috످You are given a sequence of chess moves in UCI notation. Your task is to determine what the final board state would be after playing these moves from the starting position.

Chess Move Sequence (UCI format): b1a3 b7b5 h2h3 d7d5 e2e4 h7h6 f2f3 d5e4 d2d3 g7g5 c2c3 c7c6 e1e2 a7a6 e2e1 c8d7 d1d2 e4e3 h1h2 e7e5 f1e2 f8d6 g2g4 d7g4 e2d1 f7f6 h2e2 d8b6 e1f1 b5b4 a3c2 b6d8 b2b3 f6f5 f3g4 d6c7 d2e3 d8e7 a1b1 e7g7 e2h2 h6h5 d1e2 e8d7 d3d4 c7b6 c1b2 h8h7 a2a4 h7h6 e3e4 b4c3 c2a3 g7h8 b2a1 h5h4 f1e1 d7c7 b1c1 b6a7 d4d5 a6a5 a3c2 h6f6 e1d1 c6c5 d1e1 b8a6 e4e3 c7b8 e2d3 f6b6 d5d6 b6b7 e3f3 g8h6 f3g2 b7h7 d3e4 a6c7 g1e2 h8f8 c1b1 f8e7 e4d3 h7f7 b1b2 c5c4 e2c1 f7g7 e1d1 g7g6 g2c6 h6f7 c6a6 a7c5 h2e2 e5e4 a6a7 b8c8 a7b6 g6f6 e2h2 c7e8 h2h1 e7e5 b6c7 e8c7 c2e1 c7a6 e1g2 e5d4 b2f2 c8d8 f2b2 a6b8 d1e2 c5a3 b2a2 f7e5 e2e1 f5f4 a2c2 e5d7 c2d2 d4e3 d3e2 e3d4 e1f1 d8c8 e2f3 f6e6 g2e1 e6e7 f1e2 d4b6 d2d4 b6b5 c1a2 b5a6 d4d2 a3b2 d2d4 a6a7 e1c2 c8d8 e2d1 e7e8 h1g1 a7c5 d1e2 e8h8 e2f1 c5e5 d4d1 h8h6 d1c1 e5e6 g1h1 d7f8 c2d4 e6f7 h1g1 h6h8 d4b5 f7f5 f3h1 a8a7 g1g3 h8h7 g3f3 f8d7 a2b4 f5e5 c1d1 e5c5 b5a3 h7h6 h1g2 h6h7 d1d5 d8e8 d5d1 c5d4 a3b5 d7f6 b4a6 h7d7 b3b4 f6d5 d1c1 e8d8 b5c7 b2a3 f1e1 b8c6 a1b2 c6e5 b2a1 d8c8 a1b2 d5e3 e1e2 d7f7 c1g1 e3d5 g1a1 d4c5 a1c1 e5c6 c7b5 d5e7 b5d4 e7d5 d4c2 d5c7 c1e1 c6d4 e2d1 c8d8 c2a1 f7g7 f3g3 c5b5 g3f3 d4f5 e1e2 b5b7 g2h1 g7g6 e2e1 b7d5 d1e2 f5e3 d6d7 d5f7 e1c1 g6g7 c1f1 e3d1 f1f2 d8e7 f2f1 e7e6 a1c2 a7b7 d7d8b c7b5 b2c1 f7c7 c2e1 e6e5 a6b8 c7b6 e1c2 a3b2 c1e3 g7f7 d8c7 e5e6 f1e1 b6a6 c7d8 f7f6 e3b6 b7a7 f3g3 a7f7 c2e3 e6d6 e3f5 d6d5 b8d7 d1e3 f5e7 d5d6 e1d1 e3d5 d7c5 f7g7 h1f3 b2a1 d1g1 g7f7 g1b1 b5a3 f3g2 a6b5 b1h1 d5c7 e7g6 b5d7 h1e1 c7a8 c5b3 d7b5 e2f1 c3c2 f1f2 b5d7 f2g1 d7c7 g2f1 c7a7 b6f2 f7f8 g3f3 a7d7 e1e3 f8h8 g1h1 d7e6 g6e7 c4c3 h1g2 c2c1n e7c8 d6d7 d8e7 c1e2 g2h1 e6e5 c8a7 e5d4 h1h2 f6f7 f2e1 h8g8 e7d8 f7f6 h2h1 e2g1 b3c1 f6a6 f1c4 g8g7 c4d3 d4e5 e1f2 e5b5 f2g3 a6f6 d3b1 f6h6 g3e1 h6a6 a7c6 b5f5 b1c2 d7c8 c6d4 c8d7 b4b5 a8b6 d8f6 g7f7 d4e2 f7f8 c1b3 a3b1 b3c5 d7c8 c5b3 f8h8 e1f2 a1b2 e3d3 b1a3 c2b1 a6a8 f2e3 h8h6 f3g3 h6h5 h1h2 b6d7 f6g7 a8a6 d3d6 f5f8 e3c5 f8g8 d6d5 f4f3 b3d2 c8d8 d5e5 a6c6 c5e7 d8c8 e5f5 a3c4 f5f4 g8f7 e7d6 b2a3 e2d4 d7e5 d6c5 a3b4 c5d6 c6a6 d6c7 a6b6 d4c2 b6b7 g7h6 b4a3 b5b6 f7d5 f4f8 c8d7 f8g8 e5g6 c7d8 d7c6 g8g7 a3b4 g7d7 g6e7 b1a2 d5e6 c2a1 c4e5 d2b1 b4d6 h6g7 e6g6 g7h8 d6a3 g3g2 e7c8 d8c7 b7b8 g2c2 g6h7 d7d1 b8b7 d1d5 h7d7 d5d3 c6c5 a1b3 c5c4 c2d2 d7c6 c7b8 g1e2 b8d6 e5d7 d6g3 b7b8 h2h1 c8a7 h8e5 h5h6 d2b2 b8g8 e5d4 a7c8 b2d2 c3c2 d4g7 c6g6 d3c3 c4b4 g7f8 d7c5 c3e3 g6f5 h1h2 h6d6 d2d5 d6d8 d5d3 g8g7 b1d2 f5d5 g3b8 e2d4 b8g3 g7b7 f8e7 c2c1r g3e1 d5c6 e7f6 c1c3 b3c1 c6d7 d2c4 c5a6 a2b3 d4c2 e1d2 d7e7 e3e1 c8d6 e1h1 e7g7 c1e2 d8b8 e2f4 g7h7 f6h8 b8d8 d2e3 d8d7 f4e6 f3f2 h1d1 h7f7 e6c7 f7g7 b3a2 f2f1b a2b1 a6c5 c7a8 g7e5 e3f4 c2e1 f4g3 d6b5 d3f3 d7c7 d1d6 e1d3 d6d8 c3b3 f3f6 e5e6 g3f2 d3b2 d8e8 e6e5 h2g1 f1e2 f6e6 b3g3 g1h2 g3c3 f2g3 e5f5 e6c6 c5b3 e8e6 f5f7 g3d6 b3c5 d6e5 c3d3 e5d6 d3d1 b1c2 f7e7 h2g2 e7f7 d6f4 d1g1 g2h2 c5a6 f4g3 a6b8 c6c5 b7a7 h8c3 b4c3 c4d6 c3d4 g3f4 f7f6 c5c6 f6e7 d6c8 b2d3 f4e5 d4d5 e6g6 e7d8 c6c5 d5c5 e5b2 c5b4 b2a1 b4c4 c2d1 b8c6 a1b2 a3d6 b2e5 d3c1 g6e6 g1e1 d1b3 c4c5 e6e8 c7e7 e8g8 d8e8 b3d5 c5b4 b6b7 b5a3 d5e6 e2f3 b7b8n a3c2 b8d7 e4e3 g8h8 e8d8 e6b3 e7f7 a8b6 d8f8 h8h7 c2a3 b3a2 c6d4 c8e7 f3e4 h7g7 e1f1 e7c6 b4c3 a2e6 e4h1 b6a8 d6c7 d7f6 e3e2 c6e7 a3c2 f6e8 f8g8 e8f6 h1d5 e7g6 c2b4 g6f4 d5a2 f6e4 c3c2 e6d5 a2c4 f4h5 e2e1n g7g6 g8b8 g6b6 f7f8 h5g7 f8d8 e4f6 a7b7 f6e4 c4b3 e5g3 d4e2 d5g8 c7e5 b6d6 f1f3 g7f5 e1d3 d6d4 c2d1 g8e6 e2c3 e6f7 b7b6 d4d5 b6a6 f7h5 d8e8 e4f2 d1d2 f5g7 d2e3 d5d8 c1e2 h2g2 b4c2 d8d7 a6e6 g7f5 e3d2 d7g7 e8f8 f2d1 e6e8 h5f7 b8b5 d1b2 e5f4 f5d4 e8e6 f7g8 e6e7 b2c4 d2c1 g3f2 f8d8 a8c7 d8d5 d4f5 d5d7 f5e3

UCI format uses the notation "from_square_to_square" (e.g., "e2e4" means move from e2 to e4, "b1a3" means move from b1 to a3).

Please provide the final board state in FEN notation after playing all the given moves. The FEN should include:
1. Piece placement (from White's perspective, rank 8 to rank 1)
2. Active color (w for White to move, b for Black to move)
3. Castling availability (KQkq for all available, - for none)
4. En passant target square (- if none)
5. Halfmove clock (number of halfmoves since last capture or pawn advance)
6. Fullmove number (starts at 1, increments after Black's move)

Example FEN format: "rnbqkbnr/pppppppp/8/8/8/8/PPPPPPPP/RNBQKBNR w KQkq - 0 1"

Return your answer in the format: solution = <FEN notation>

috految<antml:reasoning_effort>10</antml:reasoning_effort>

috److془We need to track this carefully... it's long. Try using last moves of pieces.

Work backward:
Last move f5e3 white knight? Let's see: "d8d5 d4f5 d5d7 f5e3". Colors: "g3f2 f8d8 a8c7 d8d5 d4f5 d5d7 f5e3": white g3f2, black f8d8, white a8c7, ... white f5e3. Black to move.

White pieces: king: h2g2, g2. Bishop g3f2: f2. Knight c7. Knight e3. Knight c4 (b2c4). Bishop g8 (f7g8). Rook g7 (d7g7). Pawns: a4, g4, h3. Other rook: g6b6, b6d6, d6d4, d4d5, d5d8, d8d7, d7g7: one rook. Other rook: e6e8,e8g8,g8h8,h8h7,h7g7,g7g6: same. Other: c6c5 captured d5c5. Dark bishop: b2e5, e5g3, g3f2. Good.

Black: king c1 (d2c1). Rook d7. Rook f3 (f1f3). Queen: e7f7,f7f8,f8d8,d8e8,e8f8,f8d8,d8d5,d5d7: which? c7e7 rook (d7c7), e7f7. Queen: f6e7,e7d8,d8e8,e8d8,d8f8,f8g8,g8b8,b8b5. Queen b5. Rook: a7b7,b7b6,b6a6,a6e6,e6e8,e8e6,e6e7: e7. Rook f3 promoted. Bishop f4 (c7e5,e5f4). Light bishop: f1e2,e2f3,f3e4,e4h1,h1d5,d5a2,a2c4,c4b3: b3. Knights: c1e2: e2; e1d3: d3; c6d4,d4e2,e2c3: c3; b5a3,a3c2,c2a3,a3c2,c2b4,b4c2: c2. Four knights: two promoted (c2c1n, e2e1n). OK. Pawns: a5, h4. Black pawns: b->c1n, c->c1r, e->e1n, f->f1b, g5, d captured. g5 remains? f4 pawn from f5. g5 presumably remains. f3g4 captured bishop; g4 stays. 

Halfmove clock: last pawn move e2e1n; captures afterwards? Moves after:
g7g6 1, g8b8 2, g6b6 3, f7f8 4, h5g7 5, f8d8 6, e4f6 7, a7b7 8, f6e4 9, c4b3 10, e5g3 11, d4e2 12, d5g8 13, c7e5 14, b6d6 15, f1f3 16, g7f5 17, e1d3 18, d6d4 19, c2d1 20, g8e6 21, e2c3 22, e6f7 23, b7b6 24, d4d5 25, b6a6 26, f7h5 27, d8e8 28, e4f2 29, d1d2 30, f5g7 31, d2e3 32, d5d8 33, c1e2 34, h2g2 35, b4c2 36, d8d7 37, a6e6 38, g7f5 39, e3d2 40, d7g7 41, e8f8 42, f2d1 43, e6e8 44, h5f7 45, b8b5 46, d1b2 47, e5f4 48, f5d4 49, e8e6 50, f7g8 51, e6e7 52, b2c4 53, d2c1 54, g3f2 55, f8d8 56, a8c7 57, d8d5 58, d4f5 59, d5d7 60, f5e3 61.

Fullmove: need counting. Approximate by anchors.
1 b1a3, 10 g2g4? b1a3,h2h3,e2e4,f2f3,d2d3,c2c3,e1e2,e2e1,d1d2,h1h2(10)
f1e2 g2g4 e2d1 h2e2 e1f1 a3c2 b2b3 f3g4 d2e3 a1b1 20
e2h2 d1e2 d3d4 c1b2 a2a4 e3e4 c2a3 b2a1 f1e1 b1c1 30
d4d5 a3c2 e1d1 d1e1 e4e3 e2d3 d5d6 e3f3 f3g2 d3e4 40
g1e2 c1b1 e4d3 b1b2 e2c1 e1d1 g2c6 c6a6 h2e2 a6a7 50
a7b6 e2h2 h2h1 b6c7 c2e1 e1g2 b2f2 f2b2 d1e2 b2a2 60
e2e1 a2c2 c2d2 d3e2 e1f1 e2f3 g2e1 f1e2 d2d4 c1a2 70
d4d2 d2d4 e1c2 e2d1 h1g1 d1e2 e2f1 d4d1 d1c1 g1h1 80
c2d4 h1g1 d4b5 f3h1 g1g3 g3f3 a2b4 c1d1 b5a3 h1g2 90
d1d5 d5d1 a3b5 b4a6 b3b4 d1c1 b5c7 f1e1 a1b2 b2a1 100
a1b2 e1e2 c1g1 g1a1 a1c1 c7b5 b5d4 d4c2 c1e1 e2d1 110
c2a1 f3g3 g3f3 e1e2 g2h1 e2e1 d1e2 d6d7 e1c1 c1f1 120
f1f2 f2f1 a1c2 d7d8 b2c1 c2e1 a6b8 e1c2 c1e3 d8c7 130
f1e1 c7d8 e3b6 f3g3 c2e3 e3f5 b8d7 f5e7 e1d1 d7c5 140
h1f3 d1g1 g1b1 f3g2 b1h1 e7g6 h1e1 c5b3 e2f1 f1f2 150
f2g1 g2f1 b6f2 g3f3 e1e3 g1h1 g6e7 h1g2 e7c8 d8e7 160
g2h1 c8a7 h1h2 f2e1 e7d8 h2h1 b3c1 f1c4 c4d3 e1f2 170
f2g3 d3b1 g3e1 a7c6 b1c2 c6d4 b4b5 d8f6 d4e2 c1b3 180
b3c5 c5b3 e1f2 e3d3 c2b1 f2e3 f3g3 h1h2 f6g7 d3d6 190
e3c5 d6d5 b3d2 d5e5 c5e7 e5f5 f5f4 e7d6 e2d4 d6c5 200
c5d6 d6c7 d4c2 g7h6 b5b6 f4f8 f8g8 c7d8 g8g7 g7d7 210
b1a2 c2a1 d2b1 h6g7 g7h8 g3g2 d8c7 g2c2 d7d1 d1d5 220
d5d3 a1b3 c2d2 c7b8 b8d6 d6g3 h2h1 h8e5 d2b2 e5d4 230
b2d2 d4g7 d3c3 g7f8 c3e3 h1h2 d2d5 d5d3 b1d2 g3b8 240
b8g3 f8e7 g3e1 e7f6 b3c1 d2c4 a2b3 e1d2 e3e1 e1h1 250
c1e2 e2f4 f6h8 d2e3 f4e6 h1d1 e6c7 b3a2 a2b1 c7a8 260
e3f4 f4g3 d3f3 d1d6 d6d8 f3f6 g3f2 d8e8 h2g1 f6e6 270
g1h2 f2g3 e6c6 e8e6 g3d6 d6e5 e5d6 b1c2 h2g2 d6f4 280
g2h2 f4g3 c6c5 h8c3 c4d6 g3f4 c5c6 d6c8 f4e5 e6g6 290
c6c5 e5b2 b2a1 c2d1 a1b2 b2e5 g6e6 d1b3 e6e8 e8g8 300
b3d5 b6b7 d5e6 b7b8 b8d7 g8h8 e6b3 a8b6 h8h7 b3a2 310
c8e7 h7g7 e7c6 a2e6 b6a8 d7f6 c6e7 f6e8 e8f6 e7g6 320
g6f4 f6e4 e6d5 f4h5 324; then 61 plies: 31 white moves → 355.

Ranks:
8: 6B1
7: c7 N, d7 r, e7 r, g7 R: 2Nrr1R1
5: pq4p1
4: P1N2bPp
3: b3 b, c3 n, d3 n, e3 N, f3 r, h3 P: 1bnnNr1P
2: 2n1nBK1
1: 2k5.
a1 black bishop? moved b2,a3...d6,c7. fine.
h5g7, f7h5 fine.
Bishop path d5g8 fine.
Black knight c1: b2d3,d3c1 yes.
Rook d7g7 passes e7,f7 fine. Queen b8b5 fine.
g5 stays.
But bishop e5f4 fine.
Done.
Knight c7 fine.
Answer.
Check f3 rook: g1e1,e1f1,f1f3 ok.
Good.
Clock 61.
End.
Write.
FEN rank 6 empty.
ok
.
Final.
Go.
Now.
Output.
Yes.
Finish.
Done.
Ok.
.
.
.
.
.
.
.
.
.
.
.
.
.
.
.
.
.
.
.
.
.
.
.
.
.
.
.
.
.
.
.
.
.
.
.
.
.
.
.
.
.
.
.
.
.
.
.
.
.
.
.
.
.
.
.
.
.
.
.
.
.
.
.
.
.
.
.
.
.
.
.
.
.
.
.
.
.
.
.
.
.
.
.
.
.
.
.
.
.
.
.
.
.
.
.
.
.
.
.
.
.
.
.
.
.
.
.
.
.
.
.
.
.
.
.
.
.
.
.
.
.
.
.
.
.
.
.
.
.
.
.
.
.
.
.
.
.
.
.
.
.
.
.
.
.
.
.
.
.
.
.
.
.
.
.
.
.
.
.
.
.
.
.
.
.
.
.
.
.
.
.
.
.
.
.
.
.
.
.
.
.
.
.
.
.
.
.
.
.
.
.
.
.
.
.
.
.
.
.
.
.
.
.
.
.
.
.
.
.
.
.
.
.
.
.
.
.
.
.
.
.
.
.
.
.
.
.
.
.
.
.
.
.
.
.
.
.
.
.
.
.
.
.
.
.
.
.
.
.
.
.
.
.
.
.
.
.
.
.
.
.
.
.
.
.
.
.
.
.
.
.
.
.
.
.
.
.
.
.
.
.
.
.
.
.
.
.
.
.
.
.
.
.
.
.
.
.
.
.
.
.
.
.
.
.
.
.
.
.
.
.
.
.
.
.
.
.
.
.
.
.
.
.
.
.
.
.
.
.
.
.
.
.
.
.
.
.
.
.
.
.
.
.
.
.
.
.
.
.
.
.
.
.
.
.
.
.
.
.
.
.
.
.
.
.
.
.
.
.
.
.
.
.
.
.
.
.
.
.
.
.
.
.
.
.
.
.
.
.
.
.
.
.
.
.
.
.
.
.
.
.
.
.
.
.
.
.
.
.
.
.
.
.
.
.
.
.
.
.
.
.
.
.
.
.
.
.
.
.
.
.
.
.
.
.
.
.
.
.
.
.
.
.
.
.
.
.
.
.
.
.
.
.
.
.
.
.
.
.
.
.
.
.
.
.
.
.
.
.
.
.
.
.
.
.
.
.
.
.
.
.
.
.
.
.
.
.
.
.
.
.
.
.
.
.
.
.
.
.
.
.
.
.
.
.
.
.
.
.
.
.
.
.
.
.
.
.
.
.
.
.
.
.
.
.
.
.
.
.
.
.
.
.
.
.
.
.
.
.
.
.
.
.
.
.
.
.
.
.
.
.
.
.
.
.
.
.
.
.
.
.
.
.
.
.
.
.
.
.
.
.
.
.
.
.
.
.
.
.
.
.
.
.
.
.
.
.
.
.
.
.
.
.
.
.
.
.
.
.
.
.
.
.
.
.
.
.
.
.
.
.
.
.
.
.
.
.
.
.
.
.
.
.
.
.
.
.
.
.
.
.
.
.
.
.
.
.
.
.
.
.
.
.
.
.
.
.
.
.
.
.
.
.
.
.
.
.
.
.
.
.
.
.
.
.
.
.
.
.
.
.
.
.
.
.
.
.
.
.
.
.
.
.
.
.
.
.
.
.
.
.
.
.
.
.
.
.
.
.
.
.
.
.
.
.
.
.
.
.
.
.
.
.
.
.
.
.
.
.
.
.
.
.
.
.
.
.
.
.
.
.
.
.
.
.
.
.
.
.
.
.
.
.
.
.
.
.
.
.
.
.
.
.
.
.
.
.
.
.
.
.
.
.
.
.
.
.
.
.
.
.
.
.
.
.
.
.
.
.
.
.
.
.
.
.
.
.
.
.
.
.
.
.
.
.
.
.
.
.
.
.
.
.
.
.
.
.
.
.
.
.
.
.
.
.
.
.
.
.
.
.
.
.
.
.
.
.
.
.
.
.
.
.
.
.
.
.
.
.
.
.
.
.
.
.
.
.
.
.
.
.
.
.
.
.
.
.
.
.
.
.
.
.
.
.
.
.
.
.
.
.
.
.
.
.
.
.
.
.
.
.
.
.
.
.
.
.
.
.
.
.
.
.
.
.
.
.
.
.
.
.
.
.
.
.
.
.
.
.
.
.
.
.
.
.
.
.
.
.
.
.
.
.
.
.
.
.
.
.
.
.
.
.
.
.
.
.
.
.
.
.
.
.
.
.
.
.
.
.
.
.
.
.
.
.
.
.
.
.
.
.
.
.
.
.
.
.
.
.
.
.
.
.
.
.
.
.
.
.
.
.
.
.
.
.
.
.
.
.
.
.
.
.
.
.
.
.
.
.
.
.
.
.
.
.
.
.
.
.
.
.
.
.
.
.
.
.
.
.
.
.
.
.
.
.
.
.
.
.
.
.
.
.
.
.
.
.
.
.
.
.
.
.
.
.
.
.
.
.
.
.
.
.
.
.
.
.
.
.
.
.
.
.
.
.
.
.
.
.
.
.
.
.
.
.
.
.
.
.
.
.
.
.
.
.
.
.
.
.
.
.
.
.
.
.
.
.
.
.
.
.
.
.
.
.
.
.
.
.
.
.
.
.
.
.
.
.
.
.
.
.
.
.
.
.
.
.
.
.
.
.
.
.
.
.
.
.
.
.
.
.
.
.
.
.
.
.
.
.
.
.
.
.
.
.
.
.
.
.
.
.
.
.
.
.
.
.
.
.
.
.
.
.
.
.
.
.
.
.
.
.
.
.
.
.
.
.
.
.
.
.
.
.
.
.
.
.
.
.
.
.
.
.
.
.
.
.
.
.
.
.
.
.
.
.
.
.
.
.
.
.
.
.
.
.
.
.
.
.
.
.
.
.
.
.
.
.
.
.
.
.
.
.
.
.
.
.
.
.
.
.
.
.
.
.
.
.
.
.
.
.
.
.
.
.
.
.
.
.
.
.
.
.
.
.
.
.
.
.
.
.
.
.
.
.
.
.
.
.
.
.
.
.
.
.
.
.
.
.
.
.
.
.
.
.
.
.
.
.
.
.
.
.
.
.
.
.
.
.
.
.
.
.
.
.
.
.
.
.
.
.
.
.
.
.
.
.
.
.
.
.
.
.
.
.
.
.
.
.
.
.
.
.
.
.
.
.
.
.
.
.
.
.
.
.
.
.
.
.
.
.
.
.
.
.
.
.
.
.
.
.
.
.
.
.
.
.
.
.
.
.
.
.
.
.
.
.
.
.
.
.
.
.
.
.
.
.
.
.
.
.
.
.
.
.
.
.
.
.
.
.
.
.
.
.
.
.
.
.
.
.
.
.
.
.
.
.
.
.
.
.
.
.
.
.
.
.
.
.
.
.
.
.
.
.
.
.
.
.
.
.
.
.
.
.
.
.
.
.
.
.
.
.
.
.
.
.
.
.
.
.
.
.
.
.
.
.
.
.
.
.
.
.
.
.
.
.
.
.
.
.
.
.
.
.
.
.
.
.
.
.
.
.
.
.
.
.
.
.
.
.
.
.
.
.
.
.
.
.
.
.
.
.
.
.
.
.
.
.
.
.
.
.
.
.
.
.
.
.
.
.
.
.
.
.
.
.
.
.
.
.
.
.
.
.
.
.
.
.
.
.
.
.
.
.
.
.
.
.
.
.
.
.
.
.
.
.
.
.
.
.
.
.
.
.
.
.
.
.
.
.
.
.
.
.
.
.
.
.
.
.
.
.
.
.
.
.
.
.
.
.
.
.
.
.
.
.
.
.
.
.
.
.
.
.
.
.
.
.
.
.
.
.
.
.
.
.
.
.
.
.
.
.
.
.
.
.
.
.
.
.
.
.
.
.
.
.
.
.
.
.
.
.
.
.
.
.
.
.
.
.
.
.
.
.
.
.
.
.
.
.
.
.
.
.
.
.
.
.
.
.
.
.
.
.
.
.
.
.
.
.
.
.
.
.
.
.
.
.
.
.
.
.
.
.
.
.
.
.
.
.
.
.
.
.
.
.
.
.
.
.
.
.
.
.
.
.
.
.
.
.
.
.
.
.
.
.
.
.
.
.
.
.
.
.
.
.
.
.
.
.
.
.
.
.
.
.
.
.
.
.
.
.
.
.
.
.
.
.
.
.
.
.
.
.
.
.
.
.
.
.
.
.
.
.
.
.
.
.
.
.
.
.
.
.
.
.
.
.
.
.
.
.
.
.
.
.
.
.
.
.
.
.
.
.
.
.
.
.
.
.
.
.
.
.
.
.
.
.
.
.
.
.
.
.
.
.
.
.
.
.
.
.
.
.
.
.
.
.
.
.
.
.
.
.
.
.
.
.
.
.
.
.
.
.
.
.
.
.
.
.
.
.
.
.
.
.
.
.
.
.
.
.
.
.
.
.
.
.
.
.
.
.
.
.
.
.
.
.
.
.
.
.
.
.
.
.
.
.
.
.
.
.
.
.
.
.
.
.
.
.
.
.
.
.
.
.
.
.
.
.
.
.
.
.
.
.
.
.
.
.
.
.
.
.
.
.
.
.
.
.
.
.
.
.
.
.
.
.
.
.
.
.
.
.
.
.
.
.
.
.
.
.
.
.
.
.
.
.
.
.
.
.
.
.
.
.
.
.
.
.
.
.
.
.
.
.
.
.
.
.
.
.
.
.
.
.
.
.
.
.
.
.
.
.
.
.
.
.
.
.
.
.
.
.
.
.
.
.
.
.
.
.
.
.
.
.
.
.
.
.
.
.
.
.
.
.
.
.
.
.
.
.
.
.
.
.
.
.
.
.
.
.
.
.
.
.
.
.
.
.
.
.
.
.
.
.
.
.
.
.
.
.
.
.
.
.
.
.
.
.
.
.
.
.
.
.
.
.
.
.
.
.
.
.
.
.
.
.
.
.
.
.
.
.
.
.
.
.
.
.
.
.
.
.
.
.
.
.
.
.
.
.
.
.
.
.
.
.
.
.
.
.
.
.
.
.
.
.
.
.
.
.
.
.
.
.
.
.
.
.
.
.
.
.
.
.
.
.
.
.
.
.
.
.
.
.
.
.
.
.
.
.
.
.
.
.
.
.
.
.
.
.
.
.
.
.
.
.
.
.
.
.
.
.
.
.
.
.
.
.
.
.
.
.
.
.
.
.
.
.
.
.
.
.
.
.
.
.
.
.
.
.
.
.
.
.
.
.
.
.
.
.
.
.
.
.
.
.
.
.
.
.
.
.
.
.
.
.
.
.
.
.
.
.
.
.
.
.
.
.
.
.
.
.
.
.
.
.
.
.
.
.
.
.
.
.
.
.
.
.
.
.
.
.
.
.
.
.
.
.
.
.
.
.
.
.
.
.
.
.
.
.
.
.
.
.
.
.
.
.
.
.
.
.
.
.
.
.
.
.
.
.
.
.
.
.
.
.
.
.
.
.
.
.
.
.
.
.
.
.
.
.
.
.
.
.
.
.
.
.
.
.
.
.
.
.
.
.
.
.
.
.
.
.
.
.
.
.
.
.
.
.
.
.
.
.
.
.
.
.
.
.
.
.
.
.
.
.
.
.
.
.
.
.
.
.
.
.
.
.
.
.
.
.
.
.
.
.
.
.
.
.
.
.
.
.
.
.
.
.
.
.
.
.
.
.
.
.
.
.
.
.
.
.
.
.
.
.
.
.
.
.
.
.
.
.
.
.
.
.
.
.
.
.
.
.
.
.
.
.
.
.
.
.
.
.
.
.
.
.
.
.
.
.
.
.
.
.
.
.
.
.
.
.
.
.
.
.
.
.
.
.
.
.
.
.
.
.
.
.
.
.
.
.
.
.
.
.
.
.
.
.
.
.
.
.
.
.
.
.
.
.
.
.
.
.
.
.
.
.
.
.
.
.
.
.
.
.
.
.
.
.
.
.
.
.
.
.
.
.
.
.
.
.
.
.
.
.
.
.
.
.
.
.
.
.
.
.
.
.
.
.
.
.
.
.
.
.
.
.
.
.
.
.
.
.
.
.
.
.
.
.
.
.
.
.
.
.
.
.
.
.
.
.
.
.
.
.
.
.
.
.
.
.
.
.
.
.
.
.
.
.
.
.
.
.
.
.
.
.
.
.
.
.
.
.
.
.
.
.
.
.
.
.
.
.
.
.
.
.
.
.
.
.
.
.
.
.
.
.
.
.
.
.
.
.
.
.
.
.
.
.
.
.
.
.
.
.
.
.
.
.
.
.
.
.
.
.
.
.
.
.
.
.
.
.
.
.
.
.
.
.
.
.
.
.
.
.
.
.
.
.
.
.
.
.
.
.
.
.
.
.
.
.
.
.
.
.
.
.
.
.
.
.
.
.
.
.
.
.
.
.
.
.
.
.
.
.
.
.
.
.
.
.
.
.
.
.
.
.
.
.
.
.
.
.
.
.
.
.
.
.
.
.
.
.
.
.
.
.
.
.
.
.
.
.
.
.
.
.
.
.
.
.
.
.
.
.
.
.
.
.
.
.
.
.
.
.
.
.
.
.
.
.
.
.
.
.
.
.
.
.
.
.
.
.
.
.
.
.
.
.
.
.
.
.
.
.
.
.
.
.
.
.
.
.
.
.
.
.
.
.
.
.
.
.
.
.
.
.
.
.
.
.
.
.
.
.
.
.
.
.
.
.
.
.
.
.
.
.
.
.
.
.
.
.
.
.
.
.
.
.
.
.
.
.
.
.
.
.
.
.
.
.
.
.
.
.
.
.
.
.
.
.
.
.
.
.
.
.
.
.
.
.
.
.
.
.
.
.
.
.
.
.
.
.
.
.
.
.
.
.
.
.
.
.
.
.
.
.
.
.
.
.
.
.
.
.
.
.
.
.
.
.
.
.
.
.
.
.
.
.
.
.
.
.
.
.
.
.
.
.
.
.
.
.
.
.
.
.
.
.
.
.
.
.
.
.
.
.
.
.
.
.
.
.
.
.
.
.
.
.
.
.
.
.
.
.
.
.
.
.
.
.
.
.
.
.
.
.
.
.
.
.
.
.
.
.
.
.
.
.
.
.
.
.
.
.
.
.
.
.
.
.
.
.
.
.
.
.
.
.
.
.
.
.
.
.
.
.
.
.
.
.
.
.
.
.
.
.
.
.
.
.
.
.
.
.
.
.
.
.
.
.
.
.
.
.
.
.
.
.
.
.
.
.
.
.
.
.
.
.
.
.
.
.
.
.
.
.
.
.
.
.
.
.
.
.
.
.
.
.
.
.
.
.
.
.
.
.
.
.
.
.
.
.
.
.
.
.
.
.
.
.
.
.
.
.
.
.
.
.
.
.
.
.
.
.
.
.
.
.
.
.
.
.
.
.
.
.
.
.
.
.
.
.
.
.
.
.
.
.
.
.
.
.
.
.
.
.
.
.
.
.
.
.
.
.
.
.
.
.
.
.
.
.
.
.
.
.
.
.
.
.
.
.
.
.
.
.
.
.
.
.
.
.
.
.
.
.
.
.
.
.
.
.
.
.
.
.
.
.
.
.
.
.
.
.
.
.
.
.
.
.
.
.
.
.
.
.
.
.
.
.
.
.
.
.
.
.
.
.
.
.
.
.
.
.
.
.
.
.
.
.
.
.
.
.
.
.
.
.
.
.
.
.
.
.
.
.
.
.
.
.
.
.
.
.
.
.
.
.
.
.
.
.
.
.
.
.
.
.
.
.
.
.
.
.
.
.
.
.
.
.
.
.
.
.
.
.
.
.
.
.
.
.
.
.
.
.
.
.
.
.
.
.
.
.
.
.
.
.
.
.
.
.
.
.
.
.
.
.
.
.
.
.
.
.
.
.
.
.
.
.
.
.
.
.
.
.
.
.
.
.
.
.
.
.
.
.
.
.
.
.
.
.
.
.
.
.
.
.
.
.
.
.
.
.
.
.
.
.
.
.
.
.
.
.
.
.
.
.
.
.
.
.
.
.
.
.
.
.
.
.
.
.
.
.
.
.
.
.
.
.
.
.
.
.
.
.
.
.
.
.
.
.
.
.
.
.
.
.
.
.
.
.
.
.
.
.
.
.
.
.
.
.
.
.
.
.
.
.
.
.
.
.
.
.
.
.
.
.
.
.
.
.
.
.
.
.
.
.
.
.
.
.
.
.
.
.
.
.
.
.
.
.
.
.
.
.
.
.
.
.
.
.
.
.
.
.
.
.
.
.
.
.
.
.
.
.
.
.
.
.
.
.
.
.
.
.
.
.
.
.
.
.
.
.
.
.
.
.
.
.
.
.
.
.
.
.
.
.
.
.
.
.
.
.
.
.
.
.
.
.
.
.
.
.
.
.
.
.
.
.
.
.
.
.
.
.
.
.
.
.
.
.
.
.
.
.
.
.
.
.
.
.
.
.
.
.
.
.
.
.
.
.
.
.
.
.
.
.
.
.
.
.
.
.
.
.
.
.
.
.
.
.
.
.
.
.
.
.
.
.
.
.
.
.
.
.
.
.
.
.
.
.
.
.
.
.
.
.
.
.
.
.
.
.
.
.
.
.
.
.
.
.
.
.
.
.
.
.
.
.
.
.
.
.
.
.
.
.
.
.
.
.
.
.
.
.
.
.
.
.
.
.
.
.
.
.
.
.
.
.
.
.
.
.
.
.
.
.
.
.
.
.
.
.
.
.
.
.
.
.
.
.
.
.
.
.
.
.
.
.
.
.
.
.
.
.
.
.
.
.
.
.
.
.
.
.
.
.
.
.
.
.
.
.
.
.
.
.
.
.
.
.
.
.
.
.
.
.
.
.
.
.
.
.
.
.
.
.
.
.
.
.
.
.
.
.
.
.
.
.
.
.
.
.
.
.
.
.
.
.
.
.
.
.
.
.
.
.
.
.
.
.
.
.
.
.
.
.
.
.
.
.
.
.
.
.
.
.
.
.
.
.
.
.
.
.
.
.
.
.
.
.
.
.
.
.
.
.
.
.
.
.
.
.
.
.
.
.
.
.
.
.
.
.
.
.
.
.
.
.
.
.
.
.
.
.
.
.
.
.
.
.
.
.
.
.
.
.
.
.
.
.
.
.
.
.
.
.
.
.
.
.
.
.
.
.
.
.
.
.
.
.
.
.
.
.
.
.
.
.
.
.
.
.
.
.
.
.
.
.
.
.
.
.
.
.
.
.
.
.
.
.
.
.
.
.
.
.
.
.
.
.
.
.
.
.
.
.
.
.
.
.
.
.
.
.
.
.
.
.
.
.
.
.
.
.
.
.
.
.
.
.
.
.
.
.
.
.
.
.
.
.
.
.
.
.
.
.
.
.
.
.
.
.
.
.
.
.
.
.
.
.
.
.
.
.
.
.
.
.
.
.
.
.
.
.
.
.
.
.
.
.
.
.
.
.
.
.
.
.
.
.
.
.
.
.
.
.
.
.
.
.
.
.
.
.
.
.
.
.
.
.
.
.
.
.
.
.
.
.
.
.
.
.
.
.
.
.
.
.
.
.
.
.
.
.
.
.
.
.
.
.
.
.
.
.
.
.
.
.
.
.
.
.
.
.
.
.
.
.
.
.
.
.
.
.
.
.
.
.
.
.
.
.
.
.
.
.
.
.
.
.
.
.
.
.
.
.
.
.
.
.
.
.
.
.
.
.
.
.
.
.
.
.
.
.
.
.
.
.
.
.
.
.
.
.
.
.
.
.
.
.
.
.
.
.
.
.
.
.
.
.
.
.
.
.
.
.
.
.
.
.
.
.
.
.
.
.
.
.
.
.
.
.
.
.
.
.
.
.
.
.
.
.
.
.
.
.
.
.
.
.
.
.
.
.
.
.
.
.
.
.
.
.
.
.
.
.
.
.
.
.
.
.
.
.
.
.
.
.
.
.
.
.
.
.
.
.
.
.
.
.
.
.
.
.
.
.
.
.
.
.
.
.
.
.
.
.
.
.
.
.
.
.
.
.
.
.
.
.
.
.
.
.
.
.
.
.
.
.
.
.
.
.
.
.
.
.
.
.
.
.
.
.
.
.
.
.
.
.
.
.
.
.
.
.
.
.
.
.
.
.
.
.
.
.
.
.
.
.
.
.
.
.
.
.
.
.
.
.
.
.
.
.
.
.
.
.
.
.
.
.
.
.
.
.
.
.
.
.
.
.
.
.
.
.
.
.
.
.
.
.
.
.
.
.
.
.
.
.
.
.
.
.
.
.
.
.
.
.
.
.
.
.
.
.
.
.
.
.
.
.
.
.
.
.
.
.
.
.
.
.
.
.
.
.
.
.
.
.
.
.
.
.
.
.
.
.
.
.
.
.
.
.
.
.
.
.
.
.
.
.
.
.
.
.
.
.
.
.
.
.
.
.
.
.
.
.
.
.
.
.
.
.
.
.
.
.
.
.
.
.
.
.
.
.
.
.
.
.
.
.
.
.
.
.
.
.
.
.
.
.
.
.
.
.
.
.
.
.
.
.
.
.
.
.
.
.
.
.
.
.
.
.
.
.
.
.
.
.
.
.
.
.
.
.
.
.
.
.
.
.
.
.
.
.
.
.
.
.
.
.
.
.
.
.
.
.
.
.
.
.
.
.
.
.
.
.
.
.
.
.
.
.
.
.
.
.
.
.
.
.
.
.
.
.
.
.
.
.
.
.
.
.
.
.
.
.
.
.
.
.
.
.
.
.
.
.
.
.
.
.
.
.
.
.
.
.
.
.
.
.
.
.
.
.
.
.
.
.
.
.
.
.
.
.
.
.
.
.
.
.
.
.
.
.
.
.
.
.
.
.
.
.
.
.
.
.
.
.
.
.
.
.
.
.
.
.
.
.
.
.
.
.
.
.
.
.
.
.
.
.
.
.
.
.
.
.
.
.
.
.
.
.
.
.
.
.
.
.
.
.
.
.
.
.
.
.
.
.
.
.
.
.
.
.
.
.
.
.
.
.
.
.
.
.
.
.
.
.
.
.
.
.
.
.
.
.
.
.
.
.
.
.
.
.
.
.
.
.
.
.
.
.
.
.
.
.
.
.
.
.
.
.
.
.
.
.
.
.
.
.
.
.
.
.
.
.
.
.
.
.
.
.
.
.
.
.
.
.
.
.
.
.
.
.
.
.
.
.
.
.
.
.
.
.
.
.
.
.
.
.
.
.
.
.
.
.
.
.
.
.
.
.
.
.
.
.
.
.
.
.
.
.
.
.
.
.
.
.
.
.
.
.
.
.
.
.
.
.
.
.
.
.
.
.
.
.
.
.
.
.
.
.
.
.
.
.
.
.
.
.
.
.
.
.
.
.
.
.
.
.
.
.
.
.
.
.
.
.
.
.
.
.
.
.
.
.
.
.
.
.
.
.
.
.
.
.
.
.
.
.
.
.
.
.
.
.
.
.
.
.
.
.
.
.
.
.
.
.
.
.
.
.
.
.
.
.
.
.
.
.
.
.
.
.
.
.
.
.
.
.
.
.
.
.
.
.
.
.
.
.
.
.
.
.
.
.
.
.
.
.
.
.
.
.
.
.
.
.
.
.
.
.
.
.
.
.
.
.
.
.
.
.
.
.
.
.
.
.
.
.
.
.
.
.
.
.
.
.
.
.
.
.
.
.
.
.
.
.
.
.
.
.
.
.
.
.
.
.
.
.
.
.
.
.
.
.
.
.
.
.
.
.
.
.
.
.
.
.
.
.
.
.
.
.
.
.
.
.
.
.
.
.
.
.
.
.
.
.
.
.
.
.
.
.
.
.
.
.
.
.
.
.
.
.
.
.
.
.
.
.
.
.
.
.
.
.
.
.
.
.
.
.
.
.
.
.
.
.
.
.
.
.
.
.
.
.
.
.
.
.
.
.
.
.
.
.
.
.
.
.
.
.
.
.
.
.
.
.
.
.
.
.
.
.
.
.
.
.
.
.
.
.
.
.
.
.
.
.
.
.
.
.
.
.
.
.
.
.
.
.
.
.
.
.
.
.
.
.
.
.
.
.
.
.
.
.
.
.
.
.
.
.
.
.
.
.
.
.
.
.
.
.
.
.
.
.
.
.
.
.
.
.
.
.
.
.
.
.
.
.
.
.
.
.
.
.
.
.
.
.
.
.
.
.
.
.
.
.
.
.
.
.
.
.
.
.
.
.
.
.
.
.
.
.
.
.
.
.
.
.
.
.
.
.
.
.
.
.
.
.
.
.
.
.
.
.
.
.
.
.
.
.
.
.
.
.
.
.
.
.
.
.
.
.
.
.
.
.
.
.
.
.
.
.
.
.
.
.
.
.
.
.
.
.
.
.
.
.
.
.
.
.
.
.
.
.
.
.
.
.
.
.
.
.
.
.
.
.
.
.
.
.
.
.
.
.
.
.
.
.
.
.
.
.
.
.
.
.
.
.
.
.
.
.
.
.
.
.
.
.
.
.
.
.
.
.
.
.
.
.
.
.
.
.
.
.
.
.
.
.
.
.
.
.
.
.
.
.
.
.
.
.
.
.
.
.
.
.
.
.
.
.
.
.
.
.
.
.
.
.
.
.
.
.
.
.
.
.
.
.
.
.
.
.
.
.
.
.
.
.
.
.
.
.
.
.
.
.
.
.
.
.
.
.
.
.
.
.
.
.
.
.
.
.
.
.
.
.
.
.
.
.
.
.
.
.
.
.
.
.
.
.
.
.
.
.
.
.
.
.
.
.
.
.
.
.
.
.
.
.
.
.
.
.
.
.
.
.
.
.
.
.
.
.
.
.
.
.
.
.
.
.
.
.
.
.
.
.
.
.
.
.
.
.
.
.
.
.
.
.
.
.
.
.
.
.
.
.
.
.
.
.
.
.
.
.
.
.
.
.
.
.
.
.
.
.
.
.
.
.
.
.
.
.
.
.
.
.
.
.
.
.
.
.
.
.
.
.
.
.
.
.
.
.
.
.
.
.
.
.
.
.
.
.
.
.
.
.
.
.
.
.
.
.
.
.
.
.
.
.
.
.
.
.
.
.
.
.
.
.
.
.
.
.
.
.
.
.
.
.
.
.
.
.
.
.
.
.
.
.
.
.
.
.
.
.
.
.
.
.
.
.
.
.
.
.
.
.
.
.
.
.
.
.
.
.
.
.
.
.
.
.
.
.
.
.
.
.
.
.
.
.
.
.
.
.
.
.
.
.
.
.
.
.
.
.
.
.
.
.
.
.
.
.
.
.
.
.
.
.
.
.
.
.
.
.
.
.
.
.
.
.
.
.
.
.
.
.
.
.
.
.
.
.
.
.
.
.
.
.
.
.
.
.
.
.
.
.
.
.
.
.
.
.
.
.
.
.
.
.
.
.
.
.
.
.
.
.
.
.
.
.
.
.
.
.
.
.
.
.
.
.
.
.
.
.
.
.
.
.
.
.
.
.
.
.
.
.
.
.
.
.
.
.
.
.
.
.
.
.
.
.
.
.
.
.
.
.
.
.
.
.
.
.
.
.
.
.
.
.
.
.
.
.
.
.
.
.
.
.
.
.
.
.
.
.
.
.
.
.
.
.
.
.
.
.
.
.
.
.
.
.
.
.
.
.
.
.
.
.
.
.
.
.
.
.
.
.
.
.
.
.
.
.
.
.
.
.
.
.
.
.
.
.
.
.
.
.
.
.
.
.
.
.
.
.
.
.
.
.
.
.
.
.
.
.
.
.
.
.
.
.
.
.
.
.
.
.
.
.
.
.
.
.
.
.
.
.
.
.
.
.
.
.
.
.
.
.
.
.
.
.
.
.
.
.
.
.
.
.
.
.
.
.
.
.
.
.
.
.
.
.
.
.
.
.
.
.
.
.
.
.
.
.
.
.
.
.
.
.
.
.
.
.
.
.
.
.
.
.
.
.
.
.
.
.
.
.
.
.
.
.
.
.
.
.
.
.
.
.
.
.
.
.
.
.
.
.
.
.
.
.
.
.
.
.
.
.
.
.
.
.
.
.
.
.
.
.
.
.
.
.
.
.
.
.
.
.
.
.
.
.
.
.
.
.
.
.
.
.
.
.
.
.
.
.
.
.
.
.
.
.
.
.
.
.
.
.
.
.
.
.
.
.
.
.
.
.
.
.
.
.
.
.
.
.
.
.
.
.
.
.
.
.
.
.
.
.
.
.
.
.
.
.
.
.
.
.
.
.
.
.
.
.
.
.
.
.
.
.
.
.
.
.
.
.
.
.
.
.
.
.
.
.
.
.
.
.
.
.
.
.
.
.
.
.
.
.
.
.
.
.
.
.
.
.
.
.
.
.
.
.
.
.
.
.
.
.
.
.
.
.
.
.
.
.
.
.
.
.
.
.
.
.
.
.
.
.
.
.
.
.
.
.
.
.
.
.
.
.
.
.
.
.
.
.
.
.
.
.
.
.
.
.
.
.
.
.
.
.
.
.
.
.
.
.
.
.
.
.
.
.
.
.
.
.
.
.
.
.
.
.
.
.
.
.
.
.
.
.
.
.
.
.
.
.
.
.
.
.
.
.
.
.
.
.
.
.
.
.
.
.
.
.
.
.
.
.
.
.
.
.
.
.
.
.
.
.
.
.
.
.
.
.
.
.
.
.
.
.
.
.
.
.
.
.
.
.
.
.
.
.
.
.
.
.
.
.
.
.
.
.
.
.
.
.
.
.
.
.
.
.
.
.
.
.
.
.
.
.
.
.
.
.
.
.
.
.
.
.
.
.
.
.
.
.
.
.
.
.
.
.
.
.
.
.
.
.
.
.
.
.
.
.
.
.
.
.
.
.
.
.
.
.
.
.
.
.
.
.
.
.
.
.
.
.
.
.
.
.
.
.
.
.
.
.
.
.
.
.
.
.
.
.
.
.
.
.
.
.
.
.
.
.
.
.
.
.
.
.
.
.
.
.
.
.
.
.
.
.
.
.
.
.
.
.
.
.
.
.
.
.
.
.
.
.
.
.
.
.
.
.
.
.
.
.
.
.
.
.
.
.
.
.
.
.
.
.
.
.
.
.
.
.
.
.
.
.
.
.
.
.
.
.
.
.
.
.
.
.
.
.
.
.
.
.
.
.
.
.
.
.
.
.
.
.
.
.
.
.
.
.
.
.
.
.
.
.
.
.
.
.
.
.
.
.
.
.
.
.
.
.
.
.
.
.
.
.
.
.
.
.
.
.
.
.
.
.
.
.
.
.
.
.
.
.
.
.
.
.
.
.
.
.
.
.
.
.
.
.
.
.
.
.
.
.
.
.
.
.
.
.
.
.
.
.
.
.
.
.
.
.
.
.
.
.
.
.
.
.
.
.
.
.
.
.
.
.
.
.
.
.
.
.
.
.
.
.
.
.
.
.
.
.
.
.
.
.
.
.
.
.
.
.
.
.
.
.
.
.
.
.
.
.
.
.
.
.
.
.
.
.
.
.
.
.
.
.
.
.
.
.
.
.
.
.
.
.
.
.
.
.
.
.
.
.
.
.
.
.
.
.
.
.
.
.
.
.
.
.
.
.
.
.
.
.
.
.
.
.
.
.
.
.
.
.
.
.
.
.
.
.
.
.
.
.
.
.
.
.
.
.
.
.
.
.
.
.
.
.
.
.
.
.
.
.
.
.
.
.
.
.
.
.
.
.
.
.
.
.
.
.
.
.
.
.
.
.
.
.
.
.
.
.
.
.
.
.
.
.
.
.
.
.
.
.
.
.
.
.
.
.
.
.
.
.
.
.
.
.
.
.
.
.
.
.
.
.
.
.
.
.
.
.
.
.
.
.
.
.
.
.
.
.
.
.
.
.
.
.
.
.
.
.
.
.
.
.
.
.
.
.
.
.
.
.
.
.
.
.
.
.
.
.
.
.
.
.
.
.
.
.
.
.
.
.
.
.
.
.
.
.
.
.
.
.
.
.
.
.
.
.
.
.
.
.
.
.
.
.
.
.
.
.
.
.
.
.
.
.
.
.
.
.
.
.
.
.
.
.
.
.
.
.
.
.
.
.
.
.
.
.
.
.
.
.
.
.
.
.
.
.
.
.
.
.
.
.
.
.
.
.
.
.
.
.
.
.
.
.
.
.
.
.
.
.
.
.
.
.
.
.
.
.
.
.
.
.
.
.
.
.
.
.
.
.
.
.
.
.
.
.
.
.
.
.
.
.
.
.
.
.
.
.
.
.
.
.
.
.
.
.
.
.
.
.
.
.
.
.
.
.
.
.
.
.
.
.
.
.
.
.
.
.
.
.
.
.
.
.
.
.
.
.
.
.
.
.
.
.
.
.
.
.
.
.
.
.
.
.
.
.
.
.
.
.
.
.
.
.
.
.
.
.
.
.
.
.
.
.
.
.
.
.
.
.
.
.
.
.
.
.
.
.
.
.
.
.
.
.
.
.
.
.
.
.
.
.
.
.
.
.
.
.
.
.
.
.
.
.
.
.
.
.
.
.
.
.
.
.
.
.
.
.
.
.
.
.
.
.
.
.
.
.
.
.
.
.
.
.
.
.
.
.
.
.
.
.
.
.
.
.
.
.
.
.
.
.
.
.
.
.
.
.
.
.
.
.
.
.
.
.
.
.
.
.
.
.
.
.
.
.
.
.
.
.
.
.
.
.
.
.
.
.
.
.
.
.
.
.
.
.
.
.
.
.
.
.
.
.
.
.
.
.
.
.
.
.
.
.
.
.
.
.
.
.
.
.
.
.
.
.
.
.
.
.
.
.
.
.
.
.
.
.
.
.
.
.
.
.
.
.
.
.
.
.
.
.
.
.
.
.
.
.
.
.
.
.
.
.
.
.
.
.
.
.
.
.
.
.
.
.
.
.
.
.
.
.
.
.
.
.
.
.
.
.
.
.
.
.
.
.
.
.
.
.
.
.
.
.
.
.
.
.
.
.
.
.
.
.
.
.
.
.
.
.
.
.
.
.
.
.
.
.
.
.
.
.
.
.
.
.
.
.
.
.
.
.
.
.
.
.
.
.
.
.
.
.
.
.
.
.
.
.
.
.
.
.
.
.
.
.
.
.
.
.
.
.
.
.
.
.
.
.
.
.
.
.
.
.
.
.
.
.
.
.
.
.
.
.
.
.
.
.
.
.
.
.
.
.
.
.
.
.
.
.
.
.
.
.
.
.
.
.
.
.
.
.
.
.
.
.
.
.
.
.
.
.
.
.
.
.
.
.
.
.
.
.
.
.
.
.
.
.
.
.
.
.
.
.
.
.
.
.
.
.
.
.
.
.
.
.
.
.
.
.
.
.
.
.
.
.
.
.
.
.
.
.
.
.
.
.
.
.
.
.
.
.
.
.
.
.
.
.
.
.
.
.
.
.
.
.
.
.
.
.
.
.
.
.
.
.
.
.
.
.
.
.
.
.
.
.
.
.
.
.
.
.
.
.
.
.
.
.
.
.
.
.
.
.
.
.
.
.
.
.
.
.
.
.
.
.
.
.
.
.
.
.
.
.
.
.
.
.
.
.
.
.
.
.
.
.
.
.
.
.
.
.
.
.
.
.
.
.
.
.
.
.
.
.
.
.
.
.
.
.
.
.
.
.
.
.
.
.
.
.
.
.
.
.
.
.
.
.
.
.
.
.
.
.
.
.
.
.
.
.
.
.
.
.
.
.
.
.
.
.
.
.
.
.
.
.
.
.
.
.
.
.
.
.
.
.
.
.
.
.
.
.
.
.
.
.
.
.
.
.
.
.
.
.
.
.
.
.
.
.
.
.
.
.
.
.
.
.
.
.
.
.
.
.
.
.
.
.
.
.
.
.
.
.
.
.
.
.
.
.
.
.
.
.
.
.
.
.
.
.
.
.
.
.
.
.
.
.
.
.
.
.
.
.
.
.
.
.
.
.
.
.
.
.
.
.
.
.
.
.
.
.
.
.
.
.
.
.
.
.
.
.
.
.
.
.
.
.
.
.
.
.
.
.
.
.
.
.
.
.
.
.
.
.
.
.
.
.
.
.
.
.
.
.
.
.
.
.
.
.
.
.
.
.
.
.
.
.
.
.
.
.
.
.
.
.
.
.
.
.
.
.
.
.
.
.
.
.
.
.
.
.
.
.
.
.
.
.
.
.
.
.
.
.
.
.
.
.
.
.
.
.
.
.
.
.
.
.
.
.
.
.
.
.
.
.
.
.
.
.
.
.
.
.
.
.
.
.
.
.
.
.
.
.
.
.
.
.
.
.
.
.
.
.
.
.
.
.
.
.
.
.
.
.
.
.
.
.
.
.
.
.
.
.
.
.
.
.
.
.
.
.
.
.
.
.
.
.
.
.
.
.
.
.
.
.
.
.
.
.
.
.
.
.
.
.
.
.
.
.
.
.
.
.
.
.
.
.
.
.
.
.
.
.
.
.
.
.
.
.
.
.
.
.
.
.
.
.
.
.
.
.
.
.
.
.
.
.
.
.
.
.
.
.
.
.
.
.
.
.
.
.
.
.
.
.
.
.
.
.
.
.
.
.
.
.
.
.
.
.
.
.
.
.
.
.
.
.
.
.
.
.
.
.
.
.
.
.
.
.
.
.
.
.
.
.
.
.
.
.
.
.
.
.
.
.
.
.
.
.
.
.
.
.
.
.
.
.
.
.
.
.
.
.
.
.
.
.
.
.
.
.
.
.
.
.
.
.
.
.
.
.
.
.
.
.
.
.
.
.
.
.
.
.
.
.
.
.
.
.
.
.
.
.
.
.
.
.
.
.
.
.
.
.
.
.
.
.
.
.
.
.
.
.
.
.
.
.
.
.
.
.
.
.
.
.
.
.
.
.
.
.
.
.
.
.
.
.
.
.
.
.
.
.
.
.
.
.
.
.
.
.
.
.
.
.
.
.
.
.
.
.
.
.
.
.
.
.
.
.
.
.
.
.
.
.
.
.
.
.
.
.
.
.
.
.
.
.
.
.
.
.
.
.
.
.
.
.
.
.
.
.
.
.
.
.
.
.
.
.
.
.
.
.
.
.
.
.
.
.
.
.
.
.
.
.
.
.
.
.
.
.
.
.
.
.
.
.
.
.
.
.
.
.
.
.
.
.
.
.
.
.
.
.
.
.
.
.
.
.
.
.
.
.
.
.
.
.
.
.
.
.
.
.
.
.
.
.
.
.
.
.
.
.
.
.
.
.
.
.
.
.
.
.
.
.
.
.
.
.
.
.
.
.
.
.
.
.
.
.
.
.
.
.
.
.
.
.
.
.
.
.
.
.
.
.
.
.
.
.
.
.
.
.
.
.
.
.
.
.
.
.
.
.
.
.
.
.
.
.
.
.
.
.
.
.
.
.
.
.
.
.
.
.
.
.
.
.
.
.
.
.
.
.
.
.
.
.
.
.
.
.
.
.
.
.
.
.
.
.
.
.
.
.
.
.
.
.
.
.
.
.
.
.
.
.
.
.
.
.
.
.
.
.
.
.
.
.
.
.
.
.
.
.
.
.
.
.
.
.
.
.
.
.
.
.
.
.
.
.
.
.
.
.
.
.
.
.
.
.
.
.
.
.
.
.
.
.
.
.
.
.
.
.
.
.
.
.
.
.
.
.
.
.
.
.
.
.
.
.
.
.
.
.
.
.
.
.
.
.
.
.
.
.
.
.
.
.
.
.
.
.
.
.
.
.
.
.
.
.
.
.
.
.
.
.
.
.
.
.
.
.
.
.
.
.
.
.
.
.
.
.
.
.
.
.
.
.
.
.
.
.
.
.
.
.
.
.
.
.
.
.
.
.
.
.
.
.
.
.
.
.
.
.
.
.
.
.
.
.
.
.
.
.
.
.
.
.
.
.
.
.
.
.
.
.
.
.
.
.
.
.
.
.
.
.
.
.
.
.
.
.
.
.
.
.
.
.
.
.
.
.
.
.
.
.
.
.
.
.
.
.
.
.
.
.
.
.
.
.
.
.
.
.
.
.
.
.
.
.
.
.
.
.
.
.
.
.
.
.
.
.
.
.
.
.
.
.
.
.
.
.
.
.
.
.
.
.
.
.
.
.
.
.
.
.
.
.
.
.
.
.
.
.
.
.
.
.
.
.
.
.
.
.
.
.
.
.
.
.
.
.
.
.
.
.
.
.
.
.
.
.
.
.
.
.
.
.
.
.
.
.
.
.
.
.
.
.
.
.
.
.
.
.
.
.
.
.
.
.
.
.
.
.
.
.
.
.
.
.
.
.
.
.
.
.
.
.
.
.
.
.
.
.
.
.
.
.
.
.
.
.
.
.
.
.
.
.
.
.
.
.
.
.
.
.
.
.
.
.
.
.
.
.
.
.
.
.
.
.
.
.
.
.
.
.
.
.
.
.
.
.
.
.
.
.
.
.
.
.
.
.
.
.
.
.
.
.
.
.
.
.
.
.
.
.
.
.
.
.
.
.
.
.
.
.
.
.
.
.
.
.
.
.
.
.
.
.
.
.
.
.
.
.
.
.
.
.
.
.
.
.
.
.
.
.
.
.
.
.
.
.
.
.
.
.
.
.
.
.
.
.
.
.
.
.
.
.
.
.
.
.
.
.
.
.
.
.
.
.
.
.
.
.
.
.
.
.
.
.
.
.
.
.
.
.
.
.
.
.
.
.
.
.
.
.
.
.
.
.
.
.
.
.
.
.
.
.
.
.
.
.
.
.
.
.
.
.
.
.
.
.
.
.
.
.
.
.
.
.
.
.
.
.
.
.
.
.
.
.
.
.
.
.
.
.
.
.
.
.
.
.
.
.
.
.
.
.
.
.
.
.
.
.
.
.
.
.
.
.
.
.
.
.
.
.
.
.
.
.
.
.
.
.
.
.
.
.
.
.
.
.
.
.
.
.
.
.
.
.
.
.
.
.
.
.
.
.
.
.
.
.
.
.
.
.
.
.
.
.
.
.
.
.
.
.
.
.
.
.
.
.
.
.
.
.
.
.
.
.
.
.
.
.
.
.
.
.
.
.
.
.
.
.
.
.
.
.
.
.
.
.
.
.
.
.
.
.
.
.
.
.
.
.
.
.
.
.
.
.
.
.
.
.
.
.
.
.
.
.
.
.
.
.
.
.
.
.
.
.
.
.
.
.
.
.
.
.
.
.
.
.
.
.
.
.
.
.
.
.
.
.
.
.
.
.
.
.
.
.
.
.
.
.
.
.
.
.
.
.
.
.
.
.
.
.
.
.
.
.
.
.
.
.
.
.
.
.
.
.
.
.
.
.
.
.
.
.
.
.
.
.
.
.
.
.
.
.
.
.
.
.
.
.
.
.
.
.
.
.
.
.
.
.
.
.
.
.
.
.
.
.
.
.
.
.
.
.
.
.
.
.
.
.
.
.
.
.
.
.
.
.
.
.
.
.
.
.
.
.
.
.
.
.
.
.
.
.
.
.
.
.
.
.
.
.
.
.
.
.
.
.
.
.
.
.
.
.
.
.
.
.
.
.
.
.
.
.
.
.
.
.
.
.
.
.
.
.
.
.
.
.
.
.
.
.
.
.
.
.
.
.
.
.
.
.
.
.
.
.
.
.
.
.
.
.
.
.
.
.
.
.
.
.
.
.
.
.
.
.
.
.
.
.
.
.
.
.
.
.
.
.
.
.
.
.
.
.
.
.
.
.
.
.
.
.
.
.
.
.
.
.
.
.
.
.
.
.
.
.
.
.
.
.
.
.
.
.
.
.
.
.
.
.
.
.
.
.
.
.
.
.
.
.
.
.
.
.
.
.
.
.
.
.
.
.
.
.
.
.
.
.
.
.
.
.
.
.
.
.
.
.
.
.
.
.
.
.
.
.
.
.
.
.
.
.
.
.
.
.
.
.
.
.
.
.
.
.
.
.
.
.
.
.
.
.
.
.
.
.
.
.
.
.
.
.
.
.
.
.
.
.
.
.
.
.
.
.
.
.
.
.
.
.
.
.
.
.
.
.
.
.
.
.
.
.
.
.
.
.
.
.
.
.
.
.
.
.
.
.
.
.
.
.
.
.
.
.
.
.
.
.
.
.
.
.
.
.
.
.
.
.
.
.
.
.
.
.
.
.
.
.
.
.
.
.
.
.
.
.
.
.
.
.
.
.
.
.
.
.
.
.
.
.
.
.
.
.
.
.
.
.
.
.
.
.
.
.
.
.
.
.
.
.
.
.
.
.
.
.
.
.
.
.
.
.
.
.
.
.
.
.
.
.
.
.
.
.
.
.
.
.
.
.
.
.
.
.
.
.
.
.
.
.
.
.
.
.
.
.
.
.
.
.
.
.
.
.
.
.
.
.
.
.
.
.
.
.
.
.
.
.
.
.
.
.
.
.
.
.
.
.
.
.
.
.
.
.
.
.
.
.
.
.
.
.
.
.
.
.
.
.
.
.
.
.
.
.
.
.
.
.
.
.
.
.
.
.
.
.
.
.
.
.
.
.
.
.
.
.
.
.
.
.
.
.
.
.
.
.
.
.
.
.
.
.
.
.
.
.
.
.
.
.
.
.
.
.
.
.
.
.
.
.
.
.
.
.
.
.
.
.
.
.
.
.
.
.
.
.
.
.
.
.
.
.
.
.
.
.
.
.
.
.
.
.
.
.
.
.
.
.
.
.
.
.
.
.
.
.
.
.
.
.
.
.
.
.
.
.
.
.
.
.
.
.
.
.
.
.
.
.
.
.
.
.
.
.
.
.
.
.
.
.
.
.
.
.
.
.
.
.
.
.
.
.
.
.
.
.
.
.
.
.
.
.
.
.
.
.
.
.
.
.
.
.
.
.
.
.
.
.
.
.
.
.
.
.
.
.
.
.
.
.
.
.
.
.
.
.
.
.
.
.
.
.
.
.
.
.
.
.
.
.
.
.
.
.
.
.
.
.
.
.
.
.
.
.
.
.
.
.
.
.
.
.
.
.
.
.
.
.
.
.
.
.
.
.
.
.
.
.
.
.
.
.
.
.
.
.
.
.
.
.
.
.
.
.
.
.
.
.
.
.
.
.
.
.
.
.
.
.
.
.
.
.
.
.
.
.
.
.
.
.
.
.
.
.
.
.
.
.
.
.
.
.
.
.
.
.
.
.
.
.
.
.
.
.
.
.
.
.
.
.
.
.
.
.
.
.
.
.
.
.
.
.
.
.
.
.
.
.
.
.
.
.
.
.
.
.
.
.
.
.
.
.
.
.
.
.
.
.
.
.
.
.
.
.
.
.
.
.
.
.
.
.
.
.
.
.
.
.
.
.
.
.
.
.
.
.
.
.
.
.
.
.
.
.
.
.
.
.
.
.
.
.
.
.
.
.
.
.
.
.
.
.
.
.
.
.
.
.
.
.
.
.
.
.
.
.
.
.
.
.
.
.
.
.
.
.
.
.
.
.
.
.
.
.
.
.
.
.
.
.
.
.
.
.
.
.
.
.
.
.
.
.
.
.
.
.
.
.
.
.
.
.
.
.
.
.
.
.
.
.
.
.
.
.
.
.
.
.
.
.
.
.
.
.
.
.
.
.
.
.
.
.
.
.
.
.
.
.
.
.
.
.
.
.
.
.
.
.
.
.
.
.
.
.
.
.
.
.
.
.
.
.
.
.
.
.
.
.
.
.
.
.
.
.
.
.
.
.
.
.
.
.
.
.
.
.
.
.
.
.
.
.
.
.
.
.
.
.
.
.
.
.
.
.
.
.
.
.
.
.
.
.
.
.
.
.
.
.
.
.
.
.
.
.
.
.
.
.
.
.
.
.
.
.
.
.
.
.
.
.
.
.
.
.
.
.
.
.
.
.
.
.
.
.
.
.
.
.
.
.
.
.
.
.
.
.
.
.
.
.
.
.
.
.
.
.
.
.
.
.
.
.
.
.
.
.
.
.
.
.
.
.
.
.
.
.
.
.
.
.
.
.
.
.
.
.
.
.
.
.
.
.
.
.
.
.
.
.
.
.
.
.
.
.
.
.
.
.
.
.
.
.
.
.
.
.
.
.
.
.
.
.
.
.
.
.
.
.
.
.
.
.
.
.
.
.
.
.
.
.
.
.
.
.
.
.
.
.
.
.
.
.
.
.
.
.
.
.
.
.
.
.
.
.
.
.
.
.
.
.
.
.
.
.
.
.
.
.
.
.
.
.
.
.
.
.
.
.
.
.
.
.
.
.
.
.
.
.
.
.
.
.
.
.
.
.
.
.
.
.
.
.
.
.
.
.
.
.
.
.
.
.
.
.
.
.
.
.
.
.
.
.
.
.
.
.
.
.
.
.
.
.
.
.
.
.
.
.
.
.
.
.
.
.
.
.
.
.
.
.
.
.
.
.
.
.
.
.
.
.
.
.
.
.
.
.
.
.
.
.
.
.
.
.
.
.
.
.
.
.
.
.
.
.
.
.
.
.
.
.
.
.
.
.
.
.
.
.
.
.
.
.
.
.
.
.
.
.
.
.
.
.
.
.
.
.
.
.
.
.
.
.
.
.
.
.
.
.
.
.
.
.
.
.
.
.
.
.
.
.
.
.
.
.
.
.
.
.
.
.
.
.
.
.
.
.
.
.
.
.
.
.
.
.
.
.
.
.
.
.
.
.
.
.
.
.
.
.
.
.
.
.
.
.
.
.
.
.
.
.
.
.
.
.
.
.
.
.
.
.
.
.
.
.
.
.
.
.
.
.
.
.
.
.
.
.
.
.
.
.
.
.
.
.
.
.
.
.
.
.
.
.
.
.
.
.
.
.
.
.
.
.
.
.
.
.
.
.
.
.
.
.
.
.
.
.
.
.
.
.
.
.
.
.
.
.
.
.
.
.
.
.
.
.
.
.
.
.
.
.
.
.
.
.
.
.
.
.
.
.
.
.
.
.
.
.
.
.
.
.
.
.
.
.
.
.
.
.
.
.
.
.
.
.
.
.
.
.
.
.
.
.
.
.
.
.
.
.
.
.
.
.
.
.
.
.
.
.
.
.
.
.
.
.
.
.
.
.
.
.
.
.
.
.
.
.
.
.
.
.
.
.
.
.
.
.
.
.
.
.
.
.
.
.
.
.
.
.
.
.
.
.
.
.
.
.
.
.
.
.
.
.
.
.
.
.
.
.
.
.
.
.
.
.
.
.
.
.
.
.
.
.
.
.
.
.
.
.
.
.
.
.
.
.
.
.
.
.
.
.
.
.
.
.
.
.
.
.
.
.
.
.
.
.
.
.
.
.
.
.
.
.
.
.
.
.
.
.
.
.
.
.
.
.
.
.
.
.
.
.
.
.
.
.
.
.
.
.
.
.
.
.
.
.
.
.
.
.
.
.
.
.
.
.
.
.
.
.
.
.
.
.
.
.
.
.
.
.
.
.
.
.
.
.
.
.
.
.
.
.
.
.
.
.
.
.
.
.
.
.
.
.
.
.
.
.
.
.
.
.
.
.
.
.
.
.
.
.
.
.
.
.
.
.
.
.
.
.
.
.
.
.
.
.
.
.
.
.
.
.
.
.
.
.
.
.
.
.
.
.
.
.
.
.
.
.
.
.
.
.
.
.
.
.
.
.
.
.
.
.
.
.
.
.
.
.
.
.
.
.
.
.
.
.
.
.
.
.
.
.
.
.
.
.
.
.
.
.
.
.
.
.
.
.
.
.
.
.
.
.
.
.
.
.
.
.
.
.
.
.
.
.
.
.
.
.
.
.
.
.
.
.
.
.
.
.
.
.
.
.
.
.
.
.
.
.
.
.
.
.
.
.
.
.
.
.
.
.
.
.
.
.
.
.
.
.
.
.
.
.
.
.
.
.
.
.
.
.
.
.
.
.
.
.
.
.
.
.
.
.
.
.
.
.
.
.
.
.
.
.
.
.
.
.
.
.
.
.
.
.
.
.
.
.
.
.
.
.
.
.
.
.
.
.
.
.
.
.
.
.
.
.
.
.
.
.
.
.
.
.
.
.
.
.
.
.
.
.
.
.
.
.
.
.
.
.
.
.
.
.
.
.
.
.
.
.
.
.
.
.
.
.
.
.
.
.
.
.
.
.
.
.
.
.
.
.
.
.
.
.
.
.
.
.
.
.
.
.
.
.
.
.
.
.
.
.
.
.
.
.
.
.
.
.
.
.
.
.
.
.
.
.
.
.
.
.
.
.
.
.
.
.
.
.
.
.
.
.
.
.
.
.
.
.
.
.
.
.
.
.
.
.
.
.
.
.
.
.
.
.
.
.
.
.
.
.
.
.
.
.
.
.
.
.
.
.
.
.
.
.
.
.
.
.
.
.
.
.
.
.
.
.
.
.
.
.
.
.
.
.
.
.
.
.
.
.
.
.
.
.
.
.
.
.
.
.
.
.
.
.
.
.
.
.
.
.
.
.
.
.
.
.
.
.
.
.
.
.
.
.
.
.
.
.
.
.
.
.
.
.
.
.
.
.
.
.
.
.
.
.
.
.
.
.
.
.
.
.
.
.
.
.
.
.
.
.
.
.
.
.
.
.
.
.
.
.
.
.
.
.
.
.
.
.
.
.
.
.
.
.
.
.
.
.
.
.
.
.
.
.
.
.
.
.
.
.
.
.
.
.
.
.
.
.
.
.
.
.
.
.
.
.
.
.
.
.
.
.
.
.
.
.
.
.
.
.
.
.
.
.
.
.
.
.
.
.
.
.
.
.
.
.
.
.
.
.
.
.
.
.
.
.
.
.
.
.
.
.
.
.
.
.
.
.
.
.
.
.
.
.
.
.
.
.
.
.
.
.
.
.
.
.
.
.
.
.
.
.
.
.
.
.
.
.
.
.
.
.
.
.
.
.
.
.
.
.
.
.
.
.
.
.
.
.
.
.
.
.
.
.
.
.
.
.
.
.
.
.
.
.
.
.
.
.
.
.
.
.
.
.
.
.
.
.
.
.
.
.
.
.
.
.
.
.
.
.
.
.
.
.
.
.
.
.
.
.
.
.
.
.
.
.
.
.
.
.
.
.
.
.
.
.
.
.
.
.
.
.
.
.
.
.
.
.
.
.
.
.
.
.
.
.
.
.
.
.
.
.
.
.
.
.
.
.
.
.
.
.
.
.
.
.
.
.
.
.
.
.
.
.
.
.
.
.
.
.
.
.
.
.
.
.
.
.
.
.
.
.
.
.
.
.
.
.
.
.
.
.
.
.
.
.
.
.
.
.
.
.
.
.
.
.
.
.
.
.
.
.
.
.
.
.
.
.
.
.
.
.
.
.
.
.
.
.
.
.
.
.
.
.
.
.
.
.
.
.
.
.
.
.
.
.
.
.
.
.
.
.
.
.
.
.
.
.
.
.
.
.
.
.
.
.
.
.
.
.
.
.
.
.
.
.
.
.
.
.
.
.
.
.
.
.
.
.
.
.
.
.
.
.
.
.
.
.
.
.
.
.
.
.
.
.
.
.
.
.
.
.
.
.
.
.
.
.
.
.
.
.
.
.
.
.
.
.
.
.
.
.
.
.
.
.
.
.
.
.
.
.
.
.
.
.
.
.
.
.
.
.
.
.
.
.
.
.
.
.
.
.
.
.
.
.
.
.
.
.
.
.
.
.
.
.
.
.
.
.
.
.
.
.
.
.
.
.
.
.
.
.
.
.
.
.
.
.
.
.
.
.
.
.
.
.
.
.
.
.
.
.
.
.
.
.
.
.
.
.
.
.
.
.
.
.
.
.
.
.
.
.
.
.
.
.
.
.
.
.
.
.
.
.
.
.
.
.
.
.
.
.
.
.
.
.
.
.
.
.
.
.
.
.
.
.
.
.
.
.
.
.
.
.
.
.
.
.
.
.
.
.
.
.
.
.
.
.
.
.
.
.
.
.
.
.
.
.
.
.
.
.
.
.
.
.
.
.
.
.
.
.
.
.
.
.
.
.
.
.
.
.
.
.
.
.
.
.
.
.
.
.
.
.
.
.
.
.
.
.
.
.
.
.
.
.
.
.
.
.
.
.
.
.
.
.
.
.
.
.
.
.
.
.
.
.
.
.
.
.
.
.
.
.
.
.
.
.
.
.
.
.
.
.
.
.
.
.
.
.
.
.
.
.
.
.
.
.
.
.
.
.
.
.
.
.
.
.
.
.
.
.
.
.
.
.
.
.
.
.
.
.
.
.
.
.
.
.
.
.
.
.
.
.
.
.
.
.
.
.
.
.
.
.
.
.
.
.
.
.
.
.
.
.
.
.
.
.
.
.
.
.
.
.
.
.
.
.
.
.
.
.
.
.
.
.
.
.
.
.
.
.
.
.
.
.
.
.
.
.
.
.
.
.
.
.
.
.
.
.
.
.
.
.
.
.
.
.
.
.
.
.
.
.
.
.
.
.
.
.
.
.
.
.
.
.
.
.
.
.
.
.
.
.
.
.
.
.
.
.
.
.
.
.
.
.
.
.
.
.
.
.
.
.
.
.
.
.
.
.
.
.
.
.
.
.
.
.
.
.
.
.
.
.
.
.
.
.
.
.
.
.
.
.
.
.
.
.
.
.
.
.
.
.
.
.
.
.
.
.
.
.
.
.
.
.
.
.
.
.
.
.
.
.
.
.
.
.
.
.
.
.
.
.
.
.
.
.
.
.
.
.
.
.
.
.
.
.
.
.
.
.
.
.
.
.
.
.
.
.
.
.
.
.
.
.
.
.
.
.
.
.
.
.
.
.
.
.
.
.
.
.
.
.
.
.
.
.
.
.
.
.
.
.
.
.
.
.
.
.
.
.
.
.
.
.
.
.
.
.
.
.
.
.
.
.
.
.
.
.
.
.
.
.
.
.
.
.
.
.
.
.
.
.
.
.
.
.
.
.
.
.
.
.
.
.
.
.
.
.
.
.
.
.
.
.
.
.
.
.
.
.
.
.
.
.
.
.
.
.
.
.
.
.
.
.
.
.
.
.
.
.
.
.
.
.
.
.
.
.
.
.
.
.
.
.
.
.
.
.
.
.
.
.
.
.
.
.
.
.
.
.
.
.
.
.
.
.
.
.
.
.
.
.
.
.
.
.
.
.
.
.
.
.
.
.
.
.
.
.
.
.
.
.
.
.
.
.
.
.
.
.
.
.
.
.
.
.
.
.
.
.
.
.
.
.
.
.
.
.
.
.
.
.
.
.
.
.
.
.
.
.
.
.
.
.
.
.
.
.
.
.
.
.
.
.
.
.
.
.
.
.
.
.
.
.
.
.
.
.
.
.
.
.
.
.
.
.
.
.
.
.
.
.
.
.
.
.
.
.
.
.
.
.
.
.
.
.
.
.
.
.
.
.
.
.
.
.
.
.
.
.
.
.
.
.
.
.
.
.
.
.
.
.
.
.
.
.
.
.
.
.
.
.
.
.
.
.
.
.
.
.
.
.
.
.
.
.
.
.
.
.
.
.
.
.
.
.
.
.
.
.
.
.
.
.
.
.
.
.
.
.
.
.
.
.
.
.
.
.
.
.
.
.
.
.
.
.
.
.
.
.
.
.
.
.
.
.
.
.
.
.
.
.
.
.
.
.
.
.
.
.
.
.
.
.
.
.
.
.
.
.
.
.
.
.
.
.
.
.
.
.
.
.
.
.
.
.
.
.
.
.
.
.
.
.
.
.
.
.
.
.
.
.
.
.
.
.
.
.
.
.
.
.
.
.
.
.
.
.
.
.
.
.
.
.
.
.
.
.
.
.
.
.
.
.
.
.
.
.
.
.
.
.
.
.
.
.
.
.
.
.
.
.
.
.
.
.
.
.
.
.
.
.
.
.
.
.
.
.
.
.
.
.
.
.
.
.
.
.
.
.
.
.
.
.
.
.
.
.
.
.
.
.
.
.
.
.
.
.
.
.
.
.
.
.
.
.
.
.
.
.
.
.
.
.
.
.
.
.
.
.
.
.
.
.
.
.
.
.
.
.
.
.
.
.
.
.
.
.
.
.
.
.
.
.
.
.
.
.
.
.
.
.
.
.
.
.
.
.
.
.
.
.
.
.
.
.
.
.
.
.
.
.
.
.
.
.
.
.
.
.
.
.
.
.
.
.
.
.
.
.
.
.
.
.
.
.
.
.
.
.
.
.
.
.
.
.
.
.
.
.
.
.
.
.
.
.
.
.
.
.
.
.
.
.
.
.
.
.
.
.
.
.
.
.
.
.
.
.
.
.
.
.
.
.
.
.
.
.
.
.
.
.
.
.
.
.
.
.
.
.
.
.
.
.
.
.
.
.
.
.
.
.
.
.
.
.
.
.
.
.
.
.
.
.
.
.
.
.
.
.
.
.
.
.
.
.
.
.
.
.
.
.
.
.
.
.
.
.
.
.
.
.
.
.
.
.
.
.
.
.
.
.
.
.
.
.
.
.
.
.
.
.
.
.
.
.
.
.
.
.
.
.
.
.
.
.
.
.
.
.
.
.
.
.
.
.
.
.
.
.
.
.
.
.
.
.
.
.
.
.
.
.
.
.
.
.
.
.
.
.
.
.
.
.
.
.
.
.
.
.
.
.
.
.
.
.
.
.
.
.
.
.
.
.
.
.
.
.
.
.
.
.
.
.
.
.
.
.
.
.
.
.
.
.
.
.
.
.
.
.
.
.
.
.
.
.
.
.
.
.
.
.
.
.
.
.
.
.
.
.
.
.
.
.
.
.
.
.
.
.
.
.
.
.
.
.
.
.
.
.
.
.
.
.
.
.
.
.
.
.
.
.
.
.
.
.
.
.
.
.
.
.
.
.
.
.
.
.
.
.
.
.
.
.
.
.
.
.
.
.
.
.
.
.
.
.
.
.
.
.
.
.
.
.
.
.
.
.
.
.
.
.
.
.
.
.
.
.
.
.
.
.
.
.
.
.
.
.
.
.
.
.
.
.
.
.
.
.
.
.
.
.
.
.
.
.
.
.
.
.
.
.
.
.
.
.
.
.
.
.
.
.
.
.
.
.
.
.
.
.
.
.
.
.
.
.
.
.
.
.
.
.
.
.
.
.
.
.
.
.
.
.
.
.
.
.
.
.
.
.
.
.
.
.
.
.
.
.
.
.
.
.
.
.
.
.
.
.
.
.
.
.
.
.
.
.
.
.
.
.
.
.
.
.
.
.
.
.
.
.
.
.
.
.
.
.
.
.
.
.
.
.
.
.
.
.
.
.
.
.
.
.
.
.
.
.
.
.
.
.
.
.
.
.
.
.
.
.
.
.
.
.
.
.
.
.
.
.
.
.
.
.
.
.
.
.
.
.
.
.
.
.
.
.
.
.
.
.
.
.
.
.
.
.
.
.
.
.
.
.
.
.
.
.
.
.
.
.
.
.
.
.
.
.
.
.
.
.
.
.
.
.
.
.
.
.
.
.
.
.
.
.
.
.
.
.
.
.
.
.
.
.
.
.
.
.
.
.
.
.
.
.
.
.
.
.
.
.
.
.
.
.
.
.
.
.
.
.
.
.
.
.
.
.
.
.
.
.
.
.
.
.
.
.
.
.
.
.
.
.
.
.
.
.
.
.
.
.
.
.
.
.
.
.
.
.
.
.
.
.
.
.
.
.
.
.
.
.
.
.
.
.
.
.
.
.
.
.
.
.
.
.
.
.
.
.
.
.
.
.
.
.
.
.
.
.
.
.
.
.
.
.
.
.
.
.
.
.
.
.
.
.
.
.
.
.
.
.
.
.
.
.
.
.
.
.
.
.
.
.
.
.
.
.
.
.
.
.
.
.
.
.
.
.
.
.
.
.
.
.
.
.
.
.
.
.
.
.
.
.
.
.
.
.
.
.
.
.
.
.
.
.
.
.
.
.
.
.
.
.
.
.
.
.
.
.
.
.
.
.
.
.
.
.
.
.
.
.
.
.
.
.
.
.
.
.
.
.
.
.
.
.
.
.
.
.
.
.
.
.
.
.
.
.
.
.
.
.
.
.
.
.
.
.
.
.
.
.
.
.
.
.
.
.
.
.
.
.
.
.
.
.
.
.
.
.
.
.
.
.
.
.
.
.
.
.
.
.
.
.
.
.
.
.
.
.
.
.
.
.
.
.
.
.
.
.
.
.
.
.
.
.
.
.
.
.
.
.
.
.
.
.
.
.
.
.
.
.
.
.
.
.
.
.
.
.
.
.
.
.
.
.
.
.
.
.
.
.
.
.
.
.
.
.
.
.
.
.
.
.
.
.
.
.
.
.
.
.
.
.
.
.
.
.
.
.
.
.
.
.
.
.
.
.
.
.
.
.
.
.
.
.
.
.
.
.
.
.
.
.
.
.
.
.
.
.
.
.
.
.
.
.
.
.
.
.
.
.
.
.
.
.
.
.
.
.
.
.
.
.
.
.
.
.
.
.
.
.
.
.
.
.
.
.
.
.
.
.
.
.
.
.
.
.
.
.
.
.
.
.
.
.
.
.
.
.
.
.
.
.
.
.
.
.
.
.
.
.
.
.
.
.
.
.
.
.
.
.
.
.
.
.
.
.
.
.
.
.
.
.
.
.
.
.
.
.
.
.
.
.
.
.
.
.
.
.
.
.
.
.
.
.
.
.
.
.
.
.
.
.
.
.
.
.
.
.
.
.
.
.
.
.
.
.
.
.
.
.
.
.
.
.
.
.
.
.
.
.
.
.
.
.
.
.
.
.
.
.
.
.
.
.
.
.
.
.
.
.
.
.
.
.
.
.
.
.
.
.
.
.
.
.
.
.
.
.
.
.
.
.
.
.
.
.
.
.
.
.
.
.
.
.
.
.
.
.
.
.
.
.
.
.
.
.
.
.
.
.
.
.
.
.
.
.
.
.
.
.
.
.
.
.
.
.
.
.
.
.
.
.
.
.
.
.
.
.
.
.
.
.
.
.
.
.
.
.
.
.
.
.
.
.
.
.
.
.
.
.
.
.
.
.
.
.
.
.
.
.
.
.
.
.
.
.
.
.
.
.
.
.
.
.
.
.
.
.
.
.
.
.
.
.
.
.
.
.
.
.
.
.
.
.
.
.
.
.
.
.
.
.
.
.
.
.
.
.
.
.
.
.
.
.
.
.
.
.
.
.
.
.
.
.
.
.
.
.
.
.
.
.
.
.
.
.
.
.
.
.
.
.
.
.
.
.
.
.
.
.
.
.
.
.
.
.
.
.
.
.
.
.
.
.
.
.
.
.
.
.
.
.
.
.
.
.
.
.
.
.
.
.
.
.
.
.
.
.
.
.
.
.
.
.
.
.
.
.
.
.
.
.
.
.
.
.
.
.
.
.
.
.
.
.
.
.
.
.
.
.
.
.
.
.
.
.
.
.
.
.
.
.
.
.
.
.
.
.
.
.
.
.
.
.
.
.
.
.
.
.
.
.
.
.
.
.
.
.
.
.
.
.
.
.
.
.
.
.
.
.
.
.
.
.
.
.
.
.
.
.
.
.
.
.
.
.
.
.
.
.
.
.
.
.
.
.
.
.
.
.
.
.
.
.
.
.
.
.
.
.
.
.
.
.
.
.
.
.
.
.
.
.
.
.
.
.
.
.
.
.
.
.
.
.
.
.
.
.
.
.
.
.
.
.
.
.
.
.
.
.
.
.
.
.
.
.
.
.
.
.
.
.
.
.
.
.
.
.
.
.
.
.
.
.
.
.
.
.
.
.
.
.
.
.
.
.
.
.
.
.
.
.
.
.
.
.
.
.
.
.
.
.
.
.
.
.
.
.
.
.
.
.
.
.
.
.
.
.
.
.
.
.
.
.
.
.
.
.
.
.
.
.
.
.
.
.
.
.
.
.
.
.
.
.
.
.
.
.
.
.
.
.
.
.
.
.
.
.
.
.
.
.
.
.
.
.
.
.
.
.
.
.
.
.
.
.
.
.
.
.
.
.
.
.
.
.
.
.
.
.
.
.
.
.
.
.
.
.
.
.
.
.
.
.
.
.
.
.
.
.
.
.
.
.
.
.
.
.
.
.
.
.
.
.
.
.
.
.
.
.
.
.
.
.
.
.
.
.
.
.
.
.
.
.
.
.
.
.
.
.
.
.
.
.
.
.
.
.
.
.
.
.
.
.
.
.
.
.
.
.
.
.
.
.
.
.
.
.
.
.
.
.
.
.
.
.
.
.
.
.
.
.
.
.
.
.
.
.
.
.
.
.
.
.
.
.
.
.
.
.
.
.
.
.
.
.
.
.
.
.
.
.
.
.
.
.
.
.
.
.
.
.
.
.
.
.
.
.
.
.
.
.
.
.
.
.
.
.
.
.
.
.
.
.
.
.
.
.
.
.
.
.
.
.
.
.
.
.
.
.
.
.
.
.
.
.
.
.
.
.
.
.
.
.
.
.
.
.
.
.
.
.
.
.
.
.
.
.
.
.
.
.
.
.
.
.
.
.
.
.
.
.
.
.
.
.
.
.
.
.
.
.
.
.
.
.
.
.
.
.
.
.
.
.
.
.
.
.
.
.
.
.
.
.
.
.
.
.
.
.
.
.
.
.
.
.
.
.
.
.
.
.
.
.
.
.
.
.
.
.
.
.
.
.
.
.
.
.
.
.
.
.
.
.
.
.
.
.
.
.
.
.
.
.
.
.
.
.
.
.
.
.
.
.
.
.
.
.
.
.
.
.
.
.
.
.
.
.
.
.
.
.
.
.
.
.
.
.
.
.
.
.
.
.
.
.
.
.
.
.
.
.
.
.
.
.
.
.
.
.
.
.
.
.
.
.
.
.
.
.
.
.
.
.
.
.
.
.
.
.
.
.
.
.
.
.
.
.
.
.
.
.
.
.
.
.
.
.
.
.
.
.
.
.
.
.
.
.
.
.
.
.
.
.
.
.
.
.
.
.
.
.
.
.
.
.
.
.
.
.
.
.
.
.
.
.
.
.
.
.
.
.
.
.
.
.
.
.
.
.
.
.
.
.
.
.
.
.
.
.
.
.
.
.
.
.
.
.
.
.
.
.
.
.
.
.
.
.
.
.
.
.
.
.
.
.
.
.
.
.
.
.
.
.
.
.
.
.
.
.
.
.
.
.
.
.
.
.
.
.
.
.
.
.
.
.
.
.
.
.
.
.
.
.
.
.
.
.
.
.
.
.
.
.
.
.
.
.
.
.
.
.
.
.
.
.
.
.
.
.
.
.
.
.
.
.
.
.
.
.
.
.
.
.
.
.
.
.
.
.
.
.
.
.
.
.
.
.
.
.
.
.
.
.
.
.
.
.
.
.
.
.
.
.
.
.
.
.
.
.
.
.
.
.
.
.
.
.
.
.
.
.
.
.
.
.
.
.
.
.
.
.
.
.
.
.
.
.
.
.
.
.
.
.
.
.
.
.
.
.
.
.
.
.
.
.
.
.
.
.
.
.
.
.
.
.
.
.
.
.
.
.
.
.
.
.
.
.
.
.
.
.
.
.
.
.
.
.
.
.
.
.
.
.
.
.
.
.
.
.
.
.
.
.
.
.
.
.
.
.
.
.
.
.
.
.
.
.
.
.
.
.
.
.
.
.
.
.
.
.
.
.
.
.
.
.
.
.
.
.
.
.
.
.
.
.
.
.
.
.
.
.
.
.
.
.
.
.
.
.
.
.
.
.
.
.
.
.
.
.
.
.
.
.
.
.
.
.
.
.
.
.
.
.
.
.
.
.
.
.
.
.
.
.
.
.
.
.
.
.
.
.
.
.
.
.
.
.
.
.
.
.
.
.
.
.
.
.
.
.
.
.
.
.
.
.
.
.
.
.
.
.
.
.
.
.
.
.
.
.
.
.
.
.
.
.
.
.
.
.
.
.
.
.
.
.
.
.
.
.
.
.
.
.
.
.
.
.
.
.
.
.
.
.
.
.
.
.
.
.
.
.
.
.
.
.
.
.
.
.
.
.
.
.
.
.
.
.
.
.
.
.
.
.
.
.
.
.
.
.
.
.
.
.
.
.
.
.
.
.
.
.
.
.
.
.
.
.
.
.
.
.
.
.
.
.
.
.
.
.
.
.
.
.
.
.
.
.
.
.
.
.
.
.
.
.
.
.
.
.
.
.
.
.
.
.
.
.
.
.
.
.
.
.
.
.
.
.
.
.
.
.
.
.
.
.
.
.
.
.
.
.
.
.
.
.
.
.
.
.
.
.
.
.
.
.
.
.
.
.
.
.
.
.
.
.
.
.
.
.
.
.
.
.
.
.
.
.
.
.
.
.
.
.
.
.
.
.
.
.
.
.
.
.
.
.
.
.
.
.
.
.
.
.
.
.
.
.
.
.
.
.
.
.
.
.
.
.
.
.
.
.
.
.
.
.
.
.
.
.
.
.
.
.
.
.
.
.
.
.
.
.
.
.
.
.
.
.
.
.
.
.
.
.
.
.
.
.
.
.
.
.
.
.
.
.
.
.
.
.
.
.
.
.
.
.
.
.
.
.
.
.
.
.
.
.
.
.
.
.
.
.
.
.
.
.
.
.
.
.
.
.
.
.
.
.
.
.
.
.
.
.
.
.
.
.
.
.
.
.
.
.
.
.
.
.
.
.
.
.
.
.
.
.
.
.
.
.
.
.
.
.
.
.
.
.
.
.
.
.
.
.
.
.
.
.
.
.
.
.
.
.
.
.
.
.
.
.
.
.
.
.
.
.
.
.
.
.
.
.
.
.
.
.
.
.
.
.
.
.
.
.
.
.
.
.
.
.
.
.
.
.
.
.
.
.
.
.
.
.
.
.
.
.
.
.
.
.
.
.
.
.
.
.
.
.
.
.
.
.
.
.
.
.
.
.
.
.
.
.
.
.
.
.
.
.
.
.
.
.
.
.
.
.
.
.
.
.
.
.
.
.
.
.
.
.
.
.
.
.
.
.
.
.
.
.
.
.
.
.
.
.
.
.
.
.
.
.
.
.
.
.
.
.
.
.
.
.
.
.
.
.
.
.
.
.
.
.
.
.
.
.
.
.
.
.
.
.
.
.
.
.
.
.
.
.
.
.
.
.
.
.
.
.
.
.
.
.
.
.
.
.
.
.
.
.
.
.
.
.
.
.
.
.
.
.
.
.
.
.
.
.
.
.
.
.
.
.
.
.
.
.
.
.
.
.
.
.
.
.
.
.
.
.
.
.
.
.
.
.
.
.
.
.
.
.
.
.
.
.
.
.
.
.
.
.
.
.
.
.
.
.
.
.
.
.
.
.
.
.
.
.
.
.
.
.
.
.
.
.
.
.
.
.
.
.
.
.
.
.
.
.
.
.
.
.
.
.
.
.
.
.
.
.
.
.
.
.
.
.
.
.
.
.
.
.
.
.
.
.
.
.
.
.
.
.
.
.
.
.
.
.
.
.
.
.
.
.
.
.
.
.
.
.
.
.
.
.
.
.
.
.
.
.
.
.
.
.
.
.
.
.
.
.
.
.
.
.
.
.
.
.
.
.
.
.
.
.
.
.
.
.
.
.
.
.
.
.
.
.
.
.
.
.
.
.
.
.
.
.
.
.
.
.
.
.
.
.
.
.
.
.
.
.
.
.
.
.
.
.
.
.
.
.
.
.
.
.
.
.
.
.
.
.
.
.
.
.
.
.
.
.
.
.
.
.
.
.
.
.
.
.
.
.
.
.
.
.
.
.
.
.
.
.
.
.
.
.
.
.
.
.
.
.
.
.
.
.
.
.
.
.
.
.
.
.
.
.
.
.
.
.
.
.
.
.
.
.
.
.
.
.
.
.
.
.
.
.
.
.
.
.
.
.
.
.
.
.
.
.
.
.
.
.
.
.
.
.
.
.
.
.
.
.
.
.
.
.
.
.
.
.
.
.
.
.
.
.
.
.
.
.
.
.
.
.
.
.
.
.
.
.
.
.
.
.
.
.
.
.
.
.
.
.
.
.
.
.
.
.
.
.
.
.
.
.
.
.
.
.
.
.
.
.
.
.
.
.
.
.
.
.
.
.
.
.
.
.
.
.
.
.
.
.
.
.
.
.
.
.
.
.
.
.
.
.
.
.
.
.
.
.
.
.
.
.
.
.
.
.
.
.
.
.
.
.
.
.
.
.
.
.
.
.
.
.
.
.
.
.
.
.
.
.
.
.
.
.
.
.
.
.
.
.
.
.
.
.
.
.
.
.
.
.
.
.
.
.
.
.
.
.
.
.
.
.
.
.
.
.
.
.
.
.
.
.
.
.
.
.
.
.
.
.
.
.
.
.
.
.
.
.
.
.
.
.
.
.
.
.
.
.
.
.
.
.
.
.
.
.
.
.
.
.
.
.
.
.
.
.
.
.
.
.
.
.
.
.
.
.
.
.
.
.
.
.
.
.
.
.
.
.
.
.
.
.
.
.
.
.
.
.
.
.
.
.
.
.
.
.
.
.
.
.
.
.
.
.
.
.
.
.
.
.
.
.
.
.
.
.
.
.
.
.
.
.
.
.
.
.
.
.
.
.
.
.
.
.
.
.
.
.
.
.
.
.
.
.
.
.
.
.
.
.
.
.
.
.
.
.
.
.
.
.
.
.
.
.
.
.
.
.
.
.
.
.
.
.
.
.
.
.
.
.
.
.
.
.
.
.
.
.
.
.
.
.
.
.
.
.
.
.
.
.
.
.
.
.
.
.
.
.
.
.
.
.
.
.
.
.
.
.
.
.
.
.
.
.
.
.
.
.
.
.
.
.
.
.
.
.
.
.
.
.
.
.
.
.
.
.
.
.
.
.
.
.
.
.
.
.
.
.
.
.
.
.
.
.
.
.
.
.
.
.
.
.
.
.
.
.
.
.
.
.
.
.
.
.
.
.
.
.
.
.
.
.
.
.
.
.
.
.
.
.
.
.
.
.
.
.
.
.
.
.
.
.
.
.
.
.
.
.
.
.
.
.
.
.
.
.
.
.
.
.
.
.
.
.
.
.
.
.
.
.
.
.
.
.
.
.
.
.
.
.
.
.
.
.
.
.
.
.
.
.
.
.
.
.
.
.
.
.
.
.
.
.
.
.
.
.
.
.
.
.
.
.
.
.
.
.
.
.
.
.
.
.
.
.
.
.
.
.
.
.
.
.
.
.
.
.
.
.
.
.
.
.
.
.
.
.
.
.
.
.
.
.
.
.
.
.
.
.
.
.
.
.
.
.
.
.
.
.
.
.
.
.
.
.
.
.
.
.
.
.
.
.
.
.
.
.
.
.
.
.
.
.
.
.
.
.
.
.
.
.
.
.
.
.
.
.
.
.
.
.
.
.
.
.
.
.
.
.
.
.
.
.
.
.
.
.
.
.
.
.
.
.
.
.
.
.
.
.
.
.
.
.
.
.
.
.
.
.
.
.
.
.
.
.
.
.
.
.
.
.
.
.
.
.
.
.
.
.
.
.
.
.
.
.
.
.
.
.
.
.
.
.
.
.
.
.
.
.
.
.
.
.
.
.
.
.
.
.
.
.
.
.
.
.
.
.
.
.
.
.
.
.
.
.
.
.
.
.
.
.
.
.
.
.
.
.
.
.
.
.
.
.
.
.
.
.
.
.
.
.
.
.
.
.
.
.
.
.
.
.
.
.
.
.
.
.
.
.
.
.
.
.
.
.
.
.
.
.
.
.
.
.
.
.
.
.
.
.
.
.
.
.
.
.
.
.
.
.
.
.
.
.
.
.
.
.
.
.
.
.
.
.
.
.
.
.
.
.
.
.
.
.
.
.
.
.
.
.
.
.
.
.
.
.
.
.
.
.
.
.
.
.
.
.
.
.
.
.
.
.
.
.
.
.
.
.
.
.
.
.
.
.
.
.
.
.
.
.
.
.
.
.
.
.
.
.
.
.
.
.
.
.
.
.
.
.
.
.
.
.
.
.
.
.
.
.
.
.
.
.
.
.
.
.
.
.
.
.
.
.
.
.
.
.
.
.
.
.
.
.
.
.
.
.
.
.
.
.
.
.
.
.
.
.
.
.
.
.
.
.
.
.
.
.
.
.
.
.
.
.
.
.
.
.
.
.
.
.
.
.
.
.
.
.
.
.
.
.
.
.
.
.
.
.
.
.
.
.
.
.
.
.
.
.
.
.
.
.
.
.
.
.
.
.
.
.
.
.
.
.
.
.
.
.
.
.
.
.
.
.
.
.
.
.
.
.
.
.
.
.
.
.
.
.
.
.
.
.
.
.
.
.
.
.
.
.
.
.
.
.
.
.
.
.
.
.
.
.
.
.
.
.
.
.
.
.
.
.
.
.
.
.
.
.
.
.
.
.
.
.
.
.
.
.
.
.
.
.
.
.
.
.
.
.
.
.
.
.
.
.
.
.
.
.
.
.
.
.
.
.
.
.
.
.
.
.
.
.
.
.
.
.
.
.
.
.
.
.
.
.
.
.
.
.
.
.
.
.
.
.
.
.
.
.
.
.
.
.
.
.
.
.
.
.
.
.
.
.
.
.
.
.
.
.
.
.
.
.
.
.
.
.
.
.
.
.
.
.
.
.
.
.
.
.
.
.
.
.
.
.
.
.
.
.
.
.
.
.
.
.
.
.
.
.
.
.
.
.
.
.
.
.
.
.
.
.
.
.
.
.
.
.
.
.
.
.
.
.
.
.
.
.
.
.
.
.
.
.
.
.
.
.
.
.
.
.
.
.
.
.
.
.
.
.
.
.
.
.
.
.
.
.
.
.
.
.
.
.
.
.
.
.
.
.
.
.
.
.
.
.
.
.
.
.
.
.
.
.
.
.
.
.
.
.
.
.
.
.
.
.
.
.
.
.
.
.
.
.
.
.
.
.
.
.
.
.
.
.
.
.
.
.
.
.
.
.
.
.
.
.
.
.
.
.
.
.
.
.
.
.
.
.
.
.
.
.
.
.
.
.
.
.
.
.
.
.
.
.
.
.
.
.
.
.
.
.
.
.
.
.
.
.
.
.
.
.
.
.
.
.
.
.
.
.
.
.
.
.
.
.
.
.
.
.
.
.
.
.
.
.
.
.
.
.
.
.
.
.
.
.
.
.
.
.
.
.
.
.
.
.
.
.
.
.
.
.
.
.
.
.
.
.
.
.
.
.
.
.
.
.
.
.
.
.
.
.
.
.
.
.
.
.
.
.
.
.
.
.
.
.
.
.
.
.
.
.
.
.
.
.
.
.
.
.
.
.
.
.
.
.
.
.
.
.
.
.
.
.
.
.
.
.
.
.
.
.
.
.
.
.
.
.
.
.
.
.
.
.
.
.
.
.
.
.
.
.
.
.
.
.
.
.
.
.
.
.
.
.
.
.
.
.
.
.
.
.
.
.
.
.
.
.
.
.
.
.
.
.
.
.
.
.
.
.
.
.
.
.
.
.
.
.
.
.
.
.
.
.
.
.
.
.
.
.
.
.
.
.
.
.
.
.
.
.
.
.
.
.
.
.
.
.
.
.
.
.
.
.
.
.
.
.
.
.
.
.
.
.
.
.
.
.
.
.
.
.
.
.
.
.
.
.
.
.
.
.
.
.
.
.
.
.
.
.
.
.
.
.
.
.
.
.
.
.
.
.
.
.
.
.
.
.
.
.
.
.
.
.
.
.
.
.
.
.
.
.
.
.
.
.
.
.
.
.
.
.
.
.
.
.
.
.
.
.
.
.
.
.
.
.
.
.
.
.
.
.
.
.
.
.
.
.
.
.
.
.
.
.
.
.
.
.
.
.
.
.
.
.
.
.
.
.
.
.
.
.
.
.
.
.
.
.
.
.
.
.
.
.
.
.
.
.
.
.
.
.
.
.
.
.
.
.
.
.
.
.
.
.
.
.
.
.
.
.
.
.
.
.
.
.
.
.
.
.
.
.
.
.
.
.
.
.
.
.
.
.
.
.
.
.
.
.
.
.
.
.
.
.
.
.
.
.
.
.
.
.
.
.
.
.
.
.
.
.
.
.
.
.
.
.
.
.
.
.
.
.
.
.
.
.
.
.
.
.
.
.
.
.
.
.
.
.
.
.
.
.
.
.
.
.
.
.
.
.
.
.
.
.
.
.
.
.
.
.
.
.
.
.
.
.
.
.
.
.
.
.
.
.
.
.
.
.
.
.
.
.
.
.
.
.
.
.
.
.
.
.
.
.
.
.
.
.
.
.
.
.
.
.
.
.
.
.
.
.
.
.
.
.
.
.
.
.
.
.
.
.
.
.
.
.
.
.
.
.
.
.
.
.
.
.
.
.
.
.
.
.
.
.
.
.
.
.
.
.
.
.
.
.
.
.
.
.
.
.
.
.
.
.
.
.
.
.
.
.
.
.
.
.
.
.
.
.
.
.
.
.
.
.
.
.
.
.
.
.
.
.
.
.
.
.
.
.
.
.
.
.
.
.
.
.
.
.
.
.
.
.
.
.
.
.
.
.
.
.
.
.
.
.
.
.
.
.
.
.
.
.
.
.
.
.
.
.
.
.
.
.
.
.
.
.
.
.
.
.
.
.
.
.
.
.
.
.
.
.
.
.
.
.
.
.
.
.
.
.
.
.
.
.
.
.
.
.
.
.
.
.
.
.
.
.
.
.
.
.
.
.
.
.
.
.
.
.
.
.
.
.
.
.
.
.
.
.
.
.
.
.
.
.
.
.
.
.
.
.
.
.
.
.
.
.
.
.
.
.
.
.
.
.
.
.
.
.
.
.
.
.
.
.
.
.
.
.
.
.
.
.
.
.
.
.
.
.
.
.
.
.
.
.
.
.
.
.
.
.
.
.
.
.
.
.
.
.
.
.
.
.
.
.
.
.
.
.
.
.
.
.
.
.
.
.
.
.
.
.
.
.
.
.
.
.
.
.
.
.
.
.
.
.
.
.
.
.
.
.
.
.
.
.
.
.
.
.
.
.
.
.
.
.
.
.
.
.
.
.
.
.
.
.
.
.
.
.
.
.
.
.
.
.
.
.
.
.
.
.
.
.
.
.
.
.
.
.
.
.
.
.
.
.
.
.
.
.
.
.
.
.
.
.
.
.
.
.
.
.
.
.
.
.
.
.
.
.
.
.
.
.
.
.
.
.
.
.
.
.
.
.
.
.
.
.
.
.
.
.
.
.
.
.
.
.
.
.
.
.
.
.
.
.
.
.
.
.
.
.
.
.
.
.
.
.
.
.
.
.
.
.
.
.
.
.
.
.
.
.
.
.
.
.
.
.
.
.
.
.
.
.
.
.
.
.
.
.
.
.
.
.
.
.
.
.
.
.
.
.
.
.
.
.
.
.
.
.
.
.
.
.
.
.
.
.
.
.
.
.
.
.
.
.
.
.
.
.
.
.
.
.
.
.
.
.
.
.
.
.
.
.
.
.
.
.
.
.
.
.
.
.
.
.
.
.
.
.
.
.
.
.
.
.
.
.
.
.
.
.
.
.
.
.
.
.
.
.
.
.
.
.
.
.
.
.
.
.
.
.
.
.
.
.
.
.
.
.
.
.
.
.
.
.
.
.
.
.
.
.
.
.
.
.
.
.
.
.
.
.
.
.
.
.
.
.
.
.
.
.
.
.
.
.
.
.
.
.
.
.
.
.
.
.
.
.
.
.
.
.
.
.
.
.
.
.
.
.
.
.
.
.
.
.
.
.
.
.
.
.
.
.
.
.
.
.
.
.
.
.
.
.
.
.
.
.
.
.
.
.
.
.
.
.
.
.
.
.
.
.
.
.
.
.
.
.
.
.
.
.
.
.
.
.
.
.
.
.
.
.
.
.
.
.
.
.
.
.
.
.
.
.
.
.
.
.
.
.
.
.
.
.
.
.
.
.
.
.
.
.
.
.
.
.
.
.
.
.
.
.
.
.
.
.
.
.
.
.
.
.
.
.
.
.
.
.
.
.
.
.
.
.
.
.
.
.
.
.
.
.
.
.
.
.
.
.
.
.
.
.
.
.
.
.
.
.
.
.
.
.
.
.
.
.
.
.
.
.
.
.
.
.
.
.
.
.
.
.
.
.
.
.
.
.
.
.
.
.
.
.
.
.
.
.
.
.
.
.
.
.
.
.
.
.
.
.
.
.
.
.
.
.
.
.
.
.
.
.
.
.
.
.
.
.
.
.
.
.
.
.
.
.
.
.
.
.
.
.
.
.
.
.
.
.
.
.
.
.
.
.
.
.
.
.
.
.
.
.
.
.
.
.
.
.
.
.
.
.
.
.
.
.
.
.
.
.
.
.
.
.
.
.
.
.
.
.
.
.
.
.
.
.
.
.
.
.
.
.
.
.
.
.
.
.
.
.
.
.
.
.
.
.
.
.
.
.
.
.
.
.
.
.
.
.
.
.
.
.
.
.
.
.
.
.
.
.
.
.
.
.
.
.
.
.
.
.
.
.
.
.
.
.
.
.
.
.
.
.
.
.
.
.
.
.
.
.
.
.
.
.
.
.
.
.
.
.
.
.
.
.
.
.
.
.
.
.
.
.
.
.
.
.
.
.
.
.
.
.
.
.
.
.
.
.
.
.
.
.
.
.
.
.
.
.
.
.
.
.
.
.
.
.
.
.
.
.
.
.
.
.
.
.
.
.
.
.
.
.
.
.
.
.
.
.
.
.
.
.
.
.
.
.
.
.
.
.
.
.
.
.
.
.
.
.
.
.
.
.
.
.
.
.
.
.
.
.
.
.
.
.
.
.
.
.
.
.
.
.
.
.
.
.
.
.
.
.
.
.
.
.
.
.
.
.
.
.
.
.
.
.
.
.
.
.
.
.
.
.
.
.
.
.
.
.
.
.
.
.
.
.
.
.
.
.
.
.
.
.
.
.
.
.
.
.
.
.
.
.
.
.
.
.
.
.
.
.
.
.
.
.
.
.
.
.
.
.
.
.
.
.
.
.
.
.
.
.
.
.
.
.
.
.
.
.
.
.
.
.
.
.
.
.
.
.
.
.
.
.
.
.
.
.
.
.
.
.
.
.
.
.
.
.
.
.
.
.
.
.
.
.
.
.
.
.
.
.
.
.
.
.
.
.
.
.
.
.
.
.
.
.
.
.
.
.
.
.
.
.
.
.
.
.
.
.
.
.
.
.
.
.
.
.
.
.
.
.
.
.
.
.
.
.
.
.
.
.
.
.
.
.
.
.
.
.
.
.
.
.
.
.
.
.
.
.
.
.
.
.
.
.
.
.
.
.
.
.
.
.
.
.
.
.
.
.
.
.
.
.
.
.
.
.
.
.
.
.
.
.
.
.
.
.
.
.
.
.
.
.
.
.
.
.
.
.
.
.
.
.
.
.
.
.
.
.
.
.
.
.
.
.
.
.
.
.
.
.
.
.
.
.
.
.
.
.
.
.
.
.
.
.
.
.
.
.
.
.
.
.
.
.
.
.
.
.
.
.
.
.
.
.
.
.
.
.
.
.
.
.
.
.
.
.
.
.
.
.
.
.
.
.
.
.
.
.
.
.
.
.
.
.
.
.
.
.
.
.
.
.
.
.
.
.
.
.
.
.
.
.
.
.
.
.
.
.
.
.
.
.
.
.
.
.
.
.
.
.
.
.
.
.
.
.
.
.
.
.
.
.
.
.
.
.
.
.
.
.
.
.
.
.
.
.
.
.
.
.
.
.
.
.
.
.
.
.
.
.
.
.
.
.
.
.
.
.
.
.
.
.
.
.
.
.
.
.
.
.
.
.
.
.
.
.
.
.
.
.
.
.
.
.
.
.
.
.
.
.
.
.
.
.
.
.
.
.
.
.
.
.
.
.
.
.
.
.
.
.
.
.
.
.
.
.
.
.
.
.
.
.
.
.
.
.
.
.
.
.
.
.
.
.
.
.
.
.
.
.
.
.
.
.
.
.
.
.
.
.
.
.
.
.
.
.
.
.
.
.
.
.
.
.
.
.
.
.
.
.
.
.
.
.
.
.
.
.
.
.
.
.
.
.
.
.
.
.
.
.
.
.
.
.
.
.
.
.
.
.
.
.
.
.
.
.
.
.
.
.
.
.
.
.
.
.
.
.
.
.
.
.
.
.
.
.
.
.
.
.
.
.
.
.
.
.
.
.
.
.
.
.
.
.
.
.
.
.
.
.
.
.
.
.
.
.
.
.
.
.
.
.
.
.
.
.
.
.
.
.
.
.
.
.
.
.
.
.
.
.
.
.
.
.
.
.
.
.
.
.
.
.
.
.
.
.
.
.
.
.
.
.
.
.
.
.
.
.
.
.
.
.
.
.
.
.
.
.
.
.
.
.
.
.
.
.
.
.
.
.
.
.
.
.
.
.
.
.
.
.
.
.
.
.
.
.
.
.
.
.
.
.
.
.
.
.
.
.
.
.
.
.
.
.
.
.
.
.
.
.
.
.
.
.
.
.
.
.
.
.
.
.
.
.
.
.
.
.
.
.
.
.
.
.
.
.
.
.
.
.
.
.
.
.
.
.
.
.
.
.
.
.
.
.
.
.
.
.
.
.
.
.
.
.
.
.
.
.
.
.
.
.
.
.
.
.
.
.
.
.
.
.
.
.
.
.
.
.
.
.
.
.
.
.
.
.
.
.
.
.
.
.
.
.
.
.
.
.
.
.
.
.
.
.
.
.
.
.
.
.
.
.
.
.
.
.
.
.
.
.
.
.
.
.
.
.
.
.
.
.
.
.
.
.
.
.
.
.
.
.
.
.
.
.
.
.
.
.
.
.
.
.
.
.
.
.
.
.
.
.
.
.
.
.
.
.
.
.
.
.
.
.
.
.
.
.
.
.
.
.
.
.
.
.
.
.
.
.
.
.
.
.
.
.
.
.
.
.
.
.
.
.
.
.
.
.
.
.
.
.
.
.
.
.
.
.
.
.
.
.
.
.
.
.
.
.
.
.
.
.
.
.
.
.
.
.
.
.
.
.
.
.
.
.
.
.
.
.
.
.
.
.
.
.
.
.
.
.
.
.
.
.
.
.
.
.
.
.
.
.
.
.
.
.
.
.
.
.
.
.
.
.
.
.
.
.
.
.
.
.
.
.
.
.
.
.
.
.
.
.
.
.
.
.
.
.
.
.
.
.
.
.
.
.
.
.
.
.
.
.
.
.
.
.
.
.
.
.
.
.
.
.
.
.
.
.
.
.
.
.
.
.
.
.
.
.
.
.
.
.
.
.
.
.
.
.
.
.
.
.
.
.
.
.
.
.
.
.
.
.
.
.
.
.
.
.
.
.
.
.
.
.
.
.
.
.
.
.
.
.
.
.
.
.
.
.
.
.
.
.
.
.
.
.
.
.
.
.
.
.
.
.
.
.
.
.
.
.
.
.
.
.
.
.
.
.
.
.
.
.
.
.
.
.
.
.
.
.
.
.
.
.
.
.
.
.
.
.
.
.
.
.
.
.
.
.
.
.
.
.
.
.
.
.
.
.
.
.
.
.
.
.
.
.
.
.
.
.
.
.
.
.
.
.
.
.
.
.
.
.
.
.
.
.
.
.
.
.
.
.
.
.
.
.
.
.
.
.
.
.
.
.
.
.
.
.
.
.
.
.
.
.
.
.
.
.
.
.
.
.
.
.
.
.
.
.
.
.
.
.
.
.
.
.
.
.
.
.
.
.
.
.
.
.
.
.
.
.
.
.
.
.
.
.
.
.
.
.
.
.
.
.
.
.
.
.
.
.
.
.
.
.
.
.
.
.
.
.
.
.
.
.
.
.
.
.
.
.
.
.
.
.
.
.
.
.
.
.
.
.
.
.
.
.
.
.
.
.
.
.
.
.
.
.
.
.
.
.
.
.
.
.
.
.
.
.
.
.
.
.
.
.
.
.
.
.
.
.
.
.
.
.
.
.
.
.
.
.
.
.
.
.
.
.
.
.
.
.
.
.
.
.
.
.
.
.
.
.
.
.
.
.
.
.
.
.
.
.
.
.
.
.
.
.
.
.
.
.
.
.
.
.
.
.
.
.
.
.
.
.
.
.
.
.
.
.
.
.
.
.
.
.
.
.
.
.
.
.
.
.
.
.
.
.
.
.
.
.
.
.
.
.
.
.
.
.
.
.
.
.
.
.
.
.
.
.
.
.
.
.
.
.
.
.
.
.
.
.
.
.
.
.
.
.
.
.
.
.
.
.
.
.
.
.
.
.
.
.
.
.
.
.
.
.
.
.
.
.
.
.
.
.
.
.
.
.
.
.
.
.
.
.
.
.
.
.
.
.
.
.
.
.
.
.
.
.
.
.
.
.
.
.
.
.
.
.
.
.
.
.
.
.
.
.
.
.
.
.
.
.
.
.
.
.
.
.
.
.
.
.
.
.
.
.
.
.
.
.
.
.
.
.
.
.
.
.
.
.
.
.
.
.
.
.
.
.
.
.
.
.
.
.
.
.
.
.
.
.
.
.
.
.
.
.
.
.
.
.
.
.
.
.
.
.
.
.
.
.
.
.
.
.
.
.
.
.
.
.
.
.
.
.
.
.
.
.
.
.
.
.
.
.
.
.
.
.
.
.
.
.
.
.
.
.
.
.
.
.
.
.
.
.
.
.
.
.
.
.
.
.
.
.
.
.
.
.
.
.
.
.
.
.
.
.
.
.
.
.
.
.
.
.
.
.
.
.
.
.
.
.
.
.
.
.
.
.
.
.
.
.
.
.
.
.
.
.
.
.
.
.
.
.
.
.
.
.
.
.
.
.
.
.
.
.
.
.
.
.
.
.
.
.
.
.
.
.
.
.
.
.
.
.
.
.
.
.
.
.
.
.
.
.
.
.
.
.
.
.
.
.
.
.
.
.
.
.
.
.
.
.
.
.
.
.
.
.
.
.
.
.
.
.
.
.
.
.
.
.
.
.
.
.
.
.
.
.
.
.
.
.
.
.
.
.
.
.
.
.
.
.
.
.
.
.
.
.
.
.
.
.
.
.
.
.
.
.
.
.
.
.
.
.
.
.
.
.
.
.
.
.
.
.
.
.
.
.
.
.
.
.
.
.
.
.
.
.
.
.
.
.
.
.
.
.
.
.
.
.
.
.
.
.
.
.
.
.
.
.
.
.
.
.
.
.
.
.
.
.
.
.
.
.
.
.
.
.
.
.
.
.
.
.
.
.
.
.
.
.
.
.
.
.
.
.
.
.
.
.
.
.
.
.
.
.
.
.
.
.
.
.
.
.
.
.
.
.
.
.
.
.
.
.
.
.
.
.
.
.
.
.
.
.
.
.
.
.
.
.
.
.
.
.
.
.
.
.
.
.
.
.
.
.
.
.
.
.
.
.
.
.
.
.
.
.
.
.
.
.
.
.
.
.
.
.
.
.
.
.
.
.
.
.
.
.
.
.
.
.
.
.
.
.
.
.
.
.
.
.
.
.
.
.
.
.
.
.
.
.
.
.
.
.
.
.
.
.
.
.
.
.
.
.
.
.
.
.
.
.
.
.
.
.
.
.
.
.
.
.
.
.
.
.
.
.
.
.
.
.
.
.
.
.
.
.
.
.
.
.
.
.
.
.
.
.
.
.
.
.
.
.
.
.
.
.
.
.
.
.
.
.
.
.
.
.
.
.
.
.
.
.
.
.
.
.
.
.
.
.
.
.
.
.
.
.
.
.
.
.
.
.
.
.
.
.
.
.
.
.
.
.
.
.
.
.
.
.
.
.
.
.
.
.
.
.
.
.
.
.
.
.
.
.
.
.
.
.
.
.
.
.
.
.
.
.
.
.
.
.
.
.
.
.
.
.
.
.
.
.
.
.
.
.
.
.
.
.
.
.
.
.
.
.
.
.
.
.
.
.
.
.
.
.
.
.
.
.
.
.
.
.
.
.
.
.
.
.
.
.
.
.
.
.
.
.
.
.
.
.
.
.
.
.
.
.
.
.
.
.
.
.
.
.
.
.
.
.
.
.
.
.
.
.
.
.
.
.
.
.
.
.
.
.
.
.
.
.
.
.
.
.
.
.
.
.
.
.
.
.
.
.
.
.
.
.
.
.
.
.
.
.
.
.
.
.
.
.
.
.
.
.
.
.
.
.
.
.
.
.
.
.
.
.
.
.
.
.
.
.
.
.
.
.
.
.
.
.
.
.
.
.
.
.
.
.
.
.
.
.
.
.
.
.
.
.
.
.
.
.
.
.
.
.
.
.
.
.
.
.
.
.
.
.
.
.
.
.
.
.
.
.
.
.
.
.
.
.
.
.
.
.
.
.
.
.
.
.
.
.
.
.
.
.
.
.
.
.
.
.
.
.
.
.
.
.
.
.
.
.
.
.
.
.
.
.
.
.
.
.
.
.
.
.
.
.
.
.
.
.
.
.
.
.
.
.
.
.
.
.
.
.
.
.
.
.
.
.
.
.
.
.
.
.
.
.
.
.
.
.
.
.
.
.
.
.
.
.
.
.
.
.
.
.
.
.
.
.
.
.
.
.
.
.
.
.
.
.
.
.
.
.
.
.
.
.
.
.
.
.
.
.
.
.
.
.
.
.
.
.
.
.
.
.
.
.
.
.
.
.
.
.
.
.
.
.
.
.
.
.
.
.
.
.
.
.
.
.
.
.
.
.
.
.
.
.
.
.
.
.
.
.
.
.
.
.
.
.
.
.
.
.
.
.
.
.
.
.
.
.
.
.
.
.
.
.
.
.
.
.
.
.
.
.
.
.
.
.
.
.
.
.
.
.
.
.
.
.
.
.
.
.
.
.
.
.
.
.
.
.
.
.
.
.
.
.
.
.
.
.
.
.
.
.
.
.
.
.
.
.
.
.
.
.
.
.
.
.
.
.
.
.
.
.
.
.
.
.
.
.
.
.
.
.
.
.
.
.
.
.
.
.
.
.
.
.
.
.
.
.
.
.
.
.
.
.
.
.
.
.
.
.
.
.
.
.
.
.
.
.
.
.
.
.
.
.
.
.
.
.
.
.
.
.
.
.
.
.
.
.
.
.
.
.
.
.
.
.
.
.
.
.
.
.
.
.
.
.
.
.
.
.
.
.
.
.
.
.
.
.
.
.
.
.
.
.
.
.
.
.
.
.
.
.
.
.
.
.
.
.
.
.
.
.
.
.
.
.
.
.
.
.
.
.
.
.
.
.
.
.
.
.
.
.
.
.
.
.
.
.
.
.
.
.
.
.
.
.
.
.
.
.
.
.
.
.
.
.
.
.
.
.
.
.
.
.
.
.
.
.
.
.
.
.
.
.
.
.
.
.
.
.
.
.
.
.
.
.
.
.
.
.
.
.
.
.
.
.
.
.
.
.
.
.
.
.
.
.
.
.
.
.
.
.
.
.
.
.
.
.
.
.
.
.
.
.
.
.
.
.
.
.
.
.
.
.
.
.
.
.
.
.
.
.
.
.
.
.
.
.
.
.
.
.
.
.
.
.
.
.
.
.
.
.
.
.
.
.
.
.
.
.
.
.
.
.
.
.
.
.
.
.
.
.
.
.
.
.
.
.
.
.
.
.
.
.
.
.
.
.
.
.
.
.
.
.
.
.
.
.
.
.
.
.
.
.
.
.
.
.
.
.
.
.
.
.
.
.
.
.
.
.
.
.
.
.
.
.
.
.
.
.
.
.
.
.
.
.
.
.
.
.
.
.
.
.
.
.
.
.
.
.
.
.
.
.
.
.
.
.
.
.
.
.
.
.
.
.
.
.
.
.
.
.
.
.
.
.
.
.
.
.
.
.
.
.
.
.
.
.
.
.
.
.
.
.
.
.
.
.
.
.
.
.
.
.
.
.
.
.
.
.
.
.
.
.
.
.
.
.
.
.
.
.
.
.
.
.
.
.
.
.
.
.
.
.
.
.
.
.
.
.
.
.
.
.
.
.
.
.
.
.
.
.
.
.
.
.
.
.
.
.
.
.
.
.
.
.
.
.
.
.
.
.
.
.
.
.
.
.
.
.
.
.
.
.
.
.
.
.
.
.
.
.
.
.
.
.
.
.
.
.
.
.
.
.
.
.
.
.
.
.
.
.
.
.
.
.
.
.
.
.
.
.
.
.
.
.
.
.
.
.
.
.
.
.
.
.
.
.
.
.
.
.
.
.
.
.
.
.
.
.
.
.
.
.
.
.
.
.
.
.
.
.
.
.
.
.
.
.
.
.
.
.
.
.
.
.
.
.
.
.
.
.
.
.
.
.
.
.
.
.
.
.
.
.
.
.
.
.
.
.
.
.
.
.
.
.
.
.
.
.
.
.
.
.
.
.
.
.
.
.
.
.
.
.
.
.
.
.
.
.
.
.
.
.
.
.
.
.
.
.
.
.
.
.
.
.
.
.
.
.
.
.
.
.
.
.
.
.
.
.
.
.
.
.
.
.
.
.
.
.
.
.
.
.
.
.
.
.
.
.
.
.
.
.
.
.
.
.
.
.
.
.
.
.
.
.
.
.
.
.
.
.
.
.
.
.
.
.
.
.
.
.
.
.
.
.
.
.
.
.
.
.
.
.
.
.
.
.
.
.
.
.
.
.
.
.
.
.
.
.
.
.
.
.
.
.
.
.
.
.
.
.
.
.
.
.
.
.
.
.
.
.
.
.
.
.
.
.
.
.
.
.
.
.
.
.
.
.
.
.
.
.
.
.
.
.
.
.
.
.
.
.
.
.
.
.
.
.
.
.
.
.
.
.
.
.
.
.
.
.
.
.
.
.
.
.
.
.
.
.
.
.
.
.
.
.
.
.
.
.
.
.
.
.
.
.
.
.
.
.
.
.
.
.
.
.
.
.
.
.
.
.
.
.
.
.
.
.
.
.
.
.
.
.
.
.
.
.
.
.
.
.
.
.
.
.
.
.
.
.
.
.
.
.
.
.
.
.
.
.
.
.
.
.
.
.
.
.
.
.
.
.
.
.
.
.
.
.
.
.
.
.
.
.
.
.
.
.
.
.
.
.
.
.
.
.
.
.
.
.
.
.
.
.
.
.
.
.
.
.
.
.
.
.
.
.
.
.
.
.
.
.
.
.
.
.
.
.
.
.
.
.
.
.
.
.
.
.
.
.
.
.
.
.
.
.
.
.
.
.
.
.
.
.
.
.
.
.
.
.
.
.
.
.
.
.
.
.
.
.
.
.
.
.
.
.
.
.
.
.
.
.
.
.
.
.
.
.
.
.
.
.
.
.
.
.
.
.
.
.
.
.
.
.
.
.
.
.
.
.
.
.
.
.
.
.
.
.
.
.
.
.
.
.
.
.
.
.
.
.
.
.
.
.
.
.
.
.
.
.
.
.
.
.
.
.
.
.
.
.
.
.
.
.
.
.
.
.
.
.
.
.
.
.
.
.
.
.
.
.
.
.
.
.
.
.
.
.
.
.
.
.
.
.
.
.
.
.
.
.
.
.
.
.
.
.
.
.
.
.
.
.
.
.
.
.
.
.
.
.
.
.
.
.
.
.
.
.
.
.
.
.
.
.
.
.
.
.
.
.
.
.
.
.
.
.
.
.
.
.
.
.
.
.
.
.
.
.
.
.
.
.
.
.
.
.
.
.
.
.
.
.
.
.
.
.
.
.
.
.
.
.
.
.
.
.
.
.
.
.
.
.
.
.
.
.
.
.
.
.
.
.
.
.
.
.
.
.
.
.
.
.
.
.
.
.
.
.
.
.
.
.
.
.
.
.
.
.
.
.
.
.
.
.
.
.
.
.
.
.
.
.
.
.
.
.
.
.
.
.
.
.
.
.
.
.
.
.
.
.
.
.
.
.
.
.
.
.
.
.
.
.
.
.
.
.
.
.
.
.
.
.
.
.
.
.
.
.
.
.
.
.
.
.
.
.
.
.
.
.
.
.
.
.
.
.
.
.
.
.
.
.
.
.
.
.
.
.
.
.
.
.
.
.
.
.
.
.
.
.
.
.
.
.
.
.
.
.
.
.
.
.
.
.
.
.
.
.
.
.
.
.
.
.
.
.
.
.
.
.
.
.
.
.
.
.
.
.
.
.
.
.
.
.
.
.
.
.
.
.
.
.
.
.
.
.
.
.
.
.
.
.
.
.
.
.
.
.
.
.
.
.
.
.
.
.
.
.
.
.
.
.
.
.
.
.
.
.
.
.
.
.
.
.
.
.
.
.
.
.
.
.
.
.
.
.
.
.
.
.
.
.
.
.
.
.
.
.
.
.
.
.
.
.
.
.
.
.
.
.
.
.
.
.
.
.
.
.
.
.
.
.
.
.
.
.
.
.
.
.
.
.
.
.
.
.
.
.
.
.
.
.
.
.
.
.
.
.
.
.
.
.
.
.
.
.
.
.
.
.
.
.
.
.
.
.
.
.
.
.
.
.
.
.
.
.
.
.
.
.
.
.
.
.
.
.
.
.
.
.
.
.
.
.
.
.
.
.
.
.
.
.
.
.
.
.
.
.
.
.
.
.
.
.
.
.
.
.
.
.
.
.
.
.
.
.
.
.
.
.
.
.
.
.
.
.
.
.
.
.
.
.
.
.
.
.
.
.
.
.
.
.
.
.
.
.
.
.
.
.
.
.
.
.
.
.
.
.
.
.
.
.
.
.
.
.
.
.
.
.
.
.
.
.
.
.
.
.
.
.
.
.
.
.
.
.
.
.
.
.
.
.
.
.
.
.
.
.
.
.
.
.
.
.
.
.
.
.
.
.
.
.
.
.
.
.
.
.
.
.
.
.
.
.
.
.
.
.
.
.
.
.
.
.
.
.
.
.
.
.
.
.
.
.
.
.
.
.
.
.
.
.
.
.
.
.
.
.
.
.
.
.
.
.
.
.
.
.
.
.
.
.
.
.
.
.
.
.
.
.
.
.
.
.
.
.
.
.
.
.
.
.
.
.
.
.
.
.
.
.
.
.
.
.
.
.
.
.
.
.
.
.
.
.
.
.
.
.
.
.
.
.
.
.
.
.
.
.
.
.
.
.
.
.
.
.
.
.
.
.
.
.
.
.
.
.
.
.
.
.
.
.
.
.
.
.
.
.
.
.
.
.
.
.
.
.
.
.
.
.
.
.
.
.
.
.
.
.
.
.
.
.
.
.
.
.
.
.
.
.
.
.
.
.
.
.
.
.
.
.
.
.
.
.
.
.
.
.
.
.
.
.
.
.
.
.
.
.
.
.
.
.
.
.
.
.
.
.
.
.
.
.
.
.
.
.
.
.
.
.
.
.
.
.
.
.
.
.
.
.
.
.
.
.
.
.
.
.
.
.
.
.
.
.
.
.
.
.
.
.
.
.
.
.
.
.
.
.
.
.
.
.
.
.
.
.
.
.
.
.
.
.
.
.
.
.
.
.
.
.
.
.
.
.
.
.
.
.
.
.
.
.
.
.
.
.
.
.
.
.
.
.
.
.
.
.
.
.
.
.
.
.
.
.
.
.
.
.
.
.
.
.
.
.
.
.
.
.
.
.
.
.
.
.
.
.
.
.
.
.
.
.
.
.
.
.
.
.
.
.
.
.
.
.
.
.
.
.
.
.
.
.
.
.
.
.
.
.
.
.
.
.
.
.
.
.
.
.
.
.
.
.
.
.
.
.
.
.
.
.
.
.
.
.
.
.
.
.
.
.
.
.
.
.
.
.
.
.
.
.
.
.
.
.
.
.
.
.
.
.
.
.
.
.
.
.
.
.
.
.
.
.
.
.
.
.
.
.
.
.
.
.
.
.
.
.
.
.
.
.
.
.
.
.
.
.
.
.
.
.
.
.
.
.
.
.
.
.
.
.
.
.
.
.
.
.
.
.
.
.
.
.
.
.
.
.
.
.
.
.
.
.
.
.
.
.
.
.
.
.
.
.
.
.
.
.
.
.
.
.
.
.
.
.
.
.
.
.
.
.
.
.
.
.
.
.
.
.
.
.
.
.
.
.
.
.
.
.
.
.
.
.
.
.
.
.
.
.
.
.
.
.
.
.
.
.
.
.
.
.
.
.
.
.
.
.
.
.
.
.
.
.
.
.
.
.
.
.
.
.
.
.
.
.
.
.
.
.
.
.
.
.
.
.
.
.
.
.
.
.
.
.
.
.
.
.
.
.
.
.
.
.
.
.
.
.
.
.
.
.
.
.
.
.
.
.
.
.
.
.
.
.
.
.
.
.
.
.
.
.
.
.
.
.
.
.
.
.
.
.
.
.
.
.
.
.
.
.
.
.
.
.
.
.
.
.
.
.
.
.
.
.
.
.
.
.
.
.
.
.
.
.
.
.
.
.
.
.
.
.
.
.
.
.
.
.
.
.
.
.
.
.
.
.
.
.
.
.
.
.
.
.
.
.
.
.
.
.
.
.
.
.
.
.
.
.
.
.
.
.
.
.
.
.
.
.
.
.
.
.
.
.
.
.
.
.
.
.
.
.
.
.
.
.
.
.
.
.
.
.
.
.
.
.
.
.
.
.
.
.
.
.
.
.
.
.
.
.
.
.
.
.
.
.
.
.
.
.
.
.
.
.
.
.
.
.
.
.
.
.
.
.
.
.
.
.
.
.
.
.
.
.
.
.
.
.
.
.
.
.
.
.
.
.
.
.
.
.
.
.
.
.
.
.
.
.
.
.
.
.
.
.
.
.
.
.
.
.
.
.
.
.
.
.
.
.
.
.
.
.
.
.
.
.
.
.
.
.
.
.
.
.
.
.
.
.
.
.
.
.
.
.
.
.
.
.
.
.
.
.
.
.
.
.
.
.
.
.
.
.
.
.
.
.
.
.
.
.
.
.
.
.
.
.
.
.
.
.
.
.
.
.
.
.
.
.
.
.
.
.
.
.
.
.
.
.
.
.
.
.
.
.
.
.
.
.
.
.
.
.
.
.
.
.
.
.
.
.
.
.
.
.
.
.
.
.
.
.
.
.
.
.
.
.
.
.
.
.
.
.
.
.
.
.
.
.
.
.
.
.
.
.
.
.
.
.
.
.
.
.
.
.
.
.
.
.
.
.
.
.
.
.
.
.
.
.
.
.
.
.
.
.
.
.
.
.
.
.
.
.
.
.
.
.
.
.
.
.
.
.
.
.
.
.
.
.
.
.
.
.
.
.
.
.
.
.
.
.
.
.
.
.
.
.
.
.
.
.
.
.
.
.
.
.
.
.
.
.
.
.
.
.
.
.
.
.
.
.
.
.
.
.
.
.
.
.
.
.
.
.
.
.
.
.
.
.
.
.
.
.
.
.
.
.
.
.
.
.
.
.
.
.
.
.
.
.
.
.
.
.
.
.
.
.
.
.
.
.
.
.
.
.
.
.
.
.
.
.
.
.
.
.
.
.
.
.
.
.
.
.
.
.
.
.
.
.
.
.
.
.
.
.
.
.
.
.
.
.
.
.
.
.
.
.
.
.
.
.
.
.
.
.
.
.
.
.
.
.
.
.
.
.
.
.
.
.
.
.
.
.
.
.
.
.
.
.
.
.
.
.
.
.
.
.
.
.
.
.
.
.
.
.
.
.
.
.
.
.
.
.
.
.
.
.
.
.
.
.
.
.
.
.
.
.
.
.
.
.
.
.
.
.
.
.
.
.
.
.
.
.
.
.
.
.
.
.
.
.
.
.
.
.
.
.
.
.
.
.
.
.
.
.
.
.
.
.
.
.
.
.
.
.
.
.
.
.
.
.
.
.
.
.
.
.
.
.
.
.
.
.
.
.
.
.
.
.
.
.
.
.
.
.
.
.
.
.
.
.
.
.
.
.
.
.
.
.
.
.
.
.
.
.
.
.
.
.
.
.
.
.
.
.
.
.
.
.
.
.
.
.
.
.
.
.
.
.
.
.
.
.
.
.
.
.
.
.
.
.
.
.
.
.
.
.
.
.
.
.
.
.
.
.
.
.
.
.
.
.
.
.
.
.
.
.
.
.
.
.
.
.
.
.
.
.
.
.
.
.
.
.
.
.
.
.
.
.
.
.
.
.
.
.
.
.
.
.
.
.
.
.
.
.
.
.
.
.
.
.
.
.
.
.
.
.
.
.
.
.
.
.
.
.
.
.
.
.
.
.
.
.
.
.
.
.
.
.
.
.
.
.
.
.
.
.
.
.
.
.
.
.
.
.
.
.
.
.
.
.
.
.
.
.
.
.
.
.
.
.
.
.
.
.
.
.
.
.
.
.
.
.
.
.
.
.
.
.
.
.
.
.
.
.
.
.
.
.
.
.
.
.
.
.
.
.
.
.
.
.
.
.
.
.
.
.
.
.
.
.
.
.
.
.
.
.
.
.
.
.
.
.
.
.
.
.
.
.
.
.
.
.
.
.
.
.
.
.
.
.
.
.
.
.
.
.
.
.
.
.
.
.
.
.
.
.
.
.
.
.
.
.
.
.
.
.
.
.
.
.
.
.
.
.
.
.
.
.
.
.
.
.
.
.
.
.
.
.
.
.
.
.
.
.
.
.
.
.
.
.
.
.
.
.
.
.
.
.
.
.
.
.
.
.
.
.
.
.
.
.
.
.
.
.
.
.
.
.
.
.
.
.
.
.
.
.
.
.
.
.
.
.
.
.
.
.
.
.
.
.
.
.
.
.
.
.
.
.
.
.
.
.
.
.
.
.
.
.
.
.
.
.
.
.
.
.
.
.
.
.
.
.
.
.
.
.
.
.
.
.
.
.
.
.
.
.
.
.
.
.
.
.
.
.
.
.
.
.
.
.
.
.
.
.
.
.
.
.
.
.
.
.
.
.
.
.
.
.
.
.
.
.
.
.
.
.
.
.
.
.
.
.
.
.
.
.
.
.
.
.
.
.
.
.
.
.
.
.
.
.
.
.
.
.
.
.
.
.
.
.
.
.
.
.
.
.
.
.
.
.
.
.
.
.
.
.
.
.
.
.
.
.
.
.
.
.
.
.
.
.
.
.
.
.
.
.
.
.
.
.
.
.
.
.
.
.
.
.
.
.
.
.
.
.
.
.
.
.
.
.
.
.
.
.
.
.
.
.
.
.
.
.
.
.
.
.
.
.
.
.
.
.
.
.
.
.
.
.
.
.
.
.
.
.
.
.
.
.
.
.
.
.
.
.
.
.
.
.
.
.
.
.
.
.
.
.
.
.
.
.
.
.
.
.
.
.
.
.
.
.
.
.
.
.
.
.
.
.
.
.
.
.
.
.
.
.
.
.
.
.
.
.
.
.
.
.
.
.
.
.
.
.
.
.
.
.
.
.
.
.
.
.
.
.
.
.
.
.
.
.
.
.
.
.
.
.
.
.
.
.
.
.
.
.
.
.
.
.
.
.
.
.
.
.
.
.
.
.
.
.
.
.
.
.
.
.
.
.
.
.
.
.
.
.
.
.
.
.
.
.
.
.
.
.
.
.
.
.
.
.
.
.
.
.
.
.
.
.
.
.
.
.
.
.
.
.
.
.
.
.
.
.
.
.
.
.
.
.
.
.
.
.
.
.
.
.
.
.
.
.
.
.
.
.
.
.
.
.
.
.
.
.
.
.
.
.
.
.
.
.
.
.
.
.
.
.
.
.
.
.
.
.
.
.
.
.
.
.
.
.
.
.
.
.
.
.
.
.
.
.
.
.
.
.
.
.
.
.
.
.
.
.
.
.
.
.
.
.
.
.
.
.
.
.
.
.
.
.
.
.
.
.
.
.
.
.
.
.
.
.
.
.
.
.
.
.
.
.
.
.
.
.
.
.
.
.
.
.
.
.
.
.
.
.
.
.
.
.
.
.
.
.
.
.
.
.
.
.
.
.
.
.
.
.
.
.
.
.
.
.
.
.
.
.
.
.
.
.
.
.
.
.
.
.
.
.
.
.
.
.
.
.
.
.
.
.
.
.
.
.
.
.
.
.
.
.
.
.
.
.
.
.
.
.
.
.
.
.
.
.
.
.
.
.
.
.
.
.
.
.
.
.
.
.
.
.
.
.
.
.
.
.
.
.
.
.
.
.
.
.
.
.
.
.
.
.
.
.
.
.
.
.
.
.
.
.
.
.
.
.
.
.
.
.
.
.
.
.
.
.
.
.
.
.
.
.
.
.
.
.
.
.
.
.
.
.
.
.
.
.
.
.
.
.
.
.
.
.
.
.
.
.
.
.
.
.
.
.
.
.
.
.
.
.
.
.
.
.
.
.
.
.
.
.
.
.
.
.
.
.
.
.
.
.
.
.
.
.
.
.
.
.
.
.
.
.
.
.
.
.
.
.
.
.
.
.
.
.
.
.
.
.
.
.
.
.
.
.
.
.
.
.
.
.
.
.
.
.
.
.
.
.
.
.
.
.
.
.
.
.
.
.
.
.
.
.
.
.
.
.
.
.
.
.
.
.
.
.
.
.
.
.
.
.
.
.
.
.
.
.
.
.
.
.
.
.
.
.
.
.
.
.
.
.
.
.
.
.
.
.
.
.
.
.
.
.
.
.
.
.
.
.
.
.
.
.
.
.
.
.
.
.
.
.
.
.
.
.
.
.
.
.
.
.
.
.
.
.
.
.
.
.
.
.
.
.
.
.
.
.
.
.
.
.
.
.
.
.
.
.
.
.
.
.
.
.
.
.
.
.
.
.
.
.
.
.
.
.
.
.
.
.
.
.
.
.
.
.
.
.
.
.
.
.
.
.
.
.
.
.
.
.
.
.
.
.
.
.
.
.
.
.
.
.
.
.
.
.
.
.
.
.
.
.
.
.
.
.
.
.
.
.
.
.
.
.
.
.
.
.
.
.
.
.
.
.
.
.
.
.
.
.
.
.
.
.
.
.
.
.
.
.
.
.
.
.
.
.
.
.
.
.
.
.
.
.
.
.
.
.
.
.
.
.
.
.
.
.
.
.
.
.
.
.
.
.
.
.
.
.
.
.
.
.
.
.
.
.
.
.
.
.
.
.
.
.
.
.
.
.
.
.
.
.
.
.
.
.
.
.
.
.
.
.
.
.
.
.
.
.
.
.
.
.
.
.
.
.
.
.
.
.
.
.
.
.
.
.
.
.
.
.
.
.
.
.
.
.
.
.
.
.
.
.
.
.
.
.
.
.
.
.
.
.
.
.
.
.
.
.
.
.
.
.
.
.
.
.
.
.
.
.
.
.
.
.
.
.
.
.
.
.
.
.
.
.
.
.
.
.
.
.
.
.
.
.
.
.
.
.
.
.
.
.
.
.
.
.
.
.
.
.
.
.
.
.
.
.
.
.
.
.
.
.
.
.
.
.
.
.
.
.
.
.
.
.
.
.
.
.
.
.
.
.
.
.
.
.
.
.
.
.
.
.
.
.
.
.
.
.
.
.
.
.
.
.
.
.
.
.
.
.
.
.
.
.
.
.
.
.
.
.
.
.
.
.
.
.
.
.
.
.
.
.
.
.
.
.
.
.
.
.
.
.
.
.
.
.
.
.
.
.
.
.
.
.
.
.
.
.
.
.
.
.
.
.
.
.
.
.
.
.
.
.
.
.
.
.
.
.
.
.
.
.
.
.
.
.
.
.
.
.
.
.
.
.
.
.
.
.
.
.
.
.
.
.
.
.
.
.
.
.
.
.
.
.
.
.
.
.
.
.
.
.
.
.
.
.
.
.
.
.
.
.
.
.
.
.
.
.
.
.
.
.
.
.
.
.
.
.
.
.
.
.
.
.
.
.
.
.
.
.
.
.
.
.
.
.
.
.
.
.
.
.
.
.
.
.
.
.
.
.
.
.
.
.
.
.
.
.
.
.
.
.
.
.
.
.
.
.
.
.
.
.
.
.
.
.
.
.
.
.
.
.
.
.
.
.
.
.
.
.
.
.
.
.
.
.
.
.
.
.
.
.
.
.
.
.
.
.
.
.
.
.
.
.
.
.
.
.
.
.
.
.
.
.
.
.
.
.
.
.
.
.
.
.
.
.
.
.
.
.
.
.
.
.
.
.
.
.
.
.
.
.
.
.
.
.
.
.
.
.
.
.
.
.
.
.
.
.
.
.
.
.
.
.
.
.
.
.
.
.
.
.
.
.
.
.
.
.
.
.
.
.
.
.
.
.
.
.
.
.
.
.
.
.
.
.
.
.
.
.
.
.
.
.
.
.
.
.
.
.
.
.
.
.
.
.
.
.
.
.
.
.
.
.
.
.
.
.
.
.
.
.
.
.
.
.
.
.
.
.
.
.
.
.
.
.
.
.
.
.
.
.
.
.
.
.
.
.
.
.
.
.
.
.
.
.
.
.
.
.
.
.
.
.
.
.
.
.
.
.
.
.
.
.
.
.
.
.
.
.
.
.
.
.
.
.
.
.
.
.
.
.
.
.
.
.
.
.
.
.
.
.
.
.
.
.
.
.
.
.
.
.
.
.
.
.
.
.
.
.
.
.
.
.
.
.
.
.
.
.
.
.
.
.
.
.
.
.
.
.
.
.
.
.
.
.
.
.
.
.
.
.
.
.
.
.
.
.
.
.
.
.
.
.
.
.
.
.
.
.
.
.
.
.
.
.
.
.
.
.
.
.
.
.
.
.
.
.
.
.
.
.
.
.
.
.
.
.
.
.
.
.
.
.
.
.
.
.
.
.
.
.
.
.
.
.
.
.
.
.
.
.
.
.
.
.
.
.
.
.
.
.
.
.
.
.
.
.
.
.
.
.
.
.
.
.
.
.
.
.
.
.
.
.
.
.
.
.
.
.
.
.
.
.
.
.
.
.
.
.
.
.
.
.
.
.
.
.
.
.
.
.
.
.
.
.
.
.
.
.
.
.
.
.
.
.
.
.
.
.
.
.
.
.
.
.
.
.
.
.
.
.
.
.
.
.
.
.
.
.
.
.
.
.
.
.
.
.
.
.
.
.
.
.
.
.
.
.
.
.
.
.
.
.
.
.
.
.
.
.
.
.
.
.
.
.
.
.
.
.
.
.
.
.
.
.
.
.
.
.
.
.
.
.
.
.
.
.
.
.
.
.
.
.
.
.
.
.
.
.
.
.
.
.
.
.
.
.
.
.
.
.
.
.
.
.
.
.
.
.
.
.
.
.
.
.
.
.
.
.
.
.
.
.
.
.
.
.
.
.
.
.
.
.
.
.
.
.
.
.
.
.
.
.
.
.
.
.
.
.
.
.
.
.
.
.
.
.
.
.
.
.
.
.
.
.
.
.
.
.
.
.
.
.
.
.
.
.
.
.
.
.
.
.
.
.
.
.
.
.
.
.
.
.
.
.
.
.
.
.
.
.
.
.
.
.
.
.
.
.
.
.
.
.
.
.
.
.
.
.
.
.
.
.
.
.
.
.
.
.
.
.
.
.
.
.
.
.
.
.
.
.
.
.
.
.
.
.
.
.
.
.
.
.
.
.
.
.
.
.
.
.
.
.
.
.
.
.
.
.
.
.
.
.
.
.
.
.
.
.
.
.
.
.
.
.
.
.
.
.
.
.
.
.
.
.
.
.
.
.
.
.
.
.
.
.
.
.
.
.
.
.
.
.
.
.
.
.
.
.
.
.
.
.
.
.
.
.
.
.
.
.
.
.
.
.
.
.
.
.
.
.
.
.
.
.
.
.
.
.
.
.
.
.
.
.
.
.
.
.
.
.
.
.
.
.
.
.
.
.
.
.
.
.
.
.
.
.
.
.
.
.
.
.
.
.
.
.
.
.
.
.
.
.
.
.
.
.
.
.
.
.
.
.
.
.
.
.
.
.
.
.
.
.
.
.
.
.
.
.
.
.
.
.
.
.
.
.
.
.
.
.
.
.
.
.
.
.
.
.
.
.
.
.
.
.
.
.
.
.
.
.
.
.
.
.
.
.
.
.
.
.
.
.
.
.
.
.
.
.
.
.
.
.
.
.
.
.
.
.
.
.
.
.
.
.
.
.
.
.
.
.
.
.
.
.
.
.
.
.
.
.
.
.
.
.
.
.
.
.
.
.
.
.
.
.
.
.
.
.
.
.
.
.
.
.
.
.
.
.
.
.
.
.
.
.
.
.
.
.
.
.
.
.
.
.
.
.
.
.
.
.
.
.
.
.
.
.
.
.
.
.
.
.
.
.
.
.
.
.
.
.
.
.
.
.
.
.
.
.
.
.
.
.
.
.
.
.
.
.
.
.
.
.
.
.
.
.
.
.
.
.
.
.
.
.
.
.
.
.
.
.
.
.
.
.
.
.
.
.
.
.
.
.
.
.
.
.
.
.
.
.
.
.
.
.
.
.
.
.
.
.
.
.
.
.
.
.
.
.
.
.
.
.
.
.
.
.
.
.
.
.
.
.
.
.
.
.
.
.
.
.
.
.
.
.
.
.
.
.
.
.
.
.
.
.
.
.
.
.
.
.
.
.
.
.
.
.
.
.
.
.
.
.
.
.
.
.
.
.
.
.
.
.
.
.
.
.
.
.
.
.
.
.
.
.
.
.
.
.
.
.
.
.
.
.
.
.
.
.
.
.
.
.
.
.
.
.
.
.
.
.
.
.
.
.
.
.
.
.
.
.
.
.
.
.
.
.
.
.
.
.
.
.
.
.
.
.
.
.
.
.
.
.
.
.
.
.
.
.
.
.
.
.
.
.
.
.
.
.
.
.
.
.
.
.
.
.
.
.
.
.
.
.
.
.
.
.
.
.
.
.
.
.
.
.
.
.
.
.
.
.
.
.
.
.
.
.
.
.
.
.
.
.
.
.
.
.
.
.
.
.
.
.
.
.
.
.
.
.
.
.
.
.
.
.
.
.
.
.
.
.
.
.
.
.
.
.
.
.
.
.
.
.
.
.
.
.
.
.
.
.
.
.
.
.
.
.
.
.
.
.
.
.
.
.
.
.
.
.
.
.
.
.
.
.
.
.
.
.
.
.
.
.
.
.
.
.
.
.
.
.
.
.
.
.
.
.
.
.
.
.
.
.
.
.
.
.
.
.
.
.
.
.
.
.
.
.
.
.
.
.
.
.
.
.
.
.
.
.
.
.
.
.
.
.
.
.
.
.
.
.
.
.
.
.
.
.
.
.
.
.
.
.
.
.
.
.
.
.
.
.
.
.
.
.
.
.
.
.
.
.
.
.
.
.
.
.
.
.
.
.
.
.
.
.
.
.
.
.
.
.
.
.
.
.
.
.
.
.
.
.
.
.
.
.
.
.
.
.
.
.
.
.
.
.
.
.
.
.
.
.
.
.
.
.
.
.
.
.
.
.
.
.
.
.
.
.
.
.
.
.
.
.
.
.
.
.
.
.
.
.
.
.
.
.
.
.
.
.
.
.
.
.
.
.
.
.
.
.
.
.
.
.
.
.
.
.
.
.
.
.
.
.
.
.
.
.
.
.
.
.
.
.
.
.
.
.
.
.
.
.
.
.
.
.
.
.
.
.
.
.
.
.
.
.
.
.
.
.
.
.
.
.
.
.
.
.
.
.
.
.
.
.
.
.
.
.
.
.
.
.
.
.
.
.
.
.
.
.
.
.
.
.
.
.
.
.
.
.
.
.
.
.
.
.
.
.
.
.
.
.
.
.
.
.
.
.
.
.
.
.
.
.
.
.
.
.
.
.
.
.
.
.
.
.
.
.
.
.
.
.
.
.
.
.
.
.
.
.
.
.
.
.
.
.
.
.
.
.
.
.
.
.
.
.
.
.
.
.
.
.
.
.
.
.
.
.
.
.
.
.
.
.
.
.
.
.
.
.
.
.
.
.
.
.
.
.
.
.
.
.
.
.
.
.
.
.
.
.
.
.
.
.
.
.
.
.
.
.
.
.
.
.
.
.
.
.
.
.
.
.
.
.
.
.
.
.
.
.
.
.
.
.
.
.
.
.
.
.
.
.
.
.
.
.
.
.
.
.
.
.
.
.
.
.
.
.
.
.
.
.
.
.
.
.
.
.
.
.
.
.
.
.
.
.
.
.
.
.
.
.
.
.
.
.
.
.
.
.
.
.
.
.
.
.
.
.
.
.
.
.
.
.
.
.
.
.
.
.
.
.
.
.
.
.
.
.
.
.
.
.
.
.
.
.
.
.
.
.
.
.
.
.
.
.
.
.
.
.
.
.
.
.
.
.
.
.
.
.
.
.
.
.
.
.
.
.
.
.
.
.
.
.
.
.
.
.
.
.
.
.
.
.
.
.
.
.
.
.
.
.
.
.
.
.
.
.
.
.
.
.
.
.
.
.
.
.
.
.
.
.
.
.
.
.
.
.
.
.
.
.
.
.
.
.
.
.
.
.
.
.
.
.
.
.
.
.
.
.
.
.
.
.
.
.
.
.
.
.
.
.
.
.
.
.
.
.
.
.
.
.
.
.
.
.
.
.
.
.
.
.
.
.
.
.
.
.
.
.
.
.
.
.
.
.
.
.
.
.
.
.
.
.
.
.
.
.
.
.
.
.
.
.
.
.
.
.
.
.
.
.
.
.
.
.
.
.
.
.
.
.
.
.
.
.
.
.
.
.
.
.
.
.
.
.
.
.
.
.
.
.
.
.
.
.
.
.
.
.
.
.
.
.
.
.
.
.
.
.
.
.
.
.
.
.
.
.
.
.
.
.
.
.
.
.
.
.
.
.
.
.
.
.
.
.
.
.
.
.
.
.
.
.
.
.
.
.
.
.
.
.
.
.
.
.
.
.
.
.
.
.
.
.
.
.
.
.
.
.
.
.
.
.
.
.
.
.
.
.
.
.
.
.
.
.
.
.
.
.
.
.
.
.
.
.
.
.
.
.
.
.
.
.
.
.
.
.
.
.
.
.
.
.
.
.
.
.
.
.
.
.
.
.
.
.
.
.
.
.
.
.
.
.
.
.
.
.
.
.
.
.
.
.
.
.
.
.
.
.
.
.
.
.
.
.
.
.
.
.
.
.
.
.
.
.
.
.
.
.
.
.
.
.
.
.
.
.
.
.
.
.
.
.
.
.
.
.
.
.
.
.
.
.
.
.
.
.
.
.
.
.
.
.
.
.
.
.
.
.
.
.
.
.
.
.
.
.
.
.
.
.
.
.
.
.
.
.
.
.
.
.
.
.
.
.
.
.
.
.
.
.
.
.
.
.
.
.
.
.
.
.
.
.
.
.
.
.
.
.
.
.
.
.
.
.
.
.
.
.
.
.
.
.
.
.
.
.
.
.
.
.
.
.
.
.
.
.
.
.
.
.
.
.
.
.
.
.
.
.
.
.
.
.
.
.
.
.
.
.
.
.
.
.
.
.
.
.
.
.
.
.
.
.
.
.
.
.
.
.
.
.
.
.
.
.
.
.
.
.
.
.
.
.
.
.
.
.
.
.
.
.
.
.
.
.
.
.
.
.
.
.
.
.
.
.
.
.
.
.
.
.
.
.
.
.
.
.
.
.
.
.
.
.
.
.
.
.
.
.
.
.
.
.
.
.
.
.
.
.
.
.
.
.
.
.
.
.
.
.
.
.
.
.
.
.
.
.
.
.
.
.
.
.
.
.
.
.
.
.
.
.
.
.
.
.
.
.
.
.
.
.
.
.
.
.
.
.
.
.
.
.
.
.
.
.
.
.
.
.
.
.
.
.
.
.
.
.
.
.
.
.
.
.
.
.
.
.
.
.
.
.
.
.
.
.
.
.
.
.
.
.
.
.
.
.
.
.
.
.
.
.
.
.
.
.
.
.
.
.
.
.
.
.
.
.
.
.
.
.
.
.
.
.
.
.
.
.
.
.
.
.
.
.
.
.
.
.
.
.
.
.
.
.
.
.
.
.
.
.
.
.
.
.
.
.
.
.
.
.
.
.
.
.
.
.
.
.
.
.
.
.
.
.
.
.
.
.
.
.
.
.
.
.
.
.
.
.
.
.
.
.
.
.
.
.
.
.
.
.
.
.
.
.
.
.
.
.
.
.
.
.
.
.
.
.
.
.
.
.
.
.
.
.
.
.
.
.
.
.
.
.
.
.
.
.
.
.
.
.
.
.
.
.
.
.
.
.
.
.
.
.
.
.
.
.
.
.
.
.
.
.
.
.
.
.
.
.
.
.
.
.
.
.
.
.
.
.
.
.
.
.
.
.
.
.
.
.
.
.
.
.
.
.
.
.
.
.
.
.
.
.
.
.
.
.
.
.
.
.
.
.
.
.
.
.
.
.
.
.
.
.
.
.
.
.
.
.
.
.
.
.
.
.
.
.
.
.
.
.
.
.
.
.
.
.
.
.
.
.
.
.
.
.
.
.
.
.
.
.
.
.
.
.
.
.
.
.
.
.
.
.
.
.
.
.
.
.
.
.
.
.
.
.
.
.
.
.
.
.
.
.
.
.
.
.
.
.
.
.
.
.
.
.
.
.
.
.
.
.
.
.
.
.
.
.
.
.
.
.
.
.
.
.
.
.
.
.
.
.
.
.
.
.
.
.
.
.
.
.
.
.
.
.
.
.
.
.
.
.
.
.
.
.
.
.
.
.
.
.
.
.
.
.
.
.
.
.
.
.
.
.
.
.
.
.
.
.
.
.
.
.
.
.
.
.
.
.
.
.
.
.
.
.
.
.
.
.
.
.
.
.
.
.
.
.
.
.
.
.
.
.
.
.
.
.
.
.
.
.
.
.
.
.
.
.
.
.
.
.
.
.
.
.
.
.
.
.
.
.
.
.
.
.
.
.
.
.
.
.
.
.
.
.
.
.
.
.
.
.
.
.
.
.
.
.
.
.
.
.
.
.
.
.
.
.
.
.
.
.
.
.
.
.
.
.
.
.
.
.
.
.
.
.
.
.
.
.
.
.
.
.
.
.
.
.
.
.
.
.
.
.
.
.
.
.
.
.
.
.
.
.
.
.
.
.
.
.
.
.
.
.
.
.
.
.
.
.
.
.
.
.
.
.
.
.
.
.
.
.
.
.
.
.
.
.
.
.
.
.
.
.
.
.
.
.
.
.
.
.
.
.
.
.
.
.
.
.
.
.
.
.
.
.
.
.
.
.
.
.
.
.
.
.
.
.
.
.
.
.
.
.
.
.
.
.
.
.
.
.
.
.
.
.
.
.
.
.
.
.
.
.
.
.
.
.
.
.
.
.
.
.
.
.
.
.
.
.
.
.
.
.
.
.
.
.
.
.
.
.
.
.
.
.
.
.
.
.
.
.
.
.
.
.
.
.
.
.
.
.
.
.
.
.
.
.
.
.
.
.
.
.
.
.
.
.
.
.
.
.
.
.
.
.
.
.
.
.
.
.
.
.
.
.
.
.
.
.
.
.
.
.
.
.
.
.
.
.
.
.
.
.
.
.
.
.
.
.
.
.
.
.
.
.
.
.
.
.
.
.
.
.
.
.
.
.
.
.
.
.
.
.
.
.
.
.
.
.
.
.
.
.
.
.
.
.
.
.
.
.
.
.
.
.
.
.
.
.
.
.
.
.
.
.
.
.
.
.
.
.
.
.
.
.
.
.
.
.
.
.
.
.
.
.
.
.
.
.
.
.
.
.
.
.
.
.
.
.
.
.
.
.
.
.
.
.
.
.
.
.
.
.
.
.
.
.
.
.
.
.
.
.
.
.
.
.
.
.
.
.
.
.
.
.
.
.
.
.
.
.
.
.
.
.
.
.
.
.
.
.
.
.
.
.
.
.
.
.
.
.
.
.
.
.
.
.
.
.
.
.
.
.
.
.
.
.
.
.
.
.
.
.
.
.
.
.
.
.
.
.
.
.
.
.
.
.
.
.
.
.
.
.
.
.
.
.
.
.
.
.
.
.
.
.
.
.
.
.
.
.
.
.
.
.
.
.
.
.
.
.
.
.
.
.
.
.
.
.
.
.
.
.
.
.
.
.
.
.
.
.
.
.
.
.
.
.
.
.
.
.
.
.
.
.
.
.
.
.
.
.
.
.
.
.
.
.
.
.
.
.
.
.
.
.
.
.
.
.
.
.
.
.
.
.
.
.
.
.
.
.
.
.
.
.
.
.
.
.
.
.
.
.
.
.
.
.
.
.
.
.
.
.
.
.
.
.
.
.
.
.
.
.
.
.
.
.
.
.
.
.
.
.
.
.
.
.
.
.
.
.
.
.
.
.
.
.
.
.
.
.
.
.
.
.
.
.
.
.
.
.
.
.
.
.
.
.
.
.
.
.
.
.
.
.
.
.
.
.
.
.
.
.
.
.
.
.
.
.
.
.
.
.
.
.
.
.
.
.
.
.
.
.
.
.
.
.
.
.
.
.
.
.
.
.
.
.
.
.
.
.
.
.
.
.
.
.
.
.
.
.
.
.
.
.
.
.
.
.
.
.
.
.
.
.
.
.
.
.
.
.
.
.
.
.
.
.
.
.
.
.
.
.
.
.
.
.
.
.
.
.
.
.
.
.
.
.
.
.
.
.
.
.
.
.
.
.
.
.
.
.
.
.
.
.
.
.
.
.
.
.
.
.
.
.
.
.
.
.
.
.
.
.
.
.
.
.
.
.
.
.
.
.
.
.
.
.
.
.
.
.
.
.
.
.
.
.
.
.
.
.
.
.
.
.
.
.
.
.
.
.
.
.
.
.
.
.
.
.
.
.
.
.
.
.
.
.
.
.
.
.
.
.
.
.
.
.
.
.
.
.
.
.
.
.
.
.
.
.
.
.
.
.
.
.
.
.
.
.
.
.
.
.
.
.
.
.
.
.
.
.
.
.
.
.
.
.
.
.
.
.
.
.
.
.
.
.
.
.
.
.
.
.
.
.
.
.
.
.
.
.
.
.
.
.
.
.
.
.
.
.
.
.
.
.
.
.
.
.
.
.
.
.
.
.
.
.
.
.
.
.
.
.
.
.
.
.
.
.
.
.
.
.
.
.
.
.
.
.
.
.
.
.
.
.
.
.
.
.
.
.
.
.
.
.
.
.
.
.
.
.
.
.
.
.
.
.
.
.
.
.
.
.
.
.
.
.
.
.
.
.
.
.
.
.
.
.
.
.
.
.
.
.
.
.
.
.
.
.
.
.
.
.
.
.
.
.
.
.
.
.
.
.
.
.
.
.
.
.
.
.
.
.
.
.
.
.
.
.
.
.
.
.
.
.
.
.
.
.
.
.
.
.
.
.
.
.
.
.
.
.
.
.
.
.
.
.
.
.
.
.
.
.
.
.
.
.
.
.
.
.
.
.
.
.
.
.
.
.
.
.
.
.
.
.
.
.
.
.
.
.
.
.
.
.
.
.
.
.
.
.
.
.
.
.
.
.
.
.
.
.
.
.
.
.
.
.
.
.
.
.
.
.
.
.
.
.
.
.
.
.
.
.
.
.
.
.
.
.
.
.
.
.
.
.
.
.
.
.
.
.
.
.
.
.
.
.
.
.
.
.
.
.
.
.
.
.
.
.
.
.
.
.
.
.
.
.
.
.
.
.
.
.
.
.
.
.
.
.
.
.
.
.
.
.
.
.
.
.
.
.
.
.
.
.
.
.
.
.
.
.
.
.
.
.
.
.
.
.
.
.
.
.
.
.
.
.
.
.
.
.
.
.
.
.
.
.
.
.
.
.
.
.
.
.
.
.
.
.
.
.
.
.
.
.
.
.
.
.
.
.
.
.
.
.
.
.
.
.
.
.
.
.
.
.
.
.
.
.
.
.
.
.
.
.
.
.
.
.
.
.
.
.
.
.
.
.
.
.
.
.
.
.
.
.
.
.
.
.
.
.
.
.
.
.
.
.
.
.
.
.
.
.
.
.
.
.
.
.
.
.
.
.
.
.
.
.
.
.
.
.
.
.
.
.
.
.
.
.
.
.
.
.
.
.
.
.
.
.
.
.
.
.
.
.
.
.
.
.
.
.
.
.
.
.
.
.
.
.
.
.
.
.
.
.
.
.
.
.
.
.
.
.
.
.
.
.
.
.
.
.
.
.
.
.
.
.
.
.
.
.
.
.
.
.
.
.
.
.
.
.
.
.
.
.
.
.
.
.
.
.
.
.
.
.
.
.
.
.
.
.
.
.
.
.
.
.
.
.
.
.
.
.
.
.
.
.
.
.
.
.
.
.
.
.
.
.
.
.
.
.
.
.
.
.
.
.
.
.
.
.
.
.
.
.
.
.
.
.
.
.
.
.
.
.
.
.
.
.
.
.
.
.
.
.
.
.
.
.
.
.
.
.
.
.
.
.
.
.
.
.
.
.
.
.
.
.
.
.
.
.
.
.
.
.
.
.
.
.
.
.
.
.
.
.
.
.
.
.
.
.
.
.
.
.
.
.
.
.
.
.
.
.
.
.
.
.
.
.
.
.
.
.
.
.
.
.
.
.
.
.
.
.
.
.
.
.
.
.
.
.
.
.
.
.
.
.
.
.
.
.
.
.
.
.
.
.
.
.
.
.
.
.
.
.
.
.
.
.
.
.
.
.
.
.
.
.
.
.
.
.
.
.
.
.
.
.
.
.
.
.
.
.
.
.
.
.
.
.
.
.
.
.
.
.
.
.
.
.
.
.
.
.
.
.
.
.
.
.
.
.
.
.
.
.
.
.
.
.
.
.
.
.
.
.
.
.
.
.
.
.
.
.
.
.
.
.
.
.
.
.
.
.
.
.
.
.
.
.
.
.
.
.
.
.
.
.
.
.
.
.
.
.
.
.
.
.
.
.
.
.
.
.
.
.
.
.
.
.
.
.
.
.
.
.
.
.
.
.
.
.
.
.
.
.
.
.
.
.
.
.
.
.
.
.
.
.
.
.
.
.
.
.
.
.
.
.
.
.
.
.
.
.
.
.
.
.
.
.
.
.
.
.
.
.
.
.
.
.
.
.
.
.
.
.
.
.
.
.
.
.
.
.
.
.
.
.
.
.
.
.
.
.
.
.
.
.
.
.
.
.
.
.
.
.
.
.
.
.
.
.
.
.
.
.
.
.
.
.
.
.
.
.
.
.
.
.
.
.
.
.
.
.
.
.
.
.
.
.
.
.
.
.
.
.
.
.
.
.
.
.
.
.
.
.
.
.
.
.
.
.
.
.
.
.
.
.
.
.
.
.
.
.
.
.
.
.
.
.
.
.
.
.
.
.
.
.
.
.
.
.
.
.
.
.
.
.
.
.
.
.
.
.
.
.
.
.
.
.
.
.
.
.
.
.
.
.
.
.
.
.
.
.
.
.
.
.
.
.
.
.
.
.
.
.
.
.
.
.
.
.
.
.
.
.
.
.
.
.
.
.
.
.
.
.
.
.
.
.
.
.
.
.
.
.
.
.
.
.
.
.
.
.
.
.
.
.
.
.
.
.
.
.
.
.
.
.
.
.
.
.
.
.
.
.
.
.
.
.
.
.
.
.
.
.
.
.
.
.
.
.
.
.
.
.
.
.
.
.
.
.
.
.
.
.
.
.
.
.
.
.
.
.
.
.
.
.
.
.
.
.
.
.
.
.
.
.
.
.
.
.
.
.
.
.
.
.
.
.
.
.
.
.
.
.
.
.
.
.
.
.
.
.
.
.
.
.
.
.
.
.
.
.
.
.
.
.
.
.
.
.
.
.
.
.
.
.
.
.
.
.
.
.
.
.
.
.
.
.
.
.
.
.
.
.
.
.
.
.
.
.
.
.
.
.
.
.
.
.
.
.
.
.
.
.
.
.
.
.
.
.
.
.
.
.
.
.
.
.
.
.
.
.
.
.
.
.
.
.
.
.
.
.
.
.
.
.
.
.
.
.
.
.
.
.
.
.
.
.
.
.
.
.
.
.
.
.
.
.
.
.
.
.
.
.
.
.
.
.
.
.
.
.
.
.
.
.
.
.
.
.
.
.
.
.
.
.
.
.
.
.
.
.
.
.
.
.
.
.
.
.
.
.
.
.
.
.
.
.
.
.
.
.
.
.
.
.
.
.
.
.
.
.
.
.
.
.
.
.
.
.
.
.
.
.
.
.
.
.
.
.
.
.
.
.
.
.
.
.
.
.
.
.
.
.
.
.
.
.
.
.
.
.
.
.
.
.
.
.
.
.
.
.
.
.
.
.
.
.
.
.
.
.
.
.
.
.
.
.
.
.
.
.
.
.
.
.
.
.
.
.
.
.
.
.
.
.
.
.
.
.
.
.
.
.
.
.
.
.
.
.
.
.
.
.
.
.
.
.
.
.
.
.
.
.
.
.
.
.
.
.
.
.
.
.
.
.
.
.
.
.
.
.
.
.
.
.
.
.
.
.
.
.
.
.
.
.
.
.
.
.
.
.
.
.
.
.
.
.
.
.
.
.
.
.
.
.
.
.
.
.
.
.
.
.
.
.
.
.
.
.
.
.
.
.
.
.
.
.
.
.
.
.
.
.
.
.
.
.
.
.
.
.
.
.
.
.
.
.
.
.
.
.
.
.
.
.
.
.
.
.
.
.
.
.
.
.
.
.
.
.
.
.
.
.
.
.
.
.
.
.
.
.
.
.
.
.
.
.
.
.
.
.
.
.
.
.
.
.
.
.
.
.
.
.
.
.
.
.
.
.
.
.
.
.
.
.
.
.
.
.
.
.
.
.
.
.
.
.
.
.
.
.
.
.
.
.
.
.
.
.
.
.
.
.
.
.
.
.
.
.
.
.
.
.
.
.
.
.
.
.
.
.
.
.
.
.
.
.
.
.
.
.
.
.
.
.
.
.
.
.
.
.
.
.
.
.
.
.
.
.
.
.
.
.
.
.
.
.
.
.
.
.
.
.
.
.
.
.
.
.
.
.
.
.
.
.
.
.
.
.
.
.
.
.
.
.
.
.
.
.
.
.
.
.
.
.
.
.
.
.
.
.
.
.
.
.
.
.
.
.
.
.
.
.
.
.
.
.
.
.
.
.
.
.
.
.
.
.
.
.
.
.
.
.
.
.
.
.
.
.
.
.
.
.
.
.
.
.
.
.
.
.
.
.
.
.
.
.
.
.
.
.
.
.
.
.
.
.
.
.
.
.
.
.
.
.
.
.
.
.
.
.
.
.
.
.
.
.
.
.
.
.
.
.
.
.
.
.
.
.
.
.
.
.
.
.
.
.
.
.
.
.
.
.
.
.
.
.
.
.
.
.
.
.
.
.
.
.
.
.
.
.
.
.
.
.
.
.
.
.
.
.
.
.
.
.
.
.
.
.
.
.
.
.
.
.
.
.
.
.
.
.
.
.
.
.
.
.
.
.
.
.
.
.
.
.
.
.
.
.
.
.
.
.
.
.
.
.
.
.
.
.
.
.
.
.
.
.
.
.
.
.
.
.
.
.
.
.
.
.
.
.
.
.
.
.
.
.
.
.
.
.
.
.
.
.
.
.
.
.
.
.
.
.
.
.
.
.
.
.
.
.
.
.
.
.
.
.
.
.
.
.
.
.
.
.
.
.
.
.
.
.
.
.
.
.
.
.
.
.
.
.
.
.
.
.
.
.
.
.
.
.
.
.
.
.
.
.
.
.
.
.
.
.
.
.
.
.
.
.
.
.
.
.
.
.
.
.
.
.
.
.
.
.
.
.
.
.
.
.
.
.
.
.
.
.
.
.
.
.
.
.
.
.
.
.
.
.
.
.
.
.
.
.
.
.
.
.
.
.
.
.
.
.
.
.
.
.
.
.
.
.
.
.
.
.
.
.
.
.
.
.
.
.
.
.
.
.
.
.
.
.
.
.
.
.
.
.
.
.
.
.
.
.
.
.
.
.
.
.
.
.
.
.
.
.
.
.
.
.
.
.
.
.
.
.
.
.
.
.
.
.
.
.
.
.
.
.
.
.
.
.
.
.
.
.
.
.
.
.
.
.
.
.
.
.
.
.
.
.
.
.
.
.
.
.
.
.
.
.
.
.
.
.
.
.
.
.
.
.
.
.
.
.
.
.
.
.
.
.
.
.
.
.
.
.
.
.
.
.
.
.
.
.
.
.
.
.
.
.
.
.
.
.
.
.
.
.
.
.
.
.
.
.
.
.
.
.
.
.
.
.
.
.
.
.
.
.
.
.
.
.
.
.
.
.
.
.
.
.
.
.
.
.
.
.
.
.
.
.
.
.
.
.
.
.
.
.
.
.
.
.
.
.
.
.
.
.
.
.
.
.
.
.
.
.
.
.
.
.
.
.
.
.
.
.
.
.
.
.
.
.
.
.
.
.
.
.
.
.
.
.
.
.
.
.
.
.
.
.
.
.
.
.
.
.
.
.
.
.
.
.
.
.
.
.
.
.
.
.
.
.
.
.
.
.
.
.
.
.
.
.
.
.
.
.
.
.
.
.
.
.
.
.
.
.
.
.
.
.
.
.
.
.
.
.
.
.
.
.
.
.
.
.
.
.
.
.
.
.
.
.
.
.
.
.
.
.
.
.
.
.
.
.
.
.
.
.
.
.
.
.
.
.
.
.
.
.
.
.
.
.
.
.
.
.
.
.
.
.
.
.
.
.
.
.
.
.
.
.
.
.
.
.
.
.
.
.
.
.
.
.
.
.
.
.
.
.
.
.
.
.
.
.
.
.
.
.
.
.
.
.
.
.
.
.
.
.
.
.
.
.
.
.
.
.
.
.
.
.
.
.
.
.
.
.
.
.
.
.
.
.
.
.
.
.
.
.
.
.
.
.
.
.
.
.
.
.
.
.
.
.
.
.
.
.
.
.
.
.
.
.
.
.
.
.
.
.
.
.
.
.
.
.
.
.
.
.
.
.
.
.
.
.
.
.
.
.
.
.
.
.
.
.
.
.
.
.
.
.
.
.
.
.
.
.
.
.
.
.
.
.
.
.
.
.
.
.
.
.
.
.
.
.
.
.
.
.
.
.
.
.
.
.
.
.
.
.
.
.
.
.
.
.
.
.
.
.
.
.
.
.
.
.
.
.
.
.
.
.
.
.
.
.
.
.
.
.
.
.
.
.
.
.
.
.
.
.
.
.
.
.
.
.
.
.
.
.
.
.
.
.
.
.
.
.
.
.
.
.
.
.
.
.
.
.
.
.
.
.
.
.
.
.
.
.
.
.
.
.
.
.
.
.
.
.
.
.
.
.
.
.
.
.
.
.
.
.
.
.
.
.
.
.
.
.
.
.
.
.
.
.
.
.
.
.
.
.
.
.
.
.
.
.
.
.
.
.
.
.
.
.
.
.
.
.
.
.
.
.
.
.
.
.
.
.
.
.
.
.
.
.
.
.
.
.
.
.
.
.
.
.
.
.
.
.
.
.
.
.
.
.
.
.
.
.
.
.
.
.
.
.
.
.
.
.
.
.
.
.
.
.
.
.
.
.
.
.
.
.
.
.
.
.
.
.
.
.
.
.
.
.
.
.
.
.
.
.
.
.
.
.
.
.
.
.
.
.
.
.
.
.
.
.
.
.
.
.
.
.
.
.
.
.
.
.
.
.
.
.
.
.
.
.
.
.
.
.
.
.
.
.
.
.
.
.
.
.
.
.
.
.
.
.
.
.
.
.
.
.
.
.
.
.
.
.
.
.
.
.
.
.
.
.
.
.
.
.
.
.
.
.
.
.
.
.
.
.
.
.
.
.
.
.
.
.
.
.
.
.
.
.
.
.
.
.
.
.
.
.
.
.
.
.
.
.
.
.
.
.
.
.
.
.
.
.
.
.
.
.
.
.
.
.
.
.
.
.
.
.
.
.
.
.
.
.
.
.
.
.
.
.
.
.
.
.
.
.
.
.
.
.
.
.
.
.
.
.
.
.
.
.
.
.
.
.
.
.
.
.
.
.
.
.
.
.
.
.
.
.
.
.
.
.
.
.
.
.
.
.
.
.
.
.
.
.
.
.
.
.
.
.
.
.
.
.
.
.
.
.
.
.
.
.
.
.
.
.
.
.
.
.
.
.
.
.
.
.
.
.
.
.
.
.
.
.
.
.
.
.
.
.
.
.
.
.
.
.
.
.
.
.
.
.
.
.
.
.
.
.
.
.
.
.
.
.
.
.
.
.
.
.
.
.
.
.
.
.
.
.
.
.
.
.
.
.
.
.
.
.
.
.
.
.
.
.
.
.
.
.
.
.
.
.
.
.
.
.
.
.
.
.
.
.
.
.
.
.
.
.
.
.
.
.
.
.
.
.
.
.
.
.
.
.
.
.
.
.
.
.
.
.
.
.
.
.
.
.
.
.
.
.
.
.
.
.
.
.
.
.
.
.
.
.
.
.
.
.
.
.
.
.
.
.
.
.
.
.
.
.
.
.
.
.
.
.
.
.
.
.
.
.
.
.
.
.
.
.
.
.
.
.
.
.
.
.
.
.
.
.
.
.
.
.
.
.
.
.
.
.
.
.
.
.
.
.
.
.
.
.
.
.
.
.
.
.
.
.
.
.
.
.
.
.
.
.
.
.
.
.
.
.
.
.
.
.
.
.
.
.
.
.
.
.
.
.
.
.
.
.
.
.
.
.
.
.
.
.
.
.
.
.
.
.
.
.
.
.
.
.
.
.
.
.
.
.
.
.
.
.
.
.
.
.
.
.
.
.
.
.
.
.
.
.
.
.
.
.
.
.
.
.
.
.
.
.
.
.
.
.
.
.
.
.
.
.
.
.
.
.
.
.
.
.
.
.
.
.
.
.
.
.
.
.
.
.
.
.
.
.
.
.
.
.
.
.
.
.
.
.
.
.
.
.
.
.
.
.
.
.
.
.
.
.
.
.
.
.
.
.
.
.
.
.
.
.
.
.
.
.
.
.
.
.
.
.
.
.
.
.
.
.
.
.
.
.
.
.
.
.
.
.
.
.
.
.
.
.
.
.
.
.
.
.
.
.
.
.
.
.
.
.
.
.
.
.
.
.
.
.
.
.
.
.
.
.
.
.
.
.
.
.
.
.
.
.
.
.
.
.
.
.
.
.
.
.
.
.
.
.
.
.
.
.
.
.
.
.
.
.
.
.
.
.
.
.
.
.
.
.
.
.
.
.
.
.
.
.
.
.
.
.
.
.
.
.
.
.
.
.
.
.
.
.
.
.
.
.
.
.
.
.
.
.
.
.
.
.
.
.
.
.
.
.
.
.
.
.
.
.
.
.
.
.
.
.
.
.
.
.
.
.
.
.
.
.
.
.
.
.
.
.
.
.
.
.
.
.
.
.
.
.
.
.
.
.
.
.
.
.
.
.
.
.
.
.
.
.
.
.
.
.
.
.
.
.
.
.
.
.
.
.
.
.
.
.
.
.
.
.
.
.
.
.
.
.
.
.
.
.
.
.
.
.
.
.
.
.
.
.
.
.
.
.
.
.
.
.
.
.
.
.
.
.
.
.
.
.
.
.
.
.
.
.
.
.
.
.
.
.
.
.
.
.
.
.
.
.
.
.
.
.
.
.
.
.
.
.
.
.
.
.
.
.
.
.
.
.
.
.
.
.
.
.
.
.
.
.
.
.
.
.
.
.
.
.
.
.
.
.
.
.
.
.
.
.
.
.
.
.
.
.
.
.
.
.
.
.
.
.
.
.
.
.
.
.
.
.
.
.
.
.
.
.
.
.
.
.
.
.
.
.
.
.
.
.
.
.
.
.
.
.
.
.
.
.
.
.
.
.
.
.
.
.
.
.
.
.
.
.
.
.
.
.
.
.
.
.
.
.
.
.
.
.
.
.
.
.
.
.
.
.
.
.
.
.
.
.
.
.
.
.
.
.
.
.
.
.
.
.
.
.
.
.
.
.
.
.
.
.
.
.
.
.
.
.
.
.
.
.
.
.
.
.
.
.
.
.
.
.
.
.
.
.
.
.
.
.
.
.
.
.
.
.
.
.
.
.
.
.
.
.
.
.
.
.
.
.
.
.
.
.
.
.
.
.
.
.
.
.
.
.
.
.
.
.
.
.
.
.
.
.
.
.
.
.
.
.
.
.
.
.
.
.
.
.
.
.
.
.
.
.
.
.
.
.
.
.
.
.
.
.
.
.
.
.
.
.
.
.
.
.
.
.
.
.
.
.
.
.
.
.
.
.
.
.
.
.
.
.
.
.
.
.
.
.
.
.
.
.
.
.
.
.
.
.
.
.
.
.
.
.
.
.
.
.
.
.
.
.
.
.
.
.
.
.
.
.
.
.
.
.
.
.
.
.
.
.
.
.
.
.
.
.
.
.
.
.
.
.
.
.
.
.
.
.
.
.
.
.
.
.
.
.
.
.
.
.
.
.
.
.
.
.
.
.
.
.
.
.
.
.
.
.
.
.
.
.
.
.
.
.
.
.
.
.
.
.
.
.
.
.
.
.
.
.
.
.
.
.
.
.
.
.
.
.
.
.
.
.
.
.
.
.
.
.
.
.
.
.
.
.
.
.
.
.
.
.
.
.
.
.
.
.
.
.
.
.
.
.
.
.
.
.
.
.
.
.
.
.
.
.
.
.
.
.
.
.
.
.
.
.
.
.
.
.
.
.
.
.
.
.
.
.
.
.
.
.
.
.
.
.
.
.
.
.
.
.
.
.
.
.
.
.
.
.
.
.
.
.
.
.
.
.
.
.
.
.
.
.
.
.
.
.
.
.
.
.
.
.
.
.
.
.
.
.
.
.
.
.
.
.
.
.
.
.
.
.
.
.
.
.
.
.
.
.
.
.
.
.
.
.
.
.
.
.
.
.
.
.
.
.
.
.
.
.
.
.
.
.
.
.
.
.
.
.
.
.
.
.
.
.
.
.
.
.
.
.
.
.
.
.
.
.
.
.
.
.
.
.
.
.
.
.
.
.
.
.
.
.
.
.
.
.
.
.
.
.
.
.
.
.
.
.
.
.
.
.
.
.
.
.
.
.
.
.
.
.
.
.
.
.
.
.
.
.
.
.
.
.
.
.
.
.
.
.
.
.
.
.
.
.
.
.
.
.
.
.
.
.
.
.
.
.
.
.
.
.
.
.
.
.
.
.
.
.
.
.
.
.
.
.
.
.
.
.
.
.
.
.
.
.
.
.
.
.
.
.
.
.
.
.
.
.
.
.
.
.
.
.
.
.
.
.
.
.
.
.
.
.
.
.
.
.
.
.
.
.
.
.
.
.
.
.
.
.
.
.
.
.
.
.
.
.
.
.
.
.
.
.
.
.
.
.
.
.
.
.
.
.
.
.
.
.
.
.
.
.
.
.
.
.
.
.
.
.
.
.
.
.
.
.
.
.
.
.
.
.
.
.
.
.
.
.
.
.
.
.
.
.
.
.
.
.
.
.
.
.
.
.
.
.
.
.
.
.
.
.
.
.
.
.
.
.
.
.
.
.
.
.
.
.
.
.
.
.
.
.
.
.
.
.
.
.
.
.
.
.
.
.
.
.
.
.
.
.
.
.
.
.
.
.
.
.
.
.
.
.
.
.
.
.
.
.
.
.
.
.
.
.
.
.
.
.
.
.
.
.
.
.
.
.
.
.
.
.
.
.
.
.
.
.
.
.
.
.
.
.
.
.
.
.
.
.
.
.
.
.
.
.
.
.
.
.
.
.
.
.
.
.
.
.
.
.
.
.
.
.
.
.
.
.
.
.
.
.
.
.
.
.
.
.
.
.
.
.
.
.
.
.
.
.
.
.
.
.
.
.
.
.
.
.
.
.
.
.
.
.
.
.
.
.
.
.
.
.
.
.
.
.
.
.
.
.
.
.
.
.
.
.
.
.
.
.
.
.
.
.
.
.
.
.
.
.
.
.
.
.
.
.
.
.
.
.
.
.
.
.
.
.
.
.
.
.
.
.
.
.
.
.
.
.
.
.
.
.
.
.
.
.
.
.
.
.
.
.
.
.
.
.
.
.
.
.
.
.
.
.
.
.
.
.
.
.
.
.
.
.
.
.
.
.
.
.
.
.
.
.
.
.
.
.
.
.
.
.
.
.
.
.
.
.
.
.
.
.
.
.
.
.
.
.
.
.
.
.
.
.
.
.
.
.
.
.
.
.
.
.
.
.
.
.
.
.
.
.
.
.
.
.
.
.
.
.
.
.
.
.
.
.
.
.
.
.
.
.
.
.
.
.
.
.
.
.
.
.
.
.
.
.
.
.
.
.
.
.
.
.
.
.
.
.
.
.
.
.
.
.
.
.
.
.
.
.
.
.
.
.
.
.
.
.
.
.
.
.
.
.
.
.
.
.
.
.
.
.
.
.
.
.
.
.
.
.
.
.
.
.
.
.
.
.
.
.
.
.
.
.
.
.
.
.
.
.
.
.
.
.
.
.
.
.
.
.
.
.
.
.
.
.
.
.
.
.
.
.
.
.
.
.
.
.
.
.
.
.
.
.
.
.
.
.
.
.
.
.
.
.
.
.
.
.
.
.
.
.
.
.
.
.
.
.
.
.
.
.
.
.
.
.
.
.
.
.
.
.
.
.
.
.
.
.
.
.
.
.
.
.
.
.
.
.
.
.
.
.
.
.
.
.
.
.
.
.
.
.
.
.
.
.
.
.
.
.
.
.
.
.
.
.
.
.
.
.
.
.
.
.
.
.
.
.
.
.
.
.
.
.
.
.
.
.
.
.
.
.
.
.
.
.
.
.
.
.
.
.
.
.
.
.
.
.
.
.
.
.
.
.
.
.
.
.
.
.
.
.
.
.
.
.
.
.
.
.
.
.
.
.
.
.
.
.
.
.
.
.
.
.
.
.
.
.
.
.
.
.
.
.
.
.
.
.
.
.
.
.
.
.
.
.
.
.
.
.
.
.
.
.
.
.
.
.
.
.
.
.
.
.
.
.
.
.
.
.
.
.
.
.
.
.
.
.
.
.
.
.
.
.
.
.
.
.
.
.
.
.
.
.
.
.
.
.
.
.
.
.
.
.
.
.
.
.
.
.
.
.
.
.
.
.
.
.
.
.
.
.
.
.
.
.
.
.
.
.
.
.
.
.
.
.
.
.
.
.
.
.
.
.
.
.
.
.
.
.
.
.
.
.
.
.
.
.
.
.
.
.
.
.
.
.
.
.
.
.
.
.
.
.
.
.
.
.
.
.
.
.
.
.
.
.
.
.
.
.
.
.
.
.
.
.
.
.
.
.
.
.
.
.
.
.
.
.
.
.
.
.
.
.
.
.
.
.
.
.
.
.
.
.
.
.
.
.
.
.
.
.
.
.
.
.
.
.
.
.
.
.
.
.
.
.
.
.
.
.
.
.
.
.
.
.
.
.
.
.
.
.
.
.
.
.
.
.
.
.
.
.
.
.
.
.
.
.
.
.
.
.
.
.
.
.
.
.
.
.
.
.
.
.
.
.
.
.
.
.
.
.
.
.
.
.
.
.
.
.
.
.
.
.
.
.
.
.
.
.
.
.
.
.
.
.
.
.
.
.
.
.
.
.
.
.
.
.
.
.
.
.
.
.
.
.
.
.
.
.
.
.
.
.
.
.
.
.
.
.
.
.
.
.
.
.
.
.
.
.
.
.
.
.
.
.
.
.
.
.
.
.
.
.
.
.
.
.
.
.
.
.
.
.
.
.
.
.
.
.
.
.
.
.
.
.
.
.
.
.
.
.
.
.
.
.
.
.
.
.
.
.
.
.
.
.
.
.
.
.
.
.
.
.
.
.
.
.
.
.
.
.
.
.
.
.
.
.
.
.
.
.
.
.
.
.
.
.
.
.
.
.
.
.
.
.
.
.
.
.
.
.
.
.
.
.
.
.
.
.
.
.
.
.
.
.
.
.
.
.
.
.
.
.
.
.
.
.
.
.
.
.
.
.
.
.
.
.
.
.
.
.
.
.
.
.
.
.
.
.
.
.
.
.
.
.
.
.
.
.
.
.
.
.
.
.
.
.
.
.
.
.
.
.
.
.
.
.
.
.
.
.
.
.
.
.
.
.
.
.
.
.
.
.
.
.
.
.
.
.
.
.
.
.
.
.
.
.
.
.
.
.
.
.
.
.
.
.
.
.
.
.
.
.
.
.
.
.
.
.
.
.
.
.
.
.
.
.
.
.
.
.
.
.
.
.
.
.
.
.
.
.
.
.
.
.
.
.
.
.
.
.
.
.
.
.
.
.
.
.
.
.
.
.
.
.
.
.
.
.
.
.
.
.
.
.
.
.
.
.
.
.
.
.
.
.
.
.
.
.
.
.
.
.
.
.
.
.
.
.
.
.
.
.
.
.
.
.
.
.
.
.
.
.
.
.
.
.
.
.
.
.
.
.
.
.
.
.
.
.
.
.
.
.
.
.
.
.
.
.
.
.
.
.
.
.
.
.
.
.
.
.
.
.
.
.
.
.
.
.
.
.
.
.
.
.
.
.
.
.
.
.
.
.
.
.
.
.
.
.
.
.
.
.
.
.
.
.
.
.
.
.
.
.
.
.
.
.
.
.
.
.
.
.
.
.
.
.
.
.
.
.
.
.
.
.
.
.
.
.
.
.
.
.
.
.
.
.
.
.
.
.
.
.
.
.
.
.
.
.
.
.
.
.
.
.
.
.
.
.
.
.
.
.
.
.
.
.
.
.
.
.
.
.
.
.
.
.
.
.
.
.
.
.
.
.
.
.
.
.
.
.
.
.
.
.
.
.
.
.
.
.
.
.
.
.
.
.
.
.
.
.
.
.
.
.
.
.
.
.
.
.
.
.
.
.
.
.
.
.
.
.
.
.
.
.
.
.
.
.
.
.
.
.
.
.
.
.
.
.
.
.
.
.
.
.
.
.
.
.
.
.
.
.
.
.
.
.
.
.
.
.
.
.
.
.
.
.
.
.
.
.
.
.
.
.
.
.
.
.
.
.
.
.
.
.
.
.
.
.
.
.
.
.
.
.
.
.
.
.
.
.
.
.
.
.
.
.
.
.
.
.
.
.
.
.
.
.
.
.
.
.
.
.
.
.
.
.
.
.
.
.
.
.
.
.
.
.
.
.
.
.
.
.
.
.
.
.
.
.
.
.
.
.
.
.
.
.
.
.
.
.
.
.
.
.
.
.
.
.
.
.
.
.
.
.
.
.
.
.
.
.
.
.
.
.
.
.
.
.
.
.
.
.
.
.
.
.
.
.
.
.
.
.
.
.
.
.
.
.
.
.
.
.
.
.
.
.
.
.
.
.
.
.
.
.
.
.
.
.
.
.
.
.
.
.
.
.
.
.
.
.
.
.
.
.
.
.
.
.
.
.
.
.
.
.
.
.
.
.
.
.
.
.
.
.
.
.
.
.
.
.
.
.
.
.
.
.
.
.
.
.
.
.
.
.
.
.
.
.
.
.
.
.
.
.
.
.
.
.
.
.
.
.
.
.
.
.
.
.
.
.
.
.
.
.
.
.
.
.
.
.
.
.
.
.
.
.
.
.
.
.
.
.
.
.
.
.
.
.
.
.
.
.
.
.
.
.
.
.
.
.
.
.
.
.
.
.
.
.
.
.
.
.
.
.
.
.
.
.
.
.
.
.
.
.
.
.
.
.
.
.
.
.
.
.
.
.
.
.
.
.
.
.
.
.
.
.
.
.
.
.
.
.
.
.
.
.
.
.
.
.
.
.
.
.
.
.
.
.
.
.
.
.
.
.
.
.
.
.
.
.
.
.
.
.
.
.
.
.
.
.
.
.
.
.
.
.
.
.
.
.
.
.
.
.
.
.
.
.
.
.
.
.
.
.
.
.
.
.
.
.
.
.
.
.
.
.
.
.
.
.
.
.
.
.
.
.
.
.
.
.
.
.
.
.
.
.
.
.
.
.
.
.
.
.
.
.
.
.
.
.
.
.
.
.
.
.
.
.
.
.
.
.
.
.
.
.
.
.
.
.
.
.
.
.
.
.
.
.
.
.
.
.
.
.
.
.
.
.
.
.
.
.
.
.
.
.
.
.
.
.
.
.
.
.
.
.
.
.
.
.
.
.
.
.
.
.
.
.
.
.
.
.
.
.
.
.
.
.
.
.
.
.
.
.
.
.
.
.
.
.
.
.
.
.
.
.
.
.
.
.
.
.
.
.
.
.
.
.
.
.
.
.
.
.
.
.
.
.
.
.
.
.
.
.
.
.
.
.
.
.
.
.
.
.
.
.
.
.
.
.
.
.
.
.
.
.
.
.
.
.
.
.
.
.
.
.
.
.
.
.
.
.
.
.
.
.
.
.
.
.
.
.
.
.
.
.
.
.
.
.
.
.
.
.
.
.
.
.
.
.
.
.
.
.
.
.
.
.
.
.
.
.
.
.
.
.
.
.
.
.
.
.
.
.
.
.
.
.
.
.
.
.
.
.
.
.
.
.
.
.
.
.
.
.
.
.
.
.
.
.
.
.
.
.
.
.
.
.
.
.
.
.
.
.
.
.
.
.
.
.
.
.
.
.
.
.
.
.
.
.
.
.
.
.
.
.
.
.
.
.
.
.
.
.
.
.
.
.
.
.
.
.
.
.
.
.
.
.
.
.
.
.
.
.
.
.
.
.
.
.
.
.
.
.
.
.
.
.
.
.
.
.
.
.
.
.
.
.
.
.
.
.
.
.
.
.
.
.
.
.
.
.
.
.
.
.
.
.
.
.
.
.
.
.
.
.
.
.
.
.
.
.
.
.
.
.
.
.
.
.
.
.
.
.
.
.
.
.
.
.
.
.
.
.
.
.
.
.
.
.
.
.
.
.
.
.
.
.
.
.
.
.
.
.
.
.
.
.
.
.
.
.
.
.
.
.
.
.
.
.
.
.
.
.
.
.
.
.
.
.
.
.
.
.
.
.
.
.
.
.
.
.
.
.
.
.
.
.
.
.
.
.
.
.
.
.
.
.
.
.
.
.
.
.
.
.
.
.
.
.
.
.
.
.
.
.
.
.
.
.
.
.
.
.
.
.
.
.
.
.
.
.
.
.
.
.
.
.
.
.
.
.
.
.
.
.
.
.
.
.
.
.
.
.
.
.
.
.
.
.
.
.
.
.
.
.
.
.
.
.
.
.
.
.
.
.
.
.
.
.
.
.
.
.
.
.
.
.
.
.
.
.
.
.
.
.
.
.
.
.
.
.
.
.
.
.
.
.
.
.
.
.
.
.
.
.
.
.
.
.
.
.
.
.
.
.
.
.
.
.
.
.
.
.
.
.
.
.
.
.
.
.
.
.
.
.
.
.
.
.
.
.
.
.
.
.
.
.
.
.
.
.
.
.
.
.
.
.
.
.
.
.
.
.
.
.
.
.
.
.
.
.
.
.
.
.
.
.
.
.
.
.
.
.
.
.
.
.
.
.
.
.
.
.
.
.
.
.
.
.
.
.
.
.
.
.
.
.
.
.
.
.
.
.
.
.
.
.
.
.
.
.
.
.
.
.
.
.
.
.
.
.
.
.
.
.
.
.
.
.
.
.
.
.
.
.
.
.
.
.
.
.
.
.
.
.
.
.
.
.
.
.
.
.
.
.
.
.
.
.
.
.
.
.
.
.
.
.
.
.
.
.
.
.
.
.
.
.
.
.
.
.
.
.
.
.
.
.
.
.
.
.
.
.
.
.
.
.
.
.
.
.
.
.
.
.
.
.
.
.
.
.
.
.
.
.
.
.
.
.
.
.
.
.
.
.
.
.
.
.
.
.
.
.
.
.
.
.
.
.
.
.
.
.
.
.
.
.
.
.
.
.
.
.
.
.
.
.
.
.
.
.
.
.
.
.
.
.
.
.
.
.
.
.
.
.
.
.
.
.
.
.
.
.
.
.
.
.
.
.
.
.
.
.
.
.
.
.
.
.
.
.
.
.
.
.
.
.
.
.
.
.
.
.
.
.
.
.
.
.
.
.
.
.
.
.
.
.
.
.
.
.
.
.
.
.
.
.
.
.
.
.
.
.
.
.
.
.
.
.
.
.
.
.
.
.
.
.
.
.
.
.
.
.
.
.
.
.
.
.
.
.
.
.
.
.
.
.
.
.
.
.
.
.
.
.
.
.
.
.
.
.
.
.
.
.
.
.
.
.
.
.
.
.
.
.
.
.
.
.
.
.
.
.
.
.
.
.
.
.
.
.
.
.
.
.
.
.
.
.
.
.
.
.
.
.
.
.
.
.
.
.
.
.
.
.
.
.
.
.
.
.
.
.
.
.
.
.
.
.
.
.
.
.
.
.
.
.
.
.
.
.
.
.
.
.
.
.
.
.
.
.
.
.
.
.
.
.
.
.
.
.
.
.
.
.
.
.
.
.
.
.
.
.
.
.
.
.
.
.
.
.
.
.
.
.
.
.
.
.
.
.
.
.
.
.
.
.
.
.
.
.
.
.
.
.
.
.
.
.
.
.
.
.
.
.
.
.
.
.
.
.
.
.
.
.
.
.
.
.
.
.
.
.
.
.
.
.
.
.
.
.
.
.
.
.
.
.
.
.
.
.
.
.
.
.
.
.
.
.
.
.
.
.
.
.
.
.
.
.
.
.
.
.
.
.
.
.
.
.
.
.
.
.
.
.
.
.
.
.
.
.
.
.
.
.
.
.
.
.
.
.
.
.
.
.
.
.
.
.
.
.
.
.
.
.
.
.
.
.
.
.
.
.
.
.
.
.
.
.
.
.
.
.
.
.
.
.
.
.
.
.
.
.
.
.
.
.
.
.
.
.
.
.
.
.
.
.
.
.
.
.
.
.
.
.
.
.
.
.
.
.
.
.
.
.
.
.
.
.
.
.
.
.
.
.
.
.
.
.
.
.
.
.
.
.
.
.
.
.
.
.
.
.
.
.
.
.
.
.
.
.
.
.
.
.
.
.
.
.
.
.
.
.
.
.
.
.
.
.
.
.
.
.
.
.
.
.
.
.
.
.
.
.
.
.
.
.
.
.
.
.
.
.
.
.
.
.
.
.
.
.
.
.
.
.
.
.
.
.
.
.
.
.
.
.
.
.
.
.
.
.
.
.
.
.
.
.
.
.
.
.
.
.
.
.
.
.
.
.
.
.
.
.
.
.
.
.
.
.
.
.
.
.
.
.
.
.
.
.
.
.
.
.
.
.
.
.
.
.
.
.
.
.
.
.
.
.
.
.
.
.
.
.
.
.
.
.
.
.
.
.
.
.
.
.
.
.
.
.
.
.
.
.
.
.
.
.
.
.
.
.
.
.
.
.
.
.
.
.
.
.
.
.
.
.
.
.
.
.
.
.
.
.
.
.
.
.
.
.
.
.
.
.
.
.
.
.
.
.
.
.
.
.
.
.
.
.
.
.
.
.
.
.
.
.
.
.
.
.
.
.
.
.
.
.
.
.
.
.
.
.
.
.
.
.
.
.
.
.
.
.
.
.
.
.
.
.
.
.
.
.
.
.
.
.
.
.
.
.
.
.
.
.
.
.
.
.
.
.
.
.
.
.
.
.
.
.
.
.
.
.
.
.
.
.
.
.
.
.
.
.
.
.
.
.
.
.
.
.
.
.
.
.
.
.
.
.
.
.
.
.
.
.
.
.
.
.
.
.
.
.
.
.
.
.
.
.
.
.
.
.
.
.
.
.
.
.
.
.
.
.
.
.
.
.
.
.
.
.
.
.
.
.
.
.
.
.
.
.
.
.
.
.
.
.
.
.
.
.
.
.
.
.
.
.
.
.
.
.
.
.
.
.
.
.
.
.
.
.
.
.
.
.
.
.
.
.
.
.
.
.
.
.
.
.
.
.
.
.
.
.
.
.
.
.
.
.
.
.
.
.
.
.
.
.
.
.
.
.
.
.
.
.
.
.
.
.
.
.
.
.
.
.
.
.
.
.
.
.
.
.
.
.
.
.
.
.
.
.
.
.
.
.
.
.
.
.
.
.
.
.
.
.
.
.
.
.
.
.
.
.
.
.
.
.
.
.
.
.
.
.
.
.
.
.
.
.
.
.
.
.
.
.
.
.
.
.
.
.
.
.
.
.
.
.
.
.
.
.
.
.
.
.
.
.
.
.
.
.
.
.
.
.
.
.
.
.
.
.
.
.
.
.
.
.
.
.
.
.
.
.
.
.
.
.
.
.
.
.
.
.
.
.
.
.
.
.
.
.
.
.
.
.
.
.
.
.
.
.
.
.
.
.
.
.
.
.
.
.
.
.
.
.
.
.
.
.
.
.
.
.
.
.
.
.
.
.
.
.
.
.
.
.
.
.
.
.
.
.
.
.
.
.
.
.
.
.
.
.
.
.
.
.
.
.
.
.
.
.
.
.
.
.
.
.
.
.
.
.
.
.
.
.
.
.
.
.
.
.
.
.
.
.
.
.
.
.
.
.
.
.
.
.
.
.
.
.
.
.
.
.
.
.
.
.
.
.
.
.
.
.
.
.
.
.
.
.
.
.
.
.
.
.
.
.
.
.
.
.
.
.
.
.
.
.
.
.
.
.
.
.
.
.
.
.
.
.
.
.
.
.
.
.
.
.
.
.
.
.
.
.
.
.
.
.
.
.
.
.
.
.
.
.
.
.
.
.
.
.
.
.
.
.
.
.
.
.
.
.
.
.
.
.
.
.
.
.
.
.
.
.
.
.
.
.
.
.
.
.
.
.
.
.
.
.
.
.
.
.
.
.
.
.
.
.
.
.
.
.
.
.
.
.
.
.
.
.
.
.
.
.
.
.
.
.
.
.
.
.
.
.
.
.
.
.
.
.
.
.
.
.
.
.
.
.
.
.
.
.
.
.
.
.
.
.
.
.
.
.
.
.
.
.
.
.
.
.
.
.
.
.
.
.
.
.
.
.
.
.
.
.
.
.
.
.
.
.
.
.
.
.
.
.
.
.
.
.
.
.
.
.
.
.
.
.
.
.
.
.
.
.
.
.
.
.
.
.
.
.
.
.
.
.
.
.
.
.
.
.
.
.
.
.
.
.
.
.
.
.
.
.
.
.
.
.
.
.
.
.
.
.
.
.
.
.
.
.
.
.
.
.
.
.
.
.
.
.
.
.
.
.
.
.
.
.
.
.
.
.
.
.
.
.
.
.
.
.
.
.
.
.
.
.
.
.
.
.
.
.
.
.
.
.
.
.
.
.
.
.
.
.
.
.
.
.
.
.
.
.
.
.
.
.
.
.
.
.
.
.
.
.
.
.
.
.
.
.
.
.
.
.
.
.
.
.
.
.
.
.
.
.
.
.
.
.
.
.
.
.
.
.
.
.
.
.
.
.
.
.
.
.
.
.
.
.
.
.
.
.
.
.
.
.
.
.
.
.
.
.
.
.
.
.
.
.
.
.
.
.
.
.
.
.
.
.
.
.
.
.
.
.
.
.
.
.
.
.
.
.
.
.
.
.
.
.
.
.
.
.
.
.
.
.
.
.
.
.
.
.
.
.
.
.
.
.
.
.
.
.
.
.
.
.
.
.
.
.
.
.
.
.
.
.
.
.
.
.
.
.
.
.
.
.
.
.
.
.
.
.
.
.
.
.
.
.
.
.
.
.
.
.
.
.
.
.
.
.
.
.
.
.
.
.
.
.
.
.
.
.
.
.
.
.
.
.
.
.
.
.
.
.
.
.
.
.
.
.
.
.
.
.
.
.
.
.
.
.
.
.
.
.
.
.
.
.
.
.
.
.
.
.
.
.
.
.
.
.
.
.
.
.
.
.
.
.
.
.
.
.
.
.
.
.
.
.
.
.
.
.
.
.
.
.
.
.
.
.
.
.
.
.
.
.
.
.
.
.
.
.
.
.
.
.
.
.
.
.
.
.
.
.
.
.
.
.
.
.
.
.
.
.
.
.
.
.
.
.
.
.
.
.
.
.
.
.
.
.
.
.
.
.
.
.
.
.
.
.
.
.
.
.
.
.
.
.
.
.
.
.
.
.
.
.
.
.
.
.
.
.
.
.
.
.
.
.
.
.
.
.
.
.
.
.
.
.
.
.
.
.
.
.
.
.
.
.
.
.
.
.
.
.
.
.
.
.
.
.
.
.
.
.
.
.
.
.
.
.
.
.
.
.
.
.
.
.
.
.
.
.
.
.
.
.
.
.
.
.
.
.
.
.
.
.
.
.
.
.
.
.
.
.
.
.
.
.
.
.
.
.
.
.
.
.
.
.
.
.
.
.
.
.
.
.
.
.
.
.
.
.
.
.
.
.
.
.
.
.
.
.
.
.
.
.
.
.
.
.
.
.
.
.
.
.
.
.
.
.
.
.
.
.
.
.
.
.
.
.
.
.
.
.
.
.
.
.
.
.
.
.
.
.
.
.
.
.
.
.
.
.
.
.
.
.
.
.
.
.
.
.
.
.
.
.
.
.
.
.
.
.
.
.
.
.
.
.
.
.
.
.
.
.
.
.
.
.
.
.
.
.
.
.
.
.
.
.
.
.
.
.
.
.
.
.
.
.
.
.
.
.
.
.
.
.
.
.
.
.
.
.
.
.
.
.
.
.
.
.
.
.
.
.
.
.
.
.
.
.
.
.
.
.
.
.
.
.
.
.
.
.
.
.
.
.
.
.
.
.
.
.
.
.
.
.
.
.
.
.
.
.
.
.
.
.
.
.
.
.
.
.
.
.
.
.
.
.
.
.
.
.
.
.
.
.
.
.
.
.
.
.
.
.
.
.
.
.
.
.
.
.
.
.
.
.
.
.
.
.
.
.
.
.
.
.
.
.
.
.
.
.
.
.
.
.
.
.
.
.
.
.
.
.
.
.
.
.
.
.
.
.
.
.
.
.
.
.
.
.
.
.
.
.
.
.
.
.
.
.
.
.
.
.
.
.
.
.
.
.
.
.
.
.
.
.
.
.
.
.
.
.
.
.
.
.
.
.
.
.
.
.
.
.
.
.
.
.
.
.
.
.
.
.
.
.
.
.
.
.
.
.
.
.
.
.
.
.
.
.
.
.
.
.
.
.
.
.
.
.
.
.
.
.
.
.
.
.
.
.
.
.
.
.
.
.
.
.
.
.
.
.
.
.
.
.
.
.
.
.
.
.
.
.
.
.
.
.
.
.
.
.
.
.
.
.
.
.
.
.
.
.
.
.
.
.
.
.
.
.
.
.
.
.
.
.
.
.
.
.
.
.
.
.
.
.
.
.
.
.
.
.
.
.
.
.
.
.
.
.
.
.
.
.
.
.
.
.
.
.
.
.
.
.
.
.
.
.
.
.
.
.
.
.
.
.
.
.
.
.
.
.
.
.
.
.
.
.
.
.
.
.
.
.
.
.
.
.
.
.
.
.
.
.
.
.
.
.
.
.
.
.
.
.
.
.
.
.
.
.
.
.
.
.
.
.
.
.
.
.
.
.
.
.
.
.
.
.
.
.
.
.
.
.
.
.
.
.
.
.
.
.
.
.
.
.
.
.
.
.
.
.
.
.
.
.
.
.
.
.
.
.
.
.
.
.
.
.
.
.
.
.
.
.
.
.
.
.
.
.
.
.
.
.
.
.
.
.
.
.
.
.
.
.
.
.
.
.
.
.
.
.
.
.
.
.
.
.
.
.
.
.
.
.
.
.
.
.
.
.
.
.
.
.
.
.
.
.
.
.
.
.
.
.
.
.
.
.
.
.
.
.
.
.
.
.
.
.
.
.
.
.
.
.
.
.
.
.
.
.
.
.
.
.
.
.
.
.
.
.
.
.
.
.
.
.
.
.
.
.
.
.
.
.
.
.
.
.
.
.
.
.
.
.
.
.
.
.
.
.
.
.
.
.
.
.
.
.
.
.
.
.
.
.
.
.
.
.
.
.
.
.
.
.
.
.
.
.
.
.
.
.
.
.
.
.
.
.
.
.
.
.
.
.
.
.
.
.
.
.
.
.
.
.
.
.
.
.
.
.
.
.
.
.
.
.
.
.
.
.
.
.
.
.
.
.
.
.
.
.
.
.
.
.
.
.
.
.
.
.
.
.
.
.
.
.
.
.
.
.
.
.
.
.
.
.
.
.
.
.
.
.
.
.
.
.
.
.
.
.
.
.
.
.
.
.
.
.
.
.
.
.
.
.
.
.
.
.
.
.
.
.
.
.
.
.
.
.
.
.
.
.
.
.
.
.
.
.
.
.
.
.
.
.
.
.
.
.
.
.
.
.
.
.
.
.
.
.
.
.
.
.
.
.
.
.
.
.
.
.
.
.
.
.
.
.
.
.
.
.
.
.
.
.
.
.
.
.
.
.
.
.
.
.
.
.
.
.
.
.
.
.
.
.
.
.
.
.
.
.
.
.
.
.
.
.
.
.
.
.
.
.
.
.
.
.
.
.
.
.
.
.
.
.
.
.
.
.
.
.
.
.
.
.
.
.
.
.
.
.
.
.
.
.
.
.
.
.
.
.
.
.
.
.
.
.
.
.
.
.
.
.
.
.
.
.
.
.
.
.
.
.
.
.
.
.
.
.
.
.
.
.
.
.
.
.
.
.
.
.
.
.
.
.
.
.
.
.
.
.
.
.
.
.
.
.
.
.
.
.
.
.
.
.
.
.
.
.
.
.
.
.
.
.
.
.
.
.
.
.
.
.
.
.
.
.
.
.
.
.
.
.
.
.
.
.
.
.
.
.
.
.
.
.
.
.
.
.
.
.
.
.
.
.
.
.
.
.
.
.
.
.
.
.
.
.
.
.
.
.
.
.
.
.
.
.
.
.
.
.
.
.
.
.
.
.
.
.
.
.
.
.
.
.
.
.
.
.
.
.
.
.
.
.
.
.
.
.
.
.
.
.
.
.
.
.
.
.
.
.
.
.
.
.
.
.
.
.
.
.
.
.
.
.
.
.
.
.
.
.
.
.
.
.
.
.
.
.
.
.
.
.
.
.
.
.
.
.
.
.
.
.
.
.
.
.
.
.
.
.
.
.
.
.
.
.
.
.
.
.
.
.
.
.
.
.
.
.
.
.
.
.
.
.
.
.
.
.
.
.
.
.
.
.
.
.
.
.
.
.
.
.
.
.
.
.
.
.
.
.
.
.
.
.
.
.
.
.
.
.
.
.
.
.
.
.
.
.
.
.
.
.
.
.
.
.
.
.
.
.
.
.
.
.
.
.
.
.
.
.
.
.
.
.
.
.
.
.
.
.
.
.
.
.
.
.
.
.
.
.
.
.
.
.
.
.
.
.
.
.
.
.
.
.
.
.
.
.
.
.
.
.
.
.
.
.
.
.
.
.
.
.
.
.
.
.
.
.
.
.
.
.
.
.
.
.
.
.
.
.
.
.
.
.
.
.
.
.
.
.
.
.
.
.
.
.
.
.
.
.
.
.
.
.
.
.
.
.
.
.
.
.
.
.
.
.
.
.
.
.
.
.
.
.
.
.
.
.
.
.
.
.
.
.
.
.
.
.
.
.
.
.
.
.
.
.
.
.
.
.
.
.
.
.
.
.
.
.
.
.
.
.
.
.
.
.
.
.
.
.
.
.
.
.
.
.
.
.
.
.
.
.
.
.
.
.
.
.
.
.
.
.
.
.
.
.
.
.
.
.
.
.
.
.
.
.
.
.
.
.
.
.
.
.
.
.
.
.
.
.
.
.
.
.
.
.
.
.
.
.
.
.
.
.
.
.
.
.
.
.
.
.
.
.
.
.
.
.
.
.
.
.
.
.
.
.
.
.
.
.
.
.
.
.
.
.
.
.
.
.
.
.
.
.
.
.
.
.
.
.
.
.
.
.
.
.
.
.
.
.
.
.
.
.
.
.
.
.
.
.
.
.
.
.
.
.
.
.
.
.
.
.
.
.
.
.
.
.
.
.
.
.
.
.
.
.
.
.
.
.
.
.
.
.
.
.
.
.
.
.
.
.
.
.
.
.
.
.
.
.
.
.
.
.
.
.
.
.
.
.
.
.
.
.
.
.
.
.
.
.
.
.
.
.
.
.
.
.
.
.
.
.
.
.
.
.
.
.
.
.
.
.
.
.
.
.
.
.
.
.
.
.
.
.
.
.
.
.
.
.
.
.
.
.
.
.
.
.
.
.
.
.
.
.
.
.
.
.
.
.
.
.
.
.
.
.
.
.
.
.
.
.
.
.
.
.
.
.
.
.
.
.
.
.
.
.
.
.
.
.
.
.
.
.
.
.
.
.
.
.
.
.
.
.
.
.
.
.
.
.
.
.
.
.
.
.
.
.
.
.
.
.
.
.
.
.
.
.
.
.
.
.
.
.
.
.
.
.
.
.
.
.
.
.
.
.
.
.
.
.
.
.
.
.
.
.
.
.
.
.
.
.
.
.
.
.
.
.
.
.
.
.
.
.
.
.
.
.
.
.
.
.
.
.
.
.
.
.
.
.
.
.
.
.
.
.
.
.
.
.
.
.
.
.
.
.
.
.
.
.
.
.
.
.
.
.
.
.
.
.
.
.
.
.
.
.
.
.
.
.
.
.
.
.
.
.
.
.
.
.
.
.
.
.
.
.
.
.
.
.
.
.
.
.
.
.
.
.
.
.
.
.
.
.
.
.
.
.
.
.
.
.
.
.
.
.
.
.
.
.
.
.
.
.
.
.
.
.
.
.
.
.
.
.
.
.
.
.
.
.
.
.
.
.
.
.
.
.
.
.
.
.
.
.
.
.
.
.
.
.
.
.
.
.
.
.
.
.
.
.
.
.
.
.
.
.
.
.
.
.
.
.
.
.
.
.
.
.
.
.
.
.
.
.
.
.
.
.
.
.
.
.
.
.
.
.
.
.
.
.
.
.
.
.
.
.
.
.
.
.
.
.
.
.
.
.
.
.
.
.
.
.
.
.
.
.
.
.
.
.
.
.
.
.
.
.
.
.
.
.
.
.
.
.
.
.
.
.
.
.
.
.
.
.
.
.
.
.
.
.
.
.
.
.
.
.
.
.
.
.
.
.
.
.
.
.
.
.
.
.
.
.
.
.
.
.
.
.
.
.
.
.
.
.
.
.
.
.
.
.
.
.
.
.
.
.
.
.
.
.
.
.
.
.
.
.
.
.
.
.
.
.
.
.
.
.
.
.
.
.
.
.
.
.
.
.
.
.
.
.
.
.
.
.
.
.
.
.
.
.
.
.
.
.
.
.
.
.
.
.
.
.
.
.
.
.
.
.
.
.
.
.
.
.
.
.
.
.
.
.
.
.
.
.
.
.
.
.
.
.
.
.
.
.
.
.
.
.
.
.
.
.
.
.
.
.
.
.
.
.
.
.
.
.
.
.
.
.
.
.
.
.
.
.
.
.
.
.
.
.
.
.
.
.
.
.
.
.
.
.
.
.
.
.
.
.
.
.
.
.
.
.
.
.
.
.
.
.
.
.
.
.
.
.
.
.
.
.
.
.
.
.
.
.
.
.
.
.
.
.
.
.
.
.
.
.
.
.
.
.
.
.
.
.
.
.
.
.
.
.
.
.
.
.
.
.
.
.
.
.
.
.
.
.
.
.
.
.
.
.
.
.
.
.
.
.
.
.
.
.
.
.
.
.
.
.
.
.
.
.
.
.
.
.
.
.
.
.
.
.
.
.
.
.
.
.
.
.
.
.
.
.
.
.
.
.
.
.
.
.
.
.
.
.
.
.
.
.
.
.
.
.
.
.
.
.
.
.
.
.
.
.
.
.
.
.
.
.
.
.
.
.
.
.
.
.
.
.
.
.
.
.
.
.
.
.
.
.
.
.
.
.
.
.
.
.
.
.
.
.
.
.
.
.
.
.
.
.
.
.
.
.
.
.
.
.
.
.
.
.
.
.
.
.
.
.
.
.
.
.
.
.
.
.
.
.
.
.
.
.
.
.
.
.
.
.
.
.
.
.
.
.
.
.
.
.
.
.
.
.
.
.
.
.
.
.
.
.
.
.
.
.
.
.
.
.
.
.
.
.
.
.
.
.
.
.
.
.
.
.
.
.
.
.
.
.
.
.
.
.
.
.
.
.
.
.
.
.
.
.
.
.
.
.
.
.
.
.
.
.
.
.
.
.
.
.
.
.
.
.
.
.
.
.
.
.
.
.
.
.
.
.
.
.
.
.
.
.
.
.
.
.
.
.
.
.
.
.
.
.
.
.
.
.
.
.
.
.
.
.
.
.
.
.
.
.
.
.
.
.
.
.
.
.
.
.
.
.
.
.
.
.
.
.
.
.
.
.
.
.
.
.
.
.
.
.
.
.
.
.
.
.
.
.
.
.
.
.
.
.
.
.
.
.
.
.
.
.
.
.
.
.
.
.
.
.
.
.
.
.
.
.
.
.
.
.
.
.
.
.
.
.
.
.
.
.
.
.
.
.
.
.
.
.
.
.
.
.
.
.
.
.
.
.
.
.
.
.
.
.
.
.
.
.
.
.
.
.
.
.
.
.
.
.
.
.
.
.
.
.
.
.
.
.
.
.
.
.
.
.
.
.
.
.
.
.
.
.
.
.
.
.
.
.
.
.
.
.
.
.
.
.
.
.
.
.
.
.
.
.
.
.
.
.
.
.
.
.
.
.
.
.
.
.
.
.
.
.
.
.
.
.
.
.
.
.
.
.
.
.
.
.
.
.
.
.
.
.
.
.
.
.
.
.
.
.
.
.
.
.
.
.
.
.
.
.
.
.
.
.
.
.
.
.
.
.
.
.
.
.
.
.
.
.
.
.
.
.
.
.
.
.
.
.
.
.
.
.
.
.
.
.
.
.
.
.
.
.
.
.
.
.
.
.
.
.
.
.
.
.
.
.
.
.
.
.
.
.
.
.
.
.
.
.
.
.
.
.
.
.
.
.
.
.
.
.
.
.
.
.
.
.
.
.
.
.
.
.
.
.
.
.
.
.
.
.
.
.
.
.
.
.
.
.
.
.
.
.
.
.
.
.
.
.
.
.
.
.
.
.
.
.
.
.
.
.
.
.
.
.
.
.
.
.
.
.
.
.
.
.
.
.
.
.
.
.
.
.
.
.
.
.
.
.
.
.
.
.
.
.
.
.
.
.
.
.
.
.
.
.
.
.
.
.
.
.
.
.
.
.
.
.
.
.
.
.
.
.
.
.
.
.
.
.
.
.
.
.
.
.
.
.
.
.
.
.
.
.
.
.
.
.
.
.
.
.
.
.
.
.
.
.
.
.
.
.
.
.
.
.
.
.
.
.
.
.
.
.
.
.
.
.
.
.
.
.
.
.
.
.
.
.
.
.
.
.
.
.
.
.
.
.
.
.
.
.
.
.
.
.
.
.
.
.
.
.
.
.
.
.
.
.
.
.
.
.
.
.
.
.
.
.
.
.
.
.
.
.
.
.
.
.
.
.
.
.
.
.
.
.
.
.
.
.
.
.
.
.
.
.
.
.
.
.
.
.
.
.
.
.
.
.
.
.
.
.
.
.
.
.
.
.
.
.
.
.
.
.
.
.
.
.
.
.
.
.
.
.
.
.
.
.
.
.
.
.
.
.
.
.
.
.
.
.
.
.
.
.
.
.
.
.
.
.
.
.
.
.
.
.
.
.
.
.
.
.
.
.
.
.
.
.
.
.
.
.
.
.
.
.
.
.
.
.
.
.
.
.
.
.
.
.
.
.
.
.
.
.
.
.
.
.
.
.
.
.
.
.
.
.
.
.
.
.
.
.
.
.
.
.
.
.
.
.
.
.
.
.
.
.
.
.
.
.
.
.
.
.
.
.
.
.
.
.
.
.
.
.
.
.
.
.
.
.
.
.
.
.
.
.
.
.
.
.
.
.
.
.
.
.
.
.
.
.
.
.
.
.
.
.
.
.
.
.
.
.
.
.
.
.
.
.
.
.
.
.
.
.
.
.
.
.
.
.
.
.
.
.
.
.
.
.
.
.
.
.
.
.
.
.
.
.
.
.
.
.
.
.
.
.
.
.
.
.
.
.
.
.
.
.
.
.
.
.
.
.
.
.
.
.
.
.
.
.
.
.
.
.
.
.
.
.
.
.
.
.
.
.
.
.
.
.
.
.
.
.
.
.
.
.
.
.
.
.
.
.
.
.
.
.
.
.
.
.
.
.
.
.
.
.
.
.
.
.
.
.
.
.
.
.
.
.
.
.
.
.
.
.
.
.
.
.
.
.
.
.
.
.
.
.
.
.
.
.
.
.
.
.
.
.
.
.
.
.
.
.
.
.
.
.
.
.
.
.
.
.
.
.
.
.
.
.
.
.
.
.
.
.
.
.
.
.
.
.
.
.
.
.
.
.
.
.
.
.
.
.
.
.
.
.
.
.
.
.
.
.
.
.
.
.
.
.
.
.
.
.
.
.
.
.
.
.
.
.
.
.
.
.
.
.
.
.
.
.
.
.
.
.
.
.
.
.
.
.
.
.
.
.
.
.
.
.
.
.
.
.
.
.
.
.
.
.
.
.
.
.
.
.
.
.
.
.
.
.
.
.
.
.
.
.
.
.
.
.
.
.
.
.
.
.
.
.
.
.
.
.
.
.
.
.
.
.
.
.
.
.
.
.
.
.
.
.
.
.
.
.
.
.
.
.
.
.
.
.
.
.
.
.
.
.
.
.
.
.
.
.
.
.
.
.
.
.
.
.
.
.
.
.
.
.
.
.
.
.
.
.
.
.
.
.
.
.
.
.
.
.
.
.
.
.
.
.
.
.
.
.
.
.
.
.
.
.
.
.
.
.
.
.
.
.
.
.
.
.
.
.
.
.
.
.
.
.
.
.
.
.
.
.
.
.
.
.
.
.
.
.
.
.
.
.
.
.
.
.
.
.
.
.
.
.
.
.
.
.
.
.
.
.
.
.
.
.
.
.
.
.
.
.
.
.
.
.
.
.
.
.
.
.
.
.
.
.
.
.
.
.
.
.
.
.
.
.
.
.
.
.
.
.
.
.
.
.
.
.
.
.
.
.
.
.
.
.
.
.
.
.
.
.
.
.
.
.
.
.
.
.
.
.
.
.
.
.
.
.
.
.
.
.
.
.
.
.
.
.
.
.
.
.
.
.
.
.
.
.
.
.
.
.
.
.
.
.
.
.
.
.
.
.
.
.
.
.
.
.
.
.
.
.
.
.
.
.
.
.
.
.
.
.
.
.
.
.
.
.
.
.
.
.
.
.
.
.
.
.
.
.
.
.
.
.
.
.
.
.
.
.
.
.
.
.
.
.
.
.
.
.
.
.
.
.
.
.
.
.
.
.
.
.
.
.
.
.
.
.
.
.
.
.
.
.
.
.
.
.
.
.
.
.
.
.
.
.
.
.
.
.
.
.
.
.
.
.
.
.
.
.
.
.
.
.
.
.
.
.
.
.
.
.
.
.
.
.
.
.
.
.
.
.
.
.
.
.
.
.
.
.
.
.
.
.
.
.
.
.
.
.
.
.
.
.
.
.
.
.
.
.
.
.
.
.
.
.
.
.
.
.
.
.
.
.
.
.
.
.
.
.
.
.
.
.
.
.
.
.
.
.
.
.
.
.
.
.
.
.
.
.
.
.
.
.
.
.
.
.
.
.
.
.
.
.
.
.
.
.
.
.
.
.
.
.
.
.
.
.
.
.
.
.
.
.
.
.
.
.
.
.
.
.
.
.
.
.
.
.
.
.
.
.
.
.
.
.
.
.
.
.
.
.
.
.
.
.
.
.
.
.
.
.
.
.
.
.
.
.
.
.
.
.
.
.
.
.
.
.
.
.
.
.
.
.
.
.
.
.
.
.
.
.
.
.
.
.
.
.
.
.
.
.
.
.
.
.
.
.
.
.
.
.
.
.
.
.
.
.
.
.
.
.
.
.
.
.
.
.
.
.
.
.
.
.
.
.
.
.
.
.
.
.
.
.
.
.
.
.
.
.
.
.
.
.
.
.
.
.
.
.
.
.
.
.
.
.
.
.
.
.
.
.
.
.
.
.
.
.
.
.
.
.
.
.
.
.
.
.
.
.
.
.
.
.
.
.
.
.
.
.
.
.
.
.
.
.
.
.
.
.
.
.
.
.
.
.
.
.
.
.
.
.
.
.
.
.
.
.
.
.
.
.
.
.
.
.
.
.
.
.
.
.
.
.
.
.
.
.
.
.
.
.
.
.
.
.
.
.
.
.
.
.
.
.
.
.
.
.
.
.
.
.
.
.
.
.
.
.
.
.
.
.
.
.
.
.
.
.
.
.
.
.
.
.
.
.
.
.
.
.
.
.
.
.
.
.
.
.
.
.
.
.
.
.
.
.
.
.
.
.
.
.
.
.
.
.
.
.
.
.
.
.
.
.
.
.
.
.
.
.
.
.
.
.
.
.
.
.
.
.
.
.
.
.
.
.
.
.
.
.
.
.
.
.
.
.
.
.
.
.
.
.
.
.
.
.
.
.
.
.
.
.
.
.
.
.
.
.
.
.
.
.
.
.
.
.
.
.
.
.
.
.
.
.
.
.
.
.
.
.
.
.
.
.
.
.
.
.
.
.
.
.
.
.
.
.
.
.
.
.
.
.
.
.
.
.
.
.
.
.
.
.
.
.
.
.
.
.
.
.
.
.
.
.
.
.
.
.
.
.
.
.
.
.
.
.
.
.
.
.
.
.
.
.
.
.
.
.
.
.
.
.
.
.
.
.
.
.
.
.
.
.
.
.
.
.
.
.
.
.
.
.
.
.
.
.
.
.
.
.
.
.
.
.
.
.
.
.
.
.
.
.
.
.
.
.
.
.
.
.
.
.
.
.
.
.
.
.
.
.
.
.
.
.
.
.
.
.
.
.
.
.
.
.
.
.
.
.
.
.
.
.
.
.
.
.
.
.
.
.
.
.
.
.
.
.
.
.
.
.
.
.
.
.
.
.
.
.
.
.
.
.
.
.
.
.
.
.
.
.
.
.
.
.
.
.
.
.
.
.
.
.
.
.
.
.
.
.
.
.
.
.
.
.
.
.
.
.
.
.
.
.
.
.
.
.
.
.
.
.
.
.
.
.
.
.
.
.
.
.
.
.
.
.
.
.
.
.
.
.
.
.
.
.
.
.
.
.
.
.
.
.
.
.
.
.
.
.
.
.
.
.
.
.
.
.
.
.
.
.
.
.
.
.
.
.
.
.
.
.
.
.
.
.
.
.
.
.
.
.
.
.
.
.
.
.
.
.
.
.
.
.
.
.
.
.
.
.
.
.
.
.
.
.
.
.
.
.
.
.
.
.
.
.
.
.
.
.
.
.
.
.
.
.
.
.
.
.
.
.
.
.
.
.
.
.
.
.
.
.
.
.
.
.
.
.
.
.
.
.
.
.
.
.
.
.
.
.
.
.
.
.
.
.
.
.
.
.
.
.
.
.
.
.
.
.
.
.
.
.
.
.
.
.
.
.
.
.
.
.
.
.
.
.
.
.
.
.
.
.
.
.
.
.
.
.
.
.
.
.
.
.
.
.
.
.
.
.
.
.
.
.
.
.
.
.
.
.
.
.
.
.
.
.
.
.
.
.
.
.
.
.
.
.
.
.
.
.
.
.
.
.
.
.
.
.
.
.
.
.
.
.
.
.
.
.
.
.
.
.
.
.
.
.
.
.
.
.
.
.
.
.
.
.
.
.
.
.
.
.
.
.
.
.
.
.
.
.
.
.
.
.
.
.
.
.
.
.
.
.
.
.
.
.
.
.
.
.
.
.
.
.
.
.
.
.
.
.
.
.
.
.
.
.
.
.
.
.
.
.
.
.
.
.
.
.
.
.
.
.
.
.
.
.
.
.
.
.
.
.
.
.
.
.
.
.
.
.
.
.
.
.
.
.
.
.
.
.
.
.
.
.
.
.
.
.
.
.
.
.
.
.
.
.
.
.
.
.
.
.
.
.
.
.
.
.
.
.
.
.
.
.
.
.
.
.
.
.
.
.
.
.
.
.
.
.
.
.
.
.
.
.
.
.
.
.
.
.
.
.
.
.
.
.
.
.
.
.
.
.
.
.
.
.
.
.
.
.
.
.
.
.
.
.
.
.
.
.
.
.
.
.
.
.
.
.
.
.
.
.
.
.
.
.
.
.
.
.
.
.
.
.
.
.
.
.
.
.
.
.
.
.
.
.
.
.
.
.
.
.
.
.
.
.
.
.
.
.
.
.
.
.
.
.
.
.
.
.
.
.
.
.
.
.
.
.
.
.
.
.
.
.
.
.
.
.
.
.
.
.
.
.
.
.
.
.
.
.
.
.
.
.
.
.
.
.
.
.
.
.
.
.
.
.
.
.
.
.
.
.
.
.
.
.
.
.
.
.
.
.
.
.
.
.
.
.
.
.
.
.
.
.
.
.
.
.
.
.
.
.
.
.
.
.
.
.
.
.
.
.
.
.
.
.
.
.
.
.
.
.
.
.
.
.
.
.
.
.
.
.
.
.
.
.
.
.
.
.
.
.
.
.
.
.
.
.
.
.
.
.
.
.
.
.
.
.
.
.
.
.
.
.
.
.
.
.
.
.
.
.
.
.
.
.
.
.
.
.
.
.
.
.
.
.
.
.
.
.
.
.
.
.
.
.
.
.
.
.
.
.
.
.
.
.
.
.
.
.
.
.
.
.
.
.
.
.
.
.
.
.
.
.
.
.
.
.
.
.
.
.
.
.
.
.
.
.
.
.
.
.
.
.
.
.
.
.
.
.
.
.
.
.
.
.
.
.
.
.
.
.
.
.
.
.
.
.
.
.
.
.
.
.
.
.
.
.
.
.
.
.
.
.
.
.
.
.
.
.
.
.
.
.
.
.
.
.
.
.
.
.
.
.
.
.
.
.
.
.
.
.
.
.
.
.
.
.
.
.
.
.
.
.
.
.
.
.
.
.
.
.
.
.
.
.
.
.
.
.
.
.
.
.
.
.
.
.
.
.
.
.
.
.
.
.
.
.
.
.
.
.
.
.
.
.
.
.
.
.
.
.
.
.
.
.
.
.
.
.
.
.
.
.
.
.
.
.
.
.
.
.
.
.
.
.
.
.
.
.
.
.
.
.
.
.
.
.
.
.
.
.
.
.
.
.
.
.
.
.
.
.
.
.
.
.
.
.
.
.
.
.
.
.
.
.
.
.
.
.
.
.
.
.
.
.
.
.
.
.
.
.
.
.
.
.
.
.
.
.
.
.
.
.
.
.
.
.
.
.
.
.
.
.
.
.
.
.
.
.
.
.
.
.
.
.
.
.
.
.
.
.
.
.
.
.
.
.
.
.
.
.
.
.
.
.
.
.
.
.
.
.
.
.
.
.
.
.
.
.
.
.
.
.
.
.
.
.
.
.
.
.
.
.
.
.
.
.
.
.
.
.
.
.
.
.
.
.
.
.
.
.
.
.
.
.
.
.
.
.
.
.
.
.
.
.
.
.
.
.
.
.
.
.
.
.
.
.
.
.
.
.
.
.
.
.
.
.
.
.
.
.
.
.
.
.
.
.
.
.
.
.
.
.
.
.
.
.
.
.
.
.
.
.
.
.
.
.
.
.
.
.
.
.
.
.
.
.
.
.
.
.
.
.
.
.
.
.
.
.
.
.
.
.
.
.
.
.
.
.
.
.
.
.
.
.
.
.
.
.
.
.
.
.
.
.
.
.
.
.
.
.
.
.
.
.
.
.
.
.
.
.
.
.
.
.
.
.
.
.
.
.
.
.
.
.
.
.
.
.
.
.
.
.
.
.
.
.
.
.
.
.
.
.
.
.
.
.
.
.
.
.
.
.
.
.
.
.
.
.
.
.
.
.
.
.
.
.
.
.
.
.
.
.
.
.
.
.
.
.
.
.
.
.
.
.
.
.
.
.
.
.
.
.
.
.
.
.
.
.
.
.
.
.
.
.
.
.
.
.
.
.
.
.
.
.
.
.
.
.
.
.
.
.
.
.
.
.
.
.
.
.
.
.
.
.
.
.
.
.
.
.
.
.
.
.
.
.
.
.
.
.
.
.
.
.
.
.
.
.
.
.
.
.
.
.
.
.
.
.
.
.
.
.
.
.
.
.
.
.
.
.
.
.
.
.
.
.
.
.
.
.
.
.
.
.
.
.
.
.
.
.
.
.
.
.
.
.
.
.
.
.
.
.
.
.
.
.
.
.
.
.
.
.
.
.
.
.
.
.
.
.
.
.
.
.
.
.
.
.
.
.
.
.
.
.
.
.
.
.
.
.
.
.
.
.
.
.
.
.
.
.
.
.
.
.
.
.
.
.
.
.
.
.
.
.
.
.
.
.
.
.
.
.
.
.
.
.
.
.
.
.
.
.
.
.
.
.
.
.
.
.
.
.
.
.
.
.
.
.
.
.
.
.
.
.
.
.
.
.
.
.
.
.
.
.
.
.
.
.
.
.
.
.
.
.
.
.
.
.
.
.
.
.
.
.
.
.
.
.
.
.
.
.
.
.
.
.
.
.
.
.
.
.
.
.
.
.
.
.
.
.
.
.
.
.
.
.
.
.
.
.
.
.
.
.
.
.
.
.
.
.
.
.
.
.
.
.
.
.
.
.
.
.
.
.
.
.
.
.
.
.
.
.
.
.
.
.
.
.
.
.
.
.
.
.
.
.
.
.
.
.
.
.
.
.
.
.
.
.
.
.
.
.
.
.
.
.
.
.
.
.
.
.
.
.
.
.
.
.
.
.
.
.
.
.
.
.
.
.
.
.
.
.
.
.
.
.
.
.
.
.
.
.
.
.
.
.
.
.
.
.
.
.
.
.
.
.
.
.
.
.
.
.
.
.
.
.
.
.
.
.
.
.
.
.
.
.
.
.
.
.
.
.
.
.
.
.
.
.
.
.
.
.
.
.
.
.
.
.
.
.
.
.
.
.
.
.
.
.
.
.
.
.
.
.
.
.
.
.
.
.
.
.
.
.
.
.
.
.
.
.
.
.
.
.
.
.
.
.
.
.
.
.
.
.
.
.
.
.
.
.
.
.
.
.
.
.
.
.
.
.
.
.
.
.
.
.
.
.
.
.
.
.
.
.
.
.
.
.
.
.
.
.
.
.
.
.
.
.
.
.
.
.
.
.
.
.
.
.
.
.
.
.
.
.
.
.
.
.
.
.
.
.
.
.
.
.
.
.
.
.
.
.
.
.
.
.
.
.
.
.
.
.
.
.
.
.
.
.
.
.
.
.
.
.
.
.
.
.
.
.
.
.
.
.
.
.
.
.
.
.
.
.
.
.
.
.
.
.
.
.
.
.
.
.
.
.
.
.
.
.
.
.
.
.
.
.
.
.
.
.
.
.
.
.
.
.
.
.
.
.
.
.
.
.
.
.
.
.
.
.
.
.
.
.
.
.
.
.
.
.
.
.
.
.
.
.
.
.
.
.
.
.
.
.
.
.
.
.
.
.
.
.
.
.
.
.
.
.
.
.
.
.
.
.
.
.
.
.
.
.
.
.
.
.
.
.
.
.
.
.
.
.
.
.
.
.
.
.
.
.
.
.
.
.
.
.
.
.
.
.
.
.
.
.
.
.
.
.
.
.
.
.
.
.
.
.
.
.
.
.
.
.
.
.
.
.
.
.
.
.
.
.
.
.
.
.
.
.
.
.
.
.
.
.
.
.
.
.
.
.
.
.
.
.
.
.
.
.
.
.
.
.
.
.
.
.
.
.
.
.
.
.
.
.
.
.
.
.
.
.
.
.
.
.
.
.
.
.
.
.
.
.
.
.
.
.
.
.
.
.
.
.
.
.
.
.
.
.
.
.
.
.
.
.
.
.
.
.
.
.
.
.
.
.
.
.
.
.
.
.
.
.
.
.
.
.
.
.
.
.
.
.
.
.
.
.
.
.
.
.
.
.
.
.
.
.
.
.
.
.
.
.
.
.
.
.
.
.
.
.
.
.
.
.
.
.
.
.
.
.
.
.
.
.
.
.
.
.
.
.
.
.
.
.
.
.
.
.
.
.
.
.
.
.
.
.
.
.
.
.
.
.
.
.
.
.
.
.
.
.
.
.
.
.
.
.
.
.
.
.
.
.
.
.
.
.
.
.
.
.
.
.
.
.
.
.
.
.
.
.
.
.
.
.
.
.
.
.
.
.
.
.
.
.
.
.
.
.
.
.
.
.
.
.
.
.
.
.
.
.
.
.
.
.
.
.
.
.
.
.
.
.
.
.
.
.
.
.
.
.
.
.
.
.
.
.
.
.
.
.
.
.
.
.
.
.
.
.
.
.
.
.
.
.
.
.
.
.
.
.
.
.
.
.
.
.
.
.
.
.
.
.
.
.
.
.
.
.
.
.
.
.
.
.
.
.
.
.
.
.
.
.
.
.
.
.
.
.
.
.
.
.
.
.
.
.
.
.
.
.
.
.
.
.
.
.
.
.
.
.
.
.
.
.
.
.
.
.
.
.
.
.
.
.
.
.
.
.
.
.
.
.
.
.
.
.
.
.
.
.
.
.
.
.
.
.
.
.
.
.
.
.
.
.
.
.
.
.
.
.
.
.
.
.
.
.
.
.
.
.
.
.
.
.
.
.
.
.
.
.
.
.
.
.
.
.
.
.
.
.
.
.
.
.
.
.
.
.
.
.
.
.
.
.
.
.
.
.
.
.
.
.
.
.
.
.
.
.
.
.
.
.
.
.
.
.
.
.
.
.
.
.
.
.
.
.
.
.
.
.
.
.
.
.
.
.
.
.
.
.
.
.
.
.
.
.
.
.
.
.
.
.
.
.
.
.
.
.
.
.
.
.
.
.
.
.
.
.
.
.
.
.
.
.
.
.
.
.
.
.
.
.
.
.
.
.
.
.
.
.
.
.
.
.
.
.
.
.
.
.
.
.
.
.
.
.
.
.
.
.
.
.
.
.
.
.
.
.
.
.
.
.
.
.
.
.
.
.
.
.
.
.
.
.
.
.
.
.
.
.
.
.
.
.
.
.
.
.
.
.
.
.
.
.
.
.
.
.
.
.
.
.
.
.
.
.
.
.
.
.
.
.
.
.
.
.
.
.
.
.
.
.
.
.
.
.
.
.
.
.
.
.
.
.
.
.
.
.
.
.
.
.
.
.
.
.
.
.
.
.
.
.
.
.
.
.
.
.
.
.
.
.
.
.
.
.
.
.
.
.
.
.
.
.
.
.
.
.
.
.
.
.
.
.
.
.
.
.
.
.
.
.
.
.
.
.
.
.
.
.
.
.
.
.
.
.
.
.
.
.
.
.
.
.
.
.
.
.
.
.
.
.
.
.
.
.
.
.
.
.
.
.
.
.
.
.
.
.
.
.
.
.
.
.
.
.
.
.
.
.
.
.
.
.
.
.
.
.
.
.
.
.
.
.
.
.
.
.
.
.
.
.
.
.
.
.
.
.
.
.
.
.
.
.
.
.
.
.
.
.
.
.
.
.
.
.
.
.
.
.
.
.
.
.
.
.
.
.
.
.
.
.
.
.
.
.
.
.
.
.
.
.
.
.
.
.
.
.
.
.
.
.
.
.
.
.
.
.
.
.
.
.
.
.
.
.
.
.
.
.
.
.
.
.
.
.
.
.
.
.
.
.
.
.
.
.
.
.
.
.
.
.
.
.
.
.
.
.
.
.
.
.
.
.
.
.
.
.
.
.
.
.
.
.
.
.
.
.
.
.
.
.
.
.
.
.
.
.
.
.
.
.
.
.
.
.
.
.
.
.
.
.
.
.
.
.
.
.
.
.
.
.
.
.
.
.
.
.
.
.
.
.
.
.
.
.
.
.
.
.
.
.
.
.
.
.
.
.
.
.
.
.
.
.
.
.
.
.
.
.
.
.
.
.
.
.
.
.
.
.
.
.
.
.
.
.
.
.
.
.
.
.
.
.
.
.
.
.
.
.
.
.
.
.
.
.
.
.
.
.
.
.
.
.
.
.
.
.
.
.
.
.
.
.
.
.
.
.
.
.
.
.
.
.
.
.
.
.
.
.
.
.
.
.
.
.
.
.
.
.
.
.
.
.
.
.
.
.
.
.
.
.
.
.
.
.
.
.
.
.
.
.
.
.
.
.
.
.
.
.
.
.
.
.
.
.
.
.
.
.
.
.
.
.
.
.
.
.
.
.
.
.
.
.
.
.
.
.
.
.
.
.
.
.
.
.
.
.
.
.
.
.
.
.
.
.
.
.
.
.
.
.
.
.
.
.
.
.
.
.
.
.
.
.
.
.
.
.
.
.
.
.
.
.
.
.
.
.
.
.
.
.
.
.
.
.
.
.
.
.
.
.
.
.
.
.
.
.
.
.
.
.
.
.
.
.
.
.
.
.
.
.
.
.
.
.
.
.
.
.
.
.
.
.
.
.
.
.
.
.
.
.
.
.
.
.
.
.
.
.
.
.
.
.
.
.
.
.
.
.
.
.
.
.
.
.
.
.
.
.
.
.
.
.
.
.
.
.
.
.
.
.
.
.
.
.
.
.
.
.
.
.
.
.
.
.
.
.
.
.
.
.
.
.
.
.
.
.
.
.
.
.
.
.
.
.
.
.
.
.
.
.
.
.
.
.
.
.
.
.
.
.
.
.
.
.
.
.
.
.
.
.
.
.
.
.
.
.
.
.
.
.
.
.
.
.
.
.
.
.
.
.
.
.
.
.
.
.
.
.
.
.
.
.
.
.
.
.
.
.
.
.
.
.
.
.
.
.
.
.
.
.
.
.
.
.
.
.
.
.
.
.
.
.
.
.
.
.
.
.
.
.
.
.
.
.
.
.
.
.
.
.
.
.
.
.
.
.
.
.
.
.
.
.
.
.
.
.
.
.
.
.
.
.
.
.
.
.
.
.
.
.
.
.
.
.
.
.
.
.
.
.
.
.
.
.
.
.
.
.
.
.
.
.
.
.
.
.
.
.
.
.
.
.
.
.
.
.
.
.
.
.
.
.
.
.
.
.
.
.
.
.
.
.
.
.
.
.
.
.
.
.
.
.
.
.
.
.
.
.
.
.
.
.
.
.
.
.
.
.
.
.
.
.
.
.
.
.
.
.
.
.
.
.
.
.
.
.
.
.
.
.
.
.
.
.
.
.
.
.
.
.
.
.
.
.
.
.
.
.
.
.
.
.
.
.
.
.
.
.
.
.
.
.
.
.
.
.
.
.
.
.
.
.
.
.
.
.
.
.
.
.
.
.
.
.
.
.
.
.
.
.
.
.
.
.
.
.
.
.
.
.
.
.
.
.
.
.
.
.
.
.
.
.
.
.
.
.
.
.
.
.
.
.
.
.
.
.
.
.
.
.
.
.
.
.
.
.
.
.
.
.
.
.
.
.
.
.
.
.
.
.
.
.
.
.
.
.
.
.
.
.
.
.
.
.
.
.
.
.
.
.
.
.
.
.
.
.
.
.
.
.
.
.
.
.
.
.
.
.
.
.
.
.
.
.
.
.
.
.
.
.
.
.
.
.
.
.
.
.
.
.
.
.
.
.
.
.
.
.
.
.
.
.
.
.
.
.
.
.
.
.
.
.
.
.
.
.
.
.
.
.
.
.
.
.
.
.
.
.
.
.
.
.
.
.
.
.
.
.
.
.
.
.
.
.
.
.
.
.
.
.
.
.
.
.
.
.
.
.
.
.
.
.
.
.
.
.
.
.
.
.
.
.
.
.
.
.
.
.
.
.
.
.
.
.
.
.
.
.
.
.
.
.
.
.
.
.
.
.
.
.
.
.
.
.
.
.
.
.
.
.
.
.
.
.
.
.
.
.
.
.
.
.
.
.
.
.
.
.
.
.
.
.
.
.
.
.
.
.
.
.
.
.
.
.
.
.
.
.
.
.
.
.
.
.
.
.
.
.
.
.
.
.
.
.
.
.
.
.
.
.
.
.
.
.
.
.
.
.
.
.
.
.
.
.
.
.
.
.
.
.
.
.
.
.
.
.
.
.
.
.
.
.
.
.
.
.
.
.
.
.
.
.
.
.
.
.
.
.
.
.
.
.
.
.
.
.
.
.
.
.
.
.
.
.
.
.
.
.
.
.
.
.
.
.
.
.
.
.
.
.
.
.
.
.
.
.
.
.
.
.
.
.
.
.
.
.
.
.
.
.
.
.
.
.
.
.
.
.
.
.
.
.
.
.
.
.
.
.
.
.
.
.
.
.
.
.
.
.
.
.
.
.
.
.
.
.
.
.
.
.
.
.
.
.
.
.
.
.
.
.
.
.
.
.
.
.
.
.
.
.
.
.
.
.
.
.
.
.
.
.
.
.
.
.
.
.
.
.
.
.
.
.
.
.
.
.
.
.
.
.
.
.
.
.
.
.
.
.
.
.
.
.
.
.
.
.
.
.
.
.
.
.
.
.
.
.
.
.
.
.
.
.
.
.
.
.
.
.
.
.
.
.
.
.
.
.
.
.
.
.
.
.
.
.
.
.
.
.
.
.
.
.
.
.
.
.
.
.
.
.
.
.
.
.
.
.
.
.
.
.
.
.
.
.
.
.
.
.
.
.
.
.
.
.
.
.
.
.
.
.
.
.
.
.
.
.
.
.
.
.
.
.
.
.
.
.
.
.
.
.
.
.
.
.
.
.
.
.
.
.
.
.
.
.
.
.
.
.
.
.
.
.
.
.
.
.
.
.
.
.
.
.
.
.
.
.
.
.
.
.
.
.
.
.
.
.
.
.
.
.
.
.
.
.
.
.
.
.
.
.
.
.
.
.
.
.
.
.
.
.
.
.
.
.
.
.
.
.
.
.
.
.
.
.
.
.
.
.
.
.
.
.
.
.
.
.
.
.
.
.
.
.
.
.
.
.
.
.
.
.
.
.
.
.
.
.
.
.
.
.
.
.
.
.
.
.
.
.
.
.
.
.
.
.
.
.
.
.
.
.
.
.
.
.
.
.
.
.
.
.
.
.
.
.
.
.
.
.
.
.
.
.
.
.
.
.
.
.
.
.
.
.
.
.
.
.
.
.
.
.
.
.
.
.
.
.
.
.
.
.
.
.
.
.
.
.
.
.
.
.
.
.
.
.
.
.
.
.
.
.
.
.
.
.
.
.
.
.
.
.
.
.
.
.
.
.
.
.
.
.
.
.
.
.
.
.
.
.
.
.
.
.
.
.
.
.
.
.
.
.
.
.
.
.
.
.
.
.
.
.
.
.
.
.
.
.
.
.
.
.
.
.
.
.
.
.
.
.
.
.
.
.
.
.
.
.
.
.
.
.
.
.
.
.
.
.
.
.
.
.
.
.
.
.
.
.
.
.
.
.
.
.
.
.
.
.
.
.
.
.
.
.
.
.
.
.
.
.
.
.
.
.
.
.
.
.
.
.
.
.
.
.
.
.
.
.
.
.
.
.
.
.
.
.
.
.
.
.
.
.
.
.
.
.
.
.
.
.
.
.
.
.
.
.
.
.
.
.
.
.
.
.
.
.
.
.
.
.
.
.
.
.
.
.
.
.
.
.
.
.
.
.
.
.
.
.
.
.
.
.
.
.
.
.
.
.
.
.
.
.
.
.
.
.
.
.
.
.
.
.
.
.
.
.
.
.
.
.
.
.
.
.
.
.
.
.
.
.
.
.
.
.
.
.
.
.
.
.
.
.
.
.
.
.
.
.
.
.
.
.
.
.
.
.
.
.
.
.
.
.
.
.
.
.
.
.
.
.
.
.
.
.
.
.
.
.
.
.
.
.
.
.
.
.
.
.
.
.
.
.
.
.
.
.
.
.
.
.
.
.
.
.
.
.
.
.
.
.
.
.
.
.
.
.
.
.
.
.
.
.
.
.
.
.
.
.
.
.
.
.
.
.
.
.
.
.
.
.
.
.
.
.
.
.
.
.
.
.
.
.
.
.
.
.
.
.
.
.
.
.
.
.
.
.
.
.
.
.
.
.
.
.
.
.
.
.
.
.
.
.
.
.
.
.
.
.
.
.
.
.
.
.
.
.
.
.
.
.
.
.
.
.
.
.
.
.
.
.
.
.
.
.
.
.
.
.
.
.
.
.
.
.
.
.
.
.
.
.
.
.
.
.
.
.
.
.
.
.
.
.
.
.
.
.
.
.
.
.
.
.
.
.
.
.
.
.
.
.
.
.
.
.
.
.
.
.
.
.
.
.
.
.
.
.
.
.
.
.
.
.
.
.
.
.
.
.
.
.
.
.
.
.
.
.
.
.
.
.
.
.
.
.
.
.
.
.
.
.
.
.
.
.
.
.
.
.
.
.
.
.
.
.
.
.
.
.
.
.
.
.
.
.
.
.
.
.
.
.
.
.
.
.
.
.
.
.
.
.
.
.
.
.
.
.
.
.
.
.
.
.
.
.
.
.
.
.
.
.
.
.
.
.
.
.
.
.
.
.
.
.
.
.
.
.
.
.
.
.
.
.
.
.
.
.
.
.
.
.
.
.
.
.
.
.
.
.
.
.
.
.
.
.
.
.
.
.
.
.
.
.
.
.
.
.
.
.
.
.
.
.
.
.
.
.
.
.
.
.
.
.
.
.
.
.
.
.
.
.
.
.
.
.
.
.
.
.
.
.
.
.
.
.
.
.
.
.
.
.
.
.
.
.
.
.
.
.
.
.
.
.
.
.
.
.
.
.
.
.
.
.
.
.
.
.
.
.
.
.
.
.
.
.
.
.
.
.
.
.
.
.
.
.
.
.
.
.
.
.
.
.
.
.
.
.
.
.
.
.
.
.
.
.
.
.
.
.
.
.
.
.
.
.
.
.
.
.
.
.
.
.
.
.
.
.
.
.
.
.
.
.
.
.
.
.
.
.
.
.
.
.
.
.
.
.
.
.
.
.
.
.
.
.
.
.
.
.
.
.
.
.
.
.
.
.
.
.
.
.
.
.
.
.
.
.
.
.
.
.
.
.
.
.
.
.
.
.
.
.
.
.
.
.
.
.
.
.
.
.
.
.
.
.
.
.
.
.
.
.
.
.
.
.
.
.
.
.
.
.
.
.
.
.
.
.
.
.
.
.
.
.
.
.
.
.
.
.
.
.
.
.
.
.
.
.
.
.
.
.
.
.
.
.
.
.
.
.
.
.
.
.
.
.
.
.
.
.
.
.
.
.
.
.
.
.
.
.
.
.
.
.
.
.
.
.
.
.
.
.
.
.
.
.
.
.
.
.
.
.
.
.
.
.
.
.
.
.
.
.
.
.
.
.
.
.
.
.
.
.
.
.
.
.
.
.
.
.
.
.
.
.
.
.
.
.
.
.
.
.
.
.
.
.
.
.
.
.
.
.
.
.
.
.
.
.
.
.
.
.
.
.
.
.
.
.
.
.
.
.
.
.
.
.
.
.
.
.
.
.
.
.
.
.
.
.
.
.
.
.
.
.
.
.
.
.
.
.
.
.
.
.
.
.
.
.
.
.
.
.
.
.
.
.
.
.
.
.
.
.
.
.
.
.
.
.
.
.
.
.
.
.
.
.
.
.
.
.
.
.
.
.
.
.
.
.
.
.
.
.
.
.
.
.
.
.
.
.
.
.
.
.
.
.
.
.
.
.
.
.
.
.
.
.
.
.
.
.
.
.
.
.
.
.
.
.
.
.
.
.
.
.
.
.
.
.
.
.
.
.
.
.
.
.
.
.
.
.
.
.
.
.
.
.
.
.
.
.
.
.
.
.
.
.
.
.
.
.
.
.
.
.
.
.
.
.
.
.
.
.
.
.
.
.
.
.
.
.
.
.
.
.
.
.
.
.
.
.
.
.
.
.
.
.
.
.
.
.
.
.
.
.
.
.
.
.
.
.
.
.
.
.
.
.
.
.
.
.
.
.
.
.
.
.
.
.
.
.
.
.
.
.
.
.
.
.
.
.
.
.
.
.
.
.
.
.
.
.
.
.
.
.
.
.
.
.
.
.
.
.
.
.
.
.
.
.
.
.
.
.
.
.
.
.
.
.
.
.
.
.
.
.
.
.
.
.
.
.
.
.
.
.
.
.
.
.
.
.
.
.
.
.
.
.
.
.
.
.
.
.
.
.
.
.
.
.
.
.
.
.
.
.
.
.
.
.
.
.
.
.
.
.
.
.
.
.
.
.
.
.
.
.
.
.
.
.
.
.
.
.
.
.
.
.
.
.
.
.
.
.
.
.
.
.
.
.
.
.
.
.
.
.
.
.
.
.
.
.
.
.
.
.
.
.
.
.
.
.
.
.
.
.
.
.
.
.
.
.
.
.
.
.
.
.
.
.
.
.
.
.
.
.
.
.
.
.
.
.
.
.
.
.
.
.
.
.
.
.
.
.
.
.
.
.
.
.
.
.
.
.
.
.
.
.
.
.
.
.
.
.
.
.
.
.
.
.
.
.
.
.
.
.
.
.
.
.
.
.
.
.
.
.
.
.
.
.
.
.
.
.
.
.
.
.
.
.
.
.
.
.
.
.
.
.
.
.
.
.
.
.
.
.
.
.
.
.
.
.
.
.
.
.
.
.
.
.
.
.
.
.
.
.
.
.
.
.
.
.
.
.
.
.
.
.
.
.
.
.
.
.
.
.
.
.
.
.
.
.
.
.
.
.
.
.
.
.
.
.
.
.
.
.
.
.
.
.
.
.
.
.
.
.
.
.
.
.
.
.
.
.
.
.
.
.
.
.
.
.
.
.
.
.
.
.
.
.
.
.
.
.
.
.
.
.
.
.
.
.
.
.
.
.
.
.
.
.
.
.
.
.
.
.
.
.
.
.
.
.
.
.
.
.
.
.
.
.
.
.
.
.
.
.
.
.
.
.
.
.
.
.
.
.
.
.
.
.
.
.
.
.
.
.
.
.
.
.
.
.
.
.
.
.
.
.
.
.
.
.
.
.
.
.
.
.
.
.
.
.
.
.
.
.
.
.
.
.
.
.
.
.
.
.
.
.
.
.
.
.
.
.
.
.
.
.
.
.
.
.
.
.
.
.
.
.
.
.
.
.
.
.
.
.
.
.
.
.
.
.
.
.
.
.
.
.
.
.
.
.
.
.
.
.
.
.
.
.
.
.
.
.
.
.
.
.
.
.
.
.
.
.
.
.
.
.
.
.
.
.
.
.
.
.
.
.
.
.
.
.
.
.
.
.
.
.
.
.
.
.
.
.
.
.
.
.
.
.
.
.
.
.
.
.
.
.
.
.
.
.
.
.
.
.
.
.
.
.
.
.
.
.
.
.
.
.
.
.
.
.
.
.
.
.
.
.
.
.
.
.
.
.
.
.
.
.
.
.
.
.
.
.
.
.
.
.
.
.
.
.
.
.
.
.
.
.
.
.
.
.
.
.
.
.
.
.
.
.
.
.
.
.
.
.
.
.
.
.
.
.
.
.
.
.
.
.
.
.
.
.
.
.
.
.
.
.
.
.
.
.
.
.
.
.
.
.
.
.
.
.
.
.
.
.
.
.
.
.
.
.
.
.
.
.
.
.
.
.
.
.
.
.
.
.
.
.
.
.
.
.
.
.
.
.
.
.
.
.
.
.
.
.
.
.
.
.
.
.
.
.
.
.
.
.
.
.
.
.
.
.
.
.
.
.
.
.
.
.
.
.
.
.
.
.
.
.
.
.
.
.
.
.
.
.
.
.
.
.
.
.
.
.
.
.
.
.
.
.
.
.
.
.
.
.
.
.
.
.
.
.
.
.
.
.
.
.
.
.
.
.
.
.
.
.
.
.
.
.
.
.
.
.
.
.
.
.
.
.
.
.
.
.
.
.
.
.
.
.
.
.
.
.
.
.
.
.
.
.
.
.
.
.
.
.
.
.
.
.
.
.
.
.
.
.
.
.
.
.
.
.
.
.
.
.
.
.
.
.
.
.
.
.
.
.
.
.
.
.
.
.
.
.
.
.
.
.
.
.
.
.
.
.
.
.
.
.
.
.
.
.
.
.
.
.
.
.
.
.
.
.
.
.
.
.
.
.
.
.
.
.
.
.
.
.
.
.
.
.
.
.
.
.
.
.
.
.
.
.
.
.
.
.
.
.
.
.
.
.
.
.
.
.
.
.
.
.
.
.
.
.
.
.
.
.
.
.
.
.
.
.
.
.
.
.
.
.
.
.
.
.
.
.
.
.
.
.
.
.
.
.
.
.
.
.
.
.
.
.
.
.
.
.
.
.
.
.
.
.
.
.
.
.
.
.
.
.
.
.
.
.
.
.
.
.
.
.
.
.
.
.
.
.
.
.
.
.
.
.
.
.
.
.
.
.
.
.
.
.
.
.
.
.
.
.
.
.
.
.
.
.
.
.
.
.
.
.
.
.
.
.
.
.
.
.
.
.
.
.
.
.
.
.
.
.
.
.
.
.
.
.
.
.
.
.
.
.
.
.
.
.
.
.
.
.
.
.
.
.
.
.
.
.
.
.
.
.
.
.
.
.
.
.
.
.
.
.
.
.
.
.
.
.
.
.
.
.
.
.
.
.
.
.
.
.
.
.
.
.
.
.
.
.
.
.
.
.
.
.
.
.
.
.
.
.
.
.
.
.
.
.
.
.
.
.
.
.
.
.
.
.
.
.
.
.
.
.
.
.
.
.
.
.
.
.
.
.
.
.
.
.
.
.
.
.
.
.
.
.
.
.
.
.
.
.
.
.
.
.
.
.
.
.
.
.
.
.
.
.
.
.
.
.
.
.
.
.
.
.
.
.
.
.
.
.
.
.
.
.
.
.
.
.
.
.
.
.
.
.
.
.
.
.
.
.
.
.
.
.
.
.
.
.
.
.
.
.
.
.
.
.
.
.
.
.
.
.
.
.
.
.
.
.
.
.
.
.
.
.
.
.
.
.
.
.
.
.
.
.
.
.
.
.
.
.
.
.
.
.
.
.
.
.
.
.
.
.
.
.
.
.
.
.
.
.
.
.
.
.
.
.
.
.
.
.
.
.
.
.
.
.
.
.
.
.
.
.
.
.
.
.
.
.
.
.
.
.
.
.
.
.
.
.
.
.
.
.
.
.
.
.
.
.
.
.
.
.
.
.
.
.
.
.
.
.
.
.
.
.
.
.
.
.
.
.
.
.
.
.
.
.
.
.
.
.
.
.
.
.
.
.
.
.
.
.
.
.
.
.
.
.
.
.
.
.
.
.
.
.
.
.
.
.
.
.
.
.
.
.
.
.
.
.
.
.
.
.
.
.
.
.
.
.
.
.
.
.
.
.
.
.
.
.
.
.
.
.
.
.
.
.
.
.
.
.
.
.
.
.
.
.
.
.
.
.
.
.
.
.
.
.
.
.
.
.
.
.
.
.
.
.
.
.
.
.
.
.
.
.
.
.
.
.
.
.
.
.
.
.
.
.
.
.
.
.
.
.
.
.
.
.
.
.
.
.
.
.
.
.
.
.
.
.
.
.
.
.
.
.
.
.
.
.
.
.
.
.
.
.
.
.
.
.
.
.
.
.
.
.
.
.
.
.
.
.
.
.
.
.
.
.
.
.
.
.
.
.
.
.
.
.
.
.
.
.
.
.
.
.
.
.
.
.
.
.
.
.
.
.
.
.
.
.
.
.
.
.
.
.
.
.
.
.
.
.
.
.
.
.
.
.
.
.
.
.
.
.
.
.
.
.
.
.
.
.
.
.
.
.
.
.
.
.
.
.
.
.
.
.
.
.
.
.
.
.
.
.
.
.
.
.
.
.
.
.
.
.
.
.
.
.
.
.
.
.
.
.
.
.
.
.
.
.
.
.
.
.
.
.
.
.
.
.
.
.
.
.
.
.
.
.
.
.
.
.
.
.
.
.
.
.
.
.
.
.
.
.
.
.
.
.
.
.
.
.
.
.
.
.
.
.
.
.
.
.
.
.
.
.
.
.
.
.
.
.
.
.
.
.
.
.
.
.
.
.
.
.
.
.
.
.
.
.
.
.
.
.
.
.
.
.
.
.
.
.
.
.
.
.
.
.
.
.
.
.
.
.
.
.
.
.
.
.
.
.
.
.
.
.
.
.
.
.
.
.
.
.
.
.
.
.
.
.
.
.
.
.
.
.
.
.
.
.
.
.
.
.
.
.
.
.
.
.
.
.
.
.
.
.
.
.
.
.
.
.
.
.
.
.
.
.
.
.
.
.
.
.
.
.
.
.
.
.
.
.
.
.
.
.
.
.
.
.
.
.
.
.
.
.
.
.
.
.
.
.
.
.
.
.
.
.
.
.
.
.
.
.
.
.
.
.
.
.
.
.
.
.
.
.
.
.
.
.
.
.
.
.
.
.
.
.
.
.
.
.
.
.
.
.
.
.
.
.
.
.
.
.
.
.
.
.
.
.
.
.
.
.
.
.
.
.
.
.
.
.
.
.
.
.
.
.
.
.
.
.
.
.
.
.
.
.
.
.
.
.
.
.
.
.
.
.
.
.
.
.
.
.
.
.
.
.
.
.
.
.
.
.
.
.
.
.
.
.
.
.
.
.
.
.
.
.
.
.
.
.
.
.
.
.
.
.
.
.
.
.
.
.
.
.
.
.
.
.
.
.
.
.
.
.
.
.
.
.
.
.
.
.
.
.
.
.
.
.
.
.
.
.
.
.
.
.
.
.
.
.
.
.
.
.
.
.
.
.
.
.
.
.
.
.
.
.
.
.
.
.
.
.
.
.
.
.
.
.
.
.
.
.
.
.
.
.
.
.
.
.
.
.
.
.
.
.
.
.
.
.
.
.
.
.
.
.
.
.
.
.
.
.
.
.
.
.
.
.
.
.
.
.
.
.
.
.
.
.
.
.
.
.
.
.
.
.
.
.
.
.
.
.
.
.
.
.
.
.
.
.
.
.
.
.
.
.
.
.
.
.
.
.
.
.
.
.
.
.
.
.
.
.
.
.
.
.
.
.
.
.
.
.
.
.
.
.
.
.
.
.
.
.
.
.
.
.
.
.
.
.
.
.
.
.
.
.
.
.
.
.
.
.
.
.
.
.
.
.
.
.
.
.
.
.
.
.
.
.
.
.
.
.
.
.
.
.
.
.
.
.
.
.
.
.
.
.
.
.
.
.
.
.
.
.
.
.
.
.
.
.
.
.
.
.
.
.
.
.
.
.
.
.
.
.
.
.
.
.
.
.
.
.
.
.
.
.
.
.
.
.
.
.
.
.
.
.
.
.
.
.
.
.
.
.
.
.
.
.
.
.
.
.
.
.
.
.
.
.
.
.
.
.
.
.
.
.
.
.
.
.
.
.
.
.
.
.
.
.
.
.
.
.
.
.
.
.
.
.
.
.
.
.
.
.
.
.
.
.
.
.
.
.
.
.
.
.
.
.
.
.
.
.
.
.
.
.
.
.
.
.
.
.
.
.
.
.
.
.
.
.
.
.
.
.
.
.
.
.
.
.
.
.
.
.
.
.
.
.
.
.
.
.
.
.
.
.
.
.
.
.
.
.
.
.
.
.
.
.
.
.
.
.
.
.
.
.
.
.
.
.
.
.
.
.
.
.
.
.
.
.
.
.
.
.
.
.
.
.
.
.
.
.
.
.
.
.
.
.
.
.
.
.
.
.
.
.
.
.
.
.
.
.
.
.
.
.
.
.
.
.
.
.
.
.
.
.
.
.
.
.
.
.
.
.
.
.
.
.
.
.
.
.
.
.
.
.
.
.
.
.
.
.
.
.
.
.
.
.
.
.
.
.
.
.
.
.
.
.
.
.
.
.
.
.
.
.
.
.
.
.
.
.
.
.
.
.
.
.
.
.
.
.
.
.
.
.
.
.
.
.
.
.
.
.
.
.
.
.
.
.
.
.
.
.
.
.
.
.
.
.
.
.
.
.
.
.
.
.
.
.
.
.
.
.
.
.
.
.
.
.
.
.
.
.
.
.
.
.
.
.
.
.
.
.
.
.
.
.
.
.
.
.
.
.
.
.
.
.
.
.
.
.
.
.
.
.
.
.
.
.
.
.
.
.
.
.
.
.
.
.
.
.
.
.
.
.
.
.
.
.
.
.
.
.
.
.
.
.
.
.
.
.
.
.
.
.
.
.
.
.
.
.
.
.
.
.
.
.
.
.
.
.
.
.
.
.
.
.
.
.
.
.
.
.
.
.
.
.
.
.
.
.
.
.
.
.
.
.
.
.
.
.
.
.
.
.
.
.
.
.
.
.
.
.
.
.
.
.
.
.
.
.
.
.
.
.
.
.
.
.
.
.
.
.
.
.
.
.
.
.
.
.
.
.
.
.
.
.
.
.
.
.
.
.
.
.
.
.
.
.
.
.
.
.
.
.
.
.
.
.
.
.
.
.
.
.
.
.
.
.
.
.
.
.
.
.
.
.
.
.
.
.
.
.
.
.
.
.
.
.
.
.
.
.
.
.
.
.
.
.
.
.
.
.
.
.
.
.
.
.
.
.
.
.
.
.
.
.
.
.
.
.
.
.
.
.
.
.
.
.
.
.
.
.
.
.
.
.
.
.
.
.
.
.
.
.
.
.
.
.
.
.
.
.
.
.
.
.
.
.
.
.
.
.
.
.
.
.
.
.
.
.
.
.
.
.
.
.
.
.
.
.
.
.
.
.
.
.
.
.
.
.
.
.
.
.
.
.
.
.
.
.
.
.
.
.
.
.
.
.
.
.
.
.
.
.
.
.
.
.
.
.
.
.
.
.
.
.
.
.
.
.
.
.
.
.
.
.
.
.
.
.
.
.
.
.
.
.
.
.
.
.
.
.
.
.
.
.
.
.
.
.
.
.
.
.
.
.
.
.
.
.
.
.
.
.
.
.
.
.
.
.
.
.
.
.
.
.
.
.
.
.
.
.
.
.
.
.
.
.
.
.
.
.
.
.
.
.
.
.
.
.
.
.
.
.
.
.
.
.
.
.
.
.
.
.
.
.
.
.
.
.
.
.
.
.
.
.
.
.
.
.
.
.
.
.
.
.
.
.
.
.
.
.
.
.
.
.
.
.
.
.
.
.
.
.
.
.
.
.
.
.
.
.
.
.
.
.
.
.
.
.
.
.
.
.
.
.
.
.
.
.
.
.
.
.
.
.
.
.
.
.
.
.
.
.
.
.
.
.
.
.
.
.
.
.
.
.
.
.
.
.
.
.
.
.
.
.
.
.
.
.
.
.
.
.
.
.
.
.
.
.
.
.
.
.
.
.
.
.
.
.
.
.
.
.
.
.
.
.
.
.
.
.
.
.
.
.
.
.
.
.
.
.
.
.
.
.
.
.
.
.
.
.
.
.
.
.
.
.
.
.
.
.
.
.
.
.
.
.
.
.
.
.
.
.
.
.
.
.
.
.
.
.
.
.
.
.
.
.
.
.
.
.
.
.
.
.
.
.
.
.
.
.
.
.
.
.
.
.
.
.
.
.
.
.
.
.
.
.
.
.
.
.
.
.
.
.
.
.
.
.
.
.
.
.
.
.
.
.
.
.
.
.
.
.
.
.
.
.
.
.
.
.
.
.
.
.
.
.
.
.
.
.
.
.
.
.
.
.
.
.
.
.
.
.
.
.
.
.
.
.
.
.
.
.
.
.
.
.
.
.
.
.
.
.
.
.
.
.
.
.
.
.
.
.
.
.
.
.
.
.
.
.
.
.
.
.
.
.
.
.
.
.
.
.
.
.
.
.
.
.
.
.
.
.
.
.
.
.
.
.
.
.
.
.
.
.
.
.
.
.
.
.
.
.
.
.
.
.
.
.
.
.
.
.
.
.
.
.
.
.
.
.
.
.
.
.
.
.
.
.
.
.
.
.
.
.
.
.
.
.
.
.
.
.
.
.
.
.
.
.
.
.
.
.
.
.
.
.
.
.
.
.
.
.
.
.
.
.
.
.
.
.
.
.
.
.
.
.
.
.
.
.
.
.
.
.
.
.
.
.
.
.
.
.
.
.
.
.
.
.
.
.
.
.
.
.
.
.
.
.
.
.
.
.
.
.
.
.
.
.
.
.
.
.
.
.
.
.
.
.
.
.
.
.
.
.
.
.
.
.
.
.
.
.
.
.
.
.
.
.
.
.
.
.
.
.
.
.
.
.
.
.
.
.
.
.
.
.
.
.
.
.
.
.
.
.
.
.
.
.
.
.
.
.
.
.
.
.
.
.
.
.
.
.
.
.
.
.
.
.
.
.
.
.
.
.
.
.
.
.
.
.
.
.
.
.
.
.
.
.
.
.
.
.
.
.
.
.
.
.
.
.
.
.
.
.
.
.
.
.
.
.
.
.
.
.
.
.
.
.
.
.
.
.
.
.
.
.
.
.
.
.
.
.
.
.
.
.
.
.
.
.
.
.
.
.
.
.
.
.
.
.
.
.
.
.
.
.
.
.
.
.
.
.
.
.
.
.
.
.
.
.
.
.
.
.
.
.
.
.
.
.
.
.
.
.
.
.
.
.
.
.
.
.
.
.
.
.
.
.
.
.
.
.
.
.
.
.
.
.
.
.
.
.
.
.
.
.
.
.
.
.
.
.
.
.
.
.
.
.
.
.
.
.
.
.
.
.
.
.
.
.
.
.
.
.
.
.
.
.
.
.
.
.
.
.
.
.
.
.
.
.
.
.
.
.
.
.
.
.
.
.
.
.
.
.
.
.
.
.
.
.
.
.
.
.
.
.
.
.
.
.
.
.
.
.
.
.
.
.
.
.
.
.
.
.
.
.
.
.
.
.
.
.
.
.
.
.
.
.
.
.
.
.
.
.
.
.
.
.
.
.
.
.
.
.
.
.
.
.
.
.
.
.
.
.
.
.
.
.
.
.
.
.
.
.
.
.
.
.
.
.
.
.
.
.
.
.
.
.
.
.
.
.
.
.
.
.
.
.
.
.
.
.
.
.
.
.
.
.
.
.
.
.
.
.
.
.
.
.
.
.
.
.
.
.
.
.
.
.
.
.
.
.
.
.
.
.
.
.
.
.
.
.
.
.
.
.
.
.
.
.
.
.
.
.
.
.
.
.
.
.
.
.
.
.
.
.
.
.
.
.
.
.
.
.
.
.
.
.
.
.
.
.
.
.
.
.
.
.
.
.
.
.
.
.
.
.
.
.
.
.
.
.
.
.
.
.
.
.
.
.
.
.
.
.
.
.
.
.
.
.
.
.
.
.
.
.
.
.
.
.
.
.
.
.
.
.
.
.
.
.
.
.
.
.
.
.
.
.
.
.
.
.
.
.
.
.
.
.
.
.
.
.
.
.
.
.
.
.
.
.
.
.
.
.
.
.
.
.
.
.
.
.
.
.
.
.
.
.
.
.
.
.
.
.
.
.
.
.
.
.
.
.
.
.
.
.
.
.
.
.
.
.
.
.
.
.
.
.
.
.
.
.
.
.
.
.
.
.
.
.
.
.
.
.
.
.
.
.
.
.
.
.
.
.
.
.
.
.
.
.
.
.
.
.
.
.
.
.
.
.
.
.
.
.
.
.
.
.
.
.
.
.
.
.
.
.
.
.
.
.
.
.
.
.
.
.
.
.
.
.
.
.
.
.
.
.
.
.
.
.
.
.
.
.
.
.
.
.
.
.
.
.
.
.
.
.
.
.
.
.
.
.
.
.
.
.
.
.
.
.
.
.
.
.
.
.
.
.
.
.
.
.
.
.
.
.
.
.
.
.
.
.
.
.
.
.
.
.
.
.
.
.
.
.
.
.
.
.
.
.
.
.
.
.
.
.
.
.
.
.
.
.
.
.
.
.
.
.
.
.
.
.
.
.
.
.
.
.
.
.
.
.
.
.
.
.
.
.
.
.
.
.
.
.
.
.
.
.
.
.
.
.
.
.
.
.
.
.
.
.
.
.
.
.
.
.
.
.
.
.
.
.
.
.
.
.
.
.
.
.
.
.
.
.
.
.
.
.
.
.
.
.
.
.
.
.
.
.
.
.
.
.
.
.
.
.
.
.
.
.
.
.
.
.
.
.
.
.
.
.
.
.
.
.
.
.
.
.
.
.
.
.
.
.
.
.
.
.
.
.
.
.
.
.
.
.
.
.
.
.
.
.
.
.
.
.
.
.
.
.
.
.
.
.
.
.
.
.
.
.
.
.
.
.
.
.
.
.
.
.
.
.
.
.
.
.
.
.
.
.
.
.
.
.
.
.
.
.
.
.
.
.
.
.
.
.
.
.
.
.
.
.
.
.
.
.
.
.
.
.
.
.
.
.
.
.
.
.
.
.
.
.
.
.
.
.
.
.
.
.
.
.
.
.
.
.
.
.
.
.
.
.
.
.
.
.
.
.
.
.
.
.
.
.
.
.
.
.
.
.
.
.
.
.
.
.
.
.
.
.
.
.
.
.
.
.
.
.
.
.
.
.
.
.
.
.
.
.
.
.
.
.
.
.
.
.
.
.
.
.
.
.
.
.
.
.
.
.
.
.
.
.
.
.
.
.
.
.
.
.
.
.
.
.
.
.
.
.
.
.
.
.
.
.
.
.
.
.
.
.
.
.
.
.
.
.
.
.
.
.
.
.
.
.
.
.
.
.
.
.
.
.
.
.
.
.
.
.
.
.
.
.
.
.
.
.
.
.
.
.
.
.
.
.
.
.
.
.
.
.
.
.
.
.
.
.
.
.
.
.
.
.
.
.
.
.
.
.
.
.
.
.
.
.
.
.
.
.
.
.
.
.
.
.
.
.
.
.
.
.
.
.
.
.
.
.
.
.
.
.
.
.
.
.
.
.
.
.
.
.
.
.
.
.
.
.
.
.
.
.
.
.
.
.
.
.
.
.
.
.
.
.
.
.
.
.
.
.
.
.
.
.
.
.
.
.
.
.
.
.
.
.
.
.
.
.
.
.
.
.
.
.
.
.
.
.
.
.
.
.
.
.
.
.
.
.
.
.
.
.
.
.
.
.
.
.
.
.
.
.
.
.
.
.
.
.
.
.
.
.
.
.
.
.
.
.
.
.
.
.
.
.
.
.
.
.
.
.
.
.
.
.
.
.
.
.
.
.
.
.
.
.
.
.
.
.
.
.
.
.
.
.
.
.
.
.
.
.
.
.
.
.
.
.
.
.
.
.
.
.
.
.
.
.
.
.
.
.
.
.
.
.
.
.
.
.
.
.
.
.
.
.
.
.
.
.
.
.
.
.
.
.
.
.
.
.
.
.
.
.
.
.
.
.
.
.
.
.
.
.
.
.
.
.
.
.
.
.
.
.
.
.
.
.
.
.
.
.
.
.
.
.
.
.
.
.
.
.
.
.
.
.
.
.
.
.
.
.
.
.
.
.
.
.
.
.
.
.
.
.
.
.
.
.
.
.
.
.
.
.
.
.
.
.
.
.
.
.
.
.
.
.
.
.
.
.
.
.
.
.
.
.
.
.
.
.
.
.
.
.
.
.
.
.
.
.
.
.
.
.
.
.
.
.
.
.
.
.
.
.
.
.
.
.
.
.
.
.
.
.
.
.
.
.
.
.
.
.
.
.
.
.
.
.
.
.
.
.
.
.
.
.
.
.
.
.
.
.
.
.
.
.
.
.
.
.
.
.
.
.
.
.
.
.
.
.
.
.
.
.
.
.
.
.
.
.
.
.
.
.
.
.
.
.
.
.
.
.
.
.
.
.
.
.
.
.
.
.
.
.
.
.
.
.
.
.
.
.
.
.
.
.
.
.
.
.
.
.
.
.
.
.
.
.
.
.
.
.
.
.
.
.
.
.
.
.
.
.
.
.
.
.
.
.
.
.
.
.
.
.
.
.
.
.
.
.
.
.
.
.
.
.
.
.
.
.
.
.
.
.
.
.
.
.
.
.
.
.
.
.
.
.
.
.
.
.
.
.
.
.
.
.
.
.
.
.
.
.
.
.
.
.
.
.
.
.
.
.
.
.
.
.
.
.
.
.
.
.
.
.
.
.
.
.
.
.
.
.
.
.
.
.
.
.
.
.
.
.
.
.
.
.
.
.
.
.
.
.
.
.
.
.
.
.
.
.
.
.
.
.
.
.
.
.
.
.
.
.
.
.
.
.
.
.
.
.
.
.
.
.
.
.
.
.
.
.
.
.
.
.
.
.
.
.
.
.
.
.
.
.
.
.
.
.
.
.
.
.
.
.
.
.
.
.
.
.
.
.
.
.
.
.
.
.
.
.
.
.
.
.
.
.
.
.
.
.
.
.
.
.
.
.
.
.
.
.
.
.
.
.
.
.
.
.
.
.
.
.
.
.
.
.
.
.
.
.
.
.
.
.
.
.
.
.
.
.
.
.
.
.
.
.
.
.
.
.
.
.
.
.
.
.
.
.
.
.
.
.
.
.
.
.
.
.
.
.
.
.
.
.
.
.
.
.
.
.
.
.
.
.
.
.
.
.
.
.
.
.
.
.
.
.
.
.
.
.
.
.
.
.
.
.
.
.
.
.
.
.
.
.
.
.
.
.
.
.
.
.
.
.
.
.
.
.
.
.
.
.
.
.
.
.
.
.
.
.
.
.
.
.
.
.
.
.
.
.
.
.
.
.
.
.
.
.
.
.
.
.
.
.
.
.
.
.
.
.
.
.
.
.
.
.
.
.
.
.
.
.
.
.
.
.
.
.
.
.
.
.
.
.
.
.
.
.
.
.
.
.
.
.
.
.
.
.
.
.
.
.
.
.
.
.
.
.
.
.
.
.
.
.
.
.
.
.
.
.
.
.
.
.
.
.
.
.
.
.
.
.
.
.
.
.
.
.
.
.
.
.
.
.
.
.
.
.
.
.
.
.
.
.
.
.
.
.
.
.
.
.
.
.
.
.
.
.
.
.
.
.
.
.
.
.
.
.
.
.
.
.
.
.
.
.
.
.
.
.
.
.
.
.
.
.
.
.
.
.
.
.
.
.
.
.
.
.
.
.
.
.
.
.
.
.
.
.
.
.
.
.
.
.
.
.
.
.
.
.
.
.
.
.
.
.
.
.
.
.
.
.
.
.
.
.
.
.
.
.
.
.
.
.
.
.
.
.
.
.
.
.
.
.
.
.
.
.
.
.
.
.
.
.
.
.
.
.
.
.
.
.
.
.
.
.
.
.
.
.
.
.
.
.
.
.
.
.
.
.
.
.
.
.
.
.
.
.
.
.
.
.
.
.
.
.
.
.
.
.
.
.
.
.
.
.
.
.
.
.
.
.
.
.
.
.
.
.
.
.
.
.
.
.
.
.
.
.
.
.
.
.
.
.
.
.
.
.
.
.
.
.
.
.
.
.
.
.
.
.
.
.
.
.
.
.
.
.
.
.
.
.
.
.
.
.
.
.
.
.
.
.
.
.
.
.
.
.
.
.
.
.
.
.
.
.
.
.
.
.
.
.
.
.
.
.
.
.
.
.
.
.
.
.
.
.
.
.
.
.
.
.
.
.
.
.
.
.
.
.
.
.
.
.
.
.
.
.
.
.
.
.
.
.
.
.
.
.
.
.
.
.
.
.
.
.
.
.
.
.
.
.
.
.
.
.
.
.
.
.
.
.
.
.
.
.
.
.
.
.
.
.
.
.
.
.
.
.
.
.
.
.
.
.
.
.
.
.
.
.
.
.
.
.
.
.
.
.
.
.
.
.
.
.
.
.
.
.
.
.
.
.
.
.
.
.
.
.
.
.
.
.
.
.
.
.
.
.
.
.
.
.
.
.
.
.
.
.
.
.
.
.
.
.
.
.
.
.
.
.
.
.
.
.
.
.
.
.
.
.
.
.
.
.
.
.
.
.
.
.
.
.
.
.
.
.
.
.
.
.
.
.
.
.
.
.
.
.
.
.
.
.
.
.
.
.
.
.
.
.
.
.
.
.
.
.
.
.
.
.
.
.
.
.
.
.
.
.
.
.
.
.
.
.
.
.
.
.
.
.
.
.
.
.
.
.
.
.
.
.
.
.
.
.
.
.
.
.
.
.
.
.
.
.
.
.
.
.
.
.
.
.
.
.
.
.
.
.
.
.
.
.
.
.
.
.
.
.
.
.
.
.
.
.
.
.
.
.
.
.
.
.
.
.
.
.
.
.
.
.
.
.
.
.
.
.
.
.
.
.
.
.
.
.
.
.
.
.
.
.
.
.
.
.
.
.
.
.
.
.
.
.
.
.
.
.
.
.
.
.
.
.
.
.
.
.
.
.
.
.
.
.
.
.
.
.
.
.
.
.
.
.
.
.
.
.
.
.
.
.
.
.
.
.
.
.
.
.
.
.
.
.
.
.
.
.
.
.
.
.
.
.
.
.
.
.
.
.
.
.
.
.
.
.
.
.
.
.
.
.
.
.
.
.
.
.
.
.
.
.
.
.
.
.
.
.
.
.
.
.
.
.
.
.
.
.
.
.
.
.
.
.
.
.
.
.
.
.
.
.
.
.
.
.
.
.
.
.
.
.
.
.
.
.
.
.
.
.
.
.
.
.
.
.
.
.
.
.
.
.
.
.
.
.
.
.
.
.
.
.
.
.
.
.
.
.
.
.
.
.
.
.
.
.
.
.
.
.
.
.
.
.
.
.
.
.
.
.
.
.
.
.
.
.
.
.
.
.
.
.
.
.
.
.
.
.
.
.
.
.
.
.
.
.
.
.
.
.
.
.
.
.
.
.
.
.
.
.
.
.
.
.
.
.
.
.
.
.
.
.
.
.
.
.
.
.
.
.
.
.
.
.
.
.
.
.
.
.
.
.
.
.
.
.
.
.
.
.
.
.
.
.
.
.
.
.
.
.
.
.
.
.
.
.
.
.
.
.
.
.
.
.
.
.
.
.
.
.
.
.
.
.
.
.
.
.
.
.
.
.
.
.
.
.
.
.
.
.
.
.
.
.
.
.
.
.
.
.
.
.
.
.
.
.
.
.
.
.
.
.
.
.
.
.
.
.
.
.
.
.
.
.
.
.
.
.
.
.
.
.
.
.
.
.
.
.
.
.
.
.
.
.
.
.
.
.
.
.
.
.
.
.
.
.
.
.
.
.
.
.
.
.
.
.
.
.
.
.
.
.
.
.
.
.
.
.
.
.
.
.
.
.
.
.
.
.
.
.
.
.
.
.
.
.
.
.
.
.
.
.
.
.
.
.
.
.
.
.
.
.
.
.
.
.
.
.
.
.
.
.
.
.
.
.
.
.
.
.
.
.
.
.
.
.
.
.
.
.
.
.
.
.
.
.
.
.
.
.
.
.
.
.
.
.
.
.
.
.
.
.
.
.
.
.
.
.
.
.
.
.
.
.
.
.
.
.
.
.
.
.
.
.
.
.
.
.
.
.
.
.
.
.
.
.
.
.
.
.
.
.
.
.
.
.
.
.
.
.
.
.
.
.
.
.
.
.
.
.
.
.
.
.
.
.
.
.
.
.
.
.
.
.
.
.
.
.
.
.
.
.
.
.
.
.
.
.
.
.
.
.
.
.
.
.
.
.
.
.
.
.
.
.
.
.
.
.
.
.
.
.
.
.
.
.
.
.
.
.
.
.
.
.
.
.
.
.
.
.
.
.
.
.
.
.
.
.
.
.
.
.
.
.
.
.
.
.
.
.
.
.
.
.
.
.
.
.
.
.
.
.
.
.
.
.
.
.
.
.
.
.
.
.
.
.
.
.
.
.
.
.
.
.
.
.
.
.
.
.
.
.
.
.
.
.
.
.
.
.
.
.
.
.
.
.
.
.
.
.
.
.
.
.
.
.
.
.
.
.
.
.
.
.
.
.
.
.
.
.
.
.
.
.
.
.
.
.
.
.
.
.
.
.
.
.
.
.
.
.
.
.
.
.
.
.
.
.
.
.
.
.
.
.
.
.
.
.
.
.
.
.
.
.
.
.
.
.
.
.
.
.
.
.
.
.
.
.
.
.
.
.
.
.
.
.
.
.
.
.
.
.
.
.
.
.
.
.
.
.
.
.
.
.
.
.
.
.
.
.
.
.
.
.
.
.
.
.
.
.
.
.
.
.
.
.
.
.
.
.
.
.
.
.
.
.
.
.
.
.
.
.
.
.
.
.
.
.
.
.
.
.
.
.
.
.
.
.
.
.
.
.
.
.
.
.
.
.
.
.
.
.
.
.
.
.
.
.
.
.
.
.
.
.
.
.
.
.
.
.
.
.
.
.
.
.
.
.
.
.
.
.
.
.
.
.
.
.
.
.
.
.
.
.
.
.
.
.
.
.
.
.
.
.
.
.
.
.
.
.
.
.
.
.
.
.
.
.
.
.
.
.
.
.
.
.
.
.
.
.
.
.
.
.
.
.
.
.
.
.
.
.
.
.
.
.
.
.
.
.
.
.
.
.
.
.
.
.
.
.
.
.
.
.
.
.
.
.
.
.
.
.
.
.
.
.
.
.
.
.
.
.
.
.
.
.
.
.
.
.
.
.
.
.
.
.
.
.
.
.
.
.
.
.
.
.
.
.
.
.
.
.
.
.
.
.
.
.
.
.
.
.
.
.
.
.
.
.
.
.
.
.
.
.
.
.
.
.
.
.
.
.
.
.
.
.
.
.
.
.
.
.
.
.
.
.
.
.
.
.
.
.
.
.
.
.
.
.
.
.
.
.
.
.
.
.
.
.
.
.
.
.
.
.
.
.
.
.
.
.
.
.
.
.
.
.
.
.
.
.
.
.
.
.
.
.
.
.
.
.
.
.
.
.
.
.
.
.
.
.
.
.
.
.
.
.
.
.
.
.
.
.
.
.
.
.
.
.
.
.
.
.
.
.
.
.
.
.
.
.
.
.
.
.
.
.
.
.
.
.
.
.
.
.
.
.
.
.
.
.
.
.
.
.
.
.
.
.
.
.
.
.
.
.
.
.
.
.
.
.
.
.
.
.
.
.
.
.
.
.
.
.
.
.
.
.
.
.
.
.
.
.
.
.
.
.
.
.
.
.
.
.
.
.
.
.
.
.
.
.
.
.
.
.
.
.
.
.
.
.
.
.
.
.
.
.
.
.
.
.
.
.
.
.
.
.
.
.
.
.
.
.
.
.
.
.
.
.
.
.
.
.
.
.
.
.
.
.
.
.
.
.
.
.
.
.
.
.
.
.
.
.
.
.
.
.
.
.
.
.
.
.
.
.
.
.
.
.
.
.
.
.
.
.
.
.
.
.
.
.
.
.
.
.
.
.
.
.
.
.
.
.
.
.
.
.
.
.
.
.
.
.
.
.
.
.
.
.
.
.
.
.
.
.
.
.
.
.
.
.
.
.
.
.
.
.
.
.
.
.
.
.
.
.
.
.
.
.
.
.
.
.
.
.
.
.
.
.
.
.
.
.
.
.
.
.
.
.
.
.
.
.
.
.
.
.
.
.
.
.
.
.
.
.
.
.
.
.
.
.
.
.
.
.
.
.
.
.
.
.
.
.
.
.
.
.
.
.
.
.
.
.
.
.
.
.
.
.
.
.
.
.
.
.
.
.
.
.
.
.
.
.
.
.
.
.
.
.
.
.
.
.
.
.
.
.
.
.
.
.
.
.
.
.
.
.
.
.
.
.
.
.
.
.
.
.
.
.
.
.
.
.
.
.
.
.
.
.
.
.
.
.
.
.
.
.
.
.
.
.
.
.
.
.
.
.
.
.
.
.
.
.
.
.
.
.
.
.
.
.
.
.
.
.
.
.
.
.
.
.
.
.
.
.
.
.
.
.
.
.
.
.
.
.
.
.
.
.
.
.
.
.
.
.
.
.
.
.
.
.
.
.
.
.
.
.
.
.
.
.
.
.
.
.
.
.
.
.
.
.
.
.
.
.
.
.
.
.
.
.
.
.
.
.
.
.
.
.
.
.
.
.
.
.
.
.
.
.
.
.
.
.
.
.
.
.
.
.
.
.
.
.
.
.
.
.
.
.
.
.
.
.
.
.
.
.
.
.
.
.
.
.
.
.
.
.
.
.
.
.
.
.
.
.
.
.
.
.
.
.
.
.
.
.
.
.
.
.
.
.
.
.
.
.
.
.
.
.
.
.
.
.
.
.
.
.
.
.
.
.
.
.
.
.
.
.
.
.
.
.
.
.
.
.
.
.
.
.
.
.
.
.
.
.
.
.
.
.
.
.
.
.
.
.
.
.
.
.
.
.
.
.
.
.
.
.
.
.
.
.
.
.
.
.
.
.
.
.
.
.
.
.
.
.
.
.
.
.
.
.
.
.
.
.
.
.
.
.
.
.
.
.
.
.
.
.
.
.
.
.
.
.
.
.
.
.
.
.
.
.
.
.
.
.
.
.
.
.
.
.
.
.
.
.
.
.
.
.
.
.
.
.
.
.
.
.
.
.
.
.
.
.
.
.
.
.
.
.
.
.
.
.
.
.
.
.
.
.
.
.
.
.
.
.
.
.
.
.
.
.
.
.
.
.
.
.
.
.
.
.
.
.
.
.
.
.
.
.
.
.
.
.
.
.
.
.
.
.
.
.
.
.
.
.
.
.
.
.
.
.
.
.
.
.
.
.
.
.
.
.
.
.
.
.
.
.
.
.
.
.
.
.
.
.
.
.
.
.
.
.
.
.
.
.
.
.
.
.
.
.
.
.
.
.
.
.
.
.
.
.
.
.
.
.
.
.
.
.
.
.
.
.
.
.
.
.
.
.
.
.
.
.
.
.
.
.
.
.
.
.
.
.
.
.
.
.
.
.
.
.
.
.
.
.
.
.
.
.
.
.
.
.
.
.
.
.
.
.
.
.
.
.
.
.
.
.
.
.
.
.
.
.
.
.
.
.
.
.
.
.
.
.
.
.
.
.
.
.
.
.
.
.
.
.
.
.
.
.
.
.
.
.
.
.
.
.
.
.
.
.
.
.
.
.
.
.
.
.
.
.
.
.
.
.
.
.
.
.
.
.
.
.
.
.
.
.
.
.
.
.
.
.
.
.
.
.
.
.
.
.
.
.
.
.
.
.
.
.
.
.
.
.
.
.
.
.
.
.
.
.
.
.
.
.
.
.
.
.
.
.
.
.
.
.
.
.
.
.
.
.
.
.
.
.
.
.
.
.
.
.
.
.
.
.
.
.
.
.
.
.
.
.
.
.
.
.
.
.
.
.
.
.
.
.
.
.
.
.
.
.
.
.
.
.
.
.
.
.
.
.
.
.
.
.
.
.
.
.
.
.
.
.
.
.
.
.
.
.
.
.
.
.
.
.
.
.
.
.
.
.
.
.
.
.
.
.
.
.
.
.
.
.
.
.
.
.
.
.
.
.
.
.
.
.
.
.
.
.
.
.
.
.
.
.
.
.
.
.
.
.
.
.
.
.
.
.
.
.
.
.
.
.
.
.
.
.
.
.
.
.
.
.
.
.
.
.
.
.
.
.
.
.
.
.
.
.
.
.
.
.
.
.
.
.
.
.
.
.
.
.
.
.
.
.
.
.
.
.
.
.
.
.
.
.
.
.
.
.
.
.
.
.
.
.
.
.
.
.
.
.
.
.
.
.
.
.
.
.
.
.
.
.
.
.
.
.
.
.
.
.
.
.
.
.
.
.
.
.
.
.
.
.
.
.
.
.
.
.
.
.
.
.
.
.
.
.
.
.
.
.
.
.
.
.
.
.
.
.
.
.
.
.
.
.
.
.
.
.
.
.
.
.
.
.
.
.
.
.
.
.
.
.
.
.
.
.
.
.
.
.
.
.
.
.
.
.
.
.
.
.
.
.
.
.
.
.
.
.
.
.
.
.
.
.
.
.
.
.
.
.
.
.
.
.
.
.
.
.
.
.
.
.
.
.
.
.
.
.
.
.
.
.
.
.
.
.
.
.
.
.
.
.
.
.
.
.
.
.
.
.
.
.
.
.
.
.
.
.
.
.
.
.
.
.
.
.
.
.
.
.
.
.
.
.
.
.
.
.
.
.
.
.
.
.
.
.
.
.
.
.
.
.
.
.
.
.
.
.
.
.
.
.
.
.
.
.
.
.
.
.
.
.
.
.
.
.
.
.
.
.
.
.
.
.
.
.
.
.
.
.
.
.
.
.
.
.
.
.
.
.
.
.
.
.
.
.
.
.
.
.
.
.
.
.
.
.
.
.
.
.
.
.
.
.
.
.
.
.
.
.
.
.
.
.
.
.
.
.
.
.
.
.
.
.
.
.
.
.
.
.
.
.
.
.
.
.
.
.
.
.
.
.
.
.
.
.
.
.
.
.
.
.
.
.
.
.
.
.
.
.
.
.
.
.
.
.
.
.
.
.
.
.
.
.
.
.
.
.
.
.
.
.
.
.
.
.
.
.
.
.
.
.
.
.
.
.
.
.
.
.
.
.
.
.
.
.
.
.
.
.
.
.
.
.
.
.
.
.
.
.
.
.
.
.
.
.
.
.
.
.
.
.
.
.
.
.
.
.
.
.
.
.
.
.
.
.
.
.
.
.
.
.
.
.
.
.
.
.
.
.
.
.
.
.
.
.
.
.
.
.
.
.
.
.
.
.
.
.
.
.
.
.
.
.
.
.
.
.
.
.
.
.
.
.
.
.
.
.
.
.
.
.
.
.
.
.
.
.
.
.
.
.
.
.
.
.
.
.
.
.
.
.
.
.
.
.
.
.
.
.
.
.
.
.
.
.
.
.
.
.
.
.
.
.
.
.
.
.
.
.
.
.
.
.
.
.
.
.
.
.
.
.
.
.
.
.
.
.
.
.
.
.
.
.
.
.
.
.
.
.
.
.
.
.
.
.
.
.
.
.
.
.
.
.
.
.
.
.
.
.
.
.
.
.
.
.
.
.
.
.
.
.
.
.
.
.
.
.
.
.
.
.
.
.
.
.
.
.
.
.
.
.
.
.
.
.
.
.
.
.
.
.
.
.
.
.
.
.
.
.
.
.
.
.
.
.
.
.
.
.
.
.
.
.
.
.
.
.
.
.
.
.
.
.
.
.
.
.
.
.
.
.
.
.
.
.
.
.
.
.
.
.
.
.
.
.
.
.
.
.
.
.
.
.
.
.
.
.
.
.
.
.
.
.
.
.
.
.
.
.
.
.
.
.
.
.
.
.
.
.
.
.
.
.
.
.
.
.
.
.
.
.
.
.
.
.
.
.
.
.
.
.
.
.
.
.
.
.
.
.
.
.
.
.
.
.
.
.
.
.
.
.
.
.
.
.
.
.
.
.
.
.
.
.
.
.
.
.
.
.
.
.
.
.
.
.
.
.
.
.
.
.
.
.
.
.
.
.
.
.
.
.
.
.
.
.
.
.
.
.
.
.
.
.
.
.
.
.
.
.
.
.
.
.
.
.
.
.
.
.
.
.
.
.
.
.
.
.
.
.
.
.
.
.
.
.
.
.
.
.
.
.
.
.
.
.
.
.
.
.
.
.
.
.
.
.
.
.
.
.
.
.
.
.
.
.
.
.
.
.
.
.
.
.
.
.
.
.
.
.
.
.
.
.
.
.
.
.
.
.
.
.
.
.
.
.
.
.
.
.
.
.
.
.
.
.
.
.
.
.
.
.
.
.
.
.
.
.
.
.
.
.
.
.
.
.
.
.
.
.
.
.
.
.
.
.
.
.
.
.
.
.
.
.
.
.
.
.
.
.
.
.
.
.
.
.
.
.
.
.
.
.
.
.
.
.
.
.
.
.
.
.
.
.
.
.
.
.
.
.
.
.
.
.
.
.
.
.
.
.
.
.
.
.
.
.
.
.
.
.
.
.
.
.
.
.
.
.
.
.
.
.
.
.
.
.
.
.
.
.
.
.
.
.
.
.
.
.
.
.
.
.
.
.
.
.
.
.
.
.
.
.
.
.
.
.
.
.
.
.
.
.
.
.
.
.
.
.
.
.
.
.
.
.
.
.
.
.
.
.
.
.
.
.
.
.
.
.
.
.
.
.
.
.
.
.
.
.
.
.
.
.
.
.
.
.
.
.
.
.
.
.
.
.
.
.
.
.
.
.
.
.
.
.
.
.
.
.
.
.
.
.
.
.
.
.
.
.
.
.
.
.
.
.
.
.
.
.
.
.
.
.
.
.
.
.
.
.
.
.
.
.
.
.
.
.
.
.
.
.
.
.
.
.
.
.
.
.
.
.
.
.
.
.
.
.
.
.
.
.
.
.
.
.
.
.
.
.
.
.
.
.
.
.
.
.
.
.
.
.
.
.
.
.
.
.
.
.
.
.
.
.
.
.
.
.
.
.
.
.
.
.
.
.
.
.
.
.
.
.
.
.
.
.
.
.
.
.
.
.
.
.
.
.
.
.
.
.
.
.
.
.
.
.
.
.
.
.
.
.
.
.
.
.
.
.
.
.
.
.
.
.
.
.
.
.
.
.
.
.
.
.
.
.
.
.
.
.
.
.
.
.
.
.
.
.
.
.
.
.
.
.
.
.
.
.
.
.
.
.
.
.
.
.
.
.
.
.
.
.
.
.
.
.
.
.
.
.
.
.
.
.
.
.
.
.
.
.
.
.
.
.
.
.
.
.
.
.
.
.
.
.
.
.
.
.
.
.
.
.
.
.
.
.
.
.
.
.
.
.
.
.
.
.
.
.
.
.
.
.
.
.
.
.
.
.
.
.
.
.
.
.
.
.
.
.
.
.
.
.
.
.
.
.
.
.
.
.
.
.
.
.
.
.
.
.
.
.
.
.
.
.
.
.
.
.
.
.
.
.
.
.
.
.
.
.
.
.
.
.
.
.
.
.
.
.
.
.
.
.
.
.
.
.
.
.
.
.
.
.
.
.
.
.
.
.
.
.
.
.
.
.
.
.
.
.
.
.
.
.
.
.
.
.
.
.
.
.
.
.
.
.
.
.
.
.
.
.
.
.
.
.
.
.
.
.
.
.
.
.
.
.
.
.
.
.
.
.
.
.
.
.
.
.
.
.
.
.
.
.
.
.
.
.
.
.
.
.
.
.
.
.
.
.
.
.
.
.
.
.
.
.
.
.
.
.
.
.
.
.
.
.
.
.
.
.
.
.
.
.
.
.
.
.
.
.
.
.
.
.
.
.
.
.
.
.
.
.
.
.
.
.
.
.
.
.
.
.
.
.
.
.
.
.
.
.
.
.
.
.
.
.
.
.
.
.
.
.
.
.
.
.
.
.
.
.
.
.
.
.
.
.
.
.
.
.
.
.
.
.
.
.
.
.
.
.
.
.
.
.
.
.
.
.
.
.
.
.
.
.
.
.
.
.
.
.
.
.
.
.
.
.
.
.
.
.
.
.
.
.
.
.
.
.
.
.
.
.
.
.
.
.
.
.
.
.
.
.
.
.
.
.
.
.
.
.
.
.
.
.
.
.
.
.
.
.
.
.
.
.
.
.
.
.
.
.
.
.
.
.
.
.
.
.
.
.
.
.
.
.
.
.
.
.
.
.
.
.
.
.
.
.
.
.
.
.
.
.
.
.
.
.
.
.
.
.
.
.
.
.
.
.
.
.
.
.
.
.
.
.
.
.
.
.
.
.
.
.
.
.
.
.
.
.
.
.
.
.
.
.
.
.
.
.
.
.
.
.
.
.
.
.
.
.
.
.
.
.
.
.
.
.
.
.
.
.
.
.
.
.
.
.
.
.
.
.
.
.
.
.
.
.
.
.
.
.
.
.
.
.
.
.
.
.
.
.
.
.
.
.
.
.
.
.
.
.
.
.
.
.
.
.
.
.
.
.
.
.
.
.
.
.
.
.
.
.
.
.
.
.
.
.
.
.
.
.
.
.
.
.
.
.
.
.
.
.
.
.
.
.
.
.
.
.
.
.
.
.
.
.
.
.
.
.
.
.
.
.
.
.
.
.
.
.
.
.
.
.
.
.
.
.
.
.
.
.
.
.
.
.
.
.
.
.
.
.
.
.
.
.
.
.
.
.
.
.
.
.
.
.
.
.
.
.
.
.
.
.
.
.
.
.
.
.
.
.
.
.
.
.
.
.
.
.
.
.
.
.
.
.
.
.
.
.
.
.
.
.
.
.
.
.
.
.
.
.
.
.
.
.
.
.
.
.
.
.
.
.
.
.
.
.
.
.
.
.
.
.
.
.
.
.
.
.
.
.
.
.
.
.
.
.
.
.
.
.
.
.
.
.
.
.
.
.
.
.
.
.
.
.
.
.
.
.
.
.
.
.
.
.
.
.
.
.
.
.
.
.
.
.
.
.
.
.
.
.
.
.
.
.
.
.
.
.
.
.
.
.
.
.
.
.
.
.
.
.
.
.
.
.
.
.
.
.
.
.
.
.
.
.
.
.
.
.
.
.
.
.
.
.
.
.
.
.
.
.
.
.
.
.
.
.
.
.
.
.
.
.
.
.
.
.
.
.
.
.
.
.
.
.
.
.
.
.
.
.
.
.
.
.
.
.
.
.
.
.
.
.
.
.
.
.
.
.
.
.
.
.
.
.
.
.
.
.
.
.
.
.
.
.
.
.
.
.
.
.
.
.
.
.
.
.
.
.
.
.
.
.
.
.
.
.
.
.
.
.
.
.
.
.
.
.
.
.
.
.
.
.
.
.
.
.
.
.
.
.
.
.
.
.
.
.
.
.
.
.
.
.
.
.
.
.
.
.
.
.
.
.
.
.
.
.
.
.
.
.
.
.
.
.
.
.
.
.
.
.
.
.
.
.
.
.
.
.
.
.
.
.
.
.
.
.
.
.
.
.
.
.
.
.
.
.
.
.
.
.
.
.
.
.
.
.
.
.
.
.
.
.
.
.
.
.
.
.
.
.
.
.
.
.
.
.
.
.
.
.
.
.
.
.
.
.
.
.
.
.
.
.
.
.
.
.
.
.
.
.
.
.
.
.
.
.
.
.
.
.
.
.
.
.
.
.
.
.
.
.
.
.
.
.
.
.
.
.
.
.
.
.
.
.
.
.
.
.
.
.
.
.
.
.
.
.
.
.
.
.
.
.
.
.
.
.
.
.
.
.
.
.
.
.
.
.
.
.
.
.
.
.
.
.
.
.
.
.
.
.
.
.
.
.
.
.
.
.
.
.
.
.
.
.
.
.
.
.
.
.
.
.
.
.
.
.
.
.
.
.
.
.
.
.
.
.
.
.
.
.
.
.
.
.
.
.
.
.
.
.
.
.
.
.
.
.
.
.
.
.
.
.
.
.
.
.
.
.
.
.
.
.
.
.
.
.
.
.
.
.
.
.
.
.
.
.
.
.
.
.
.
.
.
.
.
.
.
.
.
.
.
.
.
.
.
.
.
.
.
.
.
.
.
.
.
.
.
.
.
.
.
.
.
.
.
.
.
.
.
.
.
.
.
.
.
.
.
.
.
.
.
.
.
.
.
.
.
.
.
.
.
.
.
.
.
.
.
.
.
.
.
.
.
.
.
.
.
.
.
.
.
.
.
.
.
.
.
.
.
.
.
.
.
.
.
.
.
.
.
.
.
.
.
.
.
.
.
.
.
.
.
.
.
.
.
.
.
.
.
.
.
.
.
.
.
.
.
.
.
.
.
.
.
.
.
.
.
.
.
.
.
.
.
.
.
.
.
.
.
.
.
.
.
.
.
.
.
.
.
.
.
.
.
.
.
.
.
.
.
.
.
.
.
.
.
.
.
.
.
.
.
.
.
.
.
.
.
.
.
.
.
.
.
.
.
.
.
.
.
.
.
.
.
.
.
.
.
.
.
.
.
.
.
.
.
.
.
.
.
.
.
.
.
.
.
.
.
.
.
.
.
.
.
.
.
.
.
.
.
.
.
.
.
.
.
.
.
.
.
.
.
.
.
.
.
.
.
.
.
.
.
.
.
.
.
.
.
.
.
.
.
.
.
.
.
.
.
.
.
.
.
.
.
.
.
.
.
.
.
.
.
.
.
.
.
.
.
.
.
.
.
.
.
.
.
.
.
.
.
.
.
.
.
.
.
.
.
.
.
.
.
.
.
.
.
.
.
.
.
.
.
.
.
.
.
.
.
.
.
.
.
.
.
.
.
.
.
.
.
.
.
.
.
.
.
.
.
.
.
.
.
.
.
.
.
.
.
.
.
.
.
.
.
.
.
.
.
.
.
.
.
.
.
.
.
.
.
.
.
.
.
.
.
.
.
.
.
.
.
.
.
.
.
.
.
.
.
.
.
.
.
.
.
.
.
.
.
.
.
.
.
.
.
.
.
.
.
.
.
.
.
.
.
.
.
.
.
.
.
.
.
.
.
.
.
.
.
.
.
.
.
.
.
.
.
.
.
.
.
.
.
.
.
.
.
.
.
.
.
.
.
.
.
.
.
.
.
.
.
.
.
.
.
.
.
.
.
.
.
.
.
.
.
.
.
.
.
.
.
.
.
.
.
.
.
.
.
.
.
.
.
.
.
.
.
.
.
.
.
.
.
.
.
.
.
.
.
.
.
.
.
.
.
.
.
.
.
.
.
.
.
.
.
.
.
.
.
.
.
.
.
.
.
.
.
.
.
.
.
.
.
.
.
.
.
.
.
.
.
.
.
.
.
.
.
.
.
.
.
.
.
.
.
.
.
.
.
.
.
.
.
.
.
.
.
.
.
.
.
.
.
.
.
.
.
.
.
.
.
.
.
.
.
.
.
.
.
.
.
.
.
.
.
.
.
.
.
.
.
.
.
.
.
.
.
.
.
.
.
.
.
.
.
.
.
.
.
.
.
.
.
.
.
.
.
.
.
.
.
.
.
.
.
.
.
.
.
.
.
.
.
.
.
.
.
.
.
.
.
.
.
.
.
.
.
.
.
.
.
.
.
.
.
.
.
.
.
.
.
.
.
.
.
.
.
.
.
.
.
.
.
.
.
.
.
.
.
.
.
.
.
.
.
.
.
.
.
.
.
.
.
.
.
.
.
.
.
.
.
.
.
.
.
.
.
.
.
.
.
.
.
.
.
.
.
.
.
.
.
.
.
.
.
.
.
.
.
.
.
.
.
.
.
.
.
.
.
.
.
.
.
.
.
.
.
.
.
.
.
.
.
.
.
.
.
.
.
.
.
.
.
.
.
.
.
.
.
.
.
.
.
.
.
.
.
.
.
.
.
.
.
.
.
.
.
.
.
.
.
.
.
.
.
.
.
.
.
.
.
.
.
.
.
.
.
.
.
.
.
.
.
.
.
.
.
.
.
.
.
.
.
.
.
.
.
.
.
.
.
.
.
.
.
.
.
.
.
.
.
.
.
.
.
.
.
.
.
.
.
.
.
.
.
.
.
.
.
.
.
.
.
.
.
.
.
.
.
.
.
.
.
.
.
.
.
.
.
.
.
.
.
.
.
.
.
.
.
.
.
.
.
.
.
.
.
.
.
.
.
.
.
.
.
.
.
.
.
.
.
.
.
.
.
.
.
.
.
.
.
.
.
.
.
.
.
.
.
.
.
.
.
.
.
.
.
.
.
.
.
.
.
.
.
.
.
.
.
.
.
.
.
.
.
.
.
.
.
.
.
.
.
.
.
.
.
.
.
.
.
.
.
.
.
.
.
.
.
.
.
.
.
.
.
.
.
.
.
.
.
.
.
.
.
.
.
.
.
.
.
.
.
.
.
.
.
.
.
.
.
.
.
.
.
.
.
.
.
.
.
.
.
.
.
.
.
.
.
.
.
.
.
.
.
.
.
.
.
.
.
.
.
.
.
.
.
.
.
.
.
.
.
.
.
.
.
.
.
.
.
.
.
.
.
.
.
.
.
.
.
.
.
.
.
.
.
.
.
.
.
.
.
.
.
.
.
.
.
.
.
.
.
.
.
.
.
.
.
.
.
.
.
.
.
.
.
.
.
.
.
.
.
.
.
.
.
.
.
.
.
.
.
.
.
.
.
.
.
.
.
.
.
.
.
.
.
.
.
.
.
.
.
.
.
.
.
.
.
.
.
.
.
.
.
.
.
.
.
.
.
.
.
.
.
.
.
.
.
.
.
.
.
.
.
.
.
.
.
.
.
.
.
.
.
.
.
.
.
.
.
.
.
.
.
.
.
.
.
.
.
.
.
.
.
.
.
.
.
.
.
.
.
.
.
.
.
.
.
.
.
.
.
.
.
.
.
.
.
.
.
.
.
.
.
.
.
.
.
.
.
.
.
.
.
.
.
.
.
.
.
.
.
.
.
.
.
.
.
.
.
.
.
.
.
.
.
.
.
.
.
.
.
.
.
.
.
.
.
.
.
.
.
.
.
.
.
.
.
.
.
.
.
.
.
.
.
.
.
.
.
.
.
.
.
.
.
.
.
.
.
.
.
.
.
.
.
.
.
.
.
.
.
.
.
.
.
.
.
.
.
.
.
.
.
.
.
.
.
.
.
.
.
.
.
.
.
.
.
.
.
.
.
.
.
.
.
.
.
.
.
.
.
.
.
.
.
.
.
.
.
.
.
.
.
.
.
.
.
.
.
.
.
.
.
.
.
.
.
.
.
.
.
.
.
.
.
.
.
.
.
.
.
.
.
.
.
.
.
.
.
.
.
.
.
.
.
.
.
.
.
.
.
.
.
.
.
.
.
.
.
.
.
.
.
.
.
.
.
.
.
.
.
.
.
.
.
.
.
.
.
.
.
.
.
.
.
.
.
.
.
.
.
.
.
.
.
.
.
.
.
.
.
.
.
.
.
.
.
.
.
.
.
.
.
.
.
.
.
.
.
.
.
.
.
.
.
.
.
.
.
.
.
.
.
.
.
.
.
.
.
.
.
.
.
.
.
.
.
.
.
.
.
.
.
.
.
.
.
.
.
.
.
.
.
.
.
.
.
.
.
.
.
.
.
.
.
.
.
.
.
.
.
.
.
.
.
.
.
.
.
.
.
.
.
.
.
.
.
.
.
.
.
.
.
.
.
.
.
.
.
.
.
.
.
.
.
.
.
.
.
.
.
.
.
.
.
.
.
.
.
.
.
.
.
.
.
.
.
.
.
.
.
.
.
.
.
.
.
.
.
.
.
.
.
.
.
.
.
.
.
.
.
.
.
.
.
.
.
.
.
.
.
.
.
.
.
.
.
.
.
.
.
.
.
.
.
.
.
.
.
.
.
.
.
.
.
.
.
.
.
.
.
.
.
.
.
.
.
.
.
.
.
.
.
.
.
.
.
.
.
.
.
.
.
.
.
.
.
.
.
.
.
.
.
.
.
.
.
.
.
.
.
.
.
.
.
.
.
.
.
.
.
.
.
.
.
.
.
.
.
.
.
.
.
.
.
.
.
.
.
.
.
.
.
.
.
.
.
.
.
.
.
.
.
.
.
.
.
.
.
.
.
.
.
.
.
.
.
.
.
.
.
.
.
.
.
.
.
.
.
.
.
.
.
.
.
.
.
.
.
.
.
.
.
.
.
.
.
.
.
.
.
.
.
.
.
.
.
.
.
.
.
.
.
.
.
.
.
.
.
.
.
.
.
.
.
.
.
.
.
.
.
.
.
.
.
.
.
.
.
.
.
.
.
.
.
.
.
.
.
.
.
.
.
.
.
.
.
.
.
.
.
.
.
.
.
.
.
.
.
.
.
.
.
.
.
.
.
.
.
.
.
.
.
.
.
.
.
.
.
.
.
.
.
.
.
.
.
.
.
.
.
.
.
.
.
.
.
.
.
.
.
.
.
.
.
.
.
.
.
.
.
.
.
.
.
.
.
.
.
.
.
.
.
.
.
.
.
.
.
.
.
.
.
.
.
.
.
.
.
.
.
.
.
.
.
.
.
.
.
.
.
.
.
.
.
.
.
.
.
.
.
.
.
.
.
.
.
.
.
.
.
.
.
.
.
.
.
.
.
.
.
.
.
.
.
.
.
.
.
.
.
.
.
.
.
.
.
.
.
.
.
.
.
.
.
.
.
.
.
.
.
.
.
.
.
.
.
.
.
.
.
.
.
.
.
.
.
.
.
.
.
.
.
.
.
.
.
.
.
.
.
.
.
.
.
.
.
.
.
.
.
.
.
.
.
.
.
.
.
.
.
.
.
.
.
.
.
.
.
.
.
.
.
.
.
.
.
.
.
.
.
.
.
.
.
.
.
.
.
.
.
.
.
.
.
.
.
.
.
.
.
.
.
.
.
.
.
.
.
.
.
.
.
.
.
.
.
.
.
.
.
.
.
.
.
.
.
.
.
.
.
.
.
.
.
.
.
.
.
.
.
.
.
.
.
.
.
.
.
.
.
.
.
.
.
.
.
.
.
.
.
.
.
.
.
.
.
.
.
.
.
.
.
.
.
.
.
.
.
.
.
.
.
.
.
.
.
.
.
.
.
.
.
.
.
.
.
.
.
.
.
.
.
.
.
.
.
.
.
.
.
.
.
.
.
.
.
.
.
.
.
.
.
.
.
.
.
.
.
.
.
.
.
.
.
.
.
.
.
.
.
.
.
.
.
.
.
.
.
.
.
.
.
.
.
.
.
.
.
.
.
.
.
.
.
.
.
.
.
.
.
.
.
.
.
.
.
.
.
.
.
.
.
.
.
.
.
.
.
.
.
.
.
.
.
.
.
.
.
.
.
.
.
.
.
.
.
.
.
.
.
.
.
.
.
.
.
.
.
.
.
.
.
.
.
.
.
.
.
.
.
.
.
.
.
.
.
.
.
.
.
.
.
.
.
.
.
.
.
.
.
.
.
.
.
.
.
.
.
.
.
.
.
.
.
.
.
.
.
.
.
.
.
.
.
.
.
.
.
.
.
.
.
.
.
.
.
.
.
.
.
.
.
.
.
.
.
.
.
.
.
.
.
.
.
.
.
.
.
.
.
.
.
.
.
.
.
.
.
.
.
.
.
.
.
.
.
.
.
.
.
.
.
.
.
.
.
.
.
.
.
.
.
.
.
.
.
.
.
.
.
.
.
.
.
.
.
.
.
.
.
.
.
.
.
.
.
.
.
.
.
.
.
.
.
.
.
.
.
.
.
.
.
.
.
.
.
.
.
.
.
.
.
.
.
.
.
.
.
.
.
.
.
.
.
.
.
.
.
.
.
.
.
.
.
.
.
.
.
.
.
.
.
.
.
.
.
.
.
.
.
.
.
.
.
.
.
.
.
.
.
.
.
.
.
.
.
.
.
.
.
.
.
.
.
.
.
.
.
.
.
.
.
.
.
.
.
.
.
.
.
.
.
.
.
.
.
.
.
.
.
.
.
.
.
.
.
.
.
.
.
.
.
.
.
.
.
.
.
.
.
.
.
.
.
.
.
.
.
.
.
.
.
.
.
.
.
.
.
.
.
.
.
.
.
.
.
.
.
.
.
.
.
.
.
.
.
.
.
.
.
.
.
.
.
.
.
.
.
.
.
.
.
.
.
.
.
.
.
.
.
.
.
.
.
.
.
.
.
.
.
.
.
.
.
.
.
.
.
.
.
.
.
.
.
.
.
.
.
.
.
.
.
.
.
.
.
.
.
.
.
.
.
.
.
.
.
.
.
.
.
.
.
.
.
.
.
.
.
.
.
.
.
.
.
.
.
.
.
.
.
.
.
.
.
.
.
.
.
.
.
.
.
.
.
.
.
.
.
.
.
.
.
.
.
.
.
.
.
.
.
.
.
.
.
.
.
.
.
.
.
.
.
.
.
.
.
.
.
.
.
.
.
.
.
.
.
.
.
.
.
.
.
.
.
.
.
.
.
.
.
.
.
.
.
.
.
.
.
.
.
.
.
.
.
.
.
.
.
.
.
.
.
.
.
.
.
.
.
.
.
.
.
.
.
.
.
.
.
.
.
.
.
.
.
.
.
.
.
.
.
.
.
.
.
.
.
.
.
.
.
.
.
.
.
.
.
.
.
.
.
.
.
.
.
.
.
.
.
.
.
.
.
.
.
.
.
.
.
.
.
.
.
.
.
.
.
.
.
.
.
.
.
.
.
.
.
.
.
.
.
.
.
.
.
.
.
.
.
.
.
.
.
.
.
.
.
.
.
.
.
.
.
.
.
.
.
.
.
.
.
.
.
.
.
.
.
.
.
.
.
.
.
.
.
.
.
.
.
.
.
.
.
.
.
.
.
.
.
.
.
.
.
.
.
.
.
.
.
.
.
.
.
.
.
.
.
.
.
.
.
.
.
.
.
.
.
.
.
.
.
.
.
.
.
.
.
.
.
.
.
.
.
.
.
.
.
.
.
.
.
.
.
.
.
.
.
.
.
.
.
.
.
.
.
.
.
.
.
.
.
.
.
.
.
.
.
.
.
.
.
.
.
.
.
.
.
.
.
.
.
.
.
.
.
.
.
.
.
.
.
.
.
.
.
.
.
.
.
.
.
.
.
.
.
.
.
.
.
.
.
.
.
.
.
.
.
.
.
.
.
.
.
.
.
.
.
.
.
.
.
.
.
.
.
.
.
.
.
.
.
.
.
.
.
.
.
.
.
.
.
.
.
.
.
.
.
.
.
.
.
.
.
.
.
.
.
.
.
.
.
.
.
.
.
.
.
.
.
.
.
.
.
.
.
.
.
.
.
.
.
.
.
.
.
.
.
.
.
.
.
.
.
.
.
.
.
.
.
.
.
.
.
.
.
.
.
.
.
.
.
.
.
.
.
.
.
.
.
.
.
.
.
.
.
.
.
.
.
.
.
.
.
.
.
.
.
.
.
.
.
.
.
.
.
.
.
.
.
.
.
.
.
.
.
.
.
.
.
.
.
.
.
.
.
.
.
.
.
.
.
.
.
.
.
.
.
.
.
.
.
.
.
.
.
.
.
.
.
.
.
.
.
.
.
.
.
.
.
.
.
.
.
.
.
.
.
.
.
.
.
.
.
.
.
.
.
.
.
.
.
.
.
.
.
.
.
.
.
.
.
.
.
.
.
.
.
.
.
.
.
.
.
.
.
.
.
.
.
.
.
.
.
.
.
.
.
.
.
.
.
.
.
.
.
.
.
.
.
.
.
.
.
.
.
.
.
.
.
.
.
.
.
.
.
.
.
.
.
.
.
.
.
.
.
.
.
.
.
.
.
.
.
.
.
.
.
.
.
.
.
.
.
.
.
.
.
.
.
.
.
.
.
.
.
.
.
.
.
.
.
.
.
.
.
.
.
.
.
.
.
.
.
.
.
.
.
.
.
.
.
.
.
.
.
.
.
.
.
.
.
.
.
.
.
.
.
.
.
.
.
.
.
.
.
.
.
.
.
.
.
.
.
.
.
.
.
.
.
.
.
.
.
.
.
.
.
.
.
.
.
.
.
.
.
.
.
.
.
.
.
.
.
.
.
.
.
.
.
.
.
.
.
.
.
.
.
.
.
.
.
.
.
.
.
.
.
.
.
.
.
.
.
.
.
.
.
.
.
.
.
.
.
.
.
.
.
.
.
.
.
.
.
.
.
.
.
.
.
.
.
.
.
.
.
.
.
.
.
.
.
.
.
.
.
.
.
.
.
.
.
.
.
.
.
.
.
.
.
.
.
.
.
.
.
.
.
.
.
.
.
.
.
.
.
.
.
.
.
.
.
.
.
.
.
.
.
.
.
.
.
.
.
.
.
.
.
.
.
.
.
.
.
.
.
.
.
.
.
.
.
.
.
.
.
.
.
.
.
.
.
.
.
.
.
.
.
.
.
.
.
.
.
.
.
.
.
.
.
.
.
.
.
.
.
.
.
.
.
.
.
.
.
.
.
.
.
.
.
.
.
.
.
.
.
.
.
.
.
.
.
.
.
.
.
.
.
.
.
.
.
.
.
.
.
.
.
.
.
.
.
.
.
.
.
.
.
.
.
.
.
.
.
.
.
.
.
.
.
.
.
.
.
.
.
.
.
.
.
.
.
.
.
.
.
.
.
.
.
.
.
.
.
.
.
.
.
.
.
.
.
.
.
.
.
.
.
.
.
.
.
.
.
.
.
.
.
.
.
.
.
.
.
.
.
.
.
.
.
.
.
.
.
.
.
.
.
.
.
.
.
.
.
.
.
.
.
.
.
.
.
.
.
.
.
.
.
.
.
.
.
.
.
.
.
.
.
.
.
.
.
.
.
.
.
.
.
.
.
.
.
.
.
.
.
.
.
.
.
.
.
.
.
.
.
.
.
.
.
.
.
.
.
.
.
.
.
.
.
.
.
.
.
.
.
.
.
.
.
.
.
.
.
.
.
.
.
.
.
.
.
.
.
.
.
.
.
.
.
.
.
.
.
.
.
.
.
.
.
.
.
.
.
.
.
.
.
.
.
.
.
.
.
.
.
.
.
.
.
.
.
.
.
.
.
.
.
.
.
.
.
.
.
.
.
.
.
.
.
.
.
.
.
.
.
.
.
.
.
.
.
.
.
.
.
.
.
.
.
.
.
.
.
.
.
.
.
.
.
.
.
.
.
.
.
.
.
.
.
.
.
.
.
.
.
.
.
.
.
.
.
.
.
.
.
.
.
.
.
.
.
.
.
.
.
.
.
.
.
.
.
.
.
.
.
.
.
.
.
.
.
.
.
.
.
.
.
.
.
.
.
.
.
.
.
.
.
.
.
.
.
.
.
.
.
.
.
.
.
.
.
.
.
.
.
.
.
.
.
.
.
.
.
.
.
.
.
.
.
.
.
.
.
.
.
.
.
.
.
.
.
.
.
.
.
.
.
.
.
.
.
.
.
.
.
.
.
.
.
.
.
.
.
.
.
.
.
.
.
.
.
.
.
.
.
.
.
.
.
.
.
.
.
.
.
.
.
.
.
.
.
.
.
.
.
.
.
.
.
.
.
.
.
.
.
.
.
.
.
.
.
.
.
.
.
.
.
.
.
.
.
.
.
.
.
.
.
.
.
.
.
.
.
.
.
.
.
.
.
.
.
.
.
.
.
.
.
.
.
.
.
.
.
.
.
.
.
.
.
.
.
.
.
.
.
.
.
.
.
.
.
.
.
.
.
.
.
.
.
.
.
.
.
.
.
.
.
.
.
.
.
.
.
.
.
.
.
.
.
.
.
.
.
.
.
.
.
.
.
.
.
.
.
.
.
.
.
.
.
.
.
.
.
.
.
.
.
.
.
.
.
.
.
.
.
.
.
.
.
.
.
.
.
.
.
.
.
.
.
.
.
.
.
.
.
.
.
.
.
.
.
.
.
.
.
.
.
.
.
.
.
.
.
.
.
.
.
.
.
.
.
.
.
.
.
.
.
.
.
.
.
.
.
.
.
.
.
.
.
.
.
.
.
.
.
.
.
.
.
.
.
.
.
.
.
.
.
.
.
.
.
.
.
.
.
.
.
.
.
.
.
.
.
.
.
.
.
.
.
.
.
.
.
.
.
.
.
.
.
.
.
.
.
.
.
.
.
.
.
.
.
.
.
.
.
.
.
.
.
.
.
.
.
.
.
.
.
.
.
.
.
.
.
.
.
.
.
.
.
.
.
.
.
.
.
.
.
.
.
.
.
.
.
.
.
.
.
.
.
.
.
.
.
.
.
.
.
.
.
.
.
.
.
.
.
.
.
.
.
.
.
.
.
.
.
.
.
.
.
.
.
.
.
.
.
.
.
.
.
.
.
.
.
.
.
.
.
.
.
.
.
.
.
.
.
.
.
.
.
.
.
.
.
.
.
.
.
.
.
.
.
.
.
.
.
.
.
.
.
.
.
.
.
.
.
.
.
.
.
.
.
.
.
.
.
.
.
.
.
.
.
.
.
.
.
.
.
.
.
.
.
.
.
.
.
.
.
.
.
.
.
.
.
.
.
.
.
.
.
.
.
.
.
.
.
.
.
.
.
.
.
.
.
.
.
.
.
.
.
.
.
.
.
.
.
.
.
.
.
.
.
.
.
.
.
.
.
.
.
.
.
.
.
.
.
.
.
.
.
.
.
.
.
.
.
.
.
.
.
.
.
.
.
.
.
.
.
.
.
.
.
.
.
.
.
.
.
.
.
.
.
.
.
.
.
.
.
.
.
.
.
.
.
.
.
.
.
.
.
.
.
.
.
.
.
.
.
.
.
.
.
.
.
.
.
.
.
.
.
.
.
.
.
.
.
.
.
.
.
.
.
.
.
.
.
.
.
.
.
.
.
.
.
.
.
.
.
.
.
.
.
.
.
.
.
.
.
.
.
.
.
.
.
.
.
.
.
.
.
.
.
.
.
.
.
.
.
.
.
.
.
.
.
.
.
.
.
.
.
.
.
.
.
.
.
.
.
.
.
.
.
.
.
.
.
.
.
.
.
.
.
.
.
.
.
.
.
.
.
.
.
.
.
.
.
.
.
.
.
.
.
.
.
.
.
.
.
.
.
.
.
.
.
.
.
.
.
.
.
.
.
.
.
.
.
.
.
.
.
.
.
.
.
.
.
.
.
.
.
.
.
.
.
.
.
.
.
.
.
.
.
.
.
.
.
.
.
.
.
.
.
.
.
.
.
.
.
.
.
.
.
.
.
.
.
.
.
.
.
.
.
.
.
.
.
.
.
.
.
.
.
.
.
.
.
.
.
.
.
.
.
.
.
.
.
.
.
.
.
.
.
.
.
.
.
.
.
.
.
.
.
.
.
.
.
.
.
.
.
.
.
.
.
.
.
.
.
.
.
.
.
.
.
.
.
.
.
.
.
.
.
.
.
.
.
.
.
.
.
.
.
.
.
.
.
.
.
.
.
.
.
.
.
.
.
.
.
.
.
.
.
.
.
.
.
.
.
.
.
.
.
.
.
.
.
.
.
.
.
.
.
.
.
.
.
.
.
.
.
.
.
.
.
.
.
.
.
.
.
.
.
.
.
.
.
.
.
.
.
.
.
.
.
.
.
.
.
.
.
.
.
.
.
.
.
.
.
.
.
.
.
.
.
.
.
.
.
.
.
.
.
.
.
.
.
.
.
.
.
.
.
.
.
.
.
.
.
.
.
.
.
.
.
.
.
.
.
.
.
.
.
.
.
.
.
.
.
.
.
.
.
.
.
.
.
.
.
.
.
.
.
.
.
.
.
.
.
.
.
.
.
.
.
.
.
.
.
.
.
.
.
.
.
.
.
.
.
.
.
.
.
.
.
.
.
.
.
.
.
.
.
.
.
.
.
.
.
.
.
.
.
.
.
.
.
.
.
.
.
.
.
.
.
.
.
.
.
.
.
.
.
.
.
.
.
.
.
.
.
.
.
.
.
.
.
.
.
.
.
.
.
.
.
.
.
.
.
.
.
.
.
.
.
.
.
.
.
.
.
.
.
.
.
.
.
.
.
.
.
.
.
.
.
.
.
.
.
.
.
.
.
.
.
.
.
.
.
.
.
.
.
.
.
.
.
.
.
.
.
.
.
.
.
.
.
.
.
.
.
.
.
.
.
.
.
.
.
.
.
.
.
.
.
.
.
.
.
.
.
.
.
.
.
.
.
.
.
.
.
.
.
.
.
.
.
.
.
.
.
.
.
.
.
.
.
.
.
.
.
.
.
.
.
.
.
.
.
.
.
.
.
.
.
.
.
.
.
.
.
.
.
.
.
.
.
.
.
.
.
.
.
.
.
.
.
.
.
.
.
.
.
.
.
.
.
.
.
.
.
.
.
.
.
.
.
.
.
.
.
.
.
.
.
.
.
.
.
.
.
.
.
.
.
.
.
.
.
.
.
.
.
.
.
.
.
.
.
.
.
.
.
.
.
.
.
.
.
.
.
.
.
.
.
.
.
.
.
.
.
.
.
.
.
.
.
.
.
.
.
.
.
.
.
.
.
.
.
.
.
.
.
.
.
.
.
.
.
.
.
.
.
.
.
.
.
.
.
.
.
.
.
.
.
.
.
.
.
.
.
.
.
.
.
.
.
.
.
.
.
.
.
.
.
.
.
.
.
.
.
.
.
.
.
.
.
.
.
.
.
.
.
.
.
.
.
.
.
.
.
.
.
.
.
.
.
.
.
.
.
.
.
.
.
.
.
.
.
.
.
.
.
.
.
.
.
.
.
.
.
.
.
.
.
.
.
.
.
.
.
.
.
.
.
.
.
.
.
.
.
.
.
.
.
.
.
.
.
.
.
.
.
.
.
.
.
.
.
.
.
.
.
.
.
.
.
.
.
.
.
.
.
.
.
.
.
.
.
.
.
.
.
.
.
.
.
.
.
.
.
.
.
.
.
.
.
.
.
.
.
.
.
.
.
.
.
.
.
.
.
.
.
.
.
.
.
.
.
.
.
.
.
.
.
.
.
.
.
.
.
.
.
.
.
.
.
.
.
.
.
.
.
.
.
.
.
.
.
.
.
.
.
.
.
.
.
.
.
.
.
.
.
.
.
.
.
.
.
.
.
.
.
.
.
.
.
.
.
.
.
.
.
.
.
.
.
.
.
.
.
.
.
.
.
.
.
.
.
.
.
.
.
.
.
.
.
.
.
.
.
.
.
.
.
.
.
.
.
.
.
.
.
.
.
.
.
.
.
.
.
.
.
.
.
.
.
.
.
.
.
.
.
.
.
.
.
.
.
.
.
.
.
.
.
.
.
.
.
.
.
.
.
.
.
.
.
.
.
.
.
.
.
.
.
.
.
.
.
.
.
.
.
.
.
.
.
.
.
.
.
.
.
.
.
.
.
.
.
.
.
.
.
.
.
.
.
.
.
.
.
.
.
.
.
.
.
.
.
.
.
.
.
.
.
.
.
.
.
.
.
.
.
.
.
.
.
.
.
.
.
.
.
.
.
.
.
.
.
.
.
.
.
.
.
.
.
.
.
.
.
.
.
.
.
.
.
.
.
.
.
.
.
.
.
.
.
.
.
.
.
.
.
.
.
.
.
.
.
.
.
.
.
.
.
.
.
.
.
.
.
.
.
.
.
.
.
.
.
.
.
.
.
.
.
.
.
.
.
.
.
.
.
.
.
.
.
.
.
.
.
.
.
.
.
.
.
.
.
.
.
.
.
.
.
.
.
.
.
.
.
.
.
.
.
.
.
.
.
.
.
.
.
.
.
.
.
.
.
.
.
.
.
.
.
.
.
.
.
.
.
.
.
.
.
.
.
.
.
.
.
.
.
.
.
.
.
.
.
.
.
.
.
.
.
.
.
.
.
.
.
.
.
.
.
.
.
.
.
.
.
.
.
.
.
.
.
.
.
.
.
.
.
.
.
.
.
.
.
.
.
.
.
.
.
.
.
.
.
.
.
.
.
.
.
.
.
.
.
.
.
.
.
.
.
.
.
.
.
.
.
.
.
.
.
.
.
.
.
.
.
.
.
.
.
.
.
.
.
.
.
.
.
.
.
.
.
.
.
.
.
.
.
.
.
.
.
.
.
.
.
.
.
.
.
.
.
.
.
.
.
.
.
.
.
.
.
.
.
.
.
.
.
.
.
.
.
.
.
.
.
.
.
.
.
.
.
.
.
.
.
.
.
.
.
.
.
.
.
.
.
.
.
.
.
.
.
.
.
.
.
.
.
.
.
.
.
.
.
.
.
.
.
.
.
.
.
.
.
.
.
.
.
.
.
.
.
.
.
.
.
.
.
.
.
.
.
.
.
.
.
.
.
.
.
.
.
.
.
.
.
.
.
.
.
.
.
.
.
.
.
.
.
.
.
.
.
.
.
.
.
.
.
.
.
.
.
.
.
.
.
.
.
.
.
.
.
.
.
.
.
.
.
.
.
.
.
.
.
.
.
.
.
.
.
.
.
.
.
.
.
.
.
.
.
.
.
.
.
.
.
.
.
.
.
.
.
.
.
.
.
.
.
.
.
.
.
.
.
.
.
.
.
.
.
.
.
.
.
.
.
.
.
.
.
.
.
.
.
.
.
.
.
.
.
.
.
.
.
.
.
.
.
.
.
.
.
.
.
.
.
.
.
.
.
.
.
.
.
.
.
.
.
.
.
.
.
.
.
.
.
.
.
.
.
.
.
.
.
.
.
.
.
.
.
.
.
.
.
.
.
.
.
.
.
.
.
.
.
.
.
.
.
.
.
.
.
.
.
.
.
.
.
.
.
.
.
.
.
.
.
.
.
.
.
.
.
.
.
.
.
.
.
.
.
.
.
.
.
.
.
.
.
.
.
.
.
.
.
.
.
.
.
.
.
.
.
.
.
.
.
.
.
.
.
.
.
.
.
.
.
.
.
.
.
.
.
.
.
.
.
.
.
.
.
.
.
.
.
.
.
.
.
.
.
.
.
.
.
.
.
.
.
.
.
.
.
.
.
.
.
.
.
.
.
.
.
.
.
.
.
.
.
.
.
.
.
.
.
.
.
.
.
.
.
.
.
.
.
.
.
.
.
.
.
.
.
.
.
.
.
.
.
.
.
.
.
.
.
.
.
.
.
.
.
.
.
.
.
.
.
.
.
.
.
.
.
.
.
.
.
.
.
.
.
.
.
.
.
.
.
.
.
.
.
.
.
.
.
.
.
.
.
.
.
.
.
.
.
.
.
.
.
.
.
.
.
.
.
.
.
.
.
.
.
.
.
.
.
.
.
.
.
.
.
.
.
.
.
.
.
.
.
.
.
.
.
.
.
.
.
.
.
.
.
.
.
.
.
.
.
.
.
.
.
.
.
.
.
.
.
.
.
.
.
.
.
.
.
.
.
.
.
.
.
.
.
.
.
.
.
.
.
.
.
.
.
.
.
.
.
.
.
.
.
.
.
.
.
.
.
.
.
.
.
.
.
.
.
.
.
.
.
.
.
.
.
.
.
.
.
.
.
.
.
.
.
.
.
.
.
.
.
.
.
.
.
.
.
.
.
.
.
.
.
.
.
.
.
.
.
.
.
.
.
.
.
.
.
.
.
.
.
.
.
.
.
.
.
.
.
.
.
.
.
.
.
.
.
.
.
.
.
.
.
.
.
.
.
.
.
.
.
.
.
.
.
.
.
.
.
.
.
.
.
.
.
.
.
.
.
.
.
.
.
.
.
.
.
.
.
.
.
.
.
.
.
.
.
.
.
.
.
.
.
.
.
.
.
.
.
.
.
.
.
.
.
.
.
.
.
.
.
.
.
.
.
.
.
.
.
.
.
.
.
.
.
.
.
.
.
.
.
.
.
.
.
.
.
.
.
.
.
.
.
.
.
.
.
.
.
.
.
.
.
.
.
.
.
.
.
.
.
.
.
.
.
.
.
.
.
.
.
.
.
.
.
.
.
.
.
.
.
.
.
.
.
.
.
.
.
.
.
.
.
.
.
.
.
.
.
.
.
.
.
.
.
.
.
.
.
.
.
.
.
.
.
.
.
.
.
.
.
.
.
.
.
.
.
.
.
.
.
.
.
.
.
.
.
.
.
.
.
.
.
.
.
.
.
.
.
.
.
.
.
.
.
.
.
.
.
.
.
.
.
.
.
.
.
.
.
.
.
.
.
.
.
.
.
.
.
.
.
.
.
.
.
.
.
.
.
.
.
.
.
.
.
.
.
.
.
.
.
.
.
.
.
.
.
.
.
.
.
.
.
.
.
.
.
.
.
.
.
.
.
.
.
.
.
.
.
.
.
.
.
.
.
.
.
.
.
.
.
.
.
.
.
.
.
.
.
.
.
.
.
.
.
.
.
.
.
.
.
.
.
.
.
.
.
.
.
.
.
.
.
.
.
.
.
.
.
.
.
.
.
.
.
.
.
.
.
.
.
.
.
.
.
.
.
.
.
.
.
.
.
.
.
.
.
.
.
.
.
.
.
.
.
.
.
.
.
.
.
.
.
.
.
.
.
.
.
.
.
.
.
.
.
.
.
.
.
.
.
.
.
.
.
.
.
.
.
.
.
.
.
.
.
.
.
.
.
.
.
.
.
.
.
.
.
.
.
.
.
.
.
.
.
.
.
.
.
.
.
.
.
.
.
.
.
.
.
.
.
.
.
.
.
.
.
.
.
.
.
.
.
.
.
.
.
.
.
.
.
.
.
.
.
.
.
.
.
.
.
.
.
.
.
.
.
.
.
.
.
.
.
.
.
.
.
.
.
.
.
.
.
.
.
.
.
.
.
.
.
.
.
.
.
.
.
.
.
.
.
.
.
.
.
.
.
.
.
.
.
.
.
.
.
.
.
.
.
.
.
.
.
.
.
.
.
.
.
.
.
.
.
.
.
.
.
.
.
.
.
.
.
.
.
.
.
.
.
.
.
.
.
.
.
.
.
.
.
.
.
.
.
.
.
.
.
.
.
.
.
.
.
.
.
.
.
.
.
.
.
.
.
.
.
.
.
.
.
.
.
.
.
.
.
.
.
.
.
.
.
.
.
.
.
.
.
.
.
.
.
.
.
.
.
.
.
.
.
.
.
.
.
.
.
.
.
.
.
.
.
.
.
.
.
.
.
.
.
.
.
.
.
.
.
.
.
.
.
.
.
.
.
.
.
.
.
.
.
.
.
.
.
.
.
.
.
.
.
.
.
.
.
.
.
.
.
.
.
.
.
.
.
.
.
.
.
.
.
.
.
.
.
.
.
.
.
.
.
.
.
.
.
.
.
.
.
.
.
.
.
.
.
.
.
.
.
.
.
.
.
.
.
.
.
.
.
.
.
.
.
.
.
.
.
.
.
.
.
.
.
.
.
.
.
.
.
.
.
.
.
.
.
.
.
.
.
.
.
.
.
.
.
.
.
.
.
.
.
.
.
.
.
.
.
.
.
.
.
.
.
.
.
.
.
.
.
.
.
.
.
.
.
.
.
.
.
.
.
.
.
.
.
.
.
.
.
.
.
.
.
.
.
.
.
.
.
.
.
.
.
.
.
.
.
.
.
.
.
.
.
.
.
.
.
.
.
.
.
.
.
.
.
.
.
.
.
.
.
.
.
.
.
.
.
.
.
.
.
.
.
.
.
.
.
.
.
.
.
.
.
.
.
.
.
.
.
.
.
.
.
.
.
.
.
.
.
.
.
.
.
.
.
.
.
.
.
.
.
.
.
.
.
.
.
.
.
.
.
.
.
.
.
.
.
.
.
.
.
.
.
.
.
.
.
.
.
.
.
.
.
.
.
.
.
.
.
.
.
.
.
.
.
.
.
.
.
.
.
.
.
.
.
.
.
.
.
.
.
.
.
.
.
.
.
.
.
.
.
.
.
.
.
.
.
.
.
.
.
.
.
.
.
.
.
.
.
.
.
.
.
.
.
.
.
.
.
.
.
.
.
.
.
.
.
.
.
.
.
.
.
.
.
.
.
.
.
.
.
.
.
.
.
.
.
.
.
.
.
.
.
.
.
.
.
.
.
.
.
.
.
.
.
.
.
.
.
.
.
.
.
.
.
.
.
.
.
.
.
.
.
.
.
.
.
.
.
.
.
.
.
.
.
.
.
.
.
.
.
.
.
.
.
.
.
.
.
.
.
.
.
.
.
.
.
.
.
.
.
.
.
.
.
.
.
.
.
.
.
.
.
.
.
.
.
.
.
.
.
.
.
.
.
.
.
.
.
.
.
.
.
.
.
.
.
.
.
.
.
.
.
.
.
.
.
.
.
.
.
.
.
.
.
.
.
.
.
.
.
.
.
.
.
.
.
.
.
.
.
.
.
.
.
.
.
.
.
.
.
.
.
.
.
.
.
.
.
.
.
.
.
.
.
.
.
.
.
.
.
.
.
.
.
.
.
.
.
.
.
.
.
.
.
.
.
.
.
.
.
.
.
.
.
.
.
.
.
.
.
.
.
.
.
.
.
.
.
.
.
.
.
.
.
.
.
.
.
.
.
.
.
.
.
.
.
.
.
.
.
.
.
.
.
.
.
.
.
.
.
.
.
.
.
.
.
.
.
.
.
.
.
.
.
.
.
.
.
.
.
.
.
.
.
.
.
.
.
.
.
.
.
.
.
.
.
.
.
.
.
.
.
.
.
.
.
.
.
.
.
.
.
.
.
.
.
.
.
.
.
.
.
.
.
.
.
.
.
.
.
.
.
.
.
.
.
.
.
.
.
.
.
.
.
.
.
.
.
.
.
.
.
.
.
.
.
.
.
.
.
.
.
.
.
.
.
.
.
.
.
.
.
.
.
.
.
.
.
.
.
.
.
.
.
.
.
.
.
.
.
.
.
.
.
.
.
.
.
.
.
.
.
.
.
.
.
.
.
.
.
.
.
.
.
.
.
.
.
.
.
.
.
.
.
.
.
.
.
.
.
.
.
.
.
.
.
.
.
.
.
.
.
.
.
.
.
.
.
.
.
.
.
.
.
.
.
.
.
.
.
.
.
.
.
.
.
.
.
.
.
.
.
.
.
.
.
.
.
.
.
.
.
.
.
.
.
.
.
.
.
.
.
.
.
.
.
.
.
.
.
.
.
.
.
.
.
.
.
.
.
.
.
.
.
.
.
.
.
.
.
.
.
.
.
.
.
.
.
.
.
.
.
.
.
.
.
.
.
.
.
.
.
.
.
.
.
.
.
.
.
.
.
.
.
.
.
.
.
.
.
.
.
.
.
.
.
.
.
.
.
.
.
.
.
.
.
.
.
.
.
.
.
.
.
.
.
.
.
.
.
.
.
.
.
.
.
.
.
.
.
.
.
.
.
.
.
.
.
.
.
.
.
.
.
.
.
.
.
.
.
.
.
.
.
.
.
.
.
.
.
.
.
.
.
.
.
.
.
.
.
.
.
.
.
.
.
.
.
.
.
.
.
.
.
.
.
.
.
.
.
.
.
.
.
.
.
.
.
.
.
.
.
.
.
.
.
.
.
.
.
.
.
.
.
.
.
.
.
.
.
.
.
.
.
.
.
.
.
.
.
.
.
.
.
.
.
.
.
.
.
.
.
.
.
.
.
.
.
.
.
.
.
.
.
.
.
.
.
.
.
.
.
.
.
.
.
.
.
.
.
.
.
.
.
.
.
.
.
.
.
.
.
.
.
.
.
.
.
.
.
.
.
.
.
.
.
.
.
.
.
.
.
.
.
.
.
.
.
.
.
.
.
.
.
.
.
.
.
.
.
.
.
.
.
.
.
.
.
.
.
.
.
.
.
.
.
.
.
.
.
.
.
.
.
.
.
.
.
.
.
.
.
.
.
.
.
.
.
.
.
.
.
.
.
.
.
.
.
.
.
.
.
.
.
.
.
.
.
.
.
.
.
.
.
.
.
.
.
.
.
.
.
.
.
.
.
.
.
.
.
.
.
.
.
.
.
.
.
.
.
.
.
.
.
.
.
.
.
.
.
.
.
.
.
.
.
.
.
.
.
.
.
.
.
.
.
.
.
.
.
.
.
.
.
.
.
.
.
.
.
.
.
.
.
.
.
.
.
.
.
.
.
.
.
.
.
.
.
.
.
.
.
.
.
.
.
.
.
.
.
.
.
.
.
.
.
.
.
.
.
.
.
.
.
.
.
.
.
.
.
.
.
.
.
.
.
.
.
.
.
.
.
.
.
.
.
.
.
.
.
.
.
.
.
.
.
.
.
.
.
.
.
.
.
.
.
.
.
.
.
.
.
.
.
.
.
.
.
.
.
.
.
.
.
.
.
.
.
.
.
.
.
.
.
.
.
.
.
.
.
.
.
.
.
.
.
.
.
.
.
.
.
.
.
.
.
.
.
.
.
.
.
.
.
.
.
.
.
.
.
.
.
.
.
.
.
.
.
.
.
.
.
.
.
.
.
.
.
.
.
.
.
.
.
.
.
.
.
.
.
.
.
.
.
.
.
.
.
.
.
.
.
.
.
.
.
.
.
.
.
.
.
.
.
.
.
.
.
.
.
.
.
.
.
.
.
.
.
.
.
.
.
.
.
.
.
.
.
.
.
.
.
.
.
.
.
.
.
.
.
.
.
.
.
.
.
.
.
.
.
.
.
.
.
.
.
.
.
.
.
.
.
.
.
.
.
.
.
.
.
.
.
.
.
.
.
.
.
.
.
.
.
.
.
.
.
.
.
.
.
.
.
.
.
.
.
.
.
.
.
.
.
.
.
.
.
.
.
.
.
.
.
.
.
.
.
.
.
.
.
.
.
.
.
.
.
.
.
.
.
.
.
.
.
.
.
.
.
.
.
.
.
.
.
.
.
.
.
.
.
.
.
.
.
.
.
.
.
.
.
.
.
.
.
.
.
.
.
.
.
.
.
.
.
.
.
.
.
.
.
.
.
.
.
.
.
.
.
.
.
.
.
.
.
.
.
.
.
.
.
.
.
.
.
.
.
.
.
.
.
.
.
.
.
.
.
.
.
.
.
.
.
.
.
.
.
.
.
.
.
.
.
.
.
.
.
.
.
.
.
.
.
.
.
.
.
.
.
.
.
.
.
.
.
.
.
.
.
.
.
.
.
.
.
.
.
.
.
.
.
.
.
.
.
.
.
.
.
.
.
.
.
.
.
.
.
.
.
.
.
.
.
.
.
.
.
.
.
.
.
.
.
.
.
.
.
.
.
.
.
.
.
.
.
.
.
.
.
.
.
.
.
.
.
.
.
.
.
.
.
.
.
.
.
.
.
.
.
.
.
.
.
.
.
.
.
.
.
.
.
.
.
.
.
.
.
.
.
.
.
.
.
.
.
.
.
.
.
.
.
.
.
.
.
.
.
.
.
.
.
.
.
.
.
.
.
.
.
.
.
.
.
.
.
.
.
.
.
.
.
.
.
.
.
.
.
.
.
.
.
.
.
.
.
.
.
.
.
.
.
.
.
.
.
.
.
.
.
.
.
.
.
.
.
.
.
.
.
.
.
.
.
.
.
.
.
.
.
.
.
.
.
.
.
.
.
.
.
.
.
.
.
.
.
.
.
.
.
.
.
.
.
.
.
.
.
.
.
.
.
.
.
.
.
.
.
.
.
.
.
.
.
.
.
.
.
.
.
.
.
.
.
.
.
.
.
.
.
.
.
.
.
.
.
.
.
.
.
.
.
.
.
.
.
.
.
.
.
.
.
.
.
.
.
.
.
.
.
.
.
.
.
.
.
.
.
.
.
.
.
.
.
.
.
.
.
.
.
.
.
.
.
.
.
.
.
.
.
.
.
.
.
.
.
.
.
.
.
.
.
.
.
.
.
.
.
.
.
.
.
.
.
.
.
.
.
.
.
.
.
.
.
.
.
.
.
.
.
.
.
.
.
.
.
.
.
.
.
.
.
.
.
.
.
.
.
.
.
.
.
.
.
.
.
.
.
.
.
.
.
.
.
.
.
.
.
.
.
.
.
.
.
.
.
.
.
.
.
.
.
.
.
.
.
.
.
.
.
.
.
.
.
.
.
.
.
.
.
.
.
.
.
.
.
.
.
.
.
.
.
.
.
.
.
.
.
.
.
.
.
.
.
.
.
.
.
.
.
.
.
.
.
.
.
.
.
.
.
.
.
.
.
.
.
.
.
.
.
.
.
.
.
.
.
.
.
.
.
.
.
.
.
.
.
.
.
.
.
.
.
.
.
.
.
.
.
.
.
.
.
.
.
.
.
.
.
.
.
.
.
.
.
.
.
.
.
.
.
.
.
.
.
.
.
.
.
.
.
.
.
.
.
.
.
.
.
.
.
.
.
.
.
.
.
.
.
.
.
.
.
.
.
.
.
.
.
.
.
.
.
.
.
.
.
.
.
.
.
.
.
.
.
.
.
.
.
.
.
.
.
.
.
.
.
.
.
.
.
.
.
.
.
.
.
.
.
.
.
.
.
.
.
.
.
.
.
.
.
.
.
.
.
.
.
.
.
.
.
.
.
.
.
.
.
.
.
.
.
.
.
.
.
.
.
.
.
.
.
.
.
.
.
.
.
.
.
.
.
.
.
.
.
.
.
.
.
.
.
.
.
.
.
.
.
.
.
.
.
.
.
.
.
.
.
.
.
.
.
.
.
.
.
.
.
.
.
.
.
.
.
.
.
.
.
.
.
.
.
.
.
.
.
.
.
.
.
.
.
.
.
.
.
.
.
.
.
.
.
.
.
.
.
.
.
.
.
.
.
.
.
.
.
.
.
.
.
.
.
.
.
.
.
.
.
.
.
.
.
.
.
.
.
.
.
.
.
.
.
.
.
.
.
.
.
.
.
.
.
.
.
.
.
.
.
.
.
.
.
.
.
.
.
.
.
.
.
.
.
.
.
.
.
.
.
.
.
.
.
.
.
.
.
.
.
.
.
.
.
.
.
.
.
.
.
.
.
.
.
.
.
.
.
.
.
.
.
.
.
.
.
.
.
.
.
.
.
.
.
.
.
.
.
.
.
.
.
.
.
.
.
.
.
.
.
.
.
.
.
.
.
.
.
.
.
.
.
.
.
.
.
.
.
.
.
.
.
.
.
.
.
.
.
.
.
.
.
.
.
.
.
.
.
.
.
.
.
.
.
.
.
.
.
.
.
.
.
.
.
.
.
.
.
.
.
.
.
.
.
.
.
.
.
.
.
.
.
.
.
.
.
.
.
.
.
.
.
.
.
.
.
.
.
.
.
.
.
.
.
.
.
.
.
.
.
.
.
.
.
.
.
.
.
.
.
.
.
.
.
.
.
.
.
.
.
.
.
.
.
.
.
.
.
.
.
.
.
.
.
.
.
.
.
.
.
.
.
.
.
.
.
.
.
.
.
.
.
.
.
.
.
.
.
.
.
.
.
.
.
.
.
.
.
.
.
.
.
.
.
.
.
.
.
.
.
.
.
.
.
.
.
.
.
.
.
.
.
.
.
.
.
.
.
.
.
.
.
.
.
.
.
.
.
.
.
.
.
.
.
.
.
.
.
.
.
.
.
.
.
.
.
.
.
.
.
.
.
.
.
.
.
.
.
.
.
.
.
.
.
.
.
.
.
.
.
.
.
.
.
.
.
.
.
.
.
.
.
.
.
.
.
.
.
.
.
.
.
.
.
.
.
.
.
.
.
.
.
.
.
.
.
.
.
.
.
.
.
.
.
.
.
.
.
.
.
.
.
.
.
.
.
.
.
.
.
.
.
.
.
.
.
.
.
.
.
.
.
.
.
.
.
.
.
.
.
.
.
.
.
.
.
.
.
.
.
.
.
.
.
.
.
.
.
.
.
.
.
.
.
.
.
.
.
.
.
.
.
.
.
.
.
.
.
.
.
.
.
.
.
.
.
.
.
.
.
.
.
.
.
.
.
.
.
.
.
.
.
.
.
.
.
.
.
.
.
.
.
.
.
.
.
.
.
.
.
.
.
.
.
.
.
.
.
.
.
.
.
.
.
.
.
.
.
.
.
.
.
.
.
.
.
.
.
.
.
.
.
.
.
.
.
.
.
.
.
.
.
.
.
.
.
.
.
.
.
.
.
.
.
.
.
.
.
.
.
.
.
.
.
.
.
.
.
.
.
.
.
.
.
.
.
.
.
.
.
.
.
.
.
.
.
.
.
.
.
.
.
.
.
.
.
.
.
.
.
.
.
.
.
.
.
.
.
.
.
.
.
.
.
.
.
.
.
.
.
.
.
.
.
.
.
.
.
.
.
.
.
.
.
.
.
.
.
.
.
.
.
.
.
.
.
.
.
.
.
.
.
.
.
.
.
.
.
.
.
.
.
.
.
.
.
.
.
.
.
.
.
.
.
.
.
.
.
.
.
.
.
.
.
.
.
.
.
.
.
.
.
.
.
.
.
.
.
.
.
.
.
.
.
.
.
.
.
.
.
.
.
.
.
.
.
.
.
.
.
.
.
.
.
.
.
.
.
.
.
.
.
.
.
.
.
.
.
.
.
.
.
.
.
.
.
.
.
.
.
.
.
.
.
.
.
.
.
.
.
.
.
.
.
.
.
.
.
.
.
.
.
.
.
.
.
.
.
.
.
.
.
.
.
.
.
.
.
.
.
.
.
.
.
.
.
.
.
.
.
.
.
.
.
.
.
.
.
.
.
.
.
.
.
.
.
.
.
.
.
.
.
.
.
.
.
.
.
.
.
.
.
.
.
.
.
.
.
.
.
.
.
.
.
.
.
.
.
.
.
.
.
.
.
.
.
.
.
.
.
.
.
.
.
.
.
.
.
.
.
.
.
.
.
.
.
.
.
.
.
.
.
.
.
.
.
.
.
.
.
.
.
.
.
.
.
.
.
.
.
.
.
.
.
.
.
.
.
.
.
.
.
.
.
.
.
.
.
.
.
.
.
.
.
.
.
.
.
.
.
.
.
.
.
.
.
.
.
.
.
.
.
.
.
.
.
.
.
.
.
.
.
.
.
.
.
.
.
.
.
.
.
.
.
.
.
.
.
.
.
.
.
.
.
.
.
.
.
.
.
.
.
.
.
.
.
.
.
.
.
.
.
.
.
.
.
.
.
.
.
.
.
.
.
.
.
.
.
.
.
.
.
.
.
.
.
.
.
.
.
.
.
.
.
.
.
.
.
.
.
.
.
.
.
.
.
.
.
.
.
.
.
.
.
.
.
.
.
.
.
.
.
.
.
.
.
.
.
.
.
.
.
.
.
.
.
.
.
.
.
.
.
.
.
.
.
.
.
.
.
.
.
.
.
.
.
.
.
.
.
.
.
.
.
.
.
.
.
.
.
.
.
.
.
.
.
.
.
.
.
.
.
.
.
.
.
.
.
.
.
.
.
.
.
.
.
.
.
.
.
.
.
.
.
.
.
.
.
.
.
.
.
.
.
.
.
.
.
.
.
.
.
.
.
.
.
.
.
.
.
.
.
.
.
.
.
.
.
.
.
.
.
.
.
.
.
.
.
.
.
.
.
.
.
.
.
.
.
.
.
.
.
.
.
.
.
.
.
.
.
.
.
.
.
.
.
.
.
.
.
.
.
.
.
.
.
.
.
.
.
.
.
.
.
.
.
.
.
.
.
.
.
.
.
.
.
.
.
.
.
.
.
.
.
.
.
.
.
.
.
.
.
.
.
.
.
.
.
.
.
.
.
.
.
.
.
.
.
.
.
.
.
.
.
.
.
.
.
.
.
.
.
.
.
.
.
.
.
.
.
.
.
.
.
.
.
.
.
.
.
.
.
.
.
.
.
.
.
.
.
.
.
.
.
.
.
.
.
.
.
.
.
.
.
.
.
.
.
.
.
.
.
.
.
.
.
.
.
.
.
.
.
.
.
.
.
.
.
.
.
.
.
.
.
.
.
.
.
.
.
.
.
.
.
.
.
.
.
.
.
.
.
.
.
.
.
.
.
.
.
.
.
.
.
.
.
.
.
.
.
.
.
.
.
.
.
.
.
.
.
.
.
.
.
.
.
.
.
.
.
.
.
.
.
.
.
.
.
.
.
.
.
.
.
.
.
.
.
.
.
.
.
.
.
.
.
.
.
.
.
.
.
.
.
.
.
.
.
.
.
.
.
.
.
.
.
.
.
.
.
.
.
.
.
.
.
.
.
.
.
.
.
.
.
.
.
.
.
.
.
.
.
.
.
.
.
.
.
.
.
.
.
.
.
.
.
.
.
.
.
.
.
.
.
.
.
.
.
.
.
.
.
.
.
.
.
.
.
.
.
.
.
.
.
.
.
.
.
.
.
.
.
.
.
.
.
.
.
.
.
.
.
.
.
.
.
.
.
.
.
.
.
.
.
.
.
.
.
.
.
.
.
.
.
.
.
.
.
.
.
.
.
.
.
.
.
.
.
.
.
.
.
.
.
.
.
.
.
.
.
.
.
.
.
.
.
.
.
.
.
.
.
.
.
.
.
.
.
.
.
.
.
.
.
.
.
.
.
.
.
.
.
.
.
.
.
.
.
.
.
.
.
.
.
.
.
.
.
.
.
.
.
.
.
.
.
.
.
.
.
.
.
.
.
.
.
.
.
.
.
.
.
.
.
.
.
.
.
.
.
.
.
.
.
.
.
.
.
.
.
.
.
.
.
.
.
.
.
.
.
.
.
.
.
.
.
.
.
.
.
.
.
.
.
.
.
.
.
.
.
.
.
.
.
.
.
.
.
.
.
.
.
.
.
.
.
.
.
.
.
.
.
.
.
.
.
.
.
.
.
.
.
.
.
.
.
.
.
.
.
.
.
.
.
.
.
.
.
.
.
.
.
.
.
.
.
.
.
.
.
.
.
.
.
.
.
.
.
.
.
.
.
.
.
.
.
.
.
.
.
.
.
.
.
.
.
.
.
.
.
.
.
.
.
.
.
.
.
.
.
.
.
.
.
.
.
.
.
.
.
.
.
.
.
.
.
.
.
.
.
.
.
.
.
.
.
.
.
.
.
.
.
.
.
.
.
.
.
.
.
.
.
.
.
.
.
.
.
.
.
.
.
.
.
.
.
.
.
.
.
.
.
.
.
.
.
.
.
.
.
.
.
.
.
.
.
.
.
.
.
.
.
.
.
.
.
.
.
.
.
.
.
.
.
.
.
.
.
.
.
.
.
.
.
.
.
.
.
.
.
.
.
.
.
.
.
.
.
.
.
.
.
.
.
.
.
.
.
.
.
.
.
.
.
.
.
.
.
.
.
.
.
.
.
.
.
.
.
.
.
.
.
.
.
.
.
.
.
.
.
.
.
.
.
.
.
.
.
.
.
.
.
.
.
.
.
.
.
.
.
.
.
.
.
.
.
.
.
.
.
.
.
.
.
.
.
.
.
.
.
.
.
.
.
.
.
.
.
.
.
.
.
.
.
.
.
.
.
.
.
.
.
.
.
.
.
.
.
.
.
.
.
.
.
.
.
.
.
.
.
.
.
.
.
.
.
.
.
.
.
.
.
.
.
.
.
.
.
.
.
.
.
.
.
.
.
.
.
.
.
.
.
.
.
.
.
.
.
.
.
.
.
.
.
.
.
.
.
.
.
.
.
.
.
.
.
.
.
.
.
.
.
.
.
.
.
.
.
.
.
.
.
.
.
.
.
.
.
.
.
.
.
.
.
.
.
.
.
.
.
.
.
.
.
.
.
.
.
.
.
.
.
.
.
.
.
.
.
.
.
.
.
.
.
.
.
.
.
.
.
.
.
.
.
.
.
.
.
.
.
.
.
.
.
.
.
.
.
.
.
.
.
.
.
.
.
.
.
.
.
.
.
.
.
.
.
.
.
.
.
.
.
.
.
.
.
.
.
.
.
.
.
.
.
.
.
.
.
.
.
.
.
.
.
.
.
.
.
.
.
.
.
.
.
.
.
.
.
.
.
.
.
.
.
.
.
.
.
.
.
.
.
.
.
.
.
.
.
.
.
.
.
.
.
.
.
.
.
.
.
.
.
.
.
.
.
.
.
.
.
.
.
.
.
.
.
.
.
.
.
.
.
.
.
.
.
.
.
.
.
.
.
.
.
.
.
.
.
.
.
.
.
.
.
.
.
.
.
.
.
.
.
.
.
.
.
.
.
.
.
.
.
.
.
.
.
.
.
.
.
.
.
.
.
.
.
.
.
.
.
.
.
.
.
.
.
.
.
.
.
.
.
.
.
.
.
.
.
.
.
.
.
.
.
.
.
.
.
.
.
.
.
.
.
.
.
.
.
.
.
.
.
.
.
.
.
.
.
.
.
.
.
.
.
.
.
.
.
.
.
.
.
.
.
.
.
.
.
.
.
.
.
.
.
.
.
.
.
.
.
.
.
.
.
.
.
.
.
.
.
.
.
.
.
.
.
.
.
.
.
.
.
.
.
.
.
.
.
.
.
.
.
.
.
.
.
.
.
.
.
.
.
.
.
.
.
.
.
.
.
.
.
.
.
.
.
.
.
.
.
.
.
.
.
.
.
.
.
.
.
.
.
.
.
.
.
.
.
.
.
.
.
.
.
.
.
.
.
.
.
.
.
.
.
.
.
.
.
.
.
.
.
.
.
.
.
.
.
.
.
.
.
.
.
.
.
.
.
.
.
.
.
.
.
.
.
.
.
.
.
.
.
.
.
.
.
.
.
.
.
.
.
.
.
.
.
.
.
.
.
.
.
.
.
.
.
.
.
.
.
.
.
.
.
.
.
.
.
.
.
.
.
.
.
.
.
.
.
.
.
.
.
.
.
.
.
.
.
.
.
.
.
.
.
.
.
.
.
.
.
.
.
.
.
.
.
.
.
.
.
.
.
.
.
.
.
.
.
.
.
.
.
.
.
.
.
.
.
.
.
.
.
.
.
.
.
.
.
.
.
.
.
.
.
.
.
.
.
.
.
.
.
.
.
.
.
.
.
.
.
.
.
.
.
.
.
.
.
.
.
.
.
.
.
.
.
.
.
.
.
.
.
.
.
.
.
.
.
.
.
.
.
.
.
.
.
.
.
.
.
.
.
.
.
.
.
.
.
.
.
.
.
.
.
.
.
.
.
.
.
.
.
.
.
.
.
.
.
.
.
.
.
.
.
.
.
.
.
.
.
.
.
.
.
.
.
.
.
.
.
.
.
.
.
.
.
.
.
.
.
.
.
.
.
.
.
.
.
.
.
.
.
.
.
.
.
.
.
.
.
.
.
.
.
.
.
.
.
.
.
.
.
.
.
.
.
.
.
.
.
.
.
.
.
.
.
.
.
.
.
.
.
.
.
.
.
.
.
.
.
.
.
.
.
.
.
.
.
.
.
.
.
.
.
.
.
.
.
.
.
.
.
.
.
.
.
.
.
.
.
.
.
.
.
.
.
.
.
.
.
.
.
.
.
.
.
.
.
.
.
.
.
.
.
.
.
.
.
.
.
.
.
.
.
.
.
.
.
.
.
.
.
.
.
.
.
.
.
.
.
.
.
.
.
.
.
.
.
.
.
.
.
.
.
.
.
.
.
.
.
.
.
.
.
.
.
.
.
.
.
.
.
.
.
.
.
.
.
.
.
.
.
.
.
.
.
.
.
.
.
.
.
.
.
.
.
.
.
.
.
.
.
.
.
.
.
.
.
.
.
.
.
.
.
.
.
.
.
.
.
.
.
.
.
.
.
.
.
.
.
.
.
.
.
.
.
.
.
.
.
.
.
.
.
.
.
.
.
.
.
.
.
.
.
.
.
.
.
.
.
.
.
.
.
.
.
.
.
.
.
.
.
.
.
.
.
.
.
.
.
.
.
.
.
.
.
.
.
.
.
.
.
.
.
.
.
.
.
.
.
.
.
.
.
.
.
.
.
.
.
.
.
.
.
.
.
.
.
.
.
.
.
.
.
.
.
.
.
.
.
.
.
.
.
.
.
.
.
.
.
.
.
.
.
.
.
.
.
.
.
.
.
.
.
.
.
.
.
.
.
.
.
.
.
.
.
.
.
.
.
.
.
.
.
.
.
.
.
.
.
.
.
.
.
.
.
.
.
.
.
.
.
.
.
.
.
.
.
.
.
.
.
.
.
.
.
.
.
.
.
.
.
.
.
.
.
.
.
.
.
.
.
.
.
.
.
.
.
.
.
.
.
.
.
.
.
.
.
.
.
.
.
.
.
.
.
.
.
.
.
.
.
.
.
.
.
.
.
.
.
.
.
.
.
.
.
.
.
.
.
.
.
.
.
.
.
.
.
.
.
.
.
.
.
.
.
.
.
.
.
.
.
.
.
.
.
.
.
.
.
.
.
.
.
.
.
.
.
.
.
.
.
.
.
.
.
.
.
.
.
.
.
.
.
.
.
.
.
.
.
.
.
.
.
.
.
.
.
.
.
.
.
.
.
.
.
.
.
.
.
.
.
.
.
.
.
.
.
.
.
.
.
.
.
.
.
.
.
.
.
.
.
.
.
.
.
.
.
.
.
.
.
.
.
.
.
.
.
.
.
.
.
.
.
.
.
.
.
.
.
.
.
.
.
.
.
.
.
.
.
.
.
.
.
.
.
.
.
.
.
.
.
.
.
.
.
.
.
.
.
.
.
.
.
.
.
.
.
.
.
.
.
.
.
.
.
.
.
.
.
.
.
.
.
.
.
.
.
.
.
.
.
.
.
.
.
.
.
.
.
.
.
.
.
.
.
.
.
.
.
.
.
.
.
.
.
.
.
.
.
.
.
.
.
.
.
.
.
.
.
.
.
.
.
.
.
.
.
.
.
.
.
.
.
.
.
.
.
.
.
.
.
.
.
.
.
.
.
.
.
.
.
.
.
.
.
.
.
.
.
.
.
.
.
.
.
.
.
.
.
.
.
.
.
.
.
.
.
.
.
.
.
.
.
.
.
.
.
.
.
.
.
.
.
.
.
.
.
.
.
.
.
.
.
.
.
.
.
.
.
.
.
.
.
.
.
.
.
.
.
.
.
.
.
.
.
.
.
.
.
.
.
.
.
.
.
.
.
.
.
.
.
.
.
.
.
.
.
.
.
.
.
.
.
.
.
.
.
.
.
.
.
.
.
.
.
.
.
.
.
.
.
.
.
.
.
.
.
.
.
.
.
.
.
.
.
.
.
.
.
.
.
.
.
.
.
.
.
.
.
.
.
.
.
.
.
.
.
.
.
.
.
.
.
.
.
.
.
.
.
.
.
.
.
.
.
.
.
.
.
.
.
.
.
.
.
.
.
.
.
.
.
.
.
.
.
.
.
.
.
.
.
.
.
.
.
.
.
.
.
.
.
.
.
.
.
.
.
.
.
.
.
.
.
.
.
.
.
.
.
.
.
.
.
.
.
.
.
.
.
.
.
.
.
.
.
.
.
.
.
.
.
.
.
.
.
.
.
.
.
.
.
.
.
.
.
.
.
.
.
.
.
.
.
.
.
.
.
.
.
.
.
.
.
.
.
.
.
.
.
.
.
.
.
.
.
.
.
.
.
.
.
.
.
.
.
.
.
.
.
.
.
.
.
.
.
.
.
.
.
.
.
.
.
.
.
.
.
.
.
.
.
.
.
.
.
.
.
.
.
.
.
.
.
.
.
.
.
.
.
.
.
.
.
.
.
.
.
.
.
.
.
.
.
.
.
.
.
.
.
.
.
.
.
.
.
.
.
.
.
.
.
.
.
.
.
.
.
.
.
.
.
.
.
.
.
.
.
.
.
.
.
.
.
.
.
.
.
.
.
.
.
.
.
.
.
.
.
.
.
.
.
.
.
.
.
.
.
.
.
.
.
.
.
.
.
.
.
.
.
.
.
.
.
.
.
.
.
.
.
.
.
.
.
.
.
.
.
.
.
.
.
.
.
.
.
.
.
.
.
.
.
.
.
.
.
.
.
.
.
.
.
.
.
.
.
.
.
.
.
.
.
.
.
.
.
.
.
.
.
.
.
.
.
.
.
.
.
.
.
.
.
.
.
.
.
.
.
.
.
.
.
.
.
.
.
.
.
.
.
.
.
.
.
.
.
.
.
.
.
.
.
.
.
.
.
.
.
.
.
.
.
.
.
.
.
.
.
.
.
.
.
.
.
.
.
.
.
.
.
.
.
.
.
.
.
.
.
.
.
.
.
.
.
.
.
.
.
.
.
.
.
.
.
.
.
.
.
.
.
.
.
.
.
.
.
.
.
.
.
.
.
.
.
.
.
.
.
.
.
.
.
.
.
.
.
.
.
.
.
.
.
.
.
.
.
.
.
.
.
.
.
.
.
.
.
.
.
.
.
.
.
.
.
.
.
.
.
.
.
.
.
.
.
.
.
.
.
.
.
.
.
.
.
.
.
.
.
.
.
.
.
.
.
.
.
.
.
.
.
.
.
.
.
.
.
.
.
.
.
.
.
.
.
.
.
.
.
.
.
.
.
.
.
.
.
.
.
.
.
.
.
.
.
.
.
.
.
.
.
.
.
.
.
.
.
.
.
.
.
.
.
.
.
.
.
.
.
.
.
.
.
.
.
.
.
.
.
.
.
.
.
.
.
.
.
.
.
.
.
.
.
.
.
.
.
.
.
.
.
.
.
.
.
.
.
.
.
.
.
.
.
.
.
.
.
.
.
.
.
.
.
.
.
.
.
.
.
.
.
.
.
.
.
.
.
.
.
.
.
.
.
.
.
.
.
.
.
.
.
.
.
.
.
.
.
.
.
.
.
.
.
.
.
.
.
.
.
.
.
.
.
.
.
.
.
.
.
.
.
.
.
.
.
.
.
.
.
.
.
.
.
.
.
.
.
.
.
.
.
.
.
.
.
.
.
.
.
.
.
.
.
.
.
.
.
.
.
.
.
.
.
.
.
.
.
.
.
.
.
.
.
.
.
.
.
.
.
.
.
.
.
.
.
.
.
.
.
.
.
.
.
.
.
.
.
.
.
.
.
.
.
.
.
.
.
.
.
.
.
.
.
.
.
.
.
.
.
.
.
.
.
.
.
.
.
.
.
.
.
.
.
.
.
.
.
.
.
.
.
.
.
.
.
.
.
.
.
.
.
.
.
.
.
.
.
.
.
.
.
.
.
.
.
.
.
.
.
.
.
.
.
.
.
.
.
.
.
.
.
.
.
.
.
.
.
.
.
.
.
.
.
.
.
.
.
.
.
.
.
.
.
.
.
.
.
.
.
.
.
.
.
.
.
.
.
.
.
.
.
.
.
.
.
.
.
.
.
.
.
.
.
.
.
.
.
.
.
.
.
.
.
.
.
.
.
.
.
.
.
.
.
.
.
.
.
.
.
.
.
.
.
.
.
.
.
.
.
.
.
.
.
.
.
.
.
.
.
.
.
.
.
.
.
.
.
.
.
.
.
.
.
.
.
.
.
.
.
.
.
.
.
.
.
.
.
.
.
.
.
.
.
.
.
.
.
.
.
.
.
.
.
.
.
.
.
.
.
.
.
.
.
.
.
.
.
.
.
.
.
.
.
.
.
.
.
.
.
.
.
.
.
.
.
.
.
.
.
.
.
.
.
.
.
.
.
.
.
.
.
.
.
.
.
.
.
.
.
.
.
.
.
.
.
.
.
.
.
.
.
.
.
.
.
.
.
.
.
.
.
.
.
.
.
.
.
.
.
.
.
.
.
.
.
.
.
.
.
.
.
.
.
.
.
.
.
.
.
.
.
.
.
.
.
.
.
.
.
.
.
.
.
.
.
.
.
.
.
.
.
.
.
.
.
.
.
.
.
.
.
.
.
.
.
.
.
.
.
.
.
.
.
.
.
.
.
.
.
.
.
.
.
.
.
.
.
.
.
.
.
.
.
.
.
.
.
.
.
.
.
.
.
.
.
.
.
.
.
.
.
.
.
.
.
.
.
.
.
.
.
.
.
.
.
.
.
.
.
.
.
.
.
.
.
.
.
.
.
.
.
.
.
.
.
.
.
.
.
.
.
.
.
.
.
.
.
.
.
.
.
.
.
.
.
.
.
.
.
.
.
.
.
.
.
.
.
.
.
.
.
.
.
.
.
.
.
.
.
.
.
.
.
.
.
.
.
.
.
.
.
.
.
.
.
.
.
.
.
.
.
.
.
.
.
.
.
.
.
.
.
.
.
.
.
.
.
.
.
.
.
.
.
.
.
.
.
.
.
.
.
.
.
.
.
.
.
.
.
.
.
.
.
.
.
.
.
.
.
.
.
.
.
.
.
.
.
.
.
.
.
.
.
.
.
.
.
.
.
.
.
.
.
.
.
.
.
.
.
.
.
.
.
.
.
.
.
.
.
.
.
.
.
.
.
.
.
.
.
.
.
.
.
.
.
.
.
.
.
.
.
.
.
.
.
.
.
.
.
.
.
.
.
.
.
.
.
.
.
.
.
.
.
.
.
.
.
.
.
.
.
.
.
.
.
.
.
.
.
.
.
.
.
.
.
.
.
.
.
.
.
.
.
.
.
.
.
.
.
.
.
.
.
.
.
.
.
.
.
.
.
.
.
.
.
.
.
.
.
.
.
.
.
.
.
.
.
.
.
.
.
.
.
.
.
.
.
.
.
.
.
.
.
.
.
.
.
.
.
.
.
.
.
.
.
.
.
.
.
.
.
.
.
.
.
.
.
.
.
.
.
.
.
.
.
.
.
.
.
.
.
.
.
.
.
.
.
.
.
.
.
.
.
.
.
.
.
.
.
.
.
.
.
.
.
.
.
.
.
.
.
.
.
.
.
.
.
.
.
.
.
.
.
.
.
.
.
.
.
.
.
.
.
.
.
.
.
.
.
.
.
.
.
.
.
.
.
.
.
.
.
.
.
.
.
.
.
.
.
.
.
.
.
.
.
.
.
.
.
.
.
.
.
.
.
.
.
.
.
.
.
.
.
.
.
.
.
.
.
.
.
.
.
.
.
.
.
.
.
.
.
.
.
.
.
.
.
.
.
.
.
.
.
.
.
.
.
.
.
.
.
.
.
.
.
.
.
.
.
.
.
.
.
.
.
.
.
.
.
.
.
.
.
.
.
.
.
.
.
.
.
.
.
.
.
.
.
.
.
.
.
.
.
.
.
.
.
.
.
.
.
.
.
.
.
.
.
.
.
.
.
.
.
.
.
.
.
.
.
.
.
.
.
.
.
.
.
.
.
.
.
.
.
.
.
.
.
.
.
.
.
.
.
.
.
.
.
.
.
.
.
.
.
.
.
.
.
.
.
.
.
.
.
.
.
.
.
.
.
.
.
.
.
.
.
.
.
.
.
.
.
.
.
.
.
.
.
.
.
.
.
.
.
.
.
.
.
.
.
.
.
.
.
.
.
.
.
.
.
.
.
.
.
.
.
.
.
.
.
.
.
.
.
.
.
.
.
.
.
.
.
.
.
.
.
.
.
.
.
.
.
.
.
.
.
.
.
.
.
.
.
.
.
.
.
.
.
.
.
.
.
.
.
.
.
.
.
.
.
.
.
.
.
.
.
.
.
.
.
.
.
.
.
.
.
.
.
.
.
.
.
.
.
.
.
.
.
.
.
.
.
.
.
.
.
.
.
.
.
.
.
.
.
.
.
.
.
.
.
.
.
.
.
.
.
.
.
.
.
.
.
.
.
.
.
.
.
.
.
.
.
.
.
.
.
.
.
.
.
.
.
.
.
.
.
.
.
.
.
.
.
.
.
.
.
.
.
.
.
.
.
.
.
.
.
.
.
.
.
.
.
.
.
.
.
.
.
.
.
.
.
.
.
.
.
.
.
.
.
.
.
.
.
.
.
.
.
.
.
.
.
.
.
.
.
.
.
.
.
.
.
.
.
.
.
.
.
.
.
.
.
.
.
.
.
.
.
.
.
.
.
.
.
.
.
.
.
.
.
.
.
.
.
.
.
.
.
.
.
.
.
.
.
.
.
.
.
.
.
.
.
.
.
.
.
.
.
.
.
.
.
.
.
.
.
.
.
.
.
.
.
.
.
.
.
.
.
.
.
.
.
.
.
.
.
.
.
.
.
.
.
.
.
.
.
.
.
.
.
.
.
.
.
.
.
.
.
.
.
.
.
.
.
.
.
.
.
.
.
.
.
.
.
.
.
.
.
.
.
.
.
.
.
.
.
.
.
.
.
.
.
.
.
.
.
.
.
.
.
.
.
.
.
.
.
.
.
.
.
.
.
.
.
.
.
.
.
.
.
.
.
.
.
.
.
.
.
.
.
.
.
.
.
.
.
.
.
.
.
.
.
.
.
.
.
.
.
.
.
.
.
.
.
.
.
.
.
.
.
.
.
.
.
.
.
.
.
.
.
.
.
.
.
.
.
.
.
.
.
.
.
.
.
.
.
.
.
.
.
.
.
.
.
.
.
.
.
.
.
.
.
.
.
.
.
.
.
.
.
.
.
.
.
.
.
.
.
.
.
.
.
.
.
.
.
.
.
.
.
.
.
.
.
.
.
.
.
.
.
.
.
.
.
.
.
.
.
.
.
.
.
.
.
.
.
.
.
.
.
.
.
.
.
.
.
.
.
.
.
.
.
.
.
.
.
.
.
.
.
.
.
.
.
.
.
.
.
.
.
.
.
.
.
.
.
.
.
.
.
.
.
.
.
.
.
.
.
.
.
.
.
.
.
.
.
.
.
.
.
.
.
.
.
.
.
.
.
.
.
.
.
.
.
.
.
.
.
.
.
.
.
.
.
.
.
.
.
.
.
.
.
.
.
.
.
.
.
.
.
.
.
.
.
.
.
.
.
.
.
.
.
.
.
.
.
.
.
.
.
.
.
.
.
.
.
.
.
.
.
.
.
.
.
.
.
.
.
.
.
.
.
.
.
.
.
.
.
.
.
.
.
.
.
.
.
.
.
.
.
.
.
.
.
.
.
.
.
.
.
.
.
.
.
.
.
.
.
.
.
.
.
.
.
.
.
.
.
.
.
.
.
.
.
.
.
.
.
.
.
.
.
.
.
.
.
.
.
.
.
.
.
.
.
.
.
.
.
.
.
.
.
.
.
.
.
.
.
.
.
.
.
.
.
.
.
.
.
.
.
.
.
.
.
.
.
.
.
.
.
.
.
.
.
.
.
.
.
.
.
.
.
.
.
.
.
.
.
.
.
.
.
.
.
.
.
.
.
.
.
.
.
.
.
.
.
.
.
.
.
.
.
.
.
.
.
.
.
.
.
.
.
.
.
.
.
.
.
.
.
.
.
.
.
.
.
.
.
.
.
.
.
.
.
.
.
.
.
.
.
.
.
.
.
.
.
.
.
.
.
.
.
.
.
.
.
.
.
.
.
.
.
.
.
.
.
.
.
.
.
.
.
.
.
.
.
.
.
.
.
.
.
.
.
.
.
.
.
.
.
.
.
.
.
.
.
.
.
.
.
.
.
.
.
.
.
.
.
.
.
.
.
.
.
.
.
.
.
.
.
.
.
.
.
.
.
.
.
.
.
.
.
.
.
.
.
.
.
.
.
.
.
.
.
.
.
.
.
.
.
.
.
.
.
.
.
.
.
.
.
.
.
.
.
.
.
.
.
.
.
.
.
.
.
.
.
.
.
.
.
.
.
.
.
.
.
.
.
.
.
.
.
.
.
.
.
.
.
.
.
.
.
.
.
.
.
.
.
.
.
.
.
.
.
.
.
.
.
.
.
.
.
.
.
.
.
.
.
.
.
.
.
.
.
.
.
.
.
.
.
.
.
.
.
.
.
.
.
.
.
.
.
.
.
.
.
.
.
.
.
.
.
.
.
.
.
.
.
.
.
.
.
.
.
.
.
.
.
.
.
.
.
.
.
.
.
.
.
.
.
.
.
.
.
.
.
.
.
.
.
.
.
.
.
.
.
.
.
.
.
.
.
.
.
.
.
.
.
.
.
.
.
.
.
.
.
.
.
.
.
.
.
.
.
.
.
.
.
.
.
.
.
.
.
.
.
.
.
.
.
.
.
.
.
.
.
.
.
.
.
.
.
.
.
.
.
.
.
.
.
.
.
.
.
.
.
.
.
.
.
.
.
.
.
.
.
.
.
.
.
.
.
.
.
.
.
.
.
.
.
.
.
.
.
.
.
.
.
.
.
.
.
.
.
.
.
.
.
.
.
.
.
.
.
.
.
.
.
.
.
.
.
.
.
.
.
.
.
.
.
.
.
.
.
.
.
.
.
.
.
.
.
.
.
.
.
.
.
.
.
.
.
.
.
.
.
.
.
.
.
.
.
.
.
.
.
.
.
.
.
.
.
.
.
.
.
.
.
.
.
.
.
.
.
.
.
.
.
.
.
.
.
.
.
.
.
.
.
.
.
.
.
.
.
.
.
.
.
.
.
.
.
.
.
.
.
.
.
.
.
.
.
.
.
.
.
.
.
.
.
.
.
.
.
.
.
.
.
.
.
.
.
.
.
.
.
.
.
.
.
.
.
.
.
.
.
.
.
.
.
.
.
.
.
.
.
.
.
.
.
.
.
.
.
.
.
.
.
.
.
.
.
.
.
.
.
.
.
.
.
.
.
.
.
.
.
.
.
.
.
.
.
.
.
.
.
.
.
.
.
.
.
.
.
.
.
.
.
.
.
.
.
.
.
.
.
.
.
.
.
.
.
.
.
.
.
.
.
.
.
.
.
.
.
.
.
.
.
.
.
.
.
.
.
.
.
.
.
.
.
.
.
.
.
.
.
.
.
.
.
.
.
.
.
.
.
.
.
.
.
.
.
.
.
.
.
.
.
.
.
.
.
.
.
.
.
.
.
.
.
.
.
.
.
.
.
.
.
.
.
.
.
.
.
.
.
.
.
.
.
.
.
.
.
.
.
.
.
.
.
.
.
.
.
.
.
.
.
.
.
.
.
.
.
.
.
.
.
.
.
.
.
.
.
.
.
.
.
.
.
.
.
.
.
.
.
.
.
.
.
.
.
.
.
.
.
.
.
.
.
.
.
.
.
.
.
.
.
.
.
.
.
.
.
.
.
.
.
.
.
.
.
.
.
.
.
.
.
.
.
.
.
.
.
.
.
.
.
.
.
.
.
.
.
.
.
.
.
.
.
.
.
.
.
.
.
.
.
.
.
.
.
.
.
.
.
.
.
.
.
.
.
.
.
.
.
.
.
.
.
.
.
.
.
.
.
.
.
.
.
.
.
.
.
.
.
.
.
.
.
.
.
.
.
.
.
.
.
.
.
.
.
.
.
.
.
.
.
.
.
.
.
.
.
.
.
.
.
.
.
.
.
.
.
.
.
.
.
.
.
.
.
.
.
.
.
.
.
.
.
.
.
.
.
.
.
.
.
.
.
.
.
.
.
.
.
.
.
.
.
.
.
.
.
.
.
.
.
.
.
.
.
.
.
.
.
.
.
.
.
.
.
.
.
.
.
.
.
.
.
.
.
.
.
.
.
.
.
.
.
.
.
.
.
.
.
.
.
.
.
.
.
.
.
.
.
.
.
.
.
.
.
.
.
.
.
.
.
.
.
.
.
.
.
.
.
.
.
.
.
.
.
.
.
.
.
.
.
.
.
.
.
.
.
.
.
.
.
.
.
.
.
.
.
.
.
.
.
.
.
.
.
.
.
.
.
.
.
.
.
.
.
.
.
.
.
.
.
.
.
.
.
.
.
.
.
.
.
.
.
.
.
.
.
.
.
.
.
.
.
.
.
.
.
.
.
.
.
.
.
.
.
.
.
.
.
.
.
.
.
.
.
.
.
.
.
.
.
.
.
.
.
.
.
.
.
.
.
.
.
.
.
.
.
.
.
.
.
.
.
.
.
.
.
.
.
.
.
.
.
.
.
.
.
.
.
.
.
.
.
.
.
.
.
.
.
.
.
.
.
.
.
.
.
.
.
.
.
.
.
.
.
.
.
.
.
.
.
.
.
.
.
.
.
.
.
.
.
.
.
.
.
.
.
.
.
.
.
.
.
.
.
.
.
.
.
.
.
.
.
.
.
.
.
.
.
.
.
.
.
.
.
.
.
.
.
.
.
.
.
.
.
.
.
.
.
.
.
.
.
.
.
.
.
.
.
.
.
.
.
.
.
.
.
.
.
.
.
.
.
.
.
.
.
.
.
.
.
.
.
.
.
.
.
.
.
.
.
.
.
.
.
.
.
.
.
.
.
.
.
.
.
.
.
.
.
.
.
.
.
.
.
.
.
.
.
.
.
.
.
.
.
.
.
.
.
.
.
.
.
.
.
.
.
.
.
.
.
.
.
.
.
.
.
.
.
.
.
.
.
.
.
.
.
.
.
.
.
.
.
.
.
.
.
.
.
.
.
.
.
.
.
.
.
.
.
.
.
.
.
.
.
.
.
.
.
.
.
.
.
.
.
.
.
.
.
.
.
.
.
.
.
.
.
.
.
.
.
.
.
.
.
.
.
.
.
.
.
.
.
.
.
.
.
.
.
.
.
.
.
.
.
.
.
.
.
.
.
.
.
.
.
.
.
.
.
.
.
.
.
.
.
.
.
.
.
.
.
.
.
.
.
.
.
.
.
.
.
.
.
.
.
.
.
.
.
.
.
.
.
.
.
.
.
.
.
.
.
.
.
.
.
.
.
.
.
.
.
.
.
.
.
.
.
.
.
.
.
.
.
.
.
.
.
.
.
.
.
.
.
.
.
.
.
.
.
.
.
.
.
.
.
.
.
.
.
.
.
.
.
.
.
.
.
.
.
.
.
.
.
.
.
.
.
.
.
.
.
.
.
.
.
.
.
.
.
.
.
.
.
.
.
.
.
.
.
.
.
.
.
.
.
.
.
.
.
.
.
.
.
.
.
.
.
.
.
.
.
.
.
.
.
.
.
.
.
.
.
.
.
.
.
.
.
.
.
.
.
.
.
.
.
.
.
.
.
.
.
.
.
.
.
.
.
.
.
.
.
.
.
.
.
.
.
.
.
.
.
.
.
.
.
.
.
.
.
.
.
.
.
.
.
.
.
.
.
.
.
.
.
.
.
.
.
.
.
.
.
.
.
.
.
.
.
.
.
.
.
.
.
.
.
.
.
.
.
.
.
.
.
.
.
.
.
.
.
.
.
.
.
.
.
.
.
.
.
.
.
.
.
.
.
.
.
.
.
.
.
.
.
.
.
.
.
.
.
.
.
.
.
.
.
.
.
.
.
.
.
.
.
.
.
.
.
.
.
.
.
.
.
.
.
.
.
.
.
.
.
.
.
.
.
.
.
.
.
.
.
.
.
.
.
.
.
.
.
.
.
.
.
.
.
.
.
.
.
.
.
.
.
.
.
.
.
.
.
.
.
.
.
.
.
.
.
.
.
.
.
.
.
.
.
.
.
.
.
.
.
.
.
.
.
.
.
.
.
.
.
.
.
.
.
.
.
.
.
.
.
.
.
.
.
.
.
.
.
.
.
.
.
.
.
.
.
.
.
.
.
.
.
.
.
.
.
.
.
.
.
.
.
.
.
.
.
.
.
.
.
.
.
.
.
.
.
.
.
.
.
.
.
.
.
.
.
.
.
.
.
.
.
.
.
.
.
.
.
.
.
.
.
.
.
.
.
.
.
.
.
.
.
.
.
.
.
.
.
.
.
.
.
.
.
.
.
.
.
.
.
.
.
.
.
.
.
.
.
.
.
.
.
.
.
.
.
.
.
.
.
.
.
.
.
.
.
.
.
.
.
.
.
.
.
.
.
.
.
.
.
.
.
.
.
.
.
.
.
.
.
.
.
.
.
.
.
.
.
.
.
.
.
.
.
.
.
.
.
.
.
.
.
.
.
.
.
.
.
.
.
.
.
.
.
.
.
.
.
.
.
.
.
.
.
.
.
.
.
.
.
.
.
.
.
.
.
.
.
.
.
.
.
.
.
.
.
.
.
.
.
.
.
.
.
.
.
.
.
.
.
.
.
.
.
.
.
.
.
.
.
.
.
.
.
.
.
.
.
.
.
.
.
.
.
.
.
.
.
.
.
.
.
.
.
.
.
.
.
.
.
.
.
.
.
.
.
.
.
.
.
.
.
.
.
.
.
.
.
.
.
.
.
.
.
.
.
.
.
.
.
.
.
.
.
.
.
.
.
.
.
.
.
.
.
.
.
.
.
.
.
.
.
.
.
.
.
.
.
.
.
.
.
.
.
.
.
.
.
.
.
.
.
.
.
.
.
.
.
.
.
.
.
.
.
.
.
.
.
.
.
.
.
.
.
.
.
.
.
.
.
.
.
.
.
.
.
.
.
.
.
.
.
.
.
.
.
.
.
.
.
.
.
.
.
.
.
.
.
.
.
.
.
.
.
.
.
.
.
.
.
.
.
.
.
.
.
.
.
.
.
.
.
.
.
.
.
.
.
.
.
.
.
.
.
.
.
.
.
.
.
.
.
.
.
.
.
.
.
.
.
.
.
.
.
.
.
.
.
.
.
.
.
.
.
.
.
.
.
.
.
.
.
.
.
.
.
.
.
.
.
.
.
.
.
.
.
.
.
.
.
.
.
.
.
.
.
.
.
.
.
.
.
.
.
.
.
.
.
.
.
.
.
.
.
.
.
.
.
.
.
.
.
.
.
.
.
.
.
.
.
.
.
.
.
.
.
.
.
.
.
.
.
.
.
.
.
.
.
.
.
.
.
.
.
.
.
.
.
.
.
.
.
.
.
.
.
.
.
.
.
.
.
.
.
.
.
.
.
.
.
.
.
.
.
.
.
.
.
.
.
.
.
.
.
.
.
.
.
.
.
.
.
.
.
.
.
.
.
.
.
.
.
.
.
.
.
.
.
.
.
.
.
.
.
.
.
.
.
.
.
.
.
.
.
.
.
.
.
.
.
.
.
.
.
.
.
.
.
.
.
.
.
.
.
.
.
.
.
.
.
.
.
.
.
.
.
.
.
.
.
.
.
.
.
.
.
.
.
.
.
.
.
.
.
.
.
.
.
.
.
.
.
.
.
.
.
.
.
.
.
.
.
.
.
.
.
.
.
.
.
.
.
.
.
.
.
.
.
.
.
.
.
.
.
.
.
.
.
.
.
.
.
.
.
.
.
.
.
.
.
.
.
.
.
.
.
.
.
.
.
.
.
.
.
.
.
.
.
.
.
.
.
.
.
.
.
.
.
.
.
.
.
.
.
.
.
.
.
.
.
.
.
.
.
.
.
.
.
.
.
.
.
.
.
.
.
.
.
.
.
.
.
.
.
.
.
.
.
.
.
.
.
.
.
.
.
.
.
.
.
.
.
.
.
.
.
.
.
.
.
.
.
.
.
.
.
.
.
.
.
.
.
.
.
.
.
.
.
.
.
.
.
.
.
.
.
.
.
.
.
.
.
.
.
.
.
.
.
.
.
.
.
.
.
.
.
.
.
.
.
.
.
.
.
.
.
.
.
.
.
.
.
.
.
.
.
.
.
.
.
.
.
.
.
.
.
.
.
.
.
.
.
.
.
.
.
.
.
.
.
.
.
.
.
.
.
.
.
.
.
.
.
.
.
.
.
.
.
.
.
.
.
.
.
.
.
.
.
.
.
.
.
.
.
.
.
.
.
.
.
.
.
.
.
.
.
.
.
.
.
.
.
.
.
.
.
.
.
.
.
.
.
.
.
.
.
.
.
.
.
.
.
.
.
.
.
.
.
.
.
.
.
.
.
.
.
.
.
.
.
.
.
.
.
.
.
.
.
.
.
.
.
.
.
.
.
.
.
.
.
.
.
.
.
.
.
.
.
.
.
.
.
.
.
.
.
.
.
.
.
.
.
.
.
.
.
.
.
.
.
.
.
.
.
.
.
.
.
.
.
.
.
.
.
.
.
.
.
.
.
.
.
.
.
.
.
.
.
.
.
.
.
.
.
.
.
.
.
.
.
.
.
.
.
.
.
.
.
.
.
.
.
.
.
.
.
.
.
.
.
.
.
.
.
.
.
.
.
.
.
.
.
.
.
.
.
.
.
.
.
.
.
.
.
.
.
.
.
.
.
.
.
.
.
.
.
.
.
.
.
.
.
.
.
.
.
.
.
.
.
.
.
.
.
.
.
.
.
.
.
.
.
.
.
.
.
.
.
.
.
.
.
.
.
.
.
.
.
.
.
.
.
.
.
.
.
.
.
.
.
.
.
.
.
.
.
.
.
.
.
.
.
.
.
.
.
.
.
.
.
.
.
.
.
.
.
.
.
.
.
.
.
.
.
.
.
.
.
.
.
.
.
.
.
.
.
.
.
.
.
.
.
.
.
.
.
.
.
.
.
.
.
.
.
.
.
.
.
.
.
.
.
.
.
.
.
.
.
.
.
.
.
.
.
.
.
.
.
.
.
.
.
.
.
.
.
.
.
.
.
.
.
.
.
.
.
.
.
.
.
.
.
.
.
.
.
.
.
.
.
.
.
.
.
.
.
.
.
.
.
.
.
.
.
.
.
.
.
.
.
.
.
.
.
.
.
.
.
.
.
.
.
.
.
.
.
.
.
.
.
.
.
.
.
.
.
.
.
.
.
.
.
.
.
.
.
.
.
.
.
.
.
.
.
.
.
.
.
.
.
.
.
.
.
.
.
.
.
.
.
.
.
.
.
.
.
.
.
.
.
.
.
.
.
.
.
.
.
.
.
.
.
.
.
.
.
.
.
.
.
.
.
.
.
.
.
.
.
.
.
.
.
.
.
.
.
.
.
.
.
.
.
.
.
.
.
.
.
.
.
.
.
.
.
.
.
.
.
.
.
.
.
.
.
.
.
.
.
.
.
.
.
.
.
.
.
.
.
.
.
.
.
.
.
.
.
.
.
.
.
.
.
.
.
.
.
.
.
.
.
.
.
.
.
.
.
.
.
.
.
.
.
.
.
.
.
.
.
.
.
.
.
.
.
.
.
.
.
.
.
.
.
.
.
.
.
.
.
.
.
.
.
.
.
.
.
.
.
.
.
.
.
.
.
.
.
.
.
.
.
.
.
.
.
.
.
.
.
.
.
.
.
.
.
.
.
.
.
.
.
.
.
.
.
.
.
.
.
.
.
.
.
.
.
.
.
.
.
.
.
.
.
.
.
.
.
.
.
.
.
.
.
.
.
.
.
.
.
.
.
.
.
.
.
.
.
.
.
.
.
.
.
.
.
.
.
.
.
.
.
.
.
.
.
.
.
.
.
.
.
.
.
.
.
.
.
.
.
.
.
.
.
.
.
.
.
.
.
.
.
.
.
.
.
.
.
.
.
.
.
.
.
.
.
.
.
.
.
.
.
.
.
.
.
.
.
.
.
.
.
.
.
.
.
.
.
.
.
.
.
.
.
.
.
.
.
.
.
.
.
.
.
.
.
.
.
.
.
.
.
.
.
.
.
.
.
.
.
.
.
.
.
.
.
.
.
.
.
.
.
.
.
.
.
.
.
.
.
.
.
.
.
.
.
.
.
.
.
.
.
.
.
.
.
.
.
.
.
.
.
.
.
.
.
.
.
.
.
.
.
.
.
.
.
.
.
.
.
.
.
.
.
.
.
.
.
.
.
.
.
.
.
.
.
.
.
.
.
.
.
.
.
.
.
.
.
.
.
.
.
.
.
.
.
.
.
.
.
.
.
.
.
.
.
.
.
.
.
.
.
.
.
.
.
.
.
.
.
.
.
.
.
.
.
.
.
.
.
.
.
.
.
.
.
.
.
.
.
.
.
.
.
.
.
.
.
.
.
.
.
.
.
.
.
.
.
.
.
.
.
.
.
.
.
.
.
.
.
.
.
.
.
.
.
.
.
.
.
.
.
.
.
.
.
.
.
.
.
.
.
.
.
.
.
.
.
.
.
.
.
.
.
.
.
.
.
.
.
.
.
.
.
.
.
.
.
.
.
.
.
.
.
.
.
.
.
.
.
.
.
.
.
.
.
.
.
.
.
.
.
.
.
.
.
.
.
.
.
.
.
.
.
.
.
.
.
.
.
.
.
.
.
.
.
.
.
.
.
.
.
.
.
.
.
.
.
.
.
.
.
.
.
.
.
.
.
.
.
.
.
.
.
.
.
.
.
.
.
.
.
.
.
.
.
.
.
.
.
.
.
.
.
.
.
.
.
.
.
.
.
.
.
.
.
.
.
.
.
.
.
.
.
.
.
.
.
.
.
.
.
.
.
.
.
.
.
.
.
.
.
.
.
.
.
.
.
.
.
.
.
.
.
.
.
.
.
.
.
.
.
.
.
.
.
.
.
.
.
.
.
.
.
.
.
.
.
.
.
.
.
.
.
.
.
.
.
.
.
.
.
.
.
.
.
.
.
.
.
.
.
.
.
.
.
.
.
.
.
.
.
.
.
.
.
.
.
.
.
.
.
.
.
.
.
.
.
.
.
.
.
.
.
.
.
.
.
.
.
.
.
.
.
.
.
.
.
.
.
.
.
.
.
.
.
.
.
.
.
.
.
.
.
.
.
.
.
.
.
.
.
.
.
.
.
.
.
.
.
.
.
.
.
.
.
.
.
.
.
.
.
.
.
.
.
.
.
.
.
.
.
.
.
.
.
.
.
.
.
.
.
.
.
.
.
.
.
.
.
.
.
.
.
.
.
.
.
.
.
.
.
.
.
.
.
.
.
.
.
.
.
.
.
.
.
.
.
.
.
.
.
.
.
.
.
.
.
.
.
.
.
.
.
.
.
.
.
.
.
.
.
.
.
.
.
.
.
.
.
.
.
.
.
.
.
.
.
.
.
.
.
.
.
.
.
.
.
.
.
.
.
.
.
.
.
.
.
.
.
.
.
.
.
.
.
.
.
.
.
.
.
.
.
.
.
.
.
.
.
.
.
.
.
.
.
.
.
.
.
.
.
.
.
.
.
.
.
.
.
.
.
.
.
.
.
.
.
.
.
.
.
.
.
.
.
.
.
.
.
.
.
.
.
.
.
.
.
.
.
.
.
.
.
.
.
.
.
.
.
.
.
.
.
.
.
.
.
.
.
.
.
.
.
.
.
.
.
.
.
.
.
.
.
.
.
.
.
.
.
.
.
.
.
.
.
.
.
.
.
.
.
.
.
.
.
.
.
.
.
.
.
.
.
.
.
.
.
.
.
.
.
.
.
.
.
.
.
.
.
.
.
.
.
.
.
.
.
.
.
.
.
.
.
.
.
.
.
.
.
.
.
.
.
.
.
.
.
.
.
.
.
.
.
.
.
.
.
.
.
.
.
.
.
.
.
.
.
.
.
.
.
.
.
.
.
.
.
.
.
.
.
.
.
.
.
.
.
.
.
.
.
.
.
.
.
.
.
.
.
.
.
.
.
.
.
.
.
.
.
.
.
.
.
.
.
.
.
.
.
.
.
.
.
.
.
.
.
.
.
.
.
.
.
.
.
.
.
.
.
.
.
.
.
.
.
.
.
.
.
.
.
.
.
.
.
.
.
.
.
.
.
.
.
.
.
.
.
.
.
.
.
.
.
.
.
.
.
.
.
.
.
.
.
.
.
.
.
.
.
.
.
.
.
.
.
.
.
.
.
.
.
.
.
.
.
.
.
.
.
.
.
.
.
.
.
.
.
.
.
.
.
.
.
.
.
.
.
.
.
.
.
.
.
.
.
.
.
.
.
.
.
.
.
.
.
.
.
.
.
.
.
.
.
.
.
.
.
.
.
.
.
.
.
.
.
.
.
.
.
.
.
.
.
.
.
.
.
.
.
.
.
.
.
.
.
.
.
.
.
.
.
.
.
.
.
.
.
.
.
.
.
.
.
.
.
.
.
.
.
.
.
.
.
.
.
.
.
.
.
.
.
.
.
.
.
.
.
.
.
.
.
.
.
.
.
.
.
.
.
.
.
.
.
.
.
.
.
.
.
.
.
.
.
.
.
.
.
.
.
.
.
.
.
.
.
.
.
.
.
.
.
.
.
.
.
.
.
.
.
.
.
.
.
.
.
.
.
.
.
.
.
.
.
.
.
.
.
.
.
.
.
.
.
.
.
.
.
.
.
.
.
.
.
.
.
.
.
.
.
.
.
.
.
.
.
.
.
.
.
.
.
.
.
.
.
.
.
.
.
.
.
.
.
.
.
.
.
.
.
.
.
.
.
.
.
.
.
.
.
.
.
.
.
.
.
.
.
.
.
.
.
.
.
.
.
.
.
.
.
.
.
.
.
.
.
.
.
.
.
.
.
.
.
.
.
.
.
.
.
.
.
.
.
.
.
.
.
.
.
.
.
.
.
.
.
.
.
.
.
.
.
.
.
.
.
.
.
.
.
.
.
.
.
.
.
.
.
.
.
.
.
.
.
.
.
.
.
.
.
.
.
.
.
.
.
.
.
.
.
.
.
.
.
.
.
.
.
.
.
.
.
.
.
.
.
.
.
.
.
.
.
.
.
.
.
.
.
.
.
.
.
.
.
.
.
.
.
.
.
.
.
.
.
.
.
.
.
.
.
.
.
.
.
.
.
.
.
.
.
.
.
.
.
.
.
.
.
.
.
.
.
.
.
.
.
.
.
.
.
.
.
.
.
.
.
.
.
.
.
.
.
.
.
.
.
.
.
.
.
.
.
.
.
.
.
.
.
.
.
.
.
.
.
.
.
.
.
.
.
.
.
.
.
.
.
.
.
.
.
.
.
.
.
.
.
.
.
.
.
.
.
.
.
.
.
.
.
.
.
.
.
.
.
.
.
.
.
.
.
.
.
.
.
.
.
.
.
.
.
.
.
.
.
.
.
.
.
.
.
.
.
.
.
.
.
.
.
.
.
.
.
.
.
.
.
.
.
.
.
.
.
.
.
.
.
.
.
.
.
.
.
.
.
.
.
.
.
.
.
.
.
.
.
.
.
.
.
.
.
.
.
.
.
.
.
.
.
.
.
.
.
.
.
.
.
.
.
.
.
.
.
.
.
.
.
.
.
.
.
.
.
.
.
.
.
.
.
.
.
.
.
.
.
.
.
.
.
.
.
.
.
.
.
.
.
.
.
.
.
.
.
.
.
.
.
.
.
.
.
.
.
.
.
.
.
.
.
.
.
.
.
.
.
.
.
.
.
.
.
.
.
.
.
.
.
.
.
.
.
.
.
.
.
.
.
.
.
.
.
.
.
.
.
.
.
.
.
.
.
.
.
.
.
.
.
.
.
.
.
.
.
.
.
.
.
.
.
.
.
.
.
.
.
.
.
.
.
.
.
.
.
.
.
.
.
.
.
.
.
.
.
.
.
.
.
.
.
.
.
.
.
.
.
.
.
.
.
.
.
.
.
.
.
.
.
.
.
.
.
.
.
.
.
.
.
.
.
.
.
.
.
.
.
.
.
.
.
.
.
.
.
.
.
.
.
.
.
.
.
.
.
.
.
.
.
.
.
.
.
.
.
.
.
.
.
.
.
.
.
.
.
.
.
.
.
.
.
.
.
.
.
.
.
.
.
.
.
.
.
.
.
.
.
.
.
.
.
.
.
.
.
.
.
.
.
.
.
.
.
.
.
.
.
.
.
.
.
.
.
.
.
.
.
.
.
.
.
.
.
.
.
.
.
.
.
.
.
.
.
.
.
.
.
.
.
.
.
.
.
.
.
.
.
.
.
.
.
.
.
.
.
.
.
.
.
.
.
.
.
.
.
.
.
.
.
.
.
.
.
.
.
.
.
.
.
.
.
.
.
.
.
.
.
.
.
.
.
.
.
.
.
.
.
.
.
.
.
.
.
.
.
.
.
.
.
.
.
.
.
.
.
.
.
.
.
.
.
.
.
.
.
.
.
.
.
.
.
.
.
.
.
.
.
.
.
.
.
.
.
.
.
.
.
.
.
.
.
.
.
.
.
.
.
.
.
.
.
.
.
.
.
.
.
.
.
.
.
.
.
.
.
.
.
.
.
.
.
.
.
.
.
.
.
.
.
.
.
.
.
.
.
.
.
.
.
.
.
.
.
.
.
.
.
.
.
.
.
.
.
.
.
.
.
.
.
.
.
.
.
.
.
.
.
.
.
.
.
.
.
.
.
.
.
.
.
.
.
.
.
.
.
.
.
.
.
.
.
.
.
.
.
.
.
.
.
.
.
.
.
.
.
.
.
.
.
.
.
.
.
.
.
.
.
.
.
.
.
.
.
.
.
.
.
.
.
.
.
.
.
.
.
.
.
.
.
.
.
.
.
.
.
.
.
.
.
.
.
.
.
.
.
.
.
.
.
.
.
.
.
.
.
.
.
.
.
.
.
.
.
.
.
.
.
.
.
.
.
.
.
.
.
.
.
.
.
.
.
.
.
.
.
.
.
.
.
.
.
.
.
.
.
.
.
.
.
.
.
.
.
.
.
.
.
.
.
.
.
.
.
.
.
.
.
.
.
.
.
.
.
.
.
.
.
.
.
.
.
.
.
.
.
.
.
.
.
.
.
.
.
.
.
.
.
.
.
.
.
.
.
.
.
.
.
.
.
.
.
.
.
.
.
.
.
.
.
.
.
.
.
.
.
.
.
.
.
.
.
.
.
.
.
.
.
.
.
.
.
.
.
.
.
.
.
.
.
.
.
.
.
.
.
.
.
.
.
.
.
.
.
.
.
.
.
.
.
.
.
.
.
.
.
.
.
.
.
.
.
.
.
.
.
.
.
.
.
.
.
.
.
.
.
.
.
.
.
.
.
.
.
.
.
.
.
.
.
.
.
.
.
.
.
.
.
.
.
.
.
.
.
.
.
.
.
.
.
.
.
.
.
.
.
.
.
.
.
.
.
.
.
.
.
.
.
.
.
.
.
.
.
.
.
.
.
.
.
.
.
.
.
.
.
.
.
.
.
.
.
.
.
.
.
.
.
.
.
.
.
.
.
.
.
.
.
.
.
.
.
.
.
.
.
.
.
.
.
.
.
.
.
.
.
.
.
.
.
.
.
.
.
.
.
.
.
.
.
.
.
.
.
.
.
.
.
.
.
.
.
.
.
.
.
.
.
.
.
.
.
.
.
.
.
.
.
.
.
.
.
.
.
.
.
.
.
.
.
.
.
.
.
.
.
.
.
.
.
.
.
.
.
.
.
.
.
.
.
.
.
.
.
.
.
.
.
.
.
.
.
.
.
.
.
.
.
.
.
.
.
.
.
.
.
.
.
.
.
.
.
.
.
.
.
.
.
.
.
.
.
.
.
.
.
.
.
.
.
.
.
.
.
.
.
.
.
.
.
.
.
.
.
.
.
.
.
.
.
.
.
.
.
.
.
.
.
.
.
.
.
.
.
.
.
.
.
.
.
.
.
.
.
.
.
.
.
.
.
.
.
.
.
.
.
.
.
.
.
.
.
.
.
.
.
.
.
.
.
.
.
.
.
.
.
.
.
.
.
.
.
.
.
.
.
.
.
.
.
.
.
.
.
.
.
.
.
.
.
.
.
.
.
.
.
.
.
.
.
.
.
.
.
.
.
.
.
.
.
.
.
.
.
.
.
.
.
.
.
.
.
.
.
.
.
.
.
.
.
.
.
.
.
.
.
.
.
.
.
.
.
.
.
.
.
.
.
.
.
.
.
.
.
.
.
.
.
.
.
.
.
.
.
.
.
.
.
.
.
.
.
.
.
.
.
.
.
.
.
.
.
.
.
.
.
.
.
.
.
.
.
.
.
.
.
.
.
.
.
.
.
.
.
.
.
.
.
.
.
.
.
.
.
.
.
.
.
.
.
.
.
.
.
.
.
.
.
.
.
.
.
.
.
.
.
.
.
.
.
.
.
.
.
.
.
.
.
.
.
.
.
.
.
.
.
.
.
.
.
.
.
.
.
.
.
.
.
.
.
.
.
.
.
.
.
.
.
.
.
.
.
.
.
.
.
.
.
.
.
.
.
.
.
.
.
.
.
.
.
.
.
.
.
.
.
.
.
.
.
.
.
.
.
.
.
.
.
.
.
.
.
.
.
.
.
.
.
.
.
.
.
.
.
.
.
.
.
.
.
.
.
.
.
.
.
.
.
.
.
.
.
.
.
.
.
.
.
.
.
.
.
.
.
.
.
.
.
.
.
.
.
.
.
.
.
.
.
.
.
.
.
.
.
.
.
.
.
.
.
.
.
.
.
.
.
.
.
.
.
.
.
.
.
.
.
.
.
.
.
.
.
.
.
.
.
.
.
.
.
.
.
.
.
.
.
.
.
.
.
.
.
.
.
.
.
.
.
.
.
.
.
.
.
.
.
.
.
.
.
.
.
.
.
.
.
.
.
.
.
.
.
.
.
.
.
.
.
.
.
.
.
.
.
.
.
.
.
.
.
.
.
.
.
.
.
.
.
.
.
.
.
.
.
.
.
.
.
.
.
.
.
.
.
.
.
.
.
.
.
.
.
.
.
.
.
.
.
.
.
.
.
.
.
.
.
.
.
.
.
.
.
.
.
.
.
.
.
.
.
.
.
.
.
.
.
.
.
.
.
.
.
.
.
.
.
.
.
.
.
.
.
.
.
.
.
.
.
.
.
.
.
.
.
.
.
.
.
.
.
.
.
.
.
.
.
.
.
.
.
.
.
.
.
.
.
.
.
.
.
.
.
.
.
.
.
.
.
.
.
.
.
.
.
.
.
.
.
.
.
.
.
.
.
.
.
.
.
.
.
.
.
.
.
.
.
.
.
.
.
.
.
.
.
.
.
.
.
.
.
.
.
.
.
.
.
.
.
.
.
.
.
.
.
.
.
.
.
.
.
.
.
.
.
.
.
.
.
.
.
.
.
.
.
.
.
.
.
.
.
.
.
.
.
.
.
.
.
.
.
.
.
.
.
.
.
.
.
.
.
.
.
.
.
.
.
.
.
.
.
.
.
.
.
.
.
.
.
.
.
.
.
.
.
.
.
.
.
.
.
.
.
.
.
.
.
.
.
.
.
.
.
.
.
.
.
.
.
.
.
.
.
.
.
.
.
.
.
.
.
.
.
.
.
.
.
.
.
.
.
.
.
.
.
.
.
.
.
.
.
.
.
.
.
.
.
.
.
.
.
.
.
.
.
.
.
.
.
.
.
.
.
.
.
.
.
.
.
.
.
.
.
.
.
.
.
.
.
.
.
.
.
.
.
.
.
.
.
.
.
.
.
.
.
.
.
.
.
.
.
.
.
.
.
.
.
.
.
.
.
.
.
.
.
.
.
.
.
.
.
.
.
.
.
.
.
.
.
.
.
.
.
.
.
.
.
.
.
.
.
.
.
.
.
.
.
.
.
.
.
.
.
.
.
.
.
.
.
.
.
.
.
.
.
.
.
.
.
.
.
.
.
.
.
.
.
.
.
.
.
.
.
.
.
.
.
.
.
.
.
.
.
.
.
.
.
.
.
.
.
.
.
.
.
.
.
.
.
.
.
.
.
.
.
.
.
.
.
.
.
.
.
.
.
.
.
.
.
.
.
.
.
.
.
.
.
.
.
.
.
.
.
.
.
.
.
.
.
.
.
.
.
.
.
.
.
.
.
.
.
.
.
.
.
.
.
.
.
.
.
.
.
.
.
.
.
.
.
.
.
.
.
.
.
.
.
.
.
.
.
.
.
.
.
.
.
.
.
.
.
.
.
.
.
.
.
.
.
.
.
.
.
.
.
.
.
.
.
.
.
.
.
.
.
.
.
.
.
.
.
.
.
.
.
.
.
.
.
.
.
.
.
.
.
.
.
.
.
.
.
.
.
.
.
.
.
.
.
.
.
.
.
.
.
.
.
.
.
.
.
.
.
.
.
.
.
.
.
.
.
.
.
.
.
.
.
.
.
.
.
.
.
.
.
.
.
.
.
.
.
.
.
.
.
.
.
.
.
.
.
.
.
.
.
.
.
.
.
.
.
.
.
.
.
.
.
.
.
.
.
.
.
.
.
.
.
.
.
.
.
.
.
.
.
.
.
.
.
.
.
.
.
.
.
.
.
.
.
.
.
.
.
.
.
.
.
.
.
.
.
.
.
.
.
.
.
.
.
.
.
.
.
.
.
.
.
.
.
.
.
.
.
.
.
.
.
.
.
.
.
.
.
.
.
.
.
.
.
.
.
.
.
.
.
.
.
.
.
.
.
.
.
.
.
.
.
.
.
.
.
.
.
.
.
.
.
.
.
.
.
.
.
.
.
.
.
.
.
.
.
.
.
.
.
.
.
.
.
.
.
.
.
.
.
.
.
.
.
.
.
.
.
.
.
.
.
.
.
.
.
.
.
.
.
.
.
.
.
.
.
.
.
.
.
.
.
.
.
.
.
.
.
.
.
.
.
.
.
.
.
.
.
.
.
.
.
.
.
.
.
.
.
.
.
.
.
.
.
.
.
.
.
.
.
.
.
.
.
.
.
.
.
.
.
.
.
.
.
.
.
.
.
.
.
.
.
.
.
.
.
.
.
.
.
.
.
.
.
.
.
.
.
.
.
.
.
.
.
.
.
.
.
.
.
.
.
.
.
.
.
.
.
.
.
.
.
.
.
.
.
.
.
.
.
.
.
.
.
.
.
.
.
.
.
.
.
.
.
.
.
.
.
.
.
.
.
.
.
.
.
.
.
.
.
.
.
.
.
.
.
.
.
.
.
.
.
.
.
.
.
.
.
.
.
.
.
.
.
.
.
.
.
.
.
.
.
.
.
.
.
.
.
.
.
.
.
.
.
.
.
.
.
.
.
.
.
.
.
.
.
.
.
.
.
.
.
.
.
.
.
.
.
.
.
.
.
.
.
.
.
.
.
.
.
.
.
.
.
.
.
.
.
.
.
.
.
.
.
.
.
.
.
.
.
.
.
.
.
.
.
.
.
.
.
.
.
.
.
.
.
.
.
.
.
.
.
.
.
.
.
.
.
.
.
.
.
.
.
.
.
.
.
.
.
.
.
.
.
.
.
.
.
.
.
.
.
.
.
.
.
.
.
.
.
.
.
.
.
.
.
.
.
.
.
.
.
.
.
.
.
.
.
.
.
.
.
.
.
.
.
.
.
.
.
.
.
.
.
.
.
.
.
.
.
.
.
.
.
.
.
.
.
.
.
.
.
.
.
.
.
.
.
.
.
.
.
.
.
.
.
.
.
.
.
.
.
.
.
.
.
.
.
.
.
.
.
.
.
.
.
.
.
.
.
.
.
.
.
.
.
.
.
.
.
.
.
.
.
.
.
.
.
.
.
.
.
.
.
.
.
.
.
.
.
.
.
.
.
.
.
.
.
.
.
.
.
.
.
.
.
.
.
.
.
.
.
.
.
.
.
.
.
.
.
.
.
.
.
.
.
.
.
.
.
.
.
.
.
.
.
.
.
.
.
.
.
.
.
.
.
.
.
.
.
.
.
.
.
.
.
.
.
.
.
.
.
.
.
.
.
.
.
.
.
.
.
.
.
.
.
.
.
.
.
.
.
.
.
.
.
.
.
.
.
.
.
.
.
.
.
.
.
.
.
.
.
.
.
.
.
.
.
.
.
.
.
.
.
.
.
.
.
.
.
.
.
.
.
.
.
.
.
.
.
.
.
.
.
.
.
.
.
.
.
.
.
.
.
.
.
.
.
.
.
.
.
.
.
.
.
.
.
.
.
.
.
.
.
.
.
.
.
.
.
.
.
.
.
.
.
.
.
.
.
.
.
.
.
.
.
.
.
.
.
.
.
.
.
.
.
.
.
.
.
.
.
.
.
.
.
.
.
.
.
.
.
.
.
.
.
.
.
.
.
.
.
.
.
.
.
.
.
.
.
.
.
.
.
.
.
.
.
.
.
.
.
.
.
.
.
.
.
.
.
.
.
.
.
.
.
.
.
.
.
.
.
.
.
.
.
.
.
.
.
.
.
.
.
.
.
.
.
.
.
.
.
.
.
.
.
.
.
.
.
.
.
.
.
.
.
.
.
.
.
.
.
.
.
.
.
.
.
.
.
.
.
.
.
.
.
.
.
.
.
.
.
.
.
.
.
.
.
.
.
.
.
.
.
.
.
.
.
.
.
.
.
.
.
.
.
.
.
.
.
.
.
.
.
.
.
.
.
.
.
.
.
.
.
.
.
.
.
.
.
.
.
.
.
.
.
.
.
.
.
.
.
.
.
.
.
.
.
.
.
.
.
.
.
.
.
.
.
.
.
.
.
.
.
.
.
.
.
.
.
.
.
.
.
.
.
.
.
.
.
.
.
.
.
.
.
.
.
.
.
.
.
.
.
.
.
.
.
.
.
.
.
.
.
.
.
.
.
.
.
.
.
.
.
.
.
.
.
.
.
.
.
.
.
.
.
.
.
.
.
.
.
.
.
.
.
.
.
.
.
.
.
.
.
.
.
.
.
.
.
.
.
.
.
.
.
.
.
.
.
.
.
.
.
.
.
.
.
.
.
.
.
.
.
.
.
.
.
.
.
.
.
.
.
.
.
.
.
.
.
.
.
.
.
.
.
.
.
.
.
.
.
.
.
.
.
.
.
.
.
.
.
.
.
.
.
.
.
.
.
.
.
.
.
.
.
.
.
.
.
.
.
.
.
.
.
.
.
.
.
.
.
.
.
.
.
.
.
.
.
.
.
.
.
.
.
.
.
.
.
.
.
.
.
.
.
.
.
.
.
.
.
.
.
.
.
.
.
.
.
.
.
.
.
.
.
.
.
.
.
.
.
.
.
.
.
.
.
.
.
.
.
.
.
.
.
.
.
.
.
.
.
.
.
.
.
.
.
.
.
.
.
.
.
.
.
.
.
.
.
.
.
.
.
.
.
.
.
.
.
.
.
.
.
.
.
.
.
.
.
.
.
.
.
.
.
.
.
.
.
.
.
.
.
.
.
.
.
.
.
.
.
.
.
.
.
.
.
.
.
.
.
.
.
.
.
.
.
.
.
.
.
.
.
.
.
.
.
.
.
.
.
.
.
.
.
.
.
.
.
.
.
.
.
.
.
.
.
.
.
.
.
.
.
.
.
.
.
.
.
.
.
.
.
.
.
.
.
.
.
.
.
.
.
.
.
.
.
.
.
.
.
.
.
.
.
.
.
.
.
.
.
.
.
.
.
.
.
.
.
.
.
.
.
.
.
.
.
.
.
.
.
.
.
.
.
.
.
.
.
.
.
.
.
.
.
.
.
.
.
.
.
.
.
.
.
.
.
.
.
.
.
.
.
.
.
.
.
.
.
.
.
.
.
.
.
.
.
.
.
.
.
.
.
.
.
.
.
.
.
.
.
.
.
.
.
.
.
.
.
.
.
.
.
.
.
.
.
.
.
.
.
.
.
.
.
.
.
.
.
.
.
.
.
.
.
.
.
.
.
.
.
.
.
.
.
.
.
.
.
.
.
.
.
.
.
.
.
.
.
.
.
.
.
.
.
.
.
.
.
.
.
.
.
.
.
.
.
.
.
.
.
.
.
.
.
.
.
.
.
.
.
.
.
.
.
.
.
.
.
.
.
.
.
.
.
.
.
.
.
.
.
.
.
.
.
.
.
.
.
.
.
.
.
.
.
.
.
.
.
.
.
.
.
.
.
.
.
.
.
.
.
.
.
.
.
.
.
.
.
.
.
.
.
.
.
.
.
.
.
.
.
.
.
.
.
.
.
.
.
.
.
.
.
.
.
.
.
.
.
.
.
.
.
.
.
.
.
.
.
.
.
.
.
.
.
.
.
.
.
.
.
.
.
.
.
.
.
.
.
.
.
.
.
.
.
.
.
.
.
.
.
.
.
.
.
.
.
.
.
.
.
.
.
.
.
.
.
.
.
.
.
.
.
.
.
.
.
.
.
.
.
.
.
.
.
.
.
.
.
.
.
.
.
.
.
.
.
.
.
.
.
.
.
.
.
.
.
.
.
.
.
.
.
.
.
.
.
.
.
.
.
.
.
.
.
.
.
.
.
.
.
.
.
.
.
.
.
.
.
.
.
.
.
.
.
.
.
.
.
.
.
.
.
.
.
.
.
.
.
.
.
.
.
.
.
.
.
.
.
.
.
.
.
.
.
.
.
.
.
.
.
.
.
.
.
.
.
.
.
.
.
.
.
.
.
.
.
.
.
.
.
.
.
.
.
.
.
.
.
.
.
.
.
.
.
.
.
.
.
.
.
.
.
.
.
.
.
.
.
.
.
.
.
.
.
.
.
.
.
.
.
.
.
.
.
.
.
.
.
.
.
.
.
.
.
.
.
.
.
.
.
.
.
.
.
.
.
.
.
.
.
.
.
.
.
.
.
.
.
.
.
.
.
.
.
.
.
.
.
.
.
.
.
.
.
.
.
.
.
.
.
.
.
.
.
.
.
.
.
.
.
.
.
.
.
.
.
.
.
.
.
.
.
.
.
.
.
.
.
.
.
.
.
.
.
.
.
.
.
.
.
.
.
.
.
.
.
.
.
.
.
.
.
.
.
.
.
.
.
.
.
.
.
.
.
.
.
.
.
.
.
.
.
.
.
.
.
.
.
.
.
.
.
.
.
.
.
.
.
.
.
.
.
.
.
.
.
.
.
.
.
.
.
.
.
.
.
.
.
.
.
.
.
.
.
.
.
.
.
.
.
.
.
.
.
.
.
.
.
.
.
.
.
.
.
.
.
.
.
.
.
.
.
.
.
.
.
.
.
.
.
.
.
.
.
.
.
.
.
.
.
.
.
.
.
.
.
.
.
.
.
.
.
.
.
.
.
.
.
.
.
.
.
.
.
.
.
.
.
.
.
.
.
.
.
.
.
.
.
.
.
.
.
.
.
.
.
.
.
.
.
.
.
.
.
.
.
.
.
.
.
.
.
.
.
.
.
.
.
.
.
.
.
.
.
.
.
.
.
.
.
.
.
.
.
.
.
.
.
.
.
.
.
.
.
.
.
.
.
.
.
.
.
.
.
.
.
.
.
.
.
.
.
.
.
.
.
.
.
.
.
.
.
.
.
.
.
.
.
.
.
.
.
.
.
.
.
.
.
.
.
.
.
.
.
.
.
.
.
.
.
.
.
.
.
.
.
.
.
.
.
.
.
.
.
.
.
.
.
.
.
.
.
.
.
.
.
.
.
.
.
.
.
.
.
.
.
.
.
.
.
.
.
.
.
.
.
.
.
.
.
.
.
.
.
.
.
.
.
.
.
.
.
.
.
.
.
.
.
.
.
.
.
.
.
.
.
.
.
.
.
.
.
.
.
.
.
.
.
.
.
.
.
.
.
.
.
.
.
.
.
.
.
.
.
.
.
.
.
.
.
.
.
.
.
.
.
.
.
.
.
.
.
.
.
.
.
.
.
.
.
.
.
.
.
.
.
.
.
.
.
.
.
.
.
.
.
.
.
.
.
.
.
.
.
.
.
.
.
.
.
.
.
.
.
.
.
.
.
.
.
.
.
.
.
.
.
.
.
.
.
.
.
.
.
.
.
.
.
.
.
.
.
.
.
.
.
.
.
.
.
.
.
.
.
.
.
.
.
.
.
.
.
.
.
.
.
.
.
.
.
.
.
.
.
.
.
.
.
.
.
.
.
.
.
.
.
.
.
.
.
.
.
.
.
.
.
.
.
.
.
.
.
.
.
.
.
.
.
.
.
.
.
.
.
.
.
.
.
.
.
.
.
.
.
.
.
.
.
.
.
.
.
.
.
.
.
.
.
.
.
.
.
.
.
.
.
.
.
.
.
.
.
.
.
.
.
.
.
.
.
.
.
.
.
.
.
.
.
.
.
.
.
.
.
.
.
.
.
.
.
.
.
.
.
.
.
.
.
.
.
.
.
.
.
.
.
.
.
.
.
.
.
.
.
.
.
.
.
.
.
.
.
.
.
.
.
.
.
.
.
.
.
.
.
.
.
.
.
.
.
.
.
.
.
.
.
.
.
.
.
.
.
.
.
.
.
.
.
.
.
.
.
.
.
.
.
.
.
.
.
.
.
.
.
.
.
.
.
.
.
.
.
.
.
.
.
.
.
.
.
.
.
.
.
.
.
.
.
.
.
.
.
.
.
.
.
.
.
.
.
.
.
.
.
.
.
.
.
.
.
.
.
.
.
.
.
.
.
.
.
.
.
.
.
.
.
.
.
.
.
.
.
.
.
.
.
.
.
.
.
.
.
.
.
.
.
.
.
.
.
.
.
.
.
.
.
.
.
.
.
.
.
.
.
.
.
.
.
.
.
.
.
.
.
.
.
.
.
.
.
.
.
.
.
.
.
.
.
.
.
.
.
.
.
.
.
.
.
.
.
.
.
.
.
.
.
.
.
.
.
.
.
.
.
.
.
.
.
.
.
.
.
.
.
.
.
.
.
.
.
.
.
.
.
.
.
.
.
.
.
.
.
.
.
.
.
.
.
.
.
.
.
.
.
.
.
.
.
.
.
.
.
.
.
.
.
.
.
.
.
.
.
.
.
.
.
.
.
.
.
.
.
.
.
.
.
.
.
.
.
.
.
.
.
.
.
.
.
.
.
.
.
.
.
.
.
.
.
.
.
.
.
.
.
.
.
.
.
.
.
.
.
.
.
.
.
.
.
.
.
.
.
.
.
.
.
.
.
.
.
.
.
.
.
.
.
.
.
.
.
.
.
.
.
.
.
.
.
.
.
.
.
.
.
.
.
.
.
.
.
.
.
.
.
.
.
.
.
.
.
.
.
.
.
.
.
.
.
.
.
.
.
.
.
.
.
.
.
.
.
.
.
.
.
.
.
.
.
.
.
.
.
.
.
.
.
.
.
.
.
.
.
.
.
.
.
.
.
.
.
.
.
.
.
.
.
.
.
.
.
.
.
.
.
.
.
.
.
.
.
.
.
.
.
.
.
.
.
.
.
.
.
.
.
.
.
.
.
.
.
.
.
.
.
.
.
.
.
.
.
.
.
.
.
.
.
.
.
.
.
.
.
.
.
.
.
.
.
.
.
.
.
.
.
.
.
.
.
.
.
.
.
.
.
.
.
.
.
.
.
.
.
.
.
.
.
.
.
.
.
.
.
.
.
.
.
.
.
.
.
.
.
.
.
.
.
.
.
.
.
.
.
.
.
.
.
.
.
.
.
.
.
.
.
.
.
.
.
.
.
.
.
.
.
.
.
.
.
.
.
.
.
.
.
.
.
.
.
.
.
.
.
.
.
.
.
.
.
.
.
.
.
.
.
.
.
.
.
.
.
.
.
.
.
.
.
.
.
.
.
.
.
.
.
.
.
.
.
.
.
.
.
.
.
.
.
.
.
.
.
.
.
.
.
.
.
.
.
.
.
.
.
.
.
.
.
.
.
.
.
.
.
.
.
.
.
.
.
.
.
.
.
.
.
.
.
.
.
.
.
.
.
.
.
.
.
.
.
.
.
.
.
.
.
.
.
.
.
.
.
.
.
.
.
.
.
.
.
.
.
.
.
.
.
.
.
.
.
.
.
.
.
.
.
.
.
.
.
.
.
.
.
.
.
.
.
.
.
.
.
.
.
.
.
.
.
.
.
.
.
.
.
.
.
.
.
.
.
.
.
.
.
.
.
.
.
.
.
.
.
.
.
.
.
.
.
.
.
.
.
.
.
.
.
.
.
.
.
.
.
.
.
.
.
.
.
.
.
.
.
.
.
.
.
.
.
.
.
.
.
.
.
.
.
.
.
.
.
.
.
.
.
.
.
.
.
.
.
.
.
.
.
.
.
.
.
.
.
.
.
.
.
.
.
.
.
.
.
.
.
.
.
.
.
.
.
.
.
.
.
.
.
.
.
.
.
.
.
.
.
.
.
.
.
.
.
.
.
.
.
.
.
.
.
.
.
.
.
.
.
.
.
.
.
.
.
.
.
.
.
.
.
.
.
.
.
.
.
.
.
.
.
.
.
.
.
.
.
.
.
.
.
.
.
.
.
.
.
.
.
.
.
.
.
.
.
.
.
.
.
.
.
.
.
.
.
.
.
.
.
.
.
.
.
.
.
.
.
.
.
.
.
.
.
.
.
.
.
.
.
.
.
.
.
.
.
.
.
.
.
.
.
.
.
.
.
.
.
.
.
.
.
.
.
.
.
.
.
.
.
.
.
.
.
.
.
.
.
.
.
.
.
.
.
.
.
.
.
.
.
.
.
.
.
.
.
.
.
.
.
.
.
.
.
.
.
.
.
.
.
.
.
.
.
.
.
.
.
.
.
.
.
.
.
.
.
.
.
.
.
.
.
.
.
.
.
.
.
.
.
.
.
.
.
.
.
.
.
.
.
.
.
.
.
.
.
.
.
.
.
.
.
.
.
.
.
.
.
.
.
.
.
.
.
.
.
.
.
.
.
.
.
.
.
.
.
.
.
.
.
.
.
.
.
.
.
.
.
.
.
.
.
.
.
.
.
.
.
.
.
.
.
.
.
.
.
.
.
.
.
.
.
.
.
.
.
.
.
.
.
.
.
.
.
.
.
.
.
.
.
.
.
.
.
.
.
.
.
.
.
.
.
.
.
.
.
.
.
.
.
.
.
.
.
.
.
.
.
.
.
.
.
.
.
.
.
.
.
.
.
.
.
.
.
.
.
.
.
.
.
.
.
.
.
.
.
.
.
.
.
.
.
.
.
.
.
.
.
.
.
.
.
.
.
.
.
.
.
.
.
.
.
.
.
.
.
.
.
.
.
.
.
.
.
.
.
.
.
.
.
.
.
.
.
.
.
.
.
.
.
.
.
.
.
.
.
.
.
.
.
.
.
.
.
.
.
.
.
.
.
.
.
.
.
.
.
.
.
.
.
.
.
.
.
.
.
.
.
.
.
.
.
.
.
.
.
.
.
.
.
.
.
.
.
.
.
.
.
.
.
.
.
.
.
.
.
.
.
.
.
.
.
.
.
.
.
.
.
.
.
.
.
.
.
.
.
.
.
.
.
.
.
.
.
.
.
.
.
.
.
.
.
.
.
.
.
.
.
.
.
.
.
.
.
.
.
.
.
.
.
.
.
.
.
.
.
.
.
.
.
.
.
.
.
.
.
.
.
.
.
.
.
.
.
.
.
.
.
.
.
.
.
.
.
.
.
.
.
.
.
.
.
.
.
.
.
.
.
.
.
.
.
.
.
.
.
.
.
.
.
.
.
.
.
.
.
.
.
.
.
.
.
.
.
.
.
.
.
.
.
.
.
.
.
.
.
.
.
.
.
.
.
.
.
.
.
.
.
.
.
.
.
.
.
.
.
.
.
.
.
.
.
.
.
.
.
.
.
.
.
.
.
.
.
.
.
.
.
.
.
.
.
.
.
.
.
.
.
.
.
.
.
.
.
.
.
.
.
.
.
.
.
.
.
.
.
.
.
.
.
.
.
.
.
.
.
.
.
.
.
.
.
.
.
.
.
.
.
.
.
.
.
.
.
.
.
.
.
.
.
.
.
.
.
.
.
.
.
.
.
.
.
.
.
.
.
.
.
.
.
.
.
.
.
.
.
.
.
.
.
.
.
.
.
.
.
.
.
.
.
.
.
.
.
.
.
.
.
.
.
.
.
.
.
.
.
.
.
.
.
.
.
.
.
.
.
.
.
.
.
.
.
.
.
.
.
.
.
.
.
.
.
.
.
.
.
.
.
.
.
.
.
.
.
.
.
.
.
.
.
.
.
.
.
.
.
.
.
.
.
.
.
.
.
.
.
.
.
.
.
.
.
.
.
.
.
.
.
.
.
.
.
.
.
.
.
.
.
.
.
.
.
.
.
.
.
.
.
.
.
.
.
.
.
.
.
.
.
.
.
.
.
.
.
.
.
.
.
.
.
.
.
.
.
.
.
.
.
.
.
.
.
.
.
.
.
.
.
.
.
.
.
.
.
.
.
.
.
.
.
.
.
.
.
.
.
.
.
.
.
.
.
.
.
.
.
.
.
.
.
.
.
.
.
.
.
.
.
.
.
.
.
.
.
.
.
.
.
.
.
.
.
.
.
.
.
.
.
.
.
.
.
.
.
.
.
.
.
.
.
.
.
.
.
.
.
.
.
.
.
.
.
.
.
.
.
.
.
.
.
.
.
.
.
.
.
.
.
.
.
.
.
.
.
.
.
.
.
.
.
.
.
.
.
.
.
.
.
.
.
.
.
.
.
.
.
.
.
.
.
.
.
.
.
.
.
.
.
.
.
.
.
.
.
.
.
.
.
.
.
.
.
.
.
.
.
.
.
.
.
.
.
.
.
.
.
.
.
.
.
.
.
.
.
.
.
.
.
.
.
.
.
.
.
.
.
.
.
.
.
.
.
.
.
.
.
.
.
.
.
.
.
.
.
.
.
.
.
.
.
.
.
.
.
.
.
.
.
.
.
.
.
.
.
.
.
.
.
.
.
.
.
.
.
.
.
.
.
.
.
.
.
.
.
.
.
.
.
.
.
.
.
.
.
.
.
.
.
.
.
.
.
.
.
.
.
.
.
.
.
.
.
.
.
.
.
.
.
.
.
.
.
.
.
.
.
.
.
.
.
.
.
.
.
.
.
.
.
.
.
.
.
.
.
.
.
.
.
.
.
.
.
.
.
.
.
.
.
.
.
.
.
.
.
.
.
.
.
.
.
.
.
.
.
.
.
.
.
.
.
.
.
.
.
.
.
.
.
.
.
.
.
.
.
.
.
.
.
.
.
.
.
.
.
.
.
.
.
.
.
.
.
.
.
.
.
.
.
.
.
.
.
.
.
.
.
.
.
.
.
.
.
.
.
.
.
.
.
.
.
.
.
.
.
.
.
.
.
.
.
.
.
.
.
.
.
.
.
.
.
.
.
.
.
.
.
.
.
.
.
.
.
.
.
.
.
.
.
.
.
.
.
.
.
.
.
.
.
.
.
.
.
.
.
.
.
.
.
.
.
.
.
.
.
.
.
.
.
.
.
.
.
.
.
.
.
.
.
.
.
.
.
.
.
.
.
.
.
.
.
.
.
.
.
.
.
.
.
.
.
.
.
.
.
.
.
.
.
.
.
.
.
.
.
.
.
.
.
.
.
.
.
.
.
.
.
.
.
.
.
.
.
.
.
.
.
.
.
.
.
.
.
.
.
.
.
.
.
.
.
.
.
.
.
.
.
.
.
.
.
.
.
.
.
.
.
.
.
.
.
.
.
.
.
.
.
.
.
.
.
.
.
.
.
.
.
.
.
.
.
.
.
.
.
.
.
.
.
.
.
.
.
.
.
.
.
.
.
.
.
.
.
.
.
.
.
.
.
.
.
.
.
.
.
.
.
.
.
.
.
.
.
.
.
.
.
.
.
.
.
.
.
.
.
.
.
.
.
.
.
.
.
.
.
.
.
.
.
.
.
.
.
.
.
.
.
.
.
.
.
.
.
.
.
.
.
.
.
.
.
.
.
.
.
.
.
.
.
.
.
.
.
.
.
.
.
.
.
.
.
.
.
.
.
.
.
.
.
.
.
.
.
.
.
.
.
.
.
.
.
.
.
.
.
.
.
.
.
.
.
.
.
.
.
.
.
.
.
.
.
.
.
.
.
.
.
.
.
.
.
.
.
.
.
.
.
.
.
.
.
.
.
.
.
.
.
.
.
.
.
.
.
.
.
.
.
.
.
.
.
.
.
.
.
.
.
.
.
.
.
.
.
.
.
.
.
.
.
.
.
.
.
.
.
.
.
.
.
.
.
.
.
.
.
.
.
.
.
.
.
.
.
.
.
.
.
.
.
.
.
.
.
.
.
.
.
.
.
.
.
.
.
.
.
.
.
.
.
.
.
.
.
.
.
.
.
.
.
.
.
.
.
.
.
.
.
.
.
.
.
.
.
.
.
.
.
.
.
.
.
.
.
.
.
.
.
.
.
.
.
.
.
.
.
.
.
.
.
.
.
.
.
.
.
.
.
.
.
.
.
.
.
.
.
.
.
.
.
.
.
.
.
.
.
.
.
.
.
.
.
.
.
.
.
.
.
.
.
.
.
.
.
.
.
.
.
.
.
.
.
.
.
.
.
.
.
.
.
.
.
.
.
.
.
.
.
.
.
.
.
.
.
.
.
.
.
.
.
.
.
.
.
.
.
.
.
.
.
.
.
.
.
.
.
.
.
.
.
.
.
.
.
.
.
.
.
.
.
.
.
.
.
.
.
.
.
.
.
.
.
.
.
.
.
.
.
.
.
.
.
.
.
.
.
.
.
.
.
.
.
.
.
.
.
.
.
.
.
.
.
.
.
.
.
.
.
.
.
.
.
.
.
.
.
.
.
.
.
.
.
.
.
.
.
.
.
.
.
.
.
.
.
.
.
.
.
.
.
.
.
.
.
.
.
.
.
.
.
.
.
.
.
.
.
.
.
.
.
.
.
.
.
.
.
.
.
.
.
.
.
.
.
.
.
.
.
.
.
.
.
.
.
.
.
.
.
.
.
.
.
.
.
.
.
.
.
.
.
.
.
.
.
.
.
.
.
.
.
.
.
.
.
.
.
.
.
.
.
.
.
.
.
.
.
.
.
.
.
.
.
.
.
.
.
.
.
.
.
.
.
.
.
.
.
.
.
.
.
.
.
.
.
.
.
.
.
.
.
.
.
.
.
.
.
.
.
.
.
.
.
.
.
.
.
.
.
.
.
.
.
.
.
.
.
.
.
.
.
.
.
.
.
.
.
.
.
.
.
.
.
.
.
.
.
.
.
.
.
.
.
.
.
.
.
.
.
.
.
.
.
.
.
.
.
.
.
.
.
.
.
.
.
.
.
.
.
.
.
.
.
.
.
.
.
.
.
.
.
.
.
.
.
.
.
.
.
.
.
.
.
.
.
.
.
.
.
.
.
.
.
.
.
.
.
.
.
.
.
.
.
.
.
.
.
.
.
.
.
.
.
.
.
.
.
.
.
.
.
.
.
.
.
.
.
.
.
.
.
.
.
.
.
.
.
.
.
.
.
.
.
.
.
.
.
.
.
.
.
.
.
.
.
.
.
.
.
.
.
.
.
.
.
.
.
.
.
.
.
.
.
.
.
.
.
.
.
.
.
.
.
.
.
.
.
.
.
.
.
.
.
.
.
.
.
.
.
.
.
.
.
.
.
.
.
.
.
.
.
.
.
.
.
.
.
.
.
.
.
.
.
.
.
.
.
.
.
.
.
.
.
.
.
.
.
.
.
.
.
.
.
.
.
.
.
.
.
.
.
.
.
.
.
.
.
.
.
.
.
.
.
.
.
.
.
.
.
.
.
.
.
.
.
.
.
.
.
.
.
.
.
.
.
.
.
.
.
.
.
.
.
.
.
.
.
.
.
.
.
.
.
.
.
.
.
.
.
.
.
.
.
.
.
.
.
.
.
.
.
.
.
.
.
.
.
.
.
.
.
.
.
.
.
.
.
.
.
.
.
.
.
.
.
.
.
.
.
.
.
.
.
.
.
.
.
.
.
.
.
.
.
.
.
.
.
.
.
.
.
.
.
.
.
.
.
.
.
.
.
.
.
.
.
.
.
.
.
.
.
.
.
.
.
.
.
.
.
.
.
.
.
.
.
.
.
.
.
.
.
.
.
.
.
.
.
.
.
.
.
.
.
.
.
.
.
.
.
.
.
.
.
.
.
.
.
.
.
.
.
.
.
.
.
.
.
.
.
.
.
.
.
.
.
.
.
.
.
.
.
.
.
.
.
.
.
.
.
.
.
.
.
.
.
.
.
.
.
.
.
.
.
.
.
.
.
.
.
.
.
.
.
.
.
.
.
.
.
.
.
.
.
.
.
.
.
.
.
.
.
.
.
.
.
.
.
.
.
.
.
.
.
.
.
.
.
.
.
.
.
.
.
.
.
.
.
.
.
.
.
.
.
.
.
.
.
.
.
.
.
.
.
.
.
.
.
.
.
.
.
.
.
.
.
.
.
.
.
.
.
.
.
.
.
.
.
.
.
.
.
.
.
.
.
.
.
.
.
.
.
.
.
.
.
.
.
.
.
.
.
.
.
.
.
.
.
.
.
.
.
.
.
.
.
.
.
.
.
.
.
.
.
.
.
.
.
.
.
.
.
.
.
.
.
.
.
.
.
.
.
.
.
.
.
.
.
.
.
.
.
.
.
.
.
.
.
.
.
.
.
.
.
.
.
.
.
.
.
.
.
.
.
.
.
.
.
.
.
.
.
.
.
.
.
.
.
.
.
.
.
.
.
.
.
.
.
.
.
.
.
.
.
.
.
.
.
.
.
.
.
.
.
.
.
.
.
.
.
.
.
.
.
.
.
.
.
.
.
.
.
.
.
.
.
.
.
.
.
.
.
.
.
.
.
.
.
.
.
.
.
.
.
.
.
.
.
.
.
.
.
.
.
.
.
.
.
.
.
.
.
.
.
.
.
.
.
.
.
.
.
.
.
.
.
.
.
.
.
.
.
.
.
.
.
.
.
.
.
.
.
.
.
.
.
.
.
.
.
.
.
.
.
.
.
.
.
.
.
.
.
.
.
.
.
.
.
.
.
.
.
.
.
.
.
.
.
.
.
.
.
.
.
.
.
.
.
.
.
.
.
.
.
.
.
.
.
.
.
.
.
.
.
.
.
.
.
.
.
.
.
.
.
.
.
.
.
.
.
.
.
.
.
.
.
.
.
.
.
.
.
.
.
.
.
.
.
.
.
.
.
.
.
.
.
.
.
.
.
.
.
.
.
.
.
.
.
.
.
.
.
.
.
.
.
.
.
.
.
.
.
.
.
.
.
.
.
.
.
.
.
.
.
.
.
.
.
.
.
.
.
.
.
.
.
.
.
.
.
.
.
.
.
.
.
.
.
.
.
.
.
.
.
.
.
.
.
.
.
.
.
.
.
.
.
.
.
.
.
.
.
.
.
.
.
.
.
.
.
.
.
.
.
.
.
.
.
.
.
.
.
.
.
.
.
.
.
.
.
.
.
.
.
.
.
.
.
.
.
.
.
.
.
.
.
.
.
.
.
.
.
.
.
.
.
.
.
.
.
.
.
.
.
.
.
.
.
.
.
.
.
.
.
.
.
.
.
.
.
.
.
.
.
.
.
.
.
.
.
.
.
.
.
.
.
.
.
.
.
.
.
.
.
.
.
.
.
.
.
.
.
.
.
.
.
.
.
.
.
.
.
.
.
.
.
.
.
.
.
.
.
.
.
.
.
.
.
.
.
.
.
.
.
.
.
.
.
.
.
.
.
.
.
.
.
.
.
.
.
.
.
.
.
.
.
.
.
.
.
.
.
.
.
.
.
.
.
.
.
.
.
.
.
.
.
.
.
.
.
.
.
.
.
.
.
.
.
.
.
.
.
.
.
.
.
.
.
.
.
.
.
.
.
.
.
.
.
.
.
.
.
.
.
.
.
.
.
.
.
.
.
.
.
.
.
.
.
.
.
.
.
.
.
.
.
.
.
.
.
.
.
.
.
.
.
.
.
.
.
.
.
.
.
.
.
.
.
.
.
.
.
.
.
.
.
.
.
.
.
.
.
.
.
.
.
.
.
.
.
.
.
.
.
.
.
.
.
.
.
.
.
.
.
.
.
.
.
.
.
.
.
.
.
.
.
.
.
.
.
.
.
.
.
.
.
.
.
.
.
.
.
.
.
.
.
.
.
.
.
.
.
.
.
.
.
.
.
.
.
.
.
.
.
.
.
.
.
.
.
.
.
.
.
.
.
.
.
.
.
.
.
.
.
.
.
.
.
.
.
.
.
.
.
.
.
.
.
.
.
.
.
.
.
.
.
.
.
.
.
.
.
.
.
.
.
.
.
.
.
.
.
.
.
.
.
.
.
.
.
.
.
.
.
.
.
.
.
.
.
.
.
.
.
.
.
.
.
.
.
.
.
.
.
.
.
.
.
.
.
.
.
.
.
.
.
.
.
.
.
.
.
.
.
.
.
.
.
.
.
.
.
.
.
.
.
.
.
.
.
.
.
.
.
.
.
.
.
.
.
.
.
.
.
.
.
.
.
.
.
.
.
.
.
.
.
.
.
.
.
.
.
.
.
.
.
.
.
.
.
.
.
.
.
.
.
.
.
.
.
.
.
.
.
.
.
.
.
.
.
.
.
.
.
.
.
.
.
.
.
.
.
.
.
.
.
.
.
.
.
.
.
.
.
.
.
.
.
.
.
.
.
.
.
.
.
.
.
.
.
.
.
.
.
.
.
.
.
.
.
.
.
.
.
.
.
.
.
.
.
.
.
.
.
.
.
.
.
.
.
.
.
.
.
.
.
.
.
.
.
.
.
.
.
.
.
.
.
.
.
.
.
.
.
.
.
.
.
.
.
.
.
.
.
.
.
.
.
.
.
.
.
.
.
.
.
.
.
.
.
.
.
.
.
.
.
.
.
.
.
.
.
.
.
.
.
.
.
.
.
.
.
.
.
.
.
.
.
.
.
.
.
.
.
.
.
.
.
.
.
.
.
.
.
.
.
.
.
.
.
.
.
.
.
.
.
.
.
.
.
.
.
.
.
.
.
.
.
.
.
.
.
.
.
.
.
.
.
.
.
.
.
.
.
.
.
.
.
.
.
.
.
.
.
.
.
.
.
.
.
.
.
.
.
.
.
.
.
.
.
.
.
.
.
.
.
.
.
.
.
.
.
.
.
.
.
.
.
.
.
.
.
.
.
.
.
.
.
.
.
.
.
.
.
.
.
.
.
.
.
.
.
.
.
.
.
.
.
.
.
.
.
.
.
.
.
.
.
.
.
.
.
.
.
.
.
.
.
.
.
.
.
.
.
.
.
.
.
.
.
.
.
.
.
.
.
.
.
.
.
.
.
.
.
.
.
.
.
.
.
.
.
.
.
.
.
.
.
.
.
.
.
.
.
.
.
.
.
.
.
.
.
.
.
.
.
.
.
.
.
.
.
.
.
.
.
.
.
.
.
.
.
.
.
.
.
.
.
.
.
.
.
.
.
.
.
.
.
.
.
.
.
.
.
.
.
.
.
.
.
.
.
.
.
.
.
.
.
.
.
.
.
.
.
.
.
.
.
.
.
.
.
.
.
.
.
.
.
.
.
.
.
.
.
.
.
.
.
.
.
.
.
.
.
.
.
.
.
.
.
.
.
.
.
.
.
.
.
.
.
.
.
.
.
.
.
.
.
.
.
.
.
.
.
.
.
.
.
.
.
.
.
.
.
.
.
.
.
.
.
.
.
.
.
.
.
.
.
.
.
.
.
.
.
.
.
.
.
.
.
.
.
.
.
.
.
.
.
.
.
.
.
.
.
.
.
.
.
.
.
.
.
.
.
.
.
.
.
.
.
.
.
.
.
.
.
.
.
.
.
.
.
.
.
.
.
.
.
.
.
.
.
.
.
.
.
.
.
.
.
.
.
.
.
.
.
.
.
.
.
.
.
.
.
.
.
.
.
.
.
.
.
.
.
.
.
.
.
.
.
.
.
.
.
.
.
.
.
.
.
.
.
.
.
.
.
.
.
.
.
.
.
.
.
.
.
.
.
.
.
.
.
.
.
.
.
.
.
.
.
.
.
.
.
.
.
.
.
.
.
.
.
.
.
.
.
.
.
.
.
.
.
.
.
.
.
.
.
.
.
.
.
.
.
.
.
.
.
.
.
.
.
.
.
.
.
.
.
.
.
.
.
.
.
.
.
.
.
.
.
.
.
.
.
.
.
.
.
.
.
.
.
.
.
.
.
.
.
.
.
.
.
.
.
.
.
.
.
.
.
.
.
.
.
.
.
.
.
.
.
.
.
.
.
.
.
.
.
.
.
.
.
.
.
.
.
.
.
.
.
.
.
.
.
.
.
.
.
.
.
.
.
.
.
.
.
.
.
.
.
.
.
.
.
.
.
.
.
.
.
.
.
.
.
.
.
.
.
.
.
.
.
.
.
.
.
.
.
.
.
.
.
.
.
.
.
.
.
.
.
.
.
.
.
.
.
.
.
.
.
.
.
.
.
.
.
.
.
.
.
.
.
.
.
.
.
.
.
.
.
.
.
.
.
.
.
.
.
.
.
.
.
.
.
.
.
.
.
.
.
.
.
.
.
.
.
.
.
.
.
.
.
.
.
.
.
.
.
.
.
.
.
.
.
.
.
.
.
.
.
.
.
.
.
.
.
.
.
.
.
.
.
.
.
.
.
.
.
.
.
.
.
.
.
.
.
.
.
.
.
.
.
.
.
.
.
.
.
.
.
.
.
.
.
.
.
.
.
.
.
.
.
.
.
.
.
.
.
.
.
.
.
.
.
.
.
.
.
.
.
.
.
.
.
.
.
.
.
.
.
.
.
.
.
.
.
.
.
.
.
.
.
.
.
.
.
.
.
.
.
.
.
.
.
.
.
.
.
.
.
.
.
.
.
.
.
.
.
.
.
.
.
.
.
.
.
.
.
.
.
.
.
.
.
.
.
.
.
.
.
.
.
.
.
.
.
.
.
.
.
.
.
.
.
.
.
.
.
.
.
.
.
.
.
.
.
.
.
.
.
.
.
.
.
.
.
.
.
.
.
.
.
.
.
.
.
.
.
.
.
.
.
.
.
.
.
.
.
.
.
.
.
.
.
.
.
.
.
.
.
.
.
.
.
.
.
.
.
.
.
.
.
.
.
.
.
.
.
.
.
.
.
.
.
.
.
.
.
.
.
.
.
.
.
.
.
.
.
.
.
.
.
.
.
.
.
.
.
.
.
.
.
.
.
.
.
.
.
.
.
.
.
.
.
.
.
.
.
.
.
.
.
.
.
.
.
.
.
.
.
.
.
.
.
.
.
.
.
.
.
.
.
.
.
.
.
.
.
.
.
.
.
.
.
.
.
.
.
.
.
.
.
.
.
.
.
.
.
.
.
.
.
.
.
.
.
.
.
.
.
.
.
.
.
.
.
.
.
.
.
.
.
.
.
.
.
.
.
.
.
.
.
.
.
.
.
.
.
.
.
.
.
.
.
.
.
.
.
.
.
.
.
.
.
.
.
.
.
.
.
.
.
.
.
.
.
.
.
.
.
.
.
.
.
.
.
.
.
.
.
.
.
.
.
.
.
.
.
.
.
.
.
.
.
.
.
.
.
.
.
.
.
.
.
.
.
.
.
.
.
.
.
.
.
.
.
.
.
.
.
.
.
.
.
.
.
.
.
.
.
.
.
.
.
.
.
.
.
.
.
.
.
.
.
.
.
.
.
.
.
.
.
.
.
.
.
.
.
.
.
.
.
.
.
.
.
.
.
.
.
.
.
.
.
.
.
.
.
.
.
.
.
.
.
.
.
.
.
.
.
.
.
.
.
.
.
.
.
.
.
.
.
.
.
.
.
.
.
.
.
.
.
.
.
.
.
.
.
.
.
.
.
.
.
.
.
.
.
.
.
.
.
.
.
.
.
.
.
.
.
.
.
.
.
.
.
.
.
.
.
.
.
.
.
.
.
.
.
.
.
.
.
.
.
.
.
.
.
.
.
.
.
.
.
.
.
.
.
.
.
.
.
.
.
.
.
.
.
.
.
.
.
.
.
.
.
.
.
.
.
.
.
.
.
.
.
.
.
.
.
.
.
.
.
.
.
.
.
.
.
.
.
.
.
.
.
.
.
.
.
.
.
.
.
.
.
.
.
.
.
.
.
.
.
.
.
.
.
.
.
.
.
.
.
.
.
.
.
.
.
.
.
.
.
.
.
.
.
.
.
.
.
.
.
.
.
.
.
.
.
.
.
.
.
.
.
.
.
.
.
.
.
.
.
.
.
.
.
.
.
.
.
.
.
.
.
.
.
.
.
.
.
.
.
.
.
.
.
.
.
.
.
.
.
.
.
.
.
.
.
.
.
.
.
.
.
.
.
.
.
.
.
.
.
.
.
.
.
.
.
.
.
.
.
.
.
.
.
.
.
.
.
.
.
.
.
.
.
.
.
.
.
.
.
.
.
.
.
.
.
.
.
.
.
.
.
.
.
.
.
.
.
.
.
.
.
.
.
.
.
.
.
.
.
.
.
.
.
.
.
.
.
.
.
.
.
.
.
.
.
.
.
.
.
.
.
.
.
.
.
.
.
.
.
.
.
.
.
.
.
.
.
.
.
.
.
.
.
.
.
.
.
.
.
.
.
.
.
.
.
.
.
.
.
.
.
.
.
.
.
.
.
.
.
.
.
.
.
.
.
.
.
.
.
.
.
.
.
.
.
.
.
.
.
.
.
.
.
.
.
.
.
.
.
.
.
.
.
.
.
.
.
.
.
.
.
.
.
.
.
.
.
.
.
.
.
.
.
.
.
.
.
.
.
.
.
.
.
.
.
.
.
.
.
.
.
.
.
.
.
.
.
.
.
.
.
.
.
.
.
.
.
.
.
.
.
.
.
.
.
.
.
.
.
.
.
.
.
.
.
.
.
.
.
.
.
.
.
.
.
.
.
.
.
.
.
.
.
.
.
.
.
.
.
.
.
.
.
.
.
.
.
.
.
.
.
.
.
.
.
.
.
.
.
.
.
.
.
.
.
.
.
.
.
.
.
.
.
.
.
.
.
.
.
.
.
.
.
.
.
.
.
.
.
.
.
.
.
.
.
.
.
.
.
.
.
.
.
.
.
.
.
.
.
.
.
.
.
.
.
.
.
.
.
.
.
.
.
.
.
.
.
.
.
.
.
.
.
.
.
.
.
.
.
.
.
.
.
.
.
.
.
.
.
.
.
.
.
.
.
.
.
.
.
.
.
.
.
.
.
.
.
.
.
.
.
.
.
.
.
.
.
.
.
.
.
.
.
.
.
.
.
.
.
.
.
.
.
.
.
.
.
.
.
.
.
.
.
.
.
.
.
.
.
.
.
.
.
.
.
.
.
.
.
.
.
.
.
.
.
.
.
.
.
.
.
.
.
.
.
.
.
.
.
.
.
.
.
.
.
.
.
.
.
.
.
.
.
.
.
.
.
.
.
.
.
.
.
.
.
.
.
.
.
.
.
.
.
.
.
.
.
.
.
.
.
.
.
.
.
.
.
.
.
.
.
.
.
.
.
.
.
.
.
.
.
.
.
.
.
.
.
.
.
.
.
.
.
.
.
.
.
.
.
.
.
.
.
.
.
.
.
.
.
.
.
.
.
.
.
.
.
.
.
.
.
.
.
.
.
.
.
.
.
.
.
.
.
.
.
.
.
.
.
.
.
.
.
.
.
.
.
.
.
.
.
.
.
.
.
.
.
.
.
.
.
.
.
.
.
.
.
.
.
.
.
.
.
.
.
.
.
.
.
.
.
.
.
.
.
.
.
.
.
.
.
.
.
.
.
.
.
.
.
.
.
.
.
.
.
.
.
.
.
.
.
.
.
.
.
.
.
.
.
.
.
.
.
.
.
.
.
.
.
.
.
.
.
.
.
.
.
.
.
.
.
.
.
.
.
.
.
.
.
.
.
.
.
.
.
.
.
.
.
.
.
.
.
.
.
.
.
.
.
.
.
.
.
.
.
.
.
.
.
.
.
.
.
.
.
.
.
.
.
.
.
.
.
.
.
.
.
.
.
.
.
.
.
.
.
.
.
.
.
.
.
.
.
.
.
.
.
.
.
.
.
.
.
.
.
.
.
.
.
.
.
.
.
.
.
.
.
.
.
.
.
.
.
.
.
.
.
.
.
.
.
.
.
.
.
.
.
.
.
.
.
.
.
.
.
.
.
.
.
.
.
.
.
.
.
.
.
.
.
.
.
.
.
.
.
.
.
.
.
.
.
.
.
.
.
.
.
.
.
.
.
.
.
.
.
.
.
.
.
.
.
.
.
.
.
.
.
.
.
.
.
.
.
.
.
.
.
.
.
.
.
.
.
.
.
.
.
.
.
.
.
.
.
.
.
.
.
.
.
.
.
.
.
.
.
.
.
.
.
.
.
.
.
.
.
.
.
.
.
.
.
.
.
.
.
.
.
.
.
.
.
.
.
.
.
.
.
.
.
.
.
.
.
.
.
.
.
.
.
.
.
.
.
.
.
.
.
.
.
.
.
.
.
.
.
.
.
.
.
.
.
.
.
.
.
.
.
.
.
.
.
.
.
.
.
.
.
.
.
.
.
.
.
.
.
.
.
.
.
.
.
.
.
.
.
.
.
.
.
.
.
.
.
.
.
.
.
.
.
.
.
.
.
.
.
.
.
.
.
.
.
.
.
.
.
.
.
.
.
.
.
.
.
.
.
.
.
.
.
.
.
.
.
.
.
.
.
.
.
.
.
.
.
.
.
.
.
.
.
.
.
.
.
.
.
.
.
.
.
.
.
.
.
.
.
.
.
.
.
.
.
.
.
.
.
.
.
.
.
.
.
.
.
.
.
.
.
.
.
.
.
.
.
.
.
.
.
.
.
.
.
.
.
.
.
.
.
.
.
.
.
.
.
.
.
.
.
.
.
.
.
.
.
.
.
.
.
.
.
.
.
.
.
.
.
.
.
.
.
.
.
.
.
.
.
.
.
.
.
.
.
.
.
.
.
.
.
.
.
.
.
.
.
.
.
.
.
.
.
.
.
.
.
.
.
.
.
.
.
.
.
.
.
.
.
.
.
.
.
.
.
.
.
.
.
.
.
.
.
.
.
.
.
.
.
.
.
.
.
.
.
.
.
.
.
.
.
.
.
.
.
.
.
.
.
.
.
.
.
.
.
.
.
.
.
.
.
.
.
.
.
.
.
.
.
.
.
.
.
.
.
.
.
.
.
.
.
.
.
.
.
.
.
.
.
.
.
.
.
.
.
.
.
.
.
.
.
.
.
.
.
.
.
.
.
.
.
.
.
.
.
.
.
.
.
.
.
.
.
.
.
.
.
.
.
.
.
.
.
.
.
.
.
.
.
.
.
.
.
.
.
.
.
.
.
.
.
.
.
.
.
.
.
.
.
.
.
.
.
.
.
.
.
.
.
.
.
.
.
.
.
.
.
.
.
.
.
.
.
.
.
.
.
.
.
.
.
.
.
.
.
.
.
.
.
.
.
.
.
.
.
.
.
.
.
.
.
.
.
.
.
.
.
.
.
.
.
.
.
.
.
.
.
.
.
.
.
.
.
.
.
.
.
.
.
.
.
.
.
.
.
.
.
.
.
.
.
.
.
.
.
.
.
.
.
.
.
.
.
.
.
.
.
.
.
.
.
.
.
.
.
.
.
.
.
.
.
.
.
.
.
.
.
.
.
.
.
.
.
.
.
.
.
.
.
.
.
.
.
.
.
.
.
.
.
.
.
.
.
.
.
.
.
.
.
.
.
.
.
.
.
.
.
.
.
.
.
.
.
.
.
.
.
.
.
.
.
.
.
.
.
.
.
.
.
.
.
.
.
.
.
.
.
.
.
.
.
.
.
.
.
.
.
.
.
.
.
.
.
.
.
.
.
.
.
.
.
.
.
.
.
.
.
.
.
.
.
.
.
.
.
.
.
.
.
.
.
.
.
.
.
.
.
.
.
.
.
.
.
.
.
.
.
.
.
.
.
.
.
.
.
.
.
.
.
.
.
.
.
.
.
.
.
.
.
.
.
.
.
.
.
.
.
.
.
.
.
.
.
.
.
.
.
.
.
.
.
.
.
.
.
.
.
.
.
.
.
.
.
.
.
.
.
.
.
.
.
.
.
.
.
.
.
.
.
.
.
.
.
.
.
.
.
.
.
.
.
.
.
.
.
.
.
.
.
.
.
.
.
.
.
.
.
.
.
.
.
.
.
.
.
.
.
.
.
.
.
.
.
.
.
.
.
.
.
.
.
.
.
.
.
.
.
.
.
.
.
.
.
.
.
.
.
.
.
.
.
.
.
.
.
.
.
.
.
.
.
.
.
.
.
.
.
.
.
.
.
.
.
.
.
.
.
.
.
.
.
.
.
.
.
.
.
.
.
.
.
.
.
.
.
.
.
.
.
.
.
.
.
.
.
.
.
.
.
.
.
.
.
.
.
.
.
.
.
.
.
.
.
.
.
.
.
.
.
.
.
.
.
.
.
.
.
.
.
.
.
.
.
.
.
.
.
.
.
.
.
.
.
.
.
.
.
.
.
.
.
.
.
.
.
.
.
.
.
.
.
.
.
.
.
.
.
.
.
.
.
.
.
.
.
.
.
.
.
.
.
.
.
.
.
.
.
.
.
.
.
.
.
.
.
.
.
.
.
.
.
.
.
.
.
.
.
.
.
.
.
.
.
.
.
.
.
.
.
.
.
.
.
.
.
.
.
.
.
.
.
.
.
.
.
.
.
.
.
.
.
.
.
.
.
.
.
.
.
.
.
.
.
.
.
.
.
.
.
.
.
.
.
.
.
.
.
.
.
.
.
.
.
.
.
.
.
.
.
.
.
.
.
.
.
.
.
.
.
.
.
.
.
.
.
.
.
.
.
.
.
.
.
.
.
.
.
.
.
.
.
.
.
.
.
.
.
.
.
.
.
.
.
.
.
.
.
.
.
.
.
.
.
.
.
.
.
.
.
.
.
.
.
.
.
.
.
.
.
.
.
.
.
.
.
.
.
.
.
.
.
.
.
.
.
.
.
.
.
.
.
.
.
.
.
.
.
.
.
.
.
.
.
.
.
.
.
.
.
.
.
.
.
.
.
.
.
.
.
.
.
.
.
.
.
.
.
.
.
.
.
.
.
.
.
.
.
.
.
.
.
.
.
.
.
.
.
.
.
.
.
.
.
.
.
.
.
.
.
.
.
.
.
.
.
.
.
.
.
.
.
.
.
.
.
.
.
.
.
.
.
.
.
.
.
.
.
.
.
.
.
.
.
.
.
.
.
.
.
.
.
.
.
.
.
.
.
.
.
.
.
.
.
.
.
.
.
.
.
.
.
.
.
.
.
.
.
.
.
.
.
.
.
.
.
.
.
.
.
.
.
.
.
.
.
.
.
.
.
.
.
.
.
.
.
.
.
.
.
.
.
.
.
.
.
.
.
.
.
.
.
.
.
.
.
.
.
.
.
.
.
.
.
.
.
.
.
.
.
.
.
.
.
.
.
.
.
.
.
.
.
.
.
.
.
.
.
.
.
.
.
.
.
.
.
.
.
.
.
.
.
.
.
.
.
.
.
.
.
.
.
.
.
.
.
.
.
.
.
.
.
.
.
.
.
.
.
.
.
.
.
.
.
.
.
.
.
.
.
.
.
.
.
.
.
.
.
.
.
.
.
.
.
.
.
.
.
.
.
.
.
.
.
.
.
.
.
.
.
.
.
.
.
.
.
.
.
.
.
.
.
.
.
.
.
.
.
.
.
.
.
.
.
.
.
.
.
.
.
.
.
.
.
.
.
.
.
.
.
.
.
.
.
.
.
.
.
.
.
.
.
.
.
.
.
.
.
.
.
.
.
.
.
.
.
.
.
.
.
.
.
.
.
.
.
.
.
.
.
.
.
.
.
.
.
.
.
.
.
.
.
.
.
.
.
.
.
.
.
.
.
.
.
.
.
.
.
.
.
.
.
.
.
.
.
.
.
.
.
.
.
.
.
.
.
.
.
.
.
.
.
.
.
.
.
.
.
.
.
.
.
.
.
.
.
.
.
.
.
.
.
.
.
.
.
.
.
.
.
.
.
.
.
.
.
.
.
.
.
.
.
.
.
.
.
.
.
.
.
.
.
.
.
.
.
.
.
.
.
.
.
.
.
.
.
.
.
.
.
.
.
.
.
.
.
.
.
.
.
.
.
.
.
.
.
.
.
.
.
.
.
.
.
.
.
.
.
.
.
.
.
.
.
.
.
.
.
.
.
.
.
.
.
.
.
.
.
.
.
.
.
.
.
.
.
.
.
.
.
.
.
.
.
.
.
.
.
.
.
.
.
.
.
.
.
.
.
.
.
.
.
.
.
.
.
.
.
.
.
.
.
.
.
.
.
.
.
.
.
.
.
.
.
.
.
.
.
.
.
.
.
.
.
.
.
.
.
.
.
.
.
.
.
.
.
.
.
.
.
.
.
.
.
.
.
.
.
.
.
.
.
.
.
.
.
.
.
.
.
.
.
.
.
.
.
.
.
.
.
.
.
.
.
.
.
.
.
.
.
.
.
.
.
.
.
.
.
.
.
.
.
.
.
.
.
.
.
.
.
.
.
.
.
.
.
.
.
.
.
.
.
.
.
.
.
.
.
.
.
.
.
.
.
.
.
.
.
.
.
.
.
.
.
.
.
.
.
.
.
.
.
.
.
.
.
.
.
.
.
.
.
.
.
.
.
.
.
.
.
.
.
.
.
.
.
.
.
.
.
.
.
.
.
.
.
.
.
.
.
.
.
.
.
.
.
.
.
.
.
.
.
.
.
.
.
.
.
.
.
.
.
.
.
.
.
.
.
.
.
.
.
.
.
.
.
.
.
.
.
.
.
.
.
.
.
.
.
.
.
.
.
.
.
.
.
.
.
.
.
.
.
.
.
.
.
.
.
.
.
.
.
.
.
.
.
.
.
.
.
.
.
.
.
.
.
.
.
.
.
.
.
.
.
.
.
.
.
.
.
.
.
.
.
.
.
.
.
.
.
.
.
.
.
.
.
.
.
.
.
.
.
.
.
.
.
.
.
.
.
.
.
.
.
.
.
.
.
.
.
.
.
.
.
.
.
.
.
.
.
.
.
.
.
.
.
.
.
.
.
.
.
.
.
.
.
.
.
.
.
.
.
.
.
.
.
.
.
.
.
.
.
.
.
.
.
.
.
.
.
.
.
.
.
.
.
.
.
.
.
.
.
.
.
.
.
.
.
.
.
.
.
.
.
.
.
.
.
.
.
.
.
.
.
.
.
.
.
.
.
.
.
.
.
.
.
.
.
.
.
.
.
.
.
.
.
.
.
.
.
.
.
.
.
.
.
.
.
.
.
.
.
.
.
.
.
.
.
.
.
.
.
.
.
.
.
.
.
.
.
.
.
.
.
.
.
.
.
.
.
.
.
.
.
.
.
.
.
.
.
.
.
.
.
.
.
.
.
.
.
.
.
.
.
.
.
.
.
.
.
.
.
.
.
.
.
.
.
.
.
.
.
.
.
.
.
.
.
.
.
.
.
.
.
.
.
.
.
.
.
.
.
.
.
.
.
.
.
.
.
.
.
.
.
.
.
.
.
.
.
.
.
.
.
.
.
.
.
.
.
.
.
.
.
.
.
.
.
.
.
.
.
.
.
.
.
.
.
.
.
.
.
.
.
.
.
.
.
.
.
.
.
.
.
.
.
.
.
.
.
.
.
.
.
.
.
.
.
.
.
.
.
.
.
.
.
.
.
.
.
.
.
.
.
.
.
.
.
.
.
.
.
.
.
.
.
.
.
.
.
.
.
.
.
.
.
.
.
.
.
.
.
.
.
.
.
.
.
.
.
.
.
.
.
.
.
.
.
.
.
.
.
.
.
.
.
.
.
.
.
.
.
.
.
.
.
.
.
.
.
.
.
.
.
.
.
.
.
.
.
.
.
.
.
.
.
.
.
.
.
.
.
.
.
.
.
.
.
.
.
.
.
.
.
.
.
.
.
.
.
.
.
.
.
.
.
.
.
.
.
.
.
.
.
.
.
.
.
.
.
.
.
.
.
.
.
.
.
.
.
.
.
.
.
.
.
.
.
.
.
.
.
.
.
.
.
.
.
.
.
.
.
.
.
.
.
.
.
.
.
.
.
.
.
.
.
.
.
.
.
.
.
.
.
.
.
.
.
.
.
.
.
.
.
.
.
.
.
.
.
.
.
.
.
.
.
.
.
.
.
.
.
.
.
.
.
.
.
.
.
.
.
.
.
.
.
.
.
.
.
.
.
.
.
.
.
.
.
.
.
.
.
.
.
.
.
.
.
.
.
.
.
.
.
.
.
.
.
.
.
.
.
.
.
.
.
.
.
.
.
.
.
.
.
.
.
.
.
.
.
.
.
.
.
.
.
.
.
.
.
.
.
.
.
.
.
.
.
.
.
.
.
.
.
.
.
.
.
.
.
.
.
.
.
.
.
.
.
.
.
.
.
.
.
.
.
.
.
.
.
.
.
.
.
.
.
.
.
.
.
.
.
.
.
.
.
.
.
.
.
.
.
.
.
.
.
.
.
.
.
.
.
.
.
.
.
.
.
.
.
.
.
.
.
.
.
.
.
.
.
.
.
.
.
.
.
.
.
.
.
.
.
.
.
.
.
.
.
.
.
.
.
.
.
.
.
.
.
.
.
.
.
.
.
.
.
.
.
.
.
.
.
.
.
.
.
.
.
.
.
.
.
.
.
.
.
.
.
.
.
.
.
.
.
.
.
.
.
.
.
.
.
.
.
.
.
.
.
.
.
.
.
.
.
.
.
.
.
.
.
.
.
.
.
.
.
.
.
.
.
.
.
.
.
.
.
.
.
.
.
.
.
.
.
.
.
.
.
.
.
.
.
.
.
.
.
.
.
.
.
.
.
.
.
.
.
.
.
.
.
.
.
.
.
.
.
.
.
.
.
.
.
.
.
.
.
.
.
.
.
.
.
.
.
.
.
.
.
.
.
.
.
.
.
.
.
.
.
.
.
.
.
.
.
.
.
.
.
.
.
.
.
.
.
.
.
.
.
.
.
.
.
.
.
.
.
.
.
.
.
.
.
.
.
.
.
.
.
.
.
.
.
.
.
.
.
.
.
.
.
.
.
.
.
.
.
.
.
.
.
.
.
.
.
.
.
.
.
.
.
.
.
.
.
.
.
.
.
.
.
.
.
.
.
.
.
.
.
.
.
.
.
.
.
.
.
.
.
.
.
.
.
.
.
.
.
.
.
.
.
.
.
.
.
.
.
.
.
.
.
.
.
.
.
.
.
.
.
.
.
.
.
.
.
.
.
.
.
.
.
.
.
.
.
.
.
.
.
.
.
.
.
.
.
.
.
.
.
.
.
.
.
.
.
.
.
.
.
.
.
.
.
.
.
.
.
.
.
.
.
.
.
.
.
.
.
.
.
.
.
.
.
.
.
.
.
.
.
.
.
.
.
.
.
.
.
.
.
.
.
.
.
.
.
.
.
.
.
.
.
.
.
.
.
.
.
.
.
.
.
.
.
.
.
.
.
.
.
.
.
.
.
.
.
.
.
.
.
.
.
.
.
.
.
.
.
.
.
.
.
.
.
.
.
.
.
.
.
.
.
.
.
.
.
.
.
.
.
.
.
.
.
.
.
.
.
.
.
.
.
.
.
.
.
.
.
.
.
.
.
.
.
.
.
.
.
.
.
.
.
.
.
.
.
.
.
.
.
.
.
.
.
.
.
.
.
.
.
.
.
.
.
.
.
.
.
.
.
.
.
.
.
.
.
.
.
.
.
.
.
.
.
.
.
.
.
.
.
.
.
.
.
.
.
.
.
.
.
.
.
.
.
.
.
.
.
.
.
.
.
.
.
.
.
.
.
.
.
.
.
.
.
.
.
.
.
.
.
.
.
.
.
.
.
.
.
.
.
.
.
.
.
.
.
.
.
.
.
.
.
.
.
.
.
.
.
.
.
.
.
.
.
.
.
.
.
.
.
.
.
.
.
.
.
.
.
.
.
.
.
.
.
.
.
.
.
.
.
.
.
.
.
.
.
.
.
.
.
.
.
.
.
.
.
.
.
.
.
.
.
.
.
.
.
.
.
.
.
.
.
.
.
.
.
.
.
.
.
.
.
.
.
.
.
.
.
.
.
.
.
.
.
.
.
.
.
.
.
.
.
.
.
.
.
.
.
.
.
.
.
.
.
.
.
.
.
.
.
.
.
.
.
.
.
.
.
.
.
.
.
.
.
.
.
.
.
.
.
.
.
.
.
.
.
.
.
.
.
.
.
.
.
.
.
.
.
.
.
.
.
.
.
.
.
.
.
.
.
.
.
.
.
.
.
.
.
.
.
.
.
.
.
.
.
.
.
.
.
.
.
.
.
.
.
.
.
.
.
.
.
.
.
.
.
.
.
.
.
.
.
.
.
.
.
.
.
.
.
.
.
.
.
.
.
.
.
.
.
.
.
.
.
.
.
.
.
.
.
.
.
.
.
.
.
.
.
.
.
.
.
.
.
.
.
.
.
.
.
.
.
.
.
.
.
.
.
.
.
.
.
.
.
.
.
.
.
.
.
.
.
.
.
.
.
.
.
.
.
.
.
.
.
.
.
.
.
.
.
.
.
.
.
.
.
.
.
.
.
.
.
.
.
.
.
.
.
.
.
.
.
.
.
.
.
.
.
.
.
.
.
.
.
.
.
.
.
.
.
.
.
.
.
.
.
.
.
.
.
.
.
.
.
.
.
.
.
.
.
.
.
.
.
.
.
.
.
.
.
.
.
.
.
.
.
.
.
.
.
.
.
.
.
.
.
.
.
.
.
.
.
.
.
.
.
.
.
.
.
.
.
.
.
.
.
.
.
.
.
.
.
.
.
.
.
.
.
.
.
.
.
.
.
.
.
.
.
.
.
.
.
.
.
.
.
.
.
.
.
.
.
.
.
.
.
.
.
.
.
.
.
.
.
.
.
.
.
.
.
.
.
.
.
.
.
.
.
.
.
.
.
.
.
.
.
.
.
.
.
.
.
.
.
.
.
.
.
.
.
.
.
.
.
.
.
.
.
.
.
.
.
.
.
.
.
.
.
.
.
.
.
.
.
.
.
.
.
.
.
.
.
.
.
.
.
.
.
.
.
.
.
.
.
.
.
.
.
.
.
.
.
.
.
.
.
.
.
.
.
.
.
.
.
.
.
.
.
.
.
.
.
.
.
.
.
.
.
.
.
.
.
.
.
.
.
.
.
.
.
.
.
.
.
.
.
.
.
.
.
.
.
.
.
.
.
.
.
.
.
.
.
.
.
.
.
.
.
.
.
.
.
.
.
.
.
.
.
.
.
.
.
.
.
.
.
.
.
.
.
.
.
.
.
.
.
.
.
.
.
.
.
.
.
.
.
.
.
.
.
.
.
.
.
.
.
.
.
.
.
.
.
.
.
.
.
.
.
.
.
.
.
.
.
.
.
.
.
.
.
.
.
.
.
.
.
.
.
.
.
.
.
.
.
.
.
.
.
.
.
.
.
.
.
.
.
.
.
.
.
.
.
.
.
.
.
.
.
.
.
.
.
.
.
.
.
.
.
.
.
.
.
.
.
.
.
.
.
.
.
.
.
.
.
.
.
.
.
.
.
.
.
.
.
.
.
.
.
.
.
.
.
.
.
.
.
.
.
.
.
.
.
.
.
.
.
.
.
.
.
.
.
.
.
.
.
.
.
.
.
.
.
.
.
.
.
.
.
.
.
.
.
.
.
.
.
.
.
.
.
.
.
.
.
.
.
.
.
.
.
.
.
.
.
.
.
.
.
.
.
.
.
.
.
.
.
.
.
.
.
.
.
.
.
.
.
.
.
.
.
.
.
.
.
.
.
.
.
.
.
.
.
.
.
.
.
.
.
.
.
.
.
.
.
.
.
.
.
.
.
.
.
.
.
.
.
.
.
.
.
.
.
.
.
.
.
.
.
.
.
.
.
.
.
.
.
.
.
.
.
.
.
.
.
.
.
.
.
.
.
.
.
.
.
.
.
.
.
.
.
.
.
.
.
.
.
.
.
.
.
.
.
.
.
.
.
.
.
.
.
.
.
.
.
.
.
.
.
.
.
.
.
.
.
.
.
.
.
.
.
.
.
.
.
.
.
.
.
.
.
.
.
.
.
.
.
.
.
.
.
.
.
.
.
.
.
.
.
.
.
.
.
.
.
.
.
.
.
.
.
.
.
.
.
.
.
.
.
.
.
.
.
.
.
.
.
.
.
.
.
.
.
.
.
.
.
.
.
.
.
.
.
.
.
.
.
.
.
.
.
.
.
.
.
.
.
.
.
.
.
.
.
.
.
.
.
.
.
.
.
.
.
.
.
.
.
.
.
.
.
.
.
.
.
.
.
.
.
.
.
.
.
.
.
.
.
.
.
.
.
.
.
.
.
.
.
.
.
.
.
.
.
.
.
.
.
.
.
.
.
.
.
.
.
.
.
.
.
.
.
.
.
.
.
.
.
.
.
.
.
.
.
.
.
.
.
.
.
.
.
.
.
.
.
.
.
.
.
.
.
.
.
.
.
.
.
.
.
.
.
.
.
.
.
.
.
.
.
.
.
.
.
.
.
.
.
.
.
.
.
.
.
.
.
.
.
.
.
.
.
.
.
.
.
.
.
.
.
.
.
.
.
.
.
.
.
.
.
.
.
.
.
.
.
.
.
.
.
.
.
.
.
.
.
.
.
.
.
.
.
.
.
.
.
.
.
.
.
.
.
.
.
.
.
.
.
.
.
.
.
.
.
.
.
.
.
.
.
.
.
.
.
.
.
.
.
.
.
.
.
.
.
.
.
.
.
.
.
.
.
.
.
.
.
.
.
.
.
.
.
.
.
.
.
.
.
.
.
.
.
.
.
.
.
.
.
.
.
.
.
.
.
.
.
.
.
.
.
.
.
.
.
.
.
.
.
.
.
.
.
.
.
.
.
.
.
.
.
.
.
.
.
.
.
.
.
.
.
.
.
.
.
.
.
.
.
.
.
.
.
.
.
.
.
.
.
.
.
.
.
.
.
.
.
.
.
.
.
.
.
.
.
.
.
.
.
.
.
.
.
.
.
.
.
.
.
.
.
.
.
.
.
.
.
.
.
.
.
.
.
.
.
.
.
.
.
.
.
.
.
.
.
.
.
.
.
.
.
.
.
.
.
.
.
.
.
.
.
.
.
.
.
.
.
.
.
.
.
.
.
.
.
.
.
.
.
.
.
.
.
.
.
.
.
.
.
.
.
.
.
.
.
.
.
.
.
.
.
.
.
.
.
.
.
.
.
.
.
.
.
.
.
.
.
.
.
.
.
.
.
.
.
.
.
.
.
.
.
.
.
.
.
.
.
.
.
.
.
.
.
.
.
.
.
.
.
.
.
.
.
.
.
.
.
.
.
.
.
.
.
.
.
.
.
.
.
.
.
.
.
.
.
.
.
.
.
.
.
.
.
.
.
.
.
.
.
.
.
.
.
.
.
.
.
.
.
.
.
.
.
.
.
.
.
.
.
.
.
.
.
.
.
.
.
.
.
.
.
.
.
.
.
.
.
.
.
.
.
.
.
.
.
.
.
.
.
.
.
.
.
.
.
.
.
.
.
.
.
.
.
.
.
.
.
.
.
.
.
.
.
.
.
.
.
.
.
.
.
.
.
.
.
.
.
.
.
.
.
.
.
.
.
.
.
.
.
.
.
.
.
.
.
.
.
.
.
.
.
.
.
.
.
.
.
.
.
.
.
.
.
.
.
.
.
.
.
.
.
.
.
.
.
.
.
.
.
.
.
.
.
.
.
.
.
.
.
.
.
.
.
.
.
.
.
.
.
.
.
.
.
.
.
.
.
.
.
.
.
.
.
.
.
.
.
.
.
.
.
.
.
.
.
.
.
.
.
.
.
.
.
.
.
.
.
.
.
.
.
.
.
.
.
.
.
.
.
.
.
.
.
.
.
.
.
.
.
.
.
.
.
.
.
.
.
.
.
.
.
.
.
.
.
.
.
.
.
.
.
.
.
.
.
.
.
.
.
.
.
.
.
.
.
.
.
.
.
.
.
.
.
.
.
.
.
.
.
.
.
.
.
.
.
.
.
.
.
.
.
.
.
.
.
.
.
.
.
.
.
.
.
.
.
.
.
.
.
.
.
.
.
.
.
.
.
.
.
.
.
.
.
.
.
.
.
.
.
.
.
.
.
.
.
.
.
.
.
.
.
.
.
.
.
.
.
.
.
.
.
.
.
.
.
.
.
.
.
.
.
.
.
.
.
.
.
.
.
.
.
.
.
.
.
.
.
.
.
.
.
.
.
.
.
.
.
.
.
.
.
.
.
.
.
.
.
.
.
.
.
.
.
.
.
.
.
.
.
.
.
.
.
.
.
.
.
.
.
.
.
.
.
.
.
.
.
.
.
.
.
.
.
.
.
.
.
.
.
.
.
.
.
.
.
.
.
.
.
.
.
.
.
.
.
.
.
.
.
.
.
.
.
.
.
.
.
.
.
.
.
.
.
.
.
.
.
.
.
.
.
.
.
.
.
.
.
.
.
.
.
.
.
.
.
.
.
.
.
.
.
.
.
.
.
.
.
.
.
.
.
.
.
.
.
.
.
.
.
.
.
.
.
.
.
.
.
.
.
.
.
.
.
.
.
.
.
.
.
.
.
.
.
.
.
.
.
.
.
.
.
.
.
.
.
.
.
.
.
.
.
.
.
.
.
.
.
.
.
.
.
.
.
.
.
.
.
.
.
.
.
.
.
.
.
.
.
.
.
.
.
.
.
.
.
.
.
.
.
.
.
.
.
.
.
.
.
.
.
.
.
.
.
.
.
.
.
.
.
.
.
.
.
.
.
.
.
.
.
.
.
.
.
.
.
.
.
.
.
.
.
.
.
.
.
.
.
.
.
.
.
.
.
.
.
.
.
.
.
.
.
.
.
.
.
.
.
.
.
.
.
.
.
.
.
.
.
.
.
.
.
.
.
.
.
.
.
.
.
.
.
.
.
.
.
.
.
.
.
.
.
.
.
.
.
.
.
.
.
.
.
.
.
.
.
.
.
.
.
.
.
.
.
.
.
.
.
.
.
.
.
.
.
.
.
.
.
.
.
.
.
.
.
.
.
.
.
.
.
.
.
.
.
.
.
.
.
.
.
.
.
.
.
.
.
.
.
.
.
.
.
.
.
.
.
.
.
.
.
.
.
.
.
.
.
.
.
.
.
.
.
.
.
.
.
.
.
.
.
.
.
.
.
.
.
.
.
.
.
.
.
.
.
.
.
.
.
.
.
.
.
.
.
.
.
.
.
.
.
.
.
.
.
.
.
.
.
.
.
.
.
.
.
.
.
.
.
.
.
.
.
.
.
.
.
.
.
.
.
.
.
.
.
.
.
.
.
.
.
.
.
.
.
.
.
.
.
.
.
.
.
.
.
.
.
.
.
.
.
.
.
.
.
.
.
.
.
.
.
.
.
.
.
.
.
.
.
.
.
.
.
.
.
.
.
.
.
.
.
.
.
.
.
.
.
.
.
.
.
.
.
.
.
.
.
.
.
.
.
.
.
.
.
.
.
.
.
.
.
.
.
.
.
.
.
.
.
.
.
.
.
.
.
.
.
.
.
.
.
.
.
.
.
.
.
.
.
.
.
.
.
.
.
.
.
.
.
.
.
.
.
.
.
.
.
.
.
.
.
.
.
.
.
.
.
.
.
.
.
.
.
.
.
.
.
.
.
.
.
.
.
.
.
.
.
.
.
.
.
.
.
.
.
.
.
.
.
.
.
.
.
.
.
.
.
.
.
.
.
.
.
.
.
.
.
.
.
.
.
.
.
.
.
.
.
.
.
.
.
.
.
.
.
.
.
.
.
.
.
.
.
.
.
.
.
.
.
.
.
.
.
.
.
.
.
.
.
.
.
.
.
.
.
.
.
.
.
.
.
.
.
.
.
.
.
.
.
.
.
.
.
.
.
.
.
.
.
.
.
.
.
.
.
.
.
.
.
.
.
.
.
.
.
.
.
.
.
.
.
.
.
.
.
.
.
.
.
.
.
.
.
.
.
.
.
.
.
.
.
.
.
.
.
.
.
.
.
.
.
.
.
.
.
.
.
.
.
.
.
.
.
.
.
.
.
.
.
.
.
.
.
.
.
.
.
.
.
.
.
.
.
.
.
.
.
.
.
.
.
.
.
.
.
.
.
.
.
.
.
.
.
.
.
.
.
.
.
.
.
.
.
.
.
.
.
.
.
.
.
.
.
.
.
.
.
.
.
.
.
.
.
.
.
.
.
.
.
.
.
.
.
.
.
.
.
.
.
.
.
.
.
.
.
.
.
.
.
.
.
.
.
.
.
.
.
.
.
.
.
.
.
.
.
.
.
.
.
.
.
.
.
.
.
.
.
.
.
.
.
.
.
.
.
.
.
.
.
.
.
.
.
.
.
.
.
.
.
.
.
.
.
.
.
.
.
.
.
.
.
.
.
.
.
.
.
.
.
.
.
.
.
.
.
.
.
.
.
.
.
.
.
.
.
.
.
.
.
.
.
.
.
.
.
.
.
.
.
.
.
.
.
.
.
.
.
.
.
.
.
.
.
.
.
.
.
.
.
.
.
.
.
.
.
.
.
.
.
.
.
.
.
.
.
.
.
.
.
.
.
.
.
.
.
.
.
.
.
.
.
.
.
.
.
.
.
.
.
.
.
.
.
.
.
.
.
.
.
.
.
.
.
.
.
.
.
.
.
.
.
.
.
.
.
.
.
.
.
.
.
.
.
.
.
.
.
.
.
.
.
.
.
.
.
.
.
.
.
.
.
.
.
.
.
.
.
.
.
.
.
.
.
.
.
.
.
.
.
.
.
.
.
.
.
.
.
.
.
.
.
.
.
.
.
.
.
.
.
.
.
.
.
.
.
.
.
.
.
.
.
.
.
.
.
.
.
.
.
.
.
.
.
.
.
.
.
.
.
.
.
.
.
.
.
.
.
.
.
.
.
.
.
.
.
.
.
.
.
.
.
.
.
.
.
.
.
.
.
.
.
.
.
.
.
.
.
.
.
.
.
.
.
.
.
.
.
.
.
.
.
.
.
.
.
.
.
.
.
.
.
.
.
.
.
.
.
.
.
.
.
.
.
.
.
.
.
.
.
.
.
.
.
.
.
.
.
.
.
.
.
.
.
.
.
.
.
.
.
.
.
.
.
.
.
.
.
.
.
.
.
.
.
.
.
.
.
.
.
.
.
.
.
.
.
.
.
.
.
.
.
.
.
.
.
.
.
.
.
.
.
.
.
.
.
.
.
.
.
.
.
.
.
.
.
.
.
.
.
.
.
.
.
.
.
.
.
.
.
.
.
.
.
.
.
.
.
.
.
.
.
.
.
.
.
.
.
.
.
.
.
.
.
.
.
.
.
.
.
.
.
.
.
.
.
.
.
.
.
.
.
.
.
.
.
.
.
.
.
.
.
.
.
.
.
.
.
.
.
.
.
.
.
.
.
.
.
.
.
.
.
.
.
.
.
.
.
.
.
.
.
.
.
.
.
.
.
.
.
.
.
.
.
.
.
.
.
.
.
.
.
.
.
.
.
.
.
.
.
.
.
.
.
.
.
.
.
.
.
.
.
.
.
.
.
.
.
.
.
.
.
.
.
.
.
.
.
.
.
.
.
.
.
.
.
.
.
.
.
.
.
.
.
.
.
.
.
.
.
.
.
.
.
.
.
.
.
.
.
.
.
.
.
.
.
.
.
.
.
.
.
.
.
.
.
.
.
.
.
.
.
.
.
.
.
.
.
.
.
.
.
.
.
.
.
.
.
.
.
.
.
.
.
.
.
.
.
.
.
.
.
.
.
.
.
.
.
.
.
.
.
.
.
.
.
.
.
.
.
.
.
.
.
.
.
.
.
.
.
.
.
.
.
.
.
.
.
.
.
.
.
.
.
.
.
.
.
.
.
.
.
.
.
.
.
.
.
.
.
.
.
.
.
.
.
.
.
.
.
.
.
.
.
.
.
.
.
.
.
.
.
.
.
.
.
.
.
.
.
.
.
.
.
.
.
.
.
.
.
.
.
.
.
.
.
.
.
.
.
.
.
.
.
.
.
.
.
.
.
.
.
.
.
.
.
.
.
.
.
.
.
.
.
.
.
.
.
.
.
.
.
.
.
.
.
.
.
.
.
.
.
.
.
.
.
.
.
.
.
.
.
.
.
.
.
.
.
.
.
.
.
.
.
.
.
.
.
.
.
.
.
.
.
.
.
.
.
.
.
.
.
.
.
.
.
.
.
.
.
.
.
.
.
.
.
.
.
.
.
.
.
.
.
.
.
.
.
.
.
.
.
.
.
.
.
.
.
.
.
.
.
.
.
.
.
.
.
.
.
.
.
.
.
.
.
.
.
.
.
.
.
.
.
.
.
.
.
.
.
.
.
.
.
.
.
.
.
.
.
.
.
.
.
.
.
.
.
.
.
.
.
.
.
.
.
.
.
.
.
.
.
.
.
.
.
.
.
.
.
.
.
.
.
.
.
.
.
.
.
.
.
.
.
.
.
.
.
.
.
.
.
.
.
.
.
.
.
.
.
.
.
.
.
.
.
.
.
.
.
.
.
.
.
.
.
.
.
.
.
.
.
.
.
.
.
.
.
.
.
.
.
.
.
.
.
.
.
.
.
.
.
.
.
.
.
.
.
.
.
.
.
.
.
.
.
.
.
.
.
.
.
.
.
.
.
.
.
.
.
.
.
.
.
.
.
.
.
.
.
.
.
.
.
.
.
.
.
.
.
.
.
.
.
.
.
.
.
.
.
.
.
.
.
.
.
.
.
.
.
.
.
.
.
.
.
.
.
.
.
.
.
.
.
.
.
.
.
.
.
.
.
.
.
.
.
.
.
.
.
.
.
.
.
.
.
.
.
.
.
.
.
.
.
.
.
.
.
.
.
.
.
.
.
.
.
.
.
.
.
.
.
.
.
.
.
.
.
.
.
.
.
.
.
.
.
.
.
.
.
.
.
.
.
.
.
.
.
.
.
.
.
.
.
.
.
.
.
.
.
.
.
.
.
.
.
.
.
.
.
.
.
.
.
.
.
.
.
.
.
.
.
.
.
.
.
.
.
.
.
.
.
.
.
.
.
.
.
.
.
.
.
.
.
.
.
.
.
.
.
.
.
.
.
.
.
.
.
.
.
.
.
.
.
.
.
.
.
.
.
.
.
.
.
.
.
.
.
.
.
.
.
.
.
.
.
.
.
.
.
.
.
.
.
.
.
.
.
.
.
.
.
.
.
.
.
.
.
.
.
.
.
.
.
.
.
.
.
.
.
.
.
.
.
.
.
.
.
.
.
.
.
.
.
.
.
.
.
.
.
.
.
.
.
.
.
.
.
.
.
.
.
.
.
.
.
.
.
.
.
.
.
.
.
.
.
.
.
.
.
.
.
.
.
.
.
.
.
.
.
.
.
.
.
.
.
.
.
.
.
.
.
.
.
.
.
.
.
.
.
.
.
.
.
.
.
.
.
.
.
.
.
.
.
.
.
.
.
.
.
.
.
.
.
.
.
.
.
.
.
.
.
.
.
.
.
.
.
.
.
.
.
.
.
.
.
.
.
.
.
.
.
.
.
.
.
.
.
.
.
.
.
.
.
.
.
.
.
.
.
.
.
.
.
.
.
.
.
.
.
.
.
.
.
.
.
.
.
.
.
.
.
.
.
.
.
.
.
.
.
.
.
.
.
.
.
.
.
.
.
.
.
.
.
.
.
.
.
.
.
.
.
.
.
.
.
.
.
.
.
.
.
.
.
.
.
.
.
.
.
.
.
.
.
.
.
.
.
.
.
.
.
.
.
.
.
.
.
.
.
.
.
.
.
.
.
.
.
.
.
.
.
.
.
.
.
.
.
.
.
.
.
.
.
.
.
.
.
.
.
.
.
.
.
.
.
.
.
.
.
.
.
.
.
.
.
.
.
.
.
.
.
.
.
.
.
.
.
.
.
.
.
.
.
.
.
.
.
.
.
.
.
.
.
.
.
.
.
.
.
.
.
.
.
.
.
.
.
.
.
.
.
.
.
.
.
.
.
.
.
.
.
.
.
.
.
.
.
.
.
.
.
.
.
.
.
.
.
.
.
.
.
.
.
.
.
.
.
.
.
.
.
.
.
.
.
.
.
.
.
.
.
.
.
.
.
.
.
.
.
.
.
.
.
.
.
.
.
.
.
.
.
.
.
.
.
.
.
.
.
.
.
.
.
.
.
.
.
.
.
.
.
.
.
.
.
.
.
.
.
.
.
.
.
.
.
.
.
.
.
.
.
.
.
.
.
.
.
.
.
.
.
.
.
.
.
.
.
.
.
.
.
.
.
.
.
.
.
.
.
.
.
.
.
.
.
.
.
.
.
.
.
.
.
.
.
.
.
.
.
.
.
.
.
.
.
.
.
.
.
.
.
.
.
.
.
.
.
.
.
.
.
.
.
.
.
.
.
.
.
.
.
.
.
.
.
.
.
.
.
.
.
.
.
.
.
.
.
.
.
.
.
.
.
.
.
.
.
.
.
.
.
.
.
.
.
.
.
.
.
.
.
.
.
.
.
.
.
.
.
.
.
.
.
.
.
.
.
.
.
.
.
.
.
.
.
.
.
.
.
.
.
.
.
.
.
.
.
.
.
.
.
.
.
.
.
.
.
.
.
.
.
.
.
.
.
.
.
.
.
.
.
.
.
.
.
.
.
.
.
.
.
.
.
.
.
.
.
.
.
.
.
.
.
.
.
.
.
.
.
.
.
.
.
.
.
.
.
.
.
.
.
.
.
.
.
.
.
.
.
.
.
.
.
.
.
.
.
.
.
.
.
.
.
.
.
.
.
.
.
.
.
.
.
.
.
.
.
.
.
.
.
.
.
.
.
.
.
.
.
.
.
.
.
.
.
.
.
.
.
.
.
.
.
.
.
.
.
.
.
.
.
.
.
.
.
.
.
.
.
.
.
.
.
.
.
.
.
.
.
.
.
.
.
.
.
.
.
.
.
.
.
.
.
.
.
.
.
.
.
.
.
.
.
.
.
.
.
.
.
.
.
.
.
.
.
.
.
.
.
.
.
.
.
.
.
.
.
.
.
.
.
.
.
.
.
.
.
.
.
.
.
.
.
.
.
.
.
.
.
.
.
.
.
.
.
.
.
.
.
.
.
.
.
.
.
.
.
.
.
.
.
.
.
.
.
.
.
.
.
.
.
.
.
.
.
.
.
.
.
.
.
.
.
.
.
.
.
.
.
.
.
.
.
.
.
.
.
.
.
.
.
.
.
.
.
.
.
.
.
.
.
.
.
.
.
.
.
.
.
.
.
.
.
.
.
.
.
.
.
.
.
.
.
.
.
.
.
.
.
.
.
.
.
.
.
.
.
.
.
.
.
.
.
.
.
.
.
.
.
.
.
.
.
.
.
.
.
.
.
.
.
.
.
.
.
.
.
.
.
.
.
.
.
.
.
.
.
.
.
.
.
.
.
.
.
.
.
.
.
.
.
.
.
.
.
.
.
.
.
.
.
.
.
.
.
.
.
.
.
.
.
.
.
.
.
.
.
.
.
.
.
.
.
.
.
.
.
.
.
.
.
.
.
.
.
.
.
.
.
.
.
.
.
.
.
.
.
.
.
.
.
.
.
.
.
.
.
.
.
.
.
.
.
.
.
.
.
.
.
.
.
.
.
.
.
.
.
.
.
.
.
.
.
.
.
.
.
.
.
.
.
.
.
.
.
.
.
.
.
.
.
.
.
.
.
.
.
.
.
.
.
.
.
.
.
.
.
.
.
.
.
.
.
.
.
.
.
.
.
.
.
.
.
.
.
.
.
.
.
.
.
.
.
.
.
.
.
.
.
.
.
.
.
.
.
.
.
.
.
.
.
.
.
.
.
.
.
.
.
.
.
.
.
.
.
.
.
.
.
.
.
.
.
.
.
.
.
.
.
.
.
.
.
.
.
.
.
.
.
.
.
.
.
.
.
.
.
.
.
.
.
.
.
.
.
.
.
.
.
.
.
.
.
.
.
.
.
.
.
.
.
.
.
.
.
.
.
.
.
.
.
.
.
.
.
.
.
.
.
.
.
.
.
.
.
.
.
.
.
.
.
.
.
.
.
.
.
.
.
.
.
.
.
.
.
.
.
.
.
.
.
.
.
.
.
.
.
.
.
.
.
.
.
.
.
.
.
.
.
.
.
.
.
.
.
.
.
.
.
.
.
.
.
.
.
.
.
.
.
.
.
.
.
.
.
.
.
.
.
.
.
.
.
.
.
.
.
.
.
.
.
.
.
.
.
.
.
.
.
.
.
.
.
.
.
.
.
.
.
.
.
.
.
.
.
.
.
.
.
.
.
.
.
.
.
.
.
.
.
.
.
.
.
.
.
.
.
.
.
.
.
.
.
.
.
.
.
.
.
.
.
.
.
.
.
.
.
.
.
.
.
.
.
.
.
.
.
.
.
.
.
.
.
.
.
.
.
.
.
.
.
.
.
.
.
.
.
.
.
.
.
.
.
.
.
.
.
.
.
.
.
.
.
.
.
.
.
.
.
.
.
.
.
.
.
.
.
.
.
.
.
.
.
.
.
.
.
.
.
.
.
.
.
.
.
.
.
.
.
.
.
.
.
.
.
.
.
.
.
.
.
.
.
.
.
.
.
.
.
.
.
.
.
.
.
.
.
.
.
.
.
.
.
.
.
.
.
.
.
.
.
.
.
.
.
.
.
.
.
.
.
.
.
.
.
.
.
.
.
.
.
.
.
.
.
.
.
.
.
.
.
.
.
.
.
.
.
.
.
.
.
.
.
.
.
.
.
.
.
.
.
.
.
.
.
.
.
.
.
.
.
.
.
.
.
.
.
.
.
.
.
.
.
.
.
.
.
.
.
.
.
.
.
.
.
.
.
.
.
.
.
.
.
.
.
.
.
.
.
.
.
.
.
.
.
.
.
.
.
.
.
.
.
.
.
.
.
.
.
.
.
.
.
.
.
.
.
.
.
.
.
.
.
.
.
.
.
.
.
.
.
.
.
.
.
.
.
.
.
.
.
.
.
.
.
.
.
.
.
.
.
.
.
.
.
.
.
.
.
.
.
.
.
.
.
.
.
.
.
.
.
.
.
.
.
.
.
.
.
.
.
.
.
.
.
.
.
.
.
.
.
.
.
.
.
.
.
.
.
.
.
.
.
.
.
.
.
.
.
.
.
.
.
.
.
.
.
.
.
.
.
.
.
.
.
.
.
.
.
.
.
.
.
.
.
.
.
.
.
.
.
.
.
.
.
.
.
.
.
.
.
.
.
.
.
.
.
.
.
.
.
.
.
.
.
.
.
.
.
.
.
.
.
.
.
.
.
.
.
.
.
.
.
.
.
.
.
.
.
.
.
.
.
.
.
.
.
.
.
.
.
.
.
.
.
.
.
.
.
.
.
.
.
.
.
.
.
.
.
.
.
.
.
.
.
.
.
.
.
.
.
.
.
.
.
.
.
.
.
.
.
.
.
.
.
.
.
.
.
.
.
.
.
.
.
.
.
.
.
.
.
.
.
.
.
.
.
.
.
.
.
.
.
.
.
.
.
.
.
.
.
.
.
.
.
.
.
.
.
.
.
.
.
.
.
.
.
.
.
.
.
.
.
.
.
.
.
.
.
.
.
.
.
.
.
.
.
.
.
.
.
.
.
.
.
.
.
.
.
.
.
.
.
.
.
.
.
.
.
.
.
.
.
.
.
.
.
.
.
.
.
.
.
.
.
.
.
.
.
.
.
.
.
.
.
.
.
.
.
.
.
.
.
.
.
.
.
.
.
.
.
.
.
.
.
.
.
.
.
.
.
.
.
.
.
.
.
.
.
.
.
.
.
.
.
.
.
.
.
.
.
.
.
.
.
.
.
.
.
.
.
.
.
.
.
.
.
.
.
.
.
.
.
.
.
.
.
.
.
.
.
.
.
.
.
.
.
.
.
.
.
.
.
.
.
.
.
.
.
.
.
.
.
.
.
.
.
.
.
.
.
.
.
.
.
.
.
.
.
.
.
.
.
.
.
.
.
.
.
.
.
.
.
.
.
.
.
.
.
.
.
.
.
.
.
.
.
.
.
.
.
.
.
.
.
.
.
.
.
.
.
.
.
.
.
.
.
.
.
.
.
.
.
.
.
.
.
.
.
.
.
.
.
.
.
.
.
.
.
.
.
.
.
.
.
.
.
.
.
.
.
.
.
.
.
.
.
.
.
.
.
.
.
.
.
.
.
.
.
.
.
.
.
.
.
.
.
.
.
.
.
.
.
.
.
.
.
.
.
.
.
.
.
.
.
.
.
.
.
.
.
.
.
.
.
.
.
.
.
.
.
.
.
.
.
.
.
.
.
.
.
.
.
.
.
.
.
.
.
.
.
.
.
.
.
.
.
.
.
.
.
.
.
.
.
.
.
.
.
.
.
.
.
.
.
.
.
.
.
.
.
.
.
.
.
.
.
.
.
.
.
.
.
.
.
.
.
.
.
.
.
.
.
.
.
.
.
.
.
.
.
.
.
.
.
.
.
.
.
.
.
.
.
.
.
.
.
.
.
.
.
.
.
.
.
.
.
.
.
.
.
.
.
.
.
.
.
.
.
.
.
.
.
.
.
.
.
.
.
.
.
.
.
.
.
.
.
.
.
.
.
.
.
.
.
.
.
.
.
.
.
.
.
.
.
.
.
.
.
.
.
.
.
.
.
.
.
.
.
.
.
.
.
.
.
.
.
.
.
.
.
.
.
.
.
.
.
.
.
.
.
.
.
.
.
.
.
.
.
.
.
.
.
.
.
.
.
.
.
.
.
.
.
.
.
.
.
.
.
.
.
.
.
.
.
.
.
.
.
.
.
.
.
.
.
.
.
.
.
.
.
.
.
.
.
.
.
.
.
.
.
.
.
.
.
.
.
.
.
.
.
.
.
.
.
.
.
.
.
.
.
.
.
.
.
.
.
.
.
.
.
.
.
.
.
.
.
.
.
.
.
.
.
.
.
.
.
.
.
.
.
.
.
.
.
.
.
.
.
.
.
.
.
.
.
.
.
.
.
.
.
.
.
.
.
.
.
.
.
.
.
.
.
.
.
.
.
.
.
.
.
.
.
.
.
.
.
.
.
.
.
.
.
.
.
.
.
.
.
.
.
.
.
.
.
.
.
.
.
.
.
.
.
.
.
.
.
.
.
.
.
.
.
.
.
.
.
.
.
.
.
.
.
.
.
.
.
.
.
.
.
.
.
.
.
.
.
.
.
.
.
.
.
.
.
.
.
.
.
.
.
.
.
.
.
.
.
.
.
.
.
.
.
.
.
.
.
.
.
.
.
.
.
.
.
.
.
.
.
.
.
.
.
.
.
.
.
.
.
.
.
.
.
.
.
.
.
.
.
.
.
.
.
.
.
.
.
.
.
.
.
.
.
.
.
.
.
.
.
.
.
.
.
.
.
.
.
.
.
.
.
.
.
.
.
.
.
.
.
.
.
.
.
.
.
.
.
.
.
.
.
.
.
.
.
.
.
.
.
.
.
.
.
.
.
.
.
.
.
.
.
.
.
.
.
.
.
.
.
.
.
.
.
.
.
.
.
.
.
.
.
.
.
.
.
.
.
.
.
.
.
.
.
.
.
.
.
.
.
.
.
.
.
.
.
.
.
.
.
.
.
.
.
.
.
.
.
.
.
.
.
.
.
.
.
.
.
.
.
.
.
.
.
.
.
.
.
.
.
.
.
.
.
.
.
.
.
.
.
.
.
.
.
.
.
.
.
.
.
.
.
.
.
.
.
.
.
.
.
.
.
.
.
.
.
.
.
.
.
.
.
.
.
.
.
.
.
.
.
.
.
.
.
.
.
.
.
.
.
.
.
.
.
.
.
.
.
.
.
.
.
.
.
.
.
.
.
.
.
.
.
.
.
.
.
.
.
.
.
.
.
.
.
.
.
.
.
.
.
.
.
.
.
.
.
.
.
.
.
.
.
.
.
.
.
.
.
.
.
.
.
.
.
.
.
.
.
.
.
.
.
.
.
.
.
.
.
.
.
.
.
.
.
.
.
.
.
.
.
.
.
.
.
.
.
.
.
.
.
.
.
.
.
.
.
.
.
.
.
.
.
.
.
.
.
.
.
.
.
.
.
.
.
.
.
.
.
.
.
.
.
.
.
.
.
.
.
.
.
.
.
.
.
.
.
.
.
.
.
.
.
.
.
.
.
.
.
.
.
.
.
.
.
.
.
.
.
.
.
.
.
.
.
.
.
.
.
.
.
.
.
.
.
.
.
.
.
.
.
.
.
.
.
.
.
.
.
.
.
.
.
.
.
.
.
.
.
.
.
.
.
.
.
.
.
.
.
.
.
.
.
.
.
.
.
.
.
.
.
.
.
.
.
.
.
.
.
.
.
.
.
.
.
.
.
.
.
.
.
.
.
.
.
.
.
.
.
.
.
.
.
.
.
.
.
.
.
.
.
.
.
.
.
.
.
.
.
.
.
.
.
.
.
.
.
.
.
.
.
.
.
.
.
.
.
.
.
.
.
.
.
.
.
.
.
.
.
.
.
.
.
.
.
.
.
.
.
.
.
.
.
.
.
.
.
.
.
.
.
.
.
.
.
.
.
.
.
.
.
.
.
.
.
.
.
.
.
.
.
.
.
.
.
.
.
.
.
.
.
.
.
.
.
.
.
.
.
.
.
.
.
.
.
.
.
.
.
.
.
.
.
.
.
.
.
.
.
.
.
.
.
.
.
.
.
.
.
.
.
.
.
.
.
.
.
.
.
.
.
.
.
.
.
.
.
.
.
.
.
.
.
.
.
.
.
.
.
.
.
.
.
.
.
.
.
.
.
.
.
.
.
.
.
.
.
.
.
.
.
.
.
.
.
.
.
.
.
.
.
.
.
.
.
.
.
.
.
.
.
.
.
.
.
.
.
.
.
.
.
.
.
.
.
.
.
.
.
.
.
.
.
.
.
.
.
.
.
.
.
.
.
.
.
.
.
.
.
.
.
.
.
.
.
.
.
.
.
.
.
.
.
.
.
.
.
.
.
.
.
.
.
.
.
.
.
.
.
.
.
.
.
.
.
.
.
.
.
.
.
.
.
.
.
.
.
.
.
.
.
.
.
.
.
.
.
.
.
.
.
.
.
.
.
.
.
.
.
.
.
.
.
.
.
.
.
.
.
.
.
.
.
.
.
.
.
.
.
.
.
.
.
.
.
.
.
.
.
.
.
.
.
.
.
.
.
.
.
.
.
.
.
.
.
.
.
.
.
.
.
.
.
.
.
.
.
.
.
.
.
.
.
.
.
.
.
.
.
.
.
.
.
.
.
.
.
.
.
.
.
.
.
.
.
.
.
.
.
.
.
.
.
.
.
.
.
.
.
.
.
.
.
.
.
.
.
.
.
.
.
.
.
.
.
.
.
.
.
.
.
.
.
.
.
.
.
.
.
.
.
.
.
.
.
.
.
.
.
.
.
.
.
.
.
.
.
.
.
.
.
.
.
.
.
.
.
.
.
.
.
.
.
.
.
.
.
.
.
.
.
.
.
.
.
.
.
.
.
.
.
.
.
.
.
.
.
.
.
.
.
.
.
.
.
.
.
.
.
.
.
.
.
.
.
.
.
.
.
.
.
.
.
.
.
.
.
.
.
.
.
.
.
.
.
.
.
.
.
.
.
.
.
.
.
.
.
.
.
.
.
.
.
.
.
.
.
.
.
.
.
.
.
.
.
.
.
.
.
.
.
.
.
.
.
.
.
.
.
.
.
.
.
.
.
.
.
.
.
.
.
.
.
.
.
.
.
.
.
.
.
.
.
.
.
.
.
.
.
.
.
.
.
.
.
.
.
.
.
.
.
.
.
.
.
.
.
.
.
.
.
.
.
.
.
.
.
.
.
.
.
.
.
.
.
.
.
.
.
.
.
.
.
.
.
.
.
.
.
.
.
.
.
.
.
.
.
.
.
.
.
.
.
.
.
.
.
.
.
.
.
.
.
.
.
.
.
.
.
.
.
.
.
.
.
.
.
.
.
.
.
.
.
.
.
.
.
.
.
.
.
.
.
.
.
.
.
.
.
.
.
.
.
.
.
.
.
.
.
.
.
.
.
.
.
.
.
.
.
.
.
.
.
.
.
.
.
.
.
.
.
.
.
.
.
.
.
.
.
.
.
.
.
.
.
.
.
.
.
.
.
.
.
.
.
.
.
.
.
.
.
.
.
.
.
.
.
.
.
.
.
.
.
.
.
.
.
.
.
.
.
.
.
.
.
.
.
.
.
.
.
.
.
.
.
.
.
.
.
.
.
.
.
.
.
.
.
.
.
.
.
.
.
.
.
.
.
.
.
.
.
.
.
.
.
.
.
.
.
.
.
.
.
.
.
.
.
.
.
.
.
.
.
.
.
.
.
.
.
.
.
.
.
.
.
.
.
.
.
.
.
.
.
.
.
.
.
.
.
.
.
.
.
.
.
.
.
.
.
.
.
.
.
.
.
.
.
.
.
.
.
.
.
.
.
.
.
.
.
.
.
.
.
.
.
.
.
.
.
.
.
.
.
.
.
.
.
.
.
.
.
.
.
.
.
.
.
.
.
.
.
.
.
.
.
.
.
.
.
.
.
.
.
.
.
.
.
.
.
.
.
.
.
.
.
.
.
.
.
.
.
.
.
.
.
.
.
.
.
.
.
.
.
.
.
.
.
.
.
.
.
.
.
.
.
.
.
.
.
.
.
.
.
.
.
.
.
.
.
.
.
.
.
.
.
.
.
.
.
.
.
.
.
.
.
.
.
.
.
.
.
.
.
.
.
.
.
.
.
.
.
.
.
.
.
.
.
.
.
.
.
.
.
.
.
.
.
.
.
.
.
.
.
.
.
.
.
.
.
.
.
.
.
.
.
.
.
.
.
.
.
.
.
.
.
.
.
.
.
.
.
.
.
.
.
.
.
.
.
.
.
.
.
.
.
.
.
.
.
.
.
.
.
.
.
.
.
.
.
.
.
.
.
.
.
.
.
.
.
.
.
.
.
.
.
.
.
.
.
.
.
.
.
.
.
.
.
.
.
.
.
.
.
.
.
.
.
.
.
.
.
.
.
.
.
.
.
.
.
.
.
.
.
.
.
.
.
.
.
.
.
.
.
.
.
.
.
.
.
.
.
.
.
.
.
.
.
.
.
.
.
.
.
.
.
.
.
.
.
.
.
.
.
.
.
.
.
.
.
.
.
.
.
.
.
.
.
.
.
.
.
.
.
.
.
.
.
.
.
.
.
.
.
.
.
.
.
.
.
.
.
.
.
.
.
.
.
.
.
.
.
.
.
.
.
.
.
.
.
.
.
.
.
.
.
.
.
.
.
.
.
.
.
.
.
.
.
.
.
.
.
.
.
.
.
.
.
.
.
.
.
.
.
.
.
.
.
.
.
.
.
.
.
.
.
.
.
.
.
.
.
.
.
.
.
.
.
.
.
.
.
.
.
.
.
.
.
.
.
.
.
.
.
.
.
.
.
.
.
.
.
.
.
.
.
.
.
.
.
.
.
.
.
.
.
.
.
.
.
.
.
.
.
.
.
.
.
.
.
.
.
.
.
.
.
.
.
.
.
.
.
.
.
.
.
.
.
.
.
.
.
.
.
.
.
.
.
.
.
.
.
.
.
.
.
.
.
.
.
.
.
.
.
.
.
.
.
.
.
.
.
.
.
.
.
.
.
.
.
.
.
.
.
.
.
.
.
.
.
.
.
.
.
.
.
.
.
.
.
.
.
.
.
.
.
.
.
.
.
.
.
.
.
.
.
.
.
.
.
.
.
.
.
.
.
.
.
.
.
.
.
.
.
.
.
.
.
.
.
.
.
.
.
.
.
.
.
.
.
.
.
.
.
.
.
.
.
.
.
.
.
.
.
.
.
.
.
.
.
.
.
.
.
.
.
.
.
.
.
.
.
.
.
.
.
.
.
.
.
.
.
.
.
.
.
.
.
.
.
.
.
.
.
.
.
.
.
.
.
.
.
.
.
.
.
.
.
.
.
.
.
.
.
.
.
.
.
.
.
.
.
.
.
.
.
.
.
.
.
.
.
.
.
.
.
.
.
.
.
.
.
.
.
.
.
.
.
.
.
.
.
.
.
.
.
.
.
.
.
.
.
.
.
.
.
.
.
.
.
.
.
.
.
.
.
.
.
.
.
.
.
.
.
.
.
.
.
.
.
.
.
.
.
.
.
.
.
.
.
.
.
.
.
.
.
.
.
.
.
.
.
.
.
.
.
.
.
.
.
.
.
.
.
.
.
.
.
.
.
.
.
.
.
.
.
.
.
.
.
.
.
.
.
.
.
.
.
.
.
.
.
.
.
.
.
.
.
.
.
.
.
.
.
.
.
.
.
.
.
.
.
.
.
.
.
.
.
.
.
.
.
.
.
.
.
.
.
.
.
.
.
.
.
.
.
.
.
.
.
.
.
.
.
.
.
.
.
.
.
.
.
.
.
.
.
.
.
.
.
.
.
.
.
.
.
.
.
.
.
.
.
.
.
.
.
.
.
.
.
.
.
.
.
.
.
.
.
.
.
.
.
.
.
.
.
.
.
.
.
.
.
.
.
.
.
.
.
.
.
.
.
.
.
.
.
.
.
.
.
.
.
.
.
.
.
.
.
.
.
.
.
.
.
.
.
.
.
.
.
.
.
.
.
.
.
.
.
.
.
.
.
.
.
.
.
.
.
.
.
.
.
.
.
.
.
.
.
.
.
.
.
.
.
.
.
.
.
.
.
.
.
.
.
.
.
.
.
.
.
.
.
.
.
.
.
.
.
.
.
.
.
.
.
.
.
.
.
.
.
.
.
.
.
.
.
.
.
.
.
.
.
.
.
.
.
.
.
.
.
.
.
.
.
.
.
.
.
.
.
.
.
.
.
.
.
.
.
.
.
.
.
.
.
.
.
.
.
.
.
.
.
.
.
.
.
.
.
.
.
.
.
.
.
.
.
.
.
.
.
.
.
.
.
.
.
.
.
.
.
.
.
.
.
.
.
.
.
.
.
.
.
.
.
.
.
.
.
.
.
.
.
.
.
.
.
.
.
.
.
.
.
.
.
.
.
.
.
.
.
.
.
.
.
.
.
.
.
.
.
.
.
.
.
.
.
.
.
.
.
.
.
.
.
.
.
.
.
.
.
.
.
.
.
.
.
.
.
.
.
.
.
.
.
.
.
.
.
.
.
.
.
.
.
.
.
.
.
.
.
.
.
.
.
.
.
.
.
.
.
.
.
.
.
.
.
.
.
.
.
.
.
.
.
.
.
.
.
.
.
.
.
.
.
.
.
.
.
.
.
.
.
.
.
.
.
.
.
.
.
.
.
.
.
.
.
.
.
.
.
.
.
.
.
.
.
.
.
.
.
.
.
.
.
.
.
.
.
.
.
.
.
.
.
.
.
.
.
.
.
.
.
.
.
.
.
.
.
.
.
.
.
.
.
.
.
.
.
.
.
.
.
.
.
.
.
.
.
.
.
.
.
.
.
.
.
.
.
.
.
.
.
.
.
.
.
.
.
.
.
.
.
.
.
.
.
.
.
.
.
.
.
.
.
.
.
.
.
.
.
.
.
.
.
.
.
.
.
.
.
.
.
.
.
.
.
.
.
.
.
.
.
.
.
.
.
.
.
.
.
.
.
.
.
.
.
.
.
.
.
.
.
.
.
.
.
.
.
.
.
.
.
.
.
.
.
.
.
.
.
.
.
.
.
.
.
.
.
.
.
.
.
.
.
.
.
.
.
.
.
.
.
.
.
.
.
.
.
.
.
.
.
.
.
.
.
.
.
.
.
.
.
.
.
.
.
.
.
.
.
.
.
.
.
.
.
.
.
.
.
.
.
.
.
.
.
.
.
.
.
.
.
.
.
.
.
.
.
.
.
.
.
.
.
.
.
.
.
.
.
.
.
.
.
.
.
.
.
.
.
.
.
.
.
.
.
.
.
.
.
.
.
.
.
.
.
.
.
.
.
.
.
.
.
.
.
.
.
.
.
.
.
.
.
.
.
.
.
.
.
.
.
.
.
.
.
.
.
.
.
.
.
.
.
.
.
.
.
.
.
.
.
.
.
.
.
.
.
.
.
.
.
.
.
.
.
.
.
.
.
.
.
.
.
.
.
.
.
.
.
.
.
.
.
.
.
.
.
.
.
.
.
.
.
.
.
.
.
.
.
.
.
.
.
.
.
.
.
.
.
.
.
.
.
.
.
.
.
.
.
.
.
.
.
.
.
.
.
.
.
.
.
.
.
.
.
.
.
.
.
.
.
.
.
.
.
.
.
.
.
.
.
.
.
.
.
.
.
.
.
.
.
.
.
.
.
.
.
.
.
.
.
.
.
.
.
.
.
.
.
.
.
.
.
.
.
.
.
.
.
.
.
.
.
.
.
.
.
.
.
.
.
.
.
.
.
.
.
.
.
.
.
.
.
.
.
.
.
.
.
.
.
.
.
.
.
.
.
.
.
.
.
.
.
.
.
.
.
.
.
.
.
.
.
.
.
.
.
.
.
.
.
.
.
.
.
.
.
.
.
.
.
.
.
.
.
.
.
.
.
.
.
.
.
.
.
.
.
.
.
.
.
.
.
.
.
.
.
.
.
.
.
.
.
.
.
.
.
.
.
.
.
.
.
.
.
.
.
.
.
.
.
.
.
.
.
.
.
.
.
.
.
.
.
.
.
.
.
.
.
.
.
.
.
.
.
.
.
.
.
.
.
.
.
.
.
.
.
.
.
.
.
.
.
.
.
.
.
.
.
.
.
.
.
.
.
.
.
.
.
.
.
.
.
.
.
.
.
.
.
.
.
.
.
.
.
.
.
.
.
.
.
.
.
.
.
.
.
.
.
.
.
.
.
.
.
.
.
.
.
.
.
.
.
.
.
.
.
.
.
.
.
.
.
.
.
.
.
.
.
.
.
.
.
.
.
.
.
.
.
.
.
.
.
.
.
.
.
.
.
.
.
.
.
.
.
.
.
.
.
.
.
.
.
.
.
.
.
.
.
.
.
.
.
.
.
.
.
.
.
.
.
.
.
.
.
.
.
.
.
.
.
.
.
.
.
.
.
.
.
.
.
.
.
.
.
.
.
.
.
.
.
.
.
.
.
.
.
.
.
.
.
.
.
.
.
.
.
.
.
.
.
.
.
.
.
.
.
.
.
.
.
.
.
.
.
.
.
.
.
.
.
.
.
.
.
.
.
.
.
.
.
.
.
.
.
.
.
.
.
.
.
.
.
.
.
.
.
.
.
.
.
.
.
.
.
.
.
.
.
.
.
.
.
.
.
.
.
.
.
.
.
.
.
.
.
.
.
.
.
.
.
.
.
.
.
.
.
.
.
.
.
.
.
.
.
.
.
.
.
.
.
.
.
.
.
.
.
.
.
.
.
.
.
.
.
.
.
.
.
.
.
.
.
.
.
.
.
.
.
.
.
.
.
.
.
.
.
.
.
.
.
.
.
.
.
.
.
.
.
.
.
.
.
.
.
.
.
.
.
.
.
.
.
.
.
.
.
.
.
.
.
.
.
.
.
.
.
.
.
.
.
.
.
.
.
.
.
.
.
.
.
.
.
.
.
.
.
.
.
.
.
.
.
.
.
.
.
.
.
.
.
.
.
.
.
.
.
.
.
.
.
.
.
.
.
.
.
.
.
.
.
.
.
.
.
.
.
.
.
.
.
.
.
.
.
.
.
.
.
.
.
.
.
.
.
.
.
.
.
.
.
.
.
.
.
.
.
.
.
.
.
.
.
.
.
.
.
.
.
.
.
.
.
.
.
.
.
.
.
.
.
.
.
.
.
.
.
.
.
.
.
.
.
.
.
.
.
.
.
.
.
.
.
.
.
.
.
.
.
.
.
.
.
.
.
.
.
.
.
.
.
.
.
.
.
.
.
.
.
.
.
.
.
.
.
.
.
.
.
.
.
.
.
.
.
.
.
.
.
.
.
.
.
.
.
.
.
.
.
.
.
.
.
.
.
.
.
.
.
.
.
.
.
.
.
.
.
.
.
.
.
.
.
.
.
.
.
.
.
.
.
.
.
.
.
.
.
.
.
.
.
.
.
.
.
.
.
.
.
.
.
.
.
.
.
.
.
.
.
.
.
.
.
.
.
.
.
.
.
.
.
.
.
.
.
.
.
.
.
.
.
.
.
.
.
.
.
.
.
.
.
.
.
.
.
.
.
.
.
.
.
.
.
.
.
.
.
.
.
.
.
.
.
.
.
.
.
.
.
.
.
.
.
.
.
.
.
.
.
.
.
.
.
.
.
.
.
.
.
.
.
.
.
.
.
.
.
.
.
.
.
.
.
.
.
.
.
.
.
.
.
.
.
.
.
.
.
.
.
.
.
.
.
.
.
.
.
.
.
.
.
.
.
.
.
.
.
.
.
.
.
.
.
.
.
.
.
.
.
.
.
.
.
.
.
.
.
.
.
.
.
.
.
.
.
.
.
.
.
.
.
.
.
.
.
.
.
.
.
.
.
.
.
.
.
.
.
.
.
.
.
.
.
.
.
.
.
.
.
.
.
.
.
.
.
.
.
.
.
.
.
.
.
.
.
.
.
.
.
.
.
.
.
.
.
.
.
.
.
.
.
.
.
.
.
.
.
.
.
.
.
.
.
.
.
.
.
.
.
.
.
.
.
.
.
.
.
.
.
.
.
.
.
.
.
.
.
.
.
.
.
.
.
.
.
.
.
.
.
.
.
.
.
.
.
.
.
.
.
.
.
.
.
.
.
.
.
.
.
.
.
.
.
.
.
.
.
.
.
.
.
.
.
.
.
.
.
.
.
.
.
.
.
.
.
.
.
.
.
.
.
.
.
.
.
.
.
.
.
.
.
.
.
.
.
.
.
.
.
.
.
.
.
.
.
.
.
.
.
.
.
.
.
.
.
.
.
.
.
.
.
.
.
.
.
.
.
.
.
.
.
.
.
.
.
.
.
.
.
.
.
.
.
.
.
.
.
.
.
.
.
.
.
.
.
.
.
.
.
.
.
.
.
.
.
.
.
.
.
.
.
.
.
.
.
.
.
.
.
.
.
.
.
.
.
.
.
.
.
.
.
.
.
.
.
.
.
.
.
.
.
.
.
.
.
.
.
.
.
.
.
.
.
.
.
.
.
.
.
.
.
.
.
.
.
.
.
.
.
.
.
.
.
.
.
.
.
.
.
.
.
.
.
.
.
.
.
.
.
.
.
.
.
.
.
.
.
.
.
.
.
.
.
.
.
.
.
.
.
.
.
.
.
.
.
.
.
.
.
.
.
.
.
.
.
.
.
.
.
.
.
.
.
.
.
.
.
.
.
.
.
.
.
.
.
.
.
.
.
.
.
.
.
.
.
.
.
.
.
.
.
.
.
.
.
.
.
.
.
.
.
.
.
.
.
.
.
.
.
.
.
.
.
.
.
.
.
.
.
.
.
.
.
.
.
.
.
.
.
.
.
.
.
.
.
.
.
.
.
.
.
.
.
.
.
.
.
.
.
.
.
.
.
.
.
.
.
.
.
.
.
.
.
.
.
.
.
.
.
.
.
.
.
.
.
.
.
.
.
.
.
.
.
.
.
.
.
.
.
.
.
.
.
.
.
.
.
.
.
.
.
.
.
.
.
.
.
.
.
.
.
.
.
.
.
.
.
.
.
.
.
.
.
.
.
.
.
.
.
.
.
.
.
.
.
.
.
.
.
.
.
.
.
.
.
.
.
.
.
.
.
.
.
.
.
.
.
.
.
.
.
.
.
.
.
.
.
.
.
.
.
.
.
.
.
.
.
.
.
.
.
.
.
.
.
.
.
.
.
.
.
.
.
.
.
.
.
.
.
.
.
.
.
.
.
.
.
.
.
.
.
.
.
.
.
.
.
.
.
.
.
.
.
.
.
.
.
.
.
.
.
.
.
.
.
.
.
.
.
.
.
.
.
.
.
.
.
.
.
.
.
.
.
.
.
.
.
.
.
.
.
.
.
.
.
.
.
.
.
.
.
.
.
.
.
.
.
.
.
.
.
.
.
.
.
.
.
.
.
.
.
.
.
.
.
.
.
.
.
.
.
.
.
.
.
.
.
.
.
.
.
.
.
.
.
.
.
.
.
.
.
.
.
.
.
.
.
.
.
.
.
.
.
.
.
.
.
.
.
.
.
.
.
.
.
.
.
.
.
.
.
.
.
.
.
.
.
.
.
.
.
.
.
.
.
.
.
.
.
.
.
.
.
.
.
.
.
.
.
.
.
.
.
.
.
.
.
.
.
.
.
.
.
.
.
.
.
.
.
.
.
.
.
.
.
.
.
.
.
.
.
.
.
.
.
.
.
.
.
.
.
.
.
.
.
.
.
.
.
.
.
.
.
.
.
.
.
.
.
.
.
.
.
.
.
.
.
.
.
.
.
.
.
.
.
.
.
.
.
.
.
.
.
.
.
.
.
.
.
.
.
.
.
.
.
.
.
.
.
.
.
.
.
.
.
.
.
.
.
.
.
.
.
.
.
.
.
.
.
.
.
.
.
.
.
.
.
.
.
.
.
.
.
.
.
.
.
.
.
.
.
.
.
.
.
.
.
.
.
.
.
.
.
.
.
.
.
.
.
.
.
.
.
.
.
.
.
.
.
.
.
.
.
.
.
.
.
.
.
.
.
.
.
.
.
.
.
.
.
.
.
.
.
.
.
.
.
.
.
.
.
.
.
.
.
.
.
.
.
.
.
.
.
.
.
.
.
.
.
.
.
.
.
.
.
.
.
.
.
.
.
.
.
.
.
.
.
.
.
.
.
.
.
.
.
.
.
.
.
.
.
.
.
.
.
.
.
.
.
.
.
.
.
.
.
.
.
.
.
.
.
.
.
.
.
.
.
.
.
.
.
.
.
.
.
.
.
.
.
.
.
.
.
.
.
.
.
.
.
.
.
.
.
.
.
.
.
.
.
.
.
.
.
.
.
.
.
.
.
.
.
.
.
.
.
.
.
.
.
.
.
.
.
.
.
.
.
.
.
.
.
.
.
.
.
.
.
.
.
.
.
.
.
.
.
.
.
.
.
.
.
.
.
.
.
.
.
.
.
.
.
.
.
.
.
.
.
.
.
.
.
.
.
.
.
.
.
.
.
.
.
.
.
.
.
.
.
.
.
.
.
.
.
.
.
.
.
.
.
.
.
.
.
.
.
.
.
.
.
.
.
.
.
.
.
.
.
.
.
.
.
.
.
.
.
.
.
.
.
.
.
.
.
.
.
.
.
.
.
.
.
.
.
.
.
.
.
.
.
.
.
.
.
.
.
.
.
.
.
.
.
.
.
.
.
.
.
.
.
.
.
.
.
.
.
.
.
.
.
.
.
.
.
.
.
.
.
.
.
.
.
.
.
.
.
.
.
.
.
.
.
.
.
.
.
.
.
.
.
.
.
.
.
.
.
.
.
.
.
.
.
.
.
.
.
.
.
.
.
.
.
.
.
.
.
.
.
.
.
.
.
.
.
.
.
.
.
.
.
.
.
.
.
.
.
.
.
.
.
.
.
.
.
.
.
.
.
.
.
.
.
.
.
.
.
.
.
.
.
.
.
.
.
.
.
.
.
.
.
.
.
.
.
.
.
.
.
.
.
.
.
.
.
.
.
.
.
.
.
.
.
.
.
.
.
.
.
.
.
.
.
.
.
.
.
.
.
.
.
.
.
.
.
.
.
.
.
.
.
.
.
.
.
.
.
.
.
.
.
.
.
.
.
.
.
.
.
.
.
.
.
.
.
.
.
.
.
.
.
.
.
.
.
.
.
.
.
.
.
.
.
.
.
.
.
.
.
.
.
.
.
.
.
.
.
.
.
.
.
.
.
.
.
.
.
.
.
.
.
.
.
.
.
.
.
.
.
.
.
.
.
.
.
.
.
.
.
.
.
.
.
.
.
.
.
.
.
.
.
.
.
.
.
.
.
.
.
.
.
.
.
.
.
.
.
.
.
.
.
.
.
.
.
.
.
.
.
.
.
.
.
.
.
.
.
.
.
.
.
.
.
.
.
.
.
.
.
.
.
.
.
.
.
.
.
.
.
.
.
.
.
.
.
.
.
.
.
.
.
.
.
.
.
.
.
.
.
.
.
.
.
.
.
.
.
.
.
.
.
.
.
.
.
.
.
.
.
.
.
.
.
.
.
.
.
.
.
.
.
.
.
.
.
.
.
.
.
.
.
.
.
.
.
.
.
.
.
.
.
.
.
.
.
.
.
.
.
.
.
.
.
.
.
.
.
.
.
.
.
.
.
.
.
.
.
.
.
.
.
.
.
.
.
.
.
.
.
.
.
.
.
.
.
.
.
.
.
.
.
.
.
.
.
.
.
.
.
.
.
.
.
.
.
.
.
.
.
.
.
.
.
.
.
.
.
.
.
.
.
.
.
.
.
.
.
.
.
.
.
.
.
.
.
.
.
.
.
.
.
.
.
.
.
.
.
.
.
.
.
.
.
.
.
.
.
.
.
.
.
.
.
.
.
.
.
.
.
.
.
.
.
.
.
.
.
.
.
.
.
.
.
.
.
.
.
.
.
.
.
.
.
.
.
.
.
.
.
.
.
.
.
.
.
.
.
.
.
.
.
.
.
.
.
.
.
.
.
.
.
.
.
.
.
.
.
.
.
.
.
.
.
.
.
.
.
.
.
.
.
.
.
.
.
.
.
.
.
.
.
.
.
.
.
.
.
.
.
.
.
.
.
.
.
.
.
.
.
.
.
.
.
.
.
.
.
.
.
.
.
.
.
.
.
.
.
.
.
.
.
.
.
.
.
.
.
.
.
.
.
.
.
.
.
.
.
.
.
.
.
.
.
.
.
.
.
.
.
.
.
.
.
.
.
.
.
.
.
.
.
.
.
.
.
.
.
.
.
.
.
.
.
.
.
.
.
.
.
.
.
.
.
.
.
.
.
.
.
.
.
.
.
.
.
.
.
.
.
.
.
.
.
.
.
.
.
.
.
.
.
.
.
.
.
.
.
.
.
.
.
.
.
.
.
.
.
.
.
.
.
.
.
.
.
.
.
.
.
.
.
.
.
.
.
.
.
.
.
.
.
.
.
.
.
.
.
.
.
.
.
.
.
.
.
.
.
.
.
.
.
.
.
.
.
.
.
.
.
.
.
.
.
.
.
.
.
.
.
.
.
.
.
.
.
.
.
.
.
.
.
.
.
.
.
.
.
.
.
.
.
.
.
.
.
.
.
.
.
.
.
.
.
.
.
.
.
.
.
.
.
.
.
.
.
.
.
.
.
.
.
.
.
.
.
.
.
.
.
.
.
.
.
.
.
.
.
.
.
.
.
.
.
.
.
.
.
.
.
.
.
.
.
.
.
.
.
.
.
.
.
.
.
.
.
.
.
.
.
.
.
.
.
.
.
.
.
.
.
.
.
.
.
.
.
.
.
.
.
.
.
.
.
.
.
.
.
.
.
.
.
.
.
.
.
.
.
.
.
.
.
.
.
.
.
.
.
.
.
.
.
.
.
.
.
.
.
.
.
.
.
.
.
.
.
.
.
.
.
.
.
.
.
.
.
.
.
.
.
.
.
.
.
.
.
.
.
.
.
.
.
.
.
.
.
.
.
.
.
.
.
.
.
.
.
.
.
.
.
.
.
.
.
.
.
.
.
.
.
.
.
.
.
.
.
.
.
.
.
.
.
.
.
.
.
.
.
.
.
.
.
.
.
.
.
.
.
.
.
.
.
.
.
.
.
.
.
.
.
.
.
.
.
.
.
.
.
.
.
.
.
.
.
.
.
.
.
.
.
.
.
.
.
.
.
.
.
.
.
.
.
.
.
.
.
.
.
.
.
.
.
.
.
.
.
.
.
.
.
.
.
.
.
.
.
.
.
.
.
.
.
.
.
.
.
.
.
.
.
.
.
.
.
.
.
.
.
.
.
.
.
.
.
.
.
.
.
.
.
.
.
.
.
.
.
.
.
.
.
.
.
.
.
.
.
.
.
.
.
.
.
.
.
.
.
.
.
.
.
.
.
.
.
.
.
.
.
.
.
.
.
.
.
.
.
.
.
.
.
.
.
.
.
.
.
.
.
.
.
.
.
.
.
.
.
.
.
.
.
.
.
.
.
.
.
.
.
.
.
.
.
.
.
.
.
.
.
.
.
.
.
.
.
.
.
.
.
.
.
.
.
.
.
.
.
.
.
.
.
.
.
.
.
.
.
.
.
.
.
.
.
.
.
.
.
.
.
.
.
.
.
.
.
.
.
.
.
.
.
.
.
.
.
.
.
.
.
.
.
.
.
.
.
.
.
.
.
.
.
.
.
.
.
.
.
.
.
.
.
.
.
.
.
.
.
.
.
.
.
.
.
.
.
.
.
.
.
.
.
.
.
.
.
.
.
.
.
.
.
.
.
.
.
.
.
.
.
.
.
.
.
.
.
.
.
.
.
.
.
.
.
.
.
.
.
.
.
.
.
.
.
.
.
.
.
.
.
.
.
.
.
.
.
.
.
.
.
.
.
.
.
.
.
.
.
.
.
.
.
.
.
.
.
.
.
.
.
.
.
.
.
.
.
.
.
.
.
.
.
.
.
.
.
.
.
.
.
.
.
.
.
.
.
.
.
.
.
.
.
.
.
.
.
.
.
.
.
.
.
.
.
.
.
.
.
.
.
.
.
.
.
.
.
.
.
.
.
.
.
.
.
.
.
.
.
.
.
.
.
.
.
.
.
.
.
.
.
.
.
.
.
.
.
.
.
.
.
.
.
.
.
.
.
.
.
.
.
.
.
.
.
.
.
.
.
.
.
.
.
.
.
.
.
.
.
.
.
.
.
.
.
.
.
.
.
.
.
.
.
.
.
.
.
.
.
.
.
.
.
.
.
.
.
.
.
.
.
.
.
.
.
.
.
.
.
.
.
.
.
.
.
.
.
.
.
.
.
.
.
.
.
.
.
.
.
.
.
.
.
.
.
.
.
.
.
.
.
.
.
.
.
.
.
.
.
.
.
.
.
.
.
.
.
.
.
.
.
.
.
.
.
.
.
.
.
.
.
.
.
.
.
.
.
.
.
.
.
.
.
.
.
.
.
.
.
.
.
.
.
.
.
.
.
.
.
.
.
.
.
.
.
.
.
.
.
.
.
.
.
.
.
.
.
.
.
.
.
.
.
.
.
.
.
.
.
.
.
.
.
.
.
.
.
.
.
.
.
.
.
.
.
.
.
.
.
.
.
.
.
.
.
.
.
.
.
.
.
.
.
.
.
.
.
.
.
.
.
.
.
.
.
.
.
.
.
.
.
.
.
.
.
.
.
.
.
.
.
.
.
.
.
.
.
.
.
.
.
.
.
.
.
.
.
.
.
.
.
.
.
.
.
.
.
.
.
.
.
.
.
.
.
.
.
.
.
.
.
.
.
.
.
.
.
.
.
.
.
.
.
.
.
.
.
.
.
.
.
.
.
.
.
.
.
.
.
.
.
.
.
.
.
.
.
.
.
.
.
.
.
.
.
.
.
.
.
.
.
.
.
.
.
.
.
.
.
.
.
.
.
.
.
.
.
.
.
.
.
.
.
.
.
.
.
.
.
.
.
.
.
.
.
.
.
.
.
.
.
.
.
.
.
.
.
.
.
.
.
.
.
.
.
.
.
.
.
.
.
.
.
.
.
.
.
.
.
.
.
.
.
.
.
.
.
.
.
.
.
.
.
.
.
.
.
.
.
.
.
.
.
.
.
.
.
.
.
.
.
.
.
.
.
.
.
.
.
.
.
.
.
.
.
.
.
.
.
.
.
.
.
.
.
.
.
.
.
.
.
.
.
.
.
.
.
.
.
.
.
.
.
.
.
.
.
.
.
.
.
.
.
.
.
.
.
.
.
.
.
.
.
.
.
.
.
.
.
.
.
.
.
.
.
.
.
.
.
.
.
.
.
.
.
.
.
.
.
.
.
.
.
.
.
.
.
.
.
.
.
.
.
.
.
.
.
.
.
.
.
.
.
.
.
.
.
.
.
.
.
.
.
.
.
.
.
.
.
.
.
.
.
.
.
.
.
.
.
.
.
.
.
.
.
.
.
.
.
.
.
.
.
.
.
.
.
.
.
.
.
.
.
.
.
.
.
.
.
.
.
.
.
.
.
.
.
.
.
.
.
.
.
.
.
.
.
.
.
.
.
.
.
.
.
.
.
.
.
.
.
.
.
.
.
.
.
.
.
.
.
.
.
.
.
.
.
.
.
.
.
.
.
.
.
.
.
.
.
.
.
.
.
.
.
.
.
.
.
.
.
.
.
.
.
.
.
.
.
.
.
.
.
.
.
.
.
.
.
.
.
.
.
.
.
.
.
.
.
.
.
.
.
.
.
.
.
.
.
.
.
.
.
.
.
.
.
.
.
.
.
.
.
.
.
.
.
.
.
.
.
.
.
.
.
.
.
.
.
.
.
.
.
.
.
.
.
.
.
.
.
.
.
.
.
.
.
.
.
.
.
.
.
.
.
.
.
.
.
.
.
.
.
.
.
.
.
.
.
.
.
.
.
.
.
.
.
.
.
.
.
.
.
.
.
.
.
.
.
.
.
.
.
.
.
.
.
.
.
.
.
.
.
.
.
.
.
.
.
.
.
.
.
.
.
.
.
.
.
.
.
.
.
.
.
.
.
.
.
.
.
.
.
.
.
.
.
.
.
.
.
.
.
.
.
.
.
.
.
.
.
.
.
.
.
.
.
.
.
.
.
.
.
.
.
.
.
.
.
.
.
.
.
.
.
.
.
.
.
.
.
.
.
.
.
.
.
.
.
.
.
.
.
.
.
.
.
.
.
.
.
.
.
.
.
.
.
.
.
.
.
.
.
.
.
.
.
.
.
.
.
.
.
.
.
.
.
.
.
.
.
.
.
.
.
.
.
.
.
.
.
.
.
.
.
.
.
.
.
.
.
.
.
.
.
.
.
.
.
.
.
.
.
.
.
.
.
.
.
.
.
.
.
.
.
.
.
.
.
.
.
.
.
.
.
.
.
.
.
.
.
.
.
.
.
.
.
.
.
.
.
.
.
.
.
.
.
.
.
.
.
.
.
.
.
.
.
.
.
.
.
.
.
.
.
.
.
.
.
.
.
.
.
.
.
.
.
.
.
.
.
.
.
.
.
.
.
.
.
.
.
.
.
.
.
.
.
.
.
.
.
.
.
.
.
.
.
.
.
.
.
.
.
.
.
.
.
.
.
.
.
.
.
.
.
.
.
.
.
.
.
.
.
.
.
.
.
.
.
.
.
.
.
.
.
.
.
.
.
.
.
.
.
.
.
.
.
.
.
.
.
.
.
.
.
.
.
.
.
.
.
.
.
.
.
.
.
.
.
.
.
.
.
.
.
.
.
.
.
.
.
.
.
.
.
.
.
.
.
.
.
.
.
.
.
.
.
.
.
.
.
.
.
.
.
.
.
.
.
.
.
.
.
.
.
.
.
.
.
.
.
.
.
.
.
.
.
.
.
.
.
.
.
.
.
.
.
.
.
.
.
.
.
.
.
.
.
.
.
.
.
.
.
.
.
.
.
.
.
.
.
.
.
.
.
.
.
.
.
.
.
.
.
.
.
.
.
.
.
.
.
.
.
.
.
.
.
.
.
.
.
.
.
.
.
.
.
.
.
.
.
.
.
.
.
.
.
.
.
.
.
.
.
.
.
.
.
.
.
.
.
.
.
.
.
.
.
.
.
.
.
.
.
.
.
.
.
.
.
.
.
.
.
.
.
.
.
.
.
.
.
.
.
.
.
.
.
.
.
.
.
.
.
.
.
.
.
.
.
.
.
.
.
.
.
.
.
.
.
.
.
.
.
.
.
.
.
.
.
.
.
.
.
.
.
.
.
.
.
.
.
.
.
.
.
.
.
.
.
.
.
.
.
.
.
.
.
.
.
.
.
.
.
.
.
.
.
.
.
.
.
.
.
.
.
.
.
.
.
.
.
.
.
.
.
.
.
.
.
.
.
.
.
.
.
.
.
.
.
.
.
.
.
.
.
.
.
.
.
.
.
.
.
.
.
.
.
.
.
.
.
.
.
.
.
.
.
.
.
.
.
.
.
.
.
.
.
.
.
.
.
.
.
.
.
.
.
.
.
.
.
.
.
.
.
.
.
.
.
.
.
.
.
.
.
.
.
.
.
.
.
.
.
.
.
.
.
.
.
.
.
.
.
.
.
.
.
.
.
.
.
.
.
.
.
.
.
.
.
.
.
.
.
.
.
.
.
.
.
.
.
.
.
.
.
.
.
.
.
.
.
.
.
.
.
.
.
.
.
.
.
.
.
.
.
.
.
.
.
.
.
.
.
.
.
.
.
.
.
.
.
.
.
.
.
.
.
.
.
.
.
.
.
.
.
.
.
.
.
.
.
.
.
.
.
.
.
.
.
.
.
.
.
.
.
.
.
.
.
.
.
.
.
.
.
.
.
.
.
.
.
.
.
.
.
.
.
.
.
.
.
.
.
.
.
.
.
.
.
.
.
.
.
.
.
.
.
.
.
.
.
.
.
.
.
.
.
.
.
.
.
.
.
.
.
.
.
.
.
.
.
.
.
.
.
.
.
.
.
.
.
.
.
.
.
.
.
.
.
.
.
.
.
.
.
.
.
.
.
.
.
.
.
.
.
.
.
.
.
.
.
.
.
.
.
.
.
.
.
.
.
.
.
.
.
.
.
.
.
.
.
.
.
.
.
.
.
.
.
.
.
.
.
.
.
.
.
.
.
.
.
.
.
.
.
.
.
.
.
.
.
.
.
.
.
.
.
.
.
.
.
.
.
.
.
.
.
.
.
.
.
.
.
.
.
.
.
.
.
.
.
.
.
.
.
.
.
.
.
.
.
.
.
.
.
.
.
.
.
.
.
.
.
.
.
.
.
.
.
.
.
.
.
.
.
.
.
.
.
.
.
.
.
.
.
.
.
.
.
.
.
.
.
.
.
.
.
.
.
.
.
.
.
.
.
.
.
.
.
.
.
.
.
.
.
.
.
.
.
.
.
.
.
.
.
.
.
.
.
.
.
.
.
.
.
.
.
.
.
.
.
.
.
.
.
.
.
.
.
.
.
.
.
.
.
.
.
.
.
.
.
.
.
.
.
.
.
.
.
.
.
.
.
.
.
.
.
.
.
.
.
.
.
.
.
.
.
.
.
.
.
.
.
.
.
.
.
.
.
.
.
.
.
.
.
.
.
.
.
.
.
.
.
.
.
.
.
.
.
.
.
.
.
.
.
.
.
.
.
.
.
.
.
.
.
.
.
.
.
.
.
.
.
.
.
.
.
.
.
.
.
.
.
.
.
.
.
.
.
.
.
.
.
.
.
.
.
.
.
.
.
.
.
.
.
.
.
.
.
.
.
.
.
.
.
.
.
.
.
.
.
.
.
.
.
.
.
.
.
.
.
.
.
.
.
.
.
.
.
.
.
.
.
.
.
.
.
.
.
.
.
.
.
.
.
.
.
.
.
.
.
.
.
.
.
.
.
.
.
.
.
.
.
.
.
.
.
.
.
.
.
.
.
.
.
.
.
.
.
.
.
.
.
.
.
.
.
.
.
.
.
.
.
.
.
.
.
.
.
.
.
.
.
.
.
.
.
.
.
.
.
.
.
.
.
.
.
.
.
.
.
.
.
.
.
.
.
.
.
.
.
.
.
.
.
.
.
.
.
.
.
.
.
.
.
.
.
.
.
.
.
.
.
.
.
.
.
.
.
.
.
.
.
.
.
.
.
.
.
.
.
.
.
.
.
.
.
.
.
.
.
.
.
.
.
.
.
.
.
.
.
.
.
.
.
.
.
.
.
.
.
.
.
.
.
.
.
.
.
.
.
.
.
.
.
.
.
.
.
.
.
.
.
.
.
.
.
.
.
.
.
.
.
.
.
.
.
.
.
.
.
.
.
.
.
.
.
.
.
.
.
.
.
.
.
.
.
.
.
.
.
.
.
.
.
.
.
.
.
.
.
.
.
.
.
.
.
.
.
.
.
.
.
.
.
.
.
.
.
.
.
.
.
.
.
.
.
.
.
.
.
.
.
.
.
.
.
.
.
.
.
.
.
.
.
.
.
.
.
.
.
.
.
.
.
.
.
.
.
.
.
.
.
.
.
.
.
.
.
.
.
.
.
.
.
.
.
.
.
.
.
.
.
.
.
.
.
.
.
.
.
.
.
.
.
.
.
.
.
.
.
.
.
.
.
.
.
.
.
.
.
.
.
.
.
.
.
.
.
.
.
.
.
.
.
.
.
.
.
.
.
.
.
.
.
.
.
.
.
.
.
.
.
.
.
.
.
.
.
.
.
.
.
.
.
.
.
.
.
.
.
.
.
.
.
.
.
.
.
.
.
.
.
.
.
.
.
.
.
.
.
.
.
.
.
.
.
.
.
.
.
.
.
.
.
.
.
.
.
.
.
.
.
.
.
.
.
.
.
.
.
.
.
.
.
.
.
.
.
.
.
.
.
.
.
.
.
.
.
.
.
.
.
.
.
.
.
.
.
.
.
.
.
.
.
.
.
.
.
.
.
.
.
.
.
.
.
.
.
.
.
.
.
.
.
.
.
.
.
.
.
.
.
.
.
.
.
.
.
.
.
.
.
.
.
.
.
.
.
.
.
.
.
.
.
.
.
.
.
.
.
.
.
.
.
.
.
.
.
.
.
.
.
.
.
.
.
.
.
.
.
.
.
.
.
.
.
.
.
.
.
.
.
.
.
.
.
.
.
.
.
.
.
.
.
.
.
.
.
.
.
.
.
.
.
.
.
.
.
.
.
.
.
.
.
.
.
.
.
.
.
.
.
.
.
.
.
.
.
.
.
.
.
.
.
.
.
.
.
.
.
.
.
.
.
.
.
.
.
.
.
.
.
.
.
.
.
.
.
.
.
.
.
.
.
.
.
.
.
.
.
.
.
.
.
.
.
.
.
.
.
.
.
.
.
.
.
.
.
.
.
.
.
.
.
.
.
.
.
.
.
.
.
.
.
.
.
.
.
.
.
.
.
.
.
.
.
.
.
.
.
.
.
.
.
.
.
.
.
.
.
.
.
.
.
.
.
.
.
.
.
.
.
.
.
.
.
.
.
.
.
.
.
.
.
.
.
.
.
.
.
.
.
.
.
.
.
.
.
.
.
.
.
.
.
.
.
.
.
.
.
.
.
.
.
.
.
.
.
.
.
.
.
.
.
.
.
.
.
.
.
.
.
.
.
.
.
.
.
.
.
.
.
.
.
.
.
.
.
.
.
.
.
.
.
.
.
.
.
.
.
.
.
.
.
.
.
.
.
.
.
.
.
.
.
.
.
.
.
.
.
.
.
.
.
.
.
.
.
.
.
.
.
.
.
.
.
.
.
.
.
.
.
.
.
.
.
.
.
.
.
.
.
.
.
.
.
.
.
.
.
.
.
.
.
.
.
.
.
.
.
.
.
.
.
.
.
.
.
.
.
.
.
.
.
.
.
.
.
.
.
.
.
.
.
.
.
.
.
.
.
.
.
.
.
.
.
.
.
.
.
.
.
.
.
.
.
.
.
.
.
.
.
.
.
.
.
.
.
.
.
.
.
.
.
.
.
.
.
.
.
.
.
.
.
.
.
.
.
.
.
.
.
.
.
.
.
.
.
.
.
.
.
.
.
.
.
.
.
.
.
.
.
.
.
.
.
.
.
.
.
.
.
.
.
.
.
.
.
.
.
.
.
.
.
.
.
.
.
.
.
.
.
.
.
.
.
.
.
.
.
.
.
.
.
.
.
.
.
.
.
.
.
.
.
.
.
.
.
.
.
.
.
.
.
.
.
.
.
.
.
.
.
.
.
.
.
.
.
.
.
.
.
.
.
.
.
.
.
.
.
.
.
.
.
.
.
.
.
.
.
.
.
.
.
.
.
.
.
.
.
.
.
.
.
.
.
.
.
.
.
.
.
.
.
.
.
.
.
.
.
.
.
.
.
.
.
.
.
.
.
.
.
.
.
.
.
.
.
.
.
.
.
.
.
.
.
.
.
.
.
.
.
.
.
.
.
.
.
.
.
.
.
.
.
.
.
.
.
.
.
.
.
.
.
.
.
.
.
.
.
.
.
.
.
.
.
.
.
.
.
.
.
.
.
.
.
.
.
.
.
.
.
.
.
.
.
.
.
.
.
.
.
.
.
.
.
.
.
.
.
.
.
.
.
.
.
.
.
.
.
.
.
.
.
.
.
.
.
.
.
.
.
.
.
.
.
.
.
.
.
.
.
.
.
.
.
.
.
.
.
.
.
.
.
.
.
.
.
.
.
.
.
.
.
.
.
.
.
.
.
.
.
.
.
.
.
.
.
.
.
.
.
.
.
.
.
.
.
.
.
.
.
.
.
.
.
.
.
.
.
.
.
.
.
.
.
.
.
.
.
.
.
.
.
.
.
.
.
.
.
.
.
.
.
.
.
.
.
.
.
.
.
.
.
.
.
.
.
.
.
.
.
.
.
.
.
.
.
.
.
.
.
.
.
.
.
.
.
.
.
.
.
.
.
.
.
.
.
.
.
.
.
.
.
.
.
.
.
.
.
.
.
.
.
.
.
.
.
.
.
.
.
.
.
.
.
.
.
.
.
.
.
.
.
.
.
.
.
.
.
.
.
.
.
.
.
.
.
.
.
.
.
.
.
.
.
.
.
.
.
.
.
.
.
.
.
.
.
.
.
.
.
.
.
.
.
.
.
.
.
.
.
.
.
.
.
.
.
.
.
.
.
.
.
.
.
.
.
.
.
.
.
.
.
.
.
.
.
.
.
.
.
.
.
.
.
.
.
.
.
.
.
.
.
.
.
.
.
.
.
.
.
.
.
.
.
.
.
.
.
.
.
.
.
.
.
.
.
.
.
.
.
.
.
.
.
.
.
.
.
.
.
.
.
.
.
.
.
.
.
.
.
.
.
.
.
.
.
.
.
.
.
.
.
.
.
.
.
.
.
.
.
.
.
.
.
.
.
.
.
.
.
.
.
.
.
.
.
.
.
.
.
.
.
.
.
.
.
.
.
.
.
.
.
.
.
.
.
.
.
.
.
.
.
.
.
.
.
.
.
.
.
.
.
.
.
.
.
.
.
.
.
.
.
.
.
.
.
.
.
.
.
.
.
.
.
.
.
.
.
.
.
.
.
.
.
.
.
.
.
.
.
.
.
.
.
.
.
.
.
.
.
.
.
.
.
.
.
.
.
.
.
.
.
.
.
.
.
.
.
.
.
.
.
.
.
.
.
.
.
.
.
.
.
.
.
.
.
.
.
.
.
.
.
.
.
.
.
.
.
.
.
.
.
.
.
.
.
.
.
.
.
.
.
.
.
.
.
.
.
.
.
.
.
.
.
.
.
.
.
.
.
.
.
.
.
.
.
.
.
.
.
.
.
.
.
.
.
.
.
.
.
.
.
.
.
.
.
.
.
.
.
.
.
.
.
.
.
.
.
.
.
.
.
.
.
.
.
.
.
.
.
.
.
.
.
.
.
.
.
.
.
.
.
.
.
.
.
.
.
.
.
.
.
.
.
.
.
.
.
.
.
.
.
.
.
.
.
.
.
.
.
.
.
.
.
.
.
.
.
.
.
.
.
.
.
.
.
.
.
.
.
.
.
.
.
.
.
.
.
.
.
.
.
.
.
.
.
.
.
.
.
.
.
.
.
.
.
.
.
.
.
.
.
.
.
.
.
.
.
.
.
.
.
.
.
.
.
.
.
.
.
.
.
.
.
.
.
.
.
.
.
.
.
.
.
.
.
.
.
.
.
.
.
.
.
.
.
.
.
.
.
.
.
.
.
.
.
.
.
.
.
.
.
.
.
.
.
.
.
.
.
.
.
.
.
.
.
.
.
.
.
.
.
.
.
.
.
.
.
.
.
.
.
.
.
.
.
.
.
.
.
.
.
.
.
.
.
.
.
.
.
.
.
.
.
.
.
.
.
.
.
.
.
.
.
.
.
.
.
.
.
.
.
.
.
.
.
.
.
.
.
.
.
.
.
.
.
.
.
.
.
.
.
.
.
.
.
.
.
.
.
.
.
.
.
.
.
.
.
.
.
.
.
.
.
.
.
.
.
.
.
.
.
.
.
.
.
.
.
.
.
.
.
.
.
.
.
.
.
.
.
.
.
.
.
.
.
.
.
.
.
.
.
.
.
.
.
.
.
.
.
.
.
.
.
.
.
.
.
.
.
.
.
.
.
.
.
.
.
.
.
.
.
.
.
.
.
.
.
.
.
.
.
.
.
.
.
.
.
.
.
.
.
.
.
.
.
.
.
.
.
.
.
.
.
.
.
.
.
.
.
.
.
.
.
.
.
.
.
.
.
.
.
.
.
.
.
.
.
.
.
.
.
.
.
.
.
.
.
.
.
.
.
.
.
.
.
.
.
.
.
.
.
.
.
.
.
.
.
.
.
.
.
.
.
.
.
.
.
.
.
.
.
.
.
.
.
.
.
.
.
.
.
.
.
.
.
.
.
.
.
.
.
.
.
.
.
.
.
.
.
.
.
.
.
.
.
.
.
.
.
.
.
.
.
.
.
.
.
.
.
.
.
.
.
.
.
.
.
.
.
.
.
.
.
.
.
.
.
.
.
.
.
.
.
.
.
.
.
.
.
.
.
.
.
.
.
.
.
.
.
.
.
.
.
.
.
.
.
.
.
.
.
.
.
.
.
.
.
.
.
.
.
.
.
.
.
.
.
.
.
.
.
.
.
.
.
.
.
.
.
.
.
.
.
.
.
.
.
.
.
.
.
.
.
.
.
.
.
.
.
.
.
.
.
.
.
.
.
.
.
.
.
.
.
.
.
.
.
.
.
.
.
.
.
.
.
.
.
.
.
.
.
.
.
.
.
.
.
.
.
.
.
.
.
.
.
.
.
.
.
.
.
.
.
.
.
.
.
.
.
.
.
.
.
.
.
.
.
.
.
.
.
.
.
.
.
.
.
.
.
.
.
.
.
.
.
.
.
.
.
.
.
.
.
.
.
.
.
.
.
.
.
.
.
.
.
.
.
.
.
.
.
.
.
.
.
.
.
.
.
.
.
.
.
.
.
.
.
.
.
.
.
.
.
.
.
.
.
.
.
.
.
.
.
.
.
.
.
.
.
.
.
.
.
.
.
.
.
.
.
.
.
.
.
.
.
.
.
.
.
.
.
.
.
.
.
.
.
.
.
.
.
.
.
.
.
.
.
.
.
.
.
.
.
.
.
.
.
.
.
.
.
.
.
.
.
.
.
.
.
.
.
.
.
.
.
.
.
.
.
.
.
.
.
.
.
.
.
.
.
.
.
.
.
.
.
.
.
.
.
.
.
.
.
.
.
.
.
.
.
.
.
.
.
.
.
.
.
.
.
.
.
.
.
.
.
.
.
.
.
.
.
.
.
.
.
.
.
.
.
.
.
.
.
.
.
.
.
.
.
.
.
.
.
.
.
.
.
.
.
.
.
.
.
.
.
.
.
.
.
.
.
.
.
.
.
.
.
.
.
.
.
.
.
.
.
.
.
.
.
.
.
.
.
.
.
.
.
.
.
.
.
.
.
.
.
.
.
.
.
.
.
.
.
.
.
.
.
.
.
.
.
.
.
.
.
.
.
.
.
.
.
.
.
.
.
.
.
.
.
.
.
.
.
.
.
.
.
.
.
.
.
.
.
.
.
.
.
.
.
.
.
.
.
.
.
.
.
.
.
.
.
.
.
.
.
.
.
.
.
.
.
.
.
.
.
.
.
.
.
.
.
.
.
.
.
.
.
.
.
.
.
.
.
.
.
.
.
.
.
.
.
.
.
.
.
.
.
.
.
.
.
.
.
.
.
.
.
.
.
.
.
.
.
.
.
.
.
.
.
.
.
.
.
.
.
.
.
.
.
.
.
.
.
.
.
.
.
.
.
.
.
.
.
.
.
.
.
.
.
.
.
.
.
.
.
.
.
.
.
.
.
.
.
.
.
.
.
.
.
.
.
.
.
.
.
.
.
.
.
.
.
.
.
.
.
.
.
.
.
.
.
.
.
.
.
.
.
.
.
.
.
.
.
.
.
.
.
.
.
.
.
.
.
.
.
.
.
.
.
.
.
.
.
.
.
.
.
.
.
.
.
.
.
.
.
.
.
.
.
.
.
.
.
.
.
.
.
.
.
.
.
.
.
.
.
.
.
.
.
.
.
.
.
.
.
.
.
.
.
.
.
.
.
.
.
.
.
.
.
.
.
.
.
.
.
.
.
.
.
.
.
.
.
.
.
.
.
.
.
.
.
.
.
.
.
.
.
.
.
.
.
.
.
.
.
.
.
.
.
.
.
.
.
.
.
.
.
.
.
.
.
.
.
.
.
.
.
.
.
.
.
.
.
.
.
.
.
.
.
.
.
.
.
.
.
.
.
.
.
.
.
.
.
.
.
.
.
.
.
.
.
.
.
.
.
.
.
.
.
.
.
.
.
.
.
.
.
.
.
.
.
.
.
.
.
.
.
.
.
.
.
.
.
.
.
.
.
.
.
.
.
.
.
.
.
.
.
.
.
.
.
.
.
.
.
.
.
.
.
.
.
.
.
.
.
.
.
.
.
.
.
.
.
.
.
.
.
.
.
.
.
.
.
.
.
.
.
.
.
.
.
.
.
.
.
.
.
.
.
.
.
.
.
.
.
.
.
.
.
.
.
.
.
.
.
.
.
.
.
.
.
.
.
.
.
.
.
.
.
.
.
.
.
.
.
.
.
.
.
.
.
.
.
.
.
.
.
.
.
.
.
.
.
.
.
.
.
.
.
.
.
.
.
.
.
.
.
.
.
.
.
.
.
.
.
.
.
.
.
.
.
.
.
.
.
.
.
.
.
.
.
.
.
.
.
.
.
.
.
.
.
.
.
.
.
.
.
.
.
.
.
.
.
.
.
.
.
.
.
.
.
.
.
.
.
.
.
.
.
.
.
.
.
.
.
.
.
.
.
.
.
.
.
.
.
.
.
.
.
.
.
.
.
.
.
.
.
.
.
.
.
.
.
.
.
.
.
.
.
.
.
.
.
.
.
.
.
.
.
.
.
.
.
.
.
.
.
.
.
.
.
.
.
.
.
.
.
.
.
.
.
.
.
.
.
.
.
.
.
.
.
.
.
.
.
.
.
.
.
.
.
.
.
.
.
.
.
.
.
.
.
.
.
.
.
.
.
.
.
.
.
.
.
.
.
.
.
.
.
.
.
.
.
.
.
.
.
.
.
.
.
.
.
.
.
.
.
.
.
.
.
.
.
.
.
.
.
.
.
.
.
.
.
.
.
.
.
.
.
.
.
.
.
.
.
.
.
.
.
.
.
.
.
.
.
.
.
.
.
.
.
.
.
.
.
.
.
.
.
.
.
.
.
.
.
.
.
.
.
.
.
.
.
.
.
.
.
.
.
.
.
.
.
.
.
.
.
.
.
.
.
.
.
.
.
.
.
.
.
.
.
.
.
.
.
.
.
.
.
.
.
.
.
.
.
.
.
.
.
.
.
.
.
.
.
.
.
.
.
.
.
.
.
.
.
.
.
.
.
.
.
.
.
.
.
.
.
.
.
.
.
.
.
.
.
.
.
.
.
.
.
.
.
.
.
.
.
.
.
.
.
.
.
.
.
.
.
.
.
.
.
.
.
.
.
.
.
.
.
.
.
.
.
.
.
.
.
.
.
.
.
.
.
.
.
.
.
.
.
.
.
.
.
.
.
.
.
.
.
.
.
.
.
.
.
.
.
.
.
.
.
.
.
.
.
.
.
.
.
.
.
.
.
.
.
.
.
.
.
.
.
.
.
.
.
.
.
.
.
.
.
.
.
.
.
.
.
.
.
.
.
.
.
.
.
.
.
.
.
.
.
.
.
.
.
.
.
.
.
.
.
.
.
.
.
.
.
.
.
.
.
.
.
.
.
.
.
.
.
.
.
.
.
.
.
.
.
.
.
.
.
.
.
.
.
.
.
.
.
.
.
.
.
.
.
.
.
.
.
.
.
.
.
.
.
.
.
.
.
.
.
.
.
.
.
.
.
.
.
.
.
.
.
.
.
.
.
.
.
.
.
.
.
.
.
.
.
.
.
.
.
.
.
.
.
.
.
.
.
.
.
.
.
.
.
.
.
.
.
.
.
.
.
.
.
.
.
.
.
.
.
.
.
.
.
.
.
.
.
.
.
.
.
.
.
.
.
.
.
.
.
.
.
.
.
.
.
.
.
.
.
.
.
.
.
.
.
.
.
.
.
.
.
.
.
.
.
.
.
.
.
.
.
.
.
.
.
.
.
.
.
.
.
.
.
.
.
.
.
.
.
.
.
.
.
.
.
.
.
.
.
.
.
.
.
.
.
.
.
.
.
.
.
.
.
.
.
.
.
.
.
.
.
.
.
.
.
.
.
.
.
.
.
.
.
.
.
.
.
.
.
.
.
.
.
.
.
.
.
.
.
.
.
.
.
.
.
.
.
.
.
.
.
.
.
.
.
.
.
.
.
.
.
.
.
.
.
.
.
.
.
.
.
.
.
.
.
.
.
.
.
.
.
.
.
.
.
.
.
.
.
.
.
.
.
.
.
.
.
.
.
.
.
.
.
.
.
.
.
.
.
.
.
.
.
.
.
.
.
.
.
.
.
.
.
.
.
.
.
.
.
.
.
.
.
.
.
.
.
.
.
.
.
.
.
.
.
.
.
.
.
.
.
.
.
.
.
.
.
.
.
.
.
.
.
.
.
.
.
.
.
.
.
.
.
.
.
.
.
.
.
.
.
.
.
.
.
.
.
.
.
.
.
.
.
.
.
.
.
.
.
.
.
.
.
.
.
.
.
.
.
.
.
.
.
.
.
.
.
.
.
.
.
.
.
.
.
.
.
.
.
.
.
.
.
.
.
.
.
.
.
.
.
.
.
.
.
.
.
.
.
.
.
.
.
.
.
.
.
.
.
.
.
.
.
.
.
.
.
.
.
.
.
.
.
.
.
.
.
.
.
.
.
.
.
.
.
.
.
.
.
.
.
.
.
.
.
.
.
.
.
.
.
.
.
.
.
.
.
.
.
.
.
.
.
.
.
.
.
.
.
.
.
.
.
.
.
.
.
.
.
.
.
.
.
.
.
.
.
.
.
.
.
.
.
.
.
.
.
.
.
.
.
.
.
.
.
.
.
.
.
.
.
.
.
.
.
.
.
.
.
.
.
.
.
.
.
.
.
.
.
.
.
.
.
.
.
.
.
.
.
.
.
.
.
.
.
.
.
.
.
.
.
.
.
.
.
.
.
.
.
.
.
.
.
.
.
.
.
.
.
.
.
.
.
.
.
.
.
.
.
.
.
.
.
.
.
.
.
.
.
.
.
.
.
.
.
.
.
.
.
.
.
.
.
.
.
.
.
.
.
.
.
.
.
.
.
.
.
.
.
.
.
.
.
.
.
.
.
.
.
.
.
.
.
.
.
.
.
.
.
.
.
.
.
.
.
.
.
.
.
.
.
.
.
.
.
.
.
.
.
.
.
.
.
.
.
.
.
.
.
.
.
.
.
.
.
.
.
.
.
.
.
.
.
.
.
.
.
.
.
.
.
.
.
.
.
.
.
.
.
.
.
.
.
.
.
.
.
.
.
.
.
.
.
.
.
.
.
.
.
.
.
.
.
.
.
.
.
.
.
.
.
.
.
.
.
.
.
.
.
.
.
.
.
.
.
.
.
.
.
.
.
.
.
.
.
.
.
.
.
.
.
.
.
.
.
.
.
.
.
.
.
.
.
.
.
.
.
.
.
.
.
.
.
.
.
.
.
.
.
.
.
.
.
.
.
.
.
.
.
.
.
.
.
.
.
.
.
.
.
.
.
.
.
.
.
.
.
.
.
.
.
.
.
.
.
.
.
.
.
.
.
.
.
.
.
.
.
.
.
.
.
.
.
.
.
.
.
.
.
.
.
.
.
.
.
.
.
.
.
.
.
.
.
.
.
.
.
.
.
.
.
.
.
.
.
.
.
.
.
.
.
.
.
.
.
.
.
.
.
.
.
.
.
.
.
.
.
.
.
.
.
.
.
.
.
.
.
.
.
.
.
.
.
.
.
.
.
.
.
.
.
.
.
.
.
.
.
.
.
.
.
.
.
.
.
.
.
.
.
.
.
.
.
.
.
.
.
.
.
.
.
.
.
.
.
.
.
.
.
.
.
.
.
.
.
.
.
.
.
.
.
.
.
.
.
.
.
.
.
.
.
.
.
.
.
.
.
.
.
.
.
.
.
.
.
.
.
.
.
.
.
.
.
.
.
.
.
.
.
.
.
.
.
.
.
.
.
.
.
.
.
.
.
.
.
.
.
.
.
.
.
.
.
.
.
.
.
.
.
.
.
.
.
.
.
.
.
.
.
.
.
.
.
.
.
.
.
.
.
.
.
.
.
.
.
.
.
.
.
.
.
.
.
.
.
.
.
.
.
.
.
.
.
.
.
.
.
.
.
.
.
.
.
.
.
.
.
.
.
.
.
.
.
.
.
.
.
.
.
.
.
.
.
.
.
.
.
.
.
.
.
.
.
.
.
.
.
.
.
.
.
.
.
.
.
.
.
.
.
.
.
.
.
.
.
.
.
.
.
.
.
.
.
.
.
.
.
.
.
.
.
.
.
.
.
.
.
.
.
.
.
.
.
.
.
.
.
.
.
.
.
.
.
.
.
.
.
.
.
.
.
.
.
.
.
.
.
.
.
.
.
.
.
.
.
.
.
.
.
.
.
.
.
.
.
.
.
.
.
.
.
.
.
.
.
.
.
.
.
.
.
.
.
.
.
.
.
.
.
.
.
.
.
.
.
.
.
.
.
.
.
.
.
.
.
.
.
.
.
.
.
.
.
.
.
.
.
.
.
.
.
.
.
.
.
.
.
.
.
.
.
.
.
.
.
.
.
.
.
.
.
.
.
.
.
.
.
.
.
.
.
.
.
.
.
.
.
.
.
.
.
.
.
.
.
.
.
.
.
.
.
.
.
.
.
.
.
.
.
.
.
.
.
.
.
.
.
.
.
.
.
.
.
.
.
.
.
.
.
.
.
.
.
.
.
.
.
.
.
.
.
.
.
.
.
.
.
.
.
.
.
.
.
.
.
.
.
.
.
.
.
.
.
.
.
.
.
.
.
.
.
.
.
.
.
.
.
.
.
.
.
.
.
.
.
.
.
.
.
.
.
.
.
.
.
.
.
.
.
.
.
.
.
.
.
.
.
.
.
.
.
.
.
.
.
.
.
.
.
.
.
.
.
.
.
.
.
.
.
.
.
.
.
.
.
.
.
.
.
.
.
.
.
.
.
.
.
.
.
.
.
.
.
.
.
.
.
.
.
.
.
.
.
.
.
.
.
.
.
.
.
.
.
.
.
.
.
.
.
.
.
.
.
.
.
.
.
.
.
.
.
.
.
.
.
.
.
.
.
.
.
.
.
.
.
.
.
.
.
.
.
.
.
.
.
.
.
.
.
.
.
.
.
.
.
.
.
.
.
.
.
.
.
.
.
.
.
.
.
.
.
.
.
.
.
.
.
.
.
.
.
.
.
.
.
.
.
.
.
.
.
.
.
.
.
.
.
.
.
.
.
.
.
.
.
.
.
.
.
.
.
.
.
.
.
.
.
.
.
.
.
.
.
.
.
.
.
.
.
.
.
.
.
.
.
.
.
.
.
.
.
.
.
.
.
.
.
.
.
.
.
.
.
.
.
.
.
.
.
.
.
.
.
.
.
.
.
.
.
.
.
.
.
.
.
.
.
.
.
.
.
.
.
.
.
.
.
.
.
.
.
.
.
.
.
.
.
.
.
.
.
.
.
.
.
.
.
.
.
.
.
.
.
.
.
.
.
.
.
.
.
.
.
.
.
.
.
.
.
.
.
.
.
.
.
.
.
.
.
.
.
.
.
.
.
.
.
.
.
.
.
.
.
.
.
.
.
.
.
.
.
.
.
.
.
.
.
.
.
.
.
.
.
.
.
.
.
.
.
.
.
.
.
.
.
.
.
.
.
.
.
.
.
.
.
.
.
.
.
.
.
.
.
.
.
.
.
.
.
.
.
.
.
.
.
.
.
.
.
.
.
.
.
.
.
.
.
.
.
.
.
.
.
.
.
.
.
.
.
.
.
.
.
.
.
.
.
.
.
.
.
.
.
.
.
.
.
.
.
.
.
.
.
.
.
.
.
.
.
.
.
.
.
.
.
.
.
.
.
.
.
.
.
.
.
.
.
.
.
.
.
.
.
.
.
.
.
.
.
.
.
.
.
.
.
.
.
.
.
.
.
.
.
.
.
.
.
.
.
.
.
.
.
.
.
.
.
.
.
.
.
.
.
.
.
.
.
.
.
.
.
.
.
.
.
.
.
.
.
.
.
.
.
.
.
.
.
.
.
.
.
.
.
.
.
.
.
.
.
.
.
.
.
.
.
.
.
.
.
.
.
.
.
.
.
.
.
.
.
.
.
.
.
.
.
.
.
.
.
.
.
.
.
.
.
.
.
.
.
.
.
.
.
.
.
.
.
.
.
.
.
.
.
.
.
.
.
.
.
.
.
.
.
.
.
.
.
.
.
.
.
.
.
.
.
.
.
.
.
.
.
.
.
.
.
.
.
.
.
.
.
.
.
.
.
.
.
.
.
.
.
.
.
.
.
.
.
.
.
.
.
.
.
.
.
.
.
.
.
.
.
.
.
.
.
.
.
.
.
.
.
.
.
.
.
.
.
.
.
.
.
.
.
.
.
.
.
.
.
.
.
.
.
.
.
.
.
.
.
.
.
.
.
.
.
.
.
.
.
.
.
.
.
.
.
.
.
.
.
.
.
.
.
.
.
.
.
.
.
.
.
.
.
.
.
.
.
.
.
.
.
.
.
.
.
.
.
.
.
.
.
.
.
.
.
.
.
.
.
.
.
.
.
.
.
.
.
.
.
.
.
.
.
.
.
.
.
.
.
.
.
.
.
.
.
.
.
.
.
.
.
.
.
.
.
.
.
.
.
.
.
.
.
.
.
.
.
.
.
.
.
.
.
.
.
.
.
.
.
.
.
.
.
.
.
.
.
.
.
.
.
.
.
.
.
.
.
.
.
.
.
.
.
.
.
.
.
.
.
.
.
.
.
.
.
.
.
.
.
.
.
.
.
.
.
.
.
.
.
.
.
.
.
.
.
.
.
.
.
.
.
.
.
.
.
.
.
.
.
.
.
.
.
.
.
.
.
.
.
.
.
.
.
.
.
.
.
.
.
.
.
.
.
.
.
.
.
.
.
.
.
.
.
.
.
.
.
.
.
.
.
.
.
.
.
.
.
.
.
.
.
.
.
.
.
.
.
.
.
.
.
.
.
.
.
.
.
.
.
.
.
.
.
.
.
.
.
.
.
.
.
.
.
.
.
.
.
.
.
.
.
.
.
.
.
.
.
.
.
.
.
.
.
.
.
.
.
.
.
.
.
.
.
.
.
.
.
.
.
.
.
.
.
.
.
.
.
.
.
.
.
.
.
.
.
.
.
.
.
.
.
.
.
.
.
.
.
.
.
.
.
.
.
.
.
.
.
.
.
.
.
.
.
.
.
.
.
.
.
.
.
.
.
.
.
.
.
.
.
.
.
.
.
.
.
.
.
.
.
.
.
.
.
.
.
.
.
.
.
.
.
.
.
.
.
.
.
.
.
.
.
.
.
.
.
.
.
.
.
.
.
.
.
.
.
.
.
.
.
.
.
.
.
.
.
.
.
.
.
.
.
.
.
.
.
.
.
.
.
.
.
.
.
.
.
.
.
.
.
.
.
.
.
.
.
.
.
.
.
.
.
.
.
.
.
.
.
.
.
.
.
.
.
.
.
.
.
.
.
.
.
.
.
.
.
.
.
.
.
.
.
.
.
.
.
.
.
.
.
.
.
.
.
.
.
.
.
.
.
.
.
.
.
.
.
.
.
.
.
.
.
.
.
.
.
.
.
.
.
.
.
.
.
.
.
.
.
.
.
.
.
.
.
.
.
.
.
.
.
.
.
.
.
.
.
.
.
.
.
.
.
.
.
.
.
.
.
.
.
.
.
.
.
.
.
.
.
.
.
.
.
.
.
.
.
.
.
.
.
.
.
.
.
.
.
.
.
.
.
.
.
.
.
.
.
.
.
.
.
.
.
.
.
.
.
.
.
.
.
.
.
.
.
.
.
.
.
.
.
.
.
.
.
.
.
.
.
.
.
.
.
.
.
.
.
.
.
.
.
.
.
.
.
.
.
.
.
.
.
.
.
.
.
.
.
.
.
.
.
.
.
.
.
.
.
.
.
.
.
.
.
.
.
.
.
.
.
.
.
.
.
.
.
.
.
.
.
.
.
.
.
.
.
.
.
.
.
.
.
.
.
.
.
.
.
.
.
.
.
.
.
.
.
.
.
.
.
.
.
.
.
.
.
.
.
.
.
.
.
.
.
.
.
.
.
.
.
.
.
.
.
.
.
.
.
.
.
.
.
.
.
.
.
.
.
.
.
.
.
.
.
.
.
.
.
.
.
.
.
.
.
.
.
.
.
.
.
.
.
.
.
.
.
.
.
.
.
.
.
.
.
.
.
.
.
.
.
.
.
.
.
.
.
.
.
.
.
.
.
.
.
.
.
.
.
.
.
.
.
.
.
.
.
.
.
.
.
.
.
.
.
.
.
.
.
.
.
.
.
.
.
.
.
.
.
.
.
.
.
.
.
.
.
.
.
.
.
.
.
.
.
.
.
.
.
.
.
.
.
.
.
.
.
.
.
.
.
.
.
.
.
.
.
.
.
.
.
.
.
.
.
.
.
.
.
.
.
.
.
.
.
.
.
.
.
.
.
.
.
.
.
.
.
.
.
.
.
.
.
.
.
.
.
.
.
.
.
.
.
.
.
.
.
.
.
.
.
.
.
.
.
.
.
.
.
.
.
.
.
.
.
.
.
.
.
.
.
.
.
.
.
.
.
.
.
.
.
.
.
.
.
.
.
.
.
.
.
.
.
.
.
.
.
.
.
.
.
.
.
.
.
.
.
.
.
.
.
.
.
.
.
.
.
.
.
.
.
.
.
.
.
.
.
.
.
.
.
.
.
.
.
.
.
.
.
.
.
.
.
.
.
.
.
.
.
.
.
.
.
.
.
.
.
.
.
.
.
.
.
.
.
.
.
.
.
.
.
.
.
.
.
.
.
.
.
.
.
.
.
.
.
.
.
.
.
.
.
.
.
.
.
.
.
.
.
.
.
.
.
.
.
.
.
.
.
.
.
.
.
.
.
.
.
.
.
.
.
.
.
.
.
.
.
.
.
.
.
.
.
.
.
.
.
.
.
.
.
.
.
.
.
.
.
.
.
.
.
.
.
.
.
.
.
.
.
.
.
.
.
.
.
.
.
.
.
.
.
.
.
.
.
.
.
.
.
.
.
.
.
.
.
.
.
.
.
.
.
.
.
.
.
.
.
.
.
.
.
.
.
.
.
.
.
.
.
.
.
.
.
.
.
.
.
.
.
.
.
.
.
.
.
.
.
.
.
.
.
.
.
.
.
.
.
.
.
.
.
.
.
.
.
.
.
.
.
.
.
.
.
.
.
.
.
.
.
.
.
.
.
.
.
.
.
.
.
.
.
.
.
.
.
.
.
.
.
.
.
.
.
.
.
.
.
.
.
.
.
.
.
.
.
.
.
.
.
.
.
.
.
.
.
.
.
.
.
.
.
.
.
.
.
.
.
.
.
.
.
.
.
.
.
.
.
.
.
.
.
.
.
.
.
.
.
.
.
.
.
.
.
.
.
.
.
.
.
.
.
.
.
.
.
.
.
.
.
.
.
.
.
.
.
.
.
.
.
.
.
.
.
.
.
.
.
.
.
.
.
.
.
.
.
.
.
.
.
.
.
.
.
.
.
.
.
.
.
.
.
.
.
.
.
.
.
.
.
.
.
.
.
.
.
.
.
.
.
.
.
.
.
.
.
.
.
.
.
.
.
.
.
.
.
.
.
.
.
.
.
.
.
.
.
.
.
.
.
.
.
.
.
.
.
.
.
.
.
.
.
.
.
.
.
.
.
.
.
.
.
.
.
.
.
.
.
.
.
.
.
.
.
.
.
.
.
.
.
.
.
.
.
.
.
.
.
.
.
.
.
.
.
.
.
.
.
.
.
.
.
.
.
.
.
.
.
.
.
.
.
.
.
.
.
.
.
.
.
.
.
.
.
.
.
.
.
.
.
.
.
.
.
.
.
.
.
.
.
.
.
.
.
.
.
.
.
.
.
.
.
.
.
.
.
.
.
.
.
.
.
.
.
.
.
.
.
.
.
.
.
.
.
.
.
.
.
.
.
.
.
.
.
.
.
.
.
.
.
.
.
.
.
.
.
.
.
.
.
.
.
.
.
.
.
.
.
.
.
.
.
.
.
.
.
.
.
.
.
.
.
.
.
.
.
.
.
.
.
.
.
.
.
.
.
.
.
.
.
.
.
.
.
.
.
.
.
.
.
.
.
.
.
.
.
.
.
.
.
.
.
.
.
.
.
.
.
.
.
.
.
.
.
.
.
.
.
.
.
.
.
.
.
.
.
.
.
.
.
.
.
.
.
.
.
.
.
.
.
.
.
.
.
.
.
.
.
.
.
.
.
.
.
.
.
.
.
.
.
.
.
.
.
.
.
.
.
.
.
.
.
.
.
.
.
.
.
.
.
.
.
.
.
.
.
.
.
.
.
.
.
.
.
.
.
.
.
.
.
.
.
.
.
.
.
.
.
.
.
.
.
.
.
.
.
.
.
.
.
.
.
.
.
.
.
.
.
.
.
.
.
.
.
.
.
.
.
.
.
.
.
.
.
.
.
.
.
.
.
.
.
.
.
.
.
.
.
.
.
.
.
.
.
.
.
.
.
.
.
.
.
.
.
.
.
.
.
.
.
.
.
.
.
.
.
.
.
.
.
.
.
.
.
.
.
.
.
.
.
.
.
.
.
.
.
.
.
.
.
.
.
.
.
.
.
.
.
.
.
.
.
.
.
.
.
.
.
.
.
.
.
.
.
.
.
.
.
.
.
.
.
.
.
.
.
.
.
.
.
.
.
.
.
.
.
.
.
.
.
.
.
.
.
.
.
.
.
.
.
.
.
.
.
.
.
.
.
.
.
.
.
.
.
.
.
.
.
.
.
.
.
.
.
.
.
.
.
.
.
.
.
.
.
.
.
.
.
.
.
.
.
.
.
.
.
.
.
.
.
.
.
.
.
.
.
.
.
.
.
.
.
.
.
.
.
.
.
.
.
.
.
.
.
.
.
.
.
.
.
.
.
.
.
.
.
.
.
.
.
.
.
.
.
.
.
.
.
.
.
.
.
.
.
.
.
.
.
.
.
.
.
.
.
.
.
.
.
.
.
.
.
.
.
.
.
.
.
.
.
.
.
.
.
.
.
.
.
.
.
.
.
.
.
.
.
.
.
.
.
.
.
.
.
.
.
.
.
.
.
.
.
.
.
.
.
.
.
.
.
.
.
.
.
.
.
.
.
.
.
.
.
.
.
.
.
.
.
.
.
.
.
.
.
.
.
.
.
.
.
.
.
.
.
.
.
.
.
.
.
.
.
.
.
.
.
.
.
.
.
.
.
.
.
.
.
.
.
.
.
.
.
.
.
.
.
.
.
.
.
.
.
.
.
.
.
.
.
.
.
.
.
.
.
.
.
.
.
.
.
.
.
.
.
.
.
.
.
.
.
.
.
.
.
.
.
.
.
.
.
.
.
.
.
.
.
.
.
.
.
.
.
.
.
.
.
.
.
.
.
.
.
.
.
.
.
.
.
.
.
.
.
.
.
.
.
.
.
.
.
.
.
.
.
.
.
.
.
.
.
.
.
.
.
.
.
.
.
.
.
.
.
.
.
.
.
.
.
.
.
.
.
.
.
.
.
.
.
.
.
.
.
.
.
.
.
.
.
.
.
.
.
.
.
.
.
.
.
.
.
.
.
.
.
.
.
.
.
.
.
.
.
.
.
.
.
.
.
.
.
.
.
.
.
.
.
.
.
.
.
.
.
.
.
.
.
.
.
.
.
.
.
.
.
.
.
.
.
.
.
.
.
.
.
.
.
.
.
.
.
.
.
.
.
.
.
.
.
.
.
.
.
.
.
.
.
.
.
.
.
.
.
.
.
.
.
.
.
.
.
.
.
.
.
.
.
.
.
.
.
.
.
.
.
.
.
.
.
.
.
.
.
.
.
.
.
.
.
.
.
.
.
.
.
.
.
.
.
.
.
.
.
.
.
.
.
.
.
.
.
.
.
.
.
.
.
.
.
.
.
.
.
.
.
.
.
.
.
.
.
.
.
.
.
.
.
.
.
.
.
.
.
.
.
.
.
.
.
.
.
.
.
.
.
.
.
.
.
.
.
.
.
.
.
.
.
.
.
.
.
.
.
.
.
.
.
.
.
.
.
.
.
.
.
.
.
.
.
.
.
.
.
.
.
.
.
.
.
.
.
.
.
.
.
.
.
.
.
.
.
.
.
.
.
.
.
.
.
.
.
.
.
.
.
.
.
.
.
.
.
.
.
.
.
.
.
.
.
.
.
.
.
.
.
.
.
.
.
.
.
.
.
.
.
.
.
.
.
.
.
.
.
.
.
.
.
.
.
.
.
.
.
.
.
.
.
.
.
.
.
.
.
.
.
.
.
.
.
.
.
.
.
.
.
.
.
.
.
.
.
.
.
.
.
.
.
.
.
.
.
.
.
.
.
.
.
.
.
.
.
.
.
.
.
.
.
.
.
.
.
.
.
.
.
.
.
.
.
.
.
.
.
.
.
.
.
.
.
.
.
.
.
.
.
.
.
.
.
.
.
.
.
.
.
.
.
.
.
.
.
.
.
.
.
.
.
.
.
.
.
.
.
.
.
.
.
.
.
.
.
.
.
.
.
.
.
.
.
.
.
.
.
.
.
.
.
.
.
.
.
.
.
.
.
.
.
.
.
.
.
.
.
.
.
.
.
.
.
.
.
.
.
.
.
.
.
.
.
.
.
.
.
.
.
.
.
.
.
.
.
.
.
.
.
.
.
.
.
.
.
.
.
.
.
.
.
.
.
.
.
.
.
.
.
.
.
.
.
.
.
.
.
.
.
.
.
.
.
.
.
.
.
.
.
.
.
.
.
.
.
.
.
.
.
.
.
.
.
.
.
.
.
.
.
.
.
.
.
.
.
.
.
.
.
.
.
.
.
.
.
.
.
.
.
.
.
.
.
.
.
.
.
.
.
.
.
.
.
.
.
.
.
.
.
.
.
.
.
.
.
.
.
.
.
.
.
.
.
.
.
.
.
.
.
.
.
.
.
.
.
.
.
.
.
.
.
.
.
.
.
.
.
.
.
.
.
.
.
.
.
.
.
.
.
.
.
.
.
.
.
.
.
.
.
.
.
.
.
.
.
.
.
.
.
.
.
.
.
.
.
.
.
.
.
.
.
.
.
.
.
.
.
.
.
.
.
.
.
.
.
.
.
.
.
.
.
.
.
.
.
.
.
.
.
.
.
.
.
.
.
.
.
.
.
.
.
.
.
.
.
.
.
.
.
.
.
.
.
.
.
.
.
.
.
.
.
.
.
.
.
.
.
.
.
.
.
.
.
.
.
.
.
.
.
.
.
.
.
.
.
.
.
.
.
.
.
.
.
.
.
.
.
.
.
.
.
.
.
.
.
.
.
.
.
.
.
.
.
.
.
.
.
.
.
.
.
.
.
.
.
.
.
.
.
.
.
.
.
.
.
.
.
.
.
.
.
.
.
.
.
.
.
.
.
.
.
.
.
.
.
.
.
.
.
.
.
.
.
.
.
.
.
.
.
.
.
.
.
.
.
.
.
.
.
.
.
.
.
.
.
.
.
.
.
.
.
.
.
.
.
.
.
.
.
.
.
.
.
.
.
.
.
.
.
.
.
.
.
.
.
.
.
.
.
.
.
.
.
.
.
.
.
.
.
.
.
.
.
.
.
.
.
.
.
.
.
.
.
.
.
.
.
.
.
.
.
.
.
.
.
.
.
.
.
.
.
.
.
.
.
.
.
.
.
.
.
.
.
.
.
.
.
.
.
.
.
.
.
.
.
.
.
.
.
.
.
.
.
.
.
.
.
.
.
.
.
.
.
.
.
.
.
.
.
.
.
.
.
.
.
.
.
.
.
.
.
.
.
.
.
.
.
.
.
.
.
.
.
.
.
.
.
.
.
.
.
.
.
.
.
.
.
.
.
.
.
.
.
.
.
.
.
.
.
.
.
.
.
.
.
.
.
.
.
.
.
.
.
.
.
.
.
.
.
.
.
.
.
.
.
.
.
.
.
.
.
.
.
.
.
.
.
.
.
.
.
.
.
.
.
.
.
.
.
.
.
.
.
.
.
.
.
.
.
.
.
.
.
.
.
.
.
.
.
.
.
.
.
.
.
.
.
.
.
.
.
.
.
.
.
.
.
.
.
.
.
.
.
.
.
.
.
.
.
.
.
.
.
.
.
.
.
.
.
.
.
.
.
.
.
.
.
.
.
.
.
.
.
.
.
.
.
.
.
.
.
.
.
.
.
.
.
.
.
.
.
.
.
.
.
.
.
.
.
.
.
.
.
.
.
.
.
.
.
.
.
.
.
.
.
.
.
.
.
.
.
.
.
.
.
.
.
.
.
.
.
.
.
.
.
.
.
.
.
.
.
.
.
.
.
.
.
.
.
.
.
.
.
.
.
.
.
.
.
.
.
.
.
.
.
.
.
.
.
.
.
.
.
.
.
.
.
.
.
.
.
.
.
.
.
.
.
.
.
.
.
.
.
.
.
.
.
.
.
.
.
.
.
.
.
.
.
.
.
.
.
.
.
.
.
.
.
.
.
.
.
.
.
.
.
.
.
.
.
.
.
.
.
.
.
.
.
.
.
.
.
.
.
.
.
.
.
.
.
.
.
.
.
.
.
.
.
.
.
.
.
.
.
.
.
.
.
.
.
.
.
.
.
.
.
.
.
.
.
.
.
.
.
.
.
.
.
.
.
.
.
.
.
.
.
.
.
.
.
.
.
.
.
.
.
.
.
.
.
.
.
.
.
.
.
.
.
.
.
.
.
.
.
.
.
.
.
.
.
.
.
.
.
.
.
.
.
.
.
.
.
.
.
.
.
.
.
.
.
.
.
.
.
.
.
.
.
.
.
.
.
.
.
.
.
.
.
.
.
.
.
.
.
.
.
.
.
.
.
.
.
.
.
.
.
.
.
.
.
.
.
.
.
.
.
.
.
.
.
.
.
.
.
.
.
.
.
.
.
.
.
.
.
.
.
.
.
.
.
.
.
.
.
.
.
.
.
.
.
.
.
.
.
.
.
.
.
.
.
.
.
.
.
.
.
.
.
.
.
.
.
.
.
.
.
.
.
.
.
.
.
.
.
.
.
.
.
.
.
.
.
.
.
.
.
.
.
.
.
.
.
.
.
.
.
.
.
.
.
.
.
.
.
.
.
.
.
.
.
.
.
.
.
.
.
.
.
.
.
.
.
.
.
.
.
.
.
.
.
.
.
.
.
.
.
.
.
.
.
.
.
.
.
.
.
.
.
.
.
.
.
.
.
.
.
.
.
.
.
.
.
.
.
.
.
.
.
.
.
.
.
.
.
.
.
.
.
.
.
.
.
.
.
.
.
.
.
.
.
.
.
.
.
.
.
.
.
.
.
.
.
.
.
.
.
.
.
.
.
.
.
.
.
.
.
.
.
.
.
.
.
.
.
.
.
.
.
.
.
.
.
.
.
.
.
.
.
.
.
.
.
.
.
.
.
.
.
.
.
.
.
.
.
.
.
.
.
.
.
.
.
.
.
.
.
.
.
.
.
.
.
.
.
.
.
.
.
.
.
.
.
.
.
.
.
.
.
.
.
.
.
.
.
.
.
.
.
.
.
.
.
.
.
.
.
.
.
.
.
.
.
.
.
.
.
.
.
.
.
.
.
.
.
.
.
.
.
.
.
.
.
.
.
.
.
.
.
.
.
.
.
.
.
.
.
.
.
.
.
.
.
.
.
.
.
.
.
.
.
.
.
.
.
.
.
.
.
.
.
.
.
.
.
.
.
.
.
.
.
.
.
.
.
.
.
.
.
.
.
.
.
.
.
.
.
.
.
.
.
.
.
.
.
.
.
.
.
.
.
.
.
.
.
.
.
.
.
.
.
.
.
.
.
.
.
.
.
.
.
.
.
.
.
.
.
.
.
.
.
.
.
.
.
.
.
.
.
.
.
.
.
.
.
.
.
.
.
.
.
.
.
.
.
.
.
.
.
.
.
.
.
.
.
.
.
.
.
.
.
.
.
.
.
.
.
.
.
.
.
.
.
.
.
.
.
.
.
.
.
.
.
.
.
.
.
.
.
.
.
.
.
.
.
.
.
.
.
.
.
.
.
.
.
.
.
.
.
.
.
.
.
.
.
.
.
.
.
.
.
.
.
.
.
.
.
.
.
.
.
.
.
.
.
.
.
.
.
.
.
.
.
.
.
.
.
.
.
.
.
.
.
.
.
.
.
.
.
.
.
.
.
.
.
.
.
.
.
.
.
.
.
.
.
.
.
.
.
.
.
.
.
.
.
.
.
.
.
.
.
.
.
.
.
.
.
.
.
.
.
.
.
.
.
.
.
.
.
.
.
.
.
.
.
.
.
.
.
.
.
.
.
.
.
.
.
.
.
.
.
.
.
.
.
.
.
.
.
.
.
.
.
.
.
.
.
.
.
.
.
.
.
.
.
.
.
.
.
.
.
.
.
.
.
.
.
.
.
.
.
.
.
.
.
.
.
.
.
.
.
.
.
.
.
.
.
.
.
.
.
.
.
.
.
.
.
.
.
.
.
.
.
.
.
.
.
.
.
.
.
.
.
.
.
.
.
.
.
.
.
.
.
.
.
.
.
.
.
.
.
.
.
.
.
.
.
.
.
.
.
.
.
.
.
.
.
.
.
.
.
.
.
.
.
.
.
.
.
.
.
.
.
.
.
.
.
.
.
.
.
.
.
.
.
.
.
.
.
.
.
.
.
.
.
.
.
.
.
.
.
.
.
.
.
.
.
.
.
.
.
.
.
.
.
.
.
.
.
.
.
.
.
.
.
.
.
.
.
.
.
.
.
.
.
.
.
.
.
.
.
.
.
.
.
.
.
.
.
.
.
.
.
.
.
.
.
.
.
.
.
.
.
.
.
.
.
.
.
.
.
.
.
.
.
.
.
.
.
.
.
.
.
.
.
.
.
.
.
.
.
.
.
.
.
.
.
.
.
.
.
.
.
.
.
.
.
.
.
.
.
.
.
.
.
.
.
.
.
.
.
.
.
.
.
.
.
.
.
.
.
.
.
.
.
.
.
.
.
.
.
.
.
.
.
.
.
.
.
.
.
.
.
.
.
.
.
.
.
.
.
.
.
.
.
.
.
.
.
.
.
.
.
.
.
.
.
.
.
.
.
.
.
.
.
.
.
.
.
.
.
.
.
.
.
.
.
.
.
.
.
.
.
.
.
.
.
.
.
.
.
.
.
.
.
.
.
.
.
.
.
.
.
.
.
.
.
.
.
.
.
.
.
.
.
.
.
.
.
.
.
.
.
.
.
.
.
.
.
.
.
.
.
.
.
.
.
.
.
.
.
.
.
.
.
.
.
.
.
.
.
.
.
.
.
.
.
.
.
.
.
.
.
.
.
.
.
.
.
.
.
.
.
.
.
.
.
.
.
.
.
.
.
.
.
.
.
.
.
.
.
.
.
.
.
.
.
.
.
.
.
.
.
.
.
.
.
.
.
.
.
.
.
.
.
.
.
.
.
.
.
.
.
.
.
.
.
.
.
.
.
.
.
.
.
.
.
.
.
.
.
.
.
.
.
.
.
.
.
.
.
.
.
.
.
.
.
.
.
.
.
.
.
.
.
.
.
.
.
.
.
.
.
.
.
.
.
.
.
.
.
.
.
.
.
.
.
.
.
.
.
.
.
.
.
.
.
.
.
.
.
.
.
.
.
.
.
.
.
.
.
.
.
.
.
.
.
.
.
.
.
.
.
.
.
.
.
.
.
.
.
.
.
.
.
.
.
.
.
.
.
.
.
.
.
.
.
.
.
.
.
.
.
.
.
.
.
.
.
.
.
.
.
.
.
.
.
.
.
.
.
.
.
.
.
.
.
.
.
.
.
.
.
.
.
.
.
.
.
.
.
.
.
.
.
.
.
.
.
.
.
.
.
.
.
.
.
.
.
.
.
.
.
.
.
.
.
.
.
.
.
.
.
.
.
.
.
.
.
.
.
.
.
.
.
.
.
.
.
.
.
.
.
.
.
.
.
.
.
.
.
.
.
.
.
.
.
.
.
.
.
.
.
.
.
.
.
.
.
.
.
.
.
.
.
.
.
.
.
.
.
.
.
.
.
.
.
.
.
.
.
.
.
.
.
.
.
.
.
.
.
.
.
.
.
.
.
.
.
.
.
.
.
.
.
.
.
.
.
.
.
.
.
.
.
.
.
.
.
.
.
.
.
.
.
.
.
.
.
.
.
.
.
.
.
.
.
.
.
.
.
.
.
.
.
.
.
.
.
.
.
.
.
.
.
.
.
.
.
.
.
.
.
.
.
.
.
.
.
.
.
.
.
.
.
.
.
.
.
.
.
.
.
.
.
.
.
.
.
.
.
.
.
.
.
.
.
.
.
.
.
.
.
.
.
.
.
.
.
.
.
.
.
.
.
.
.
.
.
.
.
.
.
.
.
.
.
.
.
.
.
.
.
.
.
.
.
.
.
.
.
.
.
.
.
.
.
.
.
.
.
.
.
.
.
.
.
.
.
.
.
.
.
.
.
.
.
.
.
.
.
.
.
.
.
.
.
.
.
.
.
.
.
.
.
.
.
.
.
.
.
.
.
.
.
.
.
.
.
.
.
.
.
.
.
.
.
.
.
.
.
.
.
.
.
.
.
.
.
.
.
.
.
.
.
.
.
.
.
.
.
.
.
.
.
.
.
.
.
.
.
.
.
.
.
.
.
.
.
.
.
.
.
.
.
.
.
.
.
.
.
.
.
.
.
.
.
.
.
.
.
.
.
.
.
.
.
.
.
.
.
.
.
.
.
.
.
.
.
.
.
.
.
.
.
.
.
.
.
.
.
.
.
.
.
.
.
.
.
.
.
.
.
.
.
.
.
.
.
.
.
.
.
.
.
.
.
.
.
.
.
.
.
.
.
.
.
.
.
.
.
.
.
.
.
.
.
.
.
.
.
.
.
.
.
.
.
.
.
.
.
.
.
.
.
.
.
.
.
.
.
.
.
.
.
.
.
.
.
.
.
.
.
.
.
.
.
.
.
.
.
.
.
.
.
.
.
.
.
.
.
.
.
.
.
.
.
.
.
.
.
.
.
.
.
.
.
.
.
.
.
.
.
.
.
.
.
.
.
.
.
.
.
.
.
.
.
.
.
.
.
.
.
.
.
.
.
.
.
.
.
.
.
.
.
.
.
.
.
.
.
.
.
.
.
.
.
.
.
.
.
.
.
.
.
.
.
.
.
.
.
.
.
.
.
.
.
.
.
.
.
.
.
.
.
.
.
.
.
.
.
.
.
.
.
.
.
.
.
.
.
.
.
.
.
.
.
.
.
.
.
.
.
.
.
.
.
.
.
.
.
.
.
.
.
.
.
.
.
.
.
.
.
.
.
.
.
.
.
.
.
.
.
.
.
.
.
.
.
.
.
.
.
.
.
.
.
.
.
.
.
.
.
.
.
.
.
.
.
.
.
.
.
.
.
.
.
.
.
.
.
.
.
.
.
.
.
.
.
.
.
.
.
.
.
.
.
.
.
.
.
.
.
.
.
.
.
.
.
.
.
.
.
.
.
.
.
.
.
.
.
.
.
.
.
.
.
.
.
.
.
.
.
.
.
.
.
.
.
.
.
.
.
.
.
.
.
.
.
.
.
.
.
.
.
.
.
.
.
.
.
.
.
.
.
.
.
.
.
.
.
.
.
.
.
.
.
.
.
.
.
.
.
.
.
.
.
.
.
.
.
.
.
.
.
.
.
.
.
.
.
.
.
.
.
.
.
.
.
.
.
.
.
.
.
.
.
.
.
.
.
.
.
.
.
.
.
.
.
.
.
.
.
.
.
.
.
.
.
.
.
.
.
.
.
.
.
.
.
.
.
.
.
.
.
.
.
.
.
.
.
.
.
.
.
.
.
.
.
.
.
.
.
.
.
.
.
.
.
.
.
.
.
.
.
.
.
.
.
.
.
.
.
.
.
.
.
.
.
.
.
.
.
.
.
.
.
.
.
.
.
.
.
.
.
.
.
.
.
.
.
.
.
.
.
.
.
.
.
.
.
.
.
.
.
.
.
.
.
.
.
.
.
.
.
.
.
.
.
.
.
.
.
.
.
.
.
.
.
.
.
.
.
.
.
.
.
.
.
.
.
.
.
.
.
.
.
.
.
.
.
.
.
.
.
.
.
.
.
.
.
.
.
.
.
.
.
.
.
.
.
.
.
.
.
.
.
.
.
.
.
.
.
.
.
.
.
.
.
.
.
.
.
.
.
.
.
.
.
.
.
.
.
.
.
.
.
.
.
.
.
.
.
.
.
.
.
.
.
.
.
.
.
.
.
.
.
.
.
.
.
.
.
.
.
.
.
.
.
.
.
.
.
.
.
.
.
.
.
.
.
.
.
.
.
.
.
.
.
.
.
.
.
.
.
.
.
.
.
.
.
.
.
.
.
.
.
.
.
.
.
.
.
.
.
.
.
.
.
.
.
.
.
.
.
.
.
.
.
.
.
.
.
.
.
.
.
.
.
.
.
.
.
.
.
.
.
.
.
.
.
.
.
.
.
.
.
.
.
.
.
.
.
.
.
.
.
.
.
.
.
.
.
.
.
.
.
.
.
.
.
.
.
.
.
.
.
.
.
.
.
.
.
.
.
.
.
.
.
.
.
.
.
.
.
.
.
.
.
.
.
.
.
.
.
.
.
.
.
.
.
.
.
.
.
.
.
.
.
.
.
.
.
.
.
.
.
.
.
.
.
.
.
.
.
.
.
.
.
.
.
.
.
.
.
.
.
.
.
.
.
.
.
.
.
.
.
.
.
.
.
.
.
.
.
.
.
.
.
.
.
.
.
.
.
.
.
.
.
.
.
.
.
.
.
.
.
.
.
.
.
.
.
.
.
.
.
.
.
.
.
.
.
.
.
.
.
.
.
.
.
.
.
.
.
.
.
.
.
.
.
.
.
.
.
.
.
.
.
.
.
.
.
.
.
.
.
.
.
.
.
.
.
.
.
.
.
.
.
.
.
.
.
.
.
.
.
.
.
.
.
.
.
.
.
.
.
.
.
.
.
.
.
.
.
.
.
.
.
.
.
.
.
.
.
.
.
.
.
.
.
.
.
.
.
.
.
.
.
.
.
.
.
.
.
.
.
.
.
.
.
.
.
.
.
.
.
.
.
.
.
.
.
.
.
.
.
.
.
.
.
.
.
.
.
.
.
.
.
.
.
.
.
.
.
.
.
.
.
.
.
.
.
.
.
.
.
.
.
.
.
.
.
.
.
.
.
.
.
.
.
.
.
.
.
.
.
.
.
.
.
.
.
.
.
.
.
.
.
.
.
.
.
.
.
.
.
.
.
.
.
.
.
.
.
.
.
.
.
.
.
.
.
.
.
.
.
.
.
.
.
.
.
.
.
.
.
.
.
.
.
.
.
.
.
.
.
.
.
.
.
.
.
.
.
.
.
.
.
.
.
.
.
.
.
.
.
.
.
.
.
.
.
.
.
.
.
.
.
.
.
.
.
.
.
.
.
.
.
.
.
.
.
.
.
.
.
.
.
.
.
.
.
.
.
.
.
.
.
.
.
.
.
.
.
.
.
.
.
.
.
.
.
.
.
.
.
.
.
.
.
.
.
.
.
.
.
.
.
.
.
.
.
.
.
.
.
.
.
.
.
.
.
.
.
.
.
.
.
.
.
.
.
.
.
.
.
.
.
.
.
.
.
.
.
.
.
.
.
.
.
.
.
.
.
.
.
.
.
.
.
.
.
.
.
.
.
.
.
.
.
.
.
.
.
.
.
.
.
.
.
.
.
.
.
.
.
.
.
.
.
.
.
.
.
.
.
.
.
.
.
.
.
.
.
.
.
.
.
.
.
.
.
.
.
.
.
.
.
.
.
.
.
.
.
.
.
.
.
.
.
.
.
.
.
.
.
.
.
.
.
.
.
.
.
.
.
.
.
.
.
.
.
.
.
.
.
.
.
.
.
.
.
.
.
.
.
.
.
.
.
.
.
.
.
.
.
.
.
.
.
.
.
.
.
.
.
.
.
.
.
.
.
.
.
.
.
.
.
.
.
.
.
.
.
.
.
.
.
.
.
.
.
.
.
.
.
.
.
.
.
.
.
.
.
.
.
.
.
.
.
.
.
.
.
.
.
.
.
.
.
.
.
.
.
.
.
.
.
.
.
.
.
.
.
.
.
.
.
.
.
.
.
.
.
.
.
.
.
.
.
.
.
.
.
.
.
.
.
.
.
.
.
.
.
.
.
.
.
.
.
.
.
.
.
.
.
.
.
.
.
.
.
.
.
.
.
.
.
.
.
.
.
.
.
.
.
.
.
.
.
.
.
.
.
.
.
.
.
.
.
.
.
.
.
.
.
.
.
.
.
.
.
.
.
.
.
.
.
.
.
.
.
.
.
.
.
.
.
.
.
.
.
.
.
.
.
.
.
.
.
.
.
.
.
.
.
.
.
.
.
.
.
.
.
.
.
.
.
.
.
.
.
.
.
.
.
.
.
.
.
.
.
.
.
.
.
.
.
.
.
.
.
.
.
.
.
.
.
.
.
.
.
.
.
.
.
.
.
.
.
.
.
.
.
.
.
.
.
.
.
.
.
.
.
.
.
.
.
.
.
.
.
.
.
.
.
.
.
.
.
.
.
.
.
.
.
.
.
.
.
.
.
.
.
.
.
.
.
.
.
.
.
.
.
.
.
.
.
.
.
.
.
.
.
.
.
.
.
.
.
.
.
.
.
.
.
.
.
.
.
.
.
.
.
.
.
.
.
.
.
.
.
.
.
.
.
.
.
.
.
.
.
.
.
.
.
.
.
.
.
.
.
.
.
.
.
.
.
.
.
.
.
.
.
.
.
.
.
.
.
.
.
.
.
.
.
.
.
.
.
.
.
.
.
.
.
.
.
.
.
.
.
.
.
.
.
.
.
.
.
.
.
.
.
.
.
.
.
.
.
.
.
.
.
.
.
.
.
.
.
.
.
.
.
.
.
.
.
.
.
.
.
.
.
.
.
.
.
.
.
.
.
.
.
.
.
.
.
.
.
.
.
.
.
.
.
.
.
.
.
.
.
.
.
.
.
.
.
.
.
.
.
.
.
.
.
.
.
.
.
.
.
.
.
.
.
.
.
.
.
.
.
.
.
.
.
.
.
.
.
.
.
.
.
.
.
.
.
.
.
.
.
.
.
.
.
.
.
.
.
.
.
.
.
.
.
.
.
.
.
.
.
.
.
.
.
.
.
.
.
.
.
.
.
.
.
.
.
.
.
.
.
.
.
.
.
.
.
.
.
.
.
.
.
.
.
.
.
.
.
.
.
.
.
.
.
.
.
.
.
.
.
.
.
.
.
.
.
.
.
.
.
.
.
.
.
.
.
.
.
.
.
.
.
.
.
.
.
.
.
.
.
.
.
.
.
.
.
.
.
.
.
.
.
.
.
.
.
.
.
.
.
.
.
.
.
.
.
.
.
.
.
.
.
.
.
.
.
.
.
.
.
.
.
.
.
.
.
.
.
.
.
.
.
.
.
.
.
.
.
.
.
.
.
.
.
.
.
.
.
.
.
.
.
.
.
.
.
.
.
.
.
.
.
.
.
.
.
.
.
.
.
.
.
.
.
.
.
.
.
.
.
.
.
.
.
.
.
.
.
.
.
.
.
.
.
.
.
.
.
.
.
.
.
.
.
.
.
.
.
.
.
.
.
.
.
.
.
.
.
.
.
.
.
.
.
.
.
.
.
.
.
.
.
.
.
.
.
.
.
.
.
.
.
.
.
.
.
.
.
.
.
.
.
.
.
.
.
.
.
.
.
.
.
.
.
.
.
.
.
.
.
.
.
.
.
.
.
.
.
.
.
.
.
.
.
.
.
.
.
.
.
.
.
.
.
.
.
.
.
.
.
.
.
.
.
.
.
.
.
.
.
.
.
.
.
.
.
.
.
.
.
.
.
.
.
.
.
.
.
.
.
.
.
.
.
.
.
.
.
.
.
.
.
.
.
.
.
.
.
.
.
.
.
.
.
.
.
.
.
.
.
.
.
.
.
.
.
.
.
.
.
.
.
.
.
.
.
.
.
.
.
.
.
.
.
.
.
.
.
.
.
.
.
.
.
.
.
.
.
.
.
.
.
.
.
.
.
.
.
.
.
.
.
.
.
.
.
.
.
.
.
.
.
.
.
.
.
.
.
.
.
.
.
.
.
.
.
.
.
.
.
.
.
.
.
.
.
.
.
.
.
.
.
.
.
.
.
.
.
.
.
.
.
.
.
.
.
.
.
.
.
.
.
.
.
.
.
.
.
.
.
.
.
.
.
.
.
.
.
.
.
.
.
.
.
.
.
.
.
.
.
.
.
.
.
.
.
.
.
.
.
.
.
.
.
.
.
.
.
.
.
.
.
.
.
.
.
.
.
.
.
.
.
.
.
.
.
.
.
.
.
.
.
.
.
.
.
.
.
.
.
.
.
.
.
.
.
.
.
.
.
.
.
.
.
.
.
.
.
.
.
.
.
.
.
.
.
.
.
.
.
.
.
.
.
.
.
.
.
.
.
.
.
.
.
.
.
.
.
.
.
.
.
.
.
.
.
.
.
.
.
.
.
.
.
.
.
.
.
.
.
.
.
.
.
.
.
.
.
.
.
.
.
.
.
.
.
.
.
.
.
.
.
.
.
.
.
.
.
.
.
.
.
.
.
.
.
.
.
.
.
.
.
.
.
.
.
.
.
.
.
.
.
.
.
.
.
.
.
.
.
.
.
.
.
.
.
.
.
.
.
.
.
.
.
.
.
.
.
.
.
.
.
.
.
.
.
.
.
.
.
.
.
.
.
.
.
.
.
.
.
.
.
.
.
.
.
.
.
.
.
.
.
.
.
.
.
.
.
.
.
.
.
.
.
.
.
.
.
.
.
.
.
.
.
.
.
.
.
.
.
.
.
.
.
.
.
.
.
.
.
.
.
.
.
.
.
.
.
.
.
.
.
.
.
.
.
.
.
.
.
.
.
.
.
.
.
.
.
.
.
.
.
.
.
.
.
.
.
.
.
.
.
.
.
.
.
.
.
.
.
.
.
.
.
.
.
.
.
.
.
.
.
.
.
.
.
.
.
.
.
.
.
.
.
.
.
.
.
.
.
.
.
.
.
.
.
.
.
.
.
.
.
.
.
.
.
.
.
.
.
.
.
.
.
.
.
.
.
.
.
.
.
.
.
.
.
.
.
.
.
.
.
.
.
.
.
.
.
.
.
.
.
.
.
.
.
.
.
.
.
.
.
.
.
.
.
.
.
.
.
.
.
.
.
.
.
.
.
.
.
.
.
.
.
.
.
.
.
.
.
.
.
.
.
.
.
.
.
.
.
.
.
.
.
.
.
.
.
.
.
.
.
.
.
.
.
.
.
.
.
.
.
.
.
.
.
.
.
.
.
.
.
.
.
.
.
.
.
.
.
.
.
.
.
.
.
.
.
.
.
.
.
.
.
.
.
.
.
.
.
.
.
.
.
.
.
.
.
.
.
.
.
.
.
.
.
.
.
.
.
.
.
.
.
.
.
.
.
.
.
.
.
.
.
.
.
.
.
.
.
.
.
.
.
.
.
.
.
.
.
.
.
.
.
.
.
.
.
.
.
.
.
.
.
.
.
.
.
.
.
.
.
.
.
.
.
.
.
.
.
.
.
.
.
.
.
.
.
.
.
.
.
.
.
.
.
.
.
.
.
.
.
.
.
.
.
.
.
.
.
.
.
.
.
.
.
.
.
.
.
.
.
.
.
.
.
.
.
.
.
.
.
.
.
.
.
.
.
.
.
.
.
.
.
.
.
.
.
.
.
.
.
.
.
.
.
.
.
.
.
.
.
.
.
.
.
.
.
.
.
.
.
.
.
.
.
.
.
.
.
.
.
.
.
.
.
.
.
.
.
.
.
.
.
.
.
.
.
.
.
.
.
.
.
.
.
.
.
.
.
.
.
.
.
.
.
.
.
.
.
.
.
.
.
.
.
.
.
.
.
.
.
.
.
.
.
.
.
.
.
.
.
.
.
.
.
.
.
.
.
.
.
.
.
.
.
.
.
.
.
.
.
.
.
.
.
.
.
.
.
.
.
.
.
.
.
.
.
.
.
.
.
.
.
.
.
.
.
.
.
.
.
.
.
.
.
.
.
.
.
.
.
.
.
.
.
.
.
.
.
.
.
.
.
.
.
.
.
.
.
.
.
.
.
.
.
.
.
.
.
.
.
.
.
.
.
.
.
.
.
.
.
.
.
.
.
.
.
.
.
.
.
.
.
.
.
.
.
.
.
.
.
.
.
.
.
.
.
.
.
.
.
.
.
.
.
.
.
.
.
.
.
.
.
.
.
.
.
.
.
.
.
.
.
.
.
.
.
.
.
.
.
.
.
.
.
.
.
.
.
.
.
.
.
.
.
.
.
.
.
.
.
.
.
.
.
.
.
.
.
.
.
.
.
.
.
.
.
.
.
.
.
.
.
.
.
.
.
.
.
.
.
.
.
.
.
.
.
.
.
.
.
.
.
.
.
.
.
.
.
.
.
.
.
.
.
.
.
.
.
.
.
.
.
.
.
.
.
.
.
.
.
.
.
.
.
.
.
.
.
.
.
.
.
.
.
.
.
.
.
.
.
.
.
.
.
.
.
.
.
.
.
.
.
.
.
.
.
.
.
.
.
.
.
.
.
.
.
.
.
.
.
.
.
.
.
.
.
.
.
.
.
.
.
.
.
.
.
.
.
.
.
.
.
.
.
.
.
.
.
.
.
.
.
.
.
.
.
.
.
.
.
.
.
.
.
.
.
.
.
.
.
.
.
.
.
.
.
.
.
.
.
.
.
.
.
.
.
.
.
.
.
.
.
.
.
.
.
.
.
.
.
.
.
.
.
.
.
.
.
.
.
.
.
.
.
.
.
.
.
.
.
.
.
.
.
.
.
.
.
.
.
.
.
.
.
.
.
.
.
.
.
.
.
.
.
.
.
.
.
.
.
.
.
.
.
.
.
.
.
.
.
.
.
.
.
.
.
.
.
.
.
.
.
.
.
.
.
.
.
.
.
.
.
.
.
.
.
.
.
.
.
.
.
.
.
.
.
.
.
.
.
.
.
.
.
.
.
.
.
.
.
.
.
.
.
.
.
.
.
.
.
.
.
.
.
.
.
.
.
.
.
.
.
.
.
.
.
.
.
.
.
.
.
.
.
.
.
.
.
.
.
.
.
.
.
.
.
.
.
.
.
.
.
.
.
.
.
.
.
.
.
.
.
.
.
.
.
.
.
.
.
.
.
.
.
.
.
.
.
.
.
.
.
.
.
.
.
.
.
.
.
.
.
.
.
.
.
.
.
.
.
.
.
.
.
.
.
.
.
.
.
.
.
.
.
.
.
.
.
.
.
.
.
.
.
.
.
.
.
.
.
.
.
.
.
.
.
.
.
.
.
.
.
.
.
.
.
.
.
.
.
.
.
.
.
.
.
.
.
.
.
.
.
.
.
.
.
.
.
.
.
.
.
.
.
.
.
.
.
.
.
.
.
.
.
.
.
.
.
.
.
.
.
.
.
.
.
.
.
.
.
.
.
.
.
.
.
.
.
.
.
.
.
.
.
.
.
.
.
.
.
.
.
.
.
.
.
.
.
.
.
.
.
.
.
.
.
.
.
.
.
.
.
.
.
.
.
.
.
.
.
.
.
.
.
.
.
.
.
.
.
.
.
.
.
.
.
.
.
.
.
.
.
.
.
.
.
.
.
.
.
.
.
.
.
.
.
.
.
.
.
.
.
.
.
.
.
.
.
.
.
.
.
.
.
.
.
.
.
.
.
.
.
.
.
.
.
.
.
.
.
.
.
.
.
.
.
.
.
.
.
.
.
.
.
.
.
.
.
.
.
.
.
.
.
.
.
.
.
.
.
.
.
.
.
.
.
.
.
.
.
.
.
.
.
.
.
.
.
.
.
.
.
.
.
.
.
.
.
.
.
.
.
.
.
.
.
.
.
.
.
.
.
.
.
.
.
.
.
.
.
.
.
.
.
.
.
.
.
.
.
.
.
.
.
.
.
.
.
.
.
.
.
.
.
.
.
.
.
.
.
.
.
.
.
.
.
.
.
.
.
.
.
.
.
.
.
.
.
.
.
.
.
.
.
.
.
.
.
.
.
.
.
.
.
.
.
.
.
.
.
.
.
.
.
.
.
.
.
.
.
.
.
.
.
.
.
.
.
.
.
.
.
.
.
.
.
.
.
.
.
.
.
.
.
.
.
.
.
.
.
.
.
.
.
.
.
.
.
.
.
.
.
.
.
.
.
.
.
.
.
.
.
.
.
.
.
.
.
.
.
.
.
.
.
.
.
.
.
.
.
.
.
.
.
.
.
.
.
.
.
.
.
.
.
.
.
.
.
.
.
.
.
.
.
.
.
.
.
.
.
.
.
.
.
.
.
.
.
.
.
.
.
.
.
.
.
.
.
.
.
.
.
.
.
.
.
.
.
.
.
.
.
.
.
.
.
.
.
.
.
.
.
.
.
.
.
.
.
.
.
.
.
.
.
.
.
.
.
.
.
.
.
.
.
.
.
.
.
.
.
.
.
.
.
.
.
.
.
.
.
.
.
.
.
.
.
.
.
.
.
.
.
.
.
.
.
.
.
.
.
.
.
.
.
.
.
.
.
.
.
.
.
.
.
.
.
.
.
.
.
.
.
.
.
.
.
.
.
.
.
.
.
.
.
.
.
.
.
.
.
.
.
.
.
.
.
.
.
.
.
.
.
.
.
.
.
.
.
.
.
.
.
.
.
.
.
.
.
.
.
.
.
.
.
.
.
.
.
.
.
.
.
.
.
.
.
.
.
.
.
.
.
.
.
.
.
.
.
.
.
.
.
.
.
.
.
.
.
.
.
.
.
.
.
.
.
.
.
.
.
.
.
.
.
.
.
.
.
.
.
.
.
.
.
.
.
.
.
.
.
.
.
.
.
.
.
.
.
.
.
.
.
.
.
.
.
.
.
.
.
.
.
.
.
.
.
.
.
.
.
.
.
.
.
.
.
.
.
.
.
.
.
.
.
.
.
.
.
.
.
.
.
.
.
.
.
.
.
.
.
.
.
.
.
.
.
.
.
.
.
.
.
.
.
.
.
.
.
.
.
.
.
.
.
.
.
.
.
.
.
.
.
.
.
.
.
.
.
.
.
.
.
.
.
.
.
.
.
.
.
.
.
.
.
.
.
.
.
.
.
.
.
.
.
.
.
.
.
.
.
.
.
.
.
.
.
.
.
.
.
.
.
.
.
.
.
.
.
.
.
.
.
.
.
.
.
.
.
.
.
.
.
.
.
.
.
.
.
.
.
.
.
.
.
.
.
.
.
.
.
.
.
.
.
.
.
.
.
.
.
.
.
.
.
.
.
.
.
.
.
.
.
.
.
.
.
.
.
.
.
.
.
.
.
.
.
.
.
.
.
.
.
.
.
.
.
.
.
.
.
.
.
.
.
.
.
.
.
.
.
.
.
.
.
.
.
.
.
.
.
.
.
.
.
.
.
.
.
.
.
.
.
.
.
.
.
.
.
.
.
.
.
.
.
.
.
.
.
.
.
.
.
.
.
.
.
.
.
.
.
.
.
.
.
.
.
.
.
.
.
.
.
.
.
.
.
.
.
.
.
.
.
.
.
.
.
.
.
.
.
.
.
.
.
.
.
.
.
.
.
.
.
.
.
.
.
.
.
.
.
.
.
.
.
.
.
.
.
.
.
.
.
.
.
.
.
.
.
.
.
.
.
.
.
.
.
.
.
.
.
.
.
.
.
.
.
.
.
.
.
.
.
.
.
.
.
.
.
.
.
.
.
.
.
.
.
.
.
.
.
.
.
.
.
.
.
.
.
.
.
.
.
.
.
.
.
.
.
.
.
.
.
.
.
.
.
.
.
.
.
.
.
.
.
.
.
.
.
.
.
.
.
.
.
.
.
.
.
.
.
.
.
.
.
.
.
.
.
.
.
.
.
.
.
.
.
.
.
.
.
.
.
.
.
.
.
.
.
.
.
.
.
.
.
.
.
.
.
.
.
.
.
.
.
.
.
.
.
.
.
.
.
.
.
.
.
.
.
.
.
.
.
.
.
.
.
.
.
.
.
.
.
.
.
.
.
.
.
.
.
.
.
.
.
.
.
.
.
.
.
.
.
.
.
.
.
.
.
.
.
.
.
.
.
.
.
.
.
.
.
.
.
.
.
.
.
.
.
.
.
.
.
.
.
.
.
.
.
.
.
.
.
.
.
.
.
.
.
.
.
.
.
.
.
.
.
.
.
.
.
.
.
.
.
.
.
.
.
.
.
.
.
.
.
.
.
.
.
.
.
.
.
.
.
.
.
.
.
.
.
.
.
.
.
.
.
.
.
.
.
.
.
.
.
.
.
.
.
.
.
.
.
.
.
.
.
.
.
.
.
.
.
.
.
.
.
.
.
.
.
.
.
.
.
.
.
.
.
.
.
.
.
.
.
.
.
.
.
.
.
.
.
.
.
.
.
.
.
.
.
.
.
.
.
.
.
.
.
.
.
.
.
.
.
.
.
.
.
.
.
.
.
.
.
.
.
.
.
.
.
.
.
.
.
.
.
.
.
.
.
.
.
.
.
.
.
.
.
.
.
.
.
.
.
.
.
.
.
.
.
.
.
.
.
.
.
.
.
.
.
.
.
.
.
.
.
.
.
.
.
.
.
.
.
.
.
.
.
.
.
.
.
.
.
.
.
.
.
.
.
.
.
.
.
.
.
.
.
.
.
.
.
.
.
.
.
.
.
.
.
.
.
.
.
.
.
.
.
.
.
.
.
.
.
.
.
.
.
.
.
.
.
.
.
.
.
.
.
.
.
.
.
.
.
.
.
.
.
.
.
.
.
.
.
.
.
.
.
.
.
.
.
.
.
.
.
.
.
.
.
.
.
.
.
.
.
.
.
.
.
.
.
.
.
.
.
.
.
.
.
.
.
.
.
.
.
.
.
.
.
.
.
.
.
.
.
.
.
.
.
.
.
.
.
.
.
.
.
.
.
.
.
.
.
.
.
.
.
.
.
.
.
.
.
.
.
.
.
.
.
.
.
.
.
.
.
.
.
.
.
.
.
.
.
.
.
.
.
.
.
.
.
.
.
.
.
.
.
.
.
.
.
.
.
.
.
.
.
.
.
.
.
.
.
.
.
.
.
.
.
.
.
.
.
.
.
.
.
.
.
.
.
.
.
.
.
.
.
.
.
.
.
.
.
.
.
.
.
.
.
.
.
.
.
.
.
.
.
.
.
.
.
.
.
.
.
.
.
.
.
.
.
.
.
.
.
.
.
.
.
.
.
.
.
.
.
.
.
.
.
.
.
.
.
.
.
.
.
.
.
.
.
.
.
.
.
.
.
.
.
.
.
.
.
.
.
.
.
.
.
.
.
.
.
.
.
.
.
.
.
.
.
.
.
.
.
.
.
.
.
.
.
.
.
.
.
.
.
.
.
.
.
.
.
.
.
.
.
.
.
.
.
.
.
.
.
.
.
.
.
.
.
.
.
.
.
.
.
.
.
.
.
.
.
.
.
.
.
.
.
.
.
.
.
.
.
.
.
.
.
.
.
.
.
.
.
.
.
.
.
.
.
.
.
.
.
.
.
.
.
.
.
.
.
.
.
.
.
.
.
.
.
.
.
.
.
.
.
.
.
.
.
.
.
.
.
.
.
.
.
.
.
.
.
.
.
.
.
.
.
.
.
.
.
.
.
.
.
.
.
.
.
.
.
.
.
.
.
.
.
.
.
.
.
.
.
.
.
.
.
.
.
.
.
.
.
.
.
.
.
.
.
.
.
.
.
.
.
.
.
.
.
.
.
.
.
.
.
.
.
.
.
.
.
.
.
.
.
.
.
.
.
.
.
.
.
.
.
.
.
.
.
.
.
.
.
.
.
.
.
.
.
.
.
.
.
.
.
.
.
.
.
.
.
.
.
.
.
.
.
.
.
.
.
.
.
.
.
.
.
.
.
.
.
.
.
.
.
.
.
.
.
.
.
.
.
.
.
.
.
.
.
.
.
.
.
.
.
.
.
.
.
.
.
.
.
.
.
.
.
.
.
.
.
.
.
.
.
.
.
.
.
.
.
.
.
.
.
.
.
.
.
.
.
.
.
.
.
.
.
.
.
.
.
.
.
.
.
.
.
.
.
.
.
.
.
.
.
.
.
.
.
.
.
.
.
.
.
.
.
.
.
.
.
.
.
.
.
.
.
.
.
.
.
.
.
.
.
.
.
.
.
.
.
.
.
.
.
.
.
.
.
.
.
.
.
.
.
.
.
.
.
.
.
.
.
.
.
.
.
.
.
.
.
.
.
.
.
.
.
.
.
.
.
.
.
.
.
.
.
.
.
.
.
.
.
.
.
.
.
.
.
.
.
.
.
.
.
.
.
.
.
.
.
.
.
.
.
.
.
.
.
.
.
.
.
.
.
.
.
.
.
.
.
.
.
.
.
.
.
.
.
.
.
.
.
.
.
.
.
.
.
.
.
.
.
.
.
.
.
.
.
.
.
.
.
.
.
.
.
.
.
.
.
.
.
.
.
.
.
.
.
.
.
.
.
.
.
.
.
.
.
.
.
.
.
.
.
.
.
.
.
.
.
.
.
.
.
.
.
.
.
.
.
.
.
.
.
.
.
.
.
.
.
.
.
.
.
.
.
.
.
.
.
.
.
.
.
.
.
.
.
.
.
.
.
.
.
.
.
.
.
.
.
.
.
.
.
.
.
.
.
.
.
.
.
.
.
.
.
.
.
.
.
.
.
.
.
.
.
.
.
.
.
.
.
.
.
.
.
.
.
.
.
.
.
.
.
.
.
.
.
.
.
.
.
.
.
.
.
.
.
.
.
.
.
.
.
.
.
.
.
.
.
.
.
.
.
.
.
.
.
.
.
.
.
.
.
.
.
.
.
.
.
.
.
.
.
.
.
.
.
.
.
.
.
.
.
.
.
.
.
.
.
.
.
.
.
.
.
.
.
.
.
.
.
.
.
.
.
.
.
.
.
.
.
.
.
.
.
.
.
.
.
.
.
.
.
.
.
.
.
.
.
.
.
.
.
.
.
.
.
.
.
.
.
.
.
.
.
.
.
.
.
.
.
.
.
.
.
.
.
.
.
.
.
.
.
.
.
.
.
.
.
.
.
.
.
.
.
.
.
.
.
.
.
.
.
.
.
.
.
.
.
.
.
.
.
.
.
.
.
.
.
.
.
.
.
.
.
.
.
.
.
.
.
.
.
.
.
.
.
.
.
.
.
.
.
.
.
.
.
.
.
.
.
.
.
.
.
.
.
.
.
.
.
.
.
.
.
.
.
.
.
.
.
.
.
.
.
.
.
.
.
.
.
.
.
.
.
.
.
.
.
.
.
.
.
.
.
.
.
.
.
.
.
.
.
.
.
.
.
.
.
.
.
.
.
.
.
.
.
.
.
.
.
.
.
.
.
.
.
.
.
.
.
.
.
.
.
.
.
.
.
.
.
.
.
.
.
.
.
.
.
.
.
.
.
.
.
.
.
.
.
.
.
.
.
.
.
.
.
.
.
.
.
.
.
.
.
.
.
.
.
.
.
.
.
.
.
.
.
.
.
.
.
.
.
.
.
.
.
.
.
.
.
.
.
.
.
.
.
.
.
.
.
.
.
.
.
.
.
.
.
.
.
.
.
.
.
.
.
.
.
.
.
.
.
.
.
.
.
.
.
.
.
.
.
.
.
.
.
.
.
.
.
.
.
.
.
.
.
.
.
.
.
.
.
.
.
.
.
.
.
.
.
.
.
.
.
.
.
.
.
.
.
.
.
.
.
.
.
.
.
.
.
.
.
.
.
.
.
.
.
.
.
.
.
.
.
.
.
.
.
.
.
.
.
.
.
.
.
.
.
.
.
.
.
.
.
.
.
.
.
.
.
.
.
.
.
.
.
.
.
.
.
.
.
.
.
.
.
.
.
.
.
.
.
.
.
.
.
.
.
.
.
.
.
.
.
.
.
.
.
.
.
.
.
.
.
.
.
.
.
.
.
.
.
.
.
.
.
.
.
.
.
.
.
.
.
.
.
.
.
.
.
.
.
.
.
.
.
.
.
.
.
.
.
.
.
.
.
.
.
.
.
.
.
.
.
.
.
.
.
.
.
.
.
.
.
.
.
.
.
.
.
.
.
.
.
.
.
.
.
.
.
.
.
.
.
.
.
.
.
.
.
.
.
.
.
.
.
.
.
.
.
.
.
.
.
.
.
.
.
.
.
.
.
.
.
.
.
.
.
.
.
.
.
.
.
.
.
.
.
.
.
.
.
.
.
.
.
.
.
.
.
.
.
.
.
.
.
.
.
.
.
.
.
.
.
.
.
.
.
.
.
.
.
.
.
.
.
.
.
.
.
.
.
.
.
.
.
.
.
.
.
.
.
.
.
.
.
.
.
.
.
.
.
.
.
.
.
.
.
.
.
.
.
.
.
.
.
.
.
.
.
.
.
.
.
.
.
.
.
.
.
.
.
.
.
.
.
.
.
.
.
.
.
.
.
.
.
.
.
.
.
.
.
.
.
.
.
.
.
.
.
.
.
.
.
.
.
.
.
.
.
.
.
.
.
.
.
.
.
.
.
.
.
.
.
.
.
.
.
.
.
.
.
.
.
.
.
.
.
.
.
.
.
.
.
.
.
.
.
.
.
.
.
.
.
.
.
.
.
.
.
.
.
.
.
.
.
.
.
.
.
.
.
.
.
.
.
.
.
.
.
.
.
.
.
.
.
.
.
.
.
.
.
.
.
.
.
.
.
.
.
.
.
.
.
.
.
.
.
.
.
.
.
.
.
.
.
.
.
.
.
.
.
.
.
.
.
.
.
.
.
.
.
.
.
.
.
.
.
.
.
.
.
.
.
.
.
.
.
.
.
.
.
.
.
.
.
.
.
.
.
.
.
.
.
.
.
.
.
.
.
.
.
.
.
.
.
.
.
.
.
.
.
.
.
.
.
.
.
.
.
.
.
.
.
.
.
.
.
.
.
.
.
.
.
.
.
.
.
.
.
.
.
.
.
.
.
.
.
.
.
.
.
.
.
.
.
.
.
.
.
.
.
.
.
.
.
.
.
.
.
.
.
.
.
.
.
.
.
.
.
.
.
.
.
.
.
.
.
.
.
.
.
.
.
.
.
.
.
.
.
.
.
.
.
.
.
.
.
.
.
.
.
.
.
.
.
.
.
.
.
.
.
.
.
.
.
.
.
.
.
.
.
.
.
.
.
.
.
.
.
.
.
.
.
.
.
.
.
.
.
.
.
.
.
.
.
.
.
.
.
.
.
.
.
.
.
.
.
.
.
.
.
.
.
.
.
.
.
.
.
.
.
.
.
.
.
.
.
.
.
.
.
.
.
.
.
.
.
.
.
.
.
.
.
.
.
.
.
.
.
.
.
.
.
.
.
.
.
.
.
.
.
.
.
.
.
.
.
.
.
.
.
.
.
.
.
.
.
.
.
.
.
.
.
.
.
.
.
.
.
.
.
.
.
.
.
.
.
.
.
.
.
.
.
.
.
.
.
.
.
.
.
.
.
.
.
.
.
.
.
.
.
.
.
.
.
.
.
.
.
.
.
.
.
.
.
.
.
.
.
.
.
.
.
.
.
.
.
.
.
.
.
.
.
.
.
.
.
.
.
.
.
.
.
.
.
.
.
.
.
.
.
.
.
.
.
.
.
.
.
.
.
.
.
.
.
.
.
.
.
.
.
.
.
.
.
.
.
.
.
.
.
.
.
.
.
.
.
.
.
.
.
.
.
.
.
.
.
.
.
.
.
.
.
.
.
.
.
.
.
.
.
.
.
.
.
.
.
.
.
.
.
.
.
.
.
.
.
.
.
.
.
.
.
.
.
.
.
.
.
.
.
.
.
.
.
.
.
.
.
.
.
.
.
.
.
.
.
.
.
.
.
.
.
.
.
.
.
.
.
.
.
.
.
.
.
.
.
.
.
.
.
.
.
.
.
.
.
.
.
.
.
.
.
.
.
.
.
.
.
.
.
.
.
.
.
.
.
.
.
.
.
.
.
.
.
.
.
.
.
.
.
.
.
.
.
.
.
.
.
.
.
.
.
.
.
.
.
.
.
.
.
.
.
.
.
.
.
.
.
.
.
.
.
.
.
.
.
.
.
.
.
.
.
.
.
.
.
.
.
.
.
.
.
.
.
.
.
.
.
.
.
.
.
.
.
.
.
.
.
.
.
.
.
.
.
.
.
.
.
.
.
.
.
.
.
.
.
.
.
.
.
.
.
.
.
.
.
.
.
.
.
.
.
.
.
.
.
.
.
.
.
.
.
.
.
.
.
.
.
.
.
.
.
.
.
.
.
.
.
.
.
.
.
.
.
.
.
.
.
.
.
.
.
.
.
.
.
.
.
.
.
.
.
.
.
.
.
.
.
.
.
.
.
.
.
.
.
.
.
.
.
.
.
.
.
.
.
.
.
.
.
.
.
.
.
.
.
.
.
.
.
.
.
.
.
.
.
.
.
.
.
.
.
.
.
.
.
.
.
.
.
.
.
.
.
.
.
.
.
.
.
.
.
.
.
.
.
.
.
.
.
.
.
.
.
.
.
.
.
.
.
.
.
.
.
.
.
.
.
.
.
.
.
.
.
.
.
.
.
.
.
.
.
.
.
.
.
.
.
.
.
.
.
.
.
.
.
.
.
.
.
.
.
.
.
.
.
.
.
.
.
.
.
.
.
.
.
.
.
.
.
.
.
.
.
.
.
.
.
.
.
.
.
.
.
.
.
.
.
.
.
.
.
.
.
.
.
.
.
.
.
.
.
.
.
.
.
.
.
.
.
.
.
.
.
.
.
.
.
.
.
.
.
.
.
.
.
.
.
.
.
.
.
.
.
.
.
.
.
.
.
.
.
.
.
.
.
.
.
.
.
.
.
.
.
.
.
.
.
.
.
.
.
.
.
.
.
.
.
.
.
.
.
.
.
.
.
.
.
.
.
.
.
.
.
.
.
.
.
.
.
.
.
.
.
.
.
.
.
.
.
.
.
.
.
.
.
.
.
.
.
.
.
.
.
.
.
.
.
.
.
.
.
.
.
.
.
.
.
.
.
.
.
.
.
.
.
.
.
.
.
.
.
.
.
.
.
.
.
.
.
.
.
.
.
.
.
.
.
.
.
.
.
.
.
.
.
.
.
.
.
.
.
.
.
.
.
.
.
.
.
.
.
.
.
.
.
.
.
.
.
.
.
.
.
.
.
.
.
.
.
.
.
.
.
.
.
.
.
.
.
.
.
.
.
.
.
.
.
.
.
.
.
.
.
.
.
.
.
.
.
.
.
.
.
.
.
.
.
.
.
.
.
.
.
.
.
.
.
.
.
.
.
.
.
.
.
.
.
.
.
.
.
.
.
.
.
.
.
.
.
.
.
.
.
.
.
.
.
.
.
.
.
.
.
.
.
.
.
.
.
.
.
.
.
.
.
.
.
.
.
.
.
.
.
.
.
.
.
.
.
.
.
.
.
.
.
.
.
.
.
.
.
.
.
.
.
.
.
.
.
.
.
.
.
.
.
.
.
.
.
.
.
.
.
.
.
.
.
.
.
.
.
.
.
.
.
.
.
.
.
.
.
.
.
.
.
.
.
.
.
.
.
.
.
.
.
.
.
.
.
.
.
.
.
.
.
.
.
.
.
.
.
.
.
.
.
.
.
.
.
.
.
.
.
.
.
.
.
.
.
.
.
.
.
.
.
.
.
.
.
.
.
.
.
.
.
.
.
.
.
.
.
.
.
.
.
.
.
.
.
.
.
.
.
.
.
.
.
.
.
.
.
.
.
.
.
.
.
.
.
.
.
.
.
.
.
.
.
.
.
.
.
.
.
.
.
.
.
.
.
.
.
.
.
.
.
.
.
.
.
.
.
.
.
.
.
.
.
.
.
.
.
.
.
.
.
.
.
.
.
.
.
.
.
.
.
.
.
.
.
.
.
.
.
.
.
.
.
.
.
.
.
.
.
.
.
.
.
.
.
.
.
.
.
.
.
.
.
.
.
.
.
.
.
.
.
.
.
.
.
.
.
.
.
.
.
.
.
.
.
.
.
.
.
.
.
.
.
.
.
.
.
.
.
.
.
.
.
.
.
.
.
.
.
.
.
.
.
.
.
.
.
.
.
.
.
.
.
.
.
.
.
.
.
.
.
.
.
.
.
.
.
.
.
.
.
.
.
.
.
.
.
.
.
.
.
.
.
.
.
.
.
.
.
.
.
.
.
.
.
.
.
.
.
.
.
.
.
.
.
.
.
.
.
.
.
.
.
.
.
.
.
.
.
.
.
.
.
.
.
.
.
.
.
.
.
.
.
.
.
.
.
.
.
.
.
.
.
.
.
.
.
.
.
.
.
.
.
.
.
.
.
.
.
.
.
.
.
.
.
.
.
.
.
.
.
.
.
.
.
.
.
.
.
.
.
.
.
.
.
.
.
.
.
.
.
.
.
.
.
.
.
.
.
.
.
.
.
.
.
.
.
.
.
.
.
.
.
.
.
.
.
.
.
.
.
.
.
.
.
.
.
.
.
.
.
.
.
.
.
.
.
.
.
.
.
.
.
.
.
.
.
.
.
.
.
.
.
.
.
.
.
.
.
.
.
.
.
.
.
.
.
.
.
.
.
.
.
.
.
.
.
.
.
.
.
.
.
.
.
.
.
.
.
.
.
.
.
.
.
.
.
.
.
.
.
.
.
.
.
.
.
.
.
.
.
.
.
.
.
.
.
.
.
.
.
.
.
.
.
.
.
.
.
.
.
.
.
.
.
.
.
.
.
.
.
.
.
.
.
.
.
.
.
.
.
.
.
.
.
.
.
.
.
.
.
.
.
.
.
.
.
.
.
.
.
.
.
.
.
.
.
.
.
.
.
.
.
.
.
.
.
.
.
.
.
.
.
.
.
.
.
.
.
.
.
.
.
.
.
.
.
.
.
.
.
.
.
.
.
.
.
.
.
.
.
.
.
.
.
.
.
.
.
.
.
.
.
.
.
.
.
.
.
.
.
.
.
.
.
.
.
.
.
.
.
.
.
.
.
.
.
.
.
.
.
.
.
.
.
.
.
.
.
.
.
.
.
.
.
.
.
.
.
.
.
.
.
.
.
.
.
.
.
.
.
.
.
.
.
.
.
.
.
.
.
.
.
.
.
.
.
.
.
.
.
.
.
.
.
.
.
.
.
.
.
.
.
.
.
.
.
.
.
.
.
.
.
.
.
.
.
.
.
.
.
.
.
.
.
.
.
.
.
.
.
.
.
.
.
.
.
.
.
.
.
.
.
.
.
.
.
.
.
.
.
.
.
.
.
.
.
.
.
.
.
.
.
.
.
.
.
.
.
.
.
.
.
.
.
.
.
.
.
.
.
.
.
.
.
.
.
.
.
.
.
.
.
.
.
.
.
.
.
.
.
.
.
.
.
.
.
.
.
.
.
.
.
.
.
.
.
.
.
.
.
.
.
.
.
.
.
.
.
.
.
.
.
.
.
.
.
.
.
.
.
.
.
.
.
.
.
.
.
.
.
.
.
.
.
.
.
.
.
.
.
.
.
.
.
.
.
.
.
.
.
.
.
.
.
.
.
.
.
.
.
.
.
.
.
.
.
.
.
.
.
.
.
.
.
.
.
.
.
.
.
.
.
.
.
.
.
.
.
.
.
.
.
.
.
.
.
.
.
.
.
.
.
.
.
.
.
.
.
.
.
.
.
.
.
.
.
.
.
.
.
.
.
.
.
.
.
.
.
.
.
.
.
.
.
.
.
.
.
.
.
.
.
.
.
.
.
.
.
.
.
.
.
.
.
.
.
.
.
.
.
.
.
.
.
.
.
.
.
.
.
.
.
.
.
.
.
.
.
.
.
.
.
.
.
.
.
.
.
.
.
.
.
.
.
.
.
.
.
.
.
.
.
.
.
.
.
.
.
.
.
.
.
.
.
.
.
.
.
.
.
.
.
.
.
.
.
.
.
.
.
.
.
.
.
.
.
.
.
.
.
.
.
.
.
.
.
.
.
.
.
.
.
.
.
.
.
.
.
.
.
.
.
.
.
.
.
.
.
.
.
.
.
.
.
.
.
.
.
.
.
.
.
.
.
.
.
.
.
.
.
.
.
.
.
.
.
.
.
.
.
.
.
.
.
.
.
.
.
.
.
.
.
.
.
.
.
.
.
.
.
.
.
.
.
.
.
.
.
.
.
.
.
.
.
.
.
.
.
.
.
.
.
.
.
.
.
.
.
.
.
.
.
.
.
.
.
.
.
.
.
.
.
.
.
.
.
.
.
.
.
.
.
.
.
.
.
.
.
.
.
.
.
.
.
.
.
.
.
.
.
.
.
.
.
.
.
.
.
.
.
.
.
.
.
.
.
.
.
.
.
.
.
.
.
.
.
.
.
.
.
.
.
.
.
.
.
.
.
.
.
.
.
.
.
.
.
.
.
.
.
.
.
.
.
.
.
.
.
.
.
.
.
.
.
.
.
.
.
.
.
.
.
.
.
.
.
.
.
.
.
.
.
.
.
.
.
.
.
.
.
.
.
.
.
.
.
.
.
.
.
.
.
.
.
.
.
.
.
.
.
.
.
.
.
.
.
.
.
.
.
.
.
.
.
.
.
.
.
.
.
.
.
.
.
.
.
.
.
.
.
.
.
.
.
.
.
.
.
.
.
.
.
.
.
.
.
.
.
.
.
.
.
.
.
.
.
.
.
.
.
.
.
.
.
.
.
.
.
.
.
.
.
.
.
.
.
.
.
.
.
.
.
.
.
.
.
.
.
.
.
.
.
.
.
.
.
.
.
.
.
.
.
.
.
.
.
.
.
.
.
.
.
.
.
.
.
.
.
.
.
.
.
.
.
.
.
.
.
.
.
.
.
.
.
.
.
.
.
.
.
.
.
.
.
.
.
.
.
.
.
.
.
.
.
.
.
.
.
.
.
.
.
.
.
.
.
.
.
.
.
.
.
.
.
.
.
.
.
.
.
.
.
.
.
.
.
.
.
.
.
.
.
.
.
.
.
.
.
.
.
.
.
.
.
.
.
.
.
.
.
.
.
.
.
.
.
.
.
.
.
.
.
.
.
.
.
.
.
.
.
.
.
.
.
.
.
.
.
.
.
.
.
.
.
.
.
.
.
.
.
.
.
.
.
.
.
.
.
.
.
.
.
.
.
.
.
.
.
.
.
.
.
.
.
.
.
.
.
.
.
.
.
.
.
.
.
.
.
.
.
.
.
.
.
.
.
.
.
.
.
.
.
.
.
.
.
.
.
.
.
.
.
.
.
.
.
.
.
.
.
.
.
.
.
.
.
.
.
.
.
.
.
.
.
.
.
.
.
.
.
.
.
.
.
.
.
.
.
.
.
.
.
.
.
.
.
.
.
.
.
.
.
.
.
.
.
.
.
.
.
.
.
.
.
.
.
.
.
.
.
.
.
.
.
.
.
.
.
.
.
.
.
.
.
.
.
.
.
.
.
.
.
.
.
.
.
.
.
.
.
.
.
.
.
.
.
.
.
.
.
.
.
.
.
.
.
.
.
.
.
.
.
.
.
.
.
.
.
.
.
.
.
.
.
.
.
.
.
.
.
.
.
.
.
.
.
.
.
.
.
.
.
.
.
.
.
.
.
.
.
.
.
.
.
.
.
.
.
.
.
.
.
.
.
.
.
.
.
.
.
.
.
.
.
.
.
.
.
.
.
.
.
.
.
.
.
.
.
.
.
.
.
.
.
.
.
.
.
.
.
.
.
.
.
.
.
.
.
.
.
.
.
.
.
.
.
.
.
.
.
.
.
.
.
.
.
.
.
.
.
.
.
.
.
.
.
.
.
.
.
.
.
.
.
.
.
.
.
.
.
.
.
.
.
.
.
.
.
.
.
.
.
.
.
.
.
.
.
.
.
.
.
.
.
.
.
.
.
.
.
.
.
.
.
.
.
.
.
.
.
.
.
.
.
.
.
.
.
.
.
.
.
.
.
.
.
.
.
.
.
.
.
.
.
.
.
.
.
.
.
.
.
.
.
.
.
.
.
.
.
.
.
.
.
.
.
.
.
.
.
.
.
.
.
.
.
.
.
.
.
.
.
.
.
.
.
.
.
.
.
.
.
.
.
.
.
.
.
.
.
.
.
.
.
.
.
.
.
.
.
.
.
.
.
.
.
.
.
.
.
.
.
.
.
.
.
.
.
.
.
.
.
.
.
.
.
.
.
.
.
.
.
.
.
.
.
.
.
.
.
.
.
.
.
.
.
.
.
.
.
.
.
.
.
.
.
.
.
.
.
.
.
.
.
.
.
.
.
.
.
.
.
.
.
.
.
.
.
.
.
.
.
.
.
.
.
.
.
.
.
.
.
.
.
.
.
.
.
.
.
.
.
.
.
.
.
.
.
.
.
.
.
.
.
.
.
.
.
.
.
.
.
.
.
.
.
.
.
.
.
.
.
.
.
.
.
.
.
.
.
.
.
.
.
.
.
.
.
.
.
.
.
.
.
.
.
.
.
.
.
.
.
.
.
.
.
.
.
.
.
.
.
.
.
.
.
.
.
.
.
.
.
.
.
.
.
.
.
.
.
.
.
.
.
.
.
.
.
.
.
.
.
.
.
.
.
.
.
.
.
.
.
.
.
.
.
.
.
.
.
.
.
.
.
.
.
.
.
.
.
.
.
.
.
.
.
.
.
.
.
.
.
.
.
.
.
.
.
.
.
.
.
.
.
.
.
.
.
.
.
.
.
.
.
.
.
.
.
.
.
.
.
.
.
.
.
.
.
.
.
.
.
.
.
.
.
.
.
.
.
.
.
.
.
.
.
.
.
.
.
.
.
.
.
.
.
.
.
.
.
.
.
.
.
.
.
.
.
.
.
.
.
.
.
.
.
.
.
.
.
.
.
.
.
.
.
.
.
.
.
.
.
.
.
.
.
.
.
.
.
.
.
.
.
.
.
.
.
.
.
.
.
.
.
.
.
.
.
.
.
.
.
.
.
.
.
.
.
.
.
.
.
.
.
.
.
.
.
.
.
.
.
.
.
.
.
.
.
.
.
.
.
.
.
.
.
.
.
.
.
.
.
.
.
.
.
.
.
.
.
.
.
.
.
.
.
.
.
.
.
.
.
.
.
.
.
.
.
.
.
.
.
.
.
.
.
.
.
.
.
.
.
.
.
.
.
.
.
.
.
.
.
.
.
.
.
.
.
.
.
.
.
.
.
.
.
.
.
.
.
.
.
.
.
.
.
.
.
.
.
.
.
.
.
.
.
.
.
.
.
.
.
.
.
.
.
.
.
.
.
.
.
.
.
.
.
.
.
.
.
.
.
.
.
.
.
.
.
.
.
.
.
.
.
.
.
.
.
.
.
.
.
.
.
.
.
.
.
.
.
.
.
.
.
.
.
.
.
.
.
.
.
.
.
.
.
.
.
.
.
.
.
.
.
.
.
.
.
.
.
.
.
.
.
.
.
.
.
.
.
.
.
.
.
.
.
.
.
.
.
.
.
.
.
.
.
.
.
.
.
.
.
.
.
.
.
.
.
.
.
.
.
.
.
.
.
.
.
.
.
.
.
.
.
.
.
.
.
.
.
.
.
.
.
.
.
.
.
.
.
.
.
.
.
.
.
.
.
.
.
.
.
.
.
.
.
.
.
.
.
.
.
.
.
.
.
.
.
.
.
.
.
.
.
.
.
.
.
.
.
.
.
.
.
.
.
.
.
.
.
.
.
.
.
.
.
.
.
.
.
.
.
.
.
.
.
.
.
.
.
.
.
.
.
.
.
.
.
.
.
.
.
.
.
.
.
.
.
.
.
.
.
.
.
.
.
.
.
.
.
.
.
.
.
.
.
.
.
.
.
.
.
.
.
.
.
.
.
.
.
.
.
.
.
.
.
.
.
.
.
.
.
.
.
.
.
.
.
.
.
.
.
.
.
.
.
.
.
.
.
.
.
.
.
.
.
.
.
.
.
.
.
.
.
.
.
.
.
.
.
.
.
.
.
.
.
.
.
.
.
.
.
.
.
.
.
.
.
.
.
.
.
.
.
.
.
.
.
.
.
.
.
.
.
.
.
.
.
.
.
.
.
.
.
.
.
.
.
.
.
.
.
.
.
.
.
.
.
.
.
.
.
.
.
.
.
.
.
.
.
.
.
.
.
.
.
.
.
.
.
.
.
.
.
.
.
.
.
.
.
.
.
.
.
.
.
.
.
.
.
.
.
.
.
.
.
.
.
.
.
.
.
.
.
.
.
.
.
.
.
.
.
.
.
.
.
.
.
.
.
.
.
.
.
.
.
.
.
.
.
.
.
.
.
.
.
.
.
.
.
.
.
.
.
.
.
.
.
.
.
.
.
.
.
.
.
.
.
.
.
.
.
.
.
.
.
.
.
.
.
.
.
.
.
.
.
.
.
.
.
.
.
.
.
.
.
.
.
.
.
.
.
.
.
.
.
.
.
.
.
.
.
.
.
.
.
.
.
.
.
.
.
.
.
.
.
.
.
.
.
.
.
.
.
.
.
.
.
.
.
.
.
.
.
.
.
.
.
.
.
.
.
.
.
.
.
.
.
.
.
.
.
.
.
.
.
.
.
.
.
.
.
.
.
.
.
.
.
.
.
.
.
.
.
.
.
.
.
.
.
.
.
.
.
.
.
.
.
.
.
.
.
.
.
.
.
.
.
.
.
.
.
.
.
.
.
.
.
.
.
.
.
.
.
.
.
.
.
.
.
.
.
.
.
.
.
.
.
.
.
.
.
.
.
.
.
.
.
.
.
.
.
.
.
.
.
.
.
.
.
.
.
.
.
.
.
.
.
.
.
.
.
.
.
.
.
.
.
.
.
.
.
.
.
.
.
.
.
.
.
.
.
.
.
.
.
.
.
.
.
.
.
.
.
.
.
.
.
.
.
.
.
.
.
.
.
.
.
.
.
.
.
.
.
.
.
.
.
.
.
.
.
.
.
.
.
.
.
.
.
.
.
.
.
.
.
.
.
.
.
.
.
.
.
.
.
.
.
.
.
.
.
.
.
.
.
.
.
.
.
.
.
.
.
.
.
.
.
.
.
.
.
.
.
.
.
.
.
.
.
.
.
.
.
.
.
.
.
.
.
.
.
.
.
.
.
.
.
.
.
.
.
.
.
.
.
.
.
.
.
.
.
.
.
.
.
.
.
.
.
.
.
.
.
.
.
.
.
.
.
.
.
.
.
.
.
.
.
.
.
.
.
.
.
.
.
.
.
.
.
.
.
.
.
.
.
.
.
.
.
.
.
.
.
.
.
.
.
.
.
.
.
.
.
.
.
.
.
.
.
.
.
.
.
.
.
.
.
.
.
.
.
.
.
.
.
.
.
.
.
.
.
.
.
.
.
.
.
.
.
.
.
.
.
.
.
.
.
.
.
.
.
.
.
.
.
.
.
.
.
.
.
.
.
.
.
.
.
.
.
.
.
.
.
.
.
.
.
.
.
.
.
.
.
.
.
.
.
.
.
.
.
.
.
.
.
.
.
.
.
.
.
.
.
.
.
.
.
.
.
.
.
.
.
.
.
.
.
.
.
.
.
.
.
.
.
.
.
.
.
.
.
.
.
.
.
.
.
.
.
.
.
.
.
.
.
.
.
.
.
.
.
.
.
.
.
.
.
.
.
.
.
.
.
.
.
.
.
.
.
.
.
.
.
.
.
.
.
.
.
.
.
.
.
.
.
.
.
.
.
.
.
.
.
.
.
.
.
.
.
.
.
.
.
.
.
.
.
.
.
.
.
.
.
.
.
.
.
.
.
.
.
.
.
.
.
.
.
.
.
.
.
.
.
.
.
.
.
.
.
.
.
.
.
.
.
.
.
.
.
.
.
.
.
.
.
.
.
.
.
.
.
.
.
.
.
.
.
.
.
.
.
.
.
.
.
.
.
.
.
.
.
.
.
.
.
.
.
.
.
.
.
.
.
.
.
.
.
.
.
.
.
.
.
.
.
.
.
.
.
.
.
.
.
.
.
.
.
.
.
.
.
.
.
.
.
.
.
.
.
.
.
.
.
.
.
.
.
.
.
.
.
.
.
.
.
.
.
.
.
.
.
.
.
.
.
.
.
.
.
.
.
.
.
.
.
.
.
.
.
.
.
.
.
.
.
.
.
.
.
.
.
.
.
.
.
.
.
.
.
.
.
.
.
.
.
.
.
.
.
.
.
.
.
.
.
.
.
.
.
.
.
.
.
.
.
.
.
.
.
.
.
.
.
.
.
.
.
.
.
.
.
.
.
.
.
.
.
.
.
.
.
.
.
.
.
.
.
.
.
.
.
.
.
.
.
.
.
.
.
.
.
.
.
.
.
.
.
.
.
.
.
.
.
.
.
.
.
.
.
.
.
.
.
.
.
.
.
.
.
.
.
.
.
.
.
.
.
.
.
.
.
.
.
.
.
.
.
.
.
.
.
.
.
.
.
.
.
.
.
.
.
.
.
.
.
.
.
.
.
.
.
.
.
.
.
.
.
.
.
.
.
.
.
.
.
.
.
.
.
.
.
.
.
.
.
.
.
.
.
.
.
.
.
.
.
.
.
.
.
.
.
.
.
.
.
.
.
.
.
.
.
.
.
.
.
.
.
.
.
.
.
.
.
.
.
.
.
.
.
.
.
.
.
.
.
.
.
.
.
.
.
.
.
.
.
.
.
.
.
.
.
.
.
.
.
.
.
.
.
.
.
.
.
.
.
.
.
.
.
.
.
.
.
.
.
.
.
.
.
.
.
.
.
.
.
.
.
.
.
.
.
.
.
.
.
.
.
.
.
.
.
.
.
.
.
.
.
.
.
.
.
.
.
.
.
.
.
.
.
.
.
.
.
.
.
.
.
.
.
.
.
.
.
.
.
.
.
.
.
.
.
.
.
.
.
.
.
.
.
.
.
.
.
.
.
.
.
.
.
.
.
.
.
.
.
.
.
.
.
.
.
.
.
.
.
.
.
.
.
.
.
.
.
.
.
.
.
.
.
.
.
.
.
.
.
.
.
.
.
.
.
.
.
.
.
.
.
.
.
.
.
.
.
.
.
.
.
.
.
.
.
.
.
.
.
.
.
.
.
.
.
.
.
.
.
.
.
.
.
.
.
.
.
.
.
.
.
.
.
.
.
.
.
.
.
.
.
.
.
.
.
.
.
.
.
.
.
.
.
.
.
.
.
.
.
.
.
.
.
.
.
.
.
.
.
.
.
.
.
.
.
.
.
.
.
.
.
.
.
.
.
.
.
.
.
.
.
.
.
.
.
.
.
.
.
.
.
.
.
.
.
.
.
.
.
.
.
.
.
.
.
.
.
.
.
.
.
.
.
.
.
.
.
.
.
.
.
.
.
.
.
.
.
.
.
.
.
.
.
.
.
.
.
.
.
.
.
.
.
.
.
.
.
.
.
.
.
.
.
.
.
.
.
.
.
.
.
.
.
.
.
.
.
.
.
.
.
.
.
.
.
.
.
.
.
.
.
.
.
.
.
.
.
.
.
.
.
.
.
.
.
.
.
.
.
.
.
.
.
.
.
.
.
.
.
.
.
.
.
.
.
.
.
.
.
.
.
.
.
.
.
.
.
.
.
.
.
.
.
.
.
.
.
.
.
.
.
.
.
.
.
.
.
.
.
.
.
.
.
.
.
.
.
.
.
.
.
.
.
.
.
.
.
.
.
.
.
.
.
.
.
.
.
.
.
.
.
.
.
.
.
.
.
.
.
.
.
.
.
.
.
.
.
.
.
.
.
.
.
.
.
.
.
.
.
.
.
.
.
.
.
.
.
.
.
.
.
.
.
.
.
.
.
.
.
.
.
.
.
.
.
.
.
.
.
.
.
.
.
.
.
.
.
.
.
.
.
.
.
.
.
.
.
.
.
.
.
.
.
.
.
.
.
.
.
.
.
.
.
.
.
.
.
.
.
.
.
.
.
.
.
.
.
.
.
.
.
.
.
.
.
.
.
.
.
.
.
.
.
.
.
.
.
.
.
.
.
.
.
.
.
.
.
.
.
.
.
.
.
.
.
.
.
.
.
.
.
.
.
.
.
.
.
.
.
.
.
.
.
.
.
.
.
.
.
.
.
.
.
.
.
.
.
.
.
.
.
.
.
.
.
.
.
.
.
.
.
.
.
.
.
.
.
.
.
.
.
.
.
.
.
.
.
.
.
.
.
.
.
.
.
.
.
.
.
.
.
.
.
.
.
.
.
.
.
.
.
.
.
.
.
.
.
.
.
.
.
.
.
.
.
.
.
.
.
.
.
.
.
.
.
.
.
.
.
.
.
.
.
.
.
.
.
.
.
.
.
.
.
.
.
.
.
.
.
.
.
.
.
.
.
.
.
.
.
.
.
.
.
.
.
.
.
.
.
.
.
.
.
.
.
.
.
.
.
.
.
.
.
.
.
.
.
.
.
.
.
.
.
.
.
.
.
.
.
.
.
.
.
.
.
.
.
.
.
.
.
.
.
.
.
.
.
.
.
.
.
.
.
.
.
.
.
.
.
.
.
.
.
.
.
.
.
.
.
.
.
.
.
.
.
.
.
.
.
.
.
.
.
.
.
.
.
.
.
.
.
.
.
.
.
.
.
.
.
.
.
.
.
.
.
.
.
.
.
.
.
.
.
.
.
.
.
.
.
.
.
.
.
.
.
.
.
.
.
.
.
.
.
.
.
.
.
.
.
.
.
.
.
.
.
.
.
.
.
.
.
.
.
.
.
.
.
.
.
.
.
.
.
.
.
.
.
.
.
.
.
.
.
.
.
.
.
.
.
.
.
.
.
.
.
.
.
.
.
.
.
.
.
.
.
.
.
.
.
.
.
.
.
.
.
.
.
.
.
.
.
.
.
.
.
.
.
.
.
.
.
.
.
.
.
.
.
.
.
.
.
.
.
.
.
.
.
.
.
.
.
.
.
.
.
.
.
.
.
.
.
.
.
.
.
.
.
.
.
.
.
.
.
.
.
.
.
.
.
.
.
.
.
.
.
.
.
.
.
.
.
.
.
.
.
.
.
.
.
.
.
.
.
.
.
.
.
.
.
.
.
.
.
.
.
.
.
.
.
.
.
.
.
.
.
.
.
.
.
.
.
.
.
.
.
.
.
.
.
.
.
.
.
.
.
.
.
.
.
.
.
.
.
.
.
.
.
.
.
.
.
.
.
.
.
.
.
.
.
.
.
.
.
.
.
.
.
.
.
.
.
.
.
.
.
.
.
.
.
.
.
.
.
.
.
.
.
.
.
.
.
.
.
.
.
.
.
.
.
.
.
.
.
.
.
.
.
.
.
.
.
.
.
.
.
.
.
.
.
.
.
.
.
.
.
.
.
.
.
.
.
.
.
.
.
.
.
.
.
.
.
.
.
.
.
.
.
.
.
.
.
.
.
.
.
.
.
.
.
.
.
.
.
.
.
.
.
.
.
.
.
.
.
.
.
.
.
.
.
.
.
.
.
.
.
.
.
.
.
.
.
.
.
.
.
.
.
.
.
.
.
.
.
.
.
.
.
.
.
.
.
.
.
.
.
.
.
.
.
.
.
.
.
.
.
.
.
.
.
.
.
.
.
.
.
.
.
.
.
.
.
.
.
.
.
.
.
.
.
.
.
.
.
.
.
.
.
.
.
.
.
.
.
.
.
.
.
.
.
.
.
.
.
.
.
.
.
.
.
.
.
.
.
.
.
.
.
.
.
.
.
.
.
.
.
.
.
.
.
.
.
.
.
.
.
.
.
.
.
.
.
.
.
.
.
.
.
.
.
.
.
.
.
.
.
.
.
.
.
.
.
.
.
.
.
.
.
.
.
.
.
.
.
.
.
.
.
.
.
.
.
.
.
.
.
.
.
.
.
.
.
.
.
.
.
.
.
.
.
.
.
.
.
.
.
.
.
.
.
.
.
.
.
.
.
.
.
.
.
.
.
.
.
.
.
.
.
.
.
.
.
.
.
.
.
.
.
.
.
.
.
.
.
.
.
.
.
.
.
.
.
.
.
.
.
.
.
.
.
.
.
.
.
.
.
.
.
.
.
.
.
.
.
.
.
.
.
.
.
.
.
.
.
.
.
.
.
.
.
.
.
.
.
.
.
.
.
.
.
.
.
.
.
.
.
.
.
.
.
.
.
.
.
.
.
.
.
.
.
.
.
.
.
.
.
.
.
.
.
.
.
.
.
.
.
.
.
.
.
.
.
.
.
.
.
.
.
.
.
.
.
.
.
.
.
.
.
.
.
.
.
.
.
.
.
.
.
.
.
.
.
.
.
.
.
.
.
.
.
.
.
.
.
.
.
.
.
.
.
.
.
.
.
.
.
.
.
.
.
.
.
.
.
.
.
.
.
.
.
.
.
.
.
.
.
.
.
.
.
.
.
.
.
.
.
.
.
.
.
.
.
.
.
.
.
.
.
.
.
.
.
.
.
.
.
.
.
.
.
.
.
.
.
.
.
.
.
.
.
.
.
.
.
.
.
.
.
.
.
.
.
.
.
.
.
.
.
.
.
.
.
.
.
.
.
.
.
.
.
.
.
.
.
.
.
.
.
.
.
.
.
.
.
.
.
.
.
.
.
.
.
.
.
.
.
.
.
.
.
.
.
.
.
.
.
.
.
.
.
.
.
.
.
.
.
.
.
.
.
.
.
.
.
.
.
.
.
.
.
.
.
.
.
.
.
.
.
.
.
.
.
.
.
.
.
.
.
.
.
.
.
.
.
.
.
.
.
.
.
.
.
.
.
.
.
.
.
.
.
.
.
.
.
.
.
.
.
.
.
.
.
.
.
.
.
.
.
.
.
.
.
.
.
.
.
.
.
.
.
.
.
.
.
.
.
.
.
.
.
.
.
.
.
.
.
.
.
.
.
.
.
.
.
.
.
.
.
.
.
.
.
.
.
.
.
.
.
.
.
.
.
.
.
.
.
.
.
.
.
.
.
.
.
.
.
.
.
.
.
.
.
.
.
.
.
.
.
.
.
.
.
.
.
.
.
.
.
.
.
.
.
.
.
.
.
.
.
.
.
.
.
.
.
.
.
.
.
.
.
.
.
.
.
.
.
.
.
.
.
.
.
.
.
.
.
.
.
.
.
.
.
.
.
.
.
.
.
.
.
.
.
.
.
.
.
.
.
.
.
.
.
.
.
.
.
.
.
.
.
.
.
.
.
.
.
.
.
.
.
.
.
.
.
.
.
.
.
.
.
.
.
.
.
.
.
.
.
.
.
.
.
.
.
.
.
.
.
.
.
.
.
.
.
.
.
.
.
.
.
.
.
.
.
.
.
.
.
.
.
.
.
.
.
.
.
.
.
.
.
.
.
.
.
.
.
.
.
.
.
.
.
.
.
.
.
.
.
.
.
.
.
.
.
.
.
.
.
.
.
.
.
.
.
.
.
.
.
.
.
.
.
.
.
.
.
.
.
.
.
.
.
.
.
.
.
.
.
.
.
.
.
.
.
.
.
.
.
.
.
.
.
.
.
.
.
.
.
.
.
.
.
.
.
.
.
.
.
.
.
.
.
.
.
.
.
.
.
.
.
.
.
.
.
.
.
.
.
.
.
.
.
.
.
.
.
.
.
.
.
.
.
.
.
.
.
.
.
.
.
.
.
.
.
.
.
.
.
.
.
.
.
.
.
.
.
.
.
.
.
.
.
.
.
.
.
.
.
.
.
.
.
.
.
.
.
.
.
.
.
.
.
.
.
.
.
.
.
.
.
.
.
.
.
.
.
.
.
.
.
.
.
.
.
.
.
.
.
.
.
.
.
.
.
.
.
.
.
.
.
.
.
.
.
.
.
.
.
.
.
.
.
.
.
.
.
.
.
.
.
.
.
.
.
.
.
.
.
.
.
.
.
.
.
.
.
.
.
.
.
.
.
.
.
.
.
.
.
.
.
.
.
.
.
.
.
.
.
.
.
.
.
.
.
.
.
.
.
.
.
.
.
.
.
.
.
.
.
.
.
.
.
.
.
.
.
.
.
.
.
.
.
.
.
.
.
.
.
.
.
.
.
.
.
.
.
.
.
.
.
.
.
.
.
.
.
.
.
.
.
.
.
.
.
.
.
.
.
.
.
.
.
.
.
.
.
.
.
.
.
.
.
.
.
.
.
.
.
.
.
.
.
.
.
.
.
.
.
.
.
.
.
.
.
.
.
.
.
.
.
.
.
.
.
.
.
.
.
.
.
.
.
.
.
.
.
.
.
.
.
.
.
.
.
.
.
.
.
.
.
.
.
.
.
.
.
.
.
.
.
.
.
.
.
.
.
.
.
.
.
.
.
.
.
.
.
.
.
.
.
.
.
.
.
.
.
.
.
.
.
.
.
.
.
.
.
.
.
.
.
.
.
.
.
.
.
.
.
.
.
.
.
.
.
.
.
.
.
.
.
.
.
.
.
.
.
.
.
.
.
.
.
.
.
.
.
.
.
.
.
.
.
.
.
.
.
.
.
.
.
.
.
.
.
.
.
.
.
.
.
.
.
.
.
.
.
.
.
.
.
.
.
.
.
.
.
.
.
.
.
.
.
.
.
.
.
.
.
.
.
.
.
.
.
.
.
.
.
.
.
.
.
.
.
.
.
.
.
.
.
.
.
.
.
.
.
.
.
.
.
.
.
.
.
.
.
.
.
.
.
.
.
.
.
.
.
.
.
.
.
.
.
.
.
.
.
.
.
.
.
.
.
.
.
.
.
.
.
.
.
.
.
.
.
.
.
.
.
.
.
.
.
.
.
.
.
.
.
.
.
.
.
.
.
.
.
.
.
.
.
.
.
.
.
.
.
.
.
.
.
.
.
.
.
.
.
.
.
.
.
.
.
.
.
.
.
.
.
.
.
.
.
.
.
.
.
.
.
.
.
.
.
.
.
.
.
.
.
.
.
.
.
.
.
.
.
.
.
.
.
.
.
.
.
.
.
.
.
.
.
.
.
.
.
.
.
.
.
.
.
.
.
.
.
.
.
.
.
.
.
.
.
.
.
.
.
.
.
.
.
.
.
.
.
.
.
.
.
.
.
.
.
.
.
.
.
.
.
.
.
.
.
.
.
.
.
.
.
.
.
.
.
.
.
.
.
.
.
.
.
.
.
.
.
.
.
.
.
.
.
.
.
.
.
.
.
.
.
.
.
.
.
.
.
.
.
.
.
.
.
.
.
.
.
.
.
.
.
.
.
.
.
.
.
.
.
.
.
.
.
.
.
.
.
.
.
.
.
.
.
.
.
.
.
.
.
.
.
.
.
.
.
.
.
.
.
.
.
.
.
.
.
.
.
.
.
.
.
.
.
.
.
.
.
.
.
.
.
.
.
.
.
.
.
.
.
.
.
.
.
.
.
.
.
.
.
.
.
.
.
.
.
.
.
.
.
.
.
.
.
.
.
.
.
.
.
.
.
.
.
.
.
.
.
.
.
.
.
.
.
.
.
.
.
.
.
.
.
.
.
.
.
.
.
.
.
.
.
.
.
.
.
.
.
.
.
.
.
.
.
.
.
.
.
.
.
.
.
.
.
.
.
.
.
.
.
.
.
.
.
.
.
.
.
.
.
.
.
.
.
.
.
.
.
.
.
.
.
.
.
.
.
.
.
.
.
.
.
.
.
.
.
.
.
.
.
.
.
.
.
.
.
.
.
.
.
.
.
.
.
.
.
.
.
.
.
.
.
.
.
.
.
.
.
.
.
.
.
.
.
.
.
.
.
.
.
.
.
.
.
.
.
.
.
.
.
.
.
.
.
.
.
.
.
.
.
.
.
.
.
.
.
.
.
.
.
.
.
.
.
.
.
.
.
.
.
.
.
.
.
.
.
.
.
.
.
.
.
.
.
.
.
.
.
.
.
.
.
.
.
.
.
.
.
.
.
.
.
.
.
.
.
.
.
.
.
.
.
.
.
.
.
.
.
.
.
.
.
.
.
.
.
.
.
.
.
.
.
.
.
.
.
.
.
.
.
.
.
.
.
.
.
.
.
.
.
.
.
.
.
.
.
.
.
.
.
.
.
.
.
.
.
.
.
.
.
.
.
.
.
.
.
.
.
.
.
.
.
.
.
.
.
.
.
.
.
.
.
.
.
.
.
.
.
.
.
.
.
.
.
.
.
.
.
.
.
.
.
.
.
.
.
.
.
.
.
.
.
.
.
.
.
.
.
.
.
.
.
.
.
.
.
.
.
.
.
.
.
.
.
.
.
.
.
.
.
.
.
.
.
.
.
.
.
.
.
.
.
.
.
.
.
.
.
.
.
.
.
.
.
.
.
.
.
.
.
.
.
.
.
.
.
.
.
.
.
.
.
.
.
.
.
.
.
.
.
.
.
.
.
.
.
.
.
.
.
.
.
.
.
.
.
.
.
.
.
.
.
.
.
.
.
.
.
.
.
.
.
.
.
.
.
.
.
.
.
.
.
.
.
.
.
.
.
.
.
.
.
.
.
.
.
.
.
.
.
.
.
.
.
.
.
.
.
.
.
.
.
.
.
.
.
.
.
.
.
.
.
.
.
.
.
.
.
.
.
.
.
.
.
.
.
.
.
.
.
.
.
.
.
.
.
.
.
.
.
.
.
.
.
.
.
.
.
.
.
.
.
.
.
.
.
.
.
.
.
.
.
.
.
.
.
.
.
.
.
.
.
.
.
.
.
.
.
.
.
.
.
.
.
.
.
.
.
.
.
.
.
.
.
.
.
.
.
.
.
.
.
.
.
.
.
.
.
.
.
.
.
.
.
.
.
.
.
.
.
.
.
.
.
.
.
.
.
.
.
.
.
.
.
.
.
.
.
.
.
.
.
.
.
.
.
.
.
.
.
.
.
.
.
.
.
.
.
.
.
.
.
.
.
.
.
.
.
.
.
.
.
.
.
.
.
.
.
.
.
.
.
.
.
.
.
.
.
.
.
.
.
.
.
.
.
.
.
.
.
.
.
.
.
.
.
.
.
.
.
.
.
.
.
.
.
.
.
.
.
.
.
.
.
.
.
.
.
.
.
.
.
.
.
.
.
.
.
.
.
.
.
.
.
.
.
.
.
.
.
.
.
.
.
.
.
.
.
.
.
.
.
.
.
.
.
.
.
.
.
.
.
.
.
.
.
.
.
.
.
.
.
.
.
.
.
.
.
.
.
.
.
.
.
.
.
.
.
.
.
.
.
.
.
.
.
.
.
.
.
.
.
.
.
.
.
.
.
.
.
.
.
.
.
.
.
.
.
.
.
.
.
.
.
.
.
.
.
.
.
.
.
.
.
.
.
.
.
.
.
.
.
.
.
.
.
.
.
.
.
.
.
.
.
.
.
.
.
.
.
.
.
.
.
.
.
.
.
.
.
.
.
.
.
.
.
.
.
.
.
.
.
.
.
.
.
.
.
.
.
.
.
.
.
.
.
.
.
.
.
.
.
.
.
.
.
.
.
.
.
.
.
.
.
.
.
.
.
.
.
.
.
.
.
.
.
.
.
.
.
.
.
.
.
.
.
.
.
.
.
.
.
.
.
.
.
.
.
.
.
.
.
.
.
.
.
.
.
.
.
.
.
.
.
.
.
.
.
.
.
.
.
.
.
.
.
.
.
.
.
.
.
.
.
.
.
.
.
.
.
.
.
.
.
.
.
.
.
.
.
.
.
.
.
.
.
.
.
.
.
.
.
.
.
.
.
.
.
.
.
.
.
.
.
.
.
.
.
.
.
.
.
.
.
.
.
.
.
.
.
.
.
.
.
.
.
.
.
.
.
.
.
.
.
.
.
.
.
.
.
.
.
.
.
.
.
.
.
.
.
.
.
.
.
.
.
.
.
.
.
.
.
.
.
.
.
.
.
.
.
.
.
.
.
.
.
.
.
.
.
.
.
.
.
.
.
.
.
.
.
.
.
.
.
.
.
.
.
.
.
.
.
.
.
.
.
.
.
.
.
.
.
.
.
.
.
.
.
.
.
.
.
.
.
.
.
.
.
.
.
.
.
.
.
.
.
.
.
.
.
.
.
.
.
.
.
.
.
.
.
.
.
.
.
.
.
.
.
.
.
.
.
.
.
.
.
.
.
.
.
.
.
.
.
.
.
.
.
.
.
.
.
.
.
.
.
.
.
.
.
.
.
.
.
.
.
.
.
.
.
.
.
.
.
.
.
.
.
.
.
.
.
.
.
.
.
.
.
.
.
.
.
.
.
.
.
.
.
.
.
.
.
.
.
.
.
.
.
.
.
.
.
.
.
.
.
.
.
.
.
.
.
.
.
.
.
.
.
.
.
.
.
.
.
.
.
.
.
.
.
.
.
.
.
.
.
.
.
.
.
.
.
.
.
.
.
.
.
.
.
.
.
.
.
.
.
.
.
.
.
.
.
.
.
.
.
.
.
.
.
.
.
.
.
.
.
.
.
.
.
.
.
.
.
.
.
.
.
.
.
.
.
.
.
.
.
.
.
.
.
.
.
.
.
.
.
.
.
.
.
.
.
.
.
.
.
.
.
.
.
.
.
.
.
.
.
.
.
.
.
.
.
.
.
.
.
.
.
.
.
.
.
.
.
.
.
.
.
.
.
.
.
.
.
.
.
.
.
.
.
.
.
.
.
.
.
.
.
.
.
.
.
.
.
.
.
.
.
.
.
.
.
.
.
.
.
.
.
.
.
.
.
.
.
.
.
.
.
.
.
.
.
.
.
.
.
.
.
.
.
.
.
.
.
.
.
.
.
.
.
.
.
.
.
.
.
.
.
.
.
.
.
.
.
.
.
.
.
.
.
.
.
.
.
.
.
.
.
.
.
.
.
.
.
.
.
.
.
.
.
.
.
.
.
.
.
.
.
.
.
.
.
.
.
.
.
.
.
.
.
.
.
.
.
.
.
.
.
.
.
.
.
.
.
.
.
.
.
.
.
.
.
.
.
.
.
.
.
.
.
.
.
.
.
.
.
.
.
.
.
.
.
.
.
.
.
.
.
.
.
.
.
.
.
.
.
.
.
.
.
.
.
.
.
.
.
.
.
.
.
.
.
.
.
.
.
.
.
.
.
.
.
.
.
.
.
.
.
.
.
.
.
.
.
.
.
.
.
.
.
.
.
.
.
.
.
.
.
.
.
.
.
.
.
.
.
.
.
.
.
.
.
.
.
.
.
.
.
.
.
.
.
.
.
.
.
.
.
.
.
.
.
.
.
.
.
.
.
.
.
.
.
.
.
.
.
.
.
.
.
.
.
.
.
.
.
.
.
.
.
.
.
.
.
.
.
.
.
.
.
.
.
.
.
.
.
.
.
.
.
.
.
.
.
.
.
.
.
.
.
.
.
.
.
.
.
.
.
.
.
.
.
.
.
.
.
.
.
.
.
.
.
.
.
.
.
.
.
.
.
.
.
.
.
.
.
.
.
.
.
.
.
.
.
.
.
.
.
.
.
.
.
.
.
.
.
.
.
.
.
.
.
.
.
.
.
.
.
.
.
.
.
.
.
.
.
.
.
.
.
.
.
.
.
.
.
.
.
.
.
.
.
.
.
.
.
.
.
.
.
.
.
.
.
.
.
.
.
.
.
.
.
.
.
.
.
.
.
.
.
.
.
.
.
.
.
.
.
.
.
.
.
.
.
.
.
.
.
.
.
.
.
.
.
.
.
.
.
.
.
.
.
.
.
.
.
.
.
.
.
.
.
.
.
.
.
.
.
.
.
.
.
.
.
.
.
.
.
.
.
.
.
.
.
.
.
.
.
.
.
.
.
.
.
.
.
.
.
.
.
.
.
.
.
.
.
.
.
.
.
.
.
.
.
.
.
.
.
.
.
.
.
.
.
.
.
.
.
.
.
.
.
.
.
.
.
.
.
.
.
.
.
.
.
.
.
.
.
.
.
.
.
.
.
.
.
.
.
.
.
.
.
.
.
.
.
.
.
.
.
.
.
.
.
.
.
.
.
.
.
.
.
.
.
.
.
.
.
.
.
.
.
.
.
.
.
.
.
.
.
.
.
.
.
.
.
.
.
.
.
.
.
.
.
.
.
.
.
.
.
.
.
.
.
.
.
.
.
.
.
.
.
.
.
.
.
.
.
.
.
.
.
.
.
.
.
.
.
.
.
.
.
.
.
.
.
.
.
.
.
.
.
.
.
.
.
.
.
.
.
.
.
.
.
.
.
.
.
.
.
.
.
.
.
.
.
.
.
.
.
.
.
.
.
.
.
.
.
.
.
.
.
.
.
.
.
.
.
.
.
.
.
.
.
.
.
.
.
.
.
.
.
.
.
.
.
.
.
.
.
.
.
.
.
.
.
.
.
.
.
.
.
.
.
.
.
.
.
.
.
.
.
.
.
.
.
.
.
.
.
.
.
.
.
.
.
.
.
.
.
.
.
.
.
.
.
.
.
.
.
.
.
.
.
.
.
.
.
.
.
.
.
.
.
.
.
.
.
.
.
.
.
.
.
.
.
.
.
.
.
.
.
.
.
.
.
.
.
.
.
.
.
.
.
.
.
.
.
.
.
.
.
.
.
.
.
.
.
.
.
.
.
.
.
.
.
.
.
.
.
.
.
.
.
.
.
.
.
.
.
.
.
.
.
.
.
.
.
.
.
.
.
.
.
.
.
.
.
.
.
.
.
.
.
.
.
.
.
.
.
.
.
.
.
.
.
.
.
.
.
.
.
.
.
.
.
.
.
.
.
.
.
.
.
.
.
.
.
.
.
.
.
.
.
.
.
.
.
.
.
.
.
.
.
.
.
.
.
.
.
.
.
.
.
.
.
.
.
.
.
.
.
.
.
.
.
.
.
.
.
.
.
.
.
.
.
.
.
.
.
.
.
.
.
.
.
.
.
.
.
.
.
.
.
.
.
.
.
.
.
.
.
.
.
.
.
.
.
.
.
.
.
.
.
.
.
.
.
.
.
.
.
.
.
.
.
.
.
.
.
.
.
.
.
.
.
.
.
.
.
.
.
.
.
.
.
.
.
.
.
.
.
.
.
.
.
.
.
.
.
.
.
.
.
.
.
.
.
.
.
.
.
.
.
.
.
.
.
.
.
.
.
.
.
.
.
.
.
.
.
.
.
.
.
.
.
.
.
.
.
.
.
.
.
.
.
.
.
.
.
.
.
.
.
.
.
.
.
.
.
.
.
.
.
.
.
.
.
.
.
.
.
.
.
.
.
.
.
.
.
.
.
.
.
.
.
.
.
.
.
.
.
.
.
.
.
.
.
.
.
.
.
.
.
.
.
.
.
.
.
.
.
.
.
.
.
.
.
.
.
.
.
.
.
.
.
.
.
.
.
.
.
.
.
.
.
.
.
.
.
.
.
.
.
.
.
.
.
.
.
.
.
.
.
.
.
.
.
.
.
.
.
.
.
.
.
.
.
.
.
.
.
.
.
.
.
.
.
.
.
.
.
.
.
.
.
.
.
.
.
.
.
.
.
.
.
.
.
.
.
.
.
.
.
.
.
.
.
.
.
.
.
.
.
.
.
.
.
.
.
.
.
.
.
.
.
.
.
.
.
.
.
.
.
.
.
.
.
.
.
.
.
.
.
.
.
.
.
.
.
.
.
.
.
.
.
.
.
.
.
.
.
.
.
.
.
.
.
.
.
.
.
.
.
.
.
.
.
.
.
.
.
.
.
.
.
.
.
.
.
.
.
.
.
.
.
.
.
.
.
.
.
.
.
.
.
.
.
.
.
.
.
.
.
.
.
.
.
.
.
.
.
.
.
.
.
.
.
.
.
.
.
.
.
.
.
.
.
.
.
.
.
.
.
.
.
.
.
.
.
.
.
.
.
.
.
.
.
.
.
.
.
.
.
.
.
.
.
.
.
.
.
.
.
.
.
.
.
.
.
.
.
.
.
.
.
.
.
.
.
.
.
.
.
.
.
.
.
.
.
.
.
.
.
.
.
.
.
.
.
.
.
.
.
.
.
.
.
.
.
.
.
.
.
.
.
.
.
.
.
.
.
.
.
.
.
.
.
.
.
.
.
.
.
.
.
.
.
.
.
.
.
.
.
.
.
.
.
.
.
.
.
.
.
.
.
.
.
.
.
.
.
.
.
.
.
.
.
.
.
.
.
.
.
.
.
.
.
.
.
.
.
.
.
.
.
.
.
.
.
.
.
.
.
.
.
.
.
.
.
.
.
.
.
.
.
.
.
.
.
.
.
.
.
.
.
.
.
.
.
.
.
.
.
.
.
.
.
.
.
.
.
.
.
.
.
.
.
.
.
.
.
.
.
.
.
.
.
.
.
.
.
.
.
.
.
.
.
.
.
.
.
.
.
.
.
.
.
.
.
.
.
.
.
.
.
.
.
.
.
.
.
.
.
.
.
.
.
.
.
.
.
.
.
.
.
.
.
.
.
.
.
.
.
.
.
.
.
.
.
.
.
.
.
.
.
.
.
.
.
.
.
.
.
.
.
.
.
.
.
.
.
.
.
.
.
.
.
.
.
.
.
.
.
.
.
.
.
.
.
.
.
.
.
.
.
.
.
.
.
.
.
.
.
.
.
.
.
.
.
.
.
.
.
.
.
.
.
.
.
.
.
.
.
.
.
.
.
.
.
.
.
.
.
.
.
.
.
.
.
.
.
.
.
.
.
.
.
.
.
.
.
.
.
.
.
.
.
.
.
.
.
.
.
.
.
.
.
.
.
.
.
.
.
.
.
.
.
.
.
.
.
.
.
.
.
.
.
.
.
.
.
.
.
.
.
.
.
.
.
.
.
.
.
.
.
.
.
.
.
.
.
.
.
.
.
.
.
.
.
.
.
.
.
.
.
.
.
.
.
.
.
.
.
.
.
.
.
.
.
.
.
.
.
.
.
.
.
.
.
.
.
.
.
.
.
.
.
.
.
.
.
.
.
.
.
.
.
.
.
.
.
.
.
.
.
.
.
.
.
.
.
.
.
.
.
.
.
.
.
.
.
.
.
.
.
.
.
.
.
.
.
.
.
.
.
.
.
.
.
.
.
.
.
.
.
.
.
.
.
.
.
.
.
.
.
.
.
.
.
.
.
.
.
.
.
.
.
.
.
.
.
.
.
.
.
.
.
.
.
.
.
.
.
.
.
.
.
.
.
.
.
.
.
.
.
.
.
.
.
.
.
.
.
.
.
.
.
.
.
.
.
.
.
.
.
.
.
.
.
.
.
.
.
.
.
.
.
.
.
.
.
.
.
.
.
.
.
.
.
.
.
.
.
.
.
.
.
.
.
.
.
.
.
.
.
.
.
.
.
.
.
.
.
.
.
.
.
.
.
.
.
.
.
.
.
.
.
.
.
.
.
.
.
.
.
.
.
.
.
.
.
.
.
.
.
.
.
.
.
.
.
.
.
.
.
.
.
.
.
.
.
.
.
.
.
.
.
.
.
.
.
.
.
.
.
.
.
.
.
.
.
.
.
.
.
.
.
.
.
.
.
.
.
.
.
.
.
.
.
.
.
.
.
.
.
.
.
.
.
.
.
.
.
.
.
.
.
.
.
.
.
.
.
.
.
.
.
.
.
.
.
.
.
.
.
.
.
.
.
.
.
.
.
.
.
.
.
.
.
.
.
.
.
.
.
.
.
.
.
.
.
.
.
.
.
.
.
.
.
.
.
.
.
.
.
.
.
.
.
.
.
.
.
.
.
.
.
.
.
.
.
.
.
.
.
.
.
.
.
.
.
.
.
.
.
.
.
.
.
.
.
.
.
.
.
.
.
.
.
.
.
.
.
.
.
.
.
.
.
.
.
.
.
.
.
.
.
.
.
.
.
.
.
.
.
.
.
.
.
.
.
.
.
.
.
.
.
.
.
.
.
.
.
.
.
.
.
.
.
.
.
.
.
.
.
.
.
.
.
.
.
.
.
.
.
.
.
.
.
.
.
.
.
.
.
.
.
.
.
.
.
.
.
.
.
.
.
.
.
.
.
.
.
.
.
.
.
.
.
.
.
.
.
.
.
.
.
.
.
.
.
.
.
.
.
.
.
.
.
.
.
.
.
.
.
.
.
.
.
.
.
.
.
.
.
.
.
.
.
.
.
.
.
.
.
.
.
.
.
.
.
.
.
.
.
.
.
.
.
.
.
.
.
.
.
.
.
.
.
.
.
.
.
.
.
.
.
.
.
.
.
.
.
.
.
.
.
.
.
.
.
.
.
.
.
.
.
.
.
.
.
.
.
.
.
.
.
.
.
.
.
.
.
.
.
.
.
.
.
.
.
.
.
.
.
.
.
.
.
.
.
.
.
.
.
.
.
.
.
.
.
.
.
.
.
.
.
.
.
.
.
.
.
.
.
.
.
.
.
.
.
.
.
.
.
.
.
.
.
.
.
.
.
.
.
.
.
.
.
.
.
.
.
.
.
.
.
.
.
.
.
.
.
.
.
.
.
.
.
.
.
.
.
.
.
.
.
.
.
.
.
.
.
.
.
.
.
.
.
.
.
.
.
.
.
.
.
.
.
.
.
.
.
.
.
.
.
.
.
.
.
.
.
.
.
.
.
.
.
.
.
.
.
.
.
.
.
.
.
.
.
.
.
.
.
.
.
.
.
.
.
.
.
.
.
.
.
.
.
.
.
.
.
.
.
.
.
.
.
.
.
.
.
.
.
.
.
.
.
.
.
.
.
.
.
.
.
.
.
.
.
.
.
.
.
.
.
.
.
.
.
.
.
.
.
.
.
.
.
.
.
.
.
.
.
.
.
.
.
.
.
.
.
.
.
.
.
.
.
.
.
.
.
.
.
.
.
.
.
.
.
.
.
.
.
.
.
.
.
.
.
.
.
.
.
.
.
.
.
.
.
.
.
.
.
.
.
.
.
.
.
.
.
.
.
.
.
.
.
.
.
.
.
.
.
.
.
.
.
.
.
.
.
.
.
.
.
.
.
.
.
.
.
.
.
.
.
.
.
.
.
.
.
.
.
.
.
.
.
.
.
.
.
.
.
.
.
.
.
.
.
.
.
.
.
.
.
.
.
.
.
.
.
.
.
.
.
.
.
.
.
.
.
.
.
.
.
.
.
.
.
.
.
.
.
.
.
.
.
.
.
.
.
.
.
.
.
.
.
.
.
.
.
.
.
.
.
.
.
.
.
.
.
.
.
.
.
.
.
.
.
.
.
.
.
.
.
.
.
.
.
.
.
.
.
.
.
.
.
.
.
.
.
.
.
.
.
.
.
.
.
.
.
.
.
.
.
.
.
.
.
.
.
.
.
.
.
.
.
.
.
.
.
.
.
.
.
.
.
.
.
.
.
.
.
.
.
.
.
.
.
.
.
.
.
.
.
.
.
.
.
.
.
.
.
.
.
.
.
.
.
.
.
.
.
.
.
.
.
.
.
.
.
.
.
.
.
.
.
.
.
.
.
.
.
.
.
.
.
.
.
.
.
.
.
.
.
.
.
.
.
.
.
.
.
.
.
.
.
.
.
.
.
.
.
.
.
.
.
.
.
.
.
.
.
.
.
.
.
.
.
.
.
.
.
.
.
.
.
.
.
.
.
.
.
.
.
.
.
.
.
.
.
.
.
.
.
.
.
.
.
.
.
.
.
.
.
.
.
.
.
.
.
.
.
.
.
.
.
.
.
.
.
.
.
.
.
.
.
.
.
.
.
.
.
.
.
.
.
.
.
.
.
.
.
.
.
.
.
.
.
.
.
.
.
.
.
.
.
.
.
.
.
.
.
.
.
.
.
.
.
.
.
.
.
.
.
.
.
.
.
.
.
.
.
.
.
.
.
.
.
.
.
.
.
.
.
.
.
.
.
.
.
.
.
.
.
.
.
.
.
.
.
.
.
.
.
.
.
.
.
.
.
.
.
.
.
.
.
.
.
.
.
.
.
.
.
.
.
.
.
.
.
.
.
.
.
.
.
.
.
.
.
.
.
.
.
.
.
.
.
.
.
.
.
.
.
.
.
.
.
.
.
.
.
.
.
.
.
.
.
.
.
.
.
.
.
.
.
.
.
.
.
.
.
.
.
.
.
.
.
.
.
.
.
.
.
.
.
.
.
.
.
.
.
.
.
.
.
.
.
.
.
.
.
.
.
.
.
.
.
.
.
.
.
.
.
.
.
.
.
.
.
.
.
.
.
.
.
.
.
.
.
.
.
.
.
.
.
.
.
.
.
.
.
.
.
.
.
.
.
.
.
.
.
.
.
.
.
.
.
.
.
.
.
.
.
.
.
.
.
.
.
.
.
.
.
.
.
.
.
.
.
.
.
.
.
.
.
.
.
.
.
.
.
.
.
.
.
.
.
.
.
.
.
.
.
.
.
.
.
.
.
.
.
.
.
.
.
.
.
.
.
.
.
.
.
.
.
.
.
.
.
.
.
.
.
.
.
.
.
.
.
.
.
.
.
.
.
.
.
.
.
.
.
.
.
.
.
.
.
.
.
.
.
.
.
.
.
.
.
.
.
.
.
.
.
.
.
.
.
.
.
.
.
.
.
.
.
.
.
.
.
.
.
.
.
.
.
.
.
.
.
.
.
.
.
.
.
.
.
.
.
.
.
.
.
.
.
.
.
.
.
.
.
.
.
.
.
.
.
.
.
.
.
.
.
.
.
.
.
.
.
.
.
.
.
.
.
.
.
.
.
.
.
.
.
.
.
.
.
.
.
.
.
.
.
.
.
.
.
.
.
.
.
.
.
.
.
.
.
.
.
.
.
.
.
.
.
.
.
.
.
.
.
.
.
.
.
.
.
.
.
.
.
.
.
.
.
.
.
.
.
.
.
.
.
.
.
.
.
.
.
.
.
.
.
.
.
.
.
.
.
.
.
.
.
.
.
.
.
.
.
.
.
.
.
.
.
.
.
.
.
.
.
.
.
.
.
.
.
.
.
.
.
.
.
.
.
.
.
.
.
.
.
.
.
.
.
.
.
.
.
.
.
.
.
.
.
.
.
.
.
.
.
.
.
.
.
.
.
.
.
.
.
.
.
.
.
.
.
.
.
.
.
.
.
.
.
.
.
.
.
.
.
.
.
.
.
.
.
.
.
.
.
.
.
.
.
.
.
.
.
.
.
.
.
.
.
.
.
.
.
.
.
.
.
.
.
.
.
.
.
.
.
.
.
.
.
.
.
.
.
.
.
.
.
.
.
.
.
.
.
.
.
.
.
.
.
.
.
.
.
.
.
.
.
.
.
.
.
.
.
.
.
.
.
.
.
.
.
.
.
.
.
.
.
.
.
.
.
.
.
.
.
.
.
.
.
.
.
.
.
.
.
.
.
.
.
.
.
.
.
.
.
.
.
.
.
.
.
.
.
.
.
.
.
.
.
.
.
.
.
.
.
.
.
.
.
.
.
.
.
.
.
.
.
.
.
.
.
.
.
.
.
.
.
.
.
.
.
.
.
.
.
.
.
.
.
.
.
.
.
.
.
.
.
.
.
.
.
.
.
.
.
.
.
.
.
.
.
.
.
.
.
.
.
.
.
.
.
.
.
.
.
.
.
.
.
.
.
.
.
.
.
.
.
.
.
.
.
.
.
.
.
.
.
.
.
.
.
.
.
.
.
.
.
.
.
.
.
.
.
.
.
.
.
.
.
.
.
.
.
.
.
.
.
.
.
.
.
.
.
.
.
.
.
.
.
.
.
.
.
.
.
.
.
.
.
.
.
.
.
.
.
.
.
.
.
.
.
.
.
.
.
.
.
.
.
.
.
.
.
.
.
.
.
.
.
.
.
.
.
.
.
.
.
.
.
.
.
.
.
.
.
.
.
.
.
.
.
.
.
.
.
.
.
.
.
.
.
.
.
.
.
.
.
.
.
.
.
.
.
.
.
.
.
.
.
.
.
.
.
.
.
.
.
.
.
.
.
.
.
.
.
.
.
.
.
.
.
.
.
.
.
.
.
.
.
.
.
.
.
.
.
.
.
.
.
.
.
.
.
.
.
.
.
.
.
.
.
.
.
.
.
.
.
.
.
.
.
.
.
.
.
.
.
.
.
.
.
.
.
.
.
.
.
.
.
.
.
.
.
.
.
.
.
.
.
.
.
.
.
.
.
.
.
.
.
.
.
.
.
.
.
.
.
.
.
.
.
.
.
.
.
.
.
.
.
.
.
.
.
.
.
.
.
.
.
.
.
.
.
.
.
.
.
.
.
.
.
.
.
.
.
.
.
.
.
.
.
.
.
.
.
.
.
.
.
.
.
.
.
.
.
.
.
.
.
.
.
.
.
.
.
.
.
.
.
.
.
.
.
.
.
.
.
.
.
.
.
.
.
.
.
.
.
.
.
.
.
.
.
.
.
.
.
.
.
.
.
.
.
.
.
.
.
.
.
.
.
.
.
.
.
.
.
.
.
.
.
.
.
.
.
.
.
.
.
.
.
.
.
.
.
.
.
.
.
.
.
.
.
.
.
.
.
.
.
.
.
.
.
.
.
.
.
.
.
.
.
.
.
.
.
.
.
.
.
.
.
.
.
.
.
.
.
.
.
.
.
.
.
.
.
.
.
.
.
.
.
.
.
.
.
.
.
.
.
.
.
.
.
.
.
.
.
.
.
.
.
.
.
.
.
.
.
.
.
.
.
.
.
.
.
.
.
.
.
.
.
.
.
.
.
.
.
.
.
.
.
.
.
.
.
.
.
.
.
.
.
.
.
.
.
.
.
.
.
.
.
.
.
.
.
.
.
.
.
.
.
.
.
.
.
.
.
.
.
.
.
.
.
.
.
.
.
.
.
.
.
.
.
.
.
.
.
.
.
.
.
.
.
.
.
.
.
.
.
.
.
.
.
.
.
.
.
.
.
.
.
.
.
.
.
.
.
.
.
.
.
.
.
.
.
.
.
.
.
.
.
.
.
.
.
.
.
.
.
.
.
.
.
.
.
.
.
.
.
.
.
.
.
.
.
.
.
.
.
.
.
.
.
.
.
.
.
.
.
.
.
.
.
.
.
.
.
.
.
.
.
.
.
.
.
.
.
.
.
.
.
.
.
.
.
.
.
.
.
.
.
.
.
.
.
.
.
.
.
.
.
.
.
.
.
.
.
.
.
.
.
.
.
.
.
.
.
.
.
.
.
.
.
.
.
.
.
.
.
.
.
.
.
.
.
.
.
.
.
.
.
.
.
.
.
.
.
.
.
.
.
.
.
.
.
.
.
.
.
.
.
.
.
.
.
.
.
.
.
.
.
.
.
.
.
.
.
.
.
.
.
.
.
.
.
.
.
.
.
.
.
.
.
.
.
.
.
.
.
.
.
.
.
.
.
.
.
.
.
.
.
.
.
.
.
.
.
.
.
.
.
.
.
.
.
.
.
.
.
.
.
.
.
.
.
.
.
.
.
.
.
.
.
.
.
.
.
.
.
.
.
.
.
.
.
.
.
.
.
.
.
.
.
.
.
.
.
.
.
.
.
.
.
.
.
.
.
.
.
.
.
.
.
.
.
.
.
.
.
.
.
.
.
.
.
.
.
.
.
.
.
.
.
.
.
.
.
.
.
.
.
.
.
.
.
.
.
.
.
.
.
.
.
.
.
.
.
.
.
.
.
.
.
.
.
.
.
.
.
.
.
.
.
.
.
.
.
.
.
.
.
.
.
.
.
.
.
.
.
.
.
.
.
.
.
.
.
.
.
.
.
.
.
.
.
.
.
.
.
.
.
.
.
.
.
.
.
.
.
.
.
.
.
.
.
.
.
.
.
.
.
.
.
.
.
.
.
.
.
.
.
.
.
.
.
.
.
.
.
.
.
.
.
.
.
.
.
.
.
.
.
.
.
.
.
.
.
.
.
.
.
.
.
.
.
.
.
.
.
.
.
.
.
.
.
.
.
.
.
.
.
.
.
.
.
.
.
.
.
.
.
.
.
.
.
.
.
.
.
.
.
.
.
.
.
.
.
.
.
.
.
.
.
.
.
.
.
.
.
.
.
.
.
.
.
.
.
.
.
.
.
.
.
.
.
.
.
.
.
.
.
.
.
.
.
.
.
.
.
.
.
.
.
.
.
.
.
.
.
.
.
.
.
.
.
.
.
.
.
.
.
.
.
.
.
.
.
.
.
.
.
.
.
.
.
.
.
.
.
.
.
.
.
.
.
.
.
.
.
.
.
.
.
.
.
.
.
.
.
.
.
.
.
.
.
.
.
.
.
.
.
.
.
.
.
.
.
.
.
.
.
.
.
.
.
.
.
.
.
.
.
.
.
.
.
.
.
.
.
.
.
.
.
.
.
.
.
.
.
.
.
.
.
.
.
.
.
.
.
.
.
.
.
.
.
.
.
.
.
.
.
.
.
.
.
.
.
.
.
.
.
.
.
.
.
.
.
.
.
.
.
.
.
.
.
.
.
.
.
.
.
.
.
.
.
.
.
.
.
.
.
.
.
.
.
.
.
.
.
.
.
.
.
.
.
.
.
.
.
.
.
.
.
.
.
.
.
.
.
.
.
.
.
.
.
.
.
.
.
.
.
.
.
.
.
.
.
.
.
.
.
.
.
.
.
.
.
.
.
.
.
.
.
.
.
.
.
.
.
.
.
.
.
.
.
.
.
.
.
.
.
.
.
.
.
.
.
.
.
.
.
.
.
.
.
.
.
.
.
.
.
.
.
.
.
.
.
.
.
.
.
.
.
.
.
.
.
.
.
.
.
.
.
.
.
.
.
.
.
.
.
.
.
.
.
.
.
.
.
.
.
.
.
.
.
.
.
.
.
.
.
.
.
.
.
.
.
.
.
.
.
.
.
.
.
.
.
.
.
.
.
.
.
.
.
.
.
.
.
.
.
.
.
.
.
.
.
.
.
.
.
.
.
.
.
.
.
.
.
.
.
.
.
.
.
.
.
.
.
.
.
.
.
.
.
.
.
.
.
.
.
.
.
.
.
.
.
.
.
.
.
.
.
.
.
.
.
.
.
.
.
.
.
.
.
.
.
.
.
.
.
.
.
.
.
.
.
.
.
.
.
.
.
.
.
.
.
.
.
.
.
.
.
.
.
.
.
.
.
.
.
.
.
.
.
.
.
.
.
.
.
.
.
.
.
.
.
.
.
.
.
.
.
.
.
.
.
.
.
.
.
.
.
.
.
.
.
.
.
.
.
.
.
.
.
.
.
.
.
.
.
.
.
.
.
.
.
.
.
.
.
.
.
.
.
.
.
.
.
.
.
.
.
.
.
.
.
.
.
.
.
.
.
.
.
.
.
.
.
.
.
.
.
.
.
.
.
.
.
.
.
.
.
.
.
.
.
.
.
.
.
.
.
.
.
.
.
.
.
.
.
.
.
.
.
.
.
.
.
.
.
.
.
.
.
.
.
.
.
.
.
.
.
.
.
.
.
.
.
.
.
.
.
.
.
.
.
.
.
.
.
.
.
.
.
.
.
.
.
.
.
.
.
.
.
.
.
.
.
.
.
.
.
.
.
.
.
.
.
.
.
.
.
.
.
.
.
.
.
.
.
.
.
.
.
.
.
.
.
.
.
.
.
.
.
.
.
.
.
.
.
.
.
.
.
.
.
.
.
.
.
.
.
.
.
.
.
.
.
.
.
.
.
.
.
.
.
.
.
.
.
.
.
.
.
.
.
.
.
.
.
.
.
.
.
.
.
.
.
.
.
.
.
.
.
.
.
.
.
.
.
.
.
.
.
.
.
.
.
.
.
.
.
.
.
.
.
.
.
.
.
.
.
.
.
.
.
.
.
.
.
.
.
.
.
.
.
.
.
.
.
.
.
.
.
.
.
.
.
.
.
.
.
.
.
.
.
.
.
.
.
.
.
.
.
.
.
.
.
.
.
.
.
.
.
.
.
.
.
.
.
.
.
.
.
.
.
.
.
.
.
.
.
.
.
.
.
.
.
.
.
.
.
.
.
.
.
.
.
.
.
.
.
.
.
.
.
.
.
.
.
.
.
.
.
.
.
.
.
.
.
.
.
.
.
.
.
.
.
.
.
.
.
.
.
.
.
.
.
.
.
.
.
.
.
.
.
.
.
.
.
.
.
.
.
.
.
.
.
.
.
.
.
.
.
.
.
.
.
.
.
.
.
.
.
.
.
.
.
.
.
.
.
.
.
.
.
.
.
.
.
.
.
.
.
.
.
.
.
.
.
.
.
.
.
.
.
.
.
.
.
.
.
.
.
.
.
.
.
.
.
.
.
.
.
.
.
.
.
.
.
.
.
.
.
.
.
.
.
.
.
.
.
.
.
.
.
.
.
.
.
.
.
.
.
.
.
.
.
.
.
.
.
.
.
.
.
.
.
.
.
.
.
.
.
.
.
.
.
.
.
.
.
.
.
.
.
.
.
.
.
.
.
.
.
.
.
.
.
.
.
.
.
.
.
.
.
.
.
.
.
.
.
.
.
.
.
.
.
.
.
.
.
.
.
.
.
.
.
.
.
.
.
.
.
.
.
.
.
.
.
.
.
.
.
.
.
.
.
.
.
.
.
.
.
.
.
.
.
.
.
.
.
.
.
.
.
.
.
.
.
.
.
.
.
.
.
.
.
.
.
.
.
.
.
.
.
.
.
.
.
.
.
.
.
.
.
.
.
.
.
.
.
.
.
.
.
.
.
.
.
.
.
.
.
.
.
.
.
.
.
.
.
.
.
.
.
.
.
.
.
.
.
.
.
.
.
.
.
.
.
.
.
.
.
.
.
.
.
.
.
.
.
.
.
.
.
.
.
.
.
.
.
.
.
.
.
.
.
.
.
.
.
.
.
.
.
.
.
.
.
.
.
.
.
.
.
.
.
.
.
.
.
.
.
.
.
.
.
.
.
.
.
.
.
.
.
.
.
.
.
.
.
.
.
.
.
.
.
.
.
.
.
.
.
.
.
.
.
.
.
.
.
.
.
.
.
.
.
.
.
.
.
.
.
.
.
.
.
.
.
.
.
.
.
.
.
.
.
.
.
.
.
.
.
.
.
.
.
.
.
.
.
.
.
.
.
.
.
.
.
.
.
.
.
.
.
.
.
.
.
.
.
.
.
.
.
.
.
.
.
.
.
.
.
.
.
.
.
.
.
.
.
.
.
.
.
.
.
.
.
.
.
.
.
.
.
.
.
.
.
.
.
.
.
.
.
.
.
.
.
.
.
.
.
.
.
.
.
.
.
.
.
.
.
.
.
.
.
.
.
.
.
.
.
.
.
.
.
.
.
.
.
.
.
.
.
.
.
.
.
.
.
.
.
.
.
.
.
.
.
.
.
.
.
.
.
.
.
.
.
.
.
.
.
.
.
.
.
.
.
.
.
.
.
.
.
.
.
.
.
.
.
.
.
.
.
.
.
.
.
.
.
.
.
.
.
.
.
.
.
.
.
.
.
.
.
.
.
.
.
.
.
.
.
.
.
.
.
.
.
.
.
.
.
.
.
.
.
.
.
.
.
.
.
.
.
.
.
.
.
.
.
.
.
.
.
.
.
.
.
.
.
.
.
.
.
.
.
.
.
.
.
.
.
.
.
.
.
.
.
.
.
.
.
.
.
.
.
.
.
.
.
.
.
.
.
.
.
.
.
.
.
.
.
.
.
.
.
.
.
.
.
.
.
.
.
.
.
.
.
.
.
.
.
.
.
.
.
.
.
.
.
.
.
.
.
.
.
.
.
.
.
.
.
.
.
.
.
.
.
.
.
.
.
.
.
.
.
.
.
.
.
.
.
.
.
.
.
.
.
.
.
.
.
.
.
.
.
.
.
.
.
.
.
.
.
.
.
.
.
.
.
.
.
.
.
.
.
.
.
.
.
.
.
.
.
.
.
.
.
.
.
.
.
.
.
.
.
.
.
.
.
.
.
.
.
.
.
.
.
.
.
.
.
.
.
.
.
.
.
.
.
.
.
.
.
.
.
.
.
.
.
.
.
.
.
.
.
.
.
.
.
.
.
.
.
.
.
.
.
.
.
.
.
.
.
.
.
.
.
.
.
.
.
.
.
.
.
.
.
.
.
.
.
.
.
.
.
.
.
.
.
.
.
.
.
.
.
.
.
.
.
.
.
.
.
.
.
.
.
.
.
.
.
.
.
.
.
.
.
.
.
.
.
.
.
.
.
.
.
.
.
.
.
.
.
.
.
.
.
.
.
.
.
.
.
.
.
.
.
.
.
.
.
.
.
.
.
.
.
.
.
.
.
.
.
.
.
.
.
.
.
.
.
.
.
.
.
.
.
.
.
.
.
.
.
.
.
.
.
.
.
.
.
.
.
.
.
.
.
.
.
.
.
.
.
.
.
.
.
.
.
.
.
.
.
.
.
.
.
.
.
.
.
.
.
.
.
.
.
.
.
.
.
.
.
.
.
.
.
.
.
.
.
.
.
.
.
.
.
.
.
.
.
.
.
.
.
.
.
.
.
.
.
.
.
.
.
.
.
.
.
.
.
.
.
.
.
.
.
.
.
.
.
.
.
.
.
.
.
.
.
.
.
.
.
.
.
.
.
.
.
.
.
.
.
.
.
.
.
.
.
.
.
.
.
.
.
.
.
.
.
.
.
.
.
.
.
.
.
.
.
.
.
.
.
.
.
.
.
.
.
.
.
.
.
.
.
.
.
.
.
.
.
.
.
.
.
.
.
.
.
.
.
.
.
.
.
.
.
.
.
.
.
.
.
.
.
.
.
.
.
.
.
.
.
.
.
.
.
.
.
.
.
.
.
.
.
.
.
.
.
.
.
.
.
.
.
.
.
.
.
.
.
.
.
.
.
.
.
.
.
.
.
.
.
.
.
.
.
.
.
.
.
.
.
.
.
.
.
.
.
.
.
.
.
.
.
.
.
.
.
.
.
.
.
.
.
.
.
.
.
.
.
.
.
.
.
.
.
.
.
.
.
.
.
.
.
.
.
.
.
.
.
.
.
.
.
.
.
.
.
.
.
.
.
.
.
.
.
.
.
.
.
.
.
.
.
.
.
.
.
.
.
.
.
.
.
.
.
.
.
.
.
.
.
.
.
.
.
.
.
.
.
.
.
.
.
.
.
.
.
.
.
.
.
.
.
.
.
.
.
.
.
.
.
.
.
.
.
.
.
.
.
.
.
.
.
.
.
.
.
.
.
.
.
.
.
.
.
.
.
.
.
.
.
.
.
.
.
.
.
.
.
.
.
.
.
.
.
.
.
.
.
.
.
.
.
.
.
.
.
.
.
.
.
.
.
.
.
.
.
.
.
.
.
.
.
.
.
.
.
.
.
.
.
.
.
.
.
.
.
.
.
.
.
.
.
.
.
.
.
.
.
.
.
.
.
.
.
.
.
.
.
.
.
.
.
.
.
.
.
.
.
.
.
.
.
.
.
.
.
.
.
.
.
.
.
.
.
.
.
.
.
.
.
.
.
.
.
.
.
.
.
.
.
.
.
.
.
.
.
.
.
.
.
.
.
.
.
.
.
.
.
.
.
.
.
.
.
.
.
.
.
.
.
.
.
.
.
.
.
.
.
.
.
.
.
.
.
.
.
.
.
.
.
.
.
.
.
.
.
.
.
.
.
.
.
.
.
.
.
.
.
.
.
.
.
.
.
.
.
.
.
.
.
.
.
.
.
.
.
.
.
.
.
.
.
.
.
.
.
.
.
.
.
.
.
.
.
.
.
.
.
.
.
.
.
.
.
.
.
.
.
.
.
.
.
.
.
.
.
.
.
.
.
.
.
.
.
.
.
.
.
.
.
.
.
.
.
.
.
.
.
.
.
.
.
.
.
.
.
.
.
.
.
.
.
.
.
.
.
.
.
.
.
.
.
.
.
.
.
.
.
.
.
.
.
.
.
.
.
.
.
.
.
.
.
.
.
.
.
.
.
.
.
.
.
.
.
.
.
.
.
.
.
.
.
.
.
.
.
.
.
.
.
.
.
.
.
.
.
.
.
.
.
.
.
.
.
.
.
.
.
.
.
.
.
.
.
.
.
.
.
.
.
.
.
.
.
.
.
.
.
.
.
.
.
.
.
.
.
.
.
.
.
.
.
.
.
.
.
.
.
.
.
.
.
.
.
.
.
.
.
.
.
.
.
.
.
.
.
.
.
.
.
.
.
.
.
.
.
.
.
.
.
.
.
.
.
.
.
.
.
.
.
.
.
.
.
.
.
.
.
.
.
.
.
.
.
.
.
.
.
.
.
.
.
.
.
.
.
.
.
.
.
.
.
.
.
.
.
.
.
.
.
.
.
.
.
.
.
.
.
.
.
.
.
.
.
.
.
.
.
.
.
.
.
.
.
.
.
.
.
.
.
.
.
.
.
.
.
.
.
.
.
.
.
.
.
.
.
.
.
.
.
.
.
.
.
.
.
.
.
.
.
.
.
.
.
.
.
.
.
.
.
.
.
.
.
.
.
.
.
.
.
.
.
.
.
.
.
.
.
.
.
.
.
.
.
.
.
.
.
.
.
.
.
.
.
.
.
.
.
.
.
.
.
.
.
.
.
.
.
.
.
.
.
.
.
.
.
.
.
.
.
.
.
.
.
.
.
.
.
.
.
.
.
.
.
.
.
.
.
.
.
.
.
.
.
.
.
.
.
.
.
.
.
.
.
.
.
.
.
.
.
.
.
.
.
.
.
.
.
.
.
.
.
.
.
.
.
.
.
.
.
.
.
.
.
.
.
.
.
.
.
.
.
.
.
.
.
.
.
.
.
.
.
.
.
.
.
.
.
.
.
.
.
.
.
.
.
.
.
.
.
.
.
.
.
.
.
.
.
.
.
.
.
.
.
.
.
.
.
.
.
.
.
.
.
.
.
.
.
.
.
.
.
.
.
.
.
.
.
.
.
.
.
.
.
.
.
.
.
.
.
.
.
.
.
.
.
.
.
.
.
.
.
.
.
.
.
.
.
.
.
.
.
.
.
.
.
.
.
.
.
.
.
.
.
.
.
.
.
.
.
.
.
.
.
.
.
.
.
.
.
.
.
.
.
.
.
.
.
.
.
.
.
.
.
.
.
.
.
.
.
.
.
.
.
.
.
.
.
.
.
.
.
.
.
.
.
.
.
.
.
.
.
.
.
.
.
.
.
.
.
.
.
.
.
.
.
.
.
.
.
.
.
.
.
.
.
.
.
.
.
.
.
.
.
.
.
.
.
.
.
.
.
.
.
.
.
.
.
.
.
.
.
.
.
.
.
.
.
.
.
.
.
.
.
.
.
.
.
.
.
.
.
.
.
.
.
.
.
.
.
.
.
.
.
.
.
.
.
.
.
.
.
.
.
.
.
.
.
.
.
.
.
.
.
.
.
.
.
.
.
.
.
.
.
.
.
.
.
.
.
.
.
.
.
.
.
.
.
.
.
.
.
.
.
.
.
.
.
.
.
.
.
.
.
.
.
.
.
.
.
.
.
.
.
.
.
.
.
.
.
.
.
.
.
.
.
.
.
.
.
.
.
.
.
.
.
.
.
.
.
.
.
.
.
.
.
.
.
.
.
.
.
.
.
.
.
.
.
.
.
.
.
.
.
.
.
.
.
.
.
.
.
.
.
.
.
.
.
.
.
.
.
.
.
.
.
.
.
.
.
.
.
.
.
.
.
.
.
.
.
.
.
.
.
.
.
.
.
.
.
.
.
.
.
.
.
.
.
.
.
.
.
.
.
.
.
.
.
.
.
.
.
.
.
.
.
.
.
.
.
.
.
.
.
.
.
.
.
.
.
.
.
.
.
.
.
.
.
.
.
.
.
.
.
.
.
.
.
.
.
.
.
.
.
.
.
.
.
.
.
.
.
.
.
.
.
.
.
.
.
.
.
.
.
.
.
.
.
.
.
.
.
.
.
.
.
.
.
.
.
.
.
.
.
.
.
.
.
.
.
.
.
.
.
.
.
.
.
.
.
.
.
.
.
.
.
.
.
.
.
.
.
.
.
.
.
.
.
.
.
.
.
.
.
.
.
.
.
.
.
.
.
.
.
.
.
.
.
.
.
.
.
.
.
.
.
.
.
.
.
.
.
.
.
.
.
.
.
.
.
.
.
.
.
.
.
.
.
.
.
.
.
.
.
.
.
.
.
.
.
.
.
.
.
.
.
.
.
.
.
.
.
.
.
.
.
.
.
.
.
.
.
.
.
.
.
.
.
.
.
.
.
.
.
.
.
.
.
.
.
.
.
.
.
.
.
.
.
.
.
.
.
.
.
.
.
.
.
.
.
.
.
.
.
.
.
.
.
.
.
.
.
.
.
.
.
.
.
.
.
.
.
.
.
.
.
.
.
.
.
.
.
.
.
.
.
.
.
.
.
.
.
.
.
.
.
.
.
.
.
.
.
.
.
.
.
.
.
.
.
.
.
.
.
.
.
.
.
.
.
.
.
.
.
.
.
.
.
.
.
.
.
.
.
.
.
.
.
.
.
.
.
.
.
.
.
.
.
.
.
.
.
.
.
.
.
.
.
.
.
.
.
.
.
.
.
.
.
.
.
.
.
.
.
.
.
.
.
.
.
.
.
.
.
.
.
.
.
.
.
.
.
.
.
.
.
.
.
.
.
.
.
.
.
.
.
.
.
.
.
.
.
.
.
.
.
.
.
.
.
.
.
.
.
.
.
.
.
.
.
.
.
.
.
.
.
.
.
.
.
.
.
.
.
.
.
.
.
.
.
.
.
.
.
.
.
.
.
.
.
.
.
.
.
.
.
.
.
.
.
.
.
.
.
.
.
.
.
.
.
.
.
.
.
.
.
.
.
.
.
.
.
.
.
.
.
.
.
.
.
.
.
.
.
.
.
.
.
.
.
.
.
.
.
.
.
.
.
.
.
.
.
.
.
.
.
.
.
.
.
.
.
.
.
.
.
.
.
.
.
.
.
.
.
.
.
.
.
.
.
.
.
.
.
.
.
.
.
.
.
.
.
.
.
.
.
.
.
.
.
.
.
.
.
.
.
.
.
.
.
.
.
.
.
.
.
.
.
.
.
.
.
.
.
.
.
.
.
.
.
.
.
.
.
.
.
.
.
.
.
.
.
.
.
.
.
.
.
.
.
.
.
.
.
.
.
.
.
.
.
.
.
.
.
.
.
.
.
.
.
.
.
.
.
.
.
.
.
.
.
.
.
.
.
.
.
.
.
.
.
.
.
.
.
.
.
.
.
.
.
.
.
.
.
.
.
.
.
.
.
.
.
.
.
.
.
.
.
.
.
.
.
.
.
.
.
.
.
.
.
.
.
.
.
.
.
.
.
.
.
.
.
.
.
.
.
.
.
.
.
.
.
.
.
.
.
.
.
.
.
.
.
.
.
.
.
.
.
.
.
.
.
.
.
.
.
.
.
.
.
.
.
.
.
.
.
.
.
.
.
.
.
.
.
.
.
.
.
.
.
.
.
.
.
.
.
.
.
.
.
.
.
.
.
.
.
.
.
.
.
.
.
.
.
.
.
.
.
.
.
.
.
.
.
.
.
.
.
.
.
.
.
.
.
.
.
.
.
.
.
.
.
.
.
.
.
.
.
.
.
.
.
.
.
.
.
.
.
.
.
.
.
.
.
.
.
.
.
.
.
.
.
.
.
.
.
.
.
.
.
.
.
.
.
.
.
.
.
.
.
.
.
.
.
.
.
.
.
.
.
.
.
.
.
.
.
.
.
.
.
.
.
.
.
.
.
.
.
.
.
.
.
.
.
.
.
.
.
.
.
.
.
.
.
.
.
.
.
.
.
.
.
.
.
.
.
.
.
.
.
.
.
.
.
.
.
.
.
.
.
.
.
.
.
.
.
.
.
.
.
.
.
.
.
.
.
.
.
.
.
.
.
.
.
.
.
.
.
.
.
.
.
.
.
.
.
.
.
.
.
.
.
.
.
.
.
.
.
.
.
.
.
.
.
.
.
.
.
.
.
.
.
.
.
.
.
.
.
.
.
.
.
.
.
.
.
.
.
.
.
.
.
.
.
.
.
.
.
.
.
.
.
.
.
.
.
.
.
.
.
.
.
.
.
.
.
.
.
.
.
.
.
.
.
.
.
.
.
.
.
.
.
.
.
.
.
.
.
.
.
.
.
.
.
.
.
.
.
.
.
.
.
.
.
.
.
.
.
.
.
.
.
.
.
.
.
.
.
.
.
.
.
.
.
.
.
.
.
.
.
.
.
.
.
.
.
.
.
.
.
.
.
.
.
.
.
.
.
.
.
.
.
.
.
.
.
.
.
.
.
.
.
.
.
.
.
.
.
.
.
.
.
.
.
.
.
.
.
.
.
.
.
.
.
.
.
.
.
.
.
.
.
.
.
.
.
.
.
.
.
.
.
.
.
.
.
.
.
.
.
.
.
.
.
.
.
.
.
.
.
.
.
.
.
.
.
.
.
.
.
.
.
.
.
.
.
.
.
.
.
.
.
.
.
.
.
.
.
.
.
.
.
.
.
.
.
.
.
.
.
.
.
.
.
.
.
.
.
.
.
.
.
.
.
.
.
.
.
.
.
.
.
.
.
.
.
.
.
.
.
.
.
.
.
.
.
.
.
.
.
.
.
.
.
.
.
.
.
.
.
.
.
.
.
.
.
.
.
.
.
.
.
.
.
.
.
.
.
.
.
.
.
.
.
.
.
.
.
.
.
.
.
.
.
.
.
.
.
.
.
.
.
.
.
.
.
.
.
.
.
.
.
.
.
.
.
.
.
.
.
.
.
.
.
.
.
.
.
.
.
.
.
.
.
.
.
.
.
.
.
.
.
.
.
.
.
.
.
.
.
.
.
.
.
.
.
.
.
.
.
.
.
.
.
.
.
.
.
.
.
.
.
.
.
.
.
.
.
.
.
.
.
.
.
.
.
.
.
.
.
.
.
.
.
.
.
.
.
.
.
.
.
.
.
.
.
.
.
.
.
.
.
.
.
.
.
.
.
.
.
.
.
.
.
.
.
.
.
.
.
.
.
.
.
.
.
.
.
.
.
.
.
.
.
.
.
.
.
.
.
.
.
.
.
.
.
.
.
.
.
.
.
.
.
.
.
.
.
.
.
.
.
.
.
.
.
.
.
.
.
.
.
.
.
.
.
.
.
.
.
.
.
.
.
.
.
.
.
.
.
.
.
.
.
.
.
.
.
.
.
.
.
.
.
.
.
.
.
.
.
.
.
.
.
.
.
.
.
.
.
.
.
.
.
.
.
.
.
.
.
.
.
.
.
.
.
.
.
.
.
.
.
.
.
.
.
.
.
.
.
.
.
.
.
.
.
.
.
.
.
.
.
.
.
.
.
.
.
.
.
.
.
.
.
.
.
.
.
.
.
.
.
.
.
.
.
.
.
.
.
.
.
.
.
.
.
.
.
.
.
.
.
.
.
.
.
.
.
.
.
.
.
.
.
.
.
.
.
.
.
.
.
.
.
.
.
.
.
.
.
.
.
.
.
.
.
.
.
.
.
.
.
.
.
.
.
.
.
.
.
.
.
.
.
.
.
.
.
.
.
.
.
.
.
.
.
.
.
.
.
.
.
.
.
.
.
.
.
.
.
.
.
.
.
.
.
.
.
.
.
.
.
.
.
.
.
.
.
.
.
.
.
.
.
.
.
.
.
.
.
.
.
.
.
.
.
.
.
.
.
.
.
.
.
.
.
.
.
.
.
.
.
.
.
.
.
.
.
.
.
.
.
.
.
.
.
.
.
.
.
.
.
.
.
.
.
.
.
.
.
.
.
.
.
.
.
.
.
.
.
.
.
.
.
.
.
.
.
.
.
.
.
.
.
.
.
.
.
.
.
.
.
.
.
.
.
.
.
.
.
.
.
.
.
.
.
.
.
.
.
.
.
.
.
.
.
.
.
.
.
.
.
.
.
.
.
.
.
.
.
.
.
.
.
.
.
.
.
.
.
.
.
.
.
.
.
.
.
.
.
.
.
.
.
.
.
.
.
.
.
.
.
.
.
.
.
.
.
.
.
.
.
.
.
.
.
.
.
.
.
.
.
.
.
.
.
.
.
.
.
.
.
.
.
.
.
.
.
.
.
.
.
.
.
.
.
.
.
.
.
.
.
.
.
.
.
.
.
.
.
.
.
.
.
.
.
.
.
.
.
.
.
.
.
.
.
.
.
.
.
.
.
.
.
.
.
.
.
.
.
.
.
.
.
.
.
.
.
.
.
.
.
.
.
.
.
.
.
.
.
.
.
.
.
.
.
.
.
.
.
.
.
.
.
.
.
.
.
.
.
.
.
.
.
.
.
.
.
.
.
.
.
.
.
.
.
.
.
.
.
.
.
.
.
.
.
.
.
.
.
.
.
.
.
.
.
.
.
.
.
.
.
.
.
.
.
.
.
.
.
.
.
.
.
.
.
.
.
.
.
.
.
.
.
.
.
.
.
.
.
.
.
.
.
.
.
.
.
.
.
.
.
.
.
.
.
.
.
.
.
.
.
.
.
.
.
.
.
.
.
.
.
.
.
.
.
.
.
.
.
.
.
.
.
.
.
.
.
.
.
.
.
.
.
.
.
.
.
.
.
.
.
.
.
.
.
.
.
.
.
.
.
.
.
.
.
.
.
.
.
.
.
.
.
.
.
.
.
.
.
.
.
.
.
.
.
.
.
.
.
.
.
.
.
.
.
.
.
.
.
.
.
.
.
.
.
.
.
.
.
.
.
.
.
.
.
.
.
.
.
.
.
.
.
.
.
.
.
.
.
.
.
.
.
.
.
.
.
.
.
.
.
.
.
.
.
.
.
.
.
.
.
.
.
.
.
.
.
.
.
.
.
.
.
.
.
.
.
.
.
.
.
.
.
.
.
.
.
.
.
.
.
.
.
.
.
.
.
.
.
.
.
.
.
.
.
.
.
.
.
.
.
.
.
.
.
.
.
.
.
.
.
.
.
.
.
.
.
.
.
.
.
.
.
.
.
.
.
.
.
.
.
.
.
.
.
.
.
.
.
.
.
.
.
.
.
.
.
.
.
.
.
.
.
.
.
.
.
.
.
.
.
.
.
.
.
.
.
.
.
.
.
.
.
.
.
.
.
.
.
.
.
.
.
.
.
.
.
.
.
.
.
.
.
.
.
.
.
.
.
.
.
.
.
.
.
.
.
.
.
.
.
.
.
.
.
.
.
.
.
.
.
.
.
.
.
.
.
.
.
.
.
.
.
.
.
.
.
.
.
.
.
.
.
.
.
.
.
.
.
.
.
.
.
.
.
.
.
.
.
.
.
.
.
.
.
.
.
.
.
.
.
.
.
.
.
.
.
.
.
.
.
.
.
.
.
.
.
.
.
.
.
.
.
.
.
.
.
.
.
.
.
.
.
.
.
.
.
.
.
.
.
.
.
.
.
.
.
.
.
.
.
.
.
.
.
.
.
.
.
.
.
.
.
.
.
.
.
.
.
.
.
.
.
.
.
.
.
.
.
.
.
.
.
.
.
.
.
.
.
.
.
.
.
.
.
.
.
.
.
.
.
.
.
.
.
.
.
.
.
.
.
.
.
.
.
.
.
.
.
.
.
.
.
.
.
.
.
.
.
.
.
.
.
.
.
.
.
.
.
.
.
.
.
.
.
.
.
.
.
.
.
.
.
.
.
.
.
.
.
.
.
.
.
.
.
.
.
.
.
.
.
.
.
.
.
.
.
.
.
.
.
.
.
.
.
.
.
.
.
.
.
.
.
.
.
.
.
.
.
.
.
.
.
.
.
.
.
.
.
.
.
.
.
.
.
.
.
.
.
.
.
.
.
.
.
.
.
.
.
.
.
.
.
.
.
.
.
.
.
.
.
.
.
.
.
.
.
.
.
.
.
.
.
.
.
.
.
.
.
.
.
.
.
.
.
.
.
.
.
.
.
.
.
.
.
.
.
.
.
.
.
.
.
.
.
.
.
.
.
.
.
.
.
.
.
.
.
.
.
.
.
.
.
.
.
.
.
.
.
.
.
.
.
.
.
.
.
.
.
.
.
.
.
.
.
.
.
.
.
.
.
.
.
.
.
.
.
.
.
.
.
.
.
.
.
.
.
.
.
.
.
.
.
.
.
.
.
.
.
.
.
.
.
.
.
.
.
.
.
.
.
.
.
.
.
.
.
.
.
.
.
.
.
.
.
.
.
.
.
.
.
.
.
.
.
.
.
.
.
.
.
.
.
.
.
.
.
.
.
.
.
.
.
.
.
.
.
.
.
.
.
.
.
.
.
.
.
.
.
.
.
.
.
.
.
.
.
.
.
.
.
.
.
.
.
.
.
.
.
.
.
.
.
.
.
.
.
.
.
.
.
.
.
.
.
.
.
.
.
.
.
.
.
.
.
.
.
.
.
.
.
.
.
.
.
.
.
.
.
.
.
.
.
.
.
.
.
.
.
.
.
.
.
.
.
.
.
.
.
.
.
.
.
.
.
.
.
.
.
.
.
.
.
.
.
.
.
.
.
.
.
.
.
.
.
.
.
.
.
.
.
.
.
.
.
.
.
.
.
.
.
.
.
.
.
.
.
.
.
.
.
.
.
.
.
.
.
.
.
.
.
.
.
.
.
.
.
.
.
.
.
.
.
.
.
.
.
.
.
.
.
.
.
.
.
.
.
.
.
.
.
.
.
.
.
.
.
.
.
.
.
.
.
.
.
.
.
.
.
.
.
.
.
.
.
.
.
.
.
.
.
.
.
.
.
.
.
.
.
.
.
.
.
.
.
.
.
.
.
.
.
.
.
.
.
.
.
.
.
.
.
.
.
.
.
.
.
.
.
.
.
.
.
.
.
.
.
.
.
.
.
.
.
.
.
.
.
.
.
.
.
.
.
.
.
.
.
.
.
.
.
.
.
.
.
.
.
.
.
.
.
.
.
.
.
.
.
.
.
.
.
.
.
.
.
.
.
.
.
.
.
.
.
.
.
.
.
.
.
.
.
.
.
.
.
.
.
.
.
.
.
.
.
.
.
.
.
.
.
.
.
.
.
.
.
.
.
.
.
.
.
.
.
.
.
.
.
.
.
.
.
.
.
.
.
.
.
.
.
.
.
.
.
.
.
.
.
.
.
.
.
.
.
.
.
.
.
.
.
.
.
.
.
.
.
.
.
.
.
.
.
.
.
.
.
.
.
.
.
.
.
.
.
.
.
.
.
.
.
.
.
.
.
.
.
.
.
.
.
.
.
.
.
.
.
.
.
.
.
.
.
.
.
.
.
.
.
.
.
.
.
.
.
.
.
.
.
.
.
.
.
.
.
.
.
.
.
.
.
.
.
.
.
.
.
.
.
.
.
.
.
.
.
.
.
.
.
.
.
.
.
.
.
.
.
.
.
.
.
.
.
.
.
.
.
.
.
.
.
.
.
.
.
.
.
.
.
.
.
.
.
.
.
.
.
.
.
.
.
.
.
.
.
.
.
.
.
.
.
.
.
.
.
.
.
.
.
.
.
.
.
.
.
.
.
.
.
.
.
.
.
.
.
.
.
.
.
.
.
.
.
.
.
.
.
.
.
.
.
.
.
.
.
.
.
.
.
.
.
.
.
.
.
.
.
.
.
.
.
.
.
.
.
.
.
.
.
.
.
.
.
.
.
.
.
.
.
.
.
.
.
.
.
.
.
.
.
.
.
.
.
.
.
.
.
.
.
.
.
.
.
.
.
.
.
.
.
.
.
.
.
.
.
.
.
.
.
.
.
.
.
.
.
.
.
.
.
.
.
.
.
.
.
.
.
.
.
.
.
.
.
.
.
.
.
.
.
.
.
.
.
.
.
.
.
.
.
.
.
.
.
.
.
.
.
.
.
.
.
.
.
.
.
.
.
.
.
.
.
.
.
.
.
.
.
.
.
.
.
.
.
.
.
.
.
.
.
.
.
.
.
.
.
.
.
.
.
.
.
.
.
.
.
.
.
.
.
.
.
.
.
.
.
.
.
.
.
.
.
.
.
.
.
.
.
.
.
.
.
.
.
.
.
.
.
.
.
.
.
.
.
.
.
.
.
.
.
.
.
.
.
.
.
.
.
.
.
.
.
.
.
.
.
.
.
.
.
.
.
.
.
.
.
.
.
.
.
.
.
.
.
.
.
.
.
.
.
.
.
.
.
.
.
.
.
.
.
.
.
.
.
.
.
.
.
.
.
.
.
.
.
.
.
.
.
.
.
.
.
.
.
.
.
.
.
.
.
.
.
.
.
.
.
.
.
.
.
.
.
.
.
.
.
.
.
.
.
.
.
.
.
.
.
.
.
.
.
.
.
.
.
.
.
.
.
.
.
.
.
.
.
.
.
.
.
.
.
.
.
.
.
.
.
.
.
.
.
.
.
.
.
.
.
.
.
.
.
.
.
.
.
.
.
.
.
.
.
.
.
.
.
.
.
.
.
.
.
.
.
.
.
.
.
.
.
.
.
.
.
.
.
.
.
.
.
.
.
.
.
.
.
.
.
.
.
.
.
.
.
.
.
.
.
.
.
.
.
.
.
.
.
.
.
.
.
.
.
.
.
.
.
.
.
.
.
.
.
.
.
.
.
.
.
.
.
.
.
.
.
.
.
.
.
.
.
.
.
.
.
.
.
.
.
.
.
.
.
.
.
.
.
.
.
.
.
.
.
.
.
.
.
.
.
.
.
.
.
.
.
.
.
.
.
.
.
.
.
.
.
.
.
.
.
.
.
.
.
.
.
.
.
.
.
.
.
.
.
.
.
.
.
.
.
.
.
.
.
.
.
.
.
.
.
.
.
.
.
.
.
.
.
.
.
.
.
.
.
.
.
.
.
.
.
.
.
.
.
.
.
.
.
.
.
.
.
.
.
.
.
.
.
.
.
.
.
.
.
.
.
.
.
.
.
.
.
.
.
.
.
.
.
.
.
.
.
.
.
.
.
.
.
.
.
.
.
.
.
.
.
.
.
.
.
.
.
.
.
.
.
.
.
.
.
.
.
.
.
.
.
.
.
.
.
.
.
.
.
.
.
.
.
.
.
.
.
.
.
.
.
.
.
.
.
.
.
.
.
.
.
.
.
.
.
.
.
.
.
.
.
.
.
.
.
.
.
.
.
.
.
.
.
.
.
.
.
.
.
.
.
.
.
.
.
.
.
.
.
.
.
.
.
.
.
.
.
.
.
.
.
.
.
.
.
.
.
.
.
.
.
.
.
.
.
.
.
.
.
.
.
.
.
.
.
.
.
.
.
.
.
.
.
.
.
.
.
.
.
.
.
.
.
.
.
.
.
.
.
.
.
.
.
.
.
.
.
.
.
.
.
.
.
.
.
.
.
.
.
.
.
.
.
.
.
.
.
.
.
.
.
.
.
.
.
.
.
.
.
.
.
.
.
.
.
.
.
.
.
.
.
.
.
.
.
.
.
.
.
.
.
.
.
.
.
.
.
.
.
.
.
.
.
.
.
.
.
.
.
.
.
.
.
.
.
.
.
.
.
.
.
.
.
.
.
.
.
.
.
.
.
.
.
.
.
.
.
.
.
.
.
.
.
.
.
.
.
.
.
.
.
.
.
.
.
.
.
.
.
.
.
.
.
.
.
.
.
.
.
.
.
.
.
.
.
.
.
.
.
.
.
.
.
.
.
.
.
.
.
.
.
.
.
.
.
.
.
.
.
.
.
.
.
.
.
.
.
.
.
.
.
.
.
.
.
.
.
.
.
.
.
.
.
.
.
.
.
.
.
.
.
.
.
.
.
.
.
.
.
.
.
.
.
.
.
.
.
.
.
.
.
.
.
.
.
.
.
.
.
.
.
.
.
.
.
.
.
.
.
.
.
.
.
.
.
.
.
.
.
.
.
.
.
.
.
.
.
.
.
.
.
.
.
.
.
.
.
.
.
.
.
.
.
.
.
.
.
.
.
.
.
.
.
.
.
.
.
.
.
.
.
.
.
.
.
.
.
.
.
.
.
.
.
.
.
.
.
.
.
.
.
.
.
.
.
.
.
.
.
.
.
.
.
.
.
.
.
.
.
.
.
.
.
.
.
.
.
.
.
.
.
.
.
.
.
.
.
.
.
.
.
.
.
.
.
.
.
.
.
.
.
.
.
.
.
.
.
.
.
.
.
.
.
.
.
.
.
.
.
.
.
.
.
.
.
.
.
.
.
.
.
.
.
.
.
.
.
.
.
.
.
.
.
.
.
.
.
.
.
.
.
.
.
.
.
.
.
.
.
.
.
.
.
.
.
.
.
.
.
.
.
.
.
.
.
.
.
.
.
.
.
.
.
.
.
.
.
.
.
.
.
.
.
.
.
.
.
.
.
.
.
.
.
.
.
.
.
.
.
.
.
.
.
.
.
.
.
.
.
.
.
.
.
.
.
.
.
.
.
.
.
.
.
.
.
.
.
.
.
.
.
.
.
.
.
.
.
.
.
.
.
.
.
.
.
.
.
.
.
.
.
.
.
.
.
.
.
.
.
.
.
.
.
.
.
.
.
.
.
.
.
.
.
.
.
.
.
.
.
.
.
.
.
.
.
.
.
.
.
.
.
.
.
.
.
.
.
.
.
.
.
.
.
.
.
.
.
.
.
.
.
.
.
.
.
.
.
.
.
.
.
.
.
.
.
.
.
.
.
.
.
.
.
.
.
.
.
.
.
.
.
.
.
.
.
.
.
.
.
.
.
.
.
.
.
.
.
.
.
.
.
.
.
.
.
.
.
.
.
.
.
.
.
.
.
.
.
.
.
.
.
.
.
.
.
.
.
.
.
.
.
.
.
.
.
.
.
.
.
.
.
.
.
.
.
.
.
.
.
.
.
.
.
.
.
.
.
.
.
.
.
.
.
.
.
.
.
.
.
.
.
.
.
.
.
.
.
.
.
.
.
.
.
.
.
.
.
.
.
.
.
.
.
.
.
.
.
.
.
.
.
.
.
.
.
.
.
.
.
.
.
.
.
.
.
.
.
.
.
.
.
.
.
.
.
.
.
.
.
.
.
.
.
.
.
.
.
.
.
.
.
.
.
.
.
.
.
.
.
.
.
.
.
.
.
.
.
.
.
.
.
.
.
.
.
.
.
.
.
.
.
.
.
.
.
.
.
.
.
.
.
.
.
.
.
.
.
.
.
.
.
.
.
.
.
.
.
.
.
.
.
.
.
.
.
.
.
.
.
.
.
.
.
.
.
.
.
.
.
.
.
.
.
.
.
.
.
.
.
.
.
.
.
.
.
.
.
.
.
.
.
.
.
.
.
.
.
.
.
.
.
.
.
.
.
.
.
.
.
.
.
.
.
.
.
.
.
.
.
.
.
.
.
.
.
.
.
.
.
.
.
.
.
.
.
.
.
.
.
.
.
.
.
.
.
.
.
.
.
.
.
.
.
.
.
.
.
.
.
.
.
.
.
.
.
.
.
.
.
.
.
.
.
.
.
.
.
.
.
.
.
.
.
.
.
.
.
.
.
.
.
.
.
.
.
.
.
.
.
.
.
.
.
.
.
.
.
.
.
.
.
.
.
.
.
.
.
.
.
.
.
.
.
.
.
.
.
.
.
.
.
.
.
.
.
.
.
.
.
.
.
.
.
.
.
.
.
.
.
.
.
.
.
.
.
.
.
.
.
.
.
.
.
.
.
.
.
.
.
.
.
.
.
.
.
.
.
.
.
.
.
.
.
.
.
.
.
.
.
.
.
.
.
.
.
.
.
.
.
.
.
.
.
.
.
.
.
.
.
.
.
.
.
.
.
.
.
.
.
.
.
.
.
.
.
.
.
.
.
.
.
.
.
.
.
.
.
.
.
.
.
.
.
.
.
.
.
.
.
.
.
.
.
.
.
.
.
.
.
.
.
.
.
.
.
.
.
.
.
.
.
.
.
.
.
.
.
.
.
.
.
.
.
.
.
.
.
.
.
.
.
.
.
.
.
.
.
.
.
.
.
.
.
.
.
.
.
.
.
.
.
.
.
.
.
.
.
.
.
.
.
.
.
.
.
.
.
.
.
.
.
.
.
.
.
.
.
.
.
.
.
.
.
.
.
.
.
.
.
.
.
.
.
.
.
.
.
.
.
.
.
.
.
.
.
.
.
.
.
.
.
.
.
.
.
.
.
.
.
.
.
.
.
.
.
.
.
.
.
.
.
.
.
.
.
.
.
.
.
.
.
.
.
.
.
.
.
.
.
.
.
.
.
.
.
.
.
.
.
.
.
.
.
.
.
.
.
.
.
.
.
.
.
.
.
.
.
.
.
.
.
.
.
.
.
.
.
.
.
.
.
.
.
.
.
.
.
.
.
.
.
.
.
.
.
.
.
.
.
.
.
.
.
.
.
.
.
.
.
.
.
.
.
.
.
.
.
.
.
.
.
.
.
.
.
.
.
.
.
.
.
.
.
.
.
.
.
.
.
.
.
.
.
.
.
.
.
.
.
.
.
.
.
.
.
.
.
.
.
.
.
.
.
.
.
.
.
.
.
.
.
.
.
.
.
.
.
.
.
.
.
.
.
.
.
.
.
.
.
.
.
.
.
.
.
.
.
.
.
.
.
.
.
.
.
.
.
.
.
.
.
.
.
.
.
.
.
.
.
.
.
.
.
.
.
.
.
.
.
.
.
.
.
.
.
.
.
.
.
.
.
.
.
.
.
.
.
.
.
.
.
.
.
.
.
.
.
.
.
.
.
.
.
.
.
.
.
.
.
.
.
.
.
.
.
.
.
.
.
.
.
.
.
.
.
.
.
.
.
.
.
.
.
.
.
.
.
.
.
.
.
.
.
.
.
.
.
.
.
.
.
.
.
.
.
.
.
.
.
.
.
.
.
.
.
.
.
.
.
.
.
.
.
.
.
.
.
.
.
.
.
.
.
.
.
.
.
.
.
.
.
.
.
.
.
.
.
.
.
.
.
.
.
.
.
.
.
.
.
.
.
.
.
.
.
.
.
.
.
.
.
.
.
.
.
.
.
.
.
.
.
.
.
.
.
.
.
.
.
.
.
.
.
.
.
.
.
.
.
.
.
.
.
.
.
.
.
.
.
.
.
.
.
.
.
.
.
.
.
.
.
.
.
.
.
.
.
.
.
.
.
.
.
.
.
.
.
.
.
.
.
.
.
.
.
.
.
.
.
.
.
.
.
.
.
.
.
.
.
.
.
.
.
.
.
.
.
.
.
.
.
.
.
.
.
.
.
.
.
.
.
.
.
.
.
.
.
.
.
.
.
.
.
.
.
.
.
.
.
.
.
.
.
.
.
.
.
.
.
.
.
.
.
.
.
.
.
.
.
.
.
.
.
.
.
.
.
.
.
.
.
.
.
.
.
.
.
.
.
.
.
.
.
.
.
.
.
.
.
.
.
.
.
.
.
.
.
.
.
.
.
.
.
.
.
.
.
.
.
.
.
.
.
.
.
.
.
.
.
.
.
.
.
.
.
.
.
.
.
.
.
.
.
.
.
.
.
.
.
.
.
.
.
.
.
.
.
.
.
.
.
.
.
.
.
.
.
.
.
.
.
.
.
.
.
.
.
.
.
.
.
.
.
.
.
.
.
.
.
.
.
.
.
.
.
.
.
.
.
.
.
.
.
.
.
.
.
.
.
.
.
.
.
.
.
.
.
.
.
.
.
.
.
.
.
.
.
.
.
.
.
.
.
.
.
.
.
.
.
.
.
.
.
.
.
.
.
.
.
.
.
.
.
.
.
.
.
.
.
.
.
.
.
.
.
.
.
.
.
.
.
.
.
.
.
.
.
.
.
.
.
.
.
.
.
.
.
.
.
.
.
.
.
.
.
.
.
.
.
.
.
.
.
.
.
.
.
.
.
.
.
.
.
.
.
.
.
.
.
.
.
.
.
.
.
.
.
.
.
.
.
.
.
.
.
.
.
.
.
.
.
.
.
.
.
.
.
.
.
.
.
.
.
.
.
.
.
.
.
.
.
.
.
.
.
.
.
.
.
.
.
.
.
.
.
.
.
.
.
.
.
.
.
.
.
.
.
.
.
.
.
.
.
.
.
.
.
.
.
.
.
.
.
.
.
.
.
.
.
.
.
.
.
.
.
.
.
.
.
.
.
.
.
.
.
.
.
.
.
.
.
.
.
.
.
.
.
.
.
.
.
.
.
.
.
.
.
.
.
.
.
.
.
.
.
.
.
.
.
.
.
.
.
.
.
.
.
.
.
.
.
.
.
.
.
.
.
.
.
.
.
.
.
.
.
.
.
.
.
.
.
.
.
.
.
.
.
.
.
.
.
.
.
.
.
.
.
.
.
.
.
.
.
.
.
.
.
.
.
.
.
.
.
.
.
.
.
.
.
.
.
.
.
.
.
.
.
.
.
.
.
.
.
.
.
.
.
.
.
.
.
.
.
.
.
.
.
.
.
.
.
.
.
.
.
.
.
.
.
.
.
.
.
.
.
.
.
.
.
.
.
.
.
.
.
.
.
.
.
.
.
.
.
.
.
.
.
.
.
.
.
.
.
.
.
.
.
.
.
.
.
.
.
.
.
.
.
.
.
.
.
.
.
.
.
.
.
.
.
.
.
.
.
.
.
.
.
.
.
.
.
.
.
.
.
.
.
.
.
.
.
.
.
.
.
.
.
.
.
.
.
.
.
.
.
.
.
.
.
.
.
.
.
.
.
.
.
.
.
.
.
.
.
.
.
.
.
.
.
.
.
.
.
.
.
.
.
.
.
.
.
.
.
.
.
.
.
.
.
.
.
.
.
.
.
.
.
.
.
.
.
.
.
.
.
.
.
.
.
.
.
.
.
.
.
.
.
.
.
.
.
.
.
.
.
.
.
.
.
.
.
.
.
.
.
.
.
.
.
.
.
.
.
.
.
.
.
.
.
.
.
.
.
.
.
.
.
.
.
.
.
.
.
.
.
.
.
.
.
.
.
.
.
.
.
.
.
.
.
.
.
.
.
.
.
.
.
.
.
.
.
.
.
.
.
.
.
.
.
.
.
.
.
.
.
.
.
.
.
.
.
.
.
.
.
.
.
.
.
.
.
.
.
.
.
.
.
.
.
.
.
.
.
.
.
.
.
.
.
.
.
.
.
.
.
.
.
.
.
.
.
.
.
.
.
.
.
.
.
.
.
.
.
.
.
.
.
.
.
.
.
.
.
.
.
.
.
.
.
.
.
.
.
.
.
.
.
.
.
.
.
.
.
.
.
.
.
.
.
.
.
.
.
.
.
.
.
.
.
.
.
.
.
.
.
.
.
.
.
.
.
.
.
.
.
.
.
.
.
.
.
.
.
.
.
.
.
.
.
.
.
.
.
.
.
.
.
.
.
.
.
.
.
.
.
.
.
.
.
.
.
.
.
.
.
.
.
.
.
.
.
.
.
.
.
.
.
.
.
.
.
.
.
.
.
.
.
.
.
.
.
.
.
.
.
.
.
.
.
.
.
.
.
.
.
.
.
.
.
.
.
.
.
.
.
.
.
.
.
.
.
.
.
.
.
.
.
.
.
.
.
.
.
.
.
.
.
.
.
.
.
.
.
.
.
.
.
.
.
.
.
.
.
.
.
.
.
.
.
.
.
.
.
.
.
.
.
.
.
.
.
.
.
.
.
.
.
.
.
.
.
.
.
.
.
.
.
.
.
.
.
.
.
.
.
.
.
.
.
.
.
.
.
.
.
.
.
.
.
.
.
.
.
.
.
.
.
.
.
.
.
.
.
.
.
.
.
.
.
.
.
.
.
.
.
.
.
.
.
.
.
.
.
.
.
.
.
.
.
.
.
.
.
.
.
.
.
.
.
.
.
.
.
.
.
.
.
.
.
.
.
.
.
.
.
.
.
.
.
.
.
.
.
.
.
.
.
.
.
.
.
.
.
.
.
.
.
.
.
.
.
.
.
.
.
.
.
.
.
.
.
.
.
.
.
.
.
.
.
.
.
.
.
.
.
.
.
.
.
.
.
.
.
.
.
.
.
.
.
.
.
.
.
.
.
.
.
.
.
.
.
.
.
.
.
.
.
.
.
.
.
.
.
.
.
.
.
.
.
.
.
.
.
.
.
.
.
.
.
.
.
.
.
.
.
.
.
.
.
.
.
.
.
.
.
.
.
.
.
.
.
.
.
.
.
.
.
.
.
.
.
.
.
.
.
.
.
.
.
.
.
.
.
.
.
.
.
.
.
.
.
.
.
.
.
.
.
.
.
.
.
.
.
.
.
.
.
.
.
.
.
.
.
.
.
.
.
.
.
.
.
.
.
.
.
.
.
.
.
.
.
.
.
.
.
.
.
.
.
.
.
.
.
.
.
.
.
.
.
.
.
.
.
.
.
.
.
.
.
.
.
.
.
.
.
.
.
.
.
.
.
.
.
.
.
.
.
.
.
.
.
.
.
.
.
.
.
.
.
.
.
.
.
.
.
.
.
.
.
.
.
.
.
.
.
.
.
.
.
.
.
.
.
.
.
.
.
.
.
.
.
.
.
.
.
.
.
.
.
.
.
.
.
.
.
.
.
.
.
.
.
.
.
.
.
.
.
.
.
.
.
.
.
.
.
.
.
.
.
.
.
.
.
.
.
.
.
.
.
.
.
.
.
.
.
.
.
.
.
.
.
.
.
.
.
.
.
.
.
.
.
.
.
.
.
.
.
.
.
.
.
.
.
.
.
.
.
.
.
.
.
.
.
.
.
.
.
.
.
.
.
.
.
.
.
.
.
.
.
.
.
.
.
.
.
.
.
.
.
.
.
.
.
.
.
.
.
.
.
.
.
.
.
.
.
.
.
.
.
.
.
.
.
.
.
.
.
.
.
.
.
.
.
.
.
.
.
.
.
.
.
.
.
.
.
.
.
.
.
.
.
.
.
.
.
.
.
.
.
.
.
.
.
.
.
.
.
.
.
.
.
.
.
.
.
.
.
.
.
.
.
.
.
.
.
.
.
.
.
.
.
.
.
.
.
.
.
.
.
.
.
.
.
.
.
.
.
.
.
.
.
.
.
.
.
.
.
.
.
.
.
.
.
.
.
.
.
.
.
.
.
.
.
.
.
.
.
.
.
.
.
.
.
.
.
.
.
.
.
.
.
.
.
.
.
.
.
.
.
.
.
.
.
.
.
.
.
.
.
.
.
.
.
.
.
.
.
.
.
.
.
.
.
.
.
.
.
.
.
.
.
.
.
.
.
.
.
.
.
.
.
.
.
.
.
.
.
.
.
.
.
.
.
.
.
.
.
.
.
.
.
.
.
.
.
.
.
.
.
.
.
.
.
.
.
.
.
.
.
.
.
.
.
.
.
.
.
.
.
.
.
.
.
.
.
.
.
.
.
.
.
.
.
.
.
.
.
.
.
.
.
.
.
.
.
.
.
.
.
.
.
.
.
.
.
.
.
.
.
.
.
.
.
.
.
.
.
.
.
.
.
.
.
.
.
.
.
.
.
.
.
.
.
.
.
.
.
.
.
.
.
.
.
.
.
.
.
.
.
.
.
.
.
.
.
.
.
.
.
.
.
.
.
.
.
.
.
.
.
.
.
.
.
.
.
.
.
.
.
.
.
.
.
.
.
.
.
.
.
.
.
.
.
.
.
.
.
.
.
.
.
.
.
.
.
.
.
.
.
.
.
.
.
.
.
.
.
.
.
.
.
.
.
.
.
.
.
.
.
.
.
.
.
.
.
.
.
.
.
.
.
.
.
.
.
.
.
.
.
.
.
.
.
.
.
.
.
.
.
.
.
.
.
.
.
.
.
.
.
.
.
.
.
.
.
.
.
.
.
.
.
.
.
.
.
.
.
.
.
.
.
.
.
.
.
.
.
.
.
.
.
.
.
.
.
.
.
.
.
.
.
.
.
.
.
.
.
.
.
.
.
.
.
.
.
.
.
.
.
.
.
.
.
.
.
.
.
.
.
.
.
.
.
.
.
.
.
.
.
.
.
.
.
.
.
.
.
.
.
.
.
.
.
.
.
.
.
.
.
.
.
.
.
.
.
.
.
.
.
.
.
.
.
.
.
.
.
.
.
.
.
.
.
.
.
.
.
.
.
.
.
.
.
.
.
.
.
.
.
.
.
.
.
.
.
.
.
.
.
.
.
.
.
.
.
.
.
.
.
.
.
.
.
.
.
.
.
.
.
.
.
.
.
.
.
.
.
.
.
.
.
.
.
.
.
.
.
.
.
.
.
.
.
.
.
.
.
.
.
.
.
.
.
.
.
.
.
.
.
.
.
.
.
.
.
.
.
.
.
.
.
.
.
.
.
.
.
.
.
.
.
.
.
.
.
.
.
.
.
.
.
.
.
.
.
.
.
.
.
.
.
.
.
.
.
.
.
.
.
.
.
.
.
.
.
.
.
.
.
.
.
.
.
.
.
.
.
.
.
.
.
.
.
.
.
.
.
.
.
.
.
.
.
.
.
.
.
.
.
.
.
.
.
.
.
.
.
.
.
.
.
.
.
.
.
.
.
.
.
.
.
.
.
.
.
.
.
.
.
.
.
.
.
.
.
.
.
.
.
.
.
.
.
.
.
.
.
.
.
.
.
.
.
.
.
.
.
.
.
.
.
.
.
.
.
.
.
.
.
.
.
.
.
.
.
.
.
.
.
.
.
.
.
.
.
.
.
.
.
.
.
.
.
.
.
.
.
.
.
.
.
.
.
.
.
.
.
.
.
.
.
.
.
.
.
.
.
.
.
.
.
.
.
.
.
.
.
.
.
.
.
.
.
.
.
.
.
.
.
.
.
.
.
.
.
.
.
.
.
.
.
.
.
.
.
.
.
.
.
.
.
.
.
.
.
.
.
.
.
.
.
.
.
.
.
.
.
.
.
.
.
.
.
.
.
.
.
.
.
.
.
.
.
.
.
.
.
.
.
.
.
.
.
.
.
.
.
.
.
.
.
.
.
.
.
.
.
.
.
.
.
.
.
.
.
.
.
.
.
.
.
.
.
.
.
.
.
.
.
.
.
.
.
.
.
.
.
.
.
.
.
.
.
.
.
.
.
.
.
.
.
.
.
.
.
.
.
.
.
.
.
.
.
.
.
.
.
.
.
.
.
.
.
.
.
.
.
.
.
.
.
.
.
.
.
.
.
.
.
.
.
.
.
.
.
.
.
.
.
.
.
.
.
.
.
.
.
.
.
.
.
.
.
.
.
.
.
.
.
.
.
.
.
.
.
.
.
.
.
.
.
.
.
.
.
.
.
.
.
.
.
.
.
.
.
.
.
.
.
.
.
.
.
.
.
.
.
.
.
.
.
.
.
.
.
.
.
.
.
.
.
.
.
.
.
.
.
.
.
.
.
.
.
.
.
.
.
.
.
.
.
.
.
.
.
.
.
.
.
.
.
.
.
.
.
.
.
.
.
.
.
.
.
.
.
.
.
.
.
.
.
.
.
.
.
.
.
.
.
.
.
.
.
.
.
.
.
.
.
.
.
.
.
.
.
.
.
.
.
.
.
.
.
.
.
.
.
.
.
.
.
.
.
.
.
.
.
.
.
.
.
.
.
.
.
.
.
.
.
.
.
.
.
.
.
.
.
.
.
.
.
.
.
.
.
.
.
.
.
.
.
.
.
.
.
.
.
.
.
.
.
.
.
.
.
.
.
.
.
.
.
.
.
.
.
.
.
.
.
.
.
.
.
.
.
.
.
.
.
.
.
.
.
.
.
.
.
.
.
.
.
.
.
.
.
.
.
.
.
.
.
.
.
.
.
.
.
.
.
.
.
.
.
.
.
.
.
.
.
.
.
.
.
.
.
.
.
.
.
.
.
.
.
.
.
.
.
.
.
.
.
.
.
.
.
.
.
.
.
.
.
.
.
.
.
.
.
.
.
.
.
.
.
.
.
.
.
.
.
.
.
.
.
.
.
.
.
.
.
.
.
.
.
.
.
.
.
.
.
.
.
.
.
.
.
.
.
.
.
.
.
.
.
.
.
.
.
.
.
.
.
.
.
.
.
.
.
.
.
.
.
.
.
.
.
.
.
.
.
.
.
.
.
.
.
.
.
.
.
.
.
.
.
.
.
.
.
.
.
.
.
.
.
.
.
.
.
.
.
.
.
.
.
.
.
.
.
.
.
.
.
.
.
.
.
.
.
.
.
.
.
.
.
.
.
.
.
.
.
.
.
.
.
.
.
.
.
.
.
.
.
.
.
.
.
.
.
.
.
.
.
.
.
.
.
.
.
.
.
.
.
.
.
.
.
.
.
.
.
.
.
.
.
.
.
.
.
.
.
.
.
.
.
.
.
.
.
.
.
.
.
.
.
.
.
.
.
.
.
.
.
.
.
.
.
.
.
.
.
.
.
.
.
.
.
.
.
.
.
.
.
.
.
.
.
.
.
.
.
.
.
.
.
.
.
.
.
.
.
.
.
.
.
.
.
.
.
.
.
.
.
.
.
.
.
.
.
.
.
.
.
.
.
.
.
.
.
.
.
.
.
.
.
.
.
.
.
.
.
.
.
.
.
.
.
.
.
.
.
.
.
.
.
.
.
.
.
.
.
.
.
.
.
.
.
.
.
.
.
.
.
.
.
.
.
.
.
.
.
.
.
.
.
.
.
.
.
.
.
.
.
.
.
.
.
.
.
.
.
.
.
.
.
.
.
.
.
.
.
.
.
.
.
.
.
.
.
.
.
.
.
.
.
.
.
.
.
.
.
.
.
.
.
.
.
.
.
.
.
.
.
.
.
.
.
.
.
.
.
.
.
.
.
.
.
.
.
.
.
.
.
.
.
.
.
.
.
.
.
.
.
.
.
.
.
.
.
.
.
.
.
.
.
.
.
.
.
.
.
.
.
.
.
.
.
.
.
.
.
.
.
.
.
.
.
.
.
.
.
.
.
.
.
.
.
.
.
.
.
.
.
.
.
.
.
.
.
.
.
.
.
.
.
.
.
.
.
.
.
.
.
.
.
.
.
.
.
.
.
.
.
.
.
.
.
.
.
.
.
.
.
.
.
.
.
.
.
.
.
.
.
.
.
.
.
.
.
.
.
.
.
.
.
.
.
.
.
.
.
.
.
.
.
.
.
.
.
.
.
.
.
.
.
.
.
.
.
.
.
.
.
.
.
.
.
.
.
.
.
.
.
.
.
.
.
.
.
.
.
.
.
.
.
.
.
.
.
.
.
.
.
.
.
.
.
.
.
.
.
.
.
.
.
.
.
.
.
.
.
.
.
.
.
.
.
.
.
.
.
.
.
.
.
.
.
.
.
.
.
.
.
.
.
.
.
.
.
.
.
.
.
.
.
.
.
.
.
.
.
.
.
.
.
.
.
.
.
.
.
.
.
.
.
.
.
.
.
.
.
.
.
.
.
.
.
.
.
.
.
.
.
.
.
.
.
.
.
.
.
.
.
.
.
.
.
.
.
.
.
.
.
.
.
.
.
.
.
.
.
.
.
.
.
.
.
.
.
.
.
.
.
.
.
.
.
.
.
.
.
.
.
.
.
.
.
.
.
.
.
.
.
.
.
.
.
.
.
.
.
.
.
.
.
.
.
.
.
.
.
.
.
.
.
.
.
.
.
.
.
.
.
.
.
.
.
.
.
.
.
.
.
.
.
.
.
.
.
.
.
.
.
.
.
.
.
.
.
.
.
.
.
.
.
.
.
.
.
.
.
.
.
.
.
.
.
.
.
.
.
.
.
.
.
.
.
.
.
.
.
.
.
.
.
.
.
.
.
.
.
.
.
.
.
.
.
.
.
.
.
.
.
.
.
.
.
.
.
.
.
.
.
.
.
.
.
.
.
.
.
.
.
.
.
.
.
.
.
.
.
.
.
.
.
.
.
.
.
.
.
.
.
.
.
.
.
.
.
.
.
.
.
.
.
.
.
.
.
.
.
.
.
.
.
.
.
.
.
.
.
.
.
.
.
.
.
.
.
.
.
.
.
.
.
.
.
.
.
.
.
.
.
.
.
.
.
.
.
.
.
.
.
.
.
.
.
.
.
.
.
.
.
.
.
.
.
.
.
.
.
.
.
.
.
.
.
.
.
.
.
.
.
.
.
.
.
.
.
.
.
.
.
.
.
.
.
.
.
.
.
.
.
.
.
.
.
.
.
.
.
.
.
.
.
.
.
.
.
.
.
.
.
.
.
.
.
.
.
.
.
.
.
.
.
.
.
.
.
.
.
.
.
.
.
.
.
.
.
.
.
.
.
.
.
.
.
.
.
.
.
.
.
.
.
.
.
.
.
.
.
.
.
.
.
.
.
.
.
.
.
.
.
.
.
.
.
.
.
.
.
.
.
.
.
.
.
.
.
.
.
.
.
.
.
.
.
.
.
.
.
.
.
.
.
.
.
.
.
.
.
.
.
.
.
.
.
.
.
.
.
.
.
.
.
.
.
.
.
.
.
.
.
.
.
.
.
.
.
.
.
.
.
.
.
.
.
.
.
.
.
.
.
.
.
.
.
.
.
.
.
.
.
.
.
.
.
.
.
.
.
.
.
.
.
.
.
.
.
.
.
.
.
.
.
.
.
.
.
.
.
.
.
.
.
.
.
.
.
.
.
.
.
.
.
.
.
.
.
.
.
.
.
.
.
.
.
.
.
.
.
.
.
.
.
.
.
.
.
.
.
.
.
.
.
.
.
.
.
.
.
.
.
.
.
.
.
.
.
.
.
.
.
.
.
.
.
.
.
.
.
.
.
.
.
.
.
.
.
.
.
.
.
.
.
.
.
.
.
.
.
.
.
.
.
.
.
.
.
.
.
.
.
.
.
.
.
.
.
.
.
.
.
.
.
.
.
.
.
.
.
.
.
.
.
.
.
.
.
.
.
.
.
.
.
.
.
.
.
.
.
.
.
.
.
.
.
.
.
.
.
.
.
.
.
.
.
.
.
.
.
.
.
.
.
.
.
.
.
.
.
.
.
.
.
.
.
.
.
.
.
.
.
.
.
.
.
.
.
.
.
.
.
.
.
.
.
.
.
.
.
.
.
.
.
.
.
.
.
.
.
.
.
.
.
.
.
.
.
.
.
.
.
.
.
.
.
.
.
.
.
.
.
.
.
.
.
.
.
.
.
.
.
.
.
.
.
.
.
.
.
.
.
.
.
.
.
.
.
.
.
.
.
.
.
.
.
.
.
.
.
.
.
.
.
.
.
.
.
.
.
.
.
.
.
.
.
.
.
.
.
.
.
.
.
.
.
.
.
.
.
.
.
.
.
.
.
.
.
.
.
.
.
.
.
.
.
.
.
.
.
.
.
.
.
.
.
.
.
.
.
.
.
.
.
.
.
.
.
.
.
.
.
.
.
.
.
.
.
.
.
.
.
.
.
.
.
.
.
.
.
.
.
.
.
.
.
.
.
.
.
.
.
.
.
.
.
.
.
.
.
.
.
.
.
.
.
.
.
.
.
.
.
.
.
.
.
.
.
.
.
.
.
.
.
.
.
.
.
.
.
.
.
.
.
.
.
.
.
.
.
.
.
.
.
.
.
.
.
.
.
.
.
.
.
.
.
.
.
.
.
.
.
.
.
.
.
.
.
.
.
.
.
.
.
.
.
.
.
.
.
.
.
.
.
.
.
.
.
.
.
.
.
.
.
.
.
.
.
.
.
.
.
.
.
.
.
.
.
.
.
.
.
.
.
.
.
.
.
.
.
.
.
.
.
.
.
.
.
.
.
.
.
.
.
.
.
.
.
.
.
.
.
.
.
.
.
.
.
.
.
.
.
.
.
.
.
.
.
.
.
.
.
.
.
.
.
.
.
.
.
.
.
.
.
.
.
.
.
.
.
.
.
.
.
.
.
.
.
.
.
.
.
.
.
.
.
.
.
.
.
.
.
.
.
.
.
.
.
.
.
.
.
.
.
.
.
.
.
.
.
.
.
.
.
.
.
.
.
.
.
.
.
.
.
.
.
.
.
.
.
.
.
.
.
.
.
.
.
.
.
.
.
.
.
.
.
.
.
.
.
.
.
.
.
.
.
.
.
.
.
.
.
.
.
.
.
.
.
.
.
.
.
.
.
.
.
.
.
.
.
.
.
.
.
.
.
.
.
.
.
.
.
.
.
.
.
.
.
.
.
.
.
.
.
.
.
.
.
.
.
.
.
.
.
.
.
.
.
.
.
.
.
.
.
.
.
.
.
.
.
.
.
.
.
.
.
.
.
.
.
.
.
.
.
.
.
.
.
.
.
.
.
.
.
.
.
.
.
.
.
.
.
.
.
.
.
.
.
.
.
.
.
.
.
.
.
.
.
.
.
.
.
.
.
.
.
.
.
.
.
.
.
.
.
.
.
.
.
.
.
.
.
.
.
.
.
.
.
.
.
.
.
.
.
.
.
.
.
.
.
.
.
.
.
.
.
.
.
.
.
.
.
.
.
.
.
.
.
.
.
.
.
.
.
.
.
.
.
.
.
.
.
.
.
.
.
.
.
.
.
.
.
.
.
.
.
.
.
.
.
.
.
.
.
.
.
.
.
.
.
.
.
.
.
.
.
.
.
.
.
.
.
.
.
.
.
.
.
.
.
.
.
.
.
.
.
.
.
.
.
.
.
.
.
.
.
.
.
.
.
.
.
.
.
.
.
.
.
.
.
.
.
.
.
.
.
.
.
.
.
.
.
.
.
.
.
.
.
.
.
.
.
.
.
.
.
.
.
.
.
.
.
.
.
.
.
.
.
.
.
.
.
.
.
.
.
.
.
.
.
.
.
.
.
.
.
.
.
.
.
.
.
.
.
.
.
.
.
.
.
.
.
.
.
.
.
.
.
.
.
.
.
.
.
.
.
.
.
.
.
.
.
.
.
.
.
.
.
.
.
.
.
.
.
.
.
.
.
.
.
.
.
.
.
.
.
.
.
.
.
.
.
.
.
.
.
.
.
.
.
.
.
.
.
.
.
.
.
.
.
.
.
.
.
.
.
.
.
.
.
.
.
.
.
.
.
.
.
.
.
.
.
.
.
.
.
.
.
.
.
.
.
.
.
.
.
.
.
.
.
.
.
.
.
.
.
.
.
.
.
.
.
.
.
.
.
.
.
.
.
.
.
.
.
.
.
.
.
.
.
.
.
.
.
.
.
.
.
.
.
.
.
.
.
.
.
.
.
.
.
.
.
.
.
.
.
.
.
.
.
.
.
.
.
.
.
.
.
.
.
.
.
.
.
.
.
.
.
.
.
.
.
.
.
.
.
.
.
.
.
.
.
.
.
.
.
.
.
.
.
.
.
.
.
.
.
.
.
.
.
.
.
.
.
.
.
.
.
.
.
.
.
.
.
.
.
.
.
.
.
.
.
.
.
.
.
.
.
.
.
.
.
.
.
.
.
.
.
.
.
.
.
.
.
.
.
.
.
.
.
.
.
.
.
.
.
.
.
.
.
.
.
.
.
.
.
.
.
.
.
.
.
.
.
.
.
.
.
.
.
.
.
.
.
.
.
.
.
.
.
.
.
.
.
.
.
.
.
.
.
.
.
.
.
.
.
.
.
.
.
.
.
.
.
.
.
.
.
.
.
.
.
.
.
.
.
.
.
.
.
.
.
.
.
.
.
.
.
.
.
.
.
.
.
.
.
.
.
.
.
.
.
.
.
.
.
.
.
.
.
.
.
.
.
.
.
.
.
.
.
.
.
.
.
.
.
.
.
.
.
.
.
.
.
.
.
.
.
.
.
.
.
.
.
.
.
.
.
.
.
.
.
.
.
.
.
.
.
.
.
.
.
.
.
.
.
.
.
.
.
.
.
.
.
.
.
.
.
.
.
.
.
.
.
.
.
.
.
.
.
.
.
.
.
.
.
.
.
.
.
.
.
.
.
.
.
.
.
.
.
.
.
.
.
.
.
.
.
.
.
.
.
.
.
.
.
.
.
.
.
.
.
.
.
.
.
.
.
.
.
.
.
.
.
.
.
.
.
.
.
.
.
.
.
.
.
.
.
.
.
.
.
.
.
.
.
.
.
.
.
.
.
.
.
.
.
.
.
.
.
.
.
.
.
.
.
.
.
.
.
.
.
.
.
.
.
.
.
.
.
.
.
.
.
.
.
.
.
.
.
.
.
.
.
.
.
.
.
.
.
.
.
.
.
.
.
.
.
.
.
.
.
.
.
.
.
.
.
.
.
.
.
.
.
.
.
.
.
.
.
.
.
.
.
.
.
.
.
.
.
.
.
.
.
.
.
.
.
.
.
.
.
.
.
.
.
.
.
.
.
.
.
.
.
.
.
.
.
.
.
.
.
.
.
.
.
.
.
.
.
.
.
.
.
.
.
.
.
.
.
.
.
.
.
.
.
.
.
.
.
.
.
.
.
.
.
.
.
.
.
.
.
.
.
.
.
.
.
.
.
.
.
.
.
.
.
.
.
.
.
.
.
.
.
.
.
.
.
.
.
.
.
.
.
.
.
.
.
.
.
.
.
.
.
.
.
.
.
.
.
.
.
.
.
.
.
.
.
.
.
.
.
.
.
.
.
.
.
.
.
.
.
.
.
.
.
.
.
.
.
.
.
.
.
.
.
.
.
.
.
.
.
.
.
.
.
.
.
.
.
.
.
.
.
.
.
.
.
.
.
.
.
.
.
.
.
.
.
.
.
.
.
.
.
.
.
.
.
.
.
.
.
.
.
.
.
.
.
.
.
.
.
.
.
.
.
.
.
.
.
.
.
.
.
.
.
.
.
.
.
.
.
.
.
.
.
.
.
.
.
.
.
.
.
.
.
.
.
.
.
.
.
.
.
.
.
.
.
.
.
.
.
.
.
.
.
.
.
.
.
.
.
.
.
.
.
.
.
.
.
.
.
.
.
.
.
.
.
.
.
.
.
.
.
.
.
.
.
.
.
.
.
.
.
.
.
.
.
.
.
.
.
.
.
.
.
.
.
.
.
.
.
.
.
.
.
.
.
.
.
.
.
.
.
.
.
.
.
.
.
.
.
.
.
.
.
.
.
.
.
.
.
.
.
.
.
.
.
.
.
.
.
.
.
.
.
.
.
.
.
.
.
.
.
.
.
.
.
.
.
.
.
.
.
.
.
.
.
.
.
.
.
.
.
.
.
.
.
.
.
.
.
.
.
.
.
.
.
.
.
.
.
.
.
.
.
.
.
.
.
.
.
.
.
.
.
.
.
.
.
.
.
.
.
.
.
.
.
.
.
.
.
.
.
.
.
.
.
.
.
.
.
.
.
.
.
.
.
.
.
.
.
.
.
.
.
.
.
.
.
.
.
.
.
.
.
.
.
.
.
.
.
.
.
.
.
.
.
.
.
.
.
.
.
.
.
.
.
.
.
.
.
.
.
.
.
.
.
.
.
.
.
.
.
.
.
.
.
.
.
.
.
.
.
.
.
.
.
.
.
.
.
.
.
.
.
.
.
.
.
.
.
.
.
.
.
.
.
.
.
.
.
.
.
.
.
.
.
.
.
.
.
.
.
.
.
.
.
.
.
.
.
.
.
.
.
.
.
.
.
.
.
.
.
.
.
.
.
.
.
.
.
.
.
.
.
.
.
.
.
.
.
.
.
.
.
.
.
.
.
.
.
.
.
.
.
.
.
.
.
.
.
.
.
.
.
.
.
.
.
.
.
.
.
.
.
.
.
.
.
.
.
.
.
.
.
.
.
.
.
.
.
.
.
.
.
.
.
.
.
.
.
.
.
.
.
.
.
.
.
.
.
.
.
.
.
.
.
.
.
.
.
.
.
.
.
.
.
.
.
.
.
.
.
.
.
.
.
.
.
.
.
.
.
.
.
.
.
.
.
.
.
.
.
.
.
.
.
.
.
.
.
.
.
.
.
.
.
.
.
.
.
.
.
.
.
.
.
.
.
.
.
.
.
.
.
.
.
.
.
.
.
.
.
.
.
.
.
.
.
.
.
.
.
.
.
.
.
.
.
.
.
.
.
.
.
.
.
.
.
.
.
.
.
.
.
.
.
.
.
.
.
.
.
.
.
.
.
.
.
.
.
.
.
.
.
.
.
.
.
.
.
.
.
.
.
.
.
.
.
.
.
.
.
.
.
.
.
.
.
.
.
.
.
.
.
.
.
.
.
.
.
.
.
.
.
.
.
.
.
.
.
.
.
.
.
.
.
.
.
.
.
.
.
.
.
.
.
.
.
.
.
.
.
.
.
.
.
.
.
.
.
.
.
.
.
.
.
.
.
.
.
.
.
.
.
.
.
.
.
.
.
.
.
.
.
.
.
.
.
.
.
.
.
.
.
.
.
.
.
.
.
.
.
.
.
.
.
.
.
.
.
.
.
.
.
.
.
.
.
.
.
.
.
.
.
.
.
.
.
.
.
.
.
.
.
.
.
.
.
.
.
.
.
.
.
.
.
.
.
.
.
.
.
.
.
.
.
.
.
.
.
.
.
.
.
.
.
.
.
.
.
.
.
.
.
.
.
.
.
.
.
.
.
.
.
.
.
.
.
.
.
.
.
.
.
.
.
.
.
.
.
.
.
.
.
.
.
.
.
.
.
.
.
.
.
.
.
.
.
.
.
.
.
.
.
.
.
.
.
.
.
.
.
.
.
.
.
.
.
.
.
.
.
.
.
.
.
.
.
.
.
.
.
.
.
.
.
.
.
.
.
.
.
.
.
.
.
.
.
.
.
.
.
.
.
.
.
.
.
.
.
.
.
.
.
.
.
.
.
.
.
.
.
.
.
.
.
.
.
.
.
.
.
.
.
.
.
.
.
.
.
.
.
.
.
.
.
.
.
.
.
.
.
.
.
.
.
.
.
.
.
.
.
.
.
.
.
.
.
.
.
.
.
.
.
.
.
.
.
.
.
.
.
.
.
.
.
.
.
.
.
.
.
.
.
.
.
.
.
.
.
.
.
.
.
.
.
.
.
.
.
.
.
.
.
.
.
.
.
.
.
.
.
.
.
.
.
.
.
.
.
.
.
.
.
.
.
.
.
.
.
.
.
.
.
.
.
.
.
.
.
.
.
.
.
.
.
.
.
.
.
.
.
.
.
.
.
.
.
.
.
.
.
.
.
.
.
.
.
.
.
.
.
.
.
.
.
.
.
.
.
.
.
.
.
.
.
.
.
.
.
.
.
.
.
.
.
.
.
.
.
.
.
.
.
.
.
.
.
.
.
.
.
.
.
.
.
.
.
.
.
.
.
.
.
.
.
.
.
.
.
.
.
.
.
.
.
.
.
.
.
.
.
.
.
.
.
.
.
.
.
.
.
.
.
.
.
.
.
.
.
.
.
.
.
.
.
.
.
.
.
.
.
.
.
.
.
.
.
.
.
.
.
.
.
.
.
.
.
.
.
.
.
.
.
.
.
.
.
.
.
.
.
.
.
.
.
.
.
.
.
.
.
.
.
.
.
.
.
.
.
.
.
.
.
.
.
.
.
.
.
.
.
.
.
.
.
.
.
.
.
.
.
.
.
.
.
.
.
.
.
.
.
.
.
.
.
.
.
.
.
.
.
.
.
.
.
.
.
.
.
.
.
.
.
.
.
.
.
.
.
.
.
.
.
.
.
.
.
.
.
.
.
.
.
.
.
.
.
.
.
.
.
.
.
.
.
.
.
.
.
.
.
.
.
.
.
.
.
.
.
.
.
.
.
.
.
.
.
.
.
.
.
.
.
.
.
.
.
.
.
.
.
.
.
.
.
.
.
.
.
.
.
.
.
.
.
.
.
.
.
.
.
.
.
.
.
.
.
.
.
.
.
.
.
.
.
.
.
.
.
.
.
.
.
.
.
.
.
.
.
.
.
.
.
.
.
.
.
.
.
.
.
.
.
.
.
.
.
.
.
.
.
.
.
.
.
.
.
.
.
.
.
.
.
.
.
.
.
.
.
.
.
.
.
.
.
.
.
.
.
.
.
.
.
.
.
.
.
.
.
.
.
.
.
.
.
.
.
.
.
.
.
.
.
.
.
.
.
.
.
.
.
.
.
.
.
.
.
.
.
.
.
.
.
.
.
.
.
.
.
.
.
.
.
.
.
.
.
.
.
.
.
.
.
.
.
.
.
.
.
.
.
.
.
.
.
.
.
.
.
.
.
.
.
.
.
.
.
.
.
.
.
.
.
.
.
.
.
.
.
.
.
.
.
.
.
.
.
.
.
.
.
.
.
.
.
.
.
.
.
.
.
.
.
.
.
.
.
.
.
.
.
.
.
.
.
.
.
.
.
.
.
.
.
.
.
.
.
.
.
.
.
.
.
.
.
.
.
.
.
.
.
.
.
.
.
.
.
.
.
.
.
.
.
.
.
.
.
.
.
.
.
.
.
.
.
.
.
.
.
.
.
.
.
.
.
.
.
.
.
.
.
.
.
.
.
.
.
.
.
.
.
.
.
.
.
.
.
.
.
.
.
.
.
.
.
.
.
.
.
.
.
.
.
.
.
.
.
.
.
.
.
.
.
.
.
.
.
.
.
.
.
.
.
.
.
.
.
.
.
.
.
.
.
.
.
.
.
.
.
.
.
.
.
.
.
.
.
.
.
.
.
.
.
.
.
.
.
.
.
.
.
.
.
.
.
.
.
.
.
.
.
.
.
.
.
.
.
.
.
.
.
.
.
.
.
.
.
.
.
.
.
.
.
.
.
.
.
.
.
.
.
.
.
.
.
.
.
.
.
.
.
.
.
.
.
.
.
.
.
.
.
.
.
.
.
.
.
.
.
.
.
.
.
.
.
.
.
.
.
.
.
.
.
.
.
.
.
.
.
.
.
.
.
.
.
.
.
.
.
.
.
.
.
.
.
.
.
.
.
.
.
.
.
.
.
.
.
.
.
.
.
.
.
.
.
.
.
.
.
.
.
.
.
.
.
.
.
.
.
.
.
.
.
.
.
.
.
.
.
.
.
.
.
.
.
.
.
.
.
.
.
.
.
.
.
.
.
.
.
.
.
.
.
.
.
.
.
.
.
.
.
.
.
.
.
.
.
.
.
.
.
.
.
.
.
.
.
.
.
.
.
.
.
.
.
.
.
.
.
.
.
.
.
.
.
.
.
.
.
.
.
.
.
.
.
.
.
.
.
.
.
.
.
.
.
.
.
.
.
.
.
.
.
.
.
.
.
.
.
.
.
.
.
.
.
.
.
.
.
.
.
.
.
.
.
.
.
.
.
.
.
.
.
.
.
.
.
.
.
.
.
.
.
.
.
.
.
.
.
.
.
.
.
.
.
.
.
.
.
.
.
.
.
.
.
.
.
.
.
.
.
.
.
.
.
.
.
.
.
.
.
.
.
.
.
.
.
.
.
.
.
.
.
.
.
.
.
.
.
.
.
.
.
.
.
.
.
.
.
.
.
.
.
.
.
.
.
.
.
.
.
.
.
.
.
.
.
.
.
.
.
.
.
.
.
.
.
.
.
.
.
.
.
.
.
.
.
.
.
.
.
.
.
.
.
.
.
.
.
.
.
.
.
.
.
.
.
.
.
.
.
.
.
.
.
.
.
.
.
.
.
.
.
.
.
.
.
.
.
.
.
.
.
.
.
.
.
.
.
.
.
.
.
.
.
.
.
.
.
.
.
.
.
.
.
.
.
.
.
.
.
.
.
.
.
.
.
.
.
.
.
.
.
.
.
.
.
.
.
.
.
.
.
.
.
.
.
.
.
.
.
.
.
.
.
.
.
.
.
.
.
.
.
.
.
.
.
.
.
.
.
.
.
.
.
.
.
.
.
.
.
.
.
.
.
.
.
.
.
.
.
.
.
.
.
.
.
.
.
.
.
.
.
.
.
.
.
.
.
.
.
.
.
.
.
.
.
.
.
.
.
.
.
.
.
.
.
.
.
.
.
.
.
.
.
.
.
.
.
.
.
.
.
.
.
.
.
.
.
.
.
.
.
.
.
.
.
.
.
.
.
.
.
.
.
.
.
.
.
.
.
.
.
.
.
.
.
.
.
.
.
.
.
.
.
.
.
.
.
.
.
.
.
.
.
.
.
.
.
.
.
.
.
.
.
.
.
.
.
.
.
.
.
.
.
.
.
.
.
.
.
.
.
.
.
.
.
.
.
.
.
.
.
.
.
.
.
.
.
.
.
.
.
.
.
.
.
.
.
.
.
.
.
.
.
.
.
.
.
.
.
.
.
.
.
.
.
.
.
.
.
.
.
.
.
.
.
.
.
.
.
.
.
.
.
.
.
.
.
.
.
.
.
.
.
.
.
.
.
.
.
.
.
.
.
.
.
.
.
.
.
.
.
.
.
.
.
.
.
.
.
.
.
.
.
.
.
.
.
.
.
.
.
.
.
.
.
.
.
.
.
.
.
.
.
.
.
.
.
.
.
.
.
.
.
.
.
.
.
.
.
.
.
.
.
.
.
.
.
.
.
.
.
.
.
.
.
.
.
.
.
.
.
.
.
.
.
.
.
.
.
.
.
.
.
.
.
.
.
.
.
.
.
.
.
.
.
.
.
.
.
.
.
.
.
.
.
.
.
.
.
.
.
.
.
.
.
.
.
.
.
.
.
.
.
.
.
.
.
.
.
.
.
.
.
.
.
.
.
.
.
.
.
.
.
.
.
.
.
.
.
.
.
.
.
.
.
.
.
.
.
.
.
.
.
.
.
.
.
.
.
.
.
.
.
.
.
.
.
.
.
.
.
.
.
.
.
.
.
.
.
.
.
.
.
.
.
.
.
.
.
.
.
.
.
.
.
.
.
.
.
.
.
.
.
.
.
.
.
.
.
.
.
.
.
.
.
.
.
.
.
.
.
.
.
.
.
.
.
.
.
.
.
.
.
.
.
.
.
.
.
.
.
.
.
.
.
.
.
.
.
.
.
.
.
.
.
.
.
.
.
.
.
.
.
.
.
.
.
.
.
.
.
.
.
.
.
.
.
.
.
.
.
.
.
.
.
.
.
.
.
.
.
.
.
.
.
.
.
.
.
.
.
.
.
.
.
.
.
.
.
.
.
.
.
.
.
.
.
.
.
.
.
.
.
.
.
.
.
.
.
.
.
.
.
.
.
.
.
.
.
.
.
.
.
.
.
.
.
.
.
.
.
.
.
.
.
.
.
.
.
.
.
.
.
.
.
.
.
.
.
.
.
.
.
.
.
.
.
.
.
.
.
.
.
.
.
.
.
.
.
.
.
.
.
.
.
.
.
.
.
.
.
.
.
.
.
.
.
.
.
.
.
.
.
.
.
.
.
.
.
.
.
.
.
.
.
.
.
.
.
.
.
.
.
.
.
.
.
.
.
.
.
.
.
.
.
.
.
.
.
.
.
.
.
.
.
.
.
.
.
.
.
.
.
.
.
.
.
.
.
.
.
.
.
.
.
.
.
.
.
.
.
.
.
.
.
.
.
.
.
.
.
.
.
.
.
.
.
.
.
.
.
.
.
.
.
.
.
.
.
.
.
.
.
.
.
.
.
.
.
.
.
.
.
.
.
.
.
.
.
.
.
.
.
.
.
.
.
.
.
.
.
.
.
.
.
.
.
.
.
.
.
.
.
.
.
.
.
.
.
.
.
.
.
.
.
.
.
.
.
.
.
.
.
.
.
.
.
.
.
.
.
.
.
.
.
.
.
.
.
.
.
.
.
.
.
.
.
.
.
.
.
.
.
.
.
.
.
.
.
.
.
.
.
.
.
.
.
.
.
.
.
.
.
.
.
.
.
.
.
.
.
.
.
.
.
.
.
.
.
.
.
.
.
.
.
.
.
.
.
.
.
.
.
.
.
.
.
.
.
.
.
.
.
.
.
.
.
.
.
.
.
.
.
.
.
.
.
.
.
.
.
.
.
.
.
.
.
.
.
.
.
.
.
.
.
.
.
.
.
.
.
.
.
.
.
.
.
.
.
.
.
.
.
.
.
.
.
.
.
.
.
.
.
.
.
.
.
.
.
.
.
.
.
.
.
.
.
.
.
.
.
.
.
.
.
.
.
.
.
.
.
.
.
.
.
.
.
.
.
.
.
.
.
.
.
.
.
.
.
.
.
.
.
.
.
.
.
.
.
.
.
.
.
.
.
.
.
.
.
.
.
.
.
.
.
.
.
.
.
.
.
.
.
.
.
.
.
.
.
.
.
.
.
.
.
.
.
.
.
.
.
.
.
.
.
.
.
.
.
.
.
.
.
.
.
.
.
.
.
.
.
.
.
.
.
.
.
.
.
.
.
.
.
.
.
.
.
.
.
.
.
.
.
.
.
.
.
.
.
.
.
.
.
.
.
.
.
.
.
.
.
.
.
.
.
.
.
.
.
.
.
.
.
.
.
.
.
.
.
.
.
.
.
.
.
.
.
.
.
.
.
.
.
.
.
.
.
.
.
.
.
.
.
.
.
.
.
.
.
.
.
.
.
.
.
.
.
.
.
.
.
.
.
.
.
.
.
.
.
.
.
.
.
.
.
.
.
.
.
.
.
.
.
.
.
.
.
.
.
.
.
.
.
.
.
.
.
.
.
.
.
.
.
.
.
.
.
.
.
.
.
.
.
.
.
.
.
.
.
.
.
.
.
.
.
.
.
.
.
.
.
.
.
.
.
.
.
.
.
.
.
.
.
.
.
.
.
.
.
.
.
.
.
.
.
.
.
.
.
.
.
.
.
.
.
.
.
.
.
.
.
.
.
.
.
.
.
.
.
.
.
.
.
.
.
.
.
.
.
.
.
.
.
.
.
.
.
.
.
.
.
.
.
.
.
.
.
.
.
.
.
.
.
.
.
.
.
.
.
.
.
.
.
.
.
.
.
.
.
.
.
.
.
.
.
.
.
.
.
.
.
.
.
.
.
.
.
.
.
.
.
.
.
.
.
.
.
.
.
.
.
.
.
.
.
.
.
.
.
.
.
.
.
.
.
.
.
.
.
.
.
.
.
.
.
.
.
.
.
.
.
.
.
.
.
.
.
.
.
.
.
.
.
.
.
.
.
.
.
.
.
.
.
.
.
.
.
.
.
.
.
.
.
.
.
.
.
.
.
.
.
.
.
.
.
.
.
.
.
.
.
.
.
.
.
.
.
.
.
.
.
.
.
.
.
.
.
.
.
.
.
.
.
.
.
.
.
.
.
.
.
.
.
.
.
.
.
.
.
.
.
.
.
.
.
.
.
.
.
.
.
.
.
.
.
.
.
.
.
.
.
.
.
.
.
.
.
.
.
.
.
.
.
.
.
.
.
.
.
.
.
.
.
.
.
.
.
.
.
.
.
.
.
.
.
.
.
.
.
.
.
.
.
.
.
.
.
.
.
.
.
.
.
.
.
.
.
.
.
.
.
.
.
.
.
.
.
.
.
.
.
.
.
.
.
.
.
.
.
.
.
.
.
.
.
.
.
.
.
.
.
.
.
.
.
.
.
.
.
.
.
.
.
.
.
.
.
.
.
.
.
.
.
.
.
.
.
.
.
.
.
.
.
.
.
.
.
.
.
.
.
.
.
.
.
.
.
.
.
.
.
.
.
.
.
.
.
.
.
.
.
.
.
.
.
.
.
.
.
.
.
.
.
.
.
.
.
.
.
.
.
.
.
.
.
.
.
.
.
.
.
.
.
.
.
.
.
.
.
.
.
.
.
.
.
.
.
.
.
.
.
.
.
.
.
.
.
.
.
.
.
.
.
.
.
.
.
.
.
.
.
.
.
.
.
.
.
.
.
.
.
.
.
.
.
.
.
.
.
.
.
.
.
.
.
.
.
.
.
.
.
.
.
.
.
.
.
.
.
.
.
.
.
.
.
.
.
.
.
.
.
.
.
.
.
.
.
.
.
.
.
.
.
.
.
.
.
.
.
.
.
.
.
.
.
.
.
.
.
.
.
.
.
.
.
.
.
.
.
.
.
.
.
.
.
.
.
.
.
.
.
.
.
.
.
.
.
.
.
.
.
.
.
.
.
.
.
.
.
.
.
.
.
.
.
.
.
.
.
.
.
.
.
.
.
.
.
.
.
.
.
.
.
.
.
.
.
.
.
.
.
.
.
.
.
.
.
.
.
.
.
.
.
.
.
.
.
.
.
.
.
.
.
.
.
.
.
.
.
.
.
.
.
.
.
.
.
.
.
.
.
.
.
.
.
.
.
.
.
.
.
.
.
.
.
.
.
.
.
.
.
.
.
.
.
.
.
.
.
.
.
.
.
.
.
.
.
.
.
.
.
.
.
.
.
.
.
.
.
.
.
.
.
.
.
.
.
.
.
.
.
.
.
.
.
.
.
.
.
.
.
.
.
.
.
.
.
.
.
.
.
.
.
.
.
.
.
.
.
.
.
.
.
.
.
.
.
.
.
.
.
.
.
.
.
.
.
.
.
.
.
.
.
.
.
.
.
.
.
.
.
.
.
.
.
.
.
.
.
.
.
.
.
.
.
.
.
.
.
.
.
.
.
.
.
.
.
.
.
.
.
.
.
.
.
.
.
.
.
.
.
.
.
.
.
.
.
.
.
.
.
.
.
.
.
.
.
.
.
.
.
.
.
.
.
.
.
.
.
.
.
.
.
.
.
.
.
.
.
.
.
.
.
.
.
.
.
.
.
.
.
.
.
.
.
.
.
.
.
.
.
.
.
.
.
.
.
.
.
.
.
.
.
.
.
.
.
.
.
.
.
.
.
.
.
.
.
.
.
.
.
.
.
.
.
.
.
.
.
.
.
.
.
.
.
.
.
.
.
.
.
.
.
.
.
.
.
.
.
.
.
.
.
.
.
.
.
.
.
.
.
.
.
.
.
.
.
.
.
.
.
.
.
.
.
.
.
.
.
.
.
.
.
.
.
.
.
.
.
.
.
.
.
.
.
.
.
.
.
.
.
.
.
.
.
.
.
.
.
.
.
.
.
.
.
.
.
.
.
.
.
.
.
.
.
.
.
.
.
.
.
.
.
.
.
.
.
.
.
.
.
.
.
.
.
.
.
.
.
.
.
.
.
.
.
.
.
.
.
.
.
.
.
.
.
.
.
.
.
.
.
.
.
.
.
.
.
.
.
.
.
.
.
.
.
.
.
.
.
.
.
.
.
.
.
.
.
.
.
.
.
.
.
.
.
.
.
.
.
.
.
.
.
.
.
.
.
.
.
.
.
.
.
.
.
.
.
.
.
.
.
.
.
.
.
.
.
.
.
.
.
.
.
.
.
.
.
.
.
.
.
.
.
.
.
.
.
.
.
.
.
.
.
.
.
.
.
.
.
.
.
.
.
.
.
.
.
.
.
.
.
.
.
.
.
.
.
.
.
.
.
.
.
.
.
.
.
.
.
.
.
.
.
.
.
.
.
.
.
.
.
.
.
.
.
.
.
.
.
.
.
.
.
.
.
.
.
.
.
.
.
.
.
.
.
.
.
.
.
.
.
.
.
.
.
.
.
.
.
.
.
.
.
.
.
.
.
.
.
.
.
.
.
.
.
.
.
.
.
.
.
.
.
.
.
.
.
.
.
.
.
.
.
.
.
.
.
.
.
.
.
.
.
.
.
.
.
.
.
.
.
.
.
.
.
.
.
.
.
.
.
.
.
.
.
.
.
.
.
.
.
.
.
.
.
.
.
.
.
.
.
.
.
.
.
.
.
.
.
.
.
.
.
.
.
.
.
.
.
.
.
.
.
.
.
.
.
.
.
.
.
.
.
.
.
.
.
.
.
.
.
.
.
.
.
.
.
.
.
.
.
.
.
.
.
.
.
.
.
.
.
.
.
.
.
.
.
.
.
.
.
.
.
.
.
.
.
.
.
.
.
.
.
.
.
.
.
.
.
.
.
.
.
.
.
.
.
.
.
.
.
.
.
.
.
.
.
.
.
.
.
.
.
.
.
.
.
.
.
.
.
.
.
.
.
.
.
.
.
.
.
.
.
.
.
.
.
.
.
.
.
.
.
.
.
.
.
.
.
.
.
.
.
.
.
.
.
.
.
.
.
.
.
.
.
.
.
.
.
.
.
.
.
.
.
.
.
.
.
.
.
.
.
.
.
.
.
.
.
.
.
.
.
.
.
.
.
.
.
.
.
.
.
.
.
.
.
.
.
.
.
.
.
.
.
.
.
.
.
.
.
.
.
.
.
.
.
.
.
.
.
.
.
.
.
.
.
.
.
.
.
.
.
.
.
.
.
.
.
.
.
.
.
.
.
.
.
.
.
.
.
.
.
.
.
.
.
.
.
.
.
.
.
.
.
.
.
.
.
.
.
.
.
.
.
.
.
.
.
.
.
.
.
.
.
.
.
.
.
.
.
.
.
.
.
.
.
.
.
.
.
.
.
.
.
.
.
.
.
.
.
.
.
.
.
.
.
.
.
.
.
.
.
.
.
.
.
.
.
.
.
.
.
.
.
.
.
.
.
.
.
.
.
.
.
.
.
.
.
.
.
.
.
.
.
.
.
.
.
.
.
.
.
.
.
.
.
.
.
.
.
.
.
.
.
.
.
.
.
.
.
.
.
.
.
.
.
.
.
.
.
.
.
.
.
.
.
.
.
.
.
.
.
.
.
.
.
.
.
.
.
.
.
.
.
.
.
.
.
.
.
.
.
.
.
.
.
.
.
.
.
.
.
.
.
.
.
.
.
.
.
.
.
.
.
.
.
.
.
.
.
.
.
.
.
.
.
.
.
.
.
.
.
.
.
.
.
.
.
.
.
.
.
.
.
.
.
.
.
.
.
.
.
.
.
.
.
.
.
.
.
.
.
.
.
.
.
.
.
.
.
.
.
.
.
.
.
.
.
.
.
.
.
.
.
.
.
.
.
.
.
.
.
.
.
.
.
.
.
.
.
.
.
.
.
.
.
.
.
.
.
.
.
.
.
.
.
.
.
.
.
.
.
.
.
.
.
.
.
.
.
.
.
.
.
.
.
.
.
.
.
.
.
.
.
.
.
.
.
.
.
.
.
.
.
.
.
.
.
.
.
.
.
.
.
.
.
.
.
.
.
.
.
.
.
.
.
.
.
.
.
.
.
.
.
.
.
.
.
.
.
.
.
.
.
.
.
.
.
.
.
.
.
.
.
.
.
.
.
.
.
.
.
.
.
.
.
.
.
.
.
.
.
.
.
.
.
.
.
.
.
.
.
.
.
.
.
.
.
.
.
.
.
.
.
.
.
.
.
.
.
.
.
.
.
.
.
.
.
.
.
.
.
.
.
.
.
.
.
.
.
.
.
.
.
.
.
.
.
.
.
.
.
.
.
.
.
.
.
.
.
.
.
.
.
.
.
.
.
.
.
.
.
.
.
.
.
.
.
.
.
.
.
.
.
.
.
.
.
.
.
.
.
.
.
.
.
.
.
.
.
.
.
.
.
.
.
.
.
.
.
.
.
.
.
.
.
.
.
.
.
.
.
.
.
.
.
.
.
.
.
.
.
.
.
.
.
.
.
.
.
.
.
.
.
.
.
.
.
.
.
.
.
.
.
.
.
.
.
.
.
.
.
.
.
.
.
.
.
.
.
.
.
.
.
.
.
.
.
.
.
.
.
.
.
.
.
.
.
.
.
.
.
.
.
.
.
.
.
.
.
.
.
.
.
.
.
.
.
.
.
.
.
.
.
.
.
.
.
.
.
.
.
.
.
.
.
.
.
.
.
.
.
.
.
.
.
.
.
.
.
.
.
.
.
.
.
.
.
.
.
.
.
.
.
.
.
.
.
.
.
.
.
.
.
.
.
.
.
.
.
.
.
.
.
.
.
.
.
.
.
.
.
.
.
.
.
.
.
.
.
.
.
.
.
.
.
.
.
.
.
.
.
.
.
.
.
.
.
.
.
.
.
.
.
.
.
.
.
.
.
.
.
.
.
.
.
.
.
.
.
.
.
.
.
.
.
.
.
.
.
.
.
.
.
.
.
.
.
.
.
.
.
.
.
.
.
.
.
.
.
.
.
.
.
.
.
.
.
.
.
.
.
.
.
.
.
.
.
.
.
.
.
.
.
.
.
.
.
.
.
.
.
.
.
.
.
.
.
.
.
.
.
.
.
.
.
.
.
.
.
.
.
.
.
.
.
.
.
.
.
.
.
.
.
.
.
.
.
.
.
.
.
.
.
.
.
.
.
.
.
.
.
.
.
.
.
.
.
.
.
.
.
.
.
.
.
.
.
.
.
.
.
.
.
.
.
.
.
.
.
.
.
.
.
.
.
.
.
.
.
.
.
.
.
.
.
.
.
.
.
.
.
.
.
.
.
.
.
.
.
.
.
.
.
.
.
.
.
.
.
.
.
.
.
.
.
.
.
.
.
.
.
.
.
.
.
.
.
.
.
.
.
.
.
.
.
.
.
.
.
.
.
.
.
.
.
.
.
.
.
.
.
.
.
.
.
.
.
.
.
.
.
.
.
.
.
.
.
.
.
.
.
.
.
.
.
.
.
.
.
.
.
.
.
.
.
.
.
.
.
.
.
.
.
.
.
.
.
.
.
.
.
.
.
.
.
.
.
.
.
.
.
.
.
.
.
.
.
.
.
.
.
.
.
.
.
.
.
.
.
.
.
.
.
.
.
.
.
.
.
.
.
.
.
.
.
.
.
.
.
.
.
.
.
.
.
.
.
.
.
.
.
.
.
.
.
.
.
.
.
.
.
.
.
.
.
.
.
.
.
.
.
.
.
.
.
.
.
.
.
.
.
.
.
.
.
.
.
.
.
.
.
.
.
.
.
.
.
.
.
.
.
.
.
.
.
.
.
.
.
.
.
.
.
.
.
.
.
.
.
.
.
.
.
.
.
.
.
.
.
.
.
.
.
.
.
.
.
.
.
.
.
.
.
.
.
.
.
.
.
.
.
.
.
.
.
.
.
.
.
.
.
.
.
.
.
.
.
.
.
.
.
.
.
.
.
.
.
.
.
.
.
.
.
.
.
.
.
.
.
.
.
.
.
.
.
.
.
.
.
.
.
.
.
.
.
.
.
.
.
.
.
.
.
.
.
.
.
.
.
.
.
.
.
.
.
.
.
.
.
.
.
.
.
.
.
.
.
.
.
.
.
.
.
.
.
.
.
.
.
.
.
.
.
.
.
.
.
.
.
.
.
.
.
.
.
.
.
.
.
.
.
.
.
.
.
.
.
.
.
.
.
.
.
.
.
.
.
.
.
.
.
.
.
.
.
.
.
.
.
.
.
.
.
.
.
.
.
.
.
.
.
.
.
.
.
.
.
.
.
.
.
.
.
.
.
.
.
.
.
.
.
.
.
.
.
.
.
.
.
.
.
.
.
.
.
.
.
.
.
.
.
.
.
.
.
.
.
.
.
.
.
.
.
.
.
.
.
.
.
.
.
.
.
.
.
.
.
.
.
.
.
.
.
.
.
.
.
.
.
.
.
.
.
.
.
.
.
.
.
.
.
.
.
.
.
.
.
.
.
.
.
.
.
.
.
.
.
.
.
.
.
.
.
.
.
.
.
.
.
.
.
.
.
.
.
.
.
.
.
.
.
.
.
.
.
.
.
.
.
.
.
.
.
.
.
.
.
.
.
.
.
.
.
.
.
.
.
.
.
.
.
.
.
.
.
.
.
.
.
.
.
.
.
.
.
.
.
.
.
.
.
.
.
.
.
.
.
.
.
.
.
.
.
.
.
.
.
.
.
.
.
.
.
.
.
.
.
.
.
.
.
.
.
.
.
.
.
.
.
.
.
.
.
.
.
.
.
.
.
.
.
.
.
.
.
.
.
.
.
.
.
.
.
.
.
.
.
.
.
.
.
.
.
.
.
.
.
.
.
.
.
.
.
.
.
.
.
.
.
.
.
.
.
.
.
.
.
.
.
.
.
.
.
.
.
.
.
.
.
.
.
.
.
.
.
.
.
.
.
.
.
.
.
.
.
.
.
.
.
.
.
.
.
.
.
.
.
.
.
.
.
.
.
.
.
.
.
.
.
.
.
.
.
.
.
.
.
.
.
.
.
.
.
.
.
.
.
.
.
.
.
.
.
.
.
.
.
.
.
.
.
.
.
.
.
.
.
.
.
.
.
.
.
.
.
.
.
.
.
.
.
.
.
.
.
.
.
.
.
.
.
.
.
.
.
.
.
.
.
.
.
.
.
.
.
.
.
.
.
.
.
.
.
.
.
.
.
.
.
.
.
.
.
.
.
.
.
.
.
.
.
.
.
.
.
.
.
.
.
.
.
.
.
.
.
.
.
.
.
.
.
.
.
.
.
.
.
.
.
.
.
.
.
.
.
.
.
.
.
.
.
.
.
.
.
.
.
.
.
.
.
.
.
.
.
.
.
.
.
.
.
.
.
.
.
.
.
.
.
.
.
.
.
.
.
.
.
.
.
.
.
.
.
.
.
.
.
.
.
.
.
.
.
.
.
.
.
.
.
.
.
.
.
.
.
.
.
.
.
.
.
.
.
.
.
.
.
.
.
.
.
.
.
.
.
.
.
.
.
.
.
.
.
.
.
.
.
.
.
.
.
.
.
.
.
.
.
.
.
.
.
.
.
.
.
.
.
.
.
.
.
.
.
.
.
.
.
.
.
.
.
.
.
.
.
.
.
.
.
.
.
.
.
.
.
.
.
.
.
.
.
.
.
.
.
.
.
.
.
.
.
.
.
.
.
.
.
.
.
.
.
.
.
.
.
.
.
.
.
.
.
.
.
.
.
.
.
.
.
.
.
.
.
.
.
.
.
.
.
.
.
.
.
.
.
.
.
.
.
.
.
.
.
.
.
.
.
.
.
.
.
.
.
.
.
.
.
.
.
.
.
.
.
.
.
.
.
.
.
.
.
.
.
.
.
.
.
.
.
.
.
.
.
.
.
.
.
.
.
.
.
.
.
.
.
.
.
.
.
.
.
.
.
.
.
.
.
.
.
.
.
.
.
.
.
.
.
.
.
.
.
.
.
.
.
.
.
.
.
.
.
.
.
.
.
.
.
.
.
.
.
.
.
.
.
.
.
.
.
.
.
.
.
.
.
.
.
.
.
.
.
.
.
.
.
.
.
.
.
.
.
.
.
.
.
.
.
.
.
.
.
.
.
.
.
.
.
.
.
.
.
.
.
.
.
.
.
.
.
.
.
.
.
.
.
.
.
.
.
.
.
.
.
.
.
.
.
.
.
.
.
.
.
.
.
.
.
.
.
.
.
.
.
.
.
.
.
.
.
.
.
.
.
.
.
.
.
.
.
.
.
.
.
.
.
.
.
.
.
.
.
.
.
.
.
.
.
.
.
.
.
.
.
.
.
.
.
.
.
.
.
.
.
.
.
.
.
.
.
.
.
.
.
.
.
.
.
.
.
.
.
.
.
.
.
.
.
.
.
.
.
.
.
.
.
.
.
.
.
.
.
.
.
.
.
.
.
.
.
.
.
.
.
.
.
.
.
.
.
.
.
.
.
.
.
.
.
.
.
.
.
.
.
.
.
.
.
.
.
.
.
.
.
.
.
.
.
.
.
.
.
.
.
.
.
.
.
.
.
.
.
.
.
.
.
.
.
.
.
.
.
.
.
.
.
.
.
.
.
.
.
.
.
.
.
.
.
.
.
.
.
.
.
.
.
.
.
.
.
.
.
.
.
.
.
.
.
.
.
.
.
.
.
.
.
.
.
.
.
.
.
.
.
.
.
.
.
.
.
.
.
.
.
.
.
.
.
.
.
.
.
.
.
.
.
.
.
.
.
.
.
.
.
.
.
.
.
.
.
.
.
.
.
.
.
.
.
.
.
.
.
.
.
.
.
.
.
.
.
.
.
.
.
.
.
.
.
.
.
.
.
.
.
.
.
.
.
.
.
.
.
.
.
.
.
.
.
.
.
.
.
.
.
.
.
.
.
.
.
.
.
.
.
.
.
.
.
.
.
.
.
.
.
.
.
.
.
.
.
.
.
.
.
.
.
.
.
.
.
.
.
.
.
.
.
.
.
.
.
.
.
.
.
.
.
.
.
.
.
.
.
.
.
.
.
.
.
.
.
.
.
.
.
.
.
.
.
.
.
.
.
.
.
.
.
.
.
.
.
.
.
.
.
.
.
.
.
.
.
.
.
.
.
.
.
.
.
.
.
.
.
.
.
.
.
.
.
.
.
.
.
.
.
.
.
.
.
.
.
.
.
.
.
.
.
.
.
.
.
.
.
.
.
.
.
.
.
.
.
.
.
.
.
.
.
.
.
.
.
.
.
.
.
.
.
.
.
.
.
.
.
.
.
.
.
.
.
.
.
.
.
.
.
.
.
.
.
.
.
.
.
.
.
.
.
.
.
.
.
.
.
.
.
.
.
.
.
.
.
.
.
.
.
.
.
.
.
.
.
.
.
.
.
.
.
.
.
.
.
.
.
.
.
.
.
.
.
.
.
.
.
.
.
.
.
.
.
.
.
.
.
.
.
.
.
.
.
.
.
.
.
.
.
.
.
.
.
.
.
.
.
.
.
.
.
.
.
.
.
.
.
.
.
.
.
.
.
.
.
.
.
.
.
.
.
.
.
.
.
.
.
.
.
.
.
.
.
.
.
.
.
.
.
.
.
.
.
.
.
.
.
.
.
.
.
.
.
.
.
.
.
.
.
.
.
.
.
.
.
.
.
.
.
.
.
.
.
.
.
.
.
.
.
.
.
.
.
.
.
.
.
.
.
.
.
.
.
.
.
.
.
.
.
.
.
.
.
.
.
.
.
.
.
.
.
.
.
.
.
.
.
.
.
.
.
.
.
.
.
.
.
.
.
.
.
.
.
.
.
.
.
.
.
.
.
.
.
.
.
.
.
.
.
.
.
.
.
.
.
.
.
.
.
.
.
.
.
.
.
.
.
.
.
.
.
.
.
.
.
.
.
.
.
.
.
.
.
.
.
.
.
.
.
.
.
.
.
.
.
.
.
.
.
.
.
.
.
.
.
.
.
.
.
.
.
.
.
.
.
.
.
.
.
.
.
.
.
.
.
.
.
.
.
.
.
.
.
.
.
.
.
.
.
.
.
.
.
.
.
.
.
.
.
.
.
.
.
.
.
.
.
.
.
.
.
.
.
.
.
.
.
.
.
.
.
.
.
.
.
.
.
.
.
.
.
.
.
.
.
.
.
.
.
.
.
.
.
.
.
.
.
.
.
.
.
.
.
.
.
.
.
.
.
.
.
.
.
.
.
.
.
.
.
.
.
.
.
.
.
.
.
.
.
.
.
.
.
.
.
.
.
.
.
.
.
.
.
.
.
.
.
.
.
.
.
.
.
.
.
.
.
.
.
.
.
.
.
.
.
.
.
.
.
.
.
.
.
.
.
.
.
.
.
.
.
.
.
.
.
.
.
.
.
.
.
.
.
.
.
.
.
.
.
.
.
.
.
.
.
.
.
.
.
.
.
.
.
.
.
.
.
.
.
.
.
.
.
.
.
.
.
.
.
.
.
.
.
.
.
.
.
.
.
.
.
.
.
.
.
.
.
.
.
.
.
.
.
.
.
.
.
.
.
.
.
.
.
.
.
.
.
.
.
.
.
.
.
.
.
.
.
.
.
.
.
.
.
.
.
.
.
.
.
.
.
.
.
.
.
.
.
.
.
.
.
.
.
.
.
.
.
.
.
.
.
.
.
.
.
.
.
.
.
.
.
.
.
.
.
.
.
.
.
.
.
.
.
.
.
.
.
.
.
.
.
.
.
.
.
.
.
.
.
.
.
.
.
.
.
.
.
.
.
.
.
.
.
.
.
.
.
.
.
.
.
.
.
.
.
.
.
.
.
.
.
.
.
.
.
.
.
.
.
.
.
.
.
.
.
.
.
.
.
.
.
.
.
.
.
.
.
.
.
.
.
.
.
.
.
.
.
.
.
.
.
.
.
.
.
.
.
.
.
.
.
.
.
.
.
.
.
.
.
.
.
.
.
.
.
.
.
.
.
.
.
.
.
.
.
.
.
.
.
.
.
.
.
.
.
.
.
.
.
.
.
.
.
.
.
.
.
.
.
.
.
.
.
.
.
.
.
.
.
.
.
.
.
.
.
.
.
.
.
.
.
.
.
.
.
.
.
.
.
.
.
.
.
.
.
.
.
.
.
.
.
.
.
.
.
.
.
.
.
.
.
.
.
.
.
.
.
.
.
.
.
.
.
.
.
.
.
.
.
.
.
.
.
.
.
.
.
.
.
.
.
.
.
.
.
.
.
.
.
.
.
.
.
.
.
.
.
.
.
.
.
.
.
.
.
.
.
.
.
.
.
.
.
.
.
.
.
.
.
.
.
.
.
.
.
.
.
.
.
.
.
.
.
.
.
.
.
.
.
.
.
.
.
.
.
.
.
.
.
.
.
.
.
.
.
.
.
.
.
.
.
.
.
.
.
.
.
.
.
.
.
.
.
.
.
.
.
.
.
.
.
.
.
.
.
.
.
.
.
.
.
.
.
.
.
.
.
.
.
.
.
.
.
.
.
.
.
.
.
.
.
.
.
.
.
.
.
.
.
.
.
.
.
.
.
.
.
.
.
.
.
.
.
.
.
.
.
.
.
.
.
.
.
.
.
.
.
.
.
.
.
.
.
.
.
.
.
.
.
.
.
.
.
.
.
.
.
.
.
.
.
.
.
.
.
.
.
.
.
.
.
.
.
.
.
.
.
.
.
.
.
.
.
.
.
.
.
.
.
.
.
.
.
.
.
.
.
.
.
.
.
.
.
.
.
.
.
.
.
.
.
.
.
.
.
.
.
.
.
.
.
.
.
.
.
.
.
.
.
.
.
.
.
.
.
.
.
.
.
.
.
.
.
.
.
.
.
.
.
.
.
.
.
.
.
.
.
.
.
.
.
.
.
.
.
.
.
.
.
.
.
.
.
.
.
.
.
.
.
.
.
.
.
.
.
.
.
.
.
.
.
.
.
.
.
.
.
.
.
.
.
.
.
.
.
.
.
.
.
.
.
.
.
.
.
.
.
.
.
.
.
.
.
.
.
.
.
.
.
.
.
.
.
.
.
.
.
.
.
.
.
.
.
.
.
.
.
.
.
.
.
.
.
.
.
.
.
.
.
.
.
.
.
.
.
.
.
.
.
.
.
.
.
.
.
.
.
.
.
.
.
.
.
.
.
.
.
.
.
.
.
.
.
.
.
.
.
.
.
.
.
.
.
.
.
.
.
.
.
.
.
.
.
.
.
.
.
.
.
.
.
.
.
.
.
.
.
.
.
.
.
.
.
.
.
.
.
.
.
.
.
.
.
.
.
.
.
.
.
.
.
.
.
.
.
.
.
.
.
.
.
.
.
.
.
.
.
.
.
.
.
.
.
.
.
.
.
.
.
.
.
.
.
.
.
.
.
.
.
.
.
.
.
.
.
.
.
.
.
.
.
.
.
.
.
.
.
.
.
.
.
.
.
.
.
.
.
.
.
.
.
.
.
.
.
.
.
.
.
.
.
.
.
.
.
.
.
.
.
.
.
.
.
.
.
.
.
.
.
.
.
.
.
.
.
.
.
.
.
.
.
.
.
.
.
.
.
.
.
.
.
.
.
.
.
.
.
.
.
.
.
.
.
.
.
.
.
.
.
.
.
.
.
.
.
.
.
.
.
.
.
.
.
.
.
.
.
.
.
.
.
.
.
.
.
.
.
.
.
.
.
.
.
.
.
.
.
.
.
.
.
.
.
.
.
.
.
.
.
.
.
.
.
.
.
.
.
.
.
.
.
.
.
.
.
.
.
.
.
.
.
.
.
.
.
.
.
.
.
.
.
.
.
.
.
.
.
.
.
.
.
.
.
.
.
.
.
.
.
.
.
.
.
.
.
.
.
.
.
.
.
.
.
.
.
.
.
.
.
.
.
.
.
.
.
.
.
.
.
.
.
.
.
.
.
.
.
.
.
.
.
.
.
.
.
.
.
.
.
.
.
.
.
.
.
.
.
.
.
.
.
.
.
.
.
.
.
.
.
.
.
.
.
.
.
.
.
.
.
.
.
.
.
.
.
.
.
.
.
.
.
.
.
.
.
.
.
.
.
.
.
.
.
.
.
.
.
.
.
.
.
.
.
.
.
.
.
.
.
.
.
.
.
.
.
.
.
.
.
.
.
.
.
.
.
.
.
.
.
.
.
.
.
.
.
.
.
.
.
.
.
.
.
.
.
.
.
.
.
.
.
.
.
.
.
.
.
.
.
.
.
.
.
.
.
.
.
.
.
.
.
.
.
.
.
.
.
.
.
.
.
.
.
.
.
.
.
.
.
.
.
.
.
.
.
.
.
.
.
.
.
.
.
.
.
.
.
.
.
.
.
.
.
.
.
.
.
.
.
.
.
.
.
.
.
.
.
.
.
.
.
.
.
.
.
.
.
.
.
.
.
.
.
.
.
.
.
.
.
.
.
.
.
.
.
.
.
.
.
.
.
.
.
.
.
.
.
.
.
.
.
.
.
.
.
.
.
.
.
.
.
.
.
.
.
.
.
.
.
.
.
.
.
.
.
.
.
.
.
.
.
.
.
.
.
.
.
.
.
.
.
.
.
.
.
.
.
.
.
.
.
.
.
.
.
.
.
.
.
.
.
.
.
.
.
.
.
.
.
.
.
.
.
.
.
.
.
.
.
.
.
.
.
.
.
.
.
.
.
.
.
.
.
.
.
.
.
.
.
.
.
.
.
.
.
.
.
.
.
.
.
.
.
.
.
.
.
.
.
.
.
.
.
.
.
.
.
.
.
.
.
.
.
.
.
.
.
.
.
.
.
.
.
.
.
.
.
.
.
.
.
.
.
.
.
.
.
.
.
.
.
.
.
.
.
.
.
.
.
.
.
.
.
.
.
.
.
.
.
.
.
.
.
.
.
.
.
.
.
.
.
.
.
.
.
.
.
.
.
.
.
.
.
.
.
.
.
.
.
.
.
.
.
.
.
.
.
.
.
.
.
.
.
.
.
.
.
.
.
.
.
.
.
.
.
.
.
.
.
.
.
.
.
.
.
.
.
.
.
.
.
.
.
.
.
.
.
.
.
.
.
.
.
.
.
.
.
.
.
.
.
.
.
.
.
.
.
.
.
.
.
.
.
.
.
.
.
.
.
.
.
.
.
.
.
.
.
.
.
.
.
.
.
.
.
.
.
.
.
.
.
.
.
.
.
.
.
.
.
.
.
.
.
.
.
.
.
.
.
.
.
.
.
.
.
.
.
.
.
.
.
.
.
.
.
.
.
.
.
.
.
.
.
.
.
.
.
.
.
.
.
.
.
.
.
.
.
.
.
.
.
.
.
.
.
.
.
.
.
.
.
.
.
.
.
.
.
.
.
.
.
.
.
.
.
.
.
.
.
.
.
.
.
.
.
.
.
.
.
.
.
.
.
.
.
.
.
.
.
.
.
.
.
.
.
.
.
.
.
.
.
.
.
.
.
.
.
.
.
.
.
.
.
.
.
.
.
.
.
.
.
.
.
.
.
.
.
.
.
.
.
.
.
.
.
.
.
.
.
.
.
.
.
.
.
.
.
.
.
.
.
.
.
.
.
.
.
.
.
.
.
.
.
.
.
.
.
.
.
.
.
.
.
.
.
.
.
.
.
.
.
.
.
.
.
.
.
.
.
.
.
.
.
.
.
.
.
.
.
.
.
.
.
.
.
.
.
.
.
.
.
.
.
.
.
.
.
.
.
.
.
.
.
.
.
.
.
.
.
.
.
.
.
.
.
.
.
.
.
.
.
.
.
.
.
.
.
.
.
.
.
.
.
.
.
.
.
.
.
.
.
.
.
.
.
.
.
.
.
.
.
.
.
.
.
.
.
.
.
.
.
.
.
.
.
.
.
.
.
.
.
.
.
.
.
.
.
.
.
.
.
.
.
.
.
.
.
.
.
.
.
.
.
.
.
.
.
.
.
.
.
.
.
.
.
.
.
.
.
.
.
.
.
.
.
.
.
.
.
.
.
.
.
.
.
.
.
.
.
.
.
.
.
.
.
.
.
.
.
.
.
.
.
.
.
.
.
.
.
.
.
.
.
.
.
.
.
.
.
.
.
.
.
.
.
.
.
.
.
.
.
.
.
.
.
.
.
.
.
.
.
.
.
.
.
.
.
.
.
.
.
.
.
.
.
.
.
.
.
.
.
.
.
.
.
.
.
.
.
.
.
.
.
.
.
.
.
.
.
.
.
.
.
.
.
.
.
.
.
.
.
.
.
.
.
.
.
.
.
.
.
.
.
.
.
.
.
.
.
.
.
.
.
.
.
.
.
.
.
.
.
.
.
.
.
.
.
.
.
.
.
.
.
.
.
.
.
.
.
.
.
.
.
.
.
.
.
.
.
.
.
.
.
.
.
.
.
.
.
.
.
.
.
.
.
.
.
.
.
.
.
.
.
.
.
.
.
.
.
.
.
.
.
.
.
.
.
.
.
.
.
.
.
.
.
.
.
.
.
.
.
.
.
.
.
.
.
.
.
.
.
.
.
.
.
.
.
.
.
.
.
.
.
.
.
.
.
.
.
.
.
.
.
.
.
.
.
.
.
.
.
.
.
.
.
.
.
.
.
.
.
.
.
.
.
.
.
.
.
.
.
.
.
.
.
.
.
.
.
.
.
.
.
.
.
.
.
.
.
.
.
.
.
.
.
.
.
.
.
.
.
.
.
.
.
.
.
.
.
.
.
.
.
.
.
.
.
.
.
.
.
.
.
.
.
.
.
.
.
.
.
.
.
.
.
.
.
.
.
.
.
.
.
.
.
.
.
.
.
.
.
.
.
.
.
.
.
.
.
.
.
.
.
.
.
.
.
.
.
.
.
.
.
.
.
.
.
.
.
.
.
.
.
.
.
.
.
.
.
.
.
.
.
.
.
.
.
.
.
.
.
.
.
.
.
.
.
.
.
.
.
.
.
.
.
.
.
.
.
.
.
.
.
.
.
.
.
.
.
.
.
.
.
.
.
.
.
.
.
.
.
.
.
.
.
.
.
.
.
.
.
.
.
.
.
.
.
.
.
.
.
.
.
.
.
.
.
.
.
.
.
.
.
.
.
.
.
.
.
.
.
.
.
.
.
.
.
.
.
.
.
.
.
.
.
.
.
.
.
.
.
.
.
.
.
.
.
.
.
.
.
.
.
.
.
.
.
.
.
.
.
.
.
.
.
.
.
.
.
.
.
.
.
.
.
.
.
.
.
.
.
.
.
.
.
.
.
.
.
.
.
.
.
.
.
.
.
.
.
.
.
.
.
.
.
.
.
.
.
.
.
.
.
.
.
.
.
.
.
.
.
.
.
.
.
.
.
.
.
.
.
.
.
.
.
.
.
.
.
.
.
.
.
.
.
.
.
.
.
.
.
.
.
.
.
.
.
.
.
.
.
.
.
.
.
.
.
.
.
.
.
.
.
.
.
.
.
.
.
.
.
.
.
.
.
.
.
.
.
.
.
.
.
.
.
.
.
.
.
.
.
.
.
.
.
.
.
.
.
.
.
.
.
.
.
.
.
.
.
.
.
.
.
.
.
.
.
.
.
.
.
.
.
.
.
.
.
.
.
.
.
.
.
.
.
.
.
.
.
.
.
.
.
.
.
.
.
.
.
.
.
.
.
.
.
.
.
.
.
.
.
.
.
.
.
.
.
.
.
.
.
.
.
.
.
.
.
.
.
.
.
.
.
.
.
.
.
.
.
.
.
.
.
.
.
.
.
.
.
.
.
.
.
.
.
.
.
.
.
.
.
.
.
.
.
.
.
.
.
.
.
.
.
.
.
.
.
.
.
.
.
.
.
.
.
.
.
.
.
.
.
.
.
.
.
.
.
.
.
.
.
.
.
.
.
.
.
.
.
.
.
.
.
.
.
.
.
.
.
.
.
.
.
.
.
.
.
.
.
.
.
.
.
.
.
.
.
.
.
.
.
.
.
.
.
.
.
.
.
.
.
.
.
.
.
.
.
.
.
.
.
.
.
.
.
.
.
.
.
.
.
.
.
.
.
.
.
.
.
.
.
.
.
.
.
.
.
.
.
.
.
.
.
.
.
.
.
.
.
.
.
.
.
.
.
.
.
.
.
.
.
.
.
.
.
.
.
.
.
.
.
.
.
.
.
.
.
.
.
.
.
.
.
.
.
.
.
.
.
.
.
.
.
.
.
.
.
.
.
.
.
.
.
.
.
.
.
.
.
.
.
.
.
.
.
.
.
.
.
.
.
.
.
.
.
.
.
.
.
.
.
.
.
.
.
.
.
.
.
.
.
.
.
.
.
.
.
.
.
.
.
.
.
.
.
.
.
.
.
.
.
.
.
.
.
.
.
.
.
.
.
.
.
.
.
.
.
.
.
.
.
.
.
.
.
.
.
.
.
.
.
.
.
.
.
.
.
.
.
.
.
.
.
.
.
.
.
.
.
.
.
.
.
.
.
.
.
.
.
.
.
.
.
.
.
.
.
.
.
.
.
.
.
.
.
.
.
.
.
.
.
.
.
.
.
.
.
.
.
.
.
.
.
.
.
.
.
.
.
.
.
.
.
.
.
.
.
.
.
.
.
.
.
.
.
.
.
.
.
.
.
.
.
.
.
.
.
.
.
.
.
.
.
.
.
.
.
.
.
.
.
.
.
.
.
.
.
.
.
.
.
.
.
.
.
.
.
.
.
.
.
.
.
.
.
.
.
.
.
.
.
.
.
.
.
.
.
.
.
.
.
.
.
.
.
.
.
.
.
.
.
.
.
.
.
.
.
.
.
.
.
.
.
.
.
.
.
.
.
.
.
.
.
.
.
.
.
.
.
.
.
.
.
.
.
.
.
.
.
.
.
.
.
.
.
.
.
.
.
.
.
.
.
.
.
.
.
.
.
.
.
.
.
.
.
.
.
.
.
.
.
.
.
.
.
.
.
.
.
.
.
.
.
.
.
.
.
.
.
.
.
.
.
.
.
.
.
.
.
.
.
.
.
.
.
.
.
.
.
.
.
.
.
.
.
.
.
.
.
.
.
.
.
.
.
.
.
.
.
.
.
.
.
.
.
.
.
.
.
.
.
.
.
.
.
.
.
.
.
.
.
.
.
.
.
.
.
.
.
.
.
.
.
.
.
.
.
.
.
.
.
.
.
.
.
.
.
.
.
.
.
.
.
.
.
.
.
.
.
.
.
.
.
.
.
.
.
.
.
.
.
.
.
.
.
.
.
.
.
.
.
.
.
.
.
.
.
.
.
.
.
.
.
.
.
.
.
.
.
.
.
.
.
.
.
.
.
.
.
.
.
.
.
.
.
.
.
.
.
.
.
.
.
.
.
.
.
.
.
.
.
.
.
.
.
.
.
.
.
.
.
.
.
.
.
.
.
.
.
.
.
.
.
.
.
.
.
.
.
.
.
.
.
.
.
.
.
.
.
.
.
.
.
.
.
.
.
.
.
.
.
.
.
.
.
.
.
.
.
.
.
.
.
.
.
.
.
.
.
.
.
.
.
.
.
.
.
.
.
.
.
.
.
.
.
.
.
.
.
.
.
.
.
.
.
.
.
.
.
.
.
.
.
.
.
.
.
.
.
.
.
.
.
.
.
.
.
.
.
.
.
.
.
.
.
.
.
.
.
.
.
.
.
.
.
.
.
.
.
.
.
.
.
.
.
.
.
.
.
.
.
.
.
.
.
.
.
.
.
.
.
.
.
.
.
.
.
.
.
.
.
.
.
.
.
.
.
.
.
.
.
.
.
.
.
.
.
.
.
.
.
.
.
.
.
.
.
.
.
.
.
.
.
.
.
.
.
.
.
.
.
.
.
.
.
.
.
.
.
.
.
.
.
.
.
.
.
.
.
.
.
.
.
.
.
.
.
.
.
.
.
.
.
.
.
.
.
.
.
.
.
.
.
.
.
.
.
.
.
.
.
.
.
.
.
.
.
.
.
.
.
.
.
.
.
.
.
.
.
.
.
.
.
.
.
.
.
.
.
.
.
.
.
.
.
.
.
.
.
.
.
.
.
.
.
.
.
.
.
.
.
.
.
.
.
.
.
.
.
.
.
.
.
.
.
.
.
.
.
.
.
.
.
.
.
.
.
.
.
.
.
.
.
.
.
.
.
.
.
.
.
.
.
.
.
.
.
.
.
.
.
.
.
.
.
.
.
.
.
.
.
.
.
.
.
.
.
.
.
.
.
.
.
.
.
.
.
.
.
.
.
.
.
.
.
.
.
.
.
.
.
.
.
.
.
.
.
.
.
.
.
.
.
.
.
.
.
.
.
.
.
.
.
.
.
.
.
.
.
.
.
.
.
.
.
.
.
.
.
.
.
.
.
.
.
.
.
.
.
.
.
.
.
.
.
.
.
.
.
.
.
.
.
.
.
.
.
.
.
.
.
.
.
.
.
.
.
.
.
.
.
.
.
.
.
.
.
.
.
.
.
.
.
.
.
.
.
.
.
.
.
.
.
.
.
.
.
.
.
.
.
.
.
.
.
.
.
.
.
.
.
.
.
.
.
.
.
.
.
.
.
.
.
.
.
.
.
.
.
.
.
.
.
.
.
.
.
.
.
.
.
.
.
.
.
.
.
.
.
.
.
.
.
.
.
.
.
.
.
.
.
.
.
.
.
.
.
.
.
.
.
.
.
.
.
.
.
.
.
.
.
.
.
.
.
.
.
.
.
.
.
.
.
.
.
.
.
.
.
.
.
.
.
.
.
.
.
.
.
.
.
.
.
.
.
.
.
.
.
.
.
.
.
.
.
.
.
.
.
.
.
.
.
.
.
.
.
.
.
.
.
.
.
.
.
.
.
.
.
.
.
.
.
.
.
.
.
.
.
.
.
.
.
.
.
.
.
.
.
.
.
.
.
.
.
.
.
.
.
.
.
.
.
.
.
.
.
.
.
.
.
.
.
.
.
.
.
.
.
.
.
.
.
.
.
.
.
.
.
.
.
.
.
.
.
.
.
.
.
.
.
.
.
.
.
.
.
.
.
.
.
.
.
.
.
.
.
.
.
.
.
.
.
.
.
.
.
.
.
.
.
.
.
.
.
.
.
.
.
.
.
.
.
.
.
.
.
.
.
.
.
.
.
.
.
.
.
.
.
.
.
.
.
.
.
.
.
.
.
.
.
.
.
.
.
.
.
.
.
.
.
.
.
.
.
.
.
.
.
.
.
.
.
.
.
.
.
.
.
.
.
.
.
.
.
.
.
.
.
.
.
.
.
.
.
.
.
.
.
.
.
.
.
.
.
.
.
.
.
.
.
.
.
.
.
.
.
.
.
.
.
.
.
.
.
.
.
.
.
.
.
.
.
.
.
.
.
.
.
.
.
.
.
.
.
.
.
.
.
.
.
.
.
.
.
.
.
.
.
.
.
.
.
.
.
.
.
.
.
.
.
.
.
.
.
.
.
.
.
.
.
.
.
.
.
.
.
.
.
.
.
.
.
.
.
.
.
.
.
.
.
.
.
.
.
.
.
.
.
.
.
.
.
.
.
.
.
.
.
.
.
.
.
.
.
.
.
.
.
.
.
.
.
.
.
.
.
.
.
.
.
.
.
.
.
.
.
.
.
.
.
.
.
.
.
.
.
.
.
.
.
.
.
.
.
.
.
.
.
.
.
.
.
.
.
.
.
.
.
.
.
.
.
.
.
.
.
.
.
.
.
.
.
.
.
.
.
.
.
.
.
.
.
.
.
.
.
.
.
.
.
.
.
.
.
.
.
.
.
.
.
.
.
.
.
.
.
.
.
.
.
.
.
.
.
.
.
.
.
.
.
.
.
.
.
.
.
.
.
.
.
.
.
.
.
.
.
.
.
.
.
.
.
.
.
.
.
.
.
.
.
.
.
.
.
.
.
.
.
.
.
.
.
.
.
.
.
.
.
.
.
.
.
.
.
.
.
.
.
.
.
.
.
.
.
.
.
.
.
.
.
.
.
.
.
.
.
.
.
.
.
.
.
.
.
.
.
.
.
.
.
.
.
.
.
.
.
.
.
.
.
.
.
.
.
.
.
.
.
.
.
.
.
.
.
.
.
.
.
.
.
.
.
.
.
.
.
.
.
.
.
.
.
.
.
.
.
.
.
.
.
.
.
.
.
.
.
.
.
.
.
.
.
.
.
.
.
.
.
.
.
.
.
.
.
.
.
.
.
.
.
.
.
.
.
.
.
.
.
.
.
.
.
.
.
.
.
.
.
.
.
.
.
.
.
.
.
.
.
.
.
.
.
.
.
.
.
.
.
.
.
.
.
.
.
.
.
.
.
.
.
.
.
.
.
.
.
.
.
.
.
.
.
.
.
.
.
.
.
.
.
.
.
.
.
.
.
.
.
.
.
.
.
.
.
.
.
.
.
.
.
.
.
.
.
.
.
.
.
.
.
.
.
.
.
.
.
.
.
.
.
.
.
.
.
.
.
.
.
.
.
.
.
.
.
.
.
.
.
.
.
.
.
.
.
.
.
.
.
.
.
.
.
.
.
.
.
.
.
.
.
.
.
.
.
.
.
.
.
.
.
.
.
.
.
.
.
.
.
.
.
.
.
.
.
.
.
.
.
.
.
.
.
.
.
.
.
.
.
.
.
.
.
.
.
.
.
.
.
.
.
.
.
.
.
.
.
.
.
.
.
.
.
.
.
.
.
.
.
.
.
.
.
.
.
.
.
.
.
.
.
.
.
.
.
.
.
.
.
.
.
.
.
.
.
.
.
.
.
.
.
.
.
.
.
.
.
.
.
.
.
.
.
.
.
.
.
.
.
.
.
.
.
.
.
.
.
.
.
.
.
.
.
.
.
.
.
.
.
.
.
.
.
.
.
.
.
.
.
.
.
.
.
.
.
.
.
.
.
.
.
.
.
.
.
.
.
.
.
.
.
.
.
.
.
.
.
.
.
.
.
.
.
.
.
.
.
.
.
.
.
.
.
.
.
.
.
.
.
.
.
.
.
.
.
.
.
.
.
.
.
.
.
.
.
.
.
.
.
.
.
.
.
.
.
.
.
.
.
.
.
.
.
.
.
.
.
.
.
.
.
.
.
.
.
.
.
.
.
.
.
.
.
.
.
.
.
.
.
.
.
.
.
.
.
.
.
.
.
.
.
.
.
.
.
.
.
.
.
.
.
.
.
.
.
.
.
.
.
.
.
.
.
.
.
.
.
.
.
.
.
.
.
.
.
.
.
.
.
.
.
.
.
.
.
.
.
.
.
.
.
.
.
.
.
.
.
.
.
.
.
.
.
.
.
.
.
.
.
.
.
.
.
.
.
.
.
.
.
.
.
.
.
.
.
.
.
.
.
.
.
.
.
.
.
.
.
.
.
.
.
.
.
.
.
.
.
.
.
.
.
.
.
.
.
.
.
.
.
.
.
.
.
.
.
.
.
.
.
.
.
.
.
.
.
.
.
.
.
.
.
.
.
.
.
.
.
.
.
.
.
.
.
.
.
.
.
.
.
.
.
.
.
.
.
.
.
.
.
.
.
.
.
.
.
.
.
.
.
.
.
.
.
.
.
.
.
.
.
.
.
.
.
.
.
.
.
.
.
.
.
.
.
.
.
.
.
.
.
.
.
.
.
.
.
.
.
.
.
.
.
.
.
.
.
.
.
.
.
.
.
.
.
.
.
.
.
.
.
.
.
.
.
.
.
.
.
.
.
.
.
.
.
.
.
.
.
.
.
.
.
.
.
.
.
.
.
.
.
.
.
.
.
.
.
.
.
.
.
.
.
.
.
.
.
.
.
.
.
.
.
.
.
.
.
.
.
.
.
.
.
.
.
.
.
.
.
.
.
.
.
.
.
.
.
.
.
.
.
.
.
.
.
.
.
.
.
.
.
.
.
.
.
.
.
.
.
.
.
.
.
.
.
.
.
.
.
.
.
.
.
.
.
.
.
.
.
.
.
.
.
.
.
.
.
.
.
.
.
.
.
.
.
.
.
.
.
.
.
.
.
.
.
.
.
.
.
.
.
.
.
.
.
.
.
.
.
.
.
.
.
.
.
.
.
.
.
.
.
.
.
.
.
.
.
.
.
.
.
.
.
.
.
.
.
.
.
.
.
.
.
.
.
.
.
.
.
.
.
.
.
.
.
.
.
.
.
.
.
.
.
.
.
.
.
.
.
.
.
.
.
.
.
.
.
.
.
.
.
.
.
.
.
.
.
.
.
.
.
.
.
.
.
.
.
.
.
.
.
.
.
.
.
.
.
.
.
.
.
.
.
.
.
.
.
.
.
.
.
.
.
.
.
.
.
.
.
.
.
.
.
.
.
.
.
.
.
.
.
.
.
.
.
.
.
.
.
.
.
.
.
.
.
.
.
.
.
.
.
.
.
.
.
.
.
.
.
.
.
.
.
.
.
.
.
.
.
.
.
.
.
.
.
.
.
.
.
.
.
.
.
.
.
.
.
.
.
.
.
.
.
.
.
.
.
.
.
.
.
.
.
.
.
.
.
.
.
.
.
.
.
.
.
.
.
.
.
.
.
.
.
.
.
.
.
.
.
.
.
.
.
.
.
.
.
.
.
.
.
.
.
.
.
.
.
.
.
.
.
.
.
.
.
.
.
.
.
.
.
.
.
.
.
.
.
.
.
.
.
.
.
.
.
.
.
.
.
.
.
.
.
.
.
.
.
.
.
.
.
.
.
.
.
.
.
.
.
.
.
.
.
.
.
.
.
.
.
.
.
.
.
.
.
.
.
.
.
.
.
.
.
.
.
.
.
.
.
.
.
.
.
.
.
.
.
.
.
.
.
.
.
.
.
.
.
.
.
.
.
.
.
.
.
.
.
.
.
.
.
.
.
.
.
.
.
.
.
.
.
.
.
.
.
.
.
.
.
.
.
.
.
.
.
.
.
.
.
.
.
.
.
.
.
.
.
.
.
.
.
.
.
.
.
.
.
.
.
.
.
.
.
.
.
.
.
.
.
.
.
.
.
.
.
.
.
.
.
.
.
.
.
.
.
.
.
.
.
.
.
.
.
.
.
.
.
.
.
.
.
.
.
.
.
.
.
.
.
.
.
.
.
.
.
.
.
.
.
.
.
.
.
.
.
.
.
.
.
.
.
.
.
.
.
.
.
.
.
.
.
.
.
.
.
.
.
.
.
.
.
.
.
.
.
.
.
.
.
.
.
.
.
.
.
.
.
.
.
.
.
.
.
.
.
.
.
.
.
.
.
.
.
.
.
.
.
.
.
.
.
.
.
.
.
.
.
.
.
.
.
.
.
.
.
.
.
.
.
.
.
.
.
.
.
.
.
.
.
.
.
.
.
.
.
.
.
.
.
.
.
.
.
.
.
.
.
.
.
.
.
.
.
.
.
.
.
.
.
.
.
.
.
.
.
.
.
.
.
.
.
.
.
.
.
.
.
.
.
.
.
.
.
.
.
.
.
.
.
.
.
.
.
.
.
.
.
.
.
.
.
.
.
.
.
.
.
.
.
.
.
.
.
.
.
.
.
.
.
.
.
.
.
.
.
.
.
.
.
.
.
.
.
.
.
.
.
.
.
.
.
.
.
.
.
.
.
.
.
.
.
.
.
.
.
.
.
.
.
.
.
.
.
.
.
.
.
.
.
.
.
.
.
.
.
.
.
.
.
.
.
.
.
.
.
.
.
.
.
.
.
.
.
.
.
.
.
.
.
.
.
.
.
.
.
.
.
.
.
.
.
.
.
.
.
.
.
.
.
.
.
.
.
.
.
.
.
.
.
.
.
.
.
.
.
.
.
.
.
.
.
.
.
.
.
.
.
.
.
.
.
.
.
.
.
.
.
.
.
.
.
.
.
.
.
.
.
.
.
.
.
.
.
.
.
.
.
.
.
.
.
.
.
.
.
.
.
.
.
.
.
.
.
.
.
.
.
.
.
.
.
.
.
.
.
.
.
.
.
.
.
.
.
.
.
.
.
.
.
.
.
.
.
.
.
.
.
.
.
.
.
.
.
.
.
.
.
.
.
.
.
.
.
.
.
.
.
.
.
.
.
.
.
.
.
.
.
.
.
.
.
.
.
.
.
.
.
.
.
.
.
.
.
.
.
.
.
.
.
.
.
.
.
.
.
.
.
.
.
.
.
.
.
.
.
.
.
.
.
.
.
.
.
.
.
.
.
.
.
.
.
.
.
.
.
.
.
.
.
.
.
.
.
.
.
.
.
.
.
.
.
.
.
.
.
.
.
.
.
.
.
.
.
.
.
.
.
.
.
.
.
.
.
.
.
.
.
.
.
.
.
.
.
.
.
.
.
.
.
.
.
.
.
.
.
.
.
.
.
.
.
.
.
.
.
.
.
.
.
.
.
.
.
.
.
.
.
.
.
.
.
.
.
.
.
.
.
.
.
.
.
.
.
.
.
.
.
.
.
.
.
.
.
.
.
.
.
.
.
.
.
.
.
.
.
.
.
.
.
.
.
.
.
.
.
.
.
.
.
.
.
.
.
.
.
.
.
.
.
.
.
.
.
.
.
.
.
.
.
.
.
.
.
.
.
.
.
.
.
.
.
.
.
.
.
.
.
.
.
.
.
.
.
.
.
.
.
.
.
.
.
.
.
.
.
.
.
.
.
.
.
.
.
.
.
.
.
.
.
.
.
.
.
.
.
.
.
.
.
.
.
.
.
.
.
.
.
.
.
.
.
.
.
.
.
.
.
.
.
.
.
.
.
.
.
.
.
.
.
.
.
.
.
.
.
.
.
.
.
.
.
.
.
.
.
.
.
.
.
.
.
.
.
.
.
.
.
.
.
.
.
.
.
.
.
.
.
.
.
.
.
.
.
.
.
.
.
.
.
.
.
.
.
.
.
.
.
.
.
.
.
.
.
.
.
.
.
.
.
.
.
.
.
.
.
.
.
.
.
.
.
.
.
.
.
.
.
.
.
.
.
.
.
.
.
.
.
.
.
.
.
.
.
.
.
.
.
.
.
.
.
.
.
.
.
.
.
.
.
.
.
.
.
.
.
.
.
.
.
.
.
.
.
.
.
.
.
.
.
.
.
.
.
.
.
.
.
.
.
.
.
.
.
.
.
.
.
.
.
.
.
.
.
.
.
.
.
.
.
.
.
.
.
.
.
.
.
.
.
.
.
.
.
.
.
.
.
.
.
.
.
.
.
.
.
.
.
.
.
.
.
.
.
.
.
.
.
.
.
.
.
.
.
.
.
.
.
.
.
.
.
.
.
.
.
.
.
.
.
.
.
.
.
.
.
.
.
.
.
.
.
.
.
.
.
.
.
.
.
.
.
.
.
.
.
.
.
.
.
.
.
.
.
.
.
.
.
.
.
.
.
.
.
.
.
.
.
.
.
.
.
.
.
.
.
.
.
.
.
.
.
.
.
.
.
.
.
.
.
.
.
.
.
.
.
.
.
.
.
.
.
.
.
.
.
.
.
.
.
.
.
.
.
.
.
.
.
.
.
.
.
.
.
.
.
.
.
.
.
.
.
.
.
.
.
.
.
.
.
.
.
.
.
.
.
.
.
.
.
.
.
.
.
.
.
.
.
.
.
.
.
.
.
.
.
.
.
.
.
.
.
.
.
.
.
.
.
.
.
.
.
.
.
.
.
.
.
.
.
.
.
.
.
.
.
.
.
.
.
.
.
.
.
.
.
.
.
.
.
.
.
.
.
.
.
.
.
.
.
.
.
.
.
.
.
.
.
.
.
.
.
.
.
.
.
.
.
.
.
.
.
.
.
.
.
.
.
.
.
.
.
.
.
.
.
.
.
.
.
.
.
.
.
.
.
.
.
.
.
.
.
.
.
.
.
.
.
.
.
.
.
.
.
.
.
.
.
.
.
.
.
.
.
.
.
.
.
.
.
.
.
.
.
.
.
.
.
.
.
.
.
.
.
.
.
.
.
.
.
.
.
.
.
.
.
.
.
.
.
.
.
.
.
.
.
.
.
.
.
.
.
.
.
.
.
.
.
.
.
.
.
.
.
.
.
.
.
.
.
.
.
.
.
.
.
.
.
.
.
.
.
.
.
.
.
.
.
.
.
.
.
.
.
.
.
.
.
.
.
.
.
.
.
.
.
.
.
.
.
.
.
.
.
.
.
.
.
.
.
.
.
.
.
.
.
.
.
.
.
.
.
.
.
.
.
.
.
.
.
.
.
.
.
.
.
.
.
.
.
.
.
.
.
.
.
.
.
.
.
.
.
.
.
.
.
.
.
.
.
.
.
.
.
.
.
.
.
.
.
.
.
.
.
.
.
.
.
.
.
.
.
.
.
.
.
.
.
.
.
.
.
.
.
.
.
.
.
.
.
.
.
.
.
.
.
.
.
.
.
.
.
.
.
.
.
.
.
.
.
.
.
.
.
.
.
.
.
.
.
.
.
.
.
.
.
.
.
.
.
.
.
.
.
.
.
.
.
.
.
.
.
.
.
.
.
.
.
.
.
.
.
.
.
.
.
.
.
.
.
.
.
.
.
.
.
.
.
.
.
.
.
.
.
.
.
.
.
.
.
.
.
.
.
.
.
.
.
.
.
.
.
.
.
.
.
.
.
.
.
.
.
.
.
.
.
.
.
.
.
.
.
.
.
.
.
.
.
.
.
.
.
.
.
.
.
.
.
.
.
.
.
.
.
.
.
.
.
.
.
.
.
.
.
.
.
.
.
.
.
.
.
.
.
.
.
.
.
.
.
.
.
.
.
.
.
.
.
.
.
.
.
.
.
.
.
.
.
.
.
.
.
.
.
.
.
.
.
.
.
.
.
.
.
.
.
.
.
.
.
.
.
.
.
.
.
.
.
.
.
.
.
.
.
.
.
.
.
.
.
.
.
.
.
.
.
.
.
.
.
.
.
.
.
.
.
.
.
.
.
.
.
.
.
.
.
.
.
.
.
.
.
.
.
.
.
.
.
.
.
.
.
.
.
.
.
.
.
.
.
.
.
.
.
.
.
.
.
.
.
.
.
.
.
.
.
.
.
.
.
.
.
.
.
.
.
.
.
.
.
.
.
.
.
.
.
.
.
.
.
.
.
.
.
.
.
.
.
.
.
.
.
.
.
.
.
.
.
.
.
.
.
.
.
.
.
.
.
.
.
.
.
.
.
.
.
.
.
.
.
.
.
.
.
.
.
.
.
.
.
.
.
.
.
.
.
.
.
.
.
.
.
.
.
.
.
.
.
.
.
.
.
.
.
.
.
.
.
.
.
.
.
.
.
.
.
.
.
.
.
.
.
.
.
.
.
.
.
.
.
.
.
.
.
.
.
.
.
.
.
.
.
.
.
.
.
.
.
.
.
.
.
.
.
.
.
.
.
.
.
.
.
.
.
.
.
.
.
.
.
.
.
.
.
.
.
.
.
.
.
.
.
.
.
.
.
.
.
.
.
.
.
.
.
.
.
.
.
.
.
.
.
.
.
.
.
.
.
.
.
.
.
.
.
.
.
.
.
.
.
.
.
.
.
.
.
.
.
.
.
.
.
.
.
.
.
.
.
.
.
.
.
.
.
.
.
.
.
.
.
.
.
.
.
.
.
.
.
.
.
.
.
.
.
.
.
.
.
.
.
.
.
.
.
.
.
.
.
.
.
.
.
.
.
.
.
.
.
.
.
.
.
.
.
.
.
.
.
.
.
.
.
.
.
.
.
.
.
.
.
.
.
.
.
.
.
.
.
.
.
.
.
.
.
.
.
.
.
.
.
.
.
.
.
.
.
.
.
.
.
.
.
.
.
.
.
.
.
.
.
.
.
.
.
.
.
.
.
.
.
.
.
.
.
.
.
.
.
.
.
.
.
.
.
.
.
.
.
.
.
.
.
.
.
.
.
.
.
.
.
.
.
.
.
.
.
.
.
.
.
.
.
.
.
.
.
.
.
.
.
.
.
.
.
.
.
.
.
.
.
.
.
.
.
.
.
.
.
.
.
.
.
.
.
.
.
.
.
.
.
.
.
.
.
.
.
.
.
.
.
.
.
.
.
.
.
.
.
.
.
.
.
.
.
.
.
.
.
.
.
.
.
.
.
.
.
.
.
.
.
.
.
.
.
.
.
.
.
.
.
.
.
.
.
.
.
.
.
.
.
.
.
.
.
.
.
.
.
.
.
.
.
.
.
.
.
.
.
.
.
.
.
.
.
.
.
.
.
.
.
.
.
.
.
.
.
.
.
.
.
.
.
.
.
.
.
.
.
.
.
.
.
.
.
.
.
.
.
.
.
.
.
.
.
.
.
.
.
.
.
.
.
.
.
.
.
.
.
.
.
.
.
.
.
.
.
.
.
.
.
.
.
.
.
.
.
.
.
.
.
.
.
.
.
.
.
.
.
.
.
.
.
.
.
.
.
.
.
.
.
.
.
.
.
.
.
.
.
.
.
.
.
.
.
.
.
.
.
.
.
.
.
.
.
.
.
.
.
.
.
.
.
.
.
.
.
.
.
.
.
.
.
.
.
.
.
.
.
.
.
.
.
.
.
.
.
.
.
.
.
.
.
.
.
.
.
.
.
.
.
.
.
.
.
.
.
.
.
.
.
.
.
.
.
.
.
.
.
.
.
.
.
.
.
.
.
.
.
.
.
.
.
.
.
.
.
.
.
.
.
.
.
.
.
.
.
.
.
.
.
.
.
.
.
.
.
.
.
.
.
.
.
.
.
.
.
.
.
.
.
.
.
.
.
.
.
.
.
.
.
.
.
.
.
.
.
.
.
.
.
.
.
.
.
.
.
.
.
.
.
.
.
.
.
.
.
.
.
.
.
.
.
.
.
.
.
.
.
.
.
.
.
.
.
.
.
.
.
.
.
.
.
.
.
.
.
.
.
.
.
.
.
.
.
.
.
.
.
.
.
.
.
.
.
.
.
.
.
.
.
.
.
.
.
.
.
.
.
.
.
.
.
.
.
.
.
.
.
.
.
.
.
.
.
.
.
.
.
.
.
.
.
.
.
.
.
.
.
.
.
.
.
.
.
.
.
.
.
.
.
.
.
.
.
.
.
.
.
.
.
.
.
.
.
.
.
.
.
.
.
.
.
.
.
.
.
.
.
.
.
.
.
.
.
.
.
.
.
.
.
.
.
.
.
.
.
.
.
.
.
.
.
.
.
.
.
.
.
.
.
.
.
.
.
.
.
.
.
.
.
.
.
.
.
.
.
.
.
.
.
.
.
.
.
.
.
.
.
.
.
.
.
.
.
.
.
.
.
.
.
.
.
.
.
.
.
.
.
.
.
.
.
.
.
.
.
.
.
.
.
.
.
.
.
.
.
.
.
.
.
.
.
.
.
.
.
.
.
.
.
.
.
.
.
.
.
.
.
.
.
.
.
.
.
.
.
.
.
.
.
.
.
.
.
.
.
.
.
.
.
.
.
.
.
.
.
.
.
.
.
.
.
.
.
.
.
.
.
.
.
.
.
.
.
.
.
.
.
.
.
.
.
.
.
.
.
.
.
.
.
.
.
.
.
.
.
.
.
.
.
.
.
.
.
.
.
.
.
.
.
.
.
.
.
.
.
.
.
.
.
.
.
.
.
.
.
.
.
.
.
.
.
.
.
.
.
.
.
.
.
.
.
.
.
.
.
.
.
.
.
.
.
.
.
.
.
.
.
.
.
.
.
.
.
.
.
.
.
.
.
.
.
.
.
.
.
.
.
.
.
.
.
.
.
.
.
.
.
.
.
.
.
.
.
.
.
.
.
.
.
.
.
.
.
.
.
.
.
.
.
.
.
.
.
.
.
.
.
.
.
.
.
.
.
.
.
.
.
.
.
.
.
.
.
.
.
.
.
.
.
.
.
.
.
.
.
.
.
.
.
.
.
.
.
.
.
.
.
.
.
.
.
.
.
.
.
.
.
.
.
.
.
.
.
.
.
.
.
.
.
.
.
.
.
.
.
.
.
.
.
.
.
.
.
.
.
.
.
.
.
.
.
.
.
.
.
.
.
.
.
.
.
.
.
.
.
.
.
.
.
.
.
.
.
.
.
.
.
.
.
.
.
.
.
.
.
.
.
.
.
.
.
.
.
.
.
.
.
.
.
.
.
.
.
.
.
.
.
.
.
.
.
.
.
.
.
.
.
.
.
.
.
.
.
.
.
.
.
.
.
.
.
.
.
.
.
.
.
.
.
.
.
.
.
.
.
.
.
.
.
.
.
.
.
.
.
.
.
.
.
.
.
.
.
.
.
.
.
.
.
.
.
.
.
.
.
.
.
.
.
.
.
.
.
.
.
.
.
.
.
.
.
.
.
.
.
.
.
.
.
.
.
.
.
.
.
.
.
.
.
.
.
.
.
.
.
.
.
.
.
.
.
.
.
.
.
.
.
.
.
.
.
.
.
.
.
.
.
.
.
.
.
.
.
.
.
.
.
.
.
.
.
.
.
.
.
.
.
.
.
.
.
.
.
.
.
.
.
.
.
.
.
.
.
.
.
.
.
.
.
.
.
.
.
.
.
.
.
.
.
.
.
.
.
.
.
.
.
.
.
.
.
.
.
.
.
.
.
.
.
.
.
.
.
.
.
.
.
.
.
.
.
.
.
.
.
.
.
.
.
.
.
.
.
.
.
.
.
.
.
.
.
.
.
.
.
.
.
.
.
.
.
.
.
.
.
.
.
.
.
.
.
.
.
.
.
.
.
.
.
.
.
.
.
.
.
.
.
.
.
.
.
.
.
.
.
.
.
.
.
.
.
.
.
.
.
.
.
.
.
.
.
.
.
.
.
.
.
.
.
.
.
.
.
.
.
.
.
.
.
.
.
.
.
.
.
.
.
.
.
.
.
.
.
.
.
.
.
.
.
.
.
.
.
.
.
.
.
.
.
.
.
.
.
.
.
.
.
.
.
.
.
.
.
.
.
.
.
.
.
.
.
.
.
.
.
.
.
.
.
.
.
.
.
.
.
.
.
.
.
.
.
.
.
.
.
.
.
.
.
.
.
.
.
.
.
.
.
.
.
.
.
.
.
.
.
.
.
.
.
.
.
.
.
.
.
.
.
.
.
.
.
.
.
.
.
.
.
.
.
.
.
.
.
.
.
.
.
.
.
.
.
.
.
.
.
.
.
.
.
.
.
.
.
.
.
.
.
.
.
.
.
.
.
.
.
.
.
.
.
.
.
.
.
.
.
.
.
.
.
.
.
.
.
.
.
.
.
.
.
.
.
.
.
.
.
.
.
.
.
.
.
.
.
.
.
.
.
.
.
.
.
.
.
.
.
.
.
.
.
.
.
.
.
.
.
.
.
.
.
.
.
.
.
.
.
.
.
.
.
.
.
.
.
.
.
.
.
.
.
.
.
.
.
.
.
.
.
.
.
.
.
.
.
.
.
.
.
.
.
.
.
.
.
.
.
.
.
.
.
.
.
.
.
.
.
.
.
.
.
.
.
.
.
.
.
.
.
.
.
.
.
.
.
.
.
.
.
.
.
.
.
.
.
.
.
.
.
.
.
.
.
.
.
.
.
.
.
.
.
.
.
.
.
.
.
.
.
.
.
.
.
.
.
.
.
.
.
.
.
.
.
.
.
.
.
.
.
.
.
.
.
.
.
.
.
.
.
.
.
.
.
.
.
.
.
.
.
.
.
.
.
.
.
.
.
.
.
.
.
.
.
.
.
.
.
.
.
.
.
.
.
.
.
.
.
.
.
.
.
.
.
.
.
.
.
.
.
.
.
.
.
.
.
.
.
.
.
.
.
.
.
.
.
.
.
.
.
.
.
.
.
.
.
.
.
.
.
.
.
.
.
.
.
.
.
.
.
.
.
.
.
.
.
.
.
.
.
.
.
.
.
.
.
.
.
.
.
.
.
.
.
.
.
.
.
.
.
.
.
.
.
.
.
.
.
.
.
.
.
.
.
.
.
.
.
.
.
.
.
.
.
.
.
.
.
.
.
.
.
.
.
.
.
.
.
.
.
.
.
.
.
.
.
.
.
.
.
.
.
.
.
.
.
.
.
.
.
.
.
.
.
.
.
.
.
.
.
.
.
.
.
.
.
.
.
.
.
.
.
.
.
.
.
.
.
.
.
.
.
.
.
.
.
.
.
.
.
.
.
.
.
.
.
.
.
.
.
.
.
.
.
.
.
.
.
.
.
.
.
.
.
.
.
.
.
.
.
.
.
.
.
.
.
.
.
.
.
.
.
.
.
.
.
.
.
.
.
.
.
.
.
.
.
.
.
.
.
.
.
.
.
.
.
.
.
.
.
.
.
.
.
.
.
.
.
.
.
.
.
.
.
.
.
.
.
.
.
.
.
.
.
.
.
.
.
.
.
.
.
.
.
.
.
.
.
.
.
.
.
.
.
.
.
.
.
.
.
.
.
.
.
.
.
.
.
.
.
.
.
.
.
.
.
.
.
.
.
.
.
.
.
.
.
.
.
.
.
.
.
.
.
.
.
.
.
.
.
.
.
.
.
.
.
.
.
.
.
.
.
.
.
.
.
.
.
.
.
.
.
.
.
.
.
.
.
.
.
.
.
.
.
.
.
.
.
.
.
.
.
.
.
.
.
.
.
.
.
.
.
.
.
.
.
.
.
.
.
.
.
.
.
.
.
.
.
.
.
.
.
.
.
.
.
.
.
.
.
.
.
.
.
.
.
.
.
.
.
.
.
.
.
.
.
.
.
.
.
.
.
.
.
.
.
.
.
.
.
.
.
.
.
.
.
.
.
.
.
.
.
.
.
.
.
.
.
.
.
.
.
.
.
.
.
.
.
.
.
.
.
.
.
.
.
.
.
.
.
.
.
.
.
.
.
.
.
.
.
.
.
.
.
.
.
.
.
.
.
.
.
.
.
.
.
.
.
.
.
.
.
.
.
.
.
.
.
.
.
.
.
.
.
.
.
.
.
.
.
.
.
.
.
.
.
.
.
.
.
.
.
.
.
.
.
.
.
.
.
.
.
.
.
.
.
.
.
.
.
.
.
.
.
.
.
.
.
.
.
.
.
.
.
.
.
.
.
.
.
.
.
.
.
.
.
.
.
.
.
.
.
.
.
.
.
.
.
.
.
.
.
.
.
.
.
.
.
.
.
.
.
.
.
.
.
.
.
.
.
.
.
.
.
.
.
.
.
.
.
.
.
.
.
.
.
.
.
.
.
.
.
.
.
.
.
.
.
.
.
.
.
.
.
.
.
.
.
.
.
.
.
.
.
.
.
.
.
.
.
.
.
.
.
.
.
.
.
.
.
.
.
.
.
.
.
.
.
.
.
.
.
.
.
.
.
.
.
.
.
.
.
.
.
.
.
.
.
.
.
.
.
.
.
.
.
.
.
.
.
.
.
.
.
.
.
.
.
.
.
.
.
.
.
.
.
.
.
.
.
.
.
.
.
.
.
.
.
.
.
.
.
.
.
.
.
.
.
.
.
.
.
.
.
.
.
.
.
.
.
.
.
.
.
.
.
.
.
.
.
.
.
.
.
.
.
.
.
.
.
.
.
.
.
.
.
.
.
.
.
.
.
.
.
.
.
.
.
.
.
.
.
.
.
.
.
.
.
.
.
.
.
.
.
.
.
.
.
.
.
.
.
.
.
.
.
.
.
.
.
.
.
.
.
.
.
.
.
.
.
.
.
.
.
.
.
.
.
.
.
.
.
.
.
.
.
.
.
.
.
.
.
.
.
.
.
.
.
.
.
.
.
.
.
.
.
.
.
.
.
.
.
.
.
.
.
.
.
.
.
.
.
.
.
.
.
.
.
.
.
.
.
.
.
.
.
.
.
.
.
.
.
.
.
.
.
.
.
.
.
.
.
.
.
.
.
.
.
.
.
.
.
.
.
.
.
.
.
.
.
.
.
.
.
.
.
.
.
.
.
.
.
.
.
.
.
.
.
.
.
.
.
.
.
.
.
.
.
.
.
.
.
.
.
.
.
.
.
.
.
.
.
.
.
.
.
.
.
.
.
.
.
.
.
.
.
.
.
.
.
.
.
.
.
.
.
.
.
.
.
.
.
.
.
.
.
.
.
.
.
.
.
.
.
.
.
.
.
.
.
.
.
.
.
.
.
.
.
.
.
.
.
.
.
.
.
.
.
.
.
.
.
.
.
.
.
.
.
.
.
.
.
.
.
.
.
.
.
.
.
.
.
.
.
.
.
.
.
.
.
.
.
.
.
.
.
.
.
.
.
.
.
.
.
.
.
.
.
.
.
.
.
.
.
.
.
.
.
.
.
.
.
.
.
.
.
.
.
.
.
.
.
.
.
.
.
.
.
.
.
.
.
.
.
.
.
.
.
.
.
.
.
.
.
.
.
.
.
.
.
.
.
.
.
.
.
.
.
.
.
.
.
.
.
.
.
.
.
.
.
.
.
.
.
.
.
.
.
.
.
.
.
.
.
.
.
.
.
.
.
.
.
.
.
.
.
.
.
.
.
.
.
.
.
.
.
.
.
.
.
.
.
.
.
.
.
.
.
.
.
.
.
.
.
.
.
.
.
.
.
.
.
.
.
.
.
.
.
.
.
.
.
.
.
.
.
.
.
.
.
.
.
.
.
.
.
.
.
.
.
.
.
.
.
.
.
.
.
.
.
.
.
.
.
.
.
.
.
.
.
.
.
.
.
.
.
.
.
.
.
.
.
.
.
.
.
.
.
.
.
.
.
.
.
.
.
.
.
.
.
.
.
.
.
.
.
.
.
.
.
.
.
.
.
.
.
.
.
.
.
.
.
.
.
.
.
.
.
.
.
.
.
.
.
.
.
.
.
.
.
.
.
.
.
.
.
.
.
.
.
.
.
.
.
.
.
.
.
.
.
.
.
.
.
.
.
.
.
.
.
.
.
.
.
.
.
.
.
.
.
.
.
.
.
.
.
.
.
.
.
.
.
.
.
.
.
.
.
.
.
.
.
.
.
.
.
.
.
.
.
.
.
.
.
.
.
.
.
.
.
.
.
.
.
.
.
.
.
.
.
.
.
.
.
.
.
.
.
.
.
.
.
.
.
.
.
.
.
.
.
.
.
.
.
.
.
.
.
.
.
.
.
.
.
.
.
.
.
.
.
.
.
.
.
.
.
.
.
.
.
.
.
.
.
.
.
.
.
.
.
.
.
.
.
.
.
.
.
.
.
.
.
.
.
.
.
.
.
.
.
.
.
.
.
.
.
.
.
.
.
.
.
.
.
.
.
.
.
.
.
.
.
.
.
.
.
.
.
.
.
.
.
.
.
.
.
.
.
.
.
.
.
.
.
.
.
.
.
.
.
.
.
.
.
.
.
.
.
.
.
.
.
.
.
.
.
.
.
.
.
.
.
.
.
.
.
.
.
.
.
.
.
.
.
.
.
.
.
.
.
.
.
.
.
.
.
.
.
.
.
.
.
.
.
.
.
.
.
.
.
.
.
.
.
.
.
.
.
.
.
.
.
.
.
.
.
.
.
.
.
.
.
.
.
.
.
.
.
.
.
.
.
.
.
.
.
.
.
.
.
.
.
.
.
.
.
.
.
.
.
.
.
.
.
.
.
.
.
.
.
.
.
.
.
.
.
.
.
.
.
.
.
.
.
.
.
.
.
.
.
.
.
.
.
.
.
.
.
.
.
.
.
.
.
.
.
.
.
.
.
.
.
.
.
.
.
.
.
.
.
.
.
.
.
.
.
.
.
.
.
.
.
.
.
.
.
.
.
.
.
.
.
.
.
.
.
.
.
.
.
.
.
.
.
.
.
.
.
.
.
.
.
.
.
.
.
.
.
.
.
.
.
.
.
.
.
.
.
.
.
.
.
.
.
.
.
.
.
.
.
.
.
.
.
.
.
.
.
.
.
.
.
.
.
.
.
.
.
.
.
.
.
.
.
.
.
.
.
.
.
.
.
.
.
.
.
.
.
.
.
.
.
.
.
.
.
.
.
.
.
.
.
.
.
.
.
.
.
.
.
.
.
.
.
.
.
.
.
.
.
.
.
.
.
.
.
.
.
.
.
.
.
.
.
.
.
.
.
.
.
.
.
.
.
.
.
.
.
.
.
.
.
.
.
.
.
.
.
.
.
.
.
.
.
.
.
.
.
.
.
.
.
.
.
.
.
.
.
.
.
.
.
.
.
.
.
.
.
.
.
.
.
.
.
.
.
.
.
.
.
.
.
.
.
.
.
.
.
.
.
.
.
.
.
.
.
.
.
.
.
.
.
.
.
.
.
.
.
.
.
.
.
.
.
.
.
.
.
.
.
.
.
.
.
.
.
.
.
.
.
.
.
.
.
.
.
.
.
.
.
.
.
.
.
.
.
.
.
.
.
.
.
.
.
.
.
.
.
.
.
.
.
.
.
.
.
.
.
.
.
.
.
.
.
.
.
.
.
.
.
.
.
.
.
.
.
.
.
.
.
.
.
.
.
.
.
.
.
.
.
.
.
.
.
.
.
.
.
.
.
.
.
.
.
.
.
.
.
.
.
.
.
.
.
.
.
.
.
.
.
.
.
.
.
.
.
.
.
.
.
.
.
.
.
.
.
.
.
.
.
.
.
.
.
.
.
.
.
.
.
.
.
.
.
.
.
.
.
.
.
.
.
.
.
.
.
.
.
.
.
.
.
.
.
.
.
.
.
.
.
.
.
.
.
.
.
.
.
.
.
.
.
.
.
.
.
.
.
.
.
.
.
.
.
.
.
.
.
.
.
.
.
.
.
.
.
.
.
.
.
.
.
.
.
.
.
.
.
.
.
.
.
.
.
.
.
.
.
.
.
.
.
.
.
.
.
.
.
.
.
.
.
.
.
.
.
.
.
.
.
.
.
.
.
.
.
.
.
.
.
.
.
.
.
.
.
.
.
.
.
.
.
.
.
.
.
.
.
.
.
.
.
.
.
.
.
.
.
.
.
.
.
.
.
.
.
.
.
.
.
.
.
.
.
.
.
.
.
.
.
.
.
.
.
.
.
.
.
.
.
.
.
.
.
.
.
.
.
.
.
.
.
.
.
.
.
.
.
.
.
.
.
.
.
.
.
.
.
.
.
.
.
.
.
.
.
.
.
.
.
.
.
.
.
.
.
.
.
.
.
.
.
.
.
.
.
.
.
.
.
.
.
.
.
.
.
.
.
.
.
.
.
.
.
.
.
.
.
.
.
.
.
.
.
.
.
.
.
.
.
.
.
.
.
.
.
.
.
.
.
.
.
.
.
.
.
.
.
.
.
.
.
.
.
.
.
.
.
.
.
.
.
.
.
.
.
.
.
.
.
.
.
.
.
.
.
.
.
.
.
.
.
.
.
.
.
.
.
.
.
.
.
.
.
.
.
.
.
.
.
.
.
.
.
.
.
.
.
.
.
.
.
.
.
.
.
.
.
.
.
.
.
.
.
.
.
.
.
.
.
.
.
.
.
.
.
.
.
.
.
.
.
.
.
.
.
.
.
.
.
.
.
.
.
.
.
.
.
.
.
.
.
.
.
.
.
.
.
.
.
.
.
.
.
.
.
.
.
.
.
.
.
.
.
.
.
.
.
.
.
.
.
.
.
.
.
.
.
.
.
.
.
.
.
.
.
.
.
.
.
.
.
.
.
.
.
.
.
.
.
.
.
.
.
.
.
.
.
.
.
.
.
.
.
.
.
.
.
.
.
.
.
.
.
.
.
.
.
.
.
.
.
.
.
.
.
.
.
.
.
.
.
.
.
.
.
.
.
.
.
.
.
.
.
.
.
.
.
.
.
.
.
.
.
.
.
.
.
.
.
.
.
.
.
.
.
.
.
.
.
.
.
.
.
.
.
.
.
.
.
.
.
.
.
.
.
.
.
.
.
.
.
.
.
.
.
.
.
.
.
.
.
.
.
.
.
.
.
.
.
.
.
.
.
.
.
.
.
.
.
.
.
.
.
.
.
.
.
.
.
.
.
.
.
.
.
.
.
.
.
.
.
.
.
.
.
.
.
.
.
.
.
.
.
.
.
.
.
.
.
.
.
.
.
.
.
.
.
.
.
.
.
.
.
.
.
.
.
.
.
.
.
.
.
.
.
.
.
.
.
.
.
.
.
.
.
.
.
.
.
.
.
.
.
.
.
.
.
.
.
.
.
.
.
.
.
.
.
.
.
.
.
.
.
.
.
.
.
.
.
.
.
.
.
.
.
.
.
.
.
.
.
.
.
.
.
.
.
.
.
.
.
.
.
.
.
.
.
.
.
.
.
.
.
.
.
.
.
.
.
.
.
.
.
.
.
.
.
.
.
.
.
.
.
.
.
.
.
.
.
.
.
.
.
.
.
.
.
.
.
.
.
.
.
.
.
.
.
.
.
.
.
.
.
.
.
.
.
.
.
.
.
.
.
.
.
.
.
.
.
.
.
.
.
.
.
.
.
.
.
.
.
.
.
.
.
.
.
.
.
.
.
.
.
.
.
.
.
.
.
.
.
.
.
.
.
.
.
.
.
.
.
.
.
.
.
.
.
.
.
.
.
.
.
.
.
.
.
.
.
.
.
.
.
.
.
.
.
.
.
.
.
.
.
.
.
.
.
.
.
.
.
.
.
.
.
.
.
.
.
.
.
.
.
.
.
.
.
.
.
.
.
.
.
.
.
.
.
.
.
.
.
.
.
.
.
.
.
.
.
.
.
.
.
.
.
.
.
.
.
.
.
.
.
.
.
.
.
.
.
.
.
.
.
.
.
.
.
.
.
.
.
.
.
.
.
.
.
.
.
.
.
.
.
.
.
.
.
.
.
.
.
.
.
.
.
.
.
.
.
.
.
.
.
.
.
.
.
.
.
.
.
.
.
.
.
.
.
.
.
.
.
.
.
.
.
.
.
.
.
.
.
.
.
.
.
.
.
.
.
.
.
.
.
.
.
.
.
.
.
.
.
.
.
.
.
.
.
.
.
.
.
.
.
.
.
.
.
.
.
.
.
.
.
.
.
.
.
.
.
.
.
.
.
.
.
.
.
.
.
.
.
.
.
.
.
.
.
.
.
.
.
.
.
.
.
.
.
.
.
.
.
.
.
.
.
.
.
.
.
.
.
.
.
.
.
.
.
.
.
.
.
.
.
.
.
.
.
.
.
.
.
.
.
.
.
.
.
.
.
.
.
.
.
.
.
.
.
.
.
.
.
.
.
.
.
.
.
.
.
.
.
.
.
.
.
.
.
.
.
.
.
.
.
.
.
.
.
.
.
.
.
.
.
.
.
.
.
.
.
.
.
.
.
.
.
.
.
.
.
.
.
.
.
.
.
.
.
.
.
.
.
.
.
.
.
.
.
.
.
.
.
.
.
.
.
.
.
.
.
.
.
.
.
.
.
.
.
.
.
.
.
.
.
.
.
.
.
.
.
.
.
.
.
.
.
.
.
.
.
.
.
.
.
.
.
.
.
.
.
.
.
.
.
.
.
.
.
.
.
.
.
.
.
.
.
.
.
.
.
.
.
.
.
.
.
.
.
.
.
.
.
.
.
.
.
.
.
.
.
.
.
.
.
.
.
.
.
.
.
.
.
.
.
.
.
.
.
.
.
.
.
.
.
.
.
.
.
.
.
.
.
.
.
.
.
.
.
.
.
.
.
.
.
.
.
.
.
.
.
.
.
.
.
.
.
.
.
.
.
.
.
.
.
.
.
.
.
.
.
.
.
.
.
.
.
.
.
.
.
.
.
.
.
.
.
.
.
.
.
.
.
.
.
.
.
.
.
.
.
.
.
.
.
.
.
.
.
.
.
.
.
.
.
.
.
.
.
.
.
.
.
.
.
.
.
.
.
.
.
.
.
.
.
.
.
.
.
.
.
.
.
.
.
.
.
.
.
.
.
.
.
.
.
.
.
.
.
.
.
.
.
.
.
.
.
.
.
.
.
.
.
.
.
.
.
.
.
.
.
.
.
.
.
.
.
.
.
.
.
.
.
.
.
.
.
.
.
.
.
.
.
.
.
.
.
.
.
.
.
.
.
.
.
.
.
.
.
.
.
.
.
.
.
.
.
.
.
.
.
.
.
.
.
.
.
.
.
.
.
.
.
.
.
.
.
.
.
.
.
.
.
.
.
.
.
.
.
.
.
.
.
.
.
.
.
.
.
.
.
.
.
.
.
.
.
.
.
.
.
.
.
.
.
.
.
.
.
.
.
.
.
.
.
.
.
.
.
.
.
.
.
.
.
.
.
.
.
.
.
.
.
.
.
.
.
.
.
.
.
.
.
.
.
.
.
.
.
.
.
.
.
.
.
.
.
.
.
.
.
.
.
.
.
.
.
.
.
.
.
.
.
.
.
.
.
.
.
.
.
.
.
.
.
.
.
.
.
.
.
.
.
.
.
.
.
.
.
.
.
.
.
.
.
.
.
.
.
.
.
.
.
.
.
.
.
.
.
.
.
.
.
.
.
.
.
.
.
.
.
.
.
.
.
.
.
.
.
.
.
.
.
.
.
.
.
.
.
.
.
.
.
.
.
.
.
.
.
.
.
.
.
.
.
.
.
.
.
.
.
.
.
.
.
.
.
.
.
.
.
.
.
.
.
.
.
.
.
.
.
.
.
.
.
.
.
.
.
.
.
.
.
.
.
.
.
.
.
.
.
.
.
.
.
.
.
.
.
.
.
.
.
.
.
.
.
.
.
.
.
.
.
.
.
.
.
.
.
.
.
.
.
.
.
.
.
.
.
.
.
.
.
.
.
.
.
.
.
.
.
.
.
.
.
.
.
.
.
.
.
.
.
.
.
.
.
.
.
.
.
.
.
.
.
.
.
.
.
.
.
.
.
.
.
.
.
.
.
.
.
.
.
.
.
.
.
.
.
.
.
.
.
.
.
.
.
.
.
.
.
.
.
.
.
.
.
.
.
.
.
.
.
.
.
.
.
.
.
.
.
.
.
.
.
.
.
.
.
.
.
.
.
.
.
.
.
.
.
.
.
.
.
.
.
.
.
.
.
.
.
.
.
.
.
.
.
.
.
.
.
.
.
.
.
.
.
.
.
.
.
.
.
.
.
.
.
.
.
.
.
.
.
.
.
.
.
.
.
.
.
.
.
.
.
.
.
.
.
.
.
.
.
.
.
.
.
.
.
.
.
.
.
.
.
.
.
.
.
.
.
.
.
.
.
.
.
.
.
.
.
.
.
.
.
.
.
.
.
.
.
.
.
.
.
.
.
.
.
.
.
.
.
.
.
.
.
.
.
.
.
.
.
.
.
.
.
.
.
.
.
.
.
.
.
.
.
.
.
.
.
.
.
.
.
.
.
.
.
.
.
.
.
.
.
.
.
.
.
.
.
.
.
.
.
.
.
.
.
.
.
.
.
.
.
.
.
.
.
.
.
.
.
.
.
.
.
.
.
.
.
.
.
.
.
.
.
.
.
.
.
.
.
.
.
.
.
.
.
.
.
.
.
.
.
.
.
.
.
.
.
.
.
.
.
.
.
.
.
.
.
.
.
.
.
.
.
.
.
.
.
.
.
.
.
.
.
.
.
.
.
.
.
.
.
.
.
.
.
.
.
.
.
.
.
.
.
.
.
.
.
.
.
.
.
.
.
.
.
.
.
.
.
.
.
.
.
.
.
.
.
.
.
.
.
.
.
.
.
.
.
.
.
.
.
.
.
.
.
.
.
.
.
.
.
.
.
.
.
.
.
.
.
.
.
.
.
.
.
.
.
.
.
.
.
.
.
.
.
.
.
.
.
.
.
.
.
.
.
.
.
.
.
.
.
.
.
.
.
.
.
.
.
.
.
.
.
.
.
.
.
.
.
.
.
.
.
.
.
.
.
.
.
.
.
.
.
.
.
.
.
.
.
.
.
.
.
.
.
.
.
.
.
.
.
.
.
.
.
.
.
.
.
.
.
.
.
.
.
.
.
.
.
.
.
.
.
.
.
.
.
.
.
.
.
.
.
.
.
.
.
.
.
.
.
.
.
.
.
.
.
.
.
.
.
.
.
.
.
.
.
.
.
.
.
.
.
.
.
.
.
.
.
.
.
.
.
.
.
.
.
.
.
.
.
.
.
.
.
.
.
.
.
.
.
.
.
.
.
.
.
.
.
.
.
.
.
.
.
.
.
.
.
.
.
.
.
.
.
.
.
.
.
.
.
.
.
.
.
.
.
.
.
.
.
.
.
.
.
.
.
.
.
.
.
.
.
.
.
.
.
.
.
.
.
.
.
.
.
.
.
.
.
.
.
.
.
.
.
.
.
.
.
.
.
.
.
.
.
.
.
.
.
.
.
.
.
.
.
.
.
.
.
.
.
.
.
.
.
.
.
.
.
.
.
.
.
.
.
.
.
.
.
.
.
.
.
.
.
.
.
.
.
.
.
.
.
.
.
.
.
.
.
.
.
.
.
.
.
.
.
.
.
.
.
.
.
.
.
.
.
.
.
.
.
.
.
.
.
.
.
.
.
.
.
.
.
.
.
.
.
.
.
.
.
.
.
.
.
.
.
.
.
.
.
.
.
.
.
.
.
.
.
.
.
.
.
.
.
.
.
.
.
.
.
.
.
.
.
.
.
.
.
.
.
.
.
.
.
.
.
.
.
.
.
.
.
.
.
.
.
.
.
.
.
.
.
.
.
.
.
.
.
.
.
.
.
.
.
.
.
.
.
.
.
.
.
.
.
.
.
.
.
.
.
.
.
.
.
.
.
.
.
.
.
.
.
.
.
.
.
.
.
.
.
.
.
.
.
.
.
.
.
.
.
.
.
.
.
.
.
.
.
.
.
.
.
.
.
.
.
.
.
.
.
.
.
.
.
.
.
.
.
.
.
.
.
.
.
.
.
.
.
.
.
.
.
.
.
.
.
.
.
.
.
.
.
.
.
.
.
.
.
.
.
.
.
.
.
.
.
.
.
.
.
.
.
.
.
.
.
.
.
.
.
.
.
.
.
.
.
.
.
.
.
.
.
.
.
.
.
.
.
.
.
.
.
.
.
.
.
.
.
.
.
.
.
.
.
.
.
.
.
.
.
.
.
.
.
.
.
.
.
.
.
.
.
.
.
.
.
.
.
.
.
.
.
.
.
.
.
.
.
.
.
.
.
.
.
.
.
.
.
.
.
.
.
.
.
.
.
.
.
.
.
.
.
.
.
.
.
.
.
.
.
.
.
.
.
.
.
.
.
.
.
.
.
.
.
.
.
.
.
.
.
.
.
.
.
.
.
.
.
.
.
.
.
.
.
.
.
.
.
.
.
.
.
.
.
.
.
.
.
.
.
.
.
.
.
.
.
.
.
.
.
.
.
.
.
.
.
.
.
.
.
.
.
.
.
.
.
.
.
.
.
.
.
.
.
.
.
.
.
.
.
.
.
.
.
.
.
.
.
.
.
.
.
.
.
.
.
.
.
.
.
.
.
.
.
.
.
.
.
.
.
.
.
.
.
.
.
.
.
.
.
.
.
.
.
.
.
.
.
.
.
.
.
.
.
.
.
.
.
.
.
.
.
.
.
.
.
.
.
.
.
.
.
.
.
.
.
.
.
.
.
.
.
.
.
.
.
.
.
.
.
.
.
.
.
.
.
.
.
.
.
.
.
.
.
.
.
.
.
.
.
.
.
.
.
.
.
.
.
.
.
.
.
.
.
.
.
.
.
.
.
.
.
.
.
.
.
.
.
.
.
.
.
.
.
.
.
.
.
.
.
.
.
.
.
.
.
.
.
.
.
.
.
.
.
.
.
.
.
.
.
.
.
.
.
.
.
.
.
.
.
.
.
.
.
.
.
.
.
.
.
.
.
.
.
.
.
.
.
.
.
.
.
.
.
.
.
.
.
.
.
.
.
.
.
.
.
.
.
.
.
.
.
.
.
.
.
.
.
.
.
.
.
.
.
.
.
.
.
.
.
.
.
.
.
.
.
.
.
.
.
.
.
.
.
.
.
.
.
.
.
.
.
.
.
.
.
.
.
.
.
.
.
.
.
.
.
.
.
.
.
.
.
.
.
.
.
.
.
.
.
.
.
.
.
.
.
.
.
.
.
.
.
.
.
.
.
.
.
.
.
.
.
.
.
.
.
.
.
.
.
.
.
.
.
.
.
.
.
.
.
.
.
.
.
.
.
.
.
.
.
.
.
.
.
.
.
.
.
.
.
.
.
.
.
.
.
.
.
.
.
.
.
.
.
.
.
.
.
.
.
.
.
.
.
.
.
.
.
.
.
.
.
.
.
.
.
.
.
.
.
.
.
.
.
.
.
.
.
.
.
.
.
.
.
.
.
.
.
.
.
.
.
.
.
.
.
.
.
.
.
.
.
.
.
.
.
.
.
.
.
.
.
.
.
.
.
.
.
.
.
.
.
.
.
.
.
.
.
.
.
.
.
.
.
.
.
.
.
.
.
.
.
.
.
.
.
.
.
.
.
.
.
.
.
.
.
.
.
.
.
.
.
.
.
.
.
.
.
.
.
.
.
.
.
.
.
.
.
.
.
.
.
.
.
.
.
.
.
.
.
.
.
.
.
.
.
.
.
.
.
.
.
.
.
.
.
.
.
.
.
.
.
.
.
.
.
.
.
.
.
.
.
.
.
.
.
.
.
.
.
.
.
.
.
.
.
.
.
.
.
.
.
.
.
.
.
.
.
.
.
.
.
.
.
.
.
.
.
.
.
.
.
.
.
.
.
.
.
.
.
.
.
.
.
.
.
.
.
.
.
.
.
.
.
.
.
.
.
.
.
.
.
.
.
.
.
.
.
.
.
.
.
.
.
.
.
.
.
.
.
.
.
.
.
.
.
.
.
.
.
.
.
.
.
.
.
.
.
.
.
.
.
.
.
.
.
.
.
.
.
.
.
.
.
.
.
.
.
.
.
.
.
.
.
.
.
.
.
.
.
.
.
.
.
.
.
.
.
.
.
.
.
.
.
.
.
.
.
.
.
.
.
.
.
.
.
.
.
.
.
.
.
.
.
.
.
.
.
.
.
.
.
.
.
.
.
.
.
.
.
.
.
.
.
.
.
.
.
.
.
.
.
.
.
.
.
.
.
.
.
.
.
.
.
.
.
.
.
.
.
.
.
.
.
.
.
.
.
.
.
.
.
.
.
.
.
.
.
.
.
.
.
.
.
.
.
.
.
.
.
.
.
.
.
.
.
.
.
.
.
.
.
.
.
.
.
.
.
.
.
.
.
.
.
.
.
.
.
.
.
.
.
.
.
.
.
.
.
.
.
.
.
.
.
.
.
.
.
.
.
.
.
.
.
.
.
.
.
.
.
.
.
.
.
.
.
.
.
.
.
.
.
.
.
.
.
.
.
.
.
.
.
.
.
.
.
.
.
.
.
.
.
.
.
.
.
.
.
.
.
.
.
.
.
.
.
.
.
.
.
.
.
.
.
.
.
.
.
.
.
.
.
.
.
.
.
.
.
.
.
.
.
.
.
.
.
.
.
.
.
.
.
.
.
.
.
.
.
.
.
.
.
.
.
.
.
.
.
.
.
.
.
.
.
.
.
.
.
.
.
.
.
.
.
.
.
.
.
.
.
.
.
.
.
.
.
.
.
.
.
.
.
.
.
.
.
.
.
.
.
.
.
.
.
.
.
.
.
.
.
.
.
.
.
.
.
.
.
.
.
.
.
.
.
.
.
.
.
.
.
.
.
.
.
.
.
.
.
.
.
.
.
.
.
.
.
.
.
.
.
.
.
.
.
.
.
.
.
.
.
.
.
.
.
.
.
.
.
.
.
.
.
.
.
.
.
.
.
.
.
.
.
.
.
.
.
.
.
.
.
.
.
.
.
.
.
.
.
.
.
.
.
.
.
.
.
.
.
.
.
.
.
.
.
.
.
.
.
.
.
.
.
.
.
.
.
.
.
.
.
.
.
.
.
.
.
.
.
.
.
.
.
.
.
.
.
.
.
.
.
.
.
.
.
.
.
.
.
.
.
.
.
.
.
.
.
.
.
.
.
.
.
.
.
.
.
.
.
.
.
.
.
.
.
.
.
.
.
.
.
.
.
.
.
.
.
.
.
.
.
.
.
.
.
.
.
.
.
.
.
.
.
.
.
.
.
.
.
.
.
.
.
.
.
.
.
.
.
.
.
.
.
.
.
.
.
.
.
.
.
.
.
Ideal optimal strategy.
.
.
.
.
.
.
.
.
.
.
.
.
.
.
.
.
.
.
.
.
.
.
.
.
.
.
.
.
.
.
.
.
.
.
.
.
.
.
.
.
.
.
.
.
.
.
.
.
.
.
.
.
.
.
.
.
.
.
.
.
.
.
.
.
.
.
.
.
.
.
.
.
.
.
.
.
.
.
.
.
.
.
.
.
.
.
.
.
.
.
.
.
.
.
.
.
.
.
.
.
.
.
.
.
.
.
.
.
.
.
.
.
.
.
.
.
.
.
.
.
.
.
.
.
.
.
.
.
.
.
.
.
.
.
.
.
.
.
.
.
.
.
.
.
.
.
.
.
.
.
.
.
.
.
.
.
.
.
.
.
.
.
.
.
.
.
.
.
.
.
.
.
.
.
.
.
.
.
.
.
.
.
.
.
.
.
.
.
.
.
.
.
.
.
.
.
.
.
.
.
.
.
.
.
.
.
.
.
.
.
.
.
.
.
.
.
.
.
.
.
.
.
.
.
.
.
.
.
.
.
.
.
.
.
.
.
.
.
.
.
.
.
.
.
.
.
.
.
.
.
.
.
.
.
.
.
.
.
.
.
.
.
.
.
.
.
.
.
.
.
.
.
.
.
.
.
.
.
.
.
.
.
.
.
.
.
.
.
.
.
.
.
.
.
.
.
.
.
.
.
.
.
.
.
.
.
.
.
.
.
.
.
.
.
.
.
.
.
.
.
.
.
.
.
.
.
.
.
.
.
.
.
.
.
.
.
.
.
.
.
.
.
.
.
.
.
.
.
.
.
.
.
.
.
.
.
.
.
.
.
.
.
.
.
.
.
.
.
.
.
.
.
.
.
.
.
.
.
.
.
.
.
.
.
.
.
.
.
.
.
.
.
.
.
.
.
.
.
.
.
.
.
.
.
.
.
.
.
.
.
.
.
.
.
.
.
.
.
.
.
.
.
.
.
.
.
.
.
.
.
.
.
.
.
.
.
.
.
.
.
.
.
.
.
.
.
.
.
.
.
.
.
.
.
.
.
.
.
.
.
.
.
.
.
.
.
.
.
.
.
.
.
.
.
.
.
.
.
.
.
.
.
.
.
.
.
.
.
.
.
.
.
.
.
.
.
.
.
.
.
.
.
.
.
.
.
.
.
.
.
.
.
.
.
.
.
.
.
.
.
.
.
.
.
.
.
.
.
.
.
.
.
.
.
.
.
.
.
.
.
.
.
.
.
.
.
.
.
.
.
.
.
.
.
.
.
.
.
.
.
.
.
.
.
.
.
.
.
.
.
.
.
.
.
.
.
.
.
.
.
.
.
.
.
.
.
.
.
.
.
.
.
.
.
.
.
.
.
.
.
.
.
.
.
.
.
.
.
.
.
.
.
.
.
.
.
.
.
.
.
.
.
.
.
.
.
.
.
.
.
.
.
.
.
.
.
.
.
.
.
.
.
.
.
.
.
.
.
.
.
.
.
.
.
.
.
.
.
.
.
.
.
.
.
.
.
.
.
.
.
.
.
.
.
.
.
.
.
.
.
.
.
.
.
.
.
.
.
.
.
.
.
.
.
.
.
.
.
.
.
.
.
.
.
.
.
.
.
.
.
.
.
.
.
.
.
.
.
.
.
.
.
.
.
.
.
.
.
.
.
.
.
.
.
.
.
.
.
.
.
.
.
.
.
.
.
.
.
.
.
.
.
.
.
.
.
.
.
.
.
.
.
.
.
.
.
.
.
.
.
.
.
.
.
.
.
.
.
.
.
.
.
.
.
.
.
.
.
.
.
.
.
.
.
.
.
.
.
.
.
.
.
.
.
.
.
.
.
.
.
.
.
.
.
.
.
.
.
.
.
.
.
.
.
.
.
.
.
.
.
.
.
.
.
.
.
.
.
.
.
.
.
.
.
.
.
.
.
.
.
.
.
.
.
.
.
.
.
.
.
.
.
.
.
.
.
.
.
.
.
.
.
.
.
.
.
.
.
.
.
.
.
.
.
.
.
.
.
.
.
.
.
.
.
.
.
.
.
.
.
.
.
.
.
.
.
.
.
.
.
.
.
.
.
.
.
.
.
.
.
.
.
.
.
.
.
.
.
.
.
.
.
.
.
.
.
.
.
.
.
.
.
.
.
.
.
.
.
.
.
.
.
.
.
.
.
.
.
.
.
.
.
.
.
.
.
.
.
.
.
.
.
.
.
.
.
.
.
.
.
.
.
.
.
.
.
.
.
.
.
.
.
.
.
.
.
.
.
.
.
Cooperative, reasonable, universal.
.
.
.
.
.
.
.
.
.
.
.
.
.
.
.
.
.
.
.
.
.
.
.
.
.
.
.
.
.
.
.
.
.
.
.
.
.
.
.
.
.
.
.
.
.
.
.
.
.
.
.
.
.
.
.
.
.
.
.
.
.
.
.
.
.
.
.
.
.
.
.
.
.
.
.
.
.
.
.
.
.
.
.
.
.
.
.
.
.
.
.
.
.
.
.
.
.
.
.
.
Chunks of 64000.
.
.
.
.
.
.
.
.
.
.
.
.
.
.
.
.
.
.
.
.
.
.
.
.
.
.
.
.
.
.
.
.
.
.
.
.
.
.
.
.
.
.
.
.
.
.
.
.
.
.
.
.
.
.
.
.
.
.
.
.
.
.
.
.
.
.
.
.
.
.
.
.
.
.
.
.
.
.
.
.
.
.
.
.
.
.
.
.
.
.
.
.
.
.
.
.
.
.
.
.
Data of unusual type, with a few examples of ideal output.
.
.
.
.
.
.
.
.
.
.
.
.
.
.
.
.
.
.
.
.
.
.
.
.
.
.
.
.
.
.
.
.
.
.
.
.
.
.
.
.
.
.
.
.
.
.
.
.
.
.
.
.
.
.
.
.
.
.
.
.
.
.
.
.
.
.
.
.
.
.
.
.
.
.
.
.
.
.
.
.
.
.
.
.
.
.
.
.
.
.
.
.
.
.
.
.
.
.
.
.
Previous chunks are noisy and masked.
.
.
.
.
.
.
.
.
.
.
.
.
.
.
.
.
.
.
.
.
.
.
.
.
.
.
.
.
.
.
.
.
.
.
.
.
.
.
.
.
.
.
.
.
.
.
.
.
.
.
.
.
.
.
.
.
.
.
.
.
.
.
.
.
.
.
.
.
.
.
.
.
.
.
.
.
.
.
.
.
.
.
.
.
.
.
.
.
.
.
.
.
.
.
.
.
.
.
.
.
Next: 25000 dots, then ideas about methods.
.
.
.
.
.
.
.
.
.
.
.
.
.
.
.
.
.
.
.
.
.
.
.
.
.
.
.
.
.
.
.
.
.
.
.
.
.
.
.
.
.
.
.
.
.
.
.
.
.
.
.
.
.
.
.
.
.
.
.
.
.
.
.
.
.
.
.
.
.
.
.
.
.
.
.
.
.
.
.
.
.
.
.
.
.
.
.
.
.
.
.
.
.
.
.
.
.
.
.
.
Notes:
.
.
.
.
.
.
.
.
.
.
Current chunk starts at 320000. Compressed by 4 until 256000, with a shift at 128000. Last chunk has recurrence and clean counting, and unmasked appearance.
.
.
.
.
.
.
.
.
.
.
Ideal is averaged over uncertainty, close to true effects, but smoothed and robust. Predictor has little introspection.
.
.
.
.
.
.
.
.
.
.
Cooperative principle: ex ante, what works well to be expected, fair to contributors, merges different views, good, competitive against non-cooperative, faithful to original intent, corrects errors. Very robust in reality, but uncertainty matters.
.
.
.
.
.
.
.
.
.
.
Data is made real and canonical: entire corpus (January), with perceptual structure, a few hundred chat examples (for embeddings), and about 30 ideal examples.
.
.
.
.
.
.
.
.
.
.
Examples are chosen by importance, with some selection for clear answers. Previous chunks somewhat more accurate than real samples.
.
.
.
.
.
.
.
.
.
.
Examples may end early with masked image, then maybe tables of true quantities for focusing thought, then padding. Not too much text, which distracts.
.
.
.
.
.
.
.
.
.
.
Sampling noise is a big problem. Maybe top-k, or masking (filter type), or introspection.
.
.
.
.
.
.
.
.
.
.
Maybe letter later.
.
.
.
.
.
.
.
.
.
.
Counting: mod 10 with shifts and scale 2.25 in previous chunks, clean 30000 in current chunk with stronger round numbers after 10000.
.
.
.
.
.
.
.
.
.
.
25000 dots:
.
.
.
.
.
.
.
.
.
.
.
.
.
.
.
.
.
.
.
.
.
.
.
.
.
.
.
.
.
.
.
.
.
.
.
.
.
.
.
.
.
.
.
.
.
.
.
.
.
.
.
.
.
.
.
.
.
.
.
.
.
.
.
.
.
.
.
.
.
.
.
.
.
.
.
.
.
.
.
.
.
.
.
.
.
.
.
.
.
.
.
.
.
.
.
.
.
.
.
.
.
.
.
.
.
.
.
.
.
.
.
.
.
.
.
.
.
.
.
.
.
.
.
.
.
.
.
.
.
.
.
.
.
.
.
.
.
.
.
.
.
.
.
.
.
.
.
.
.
.
.
.
.
.
.
.
.
.
.
.
.
.
.
.
.
.
.
.
.
.
.
.
.
.
.
.
.
.
.
.
.
.
.
.
.
.
.
.
.
.
.
.
.
.
.
.
.
.
.
.
.
.
.
.
.
.
.
.
.
.
.
.
.
.
.
.
.
.
.
.
.
.
.
.
.
.
.
.
.
.
.
.
.
.
.
.
.
.
.
.
.
.
.
.
.
.
.
.
.
.
.
.
.
.
.
.
.
.
.
.
.
.
.
.
.
.
.
.
.
.
.
.
.
.
.
.
.
.
.
.
.
.
.
.
.
.
.
.
.
.
.
.
.
.
.
.
.
.
.
.
.
.
.
.
.
.
.
.
.
.
.
.
.
.
.
.
.
.
.
.
.
.
.
.
.
.
.
.
.
.
.
.
.
.
.
.
.
.
.
.
.
.
.
.
.
.
.
.
.
.
.
.
.
.
.
.
.
.
.
.
.
.
.
.
.
.
.
.
.
.
.
.
.
.
.
.
.
.
.
.
.
.
.
.
.
.
.
.
.
.
.
.
.
.
.
.
.
.
.
.
.
.
.
.
.
.
.
.
.
.
.
.
.
.
.
.
.
.
.
.
.
.
.
.
.
.
.
.
.
.
.
.
.
.
.
.
.
.
.
.
.
.
.
.
.
.
.
.
.
.
.
.
.
.
.
.
.
.
.
.
.
.
.
.
.
.
.
.
.
.
.
.
.
.
.
.
.
.
.
.
.
.
.
.
.
.
.
.
.
.
.
.
.
.
.
.
.
.
.
.
.
.
.
.
.
.
.
.
.
.
.
.
.
.
.
.
.
.
.
.
.
.
.
.
.
.
.
.
.
.
.
.
.
.
.
.
.
.
.
.
.
.
.
.
.
.
.
.
.
.
.
.
.
.
.
.
.
.
.
.
.
.
.
.
.
.
.
.
.
.
.
.
.
.
.
.
.
.
.
.
.
.
.
.
.
.
.
.
.
.
.
.
.
.
.
.
.
.
.
.
.
.
.
.
.
.
.
.
.
.
.
.
.
.
.
.
.
.
.
.
.
.
.
.
.
.
.
.
.
.
.
.
.
.
.
.
.
.
.
.
.
.
.
.
.
.
.
.
.
.
.
.
.
.
.
.
.
.
.
.
.
.
.
.
.
.
.
.
.
.
.
.
.
.
.
.
.
.
.
.
.
.
.
.
.
.
.
.
.
.
.
.
.
.
.
.
.
.
.
.
.
.
.
.
.
.
.
.
.
.
.
.
.
.
.
.
.
.
.
.
.
.
.
.
.
.
.
.
.
.
.
.
.
.
.
.
.
.
.
.
.
.
.
.
.
.
.
.
.
.
.
.
.
.
.
.
.
.
.
.
.
.
.
.
.
.
.
.
.
.
.
.
.
.
.
.
.
.
.
.
.
.
.
.
.
.
.
.
.
.
.
.
.
.
.
.
.
.
.
.
.
.
.
.
.
.
.
.
.
.
.
.
.
.
.
.
.
.
.
.
.
.
.
.
.
.
.
.
.
.
.
.
.
.
.
.
.
.
.
.
.
.
.
.
.
.
.
.
.
.
.
.
.
.
.
.
.
.
.
.
.
.
.
.
.
.
.
.
.
.
.
.
.
.
.
.
.
.
.
.
.
.
.
.
.
.
.
.
.
.
.
.
.
.
.
.
.
.
.
.
.
.
.
.
.
.
.
.
.
.
.
.
.
.
.
.
.
.
.
.
.
.
.
.
.
.
.
.
.
.
.
.
.
.
.
.
.
.
.
.
.
.
.
.
.
.
.
.
.
.
.
.
.
.
.
.
.
.
.
.
.
.
.
.
.
.
.
.
.
.
.
.
.
.
.
.
.
.
.
.
.
.
.
.
.
.
.
.
.
.
.
.
.
.
.
.
.
.
.
.
.
.
.
.
.
.
.
.
.
.
.
.
.
.
.
.
.
.
.
.
.
.
.
.
.
.
.
.
.
.
.
.
.
.
.
.
.
.
.
.
.
.
.
.
.
.
.
.
.
.
.
.
.
.
.
.
.
.
.
.
.
.
.
.
.
.
.
.
.
.
.
.
.
.
.
.
.
.
.
.
.
.
.
.
.
.
.
.
.
.
.
.
.
.
.
.
.
.
.
.
.
.
.
.
.
.
.
.
.
.
.
.
.
.
.
.
.
.
.
.
.
.
.
.
.
.
.
.
.
.
.
.
.
.
.
.
.
.
.
.
.
.
.
.
.
.
.
.
.
.
.
.
.
.
.
.
.
.
.
.
.
.
.
.
.
.
.
.
.
.
.
.
.
.
.
.
.
.
.
.
.
.
.
.
.
.
.
.
.
.
.
.
.
.
.
.
.
.
.
.
.
.
.
.
.
.
.
.
.
.
.
.
.
.
.
.
.
.
.
.
.
.
.
.
.
.
.
.
.
.
.
.
.
.
.
.
.
.
.
.
.
.
.
.
.
.
.
.
.
.
.
.
.
.
.
.
.
.
.
.
.
.
.
.
.
.
.
.
.
.
.
.
.
.
.
.
.
.
.
.
.
.
.
.
.
.
.
.
.
.
.
.
.
.
.
.
.
.
.
.
.
.
.
.
.
.
.
.
.
.
.
.
.
.
.
.
.
.
.
.
.
.
.
.
.
.
.
.
.
.
.
.
.
.
.
.
.
.
.
.
.
.
.
.
.
.
.
.
.
.
.
.
.
.
.
.
.
.
.
.
.
.
.
.
.
.
.
.
.
.
.
.
.
.
.
.
.
.
.
.
.
.
.
.
.
.
.
.
.
.
.
.
.
.
.
.
.
.
.
.
.
.
.
.
.
.
.
.
.
.
.
.
.
.
.
.
.
.
.
.
.
.
.
.
.
.
.
.
.
.
.
.
.
.
.
.
.
.
.
.
.
.
.
.
.
.
.
.
.
.
.
.
.
.
.
.
.
.
.
.
.
.
.
.
.
.
.
.
.
.
.
.
.
.
.
.
.
.
.
.
.
.
.
.
.
.
.
.
.
.
.
.
.
.
.
.
.
.
.
.
.
.
.
.
.
.
.
.
.
.
.
.
.
.
.
.
.
.
.
.
.
.
.
.
.
.
.
.
.
.
.
.
.
.
.
.
.
.
.
.
.
.
.
.
.
.
.
.
.
.
.
.
.
.
.
.
.
.
.
.
.
.
.
.
.
.
.
.
.
.
.
.
.
.
.
.
.
.
.
.
.
.
.
.
.
.
.
.
.
.
.
.
.
.
.
.
.
.
.
.
.
.
.
.
.
.
.
.
.
.
.
.
.
.
.
.
.
.
.
.
.
.
.
.
.
.
.
.
.
.
.
.
.
.
.
.
.
.
.
.
.
.
.
.
.
.
.
.
.
.
.
.
.
.
.
.
.
.
.
.
.
.
.
.
.
.
.
.
.
.
.
.
.
.
.
.
.
.
.
.
.
.
.
.
.
.
.
.
.
.
.
.
.
.
.
.
.
.
.
.
.
.
.
.
.
.
.
.
.
.
.
.
.
.
.
.
.
.
.
.
.
.
.
.
.
.
.
.
.
.
.
.
.
.
.
.
.
.
.
.
.
.
.
.
.
.
.
.
.
.
.
.
.
.
.
.
.
.
.
.
.
.
.
.
.
.
.
.
.
.
.
.
.
.
.
.
.
.
.
.
.
.
.
.
.
.
.
.
.
.
.
.
.
.
.
.
.
.
.
.
.
.
.
.
.
.
.
.
.
.
.
.
.
.
.
.
.
.
.
.
.
.
.
.
.
.
.
.
.
.
.
.
.
.
.
.
.
.
.
.
.
.
.
.
.
.
.
.
.
.
.
.
.
.
.
.
.
.
.
.
.
.
.
.
.
.
.
.
.
.
.
.
.
.
.
.
.
.
.
.
.
.
.
.
.
.
.
.
.
.
.
.
.
.
.
.
.
.
.
.
.
.
.
.
.
.
.
.
.
.
.
.
.
.
.
.
.
.
.
.
.
.
.
.
.
.
.
.
.
.
.
.
.
.
.
.
.
.
.
.
.
.
.
.
.
.
.
.
.
.
.
.
.
.
.
.
.
.
.
.
.
.
.
.
.
.
.
.
.
.
.
.
.
.
.
.
.
.
.
.
.
.
.
.
.
.
.
.
.
.
.
.
.
.
.
.
.
.
.
.
.
.
.
.
.
.
.
.
.
.
.
.
.
.
.
.
.
.
.
.
.
.
.
.
.
.
.
.
.
.
.
.
.
.
.
.
.
.
.
.
.
.
.
.
.
.
.
.
.
.
.
.
.
.
.
.
.
.
.
.
.
.
.
.
.
.
.
.
.
.
.
.
.
.
.
.
.
.
.
.
.
.
.
.
.
.
.
.
.
.
.
.
.
.
.
.
.
.
.
.
.
.
.
.
.
.
.
.
.
.
.
.
.
.
.
.
.
.
.
.
.
.
.
.
.
.
.
.
.
.
.
.
.
.
.
.
.
.
.
.
.
.
.
.
.
.
.
.
.
.
.
.
.
.
.
.
.
.
.
.
.
.
.
.
.
.
.
.
.
.
.
.
.
.
.
.
.
.
.
.
.
.
.
.
.
.
.
.
.
.
.
.
.
.
.
.
.
.
.
.
.
.
.
.
.
.
.
.
.
.
.
.
.
.
.
.
.
.
.
.
.
.
.
.
.
.
.
.
.
.
.
.
.
.
.
.
.
.
.
.
.
.
.
.
.
.
.
.
.
.
.
.
.
.
.
.
.
.
.
.
.
.
.
.
.
.
.
.
.
.
.
.
.
.
.
.
.
.
.
.
.
.
.
.
.
.
.
.
.
.
.
.
.
.
.
.
.
.
.
.
.
.
.
.
.
.
.
.
.
.
.
.
.
.
.
.
.
.
.
.
.
.
.
.
.
.
.
.
.
.
.
.
.
.
.
.
.
.
.
.
.
.
.
.
.
.
.
.
.
.
.
.
.
.
.
.
.
.
.
.
.
.
.
.
.
.
.
.
.
.
.
.
.
.
.
.
.
.
.
.
.
.
.
.
.
.
.
.
.
.
.
.
.
.
.
.
.
.
.
.
.
.
.
.
.
.
.
.
.
.
.
.
.
.
.
.
.
.
.
.
.
.
.
.
.
.
.
.
.
.
.
.
.
.
.
.
.
.
.
.
.
.
.
.
.
.
.
.
.
.
.
.
.
.
.
.
.
.
.
.
.
.
.
.
.
.
.
.
.
.
.
.
.
.
.
.
.
.
.
.
.
.
.
.
.
.
.
.
.
.
.
.
.
.
.
.
.
.
.
.
.
.
.
.
.
.
.
.
.
.
.
.
.
.
.
.
.
.
.
.
.
.
.
.
.
.
.
.
.
.
.
.
.
.
.
.
.
.
.
.
.
.
.
.
.
.
.
.
.
.
.
.
.
.
.
.
.
.
.
.
.
.
.
.
.
.
.
.
.
.
.
.
.
.
.
.
.
.
.
.
.
.
.
.
.
.
.
.
.
.
.
.
.
.
.
.
.
.
.
.
.
.
.
.
.
.
.
.
.
.
.
.
.
.
.
.
.
.
.
.
.
.
.
.
.
.
.
.
.
.
.
.
.
.
.
.
.
.
.
.
.
.
.
.
.
.
.
.
.
.
.
.
.
.
.
.
.
.
.
.
.
.
.
.
.
.
.
.
.
.
.
.
.
.
.
.
.
.
.
.
.
.
.
.
.
.
.
.
.
.
.
.
.
.
.
.
.
.
.
.
.
.
.
.
.
.
.
.
.
.
.
.
.
.
.
.
.
.
.
.
.
.
.
.
.
.
.
.
.
.
.
.
.
.
.
.
.
.
.
.
.
.
.
.
.
.
.
.
.
.
.
.
.
.
.
.
.
.
.
.
.
.
.
.
.
.
.
.
.
.
.
.
.
.
.
.
.
.
.
.
.
.
.
.
.
.
.
.
.
.
.
.
.
.
.
.
.
.
.
.
.
.
.
.
.
.
.
.
.
.
.
.
.
.
.
.
.
.
.
.
.
.
.
.
.
.
.
.
.
.
.
.
.
.
.
.
.
.
.
.
.
.
.
.
.
.
.
.
.
.
.
.
.
.
.
.
.
.
.
.
.
.
.
.
.
.
.
.
.
.
.
.
.
.
.
.
.
.
.
.
.
.
.
.
.
.
.
.
.
.
.
.
.
.
.
.
.
.
.
.
.
.
.
.
.
.
.
.
.
.
.
.
.
.
.
.
.
.
.
.
.
.
.
.
.
.
.
.
.
.
.
.
.
.
.
.
.
.
.
.
.
.
.
.
.
.
.
.
.
.
.
.
.
.
.
.
.
.
.
.
.
.
.
.
.
.
.
.
.
.
.
.
.
.
.
.
.
.
.
.
.
.
.
.
.
.
.
.
.
.
.
.
.
.
.
.
.
.
.
.
.
.
.
.
.
.
.
.
.
.
.
.
.
.
.
.
.
.
.
.
.
.
.
.
.
.
.
.
.
.
.
.
.
.
.
.
.
.
.
.
.
.
.
.
.
.
.
.
.
.
.
.
.
.
.
.
.
.
.
.
.
.
.
.
.
.
.
.
.
.
.
.
.
.
.
.
.
.
.
.
.
.
.
.
.
.
.
.
.
.
.
.
.
.
.
.
.
.
.
.
.
.
.
.
.
.
.
.
.
.
.
.
.
.
.
.
.
.
.
.
.
.
.
.
.
.
.
.
.
.
.
.
.
.
.
.
.
.
.
.
.
.
.
.
.
.
.
.
.
.
.
.
.
.
.
.
.
.
.
.
.
.
.
.
.
.
.
.
.
.
.
.
.
.
.
.
.
.
.
.
.
.
.
.
.
.
.
.
.
.
.
.
.
.
.
.
.
.
.
.
.
.
.
.
.
.
.
.
.
.
.
.
.
.
.
.
.
.
.
.
.
.
.
.
.
.
.
.
.
.
.
.
.
.
.
.
.
.
.
.
.
.
.
.
.
.
.
.
.
.
.
.
.
.
.
.
.
.
.
.
.
.
.
.
.
.
.
.
.
.
.
.
.
.
.
.
.
.
.
.
.
.
.
.
.
.
.
.
.
.
.
.
.
.
.
.
.
.
.
.
.
.
.
.
.
.
.
.
.
.
.
.
.
.
.
.
.
.
.
.
.
.
.
.
.
.
.
.
.
.
.
.
.
.
.
.
.
.
.
.
.
.
.
.
.
.
.
.
.
.
.
.
.
.
.
.
.
.
.
.
.
.
.
.
.
.
.
.
.
.
.
.
.
.
.
.
.
.
.
.
.
.
.
.
.
.
.
.
.
.
.
.
.
.
.
.
.
.
.
.
.
.
.
.
.
.
.
.
.
.
.
.
.
.
.
.
.
.
.
.
.
.
.
.
.
.
.
.
.
.
.
.
.
.
.
.
.
.
.
.
.
.
.
.
.
.
.
.
.
.
.
.
.
.
.
.
.
.
.
.
.
.
.
.
.
.
.
.
.
.
.
.
.
.
.
.
.
.
.
.
.
.
.
.
.
.
.
.
.
.
.
.
.
.
.
.
.
.
.
.
.
.
.
.
.
.
.
.
.
.
.
.
.
.
.
.
.
.
.
.
.
.
.
.
.
.
.
.
.
.
.
.
.
.
.
.
.
.
.
.
.
.
.
.
.
.
.
.
.
.
.
.
.
.
.
.
.
.
.
.
.
.
.
.
.
.
.
.
.
.
.
.
.
.
.
.
.
.
.
.
.
.
.
.
.
.
.
.
.
.
.
.
.
.
.
.
.
.
.
.
.
.
.
.
.
.
.
.
.
.
.
.
.
.
.
.
.
.
.
.
.
.
.
.
.
.
.
.
.
.
.
.
.
.
.
.
.
.
.
.
.
.
.
.
.
.
.
.
.
.
.
.
.
.
.
.
.
.
.
.
.
.
.
.
.
.
.
.
.
.
.
.
.
.
.
.
.
.
.
.
.
.
.
.
.
.
.
.
.
.
.
.
.
.
.
.
.
.
.
.
.
.
.
.
.
.
.
.
.
.
.
.
.
.
.
.
.
.
.
.
.
.
.
.
.
.
.
.
.
.
.
.
.
.
.
.
.
.
.
.
.
.
.
.
.
.
.
.
.
.
.
.
.
.
.
.
.
.
.
.
.
.
.
.
.
.
.
.
.
.
.
.
.
.
.
.
.
.
.
.
.
.
.
.
.
.
.
.
.
.
.
.
.
.
.
.
.
.
.
.
.
.
.
.
.
.
.
.
.
.
.
.
.
.
.
.
.
.
.
.
.
.
.
.
.
.
.
.
.
.
.
.
.
.
.
.
.
.
.
.
.
.
.
.
.
.
.
.
.
.
.
.
.
.
.
.
.
.
.
.
.
.
.
.
.
.
.
.
.
.
.
.
.
.
.
.
.
.
.
.
.
.
.
.
.
.
.
.
.
.
.
.
.
.
.
.
.
.
.
.
.
.
.
.
.
.
.
.
.
.
.
.
.
.
.
.
.
.
.
.
.
.
.
.
.
.
.
.
.
.
.
.
.
.
.
.
.
.
.
.
.
.
.
.
.
.
.
.
.
.
.
.
.
.
.
.
.
.
.
.
.
.
.
.
.
.
.
.
.
.
.
.
.
.
.
.
.
.
.
.
.
.
.
.
.
.
.
.
.
.
.
.
.
.
.
.
.
.
.
.
.
.
.
.
.
.
.
.
.
.
.
.
.
.
.
.
.
.
.
.
.
.
.
.
.
.
.
.
.
.
.
.
.
.
.
.
.
.
.
.
.
.
.
.
.
.
.
.
.
.
.
.
.
.
.
.
.
.
.
.
.
.
.
.
.
.
.
.
.
.
.
.
.
.
.
.
.
.
.
.
.
.
.
.
.
.
.
.
.
.
.
.
.
.
.
.
.
.
.
.
.
.
.
.
.
.
.
.
.
.
.
.
.
.
.
.
.
.
.
.
.
.
.
.
.
.
.
.
.
.
.
.
.
.
.
.
.
.
.
.
.
.
.
.
.
.
.
.
.
.
.
.
.
.
.
.
.
.
.
.
.
.
.
.
.
.
.
.
.
.
.
.
.
.
.
.
.
.
.
.
.
.
.
.
.
.
.
.
.
.
.
.
.
.
.
.
.
.
.
.
.
.
.
.
.
.
.
.
.
.
.
.
.
.
.
.
.
.
.
.
.
.
.
.
.
.
.
.
.
.
.
.
.
.
.
.
.
.
.
.
.
.
.
.
.
.
.
.
.
.
.
.
.
.
.
.
.
.
.
.
.
.
.
.
.
.
.
.
.
.
.
.
.
.
.
.
.
.
.
.
.
.
.
.
.
.
.
.
.
.
.
.
.
.
.
.
.
.
.
.
.
.
.
.
.
.
.
.
.
.
.
.
.
.
.
.
.
.
.
.
.
.
.
.
.
.
.
.
.
.
.
.
.
.
.
.
.
.
.
.
.
.
.
.
.
.
.
.
.
.
.
.
.
.
.
.
.
.
.
.
.
.
.
.
.
.
.
.
.
.
.
.
.
.
.
.
.
.
.
.
.
.
.
.
.
.
.
.
.
.
.
.
.
.
.
.
.
.
.
.
.
.
.
.
.
.
.
.
.
.
.
.
.
.
.
.
.
.
.
.
.
.
.
.
.
.
.
.
.
.
.
.
.
.
.
.
.
.
.
.
.
.
.
.
.
.
.
.
.
.
.
.
.
.
.
.
.
.
.
.
.
.
.
.
.
.
.
.
.
.
.
.
.
.
.
.
.
.
.
.
.
.
.
.
.
.
.
.
.
.
.
.
.
.
.
.
.
.
.
.
.
.
.
.
.
.
.
.
.
.
.
.
.
.
.
.
.
.
.
.
.
.
.
.
.
.
.
.
.
.
.
.
.
.
.
.
.
.
.
.
.
.
.
.
.
.
.
.
.
.
.
.
.
.
.
.
.
.
.
.
.
.
.
.
.
.
.
.
.
.
.
.
.
.
.
.
.
.
.
.
.
.
.
.
.
.
.
.
.
.
.
.
.
.
.
.
.
.
.
.
.
.
.
.
.
.
.
.
.
.
.
.
.
.
.
.
.
.
.
.
.
.
.
.
.
.
.
.
.
.
.
.
.
.
.
.
.
.
.
.
.
.
.
.
.
.
.
.
.
.
.
.
.
.
.
.
.
.
.
.
.
.
.
.
.
.
.
.
.
.
.
.
.
.
.
.
.
.
.
.
.
.
.
.
.
.
.
.
.
.
.
.
.
.
.
.
.
.
.
.
.
.
.
.
.
.
.
.
.
.
.
.
.
.
.
.
.
.
.
.
.
.
.
.
.
.
.
.
.
.
.
.
.
.
.
.
.
.
.
.
.
.
.
.
.
.
.
.
.
.
.
.
.
.
.
.
.
.
.
.
.
.
.
.
.
.
.
.
.
.
.
.
.
.
.
.
.
.
.
.
.
.
.
.
.
.
.
.
.
.
.
.
.
.
.
.
.
.
.
.
.
.
.
.
.
.
.
.
.
.
.
.
.
.
.
.
.
.
.
.
.
.
.
.
.
.
.
.
.
.
.
.
.
.
.
.
.
.
.
.
.
.
.
.
.
.
.
.
.
.
.
.
.
.
.
.
.
.
.
.
.
.
.
.
.
.
.
.
.
.
.
.
.
.
.
.
.
.
.
.
.
.
.
.
.
.
.
.
.
.
.
.
.
.
.
.
.
.
.
.
.
.
.
.
.
.
.
.
.
.
.
.
.
.
.
.
.
.
.
.
.
.
.
.
.
.
.
.
.
.
.
.
.
.
.
.
.
.
.
.
.
.
.
.
.
.
.
.
.
.
.
.
.
.
.
.
.
.
.
.
.
.
.
.
.
.
.
.
.
.
.
.
.
.
.
.
.
.
.
.
.
.
.
.
.
.
.
.
.
.
.
.
.
.
.
.
.
.
.
.
.
.
.
.
.
.
.
.
.
.
.
.
.
.
.
.
.
.
.
.
.
.
.
.
.
.
.
.
.
.
.
.
.
.
.
.
.
.
.
.
.
.
.
.
.
.
.
.
.
.
.
.
.
.
.
.
.
.
.
.
.
.
.
.
.
.
.
.
.
.
.
.
.
.
.
.
.
.
.
.
.
.
.
.
.
.
.
.
.
.
.
.
.
.
.
.
.
.
.
.
.
.
.
.
.
.
.
.
.
.
.
.
.
.
.
.
.
.
.
.
.
.
.
.
.
.
.
.
.
.
.
.
.
.
.
.
.
.
.
.
.
.
.
.
.
.
.
.
.
.
.
.
.
.
.
.
.
.
.
.
.
.
.
.
.
.
.
.
.
.
.
.
.
.
.
.
.
.
.
.
.
.
.
.
.
.
.
.
.
.
.
.
.
.
.
.
.
.
.
.
.
.
.
.
.
.
.
.
.
.
.
.
.
.
.
.
.
.
.
.
.
.
.
.
.
.
.
.
.
.
.
.
.
.
.
.
.
.
.
.
.
.
.
.
.
.
.
.
.
.
.
.
.
.
.
.
.
.
.
.
.
.
.
.
.
.
.
.
.
.
.
.
.
.
.
.
.
.
.
.
.
.
.
.
.
.
.
.
.
.
.
.
.
.
.
.
.
.
.
.
.
.
.
.
.
.
.
.
.
.
.
.
.
.
.
.
.
.
.
.
.
.
.
.
.
.
.
.
.
.
.
.
.
.
.
.
.
.
.
.
.
.
.
.
.
.
.
.
.
.
.
.
.
.
.
.
.
.
.
.
.
.
.
.
.
.
.
.
.
.
.
.
.
.
.
.
.
.
.
.
.
.
.
.
.
.
.
.
.
.
.
.
.
.
.
.
.
.
.
.
.
.
.
.
.
.
.
.
.
.
.
.
.
.
.
.
.
.
.
.
.
.
.
.
.
.
.
.
.
.
.
.
.
.
.
.
.
.
.
.
.
.
.
.
.
.
.
.
.
.
.
.
.
.
.
.
.
.
.
.
.
.
.
.
.
.
.
.
.
.
.
.
.
.
.
.
.
.
.
.
.
.
.
.
.
.
.
.
.
.
.
.
.
.
.
.
.
.
.
.
.
.
.
.
.
.
.
.
.
.
.
.
.
.
.
.
.
.
.
.
.
.
.
.
.
.
.
.
.
.
.
.
.
.
.
.
.
.
.
.
.
.
.
.
.
.
.
.
.
.
.
.
.
.
.
.
.
.
.
.
.
.
.
.
.
.
.
.
.
.
.
.
.
.
.
.
.
.
.
.
.
.
.
.
.
.
.
.
.
.
.
.
.
.
.
.
.
.
.
.
.
.
.
.
.
.
.
.
.
.
.
.
.
.
.
.
.
.
.
.
.
.
.
.
.
.
.
.
.
.
.
.
.
.
.
.
.
.
.
.
.
.
.
.
.
.
.
.
.
.
.
.
.
.
.
.
.
.
.
.
.
.
.
.
.
.
.
.
.
.
.
.
.
.
.
.
.
.
.
.
.
.
.
.
.
.
.
.
.
.
.
.
.
.
.
.
.
.
.
.
.
.
.
.
.
.
.
.
.
.
.
.
.
.
.
.
.
.
.
.
.
.
.
.
.
.
.
.
.
.
.
.
.
.
.
.
.
.
.
.
.
.
.
.
.
.
.
.
.
.
.
.
.
.
.
.
.
.
.
.
.
.
.
.
.
.
.
.
.
.
.
.
.
.
.
.
.
.
.
.
.
.
.
.
.
.
.
.
.
.
.
.
.
.
.
.
.
.
.
.
.
.
.
.
.
.
.
.
.
.
.
.
.
.
.
.
.
.
.
.
.
.
.
.
.
.
.
.
.
.
.
.
.
.
.
.
.
.
.
.
.
.
.
.
.
.
.
.
.
.
.
.
.
.
.
.
.
.
.
.
.
.
.
.
.
.
.
.
.
.
.
.
.
.
.
.
.
.
.
.
.
.
.
.
.
.
.
.
.
.
.
.
.
.
.
.
.
.
.
.
.
.
.
.
.
.
.
.
.
.
.
.
.
.
.
.
.
.
.
.
.
.
.
.
.
.
.
.
.
.
.
.
.
.
.
.
.
.
.
.
.
.
.
.
.
.
.
.
.
.
.
.
.
.
.
.
.
.
.
.
.
.
.
.
.
.
.
.
.
.
.
.
.
.
.
.
.
.
.
.
.
.
.
.
.
.
.
.
.
.
.
.
.
.
.
.
.
.
.
.
.
.
.
.
.
.
.
.
.
.
.
.
.
.
.
.
.
.
.
.
.
.
.
.
.
.
.
.
.
.
.
.
.
.
.
.
.
.
.
.
.
.
.
.
.
.
.
.
.
.
.
.
.
.
.
.
.
.
.
.
.
.
.
.
.
.
.
.
.
.
.
.
.
.
.
.
.
.
.
.
.
.
.
.
.
.
.
.
.
.
.
.
.
.
.
.
.
.
.
.
.
.
.
.
.
.
.
.
.
.
.
.
.
.
.
.
.
.
.
.
.
.
.
.
.
.
.
.
.
.
.
.
.
.
.
.
.
.
.
.
.
.
.
.
.
.
.
.
.
.
.
.
.
.
.
.
.
.
.
.
.
.
.
.
.
.
.
.
.
.
.
.
.
.
.
.
.
.
.
.
.
.
.
.
.
.
.
.
.
.
.
.
.
.
.
.
.
.
.
.
.
.
.
.
.
.
.
.
.
.
.
.
.
.
.
.
.
.
.
.
.
.
.
.
.
.
.
.
.
.
.
.
.
.
.
.
.
.
.
.
.
.
.
.
.
.
.
.
.
.
.
.
.
.
.
.
.
.
.
.
.
.
.
.
.
.
.
.
.
.
.
.
.
.
.
.
.
.
.
.
.
.
.
.
.
.
.
.
.
.
.
.
.
.
.
.
.
.
.
.
.
.
.
.
.
.
.
.
.
.
.
.
.
.
.
.
.
.
.
.
.
.
.
.
.
.
.
.
.
.
.
.
.
.
.
.
.
.
.
.
.
.
.
.
.
.
.
.
.
.
.
.
.
.
.
.
.
.
.
.
.
.
.
.
.
.
.
.
.
.
.
.
.
.
.
.
.
.
.
.
.
.
.
.
.
.
.
.
.
.
.
.
.
.
.
.
.
.
.
.
.
.
.
.
.
.
.
.
.
.
.
.
.
.
.
.
.
.
.
.
.
.
.
.
.
.
.
.
.
.
.
.
.
.
.
.
.
.
.
.
.
.
.
.
.
.
.
.
.
.
.
.
.
.
.
.
.
.
.
.
.
.
.
.
.
.
.
.
.
.
.
.
.
.
.
.
.
.
.
.
.
.
.
.
.
.
.
.
.
.
.
.
.
.
.
.
.
.
.
.
.
.
.
.
.
.
.
.
.
.
.
.
.
.
.
.
.
.
.
.
.
.
.
.
.
.
.
.
.
.
.
.
.
.
.
.
.
.
.
.
.
.
.
.
.
.
.
.
.
.
.
.
.
.
.
.
.
.
.
.
.
.
.
.
.
.
.
.
.
.
.
.
.
.
.
.
.
.
.
.
.
.
.
.
.
.
.
.
.
.
.
.
.
.
.
.
.
.
.
.
.
.
.
.
.
.
.
.
.
.
.
.
.
.
.
.
.
.
.
.
.
.
.
.
.
.
.
.
.
.
.
.
.
.
.
.
.
.
.
.
.
.
.
.
.
.
.
.
.
.
.
.
.
.
.
.
.
.
.
.
.
.
.
.
.
.
.
.
.
.
.
.
.
.
.
.
.
.
.
.
.
.
.
.
.
.
.
.
.
.
.
.
.
.
.
.
.
.
.
.
.
.
.
.
.
.
.
.
.
.
.
.
.
.
.
.
.
.
.
.
.
.
.
.
.
.
.
.
.
.
.
.
.
.
.
.
.
.
.
.
.
.
.
.
.
.
.
.
.
.
.
.
.
.
.
.
.
.
.
.
.
.
.
.
.
.
.
.
.
.
.
.
.
.
.
.
.
.
.
.
.
.
.
.
.
.
.
.
.
.
.
.
.
.
.
.
.
.
.
.
.
.
.
.
.
.
.
.
.
.
.
.
.
.
.
.
.
.
.
.
.
.
.
.
.
.
.
.
.
.
.
.
.
.
.
.
.
.
.
.
.
.
.
.
.
.
.
.
.
.
.
.
.
.
.
.
.
.
.
.
.
.
.
.
.
.
.
.
.
.
.
.
.
.
.
.
.
.
.
.
.
.
.
.
.
.
.
.
.
.
.
.
.
.
.
.
.
.
.
.
.
.
.
.
.
.
.
.
.
.
.
.
.
.
.
.
.
.
.
.
.
.
.
.
.
.
.
.
.
.
.
.
.
.
.
.
.
.
.
.
.
.
.
.
.
.
.
.
.
.
.
.
.
.
.
.
.
.
.
.
.
.
.
.
.
.
.
.
.
.
.
.
.
.
.
.
.
.
.
.
.
.
.
.
.
.
.
.
.
.
.
.
.
.
.
.
.
.
.
.
.
.
.
.
.
.
.
.
.
.
.
.
.
.
.
.
.
.
.
.
.
.
.
.
.
.
.
.
.
.
.
.
.
.
.
.
.
.
.
.
.
.
.
.
.
.
.
.
.
.
.
.
.
.
.
.
.
.
.
.
.
.
.
.
.
.
.
.
.
.
.
.
.
.
.
.
.
.
.
.
.
.
.
.
.
.
.
.
.
.
.
.
.
.
.
.
.
.
.
.
.
.
.
.
.
.
.
.
.
.
.
.
.
.
.
.
.
.
.
.
.
.
.
.
.
.
.
.
.
.
.
.
.
.
.
.
.
.
.
.
.
.
.
.
.
.
.
.
.
.
.
.
.
.
.
.
.
.
.
.
.
.
.
.
.
.
.
.
.
.
.
.
.
.
.
.
.
.
.
.
.
.
.
.
.
.
.
.
.
.
.
.
.
.
.
.
.
.
.
.
.
.
.
.
.
.
.
.
.
.
.
.
.
.
.
.
.
.
.
.
.
.
.
.
.
.
.
.
.
.
.
.
.
.
.
.
.
.
.
.
.
.
.
.
.
.
.
.
.
.
.
.
.
.
.
.
.
.
.
.
.
.
.
.
.
.
.
.
.
.
.
.
.
.
.
.
.
.
.
.
.
.
.
.
.
.
.
.
.
.
.
.
.
.
.
.
.
.
.
.
.
.
.
.
.
.
.
.
.
.
.
.
.
.
.
.
.
.
.
.
.
.
.
.
.
.
.
.
.
.
.
.
.
.
.
.
.
.
.
.
.
.
.
.
.
.
.
.
.
.
.
.
.
.
.
.
.
.
.
.
.
.
.
.
.
.
.
.
.
.
.
.
.
.
.
.
.
.
.
.
.
.
.
.
.
.
.
.
.
.
.
.
.
.
.
.
.
.
.
.
.
.
.
.
.
.
.
.
.
.
.
.
.
.
.
.
.
.
.
.
.
.
.
.
.
.
.
.
.
.
.
.
.
.
.
.
.
.
.
.
.
.
.
.
.
.
.
.
.
.
.
.
.
.
.
.
.
.
.
.
.
.
.
.
.
.
.
.
.
.
.
.
.
.
.
.
.
.
.
.
.
.
.
.
.
.
.
.
.
.
.
.
.
.
.
.
.
.
.
.
.
.
.
.
.
.
.
.
.
.
.
.
.
.
.
.
.
.
.
.
.
.
.
.
.
.
.
.
.
.
.
.
.
.
.
.
.
.
.
.
.
.
.
.
.
.
.
.
.
.
.
.
.
.
.
.
.
.
.
.
.
.
.
.
.
.
.
.
.
.
.
.
.
.
.
.
.
.
.
.
.
.
.
.
.
.
.
.
.
.
.
.
.
.
.
.
.
.
.
.
.
.
.
.
.
.
.
.
.
.
.
.
.
.
.
.
.
.
.
.
.
.
.
.
.
.
.
.
.
.
.
.
.
.
.
.
.
.
.
.
.
.
.
.
.
.
.
.
.
.
.
.
.
.
.
.
.
.
.
.
.
.
.
.
.
.
.
.
.
.
.
.
.
.
.
.
.
.
.
.
.
.
.
.
.
.
.
.
.
.
.
.
.
.
.
.
.
.
.
.
.
.
.
.
.
.
.
.
.
.
.
.
.
.
.
.
.
.
.
.
.
.
.
.
.
.
.
.
.
.
.
.
.
.
.
.
.
.
.
.
.
.
.
.
.
.
.
.
.
.
.
.
.
.
.
.
.
.
.
.
.
.
.
.
.
.
.
.
.
.
.
.
.
.
.
.
.
.
.
.
.
.
.
.
.
.
.
.
.
.
.
.
.
.
.
.
.
.
.
.
.
.
.
.
.
.
.
.
.
.
.
.
.
.
.
.
.
.
.
.
.
.
.
.
.
.
.
.
.
.
.
.
.
.
.
.
.
.
.
.
.
.
.
.
.
.
.
.
.
.
.
.
.
.
.
.
.
.
.
.
.
.
.
.
.
.
.
.
.
.
.
.
.
.
.
.
.
.
.
.
.
.
.
.
.
.
.
.
.
.
.
.
.
.
.
.
.
.
.
.
.
.
.
.
.
.
.
.
.
.
.
.
.
.
.
.
.
.
.
.
.
.
.
.
.
.
.
.
.
.
.
.
.
.
.
.
.
.
.
.
.
.
.
.
.
.
.
.
.
.
.
.
.
.
.
.
.
.
.
.
.
.
.
.
.
.
.
.
.
.
.
.
.
.
.
.
.
.
.
.
.
.
.
.
.
.
.
.
.
.
.
.
.
.
.
.
.
.
.
.
.
.
.
.
.
.
.
.
.
.
.
.
.
.
.
.
.
.
.
.
.
.
.
.
.
.
.
.
.
.
.
.
.
.
.
.
.
.
.
.
.
.
.
.
.
.
.
.
.
.
.
.
.
.
.
.
.
.
.
.
.
.
.
.
.
.
.
.
.
.
.
.
.
.
.
.
.
.
.
.
.
.
.
.
.
.
.
.
.
.
.
.
.
.
.
.
.
.
.
.
.
.
.
.
.
.
.
.
.
.
.
.
.
.
.
.
.
.
.
.
.
.
.
.
.
.
.
.
.
.
.
.
.
.
.
.
.
.
.
.
.
.
.
.
.
.
.
.
.
.
.
.
.
.
.
.
.
.
.
.
.
.
.
.
.
.
.
.
.
.
.
.
.
.
.
.
.
.
.
.
.
.
.
.
.
.
.
.
.
.
.
.
.
.
.
.
.
.
.
.
.
.
.
.
.
.
.
.
.
.
.
.
.
.
.
.
.
.
.
.
.
.
.
.
.
.
.
.
.
.
.
.
.
.
.
.
.
.
.
.
.
.
.
.
.
.
.
.
.
.
.
.
.
.
.
.
.
.
.
.
.
.
.
.
.
.
.
.
.
.
.
.
.
.
.
.
.
.
.
.
.
.
.
.
.
.
.
.
.
.
.
.
.
.
.
.
.
.
.
.
.
.
.
.
.
.
.
.
.
.
.
.
.
.
.
.
.
.
.
.
.
.
.
.
.
.
.
.
.
.
.
.
.
.
.
.
.
.
.
.
.
.
.
.
.
.
.
.
.
.
.
.
.
.
.
.
.
.
.
.
.
.
.
.
.
.
.
.
.
.
.
.
.
.
.
.
.
.
.
.
.
.
.
.
.
.
.
.
.
.
.
.
.
.
.
.
.
.
.
.
.
.
.
.
.
.
.
.
.
.
.
.
.
.
.
.
.
.
.
.
.
.
.
.
.
.
.
.
.
.
.
.
.
.
.
.
.
.
.
.
.
.
.
.
.
.
.
.
.
.
.
.
.
.
.
.
.
.
.
.
.
.
.
.
.
.
.
.
.
.
.
.
.
.
.
.
.
.
.
.
.
.
.
.
.
.
.
.
.
.
.
.
.
.
.
.
.
.
.
.
.
.
.
.
.
.
.
.
.
.
.
.
.
.
.
.
.
.
.
.
.
.
.
.
.
.
.
.
.
.
.
.
.
.
.
.
.
.
.
.
.
.
.
.
.
.
.
.
.
.
.
.
.
.
.
.
.
.
.
.
.
.
.
.
.
.
.
.
.
.
.
.
.
.
.
.
.
.
.
.
.
.
.
.
.
.
.
.
.
.
.
.
.
.
.
.
.
.
.
.
.
.
.
.
.
.
.
.
.
.
.
.
.
.
.
.
.
.
.
.
.
.
.
.
.
.
.
.
.
.
.
.
.
.
.
.
.
.
.
.
.
.
.
.
.
.
.
.
.
.
.
.
.
.
.
.
.
.
.
.
.
.
.
.
.
.
.
.
.
.
.
.
.
.
.
.
.
.
.
.
.
.
.
.
.
.
.
.
.
.
.
.
.
.
.
.
.
.
.
.
.
.
.
.
.
.
.
.
.
.
.
.
.
.
.
.
.
.
.
.
.
.
.
.
.
.
.
.
.
.
.
.
.
.
.
.
.
.
.
.
.
.
.
.
.
.
.
.
.
.
.
.
.
.
.
.
.
.
.
.
.
.
.
.
.
.
.
.
.
.
.
.
.
.
.
.
.
.
.
.
.
.
.
.
.
.
.
.
.
.
.
.
.
.
.
.
.
.
.
.
.
.
.
.
.
.
.
.
.
.
.
.
.
.
.
.
.
.
.
.
.
.
.
.
.
.
.
.
.
.
.
.
.
.
.
.
.
.
.
.
.
.
.
.
.
.
.
.
.
.
.
.
.
.
.
.
.
.
.
.
.
.
.
.
.
.
.
.
.
.
.
.
.
.
.
.
.
.
.
.
.
.
.
.
.
.
.
.
.
.
.
.
.
.
.
.
.
.
.
.
.
.
.
.
.
.
.
.
.
.
.
.
.
.
.
.
.
.
.
.
.
.
.
.
.
.
.
.
.
.
.
.
.
.
.
.
.
.
.
.
.
.
.
.
.
.
.
.
.
.
.
.
.
.
.
.
.
.
.
.
.
.
.
.
.
.
.
.
.
.
.
.
.
.
.
.
.
.
.
.
.
.
.
.
.
.
.
.
.
.
.
.
.
.
.
.
.
.
.
.
.
.
.
.
.
.
.
.
.
.
.
.
.
.
.
.
.
.
.
.
.
.
.
.
.
.
.
.
.
.
.
.
.
.
.
.
.
.
.
.
.
.
.
.
.
.
.
.
.
.
.
.
.
.
.
.
.
.
.
.
.
.
.
.
.
.
.
.
.
.
.
.
.
.
.
.
.
.
.
.
.
.
.
.
.
.
.
.
.
.
.
.
.
.
.
.
.
.
.
.
.
.
.
.
.
.
.
.
.
.
.
.
.
.
.
.
.
.
.
.
.
.
.
.
.
.
.
.
.
.
.
.
.
.
.
.
.
.
.
.
.
.
.
.
.
.
.
.
.
.
.
.
.
.
.
.
.
.
.
.
.
.
.
.
.
.
.
.
.
.
.
.
.
.
.
.
.
.
.
.
.
.
.
.
.
.
.
.
.
.
.
.
.
.
.
.
.
.
.
.
.
.
.
.
.
.
.
.
.
.
.
.
.
.
.
.
.
.
.
.
.
.
.
.
.
.
.
.
.
.
.
.
.
.
.
.
.
.
.
.
.
.
.
.
.
.
.
.
.
.
.
.
.
.
.
.
.
.
.
.
.
.
.
.
.
.
.
.
.
.
.
.
.
.
.
.
.
.
.
.
.
.
.
.
.
.
.
.
.
.
.
.
.
.
.
.
.
.
.
.
.
.
.
.
.
.
.
.
.
.
.
.
.
.
.
.
.
.
.
.
.
.
.
.
.
.
.
.
.
.
.
.
.
.
.
.
.
.
.
.
.
.
.
.
.
.
.
.
.
.
.
.
.
.
.
.
.
.
.
.
.
.
.
.
.
.
.
.
.
.
.
.
.
.
.
.
.
.
.
.
.
.
.
.
.
.
.
.
.
.
.
.
.
.
.
.
.
.
.
.
.
.
.
.
.
.
.
.
.
.
.
.
.
.
.
.
.
.
.
.
.
.
.
.
.
.
.
.
.
.
.
.
.
.
.
.
.
.
.
.
.
.
.
.
.
.
.
.
.
.
.
.
.
.
.
.
.
.
.
.
.
.
.
.
.
.
.
.
.
.
.
.
.
.
.
.
.
.
.
.
.
.
.
.
.
.
.
.
.
.
.
.
.
.
.
.
.
.
.
.
.
.
.
.
.
.
.
.
.
.
.
.
.
.
.
.
.
.
.
.
.
.
.
.
.
.
.
.
.
.
.
.
.
.
.
.
.
.
.
.
.
.
.
.
.
.
.
.
.
.
.
.
.
.
.
.
.
.
.
.
.
.
.
.
.
.
.
.
.
.
.
.
.
.
.
.
.
.
.
.
.
.
.
.
.
.
.
.
.
.
.
.
.
.
.
.
.
.
.
.
.
.
.
.
.
.
.
.
.
.
.
.
.
.
.
.
.
.
.
.
.
.
.
.
.
.
.
.
.
.
.
.
.
.
.
.
.
.
.
.
.
.
.
.
.
.
.
.
.
.
.
.
.
.
.
.
.
.
.
.
.
.
.
.
.
.
.
.
.
.
.
.
.
.
.
.
.
.
.
.
.
.
.
.
.
.
.
.
.
.
.
.
.
.
.
.
.
.
.
.
.
.
.
.
.
.
.
.
.
.
.
.
.
.
.
.
.
.
.
.
.
.
.
.
.
.
.
.
.
.
.
.
.
.
.
.
.
.
.
.
.
.
.
.
.
.
.
.
.
.
.
.
.
.
.
.
.
.
.
.
.
.
.
.
.
.
.
.
.
.
.
.
.
.
.
.
.
.
.
.
.
.
.
.
.
.
.
.
.
.
.
.
.
.
.
.
.
.
.
.
.
.
.
.
.
.
.
.
.
.
.
.
.
.
.
.
.
.
.
.
.
.
.
.
.
.
.
.
.
.
.
.
.
.
.
.
.
.
.
.
.
.
.
.
.
.
.
.
.
.
.
.
.
.
.
.
.
.
.
.
.
.
.
.
.
.
.
.
.
.
.
.
.
.
.
.
.
.
.
.
.
.
.
.
.
.
.
.
.
.
.
.
.
.
.
.
.
.
.
.
.
.
.
.
.
.
.
.
.
.
.
.
.
.
.
.
.
.
.
.
.
.
.
.
.
.
.
.
.
.
.
.
.
.
.
.
.
.
.
.
.
.
.
.
.
.
.
.
.
.
.
.
.
.
.
.
.
.
.
.
.
.
.
.
.
.
.
.
.
.
.
.
.
.
.
.
.
.
.
.
.
.
.
.
.
.
.
.
.
.
.
.
.
.
.
.
.
.
.
.
.
.
.
.
.
.
.
.
.
.
.
.
.
.
.
.
.
.
.
.
.
.
.
.
.
.
.
.
.
.
.
.
.
.
.
.
.
.
.
.
.
.
.
.
.
.
.
.
.
.
.
.
.
.
.
.
.
.
.
.
.
.
.
.
.
.
.
.
.
.
.
.
.
.
.
.
.
.
.
.
.
.
.
.
.
.
.
.
.
.
.
.
.
.
.
.
.
.
.
.
.
.
.
.
.
.
.
.
.
.
.
.
.
.
.
.
.
.
.
.
.
.
.
.
.
.
.
.
.
.
.
.
.
.
.
.
.
.
.
.
.
.
.
.
.
.
.
.
.
.
.
.
.
.
.
.
.
.
.
.
.
.
.
.
.
.
.
.
.
.
.
.
.
.
.
.
.
.
.
.
.
.
.
.
.
.
.
.
.
.
.
.
.
.
.
.
.
.
.
.
.
.
.
.
.
.
.
.
.
.
.
.
.
.
.
.
.
.
.
.
.
.
.
.
.
.
.
.
.
.
.
.
.
.
.
.
.
.
.
.
.
.
.
.
.
.
.
.
.
.
.
.
.
.
.
.
.
.
.
.
.
.
.
.
.
.
.
.
.
.
.
.
.
.
.
.
.
.
.
.
.
.
.
.
.
.
.
.
.
.
.
.
.
.
.
.
.
.
.
.
.
.
.
.
.
.
.
.
.
.
.
.
.
.
.
.
.
.
.
.
.
.
.
.
.
.
.
.
.
.
.
.
.
.
.
.
.
.
.
.
.
.
.
.
.
.
.
.
.
.
.
.
.
.
.
.
.
.
.
.
.
.
.
.
.
.
.
.
.
.
.
.
.
.
.
.
.
.
.
.
.
.
.
.
.
.
.
.
.
.
.
.
.
.
.
.
.
.
.
.
.
.
.
.
.
.
.
.
.
.
.
.
.
.
.
.
.
.
.
.
.
.
.
.
.
.
.
.
.
.
.
.
.
.
.
.
.
.
.
.
.
.
.
.
.
.
.
.
.
.
.
.
.
.
.
.
.
.
.
.
.
.
.
.
.
.
.
.
.
.
.
.
.
.
.
.
.
.
.
.
.
.
.
.
.
.
.
.
.
.
.
.
.
.
.
.
.
.
.
.
.
.
.
.
.
.
.
.
.
.
.
.
.
.
.
.
.
.
.
.
.
.
.
.
.
.
.
.
.
.
.
.
.
.
.
.
.
.
.
.
.
.
.
.
.
.
.
.
.
.
.
.
.
.
.
.
.
.
.
.
.
.
.
.
.
.
.
.
.
.
.
.
.
.
.
.
.
.
.
.
.
.
.
.
.
.
.
.
.
.
.
.
.
.
.
.
.
.
.
.
.
.
.
.
.
.
.
.
.
.
.
.
.
.
.
.
.
.
.
.
.
.
.
.
.
.
.
.
.
.
.
.
.
.
.
.
.
.
.
.
.
.
.
.
.
.
.
.
.
.
.
.
.
.
.
.
.
.
.
.
.
.
.
.
.
.
.
.
.
.
.
.
.
.
.
.
.
.
.
.
.
.
.
.
.
.
.
.
.
.
.
.
.
.
.
.
.
.
.
.
.
.
.
.
.
.
.
.
.
.
.
.
.
.
.
.
.
.
.
.
.
.
.
.
.
.
.
.
.
.
.
.
.
.
.
.
.
.
.
.
.
.
.
.
.
.
.
.
.
.
.
.
.
.
.
.
.
.
.
.
.
.
.
.
.
.
.
.
.
.
.
.
.
.
.
.
.
.
.
.
.
.
.
.
.
.
.
.
.
.
.
.
.
.
.
.
.
.
.
.
.
.
.
.
.
.
.
.
.
.
.
.
.
.
.
.
.
.
.
.
.
.
.
.
.
.
.
.
.
.
.
.
.
.
.
.
.
.
.
.
.
.
.
.
.
.
.
.
.
.
.
.
.
.
.
.
.
.
.
.
.
.
.
.
.
.
.
.
.
.
.
.
.
.
.
.
.
.
.
.
.
.
.
.
.
.
.
.
.
.
.
.
.
.
.
.
.
.
.
.
.
.
.
.
.
.
.
.
.
.
.
.
.
.
.
.
.
.
.
.
.
.
.
.
.
.
.
.
.
.
.
.
.
.
.
.
.
.
.
.
.
.
.
.
.
.
.
.
.
.
.
.
.
.
.
.
.
.
.
.
.
.
.
.
.
.
.
.
.
.
.
.
.
.
.
.
.
.
.
.
.
.
.
.
.
.
.
.
.
.
.
.
.
.
.
.
.
.
.
.
.
.
.
.
.
.
.
.
.
.
.
.
.
.
.
.
.
.
.
.
.
.
.
.
.
.
.
.
.
.
.
.
.
.
.
.
.
.
.
.
.
.
.
.
.
.
.
.
.
.
.
.
.
.
.
.
.
.
.
.
.
.
.
.
.
.
.
.
.
.
.
.
.
.
.
.
.
.
.
.
.
.
.
.
.
.
.
.
.
.
.
.
.
.
.
.
.
.
.
.
.
.
.
.
.
.
.
.
.
.
.
.
.
.
.
.
.
.
.
.
.
.
.
.
.
.
.
.
.
.
.
.
.
.
.
.
.
.
.
.
.
.
.
.
.
.
.
.
.
.
.
.
.
.
.
.
.
.
.
.
.
.
.
.
.
.
.
.
.
.
.
.
.
.
.
.
.
.
.
.
.
.
.
.
.
.
.
.
.
.
.
.
.
.
.
.
.
.
.
.
.
.
.
.
.
.
.
.
.
.
.
.
.
.
.
.
.
.
.
.
.
.
.
.
.
.
.
.
.
.
.
.
.
.
.
.
.
.
.
.
.
.
.
.
.
.
.
.
.
.
.
.
.
.
.
.
.
.
.
.
.
.
.
.
.
.
.
.
.
.
.
.
.
.
.
.
.
.
.
.
.
.
.
.
.
.
.
.
.
.
.
.
.
.
.
.
.
.
.
.
.
.
.
.
.
.
.
.
.
.
.
.
.
.
.
.
.
.
.
.
.
.
.
.
.
.
.
.
.
.
.
.
.
.
.
.
.
.
.
.
.
.
.
.
.
.
.
.
.
.
.
.
.
.
.
.
.
.
.
.
.
.
.
.
.
.
.
.
.
.
.
.
.
.
.
.
.
.
.
.
.
.
.
.
.
.
.
.
.
.
.
.
.
.
.
.
.
.
.
.
.
.
.
.
.
.
.
.
.
.
.
.
.
.
.
.
.
.
.
.
.
.
.
.
.
.
.
.
.
.
.
.
.
.
.
.
.
.
.
.
.
.
.
.
.
.
.
.
.
.
.
.
.
.
.
.
.
.
.
.
.
.
.
.
.
.
.
.
.
.
.
.
.
.
.
.
.
.
.
.
.
.
.
.
.
.
.
.
.
.
.
.
.
.
.
.
.
.
.
.
.
.
.
.
.
.
.
.
.
.
.
.
.
.
.
.
.
.
.
.
.
.
.
.
.
.
.
.
.
.
.
.
.
.
.
.
.
.
.
.
.
.
.
.
.
.
.
.
.
.
.
.
.
.
.
.
.
.
.
.
.
.
.
.
.
.
.
.
.
.
.
.
.
.
.
.
.
.
.
.
.
.
.
.
.
.
.
.
.
.
.
.
.
.
.
.
.
.
.
.
.
.
.
.
.
.
.
.
.
.
.
.
.
.
.
.
.
.
.
.
.
.
.
.
.
.
.
.
.
.
.
.
.
.
.
.
.
.
.
.
.
.
.
.
.
.
.
.
.
.
.
.
.
.
.
.
.
.
.
.
.
.
.
.
.
.
.
.
.
.
.
.
.
.
.
.
.
.
.
.
.
.
.
.
.
.
.
.
.
.
.
.
.
.
.
.
.
.
.
.
.
.
.
.
.
.
.
.
.
.
.
.
.
.
.
.
.
.
.
.
.
.
.
.
.
.
.
.
.
.
.
.
.
.
.
.
.
.
.
.
.
.
.
.
.
.
.
.
.
.
.
.
.
.
.
.
.
.
.
.
.
.
.
.
.
.
.
.
.
.
.
.
.
.
.
.
.
.
.
.
.
.
.
.
.
.
.
.
.
.
.
.
.
.
.
.
.
.
.
.
.
.
.
.
.
.
.
.
.
.
.
.
.
.
.
.
.
.
.
.
.
.
.
.
.
.
.
.
.
.
.
.
.
.
.
.
.
.
.
.
.
.
.
.
.
.
.
.
.
.
.
.
.
.
.
.
.
.
.
.
.
.
.
.
.
.
.
.
.
.
.
.
.
.
.
.
.
.
.
.
.
.
.
.
.
.
.
.
.
.
.
.
.
.
.
.
.
.
.
.
.
.
.
.
.
.
.
.
.
.
.
.
.
.
.
.
.
.
.
.
.
.
.
.
.
.
.
.
.
.
.
.
.
.
.
.
.
.
.
.
.
.
.
.
.
.
.
.
.
.
.
.
.
.
.
.
.
.
.
.
.
.
.
.
.
.
.
.
.
.
.
.
.
.
.
.
.
.
.
.
.
.
.
.
.
.
.
.
.
.
.
.
.
.
.
.
.
.
.
.
.
.
.
.
.
.
.
.
.
.
.
.
.
.
.
.
.
.
.
.
.
.
.
.
.
.
.
.
.
.
.
.
.
.
.
.
.
.
.
.
.
.
.
.
.
.
.
.
.
.
.
.
.
.
.
.
.
.
.
.
.
.
.
.
.
.
.
.
.
.
.
.
.
.
.
.
.
.
.
.
.
.
.
.
.
.
.
.
.
.
.
.
.
.
.
.
.
.
.
.
.
.
.
.
.
.
.
.
.
.
.
.
.
.
.
.
.
.
.
.
.
.
.
.
.
.
.
.
.
.
.
.
.
.
.
.
.
.
.
.
.
.
.
.
.
.
.
.
.
.
.
.
.
.
.
.
.
.
.
.
.
.
.
.
.
.
.
.
.
.
.
.
.
.
.
.
.
.
.
.
.
.
.
.
.
.
.
.
.
.
.
.
.
.
.
.
.
.
.
.
.
.
.
.
.
.
.
.
.
.
.
.
.
.
.
.
.
.
.
.
.
.
.
.
.
.
.
.
.
.
.
.
.
.
.
.
.
.
.
.
.
.
.
.
.
.
.
.
.
.
.
.
.
.
.
.
.
.
.
.
.
.
.
.
.
.
.
.
.
.
.
.
.
.
.
.
.
.
.
.
.
.
.
.
.
.
.
.
.
.
.
.
.
.
.
.
.
.
.
.
.
.
.
.
.
.
.
.
.
.
.
.
.
.
.
.
.
.
.
.
.
.
.
.
.
.
.
.
.
.
.
.
.
.
.
.
.
.
.
.
.
.
.
.
.
.
.
.
.
.
.
.
.
.
.
.
.
.
.
.
.
.
.
.
.
.
.
.
.
.
.
.
.
.
.
.
.
.
.
.
.
.
.
.
.
.
.
.
.
.
.
.
.
.
.
.
.
.
.
.
.
.
.
.
.
.
.
.
.
.
.
.
.
.
.
.
.
.
.
.
.
.
.
.
.
.
.
.
.
.
.
.
.
.
.
.
.
.
.
.
.
.
.
.
.
.
.
.
.
.
.
.
.
.
.
.
.
.
.
.
.
.
.
.
.
.
.
.
.
.
.
.
.
.
.
.
.
.
.
.
.
.
.
.
.
.
.
.
.
.
.
.
.
.
.
.
.
.
.
.
.
.
.
.
.
.
.
.
.
.
.
.
.
.
.
.
.
.
.
.
.
.
.
.
.
.
.
.
.
.
.
.
.
.
.
.
.
.
.
.
.
.
.
.
.
.
.
.
.
.
.
.
.
.
.
.
.
.
.
.
.
.
.
.
.
.
.
.
.
.
.
.
.
.
.
.
.
.
.
.
.
.
.
.
.
.
.
.
.
.
.
.
.
.
.
.
.
.
.
.
.
.
.
.
.
.
.
.
.
.
.
.
.
.
.
.
.
.
.
.
.
.
.
.
.
.
.
.
.
.
.
.
.
.
.
.
.
.
.
.
.
.
.
.
.
.
.
.
.
.
.
.
.
.
.
.
.
.
.
.
.
.
.
.
.
.
.
.
.
.
.
.
.
.
.
.
.
.
.
.
.
.
.
.
.
.
.
.
.
.
.
.
.
.
.
.
.
.
.
.
.
.
.
.
.
.
.
.
.
.
.
.
.
.
.
.
.
.
.
.
.
.
.
.
.
.
.
.
.
.
.
.
.
.
.
.
.
.
.
.
.
.
.
.
.
.
.
.
.
.
.
.
.
.
.
.
.
.
.
.
.
.
.
.
.
.
.
.
.
.
.
.
.
.
.
.
.
.
.
.
.
.
.
.
.
.
.
.
.
.
.
.
.
.
.
.
.
.
.
.
.
.
.
.
.
.
.
.
.
.
.
.
.
.
.
.
.
.
.
.
.
.
.
.
.
.
.
.
.
.
.
.
.
.
.
.
.
.
.
.
.
.
.
.
.
.
.
.
.
.
.
.
.
.
.
.
.
.
.
.
.
.
.
.
.
.
.
.
.
.
.
.
.
.
.
.
.
.
.
.
.
.
.
.
.
.
.
.
.
.
.
.
.
.
.
.
.
.
.
.
.
.
.
.
.
.
.
.
.
.
.
.
.
.
.
.
.
.
.
.
.
.
.
.
.
.
.
.
.
.
.
.
.
.
.
.
.
.
.
.
.
.
.
.
.
.
.
.
.
.
.
.
.
.
.
.
.
.
.
.
.
.
.
.
.
.
.
.
.
.
.
.
.
.
.
.
.
.
.
.
.
.
.
.
.
.
.
.
.
.
.
.
.
.
.
.
.
.
.
.
.
.
.
.
.
.
.
.
.
.
.
.
.
.
.
.
.
.
.
.
.
.
.
.
.
.
.
.
.
.
.
.
.
.
.
.
.
.
.
.
.
.
.
.
.
.
.
.
.
.
.
.
.
.
.
.
.
.
.
.
.
.
.
.
.
.
.
.
.
.
.
.
.
.
.
.
.
.
.
.
.
.
.
.
.
.
.
.
.
.
.
.
.
.
.
.
.
.
.
.
.
.
.
.
.
.
.
.
.
.
.
.
.
.
.
.
.
.
.
.
.
.
.
.
.
.
.
.
.
.
.
.
.
.
.
.
.
.
.
.
.
.
.
.
.
.
.
.
.
.
.
.
.
.
.
.
.
.
.
.
.
.
.
.
.
.
.
.
.
.
.
.
.
.
.
.
.
.
.
.
.
.
.
.
.
.
.
.
.
.
.
.
.
.
.
.
.
.
.
.
.
.
.
.
.
.
.
.
.
.
.
.
.
.
.
.
.
.
.
.
.
.
.
.
.
.
.
.
.
.
.
.
.
.
.
.
.
.
.
.
.
.
.
.
.
.
.
.
.
.
.
.
.
.
.
.
.
.
.
.
.
.
.
.
.
.
.
.
.
.
.
.
.
.
.
.
.
.
.
.
.
.
.
.
.
.
.
.
.
.
.
.
.
.
.
.
.
.
.
.
.
.
.
.
.
.
.
.
.
.
.
.
.
.
.
.
.
.
.
.
.
.
.
.
.
.
.
.
.
.
.
.
.
.
.
.
.
.
.
.
.
.
.
.
.
.
.
.
.
.
.
.
.
.
.
.
.
.
.
.
.
.
.
.
.
.
.
.
.
.
.
.
.
.
.
.
.
.
.
.
.
.
.
.
.
.
.
.
.
.
.
.
.
.
.
.
.
.
.
.
.
.
.
.
.
.
.
.
.
.
.
.
.
.
.
.
.
.
.
.
.
.
.
.
.
.
.
.
.
.
.
.
.
.
.
.
.
.
.
.
.
.
.
.
.
.
.
.
.
.
.
.
.
.
.
.
.
.
.
.
.
.
.
.
.
.
.
.
.
.
.
.
.
.
.
.
.
.
.
.
.
.
.
.
.
.
.
.
.
.
.
.
.
.
.
.
.
.
.
.
.
.
.
.
.
.
.
.
.
.
.
.
.
.
.
.
.
.
.
.
.
.
.
.
.
.
.
.
.
.
.
.
.
.
.
.
.
.
.
.
.
.
.
.
.
.
.
.
.
.
.
.
.
.
.
.
.
.
.
.
.
.
.
.
.
.
.
.
.
.
.
.
.
.
.
.
.
.
.
.
.
.
.
.
.
.
.
.
.
.
.
.
.
.
.
.
.
.
.
.
.
.
.
.
.
.
.
.
.
.
.
.
.
.
.
.
.
.
.
.
.
.
.
.
.
.
.
.
.
.
.
.
.
.
.
.
.
.
.
.
.
.
.
.
.
.
.
.
.
.
.
.
.
.
.
.
.
.
.
.
.
.
.
.
.
.
.
.
.
.
.
.
.
.
.
.
.
.
.
.
.
.
.
.
.
.
.
.
.
.
.
.
.
.
.
.
.
.
.
.
.
.
.
.
.
.
.
.
.
.
.
.
.
.
.
.
.
.
.
.
.
.
.
.
.
.
.
.
.
.
.
.
.
.
.
.
.
.
.
.
.
.
.
.
.
.
.
.
.
.
.
.
.
.
.
.
.
.
.
.
.
.
.
.
.
.
.
.
.
.
.
.
.
.
.
.
.
.
.
.
.
.
.
.
.
.
.
.
.
.
.
.
.
.
.
.
.
.
.
.
.
.
.
.
.
.
.
.
.
.
.
.
.
.
.
.
.
.
.
.
.
.
.
.
.
.
.
.
.
.
.
.
.
.
.
.
.
.
.
.
.
.
.
.
.
.
.
.
.
.
.
.
.
.
.
.
.
.
.
.
.
.
.
.
.
.
.
.
.
.
.
.
.
.
.
.
.
.
.
.
.
.
.
.
.
.
.
.
.
.
.
.
.
.
.
.
.
.
.
.
.
.
.
.
.
.
.
.
.
.
.
.
.
.
.
.
.
.
.
.
.
.
.
.
.
.
.
.
.
.
.
.
.
.
.
.
.
.
.
.
.
.
.
.
.
.
.
.
.
.
.
.
.
.
.
.
.
.
.
.
.
.
.
.
.
.
.
.
.
.
.
.
.
.
.
.
.
.
.
.
.
.
.
.
.
.
.
.
.
.
.
.
.
.
.
.
.
.
.
.
.
.
.
.
.
.
.
.
.
.
.
.
.
.
.
.
.
.
.
.
.
.
.
.
.
.
.
.
.
.
.
.
.
.
.
.
.
.
.
.
.
.
.
.
.
.
.
.
.
.
.
.
.
.
.
.
.
.
.
.
.
.
.
.
.
.
.
.
.
.
.
.
.
.
.
.
.
.
.
.
.
.
.
.
.
.
.
.
.
.
.
.
.
.
.
.
.
.
.
.
.
.
.
.
.
.
.
.
.
.
.
.
.
.
.
.
.
.
.
.
.
.
.
.
.
.
.
.
.
.
.
.
.
.
.
.
.
.
.
.
.
.
.
.
.
.
.
.
.
.
.
.
.
.
.
.
.
.
.
.
.
.
.
.
.
.
.
.
.
.
.
.
.
.
.
.
.
.
.
.
.
.
.
.
.
.
.
.
.
.
.
.
.
.
.
.
.
.
.
.
.
.
.
.
.
.
.
.
.
.
.
.
.
.
.
.
.
.
.
.
.
.
.
.
.
.
.
.
.
.
.
.
.
.
.
.
.
.
.
.
.
.
.
.
.
.
.
.
.
.
.
.
.
.
.
.
.
.
.
.
.
.
.
.
.
.
.
.
.
.
.
.
.
.
.
.
.
.
.
.
.
.
.
.
.
.
.
.
.
.
.
.
.
.
.
.
.
.
.
.
.
.
.
.
.
.
.
.
.
.
.
.
.
.
.
.
.
.
.
.
.
.
.
.
.
.
.
.
.
.
.
.
.
.
.
.
.
.
.
.
.
.
.
.
.
.
.
.
.
.
.
.
.
.
.
.
.
.
.
.
.
.
.
.
.
.
.
.
.
.
.
.
.
.
.
.
.
.
.
.
.
.
.
.
.
.
.
.
.
.
.
.
.
.
.
.
.
.
.
.
.
.
.
.
.
.
.
.
.
.
.
.
.
.
.
.
.
.
.
.
.
.
.
.
.
.
.
.
.
.
.
.
.
.
.
.
.
.
.
.
.
.
.
.
.
.
.
.
.
.
.
.
.
.
.
.
.
.
.
.
.
.
.
.
.
.
.
.
.
.
.
.
.
.
.
.
.
.
.
.
.
.
.
.
.
.
.
.
.
.
.
.
.
.
.
.
.
.
.
.
.
.
.
.
.
.
.
.
.
.
.
.
.
.
.
.
.
.
.
.
.
.
.
.
.
.
.
.
.
.
.
.
.
.
.
.
.
.
.
.
.
.
.
.
.
.
.
.
.
.
.
.
.
.
.
.
.
.
.
.
.
.
.
.
.
.
.
.
.
.
.
.
.
.
.
.
.
.
.
.
.
.
.
.
.
.
.
.
.
.
.
.
.
.
.
.
.
.
.
.
.
.
.
.
.
.
.
.
.
.
.
.
.
.
.
.
.
.
.
.
.
.
.
.
.
.
.
.
.
.
.
.
.
.
.
.
.
.
.
.
.
.
.
.
.
.
.
.
.
.
.
.
.
.
.
.
.
.
.
.
.
.
.
.
.
.
.
.
.
.
.
.
.
.
.
.
.
.
.
.
.
.
.
.
.
.
.
.
.
.
.
.
.
.
.
.
.
.
.
.
.
.
.
.
.
.
.
.
.
.
.
.
.
.
.
.
.
.
.
.
.
.
.
.
.
.
.
.
.
.
.
.
.
.
.
.
.
.
.
.
.
.
.
.
.
.
.
.
.
.
.
.
.
.
.
.
.
.
.
.
.
.
.
.
.
.
.
.
.
.
.
.
.
.
.
.
.
.
.
.
.
.
.
.
.
.
.
.
.
.
.
.
.
.
.
.
.
.
.
.
.
.
.
.
.
.
.
.
.
.
.
.
.
.
.
.
.
.
.
.
.
.
.
.
.
.
.
.
.
.
.
.
.
.
.
.
.
.
.
.
.
.
.
.
.
.
.
.
.
.
.
.
.
.
.
.
.
.
.
.
.
.
.
.
.
.
.
.
.
.
.
.
.
.
.
.
.
.
.
.
.
.
.
.
.
.
.
.
.
.
.
.
.
.
.
.
.
.
.
.
.
.
.
.
.
.
.
.
.
.
.
.
.
.
.
.
.
.
.
.
.
.
.
.
.
.
.
.
.
.
.
.
.
.
.
.
.
.
.
.
.
.
.
.
.
.
.
.
.
.
.
.
.
.
.
.
.
.
.
.
.
.
.
.
.
.
.
.
.
.
.
.
.
.
.
.
.
.
.
.
.
.
.
.
.
.
.
.
.
.
.
.
.
.
.
.
.
.
.
.
.
.
.
.
.
.
.
.
.
.
.
.
.
.
.
.
.
.
.
.
.
.
.
.
.
.
.
.
.
.
.
.
.
.
.
.
.
.
.
.
.
.
.
.
.
.
.
.
.
.
.
.
.
.
.
.
.
.
.
.
.
.
.
.
.
.
.
.
.
.
.
.
.
.
.
.
.
.
.
.
.
.
.
.
.
.
.
.
.
.
.
.
.
.
.
.
.
.
.
.
.
.
.
.
.
.
.
.
.
.
.
.
.
.
.
.
.
.
.
.
.
.
.
.
.
.
.
.
.
.
.
.
.
.
.
.
.
.
.
.
.
.
.
.
.
.
.
.
.
.
.
.
.
.
.
.
.
.
.
.
.
.
.
.
.
.
.
.
.
.
.
.
.
.
.
.
.
.
.
.
.
.
.
.
.
.
.
.
.
.
.
.
.
.
.
.
.
.
.
.
.
.
.
.
.
.
.
.
.
.
.
.
.
.
.
.
.
.
.
.
.
.
.
.
.
.
.
.
.
.
.
.
.
.
.
.
.
.
.
.
.
.
.
.
.
.
.
.
.
.
.
.
.
.
.
.
.
.
.
.
.
.
.
.
.
.
.
.
.
.
.
.
.
.
.
.
.
.
.
.
.
.
.
.
.
.
.
.
.
.
.
.
.
.
.
.
.
.
.
.
.
.
.
.
.
.
.
.
.
.
.
.
.
.
.
.
.
.
.
.
.
.
.
.
.
.
.
.
.
.
.
.
.
.
.
.
.
.
.
.
.
.
.
.
.
.
.
.
.
.
.
.
.
.
.
.
.
.
.
.
.
.
.
.
.
.
.
.
.
.
.
.
.
.
.
.
.
.
.
.
.
.
.
.
.
.
.
.
.
.
.
.
.
.
.
.
.
.
.
.
.
.
.
.
.
.
.
.
.
.
.
.
.
.
.
.
.
.
.
.
.
.
.
.
.
.
.
.
.
.
.
.
.
.
.
.
.
.
.
.
.
.
.
.
.
.
.
.
.
.
.
.
.
.
.
.
.
.
.
.
.
.
.
.
.
.
.
.
.
.
.
.
.
.
.
.
.
.
.
.
.
.
.
.
.
.
.
.
.
.
.
.
.
.
.
.
.
.
.
.
.
.
.
.
.
.
.
.
.
.
.
.
.
.
.
.
.
.
.
.
.
.
.
.
.
.
.
.
.
.
.
.
.
.
.
.
.
.
.
.
.
.
.
.
.
.
.
.
.
.
.
.
.
.
.
.
.
.
.
.
.
.
.
.
.
.
.
.
.
.
.
.
.
.
.
.
.
.
.
.
.
.
.
.
.
.
.
.
.
.
.
.
.
.
.
.
.
.
.
.
.
.
.
.
.
.
.
.
.
.
.
.
.
.
.
.
.
.
.
.
.
.
.
.
.
.
.
.
.
.
.
.
.
.
.
.
.
.
.
.
.
.
.
.
.
.
.
.
.
.
.
.
.
.
.
.
.
.
.
.
.
.
.
.
.
.
.
.
.
.
.
.
.
.
.
.
.
.
.
.
.
.
.
.
.
.
.
.
.
.
.
.
.
.
.
.
.
.
.
.
.
.
.
.
.
.
.
.
.
.
.
.
.
.
.
.
.
.
.
.
.
.
.
.
.
.
.
.
.
.
.
.
.
.
.
.
.
.
.
.
.
.
.
.
.
.
.
.
.
.
.
.
.
.
.
.
.
.
.
.
.
.
.
.
.
.
.
.
.
.
.
.
.
.
.
.
.
.
.
.
.
.
.
.
.
.
.
.
.
.
.
.
.
.
.
.
.
.
.
.
.
.
.
.
.
.
.
.
.
.
.
.
.
.
.
.
.
.
.
.
.
.
.
.
.
.
.
.
.
.
.
.
.
.
.
.
.
.
.
.
.
.
.
.
.
.
.
.
.
.
.
.
.
.
.
.
.
.
.
.
.
.
.
.
.
.
.
.
.
.
.
.
.
.
.
.
.
.
.
.
.
.
.
.
.
.
.
.
.
.
.
.
.
.
.
.
.
.
.
.
.
.
.
.
.
.
.
.
.
.
.
.
.
.
.
.
.
.
.
.
.
.
.
.
.
.
.
.
.
.
.
.
.
.
.
.
.
.
.
.
.
.
.
.
.
.
.
.
.
.
.
.
.
.
.
.
.
.
.
.
.
.
.
.
.
.
.
.
.
.
.
.
.
.
.
.
.
.
.
.
.
.
.
.
.
.
.
.
.
.
.
.
.
.
.
.
.
.
.
.
.
.
.
.
.
.
.
.
.
.
.
.
.
.
.
.
.
.
.
.
.
.
.
.
.
.
.
.
.
.
.
.
.
.
.
.
.
.
.
.
.
.
.
.
.
.
.
.
.
.
.
.
.
.
.
.
.
.
.
.
.
.
.
.
.
.
.
.
.
.
.
.
.
.
.
.
.
.
.
.
.
.
.
.
.
.
.
.
.
.
.
.
.
.
.
.
.
.
.
.
.
.
.
.
.
.
.
.
.
.
.
.
.
.
.
.
.
.
.
.
.
.
.
.
.
.
.
.
.
.
.
.
.
.
.
.
.
.
.
.
.
.
.
.
.
.
.
.
.
.
.
.
.
.
.
.
.
.
.
.
.
.
.
.
.
.
.
.
.
.
.
.
.
.
.
.
.
.
.
.
.
.
.
.
.
.
.
.
.
.
.
.
.
.
.
.
.
.
.
.
.
.
.
.
.
.
.
.
.
.
.
.
.
.
.
.
.
.
.
.
.
.
.
.
.
.
.
.
.
.
.
.
.
.
.
.
.
.
.
.
.
.
.
.
.
.
.
.
.
.
.
.
.
.
.
.
.
.
.
.
.
.
.
.
.
.
.
.
.
.
.
.
.
.
.
.
.
.
.
.
.
.
.
.
.
.
.
.
.
.
.
.
.
.
.
.
.
.
.
.
.
.
.
.
.
.
.
.
.
.
.
.
.
.
.
.
.
.
.
.
.
.
.
.
.
.
.
.
.
.
.
.
.
.
.
.
.
.
.
.
.
.
.
.
.
.
.
.
.
.
.
.
.
.
.
.
.
.
.
.
.
.
.
.
.
.
.
.
.
.
.
.
.
.
.
.
.
.
.
.
.
.
.
.
.
.
.
.
.
.
.
.
.
.
.
.
.
.
.
.
.
.
.
.
.
.
.
.
.
.
.
.
.
.
.
.
.
.
.
.
.
.
.
.
.
.
.
.
.
.
.
.
.
.
.
.
.
.
.
.
.
.
.
.
.
.
.
.
.
.
.
.
.
.
.
.
.
.
.
.
.
.
.
.
.
.
.
.
.
.
.
.
.
.
.
.
.
.
.
.
.
.
.
.
.
.
.
.
.
.
.
.
.
.
.
.
.
.
.
.
.
.
.
.
.
.
.
.
.
.
.
.
.
.
.
.
.
.
.
.
.
.
.
.
.
.
.
.
.
.
.
.
.
.
.
.
.
.
.
.
.
.
.
.
.
.
.
.
.
.
.
.
.
.
.
.
.
.
.
.
.
.
.
.
.
.
.
.
.
.
.
.
.
.
.
.
.
.
.
.
.
.
.
.
.
.
.
.
.
.
.
.
.
.
.
.
.
.
.
.
.
.
.
.
.
.
.
.
.
.
.
.
.
.
.
.
.
.
.
.
.
.
.
.
.
.
.
.
.
.
.
.
.
.
.
.
.
.
.
.
.
.
.
.
.
.
.
.
.
.
.
.
.
.
.
.
.
.
.
.
.
.
.
.
.
.
.
.
.
.
.
.
.
.
.
.
.
.
.
.
.
.
.
.
.
.
.
.
.
.
.
.
.
.
.
.
.
.
.
.
.
.
.
.
.
.
.
.
.
.
.
.
.
.
.
.
.
.
.
.
.
.
.
.
.
.
.
.
.
.
.
.
.
.
.
.
.
.
.
.
.
.
.
.
.
.
.
.
.
.
.
.
.
.
.
.
.
.
.
.
.
.
.
.
.
.
.
.
.
.
.
.
.
.
.
.
.
.
.
.
.
.
.
.
.
.
.
.
.
.
.
.
.
.
.
.
.
.
.
.
.
.
.
.
.
.
.
.
.
.
.
.
.
.
.
.
.
.
.
.
.
.
.
.
.
.
.
.
.
.
.
.
.
.
.
.
.
.
.
.
.
.
.
.
.
.
.
.
.
.
.
.
.
.
.
.
.
.
.
.
.
.
.
.
.
.
.
.
.
.
.
.
.
.
.
.
.
.
.
.
.
.
.
.
.
.
.
.
.
.
.
.
.
.
.
.
.
.
.
.
.
.
.
.
.
.
.
.
.
.
.
.
.
.
.
.
.
.
.
.
.
.
.
.
.
.
.
.
.
.
.
.
.
.
.
.
.
.
.
.
.
.
.
.
.
.
.
.
.
.
.
.
.
.
.
.
.
.
.
.
.
.
.
.
.
.
.
.
.
.
.
.
.
.
.
.
.
.
.
.
.
.
.
.
.
.
.
.
.
.
.
.
.
.
.
.
.
.
.
.
.
.
.
.
.
.
.
.
.
.
.
.
.
.
.
.
.
.
.
.
.
.
.
.
.
.
.
.
.
.
.
.
.
.
.
.
.
.
.
.
.
.
.
.
.
.
.
.
.
.
.
.
.
.
.
.
.
.
.
.
.
.
.
.
.
.
.
.
.
.
.
.
.
.
.
.
.
.
.
.
.
.
.
.
.
.
.
.
.
.
.
.
.
.
.
.
.
.
.
.
.
.
.
.
.
.
.
.
.
.
.
.
.
.
.
.
.
.
.
.
.
.
.
.
.
.
.
.
.
.
.
.
.
.
.
.
.
.
.
.
.
.
.
.
.
.
.
.
.
.
.
.
.
.
.
.
.
.
.
.
.
.
.
.
.
.
.
.
.
.
.
.
.
.
.
.
.
.
.
.
.
.
.
.
.
.
.
.
.
.
.
.
.
.
.
.
.
.
.
.
.
.
.
.
.
.
.
.
.
.
.
.
.
.
.
.
.
.
.
.
.
.
.
.
.
.
.
.
.
.
.
.
.
.
.
.
.
.
.
.
.
.
.
.
.
.
.
.
.
.
.
.
.
.
.
.
.
.
.
.
.
.
.
.
.
.
.
.
.
.
.
.
.
.
.
.
.
.
.
.
.
.
.
.
.
.
.
.
.
.
.
.
.
.
.
.
.
.
.
.
.
.
.
.
.
.
.
.
.
.
.
.
.
.
.
.
.
.
.
.
.
.
.
.
.
.
.
.
.
.
.
.
.
.
.
.
.
.
.
.
.
.
.
.
.
.
.
.
.
.
.
.
.
.
.
.
.
.
.
.
.
.
.
.
.
.
.
.
.
.
.
.
.
.
.
.
.
.
.
.
.
.
.
.
.
.
.
.
.
.
.
.
.
.
.
.
.
.
.
.
.
.
.
.
.
.
.
.
.
.
.
.
.
.
.
.
.
.
.
.
.
.
.
.
.
.
.
.
.
.
.
.
.
.
.
.
.
.
.
.
.
.
.
.
.
.
.
.
.
.
.
.
.
.
.
.
.
.
.
.
.
.
.
.
.
.
.
.
.
.
.
.
.
.
.
.
.
.
.
.
.
.
.
.
.
.
.
.
.
.
.
.
.
.
.
.
.
.
.
.
.
.
.
.
.
.
.
.
.
.
.
.
.
.
.
.
.
.
.
.
.
.
.
.
.
.
.
.
.
.
.
.
.
.
.
.
.
.
.
.
.
.
.
.
.
.
.
.
.
.
.
.
.
.
.
.
.
.
.
.
.
.
.
.
.
.
.
.
.
.
.
.
.
.
.
.
.
.
.
.
.
.
.
.
.
.
.
.
.
.
.
.
.
.
.
.
.
.
.
.
.
.
.
.
.
.
.
.
.
.
.
.
.
.
.
.
.
.
.
.
.
.
.
.
.
.
.
.
.
.
.
.
.
.
.
.
.
.
.
.
.
.
.
.
.
.
.
.
.
.
.
.
.
.
.
.
.
.
.
.
.
.
.
.
.
.
.
.
.
.
.
.
.
.
.
.
.
.
.
.
.
.
.
.
.
.
.
.
.
.
.
.
.
.
.
.
.
.
.
.
.
.
.
.
.
.
.
.
.
.
.
.
.
.
.
.
.
.
.
.
.
.
.
.
.
.
.
.
.
.
.
.
.
.
.
.
.
.
.
.
.
.
.
.
.
.
.
.
.
.
.
.
.
.
.
.
.
.
.
.
.
.
.
.
.
.
.
.
.
.
.
.
.
.
.
.
.
.
.
.
.
.
.
.
.
.
.
.
.
.
.
.
.
.
.
.
.
.
.
.
.
.
.
.
.
.
.
.
.
.
.
.
.
.
.
.
.
.
.
.
.
.
.
.
.
.
.
.
.
.
.
.
.
.
.
.
.
.
.
.
.
.
.
.
.
.
.
.
.
.
.
.
.
.
.
.
.
.
.
.
.
.
.
.
.
.
.
.
.
.
.
.
.
.
.
.
.
.
.
.
.
.
.
.
.
.
.
.
.
.
.
.
.
.
.
.
.
.
.
.
.
.
.
.
.
.
.
.
.
.
.
.
.
.
.
.
.
.
.
.
.
.
.
.
.
.
.
.
.
.
.
.
.
.
.
.
.
.
.
.
.
.
.
.
.
.
.
.
.
.
.
.
.
.
.
.
.
.
.
.
.
.
.
.
.
.
.
.
.
.
.
.
.
.
.
.
.
.
.
.
.
.
.
.
.
.
.
.
.
.
.
.
.
.
.
.
.
.
.
.
.
.
.
.
.
.
.
.
.
.
.
.
.
.
.
.
.
.
.
.
.
.
.
.
.
.
.
.
.
.
.
.
.
.
.
.
.
.
.
.
.
.
.
.
.
.
.
.
.
.
.
.
.
.
.
.
.
.
.
.
.
.
.
.
.
.
.
.
.
.
.
.
.
.
.
.
.
.
.
.
.
.
.
.
.
.
.
.
.
.
.
.
.
.
.
.
.
.
.
.
.
.
.
.
.
.
.
.
.
.
.
.
.
.
.
.
.
.
.
.
.
.
.
.
.
.
.
.
.
.
.
.
.
.
.
.
.
.
.
.
.
.
.
.
.
.
.
.
.
.
.
.
.
.
.
.
.
.
.
.
.
.
.
.
.
.
.
.
.
.
.
.
.
.
.
.
.
.
.
.
.
.
.
.
.
.
.
.
.
.
.
.
.
.
.
.
.
.
.
.
.
.
.
.
.
.
.
.
.
.
.
.
.
.
.
.
.
.
.
.
.
.
.
.
.
.
.
.
.
.
.
.
.
.
.
.
.
.
.
.
.
.
.
.
.
.
.
.
.
.
.
.
.
.
.
.
.
.
.
.
.
.
.
.
.
.
.
.
.
.
.
.
.
.
.
.
.
.
.
.
.
.
.
.
.
.
.
.
.
.
.
.
.
.
.
.
.
.
.
.
.
.
.
.
.
.
.
.
.
.
.
.
.
.
.
.
.
.
.
.
.
.
.
.
.
.
.
.
.
.
.
.
.
.
.
.
.
.
.
.
.
.
.
.
.
.
.
.
.
.
.
.
.
.
.
.
.
.
.
.
.
.
.
.
.
.
.
.
.
.
.
.
.
.
.
.
.
.
.
.
.
.
.
.
.
.
.
.
.
.
.
.
.
.
.
.
.
.
.
.
.
.
.
.
.
.
.
.
.
.
.
.
.
.
.
.
.
.
.
.
.
.
.
.
.
.
.
.
.
.
.
.
.
.
.
.
.
.
.
.
.
.
.
.
.
.
.
.
.
.
.
.
.
.
.
.
.
.
.
.
.
.
.
.
.
.
.
.
.
.
.
.
.
.
.
.
.
.
.
.
.
.
.
.
.
.
.
.
.
.
.
.
.
.
.
.
.
.
.
.
.
.
.
.
.
.
.
.
.
.
.
.
.
.
.
.
.
.
.
.
.
.
.
.
.
.
.
.
.
.
.
.
.
.
.
.
.
.
.
.
.
.
.
.
.
.
.
.
.
.
.
.
.
.
.
.
.
.
.
.
.
.
.
.
.
.
.
.
.
.
.
.
.
.
.
.
.
.
.
.
.
.
.
.
.
.
.
.
.
.
.
.
.
.
.
.
.
.
.
.
.
.
.
.
.
.
.
.
.
.
.
.
.
.
.
.
.
.
.
.
.
.
.
.
.
.
.
.
.
.
.
.
.
.
.
.
.
.
.
.
.
.
.
.
.
.
.
.
.
.
.
.
.
.
.
.
.
.
.
.
.
.
.
.
.
.
.
.
.
.
.
.
.
.
.
.
.
.
.
.
.
.
.
.
.
.
.
.
.
.
.
.
.
.
.
.
.
.
.
.
.
.
.
.
.
.
.
.
.
.
.
.
.
.
.
.
.
.
.
.
.
.
.
.
.
.
.
.
.
.
.
.
.
.
.
.
.
.
.
.
.
.
.
.
.
.
.
.
.
.
.
.
.
.
.
.
.
.
.
.
.
.
.
.
.
.
.
.
.
.
.
.
.
.
.
.
.
.
.
.
.
.
.
.
.
.
.
.
.
.
.
.
.
.
.
.
.
.
.
.
.
.
.
.
.
.
.
.
.
.
.
.
.
.
.
.
.
.
.
.
.
.
.
.
.
.
.
.
.
.
.
.
.
.
.
.
.
.
.
.
.
.
.
.
.
.
.
.
.
.
.
.
.
.
.
.
.
.
.
.
.
.
.
.
.
.
.
.
.
.
.
.
.
.
.
.
.
.
.
.
.
.
.
.
.
.
.
.
.
.
.
.
.
.
.
.
.
.
.
.
.
.
.
.
.
.
.
.
.
.
.
.
.
.
.
.
.
.
.
.
.
.
.
.
.
.
.
.
.
.
.
.
.
.
.
.
.
.
.
.
.
.
.
.
.
.
.
.
.
.
.
.
.
.
.
.
.
.
.
.
.
.
.
.
.
.
.
.
.
.
.
.
.
.
.
.
.
.
.
.
.
.
.
.
.
.
.
.
.
.
.
.
.
.
.
.
.
.
.
.
.
.
.
.
.
.
.
.
.
.
.
.
.
.
.
.
.
.
.
.
.
.
.
.
.
.
.
.
.
.
.
.
.
.
.
.
.
.
.
.
.
.
.
.
.
.
.
.
.
.
.
.
.
.
.
.
.
.
.
.
.
.
.
.
.
.
.
.
.
.
.
.
.
.
.
.
.
.
.
.
.
.
.
.
.
.
.
.
.
.
.
.
.
.
.
.
.
.
.
.
.
.
.
.
.
.
.
.
.
.
.
.
.
.
.
.
.
.
.
.
.
.
.
.
.
.
.
.
.
.
.
.
.
.
.
.
.
.
.
.
.
.
.
.
.
.
.
.
.
.
.
.
.
.
.
.
.
.
.
.
.
.
.
.
.
.
.
.
.
.
.
.
.
.
.
.
.
.
.
.
.
.
.
.
.
.
.
.
.
.
.
.
.
.
.
.
.
.
.
.
.
.
.
.
.
.
.
.
.
.
.
.
.
.
.
.
.
.
.
.
.
.
.
.
.
.
.
.
.
.
.
.
.
.
.
.
.
.
.
.
.
.
.
.
.
.
.
.
.
.
.
.
.
.
.
.
.
.
.
.
.
.
.
.
.
.
.
.
.
.
.
.
.
.
.
.
.
.
.
.
.
.
.
.
.
.
.
.
.
.
.
.
.
.
.
.
.
.
.
.
.
.
.
.
.
.
.
.
.
.
.
.
.
.
.
.
.
.
.
.
.
.
.
.
.
.
.
.
.
.
.
.
.
.
.
.
.
.
.
.
.
.
.
.
.
.
.
.
.
.
.
.
.
.
.
.
.
.
.
.
.
.
.
.
.
.
.
.
.
.
.
.
.
.
.
.
.
.
.
.
.
.
.
.
.
.
.
.
.
.
.
.
.
.
.
.
.
.
.
.
.
.
.
.
.
.
.
.
.
.
.
.
.
.
.
.
.
.
.
.
.
.
.
.
.
.
.
.
.
.
.
.
.
.
.
.
.
.
.
.
.
.
.
.
.
.
.
.
.
.
.
.
.
.
.
.
.
.
.
.
.
.
.
.
.
.
.
.
.
.
.
.
.
.
.
.
.
.
.
.
.
.
.
.
.
.
.
.
.
.
.
.
.
.
.
.
.
.
.
.
.
.
.
.
.
.
.
.
.
.
.
.
.
.
.
.
.
.
.
.
.
.
.
.
.
.
.
.
.
.
.
.
.
.
.
.
.
.
.
.
.
.
.
.
.
.
.
.
.
.
.
.
.
.
.
.
.
.
.
.
.
.
.
.
.
.
.
.
.
.
.
.
.
.
.
.
.
.
.
.
.
.
.
.
.
.
.
.
.
.
.
.
.
.
.
.
.
.
.
.
.
.
.
.
.
.
.
.
.
.
.
.
.
.
.
.
.
.
.
.
.
.
.
.
.
.
.
.
.
.
.
.
.
.
.
.
.
.
.
.
.
.
.
.
.
.
.
.
.
.
.
.
.
.
.
.
.
.
.
.
.
.
.
.
.
.
.
.
.
.
.
.
.
.
.
.
.
.
.
.
.
.
.
.
.
.
.
.
.
.
.
.
.
.
.
.
.
.
.
.
.
.
.
.
.
.
.
.
.
.
.
.
.
.
.
.
.
.
.
.
.
.
.
.
.
.
.
.
.
.
.
.
.
.
.
.
.
.
.
.
.
.
.
.
.
.
.
.
.
.
.
.
.
.
.
.
.
.
.
.
.
.
.
.
.
.
.
.
.
.
.
.
.
.
.
.
.
.
.
.
.
.
.
.
.
.
.
.
.
.
.
.
.
.
.
.
.
.
.
.
.
.
.
.
.
.
.
.
.
.
.
.
.
.
.
.
.
.
.
.
.
.
.
.
.
.
.
.
.
.
.
.
.
.
.
.
.
.
.
.
.
.
.
.
.
.
.
.
.
.
.
.
.
.
.
.
.
.
.
.
.
.
.
.
.
.
.
.
.
.
.
.
.
.
.
.
.
.
.
.
.
.
.
.
.
.
.
.
.
.
.
.
.
.
.
.
.
.
.
.
.
.
.
.
.
.
.
.
.
.
.
.
.
.
.
.
.
.
.
.
.
.
.
.
.
.
.
.
.
.
.
.
.
.
.
.
.
.
.
.
.
.
.
.
.
.
.
.
.
.
.
.
.
.
.
.
.
.
.
.
.
.
.
.
.
.
.
.
.
.
.
.
.
.
.
.
.
.
.
.
.
.
.
.
.
.
.
.
.
.
.
.
.
.
.
.
.
.
.
.
.
.
.
.
.
.
.
.
.
.
.
.
.
.
.
.
.
.
.
.
.
.
.
.
.
.
.
.
.
.
.
.
.
.
.
.
.
.
.
.
.
.
.
.
.
.
.
.
.
.
.
.
.
.
.
.
.
.
.
.
.
.
.
.
.
.
.
.
.
.
.
.
.
.
.
.
.
.
.
.
.
.
.
.
.
.
.
.
.
.
.
.
.
.
.
.
.
.
.
.
.
.
.
.
.
.
.
.
.
.
.
.
.
.
.
.
.
.
.
.
.
.
.
.
.
.
.
.
.
.
.
.
.
.
.
.
.
.
.
.
.
.
.
.
.
.
.
.
.
.
.
.
.
.
.
.
.
.
.
.
.
.
.
.
.
.
.
.
.
.
.
.
.
.
.
.
.
.
.
.
.
.
.
.
.
.
.
.
.
.
.
.
.
.
.
.
.
.
.
.
.
.
.
.
.
.
.
.
.
.
.
.
.
.
.
.
.
.
.
.
.
.
.
.
.
.
.
.
.
.
.
.
.
.
.
.
.
.
.
.
.
.
.
.
.
.
.
.
.
.
.
.
.
.
.
.
.
.
.
.
.
.
.
.
.
.
.
.
.
.
.
.
.
.
.
.
.
.
.
.
.
.
.
.
.
.
.
.
.
.
.
.
.
.
.
.
.
.
.
.
.
.
.
.
.
.
.
.
.
.
.
.
.
.
.
.
.
.
.
.
.
.
.
.
.
.
.
.
.
.
.
.
.
.
.
.
.
.
.
.
.
.
.
.
.
.
.
.
.
.
.
.
.
.
.
.
.
.
.
.
.
.
.
.
.
.
.
.
.
.
.
.
.
.
.
.
.
.
.
.
.
.
.
.
.
.
.
.
.
.
.
.
.
.
.
.
.
.
.
.
.
.
.
.
.
.
.
.
.
.
.
.
.
.
.
.
.
.
.
.
.
.
.
.
.
.
.
.
.
.
.
.
.
.
.
.
.
.
.
.
.
.
.
.
.
.
.
.
.
.
.
.
.
.
.
.
.
.
.
.
.
.
.
.
.
.
.
.
.
.
.
.
.
.
.
.
.
.
.
.
.
.
.
.
.
.
.
.
.
.
.
.
.
.
.
.
.
.
.
.
.
.
.
.
.
.
.
.
.
.
.
.
.
.
.
.
.
.
.
.
.
.
.
.
.
.
.
.
.
.
.
.
.
.
.
.
.
.
.
.
.
.
.
.
.
.
.
.
.
.
.
.
.
.
.
.
.
.
.
.
.
.
.
.
.
.
.
.
.
.
.
.
.
.
.
.
.
.
.
.
.
.
.
.
.
.
.
.
.
.
.
.
.
.
.
.
.
.
.
.
.
.
.
.
.
.
.
.
.
.
.
.
.
.
.
.
.
.
.
.
.
.
.
.
.
.
.
.
.
.
.
.
.
.
.
.
.
.
.
.
.
.
.
.
.
.
.
.
.
.
.
.
.
.
.
.
.
.
.
.
.
.
.
.
.
.
.
.
.
.
.
.
.
.
.
.
.
.
.
.
.
.
.
.
.
.
.
.
.
.
.
.
.
.
.
.
.
.
.
.
.
.
.
.
.
.
.
.
.
.
.
.
.
.
.
.
.
.
.
.
.
.
.
.
.
.
.
.
.
.
.
.
.
.
.
.
.
.
.
.
.
.
.
.
.
.
.
.
.
.
.
.
.
.
.
.
.
.
.
.
.
.
.
.
.
.
.
.
.
.
.
.
.
.
.
.
.
.
.
.
.
.
.
.
.
.
.
.
.
.
.
.
.
.
.
.
.
.
.
.
.
.
.
.
.
.
.
.
.
.
.
.
.
.
.
.
.
.
.
.
.
.
.
.
.
.
.
.
.
.
.
.
.
.
.
.
.
.
.
.
.
.
.
.
.
.
.
.
.
.
.
.
.
.
.
.
.
.
.
.
.
.
.
.
.
.
.
.
.
.
.
.
.
.
.
.
.
.
.
.
.
.
.
.
.
.
.
.
.
.
.
.
.
.
.
.
.
.
.
.
.
.
.
.
.
.
.
.
.
.
.
.
.
.
.
.
.
.
.
.
.
.
.
.
.
.
.
.
.
.
.
.
.
.
.
.
.
.
.
.
.
.
.
.
.
.
.
.
.
.
.
.
.
.
.
.
.
.
.
.
.
.
.
.
.
.
.
.
.
.
.
.
.
.
.
.
.
.
.
.
.
.
.
.
.
.
.
.
.
.
.
.
.
.
.
.
.
.
.
.
.
.
.
.
.
.
.
.
.
.
.
.
.
.
.
.
.
.
.
.
.
.
.
.
.
.
.
.
.
.
.
.
.
.
.
.
.
.
.
.
.
.
.
.
.
.
.
.
.
.
.
.
.
.
.
.
.
.
.
.
.
.
.
.
.
.
.
.
.
.
.
.
.
.
.
.
.
.
.
.
.
.
.
.
.
.
.
.
.
.
.
.
.
.
.
.
.
.
.
.
.
.
.
.
.
.
.
.
.
.
.
.
.
.
.
.
.
.
.
.
.
.
.
.
.
.
.
.
.
.
.
.
.
.
.
.
.
.
.
.
.
.
.
.
.
.
.
.
.
.
.
.
.
.
.
.
.
.
.
.
.
.
.
.
.
.
.
.
.
.
.
.
.
.
.
.
.
.
.
.
.
.
.
.
.
.
.
.
.
.
.
.
.
.
.
.
.
.
.
.
.
.
.
.
.
.
.
.
.
.
.
.
.
.
.
.
.
.
.
.
.
.
.
.
.
.
.
.
.
.
.
.
.
.
.
.
.
.
.
.
.
.
.
.
.
.
.
.
.
.
.
.
.
.
.
.
.
.
.
.
.
.
.
.
.
.
.
.
.
.
.
.
.
.
.
.
.
.
.
.
.
.
.
.
.
.
.
.
.
.
.
.
.
.
.
.
.
.
.
.
.
.
.
.
.
.
.
.
.
.
.
.
.
.
.
.
.
.
.
.
.
.
.
.
.
.
.
.
.
.
.
.
.
.
.
.
.
.
.
.
.
.
.
.
.
.
.
.
.
.
.
.
.
.
.
.
.
.
.
.
.
.
.
.
.
.
.
.
.
.
.
.
.
.
.
.
.
.
.
.
.
.
.
.
.
.
.
.
.
.
.
.
.
.
.
.
.
.
.
.
.
.
.
.
.
.
.
.
.
.
.
.
.
.
.
.
.
.
.
.
.
.
.
.
.
.
.
.
.
.
.
.
.
.
.
.
.
.
.
.
.
.
.
.
.
.
.
.
.
.
.
.
.
.
.
.
.
.
.
.
.
.
.
.
.
.
.
.
.
.
.
.
.
.
.
.
.
.
.
.
.
.
.
.
.
.
.
.
.
.
.
.
.
.
.
.
.
.
.
.
.
.
.
.
.
.
.
.
.
.
.
.
.
.
.
.
.
.
.
.
.
.
.
.
.
.
.
.
.
.
.
.
.
.
.
.
.
.
.
.
.
.
.
.
.
.
.
.
.
.
.
.
.
.
.
.
.
.
.
.
.
.
.
.
.
.
.
.
.
.
.
.
.
.
.
.
.
.
.
.
.
.
.
.
.
.
.
.
.
.
.
.
.
.
.
.
.
.
.
.
.
.
.
.
.
.
.
.
.
.
.
.
.
.
.
.
.
.
.
.
.
.
.
.
.
.
.
.
.
.
.
.
.
.
.
.
.
.
.
.
.
.
.
.
.
.
.
.
.
.
.
.
.
.
.
.
.
.
.
.
.
.
.
.
.
.
.
.
.
.
.
.
.
.
.
.
.
.
.
.
.
.
.
.
.
.
.
.
.
.
.
.
.
.
.
.
.
.
.
.
.
.
.
.
.
.
.
.
.
.
.
.
.
.
.
.
.
.
.
.
.
.
.
.
.
.
.
.
.
.
.
.
.
.
.
.
.
.
.
.
.
.
.
.
.
.
.
.
.
.
.
.
.
.
.
.
.
.
.
.
.
.
.
.
.
.
.
.
.
.
.
.
.
.
.
.
.
.
.
.
.
.
.
.
.
.
.
.
.
.
.
.
.
.
.
.
.
.
.
.
.
.
.
.
.
.
.
.
.
.
.
.
.
.
.
.
.
.
.
.
.
.
.
.
.
.
.
.
.
.
.
.
.
.
.
.
.
.
.
.
.
.
.
.
.
.
.
.
.
.
.
.
.
.
.
.
.
.
.
.
.
.
.
.
.
.
.
.
.
.
.
.
.
.
.
.
.
.
.
.
.
.
.
.
.
.
.
.
.
.
.
.
.
.
.
.
.
.
.
.
.
.
.
.
.
.
.
.
.
.
.
.
.
.
.
.
.
.
.
.
.
.
.
.
.
.
.
.
.
.
.
.
.
.
.
.
.
.
.
.
.
.
.
.
.
.
.
.
.
.
.
.
.
.
.
.
.
.
.
.
.
.
.
.
.
.
.
.
.
.
.
.
.
.
.
.
.
.
.
.
.
.
.
.
.
.
.
.
.
.
.
.
.
.
.
.
.
.
.
.
.
.
.
.
.
.
.
.
.
.
.
.
.
.
.
.
.
.
.
.
.
.
.
.
.
.
.
.
.
.
.
.
.
.
.
.
.
.
.
.
.
.
.
.
.
.
.
.
.
.
.
.
.
.
.
.
.
.
.
.
.
.
.
.
.
.
.
.
.
.
.
.
.
.
.
.
.
.
.
.
.
.
.
.
.
.
.
.
.
.
.
.
.
.
.
.
.
.
.
.
.
.
.
.
.
.
.
.
.
.
.
.
.
.
.
.
.
.
.
.
.
.
.
.
.
.
.
.
.
.
.
.
.
.
.
.
.
.
.
.
.
.
.
.
.
.
.
.
.
.
.
.
.
.
.
.
.
.
.
.
.
.
.
.
.
.
.
.
.
.
.
.
.
.
.
.
.
.
.
.
.
.
.
.
.
.
.
.
.
.
.
.
.
.
.
.
.
.
.
.
.
.
.
.
.
.
.
.
.
.
.
.
.
.
.
.
.
.
.
.
.
.
.
.
.
.
.
.
.
.
.
.
.
.
.
.
.
.
.
.
.
.
.
.
.
.
.
.
.
.
.
.
.
.
.
.
.
.
.
.
.
.
.
.
.
.
.
.
.
.
.
.
.
.
.
.
.
.
.
.
.
.
.
.
.
.
.
.
.
.
.
.
.
.
.
.
.
.
.
.
.
.
.
.
.
.
.
.
.
.
.
.
.
.
.
.
.
.
.
.
.
.
.
.
.
.
.
.
.
.
.
.
.
.
.
.
.
.
.
.
.
.
.
.
.
.
.
.
.
.
.
.
.
.
.
.
.
.
.
.
.
.
.
.
.
.
.
.
.
.
.
.
.
.
.
.
.
.
.
.
.
.
.
.
.
.
.
.
.
.
.
.
.
.
.
.
.
.
.
.
.
.
.
.
.
.
.
.
.
.
.
.
.
.
.
.
.
.
.
.
.
.
.
.
.
.
.
.
.
.
.
.
.
.
.
.
.
.
.
.
.
.
.
.
.
.
.
.
.
.
.
.
.
.
.
.
.
.
.
.
.
.
.
.
.
.
.
.
.
.
.
.
.
.
.
.
.
.
.
.
.
.
.
.
.
.
.
.
.
.
.
.
.
.
.
.
.
.
.
.
.
.
.
.
.
.
.
.
.
.
.
.
.
.
.
.
.
.
.
.
.
.
.
.
.
.
.
.
.
.
.
.
.
.
.
.
.
.
.
.
.
.
.
.
.
.
.
.
.
.
.
.
.
.
.
.
.
.
.
.
.
.
.
.
.
.
.
.
.
.
.
.
.
.
.
.
.
.
.
.
.
.
.
.
.
.
.
.
.
.
.
.
.
.
.
.
.
.
.
.
.
.
.
.
.
.
.
.
.
.
.
.
.
.
.
.
.
.
.
.
.
.
.
.
.
.
.
.
.
.
.
.
.
.
.
.
.
.
.
.
.
.
.
.
.
.
.
.
.
.
.
.
.
.
.
.
.
.
.
.
.
.
.
.
.
.
.
.
.
.
.
.
.
.
.
.
.
.
.
.
.
.
.
.
.
.
.
.
.
.
.
.
.
.
.
.
.
.
.
.
.
.
.
.
.
.
.
.
.
.
.
.
.
.
.
.
.
.
.
.
.
.
.
.
.
.
.
.
.
.
.
.
.
.
.
.
.
.
.
.
.
.
.
.
.
.
.
.
.
.
.
.
.
.
.
.
.
.
.
.
.
.
.
.
.
.
.
.
.
.
.
.
.
.
.
.
.
.
.
.
.
.
.
.
.
.
.
.
.
.
.
.
.
.
.
.
.
.
.
.
.
.
.
.
.
.
.
.
.
.
.
.
.
.
.
.
.
.
.
.
.
.
.
.
.
.
.
.
.
.
.
.
.
.
.
.
.
.
.
.
.
.
.
.
.
.
.
.
.
.
.
.
.
.
.
.
.
.
.
.
.
.
.
.
.
.
.
.
.
.
.
.
.
.
.
.
.
.
.
.
.
.
.
.
.
.
.
.
.
.
.
.
.
.
.
.
.
.
.
.
.
.
.
.
.
.
.
.
.
.
.
.
.
.
.
.
.
.
.
.
.
.
.
.
.
.
.
.
.
.
.
.
.
.
.
.
.
.
.
.
.
.
.
.
.
.
.
.
.
.
.
.
.
.
.
.
.
.
.
.
.
.
.
.
.
.
.
.
.
.
.
.
.
.
.
.
.
.
.
.
.
.
.
.
.
.
.
.
.
.
.
.
.
.
.
.
.
.
.
.
.
.
.
.
.
.
.
.
.
.
.
.
.
.
.
.
.
.
.
.
.
.
.
.
.
.
.
.
.
.
.
.
.
.
.
.
.
.
.
.
.
.
.
.
.
.
.
.
.
.
.
.
.
.
.
.
.
.
.
.
.
.
.
.
.
.
.
.
.
.
.
.
.
.
.
.
.
.
.
.
.
.
.
.
.
.
.
.
.
.
.
.
.
.
.
.
.
.
.
.
.
.
.
.
.
.
.
.
.
.
.
.
.
.
.
.
.
.
.
.
.
.
.
.
.
.
.
.
.
.
.
.
.
.
.
.
.
.
.
.
.
.
.
.
.
.
.
.
.
.
.
.
.
.
.
.
.
.
.
.
.
.
.
.
.
.
.
.
.
.
.
.
.
.
.
.
.
.
.
.
.
.
.
.
.
.
.
.
.
.
.
.
.
.
.
.
.
.
.
.
.
.
.
.
.
.
.
.
.
.
.
.
.
.
.
.
.
.
.
.
.
.
.
.
.
.
.
.
.
.
.
.
.
.
.
.
.
.
.
.
.
.
.
.
.
.
.
.
.
.
.
.
.
.
.
.
.
.
.
.
.
.
.
.
.
.
.
.
.
.
.
.
.
.
.
.
.
.
.
.
.
.
.
.
.
.
.
.
.
.
.
.
.
.
.
.
.
.
.
.
.
.
.
.
.
.
.
.
.
.
.
.
.
.
.
.
.
.
.
.
.
.
.
.
.
.
.
.
.
.
.
.
.
.
.
.
.
.
.
.
.
.
.
.
.
.
.
.
.
.
.
.
.
.
.
.
.
.
.
.
.
.
.
.
.
.
.
.
.
.
.
.
.
.
.
.
.
.
.
.
.
.
.
.
.
.
.
.
.
.
.
.
.
.
.
.
.
.
.
.
.
.
.
.
.
.
.
.
.
.
.
.
.
.
.
.
.
.
.
.
.
.
.
.
.
.
.
.
.
.
.
.
.
.
.
.
.
.
.
.
.
.
.
.
.
.
.
.
.
.
.
.
.
.
.
.
.
.
.
.
.
.
.
.
.
.
.
.
.
.
.
.
.
.
.
.
.
.
.
.
.
.
.
.
.
.
.
.
.
.
.
.
.
.
.
.
.
.
.
.
.
.
.
.
.
.
.
.
.
.
.
.
.
.
.
.
.
.
.
.
.
.
.
.
.
.
.
.
.
.
.
.
.
.
.
.
.
.
.
.
.
.
.
.
.
.
.
.
.
.
.
.
.
.
.
.
.
.
.
.
.
.
.
.
.
.
.
.
.
.
.
.
.
.
.
.
.
.
.
.
.
.
.
.
.
.
.
.
.
.
.
.
.
.
.
.
.
.
.
.
.
.
.
.
.
.
.
.
.
.
.
.
.
.
.
.
.
.
.
.
.
.
.
.
.
.
.
.
.
.
.
.
.
.
.
.
.
.
.
.
.
.
.
.
.
.
.
.
.
.
.
.
.
.
.
.
.
.
.
.
.
.
.
.
.
.
.
.
.
.
.
.
.
.
.
.
.
.
.
.
.
.
.
.
.
.
.
.
.
.
.
.
.
.
.
.
.
.
.
.
.
.
.
.
.
.
.
.
.
.
.
.
.
.
.
.
.
.
.
.
.
.
.
.
.
.
.
.
.
.
.
.
.
.
.
.
.
.
.
.
.
.
.
.
.
.
.
.
.
.
.
.
.
.
.
.
.
.
.
.
.
.
.
.
.
.
.
.
.
.
.
.
.
.
.
.
.
.
.
.
.
.
.
.
.
.
.
.
.
.
.
.
.
.
.
.
.
.
.
.
.
.
.
.
.
.
.
.
.
.
.
.
.
.
.
.
.
.
.
.
.
.
.
.
.
.
.
.
.
.
.
.
.
.
.
.
.
.
.
.
.
.
.
.
.
.
.
.
.
.
.
.
.
.
.
.
.
.
.
.
.
.
.
.
.
.
.
.
.
.
.
.
.
.
.
.
.
.
.
.
.
.
.
.
.
.
.
.
.
.
.
.
.
.
.
.
.
.
.
.
.
.
.
.
.
.
.
.
.
.
.
.
.
.
.
.
.
.
.
.
.
.
.
.
.
.
.
.
.
.
.
.
.
.
.
.
.
.
.
.
.
.
.
.
.
.
.
.
.
.
.
.
.
.
.
.
.
.
.
.
.
.
.
.
.
.
.
.
.
.
.
.
.
.
.
.
.
.
.
.
.
.
.
.
.
.
.
.
.
.
.
.
.
.
.
.
.
.
.
.
.
.
.
.
.
.
.
.
.
.
.
.
.
.
.
.
.
.
.
.
.
.
.
.
.
.
.
.
.
.
.
.
.
.
.
.
.
.
.
.
.
.
.
.
.
.
.
.
.
.
.
.
.
.
.
.
.
.
.
.
.
.
.
.
.
.
.
.
.
.
.
.
.
.
.
.
.
.
.
.
.
.
.
.
.
.
.
.
.
.
.
.
.
.
.
.
.
.
.
.
.
.
.
.
.
.
.
.
.
.
.
.
.
.
.
.
.
.
.
.
.
.
.
.
.
.
.
.
.
.
.
.
.
.
.
.
.
.
.
.
.
.
.
.
.
.
.
.
.
.
.
.
.
.
.
.
.
.
.
.
.
.
.
.
.
.
.
.
.
.
.
.
.
.
.
.
.
.
.
.
.
.
.
.
.
.
.
.
.
.
.
.
.
.
.
.
.
.
.
.
.
.
.
.
.
.
.
.
.
.
.
.
.
.
.
.
.
.
.
.
.
.
.
.
.
.
.
.
.
.
.
.
.
.
.
.
.
.
.
.
.
.
.
.
.
.
.
.
.
.
.
.
.
.
.
.
.
.
.
.
.
.
.
.
.
.
.
.
.
.
.
.
.
.
.
.
.
.
.
.
.
.
.
.
.
.
.
.
.
.
.
.
.
.
.
.
.
.
.
.
.
.
.
.
.
.
.
.
.
.
.
.
.
.
.
.
.
.
.
.
.
.
.
.
.
.
.
.
.
.
.
.
.
.
.
.
.
.
.
.
.
.
.
.
.
.
.
.
.
.
.
.
.
.
.
.
.
.
.
.
.
.
.
.
.
.
.
.
.
.
.
.
.
.
.
.
.
.
.
.
.
.
.
.
.
.
.
.
.
.
.
.
.
.
.
.
.
.
.
.
.
.
.
.
.
.
.
.
.
.
.
.
.
.
.
.
.
.
.
.
.
.
.
.
.
.
.
.
.
.
.
.
.
.
.
.
.
.
.
.
.
.
.
.
.
.
.
.
.
.
.
.
.
.
.
.
.
.
.
.
.
.
.
.
.
.
.
.
.
.
.
.
.
.
.
.
.
.
.
.
.
.
.
.
.
.
.
.
.
.
.
.
.
.
.
.
.
.
.
.
.
.
.
.
.
.
.
.
.
.
.
.
.
.
.
.
.
.
.
.
.
.
.
.
.
.
.
.
.
.
.
.
.
.
.
.
.
.
.
.
.
.
.
.
.
.
.
.
.
.
.
.
.
.
.
.
.
.
.
.
.
.
.
.
.
.
.
.
.
.
.
.
.
.
.
.
.
.
.
.
.
.
.
.
.
.
.
.
.
.
.
.
.
.
.
.
.
.
.
.
.
.
.
.
.
.
.
.
.
.
.
.
.
.
.
.
.
.
.
.
.
.
.
.
.
.
.
.
.
.
.
.
.
.
.
.
.
.
.
.
.
.
.
.
.
.
.
.
.
.
.
.
.
.
.
.
.
.
.
.
.
.
.
.
.
.
.
.
.
.
.
.
.
.
.
.
.
.
.
.
.
.
.
.
.
.
.
.
.
.
.
.
.
.
.
.
.
.
.
.
.
.
.
.
.
.
.
.
.
.
.
.
.
.
.
.
.
.
.
.
.
.
.
.
.
.
.
.
.
.
.
.
.
.
.
.
.
.
.
.
.
.
.
.
.
.
.
.
.
.
.
.
.
.
.
.
.
.
.
.
.
.
.
.
.
.
.
.
.
.
.
.
.
.
.
.
.
.
.
.
.
.
.
.
.
.
.
.
.
.
.
.
.
.
.
.
.
.
.
.
.
.
.
.
.
.
.
.
.
.
.
.
.
.
.
.
.
.
.
.
.
.
.
.
.
.
.
.
.
.
.
.
.
.
.
.
.
.
.
.
.
.
.
.
.
.
.
.
.
.
.
.
.
.
.
.
.
.
.
.
.
.
.
.
.
.
.
.
.
.
.
.
.
.
.
.
.
.
.
.
.
.
.
.
.
.
.
.
.
.
.
.
.
.
.
.
.
.
.
.
.
.
.
.
.
.
.
.
.
.
.
.
.
.
.
.
.
.
.
.
.
.
.
.
.
.
.
.
.
.
.
.
.
.
.
.
.
.
.
.
.
.
.
.
.
.
.
.
.
.
.
.
.
.
.
.
.
.
.
.
.
.
.
.
.
.
.
.
.
.
.
.
.
.
.
.
.
.
.
.
.
.
.
.
.
.
.
.
.
.
.
.
.
.
.
.
.
.
.
.
Top-k.
.
.
.
.
.
.
.
.
.
.
.
.
.
.
.
.
.
.
.
.
.
.
.
.
.
.
.
.
.
.
.
.
.
.
.
.
.
.
.
.
.
.
.
.
.
.
.
.
.
.
.
.
.
.
.
.
.
.
.
.
.
.
.
.
.
.
.
.
.
.
.
.
.
.
.
.
.
.
.
.
.
.
.
.
.
.
.
.
.
.
.
.
.
.
.
.
.
.
.
.
.
.
.
.
.
.
.
.
.
.
.
.
.
.
.
.
.
.
.
.
.
.
.
.
.
.
.
.
.
.
.
.
.
.
.
.
.
.
.
.
.
.
.
.
.
.
.
.
.
.
.
.
.
.
.
.
.
.
.
.
.
.
.
.
.
.
.
.
.
.
.
.
.
.
.
.
.
.
.
.
.
.
.
.
.
.
.
.
.
.
.
.
.
.
.
.
.
.
.
.
.
.
.
.
.
.
.
.
.
.
.
.
.
.
.
.
.
.
.
.
.
.
.
.
.
.
.
.
.
.
.
.
.
.
.
.
.
.
.
.
.
.
.
.
.
.
.
.
.
.
.
.
.
.
.
.
.
.
.
.
.
.
.
.
.
.
.
.
.
.
.
.
.
.
.
.
.
.
.
.
.
.
.
.
.
.
.
.
.
.
.
.
.
.
.
.
.
.
.
.
.
.
.
.
.
.
.
.
.
.
.
.
.
.
.
.
.
.
.
.
.
.
.
.
.
.
.
.
.
.
.
.
.
.
.
.
.
.
.
.
.
.
.
.
.
.
.
.
.
.
.
.
.
.
.
.
.
.
.
.
.
.
.
.
.
.
.
.
.
.
.
.
.
.
.
.
.
.
.
.
.
.
.
.
.
.
.
.
.
.
.
.
.
.
.
.
.
.
.
.
.
.
.
.
.
.
.
.
.
.
.
.
.
.
.
.
.
.
.
.
.
.
.
.
.
.
.
.
.
.
.
.
.
.
.
.
.
.
.
.
.
.
.
.
.
.
.
.
.
.
.
.
.
.
.
.
.
.
.
.
.
.
.
.
.
.
.
.
.
.
.
.
.
.
.
.
.
.
.
.
.
.
.
.
.
.
.
.
.
.
.
.
.
.
.
.
.
.
.
.
.
.
.
.
.
.
.
.
.
.
.
.
.
.
.
.
.
.
.
.
.
.
.
.
.
.
.
.
.
.
.
.
.
.
.
.
.
.
.
.
.
.
.
.
.
.
.
.
.
.
.
.
.
.
.
.
.
.
.
.
.
.
.
.
.
.
.
.
.
.
.
.
.
.
.
.
.
.
.
.
.
.
.
.
.
.
.
.
.
.
.
.
.
.
.
.
.
.
.
.
.
.
.
.
.
.
.
.
.
.
.
.
.
.
.
.
.
.
.
.
.
.
.
.
.
.
.
.
.
.
.
.
.
.
.
.
.
.
.
.
.
.
.
.
.
.
.
.
.
.
.
.
.
.
.
.
.
.
.
.
.
.
.
.
.
.
.
.
.
.
.
.
.
.
.
.
.
.
.
.
.
.
.
.
.
.
.
.
.
.
.
.
.
.
.
.
.
.
.
.
.
.
.
.
.
.
.
.
.
.
.
.
.
.
.
.
.
.
.
.
.
.
.
.
.
.
.
.
.
.
.
.
.
.
.
.
.
.
.
.
.
.
.
.
.
.
.
.
.
.
.
.
.
.
.
.
.
.
.
.
.
.
.
.
.
.
.
.
.
.
.
.
.
.
.
.
.
.
.
.
.
.
.
.
.
.
.
.
.
.
.
.
.
.
.
.
.
.
.
.
.
.
.
.
.
.
.
.
.
.
.
.
.
.
.
.
.
.
.
.
.
.
.
.
.
.
.
.
.
.
.
.
.
.
.
.
.
.
.
.
.
.
.
.
.
.
.
.
.
.
.
.
.
.
.
.
.
.
.
.
.
.
.
.
.
.
.
.
.
.
.
.
.
.
.
.
.
.
.
.
.
.
.
.
.
.
.
.
.
.
.
.
.
.
.
.
.
.
.
.
.
.
.
.
.
.
.
.
.
.
.
.
.
.
.
.
.
.
.
.
.
.
.
.
.
.
.
.
.
.
.
.
.
.
.
.
.
.
.
.
.
.
.
.
.
.
.
.
.
.
.
.
.
.
.
.
.
.
.
.
.
.
.
.
.
.
.
.
.
.
.
.
.
.
.
.
.
.
.
.
.
.
.
.
.
.
.
.
.
.
.
.
.
.
.
.
.
.
.
.
Binary questions.
.
.
.
.
.
.
.
.
.
.
.
.
.
.
.
.
.
.
.
.
.
.
.
.
.
.
.
.
.
.
.
.
.
.
.
.
.
.
.
.
.
.
.
.
.
.
.
.
.
.
.
.
.
.
.
.
.
.
.
.
.
.
.
.
.
.
.
.
.
.
.
.
.
.
.
.
.
.
.
.
.
.
.
.
.
.
.
.
.
.
.
.
.
.
.
.
.
.
.
.
0.000-0.255 no, 0.256-0.511 yes.
.
.
.
.
.
.
.
.
.
.
.
.
.
.
.
.
.
.
.
.
.
.
.
.
.
.
.
.
.
.
.
.
.
.
.
.
.
.
.
.
.
.
.
.
.
.
.
.
.
.
.
.
.
.
.
.
.
.
.
.
.
.
.
.
.
.
.
.
.
.
.
.
.
.
.
.
.
.
.
.
.
.
.
.
.
.
.
.
.
.
.
.
.
.
.
.
.
.
.
.
Many questions?
.
.
.
.
.
.
.
.
.
.
.
.
.
.
.
.
.
.
.
.
.
.
.
.
.
.
.
.
.
.
.
.
.
.
.
.
.
.
.
.
.
.
.
.
.
.
.
.
.
.
.
.
.
.
.
.
.
.
.
.
.
.
.
.
.
.
.
.
.
.
.
.
.
.
.
.
.
.
.
.
.
.
.
.
.
.
.
.
.
.
.
.
.
.
.
.
.
.
.
.
0.132
.
.
.
.
.
.
.
.
.
.
.
.
.
.
.
.
.
.
.
.
.
.
.
.
.
.
.
.
.
.
.
.
.
.
.
.
.
.
.
.
.
.
.
.
.
.
.
.
.
.
.
.
.
.
.
.
.
.
.
.
.
.
.
.
.
.
.
.
.
.
.
.
.
.
.
.
.
.
.
.
.
.
.
.
.
.
.
.
.
.
.
.
.
.
.
.
.
.
.
.
Letter next?
.
.
.
.
.
.
.
.
.
.
.
.
.
.
.
.
.
.
.
.
.
.
.
.
.
.
.
.
.
.
.
.
.
.
.
.
.
.
.
.
.
.
.
.
.
.
.
.
.
.
.
.
.
.
.
.
.
.
.
.
.
.
.
.
.
.
.
.
.
.
.
.
.
.
.
.
.
.
.
.
.
.
.
.
.
.
.
.
.
.
.
.
.
.
.
.
.
.
.
.
0.501
.
.
.
.
.
.
.
.
.
.
.
.
.
.
.
.
.
.
.
.
.
.
.
.
.
.
.
.
.
.
.
.
.
.
.
.
.
.
.
.
.
.
.
.
.
.
.
.
.
.
.
.
.
.
.
.
.
.
.
.
.
.
.
.
.
.
.
.
.
.
.
.
.
.
.
.
.
.
.
.
.
.
.
.
.
.
.
.
.
.
.
.
.
.
.
.
.
.
.
.
Plan now?
.
.
.
.
.
.
.
.
.
.
.
.
.
.
.
.
.
.
.
.
.
.
.
.
.
.
.
.
.
.
.
.
.
.
.
.
.
.
.
.
.
.
.
.
.
.
.
.
.
.
.
.
.
.
.
.
.
.
.
.
.
.
.
.
.
.
.
.
.
.
.
.
.
.
.
.
.
.
.
.
.
.
.
.
.
.
.
.
.
.
.
.
.
.
.
.
.
.
.
.
0.235
.
.
.
.
.
.
.
.
.
.
.
.
.
.
.
.
.
.
.
.
.
.
.
.
.
.
.
.
.
.
.
.
.
.
.
.
.
.
.
.
.
.
.
.
.
.
.
.
.
.
.
.
.
.
.
.
.
.
.
.
.
.
.
.
.
.
.
.
.
.
.
.
.
.
.
.
.
.
.
.
.
.
.
.
.
.
.
.
.
.
.
.
.
.
.
.
.
.
.
.
Masking?
.
.
.
.
.
.
.
.
.
.
.
.
.
.
.
.
.
.
.
.
.
.
.
.
.
.
.
.
.
.
.
.
.
.
.
.
.
.
.
.
.
.
.
.
.
.
.
.
.
.
.
.
.
.
.
.
.
.
.
.
.
.
.
.
.
.
.
.
.
.
.
.
.
.
.
.
.
.
.
.
.
.
.
.
.
.
.
.
.
.
.
.
.
.
.
.
.
.
.
.
0.491
.
.
.
.
.
.
.
.
.
.
.
.
.
.
.
.
.
.
.
.
.
.
.
.
.
.
.
.
.
.
.
.
.
.
.
.
.
.
.
.
.
.
.
.
.
.
.
.
.
.
.
.
.
.
.
.
.
.
.
.
.
.
.
.
.
.
.
.
.
.
.
.
.
.
.
.
.
.
.
.
.
.
.
.
.
.
.
.
.
.
.
.
.
.
.
.
.
.
.
.
Test?
.
.
.
.
.
.
.
.
.
.
.
.
.
.
.
.
.
.
.
.
.
.
.
.
.
.
.
.
.
.
.
.
.
.
.
.
.
.
.
.
.
.
.
.
.
.
.
.
.
.
.
.
.
.
.
.
.
.
.
.
.
.
.
.
.
.
.
.
.
.
.
.
.
.
.
.
.
.
.
.
.
.
.
.
.
.
.
.
.
.
.
.
.
.
.
.
.
.
.
.
0.271
.
.
.
.
.
.
.
.
.
.
.
.
.
.
.
.
.
.
.
.
.
.
.
.
.
.
.
.
.
.
.
.
.
.
.
.
.
.
.
.
.
.
.
.
.
.
.
.
.
.
.
.
.
.
.
.
.
.
.
.
.
.
.
.
.
.
.
.
.
.
.
.
.
.
.
.
.
.
.
.
.
.
.
.
.
.
.
.
.
.
.
.
.
.
.
.
.
.
.
.
Masked so far?
.
.
.
.
.
.
.
.
.
.
.
.
.
.
.
.
.
.
.
.
.
.
.
.
.
.
.
.
.
.
.
.
.
.
.
.
.
.
.
.
.
.
.
.
.
.
.
.
.
.
.
.
.
.
.
.
.
.
.
.
.
.
.
.
.
.
.
.
.
.
.
.
.
.
.
.
.
.
.
.
.
.
.
.
.
.
.
.
.
.
.
.
.
.
.
.
.
.
.
.
0.227
.
.
.
.
.
.
.
.
.
.
.
.
.
.
.
.
.
.
.
.
.
.
.
.
.
.
.
.
.
.
.
.
.
.
.
.
.
.
.
.
.
.
.
.
.
.
.
.
.
.
.
.
.
.
.
.
.
.
.
.
.
.
.
.
.
.
.
.
.
.
.
.
.
.
.
.
.
.
.
.
.
.
.
.
.
.
.
.
.
.
.
.
.
.
.
.
.
.
.
.
Top-k words?
.
.
.
.
.
.
.
.
.
.
.
.
.
.
.
.
.
.
.
.
.
.
.
.
.
.
.
.
.
.
.
.
.
.
.
.
.
.
.
.
.
.
.
.
.
.
.
.
.
.
.
.
.
.
.
.
.
.
.
.
.
.
.
.
.
.
.
.
.
.
.
.
.
.
.
.
.
.
.
.
.
.
.
.
.
.
.
.
.
.
.
.
.
.
.
.
.
.
.
.
0.251
.
.
.
.
.
.
.
.
.
.
.
.
.
.
.
.
.
.
.
.
.
.
.
.
.
.
.
.
.
.
.
.
.
.
.
.
.
.
.
.
.
.
.
.
.
.
.
.
.
.
.
.
.
.
.
.
.
.
.
.
.
.
.
.
.
.
.
.
.
.
.
.
.
.
.
.
.
.
.
.
.
.
.
.
.
.
.
.
.
.
.
.
.
.
.
.
.
.
.
.
Continuous?
.
.
.
.
.
.
.
.
.
.
.
.
.
.
.
.
.
.
.
.
.
.
.
.
.
.
.
.
.
.
.
.
.
.
.
.
.
.
.
.
.
.
.
.
.
.
.
.
.
.
.
.
.
.
.
.
.
.
.
.
.
.
.
.
.
.
.
.
.
.
.
.
.
.
.
.
.
.
.
.
.
.
.
.
.
.
.
.
.
.
.
.
.
.
.
.
.
.
.
.
0.156
.
.
.
.
.
.
.
.
.
.
.
.
.
.
.
.
.
.
.
.
.
.
.
.
.
.
.
.
.
.
.
.
.
.
.
.
.
.
.
.
.
.
.
.
.
.
.
.
.
.
.
.
.
.
.
.
.
.
.
.
.
.
.
.
.
.
.
.
.
.
.
.
.
.
.
.
.
.
.
.
.
.
.
.
.
.
.
.
.
.
.
.
.
.
.
.
.
.
.
.
Notes > 1000 tokens?
.
.
.
.
.
.
.
.
.
.
.
.
.
.
.
.
.
.
.
.
.
.
.
.
.
.
.
.
.
.
.
.
.
.
.
.
.
.
.
.
.
.
.
.
.
.
.
.
.
.
.
.
.
.
.
.
.
.
.
.
.
.
.
.
.
.
.
.
.
.
.
.
.
.
.
.
.
.
.
.
.
.
.
.
.
.
.
.
.
.
.
.
.
.
.
.
.
.
.
.
0.439
.
.
.
.
.
.
.
.
.
.
.
.
.
.
.
.
.
.
.
.
.
.
.
.
.
.
.
.
.
.
.
.
.
.
.
.
.
.
.
.
.
.
.
.
.
.
.
.
.
.
.
.
.
.
.
.
.
.
.
.
.
.
.
.
.
.
.
.
.
.
.
.
.
.
.
.
.
.
.
.
.
.
.
.
.
.
.
.
.
.
.
.
.
.
.
.
.
.
.
.
Stability > 50%?
.
.
.
.
.
.
.
.
.
.
.
.
.
.
.
.
.
.
.
.
.
.
.
.
.
.
.
.
.
.
.
.
.
.
.
.
.
.
.
.
.
.
.
.
.
.
.
.
.
.
.
.
.
.
.
.
.
.
.
.
.
.
.
.
.
.
.
.
.
.
.
.
.
.
.
.
.
.
.
.
.
.
.
.
.
.
.
.
.
.
.
.
.
.
.
.
.
.
.
.
0.411
.
.
.
.
.
.
.
.
.
.
.
.
.
.
.
.
.
.
.
.
.
.
.
.
.
.
.
.
.
.
.
.
.
.
.
.
.
.
.
.
.
.
.
.
.
.
.
.
.
.
.
.
.
.
.
.
.
.
.
.
.
.
.
.
.
.
.
.
.
.
.
.
.
.
.
.
.
.
.
.
.
.
.
.
.
.
.
.
.
.
.
.
.
.
.
.
.
.
.
.
1500 dots:
.
.
.
.
.
.
.
.
.
.
.
.
.
.
.
.
.
.
.
.
.
.
.
.
.
.
.
.
.
.
.
.
.
.
.
.
.
.
.
.
.
.
.
.
.
.
.
.
.
.
.
.
.
.
.
.
.
.
.
.
.
.
.
.
.
.
.
.
.
.
.
.
.
.
.
.
.
.
.
.
.
.
.
.
.
.
.
.
.
.
.
.
.
.
.
.
.
.
.
.
.
.
.
.
.
.
.
.
.
.
.
.
.
.
.
.
.
.
.
.
.
.
.
.
.
.
.
.
.
.
.
.
.
.
.
.
.
.
.
.
.
.
.
.
.
.
.
.
.
.
.
.
.
.
.
.
.
.
.
.
.
.
.
.
.
.
.
.
.
.
.
.
.
.
.
.
.
.
.
.
.
.
.
.
.
.
.
.
.
.
.
.
.
.
.
.
.
.
.
.
.
.
.
.
.
.
.
.
.
.
.
.
.
.
.
.
.
.
.
.
.
.
.
.
.
.
.
.
.
.
.
.
.
.
.
.
.
.
.
.
.
.
.
.
.
.
.
.
.
.
.
.
.
.
.
.
.
.
.
.
.
.
.
.
.
.
.
.
.
.
.
.
.
.
.
.
.
.
.
.
.
.
.
.
.
.
.
.
.
.
.
.
.
.
.
.
.
.
.
.
.
.
.
.
.
.
.
.
.
.
.
.
.
.
.
.
.
.
.
.
.
.
.
.
.
.
.
.
.
.
.
.
.
.
.
.
.
.
.
.
.
.
.
.
.
.
.
.
.
.
.
.
.
.
.
.
.
.
.
.
.
.
.
.
.
.
.
.
.
.
.
.
.
.
.
.
.
.
.
.
.
.
.
.
.
.
.
.
.
.
.
.
.
.
.
.
.
.
.
.
.
.
.
.
.
.
.
.
.
.
.
.
.
.
.
.
.
.
.
.
.
.
.
.
.
.
.
.
.
.
.
.
.
.
.
.
.
.
.
.
.
.
.
.
.
.
.
.
.
.
.
.
.
.
.
.
.
.
.
.
.
.
.
.
.
.
.
.
.
.
.
.
.
.
.
.
.
.
.
.
.
.
.
.
.
.
.
.
.
.
.
.
.
.
.
.
.
.
.
.
.
.
.
.
.
.
.
.
.
.
.
.
.
.
.
.
.
.
.
.
.
.
.
.
.
.
.
.
.
.
.
.
.
.
.
.
.
.
.
.
.
.
.
.
.
.
.
.
.
.
.
.
.
.
.
.
.
.
.
.
.
.
.
.
.
.
.
.
.
.
.
.
.
.
.
.
.
.
.
.
.
.
.
.
.
.
.
.
.
.
.
.
.
.
.
.
.
.
.
.
.
.
.
.
.
.
.
.
.
.
.
.
.
.
.
.
.
.
.
.
.
.
.
.
.
.
.
.
.
.
.
.
.
.
.
.
.
.
.
.
.
.
.
.
.
.
.
.
.
.
.
.
.
.
.
.
.
.
.
.
.
.
.
.
.
.
.
.
.
.
.
.
.
.
.
.
.
.
.
.
.
.
.
.
.
.
.
.
.
.
.
.
.
.
.
.
.
.
.
.
.
.
.
.
.
.
.
.
.
.
.
.
.
.
.
.
.
.
.
.
.
.
.
.
.
.
.
.
.
.
.
.
.
.
.
.
.
.
.
.
.
.
.
.
.
.
.
.
.
.
.
.
.
.
.
.
.
.
.
.
.
.
.
.
.
.
.
.
.
.
.
.
.
.
.
.
.
.
.
.
.
.
.
.
.
.
.
.
.
.
.
.
.
.
.
.
.
.
.
.
.
.
.
.
.
.
.
.
.
.
.
.
.
.
.
.
.
.
.
.
.
.
.
.
.
.
.
.
.
.
.
.
.
.
.
.
.
.
.
.
.
.
.
.
.
.
.
.
.
.
.
.
.
.
.
.
.
.
.
.
.
.
.
.
.
.
.
.
.
.
.
.
.
.
.
.
.
.
.
.
.
.
.
.
.
.
.
.
.
.
.
.
.
.
.
.
.
.
.
.
.
.
.
.
.
.
.
.
.
.
.
.
.
.
.
.
.
.
.
.
.
.
.
.
.
.
.
.
.
.
.
.
.
.
.
.
.
.
.
.
.
.
.
.
.
.
.
.
.
.
.
.
.
.
.
.
.
.
.
.
.
.
.
.
.
.
.
.
.
.
.
.
.
.
.
.
.
.
.
.
.
.
.
.
.
.
.
.
.
.
.
.
.
.
.
.
.
.
.
.
.
.
.
.
.
.
.
.
.
.
.
.
.
.
.
.
.
.
.
.
.
.
.
.
.
.
.
.
.
.
.
.
.
.
.
.
.
.
.
.
.
.
.
.
.
.
.
.
.
.
.
.
.
.
.
.
.
.
.
.
.
.
.
.
.
.
.
.
.
.
.
.
.
.
.
.
.
.
.
.
.
.
.
.
.
.
.
.
.
.
.
.
.
.
.
.
.
.
.
.
.
.
.
.
.
.
.
.
.
.
.
.
.
.
.
.
.
.
.
.
.
.
.
.
.
.
.
.
.
.
.
.
.
.
.
.
.
.
.
.
.
.
.
.
.
.
.
.
.
.
.
.
.
.
.
.
.
.
.
.
.
.
.
.
.
.
.
.
.
.
.
.
.
.
.
.
.
.
.
.
.
.
.
.
.
.
.
.
.
.
.
.
.
.
.
.
.
.
.
.
.
.
.
.
.
.
.
.
.
.
.
.
.
.
.
.
.
.
.
.
.
.
.
.
.
.
.
.
.
.
.
.
.
.
.
.
.
.
.
.
.
.
.
.
.
.
.
.
.
.
.
.
.
.
.
.
.
.
.
.
.
.
.
.
.
.
.
.
.
.
.
.
.
.
.
.
.
.
.
.
.
.
.
.
.
.
.
.
.
.
.
.
.
.
.
.
.
.
.
.
.
.
.
.
.
.
.
.
.
.
.
.
.
.
.
.
.
.
.
.
.
.
.
.
.
.
.
.
.
.
.
.
.
.
.
.
.
.
.
.
.
.
.
.
.
.
.
.
.
.
.
.
.
.
.
.
.
.
.
.
.
.
.
.
.
.
.
.
.
.
.
.
.
.
.
.
.
.
.
.
.
.
.
.
.
.
.
.
.
.
.
.
.
.
.
.
.
.
.
.
.
.
.
.
.
.
.
.
.
.
.
.
.
.
.
.
.
.
.
.
.
.
.
.
.
.
.
.
.
.
.
.
.
.
.
.
.
.
.
.
.
.
.
.
.
.
.
.
.
.
.
.
.
.
.
.
.
.
.
.
.
.
.
.
.
.
.
.
.
.
.
.
.
.
.
.
.
.
.
.
.
.
.
.
.
.
.
.
.
.
.
.
.
.
.
.
.
.
.
.
Stability cost > 35%?
.
.
.
.
.
.
.
.
.
.
0.498
.
.
.
.
.
.
.
.
.
.
Other cost > 2x?
.
.
.
.
.
.
.
.
.
.
0.162
.
.
.
.
.
.
.
.
.
.
Other cost > 1.3x?
.
.
.
.
.
.
.
.
.
.
0.271
.
.
.
.
.
.
.
.
.
.
Bad cost > 50x?
.
.
.
.
.
.
.
.
.
.
0.157
.
.
.
.
.
.
.
.
.
.
Recovery examples > 10%?
.
.
.
.
.
.
.
.
.
.
0.239
.
.
.
.
.
.
.
.
.
.
Degenerate examples > 5%?
.
.
.
.
.
.
.
.
.
.
0.357
.
.
.
.
.
.
.
.
.
.
Distraction?
.
.
.
.
.
.
.
.
.
.
0.175
.
.
.
.
.
.
.
.
.
.
Biases?
.
.
.
.
.
.
.
.
.
.
0.250
.
.
.
.
.
.
.
.
.
.
Facts?
.
.
.
.
.
.
.
.
.
.
0.414
.
.
.
.
.
.
.
.
.
.
Local?
.
.
.
.
.
.
.
.
.
.
0.408
.
.
.
.
.
.
.
.
.
.
Actual?
.
.
.
.
.
.
.
.
.
.
0.094
.
.
.
.
.
.
.
.
.
.
Close?
.
.
.
.
.
.
.
.
.
.
0.335
.
.
.
.
.
.
.
.
.
.
Universal?
.
.
.
.
.
.
.
.
.
.
0.479
.
.
.
.
.
.
.
.
.
.
Examples > 40?
.
.
.
.
.
.
.
.
.
.
0.304
.
.
.
.
.
.
.
.
.
.
First examples > 6?
.
.
.
.
.
.
.
.
.
.
0.458
.
.
.
.
.
.
.
.
.
.
Top-k test:
.
.
.
.
.
.
.
.
.
.
0.048
0.221
0.011
0.160
0.186
.
.
.
.
.
.
.
.
.
.
Masked so far?
.
.
.
.
.
.
.
.
.
.
0.083
.
.
.
.
.
.
.
.
.
.
Questions > 40?
.
.
.
.
.
.
.
.
.
.
0.219
.
.
.
.
.
.
.
.
.
.
Dots > 16000?
.
.
.
.
.
.
.
.
.
.
0.234
.
.
.
.
.
.
.
.
.
.
Tables > 40%?
.
.
.
.
.
.
.
.
.
.
0.381
.
.
.
.
.
.
.
.
.
.
Numbers > 3000?
.
.
.
.
.
.
.
.
.
.
0.182
.
.
.
.
.
.
.
.
.
.
Early tables > 5%?
.
.
.
.
.
.
.
.
.
.
0.274
.
.
.
.
.
.
.
.
.
.
Images?
.
.
.
.
.
.
.
.
.
.
0.152
.
.
.
.
.
.
.
.
.
.
Padding > 200000?
.
.
.
.
.
.
.
.
.
.
0.503
.
.
.
.
.
.
.
.
.
.
Padding masked?
.
.
.
.
.
.
.
.
.
.
0.500
.
.
.
.
.
.
.
.
.
.
Notes:
.
.
.
.
.
.
.
.
.
.
Topics:
.
.
.
.
.
.
.
.
.
.
Facts
.
.
.
.
.
.
.
.
.
.
Examples
.
.
.
.
.
.
.
.
.
.
Previous chunks
.
.
.
.
.
.
.
.
.
.
Recovery
.
.
.
.
.
.
.
.
.
.
Costs
.
.
.
.
.
.
.
.
.
.
Principle
.
.
.
.
.
.
.
.
.
.
Reality
.
.
.
.
.
.
.
.
.
.
Ideal
.
.
.
.
.
.
.
.
.
.
Predictor
.
.
.
.
.
.
.
.
.
.
Degeneration
.
.
.
.
.
.
.
.
.
.
Tables
.
.
.
.
.
.
.
.
.
.
Next
.
.
.
.
.
.
.
.
.
.
Data
.
.
.
.
.
.
.
.
.
.
Remaining: 3050
.
.
.
.
.
.
.
.
.
.
400 dots:
.
.
.
.
.
.
.
.
.
.
.
.
.
.
.
.
.
.
.
.
.
.
.
.
.
.
.
.
.
.
.
.
.
.
.
.
.
.
.
.
.
.
.
.
.
.
.
.
.
.
.
.
.
.
.
.
.
.
.
.
.
.
.
.
.
.
.
.
.
.
.
.
.
.
.
.
.
.
.
.
.
.
.
.
.
.
.
.
.
.
.
.
.
.
.
.
.
.
.
.
.
.
.
.
.
.
.
.
.
.
.
.
.
.
.
.
.
.
.
.
.
.
.
.
.
.
.
.
.
.
.
.
.
.
.
.
.
.
.
.
.
.
.
.
.
.
.
.
.
.
.
.
.
.
.
.
.
.
.
.
.
.
.
.
.
.
.
.
.
.
.
.
.
.
.
.
.
.
.
.
.
.
.
.
.
.
.
.
.
.
.
.
.
.
.
.
.
.
.
.
.
.
.
.
.
.
.
.
.
.
.
.
.
.
.
.
.
.
.
.
.
.
.
.
.
.
.
.
.
.
.
.
.
.
.
.
.
.
.
.
.
.
.
.
.
.
.
.
.
.
.
.
.
.
.
.
.
.
.
.
.
.
.
.
.
.
.
.
.
.
.
.
.
.
.
.
.
.
.
.
.
.
.
.
.
.
.
.
.
.
.
.
.
.
.
.
.
.
.
.
.
.
.
.
.
.
.
.
.
.
.
.
.
.
.
.
.
.
.
.
.
.
.
.
.
.
.
.
.
.
.
.
.
.
.
.
.
.
.
.
.
.
.
.
.
.
.
.
.
.
.
.
.
.
.
.
.
.
.
.
.
.
.
.
.
.
.
.
.
.
.
.
.
.
.
.
.
.
.
.
.
.
.
.
.
.
.
.
.
.
.
.
.
.
.
.
.
.
.
.
Facts: Actual predictor was a bit too weak. A very different kind of predictor was first, very good and reasonable, less need for concrete data. So this corpus is chosen as the canonical public one, though with much less weight than if first. Both local (published, used everywhere) and probably universal (one random world), and actually appears. Examples made in half a day, very precisely (error variance 1e-5), after a few days of other smaller similar projects.
.
.
.
.
.
.
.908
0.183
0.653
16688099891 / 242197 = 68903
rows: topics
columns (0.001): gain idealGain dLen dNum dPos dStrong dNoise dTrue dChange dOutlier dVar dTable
47 279 1 -6 4 8 -6 42 -6 23 5 -8
27 184 -2 -11 5 -1 -1 30 -7 12 3 -6
14 79 1 -4 1 2 -1 3 4 -7 11 -3
34 190 6 2 4 -3 -7 5 -3 0 2 -4
24 129 -6 5 4 -3 -5 3 -6 -9 -5 0
14 103 2 -1 2 -5 -6 12 -13 -2 0 -2
34 198 -6 2 10 4 -10 25 -7 -1 -2 -3
9 56 2 1 -2 -2 3 2 2 -1 2 3
8 51 3 1 -4 -2 3 2 4 -8 5 2
6 54 3 0 -1 -1 2 1 1 -2 2 -4
19 93 2 0 -2 0 2 4 1 -1 -1 1
7 60 -3 2 -1 3 7 -4 4 -2 -2 -1
12 92 3 1 0 1 0 13 1 2 5 -3
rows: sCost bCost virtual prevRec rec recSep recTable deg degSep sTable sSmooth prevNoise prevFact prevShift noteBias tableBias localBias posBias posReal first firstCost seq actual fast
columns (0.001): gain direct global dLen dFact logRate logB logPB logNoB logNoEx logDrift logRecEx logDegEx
-16 3 18 -1 -4 -63 -98 10 -10 -8 21 -190 -138
32 16 4 -7 -4 -6 -165 -115 34 -3 23 -80 2
23 20 16 -4 -2 7 -62 -66 21 -5 9 -71 4
-19 -10 -21 6 -5 -11 26 65 -36 4 13 43 -3
7 7 30 0 -8 -10 -59 1 -19 2 2 205 -36
23 22 30 1 3 9 -49 -18 -25 0 -16 -271 -63
15 10 18 2 -4 -1 -42 -17 15 4 2 8 -35
3 -1 28 4 -8 -23 -69 -22 6 0 6 -79 47
5 -1 -4 2 5 5 -3 5 -61 2 -3 48 29
-10 -30 -16 -4 0 -8 -18 -2 -8 -10 -35 -22 6
-3 -1 -8 -3 0 5 20 -4 14 1 10 31 30
-16 -23 -64 -7 4 6 42 47 -26 6 1 37 26
7 8 2 0 4 2 -8 1 52 6 -2 0 -26
1 7 -18 -1 -1 7 13 6 4 1 -9 25 6
-8 -12 2 -6 -1 -5 35 34 -49 4 0 15 4
-15 -9 -3 -4 0 -4 29 28 -14 2 9 26 13
14 19 34 2 -1 2 -32 -11 4 8 25 -40 11
4 5 11 2 -1 7 5 -19 32 1 6 -17 53
10 10 15 0 6 6 -3 -18 19 2 1 -129 34
-11 -44 -35 -5 20 2 35 14 10 8 -5 51 2
20 33 20 -4 -3 9 -17 -32 21 -3 -8 -16 -4
19 24 27 -1 0 0 -38 -47 43 -13 -2 -24 -19
19 10 26 2 13 7 -27 -29 28 -50 -8 -10 -10
16 17 56 2 1 2 -26 -18 12 -74 -4 -12 -1
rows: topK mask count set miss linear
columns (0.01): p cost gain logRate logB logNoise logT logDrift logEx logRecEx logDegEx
74 4 6 10 5 -18 -4 2 8 6 4
21 10 58 48 -22 -26 -4 18 -5 190 59
16 4 41 31 -19 -49 -24 26 -12 -13 -54
43 21 54 48 -12 -81 -27 19 2 -8 -33
58 13 18 11 -11 -6 -7 11 -19 26 20
28 9 38 20 -32 -20 -10 10 -28 15 -44
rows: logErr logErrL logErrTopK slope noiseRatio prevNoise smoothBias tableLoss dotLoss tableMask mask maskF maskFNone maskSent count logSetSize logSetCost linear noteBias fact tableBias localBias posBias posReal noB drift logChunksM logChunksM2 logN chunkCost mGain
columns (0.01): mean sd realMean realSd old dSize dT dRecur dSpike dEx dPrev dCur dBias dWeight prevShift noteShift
-42 49 -20 24 185 -68 -27 5 1 -12 -11 -2 -3 -13 23 -9
-68 51 -52 22 137 -65 -20 2 1 -11 -12 -2 -1 -10 21 -22
-86 67 -52 33 201 -74 -44 9 0 -4 -27 -4 -10 -13 40 -12
28 11 25 4 13 4 -2 0 0 0 -2 -1 1 2 -1 2
63 29 65 19 4 -7 -3 -21 1 -19 -9 -4 1 -1 11 -2
18 24 10 18 7 2 -6 2 0 -4 -35 -6 1 0 11 8
39 47 38 30 176 -25 -6 -2 12 -33 11 5 1 -2 -6 0
70 36 56 18 78 -19 -5 3 1 -8 -1 1 1 -3 8 -12
55 48 43 30 318 0 2 15 -1 1 2 -1 2 -8 -10 1
54 30 53 19 1 21 5 0 -2 1 2 0 -1 3 3 2
13 26 15 28 0 4 0 -1 -1 2 -3 -7 0 -1 -1 -1
22 29 16 24 0 25 4 -2 -4 5 0 -10 0 -1 1 -2
35 33 22 27 96 -24 -4 0 5 -1 -4 -11 1 -1 3 -1
27 37 22 28 0 26 1 -2 -2 1 4 -5 0 0 12 -4
45 37 49 31 0 37 18 -7 -9 7 -6 -7 -2 -2 12 -4
415 157 448 103 80 55 89 0 3 -6 35 3 -5 5 -23 14
268 170 202 94 352 -109 -58 -7 37 -24 15 24 7 4 -23 0
94 118 108 92 34 22 23 -1 -1 2 7 -2 3 7 -2 4
55 49 64 27 15 21 8 2 0 18 9 2 0 13 -8 -14
22 33 55 29 -7 -5 1 1 4 0 8 3 0 5 -1 1
20 34 23 15 11 6 5 4 -1 7 3 -2 0 6 -4 -9
15 17 24 10 7 8 6 3 -1 6 2 0 0 3 -10 3
7 12 9 5 9 2 -1 0 0 2 0 -1 0 2 -2 0
8 17 5 5 5 6 2 0 -1 4 -1 -1 -1 0 -1 1
30 30 36 21 92 -7 -8 8 1 8 3 4 -2 6 18 10
7 16 13 11 96 -15 -4 0 0 -4 1 0 0 -2 1 0
270 197 425 122 2189 -334 -135 3 3 -86 -29 21 -39 -59 40 -19
515 325 716 99 1640 -255 -121 -1 5 -18 -40 36 -108 -62 64 14
308 209 375 207 12 -27 2 11 -18 -44 -6 2 -3 -5 38 29
24 18 23 16 9 8 4 0 0 3 1 0 0 0 1 2
-7 104 -78 86 -43 67 36 -13 -1 0 -6 -6 5 6 8 -1
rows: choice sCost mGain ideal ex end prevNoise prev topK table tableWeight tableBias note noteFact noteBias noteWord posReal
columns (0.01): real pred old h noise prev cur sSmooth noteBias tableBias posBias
6 18 3 7 -18 5 0 8 2 2 1
9 12 0 7 -22 2 -3 2 0 2 0
12 6 -1 3 -25 3 -3 3 0 1 1
8 17 1 9 -15 7 0 8 3 5 1
24 -4 -1 4 -1 -7 -1 -8 8 41 19
13 -7 0 2 57 -12 -32 2 5 29 15
29 -20 -1 0 45 -55 30 -9 -1 41 5
15 53 1 7 -17 4 -20 16 -2 -1 3
10 -1 -8 3 -48 -40 -54 -5 26 6 4
16 -7 -1 0 -7 -18 -8 32 5 27 3
7 7 0 4 -8 -13 -5 21 2 6 3
8 13 -2 8 -17 -1 -10 19 -1 17 4
10 14 -3 9 -21 -5 -15 11 51 7 0
93 -2 -15 -1 -12 -2 -17 3 46 9 4
11 8 -4 2 -24 -8 -15 9 4 4 1
22 12 45 8 -2 -3 -6 22 63 9 1
18 10 0 10 -63 8 -4 5 2 15 11
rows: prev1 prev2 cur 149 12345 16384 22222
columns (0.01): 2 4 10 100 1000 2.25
101 7 74 28 33 74
95 6 84 33 32 78
89 90 95 85 77 44
11 25 18 32 4 83
19 23 13 24 7 8
18 23 17 32 6 7
18 16 12 24 4 19
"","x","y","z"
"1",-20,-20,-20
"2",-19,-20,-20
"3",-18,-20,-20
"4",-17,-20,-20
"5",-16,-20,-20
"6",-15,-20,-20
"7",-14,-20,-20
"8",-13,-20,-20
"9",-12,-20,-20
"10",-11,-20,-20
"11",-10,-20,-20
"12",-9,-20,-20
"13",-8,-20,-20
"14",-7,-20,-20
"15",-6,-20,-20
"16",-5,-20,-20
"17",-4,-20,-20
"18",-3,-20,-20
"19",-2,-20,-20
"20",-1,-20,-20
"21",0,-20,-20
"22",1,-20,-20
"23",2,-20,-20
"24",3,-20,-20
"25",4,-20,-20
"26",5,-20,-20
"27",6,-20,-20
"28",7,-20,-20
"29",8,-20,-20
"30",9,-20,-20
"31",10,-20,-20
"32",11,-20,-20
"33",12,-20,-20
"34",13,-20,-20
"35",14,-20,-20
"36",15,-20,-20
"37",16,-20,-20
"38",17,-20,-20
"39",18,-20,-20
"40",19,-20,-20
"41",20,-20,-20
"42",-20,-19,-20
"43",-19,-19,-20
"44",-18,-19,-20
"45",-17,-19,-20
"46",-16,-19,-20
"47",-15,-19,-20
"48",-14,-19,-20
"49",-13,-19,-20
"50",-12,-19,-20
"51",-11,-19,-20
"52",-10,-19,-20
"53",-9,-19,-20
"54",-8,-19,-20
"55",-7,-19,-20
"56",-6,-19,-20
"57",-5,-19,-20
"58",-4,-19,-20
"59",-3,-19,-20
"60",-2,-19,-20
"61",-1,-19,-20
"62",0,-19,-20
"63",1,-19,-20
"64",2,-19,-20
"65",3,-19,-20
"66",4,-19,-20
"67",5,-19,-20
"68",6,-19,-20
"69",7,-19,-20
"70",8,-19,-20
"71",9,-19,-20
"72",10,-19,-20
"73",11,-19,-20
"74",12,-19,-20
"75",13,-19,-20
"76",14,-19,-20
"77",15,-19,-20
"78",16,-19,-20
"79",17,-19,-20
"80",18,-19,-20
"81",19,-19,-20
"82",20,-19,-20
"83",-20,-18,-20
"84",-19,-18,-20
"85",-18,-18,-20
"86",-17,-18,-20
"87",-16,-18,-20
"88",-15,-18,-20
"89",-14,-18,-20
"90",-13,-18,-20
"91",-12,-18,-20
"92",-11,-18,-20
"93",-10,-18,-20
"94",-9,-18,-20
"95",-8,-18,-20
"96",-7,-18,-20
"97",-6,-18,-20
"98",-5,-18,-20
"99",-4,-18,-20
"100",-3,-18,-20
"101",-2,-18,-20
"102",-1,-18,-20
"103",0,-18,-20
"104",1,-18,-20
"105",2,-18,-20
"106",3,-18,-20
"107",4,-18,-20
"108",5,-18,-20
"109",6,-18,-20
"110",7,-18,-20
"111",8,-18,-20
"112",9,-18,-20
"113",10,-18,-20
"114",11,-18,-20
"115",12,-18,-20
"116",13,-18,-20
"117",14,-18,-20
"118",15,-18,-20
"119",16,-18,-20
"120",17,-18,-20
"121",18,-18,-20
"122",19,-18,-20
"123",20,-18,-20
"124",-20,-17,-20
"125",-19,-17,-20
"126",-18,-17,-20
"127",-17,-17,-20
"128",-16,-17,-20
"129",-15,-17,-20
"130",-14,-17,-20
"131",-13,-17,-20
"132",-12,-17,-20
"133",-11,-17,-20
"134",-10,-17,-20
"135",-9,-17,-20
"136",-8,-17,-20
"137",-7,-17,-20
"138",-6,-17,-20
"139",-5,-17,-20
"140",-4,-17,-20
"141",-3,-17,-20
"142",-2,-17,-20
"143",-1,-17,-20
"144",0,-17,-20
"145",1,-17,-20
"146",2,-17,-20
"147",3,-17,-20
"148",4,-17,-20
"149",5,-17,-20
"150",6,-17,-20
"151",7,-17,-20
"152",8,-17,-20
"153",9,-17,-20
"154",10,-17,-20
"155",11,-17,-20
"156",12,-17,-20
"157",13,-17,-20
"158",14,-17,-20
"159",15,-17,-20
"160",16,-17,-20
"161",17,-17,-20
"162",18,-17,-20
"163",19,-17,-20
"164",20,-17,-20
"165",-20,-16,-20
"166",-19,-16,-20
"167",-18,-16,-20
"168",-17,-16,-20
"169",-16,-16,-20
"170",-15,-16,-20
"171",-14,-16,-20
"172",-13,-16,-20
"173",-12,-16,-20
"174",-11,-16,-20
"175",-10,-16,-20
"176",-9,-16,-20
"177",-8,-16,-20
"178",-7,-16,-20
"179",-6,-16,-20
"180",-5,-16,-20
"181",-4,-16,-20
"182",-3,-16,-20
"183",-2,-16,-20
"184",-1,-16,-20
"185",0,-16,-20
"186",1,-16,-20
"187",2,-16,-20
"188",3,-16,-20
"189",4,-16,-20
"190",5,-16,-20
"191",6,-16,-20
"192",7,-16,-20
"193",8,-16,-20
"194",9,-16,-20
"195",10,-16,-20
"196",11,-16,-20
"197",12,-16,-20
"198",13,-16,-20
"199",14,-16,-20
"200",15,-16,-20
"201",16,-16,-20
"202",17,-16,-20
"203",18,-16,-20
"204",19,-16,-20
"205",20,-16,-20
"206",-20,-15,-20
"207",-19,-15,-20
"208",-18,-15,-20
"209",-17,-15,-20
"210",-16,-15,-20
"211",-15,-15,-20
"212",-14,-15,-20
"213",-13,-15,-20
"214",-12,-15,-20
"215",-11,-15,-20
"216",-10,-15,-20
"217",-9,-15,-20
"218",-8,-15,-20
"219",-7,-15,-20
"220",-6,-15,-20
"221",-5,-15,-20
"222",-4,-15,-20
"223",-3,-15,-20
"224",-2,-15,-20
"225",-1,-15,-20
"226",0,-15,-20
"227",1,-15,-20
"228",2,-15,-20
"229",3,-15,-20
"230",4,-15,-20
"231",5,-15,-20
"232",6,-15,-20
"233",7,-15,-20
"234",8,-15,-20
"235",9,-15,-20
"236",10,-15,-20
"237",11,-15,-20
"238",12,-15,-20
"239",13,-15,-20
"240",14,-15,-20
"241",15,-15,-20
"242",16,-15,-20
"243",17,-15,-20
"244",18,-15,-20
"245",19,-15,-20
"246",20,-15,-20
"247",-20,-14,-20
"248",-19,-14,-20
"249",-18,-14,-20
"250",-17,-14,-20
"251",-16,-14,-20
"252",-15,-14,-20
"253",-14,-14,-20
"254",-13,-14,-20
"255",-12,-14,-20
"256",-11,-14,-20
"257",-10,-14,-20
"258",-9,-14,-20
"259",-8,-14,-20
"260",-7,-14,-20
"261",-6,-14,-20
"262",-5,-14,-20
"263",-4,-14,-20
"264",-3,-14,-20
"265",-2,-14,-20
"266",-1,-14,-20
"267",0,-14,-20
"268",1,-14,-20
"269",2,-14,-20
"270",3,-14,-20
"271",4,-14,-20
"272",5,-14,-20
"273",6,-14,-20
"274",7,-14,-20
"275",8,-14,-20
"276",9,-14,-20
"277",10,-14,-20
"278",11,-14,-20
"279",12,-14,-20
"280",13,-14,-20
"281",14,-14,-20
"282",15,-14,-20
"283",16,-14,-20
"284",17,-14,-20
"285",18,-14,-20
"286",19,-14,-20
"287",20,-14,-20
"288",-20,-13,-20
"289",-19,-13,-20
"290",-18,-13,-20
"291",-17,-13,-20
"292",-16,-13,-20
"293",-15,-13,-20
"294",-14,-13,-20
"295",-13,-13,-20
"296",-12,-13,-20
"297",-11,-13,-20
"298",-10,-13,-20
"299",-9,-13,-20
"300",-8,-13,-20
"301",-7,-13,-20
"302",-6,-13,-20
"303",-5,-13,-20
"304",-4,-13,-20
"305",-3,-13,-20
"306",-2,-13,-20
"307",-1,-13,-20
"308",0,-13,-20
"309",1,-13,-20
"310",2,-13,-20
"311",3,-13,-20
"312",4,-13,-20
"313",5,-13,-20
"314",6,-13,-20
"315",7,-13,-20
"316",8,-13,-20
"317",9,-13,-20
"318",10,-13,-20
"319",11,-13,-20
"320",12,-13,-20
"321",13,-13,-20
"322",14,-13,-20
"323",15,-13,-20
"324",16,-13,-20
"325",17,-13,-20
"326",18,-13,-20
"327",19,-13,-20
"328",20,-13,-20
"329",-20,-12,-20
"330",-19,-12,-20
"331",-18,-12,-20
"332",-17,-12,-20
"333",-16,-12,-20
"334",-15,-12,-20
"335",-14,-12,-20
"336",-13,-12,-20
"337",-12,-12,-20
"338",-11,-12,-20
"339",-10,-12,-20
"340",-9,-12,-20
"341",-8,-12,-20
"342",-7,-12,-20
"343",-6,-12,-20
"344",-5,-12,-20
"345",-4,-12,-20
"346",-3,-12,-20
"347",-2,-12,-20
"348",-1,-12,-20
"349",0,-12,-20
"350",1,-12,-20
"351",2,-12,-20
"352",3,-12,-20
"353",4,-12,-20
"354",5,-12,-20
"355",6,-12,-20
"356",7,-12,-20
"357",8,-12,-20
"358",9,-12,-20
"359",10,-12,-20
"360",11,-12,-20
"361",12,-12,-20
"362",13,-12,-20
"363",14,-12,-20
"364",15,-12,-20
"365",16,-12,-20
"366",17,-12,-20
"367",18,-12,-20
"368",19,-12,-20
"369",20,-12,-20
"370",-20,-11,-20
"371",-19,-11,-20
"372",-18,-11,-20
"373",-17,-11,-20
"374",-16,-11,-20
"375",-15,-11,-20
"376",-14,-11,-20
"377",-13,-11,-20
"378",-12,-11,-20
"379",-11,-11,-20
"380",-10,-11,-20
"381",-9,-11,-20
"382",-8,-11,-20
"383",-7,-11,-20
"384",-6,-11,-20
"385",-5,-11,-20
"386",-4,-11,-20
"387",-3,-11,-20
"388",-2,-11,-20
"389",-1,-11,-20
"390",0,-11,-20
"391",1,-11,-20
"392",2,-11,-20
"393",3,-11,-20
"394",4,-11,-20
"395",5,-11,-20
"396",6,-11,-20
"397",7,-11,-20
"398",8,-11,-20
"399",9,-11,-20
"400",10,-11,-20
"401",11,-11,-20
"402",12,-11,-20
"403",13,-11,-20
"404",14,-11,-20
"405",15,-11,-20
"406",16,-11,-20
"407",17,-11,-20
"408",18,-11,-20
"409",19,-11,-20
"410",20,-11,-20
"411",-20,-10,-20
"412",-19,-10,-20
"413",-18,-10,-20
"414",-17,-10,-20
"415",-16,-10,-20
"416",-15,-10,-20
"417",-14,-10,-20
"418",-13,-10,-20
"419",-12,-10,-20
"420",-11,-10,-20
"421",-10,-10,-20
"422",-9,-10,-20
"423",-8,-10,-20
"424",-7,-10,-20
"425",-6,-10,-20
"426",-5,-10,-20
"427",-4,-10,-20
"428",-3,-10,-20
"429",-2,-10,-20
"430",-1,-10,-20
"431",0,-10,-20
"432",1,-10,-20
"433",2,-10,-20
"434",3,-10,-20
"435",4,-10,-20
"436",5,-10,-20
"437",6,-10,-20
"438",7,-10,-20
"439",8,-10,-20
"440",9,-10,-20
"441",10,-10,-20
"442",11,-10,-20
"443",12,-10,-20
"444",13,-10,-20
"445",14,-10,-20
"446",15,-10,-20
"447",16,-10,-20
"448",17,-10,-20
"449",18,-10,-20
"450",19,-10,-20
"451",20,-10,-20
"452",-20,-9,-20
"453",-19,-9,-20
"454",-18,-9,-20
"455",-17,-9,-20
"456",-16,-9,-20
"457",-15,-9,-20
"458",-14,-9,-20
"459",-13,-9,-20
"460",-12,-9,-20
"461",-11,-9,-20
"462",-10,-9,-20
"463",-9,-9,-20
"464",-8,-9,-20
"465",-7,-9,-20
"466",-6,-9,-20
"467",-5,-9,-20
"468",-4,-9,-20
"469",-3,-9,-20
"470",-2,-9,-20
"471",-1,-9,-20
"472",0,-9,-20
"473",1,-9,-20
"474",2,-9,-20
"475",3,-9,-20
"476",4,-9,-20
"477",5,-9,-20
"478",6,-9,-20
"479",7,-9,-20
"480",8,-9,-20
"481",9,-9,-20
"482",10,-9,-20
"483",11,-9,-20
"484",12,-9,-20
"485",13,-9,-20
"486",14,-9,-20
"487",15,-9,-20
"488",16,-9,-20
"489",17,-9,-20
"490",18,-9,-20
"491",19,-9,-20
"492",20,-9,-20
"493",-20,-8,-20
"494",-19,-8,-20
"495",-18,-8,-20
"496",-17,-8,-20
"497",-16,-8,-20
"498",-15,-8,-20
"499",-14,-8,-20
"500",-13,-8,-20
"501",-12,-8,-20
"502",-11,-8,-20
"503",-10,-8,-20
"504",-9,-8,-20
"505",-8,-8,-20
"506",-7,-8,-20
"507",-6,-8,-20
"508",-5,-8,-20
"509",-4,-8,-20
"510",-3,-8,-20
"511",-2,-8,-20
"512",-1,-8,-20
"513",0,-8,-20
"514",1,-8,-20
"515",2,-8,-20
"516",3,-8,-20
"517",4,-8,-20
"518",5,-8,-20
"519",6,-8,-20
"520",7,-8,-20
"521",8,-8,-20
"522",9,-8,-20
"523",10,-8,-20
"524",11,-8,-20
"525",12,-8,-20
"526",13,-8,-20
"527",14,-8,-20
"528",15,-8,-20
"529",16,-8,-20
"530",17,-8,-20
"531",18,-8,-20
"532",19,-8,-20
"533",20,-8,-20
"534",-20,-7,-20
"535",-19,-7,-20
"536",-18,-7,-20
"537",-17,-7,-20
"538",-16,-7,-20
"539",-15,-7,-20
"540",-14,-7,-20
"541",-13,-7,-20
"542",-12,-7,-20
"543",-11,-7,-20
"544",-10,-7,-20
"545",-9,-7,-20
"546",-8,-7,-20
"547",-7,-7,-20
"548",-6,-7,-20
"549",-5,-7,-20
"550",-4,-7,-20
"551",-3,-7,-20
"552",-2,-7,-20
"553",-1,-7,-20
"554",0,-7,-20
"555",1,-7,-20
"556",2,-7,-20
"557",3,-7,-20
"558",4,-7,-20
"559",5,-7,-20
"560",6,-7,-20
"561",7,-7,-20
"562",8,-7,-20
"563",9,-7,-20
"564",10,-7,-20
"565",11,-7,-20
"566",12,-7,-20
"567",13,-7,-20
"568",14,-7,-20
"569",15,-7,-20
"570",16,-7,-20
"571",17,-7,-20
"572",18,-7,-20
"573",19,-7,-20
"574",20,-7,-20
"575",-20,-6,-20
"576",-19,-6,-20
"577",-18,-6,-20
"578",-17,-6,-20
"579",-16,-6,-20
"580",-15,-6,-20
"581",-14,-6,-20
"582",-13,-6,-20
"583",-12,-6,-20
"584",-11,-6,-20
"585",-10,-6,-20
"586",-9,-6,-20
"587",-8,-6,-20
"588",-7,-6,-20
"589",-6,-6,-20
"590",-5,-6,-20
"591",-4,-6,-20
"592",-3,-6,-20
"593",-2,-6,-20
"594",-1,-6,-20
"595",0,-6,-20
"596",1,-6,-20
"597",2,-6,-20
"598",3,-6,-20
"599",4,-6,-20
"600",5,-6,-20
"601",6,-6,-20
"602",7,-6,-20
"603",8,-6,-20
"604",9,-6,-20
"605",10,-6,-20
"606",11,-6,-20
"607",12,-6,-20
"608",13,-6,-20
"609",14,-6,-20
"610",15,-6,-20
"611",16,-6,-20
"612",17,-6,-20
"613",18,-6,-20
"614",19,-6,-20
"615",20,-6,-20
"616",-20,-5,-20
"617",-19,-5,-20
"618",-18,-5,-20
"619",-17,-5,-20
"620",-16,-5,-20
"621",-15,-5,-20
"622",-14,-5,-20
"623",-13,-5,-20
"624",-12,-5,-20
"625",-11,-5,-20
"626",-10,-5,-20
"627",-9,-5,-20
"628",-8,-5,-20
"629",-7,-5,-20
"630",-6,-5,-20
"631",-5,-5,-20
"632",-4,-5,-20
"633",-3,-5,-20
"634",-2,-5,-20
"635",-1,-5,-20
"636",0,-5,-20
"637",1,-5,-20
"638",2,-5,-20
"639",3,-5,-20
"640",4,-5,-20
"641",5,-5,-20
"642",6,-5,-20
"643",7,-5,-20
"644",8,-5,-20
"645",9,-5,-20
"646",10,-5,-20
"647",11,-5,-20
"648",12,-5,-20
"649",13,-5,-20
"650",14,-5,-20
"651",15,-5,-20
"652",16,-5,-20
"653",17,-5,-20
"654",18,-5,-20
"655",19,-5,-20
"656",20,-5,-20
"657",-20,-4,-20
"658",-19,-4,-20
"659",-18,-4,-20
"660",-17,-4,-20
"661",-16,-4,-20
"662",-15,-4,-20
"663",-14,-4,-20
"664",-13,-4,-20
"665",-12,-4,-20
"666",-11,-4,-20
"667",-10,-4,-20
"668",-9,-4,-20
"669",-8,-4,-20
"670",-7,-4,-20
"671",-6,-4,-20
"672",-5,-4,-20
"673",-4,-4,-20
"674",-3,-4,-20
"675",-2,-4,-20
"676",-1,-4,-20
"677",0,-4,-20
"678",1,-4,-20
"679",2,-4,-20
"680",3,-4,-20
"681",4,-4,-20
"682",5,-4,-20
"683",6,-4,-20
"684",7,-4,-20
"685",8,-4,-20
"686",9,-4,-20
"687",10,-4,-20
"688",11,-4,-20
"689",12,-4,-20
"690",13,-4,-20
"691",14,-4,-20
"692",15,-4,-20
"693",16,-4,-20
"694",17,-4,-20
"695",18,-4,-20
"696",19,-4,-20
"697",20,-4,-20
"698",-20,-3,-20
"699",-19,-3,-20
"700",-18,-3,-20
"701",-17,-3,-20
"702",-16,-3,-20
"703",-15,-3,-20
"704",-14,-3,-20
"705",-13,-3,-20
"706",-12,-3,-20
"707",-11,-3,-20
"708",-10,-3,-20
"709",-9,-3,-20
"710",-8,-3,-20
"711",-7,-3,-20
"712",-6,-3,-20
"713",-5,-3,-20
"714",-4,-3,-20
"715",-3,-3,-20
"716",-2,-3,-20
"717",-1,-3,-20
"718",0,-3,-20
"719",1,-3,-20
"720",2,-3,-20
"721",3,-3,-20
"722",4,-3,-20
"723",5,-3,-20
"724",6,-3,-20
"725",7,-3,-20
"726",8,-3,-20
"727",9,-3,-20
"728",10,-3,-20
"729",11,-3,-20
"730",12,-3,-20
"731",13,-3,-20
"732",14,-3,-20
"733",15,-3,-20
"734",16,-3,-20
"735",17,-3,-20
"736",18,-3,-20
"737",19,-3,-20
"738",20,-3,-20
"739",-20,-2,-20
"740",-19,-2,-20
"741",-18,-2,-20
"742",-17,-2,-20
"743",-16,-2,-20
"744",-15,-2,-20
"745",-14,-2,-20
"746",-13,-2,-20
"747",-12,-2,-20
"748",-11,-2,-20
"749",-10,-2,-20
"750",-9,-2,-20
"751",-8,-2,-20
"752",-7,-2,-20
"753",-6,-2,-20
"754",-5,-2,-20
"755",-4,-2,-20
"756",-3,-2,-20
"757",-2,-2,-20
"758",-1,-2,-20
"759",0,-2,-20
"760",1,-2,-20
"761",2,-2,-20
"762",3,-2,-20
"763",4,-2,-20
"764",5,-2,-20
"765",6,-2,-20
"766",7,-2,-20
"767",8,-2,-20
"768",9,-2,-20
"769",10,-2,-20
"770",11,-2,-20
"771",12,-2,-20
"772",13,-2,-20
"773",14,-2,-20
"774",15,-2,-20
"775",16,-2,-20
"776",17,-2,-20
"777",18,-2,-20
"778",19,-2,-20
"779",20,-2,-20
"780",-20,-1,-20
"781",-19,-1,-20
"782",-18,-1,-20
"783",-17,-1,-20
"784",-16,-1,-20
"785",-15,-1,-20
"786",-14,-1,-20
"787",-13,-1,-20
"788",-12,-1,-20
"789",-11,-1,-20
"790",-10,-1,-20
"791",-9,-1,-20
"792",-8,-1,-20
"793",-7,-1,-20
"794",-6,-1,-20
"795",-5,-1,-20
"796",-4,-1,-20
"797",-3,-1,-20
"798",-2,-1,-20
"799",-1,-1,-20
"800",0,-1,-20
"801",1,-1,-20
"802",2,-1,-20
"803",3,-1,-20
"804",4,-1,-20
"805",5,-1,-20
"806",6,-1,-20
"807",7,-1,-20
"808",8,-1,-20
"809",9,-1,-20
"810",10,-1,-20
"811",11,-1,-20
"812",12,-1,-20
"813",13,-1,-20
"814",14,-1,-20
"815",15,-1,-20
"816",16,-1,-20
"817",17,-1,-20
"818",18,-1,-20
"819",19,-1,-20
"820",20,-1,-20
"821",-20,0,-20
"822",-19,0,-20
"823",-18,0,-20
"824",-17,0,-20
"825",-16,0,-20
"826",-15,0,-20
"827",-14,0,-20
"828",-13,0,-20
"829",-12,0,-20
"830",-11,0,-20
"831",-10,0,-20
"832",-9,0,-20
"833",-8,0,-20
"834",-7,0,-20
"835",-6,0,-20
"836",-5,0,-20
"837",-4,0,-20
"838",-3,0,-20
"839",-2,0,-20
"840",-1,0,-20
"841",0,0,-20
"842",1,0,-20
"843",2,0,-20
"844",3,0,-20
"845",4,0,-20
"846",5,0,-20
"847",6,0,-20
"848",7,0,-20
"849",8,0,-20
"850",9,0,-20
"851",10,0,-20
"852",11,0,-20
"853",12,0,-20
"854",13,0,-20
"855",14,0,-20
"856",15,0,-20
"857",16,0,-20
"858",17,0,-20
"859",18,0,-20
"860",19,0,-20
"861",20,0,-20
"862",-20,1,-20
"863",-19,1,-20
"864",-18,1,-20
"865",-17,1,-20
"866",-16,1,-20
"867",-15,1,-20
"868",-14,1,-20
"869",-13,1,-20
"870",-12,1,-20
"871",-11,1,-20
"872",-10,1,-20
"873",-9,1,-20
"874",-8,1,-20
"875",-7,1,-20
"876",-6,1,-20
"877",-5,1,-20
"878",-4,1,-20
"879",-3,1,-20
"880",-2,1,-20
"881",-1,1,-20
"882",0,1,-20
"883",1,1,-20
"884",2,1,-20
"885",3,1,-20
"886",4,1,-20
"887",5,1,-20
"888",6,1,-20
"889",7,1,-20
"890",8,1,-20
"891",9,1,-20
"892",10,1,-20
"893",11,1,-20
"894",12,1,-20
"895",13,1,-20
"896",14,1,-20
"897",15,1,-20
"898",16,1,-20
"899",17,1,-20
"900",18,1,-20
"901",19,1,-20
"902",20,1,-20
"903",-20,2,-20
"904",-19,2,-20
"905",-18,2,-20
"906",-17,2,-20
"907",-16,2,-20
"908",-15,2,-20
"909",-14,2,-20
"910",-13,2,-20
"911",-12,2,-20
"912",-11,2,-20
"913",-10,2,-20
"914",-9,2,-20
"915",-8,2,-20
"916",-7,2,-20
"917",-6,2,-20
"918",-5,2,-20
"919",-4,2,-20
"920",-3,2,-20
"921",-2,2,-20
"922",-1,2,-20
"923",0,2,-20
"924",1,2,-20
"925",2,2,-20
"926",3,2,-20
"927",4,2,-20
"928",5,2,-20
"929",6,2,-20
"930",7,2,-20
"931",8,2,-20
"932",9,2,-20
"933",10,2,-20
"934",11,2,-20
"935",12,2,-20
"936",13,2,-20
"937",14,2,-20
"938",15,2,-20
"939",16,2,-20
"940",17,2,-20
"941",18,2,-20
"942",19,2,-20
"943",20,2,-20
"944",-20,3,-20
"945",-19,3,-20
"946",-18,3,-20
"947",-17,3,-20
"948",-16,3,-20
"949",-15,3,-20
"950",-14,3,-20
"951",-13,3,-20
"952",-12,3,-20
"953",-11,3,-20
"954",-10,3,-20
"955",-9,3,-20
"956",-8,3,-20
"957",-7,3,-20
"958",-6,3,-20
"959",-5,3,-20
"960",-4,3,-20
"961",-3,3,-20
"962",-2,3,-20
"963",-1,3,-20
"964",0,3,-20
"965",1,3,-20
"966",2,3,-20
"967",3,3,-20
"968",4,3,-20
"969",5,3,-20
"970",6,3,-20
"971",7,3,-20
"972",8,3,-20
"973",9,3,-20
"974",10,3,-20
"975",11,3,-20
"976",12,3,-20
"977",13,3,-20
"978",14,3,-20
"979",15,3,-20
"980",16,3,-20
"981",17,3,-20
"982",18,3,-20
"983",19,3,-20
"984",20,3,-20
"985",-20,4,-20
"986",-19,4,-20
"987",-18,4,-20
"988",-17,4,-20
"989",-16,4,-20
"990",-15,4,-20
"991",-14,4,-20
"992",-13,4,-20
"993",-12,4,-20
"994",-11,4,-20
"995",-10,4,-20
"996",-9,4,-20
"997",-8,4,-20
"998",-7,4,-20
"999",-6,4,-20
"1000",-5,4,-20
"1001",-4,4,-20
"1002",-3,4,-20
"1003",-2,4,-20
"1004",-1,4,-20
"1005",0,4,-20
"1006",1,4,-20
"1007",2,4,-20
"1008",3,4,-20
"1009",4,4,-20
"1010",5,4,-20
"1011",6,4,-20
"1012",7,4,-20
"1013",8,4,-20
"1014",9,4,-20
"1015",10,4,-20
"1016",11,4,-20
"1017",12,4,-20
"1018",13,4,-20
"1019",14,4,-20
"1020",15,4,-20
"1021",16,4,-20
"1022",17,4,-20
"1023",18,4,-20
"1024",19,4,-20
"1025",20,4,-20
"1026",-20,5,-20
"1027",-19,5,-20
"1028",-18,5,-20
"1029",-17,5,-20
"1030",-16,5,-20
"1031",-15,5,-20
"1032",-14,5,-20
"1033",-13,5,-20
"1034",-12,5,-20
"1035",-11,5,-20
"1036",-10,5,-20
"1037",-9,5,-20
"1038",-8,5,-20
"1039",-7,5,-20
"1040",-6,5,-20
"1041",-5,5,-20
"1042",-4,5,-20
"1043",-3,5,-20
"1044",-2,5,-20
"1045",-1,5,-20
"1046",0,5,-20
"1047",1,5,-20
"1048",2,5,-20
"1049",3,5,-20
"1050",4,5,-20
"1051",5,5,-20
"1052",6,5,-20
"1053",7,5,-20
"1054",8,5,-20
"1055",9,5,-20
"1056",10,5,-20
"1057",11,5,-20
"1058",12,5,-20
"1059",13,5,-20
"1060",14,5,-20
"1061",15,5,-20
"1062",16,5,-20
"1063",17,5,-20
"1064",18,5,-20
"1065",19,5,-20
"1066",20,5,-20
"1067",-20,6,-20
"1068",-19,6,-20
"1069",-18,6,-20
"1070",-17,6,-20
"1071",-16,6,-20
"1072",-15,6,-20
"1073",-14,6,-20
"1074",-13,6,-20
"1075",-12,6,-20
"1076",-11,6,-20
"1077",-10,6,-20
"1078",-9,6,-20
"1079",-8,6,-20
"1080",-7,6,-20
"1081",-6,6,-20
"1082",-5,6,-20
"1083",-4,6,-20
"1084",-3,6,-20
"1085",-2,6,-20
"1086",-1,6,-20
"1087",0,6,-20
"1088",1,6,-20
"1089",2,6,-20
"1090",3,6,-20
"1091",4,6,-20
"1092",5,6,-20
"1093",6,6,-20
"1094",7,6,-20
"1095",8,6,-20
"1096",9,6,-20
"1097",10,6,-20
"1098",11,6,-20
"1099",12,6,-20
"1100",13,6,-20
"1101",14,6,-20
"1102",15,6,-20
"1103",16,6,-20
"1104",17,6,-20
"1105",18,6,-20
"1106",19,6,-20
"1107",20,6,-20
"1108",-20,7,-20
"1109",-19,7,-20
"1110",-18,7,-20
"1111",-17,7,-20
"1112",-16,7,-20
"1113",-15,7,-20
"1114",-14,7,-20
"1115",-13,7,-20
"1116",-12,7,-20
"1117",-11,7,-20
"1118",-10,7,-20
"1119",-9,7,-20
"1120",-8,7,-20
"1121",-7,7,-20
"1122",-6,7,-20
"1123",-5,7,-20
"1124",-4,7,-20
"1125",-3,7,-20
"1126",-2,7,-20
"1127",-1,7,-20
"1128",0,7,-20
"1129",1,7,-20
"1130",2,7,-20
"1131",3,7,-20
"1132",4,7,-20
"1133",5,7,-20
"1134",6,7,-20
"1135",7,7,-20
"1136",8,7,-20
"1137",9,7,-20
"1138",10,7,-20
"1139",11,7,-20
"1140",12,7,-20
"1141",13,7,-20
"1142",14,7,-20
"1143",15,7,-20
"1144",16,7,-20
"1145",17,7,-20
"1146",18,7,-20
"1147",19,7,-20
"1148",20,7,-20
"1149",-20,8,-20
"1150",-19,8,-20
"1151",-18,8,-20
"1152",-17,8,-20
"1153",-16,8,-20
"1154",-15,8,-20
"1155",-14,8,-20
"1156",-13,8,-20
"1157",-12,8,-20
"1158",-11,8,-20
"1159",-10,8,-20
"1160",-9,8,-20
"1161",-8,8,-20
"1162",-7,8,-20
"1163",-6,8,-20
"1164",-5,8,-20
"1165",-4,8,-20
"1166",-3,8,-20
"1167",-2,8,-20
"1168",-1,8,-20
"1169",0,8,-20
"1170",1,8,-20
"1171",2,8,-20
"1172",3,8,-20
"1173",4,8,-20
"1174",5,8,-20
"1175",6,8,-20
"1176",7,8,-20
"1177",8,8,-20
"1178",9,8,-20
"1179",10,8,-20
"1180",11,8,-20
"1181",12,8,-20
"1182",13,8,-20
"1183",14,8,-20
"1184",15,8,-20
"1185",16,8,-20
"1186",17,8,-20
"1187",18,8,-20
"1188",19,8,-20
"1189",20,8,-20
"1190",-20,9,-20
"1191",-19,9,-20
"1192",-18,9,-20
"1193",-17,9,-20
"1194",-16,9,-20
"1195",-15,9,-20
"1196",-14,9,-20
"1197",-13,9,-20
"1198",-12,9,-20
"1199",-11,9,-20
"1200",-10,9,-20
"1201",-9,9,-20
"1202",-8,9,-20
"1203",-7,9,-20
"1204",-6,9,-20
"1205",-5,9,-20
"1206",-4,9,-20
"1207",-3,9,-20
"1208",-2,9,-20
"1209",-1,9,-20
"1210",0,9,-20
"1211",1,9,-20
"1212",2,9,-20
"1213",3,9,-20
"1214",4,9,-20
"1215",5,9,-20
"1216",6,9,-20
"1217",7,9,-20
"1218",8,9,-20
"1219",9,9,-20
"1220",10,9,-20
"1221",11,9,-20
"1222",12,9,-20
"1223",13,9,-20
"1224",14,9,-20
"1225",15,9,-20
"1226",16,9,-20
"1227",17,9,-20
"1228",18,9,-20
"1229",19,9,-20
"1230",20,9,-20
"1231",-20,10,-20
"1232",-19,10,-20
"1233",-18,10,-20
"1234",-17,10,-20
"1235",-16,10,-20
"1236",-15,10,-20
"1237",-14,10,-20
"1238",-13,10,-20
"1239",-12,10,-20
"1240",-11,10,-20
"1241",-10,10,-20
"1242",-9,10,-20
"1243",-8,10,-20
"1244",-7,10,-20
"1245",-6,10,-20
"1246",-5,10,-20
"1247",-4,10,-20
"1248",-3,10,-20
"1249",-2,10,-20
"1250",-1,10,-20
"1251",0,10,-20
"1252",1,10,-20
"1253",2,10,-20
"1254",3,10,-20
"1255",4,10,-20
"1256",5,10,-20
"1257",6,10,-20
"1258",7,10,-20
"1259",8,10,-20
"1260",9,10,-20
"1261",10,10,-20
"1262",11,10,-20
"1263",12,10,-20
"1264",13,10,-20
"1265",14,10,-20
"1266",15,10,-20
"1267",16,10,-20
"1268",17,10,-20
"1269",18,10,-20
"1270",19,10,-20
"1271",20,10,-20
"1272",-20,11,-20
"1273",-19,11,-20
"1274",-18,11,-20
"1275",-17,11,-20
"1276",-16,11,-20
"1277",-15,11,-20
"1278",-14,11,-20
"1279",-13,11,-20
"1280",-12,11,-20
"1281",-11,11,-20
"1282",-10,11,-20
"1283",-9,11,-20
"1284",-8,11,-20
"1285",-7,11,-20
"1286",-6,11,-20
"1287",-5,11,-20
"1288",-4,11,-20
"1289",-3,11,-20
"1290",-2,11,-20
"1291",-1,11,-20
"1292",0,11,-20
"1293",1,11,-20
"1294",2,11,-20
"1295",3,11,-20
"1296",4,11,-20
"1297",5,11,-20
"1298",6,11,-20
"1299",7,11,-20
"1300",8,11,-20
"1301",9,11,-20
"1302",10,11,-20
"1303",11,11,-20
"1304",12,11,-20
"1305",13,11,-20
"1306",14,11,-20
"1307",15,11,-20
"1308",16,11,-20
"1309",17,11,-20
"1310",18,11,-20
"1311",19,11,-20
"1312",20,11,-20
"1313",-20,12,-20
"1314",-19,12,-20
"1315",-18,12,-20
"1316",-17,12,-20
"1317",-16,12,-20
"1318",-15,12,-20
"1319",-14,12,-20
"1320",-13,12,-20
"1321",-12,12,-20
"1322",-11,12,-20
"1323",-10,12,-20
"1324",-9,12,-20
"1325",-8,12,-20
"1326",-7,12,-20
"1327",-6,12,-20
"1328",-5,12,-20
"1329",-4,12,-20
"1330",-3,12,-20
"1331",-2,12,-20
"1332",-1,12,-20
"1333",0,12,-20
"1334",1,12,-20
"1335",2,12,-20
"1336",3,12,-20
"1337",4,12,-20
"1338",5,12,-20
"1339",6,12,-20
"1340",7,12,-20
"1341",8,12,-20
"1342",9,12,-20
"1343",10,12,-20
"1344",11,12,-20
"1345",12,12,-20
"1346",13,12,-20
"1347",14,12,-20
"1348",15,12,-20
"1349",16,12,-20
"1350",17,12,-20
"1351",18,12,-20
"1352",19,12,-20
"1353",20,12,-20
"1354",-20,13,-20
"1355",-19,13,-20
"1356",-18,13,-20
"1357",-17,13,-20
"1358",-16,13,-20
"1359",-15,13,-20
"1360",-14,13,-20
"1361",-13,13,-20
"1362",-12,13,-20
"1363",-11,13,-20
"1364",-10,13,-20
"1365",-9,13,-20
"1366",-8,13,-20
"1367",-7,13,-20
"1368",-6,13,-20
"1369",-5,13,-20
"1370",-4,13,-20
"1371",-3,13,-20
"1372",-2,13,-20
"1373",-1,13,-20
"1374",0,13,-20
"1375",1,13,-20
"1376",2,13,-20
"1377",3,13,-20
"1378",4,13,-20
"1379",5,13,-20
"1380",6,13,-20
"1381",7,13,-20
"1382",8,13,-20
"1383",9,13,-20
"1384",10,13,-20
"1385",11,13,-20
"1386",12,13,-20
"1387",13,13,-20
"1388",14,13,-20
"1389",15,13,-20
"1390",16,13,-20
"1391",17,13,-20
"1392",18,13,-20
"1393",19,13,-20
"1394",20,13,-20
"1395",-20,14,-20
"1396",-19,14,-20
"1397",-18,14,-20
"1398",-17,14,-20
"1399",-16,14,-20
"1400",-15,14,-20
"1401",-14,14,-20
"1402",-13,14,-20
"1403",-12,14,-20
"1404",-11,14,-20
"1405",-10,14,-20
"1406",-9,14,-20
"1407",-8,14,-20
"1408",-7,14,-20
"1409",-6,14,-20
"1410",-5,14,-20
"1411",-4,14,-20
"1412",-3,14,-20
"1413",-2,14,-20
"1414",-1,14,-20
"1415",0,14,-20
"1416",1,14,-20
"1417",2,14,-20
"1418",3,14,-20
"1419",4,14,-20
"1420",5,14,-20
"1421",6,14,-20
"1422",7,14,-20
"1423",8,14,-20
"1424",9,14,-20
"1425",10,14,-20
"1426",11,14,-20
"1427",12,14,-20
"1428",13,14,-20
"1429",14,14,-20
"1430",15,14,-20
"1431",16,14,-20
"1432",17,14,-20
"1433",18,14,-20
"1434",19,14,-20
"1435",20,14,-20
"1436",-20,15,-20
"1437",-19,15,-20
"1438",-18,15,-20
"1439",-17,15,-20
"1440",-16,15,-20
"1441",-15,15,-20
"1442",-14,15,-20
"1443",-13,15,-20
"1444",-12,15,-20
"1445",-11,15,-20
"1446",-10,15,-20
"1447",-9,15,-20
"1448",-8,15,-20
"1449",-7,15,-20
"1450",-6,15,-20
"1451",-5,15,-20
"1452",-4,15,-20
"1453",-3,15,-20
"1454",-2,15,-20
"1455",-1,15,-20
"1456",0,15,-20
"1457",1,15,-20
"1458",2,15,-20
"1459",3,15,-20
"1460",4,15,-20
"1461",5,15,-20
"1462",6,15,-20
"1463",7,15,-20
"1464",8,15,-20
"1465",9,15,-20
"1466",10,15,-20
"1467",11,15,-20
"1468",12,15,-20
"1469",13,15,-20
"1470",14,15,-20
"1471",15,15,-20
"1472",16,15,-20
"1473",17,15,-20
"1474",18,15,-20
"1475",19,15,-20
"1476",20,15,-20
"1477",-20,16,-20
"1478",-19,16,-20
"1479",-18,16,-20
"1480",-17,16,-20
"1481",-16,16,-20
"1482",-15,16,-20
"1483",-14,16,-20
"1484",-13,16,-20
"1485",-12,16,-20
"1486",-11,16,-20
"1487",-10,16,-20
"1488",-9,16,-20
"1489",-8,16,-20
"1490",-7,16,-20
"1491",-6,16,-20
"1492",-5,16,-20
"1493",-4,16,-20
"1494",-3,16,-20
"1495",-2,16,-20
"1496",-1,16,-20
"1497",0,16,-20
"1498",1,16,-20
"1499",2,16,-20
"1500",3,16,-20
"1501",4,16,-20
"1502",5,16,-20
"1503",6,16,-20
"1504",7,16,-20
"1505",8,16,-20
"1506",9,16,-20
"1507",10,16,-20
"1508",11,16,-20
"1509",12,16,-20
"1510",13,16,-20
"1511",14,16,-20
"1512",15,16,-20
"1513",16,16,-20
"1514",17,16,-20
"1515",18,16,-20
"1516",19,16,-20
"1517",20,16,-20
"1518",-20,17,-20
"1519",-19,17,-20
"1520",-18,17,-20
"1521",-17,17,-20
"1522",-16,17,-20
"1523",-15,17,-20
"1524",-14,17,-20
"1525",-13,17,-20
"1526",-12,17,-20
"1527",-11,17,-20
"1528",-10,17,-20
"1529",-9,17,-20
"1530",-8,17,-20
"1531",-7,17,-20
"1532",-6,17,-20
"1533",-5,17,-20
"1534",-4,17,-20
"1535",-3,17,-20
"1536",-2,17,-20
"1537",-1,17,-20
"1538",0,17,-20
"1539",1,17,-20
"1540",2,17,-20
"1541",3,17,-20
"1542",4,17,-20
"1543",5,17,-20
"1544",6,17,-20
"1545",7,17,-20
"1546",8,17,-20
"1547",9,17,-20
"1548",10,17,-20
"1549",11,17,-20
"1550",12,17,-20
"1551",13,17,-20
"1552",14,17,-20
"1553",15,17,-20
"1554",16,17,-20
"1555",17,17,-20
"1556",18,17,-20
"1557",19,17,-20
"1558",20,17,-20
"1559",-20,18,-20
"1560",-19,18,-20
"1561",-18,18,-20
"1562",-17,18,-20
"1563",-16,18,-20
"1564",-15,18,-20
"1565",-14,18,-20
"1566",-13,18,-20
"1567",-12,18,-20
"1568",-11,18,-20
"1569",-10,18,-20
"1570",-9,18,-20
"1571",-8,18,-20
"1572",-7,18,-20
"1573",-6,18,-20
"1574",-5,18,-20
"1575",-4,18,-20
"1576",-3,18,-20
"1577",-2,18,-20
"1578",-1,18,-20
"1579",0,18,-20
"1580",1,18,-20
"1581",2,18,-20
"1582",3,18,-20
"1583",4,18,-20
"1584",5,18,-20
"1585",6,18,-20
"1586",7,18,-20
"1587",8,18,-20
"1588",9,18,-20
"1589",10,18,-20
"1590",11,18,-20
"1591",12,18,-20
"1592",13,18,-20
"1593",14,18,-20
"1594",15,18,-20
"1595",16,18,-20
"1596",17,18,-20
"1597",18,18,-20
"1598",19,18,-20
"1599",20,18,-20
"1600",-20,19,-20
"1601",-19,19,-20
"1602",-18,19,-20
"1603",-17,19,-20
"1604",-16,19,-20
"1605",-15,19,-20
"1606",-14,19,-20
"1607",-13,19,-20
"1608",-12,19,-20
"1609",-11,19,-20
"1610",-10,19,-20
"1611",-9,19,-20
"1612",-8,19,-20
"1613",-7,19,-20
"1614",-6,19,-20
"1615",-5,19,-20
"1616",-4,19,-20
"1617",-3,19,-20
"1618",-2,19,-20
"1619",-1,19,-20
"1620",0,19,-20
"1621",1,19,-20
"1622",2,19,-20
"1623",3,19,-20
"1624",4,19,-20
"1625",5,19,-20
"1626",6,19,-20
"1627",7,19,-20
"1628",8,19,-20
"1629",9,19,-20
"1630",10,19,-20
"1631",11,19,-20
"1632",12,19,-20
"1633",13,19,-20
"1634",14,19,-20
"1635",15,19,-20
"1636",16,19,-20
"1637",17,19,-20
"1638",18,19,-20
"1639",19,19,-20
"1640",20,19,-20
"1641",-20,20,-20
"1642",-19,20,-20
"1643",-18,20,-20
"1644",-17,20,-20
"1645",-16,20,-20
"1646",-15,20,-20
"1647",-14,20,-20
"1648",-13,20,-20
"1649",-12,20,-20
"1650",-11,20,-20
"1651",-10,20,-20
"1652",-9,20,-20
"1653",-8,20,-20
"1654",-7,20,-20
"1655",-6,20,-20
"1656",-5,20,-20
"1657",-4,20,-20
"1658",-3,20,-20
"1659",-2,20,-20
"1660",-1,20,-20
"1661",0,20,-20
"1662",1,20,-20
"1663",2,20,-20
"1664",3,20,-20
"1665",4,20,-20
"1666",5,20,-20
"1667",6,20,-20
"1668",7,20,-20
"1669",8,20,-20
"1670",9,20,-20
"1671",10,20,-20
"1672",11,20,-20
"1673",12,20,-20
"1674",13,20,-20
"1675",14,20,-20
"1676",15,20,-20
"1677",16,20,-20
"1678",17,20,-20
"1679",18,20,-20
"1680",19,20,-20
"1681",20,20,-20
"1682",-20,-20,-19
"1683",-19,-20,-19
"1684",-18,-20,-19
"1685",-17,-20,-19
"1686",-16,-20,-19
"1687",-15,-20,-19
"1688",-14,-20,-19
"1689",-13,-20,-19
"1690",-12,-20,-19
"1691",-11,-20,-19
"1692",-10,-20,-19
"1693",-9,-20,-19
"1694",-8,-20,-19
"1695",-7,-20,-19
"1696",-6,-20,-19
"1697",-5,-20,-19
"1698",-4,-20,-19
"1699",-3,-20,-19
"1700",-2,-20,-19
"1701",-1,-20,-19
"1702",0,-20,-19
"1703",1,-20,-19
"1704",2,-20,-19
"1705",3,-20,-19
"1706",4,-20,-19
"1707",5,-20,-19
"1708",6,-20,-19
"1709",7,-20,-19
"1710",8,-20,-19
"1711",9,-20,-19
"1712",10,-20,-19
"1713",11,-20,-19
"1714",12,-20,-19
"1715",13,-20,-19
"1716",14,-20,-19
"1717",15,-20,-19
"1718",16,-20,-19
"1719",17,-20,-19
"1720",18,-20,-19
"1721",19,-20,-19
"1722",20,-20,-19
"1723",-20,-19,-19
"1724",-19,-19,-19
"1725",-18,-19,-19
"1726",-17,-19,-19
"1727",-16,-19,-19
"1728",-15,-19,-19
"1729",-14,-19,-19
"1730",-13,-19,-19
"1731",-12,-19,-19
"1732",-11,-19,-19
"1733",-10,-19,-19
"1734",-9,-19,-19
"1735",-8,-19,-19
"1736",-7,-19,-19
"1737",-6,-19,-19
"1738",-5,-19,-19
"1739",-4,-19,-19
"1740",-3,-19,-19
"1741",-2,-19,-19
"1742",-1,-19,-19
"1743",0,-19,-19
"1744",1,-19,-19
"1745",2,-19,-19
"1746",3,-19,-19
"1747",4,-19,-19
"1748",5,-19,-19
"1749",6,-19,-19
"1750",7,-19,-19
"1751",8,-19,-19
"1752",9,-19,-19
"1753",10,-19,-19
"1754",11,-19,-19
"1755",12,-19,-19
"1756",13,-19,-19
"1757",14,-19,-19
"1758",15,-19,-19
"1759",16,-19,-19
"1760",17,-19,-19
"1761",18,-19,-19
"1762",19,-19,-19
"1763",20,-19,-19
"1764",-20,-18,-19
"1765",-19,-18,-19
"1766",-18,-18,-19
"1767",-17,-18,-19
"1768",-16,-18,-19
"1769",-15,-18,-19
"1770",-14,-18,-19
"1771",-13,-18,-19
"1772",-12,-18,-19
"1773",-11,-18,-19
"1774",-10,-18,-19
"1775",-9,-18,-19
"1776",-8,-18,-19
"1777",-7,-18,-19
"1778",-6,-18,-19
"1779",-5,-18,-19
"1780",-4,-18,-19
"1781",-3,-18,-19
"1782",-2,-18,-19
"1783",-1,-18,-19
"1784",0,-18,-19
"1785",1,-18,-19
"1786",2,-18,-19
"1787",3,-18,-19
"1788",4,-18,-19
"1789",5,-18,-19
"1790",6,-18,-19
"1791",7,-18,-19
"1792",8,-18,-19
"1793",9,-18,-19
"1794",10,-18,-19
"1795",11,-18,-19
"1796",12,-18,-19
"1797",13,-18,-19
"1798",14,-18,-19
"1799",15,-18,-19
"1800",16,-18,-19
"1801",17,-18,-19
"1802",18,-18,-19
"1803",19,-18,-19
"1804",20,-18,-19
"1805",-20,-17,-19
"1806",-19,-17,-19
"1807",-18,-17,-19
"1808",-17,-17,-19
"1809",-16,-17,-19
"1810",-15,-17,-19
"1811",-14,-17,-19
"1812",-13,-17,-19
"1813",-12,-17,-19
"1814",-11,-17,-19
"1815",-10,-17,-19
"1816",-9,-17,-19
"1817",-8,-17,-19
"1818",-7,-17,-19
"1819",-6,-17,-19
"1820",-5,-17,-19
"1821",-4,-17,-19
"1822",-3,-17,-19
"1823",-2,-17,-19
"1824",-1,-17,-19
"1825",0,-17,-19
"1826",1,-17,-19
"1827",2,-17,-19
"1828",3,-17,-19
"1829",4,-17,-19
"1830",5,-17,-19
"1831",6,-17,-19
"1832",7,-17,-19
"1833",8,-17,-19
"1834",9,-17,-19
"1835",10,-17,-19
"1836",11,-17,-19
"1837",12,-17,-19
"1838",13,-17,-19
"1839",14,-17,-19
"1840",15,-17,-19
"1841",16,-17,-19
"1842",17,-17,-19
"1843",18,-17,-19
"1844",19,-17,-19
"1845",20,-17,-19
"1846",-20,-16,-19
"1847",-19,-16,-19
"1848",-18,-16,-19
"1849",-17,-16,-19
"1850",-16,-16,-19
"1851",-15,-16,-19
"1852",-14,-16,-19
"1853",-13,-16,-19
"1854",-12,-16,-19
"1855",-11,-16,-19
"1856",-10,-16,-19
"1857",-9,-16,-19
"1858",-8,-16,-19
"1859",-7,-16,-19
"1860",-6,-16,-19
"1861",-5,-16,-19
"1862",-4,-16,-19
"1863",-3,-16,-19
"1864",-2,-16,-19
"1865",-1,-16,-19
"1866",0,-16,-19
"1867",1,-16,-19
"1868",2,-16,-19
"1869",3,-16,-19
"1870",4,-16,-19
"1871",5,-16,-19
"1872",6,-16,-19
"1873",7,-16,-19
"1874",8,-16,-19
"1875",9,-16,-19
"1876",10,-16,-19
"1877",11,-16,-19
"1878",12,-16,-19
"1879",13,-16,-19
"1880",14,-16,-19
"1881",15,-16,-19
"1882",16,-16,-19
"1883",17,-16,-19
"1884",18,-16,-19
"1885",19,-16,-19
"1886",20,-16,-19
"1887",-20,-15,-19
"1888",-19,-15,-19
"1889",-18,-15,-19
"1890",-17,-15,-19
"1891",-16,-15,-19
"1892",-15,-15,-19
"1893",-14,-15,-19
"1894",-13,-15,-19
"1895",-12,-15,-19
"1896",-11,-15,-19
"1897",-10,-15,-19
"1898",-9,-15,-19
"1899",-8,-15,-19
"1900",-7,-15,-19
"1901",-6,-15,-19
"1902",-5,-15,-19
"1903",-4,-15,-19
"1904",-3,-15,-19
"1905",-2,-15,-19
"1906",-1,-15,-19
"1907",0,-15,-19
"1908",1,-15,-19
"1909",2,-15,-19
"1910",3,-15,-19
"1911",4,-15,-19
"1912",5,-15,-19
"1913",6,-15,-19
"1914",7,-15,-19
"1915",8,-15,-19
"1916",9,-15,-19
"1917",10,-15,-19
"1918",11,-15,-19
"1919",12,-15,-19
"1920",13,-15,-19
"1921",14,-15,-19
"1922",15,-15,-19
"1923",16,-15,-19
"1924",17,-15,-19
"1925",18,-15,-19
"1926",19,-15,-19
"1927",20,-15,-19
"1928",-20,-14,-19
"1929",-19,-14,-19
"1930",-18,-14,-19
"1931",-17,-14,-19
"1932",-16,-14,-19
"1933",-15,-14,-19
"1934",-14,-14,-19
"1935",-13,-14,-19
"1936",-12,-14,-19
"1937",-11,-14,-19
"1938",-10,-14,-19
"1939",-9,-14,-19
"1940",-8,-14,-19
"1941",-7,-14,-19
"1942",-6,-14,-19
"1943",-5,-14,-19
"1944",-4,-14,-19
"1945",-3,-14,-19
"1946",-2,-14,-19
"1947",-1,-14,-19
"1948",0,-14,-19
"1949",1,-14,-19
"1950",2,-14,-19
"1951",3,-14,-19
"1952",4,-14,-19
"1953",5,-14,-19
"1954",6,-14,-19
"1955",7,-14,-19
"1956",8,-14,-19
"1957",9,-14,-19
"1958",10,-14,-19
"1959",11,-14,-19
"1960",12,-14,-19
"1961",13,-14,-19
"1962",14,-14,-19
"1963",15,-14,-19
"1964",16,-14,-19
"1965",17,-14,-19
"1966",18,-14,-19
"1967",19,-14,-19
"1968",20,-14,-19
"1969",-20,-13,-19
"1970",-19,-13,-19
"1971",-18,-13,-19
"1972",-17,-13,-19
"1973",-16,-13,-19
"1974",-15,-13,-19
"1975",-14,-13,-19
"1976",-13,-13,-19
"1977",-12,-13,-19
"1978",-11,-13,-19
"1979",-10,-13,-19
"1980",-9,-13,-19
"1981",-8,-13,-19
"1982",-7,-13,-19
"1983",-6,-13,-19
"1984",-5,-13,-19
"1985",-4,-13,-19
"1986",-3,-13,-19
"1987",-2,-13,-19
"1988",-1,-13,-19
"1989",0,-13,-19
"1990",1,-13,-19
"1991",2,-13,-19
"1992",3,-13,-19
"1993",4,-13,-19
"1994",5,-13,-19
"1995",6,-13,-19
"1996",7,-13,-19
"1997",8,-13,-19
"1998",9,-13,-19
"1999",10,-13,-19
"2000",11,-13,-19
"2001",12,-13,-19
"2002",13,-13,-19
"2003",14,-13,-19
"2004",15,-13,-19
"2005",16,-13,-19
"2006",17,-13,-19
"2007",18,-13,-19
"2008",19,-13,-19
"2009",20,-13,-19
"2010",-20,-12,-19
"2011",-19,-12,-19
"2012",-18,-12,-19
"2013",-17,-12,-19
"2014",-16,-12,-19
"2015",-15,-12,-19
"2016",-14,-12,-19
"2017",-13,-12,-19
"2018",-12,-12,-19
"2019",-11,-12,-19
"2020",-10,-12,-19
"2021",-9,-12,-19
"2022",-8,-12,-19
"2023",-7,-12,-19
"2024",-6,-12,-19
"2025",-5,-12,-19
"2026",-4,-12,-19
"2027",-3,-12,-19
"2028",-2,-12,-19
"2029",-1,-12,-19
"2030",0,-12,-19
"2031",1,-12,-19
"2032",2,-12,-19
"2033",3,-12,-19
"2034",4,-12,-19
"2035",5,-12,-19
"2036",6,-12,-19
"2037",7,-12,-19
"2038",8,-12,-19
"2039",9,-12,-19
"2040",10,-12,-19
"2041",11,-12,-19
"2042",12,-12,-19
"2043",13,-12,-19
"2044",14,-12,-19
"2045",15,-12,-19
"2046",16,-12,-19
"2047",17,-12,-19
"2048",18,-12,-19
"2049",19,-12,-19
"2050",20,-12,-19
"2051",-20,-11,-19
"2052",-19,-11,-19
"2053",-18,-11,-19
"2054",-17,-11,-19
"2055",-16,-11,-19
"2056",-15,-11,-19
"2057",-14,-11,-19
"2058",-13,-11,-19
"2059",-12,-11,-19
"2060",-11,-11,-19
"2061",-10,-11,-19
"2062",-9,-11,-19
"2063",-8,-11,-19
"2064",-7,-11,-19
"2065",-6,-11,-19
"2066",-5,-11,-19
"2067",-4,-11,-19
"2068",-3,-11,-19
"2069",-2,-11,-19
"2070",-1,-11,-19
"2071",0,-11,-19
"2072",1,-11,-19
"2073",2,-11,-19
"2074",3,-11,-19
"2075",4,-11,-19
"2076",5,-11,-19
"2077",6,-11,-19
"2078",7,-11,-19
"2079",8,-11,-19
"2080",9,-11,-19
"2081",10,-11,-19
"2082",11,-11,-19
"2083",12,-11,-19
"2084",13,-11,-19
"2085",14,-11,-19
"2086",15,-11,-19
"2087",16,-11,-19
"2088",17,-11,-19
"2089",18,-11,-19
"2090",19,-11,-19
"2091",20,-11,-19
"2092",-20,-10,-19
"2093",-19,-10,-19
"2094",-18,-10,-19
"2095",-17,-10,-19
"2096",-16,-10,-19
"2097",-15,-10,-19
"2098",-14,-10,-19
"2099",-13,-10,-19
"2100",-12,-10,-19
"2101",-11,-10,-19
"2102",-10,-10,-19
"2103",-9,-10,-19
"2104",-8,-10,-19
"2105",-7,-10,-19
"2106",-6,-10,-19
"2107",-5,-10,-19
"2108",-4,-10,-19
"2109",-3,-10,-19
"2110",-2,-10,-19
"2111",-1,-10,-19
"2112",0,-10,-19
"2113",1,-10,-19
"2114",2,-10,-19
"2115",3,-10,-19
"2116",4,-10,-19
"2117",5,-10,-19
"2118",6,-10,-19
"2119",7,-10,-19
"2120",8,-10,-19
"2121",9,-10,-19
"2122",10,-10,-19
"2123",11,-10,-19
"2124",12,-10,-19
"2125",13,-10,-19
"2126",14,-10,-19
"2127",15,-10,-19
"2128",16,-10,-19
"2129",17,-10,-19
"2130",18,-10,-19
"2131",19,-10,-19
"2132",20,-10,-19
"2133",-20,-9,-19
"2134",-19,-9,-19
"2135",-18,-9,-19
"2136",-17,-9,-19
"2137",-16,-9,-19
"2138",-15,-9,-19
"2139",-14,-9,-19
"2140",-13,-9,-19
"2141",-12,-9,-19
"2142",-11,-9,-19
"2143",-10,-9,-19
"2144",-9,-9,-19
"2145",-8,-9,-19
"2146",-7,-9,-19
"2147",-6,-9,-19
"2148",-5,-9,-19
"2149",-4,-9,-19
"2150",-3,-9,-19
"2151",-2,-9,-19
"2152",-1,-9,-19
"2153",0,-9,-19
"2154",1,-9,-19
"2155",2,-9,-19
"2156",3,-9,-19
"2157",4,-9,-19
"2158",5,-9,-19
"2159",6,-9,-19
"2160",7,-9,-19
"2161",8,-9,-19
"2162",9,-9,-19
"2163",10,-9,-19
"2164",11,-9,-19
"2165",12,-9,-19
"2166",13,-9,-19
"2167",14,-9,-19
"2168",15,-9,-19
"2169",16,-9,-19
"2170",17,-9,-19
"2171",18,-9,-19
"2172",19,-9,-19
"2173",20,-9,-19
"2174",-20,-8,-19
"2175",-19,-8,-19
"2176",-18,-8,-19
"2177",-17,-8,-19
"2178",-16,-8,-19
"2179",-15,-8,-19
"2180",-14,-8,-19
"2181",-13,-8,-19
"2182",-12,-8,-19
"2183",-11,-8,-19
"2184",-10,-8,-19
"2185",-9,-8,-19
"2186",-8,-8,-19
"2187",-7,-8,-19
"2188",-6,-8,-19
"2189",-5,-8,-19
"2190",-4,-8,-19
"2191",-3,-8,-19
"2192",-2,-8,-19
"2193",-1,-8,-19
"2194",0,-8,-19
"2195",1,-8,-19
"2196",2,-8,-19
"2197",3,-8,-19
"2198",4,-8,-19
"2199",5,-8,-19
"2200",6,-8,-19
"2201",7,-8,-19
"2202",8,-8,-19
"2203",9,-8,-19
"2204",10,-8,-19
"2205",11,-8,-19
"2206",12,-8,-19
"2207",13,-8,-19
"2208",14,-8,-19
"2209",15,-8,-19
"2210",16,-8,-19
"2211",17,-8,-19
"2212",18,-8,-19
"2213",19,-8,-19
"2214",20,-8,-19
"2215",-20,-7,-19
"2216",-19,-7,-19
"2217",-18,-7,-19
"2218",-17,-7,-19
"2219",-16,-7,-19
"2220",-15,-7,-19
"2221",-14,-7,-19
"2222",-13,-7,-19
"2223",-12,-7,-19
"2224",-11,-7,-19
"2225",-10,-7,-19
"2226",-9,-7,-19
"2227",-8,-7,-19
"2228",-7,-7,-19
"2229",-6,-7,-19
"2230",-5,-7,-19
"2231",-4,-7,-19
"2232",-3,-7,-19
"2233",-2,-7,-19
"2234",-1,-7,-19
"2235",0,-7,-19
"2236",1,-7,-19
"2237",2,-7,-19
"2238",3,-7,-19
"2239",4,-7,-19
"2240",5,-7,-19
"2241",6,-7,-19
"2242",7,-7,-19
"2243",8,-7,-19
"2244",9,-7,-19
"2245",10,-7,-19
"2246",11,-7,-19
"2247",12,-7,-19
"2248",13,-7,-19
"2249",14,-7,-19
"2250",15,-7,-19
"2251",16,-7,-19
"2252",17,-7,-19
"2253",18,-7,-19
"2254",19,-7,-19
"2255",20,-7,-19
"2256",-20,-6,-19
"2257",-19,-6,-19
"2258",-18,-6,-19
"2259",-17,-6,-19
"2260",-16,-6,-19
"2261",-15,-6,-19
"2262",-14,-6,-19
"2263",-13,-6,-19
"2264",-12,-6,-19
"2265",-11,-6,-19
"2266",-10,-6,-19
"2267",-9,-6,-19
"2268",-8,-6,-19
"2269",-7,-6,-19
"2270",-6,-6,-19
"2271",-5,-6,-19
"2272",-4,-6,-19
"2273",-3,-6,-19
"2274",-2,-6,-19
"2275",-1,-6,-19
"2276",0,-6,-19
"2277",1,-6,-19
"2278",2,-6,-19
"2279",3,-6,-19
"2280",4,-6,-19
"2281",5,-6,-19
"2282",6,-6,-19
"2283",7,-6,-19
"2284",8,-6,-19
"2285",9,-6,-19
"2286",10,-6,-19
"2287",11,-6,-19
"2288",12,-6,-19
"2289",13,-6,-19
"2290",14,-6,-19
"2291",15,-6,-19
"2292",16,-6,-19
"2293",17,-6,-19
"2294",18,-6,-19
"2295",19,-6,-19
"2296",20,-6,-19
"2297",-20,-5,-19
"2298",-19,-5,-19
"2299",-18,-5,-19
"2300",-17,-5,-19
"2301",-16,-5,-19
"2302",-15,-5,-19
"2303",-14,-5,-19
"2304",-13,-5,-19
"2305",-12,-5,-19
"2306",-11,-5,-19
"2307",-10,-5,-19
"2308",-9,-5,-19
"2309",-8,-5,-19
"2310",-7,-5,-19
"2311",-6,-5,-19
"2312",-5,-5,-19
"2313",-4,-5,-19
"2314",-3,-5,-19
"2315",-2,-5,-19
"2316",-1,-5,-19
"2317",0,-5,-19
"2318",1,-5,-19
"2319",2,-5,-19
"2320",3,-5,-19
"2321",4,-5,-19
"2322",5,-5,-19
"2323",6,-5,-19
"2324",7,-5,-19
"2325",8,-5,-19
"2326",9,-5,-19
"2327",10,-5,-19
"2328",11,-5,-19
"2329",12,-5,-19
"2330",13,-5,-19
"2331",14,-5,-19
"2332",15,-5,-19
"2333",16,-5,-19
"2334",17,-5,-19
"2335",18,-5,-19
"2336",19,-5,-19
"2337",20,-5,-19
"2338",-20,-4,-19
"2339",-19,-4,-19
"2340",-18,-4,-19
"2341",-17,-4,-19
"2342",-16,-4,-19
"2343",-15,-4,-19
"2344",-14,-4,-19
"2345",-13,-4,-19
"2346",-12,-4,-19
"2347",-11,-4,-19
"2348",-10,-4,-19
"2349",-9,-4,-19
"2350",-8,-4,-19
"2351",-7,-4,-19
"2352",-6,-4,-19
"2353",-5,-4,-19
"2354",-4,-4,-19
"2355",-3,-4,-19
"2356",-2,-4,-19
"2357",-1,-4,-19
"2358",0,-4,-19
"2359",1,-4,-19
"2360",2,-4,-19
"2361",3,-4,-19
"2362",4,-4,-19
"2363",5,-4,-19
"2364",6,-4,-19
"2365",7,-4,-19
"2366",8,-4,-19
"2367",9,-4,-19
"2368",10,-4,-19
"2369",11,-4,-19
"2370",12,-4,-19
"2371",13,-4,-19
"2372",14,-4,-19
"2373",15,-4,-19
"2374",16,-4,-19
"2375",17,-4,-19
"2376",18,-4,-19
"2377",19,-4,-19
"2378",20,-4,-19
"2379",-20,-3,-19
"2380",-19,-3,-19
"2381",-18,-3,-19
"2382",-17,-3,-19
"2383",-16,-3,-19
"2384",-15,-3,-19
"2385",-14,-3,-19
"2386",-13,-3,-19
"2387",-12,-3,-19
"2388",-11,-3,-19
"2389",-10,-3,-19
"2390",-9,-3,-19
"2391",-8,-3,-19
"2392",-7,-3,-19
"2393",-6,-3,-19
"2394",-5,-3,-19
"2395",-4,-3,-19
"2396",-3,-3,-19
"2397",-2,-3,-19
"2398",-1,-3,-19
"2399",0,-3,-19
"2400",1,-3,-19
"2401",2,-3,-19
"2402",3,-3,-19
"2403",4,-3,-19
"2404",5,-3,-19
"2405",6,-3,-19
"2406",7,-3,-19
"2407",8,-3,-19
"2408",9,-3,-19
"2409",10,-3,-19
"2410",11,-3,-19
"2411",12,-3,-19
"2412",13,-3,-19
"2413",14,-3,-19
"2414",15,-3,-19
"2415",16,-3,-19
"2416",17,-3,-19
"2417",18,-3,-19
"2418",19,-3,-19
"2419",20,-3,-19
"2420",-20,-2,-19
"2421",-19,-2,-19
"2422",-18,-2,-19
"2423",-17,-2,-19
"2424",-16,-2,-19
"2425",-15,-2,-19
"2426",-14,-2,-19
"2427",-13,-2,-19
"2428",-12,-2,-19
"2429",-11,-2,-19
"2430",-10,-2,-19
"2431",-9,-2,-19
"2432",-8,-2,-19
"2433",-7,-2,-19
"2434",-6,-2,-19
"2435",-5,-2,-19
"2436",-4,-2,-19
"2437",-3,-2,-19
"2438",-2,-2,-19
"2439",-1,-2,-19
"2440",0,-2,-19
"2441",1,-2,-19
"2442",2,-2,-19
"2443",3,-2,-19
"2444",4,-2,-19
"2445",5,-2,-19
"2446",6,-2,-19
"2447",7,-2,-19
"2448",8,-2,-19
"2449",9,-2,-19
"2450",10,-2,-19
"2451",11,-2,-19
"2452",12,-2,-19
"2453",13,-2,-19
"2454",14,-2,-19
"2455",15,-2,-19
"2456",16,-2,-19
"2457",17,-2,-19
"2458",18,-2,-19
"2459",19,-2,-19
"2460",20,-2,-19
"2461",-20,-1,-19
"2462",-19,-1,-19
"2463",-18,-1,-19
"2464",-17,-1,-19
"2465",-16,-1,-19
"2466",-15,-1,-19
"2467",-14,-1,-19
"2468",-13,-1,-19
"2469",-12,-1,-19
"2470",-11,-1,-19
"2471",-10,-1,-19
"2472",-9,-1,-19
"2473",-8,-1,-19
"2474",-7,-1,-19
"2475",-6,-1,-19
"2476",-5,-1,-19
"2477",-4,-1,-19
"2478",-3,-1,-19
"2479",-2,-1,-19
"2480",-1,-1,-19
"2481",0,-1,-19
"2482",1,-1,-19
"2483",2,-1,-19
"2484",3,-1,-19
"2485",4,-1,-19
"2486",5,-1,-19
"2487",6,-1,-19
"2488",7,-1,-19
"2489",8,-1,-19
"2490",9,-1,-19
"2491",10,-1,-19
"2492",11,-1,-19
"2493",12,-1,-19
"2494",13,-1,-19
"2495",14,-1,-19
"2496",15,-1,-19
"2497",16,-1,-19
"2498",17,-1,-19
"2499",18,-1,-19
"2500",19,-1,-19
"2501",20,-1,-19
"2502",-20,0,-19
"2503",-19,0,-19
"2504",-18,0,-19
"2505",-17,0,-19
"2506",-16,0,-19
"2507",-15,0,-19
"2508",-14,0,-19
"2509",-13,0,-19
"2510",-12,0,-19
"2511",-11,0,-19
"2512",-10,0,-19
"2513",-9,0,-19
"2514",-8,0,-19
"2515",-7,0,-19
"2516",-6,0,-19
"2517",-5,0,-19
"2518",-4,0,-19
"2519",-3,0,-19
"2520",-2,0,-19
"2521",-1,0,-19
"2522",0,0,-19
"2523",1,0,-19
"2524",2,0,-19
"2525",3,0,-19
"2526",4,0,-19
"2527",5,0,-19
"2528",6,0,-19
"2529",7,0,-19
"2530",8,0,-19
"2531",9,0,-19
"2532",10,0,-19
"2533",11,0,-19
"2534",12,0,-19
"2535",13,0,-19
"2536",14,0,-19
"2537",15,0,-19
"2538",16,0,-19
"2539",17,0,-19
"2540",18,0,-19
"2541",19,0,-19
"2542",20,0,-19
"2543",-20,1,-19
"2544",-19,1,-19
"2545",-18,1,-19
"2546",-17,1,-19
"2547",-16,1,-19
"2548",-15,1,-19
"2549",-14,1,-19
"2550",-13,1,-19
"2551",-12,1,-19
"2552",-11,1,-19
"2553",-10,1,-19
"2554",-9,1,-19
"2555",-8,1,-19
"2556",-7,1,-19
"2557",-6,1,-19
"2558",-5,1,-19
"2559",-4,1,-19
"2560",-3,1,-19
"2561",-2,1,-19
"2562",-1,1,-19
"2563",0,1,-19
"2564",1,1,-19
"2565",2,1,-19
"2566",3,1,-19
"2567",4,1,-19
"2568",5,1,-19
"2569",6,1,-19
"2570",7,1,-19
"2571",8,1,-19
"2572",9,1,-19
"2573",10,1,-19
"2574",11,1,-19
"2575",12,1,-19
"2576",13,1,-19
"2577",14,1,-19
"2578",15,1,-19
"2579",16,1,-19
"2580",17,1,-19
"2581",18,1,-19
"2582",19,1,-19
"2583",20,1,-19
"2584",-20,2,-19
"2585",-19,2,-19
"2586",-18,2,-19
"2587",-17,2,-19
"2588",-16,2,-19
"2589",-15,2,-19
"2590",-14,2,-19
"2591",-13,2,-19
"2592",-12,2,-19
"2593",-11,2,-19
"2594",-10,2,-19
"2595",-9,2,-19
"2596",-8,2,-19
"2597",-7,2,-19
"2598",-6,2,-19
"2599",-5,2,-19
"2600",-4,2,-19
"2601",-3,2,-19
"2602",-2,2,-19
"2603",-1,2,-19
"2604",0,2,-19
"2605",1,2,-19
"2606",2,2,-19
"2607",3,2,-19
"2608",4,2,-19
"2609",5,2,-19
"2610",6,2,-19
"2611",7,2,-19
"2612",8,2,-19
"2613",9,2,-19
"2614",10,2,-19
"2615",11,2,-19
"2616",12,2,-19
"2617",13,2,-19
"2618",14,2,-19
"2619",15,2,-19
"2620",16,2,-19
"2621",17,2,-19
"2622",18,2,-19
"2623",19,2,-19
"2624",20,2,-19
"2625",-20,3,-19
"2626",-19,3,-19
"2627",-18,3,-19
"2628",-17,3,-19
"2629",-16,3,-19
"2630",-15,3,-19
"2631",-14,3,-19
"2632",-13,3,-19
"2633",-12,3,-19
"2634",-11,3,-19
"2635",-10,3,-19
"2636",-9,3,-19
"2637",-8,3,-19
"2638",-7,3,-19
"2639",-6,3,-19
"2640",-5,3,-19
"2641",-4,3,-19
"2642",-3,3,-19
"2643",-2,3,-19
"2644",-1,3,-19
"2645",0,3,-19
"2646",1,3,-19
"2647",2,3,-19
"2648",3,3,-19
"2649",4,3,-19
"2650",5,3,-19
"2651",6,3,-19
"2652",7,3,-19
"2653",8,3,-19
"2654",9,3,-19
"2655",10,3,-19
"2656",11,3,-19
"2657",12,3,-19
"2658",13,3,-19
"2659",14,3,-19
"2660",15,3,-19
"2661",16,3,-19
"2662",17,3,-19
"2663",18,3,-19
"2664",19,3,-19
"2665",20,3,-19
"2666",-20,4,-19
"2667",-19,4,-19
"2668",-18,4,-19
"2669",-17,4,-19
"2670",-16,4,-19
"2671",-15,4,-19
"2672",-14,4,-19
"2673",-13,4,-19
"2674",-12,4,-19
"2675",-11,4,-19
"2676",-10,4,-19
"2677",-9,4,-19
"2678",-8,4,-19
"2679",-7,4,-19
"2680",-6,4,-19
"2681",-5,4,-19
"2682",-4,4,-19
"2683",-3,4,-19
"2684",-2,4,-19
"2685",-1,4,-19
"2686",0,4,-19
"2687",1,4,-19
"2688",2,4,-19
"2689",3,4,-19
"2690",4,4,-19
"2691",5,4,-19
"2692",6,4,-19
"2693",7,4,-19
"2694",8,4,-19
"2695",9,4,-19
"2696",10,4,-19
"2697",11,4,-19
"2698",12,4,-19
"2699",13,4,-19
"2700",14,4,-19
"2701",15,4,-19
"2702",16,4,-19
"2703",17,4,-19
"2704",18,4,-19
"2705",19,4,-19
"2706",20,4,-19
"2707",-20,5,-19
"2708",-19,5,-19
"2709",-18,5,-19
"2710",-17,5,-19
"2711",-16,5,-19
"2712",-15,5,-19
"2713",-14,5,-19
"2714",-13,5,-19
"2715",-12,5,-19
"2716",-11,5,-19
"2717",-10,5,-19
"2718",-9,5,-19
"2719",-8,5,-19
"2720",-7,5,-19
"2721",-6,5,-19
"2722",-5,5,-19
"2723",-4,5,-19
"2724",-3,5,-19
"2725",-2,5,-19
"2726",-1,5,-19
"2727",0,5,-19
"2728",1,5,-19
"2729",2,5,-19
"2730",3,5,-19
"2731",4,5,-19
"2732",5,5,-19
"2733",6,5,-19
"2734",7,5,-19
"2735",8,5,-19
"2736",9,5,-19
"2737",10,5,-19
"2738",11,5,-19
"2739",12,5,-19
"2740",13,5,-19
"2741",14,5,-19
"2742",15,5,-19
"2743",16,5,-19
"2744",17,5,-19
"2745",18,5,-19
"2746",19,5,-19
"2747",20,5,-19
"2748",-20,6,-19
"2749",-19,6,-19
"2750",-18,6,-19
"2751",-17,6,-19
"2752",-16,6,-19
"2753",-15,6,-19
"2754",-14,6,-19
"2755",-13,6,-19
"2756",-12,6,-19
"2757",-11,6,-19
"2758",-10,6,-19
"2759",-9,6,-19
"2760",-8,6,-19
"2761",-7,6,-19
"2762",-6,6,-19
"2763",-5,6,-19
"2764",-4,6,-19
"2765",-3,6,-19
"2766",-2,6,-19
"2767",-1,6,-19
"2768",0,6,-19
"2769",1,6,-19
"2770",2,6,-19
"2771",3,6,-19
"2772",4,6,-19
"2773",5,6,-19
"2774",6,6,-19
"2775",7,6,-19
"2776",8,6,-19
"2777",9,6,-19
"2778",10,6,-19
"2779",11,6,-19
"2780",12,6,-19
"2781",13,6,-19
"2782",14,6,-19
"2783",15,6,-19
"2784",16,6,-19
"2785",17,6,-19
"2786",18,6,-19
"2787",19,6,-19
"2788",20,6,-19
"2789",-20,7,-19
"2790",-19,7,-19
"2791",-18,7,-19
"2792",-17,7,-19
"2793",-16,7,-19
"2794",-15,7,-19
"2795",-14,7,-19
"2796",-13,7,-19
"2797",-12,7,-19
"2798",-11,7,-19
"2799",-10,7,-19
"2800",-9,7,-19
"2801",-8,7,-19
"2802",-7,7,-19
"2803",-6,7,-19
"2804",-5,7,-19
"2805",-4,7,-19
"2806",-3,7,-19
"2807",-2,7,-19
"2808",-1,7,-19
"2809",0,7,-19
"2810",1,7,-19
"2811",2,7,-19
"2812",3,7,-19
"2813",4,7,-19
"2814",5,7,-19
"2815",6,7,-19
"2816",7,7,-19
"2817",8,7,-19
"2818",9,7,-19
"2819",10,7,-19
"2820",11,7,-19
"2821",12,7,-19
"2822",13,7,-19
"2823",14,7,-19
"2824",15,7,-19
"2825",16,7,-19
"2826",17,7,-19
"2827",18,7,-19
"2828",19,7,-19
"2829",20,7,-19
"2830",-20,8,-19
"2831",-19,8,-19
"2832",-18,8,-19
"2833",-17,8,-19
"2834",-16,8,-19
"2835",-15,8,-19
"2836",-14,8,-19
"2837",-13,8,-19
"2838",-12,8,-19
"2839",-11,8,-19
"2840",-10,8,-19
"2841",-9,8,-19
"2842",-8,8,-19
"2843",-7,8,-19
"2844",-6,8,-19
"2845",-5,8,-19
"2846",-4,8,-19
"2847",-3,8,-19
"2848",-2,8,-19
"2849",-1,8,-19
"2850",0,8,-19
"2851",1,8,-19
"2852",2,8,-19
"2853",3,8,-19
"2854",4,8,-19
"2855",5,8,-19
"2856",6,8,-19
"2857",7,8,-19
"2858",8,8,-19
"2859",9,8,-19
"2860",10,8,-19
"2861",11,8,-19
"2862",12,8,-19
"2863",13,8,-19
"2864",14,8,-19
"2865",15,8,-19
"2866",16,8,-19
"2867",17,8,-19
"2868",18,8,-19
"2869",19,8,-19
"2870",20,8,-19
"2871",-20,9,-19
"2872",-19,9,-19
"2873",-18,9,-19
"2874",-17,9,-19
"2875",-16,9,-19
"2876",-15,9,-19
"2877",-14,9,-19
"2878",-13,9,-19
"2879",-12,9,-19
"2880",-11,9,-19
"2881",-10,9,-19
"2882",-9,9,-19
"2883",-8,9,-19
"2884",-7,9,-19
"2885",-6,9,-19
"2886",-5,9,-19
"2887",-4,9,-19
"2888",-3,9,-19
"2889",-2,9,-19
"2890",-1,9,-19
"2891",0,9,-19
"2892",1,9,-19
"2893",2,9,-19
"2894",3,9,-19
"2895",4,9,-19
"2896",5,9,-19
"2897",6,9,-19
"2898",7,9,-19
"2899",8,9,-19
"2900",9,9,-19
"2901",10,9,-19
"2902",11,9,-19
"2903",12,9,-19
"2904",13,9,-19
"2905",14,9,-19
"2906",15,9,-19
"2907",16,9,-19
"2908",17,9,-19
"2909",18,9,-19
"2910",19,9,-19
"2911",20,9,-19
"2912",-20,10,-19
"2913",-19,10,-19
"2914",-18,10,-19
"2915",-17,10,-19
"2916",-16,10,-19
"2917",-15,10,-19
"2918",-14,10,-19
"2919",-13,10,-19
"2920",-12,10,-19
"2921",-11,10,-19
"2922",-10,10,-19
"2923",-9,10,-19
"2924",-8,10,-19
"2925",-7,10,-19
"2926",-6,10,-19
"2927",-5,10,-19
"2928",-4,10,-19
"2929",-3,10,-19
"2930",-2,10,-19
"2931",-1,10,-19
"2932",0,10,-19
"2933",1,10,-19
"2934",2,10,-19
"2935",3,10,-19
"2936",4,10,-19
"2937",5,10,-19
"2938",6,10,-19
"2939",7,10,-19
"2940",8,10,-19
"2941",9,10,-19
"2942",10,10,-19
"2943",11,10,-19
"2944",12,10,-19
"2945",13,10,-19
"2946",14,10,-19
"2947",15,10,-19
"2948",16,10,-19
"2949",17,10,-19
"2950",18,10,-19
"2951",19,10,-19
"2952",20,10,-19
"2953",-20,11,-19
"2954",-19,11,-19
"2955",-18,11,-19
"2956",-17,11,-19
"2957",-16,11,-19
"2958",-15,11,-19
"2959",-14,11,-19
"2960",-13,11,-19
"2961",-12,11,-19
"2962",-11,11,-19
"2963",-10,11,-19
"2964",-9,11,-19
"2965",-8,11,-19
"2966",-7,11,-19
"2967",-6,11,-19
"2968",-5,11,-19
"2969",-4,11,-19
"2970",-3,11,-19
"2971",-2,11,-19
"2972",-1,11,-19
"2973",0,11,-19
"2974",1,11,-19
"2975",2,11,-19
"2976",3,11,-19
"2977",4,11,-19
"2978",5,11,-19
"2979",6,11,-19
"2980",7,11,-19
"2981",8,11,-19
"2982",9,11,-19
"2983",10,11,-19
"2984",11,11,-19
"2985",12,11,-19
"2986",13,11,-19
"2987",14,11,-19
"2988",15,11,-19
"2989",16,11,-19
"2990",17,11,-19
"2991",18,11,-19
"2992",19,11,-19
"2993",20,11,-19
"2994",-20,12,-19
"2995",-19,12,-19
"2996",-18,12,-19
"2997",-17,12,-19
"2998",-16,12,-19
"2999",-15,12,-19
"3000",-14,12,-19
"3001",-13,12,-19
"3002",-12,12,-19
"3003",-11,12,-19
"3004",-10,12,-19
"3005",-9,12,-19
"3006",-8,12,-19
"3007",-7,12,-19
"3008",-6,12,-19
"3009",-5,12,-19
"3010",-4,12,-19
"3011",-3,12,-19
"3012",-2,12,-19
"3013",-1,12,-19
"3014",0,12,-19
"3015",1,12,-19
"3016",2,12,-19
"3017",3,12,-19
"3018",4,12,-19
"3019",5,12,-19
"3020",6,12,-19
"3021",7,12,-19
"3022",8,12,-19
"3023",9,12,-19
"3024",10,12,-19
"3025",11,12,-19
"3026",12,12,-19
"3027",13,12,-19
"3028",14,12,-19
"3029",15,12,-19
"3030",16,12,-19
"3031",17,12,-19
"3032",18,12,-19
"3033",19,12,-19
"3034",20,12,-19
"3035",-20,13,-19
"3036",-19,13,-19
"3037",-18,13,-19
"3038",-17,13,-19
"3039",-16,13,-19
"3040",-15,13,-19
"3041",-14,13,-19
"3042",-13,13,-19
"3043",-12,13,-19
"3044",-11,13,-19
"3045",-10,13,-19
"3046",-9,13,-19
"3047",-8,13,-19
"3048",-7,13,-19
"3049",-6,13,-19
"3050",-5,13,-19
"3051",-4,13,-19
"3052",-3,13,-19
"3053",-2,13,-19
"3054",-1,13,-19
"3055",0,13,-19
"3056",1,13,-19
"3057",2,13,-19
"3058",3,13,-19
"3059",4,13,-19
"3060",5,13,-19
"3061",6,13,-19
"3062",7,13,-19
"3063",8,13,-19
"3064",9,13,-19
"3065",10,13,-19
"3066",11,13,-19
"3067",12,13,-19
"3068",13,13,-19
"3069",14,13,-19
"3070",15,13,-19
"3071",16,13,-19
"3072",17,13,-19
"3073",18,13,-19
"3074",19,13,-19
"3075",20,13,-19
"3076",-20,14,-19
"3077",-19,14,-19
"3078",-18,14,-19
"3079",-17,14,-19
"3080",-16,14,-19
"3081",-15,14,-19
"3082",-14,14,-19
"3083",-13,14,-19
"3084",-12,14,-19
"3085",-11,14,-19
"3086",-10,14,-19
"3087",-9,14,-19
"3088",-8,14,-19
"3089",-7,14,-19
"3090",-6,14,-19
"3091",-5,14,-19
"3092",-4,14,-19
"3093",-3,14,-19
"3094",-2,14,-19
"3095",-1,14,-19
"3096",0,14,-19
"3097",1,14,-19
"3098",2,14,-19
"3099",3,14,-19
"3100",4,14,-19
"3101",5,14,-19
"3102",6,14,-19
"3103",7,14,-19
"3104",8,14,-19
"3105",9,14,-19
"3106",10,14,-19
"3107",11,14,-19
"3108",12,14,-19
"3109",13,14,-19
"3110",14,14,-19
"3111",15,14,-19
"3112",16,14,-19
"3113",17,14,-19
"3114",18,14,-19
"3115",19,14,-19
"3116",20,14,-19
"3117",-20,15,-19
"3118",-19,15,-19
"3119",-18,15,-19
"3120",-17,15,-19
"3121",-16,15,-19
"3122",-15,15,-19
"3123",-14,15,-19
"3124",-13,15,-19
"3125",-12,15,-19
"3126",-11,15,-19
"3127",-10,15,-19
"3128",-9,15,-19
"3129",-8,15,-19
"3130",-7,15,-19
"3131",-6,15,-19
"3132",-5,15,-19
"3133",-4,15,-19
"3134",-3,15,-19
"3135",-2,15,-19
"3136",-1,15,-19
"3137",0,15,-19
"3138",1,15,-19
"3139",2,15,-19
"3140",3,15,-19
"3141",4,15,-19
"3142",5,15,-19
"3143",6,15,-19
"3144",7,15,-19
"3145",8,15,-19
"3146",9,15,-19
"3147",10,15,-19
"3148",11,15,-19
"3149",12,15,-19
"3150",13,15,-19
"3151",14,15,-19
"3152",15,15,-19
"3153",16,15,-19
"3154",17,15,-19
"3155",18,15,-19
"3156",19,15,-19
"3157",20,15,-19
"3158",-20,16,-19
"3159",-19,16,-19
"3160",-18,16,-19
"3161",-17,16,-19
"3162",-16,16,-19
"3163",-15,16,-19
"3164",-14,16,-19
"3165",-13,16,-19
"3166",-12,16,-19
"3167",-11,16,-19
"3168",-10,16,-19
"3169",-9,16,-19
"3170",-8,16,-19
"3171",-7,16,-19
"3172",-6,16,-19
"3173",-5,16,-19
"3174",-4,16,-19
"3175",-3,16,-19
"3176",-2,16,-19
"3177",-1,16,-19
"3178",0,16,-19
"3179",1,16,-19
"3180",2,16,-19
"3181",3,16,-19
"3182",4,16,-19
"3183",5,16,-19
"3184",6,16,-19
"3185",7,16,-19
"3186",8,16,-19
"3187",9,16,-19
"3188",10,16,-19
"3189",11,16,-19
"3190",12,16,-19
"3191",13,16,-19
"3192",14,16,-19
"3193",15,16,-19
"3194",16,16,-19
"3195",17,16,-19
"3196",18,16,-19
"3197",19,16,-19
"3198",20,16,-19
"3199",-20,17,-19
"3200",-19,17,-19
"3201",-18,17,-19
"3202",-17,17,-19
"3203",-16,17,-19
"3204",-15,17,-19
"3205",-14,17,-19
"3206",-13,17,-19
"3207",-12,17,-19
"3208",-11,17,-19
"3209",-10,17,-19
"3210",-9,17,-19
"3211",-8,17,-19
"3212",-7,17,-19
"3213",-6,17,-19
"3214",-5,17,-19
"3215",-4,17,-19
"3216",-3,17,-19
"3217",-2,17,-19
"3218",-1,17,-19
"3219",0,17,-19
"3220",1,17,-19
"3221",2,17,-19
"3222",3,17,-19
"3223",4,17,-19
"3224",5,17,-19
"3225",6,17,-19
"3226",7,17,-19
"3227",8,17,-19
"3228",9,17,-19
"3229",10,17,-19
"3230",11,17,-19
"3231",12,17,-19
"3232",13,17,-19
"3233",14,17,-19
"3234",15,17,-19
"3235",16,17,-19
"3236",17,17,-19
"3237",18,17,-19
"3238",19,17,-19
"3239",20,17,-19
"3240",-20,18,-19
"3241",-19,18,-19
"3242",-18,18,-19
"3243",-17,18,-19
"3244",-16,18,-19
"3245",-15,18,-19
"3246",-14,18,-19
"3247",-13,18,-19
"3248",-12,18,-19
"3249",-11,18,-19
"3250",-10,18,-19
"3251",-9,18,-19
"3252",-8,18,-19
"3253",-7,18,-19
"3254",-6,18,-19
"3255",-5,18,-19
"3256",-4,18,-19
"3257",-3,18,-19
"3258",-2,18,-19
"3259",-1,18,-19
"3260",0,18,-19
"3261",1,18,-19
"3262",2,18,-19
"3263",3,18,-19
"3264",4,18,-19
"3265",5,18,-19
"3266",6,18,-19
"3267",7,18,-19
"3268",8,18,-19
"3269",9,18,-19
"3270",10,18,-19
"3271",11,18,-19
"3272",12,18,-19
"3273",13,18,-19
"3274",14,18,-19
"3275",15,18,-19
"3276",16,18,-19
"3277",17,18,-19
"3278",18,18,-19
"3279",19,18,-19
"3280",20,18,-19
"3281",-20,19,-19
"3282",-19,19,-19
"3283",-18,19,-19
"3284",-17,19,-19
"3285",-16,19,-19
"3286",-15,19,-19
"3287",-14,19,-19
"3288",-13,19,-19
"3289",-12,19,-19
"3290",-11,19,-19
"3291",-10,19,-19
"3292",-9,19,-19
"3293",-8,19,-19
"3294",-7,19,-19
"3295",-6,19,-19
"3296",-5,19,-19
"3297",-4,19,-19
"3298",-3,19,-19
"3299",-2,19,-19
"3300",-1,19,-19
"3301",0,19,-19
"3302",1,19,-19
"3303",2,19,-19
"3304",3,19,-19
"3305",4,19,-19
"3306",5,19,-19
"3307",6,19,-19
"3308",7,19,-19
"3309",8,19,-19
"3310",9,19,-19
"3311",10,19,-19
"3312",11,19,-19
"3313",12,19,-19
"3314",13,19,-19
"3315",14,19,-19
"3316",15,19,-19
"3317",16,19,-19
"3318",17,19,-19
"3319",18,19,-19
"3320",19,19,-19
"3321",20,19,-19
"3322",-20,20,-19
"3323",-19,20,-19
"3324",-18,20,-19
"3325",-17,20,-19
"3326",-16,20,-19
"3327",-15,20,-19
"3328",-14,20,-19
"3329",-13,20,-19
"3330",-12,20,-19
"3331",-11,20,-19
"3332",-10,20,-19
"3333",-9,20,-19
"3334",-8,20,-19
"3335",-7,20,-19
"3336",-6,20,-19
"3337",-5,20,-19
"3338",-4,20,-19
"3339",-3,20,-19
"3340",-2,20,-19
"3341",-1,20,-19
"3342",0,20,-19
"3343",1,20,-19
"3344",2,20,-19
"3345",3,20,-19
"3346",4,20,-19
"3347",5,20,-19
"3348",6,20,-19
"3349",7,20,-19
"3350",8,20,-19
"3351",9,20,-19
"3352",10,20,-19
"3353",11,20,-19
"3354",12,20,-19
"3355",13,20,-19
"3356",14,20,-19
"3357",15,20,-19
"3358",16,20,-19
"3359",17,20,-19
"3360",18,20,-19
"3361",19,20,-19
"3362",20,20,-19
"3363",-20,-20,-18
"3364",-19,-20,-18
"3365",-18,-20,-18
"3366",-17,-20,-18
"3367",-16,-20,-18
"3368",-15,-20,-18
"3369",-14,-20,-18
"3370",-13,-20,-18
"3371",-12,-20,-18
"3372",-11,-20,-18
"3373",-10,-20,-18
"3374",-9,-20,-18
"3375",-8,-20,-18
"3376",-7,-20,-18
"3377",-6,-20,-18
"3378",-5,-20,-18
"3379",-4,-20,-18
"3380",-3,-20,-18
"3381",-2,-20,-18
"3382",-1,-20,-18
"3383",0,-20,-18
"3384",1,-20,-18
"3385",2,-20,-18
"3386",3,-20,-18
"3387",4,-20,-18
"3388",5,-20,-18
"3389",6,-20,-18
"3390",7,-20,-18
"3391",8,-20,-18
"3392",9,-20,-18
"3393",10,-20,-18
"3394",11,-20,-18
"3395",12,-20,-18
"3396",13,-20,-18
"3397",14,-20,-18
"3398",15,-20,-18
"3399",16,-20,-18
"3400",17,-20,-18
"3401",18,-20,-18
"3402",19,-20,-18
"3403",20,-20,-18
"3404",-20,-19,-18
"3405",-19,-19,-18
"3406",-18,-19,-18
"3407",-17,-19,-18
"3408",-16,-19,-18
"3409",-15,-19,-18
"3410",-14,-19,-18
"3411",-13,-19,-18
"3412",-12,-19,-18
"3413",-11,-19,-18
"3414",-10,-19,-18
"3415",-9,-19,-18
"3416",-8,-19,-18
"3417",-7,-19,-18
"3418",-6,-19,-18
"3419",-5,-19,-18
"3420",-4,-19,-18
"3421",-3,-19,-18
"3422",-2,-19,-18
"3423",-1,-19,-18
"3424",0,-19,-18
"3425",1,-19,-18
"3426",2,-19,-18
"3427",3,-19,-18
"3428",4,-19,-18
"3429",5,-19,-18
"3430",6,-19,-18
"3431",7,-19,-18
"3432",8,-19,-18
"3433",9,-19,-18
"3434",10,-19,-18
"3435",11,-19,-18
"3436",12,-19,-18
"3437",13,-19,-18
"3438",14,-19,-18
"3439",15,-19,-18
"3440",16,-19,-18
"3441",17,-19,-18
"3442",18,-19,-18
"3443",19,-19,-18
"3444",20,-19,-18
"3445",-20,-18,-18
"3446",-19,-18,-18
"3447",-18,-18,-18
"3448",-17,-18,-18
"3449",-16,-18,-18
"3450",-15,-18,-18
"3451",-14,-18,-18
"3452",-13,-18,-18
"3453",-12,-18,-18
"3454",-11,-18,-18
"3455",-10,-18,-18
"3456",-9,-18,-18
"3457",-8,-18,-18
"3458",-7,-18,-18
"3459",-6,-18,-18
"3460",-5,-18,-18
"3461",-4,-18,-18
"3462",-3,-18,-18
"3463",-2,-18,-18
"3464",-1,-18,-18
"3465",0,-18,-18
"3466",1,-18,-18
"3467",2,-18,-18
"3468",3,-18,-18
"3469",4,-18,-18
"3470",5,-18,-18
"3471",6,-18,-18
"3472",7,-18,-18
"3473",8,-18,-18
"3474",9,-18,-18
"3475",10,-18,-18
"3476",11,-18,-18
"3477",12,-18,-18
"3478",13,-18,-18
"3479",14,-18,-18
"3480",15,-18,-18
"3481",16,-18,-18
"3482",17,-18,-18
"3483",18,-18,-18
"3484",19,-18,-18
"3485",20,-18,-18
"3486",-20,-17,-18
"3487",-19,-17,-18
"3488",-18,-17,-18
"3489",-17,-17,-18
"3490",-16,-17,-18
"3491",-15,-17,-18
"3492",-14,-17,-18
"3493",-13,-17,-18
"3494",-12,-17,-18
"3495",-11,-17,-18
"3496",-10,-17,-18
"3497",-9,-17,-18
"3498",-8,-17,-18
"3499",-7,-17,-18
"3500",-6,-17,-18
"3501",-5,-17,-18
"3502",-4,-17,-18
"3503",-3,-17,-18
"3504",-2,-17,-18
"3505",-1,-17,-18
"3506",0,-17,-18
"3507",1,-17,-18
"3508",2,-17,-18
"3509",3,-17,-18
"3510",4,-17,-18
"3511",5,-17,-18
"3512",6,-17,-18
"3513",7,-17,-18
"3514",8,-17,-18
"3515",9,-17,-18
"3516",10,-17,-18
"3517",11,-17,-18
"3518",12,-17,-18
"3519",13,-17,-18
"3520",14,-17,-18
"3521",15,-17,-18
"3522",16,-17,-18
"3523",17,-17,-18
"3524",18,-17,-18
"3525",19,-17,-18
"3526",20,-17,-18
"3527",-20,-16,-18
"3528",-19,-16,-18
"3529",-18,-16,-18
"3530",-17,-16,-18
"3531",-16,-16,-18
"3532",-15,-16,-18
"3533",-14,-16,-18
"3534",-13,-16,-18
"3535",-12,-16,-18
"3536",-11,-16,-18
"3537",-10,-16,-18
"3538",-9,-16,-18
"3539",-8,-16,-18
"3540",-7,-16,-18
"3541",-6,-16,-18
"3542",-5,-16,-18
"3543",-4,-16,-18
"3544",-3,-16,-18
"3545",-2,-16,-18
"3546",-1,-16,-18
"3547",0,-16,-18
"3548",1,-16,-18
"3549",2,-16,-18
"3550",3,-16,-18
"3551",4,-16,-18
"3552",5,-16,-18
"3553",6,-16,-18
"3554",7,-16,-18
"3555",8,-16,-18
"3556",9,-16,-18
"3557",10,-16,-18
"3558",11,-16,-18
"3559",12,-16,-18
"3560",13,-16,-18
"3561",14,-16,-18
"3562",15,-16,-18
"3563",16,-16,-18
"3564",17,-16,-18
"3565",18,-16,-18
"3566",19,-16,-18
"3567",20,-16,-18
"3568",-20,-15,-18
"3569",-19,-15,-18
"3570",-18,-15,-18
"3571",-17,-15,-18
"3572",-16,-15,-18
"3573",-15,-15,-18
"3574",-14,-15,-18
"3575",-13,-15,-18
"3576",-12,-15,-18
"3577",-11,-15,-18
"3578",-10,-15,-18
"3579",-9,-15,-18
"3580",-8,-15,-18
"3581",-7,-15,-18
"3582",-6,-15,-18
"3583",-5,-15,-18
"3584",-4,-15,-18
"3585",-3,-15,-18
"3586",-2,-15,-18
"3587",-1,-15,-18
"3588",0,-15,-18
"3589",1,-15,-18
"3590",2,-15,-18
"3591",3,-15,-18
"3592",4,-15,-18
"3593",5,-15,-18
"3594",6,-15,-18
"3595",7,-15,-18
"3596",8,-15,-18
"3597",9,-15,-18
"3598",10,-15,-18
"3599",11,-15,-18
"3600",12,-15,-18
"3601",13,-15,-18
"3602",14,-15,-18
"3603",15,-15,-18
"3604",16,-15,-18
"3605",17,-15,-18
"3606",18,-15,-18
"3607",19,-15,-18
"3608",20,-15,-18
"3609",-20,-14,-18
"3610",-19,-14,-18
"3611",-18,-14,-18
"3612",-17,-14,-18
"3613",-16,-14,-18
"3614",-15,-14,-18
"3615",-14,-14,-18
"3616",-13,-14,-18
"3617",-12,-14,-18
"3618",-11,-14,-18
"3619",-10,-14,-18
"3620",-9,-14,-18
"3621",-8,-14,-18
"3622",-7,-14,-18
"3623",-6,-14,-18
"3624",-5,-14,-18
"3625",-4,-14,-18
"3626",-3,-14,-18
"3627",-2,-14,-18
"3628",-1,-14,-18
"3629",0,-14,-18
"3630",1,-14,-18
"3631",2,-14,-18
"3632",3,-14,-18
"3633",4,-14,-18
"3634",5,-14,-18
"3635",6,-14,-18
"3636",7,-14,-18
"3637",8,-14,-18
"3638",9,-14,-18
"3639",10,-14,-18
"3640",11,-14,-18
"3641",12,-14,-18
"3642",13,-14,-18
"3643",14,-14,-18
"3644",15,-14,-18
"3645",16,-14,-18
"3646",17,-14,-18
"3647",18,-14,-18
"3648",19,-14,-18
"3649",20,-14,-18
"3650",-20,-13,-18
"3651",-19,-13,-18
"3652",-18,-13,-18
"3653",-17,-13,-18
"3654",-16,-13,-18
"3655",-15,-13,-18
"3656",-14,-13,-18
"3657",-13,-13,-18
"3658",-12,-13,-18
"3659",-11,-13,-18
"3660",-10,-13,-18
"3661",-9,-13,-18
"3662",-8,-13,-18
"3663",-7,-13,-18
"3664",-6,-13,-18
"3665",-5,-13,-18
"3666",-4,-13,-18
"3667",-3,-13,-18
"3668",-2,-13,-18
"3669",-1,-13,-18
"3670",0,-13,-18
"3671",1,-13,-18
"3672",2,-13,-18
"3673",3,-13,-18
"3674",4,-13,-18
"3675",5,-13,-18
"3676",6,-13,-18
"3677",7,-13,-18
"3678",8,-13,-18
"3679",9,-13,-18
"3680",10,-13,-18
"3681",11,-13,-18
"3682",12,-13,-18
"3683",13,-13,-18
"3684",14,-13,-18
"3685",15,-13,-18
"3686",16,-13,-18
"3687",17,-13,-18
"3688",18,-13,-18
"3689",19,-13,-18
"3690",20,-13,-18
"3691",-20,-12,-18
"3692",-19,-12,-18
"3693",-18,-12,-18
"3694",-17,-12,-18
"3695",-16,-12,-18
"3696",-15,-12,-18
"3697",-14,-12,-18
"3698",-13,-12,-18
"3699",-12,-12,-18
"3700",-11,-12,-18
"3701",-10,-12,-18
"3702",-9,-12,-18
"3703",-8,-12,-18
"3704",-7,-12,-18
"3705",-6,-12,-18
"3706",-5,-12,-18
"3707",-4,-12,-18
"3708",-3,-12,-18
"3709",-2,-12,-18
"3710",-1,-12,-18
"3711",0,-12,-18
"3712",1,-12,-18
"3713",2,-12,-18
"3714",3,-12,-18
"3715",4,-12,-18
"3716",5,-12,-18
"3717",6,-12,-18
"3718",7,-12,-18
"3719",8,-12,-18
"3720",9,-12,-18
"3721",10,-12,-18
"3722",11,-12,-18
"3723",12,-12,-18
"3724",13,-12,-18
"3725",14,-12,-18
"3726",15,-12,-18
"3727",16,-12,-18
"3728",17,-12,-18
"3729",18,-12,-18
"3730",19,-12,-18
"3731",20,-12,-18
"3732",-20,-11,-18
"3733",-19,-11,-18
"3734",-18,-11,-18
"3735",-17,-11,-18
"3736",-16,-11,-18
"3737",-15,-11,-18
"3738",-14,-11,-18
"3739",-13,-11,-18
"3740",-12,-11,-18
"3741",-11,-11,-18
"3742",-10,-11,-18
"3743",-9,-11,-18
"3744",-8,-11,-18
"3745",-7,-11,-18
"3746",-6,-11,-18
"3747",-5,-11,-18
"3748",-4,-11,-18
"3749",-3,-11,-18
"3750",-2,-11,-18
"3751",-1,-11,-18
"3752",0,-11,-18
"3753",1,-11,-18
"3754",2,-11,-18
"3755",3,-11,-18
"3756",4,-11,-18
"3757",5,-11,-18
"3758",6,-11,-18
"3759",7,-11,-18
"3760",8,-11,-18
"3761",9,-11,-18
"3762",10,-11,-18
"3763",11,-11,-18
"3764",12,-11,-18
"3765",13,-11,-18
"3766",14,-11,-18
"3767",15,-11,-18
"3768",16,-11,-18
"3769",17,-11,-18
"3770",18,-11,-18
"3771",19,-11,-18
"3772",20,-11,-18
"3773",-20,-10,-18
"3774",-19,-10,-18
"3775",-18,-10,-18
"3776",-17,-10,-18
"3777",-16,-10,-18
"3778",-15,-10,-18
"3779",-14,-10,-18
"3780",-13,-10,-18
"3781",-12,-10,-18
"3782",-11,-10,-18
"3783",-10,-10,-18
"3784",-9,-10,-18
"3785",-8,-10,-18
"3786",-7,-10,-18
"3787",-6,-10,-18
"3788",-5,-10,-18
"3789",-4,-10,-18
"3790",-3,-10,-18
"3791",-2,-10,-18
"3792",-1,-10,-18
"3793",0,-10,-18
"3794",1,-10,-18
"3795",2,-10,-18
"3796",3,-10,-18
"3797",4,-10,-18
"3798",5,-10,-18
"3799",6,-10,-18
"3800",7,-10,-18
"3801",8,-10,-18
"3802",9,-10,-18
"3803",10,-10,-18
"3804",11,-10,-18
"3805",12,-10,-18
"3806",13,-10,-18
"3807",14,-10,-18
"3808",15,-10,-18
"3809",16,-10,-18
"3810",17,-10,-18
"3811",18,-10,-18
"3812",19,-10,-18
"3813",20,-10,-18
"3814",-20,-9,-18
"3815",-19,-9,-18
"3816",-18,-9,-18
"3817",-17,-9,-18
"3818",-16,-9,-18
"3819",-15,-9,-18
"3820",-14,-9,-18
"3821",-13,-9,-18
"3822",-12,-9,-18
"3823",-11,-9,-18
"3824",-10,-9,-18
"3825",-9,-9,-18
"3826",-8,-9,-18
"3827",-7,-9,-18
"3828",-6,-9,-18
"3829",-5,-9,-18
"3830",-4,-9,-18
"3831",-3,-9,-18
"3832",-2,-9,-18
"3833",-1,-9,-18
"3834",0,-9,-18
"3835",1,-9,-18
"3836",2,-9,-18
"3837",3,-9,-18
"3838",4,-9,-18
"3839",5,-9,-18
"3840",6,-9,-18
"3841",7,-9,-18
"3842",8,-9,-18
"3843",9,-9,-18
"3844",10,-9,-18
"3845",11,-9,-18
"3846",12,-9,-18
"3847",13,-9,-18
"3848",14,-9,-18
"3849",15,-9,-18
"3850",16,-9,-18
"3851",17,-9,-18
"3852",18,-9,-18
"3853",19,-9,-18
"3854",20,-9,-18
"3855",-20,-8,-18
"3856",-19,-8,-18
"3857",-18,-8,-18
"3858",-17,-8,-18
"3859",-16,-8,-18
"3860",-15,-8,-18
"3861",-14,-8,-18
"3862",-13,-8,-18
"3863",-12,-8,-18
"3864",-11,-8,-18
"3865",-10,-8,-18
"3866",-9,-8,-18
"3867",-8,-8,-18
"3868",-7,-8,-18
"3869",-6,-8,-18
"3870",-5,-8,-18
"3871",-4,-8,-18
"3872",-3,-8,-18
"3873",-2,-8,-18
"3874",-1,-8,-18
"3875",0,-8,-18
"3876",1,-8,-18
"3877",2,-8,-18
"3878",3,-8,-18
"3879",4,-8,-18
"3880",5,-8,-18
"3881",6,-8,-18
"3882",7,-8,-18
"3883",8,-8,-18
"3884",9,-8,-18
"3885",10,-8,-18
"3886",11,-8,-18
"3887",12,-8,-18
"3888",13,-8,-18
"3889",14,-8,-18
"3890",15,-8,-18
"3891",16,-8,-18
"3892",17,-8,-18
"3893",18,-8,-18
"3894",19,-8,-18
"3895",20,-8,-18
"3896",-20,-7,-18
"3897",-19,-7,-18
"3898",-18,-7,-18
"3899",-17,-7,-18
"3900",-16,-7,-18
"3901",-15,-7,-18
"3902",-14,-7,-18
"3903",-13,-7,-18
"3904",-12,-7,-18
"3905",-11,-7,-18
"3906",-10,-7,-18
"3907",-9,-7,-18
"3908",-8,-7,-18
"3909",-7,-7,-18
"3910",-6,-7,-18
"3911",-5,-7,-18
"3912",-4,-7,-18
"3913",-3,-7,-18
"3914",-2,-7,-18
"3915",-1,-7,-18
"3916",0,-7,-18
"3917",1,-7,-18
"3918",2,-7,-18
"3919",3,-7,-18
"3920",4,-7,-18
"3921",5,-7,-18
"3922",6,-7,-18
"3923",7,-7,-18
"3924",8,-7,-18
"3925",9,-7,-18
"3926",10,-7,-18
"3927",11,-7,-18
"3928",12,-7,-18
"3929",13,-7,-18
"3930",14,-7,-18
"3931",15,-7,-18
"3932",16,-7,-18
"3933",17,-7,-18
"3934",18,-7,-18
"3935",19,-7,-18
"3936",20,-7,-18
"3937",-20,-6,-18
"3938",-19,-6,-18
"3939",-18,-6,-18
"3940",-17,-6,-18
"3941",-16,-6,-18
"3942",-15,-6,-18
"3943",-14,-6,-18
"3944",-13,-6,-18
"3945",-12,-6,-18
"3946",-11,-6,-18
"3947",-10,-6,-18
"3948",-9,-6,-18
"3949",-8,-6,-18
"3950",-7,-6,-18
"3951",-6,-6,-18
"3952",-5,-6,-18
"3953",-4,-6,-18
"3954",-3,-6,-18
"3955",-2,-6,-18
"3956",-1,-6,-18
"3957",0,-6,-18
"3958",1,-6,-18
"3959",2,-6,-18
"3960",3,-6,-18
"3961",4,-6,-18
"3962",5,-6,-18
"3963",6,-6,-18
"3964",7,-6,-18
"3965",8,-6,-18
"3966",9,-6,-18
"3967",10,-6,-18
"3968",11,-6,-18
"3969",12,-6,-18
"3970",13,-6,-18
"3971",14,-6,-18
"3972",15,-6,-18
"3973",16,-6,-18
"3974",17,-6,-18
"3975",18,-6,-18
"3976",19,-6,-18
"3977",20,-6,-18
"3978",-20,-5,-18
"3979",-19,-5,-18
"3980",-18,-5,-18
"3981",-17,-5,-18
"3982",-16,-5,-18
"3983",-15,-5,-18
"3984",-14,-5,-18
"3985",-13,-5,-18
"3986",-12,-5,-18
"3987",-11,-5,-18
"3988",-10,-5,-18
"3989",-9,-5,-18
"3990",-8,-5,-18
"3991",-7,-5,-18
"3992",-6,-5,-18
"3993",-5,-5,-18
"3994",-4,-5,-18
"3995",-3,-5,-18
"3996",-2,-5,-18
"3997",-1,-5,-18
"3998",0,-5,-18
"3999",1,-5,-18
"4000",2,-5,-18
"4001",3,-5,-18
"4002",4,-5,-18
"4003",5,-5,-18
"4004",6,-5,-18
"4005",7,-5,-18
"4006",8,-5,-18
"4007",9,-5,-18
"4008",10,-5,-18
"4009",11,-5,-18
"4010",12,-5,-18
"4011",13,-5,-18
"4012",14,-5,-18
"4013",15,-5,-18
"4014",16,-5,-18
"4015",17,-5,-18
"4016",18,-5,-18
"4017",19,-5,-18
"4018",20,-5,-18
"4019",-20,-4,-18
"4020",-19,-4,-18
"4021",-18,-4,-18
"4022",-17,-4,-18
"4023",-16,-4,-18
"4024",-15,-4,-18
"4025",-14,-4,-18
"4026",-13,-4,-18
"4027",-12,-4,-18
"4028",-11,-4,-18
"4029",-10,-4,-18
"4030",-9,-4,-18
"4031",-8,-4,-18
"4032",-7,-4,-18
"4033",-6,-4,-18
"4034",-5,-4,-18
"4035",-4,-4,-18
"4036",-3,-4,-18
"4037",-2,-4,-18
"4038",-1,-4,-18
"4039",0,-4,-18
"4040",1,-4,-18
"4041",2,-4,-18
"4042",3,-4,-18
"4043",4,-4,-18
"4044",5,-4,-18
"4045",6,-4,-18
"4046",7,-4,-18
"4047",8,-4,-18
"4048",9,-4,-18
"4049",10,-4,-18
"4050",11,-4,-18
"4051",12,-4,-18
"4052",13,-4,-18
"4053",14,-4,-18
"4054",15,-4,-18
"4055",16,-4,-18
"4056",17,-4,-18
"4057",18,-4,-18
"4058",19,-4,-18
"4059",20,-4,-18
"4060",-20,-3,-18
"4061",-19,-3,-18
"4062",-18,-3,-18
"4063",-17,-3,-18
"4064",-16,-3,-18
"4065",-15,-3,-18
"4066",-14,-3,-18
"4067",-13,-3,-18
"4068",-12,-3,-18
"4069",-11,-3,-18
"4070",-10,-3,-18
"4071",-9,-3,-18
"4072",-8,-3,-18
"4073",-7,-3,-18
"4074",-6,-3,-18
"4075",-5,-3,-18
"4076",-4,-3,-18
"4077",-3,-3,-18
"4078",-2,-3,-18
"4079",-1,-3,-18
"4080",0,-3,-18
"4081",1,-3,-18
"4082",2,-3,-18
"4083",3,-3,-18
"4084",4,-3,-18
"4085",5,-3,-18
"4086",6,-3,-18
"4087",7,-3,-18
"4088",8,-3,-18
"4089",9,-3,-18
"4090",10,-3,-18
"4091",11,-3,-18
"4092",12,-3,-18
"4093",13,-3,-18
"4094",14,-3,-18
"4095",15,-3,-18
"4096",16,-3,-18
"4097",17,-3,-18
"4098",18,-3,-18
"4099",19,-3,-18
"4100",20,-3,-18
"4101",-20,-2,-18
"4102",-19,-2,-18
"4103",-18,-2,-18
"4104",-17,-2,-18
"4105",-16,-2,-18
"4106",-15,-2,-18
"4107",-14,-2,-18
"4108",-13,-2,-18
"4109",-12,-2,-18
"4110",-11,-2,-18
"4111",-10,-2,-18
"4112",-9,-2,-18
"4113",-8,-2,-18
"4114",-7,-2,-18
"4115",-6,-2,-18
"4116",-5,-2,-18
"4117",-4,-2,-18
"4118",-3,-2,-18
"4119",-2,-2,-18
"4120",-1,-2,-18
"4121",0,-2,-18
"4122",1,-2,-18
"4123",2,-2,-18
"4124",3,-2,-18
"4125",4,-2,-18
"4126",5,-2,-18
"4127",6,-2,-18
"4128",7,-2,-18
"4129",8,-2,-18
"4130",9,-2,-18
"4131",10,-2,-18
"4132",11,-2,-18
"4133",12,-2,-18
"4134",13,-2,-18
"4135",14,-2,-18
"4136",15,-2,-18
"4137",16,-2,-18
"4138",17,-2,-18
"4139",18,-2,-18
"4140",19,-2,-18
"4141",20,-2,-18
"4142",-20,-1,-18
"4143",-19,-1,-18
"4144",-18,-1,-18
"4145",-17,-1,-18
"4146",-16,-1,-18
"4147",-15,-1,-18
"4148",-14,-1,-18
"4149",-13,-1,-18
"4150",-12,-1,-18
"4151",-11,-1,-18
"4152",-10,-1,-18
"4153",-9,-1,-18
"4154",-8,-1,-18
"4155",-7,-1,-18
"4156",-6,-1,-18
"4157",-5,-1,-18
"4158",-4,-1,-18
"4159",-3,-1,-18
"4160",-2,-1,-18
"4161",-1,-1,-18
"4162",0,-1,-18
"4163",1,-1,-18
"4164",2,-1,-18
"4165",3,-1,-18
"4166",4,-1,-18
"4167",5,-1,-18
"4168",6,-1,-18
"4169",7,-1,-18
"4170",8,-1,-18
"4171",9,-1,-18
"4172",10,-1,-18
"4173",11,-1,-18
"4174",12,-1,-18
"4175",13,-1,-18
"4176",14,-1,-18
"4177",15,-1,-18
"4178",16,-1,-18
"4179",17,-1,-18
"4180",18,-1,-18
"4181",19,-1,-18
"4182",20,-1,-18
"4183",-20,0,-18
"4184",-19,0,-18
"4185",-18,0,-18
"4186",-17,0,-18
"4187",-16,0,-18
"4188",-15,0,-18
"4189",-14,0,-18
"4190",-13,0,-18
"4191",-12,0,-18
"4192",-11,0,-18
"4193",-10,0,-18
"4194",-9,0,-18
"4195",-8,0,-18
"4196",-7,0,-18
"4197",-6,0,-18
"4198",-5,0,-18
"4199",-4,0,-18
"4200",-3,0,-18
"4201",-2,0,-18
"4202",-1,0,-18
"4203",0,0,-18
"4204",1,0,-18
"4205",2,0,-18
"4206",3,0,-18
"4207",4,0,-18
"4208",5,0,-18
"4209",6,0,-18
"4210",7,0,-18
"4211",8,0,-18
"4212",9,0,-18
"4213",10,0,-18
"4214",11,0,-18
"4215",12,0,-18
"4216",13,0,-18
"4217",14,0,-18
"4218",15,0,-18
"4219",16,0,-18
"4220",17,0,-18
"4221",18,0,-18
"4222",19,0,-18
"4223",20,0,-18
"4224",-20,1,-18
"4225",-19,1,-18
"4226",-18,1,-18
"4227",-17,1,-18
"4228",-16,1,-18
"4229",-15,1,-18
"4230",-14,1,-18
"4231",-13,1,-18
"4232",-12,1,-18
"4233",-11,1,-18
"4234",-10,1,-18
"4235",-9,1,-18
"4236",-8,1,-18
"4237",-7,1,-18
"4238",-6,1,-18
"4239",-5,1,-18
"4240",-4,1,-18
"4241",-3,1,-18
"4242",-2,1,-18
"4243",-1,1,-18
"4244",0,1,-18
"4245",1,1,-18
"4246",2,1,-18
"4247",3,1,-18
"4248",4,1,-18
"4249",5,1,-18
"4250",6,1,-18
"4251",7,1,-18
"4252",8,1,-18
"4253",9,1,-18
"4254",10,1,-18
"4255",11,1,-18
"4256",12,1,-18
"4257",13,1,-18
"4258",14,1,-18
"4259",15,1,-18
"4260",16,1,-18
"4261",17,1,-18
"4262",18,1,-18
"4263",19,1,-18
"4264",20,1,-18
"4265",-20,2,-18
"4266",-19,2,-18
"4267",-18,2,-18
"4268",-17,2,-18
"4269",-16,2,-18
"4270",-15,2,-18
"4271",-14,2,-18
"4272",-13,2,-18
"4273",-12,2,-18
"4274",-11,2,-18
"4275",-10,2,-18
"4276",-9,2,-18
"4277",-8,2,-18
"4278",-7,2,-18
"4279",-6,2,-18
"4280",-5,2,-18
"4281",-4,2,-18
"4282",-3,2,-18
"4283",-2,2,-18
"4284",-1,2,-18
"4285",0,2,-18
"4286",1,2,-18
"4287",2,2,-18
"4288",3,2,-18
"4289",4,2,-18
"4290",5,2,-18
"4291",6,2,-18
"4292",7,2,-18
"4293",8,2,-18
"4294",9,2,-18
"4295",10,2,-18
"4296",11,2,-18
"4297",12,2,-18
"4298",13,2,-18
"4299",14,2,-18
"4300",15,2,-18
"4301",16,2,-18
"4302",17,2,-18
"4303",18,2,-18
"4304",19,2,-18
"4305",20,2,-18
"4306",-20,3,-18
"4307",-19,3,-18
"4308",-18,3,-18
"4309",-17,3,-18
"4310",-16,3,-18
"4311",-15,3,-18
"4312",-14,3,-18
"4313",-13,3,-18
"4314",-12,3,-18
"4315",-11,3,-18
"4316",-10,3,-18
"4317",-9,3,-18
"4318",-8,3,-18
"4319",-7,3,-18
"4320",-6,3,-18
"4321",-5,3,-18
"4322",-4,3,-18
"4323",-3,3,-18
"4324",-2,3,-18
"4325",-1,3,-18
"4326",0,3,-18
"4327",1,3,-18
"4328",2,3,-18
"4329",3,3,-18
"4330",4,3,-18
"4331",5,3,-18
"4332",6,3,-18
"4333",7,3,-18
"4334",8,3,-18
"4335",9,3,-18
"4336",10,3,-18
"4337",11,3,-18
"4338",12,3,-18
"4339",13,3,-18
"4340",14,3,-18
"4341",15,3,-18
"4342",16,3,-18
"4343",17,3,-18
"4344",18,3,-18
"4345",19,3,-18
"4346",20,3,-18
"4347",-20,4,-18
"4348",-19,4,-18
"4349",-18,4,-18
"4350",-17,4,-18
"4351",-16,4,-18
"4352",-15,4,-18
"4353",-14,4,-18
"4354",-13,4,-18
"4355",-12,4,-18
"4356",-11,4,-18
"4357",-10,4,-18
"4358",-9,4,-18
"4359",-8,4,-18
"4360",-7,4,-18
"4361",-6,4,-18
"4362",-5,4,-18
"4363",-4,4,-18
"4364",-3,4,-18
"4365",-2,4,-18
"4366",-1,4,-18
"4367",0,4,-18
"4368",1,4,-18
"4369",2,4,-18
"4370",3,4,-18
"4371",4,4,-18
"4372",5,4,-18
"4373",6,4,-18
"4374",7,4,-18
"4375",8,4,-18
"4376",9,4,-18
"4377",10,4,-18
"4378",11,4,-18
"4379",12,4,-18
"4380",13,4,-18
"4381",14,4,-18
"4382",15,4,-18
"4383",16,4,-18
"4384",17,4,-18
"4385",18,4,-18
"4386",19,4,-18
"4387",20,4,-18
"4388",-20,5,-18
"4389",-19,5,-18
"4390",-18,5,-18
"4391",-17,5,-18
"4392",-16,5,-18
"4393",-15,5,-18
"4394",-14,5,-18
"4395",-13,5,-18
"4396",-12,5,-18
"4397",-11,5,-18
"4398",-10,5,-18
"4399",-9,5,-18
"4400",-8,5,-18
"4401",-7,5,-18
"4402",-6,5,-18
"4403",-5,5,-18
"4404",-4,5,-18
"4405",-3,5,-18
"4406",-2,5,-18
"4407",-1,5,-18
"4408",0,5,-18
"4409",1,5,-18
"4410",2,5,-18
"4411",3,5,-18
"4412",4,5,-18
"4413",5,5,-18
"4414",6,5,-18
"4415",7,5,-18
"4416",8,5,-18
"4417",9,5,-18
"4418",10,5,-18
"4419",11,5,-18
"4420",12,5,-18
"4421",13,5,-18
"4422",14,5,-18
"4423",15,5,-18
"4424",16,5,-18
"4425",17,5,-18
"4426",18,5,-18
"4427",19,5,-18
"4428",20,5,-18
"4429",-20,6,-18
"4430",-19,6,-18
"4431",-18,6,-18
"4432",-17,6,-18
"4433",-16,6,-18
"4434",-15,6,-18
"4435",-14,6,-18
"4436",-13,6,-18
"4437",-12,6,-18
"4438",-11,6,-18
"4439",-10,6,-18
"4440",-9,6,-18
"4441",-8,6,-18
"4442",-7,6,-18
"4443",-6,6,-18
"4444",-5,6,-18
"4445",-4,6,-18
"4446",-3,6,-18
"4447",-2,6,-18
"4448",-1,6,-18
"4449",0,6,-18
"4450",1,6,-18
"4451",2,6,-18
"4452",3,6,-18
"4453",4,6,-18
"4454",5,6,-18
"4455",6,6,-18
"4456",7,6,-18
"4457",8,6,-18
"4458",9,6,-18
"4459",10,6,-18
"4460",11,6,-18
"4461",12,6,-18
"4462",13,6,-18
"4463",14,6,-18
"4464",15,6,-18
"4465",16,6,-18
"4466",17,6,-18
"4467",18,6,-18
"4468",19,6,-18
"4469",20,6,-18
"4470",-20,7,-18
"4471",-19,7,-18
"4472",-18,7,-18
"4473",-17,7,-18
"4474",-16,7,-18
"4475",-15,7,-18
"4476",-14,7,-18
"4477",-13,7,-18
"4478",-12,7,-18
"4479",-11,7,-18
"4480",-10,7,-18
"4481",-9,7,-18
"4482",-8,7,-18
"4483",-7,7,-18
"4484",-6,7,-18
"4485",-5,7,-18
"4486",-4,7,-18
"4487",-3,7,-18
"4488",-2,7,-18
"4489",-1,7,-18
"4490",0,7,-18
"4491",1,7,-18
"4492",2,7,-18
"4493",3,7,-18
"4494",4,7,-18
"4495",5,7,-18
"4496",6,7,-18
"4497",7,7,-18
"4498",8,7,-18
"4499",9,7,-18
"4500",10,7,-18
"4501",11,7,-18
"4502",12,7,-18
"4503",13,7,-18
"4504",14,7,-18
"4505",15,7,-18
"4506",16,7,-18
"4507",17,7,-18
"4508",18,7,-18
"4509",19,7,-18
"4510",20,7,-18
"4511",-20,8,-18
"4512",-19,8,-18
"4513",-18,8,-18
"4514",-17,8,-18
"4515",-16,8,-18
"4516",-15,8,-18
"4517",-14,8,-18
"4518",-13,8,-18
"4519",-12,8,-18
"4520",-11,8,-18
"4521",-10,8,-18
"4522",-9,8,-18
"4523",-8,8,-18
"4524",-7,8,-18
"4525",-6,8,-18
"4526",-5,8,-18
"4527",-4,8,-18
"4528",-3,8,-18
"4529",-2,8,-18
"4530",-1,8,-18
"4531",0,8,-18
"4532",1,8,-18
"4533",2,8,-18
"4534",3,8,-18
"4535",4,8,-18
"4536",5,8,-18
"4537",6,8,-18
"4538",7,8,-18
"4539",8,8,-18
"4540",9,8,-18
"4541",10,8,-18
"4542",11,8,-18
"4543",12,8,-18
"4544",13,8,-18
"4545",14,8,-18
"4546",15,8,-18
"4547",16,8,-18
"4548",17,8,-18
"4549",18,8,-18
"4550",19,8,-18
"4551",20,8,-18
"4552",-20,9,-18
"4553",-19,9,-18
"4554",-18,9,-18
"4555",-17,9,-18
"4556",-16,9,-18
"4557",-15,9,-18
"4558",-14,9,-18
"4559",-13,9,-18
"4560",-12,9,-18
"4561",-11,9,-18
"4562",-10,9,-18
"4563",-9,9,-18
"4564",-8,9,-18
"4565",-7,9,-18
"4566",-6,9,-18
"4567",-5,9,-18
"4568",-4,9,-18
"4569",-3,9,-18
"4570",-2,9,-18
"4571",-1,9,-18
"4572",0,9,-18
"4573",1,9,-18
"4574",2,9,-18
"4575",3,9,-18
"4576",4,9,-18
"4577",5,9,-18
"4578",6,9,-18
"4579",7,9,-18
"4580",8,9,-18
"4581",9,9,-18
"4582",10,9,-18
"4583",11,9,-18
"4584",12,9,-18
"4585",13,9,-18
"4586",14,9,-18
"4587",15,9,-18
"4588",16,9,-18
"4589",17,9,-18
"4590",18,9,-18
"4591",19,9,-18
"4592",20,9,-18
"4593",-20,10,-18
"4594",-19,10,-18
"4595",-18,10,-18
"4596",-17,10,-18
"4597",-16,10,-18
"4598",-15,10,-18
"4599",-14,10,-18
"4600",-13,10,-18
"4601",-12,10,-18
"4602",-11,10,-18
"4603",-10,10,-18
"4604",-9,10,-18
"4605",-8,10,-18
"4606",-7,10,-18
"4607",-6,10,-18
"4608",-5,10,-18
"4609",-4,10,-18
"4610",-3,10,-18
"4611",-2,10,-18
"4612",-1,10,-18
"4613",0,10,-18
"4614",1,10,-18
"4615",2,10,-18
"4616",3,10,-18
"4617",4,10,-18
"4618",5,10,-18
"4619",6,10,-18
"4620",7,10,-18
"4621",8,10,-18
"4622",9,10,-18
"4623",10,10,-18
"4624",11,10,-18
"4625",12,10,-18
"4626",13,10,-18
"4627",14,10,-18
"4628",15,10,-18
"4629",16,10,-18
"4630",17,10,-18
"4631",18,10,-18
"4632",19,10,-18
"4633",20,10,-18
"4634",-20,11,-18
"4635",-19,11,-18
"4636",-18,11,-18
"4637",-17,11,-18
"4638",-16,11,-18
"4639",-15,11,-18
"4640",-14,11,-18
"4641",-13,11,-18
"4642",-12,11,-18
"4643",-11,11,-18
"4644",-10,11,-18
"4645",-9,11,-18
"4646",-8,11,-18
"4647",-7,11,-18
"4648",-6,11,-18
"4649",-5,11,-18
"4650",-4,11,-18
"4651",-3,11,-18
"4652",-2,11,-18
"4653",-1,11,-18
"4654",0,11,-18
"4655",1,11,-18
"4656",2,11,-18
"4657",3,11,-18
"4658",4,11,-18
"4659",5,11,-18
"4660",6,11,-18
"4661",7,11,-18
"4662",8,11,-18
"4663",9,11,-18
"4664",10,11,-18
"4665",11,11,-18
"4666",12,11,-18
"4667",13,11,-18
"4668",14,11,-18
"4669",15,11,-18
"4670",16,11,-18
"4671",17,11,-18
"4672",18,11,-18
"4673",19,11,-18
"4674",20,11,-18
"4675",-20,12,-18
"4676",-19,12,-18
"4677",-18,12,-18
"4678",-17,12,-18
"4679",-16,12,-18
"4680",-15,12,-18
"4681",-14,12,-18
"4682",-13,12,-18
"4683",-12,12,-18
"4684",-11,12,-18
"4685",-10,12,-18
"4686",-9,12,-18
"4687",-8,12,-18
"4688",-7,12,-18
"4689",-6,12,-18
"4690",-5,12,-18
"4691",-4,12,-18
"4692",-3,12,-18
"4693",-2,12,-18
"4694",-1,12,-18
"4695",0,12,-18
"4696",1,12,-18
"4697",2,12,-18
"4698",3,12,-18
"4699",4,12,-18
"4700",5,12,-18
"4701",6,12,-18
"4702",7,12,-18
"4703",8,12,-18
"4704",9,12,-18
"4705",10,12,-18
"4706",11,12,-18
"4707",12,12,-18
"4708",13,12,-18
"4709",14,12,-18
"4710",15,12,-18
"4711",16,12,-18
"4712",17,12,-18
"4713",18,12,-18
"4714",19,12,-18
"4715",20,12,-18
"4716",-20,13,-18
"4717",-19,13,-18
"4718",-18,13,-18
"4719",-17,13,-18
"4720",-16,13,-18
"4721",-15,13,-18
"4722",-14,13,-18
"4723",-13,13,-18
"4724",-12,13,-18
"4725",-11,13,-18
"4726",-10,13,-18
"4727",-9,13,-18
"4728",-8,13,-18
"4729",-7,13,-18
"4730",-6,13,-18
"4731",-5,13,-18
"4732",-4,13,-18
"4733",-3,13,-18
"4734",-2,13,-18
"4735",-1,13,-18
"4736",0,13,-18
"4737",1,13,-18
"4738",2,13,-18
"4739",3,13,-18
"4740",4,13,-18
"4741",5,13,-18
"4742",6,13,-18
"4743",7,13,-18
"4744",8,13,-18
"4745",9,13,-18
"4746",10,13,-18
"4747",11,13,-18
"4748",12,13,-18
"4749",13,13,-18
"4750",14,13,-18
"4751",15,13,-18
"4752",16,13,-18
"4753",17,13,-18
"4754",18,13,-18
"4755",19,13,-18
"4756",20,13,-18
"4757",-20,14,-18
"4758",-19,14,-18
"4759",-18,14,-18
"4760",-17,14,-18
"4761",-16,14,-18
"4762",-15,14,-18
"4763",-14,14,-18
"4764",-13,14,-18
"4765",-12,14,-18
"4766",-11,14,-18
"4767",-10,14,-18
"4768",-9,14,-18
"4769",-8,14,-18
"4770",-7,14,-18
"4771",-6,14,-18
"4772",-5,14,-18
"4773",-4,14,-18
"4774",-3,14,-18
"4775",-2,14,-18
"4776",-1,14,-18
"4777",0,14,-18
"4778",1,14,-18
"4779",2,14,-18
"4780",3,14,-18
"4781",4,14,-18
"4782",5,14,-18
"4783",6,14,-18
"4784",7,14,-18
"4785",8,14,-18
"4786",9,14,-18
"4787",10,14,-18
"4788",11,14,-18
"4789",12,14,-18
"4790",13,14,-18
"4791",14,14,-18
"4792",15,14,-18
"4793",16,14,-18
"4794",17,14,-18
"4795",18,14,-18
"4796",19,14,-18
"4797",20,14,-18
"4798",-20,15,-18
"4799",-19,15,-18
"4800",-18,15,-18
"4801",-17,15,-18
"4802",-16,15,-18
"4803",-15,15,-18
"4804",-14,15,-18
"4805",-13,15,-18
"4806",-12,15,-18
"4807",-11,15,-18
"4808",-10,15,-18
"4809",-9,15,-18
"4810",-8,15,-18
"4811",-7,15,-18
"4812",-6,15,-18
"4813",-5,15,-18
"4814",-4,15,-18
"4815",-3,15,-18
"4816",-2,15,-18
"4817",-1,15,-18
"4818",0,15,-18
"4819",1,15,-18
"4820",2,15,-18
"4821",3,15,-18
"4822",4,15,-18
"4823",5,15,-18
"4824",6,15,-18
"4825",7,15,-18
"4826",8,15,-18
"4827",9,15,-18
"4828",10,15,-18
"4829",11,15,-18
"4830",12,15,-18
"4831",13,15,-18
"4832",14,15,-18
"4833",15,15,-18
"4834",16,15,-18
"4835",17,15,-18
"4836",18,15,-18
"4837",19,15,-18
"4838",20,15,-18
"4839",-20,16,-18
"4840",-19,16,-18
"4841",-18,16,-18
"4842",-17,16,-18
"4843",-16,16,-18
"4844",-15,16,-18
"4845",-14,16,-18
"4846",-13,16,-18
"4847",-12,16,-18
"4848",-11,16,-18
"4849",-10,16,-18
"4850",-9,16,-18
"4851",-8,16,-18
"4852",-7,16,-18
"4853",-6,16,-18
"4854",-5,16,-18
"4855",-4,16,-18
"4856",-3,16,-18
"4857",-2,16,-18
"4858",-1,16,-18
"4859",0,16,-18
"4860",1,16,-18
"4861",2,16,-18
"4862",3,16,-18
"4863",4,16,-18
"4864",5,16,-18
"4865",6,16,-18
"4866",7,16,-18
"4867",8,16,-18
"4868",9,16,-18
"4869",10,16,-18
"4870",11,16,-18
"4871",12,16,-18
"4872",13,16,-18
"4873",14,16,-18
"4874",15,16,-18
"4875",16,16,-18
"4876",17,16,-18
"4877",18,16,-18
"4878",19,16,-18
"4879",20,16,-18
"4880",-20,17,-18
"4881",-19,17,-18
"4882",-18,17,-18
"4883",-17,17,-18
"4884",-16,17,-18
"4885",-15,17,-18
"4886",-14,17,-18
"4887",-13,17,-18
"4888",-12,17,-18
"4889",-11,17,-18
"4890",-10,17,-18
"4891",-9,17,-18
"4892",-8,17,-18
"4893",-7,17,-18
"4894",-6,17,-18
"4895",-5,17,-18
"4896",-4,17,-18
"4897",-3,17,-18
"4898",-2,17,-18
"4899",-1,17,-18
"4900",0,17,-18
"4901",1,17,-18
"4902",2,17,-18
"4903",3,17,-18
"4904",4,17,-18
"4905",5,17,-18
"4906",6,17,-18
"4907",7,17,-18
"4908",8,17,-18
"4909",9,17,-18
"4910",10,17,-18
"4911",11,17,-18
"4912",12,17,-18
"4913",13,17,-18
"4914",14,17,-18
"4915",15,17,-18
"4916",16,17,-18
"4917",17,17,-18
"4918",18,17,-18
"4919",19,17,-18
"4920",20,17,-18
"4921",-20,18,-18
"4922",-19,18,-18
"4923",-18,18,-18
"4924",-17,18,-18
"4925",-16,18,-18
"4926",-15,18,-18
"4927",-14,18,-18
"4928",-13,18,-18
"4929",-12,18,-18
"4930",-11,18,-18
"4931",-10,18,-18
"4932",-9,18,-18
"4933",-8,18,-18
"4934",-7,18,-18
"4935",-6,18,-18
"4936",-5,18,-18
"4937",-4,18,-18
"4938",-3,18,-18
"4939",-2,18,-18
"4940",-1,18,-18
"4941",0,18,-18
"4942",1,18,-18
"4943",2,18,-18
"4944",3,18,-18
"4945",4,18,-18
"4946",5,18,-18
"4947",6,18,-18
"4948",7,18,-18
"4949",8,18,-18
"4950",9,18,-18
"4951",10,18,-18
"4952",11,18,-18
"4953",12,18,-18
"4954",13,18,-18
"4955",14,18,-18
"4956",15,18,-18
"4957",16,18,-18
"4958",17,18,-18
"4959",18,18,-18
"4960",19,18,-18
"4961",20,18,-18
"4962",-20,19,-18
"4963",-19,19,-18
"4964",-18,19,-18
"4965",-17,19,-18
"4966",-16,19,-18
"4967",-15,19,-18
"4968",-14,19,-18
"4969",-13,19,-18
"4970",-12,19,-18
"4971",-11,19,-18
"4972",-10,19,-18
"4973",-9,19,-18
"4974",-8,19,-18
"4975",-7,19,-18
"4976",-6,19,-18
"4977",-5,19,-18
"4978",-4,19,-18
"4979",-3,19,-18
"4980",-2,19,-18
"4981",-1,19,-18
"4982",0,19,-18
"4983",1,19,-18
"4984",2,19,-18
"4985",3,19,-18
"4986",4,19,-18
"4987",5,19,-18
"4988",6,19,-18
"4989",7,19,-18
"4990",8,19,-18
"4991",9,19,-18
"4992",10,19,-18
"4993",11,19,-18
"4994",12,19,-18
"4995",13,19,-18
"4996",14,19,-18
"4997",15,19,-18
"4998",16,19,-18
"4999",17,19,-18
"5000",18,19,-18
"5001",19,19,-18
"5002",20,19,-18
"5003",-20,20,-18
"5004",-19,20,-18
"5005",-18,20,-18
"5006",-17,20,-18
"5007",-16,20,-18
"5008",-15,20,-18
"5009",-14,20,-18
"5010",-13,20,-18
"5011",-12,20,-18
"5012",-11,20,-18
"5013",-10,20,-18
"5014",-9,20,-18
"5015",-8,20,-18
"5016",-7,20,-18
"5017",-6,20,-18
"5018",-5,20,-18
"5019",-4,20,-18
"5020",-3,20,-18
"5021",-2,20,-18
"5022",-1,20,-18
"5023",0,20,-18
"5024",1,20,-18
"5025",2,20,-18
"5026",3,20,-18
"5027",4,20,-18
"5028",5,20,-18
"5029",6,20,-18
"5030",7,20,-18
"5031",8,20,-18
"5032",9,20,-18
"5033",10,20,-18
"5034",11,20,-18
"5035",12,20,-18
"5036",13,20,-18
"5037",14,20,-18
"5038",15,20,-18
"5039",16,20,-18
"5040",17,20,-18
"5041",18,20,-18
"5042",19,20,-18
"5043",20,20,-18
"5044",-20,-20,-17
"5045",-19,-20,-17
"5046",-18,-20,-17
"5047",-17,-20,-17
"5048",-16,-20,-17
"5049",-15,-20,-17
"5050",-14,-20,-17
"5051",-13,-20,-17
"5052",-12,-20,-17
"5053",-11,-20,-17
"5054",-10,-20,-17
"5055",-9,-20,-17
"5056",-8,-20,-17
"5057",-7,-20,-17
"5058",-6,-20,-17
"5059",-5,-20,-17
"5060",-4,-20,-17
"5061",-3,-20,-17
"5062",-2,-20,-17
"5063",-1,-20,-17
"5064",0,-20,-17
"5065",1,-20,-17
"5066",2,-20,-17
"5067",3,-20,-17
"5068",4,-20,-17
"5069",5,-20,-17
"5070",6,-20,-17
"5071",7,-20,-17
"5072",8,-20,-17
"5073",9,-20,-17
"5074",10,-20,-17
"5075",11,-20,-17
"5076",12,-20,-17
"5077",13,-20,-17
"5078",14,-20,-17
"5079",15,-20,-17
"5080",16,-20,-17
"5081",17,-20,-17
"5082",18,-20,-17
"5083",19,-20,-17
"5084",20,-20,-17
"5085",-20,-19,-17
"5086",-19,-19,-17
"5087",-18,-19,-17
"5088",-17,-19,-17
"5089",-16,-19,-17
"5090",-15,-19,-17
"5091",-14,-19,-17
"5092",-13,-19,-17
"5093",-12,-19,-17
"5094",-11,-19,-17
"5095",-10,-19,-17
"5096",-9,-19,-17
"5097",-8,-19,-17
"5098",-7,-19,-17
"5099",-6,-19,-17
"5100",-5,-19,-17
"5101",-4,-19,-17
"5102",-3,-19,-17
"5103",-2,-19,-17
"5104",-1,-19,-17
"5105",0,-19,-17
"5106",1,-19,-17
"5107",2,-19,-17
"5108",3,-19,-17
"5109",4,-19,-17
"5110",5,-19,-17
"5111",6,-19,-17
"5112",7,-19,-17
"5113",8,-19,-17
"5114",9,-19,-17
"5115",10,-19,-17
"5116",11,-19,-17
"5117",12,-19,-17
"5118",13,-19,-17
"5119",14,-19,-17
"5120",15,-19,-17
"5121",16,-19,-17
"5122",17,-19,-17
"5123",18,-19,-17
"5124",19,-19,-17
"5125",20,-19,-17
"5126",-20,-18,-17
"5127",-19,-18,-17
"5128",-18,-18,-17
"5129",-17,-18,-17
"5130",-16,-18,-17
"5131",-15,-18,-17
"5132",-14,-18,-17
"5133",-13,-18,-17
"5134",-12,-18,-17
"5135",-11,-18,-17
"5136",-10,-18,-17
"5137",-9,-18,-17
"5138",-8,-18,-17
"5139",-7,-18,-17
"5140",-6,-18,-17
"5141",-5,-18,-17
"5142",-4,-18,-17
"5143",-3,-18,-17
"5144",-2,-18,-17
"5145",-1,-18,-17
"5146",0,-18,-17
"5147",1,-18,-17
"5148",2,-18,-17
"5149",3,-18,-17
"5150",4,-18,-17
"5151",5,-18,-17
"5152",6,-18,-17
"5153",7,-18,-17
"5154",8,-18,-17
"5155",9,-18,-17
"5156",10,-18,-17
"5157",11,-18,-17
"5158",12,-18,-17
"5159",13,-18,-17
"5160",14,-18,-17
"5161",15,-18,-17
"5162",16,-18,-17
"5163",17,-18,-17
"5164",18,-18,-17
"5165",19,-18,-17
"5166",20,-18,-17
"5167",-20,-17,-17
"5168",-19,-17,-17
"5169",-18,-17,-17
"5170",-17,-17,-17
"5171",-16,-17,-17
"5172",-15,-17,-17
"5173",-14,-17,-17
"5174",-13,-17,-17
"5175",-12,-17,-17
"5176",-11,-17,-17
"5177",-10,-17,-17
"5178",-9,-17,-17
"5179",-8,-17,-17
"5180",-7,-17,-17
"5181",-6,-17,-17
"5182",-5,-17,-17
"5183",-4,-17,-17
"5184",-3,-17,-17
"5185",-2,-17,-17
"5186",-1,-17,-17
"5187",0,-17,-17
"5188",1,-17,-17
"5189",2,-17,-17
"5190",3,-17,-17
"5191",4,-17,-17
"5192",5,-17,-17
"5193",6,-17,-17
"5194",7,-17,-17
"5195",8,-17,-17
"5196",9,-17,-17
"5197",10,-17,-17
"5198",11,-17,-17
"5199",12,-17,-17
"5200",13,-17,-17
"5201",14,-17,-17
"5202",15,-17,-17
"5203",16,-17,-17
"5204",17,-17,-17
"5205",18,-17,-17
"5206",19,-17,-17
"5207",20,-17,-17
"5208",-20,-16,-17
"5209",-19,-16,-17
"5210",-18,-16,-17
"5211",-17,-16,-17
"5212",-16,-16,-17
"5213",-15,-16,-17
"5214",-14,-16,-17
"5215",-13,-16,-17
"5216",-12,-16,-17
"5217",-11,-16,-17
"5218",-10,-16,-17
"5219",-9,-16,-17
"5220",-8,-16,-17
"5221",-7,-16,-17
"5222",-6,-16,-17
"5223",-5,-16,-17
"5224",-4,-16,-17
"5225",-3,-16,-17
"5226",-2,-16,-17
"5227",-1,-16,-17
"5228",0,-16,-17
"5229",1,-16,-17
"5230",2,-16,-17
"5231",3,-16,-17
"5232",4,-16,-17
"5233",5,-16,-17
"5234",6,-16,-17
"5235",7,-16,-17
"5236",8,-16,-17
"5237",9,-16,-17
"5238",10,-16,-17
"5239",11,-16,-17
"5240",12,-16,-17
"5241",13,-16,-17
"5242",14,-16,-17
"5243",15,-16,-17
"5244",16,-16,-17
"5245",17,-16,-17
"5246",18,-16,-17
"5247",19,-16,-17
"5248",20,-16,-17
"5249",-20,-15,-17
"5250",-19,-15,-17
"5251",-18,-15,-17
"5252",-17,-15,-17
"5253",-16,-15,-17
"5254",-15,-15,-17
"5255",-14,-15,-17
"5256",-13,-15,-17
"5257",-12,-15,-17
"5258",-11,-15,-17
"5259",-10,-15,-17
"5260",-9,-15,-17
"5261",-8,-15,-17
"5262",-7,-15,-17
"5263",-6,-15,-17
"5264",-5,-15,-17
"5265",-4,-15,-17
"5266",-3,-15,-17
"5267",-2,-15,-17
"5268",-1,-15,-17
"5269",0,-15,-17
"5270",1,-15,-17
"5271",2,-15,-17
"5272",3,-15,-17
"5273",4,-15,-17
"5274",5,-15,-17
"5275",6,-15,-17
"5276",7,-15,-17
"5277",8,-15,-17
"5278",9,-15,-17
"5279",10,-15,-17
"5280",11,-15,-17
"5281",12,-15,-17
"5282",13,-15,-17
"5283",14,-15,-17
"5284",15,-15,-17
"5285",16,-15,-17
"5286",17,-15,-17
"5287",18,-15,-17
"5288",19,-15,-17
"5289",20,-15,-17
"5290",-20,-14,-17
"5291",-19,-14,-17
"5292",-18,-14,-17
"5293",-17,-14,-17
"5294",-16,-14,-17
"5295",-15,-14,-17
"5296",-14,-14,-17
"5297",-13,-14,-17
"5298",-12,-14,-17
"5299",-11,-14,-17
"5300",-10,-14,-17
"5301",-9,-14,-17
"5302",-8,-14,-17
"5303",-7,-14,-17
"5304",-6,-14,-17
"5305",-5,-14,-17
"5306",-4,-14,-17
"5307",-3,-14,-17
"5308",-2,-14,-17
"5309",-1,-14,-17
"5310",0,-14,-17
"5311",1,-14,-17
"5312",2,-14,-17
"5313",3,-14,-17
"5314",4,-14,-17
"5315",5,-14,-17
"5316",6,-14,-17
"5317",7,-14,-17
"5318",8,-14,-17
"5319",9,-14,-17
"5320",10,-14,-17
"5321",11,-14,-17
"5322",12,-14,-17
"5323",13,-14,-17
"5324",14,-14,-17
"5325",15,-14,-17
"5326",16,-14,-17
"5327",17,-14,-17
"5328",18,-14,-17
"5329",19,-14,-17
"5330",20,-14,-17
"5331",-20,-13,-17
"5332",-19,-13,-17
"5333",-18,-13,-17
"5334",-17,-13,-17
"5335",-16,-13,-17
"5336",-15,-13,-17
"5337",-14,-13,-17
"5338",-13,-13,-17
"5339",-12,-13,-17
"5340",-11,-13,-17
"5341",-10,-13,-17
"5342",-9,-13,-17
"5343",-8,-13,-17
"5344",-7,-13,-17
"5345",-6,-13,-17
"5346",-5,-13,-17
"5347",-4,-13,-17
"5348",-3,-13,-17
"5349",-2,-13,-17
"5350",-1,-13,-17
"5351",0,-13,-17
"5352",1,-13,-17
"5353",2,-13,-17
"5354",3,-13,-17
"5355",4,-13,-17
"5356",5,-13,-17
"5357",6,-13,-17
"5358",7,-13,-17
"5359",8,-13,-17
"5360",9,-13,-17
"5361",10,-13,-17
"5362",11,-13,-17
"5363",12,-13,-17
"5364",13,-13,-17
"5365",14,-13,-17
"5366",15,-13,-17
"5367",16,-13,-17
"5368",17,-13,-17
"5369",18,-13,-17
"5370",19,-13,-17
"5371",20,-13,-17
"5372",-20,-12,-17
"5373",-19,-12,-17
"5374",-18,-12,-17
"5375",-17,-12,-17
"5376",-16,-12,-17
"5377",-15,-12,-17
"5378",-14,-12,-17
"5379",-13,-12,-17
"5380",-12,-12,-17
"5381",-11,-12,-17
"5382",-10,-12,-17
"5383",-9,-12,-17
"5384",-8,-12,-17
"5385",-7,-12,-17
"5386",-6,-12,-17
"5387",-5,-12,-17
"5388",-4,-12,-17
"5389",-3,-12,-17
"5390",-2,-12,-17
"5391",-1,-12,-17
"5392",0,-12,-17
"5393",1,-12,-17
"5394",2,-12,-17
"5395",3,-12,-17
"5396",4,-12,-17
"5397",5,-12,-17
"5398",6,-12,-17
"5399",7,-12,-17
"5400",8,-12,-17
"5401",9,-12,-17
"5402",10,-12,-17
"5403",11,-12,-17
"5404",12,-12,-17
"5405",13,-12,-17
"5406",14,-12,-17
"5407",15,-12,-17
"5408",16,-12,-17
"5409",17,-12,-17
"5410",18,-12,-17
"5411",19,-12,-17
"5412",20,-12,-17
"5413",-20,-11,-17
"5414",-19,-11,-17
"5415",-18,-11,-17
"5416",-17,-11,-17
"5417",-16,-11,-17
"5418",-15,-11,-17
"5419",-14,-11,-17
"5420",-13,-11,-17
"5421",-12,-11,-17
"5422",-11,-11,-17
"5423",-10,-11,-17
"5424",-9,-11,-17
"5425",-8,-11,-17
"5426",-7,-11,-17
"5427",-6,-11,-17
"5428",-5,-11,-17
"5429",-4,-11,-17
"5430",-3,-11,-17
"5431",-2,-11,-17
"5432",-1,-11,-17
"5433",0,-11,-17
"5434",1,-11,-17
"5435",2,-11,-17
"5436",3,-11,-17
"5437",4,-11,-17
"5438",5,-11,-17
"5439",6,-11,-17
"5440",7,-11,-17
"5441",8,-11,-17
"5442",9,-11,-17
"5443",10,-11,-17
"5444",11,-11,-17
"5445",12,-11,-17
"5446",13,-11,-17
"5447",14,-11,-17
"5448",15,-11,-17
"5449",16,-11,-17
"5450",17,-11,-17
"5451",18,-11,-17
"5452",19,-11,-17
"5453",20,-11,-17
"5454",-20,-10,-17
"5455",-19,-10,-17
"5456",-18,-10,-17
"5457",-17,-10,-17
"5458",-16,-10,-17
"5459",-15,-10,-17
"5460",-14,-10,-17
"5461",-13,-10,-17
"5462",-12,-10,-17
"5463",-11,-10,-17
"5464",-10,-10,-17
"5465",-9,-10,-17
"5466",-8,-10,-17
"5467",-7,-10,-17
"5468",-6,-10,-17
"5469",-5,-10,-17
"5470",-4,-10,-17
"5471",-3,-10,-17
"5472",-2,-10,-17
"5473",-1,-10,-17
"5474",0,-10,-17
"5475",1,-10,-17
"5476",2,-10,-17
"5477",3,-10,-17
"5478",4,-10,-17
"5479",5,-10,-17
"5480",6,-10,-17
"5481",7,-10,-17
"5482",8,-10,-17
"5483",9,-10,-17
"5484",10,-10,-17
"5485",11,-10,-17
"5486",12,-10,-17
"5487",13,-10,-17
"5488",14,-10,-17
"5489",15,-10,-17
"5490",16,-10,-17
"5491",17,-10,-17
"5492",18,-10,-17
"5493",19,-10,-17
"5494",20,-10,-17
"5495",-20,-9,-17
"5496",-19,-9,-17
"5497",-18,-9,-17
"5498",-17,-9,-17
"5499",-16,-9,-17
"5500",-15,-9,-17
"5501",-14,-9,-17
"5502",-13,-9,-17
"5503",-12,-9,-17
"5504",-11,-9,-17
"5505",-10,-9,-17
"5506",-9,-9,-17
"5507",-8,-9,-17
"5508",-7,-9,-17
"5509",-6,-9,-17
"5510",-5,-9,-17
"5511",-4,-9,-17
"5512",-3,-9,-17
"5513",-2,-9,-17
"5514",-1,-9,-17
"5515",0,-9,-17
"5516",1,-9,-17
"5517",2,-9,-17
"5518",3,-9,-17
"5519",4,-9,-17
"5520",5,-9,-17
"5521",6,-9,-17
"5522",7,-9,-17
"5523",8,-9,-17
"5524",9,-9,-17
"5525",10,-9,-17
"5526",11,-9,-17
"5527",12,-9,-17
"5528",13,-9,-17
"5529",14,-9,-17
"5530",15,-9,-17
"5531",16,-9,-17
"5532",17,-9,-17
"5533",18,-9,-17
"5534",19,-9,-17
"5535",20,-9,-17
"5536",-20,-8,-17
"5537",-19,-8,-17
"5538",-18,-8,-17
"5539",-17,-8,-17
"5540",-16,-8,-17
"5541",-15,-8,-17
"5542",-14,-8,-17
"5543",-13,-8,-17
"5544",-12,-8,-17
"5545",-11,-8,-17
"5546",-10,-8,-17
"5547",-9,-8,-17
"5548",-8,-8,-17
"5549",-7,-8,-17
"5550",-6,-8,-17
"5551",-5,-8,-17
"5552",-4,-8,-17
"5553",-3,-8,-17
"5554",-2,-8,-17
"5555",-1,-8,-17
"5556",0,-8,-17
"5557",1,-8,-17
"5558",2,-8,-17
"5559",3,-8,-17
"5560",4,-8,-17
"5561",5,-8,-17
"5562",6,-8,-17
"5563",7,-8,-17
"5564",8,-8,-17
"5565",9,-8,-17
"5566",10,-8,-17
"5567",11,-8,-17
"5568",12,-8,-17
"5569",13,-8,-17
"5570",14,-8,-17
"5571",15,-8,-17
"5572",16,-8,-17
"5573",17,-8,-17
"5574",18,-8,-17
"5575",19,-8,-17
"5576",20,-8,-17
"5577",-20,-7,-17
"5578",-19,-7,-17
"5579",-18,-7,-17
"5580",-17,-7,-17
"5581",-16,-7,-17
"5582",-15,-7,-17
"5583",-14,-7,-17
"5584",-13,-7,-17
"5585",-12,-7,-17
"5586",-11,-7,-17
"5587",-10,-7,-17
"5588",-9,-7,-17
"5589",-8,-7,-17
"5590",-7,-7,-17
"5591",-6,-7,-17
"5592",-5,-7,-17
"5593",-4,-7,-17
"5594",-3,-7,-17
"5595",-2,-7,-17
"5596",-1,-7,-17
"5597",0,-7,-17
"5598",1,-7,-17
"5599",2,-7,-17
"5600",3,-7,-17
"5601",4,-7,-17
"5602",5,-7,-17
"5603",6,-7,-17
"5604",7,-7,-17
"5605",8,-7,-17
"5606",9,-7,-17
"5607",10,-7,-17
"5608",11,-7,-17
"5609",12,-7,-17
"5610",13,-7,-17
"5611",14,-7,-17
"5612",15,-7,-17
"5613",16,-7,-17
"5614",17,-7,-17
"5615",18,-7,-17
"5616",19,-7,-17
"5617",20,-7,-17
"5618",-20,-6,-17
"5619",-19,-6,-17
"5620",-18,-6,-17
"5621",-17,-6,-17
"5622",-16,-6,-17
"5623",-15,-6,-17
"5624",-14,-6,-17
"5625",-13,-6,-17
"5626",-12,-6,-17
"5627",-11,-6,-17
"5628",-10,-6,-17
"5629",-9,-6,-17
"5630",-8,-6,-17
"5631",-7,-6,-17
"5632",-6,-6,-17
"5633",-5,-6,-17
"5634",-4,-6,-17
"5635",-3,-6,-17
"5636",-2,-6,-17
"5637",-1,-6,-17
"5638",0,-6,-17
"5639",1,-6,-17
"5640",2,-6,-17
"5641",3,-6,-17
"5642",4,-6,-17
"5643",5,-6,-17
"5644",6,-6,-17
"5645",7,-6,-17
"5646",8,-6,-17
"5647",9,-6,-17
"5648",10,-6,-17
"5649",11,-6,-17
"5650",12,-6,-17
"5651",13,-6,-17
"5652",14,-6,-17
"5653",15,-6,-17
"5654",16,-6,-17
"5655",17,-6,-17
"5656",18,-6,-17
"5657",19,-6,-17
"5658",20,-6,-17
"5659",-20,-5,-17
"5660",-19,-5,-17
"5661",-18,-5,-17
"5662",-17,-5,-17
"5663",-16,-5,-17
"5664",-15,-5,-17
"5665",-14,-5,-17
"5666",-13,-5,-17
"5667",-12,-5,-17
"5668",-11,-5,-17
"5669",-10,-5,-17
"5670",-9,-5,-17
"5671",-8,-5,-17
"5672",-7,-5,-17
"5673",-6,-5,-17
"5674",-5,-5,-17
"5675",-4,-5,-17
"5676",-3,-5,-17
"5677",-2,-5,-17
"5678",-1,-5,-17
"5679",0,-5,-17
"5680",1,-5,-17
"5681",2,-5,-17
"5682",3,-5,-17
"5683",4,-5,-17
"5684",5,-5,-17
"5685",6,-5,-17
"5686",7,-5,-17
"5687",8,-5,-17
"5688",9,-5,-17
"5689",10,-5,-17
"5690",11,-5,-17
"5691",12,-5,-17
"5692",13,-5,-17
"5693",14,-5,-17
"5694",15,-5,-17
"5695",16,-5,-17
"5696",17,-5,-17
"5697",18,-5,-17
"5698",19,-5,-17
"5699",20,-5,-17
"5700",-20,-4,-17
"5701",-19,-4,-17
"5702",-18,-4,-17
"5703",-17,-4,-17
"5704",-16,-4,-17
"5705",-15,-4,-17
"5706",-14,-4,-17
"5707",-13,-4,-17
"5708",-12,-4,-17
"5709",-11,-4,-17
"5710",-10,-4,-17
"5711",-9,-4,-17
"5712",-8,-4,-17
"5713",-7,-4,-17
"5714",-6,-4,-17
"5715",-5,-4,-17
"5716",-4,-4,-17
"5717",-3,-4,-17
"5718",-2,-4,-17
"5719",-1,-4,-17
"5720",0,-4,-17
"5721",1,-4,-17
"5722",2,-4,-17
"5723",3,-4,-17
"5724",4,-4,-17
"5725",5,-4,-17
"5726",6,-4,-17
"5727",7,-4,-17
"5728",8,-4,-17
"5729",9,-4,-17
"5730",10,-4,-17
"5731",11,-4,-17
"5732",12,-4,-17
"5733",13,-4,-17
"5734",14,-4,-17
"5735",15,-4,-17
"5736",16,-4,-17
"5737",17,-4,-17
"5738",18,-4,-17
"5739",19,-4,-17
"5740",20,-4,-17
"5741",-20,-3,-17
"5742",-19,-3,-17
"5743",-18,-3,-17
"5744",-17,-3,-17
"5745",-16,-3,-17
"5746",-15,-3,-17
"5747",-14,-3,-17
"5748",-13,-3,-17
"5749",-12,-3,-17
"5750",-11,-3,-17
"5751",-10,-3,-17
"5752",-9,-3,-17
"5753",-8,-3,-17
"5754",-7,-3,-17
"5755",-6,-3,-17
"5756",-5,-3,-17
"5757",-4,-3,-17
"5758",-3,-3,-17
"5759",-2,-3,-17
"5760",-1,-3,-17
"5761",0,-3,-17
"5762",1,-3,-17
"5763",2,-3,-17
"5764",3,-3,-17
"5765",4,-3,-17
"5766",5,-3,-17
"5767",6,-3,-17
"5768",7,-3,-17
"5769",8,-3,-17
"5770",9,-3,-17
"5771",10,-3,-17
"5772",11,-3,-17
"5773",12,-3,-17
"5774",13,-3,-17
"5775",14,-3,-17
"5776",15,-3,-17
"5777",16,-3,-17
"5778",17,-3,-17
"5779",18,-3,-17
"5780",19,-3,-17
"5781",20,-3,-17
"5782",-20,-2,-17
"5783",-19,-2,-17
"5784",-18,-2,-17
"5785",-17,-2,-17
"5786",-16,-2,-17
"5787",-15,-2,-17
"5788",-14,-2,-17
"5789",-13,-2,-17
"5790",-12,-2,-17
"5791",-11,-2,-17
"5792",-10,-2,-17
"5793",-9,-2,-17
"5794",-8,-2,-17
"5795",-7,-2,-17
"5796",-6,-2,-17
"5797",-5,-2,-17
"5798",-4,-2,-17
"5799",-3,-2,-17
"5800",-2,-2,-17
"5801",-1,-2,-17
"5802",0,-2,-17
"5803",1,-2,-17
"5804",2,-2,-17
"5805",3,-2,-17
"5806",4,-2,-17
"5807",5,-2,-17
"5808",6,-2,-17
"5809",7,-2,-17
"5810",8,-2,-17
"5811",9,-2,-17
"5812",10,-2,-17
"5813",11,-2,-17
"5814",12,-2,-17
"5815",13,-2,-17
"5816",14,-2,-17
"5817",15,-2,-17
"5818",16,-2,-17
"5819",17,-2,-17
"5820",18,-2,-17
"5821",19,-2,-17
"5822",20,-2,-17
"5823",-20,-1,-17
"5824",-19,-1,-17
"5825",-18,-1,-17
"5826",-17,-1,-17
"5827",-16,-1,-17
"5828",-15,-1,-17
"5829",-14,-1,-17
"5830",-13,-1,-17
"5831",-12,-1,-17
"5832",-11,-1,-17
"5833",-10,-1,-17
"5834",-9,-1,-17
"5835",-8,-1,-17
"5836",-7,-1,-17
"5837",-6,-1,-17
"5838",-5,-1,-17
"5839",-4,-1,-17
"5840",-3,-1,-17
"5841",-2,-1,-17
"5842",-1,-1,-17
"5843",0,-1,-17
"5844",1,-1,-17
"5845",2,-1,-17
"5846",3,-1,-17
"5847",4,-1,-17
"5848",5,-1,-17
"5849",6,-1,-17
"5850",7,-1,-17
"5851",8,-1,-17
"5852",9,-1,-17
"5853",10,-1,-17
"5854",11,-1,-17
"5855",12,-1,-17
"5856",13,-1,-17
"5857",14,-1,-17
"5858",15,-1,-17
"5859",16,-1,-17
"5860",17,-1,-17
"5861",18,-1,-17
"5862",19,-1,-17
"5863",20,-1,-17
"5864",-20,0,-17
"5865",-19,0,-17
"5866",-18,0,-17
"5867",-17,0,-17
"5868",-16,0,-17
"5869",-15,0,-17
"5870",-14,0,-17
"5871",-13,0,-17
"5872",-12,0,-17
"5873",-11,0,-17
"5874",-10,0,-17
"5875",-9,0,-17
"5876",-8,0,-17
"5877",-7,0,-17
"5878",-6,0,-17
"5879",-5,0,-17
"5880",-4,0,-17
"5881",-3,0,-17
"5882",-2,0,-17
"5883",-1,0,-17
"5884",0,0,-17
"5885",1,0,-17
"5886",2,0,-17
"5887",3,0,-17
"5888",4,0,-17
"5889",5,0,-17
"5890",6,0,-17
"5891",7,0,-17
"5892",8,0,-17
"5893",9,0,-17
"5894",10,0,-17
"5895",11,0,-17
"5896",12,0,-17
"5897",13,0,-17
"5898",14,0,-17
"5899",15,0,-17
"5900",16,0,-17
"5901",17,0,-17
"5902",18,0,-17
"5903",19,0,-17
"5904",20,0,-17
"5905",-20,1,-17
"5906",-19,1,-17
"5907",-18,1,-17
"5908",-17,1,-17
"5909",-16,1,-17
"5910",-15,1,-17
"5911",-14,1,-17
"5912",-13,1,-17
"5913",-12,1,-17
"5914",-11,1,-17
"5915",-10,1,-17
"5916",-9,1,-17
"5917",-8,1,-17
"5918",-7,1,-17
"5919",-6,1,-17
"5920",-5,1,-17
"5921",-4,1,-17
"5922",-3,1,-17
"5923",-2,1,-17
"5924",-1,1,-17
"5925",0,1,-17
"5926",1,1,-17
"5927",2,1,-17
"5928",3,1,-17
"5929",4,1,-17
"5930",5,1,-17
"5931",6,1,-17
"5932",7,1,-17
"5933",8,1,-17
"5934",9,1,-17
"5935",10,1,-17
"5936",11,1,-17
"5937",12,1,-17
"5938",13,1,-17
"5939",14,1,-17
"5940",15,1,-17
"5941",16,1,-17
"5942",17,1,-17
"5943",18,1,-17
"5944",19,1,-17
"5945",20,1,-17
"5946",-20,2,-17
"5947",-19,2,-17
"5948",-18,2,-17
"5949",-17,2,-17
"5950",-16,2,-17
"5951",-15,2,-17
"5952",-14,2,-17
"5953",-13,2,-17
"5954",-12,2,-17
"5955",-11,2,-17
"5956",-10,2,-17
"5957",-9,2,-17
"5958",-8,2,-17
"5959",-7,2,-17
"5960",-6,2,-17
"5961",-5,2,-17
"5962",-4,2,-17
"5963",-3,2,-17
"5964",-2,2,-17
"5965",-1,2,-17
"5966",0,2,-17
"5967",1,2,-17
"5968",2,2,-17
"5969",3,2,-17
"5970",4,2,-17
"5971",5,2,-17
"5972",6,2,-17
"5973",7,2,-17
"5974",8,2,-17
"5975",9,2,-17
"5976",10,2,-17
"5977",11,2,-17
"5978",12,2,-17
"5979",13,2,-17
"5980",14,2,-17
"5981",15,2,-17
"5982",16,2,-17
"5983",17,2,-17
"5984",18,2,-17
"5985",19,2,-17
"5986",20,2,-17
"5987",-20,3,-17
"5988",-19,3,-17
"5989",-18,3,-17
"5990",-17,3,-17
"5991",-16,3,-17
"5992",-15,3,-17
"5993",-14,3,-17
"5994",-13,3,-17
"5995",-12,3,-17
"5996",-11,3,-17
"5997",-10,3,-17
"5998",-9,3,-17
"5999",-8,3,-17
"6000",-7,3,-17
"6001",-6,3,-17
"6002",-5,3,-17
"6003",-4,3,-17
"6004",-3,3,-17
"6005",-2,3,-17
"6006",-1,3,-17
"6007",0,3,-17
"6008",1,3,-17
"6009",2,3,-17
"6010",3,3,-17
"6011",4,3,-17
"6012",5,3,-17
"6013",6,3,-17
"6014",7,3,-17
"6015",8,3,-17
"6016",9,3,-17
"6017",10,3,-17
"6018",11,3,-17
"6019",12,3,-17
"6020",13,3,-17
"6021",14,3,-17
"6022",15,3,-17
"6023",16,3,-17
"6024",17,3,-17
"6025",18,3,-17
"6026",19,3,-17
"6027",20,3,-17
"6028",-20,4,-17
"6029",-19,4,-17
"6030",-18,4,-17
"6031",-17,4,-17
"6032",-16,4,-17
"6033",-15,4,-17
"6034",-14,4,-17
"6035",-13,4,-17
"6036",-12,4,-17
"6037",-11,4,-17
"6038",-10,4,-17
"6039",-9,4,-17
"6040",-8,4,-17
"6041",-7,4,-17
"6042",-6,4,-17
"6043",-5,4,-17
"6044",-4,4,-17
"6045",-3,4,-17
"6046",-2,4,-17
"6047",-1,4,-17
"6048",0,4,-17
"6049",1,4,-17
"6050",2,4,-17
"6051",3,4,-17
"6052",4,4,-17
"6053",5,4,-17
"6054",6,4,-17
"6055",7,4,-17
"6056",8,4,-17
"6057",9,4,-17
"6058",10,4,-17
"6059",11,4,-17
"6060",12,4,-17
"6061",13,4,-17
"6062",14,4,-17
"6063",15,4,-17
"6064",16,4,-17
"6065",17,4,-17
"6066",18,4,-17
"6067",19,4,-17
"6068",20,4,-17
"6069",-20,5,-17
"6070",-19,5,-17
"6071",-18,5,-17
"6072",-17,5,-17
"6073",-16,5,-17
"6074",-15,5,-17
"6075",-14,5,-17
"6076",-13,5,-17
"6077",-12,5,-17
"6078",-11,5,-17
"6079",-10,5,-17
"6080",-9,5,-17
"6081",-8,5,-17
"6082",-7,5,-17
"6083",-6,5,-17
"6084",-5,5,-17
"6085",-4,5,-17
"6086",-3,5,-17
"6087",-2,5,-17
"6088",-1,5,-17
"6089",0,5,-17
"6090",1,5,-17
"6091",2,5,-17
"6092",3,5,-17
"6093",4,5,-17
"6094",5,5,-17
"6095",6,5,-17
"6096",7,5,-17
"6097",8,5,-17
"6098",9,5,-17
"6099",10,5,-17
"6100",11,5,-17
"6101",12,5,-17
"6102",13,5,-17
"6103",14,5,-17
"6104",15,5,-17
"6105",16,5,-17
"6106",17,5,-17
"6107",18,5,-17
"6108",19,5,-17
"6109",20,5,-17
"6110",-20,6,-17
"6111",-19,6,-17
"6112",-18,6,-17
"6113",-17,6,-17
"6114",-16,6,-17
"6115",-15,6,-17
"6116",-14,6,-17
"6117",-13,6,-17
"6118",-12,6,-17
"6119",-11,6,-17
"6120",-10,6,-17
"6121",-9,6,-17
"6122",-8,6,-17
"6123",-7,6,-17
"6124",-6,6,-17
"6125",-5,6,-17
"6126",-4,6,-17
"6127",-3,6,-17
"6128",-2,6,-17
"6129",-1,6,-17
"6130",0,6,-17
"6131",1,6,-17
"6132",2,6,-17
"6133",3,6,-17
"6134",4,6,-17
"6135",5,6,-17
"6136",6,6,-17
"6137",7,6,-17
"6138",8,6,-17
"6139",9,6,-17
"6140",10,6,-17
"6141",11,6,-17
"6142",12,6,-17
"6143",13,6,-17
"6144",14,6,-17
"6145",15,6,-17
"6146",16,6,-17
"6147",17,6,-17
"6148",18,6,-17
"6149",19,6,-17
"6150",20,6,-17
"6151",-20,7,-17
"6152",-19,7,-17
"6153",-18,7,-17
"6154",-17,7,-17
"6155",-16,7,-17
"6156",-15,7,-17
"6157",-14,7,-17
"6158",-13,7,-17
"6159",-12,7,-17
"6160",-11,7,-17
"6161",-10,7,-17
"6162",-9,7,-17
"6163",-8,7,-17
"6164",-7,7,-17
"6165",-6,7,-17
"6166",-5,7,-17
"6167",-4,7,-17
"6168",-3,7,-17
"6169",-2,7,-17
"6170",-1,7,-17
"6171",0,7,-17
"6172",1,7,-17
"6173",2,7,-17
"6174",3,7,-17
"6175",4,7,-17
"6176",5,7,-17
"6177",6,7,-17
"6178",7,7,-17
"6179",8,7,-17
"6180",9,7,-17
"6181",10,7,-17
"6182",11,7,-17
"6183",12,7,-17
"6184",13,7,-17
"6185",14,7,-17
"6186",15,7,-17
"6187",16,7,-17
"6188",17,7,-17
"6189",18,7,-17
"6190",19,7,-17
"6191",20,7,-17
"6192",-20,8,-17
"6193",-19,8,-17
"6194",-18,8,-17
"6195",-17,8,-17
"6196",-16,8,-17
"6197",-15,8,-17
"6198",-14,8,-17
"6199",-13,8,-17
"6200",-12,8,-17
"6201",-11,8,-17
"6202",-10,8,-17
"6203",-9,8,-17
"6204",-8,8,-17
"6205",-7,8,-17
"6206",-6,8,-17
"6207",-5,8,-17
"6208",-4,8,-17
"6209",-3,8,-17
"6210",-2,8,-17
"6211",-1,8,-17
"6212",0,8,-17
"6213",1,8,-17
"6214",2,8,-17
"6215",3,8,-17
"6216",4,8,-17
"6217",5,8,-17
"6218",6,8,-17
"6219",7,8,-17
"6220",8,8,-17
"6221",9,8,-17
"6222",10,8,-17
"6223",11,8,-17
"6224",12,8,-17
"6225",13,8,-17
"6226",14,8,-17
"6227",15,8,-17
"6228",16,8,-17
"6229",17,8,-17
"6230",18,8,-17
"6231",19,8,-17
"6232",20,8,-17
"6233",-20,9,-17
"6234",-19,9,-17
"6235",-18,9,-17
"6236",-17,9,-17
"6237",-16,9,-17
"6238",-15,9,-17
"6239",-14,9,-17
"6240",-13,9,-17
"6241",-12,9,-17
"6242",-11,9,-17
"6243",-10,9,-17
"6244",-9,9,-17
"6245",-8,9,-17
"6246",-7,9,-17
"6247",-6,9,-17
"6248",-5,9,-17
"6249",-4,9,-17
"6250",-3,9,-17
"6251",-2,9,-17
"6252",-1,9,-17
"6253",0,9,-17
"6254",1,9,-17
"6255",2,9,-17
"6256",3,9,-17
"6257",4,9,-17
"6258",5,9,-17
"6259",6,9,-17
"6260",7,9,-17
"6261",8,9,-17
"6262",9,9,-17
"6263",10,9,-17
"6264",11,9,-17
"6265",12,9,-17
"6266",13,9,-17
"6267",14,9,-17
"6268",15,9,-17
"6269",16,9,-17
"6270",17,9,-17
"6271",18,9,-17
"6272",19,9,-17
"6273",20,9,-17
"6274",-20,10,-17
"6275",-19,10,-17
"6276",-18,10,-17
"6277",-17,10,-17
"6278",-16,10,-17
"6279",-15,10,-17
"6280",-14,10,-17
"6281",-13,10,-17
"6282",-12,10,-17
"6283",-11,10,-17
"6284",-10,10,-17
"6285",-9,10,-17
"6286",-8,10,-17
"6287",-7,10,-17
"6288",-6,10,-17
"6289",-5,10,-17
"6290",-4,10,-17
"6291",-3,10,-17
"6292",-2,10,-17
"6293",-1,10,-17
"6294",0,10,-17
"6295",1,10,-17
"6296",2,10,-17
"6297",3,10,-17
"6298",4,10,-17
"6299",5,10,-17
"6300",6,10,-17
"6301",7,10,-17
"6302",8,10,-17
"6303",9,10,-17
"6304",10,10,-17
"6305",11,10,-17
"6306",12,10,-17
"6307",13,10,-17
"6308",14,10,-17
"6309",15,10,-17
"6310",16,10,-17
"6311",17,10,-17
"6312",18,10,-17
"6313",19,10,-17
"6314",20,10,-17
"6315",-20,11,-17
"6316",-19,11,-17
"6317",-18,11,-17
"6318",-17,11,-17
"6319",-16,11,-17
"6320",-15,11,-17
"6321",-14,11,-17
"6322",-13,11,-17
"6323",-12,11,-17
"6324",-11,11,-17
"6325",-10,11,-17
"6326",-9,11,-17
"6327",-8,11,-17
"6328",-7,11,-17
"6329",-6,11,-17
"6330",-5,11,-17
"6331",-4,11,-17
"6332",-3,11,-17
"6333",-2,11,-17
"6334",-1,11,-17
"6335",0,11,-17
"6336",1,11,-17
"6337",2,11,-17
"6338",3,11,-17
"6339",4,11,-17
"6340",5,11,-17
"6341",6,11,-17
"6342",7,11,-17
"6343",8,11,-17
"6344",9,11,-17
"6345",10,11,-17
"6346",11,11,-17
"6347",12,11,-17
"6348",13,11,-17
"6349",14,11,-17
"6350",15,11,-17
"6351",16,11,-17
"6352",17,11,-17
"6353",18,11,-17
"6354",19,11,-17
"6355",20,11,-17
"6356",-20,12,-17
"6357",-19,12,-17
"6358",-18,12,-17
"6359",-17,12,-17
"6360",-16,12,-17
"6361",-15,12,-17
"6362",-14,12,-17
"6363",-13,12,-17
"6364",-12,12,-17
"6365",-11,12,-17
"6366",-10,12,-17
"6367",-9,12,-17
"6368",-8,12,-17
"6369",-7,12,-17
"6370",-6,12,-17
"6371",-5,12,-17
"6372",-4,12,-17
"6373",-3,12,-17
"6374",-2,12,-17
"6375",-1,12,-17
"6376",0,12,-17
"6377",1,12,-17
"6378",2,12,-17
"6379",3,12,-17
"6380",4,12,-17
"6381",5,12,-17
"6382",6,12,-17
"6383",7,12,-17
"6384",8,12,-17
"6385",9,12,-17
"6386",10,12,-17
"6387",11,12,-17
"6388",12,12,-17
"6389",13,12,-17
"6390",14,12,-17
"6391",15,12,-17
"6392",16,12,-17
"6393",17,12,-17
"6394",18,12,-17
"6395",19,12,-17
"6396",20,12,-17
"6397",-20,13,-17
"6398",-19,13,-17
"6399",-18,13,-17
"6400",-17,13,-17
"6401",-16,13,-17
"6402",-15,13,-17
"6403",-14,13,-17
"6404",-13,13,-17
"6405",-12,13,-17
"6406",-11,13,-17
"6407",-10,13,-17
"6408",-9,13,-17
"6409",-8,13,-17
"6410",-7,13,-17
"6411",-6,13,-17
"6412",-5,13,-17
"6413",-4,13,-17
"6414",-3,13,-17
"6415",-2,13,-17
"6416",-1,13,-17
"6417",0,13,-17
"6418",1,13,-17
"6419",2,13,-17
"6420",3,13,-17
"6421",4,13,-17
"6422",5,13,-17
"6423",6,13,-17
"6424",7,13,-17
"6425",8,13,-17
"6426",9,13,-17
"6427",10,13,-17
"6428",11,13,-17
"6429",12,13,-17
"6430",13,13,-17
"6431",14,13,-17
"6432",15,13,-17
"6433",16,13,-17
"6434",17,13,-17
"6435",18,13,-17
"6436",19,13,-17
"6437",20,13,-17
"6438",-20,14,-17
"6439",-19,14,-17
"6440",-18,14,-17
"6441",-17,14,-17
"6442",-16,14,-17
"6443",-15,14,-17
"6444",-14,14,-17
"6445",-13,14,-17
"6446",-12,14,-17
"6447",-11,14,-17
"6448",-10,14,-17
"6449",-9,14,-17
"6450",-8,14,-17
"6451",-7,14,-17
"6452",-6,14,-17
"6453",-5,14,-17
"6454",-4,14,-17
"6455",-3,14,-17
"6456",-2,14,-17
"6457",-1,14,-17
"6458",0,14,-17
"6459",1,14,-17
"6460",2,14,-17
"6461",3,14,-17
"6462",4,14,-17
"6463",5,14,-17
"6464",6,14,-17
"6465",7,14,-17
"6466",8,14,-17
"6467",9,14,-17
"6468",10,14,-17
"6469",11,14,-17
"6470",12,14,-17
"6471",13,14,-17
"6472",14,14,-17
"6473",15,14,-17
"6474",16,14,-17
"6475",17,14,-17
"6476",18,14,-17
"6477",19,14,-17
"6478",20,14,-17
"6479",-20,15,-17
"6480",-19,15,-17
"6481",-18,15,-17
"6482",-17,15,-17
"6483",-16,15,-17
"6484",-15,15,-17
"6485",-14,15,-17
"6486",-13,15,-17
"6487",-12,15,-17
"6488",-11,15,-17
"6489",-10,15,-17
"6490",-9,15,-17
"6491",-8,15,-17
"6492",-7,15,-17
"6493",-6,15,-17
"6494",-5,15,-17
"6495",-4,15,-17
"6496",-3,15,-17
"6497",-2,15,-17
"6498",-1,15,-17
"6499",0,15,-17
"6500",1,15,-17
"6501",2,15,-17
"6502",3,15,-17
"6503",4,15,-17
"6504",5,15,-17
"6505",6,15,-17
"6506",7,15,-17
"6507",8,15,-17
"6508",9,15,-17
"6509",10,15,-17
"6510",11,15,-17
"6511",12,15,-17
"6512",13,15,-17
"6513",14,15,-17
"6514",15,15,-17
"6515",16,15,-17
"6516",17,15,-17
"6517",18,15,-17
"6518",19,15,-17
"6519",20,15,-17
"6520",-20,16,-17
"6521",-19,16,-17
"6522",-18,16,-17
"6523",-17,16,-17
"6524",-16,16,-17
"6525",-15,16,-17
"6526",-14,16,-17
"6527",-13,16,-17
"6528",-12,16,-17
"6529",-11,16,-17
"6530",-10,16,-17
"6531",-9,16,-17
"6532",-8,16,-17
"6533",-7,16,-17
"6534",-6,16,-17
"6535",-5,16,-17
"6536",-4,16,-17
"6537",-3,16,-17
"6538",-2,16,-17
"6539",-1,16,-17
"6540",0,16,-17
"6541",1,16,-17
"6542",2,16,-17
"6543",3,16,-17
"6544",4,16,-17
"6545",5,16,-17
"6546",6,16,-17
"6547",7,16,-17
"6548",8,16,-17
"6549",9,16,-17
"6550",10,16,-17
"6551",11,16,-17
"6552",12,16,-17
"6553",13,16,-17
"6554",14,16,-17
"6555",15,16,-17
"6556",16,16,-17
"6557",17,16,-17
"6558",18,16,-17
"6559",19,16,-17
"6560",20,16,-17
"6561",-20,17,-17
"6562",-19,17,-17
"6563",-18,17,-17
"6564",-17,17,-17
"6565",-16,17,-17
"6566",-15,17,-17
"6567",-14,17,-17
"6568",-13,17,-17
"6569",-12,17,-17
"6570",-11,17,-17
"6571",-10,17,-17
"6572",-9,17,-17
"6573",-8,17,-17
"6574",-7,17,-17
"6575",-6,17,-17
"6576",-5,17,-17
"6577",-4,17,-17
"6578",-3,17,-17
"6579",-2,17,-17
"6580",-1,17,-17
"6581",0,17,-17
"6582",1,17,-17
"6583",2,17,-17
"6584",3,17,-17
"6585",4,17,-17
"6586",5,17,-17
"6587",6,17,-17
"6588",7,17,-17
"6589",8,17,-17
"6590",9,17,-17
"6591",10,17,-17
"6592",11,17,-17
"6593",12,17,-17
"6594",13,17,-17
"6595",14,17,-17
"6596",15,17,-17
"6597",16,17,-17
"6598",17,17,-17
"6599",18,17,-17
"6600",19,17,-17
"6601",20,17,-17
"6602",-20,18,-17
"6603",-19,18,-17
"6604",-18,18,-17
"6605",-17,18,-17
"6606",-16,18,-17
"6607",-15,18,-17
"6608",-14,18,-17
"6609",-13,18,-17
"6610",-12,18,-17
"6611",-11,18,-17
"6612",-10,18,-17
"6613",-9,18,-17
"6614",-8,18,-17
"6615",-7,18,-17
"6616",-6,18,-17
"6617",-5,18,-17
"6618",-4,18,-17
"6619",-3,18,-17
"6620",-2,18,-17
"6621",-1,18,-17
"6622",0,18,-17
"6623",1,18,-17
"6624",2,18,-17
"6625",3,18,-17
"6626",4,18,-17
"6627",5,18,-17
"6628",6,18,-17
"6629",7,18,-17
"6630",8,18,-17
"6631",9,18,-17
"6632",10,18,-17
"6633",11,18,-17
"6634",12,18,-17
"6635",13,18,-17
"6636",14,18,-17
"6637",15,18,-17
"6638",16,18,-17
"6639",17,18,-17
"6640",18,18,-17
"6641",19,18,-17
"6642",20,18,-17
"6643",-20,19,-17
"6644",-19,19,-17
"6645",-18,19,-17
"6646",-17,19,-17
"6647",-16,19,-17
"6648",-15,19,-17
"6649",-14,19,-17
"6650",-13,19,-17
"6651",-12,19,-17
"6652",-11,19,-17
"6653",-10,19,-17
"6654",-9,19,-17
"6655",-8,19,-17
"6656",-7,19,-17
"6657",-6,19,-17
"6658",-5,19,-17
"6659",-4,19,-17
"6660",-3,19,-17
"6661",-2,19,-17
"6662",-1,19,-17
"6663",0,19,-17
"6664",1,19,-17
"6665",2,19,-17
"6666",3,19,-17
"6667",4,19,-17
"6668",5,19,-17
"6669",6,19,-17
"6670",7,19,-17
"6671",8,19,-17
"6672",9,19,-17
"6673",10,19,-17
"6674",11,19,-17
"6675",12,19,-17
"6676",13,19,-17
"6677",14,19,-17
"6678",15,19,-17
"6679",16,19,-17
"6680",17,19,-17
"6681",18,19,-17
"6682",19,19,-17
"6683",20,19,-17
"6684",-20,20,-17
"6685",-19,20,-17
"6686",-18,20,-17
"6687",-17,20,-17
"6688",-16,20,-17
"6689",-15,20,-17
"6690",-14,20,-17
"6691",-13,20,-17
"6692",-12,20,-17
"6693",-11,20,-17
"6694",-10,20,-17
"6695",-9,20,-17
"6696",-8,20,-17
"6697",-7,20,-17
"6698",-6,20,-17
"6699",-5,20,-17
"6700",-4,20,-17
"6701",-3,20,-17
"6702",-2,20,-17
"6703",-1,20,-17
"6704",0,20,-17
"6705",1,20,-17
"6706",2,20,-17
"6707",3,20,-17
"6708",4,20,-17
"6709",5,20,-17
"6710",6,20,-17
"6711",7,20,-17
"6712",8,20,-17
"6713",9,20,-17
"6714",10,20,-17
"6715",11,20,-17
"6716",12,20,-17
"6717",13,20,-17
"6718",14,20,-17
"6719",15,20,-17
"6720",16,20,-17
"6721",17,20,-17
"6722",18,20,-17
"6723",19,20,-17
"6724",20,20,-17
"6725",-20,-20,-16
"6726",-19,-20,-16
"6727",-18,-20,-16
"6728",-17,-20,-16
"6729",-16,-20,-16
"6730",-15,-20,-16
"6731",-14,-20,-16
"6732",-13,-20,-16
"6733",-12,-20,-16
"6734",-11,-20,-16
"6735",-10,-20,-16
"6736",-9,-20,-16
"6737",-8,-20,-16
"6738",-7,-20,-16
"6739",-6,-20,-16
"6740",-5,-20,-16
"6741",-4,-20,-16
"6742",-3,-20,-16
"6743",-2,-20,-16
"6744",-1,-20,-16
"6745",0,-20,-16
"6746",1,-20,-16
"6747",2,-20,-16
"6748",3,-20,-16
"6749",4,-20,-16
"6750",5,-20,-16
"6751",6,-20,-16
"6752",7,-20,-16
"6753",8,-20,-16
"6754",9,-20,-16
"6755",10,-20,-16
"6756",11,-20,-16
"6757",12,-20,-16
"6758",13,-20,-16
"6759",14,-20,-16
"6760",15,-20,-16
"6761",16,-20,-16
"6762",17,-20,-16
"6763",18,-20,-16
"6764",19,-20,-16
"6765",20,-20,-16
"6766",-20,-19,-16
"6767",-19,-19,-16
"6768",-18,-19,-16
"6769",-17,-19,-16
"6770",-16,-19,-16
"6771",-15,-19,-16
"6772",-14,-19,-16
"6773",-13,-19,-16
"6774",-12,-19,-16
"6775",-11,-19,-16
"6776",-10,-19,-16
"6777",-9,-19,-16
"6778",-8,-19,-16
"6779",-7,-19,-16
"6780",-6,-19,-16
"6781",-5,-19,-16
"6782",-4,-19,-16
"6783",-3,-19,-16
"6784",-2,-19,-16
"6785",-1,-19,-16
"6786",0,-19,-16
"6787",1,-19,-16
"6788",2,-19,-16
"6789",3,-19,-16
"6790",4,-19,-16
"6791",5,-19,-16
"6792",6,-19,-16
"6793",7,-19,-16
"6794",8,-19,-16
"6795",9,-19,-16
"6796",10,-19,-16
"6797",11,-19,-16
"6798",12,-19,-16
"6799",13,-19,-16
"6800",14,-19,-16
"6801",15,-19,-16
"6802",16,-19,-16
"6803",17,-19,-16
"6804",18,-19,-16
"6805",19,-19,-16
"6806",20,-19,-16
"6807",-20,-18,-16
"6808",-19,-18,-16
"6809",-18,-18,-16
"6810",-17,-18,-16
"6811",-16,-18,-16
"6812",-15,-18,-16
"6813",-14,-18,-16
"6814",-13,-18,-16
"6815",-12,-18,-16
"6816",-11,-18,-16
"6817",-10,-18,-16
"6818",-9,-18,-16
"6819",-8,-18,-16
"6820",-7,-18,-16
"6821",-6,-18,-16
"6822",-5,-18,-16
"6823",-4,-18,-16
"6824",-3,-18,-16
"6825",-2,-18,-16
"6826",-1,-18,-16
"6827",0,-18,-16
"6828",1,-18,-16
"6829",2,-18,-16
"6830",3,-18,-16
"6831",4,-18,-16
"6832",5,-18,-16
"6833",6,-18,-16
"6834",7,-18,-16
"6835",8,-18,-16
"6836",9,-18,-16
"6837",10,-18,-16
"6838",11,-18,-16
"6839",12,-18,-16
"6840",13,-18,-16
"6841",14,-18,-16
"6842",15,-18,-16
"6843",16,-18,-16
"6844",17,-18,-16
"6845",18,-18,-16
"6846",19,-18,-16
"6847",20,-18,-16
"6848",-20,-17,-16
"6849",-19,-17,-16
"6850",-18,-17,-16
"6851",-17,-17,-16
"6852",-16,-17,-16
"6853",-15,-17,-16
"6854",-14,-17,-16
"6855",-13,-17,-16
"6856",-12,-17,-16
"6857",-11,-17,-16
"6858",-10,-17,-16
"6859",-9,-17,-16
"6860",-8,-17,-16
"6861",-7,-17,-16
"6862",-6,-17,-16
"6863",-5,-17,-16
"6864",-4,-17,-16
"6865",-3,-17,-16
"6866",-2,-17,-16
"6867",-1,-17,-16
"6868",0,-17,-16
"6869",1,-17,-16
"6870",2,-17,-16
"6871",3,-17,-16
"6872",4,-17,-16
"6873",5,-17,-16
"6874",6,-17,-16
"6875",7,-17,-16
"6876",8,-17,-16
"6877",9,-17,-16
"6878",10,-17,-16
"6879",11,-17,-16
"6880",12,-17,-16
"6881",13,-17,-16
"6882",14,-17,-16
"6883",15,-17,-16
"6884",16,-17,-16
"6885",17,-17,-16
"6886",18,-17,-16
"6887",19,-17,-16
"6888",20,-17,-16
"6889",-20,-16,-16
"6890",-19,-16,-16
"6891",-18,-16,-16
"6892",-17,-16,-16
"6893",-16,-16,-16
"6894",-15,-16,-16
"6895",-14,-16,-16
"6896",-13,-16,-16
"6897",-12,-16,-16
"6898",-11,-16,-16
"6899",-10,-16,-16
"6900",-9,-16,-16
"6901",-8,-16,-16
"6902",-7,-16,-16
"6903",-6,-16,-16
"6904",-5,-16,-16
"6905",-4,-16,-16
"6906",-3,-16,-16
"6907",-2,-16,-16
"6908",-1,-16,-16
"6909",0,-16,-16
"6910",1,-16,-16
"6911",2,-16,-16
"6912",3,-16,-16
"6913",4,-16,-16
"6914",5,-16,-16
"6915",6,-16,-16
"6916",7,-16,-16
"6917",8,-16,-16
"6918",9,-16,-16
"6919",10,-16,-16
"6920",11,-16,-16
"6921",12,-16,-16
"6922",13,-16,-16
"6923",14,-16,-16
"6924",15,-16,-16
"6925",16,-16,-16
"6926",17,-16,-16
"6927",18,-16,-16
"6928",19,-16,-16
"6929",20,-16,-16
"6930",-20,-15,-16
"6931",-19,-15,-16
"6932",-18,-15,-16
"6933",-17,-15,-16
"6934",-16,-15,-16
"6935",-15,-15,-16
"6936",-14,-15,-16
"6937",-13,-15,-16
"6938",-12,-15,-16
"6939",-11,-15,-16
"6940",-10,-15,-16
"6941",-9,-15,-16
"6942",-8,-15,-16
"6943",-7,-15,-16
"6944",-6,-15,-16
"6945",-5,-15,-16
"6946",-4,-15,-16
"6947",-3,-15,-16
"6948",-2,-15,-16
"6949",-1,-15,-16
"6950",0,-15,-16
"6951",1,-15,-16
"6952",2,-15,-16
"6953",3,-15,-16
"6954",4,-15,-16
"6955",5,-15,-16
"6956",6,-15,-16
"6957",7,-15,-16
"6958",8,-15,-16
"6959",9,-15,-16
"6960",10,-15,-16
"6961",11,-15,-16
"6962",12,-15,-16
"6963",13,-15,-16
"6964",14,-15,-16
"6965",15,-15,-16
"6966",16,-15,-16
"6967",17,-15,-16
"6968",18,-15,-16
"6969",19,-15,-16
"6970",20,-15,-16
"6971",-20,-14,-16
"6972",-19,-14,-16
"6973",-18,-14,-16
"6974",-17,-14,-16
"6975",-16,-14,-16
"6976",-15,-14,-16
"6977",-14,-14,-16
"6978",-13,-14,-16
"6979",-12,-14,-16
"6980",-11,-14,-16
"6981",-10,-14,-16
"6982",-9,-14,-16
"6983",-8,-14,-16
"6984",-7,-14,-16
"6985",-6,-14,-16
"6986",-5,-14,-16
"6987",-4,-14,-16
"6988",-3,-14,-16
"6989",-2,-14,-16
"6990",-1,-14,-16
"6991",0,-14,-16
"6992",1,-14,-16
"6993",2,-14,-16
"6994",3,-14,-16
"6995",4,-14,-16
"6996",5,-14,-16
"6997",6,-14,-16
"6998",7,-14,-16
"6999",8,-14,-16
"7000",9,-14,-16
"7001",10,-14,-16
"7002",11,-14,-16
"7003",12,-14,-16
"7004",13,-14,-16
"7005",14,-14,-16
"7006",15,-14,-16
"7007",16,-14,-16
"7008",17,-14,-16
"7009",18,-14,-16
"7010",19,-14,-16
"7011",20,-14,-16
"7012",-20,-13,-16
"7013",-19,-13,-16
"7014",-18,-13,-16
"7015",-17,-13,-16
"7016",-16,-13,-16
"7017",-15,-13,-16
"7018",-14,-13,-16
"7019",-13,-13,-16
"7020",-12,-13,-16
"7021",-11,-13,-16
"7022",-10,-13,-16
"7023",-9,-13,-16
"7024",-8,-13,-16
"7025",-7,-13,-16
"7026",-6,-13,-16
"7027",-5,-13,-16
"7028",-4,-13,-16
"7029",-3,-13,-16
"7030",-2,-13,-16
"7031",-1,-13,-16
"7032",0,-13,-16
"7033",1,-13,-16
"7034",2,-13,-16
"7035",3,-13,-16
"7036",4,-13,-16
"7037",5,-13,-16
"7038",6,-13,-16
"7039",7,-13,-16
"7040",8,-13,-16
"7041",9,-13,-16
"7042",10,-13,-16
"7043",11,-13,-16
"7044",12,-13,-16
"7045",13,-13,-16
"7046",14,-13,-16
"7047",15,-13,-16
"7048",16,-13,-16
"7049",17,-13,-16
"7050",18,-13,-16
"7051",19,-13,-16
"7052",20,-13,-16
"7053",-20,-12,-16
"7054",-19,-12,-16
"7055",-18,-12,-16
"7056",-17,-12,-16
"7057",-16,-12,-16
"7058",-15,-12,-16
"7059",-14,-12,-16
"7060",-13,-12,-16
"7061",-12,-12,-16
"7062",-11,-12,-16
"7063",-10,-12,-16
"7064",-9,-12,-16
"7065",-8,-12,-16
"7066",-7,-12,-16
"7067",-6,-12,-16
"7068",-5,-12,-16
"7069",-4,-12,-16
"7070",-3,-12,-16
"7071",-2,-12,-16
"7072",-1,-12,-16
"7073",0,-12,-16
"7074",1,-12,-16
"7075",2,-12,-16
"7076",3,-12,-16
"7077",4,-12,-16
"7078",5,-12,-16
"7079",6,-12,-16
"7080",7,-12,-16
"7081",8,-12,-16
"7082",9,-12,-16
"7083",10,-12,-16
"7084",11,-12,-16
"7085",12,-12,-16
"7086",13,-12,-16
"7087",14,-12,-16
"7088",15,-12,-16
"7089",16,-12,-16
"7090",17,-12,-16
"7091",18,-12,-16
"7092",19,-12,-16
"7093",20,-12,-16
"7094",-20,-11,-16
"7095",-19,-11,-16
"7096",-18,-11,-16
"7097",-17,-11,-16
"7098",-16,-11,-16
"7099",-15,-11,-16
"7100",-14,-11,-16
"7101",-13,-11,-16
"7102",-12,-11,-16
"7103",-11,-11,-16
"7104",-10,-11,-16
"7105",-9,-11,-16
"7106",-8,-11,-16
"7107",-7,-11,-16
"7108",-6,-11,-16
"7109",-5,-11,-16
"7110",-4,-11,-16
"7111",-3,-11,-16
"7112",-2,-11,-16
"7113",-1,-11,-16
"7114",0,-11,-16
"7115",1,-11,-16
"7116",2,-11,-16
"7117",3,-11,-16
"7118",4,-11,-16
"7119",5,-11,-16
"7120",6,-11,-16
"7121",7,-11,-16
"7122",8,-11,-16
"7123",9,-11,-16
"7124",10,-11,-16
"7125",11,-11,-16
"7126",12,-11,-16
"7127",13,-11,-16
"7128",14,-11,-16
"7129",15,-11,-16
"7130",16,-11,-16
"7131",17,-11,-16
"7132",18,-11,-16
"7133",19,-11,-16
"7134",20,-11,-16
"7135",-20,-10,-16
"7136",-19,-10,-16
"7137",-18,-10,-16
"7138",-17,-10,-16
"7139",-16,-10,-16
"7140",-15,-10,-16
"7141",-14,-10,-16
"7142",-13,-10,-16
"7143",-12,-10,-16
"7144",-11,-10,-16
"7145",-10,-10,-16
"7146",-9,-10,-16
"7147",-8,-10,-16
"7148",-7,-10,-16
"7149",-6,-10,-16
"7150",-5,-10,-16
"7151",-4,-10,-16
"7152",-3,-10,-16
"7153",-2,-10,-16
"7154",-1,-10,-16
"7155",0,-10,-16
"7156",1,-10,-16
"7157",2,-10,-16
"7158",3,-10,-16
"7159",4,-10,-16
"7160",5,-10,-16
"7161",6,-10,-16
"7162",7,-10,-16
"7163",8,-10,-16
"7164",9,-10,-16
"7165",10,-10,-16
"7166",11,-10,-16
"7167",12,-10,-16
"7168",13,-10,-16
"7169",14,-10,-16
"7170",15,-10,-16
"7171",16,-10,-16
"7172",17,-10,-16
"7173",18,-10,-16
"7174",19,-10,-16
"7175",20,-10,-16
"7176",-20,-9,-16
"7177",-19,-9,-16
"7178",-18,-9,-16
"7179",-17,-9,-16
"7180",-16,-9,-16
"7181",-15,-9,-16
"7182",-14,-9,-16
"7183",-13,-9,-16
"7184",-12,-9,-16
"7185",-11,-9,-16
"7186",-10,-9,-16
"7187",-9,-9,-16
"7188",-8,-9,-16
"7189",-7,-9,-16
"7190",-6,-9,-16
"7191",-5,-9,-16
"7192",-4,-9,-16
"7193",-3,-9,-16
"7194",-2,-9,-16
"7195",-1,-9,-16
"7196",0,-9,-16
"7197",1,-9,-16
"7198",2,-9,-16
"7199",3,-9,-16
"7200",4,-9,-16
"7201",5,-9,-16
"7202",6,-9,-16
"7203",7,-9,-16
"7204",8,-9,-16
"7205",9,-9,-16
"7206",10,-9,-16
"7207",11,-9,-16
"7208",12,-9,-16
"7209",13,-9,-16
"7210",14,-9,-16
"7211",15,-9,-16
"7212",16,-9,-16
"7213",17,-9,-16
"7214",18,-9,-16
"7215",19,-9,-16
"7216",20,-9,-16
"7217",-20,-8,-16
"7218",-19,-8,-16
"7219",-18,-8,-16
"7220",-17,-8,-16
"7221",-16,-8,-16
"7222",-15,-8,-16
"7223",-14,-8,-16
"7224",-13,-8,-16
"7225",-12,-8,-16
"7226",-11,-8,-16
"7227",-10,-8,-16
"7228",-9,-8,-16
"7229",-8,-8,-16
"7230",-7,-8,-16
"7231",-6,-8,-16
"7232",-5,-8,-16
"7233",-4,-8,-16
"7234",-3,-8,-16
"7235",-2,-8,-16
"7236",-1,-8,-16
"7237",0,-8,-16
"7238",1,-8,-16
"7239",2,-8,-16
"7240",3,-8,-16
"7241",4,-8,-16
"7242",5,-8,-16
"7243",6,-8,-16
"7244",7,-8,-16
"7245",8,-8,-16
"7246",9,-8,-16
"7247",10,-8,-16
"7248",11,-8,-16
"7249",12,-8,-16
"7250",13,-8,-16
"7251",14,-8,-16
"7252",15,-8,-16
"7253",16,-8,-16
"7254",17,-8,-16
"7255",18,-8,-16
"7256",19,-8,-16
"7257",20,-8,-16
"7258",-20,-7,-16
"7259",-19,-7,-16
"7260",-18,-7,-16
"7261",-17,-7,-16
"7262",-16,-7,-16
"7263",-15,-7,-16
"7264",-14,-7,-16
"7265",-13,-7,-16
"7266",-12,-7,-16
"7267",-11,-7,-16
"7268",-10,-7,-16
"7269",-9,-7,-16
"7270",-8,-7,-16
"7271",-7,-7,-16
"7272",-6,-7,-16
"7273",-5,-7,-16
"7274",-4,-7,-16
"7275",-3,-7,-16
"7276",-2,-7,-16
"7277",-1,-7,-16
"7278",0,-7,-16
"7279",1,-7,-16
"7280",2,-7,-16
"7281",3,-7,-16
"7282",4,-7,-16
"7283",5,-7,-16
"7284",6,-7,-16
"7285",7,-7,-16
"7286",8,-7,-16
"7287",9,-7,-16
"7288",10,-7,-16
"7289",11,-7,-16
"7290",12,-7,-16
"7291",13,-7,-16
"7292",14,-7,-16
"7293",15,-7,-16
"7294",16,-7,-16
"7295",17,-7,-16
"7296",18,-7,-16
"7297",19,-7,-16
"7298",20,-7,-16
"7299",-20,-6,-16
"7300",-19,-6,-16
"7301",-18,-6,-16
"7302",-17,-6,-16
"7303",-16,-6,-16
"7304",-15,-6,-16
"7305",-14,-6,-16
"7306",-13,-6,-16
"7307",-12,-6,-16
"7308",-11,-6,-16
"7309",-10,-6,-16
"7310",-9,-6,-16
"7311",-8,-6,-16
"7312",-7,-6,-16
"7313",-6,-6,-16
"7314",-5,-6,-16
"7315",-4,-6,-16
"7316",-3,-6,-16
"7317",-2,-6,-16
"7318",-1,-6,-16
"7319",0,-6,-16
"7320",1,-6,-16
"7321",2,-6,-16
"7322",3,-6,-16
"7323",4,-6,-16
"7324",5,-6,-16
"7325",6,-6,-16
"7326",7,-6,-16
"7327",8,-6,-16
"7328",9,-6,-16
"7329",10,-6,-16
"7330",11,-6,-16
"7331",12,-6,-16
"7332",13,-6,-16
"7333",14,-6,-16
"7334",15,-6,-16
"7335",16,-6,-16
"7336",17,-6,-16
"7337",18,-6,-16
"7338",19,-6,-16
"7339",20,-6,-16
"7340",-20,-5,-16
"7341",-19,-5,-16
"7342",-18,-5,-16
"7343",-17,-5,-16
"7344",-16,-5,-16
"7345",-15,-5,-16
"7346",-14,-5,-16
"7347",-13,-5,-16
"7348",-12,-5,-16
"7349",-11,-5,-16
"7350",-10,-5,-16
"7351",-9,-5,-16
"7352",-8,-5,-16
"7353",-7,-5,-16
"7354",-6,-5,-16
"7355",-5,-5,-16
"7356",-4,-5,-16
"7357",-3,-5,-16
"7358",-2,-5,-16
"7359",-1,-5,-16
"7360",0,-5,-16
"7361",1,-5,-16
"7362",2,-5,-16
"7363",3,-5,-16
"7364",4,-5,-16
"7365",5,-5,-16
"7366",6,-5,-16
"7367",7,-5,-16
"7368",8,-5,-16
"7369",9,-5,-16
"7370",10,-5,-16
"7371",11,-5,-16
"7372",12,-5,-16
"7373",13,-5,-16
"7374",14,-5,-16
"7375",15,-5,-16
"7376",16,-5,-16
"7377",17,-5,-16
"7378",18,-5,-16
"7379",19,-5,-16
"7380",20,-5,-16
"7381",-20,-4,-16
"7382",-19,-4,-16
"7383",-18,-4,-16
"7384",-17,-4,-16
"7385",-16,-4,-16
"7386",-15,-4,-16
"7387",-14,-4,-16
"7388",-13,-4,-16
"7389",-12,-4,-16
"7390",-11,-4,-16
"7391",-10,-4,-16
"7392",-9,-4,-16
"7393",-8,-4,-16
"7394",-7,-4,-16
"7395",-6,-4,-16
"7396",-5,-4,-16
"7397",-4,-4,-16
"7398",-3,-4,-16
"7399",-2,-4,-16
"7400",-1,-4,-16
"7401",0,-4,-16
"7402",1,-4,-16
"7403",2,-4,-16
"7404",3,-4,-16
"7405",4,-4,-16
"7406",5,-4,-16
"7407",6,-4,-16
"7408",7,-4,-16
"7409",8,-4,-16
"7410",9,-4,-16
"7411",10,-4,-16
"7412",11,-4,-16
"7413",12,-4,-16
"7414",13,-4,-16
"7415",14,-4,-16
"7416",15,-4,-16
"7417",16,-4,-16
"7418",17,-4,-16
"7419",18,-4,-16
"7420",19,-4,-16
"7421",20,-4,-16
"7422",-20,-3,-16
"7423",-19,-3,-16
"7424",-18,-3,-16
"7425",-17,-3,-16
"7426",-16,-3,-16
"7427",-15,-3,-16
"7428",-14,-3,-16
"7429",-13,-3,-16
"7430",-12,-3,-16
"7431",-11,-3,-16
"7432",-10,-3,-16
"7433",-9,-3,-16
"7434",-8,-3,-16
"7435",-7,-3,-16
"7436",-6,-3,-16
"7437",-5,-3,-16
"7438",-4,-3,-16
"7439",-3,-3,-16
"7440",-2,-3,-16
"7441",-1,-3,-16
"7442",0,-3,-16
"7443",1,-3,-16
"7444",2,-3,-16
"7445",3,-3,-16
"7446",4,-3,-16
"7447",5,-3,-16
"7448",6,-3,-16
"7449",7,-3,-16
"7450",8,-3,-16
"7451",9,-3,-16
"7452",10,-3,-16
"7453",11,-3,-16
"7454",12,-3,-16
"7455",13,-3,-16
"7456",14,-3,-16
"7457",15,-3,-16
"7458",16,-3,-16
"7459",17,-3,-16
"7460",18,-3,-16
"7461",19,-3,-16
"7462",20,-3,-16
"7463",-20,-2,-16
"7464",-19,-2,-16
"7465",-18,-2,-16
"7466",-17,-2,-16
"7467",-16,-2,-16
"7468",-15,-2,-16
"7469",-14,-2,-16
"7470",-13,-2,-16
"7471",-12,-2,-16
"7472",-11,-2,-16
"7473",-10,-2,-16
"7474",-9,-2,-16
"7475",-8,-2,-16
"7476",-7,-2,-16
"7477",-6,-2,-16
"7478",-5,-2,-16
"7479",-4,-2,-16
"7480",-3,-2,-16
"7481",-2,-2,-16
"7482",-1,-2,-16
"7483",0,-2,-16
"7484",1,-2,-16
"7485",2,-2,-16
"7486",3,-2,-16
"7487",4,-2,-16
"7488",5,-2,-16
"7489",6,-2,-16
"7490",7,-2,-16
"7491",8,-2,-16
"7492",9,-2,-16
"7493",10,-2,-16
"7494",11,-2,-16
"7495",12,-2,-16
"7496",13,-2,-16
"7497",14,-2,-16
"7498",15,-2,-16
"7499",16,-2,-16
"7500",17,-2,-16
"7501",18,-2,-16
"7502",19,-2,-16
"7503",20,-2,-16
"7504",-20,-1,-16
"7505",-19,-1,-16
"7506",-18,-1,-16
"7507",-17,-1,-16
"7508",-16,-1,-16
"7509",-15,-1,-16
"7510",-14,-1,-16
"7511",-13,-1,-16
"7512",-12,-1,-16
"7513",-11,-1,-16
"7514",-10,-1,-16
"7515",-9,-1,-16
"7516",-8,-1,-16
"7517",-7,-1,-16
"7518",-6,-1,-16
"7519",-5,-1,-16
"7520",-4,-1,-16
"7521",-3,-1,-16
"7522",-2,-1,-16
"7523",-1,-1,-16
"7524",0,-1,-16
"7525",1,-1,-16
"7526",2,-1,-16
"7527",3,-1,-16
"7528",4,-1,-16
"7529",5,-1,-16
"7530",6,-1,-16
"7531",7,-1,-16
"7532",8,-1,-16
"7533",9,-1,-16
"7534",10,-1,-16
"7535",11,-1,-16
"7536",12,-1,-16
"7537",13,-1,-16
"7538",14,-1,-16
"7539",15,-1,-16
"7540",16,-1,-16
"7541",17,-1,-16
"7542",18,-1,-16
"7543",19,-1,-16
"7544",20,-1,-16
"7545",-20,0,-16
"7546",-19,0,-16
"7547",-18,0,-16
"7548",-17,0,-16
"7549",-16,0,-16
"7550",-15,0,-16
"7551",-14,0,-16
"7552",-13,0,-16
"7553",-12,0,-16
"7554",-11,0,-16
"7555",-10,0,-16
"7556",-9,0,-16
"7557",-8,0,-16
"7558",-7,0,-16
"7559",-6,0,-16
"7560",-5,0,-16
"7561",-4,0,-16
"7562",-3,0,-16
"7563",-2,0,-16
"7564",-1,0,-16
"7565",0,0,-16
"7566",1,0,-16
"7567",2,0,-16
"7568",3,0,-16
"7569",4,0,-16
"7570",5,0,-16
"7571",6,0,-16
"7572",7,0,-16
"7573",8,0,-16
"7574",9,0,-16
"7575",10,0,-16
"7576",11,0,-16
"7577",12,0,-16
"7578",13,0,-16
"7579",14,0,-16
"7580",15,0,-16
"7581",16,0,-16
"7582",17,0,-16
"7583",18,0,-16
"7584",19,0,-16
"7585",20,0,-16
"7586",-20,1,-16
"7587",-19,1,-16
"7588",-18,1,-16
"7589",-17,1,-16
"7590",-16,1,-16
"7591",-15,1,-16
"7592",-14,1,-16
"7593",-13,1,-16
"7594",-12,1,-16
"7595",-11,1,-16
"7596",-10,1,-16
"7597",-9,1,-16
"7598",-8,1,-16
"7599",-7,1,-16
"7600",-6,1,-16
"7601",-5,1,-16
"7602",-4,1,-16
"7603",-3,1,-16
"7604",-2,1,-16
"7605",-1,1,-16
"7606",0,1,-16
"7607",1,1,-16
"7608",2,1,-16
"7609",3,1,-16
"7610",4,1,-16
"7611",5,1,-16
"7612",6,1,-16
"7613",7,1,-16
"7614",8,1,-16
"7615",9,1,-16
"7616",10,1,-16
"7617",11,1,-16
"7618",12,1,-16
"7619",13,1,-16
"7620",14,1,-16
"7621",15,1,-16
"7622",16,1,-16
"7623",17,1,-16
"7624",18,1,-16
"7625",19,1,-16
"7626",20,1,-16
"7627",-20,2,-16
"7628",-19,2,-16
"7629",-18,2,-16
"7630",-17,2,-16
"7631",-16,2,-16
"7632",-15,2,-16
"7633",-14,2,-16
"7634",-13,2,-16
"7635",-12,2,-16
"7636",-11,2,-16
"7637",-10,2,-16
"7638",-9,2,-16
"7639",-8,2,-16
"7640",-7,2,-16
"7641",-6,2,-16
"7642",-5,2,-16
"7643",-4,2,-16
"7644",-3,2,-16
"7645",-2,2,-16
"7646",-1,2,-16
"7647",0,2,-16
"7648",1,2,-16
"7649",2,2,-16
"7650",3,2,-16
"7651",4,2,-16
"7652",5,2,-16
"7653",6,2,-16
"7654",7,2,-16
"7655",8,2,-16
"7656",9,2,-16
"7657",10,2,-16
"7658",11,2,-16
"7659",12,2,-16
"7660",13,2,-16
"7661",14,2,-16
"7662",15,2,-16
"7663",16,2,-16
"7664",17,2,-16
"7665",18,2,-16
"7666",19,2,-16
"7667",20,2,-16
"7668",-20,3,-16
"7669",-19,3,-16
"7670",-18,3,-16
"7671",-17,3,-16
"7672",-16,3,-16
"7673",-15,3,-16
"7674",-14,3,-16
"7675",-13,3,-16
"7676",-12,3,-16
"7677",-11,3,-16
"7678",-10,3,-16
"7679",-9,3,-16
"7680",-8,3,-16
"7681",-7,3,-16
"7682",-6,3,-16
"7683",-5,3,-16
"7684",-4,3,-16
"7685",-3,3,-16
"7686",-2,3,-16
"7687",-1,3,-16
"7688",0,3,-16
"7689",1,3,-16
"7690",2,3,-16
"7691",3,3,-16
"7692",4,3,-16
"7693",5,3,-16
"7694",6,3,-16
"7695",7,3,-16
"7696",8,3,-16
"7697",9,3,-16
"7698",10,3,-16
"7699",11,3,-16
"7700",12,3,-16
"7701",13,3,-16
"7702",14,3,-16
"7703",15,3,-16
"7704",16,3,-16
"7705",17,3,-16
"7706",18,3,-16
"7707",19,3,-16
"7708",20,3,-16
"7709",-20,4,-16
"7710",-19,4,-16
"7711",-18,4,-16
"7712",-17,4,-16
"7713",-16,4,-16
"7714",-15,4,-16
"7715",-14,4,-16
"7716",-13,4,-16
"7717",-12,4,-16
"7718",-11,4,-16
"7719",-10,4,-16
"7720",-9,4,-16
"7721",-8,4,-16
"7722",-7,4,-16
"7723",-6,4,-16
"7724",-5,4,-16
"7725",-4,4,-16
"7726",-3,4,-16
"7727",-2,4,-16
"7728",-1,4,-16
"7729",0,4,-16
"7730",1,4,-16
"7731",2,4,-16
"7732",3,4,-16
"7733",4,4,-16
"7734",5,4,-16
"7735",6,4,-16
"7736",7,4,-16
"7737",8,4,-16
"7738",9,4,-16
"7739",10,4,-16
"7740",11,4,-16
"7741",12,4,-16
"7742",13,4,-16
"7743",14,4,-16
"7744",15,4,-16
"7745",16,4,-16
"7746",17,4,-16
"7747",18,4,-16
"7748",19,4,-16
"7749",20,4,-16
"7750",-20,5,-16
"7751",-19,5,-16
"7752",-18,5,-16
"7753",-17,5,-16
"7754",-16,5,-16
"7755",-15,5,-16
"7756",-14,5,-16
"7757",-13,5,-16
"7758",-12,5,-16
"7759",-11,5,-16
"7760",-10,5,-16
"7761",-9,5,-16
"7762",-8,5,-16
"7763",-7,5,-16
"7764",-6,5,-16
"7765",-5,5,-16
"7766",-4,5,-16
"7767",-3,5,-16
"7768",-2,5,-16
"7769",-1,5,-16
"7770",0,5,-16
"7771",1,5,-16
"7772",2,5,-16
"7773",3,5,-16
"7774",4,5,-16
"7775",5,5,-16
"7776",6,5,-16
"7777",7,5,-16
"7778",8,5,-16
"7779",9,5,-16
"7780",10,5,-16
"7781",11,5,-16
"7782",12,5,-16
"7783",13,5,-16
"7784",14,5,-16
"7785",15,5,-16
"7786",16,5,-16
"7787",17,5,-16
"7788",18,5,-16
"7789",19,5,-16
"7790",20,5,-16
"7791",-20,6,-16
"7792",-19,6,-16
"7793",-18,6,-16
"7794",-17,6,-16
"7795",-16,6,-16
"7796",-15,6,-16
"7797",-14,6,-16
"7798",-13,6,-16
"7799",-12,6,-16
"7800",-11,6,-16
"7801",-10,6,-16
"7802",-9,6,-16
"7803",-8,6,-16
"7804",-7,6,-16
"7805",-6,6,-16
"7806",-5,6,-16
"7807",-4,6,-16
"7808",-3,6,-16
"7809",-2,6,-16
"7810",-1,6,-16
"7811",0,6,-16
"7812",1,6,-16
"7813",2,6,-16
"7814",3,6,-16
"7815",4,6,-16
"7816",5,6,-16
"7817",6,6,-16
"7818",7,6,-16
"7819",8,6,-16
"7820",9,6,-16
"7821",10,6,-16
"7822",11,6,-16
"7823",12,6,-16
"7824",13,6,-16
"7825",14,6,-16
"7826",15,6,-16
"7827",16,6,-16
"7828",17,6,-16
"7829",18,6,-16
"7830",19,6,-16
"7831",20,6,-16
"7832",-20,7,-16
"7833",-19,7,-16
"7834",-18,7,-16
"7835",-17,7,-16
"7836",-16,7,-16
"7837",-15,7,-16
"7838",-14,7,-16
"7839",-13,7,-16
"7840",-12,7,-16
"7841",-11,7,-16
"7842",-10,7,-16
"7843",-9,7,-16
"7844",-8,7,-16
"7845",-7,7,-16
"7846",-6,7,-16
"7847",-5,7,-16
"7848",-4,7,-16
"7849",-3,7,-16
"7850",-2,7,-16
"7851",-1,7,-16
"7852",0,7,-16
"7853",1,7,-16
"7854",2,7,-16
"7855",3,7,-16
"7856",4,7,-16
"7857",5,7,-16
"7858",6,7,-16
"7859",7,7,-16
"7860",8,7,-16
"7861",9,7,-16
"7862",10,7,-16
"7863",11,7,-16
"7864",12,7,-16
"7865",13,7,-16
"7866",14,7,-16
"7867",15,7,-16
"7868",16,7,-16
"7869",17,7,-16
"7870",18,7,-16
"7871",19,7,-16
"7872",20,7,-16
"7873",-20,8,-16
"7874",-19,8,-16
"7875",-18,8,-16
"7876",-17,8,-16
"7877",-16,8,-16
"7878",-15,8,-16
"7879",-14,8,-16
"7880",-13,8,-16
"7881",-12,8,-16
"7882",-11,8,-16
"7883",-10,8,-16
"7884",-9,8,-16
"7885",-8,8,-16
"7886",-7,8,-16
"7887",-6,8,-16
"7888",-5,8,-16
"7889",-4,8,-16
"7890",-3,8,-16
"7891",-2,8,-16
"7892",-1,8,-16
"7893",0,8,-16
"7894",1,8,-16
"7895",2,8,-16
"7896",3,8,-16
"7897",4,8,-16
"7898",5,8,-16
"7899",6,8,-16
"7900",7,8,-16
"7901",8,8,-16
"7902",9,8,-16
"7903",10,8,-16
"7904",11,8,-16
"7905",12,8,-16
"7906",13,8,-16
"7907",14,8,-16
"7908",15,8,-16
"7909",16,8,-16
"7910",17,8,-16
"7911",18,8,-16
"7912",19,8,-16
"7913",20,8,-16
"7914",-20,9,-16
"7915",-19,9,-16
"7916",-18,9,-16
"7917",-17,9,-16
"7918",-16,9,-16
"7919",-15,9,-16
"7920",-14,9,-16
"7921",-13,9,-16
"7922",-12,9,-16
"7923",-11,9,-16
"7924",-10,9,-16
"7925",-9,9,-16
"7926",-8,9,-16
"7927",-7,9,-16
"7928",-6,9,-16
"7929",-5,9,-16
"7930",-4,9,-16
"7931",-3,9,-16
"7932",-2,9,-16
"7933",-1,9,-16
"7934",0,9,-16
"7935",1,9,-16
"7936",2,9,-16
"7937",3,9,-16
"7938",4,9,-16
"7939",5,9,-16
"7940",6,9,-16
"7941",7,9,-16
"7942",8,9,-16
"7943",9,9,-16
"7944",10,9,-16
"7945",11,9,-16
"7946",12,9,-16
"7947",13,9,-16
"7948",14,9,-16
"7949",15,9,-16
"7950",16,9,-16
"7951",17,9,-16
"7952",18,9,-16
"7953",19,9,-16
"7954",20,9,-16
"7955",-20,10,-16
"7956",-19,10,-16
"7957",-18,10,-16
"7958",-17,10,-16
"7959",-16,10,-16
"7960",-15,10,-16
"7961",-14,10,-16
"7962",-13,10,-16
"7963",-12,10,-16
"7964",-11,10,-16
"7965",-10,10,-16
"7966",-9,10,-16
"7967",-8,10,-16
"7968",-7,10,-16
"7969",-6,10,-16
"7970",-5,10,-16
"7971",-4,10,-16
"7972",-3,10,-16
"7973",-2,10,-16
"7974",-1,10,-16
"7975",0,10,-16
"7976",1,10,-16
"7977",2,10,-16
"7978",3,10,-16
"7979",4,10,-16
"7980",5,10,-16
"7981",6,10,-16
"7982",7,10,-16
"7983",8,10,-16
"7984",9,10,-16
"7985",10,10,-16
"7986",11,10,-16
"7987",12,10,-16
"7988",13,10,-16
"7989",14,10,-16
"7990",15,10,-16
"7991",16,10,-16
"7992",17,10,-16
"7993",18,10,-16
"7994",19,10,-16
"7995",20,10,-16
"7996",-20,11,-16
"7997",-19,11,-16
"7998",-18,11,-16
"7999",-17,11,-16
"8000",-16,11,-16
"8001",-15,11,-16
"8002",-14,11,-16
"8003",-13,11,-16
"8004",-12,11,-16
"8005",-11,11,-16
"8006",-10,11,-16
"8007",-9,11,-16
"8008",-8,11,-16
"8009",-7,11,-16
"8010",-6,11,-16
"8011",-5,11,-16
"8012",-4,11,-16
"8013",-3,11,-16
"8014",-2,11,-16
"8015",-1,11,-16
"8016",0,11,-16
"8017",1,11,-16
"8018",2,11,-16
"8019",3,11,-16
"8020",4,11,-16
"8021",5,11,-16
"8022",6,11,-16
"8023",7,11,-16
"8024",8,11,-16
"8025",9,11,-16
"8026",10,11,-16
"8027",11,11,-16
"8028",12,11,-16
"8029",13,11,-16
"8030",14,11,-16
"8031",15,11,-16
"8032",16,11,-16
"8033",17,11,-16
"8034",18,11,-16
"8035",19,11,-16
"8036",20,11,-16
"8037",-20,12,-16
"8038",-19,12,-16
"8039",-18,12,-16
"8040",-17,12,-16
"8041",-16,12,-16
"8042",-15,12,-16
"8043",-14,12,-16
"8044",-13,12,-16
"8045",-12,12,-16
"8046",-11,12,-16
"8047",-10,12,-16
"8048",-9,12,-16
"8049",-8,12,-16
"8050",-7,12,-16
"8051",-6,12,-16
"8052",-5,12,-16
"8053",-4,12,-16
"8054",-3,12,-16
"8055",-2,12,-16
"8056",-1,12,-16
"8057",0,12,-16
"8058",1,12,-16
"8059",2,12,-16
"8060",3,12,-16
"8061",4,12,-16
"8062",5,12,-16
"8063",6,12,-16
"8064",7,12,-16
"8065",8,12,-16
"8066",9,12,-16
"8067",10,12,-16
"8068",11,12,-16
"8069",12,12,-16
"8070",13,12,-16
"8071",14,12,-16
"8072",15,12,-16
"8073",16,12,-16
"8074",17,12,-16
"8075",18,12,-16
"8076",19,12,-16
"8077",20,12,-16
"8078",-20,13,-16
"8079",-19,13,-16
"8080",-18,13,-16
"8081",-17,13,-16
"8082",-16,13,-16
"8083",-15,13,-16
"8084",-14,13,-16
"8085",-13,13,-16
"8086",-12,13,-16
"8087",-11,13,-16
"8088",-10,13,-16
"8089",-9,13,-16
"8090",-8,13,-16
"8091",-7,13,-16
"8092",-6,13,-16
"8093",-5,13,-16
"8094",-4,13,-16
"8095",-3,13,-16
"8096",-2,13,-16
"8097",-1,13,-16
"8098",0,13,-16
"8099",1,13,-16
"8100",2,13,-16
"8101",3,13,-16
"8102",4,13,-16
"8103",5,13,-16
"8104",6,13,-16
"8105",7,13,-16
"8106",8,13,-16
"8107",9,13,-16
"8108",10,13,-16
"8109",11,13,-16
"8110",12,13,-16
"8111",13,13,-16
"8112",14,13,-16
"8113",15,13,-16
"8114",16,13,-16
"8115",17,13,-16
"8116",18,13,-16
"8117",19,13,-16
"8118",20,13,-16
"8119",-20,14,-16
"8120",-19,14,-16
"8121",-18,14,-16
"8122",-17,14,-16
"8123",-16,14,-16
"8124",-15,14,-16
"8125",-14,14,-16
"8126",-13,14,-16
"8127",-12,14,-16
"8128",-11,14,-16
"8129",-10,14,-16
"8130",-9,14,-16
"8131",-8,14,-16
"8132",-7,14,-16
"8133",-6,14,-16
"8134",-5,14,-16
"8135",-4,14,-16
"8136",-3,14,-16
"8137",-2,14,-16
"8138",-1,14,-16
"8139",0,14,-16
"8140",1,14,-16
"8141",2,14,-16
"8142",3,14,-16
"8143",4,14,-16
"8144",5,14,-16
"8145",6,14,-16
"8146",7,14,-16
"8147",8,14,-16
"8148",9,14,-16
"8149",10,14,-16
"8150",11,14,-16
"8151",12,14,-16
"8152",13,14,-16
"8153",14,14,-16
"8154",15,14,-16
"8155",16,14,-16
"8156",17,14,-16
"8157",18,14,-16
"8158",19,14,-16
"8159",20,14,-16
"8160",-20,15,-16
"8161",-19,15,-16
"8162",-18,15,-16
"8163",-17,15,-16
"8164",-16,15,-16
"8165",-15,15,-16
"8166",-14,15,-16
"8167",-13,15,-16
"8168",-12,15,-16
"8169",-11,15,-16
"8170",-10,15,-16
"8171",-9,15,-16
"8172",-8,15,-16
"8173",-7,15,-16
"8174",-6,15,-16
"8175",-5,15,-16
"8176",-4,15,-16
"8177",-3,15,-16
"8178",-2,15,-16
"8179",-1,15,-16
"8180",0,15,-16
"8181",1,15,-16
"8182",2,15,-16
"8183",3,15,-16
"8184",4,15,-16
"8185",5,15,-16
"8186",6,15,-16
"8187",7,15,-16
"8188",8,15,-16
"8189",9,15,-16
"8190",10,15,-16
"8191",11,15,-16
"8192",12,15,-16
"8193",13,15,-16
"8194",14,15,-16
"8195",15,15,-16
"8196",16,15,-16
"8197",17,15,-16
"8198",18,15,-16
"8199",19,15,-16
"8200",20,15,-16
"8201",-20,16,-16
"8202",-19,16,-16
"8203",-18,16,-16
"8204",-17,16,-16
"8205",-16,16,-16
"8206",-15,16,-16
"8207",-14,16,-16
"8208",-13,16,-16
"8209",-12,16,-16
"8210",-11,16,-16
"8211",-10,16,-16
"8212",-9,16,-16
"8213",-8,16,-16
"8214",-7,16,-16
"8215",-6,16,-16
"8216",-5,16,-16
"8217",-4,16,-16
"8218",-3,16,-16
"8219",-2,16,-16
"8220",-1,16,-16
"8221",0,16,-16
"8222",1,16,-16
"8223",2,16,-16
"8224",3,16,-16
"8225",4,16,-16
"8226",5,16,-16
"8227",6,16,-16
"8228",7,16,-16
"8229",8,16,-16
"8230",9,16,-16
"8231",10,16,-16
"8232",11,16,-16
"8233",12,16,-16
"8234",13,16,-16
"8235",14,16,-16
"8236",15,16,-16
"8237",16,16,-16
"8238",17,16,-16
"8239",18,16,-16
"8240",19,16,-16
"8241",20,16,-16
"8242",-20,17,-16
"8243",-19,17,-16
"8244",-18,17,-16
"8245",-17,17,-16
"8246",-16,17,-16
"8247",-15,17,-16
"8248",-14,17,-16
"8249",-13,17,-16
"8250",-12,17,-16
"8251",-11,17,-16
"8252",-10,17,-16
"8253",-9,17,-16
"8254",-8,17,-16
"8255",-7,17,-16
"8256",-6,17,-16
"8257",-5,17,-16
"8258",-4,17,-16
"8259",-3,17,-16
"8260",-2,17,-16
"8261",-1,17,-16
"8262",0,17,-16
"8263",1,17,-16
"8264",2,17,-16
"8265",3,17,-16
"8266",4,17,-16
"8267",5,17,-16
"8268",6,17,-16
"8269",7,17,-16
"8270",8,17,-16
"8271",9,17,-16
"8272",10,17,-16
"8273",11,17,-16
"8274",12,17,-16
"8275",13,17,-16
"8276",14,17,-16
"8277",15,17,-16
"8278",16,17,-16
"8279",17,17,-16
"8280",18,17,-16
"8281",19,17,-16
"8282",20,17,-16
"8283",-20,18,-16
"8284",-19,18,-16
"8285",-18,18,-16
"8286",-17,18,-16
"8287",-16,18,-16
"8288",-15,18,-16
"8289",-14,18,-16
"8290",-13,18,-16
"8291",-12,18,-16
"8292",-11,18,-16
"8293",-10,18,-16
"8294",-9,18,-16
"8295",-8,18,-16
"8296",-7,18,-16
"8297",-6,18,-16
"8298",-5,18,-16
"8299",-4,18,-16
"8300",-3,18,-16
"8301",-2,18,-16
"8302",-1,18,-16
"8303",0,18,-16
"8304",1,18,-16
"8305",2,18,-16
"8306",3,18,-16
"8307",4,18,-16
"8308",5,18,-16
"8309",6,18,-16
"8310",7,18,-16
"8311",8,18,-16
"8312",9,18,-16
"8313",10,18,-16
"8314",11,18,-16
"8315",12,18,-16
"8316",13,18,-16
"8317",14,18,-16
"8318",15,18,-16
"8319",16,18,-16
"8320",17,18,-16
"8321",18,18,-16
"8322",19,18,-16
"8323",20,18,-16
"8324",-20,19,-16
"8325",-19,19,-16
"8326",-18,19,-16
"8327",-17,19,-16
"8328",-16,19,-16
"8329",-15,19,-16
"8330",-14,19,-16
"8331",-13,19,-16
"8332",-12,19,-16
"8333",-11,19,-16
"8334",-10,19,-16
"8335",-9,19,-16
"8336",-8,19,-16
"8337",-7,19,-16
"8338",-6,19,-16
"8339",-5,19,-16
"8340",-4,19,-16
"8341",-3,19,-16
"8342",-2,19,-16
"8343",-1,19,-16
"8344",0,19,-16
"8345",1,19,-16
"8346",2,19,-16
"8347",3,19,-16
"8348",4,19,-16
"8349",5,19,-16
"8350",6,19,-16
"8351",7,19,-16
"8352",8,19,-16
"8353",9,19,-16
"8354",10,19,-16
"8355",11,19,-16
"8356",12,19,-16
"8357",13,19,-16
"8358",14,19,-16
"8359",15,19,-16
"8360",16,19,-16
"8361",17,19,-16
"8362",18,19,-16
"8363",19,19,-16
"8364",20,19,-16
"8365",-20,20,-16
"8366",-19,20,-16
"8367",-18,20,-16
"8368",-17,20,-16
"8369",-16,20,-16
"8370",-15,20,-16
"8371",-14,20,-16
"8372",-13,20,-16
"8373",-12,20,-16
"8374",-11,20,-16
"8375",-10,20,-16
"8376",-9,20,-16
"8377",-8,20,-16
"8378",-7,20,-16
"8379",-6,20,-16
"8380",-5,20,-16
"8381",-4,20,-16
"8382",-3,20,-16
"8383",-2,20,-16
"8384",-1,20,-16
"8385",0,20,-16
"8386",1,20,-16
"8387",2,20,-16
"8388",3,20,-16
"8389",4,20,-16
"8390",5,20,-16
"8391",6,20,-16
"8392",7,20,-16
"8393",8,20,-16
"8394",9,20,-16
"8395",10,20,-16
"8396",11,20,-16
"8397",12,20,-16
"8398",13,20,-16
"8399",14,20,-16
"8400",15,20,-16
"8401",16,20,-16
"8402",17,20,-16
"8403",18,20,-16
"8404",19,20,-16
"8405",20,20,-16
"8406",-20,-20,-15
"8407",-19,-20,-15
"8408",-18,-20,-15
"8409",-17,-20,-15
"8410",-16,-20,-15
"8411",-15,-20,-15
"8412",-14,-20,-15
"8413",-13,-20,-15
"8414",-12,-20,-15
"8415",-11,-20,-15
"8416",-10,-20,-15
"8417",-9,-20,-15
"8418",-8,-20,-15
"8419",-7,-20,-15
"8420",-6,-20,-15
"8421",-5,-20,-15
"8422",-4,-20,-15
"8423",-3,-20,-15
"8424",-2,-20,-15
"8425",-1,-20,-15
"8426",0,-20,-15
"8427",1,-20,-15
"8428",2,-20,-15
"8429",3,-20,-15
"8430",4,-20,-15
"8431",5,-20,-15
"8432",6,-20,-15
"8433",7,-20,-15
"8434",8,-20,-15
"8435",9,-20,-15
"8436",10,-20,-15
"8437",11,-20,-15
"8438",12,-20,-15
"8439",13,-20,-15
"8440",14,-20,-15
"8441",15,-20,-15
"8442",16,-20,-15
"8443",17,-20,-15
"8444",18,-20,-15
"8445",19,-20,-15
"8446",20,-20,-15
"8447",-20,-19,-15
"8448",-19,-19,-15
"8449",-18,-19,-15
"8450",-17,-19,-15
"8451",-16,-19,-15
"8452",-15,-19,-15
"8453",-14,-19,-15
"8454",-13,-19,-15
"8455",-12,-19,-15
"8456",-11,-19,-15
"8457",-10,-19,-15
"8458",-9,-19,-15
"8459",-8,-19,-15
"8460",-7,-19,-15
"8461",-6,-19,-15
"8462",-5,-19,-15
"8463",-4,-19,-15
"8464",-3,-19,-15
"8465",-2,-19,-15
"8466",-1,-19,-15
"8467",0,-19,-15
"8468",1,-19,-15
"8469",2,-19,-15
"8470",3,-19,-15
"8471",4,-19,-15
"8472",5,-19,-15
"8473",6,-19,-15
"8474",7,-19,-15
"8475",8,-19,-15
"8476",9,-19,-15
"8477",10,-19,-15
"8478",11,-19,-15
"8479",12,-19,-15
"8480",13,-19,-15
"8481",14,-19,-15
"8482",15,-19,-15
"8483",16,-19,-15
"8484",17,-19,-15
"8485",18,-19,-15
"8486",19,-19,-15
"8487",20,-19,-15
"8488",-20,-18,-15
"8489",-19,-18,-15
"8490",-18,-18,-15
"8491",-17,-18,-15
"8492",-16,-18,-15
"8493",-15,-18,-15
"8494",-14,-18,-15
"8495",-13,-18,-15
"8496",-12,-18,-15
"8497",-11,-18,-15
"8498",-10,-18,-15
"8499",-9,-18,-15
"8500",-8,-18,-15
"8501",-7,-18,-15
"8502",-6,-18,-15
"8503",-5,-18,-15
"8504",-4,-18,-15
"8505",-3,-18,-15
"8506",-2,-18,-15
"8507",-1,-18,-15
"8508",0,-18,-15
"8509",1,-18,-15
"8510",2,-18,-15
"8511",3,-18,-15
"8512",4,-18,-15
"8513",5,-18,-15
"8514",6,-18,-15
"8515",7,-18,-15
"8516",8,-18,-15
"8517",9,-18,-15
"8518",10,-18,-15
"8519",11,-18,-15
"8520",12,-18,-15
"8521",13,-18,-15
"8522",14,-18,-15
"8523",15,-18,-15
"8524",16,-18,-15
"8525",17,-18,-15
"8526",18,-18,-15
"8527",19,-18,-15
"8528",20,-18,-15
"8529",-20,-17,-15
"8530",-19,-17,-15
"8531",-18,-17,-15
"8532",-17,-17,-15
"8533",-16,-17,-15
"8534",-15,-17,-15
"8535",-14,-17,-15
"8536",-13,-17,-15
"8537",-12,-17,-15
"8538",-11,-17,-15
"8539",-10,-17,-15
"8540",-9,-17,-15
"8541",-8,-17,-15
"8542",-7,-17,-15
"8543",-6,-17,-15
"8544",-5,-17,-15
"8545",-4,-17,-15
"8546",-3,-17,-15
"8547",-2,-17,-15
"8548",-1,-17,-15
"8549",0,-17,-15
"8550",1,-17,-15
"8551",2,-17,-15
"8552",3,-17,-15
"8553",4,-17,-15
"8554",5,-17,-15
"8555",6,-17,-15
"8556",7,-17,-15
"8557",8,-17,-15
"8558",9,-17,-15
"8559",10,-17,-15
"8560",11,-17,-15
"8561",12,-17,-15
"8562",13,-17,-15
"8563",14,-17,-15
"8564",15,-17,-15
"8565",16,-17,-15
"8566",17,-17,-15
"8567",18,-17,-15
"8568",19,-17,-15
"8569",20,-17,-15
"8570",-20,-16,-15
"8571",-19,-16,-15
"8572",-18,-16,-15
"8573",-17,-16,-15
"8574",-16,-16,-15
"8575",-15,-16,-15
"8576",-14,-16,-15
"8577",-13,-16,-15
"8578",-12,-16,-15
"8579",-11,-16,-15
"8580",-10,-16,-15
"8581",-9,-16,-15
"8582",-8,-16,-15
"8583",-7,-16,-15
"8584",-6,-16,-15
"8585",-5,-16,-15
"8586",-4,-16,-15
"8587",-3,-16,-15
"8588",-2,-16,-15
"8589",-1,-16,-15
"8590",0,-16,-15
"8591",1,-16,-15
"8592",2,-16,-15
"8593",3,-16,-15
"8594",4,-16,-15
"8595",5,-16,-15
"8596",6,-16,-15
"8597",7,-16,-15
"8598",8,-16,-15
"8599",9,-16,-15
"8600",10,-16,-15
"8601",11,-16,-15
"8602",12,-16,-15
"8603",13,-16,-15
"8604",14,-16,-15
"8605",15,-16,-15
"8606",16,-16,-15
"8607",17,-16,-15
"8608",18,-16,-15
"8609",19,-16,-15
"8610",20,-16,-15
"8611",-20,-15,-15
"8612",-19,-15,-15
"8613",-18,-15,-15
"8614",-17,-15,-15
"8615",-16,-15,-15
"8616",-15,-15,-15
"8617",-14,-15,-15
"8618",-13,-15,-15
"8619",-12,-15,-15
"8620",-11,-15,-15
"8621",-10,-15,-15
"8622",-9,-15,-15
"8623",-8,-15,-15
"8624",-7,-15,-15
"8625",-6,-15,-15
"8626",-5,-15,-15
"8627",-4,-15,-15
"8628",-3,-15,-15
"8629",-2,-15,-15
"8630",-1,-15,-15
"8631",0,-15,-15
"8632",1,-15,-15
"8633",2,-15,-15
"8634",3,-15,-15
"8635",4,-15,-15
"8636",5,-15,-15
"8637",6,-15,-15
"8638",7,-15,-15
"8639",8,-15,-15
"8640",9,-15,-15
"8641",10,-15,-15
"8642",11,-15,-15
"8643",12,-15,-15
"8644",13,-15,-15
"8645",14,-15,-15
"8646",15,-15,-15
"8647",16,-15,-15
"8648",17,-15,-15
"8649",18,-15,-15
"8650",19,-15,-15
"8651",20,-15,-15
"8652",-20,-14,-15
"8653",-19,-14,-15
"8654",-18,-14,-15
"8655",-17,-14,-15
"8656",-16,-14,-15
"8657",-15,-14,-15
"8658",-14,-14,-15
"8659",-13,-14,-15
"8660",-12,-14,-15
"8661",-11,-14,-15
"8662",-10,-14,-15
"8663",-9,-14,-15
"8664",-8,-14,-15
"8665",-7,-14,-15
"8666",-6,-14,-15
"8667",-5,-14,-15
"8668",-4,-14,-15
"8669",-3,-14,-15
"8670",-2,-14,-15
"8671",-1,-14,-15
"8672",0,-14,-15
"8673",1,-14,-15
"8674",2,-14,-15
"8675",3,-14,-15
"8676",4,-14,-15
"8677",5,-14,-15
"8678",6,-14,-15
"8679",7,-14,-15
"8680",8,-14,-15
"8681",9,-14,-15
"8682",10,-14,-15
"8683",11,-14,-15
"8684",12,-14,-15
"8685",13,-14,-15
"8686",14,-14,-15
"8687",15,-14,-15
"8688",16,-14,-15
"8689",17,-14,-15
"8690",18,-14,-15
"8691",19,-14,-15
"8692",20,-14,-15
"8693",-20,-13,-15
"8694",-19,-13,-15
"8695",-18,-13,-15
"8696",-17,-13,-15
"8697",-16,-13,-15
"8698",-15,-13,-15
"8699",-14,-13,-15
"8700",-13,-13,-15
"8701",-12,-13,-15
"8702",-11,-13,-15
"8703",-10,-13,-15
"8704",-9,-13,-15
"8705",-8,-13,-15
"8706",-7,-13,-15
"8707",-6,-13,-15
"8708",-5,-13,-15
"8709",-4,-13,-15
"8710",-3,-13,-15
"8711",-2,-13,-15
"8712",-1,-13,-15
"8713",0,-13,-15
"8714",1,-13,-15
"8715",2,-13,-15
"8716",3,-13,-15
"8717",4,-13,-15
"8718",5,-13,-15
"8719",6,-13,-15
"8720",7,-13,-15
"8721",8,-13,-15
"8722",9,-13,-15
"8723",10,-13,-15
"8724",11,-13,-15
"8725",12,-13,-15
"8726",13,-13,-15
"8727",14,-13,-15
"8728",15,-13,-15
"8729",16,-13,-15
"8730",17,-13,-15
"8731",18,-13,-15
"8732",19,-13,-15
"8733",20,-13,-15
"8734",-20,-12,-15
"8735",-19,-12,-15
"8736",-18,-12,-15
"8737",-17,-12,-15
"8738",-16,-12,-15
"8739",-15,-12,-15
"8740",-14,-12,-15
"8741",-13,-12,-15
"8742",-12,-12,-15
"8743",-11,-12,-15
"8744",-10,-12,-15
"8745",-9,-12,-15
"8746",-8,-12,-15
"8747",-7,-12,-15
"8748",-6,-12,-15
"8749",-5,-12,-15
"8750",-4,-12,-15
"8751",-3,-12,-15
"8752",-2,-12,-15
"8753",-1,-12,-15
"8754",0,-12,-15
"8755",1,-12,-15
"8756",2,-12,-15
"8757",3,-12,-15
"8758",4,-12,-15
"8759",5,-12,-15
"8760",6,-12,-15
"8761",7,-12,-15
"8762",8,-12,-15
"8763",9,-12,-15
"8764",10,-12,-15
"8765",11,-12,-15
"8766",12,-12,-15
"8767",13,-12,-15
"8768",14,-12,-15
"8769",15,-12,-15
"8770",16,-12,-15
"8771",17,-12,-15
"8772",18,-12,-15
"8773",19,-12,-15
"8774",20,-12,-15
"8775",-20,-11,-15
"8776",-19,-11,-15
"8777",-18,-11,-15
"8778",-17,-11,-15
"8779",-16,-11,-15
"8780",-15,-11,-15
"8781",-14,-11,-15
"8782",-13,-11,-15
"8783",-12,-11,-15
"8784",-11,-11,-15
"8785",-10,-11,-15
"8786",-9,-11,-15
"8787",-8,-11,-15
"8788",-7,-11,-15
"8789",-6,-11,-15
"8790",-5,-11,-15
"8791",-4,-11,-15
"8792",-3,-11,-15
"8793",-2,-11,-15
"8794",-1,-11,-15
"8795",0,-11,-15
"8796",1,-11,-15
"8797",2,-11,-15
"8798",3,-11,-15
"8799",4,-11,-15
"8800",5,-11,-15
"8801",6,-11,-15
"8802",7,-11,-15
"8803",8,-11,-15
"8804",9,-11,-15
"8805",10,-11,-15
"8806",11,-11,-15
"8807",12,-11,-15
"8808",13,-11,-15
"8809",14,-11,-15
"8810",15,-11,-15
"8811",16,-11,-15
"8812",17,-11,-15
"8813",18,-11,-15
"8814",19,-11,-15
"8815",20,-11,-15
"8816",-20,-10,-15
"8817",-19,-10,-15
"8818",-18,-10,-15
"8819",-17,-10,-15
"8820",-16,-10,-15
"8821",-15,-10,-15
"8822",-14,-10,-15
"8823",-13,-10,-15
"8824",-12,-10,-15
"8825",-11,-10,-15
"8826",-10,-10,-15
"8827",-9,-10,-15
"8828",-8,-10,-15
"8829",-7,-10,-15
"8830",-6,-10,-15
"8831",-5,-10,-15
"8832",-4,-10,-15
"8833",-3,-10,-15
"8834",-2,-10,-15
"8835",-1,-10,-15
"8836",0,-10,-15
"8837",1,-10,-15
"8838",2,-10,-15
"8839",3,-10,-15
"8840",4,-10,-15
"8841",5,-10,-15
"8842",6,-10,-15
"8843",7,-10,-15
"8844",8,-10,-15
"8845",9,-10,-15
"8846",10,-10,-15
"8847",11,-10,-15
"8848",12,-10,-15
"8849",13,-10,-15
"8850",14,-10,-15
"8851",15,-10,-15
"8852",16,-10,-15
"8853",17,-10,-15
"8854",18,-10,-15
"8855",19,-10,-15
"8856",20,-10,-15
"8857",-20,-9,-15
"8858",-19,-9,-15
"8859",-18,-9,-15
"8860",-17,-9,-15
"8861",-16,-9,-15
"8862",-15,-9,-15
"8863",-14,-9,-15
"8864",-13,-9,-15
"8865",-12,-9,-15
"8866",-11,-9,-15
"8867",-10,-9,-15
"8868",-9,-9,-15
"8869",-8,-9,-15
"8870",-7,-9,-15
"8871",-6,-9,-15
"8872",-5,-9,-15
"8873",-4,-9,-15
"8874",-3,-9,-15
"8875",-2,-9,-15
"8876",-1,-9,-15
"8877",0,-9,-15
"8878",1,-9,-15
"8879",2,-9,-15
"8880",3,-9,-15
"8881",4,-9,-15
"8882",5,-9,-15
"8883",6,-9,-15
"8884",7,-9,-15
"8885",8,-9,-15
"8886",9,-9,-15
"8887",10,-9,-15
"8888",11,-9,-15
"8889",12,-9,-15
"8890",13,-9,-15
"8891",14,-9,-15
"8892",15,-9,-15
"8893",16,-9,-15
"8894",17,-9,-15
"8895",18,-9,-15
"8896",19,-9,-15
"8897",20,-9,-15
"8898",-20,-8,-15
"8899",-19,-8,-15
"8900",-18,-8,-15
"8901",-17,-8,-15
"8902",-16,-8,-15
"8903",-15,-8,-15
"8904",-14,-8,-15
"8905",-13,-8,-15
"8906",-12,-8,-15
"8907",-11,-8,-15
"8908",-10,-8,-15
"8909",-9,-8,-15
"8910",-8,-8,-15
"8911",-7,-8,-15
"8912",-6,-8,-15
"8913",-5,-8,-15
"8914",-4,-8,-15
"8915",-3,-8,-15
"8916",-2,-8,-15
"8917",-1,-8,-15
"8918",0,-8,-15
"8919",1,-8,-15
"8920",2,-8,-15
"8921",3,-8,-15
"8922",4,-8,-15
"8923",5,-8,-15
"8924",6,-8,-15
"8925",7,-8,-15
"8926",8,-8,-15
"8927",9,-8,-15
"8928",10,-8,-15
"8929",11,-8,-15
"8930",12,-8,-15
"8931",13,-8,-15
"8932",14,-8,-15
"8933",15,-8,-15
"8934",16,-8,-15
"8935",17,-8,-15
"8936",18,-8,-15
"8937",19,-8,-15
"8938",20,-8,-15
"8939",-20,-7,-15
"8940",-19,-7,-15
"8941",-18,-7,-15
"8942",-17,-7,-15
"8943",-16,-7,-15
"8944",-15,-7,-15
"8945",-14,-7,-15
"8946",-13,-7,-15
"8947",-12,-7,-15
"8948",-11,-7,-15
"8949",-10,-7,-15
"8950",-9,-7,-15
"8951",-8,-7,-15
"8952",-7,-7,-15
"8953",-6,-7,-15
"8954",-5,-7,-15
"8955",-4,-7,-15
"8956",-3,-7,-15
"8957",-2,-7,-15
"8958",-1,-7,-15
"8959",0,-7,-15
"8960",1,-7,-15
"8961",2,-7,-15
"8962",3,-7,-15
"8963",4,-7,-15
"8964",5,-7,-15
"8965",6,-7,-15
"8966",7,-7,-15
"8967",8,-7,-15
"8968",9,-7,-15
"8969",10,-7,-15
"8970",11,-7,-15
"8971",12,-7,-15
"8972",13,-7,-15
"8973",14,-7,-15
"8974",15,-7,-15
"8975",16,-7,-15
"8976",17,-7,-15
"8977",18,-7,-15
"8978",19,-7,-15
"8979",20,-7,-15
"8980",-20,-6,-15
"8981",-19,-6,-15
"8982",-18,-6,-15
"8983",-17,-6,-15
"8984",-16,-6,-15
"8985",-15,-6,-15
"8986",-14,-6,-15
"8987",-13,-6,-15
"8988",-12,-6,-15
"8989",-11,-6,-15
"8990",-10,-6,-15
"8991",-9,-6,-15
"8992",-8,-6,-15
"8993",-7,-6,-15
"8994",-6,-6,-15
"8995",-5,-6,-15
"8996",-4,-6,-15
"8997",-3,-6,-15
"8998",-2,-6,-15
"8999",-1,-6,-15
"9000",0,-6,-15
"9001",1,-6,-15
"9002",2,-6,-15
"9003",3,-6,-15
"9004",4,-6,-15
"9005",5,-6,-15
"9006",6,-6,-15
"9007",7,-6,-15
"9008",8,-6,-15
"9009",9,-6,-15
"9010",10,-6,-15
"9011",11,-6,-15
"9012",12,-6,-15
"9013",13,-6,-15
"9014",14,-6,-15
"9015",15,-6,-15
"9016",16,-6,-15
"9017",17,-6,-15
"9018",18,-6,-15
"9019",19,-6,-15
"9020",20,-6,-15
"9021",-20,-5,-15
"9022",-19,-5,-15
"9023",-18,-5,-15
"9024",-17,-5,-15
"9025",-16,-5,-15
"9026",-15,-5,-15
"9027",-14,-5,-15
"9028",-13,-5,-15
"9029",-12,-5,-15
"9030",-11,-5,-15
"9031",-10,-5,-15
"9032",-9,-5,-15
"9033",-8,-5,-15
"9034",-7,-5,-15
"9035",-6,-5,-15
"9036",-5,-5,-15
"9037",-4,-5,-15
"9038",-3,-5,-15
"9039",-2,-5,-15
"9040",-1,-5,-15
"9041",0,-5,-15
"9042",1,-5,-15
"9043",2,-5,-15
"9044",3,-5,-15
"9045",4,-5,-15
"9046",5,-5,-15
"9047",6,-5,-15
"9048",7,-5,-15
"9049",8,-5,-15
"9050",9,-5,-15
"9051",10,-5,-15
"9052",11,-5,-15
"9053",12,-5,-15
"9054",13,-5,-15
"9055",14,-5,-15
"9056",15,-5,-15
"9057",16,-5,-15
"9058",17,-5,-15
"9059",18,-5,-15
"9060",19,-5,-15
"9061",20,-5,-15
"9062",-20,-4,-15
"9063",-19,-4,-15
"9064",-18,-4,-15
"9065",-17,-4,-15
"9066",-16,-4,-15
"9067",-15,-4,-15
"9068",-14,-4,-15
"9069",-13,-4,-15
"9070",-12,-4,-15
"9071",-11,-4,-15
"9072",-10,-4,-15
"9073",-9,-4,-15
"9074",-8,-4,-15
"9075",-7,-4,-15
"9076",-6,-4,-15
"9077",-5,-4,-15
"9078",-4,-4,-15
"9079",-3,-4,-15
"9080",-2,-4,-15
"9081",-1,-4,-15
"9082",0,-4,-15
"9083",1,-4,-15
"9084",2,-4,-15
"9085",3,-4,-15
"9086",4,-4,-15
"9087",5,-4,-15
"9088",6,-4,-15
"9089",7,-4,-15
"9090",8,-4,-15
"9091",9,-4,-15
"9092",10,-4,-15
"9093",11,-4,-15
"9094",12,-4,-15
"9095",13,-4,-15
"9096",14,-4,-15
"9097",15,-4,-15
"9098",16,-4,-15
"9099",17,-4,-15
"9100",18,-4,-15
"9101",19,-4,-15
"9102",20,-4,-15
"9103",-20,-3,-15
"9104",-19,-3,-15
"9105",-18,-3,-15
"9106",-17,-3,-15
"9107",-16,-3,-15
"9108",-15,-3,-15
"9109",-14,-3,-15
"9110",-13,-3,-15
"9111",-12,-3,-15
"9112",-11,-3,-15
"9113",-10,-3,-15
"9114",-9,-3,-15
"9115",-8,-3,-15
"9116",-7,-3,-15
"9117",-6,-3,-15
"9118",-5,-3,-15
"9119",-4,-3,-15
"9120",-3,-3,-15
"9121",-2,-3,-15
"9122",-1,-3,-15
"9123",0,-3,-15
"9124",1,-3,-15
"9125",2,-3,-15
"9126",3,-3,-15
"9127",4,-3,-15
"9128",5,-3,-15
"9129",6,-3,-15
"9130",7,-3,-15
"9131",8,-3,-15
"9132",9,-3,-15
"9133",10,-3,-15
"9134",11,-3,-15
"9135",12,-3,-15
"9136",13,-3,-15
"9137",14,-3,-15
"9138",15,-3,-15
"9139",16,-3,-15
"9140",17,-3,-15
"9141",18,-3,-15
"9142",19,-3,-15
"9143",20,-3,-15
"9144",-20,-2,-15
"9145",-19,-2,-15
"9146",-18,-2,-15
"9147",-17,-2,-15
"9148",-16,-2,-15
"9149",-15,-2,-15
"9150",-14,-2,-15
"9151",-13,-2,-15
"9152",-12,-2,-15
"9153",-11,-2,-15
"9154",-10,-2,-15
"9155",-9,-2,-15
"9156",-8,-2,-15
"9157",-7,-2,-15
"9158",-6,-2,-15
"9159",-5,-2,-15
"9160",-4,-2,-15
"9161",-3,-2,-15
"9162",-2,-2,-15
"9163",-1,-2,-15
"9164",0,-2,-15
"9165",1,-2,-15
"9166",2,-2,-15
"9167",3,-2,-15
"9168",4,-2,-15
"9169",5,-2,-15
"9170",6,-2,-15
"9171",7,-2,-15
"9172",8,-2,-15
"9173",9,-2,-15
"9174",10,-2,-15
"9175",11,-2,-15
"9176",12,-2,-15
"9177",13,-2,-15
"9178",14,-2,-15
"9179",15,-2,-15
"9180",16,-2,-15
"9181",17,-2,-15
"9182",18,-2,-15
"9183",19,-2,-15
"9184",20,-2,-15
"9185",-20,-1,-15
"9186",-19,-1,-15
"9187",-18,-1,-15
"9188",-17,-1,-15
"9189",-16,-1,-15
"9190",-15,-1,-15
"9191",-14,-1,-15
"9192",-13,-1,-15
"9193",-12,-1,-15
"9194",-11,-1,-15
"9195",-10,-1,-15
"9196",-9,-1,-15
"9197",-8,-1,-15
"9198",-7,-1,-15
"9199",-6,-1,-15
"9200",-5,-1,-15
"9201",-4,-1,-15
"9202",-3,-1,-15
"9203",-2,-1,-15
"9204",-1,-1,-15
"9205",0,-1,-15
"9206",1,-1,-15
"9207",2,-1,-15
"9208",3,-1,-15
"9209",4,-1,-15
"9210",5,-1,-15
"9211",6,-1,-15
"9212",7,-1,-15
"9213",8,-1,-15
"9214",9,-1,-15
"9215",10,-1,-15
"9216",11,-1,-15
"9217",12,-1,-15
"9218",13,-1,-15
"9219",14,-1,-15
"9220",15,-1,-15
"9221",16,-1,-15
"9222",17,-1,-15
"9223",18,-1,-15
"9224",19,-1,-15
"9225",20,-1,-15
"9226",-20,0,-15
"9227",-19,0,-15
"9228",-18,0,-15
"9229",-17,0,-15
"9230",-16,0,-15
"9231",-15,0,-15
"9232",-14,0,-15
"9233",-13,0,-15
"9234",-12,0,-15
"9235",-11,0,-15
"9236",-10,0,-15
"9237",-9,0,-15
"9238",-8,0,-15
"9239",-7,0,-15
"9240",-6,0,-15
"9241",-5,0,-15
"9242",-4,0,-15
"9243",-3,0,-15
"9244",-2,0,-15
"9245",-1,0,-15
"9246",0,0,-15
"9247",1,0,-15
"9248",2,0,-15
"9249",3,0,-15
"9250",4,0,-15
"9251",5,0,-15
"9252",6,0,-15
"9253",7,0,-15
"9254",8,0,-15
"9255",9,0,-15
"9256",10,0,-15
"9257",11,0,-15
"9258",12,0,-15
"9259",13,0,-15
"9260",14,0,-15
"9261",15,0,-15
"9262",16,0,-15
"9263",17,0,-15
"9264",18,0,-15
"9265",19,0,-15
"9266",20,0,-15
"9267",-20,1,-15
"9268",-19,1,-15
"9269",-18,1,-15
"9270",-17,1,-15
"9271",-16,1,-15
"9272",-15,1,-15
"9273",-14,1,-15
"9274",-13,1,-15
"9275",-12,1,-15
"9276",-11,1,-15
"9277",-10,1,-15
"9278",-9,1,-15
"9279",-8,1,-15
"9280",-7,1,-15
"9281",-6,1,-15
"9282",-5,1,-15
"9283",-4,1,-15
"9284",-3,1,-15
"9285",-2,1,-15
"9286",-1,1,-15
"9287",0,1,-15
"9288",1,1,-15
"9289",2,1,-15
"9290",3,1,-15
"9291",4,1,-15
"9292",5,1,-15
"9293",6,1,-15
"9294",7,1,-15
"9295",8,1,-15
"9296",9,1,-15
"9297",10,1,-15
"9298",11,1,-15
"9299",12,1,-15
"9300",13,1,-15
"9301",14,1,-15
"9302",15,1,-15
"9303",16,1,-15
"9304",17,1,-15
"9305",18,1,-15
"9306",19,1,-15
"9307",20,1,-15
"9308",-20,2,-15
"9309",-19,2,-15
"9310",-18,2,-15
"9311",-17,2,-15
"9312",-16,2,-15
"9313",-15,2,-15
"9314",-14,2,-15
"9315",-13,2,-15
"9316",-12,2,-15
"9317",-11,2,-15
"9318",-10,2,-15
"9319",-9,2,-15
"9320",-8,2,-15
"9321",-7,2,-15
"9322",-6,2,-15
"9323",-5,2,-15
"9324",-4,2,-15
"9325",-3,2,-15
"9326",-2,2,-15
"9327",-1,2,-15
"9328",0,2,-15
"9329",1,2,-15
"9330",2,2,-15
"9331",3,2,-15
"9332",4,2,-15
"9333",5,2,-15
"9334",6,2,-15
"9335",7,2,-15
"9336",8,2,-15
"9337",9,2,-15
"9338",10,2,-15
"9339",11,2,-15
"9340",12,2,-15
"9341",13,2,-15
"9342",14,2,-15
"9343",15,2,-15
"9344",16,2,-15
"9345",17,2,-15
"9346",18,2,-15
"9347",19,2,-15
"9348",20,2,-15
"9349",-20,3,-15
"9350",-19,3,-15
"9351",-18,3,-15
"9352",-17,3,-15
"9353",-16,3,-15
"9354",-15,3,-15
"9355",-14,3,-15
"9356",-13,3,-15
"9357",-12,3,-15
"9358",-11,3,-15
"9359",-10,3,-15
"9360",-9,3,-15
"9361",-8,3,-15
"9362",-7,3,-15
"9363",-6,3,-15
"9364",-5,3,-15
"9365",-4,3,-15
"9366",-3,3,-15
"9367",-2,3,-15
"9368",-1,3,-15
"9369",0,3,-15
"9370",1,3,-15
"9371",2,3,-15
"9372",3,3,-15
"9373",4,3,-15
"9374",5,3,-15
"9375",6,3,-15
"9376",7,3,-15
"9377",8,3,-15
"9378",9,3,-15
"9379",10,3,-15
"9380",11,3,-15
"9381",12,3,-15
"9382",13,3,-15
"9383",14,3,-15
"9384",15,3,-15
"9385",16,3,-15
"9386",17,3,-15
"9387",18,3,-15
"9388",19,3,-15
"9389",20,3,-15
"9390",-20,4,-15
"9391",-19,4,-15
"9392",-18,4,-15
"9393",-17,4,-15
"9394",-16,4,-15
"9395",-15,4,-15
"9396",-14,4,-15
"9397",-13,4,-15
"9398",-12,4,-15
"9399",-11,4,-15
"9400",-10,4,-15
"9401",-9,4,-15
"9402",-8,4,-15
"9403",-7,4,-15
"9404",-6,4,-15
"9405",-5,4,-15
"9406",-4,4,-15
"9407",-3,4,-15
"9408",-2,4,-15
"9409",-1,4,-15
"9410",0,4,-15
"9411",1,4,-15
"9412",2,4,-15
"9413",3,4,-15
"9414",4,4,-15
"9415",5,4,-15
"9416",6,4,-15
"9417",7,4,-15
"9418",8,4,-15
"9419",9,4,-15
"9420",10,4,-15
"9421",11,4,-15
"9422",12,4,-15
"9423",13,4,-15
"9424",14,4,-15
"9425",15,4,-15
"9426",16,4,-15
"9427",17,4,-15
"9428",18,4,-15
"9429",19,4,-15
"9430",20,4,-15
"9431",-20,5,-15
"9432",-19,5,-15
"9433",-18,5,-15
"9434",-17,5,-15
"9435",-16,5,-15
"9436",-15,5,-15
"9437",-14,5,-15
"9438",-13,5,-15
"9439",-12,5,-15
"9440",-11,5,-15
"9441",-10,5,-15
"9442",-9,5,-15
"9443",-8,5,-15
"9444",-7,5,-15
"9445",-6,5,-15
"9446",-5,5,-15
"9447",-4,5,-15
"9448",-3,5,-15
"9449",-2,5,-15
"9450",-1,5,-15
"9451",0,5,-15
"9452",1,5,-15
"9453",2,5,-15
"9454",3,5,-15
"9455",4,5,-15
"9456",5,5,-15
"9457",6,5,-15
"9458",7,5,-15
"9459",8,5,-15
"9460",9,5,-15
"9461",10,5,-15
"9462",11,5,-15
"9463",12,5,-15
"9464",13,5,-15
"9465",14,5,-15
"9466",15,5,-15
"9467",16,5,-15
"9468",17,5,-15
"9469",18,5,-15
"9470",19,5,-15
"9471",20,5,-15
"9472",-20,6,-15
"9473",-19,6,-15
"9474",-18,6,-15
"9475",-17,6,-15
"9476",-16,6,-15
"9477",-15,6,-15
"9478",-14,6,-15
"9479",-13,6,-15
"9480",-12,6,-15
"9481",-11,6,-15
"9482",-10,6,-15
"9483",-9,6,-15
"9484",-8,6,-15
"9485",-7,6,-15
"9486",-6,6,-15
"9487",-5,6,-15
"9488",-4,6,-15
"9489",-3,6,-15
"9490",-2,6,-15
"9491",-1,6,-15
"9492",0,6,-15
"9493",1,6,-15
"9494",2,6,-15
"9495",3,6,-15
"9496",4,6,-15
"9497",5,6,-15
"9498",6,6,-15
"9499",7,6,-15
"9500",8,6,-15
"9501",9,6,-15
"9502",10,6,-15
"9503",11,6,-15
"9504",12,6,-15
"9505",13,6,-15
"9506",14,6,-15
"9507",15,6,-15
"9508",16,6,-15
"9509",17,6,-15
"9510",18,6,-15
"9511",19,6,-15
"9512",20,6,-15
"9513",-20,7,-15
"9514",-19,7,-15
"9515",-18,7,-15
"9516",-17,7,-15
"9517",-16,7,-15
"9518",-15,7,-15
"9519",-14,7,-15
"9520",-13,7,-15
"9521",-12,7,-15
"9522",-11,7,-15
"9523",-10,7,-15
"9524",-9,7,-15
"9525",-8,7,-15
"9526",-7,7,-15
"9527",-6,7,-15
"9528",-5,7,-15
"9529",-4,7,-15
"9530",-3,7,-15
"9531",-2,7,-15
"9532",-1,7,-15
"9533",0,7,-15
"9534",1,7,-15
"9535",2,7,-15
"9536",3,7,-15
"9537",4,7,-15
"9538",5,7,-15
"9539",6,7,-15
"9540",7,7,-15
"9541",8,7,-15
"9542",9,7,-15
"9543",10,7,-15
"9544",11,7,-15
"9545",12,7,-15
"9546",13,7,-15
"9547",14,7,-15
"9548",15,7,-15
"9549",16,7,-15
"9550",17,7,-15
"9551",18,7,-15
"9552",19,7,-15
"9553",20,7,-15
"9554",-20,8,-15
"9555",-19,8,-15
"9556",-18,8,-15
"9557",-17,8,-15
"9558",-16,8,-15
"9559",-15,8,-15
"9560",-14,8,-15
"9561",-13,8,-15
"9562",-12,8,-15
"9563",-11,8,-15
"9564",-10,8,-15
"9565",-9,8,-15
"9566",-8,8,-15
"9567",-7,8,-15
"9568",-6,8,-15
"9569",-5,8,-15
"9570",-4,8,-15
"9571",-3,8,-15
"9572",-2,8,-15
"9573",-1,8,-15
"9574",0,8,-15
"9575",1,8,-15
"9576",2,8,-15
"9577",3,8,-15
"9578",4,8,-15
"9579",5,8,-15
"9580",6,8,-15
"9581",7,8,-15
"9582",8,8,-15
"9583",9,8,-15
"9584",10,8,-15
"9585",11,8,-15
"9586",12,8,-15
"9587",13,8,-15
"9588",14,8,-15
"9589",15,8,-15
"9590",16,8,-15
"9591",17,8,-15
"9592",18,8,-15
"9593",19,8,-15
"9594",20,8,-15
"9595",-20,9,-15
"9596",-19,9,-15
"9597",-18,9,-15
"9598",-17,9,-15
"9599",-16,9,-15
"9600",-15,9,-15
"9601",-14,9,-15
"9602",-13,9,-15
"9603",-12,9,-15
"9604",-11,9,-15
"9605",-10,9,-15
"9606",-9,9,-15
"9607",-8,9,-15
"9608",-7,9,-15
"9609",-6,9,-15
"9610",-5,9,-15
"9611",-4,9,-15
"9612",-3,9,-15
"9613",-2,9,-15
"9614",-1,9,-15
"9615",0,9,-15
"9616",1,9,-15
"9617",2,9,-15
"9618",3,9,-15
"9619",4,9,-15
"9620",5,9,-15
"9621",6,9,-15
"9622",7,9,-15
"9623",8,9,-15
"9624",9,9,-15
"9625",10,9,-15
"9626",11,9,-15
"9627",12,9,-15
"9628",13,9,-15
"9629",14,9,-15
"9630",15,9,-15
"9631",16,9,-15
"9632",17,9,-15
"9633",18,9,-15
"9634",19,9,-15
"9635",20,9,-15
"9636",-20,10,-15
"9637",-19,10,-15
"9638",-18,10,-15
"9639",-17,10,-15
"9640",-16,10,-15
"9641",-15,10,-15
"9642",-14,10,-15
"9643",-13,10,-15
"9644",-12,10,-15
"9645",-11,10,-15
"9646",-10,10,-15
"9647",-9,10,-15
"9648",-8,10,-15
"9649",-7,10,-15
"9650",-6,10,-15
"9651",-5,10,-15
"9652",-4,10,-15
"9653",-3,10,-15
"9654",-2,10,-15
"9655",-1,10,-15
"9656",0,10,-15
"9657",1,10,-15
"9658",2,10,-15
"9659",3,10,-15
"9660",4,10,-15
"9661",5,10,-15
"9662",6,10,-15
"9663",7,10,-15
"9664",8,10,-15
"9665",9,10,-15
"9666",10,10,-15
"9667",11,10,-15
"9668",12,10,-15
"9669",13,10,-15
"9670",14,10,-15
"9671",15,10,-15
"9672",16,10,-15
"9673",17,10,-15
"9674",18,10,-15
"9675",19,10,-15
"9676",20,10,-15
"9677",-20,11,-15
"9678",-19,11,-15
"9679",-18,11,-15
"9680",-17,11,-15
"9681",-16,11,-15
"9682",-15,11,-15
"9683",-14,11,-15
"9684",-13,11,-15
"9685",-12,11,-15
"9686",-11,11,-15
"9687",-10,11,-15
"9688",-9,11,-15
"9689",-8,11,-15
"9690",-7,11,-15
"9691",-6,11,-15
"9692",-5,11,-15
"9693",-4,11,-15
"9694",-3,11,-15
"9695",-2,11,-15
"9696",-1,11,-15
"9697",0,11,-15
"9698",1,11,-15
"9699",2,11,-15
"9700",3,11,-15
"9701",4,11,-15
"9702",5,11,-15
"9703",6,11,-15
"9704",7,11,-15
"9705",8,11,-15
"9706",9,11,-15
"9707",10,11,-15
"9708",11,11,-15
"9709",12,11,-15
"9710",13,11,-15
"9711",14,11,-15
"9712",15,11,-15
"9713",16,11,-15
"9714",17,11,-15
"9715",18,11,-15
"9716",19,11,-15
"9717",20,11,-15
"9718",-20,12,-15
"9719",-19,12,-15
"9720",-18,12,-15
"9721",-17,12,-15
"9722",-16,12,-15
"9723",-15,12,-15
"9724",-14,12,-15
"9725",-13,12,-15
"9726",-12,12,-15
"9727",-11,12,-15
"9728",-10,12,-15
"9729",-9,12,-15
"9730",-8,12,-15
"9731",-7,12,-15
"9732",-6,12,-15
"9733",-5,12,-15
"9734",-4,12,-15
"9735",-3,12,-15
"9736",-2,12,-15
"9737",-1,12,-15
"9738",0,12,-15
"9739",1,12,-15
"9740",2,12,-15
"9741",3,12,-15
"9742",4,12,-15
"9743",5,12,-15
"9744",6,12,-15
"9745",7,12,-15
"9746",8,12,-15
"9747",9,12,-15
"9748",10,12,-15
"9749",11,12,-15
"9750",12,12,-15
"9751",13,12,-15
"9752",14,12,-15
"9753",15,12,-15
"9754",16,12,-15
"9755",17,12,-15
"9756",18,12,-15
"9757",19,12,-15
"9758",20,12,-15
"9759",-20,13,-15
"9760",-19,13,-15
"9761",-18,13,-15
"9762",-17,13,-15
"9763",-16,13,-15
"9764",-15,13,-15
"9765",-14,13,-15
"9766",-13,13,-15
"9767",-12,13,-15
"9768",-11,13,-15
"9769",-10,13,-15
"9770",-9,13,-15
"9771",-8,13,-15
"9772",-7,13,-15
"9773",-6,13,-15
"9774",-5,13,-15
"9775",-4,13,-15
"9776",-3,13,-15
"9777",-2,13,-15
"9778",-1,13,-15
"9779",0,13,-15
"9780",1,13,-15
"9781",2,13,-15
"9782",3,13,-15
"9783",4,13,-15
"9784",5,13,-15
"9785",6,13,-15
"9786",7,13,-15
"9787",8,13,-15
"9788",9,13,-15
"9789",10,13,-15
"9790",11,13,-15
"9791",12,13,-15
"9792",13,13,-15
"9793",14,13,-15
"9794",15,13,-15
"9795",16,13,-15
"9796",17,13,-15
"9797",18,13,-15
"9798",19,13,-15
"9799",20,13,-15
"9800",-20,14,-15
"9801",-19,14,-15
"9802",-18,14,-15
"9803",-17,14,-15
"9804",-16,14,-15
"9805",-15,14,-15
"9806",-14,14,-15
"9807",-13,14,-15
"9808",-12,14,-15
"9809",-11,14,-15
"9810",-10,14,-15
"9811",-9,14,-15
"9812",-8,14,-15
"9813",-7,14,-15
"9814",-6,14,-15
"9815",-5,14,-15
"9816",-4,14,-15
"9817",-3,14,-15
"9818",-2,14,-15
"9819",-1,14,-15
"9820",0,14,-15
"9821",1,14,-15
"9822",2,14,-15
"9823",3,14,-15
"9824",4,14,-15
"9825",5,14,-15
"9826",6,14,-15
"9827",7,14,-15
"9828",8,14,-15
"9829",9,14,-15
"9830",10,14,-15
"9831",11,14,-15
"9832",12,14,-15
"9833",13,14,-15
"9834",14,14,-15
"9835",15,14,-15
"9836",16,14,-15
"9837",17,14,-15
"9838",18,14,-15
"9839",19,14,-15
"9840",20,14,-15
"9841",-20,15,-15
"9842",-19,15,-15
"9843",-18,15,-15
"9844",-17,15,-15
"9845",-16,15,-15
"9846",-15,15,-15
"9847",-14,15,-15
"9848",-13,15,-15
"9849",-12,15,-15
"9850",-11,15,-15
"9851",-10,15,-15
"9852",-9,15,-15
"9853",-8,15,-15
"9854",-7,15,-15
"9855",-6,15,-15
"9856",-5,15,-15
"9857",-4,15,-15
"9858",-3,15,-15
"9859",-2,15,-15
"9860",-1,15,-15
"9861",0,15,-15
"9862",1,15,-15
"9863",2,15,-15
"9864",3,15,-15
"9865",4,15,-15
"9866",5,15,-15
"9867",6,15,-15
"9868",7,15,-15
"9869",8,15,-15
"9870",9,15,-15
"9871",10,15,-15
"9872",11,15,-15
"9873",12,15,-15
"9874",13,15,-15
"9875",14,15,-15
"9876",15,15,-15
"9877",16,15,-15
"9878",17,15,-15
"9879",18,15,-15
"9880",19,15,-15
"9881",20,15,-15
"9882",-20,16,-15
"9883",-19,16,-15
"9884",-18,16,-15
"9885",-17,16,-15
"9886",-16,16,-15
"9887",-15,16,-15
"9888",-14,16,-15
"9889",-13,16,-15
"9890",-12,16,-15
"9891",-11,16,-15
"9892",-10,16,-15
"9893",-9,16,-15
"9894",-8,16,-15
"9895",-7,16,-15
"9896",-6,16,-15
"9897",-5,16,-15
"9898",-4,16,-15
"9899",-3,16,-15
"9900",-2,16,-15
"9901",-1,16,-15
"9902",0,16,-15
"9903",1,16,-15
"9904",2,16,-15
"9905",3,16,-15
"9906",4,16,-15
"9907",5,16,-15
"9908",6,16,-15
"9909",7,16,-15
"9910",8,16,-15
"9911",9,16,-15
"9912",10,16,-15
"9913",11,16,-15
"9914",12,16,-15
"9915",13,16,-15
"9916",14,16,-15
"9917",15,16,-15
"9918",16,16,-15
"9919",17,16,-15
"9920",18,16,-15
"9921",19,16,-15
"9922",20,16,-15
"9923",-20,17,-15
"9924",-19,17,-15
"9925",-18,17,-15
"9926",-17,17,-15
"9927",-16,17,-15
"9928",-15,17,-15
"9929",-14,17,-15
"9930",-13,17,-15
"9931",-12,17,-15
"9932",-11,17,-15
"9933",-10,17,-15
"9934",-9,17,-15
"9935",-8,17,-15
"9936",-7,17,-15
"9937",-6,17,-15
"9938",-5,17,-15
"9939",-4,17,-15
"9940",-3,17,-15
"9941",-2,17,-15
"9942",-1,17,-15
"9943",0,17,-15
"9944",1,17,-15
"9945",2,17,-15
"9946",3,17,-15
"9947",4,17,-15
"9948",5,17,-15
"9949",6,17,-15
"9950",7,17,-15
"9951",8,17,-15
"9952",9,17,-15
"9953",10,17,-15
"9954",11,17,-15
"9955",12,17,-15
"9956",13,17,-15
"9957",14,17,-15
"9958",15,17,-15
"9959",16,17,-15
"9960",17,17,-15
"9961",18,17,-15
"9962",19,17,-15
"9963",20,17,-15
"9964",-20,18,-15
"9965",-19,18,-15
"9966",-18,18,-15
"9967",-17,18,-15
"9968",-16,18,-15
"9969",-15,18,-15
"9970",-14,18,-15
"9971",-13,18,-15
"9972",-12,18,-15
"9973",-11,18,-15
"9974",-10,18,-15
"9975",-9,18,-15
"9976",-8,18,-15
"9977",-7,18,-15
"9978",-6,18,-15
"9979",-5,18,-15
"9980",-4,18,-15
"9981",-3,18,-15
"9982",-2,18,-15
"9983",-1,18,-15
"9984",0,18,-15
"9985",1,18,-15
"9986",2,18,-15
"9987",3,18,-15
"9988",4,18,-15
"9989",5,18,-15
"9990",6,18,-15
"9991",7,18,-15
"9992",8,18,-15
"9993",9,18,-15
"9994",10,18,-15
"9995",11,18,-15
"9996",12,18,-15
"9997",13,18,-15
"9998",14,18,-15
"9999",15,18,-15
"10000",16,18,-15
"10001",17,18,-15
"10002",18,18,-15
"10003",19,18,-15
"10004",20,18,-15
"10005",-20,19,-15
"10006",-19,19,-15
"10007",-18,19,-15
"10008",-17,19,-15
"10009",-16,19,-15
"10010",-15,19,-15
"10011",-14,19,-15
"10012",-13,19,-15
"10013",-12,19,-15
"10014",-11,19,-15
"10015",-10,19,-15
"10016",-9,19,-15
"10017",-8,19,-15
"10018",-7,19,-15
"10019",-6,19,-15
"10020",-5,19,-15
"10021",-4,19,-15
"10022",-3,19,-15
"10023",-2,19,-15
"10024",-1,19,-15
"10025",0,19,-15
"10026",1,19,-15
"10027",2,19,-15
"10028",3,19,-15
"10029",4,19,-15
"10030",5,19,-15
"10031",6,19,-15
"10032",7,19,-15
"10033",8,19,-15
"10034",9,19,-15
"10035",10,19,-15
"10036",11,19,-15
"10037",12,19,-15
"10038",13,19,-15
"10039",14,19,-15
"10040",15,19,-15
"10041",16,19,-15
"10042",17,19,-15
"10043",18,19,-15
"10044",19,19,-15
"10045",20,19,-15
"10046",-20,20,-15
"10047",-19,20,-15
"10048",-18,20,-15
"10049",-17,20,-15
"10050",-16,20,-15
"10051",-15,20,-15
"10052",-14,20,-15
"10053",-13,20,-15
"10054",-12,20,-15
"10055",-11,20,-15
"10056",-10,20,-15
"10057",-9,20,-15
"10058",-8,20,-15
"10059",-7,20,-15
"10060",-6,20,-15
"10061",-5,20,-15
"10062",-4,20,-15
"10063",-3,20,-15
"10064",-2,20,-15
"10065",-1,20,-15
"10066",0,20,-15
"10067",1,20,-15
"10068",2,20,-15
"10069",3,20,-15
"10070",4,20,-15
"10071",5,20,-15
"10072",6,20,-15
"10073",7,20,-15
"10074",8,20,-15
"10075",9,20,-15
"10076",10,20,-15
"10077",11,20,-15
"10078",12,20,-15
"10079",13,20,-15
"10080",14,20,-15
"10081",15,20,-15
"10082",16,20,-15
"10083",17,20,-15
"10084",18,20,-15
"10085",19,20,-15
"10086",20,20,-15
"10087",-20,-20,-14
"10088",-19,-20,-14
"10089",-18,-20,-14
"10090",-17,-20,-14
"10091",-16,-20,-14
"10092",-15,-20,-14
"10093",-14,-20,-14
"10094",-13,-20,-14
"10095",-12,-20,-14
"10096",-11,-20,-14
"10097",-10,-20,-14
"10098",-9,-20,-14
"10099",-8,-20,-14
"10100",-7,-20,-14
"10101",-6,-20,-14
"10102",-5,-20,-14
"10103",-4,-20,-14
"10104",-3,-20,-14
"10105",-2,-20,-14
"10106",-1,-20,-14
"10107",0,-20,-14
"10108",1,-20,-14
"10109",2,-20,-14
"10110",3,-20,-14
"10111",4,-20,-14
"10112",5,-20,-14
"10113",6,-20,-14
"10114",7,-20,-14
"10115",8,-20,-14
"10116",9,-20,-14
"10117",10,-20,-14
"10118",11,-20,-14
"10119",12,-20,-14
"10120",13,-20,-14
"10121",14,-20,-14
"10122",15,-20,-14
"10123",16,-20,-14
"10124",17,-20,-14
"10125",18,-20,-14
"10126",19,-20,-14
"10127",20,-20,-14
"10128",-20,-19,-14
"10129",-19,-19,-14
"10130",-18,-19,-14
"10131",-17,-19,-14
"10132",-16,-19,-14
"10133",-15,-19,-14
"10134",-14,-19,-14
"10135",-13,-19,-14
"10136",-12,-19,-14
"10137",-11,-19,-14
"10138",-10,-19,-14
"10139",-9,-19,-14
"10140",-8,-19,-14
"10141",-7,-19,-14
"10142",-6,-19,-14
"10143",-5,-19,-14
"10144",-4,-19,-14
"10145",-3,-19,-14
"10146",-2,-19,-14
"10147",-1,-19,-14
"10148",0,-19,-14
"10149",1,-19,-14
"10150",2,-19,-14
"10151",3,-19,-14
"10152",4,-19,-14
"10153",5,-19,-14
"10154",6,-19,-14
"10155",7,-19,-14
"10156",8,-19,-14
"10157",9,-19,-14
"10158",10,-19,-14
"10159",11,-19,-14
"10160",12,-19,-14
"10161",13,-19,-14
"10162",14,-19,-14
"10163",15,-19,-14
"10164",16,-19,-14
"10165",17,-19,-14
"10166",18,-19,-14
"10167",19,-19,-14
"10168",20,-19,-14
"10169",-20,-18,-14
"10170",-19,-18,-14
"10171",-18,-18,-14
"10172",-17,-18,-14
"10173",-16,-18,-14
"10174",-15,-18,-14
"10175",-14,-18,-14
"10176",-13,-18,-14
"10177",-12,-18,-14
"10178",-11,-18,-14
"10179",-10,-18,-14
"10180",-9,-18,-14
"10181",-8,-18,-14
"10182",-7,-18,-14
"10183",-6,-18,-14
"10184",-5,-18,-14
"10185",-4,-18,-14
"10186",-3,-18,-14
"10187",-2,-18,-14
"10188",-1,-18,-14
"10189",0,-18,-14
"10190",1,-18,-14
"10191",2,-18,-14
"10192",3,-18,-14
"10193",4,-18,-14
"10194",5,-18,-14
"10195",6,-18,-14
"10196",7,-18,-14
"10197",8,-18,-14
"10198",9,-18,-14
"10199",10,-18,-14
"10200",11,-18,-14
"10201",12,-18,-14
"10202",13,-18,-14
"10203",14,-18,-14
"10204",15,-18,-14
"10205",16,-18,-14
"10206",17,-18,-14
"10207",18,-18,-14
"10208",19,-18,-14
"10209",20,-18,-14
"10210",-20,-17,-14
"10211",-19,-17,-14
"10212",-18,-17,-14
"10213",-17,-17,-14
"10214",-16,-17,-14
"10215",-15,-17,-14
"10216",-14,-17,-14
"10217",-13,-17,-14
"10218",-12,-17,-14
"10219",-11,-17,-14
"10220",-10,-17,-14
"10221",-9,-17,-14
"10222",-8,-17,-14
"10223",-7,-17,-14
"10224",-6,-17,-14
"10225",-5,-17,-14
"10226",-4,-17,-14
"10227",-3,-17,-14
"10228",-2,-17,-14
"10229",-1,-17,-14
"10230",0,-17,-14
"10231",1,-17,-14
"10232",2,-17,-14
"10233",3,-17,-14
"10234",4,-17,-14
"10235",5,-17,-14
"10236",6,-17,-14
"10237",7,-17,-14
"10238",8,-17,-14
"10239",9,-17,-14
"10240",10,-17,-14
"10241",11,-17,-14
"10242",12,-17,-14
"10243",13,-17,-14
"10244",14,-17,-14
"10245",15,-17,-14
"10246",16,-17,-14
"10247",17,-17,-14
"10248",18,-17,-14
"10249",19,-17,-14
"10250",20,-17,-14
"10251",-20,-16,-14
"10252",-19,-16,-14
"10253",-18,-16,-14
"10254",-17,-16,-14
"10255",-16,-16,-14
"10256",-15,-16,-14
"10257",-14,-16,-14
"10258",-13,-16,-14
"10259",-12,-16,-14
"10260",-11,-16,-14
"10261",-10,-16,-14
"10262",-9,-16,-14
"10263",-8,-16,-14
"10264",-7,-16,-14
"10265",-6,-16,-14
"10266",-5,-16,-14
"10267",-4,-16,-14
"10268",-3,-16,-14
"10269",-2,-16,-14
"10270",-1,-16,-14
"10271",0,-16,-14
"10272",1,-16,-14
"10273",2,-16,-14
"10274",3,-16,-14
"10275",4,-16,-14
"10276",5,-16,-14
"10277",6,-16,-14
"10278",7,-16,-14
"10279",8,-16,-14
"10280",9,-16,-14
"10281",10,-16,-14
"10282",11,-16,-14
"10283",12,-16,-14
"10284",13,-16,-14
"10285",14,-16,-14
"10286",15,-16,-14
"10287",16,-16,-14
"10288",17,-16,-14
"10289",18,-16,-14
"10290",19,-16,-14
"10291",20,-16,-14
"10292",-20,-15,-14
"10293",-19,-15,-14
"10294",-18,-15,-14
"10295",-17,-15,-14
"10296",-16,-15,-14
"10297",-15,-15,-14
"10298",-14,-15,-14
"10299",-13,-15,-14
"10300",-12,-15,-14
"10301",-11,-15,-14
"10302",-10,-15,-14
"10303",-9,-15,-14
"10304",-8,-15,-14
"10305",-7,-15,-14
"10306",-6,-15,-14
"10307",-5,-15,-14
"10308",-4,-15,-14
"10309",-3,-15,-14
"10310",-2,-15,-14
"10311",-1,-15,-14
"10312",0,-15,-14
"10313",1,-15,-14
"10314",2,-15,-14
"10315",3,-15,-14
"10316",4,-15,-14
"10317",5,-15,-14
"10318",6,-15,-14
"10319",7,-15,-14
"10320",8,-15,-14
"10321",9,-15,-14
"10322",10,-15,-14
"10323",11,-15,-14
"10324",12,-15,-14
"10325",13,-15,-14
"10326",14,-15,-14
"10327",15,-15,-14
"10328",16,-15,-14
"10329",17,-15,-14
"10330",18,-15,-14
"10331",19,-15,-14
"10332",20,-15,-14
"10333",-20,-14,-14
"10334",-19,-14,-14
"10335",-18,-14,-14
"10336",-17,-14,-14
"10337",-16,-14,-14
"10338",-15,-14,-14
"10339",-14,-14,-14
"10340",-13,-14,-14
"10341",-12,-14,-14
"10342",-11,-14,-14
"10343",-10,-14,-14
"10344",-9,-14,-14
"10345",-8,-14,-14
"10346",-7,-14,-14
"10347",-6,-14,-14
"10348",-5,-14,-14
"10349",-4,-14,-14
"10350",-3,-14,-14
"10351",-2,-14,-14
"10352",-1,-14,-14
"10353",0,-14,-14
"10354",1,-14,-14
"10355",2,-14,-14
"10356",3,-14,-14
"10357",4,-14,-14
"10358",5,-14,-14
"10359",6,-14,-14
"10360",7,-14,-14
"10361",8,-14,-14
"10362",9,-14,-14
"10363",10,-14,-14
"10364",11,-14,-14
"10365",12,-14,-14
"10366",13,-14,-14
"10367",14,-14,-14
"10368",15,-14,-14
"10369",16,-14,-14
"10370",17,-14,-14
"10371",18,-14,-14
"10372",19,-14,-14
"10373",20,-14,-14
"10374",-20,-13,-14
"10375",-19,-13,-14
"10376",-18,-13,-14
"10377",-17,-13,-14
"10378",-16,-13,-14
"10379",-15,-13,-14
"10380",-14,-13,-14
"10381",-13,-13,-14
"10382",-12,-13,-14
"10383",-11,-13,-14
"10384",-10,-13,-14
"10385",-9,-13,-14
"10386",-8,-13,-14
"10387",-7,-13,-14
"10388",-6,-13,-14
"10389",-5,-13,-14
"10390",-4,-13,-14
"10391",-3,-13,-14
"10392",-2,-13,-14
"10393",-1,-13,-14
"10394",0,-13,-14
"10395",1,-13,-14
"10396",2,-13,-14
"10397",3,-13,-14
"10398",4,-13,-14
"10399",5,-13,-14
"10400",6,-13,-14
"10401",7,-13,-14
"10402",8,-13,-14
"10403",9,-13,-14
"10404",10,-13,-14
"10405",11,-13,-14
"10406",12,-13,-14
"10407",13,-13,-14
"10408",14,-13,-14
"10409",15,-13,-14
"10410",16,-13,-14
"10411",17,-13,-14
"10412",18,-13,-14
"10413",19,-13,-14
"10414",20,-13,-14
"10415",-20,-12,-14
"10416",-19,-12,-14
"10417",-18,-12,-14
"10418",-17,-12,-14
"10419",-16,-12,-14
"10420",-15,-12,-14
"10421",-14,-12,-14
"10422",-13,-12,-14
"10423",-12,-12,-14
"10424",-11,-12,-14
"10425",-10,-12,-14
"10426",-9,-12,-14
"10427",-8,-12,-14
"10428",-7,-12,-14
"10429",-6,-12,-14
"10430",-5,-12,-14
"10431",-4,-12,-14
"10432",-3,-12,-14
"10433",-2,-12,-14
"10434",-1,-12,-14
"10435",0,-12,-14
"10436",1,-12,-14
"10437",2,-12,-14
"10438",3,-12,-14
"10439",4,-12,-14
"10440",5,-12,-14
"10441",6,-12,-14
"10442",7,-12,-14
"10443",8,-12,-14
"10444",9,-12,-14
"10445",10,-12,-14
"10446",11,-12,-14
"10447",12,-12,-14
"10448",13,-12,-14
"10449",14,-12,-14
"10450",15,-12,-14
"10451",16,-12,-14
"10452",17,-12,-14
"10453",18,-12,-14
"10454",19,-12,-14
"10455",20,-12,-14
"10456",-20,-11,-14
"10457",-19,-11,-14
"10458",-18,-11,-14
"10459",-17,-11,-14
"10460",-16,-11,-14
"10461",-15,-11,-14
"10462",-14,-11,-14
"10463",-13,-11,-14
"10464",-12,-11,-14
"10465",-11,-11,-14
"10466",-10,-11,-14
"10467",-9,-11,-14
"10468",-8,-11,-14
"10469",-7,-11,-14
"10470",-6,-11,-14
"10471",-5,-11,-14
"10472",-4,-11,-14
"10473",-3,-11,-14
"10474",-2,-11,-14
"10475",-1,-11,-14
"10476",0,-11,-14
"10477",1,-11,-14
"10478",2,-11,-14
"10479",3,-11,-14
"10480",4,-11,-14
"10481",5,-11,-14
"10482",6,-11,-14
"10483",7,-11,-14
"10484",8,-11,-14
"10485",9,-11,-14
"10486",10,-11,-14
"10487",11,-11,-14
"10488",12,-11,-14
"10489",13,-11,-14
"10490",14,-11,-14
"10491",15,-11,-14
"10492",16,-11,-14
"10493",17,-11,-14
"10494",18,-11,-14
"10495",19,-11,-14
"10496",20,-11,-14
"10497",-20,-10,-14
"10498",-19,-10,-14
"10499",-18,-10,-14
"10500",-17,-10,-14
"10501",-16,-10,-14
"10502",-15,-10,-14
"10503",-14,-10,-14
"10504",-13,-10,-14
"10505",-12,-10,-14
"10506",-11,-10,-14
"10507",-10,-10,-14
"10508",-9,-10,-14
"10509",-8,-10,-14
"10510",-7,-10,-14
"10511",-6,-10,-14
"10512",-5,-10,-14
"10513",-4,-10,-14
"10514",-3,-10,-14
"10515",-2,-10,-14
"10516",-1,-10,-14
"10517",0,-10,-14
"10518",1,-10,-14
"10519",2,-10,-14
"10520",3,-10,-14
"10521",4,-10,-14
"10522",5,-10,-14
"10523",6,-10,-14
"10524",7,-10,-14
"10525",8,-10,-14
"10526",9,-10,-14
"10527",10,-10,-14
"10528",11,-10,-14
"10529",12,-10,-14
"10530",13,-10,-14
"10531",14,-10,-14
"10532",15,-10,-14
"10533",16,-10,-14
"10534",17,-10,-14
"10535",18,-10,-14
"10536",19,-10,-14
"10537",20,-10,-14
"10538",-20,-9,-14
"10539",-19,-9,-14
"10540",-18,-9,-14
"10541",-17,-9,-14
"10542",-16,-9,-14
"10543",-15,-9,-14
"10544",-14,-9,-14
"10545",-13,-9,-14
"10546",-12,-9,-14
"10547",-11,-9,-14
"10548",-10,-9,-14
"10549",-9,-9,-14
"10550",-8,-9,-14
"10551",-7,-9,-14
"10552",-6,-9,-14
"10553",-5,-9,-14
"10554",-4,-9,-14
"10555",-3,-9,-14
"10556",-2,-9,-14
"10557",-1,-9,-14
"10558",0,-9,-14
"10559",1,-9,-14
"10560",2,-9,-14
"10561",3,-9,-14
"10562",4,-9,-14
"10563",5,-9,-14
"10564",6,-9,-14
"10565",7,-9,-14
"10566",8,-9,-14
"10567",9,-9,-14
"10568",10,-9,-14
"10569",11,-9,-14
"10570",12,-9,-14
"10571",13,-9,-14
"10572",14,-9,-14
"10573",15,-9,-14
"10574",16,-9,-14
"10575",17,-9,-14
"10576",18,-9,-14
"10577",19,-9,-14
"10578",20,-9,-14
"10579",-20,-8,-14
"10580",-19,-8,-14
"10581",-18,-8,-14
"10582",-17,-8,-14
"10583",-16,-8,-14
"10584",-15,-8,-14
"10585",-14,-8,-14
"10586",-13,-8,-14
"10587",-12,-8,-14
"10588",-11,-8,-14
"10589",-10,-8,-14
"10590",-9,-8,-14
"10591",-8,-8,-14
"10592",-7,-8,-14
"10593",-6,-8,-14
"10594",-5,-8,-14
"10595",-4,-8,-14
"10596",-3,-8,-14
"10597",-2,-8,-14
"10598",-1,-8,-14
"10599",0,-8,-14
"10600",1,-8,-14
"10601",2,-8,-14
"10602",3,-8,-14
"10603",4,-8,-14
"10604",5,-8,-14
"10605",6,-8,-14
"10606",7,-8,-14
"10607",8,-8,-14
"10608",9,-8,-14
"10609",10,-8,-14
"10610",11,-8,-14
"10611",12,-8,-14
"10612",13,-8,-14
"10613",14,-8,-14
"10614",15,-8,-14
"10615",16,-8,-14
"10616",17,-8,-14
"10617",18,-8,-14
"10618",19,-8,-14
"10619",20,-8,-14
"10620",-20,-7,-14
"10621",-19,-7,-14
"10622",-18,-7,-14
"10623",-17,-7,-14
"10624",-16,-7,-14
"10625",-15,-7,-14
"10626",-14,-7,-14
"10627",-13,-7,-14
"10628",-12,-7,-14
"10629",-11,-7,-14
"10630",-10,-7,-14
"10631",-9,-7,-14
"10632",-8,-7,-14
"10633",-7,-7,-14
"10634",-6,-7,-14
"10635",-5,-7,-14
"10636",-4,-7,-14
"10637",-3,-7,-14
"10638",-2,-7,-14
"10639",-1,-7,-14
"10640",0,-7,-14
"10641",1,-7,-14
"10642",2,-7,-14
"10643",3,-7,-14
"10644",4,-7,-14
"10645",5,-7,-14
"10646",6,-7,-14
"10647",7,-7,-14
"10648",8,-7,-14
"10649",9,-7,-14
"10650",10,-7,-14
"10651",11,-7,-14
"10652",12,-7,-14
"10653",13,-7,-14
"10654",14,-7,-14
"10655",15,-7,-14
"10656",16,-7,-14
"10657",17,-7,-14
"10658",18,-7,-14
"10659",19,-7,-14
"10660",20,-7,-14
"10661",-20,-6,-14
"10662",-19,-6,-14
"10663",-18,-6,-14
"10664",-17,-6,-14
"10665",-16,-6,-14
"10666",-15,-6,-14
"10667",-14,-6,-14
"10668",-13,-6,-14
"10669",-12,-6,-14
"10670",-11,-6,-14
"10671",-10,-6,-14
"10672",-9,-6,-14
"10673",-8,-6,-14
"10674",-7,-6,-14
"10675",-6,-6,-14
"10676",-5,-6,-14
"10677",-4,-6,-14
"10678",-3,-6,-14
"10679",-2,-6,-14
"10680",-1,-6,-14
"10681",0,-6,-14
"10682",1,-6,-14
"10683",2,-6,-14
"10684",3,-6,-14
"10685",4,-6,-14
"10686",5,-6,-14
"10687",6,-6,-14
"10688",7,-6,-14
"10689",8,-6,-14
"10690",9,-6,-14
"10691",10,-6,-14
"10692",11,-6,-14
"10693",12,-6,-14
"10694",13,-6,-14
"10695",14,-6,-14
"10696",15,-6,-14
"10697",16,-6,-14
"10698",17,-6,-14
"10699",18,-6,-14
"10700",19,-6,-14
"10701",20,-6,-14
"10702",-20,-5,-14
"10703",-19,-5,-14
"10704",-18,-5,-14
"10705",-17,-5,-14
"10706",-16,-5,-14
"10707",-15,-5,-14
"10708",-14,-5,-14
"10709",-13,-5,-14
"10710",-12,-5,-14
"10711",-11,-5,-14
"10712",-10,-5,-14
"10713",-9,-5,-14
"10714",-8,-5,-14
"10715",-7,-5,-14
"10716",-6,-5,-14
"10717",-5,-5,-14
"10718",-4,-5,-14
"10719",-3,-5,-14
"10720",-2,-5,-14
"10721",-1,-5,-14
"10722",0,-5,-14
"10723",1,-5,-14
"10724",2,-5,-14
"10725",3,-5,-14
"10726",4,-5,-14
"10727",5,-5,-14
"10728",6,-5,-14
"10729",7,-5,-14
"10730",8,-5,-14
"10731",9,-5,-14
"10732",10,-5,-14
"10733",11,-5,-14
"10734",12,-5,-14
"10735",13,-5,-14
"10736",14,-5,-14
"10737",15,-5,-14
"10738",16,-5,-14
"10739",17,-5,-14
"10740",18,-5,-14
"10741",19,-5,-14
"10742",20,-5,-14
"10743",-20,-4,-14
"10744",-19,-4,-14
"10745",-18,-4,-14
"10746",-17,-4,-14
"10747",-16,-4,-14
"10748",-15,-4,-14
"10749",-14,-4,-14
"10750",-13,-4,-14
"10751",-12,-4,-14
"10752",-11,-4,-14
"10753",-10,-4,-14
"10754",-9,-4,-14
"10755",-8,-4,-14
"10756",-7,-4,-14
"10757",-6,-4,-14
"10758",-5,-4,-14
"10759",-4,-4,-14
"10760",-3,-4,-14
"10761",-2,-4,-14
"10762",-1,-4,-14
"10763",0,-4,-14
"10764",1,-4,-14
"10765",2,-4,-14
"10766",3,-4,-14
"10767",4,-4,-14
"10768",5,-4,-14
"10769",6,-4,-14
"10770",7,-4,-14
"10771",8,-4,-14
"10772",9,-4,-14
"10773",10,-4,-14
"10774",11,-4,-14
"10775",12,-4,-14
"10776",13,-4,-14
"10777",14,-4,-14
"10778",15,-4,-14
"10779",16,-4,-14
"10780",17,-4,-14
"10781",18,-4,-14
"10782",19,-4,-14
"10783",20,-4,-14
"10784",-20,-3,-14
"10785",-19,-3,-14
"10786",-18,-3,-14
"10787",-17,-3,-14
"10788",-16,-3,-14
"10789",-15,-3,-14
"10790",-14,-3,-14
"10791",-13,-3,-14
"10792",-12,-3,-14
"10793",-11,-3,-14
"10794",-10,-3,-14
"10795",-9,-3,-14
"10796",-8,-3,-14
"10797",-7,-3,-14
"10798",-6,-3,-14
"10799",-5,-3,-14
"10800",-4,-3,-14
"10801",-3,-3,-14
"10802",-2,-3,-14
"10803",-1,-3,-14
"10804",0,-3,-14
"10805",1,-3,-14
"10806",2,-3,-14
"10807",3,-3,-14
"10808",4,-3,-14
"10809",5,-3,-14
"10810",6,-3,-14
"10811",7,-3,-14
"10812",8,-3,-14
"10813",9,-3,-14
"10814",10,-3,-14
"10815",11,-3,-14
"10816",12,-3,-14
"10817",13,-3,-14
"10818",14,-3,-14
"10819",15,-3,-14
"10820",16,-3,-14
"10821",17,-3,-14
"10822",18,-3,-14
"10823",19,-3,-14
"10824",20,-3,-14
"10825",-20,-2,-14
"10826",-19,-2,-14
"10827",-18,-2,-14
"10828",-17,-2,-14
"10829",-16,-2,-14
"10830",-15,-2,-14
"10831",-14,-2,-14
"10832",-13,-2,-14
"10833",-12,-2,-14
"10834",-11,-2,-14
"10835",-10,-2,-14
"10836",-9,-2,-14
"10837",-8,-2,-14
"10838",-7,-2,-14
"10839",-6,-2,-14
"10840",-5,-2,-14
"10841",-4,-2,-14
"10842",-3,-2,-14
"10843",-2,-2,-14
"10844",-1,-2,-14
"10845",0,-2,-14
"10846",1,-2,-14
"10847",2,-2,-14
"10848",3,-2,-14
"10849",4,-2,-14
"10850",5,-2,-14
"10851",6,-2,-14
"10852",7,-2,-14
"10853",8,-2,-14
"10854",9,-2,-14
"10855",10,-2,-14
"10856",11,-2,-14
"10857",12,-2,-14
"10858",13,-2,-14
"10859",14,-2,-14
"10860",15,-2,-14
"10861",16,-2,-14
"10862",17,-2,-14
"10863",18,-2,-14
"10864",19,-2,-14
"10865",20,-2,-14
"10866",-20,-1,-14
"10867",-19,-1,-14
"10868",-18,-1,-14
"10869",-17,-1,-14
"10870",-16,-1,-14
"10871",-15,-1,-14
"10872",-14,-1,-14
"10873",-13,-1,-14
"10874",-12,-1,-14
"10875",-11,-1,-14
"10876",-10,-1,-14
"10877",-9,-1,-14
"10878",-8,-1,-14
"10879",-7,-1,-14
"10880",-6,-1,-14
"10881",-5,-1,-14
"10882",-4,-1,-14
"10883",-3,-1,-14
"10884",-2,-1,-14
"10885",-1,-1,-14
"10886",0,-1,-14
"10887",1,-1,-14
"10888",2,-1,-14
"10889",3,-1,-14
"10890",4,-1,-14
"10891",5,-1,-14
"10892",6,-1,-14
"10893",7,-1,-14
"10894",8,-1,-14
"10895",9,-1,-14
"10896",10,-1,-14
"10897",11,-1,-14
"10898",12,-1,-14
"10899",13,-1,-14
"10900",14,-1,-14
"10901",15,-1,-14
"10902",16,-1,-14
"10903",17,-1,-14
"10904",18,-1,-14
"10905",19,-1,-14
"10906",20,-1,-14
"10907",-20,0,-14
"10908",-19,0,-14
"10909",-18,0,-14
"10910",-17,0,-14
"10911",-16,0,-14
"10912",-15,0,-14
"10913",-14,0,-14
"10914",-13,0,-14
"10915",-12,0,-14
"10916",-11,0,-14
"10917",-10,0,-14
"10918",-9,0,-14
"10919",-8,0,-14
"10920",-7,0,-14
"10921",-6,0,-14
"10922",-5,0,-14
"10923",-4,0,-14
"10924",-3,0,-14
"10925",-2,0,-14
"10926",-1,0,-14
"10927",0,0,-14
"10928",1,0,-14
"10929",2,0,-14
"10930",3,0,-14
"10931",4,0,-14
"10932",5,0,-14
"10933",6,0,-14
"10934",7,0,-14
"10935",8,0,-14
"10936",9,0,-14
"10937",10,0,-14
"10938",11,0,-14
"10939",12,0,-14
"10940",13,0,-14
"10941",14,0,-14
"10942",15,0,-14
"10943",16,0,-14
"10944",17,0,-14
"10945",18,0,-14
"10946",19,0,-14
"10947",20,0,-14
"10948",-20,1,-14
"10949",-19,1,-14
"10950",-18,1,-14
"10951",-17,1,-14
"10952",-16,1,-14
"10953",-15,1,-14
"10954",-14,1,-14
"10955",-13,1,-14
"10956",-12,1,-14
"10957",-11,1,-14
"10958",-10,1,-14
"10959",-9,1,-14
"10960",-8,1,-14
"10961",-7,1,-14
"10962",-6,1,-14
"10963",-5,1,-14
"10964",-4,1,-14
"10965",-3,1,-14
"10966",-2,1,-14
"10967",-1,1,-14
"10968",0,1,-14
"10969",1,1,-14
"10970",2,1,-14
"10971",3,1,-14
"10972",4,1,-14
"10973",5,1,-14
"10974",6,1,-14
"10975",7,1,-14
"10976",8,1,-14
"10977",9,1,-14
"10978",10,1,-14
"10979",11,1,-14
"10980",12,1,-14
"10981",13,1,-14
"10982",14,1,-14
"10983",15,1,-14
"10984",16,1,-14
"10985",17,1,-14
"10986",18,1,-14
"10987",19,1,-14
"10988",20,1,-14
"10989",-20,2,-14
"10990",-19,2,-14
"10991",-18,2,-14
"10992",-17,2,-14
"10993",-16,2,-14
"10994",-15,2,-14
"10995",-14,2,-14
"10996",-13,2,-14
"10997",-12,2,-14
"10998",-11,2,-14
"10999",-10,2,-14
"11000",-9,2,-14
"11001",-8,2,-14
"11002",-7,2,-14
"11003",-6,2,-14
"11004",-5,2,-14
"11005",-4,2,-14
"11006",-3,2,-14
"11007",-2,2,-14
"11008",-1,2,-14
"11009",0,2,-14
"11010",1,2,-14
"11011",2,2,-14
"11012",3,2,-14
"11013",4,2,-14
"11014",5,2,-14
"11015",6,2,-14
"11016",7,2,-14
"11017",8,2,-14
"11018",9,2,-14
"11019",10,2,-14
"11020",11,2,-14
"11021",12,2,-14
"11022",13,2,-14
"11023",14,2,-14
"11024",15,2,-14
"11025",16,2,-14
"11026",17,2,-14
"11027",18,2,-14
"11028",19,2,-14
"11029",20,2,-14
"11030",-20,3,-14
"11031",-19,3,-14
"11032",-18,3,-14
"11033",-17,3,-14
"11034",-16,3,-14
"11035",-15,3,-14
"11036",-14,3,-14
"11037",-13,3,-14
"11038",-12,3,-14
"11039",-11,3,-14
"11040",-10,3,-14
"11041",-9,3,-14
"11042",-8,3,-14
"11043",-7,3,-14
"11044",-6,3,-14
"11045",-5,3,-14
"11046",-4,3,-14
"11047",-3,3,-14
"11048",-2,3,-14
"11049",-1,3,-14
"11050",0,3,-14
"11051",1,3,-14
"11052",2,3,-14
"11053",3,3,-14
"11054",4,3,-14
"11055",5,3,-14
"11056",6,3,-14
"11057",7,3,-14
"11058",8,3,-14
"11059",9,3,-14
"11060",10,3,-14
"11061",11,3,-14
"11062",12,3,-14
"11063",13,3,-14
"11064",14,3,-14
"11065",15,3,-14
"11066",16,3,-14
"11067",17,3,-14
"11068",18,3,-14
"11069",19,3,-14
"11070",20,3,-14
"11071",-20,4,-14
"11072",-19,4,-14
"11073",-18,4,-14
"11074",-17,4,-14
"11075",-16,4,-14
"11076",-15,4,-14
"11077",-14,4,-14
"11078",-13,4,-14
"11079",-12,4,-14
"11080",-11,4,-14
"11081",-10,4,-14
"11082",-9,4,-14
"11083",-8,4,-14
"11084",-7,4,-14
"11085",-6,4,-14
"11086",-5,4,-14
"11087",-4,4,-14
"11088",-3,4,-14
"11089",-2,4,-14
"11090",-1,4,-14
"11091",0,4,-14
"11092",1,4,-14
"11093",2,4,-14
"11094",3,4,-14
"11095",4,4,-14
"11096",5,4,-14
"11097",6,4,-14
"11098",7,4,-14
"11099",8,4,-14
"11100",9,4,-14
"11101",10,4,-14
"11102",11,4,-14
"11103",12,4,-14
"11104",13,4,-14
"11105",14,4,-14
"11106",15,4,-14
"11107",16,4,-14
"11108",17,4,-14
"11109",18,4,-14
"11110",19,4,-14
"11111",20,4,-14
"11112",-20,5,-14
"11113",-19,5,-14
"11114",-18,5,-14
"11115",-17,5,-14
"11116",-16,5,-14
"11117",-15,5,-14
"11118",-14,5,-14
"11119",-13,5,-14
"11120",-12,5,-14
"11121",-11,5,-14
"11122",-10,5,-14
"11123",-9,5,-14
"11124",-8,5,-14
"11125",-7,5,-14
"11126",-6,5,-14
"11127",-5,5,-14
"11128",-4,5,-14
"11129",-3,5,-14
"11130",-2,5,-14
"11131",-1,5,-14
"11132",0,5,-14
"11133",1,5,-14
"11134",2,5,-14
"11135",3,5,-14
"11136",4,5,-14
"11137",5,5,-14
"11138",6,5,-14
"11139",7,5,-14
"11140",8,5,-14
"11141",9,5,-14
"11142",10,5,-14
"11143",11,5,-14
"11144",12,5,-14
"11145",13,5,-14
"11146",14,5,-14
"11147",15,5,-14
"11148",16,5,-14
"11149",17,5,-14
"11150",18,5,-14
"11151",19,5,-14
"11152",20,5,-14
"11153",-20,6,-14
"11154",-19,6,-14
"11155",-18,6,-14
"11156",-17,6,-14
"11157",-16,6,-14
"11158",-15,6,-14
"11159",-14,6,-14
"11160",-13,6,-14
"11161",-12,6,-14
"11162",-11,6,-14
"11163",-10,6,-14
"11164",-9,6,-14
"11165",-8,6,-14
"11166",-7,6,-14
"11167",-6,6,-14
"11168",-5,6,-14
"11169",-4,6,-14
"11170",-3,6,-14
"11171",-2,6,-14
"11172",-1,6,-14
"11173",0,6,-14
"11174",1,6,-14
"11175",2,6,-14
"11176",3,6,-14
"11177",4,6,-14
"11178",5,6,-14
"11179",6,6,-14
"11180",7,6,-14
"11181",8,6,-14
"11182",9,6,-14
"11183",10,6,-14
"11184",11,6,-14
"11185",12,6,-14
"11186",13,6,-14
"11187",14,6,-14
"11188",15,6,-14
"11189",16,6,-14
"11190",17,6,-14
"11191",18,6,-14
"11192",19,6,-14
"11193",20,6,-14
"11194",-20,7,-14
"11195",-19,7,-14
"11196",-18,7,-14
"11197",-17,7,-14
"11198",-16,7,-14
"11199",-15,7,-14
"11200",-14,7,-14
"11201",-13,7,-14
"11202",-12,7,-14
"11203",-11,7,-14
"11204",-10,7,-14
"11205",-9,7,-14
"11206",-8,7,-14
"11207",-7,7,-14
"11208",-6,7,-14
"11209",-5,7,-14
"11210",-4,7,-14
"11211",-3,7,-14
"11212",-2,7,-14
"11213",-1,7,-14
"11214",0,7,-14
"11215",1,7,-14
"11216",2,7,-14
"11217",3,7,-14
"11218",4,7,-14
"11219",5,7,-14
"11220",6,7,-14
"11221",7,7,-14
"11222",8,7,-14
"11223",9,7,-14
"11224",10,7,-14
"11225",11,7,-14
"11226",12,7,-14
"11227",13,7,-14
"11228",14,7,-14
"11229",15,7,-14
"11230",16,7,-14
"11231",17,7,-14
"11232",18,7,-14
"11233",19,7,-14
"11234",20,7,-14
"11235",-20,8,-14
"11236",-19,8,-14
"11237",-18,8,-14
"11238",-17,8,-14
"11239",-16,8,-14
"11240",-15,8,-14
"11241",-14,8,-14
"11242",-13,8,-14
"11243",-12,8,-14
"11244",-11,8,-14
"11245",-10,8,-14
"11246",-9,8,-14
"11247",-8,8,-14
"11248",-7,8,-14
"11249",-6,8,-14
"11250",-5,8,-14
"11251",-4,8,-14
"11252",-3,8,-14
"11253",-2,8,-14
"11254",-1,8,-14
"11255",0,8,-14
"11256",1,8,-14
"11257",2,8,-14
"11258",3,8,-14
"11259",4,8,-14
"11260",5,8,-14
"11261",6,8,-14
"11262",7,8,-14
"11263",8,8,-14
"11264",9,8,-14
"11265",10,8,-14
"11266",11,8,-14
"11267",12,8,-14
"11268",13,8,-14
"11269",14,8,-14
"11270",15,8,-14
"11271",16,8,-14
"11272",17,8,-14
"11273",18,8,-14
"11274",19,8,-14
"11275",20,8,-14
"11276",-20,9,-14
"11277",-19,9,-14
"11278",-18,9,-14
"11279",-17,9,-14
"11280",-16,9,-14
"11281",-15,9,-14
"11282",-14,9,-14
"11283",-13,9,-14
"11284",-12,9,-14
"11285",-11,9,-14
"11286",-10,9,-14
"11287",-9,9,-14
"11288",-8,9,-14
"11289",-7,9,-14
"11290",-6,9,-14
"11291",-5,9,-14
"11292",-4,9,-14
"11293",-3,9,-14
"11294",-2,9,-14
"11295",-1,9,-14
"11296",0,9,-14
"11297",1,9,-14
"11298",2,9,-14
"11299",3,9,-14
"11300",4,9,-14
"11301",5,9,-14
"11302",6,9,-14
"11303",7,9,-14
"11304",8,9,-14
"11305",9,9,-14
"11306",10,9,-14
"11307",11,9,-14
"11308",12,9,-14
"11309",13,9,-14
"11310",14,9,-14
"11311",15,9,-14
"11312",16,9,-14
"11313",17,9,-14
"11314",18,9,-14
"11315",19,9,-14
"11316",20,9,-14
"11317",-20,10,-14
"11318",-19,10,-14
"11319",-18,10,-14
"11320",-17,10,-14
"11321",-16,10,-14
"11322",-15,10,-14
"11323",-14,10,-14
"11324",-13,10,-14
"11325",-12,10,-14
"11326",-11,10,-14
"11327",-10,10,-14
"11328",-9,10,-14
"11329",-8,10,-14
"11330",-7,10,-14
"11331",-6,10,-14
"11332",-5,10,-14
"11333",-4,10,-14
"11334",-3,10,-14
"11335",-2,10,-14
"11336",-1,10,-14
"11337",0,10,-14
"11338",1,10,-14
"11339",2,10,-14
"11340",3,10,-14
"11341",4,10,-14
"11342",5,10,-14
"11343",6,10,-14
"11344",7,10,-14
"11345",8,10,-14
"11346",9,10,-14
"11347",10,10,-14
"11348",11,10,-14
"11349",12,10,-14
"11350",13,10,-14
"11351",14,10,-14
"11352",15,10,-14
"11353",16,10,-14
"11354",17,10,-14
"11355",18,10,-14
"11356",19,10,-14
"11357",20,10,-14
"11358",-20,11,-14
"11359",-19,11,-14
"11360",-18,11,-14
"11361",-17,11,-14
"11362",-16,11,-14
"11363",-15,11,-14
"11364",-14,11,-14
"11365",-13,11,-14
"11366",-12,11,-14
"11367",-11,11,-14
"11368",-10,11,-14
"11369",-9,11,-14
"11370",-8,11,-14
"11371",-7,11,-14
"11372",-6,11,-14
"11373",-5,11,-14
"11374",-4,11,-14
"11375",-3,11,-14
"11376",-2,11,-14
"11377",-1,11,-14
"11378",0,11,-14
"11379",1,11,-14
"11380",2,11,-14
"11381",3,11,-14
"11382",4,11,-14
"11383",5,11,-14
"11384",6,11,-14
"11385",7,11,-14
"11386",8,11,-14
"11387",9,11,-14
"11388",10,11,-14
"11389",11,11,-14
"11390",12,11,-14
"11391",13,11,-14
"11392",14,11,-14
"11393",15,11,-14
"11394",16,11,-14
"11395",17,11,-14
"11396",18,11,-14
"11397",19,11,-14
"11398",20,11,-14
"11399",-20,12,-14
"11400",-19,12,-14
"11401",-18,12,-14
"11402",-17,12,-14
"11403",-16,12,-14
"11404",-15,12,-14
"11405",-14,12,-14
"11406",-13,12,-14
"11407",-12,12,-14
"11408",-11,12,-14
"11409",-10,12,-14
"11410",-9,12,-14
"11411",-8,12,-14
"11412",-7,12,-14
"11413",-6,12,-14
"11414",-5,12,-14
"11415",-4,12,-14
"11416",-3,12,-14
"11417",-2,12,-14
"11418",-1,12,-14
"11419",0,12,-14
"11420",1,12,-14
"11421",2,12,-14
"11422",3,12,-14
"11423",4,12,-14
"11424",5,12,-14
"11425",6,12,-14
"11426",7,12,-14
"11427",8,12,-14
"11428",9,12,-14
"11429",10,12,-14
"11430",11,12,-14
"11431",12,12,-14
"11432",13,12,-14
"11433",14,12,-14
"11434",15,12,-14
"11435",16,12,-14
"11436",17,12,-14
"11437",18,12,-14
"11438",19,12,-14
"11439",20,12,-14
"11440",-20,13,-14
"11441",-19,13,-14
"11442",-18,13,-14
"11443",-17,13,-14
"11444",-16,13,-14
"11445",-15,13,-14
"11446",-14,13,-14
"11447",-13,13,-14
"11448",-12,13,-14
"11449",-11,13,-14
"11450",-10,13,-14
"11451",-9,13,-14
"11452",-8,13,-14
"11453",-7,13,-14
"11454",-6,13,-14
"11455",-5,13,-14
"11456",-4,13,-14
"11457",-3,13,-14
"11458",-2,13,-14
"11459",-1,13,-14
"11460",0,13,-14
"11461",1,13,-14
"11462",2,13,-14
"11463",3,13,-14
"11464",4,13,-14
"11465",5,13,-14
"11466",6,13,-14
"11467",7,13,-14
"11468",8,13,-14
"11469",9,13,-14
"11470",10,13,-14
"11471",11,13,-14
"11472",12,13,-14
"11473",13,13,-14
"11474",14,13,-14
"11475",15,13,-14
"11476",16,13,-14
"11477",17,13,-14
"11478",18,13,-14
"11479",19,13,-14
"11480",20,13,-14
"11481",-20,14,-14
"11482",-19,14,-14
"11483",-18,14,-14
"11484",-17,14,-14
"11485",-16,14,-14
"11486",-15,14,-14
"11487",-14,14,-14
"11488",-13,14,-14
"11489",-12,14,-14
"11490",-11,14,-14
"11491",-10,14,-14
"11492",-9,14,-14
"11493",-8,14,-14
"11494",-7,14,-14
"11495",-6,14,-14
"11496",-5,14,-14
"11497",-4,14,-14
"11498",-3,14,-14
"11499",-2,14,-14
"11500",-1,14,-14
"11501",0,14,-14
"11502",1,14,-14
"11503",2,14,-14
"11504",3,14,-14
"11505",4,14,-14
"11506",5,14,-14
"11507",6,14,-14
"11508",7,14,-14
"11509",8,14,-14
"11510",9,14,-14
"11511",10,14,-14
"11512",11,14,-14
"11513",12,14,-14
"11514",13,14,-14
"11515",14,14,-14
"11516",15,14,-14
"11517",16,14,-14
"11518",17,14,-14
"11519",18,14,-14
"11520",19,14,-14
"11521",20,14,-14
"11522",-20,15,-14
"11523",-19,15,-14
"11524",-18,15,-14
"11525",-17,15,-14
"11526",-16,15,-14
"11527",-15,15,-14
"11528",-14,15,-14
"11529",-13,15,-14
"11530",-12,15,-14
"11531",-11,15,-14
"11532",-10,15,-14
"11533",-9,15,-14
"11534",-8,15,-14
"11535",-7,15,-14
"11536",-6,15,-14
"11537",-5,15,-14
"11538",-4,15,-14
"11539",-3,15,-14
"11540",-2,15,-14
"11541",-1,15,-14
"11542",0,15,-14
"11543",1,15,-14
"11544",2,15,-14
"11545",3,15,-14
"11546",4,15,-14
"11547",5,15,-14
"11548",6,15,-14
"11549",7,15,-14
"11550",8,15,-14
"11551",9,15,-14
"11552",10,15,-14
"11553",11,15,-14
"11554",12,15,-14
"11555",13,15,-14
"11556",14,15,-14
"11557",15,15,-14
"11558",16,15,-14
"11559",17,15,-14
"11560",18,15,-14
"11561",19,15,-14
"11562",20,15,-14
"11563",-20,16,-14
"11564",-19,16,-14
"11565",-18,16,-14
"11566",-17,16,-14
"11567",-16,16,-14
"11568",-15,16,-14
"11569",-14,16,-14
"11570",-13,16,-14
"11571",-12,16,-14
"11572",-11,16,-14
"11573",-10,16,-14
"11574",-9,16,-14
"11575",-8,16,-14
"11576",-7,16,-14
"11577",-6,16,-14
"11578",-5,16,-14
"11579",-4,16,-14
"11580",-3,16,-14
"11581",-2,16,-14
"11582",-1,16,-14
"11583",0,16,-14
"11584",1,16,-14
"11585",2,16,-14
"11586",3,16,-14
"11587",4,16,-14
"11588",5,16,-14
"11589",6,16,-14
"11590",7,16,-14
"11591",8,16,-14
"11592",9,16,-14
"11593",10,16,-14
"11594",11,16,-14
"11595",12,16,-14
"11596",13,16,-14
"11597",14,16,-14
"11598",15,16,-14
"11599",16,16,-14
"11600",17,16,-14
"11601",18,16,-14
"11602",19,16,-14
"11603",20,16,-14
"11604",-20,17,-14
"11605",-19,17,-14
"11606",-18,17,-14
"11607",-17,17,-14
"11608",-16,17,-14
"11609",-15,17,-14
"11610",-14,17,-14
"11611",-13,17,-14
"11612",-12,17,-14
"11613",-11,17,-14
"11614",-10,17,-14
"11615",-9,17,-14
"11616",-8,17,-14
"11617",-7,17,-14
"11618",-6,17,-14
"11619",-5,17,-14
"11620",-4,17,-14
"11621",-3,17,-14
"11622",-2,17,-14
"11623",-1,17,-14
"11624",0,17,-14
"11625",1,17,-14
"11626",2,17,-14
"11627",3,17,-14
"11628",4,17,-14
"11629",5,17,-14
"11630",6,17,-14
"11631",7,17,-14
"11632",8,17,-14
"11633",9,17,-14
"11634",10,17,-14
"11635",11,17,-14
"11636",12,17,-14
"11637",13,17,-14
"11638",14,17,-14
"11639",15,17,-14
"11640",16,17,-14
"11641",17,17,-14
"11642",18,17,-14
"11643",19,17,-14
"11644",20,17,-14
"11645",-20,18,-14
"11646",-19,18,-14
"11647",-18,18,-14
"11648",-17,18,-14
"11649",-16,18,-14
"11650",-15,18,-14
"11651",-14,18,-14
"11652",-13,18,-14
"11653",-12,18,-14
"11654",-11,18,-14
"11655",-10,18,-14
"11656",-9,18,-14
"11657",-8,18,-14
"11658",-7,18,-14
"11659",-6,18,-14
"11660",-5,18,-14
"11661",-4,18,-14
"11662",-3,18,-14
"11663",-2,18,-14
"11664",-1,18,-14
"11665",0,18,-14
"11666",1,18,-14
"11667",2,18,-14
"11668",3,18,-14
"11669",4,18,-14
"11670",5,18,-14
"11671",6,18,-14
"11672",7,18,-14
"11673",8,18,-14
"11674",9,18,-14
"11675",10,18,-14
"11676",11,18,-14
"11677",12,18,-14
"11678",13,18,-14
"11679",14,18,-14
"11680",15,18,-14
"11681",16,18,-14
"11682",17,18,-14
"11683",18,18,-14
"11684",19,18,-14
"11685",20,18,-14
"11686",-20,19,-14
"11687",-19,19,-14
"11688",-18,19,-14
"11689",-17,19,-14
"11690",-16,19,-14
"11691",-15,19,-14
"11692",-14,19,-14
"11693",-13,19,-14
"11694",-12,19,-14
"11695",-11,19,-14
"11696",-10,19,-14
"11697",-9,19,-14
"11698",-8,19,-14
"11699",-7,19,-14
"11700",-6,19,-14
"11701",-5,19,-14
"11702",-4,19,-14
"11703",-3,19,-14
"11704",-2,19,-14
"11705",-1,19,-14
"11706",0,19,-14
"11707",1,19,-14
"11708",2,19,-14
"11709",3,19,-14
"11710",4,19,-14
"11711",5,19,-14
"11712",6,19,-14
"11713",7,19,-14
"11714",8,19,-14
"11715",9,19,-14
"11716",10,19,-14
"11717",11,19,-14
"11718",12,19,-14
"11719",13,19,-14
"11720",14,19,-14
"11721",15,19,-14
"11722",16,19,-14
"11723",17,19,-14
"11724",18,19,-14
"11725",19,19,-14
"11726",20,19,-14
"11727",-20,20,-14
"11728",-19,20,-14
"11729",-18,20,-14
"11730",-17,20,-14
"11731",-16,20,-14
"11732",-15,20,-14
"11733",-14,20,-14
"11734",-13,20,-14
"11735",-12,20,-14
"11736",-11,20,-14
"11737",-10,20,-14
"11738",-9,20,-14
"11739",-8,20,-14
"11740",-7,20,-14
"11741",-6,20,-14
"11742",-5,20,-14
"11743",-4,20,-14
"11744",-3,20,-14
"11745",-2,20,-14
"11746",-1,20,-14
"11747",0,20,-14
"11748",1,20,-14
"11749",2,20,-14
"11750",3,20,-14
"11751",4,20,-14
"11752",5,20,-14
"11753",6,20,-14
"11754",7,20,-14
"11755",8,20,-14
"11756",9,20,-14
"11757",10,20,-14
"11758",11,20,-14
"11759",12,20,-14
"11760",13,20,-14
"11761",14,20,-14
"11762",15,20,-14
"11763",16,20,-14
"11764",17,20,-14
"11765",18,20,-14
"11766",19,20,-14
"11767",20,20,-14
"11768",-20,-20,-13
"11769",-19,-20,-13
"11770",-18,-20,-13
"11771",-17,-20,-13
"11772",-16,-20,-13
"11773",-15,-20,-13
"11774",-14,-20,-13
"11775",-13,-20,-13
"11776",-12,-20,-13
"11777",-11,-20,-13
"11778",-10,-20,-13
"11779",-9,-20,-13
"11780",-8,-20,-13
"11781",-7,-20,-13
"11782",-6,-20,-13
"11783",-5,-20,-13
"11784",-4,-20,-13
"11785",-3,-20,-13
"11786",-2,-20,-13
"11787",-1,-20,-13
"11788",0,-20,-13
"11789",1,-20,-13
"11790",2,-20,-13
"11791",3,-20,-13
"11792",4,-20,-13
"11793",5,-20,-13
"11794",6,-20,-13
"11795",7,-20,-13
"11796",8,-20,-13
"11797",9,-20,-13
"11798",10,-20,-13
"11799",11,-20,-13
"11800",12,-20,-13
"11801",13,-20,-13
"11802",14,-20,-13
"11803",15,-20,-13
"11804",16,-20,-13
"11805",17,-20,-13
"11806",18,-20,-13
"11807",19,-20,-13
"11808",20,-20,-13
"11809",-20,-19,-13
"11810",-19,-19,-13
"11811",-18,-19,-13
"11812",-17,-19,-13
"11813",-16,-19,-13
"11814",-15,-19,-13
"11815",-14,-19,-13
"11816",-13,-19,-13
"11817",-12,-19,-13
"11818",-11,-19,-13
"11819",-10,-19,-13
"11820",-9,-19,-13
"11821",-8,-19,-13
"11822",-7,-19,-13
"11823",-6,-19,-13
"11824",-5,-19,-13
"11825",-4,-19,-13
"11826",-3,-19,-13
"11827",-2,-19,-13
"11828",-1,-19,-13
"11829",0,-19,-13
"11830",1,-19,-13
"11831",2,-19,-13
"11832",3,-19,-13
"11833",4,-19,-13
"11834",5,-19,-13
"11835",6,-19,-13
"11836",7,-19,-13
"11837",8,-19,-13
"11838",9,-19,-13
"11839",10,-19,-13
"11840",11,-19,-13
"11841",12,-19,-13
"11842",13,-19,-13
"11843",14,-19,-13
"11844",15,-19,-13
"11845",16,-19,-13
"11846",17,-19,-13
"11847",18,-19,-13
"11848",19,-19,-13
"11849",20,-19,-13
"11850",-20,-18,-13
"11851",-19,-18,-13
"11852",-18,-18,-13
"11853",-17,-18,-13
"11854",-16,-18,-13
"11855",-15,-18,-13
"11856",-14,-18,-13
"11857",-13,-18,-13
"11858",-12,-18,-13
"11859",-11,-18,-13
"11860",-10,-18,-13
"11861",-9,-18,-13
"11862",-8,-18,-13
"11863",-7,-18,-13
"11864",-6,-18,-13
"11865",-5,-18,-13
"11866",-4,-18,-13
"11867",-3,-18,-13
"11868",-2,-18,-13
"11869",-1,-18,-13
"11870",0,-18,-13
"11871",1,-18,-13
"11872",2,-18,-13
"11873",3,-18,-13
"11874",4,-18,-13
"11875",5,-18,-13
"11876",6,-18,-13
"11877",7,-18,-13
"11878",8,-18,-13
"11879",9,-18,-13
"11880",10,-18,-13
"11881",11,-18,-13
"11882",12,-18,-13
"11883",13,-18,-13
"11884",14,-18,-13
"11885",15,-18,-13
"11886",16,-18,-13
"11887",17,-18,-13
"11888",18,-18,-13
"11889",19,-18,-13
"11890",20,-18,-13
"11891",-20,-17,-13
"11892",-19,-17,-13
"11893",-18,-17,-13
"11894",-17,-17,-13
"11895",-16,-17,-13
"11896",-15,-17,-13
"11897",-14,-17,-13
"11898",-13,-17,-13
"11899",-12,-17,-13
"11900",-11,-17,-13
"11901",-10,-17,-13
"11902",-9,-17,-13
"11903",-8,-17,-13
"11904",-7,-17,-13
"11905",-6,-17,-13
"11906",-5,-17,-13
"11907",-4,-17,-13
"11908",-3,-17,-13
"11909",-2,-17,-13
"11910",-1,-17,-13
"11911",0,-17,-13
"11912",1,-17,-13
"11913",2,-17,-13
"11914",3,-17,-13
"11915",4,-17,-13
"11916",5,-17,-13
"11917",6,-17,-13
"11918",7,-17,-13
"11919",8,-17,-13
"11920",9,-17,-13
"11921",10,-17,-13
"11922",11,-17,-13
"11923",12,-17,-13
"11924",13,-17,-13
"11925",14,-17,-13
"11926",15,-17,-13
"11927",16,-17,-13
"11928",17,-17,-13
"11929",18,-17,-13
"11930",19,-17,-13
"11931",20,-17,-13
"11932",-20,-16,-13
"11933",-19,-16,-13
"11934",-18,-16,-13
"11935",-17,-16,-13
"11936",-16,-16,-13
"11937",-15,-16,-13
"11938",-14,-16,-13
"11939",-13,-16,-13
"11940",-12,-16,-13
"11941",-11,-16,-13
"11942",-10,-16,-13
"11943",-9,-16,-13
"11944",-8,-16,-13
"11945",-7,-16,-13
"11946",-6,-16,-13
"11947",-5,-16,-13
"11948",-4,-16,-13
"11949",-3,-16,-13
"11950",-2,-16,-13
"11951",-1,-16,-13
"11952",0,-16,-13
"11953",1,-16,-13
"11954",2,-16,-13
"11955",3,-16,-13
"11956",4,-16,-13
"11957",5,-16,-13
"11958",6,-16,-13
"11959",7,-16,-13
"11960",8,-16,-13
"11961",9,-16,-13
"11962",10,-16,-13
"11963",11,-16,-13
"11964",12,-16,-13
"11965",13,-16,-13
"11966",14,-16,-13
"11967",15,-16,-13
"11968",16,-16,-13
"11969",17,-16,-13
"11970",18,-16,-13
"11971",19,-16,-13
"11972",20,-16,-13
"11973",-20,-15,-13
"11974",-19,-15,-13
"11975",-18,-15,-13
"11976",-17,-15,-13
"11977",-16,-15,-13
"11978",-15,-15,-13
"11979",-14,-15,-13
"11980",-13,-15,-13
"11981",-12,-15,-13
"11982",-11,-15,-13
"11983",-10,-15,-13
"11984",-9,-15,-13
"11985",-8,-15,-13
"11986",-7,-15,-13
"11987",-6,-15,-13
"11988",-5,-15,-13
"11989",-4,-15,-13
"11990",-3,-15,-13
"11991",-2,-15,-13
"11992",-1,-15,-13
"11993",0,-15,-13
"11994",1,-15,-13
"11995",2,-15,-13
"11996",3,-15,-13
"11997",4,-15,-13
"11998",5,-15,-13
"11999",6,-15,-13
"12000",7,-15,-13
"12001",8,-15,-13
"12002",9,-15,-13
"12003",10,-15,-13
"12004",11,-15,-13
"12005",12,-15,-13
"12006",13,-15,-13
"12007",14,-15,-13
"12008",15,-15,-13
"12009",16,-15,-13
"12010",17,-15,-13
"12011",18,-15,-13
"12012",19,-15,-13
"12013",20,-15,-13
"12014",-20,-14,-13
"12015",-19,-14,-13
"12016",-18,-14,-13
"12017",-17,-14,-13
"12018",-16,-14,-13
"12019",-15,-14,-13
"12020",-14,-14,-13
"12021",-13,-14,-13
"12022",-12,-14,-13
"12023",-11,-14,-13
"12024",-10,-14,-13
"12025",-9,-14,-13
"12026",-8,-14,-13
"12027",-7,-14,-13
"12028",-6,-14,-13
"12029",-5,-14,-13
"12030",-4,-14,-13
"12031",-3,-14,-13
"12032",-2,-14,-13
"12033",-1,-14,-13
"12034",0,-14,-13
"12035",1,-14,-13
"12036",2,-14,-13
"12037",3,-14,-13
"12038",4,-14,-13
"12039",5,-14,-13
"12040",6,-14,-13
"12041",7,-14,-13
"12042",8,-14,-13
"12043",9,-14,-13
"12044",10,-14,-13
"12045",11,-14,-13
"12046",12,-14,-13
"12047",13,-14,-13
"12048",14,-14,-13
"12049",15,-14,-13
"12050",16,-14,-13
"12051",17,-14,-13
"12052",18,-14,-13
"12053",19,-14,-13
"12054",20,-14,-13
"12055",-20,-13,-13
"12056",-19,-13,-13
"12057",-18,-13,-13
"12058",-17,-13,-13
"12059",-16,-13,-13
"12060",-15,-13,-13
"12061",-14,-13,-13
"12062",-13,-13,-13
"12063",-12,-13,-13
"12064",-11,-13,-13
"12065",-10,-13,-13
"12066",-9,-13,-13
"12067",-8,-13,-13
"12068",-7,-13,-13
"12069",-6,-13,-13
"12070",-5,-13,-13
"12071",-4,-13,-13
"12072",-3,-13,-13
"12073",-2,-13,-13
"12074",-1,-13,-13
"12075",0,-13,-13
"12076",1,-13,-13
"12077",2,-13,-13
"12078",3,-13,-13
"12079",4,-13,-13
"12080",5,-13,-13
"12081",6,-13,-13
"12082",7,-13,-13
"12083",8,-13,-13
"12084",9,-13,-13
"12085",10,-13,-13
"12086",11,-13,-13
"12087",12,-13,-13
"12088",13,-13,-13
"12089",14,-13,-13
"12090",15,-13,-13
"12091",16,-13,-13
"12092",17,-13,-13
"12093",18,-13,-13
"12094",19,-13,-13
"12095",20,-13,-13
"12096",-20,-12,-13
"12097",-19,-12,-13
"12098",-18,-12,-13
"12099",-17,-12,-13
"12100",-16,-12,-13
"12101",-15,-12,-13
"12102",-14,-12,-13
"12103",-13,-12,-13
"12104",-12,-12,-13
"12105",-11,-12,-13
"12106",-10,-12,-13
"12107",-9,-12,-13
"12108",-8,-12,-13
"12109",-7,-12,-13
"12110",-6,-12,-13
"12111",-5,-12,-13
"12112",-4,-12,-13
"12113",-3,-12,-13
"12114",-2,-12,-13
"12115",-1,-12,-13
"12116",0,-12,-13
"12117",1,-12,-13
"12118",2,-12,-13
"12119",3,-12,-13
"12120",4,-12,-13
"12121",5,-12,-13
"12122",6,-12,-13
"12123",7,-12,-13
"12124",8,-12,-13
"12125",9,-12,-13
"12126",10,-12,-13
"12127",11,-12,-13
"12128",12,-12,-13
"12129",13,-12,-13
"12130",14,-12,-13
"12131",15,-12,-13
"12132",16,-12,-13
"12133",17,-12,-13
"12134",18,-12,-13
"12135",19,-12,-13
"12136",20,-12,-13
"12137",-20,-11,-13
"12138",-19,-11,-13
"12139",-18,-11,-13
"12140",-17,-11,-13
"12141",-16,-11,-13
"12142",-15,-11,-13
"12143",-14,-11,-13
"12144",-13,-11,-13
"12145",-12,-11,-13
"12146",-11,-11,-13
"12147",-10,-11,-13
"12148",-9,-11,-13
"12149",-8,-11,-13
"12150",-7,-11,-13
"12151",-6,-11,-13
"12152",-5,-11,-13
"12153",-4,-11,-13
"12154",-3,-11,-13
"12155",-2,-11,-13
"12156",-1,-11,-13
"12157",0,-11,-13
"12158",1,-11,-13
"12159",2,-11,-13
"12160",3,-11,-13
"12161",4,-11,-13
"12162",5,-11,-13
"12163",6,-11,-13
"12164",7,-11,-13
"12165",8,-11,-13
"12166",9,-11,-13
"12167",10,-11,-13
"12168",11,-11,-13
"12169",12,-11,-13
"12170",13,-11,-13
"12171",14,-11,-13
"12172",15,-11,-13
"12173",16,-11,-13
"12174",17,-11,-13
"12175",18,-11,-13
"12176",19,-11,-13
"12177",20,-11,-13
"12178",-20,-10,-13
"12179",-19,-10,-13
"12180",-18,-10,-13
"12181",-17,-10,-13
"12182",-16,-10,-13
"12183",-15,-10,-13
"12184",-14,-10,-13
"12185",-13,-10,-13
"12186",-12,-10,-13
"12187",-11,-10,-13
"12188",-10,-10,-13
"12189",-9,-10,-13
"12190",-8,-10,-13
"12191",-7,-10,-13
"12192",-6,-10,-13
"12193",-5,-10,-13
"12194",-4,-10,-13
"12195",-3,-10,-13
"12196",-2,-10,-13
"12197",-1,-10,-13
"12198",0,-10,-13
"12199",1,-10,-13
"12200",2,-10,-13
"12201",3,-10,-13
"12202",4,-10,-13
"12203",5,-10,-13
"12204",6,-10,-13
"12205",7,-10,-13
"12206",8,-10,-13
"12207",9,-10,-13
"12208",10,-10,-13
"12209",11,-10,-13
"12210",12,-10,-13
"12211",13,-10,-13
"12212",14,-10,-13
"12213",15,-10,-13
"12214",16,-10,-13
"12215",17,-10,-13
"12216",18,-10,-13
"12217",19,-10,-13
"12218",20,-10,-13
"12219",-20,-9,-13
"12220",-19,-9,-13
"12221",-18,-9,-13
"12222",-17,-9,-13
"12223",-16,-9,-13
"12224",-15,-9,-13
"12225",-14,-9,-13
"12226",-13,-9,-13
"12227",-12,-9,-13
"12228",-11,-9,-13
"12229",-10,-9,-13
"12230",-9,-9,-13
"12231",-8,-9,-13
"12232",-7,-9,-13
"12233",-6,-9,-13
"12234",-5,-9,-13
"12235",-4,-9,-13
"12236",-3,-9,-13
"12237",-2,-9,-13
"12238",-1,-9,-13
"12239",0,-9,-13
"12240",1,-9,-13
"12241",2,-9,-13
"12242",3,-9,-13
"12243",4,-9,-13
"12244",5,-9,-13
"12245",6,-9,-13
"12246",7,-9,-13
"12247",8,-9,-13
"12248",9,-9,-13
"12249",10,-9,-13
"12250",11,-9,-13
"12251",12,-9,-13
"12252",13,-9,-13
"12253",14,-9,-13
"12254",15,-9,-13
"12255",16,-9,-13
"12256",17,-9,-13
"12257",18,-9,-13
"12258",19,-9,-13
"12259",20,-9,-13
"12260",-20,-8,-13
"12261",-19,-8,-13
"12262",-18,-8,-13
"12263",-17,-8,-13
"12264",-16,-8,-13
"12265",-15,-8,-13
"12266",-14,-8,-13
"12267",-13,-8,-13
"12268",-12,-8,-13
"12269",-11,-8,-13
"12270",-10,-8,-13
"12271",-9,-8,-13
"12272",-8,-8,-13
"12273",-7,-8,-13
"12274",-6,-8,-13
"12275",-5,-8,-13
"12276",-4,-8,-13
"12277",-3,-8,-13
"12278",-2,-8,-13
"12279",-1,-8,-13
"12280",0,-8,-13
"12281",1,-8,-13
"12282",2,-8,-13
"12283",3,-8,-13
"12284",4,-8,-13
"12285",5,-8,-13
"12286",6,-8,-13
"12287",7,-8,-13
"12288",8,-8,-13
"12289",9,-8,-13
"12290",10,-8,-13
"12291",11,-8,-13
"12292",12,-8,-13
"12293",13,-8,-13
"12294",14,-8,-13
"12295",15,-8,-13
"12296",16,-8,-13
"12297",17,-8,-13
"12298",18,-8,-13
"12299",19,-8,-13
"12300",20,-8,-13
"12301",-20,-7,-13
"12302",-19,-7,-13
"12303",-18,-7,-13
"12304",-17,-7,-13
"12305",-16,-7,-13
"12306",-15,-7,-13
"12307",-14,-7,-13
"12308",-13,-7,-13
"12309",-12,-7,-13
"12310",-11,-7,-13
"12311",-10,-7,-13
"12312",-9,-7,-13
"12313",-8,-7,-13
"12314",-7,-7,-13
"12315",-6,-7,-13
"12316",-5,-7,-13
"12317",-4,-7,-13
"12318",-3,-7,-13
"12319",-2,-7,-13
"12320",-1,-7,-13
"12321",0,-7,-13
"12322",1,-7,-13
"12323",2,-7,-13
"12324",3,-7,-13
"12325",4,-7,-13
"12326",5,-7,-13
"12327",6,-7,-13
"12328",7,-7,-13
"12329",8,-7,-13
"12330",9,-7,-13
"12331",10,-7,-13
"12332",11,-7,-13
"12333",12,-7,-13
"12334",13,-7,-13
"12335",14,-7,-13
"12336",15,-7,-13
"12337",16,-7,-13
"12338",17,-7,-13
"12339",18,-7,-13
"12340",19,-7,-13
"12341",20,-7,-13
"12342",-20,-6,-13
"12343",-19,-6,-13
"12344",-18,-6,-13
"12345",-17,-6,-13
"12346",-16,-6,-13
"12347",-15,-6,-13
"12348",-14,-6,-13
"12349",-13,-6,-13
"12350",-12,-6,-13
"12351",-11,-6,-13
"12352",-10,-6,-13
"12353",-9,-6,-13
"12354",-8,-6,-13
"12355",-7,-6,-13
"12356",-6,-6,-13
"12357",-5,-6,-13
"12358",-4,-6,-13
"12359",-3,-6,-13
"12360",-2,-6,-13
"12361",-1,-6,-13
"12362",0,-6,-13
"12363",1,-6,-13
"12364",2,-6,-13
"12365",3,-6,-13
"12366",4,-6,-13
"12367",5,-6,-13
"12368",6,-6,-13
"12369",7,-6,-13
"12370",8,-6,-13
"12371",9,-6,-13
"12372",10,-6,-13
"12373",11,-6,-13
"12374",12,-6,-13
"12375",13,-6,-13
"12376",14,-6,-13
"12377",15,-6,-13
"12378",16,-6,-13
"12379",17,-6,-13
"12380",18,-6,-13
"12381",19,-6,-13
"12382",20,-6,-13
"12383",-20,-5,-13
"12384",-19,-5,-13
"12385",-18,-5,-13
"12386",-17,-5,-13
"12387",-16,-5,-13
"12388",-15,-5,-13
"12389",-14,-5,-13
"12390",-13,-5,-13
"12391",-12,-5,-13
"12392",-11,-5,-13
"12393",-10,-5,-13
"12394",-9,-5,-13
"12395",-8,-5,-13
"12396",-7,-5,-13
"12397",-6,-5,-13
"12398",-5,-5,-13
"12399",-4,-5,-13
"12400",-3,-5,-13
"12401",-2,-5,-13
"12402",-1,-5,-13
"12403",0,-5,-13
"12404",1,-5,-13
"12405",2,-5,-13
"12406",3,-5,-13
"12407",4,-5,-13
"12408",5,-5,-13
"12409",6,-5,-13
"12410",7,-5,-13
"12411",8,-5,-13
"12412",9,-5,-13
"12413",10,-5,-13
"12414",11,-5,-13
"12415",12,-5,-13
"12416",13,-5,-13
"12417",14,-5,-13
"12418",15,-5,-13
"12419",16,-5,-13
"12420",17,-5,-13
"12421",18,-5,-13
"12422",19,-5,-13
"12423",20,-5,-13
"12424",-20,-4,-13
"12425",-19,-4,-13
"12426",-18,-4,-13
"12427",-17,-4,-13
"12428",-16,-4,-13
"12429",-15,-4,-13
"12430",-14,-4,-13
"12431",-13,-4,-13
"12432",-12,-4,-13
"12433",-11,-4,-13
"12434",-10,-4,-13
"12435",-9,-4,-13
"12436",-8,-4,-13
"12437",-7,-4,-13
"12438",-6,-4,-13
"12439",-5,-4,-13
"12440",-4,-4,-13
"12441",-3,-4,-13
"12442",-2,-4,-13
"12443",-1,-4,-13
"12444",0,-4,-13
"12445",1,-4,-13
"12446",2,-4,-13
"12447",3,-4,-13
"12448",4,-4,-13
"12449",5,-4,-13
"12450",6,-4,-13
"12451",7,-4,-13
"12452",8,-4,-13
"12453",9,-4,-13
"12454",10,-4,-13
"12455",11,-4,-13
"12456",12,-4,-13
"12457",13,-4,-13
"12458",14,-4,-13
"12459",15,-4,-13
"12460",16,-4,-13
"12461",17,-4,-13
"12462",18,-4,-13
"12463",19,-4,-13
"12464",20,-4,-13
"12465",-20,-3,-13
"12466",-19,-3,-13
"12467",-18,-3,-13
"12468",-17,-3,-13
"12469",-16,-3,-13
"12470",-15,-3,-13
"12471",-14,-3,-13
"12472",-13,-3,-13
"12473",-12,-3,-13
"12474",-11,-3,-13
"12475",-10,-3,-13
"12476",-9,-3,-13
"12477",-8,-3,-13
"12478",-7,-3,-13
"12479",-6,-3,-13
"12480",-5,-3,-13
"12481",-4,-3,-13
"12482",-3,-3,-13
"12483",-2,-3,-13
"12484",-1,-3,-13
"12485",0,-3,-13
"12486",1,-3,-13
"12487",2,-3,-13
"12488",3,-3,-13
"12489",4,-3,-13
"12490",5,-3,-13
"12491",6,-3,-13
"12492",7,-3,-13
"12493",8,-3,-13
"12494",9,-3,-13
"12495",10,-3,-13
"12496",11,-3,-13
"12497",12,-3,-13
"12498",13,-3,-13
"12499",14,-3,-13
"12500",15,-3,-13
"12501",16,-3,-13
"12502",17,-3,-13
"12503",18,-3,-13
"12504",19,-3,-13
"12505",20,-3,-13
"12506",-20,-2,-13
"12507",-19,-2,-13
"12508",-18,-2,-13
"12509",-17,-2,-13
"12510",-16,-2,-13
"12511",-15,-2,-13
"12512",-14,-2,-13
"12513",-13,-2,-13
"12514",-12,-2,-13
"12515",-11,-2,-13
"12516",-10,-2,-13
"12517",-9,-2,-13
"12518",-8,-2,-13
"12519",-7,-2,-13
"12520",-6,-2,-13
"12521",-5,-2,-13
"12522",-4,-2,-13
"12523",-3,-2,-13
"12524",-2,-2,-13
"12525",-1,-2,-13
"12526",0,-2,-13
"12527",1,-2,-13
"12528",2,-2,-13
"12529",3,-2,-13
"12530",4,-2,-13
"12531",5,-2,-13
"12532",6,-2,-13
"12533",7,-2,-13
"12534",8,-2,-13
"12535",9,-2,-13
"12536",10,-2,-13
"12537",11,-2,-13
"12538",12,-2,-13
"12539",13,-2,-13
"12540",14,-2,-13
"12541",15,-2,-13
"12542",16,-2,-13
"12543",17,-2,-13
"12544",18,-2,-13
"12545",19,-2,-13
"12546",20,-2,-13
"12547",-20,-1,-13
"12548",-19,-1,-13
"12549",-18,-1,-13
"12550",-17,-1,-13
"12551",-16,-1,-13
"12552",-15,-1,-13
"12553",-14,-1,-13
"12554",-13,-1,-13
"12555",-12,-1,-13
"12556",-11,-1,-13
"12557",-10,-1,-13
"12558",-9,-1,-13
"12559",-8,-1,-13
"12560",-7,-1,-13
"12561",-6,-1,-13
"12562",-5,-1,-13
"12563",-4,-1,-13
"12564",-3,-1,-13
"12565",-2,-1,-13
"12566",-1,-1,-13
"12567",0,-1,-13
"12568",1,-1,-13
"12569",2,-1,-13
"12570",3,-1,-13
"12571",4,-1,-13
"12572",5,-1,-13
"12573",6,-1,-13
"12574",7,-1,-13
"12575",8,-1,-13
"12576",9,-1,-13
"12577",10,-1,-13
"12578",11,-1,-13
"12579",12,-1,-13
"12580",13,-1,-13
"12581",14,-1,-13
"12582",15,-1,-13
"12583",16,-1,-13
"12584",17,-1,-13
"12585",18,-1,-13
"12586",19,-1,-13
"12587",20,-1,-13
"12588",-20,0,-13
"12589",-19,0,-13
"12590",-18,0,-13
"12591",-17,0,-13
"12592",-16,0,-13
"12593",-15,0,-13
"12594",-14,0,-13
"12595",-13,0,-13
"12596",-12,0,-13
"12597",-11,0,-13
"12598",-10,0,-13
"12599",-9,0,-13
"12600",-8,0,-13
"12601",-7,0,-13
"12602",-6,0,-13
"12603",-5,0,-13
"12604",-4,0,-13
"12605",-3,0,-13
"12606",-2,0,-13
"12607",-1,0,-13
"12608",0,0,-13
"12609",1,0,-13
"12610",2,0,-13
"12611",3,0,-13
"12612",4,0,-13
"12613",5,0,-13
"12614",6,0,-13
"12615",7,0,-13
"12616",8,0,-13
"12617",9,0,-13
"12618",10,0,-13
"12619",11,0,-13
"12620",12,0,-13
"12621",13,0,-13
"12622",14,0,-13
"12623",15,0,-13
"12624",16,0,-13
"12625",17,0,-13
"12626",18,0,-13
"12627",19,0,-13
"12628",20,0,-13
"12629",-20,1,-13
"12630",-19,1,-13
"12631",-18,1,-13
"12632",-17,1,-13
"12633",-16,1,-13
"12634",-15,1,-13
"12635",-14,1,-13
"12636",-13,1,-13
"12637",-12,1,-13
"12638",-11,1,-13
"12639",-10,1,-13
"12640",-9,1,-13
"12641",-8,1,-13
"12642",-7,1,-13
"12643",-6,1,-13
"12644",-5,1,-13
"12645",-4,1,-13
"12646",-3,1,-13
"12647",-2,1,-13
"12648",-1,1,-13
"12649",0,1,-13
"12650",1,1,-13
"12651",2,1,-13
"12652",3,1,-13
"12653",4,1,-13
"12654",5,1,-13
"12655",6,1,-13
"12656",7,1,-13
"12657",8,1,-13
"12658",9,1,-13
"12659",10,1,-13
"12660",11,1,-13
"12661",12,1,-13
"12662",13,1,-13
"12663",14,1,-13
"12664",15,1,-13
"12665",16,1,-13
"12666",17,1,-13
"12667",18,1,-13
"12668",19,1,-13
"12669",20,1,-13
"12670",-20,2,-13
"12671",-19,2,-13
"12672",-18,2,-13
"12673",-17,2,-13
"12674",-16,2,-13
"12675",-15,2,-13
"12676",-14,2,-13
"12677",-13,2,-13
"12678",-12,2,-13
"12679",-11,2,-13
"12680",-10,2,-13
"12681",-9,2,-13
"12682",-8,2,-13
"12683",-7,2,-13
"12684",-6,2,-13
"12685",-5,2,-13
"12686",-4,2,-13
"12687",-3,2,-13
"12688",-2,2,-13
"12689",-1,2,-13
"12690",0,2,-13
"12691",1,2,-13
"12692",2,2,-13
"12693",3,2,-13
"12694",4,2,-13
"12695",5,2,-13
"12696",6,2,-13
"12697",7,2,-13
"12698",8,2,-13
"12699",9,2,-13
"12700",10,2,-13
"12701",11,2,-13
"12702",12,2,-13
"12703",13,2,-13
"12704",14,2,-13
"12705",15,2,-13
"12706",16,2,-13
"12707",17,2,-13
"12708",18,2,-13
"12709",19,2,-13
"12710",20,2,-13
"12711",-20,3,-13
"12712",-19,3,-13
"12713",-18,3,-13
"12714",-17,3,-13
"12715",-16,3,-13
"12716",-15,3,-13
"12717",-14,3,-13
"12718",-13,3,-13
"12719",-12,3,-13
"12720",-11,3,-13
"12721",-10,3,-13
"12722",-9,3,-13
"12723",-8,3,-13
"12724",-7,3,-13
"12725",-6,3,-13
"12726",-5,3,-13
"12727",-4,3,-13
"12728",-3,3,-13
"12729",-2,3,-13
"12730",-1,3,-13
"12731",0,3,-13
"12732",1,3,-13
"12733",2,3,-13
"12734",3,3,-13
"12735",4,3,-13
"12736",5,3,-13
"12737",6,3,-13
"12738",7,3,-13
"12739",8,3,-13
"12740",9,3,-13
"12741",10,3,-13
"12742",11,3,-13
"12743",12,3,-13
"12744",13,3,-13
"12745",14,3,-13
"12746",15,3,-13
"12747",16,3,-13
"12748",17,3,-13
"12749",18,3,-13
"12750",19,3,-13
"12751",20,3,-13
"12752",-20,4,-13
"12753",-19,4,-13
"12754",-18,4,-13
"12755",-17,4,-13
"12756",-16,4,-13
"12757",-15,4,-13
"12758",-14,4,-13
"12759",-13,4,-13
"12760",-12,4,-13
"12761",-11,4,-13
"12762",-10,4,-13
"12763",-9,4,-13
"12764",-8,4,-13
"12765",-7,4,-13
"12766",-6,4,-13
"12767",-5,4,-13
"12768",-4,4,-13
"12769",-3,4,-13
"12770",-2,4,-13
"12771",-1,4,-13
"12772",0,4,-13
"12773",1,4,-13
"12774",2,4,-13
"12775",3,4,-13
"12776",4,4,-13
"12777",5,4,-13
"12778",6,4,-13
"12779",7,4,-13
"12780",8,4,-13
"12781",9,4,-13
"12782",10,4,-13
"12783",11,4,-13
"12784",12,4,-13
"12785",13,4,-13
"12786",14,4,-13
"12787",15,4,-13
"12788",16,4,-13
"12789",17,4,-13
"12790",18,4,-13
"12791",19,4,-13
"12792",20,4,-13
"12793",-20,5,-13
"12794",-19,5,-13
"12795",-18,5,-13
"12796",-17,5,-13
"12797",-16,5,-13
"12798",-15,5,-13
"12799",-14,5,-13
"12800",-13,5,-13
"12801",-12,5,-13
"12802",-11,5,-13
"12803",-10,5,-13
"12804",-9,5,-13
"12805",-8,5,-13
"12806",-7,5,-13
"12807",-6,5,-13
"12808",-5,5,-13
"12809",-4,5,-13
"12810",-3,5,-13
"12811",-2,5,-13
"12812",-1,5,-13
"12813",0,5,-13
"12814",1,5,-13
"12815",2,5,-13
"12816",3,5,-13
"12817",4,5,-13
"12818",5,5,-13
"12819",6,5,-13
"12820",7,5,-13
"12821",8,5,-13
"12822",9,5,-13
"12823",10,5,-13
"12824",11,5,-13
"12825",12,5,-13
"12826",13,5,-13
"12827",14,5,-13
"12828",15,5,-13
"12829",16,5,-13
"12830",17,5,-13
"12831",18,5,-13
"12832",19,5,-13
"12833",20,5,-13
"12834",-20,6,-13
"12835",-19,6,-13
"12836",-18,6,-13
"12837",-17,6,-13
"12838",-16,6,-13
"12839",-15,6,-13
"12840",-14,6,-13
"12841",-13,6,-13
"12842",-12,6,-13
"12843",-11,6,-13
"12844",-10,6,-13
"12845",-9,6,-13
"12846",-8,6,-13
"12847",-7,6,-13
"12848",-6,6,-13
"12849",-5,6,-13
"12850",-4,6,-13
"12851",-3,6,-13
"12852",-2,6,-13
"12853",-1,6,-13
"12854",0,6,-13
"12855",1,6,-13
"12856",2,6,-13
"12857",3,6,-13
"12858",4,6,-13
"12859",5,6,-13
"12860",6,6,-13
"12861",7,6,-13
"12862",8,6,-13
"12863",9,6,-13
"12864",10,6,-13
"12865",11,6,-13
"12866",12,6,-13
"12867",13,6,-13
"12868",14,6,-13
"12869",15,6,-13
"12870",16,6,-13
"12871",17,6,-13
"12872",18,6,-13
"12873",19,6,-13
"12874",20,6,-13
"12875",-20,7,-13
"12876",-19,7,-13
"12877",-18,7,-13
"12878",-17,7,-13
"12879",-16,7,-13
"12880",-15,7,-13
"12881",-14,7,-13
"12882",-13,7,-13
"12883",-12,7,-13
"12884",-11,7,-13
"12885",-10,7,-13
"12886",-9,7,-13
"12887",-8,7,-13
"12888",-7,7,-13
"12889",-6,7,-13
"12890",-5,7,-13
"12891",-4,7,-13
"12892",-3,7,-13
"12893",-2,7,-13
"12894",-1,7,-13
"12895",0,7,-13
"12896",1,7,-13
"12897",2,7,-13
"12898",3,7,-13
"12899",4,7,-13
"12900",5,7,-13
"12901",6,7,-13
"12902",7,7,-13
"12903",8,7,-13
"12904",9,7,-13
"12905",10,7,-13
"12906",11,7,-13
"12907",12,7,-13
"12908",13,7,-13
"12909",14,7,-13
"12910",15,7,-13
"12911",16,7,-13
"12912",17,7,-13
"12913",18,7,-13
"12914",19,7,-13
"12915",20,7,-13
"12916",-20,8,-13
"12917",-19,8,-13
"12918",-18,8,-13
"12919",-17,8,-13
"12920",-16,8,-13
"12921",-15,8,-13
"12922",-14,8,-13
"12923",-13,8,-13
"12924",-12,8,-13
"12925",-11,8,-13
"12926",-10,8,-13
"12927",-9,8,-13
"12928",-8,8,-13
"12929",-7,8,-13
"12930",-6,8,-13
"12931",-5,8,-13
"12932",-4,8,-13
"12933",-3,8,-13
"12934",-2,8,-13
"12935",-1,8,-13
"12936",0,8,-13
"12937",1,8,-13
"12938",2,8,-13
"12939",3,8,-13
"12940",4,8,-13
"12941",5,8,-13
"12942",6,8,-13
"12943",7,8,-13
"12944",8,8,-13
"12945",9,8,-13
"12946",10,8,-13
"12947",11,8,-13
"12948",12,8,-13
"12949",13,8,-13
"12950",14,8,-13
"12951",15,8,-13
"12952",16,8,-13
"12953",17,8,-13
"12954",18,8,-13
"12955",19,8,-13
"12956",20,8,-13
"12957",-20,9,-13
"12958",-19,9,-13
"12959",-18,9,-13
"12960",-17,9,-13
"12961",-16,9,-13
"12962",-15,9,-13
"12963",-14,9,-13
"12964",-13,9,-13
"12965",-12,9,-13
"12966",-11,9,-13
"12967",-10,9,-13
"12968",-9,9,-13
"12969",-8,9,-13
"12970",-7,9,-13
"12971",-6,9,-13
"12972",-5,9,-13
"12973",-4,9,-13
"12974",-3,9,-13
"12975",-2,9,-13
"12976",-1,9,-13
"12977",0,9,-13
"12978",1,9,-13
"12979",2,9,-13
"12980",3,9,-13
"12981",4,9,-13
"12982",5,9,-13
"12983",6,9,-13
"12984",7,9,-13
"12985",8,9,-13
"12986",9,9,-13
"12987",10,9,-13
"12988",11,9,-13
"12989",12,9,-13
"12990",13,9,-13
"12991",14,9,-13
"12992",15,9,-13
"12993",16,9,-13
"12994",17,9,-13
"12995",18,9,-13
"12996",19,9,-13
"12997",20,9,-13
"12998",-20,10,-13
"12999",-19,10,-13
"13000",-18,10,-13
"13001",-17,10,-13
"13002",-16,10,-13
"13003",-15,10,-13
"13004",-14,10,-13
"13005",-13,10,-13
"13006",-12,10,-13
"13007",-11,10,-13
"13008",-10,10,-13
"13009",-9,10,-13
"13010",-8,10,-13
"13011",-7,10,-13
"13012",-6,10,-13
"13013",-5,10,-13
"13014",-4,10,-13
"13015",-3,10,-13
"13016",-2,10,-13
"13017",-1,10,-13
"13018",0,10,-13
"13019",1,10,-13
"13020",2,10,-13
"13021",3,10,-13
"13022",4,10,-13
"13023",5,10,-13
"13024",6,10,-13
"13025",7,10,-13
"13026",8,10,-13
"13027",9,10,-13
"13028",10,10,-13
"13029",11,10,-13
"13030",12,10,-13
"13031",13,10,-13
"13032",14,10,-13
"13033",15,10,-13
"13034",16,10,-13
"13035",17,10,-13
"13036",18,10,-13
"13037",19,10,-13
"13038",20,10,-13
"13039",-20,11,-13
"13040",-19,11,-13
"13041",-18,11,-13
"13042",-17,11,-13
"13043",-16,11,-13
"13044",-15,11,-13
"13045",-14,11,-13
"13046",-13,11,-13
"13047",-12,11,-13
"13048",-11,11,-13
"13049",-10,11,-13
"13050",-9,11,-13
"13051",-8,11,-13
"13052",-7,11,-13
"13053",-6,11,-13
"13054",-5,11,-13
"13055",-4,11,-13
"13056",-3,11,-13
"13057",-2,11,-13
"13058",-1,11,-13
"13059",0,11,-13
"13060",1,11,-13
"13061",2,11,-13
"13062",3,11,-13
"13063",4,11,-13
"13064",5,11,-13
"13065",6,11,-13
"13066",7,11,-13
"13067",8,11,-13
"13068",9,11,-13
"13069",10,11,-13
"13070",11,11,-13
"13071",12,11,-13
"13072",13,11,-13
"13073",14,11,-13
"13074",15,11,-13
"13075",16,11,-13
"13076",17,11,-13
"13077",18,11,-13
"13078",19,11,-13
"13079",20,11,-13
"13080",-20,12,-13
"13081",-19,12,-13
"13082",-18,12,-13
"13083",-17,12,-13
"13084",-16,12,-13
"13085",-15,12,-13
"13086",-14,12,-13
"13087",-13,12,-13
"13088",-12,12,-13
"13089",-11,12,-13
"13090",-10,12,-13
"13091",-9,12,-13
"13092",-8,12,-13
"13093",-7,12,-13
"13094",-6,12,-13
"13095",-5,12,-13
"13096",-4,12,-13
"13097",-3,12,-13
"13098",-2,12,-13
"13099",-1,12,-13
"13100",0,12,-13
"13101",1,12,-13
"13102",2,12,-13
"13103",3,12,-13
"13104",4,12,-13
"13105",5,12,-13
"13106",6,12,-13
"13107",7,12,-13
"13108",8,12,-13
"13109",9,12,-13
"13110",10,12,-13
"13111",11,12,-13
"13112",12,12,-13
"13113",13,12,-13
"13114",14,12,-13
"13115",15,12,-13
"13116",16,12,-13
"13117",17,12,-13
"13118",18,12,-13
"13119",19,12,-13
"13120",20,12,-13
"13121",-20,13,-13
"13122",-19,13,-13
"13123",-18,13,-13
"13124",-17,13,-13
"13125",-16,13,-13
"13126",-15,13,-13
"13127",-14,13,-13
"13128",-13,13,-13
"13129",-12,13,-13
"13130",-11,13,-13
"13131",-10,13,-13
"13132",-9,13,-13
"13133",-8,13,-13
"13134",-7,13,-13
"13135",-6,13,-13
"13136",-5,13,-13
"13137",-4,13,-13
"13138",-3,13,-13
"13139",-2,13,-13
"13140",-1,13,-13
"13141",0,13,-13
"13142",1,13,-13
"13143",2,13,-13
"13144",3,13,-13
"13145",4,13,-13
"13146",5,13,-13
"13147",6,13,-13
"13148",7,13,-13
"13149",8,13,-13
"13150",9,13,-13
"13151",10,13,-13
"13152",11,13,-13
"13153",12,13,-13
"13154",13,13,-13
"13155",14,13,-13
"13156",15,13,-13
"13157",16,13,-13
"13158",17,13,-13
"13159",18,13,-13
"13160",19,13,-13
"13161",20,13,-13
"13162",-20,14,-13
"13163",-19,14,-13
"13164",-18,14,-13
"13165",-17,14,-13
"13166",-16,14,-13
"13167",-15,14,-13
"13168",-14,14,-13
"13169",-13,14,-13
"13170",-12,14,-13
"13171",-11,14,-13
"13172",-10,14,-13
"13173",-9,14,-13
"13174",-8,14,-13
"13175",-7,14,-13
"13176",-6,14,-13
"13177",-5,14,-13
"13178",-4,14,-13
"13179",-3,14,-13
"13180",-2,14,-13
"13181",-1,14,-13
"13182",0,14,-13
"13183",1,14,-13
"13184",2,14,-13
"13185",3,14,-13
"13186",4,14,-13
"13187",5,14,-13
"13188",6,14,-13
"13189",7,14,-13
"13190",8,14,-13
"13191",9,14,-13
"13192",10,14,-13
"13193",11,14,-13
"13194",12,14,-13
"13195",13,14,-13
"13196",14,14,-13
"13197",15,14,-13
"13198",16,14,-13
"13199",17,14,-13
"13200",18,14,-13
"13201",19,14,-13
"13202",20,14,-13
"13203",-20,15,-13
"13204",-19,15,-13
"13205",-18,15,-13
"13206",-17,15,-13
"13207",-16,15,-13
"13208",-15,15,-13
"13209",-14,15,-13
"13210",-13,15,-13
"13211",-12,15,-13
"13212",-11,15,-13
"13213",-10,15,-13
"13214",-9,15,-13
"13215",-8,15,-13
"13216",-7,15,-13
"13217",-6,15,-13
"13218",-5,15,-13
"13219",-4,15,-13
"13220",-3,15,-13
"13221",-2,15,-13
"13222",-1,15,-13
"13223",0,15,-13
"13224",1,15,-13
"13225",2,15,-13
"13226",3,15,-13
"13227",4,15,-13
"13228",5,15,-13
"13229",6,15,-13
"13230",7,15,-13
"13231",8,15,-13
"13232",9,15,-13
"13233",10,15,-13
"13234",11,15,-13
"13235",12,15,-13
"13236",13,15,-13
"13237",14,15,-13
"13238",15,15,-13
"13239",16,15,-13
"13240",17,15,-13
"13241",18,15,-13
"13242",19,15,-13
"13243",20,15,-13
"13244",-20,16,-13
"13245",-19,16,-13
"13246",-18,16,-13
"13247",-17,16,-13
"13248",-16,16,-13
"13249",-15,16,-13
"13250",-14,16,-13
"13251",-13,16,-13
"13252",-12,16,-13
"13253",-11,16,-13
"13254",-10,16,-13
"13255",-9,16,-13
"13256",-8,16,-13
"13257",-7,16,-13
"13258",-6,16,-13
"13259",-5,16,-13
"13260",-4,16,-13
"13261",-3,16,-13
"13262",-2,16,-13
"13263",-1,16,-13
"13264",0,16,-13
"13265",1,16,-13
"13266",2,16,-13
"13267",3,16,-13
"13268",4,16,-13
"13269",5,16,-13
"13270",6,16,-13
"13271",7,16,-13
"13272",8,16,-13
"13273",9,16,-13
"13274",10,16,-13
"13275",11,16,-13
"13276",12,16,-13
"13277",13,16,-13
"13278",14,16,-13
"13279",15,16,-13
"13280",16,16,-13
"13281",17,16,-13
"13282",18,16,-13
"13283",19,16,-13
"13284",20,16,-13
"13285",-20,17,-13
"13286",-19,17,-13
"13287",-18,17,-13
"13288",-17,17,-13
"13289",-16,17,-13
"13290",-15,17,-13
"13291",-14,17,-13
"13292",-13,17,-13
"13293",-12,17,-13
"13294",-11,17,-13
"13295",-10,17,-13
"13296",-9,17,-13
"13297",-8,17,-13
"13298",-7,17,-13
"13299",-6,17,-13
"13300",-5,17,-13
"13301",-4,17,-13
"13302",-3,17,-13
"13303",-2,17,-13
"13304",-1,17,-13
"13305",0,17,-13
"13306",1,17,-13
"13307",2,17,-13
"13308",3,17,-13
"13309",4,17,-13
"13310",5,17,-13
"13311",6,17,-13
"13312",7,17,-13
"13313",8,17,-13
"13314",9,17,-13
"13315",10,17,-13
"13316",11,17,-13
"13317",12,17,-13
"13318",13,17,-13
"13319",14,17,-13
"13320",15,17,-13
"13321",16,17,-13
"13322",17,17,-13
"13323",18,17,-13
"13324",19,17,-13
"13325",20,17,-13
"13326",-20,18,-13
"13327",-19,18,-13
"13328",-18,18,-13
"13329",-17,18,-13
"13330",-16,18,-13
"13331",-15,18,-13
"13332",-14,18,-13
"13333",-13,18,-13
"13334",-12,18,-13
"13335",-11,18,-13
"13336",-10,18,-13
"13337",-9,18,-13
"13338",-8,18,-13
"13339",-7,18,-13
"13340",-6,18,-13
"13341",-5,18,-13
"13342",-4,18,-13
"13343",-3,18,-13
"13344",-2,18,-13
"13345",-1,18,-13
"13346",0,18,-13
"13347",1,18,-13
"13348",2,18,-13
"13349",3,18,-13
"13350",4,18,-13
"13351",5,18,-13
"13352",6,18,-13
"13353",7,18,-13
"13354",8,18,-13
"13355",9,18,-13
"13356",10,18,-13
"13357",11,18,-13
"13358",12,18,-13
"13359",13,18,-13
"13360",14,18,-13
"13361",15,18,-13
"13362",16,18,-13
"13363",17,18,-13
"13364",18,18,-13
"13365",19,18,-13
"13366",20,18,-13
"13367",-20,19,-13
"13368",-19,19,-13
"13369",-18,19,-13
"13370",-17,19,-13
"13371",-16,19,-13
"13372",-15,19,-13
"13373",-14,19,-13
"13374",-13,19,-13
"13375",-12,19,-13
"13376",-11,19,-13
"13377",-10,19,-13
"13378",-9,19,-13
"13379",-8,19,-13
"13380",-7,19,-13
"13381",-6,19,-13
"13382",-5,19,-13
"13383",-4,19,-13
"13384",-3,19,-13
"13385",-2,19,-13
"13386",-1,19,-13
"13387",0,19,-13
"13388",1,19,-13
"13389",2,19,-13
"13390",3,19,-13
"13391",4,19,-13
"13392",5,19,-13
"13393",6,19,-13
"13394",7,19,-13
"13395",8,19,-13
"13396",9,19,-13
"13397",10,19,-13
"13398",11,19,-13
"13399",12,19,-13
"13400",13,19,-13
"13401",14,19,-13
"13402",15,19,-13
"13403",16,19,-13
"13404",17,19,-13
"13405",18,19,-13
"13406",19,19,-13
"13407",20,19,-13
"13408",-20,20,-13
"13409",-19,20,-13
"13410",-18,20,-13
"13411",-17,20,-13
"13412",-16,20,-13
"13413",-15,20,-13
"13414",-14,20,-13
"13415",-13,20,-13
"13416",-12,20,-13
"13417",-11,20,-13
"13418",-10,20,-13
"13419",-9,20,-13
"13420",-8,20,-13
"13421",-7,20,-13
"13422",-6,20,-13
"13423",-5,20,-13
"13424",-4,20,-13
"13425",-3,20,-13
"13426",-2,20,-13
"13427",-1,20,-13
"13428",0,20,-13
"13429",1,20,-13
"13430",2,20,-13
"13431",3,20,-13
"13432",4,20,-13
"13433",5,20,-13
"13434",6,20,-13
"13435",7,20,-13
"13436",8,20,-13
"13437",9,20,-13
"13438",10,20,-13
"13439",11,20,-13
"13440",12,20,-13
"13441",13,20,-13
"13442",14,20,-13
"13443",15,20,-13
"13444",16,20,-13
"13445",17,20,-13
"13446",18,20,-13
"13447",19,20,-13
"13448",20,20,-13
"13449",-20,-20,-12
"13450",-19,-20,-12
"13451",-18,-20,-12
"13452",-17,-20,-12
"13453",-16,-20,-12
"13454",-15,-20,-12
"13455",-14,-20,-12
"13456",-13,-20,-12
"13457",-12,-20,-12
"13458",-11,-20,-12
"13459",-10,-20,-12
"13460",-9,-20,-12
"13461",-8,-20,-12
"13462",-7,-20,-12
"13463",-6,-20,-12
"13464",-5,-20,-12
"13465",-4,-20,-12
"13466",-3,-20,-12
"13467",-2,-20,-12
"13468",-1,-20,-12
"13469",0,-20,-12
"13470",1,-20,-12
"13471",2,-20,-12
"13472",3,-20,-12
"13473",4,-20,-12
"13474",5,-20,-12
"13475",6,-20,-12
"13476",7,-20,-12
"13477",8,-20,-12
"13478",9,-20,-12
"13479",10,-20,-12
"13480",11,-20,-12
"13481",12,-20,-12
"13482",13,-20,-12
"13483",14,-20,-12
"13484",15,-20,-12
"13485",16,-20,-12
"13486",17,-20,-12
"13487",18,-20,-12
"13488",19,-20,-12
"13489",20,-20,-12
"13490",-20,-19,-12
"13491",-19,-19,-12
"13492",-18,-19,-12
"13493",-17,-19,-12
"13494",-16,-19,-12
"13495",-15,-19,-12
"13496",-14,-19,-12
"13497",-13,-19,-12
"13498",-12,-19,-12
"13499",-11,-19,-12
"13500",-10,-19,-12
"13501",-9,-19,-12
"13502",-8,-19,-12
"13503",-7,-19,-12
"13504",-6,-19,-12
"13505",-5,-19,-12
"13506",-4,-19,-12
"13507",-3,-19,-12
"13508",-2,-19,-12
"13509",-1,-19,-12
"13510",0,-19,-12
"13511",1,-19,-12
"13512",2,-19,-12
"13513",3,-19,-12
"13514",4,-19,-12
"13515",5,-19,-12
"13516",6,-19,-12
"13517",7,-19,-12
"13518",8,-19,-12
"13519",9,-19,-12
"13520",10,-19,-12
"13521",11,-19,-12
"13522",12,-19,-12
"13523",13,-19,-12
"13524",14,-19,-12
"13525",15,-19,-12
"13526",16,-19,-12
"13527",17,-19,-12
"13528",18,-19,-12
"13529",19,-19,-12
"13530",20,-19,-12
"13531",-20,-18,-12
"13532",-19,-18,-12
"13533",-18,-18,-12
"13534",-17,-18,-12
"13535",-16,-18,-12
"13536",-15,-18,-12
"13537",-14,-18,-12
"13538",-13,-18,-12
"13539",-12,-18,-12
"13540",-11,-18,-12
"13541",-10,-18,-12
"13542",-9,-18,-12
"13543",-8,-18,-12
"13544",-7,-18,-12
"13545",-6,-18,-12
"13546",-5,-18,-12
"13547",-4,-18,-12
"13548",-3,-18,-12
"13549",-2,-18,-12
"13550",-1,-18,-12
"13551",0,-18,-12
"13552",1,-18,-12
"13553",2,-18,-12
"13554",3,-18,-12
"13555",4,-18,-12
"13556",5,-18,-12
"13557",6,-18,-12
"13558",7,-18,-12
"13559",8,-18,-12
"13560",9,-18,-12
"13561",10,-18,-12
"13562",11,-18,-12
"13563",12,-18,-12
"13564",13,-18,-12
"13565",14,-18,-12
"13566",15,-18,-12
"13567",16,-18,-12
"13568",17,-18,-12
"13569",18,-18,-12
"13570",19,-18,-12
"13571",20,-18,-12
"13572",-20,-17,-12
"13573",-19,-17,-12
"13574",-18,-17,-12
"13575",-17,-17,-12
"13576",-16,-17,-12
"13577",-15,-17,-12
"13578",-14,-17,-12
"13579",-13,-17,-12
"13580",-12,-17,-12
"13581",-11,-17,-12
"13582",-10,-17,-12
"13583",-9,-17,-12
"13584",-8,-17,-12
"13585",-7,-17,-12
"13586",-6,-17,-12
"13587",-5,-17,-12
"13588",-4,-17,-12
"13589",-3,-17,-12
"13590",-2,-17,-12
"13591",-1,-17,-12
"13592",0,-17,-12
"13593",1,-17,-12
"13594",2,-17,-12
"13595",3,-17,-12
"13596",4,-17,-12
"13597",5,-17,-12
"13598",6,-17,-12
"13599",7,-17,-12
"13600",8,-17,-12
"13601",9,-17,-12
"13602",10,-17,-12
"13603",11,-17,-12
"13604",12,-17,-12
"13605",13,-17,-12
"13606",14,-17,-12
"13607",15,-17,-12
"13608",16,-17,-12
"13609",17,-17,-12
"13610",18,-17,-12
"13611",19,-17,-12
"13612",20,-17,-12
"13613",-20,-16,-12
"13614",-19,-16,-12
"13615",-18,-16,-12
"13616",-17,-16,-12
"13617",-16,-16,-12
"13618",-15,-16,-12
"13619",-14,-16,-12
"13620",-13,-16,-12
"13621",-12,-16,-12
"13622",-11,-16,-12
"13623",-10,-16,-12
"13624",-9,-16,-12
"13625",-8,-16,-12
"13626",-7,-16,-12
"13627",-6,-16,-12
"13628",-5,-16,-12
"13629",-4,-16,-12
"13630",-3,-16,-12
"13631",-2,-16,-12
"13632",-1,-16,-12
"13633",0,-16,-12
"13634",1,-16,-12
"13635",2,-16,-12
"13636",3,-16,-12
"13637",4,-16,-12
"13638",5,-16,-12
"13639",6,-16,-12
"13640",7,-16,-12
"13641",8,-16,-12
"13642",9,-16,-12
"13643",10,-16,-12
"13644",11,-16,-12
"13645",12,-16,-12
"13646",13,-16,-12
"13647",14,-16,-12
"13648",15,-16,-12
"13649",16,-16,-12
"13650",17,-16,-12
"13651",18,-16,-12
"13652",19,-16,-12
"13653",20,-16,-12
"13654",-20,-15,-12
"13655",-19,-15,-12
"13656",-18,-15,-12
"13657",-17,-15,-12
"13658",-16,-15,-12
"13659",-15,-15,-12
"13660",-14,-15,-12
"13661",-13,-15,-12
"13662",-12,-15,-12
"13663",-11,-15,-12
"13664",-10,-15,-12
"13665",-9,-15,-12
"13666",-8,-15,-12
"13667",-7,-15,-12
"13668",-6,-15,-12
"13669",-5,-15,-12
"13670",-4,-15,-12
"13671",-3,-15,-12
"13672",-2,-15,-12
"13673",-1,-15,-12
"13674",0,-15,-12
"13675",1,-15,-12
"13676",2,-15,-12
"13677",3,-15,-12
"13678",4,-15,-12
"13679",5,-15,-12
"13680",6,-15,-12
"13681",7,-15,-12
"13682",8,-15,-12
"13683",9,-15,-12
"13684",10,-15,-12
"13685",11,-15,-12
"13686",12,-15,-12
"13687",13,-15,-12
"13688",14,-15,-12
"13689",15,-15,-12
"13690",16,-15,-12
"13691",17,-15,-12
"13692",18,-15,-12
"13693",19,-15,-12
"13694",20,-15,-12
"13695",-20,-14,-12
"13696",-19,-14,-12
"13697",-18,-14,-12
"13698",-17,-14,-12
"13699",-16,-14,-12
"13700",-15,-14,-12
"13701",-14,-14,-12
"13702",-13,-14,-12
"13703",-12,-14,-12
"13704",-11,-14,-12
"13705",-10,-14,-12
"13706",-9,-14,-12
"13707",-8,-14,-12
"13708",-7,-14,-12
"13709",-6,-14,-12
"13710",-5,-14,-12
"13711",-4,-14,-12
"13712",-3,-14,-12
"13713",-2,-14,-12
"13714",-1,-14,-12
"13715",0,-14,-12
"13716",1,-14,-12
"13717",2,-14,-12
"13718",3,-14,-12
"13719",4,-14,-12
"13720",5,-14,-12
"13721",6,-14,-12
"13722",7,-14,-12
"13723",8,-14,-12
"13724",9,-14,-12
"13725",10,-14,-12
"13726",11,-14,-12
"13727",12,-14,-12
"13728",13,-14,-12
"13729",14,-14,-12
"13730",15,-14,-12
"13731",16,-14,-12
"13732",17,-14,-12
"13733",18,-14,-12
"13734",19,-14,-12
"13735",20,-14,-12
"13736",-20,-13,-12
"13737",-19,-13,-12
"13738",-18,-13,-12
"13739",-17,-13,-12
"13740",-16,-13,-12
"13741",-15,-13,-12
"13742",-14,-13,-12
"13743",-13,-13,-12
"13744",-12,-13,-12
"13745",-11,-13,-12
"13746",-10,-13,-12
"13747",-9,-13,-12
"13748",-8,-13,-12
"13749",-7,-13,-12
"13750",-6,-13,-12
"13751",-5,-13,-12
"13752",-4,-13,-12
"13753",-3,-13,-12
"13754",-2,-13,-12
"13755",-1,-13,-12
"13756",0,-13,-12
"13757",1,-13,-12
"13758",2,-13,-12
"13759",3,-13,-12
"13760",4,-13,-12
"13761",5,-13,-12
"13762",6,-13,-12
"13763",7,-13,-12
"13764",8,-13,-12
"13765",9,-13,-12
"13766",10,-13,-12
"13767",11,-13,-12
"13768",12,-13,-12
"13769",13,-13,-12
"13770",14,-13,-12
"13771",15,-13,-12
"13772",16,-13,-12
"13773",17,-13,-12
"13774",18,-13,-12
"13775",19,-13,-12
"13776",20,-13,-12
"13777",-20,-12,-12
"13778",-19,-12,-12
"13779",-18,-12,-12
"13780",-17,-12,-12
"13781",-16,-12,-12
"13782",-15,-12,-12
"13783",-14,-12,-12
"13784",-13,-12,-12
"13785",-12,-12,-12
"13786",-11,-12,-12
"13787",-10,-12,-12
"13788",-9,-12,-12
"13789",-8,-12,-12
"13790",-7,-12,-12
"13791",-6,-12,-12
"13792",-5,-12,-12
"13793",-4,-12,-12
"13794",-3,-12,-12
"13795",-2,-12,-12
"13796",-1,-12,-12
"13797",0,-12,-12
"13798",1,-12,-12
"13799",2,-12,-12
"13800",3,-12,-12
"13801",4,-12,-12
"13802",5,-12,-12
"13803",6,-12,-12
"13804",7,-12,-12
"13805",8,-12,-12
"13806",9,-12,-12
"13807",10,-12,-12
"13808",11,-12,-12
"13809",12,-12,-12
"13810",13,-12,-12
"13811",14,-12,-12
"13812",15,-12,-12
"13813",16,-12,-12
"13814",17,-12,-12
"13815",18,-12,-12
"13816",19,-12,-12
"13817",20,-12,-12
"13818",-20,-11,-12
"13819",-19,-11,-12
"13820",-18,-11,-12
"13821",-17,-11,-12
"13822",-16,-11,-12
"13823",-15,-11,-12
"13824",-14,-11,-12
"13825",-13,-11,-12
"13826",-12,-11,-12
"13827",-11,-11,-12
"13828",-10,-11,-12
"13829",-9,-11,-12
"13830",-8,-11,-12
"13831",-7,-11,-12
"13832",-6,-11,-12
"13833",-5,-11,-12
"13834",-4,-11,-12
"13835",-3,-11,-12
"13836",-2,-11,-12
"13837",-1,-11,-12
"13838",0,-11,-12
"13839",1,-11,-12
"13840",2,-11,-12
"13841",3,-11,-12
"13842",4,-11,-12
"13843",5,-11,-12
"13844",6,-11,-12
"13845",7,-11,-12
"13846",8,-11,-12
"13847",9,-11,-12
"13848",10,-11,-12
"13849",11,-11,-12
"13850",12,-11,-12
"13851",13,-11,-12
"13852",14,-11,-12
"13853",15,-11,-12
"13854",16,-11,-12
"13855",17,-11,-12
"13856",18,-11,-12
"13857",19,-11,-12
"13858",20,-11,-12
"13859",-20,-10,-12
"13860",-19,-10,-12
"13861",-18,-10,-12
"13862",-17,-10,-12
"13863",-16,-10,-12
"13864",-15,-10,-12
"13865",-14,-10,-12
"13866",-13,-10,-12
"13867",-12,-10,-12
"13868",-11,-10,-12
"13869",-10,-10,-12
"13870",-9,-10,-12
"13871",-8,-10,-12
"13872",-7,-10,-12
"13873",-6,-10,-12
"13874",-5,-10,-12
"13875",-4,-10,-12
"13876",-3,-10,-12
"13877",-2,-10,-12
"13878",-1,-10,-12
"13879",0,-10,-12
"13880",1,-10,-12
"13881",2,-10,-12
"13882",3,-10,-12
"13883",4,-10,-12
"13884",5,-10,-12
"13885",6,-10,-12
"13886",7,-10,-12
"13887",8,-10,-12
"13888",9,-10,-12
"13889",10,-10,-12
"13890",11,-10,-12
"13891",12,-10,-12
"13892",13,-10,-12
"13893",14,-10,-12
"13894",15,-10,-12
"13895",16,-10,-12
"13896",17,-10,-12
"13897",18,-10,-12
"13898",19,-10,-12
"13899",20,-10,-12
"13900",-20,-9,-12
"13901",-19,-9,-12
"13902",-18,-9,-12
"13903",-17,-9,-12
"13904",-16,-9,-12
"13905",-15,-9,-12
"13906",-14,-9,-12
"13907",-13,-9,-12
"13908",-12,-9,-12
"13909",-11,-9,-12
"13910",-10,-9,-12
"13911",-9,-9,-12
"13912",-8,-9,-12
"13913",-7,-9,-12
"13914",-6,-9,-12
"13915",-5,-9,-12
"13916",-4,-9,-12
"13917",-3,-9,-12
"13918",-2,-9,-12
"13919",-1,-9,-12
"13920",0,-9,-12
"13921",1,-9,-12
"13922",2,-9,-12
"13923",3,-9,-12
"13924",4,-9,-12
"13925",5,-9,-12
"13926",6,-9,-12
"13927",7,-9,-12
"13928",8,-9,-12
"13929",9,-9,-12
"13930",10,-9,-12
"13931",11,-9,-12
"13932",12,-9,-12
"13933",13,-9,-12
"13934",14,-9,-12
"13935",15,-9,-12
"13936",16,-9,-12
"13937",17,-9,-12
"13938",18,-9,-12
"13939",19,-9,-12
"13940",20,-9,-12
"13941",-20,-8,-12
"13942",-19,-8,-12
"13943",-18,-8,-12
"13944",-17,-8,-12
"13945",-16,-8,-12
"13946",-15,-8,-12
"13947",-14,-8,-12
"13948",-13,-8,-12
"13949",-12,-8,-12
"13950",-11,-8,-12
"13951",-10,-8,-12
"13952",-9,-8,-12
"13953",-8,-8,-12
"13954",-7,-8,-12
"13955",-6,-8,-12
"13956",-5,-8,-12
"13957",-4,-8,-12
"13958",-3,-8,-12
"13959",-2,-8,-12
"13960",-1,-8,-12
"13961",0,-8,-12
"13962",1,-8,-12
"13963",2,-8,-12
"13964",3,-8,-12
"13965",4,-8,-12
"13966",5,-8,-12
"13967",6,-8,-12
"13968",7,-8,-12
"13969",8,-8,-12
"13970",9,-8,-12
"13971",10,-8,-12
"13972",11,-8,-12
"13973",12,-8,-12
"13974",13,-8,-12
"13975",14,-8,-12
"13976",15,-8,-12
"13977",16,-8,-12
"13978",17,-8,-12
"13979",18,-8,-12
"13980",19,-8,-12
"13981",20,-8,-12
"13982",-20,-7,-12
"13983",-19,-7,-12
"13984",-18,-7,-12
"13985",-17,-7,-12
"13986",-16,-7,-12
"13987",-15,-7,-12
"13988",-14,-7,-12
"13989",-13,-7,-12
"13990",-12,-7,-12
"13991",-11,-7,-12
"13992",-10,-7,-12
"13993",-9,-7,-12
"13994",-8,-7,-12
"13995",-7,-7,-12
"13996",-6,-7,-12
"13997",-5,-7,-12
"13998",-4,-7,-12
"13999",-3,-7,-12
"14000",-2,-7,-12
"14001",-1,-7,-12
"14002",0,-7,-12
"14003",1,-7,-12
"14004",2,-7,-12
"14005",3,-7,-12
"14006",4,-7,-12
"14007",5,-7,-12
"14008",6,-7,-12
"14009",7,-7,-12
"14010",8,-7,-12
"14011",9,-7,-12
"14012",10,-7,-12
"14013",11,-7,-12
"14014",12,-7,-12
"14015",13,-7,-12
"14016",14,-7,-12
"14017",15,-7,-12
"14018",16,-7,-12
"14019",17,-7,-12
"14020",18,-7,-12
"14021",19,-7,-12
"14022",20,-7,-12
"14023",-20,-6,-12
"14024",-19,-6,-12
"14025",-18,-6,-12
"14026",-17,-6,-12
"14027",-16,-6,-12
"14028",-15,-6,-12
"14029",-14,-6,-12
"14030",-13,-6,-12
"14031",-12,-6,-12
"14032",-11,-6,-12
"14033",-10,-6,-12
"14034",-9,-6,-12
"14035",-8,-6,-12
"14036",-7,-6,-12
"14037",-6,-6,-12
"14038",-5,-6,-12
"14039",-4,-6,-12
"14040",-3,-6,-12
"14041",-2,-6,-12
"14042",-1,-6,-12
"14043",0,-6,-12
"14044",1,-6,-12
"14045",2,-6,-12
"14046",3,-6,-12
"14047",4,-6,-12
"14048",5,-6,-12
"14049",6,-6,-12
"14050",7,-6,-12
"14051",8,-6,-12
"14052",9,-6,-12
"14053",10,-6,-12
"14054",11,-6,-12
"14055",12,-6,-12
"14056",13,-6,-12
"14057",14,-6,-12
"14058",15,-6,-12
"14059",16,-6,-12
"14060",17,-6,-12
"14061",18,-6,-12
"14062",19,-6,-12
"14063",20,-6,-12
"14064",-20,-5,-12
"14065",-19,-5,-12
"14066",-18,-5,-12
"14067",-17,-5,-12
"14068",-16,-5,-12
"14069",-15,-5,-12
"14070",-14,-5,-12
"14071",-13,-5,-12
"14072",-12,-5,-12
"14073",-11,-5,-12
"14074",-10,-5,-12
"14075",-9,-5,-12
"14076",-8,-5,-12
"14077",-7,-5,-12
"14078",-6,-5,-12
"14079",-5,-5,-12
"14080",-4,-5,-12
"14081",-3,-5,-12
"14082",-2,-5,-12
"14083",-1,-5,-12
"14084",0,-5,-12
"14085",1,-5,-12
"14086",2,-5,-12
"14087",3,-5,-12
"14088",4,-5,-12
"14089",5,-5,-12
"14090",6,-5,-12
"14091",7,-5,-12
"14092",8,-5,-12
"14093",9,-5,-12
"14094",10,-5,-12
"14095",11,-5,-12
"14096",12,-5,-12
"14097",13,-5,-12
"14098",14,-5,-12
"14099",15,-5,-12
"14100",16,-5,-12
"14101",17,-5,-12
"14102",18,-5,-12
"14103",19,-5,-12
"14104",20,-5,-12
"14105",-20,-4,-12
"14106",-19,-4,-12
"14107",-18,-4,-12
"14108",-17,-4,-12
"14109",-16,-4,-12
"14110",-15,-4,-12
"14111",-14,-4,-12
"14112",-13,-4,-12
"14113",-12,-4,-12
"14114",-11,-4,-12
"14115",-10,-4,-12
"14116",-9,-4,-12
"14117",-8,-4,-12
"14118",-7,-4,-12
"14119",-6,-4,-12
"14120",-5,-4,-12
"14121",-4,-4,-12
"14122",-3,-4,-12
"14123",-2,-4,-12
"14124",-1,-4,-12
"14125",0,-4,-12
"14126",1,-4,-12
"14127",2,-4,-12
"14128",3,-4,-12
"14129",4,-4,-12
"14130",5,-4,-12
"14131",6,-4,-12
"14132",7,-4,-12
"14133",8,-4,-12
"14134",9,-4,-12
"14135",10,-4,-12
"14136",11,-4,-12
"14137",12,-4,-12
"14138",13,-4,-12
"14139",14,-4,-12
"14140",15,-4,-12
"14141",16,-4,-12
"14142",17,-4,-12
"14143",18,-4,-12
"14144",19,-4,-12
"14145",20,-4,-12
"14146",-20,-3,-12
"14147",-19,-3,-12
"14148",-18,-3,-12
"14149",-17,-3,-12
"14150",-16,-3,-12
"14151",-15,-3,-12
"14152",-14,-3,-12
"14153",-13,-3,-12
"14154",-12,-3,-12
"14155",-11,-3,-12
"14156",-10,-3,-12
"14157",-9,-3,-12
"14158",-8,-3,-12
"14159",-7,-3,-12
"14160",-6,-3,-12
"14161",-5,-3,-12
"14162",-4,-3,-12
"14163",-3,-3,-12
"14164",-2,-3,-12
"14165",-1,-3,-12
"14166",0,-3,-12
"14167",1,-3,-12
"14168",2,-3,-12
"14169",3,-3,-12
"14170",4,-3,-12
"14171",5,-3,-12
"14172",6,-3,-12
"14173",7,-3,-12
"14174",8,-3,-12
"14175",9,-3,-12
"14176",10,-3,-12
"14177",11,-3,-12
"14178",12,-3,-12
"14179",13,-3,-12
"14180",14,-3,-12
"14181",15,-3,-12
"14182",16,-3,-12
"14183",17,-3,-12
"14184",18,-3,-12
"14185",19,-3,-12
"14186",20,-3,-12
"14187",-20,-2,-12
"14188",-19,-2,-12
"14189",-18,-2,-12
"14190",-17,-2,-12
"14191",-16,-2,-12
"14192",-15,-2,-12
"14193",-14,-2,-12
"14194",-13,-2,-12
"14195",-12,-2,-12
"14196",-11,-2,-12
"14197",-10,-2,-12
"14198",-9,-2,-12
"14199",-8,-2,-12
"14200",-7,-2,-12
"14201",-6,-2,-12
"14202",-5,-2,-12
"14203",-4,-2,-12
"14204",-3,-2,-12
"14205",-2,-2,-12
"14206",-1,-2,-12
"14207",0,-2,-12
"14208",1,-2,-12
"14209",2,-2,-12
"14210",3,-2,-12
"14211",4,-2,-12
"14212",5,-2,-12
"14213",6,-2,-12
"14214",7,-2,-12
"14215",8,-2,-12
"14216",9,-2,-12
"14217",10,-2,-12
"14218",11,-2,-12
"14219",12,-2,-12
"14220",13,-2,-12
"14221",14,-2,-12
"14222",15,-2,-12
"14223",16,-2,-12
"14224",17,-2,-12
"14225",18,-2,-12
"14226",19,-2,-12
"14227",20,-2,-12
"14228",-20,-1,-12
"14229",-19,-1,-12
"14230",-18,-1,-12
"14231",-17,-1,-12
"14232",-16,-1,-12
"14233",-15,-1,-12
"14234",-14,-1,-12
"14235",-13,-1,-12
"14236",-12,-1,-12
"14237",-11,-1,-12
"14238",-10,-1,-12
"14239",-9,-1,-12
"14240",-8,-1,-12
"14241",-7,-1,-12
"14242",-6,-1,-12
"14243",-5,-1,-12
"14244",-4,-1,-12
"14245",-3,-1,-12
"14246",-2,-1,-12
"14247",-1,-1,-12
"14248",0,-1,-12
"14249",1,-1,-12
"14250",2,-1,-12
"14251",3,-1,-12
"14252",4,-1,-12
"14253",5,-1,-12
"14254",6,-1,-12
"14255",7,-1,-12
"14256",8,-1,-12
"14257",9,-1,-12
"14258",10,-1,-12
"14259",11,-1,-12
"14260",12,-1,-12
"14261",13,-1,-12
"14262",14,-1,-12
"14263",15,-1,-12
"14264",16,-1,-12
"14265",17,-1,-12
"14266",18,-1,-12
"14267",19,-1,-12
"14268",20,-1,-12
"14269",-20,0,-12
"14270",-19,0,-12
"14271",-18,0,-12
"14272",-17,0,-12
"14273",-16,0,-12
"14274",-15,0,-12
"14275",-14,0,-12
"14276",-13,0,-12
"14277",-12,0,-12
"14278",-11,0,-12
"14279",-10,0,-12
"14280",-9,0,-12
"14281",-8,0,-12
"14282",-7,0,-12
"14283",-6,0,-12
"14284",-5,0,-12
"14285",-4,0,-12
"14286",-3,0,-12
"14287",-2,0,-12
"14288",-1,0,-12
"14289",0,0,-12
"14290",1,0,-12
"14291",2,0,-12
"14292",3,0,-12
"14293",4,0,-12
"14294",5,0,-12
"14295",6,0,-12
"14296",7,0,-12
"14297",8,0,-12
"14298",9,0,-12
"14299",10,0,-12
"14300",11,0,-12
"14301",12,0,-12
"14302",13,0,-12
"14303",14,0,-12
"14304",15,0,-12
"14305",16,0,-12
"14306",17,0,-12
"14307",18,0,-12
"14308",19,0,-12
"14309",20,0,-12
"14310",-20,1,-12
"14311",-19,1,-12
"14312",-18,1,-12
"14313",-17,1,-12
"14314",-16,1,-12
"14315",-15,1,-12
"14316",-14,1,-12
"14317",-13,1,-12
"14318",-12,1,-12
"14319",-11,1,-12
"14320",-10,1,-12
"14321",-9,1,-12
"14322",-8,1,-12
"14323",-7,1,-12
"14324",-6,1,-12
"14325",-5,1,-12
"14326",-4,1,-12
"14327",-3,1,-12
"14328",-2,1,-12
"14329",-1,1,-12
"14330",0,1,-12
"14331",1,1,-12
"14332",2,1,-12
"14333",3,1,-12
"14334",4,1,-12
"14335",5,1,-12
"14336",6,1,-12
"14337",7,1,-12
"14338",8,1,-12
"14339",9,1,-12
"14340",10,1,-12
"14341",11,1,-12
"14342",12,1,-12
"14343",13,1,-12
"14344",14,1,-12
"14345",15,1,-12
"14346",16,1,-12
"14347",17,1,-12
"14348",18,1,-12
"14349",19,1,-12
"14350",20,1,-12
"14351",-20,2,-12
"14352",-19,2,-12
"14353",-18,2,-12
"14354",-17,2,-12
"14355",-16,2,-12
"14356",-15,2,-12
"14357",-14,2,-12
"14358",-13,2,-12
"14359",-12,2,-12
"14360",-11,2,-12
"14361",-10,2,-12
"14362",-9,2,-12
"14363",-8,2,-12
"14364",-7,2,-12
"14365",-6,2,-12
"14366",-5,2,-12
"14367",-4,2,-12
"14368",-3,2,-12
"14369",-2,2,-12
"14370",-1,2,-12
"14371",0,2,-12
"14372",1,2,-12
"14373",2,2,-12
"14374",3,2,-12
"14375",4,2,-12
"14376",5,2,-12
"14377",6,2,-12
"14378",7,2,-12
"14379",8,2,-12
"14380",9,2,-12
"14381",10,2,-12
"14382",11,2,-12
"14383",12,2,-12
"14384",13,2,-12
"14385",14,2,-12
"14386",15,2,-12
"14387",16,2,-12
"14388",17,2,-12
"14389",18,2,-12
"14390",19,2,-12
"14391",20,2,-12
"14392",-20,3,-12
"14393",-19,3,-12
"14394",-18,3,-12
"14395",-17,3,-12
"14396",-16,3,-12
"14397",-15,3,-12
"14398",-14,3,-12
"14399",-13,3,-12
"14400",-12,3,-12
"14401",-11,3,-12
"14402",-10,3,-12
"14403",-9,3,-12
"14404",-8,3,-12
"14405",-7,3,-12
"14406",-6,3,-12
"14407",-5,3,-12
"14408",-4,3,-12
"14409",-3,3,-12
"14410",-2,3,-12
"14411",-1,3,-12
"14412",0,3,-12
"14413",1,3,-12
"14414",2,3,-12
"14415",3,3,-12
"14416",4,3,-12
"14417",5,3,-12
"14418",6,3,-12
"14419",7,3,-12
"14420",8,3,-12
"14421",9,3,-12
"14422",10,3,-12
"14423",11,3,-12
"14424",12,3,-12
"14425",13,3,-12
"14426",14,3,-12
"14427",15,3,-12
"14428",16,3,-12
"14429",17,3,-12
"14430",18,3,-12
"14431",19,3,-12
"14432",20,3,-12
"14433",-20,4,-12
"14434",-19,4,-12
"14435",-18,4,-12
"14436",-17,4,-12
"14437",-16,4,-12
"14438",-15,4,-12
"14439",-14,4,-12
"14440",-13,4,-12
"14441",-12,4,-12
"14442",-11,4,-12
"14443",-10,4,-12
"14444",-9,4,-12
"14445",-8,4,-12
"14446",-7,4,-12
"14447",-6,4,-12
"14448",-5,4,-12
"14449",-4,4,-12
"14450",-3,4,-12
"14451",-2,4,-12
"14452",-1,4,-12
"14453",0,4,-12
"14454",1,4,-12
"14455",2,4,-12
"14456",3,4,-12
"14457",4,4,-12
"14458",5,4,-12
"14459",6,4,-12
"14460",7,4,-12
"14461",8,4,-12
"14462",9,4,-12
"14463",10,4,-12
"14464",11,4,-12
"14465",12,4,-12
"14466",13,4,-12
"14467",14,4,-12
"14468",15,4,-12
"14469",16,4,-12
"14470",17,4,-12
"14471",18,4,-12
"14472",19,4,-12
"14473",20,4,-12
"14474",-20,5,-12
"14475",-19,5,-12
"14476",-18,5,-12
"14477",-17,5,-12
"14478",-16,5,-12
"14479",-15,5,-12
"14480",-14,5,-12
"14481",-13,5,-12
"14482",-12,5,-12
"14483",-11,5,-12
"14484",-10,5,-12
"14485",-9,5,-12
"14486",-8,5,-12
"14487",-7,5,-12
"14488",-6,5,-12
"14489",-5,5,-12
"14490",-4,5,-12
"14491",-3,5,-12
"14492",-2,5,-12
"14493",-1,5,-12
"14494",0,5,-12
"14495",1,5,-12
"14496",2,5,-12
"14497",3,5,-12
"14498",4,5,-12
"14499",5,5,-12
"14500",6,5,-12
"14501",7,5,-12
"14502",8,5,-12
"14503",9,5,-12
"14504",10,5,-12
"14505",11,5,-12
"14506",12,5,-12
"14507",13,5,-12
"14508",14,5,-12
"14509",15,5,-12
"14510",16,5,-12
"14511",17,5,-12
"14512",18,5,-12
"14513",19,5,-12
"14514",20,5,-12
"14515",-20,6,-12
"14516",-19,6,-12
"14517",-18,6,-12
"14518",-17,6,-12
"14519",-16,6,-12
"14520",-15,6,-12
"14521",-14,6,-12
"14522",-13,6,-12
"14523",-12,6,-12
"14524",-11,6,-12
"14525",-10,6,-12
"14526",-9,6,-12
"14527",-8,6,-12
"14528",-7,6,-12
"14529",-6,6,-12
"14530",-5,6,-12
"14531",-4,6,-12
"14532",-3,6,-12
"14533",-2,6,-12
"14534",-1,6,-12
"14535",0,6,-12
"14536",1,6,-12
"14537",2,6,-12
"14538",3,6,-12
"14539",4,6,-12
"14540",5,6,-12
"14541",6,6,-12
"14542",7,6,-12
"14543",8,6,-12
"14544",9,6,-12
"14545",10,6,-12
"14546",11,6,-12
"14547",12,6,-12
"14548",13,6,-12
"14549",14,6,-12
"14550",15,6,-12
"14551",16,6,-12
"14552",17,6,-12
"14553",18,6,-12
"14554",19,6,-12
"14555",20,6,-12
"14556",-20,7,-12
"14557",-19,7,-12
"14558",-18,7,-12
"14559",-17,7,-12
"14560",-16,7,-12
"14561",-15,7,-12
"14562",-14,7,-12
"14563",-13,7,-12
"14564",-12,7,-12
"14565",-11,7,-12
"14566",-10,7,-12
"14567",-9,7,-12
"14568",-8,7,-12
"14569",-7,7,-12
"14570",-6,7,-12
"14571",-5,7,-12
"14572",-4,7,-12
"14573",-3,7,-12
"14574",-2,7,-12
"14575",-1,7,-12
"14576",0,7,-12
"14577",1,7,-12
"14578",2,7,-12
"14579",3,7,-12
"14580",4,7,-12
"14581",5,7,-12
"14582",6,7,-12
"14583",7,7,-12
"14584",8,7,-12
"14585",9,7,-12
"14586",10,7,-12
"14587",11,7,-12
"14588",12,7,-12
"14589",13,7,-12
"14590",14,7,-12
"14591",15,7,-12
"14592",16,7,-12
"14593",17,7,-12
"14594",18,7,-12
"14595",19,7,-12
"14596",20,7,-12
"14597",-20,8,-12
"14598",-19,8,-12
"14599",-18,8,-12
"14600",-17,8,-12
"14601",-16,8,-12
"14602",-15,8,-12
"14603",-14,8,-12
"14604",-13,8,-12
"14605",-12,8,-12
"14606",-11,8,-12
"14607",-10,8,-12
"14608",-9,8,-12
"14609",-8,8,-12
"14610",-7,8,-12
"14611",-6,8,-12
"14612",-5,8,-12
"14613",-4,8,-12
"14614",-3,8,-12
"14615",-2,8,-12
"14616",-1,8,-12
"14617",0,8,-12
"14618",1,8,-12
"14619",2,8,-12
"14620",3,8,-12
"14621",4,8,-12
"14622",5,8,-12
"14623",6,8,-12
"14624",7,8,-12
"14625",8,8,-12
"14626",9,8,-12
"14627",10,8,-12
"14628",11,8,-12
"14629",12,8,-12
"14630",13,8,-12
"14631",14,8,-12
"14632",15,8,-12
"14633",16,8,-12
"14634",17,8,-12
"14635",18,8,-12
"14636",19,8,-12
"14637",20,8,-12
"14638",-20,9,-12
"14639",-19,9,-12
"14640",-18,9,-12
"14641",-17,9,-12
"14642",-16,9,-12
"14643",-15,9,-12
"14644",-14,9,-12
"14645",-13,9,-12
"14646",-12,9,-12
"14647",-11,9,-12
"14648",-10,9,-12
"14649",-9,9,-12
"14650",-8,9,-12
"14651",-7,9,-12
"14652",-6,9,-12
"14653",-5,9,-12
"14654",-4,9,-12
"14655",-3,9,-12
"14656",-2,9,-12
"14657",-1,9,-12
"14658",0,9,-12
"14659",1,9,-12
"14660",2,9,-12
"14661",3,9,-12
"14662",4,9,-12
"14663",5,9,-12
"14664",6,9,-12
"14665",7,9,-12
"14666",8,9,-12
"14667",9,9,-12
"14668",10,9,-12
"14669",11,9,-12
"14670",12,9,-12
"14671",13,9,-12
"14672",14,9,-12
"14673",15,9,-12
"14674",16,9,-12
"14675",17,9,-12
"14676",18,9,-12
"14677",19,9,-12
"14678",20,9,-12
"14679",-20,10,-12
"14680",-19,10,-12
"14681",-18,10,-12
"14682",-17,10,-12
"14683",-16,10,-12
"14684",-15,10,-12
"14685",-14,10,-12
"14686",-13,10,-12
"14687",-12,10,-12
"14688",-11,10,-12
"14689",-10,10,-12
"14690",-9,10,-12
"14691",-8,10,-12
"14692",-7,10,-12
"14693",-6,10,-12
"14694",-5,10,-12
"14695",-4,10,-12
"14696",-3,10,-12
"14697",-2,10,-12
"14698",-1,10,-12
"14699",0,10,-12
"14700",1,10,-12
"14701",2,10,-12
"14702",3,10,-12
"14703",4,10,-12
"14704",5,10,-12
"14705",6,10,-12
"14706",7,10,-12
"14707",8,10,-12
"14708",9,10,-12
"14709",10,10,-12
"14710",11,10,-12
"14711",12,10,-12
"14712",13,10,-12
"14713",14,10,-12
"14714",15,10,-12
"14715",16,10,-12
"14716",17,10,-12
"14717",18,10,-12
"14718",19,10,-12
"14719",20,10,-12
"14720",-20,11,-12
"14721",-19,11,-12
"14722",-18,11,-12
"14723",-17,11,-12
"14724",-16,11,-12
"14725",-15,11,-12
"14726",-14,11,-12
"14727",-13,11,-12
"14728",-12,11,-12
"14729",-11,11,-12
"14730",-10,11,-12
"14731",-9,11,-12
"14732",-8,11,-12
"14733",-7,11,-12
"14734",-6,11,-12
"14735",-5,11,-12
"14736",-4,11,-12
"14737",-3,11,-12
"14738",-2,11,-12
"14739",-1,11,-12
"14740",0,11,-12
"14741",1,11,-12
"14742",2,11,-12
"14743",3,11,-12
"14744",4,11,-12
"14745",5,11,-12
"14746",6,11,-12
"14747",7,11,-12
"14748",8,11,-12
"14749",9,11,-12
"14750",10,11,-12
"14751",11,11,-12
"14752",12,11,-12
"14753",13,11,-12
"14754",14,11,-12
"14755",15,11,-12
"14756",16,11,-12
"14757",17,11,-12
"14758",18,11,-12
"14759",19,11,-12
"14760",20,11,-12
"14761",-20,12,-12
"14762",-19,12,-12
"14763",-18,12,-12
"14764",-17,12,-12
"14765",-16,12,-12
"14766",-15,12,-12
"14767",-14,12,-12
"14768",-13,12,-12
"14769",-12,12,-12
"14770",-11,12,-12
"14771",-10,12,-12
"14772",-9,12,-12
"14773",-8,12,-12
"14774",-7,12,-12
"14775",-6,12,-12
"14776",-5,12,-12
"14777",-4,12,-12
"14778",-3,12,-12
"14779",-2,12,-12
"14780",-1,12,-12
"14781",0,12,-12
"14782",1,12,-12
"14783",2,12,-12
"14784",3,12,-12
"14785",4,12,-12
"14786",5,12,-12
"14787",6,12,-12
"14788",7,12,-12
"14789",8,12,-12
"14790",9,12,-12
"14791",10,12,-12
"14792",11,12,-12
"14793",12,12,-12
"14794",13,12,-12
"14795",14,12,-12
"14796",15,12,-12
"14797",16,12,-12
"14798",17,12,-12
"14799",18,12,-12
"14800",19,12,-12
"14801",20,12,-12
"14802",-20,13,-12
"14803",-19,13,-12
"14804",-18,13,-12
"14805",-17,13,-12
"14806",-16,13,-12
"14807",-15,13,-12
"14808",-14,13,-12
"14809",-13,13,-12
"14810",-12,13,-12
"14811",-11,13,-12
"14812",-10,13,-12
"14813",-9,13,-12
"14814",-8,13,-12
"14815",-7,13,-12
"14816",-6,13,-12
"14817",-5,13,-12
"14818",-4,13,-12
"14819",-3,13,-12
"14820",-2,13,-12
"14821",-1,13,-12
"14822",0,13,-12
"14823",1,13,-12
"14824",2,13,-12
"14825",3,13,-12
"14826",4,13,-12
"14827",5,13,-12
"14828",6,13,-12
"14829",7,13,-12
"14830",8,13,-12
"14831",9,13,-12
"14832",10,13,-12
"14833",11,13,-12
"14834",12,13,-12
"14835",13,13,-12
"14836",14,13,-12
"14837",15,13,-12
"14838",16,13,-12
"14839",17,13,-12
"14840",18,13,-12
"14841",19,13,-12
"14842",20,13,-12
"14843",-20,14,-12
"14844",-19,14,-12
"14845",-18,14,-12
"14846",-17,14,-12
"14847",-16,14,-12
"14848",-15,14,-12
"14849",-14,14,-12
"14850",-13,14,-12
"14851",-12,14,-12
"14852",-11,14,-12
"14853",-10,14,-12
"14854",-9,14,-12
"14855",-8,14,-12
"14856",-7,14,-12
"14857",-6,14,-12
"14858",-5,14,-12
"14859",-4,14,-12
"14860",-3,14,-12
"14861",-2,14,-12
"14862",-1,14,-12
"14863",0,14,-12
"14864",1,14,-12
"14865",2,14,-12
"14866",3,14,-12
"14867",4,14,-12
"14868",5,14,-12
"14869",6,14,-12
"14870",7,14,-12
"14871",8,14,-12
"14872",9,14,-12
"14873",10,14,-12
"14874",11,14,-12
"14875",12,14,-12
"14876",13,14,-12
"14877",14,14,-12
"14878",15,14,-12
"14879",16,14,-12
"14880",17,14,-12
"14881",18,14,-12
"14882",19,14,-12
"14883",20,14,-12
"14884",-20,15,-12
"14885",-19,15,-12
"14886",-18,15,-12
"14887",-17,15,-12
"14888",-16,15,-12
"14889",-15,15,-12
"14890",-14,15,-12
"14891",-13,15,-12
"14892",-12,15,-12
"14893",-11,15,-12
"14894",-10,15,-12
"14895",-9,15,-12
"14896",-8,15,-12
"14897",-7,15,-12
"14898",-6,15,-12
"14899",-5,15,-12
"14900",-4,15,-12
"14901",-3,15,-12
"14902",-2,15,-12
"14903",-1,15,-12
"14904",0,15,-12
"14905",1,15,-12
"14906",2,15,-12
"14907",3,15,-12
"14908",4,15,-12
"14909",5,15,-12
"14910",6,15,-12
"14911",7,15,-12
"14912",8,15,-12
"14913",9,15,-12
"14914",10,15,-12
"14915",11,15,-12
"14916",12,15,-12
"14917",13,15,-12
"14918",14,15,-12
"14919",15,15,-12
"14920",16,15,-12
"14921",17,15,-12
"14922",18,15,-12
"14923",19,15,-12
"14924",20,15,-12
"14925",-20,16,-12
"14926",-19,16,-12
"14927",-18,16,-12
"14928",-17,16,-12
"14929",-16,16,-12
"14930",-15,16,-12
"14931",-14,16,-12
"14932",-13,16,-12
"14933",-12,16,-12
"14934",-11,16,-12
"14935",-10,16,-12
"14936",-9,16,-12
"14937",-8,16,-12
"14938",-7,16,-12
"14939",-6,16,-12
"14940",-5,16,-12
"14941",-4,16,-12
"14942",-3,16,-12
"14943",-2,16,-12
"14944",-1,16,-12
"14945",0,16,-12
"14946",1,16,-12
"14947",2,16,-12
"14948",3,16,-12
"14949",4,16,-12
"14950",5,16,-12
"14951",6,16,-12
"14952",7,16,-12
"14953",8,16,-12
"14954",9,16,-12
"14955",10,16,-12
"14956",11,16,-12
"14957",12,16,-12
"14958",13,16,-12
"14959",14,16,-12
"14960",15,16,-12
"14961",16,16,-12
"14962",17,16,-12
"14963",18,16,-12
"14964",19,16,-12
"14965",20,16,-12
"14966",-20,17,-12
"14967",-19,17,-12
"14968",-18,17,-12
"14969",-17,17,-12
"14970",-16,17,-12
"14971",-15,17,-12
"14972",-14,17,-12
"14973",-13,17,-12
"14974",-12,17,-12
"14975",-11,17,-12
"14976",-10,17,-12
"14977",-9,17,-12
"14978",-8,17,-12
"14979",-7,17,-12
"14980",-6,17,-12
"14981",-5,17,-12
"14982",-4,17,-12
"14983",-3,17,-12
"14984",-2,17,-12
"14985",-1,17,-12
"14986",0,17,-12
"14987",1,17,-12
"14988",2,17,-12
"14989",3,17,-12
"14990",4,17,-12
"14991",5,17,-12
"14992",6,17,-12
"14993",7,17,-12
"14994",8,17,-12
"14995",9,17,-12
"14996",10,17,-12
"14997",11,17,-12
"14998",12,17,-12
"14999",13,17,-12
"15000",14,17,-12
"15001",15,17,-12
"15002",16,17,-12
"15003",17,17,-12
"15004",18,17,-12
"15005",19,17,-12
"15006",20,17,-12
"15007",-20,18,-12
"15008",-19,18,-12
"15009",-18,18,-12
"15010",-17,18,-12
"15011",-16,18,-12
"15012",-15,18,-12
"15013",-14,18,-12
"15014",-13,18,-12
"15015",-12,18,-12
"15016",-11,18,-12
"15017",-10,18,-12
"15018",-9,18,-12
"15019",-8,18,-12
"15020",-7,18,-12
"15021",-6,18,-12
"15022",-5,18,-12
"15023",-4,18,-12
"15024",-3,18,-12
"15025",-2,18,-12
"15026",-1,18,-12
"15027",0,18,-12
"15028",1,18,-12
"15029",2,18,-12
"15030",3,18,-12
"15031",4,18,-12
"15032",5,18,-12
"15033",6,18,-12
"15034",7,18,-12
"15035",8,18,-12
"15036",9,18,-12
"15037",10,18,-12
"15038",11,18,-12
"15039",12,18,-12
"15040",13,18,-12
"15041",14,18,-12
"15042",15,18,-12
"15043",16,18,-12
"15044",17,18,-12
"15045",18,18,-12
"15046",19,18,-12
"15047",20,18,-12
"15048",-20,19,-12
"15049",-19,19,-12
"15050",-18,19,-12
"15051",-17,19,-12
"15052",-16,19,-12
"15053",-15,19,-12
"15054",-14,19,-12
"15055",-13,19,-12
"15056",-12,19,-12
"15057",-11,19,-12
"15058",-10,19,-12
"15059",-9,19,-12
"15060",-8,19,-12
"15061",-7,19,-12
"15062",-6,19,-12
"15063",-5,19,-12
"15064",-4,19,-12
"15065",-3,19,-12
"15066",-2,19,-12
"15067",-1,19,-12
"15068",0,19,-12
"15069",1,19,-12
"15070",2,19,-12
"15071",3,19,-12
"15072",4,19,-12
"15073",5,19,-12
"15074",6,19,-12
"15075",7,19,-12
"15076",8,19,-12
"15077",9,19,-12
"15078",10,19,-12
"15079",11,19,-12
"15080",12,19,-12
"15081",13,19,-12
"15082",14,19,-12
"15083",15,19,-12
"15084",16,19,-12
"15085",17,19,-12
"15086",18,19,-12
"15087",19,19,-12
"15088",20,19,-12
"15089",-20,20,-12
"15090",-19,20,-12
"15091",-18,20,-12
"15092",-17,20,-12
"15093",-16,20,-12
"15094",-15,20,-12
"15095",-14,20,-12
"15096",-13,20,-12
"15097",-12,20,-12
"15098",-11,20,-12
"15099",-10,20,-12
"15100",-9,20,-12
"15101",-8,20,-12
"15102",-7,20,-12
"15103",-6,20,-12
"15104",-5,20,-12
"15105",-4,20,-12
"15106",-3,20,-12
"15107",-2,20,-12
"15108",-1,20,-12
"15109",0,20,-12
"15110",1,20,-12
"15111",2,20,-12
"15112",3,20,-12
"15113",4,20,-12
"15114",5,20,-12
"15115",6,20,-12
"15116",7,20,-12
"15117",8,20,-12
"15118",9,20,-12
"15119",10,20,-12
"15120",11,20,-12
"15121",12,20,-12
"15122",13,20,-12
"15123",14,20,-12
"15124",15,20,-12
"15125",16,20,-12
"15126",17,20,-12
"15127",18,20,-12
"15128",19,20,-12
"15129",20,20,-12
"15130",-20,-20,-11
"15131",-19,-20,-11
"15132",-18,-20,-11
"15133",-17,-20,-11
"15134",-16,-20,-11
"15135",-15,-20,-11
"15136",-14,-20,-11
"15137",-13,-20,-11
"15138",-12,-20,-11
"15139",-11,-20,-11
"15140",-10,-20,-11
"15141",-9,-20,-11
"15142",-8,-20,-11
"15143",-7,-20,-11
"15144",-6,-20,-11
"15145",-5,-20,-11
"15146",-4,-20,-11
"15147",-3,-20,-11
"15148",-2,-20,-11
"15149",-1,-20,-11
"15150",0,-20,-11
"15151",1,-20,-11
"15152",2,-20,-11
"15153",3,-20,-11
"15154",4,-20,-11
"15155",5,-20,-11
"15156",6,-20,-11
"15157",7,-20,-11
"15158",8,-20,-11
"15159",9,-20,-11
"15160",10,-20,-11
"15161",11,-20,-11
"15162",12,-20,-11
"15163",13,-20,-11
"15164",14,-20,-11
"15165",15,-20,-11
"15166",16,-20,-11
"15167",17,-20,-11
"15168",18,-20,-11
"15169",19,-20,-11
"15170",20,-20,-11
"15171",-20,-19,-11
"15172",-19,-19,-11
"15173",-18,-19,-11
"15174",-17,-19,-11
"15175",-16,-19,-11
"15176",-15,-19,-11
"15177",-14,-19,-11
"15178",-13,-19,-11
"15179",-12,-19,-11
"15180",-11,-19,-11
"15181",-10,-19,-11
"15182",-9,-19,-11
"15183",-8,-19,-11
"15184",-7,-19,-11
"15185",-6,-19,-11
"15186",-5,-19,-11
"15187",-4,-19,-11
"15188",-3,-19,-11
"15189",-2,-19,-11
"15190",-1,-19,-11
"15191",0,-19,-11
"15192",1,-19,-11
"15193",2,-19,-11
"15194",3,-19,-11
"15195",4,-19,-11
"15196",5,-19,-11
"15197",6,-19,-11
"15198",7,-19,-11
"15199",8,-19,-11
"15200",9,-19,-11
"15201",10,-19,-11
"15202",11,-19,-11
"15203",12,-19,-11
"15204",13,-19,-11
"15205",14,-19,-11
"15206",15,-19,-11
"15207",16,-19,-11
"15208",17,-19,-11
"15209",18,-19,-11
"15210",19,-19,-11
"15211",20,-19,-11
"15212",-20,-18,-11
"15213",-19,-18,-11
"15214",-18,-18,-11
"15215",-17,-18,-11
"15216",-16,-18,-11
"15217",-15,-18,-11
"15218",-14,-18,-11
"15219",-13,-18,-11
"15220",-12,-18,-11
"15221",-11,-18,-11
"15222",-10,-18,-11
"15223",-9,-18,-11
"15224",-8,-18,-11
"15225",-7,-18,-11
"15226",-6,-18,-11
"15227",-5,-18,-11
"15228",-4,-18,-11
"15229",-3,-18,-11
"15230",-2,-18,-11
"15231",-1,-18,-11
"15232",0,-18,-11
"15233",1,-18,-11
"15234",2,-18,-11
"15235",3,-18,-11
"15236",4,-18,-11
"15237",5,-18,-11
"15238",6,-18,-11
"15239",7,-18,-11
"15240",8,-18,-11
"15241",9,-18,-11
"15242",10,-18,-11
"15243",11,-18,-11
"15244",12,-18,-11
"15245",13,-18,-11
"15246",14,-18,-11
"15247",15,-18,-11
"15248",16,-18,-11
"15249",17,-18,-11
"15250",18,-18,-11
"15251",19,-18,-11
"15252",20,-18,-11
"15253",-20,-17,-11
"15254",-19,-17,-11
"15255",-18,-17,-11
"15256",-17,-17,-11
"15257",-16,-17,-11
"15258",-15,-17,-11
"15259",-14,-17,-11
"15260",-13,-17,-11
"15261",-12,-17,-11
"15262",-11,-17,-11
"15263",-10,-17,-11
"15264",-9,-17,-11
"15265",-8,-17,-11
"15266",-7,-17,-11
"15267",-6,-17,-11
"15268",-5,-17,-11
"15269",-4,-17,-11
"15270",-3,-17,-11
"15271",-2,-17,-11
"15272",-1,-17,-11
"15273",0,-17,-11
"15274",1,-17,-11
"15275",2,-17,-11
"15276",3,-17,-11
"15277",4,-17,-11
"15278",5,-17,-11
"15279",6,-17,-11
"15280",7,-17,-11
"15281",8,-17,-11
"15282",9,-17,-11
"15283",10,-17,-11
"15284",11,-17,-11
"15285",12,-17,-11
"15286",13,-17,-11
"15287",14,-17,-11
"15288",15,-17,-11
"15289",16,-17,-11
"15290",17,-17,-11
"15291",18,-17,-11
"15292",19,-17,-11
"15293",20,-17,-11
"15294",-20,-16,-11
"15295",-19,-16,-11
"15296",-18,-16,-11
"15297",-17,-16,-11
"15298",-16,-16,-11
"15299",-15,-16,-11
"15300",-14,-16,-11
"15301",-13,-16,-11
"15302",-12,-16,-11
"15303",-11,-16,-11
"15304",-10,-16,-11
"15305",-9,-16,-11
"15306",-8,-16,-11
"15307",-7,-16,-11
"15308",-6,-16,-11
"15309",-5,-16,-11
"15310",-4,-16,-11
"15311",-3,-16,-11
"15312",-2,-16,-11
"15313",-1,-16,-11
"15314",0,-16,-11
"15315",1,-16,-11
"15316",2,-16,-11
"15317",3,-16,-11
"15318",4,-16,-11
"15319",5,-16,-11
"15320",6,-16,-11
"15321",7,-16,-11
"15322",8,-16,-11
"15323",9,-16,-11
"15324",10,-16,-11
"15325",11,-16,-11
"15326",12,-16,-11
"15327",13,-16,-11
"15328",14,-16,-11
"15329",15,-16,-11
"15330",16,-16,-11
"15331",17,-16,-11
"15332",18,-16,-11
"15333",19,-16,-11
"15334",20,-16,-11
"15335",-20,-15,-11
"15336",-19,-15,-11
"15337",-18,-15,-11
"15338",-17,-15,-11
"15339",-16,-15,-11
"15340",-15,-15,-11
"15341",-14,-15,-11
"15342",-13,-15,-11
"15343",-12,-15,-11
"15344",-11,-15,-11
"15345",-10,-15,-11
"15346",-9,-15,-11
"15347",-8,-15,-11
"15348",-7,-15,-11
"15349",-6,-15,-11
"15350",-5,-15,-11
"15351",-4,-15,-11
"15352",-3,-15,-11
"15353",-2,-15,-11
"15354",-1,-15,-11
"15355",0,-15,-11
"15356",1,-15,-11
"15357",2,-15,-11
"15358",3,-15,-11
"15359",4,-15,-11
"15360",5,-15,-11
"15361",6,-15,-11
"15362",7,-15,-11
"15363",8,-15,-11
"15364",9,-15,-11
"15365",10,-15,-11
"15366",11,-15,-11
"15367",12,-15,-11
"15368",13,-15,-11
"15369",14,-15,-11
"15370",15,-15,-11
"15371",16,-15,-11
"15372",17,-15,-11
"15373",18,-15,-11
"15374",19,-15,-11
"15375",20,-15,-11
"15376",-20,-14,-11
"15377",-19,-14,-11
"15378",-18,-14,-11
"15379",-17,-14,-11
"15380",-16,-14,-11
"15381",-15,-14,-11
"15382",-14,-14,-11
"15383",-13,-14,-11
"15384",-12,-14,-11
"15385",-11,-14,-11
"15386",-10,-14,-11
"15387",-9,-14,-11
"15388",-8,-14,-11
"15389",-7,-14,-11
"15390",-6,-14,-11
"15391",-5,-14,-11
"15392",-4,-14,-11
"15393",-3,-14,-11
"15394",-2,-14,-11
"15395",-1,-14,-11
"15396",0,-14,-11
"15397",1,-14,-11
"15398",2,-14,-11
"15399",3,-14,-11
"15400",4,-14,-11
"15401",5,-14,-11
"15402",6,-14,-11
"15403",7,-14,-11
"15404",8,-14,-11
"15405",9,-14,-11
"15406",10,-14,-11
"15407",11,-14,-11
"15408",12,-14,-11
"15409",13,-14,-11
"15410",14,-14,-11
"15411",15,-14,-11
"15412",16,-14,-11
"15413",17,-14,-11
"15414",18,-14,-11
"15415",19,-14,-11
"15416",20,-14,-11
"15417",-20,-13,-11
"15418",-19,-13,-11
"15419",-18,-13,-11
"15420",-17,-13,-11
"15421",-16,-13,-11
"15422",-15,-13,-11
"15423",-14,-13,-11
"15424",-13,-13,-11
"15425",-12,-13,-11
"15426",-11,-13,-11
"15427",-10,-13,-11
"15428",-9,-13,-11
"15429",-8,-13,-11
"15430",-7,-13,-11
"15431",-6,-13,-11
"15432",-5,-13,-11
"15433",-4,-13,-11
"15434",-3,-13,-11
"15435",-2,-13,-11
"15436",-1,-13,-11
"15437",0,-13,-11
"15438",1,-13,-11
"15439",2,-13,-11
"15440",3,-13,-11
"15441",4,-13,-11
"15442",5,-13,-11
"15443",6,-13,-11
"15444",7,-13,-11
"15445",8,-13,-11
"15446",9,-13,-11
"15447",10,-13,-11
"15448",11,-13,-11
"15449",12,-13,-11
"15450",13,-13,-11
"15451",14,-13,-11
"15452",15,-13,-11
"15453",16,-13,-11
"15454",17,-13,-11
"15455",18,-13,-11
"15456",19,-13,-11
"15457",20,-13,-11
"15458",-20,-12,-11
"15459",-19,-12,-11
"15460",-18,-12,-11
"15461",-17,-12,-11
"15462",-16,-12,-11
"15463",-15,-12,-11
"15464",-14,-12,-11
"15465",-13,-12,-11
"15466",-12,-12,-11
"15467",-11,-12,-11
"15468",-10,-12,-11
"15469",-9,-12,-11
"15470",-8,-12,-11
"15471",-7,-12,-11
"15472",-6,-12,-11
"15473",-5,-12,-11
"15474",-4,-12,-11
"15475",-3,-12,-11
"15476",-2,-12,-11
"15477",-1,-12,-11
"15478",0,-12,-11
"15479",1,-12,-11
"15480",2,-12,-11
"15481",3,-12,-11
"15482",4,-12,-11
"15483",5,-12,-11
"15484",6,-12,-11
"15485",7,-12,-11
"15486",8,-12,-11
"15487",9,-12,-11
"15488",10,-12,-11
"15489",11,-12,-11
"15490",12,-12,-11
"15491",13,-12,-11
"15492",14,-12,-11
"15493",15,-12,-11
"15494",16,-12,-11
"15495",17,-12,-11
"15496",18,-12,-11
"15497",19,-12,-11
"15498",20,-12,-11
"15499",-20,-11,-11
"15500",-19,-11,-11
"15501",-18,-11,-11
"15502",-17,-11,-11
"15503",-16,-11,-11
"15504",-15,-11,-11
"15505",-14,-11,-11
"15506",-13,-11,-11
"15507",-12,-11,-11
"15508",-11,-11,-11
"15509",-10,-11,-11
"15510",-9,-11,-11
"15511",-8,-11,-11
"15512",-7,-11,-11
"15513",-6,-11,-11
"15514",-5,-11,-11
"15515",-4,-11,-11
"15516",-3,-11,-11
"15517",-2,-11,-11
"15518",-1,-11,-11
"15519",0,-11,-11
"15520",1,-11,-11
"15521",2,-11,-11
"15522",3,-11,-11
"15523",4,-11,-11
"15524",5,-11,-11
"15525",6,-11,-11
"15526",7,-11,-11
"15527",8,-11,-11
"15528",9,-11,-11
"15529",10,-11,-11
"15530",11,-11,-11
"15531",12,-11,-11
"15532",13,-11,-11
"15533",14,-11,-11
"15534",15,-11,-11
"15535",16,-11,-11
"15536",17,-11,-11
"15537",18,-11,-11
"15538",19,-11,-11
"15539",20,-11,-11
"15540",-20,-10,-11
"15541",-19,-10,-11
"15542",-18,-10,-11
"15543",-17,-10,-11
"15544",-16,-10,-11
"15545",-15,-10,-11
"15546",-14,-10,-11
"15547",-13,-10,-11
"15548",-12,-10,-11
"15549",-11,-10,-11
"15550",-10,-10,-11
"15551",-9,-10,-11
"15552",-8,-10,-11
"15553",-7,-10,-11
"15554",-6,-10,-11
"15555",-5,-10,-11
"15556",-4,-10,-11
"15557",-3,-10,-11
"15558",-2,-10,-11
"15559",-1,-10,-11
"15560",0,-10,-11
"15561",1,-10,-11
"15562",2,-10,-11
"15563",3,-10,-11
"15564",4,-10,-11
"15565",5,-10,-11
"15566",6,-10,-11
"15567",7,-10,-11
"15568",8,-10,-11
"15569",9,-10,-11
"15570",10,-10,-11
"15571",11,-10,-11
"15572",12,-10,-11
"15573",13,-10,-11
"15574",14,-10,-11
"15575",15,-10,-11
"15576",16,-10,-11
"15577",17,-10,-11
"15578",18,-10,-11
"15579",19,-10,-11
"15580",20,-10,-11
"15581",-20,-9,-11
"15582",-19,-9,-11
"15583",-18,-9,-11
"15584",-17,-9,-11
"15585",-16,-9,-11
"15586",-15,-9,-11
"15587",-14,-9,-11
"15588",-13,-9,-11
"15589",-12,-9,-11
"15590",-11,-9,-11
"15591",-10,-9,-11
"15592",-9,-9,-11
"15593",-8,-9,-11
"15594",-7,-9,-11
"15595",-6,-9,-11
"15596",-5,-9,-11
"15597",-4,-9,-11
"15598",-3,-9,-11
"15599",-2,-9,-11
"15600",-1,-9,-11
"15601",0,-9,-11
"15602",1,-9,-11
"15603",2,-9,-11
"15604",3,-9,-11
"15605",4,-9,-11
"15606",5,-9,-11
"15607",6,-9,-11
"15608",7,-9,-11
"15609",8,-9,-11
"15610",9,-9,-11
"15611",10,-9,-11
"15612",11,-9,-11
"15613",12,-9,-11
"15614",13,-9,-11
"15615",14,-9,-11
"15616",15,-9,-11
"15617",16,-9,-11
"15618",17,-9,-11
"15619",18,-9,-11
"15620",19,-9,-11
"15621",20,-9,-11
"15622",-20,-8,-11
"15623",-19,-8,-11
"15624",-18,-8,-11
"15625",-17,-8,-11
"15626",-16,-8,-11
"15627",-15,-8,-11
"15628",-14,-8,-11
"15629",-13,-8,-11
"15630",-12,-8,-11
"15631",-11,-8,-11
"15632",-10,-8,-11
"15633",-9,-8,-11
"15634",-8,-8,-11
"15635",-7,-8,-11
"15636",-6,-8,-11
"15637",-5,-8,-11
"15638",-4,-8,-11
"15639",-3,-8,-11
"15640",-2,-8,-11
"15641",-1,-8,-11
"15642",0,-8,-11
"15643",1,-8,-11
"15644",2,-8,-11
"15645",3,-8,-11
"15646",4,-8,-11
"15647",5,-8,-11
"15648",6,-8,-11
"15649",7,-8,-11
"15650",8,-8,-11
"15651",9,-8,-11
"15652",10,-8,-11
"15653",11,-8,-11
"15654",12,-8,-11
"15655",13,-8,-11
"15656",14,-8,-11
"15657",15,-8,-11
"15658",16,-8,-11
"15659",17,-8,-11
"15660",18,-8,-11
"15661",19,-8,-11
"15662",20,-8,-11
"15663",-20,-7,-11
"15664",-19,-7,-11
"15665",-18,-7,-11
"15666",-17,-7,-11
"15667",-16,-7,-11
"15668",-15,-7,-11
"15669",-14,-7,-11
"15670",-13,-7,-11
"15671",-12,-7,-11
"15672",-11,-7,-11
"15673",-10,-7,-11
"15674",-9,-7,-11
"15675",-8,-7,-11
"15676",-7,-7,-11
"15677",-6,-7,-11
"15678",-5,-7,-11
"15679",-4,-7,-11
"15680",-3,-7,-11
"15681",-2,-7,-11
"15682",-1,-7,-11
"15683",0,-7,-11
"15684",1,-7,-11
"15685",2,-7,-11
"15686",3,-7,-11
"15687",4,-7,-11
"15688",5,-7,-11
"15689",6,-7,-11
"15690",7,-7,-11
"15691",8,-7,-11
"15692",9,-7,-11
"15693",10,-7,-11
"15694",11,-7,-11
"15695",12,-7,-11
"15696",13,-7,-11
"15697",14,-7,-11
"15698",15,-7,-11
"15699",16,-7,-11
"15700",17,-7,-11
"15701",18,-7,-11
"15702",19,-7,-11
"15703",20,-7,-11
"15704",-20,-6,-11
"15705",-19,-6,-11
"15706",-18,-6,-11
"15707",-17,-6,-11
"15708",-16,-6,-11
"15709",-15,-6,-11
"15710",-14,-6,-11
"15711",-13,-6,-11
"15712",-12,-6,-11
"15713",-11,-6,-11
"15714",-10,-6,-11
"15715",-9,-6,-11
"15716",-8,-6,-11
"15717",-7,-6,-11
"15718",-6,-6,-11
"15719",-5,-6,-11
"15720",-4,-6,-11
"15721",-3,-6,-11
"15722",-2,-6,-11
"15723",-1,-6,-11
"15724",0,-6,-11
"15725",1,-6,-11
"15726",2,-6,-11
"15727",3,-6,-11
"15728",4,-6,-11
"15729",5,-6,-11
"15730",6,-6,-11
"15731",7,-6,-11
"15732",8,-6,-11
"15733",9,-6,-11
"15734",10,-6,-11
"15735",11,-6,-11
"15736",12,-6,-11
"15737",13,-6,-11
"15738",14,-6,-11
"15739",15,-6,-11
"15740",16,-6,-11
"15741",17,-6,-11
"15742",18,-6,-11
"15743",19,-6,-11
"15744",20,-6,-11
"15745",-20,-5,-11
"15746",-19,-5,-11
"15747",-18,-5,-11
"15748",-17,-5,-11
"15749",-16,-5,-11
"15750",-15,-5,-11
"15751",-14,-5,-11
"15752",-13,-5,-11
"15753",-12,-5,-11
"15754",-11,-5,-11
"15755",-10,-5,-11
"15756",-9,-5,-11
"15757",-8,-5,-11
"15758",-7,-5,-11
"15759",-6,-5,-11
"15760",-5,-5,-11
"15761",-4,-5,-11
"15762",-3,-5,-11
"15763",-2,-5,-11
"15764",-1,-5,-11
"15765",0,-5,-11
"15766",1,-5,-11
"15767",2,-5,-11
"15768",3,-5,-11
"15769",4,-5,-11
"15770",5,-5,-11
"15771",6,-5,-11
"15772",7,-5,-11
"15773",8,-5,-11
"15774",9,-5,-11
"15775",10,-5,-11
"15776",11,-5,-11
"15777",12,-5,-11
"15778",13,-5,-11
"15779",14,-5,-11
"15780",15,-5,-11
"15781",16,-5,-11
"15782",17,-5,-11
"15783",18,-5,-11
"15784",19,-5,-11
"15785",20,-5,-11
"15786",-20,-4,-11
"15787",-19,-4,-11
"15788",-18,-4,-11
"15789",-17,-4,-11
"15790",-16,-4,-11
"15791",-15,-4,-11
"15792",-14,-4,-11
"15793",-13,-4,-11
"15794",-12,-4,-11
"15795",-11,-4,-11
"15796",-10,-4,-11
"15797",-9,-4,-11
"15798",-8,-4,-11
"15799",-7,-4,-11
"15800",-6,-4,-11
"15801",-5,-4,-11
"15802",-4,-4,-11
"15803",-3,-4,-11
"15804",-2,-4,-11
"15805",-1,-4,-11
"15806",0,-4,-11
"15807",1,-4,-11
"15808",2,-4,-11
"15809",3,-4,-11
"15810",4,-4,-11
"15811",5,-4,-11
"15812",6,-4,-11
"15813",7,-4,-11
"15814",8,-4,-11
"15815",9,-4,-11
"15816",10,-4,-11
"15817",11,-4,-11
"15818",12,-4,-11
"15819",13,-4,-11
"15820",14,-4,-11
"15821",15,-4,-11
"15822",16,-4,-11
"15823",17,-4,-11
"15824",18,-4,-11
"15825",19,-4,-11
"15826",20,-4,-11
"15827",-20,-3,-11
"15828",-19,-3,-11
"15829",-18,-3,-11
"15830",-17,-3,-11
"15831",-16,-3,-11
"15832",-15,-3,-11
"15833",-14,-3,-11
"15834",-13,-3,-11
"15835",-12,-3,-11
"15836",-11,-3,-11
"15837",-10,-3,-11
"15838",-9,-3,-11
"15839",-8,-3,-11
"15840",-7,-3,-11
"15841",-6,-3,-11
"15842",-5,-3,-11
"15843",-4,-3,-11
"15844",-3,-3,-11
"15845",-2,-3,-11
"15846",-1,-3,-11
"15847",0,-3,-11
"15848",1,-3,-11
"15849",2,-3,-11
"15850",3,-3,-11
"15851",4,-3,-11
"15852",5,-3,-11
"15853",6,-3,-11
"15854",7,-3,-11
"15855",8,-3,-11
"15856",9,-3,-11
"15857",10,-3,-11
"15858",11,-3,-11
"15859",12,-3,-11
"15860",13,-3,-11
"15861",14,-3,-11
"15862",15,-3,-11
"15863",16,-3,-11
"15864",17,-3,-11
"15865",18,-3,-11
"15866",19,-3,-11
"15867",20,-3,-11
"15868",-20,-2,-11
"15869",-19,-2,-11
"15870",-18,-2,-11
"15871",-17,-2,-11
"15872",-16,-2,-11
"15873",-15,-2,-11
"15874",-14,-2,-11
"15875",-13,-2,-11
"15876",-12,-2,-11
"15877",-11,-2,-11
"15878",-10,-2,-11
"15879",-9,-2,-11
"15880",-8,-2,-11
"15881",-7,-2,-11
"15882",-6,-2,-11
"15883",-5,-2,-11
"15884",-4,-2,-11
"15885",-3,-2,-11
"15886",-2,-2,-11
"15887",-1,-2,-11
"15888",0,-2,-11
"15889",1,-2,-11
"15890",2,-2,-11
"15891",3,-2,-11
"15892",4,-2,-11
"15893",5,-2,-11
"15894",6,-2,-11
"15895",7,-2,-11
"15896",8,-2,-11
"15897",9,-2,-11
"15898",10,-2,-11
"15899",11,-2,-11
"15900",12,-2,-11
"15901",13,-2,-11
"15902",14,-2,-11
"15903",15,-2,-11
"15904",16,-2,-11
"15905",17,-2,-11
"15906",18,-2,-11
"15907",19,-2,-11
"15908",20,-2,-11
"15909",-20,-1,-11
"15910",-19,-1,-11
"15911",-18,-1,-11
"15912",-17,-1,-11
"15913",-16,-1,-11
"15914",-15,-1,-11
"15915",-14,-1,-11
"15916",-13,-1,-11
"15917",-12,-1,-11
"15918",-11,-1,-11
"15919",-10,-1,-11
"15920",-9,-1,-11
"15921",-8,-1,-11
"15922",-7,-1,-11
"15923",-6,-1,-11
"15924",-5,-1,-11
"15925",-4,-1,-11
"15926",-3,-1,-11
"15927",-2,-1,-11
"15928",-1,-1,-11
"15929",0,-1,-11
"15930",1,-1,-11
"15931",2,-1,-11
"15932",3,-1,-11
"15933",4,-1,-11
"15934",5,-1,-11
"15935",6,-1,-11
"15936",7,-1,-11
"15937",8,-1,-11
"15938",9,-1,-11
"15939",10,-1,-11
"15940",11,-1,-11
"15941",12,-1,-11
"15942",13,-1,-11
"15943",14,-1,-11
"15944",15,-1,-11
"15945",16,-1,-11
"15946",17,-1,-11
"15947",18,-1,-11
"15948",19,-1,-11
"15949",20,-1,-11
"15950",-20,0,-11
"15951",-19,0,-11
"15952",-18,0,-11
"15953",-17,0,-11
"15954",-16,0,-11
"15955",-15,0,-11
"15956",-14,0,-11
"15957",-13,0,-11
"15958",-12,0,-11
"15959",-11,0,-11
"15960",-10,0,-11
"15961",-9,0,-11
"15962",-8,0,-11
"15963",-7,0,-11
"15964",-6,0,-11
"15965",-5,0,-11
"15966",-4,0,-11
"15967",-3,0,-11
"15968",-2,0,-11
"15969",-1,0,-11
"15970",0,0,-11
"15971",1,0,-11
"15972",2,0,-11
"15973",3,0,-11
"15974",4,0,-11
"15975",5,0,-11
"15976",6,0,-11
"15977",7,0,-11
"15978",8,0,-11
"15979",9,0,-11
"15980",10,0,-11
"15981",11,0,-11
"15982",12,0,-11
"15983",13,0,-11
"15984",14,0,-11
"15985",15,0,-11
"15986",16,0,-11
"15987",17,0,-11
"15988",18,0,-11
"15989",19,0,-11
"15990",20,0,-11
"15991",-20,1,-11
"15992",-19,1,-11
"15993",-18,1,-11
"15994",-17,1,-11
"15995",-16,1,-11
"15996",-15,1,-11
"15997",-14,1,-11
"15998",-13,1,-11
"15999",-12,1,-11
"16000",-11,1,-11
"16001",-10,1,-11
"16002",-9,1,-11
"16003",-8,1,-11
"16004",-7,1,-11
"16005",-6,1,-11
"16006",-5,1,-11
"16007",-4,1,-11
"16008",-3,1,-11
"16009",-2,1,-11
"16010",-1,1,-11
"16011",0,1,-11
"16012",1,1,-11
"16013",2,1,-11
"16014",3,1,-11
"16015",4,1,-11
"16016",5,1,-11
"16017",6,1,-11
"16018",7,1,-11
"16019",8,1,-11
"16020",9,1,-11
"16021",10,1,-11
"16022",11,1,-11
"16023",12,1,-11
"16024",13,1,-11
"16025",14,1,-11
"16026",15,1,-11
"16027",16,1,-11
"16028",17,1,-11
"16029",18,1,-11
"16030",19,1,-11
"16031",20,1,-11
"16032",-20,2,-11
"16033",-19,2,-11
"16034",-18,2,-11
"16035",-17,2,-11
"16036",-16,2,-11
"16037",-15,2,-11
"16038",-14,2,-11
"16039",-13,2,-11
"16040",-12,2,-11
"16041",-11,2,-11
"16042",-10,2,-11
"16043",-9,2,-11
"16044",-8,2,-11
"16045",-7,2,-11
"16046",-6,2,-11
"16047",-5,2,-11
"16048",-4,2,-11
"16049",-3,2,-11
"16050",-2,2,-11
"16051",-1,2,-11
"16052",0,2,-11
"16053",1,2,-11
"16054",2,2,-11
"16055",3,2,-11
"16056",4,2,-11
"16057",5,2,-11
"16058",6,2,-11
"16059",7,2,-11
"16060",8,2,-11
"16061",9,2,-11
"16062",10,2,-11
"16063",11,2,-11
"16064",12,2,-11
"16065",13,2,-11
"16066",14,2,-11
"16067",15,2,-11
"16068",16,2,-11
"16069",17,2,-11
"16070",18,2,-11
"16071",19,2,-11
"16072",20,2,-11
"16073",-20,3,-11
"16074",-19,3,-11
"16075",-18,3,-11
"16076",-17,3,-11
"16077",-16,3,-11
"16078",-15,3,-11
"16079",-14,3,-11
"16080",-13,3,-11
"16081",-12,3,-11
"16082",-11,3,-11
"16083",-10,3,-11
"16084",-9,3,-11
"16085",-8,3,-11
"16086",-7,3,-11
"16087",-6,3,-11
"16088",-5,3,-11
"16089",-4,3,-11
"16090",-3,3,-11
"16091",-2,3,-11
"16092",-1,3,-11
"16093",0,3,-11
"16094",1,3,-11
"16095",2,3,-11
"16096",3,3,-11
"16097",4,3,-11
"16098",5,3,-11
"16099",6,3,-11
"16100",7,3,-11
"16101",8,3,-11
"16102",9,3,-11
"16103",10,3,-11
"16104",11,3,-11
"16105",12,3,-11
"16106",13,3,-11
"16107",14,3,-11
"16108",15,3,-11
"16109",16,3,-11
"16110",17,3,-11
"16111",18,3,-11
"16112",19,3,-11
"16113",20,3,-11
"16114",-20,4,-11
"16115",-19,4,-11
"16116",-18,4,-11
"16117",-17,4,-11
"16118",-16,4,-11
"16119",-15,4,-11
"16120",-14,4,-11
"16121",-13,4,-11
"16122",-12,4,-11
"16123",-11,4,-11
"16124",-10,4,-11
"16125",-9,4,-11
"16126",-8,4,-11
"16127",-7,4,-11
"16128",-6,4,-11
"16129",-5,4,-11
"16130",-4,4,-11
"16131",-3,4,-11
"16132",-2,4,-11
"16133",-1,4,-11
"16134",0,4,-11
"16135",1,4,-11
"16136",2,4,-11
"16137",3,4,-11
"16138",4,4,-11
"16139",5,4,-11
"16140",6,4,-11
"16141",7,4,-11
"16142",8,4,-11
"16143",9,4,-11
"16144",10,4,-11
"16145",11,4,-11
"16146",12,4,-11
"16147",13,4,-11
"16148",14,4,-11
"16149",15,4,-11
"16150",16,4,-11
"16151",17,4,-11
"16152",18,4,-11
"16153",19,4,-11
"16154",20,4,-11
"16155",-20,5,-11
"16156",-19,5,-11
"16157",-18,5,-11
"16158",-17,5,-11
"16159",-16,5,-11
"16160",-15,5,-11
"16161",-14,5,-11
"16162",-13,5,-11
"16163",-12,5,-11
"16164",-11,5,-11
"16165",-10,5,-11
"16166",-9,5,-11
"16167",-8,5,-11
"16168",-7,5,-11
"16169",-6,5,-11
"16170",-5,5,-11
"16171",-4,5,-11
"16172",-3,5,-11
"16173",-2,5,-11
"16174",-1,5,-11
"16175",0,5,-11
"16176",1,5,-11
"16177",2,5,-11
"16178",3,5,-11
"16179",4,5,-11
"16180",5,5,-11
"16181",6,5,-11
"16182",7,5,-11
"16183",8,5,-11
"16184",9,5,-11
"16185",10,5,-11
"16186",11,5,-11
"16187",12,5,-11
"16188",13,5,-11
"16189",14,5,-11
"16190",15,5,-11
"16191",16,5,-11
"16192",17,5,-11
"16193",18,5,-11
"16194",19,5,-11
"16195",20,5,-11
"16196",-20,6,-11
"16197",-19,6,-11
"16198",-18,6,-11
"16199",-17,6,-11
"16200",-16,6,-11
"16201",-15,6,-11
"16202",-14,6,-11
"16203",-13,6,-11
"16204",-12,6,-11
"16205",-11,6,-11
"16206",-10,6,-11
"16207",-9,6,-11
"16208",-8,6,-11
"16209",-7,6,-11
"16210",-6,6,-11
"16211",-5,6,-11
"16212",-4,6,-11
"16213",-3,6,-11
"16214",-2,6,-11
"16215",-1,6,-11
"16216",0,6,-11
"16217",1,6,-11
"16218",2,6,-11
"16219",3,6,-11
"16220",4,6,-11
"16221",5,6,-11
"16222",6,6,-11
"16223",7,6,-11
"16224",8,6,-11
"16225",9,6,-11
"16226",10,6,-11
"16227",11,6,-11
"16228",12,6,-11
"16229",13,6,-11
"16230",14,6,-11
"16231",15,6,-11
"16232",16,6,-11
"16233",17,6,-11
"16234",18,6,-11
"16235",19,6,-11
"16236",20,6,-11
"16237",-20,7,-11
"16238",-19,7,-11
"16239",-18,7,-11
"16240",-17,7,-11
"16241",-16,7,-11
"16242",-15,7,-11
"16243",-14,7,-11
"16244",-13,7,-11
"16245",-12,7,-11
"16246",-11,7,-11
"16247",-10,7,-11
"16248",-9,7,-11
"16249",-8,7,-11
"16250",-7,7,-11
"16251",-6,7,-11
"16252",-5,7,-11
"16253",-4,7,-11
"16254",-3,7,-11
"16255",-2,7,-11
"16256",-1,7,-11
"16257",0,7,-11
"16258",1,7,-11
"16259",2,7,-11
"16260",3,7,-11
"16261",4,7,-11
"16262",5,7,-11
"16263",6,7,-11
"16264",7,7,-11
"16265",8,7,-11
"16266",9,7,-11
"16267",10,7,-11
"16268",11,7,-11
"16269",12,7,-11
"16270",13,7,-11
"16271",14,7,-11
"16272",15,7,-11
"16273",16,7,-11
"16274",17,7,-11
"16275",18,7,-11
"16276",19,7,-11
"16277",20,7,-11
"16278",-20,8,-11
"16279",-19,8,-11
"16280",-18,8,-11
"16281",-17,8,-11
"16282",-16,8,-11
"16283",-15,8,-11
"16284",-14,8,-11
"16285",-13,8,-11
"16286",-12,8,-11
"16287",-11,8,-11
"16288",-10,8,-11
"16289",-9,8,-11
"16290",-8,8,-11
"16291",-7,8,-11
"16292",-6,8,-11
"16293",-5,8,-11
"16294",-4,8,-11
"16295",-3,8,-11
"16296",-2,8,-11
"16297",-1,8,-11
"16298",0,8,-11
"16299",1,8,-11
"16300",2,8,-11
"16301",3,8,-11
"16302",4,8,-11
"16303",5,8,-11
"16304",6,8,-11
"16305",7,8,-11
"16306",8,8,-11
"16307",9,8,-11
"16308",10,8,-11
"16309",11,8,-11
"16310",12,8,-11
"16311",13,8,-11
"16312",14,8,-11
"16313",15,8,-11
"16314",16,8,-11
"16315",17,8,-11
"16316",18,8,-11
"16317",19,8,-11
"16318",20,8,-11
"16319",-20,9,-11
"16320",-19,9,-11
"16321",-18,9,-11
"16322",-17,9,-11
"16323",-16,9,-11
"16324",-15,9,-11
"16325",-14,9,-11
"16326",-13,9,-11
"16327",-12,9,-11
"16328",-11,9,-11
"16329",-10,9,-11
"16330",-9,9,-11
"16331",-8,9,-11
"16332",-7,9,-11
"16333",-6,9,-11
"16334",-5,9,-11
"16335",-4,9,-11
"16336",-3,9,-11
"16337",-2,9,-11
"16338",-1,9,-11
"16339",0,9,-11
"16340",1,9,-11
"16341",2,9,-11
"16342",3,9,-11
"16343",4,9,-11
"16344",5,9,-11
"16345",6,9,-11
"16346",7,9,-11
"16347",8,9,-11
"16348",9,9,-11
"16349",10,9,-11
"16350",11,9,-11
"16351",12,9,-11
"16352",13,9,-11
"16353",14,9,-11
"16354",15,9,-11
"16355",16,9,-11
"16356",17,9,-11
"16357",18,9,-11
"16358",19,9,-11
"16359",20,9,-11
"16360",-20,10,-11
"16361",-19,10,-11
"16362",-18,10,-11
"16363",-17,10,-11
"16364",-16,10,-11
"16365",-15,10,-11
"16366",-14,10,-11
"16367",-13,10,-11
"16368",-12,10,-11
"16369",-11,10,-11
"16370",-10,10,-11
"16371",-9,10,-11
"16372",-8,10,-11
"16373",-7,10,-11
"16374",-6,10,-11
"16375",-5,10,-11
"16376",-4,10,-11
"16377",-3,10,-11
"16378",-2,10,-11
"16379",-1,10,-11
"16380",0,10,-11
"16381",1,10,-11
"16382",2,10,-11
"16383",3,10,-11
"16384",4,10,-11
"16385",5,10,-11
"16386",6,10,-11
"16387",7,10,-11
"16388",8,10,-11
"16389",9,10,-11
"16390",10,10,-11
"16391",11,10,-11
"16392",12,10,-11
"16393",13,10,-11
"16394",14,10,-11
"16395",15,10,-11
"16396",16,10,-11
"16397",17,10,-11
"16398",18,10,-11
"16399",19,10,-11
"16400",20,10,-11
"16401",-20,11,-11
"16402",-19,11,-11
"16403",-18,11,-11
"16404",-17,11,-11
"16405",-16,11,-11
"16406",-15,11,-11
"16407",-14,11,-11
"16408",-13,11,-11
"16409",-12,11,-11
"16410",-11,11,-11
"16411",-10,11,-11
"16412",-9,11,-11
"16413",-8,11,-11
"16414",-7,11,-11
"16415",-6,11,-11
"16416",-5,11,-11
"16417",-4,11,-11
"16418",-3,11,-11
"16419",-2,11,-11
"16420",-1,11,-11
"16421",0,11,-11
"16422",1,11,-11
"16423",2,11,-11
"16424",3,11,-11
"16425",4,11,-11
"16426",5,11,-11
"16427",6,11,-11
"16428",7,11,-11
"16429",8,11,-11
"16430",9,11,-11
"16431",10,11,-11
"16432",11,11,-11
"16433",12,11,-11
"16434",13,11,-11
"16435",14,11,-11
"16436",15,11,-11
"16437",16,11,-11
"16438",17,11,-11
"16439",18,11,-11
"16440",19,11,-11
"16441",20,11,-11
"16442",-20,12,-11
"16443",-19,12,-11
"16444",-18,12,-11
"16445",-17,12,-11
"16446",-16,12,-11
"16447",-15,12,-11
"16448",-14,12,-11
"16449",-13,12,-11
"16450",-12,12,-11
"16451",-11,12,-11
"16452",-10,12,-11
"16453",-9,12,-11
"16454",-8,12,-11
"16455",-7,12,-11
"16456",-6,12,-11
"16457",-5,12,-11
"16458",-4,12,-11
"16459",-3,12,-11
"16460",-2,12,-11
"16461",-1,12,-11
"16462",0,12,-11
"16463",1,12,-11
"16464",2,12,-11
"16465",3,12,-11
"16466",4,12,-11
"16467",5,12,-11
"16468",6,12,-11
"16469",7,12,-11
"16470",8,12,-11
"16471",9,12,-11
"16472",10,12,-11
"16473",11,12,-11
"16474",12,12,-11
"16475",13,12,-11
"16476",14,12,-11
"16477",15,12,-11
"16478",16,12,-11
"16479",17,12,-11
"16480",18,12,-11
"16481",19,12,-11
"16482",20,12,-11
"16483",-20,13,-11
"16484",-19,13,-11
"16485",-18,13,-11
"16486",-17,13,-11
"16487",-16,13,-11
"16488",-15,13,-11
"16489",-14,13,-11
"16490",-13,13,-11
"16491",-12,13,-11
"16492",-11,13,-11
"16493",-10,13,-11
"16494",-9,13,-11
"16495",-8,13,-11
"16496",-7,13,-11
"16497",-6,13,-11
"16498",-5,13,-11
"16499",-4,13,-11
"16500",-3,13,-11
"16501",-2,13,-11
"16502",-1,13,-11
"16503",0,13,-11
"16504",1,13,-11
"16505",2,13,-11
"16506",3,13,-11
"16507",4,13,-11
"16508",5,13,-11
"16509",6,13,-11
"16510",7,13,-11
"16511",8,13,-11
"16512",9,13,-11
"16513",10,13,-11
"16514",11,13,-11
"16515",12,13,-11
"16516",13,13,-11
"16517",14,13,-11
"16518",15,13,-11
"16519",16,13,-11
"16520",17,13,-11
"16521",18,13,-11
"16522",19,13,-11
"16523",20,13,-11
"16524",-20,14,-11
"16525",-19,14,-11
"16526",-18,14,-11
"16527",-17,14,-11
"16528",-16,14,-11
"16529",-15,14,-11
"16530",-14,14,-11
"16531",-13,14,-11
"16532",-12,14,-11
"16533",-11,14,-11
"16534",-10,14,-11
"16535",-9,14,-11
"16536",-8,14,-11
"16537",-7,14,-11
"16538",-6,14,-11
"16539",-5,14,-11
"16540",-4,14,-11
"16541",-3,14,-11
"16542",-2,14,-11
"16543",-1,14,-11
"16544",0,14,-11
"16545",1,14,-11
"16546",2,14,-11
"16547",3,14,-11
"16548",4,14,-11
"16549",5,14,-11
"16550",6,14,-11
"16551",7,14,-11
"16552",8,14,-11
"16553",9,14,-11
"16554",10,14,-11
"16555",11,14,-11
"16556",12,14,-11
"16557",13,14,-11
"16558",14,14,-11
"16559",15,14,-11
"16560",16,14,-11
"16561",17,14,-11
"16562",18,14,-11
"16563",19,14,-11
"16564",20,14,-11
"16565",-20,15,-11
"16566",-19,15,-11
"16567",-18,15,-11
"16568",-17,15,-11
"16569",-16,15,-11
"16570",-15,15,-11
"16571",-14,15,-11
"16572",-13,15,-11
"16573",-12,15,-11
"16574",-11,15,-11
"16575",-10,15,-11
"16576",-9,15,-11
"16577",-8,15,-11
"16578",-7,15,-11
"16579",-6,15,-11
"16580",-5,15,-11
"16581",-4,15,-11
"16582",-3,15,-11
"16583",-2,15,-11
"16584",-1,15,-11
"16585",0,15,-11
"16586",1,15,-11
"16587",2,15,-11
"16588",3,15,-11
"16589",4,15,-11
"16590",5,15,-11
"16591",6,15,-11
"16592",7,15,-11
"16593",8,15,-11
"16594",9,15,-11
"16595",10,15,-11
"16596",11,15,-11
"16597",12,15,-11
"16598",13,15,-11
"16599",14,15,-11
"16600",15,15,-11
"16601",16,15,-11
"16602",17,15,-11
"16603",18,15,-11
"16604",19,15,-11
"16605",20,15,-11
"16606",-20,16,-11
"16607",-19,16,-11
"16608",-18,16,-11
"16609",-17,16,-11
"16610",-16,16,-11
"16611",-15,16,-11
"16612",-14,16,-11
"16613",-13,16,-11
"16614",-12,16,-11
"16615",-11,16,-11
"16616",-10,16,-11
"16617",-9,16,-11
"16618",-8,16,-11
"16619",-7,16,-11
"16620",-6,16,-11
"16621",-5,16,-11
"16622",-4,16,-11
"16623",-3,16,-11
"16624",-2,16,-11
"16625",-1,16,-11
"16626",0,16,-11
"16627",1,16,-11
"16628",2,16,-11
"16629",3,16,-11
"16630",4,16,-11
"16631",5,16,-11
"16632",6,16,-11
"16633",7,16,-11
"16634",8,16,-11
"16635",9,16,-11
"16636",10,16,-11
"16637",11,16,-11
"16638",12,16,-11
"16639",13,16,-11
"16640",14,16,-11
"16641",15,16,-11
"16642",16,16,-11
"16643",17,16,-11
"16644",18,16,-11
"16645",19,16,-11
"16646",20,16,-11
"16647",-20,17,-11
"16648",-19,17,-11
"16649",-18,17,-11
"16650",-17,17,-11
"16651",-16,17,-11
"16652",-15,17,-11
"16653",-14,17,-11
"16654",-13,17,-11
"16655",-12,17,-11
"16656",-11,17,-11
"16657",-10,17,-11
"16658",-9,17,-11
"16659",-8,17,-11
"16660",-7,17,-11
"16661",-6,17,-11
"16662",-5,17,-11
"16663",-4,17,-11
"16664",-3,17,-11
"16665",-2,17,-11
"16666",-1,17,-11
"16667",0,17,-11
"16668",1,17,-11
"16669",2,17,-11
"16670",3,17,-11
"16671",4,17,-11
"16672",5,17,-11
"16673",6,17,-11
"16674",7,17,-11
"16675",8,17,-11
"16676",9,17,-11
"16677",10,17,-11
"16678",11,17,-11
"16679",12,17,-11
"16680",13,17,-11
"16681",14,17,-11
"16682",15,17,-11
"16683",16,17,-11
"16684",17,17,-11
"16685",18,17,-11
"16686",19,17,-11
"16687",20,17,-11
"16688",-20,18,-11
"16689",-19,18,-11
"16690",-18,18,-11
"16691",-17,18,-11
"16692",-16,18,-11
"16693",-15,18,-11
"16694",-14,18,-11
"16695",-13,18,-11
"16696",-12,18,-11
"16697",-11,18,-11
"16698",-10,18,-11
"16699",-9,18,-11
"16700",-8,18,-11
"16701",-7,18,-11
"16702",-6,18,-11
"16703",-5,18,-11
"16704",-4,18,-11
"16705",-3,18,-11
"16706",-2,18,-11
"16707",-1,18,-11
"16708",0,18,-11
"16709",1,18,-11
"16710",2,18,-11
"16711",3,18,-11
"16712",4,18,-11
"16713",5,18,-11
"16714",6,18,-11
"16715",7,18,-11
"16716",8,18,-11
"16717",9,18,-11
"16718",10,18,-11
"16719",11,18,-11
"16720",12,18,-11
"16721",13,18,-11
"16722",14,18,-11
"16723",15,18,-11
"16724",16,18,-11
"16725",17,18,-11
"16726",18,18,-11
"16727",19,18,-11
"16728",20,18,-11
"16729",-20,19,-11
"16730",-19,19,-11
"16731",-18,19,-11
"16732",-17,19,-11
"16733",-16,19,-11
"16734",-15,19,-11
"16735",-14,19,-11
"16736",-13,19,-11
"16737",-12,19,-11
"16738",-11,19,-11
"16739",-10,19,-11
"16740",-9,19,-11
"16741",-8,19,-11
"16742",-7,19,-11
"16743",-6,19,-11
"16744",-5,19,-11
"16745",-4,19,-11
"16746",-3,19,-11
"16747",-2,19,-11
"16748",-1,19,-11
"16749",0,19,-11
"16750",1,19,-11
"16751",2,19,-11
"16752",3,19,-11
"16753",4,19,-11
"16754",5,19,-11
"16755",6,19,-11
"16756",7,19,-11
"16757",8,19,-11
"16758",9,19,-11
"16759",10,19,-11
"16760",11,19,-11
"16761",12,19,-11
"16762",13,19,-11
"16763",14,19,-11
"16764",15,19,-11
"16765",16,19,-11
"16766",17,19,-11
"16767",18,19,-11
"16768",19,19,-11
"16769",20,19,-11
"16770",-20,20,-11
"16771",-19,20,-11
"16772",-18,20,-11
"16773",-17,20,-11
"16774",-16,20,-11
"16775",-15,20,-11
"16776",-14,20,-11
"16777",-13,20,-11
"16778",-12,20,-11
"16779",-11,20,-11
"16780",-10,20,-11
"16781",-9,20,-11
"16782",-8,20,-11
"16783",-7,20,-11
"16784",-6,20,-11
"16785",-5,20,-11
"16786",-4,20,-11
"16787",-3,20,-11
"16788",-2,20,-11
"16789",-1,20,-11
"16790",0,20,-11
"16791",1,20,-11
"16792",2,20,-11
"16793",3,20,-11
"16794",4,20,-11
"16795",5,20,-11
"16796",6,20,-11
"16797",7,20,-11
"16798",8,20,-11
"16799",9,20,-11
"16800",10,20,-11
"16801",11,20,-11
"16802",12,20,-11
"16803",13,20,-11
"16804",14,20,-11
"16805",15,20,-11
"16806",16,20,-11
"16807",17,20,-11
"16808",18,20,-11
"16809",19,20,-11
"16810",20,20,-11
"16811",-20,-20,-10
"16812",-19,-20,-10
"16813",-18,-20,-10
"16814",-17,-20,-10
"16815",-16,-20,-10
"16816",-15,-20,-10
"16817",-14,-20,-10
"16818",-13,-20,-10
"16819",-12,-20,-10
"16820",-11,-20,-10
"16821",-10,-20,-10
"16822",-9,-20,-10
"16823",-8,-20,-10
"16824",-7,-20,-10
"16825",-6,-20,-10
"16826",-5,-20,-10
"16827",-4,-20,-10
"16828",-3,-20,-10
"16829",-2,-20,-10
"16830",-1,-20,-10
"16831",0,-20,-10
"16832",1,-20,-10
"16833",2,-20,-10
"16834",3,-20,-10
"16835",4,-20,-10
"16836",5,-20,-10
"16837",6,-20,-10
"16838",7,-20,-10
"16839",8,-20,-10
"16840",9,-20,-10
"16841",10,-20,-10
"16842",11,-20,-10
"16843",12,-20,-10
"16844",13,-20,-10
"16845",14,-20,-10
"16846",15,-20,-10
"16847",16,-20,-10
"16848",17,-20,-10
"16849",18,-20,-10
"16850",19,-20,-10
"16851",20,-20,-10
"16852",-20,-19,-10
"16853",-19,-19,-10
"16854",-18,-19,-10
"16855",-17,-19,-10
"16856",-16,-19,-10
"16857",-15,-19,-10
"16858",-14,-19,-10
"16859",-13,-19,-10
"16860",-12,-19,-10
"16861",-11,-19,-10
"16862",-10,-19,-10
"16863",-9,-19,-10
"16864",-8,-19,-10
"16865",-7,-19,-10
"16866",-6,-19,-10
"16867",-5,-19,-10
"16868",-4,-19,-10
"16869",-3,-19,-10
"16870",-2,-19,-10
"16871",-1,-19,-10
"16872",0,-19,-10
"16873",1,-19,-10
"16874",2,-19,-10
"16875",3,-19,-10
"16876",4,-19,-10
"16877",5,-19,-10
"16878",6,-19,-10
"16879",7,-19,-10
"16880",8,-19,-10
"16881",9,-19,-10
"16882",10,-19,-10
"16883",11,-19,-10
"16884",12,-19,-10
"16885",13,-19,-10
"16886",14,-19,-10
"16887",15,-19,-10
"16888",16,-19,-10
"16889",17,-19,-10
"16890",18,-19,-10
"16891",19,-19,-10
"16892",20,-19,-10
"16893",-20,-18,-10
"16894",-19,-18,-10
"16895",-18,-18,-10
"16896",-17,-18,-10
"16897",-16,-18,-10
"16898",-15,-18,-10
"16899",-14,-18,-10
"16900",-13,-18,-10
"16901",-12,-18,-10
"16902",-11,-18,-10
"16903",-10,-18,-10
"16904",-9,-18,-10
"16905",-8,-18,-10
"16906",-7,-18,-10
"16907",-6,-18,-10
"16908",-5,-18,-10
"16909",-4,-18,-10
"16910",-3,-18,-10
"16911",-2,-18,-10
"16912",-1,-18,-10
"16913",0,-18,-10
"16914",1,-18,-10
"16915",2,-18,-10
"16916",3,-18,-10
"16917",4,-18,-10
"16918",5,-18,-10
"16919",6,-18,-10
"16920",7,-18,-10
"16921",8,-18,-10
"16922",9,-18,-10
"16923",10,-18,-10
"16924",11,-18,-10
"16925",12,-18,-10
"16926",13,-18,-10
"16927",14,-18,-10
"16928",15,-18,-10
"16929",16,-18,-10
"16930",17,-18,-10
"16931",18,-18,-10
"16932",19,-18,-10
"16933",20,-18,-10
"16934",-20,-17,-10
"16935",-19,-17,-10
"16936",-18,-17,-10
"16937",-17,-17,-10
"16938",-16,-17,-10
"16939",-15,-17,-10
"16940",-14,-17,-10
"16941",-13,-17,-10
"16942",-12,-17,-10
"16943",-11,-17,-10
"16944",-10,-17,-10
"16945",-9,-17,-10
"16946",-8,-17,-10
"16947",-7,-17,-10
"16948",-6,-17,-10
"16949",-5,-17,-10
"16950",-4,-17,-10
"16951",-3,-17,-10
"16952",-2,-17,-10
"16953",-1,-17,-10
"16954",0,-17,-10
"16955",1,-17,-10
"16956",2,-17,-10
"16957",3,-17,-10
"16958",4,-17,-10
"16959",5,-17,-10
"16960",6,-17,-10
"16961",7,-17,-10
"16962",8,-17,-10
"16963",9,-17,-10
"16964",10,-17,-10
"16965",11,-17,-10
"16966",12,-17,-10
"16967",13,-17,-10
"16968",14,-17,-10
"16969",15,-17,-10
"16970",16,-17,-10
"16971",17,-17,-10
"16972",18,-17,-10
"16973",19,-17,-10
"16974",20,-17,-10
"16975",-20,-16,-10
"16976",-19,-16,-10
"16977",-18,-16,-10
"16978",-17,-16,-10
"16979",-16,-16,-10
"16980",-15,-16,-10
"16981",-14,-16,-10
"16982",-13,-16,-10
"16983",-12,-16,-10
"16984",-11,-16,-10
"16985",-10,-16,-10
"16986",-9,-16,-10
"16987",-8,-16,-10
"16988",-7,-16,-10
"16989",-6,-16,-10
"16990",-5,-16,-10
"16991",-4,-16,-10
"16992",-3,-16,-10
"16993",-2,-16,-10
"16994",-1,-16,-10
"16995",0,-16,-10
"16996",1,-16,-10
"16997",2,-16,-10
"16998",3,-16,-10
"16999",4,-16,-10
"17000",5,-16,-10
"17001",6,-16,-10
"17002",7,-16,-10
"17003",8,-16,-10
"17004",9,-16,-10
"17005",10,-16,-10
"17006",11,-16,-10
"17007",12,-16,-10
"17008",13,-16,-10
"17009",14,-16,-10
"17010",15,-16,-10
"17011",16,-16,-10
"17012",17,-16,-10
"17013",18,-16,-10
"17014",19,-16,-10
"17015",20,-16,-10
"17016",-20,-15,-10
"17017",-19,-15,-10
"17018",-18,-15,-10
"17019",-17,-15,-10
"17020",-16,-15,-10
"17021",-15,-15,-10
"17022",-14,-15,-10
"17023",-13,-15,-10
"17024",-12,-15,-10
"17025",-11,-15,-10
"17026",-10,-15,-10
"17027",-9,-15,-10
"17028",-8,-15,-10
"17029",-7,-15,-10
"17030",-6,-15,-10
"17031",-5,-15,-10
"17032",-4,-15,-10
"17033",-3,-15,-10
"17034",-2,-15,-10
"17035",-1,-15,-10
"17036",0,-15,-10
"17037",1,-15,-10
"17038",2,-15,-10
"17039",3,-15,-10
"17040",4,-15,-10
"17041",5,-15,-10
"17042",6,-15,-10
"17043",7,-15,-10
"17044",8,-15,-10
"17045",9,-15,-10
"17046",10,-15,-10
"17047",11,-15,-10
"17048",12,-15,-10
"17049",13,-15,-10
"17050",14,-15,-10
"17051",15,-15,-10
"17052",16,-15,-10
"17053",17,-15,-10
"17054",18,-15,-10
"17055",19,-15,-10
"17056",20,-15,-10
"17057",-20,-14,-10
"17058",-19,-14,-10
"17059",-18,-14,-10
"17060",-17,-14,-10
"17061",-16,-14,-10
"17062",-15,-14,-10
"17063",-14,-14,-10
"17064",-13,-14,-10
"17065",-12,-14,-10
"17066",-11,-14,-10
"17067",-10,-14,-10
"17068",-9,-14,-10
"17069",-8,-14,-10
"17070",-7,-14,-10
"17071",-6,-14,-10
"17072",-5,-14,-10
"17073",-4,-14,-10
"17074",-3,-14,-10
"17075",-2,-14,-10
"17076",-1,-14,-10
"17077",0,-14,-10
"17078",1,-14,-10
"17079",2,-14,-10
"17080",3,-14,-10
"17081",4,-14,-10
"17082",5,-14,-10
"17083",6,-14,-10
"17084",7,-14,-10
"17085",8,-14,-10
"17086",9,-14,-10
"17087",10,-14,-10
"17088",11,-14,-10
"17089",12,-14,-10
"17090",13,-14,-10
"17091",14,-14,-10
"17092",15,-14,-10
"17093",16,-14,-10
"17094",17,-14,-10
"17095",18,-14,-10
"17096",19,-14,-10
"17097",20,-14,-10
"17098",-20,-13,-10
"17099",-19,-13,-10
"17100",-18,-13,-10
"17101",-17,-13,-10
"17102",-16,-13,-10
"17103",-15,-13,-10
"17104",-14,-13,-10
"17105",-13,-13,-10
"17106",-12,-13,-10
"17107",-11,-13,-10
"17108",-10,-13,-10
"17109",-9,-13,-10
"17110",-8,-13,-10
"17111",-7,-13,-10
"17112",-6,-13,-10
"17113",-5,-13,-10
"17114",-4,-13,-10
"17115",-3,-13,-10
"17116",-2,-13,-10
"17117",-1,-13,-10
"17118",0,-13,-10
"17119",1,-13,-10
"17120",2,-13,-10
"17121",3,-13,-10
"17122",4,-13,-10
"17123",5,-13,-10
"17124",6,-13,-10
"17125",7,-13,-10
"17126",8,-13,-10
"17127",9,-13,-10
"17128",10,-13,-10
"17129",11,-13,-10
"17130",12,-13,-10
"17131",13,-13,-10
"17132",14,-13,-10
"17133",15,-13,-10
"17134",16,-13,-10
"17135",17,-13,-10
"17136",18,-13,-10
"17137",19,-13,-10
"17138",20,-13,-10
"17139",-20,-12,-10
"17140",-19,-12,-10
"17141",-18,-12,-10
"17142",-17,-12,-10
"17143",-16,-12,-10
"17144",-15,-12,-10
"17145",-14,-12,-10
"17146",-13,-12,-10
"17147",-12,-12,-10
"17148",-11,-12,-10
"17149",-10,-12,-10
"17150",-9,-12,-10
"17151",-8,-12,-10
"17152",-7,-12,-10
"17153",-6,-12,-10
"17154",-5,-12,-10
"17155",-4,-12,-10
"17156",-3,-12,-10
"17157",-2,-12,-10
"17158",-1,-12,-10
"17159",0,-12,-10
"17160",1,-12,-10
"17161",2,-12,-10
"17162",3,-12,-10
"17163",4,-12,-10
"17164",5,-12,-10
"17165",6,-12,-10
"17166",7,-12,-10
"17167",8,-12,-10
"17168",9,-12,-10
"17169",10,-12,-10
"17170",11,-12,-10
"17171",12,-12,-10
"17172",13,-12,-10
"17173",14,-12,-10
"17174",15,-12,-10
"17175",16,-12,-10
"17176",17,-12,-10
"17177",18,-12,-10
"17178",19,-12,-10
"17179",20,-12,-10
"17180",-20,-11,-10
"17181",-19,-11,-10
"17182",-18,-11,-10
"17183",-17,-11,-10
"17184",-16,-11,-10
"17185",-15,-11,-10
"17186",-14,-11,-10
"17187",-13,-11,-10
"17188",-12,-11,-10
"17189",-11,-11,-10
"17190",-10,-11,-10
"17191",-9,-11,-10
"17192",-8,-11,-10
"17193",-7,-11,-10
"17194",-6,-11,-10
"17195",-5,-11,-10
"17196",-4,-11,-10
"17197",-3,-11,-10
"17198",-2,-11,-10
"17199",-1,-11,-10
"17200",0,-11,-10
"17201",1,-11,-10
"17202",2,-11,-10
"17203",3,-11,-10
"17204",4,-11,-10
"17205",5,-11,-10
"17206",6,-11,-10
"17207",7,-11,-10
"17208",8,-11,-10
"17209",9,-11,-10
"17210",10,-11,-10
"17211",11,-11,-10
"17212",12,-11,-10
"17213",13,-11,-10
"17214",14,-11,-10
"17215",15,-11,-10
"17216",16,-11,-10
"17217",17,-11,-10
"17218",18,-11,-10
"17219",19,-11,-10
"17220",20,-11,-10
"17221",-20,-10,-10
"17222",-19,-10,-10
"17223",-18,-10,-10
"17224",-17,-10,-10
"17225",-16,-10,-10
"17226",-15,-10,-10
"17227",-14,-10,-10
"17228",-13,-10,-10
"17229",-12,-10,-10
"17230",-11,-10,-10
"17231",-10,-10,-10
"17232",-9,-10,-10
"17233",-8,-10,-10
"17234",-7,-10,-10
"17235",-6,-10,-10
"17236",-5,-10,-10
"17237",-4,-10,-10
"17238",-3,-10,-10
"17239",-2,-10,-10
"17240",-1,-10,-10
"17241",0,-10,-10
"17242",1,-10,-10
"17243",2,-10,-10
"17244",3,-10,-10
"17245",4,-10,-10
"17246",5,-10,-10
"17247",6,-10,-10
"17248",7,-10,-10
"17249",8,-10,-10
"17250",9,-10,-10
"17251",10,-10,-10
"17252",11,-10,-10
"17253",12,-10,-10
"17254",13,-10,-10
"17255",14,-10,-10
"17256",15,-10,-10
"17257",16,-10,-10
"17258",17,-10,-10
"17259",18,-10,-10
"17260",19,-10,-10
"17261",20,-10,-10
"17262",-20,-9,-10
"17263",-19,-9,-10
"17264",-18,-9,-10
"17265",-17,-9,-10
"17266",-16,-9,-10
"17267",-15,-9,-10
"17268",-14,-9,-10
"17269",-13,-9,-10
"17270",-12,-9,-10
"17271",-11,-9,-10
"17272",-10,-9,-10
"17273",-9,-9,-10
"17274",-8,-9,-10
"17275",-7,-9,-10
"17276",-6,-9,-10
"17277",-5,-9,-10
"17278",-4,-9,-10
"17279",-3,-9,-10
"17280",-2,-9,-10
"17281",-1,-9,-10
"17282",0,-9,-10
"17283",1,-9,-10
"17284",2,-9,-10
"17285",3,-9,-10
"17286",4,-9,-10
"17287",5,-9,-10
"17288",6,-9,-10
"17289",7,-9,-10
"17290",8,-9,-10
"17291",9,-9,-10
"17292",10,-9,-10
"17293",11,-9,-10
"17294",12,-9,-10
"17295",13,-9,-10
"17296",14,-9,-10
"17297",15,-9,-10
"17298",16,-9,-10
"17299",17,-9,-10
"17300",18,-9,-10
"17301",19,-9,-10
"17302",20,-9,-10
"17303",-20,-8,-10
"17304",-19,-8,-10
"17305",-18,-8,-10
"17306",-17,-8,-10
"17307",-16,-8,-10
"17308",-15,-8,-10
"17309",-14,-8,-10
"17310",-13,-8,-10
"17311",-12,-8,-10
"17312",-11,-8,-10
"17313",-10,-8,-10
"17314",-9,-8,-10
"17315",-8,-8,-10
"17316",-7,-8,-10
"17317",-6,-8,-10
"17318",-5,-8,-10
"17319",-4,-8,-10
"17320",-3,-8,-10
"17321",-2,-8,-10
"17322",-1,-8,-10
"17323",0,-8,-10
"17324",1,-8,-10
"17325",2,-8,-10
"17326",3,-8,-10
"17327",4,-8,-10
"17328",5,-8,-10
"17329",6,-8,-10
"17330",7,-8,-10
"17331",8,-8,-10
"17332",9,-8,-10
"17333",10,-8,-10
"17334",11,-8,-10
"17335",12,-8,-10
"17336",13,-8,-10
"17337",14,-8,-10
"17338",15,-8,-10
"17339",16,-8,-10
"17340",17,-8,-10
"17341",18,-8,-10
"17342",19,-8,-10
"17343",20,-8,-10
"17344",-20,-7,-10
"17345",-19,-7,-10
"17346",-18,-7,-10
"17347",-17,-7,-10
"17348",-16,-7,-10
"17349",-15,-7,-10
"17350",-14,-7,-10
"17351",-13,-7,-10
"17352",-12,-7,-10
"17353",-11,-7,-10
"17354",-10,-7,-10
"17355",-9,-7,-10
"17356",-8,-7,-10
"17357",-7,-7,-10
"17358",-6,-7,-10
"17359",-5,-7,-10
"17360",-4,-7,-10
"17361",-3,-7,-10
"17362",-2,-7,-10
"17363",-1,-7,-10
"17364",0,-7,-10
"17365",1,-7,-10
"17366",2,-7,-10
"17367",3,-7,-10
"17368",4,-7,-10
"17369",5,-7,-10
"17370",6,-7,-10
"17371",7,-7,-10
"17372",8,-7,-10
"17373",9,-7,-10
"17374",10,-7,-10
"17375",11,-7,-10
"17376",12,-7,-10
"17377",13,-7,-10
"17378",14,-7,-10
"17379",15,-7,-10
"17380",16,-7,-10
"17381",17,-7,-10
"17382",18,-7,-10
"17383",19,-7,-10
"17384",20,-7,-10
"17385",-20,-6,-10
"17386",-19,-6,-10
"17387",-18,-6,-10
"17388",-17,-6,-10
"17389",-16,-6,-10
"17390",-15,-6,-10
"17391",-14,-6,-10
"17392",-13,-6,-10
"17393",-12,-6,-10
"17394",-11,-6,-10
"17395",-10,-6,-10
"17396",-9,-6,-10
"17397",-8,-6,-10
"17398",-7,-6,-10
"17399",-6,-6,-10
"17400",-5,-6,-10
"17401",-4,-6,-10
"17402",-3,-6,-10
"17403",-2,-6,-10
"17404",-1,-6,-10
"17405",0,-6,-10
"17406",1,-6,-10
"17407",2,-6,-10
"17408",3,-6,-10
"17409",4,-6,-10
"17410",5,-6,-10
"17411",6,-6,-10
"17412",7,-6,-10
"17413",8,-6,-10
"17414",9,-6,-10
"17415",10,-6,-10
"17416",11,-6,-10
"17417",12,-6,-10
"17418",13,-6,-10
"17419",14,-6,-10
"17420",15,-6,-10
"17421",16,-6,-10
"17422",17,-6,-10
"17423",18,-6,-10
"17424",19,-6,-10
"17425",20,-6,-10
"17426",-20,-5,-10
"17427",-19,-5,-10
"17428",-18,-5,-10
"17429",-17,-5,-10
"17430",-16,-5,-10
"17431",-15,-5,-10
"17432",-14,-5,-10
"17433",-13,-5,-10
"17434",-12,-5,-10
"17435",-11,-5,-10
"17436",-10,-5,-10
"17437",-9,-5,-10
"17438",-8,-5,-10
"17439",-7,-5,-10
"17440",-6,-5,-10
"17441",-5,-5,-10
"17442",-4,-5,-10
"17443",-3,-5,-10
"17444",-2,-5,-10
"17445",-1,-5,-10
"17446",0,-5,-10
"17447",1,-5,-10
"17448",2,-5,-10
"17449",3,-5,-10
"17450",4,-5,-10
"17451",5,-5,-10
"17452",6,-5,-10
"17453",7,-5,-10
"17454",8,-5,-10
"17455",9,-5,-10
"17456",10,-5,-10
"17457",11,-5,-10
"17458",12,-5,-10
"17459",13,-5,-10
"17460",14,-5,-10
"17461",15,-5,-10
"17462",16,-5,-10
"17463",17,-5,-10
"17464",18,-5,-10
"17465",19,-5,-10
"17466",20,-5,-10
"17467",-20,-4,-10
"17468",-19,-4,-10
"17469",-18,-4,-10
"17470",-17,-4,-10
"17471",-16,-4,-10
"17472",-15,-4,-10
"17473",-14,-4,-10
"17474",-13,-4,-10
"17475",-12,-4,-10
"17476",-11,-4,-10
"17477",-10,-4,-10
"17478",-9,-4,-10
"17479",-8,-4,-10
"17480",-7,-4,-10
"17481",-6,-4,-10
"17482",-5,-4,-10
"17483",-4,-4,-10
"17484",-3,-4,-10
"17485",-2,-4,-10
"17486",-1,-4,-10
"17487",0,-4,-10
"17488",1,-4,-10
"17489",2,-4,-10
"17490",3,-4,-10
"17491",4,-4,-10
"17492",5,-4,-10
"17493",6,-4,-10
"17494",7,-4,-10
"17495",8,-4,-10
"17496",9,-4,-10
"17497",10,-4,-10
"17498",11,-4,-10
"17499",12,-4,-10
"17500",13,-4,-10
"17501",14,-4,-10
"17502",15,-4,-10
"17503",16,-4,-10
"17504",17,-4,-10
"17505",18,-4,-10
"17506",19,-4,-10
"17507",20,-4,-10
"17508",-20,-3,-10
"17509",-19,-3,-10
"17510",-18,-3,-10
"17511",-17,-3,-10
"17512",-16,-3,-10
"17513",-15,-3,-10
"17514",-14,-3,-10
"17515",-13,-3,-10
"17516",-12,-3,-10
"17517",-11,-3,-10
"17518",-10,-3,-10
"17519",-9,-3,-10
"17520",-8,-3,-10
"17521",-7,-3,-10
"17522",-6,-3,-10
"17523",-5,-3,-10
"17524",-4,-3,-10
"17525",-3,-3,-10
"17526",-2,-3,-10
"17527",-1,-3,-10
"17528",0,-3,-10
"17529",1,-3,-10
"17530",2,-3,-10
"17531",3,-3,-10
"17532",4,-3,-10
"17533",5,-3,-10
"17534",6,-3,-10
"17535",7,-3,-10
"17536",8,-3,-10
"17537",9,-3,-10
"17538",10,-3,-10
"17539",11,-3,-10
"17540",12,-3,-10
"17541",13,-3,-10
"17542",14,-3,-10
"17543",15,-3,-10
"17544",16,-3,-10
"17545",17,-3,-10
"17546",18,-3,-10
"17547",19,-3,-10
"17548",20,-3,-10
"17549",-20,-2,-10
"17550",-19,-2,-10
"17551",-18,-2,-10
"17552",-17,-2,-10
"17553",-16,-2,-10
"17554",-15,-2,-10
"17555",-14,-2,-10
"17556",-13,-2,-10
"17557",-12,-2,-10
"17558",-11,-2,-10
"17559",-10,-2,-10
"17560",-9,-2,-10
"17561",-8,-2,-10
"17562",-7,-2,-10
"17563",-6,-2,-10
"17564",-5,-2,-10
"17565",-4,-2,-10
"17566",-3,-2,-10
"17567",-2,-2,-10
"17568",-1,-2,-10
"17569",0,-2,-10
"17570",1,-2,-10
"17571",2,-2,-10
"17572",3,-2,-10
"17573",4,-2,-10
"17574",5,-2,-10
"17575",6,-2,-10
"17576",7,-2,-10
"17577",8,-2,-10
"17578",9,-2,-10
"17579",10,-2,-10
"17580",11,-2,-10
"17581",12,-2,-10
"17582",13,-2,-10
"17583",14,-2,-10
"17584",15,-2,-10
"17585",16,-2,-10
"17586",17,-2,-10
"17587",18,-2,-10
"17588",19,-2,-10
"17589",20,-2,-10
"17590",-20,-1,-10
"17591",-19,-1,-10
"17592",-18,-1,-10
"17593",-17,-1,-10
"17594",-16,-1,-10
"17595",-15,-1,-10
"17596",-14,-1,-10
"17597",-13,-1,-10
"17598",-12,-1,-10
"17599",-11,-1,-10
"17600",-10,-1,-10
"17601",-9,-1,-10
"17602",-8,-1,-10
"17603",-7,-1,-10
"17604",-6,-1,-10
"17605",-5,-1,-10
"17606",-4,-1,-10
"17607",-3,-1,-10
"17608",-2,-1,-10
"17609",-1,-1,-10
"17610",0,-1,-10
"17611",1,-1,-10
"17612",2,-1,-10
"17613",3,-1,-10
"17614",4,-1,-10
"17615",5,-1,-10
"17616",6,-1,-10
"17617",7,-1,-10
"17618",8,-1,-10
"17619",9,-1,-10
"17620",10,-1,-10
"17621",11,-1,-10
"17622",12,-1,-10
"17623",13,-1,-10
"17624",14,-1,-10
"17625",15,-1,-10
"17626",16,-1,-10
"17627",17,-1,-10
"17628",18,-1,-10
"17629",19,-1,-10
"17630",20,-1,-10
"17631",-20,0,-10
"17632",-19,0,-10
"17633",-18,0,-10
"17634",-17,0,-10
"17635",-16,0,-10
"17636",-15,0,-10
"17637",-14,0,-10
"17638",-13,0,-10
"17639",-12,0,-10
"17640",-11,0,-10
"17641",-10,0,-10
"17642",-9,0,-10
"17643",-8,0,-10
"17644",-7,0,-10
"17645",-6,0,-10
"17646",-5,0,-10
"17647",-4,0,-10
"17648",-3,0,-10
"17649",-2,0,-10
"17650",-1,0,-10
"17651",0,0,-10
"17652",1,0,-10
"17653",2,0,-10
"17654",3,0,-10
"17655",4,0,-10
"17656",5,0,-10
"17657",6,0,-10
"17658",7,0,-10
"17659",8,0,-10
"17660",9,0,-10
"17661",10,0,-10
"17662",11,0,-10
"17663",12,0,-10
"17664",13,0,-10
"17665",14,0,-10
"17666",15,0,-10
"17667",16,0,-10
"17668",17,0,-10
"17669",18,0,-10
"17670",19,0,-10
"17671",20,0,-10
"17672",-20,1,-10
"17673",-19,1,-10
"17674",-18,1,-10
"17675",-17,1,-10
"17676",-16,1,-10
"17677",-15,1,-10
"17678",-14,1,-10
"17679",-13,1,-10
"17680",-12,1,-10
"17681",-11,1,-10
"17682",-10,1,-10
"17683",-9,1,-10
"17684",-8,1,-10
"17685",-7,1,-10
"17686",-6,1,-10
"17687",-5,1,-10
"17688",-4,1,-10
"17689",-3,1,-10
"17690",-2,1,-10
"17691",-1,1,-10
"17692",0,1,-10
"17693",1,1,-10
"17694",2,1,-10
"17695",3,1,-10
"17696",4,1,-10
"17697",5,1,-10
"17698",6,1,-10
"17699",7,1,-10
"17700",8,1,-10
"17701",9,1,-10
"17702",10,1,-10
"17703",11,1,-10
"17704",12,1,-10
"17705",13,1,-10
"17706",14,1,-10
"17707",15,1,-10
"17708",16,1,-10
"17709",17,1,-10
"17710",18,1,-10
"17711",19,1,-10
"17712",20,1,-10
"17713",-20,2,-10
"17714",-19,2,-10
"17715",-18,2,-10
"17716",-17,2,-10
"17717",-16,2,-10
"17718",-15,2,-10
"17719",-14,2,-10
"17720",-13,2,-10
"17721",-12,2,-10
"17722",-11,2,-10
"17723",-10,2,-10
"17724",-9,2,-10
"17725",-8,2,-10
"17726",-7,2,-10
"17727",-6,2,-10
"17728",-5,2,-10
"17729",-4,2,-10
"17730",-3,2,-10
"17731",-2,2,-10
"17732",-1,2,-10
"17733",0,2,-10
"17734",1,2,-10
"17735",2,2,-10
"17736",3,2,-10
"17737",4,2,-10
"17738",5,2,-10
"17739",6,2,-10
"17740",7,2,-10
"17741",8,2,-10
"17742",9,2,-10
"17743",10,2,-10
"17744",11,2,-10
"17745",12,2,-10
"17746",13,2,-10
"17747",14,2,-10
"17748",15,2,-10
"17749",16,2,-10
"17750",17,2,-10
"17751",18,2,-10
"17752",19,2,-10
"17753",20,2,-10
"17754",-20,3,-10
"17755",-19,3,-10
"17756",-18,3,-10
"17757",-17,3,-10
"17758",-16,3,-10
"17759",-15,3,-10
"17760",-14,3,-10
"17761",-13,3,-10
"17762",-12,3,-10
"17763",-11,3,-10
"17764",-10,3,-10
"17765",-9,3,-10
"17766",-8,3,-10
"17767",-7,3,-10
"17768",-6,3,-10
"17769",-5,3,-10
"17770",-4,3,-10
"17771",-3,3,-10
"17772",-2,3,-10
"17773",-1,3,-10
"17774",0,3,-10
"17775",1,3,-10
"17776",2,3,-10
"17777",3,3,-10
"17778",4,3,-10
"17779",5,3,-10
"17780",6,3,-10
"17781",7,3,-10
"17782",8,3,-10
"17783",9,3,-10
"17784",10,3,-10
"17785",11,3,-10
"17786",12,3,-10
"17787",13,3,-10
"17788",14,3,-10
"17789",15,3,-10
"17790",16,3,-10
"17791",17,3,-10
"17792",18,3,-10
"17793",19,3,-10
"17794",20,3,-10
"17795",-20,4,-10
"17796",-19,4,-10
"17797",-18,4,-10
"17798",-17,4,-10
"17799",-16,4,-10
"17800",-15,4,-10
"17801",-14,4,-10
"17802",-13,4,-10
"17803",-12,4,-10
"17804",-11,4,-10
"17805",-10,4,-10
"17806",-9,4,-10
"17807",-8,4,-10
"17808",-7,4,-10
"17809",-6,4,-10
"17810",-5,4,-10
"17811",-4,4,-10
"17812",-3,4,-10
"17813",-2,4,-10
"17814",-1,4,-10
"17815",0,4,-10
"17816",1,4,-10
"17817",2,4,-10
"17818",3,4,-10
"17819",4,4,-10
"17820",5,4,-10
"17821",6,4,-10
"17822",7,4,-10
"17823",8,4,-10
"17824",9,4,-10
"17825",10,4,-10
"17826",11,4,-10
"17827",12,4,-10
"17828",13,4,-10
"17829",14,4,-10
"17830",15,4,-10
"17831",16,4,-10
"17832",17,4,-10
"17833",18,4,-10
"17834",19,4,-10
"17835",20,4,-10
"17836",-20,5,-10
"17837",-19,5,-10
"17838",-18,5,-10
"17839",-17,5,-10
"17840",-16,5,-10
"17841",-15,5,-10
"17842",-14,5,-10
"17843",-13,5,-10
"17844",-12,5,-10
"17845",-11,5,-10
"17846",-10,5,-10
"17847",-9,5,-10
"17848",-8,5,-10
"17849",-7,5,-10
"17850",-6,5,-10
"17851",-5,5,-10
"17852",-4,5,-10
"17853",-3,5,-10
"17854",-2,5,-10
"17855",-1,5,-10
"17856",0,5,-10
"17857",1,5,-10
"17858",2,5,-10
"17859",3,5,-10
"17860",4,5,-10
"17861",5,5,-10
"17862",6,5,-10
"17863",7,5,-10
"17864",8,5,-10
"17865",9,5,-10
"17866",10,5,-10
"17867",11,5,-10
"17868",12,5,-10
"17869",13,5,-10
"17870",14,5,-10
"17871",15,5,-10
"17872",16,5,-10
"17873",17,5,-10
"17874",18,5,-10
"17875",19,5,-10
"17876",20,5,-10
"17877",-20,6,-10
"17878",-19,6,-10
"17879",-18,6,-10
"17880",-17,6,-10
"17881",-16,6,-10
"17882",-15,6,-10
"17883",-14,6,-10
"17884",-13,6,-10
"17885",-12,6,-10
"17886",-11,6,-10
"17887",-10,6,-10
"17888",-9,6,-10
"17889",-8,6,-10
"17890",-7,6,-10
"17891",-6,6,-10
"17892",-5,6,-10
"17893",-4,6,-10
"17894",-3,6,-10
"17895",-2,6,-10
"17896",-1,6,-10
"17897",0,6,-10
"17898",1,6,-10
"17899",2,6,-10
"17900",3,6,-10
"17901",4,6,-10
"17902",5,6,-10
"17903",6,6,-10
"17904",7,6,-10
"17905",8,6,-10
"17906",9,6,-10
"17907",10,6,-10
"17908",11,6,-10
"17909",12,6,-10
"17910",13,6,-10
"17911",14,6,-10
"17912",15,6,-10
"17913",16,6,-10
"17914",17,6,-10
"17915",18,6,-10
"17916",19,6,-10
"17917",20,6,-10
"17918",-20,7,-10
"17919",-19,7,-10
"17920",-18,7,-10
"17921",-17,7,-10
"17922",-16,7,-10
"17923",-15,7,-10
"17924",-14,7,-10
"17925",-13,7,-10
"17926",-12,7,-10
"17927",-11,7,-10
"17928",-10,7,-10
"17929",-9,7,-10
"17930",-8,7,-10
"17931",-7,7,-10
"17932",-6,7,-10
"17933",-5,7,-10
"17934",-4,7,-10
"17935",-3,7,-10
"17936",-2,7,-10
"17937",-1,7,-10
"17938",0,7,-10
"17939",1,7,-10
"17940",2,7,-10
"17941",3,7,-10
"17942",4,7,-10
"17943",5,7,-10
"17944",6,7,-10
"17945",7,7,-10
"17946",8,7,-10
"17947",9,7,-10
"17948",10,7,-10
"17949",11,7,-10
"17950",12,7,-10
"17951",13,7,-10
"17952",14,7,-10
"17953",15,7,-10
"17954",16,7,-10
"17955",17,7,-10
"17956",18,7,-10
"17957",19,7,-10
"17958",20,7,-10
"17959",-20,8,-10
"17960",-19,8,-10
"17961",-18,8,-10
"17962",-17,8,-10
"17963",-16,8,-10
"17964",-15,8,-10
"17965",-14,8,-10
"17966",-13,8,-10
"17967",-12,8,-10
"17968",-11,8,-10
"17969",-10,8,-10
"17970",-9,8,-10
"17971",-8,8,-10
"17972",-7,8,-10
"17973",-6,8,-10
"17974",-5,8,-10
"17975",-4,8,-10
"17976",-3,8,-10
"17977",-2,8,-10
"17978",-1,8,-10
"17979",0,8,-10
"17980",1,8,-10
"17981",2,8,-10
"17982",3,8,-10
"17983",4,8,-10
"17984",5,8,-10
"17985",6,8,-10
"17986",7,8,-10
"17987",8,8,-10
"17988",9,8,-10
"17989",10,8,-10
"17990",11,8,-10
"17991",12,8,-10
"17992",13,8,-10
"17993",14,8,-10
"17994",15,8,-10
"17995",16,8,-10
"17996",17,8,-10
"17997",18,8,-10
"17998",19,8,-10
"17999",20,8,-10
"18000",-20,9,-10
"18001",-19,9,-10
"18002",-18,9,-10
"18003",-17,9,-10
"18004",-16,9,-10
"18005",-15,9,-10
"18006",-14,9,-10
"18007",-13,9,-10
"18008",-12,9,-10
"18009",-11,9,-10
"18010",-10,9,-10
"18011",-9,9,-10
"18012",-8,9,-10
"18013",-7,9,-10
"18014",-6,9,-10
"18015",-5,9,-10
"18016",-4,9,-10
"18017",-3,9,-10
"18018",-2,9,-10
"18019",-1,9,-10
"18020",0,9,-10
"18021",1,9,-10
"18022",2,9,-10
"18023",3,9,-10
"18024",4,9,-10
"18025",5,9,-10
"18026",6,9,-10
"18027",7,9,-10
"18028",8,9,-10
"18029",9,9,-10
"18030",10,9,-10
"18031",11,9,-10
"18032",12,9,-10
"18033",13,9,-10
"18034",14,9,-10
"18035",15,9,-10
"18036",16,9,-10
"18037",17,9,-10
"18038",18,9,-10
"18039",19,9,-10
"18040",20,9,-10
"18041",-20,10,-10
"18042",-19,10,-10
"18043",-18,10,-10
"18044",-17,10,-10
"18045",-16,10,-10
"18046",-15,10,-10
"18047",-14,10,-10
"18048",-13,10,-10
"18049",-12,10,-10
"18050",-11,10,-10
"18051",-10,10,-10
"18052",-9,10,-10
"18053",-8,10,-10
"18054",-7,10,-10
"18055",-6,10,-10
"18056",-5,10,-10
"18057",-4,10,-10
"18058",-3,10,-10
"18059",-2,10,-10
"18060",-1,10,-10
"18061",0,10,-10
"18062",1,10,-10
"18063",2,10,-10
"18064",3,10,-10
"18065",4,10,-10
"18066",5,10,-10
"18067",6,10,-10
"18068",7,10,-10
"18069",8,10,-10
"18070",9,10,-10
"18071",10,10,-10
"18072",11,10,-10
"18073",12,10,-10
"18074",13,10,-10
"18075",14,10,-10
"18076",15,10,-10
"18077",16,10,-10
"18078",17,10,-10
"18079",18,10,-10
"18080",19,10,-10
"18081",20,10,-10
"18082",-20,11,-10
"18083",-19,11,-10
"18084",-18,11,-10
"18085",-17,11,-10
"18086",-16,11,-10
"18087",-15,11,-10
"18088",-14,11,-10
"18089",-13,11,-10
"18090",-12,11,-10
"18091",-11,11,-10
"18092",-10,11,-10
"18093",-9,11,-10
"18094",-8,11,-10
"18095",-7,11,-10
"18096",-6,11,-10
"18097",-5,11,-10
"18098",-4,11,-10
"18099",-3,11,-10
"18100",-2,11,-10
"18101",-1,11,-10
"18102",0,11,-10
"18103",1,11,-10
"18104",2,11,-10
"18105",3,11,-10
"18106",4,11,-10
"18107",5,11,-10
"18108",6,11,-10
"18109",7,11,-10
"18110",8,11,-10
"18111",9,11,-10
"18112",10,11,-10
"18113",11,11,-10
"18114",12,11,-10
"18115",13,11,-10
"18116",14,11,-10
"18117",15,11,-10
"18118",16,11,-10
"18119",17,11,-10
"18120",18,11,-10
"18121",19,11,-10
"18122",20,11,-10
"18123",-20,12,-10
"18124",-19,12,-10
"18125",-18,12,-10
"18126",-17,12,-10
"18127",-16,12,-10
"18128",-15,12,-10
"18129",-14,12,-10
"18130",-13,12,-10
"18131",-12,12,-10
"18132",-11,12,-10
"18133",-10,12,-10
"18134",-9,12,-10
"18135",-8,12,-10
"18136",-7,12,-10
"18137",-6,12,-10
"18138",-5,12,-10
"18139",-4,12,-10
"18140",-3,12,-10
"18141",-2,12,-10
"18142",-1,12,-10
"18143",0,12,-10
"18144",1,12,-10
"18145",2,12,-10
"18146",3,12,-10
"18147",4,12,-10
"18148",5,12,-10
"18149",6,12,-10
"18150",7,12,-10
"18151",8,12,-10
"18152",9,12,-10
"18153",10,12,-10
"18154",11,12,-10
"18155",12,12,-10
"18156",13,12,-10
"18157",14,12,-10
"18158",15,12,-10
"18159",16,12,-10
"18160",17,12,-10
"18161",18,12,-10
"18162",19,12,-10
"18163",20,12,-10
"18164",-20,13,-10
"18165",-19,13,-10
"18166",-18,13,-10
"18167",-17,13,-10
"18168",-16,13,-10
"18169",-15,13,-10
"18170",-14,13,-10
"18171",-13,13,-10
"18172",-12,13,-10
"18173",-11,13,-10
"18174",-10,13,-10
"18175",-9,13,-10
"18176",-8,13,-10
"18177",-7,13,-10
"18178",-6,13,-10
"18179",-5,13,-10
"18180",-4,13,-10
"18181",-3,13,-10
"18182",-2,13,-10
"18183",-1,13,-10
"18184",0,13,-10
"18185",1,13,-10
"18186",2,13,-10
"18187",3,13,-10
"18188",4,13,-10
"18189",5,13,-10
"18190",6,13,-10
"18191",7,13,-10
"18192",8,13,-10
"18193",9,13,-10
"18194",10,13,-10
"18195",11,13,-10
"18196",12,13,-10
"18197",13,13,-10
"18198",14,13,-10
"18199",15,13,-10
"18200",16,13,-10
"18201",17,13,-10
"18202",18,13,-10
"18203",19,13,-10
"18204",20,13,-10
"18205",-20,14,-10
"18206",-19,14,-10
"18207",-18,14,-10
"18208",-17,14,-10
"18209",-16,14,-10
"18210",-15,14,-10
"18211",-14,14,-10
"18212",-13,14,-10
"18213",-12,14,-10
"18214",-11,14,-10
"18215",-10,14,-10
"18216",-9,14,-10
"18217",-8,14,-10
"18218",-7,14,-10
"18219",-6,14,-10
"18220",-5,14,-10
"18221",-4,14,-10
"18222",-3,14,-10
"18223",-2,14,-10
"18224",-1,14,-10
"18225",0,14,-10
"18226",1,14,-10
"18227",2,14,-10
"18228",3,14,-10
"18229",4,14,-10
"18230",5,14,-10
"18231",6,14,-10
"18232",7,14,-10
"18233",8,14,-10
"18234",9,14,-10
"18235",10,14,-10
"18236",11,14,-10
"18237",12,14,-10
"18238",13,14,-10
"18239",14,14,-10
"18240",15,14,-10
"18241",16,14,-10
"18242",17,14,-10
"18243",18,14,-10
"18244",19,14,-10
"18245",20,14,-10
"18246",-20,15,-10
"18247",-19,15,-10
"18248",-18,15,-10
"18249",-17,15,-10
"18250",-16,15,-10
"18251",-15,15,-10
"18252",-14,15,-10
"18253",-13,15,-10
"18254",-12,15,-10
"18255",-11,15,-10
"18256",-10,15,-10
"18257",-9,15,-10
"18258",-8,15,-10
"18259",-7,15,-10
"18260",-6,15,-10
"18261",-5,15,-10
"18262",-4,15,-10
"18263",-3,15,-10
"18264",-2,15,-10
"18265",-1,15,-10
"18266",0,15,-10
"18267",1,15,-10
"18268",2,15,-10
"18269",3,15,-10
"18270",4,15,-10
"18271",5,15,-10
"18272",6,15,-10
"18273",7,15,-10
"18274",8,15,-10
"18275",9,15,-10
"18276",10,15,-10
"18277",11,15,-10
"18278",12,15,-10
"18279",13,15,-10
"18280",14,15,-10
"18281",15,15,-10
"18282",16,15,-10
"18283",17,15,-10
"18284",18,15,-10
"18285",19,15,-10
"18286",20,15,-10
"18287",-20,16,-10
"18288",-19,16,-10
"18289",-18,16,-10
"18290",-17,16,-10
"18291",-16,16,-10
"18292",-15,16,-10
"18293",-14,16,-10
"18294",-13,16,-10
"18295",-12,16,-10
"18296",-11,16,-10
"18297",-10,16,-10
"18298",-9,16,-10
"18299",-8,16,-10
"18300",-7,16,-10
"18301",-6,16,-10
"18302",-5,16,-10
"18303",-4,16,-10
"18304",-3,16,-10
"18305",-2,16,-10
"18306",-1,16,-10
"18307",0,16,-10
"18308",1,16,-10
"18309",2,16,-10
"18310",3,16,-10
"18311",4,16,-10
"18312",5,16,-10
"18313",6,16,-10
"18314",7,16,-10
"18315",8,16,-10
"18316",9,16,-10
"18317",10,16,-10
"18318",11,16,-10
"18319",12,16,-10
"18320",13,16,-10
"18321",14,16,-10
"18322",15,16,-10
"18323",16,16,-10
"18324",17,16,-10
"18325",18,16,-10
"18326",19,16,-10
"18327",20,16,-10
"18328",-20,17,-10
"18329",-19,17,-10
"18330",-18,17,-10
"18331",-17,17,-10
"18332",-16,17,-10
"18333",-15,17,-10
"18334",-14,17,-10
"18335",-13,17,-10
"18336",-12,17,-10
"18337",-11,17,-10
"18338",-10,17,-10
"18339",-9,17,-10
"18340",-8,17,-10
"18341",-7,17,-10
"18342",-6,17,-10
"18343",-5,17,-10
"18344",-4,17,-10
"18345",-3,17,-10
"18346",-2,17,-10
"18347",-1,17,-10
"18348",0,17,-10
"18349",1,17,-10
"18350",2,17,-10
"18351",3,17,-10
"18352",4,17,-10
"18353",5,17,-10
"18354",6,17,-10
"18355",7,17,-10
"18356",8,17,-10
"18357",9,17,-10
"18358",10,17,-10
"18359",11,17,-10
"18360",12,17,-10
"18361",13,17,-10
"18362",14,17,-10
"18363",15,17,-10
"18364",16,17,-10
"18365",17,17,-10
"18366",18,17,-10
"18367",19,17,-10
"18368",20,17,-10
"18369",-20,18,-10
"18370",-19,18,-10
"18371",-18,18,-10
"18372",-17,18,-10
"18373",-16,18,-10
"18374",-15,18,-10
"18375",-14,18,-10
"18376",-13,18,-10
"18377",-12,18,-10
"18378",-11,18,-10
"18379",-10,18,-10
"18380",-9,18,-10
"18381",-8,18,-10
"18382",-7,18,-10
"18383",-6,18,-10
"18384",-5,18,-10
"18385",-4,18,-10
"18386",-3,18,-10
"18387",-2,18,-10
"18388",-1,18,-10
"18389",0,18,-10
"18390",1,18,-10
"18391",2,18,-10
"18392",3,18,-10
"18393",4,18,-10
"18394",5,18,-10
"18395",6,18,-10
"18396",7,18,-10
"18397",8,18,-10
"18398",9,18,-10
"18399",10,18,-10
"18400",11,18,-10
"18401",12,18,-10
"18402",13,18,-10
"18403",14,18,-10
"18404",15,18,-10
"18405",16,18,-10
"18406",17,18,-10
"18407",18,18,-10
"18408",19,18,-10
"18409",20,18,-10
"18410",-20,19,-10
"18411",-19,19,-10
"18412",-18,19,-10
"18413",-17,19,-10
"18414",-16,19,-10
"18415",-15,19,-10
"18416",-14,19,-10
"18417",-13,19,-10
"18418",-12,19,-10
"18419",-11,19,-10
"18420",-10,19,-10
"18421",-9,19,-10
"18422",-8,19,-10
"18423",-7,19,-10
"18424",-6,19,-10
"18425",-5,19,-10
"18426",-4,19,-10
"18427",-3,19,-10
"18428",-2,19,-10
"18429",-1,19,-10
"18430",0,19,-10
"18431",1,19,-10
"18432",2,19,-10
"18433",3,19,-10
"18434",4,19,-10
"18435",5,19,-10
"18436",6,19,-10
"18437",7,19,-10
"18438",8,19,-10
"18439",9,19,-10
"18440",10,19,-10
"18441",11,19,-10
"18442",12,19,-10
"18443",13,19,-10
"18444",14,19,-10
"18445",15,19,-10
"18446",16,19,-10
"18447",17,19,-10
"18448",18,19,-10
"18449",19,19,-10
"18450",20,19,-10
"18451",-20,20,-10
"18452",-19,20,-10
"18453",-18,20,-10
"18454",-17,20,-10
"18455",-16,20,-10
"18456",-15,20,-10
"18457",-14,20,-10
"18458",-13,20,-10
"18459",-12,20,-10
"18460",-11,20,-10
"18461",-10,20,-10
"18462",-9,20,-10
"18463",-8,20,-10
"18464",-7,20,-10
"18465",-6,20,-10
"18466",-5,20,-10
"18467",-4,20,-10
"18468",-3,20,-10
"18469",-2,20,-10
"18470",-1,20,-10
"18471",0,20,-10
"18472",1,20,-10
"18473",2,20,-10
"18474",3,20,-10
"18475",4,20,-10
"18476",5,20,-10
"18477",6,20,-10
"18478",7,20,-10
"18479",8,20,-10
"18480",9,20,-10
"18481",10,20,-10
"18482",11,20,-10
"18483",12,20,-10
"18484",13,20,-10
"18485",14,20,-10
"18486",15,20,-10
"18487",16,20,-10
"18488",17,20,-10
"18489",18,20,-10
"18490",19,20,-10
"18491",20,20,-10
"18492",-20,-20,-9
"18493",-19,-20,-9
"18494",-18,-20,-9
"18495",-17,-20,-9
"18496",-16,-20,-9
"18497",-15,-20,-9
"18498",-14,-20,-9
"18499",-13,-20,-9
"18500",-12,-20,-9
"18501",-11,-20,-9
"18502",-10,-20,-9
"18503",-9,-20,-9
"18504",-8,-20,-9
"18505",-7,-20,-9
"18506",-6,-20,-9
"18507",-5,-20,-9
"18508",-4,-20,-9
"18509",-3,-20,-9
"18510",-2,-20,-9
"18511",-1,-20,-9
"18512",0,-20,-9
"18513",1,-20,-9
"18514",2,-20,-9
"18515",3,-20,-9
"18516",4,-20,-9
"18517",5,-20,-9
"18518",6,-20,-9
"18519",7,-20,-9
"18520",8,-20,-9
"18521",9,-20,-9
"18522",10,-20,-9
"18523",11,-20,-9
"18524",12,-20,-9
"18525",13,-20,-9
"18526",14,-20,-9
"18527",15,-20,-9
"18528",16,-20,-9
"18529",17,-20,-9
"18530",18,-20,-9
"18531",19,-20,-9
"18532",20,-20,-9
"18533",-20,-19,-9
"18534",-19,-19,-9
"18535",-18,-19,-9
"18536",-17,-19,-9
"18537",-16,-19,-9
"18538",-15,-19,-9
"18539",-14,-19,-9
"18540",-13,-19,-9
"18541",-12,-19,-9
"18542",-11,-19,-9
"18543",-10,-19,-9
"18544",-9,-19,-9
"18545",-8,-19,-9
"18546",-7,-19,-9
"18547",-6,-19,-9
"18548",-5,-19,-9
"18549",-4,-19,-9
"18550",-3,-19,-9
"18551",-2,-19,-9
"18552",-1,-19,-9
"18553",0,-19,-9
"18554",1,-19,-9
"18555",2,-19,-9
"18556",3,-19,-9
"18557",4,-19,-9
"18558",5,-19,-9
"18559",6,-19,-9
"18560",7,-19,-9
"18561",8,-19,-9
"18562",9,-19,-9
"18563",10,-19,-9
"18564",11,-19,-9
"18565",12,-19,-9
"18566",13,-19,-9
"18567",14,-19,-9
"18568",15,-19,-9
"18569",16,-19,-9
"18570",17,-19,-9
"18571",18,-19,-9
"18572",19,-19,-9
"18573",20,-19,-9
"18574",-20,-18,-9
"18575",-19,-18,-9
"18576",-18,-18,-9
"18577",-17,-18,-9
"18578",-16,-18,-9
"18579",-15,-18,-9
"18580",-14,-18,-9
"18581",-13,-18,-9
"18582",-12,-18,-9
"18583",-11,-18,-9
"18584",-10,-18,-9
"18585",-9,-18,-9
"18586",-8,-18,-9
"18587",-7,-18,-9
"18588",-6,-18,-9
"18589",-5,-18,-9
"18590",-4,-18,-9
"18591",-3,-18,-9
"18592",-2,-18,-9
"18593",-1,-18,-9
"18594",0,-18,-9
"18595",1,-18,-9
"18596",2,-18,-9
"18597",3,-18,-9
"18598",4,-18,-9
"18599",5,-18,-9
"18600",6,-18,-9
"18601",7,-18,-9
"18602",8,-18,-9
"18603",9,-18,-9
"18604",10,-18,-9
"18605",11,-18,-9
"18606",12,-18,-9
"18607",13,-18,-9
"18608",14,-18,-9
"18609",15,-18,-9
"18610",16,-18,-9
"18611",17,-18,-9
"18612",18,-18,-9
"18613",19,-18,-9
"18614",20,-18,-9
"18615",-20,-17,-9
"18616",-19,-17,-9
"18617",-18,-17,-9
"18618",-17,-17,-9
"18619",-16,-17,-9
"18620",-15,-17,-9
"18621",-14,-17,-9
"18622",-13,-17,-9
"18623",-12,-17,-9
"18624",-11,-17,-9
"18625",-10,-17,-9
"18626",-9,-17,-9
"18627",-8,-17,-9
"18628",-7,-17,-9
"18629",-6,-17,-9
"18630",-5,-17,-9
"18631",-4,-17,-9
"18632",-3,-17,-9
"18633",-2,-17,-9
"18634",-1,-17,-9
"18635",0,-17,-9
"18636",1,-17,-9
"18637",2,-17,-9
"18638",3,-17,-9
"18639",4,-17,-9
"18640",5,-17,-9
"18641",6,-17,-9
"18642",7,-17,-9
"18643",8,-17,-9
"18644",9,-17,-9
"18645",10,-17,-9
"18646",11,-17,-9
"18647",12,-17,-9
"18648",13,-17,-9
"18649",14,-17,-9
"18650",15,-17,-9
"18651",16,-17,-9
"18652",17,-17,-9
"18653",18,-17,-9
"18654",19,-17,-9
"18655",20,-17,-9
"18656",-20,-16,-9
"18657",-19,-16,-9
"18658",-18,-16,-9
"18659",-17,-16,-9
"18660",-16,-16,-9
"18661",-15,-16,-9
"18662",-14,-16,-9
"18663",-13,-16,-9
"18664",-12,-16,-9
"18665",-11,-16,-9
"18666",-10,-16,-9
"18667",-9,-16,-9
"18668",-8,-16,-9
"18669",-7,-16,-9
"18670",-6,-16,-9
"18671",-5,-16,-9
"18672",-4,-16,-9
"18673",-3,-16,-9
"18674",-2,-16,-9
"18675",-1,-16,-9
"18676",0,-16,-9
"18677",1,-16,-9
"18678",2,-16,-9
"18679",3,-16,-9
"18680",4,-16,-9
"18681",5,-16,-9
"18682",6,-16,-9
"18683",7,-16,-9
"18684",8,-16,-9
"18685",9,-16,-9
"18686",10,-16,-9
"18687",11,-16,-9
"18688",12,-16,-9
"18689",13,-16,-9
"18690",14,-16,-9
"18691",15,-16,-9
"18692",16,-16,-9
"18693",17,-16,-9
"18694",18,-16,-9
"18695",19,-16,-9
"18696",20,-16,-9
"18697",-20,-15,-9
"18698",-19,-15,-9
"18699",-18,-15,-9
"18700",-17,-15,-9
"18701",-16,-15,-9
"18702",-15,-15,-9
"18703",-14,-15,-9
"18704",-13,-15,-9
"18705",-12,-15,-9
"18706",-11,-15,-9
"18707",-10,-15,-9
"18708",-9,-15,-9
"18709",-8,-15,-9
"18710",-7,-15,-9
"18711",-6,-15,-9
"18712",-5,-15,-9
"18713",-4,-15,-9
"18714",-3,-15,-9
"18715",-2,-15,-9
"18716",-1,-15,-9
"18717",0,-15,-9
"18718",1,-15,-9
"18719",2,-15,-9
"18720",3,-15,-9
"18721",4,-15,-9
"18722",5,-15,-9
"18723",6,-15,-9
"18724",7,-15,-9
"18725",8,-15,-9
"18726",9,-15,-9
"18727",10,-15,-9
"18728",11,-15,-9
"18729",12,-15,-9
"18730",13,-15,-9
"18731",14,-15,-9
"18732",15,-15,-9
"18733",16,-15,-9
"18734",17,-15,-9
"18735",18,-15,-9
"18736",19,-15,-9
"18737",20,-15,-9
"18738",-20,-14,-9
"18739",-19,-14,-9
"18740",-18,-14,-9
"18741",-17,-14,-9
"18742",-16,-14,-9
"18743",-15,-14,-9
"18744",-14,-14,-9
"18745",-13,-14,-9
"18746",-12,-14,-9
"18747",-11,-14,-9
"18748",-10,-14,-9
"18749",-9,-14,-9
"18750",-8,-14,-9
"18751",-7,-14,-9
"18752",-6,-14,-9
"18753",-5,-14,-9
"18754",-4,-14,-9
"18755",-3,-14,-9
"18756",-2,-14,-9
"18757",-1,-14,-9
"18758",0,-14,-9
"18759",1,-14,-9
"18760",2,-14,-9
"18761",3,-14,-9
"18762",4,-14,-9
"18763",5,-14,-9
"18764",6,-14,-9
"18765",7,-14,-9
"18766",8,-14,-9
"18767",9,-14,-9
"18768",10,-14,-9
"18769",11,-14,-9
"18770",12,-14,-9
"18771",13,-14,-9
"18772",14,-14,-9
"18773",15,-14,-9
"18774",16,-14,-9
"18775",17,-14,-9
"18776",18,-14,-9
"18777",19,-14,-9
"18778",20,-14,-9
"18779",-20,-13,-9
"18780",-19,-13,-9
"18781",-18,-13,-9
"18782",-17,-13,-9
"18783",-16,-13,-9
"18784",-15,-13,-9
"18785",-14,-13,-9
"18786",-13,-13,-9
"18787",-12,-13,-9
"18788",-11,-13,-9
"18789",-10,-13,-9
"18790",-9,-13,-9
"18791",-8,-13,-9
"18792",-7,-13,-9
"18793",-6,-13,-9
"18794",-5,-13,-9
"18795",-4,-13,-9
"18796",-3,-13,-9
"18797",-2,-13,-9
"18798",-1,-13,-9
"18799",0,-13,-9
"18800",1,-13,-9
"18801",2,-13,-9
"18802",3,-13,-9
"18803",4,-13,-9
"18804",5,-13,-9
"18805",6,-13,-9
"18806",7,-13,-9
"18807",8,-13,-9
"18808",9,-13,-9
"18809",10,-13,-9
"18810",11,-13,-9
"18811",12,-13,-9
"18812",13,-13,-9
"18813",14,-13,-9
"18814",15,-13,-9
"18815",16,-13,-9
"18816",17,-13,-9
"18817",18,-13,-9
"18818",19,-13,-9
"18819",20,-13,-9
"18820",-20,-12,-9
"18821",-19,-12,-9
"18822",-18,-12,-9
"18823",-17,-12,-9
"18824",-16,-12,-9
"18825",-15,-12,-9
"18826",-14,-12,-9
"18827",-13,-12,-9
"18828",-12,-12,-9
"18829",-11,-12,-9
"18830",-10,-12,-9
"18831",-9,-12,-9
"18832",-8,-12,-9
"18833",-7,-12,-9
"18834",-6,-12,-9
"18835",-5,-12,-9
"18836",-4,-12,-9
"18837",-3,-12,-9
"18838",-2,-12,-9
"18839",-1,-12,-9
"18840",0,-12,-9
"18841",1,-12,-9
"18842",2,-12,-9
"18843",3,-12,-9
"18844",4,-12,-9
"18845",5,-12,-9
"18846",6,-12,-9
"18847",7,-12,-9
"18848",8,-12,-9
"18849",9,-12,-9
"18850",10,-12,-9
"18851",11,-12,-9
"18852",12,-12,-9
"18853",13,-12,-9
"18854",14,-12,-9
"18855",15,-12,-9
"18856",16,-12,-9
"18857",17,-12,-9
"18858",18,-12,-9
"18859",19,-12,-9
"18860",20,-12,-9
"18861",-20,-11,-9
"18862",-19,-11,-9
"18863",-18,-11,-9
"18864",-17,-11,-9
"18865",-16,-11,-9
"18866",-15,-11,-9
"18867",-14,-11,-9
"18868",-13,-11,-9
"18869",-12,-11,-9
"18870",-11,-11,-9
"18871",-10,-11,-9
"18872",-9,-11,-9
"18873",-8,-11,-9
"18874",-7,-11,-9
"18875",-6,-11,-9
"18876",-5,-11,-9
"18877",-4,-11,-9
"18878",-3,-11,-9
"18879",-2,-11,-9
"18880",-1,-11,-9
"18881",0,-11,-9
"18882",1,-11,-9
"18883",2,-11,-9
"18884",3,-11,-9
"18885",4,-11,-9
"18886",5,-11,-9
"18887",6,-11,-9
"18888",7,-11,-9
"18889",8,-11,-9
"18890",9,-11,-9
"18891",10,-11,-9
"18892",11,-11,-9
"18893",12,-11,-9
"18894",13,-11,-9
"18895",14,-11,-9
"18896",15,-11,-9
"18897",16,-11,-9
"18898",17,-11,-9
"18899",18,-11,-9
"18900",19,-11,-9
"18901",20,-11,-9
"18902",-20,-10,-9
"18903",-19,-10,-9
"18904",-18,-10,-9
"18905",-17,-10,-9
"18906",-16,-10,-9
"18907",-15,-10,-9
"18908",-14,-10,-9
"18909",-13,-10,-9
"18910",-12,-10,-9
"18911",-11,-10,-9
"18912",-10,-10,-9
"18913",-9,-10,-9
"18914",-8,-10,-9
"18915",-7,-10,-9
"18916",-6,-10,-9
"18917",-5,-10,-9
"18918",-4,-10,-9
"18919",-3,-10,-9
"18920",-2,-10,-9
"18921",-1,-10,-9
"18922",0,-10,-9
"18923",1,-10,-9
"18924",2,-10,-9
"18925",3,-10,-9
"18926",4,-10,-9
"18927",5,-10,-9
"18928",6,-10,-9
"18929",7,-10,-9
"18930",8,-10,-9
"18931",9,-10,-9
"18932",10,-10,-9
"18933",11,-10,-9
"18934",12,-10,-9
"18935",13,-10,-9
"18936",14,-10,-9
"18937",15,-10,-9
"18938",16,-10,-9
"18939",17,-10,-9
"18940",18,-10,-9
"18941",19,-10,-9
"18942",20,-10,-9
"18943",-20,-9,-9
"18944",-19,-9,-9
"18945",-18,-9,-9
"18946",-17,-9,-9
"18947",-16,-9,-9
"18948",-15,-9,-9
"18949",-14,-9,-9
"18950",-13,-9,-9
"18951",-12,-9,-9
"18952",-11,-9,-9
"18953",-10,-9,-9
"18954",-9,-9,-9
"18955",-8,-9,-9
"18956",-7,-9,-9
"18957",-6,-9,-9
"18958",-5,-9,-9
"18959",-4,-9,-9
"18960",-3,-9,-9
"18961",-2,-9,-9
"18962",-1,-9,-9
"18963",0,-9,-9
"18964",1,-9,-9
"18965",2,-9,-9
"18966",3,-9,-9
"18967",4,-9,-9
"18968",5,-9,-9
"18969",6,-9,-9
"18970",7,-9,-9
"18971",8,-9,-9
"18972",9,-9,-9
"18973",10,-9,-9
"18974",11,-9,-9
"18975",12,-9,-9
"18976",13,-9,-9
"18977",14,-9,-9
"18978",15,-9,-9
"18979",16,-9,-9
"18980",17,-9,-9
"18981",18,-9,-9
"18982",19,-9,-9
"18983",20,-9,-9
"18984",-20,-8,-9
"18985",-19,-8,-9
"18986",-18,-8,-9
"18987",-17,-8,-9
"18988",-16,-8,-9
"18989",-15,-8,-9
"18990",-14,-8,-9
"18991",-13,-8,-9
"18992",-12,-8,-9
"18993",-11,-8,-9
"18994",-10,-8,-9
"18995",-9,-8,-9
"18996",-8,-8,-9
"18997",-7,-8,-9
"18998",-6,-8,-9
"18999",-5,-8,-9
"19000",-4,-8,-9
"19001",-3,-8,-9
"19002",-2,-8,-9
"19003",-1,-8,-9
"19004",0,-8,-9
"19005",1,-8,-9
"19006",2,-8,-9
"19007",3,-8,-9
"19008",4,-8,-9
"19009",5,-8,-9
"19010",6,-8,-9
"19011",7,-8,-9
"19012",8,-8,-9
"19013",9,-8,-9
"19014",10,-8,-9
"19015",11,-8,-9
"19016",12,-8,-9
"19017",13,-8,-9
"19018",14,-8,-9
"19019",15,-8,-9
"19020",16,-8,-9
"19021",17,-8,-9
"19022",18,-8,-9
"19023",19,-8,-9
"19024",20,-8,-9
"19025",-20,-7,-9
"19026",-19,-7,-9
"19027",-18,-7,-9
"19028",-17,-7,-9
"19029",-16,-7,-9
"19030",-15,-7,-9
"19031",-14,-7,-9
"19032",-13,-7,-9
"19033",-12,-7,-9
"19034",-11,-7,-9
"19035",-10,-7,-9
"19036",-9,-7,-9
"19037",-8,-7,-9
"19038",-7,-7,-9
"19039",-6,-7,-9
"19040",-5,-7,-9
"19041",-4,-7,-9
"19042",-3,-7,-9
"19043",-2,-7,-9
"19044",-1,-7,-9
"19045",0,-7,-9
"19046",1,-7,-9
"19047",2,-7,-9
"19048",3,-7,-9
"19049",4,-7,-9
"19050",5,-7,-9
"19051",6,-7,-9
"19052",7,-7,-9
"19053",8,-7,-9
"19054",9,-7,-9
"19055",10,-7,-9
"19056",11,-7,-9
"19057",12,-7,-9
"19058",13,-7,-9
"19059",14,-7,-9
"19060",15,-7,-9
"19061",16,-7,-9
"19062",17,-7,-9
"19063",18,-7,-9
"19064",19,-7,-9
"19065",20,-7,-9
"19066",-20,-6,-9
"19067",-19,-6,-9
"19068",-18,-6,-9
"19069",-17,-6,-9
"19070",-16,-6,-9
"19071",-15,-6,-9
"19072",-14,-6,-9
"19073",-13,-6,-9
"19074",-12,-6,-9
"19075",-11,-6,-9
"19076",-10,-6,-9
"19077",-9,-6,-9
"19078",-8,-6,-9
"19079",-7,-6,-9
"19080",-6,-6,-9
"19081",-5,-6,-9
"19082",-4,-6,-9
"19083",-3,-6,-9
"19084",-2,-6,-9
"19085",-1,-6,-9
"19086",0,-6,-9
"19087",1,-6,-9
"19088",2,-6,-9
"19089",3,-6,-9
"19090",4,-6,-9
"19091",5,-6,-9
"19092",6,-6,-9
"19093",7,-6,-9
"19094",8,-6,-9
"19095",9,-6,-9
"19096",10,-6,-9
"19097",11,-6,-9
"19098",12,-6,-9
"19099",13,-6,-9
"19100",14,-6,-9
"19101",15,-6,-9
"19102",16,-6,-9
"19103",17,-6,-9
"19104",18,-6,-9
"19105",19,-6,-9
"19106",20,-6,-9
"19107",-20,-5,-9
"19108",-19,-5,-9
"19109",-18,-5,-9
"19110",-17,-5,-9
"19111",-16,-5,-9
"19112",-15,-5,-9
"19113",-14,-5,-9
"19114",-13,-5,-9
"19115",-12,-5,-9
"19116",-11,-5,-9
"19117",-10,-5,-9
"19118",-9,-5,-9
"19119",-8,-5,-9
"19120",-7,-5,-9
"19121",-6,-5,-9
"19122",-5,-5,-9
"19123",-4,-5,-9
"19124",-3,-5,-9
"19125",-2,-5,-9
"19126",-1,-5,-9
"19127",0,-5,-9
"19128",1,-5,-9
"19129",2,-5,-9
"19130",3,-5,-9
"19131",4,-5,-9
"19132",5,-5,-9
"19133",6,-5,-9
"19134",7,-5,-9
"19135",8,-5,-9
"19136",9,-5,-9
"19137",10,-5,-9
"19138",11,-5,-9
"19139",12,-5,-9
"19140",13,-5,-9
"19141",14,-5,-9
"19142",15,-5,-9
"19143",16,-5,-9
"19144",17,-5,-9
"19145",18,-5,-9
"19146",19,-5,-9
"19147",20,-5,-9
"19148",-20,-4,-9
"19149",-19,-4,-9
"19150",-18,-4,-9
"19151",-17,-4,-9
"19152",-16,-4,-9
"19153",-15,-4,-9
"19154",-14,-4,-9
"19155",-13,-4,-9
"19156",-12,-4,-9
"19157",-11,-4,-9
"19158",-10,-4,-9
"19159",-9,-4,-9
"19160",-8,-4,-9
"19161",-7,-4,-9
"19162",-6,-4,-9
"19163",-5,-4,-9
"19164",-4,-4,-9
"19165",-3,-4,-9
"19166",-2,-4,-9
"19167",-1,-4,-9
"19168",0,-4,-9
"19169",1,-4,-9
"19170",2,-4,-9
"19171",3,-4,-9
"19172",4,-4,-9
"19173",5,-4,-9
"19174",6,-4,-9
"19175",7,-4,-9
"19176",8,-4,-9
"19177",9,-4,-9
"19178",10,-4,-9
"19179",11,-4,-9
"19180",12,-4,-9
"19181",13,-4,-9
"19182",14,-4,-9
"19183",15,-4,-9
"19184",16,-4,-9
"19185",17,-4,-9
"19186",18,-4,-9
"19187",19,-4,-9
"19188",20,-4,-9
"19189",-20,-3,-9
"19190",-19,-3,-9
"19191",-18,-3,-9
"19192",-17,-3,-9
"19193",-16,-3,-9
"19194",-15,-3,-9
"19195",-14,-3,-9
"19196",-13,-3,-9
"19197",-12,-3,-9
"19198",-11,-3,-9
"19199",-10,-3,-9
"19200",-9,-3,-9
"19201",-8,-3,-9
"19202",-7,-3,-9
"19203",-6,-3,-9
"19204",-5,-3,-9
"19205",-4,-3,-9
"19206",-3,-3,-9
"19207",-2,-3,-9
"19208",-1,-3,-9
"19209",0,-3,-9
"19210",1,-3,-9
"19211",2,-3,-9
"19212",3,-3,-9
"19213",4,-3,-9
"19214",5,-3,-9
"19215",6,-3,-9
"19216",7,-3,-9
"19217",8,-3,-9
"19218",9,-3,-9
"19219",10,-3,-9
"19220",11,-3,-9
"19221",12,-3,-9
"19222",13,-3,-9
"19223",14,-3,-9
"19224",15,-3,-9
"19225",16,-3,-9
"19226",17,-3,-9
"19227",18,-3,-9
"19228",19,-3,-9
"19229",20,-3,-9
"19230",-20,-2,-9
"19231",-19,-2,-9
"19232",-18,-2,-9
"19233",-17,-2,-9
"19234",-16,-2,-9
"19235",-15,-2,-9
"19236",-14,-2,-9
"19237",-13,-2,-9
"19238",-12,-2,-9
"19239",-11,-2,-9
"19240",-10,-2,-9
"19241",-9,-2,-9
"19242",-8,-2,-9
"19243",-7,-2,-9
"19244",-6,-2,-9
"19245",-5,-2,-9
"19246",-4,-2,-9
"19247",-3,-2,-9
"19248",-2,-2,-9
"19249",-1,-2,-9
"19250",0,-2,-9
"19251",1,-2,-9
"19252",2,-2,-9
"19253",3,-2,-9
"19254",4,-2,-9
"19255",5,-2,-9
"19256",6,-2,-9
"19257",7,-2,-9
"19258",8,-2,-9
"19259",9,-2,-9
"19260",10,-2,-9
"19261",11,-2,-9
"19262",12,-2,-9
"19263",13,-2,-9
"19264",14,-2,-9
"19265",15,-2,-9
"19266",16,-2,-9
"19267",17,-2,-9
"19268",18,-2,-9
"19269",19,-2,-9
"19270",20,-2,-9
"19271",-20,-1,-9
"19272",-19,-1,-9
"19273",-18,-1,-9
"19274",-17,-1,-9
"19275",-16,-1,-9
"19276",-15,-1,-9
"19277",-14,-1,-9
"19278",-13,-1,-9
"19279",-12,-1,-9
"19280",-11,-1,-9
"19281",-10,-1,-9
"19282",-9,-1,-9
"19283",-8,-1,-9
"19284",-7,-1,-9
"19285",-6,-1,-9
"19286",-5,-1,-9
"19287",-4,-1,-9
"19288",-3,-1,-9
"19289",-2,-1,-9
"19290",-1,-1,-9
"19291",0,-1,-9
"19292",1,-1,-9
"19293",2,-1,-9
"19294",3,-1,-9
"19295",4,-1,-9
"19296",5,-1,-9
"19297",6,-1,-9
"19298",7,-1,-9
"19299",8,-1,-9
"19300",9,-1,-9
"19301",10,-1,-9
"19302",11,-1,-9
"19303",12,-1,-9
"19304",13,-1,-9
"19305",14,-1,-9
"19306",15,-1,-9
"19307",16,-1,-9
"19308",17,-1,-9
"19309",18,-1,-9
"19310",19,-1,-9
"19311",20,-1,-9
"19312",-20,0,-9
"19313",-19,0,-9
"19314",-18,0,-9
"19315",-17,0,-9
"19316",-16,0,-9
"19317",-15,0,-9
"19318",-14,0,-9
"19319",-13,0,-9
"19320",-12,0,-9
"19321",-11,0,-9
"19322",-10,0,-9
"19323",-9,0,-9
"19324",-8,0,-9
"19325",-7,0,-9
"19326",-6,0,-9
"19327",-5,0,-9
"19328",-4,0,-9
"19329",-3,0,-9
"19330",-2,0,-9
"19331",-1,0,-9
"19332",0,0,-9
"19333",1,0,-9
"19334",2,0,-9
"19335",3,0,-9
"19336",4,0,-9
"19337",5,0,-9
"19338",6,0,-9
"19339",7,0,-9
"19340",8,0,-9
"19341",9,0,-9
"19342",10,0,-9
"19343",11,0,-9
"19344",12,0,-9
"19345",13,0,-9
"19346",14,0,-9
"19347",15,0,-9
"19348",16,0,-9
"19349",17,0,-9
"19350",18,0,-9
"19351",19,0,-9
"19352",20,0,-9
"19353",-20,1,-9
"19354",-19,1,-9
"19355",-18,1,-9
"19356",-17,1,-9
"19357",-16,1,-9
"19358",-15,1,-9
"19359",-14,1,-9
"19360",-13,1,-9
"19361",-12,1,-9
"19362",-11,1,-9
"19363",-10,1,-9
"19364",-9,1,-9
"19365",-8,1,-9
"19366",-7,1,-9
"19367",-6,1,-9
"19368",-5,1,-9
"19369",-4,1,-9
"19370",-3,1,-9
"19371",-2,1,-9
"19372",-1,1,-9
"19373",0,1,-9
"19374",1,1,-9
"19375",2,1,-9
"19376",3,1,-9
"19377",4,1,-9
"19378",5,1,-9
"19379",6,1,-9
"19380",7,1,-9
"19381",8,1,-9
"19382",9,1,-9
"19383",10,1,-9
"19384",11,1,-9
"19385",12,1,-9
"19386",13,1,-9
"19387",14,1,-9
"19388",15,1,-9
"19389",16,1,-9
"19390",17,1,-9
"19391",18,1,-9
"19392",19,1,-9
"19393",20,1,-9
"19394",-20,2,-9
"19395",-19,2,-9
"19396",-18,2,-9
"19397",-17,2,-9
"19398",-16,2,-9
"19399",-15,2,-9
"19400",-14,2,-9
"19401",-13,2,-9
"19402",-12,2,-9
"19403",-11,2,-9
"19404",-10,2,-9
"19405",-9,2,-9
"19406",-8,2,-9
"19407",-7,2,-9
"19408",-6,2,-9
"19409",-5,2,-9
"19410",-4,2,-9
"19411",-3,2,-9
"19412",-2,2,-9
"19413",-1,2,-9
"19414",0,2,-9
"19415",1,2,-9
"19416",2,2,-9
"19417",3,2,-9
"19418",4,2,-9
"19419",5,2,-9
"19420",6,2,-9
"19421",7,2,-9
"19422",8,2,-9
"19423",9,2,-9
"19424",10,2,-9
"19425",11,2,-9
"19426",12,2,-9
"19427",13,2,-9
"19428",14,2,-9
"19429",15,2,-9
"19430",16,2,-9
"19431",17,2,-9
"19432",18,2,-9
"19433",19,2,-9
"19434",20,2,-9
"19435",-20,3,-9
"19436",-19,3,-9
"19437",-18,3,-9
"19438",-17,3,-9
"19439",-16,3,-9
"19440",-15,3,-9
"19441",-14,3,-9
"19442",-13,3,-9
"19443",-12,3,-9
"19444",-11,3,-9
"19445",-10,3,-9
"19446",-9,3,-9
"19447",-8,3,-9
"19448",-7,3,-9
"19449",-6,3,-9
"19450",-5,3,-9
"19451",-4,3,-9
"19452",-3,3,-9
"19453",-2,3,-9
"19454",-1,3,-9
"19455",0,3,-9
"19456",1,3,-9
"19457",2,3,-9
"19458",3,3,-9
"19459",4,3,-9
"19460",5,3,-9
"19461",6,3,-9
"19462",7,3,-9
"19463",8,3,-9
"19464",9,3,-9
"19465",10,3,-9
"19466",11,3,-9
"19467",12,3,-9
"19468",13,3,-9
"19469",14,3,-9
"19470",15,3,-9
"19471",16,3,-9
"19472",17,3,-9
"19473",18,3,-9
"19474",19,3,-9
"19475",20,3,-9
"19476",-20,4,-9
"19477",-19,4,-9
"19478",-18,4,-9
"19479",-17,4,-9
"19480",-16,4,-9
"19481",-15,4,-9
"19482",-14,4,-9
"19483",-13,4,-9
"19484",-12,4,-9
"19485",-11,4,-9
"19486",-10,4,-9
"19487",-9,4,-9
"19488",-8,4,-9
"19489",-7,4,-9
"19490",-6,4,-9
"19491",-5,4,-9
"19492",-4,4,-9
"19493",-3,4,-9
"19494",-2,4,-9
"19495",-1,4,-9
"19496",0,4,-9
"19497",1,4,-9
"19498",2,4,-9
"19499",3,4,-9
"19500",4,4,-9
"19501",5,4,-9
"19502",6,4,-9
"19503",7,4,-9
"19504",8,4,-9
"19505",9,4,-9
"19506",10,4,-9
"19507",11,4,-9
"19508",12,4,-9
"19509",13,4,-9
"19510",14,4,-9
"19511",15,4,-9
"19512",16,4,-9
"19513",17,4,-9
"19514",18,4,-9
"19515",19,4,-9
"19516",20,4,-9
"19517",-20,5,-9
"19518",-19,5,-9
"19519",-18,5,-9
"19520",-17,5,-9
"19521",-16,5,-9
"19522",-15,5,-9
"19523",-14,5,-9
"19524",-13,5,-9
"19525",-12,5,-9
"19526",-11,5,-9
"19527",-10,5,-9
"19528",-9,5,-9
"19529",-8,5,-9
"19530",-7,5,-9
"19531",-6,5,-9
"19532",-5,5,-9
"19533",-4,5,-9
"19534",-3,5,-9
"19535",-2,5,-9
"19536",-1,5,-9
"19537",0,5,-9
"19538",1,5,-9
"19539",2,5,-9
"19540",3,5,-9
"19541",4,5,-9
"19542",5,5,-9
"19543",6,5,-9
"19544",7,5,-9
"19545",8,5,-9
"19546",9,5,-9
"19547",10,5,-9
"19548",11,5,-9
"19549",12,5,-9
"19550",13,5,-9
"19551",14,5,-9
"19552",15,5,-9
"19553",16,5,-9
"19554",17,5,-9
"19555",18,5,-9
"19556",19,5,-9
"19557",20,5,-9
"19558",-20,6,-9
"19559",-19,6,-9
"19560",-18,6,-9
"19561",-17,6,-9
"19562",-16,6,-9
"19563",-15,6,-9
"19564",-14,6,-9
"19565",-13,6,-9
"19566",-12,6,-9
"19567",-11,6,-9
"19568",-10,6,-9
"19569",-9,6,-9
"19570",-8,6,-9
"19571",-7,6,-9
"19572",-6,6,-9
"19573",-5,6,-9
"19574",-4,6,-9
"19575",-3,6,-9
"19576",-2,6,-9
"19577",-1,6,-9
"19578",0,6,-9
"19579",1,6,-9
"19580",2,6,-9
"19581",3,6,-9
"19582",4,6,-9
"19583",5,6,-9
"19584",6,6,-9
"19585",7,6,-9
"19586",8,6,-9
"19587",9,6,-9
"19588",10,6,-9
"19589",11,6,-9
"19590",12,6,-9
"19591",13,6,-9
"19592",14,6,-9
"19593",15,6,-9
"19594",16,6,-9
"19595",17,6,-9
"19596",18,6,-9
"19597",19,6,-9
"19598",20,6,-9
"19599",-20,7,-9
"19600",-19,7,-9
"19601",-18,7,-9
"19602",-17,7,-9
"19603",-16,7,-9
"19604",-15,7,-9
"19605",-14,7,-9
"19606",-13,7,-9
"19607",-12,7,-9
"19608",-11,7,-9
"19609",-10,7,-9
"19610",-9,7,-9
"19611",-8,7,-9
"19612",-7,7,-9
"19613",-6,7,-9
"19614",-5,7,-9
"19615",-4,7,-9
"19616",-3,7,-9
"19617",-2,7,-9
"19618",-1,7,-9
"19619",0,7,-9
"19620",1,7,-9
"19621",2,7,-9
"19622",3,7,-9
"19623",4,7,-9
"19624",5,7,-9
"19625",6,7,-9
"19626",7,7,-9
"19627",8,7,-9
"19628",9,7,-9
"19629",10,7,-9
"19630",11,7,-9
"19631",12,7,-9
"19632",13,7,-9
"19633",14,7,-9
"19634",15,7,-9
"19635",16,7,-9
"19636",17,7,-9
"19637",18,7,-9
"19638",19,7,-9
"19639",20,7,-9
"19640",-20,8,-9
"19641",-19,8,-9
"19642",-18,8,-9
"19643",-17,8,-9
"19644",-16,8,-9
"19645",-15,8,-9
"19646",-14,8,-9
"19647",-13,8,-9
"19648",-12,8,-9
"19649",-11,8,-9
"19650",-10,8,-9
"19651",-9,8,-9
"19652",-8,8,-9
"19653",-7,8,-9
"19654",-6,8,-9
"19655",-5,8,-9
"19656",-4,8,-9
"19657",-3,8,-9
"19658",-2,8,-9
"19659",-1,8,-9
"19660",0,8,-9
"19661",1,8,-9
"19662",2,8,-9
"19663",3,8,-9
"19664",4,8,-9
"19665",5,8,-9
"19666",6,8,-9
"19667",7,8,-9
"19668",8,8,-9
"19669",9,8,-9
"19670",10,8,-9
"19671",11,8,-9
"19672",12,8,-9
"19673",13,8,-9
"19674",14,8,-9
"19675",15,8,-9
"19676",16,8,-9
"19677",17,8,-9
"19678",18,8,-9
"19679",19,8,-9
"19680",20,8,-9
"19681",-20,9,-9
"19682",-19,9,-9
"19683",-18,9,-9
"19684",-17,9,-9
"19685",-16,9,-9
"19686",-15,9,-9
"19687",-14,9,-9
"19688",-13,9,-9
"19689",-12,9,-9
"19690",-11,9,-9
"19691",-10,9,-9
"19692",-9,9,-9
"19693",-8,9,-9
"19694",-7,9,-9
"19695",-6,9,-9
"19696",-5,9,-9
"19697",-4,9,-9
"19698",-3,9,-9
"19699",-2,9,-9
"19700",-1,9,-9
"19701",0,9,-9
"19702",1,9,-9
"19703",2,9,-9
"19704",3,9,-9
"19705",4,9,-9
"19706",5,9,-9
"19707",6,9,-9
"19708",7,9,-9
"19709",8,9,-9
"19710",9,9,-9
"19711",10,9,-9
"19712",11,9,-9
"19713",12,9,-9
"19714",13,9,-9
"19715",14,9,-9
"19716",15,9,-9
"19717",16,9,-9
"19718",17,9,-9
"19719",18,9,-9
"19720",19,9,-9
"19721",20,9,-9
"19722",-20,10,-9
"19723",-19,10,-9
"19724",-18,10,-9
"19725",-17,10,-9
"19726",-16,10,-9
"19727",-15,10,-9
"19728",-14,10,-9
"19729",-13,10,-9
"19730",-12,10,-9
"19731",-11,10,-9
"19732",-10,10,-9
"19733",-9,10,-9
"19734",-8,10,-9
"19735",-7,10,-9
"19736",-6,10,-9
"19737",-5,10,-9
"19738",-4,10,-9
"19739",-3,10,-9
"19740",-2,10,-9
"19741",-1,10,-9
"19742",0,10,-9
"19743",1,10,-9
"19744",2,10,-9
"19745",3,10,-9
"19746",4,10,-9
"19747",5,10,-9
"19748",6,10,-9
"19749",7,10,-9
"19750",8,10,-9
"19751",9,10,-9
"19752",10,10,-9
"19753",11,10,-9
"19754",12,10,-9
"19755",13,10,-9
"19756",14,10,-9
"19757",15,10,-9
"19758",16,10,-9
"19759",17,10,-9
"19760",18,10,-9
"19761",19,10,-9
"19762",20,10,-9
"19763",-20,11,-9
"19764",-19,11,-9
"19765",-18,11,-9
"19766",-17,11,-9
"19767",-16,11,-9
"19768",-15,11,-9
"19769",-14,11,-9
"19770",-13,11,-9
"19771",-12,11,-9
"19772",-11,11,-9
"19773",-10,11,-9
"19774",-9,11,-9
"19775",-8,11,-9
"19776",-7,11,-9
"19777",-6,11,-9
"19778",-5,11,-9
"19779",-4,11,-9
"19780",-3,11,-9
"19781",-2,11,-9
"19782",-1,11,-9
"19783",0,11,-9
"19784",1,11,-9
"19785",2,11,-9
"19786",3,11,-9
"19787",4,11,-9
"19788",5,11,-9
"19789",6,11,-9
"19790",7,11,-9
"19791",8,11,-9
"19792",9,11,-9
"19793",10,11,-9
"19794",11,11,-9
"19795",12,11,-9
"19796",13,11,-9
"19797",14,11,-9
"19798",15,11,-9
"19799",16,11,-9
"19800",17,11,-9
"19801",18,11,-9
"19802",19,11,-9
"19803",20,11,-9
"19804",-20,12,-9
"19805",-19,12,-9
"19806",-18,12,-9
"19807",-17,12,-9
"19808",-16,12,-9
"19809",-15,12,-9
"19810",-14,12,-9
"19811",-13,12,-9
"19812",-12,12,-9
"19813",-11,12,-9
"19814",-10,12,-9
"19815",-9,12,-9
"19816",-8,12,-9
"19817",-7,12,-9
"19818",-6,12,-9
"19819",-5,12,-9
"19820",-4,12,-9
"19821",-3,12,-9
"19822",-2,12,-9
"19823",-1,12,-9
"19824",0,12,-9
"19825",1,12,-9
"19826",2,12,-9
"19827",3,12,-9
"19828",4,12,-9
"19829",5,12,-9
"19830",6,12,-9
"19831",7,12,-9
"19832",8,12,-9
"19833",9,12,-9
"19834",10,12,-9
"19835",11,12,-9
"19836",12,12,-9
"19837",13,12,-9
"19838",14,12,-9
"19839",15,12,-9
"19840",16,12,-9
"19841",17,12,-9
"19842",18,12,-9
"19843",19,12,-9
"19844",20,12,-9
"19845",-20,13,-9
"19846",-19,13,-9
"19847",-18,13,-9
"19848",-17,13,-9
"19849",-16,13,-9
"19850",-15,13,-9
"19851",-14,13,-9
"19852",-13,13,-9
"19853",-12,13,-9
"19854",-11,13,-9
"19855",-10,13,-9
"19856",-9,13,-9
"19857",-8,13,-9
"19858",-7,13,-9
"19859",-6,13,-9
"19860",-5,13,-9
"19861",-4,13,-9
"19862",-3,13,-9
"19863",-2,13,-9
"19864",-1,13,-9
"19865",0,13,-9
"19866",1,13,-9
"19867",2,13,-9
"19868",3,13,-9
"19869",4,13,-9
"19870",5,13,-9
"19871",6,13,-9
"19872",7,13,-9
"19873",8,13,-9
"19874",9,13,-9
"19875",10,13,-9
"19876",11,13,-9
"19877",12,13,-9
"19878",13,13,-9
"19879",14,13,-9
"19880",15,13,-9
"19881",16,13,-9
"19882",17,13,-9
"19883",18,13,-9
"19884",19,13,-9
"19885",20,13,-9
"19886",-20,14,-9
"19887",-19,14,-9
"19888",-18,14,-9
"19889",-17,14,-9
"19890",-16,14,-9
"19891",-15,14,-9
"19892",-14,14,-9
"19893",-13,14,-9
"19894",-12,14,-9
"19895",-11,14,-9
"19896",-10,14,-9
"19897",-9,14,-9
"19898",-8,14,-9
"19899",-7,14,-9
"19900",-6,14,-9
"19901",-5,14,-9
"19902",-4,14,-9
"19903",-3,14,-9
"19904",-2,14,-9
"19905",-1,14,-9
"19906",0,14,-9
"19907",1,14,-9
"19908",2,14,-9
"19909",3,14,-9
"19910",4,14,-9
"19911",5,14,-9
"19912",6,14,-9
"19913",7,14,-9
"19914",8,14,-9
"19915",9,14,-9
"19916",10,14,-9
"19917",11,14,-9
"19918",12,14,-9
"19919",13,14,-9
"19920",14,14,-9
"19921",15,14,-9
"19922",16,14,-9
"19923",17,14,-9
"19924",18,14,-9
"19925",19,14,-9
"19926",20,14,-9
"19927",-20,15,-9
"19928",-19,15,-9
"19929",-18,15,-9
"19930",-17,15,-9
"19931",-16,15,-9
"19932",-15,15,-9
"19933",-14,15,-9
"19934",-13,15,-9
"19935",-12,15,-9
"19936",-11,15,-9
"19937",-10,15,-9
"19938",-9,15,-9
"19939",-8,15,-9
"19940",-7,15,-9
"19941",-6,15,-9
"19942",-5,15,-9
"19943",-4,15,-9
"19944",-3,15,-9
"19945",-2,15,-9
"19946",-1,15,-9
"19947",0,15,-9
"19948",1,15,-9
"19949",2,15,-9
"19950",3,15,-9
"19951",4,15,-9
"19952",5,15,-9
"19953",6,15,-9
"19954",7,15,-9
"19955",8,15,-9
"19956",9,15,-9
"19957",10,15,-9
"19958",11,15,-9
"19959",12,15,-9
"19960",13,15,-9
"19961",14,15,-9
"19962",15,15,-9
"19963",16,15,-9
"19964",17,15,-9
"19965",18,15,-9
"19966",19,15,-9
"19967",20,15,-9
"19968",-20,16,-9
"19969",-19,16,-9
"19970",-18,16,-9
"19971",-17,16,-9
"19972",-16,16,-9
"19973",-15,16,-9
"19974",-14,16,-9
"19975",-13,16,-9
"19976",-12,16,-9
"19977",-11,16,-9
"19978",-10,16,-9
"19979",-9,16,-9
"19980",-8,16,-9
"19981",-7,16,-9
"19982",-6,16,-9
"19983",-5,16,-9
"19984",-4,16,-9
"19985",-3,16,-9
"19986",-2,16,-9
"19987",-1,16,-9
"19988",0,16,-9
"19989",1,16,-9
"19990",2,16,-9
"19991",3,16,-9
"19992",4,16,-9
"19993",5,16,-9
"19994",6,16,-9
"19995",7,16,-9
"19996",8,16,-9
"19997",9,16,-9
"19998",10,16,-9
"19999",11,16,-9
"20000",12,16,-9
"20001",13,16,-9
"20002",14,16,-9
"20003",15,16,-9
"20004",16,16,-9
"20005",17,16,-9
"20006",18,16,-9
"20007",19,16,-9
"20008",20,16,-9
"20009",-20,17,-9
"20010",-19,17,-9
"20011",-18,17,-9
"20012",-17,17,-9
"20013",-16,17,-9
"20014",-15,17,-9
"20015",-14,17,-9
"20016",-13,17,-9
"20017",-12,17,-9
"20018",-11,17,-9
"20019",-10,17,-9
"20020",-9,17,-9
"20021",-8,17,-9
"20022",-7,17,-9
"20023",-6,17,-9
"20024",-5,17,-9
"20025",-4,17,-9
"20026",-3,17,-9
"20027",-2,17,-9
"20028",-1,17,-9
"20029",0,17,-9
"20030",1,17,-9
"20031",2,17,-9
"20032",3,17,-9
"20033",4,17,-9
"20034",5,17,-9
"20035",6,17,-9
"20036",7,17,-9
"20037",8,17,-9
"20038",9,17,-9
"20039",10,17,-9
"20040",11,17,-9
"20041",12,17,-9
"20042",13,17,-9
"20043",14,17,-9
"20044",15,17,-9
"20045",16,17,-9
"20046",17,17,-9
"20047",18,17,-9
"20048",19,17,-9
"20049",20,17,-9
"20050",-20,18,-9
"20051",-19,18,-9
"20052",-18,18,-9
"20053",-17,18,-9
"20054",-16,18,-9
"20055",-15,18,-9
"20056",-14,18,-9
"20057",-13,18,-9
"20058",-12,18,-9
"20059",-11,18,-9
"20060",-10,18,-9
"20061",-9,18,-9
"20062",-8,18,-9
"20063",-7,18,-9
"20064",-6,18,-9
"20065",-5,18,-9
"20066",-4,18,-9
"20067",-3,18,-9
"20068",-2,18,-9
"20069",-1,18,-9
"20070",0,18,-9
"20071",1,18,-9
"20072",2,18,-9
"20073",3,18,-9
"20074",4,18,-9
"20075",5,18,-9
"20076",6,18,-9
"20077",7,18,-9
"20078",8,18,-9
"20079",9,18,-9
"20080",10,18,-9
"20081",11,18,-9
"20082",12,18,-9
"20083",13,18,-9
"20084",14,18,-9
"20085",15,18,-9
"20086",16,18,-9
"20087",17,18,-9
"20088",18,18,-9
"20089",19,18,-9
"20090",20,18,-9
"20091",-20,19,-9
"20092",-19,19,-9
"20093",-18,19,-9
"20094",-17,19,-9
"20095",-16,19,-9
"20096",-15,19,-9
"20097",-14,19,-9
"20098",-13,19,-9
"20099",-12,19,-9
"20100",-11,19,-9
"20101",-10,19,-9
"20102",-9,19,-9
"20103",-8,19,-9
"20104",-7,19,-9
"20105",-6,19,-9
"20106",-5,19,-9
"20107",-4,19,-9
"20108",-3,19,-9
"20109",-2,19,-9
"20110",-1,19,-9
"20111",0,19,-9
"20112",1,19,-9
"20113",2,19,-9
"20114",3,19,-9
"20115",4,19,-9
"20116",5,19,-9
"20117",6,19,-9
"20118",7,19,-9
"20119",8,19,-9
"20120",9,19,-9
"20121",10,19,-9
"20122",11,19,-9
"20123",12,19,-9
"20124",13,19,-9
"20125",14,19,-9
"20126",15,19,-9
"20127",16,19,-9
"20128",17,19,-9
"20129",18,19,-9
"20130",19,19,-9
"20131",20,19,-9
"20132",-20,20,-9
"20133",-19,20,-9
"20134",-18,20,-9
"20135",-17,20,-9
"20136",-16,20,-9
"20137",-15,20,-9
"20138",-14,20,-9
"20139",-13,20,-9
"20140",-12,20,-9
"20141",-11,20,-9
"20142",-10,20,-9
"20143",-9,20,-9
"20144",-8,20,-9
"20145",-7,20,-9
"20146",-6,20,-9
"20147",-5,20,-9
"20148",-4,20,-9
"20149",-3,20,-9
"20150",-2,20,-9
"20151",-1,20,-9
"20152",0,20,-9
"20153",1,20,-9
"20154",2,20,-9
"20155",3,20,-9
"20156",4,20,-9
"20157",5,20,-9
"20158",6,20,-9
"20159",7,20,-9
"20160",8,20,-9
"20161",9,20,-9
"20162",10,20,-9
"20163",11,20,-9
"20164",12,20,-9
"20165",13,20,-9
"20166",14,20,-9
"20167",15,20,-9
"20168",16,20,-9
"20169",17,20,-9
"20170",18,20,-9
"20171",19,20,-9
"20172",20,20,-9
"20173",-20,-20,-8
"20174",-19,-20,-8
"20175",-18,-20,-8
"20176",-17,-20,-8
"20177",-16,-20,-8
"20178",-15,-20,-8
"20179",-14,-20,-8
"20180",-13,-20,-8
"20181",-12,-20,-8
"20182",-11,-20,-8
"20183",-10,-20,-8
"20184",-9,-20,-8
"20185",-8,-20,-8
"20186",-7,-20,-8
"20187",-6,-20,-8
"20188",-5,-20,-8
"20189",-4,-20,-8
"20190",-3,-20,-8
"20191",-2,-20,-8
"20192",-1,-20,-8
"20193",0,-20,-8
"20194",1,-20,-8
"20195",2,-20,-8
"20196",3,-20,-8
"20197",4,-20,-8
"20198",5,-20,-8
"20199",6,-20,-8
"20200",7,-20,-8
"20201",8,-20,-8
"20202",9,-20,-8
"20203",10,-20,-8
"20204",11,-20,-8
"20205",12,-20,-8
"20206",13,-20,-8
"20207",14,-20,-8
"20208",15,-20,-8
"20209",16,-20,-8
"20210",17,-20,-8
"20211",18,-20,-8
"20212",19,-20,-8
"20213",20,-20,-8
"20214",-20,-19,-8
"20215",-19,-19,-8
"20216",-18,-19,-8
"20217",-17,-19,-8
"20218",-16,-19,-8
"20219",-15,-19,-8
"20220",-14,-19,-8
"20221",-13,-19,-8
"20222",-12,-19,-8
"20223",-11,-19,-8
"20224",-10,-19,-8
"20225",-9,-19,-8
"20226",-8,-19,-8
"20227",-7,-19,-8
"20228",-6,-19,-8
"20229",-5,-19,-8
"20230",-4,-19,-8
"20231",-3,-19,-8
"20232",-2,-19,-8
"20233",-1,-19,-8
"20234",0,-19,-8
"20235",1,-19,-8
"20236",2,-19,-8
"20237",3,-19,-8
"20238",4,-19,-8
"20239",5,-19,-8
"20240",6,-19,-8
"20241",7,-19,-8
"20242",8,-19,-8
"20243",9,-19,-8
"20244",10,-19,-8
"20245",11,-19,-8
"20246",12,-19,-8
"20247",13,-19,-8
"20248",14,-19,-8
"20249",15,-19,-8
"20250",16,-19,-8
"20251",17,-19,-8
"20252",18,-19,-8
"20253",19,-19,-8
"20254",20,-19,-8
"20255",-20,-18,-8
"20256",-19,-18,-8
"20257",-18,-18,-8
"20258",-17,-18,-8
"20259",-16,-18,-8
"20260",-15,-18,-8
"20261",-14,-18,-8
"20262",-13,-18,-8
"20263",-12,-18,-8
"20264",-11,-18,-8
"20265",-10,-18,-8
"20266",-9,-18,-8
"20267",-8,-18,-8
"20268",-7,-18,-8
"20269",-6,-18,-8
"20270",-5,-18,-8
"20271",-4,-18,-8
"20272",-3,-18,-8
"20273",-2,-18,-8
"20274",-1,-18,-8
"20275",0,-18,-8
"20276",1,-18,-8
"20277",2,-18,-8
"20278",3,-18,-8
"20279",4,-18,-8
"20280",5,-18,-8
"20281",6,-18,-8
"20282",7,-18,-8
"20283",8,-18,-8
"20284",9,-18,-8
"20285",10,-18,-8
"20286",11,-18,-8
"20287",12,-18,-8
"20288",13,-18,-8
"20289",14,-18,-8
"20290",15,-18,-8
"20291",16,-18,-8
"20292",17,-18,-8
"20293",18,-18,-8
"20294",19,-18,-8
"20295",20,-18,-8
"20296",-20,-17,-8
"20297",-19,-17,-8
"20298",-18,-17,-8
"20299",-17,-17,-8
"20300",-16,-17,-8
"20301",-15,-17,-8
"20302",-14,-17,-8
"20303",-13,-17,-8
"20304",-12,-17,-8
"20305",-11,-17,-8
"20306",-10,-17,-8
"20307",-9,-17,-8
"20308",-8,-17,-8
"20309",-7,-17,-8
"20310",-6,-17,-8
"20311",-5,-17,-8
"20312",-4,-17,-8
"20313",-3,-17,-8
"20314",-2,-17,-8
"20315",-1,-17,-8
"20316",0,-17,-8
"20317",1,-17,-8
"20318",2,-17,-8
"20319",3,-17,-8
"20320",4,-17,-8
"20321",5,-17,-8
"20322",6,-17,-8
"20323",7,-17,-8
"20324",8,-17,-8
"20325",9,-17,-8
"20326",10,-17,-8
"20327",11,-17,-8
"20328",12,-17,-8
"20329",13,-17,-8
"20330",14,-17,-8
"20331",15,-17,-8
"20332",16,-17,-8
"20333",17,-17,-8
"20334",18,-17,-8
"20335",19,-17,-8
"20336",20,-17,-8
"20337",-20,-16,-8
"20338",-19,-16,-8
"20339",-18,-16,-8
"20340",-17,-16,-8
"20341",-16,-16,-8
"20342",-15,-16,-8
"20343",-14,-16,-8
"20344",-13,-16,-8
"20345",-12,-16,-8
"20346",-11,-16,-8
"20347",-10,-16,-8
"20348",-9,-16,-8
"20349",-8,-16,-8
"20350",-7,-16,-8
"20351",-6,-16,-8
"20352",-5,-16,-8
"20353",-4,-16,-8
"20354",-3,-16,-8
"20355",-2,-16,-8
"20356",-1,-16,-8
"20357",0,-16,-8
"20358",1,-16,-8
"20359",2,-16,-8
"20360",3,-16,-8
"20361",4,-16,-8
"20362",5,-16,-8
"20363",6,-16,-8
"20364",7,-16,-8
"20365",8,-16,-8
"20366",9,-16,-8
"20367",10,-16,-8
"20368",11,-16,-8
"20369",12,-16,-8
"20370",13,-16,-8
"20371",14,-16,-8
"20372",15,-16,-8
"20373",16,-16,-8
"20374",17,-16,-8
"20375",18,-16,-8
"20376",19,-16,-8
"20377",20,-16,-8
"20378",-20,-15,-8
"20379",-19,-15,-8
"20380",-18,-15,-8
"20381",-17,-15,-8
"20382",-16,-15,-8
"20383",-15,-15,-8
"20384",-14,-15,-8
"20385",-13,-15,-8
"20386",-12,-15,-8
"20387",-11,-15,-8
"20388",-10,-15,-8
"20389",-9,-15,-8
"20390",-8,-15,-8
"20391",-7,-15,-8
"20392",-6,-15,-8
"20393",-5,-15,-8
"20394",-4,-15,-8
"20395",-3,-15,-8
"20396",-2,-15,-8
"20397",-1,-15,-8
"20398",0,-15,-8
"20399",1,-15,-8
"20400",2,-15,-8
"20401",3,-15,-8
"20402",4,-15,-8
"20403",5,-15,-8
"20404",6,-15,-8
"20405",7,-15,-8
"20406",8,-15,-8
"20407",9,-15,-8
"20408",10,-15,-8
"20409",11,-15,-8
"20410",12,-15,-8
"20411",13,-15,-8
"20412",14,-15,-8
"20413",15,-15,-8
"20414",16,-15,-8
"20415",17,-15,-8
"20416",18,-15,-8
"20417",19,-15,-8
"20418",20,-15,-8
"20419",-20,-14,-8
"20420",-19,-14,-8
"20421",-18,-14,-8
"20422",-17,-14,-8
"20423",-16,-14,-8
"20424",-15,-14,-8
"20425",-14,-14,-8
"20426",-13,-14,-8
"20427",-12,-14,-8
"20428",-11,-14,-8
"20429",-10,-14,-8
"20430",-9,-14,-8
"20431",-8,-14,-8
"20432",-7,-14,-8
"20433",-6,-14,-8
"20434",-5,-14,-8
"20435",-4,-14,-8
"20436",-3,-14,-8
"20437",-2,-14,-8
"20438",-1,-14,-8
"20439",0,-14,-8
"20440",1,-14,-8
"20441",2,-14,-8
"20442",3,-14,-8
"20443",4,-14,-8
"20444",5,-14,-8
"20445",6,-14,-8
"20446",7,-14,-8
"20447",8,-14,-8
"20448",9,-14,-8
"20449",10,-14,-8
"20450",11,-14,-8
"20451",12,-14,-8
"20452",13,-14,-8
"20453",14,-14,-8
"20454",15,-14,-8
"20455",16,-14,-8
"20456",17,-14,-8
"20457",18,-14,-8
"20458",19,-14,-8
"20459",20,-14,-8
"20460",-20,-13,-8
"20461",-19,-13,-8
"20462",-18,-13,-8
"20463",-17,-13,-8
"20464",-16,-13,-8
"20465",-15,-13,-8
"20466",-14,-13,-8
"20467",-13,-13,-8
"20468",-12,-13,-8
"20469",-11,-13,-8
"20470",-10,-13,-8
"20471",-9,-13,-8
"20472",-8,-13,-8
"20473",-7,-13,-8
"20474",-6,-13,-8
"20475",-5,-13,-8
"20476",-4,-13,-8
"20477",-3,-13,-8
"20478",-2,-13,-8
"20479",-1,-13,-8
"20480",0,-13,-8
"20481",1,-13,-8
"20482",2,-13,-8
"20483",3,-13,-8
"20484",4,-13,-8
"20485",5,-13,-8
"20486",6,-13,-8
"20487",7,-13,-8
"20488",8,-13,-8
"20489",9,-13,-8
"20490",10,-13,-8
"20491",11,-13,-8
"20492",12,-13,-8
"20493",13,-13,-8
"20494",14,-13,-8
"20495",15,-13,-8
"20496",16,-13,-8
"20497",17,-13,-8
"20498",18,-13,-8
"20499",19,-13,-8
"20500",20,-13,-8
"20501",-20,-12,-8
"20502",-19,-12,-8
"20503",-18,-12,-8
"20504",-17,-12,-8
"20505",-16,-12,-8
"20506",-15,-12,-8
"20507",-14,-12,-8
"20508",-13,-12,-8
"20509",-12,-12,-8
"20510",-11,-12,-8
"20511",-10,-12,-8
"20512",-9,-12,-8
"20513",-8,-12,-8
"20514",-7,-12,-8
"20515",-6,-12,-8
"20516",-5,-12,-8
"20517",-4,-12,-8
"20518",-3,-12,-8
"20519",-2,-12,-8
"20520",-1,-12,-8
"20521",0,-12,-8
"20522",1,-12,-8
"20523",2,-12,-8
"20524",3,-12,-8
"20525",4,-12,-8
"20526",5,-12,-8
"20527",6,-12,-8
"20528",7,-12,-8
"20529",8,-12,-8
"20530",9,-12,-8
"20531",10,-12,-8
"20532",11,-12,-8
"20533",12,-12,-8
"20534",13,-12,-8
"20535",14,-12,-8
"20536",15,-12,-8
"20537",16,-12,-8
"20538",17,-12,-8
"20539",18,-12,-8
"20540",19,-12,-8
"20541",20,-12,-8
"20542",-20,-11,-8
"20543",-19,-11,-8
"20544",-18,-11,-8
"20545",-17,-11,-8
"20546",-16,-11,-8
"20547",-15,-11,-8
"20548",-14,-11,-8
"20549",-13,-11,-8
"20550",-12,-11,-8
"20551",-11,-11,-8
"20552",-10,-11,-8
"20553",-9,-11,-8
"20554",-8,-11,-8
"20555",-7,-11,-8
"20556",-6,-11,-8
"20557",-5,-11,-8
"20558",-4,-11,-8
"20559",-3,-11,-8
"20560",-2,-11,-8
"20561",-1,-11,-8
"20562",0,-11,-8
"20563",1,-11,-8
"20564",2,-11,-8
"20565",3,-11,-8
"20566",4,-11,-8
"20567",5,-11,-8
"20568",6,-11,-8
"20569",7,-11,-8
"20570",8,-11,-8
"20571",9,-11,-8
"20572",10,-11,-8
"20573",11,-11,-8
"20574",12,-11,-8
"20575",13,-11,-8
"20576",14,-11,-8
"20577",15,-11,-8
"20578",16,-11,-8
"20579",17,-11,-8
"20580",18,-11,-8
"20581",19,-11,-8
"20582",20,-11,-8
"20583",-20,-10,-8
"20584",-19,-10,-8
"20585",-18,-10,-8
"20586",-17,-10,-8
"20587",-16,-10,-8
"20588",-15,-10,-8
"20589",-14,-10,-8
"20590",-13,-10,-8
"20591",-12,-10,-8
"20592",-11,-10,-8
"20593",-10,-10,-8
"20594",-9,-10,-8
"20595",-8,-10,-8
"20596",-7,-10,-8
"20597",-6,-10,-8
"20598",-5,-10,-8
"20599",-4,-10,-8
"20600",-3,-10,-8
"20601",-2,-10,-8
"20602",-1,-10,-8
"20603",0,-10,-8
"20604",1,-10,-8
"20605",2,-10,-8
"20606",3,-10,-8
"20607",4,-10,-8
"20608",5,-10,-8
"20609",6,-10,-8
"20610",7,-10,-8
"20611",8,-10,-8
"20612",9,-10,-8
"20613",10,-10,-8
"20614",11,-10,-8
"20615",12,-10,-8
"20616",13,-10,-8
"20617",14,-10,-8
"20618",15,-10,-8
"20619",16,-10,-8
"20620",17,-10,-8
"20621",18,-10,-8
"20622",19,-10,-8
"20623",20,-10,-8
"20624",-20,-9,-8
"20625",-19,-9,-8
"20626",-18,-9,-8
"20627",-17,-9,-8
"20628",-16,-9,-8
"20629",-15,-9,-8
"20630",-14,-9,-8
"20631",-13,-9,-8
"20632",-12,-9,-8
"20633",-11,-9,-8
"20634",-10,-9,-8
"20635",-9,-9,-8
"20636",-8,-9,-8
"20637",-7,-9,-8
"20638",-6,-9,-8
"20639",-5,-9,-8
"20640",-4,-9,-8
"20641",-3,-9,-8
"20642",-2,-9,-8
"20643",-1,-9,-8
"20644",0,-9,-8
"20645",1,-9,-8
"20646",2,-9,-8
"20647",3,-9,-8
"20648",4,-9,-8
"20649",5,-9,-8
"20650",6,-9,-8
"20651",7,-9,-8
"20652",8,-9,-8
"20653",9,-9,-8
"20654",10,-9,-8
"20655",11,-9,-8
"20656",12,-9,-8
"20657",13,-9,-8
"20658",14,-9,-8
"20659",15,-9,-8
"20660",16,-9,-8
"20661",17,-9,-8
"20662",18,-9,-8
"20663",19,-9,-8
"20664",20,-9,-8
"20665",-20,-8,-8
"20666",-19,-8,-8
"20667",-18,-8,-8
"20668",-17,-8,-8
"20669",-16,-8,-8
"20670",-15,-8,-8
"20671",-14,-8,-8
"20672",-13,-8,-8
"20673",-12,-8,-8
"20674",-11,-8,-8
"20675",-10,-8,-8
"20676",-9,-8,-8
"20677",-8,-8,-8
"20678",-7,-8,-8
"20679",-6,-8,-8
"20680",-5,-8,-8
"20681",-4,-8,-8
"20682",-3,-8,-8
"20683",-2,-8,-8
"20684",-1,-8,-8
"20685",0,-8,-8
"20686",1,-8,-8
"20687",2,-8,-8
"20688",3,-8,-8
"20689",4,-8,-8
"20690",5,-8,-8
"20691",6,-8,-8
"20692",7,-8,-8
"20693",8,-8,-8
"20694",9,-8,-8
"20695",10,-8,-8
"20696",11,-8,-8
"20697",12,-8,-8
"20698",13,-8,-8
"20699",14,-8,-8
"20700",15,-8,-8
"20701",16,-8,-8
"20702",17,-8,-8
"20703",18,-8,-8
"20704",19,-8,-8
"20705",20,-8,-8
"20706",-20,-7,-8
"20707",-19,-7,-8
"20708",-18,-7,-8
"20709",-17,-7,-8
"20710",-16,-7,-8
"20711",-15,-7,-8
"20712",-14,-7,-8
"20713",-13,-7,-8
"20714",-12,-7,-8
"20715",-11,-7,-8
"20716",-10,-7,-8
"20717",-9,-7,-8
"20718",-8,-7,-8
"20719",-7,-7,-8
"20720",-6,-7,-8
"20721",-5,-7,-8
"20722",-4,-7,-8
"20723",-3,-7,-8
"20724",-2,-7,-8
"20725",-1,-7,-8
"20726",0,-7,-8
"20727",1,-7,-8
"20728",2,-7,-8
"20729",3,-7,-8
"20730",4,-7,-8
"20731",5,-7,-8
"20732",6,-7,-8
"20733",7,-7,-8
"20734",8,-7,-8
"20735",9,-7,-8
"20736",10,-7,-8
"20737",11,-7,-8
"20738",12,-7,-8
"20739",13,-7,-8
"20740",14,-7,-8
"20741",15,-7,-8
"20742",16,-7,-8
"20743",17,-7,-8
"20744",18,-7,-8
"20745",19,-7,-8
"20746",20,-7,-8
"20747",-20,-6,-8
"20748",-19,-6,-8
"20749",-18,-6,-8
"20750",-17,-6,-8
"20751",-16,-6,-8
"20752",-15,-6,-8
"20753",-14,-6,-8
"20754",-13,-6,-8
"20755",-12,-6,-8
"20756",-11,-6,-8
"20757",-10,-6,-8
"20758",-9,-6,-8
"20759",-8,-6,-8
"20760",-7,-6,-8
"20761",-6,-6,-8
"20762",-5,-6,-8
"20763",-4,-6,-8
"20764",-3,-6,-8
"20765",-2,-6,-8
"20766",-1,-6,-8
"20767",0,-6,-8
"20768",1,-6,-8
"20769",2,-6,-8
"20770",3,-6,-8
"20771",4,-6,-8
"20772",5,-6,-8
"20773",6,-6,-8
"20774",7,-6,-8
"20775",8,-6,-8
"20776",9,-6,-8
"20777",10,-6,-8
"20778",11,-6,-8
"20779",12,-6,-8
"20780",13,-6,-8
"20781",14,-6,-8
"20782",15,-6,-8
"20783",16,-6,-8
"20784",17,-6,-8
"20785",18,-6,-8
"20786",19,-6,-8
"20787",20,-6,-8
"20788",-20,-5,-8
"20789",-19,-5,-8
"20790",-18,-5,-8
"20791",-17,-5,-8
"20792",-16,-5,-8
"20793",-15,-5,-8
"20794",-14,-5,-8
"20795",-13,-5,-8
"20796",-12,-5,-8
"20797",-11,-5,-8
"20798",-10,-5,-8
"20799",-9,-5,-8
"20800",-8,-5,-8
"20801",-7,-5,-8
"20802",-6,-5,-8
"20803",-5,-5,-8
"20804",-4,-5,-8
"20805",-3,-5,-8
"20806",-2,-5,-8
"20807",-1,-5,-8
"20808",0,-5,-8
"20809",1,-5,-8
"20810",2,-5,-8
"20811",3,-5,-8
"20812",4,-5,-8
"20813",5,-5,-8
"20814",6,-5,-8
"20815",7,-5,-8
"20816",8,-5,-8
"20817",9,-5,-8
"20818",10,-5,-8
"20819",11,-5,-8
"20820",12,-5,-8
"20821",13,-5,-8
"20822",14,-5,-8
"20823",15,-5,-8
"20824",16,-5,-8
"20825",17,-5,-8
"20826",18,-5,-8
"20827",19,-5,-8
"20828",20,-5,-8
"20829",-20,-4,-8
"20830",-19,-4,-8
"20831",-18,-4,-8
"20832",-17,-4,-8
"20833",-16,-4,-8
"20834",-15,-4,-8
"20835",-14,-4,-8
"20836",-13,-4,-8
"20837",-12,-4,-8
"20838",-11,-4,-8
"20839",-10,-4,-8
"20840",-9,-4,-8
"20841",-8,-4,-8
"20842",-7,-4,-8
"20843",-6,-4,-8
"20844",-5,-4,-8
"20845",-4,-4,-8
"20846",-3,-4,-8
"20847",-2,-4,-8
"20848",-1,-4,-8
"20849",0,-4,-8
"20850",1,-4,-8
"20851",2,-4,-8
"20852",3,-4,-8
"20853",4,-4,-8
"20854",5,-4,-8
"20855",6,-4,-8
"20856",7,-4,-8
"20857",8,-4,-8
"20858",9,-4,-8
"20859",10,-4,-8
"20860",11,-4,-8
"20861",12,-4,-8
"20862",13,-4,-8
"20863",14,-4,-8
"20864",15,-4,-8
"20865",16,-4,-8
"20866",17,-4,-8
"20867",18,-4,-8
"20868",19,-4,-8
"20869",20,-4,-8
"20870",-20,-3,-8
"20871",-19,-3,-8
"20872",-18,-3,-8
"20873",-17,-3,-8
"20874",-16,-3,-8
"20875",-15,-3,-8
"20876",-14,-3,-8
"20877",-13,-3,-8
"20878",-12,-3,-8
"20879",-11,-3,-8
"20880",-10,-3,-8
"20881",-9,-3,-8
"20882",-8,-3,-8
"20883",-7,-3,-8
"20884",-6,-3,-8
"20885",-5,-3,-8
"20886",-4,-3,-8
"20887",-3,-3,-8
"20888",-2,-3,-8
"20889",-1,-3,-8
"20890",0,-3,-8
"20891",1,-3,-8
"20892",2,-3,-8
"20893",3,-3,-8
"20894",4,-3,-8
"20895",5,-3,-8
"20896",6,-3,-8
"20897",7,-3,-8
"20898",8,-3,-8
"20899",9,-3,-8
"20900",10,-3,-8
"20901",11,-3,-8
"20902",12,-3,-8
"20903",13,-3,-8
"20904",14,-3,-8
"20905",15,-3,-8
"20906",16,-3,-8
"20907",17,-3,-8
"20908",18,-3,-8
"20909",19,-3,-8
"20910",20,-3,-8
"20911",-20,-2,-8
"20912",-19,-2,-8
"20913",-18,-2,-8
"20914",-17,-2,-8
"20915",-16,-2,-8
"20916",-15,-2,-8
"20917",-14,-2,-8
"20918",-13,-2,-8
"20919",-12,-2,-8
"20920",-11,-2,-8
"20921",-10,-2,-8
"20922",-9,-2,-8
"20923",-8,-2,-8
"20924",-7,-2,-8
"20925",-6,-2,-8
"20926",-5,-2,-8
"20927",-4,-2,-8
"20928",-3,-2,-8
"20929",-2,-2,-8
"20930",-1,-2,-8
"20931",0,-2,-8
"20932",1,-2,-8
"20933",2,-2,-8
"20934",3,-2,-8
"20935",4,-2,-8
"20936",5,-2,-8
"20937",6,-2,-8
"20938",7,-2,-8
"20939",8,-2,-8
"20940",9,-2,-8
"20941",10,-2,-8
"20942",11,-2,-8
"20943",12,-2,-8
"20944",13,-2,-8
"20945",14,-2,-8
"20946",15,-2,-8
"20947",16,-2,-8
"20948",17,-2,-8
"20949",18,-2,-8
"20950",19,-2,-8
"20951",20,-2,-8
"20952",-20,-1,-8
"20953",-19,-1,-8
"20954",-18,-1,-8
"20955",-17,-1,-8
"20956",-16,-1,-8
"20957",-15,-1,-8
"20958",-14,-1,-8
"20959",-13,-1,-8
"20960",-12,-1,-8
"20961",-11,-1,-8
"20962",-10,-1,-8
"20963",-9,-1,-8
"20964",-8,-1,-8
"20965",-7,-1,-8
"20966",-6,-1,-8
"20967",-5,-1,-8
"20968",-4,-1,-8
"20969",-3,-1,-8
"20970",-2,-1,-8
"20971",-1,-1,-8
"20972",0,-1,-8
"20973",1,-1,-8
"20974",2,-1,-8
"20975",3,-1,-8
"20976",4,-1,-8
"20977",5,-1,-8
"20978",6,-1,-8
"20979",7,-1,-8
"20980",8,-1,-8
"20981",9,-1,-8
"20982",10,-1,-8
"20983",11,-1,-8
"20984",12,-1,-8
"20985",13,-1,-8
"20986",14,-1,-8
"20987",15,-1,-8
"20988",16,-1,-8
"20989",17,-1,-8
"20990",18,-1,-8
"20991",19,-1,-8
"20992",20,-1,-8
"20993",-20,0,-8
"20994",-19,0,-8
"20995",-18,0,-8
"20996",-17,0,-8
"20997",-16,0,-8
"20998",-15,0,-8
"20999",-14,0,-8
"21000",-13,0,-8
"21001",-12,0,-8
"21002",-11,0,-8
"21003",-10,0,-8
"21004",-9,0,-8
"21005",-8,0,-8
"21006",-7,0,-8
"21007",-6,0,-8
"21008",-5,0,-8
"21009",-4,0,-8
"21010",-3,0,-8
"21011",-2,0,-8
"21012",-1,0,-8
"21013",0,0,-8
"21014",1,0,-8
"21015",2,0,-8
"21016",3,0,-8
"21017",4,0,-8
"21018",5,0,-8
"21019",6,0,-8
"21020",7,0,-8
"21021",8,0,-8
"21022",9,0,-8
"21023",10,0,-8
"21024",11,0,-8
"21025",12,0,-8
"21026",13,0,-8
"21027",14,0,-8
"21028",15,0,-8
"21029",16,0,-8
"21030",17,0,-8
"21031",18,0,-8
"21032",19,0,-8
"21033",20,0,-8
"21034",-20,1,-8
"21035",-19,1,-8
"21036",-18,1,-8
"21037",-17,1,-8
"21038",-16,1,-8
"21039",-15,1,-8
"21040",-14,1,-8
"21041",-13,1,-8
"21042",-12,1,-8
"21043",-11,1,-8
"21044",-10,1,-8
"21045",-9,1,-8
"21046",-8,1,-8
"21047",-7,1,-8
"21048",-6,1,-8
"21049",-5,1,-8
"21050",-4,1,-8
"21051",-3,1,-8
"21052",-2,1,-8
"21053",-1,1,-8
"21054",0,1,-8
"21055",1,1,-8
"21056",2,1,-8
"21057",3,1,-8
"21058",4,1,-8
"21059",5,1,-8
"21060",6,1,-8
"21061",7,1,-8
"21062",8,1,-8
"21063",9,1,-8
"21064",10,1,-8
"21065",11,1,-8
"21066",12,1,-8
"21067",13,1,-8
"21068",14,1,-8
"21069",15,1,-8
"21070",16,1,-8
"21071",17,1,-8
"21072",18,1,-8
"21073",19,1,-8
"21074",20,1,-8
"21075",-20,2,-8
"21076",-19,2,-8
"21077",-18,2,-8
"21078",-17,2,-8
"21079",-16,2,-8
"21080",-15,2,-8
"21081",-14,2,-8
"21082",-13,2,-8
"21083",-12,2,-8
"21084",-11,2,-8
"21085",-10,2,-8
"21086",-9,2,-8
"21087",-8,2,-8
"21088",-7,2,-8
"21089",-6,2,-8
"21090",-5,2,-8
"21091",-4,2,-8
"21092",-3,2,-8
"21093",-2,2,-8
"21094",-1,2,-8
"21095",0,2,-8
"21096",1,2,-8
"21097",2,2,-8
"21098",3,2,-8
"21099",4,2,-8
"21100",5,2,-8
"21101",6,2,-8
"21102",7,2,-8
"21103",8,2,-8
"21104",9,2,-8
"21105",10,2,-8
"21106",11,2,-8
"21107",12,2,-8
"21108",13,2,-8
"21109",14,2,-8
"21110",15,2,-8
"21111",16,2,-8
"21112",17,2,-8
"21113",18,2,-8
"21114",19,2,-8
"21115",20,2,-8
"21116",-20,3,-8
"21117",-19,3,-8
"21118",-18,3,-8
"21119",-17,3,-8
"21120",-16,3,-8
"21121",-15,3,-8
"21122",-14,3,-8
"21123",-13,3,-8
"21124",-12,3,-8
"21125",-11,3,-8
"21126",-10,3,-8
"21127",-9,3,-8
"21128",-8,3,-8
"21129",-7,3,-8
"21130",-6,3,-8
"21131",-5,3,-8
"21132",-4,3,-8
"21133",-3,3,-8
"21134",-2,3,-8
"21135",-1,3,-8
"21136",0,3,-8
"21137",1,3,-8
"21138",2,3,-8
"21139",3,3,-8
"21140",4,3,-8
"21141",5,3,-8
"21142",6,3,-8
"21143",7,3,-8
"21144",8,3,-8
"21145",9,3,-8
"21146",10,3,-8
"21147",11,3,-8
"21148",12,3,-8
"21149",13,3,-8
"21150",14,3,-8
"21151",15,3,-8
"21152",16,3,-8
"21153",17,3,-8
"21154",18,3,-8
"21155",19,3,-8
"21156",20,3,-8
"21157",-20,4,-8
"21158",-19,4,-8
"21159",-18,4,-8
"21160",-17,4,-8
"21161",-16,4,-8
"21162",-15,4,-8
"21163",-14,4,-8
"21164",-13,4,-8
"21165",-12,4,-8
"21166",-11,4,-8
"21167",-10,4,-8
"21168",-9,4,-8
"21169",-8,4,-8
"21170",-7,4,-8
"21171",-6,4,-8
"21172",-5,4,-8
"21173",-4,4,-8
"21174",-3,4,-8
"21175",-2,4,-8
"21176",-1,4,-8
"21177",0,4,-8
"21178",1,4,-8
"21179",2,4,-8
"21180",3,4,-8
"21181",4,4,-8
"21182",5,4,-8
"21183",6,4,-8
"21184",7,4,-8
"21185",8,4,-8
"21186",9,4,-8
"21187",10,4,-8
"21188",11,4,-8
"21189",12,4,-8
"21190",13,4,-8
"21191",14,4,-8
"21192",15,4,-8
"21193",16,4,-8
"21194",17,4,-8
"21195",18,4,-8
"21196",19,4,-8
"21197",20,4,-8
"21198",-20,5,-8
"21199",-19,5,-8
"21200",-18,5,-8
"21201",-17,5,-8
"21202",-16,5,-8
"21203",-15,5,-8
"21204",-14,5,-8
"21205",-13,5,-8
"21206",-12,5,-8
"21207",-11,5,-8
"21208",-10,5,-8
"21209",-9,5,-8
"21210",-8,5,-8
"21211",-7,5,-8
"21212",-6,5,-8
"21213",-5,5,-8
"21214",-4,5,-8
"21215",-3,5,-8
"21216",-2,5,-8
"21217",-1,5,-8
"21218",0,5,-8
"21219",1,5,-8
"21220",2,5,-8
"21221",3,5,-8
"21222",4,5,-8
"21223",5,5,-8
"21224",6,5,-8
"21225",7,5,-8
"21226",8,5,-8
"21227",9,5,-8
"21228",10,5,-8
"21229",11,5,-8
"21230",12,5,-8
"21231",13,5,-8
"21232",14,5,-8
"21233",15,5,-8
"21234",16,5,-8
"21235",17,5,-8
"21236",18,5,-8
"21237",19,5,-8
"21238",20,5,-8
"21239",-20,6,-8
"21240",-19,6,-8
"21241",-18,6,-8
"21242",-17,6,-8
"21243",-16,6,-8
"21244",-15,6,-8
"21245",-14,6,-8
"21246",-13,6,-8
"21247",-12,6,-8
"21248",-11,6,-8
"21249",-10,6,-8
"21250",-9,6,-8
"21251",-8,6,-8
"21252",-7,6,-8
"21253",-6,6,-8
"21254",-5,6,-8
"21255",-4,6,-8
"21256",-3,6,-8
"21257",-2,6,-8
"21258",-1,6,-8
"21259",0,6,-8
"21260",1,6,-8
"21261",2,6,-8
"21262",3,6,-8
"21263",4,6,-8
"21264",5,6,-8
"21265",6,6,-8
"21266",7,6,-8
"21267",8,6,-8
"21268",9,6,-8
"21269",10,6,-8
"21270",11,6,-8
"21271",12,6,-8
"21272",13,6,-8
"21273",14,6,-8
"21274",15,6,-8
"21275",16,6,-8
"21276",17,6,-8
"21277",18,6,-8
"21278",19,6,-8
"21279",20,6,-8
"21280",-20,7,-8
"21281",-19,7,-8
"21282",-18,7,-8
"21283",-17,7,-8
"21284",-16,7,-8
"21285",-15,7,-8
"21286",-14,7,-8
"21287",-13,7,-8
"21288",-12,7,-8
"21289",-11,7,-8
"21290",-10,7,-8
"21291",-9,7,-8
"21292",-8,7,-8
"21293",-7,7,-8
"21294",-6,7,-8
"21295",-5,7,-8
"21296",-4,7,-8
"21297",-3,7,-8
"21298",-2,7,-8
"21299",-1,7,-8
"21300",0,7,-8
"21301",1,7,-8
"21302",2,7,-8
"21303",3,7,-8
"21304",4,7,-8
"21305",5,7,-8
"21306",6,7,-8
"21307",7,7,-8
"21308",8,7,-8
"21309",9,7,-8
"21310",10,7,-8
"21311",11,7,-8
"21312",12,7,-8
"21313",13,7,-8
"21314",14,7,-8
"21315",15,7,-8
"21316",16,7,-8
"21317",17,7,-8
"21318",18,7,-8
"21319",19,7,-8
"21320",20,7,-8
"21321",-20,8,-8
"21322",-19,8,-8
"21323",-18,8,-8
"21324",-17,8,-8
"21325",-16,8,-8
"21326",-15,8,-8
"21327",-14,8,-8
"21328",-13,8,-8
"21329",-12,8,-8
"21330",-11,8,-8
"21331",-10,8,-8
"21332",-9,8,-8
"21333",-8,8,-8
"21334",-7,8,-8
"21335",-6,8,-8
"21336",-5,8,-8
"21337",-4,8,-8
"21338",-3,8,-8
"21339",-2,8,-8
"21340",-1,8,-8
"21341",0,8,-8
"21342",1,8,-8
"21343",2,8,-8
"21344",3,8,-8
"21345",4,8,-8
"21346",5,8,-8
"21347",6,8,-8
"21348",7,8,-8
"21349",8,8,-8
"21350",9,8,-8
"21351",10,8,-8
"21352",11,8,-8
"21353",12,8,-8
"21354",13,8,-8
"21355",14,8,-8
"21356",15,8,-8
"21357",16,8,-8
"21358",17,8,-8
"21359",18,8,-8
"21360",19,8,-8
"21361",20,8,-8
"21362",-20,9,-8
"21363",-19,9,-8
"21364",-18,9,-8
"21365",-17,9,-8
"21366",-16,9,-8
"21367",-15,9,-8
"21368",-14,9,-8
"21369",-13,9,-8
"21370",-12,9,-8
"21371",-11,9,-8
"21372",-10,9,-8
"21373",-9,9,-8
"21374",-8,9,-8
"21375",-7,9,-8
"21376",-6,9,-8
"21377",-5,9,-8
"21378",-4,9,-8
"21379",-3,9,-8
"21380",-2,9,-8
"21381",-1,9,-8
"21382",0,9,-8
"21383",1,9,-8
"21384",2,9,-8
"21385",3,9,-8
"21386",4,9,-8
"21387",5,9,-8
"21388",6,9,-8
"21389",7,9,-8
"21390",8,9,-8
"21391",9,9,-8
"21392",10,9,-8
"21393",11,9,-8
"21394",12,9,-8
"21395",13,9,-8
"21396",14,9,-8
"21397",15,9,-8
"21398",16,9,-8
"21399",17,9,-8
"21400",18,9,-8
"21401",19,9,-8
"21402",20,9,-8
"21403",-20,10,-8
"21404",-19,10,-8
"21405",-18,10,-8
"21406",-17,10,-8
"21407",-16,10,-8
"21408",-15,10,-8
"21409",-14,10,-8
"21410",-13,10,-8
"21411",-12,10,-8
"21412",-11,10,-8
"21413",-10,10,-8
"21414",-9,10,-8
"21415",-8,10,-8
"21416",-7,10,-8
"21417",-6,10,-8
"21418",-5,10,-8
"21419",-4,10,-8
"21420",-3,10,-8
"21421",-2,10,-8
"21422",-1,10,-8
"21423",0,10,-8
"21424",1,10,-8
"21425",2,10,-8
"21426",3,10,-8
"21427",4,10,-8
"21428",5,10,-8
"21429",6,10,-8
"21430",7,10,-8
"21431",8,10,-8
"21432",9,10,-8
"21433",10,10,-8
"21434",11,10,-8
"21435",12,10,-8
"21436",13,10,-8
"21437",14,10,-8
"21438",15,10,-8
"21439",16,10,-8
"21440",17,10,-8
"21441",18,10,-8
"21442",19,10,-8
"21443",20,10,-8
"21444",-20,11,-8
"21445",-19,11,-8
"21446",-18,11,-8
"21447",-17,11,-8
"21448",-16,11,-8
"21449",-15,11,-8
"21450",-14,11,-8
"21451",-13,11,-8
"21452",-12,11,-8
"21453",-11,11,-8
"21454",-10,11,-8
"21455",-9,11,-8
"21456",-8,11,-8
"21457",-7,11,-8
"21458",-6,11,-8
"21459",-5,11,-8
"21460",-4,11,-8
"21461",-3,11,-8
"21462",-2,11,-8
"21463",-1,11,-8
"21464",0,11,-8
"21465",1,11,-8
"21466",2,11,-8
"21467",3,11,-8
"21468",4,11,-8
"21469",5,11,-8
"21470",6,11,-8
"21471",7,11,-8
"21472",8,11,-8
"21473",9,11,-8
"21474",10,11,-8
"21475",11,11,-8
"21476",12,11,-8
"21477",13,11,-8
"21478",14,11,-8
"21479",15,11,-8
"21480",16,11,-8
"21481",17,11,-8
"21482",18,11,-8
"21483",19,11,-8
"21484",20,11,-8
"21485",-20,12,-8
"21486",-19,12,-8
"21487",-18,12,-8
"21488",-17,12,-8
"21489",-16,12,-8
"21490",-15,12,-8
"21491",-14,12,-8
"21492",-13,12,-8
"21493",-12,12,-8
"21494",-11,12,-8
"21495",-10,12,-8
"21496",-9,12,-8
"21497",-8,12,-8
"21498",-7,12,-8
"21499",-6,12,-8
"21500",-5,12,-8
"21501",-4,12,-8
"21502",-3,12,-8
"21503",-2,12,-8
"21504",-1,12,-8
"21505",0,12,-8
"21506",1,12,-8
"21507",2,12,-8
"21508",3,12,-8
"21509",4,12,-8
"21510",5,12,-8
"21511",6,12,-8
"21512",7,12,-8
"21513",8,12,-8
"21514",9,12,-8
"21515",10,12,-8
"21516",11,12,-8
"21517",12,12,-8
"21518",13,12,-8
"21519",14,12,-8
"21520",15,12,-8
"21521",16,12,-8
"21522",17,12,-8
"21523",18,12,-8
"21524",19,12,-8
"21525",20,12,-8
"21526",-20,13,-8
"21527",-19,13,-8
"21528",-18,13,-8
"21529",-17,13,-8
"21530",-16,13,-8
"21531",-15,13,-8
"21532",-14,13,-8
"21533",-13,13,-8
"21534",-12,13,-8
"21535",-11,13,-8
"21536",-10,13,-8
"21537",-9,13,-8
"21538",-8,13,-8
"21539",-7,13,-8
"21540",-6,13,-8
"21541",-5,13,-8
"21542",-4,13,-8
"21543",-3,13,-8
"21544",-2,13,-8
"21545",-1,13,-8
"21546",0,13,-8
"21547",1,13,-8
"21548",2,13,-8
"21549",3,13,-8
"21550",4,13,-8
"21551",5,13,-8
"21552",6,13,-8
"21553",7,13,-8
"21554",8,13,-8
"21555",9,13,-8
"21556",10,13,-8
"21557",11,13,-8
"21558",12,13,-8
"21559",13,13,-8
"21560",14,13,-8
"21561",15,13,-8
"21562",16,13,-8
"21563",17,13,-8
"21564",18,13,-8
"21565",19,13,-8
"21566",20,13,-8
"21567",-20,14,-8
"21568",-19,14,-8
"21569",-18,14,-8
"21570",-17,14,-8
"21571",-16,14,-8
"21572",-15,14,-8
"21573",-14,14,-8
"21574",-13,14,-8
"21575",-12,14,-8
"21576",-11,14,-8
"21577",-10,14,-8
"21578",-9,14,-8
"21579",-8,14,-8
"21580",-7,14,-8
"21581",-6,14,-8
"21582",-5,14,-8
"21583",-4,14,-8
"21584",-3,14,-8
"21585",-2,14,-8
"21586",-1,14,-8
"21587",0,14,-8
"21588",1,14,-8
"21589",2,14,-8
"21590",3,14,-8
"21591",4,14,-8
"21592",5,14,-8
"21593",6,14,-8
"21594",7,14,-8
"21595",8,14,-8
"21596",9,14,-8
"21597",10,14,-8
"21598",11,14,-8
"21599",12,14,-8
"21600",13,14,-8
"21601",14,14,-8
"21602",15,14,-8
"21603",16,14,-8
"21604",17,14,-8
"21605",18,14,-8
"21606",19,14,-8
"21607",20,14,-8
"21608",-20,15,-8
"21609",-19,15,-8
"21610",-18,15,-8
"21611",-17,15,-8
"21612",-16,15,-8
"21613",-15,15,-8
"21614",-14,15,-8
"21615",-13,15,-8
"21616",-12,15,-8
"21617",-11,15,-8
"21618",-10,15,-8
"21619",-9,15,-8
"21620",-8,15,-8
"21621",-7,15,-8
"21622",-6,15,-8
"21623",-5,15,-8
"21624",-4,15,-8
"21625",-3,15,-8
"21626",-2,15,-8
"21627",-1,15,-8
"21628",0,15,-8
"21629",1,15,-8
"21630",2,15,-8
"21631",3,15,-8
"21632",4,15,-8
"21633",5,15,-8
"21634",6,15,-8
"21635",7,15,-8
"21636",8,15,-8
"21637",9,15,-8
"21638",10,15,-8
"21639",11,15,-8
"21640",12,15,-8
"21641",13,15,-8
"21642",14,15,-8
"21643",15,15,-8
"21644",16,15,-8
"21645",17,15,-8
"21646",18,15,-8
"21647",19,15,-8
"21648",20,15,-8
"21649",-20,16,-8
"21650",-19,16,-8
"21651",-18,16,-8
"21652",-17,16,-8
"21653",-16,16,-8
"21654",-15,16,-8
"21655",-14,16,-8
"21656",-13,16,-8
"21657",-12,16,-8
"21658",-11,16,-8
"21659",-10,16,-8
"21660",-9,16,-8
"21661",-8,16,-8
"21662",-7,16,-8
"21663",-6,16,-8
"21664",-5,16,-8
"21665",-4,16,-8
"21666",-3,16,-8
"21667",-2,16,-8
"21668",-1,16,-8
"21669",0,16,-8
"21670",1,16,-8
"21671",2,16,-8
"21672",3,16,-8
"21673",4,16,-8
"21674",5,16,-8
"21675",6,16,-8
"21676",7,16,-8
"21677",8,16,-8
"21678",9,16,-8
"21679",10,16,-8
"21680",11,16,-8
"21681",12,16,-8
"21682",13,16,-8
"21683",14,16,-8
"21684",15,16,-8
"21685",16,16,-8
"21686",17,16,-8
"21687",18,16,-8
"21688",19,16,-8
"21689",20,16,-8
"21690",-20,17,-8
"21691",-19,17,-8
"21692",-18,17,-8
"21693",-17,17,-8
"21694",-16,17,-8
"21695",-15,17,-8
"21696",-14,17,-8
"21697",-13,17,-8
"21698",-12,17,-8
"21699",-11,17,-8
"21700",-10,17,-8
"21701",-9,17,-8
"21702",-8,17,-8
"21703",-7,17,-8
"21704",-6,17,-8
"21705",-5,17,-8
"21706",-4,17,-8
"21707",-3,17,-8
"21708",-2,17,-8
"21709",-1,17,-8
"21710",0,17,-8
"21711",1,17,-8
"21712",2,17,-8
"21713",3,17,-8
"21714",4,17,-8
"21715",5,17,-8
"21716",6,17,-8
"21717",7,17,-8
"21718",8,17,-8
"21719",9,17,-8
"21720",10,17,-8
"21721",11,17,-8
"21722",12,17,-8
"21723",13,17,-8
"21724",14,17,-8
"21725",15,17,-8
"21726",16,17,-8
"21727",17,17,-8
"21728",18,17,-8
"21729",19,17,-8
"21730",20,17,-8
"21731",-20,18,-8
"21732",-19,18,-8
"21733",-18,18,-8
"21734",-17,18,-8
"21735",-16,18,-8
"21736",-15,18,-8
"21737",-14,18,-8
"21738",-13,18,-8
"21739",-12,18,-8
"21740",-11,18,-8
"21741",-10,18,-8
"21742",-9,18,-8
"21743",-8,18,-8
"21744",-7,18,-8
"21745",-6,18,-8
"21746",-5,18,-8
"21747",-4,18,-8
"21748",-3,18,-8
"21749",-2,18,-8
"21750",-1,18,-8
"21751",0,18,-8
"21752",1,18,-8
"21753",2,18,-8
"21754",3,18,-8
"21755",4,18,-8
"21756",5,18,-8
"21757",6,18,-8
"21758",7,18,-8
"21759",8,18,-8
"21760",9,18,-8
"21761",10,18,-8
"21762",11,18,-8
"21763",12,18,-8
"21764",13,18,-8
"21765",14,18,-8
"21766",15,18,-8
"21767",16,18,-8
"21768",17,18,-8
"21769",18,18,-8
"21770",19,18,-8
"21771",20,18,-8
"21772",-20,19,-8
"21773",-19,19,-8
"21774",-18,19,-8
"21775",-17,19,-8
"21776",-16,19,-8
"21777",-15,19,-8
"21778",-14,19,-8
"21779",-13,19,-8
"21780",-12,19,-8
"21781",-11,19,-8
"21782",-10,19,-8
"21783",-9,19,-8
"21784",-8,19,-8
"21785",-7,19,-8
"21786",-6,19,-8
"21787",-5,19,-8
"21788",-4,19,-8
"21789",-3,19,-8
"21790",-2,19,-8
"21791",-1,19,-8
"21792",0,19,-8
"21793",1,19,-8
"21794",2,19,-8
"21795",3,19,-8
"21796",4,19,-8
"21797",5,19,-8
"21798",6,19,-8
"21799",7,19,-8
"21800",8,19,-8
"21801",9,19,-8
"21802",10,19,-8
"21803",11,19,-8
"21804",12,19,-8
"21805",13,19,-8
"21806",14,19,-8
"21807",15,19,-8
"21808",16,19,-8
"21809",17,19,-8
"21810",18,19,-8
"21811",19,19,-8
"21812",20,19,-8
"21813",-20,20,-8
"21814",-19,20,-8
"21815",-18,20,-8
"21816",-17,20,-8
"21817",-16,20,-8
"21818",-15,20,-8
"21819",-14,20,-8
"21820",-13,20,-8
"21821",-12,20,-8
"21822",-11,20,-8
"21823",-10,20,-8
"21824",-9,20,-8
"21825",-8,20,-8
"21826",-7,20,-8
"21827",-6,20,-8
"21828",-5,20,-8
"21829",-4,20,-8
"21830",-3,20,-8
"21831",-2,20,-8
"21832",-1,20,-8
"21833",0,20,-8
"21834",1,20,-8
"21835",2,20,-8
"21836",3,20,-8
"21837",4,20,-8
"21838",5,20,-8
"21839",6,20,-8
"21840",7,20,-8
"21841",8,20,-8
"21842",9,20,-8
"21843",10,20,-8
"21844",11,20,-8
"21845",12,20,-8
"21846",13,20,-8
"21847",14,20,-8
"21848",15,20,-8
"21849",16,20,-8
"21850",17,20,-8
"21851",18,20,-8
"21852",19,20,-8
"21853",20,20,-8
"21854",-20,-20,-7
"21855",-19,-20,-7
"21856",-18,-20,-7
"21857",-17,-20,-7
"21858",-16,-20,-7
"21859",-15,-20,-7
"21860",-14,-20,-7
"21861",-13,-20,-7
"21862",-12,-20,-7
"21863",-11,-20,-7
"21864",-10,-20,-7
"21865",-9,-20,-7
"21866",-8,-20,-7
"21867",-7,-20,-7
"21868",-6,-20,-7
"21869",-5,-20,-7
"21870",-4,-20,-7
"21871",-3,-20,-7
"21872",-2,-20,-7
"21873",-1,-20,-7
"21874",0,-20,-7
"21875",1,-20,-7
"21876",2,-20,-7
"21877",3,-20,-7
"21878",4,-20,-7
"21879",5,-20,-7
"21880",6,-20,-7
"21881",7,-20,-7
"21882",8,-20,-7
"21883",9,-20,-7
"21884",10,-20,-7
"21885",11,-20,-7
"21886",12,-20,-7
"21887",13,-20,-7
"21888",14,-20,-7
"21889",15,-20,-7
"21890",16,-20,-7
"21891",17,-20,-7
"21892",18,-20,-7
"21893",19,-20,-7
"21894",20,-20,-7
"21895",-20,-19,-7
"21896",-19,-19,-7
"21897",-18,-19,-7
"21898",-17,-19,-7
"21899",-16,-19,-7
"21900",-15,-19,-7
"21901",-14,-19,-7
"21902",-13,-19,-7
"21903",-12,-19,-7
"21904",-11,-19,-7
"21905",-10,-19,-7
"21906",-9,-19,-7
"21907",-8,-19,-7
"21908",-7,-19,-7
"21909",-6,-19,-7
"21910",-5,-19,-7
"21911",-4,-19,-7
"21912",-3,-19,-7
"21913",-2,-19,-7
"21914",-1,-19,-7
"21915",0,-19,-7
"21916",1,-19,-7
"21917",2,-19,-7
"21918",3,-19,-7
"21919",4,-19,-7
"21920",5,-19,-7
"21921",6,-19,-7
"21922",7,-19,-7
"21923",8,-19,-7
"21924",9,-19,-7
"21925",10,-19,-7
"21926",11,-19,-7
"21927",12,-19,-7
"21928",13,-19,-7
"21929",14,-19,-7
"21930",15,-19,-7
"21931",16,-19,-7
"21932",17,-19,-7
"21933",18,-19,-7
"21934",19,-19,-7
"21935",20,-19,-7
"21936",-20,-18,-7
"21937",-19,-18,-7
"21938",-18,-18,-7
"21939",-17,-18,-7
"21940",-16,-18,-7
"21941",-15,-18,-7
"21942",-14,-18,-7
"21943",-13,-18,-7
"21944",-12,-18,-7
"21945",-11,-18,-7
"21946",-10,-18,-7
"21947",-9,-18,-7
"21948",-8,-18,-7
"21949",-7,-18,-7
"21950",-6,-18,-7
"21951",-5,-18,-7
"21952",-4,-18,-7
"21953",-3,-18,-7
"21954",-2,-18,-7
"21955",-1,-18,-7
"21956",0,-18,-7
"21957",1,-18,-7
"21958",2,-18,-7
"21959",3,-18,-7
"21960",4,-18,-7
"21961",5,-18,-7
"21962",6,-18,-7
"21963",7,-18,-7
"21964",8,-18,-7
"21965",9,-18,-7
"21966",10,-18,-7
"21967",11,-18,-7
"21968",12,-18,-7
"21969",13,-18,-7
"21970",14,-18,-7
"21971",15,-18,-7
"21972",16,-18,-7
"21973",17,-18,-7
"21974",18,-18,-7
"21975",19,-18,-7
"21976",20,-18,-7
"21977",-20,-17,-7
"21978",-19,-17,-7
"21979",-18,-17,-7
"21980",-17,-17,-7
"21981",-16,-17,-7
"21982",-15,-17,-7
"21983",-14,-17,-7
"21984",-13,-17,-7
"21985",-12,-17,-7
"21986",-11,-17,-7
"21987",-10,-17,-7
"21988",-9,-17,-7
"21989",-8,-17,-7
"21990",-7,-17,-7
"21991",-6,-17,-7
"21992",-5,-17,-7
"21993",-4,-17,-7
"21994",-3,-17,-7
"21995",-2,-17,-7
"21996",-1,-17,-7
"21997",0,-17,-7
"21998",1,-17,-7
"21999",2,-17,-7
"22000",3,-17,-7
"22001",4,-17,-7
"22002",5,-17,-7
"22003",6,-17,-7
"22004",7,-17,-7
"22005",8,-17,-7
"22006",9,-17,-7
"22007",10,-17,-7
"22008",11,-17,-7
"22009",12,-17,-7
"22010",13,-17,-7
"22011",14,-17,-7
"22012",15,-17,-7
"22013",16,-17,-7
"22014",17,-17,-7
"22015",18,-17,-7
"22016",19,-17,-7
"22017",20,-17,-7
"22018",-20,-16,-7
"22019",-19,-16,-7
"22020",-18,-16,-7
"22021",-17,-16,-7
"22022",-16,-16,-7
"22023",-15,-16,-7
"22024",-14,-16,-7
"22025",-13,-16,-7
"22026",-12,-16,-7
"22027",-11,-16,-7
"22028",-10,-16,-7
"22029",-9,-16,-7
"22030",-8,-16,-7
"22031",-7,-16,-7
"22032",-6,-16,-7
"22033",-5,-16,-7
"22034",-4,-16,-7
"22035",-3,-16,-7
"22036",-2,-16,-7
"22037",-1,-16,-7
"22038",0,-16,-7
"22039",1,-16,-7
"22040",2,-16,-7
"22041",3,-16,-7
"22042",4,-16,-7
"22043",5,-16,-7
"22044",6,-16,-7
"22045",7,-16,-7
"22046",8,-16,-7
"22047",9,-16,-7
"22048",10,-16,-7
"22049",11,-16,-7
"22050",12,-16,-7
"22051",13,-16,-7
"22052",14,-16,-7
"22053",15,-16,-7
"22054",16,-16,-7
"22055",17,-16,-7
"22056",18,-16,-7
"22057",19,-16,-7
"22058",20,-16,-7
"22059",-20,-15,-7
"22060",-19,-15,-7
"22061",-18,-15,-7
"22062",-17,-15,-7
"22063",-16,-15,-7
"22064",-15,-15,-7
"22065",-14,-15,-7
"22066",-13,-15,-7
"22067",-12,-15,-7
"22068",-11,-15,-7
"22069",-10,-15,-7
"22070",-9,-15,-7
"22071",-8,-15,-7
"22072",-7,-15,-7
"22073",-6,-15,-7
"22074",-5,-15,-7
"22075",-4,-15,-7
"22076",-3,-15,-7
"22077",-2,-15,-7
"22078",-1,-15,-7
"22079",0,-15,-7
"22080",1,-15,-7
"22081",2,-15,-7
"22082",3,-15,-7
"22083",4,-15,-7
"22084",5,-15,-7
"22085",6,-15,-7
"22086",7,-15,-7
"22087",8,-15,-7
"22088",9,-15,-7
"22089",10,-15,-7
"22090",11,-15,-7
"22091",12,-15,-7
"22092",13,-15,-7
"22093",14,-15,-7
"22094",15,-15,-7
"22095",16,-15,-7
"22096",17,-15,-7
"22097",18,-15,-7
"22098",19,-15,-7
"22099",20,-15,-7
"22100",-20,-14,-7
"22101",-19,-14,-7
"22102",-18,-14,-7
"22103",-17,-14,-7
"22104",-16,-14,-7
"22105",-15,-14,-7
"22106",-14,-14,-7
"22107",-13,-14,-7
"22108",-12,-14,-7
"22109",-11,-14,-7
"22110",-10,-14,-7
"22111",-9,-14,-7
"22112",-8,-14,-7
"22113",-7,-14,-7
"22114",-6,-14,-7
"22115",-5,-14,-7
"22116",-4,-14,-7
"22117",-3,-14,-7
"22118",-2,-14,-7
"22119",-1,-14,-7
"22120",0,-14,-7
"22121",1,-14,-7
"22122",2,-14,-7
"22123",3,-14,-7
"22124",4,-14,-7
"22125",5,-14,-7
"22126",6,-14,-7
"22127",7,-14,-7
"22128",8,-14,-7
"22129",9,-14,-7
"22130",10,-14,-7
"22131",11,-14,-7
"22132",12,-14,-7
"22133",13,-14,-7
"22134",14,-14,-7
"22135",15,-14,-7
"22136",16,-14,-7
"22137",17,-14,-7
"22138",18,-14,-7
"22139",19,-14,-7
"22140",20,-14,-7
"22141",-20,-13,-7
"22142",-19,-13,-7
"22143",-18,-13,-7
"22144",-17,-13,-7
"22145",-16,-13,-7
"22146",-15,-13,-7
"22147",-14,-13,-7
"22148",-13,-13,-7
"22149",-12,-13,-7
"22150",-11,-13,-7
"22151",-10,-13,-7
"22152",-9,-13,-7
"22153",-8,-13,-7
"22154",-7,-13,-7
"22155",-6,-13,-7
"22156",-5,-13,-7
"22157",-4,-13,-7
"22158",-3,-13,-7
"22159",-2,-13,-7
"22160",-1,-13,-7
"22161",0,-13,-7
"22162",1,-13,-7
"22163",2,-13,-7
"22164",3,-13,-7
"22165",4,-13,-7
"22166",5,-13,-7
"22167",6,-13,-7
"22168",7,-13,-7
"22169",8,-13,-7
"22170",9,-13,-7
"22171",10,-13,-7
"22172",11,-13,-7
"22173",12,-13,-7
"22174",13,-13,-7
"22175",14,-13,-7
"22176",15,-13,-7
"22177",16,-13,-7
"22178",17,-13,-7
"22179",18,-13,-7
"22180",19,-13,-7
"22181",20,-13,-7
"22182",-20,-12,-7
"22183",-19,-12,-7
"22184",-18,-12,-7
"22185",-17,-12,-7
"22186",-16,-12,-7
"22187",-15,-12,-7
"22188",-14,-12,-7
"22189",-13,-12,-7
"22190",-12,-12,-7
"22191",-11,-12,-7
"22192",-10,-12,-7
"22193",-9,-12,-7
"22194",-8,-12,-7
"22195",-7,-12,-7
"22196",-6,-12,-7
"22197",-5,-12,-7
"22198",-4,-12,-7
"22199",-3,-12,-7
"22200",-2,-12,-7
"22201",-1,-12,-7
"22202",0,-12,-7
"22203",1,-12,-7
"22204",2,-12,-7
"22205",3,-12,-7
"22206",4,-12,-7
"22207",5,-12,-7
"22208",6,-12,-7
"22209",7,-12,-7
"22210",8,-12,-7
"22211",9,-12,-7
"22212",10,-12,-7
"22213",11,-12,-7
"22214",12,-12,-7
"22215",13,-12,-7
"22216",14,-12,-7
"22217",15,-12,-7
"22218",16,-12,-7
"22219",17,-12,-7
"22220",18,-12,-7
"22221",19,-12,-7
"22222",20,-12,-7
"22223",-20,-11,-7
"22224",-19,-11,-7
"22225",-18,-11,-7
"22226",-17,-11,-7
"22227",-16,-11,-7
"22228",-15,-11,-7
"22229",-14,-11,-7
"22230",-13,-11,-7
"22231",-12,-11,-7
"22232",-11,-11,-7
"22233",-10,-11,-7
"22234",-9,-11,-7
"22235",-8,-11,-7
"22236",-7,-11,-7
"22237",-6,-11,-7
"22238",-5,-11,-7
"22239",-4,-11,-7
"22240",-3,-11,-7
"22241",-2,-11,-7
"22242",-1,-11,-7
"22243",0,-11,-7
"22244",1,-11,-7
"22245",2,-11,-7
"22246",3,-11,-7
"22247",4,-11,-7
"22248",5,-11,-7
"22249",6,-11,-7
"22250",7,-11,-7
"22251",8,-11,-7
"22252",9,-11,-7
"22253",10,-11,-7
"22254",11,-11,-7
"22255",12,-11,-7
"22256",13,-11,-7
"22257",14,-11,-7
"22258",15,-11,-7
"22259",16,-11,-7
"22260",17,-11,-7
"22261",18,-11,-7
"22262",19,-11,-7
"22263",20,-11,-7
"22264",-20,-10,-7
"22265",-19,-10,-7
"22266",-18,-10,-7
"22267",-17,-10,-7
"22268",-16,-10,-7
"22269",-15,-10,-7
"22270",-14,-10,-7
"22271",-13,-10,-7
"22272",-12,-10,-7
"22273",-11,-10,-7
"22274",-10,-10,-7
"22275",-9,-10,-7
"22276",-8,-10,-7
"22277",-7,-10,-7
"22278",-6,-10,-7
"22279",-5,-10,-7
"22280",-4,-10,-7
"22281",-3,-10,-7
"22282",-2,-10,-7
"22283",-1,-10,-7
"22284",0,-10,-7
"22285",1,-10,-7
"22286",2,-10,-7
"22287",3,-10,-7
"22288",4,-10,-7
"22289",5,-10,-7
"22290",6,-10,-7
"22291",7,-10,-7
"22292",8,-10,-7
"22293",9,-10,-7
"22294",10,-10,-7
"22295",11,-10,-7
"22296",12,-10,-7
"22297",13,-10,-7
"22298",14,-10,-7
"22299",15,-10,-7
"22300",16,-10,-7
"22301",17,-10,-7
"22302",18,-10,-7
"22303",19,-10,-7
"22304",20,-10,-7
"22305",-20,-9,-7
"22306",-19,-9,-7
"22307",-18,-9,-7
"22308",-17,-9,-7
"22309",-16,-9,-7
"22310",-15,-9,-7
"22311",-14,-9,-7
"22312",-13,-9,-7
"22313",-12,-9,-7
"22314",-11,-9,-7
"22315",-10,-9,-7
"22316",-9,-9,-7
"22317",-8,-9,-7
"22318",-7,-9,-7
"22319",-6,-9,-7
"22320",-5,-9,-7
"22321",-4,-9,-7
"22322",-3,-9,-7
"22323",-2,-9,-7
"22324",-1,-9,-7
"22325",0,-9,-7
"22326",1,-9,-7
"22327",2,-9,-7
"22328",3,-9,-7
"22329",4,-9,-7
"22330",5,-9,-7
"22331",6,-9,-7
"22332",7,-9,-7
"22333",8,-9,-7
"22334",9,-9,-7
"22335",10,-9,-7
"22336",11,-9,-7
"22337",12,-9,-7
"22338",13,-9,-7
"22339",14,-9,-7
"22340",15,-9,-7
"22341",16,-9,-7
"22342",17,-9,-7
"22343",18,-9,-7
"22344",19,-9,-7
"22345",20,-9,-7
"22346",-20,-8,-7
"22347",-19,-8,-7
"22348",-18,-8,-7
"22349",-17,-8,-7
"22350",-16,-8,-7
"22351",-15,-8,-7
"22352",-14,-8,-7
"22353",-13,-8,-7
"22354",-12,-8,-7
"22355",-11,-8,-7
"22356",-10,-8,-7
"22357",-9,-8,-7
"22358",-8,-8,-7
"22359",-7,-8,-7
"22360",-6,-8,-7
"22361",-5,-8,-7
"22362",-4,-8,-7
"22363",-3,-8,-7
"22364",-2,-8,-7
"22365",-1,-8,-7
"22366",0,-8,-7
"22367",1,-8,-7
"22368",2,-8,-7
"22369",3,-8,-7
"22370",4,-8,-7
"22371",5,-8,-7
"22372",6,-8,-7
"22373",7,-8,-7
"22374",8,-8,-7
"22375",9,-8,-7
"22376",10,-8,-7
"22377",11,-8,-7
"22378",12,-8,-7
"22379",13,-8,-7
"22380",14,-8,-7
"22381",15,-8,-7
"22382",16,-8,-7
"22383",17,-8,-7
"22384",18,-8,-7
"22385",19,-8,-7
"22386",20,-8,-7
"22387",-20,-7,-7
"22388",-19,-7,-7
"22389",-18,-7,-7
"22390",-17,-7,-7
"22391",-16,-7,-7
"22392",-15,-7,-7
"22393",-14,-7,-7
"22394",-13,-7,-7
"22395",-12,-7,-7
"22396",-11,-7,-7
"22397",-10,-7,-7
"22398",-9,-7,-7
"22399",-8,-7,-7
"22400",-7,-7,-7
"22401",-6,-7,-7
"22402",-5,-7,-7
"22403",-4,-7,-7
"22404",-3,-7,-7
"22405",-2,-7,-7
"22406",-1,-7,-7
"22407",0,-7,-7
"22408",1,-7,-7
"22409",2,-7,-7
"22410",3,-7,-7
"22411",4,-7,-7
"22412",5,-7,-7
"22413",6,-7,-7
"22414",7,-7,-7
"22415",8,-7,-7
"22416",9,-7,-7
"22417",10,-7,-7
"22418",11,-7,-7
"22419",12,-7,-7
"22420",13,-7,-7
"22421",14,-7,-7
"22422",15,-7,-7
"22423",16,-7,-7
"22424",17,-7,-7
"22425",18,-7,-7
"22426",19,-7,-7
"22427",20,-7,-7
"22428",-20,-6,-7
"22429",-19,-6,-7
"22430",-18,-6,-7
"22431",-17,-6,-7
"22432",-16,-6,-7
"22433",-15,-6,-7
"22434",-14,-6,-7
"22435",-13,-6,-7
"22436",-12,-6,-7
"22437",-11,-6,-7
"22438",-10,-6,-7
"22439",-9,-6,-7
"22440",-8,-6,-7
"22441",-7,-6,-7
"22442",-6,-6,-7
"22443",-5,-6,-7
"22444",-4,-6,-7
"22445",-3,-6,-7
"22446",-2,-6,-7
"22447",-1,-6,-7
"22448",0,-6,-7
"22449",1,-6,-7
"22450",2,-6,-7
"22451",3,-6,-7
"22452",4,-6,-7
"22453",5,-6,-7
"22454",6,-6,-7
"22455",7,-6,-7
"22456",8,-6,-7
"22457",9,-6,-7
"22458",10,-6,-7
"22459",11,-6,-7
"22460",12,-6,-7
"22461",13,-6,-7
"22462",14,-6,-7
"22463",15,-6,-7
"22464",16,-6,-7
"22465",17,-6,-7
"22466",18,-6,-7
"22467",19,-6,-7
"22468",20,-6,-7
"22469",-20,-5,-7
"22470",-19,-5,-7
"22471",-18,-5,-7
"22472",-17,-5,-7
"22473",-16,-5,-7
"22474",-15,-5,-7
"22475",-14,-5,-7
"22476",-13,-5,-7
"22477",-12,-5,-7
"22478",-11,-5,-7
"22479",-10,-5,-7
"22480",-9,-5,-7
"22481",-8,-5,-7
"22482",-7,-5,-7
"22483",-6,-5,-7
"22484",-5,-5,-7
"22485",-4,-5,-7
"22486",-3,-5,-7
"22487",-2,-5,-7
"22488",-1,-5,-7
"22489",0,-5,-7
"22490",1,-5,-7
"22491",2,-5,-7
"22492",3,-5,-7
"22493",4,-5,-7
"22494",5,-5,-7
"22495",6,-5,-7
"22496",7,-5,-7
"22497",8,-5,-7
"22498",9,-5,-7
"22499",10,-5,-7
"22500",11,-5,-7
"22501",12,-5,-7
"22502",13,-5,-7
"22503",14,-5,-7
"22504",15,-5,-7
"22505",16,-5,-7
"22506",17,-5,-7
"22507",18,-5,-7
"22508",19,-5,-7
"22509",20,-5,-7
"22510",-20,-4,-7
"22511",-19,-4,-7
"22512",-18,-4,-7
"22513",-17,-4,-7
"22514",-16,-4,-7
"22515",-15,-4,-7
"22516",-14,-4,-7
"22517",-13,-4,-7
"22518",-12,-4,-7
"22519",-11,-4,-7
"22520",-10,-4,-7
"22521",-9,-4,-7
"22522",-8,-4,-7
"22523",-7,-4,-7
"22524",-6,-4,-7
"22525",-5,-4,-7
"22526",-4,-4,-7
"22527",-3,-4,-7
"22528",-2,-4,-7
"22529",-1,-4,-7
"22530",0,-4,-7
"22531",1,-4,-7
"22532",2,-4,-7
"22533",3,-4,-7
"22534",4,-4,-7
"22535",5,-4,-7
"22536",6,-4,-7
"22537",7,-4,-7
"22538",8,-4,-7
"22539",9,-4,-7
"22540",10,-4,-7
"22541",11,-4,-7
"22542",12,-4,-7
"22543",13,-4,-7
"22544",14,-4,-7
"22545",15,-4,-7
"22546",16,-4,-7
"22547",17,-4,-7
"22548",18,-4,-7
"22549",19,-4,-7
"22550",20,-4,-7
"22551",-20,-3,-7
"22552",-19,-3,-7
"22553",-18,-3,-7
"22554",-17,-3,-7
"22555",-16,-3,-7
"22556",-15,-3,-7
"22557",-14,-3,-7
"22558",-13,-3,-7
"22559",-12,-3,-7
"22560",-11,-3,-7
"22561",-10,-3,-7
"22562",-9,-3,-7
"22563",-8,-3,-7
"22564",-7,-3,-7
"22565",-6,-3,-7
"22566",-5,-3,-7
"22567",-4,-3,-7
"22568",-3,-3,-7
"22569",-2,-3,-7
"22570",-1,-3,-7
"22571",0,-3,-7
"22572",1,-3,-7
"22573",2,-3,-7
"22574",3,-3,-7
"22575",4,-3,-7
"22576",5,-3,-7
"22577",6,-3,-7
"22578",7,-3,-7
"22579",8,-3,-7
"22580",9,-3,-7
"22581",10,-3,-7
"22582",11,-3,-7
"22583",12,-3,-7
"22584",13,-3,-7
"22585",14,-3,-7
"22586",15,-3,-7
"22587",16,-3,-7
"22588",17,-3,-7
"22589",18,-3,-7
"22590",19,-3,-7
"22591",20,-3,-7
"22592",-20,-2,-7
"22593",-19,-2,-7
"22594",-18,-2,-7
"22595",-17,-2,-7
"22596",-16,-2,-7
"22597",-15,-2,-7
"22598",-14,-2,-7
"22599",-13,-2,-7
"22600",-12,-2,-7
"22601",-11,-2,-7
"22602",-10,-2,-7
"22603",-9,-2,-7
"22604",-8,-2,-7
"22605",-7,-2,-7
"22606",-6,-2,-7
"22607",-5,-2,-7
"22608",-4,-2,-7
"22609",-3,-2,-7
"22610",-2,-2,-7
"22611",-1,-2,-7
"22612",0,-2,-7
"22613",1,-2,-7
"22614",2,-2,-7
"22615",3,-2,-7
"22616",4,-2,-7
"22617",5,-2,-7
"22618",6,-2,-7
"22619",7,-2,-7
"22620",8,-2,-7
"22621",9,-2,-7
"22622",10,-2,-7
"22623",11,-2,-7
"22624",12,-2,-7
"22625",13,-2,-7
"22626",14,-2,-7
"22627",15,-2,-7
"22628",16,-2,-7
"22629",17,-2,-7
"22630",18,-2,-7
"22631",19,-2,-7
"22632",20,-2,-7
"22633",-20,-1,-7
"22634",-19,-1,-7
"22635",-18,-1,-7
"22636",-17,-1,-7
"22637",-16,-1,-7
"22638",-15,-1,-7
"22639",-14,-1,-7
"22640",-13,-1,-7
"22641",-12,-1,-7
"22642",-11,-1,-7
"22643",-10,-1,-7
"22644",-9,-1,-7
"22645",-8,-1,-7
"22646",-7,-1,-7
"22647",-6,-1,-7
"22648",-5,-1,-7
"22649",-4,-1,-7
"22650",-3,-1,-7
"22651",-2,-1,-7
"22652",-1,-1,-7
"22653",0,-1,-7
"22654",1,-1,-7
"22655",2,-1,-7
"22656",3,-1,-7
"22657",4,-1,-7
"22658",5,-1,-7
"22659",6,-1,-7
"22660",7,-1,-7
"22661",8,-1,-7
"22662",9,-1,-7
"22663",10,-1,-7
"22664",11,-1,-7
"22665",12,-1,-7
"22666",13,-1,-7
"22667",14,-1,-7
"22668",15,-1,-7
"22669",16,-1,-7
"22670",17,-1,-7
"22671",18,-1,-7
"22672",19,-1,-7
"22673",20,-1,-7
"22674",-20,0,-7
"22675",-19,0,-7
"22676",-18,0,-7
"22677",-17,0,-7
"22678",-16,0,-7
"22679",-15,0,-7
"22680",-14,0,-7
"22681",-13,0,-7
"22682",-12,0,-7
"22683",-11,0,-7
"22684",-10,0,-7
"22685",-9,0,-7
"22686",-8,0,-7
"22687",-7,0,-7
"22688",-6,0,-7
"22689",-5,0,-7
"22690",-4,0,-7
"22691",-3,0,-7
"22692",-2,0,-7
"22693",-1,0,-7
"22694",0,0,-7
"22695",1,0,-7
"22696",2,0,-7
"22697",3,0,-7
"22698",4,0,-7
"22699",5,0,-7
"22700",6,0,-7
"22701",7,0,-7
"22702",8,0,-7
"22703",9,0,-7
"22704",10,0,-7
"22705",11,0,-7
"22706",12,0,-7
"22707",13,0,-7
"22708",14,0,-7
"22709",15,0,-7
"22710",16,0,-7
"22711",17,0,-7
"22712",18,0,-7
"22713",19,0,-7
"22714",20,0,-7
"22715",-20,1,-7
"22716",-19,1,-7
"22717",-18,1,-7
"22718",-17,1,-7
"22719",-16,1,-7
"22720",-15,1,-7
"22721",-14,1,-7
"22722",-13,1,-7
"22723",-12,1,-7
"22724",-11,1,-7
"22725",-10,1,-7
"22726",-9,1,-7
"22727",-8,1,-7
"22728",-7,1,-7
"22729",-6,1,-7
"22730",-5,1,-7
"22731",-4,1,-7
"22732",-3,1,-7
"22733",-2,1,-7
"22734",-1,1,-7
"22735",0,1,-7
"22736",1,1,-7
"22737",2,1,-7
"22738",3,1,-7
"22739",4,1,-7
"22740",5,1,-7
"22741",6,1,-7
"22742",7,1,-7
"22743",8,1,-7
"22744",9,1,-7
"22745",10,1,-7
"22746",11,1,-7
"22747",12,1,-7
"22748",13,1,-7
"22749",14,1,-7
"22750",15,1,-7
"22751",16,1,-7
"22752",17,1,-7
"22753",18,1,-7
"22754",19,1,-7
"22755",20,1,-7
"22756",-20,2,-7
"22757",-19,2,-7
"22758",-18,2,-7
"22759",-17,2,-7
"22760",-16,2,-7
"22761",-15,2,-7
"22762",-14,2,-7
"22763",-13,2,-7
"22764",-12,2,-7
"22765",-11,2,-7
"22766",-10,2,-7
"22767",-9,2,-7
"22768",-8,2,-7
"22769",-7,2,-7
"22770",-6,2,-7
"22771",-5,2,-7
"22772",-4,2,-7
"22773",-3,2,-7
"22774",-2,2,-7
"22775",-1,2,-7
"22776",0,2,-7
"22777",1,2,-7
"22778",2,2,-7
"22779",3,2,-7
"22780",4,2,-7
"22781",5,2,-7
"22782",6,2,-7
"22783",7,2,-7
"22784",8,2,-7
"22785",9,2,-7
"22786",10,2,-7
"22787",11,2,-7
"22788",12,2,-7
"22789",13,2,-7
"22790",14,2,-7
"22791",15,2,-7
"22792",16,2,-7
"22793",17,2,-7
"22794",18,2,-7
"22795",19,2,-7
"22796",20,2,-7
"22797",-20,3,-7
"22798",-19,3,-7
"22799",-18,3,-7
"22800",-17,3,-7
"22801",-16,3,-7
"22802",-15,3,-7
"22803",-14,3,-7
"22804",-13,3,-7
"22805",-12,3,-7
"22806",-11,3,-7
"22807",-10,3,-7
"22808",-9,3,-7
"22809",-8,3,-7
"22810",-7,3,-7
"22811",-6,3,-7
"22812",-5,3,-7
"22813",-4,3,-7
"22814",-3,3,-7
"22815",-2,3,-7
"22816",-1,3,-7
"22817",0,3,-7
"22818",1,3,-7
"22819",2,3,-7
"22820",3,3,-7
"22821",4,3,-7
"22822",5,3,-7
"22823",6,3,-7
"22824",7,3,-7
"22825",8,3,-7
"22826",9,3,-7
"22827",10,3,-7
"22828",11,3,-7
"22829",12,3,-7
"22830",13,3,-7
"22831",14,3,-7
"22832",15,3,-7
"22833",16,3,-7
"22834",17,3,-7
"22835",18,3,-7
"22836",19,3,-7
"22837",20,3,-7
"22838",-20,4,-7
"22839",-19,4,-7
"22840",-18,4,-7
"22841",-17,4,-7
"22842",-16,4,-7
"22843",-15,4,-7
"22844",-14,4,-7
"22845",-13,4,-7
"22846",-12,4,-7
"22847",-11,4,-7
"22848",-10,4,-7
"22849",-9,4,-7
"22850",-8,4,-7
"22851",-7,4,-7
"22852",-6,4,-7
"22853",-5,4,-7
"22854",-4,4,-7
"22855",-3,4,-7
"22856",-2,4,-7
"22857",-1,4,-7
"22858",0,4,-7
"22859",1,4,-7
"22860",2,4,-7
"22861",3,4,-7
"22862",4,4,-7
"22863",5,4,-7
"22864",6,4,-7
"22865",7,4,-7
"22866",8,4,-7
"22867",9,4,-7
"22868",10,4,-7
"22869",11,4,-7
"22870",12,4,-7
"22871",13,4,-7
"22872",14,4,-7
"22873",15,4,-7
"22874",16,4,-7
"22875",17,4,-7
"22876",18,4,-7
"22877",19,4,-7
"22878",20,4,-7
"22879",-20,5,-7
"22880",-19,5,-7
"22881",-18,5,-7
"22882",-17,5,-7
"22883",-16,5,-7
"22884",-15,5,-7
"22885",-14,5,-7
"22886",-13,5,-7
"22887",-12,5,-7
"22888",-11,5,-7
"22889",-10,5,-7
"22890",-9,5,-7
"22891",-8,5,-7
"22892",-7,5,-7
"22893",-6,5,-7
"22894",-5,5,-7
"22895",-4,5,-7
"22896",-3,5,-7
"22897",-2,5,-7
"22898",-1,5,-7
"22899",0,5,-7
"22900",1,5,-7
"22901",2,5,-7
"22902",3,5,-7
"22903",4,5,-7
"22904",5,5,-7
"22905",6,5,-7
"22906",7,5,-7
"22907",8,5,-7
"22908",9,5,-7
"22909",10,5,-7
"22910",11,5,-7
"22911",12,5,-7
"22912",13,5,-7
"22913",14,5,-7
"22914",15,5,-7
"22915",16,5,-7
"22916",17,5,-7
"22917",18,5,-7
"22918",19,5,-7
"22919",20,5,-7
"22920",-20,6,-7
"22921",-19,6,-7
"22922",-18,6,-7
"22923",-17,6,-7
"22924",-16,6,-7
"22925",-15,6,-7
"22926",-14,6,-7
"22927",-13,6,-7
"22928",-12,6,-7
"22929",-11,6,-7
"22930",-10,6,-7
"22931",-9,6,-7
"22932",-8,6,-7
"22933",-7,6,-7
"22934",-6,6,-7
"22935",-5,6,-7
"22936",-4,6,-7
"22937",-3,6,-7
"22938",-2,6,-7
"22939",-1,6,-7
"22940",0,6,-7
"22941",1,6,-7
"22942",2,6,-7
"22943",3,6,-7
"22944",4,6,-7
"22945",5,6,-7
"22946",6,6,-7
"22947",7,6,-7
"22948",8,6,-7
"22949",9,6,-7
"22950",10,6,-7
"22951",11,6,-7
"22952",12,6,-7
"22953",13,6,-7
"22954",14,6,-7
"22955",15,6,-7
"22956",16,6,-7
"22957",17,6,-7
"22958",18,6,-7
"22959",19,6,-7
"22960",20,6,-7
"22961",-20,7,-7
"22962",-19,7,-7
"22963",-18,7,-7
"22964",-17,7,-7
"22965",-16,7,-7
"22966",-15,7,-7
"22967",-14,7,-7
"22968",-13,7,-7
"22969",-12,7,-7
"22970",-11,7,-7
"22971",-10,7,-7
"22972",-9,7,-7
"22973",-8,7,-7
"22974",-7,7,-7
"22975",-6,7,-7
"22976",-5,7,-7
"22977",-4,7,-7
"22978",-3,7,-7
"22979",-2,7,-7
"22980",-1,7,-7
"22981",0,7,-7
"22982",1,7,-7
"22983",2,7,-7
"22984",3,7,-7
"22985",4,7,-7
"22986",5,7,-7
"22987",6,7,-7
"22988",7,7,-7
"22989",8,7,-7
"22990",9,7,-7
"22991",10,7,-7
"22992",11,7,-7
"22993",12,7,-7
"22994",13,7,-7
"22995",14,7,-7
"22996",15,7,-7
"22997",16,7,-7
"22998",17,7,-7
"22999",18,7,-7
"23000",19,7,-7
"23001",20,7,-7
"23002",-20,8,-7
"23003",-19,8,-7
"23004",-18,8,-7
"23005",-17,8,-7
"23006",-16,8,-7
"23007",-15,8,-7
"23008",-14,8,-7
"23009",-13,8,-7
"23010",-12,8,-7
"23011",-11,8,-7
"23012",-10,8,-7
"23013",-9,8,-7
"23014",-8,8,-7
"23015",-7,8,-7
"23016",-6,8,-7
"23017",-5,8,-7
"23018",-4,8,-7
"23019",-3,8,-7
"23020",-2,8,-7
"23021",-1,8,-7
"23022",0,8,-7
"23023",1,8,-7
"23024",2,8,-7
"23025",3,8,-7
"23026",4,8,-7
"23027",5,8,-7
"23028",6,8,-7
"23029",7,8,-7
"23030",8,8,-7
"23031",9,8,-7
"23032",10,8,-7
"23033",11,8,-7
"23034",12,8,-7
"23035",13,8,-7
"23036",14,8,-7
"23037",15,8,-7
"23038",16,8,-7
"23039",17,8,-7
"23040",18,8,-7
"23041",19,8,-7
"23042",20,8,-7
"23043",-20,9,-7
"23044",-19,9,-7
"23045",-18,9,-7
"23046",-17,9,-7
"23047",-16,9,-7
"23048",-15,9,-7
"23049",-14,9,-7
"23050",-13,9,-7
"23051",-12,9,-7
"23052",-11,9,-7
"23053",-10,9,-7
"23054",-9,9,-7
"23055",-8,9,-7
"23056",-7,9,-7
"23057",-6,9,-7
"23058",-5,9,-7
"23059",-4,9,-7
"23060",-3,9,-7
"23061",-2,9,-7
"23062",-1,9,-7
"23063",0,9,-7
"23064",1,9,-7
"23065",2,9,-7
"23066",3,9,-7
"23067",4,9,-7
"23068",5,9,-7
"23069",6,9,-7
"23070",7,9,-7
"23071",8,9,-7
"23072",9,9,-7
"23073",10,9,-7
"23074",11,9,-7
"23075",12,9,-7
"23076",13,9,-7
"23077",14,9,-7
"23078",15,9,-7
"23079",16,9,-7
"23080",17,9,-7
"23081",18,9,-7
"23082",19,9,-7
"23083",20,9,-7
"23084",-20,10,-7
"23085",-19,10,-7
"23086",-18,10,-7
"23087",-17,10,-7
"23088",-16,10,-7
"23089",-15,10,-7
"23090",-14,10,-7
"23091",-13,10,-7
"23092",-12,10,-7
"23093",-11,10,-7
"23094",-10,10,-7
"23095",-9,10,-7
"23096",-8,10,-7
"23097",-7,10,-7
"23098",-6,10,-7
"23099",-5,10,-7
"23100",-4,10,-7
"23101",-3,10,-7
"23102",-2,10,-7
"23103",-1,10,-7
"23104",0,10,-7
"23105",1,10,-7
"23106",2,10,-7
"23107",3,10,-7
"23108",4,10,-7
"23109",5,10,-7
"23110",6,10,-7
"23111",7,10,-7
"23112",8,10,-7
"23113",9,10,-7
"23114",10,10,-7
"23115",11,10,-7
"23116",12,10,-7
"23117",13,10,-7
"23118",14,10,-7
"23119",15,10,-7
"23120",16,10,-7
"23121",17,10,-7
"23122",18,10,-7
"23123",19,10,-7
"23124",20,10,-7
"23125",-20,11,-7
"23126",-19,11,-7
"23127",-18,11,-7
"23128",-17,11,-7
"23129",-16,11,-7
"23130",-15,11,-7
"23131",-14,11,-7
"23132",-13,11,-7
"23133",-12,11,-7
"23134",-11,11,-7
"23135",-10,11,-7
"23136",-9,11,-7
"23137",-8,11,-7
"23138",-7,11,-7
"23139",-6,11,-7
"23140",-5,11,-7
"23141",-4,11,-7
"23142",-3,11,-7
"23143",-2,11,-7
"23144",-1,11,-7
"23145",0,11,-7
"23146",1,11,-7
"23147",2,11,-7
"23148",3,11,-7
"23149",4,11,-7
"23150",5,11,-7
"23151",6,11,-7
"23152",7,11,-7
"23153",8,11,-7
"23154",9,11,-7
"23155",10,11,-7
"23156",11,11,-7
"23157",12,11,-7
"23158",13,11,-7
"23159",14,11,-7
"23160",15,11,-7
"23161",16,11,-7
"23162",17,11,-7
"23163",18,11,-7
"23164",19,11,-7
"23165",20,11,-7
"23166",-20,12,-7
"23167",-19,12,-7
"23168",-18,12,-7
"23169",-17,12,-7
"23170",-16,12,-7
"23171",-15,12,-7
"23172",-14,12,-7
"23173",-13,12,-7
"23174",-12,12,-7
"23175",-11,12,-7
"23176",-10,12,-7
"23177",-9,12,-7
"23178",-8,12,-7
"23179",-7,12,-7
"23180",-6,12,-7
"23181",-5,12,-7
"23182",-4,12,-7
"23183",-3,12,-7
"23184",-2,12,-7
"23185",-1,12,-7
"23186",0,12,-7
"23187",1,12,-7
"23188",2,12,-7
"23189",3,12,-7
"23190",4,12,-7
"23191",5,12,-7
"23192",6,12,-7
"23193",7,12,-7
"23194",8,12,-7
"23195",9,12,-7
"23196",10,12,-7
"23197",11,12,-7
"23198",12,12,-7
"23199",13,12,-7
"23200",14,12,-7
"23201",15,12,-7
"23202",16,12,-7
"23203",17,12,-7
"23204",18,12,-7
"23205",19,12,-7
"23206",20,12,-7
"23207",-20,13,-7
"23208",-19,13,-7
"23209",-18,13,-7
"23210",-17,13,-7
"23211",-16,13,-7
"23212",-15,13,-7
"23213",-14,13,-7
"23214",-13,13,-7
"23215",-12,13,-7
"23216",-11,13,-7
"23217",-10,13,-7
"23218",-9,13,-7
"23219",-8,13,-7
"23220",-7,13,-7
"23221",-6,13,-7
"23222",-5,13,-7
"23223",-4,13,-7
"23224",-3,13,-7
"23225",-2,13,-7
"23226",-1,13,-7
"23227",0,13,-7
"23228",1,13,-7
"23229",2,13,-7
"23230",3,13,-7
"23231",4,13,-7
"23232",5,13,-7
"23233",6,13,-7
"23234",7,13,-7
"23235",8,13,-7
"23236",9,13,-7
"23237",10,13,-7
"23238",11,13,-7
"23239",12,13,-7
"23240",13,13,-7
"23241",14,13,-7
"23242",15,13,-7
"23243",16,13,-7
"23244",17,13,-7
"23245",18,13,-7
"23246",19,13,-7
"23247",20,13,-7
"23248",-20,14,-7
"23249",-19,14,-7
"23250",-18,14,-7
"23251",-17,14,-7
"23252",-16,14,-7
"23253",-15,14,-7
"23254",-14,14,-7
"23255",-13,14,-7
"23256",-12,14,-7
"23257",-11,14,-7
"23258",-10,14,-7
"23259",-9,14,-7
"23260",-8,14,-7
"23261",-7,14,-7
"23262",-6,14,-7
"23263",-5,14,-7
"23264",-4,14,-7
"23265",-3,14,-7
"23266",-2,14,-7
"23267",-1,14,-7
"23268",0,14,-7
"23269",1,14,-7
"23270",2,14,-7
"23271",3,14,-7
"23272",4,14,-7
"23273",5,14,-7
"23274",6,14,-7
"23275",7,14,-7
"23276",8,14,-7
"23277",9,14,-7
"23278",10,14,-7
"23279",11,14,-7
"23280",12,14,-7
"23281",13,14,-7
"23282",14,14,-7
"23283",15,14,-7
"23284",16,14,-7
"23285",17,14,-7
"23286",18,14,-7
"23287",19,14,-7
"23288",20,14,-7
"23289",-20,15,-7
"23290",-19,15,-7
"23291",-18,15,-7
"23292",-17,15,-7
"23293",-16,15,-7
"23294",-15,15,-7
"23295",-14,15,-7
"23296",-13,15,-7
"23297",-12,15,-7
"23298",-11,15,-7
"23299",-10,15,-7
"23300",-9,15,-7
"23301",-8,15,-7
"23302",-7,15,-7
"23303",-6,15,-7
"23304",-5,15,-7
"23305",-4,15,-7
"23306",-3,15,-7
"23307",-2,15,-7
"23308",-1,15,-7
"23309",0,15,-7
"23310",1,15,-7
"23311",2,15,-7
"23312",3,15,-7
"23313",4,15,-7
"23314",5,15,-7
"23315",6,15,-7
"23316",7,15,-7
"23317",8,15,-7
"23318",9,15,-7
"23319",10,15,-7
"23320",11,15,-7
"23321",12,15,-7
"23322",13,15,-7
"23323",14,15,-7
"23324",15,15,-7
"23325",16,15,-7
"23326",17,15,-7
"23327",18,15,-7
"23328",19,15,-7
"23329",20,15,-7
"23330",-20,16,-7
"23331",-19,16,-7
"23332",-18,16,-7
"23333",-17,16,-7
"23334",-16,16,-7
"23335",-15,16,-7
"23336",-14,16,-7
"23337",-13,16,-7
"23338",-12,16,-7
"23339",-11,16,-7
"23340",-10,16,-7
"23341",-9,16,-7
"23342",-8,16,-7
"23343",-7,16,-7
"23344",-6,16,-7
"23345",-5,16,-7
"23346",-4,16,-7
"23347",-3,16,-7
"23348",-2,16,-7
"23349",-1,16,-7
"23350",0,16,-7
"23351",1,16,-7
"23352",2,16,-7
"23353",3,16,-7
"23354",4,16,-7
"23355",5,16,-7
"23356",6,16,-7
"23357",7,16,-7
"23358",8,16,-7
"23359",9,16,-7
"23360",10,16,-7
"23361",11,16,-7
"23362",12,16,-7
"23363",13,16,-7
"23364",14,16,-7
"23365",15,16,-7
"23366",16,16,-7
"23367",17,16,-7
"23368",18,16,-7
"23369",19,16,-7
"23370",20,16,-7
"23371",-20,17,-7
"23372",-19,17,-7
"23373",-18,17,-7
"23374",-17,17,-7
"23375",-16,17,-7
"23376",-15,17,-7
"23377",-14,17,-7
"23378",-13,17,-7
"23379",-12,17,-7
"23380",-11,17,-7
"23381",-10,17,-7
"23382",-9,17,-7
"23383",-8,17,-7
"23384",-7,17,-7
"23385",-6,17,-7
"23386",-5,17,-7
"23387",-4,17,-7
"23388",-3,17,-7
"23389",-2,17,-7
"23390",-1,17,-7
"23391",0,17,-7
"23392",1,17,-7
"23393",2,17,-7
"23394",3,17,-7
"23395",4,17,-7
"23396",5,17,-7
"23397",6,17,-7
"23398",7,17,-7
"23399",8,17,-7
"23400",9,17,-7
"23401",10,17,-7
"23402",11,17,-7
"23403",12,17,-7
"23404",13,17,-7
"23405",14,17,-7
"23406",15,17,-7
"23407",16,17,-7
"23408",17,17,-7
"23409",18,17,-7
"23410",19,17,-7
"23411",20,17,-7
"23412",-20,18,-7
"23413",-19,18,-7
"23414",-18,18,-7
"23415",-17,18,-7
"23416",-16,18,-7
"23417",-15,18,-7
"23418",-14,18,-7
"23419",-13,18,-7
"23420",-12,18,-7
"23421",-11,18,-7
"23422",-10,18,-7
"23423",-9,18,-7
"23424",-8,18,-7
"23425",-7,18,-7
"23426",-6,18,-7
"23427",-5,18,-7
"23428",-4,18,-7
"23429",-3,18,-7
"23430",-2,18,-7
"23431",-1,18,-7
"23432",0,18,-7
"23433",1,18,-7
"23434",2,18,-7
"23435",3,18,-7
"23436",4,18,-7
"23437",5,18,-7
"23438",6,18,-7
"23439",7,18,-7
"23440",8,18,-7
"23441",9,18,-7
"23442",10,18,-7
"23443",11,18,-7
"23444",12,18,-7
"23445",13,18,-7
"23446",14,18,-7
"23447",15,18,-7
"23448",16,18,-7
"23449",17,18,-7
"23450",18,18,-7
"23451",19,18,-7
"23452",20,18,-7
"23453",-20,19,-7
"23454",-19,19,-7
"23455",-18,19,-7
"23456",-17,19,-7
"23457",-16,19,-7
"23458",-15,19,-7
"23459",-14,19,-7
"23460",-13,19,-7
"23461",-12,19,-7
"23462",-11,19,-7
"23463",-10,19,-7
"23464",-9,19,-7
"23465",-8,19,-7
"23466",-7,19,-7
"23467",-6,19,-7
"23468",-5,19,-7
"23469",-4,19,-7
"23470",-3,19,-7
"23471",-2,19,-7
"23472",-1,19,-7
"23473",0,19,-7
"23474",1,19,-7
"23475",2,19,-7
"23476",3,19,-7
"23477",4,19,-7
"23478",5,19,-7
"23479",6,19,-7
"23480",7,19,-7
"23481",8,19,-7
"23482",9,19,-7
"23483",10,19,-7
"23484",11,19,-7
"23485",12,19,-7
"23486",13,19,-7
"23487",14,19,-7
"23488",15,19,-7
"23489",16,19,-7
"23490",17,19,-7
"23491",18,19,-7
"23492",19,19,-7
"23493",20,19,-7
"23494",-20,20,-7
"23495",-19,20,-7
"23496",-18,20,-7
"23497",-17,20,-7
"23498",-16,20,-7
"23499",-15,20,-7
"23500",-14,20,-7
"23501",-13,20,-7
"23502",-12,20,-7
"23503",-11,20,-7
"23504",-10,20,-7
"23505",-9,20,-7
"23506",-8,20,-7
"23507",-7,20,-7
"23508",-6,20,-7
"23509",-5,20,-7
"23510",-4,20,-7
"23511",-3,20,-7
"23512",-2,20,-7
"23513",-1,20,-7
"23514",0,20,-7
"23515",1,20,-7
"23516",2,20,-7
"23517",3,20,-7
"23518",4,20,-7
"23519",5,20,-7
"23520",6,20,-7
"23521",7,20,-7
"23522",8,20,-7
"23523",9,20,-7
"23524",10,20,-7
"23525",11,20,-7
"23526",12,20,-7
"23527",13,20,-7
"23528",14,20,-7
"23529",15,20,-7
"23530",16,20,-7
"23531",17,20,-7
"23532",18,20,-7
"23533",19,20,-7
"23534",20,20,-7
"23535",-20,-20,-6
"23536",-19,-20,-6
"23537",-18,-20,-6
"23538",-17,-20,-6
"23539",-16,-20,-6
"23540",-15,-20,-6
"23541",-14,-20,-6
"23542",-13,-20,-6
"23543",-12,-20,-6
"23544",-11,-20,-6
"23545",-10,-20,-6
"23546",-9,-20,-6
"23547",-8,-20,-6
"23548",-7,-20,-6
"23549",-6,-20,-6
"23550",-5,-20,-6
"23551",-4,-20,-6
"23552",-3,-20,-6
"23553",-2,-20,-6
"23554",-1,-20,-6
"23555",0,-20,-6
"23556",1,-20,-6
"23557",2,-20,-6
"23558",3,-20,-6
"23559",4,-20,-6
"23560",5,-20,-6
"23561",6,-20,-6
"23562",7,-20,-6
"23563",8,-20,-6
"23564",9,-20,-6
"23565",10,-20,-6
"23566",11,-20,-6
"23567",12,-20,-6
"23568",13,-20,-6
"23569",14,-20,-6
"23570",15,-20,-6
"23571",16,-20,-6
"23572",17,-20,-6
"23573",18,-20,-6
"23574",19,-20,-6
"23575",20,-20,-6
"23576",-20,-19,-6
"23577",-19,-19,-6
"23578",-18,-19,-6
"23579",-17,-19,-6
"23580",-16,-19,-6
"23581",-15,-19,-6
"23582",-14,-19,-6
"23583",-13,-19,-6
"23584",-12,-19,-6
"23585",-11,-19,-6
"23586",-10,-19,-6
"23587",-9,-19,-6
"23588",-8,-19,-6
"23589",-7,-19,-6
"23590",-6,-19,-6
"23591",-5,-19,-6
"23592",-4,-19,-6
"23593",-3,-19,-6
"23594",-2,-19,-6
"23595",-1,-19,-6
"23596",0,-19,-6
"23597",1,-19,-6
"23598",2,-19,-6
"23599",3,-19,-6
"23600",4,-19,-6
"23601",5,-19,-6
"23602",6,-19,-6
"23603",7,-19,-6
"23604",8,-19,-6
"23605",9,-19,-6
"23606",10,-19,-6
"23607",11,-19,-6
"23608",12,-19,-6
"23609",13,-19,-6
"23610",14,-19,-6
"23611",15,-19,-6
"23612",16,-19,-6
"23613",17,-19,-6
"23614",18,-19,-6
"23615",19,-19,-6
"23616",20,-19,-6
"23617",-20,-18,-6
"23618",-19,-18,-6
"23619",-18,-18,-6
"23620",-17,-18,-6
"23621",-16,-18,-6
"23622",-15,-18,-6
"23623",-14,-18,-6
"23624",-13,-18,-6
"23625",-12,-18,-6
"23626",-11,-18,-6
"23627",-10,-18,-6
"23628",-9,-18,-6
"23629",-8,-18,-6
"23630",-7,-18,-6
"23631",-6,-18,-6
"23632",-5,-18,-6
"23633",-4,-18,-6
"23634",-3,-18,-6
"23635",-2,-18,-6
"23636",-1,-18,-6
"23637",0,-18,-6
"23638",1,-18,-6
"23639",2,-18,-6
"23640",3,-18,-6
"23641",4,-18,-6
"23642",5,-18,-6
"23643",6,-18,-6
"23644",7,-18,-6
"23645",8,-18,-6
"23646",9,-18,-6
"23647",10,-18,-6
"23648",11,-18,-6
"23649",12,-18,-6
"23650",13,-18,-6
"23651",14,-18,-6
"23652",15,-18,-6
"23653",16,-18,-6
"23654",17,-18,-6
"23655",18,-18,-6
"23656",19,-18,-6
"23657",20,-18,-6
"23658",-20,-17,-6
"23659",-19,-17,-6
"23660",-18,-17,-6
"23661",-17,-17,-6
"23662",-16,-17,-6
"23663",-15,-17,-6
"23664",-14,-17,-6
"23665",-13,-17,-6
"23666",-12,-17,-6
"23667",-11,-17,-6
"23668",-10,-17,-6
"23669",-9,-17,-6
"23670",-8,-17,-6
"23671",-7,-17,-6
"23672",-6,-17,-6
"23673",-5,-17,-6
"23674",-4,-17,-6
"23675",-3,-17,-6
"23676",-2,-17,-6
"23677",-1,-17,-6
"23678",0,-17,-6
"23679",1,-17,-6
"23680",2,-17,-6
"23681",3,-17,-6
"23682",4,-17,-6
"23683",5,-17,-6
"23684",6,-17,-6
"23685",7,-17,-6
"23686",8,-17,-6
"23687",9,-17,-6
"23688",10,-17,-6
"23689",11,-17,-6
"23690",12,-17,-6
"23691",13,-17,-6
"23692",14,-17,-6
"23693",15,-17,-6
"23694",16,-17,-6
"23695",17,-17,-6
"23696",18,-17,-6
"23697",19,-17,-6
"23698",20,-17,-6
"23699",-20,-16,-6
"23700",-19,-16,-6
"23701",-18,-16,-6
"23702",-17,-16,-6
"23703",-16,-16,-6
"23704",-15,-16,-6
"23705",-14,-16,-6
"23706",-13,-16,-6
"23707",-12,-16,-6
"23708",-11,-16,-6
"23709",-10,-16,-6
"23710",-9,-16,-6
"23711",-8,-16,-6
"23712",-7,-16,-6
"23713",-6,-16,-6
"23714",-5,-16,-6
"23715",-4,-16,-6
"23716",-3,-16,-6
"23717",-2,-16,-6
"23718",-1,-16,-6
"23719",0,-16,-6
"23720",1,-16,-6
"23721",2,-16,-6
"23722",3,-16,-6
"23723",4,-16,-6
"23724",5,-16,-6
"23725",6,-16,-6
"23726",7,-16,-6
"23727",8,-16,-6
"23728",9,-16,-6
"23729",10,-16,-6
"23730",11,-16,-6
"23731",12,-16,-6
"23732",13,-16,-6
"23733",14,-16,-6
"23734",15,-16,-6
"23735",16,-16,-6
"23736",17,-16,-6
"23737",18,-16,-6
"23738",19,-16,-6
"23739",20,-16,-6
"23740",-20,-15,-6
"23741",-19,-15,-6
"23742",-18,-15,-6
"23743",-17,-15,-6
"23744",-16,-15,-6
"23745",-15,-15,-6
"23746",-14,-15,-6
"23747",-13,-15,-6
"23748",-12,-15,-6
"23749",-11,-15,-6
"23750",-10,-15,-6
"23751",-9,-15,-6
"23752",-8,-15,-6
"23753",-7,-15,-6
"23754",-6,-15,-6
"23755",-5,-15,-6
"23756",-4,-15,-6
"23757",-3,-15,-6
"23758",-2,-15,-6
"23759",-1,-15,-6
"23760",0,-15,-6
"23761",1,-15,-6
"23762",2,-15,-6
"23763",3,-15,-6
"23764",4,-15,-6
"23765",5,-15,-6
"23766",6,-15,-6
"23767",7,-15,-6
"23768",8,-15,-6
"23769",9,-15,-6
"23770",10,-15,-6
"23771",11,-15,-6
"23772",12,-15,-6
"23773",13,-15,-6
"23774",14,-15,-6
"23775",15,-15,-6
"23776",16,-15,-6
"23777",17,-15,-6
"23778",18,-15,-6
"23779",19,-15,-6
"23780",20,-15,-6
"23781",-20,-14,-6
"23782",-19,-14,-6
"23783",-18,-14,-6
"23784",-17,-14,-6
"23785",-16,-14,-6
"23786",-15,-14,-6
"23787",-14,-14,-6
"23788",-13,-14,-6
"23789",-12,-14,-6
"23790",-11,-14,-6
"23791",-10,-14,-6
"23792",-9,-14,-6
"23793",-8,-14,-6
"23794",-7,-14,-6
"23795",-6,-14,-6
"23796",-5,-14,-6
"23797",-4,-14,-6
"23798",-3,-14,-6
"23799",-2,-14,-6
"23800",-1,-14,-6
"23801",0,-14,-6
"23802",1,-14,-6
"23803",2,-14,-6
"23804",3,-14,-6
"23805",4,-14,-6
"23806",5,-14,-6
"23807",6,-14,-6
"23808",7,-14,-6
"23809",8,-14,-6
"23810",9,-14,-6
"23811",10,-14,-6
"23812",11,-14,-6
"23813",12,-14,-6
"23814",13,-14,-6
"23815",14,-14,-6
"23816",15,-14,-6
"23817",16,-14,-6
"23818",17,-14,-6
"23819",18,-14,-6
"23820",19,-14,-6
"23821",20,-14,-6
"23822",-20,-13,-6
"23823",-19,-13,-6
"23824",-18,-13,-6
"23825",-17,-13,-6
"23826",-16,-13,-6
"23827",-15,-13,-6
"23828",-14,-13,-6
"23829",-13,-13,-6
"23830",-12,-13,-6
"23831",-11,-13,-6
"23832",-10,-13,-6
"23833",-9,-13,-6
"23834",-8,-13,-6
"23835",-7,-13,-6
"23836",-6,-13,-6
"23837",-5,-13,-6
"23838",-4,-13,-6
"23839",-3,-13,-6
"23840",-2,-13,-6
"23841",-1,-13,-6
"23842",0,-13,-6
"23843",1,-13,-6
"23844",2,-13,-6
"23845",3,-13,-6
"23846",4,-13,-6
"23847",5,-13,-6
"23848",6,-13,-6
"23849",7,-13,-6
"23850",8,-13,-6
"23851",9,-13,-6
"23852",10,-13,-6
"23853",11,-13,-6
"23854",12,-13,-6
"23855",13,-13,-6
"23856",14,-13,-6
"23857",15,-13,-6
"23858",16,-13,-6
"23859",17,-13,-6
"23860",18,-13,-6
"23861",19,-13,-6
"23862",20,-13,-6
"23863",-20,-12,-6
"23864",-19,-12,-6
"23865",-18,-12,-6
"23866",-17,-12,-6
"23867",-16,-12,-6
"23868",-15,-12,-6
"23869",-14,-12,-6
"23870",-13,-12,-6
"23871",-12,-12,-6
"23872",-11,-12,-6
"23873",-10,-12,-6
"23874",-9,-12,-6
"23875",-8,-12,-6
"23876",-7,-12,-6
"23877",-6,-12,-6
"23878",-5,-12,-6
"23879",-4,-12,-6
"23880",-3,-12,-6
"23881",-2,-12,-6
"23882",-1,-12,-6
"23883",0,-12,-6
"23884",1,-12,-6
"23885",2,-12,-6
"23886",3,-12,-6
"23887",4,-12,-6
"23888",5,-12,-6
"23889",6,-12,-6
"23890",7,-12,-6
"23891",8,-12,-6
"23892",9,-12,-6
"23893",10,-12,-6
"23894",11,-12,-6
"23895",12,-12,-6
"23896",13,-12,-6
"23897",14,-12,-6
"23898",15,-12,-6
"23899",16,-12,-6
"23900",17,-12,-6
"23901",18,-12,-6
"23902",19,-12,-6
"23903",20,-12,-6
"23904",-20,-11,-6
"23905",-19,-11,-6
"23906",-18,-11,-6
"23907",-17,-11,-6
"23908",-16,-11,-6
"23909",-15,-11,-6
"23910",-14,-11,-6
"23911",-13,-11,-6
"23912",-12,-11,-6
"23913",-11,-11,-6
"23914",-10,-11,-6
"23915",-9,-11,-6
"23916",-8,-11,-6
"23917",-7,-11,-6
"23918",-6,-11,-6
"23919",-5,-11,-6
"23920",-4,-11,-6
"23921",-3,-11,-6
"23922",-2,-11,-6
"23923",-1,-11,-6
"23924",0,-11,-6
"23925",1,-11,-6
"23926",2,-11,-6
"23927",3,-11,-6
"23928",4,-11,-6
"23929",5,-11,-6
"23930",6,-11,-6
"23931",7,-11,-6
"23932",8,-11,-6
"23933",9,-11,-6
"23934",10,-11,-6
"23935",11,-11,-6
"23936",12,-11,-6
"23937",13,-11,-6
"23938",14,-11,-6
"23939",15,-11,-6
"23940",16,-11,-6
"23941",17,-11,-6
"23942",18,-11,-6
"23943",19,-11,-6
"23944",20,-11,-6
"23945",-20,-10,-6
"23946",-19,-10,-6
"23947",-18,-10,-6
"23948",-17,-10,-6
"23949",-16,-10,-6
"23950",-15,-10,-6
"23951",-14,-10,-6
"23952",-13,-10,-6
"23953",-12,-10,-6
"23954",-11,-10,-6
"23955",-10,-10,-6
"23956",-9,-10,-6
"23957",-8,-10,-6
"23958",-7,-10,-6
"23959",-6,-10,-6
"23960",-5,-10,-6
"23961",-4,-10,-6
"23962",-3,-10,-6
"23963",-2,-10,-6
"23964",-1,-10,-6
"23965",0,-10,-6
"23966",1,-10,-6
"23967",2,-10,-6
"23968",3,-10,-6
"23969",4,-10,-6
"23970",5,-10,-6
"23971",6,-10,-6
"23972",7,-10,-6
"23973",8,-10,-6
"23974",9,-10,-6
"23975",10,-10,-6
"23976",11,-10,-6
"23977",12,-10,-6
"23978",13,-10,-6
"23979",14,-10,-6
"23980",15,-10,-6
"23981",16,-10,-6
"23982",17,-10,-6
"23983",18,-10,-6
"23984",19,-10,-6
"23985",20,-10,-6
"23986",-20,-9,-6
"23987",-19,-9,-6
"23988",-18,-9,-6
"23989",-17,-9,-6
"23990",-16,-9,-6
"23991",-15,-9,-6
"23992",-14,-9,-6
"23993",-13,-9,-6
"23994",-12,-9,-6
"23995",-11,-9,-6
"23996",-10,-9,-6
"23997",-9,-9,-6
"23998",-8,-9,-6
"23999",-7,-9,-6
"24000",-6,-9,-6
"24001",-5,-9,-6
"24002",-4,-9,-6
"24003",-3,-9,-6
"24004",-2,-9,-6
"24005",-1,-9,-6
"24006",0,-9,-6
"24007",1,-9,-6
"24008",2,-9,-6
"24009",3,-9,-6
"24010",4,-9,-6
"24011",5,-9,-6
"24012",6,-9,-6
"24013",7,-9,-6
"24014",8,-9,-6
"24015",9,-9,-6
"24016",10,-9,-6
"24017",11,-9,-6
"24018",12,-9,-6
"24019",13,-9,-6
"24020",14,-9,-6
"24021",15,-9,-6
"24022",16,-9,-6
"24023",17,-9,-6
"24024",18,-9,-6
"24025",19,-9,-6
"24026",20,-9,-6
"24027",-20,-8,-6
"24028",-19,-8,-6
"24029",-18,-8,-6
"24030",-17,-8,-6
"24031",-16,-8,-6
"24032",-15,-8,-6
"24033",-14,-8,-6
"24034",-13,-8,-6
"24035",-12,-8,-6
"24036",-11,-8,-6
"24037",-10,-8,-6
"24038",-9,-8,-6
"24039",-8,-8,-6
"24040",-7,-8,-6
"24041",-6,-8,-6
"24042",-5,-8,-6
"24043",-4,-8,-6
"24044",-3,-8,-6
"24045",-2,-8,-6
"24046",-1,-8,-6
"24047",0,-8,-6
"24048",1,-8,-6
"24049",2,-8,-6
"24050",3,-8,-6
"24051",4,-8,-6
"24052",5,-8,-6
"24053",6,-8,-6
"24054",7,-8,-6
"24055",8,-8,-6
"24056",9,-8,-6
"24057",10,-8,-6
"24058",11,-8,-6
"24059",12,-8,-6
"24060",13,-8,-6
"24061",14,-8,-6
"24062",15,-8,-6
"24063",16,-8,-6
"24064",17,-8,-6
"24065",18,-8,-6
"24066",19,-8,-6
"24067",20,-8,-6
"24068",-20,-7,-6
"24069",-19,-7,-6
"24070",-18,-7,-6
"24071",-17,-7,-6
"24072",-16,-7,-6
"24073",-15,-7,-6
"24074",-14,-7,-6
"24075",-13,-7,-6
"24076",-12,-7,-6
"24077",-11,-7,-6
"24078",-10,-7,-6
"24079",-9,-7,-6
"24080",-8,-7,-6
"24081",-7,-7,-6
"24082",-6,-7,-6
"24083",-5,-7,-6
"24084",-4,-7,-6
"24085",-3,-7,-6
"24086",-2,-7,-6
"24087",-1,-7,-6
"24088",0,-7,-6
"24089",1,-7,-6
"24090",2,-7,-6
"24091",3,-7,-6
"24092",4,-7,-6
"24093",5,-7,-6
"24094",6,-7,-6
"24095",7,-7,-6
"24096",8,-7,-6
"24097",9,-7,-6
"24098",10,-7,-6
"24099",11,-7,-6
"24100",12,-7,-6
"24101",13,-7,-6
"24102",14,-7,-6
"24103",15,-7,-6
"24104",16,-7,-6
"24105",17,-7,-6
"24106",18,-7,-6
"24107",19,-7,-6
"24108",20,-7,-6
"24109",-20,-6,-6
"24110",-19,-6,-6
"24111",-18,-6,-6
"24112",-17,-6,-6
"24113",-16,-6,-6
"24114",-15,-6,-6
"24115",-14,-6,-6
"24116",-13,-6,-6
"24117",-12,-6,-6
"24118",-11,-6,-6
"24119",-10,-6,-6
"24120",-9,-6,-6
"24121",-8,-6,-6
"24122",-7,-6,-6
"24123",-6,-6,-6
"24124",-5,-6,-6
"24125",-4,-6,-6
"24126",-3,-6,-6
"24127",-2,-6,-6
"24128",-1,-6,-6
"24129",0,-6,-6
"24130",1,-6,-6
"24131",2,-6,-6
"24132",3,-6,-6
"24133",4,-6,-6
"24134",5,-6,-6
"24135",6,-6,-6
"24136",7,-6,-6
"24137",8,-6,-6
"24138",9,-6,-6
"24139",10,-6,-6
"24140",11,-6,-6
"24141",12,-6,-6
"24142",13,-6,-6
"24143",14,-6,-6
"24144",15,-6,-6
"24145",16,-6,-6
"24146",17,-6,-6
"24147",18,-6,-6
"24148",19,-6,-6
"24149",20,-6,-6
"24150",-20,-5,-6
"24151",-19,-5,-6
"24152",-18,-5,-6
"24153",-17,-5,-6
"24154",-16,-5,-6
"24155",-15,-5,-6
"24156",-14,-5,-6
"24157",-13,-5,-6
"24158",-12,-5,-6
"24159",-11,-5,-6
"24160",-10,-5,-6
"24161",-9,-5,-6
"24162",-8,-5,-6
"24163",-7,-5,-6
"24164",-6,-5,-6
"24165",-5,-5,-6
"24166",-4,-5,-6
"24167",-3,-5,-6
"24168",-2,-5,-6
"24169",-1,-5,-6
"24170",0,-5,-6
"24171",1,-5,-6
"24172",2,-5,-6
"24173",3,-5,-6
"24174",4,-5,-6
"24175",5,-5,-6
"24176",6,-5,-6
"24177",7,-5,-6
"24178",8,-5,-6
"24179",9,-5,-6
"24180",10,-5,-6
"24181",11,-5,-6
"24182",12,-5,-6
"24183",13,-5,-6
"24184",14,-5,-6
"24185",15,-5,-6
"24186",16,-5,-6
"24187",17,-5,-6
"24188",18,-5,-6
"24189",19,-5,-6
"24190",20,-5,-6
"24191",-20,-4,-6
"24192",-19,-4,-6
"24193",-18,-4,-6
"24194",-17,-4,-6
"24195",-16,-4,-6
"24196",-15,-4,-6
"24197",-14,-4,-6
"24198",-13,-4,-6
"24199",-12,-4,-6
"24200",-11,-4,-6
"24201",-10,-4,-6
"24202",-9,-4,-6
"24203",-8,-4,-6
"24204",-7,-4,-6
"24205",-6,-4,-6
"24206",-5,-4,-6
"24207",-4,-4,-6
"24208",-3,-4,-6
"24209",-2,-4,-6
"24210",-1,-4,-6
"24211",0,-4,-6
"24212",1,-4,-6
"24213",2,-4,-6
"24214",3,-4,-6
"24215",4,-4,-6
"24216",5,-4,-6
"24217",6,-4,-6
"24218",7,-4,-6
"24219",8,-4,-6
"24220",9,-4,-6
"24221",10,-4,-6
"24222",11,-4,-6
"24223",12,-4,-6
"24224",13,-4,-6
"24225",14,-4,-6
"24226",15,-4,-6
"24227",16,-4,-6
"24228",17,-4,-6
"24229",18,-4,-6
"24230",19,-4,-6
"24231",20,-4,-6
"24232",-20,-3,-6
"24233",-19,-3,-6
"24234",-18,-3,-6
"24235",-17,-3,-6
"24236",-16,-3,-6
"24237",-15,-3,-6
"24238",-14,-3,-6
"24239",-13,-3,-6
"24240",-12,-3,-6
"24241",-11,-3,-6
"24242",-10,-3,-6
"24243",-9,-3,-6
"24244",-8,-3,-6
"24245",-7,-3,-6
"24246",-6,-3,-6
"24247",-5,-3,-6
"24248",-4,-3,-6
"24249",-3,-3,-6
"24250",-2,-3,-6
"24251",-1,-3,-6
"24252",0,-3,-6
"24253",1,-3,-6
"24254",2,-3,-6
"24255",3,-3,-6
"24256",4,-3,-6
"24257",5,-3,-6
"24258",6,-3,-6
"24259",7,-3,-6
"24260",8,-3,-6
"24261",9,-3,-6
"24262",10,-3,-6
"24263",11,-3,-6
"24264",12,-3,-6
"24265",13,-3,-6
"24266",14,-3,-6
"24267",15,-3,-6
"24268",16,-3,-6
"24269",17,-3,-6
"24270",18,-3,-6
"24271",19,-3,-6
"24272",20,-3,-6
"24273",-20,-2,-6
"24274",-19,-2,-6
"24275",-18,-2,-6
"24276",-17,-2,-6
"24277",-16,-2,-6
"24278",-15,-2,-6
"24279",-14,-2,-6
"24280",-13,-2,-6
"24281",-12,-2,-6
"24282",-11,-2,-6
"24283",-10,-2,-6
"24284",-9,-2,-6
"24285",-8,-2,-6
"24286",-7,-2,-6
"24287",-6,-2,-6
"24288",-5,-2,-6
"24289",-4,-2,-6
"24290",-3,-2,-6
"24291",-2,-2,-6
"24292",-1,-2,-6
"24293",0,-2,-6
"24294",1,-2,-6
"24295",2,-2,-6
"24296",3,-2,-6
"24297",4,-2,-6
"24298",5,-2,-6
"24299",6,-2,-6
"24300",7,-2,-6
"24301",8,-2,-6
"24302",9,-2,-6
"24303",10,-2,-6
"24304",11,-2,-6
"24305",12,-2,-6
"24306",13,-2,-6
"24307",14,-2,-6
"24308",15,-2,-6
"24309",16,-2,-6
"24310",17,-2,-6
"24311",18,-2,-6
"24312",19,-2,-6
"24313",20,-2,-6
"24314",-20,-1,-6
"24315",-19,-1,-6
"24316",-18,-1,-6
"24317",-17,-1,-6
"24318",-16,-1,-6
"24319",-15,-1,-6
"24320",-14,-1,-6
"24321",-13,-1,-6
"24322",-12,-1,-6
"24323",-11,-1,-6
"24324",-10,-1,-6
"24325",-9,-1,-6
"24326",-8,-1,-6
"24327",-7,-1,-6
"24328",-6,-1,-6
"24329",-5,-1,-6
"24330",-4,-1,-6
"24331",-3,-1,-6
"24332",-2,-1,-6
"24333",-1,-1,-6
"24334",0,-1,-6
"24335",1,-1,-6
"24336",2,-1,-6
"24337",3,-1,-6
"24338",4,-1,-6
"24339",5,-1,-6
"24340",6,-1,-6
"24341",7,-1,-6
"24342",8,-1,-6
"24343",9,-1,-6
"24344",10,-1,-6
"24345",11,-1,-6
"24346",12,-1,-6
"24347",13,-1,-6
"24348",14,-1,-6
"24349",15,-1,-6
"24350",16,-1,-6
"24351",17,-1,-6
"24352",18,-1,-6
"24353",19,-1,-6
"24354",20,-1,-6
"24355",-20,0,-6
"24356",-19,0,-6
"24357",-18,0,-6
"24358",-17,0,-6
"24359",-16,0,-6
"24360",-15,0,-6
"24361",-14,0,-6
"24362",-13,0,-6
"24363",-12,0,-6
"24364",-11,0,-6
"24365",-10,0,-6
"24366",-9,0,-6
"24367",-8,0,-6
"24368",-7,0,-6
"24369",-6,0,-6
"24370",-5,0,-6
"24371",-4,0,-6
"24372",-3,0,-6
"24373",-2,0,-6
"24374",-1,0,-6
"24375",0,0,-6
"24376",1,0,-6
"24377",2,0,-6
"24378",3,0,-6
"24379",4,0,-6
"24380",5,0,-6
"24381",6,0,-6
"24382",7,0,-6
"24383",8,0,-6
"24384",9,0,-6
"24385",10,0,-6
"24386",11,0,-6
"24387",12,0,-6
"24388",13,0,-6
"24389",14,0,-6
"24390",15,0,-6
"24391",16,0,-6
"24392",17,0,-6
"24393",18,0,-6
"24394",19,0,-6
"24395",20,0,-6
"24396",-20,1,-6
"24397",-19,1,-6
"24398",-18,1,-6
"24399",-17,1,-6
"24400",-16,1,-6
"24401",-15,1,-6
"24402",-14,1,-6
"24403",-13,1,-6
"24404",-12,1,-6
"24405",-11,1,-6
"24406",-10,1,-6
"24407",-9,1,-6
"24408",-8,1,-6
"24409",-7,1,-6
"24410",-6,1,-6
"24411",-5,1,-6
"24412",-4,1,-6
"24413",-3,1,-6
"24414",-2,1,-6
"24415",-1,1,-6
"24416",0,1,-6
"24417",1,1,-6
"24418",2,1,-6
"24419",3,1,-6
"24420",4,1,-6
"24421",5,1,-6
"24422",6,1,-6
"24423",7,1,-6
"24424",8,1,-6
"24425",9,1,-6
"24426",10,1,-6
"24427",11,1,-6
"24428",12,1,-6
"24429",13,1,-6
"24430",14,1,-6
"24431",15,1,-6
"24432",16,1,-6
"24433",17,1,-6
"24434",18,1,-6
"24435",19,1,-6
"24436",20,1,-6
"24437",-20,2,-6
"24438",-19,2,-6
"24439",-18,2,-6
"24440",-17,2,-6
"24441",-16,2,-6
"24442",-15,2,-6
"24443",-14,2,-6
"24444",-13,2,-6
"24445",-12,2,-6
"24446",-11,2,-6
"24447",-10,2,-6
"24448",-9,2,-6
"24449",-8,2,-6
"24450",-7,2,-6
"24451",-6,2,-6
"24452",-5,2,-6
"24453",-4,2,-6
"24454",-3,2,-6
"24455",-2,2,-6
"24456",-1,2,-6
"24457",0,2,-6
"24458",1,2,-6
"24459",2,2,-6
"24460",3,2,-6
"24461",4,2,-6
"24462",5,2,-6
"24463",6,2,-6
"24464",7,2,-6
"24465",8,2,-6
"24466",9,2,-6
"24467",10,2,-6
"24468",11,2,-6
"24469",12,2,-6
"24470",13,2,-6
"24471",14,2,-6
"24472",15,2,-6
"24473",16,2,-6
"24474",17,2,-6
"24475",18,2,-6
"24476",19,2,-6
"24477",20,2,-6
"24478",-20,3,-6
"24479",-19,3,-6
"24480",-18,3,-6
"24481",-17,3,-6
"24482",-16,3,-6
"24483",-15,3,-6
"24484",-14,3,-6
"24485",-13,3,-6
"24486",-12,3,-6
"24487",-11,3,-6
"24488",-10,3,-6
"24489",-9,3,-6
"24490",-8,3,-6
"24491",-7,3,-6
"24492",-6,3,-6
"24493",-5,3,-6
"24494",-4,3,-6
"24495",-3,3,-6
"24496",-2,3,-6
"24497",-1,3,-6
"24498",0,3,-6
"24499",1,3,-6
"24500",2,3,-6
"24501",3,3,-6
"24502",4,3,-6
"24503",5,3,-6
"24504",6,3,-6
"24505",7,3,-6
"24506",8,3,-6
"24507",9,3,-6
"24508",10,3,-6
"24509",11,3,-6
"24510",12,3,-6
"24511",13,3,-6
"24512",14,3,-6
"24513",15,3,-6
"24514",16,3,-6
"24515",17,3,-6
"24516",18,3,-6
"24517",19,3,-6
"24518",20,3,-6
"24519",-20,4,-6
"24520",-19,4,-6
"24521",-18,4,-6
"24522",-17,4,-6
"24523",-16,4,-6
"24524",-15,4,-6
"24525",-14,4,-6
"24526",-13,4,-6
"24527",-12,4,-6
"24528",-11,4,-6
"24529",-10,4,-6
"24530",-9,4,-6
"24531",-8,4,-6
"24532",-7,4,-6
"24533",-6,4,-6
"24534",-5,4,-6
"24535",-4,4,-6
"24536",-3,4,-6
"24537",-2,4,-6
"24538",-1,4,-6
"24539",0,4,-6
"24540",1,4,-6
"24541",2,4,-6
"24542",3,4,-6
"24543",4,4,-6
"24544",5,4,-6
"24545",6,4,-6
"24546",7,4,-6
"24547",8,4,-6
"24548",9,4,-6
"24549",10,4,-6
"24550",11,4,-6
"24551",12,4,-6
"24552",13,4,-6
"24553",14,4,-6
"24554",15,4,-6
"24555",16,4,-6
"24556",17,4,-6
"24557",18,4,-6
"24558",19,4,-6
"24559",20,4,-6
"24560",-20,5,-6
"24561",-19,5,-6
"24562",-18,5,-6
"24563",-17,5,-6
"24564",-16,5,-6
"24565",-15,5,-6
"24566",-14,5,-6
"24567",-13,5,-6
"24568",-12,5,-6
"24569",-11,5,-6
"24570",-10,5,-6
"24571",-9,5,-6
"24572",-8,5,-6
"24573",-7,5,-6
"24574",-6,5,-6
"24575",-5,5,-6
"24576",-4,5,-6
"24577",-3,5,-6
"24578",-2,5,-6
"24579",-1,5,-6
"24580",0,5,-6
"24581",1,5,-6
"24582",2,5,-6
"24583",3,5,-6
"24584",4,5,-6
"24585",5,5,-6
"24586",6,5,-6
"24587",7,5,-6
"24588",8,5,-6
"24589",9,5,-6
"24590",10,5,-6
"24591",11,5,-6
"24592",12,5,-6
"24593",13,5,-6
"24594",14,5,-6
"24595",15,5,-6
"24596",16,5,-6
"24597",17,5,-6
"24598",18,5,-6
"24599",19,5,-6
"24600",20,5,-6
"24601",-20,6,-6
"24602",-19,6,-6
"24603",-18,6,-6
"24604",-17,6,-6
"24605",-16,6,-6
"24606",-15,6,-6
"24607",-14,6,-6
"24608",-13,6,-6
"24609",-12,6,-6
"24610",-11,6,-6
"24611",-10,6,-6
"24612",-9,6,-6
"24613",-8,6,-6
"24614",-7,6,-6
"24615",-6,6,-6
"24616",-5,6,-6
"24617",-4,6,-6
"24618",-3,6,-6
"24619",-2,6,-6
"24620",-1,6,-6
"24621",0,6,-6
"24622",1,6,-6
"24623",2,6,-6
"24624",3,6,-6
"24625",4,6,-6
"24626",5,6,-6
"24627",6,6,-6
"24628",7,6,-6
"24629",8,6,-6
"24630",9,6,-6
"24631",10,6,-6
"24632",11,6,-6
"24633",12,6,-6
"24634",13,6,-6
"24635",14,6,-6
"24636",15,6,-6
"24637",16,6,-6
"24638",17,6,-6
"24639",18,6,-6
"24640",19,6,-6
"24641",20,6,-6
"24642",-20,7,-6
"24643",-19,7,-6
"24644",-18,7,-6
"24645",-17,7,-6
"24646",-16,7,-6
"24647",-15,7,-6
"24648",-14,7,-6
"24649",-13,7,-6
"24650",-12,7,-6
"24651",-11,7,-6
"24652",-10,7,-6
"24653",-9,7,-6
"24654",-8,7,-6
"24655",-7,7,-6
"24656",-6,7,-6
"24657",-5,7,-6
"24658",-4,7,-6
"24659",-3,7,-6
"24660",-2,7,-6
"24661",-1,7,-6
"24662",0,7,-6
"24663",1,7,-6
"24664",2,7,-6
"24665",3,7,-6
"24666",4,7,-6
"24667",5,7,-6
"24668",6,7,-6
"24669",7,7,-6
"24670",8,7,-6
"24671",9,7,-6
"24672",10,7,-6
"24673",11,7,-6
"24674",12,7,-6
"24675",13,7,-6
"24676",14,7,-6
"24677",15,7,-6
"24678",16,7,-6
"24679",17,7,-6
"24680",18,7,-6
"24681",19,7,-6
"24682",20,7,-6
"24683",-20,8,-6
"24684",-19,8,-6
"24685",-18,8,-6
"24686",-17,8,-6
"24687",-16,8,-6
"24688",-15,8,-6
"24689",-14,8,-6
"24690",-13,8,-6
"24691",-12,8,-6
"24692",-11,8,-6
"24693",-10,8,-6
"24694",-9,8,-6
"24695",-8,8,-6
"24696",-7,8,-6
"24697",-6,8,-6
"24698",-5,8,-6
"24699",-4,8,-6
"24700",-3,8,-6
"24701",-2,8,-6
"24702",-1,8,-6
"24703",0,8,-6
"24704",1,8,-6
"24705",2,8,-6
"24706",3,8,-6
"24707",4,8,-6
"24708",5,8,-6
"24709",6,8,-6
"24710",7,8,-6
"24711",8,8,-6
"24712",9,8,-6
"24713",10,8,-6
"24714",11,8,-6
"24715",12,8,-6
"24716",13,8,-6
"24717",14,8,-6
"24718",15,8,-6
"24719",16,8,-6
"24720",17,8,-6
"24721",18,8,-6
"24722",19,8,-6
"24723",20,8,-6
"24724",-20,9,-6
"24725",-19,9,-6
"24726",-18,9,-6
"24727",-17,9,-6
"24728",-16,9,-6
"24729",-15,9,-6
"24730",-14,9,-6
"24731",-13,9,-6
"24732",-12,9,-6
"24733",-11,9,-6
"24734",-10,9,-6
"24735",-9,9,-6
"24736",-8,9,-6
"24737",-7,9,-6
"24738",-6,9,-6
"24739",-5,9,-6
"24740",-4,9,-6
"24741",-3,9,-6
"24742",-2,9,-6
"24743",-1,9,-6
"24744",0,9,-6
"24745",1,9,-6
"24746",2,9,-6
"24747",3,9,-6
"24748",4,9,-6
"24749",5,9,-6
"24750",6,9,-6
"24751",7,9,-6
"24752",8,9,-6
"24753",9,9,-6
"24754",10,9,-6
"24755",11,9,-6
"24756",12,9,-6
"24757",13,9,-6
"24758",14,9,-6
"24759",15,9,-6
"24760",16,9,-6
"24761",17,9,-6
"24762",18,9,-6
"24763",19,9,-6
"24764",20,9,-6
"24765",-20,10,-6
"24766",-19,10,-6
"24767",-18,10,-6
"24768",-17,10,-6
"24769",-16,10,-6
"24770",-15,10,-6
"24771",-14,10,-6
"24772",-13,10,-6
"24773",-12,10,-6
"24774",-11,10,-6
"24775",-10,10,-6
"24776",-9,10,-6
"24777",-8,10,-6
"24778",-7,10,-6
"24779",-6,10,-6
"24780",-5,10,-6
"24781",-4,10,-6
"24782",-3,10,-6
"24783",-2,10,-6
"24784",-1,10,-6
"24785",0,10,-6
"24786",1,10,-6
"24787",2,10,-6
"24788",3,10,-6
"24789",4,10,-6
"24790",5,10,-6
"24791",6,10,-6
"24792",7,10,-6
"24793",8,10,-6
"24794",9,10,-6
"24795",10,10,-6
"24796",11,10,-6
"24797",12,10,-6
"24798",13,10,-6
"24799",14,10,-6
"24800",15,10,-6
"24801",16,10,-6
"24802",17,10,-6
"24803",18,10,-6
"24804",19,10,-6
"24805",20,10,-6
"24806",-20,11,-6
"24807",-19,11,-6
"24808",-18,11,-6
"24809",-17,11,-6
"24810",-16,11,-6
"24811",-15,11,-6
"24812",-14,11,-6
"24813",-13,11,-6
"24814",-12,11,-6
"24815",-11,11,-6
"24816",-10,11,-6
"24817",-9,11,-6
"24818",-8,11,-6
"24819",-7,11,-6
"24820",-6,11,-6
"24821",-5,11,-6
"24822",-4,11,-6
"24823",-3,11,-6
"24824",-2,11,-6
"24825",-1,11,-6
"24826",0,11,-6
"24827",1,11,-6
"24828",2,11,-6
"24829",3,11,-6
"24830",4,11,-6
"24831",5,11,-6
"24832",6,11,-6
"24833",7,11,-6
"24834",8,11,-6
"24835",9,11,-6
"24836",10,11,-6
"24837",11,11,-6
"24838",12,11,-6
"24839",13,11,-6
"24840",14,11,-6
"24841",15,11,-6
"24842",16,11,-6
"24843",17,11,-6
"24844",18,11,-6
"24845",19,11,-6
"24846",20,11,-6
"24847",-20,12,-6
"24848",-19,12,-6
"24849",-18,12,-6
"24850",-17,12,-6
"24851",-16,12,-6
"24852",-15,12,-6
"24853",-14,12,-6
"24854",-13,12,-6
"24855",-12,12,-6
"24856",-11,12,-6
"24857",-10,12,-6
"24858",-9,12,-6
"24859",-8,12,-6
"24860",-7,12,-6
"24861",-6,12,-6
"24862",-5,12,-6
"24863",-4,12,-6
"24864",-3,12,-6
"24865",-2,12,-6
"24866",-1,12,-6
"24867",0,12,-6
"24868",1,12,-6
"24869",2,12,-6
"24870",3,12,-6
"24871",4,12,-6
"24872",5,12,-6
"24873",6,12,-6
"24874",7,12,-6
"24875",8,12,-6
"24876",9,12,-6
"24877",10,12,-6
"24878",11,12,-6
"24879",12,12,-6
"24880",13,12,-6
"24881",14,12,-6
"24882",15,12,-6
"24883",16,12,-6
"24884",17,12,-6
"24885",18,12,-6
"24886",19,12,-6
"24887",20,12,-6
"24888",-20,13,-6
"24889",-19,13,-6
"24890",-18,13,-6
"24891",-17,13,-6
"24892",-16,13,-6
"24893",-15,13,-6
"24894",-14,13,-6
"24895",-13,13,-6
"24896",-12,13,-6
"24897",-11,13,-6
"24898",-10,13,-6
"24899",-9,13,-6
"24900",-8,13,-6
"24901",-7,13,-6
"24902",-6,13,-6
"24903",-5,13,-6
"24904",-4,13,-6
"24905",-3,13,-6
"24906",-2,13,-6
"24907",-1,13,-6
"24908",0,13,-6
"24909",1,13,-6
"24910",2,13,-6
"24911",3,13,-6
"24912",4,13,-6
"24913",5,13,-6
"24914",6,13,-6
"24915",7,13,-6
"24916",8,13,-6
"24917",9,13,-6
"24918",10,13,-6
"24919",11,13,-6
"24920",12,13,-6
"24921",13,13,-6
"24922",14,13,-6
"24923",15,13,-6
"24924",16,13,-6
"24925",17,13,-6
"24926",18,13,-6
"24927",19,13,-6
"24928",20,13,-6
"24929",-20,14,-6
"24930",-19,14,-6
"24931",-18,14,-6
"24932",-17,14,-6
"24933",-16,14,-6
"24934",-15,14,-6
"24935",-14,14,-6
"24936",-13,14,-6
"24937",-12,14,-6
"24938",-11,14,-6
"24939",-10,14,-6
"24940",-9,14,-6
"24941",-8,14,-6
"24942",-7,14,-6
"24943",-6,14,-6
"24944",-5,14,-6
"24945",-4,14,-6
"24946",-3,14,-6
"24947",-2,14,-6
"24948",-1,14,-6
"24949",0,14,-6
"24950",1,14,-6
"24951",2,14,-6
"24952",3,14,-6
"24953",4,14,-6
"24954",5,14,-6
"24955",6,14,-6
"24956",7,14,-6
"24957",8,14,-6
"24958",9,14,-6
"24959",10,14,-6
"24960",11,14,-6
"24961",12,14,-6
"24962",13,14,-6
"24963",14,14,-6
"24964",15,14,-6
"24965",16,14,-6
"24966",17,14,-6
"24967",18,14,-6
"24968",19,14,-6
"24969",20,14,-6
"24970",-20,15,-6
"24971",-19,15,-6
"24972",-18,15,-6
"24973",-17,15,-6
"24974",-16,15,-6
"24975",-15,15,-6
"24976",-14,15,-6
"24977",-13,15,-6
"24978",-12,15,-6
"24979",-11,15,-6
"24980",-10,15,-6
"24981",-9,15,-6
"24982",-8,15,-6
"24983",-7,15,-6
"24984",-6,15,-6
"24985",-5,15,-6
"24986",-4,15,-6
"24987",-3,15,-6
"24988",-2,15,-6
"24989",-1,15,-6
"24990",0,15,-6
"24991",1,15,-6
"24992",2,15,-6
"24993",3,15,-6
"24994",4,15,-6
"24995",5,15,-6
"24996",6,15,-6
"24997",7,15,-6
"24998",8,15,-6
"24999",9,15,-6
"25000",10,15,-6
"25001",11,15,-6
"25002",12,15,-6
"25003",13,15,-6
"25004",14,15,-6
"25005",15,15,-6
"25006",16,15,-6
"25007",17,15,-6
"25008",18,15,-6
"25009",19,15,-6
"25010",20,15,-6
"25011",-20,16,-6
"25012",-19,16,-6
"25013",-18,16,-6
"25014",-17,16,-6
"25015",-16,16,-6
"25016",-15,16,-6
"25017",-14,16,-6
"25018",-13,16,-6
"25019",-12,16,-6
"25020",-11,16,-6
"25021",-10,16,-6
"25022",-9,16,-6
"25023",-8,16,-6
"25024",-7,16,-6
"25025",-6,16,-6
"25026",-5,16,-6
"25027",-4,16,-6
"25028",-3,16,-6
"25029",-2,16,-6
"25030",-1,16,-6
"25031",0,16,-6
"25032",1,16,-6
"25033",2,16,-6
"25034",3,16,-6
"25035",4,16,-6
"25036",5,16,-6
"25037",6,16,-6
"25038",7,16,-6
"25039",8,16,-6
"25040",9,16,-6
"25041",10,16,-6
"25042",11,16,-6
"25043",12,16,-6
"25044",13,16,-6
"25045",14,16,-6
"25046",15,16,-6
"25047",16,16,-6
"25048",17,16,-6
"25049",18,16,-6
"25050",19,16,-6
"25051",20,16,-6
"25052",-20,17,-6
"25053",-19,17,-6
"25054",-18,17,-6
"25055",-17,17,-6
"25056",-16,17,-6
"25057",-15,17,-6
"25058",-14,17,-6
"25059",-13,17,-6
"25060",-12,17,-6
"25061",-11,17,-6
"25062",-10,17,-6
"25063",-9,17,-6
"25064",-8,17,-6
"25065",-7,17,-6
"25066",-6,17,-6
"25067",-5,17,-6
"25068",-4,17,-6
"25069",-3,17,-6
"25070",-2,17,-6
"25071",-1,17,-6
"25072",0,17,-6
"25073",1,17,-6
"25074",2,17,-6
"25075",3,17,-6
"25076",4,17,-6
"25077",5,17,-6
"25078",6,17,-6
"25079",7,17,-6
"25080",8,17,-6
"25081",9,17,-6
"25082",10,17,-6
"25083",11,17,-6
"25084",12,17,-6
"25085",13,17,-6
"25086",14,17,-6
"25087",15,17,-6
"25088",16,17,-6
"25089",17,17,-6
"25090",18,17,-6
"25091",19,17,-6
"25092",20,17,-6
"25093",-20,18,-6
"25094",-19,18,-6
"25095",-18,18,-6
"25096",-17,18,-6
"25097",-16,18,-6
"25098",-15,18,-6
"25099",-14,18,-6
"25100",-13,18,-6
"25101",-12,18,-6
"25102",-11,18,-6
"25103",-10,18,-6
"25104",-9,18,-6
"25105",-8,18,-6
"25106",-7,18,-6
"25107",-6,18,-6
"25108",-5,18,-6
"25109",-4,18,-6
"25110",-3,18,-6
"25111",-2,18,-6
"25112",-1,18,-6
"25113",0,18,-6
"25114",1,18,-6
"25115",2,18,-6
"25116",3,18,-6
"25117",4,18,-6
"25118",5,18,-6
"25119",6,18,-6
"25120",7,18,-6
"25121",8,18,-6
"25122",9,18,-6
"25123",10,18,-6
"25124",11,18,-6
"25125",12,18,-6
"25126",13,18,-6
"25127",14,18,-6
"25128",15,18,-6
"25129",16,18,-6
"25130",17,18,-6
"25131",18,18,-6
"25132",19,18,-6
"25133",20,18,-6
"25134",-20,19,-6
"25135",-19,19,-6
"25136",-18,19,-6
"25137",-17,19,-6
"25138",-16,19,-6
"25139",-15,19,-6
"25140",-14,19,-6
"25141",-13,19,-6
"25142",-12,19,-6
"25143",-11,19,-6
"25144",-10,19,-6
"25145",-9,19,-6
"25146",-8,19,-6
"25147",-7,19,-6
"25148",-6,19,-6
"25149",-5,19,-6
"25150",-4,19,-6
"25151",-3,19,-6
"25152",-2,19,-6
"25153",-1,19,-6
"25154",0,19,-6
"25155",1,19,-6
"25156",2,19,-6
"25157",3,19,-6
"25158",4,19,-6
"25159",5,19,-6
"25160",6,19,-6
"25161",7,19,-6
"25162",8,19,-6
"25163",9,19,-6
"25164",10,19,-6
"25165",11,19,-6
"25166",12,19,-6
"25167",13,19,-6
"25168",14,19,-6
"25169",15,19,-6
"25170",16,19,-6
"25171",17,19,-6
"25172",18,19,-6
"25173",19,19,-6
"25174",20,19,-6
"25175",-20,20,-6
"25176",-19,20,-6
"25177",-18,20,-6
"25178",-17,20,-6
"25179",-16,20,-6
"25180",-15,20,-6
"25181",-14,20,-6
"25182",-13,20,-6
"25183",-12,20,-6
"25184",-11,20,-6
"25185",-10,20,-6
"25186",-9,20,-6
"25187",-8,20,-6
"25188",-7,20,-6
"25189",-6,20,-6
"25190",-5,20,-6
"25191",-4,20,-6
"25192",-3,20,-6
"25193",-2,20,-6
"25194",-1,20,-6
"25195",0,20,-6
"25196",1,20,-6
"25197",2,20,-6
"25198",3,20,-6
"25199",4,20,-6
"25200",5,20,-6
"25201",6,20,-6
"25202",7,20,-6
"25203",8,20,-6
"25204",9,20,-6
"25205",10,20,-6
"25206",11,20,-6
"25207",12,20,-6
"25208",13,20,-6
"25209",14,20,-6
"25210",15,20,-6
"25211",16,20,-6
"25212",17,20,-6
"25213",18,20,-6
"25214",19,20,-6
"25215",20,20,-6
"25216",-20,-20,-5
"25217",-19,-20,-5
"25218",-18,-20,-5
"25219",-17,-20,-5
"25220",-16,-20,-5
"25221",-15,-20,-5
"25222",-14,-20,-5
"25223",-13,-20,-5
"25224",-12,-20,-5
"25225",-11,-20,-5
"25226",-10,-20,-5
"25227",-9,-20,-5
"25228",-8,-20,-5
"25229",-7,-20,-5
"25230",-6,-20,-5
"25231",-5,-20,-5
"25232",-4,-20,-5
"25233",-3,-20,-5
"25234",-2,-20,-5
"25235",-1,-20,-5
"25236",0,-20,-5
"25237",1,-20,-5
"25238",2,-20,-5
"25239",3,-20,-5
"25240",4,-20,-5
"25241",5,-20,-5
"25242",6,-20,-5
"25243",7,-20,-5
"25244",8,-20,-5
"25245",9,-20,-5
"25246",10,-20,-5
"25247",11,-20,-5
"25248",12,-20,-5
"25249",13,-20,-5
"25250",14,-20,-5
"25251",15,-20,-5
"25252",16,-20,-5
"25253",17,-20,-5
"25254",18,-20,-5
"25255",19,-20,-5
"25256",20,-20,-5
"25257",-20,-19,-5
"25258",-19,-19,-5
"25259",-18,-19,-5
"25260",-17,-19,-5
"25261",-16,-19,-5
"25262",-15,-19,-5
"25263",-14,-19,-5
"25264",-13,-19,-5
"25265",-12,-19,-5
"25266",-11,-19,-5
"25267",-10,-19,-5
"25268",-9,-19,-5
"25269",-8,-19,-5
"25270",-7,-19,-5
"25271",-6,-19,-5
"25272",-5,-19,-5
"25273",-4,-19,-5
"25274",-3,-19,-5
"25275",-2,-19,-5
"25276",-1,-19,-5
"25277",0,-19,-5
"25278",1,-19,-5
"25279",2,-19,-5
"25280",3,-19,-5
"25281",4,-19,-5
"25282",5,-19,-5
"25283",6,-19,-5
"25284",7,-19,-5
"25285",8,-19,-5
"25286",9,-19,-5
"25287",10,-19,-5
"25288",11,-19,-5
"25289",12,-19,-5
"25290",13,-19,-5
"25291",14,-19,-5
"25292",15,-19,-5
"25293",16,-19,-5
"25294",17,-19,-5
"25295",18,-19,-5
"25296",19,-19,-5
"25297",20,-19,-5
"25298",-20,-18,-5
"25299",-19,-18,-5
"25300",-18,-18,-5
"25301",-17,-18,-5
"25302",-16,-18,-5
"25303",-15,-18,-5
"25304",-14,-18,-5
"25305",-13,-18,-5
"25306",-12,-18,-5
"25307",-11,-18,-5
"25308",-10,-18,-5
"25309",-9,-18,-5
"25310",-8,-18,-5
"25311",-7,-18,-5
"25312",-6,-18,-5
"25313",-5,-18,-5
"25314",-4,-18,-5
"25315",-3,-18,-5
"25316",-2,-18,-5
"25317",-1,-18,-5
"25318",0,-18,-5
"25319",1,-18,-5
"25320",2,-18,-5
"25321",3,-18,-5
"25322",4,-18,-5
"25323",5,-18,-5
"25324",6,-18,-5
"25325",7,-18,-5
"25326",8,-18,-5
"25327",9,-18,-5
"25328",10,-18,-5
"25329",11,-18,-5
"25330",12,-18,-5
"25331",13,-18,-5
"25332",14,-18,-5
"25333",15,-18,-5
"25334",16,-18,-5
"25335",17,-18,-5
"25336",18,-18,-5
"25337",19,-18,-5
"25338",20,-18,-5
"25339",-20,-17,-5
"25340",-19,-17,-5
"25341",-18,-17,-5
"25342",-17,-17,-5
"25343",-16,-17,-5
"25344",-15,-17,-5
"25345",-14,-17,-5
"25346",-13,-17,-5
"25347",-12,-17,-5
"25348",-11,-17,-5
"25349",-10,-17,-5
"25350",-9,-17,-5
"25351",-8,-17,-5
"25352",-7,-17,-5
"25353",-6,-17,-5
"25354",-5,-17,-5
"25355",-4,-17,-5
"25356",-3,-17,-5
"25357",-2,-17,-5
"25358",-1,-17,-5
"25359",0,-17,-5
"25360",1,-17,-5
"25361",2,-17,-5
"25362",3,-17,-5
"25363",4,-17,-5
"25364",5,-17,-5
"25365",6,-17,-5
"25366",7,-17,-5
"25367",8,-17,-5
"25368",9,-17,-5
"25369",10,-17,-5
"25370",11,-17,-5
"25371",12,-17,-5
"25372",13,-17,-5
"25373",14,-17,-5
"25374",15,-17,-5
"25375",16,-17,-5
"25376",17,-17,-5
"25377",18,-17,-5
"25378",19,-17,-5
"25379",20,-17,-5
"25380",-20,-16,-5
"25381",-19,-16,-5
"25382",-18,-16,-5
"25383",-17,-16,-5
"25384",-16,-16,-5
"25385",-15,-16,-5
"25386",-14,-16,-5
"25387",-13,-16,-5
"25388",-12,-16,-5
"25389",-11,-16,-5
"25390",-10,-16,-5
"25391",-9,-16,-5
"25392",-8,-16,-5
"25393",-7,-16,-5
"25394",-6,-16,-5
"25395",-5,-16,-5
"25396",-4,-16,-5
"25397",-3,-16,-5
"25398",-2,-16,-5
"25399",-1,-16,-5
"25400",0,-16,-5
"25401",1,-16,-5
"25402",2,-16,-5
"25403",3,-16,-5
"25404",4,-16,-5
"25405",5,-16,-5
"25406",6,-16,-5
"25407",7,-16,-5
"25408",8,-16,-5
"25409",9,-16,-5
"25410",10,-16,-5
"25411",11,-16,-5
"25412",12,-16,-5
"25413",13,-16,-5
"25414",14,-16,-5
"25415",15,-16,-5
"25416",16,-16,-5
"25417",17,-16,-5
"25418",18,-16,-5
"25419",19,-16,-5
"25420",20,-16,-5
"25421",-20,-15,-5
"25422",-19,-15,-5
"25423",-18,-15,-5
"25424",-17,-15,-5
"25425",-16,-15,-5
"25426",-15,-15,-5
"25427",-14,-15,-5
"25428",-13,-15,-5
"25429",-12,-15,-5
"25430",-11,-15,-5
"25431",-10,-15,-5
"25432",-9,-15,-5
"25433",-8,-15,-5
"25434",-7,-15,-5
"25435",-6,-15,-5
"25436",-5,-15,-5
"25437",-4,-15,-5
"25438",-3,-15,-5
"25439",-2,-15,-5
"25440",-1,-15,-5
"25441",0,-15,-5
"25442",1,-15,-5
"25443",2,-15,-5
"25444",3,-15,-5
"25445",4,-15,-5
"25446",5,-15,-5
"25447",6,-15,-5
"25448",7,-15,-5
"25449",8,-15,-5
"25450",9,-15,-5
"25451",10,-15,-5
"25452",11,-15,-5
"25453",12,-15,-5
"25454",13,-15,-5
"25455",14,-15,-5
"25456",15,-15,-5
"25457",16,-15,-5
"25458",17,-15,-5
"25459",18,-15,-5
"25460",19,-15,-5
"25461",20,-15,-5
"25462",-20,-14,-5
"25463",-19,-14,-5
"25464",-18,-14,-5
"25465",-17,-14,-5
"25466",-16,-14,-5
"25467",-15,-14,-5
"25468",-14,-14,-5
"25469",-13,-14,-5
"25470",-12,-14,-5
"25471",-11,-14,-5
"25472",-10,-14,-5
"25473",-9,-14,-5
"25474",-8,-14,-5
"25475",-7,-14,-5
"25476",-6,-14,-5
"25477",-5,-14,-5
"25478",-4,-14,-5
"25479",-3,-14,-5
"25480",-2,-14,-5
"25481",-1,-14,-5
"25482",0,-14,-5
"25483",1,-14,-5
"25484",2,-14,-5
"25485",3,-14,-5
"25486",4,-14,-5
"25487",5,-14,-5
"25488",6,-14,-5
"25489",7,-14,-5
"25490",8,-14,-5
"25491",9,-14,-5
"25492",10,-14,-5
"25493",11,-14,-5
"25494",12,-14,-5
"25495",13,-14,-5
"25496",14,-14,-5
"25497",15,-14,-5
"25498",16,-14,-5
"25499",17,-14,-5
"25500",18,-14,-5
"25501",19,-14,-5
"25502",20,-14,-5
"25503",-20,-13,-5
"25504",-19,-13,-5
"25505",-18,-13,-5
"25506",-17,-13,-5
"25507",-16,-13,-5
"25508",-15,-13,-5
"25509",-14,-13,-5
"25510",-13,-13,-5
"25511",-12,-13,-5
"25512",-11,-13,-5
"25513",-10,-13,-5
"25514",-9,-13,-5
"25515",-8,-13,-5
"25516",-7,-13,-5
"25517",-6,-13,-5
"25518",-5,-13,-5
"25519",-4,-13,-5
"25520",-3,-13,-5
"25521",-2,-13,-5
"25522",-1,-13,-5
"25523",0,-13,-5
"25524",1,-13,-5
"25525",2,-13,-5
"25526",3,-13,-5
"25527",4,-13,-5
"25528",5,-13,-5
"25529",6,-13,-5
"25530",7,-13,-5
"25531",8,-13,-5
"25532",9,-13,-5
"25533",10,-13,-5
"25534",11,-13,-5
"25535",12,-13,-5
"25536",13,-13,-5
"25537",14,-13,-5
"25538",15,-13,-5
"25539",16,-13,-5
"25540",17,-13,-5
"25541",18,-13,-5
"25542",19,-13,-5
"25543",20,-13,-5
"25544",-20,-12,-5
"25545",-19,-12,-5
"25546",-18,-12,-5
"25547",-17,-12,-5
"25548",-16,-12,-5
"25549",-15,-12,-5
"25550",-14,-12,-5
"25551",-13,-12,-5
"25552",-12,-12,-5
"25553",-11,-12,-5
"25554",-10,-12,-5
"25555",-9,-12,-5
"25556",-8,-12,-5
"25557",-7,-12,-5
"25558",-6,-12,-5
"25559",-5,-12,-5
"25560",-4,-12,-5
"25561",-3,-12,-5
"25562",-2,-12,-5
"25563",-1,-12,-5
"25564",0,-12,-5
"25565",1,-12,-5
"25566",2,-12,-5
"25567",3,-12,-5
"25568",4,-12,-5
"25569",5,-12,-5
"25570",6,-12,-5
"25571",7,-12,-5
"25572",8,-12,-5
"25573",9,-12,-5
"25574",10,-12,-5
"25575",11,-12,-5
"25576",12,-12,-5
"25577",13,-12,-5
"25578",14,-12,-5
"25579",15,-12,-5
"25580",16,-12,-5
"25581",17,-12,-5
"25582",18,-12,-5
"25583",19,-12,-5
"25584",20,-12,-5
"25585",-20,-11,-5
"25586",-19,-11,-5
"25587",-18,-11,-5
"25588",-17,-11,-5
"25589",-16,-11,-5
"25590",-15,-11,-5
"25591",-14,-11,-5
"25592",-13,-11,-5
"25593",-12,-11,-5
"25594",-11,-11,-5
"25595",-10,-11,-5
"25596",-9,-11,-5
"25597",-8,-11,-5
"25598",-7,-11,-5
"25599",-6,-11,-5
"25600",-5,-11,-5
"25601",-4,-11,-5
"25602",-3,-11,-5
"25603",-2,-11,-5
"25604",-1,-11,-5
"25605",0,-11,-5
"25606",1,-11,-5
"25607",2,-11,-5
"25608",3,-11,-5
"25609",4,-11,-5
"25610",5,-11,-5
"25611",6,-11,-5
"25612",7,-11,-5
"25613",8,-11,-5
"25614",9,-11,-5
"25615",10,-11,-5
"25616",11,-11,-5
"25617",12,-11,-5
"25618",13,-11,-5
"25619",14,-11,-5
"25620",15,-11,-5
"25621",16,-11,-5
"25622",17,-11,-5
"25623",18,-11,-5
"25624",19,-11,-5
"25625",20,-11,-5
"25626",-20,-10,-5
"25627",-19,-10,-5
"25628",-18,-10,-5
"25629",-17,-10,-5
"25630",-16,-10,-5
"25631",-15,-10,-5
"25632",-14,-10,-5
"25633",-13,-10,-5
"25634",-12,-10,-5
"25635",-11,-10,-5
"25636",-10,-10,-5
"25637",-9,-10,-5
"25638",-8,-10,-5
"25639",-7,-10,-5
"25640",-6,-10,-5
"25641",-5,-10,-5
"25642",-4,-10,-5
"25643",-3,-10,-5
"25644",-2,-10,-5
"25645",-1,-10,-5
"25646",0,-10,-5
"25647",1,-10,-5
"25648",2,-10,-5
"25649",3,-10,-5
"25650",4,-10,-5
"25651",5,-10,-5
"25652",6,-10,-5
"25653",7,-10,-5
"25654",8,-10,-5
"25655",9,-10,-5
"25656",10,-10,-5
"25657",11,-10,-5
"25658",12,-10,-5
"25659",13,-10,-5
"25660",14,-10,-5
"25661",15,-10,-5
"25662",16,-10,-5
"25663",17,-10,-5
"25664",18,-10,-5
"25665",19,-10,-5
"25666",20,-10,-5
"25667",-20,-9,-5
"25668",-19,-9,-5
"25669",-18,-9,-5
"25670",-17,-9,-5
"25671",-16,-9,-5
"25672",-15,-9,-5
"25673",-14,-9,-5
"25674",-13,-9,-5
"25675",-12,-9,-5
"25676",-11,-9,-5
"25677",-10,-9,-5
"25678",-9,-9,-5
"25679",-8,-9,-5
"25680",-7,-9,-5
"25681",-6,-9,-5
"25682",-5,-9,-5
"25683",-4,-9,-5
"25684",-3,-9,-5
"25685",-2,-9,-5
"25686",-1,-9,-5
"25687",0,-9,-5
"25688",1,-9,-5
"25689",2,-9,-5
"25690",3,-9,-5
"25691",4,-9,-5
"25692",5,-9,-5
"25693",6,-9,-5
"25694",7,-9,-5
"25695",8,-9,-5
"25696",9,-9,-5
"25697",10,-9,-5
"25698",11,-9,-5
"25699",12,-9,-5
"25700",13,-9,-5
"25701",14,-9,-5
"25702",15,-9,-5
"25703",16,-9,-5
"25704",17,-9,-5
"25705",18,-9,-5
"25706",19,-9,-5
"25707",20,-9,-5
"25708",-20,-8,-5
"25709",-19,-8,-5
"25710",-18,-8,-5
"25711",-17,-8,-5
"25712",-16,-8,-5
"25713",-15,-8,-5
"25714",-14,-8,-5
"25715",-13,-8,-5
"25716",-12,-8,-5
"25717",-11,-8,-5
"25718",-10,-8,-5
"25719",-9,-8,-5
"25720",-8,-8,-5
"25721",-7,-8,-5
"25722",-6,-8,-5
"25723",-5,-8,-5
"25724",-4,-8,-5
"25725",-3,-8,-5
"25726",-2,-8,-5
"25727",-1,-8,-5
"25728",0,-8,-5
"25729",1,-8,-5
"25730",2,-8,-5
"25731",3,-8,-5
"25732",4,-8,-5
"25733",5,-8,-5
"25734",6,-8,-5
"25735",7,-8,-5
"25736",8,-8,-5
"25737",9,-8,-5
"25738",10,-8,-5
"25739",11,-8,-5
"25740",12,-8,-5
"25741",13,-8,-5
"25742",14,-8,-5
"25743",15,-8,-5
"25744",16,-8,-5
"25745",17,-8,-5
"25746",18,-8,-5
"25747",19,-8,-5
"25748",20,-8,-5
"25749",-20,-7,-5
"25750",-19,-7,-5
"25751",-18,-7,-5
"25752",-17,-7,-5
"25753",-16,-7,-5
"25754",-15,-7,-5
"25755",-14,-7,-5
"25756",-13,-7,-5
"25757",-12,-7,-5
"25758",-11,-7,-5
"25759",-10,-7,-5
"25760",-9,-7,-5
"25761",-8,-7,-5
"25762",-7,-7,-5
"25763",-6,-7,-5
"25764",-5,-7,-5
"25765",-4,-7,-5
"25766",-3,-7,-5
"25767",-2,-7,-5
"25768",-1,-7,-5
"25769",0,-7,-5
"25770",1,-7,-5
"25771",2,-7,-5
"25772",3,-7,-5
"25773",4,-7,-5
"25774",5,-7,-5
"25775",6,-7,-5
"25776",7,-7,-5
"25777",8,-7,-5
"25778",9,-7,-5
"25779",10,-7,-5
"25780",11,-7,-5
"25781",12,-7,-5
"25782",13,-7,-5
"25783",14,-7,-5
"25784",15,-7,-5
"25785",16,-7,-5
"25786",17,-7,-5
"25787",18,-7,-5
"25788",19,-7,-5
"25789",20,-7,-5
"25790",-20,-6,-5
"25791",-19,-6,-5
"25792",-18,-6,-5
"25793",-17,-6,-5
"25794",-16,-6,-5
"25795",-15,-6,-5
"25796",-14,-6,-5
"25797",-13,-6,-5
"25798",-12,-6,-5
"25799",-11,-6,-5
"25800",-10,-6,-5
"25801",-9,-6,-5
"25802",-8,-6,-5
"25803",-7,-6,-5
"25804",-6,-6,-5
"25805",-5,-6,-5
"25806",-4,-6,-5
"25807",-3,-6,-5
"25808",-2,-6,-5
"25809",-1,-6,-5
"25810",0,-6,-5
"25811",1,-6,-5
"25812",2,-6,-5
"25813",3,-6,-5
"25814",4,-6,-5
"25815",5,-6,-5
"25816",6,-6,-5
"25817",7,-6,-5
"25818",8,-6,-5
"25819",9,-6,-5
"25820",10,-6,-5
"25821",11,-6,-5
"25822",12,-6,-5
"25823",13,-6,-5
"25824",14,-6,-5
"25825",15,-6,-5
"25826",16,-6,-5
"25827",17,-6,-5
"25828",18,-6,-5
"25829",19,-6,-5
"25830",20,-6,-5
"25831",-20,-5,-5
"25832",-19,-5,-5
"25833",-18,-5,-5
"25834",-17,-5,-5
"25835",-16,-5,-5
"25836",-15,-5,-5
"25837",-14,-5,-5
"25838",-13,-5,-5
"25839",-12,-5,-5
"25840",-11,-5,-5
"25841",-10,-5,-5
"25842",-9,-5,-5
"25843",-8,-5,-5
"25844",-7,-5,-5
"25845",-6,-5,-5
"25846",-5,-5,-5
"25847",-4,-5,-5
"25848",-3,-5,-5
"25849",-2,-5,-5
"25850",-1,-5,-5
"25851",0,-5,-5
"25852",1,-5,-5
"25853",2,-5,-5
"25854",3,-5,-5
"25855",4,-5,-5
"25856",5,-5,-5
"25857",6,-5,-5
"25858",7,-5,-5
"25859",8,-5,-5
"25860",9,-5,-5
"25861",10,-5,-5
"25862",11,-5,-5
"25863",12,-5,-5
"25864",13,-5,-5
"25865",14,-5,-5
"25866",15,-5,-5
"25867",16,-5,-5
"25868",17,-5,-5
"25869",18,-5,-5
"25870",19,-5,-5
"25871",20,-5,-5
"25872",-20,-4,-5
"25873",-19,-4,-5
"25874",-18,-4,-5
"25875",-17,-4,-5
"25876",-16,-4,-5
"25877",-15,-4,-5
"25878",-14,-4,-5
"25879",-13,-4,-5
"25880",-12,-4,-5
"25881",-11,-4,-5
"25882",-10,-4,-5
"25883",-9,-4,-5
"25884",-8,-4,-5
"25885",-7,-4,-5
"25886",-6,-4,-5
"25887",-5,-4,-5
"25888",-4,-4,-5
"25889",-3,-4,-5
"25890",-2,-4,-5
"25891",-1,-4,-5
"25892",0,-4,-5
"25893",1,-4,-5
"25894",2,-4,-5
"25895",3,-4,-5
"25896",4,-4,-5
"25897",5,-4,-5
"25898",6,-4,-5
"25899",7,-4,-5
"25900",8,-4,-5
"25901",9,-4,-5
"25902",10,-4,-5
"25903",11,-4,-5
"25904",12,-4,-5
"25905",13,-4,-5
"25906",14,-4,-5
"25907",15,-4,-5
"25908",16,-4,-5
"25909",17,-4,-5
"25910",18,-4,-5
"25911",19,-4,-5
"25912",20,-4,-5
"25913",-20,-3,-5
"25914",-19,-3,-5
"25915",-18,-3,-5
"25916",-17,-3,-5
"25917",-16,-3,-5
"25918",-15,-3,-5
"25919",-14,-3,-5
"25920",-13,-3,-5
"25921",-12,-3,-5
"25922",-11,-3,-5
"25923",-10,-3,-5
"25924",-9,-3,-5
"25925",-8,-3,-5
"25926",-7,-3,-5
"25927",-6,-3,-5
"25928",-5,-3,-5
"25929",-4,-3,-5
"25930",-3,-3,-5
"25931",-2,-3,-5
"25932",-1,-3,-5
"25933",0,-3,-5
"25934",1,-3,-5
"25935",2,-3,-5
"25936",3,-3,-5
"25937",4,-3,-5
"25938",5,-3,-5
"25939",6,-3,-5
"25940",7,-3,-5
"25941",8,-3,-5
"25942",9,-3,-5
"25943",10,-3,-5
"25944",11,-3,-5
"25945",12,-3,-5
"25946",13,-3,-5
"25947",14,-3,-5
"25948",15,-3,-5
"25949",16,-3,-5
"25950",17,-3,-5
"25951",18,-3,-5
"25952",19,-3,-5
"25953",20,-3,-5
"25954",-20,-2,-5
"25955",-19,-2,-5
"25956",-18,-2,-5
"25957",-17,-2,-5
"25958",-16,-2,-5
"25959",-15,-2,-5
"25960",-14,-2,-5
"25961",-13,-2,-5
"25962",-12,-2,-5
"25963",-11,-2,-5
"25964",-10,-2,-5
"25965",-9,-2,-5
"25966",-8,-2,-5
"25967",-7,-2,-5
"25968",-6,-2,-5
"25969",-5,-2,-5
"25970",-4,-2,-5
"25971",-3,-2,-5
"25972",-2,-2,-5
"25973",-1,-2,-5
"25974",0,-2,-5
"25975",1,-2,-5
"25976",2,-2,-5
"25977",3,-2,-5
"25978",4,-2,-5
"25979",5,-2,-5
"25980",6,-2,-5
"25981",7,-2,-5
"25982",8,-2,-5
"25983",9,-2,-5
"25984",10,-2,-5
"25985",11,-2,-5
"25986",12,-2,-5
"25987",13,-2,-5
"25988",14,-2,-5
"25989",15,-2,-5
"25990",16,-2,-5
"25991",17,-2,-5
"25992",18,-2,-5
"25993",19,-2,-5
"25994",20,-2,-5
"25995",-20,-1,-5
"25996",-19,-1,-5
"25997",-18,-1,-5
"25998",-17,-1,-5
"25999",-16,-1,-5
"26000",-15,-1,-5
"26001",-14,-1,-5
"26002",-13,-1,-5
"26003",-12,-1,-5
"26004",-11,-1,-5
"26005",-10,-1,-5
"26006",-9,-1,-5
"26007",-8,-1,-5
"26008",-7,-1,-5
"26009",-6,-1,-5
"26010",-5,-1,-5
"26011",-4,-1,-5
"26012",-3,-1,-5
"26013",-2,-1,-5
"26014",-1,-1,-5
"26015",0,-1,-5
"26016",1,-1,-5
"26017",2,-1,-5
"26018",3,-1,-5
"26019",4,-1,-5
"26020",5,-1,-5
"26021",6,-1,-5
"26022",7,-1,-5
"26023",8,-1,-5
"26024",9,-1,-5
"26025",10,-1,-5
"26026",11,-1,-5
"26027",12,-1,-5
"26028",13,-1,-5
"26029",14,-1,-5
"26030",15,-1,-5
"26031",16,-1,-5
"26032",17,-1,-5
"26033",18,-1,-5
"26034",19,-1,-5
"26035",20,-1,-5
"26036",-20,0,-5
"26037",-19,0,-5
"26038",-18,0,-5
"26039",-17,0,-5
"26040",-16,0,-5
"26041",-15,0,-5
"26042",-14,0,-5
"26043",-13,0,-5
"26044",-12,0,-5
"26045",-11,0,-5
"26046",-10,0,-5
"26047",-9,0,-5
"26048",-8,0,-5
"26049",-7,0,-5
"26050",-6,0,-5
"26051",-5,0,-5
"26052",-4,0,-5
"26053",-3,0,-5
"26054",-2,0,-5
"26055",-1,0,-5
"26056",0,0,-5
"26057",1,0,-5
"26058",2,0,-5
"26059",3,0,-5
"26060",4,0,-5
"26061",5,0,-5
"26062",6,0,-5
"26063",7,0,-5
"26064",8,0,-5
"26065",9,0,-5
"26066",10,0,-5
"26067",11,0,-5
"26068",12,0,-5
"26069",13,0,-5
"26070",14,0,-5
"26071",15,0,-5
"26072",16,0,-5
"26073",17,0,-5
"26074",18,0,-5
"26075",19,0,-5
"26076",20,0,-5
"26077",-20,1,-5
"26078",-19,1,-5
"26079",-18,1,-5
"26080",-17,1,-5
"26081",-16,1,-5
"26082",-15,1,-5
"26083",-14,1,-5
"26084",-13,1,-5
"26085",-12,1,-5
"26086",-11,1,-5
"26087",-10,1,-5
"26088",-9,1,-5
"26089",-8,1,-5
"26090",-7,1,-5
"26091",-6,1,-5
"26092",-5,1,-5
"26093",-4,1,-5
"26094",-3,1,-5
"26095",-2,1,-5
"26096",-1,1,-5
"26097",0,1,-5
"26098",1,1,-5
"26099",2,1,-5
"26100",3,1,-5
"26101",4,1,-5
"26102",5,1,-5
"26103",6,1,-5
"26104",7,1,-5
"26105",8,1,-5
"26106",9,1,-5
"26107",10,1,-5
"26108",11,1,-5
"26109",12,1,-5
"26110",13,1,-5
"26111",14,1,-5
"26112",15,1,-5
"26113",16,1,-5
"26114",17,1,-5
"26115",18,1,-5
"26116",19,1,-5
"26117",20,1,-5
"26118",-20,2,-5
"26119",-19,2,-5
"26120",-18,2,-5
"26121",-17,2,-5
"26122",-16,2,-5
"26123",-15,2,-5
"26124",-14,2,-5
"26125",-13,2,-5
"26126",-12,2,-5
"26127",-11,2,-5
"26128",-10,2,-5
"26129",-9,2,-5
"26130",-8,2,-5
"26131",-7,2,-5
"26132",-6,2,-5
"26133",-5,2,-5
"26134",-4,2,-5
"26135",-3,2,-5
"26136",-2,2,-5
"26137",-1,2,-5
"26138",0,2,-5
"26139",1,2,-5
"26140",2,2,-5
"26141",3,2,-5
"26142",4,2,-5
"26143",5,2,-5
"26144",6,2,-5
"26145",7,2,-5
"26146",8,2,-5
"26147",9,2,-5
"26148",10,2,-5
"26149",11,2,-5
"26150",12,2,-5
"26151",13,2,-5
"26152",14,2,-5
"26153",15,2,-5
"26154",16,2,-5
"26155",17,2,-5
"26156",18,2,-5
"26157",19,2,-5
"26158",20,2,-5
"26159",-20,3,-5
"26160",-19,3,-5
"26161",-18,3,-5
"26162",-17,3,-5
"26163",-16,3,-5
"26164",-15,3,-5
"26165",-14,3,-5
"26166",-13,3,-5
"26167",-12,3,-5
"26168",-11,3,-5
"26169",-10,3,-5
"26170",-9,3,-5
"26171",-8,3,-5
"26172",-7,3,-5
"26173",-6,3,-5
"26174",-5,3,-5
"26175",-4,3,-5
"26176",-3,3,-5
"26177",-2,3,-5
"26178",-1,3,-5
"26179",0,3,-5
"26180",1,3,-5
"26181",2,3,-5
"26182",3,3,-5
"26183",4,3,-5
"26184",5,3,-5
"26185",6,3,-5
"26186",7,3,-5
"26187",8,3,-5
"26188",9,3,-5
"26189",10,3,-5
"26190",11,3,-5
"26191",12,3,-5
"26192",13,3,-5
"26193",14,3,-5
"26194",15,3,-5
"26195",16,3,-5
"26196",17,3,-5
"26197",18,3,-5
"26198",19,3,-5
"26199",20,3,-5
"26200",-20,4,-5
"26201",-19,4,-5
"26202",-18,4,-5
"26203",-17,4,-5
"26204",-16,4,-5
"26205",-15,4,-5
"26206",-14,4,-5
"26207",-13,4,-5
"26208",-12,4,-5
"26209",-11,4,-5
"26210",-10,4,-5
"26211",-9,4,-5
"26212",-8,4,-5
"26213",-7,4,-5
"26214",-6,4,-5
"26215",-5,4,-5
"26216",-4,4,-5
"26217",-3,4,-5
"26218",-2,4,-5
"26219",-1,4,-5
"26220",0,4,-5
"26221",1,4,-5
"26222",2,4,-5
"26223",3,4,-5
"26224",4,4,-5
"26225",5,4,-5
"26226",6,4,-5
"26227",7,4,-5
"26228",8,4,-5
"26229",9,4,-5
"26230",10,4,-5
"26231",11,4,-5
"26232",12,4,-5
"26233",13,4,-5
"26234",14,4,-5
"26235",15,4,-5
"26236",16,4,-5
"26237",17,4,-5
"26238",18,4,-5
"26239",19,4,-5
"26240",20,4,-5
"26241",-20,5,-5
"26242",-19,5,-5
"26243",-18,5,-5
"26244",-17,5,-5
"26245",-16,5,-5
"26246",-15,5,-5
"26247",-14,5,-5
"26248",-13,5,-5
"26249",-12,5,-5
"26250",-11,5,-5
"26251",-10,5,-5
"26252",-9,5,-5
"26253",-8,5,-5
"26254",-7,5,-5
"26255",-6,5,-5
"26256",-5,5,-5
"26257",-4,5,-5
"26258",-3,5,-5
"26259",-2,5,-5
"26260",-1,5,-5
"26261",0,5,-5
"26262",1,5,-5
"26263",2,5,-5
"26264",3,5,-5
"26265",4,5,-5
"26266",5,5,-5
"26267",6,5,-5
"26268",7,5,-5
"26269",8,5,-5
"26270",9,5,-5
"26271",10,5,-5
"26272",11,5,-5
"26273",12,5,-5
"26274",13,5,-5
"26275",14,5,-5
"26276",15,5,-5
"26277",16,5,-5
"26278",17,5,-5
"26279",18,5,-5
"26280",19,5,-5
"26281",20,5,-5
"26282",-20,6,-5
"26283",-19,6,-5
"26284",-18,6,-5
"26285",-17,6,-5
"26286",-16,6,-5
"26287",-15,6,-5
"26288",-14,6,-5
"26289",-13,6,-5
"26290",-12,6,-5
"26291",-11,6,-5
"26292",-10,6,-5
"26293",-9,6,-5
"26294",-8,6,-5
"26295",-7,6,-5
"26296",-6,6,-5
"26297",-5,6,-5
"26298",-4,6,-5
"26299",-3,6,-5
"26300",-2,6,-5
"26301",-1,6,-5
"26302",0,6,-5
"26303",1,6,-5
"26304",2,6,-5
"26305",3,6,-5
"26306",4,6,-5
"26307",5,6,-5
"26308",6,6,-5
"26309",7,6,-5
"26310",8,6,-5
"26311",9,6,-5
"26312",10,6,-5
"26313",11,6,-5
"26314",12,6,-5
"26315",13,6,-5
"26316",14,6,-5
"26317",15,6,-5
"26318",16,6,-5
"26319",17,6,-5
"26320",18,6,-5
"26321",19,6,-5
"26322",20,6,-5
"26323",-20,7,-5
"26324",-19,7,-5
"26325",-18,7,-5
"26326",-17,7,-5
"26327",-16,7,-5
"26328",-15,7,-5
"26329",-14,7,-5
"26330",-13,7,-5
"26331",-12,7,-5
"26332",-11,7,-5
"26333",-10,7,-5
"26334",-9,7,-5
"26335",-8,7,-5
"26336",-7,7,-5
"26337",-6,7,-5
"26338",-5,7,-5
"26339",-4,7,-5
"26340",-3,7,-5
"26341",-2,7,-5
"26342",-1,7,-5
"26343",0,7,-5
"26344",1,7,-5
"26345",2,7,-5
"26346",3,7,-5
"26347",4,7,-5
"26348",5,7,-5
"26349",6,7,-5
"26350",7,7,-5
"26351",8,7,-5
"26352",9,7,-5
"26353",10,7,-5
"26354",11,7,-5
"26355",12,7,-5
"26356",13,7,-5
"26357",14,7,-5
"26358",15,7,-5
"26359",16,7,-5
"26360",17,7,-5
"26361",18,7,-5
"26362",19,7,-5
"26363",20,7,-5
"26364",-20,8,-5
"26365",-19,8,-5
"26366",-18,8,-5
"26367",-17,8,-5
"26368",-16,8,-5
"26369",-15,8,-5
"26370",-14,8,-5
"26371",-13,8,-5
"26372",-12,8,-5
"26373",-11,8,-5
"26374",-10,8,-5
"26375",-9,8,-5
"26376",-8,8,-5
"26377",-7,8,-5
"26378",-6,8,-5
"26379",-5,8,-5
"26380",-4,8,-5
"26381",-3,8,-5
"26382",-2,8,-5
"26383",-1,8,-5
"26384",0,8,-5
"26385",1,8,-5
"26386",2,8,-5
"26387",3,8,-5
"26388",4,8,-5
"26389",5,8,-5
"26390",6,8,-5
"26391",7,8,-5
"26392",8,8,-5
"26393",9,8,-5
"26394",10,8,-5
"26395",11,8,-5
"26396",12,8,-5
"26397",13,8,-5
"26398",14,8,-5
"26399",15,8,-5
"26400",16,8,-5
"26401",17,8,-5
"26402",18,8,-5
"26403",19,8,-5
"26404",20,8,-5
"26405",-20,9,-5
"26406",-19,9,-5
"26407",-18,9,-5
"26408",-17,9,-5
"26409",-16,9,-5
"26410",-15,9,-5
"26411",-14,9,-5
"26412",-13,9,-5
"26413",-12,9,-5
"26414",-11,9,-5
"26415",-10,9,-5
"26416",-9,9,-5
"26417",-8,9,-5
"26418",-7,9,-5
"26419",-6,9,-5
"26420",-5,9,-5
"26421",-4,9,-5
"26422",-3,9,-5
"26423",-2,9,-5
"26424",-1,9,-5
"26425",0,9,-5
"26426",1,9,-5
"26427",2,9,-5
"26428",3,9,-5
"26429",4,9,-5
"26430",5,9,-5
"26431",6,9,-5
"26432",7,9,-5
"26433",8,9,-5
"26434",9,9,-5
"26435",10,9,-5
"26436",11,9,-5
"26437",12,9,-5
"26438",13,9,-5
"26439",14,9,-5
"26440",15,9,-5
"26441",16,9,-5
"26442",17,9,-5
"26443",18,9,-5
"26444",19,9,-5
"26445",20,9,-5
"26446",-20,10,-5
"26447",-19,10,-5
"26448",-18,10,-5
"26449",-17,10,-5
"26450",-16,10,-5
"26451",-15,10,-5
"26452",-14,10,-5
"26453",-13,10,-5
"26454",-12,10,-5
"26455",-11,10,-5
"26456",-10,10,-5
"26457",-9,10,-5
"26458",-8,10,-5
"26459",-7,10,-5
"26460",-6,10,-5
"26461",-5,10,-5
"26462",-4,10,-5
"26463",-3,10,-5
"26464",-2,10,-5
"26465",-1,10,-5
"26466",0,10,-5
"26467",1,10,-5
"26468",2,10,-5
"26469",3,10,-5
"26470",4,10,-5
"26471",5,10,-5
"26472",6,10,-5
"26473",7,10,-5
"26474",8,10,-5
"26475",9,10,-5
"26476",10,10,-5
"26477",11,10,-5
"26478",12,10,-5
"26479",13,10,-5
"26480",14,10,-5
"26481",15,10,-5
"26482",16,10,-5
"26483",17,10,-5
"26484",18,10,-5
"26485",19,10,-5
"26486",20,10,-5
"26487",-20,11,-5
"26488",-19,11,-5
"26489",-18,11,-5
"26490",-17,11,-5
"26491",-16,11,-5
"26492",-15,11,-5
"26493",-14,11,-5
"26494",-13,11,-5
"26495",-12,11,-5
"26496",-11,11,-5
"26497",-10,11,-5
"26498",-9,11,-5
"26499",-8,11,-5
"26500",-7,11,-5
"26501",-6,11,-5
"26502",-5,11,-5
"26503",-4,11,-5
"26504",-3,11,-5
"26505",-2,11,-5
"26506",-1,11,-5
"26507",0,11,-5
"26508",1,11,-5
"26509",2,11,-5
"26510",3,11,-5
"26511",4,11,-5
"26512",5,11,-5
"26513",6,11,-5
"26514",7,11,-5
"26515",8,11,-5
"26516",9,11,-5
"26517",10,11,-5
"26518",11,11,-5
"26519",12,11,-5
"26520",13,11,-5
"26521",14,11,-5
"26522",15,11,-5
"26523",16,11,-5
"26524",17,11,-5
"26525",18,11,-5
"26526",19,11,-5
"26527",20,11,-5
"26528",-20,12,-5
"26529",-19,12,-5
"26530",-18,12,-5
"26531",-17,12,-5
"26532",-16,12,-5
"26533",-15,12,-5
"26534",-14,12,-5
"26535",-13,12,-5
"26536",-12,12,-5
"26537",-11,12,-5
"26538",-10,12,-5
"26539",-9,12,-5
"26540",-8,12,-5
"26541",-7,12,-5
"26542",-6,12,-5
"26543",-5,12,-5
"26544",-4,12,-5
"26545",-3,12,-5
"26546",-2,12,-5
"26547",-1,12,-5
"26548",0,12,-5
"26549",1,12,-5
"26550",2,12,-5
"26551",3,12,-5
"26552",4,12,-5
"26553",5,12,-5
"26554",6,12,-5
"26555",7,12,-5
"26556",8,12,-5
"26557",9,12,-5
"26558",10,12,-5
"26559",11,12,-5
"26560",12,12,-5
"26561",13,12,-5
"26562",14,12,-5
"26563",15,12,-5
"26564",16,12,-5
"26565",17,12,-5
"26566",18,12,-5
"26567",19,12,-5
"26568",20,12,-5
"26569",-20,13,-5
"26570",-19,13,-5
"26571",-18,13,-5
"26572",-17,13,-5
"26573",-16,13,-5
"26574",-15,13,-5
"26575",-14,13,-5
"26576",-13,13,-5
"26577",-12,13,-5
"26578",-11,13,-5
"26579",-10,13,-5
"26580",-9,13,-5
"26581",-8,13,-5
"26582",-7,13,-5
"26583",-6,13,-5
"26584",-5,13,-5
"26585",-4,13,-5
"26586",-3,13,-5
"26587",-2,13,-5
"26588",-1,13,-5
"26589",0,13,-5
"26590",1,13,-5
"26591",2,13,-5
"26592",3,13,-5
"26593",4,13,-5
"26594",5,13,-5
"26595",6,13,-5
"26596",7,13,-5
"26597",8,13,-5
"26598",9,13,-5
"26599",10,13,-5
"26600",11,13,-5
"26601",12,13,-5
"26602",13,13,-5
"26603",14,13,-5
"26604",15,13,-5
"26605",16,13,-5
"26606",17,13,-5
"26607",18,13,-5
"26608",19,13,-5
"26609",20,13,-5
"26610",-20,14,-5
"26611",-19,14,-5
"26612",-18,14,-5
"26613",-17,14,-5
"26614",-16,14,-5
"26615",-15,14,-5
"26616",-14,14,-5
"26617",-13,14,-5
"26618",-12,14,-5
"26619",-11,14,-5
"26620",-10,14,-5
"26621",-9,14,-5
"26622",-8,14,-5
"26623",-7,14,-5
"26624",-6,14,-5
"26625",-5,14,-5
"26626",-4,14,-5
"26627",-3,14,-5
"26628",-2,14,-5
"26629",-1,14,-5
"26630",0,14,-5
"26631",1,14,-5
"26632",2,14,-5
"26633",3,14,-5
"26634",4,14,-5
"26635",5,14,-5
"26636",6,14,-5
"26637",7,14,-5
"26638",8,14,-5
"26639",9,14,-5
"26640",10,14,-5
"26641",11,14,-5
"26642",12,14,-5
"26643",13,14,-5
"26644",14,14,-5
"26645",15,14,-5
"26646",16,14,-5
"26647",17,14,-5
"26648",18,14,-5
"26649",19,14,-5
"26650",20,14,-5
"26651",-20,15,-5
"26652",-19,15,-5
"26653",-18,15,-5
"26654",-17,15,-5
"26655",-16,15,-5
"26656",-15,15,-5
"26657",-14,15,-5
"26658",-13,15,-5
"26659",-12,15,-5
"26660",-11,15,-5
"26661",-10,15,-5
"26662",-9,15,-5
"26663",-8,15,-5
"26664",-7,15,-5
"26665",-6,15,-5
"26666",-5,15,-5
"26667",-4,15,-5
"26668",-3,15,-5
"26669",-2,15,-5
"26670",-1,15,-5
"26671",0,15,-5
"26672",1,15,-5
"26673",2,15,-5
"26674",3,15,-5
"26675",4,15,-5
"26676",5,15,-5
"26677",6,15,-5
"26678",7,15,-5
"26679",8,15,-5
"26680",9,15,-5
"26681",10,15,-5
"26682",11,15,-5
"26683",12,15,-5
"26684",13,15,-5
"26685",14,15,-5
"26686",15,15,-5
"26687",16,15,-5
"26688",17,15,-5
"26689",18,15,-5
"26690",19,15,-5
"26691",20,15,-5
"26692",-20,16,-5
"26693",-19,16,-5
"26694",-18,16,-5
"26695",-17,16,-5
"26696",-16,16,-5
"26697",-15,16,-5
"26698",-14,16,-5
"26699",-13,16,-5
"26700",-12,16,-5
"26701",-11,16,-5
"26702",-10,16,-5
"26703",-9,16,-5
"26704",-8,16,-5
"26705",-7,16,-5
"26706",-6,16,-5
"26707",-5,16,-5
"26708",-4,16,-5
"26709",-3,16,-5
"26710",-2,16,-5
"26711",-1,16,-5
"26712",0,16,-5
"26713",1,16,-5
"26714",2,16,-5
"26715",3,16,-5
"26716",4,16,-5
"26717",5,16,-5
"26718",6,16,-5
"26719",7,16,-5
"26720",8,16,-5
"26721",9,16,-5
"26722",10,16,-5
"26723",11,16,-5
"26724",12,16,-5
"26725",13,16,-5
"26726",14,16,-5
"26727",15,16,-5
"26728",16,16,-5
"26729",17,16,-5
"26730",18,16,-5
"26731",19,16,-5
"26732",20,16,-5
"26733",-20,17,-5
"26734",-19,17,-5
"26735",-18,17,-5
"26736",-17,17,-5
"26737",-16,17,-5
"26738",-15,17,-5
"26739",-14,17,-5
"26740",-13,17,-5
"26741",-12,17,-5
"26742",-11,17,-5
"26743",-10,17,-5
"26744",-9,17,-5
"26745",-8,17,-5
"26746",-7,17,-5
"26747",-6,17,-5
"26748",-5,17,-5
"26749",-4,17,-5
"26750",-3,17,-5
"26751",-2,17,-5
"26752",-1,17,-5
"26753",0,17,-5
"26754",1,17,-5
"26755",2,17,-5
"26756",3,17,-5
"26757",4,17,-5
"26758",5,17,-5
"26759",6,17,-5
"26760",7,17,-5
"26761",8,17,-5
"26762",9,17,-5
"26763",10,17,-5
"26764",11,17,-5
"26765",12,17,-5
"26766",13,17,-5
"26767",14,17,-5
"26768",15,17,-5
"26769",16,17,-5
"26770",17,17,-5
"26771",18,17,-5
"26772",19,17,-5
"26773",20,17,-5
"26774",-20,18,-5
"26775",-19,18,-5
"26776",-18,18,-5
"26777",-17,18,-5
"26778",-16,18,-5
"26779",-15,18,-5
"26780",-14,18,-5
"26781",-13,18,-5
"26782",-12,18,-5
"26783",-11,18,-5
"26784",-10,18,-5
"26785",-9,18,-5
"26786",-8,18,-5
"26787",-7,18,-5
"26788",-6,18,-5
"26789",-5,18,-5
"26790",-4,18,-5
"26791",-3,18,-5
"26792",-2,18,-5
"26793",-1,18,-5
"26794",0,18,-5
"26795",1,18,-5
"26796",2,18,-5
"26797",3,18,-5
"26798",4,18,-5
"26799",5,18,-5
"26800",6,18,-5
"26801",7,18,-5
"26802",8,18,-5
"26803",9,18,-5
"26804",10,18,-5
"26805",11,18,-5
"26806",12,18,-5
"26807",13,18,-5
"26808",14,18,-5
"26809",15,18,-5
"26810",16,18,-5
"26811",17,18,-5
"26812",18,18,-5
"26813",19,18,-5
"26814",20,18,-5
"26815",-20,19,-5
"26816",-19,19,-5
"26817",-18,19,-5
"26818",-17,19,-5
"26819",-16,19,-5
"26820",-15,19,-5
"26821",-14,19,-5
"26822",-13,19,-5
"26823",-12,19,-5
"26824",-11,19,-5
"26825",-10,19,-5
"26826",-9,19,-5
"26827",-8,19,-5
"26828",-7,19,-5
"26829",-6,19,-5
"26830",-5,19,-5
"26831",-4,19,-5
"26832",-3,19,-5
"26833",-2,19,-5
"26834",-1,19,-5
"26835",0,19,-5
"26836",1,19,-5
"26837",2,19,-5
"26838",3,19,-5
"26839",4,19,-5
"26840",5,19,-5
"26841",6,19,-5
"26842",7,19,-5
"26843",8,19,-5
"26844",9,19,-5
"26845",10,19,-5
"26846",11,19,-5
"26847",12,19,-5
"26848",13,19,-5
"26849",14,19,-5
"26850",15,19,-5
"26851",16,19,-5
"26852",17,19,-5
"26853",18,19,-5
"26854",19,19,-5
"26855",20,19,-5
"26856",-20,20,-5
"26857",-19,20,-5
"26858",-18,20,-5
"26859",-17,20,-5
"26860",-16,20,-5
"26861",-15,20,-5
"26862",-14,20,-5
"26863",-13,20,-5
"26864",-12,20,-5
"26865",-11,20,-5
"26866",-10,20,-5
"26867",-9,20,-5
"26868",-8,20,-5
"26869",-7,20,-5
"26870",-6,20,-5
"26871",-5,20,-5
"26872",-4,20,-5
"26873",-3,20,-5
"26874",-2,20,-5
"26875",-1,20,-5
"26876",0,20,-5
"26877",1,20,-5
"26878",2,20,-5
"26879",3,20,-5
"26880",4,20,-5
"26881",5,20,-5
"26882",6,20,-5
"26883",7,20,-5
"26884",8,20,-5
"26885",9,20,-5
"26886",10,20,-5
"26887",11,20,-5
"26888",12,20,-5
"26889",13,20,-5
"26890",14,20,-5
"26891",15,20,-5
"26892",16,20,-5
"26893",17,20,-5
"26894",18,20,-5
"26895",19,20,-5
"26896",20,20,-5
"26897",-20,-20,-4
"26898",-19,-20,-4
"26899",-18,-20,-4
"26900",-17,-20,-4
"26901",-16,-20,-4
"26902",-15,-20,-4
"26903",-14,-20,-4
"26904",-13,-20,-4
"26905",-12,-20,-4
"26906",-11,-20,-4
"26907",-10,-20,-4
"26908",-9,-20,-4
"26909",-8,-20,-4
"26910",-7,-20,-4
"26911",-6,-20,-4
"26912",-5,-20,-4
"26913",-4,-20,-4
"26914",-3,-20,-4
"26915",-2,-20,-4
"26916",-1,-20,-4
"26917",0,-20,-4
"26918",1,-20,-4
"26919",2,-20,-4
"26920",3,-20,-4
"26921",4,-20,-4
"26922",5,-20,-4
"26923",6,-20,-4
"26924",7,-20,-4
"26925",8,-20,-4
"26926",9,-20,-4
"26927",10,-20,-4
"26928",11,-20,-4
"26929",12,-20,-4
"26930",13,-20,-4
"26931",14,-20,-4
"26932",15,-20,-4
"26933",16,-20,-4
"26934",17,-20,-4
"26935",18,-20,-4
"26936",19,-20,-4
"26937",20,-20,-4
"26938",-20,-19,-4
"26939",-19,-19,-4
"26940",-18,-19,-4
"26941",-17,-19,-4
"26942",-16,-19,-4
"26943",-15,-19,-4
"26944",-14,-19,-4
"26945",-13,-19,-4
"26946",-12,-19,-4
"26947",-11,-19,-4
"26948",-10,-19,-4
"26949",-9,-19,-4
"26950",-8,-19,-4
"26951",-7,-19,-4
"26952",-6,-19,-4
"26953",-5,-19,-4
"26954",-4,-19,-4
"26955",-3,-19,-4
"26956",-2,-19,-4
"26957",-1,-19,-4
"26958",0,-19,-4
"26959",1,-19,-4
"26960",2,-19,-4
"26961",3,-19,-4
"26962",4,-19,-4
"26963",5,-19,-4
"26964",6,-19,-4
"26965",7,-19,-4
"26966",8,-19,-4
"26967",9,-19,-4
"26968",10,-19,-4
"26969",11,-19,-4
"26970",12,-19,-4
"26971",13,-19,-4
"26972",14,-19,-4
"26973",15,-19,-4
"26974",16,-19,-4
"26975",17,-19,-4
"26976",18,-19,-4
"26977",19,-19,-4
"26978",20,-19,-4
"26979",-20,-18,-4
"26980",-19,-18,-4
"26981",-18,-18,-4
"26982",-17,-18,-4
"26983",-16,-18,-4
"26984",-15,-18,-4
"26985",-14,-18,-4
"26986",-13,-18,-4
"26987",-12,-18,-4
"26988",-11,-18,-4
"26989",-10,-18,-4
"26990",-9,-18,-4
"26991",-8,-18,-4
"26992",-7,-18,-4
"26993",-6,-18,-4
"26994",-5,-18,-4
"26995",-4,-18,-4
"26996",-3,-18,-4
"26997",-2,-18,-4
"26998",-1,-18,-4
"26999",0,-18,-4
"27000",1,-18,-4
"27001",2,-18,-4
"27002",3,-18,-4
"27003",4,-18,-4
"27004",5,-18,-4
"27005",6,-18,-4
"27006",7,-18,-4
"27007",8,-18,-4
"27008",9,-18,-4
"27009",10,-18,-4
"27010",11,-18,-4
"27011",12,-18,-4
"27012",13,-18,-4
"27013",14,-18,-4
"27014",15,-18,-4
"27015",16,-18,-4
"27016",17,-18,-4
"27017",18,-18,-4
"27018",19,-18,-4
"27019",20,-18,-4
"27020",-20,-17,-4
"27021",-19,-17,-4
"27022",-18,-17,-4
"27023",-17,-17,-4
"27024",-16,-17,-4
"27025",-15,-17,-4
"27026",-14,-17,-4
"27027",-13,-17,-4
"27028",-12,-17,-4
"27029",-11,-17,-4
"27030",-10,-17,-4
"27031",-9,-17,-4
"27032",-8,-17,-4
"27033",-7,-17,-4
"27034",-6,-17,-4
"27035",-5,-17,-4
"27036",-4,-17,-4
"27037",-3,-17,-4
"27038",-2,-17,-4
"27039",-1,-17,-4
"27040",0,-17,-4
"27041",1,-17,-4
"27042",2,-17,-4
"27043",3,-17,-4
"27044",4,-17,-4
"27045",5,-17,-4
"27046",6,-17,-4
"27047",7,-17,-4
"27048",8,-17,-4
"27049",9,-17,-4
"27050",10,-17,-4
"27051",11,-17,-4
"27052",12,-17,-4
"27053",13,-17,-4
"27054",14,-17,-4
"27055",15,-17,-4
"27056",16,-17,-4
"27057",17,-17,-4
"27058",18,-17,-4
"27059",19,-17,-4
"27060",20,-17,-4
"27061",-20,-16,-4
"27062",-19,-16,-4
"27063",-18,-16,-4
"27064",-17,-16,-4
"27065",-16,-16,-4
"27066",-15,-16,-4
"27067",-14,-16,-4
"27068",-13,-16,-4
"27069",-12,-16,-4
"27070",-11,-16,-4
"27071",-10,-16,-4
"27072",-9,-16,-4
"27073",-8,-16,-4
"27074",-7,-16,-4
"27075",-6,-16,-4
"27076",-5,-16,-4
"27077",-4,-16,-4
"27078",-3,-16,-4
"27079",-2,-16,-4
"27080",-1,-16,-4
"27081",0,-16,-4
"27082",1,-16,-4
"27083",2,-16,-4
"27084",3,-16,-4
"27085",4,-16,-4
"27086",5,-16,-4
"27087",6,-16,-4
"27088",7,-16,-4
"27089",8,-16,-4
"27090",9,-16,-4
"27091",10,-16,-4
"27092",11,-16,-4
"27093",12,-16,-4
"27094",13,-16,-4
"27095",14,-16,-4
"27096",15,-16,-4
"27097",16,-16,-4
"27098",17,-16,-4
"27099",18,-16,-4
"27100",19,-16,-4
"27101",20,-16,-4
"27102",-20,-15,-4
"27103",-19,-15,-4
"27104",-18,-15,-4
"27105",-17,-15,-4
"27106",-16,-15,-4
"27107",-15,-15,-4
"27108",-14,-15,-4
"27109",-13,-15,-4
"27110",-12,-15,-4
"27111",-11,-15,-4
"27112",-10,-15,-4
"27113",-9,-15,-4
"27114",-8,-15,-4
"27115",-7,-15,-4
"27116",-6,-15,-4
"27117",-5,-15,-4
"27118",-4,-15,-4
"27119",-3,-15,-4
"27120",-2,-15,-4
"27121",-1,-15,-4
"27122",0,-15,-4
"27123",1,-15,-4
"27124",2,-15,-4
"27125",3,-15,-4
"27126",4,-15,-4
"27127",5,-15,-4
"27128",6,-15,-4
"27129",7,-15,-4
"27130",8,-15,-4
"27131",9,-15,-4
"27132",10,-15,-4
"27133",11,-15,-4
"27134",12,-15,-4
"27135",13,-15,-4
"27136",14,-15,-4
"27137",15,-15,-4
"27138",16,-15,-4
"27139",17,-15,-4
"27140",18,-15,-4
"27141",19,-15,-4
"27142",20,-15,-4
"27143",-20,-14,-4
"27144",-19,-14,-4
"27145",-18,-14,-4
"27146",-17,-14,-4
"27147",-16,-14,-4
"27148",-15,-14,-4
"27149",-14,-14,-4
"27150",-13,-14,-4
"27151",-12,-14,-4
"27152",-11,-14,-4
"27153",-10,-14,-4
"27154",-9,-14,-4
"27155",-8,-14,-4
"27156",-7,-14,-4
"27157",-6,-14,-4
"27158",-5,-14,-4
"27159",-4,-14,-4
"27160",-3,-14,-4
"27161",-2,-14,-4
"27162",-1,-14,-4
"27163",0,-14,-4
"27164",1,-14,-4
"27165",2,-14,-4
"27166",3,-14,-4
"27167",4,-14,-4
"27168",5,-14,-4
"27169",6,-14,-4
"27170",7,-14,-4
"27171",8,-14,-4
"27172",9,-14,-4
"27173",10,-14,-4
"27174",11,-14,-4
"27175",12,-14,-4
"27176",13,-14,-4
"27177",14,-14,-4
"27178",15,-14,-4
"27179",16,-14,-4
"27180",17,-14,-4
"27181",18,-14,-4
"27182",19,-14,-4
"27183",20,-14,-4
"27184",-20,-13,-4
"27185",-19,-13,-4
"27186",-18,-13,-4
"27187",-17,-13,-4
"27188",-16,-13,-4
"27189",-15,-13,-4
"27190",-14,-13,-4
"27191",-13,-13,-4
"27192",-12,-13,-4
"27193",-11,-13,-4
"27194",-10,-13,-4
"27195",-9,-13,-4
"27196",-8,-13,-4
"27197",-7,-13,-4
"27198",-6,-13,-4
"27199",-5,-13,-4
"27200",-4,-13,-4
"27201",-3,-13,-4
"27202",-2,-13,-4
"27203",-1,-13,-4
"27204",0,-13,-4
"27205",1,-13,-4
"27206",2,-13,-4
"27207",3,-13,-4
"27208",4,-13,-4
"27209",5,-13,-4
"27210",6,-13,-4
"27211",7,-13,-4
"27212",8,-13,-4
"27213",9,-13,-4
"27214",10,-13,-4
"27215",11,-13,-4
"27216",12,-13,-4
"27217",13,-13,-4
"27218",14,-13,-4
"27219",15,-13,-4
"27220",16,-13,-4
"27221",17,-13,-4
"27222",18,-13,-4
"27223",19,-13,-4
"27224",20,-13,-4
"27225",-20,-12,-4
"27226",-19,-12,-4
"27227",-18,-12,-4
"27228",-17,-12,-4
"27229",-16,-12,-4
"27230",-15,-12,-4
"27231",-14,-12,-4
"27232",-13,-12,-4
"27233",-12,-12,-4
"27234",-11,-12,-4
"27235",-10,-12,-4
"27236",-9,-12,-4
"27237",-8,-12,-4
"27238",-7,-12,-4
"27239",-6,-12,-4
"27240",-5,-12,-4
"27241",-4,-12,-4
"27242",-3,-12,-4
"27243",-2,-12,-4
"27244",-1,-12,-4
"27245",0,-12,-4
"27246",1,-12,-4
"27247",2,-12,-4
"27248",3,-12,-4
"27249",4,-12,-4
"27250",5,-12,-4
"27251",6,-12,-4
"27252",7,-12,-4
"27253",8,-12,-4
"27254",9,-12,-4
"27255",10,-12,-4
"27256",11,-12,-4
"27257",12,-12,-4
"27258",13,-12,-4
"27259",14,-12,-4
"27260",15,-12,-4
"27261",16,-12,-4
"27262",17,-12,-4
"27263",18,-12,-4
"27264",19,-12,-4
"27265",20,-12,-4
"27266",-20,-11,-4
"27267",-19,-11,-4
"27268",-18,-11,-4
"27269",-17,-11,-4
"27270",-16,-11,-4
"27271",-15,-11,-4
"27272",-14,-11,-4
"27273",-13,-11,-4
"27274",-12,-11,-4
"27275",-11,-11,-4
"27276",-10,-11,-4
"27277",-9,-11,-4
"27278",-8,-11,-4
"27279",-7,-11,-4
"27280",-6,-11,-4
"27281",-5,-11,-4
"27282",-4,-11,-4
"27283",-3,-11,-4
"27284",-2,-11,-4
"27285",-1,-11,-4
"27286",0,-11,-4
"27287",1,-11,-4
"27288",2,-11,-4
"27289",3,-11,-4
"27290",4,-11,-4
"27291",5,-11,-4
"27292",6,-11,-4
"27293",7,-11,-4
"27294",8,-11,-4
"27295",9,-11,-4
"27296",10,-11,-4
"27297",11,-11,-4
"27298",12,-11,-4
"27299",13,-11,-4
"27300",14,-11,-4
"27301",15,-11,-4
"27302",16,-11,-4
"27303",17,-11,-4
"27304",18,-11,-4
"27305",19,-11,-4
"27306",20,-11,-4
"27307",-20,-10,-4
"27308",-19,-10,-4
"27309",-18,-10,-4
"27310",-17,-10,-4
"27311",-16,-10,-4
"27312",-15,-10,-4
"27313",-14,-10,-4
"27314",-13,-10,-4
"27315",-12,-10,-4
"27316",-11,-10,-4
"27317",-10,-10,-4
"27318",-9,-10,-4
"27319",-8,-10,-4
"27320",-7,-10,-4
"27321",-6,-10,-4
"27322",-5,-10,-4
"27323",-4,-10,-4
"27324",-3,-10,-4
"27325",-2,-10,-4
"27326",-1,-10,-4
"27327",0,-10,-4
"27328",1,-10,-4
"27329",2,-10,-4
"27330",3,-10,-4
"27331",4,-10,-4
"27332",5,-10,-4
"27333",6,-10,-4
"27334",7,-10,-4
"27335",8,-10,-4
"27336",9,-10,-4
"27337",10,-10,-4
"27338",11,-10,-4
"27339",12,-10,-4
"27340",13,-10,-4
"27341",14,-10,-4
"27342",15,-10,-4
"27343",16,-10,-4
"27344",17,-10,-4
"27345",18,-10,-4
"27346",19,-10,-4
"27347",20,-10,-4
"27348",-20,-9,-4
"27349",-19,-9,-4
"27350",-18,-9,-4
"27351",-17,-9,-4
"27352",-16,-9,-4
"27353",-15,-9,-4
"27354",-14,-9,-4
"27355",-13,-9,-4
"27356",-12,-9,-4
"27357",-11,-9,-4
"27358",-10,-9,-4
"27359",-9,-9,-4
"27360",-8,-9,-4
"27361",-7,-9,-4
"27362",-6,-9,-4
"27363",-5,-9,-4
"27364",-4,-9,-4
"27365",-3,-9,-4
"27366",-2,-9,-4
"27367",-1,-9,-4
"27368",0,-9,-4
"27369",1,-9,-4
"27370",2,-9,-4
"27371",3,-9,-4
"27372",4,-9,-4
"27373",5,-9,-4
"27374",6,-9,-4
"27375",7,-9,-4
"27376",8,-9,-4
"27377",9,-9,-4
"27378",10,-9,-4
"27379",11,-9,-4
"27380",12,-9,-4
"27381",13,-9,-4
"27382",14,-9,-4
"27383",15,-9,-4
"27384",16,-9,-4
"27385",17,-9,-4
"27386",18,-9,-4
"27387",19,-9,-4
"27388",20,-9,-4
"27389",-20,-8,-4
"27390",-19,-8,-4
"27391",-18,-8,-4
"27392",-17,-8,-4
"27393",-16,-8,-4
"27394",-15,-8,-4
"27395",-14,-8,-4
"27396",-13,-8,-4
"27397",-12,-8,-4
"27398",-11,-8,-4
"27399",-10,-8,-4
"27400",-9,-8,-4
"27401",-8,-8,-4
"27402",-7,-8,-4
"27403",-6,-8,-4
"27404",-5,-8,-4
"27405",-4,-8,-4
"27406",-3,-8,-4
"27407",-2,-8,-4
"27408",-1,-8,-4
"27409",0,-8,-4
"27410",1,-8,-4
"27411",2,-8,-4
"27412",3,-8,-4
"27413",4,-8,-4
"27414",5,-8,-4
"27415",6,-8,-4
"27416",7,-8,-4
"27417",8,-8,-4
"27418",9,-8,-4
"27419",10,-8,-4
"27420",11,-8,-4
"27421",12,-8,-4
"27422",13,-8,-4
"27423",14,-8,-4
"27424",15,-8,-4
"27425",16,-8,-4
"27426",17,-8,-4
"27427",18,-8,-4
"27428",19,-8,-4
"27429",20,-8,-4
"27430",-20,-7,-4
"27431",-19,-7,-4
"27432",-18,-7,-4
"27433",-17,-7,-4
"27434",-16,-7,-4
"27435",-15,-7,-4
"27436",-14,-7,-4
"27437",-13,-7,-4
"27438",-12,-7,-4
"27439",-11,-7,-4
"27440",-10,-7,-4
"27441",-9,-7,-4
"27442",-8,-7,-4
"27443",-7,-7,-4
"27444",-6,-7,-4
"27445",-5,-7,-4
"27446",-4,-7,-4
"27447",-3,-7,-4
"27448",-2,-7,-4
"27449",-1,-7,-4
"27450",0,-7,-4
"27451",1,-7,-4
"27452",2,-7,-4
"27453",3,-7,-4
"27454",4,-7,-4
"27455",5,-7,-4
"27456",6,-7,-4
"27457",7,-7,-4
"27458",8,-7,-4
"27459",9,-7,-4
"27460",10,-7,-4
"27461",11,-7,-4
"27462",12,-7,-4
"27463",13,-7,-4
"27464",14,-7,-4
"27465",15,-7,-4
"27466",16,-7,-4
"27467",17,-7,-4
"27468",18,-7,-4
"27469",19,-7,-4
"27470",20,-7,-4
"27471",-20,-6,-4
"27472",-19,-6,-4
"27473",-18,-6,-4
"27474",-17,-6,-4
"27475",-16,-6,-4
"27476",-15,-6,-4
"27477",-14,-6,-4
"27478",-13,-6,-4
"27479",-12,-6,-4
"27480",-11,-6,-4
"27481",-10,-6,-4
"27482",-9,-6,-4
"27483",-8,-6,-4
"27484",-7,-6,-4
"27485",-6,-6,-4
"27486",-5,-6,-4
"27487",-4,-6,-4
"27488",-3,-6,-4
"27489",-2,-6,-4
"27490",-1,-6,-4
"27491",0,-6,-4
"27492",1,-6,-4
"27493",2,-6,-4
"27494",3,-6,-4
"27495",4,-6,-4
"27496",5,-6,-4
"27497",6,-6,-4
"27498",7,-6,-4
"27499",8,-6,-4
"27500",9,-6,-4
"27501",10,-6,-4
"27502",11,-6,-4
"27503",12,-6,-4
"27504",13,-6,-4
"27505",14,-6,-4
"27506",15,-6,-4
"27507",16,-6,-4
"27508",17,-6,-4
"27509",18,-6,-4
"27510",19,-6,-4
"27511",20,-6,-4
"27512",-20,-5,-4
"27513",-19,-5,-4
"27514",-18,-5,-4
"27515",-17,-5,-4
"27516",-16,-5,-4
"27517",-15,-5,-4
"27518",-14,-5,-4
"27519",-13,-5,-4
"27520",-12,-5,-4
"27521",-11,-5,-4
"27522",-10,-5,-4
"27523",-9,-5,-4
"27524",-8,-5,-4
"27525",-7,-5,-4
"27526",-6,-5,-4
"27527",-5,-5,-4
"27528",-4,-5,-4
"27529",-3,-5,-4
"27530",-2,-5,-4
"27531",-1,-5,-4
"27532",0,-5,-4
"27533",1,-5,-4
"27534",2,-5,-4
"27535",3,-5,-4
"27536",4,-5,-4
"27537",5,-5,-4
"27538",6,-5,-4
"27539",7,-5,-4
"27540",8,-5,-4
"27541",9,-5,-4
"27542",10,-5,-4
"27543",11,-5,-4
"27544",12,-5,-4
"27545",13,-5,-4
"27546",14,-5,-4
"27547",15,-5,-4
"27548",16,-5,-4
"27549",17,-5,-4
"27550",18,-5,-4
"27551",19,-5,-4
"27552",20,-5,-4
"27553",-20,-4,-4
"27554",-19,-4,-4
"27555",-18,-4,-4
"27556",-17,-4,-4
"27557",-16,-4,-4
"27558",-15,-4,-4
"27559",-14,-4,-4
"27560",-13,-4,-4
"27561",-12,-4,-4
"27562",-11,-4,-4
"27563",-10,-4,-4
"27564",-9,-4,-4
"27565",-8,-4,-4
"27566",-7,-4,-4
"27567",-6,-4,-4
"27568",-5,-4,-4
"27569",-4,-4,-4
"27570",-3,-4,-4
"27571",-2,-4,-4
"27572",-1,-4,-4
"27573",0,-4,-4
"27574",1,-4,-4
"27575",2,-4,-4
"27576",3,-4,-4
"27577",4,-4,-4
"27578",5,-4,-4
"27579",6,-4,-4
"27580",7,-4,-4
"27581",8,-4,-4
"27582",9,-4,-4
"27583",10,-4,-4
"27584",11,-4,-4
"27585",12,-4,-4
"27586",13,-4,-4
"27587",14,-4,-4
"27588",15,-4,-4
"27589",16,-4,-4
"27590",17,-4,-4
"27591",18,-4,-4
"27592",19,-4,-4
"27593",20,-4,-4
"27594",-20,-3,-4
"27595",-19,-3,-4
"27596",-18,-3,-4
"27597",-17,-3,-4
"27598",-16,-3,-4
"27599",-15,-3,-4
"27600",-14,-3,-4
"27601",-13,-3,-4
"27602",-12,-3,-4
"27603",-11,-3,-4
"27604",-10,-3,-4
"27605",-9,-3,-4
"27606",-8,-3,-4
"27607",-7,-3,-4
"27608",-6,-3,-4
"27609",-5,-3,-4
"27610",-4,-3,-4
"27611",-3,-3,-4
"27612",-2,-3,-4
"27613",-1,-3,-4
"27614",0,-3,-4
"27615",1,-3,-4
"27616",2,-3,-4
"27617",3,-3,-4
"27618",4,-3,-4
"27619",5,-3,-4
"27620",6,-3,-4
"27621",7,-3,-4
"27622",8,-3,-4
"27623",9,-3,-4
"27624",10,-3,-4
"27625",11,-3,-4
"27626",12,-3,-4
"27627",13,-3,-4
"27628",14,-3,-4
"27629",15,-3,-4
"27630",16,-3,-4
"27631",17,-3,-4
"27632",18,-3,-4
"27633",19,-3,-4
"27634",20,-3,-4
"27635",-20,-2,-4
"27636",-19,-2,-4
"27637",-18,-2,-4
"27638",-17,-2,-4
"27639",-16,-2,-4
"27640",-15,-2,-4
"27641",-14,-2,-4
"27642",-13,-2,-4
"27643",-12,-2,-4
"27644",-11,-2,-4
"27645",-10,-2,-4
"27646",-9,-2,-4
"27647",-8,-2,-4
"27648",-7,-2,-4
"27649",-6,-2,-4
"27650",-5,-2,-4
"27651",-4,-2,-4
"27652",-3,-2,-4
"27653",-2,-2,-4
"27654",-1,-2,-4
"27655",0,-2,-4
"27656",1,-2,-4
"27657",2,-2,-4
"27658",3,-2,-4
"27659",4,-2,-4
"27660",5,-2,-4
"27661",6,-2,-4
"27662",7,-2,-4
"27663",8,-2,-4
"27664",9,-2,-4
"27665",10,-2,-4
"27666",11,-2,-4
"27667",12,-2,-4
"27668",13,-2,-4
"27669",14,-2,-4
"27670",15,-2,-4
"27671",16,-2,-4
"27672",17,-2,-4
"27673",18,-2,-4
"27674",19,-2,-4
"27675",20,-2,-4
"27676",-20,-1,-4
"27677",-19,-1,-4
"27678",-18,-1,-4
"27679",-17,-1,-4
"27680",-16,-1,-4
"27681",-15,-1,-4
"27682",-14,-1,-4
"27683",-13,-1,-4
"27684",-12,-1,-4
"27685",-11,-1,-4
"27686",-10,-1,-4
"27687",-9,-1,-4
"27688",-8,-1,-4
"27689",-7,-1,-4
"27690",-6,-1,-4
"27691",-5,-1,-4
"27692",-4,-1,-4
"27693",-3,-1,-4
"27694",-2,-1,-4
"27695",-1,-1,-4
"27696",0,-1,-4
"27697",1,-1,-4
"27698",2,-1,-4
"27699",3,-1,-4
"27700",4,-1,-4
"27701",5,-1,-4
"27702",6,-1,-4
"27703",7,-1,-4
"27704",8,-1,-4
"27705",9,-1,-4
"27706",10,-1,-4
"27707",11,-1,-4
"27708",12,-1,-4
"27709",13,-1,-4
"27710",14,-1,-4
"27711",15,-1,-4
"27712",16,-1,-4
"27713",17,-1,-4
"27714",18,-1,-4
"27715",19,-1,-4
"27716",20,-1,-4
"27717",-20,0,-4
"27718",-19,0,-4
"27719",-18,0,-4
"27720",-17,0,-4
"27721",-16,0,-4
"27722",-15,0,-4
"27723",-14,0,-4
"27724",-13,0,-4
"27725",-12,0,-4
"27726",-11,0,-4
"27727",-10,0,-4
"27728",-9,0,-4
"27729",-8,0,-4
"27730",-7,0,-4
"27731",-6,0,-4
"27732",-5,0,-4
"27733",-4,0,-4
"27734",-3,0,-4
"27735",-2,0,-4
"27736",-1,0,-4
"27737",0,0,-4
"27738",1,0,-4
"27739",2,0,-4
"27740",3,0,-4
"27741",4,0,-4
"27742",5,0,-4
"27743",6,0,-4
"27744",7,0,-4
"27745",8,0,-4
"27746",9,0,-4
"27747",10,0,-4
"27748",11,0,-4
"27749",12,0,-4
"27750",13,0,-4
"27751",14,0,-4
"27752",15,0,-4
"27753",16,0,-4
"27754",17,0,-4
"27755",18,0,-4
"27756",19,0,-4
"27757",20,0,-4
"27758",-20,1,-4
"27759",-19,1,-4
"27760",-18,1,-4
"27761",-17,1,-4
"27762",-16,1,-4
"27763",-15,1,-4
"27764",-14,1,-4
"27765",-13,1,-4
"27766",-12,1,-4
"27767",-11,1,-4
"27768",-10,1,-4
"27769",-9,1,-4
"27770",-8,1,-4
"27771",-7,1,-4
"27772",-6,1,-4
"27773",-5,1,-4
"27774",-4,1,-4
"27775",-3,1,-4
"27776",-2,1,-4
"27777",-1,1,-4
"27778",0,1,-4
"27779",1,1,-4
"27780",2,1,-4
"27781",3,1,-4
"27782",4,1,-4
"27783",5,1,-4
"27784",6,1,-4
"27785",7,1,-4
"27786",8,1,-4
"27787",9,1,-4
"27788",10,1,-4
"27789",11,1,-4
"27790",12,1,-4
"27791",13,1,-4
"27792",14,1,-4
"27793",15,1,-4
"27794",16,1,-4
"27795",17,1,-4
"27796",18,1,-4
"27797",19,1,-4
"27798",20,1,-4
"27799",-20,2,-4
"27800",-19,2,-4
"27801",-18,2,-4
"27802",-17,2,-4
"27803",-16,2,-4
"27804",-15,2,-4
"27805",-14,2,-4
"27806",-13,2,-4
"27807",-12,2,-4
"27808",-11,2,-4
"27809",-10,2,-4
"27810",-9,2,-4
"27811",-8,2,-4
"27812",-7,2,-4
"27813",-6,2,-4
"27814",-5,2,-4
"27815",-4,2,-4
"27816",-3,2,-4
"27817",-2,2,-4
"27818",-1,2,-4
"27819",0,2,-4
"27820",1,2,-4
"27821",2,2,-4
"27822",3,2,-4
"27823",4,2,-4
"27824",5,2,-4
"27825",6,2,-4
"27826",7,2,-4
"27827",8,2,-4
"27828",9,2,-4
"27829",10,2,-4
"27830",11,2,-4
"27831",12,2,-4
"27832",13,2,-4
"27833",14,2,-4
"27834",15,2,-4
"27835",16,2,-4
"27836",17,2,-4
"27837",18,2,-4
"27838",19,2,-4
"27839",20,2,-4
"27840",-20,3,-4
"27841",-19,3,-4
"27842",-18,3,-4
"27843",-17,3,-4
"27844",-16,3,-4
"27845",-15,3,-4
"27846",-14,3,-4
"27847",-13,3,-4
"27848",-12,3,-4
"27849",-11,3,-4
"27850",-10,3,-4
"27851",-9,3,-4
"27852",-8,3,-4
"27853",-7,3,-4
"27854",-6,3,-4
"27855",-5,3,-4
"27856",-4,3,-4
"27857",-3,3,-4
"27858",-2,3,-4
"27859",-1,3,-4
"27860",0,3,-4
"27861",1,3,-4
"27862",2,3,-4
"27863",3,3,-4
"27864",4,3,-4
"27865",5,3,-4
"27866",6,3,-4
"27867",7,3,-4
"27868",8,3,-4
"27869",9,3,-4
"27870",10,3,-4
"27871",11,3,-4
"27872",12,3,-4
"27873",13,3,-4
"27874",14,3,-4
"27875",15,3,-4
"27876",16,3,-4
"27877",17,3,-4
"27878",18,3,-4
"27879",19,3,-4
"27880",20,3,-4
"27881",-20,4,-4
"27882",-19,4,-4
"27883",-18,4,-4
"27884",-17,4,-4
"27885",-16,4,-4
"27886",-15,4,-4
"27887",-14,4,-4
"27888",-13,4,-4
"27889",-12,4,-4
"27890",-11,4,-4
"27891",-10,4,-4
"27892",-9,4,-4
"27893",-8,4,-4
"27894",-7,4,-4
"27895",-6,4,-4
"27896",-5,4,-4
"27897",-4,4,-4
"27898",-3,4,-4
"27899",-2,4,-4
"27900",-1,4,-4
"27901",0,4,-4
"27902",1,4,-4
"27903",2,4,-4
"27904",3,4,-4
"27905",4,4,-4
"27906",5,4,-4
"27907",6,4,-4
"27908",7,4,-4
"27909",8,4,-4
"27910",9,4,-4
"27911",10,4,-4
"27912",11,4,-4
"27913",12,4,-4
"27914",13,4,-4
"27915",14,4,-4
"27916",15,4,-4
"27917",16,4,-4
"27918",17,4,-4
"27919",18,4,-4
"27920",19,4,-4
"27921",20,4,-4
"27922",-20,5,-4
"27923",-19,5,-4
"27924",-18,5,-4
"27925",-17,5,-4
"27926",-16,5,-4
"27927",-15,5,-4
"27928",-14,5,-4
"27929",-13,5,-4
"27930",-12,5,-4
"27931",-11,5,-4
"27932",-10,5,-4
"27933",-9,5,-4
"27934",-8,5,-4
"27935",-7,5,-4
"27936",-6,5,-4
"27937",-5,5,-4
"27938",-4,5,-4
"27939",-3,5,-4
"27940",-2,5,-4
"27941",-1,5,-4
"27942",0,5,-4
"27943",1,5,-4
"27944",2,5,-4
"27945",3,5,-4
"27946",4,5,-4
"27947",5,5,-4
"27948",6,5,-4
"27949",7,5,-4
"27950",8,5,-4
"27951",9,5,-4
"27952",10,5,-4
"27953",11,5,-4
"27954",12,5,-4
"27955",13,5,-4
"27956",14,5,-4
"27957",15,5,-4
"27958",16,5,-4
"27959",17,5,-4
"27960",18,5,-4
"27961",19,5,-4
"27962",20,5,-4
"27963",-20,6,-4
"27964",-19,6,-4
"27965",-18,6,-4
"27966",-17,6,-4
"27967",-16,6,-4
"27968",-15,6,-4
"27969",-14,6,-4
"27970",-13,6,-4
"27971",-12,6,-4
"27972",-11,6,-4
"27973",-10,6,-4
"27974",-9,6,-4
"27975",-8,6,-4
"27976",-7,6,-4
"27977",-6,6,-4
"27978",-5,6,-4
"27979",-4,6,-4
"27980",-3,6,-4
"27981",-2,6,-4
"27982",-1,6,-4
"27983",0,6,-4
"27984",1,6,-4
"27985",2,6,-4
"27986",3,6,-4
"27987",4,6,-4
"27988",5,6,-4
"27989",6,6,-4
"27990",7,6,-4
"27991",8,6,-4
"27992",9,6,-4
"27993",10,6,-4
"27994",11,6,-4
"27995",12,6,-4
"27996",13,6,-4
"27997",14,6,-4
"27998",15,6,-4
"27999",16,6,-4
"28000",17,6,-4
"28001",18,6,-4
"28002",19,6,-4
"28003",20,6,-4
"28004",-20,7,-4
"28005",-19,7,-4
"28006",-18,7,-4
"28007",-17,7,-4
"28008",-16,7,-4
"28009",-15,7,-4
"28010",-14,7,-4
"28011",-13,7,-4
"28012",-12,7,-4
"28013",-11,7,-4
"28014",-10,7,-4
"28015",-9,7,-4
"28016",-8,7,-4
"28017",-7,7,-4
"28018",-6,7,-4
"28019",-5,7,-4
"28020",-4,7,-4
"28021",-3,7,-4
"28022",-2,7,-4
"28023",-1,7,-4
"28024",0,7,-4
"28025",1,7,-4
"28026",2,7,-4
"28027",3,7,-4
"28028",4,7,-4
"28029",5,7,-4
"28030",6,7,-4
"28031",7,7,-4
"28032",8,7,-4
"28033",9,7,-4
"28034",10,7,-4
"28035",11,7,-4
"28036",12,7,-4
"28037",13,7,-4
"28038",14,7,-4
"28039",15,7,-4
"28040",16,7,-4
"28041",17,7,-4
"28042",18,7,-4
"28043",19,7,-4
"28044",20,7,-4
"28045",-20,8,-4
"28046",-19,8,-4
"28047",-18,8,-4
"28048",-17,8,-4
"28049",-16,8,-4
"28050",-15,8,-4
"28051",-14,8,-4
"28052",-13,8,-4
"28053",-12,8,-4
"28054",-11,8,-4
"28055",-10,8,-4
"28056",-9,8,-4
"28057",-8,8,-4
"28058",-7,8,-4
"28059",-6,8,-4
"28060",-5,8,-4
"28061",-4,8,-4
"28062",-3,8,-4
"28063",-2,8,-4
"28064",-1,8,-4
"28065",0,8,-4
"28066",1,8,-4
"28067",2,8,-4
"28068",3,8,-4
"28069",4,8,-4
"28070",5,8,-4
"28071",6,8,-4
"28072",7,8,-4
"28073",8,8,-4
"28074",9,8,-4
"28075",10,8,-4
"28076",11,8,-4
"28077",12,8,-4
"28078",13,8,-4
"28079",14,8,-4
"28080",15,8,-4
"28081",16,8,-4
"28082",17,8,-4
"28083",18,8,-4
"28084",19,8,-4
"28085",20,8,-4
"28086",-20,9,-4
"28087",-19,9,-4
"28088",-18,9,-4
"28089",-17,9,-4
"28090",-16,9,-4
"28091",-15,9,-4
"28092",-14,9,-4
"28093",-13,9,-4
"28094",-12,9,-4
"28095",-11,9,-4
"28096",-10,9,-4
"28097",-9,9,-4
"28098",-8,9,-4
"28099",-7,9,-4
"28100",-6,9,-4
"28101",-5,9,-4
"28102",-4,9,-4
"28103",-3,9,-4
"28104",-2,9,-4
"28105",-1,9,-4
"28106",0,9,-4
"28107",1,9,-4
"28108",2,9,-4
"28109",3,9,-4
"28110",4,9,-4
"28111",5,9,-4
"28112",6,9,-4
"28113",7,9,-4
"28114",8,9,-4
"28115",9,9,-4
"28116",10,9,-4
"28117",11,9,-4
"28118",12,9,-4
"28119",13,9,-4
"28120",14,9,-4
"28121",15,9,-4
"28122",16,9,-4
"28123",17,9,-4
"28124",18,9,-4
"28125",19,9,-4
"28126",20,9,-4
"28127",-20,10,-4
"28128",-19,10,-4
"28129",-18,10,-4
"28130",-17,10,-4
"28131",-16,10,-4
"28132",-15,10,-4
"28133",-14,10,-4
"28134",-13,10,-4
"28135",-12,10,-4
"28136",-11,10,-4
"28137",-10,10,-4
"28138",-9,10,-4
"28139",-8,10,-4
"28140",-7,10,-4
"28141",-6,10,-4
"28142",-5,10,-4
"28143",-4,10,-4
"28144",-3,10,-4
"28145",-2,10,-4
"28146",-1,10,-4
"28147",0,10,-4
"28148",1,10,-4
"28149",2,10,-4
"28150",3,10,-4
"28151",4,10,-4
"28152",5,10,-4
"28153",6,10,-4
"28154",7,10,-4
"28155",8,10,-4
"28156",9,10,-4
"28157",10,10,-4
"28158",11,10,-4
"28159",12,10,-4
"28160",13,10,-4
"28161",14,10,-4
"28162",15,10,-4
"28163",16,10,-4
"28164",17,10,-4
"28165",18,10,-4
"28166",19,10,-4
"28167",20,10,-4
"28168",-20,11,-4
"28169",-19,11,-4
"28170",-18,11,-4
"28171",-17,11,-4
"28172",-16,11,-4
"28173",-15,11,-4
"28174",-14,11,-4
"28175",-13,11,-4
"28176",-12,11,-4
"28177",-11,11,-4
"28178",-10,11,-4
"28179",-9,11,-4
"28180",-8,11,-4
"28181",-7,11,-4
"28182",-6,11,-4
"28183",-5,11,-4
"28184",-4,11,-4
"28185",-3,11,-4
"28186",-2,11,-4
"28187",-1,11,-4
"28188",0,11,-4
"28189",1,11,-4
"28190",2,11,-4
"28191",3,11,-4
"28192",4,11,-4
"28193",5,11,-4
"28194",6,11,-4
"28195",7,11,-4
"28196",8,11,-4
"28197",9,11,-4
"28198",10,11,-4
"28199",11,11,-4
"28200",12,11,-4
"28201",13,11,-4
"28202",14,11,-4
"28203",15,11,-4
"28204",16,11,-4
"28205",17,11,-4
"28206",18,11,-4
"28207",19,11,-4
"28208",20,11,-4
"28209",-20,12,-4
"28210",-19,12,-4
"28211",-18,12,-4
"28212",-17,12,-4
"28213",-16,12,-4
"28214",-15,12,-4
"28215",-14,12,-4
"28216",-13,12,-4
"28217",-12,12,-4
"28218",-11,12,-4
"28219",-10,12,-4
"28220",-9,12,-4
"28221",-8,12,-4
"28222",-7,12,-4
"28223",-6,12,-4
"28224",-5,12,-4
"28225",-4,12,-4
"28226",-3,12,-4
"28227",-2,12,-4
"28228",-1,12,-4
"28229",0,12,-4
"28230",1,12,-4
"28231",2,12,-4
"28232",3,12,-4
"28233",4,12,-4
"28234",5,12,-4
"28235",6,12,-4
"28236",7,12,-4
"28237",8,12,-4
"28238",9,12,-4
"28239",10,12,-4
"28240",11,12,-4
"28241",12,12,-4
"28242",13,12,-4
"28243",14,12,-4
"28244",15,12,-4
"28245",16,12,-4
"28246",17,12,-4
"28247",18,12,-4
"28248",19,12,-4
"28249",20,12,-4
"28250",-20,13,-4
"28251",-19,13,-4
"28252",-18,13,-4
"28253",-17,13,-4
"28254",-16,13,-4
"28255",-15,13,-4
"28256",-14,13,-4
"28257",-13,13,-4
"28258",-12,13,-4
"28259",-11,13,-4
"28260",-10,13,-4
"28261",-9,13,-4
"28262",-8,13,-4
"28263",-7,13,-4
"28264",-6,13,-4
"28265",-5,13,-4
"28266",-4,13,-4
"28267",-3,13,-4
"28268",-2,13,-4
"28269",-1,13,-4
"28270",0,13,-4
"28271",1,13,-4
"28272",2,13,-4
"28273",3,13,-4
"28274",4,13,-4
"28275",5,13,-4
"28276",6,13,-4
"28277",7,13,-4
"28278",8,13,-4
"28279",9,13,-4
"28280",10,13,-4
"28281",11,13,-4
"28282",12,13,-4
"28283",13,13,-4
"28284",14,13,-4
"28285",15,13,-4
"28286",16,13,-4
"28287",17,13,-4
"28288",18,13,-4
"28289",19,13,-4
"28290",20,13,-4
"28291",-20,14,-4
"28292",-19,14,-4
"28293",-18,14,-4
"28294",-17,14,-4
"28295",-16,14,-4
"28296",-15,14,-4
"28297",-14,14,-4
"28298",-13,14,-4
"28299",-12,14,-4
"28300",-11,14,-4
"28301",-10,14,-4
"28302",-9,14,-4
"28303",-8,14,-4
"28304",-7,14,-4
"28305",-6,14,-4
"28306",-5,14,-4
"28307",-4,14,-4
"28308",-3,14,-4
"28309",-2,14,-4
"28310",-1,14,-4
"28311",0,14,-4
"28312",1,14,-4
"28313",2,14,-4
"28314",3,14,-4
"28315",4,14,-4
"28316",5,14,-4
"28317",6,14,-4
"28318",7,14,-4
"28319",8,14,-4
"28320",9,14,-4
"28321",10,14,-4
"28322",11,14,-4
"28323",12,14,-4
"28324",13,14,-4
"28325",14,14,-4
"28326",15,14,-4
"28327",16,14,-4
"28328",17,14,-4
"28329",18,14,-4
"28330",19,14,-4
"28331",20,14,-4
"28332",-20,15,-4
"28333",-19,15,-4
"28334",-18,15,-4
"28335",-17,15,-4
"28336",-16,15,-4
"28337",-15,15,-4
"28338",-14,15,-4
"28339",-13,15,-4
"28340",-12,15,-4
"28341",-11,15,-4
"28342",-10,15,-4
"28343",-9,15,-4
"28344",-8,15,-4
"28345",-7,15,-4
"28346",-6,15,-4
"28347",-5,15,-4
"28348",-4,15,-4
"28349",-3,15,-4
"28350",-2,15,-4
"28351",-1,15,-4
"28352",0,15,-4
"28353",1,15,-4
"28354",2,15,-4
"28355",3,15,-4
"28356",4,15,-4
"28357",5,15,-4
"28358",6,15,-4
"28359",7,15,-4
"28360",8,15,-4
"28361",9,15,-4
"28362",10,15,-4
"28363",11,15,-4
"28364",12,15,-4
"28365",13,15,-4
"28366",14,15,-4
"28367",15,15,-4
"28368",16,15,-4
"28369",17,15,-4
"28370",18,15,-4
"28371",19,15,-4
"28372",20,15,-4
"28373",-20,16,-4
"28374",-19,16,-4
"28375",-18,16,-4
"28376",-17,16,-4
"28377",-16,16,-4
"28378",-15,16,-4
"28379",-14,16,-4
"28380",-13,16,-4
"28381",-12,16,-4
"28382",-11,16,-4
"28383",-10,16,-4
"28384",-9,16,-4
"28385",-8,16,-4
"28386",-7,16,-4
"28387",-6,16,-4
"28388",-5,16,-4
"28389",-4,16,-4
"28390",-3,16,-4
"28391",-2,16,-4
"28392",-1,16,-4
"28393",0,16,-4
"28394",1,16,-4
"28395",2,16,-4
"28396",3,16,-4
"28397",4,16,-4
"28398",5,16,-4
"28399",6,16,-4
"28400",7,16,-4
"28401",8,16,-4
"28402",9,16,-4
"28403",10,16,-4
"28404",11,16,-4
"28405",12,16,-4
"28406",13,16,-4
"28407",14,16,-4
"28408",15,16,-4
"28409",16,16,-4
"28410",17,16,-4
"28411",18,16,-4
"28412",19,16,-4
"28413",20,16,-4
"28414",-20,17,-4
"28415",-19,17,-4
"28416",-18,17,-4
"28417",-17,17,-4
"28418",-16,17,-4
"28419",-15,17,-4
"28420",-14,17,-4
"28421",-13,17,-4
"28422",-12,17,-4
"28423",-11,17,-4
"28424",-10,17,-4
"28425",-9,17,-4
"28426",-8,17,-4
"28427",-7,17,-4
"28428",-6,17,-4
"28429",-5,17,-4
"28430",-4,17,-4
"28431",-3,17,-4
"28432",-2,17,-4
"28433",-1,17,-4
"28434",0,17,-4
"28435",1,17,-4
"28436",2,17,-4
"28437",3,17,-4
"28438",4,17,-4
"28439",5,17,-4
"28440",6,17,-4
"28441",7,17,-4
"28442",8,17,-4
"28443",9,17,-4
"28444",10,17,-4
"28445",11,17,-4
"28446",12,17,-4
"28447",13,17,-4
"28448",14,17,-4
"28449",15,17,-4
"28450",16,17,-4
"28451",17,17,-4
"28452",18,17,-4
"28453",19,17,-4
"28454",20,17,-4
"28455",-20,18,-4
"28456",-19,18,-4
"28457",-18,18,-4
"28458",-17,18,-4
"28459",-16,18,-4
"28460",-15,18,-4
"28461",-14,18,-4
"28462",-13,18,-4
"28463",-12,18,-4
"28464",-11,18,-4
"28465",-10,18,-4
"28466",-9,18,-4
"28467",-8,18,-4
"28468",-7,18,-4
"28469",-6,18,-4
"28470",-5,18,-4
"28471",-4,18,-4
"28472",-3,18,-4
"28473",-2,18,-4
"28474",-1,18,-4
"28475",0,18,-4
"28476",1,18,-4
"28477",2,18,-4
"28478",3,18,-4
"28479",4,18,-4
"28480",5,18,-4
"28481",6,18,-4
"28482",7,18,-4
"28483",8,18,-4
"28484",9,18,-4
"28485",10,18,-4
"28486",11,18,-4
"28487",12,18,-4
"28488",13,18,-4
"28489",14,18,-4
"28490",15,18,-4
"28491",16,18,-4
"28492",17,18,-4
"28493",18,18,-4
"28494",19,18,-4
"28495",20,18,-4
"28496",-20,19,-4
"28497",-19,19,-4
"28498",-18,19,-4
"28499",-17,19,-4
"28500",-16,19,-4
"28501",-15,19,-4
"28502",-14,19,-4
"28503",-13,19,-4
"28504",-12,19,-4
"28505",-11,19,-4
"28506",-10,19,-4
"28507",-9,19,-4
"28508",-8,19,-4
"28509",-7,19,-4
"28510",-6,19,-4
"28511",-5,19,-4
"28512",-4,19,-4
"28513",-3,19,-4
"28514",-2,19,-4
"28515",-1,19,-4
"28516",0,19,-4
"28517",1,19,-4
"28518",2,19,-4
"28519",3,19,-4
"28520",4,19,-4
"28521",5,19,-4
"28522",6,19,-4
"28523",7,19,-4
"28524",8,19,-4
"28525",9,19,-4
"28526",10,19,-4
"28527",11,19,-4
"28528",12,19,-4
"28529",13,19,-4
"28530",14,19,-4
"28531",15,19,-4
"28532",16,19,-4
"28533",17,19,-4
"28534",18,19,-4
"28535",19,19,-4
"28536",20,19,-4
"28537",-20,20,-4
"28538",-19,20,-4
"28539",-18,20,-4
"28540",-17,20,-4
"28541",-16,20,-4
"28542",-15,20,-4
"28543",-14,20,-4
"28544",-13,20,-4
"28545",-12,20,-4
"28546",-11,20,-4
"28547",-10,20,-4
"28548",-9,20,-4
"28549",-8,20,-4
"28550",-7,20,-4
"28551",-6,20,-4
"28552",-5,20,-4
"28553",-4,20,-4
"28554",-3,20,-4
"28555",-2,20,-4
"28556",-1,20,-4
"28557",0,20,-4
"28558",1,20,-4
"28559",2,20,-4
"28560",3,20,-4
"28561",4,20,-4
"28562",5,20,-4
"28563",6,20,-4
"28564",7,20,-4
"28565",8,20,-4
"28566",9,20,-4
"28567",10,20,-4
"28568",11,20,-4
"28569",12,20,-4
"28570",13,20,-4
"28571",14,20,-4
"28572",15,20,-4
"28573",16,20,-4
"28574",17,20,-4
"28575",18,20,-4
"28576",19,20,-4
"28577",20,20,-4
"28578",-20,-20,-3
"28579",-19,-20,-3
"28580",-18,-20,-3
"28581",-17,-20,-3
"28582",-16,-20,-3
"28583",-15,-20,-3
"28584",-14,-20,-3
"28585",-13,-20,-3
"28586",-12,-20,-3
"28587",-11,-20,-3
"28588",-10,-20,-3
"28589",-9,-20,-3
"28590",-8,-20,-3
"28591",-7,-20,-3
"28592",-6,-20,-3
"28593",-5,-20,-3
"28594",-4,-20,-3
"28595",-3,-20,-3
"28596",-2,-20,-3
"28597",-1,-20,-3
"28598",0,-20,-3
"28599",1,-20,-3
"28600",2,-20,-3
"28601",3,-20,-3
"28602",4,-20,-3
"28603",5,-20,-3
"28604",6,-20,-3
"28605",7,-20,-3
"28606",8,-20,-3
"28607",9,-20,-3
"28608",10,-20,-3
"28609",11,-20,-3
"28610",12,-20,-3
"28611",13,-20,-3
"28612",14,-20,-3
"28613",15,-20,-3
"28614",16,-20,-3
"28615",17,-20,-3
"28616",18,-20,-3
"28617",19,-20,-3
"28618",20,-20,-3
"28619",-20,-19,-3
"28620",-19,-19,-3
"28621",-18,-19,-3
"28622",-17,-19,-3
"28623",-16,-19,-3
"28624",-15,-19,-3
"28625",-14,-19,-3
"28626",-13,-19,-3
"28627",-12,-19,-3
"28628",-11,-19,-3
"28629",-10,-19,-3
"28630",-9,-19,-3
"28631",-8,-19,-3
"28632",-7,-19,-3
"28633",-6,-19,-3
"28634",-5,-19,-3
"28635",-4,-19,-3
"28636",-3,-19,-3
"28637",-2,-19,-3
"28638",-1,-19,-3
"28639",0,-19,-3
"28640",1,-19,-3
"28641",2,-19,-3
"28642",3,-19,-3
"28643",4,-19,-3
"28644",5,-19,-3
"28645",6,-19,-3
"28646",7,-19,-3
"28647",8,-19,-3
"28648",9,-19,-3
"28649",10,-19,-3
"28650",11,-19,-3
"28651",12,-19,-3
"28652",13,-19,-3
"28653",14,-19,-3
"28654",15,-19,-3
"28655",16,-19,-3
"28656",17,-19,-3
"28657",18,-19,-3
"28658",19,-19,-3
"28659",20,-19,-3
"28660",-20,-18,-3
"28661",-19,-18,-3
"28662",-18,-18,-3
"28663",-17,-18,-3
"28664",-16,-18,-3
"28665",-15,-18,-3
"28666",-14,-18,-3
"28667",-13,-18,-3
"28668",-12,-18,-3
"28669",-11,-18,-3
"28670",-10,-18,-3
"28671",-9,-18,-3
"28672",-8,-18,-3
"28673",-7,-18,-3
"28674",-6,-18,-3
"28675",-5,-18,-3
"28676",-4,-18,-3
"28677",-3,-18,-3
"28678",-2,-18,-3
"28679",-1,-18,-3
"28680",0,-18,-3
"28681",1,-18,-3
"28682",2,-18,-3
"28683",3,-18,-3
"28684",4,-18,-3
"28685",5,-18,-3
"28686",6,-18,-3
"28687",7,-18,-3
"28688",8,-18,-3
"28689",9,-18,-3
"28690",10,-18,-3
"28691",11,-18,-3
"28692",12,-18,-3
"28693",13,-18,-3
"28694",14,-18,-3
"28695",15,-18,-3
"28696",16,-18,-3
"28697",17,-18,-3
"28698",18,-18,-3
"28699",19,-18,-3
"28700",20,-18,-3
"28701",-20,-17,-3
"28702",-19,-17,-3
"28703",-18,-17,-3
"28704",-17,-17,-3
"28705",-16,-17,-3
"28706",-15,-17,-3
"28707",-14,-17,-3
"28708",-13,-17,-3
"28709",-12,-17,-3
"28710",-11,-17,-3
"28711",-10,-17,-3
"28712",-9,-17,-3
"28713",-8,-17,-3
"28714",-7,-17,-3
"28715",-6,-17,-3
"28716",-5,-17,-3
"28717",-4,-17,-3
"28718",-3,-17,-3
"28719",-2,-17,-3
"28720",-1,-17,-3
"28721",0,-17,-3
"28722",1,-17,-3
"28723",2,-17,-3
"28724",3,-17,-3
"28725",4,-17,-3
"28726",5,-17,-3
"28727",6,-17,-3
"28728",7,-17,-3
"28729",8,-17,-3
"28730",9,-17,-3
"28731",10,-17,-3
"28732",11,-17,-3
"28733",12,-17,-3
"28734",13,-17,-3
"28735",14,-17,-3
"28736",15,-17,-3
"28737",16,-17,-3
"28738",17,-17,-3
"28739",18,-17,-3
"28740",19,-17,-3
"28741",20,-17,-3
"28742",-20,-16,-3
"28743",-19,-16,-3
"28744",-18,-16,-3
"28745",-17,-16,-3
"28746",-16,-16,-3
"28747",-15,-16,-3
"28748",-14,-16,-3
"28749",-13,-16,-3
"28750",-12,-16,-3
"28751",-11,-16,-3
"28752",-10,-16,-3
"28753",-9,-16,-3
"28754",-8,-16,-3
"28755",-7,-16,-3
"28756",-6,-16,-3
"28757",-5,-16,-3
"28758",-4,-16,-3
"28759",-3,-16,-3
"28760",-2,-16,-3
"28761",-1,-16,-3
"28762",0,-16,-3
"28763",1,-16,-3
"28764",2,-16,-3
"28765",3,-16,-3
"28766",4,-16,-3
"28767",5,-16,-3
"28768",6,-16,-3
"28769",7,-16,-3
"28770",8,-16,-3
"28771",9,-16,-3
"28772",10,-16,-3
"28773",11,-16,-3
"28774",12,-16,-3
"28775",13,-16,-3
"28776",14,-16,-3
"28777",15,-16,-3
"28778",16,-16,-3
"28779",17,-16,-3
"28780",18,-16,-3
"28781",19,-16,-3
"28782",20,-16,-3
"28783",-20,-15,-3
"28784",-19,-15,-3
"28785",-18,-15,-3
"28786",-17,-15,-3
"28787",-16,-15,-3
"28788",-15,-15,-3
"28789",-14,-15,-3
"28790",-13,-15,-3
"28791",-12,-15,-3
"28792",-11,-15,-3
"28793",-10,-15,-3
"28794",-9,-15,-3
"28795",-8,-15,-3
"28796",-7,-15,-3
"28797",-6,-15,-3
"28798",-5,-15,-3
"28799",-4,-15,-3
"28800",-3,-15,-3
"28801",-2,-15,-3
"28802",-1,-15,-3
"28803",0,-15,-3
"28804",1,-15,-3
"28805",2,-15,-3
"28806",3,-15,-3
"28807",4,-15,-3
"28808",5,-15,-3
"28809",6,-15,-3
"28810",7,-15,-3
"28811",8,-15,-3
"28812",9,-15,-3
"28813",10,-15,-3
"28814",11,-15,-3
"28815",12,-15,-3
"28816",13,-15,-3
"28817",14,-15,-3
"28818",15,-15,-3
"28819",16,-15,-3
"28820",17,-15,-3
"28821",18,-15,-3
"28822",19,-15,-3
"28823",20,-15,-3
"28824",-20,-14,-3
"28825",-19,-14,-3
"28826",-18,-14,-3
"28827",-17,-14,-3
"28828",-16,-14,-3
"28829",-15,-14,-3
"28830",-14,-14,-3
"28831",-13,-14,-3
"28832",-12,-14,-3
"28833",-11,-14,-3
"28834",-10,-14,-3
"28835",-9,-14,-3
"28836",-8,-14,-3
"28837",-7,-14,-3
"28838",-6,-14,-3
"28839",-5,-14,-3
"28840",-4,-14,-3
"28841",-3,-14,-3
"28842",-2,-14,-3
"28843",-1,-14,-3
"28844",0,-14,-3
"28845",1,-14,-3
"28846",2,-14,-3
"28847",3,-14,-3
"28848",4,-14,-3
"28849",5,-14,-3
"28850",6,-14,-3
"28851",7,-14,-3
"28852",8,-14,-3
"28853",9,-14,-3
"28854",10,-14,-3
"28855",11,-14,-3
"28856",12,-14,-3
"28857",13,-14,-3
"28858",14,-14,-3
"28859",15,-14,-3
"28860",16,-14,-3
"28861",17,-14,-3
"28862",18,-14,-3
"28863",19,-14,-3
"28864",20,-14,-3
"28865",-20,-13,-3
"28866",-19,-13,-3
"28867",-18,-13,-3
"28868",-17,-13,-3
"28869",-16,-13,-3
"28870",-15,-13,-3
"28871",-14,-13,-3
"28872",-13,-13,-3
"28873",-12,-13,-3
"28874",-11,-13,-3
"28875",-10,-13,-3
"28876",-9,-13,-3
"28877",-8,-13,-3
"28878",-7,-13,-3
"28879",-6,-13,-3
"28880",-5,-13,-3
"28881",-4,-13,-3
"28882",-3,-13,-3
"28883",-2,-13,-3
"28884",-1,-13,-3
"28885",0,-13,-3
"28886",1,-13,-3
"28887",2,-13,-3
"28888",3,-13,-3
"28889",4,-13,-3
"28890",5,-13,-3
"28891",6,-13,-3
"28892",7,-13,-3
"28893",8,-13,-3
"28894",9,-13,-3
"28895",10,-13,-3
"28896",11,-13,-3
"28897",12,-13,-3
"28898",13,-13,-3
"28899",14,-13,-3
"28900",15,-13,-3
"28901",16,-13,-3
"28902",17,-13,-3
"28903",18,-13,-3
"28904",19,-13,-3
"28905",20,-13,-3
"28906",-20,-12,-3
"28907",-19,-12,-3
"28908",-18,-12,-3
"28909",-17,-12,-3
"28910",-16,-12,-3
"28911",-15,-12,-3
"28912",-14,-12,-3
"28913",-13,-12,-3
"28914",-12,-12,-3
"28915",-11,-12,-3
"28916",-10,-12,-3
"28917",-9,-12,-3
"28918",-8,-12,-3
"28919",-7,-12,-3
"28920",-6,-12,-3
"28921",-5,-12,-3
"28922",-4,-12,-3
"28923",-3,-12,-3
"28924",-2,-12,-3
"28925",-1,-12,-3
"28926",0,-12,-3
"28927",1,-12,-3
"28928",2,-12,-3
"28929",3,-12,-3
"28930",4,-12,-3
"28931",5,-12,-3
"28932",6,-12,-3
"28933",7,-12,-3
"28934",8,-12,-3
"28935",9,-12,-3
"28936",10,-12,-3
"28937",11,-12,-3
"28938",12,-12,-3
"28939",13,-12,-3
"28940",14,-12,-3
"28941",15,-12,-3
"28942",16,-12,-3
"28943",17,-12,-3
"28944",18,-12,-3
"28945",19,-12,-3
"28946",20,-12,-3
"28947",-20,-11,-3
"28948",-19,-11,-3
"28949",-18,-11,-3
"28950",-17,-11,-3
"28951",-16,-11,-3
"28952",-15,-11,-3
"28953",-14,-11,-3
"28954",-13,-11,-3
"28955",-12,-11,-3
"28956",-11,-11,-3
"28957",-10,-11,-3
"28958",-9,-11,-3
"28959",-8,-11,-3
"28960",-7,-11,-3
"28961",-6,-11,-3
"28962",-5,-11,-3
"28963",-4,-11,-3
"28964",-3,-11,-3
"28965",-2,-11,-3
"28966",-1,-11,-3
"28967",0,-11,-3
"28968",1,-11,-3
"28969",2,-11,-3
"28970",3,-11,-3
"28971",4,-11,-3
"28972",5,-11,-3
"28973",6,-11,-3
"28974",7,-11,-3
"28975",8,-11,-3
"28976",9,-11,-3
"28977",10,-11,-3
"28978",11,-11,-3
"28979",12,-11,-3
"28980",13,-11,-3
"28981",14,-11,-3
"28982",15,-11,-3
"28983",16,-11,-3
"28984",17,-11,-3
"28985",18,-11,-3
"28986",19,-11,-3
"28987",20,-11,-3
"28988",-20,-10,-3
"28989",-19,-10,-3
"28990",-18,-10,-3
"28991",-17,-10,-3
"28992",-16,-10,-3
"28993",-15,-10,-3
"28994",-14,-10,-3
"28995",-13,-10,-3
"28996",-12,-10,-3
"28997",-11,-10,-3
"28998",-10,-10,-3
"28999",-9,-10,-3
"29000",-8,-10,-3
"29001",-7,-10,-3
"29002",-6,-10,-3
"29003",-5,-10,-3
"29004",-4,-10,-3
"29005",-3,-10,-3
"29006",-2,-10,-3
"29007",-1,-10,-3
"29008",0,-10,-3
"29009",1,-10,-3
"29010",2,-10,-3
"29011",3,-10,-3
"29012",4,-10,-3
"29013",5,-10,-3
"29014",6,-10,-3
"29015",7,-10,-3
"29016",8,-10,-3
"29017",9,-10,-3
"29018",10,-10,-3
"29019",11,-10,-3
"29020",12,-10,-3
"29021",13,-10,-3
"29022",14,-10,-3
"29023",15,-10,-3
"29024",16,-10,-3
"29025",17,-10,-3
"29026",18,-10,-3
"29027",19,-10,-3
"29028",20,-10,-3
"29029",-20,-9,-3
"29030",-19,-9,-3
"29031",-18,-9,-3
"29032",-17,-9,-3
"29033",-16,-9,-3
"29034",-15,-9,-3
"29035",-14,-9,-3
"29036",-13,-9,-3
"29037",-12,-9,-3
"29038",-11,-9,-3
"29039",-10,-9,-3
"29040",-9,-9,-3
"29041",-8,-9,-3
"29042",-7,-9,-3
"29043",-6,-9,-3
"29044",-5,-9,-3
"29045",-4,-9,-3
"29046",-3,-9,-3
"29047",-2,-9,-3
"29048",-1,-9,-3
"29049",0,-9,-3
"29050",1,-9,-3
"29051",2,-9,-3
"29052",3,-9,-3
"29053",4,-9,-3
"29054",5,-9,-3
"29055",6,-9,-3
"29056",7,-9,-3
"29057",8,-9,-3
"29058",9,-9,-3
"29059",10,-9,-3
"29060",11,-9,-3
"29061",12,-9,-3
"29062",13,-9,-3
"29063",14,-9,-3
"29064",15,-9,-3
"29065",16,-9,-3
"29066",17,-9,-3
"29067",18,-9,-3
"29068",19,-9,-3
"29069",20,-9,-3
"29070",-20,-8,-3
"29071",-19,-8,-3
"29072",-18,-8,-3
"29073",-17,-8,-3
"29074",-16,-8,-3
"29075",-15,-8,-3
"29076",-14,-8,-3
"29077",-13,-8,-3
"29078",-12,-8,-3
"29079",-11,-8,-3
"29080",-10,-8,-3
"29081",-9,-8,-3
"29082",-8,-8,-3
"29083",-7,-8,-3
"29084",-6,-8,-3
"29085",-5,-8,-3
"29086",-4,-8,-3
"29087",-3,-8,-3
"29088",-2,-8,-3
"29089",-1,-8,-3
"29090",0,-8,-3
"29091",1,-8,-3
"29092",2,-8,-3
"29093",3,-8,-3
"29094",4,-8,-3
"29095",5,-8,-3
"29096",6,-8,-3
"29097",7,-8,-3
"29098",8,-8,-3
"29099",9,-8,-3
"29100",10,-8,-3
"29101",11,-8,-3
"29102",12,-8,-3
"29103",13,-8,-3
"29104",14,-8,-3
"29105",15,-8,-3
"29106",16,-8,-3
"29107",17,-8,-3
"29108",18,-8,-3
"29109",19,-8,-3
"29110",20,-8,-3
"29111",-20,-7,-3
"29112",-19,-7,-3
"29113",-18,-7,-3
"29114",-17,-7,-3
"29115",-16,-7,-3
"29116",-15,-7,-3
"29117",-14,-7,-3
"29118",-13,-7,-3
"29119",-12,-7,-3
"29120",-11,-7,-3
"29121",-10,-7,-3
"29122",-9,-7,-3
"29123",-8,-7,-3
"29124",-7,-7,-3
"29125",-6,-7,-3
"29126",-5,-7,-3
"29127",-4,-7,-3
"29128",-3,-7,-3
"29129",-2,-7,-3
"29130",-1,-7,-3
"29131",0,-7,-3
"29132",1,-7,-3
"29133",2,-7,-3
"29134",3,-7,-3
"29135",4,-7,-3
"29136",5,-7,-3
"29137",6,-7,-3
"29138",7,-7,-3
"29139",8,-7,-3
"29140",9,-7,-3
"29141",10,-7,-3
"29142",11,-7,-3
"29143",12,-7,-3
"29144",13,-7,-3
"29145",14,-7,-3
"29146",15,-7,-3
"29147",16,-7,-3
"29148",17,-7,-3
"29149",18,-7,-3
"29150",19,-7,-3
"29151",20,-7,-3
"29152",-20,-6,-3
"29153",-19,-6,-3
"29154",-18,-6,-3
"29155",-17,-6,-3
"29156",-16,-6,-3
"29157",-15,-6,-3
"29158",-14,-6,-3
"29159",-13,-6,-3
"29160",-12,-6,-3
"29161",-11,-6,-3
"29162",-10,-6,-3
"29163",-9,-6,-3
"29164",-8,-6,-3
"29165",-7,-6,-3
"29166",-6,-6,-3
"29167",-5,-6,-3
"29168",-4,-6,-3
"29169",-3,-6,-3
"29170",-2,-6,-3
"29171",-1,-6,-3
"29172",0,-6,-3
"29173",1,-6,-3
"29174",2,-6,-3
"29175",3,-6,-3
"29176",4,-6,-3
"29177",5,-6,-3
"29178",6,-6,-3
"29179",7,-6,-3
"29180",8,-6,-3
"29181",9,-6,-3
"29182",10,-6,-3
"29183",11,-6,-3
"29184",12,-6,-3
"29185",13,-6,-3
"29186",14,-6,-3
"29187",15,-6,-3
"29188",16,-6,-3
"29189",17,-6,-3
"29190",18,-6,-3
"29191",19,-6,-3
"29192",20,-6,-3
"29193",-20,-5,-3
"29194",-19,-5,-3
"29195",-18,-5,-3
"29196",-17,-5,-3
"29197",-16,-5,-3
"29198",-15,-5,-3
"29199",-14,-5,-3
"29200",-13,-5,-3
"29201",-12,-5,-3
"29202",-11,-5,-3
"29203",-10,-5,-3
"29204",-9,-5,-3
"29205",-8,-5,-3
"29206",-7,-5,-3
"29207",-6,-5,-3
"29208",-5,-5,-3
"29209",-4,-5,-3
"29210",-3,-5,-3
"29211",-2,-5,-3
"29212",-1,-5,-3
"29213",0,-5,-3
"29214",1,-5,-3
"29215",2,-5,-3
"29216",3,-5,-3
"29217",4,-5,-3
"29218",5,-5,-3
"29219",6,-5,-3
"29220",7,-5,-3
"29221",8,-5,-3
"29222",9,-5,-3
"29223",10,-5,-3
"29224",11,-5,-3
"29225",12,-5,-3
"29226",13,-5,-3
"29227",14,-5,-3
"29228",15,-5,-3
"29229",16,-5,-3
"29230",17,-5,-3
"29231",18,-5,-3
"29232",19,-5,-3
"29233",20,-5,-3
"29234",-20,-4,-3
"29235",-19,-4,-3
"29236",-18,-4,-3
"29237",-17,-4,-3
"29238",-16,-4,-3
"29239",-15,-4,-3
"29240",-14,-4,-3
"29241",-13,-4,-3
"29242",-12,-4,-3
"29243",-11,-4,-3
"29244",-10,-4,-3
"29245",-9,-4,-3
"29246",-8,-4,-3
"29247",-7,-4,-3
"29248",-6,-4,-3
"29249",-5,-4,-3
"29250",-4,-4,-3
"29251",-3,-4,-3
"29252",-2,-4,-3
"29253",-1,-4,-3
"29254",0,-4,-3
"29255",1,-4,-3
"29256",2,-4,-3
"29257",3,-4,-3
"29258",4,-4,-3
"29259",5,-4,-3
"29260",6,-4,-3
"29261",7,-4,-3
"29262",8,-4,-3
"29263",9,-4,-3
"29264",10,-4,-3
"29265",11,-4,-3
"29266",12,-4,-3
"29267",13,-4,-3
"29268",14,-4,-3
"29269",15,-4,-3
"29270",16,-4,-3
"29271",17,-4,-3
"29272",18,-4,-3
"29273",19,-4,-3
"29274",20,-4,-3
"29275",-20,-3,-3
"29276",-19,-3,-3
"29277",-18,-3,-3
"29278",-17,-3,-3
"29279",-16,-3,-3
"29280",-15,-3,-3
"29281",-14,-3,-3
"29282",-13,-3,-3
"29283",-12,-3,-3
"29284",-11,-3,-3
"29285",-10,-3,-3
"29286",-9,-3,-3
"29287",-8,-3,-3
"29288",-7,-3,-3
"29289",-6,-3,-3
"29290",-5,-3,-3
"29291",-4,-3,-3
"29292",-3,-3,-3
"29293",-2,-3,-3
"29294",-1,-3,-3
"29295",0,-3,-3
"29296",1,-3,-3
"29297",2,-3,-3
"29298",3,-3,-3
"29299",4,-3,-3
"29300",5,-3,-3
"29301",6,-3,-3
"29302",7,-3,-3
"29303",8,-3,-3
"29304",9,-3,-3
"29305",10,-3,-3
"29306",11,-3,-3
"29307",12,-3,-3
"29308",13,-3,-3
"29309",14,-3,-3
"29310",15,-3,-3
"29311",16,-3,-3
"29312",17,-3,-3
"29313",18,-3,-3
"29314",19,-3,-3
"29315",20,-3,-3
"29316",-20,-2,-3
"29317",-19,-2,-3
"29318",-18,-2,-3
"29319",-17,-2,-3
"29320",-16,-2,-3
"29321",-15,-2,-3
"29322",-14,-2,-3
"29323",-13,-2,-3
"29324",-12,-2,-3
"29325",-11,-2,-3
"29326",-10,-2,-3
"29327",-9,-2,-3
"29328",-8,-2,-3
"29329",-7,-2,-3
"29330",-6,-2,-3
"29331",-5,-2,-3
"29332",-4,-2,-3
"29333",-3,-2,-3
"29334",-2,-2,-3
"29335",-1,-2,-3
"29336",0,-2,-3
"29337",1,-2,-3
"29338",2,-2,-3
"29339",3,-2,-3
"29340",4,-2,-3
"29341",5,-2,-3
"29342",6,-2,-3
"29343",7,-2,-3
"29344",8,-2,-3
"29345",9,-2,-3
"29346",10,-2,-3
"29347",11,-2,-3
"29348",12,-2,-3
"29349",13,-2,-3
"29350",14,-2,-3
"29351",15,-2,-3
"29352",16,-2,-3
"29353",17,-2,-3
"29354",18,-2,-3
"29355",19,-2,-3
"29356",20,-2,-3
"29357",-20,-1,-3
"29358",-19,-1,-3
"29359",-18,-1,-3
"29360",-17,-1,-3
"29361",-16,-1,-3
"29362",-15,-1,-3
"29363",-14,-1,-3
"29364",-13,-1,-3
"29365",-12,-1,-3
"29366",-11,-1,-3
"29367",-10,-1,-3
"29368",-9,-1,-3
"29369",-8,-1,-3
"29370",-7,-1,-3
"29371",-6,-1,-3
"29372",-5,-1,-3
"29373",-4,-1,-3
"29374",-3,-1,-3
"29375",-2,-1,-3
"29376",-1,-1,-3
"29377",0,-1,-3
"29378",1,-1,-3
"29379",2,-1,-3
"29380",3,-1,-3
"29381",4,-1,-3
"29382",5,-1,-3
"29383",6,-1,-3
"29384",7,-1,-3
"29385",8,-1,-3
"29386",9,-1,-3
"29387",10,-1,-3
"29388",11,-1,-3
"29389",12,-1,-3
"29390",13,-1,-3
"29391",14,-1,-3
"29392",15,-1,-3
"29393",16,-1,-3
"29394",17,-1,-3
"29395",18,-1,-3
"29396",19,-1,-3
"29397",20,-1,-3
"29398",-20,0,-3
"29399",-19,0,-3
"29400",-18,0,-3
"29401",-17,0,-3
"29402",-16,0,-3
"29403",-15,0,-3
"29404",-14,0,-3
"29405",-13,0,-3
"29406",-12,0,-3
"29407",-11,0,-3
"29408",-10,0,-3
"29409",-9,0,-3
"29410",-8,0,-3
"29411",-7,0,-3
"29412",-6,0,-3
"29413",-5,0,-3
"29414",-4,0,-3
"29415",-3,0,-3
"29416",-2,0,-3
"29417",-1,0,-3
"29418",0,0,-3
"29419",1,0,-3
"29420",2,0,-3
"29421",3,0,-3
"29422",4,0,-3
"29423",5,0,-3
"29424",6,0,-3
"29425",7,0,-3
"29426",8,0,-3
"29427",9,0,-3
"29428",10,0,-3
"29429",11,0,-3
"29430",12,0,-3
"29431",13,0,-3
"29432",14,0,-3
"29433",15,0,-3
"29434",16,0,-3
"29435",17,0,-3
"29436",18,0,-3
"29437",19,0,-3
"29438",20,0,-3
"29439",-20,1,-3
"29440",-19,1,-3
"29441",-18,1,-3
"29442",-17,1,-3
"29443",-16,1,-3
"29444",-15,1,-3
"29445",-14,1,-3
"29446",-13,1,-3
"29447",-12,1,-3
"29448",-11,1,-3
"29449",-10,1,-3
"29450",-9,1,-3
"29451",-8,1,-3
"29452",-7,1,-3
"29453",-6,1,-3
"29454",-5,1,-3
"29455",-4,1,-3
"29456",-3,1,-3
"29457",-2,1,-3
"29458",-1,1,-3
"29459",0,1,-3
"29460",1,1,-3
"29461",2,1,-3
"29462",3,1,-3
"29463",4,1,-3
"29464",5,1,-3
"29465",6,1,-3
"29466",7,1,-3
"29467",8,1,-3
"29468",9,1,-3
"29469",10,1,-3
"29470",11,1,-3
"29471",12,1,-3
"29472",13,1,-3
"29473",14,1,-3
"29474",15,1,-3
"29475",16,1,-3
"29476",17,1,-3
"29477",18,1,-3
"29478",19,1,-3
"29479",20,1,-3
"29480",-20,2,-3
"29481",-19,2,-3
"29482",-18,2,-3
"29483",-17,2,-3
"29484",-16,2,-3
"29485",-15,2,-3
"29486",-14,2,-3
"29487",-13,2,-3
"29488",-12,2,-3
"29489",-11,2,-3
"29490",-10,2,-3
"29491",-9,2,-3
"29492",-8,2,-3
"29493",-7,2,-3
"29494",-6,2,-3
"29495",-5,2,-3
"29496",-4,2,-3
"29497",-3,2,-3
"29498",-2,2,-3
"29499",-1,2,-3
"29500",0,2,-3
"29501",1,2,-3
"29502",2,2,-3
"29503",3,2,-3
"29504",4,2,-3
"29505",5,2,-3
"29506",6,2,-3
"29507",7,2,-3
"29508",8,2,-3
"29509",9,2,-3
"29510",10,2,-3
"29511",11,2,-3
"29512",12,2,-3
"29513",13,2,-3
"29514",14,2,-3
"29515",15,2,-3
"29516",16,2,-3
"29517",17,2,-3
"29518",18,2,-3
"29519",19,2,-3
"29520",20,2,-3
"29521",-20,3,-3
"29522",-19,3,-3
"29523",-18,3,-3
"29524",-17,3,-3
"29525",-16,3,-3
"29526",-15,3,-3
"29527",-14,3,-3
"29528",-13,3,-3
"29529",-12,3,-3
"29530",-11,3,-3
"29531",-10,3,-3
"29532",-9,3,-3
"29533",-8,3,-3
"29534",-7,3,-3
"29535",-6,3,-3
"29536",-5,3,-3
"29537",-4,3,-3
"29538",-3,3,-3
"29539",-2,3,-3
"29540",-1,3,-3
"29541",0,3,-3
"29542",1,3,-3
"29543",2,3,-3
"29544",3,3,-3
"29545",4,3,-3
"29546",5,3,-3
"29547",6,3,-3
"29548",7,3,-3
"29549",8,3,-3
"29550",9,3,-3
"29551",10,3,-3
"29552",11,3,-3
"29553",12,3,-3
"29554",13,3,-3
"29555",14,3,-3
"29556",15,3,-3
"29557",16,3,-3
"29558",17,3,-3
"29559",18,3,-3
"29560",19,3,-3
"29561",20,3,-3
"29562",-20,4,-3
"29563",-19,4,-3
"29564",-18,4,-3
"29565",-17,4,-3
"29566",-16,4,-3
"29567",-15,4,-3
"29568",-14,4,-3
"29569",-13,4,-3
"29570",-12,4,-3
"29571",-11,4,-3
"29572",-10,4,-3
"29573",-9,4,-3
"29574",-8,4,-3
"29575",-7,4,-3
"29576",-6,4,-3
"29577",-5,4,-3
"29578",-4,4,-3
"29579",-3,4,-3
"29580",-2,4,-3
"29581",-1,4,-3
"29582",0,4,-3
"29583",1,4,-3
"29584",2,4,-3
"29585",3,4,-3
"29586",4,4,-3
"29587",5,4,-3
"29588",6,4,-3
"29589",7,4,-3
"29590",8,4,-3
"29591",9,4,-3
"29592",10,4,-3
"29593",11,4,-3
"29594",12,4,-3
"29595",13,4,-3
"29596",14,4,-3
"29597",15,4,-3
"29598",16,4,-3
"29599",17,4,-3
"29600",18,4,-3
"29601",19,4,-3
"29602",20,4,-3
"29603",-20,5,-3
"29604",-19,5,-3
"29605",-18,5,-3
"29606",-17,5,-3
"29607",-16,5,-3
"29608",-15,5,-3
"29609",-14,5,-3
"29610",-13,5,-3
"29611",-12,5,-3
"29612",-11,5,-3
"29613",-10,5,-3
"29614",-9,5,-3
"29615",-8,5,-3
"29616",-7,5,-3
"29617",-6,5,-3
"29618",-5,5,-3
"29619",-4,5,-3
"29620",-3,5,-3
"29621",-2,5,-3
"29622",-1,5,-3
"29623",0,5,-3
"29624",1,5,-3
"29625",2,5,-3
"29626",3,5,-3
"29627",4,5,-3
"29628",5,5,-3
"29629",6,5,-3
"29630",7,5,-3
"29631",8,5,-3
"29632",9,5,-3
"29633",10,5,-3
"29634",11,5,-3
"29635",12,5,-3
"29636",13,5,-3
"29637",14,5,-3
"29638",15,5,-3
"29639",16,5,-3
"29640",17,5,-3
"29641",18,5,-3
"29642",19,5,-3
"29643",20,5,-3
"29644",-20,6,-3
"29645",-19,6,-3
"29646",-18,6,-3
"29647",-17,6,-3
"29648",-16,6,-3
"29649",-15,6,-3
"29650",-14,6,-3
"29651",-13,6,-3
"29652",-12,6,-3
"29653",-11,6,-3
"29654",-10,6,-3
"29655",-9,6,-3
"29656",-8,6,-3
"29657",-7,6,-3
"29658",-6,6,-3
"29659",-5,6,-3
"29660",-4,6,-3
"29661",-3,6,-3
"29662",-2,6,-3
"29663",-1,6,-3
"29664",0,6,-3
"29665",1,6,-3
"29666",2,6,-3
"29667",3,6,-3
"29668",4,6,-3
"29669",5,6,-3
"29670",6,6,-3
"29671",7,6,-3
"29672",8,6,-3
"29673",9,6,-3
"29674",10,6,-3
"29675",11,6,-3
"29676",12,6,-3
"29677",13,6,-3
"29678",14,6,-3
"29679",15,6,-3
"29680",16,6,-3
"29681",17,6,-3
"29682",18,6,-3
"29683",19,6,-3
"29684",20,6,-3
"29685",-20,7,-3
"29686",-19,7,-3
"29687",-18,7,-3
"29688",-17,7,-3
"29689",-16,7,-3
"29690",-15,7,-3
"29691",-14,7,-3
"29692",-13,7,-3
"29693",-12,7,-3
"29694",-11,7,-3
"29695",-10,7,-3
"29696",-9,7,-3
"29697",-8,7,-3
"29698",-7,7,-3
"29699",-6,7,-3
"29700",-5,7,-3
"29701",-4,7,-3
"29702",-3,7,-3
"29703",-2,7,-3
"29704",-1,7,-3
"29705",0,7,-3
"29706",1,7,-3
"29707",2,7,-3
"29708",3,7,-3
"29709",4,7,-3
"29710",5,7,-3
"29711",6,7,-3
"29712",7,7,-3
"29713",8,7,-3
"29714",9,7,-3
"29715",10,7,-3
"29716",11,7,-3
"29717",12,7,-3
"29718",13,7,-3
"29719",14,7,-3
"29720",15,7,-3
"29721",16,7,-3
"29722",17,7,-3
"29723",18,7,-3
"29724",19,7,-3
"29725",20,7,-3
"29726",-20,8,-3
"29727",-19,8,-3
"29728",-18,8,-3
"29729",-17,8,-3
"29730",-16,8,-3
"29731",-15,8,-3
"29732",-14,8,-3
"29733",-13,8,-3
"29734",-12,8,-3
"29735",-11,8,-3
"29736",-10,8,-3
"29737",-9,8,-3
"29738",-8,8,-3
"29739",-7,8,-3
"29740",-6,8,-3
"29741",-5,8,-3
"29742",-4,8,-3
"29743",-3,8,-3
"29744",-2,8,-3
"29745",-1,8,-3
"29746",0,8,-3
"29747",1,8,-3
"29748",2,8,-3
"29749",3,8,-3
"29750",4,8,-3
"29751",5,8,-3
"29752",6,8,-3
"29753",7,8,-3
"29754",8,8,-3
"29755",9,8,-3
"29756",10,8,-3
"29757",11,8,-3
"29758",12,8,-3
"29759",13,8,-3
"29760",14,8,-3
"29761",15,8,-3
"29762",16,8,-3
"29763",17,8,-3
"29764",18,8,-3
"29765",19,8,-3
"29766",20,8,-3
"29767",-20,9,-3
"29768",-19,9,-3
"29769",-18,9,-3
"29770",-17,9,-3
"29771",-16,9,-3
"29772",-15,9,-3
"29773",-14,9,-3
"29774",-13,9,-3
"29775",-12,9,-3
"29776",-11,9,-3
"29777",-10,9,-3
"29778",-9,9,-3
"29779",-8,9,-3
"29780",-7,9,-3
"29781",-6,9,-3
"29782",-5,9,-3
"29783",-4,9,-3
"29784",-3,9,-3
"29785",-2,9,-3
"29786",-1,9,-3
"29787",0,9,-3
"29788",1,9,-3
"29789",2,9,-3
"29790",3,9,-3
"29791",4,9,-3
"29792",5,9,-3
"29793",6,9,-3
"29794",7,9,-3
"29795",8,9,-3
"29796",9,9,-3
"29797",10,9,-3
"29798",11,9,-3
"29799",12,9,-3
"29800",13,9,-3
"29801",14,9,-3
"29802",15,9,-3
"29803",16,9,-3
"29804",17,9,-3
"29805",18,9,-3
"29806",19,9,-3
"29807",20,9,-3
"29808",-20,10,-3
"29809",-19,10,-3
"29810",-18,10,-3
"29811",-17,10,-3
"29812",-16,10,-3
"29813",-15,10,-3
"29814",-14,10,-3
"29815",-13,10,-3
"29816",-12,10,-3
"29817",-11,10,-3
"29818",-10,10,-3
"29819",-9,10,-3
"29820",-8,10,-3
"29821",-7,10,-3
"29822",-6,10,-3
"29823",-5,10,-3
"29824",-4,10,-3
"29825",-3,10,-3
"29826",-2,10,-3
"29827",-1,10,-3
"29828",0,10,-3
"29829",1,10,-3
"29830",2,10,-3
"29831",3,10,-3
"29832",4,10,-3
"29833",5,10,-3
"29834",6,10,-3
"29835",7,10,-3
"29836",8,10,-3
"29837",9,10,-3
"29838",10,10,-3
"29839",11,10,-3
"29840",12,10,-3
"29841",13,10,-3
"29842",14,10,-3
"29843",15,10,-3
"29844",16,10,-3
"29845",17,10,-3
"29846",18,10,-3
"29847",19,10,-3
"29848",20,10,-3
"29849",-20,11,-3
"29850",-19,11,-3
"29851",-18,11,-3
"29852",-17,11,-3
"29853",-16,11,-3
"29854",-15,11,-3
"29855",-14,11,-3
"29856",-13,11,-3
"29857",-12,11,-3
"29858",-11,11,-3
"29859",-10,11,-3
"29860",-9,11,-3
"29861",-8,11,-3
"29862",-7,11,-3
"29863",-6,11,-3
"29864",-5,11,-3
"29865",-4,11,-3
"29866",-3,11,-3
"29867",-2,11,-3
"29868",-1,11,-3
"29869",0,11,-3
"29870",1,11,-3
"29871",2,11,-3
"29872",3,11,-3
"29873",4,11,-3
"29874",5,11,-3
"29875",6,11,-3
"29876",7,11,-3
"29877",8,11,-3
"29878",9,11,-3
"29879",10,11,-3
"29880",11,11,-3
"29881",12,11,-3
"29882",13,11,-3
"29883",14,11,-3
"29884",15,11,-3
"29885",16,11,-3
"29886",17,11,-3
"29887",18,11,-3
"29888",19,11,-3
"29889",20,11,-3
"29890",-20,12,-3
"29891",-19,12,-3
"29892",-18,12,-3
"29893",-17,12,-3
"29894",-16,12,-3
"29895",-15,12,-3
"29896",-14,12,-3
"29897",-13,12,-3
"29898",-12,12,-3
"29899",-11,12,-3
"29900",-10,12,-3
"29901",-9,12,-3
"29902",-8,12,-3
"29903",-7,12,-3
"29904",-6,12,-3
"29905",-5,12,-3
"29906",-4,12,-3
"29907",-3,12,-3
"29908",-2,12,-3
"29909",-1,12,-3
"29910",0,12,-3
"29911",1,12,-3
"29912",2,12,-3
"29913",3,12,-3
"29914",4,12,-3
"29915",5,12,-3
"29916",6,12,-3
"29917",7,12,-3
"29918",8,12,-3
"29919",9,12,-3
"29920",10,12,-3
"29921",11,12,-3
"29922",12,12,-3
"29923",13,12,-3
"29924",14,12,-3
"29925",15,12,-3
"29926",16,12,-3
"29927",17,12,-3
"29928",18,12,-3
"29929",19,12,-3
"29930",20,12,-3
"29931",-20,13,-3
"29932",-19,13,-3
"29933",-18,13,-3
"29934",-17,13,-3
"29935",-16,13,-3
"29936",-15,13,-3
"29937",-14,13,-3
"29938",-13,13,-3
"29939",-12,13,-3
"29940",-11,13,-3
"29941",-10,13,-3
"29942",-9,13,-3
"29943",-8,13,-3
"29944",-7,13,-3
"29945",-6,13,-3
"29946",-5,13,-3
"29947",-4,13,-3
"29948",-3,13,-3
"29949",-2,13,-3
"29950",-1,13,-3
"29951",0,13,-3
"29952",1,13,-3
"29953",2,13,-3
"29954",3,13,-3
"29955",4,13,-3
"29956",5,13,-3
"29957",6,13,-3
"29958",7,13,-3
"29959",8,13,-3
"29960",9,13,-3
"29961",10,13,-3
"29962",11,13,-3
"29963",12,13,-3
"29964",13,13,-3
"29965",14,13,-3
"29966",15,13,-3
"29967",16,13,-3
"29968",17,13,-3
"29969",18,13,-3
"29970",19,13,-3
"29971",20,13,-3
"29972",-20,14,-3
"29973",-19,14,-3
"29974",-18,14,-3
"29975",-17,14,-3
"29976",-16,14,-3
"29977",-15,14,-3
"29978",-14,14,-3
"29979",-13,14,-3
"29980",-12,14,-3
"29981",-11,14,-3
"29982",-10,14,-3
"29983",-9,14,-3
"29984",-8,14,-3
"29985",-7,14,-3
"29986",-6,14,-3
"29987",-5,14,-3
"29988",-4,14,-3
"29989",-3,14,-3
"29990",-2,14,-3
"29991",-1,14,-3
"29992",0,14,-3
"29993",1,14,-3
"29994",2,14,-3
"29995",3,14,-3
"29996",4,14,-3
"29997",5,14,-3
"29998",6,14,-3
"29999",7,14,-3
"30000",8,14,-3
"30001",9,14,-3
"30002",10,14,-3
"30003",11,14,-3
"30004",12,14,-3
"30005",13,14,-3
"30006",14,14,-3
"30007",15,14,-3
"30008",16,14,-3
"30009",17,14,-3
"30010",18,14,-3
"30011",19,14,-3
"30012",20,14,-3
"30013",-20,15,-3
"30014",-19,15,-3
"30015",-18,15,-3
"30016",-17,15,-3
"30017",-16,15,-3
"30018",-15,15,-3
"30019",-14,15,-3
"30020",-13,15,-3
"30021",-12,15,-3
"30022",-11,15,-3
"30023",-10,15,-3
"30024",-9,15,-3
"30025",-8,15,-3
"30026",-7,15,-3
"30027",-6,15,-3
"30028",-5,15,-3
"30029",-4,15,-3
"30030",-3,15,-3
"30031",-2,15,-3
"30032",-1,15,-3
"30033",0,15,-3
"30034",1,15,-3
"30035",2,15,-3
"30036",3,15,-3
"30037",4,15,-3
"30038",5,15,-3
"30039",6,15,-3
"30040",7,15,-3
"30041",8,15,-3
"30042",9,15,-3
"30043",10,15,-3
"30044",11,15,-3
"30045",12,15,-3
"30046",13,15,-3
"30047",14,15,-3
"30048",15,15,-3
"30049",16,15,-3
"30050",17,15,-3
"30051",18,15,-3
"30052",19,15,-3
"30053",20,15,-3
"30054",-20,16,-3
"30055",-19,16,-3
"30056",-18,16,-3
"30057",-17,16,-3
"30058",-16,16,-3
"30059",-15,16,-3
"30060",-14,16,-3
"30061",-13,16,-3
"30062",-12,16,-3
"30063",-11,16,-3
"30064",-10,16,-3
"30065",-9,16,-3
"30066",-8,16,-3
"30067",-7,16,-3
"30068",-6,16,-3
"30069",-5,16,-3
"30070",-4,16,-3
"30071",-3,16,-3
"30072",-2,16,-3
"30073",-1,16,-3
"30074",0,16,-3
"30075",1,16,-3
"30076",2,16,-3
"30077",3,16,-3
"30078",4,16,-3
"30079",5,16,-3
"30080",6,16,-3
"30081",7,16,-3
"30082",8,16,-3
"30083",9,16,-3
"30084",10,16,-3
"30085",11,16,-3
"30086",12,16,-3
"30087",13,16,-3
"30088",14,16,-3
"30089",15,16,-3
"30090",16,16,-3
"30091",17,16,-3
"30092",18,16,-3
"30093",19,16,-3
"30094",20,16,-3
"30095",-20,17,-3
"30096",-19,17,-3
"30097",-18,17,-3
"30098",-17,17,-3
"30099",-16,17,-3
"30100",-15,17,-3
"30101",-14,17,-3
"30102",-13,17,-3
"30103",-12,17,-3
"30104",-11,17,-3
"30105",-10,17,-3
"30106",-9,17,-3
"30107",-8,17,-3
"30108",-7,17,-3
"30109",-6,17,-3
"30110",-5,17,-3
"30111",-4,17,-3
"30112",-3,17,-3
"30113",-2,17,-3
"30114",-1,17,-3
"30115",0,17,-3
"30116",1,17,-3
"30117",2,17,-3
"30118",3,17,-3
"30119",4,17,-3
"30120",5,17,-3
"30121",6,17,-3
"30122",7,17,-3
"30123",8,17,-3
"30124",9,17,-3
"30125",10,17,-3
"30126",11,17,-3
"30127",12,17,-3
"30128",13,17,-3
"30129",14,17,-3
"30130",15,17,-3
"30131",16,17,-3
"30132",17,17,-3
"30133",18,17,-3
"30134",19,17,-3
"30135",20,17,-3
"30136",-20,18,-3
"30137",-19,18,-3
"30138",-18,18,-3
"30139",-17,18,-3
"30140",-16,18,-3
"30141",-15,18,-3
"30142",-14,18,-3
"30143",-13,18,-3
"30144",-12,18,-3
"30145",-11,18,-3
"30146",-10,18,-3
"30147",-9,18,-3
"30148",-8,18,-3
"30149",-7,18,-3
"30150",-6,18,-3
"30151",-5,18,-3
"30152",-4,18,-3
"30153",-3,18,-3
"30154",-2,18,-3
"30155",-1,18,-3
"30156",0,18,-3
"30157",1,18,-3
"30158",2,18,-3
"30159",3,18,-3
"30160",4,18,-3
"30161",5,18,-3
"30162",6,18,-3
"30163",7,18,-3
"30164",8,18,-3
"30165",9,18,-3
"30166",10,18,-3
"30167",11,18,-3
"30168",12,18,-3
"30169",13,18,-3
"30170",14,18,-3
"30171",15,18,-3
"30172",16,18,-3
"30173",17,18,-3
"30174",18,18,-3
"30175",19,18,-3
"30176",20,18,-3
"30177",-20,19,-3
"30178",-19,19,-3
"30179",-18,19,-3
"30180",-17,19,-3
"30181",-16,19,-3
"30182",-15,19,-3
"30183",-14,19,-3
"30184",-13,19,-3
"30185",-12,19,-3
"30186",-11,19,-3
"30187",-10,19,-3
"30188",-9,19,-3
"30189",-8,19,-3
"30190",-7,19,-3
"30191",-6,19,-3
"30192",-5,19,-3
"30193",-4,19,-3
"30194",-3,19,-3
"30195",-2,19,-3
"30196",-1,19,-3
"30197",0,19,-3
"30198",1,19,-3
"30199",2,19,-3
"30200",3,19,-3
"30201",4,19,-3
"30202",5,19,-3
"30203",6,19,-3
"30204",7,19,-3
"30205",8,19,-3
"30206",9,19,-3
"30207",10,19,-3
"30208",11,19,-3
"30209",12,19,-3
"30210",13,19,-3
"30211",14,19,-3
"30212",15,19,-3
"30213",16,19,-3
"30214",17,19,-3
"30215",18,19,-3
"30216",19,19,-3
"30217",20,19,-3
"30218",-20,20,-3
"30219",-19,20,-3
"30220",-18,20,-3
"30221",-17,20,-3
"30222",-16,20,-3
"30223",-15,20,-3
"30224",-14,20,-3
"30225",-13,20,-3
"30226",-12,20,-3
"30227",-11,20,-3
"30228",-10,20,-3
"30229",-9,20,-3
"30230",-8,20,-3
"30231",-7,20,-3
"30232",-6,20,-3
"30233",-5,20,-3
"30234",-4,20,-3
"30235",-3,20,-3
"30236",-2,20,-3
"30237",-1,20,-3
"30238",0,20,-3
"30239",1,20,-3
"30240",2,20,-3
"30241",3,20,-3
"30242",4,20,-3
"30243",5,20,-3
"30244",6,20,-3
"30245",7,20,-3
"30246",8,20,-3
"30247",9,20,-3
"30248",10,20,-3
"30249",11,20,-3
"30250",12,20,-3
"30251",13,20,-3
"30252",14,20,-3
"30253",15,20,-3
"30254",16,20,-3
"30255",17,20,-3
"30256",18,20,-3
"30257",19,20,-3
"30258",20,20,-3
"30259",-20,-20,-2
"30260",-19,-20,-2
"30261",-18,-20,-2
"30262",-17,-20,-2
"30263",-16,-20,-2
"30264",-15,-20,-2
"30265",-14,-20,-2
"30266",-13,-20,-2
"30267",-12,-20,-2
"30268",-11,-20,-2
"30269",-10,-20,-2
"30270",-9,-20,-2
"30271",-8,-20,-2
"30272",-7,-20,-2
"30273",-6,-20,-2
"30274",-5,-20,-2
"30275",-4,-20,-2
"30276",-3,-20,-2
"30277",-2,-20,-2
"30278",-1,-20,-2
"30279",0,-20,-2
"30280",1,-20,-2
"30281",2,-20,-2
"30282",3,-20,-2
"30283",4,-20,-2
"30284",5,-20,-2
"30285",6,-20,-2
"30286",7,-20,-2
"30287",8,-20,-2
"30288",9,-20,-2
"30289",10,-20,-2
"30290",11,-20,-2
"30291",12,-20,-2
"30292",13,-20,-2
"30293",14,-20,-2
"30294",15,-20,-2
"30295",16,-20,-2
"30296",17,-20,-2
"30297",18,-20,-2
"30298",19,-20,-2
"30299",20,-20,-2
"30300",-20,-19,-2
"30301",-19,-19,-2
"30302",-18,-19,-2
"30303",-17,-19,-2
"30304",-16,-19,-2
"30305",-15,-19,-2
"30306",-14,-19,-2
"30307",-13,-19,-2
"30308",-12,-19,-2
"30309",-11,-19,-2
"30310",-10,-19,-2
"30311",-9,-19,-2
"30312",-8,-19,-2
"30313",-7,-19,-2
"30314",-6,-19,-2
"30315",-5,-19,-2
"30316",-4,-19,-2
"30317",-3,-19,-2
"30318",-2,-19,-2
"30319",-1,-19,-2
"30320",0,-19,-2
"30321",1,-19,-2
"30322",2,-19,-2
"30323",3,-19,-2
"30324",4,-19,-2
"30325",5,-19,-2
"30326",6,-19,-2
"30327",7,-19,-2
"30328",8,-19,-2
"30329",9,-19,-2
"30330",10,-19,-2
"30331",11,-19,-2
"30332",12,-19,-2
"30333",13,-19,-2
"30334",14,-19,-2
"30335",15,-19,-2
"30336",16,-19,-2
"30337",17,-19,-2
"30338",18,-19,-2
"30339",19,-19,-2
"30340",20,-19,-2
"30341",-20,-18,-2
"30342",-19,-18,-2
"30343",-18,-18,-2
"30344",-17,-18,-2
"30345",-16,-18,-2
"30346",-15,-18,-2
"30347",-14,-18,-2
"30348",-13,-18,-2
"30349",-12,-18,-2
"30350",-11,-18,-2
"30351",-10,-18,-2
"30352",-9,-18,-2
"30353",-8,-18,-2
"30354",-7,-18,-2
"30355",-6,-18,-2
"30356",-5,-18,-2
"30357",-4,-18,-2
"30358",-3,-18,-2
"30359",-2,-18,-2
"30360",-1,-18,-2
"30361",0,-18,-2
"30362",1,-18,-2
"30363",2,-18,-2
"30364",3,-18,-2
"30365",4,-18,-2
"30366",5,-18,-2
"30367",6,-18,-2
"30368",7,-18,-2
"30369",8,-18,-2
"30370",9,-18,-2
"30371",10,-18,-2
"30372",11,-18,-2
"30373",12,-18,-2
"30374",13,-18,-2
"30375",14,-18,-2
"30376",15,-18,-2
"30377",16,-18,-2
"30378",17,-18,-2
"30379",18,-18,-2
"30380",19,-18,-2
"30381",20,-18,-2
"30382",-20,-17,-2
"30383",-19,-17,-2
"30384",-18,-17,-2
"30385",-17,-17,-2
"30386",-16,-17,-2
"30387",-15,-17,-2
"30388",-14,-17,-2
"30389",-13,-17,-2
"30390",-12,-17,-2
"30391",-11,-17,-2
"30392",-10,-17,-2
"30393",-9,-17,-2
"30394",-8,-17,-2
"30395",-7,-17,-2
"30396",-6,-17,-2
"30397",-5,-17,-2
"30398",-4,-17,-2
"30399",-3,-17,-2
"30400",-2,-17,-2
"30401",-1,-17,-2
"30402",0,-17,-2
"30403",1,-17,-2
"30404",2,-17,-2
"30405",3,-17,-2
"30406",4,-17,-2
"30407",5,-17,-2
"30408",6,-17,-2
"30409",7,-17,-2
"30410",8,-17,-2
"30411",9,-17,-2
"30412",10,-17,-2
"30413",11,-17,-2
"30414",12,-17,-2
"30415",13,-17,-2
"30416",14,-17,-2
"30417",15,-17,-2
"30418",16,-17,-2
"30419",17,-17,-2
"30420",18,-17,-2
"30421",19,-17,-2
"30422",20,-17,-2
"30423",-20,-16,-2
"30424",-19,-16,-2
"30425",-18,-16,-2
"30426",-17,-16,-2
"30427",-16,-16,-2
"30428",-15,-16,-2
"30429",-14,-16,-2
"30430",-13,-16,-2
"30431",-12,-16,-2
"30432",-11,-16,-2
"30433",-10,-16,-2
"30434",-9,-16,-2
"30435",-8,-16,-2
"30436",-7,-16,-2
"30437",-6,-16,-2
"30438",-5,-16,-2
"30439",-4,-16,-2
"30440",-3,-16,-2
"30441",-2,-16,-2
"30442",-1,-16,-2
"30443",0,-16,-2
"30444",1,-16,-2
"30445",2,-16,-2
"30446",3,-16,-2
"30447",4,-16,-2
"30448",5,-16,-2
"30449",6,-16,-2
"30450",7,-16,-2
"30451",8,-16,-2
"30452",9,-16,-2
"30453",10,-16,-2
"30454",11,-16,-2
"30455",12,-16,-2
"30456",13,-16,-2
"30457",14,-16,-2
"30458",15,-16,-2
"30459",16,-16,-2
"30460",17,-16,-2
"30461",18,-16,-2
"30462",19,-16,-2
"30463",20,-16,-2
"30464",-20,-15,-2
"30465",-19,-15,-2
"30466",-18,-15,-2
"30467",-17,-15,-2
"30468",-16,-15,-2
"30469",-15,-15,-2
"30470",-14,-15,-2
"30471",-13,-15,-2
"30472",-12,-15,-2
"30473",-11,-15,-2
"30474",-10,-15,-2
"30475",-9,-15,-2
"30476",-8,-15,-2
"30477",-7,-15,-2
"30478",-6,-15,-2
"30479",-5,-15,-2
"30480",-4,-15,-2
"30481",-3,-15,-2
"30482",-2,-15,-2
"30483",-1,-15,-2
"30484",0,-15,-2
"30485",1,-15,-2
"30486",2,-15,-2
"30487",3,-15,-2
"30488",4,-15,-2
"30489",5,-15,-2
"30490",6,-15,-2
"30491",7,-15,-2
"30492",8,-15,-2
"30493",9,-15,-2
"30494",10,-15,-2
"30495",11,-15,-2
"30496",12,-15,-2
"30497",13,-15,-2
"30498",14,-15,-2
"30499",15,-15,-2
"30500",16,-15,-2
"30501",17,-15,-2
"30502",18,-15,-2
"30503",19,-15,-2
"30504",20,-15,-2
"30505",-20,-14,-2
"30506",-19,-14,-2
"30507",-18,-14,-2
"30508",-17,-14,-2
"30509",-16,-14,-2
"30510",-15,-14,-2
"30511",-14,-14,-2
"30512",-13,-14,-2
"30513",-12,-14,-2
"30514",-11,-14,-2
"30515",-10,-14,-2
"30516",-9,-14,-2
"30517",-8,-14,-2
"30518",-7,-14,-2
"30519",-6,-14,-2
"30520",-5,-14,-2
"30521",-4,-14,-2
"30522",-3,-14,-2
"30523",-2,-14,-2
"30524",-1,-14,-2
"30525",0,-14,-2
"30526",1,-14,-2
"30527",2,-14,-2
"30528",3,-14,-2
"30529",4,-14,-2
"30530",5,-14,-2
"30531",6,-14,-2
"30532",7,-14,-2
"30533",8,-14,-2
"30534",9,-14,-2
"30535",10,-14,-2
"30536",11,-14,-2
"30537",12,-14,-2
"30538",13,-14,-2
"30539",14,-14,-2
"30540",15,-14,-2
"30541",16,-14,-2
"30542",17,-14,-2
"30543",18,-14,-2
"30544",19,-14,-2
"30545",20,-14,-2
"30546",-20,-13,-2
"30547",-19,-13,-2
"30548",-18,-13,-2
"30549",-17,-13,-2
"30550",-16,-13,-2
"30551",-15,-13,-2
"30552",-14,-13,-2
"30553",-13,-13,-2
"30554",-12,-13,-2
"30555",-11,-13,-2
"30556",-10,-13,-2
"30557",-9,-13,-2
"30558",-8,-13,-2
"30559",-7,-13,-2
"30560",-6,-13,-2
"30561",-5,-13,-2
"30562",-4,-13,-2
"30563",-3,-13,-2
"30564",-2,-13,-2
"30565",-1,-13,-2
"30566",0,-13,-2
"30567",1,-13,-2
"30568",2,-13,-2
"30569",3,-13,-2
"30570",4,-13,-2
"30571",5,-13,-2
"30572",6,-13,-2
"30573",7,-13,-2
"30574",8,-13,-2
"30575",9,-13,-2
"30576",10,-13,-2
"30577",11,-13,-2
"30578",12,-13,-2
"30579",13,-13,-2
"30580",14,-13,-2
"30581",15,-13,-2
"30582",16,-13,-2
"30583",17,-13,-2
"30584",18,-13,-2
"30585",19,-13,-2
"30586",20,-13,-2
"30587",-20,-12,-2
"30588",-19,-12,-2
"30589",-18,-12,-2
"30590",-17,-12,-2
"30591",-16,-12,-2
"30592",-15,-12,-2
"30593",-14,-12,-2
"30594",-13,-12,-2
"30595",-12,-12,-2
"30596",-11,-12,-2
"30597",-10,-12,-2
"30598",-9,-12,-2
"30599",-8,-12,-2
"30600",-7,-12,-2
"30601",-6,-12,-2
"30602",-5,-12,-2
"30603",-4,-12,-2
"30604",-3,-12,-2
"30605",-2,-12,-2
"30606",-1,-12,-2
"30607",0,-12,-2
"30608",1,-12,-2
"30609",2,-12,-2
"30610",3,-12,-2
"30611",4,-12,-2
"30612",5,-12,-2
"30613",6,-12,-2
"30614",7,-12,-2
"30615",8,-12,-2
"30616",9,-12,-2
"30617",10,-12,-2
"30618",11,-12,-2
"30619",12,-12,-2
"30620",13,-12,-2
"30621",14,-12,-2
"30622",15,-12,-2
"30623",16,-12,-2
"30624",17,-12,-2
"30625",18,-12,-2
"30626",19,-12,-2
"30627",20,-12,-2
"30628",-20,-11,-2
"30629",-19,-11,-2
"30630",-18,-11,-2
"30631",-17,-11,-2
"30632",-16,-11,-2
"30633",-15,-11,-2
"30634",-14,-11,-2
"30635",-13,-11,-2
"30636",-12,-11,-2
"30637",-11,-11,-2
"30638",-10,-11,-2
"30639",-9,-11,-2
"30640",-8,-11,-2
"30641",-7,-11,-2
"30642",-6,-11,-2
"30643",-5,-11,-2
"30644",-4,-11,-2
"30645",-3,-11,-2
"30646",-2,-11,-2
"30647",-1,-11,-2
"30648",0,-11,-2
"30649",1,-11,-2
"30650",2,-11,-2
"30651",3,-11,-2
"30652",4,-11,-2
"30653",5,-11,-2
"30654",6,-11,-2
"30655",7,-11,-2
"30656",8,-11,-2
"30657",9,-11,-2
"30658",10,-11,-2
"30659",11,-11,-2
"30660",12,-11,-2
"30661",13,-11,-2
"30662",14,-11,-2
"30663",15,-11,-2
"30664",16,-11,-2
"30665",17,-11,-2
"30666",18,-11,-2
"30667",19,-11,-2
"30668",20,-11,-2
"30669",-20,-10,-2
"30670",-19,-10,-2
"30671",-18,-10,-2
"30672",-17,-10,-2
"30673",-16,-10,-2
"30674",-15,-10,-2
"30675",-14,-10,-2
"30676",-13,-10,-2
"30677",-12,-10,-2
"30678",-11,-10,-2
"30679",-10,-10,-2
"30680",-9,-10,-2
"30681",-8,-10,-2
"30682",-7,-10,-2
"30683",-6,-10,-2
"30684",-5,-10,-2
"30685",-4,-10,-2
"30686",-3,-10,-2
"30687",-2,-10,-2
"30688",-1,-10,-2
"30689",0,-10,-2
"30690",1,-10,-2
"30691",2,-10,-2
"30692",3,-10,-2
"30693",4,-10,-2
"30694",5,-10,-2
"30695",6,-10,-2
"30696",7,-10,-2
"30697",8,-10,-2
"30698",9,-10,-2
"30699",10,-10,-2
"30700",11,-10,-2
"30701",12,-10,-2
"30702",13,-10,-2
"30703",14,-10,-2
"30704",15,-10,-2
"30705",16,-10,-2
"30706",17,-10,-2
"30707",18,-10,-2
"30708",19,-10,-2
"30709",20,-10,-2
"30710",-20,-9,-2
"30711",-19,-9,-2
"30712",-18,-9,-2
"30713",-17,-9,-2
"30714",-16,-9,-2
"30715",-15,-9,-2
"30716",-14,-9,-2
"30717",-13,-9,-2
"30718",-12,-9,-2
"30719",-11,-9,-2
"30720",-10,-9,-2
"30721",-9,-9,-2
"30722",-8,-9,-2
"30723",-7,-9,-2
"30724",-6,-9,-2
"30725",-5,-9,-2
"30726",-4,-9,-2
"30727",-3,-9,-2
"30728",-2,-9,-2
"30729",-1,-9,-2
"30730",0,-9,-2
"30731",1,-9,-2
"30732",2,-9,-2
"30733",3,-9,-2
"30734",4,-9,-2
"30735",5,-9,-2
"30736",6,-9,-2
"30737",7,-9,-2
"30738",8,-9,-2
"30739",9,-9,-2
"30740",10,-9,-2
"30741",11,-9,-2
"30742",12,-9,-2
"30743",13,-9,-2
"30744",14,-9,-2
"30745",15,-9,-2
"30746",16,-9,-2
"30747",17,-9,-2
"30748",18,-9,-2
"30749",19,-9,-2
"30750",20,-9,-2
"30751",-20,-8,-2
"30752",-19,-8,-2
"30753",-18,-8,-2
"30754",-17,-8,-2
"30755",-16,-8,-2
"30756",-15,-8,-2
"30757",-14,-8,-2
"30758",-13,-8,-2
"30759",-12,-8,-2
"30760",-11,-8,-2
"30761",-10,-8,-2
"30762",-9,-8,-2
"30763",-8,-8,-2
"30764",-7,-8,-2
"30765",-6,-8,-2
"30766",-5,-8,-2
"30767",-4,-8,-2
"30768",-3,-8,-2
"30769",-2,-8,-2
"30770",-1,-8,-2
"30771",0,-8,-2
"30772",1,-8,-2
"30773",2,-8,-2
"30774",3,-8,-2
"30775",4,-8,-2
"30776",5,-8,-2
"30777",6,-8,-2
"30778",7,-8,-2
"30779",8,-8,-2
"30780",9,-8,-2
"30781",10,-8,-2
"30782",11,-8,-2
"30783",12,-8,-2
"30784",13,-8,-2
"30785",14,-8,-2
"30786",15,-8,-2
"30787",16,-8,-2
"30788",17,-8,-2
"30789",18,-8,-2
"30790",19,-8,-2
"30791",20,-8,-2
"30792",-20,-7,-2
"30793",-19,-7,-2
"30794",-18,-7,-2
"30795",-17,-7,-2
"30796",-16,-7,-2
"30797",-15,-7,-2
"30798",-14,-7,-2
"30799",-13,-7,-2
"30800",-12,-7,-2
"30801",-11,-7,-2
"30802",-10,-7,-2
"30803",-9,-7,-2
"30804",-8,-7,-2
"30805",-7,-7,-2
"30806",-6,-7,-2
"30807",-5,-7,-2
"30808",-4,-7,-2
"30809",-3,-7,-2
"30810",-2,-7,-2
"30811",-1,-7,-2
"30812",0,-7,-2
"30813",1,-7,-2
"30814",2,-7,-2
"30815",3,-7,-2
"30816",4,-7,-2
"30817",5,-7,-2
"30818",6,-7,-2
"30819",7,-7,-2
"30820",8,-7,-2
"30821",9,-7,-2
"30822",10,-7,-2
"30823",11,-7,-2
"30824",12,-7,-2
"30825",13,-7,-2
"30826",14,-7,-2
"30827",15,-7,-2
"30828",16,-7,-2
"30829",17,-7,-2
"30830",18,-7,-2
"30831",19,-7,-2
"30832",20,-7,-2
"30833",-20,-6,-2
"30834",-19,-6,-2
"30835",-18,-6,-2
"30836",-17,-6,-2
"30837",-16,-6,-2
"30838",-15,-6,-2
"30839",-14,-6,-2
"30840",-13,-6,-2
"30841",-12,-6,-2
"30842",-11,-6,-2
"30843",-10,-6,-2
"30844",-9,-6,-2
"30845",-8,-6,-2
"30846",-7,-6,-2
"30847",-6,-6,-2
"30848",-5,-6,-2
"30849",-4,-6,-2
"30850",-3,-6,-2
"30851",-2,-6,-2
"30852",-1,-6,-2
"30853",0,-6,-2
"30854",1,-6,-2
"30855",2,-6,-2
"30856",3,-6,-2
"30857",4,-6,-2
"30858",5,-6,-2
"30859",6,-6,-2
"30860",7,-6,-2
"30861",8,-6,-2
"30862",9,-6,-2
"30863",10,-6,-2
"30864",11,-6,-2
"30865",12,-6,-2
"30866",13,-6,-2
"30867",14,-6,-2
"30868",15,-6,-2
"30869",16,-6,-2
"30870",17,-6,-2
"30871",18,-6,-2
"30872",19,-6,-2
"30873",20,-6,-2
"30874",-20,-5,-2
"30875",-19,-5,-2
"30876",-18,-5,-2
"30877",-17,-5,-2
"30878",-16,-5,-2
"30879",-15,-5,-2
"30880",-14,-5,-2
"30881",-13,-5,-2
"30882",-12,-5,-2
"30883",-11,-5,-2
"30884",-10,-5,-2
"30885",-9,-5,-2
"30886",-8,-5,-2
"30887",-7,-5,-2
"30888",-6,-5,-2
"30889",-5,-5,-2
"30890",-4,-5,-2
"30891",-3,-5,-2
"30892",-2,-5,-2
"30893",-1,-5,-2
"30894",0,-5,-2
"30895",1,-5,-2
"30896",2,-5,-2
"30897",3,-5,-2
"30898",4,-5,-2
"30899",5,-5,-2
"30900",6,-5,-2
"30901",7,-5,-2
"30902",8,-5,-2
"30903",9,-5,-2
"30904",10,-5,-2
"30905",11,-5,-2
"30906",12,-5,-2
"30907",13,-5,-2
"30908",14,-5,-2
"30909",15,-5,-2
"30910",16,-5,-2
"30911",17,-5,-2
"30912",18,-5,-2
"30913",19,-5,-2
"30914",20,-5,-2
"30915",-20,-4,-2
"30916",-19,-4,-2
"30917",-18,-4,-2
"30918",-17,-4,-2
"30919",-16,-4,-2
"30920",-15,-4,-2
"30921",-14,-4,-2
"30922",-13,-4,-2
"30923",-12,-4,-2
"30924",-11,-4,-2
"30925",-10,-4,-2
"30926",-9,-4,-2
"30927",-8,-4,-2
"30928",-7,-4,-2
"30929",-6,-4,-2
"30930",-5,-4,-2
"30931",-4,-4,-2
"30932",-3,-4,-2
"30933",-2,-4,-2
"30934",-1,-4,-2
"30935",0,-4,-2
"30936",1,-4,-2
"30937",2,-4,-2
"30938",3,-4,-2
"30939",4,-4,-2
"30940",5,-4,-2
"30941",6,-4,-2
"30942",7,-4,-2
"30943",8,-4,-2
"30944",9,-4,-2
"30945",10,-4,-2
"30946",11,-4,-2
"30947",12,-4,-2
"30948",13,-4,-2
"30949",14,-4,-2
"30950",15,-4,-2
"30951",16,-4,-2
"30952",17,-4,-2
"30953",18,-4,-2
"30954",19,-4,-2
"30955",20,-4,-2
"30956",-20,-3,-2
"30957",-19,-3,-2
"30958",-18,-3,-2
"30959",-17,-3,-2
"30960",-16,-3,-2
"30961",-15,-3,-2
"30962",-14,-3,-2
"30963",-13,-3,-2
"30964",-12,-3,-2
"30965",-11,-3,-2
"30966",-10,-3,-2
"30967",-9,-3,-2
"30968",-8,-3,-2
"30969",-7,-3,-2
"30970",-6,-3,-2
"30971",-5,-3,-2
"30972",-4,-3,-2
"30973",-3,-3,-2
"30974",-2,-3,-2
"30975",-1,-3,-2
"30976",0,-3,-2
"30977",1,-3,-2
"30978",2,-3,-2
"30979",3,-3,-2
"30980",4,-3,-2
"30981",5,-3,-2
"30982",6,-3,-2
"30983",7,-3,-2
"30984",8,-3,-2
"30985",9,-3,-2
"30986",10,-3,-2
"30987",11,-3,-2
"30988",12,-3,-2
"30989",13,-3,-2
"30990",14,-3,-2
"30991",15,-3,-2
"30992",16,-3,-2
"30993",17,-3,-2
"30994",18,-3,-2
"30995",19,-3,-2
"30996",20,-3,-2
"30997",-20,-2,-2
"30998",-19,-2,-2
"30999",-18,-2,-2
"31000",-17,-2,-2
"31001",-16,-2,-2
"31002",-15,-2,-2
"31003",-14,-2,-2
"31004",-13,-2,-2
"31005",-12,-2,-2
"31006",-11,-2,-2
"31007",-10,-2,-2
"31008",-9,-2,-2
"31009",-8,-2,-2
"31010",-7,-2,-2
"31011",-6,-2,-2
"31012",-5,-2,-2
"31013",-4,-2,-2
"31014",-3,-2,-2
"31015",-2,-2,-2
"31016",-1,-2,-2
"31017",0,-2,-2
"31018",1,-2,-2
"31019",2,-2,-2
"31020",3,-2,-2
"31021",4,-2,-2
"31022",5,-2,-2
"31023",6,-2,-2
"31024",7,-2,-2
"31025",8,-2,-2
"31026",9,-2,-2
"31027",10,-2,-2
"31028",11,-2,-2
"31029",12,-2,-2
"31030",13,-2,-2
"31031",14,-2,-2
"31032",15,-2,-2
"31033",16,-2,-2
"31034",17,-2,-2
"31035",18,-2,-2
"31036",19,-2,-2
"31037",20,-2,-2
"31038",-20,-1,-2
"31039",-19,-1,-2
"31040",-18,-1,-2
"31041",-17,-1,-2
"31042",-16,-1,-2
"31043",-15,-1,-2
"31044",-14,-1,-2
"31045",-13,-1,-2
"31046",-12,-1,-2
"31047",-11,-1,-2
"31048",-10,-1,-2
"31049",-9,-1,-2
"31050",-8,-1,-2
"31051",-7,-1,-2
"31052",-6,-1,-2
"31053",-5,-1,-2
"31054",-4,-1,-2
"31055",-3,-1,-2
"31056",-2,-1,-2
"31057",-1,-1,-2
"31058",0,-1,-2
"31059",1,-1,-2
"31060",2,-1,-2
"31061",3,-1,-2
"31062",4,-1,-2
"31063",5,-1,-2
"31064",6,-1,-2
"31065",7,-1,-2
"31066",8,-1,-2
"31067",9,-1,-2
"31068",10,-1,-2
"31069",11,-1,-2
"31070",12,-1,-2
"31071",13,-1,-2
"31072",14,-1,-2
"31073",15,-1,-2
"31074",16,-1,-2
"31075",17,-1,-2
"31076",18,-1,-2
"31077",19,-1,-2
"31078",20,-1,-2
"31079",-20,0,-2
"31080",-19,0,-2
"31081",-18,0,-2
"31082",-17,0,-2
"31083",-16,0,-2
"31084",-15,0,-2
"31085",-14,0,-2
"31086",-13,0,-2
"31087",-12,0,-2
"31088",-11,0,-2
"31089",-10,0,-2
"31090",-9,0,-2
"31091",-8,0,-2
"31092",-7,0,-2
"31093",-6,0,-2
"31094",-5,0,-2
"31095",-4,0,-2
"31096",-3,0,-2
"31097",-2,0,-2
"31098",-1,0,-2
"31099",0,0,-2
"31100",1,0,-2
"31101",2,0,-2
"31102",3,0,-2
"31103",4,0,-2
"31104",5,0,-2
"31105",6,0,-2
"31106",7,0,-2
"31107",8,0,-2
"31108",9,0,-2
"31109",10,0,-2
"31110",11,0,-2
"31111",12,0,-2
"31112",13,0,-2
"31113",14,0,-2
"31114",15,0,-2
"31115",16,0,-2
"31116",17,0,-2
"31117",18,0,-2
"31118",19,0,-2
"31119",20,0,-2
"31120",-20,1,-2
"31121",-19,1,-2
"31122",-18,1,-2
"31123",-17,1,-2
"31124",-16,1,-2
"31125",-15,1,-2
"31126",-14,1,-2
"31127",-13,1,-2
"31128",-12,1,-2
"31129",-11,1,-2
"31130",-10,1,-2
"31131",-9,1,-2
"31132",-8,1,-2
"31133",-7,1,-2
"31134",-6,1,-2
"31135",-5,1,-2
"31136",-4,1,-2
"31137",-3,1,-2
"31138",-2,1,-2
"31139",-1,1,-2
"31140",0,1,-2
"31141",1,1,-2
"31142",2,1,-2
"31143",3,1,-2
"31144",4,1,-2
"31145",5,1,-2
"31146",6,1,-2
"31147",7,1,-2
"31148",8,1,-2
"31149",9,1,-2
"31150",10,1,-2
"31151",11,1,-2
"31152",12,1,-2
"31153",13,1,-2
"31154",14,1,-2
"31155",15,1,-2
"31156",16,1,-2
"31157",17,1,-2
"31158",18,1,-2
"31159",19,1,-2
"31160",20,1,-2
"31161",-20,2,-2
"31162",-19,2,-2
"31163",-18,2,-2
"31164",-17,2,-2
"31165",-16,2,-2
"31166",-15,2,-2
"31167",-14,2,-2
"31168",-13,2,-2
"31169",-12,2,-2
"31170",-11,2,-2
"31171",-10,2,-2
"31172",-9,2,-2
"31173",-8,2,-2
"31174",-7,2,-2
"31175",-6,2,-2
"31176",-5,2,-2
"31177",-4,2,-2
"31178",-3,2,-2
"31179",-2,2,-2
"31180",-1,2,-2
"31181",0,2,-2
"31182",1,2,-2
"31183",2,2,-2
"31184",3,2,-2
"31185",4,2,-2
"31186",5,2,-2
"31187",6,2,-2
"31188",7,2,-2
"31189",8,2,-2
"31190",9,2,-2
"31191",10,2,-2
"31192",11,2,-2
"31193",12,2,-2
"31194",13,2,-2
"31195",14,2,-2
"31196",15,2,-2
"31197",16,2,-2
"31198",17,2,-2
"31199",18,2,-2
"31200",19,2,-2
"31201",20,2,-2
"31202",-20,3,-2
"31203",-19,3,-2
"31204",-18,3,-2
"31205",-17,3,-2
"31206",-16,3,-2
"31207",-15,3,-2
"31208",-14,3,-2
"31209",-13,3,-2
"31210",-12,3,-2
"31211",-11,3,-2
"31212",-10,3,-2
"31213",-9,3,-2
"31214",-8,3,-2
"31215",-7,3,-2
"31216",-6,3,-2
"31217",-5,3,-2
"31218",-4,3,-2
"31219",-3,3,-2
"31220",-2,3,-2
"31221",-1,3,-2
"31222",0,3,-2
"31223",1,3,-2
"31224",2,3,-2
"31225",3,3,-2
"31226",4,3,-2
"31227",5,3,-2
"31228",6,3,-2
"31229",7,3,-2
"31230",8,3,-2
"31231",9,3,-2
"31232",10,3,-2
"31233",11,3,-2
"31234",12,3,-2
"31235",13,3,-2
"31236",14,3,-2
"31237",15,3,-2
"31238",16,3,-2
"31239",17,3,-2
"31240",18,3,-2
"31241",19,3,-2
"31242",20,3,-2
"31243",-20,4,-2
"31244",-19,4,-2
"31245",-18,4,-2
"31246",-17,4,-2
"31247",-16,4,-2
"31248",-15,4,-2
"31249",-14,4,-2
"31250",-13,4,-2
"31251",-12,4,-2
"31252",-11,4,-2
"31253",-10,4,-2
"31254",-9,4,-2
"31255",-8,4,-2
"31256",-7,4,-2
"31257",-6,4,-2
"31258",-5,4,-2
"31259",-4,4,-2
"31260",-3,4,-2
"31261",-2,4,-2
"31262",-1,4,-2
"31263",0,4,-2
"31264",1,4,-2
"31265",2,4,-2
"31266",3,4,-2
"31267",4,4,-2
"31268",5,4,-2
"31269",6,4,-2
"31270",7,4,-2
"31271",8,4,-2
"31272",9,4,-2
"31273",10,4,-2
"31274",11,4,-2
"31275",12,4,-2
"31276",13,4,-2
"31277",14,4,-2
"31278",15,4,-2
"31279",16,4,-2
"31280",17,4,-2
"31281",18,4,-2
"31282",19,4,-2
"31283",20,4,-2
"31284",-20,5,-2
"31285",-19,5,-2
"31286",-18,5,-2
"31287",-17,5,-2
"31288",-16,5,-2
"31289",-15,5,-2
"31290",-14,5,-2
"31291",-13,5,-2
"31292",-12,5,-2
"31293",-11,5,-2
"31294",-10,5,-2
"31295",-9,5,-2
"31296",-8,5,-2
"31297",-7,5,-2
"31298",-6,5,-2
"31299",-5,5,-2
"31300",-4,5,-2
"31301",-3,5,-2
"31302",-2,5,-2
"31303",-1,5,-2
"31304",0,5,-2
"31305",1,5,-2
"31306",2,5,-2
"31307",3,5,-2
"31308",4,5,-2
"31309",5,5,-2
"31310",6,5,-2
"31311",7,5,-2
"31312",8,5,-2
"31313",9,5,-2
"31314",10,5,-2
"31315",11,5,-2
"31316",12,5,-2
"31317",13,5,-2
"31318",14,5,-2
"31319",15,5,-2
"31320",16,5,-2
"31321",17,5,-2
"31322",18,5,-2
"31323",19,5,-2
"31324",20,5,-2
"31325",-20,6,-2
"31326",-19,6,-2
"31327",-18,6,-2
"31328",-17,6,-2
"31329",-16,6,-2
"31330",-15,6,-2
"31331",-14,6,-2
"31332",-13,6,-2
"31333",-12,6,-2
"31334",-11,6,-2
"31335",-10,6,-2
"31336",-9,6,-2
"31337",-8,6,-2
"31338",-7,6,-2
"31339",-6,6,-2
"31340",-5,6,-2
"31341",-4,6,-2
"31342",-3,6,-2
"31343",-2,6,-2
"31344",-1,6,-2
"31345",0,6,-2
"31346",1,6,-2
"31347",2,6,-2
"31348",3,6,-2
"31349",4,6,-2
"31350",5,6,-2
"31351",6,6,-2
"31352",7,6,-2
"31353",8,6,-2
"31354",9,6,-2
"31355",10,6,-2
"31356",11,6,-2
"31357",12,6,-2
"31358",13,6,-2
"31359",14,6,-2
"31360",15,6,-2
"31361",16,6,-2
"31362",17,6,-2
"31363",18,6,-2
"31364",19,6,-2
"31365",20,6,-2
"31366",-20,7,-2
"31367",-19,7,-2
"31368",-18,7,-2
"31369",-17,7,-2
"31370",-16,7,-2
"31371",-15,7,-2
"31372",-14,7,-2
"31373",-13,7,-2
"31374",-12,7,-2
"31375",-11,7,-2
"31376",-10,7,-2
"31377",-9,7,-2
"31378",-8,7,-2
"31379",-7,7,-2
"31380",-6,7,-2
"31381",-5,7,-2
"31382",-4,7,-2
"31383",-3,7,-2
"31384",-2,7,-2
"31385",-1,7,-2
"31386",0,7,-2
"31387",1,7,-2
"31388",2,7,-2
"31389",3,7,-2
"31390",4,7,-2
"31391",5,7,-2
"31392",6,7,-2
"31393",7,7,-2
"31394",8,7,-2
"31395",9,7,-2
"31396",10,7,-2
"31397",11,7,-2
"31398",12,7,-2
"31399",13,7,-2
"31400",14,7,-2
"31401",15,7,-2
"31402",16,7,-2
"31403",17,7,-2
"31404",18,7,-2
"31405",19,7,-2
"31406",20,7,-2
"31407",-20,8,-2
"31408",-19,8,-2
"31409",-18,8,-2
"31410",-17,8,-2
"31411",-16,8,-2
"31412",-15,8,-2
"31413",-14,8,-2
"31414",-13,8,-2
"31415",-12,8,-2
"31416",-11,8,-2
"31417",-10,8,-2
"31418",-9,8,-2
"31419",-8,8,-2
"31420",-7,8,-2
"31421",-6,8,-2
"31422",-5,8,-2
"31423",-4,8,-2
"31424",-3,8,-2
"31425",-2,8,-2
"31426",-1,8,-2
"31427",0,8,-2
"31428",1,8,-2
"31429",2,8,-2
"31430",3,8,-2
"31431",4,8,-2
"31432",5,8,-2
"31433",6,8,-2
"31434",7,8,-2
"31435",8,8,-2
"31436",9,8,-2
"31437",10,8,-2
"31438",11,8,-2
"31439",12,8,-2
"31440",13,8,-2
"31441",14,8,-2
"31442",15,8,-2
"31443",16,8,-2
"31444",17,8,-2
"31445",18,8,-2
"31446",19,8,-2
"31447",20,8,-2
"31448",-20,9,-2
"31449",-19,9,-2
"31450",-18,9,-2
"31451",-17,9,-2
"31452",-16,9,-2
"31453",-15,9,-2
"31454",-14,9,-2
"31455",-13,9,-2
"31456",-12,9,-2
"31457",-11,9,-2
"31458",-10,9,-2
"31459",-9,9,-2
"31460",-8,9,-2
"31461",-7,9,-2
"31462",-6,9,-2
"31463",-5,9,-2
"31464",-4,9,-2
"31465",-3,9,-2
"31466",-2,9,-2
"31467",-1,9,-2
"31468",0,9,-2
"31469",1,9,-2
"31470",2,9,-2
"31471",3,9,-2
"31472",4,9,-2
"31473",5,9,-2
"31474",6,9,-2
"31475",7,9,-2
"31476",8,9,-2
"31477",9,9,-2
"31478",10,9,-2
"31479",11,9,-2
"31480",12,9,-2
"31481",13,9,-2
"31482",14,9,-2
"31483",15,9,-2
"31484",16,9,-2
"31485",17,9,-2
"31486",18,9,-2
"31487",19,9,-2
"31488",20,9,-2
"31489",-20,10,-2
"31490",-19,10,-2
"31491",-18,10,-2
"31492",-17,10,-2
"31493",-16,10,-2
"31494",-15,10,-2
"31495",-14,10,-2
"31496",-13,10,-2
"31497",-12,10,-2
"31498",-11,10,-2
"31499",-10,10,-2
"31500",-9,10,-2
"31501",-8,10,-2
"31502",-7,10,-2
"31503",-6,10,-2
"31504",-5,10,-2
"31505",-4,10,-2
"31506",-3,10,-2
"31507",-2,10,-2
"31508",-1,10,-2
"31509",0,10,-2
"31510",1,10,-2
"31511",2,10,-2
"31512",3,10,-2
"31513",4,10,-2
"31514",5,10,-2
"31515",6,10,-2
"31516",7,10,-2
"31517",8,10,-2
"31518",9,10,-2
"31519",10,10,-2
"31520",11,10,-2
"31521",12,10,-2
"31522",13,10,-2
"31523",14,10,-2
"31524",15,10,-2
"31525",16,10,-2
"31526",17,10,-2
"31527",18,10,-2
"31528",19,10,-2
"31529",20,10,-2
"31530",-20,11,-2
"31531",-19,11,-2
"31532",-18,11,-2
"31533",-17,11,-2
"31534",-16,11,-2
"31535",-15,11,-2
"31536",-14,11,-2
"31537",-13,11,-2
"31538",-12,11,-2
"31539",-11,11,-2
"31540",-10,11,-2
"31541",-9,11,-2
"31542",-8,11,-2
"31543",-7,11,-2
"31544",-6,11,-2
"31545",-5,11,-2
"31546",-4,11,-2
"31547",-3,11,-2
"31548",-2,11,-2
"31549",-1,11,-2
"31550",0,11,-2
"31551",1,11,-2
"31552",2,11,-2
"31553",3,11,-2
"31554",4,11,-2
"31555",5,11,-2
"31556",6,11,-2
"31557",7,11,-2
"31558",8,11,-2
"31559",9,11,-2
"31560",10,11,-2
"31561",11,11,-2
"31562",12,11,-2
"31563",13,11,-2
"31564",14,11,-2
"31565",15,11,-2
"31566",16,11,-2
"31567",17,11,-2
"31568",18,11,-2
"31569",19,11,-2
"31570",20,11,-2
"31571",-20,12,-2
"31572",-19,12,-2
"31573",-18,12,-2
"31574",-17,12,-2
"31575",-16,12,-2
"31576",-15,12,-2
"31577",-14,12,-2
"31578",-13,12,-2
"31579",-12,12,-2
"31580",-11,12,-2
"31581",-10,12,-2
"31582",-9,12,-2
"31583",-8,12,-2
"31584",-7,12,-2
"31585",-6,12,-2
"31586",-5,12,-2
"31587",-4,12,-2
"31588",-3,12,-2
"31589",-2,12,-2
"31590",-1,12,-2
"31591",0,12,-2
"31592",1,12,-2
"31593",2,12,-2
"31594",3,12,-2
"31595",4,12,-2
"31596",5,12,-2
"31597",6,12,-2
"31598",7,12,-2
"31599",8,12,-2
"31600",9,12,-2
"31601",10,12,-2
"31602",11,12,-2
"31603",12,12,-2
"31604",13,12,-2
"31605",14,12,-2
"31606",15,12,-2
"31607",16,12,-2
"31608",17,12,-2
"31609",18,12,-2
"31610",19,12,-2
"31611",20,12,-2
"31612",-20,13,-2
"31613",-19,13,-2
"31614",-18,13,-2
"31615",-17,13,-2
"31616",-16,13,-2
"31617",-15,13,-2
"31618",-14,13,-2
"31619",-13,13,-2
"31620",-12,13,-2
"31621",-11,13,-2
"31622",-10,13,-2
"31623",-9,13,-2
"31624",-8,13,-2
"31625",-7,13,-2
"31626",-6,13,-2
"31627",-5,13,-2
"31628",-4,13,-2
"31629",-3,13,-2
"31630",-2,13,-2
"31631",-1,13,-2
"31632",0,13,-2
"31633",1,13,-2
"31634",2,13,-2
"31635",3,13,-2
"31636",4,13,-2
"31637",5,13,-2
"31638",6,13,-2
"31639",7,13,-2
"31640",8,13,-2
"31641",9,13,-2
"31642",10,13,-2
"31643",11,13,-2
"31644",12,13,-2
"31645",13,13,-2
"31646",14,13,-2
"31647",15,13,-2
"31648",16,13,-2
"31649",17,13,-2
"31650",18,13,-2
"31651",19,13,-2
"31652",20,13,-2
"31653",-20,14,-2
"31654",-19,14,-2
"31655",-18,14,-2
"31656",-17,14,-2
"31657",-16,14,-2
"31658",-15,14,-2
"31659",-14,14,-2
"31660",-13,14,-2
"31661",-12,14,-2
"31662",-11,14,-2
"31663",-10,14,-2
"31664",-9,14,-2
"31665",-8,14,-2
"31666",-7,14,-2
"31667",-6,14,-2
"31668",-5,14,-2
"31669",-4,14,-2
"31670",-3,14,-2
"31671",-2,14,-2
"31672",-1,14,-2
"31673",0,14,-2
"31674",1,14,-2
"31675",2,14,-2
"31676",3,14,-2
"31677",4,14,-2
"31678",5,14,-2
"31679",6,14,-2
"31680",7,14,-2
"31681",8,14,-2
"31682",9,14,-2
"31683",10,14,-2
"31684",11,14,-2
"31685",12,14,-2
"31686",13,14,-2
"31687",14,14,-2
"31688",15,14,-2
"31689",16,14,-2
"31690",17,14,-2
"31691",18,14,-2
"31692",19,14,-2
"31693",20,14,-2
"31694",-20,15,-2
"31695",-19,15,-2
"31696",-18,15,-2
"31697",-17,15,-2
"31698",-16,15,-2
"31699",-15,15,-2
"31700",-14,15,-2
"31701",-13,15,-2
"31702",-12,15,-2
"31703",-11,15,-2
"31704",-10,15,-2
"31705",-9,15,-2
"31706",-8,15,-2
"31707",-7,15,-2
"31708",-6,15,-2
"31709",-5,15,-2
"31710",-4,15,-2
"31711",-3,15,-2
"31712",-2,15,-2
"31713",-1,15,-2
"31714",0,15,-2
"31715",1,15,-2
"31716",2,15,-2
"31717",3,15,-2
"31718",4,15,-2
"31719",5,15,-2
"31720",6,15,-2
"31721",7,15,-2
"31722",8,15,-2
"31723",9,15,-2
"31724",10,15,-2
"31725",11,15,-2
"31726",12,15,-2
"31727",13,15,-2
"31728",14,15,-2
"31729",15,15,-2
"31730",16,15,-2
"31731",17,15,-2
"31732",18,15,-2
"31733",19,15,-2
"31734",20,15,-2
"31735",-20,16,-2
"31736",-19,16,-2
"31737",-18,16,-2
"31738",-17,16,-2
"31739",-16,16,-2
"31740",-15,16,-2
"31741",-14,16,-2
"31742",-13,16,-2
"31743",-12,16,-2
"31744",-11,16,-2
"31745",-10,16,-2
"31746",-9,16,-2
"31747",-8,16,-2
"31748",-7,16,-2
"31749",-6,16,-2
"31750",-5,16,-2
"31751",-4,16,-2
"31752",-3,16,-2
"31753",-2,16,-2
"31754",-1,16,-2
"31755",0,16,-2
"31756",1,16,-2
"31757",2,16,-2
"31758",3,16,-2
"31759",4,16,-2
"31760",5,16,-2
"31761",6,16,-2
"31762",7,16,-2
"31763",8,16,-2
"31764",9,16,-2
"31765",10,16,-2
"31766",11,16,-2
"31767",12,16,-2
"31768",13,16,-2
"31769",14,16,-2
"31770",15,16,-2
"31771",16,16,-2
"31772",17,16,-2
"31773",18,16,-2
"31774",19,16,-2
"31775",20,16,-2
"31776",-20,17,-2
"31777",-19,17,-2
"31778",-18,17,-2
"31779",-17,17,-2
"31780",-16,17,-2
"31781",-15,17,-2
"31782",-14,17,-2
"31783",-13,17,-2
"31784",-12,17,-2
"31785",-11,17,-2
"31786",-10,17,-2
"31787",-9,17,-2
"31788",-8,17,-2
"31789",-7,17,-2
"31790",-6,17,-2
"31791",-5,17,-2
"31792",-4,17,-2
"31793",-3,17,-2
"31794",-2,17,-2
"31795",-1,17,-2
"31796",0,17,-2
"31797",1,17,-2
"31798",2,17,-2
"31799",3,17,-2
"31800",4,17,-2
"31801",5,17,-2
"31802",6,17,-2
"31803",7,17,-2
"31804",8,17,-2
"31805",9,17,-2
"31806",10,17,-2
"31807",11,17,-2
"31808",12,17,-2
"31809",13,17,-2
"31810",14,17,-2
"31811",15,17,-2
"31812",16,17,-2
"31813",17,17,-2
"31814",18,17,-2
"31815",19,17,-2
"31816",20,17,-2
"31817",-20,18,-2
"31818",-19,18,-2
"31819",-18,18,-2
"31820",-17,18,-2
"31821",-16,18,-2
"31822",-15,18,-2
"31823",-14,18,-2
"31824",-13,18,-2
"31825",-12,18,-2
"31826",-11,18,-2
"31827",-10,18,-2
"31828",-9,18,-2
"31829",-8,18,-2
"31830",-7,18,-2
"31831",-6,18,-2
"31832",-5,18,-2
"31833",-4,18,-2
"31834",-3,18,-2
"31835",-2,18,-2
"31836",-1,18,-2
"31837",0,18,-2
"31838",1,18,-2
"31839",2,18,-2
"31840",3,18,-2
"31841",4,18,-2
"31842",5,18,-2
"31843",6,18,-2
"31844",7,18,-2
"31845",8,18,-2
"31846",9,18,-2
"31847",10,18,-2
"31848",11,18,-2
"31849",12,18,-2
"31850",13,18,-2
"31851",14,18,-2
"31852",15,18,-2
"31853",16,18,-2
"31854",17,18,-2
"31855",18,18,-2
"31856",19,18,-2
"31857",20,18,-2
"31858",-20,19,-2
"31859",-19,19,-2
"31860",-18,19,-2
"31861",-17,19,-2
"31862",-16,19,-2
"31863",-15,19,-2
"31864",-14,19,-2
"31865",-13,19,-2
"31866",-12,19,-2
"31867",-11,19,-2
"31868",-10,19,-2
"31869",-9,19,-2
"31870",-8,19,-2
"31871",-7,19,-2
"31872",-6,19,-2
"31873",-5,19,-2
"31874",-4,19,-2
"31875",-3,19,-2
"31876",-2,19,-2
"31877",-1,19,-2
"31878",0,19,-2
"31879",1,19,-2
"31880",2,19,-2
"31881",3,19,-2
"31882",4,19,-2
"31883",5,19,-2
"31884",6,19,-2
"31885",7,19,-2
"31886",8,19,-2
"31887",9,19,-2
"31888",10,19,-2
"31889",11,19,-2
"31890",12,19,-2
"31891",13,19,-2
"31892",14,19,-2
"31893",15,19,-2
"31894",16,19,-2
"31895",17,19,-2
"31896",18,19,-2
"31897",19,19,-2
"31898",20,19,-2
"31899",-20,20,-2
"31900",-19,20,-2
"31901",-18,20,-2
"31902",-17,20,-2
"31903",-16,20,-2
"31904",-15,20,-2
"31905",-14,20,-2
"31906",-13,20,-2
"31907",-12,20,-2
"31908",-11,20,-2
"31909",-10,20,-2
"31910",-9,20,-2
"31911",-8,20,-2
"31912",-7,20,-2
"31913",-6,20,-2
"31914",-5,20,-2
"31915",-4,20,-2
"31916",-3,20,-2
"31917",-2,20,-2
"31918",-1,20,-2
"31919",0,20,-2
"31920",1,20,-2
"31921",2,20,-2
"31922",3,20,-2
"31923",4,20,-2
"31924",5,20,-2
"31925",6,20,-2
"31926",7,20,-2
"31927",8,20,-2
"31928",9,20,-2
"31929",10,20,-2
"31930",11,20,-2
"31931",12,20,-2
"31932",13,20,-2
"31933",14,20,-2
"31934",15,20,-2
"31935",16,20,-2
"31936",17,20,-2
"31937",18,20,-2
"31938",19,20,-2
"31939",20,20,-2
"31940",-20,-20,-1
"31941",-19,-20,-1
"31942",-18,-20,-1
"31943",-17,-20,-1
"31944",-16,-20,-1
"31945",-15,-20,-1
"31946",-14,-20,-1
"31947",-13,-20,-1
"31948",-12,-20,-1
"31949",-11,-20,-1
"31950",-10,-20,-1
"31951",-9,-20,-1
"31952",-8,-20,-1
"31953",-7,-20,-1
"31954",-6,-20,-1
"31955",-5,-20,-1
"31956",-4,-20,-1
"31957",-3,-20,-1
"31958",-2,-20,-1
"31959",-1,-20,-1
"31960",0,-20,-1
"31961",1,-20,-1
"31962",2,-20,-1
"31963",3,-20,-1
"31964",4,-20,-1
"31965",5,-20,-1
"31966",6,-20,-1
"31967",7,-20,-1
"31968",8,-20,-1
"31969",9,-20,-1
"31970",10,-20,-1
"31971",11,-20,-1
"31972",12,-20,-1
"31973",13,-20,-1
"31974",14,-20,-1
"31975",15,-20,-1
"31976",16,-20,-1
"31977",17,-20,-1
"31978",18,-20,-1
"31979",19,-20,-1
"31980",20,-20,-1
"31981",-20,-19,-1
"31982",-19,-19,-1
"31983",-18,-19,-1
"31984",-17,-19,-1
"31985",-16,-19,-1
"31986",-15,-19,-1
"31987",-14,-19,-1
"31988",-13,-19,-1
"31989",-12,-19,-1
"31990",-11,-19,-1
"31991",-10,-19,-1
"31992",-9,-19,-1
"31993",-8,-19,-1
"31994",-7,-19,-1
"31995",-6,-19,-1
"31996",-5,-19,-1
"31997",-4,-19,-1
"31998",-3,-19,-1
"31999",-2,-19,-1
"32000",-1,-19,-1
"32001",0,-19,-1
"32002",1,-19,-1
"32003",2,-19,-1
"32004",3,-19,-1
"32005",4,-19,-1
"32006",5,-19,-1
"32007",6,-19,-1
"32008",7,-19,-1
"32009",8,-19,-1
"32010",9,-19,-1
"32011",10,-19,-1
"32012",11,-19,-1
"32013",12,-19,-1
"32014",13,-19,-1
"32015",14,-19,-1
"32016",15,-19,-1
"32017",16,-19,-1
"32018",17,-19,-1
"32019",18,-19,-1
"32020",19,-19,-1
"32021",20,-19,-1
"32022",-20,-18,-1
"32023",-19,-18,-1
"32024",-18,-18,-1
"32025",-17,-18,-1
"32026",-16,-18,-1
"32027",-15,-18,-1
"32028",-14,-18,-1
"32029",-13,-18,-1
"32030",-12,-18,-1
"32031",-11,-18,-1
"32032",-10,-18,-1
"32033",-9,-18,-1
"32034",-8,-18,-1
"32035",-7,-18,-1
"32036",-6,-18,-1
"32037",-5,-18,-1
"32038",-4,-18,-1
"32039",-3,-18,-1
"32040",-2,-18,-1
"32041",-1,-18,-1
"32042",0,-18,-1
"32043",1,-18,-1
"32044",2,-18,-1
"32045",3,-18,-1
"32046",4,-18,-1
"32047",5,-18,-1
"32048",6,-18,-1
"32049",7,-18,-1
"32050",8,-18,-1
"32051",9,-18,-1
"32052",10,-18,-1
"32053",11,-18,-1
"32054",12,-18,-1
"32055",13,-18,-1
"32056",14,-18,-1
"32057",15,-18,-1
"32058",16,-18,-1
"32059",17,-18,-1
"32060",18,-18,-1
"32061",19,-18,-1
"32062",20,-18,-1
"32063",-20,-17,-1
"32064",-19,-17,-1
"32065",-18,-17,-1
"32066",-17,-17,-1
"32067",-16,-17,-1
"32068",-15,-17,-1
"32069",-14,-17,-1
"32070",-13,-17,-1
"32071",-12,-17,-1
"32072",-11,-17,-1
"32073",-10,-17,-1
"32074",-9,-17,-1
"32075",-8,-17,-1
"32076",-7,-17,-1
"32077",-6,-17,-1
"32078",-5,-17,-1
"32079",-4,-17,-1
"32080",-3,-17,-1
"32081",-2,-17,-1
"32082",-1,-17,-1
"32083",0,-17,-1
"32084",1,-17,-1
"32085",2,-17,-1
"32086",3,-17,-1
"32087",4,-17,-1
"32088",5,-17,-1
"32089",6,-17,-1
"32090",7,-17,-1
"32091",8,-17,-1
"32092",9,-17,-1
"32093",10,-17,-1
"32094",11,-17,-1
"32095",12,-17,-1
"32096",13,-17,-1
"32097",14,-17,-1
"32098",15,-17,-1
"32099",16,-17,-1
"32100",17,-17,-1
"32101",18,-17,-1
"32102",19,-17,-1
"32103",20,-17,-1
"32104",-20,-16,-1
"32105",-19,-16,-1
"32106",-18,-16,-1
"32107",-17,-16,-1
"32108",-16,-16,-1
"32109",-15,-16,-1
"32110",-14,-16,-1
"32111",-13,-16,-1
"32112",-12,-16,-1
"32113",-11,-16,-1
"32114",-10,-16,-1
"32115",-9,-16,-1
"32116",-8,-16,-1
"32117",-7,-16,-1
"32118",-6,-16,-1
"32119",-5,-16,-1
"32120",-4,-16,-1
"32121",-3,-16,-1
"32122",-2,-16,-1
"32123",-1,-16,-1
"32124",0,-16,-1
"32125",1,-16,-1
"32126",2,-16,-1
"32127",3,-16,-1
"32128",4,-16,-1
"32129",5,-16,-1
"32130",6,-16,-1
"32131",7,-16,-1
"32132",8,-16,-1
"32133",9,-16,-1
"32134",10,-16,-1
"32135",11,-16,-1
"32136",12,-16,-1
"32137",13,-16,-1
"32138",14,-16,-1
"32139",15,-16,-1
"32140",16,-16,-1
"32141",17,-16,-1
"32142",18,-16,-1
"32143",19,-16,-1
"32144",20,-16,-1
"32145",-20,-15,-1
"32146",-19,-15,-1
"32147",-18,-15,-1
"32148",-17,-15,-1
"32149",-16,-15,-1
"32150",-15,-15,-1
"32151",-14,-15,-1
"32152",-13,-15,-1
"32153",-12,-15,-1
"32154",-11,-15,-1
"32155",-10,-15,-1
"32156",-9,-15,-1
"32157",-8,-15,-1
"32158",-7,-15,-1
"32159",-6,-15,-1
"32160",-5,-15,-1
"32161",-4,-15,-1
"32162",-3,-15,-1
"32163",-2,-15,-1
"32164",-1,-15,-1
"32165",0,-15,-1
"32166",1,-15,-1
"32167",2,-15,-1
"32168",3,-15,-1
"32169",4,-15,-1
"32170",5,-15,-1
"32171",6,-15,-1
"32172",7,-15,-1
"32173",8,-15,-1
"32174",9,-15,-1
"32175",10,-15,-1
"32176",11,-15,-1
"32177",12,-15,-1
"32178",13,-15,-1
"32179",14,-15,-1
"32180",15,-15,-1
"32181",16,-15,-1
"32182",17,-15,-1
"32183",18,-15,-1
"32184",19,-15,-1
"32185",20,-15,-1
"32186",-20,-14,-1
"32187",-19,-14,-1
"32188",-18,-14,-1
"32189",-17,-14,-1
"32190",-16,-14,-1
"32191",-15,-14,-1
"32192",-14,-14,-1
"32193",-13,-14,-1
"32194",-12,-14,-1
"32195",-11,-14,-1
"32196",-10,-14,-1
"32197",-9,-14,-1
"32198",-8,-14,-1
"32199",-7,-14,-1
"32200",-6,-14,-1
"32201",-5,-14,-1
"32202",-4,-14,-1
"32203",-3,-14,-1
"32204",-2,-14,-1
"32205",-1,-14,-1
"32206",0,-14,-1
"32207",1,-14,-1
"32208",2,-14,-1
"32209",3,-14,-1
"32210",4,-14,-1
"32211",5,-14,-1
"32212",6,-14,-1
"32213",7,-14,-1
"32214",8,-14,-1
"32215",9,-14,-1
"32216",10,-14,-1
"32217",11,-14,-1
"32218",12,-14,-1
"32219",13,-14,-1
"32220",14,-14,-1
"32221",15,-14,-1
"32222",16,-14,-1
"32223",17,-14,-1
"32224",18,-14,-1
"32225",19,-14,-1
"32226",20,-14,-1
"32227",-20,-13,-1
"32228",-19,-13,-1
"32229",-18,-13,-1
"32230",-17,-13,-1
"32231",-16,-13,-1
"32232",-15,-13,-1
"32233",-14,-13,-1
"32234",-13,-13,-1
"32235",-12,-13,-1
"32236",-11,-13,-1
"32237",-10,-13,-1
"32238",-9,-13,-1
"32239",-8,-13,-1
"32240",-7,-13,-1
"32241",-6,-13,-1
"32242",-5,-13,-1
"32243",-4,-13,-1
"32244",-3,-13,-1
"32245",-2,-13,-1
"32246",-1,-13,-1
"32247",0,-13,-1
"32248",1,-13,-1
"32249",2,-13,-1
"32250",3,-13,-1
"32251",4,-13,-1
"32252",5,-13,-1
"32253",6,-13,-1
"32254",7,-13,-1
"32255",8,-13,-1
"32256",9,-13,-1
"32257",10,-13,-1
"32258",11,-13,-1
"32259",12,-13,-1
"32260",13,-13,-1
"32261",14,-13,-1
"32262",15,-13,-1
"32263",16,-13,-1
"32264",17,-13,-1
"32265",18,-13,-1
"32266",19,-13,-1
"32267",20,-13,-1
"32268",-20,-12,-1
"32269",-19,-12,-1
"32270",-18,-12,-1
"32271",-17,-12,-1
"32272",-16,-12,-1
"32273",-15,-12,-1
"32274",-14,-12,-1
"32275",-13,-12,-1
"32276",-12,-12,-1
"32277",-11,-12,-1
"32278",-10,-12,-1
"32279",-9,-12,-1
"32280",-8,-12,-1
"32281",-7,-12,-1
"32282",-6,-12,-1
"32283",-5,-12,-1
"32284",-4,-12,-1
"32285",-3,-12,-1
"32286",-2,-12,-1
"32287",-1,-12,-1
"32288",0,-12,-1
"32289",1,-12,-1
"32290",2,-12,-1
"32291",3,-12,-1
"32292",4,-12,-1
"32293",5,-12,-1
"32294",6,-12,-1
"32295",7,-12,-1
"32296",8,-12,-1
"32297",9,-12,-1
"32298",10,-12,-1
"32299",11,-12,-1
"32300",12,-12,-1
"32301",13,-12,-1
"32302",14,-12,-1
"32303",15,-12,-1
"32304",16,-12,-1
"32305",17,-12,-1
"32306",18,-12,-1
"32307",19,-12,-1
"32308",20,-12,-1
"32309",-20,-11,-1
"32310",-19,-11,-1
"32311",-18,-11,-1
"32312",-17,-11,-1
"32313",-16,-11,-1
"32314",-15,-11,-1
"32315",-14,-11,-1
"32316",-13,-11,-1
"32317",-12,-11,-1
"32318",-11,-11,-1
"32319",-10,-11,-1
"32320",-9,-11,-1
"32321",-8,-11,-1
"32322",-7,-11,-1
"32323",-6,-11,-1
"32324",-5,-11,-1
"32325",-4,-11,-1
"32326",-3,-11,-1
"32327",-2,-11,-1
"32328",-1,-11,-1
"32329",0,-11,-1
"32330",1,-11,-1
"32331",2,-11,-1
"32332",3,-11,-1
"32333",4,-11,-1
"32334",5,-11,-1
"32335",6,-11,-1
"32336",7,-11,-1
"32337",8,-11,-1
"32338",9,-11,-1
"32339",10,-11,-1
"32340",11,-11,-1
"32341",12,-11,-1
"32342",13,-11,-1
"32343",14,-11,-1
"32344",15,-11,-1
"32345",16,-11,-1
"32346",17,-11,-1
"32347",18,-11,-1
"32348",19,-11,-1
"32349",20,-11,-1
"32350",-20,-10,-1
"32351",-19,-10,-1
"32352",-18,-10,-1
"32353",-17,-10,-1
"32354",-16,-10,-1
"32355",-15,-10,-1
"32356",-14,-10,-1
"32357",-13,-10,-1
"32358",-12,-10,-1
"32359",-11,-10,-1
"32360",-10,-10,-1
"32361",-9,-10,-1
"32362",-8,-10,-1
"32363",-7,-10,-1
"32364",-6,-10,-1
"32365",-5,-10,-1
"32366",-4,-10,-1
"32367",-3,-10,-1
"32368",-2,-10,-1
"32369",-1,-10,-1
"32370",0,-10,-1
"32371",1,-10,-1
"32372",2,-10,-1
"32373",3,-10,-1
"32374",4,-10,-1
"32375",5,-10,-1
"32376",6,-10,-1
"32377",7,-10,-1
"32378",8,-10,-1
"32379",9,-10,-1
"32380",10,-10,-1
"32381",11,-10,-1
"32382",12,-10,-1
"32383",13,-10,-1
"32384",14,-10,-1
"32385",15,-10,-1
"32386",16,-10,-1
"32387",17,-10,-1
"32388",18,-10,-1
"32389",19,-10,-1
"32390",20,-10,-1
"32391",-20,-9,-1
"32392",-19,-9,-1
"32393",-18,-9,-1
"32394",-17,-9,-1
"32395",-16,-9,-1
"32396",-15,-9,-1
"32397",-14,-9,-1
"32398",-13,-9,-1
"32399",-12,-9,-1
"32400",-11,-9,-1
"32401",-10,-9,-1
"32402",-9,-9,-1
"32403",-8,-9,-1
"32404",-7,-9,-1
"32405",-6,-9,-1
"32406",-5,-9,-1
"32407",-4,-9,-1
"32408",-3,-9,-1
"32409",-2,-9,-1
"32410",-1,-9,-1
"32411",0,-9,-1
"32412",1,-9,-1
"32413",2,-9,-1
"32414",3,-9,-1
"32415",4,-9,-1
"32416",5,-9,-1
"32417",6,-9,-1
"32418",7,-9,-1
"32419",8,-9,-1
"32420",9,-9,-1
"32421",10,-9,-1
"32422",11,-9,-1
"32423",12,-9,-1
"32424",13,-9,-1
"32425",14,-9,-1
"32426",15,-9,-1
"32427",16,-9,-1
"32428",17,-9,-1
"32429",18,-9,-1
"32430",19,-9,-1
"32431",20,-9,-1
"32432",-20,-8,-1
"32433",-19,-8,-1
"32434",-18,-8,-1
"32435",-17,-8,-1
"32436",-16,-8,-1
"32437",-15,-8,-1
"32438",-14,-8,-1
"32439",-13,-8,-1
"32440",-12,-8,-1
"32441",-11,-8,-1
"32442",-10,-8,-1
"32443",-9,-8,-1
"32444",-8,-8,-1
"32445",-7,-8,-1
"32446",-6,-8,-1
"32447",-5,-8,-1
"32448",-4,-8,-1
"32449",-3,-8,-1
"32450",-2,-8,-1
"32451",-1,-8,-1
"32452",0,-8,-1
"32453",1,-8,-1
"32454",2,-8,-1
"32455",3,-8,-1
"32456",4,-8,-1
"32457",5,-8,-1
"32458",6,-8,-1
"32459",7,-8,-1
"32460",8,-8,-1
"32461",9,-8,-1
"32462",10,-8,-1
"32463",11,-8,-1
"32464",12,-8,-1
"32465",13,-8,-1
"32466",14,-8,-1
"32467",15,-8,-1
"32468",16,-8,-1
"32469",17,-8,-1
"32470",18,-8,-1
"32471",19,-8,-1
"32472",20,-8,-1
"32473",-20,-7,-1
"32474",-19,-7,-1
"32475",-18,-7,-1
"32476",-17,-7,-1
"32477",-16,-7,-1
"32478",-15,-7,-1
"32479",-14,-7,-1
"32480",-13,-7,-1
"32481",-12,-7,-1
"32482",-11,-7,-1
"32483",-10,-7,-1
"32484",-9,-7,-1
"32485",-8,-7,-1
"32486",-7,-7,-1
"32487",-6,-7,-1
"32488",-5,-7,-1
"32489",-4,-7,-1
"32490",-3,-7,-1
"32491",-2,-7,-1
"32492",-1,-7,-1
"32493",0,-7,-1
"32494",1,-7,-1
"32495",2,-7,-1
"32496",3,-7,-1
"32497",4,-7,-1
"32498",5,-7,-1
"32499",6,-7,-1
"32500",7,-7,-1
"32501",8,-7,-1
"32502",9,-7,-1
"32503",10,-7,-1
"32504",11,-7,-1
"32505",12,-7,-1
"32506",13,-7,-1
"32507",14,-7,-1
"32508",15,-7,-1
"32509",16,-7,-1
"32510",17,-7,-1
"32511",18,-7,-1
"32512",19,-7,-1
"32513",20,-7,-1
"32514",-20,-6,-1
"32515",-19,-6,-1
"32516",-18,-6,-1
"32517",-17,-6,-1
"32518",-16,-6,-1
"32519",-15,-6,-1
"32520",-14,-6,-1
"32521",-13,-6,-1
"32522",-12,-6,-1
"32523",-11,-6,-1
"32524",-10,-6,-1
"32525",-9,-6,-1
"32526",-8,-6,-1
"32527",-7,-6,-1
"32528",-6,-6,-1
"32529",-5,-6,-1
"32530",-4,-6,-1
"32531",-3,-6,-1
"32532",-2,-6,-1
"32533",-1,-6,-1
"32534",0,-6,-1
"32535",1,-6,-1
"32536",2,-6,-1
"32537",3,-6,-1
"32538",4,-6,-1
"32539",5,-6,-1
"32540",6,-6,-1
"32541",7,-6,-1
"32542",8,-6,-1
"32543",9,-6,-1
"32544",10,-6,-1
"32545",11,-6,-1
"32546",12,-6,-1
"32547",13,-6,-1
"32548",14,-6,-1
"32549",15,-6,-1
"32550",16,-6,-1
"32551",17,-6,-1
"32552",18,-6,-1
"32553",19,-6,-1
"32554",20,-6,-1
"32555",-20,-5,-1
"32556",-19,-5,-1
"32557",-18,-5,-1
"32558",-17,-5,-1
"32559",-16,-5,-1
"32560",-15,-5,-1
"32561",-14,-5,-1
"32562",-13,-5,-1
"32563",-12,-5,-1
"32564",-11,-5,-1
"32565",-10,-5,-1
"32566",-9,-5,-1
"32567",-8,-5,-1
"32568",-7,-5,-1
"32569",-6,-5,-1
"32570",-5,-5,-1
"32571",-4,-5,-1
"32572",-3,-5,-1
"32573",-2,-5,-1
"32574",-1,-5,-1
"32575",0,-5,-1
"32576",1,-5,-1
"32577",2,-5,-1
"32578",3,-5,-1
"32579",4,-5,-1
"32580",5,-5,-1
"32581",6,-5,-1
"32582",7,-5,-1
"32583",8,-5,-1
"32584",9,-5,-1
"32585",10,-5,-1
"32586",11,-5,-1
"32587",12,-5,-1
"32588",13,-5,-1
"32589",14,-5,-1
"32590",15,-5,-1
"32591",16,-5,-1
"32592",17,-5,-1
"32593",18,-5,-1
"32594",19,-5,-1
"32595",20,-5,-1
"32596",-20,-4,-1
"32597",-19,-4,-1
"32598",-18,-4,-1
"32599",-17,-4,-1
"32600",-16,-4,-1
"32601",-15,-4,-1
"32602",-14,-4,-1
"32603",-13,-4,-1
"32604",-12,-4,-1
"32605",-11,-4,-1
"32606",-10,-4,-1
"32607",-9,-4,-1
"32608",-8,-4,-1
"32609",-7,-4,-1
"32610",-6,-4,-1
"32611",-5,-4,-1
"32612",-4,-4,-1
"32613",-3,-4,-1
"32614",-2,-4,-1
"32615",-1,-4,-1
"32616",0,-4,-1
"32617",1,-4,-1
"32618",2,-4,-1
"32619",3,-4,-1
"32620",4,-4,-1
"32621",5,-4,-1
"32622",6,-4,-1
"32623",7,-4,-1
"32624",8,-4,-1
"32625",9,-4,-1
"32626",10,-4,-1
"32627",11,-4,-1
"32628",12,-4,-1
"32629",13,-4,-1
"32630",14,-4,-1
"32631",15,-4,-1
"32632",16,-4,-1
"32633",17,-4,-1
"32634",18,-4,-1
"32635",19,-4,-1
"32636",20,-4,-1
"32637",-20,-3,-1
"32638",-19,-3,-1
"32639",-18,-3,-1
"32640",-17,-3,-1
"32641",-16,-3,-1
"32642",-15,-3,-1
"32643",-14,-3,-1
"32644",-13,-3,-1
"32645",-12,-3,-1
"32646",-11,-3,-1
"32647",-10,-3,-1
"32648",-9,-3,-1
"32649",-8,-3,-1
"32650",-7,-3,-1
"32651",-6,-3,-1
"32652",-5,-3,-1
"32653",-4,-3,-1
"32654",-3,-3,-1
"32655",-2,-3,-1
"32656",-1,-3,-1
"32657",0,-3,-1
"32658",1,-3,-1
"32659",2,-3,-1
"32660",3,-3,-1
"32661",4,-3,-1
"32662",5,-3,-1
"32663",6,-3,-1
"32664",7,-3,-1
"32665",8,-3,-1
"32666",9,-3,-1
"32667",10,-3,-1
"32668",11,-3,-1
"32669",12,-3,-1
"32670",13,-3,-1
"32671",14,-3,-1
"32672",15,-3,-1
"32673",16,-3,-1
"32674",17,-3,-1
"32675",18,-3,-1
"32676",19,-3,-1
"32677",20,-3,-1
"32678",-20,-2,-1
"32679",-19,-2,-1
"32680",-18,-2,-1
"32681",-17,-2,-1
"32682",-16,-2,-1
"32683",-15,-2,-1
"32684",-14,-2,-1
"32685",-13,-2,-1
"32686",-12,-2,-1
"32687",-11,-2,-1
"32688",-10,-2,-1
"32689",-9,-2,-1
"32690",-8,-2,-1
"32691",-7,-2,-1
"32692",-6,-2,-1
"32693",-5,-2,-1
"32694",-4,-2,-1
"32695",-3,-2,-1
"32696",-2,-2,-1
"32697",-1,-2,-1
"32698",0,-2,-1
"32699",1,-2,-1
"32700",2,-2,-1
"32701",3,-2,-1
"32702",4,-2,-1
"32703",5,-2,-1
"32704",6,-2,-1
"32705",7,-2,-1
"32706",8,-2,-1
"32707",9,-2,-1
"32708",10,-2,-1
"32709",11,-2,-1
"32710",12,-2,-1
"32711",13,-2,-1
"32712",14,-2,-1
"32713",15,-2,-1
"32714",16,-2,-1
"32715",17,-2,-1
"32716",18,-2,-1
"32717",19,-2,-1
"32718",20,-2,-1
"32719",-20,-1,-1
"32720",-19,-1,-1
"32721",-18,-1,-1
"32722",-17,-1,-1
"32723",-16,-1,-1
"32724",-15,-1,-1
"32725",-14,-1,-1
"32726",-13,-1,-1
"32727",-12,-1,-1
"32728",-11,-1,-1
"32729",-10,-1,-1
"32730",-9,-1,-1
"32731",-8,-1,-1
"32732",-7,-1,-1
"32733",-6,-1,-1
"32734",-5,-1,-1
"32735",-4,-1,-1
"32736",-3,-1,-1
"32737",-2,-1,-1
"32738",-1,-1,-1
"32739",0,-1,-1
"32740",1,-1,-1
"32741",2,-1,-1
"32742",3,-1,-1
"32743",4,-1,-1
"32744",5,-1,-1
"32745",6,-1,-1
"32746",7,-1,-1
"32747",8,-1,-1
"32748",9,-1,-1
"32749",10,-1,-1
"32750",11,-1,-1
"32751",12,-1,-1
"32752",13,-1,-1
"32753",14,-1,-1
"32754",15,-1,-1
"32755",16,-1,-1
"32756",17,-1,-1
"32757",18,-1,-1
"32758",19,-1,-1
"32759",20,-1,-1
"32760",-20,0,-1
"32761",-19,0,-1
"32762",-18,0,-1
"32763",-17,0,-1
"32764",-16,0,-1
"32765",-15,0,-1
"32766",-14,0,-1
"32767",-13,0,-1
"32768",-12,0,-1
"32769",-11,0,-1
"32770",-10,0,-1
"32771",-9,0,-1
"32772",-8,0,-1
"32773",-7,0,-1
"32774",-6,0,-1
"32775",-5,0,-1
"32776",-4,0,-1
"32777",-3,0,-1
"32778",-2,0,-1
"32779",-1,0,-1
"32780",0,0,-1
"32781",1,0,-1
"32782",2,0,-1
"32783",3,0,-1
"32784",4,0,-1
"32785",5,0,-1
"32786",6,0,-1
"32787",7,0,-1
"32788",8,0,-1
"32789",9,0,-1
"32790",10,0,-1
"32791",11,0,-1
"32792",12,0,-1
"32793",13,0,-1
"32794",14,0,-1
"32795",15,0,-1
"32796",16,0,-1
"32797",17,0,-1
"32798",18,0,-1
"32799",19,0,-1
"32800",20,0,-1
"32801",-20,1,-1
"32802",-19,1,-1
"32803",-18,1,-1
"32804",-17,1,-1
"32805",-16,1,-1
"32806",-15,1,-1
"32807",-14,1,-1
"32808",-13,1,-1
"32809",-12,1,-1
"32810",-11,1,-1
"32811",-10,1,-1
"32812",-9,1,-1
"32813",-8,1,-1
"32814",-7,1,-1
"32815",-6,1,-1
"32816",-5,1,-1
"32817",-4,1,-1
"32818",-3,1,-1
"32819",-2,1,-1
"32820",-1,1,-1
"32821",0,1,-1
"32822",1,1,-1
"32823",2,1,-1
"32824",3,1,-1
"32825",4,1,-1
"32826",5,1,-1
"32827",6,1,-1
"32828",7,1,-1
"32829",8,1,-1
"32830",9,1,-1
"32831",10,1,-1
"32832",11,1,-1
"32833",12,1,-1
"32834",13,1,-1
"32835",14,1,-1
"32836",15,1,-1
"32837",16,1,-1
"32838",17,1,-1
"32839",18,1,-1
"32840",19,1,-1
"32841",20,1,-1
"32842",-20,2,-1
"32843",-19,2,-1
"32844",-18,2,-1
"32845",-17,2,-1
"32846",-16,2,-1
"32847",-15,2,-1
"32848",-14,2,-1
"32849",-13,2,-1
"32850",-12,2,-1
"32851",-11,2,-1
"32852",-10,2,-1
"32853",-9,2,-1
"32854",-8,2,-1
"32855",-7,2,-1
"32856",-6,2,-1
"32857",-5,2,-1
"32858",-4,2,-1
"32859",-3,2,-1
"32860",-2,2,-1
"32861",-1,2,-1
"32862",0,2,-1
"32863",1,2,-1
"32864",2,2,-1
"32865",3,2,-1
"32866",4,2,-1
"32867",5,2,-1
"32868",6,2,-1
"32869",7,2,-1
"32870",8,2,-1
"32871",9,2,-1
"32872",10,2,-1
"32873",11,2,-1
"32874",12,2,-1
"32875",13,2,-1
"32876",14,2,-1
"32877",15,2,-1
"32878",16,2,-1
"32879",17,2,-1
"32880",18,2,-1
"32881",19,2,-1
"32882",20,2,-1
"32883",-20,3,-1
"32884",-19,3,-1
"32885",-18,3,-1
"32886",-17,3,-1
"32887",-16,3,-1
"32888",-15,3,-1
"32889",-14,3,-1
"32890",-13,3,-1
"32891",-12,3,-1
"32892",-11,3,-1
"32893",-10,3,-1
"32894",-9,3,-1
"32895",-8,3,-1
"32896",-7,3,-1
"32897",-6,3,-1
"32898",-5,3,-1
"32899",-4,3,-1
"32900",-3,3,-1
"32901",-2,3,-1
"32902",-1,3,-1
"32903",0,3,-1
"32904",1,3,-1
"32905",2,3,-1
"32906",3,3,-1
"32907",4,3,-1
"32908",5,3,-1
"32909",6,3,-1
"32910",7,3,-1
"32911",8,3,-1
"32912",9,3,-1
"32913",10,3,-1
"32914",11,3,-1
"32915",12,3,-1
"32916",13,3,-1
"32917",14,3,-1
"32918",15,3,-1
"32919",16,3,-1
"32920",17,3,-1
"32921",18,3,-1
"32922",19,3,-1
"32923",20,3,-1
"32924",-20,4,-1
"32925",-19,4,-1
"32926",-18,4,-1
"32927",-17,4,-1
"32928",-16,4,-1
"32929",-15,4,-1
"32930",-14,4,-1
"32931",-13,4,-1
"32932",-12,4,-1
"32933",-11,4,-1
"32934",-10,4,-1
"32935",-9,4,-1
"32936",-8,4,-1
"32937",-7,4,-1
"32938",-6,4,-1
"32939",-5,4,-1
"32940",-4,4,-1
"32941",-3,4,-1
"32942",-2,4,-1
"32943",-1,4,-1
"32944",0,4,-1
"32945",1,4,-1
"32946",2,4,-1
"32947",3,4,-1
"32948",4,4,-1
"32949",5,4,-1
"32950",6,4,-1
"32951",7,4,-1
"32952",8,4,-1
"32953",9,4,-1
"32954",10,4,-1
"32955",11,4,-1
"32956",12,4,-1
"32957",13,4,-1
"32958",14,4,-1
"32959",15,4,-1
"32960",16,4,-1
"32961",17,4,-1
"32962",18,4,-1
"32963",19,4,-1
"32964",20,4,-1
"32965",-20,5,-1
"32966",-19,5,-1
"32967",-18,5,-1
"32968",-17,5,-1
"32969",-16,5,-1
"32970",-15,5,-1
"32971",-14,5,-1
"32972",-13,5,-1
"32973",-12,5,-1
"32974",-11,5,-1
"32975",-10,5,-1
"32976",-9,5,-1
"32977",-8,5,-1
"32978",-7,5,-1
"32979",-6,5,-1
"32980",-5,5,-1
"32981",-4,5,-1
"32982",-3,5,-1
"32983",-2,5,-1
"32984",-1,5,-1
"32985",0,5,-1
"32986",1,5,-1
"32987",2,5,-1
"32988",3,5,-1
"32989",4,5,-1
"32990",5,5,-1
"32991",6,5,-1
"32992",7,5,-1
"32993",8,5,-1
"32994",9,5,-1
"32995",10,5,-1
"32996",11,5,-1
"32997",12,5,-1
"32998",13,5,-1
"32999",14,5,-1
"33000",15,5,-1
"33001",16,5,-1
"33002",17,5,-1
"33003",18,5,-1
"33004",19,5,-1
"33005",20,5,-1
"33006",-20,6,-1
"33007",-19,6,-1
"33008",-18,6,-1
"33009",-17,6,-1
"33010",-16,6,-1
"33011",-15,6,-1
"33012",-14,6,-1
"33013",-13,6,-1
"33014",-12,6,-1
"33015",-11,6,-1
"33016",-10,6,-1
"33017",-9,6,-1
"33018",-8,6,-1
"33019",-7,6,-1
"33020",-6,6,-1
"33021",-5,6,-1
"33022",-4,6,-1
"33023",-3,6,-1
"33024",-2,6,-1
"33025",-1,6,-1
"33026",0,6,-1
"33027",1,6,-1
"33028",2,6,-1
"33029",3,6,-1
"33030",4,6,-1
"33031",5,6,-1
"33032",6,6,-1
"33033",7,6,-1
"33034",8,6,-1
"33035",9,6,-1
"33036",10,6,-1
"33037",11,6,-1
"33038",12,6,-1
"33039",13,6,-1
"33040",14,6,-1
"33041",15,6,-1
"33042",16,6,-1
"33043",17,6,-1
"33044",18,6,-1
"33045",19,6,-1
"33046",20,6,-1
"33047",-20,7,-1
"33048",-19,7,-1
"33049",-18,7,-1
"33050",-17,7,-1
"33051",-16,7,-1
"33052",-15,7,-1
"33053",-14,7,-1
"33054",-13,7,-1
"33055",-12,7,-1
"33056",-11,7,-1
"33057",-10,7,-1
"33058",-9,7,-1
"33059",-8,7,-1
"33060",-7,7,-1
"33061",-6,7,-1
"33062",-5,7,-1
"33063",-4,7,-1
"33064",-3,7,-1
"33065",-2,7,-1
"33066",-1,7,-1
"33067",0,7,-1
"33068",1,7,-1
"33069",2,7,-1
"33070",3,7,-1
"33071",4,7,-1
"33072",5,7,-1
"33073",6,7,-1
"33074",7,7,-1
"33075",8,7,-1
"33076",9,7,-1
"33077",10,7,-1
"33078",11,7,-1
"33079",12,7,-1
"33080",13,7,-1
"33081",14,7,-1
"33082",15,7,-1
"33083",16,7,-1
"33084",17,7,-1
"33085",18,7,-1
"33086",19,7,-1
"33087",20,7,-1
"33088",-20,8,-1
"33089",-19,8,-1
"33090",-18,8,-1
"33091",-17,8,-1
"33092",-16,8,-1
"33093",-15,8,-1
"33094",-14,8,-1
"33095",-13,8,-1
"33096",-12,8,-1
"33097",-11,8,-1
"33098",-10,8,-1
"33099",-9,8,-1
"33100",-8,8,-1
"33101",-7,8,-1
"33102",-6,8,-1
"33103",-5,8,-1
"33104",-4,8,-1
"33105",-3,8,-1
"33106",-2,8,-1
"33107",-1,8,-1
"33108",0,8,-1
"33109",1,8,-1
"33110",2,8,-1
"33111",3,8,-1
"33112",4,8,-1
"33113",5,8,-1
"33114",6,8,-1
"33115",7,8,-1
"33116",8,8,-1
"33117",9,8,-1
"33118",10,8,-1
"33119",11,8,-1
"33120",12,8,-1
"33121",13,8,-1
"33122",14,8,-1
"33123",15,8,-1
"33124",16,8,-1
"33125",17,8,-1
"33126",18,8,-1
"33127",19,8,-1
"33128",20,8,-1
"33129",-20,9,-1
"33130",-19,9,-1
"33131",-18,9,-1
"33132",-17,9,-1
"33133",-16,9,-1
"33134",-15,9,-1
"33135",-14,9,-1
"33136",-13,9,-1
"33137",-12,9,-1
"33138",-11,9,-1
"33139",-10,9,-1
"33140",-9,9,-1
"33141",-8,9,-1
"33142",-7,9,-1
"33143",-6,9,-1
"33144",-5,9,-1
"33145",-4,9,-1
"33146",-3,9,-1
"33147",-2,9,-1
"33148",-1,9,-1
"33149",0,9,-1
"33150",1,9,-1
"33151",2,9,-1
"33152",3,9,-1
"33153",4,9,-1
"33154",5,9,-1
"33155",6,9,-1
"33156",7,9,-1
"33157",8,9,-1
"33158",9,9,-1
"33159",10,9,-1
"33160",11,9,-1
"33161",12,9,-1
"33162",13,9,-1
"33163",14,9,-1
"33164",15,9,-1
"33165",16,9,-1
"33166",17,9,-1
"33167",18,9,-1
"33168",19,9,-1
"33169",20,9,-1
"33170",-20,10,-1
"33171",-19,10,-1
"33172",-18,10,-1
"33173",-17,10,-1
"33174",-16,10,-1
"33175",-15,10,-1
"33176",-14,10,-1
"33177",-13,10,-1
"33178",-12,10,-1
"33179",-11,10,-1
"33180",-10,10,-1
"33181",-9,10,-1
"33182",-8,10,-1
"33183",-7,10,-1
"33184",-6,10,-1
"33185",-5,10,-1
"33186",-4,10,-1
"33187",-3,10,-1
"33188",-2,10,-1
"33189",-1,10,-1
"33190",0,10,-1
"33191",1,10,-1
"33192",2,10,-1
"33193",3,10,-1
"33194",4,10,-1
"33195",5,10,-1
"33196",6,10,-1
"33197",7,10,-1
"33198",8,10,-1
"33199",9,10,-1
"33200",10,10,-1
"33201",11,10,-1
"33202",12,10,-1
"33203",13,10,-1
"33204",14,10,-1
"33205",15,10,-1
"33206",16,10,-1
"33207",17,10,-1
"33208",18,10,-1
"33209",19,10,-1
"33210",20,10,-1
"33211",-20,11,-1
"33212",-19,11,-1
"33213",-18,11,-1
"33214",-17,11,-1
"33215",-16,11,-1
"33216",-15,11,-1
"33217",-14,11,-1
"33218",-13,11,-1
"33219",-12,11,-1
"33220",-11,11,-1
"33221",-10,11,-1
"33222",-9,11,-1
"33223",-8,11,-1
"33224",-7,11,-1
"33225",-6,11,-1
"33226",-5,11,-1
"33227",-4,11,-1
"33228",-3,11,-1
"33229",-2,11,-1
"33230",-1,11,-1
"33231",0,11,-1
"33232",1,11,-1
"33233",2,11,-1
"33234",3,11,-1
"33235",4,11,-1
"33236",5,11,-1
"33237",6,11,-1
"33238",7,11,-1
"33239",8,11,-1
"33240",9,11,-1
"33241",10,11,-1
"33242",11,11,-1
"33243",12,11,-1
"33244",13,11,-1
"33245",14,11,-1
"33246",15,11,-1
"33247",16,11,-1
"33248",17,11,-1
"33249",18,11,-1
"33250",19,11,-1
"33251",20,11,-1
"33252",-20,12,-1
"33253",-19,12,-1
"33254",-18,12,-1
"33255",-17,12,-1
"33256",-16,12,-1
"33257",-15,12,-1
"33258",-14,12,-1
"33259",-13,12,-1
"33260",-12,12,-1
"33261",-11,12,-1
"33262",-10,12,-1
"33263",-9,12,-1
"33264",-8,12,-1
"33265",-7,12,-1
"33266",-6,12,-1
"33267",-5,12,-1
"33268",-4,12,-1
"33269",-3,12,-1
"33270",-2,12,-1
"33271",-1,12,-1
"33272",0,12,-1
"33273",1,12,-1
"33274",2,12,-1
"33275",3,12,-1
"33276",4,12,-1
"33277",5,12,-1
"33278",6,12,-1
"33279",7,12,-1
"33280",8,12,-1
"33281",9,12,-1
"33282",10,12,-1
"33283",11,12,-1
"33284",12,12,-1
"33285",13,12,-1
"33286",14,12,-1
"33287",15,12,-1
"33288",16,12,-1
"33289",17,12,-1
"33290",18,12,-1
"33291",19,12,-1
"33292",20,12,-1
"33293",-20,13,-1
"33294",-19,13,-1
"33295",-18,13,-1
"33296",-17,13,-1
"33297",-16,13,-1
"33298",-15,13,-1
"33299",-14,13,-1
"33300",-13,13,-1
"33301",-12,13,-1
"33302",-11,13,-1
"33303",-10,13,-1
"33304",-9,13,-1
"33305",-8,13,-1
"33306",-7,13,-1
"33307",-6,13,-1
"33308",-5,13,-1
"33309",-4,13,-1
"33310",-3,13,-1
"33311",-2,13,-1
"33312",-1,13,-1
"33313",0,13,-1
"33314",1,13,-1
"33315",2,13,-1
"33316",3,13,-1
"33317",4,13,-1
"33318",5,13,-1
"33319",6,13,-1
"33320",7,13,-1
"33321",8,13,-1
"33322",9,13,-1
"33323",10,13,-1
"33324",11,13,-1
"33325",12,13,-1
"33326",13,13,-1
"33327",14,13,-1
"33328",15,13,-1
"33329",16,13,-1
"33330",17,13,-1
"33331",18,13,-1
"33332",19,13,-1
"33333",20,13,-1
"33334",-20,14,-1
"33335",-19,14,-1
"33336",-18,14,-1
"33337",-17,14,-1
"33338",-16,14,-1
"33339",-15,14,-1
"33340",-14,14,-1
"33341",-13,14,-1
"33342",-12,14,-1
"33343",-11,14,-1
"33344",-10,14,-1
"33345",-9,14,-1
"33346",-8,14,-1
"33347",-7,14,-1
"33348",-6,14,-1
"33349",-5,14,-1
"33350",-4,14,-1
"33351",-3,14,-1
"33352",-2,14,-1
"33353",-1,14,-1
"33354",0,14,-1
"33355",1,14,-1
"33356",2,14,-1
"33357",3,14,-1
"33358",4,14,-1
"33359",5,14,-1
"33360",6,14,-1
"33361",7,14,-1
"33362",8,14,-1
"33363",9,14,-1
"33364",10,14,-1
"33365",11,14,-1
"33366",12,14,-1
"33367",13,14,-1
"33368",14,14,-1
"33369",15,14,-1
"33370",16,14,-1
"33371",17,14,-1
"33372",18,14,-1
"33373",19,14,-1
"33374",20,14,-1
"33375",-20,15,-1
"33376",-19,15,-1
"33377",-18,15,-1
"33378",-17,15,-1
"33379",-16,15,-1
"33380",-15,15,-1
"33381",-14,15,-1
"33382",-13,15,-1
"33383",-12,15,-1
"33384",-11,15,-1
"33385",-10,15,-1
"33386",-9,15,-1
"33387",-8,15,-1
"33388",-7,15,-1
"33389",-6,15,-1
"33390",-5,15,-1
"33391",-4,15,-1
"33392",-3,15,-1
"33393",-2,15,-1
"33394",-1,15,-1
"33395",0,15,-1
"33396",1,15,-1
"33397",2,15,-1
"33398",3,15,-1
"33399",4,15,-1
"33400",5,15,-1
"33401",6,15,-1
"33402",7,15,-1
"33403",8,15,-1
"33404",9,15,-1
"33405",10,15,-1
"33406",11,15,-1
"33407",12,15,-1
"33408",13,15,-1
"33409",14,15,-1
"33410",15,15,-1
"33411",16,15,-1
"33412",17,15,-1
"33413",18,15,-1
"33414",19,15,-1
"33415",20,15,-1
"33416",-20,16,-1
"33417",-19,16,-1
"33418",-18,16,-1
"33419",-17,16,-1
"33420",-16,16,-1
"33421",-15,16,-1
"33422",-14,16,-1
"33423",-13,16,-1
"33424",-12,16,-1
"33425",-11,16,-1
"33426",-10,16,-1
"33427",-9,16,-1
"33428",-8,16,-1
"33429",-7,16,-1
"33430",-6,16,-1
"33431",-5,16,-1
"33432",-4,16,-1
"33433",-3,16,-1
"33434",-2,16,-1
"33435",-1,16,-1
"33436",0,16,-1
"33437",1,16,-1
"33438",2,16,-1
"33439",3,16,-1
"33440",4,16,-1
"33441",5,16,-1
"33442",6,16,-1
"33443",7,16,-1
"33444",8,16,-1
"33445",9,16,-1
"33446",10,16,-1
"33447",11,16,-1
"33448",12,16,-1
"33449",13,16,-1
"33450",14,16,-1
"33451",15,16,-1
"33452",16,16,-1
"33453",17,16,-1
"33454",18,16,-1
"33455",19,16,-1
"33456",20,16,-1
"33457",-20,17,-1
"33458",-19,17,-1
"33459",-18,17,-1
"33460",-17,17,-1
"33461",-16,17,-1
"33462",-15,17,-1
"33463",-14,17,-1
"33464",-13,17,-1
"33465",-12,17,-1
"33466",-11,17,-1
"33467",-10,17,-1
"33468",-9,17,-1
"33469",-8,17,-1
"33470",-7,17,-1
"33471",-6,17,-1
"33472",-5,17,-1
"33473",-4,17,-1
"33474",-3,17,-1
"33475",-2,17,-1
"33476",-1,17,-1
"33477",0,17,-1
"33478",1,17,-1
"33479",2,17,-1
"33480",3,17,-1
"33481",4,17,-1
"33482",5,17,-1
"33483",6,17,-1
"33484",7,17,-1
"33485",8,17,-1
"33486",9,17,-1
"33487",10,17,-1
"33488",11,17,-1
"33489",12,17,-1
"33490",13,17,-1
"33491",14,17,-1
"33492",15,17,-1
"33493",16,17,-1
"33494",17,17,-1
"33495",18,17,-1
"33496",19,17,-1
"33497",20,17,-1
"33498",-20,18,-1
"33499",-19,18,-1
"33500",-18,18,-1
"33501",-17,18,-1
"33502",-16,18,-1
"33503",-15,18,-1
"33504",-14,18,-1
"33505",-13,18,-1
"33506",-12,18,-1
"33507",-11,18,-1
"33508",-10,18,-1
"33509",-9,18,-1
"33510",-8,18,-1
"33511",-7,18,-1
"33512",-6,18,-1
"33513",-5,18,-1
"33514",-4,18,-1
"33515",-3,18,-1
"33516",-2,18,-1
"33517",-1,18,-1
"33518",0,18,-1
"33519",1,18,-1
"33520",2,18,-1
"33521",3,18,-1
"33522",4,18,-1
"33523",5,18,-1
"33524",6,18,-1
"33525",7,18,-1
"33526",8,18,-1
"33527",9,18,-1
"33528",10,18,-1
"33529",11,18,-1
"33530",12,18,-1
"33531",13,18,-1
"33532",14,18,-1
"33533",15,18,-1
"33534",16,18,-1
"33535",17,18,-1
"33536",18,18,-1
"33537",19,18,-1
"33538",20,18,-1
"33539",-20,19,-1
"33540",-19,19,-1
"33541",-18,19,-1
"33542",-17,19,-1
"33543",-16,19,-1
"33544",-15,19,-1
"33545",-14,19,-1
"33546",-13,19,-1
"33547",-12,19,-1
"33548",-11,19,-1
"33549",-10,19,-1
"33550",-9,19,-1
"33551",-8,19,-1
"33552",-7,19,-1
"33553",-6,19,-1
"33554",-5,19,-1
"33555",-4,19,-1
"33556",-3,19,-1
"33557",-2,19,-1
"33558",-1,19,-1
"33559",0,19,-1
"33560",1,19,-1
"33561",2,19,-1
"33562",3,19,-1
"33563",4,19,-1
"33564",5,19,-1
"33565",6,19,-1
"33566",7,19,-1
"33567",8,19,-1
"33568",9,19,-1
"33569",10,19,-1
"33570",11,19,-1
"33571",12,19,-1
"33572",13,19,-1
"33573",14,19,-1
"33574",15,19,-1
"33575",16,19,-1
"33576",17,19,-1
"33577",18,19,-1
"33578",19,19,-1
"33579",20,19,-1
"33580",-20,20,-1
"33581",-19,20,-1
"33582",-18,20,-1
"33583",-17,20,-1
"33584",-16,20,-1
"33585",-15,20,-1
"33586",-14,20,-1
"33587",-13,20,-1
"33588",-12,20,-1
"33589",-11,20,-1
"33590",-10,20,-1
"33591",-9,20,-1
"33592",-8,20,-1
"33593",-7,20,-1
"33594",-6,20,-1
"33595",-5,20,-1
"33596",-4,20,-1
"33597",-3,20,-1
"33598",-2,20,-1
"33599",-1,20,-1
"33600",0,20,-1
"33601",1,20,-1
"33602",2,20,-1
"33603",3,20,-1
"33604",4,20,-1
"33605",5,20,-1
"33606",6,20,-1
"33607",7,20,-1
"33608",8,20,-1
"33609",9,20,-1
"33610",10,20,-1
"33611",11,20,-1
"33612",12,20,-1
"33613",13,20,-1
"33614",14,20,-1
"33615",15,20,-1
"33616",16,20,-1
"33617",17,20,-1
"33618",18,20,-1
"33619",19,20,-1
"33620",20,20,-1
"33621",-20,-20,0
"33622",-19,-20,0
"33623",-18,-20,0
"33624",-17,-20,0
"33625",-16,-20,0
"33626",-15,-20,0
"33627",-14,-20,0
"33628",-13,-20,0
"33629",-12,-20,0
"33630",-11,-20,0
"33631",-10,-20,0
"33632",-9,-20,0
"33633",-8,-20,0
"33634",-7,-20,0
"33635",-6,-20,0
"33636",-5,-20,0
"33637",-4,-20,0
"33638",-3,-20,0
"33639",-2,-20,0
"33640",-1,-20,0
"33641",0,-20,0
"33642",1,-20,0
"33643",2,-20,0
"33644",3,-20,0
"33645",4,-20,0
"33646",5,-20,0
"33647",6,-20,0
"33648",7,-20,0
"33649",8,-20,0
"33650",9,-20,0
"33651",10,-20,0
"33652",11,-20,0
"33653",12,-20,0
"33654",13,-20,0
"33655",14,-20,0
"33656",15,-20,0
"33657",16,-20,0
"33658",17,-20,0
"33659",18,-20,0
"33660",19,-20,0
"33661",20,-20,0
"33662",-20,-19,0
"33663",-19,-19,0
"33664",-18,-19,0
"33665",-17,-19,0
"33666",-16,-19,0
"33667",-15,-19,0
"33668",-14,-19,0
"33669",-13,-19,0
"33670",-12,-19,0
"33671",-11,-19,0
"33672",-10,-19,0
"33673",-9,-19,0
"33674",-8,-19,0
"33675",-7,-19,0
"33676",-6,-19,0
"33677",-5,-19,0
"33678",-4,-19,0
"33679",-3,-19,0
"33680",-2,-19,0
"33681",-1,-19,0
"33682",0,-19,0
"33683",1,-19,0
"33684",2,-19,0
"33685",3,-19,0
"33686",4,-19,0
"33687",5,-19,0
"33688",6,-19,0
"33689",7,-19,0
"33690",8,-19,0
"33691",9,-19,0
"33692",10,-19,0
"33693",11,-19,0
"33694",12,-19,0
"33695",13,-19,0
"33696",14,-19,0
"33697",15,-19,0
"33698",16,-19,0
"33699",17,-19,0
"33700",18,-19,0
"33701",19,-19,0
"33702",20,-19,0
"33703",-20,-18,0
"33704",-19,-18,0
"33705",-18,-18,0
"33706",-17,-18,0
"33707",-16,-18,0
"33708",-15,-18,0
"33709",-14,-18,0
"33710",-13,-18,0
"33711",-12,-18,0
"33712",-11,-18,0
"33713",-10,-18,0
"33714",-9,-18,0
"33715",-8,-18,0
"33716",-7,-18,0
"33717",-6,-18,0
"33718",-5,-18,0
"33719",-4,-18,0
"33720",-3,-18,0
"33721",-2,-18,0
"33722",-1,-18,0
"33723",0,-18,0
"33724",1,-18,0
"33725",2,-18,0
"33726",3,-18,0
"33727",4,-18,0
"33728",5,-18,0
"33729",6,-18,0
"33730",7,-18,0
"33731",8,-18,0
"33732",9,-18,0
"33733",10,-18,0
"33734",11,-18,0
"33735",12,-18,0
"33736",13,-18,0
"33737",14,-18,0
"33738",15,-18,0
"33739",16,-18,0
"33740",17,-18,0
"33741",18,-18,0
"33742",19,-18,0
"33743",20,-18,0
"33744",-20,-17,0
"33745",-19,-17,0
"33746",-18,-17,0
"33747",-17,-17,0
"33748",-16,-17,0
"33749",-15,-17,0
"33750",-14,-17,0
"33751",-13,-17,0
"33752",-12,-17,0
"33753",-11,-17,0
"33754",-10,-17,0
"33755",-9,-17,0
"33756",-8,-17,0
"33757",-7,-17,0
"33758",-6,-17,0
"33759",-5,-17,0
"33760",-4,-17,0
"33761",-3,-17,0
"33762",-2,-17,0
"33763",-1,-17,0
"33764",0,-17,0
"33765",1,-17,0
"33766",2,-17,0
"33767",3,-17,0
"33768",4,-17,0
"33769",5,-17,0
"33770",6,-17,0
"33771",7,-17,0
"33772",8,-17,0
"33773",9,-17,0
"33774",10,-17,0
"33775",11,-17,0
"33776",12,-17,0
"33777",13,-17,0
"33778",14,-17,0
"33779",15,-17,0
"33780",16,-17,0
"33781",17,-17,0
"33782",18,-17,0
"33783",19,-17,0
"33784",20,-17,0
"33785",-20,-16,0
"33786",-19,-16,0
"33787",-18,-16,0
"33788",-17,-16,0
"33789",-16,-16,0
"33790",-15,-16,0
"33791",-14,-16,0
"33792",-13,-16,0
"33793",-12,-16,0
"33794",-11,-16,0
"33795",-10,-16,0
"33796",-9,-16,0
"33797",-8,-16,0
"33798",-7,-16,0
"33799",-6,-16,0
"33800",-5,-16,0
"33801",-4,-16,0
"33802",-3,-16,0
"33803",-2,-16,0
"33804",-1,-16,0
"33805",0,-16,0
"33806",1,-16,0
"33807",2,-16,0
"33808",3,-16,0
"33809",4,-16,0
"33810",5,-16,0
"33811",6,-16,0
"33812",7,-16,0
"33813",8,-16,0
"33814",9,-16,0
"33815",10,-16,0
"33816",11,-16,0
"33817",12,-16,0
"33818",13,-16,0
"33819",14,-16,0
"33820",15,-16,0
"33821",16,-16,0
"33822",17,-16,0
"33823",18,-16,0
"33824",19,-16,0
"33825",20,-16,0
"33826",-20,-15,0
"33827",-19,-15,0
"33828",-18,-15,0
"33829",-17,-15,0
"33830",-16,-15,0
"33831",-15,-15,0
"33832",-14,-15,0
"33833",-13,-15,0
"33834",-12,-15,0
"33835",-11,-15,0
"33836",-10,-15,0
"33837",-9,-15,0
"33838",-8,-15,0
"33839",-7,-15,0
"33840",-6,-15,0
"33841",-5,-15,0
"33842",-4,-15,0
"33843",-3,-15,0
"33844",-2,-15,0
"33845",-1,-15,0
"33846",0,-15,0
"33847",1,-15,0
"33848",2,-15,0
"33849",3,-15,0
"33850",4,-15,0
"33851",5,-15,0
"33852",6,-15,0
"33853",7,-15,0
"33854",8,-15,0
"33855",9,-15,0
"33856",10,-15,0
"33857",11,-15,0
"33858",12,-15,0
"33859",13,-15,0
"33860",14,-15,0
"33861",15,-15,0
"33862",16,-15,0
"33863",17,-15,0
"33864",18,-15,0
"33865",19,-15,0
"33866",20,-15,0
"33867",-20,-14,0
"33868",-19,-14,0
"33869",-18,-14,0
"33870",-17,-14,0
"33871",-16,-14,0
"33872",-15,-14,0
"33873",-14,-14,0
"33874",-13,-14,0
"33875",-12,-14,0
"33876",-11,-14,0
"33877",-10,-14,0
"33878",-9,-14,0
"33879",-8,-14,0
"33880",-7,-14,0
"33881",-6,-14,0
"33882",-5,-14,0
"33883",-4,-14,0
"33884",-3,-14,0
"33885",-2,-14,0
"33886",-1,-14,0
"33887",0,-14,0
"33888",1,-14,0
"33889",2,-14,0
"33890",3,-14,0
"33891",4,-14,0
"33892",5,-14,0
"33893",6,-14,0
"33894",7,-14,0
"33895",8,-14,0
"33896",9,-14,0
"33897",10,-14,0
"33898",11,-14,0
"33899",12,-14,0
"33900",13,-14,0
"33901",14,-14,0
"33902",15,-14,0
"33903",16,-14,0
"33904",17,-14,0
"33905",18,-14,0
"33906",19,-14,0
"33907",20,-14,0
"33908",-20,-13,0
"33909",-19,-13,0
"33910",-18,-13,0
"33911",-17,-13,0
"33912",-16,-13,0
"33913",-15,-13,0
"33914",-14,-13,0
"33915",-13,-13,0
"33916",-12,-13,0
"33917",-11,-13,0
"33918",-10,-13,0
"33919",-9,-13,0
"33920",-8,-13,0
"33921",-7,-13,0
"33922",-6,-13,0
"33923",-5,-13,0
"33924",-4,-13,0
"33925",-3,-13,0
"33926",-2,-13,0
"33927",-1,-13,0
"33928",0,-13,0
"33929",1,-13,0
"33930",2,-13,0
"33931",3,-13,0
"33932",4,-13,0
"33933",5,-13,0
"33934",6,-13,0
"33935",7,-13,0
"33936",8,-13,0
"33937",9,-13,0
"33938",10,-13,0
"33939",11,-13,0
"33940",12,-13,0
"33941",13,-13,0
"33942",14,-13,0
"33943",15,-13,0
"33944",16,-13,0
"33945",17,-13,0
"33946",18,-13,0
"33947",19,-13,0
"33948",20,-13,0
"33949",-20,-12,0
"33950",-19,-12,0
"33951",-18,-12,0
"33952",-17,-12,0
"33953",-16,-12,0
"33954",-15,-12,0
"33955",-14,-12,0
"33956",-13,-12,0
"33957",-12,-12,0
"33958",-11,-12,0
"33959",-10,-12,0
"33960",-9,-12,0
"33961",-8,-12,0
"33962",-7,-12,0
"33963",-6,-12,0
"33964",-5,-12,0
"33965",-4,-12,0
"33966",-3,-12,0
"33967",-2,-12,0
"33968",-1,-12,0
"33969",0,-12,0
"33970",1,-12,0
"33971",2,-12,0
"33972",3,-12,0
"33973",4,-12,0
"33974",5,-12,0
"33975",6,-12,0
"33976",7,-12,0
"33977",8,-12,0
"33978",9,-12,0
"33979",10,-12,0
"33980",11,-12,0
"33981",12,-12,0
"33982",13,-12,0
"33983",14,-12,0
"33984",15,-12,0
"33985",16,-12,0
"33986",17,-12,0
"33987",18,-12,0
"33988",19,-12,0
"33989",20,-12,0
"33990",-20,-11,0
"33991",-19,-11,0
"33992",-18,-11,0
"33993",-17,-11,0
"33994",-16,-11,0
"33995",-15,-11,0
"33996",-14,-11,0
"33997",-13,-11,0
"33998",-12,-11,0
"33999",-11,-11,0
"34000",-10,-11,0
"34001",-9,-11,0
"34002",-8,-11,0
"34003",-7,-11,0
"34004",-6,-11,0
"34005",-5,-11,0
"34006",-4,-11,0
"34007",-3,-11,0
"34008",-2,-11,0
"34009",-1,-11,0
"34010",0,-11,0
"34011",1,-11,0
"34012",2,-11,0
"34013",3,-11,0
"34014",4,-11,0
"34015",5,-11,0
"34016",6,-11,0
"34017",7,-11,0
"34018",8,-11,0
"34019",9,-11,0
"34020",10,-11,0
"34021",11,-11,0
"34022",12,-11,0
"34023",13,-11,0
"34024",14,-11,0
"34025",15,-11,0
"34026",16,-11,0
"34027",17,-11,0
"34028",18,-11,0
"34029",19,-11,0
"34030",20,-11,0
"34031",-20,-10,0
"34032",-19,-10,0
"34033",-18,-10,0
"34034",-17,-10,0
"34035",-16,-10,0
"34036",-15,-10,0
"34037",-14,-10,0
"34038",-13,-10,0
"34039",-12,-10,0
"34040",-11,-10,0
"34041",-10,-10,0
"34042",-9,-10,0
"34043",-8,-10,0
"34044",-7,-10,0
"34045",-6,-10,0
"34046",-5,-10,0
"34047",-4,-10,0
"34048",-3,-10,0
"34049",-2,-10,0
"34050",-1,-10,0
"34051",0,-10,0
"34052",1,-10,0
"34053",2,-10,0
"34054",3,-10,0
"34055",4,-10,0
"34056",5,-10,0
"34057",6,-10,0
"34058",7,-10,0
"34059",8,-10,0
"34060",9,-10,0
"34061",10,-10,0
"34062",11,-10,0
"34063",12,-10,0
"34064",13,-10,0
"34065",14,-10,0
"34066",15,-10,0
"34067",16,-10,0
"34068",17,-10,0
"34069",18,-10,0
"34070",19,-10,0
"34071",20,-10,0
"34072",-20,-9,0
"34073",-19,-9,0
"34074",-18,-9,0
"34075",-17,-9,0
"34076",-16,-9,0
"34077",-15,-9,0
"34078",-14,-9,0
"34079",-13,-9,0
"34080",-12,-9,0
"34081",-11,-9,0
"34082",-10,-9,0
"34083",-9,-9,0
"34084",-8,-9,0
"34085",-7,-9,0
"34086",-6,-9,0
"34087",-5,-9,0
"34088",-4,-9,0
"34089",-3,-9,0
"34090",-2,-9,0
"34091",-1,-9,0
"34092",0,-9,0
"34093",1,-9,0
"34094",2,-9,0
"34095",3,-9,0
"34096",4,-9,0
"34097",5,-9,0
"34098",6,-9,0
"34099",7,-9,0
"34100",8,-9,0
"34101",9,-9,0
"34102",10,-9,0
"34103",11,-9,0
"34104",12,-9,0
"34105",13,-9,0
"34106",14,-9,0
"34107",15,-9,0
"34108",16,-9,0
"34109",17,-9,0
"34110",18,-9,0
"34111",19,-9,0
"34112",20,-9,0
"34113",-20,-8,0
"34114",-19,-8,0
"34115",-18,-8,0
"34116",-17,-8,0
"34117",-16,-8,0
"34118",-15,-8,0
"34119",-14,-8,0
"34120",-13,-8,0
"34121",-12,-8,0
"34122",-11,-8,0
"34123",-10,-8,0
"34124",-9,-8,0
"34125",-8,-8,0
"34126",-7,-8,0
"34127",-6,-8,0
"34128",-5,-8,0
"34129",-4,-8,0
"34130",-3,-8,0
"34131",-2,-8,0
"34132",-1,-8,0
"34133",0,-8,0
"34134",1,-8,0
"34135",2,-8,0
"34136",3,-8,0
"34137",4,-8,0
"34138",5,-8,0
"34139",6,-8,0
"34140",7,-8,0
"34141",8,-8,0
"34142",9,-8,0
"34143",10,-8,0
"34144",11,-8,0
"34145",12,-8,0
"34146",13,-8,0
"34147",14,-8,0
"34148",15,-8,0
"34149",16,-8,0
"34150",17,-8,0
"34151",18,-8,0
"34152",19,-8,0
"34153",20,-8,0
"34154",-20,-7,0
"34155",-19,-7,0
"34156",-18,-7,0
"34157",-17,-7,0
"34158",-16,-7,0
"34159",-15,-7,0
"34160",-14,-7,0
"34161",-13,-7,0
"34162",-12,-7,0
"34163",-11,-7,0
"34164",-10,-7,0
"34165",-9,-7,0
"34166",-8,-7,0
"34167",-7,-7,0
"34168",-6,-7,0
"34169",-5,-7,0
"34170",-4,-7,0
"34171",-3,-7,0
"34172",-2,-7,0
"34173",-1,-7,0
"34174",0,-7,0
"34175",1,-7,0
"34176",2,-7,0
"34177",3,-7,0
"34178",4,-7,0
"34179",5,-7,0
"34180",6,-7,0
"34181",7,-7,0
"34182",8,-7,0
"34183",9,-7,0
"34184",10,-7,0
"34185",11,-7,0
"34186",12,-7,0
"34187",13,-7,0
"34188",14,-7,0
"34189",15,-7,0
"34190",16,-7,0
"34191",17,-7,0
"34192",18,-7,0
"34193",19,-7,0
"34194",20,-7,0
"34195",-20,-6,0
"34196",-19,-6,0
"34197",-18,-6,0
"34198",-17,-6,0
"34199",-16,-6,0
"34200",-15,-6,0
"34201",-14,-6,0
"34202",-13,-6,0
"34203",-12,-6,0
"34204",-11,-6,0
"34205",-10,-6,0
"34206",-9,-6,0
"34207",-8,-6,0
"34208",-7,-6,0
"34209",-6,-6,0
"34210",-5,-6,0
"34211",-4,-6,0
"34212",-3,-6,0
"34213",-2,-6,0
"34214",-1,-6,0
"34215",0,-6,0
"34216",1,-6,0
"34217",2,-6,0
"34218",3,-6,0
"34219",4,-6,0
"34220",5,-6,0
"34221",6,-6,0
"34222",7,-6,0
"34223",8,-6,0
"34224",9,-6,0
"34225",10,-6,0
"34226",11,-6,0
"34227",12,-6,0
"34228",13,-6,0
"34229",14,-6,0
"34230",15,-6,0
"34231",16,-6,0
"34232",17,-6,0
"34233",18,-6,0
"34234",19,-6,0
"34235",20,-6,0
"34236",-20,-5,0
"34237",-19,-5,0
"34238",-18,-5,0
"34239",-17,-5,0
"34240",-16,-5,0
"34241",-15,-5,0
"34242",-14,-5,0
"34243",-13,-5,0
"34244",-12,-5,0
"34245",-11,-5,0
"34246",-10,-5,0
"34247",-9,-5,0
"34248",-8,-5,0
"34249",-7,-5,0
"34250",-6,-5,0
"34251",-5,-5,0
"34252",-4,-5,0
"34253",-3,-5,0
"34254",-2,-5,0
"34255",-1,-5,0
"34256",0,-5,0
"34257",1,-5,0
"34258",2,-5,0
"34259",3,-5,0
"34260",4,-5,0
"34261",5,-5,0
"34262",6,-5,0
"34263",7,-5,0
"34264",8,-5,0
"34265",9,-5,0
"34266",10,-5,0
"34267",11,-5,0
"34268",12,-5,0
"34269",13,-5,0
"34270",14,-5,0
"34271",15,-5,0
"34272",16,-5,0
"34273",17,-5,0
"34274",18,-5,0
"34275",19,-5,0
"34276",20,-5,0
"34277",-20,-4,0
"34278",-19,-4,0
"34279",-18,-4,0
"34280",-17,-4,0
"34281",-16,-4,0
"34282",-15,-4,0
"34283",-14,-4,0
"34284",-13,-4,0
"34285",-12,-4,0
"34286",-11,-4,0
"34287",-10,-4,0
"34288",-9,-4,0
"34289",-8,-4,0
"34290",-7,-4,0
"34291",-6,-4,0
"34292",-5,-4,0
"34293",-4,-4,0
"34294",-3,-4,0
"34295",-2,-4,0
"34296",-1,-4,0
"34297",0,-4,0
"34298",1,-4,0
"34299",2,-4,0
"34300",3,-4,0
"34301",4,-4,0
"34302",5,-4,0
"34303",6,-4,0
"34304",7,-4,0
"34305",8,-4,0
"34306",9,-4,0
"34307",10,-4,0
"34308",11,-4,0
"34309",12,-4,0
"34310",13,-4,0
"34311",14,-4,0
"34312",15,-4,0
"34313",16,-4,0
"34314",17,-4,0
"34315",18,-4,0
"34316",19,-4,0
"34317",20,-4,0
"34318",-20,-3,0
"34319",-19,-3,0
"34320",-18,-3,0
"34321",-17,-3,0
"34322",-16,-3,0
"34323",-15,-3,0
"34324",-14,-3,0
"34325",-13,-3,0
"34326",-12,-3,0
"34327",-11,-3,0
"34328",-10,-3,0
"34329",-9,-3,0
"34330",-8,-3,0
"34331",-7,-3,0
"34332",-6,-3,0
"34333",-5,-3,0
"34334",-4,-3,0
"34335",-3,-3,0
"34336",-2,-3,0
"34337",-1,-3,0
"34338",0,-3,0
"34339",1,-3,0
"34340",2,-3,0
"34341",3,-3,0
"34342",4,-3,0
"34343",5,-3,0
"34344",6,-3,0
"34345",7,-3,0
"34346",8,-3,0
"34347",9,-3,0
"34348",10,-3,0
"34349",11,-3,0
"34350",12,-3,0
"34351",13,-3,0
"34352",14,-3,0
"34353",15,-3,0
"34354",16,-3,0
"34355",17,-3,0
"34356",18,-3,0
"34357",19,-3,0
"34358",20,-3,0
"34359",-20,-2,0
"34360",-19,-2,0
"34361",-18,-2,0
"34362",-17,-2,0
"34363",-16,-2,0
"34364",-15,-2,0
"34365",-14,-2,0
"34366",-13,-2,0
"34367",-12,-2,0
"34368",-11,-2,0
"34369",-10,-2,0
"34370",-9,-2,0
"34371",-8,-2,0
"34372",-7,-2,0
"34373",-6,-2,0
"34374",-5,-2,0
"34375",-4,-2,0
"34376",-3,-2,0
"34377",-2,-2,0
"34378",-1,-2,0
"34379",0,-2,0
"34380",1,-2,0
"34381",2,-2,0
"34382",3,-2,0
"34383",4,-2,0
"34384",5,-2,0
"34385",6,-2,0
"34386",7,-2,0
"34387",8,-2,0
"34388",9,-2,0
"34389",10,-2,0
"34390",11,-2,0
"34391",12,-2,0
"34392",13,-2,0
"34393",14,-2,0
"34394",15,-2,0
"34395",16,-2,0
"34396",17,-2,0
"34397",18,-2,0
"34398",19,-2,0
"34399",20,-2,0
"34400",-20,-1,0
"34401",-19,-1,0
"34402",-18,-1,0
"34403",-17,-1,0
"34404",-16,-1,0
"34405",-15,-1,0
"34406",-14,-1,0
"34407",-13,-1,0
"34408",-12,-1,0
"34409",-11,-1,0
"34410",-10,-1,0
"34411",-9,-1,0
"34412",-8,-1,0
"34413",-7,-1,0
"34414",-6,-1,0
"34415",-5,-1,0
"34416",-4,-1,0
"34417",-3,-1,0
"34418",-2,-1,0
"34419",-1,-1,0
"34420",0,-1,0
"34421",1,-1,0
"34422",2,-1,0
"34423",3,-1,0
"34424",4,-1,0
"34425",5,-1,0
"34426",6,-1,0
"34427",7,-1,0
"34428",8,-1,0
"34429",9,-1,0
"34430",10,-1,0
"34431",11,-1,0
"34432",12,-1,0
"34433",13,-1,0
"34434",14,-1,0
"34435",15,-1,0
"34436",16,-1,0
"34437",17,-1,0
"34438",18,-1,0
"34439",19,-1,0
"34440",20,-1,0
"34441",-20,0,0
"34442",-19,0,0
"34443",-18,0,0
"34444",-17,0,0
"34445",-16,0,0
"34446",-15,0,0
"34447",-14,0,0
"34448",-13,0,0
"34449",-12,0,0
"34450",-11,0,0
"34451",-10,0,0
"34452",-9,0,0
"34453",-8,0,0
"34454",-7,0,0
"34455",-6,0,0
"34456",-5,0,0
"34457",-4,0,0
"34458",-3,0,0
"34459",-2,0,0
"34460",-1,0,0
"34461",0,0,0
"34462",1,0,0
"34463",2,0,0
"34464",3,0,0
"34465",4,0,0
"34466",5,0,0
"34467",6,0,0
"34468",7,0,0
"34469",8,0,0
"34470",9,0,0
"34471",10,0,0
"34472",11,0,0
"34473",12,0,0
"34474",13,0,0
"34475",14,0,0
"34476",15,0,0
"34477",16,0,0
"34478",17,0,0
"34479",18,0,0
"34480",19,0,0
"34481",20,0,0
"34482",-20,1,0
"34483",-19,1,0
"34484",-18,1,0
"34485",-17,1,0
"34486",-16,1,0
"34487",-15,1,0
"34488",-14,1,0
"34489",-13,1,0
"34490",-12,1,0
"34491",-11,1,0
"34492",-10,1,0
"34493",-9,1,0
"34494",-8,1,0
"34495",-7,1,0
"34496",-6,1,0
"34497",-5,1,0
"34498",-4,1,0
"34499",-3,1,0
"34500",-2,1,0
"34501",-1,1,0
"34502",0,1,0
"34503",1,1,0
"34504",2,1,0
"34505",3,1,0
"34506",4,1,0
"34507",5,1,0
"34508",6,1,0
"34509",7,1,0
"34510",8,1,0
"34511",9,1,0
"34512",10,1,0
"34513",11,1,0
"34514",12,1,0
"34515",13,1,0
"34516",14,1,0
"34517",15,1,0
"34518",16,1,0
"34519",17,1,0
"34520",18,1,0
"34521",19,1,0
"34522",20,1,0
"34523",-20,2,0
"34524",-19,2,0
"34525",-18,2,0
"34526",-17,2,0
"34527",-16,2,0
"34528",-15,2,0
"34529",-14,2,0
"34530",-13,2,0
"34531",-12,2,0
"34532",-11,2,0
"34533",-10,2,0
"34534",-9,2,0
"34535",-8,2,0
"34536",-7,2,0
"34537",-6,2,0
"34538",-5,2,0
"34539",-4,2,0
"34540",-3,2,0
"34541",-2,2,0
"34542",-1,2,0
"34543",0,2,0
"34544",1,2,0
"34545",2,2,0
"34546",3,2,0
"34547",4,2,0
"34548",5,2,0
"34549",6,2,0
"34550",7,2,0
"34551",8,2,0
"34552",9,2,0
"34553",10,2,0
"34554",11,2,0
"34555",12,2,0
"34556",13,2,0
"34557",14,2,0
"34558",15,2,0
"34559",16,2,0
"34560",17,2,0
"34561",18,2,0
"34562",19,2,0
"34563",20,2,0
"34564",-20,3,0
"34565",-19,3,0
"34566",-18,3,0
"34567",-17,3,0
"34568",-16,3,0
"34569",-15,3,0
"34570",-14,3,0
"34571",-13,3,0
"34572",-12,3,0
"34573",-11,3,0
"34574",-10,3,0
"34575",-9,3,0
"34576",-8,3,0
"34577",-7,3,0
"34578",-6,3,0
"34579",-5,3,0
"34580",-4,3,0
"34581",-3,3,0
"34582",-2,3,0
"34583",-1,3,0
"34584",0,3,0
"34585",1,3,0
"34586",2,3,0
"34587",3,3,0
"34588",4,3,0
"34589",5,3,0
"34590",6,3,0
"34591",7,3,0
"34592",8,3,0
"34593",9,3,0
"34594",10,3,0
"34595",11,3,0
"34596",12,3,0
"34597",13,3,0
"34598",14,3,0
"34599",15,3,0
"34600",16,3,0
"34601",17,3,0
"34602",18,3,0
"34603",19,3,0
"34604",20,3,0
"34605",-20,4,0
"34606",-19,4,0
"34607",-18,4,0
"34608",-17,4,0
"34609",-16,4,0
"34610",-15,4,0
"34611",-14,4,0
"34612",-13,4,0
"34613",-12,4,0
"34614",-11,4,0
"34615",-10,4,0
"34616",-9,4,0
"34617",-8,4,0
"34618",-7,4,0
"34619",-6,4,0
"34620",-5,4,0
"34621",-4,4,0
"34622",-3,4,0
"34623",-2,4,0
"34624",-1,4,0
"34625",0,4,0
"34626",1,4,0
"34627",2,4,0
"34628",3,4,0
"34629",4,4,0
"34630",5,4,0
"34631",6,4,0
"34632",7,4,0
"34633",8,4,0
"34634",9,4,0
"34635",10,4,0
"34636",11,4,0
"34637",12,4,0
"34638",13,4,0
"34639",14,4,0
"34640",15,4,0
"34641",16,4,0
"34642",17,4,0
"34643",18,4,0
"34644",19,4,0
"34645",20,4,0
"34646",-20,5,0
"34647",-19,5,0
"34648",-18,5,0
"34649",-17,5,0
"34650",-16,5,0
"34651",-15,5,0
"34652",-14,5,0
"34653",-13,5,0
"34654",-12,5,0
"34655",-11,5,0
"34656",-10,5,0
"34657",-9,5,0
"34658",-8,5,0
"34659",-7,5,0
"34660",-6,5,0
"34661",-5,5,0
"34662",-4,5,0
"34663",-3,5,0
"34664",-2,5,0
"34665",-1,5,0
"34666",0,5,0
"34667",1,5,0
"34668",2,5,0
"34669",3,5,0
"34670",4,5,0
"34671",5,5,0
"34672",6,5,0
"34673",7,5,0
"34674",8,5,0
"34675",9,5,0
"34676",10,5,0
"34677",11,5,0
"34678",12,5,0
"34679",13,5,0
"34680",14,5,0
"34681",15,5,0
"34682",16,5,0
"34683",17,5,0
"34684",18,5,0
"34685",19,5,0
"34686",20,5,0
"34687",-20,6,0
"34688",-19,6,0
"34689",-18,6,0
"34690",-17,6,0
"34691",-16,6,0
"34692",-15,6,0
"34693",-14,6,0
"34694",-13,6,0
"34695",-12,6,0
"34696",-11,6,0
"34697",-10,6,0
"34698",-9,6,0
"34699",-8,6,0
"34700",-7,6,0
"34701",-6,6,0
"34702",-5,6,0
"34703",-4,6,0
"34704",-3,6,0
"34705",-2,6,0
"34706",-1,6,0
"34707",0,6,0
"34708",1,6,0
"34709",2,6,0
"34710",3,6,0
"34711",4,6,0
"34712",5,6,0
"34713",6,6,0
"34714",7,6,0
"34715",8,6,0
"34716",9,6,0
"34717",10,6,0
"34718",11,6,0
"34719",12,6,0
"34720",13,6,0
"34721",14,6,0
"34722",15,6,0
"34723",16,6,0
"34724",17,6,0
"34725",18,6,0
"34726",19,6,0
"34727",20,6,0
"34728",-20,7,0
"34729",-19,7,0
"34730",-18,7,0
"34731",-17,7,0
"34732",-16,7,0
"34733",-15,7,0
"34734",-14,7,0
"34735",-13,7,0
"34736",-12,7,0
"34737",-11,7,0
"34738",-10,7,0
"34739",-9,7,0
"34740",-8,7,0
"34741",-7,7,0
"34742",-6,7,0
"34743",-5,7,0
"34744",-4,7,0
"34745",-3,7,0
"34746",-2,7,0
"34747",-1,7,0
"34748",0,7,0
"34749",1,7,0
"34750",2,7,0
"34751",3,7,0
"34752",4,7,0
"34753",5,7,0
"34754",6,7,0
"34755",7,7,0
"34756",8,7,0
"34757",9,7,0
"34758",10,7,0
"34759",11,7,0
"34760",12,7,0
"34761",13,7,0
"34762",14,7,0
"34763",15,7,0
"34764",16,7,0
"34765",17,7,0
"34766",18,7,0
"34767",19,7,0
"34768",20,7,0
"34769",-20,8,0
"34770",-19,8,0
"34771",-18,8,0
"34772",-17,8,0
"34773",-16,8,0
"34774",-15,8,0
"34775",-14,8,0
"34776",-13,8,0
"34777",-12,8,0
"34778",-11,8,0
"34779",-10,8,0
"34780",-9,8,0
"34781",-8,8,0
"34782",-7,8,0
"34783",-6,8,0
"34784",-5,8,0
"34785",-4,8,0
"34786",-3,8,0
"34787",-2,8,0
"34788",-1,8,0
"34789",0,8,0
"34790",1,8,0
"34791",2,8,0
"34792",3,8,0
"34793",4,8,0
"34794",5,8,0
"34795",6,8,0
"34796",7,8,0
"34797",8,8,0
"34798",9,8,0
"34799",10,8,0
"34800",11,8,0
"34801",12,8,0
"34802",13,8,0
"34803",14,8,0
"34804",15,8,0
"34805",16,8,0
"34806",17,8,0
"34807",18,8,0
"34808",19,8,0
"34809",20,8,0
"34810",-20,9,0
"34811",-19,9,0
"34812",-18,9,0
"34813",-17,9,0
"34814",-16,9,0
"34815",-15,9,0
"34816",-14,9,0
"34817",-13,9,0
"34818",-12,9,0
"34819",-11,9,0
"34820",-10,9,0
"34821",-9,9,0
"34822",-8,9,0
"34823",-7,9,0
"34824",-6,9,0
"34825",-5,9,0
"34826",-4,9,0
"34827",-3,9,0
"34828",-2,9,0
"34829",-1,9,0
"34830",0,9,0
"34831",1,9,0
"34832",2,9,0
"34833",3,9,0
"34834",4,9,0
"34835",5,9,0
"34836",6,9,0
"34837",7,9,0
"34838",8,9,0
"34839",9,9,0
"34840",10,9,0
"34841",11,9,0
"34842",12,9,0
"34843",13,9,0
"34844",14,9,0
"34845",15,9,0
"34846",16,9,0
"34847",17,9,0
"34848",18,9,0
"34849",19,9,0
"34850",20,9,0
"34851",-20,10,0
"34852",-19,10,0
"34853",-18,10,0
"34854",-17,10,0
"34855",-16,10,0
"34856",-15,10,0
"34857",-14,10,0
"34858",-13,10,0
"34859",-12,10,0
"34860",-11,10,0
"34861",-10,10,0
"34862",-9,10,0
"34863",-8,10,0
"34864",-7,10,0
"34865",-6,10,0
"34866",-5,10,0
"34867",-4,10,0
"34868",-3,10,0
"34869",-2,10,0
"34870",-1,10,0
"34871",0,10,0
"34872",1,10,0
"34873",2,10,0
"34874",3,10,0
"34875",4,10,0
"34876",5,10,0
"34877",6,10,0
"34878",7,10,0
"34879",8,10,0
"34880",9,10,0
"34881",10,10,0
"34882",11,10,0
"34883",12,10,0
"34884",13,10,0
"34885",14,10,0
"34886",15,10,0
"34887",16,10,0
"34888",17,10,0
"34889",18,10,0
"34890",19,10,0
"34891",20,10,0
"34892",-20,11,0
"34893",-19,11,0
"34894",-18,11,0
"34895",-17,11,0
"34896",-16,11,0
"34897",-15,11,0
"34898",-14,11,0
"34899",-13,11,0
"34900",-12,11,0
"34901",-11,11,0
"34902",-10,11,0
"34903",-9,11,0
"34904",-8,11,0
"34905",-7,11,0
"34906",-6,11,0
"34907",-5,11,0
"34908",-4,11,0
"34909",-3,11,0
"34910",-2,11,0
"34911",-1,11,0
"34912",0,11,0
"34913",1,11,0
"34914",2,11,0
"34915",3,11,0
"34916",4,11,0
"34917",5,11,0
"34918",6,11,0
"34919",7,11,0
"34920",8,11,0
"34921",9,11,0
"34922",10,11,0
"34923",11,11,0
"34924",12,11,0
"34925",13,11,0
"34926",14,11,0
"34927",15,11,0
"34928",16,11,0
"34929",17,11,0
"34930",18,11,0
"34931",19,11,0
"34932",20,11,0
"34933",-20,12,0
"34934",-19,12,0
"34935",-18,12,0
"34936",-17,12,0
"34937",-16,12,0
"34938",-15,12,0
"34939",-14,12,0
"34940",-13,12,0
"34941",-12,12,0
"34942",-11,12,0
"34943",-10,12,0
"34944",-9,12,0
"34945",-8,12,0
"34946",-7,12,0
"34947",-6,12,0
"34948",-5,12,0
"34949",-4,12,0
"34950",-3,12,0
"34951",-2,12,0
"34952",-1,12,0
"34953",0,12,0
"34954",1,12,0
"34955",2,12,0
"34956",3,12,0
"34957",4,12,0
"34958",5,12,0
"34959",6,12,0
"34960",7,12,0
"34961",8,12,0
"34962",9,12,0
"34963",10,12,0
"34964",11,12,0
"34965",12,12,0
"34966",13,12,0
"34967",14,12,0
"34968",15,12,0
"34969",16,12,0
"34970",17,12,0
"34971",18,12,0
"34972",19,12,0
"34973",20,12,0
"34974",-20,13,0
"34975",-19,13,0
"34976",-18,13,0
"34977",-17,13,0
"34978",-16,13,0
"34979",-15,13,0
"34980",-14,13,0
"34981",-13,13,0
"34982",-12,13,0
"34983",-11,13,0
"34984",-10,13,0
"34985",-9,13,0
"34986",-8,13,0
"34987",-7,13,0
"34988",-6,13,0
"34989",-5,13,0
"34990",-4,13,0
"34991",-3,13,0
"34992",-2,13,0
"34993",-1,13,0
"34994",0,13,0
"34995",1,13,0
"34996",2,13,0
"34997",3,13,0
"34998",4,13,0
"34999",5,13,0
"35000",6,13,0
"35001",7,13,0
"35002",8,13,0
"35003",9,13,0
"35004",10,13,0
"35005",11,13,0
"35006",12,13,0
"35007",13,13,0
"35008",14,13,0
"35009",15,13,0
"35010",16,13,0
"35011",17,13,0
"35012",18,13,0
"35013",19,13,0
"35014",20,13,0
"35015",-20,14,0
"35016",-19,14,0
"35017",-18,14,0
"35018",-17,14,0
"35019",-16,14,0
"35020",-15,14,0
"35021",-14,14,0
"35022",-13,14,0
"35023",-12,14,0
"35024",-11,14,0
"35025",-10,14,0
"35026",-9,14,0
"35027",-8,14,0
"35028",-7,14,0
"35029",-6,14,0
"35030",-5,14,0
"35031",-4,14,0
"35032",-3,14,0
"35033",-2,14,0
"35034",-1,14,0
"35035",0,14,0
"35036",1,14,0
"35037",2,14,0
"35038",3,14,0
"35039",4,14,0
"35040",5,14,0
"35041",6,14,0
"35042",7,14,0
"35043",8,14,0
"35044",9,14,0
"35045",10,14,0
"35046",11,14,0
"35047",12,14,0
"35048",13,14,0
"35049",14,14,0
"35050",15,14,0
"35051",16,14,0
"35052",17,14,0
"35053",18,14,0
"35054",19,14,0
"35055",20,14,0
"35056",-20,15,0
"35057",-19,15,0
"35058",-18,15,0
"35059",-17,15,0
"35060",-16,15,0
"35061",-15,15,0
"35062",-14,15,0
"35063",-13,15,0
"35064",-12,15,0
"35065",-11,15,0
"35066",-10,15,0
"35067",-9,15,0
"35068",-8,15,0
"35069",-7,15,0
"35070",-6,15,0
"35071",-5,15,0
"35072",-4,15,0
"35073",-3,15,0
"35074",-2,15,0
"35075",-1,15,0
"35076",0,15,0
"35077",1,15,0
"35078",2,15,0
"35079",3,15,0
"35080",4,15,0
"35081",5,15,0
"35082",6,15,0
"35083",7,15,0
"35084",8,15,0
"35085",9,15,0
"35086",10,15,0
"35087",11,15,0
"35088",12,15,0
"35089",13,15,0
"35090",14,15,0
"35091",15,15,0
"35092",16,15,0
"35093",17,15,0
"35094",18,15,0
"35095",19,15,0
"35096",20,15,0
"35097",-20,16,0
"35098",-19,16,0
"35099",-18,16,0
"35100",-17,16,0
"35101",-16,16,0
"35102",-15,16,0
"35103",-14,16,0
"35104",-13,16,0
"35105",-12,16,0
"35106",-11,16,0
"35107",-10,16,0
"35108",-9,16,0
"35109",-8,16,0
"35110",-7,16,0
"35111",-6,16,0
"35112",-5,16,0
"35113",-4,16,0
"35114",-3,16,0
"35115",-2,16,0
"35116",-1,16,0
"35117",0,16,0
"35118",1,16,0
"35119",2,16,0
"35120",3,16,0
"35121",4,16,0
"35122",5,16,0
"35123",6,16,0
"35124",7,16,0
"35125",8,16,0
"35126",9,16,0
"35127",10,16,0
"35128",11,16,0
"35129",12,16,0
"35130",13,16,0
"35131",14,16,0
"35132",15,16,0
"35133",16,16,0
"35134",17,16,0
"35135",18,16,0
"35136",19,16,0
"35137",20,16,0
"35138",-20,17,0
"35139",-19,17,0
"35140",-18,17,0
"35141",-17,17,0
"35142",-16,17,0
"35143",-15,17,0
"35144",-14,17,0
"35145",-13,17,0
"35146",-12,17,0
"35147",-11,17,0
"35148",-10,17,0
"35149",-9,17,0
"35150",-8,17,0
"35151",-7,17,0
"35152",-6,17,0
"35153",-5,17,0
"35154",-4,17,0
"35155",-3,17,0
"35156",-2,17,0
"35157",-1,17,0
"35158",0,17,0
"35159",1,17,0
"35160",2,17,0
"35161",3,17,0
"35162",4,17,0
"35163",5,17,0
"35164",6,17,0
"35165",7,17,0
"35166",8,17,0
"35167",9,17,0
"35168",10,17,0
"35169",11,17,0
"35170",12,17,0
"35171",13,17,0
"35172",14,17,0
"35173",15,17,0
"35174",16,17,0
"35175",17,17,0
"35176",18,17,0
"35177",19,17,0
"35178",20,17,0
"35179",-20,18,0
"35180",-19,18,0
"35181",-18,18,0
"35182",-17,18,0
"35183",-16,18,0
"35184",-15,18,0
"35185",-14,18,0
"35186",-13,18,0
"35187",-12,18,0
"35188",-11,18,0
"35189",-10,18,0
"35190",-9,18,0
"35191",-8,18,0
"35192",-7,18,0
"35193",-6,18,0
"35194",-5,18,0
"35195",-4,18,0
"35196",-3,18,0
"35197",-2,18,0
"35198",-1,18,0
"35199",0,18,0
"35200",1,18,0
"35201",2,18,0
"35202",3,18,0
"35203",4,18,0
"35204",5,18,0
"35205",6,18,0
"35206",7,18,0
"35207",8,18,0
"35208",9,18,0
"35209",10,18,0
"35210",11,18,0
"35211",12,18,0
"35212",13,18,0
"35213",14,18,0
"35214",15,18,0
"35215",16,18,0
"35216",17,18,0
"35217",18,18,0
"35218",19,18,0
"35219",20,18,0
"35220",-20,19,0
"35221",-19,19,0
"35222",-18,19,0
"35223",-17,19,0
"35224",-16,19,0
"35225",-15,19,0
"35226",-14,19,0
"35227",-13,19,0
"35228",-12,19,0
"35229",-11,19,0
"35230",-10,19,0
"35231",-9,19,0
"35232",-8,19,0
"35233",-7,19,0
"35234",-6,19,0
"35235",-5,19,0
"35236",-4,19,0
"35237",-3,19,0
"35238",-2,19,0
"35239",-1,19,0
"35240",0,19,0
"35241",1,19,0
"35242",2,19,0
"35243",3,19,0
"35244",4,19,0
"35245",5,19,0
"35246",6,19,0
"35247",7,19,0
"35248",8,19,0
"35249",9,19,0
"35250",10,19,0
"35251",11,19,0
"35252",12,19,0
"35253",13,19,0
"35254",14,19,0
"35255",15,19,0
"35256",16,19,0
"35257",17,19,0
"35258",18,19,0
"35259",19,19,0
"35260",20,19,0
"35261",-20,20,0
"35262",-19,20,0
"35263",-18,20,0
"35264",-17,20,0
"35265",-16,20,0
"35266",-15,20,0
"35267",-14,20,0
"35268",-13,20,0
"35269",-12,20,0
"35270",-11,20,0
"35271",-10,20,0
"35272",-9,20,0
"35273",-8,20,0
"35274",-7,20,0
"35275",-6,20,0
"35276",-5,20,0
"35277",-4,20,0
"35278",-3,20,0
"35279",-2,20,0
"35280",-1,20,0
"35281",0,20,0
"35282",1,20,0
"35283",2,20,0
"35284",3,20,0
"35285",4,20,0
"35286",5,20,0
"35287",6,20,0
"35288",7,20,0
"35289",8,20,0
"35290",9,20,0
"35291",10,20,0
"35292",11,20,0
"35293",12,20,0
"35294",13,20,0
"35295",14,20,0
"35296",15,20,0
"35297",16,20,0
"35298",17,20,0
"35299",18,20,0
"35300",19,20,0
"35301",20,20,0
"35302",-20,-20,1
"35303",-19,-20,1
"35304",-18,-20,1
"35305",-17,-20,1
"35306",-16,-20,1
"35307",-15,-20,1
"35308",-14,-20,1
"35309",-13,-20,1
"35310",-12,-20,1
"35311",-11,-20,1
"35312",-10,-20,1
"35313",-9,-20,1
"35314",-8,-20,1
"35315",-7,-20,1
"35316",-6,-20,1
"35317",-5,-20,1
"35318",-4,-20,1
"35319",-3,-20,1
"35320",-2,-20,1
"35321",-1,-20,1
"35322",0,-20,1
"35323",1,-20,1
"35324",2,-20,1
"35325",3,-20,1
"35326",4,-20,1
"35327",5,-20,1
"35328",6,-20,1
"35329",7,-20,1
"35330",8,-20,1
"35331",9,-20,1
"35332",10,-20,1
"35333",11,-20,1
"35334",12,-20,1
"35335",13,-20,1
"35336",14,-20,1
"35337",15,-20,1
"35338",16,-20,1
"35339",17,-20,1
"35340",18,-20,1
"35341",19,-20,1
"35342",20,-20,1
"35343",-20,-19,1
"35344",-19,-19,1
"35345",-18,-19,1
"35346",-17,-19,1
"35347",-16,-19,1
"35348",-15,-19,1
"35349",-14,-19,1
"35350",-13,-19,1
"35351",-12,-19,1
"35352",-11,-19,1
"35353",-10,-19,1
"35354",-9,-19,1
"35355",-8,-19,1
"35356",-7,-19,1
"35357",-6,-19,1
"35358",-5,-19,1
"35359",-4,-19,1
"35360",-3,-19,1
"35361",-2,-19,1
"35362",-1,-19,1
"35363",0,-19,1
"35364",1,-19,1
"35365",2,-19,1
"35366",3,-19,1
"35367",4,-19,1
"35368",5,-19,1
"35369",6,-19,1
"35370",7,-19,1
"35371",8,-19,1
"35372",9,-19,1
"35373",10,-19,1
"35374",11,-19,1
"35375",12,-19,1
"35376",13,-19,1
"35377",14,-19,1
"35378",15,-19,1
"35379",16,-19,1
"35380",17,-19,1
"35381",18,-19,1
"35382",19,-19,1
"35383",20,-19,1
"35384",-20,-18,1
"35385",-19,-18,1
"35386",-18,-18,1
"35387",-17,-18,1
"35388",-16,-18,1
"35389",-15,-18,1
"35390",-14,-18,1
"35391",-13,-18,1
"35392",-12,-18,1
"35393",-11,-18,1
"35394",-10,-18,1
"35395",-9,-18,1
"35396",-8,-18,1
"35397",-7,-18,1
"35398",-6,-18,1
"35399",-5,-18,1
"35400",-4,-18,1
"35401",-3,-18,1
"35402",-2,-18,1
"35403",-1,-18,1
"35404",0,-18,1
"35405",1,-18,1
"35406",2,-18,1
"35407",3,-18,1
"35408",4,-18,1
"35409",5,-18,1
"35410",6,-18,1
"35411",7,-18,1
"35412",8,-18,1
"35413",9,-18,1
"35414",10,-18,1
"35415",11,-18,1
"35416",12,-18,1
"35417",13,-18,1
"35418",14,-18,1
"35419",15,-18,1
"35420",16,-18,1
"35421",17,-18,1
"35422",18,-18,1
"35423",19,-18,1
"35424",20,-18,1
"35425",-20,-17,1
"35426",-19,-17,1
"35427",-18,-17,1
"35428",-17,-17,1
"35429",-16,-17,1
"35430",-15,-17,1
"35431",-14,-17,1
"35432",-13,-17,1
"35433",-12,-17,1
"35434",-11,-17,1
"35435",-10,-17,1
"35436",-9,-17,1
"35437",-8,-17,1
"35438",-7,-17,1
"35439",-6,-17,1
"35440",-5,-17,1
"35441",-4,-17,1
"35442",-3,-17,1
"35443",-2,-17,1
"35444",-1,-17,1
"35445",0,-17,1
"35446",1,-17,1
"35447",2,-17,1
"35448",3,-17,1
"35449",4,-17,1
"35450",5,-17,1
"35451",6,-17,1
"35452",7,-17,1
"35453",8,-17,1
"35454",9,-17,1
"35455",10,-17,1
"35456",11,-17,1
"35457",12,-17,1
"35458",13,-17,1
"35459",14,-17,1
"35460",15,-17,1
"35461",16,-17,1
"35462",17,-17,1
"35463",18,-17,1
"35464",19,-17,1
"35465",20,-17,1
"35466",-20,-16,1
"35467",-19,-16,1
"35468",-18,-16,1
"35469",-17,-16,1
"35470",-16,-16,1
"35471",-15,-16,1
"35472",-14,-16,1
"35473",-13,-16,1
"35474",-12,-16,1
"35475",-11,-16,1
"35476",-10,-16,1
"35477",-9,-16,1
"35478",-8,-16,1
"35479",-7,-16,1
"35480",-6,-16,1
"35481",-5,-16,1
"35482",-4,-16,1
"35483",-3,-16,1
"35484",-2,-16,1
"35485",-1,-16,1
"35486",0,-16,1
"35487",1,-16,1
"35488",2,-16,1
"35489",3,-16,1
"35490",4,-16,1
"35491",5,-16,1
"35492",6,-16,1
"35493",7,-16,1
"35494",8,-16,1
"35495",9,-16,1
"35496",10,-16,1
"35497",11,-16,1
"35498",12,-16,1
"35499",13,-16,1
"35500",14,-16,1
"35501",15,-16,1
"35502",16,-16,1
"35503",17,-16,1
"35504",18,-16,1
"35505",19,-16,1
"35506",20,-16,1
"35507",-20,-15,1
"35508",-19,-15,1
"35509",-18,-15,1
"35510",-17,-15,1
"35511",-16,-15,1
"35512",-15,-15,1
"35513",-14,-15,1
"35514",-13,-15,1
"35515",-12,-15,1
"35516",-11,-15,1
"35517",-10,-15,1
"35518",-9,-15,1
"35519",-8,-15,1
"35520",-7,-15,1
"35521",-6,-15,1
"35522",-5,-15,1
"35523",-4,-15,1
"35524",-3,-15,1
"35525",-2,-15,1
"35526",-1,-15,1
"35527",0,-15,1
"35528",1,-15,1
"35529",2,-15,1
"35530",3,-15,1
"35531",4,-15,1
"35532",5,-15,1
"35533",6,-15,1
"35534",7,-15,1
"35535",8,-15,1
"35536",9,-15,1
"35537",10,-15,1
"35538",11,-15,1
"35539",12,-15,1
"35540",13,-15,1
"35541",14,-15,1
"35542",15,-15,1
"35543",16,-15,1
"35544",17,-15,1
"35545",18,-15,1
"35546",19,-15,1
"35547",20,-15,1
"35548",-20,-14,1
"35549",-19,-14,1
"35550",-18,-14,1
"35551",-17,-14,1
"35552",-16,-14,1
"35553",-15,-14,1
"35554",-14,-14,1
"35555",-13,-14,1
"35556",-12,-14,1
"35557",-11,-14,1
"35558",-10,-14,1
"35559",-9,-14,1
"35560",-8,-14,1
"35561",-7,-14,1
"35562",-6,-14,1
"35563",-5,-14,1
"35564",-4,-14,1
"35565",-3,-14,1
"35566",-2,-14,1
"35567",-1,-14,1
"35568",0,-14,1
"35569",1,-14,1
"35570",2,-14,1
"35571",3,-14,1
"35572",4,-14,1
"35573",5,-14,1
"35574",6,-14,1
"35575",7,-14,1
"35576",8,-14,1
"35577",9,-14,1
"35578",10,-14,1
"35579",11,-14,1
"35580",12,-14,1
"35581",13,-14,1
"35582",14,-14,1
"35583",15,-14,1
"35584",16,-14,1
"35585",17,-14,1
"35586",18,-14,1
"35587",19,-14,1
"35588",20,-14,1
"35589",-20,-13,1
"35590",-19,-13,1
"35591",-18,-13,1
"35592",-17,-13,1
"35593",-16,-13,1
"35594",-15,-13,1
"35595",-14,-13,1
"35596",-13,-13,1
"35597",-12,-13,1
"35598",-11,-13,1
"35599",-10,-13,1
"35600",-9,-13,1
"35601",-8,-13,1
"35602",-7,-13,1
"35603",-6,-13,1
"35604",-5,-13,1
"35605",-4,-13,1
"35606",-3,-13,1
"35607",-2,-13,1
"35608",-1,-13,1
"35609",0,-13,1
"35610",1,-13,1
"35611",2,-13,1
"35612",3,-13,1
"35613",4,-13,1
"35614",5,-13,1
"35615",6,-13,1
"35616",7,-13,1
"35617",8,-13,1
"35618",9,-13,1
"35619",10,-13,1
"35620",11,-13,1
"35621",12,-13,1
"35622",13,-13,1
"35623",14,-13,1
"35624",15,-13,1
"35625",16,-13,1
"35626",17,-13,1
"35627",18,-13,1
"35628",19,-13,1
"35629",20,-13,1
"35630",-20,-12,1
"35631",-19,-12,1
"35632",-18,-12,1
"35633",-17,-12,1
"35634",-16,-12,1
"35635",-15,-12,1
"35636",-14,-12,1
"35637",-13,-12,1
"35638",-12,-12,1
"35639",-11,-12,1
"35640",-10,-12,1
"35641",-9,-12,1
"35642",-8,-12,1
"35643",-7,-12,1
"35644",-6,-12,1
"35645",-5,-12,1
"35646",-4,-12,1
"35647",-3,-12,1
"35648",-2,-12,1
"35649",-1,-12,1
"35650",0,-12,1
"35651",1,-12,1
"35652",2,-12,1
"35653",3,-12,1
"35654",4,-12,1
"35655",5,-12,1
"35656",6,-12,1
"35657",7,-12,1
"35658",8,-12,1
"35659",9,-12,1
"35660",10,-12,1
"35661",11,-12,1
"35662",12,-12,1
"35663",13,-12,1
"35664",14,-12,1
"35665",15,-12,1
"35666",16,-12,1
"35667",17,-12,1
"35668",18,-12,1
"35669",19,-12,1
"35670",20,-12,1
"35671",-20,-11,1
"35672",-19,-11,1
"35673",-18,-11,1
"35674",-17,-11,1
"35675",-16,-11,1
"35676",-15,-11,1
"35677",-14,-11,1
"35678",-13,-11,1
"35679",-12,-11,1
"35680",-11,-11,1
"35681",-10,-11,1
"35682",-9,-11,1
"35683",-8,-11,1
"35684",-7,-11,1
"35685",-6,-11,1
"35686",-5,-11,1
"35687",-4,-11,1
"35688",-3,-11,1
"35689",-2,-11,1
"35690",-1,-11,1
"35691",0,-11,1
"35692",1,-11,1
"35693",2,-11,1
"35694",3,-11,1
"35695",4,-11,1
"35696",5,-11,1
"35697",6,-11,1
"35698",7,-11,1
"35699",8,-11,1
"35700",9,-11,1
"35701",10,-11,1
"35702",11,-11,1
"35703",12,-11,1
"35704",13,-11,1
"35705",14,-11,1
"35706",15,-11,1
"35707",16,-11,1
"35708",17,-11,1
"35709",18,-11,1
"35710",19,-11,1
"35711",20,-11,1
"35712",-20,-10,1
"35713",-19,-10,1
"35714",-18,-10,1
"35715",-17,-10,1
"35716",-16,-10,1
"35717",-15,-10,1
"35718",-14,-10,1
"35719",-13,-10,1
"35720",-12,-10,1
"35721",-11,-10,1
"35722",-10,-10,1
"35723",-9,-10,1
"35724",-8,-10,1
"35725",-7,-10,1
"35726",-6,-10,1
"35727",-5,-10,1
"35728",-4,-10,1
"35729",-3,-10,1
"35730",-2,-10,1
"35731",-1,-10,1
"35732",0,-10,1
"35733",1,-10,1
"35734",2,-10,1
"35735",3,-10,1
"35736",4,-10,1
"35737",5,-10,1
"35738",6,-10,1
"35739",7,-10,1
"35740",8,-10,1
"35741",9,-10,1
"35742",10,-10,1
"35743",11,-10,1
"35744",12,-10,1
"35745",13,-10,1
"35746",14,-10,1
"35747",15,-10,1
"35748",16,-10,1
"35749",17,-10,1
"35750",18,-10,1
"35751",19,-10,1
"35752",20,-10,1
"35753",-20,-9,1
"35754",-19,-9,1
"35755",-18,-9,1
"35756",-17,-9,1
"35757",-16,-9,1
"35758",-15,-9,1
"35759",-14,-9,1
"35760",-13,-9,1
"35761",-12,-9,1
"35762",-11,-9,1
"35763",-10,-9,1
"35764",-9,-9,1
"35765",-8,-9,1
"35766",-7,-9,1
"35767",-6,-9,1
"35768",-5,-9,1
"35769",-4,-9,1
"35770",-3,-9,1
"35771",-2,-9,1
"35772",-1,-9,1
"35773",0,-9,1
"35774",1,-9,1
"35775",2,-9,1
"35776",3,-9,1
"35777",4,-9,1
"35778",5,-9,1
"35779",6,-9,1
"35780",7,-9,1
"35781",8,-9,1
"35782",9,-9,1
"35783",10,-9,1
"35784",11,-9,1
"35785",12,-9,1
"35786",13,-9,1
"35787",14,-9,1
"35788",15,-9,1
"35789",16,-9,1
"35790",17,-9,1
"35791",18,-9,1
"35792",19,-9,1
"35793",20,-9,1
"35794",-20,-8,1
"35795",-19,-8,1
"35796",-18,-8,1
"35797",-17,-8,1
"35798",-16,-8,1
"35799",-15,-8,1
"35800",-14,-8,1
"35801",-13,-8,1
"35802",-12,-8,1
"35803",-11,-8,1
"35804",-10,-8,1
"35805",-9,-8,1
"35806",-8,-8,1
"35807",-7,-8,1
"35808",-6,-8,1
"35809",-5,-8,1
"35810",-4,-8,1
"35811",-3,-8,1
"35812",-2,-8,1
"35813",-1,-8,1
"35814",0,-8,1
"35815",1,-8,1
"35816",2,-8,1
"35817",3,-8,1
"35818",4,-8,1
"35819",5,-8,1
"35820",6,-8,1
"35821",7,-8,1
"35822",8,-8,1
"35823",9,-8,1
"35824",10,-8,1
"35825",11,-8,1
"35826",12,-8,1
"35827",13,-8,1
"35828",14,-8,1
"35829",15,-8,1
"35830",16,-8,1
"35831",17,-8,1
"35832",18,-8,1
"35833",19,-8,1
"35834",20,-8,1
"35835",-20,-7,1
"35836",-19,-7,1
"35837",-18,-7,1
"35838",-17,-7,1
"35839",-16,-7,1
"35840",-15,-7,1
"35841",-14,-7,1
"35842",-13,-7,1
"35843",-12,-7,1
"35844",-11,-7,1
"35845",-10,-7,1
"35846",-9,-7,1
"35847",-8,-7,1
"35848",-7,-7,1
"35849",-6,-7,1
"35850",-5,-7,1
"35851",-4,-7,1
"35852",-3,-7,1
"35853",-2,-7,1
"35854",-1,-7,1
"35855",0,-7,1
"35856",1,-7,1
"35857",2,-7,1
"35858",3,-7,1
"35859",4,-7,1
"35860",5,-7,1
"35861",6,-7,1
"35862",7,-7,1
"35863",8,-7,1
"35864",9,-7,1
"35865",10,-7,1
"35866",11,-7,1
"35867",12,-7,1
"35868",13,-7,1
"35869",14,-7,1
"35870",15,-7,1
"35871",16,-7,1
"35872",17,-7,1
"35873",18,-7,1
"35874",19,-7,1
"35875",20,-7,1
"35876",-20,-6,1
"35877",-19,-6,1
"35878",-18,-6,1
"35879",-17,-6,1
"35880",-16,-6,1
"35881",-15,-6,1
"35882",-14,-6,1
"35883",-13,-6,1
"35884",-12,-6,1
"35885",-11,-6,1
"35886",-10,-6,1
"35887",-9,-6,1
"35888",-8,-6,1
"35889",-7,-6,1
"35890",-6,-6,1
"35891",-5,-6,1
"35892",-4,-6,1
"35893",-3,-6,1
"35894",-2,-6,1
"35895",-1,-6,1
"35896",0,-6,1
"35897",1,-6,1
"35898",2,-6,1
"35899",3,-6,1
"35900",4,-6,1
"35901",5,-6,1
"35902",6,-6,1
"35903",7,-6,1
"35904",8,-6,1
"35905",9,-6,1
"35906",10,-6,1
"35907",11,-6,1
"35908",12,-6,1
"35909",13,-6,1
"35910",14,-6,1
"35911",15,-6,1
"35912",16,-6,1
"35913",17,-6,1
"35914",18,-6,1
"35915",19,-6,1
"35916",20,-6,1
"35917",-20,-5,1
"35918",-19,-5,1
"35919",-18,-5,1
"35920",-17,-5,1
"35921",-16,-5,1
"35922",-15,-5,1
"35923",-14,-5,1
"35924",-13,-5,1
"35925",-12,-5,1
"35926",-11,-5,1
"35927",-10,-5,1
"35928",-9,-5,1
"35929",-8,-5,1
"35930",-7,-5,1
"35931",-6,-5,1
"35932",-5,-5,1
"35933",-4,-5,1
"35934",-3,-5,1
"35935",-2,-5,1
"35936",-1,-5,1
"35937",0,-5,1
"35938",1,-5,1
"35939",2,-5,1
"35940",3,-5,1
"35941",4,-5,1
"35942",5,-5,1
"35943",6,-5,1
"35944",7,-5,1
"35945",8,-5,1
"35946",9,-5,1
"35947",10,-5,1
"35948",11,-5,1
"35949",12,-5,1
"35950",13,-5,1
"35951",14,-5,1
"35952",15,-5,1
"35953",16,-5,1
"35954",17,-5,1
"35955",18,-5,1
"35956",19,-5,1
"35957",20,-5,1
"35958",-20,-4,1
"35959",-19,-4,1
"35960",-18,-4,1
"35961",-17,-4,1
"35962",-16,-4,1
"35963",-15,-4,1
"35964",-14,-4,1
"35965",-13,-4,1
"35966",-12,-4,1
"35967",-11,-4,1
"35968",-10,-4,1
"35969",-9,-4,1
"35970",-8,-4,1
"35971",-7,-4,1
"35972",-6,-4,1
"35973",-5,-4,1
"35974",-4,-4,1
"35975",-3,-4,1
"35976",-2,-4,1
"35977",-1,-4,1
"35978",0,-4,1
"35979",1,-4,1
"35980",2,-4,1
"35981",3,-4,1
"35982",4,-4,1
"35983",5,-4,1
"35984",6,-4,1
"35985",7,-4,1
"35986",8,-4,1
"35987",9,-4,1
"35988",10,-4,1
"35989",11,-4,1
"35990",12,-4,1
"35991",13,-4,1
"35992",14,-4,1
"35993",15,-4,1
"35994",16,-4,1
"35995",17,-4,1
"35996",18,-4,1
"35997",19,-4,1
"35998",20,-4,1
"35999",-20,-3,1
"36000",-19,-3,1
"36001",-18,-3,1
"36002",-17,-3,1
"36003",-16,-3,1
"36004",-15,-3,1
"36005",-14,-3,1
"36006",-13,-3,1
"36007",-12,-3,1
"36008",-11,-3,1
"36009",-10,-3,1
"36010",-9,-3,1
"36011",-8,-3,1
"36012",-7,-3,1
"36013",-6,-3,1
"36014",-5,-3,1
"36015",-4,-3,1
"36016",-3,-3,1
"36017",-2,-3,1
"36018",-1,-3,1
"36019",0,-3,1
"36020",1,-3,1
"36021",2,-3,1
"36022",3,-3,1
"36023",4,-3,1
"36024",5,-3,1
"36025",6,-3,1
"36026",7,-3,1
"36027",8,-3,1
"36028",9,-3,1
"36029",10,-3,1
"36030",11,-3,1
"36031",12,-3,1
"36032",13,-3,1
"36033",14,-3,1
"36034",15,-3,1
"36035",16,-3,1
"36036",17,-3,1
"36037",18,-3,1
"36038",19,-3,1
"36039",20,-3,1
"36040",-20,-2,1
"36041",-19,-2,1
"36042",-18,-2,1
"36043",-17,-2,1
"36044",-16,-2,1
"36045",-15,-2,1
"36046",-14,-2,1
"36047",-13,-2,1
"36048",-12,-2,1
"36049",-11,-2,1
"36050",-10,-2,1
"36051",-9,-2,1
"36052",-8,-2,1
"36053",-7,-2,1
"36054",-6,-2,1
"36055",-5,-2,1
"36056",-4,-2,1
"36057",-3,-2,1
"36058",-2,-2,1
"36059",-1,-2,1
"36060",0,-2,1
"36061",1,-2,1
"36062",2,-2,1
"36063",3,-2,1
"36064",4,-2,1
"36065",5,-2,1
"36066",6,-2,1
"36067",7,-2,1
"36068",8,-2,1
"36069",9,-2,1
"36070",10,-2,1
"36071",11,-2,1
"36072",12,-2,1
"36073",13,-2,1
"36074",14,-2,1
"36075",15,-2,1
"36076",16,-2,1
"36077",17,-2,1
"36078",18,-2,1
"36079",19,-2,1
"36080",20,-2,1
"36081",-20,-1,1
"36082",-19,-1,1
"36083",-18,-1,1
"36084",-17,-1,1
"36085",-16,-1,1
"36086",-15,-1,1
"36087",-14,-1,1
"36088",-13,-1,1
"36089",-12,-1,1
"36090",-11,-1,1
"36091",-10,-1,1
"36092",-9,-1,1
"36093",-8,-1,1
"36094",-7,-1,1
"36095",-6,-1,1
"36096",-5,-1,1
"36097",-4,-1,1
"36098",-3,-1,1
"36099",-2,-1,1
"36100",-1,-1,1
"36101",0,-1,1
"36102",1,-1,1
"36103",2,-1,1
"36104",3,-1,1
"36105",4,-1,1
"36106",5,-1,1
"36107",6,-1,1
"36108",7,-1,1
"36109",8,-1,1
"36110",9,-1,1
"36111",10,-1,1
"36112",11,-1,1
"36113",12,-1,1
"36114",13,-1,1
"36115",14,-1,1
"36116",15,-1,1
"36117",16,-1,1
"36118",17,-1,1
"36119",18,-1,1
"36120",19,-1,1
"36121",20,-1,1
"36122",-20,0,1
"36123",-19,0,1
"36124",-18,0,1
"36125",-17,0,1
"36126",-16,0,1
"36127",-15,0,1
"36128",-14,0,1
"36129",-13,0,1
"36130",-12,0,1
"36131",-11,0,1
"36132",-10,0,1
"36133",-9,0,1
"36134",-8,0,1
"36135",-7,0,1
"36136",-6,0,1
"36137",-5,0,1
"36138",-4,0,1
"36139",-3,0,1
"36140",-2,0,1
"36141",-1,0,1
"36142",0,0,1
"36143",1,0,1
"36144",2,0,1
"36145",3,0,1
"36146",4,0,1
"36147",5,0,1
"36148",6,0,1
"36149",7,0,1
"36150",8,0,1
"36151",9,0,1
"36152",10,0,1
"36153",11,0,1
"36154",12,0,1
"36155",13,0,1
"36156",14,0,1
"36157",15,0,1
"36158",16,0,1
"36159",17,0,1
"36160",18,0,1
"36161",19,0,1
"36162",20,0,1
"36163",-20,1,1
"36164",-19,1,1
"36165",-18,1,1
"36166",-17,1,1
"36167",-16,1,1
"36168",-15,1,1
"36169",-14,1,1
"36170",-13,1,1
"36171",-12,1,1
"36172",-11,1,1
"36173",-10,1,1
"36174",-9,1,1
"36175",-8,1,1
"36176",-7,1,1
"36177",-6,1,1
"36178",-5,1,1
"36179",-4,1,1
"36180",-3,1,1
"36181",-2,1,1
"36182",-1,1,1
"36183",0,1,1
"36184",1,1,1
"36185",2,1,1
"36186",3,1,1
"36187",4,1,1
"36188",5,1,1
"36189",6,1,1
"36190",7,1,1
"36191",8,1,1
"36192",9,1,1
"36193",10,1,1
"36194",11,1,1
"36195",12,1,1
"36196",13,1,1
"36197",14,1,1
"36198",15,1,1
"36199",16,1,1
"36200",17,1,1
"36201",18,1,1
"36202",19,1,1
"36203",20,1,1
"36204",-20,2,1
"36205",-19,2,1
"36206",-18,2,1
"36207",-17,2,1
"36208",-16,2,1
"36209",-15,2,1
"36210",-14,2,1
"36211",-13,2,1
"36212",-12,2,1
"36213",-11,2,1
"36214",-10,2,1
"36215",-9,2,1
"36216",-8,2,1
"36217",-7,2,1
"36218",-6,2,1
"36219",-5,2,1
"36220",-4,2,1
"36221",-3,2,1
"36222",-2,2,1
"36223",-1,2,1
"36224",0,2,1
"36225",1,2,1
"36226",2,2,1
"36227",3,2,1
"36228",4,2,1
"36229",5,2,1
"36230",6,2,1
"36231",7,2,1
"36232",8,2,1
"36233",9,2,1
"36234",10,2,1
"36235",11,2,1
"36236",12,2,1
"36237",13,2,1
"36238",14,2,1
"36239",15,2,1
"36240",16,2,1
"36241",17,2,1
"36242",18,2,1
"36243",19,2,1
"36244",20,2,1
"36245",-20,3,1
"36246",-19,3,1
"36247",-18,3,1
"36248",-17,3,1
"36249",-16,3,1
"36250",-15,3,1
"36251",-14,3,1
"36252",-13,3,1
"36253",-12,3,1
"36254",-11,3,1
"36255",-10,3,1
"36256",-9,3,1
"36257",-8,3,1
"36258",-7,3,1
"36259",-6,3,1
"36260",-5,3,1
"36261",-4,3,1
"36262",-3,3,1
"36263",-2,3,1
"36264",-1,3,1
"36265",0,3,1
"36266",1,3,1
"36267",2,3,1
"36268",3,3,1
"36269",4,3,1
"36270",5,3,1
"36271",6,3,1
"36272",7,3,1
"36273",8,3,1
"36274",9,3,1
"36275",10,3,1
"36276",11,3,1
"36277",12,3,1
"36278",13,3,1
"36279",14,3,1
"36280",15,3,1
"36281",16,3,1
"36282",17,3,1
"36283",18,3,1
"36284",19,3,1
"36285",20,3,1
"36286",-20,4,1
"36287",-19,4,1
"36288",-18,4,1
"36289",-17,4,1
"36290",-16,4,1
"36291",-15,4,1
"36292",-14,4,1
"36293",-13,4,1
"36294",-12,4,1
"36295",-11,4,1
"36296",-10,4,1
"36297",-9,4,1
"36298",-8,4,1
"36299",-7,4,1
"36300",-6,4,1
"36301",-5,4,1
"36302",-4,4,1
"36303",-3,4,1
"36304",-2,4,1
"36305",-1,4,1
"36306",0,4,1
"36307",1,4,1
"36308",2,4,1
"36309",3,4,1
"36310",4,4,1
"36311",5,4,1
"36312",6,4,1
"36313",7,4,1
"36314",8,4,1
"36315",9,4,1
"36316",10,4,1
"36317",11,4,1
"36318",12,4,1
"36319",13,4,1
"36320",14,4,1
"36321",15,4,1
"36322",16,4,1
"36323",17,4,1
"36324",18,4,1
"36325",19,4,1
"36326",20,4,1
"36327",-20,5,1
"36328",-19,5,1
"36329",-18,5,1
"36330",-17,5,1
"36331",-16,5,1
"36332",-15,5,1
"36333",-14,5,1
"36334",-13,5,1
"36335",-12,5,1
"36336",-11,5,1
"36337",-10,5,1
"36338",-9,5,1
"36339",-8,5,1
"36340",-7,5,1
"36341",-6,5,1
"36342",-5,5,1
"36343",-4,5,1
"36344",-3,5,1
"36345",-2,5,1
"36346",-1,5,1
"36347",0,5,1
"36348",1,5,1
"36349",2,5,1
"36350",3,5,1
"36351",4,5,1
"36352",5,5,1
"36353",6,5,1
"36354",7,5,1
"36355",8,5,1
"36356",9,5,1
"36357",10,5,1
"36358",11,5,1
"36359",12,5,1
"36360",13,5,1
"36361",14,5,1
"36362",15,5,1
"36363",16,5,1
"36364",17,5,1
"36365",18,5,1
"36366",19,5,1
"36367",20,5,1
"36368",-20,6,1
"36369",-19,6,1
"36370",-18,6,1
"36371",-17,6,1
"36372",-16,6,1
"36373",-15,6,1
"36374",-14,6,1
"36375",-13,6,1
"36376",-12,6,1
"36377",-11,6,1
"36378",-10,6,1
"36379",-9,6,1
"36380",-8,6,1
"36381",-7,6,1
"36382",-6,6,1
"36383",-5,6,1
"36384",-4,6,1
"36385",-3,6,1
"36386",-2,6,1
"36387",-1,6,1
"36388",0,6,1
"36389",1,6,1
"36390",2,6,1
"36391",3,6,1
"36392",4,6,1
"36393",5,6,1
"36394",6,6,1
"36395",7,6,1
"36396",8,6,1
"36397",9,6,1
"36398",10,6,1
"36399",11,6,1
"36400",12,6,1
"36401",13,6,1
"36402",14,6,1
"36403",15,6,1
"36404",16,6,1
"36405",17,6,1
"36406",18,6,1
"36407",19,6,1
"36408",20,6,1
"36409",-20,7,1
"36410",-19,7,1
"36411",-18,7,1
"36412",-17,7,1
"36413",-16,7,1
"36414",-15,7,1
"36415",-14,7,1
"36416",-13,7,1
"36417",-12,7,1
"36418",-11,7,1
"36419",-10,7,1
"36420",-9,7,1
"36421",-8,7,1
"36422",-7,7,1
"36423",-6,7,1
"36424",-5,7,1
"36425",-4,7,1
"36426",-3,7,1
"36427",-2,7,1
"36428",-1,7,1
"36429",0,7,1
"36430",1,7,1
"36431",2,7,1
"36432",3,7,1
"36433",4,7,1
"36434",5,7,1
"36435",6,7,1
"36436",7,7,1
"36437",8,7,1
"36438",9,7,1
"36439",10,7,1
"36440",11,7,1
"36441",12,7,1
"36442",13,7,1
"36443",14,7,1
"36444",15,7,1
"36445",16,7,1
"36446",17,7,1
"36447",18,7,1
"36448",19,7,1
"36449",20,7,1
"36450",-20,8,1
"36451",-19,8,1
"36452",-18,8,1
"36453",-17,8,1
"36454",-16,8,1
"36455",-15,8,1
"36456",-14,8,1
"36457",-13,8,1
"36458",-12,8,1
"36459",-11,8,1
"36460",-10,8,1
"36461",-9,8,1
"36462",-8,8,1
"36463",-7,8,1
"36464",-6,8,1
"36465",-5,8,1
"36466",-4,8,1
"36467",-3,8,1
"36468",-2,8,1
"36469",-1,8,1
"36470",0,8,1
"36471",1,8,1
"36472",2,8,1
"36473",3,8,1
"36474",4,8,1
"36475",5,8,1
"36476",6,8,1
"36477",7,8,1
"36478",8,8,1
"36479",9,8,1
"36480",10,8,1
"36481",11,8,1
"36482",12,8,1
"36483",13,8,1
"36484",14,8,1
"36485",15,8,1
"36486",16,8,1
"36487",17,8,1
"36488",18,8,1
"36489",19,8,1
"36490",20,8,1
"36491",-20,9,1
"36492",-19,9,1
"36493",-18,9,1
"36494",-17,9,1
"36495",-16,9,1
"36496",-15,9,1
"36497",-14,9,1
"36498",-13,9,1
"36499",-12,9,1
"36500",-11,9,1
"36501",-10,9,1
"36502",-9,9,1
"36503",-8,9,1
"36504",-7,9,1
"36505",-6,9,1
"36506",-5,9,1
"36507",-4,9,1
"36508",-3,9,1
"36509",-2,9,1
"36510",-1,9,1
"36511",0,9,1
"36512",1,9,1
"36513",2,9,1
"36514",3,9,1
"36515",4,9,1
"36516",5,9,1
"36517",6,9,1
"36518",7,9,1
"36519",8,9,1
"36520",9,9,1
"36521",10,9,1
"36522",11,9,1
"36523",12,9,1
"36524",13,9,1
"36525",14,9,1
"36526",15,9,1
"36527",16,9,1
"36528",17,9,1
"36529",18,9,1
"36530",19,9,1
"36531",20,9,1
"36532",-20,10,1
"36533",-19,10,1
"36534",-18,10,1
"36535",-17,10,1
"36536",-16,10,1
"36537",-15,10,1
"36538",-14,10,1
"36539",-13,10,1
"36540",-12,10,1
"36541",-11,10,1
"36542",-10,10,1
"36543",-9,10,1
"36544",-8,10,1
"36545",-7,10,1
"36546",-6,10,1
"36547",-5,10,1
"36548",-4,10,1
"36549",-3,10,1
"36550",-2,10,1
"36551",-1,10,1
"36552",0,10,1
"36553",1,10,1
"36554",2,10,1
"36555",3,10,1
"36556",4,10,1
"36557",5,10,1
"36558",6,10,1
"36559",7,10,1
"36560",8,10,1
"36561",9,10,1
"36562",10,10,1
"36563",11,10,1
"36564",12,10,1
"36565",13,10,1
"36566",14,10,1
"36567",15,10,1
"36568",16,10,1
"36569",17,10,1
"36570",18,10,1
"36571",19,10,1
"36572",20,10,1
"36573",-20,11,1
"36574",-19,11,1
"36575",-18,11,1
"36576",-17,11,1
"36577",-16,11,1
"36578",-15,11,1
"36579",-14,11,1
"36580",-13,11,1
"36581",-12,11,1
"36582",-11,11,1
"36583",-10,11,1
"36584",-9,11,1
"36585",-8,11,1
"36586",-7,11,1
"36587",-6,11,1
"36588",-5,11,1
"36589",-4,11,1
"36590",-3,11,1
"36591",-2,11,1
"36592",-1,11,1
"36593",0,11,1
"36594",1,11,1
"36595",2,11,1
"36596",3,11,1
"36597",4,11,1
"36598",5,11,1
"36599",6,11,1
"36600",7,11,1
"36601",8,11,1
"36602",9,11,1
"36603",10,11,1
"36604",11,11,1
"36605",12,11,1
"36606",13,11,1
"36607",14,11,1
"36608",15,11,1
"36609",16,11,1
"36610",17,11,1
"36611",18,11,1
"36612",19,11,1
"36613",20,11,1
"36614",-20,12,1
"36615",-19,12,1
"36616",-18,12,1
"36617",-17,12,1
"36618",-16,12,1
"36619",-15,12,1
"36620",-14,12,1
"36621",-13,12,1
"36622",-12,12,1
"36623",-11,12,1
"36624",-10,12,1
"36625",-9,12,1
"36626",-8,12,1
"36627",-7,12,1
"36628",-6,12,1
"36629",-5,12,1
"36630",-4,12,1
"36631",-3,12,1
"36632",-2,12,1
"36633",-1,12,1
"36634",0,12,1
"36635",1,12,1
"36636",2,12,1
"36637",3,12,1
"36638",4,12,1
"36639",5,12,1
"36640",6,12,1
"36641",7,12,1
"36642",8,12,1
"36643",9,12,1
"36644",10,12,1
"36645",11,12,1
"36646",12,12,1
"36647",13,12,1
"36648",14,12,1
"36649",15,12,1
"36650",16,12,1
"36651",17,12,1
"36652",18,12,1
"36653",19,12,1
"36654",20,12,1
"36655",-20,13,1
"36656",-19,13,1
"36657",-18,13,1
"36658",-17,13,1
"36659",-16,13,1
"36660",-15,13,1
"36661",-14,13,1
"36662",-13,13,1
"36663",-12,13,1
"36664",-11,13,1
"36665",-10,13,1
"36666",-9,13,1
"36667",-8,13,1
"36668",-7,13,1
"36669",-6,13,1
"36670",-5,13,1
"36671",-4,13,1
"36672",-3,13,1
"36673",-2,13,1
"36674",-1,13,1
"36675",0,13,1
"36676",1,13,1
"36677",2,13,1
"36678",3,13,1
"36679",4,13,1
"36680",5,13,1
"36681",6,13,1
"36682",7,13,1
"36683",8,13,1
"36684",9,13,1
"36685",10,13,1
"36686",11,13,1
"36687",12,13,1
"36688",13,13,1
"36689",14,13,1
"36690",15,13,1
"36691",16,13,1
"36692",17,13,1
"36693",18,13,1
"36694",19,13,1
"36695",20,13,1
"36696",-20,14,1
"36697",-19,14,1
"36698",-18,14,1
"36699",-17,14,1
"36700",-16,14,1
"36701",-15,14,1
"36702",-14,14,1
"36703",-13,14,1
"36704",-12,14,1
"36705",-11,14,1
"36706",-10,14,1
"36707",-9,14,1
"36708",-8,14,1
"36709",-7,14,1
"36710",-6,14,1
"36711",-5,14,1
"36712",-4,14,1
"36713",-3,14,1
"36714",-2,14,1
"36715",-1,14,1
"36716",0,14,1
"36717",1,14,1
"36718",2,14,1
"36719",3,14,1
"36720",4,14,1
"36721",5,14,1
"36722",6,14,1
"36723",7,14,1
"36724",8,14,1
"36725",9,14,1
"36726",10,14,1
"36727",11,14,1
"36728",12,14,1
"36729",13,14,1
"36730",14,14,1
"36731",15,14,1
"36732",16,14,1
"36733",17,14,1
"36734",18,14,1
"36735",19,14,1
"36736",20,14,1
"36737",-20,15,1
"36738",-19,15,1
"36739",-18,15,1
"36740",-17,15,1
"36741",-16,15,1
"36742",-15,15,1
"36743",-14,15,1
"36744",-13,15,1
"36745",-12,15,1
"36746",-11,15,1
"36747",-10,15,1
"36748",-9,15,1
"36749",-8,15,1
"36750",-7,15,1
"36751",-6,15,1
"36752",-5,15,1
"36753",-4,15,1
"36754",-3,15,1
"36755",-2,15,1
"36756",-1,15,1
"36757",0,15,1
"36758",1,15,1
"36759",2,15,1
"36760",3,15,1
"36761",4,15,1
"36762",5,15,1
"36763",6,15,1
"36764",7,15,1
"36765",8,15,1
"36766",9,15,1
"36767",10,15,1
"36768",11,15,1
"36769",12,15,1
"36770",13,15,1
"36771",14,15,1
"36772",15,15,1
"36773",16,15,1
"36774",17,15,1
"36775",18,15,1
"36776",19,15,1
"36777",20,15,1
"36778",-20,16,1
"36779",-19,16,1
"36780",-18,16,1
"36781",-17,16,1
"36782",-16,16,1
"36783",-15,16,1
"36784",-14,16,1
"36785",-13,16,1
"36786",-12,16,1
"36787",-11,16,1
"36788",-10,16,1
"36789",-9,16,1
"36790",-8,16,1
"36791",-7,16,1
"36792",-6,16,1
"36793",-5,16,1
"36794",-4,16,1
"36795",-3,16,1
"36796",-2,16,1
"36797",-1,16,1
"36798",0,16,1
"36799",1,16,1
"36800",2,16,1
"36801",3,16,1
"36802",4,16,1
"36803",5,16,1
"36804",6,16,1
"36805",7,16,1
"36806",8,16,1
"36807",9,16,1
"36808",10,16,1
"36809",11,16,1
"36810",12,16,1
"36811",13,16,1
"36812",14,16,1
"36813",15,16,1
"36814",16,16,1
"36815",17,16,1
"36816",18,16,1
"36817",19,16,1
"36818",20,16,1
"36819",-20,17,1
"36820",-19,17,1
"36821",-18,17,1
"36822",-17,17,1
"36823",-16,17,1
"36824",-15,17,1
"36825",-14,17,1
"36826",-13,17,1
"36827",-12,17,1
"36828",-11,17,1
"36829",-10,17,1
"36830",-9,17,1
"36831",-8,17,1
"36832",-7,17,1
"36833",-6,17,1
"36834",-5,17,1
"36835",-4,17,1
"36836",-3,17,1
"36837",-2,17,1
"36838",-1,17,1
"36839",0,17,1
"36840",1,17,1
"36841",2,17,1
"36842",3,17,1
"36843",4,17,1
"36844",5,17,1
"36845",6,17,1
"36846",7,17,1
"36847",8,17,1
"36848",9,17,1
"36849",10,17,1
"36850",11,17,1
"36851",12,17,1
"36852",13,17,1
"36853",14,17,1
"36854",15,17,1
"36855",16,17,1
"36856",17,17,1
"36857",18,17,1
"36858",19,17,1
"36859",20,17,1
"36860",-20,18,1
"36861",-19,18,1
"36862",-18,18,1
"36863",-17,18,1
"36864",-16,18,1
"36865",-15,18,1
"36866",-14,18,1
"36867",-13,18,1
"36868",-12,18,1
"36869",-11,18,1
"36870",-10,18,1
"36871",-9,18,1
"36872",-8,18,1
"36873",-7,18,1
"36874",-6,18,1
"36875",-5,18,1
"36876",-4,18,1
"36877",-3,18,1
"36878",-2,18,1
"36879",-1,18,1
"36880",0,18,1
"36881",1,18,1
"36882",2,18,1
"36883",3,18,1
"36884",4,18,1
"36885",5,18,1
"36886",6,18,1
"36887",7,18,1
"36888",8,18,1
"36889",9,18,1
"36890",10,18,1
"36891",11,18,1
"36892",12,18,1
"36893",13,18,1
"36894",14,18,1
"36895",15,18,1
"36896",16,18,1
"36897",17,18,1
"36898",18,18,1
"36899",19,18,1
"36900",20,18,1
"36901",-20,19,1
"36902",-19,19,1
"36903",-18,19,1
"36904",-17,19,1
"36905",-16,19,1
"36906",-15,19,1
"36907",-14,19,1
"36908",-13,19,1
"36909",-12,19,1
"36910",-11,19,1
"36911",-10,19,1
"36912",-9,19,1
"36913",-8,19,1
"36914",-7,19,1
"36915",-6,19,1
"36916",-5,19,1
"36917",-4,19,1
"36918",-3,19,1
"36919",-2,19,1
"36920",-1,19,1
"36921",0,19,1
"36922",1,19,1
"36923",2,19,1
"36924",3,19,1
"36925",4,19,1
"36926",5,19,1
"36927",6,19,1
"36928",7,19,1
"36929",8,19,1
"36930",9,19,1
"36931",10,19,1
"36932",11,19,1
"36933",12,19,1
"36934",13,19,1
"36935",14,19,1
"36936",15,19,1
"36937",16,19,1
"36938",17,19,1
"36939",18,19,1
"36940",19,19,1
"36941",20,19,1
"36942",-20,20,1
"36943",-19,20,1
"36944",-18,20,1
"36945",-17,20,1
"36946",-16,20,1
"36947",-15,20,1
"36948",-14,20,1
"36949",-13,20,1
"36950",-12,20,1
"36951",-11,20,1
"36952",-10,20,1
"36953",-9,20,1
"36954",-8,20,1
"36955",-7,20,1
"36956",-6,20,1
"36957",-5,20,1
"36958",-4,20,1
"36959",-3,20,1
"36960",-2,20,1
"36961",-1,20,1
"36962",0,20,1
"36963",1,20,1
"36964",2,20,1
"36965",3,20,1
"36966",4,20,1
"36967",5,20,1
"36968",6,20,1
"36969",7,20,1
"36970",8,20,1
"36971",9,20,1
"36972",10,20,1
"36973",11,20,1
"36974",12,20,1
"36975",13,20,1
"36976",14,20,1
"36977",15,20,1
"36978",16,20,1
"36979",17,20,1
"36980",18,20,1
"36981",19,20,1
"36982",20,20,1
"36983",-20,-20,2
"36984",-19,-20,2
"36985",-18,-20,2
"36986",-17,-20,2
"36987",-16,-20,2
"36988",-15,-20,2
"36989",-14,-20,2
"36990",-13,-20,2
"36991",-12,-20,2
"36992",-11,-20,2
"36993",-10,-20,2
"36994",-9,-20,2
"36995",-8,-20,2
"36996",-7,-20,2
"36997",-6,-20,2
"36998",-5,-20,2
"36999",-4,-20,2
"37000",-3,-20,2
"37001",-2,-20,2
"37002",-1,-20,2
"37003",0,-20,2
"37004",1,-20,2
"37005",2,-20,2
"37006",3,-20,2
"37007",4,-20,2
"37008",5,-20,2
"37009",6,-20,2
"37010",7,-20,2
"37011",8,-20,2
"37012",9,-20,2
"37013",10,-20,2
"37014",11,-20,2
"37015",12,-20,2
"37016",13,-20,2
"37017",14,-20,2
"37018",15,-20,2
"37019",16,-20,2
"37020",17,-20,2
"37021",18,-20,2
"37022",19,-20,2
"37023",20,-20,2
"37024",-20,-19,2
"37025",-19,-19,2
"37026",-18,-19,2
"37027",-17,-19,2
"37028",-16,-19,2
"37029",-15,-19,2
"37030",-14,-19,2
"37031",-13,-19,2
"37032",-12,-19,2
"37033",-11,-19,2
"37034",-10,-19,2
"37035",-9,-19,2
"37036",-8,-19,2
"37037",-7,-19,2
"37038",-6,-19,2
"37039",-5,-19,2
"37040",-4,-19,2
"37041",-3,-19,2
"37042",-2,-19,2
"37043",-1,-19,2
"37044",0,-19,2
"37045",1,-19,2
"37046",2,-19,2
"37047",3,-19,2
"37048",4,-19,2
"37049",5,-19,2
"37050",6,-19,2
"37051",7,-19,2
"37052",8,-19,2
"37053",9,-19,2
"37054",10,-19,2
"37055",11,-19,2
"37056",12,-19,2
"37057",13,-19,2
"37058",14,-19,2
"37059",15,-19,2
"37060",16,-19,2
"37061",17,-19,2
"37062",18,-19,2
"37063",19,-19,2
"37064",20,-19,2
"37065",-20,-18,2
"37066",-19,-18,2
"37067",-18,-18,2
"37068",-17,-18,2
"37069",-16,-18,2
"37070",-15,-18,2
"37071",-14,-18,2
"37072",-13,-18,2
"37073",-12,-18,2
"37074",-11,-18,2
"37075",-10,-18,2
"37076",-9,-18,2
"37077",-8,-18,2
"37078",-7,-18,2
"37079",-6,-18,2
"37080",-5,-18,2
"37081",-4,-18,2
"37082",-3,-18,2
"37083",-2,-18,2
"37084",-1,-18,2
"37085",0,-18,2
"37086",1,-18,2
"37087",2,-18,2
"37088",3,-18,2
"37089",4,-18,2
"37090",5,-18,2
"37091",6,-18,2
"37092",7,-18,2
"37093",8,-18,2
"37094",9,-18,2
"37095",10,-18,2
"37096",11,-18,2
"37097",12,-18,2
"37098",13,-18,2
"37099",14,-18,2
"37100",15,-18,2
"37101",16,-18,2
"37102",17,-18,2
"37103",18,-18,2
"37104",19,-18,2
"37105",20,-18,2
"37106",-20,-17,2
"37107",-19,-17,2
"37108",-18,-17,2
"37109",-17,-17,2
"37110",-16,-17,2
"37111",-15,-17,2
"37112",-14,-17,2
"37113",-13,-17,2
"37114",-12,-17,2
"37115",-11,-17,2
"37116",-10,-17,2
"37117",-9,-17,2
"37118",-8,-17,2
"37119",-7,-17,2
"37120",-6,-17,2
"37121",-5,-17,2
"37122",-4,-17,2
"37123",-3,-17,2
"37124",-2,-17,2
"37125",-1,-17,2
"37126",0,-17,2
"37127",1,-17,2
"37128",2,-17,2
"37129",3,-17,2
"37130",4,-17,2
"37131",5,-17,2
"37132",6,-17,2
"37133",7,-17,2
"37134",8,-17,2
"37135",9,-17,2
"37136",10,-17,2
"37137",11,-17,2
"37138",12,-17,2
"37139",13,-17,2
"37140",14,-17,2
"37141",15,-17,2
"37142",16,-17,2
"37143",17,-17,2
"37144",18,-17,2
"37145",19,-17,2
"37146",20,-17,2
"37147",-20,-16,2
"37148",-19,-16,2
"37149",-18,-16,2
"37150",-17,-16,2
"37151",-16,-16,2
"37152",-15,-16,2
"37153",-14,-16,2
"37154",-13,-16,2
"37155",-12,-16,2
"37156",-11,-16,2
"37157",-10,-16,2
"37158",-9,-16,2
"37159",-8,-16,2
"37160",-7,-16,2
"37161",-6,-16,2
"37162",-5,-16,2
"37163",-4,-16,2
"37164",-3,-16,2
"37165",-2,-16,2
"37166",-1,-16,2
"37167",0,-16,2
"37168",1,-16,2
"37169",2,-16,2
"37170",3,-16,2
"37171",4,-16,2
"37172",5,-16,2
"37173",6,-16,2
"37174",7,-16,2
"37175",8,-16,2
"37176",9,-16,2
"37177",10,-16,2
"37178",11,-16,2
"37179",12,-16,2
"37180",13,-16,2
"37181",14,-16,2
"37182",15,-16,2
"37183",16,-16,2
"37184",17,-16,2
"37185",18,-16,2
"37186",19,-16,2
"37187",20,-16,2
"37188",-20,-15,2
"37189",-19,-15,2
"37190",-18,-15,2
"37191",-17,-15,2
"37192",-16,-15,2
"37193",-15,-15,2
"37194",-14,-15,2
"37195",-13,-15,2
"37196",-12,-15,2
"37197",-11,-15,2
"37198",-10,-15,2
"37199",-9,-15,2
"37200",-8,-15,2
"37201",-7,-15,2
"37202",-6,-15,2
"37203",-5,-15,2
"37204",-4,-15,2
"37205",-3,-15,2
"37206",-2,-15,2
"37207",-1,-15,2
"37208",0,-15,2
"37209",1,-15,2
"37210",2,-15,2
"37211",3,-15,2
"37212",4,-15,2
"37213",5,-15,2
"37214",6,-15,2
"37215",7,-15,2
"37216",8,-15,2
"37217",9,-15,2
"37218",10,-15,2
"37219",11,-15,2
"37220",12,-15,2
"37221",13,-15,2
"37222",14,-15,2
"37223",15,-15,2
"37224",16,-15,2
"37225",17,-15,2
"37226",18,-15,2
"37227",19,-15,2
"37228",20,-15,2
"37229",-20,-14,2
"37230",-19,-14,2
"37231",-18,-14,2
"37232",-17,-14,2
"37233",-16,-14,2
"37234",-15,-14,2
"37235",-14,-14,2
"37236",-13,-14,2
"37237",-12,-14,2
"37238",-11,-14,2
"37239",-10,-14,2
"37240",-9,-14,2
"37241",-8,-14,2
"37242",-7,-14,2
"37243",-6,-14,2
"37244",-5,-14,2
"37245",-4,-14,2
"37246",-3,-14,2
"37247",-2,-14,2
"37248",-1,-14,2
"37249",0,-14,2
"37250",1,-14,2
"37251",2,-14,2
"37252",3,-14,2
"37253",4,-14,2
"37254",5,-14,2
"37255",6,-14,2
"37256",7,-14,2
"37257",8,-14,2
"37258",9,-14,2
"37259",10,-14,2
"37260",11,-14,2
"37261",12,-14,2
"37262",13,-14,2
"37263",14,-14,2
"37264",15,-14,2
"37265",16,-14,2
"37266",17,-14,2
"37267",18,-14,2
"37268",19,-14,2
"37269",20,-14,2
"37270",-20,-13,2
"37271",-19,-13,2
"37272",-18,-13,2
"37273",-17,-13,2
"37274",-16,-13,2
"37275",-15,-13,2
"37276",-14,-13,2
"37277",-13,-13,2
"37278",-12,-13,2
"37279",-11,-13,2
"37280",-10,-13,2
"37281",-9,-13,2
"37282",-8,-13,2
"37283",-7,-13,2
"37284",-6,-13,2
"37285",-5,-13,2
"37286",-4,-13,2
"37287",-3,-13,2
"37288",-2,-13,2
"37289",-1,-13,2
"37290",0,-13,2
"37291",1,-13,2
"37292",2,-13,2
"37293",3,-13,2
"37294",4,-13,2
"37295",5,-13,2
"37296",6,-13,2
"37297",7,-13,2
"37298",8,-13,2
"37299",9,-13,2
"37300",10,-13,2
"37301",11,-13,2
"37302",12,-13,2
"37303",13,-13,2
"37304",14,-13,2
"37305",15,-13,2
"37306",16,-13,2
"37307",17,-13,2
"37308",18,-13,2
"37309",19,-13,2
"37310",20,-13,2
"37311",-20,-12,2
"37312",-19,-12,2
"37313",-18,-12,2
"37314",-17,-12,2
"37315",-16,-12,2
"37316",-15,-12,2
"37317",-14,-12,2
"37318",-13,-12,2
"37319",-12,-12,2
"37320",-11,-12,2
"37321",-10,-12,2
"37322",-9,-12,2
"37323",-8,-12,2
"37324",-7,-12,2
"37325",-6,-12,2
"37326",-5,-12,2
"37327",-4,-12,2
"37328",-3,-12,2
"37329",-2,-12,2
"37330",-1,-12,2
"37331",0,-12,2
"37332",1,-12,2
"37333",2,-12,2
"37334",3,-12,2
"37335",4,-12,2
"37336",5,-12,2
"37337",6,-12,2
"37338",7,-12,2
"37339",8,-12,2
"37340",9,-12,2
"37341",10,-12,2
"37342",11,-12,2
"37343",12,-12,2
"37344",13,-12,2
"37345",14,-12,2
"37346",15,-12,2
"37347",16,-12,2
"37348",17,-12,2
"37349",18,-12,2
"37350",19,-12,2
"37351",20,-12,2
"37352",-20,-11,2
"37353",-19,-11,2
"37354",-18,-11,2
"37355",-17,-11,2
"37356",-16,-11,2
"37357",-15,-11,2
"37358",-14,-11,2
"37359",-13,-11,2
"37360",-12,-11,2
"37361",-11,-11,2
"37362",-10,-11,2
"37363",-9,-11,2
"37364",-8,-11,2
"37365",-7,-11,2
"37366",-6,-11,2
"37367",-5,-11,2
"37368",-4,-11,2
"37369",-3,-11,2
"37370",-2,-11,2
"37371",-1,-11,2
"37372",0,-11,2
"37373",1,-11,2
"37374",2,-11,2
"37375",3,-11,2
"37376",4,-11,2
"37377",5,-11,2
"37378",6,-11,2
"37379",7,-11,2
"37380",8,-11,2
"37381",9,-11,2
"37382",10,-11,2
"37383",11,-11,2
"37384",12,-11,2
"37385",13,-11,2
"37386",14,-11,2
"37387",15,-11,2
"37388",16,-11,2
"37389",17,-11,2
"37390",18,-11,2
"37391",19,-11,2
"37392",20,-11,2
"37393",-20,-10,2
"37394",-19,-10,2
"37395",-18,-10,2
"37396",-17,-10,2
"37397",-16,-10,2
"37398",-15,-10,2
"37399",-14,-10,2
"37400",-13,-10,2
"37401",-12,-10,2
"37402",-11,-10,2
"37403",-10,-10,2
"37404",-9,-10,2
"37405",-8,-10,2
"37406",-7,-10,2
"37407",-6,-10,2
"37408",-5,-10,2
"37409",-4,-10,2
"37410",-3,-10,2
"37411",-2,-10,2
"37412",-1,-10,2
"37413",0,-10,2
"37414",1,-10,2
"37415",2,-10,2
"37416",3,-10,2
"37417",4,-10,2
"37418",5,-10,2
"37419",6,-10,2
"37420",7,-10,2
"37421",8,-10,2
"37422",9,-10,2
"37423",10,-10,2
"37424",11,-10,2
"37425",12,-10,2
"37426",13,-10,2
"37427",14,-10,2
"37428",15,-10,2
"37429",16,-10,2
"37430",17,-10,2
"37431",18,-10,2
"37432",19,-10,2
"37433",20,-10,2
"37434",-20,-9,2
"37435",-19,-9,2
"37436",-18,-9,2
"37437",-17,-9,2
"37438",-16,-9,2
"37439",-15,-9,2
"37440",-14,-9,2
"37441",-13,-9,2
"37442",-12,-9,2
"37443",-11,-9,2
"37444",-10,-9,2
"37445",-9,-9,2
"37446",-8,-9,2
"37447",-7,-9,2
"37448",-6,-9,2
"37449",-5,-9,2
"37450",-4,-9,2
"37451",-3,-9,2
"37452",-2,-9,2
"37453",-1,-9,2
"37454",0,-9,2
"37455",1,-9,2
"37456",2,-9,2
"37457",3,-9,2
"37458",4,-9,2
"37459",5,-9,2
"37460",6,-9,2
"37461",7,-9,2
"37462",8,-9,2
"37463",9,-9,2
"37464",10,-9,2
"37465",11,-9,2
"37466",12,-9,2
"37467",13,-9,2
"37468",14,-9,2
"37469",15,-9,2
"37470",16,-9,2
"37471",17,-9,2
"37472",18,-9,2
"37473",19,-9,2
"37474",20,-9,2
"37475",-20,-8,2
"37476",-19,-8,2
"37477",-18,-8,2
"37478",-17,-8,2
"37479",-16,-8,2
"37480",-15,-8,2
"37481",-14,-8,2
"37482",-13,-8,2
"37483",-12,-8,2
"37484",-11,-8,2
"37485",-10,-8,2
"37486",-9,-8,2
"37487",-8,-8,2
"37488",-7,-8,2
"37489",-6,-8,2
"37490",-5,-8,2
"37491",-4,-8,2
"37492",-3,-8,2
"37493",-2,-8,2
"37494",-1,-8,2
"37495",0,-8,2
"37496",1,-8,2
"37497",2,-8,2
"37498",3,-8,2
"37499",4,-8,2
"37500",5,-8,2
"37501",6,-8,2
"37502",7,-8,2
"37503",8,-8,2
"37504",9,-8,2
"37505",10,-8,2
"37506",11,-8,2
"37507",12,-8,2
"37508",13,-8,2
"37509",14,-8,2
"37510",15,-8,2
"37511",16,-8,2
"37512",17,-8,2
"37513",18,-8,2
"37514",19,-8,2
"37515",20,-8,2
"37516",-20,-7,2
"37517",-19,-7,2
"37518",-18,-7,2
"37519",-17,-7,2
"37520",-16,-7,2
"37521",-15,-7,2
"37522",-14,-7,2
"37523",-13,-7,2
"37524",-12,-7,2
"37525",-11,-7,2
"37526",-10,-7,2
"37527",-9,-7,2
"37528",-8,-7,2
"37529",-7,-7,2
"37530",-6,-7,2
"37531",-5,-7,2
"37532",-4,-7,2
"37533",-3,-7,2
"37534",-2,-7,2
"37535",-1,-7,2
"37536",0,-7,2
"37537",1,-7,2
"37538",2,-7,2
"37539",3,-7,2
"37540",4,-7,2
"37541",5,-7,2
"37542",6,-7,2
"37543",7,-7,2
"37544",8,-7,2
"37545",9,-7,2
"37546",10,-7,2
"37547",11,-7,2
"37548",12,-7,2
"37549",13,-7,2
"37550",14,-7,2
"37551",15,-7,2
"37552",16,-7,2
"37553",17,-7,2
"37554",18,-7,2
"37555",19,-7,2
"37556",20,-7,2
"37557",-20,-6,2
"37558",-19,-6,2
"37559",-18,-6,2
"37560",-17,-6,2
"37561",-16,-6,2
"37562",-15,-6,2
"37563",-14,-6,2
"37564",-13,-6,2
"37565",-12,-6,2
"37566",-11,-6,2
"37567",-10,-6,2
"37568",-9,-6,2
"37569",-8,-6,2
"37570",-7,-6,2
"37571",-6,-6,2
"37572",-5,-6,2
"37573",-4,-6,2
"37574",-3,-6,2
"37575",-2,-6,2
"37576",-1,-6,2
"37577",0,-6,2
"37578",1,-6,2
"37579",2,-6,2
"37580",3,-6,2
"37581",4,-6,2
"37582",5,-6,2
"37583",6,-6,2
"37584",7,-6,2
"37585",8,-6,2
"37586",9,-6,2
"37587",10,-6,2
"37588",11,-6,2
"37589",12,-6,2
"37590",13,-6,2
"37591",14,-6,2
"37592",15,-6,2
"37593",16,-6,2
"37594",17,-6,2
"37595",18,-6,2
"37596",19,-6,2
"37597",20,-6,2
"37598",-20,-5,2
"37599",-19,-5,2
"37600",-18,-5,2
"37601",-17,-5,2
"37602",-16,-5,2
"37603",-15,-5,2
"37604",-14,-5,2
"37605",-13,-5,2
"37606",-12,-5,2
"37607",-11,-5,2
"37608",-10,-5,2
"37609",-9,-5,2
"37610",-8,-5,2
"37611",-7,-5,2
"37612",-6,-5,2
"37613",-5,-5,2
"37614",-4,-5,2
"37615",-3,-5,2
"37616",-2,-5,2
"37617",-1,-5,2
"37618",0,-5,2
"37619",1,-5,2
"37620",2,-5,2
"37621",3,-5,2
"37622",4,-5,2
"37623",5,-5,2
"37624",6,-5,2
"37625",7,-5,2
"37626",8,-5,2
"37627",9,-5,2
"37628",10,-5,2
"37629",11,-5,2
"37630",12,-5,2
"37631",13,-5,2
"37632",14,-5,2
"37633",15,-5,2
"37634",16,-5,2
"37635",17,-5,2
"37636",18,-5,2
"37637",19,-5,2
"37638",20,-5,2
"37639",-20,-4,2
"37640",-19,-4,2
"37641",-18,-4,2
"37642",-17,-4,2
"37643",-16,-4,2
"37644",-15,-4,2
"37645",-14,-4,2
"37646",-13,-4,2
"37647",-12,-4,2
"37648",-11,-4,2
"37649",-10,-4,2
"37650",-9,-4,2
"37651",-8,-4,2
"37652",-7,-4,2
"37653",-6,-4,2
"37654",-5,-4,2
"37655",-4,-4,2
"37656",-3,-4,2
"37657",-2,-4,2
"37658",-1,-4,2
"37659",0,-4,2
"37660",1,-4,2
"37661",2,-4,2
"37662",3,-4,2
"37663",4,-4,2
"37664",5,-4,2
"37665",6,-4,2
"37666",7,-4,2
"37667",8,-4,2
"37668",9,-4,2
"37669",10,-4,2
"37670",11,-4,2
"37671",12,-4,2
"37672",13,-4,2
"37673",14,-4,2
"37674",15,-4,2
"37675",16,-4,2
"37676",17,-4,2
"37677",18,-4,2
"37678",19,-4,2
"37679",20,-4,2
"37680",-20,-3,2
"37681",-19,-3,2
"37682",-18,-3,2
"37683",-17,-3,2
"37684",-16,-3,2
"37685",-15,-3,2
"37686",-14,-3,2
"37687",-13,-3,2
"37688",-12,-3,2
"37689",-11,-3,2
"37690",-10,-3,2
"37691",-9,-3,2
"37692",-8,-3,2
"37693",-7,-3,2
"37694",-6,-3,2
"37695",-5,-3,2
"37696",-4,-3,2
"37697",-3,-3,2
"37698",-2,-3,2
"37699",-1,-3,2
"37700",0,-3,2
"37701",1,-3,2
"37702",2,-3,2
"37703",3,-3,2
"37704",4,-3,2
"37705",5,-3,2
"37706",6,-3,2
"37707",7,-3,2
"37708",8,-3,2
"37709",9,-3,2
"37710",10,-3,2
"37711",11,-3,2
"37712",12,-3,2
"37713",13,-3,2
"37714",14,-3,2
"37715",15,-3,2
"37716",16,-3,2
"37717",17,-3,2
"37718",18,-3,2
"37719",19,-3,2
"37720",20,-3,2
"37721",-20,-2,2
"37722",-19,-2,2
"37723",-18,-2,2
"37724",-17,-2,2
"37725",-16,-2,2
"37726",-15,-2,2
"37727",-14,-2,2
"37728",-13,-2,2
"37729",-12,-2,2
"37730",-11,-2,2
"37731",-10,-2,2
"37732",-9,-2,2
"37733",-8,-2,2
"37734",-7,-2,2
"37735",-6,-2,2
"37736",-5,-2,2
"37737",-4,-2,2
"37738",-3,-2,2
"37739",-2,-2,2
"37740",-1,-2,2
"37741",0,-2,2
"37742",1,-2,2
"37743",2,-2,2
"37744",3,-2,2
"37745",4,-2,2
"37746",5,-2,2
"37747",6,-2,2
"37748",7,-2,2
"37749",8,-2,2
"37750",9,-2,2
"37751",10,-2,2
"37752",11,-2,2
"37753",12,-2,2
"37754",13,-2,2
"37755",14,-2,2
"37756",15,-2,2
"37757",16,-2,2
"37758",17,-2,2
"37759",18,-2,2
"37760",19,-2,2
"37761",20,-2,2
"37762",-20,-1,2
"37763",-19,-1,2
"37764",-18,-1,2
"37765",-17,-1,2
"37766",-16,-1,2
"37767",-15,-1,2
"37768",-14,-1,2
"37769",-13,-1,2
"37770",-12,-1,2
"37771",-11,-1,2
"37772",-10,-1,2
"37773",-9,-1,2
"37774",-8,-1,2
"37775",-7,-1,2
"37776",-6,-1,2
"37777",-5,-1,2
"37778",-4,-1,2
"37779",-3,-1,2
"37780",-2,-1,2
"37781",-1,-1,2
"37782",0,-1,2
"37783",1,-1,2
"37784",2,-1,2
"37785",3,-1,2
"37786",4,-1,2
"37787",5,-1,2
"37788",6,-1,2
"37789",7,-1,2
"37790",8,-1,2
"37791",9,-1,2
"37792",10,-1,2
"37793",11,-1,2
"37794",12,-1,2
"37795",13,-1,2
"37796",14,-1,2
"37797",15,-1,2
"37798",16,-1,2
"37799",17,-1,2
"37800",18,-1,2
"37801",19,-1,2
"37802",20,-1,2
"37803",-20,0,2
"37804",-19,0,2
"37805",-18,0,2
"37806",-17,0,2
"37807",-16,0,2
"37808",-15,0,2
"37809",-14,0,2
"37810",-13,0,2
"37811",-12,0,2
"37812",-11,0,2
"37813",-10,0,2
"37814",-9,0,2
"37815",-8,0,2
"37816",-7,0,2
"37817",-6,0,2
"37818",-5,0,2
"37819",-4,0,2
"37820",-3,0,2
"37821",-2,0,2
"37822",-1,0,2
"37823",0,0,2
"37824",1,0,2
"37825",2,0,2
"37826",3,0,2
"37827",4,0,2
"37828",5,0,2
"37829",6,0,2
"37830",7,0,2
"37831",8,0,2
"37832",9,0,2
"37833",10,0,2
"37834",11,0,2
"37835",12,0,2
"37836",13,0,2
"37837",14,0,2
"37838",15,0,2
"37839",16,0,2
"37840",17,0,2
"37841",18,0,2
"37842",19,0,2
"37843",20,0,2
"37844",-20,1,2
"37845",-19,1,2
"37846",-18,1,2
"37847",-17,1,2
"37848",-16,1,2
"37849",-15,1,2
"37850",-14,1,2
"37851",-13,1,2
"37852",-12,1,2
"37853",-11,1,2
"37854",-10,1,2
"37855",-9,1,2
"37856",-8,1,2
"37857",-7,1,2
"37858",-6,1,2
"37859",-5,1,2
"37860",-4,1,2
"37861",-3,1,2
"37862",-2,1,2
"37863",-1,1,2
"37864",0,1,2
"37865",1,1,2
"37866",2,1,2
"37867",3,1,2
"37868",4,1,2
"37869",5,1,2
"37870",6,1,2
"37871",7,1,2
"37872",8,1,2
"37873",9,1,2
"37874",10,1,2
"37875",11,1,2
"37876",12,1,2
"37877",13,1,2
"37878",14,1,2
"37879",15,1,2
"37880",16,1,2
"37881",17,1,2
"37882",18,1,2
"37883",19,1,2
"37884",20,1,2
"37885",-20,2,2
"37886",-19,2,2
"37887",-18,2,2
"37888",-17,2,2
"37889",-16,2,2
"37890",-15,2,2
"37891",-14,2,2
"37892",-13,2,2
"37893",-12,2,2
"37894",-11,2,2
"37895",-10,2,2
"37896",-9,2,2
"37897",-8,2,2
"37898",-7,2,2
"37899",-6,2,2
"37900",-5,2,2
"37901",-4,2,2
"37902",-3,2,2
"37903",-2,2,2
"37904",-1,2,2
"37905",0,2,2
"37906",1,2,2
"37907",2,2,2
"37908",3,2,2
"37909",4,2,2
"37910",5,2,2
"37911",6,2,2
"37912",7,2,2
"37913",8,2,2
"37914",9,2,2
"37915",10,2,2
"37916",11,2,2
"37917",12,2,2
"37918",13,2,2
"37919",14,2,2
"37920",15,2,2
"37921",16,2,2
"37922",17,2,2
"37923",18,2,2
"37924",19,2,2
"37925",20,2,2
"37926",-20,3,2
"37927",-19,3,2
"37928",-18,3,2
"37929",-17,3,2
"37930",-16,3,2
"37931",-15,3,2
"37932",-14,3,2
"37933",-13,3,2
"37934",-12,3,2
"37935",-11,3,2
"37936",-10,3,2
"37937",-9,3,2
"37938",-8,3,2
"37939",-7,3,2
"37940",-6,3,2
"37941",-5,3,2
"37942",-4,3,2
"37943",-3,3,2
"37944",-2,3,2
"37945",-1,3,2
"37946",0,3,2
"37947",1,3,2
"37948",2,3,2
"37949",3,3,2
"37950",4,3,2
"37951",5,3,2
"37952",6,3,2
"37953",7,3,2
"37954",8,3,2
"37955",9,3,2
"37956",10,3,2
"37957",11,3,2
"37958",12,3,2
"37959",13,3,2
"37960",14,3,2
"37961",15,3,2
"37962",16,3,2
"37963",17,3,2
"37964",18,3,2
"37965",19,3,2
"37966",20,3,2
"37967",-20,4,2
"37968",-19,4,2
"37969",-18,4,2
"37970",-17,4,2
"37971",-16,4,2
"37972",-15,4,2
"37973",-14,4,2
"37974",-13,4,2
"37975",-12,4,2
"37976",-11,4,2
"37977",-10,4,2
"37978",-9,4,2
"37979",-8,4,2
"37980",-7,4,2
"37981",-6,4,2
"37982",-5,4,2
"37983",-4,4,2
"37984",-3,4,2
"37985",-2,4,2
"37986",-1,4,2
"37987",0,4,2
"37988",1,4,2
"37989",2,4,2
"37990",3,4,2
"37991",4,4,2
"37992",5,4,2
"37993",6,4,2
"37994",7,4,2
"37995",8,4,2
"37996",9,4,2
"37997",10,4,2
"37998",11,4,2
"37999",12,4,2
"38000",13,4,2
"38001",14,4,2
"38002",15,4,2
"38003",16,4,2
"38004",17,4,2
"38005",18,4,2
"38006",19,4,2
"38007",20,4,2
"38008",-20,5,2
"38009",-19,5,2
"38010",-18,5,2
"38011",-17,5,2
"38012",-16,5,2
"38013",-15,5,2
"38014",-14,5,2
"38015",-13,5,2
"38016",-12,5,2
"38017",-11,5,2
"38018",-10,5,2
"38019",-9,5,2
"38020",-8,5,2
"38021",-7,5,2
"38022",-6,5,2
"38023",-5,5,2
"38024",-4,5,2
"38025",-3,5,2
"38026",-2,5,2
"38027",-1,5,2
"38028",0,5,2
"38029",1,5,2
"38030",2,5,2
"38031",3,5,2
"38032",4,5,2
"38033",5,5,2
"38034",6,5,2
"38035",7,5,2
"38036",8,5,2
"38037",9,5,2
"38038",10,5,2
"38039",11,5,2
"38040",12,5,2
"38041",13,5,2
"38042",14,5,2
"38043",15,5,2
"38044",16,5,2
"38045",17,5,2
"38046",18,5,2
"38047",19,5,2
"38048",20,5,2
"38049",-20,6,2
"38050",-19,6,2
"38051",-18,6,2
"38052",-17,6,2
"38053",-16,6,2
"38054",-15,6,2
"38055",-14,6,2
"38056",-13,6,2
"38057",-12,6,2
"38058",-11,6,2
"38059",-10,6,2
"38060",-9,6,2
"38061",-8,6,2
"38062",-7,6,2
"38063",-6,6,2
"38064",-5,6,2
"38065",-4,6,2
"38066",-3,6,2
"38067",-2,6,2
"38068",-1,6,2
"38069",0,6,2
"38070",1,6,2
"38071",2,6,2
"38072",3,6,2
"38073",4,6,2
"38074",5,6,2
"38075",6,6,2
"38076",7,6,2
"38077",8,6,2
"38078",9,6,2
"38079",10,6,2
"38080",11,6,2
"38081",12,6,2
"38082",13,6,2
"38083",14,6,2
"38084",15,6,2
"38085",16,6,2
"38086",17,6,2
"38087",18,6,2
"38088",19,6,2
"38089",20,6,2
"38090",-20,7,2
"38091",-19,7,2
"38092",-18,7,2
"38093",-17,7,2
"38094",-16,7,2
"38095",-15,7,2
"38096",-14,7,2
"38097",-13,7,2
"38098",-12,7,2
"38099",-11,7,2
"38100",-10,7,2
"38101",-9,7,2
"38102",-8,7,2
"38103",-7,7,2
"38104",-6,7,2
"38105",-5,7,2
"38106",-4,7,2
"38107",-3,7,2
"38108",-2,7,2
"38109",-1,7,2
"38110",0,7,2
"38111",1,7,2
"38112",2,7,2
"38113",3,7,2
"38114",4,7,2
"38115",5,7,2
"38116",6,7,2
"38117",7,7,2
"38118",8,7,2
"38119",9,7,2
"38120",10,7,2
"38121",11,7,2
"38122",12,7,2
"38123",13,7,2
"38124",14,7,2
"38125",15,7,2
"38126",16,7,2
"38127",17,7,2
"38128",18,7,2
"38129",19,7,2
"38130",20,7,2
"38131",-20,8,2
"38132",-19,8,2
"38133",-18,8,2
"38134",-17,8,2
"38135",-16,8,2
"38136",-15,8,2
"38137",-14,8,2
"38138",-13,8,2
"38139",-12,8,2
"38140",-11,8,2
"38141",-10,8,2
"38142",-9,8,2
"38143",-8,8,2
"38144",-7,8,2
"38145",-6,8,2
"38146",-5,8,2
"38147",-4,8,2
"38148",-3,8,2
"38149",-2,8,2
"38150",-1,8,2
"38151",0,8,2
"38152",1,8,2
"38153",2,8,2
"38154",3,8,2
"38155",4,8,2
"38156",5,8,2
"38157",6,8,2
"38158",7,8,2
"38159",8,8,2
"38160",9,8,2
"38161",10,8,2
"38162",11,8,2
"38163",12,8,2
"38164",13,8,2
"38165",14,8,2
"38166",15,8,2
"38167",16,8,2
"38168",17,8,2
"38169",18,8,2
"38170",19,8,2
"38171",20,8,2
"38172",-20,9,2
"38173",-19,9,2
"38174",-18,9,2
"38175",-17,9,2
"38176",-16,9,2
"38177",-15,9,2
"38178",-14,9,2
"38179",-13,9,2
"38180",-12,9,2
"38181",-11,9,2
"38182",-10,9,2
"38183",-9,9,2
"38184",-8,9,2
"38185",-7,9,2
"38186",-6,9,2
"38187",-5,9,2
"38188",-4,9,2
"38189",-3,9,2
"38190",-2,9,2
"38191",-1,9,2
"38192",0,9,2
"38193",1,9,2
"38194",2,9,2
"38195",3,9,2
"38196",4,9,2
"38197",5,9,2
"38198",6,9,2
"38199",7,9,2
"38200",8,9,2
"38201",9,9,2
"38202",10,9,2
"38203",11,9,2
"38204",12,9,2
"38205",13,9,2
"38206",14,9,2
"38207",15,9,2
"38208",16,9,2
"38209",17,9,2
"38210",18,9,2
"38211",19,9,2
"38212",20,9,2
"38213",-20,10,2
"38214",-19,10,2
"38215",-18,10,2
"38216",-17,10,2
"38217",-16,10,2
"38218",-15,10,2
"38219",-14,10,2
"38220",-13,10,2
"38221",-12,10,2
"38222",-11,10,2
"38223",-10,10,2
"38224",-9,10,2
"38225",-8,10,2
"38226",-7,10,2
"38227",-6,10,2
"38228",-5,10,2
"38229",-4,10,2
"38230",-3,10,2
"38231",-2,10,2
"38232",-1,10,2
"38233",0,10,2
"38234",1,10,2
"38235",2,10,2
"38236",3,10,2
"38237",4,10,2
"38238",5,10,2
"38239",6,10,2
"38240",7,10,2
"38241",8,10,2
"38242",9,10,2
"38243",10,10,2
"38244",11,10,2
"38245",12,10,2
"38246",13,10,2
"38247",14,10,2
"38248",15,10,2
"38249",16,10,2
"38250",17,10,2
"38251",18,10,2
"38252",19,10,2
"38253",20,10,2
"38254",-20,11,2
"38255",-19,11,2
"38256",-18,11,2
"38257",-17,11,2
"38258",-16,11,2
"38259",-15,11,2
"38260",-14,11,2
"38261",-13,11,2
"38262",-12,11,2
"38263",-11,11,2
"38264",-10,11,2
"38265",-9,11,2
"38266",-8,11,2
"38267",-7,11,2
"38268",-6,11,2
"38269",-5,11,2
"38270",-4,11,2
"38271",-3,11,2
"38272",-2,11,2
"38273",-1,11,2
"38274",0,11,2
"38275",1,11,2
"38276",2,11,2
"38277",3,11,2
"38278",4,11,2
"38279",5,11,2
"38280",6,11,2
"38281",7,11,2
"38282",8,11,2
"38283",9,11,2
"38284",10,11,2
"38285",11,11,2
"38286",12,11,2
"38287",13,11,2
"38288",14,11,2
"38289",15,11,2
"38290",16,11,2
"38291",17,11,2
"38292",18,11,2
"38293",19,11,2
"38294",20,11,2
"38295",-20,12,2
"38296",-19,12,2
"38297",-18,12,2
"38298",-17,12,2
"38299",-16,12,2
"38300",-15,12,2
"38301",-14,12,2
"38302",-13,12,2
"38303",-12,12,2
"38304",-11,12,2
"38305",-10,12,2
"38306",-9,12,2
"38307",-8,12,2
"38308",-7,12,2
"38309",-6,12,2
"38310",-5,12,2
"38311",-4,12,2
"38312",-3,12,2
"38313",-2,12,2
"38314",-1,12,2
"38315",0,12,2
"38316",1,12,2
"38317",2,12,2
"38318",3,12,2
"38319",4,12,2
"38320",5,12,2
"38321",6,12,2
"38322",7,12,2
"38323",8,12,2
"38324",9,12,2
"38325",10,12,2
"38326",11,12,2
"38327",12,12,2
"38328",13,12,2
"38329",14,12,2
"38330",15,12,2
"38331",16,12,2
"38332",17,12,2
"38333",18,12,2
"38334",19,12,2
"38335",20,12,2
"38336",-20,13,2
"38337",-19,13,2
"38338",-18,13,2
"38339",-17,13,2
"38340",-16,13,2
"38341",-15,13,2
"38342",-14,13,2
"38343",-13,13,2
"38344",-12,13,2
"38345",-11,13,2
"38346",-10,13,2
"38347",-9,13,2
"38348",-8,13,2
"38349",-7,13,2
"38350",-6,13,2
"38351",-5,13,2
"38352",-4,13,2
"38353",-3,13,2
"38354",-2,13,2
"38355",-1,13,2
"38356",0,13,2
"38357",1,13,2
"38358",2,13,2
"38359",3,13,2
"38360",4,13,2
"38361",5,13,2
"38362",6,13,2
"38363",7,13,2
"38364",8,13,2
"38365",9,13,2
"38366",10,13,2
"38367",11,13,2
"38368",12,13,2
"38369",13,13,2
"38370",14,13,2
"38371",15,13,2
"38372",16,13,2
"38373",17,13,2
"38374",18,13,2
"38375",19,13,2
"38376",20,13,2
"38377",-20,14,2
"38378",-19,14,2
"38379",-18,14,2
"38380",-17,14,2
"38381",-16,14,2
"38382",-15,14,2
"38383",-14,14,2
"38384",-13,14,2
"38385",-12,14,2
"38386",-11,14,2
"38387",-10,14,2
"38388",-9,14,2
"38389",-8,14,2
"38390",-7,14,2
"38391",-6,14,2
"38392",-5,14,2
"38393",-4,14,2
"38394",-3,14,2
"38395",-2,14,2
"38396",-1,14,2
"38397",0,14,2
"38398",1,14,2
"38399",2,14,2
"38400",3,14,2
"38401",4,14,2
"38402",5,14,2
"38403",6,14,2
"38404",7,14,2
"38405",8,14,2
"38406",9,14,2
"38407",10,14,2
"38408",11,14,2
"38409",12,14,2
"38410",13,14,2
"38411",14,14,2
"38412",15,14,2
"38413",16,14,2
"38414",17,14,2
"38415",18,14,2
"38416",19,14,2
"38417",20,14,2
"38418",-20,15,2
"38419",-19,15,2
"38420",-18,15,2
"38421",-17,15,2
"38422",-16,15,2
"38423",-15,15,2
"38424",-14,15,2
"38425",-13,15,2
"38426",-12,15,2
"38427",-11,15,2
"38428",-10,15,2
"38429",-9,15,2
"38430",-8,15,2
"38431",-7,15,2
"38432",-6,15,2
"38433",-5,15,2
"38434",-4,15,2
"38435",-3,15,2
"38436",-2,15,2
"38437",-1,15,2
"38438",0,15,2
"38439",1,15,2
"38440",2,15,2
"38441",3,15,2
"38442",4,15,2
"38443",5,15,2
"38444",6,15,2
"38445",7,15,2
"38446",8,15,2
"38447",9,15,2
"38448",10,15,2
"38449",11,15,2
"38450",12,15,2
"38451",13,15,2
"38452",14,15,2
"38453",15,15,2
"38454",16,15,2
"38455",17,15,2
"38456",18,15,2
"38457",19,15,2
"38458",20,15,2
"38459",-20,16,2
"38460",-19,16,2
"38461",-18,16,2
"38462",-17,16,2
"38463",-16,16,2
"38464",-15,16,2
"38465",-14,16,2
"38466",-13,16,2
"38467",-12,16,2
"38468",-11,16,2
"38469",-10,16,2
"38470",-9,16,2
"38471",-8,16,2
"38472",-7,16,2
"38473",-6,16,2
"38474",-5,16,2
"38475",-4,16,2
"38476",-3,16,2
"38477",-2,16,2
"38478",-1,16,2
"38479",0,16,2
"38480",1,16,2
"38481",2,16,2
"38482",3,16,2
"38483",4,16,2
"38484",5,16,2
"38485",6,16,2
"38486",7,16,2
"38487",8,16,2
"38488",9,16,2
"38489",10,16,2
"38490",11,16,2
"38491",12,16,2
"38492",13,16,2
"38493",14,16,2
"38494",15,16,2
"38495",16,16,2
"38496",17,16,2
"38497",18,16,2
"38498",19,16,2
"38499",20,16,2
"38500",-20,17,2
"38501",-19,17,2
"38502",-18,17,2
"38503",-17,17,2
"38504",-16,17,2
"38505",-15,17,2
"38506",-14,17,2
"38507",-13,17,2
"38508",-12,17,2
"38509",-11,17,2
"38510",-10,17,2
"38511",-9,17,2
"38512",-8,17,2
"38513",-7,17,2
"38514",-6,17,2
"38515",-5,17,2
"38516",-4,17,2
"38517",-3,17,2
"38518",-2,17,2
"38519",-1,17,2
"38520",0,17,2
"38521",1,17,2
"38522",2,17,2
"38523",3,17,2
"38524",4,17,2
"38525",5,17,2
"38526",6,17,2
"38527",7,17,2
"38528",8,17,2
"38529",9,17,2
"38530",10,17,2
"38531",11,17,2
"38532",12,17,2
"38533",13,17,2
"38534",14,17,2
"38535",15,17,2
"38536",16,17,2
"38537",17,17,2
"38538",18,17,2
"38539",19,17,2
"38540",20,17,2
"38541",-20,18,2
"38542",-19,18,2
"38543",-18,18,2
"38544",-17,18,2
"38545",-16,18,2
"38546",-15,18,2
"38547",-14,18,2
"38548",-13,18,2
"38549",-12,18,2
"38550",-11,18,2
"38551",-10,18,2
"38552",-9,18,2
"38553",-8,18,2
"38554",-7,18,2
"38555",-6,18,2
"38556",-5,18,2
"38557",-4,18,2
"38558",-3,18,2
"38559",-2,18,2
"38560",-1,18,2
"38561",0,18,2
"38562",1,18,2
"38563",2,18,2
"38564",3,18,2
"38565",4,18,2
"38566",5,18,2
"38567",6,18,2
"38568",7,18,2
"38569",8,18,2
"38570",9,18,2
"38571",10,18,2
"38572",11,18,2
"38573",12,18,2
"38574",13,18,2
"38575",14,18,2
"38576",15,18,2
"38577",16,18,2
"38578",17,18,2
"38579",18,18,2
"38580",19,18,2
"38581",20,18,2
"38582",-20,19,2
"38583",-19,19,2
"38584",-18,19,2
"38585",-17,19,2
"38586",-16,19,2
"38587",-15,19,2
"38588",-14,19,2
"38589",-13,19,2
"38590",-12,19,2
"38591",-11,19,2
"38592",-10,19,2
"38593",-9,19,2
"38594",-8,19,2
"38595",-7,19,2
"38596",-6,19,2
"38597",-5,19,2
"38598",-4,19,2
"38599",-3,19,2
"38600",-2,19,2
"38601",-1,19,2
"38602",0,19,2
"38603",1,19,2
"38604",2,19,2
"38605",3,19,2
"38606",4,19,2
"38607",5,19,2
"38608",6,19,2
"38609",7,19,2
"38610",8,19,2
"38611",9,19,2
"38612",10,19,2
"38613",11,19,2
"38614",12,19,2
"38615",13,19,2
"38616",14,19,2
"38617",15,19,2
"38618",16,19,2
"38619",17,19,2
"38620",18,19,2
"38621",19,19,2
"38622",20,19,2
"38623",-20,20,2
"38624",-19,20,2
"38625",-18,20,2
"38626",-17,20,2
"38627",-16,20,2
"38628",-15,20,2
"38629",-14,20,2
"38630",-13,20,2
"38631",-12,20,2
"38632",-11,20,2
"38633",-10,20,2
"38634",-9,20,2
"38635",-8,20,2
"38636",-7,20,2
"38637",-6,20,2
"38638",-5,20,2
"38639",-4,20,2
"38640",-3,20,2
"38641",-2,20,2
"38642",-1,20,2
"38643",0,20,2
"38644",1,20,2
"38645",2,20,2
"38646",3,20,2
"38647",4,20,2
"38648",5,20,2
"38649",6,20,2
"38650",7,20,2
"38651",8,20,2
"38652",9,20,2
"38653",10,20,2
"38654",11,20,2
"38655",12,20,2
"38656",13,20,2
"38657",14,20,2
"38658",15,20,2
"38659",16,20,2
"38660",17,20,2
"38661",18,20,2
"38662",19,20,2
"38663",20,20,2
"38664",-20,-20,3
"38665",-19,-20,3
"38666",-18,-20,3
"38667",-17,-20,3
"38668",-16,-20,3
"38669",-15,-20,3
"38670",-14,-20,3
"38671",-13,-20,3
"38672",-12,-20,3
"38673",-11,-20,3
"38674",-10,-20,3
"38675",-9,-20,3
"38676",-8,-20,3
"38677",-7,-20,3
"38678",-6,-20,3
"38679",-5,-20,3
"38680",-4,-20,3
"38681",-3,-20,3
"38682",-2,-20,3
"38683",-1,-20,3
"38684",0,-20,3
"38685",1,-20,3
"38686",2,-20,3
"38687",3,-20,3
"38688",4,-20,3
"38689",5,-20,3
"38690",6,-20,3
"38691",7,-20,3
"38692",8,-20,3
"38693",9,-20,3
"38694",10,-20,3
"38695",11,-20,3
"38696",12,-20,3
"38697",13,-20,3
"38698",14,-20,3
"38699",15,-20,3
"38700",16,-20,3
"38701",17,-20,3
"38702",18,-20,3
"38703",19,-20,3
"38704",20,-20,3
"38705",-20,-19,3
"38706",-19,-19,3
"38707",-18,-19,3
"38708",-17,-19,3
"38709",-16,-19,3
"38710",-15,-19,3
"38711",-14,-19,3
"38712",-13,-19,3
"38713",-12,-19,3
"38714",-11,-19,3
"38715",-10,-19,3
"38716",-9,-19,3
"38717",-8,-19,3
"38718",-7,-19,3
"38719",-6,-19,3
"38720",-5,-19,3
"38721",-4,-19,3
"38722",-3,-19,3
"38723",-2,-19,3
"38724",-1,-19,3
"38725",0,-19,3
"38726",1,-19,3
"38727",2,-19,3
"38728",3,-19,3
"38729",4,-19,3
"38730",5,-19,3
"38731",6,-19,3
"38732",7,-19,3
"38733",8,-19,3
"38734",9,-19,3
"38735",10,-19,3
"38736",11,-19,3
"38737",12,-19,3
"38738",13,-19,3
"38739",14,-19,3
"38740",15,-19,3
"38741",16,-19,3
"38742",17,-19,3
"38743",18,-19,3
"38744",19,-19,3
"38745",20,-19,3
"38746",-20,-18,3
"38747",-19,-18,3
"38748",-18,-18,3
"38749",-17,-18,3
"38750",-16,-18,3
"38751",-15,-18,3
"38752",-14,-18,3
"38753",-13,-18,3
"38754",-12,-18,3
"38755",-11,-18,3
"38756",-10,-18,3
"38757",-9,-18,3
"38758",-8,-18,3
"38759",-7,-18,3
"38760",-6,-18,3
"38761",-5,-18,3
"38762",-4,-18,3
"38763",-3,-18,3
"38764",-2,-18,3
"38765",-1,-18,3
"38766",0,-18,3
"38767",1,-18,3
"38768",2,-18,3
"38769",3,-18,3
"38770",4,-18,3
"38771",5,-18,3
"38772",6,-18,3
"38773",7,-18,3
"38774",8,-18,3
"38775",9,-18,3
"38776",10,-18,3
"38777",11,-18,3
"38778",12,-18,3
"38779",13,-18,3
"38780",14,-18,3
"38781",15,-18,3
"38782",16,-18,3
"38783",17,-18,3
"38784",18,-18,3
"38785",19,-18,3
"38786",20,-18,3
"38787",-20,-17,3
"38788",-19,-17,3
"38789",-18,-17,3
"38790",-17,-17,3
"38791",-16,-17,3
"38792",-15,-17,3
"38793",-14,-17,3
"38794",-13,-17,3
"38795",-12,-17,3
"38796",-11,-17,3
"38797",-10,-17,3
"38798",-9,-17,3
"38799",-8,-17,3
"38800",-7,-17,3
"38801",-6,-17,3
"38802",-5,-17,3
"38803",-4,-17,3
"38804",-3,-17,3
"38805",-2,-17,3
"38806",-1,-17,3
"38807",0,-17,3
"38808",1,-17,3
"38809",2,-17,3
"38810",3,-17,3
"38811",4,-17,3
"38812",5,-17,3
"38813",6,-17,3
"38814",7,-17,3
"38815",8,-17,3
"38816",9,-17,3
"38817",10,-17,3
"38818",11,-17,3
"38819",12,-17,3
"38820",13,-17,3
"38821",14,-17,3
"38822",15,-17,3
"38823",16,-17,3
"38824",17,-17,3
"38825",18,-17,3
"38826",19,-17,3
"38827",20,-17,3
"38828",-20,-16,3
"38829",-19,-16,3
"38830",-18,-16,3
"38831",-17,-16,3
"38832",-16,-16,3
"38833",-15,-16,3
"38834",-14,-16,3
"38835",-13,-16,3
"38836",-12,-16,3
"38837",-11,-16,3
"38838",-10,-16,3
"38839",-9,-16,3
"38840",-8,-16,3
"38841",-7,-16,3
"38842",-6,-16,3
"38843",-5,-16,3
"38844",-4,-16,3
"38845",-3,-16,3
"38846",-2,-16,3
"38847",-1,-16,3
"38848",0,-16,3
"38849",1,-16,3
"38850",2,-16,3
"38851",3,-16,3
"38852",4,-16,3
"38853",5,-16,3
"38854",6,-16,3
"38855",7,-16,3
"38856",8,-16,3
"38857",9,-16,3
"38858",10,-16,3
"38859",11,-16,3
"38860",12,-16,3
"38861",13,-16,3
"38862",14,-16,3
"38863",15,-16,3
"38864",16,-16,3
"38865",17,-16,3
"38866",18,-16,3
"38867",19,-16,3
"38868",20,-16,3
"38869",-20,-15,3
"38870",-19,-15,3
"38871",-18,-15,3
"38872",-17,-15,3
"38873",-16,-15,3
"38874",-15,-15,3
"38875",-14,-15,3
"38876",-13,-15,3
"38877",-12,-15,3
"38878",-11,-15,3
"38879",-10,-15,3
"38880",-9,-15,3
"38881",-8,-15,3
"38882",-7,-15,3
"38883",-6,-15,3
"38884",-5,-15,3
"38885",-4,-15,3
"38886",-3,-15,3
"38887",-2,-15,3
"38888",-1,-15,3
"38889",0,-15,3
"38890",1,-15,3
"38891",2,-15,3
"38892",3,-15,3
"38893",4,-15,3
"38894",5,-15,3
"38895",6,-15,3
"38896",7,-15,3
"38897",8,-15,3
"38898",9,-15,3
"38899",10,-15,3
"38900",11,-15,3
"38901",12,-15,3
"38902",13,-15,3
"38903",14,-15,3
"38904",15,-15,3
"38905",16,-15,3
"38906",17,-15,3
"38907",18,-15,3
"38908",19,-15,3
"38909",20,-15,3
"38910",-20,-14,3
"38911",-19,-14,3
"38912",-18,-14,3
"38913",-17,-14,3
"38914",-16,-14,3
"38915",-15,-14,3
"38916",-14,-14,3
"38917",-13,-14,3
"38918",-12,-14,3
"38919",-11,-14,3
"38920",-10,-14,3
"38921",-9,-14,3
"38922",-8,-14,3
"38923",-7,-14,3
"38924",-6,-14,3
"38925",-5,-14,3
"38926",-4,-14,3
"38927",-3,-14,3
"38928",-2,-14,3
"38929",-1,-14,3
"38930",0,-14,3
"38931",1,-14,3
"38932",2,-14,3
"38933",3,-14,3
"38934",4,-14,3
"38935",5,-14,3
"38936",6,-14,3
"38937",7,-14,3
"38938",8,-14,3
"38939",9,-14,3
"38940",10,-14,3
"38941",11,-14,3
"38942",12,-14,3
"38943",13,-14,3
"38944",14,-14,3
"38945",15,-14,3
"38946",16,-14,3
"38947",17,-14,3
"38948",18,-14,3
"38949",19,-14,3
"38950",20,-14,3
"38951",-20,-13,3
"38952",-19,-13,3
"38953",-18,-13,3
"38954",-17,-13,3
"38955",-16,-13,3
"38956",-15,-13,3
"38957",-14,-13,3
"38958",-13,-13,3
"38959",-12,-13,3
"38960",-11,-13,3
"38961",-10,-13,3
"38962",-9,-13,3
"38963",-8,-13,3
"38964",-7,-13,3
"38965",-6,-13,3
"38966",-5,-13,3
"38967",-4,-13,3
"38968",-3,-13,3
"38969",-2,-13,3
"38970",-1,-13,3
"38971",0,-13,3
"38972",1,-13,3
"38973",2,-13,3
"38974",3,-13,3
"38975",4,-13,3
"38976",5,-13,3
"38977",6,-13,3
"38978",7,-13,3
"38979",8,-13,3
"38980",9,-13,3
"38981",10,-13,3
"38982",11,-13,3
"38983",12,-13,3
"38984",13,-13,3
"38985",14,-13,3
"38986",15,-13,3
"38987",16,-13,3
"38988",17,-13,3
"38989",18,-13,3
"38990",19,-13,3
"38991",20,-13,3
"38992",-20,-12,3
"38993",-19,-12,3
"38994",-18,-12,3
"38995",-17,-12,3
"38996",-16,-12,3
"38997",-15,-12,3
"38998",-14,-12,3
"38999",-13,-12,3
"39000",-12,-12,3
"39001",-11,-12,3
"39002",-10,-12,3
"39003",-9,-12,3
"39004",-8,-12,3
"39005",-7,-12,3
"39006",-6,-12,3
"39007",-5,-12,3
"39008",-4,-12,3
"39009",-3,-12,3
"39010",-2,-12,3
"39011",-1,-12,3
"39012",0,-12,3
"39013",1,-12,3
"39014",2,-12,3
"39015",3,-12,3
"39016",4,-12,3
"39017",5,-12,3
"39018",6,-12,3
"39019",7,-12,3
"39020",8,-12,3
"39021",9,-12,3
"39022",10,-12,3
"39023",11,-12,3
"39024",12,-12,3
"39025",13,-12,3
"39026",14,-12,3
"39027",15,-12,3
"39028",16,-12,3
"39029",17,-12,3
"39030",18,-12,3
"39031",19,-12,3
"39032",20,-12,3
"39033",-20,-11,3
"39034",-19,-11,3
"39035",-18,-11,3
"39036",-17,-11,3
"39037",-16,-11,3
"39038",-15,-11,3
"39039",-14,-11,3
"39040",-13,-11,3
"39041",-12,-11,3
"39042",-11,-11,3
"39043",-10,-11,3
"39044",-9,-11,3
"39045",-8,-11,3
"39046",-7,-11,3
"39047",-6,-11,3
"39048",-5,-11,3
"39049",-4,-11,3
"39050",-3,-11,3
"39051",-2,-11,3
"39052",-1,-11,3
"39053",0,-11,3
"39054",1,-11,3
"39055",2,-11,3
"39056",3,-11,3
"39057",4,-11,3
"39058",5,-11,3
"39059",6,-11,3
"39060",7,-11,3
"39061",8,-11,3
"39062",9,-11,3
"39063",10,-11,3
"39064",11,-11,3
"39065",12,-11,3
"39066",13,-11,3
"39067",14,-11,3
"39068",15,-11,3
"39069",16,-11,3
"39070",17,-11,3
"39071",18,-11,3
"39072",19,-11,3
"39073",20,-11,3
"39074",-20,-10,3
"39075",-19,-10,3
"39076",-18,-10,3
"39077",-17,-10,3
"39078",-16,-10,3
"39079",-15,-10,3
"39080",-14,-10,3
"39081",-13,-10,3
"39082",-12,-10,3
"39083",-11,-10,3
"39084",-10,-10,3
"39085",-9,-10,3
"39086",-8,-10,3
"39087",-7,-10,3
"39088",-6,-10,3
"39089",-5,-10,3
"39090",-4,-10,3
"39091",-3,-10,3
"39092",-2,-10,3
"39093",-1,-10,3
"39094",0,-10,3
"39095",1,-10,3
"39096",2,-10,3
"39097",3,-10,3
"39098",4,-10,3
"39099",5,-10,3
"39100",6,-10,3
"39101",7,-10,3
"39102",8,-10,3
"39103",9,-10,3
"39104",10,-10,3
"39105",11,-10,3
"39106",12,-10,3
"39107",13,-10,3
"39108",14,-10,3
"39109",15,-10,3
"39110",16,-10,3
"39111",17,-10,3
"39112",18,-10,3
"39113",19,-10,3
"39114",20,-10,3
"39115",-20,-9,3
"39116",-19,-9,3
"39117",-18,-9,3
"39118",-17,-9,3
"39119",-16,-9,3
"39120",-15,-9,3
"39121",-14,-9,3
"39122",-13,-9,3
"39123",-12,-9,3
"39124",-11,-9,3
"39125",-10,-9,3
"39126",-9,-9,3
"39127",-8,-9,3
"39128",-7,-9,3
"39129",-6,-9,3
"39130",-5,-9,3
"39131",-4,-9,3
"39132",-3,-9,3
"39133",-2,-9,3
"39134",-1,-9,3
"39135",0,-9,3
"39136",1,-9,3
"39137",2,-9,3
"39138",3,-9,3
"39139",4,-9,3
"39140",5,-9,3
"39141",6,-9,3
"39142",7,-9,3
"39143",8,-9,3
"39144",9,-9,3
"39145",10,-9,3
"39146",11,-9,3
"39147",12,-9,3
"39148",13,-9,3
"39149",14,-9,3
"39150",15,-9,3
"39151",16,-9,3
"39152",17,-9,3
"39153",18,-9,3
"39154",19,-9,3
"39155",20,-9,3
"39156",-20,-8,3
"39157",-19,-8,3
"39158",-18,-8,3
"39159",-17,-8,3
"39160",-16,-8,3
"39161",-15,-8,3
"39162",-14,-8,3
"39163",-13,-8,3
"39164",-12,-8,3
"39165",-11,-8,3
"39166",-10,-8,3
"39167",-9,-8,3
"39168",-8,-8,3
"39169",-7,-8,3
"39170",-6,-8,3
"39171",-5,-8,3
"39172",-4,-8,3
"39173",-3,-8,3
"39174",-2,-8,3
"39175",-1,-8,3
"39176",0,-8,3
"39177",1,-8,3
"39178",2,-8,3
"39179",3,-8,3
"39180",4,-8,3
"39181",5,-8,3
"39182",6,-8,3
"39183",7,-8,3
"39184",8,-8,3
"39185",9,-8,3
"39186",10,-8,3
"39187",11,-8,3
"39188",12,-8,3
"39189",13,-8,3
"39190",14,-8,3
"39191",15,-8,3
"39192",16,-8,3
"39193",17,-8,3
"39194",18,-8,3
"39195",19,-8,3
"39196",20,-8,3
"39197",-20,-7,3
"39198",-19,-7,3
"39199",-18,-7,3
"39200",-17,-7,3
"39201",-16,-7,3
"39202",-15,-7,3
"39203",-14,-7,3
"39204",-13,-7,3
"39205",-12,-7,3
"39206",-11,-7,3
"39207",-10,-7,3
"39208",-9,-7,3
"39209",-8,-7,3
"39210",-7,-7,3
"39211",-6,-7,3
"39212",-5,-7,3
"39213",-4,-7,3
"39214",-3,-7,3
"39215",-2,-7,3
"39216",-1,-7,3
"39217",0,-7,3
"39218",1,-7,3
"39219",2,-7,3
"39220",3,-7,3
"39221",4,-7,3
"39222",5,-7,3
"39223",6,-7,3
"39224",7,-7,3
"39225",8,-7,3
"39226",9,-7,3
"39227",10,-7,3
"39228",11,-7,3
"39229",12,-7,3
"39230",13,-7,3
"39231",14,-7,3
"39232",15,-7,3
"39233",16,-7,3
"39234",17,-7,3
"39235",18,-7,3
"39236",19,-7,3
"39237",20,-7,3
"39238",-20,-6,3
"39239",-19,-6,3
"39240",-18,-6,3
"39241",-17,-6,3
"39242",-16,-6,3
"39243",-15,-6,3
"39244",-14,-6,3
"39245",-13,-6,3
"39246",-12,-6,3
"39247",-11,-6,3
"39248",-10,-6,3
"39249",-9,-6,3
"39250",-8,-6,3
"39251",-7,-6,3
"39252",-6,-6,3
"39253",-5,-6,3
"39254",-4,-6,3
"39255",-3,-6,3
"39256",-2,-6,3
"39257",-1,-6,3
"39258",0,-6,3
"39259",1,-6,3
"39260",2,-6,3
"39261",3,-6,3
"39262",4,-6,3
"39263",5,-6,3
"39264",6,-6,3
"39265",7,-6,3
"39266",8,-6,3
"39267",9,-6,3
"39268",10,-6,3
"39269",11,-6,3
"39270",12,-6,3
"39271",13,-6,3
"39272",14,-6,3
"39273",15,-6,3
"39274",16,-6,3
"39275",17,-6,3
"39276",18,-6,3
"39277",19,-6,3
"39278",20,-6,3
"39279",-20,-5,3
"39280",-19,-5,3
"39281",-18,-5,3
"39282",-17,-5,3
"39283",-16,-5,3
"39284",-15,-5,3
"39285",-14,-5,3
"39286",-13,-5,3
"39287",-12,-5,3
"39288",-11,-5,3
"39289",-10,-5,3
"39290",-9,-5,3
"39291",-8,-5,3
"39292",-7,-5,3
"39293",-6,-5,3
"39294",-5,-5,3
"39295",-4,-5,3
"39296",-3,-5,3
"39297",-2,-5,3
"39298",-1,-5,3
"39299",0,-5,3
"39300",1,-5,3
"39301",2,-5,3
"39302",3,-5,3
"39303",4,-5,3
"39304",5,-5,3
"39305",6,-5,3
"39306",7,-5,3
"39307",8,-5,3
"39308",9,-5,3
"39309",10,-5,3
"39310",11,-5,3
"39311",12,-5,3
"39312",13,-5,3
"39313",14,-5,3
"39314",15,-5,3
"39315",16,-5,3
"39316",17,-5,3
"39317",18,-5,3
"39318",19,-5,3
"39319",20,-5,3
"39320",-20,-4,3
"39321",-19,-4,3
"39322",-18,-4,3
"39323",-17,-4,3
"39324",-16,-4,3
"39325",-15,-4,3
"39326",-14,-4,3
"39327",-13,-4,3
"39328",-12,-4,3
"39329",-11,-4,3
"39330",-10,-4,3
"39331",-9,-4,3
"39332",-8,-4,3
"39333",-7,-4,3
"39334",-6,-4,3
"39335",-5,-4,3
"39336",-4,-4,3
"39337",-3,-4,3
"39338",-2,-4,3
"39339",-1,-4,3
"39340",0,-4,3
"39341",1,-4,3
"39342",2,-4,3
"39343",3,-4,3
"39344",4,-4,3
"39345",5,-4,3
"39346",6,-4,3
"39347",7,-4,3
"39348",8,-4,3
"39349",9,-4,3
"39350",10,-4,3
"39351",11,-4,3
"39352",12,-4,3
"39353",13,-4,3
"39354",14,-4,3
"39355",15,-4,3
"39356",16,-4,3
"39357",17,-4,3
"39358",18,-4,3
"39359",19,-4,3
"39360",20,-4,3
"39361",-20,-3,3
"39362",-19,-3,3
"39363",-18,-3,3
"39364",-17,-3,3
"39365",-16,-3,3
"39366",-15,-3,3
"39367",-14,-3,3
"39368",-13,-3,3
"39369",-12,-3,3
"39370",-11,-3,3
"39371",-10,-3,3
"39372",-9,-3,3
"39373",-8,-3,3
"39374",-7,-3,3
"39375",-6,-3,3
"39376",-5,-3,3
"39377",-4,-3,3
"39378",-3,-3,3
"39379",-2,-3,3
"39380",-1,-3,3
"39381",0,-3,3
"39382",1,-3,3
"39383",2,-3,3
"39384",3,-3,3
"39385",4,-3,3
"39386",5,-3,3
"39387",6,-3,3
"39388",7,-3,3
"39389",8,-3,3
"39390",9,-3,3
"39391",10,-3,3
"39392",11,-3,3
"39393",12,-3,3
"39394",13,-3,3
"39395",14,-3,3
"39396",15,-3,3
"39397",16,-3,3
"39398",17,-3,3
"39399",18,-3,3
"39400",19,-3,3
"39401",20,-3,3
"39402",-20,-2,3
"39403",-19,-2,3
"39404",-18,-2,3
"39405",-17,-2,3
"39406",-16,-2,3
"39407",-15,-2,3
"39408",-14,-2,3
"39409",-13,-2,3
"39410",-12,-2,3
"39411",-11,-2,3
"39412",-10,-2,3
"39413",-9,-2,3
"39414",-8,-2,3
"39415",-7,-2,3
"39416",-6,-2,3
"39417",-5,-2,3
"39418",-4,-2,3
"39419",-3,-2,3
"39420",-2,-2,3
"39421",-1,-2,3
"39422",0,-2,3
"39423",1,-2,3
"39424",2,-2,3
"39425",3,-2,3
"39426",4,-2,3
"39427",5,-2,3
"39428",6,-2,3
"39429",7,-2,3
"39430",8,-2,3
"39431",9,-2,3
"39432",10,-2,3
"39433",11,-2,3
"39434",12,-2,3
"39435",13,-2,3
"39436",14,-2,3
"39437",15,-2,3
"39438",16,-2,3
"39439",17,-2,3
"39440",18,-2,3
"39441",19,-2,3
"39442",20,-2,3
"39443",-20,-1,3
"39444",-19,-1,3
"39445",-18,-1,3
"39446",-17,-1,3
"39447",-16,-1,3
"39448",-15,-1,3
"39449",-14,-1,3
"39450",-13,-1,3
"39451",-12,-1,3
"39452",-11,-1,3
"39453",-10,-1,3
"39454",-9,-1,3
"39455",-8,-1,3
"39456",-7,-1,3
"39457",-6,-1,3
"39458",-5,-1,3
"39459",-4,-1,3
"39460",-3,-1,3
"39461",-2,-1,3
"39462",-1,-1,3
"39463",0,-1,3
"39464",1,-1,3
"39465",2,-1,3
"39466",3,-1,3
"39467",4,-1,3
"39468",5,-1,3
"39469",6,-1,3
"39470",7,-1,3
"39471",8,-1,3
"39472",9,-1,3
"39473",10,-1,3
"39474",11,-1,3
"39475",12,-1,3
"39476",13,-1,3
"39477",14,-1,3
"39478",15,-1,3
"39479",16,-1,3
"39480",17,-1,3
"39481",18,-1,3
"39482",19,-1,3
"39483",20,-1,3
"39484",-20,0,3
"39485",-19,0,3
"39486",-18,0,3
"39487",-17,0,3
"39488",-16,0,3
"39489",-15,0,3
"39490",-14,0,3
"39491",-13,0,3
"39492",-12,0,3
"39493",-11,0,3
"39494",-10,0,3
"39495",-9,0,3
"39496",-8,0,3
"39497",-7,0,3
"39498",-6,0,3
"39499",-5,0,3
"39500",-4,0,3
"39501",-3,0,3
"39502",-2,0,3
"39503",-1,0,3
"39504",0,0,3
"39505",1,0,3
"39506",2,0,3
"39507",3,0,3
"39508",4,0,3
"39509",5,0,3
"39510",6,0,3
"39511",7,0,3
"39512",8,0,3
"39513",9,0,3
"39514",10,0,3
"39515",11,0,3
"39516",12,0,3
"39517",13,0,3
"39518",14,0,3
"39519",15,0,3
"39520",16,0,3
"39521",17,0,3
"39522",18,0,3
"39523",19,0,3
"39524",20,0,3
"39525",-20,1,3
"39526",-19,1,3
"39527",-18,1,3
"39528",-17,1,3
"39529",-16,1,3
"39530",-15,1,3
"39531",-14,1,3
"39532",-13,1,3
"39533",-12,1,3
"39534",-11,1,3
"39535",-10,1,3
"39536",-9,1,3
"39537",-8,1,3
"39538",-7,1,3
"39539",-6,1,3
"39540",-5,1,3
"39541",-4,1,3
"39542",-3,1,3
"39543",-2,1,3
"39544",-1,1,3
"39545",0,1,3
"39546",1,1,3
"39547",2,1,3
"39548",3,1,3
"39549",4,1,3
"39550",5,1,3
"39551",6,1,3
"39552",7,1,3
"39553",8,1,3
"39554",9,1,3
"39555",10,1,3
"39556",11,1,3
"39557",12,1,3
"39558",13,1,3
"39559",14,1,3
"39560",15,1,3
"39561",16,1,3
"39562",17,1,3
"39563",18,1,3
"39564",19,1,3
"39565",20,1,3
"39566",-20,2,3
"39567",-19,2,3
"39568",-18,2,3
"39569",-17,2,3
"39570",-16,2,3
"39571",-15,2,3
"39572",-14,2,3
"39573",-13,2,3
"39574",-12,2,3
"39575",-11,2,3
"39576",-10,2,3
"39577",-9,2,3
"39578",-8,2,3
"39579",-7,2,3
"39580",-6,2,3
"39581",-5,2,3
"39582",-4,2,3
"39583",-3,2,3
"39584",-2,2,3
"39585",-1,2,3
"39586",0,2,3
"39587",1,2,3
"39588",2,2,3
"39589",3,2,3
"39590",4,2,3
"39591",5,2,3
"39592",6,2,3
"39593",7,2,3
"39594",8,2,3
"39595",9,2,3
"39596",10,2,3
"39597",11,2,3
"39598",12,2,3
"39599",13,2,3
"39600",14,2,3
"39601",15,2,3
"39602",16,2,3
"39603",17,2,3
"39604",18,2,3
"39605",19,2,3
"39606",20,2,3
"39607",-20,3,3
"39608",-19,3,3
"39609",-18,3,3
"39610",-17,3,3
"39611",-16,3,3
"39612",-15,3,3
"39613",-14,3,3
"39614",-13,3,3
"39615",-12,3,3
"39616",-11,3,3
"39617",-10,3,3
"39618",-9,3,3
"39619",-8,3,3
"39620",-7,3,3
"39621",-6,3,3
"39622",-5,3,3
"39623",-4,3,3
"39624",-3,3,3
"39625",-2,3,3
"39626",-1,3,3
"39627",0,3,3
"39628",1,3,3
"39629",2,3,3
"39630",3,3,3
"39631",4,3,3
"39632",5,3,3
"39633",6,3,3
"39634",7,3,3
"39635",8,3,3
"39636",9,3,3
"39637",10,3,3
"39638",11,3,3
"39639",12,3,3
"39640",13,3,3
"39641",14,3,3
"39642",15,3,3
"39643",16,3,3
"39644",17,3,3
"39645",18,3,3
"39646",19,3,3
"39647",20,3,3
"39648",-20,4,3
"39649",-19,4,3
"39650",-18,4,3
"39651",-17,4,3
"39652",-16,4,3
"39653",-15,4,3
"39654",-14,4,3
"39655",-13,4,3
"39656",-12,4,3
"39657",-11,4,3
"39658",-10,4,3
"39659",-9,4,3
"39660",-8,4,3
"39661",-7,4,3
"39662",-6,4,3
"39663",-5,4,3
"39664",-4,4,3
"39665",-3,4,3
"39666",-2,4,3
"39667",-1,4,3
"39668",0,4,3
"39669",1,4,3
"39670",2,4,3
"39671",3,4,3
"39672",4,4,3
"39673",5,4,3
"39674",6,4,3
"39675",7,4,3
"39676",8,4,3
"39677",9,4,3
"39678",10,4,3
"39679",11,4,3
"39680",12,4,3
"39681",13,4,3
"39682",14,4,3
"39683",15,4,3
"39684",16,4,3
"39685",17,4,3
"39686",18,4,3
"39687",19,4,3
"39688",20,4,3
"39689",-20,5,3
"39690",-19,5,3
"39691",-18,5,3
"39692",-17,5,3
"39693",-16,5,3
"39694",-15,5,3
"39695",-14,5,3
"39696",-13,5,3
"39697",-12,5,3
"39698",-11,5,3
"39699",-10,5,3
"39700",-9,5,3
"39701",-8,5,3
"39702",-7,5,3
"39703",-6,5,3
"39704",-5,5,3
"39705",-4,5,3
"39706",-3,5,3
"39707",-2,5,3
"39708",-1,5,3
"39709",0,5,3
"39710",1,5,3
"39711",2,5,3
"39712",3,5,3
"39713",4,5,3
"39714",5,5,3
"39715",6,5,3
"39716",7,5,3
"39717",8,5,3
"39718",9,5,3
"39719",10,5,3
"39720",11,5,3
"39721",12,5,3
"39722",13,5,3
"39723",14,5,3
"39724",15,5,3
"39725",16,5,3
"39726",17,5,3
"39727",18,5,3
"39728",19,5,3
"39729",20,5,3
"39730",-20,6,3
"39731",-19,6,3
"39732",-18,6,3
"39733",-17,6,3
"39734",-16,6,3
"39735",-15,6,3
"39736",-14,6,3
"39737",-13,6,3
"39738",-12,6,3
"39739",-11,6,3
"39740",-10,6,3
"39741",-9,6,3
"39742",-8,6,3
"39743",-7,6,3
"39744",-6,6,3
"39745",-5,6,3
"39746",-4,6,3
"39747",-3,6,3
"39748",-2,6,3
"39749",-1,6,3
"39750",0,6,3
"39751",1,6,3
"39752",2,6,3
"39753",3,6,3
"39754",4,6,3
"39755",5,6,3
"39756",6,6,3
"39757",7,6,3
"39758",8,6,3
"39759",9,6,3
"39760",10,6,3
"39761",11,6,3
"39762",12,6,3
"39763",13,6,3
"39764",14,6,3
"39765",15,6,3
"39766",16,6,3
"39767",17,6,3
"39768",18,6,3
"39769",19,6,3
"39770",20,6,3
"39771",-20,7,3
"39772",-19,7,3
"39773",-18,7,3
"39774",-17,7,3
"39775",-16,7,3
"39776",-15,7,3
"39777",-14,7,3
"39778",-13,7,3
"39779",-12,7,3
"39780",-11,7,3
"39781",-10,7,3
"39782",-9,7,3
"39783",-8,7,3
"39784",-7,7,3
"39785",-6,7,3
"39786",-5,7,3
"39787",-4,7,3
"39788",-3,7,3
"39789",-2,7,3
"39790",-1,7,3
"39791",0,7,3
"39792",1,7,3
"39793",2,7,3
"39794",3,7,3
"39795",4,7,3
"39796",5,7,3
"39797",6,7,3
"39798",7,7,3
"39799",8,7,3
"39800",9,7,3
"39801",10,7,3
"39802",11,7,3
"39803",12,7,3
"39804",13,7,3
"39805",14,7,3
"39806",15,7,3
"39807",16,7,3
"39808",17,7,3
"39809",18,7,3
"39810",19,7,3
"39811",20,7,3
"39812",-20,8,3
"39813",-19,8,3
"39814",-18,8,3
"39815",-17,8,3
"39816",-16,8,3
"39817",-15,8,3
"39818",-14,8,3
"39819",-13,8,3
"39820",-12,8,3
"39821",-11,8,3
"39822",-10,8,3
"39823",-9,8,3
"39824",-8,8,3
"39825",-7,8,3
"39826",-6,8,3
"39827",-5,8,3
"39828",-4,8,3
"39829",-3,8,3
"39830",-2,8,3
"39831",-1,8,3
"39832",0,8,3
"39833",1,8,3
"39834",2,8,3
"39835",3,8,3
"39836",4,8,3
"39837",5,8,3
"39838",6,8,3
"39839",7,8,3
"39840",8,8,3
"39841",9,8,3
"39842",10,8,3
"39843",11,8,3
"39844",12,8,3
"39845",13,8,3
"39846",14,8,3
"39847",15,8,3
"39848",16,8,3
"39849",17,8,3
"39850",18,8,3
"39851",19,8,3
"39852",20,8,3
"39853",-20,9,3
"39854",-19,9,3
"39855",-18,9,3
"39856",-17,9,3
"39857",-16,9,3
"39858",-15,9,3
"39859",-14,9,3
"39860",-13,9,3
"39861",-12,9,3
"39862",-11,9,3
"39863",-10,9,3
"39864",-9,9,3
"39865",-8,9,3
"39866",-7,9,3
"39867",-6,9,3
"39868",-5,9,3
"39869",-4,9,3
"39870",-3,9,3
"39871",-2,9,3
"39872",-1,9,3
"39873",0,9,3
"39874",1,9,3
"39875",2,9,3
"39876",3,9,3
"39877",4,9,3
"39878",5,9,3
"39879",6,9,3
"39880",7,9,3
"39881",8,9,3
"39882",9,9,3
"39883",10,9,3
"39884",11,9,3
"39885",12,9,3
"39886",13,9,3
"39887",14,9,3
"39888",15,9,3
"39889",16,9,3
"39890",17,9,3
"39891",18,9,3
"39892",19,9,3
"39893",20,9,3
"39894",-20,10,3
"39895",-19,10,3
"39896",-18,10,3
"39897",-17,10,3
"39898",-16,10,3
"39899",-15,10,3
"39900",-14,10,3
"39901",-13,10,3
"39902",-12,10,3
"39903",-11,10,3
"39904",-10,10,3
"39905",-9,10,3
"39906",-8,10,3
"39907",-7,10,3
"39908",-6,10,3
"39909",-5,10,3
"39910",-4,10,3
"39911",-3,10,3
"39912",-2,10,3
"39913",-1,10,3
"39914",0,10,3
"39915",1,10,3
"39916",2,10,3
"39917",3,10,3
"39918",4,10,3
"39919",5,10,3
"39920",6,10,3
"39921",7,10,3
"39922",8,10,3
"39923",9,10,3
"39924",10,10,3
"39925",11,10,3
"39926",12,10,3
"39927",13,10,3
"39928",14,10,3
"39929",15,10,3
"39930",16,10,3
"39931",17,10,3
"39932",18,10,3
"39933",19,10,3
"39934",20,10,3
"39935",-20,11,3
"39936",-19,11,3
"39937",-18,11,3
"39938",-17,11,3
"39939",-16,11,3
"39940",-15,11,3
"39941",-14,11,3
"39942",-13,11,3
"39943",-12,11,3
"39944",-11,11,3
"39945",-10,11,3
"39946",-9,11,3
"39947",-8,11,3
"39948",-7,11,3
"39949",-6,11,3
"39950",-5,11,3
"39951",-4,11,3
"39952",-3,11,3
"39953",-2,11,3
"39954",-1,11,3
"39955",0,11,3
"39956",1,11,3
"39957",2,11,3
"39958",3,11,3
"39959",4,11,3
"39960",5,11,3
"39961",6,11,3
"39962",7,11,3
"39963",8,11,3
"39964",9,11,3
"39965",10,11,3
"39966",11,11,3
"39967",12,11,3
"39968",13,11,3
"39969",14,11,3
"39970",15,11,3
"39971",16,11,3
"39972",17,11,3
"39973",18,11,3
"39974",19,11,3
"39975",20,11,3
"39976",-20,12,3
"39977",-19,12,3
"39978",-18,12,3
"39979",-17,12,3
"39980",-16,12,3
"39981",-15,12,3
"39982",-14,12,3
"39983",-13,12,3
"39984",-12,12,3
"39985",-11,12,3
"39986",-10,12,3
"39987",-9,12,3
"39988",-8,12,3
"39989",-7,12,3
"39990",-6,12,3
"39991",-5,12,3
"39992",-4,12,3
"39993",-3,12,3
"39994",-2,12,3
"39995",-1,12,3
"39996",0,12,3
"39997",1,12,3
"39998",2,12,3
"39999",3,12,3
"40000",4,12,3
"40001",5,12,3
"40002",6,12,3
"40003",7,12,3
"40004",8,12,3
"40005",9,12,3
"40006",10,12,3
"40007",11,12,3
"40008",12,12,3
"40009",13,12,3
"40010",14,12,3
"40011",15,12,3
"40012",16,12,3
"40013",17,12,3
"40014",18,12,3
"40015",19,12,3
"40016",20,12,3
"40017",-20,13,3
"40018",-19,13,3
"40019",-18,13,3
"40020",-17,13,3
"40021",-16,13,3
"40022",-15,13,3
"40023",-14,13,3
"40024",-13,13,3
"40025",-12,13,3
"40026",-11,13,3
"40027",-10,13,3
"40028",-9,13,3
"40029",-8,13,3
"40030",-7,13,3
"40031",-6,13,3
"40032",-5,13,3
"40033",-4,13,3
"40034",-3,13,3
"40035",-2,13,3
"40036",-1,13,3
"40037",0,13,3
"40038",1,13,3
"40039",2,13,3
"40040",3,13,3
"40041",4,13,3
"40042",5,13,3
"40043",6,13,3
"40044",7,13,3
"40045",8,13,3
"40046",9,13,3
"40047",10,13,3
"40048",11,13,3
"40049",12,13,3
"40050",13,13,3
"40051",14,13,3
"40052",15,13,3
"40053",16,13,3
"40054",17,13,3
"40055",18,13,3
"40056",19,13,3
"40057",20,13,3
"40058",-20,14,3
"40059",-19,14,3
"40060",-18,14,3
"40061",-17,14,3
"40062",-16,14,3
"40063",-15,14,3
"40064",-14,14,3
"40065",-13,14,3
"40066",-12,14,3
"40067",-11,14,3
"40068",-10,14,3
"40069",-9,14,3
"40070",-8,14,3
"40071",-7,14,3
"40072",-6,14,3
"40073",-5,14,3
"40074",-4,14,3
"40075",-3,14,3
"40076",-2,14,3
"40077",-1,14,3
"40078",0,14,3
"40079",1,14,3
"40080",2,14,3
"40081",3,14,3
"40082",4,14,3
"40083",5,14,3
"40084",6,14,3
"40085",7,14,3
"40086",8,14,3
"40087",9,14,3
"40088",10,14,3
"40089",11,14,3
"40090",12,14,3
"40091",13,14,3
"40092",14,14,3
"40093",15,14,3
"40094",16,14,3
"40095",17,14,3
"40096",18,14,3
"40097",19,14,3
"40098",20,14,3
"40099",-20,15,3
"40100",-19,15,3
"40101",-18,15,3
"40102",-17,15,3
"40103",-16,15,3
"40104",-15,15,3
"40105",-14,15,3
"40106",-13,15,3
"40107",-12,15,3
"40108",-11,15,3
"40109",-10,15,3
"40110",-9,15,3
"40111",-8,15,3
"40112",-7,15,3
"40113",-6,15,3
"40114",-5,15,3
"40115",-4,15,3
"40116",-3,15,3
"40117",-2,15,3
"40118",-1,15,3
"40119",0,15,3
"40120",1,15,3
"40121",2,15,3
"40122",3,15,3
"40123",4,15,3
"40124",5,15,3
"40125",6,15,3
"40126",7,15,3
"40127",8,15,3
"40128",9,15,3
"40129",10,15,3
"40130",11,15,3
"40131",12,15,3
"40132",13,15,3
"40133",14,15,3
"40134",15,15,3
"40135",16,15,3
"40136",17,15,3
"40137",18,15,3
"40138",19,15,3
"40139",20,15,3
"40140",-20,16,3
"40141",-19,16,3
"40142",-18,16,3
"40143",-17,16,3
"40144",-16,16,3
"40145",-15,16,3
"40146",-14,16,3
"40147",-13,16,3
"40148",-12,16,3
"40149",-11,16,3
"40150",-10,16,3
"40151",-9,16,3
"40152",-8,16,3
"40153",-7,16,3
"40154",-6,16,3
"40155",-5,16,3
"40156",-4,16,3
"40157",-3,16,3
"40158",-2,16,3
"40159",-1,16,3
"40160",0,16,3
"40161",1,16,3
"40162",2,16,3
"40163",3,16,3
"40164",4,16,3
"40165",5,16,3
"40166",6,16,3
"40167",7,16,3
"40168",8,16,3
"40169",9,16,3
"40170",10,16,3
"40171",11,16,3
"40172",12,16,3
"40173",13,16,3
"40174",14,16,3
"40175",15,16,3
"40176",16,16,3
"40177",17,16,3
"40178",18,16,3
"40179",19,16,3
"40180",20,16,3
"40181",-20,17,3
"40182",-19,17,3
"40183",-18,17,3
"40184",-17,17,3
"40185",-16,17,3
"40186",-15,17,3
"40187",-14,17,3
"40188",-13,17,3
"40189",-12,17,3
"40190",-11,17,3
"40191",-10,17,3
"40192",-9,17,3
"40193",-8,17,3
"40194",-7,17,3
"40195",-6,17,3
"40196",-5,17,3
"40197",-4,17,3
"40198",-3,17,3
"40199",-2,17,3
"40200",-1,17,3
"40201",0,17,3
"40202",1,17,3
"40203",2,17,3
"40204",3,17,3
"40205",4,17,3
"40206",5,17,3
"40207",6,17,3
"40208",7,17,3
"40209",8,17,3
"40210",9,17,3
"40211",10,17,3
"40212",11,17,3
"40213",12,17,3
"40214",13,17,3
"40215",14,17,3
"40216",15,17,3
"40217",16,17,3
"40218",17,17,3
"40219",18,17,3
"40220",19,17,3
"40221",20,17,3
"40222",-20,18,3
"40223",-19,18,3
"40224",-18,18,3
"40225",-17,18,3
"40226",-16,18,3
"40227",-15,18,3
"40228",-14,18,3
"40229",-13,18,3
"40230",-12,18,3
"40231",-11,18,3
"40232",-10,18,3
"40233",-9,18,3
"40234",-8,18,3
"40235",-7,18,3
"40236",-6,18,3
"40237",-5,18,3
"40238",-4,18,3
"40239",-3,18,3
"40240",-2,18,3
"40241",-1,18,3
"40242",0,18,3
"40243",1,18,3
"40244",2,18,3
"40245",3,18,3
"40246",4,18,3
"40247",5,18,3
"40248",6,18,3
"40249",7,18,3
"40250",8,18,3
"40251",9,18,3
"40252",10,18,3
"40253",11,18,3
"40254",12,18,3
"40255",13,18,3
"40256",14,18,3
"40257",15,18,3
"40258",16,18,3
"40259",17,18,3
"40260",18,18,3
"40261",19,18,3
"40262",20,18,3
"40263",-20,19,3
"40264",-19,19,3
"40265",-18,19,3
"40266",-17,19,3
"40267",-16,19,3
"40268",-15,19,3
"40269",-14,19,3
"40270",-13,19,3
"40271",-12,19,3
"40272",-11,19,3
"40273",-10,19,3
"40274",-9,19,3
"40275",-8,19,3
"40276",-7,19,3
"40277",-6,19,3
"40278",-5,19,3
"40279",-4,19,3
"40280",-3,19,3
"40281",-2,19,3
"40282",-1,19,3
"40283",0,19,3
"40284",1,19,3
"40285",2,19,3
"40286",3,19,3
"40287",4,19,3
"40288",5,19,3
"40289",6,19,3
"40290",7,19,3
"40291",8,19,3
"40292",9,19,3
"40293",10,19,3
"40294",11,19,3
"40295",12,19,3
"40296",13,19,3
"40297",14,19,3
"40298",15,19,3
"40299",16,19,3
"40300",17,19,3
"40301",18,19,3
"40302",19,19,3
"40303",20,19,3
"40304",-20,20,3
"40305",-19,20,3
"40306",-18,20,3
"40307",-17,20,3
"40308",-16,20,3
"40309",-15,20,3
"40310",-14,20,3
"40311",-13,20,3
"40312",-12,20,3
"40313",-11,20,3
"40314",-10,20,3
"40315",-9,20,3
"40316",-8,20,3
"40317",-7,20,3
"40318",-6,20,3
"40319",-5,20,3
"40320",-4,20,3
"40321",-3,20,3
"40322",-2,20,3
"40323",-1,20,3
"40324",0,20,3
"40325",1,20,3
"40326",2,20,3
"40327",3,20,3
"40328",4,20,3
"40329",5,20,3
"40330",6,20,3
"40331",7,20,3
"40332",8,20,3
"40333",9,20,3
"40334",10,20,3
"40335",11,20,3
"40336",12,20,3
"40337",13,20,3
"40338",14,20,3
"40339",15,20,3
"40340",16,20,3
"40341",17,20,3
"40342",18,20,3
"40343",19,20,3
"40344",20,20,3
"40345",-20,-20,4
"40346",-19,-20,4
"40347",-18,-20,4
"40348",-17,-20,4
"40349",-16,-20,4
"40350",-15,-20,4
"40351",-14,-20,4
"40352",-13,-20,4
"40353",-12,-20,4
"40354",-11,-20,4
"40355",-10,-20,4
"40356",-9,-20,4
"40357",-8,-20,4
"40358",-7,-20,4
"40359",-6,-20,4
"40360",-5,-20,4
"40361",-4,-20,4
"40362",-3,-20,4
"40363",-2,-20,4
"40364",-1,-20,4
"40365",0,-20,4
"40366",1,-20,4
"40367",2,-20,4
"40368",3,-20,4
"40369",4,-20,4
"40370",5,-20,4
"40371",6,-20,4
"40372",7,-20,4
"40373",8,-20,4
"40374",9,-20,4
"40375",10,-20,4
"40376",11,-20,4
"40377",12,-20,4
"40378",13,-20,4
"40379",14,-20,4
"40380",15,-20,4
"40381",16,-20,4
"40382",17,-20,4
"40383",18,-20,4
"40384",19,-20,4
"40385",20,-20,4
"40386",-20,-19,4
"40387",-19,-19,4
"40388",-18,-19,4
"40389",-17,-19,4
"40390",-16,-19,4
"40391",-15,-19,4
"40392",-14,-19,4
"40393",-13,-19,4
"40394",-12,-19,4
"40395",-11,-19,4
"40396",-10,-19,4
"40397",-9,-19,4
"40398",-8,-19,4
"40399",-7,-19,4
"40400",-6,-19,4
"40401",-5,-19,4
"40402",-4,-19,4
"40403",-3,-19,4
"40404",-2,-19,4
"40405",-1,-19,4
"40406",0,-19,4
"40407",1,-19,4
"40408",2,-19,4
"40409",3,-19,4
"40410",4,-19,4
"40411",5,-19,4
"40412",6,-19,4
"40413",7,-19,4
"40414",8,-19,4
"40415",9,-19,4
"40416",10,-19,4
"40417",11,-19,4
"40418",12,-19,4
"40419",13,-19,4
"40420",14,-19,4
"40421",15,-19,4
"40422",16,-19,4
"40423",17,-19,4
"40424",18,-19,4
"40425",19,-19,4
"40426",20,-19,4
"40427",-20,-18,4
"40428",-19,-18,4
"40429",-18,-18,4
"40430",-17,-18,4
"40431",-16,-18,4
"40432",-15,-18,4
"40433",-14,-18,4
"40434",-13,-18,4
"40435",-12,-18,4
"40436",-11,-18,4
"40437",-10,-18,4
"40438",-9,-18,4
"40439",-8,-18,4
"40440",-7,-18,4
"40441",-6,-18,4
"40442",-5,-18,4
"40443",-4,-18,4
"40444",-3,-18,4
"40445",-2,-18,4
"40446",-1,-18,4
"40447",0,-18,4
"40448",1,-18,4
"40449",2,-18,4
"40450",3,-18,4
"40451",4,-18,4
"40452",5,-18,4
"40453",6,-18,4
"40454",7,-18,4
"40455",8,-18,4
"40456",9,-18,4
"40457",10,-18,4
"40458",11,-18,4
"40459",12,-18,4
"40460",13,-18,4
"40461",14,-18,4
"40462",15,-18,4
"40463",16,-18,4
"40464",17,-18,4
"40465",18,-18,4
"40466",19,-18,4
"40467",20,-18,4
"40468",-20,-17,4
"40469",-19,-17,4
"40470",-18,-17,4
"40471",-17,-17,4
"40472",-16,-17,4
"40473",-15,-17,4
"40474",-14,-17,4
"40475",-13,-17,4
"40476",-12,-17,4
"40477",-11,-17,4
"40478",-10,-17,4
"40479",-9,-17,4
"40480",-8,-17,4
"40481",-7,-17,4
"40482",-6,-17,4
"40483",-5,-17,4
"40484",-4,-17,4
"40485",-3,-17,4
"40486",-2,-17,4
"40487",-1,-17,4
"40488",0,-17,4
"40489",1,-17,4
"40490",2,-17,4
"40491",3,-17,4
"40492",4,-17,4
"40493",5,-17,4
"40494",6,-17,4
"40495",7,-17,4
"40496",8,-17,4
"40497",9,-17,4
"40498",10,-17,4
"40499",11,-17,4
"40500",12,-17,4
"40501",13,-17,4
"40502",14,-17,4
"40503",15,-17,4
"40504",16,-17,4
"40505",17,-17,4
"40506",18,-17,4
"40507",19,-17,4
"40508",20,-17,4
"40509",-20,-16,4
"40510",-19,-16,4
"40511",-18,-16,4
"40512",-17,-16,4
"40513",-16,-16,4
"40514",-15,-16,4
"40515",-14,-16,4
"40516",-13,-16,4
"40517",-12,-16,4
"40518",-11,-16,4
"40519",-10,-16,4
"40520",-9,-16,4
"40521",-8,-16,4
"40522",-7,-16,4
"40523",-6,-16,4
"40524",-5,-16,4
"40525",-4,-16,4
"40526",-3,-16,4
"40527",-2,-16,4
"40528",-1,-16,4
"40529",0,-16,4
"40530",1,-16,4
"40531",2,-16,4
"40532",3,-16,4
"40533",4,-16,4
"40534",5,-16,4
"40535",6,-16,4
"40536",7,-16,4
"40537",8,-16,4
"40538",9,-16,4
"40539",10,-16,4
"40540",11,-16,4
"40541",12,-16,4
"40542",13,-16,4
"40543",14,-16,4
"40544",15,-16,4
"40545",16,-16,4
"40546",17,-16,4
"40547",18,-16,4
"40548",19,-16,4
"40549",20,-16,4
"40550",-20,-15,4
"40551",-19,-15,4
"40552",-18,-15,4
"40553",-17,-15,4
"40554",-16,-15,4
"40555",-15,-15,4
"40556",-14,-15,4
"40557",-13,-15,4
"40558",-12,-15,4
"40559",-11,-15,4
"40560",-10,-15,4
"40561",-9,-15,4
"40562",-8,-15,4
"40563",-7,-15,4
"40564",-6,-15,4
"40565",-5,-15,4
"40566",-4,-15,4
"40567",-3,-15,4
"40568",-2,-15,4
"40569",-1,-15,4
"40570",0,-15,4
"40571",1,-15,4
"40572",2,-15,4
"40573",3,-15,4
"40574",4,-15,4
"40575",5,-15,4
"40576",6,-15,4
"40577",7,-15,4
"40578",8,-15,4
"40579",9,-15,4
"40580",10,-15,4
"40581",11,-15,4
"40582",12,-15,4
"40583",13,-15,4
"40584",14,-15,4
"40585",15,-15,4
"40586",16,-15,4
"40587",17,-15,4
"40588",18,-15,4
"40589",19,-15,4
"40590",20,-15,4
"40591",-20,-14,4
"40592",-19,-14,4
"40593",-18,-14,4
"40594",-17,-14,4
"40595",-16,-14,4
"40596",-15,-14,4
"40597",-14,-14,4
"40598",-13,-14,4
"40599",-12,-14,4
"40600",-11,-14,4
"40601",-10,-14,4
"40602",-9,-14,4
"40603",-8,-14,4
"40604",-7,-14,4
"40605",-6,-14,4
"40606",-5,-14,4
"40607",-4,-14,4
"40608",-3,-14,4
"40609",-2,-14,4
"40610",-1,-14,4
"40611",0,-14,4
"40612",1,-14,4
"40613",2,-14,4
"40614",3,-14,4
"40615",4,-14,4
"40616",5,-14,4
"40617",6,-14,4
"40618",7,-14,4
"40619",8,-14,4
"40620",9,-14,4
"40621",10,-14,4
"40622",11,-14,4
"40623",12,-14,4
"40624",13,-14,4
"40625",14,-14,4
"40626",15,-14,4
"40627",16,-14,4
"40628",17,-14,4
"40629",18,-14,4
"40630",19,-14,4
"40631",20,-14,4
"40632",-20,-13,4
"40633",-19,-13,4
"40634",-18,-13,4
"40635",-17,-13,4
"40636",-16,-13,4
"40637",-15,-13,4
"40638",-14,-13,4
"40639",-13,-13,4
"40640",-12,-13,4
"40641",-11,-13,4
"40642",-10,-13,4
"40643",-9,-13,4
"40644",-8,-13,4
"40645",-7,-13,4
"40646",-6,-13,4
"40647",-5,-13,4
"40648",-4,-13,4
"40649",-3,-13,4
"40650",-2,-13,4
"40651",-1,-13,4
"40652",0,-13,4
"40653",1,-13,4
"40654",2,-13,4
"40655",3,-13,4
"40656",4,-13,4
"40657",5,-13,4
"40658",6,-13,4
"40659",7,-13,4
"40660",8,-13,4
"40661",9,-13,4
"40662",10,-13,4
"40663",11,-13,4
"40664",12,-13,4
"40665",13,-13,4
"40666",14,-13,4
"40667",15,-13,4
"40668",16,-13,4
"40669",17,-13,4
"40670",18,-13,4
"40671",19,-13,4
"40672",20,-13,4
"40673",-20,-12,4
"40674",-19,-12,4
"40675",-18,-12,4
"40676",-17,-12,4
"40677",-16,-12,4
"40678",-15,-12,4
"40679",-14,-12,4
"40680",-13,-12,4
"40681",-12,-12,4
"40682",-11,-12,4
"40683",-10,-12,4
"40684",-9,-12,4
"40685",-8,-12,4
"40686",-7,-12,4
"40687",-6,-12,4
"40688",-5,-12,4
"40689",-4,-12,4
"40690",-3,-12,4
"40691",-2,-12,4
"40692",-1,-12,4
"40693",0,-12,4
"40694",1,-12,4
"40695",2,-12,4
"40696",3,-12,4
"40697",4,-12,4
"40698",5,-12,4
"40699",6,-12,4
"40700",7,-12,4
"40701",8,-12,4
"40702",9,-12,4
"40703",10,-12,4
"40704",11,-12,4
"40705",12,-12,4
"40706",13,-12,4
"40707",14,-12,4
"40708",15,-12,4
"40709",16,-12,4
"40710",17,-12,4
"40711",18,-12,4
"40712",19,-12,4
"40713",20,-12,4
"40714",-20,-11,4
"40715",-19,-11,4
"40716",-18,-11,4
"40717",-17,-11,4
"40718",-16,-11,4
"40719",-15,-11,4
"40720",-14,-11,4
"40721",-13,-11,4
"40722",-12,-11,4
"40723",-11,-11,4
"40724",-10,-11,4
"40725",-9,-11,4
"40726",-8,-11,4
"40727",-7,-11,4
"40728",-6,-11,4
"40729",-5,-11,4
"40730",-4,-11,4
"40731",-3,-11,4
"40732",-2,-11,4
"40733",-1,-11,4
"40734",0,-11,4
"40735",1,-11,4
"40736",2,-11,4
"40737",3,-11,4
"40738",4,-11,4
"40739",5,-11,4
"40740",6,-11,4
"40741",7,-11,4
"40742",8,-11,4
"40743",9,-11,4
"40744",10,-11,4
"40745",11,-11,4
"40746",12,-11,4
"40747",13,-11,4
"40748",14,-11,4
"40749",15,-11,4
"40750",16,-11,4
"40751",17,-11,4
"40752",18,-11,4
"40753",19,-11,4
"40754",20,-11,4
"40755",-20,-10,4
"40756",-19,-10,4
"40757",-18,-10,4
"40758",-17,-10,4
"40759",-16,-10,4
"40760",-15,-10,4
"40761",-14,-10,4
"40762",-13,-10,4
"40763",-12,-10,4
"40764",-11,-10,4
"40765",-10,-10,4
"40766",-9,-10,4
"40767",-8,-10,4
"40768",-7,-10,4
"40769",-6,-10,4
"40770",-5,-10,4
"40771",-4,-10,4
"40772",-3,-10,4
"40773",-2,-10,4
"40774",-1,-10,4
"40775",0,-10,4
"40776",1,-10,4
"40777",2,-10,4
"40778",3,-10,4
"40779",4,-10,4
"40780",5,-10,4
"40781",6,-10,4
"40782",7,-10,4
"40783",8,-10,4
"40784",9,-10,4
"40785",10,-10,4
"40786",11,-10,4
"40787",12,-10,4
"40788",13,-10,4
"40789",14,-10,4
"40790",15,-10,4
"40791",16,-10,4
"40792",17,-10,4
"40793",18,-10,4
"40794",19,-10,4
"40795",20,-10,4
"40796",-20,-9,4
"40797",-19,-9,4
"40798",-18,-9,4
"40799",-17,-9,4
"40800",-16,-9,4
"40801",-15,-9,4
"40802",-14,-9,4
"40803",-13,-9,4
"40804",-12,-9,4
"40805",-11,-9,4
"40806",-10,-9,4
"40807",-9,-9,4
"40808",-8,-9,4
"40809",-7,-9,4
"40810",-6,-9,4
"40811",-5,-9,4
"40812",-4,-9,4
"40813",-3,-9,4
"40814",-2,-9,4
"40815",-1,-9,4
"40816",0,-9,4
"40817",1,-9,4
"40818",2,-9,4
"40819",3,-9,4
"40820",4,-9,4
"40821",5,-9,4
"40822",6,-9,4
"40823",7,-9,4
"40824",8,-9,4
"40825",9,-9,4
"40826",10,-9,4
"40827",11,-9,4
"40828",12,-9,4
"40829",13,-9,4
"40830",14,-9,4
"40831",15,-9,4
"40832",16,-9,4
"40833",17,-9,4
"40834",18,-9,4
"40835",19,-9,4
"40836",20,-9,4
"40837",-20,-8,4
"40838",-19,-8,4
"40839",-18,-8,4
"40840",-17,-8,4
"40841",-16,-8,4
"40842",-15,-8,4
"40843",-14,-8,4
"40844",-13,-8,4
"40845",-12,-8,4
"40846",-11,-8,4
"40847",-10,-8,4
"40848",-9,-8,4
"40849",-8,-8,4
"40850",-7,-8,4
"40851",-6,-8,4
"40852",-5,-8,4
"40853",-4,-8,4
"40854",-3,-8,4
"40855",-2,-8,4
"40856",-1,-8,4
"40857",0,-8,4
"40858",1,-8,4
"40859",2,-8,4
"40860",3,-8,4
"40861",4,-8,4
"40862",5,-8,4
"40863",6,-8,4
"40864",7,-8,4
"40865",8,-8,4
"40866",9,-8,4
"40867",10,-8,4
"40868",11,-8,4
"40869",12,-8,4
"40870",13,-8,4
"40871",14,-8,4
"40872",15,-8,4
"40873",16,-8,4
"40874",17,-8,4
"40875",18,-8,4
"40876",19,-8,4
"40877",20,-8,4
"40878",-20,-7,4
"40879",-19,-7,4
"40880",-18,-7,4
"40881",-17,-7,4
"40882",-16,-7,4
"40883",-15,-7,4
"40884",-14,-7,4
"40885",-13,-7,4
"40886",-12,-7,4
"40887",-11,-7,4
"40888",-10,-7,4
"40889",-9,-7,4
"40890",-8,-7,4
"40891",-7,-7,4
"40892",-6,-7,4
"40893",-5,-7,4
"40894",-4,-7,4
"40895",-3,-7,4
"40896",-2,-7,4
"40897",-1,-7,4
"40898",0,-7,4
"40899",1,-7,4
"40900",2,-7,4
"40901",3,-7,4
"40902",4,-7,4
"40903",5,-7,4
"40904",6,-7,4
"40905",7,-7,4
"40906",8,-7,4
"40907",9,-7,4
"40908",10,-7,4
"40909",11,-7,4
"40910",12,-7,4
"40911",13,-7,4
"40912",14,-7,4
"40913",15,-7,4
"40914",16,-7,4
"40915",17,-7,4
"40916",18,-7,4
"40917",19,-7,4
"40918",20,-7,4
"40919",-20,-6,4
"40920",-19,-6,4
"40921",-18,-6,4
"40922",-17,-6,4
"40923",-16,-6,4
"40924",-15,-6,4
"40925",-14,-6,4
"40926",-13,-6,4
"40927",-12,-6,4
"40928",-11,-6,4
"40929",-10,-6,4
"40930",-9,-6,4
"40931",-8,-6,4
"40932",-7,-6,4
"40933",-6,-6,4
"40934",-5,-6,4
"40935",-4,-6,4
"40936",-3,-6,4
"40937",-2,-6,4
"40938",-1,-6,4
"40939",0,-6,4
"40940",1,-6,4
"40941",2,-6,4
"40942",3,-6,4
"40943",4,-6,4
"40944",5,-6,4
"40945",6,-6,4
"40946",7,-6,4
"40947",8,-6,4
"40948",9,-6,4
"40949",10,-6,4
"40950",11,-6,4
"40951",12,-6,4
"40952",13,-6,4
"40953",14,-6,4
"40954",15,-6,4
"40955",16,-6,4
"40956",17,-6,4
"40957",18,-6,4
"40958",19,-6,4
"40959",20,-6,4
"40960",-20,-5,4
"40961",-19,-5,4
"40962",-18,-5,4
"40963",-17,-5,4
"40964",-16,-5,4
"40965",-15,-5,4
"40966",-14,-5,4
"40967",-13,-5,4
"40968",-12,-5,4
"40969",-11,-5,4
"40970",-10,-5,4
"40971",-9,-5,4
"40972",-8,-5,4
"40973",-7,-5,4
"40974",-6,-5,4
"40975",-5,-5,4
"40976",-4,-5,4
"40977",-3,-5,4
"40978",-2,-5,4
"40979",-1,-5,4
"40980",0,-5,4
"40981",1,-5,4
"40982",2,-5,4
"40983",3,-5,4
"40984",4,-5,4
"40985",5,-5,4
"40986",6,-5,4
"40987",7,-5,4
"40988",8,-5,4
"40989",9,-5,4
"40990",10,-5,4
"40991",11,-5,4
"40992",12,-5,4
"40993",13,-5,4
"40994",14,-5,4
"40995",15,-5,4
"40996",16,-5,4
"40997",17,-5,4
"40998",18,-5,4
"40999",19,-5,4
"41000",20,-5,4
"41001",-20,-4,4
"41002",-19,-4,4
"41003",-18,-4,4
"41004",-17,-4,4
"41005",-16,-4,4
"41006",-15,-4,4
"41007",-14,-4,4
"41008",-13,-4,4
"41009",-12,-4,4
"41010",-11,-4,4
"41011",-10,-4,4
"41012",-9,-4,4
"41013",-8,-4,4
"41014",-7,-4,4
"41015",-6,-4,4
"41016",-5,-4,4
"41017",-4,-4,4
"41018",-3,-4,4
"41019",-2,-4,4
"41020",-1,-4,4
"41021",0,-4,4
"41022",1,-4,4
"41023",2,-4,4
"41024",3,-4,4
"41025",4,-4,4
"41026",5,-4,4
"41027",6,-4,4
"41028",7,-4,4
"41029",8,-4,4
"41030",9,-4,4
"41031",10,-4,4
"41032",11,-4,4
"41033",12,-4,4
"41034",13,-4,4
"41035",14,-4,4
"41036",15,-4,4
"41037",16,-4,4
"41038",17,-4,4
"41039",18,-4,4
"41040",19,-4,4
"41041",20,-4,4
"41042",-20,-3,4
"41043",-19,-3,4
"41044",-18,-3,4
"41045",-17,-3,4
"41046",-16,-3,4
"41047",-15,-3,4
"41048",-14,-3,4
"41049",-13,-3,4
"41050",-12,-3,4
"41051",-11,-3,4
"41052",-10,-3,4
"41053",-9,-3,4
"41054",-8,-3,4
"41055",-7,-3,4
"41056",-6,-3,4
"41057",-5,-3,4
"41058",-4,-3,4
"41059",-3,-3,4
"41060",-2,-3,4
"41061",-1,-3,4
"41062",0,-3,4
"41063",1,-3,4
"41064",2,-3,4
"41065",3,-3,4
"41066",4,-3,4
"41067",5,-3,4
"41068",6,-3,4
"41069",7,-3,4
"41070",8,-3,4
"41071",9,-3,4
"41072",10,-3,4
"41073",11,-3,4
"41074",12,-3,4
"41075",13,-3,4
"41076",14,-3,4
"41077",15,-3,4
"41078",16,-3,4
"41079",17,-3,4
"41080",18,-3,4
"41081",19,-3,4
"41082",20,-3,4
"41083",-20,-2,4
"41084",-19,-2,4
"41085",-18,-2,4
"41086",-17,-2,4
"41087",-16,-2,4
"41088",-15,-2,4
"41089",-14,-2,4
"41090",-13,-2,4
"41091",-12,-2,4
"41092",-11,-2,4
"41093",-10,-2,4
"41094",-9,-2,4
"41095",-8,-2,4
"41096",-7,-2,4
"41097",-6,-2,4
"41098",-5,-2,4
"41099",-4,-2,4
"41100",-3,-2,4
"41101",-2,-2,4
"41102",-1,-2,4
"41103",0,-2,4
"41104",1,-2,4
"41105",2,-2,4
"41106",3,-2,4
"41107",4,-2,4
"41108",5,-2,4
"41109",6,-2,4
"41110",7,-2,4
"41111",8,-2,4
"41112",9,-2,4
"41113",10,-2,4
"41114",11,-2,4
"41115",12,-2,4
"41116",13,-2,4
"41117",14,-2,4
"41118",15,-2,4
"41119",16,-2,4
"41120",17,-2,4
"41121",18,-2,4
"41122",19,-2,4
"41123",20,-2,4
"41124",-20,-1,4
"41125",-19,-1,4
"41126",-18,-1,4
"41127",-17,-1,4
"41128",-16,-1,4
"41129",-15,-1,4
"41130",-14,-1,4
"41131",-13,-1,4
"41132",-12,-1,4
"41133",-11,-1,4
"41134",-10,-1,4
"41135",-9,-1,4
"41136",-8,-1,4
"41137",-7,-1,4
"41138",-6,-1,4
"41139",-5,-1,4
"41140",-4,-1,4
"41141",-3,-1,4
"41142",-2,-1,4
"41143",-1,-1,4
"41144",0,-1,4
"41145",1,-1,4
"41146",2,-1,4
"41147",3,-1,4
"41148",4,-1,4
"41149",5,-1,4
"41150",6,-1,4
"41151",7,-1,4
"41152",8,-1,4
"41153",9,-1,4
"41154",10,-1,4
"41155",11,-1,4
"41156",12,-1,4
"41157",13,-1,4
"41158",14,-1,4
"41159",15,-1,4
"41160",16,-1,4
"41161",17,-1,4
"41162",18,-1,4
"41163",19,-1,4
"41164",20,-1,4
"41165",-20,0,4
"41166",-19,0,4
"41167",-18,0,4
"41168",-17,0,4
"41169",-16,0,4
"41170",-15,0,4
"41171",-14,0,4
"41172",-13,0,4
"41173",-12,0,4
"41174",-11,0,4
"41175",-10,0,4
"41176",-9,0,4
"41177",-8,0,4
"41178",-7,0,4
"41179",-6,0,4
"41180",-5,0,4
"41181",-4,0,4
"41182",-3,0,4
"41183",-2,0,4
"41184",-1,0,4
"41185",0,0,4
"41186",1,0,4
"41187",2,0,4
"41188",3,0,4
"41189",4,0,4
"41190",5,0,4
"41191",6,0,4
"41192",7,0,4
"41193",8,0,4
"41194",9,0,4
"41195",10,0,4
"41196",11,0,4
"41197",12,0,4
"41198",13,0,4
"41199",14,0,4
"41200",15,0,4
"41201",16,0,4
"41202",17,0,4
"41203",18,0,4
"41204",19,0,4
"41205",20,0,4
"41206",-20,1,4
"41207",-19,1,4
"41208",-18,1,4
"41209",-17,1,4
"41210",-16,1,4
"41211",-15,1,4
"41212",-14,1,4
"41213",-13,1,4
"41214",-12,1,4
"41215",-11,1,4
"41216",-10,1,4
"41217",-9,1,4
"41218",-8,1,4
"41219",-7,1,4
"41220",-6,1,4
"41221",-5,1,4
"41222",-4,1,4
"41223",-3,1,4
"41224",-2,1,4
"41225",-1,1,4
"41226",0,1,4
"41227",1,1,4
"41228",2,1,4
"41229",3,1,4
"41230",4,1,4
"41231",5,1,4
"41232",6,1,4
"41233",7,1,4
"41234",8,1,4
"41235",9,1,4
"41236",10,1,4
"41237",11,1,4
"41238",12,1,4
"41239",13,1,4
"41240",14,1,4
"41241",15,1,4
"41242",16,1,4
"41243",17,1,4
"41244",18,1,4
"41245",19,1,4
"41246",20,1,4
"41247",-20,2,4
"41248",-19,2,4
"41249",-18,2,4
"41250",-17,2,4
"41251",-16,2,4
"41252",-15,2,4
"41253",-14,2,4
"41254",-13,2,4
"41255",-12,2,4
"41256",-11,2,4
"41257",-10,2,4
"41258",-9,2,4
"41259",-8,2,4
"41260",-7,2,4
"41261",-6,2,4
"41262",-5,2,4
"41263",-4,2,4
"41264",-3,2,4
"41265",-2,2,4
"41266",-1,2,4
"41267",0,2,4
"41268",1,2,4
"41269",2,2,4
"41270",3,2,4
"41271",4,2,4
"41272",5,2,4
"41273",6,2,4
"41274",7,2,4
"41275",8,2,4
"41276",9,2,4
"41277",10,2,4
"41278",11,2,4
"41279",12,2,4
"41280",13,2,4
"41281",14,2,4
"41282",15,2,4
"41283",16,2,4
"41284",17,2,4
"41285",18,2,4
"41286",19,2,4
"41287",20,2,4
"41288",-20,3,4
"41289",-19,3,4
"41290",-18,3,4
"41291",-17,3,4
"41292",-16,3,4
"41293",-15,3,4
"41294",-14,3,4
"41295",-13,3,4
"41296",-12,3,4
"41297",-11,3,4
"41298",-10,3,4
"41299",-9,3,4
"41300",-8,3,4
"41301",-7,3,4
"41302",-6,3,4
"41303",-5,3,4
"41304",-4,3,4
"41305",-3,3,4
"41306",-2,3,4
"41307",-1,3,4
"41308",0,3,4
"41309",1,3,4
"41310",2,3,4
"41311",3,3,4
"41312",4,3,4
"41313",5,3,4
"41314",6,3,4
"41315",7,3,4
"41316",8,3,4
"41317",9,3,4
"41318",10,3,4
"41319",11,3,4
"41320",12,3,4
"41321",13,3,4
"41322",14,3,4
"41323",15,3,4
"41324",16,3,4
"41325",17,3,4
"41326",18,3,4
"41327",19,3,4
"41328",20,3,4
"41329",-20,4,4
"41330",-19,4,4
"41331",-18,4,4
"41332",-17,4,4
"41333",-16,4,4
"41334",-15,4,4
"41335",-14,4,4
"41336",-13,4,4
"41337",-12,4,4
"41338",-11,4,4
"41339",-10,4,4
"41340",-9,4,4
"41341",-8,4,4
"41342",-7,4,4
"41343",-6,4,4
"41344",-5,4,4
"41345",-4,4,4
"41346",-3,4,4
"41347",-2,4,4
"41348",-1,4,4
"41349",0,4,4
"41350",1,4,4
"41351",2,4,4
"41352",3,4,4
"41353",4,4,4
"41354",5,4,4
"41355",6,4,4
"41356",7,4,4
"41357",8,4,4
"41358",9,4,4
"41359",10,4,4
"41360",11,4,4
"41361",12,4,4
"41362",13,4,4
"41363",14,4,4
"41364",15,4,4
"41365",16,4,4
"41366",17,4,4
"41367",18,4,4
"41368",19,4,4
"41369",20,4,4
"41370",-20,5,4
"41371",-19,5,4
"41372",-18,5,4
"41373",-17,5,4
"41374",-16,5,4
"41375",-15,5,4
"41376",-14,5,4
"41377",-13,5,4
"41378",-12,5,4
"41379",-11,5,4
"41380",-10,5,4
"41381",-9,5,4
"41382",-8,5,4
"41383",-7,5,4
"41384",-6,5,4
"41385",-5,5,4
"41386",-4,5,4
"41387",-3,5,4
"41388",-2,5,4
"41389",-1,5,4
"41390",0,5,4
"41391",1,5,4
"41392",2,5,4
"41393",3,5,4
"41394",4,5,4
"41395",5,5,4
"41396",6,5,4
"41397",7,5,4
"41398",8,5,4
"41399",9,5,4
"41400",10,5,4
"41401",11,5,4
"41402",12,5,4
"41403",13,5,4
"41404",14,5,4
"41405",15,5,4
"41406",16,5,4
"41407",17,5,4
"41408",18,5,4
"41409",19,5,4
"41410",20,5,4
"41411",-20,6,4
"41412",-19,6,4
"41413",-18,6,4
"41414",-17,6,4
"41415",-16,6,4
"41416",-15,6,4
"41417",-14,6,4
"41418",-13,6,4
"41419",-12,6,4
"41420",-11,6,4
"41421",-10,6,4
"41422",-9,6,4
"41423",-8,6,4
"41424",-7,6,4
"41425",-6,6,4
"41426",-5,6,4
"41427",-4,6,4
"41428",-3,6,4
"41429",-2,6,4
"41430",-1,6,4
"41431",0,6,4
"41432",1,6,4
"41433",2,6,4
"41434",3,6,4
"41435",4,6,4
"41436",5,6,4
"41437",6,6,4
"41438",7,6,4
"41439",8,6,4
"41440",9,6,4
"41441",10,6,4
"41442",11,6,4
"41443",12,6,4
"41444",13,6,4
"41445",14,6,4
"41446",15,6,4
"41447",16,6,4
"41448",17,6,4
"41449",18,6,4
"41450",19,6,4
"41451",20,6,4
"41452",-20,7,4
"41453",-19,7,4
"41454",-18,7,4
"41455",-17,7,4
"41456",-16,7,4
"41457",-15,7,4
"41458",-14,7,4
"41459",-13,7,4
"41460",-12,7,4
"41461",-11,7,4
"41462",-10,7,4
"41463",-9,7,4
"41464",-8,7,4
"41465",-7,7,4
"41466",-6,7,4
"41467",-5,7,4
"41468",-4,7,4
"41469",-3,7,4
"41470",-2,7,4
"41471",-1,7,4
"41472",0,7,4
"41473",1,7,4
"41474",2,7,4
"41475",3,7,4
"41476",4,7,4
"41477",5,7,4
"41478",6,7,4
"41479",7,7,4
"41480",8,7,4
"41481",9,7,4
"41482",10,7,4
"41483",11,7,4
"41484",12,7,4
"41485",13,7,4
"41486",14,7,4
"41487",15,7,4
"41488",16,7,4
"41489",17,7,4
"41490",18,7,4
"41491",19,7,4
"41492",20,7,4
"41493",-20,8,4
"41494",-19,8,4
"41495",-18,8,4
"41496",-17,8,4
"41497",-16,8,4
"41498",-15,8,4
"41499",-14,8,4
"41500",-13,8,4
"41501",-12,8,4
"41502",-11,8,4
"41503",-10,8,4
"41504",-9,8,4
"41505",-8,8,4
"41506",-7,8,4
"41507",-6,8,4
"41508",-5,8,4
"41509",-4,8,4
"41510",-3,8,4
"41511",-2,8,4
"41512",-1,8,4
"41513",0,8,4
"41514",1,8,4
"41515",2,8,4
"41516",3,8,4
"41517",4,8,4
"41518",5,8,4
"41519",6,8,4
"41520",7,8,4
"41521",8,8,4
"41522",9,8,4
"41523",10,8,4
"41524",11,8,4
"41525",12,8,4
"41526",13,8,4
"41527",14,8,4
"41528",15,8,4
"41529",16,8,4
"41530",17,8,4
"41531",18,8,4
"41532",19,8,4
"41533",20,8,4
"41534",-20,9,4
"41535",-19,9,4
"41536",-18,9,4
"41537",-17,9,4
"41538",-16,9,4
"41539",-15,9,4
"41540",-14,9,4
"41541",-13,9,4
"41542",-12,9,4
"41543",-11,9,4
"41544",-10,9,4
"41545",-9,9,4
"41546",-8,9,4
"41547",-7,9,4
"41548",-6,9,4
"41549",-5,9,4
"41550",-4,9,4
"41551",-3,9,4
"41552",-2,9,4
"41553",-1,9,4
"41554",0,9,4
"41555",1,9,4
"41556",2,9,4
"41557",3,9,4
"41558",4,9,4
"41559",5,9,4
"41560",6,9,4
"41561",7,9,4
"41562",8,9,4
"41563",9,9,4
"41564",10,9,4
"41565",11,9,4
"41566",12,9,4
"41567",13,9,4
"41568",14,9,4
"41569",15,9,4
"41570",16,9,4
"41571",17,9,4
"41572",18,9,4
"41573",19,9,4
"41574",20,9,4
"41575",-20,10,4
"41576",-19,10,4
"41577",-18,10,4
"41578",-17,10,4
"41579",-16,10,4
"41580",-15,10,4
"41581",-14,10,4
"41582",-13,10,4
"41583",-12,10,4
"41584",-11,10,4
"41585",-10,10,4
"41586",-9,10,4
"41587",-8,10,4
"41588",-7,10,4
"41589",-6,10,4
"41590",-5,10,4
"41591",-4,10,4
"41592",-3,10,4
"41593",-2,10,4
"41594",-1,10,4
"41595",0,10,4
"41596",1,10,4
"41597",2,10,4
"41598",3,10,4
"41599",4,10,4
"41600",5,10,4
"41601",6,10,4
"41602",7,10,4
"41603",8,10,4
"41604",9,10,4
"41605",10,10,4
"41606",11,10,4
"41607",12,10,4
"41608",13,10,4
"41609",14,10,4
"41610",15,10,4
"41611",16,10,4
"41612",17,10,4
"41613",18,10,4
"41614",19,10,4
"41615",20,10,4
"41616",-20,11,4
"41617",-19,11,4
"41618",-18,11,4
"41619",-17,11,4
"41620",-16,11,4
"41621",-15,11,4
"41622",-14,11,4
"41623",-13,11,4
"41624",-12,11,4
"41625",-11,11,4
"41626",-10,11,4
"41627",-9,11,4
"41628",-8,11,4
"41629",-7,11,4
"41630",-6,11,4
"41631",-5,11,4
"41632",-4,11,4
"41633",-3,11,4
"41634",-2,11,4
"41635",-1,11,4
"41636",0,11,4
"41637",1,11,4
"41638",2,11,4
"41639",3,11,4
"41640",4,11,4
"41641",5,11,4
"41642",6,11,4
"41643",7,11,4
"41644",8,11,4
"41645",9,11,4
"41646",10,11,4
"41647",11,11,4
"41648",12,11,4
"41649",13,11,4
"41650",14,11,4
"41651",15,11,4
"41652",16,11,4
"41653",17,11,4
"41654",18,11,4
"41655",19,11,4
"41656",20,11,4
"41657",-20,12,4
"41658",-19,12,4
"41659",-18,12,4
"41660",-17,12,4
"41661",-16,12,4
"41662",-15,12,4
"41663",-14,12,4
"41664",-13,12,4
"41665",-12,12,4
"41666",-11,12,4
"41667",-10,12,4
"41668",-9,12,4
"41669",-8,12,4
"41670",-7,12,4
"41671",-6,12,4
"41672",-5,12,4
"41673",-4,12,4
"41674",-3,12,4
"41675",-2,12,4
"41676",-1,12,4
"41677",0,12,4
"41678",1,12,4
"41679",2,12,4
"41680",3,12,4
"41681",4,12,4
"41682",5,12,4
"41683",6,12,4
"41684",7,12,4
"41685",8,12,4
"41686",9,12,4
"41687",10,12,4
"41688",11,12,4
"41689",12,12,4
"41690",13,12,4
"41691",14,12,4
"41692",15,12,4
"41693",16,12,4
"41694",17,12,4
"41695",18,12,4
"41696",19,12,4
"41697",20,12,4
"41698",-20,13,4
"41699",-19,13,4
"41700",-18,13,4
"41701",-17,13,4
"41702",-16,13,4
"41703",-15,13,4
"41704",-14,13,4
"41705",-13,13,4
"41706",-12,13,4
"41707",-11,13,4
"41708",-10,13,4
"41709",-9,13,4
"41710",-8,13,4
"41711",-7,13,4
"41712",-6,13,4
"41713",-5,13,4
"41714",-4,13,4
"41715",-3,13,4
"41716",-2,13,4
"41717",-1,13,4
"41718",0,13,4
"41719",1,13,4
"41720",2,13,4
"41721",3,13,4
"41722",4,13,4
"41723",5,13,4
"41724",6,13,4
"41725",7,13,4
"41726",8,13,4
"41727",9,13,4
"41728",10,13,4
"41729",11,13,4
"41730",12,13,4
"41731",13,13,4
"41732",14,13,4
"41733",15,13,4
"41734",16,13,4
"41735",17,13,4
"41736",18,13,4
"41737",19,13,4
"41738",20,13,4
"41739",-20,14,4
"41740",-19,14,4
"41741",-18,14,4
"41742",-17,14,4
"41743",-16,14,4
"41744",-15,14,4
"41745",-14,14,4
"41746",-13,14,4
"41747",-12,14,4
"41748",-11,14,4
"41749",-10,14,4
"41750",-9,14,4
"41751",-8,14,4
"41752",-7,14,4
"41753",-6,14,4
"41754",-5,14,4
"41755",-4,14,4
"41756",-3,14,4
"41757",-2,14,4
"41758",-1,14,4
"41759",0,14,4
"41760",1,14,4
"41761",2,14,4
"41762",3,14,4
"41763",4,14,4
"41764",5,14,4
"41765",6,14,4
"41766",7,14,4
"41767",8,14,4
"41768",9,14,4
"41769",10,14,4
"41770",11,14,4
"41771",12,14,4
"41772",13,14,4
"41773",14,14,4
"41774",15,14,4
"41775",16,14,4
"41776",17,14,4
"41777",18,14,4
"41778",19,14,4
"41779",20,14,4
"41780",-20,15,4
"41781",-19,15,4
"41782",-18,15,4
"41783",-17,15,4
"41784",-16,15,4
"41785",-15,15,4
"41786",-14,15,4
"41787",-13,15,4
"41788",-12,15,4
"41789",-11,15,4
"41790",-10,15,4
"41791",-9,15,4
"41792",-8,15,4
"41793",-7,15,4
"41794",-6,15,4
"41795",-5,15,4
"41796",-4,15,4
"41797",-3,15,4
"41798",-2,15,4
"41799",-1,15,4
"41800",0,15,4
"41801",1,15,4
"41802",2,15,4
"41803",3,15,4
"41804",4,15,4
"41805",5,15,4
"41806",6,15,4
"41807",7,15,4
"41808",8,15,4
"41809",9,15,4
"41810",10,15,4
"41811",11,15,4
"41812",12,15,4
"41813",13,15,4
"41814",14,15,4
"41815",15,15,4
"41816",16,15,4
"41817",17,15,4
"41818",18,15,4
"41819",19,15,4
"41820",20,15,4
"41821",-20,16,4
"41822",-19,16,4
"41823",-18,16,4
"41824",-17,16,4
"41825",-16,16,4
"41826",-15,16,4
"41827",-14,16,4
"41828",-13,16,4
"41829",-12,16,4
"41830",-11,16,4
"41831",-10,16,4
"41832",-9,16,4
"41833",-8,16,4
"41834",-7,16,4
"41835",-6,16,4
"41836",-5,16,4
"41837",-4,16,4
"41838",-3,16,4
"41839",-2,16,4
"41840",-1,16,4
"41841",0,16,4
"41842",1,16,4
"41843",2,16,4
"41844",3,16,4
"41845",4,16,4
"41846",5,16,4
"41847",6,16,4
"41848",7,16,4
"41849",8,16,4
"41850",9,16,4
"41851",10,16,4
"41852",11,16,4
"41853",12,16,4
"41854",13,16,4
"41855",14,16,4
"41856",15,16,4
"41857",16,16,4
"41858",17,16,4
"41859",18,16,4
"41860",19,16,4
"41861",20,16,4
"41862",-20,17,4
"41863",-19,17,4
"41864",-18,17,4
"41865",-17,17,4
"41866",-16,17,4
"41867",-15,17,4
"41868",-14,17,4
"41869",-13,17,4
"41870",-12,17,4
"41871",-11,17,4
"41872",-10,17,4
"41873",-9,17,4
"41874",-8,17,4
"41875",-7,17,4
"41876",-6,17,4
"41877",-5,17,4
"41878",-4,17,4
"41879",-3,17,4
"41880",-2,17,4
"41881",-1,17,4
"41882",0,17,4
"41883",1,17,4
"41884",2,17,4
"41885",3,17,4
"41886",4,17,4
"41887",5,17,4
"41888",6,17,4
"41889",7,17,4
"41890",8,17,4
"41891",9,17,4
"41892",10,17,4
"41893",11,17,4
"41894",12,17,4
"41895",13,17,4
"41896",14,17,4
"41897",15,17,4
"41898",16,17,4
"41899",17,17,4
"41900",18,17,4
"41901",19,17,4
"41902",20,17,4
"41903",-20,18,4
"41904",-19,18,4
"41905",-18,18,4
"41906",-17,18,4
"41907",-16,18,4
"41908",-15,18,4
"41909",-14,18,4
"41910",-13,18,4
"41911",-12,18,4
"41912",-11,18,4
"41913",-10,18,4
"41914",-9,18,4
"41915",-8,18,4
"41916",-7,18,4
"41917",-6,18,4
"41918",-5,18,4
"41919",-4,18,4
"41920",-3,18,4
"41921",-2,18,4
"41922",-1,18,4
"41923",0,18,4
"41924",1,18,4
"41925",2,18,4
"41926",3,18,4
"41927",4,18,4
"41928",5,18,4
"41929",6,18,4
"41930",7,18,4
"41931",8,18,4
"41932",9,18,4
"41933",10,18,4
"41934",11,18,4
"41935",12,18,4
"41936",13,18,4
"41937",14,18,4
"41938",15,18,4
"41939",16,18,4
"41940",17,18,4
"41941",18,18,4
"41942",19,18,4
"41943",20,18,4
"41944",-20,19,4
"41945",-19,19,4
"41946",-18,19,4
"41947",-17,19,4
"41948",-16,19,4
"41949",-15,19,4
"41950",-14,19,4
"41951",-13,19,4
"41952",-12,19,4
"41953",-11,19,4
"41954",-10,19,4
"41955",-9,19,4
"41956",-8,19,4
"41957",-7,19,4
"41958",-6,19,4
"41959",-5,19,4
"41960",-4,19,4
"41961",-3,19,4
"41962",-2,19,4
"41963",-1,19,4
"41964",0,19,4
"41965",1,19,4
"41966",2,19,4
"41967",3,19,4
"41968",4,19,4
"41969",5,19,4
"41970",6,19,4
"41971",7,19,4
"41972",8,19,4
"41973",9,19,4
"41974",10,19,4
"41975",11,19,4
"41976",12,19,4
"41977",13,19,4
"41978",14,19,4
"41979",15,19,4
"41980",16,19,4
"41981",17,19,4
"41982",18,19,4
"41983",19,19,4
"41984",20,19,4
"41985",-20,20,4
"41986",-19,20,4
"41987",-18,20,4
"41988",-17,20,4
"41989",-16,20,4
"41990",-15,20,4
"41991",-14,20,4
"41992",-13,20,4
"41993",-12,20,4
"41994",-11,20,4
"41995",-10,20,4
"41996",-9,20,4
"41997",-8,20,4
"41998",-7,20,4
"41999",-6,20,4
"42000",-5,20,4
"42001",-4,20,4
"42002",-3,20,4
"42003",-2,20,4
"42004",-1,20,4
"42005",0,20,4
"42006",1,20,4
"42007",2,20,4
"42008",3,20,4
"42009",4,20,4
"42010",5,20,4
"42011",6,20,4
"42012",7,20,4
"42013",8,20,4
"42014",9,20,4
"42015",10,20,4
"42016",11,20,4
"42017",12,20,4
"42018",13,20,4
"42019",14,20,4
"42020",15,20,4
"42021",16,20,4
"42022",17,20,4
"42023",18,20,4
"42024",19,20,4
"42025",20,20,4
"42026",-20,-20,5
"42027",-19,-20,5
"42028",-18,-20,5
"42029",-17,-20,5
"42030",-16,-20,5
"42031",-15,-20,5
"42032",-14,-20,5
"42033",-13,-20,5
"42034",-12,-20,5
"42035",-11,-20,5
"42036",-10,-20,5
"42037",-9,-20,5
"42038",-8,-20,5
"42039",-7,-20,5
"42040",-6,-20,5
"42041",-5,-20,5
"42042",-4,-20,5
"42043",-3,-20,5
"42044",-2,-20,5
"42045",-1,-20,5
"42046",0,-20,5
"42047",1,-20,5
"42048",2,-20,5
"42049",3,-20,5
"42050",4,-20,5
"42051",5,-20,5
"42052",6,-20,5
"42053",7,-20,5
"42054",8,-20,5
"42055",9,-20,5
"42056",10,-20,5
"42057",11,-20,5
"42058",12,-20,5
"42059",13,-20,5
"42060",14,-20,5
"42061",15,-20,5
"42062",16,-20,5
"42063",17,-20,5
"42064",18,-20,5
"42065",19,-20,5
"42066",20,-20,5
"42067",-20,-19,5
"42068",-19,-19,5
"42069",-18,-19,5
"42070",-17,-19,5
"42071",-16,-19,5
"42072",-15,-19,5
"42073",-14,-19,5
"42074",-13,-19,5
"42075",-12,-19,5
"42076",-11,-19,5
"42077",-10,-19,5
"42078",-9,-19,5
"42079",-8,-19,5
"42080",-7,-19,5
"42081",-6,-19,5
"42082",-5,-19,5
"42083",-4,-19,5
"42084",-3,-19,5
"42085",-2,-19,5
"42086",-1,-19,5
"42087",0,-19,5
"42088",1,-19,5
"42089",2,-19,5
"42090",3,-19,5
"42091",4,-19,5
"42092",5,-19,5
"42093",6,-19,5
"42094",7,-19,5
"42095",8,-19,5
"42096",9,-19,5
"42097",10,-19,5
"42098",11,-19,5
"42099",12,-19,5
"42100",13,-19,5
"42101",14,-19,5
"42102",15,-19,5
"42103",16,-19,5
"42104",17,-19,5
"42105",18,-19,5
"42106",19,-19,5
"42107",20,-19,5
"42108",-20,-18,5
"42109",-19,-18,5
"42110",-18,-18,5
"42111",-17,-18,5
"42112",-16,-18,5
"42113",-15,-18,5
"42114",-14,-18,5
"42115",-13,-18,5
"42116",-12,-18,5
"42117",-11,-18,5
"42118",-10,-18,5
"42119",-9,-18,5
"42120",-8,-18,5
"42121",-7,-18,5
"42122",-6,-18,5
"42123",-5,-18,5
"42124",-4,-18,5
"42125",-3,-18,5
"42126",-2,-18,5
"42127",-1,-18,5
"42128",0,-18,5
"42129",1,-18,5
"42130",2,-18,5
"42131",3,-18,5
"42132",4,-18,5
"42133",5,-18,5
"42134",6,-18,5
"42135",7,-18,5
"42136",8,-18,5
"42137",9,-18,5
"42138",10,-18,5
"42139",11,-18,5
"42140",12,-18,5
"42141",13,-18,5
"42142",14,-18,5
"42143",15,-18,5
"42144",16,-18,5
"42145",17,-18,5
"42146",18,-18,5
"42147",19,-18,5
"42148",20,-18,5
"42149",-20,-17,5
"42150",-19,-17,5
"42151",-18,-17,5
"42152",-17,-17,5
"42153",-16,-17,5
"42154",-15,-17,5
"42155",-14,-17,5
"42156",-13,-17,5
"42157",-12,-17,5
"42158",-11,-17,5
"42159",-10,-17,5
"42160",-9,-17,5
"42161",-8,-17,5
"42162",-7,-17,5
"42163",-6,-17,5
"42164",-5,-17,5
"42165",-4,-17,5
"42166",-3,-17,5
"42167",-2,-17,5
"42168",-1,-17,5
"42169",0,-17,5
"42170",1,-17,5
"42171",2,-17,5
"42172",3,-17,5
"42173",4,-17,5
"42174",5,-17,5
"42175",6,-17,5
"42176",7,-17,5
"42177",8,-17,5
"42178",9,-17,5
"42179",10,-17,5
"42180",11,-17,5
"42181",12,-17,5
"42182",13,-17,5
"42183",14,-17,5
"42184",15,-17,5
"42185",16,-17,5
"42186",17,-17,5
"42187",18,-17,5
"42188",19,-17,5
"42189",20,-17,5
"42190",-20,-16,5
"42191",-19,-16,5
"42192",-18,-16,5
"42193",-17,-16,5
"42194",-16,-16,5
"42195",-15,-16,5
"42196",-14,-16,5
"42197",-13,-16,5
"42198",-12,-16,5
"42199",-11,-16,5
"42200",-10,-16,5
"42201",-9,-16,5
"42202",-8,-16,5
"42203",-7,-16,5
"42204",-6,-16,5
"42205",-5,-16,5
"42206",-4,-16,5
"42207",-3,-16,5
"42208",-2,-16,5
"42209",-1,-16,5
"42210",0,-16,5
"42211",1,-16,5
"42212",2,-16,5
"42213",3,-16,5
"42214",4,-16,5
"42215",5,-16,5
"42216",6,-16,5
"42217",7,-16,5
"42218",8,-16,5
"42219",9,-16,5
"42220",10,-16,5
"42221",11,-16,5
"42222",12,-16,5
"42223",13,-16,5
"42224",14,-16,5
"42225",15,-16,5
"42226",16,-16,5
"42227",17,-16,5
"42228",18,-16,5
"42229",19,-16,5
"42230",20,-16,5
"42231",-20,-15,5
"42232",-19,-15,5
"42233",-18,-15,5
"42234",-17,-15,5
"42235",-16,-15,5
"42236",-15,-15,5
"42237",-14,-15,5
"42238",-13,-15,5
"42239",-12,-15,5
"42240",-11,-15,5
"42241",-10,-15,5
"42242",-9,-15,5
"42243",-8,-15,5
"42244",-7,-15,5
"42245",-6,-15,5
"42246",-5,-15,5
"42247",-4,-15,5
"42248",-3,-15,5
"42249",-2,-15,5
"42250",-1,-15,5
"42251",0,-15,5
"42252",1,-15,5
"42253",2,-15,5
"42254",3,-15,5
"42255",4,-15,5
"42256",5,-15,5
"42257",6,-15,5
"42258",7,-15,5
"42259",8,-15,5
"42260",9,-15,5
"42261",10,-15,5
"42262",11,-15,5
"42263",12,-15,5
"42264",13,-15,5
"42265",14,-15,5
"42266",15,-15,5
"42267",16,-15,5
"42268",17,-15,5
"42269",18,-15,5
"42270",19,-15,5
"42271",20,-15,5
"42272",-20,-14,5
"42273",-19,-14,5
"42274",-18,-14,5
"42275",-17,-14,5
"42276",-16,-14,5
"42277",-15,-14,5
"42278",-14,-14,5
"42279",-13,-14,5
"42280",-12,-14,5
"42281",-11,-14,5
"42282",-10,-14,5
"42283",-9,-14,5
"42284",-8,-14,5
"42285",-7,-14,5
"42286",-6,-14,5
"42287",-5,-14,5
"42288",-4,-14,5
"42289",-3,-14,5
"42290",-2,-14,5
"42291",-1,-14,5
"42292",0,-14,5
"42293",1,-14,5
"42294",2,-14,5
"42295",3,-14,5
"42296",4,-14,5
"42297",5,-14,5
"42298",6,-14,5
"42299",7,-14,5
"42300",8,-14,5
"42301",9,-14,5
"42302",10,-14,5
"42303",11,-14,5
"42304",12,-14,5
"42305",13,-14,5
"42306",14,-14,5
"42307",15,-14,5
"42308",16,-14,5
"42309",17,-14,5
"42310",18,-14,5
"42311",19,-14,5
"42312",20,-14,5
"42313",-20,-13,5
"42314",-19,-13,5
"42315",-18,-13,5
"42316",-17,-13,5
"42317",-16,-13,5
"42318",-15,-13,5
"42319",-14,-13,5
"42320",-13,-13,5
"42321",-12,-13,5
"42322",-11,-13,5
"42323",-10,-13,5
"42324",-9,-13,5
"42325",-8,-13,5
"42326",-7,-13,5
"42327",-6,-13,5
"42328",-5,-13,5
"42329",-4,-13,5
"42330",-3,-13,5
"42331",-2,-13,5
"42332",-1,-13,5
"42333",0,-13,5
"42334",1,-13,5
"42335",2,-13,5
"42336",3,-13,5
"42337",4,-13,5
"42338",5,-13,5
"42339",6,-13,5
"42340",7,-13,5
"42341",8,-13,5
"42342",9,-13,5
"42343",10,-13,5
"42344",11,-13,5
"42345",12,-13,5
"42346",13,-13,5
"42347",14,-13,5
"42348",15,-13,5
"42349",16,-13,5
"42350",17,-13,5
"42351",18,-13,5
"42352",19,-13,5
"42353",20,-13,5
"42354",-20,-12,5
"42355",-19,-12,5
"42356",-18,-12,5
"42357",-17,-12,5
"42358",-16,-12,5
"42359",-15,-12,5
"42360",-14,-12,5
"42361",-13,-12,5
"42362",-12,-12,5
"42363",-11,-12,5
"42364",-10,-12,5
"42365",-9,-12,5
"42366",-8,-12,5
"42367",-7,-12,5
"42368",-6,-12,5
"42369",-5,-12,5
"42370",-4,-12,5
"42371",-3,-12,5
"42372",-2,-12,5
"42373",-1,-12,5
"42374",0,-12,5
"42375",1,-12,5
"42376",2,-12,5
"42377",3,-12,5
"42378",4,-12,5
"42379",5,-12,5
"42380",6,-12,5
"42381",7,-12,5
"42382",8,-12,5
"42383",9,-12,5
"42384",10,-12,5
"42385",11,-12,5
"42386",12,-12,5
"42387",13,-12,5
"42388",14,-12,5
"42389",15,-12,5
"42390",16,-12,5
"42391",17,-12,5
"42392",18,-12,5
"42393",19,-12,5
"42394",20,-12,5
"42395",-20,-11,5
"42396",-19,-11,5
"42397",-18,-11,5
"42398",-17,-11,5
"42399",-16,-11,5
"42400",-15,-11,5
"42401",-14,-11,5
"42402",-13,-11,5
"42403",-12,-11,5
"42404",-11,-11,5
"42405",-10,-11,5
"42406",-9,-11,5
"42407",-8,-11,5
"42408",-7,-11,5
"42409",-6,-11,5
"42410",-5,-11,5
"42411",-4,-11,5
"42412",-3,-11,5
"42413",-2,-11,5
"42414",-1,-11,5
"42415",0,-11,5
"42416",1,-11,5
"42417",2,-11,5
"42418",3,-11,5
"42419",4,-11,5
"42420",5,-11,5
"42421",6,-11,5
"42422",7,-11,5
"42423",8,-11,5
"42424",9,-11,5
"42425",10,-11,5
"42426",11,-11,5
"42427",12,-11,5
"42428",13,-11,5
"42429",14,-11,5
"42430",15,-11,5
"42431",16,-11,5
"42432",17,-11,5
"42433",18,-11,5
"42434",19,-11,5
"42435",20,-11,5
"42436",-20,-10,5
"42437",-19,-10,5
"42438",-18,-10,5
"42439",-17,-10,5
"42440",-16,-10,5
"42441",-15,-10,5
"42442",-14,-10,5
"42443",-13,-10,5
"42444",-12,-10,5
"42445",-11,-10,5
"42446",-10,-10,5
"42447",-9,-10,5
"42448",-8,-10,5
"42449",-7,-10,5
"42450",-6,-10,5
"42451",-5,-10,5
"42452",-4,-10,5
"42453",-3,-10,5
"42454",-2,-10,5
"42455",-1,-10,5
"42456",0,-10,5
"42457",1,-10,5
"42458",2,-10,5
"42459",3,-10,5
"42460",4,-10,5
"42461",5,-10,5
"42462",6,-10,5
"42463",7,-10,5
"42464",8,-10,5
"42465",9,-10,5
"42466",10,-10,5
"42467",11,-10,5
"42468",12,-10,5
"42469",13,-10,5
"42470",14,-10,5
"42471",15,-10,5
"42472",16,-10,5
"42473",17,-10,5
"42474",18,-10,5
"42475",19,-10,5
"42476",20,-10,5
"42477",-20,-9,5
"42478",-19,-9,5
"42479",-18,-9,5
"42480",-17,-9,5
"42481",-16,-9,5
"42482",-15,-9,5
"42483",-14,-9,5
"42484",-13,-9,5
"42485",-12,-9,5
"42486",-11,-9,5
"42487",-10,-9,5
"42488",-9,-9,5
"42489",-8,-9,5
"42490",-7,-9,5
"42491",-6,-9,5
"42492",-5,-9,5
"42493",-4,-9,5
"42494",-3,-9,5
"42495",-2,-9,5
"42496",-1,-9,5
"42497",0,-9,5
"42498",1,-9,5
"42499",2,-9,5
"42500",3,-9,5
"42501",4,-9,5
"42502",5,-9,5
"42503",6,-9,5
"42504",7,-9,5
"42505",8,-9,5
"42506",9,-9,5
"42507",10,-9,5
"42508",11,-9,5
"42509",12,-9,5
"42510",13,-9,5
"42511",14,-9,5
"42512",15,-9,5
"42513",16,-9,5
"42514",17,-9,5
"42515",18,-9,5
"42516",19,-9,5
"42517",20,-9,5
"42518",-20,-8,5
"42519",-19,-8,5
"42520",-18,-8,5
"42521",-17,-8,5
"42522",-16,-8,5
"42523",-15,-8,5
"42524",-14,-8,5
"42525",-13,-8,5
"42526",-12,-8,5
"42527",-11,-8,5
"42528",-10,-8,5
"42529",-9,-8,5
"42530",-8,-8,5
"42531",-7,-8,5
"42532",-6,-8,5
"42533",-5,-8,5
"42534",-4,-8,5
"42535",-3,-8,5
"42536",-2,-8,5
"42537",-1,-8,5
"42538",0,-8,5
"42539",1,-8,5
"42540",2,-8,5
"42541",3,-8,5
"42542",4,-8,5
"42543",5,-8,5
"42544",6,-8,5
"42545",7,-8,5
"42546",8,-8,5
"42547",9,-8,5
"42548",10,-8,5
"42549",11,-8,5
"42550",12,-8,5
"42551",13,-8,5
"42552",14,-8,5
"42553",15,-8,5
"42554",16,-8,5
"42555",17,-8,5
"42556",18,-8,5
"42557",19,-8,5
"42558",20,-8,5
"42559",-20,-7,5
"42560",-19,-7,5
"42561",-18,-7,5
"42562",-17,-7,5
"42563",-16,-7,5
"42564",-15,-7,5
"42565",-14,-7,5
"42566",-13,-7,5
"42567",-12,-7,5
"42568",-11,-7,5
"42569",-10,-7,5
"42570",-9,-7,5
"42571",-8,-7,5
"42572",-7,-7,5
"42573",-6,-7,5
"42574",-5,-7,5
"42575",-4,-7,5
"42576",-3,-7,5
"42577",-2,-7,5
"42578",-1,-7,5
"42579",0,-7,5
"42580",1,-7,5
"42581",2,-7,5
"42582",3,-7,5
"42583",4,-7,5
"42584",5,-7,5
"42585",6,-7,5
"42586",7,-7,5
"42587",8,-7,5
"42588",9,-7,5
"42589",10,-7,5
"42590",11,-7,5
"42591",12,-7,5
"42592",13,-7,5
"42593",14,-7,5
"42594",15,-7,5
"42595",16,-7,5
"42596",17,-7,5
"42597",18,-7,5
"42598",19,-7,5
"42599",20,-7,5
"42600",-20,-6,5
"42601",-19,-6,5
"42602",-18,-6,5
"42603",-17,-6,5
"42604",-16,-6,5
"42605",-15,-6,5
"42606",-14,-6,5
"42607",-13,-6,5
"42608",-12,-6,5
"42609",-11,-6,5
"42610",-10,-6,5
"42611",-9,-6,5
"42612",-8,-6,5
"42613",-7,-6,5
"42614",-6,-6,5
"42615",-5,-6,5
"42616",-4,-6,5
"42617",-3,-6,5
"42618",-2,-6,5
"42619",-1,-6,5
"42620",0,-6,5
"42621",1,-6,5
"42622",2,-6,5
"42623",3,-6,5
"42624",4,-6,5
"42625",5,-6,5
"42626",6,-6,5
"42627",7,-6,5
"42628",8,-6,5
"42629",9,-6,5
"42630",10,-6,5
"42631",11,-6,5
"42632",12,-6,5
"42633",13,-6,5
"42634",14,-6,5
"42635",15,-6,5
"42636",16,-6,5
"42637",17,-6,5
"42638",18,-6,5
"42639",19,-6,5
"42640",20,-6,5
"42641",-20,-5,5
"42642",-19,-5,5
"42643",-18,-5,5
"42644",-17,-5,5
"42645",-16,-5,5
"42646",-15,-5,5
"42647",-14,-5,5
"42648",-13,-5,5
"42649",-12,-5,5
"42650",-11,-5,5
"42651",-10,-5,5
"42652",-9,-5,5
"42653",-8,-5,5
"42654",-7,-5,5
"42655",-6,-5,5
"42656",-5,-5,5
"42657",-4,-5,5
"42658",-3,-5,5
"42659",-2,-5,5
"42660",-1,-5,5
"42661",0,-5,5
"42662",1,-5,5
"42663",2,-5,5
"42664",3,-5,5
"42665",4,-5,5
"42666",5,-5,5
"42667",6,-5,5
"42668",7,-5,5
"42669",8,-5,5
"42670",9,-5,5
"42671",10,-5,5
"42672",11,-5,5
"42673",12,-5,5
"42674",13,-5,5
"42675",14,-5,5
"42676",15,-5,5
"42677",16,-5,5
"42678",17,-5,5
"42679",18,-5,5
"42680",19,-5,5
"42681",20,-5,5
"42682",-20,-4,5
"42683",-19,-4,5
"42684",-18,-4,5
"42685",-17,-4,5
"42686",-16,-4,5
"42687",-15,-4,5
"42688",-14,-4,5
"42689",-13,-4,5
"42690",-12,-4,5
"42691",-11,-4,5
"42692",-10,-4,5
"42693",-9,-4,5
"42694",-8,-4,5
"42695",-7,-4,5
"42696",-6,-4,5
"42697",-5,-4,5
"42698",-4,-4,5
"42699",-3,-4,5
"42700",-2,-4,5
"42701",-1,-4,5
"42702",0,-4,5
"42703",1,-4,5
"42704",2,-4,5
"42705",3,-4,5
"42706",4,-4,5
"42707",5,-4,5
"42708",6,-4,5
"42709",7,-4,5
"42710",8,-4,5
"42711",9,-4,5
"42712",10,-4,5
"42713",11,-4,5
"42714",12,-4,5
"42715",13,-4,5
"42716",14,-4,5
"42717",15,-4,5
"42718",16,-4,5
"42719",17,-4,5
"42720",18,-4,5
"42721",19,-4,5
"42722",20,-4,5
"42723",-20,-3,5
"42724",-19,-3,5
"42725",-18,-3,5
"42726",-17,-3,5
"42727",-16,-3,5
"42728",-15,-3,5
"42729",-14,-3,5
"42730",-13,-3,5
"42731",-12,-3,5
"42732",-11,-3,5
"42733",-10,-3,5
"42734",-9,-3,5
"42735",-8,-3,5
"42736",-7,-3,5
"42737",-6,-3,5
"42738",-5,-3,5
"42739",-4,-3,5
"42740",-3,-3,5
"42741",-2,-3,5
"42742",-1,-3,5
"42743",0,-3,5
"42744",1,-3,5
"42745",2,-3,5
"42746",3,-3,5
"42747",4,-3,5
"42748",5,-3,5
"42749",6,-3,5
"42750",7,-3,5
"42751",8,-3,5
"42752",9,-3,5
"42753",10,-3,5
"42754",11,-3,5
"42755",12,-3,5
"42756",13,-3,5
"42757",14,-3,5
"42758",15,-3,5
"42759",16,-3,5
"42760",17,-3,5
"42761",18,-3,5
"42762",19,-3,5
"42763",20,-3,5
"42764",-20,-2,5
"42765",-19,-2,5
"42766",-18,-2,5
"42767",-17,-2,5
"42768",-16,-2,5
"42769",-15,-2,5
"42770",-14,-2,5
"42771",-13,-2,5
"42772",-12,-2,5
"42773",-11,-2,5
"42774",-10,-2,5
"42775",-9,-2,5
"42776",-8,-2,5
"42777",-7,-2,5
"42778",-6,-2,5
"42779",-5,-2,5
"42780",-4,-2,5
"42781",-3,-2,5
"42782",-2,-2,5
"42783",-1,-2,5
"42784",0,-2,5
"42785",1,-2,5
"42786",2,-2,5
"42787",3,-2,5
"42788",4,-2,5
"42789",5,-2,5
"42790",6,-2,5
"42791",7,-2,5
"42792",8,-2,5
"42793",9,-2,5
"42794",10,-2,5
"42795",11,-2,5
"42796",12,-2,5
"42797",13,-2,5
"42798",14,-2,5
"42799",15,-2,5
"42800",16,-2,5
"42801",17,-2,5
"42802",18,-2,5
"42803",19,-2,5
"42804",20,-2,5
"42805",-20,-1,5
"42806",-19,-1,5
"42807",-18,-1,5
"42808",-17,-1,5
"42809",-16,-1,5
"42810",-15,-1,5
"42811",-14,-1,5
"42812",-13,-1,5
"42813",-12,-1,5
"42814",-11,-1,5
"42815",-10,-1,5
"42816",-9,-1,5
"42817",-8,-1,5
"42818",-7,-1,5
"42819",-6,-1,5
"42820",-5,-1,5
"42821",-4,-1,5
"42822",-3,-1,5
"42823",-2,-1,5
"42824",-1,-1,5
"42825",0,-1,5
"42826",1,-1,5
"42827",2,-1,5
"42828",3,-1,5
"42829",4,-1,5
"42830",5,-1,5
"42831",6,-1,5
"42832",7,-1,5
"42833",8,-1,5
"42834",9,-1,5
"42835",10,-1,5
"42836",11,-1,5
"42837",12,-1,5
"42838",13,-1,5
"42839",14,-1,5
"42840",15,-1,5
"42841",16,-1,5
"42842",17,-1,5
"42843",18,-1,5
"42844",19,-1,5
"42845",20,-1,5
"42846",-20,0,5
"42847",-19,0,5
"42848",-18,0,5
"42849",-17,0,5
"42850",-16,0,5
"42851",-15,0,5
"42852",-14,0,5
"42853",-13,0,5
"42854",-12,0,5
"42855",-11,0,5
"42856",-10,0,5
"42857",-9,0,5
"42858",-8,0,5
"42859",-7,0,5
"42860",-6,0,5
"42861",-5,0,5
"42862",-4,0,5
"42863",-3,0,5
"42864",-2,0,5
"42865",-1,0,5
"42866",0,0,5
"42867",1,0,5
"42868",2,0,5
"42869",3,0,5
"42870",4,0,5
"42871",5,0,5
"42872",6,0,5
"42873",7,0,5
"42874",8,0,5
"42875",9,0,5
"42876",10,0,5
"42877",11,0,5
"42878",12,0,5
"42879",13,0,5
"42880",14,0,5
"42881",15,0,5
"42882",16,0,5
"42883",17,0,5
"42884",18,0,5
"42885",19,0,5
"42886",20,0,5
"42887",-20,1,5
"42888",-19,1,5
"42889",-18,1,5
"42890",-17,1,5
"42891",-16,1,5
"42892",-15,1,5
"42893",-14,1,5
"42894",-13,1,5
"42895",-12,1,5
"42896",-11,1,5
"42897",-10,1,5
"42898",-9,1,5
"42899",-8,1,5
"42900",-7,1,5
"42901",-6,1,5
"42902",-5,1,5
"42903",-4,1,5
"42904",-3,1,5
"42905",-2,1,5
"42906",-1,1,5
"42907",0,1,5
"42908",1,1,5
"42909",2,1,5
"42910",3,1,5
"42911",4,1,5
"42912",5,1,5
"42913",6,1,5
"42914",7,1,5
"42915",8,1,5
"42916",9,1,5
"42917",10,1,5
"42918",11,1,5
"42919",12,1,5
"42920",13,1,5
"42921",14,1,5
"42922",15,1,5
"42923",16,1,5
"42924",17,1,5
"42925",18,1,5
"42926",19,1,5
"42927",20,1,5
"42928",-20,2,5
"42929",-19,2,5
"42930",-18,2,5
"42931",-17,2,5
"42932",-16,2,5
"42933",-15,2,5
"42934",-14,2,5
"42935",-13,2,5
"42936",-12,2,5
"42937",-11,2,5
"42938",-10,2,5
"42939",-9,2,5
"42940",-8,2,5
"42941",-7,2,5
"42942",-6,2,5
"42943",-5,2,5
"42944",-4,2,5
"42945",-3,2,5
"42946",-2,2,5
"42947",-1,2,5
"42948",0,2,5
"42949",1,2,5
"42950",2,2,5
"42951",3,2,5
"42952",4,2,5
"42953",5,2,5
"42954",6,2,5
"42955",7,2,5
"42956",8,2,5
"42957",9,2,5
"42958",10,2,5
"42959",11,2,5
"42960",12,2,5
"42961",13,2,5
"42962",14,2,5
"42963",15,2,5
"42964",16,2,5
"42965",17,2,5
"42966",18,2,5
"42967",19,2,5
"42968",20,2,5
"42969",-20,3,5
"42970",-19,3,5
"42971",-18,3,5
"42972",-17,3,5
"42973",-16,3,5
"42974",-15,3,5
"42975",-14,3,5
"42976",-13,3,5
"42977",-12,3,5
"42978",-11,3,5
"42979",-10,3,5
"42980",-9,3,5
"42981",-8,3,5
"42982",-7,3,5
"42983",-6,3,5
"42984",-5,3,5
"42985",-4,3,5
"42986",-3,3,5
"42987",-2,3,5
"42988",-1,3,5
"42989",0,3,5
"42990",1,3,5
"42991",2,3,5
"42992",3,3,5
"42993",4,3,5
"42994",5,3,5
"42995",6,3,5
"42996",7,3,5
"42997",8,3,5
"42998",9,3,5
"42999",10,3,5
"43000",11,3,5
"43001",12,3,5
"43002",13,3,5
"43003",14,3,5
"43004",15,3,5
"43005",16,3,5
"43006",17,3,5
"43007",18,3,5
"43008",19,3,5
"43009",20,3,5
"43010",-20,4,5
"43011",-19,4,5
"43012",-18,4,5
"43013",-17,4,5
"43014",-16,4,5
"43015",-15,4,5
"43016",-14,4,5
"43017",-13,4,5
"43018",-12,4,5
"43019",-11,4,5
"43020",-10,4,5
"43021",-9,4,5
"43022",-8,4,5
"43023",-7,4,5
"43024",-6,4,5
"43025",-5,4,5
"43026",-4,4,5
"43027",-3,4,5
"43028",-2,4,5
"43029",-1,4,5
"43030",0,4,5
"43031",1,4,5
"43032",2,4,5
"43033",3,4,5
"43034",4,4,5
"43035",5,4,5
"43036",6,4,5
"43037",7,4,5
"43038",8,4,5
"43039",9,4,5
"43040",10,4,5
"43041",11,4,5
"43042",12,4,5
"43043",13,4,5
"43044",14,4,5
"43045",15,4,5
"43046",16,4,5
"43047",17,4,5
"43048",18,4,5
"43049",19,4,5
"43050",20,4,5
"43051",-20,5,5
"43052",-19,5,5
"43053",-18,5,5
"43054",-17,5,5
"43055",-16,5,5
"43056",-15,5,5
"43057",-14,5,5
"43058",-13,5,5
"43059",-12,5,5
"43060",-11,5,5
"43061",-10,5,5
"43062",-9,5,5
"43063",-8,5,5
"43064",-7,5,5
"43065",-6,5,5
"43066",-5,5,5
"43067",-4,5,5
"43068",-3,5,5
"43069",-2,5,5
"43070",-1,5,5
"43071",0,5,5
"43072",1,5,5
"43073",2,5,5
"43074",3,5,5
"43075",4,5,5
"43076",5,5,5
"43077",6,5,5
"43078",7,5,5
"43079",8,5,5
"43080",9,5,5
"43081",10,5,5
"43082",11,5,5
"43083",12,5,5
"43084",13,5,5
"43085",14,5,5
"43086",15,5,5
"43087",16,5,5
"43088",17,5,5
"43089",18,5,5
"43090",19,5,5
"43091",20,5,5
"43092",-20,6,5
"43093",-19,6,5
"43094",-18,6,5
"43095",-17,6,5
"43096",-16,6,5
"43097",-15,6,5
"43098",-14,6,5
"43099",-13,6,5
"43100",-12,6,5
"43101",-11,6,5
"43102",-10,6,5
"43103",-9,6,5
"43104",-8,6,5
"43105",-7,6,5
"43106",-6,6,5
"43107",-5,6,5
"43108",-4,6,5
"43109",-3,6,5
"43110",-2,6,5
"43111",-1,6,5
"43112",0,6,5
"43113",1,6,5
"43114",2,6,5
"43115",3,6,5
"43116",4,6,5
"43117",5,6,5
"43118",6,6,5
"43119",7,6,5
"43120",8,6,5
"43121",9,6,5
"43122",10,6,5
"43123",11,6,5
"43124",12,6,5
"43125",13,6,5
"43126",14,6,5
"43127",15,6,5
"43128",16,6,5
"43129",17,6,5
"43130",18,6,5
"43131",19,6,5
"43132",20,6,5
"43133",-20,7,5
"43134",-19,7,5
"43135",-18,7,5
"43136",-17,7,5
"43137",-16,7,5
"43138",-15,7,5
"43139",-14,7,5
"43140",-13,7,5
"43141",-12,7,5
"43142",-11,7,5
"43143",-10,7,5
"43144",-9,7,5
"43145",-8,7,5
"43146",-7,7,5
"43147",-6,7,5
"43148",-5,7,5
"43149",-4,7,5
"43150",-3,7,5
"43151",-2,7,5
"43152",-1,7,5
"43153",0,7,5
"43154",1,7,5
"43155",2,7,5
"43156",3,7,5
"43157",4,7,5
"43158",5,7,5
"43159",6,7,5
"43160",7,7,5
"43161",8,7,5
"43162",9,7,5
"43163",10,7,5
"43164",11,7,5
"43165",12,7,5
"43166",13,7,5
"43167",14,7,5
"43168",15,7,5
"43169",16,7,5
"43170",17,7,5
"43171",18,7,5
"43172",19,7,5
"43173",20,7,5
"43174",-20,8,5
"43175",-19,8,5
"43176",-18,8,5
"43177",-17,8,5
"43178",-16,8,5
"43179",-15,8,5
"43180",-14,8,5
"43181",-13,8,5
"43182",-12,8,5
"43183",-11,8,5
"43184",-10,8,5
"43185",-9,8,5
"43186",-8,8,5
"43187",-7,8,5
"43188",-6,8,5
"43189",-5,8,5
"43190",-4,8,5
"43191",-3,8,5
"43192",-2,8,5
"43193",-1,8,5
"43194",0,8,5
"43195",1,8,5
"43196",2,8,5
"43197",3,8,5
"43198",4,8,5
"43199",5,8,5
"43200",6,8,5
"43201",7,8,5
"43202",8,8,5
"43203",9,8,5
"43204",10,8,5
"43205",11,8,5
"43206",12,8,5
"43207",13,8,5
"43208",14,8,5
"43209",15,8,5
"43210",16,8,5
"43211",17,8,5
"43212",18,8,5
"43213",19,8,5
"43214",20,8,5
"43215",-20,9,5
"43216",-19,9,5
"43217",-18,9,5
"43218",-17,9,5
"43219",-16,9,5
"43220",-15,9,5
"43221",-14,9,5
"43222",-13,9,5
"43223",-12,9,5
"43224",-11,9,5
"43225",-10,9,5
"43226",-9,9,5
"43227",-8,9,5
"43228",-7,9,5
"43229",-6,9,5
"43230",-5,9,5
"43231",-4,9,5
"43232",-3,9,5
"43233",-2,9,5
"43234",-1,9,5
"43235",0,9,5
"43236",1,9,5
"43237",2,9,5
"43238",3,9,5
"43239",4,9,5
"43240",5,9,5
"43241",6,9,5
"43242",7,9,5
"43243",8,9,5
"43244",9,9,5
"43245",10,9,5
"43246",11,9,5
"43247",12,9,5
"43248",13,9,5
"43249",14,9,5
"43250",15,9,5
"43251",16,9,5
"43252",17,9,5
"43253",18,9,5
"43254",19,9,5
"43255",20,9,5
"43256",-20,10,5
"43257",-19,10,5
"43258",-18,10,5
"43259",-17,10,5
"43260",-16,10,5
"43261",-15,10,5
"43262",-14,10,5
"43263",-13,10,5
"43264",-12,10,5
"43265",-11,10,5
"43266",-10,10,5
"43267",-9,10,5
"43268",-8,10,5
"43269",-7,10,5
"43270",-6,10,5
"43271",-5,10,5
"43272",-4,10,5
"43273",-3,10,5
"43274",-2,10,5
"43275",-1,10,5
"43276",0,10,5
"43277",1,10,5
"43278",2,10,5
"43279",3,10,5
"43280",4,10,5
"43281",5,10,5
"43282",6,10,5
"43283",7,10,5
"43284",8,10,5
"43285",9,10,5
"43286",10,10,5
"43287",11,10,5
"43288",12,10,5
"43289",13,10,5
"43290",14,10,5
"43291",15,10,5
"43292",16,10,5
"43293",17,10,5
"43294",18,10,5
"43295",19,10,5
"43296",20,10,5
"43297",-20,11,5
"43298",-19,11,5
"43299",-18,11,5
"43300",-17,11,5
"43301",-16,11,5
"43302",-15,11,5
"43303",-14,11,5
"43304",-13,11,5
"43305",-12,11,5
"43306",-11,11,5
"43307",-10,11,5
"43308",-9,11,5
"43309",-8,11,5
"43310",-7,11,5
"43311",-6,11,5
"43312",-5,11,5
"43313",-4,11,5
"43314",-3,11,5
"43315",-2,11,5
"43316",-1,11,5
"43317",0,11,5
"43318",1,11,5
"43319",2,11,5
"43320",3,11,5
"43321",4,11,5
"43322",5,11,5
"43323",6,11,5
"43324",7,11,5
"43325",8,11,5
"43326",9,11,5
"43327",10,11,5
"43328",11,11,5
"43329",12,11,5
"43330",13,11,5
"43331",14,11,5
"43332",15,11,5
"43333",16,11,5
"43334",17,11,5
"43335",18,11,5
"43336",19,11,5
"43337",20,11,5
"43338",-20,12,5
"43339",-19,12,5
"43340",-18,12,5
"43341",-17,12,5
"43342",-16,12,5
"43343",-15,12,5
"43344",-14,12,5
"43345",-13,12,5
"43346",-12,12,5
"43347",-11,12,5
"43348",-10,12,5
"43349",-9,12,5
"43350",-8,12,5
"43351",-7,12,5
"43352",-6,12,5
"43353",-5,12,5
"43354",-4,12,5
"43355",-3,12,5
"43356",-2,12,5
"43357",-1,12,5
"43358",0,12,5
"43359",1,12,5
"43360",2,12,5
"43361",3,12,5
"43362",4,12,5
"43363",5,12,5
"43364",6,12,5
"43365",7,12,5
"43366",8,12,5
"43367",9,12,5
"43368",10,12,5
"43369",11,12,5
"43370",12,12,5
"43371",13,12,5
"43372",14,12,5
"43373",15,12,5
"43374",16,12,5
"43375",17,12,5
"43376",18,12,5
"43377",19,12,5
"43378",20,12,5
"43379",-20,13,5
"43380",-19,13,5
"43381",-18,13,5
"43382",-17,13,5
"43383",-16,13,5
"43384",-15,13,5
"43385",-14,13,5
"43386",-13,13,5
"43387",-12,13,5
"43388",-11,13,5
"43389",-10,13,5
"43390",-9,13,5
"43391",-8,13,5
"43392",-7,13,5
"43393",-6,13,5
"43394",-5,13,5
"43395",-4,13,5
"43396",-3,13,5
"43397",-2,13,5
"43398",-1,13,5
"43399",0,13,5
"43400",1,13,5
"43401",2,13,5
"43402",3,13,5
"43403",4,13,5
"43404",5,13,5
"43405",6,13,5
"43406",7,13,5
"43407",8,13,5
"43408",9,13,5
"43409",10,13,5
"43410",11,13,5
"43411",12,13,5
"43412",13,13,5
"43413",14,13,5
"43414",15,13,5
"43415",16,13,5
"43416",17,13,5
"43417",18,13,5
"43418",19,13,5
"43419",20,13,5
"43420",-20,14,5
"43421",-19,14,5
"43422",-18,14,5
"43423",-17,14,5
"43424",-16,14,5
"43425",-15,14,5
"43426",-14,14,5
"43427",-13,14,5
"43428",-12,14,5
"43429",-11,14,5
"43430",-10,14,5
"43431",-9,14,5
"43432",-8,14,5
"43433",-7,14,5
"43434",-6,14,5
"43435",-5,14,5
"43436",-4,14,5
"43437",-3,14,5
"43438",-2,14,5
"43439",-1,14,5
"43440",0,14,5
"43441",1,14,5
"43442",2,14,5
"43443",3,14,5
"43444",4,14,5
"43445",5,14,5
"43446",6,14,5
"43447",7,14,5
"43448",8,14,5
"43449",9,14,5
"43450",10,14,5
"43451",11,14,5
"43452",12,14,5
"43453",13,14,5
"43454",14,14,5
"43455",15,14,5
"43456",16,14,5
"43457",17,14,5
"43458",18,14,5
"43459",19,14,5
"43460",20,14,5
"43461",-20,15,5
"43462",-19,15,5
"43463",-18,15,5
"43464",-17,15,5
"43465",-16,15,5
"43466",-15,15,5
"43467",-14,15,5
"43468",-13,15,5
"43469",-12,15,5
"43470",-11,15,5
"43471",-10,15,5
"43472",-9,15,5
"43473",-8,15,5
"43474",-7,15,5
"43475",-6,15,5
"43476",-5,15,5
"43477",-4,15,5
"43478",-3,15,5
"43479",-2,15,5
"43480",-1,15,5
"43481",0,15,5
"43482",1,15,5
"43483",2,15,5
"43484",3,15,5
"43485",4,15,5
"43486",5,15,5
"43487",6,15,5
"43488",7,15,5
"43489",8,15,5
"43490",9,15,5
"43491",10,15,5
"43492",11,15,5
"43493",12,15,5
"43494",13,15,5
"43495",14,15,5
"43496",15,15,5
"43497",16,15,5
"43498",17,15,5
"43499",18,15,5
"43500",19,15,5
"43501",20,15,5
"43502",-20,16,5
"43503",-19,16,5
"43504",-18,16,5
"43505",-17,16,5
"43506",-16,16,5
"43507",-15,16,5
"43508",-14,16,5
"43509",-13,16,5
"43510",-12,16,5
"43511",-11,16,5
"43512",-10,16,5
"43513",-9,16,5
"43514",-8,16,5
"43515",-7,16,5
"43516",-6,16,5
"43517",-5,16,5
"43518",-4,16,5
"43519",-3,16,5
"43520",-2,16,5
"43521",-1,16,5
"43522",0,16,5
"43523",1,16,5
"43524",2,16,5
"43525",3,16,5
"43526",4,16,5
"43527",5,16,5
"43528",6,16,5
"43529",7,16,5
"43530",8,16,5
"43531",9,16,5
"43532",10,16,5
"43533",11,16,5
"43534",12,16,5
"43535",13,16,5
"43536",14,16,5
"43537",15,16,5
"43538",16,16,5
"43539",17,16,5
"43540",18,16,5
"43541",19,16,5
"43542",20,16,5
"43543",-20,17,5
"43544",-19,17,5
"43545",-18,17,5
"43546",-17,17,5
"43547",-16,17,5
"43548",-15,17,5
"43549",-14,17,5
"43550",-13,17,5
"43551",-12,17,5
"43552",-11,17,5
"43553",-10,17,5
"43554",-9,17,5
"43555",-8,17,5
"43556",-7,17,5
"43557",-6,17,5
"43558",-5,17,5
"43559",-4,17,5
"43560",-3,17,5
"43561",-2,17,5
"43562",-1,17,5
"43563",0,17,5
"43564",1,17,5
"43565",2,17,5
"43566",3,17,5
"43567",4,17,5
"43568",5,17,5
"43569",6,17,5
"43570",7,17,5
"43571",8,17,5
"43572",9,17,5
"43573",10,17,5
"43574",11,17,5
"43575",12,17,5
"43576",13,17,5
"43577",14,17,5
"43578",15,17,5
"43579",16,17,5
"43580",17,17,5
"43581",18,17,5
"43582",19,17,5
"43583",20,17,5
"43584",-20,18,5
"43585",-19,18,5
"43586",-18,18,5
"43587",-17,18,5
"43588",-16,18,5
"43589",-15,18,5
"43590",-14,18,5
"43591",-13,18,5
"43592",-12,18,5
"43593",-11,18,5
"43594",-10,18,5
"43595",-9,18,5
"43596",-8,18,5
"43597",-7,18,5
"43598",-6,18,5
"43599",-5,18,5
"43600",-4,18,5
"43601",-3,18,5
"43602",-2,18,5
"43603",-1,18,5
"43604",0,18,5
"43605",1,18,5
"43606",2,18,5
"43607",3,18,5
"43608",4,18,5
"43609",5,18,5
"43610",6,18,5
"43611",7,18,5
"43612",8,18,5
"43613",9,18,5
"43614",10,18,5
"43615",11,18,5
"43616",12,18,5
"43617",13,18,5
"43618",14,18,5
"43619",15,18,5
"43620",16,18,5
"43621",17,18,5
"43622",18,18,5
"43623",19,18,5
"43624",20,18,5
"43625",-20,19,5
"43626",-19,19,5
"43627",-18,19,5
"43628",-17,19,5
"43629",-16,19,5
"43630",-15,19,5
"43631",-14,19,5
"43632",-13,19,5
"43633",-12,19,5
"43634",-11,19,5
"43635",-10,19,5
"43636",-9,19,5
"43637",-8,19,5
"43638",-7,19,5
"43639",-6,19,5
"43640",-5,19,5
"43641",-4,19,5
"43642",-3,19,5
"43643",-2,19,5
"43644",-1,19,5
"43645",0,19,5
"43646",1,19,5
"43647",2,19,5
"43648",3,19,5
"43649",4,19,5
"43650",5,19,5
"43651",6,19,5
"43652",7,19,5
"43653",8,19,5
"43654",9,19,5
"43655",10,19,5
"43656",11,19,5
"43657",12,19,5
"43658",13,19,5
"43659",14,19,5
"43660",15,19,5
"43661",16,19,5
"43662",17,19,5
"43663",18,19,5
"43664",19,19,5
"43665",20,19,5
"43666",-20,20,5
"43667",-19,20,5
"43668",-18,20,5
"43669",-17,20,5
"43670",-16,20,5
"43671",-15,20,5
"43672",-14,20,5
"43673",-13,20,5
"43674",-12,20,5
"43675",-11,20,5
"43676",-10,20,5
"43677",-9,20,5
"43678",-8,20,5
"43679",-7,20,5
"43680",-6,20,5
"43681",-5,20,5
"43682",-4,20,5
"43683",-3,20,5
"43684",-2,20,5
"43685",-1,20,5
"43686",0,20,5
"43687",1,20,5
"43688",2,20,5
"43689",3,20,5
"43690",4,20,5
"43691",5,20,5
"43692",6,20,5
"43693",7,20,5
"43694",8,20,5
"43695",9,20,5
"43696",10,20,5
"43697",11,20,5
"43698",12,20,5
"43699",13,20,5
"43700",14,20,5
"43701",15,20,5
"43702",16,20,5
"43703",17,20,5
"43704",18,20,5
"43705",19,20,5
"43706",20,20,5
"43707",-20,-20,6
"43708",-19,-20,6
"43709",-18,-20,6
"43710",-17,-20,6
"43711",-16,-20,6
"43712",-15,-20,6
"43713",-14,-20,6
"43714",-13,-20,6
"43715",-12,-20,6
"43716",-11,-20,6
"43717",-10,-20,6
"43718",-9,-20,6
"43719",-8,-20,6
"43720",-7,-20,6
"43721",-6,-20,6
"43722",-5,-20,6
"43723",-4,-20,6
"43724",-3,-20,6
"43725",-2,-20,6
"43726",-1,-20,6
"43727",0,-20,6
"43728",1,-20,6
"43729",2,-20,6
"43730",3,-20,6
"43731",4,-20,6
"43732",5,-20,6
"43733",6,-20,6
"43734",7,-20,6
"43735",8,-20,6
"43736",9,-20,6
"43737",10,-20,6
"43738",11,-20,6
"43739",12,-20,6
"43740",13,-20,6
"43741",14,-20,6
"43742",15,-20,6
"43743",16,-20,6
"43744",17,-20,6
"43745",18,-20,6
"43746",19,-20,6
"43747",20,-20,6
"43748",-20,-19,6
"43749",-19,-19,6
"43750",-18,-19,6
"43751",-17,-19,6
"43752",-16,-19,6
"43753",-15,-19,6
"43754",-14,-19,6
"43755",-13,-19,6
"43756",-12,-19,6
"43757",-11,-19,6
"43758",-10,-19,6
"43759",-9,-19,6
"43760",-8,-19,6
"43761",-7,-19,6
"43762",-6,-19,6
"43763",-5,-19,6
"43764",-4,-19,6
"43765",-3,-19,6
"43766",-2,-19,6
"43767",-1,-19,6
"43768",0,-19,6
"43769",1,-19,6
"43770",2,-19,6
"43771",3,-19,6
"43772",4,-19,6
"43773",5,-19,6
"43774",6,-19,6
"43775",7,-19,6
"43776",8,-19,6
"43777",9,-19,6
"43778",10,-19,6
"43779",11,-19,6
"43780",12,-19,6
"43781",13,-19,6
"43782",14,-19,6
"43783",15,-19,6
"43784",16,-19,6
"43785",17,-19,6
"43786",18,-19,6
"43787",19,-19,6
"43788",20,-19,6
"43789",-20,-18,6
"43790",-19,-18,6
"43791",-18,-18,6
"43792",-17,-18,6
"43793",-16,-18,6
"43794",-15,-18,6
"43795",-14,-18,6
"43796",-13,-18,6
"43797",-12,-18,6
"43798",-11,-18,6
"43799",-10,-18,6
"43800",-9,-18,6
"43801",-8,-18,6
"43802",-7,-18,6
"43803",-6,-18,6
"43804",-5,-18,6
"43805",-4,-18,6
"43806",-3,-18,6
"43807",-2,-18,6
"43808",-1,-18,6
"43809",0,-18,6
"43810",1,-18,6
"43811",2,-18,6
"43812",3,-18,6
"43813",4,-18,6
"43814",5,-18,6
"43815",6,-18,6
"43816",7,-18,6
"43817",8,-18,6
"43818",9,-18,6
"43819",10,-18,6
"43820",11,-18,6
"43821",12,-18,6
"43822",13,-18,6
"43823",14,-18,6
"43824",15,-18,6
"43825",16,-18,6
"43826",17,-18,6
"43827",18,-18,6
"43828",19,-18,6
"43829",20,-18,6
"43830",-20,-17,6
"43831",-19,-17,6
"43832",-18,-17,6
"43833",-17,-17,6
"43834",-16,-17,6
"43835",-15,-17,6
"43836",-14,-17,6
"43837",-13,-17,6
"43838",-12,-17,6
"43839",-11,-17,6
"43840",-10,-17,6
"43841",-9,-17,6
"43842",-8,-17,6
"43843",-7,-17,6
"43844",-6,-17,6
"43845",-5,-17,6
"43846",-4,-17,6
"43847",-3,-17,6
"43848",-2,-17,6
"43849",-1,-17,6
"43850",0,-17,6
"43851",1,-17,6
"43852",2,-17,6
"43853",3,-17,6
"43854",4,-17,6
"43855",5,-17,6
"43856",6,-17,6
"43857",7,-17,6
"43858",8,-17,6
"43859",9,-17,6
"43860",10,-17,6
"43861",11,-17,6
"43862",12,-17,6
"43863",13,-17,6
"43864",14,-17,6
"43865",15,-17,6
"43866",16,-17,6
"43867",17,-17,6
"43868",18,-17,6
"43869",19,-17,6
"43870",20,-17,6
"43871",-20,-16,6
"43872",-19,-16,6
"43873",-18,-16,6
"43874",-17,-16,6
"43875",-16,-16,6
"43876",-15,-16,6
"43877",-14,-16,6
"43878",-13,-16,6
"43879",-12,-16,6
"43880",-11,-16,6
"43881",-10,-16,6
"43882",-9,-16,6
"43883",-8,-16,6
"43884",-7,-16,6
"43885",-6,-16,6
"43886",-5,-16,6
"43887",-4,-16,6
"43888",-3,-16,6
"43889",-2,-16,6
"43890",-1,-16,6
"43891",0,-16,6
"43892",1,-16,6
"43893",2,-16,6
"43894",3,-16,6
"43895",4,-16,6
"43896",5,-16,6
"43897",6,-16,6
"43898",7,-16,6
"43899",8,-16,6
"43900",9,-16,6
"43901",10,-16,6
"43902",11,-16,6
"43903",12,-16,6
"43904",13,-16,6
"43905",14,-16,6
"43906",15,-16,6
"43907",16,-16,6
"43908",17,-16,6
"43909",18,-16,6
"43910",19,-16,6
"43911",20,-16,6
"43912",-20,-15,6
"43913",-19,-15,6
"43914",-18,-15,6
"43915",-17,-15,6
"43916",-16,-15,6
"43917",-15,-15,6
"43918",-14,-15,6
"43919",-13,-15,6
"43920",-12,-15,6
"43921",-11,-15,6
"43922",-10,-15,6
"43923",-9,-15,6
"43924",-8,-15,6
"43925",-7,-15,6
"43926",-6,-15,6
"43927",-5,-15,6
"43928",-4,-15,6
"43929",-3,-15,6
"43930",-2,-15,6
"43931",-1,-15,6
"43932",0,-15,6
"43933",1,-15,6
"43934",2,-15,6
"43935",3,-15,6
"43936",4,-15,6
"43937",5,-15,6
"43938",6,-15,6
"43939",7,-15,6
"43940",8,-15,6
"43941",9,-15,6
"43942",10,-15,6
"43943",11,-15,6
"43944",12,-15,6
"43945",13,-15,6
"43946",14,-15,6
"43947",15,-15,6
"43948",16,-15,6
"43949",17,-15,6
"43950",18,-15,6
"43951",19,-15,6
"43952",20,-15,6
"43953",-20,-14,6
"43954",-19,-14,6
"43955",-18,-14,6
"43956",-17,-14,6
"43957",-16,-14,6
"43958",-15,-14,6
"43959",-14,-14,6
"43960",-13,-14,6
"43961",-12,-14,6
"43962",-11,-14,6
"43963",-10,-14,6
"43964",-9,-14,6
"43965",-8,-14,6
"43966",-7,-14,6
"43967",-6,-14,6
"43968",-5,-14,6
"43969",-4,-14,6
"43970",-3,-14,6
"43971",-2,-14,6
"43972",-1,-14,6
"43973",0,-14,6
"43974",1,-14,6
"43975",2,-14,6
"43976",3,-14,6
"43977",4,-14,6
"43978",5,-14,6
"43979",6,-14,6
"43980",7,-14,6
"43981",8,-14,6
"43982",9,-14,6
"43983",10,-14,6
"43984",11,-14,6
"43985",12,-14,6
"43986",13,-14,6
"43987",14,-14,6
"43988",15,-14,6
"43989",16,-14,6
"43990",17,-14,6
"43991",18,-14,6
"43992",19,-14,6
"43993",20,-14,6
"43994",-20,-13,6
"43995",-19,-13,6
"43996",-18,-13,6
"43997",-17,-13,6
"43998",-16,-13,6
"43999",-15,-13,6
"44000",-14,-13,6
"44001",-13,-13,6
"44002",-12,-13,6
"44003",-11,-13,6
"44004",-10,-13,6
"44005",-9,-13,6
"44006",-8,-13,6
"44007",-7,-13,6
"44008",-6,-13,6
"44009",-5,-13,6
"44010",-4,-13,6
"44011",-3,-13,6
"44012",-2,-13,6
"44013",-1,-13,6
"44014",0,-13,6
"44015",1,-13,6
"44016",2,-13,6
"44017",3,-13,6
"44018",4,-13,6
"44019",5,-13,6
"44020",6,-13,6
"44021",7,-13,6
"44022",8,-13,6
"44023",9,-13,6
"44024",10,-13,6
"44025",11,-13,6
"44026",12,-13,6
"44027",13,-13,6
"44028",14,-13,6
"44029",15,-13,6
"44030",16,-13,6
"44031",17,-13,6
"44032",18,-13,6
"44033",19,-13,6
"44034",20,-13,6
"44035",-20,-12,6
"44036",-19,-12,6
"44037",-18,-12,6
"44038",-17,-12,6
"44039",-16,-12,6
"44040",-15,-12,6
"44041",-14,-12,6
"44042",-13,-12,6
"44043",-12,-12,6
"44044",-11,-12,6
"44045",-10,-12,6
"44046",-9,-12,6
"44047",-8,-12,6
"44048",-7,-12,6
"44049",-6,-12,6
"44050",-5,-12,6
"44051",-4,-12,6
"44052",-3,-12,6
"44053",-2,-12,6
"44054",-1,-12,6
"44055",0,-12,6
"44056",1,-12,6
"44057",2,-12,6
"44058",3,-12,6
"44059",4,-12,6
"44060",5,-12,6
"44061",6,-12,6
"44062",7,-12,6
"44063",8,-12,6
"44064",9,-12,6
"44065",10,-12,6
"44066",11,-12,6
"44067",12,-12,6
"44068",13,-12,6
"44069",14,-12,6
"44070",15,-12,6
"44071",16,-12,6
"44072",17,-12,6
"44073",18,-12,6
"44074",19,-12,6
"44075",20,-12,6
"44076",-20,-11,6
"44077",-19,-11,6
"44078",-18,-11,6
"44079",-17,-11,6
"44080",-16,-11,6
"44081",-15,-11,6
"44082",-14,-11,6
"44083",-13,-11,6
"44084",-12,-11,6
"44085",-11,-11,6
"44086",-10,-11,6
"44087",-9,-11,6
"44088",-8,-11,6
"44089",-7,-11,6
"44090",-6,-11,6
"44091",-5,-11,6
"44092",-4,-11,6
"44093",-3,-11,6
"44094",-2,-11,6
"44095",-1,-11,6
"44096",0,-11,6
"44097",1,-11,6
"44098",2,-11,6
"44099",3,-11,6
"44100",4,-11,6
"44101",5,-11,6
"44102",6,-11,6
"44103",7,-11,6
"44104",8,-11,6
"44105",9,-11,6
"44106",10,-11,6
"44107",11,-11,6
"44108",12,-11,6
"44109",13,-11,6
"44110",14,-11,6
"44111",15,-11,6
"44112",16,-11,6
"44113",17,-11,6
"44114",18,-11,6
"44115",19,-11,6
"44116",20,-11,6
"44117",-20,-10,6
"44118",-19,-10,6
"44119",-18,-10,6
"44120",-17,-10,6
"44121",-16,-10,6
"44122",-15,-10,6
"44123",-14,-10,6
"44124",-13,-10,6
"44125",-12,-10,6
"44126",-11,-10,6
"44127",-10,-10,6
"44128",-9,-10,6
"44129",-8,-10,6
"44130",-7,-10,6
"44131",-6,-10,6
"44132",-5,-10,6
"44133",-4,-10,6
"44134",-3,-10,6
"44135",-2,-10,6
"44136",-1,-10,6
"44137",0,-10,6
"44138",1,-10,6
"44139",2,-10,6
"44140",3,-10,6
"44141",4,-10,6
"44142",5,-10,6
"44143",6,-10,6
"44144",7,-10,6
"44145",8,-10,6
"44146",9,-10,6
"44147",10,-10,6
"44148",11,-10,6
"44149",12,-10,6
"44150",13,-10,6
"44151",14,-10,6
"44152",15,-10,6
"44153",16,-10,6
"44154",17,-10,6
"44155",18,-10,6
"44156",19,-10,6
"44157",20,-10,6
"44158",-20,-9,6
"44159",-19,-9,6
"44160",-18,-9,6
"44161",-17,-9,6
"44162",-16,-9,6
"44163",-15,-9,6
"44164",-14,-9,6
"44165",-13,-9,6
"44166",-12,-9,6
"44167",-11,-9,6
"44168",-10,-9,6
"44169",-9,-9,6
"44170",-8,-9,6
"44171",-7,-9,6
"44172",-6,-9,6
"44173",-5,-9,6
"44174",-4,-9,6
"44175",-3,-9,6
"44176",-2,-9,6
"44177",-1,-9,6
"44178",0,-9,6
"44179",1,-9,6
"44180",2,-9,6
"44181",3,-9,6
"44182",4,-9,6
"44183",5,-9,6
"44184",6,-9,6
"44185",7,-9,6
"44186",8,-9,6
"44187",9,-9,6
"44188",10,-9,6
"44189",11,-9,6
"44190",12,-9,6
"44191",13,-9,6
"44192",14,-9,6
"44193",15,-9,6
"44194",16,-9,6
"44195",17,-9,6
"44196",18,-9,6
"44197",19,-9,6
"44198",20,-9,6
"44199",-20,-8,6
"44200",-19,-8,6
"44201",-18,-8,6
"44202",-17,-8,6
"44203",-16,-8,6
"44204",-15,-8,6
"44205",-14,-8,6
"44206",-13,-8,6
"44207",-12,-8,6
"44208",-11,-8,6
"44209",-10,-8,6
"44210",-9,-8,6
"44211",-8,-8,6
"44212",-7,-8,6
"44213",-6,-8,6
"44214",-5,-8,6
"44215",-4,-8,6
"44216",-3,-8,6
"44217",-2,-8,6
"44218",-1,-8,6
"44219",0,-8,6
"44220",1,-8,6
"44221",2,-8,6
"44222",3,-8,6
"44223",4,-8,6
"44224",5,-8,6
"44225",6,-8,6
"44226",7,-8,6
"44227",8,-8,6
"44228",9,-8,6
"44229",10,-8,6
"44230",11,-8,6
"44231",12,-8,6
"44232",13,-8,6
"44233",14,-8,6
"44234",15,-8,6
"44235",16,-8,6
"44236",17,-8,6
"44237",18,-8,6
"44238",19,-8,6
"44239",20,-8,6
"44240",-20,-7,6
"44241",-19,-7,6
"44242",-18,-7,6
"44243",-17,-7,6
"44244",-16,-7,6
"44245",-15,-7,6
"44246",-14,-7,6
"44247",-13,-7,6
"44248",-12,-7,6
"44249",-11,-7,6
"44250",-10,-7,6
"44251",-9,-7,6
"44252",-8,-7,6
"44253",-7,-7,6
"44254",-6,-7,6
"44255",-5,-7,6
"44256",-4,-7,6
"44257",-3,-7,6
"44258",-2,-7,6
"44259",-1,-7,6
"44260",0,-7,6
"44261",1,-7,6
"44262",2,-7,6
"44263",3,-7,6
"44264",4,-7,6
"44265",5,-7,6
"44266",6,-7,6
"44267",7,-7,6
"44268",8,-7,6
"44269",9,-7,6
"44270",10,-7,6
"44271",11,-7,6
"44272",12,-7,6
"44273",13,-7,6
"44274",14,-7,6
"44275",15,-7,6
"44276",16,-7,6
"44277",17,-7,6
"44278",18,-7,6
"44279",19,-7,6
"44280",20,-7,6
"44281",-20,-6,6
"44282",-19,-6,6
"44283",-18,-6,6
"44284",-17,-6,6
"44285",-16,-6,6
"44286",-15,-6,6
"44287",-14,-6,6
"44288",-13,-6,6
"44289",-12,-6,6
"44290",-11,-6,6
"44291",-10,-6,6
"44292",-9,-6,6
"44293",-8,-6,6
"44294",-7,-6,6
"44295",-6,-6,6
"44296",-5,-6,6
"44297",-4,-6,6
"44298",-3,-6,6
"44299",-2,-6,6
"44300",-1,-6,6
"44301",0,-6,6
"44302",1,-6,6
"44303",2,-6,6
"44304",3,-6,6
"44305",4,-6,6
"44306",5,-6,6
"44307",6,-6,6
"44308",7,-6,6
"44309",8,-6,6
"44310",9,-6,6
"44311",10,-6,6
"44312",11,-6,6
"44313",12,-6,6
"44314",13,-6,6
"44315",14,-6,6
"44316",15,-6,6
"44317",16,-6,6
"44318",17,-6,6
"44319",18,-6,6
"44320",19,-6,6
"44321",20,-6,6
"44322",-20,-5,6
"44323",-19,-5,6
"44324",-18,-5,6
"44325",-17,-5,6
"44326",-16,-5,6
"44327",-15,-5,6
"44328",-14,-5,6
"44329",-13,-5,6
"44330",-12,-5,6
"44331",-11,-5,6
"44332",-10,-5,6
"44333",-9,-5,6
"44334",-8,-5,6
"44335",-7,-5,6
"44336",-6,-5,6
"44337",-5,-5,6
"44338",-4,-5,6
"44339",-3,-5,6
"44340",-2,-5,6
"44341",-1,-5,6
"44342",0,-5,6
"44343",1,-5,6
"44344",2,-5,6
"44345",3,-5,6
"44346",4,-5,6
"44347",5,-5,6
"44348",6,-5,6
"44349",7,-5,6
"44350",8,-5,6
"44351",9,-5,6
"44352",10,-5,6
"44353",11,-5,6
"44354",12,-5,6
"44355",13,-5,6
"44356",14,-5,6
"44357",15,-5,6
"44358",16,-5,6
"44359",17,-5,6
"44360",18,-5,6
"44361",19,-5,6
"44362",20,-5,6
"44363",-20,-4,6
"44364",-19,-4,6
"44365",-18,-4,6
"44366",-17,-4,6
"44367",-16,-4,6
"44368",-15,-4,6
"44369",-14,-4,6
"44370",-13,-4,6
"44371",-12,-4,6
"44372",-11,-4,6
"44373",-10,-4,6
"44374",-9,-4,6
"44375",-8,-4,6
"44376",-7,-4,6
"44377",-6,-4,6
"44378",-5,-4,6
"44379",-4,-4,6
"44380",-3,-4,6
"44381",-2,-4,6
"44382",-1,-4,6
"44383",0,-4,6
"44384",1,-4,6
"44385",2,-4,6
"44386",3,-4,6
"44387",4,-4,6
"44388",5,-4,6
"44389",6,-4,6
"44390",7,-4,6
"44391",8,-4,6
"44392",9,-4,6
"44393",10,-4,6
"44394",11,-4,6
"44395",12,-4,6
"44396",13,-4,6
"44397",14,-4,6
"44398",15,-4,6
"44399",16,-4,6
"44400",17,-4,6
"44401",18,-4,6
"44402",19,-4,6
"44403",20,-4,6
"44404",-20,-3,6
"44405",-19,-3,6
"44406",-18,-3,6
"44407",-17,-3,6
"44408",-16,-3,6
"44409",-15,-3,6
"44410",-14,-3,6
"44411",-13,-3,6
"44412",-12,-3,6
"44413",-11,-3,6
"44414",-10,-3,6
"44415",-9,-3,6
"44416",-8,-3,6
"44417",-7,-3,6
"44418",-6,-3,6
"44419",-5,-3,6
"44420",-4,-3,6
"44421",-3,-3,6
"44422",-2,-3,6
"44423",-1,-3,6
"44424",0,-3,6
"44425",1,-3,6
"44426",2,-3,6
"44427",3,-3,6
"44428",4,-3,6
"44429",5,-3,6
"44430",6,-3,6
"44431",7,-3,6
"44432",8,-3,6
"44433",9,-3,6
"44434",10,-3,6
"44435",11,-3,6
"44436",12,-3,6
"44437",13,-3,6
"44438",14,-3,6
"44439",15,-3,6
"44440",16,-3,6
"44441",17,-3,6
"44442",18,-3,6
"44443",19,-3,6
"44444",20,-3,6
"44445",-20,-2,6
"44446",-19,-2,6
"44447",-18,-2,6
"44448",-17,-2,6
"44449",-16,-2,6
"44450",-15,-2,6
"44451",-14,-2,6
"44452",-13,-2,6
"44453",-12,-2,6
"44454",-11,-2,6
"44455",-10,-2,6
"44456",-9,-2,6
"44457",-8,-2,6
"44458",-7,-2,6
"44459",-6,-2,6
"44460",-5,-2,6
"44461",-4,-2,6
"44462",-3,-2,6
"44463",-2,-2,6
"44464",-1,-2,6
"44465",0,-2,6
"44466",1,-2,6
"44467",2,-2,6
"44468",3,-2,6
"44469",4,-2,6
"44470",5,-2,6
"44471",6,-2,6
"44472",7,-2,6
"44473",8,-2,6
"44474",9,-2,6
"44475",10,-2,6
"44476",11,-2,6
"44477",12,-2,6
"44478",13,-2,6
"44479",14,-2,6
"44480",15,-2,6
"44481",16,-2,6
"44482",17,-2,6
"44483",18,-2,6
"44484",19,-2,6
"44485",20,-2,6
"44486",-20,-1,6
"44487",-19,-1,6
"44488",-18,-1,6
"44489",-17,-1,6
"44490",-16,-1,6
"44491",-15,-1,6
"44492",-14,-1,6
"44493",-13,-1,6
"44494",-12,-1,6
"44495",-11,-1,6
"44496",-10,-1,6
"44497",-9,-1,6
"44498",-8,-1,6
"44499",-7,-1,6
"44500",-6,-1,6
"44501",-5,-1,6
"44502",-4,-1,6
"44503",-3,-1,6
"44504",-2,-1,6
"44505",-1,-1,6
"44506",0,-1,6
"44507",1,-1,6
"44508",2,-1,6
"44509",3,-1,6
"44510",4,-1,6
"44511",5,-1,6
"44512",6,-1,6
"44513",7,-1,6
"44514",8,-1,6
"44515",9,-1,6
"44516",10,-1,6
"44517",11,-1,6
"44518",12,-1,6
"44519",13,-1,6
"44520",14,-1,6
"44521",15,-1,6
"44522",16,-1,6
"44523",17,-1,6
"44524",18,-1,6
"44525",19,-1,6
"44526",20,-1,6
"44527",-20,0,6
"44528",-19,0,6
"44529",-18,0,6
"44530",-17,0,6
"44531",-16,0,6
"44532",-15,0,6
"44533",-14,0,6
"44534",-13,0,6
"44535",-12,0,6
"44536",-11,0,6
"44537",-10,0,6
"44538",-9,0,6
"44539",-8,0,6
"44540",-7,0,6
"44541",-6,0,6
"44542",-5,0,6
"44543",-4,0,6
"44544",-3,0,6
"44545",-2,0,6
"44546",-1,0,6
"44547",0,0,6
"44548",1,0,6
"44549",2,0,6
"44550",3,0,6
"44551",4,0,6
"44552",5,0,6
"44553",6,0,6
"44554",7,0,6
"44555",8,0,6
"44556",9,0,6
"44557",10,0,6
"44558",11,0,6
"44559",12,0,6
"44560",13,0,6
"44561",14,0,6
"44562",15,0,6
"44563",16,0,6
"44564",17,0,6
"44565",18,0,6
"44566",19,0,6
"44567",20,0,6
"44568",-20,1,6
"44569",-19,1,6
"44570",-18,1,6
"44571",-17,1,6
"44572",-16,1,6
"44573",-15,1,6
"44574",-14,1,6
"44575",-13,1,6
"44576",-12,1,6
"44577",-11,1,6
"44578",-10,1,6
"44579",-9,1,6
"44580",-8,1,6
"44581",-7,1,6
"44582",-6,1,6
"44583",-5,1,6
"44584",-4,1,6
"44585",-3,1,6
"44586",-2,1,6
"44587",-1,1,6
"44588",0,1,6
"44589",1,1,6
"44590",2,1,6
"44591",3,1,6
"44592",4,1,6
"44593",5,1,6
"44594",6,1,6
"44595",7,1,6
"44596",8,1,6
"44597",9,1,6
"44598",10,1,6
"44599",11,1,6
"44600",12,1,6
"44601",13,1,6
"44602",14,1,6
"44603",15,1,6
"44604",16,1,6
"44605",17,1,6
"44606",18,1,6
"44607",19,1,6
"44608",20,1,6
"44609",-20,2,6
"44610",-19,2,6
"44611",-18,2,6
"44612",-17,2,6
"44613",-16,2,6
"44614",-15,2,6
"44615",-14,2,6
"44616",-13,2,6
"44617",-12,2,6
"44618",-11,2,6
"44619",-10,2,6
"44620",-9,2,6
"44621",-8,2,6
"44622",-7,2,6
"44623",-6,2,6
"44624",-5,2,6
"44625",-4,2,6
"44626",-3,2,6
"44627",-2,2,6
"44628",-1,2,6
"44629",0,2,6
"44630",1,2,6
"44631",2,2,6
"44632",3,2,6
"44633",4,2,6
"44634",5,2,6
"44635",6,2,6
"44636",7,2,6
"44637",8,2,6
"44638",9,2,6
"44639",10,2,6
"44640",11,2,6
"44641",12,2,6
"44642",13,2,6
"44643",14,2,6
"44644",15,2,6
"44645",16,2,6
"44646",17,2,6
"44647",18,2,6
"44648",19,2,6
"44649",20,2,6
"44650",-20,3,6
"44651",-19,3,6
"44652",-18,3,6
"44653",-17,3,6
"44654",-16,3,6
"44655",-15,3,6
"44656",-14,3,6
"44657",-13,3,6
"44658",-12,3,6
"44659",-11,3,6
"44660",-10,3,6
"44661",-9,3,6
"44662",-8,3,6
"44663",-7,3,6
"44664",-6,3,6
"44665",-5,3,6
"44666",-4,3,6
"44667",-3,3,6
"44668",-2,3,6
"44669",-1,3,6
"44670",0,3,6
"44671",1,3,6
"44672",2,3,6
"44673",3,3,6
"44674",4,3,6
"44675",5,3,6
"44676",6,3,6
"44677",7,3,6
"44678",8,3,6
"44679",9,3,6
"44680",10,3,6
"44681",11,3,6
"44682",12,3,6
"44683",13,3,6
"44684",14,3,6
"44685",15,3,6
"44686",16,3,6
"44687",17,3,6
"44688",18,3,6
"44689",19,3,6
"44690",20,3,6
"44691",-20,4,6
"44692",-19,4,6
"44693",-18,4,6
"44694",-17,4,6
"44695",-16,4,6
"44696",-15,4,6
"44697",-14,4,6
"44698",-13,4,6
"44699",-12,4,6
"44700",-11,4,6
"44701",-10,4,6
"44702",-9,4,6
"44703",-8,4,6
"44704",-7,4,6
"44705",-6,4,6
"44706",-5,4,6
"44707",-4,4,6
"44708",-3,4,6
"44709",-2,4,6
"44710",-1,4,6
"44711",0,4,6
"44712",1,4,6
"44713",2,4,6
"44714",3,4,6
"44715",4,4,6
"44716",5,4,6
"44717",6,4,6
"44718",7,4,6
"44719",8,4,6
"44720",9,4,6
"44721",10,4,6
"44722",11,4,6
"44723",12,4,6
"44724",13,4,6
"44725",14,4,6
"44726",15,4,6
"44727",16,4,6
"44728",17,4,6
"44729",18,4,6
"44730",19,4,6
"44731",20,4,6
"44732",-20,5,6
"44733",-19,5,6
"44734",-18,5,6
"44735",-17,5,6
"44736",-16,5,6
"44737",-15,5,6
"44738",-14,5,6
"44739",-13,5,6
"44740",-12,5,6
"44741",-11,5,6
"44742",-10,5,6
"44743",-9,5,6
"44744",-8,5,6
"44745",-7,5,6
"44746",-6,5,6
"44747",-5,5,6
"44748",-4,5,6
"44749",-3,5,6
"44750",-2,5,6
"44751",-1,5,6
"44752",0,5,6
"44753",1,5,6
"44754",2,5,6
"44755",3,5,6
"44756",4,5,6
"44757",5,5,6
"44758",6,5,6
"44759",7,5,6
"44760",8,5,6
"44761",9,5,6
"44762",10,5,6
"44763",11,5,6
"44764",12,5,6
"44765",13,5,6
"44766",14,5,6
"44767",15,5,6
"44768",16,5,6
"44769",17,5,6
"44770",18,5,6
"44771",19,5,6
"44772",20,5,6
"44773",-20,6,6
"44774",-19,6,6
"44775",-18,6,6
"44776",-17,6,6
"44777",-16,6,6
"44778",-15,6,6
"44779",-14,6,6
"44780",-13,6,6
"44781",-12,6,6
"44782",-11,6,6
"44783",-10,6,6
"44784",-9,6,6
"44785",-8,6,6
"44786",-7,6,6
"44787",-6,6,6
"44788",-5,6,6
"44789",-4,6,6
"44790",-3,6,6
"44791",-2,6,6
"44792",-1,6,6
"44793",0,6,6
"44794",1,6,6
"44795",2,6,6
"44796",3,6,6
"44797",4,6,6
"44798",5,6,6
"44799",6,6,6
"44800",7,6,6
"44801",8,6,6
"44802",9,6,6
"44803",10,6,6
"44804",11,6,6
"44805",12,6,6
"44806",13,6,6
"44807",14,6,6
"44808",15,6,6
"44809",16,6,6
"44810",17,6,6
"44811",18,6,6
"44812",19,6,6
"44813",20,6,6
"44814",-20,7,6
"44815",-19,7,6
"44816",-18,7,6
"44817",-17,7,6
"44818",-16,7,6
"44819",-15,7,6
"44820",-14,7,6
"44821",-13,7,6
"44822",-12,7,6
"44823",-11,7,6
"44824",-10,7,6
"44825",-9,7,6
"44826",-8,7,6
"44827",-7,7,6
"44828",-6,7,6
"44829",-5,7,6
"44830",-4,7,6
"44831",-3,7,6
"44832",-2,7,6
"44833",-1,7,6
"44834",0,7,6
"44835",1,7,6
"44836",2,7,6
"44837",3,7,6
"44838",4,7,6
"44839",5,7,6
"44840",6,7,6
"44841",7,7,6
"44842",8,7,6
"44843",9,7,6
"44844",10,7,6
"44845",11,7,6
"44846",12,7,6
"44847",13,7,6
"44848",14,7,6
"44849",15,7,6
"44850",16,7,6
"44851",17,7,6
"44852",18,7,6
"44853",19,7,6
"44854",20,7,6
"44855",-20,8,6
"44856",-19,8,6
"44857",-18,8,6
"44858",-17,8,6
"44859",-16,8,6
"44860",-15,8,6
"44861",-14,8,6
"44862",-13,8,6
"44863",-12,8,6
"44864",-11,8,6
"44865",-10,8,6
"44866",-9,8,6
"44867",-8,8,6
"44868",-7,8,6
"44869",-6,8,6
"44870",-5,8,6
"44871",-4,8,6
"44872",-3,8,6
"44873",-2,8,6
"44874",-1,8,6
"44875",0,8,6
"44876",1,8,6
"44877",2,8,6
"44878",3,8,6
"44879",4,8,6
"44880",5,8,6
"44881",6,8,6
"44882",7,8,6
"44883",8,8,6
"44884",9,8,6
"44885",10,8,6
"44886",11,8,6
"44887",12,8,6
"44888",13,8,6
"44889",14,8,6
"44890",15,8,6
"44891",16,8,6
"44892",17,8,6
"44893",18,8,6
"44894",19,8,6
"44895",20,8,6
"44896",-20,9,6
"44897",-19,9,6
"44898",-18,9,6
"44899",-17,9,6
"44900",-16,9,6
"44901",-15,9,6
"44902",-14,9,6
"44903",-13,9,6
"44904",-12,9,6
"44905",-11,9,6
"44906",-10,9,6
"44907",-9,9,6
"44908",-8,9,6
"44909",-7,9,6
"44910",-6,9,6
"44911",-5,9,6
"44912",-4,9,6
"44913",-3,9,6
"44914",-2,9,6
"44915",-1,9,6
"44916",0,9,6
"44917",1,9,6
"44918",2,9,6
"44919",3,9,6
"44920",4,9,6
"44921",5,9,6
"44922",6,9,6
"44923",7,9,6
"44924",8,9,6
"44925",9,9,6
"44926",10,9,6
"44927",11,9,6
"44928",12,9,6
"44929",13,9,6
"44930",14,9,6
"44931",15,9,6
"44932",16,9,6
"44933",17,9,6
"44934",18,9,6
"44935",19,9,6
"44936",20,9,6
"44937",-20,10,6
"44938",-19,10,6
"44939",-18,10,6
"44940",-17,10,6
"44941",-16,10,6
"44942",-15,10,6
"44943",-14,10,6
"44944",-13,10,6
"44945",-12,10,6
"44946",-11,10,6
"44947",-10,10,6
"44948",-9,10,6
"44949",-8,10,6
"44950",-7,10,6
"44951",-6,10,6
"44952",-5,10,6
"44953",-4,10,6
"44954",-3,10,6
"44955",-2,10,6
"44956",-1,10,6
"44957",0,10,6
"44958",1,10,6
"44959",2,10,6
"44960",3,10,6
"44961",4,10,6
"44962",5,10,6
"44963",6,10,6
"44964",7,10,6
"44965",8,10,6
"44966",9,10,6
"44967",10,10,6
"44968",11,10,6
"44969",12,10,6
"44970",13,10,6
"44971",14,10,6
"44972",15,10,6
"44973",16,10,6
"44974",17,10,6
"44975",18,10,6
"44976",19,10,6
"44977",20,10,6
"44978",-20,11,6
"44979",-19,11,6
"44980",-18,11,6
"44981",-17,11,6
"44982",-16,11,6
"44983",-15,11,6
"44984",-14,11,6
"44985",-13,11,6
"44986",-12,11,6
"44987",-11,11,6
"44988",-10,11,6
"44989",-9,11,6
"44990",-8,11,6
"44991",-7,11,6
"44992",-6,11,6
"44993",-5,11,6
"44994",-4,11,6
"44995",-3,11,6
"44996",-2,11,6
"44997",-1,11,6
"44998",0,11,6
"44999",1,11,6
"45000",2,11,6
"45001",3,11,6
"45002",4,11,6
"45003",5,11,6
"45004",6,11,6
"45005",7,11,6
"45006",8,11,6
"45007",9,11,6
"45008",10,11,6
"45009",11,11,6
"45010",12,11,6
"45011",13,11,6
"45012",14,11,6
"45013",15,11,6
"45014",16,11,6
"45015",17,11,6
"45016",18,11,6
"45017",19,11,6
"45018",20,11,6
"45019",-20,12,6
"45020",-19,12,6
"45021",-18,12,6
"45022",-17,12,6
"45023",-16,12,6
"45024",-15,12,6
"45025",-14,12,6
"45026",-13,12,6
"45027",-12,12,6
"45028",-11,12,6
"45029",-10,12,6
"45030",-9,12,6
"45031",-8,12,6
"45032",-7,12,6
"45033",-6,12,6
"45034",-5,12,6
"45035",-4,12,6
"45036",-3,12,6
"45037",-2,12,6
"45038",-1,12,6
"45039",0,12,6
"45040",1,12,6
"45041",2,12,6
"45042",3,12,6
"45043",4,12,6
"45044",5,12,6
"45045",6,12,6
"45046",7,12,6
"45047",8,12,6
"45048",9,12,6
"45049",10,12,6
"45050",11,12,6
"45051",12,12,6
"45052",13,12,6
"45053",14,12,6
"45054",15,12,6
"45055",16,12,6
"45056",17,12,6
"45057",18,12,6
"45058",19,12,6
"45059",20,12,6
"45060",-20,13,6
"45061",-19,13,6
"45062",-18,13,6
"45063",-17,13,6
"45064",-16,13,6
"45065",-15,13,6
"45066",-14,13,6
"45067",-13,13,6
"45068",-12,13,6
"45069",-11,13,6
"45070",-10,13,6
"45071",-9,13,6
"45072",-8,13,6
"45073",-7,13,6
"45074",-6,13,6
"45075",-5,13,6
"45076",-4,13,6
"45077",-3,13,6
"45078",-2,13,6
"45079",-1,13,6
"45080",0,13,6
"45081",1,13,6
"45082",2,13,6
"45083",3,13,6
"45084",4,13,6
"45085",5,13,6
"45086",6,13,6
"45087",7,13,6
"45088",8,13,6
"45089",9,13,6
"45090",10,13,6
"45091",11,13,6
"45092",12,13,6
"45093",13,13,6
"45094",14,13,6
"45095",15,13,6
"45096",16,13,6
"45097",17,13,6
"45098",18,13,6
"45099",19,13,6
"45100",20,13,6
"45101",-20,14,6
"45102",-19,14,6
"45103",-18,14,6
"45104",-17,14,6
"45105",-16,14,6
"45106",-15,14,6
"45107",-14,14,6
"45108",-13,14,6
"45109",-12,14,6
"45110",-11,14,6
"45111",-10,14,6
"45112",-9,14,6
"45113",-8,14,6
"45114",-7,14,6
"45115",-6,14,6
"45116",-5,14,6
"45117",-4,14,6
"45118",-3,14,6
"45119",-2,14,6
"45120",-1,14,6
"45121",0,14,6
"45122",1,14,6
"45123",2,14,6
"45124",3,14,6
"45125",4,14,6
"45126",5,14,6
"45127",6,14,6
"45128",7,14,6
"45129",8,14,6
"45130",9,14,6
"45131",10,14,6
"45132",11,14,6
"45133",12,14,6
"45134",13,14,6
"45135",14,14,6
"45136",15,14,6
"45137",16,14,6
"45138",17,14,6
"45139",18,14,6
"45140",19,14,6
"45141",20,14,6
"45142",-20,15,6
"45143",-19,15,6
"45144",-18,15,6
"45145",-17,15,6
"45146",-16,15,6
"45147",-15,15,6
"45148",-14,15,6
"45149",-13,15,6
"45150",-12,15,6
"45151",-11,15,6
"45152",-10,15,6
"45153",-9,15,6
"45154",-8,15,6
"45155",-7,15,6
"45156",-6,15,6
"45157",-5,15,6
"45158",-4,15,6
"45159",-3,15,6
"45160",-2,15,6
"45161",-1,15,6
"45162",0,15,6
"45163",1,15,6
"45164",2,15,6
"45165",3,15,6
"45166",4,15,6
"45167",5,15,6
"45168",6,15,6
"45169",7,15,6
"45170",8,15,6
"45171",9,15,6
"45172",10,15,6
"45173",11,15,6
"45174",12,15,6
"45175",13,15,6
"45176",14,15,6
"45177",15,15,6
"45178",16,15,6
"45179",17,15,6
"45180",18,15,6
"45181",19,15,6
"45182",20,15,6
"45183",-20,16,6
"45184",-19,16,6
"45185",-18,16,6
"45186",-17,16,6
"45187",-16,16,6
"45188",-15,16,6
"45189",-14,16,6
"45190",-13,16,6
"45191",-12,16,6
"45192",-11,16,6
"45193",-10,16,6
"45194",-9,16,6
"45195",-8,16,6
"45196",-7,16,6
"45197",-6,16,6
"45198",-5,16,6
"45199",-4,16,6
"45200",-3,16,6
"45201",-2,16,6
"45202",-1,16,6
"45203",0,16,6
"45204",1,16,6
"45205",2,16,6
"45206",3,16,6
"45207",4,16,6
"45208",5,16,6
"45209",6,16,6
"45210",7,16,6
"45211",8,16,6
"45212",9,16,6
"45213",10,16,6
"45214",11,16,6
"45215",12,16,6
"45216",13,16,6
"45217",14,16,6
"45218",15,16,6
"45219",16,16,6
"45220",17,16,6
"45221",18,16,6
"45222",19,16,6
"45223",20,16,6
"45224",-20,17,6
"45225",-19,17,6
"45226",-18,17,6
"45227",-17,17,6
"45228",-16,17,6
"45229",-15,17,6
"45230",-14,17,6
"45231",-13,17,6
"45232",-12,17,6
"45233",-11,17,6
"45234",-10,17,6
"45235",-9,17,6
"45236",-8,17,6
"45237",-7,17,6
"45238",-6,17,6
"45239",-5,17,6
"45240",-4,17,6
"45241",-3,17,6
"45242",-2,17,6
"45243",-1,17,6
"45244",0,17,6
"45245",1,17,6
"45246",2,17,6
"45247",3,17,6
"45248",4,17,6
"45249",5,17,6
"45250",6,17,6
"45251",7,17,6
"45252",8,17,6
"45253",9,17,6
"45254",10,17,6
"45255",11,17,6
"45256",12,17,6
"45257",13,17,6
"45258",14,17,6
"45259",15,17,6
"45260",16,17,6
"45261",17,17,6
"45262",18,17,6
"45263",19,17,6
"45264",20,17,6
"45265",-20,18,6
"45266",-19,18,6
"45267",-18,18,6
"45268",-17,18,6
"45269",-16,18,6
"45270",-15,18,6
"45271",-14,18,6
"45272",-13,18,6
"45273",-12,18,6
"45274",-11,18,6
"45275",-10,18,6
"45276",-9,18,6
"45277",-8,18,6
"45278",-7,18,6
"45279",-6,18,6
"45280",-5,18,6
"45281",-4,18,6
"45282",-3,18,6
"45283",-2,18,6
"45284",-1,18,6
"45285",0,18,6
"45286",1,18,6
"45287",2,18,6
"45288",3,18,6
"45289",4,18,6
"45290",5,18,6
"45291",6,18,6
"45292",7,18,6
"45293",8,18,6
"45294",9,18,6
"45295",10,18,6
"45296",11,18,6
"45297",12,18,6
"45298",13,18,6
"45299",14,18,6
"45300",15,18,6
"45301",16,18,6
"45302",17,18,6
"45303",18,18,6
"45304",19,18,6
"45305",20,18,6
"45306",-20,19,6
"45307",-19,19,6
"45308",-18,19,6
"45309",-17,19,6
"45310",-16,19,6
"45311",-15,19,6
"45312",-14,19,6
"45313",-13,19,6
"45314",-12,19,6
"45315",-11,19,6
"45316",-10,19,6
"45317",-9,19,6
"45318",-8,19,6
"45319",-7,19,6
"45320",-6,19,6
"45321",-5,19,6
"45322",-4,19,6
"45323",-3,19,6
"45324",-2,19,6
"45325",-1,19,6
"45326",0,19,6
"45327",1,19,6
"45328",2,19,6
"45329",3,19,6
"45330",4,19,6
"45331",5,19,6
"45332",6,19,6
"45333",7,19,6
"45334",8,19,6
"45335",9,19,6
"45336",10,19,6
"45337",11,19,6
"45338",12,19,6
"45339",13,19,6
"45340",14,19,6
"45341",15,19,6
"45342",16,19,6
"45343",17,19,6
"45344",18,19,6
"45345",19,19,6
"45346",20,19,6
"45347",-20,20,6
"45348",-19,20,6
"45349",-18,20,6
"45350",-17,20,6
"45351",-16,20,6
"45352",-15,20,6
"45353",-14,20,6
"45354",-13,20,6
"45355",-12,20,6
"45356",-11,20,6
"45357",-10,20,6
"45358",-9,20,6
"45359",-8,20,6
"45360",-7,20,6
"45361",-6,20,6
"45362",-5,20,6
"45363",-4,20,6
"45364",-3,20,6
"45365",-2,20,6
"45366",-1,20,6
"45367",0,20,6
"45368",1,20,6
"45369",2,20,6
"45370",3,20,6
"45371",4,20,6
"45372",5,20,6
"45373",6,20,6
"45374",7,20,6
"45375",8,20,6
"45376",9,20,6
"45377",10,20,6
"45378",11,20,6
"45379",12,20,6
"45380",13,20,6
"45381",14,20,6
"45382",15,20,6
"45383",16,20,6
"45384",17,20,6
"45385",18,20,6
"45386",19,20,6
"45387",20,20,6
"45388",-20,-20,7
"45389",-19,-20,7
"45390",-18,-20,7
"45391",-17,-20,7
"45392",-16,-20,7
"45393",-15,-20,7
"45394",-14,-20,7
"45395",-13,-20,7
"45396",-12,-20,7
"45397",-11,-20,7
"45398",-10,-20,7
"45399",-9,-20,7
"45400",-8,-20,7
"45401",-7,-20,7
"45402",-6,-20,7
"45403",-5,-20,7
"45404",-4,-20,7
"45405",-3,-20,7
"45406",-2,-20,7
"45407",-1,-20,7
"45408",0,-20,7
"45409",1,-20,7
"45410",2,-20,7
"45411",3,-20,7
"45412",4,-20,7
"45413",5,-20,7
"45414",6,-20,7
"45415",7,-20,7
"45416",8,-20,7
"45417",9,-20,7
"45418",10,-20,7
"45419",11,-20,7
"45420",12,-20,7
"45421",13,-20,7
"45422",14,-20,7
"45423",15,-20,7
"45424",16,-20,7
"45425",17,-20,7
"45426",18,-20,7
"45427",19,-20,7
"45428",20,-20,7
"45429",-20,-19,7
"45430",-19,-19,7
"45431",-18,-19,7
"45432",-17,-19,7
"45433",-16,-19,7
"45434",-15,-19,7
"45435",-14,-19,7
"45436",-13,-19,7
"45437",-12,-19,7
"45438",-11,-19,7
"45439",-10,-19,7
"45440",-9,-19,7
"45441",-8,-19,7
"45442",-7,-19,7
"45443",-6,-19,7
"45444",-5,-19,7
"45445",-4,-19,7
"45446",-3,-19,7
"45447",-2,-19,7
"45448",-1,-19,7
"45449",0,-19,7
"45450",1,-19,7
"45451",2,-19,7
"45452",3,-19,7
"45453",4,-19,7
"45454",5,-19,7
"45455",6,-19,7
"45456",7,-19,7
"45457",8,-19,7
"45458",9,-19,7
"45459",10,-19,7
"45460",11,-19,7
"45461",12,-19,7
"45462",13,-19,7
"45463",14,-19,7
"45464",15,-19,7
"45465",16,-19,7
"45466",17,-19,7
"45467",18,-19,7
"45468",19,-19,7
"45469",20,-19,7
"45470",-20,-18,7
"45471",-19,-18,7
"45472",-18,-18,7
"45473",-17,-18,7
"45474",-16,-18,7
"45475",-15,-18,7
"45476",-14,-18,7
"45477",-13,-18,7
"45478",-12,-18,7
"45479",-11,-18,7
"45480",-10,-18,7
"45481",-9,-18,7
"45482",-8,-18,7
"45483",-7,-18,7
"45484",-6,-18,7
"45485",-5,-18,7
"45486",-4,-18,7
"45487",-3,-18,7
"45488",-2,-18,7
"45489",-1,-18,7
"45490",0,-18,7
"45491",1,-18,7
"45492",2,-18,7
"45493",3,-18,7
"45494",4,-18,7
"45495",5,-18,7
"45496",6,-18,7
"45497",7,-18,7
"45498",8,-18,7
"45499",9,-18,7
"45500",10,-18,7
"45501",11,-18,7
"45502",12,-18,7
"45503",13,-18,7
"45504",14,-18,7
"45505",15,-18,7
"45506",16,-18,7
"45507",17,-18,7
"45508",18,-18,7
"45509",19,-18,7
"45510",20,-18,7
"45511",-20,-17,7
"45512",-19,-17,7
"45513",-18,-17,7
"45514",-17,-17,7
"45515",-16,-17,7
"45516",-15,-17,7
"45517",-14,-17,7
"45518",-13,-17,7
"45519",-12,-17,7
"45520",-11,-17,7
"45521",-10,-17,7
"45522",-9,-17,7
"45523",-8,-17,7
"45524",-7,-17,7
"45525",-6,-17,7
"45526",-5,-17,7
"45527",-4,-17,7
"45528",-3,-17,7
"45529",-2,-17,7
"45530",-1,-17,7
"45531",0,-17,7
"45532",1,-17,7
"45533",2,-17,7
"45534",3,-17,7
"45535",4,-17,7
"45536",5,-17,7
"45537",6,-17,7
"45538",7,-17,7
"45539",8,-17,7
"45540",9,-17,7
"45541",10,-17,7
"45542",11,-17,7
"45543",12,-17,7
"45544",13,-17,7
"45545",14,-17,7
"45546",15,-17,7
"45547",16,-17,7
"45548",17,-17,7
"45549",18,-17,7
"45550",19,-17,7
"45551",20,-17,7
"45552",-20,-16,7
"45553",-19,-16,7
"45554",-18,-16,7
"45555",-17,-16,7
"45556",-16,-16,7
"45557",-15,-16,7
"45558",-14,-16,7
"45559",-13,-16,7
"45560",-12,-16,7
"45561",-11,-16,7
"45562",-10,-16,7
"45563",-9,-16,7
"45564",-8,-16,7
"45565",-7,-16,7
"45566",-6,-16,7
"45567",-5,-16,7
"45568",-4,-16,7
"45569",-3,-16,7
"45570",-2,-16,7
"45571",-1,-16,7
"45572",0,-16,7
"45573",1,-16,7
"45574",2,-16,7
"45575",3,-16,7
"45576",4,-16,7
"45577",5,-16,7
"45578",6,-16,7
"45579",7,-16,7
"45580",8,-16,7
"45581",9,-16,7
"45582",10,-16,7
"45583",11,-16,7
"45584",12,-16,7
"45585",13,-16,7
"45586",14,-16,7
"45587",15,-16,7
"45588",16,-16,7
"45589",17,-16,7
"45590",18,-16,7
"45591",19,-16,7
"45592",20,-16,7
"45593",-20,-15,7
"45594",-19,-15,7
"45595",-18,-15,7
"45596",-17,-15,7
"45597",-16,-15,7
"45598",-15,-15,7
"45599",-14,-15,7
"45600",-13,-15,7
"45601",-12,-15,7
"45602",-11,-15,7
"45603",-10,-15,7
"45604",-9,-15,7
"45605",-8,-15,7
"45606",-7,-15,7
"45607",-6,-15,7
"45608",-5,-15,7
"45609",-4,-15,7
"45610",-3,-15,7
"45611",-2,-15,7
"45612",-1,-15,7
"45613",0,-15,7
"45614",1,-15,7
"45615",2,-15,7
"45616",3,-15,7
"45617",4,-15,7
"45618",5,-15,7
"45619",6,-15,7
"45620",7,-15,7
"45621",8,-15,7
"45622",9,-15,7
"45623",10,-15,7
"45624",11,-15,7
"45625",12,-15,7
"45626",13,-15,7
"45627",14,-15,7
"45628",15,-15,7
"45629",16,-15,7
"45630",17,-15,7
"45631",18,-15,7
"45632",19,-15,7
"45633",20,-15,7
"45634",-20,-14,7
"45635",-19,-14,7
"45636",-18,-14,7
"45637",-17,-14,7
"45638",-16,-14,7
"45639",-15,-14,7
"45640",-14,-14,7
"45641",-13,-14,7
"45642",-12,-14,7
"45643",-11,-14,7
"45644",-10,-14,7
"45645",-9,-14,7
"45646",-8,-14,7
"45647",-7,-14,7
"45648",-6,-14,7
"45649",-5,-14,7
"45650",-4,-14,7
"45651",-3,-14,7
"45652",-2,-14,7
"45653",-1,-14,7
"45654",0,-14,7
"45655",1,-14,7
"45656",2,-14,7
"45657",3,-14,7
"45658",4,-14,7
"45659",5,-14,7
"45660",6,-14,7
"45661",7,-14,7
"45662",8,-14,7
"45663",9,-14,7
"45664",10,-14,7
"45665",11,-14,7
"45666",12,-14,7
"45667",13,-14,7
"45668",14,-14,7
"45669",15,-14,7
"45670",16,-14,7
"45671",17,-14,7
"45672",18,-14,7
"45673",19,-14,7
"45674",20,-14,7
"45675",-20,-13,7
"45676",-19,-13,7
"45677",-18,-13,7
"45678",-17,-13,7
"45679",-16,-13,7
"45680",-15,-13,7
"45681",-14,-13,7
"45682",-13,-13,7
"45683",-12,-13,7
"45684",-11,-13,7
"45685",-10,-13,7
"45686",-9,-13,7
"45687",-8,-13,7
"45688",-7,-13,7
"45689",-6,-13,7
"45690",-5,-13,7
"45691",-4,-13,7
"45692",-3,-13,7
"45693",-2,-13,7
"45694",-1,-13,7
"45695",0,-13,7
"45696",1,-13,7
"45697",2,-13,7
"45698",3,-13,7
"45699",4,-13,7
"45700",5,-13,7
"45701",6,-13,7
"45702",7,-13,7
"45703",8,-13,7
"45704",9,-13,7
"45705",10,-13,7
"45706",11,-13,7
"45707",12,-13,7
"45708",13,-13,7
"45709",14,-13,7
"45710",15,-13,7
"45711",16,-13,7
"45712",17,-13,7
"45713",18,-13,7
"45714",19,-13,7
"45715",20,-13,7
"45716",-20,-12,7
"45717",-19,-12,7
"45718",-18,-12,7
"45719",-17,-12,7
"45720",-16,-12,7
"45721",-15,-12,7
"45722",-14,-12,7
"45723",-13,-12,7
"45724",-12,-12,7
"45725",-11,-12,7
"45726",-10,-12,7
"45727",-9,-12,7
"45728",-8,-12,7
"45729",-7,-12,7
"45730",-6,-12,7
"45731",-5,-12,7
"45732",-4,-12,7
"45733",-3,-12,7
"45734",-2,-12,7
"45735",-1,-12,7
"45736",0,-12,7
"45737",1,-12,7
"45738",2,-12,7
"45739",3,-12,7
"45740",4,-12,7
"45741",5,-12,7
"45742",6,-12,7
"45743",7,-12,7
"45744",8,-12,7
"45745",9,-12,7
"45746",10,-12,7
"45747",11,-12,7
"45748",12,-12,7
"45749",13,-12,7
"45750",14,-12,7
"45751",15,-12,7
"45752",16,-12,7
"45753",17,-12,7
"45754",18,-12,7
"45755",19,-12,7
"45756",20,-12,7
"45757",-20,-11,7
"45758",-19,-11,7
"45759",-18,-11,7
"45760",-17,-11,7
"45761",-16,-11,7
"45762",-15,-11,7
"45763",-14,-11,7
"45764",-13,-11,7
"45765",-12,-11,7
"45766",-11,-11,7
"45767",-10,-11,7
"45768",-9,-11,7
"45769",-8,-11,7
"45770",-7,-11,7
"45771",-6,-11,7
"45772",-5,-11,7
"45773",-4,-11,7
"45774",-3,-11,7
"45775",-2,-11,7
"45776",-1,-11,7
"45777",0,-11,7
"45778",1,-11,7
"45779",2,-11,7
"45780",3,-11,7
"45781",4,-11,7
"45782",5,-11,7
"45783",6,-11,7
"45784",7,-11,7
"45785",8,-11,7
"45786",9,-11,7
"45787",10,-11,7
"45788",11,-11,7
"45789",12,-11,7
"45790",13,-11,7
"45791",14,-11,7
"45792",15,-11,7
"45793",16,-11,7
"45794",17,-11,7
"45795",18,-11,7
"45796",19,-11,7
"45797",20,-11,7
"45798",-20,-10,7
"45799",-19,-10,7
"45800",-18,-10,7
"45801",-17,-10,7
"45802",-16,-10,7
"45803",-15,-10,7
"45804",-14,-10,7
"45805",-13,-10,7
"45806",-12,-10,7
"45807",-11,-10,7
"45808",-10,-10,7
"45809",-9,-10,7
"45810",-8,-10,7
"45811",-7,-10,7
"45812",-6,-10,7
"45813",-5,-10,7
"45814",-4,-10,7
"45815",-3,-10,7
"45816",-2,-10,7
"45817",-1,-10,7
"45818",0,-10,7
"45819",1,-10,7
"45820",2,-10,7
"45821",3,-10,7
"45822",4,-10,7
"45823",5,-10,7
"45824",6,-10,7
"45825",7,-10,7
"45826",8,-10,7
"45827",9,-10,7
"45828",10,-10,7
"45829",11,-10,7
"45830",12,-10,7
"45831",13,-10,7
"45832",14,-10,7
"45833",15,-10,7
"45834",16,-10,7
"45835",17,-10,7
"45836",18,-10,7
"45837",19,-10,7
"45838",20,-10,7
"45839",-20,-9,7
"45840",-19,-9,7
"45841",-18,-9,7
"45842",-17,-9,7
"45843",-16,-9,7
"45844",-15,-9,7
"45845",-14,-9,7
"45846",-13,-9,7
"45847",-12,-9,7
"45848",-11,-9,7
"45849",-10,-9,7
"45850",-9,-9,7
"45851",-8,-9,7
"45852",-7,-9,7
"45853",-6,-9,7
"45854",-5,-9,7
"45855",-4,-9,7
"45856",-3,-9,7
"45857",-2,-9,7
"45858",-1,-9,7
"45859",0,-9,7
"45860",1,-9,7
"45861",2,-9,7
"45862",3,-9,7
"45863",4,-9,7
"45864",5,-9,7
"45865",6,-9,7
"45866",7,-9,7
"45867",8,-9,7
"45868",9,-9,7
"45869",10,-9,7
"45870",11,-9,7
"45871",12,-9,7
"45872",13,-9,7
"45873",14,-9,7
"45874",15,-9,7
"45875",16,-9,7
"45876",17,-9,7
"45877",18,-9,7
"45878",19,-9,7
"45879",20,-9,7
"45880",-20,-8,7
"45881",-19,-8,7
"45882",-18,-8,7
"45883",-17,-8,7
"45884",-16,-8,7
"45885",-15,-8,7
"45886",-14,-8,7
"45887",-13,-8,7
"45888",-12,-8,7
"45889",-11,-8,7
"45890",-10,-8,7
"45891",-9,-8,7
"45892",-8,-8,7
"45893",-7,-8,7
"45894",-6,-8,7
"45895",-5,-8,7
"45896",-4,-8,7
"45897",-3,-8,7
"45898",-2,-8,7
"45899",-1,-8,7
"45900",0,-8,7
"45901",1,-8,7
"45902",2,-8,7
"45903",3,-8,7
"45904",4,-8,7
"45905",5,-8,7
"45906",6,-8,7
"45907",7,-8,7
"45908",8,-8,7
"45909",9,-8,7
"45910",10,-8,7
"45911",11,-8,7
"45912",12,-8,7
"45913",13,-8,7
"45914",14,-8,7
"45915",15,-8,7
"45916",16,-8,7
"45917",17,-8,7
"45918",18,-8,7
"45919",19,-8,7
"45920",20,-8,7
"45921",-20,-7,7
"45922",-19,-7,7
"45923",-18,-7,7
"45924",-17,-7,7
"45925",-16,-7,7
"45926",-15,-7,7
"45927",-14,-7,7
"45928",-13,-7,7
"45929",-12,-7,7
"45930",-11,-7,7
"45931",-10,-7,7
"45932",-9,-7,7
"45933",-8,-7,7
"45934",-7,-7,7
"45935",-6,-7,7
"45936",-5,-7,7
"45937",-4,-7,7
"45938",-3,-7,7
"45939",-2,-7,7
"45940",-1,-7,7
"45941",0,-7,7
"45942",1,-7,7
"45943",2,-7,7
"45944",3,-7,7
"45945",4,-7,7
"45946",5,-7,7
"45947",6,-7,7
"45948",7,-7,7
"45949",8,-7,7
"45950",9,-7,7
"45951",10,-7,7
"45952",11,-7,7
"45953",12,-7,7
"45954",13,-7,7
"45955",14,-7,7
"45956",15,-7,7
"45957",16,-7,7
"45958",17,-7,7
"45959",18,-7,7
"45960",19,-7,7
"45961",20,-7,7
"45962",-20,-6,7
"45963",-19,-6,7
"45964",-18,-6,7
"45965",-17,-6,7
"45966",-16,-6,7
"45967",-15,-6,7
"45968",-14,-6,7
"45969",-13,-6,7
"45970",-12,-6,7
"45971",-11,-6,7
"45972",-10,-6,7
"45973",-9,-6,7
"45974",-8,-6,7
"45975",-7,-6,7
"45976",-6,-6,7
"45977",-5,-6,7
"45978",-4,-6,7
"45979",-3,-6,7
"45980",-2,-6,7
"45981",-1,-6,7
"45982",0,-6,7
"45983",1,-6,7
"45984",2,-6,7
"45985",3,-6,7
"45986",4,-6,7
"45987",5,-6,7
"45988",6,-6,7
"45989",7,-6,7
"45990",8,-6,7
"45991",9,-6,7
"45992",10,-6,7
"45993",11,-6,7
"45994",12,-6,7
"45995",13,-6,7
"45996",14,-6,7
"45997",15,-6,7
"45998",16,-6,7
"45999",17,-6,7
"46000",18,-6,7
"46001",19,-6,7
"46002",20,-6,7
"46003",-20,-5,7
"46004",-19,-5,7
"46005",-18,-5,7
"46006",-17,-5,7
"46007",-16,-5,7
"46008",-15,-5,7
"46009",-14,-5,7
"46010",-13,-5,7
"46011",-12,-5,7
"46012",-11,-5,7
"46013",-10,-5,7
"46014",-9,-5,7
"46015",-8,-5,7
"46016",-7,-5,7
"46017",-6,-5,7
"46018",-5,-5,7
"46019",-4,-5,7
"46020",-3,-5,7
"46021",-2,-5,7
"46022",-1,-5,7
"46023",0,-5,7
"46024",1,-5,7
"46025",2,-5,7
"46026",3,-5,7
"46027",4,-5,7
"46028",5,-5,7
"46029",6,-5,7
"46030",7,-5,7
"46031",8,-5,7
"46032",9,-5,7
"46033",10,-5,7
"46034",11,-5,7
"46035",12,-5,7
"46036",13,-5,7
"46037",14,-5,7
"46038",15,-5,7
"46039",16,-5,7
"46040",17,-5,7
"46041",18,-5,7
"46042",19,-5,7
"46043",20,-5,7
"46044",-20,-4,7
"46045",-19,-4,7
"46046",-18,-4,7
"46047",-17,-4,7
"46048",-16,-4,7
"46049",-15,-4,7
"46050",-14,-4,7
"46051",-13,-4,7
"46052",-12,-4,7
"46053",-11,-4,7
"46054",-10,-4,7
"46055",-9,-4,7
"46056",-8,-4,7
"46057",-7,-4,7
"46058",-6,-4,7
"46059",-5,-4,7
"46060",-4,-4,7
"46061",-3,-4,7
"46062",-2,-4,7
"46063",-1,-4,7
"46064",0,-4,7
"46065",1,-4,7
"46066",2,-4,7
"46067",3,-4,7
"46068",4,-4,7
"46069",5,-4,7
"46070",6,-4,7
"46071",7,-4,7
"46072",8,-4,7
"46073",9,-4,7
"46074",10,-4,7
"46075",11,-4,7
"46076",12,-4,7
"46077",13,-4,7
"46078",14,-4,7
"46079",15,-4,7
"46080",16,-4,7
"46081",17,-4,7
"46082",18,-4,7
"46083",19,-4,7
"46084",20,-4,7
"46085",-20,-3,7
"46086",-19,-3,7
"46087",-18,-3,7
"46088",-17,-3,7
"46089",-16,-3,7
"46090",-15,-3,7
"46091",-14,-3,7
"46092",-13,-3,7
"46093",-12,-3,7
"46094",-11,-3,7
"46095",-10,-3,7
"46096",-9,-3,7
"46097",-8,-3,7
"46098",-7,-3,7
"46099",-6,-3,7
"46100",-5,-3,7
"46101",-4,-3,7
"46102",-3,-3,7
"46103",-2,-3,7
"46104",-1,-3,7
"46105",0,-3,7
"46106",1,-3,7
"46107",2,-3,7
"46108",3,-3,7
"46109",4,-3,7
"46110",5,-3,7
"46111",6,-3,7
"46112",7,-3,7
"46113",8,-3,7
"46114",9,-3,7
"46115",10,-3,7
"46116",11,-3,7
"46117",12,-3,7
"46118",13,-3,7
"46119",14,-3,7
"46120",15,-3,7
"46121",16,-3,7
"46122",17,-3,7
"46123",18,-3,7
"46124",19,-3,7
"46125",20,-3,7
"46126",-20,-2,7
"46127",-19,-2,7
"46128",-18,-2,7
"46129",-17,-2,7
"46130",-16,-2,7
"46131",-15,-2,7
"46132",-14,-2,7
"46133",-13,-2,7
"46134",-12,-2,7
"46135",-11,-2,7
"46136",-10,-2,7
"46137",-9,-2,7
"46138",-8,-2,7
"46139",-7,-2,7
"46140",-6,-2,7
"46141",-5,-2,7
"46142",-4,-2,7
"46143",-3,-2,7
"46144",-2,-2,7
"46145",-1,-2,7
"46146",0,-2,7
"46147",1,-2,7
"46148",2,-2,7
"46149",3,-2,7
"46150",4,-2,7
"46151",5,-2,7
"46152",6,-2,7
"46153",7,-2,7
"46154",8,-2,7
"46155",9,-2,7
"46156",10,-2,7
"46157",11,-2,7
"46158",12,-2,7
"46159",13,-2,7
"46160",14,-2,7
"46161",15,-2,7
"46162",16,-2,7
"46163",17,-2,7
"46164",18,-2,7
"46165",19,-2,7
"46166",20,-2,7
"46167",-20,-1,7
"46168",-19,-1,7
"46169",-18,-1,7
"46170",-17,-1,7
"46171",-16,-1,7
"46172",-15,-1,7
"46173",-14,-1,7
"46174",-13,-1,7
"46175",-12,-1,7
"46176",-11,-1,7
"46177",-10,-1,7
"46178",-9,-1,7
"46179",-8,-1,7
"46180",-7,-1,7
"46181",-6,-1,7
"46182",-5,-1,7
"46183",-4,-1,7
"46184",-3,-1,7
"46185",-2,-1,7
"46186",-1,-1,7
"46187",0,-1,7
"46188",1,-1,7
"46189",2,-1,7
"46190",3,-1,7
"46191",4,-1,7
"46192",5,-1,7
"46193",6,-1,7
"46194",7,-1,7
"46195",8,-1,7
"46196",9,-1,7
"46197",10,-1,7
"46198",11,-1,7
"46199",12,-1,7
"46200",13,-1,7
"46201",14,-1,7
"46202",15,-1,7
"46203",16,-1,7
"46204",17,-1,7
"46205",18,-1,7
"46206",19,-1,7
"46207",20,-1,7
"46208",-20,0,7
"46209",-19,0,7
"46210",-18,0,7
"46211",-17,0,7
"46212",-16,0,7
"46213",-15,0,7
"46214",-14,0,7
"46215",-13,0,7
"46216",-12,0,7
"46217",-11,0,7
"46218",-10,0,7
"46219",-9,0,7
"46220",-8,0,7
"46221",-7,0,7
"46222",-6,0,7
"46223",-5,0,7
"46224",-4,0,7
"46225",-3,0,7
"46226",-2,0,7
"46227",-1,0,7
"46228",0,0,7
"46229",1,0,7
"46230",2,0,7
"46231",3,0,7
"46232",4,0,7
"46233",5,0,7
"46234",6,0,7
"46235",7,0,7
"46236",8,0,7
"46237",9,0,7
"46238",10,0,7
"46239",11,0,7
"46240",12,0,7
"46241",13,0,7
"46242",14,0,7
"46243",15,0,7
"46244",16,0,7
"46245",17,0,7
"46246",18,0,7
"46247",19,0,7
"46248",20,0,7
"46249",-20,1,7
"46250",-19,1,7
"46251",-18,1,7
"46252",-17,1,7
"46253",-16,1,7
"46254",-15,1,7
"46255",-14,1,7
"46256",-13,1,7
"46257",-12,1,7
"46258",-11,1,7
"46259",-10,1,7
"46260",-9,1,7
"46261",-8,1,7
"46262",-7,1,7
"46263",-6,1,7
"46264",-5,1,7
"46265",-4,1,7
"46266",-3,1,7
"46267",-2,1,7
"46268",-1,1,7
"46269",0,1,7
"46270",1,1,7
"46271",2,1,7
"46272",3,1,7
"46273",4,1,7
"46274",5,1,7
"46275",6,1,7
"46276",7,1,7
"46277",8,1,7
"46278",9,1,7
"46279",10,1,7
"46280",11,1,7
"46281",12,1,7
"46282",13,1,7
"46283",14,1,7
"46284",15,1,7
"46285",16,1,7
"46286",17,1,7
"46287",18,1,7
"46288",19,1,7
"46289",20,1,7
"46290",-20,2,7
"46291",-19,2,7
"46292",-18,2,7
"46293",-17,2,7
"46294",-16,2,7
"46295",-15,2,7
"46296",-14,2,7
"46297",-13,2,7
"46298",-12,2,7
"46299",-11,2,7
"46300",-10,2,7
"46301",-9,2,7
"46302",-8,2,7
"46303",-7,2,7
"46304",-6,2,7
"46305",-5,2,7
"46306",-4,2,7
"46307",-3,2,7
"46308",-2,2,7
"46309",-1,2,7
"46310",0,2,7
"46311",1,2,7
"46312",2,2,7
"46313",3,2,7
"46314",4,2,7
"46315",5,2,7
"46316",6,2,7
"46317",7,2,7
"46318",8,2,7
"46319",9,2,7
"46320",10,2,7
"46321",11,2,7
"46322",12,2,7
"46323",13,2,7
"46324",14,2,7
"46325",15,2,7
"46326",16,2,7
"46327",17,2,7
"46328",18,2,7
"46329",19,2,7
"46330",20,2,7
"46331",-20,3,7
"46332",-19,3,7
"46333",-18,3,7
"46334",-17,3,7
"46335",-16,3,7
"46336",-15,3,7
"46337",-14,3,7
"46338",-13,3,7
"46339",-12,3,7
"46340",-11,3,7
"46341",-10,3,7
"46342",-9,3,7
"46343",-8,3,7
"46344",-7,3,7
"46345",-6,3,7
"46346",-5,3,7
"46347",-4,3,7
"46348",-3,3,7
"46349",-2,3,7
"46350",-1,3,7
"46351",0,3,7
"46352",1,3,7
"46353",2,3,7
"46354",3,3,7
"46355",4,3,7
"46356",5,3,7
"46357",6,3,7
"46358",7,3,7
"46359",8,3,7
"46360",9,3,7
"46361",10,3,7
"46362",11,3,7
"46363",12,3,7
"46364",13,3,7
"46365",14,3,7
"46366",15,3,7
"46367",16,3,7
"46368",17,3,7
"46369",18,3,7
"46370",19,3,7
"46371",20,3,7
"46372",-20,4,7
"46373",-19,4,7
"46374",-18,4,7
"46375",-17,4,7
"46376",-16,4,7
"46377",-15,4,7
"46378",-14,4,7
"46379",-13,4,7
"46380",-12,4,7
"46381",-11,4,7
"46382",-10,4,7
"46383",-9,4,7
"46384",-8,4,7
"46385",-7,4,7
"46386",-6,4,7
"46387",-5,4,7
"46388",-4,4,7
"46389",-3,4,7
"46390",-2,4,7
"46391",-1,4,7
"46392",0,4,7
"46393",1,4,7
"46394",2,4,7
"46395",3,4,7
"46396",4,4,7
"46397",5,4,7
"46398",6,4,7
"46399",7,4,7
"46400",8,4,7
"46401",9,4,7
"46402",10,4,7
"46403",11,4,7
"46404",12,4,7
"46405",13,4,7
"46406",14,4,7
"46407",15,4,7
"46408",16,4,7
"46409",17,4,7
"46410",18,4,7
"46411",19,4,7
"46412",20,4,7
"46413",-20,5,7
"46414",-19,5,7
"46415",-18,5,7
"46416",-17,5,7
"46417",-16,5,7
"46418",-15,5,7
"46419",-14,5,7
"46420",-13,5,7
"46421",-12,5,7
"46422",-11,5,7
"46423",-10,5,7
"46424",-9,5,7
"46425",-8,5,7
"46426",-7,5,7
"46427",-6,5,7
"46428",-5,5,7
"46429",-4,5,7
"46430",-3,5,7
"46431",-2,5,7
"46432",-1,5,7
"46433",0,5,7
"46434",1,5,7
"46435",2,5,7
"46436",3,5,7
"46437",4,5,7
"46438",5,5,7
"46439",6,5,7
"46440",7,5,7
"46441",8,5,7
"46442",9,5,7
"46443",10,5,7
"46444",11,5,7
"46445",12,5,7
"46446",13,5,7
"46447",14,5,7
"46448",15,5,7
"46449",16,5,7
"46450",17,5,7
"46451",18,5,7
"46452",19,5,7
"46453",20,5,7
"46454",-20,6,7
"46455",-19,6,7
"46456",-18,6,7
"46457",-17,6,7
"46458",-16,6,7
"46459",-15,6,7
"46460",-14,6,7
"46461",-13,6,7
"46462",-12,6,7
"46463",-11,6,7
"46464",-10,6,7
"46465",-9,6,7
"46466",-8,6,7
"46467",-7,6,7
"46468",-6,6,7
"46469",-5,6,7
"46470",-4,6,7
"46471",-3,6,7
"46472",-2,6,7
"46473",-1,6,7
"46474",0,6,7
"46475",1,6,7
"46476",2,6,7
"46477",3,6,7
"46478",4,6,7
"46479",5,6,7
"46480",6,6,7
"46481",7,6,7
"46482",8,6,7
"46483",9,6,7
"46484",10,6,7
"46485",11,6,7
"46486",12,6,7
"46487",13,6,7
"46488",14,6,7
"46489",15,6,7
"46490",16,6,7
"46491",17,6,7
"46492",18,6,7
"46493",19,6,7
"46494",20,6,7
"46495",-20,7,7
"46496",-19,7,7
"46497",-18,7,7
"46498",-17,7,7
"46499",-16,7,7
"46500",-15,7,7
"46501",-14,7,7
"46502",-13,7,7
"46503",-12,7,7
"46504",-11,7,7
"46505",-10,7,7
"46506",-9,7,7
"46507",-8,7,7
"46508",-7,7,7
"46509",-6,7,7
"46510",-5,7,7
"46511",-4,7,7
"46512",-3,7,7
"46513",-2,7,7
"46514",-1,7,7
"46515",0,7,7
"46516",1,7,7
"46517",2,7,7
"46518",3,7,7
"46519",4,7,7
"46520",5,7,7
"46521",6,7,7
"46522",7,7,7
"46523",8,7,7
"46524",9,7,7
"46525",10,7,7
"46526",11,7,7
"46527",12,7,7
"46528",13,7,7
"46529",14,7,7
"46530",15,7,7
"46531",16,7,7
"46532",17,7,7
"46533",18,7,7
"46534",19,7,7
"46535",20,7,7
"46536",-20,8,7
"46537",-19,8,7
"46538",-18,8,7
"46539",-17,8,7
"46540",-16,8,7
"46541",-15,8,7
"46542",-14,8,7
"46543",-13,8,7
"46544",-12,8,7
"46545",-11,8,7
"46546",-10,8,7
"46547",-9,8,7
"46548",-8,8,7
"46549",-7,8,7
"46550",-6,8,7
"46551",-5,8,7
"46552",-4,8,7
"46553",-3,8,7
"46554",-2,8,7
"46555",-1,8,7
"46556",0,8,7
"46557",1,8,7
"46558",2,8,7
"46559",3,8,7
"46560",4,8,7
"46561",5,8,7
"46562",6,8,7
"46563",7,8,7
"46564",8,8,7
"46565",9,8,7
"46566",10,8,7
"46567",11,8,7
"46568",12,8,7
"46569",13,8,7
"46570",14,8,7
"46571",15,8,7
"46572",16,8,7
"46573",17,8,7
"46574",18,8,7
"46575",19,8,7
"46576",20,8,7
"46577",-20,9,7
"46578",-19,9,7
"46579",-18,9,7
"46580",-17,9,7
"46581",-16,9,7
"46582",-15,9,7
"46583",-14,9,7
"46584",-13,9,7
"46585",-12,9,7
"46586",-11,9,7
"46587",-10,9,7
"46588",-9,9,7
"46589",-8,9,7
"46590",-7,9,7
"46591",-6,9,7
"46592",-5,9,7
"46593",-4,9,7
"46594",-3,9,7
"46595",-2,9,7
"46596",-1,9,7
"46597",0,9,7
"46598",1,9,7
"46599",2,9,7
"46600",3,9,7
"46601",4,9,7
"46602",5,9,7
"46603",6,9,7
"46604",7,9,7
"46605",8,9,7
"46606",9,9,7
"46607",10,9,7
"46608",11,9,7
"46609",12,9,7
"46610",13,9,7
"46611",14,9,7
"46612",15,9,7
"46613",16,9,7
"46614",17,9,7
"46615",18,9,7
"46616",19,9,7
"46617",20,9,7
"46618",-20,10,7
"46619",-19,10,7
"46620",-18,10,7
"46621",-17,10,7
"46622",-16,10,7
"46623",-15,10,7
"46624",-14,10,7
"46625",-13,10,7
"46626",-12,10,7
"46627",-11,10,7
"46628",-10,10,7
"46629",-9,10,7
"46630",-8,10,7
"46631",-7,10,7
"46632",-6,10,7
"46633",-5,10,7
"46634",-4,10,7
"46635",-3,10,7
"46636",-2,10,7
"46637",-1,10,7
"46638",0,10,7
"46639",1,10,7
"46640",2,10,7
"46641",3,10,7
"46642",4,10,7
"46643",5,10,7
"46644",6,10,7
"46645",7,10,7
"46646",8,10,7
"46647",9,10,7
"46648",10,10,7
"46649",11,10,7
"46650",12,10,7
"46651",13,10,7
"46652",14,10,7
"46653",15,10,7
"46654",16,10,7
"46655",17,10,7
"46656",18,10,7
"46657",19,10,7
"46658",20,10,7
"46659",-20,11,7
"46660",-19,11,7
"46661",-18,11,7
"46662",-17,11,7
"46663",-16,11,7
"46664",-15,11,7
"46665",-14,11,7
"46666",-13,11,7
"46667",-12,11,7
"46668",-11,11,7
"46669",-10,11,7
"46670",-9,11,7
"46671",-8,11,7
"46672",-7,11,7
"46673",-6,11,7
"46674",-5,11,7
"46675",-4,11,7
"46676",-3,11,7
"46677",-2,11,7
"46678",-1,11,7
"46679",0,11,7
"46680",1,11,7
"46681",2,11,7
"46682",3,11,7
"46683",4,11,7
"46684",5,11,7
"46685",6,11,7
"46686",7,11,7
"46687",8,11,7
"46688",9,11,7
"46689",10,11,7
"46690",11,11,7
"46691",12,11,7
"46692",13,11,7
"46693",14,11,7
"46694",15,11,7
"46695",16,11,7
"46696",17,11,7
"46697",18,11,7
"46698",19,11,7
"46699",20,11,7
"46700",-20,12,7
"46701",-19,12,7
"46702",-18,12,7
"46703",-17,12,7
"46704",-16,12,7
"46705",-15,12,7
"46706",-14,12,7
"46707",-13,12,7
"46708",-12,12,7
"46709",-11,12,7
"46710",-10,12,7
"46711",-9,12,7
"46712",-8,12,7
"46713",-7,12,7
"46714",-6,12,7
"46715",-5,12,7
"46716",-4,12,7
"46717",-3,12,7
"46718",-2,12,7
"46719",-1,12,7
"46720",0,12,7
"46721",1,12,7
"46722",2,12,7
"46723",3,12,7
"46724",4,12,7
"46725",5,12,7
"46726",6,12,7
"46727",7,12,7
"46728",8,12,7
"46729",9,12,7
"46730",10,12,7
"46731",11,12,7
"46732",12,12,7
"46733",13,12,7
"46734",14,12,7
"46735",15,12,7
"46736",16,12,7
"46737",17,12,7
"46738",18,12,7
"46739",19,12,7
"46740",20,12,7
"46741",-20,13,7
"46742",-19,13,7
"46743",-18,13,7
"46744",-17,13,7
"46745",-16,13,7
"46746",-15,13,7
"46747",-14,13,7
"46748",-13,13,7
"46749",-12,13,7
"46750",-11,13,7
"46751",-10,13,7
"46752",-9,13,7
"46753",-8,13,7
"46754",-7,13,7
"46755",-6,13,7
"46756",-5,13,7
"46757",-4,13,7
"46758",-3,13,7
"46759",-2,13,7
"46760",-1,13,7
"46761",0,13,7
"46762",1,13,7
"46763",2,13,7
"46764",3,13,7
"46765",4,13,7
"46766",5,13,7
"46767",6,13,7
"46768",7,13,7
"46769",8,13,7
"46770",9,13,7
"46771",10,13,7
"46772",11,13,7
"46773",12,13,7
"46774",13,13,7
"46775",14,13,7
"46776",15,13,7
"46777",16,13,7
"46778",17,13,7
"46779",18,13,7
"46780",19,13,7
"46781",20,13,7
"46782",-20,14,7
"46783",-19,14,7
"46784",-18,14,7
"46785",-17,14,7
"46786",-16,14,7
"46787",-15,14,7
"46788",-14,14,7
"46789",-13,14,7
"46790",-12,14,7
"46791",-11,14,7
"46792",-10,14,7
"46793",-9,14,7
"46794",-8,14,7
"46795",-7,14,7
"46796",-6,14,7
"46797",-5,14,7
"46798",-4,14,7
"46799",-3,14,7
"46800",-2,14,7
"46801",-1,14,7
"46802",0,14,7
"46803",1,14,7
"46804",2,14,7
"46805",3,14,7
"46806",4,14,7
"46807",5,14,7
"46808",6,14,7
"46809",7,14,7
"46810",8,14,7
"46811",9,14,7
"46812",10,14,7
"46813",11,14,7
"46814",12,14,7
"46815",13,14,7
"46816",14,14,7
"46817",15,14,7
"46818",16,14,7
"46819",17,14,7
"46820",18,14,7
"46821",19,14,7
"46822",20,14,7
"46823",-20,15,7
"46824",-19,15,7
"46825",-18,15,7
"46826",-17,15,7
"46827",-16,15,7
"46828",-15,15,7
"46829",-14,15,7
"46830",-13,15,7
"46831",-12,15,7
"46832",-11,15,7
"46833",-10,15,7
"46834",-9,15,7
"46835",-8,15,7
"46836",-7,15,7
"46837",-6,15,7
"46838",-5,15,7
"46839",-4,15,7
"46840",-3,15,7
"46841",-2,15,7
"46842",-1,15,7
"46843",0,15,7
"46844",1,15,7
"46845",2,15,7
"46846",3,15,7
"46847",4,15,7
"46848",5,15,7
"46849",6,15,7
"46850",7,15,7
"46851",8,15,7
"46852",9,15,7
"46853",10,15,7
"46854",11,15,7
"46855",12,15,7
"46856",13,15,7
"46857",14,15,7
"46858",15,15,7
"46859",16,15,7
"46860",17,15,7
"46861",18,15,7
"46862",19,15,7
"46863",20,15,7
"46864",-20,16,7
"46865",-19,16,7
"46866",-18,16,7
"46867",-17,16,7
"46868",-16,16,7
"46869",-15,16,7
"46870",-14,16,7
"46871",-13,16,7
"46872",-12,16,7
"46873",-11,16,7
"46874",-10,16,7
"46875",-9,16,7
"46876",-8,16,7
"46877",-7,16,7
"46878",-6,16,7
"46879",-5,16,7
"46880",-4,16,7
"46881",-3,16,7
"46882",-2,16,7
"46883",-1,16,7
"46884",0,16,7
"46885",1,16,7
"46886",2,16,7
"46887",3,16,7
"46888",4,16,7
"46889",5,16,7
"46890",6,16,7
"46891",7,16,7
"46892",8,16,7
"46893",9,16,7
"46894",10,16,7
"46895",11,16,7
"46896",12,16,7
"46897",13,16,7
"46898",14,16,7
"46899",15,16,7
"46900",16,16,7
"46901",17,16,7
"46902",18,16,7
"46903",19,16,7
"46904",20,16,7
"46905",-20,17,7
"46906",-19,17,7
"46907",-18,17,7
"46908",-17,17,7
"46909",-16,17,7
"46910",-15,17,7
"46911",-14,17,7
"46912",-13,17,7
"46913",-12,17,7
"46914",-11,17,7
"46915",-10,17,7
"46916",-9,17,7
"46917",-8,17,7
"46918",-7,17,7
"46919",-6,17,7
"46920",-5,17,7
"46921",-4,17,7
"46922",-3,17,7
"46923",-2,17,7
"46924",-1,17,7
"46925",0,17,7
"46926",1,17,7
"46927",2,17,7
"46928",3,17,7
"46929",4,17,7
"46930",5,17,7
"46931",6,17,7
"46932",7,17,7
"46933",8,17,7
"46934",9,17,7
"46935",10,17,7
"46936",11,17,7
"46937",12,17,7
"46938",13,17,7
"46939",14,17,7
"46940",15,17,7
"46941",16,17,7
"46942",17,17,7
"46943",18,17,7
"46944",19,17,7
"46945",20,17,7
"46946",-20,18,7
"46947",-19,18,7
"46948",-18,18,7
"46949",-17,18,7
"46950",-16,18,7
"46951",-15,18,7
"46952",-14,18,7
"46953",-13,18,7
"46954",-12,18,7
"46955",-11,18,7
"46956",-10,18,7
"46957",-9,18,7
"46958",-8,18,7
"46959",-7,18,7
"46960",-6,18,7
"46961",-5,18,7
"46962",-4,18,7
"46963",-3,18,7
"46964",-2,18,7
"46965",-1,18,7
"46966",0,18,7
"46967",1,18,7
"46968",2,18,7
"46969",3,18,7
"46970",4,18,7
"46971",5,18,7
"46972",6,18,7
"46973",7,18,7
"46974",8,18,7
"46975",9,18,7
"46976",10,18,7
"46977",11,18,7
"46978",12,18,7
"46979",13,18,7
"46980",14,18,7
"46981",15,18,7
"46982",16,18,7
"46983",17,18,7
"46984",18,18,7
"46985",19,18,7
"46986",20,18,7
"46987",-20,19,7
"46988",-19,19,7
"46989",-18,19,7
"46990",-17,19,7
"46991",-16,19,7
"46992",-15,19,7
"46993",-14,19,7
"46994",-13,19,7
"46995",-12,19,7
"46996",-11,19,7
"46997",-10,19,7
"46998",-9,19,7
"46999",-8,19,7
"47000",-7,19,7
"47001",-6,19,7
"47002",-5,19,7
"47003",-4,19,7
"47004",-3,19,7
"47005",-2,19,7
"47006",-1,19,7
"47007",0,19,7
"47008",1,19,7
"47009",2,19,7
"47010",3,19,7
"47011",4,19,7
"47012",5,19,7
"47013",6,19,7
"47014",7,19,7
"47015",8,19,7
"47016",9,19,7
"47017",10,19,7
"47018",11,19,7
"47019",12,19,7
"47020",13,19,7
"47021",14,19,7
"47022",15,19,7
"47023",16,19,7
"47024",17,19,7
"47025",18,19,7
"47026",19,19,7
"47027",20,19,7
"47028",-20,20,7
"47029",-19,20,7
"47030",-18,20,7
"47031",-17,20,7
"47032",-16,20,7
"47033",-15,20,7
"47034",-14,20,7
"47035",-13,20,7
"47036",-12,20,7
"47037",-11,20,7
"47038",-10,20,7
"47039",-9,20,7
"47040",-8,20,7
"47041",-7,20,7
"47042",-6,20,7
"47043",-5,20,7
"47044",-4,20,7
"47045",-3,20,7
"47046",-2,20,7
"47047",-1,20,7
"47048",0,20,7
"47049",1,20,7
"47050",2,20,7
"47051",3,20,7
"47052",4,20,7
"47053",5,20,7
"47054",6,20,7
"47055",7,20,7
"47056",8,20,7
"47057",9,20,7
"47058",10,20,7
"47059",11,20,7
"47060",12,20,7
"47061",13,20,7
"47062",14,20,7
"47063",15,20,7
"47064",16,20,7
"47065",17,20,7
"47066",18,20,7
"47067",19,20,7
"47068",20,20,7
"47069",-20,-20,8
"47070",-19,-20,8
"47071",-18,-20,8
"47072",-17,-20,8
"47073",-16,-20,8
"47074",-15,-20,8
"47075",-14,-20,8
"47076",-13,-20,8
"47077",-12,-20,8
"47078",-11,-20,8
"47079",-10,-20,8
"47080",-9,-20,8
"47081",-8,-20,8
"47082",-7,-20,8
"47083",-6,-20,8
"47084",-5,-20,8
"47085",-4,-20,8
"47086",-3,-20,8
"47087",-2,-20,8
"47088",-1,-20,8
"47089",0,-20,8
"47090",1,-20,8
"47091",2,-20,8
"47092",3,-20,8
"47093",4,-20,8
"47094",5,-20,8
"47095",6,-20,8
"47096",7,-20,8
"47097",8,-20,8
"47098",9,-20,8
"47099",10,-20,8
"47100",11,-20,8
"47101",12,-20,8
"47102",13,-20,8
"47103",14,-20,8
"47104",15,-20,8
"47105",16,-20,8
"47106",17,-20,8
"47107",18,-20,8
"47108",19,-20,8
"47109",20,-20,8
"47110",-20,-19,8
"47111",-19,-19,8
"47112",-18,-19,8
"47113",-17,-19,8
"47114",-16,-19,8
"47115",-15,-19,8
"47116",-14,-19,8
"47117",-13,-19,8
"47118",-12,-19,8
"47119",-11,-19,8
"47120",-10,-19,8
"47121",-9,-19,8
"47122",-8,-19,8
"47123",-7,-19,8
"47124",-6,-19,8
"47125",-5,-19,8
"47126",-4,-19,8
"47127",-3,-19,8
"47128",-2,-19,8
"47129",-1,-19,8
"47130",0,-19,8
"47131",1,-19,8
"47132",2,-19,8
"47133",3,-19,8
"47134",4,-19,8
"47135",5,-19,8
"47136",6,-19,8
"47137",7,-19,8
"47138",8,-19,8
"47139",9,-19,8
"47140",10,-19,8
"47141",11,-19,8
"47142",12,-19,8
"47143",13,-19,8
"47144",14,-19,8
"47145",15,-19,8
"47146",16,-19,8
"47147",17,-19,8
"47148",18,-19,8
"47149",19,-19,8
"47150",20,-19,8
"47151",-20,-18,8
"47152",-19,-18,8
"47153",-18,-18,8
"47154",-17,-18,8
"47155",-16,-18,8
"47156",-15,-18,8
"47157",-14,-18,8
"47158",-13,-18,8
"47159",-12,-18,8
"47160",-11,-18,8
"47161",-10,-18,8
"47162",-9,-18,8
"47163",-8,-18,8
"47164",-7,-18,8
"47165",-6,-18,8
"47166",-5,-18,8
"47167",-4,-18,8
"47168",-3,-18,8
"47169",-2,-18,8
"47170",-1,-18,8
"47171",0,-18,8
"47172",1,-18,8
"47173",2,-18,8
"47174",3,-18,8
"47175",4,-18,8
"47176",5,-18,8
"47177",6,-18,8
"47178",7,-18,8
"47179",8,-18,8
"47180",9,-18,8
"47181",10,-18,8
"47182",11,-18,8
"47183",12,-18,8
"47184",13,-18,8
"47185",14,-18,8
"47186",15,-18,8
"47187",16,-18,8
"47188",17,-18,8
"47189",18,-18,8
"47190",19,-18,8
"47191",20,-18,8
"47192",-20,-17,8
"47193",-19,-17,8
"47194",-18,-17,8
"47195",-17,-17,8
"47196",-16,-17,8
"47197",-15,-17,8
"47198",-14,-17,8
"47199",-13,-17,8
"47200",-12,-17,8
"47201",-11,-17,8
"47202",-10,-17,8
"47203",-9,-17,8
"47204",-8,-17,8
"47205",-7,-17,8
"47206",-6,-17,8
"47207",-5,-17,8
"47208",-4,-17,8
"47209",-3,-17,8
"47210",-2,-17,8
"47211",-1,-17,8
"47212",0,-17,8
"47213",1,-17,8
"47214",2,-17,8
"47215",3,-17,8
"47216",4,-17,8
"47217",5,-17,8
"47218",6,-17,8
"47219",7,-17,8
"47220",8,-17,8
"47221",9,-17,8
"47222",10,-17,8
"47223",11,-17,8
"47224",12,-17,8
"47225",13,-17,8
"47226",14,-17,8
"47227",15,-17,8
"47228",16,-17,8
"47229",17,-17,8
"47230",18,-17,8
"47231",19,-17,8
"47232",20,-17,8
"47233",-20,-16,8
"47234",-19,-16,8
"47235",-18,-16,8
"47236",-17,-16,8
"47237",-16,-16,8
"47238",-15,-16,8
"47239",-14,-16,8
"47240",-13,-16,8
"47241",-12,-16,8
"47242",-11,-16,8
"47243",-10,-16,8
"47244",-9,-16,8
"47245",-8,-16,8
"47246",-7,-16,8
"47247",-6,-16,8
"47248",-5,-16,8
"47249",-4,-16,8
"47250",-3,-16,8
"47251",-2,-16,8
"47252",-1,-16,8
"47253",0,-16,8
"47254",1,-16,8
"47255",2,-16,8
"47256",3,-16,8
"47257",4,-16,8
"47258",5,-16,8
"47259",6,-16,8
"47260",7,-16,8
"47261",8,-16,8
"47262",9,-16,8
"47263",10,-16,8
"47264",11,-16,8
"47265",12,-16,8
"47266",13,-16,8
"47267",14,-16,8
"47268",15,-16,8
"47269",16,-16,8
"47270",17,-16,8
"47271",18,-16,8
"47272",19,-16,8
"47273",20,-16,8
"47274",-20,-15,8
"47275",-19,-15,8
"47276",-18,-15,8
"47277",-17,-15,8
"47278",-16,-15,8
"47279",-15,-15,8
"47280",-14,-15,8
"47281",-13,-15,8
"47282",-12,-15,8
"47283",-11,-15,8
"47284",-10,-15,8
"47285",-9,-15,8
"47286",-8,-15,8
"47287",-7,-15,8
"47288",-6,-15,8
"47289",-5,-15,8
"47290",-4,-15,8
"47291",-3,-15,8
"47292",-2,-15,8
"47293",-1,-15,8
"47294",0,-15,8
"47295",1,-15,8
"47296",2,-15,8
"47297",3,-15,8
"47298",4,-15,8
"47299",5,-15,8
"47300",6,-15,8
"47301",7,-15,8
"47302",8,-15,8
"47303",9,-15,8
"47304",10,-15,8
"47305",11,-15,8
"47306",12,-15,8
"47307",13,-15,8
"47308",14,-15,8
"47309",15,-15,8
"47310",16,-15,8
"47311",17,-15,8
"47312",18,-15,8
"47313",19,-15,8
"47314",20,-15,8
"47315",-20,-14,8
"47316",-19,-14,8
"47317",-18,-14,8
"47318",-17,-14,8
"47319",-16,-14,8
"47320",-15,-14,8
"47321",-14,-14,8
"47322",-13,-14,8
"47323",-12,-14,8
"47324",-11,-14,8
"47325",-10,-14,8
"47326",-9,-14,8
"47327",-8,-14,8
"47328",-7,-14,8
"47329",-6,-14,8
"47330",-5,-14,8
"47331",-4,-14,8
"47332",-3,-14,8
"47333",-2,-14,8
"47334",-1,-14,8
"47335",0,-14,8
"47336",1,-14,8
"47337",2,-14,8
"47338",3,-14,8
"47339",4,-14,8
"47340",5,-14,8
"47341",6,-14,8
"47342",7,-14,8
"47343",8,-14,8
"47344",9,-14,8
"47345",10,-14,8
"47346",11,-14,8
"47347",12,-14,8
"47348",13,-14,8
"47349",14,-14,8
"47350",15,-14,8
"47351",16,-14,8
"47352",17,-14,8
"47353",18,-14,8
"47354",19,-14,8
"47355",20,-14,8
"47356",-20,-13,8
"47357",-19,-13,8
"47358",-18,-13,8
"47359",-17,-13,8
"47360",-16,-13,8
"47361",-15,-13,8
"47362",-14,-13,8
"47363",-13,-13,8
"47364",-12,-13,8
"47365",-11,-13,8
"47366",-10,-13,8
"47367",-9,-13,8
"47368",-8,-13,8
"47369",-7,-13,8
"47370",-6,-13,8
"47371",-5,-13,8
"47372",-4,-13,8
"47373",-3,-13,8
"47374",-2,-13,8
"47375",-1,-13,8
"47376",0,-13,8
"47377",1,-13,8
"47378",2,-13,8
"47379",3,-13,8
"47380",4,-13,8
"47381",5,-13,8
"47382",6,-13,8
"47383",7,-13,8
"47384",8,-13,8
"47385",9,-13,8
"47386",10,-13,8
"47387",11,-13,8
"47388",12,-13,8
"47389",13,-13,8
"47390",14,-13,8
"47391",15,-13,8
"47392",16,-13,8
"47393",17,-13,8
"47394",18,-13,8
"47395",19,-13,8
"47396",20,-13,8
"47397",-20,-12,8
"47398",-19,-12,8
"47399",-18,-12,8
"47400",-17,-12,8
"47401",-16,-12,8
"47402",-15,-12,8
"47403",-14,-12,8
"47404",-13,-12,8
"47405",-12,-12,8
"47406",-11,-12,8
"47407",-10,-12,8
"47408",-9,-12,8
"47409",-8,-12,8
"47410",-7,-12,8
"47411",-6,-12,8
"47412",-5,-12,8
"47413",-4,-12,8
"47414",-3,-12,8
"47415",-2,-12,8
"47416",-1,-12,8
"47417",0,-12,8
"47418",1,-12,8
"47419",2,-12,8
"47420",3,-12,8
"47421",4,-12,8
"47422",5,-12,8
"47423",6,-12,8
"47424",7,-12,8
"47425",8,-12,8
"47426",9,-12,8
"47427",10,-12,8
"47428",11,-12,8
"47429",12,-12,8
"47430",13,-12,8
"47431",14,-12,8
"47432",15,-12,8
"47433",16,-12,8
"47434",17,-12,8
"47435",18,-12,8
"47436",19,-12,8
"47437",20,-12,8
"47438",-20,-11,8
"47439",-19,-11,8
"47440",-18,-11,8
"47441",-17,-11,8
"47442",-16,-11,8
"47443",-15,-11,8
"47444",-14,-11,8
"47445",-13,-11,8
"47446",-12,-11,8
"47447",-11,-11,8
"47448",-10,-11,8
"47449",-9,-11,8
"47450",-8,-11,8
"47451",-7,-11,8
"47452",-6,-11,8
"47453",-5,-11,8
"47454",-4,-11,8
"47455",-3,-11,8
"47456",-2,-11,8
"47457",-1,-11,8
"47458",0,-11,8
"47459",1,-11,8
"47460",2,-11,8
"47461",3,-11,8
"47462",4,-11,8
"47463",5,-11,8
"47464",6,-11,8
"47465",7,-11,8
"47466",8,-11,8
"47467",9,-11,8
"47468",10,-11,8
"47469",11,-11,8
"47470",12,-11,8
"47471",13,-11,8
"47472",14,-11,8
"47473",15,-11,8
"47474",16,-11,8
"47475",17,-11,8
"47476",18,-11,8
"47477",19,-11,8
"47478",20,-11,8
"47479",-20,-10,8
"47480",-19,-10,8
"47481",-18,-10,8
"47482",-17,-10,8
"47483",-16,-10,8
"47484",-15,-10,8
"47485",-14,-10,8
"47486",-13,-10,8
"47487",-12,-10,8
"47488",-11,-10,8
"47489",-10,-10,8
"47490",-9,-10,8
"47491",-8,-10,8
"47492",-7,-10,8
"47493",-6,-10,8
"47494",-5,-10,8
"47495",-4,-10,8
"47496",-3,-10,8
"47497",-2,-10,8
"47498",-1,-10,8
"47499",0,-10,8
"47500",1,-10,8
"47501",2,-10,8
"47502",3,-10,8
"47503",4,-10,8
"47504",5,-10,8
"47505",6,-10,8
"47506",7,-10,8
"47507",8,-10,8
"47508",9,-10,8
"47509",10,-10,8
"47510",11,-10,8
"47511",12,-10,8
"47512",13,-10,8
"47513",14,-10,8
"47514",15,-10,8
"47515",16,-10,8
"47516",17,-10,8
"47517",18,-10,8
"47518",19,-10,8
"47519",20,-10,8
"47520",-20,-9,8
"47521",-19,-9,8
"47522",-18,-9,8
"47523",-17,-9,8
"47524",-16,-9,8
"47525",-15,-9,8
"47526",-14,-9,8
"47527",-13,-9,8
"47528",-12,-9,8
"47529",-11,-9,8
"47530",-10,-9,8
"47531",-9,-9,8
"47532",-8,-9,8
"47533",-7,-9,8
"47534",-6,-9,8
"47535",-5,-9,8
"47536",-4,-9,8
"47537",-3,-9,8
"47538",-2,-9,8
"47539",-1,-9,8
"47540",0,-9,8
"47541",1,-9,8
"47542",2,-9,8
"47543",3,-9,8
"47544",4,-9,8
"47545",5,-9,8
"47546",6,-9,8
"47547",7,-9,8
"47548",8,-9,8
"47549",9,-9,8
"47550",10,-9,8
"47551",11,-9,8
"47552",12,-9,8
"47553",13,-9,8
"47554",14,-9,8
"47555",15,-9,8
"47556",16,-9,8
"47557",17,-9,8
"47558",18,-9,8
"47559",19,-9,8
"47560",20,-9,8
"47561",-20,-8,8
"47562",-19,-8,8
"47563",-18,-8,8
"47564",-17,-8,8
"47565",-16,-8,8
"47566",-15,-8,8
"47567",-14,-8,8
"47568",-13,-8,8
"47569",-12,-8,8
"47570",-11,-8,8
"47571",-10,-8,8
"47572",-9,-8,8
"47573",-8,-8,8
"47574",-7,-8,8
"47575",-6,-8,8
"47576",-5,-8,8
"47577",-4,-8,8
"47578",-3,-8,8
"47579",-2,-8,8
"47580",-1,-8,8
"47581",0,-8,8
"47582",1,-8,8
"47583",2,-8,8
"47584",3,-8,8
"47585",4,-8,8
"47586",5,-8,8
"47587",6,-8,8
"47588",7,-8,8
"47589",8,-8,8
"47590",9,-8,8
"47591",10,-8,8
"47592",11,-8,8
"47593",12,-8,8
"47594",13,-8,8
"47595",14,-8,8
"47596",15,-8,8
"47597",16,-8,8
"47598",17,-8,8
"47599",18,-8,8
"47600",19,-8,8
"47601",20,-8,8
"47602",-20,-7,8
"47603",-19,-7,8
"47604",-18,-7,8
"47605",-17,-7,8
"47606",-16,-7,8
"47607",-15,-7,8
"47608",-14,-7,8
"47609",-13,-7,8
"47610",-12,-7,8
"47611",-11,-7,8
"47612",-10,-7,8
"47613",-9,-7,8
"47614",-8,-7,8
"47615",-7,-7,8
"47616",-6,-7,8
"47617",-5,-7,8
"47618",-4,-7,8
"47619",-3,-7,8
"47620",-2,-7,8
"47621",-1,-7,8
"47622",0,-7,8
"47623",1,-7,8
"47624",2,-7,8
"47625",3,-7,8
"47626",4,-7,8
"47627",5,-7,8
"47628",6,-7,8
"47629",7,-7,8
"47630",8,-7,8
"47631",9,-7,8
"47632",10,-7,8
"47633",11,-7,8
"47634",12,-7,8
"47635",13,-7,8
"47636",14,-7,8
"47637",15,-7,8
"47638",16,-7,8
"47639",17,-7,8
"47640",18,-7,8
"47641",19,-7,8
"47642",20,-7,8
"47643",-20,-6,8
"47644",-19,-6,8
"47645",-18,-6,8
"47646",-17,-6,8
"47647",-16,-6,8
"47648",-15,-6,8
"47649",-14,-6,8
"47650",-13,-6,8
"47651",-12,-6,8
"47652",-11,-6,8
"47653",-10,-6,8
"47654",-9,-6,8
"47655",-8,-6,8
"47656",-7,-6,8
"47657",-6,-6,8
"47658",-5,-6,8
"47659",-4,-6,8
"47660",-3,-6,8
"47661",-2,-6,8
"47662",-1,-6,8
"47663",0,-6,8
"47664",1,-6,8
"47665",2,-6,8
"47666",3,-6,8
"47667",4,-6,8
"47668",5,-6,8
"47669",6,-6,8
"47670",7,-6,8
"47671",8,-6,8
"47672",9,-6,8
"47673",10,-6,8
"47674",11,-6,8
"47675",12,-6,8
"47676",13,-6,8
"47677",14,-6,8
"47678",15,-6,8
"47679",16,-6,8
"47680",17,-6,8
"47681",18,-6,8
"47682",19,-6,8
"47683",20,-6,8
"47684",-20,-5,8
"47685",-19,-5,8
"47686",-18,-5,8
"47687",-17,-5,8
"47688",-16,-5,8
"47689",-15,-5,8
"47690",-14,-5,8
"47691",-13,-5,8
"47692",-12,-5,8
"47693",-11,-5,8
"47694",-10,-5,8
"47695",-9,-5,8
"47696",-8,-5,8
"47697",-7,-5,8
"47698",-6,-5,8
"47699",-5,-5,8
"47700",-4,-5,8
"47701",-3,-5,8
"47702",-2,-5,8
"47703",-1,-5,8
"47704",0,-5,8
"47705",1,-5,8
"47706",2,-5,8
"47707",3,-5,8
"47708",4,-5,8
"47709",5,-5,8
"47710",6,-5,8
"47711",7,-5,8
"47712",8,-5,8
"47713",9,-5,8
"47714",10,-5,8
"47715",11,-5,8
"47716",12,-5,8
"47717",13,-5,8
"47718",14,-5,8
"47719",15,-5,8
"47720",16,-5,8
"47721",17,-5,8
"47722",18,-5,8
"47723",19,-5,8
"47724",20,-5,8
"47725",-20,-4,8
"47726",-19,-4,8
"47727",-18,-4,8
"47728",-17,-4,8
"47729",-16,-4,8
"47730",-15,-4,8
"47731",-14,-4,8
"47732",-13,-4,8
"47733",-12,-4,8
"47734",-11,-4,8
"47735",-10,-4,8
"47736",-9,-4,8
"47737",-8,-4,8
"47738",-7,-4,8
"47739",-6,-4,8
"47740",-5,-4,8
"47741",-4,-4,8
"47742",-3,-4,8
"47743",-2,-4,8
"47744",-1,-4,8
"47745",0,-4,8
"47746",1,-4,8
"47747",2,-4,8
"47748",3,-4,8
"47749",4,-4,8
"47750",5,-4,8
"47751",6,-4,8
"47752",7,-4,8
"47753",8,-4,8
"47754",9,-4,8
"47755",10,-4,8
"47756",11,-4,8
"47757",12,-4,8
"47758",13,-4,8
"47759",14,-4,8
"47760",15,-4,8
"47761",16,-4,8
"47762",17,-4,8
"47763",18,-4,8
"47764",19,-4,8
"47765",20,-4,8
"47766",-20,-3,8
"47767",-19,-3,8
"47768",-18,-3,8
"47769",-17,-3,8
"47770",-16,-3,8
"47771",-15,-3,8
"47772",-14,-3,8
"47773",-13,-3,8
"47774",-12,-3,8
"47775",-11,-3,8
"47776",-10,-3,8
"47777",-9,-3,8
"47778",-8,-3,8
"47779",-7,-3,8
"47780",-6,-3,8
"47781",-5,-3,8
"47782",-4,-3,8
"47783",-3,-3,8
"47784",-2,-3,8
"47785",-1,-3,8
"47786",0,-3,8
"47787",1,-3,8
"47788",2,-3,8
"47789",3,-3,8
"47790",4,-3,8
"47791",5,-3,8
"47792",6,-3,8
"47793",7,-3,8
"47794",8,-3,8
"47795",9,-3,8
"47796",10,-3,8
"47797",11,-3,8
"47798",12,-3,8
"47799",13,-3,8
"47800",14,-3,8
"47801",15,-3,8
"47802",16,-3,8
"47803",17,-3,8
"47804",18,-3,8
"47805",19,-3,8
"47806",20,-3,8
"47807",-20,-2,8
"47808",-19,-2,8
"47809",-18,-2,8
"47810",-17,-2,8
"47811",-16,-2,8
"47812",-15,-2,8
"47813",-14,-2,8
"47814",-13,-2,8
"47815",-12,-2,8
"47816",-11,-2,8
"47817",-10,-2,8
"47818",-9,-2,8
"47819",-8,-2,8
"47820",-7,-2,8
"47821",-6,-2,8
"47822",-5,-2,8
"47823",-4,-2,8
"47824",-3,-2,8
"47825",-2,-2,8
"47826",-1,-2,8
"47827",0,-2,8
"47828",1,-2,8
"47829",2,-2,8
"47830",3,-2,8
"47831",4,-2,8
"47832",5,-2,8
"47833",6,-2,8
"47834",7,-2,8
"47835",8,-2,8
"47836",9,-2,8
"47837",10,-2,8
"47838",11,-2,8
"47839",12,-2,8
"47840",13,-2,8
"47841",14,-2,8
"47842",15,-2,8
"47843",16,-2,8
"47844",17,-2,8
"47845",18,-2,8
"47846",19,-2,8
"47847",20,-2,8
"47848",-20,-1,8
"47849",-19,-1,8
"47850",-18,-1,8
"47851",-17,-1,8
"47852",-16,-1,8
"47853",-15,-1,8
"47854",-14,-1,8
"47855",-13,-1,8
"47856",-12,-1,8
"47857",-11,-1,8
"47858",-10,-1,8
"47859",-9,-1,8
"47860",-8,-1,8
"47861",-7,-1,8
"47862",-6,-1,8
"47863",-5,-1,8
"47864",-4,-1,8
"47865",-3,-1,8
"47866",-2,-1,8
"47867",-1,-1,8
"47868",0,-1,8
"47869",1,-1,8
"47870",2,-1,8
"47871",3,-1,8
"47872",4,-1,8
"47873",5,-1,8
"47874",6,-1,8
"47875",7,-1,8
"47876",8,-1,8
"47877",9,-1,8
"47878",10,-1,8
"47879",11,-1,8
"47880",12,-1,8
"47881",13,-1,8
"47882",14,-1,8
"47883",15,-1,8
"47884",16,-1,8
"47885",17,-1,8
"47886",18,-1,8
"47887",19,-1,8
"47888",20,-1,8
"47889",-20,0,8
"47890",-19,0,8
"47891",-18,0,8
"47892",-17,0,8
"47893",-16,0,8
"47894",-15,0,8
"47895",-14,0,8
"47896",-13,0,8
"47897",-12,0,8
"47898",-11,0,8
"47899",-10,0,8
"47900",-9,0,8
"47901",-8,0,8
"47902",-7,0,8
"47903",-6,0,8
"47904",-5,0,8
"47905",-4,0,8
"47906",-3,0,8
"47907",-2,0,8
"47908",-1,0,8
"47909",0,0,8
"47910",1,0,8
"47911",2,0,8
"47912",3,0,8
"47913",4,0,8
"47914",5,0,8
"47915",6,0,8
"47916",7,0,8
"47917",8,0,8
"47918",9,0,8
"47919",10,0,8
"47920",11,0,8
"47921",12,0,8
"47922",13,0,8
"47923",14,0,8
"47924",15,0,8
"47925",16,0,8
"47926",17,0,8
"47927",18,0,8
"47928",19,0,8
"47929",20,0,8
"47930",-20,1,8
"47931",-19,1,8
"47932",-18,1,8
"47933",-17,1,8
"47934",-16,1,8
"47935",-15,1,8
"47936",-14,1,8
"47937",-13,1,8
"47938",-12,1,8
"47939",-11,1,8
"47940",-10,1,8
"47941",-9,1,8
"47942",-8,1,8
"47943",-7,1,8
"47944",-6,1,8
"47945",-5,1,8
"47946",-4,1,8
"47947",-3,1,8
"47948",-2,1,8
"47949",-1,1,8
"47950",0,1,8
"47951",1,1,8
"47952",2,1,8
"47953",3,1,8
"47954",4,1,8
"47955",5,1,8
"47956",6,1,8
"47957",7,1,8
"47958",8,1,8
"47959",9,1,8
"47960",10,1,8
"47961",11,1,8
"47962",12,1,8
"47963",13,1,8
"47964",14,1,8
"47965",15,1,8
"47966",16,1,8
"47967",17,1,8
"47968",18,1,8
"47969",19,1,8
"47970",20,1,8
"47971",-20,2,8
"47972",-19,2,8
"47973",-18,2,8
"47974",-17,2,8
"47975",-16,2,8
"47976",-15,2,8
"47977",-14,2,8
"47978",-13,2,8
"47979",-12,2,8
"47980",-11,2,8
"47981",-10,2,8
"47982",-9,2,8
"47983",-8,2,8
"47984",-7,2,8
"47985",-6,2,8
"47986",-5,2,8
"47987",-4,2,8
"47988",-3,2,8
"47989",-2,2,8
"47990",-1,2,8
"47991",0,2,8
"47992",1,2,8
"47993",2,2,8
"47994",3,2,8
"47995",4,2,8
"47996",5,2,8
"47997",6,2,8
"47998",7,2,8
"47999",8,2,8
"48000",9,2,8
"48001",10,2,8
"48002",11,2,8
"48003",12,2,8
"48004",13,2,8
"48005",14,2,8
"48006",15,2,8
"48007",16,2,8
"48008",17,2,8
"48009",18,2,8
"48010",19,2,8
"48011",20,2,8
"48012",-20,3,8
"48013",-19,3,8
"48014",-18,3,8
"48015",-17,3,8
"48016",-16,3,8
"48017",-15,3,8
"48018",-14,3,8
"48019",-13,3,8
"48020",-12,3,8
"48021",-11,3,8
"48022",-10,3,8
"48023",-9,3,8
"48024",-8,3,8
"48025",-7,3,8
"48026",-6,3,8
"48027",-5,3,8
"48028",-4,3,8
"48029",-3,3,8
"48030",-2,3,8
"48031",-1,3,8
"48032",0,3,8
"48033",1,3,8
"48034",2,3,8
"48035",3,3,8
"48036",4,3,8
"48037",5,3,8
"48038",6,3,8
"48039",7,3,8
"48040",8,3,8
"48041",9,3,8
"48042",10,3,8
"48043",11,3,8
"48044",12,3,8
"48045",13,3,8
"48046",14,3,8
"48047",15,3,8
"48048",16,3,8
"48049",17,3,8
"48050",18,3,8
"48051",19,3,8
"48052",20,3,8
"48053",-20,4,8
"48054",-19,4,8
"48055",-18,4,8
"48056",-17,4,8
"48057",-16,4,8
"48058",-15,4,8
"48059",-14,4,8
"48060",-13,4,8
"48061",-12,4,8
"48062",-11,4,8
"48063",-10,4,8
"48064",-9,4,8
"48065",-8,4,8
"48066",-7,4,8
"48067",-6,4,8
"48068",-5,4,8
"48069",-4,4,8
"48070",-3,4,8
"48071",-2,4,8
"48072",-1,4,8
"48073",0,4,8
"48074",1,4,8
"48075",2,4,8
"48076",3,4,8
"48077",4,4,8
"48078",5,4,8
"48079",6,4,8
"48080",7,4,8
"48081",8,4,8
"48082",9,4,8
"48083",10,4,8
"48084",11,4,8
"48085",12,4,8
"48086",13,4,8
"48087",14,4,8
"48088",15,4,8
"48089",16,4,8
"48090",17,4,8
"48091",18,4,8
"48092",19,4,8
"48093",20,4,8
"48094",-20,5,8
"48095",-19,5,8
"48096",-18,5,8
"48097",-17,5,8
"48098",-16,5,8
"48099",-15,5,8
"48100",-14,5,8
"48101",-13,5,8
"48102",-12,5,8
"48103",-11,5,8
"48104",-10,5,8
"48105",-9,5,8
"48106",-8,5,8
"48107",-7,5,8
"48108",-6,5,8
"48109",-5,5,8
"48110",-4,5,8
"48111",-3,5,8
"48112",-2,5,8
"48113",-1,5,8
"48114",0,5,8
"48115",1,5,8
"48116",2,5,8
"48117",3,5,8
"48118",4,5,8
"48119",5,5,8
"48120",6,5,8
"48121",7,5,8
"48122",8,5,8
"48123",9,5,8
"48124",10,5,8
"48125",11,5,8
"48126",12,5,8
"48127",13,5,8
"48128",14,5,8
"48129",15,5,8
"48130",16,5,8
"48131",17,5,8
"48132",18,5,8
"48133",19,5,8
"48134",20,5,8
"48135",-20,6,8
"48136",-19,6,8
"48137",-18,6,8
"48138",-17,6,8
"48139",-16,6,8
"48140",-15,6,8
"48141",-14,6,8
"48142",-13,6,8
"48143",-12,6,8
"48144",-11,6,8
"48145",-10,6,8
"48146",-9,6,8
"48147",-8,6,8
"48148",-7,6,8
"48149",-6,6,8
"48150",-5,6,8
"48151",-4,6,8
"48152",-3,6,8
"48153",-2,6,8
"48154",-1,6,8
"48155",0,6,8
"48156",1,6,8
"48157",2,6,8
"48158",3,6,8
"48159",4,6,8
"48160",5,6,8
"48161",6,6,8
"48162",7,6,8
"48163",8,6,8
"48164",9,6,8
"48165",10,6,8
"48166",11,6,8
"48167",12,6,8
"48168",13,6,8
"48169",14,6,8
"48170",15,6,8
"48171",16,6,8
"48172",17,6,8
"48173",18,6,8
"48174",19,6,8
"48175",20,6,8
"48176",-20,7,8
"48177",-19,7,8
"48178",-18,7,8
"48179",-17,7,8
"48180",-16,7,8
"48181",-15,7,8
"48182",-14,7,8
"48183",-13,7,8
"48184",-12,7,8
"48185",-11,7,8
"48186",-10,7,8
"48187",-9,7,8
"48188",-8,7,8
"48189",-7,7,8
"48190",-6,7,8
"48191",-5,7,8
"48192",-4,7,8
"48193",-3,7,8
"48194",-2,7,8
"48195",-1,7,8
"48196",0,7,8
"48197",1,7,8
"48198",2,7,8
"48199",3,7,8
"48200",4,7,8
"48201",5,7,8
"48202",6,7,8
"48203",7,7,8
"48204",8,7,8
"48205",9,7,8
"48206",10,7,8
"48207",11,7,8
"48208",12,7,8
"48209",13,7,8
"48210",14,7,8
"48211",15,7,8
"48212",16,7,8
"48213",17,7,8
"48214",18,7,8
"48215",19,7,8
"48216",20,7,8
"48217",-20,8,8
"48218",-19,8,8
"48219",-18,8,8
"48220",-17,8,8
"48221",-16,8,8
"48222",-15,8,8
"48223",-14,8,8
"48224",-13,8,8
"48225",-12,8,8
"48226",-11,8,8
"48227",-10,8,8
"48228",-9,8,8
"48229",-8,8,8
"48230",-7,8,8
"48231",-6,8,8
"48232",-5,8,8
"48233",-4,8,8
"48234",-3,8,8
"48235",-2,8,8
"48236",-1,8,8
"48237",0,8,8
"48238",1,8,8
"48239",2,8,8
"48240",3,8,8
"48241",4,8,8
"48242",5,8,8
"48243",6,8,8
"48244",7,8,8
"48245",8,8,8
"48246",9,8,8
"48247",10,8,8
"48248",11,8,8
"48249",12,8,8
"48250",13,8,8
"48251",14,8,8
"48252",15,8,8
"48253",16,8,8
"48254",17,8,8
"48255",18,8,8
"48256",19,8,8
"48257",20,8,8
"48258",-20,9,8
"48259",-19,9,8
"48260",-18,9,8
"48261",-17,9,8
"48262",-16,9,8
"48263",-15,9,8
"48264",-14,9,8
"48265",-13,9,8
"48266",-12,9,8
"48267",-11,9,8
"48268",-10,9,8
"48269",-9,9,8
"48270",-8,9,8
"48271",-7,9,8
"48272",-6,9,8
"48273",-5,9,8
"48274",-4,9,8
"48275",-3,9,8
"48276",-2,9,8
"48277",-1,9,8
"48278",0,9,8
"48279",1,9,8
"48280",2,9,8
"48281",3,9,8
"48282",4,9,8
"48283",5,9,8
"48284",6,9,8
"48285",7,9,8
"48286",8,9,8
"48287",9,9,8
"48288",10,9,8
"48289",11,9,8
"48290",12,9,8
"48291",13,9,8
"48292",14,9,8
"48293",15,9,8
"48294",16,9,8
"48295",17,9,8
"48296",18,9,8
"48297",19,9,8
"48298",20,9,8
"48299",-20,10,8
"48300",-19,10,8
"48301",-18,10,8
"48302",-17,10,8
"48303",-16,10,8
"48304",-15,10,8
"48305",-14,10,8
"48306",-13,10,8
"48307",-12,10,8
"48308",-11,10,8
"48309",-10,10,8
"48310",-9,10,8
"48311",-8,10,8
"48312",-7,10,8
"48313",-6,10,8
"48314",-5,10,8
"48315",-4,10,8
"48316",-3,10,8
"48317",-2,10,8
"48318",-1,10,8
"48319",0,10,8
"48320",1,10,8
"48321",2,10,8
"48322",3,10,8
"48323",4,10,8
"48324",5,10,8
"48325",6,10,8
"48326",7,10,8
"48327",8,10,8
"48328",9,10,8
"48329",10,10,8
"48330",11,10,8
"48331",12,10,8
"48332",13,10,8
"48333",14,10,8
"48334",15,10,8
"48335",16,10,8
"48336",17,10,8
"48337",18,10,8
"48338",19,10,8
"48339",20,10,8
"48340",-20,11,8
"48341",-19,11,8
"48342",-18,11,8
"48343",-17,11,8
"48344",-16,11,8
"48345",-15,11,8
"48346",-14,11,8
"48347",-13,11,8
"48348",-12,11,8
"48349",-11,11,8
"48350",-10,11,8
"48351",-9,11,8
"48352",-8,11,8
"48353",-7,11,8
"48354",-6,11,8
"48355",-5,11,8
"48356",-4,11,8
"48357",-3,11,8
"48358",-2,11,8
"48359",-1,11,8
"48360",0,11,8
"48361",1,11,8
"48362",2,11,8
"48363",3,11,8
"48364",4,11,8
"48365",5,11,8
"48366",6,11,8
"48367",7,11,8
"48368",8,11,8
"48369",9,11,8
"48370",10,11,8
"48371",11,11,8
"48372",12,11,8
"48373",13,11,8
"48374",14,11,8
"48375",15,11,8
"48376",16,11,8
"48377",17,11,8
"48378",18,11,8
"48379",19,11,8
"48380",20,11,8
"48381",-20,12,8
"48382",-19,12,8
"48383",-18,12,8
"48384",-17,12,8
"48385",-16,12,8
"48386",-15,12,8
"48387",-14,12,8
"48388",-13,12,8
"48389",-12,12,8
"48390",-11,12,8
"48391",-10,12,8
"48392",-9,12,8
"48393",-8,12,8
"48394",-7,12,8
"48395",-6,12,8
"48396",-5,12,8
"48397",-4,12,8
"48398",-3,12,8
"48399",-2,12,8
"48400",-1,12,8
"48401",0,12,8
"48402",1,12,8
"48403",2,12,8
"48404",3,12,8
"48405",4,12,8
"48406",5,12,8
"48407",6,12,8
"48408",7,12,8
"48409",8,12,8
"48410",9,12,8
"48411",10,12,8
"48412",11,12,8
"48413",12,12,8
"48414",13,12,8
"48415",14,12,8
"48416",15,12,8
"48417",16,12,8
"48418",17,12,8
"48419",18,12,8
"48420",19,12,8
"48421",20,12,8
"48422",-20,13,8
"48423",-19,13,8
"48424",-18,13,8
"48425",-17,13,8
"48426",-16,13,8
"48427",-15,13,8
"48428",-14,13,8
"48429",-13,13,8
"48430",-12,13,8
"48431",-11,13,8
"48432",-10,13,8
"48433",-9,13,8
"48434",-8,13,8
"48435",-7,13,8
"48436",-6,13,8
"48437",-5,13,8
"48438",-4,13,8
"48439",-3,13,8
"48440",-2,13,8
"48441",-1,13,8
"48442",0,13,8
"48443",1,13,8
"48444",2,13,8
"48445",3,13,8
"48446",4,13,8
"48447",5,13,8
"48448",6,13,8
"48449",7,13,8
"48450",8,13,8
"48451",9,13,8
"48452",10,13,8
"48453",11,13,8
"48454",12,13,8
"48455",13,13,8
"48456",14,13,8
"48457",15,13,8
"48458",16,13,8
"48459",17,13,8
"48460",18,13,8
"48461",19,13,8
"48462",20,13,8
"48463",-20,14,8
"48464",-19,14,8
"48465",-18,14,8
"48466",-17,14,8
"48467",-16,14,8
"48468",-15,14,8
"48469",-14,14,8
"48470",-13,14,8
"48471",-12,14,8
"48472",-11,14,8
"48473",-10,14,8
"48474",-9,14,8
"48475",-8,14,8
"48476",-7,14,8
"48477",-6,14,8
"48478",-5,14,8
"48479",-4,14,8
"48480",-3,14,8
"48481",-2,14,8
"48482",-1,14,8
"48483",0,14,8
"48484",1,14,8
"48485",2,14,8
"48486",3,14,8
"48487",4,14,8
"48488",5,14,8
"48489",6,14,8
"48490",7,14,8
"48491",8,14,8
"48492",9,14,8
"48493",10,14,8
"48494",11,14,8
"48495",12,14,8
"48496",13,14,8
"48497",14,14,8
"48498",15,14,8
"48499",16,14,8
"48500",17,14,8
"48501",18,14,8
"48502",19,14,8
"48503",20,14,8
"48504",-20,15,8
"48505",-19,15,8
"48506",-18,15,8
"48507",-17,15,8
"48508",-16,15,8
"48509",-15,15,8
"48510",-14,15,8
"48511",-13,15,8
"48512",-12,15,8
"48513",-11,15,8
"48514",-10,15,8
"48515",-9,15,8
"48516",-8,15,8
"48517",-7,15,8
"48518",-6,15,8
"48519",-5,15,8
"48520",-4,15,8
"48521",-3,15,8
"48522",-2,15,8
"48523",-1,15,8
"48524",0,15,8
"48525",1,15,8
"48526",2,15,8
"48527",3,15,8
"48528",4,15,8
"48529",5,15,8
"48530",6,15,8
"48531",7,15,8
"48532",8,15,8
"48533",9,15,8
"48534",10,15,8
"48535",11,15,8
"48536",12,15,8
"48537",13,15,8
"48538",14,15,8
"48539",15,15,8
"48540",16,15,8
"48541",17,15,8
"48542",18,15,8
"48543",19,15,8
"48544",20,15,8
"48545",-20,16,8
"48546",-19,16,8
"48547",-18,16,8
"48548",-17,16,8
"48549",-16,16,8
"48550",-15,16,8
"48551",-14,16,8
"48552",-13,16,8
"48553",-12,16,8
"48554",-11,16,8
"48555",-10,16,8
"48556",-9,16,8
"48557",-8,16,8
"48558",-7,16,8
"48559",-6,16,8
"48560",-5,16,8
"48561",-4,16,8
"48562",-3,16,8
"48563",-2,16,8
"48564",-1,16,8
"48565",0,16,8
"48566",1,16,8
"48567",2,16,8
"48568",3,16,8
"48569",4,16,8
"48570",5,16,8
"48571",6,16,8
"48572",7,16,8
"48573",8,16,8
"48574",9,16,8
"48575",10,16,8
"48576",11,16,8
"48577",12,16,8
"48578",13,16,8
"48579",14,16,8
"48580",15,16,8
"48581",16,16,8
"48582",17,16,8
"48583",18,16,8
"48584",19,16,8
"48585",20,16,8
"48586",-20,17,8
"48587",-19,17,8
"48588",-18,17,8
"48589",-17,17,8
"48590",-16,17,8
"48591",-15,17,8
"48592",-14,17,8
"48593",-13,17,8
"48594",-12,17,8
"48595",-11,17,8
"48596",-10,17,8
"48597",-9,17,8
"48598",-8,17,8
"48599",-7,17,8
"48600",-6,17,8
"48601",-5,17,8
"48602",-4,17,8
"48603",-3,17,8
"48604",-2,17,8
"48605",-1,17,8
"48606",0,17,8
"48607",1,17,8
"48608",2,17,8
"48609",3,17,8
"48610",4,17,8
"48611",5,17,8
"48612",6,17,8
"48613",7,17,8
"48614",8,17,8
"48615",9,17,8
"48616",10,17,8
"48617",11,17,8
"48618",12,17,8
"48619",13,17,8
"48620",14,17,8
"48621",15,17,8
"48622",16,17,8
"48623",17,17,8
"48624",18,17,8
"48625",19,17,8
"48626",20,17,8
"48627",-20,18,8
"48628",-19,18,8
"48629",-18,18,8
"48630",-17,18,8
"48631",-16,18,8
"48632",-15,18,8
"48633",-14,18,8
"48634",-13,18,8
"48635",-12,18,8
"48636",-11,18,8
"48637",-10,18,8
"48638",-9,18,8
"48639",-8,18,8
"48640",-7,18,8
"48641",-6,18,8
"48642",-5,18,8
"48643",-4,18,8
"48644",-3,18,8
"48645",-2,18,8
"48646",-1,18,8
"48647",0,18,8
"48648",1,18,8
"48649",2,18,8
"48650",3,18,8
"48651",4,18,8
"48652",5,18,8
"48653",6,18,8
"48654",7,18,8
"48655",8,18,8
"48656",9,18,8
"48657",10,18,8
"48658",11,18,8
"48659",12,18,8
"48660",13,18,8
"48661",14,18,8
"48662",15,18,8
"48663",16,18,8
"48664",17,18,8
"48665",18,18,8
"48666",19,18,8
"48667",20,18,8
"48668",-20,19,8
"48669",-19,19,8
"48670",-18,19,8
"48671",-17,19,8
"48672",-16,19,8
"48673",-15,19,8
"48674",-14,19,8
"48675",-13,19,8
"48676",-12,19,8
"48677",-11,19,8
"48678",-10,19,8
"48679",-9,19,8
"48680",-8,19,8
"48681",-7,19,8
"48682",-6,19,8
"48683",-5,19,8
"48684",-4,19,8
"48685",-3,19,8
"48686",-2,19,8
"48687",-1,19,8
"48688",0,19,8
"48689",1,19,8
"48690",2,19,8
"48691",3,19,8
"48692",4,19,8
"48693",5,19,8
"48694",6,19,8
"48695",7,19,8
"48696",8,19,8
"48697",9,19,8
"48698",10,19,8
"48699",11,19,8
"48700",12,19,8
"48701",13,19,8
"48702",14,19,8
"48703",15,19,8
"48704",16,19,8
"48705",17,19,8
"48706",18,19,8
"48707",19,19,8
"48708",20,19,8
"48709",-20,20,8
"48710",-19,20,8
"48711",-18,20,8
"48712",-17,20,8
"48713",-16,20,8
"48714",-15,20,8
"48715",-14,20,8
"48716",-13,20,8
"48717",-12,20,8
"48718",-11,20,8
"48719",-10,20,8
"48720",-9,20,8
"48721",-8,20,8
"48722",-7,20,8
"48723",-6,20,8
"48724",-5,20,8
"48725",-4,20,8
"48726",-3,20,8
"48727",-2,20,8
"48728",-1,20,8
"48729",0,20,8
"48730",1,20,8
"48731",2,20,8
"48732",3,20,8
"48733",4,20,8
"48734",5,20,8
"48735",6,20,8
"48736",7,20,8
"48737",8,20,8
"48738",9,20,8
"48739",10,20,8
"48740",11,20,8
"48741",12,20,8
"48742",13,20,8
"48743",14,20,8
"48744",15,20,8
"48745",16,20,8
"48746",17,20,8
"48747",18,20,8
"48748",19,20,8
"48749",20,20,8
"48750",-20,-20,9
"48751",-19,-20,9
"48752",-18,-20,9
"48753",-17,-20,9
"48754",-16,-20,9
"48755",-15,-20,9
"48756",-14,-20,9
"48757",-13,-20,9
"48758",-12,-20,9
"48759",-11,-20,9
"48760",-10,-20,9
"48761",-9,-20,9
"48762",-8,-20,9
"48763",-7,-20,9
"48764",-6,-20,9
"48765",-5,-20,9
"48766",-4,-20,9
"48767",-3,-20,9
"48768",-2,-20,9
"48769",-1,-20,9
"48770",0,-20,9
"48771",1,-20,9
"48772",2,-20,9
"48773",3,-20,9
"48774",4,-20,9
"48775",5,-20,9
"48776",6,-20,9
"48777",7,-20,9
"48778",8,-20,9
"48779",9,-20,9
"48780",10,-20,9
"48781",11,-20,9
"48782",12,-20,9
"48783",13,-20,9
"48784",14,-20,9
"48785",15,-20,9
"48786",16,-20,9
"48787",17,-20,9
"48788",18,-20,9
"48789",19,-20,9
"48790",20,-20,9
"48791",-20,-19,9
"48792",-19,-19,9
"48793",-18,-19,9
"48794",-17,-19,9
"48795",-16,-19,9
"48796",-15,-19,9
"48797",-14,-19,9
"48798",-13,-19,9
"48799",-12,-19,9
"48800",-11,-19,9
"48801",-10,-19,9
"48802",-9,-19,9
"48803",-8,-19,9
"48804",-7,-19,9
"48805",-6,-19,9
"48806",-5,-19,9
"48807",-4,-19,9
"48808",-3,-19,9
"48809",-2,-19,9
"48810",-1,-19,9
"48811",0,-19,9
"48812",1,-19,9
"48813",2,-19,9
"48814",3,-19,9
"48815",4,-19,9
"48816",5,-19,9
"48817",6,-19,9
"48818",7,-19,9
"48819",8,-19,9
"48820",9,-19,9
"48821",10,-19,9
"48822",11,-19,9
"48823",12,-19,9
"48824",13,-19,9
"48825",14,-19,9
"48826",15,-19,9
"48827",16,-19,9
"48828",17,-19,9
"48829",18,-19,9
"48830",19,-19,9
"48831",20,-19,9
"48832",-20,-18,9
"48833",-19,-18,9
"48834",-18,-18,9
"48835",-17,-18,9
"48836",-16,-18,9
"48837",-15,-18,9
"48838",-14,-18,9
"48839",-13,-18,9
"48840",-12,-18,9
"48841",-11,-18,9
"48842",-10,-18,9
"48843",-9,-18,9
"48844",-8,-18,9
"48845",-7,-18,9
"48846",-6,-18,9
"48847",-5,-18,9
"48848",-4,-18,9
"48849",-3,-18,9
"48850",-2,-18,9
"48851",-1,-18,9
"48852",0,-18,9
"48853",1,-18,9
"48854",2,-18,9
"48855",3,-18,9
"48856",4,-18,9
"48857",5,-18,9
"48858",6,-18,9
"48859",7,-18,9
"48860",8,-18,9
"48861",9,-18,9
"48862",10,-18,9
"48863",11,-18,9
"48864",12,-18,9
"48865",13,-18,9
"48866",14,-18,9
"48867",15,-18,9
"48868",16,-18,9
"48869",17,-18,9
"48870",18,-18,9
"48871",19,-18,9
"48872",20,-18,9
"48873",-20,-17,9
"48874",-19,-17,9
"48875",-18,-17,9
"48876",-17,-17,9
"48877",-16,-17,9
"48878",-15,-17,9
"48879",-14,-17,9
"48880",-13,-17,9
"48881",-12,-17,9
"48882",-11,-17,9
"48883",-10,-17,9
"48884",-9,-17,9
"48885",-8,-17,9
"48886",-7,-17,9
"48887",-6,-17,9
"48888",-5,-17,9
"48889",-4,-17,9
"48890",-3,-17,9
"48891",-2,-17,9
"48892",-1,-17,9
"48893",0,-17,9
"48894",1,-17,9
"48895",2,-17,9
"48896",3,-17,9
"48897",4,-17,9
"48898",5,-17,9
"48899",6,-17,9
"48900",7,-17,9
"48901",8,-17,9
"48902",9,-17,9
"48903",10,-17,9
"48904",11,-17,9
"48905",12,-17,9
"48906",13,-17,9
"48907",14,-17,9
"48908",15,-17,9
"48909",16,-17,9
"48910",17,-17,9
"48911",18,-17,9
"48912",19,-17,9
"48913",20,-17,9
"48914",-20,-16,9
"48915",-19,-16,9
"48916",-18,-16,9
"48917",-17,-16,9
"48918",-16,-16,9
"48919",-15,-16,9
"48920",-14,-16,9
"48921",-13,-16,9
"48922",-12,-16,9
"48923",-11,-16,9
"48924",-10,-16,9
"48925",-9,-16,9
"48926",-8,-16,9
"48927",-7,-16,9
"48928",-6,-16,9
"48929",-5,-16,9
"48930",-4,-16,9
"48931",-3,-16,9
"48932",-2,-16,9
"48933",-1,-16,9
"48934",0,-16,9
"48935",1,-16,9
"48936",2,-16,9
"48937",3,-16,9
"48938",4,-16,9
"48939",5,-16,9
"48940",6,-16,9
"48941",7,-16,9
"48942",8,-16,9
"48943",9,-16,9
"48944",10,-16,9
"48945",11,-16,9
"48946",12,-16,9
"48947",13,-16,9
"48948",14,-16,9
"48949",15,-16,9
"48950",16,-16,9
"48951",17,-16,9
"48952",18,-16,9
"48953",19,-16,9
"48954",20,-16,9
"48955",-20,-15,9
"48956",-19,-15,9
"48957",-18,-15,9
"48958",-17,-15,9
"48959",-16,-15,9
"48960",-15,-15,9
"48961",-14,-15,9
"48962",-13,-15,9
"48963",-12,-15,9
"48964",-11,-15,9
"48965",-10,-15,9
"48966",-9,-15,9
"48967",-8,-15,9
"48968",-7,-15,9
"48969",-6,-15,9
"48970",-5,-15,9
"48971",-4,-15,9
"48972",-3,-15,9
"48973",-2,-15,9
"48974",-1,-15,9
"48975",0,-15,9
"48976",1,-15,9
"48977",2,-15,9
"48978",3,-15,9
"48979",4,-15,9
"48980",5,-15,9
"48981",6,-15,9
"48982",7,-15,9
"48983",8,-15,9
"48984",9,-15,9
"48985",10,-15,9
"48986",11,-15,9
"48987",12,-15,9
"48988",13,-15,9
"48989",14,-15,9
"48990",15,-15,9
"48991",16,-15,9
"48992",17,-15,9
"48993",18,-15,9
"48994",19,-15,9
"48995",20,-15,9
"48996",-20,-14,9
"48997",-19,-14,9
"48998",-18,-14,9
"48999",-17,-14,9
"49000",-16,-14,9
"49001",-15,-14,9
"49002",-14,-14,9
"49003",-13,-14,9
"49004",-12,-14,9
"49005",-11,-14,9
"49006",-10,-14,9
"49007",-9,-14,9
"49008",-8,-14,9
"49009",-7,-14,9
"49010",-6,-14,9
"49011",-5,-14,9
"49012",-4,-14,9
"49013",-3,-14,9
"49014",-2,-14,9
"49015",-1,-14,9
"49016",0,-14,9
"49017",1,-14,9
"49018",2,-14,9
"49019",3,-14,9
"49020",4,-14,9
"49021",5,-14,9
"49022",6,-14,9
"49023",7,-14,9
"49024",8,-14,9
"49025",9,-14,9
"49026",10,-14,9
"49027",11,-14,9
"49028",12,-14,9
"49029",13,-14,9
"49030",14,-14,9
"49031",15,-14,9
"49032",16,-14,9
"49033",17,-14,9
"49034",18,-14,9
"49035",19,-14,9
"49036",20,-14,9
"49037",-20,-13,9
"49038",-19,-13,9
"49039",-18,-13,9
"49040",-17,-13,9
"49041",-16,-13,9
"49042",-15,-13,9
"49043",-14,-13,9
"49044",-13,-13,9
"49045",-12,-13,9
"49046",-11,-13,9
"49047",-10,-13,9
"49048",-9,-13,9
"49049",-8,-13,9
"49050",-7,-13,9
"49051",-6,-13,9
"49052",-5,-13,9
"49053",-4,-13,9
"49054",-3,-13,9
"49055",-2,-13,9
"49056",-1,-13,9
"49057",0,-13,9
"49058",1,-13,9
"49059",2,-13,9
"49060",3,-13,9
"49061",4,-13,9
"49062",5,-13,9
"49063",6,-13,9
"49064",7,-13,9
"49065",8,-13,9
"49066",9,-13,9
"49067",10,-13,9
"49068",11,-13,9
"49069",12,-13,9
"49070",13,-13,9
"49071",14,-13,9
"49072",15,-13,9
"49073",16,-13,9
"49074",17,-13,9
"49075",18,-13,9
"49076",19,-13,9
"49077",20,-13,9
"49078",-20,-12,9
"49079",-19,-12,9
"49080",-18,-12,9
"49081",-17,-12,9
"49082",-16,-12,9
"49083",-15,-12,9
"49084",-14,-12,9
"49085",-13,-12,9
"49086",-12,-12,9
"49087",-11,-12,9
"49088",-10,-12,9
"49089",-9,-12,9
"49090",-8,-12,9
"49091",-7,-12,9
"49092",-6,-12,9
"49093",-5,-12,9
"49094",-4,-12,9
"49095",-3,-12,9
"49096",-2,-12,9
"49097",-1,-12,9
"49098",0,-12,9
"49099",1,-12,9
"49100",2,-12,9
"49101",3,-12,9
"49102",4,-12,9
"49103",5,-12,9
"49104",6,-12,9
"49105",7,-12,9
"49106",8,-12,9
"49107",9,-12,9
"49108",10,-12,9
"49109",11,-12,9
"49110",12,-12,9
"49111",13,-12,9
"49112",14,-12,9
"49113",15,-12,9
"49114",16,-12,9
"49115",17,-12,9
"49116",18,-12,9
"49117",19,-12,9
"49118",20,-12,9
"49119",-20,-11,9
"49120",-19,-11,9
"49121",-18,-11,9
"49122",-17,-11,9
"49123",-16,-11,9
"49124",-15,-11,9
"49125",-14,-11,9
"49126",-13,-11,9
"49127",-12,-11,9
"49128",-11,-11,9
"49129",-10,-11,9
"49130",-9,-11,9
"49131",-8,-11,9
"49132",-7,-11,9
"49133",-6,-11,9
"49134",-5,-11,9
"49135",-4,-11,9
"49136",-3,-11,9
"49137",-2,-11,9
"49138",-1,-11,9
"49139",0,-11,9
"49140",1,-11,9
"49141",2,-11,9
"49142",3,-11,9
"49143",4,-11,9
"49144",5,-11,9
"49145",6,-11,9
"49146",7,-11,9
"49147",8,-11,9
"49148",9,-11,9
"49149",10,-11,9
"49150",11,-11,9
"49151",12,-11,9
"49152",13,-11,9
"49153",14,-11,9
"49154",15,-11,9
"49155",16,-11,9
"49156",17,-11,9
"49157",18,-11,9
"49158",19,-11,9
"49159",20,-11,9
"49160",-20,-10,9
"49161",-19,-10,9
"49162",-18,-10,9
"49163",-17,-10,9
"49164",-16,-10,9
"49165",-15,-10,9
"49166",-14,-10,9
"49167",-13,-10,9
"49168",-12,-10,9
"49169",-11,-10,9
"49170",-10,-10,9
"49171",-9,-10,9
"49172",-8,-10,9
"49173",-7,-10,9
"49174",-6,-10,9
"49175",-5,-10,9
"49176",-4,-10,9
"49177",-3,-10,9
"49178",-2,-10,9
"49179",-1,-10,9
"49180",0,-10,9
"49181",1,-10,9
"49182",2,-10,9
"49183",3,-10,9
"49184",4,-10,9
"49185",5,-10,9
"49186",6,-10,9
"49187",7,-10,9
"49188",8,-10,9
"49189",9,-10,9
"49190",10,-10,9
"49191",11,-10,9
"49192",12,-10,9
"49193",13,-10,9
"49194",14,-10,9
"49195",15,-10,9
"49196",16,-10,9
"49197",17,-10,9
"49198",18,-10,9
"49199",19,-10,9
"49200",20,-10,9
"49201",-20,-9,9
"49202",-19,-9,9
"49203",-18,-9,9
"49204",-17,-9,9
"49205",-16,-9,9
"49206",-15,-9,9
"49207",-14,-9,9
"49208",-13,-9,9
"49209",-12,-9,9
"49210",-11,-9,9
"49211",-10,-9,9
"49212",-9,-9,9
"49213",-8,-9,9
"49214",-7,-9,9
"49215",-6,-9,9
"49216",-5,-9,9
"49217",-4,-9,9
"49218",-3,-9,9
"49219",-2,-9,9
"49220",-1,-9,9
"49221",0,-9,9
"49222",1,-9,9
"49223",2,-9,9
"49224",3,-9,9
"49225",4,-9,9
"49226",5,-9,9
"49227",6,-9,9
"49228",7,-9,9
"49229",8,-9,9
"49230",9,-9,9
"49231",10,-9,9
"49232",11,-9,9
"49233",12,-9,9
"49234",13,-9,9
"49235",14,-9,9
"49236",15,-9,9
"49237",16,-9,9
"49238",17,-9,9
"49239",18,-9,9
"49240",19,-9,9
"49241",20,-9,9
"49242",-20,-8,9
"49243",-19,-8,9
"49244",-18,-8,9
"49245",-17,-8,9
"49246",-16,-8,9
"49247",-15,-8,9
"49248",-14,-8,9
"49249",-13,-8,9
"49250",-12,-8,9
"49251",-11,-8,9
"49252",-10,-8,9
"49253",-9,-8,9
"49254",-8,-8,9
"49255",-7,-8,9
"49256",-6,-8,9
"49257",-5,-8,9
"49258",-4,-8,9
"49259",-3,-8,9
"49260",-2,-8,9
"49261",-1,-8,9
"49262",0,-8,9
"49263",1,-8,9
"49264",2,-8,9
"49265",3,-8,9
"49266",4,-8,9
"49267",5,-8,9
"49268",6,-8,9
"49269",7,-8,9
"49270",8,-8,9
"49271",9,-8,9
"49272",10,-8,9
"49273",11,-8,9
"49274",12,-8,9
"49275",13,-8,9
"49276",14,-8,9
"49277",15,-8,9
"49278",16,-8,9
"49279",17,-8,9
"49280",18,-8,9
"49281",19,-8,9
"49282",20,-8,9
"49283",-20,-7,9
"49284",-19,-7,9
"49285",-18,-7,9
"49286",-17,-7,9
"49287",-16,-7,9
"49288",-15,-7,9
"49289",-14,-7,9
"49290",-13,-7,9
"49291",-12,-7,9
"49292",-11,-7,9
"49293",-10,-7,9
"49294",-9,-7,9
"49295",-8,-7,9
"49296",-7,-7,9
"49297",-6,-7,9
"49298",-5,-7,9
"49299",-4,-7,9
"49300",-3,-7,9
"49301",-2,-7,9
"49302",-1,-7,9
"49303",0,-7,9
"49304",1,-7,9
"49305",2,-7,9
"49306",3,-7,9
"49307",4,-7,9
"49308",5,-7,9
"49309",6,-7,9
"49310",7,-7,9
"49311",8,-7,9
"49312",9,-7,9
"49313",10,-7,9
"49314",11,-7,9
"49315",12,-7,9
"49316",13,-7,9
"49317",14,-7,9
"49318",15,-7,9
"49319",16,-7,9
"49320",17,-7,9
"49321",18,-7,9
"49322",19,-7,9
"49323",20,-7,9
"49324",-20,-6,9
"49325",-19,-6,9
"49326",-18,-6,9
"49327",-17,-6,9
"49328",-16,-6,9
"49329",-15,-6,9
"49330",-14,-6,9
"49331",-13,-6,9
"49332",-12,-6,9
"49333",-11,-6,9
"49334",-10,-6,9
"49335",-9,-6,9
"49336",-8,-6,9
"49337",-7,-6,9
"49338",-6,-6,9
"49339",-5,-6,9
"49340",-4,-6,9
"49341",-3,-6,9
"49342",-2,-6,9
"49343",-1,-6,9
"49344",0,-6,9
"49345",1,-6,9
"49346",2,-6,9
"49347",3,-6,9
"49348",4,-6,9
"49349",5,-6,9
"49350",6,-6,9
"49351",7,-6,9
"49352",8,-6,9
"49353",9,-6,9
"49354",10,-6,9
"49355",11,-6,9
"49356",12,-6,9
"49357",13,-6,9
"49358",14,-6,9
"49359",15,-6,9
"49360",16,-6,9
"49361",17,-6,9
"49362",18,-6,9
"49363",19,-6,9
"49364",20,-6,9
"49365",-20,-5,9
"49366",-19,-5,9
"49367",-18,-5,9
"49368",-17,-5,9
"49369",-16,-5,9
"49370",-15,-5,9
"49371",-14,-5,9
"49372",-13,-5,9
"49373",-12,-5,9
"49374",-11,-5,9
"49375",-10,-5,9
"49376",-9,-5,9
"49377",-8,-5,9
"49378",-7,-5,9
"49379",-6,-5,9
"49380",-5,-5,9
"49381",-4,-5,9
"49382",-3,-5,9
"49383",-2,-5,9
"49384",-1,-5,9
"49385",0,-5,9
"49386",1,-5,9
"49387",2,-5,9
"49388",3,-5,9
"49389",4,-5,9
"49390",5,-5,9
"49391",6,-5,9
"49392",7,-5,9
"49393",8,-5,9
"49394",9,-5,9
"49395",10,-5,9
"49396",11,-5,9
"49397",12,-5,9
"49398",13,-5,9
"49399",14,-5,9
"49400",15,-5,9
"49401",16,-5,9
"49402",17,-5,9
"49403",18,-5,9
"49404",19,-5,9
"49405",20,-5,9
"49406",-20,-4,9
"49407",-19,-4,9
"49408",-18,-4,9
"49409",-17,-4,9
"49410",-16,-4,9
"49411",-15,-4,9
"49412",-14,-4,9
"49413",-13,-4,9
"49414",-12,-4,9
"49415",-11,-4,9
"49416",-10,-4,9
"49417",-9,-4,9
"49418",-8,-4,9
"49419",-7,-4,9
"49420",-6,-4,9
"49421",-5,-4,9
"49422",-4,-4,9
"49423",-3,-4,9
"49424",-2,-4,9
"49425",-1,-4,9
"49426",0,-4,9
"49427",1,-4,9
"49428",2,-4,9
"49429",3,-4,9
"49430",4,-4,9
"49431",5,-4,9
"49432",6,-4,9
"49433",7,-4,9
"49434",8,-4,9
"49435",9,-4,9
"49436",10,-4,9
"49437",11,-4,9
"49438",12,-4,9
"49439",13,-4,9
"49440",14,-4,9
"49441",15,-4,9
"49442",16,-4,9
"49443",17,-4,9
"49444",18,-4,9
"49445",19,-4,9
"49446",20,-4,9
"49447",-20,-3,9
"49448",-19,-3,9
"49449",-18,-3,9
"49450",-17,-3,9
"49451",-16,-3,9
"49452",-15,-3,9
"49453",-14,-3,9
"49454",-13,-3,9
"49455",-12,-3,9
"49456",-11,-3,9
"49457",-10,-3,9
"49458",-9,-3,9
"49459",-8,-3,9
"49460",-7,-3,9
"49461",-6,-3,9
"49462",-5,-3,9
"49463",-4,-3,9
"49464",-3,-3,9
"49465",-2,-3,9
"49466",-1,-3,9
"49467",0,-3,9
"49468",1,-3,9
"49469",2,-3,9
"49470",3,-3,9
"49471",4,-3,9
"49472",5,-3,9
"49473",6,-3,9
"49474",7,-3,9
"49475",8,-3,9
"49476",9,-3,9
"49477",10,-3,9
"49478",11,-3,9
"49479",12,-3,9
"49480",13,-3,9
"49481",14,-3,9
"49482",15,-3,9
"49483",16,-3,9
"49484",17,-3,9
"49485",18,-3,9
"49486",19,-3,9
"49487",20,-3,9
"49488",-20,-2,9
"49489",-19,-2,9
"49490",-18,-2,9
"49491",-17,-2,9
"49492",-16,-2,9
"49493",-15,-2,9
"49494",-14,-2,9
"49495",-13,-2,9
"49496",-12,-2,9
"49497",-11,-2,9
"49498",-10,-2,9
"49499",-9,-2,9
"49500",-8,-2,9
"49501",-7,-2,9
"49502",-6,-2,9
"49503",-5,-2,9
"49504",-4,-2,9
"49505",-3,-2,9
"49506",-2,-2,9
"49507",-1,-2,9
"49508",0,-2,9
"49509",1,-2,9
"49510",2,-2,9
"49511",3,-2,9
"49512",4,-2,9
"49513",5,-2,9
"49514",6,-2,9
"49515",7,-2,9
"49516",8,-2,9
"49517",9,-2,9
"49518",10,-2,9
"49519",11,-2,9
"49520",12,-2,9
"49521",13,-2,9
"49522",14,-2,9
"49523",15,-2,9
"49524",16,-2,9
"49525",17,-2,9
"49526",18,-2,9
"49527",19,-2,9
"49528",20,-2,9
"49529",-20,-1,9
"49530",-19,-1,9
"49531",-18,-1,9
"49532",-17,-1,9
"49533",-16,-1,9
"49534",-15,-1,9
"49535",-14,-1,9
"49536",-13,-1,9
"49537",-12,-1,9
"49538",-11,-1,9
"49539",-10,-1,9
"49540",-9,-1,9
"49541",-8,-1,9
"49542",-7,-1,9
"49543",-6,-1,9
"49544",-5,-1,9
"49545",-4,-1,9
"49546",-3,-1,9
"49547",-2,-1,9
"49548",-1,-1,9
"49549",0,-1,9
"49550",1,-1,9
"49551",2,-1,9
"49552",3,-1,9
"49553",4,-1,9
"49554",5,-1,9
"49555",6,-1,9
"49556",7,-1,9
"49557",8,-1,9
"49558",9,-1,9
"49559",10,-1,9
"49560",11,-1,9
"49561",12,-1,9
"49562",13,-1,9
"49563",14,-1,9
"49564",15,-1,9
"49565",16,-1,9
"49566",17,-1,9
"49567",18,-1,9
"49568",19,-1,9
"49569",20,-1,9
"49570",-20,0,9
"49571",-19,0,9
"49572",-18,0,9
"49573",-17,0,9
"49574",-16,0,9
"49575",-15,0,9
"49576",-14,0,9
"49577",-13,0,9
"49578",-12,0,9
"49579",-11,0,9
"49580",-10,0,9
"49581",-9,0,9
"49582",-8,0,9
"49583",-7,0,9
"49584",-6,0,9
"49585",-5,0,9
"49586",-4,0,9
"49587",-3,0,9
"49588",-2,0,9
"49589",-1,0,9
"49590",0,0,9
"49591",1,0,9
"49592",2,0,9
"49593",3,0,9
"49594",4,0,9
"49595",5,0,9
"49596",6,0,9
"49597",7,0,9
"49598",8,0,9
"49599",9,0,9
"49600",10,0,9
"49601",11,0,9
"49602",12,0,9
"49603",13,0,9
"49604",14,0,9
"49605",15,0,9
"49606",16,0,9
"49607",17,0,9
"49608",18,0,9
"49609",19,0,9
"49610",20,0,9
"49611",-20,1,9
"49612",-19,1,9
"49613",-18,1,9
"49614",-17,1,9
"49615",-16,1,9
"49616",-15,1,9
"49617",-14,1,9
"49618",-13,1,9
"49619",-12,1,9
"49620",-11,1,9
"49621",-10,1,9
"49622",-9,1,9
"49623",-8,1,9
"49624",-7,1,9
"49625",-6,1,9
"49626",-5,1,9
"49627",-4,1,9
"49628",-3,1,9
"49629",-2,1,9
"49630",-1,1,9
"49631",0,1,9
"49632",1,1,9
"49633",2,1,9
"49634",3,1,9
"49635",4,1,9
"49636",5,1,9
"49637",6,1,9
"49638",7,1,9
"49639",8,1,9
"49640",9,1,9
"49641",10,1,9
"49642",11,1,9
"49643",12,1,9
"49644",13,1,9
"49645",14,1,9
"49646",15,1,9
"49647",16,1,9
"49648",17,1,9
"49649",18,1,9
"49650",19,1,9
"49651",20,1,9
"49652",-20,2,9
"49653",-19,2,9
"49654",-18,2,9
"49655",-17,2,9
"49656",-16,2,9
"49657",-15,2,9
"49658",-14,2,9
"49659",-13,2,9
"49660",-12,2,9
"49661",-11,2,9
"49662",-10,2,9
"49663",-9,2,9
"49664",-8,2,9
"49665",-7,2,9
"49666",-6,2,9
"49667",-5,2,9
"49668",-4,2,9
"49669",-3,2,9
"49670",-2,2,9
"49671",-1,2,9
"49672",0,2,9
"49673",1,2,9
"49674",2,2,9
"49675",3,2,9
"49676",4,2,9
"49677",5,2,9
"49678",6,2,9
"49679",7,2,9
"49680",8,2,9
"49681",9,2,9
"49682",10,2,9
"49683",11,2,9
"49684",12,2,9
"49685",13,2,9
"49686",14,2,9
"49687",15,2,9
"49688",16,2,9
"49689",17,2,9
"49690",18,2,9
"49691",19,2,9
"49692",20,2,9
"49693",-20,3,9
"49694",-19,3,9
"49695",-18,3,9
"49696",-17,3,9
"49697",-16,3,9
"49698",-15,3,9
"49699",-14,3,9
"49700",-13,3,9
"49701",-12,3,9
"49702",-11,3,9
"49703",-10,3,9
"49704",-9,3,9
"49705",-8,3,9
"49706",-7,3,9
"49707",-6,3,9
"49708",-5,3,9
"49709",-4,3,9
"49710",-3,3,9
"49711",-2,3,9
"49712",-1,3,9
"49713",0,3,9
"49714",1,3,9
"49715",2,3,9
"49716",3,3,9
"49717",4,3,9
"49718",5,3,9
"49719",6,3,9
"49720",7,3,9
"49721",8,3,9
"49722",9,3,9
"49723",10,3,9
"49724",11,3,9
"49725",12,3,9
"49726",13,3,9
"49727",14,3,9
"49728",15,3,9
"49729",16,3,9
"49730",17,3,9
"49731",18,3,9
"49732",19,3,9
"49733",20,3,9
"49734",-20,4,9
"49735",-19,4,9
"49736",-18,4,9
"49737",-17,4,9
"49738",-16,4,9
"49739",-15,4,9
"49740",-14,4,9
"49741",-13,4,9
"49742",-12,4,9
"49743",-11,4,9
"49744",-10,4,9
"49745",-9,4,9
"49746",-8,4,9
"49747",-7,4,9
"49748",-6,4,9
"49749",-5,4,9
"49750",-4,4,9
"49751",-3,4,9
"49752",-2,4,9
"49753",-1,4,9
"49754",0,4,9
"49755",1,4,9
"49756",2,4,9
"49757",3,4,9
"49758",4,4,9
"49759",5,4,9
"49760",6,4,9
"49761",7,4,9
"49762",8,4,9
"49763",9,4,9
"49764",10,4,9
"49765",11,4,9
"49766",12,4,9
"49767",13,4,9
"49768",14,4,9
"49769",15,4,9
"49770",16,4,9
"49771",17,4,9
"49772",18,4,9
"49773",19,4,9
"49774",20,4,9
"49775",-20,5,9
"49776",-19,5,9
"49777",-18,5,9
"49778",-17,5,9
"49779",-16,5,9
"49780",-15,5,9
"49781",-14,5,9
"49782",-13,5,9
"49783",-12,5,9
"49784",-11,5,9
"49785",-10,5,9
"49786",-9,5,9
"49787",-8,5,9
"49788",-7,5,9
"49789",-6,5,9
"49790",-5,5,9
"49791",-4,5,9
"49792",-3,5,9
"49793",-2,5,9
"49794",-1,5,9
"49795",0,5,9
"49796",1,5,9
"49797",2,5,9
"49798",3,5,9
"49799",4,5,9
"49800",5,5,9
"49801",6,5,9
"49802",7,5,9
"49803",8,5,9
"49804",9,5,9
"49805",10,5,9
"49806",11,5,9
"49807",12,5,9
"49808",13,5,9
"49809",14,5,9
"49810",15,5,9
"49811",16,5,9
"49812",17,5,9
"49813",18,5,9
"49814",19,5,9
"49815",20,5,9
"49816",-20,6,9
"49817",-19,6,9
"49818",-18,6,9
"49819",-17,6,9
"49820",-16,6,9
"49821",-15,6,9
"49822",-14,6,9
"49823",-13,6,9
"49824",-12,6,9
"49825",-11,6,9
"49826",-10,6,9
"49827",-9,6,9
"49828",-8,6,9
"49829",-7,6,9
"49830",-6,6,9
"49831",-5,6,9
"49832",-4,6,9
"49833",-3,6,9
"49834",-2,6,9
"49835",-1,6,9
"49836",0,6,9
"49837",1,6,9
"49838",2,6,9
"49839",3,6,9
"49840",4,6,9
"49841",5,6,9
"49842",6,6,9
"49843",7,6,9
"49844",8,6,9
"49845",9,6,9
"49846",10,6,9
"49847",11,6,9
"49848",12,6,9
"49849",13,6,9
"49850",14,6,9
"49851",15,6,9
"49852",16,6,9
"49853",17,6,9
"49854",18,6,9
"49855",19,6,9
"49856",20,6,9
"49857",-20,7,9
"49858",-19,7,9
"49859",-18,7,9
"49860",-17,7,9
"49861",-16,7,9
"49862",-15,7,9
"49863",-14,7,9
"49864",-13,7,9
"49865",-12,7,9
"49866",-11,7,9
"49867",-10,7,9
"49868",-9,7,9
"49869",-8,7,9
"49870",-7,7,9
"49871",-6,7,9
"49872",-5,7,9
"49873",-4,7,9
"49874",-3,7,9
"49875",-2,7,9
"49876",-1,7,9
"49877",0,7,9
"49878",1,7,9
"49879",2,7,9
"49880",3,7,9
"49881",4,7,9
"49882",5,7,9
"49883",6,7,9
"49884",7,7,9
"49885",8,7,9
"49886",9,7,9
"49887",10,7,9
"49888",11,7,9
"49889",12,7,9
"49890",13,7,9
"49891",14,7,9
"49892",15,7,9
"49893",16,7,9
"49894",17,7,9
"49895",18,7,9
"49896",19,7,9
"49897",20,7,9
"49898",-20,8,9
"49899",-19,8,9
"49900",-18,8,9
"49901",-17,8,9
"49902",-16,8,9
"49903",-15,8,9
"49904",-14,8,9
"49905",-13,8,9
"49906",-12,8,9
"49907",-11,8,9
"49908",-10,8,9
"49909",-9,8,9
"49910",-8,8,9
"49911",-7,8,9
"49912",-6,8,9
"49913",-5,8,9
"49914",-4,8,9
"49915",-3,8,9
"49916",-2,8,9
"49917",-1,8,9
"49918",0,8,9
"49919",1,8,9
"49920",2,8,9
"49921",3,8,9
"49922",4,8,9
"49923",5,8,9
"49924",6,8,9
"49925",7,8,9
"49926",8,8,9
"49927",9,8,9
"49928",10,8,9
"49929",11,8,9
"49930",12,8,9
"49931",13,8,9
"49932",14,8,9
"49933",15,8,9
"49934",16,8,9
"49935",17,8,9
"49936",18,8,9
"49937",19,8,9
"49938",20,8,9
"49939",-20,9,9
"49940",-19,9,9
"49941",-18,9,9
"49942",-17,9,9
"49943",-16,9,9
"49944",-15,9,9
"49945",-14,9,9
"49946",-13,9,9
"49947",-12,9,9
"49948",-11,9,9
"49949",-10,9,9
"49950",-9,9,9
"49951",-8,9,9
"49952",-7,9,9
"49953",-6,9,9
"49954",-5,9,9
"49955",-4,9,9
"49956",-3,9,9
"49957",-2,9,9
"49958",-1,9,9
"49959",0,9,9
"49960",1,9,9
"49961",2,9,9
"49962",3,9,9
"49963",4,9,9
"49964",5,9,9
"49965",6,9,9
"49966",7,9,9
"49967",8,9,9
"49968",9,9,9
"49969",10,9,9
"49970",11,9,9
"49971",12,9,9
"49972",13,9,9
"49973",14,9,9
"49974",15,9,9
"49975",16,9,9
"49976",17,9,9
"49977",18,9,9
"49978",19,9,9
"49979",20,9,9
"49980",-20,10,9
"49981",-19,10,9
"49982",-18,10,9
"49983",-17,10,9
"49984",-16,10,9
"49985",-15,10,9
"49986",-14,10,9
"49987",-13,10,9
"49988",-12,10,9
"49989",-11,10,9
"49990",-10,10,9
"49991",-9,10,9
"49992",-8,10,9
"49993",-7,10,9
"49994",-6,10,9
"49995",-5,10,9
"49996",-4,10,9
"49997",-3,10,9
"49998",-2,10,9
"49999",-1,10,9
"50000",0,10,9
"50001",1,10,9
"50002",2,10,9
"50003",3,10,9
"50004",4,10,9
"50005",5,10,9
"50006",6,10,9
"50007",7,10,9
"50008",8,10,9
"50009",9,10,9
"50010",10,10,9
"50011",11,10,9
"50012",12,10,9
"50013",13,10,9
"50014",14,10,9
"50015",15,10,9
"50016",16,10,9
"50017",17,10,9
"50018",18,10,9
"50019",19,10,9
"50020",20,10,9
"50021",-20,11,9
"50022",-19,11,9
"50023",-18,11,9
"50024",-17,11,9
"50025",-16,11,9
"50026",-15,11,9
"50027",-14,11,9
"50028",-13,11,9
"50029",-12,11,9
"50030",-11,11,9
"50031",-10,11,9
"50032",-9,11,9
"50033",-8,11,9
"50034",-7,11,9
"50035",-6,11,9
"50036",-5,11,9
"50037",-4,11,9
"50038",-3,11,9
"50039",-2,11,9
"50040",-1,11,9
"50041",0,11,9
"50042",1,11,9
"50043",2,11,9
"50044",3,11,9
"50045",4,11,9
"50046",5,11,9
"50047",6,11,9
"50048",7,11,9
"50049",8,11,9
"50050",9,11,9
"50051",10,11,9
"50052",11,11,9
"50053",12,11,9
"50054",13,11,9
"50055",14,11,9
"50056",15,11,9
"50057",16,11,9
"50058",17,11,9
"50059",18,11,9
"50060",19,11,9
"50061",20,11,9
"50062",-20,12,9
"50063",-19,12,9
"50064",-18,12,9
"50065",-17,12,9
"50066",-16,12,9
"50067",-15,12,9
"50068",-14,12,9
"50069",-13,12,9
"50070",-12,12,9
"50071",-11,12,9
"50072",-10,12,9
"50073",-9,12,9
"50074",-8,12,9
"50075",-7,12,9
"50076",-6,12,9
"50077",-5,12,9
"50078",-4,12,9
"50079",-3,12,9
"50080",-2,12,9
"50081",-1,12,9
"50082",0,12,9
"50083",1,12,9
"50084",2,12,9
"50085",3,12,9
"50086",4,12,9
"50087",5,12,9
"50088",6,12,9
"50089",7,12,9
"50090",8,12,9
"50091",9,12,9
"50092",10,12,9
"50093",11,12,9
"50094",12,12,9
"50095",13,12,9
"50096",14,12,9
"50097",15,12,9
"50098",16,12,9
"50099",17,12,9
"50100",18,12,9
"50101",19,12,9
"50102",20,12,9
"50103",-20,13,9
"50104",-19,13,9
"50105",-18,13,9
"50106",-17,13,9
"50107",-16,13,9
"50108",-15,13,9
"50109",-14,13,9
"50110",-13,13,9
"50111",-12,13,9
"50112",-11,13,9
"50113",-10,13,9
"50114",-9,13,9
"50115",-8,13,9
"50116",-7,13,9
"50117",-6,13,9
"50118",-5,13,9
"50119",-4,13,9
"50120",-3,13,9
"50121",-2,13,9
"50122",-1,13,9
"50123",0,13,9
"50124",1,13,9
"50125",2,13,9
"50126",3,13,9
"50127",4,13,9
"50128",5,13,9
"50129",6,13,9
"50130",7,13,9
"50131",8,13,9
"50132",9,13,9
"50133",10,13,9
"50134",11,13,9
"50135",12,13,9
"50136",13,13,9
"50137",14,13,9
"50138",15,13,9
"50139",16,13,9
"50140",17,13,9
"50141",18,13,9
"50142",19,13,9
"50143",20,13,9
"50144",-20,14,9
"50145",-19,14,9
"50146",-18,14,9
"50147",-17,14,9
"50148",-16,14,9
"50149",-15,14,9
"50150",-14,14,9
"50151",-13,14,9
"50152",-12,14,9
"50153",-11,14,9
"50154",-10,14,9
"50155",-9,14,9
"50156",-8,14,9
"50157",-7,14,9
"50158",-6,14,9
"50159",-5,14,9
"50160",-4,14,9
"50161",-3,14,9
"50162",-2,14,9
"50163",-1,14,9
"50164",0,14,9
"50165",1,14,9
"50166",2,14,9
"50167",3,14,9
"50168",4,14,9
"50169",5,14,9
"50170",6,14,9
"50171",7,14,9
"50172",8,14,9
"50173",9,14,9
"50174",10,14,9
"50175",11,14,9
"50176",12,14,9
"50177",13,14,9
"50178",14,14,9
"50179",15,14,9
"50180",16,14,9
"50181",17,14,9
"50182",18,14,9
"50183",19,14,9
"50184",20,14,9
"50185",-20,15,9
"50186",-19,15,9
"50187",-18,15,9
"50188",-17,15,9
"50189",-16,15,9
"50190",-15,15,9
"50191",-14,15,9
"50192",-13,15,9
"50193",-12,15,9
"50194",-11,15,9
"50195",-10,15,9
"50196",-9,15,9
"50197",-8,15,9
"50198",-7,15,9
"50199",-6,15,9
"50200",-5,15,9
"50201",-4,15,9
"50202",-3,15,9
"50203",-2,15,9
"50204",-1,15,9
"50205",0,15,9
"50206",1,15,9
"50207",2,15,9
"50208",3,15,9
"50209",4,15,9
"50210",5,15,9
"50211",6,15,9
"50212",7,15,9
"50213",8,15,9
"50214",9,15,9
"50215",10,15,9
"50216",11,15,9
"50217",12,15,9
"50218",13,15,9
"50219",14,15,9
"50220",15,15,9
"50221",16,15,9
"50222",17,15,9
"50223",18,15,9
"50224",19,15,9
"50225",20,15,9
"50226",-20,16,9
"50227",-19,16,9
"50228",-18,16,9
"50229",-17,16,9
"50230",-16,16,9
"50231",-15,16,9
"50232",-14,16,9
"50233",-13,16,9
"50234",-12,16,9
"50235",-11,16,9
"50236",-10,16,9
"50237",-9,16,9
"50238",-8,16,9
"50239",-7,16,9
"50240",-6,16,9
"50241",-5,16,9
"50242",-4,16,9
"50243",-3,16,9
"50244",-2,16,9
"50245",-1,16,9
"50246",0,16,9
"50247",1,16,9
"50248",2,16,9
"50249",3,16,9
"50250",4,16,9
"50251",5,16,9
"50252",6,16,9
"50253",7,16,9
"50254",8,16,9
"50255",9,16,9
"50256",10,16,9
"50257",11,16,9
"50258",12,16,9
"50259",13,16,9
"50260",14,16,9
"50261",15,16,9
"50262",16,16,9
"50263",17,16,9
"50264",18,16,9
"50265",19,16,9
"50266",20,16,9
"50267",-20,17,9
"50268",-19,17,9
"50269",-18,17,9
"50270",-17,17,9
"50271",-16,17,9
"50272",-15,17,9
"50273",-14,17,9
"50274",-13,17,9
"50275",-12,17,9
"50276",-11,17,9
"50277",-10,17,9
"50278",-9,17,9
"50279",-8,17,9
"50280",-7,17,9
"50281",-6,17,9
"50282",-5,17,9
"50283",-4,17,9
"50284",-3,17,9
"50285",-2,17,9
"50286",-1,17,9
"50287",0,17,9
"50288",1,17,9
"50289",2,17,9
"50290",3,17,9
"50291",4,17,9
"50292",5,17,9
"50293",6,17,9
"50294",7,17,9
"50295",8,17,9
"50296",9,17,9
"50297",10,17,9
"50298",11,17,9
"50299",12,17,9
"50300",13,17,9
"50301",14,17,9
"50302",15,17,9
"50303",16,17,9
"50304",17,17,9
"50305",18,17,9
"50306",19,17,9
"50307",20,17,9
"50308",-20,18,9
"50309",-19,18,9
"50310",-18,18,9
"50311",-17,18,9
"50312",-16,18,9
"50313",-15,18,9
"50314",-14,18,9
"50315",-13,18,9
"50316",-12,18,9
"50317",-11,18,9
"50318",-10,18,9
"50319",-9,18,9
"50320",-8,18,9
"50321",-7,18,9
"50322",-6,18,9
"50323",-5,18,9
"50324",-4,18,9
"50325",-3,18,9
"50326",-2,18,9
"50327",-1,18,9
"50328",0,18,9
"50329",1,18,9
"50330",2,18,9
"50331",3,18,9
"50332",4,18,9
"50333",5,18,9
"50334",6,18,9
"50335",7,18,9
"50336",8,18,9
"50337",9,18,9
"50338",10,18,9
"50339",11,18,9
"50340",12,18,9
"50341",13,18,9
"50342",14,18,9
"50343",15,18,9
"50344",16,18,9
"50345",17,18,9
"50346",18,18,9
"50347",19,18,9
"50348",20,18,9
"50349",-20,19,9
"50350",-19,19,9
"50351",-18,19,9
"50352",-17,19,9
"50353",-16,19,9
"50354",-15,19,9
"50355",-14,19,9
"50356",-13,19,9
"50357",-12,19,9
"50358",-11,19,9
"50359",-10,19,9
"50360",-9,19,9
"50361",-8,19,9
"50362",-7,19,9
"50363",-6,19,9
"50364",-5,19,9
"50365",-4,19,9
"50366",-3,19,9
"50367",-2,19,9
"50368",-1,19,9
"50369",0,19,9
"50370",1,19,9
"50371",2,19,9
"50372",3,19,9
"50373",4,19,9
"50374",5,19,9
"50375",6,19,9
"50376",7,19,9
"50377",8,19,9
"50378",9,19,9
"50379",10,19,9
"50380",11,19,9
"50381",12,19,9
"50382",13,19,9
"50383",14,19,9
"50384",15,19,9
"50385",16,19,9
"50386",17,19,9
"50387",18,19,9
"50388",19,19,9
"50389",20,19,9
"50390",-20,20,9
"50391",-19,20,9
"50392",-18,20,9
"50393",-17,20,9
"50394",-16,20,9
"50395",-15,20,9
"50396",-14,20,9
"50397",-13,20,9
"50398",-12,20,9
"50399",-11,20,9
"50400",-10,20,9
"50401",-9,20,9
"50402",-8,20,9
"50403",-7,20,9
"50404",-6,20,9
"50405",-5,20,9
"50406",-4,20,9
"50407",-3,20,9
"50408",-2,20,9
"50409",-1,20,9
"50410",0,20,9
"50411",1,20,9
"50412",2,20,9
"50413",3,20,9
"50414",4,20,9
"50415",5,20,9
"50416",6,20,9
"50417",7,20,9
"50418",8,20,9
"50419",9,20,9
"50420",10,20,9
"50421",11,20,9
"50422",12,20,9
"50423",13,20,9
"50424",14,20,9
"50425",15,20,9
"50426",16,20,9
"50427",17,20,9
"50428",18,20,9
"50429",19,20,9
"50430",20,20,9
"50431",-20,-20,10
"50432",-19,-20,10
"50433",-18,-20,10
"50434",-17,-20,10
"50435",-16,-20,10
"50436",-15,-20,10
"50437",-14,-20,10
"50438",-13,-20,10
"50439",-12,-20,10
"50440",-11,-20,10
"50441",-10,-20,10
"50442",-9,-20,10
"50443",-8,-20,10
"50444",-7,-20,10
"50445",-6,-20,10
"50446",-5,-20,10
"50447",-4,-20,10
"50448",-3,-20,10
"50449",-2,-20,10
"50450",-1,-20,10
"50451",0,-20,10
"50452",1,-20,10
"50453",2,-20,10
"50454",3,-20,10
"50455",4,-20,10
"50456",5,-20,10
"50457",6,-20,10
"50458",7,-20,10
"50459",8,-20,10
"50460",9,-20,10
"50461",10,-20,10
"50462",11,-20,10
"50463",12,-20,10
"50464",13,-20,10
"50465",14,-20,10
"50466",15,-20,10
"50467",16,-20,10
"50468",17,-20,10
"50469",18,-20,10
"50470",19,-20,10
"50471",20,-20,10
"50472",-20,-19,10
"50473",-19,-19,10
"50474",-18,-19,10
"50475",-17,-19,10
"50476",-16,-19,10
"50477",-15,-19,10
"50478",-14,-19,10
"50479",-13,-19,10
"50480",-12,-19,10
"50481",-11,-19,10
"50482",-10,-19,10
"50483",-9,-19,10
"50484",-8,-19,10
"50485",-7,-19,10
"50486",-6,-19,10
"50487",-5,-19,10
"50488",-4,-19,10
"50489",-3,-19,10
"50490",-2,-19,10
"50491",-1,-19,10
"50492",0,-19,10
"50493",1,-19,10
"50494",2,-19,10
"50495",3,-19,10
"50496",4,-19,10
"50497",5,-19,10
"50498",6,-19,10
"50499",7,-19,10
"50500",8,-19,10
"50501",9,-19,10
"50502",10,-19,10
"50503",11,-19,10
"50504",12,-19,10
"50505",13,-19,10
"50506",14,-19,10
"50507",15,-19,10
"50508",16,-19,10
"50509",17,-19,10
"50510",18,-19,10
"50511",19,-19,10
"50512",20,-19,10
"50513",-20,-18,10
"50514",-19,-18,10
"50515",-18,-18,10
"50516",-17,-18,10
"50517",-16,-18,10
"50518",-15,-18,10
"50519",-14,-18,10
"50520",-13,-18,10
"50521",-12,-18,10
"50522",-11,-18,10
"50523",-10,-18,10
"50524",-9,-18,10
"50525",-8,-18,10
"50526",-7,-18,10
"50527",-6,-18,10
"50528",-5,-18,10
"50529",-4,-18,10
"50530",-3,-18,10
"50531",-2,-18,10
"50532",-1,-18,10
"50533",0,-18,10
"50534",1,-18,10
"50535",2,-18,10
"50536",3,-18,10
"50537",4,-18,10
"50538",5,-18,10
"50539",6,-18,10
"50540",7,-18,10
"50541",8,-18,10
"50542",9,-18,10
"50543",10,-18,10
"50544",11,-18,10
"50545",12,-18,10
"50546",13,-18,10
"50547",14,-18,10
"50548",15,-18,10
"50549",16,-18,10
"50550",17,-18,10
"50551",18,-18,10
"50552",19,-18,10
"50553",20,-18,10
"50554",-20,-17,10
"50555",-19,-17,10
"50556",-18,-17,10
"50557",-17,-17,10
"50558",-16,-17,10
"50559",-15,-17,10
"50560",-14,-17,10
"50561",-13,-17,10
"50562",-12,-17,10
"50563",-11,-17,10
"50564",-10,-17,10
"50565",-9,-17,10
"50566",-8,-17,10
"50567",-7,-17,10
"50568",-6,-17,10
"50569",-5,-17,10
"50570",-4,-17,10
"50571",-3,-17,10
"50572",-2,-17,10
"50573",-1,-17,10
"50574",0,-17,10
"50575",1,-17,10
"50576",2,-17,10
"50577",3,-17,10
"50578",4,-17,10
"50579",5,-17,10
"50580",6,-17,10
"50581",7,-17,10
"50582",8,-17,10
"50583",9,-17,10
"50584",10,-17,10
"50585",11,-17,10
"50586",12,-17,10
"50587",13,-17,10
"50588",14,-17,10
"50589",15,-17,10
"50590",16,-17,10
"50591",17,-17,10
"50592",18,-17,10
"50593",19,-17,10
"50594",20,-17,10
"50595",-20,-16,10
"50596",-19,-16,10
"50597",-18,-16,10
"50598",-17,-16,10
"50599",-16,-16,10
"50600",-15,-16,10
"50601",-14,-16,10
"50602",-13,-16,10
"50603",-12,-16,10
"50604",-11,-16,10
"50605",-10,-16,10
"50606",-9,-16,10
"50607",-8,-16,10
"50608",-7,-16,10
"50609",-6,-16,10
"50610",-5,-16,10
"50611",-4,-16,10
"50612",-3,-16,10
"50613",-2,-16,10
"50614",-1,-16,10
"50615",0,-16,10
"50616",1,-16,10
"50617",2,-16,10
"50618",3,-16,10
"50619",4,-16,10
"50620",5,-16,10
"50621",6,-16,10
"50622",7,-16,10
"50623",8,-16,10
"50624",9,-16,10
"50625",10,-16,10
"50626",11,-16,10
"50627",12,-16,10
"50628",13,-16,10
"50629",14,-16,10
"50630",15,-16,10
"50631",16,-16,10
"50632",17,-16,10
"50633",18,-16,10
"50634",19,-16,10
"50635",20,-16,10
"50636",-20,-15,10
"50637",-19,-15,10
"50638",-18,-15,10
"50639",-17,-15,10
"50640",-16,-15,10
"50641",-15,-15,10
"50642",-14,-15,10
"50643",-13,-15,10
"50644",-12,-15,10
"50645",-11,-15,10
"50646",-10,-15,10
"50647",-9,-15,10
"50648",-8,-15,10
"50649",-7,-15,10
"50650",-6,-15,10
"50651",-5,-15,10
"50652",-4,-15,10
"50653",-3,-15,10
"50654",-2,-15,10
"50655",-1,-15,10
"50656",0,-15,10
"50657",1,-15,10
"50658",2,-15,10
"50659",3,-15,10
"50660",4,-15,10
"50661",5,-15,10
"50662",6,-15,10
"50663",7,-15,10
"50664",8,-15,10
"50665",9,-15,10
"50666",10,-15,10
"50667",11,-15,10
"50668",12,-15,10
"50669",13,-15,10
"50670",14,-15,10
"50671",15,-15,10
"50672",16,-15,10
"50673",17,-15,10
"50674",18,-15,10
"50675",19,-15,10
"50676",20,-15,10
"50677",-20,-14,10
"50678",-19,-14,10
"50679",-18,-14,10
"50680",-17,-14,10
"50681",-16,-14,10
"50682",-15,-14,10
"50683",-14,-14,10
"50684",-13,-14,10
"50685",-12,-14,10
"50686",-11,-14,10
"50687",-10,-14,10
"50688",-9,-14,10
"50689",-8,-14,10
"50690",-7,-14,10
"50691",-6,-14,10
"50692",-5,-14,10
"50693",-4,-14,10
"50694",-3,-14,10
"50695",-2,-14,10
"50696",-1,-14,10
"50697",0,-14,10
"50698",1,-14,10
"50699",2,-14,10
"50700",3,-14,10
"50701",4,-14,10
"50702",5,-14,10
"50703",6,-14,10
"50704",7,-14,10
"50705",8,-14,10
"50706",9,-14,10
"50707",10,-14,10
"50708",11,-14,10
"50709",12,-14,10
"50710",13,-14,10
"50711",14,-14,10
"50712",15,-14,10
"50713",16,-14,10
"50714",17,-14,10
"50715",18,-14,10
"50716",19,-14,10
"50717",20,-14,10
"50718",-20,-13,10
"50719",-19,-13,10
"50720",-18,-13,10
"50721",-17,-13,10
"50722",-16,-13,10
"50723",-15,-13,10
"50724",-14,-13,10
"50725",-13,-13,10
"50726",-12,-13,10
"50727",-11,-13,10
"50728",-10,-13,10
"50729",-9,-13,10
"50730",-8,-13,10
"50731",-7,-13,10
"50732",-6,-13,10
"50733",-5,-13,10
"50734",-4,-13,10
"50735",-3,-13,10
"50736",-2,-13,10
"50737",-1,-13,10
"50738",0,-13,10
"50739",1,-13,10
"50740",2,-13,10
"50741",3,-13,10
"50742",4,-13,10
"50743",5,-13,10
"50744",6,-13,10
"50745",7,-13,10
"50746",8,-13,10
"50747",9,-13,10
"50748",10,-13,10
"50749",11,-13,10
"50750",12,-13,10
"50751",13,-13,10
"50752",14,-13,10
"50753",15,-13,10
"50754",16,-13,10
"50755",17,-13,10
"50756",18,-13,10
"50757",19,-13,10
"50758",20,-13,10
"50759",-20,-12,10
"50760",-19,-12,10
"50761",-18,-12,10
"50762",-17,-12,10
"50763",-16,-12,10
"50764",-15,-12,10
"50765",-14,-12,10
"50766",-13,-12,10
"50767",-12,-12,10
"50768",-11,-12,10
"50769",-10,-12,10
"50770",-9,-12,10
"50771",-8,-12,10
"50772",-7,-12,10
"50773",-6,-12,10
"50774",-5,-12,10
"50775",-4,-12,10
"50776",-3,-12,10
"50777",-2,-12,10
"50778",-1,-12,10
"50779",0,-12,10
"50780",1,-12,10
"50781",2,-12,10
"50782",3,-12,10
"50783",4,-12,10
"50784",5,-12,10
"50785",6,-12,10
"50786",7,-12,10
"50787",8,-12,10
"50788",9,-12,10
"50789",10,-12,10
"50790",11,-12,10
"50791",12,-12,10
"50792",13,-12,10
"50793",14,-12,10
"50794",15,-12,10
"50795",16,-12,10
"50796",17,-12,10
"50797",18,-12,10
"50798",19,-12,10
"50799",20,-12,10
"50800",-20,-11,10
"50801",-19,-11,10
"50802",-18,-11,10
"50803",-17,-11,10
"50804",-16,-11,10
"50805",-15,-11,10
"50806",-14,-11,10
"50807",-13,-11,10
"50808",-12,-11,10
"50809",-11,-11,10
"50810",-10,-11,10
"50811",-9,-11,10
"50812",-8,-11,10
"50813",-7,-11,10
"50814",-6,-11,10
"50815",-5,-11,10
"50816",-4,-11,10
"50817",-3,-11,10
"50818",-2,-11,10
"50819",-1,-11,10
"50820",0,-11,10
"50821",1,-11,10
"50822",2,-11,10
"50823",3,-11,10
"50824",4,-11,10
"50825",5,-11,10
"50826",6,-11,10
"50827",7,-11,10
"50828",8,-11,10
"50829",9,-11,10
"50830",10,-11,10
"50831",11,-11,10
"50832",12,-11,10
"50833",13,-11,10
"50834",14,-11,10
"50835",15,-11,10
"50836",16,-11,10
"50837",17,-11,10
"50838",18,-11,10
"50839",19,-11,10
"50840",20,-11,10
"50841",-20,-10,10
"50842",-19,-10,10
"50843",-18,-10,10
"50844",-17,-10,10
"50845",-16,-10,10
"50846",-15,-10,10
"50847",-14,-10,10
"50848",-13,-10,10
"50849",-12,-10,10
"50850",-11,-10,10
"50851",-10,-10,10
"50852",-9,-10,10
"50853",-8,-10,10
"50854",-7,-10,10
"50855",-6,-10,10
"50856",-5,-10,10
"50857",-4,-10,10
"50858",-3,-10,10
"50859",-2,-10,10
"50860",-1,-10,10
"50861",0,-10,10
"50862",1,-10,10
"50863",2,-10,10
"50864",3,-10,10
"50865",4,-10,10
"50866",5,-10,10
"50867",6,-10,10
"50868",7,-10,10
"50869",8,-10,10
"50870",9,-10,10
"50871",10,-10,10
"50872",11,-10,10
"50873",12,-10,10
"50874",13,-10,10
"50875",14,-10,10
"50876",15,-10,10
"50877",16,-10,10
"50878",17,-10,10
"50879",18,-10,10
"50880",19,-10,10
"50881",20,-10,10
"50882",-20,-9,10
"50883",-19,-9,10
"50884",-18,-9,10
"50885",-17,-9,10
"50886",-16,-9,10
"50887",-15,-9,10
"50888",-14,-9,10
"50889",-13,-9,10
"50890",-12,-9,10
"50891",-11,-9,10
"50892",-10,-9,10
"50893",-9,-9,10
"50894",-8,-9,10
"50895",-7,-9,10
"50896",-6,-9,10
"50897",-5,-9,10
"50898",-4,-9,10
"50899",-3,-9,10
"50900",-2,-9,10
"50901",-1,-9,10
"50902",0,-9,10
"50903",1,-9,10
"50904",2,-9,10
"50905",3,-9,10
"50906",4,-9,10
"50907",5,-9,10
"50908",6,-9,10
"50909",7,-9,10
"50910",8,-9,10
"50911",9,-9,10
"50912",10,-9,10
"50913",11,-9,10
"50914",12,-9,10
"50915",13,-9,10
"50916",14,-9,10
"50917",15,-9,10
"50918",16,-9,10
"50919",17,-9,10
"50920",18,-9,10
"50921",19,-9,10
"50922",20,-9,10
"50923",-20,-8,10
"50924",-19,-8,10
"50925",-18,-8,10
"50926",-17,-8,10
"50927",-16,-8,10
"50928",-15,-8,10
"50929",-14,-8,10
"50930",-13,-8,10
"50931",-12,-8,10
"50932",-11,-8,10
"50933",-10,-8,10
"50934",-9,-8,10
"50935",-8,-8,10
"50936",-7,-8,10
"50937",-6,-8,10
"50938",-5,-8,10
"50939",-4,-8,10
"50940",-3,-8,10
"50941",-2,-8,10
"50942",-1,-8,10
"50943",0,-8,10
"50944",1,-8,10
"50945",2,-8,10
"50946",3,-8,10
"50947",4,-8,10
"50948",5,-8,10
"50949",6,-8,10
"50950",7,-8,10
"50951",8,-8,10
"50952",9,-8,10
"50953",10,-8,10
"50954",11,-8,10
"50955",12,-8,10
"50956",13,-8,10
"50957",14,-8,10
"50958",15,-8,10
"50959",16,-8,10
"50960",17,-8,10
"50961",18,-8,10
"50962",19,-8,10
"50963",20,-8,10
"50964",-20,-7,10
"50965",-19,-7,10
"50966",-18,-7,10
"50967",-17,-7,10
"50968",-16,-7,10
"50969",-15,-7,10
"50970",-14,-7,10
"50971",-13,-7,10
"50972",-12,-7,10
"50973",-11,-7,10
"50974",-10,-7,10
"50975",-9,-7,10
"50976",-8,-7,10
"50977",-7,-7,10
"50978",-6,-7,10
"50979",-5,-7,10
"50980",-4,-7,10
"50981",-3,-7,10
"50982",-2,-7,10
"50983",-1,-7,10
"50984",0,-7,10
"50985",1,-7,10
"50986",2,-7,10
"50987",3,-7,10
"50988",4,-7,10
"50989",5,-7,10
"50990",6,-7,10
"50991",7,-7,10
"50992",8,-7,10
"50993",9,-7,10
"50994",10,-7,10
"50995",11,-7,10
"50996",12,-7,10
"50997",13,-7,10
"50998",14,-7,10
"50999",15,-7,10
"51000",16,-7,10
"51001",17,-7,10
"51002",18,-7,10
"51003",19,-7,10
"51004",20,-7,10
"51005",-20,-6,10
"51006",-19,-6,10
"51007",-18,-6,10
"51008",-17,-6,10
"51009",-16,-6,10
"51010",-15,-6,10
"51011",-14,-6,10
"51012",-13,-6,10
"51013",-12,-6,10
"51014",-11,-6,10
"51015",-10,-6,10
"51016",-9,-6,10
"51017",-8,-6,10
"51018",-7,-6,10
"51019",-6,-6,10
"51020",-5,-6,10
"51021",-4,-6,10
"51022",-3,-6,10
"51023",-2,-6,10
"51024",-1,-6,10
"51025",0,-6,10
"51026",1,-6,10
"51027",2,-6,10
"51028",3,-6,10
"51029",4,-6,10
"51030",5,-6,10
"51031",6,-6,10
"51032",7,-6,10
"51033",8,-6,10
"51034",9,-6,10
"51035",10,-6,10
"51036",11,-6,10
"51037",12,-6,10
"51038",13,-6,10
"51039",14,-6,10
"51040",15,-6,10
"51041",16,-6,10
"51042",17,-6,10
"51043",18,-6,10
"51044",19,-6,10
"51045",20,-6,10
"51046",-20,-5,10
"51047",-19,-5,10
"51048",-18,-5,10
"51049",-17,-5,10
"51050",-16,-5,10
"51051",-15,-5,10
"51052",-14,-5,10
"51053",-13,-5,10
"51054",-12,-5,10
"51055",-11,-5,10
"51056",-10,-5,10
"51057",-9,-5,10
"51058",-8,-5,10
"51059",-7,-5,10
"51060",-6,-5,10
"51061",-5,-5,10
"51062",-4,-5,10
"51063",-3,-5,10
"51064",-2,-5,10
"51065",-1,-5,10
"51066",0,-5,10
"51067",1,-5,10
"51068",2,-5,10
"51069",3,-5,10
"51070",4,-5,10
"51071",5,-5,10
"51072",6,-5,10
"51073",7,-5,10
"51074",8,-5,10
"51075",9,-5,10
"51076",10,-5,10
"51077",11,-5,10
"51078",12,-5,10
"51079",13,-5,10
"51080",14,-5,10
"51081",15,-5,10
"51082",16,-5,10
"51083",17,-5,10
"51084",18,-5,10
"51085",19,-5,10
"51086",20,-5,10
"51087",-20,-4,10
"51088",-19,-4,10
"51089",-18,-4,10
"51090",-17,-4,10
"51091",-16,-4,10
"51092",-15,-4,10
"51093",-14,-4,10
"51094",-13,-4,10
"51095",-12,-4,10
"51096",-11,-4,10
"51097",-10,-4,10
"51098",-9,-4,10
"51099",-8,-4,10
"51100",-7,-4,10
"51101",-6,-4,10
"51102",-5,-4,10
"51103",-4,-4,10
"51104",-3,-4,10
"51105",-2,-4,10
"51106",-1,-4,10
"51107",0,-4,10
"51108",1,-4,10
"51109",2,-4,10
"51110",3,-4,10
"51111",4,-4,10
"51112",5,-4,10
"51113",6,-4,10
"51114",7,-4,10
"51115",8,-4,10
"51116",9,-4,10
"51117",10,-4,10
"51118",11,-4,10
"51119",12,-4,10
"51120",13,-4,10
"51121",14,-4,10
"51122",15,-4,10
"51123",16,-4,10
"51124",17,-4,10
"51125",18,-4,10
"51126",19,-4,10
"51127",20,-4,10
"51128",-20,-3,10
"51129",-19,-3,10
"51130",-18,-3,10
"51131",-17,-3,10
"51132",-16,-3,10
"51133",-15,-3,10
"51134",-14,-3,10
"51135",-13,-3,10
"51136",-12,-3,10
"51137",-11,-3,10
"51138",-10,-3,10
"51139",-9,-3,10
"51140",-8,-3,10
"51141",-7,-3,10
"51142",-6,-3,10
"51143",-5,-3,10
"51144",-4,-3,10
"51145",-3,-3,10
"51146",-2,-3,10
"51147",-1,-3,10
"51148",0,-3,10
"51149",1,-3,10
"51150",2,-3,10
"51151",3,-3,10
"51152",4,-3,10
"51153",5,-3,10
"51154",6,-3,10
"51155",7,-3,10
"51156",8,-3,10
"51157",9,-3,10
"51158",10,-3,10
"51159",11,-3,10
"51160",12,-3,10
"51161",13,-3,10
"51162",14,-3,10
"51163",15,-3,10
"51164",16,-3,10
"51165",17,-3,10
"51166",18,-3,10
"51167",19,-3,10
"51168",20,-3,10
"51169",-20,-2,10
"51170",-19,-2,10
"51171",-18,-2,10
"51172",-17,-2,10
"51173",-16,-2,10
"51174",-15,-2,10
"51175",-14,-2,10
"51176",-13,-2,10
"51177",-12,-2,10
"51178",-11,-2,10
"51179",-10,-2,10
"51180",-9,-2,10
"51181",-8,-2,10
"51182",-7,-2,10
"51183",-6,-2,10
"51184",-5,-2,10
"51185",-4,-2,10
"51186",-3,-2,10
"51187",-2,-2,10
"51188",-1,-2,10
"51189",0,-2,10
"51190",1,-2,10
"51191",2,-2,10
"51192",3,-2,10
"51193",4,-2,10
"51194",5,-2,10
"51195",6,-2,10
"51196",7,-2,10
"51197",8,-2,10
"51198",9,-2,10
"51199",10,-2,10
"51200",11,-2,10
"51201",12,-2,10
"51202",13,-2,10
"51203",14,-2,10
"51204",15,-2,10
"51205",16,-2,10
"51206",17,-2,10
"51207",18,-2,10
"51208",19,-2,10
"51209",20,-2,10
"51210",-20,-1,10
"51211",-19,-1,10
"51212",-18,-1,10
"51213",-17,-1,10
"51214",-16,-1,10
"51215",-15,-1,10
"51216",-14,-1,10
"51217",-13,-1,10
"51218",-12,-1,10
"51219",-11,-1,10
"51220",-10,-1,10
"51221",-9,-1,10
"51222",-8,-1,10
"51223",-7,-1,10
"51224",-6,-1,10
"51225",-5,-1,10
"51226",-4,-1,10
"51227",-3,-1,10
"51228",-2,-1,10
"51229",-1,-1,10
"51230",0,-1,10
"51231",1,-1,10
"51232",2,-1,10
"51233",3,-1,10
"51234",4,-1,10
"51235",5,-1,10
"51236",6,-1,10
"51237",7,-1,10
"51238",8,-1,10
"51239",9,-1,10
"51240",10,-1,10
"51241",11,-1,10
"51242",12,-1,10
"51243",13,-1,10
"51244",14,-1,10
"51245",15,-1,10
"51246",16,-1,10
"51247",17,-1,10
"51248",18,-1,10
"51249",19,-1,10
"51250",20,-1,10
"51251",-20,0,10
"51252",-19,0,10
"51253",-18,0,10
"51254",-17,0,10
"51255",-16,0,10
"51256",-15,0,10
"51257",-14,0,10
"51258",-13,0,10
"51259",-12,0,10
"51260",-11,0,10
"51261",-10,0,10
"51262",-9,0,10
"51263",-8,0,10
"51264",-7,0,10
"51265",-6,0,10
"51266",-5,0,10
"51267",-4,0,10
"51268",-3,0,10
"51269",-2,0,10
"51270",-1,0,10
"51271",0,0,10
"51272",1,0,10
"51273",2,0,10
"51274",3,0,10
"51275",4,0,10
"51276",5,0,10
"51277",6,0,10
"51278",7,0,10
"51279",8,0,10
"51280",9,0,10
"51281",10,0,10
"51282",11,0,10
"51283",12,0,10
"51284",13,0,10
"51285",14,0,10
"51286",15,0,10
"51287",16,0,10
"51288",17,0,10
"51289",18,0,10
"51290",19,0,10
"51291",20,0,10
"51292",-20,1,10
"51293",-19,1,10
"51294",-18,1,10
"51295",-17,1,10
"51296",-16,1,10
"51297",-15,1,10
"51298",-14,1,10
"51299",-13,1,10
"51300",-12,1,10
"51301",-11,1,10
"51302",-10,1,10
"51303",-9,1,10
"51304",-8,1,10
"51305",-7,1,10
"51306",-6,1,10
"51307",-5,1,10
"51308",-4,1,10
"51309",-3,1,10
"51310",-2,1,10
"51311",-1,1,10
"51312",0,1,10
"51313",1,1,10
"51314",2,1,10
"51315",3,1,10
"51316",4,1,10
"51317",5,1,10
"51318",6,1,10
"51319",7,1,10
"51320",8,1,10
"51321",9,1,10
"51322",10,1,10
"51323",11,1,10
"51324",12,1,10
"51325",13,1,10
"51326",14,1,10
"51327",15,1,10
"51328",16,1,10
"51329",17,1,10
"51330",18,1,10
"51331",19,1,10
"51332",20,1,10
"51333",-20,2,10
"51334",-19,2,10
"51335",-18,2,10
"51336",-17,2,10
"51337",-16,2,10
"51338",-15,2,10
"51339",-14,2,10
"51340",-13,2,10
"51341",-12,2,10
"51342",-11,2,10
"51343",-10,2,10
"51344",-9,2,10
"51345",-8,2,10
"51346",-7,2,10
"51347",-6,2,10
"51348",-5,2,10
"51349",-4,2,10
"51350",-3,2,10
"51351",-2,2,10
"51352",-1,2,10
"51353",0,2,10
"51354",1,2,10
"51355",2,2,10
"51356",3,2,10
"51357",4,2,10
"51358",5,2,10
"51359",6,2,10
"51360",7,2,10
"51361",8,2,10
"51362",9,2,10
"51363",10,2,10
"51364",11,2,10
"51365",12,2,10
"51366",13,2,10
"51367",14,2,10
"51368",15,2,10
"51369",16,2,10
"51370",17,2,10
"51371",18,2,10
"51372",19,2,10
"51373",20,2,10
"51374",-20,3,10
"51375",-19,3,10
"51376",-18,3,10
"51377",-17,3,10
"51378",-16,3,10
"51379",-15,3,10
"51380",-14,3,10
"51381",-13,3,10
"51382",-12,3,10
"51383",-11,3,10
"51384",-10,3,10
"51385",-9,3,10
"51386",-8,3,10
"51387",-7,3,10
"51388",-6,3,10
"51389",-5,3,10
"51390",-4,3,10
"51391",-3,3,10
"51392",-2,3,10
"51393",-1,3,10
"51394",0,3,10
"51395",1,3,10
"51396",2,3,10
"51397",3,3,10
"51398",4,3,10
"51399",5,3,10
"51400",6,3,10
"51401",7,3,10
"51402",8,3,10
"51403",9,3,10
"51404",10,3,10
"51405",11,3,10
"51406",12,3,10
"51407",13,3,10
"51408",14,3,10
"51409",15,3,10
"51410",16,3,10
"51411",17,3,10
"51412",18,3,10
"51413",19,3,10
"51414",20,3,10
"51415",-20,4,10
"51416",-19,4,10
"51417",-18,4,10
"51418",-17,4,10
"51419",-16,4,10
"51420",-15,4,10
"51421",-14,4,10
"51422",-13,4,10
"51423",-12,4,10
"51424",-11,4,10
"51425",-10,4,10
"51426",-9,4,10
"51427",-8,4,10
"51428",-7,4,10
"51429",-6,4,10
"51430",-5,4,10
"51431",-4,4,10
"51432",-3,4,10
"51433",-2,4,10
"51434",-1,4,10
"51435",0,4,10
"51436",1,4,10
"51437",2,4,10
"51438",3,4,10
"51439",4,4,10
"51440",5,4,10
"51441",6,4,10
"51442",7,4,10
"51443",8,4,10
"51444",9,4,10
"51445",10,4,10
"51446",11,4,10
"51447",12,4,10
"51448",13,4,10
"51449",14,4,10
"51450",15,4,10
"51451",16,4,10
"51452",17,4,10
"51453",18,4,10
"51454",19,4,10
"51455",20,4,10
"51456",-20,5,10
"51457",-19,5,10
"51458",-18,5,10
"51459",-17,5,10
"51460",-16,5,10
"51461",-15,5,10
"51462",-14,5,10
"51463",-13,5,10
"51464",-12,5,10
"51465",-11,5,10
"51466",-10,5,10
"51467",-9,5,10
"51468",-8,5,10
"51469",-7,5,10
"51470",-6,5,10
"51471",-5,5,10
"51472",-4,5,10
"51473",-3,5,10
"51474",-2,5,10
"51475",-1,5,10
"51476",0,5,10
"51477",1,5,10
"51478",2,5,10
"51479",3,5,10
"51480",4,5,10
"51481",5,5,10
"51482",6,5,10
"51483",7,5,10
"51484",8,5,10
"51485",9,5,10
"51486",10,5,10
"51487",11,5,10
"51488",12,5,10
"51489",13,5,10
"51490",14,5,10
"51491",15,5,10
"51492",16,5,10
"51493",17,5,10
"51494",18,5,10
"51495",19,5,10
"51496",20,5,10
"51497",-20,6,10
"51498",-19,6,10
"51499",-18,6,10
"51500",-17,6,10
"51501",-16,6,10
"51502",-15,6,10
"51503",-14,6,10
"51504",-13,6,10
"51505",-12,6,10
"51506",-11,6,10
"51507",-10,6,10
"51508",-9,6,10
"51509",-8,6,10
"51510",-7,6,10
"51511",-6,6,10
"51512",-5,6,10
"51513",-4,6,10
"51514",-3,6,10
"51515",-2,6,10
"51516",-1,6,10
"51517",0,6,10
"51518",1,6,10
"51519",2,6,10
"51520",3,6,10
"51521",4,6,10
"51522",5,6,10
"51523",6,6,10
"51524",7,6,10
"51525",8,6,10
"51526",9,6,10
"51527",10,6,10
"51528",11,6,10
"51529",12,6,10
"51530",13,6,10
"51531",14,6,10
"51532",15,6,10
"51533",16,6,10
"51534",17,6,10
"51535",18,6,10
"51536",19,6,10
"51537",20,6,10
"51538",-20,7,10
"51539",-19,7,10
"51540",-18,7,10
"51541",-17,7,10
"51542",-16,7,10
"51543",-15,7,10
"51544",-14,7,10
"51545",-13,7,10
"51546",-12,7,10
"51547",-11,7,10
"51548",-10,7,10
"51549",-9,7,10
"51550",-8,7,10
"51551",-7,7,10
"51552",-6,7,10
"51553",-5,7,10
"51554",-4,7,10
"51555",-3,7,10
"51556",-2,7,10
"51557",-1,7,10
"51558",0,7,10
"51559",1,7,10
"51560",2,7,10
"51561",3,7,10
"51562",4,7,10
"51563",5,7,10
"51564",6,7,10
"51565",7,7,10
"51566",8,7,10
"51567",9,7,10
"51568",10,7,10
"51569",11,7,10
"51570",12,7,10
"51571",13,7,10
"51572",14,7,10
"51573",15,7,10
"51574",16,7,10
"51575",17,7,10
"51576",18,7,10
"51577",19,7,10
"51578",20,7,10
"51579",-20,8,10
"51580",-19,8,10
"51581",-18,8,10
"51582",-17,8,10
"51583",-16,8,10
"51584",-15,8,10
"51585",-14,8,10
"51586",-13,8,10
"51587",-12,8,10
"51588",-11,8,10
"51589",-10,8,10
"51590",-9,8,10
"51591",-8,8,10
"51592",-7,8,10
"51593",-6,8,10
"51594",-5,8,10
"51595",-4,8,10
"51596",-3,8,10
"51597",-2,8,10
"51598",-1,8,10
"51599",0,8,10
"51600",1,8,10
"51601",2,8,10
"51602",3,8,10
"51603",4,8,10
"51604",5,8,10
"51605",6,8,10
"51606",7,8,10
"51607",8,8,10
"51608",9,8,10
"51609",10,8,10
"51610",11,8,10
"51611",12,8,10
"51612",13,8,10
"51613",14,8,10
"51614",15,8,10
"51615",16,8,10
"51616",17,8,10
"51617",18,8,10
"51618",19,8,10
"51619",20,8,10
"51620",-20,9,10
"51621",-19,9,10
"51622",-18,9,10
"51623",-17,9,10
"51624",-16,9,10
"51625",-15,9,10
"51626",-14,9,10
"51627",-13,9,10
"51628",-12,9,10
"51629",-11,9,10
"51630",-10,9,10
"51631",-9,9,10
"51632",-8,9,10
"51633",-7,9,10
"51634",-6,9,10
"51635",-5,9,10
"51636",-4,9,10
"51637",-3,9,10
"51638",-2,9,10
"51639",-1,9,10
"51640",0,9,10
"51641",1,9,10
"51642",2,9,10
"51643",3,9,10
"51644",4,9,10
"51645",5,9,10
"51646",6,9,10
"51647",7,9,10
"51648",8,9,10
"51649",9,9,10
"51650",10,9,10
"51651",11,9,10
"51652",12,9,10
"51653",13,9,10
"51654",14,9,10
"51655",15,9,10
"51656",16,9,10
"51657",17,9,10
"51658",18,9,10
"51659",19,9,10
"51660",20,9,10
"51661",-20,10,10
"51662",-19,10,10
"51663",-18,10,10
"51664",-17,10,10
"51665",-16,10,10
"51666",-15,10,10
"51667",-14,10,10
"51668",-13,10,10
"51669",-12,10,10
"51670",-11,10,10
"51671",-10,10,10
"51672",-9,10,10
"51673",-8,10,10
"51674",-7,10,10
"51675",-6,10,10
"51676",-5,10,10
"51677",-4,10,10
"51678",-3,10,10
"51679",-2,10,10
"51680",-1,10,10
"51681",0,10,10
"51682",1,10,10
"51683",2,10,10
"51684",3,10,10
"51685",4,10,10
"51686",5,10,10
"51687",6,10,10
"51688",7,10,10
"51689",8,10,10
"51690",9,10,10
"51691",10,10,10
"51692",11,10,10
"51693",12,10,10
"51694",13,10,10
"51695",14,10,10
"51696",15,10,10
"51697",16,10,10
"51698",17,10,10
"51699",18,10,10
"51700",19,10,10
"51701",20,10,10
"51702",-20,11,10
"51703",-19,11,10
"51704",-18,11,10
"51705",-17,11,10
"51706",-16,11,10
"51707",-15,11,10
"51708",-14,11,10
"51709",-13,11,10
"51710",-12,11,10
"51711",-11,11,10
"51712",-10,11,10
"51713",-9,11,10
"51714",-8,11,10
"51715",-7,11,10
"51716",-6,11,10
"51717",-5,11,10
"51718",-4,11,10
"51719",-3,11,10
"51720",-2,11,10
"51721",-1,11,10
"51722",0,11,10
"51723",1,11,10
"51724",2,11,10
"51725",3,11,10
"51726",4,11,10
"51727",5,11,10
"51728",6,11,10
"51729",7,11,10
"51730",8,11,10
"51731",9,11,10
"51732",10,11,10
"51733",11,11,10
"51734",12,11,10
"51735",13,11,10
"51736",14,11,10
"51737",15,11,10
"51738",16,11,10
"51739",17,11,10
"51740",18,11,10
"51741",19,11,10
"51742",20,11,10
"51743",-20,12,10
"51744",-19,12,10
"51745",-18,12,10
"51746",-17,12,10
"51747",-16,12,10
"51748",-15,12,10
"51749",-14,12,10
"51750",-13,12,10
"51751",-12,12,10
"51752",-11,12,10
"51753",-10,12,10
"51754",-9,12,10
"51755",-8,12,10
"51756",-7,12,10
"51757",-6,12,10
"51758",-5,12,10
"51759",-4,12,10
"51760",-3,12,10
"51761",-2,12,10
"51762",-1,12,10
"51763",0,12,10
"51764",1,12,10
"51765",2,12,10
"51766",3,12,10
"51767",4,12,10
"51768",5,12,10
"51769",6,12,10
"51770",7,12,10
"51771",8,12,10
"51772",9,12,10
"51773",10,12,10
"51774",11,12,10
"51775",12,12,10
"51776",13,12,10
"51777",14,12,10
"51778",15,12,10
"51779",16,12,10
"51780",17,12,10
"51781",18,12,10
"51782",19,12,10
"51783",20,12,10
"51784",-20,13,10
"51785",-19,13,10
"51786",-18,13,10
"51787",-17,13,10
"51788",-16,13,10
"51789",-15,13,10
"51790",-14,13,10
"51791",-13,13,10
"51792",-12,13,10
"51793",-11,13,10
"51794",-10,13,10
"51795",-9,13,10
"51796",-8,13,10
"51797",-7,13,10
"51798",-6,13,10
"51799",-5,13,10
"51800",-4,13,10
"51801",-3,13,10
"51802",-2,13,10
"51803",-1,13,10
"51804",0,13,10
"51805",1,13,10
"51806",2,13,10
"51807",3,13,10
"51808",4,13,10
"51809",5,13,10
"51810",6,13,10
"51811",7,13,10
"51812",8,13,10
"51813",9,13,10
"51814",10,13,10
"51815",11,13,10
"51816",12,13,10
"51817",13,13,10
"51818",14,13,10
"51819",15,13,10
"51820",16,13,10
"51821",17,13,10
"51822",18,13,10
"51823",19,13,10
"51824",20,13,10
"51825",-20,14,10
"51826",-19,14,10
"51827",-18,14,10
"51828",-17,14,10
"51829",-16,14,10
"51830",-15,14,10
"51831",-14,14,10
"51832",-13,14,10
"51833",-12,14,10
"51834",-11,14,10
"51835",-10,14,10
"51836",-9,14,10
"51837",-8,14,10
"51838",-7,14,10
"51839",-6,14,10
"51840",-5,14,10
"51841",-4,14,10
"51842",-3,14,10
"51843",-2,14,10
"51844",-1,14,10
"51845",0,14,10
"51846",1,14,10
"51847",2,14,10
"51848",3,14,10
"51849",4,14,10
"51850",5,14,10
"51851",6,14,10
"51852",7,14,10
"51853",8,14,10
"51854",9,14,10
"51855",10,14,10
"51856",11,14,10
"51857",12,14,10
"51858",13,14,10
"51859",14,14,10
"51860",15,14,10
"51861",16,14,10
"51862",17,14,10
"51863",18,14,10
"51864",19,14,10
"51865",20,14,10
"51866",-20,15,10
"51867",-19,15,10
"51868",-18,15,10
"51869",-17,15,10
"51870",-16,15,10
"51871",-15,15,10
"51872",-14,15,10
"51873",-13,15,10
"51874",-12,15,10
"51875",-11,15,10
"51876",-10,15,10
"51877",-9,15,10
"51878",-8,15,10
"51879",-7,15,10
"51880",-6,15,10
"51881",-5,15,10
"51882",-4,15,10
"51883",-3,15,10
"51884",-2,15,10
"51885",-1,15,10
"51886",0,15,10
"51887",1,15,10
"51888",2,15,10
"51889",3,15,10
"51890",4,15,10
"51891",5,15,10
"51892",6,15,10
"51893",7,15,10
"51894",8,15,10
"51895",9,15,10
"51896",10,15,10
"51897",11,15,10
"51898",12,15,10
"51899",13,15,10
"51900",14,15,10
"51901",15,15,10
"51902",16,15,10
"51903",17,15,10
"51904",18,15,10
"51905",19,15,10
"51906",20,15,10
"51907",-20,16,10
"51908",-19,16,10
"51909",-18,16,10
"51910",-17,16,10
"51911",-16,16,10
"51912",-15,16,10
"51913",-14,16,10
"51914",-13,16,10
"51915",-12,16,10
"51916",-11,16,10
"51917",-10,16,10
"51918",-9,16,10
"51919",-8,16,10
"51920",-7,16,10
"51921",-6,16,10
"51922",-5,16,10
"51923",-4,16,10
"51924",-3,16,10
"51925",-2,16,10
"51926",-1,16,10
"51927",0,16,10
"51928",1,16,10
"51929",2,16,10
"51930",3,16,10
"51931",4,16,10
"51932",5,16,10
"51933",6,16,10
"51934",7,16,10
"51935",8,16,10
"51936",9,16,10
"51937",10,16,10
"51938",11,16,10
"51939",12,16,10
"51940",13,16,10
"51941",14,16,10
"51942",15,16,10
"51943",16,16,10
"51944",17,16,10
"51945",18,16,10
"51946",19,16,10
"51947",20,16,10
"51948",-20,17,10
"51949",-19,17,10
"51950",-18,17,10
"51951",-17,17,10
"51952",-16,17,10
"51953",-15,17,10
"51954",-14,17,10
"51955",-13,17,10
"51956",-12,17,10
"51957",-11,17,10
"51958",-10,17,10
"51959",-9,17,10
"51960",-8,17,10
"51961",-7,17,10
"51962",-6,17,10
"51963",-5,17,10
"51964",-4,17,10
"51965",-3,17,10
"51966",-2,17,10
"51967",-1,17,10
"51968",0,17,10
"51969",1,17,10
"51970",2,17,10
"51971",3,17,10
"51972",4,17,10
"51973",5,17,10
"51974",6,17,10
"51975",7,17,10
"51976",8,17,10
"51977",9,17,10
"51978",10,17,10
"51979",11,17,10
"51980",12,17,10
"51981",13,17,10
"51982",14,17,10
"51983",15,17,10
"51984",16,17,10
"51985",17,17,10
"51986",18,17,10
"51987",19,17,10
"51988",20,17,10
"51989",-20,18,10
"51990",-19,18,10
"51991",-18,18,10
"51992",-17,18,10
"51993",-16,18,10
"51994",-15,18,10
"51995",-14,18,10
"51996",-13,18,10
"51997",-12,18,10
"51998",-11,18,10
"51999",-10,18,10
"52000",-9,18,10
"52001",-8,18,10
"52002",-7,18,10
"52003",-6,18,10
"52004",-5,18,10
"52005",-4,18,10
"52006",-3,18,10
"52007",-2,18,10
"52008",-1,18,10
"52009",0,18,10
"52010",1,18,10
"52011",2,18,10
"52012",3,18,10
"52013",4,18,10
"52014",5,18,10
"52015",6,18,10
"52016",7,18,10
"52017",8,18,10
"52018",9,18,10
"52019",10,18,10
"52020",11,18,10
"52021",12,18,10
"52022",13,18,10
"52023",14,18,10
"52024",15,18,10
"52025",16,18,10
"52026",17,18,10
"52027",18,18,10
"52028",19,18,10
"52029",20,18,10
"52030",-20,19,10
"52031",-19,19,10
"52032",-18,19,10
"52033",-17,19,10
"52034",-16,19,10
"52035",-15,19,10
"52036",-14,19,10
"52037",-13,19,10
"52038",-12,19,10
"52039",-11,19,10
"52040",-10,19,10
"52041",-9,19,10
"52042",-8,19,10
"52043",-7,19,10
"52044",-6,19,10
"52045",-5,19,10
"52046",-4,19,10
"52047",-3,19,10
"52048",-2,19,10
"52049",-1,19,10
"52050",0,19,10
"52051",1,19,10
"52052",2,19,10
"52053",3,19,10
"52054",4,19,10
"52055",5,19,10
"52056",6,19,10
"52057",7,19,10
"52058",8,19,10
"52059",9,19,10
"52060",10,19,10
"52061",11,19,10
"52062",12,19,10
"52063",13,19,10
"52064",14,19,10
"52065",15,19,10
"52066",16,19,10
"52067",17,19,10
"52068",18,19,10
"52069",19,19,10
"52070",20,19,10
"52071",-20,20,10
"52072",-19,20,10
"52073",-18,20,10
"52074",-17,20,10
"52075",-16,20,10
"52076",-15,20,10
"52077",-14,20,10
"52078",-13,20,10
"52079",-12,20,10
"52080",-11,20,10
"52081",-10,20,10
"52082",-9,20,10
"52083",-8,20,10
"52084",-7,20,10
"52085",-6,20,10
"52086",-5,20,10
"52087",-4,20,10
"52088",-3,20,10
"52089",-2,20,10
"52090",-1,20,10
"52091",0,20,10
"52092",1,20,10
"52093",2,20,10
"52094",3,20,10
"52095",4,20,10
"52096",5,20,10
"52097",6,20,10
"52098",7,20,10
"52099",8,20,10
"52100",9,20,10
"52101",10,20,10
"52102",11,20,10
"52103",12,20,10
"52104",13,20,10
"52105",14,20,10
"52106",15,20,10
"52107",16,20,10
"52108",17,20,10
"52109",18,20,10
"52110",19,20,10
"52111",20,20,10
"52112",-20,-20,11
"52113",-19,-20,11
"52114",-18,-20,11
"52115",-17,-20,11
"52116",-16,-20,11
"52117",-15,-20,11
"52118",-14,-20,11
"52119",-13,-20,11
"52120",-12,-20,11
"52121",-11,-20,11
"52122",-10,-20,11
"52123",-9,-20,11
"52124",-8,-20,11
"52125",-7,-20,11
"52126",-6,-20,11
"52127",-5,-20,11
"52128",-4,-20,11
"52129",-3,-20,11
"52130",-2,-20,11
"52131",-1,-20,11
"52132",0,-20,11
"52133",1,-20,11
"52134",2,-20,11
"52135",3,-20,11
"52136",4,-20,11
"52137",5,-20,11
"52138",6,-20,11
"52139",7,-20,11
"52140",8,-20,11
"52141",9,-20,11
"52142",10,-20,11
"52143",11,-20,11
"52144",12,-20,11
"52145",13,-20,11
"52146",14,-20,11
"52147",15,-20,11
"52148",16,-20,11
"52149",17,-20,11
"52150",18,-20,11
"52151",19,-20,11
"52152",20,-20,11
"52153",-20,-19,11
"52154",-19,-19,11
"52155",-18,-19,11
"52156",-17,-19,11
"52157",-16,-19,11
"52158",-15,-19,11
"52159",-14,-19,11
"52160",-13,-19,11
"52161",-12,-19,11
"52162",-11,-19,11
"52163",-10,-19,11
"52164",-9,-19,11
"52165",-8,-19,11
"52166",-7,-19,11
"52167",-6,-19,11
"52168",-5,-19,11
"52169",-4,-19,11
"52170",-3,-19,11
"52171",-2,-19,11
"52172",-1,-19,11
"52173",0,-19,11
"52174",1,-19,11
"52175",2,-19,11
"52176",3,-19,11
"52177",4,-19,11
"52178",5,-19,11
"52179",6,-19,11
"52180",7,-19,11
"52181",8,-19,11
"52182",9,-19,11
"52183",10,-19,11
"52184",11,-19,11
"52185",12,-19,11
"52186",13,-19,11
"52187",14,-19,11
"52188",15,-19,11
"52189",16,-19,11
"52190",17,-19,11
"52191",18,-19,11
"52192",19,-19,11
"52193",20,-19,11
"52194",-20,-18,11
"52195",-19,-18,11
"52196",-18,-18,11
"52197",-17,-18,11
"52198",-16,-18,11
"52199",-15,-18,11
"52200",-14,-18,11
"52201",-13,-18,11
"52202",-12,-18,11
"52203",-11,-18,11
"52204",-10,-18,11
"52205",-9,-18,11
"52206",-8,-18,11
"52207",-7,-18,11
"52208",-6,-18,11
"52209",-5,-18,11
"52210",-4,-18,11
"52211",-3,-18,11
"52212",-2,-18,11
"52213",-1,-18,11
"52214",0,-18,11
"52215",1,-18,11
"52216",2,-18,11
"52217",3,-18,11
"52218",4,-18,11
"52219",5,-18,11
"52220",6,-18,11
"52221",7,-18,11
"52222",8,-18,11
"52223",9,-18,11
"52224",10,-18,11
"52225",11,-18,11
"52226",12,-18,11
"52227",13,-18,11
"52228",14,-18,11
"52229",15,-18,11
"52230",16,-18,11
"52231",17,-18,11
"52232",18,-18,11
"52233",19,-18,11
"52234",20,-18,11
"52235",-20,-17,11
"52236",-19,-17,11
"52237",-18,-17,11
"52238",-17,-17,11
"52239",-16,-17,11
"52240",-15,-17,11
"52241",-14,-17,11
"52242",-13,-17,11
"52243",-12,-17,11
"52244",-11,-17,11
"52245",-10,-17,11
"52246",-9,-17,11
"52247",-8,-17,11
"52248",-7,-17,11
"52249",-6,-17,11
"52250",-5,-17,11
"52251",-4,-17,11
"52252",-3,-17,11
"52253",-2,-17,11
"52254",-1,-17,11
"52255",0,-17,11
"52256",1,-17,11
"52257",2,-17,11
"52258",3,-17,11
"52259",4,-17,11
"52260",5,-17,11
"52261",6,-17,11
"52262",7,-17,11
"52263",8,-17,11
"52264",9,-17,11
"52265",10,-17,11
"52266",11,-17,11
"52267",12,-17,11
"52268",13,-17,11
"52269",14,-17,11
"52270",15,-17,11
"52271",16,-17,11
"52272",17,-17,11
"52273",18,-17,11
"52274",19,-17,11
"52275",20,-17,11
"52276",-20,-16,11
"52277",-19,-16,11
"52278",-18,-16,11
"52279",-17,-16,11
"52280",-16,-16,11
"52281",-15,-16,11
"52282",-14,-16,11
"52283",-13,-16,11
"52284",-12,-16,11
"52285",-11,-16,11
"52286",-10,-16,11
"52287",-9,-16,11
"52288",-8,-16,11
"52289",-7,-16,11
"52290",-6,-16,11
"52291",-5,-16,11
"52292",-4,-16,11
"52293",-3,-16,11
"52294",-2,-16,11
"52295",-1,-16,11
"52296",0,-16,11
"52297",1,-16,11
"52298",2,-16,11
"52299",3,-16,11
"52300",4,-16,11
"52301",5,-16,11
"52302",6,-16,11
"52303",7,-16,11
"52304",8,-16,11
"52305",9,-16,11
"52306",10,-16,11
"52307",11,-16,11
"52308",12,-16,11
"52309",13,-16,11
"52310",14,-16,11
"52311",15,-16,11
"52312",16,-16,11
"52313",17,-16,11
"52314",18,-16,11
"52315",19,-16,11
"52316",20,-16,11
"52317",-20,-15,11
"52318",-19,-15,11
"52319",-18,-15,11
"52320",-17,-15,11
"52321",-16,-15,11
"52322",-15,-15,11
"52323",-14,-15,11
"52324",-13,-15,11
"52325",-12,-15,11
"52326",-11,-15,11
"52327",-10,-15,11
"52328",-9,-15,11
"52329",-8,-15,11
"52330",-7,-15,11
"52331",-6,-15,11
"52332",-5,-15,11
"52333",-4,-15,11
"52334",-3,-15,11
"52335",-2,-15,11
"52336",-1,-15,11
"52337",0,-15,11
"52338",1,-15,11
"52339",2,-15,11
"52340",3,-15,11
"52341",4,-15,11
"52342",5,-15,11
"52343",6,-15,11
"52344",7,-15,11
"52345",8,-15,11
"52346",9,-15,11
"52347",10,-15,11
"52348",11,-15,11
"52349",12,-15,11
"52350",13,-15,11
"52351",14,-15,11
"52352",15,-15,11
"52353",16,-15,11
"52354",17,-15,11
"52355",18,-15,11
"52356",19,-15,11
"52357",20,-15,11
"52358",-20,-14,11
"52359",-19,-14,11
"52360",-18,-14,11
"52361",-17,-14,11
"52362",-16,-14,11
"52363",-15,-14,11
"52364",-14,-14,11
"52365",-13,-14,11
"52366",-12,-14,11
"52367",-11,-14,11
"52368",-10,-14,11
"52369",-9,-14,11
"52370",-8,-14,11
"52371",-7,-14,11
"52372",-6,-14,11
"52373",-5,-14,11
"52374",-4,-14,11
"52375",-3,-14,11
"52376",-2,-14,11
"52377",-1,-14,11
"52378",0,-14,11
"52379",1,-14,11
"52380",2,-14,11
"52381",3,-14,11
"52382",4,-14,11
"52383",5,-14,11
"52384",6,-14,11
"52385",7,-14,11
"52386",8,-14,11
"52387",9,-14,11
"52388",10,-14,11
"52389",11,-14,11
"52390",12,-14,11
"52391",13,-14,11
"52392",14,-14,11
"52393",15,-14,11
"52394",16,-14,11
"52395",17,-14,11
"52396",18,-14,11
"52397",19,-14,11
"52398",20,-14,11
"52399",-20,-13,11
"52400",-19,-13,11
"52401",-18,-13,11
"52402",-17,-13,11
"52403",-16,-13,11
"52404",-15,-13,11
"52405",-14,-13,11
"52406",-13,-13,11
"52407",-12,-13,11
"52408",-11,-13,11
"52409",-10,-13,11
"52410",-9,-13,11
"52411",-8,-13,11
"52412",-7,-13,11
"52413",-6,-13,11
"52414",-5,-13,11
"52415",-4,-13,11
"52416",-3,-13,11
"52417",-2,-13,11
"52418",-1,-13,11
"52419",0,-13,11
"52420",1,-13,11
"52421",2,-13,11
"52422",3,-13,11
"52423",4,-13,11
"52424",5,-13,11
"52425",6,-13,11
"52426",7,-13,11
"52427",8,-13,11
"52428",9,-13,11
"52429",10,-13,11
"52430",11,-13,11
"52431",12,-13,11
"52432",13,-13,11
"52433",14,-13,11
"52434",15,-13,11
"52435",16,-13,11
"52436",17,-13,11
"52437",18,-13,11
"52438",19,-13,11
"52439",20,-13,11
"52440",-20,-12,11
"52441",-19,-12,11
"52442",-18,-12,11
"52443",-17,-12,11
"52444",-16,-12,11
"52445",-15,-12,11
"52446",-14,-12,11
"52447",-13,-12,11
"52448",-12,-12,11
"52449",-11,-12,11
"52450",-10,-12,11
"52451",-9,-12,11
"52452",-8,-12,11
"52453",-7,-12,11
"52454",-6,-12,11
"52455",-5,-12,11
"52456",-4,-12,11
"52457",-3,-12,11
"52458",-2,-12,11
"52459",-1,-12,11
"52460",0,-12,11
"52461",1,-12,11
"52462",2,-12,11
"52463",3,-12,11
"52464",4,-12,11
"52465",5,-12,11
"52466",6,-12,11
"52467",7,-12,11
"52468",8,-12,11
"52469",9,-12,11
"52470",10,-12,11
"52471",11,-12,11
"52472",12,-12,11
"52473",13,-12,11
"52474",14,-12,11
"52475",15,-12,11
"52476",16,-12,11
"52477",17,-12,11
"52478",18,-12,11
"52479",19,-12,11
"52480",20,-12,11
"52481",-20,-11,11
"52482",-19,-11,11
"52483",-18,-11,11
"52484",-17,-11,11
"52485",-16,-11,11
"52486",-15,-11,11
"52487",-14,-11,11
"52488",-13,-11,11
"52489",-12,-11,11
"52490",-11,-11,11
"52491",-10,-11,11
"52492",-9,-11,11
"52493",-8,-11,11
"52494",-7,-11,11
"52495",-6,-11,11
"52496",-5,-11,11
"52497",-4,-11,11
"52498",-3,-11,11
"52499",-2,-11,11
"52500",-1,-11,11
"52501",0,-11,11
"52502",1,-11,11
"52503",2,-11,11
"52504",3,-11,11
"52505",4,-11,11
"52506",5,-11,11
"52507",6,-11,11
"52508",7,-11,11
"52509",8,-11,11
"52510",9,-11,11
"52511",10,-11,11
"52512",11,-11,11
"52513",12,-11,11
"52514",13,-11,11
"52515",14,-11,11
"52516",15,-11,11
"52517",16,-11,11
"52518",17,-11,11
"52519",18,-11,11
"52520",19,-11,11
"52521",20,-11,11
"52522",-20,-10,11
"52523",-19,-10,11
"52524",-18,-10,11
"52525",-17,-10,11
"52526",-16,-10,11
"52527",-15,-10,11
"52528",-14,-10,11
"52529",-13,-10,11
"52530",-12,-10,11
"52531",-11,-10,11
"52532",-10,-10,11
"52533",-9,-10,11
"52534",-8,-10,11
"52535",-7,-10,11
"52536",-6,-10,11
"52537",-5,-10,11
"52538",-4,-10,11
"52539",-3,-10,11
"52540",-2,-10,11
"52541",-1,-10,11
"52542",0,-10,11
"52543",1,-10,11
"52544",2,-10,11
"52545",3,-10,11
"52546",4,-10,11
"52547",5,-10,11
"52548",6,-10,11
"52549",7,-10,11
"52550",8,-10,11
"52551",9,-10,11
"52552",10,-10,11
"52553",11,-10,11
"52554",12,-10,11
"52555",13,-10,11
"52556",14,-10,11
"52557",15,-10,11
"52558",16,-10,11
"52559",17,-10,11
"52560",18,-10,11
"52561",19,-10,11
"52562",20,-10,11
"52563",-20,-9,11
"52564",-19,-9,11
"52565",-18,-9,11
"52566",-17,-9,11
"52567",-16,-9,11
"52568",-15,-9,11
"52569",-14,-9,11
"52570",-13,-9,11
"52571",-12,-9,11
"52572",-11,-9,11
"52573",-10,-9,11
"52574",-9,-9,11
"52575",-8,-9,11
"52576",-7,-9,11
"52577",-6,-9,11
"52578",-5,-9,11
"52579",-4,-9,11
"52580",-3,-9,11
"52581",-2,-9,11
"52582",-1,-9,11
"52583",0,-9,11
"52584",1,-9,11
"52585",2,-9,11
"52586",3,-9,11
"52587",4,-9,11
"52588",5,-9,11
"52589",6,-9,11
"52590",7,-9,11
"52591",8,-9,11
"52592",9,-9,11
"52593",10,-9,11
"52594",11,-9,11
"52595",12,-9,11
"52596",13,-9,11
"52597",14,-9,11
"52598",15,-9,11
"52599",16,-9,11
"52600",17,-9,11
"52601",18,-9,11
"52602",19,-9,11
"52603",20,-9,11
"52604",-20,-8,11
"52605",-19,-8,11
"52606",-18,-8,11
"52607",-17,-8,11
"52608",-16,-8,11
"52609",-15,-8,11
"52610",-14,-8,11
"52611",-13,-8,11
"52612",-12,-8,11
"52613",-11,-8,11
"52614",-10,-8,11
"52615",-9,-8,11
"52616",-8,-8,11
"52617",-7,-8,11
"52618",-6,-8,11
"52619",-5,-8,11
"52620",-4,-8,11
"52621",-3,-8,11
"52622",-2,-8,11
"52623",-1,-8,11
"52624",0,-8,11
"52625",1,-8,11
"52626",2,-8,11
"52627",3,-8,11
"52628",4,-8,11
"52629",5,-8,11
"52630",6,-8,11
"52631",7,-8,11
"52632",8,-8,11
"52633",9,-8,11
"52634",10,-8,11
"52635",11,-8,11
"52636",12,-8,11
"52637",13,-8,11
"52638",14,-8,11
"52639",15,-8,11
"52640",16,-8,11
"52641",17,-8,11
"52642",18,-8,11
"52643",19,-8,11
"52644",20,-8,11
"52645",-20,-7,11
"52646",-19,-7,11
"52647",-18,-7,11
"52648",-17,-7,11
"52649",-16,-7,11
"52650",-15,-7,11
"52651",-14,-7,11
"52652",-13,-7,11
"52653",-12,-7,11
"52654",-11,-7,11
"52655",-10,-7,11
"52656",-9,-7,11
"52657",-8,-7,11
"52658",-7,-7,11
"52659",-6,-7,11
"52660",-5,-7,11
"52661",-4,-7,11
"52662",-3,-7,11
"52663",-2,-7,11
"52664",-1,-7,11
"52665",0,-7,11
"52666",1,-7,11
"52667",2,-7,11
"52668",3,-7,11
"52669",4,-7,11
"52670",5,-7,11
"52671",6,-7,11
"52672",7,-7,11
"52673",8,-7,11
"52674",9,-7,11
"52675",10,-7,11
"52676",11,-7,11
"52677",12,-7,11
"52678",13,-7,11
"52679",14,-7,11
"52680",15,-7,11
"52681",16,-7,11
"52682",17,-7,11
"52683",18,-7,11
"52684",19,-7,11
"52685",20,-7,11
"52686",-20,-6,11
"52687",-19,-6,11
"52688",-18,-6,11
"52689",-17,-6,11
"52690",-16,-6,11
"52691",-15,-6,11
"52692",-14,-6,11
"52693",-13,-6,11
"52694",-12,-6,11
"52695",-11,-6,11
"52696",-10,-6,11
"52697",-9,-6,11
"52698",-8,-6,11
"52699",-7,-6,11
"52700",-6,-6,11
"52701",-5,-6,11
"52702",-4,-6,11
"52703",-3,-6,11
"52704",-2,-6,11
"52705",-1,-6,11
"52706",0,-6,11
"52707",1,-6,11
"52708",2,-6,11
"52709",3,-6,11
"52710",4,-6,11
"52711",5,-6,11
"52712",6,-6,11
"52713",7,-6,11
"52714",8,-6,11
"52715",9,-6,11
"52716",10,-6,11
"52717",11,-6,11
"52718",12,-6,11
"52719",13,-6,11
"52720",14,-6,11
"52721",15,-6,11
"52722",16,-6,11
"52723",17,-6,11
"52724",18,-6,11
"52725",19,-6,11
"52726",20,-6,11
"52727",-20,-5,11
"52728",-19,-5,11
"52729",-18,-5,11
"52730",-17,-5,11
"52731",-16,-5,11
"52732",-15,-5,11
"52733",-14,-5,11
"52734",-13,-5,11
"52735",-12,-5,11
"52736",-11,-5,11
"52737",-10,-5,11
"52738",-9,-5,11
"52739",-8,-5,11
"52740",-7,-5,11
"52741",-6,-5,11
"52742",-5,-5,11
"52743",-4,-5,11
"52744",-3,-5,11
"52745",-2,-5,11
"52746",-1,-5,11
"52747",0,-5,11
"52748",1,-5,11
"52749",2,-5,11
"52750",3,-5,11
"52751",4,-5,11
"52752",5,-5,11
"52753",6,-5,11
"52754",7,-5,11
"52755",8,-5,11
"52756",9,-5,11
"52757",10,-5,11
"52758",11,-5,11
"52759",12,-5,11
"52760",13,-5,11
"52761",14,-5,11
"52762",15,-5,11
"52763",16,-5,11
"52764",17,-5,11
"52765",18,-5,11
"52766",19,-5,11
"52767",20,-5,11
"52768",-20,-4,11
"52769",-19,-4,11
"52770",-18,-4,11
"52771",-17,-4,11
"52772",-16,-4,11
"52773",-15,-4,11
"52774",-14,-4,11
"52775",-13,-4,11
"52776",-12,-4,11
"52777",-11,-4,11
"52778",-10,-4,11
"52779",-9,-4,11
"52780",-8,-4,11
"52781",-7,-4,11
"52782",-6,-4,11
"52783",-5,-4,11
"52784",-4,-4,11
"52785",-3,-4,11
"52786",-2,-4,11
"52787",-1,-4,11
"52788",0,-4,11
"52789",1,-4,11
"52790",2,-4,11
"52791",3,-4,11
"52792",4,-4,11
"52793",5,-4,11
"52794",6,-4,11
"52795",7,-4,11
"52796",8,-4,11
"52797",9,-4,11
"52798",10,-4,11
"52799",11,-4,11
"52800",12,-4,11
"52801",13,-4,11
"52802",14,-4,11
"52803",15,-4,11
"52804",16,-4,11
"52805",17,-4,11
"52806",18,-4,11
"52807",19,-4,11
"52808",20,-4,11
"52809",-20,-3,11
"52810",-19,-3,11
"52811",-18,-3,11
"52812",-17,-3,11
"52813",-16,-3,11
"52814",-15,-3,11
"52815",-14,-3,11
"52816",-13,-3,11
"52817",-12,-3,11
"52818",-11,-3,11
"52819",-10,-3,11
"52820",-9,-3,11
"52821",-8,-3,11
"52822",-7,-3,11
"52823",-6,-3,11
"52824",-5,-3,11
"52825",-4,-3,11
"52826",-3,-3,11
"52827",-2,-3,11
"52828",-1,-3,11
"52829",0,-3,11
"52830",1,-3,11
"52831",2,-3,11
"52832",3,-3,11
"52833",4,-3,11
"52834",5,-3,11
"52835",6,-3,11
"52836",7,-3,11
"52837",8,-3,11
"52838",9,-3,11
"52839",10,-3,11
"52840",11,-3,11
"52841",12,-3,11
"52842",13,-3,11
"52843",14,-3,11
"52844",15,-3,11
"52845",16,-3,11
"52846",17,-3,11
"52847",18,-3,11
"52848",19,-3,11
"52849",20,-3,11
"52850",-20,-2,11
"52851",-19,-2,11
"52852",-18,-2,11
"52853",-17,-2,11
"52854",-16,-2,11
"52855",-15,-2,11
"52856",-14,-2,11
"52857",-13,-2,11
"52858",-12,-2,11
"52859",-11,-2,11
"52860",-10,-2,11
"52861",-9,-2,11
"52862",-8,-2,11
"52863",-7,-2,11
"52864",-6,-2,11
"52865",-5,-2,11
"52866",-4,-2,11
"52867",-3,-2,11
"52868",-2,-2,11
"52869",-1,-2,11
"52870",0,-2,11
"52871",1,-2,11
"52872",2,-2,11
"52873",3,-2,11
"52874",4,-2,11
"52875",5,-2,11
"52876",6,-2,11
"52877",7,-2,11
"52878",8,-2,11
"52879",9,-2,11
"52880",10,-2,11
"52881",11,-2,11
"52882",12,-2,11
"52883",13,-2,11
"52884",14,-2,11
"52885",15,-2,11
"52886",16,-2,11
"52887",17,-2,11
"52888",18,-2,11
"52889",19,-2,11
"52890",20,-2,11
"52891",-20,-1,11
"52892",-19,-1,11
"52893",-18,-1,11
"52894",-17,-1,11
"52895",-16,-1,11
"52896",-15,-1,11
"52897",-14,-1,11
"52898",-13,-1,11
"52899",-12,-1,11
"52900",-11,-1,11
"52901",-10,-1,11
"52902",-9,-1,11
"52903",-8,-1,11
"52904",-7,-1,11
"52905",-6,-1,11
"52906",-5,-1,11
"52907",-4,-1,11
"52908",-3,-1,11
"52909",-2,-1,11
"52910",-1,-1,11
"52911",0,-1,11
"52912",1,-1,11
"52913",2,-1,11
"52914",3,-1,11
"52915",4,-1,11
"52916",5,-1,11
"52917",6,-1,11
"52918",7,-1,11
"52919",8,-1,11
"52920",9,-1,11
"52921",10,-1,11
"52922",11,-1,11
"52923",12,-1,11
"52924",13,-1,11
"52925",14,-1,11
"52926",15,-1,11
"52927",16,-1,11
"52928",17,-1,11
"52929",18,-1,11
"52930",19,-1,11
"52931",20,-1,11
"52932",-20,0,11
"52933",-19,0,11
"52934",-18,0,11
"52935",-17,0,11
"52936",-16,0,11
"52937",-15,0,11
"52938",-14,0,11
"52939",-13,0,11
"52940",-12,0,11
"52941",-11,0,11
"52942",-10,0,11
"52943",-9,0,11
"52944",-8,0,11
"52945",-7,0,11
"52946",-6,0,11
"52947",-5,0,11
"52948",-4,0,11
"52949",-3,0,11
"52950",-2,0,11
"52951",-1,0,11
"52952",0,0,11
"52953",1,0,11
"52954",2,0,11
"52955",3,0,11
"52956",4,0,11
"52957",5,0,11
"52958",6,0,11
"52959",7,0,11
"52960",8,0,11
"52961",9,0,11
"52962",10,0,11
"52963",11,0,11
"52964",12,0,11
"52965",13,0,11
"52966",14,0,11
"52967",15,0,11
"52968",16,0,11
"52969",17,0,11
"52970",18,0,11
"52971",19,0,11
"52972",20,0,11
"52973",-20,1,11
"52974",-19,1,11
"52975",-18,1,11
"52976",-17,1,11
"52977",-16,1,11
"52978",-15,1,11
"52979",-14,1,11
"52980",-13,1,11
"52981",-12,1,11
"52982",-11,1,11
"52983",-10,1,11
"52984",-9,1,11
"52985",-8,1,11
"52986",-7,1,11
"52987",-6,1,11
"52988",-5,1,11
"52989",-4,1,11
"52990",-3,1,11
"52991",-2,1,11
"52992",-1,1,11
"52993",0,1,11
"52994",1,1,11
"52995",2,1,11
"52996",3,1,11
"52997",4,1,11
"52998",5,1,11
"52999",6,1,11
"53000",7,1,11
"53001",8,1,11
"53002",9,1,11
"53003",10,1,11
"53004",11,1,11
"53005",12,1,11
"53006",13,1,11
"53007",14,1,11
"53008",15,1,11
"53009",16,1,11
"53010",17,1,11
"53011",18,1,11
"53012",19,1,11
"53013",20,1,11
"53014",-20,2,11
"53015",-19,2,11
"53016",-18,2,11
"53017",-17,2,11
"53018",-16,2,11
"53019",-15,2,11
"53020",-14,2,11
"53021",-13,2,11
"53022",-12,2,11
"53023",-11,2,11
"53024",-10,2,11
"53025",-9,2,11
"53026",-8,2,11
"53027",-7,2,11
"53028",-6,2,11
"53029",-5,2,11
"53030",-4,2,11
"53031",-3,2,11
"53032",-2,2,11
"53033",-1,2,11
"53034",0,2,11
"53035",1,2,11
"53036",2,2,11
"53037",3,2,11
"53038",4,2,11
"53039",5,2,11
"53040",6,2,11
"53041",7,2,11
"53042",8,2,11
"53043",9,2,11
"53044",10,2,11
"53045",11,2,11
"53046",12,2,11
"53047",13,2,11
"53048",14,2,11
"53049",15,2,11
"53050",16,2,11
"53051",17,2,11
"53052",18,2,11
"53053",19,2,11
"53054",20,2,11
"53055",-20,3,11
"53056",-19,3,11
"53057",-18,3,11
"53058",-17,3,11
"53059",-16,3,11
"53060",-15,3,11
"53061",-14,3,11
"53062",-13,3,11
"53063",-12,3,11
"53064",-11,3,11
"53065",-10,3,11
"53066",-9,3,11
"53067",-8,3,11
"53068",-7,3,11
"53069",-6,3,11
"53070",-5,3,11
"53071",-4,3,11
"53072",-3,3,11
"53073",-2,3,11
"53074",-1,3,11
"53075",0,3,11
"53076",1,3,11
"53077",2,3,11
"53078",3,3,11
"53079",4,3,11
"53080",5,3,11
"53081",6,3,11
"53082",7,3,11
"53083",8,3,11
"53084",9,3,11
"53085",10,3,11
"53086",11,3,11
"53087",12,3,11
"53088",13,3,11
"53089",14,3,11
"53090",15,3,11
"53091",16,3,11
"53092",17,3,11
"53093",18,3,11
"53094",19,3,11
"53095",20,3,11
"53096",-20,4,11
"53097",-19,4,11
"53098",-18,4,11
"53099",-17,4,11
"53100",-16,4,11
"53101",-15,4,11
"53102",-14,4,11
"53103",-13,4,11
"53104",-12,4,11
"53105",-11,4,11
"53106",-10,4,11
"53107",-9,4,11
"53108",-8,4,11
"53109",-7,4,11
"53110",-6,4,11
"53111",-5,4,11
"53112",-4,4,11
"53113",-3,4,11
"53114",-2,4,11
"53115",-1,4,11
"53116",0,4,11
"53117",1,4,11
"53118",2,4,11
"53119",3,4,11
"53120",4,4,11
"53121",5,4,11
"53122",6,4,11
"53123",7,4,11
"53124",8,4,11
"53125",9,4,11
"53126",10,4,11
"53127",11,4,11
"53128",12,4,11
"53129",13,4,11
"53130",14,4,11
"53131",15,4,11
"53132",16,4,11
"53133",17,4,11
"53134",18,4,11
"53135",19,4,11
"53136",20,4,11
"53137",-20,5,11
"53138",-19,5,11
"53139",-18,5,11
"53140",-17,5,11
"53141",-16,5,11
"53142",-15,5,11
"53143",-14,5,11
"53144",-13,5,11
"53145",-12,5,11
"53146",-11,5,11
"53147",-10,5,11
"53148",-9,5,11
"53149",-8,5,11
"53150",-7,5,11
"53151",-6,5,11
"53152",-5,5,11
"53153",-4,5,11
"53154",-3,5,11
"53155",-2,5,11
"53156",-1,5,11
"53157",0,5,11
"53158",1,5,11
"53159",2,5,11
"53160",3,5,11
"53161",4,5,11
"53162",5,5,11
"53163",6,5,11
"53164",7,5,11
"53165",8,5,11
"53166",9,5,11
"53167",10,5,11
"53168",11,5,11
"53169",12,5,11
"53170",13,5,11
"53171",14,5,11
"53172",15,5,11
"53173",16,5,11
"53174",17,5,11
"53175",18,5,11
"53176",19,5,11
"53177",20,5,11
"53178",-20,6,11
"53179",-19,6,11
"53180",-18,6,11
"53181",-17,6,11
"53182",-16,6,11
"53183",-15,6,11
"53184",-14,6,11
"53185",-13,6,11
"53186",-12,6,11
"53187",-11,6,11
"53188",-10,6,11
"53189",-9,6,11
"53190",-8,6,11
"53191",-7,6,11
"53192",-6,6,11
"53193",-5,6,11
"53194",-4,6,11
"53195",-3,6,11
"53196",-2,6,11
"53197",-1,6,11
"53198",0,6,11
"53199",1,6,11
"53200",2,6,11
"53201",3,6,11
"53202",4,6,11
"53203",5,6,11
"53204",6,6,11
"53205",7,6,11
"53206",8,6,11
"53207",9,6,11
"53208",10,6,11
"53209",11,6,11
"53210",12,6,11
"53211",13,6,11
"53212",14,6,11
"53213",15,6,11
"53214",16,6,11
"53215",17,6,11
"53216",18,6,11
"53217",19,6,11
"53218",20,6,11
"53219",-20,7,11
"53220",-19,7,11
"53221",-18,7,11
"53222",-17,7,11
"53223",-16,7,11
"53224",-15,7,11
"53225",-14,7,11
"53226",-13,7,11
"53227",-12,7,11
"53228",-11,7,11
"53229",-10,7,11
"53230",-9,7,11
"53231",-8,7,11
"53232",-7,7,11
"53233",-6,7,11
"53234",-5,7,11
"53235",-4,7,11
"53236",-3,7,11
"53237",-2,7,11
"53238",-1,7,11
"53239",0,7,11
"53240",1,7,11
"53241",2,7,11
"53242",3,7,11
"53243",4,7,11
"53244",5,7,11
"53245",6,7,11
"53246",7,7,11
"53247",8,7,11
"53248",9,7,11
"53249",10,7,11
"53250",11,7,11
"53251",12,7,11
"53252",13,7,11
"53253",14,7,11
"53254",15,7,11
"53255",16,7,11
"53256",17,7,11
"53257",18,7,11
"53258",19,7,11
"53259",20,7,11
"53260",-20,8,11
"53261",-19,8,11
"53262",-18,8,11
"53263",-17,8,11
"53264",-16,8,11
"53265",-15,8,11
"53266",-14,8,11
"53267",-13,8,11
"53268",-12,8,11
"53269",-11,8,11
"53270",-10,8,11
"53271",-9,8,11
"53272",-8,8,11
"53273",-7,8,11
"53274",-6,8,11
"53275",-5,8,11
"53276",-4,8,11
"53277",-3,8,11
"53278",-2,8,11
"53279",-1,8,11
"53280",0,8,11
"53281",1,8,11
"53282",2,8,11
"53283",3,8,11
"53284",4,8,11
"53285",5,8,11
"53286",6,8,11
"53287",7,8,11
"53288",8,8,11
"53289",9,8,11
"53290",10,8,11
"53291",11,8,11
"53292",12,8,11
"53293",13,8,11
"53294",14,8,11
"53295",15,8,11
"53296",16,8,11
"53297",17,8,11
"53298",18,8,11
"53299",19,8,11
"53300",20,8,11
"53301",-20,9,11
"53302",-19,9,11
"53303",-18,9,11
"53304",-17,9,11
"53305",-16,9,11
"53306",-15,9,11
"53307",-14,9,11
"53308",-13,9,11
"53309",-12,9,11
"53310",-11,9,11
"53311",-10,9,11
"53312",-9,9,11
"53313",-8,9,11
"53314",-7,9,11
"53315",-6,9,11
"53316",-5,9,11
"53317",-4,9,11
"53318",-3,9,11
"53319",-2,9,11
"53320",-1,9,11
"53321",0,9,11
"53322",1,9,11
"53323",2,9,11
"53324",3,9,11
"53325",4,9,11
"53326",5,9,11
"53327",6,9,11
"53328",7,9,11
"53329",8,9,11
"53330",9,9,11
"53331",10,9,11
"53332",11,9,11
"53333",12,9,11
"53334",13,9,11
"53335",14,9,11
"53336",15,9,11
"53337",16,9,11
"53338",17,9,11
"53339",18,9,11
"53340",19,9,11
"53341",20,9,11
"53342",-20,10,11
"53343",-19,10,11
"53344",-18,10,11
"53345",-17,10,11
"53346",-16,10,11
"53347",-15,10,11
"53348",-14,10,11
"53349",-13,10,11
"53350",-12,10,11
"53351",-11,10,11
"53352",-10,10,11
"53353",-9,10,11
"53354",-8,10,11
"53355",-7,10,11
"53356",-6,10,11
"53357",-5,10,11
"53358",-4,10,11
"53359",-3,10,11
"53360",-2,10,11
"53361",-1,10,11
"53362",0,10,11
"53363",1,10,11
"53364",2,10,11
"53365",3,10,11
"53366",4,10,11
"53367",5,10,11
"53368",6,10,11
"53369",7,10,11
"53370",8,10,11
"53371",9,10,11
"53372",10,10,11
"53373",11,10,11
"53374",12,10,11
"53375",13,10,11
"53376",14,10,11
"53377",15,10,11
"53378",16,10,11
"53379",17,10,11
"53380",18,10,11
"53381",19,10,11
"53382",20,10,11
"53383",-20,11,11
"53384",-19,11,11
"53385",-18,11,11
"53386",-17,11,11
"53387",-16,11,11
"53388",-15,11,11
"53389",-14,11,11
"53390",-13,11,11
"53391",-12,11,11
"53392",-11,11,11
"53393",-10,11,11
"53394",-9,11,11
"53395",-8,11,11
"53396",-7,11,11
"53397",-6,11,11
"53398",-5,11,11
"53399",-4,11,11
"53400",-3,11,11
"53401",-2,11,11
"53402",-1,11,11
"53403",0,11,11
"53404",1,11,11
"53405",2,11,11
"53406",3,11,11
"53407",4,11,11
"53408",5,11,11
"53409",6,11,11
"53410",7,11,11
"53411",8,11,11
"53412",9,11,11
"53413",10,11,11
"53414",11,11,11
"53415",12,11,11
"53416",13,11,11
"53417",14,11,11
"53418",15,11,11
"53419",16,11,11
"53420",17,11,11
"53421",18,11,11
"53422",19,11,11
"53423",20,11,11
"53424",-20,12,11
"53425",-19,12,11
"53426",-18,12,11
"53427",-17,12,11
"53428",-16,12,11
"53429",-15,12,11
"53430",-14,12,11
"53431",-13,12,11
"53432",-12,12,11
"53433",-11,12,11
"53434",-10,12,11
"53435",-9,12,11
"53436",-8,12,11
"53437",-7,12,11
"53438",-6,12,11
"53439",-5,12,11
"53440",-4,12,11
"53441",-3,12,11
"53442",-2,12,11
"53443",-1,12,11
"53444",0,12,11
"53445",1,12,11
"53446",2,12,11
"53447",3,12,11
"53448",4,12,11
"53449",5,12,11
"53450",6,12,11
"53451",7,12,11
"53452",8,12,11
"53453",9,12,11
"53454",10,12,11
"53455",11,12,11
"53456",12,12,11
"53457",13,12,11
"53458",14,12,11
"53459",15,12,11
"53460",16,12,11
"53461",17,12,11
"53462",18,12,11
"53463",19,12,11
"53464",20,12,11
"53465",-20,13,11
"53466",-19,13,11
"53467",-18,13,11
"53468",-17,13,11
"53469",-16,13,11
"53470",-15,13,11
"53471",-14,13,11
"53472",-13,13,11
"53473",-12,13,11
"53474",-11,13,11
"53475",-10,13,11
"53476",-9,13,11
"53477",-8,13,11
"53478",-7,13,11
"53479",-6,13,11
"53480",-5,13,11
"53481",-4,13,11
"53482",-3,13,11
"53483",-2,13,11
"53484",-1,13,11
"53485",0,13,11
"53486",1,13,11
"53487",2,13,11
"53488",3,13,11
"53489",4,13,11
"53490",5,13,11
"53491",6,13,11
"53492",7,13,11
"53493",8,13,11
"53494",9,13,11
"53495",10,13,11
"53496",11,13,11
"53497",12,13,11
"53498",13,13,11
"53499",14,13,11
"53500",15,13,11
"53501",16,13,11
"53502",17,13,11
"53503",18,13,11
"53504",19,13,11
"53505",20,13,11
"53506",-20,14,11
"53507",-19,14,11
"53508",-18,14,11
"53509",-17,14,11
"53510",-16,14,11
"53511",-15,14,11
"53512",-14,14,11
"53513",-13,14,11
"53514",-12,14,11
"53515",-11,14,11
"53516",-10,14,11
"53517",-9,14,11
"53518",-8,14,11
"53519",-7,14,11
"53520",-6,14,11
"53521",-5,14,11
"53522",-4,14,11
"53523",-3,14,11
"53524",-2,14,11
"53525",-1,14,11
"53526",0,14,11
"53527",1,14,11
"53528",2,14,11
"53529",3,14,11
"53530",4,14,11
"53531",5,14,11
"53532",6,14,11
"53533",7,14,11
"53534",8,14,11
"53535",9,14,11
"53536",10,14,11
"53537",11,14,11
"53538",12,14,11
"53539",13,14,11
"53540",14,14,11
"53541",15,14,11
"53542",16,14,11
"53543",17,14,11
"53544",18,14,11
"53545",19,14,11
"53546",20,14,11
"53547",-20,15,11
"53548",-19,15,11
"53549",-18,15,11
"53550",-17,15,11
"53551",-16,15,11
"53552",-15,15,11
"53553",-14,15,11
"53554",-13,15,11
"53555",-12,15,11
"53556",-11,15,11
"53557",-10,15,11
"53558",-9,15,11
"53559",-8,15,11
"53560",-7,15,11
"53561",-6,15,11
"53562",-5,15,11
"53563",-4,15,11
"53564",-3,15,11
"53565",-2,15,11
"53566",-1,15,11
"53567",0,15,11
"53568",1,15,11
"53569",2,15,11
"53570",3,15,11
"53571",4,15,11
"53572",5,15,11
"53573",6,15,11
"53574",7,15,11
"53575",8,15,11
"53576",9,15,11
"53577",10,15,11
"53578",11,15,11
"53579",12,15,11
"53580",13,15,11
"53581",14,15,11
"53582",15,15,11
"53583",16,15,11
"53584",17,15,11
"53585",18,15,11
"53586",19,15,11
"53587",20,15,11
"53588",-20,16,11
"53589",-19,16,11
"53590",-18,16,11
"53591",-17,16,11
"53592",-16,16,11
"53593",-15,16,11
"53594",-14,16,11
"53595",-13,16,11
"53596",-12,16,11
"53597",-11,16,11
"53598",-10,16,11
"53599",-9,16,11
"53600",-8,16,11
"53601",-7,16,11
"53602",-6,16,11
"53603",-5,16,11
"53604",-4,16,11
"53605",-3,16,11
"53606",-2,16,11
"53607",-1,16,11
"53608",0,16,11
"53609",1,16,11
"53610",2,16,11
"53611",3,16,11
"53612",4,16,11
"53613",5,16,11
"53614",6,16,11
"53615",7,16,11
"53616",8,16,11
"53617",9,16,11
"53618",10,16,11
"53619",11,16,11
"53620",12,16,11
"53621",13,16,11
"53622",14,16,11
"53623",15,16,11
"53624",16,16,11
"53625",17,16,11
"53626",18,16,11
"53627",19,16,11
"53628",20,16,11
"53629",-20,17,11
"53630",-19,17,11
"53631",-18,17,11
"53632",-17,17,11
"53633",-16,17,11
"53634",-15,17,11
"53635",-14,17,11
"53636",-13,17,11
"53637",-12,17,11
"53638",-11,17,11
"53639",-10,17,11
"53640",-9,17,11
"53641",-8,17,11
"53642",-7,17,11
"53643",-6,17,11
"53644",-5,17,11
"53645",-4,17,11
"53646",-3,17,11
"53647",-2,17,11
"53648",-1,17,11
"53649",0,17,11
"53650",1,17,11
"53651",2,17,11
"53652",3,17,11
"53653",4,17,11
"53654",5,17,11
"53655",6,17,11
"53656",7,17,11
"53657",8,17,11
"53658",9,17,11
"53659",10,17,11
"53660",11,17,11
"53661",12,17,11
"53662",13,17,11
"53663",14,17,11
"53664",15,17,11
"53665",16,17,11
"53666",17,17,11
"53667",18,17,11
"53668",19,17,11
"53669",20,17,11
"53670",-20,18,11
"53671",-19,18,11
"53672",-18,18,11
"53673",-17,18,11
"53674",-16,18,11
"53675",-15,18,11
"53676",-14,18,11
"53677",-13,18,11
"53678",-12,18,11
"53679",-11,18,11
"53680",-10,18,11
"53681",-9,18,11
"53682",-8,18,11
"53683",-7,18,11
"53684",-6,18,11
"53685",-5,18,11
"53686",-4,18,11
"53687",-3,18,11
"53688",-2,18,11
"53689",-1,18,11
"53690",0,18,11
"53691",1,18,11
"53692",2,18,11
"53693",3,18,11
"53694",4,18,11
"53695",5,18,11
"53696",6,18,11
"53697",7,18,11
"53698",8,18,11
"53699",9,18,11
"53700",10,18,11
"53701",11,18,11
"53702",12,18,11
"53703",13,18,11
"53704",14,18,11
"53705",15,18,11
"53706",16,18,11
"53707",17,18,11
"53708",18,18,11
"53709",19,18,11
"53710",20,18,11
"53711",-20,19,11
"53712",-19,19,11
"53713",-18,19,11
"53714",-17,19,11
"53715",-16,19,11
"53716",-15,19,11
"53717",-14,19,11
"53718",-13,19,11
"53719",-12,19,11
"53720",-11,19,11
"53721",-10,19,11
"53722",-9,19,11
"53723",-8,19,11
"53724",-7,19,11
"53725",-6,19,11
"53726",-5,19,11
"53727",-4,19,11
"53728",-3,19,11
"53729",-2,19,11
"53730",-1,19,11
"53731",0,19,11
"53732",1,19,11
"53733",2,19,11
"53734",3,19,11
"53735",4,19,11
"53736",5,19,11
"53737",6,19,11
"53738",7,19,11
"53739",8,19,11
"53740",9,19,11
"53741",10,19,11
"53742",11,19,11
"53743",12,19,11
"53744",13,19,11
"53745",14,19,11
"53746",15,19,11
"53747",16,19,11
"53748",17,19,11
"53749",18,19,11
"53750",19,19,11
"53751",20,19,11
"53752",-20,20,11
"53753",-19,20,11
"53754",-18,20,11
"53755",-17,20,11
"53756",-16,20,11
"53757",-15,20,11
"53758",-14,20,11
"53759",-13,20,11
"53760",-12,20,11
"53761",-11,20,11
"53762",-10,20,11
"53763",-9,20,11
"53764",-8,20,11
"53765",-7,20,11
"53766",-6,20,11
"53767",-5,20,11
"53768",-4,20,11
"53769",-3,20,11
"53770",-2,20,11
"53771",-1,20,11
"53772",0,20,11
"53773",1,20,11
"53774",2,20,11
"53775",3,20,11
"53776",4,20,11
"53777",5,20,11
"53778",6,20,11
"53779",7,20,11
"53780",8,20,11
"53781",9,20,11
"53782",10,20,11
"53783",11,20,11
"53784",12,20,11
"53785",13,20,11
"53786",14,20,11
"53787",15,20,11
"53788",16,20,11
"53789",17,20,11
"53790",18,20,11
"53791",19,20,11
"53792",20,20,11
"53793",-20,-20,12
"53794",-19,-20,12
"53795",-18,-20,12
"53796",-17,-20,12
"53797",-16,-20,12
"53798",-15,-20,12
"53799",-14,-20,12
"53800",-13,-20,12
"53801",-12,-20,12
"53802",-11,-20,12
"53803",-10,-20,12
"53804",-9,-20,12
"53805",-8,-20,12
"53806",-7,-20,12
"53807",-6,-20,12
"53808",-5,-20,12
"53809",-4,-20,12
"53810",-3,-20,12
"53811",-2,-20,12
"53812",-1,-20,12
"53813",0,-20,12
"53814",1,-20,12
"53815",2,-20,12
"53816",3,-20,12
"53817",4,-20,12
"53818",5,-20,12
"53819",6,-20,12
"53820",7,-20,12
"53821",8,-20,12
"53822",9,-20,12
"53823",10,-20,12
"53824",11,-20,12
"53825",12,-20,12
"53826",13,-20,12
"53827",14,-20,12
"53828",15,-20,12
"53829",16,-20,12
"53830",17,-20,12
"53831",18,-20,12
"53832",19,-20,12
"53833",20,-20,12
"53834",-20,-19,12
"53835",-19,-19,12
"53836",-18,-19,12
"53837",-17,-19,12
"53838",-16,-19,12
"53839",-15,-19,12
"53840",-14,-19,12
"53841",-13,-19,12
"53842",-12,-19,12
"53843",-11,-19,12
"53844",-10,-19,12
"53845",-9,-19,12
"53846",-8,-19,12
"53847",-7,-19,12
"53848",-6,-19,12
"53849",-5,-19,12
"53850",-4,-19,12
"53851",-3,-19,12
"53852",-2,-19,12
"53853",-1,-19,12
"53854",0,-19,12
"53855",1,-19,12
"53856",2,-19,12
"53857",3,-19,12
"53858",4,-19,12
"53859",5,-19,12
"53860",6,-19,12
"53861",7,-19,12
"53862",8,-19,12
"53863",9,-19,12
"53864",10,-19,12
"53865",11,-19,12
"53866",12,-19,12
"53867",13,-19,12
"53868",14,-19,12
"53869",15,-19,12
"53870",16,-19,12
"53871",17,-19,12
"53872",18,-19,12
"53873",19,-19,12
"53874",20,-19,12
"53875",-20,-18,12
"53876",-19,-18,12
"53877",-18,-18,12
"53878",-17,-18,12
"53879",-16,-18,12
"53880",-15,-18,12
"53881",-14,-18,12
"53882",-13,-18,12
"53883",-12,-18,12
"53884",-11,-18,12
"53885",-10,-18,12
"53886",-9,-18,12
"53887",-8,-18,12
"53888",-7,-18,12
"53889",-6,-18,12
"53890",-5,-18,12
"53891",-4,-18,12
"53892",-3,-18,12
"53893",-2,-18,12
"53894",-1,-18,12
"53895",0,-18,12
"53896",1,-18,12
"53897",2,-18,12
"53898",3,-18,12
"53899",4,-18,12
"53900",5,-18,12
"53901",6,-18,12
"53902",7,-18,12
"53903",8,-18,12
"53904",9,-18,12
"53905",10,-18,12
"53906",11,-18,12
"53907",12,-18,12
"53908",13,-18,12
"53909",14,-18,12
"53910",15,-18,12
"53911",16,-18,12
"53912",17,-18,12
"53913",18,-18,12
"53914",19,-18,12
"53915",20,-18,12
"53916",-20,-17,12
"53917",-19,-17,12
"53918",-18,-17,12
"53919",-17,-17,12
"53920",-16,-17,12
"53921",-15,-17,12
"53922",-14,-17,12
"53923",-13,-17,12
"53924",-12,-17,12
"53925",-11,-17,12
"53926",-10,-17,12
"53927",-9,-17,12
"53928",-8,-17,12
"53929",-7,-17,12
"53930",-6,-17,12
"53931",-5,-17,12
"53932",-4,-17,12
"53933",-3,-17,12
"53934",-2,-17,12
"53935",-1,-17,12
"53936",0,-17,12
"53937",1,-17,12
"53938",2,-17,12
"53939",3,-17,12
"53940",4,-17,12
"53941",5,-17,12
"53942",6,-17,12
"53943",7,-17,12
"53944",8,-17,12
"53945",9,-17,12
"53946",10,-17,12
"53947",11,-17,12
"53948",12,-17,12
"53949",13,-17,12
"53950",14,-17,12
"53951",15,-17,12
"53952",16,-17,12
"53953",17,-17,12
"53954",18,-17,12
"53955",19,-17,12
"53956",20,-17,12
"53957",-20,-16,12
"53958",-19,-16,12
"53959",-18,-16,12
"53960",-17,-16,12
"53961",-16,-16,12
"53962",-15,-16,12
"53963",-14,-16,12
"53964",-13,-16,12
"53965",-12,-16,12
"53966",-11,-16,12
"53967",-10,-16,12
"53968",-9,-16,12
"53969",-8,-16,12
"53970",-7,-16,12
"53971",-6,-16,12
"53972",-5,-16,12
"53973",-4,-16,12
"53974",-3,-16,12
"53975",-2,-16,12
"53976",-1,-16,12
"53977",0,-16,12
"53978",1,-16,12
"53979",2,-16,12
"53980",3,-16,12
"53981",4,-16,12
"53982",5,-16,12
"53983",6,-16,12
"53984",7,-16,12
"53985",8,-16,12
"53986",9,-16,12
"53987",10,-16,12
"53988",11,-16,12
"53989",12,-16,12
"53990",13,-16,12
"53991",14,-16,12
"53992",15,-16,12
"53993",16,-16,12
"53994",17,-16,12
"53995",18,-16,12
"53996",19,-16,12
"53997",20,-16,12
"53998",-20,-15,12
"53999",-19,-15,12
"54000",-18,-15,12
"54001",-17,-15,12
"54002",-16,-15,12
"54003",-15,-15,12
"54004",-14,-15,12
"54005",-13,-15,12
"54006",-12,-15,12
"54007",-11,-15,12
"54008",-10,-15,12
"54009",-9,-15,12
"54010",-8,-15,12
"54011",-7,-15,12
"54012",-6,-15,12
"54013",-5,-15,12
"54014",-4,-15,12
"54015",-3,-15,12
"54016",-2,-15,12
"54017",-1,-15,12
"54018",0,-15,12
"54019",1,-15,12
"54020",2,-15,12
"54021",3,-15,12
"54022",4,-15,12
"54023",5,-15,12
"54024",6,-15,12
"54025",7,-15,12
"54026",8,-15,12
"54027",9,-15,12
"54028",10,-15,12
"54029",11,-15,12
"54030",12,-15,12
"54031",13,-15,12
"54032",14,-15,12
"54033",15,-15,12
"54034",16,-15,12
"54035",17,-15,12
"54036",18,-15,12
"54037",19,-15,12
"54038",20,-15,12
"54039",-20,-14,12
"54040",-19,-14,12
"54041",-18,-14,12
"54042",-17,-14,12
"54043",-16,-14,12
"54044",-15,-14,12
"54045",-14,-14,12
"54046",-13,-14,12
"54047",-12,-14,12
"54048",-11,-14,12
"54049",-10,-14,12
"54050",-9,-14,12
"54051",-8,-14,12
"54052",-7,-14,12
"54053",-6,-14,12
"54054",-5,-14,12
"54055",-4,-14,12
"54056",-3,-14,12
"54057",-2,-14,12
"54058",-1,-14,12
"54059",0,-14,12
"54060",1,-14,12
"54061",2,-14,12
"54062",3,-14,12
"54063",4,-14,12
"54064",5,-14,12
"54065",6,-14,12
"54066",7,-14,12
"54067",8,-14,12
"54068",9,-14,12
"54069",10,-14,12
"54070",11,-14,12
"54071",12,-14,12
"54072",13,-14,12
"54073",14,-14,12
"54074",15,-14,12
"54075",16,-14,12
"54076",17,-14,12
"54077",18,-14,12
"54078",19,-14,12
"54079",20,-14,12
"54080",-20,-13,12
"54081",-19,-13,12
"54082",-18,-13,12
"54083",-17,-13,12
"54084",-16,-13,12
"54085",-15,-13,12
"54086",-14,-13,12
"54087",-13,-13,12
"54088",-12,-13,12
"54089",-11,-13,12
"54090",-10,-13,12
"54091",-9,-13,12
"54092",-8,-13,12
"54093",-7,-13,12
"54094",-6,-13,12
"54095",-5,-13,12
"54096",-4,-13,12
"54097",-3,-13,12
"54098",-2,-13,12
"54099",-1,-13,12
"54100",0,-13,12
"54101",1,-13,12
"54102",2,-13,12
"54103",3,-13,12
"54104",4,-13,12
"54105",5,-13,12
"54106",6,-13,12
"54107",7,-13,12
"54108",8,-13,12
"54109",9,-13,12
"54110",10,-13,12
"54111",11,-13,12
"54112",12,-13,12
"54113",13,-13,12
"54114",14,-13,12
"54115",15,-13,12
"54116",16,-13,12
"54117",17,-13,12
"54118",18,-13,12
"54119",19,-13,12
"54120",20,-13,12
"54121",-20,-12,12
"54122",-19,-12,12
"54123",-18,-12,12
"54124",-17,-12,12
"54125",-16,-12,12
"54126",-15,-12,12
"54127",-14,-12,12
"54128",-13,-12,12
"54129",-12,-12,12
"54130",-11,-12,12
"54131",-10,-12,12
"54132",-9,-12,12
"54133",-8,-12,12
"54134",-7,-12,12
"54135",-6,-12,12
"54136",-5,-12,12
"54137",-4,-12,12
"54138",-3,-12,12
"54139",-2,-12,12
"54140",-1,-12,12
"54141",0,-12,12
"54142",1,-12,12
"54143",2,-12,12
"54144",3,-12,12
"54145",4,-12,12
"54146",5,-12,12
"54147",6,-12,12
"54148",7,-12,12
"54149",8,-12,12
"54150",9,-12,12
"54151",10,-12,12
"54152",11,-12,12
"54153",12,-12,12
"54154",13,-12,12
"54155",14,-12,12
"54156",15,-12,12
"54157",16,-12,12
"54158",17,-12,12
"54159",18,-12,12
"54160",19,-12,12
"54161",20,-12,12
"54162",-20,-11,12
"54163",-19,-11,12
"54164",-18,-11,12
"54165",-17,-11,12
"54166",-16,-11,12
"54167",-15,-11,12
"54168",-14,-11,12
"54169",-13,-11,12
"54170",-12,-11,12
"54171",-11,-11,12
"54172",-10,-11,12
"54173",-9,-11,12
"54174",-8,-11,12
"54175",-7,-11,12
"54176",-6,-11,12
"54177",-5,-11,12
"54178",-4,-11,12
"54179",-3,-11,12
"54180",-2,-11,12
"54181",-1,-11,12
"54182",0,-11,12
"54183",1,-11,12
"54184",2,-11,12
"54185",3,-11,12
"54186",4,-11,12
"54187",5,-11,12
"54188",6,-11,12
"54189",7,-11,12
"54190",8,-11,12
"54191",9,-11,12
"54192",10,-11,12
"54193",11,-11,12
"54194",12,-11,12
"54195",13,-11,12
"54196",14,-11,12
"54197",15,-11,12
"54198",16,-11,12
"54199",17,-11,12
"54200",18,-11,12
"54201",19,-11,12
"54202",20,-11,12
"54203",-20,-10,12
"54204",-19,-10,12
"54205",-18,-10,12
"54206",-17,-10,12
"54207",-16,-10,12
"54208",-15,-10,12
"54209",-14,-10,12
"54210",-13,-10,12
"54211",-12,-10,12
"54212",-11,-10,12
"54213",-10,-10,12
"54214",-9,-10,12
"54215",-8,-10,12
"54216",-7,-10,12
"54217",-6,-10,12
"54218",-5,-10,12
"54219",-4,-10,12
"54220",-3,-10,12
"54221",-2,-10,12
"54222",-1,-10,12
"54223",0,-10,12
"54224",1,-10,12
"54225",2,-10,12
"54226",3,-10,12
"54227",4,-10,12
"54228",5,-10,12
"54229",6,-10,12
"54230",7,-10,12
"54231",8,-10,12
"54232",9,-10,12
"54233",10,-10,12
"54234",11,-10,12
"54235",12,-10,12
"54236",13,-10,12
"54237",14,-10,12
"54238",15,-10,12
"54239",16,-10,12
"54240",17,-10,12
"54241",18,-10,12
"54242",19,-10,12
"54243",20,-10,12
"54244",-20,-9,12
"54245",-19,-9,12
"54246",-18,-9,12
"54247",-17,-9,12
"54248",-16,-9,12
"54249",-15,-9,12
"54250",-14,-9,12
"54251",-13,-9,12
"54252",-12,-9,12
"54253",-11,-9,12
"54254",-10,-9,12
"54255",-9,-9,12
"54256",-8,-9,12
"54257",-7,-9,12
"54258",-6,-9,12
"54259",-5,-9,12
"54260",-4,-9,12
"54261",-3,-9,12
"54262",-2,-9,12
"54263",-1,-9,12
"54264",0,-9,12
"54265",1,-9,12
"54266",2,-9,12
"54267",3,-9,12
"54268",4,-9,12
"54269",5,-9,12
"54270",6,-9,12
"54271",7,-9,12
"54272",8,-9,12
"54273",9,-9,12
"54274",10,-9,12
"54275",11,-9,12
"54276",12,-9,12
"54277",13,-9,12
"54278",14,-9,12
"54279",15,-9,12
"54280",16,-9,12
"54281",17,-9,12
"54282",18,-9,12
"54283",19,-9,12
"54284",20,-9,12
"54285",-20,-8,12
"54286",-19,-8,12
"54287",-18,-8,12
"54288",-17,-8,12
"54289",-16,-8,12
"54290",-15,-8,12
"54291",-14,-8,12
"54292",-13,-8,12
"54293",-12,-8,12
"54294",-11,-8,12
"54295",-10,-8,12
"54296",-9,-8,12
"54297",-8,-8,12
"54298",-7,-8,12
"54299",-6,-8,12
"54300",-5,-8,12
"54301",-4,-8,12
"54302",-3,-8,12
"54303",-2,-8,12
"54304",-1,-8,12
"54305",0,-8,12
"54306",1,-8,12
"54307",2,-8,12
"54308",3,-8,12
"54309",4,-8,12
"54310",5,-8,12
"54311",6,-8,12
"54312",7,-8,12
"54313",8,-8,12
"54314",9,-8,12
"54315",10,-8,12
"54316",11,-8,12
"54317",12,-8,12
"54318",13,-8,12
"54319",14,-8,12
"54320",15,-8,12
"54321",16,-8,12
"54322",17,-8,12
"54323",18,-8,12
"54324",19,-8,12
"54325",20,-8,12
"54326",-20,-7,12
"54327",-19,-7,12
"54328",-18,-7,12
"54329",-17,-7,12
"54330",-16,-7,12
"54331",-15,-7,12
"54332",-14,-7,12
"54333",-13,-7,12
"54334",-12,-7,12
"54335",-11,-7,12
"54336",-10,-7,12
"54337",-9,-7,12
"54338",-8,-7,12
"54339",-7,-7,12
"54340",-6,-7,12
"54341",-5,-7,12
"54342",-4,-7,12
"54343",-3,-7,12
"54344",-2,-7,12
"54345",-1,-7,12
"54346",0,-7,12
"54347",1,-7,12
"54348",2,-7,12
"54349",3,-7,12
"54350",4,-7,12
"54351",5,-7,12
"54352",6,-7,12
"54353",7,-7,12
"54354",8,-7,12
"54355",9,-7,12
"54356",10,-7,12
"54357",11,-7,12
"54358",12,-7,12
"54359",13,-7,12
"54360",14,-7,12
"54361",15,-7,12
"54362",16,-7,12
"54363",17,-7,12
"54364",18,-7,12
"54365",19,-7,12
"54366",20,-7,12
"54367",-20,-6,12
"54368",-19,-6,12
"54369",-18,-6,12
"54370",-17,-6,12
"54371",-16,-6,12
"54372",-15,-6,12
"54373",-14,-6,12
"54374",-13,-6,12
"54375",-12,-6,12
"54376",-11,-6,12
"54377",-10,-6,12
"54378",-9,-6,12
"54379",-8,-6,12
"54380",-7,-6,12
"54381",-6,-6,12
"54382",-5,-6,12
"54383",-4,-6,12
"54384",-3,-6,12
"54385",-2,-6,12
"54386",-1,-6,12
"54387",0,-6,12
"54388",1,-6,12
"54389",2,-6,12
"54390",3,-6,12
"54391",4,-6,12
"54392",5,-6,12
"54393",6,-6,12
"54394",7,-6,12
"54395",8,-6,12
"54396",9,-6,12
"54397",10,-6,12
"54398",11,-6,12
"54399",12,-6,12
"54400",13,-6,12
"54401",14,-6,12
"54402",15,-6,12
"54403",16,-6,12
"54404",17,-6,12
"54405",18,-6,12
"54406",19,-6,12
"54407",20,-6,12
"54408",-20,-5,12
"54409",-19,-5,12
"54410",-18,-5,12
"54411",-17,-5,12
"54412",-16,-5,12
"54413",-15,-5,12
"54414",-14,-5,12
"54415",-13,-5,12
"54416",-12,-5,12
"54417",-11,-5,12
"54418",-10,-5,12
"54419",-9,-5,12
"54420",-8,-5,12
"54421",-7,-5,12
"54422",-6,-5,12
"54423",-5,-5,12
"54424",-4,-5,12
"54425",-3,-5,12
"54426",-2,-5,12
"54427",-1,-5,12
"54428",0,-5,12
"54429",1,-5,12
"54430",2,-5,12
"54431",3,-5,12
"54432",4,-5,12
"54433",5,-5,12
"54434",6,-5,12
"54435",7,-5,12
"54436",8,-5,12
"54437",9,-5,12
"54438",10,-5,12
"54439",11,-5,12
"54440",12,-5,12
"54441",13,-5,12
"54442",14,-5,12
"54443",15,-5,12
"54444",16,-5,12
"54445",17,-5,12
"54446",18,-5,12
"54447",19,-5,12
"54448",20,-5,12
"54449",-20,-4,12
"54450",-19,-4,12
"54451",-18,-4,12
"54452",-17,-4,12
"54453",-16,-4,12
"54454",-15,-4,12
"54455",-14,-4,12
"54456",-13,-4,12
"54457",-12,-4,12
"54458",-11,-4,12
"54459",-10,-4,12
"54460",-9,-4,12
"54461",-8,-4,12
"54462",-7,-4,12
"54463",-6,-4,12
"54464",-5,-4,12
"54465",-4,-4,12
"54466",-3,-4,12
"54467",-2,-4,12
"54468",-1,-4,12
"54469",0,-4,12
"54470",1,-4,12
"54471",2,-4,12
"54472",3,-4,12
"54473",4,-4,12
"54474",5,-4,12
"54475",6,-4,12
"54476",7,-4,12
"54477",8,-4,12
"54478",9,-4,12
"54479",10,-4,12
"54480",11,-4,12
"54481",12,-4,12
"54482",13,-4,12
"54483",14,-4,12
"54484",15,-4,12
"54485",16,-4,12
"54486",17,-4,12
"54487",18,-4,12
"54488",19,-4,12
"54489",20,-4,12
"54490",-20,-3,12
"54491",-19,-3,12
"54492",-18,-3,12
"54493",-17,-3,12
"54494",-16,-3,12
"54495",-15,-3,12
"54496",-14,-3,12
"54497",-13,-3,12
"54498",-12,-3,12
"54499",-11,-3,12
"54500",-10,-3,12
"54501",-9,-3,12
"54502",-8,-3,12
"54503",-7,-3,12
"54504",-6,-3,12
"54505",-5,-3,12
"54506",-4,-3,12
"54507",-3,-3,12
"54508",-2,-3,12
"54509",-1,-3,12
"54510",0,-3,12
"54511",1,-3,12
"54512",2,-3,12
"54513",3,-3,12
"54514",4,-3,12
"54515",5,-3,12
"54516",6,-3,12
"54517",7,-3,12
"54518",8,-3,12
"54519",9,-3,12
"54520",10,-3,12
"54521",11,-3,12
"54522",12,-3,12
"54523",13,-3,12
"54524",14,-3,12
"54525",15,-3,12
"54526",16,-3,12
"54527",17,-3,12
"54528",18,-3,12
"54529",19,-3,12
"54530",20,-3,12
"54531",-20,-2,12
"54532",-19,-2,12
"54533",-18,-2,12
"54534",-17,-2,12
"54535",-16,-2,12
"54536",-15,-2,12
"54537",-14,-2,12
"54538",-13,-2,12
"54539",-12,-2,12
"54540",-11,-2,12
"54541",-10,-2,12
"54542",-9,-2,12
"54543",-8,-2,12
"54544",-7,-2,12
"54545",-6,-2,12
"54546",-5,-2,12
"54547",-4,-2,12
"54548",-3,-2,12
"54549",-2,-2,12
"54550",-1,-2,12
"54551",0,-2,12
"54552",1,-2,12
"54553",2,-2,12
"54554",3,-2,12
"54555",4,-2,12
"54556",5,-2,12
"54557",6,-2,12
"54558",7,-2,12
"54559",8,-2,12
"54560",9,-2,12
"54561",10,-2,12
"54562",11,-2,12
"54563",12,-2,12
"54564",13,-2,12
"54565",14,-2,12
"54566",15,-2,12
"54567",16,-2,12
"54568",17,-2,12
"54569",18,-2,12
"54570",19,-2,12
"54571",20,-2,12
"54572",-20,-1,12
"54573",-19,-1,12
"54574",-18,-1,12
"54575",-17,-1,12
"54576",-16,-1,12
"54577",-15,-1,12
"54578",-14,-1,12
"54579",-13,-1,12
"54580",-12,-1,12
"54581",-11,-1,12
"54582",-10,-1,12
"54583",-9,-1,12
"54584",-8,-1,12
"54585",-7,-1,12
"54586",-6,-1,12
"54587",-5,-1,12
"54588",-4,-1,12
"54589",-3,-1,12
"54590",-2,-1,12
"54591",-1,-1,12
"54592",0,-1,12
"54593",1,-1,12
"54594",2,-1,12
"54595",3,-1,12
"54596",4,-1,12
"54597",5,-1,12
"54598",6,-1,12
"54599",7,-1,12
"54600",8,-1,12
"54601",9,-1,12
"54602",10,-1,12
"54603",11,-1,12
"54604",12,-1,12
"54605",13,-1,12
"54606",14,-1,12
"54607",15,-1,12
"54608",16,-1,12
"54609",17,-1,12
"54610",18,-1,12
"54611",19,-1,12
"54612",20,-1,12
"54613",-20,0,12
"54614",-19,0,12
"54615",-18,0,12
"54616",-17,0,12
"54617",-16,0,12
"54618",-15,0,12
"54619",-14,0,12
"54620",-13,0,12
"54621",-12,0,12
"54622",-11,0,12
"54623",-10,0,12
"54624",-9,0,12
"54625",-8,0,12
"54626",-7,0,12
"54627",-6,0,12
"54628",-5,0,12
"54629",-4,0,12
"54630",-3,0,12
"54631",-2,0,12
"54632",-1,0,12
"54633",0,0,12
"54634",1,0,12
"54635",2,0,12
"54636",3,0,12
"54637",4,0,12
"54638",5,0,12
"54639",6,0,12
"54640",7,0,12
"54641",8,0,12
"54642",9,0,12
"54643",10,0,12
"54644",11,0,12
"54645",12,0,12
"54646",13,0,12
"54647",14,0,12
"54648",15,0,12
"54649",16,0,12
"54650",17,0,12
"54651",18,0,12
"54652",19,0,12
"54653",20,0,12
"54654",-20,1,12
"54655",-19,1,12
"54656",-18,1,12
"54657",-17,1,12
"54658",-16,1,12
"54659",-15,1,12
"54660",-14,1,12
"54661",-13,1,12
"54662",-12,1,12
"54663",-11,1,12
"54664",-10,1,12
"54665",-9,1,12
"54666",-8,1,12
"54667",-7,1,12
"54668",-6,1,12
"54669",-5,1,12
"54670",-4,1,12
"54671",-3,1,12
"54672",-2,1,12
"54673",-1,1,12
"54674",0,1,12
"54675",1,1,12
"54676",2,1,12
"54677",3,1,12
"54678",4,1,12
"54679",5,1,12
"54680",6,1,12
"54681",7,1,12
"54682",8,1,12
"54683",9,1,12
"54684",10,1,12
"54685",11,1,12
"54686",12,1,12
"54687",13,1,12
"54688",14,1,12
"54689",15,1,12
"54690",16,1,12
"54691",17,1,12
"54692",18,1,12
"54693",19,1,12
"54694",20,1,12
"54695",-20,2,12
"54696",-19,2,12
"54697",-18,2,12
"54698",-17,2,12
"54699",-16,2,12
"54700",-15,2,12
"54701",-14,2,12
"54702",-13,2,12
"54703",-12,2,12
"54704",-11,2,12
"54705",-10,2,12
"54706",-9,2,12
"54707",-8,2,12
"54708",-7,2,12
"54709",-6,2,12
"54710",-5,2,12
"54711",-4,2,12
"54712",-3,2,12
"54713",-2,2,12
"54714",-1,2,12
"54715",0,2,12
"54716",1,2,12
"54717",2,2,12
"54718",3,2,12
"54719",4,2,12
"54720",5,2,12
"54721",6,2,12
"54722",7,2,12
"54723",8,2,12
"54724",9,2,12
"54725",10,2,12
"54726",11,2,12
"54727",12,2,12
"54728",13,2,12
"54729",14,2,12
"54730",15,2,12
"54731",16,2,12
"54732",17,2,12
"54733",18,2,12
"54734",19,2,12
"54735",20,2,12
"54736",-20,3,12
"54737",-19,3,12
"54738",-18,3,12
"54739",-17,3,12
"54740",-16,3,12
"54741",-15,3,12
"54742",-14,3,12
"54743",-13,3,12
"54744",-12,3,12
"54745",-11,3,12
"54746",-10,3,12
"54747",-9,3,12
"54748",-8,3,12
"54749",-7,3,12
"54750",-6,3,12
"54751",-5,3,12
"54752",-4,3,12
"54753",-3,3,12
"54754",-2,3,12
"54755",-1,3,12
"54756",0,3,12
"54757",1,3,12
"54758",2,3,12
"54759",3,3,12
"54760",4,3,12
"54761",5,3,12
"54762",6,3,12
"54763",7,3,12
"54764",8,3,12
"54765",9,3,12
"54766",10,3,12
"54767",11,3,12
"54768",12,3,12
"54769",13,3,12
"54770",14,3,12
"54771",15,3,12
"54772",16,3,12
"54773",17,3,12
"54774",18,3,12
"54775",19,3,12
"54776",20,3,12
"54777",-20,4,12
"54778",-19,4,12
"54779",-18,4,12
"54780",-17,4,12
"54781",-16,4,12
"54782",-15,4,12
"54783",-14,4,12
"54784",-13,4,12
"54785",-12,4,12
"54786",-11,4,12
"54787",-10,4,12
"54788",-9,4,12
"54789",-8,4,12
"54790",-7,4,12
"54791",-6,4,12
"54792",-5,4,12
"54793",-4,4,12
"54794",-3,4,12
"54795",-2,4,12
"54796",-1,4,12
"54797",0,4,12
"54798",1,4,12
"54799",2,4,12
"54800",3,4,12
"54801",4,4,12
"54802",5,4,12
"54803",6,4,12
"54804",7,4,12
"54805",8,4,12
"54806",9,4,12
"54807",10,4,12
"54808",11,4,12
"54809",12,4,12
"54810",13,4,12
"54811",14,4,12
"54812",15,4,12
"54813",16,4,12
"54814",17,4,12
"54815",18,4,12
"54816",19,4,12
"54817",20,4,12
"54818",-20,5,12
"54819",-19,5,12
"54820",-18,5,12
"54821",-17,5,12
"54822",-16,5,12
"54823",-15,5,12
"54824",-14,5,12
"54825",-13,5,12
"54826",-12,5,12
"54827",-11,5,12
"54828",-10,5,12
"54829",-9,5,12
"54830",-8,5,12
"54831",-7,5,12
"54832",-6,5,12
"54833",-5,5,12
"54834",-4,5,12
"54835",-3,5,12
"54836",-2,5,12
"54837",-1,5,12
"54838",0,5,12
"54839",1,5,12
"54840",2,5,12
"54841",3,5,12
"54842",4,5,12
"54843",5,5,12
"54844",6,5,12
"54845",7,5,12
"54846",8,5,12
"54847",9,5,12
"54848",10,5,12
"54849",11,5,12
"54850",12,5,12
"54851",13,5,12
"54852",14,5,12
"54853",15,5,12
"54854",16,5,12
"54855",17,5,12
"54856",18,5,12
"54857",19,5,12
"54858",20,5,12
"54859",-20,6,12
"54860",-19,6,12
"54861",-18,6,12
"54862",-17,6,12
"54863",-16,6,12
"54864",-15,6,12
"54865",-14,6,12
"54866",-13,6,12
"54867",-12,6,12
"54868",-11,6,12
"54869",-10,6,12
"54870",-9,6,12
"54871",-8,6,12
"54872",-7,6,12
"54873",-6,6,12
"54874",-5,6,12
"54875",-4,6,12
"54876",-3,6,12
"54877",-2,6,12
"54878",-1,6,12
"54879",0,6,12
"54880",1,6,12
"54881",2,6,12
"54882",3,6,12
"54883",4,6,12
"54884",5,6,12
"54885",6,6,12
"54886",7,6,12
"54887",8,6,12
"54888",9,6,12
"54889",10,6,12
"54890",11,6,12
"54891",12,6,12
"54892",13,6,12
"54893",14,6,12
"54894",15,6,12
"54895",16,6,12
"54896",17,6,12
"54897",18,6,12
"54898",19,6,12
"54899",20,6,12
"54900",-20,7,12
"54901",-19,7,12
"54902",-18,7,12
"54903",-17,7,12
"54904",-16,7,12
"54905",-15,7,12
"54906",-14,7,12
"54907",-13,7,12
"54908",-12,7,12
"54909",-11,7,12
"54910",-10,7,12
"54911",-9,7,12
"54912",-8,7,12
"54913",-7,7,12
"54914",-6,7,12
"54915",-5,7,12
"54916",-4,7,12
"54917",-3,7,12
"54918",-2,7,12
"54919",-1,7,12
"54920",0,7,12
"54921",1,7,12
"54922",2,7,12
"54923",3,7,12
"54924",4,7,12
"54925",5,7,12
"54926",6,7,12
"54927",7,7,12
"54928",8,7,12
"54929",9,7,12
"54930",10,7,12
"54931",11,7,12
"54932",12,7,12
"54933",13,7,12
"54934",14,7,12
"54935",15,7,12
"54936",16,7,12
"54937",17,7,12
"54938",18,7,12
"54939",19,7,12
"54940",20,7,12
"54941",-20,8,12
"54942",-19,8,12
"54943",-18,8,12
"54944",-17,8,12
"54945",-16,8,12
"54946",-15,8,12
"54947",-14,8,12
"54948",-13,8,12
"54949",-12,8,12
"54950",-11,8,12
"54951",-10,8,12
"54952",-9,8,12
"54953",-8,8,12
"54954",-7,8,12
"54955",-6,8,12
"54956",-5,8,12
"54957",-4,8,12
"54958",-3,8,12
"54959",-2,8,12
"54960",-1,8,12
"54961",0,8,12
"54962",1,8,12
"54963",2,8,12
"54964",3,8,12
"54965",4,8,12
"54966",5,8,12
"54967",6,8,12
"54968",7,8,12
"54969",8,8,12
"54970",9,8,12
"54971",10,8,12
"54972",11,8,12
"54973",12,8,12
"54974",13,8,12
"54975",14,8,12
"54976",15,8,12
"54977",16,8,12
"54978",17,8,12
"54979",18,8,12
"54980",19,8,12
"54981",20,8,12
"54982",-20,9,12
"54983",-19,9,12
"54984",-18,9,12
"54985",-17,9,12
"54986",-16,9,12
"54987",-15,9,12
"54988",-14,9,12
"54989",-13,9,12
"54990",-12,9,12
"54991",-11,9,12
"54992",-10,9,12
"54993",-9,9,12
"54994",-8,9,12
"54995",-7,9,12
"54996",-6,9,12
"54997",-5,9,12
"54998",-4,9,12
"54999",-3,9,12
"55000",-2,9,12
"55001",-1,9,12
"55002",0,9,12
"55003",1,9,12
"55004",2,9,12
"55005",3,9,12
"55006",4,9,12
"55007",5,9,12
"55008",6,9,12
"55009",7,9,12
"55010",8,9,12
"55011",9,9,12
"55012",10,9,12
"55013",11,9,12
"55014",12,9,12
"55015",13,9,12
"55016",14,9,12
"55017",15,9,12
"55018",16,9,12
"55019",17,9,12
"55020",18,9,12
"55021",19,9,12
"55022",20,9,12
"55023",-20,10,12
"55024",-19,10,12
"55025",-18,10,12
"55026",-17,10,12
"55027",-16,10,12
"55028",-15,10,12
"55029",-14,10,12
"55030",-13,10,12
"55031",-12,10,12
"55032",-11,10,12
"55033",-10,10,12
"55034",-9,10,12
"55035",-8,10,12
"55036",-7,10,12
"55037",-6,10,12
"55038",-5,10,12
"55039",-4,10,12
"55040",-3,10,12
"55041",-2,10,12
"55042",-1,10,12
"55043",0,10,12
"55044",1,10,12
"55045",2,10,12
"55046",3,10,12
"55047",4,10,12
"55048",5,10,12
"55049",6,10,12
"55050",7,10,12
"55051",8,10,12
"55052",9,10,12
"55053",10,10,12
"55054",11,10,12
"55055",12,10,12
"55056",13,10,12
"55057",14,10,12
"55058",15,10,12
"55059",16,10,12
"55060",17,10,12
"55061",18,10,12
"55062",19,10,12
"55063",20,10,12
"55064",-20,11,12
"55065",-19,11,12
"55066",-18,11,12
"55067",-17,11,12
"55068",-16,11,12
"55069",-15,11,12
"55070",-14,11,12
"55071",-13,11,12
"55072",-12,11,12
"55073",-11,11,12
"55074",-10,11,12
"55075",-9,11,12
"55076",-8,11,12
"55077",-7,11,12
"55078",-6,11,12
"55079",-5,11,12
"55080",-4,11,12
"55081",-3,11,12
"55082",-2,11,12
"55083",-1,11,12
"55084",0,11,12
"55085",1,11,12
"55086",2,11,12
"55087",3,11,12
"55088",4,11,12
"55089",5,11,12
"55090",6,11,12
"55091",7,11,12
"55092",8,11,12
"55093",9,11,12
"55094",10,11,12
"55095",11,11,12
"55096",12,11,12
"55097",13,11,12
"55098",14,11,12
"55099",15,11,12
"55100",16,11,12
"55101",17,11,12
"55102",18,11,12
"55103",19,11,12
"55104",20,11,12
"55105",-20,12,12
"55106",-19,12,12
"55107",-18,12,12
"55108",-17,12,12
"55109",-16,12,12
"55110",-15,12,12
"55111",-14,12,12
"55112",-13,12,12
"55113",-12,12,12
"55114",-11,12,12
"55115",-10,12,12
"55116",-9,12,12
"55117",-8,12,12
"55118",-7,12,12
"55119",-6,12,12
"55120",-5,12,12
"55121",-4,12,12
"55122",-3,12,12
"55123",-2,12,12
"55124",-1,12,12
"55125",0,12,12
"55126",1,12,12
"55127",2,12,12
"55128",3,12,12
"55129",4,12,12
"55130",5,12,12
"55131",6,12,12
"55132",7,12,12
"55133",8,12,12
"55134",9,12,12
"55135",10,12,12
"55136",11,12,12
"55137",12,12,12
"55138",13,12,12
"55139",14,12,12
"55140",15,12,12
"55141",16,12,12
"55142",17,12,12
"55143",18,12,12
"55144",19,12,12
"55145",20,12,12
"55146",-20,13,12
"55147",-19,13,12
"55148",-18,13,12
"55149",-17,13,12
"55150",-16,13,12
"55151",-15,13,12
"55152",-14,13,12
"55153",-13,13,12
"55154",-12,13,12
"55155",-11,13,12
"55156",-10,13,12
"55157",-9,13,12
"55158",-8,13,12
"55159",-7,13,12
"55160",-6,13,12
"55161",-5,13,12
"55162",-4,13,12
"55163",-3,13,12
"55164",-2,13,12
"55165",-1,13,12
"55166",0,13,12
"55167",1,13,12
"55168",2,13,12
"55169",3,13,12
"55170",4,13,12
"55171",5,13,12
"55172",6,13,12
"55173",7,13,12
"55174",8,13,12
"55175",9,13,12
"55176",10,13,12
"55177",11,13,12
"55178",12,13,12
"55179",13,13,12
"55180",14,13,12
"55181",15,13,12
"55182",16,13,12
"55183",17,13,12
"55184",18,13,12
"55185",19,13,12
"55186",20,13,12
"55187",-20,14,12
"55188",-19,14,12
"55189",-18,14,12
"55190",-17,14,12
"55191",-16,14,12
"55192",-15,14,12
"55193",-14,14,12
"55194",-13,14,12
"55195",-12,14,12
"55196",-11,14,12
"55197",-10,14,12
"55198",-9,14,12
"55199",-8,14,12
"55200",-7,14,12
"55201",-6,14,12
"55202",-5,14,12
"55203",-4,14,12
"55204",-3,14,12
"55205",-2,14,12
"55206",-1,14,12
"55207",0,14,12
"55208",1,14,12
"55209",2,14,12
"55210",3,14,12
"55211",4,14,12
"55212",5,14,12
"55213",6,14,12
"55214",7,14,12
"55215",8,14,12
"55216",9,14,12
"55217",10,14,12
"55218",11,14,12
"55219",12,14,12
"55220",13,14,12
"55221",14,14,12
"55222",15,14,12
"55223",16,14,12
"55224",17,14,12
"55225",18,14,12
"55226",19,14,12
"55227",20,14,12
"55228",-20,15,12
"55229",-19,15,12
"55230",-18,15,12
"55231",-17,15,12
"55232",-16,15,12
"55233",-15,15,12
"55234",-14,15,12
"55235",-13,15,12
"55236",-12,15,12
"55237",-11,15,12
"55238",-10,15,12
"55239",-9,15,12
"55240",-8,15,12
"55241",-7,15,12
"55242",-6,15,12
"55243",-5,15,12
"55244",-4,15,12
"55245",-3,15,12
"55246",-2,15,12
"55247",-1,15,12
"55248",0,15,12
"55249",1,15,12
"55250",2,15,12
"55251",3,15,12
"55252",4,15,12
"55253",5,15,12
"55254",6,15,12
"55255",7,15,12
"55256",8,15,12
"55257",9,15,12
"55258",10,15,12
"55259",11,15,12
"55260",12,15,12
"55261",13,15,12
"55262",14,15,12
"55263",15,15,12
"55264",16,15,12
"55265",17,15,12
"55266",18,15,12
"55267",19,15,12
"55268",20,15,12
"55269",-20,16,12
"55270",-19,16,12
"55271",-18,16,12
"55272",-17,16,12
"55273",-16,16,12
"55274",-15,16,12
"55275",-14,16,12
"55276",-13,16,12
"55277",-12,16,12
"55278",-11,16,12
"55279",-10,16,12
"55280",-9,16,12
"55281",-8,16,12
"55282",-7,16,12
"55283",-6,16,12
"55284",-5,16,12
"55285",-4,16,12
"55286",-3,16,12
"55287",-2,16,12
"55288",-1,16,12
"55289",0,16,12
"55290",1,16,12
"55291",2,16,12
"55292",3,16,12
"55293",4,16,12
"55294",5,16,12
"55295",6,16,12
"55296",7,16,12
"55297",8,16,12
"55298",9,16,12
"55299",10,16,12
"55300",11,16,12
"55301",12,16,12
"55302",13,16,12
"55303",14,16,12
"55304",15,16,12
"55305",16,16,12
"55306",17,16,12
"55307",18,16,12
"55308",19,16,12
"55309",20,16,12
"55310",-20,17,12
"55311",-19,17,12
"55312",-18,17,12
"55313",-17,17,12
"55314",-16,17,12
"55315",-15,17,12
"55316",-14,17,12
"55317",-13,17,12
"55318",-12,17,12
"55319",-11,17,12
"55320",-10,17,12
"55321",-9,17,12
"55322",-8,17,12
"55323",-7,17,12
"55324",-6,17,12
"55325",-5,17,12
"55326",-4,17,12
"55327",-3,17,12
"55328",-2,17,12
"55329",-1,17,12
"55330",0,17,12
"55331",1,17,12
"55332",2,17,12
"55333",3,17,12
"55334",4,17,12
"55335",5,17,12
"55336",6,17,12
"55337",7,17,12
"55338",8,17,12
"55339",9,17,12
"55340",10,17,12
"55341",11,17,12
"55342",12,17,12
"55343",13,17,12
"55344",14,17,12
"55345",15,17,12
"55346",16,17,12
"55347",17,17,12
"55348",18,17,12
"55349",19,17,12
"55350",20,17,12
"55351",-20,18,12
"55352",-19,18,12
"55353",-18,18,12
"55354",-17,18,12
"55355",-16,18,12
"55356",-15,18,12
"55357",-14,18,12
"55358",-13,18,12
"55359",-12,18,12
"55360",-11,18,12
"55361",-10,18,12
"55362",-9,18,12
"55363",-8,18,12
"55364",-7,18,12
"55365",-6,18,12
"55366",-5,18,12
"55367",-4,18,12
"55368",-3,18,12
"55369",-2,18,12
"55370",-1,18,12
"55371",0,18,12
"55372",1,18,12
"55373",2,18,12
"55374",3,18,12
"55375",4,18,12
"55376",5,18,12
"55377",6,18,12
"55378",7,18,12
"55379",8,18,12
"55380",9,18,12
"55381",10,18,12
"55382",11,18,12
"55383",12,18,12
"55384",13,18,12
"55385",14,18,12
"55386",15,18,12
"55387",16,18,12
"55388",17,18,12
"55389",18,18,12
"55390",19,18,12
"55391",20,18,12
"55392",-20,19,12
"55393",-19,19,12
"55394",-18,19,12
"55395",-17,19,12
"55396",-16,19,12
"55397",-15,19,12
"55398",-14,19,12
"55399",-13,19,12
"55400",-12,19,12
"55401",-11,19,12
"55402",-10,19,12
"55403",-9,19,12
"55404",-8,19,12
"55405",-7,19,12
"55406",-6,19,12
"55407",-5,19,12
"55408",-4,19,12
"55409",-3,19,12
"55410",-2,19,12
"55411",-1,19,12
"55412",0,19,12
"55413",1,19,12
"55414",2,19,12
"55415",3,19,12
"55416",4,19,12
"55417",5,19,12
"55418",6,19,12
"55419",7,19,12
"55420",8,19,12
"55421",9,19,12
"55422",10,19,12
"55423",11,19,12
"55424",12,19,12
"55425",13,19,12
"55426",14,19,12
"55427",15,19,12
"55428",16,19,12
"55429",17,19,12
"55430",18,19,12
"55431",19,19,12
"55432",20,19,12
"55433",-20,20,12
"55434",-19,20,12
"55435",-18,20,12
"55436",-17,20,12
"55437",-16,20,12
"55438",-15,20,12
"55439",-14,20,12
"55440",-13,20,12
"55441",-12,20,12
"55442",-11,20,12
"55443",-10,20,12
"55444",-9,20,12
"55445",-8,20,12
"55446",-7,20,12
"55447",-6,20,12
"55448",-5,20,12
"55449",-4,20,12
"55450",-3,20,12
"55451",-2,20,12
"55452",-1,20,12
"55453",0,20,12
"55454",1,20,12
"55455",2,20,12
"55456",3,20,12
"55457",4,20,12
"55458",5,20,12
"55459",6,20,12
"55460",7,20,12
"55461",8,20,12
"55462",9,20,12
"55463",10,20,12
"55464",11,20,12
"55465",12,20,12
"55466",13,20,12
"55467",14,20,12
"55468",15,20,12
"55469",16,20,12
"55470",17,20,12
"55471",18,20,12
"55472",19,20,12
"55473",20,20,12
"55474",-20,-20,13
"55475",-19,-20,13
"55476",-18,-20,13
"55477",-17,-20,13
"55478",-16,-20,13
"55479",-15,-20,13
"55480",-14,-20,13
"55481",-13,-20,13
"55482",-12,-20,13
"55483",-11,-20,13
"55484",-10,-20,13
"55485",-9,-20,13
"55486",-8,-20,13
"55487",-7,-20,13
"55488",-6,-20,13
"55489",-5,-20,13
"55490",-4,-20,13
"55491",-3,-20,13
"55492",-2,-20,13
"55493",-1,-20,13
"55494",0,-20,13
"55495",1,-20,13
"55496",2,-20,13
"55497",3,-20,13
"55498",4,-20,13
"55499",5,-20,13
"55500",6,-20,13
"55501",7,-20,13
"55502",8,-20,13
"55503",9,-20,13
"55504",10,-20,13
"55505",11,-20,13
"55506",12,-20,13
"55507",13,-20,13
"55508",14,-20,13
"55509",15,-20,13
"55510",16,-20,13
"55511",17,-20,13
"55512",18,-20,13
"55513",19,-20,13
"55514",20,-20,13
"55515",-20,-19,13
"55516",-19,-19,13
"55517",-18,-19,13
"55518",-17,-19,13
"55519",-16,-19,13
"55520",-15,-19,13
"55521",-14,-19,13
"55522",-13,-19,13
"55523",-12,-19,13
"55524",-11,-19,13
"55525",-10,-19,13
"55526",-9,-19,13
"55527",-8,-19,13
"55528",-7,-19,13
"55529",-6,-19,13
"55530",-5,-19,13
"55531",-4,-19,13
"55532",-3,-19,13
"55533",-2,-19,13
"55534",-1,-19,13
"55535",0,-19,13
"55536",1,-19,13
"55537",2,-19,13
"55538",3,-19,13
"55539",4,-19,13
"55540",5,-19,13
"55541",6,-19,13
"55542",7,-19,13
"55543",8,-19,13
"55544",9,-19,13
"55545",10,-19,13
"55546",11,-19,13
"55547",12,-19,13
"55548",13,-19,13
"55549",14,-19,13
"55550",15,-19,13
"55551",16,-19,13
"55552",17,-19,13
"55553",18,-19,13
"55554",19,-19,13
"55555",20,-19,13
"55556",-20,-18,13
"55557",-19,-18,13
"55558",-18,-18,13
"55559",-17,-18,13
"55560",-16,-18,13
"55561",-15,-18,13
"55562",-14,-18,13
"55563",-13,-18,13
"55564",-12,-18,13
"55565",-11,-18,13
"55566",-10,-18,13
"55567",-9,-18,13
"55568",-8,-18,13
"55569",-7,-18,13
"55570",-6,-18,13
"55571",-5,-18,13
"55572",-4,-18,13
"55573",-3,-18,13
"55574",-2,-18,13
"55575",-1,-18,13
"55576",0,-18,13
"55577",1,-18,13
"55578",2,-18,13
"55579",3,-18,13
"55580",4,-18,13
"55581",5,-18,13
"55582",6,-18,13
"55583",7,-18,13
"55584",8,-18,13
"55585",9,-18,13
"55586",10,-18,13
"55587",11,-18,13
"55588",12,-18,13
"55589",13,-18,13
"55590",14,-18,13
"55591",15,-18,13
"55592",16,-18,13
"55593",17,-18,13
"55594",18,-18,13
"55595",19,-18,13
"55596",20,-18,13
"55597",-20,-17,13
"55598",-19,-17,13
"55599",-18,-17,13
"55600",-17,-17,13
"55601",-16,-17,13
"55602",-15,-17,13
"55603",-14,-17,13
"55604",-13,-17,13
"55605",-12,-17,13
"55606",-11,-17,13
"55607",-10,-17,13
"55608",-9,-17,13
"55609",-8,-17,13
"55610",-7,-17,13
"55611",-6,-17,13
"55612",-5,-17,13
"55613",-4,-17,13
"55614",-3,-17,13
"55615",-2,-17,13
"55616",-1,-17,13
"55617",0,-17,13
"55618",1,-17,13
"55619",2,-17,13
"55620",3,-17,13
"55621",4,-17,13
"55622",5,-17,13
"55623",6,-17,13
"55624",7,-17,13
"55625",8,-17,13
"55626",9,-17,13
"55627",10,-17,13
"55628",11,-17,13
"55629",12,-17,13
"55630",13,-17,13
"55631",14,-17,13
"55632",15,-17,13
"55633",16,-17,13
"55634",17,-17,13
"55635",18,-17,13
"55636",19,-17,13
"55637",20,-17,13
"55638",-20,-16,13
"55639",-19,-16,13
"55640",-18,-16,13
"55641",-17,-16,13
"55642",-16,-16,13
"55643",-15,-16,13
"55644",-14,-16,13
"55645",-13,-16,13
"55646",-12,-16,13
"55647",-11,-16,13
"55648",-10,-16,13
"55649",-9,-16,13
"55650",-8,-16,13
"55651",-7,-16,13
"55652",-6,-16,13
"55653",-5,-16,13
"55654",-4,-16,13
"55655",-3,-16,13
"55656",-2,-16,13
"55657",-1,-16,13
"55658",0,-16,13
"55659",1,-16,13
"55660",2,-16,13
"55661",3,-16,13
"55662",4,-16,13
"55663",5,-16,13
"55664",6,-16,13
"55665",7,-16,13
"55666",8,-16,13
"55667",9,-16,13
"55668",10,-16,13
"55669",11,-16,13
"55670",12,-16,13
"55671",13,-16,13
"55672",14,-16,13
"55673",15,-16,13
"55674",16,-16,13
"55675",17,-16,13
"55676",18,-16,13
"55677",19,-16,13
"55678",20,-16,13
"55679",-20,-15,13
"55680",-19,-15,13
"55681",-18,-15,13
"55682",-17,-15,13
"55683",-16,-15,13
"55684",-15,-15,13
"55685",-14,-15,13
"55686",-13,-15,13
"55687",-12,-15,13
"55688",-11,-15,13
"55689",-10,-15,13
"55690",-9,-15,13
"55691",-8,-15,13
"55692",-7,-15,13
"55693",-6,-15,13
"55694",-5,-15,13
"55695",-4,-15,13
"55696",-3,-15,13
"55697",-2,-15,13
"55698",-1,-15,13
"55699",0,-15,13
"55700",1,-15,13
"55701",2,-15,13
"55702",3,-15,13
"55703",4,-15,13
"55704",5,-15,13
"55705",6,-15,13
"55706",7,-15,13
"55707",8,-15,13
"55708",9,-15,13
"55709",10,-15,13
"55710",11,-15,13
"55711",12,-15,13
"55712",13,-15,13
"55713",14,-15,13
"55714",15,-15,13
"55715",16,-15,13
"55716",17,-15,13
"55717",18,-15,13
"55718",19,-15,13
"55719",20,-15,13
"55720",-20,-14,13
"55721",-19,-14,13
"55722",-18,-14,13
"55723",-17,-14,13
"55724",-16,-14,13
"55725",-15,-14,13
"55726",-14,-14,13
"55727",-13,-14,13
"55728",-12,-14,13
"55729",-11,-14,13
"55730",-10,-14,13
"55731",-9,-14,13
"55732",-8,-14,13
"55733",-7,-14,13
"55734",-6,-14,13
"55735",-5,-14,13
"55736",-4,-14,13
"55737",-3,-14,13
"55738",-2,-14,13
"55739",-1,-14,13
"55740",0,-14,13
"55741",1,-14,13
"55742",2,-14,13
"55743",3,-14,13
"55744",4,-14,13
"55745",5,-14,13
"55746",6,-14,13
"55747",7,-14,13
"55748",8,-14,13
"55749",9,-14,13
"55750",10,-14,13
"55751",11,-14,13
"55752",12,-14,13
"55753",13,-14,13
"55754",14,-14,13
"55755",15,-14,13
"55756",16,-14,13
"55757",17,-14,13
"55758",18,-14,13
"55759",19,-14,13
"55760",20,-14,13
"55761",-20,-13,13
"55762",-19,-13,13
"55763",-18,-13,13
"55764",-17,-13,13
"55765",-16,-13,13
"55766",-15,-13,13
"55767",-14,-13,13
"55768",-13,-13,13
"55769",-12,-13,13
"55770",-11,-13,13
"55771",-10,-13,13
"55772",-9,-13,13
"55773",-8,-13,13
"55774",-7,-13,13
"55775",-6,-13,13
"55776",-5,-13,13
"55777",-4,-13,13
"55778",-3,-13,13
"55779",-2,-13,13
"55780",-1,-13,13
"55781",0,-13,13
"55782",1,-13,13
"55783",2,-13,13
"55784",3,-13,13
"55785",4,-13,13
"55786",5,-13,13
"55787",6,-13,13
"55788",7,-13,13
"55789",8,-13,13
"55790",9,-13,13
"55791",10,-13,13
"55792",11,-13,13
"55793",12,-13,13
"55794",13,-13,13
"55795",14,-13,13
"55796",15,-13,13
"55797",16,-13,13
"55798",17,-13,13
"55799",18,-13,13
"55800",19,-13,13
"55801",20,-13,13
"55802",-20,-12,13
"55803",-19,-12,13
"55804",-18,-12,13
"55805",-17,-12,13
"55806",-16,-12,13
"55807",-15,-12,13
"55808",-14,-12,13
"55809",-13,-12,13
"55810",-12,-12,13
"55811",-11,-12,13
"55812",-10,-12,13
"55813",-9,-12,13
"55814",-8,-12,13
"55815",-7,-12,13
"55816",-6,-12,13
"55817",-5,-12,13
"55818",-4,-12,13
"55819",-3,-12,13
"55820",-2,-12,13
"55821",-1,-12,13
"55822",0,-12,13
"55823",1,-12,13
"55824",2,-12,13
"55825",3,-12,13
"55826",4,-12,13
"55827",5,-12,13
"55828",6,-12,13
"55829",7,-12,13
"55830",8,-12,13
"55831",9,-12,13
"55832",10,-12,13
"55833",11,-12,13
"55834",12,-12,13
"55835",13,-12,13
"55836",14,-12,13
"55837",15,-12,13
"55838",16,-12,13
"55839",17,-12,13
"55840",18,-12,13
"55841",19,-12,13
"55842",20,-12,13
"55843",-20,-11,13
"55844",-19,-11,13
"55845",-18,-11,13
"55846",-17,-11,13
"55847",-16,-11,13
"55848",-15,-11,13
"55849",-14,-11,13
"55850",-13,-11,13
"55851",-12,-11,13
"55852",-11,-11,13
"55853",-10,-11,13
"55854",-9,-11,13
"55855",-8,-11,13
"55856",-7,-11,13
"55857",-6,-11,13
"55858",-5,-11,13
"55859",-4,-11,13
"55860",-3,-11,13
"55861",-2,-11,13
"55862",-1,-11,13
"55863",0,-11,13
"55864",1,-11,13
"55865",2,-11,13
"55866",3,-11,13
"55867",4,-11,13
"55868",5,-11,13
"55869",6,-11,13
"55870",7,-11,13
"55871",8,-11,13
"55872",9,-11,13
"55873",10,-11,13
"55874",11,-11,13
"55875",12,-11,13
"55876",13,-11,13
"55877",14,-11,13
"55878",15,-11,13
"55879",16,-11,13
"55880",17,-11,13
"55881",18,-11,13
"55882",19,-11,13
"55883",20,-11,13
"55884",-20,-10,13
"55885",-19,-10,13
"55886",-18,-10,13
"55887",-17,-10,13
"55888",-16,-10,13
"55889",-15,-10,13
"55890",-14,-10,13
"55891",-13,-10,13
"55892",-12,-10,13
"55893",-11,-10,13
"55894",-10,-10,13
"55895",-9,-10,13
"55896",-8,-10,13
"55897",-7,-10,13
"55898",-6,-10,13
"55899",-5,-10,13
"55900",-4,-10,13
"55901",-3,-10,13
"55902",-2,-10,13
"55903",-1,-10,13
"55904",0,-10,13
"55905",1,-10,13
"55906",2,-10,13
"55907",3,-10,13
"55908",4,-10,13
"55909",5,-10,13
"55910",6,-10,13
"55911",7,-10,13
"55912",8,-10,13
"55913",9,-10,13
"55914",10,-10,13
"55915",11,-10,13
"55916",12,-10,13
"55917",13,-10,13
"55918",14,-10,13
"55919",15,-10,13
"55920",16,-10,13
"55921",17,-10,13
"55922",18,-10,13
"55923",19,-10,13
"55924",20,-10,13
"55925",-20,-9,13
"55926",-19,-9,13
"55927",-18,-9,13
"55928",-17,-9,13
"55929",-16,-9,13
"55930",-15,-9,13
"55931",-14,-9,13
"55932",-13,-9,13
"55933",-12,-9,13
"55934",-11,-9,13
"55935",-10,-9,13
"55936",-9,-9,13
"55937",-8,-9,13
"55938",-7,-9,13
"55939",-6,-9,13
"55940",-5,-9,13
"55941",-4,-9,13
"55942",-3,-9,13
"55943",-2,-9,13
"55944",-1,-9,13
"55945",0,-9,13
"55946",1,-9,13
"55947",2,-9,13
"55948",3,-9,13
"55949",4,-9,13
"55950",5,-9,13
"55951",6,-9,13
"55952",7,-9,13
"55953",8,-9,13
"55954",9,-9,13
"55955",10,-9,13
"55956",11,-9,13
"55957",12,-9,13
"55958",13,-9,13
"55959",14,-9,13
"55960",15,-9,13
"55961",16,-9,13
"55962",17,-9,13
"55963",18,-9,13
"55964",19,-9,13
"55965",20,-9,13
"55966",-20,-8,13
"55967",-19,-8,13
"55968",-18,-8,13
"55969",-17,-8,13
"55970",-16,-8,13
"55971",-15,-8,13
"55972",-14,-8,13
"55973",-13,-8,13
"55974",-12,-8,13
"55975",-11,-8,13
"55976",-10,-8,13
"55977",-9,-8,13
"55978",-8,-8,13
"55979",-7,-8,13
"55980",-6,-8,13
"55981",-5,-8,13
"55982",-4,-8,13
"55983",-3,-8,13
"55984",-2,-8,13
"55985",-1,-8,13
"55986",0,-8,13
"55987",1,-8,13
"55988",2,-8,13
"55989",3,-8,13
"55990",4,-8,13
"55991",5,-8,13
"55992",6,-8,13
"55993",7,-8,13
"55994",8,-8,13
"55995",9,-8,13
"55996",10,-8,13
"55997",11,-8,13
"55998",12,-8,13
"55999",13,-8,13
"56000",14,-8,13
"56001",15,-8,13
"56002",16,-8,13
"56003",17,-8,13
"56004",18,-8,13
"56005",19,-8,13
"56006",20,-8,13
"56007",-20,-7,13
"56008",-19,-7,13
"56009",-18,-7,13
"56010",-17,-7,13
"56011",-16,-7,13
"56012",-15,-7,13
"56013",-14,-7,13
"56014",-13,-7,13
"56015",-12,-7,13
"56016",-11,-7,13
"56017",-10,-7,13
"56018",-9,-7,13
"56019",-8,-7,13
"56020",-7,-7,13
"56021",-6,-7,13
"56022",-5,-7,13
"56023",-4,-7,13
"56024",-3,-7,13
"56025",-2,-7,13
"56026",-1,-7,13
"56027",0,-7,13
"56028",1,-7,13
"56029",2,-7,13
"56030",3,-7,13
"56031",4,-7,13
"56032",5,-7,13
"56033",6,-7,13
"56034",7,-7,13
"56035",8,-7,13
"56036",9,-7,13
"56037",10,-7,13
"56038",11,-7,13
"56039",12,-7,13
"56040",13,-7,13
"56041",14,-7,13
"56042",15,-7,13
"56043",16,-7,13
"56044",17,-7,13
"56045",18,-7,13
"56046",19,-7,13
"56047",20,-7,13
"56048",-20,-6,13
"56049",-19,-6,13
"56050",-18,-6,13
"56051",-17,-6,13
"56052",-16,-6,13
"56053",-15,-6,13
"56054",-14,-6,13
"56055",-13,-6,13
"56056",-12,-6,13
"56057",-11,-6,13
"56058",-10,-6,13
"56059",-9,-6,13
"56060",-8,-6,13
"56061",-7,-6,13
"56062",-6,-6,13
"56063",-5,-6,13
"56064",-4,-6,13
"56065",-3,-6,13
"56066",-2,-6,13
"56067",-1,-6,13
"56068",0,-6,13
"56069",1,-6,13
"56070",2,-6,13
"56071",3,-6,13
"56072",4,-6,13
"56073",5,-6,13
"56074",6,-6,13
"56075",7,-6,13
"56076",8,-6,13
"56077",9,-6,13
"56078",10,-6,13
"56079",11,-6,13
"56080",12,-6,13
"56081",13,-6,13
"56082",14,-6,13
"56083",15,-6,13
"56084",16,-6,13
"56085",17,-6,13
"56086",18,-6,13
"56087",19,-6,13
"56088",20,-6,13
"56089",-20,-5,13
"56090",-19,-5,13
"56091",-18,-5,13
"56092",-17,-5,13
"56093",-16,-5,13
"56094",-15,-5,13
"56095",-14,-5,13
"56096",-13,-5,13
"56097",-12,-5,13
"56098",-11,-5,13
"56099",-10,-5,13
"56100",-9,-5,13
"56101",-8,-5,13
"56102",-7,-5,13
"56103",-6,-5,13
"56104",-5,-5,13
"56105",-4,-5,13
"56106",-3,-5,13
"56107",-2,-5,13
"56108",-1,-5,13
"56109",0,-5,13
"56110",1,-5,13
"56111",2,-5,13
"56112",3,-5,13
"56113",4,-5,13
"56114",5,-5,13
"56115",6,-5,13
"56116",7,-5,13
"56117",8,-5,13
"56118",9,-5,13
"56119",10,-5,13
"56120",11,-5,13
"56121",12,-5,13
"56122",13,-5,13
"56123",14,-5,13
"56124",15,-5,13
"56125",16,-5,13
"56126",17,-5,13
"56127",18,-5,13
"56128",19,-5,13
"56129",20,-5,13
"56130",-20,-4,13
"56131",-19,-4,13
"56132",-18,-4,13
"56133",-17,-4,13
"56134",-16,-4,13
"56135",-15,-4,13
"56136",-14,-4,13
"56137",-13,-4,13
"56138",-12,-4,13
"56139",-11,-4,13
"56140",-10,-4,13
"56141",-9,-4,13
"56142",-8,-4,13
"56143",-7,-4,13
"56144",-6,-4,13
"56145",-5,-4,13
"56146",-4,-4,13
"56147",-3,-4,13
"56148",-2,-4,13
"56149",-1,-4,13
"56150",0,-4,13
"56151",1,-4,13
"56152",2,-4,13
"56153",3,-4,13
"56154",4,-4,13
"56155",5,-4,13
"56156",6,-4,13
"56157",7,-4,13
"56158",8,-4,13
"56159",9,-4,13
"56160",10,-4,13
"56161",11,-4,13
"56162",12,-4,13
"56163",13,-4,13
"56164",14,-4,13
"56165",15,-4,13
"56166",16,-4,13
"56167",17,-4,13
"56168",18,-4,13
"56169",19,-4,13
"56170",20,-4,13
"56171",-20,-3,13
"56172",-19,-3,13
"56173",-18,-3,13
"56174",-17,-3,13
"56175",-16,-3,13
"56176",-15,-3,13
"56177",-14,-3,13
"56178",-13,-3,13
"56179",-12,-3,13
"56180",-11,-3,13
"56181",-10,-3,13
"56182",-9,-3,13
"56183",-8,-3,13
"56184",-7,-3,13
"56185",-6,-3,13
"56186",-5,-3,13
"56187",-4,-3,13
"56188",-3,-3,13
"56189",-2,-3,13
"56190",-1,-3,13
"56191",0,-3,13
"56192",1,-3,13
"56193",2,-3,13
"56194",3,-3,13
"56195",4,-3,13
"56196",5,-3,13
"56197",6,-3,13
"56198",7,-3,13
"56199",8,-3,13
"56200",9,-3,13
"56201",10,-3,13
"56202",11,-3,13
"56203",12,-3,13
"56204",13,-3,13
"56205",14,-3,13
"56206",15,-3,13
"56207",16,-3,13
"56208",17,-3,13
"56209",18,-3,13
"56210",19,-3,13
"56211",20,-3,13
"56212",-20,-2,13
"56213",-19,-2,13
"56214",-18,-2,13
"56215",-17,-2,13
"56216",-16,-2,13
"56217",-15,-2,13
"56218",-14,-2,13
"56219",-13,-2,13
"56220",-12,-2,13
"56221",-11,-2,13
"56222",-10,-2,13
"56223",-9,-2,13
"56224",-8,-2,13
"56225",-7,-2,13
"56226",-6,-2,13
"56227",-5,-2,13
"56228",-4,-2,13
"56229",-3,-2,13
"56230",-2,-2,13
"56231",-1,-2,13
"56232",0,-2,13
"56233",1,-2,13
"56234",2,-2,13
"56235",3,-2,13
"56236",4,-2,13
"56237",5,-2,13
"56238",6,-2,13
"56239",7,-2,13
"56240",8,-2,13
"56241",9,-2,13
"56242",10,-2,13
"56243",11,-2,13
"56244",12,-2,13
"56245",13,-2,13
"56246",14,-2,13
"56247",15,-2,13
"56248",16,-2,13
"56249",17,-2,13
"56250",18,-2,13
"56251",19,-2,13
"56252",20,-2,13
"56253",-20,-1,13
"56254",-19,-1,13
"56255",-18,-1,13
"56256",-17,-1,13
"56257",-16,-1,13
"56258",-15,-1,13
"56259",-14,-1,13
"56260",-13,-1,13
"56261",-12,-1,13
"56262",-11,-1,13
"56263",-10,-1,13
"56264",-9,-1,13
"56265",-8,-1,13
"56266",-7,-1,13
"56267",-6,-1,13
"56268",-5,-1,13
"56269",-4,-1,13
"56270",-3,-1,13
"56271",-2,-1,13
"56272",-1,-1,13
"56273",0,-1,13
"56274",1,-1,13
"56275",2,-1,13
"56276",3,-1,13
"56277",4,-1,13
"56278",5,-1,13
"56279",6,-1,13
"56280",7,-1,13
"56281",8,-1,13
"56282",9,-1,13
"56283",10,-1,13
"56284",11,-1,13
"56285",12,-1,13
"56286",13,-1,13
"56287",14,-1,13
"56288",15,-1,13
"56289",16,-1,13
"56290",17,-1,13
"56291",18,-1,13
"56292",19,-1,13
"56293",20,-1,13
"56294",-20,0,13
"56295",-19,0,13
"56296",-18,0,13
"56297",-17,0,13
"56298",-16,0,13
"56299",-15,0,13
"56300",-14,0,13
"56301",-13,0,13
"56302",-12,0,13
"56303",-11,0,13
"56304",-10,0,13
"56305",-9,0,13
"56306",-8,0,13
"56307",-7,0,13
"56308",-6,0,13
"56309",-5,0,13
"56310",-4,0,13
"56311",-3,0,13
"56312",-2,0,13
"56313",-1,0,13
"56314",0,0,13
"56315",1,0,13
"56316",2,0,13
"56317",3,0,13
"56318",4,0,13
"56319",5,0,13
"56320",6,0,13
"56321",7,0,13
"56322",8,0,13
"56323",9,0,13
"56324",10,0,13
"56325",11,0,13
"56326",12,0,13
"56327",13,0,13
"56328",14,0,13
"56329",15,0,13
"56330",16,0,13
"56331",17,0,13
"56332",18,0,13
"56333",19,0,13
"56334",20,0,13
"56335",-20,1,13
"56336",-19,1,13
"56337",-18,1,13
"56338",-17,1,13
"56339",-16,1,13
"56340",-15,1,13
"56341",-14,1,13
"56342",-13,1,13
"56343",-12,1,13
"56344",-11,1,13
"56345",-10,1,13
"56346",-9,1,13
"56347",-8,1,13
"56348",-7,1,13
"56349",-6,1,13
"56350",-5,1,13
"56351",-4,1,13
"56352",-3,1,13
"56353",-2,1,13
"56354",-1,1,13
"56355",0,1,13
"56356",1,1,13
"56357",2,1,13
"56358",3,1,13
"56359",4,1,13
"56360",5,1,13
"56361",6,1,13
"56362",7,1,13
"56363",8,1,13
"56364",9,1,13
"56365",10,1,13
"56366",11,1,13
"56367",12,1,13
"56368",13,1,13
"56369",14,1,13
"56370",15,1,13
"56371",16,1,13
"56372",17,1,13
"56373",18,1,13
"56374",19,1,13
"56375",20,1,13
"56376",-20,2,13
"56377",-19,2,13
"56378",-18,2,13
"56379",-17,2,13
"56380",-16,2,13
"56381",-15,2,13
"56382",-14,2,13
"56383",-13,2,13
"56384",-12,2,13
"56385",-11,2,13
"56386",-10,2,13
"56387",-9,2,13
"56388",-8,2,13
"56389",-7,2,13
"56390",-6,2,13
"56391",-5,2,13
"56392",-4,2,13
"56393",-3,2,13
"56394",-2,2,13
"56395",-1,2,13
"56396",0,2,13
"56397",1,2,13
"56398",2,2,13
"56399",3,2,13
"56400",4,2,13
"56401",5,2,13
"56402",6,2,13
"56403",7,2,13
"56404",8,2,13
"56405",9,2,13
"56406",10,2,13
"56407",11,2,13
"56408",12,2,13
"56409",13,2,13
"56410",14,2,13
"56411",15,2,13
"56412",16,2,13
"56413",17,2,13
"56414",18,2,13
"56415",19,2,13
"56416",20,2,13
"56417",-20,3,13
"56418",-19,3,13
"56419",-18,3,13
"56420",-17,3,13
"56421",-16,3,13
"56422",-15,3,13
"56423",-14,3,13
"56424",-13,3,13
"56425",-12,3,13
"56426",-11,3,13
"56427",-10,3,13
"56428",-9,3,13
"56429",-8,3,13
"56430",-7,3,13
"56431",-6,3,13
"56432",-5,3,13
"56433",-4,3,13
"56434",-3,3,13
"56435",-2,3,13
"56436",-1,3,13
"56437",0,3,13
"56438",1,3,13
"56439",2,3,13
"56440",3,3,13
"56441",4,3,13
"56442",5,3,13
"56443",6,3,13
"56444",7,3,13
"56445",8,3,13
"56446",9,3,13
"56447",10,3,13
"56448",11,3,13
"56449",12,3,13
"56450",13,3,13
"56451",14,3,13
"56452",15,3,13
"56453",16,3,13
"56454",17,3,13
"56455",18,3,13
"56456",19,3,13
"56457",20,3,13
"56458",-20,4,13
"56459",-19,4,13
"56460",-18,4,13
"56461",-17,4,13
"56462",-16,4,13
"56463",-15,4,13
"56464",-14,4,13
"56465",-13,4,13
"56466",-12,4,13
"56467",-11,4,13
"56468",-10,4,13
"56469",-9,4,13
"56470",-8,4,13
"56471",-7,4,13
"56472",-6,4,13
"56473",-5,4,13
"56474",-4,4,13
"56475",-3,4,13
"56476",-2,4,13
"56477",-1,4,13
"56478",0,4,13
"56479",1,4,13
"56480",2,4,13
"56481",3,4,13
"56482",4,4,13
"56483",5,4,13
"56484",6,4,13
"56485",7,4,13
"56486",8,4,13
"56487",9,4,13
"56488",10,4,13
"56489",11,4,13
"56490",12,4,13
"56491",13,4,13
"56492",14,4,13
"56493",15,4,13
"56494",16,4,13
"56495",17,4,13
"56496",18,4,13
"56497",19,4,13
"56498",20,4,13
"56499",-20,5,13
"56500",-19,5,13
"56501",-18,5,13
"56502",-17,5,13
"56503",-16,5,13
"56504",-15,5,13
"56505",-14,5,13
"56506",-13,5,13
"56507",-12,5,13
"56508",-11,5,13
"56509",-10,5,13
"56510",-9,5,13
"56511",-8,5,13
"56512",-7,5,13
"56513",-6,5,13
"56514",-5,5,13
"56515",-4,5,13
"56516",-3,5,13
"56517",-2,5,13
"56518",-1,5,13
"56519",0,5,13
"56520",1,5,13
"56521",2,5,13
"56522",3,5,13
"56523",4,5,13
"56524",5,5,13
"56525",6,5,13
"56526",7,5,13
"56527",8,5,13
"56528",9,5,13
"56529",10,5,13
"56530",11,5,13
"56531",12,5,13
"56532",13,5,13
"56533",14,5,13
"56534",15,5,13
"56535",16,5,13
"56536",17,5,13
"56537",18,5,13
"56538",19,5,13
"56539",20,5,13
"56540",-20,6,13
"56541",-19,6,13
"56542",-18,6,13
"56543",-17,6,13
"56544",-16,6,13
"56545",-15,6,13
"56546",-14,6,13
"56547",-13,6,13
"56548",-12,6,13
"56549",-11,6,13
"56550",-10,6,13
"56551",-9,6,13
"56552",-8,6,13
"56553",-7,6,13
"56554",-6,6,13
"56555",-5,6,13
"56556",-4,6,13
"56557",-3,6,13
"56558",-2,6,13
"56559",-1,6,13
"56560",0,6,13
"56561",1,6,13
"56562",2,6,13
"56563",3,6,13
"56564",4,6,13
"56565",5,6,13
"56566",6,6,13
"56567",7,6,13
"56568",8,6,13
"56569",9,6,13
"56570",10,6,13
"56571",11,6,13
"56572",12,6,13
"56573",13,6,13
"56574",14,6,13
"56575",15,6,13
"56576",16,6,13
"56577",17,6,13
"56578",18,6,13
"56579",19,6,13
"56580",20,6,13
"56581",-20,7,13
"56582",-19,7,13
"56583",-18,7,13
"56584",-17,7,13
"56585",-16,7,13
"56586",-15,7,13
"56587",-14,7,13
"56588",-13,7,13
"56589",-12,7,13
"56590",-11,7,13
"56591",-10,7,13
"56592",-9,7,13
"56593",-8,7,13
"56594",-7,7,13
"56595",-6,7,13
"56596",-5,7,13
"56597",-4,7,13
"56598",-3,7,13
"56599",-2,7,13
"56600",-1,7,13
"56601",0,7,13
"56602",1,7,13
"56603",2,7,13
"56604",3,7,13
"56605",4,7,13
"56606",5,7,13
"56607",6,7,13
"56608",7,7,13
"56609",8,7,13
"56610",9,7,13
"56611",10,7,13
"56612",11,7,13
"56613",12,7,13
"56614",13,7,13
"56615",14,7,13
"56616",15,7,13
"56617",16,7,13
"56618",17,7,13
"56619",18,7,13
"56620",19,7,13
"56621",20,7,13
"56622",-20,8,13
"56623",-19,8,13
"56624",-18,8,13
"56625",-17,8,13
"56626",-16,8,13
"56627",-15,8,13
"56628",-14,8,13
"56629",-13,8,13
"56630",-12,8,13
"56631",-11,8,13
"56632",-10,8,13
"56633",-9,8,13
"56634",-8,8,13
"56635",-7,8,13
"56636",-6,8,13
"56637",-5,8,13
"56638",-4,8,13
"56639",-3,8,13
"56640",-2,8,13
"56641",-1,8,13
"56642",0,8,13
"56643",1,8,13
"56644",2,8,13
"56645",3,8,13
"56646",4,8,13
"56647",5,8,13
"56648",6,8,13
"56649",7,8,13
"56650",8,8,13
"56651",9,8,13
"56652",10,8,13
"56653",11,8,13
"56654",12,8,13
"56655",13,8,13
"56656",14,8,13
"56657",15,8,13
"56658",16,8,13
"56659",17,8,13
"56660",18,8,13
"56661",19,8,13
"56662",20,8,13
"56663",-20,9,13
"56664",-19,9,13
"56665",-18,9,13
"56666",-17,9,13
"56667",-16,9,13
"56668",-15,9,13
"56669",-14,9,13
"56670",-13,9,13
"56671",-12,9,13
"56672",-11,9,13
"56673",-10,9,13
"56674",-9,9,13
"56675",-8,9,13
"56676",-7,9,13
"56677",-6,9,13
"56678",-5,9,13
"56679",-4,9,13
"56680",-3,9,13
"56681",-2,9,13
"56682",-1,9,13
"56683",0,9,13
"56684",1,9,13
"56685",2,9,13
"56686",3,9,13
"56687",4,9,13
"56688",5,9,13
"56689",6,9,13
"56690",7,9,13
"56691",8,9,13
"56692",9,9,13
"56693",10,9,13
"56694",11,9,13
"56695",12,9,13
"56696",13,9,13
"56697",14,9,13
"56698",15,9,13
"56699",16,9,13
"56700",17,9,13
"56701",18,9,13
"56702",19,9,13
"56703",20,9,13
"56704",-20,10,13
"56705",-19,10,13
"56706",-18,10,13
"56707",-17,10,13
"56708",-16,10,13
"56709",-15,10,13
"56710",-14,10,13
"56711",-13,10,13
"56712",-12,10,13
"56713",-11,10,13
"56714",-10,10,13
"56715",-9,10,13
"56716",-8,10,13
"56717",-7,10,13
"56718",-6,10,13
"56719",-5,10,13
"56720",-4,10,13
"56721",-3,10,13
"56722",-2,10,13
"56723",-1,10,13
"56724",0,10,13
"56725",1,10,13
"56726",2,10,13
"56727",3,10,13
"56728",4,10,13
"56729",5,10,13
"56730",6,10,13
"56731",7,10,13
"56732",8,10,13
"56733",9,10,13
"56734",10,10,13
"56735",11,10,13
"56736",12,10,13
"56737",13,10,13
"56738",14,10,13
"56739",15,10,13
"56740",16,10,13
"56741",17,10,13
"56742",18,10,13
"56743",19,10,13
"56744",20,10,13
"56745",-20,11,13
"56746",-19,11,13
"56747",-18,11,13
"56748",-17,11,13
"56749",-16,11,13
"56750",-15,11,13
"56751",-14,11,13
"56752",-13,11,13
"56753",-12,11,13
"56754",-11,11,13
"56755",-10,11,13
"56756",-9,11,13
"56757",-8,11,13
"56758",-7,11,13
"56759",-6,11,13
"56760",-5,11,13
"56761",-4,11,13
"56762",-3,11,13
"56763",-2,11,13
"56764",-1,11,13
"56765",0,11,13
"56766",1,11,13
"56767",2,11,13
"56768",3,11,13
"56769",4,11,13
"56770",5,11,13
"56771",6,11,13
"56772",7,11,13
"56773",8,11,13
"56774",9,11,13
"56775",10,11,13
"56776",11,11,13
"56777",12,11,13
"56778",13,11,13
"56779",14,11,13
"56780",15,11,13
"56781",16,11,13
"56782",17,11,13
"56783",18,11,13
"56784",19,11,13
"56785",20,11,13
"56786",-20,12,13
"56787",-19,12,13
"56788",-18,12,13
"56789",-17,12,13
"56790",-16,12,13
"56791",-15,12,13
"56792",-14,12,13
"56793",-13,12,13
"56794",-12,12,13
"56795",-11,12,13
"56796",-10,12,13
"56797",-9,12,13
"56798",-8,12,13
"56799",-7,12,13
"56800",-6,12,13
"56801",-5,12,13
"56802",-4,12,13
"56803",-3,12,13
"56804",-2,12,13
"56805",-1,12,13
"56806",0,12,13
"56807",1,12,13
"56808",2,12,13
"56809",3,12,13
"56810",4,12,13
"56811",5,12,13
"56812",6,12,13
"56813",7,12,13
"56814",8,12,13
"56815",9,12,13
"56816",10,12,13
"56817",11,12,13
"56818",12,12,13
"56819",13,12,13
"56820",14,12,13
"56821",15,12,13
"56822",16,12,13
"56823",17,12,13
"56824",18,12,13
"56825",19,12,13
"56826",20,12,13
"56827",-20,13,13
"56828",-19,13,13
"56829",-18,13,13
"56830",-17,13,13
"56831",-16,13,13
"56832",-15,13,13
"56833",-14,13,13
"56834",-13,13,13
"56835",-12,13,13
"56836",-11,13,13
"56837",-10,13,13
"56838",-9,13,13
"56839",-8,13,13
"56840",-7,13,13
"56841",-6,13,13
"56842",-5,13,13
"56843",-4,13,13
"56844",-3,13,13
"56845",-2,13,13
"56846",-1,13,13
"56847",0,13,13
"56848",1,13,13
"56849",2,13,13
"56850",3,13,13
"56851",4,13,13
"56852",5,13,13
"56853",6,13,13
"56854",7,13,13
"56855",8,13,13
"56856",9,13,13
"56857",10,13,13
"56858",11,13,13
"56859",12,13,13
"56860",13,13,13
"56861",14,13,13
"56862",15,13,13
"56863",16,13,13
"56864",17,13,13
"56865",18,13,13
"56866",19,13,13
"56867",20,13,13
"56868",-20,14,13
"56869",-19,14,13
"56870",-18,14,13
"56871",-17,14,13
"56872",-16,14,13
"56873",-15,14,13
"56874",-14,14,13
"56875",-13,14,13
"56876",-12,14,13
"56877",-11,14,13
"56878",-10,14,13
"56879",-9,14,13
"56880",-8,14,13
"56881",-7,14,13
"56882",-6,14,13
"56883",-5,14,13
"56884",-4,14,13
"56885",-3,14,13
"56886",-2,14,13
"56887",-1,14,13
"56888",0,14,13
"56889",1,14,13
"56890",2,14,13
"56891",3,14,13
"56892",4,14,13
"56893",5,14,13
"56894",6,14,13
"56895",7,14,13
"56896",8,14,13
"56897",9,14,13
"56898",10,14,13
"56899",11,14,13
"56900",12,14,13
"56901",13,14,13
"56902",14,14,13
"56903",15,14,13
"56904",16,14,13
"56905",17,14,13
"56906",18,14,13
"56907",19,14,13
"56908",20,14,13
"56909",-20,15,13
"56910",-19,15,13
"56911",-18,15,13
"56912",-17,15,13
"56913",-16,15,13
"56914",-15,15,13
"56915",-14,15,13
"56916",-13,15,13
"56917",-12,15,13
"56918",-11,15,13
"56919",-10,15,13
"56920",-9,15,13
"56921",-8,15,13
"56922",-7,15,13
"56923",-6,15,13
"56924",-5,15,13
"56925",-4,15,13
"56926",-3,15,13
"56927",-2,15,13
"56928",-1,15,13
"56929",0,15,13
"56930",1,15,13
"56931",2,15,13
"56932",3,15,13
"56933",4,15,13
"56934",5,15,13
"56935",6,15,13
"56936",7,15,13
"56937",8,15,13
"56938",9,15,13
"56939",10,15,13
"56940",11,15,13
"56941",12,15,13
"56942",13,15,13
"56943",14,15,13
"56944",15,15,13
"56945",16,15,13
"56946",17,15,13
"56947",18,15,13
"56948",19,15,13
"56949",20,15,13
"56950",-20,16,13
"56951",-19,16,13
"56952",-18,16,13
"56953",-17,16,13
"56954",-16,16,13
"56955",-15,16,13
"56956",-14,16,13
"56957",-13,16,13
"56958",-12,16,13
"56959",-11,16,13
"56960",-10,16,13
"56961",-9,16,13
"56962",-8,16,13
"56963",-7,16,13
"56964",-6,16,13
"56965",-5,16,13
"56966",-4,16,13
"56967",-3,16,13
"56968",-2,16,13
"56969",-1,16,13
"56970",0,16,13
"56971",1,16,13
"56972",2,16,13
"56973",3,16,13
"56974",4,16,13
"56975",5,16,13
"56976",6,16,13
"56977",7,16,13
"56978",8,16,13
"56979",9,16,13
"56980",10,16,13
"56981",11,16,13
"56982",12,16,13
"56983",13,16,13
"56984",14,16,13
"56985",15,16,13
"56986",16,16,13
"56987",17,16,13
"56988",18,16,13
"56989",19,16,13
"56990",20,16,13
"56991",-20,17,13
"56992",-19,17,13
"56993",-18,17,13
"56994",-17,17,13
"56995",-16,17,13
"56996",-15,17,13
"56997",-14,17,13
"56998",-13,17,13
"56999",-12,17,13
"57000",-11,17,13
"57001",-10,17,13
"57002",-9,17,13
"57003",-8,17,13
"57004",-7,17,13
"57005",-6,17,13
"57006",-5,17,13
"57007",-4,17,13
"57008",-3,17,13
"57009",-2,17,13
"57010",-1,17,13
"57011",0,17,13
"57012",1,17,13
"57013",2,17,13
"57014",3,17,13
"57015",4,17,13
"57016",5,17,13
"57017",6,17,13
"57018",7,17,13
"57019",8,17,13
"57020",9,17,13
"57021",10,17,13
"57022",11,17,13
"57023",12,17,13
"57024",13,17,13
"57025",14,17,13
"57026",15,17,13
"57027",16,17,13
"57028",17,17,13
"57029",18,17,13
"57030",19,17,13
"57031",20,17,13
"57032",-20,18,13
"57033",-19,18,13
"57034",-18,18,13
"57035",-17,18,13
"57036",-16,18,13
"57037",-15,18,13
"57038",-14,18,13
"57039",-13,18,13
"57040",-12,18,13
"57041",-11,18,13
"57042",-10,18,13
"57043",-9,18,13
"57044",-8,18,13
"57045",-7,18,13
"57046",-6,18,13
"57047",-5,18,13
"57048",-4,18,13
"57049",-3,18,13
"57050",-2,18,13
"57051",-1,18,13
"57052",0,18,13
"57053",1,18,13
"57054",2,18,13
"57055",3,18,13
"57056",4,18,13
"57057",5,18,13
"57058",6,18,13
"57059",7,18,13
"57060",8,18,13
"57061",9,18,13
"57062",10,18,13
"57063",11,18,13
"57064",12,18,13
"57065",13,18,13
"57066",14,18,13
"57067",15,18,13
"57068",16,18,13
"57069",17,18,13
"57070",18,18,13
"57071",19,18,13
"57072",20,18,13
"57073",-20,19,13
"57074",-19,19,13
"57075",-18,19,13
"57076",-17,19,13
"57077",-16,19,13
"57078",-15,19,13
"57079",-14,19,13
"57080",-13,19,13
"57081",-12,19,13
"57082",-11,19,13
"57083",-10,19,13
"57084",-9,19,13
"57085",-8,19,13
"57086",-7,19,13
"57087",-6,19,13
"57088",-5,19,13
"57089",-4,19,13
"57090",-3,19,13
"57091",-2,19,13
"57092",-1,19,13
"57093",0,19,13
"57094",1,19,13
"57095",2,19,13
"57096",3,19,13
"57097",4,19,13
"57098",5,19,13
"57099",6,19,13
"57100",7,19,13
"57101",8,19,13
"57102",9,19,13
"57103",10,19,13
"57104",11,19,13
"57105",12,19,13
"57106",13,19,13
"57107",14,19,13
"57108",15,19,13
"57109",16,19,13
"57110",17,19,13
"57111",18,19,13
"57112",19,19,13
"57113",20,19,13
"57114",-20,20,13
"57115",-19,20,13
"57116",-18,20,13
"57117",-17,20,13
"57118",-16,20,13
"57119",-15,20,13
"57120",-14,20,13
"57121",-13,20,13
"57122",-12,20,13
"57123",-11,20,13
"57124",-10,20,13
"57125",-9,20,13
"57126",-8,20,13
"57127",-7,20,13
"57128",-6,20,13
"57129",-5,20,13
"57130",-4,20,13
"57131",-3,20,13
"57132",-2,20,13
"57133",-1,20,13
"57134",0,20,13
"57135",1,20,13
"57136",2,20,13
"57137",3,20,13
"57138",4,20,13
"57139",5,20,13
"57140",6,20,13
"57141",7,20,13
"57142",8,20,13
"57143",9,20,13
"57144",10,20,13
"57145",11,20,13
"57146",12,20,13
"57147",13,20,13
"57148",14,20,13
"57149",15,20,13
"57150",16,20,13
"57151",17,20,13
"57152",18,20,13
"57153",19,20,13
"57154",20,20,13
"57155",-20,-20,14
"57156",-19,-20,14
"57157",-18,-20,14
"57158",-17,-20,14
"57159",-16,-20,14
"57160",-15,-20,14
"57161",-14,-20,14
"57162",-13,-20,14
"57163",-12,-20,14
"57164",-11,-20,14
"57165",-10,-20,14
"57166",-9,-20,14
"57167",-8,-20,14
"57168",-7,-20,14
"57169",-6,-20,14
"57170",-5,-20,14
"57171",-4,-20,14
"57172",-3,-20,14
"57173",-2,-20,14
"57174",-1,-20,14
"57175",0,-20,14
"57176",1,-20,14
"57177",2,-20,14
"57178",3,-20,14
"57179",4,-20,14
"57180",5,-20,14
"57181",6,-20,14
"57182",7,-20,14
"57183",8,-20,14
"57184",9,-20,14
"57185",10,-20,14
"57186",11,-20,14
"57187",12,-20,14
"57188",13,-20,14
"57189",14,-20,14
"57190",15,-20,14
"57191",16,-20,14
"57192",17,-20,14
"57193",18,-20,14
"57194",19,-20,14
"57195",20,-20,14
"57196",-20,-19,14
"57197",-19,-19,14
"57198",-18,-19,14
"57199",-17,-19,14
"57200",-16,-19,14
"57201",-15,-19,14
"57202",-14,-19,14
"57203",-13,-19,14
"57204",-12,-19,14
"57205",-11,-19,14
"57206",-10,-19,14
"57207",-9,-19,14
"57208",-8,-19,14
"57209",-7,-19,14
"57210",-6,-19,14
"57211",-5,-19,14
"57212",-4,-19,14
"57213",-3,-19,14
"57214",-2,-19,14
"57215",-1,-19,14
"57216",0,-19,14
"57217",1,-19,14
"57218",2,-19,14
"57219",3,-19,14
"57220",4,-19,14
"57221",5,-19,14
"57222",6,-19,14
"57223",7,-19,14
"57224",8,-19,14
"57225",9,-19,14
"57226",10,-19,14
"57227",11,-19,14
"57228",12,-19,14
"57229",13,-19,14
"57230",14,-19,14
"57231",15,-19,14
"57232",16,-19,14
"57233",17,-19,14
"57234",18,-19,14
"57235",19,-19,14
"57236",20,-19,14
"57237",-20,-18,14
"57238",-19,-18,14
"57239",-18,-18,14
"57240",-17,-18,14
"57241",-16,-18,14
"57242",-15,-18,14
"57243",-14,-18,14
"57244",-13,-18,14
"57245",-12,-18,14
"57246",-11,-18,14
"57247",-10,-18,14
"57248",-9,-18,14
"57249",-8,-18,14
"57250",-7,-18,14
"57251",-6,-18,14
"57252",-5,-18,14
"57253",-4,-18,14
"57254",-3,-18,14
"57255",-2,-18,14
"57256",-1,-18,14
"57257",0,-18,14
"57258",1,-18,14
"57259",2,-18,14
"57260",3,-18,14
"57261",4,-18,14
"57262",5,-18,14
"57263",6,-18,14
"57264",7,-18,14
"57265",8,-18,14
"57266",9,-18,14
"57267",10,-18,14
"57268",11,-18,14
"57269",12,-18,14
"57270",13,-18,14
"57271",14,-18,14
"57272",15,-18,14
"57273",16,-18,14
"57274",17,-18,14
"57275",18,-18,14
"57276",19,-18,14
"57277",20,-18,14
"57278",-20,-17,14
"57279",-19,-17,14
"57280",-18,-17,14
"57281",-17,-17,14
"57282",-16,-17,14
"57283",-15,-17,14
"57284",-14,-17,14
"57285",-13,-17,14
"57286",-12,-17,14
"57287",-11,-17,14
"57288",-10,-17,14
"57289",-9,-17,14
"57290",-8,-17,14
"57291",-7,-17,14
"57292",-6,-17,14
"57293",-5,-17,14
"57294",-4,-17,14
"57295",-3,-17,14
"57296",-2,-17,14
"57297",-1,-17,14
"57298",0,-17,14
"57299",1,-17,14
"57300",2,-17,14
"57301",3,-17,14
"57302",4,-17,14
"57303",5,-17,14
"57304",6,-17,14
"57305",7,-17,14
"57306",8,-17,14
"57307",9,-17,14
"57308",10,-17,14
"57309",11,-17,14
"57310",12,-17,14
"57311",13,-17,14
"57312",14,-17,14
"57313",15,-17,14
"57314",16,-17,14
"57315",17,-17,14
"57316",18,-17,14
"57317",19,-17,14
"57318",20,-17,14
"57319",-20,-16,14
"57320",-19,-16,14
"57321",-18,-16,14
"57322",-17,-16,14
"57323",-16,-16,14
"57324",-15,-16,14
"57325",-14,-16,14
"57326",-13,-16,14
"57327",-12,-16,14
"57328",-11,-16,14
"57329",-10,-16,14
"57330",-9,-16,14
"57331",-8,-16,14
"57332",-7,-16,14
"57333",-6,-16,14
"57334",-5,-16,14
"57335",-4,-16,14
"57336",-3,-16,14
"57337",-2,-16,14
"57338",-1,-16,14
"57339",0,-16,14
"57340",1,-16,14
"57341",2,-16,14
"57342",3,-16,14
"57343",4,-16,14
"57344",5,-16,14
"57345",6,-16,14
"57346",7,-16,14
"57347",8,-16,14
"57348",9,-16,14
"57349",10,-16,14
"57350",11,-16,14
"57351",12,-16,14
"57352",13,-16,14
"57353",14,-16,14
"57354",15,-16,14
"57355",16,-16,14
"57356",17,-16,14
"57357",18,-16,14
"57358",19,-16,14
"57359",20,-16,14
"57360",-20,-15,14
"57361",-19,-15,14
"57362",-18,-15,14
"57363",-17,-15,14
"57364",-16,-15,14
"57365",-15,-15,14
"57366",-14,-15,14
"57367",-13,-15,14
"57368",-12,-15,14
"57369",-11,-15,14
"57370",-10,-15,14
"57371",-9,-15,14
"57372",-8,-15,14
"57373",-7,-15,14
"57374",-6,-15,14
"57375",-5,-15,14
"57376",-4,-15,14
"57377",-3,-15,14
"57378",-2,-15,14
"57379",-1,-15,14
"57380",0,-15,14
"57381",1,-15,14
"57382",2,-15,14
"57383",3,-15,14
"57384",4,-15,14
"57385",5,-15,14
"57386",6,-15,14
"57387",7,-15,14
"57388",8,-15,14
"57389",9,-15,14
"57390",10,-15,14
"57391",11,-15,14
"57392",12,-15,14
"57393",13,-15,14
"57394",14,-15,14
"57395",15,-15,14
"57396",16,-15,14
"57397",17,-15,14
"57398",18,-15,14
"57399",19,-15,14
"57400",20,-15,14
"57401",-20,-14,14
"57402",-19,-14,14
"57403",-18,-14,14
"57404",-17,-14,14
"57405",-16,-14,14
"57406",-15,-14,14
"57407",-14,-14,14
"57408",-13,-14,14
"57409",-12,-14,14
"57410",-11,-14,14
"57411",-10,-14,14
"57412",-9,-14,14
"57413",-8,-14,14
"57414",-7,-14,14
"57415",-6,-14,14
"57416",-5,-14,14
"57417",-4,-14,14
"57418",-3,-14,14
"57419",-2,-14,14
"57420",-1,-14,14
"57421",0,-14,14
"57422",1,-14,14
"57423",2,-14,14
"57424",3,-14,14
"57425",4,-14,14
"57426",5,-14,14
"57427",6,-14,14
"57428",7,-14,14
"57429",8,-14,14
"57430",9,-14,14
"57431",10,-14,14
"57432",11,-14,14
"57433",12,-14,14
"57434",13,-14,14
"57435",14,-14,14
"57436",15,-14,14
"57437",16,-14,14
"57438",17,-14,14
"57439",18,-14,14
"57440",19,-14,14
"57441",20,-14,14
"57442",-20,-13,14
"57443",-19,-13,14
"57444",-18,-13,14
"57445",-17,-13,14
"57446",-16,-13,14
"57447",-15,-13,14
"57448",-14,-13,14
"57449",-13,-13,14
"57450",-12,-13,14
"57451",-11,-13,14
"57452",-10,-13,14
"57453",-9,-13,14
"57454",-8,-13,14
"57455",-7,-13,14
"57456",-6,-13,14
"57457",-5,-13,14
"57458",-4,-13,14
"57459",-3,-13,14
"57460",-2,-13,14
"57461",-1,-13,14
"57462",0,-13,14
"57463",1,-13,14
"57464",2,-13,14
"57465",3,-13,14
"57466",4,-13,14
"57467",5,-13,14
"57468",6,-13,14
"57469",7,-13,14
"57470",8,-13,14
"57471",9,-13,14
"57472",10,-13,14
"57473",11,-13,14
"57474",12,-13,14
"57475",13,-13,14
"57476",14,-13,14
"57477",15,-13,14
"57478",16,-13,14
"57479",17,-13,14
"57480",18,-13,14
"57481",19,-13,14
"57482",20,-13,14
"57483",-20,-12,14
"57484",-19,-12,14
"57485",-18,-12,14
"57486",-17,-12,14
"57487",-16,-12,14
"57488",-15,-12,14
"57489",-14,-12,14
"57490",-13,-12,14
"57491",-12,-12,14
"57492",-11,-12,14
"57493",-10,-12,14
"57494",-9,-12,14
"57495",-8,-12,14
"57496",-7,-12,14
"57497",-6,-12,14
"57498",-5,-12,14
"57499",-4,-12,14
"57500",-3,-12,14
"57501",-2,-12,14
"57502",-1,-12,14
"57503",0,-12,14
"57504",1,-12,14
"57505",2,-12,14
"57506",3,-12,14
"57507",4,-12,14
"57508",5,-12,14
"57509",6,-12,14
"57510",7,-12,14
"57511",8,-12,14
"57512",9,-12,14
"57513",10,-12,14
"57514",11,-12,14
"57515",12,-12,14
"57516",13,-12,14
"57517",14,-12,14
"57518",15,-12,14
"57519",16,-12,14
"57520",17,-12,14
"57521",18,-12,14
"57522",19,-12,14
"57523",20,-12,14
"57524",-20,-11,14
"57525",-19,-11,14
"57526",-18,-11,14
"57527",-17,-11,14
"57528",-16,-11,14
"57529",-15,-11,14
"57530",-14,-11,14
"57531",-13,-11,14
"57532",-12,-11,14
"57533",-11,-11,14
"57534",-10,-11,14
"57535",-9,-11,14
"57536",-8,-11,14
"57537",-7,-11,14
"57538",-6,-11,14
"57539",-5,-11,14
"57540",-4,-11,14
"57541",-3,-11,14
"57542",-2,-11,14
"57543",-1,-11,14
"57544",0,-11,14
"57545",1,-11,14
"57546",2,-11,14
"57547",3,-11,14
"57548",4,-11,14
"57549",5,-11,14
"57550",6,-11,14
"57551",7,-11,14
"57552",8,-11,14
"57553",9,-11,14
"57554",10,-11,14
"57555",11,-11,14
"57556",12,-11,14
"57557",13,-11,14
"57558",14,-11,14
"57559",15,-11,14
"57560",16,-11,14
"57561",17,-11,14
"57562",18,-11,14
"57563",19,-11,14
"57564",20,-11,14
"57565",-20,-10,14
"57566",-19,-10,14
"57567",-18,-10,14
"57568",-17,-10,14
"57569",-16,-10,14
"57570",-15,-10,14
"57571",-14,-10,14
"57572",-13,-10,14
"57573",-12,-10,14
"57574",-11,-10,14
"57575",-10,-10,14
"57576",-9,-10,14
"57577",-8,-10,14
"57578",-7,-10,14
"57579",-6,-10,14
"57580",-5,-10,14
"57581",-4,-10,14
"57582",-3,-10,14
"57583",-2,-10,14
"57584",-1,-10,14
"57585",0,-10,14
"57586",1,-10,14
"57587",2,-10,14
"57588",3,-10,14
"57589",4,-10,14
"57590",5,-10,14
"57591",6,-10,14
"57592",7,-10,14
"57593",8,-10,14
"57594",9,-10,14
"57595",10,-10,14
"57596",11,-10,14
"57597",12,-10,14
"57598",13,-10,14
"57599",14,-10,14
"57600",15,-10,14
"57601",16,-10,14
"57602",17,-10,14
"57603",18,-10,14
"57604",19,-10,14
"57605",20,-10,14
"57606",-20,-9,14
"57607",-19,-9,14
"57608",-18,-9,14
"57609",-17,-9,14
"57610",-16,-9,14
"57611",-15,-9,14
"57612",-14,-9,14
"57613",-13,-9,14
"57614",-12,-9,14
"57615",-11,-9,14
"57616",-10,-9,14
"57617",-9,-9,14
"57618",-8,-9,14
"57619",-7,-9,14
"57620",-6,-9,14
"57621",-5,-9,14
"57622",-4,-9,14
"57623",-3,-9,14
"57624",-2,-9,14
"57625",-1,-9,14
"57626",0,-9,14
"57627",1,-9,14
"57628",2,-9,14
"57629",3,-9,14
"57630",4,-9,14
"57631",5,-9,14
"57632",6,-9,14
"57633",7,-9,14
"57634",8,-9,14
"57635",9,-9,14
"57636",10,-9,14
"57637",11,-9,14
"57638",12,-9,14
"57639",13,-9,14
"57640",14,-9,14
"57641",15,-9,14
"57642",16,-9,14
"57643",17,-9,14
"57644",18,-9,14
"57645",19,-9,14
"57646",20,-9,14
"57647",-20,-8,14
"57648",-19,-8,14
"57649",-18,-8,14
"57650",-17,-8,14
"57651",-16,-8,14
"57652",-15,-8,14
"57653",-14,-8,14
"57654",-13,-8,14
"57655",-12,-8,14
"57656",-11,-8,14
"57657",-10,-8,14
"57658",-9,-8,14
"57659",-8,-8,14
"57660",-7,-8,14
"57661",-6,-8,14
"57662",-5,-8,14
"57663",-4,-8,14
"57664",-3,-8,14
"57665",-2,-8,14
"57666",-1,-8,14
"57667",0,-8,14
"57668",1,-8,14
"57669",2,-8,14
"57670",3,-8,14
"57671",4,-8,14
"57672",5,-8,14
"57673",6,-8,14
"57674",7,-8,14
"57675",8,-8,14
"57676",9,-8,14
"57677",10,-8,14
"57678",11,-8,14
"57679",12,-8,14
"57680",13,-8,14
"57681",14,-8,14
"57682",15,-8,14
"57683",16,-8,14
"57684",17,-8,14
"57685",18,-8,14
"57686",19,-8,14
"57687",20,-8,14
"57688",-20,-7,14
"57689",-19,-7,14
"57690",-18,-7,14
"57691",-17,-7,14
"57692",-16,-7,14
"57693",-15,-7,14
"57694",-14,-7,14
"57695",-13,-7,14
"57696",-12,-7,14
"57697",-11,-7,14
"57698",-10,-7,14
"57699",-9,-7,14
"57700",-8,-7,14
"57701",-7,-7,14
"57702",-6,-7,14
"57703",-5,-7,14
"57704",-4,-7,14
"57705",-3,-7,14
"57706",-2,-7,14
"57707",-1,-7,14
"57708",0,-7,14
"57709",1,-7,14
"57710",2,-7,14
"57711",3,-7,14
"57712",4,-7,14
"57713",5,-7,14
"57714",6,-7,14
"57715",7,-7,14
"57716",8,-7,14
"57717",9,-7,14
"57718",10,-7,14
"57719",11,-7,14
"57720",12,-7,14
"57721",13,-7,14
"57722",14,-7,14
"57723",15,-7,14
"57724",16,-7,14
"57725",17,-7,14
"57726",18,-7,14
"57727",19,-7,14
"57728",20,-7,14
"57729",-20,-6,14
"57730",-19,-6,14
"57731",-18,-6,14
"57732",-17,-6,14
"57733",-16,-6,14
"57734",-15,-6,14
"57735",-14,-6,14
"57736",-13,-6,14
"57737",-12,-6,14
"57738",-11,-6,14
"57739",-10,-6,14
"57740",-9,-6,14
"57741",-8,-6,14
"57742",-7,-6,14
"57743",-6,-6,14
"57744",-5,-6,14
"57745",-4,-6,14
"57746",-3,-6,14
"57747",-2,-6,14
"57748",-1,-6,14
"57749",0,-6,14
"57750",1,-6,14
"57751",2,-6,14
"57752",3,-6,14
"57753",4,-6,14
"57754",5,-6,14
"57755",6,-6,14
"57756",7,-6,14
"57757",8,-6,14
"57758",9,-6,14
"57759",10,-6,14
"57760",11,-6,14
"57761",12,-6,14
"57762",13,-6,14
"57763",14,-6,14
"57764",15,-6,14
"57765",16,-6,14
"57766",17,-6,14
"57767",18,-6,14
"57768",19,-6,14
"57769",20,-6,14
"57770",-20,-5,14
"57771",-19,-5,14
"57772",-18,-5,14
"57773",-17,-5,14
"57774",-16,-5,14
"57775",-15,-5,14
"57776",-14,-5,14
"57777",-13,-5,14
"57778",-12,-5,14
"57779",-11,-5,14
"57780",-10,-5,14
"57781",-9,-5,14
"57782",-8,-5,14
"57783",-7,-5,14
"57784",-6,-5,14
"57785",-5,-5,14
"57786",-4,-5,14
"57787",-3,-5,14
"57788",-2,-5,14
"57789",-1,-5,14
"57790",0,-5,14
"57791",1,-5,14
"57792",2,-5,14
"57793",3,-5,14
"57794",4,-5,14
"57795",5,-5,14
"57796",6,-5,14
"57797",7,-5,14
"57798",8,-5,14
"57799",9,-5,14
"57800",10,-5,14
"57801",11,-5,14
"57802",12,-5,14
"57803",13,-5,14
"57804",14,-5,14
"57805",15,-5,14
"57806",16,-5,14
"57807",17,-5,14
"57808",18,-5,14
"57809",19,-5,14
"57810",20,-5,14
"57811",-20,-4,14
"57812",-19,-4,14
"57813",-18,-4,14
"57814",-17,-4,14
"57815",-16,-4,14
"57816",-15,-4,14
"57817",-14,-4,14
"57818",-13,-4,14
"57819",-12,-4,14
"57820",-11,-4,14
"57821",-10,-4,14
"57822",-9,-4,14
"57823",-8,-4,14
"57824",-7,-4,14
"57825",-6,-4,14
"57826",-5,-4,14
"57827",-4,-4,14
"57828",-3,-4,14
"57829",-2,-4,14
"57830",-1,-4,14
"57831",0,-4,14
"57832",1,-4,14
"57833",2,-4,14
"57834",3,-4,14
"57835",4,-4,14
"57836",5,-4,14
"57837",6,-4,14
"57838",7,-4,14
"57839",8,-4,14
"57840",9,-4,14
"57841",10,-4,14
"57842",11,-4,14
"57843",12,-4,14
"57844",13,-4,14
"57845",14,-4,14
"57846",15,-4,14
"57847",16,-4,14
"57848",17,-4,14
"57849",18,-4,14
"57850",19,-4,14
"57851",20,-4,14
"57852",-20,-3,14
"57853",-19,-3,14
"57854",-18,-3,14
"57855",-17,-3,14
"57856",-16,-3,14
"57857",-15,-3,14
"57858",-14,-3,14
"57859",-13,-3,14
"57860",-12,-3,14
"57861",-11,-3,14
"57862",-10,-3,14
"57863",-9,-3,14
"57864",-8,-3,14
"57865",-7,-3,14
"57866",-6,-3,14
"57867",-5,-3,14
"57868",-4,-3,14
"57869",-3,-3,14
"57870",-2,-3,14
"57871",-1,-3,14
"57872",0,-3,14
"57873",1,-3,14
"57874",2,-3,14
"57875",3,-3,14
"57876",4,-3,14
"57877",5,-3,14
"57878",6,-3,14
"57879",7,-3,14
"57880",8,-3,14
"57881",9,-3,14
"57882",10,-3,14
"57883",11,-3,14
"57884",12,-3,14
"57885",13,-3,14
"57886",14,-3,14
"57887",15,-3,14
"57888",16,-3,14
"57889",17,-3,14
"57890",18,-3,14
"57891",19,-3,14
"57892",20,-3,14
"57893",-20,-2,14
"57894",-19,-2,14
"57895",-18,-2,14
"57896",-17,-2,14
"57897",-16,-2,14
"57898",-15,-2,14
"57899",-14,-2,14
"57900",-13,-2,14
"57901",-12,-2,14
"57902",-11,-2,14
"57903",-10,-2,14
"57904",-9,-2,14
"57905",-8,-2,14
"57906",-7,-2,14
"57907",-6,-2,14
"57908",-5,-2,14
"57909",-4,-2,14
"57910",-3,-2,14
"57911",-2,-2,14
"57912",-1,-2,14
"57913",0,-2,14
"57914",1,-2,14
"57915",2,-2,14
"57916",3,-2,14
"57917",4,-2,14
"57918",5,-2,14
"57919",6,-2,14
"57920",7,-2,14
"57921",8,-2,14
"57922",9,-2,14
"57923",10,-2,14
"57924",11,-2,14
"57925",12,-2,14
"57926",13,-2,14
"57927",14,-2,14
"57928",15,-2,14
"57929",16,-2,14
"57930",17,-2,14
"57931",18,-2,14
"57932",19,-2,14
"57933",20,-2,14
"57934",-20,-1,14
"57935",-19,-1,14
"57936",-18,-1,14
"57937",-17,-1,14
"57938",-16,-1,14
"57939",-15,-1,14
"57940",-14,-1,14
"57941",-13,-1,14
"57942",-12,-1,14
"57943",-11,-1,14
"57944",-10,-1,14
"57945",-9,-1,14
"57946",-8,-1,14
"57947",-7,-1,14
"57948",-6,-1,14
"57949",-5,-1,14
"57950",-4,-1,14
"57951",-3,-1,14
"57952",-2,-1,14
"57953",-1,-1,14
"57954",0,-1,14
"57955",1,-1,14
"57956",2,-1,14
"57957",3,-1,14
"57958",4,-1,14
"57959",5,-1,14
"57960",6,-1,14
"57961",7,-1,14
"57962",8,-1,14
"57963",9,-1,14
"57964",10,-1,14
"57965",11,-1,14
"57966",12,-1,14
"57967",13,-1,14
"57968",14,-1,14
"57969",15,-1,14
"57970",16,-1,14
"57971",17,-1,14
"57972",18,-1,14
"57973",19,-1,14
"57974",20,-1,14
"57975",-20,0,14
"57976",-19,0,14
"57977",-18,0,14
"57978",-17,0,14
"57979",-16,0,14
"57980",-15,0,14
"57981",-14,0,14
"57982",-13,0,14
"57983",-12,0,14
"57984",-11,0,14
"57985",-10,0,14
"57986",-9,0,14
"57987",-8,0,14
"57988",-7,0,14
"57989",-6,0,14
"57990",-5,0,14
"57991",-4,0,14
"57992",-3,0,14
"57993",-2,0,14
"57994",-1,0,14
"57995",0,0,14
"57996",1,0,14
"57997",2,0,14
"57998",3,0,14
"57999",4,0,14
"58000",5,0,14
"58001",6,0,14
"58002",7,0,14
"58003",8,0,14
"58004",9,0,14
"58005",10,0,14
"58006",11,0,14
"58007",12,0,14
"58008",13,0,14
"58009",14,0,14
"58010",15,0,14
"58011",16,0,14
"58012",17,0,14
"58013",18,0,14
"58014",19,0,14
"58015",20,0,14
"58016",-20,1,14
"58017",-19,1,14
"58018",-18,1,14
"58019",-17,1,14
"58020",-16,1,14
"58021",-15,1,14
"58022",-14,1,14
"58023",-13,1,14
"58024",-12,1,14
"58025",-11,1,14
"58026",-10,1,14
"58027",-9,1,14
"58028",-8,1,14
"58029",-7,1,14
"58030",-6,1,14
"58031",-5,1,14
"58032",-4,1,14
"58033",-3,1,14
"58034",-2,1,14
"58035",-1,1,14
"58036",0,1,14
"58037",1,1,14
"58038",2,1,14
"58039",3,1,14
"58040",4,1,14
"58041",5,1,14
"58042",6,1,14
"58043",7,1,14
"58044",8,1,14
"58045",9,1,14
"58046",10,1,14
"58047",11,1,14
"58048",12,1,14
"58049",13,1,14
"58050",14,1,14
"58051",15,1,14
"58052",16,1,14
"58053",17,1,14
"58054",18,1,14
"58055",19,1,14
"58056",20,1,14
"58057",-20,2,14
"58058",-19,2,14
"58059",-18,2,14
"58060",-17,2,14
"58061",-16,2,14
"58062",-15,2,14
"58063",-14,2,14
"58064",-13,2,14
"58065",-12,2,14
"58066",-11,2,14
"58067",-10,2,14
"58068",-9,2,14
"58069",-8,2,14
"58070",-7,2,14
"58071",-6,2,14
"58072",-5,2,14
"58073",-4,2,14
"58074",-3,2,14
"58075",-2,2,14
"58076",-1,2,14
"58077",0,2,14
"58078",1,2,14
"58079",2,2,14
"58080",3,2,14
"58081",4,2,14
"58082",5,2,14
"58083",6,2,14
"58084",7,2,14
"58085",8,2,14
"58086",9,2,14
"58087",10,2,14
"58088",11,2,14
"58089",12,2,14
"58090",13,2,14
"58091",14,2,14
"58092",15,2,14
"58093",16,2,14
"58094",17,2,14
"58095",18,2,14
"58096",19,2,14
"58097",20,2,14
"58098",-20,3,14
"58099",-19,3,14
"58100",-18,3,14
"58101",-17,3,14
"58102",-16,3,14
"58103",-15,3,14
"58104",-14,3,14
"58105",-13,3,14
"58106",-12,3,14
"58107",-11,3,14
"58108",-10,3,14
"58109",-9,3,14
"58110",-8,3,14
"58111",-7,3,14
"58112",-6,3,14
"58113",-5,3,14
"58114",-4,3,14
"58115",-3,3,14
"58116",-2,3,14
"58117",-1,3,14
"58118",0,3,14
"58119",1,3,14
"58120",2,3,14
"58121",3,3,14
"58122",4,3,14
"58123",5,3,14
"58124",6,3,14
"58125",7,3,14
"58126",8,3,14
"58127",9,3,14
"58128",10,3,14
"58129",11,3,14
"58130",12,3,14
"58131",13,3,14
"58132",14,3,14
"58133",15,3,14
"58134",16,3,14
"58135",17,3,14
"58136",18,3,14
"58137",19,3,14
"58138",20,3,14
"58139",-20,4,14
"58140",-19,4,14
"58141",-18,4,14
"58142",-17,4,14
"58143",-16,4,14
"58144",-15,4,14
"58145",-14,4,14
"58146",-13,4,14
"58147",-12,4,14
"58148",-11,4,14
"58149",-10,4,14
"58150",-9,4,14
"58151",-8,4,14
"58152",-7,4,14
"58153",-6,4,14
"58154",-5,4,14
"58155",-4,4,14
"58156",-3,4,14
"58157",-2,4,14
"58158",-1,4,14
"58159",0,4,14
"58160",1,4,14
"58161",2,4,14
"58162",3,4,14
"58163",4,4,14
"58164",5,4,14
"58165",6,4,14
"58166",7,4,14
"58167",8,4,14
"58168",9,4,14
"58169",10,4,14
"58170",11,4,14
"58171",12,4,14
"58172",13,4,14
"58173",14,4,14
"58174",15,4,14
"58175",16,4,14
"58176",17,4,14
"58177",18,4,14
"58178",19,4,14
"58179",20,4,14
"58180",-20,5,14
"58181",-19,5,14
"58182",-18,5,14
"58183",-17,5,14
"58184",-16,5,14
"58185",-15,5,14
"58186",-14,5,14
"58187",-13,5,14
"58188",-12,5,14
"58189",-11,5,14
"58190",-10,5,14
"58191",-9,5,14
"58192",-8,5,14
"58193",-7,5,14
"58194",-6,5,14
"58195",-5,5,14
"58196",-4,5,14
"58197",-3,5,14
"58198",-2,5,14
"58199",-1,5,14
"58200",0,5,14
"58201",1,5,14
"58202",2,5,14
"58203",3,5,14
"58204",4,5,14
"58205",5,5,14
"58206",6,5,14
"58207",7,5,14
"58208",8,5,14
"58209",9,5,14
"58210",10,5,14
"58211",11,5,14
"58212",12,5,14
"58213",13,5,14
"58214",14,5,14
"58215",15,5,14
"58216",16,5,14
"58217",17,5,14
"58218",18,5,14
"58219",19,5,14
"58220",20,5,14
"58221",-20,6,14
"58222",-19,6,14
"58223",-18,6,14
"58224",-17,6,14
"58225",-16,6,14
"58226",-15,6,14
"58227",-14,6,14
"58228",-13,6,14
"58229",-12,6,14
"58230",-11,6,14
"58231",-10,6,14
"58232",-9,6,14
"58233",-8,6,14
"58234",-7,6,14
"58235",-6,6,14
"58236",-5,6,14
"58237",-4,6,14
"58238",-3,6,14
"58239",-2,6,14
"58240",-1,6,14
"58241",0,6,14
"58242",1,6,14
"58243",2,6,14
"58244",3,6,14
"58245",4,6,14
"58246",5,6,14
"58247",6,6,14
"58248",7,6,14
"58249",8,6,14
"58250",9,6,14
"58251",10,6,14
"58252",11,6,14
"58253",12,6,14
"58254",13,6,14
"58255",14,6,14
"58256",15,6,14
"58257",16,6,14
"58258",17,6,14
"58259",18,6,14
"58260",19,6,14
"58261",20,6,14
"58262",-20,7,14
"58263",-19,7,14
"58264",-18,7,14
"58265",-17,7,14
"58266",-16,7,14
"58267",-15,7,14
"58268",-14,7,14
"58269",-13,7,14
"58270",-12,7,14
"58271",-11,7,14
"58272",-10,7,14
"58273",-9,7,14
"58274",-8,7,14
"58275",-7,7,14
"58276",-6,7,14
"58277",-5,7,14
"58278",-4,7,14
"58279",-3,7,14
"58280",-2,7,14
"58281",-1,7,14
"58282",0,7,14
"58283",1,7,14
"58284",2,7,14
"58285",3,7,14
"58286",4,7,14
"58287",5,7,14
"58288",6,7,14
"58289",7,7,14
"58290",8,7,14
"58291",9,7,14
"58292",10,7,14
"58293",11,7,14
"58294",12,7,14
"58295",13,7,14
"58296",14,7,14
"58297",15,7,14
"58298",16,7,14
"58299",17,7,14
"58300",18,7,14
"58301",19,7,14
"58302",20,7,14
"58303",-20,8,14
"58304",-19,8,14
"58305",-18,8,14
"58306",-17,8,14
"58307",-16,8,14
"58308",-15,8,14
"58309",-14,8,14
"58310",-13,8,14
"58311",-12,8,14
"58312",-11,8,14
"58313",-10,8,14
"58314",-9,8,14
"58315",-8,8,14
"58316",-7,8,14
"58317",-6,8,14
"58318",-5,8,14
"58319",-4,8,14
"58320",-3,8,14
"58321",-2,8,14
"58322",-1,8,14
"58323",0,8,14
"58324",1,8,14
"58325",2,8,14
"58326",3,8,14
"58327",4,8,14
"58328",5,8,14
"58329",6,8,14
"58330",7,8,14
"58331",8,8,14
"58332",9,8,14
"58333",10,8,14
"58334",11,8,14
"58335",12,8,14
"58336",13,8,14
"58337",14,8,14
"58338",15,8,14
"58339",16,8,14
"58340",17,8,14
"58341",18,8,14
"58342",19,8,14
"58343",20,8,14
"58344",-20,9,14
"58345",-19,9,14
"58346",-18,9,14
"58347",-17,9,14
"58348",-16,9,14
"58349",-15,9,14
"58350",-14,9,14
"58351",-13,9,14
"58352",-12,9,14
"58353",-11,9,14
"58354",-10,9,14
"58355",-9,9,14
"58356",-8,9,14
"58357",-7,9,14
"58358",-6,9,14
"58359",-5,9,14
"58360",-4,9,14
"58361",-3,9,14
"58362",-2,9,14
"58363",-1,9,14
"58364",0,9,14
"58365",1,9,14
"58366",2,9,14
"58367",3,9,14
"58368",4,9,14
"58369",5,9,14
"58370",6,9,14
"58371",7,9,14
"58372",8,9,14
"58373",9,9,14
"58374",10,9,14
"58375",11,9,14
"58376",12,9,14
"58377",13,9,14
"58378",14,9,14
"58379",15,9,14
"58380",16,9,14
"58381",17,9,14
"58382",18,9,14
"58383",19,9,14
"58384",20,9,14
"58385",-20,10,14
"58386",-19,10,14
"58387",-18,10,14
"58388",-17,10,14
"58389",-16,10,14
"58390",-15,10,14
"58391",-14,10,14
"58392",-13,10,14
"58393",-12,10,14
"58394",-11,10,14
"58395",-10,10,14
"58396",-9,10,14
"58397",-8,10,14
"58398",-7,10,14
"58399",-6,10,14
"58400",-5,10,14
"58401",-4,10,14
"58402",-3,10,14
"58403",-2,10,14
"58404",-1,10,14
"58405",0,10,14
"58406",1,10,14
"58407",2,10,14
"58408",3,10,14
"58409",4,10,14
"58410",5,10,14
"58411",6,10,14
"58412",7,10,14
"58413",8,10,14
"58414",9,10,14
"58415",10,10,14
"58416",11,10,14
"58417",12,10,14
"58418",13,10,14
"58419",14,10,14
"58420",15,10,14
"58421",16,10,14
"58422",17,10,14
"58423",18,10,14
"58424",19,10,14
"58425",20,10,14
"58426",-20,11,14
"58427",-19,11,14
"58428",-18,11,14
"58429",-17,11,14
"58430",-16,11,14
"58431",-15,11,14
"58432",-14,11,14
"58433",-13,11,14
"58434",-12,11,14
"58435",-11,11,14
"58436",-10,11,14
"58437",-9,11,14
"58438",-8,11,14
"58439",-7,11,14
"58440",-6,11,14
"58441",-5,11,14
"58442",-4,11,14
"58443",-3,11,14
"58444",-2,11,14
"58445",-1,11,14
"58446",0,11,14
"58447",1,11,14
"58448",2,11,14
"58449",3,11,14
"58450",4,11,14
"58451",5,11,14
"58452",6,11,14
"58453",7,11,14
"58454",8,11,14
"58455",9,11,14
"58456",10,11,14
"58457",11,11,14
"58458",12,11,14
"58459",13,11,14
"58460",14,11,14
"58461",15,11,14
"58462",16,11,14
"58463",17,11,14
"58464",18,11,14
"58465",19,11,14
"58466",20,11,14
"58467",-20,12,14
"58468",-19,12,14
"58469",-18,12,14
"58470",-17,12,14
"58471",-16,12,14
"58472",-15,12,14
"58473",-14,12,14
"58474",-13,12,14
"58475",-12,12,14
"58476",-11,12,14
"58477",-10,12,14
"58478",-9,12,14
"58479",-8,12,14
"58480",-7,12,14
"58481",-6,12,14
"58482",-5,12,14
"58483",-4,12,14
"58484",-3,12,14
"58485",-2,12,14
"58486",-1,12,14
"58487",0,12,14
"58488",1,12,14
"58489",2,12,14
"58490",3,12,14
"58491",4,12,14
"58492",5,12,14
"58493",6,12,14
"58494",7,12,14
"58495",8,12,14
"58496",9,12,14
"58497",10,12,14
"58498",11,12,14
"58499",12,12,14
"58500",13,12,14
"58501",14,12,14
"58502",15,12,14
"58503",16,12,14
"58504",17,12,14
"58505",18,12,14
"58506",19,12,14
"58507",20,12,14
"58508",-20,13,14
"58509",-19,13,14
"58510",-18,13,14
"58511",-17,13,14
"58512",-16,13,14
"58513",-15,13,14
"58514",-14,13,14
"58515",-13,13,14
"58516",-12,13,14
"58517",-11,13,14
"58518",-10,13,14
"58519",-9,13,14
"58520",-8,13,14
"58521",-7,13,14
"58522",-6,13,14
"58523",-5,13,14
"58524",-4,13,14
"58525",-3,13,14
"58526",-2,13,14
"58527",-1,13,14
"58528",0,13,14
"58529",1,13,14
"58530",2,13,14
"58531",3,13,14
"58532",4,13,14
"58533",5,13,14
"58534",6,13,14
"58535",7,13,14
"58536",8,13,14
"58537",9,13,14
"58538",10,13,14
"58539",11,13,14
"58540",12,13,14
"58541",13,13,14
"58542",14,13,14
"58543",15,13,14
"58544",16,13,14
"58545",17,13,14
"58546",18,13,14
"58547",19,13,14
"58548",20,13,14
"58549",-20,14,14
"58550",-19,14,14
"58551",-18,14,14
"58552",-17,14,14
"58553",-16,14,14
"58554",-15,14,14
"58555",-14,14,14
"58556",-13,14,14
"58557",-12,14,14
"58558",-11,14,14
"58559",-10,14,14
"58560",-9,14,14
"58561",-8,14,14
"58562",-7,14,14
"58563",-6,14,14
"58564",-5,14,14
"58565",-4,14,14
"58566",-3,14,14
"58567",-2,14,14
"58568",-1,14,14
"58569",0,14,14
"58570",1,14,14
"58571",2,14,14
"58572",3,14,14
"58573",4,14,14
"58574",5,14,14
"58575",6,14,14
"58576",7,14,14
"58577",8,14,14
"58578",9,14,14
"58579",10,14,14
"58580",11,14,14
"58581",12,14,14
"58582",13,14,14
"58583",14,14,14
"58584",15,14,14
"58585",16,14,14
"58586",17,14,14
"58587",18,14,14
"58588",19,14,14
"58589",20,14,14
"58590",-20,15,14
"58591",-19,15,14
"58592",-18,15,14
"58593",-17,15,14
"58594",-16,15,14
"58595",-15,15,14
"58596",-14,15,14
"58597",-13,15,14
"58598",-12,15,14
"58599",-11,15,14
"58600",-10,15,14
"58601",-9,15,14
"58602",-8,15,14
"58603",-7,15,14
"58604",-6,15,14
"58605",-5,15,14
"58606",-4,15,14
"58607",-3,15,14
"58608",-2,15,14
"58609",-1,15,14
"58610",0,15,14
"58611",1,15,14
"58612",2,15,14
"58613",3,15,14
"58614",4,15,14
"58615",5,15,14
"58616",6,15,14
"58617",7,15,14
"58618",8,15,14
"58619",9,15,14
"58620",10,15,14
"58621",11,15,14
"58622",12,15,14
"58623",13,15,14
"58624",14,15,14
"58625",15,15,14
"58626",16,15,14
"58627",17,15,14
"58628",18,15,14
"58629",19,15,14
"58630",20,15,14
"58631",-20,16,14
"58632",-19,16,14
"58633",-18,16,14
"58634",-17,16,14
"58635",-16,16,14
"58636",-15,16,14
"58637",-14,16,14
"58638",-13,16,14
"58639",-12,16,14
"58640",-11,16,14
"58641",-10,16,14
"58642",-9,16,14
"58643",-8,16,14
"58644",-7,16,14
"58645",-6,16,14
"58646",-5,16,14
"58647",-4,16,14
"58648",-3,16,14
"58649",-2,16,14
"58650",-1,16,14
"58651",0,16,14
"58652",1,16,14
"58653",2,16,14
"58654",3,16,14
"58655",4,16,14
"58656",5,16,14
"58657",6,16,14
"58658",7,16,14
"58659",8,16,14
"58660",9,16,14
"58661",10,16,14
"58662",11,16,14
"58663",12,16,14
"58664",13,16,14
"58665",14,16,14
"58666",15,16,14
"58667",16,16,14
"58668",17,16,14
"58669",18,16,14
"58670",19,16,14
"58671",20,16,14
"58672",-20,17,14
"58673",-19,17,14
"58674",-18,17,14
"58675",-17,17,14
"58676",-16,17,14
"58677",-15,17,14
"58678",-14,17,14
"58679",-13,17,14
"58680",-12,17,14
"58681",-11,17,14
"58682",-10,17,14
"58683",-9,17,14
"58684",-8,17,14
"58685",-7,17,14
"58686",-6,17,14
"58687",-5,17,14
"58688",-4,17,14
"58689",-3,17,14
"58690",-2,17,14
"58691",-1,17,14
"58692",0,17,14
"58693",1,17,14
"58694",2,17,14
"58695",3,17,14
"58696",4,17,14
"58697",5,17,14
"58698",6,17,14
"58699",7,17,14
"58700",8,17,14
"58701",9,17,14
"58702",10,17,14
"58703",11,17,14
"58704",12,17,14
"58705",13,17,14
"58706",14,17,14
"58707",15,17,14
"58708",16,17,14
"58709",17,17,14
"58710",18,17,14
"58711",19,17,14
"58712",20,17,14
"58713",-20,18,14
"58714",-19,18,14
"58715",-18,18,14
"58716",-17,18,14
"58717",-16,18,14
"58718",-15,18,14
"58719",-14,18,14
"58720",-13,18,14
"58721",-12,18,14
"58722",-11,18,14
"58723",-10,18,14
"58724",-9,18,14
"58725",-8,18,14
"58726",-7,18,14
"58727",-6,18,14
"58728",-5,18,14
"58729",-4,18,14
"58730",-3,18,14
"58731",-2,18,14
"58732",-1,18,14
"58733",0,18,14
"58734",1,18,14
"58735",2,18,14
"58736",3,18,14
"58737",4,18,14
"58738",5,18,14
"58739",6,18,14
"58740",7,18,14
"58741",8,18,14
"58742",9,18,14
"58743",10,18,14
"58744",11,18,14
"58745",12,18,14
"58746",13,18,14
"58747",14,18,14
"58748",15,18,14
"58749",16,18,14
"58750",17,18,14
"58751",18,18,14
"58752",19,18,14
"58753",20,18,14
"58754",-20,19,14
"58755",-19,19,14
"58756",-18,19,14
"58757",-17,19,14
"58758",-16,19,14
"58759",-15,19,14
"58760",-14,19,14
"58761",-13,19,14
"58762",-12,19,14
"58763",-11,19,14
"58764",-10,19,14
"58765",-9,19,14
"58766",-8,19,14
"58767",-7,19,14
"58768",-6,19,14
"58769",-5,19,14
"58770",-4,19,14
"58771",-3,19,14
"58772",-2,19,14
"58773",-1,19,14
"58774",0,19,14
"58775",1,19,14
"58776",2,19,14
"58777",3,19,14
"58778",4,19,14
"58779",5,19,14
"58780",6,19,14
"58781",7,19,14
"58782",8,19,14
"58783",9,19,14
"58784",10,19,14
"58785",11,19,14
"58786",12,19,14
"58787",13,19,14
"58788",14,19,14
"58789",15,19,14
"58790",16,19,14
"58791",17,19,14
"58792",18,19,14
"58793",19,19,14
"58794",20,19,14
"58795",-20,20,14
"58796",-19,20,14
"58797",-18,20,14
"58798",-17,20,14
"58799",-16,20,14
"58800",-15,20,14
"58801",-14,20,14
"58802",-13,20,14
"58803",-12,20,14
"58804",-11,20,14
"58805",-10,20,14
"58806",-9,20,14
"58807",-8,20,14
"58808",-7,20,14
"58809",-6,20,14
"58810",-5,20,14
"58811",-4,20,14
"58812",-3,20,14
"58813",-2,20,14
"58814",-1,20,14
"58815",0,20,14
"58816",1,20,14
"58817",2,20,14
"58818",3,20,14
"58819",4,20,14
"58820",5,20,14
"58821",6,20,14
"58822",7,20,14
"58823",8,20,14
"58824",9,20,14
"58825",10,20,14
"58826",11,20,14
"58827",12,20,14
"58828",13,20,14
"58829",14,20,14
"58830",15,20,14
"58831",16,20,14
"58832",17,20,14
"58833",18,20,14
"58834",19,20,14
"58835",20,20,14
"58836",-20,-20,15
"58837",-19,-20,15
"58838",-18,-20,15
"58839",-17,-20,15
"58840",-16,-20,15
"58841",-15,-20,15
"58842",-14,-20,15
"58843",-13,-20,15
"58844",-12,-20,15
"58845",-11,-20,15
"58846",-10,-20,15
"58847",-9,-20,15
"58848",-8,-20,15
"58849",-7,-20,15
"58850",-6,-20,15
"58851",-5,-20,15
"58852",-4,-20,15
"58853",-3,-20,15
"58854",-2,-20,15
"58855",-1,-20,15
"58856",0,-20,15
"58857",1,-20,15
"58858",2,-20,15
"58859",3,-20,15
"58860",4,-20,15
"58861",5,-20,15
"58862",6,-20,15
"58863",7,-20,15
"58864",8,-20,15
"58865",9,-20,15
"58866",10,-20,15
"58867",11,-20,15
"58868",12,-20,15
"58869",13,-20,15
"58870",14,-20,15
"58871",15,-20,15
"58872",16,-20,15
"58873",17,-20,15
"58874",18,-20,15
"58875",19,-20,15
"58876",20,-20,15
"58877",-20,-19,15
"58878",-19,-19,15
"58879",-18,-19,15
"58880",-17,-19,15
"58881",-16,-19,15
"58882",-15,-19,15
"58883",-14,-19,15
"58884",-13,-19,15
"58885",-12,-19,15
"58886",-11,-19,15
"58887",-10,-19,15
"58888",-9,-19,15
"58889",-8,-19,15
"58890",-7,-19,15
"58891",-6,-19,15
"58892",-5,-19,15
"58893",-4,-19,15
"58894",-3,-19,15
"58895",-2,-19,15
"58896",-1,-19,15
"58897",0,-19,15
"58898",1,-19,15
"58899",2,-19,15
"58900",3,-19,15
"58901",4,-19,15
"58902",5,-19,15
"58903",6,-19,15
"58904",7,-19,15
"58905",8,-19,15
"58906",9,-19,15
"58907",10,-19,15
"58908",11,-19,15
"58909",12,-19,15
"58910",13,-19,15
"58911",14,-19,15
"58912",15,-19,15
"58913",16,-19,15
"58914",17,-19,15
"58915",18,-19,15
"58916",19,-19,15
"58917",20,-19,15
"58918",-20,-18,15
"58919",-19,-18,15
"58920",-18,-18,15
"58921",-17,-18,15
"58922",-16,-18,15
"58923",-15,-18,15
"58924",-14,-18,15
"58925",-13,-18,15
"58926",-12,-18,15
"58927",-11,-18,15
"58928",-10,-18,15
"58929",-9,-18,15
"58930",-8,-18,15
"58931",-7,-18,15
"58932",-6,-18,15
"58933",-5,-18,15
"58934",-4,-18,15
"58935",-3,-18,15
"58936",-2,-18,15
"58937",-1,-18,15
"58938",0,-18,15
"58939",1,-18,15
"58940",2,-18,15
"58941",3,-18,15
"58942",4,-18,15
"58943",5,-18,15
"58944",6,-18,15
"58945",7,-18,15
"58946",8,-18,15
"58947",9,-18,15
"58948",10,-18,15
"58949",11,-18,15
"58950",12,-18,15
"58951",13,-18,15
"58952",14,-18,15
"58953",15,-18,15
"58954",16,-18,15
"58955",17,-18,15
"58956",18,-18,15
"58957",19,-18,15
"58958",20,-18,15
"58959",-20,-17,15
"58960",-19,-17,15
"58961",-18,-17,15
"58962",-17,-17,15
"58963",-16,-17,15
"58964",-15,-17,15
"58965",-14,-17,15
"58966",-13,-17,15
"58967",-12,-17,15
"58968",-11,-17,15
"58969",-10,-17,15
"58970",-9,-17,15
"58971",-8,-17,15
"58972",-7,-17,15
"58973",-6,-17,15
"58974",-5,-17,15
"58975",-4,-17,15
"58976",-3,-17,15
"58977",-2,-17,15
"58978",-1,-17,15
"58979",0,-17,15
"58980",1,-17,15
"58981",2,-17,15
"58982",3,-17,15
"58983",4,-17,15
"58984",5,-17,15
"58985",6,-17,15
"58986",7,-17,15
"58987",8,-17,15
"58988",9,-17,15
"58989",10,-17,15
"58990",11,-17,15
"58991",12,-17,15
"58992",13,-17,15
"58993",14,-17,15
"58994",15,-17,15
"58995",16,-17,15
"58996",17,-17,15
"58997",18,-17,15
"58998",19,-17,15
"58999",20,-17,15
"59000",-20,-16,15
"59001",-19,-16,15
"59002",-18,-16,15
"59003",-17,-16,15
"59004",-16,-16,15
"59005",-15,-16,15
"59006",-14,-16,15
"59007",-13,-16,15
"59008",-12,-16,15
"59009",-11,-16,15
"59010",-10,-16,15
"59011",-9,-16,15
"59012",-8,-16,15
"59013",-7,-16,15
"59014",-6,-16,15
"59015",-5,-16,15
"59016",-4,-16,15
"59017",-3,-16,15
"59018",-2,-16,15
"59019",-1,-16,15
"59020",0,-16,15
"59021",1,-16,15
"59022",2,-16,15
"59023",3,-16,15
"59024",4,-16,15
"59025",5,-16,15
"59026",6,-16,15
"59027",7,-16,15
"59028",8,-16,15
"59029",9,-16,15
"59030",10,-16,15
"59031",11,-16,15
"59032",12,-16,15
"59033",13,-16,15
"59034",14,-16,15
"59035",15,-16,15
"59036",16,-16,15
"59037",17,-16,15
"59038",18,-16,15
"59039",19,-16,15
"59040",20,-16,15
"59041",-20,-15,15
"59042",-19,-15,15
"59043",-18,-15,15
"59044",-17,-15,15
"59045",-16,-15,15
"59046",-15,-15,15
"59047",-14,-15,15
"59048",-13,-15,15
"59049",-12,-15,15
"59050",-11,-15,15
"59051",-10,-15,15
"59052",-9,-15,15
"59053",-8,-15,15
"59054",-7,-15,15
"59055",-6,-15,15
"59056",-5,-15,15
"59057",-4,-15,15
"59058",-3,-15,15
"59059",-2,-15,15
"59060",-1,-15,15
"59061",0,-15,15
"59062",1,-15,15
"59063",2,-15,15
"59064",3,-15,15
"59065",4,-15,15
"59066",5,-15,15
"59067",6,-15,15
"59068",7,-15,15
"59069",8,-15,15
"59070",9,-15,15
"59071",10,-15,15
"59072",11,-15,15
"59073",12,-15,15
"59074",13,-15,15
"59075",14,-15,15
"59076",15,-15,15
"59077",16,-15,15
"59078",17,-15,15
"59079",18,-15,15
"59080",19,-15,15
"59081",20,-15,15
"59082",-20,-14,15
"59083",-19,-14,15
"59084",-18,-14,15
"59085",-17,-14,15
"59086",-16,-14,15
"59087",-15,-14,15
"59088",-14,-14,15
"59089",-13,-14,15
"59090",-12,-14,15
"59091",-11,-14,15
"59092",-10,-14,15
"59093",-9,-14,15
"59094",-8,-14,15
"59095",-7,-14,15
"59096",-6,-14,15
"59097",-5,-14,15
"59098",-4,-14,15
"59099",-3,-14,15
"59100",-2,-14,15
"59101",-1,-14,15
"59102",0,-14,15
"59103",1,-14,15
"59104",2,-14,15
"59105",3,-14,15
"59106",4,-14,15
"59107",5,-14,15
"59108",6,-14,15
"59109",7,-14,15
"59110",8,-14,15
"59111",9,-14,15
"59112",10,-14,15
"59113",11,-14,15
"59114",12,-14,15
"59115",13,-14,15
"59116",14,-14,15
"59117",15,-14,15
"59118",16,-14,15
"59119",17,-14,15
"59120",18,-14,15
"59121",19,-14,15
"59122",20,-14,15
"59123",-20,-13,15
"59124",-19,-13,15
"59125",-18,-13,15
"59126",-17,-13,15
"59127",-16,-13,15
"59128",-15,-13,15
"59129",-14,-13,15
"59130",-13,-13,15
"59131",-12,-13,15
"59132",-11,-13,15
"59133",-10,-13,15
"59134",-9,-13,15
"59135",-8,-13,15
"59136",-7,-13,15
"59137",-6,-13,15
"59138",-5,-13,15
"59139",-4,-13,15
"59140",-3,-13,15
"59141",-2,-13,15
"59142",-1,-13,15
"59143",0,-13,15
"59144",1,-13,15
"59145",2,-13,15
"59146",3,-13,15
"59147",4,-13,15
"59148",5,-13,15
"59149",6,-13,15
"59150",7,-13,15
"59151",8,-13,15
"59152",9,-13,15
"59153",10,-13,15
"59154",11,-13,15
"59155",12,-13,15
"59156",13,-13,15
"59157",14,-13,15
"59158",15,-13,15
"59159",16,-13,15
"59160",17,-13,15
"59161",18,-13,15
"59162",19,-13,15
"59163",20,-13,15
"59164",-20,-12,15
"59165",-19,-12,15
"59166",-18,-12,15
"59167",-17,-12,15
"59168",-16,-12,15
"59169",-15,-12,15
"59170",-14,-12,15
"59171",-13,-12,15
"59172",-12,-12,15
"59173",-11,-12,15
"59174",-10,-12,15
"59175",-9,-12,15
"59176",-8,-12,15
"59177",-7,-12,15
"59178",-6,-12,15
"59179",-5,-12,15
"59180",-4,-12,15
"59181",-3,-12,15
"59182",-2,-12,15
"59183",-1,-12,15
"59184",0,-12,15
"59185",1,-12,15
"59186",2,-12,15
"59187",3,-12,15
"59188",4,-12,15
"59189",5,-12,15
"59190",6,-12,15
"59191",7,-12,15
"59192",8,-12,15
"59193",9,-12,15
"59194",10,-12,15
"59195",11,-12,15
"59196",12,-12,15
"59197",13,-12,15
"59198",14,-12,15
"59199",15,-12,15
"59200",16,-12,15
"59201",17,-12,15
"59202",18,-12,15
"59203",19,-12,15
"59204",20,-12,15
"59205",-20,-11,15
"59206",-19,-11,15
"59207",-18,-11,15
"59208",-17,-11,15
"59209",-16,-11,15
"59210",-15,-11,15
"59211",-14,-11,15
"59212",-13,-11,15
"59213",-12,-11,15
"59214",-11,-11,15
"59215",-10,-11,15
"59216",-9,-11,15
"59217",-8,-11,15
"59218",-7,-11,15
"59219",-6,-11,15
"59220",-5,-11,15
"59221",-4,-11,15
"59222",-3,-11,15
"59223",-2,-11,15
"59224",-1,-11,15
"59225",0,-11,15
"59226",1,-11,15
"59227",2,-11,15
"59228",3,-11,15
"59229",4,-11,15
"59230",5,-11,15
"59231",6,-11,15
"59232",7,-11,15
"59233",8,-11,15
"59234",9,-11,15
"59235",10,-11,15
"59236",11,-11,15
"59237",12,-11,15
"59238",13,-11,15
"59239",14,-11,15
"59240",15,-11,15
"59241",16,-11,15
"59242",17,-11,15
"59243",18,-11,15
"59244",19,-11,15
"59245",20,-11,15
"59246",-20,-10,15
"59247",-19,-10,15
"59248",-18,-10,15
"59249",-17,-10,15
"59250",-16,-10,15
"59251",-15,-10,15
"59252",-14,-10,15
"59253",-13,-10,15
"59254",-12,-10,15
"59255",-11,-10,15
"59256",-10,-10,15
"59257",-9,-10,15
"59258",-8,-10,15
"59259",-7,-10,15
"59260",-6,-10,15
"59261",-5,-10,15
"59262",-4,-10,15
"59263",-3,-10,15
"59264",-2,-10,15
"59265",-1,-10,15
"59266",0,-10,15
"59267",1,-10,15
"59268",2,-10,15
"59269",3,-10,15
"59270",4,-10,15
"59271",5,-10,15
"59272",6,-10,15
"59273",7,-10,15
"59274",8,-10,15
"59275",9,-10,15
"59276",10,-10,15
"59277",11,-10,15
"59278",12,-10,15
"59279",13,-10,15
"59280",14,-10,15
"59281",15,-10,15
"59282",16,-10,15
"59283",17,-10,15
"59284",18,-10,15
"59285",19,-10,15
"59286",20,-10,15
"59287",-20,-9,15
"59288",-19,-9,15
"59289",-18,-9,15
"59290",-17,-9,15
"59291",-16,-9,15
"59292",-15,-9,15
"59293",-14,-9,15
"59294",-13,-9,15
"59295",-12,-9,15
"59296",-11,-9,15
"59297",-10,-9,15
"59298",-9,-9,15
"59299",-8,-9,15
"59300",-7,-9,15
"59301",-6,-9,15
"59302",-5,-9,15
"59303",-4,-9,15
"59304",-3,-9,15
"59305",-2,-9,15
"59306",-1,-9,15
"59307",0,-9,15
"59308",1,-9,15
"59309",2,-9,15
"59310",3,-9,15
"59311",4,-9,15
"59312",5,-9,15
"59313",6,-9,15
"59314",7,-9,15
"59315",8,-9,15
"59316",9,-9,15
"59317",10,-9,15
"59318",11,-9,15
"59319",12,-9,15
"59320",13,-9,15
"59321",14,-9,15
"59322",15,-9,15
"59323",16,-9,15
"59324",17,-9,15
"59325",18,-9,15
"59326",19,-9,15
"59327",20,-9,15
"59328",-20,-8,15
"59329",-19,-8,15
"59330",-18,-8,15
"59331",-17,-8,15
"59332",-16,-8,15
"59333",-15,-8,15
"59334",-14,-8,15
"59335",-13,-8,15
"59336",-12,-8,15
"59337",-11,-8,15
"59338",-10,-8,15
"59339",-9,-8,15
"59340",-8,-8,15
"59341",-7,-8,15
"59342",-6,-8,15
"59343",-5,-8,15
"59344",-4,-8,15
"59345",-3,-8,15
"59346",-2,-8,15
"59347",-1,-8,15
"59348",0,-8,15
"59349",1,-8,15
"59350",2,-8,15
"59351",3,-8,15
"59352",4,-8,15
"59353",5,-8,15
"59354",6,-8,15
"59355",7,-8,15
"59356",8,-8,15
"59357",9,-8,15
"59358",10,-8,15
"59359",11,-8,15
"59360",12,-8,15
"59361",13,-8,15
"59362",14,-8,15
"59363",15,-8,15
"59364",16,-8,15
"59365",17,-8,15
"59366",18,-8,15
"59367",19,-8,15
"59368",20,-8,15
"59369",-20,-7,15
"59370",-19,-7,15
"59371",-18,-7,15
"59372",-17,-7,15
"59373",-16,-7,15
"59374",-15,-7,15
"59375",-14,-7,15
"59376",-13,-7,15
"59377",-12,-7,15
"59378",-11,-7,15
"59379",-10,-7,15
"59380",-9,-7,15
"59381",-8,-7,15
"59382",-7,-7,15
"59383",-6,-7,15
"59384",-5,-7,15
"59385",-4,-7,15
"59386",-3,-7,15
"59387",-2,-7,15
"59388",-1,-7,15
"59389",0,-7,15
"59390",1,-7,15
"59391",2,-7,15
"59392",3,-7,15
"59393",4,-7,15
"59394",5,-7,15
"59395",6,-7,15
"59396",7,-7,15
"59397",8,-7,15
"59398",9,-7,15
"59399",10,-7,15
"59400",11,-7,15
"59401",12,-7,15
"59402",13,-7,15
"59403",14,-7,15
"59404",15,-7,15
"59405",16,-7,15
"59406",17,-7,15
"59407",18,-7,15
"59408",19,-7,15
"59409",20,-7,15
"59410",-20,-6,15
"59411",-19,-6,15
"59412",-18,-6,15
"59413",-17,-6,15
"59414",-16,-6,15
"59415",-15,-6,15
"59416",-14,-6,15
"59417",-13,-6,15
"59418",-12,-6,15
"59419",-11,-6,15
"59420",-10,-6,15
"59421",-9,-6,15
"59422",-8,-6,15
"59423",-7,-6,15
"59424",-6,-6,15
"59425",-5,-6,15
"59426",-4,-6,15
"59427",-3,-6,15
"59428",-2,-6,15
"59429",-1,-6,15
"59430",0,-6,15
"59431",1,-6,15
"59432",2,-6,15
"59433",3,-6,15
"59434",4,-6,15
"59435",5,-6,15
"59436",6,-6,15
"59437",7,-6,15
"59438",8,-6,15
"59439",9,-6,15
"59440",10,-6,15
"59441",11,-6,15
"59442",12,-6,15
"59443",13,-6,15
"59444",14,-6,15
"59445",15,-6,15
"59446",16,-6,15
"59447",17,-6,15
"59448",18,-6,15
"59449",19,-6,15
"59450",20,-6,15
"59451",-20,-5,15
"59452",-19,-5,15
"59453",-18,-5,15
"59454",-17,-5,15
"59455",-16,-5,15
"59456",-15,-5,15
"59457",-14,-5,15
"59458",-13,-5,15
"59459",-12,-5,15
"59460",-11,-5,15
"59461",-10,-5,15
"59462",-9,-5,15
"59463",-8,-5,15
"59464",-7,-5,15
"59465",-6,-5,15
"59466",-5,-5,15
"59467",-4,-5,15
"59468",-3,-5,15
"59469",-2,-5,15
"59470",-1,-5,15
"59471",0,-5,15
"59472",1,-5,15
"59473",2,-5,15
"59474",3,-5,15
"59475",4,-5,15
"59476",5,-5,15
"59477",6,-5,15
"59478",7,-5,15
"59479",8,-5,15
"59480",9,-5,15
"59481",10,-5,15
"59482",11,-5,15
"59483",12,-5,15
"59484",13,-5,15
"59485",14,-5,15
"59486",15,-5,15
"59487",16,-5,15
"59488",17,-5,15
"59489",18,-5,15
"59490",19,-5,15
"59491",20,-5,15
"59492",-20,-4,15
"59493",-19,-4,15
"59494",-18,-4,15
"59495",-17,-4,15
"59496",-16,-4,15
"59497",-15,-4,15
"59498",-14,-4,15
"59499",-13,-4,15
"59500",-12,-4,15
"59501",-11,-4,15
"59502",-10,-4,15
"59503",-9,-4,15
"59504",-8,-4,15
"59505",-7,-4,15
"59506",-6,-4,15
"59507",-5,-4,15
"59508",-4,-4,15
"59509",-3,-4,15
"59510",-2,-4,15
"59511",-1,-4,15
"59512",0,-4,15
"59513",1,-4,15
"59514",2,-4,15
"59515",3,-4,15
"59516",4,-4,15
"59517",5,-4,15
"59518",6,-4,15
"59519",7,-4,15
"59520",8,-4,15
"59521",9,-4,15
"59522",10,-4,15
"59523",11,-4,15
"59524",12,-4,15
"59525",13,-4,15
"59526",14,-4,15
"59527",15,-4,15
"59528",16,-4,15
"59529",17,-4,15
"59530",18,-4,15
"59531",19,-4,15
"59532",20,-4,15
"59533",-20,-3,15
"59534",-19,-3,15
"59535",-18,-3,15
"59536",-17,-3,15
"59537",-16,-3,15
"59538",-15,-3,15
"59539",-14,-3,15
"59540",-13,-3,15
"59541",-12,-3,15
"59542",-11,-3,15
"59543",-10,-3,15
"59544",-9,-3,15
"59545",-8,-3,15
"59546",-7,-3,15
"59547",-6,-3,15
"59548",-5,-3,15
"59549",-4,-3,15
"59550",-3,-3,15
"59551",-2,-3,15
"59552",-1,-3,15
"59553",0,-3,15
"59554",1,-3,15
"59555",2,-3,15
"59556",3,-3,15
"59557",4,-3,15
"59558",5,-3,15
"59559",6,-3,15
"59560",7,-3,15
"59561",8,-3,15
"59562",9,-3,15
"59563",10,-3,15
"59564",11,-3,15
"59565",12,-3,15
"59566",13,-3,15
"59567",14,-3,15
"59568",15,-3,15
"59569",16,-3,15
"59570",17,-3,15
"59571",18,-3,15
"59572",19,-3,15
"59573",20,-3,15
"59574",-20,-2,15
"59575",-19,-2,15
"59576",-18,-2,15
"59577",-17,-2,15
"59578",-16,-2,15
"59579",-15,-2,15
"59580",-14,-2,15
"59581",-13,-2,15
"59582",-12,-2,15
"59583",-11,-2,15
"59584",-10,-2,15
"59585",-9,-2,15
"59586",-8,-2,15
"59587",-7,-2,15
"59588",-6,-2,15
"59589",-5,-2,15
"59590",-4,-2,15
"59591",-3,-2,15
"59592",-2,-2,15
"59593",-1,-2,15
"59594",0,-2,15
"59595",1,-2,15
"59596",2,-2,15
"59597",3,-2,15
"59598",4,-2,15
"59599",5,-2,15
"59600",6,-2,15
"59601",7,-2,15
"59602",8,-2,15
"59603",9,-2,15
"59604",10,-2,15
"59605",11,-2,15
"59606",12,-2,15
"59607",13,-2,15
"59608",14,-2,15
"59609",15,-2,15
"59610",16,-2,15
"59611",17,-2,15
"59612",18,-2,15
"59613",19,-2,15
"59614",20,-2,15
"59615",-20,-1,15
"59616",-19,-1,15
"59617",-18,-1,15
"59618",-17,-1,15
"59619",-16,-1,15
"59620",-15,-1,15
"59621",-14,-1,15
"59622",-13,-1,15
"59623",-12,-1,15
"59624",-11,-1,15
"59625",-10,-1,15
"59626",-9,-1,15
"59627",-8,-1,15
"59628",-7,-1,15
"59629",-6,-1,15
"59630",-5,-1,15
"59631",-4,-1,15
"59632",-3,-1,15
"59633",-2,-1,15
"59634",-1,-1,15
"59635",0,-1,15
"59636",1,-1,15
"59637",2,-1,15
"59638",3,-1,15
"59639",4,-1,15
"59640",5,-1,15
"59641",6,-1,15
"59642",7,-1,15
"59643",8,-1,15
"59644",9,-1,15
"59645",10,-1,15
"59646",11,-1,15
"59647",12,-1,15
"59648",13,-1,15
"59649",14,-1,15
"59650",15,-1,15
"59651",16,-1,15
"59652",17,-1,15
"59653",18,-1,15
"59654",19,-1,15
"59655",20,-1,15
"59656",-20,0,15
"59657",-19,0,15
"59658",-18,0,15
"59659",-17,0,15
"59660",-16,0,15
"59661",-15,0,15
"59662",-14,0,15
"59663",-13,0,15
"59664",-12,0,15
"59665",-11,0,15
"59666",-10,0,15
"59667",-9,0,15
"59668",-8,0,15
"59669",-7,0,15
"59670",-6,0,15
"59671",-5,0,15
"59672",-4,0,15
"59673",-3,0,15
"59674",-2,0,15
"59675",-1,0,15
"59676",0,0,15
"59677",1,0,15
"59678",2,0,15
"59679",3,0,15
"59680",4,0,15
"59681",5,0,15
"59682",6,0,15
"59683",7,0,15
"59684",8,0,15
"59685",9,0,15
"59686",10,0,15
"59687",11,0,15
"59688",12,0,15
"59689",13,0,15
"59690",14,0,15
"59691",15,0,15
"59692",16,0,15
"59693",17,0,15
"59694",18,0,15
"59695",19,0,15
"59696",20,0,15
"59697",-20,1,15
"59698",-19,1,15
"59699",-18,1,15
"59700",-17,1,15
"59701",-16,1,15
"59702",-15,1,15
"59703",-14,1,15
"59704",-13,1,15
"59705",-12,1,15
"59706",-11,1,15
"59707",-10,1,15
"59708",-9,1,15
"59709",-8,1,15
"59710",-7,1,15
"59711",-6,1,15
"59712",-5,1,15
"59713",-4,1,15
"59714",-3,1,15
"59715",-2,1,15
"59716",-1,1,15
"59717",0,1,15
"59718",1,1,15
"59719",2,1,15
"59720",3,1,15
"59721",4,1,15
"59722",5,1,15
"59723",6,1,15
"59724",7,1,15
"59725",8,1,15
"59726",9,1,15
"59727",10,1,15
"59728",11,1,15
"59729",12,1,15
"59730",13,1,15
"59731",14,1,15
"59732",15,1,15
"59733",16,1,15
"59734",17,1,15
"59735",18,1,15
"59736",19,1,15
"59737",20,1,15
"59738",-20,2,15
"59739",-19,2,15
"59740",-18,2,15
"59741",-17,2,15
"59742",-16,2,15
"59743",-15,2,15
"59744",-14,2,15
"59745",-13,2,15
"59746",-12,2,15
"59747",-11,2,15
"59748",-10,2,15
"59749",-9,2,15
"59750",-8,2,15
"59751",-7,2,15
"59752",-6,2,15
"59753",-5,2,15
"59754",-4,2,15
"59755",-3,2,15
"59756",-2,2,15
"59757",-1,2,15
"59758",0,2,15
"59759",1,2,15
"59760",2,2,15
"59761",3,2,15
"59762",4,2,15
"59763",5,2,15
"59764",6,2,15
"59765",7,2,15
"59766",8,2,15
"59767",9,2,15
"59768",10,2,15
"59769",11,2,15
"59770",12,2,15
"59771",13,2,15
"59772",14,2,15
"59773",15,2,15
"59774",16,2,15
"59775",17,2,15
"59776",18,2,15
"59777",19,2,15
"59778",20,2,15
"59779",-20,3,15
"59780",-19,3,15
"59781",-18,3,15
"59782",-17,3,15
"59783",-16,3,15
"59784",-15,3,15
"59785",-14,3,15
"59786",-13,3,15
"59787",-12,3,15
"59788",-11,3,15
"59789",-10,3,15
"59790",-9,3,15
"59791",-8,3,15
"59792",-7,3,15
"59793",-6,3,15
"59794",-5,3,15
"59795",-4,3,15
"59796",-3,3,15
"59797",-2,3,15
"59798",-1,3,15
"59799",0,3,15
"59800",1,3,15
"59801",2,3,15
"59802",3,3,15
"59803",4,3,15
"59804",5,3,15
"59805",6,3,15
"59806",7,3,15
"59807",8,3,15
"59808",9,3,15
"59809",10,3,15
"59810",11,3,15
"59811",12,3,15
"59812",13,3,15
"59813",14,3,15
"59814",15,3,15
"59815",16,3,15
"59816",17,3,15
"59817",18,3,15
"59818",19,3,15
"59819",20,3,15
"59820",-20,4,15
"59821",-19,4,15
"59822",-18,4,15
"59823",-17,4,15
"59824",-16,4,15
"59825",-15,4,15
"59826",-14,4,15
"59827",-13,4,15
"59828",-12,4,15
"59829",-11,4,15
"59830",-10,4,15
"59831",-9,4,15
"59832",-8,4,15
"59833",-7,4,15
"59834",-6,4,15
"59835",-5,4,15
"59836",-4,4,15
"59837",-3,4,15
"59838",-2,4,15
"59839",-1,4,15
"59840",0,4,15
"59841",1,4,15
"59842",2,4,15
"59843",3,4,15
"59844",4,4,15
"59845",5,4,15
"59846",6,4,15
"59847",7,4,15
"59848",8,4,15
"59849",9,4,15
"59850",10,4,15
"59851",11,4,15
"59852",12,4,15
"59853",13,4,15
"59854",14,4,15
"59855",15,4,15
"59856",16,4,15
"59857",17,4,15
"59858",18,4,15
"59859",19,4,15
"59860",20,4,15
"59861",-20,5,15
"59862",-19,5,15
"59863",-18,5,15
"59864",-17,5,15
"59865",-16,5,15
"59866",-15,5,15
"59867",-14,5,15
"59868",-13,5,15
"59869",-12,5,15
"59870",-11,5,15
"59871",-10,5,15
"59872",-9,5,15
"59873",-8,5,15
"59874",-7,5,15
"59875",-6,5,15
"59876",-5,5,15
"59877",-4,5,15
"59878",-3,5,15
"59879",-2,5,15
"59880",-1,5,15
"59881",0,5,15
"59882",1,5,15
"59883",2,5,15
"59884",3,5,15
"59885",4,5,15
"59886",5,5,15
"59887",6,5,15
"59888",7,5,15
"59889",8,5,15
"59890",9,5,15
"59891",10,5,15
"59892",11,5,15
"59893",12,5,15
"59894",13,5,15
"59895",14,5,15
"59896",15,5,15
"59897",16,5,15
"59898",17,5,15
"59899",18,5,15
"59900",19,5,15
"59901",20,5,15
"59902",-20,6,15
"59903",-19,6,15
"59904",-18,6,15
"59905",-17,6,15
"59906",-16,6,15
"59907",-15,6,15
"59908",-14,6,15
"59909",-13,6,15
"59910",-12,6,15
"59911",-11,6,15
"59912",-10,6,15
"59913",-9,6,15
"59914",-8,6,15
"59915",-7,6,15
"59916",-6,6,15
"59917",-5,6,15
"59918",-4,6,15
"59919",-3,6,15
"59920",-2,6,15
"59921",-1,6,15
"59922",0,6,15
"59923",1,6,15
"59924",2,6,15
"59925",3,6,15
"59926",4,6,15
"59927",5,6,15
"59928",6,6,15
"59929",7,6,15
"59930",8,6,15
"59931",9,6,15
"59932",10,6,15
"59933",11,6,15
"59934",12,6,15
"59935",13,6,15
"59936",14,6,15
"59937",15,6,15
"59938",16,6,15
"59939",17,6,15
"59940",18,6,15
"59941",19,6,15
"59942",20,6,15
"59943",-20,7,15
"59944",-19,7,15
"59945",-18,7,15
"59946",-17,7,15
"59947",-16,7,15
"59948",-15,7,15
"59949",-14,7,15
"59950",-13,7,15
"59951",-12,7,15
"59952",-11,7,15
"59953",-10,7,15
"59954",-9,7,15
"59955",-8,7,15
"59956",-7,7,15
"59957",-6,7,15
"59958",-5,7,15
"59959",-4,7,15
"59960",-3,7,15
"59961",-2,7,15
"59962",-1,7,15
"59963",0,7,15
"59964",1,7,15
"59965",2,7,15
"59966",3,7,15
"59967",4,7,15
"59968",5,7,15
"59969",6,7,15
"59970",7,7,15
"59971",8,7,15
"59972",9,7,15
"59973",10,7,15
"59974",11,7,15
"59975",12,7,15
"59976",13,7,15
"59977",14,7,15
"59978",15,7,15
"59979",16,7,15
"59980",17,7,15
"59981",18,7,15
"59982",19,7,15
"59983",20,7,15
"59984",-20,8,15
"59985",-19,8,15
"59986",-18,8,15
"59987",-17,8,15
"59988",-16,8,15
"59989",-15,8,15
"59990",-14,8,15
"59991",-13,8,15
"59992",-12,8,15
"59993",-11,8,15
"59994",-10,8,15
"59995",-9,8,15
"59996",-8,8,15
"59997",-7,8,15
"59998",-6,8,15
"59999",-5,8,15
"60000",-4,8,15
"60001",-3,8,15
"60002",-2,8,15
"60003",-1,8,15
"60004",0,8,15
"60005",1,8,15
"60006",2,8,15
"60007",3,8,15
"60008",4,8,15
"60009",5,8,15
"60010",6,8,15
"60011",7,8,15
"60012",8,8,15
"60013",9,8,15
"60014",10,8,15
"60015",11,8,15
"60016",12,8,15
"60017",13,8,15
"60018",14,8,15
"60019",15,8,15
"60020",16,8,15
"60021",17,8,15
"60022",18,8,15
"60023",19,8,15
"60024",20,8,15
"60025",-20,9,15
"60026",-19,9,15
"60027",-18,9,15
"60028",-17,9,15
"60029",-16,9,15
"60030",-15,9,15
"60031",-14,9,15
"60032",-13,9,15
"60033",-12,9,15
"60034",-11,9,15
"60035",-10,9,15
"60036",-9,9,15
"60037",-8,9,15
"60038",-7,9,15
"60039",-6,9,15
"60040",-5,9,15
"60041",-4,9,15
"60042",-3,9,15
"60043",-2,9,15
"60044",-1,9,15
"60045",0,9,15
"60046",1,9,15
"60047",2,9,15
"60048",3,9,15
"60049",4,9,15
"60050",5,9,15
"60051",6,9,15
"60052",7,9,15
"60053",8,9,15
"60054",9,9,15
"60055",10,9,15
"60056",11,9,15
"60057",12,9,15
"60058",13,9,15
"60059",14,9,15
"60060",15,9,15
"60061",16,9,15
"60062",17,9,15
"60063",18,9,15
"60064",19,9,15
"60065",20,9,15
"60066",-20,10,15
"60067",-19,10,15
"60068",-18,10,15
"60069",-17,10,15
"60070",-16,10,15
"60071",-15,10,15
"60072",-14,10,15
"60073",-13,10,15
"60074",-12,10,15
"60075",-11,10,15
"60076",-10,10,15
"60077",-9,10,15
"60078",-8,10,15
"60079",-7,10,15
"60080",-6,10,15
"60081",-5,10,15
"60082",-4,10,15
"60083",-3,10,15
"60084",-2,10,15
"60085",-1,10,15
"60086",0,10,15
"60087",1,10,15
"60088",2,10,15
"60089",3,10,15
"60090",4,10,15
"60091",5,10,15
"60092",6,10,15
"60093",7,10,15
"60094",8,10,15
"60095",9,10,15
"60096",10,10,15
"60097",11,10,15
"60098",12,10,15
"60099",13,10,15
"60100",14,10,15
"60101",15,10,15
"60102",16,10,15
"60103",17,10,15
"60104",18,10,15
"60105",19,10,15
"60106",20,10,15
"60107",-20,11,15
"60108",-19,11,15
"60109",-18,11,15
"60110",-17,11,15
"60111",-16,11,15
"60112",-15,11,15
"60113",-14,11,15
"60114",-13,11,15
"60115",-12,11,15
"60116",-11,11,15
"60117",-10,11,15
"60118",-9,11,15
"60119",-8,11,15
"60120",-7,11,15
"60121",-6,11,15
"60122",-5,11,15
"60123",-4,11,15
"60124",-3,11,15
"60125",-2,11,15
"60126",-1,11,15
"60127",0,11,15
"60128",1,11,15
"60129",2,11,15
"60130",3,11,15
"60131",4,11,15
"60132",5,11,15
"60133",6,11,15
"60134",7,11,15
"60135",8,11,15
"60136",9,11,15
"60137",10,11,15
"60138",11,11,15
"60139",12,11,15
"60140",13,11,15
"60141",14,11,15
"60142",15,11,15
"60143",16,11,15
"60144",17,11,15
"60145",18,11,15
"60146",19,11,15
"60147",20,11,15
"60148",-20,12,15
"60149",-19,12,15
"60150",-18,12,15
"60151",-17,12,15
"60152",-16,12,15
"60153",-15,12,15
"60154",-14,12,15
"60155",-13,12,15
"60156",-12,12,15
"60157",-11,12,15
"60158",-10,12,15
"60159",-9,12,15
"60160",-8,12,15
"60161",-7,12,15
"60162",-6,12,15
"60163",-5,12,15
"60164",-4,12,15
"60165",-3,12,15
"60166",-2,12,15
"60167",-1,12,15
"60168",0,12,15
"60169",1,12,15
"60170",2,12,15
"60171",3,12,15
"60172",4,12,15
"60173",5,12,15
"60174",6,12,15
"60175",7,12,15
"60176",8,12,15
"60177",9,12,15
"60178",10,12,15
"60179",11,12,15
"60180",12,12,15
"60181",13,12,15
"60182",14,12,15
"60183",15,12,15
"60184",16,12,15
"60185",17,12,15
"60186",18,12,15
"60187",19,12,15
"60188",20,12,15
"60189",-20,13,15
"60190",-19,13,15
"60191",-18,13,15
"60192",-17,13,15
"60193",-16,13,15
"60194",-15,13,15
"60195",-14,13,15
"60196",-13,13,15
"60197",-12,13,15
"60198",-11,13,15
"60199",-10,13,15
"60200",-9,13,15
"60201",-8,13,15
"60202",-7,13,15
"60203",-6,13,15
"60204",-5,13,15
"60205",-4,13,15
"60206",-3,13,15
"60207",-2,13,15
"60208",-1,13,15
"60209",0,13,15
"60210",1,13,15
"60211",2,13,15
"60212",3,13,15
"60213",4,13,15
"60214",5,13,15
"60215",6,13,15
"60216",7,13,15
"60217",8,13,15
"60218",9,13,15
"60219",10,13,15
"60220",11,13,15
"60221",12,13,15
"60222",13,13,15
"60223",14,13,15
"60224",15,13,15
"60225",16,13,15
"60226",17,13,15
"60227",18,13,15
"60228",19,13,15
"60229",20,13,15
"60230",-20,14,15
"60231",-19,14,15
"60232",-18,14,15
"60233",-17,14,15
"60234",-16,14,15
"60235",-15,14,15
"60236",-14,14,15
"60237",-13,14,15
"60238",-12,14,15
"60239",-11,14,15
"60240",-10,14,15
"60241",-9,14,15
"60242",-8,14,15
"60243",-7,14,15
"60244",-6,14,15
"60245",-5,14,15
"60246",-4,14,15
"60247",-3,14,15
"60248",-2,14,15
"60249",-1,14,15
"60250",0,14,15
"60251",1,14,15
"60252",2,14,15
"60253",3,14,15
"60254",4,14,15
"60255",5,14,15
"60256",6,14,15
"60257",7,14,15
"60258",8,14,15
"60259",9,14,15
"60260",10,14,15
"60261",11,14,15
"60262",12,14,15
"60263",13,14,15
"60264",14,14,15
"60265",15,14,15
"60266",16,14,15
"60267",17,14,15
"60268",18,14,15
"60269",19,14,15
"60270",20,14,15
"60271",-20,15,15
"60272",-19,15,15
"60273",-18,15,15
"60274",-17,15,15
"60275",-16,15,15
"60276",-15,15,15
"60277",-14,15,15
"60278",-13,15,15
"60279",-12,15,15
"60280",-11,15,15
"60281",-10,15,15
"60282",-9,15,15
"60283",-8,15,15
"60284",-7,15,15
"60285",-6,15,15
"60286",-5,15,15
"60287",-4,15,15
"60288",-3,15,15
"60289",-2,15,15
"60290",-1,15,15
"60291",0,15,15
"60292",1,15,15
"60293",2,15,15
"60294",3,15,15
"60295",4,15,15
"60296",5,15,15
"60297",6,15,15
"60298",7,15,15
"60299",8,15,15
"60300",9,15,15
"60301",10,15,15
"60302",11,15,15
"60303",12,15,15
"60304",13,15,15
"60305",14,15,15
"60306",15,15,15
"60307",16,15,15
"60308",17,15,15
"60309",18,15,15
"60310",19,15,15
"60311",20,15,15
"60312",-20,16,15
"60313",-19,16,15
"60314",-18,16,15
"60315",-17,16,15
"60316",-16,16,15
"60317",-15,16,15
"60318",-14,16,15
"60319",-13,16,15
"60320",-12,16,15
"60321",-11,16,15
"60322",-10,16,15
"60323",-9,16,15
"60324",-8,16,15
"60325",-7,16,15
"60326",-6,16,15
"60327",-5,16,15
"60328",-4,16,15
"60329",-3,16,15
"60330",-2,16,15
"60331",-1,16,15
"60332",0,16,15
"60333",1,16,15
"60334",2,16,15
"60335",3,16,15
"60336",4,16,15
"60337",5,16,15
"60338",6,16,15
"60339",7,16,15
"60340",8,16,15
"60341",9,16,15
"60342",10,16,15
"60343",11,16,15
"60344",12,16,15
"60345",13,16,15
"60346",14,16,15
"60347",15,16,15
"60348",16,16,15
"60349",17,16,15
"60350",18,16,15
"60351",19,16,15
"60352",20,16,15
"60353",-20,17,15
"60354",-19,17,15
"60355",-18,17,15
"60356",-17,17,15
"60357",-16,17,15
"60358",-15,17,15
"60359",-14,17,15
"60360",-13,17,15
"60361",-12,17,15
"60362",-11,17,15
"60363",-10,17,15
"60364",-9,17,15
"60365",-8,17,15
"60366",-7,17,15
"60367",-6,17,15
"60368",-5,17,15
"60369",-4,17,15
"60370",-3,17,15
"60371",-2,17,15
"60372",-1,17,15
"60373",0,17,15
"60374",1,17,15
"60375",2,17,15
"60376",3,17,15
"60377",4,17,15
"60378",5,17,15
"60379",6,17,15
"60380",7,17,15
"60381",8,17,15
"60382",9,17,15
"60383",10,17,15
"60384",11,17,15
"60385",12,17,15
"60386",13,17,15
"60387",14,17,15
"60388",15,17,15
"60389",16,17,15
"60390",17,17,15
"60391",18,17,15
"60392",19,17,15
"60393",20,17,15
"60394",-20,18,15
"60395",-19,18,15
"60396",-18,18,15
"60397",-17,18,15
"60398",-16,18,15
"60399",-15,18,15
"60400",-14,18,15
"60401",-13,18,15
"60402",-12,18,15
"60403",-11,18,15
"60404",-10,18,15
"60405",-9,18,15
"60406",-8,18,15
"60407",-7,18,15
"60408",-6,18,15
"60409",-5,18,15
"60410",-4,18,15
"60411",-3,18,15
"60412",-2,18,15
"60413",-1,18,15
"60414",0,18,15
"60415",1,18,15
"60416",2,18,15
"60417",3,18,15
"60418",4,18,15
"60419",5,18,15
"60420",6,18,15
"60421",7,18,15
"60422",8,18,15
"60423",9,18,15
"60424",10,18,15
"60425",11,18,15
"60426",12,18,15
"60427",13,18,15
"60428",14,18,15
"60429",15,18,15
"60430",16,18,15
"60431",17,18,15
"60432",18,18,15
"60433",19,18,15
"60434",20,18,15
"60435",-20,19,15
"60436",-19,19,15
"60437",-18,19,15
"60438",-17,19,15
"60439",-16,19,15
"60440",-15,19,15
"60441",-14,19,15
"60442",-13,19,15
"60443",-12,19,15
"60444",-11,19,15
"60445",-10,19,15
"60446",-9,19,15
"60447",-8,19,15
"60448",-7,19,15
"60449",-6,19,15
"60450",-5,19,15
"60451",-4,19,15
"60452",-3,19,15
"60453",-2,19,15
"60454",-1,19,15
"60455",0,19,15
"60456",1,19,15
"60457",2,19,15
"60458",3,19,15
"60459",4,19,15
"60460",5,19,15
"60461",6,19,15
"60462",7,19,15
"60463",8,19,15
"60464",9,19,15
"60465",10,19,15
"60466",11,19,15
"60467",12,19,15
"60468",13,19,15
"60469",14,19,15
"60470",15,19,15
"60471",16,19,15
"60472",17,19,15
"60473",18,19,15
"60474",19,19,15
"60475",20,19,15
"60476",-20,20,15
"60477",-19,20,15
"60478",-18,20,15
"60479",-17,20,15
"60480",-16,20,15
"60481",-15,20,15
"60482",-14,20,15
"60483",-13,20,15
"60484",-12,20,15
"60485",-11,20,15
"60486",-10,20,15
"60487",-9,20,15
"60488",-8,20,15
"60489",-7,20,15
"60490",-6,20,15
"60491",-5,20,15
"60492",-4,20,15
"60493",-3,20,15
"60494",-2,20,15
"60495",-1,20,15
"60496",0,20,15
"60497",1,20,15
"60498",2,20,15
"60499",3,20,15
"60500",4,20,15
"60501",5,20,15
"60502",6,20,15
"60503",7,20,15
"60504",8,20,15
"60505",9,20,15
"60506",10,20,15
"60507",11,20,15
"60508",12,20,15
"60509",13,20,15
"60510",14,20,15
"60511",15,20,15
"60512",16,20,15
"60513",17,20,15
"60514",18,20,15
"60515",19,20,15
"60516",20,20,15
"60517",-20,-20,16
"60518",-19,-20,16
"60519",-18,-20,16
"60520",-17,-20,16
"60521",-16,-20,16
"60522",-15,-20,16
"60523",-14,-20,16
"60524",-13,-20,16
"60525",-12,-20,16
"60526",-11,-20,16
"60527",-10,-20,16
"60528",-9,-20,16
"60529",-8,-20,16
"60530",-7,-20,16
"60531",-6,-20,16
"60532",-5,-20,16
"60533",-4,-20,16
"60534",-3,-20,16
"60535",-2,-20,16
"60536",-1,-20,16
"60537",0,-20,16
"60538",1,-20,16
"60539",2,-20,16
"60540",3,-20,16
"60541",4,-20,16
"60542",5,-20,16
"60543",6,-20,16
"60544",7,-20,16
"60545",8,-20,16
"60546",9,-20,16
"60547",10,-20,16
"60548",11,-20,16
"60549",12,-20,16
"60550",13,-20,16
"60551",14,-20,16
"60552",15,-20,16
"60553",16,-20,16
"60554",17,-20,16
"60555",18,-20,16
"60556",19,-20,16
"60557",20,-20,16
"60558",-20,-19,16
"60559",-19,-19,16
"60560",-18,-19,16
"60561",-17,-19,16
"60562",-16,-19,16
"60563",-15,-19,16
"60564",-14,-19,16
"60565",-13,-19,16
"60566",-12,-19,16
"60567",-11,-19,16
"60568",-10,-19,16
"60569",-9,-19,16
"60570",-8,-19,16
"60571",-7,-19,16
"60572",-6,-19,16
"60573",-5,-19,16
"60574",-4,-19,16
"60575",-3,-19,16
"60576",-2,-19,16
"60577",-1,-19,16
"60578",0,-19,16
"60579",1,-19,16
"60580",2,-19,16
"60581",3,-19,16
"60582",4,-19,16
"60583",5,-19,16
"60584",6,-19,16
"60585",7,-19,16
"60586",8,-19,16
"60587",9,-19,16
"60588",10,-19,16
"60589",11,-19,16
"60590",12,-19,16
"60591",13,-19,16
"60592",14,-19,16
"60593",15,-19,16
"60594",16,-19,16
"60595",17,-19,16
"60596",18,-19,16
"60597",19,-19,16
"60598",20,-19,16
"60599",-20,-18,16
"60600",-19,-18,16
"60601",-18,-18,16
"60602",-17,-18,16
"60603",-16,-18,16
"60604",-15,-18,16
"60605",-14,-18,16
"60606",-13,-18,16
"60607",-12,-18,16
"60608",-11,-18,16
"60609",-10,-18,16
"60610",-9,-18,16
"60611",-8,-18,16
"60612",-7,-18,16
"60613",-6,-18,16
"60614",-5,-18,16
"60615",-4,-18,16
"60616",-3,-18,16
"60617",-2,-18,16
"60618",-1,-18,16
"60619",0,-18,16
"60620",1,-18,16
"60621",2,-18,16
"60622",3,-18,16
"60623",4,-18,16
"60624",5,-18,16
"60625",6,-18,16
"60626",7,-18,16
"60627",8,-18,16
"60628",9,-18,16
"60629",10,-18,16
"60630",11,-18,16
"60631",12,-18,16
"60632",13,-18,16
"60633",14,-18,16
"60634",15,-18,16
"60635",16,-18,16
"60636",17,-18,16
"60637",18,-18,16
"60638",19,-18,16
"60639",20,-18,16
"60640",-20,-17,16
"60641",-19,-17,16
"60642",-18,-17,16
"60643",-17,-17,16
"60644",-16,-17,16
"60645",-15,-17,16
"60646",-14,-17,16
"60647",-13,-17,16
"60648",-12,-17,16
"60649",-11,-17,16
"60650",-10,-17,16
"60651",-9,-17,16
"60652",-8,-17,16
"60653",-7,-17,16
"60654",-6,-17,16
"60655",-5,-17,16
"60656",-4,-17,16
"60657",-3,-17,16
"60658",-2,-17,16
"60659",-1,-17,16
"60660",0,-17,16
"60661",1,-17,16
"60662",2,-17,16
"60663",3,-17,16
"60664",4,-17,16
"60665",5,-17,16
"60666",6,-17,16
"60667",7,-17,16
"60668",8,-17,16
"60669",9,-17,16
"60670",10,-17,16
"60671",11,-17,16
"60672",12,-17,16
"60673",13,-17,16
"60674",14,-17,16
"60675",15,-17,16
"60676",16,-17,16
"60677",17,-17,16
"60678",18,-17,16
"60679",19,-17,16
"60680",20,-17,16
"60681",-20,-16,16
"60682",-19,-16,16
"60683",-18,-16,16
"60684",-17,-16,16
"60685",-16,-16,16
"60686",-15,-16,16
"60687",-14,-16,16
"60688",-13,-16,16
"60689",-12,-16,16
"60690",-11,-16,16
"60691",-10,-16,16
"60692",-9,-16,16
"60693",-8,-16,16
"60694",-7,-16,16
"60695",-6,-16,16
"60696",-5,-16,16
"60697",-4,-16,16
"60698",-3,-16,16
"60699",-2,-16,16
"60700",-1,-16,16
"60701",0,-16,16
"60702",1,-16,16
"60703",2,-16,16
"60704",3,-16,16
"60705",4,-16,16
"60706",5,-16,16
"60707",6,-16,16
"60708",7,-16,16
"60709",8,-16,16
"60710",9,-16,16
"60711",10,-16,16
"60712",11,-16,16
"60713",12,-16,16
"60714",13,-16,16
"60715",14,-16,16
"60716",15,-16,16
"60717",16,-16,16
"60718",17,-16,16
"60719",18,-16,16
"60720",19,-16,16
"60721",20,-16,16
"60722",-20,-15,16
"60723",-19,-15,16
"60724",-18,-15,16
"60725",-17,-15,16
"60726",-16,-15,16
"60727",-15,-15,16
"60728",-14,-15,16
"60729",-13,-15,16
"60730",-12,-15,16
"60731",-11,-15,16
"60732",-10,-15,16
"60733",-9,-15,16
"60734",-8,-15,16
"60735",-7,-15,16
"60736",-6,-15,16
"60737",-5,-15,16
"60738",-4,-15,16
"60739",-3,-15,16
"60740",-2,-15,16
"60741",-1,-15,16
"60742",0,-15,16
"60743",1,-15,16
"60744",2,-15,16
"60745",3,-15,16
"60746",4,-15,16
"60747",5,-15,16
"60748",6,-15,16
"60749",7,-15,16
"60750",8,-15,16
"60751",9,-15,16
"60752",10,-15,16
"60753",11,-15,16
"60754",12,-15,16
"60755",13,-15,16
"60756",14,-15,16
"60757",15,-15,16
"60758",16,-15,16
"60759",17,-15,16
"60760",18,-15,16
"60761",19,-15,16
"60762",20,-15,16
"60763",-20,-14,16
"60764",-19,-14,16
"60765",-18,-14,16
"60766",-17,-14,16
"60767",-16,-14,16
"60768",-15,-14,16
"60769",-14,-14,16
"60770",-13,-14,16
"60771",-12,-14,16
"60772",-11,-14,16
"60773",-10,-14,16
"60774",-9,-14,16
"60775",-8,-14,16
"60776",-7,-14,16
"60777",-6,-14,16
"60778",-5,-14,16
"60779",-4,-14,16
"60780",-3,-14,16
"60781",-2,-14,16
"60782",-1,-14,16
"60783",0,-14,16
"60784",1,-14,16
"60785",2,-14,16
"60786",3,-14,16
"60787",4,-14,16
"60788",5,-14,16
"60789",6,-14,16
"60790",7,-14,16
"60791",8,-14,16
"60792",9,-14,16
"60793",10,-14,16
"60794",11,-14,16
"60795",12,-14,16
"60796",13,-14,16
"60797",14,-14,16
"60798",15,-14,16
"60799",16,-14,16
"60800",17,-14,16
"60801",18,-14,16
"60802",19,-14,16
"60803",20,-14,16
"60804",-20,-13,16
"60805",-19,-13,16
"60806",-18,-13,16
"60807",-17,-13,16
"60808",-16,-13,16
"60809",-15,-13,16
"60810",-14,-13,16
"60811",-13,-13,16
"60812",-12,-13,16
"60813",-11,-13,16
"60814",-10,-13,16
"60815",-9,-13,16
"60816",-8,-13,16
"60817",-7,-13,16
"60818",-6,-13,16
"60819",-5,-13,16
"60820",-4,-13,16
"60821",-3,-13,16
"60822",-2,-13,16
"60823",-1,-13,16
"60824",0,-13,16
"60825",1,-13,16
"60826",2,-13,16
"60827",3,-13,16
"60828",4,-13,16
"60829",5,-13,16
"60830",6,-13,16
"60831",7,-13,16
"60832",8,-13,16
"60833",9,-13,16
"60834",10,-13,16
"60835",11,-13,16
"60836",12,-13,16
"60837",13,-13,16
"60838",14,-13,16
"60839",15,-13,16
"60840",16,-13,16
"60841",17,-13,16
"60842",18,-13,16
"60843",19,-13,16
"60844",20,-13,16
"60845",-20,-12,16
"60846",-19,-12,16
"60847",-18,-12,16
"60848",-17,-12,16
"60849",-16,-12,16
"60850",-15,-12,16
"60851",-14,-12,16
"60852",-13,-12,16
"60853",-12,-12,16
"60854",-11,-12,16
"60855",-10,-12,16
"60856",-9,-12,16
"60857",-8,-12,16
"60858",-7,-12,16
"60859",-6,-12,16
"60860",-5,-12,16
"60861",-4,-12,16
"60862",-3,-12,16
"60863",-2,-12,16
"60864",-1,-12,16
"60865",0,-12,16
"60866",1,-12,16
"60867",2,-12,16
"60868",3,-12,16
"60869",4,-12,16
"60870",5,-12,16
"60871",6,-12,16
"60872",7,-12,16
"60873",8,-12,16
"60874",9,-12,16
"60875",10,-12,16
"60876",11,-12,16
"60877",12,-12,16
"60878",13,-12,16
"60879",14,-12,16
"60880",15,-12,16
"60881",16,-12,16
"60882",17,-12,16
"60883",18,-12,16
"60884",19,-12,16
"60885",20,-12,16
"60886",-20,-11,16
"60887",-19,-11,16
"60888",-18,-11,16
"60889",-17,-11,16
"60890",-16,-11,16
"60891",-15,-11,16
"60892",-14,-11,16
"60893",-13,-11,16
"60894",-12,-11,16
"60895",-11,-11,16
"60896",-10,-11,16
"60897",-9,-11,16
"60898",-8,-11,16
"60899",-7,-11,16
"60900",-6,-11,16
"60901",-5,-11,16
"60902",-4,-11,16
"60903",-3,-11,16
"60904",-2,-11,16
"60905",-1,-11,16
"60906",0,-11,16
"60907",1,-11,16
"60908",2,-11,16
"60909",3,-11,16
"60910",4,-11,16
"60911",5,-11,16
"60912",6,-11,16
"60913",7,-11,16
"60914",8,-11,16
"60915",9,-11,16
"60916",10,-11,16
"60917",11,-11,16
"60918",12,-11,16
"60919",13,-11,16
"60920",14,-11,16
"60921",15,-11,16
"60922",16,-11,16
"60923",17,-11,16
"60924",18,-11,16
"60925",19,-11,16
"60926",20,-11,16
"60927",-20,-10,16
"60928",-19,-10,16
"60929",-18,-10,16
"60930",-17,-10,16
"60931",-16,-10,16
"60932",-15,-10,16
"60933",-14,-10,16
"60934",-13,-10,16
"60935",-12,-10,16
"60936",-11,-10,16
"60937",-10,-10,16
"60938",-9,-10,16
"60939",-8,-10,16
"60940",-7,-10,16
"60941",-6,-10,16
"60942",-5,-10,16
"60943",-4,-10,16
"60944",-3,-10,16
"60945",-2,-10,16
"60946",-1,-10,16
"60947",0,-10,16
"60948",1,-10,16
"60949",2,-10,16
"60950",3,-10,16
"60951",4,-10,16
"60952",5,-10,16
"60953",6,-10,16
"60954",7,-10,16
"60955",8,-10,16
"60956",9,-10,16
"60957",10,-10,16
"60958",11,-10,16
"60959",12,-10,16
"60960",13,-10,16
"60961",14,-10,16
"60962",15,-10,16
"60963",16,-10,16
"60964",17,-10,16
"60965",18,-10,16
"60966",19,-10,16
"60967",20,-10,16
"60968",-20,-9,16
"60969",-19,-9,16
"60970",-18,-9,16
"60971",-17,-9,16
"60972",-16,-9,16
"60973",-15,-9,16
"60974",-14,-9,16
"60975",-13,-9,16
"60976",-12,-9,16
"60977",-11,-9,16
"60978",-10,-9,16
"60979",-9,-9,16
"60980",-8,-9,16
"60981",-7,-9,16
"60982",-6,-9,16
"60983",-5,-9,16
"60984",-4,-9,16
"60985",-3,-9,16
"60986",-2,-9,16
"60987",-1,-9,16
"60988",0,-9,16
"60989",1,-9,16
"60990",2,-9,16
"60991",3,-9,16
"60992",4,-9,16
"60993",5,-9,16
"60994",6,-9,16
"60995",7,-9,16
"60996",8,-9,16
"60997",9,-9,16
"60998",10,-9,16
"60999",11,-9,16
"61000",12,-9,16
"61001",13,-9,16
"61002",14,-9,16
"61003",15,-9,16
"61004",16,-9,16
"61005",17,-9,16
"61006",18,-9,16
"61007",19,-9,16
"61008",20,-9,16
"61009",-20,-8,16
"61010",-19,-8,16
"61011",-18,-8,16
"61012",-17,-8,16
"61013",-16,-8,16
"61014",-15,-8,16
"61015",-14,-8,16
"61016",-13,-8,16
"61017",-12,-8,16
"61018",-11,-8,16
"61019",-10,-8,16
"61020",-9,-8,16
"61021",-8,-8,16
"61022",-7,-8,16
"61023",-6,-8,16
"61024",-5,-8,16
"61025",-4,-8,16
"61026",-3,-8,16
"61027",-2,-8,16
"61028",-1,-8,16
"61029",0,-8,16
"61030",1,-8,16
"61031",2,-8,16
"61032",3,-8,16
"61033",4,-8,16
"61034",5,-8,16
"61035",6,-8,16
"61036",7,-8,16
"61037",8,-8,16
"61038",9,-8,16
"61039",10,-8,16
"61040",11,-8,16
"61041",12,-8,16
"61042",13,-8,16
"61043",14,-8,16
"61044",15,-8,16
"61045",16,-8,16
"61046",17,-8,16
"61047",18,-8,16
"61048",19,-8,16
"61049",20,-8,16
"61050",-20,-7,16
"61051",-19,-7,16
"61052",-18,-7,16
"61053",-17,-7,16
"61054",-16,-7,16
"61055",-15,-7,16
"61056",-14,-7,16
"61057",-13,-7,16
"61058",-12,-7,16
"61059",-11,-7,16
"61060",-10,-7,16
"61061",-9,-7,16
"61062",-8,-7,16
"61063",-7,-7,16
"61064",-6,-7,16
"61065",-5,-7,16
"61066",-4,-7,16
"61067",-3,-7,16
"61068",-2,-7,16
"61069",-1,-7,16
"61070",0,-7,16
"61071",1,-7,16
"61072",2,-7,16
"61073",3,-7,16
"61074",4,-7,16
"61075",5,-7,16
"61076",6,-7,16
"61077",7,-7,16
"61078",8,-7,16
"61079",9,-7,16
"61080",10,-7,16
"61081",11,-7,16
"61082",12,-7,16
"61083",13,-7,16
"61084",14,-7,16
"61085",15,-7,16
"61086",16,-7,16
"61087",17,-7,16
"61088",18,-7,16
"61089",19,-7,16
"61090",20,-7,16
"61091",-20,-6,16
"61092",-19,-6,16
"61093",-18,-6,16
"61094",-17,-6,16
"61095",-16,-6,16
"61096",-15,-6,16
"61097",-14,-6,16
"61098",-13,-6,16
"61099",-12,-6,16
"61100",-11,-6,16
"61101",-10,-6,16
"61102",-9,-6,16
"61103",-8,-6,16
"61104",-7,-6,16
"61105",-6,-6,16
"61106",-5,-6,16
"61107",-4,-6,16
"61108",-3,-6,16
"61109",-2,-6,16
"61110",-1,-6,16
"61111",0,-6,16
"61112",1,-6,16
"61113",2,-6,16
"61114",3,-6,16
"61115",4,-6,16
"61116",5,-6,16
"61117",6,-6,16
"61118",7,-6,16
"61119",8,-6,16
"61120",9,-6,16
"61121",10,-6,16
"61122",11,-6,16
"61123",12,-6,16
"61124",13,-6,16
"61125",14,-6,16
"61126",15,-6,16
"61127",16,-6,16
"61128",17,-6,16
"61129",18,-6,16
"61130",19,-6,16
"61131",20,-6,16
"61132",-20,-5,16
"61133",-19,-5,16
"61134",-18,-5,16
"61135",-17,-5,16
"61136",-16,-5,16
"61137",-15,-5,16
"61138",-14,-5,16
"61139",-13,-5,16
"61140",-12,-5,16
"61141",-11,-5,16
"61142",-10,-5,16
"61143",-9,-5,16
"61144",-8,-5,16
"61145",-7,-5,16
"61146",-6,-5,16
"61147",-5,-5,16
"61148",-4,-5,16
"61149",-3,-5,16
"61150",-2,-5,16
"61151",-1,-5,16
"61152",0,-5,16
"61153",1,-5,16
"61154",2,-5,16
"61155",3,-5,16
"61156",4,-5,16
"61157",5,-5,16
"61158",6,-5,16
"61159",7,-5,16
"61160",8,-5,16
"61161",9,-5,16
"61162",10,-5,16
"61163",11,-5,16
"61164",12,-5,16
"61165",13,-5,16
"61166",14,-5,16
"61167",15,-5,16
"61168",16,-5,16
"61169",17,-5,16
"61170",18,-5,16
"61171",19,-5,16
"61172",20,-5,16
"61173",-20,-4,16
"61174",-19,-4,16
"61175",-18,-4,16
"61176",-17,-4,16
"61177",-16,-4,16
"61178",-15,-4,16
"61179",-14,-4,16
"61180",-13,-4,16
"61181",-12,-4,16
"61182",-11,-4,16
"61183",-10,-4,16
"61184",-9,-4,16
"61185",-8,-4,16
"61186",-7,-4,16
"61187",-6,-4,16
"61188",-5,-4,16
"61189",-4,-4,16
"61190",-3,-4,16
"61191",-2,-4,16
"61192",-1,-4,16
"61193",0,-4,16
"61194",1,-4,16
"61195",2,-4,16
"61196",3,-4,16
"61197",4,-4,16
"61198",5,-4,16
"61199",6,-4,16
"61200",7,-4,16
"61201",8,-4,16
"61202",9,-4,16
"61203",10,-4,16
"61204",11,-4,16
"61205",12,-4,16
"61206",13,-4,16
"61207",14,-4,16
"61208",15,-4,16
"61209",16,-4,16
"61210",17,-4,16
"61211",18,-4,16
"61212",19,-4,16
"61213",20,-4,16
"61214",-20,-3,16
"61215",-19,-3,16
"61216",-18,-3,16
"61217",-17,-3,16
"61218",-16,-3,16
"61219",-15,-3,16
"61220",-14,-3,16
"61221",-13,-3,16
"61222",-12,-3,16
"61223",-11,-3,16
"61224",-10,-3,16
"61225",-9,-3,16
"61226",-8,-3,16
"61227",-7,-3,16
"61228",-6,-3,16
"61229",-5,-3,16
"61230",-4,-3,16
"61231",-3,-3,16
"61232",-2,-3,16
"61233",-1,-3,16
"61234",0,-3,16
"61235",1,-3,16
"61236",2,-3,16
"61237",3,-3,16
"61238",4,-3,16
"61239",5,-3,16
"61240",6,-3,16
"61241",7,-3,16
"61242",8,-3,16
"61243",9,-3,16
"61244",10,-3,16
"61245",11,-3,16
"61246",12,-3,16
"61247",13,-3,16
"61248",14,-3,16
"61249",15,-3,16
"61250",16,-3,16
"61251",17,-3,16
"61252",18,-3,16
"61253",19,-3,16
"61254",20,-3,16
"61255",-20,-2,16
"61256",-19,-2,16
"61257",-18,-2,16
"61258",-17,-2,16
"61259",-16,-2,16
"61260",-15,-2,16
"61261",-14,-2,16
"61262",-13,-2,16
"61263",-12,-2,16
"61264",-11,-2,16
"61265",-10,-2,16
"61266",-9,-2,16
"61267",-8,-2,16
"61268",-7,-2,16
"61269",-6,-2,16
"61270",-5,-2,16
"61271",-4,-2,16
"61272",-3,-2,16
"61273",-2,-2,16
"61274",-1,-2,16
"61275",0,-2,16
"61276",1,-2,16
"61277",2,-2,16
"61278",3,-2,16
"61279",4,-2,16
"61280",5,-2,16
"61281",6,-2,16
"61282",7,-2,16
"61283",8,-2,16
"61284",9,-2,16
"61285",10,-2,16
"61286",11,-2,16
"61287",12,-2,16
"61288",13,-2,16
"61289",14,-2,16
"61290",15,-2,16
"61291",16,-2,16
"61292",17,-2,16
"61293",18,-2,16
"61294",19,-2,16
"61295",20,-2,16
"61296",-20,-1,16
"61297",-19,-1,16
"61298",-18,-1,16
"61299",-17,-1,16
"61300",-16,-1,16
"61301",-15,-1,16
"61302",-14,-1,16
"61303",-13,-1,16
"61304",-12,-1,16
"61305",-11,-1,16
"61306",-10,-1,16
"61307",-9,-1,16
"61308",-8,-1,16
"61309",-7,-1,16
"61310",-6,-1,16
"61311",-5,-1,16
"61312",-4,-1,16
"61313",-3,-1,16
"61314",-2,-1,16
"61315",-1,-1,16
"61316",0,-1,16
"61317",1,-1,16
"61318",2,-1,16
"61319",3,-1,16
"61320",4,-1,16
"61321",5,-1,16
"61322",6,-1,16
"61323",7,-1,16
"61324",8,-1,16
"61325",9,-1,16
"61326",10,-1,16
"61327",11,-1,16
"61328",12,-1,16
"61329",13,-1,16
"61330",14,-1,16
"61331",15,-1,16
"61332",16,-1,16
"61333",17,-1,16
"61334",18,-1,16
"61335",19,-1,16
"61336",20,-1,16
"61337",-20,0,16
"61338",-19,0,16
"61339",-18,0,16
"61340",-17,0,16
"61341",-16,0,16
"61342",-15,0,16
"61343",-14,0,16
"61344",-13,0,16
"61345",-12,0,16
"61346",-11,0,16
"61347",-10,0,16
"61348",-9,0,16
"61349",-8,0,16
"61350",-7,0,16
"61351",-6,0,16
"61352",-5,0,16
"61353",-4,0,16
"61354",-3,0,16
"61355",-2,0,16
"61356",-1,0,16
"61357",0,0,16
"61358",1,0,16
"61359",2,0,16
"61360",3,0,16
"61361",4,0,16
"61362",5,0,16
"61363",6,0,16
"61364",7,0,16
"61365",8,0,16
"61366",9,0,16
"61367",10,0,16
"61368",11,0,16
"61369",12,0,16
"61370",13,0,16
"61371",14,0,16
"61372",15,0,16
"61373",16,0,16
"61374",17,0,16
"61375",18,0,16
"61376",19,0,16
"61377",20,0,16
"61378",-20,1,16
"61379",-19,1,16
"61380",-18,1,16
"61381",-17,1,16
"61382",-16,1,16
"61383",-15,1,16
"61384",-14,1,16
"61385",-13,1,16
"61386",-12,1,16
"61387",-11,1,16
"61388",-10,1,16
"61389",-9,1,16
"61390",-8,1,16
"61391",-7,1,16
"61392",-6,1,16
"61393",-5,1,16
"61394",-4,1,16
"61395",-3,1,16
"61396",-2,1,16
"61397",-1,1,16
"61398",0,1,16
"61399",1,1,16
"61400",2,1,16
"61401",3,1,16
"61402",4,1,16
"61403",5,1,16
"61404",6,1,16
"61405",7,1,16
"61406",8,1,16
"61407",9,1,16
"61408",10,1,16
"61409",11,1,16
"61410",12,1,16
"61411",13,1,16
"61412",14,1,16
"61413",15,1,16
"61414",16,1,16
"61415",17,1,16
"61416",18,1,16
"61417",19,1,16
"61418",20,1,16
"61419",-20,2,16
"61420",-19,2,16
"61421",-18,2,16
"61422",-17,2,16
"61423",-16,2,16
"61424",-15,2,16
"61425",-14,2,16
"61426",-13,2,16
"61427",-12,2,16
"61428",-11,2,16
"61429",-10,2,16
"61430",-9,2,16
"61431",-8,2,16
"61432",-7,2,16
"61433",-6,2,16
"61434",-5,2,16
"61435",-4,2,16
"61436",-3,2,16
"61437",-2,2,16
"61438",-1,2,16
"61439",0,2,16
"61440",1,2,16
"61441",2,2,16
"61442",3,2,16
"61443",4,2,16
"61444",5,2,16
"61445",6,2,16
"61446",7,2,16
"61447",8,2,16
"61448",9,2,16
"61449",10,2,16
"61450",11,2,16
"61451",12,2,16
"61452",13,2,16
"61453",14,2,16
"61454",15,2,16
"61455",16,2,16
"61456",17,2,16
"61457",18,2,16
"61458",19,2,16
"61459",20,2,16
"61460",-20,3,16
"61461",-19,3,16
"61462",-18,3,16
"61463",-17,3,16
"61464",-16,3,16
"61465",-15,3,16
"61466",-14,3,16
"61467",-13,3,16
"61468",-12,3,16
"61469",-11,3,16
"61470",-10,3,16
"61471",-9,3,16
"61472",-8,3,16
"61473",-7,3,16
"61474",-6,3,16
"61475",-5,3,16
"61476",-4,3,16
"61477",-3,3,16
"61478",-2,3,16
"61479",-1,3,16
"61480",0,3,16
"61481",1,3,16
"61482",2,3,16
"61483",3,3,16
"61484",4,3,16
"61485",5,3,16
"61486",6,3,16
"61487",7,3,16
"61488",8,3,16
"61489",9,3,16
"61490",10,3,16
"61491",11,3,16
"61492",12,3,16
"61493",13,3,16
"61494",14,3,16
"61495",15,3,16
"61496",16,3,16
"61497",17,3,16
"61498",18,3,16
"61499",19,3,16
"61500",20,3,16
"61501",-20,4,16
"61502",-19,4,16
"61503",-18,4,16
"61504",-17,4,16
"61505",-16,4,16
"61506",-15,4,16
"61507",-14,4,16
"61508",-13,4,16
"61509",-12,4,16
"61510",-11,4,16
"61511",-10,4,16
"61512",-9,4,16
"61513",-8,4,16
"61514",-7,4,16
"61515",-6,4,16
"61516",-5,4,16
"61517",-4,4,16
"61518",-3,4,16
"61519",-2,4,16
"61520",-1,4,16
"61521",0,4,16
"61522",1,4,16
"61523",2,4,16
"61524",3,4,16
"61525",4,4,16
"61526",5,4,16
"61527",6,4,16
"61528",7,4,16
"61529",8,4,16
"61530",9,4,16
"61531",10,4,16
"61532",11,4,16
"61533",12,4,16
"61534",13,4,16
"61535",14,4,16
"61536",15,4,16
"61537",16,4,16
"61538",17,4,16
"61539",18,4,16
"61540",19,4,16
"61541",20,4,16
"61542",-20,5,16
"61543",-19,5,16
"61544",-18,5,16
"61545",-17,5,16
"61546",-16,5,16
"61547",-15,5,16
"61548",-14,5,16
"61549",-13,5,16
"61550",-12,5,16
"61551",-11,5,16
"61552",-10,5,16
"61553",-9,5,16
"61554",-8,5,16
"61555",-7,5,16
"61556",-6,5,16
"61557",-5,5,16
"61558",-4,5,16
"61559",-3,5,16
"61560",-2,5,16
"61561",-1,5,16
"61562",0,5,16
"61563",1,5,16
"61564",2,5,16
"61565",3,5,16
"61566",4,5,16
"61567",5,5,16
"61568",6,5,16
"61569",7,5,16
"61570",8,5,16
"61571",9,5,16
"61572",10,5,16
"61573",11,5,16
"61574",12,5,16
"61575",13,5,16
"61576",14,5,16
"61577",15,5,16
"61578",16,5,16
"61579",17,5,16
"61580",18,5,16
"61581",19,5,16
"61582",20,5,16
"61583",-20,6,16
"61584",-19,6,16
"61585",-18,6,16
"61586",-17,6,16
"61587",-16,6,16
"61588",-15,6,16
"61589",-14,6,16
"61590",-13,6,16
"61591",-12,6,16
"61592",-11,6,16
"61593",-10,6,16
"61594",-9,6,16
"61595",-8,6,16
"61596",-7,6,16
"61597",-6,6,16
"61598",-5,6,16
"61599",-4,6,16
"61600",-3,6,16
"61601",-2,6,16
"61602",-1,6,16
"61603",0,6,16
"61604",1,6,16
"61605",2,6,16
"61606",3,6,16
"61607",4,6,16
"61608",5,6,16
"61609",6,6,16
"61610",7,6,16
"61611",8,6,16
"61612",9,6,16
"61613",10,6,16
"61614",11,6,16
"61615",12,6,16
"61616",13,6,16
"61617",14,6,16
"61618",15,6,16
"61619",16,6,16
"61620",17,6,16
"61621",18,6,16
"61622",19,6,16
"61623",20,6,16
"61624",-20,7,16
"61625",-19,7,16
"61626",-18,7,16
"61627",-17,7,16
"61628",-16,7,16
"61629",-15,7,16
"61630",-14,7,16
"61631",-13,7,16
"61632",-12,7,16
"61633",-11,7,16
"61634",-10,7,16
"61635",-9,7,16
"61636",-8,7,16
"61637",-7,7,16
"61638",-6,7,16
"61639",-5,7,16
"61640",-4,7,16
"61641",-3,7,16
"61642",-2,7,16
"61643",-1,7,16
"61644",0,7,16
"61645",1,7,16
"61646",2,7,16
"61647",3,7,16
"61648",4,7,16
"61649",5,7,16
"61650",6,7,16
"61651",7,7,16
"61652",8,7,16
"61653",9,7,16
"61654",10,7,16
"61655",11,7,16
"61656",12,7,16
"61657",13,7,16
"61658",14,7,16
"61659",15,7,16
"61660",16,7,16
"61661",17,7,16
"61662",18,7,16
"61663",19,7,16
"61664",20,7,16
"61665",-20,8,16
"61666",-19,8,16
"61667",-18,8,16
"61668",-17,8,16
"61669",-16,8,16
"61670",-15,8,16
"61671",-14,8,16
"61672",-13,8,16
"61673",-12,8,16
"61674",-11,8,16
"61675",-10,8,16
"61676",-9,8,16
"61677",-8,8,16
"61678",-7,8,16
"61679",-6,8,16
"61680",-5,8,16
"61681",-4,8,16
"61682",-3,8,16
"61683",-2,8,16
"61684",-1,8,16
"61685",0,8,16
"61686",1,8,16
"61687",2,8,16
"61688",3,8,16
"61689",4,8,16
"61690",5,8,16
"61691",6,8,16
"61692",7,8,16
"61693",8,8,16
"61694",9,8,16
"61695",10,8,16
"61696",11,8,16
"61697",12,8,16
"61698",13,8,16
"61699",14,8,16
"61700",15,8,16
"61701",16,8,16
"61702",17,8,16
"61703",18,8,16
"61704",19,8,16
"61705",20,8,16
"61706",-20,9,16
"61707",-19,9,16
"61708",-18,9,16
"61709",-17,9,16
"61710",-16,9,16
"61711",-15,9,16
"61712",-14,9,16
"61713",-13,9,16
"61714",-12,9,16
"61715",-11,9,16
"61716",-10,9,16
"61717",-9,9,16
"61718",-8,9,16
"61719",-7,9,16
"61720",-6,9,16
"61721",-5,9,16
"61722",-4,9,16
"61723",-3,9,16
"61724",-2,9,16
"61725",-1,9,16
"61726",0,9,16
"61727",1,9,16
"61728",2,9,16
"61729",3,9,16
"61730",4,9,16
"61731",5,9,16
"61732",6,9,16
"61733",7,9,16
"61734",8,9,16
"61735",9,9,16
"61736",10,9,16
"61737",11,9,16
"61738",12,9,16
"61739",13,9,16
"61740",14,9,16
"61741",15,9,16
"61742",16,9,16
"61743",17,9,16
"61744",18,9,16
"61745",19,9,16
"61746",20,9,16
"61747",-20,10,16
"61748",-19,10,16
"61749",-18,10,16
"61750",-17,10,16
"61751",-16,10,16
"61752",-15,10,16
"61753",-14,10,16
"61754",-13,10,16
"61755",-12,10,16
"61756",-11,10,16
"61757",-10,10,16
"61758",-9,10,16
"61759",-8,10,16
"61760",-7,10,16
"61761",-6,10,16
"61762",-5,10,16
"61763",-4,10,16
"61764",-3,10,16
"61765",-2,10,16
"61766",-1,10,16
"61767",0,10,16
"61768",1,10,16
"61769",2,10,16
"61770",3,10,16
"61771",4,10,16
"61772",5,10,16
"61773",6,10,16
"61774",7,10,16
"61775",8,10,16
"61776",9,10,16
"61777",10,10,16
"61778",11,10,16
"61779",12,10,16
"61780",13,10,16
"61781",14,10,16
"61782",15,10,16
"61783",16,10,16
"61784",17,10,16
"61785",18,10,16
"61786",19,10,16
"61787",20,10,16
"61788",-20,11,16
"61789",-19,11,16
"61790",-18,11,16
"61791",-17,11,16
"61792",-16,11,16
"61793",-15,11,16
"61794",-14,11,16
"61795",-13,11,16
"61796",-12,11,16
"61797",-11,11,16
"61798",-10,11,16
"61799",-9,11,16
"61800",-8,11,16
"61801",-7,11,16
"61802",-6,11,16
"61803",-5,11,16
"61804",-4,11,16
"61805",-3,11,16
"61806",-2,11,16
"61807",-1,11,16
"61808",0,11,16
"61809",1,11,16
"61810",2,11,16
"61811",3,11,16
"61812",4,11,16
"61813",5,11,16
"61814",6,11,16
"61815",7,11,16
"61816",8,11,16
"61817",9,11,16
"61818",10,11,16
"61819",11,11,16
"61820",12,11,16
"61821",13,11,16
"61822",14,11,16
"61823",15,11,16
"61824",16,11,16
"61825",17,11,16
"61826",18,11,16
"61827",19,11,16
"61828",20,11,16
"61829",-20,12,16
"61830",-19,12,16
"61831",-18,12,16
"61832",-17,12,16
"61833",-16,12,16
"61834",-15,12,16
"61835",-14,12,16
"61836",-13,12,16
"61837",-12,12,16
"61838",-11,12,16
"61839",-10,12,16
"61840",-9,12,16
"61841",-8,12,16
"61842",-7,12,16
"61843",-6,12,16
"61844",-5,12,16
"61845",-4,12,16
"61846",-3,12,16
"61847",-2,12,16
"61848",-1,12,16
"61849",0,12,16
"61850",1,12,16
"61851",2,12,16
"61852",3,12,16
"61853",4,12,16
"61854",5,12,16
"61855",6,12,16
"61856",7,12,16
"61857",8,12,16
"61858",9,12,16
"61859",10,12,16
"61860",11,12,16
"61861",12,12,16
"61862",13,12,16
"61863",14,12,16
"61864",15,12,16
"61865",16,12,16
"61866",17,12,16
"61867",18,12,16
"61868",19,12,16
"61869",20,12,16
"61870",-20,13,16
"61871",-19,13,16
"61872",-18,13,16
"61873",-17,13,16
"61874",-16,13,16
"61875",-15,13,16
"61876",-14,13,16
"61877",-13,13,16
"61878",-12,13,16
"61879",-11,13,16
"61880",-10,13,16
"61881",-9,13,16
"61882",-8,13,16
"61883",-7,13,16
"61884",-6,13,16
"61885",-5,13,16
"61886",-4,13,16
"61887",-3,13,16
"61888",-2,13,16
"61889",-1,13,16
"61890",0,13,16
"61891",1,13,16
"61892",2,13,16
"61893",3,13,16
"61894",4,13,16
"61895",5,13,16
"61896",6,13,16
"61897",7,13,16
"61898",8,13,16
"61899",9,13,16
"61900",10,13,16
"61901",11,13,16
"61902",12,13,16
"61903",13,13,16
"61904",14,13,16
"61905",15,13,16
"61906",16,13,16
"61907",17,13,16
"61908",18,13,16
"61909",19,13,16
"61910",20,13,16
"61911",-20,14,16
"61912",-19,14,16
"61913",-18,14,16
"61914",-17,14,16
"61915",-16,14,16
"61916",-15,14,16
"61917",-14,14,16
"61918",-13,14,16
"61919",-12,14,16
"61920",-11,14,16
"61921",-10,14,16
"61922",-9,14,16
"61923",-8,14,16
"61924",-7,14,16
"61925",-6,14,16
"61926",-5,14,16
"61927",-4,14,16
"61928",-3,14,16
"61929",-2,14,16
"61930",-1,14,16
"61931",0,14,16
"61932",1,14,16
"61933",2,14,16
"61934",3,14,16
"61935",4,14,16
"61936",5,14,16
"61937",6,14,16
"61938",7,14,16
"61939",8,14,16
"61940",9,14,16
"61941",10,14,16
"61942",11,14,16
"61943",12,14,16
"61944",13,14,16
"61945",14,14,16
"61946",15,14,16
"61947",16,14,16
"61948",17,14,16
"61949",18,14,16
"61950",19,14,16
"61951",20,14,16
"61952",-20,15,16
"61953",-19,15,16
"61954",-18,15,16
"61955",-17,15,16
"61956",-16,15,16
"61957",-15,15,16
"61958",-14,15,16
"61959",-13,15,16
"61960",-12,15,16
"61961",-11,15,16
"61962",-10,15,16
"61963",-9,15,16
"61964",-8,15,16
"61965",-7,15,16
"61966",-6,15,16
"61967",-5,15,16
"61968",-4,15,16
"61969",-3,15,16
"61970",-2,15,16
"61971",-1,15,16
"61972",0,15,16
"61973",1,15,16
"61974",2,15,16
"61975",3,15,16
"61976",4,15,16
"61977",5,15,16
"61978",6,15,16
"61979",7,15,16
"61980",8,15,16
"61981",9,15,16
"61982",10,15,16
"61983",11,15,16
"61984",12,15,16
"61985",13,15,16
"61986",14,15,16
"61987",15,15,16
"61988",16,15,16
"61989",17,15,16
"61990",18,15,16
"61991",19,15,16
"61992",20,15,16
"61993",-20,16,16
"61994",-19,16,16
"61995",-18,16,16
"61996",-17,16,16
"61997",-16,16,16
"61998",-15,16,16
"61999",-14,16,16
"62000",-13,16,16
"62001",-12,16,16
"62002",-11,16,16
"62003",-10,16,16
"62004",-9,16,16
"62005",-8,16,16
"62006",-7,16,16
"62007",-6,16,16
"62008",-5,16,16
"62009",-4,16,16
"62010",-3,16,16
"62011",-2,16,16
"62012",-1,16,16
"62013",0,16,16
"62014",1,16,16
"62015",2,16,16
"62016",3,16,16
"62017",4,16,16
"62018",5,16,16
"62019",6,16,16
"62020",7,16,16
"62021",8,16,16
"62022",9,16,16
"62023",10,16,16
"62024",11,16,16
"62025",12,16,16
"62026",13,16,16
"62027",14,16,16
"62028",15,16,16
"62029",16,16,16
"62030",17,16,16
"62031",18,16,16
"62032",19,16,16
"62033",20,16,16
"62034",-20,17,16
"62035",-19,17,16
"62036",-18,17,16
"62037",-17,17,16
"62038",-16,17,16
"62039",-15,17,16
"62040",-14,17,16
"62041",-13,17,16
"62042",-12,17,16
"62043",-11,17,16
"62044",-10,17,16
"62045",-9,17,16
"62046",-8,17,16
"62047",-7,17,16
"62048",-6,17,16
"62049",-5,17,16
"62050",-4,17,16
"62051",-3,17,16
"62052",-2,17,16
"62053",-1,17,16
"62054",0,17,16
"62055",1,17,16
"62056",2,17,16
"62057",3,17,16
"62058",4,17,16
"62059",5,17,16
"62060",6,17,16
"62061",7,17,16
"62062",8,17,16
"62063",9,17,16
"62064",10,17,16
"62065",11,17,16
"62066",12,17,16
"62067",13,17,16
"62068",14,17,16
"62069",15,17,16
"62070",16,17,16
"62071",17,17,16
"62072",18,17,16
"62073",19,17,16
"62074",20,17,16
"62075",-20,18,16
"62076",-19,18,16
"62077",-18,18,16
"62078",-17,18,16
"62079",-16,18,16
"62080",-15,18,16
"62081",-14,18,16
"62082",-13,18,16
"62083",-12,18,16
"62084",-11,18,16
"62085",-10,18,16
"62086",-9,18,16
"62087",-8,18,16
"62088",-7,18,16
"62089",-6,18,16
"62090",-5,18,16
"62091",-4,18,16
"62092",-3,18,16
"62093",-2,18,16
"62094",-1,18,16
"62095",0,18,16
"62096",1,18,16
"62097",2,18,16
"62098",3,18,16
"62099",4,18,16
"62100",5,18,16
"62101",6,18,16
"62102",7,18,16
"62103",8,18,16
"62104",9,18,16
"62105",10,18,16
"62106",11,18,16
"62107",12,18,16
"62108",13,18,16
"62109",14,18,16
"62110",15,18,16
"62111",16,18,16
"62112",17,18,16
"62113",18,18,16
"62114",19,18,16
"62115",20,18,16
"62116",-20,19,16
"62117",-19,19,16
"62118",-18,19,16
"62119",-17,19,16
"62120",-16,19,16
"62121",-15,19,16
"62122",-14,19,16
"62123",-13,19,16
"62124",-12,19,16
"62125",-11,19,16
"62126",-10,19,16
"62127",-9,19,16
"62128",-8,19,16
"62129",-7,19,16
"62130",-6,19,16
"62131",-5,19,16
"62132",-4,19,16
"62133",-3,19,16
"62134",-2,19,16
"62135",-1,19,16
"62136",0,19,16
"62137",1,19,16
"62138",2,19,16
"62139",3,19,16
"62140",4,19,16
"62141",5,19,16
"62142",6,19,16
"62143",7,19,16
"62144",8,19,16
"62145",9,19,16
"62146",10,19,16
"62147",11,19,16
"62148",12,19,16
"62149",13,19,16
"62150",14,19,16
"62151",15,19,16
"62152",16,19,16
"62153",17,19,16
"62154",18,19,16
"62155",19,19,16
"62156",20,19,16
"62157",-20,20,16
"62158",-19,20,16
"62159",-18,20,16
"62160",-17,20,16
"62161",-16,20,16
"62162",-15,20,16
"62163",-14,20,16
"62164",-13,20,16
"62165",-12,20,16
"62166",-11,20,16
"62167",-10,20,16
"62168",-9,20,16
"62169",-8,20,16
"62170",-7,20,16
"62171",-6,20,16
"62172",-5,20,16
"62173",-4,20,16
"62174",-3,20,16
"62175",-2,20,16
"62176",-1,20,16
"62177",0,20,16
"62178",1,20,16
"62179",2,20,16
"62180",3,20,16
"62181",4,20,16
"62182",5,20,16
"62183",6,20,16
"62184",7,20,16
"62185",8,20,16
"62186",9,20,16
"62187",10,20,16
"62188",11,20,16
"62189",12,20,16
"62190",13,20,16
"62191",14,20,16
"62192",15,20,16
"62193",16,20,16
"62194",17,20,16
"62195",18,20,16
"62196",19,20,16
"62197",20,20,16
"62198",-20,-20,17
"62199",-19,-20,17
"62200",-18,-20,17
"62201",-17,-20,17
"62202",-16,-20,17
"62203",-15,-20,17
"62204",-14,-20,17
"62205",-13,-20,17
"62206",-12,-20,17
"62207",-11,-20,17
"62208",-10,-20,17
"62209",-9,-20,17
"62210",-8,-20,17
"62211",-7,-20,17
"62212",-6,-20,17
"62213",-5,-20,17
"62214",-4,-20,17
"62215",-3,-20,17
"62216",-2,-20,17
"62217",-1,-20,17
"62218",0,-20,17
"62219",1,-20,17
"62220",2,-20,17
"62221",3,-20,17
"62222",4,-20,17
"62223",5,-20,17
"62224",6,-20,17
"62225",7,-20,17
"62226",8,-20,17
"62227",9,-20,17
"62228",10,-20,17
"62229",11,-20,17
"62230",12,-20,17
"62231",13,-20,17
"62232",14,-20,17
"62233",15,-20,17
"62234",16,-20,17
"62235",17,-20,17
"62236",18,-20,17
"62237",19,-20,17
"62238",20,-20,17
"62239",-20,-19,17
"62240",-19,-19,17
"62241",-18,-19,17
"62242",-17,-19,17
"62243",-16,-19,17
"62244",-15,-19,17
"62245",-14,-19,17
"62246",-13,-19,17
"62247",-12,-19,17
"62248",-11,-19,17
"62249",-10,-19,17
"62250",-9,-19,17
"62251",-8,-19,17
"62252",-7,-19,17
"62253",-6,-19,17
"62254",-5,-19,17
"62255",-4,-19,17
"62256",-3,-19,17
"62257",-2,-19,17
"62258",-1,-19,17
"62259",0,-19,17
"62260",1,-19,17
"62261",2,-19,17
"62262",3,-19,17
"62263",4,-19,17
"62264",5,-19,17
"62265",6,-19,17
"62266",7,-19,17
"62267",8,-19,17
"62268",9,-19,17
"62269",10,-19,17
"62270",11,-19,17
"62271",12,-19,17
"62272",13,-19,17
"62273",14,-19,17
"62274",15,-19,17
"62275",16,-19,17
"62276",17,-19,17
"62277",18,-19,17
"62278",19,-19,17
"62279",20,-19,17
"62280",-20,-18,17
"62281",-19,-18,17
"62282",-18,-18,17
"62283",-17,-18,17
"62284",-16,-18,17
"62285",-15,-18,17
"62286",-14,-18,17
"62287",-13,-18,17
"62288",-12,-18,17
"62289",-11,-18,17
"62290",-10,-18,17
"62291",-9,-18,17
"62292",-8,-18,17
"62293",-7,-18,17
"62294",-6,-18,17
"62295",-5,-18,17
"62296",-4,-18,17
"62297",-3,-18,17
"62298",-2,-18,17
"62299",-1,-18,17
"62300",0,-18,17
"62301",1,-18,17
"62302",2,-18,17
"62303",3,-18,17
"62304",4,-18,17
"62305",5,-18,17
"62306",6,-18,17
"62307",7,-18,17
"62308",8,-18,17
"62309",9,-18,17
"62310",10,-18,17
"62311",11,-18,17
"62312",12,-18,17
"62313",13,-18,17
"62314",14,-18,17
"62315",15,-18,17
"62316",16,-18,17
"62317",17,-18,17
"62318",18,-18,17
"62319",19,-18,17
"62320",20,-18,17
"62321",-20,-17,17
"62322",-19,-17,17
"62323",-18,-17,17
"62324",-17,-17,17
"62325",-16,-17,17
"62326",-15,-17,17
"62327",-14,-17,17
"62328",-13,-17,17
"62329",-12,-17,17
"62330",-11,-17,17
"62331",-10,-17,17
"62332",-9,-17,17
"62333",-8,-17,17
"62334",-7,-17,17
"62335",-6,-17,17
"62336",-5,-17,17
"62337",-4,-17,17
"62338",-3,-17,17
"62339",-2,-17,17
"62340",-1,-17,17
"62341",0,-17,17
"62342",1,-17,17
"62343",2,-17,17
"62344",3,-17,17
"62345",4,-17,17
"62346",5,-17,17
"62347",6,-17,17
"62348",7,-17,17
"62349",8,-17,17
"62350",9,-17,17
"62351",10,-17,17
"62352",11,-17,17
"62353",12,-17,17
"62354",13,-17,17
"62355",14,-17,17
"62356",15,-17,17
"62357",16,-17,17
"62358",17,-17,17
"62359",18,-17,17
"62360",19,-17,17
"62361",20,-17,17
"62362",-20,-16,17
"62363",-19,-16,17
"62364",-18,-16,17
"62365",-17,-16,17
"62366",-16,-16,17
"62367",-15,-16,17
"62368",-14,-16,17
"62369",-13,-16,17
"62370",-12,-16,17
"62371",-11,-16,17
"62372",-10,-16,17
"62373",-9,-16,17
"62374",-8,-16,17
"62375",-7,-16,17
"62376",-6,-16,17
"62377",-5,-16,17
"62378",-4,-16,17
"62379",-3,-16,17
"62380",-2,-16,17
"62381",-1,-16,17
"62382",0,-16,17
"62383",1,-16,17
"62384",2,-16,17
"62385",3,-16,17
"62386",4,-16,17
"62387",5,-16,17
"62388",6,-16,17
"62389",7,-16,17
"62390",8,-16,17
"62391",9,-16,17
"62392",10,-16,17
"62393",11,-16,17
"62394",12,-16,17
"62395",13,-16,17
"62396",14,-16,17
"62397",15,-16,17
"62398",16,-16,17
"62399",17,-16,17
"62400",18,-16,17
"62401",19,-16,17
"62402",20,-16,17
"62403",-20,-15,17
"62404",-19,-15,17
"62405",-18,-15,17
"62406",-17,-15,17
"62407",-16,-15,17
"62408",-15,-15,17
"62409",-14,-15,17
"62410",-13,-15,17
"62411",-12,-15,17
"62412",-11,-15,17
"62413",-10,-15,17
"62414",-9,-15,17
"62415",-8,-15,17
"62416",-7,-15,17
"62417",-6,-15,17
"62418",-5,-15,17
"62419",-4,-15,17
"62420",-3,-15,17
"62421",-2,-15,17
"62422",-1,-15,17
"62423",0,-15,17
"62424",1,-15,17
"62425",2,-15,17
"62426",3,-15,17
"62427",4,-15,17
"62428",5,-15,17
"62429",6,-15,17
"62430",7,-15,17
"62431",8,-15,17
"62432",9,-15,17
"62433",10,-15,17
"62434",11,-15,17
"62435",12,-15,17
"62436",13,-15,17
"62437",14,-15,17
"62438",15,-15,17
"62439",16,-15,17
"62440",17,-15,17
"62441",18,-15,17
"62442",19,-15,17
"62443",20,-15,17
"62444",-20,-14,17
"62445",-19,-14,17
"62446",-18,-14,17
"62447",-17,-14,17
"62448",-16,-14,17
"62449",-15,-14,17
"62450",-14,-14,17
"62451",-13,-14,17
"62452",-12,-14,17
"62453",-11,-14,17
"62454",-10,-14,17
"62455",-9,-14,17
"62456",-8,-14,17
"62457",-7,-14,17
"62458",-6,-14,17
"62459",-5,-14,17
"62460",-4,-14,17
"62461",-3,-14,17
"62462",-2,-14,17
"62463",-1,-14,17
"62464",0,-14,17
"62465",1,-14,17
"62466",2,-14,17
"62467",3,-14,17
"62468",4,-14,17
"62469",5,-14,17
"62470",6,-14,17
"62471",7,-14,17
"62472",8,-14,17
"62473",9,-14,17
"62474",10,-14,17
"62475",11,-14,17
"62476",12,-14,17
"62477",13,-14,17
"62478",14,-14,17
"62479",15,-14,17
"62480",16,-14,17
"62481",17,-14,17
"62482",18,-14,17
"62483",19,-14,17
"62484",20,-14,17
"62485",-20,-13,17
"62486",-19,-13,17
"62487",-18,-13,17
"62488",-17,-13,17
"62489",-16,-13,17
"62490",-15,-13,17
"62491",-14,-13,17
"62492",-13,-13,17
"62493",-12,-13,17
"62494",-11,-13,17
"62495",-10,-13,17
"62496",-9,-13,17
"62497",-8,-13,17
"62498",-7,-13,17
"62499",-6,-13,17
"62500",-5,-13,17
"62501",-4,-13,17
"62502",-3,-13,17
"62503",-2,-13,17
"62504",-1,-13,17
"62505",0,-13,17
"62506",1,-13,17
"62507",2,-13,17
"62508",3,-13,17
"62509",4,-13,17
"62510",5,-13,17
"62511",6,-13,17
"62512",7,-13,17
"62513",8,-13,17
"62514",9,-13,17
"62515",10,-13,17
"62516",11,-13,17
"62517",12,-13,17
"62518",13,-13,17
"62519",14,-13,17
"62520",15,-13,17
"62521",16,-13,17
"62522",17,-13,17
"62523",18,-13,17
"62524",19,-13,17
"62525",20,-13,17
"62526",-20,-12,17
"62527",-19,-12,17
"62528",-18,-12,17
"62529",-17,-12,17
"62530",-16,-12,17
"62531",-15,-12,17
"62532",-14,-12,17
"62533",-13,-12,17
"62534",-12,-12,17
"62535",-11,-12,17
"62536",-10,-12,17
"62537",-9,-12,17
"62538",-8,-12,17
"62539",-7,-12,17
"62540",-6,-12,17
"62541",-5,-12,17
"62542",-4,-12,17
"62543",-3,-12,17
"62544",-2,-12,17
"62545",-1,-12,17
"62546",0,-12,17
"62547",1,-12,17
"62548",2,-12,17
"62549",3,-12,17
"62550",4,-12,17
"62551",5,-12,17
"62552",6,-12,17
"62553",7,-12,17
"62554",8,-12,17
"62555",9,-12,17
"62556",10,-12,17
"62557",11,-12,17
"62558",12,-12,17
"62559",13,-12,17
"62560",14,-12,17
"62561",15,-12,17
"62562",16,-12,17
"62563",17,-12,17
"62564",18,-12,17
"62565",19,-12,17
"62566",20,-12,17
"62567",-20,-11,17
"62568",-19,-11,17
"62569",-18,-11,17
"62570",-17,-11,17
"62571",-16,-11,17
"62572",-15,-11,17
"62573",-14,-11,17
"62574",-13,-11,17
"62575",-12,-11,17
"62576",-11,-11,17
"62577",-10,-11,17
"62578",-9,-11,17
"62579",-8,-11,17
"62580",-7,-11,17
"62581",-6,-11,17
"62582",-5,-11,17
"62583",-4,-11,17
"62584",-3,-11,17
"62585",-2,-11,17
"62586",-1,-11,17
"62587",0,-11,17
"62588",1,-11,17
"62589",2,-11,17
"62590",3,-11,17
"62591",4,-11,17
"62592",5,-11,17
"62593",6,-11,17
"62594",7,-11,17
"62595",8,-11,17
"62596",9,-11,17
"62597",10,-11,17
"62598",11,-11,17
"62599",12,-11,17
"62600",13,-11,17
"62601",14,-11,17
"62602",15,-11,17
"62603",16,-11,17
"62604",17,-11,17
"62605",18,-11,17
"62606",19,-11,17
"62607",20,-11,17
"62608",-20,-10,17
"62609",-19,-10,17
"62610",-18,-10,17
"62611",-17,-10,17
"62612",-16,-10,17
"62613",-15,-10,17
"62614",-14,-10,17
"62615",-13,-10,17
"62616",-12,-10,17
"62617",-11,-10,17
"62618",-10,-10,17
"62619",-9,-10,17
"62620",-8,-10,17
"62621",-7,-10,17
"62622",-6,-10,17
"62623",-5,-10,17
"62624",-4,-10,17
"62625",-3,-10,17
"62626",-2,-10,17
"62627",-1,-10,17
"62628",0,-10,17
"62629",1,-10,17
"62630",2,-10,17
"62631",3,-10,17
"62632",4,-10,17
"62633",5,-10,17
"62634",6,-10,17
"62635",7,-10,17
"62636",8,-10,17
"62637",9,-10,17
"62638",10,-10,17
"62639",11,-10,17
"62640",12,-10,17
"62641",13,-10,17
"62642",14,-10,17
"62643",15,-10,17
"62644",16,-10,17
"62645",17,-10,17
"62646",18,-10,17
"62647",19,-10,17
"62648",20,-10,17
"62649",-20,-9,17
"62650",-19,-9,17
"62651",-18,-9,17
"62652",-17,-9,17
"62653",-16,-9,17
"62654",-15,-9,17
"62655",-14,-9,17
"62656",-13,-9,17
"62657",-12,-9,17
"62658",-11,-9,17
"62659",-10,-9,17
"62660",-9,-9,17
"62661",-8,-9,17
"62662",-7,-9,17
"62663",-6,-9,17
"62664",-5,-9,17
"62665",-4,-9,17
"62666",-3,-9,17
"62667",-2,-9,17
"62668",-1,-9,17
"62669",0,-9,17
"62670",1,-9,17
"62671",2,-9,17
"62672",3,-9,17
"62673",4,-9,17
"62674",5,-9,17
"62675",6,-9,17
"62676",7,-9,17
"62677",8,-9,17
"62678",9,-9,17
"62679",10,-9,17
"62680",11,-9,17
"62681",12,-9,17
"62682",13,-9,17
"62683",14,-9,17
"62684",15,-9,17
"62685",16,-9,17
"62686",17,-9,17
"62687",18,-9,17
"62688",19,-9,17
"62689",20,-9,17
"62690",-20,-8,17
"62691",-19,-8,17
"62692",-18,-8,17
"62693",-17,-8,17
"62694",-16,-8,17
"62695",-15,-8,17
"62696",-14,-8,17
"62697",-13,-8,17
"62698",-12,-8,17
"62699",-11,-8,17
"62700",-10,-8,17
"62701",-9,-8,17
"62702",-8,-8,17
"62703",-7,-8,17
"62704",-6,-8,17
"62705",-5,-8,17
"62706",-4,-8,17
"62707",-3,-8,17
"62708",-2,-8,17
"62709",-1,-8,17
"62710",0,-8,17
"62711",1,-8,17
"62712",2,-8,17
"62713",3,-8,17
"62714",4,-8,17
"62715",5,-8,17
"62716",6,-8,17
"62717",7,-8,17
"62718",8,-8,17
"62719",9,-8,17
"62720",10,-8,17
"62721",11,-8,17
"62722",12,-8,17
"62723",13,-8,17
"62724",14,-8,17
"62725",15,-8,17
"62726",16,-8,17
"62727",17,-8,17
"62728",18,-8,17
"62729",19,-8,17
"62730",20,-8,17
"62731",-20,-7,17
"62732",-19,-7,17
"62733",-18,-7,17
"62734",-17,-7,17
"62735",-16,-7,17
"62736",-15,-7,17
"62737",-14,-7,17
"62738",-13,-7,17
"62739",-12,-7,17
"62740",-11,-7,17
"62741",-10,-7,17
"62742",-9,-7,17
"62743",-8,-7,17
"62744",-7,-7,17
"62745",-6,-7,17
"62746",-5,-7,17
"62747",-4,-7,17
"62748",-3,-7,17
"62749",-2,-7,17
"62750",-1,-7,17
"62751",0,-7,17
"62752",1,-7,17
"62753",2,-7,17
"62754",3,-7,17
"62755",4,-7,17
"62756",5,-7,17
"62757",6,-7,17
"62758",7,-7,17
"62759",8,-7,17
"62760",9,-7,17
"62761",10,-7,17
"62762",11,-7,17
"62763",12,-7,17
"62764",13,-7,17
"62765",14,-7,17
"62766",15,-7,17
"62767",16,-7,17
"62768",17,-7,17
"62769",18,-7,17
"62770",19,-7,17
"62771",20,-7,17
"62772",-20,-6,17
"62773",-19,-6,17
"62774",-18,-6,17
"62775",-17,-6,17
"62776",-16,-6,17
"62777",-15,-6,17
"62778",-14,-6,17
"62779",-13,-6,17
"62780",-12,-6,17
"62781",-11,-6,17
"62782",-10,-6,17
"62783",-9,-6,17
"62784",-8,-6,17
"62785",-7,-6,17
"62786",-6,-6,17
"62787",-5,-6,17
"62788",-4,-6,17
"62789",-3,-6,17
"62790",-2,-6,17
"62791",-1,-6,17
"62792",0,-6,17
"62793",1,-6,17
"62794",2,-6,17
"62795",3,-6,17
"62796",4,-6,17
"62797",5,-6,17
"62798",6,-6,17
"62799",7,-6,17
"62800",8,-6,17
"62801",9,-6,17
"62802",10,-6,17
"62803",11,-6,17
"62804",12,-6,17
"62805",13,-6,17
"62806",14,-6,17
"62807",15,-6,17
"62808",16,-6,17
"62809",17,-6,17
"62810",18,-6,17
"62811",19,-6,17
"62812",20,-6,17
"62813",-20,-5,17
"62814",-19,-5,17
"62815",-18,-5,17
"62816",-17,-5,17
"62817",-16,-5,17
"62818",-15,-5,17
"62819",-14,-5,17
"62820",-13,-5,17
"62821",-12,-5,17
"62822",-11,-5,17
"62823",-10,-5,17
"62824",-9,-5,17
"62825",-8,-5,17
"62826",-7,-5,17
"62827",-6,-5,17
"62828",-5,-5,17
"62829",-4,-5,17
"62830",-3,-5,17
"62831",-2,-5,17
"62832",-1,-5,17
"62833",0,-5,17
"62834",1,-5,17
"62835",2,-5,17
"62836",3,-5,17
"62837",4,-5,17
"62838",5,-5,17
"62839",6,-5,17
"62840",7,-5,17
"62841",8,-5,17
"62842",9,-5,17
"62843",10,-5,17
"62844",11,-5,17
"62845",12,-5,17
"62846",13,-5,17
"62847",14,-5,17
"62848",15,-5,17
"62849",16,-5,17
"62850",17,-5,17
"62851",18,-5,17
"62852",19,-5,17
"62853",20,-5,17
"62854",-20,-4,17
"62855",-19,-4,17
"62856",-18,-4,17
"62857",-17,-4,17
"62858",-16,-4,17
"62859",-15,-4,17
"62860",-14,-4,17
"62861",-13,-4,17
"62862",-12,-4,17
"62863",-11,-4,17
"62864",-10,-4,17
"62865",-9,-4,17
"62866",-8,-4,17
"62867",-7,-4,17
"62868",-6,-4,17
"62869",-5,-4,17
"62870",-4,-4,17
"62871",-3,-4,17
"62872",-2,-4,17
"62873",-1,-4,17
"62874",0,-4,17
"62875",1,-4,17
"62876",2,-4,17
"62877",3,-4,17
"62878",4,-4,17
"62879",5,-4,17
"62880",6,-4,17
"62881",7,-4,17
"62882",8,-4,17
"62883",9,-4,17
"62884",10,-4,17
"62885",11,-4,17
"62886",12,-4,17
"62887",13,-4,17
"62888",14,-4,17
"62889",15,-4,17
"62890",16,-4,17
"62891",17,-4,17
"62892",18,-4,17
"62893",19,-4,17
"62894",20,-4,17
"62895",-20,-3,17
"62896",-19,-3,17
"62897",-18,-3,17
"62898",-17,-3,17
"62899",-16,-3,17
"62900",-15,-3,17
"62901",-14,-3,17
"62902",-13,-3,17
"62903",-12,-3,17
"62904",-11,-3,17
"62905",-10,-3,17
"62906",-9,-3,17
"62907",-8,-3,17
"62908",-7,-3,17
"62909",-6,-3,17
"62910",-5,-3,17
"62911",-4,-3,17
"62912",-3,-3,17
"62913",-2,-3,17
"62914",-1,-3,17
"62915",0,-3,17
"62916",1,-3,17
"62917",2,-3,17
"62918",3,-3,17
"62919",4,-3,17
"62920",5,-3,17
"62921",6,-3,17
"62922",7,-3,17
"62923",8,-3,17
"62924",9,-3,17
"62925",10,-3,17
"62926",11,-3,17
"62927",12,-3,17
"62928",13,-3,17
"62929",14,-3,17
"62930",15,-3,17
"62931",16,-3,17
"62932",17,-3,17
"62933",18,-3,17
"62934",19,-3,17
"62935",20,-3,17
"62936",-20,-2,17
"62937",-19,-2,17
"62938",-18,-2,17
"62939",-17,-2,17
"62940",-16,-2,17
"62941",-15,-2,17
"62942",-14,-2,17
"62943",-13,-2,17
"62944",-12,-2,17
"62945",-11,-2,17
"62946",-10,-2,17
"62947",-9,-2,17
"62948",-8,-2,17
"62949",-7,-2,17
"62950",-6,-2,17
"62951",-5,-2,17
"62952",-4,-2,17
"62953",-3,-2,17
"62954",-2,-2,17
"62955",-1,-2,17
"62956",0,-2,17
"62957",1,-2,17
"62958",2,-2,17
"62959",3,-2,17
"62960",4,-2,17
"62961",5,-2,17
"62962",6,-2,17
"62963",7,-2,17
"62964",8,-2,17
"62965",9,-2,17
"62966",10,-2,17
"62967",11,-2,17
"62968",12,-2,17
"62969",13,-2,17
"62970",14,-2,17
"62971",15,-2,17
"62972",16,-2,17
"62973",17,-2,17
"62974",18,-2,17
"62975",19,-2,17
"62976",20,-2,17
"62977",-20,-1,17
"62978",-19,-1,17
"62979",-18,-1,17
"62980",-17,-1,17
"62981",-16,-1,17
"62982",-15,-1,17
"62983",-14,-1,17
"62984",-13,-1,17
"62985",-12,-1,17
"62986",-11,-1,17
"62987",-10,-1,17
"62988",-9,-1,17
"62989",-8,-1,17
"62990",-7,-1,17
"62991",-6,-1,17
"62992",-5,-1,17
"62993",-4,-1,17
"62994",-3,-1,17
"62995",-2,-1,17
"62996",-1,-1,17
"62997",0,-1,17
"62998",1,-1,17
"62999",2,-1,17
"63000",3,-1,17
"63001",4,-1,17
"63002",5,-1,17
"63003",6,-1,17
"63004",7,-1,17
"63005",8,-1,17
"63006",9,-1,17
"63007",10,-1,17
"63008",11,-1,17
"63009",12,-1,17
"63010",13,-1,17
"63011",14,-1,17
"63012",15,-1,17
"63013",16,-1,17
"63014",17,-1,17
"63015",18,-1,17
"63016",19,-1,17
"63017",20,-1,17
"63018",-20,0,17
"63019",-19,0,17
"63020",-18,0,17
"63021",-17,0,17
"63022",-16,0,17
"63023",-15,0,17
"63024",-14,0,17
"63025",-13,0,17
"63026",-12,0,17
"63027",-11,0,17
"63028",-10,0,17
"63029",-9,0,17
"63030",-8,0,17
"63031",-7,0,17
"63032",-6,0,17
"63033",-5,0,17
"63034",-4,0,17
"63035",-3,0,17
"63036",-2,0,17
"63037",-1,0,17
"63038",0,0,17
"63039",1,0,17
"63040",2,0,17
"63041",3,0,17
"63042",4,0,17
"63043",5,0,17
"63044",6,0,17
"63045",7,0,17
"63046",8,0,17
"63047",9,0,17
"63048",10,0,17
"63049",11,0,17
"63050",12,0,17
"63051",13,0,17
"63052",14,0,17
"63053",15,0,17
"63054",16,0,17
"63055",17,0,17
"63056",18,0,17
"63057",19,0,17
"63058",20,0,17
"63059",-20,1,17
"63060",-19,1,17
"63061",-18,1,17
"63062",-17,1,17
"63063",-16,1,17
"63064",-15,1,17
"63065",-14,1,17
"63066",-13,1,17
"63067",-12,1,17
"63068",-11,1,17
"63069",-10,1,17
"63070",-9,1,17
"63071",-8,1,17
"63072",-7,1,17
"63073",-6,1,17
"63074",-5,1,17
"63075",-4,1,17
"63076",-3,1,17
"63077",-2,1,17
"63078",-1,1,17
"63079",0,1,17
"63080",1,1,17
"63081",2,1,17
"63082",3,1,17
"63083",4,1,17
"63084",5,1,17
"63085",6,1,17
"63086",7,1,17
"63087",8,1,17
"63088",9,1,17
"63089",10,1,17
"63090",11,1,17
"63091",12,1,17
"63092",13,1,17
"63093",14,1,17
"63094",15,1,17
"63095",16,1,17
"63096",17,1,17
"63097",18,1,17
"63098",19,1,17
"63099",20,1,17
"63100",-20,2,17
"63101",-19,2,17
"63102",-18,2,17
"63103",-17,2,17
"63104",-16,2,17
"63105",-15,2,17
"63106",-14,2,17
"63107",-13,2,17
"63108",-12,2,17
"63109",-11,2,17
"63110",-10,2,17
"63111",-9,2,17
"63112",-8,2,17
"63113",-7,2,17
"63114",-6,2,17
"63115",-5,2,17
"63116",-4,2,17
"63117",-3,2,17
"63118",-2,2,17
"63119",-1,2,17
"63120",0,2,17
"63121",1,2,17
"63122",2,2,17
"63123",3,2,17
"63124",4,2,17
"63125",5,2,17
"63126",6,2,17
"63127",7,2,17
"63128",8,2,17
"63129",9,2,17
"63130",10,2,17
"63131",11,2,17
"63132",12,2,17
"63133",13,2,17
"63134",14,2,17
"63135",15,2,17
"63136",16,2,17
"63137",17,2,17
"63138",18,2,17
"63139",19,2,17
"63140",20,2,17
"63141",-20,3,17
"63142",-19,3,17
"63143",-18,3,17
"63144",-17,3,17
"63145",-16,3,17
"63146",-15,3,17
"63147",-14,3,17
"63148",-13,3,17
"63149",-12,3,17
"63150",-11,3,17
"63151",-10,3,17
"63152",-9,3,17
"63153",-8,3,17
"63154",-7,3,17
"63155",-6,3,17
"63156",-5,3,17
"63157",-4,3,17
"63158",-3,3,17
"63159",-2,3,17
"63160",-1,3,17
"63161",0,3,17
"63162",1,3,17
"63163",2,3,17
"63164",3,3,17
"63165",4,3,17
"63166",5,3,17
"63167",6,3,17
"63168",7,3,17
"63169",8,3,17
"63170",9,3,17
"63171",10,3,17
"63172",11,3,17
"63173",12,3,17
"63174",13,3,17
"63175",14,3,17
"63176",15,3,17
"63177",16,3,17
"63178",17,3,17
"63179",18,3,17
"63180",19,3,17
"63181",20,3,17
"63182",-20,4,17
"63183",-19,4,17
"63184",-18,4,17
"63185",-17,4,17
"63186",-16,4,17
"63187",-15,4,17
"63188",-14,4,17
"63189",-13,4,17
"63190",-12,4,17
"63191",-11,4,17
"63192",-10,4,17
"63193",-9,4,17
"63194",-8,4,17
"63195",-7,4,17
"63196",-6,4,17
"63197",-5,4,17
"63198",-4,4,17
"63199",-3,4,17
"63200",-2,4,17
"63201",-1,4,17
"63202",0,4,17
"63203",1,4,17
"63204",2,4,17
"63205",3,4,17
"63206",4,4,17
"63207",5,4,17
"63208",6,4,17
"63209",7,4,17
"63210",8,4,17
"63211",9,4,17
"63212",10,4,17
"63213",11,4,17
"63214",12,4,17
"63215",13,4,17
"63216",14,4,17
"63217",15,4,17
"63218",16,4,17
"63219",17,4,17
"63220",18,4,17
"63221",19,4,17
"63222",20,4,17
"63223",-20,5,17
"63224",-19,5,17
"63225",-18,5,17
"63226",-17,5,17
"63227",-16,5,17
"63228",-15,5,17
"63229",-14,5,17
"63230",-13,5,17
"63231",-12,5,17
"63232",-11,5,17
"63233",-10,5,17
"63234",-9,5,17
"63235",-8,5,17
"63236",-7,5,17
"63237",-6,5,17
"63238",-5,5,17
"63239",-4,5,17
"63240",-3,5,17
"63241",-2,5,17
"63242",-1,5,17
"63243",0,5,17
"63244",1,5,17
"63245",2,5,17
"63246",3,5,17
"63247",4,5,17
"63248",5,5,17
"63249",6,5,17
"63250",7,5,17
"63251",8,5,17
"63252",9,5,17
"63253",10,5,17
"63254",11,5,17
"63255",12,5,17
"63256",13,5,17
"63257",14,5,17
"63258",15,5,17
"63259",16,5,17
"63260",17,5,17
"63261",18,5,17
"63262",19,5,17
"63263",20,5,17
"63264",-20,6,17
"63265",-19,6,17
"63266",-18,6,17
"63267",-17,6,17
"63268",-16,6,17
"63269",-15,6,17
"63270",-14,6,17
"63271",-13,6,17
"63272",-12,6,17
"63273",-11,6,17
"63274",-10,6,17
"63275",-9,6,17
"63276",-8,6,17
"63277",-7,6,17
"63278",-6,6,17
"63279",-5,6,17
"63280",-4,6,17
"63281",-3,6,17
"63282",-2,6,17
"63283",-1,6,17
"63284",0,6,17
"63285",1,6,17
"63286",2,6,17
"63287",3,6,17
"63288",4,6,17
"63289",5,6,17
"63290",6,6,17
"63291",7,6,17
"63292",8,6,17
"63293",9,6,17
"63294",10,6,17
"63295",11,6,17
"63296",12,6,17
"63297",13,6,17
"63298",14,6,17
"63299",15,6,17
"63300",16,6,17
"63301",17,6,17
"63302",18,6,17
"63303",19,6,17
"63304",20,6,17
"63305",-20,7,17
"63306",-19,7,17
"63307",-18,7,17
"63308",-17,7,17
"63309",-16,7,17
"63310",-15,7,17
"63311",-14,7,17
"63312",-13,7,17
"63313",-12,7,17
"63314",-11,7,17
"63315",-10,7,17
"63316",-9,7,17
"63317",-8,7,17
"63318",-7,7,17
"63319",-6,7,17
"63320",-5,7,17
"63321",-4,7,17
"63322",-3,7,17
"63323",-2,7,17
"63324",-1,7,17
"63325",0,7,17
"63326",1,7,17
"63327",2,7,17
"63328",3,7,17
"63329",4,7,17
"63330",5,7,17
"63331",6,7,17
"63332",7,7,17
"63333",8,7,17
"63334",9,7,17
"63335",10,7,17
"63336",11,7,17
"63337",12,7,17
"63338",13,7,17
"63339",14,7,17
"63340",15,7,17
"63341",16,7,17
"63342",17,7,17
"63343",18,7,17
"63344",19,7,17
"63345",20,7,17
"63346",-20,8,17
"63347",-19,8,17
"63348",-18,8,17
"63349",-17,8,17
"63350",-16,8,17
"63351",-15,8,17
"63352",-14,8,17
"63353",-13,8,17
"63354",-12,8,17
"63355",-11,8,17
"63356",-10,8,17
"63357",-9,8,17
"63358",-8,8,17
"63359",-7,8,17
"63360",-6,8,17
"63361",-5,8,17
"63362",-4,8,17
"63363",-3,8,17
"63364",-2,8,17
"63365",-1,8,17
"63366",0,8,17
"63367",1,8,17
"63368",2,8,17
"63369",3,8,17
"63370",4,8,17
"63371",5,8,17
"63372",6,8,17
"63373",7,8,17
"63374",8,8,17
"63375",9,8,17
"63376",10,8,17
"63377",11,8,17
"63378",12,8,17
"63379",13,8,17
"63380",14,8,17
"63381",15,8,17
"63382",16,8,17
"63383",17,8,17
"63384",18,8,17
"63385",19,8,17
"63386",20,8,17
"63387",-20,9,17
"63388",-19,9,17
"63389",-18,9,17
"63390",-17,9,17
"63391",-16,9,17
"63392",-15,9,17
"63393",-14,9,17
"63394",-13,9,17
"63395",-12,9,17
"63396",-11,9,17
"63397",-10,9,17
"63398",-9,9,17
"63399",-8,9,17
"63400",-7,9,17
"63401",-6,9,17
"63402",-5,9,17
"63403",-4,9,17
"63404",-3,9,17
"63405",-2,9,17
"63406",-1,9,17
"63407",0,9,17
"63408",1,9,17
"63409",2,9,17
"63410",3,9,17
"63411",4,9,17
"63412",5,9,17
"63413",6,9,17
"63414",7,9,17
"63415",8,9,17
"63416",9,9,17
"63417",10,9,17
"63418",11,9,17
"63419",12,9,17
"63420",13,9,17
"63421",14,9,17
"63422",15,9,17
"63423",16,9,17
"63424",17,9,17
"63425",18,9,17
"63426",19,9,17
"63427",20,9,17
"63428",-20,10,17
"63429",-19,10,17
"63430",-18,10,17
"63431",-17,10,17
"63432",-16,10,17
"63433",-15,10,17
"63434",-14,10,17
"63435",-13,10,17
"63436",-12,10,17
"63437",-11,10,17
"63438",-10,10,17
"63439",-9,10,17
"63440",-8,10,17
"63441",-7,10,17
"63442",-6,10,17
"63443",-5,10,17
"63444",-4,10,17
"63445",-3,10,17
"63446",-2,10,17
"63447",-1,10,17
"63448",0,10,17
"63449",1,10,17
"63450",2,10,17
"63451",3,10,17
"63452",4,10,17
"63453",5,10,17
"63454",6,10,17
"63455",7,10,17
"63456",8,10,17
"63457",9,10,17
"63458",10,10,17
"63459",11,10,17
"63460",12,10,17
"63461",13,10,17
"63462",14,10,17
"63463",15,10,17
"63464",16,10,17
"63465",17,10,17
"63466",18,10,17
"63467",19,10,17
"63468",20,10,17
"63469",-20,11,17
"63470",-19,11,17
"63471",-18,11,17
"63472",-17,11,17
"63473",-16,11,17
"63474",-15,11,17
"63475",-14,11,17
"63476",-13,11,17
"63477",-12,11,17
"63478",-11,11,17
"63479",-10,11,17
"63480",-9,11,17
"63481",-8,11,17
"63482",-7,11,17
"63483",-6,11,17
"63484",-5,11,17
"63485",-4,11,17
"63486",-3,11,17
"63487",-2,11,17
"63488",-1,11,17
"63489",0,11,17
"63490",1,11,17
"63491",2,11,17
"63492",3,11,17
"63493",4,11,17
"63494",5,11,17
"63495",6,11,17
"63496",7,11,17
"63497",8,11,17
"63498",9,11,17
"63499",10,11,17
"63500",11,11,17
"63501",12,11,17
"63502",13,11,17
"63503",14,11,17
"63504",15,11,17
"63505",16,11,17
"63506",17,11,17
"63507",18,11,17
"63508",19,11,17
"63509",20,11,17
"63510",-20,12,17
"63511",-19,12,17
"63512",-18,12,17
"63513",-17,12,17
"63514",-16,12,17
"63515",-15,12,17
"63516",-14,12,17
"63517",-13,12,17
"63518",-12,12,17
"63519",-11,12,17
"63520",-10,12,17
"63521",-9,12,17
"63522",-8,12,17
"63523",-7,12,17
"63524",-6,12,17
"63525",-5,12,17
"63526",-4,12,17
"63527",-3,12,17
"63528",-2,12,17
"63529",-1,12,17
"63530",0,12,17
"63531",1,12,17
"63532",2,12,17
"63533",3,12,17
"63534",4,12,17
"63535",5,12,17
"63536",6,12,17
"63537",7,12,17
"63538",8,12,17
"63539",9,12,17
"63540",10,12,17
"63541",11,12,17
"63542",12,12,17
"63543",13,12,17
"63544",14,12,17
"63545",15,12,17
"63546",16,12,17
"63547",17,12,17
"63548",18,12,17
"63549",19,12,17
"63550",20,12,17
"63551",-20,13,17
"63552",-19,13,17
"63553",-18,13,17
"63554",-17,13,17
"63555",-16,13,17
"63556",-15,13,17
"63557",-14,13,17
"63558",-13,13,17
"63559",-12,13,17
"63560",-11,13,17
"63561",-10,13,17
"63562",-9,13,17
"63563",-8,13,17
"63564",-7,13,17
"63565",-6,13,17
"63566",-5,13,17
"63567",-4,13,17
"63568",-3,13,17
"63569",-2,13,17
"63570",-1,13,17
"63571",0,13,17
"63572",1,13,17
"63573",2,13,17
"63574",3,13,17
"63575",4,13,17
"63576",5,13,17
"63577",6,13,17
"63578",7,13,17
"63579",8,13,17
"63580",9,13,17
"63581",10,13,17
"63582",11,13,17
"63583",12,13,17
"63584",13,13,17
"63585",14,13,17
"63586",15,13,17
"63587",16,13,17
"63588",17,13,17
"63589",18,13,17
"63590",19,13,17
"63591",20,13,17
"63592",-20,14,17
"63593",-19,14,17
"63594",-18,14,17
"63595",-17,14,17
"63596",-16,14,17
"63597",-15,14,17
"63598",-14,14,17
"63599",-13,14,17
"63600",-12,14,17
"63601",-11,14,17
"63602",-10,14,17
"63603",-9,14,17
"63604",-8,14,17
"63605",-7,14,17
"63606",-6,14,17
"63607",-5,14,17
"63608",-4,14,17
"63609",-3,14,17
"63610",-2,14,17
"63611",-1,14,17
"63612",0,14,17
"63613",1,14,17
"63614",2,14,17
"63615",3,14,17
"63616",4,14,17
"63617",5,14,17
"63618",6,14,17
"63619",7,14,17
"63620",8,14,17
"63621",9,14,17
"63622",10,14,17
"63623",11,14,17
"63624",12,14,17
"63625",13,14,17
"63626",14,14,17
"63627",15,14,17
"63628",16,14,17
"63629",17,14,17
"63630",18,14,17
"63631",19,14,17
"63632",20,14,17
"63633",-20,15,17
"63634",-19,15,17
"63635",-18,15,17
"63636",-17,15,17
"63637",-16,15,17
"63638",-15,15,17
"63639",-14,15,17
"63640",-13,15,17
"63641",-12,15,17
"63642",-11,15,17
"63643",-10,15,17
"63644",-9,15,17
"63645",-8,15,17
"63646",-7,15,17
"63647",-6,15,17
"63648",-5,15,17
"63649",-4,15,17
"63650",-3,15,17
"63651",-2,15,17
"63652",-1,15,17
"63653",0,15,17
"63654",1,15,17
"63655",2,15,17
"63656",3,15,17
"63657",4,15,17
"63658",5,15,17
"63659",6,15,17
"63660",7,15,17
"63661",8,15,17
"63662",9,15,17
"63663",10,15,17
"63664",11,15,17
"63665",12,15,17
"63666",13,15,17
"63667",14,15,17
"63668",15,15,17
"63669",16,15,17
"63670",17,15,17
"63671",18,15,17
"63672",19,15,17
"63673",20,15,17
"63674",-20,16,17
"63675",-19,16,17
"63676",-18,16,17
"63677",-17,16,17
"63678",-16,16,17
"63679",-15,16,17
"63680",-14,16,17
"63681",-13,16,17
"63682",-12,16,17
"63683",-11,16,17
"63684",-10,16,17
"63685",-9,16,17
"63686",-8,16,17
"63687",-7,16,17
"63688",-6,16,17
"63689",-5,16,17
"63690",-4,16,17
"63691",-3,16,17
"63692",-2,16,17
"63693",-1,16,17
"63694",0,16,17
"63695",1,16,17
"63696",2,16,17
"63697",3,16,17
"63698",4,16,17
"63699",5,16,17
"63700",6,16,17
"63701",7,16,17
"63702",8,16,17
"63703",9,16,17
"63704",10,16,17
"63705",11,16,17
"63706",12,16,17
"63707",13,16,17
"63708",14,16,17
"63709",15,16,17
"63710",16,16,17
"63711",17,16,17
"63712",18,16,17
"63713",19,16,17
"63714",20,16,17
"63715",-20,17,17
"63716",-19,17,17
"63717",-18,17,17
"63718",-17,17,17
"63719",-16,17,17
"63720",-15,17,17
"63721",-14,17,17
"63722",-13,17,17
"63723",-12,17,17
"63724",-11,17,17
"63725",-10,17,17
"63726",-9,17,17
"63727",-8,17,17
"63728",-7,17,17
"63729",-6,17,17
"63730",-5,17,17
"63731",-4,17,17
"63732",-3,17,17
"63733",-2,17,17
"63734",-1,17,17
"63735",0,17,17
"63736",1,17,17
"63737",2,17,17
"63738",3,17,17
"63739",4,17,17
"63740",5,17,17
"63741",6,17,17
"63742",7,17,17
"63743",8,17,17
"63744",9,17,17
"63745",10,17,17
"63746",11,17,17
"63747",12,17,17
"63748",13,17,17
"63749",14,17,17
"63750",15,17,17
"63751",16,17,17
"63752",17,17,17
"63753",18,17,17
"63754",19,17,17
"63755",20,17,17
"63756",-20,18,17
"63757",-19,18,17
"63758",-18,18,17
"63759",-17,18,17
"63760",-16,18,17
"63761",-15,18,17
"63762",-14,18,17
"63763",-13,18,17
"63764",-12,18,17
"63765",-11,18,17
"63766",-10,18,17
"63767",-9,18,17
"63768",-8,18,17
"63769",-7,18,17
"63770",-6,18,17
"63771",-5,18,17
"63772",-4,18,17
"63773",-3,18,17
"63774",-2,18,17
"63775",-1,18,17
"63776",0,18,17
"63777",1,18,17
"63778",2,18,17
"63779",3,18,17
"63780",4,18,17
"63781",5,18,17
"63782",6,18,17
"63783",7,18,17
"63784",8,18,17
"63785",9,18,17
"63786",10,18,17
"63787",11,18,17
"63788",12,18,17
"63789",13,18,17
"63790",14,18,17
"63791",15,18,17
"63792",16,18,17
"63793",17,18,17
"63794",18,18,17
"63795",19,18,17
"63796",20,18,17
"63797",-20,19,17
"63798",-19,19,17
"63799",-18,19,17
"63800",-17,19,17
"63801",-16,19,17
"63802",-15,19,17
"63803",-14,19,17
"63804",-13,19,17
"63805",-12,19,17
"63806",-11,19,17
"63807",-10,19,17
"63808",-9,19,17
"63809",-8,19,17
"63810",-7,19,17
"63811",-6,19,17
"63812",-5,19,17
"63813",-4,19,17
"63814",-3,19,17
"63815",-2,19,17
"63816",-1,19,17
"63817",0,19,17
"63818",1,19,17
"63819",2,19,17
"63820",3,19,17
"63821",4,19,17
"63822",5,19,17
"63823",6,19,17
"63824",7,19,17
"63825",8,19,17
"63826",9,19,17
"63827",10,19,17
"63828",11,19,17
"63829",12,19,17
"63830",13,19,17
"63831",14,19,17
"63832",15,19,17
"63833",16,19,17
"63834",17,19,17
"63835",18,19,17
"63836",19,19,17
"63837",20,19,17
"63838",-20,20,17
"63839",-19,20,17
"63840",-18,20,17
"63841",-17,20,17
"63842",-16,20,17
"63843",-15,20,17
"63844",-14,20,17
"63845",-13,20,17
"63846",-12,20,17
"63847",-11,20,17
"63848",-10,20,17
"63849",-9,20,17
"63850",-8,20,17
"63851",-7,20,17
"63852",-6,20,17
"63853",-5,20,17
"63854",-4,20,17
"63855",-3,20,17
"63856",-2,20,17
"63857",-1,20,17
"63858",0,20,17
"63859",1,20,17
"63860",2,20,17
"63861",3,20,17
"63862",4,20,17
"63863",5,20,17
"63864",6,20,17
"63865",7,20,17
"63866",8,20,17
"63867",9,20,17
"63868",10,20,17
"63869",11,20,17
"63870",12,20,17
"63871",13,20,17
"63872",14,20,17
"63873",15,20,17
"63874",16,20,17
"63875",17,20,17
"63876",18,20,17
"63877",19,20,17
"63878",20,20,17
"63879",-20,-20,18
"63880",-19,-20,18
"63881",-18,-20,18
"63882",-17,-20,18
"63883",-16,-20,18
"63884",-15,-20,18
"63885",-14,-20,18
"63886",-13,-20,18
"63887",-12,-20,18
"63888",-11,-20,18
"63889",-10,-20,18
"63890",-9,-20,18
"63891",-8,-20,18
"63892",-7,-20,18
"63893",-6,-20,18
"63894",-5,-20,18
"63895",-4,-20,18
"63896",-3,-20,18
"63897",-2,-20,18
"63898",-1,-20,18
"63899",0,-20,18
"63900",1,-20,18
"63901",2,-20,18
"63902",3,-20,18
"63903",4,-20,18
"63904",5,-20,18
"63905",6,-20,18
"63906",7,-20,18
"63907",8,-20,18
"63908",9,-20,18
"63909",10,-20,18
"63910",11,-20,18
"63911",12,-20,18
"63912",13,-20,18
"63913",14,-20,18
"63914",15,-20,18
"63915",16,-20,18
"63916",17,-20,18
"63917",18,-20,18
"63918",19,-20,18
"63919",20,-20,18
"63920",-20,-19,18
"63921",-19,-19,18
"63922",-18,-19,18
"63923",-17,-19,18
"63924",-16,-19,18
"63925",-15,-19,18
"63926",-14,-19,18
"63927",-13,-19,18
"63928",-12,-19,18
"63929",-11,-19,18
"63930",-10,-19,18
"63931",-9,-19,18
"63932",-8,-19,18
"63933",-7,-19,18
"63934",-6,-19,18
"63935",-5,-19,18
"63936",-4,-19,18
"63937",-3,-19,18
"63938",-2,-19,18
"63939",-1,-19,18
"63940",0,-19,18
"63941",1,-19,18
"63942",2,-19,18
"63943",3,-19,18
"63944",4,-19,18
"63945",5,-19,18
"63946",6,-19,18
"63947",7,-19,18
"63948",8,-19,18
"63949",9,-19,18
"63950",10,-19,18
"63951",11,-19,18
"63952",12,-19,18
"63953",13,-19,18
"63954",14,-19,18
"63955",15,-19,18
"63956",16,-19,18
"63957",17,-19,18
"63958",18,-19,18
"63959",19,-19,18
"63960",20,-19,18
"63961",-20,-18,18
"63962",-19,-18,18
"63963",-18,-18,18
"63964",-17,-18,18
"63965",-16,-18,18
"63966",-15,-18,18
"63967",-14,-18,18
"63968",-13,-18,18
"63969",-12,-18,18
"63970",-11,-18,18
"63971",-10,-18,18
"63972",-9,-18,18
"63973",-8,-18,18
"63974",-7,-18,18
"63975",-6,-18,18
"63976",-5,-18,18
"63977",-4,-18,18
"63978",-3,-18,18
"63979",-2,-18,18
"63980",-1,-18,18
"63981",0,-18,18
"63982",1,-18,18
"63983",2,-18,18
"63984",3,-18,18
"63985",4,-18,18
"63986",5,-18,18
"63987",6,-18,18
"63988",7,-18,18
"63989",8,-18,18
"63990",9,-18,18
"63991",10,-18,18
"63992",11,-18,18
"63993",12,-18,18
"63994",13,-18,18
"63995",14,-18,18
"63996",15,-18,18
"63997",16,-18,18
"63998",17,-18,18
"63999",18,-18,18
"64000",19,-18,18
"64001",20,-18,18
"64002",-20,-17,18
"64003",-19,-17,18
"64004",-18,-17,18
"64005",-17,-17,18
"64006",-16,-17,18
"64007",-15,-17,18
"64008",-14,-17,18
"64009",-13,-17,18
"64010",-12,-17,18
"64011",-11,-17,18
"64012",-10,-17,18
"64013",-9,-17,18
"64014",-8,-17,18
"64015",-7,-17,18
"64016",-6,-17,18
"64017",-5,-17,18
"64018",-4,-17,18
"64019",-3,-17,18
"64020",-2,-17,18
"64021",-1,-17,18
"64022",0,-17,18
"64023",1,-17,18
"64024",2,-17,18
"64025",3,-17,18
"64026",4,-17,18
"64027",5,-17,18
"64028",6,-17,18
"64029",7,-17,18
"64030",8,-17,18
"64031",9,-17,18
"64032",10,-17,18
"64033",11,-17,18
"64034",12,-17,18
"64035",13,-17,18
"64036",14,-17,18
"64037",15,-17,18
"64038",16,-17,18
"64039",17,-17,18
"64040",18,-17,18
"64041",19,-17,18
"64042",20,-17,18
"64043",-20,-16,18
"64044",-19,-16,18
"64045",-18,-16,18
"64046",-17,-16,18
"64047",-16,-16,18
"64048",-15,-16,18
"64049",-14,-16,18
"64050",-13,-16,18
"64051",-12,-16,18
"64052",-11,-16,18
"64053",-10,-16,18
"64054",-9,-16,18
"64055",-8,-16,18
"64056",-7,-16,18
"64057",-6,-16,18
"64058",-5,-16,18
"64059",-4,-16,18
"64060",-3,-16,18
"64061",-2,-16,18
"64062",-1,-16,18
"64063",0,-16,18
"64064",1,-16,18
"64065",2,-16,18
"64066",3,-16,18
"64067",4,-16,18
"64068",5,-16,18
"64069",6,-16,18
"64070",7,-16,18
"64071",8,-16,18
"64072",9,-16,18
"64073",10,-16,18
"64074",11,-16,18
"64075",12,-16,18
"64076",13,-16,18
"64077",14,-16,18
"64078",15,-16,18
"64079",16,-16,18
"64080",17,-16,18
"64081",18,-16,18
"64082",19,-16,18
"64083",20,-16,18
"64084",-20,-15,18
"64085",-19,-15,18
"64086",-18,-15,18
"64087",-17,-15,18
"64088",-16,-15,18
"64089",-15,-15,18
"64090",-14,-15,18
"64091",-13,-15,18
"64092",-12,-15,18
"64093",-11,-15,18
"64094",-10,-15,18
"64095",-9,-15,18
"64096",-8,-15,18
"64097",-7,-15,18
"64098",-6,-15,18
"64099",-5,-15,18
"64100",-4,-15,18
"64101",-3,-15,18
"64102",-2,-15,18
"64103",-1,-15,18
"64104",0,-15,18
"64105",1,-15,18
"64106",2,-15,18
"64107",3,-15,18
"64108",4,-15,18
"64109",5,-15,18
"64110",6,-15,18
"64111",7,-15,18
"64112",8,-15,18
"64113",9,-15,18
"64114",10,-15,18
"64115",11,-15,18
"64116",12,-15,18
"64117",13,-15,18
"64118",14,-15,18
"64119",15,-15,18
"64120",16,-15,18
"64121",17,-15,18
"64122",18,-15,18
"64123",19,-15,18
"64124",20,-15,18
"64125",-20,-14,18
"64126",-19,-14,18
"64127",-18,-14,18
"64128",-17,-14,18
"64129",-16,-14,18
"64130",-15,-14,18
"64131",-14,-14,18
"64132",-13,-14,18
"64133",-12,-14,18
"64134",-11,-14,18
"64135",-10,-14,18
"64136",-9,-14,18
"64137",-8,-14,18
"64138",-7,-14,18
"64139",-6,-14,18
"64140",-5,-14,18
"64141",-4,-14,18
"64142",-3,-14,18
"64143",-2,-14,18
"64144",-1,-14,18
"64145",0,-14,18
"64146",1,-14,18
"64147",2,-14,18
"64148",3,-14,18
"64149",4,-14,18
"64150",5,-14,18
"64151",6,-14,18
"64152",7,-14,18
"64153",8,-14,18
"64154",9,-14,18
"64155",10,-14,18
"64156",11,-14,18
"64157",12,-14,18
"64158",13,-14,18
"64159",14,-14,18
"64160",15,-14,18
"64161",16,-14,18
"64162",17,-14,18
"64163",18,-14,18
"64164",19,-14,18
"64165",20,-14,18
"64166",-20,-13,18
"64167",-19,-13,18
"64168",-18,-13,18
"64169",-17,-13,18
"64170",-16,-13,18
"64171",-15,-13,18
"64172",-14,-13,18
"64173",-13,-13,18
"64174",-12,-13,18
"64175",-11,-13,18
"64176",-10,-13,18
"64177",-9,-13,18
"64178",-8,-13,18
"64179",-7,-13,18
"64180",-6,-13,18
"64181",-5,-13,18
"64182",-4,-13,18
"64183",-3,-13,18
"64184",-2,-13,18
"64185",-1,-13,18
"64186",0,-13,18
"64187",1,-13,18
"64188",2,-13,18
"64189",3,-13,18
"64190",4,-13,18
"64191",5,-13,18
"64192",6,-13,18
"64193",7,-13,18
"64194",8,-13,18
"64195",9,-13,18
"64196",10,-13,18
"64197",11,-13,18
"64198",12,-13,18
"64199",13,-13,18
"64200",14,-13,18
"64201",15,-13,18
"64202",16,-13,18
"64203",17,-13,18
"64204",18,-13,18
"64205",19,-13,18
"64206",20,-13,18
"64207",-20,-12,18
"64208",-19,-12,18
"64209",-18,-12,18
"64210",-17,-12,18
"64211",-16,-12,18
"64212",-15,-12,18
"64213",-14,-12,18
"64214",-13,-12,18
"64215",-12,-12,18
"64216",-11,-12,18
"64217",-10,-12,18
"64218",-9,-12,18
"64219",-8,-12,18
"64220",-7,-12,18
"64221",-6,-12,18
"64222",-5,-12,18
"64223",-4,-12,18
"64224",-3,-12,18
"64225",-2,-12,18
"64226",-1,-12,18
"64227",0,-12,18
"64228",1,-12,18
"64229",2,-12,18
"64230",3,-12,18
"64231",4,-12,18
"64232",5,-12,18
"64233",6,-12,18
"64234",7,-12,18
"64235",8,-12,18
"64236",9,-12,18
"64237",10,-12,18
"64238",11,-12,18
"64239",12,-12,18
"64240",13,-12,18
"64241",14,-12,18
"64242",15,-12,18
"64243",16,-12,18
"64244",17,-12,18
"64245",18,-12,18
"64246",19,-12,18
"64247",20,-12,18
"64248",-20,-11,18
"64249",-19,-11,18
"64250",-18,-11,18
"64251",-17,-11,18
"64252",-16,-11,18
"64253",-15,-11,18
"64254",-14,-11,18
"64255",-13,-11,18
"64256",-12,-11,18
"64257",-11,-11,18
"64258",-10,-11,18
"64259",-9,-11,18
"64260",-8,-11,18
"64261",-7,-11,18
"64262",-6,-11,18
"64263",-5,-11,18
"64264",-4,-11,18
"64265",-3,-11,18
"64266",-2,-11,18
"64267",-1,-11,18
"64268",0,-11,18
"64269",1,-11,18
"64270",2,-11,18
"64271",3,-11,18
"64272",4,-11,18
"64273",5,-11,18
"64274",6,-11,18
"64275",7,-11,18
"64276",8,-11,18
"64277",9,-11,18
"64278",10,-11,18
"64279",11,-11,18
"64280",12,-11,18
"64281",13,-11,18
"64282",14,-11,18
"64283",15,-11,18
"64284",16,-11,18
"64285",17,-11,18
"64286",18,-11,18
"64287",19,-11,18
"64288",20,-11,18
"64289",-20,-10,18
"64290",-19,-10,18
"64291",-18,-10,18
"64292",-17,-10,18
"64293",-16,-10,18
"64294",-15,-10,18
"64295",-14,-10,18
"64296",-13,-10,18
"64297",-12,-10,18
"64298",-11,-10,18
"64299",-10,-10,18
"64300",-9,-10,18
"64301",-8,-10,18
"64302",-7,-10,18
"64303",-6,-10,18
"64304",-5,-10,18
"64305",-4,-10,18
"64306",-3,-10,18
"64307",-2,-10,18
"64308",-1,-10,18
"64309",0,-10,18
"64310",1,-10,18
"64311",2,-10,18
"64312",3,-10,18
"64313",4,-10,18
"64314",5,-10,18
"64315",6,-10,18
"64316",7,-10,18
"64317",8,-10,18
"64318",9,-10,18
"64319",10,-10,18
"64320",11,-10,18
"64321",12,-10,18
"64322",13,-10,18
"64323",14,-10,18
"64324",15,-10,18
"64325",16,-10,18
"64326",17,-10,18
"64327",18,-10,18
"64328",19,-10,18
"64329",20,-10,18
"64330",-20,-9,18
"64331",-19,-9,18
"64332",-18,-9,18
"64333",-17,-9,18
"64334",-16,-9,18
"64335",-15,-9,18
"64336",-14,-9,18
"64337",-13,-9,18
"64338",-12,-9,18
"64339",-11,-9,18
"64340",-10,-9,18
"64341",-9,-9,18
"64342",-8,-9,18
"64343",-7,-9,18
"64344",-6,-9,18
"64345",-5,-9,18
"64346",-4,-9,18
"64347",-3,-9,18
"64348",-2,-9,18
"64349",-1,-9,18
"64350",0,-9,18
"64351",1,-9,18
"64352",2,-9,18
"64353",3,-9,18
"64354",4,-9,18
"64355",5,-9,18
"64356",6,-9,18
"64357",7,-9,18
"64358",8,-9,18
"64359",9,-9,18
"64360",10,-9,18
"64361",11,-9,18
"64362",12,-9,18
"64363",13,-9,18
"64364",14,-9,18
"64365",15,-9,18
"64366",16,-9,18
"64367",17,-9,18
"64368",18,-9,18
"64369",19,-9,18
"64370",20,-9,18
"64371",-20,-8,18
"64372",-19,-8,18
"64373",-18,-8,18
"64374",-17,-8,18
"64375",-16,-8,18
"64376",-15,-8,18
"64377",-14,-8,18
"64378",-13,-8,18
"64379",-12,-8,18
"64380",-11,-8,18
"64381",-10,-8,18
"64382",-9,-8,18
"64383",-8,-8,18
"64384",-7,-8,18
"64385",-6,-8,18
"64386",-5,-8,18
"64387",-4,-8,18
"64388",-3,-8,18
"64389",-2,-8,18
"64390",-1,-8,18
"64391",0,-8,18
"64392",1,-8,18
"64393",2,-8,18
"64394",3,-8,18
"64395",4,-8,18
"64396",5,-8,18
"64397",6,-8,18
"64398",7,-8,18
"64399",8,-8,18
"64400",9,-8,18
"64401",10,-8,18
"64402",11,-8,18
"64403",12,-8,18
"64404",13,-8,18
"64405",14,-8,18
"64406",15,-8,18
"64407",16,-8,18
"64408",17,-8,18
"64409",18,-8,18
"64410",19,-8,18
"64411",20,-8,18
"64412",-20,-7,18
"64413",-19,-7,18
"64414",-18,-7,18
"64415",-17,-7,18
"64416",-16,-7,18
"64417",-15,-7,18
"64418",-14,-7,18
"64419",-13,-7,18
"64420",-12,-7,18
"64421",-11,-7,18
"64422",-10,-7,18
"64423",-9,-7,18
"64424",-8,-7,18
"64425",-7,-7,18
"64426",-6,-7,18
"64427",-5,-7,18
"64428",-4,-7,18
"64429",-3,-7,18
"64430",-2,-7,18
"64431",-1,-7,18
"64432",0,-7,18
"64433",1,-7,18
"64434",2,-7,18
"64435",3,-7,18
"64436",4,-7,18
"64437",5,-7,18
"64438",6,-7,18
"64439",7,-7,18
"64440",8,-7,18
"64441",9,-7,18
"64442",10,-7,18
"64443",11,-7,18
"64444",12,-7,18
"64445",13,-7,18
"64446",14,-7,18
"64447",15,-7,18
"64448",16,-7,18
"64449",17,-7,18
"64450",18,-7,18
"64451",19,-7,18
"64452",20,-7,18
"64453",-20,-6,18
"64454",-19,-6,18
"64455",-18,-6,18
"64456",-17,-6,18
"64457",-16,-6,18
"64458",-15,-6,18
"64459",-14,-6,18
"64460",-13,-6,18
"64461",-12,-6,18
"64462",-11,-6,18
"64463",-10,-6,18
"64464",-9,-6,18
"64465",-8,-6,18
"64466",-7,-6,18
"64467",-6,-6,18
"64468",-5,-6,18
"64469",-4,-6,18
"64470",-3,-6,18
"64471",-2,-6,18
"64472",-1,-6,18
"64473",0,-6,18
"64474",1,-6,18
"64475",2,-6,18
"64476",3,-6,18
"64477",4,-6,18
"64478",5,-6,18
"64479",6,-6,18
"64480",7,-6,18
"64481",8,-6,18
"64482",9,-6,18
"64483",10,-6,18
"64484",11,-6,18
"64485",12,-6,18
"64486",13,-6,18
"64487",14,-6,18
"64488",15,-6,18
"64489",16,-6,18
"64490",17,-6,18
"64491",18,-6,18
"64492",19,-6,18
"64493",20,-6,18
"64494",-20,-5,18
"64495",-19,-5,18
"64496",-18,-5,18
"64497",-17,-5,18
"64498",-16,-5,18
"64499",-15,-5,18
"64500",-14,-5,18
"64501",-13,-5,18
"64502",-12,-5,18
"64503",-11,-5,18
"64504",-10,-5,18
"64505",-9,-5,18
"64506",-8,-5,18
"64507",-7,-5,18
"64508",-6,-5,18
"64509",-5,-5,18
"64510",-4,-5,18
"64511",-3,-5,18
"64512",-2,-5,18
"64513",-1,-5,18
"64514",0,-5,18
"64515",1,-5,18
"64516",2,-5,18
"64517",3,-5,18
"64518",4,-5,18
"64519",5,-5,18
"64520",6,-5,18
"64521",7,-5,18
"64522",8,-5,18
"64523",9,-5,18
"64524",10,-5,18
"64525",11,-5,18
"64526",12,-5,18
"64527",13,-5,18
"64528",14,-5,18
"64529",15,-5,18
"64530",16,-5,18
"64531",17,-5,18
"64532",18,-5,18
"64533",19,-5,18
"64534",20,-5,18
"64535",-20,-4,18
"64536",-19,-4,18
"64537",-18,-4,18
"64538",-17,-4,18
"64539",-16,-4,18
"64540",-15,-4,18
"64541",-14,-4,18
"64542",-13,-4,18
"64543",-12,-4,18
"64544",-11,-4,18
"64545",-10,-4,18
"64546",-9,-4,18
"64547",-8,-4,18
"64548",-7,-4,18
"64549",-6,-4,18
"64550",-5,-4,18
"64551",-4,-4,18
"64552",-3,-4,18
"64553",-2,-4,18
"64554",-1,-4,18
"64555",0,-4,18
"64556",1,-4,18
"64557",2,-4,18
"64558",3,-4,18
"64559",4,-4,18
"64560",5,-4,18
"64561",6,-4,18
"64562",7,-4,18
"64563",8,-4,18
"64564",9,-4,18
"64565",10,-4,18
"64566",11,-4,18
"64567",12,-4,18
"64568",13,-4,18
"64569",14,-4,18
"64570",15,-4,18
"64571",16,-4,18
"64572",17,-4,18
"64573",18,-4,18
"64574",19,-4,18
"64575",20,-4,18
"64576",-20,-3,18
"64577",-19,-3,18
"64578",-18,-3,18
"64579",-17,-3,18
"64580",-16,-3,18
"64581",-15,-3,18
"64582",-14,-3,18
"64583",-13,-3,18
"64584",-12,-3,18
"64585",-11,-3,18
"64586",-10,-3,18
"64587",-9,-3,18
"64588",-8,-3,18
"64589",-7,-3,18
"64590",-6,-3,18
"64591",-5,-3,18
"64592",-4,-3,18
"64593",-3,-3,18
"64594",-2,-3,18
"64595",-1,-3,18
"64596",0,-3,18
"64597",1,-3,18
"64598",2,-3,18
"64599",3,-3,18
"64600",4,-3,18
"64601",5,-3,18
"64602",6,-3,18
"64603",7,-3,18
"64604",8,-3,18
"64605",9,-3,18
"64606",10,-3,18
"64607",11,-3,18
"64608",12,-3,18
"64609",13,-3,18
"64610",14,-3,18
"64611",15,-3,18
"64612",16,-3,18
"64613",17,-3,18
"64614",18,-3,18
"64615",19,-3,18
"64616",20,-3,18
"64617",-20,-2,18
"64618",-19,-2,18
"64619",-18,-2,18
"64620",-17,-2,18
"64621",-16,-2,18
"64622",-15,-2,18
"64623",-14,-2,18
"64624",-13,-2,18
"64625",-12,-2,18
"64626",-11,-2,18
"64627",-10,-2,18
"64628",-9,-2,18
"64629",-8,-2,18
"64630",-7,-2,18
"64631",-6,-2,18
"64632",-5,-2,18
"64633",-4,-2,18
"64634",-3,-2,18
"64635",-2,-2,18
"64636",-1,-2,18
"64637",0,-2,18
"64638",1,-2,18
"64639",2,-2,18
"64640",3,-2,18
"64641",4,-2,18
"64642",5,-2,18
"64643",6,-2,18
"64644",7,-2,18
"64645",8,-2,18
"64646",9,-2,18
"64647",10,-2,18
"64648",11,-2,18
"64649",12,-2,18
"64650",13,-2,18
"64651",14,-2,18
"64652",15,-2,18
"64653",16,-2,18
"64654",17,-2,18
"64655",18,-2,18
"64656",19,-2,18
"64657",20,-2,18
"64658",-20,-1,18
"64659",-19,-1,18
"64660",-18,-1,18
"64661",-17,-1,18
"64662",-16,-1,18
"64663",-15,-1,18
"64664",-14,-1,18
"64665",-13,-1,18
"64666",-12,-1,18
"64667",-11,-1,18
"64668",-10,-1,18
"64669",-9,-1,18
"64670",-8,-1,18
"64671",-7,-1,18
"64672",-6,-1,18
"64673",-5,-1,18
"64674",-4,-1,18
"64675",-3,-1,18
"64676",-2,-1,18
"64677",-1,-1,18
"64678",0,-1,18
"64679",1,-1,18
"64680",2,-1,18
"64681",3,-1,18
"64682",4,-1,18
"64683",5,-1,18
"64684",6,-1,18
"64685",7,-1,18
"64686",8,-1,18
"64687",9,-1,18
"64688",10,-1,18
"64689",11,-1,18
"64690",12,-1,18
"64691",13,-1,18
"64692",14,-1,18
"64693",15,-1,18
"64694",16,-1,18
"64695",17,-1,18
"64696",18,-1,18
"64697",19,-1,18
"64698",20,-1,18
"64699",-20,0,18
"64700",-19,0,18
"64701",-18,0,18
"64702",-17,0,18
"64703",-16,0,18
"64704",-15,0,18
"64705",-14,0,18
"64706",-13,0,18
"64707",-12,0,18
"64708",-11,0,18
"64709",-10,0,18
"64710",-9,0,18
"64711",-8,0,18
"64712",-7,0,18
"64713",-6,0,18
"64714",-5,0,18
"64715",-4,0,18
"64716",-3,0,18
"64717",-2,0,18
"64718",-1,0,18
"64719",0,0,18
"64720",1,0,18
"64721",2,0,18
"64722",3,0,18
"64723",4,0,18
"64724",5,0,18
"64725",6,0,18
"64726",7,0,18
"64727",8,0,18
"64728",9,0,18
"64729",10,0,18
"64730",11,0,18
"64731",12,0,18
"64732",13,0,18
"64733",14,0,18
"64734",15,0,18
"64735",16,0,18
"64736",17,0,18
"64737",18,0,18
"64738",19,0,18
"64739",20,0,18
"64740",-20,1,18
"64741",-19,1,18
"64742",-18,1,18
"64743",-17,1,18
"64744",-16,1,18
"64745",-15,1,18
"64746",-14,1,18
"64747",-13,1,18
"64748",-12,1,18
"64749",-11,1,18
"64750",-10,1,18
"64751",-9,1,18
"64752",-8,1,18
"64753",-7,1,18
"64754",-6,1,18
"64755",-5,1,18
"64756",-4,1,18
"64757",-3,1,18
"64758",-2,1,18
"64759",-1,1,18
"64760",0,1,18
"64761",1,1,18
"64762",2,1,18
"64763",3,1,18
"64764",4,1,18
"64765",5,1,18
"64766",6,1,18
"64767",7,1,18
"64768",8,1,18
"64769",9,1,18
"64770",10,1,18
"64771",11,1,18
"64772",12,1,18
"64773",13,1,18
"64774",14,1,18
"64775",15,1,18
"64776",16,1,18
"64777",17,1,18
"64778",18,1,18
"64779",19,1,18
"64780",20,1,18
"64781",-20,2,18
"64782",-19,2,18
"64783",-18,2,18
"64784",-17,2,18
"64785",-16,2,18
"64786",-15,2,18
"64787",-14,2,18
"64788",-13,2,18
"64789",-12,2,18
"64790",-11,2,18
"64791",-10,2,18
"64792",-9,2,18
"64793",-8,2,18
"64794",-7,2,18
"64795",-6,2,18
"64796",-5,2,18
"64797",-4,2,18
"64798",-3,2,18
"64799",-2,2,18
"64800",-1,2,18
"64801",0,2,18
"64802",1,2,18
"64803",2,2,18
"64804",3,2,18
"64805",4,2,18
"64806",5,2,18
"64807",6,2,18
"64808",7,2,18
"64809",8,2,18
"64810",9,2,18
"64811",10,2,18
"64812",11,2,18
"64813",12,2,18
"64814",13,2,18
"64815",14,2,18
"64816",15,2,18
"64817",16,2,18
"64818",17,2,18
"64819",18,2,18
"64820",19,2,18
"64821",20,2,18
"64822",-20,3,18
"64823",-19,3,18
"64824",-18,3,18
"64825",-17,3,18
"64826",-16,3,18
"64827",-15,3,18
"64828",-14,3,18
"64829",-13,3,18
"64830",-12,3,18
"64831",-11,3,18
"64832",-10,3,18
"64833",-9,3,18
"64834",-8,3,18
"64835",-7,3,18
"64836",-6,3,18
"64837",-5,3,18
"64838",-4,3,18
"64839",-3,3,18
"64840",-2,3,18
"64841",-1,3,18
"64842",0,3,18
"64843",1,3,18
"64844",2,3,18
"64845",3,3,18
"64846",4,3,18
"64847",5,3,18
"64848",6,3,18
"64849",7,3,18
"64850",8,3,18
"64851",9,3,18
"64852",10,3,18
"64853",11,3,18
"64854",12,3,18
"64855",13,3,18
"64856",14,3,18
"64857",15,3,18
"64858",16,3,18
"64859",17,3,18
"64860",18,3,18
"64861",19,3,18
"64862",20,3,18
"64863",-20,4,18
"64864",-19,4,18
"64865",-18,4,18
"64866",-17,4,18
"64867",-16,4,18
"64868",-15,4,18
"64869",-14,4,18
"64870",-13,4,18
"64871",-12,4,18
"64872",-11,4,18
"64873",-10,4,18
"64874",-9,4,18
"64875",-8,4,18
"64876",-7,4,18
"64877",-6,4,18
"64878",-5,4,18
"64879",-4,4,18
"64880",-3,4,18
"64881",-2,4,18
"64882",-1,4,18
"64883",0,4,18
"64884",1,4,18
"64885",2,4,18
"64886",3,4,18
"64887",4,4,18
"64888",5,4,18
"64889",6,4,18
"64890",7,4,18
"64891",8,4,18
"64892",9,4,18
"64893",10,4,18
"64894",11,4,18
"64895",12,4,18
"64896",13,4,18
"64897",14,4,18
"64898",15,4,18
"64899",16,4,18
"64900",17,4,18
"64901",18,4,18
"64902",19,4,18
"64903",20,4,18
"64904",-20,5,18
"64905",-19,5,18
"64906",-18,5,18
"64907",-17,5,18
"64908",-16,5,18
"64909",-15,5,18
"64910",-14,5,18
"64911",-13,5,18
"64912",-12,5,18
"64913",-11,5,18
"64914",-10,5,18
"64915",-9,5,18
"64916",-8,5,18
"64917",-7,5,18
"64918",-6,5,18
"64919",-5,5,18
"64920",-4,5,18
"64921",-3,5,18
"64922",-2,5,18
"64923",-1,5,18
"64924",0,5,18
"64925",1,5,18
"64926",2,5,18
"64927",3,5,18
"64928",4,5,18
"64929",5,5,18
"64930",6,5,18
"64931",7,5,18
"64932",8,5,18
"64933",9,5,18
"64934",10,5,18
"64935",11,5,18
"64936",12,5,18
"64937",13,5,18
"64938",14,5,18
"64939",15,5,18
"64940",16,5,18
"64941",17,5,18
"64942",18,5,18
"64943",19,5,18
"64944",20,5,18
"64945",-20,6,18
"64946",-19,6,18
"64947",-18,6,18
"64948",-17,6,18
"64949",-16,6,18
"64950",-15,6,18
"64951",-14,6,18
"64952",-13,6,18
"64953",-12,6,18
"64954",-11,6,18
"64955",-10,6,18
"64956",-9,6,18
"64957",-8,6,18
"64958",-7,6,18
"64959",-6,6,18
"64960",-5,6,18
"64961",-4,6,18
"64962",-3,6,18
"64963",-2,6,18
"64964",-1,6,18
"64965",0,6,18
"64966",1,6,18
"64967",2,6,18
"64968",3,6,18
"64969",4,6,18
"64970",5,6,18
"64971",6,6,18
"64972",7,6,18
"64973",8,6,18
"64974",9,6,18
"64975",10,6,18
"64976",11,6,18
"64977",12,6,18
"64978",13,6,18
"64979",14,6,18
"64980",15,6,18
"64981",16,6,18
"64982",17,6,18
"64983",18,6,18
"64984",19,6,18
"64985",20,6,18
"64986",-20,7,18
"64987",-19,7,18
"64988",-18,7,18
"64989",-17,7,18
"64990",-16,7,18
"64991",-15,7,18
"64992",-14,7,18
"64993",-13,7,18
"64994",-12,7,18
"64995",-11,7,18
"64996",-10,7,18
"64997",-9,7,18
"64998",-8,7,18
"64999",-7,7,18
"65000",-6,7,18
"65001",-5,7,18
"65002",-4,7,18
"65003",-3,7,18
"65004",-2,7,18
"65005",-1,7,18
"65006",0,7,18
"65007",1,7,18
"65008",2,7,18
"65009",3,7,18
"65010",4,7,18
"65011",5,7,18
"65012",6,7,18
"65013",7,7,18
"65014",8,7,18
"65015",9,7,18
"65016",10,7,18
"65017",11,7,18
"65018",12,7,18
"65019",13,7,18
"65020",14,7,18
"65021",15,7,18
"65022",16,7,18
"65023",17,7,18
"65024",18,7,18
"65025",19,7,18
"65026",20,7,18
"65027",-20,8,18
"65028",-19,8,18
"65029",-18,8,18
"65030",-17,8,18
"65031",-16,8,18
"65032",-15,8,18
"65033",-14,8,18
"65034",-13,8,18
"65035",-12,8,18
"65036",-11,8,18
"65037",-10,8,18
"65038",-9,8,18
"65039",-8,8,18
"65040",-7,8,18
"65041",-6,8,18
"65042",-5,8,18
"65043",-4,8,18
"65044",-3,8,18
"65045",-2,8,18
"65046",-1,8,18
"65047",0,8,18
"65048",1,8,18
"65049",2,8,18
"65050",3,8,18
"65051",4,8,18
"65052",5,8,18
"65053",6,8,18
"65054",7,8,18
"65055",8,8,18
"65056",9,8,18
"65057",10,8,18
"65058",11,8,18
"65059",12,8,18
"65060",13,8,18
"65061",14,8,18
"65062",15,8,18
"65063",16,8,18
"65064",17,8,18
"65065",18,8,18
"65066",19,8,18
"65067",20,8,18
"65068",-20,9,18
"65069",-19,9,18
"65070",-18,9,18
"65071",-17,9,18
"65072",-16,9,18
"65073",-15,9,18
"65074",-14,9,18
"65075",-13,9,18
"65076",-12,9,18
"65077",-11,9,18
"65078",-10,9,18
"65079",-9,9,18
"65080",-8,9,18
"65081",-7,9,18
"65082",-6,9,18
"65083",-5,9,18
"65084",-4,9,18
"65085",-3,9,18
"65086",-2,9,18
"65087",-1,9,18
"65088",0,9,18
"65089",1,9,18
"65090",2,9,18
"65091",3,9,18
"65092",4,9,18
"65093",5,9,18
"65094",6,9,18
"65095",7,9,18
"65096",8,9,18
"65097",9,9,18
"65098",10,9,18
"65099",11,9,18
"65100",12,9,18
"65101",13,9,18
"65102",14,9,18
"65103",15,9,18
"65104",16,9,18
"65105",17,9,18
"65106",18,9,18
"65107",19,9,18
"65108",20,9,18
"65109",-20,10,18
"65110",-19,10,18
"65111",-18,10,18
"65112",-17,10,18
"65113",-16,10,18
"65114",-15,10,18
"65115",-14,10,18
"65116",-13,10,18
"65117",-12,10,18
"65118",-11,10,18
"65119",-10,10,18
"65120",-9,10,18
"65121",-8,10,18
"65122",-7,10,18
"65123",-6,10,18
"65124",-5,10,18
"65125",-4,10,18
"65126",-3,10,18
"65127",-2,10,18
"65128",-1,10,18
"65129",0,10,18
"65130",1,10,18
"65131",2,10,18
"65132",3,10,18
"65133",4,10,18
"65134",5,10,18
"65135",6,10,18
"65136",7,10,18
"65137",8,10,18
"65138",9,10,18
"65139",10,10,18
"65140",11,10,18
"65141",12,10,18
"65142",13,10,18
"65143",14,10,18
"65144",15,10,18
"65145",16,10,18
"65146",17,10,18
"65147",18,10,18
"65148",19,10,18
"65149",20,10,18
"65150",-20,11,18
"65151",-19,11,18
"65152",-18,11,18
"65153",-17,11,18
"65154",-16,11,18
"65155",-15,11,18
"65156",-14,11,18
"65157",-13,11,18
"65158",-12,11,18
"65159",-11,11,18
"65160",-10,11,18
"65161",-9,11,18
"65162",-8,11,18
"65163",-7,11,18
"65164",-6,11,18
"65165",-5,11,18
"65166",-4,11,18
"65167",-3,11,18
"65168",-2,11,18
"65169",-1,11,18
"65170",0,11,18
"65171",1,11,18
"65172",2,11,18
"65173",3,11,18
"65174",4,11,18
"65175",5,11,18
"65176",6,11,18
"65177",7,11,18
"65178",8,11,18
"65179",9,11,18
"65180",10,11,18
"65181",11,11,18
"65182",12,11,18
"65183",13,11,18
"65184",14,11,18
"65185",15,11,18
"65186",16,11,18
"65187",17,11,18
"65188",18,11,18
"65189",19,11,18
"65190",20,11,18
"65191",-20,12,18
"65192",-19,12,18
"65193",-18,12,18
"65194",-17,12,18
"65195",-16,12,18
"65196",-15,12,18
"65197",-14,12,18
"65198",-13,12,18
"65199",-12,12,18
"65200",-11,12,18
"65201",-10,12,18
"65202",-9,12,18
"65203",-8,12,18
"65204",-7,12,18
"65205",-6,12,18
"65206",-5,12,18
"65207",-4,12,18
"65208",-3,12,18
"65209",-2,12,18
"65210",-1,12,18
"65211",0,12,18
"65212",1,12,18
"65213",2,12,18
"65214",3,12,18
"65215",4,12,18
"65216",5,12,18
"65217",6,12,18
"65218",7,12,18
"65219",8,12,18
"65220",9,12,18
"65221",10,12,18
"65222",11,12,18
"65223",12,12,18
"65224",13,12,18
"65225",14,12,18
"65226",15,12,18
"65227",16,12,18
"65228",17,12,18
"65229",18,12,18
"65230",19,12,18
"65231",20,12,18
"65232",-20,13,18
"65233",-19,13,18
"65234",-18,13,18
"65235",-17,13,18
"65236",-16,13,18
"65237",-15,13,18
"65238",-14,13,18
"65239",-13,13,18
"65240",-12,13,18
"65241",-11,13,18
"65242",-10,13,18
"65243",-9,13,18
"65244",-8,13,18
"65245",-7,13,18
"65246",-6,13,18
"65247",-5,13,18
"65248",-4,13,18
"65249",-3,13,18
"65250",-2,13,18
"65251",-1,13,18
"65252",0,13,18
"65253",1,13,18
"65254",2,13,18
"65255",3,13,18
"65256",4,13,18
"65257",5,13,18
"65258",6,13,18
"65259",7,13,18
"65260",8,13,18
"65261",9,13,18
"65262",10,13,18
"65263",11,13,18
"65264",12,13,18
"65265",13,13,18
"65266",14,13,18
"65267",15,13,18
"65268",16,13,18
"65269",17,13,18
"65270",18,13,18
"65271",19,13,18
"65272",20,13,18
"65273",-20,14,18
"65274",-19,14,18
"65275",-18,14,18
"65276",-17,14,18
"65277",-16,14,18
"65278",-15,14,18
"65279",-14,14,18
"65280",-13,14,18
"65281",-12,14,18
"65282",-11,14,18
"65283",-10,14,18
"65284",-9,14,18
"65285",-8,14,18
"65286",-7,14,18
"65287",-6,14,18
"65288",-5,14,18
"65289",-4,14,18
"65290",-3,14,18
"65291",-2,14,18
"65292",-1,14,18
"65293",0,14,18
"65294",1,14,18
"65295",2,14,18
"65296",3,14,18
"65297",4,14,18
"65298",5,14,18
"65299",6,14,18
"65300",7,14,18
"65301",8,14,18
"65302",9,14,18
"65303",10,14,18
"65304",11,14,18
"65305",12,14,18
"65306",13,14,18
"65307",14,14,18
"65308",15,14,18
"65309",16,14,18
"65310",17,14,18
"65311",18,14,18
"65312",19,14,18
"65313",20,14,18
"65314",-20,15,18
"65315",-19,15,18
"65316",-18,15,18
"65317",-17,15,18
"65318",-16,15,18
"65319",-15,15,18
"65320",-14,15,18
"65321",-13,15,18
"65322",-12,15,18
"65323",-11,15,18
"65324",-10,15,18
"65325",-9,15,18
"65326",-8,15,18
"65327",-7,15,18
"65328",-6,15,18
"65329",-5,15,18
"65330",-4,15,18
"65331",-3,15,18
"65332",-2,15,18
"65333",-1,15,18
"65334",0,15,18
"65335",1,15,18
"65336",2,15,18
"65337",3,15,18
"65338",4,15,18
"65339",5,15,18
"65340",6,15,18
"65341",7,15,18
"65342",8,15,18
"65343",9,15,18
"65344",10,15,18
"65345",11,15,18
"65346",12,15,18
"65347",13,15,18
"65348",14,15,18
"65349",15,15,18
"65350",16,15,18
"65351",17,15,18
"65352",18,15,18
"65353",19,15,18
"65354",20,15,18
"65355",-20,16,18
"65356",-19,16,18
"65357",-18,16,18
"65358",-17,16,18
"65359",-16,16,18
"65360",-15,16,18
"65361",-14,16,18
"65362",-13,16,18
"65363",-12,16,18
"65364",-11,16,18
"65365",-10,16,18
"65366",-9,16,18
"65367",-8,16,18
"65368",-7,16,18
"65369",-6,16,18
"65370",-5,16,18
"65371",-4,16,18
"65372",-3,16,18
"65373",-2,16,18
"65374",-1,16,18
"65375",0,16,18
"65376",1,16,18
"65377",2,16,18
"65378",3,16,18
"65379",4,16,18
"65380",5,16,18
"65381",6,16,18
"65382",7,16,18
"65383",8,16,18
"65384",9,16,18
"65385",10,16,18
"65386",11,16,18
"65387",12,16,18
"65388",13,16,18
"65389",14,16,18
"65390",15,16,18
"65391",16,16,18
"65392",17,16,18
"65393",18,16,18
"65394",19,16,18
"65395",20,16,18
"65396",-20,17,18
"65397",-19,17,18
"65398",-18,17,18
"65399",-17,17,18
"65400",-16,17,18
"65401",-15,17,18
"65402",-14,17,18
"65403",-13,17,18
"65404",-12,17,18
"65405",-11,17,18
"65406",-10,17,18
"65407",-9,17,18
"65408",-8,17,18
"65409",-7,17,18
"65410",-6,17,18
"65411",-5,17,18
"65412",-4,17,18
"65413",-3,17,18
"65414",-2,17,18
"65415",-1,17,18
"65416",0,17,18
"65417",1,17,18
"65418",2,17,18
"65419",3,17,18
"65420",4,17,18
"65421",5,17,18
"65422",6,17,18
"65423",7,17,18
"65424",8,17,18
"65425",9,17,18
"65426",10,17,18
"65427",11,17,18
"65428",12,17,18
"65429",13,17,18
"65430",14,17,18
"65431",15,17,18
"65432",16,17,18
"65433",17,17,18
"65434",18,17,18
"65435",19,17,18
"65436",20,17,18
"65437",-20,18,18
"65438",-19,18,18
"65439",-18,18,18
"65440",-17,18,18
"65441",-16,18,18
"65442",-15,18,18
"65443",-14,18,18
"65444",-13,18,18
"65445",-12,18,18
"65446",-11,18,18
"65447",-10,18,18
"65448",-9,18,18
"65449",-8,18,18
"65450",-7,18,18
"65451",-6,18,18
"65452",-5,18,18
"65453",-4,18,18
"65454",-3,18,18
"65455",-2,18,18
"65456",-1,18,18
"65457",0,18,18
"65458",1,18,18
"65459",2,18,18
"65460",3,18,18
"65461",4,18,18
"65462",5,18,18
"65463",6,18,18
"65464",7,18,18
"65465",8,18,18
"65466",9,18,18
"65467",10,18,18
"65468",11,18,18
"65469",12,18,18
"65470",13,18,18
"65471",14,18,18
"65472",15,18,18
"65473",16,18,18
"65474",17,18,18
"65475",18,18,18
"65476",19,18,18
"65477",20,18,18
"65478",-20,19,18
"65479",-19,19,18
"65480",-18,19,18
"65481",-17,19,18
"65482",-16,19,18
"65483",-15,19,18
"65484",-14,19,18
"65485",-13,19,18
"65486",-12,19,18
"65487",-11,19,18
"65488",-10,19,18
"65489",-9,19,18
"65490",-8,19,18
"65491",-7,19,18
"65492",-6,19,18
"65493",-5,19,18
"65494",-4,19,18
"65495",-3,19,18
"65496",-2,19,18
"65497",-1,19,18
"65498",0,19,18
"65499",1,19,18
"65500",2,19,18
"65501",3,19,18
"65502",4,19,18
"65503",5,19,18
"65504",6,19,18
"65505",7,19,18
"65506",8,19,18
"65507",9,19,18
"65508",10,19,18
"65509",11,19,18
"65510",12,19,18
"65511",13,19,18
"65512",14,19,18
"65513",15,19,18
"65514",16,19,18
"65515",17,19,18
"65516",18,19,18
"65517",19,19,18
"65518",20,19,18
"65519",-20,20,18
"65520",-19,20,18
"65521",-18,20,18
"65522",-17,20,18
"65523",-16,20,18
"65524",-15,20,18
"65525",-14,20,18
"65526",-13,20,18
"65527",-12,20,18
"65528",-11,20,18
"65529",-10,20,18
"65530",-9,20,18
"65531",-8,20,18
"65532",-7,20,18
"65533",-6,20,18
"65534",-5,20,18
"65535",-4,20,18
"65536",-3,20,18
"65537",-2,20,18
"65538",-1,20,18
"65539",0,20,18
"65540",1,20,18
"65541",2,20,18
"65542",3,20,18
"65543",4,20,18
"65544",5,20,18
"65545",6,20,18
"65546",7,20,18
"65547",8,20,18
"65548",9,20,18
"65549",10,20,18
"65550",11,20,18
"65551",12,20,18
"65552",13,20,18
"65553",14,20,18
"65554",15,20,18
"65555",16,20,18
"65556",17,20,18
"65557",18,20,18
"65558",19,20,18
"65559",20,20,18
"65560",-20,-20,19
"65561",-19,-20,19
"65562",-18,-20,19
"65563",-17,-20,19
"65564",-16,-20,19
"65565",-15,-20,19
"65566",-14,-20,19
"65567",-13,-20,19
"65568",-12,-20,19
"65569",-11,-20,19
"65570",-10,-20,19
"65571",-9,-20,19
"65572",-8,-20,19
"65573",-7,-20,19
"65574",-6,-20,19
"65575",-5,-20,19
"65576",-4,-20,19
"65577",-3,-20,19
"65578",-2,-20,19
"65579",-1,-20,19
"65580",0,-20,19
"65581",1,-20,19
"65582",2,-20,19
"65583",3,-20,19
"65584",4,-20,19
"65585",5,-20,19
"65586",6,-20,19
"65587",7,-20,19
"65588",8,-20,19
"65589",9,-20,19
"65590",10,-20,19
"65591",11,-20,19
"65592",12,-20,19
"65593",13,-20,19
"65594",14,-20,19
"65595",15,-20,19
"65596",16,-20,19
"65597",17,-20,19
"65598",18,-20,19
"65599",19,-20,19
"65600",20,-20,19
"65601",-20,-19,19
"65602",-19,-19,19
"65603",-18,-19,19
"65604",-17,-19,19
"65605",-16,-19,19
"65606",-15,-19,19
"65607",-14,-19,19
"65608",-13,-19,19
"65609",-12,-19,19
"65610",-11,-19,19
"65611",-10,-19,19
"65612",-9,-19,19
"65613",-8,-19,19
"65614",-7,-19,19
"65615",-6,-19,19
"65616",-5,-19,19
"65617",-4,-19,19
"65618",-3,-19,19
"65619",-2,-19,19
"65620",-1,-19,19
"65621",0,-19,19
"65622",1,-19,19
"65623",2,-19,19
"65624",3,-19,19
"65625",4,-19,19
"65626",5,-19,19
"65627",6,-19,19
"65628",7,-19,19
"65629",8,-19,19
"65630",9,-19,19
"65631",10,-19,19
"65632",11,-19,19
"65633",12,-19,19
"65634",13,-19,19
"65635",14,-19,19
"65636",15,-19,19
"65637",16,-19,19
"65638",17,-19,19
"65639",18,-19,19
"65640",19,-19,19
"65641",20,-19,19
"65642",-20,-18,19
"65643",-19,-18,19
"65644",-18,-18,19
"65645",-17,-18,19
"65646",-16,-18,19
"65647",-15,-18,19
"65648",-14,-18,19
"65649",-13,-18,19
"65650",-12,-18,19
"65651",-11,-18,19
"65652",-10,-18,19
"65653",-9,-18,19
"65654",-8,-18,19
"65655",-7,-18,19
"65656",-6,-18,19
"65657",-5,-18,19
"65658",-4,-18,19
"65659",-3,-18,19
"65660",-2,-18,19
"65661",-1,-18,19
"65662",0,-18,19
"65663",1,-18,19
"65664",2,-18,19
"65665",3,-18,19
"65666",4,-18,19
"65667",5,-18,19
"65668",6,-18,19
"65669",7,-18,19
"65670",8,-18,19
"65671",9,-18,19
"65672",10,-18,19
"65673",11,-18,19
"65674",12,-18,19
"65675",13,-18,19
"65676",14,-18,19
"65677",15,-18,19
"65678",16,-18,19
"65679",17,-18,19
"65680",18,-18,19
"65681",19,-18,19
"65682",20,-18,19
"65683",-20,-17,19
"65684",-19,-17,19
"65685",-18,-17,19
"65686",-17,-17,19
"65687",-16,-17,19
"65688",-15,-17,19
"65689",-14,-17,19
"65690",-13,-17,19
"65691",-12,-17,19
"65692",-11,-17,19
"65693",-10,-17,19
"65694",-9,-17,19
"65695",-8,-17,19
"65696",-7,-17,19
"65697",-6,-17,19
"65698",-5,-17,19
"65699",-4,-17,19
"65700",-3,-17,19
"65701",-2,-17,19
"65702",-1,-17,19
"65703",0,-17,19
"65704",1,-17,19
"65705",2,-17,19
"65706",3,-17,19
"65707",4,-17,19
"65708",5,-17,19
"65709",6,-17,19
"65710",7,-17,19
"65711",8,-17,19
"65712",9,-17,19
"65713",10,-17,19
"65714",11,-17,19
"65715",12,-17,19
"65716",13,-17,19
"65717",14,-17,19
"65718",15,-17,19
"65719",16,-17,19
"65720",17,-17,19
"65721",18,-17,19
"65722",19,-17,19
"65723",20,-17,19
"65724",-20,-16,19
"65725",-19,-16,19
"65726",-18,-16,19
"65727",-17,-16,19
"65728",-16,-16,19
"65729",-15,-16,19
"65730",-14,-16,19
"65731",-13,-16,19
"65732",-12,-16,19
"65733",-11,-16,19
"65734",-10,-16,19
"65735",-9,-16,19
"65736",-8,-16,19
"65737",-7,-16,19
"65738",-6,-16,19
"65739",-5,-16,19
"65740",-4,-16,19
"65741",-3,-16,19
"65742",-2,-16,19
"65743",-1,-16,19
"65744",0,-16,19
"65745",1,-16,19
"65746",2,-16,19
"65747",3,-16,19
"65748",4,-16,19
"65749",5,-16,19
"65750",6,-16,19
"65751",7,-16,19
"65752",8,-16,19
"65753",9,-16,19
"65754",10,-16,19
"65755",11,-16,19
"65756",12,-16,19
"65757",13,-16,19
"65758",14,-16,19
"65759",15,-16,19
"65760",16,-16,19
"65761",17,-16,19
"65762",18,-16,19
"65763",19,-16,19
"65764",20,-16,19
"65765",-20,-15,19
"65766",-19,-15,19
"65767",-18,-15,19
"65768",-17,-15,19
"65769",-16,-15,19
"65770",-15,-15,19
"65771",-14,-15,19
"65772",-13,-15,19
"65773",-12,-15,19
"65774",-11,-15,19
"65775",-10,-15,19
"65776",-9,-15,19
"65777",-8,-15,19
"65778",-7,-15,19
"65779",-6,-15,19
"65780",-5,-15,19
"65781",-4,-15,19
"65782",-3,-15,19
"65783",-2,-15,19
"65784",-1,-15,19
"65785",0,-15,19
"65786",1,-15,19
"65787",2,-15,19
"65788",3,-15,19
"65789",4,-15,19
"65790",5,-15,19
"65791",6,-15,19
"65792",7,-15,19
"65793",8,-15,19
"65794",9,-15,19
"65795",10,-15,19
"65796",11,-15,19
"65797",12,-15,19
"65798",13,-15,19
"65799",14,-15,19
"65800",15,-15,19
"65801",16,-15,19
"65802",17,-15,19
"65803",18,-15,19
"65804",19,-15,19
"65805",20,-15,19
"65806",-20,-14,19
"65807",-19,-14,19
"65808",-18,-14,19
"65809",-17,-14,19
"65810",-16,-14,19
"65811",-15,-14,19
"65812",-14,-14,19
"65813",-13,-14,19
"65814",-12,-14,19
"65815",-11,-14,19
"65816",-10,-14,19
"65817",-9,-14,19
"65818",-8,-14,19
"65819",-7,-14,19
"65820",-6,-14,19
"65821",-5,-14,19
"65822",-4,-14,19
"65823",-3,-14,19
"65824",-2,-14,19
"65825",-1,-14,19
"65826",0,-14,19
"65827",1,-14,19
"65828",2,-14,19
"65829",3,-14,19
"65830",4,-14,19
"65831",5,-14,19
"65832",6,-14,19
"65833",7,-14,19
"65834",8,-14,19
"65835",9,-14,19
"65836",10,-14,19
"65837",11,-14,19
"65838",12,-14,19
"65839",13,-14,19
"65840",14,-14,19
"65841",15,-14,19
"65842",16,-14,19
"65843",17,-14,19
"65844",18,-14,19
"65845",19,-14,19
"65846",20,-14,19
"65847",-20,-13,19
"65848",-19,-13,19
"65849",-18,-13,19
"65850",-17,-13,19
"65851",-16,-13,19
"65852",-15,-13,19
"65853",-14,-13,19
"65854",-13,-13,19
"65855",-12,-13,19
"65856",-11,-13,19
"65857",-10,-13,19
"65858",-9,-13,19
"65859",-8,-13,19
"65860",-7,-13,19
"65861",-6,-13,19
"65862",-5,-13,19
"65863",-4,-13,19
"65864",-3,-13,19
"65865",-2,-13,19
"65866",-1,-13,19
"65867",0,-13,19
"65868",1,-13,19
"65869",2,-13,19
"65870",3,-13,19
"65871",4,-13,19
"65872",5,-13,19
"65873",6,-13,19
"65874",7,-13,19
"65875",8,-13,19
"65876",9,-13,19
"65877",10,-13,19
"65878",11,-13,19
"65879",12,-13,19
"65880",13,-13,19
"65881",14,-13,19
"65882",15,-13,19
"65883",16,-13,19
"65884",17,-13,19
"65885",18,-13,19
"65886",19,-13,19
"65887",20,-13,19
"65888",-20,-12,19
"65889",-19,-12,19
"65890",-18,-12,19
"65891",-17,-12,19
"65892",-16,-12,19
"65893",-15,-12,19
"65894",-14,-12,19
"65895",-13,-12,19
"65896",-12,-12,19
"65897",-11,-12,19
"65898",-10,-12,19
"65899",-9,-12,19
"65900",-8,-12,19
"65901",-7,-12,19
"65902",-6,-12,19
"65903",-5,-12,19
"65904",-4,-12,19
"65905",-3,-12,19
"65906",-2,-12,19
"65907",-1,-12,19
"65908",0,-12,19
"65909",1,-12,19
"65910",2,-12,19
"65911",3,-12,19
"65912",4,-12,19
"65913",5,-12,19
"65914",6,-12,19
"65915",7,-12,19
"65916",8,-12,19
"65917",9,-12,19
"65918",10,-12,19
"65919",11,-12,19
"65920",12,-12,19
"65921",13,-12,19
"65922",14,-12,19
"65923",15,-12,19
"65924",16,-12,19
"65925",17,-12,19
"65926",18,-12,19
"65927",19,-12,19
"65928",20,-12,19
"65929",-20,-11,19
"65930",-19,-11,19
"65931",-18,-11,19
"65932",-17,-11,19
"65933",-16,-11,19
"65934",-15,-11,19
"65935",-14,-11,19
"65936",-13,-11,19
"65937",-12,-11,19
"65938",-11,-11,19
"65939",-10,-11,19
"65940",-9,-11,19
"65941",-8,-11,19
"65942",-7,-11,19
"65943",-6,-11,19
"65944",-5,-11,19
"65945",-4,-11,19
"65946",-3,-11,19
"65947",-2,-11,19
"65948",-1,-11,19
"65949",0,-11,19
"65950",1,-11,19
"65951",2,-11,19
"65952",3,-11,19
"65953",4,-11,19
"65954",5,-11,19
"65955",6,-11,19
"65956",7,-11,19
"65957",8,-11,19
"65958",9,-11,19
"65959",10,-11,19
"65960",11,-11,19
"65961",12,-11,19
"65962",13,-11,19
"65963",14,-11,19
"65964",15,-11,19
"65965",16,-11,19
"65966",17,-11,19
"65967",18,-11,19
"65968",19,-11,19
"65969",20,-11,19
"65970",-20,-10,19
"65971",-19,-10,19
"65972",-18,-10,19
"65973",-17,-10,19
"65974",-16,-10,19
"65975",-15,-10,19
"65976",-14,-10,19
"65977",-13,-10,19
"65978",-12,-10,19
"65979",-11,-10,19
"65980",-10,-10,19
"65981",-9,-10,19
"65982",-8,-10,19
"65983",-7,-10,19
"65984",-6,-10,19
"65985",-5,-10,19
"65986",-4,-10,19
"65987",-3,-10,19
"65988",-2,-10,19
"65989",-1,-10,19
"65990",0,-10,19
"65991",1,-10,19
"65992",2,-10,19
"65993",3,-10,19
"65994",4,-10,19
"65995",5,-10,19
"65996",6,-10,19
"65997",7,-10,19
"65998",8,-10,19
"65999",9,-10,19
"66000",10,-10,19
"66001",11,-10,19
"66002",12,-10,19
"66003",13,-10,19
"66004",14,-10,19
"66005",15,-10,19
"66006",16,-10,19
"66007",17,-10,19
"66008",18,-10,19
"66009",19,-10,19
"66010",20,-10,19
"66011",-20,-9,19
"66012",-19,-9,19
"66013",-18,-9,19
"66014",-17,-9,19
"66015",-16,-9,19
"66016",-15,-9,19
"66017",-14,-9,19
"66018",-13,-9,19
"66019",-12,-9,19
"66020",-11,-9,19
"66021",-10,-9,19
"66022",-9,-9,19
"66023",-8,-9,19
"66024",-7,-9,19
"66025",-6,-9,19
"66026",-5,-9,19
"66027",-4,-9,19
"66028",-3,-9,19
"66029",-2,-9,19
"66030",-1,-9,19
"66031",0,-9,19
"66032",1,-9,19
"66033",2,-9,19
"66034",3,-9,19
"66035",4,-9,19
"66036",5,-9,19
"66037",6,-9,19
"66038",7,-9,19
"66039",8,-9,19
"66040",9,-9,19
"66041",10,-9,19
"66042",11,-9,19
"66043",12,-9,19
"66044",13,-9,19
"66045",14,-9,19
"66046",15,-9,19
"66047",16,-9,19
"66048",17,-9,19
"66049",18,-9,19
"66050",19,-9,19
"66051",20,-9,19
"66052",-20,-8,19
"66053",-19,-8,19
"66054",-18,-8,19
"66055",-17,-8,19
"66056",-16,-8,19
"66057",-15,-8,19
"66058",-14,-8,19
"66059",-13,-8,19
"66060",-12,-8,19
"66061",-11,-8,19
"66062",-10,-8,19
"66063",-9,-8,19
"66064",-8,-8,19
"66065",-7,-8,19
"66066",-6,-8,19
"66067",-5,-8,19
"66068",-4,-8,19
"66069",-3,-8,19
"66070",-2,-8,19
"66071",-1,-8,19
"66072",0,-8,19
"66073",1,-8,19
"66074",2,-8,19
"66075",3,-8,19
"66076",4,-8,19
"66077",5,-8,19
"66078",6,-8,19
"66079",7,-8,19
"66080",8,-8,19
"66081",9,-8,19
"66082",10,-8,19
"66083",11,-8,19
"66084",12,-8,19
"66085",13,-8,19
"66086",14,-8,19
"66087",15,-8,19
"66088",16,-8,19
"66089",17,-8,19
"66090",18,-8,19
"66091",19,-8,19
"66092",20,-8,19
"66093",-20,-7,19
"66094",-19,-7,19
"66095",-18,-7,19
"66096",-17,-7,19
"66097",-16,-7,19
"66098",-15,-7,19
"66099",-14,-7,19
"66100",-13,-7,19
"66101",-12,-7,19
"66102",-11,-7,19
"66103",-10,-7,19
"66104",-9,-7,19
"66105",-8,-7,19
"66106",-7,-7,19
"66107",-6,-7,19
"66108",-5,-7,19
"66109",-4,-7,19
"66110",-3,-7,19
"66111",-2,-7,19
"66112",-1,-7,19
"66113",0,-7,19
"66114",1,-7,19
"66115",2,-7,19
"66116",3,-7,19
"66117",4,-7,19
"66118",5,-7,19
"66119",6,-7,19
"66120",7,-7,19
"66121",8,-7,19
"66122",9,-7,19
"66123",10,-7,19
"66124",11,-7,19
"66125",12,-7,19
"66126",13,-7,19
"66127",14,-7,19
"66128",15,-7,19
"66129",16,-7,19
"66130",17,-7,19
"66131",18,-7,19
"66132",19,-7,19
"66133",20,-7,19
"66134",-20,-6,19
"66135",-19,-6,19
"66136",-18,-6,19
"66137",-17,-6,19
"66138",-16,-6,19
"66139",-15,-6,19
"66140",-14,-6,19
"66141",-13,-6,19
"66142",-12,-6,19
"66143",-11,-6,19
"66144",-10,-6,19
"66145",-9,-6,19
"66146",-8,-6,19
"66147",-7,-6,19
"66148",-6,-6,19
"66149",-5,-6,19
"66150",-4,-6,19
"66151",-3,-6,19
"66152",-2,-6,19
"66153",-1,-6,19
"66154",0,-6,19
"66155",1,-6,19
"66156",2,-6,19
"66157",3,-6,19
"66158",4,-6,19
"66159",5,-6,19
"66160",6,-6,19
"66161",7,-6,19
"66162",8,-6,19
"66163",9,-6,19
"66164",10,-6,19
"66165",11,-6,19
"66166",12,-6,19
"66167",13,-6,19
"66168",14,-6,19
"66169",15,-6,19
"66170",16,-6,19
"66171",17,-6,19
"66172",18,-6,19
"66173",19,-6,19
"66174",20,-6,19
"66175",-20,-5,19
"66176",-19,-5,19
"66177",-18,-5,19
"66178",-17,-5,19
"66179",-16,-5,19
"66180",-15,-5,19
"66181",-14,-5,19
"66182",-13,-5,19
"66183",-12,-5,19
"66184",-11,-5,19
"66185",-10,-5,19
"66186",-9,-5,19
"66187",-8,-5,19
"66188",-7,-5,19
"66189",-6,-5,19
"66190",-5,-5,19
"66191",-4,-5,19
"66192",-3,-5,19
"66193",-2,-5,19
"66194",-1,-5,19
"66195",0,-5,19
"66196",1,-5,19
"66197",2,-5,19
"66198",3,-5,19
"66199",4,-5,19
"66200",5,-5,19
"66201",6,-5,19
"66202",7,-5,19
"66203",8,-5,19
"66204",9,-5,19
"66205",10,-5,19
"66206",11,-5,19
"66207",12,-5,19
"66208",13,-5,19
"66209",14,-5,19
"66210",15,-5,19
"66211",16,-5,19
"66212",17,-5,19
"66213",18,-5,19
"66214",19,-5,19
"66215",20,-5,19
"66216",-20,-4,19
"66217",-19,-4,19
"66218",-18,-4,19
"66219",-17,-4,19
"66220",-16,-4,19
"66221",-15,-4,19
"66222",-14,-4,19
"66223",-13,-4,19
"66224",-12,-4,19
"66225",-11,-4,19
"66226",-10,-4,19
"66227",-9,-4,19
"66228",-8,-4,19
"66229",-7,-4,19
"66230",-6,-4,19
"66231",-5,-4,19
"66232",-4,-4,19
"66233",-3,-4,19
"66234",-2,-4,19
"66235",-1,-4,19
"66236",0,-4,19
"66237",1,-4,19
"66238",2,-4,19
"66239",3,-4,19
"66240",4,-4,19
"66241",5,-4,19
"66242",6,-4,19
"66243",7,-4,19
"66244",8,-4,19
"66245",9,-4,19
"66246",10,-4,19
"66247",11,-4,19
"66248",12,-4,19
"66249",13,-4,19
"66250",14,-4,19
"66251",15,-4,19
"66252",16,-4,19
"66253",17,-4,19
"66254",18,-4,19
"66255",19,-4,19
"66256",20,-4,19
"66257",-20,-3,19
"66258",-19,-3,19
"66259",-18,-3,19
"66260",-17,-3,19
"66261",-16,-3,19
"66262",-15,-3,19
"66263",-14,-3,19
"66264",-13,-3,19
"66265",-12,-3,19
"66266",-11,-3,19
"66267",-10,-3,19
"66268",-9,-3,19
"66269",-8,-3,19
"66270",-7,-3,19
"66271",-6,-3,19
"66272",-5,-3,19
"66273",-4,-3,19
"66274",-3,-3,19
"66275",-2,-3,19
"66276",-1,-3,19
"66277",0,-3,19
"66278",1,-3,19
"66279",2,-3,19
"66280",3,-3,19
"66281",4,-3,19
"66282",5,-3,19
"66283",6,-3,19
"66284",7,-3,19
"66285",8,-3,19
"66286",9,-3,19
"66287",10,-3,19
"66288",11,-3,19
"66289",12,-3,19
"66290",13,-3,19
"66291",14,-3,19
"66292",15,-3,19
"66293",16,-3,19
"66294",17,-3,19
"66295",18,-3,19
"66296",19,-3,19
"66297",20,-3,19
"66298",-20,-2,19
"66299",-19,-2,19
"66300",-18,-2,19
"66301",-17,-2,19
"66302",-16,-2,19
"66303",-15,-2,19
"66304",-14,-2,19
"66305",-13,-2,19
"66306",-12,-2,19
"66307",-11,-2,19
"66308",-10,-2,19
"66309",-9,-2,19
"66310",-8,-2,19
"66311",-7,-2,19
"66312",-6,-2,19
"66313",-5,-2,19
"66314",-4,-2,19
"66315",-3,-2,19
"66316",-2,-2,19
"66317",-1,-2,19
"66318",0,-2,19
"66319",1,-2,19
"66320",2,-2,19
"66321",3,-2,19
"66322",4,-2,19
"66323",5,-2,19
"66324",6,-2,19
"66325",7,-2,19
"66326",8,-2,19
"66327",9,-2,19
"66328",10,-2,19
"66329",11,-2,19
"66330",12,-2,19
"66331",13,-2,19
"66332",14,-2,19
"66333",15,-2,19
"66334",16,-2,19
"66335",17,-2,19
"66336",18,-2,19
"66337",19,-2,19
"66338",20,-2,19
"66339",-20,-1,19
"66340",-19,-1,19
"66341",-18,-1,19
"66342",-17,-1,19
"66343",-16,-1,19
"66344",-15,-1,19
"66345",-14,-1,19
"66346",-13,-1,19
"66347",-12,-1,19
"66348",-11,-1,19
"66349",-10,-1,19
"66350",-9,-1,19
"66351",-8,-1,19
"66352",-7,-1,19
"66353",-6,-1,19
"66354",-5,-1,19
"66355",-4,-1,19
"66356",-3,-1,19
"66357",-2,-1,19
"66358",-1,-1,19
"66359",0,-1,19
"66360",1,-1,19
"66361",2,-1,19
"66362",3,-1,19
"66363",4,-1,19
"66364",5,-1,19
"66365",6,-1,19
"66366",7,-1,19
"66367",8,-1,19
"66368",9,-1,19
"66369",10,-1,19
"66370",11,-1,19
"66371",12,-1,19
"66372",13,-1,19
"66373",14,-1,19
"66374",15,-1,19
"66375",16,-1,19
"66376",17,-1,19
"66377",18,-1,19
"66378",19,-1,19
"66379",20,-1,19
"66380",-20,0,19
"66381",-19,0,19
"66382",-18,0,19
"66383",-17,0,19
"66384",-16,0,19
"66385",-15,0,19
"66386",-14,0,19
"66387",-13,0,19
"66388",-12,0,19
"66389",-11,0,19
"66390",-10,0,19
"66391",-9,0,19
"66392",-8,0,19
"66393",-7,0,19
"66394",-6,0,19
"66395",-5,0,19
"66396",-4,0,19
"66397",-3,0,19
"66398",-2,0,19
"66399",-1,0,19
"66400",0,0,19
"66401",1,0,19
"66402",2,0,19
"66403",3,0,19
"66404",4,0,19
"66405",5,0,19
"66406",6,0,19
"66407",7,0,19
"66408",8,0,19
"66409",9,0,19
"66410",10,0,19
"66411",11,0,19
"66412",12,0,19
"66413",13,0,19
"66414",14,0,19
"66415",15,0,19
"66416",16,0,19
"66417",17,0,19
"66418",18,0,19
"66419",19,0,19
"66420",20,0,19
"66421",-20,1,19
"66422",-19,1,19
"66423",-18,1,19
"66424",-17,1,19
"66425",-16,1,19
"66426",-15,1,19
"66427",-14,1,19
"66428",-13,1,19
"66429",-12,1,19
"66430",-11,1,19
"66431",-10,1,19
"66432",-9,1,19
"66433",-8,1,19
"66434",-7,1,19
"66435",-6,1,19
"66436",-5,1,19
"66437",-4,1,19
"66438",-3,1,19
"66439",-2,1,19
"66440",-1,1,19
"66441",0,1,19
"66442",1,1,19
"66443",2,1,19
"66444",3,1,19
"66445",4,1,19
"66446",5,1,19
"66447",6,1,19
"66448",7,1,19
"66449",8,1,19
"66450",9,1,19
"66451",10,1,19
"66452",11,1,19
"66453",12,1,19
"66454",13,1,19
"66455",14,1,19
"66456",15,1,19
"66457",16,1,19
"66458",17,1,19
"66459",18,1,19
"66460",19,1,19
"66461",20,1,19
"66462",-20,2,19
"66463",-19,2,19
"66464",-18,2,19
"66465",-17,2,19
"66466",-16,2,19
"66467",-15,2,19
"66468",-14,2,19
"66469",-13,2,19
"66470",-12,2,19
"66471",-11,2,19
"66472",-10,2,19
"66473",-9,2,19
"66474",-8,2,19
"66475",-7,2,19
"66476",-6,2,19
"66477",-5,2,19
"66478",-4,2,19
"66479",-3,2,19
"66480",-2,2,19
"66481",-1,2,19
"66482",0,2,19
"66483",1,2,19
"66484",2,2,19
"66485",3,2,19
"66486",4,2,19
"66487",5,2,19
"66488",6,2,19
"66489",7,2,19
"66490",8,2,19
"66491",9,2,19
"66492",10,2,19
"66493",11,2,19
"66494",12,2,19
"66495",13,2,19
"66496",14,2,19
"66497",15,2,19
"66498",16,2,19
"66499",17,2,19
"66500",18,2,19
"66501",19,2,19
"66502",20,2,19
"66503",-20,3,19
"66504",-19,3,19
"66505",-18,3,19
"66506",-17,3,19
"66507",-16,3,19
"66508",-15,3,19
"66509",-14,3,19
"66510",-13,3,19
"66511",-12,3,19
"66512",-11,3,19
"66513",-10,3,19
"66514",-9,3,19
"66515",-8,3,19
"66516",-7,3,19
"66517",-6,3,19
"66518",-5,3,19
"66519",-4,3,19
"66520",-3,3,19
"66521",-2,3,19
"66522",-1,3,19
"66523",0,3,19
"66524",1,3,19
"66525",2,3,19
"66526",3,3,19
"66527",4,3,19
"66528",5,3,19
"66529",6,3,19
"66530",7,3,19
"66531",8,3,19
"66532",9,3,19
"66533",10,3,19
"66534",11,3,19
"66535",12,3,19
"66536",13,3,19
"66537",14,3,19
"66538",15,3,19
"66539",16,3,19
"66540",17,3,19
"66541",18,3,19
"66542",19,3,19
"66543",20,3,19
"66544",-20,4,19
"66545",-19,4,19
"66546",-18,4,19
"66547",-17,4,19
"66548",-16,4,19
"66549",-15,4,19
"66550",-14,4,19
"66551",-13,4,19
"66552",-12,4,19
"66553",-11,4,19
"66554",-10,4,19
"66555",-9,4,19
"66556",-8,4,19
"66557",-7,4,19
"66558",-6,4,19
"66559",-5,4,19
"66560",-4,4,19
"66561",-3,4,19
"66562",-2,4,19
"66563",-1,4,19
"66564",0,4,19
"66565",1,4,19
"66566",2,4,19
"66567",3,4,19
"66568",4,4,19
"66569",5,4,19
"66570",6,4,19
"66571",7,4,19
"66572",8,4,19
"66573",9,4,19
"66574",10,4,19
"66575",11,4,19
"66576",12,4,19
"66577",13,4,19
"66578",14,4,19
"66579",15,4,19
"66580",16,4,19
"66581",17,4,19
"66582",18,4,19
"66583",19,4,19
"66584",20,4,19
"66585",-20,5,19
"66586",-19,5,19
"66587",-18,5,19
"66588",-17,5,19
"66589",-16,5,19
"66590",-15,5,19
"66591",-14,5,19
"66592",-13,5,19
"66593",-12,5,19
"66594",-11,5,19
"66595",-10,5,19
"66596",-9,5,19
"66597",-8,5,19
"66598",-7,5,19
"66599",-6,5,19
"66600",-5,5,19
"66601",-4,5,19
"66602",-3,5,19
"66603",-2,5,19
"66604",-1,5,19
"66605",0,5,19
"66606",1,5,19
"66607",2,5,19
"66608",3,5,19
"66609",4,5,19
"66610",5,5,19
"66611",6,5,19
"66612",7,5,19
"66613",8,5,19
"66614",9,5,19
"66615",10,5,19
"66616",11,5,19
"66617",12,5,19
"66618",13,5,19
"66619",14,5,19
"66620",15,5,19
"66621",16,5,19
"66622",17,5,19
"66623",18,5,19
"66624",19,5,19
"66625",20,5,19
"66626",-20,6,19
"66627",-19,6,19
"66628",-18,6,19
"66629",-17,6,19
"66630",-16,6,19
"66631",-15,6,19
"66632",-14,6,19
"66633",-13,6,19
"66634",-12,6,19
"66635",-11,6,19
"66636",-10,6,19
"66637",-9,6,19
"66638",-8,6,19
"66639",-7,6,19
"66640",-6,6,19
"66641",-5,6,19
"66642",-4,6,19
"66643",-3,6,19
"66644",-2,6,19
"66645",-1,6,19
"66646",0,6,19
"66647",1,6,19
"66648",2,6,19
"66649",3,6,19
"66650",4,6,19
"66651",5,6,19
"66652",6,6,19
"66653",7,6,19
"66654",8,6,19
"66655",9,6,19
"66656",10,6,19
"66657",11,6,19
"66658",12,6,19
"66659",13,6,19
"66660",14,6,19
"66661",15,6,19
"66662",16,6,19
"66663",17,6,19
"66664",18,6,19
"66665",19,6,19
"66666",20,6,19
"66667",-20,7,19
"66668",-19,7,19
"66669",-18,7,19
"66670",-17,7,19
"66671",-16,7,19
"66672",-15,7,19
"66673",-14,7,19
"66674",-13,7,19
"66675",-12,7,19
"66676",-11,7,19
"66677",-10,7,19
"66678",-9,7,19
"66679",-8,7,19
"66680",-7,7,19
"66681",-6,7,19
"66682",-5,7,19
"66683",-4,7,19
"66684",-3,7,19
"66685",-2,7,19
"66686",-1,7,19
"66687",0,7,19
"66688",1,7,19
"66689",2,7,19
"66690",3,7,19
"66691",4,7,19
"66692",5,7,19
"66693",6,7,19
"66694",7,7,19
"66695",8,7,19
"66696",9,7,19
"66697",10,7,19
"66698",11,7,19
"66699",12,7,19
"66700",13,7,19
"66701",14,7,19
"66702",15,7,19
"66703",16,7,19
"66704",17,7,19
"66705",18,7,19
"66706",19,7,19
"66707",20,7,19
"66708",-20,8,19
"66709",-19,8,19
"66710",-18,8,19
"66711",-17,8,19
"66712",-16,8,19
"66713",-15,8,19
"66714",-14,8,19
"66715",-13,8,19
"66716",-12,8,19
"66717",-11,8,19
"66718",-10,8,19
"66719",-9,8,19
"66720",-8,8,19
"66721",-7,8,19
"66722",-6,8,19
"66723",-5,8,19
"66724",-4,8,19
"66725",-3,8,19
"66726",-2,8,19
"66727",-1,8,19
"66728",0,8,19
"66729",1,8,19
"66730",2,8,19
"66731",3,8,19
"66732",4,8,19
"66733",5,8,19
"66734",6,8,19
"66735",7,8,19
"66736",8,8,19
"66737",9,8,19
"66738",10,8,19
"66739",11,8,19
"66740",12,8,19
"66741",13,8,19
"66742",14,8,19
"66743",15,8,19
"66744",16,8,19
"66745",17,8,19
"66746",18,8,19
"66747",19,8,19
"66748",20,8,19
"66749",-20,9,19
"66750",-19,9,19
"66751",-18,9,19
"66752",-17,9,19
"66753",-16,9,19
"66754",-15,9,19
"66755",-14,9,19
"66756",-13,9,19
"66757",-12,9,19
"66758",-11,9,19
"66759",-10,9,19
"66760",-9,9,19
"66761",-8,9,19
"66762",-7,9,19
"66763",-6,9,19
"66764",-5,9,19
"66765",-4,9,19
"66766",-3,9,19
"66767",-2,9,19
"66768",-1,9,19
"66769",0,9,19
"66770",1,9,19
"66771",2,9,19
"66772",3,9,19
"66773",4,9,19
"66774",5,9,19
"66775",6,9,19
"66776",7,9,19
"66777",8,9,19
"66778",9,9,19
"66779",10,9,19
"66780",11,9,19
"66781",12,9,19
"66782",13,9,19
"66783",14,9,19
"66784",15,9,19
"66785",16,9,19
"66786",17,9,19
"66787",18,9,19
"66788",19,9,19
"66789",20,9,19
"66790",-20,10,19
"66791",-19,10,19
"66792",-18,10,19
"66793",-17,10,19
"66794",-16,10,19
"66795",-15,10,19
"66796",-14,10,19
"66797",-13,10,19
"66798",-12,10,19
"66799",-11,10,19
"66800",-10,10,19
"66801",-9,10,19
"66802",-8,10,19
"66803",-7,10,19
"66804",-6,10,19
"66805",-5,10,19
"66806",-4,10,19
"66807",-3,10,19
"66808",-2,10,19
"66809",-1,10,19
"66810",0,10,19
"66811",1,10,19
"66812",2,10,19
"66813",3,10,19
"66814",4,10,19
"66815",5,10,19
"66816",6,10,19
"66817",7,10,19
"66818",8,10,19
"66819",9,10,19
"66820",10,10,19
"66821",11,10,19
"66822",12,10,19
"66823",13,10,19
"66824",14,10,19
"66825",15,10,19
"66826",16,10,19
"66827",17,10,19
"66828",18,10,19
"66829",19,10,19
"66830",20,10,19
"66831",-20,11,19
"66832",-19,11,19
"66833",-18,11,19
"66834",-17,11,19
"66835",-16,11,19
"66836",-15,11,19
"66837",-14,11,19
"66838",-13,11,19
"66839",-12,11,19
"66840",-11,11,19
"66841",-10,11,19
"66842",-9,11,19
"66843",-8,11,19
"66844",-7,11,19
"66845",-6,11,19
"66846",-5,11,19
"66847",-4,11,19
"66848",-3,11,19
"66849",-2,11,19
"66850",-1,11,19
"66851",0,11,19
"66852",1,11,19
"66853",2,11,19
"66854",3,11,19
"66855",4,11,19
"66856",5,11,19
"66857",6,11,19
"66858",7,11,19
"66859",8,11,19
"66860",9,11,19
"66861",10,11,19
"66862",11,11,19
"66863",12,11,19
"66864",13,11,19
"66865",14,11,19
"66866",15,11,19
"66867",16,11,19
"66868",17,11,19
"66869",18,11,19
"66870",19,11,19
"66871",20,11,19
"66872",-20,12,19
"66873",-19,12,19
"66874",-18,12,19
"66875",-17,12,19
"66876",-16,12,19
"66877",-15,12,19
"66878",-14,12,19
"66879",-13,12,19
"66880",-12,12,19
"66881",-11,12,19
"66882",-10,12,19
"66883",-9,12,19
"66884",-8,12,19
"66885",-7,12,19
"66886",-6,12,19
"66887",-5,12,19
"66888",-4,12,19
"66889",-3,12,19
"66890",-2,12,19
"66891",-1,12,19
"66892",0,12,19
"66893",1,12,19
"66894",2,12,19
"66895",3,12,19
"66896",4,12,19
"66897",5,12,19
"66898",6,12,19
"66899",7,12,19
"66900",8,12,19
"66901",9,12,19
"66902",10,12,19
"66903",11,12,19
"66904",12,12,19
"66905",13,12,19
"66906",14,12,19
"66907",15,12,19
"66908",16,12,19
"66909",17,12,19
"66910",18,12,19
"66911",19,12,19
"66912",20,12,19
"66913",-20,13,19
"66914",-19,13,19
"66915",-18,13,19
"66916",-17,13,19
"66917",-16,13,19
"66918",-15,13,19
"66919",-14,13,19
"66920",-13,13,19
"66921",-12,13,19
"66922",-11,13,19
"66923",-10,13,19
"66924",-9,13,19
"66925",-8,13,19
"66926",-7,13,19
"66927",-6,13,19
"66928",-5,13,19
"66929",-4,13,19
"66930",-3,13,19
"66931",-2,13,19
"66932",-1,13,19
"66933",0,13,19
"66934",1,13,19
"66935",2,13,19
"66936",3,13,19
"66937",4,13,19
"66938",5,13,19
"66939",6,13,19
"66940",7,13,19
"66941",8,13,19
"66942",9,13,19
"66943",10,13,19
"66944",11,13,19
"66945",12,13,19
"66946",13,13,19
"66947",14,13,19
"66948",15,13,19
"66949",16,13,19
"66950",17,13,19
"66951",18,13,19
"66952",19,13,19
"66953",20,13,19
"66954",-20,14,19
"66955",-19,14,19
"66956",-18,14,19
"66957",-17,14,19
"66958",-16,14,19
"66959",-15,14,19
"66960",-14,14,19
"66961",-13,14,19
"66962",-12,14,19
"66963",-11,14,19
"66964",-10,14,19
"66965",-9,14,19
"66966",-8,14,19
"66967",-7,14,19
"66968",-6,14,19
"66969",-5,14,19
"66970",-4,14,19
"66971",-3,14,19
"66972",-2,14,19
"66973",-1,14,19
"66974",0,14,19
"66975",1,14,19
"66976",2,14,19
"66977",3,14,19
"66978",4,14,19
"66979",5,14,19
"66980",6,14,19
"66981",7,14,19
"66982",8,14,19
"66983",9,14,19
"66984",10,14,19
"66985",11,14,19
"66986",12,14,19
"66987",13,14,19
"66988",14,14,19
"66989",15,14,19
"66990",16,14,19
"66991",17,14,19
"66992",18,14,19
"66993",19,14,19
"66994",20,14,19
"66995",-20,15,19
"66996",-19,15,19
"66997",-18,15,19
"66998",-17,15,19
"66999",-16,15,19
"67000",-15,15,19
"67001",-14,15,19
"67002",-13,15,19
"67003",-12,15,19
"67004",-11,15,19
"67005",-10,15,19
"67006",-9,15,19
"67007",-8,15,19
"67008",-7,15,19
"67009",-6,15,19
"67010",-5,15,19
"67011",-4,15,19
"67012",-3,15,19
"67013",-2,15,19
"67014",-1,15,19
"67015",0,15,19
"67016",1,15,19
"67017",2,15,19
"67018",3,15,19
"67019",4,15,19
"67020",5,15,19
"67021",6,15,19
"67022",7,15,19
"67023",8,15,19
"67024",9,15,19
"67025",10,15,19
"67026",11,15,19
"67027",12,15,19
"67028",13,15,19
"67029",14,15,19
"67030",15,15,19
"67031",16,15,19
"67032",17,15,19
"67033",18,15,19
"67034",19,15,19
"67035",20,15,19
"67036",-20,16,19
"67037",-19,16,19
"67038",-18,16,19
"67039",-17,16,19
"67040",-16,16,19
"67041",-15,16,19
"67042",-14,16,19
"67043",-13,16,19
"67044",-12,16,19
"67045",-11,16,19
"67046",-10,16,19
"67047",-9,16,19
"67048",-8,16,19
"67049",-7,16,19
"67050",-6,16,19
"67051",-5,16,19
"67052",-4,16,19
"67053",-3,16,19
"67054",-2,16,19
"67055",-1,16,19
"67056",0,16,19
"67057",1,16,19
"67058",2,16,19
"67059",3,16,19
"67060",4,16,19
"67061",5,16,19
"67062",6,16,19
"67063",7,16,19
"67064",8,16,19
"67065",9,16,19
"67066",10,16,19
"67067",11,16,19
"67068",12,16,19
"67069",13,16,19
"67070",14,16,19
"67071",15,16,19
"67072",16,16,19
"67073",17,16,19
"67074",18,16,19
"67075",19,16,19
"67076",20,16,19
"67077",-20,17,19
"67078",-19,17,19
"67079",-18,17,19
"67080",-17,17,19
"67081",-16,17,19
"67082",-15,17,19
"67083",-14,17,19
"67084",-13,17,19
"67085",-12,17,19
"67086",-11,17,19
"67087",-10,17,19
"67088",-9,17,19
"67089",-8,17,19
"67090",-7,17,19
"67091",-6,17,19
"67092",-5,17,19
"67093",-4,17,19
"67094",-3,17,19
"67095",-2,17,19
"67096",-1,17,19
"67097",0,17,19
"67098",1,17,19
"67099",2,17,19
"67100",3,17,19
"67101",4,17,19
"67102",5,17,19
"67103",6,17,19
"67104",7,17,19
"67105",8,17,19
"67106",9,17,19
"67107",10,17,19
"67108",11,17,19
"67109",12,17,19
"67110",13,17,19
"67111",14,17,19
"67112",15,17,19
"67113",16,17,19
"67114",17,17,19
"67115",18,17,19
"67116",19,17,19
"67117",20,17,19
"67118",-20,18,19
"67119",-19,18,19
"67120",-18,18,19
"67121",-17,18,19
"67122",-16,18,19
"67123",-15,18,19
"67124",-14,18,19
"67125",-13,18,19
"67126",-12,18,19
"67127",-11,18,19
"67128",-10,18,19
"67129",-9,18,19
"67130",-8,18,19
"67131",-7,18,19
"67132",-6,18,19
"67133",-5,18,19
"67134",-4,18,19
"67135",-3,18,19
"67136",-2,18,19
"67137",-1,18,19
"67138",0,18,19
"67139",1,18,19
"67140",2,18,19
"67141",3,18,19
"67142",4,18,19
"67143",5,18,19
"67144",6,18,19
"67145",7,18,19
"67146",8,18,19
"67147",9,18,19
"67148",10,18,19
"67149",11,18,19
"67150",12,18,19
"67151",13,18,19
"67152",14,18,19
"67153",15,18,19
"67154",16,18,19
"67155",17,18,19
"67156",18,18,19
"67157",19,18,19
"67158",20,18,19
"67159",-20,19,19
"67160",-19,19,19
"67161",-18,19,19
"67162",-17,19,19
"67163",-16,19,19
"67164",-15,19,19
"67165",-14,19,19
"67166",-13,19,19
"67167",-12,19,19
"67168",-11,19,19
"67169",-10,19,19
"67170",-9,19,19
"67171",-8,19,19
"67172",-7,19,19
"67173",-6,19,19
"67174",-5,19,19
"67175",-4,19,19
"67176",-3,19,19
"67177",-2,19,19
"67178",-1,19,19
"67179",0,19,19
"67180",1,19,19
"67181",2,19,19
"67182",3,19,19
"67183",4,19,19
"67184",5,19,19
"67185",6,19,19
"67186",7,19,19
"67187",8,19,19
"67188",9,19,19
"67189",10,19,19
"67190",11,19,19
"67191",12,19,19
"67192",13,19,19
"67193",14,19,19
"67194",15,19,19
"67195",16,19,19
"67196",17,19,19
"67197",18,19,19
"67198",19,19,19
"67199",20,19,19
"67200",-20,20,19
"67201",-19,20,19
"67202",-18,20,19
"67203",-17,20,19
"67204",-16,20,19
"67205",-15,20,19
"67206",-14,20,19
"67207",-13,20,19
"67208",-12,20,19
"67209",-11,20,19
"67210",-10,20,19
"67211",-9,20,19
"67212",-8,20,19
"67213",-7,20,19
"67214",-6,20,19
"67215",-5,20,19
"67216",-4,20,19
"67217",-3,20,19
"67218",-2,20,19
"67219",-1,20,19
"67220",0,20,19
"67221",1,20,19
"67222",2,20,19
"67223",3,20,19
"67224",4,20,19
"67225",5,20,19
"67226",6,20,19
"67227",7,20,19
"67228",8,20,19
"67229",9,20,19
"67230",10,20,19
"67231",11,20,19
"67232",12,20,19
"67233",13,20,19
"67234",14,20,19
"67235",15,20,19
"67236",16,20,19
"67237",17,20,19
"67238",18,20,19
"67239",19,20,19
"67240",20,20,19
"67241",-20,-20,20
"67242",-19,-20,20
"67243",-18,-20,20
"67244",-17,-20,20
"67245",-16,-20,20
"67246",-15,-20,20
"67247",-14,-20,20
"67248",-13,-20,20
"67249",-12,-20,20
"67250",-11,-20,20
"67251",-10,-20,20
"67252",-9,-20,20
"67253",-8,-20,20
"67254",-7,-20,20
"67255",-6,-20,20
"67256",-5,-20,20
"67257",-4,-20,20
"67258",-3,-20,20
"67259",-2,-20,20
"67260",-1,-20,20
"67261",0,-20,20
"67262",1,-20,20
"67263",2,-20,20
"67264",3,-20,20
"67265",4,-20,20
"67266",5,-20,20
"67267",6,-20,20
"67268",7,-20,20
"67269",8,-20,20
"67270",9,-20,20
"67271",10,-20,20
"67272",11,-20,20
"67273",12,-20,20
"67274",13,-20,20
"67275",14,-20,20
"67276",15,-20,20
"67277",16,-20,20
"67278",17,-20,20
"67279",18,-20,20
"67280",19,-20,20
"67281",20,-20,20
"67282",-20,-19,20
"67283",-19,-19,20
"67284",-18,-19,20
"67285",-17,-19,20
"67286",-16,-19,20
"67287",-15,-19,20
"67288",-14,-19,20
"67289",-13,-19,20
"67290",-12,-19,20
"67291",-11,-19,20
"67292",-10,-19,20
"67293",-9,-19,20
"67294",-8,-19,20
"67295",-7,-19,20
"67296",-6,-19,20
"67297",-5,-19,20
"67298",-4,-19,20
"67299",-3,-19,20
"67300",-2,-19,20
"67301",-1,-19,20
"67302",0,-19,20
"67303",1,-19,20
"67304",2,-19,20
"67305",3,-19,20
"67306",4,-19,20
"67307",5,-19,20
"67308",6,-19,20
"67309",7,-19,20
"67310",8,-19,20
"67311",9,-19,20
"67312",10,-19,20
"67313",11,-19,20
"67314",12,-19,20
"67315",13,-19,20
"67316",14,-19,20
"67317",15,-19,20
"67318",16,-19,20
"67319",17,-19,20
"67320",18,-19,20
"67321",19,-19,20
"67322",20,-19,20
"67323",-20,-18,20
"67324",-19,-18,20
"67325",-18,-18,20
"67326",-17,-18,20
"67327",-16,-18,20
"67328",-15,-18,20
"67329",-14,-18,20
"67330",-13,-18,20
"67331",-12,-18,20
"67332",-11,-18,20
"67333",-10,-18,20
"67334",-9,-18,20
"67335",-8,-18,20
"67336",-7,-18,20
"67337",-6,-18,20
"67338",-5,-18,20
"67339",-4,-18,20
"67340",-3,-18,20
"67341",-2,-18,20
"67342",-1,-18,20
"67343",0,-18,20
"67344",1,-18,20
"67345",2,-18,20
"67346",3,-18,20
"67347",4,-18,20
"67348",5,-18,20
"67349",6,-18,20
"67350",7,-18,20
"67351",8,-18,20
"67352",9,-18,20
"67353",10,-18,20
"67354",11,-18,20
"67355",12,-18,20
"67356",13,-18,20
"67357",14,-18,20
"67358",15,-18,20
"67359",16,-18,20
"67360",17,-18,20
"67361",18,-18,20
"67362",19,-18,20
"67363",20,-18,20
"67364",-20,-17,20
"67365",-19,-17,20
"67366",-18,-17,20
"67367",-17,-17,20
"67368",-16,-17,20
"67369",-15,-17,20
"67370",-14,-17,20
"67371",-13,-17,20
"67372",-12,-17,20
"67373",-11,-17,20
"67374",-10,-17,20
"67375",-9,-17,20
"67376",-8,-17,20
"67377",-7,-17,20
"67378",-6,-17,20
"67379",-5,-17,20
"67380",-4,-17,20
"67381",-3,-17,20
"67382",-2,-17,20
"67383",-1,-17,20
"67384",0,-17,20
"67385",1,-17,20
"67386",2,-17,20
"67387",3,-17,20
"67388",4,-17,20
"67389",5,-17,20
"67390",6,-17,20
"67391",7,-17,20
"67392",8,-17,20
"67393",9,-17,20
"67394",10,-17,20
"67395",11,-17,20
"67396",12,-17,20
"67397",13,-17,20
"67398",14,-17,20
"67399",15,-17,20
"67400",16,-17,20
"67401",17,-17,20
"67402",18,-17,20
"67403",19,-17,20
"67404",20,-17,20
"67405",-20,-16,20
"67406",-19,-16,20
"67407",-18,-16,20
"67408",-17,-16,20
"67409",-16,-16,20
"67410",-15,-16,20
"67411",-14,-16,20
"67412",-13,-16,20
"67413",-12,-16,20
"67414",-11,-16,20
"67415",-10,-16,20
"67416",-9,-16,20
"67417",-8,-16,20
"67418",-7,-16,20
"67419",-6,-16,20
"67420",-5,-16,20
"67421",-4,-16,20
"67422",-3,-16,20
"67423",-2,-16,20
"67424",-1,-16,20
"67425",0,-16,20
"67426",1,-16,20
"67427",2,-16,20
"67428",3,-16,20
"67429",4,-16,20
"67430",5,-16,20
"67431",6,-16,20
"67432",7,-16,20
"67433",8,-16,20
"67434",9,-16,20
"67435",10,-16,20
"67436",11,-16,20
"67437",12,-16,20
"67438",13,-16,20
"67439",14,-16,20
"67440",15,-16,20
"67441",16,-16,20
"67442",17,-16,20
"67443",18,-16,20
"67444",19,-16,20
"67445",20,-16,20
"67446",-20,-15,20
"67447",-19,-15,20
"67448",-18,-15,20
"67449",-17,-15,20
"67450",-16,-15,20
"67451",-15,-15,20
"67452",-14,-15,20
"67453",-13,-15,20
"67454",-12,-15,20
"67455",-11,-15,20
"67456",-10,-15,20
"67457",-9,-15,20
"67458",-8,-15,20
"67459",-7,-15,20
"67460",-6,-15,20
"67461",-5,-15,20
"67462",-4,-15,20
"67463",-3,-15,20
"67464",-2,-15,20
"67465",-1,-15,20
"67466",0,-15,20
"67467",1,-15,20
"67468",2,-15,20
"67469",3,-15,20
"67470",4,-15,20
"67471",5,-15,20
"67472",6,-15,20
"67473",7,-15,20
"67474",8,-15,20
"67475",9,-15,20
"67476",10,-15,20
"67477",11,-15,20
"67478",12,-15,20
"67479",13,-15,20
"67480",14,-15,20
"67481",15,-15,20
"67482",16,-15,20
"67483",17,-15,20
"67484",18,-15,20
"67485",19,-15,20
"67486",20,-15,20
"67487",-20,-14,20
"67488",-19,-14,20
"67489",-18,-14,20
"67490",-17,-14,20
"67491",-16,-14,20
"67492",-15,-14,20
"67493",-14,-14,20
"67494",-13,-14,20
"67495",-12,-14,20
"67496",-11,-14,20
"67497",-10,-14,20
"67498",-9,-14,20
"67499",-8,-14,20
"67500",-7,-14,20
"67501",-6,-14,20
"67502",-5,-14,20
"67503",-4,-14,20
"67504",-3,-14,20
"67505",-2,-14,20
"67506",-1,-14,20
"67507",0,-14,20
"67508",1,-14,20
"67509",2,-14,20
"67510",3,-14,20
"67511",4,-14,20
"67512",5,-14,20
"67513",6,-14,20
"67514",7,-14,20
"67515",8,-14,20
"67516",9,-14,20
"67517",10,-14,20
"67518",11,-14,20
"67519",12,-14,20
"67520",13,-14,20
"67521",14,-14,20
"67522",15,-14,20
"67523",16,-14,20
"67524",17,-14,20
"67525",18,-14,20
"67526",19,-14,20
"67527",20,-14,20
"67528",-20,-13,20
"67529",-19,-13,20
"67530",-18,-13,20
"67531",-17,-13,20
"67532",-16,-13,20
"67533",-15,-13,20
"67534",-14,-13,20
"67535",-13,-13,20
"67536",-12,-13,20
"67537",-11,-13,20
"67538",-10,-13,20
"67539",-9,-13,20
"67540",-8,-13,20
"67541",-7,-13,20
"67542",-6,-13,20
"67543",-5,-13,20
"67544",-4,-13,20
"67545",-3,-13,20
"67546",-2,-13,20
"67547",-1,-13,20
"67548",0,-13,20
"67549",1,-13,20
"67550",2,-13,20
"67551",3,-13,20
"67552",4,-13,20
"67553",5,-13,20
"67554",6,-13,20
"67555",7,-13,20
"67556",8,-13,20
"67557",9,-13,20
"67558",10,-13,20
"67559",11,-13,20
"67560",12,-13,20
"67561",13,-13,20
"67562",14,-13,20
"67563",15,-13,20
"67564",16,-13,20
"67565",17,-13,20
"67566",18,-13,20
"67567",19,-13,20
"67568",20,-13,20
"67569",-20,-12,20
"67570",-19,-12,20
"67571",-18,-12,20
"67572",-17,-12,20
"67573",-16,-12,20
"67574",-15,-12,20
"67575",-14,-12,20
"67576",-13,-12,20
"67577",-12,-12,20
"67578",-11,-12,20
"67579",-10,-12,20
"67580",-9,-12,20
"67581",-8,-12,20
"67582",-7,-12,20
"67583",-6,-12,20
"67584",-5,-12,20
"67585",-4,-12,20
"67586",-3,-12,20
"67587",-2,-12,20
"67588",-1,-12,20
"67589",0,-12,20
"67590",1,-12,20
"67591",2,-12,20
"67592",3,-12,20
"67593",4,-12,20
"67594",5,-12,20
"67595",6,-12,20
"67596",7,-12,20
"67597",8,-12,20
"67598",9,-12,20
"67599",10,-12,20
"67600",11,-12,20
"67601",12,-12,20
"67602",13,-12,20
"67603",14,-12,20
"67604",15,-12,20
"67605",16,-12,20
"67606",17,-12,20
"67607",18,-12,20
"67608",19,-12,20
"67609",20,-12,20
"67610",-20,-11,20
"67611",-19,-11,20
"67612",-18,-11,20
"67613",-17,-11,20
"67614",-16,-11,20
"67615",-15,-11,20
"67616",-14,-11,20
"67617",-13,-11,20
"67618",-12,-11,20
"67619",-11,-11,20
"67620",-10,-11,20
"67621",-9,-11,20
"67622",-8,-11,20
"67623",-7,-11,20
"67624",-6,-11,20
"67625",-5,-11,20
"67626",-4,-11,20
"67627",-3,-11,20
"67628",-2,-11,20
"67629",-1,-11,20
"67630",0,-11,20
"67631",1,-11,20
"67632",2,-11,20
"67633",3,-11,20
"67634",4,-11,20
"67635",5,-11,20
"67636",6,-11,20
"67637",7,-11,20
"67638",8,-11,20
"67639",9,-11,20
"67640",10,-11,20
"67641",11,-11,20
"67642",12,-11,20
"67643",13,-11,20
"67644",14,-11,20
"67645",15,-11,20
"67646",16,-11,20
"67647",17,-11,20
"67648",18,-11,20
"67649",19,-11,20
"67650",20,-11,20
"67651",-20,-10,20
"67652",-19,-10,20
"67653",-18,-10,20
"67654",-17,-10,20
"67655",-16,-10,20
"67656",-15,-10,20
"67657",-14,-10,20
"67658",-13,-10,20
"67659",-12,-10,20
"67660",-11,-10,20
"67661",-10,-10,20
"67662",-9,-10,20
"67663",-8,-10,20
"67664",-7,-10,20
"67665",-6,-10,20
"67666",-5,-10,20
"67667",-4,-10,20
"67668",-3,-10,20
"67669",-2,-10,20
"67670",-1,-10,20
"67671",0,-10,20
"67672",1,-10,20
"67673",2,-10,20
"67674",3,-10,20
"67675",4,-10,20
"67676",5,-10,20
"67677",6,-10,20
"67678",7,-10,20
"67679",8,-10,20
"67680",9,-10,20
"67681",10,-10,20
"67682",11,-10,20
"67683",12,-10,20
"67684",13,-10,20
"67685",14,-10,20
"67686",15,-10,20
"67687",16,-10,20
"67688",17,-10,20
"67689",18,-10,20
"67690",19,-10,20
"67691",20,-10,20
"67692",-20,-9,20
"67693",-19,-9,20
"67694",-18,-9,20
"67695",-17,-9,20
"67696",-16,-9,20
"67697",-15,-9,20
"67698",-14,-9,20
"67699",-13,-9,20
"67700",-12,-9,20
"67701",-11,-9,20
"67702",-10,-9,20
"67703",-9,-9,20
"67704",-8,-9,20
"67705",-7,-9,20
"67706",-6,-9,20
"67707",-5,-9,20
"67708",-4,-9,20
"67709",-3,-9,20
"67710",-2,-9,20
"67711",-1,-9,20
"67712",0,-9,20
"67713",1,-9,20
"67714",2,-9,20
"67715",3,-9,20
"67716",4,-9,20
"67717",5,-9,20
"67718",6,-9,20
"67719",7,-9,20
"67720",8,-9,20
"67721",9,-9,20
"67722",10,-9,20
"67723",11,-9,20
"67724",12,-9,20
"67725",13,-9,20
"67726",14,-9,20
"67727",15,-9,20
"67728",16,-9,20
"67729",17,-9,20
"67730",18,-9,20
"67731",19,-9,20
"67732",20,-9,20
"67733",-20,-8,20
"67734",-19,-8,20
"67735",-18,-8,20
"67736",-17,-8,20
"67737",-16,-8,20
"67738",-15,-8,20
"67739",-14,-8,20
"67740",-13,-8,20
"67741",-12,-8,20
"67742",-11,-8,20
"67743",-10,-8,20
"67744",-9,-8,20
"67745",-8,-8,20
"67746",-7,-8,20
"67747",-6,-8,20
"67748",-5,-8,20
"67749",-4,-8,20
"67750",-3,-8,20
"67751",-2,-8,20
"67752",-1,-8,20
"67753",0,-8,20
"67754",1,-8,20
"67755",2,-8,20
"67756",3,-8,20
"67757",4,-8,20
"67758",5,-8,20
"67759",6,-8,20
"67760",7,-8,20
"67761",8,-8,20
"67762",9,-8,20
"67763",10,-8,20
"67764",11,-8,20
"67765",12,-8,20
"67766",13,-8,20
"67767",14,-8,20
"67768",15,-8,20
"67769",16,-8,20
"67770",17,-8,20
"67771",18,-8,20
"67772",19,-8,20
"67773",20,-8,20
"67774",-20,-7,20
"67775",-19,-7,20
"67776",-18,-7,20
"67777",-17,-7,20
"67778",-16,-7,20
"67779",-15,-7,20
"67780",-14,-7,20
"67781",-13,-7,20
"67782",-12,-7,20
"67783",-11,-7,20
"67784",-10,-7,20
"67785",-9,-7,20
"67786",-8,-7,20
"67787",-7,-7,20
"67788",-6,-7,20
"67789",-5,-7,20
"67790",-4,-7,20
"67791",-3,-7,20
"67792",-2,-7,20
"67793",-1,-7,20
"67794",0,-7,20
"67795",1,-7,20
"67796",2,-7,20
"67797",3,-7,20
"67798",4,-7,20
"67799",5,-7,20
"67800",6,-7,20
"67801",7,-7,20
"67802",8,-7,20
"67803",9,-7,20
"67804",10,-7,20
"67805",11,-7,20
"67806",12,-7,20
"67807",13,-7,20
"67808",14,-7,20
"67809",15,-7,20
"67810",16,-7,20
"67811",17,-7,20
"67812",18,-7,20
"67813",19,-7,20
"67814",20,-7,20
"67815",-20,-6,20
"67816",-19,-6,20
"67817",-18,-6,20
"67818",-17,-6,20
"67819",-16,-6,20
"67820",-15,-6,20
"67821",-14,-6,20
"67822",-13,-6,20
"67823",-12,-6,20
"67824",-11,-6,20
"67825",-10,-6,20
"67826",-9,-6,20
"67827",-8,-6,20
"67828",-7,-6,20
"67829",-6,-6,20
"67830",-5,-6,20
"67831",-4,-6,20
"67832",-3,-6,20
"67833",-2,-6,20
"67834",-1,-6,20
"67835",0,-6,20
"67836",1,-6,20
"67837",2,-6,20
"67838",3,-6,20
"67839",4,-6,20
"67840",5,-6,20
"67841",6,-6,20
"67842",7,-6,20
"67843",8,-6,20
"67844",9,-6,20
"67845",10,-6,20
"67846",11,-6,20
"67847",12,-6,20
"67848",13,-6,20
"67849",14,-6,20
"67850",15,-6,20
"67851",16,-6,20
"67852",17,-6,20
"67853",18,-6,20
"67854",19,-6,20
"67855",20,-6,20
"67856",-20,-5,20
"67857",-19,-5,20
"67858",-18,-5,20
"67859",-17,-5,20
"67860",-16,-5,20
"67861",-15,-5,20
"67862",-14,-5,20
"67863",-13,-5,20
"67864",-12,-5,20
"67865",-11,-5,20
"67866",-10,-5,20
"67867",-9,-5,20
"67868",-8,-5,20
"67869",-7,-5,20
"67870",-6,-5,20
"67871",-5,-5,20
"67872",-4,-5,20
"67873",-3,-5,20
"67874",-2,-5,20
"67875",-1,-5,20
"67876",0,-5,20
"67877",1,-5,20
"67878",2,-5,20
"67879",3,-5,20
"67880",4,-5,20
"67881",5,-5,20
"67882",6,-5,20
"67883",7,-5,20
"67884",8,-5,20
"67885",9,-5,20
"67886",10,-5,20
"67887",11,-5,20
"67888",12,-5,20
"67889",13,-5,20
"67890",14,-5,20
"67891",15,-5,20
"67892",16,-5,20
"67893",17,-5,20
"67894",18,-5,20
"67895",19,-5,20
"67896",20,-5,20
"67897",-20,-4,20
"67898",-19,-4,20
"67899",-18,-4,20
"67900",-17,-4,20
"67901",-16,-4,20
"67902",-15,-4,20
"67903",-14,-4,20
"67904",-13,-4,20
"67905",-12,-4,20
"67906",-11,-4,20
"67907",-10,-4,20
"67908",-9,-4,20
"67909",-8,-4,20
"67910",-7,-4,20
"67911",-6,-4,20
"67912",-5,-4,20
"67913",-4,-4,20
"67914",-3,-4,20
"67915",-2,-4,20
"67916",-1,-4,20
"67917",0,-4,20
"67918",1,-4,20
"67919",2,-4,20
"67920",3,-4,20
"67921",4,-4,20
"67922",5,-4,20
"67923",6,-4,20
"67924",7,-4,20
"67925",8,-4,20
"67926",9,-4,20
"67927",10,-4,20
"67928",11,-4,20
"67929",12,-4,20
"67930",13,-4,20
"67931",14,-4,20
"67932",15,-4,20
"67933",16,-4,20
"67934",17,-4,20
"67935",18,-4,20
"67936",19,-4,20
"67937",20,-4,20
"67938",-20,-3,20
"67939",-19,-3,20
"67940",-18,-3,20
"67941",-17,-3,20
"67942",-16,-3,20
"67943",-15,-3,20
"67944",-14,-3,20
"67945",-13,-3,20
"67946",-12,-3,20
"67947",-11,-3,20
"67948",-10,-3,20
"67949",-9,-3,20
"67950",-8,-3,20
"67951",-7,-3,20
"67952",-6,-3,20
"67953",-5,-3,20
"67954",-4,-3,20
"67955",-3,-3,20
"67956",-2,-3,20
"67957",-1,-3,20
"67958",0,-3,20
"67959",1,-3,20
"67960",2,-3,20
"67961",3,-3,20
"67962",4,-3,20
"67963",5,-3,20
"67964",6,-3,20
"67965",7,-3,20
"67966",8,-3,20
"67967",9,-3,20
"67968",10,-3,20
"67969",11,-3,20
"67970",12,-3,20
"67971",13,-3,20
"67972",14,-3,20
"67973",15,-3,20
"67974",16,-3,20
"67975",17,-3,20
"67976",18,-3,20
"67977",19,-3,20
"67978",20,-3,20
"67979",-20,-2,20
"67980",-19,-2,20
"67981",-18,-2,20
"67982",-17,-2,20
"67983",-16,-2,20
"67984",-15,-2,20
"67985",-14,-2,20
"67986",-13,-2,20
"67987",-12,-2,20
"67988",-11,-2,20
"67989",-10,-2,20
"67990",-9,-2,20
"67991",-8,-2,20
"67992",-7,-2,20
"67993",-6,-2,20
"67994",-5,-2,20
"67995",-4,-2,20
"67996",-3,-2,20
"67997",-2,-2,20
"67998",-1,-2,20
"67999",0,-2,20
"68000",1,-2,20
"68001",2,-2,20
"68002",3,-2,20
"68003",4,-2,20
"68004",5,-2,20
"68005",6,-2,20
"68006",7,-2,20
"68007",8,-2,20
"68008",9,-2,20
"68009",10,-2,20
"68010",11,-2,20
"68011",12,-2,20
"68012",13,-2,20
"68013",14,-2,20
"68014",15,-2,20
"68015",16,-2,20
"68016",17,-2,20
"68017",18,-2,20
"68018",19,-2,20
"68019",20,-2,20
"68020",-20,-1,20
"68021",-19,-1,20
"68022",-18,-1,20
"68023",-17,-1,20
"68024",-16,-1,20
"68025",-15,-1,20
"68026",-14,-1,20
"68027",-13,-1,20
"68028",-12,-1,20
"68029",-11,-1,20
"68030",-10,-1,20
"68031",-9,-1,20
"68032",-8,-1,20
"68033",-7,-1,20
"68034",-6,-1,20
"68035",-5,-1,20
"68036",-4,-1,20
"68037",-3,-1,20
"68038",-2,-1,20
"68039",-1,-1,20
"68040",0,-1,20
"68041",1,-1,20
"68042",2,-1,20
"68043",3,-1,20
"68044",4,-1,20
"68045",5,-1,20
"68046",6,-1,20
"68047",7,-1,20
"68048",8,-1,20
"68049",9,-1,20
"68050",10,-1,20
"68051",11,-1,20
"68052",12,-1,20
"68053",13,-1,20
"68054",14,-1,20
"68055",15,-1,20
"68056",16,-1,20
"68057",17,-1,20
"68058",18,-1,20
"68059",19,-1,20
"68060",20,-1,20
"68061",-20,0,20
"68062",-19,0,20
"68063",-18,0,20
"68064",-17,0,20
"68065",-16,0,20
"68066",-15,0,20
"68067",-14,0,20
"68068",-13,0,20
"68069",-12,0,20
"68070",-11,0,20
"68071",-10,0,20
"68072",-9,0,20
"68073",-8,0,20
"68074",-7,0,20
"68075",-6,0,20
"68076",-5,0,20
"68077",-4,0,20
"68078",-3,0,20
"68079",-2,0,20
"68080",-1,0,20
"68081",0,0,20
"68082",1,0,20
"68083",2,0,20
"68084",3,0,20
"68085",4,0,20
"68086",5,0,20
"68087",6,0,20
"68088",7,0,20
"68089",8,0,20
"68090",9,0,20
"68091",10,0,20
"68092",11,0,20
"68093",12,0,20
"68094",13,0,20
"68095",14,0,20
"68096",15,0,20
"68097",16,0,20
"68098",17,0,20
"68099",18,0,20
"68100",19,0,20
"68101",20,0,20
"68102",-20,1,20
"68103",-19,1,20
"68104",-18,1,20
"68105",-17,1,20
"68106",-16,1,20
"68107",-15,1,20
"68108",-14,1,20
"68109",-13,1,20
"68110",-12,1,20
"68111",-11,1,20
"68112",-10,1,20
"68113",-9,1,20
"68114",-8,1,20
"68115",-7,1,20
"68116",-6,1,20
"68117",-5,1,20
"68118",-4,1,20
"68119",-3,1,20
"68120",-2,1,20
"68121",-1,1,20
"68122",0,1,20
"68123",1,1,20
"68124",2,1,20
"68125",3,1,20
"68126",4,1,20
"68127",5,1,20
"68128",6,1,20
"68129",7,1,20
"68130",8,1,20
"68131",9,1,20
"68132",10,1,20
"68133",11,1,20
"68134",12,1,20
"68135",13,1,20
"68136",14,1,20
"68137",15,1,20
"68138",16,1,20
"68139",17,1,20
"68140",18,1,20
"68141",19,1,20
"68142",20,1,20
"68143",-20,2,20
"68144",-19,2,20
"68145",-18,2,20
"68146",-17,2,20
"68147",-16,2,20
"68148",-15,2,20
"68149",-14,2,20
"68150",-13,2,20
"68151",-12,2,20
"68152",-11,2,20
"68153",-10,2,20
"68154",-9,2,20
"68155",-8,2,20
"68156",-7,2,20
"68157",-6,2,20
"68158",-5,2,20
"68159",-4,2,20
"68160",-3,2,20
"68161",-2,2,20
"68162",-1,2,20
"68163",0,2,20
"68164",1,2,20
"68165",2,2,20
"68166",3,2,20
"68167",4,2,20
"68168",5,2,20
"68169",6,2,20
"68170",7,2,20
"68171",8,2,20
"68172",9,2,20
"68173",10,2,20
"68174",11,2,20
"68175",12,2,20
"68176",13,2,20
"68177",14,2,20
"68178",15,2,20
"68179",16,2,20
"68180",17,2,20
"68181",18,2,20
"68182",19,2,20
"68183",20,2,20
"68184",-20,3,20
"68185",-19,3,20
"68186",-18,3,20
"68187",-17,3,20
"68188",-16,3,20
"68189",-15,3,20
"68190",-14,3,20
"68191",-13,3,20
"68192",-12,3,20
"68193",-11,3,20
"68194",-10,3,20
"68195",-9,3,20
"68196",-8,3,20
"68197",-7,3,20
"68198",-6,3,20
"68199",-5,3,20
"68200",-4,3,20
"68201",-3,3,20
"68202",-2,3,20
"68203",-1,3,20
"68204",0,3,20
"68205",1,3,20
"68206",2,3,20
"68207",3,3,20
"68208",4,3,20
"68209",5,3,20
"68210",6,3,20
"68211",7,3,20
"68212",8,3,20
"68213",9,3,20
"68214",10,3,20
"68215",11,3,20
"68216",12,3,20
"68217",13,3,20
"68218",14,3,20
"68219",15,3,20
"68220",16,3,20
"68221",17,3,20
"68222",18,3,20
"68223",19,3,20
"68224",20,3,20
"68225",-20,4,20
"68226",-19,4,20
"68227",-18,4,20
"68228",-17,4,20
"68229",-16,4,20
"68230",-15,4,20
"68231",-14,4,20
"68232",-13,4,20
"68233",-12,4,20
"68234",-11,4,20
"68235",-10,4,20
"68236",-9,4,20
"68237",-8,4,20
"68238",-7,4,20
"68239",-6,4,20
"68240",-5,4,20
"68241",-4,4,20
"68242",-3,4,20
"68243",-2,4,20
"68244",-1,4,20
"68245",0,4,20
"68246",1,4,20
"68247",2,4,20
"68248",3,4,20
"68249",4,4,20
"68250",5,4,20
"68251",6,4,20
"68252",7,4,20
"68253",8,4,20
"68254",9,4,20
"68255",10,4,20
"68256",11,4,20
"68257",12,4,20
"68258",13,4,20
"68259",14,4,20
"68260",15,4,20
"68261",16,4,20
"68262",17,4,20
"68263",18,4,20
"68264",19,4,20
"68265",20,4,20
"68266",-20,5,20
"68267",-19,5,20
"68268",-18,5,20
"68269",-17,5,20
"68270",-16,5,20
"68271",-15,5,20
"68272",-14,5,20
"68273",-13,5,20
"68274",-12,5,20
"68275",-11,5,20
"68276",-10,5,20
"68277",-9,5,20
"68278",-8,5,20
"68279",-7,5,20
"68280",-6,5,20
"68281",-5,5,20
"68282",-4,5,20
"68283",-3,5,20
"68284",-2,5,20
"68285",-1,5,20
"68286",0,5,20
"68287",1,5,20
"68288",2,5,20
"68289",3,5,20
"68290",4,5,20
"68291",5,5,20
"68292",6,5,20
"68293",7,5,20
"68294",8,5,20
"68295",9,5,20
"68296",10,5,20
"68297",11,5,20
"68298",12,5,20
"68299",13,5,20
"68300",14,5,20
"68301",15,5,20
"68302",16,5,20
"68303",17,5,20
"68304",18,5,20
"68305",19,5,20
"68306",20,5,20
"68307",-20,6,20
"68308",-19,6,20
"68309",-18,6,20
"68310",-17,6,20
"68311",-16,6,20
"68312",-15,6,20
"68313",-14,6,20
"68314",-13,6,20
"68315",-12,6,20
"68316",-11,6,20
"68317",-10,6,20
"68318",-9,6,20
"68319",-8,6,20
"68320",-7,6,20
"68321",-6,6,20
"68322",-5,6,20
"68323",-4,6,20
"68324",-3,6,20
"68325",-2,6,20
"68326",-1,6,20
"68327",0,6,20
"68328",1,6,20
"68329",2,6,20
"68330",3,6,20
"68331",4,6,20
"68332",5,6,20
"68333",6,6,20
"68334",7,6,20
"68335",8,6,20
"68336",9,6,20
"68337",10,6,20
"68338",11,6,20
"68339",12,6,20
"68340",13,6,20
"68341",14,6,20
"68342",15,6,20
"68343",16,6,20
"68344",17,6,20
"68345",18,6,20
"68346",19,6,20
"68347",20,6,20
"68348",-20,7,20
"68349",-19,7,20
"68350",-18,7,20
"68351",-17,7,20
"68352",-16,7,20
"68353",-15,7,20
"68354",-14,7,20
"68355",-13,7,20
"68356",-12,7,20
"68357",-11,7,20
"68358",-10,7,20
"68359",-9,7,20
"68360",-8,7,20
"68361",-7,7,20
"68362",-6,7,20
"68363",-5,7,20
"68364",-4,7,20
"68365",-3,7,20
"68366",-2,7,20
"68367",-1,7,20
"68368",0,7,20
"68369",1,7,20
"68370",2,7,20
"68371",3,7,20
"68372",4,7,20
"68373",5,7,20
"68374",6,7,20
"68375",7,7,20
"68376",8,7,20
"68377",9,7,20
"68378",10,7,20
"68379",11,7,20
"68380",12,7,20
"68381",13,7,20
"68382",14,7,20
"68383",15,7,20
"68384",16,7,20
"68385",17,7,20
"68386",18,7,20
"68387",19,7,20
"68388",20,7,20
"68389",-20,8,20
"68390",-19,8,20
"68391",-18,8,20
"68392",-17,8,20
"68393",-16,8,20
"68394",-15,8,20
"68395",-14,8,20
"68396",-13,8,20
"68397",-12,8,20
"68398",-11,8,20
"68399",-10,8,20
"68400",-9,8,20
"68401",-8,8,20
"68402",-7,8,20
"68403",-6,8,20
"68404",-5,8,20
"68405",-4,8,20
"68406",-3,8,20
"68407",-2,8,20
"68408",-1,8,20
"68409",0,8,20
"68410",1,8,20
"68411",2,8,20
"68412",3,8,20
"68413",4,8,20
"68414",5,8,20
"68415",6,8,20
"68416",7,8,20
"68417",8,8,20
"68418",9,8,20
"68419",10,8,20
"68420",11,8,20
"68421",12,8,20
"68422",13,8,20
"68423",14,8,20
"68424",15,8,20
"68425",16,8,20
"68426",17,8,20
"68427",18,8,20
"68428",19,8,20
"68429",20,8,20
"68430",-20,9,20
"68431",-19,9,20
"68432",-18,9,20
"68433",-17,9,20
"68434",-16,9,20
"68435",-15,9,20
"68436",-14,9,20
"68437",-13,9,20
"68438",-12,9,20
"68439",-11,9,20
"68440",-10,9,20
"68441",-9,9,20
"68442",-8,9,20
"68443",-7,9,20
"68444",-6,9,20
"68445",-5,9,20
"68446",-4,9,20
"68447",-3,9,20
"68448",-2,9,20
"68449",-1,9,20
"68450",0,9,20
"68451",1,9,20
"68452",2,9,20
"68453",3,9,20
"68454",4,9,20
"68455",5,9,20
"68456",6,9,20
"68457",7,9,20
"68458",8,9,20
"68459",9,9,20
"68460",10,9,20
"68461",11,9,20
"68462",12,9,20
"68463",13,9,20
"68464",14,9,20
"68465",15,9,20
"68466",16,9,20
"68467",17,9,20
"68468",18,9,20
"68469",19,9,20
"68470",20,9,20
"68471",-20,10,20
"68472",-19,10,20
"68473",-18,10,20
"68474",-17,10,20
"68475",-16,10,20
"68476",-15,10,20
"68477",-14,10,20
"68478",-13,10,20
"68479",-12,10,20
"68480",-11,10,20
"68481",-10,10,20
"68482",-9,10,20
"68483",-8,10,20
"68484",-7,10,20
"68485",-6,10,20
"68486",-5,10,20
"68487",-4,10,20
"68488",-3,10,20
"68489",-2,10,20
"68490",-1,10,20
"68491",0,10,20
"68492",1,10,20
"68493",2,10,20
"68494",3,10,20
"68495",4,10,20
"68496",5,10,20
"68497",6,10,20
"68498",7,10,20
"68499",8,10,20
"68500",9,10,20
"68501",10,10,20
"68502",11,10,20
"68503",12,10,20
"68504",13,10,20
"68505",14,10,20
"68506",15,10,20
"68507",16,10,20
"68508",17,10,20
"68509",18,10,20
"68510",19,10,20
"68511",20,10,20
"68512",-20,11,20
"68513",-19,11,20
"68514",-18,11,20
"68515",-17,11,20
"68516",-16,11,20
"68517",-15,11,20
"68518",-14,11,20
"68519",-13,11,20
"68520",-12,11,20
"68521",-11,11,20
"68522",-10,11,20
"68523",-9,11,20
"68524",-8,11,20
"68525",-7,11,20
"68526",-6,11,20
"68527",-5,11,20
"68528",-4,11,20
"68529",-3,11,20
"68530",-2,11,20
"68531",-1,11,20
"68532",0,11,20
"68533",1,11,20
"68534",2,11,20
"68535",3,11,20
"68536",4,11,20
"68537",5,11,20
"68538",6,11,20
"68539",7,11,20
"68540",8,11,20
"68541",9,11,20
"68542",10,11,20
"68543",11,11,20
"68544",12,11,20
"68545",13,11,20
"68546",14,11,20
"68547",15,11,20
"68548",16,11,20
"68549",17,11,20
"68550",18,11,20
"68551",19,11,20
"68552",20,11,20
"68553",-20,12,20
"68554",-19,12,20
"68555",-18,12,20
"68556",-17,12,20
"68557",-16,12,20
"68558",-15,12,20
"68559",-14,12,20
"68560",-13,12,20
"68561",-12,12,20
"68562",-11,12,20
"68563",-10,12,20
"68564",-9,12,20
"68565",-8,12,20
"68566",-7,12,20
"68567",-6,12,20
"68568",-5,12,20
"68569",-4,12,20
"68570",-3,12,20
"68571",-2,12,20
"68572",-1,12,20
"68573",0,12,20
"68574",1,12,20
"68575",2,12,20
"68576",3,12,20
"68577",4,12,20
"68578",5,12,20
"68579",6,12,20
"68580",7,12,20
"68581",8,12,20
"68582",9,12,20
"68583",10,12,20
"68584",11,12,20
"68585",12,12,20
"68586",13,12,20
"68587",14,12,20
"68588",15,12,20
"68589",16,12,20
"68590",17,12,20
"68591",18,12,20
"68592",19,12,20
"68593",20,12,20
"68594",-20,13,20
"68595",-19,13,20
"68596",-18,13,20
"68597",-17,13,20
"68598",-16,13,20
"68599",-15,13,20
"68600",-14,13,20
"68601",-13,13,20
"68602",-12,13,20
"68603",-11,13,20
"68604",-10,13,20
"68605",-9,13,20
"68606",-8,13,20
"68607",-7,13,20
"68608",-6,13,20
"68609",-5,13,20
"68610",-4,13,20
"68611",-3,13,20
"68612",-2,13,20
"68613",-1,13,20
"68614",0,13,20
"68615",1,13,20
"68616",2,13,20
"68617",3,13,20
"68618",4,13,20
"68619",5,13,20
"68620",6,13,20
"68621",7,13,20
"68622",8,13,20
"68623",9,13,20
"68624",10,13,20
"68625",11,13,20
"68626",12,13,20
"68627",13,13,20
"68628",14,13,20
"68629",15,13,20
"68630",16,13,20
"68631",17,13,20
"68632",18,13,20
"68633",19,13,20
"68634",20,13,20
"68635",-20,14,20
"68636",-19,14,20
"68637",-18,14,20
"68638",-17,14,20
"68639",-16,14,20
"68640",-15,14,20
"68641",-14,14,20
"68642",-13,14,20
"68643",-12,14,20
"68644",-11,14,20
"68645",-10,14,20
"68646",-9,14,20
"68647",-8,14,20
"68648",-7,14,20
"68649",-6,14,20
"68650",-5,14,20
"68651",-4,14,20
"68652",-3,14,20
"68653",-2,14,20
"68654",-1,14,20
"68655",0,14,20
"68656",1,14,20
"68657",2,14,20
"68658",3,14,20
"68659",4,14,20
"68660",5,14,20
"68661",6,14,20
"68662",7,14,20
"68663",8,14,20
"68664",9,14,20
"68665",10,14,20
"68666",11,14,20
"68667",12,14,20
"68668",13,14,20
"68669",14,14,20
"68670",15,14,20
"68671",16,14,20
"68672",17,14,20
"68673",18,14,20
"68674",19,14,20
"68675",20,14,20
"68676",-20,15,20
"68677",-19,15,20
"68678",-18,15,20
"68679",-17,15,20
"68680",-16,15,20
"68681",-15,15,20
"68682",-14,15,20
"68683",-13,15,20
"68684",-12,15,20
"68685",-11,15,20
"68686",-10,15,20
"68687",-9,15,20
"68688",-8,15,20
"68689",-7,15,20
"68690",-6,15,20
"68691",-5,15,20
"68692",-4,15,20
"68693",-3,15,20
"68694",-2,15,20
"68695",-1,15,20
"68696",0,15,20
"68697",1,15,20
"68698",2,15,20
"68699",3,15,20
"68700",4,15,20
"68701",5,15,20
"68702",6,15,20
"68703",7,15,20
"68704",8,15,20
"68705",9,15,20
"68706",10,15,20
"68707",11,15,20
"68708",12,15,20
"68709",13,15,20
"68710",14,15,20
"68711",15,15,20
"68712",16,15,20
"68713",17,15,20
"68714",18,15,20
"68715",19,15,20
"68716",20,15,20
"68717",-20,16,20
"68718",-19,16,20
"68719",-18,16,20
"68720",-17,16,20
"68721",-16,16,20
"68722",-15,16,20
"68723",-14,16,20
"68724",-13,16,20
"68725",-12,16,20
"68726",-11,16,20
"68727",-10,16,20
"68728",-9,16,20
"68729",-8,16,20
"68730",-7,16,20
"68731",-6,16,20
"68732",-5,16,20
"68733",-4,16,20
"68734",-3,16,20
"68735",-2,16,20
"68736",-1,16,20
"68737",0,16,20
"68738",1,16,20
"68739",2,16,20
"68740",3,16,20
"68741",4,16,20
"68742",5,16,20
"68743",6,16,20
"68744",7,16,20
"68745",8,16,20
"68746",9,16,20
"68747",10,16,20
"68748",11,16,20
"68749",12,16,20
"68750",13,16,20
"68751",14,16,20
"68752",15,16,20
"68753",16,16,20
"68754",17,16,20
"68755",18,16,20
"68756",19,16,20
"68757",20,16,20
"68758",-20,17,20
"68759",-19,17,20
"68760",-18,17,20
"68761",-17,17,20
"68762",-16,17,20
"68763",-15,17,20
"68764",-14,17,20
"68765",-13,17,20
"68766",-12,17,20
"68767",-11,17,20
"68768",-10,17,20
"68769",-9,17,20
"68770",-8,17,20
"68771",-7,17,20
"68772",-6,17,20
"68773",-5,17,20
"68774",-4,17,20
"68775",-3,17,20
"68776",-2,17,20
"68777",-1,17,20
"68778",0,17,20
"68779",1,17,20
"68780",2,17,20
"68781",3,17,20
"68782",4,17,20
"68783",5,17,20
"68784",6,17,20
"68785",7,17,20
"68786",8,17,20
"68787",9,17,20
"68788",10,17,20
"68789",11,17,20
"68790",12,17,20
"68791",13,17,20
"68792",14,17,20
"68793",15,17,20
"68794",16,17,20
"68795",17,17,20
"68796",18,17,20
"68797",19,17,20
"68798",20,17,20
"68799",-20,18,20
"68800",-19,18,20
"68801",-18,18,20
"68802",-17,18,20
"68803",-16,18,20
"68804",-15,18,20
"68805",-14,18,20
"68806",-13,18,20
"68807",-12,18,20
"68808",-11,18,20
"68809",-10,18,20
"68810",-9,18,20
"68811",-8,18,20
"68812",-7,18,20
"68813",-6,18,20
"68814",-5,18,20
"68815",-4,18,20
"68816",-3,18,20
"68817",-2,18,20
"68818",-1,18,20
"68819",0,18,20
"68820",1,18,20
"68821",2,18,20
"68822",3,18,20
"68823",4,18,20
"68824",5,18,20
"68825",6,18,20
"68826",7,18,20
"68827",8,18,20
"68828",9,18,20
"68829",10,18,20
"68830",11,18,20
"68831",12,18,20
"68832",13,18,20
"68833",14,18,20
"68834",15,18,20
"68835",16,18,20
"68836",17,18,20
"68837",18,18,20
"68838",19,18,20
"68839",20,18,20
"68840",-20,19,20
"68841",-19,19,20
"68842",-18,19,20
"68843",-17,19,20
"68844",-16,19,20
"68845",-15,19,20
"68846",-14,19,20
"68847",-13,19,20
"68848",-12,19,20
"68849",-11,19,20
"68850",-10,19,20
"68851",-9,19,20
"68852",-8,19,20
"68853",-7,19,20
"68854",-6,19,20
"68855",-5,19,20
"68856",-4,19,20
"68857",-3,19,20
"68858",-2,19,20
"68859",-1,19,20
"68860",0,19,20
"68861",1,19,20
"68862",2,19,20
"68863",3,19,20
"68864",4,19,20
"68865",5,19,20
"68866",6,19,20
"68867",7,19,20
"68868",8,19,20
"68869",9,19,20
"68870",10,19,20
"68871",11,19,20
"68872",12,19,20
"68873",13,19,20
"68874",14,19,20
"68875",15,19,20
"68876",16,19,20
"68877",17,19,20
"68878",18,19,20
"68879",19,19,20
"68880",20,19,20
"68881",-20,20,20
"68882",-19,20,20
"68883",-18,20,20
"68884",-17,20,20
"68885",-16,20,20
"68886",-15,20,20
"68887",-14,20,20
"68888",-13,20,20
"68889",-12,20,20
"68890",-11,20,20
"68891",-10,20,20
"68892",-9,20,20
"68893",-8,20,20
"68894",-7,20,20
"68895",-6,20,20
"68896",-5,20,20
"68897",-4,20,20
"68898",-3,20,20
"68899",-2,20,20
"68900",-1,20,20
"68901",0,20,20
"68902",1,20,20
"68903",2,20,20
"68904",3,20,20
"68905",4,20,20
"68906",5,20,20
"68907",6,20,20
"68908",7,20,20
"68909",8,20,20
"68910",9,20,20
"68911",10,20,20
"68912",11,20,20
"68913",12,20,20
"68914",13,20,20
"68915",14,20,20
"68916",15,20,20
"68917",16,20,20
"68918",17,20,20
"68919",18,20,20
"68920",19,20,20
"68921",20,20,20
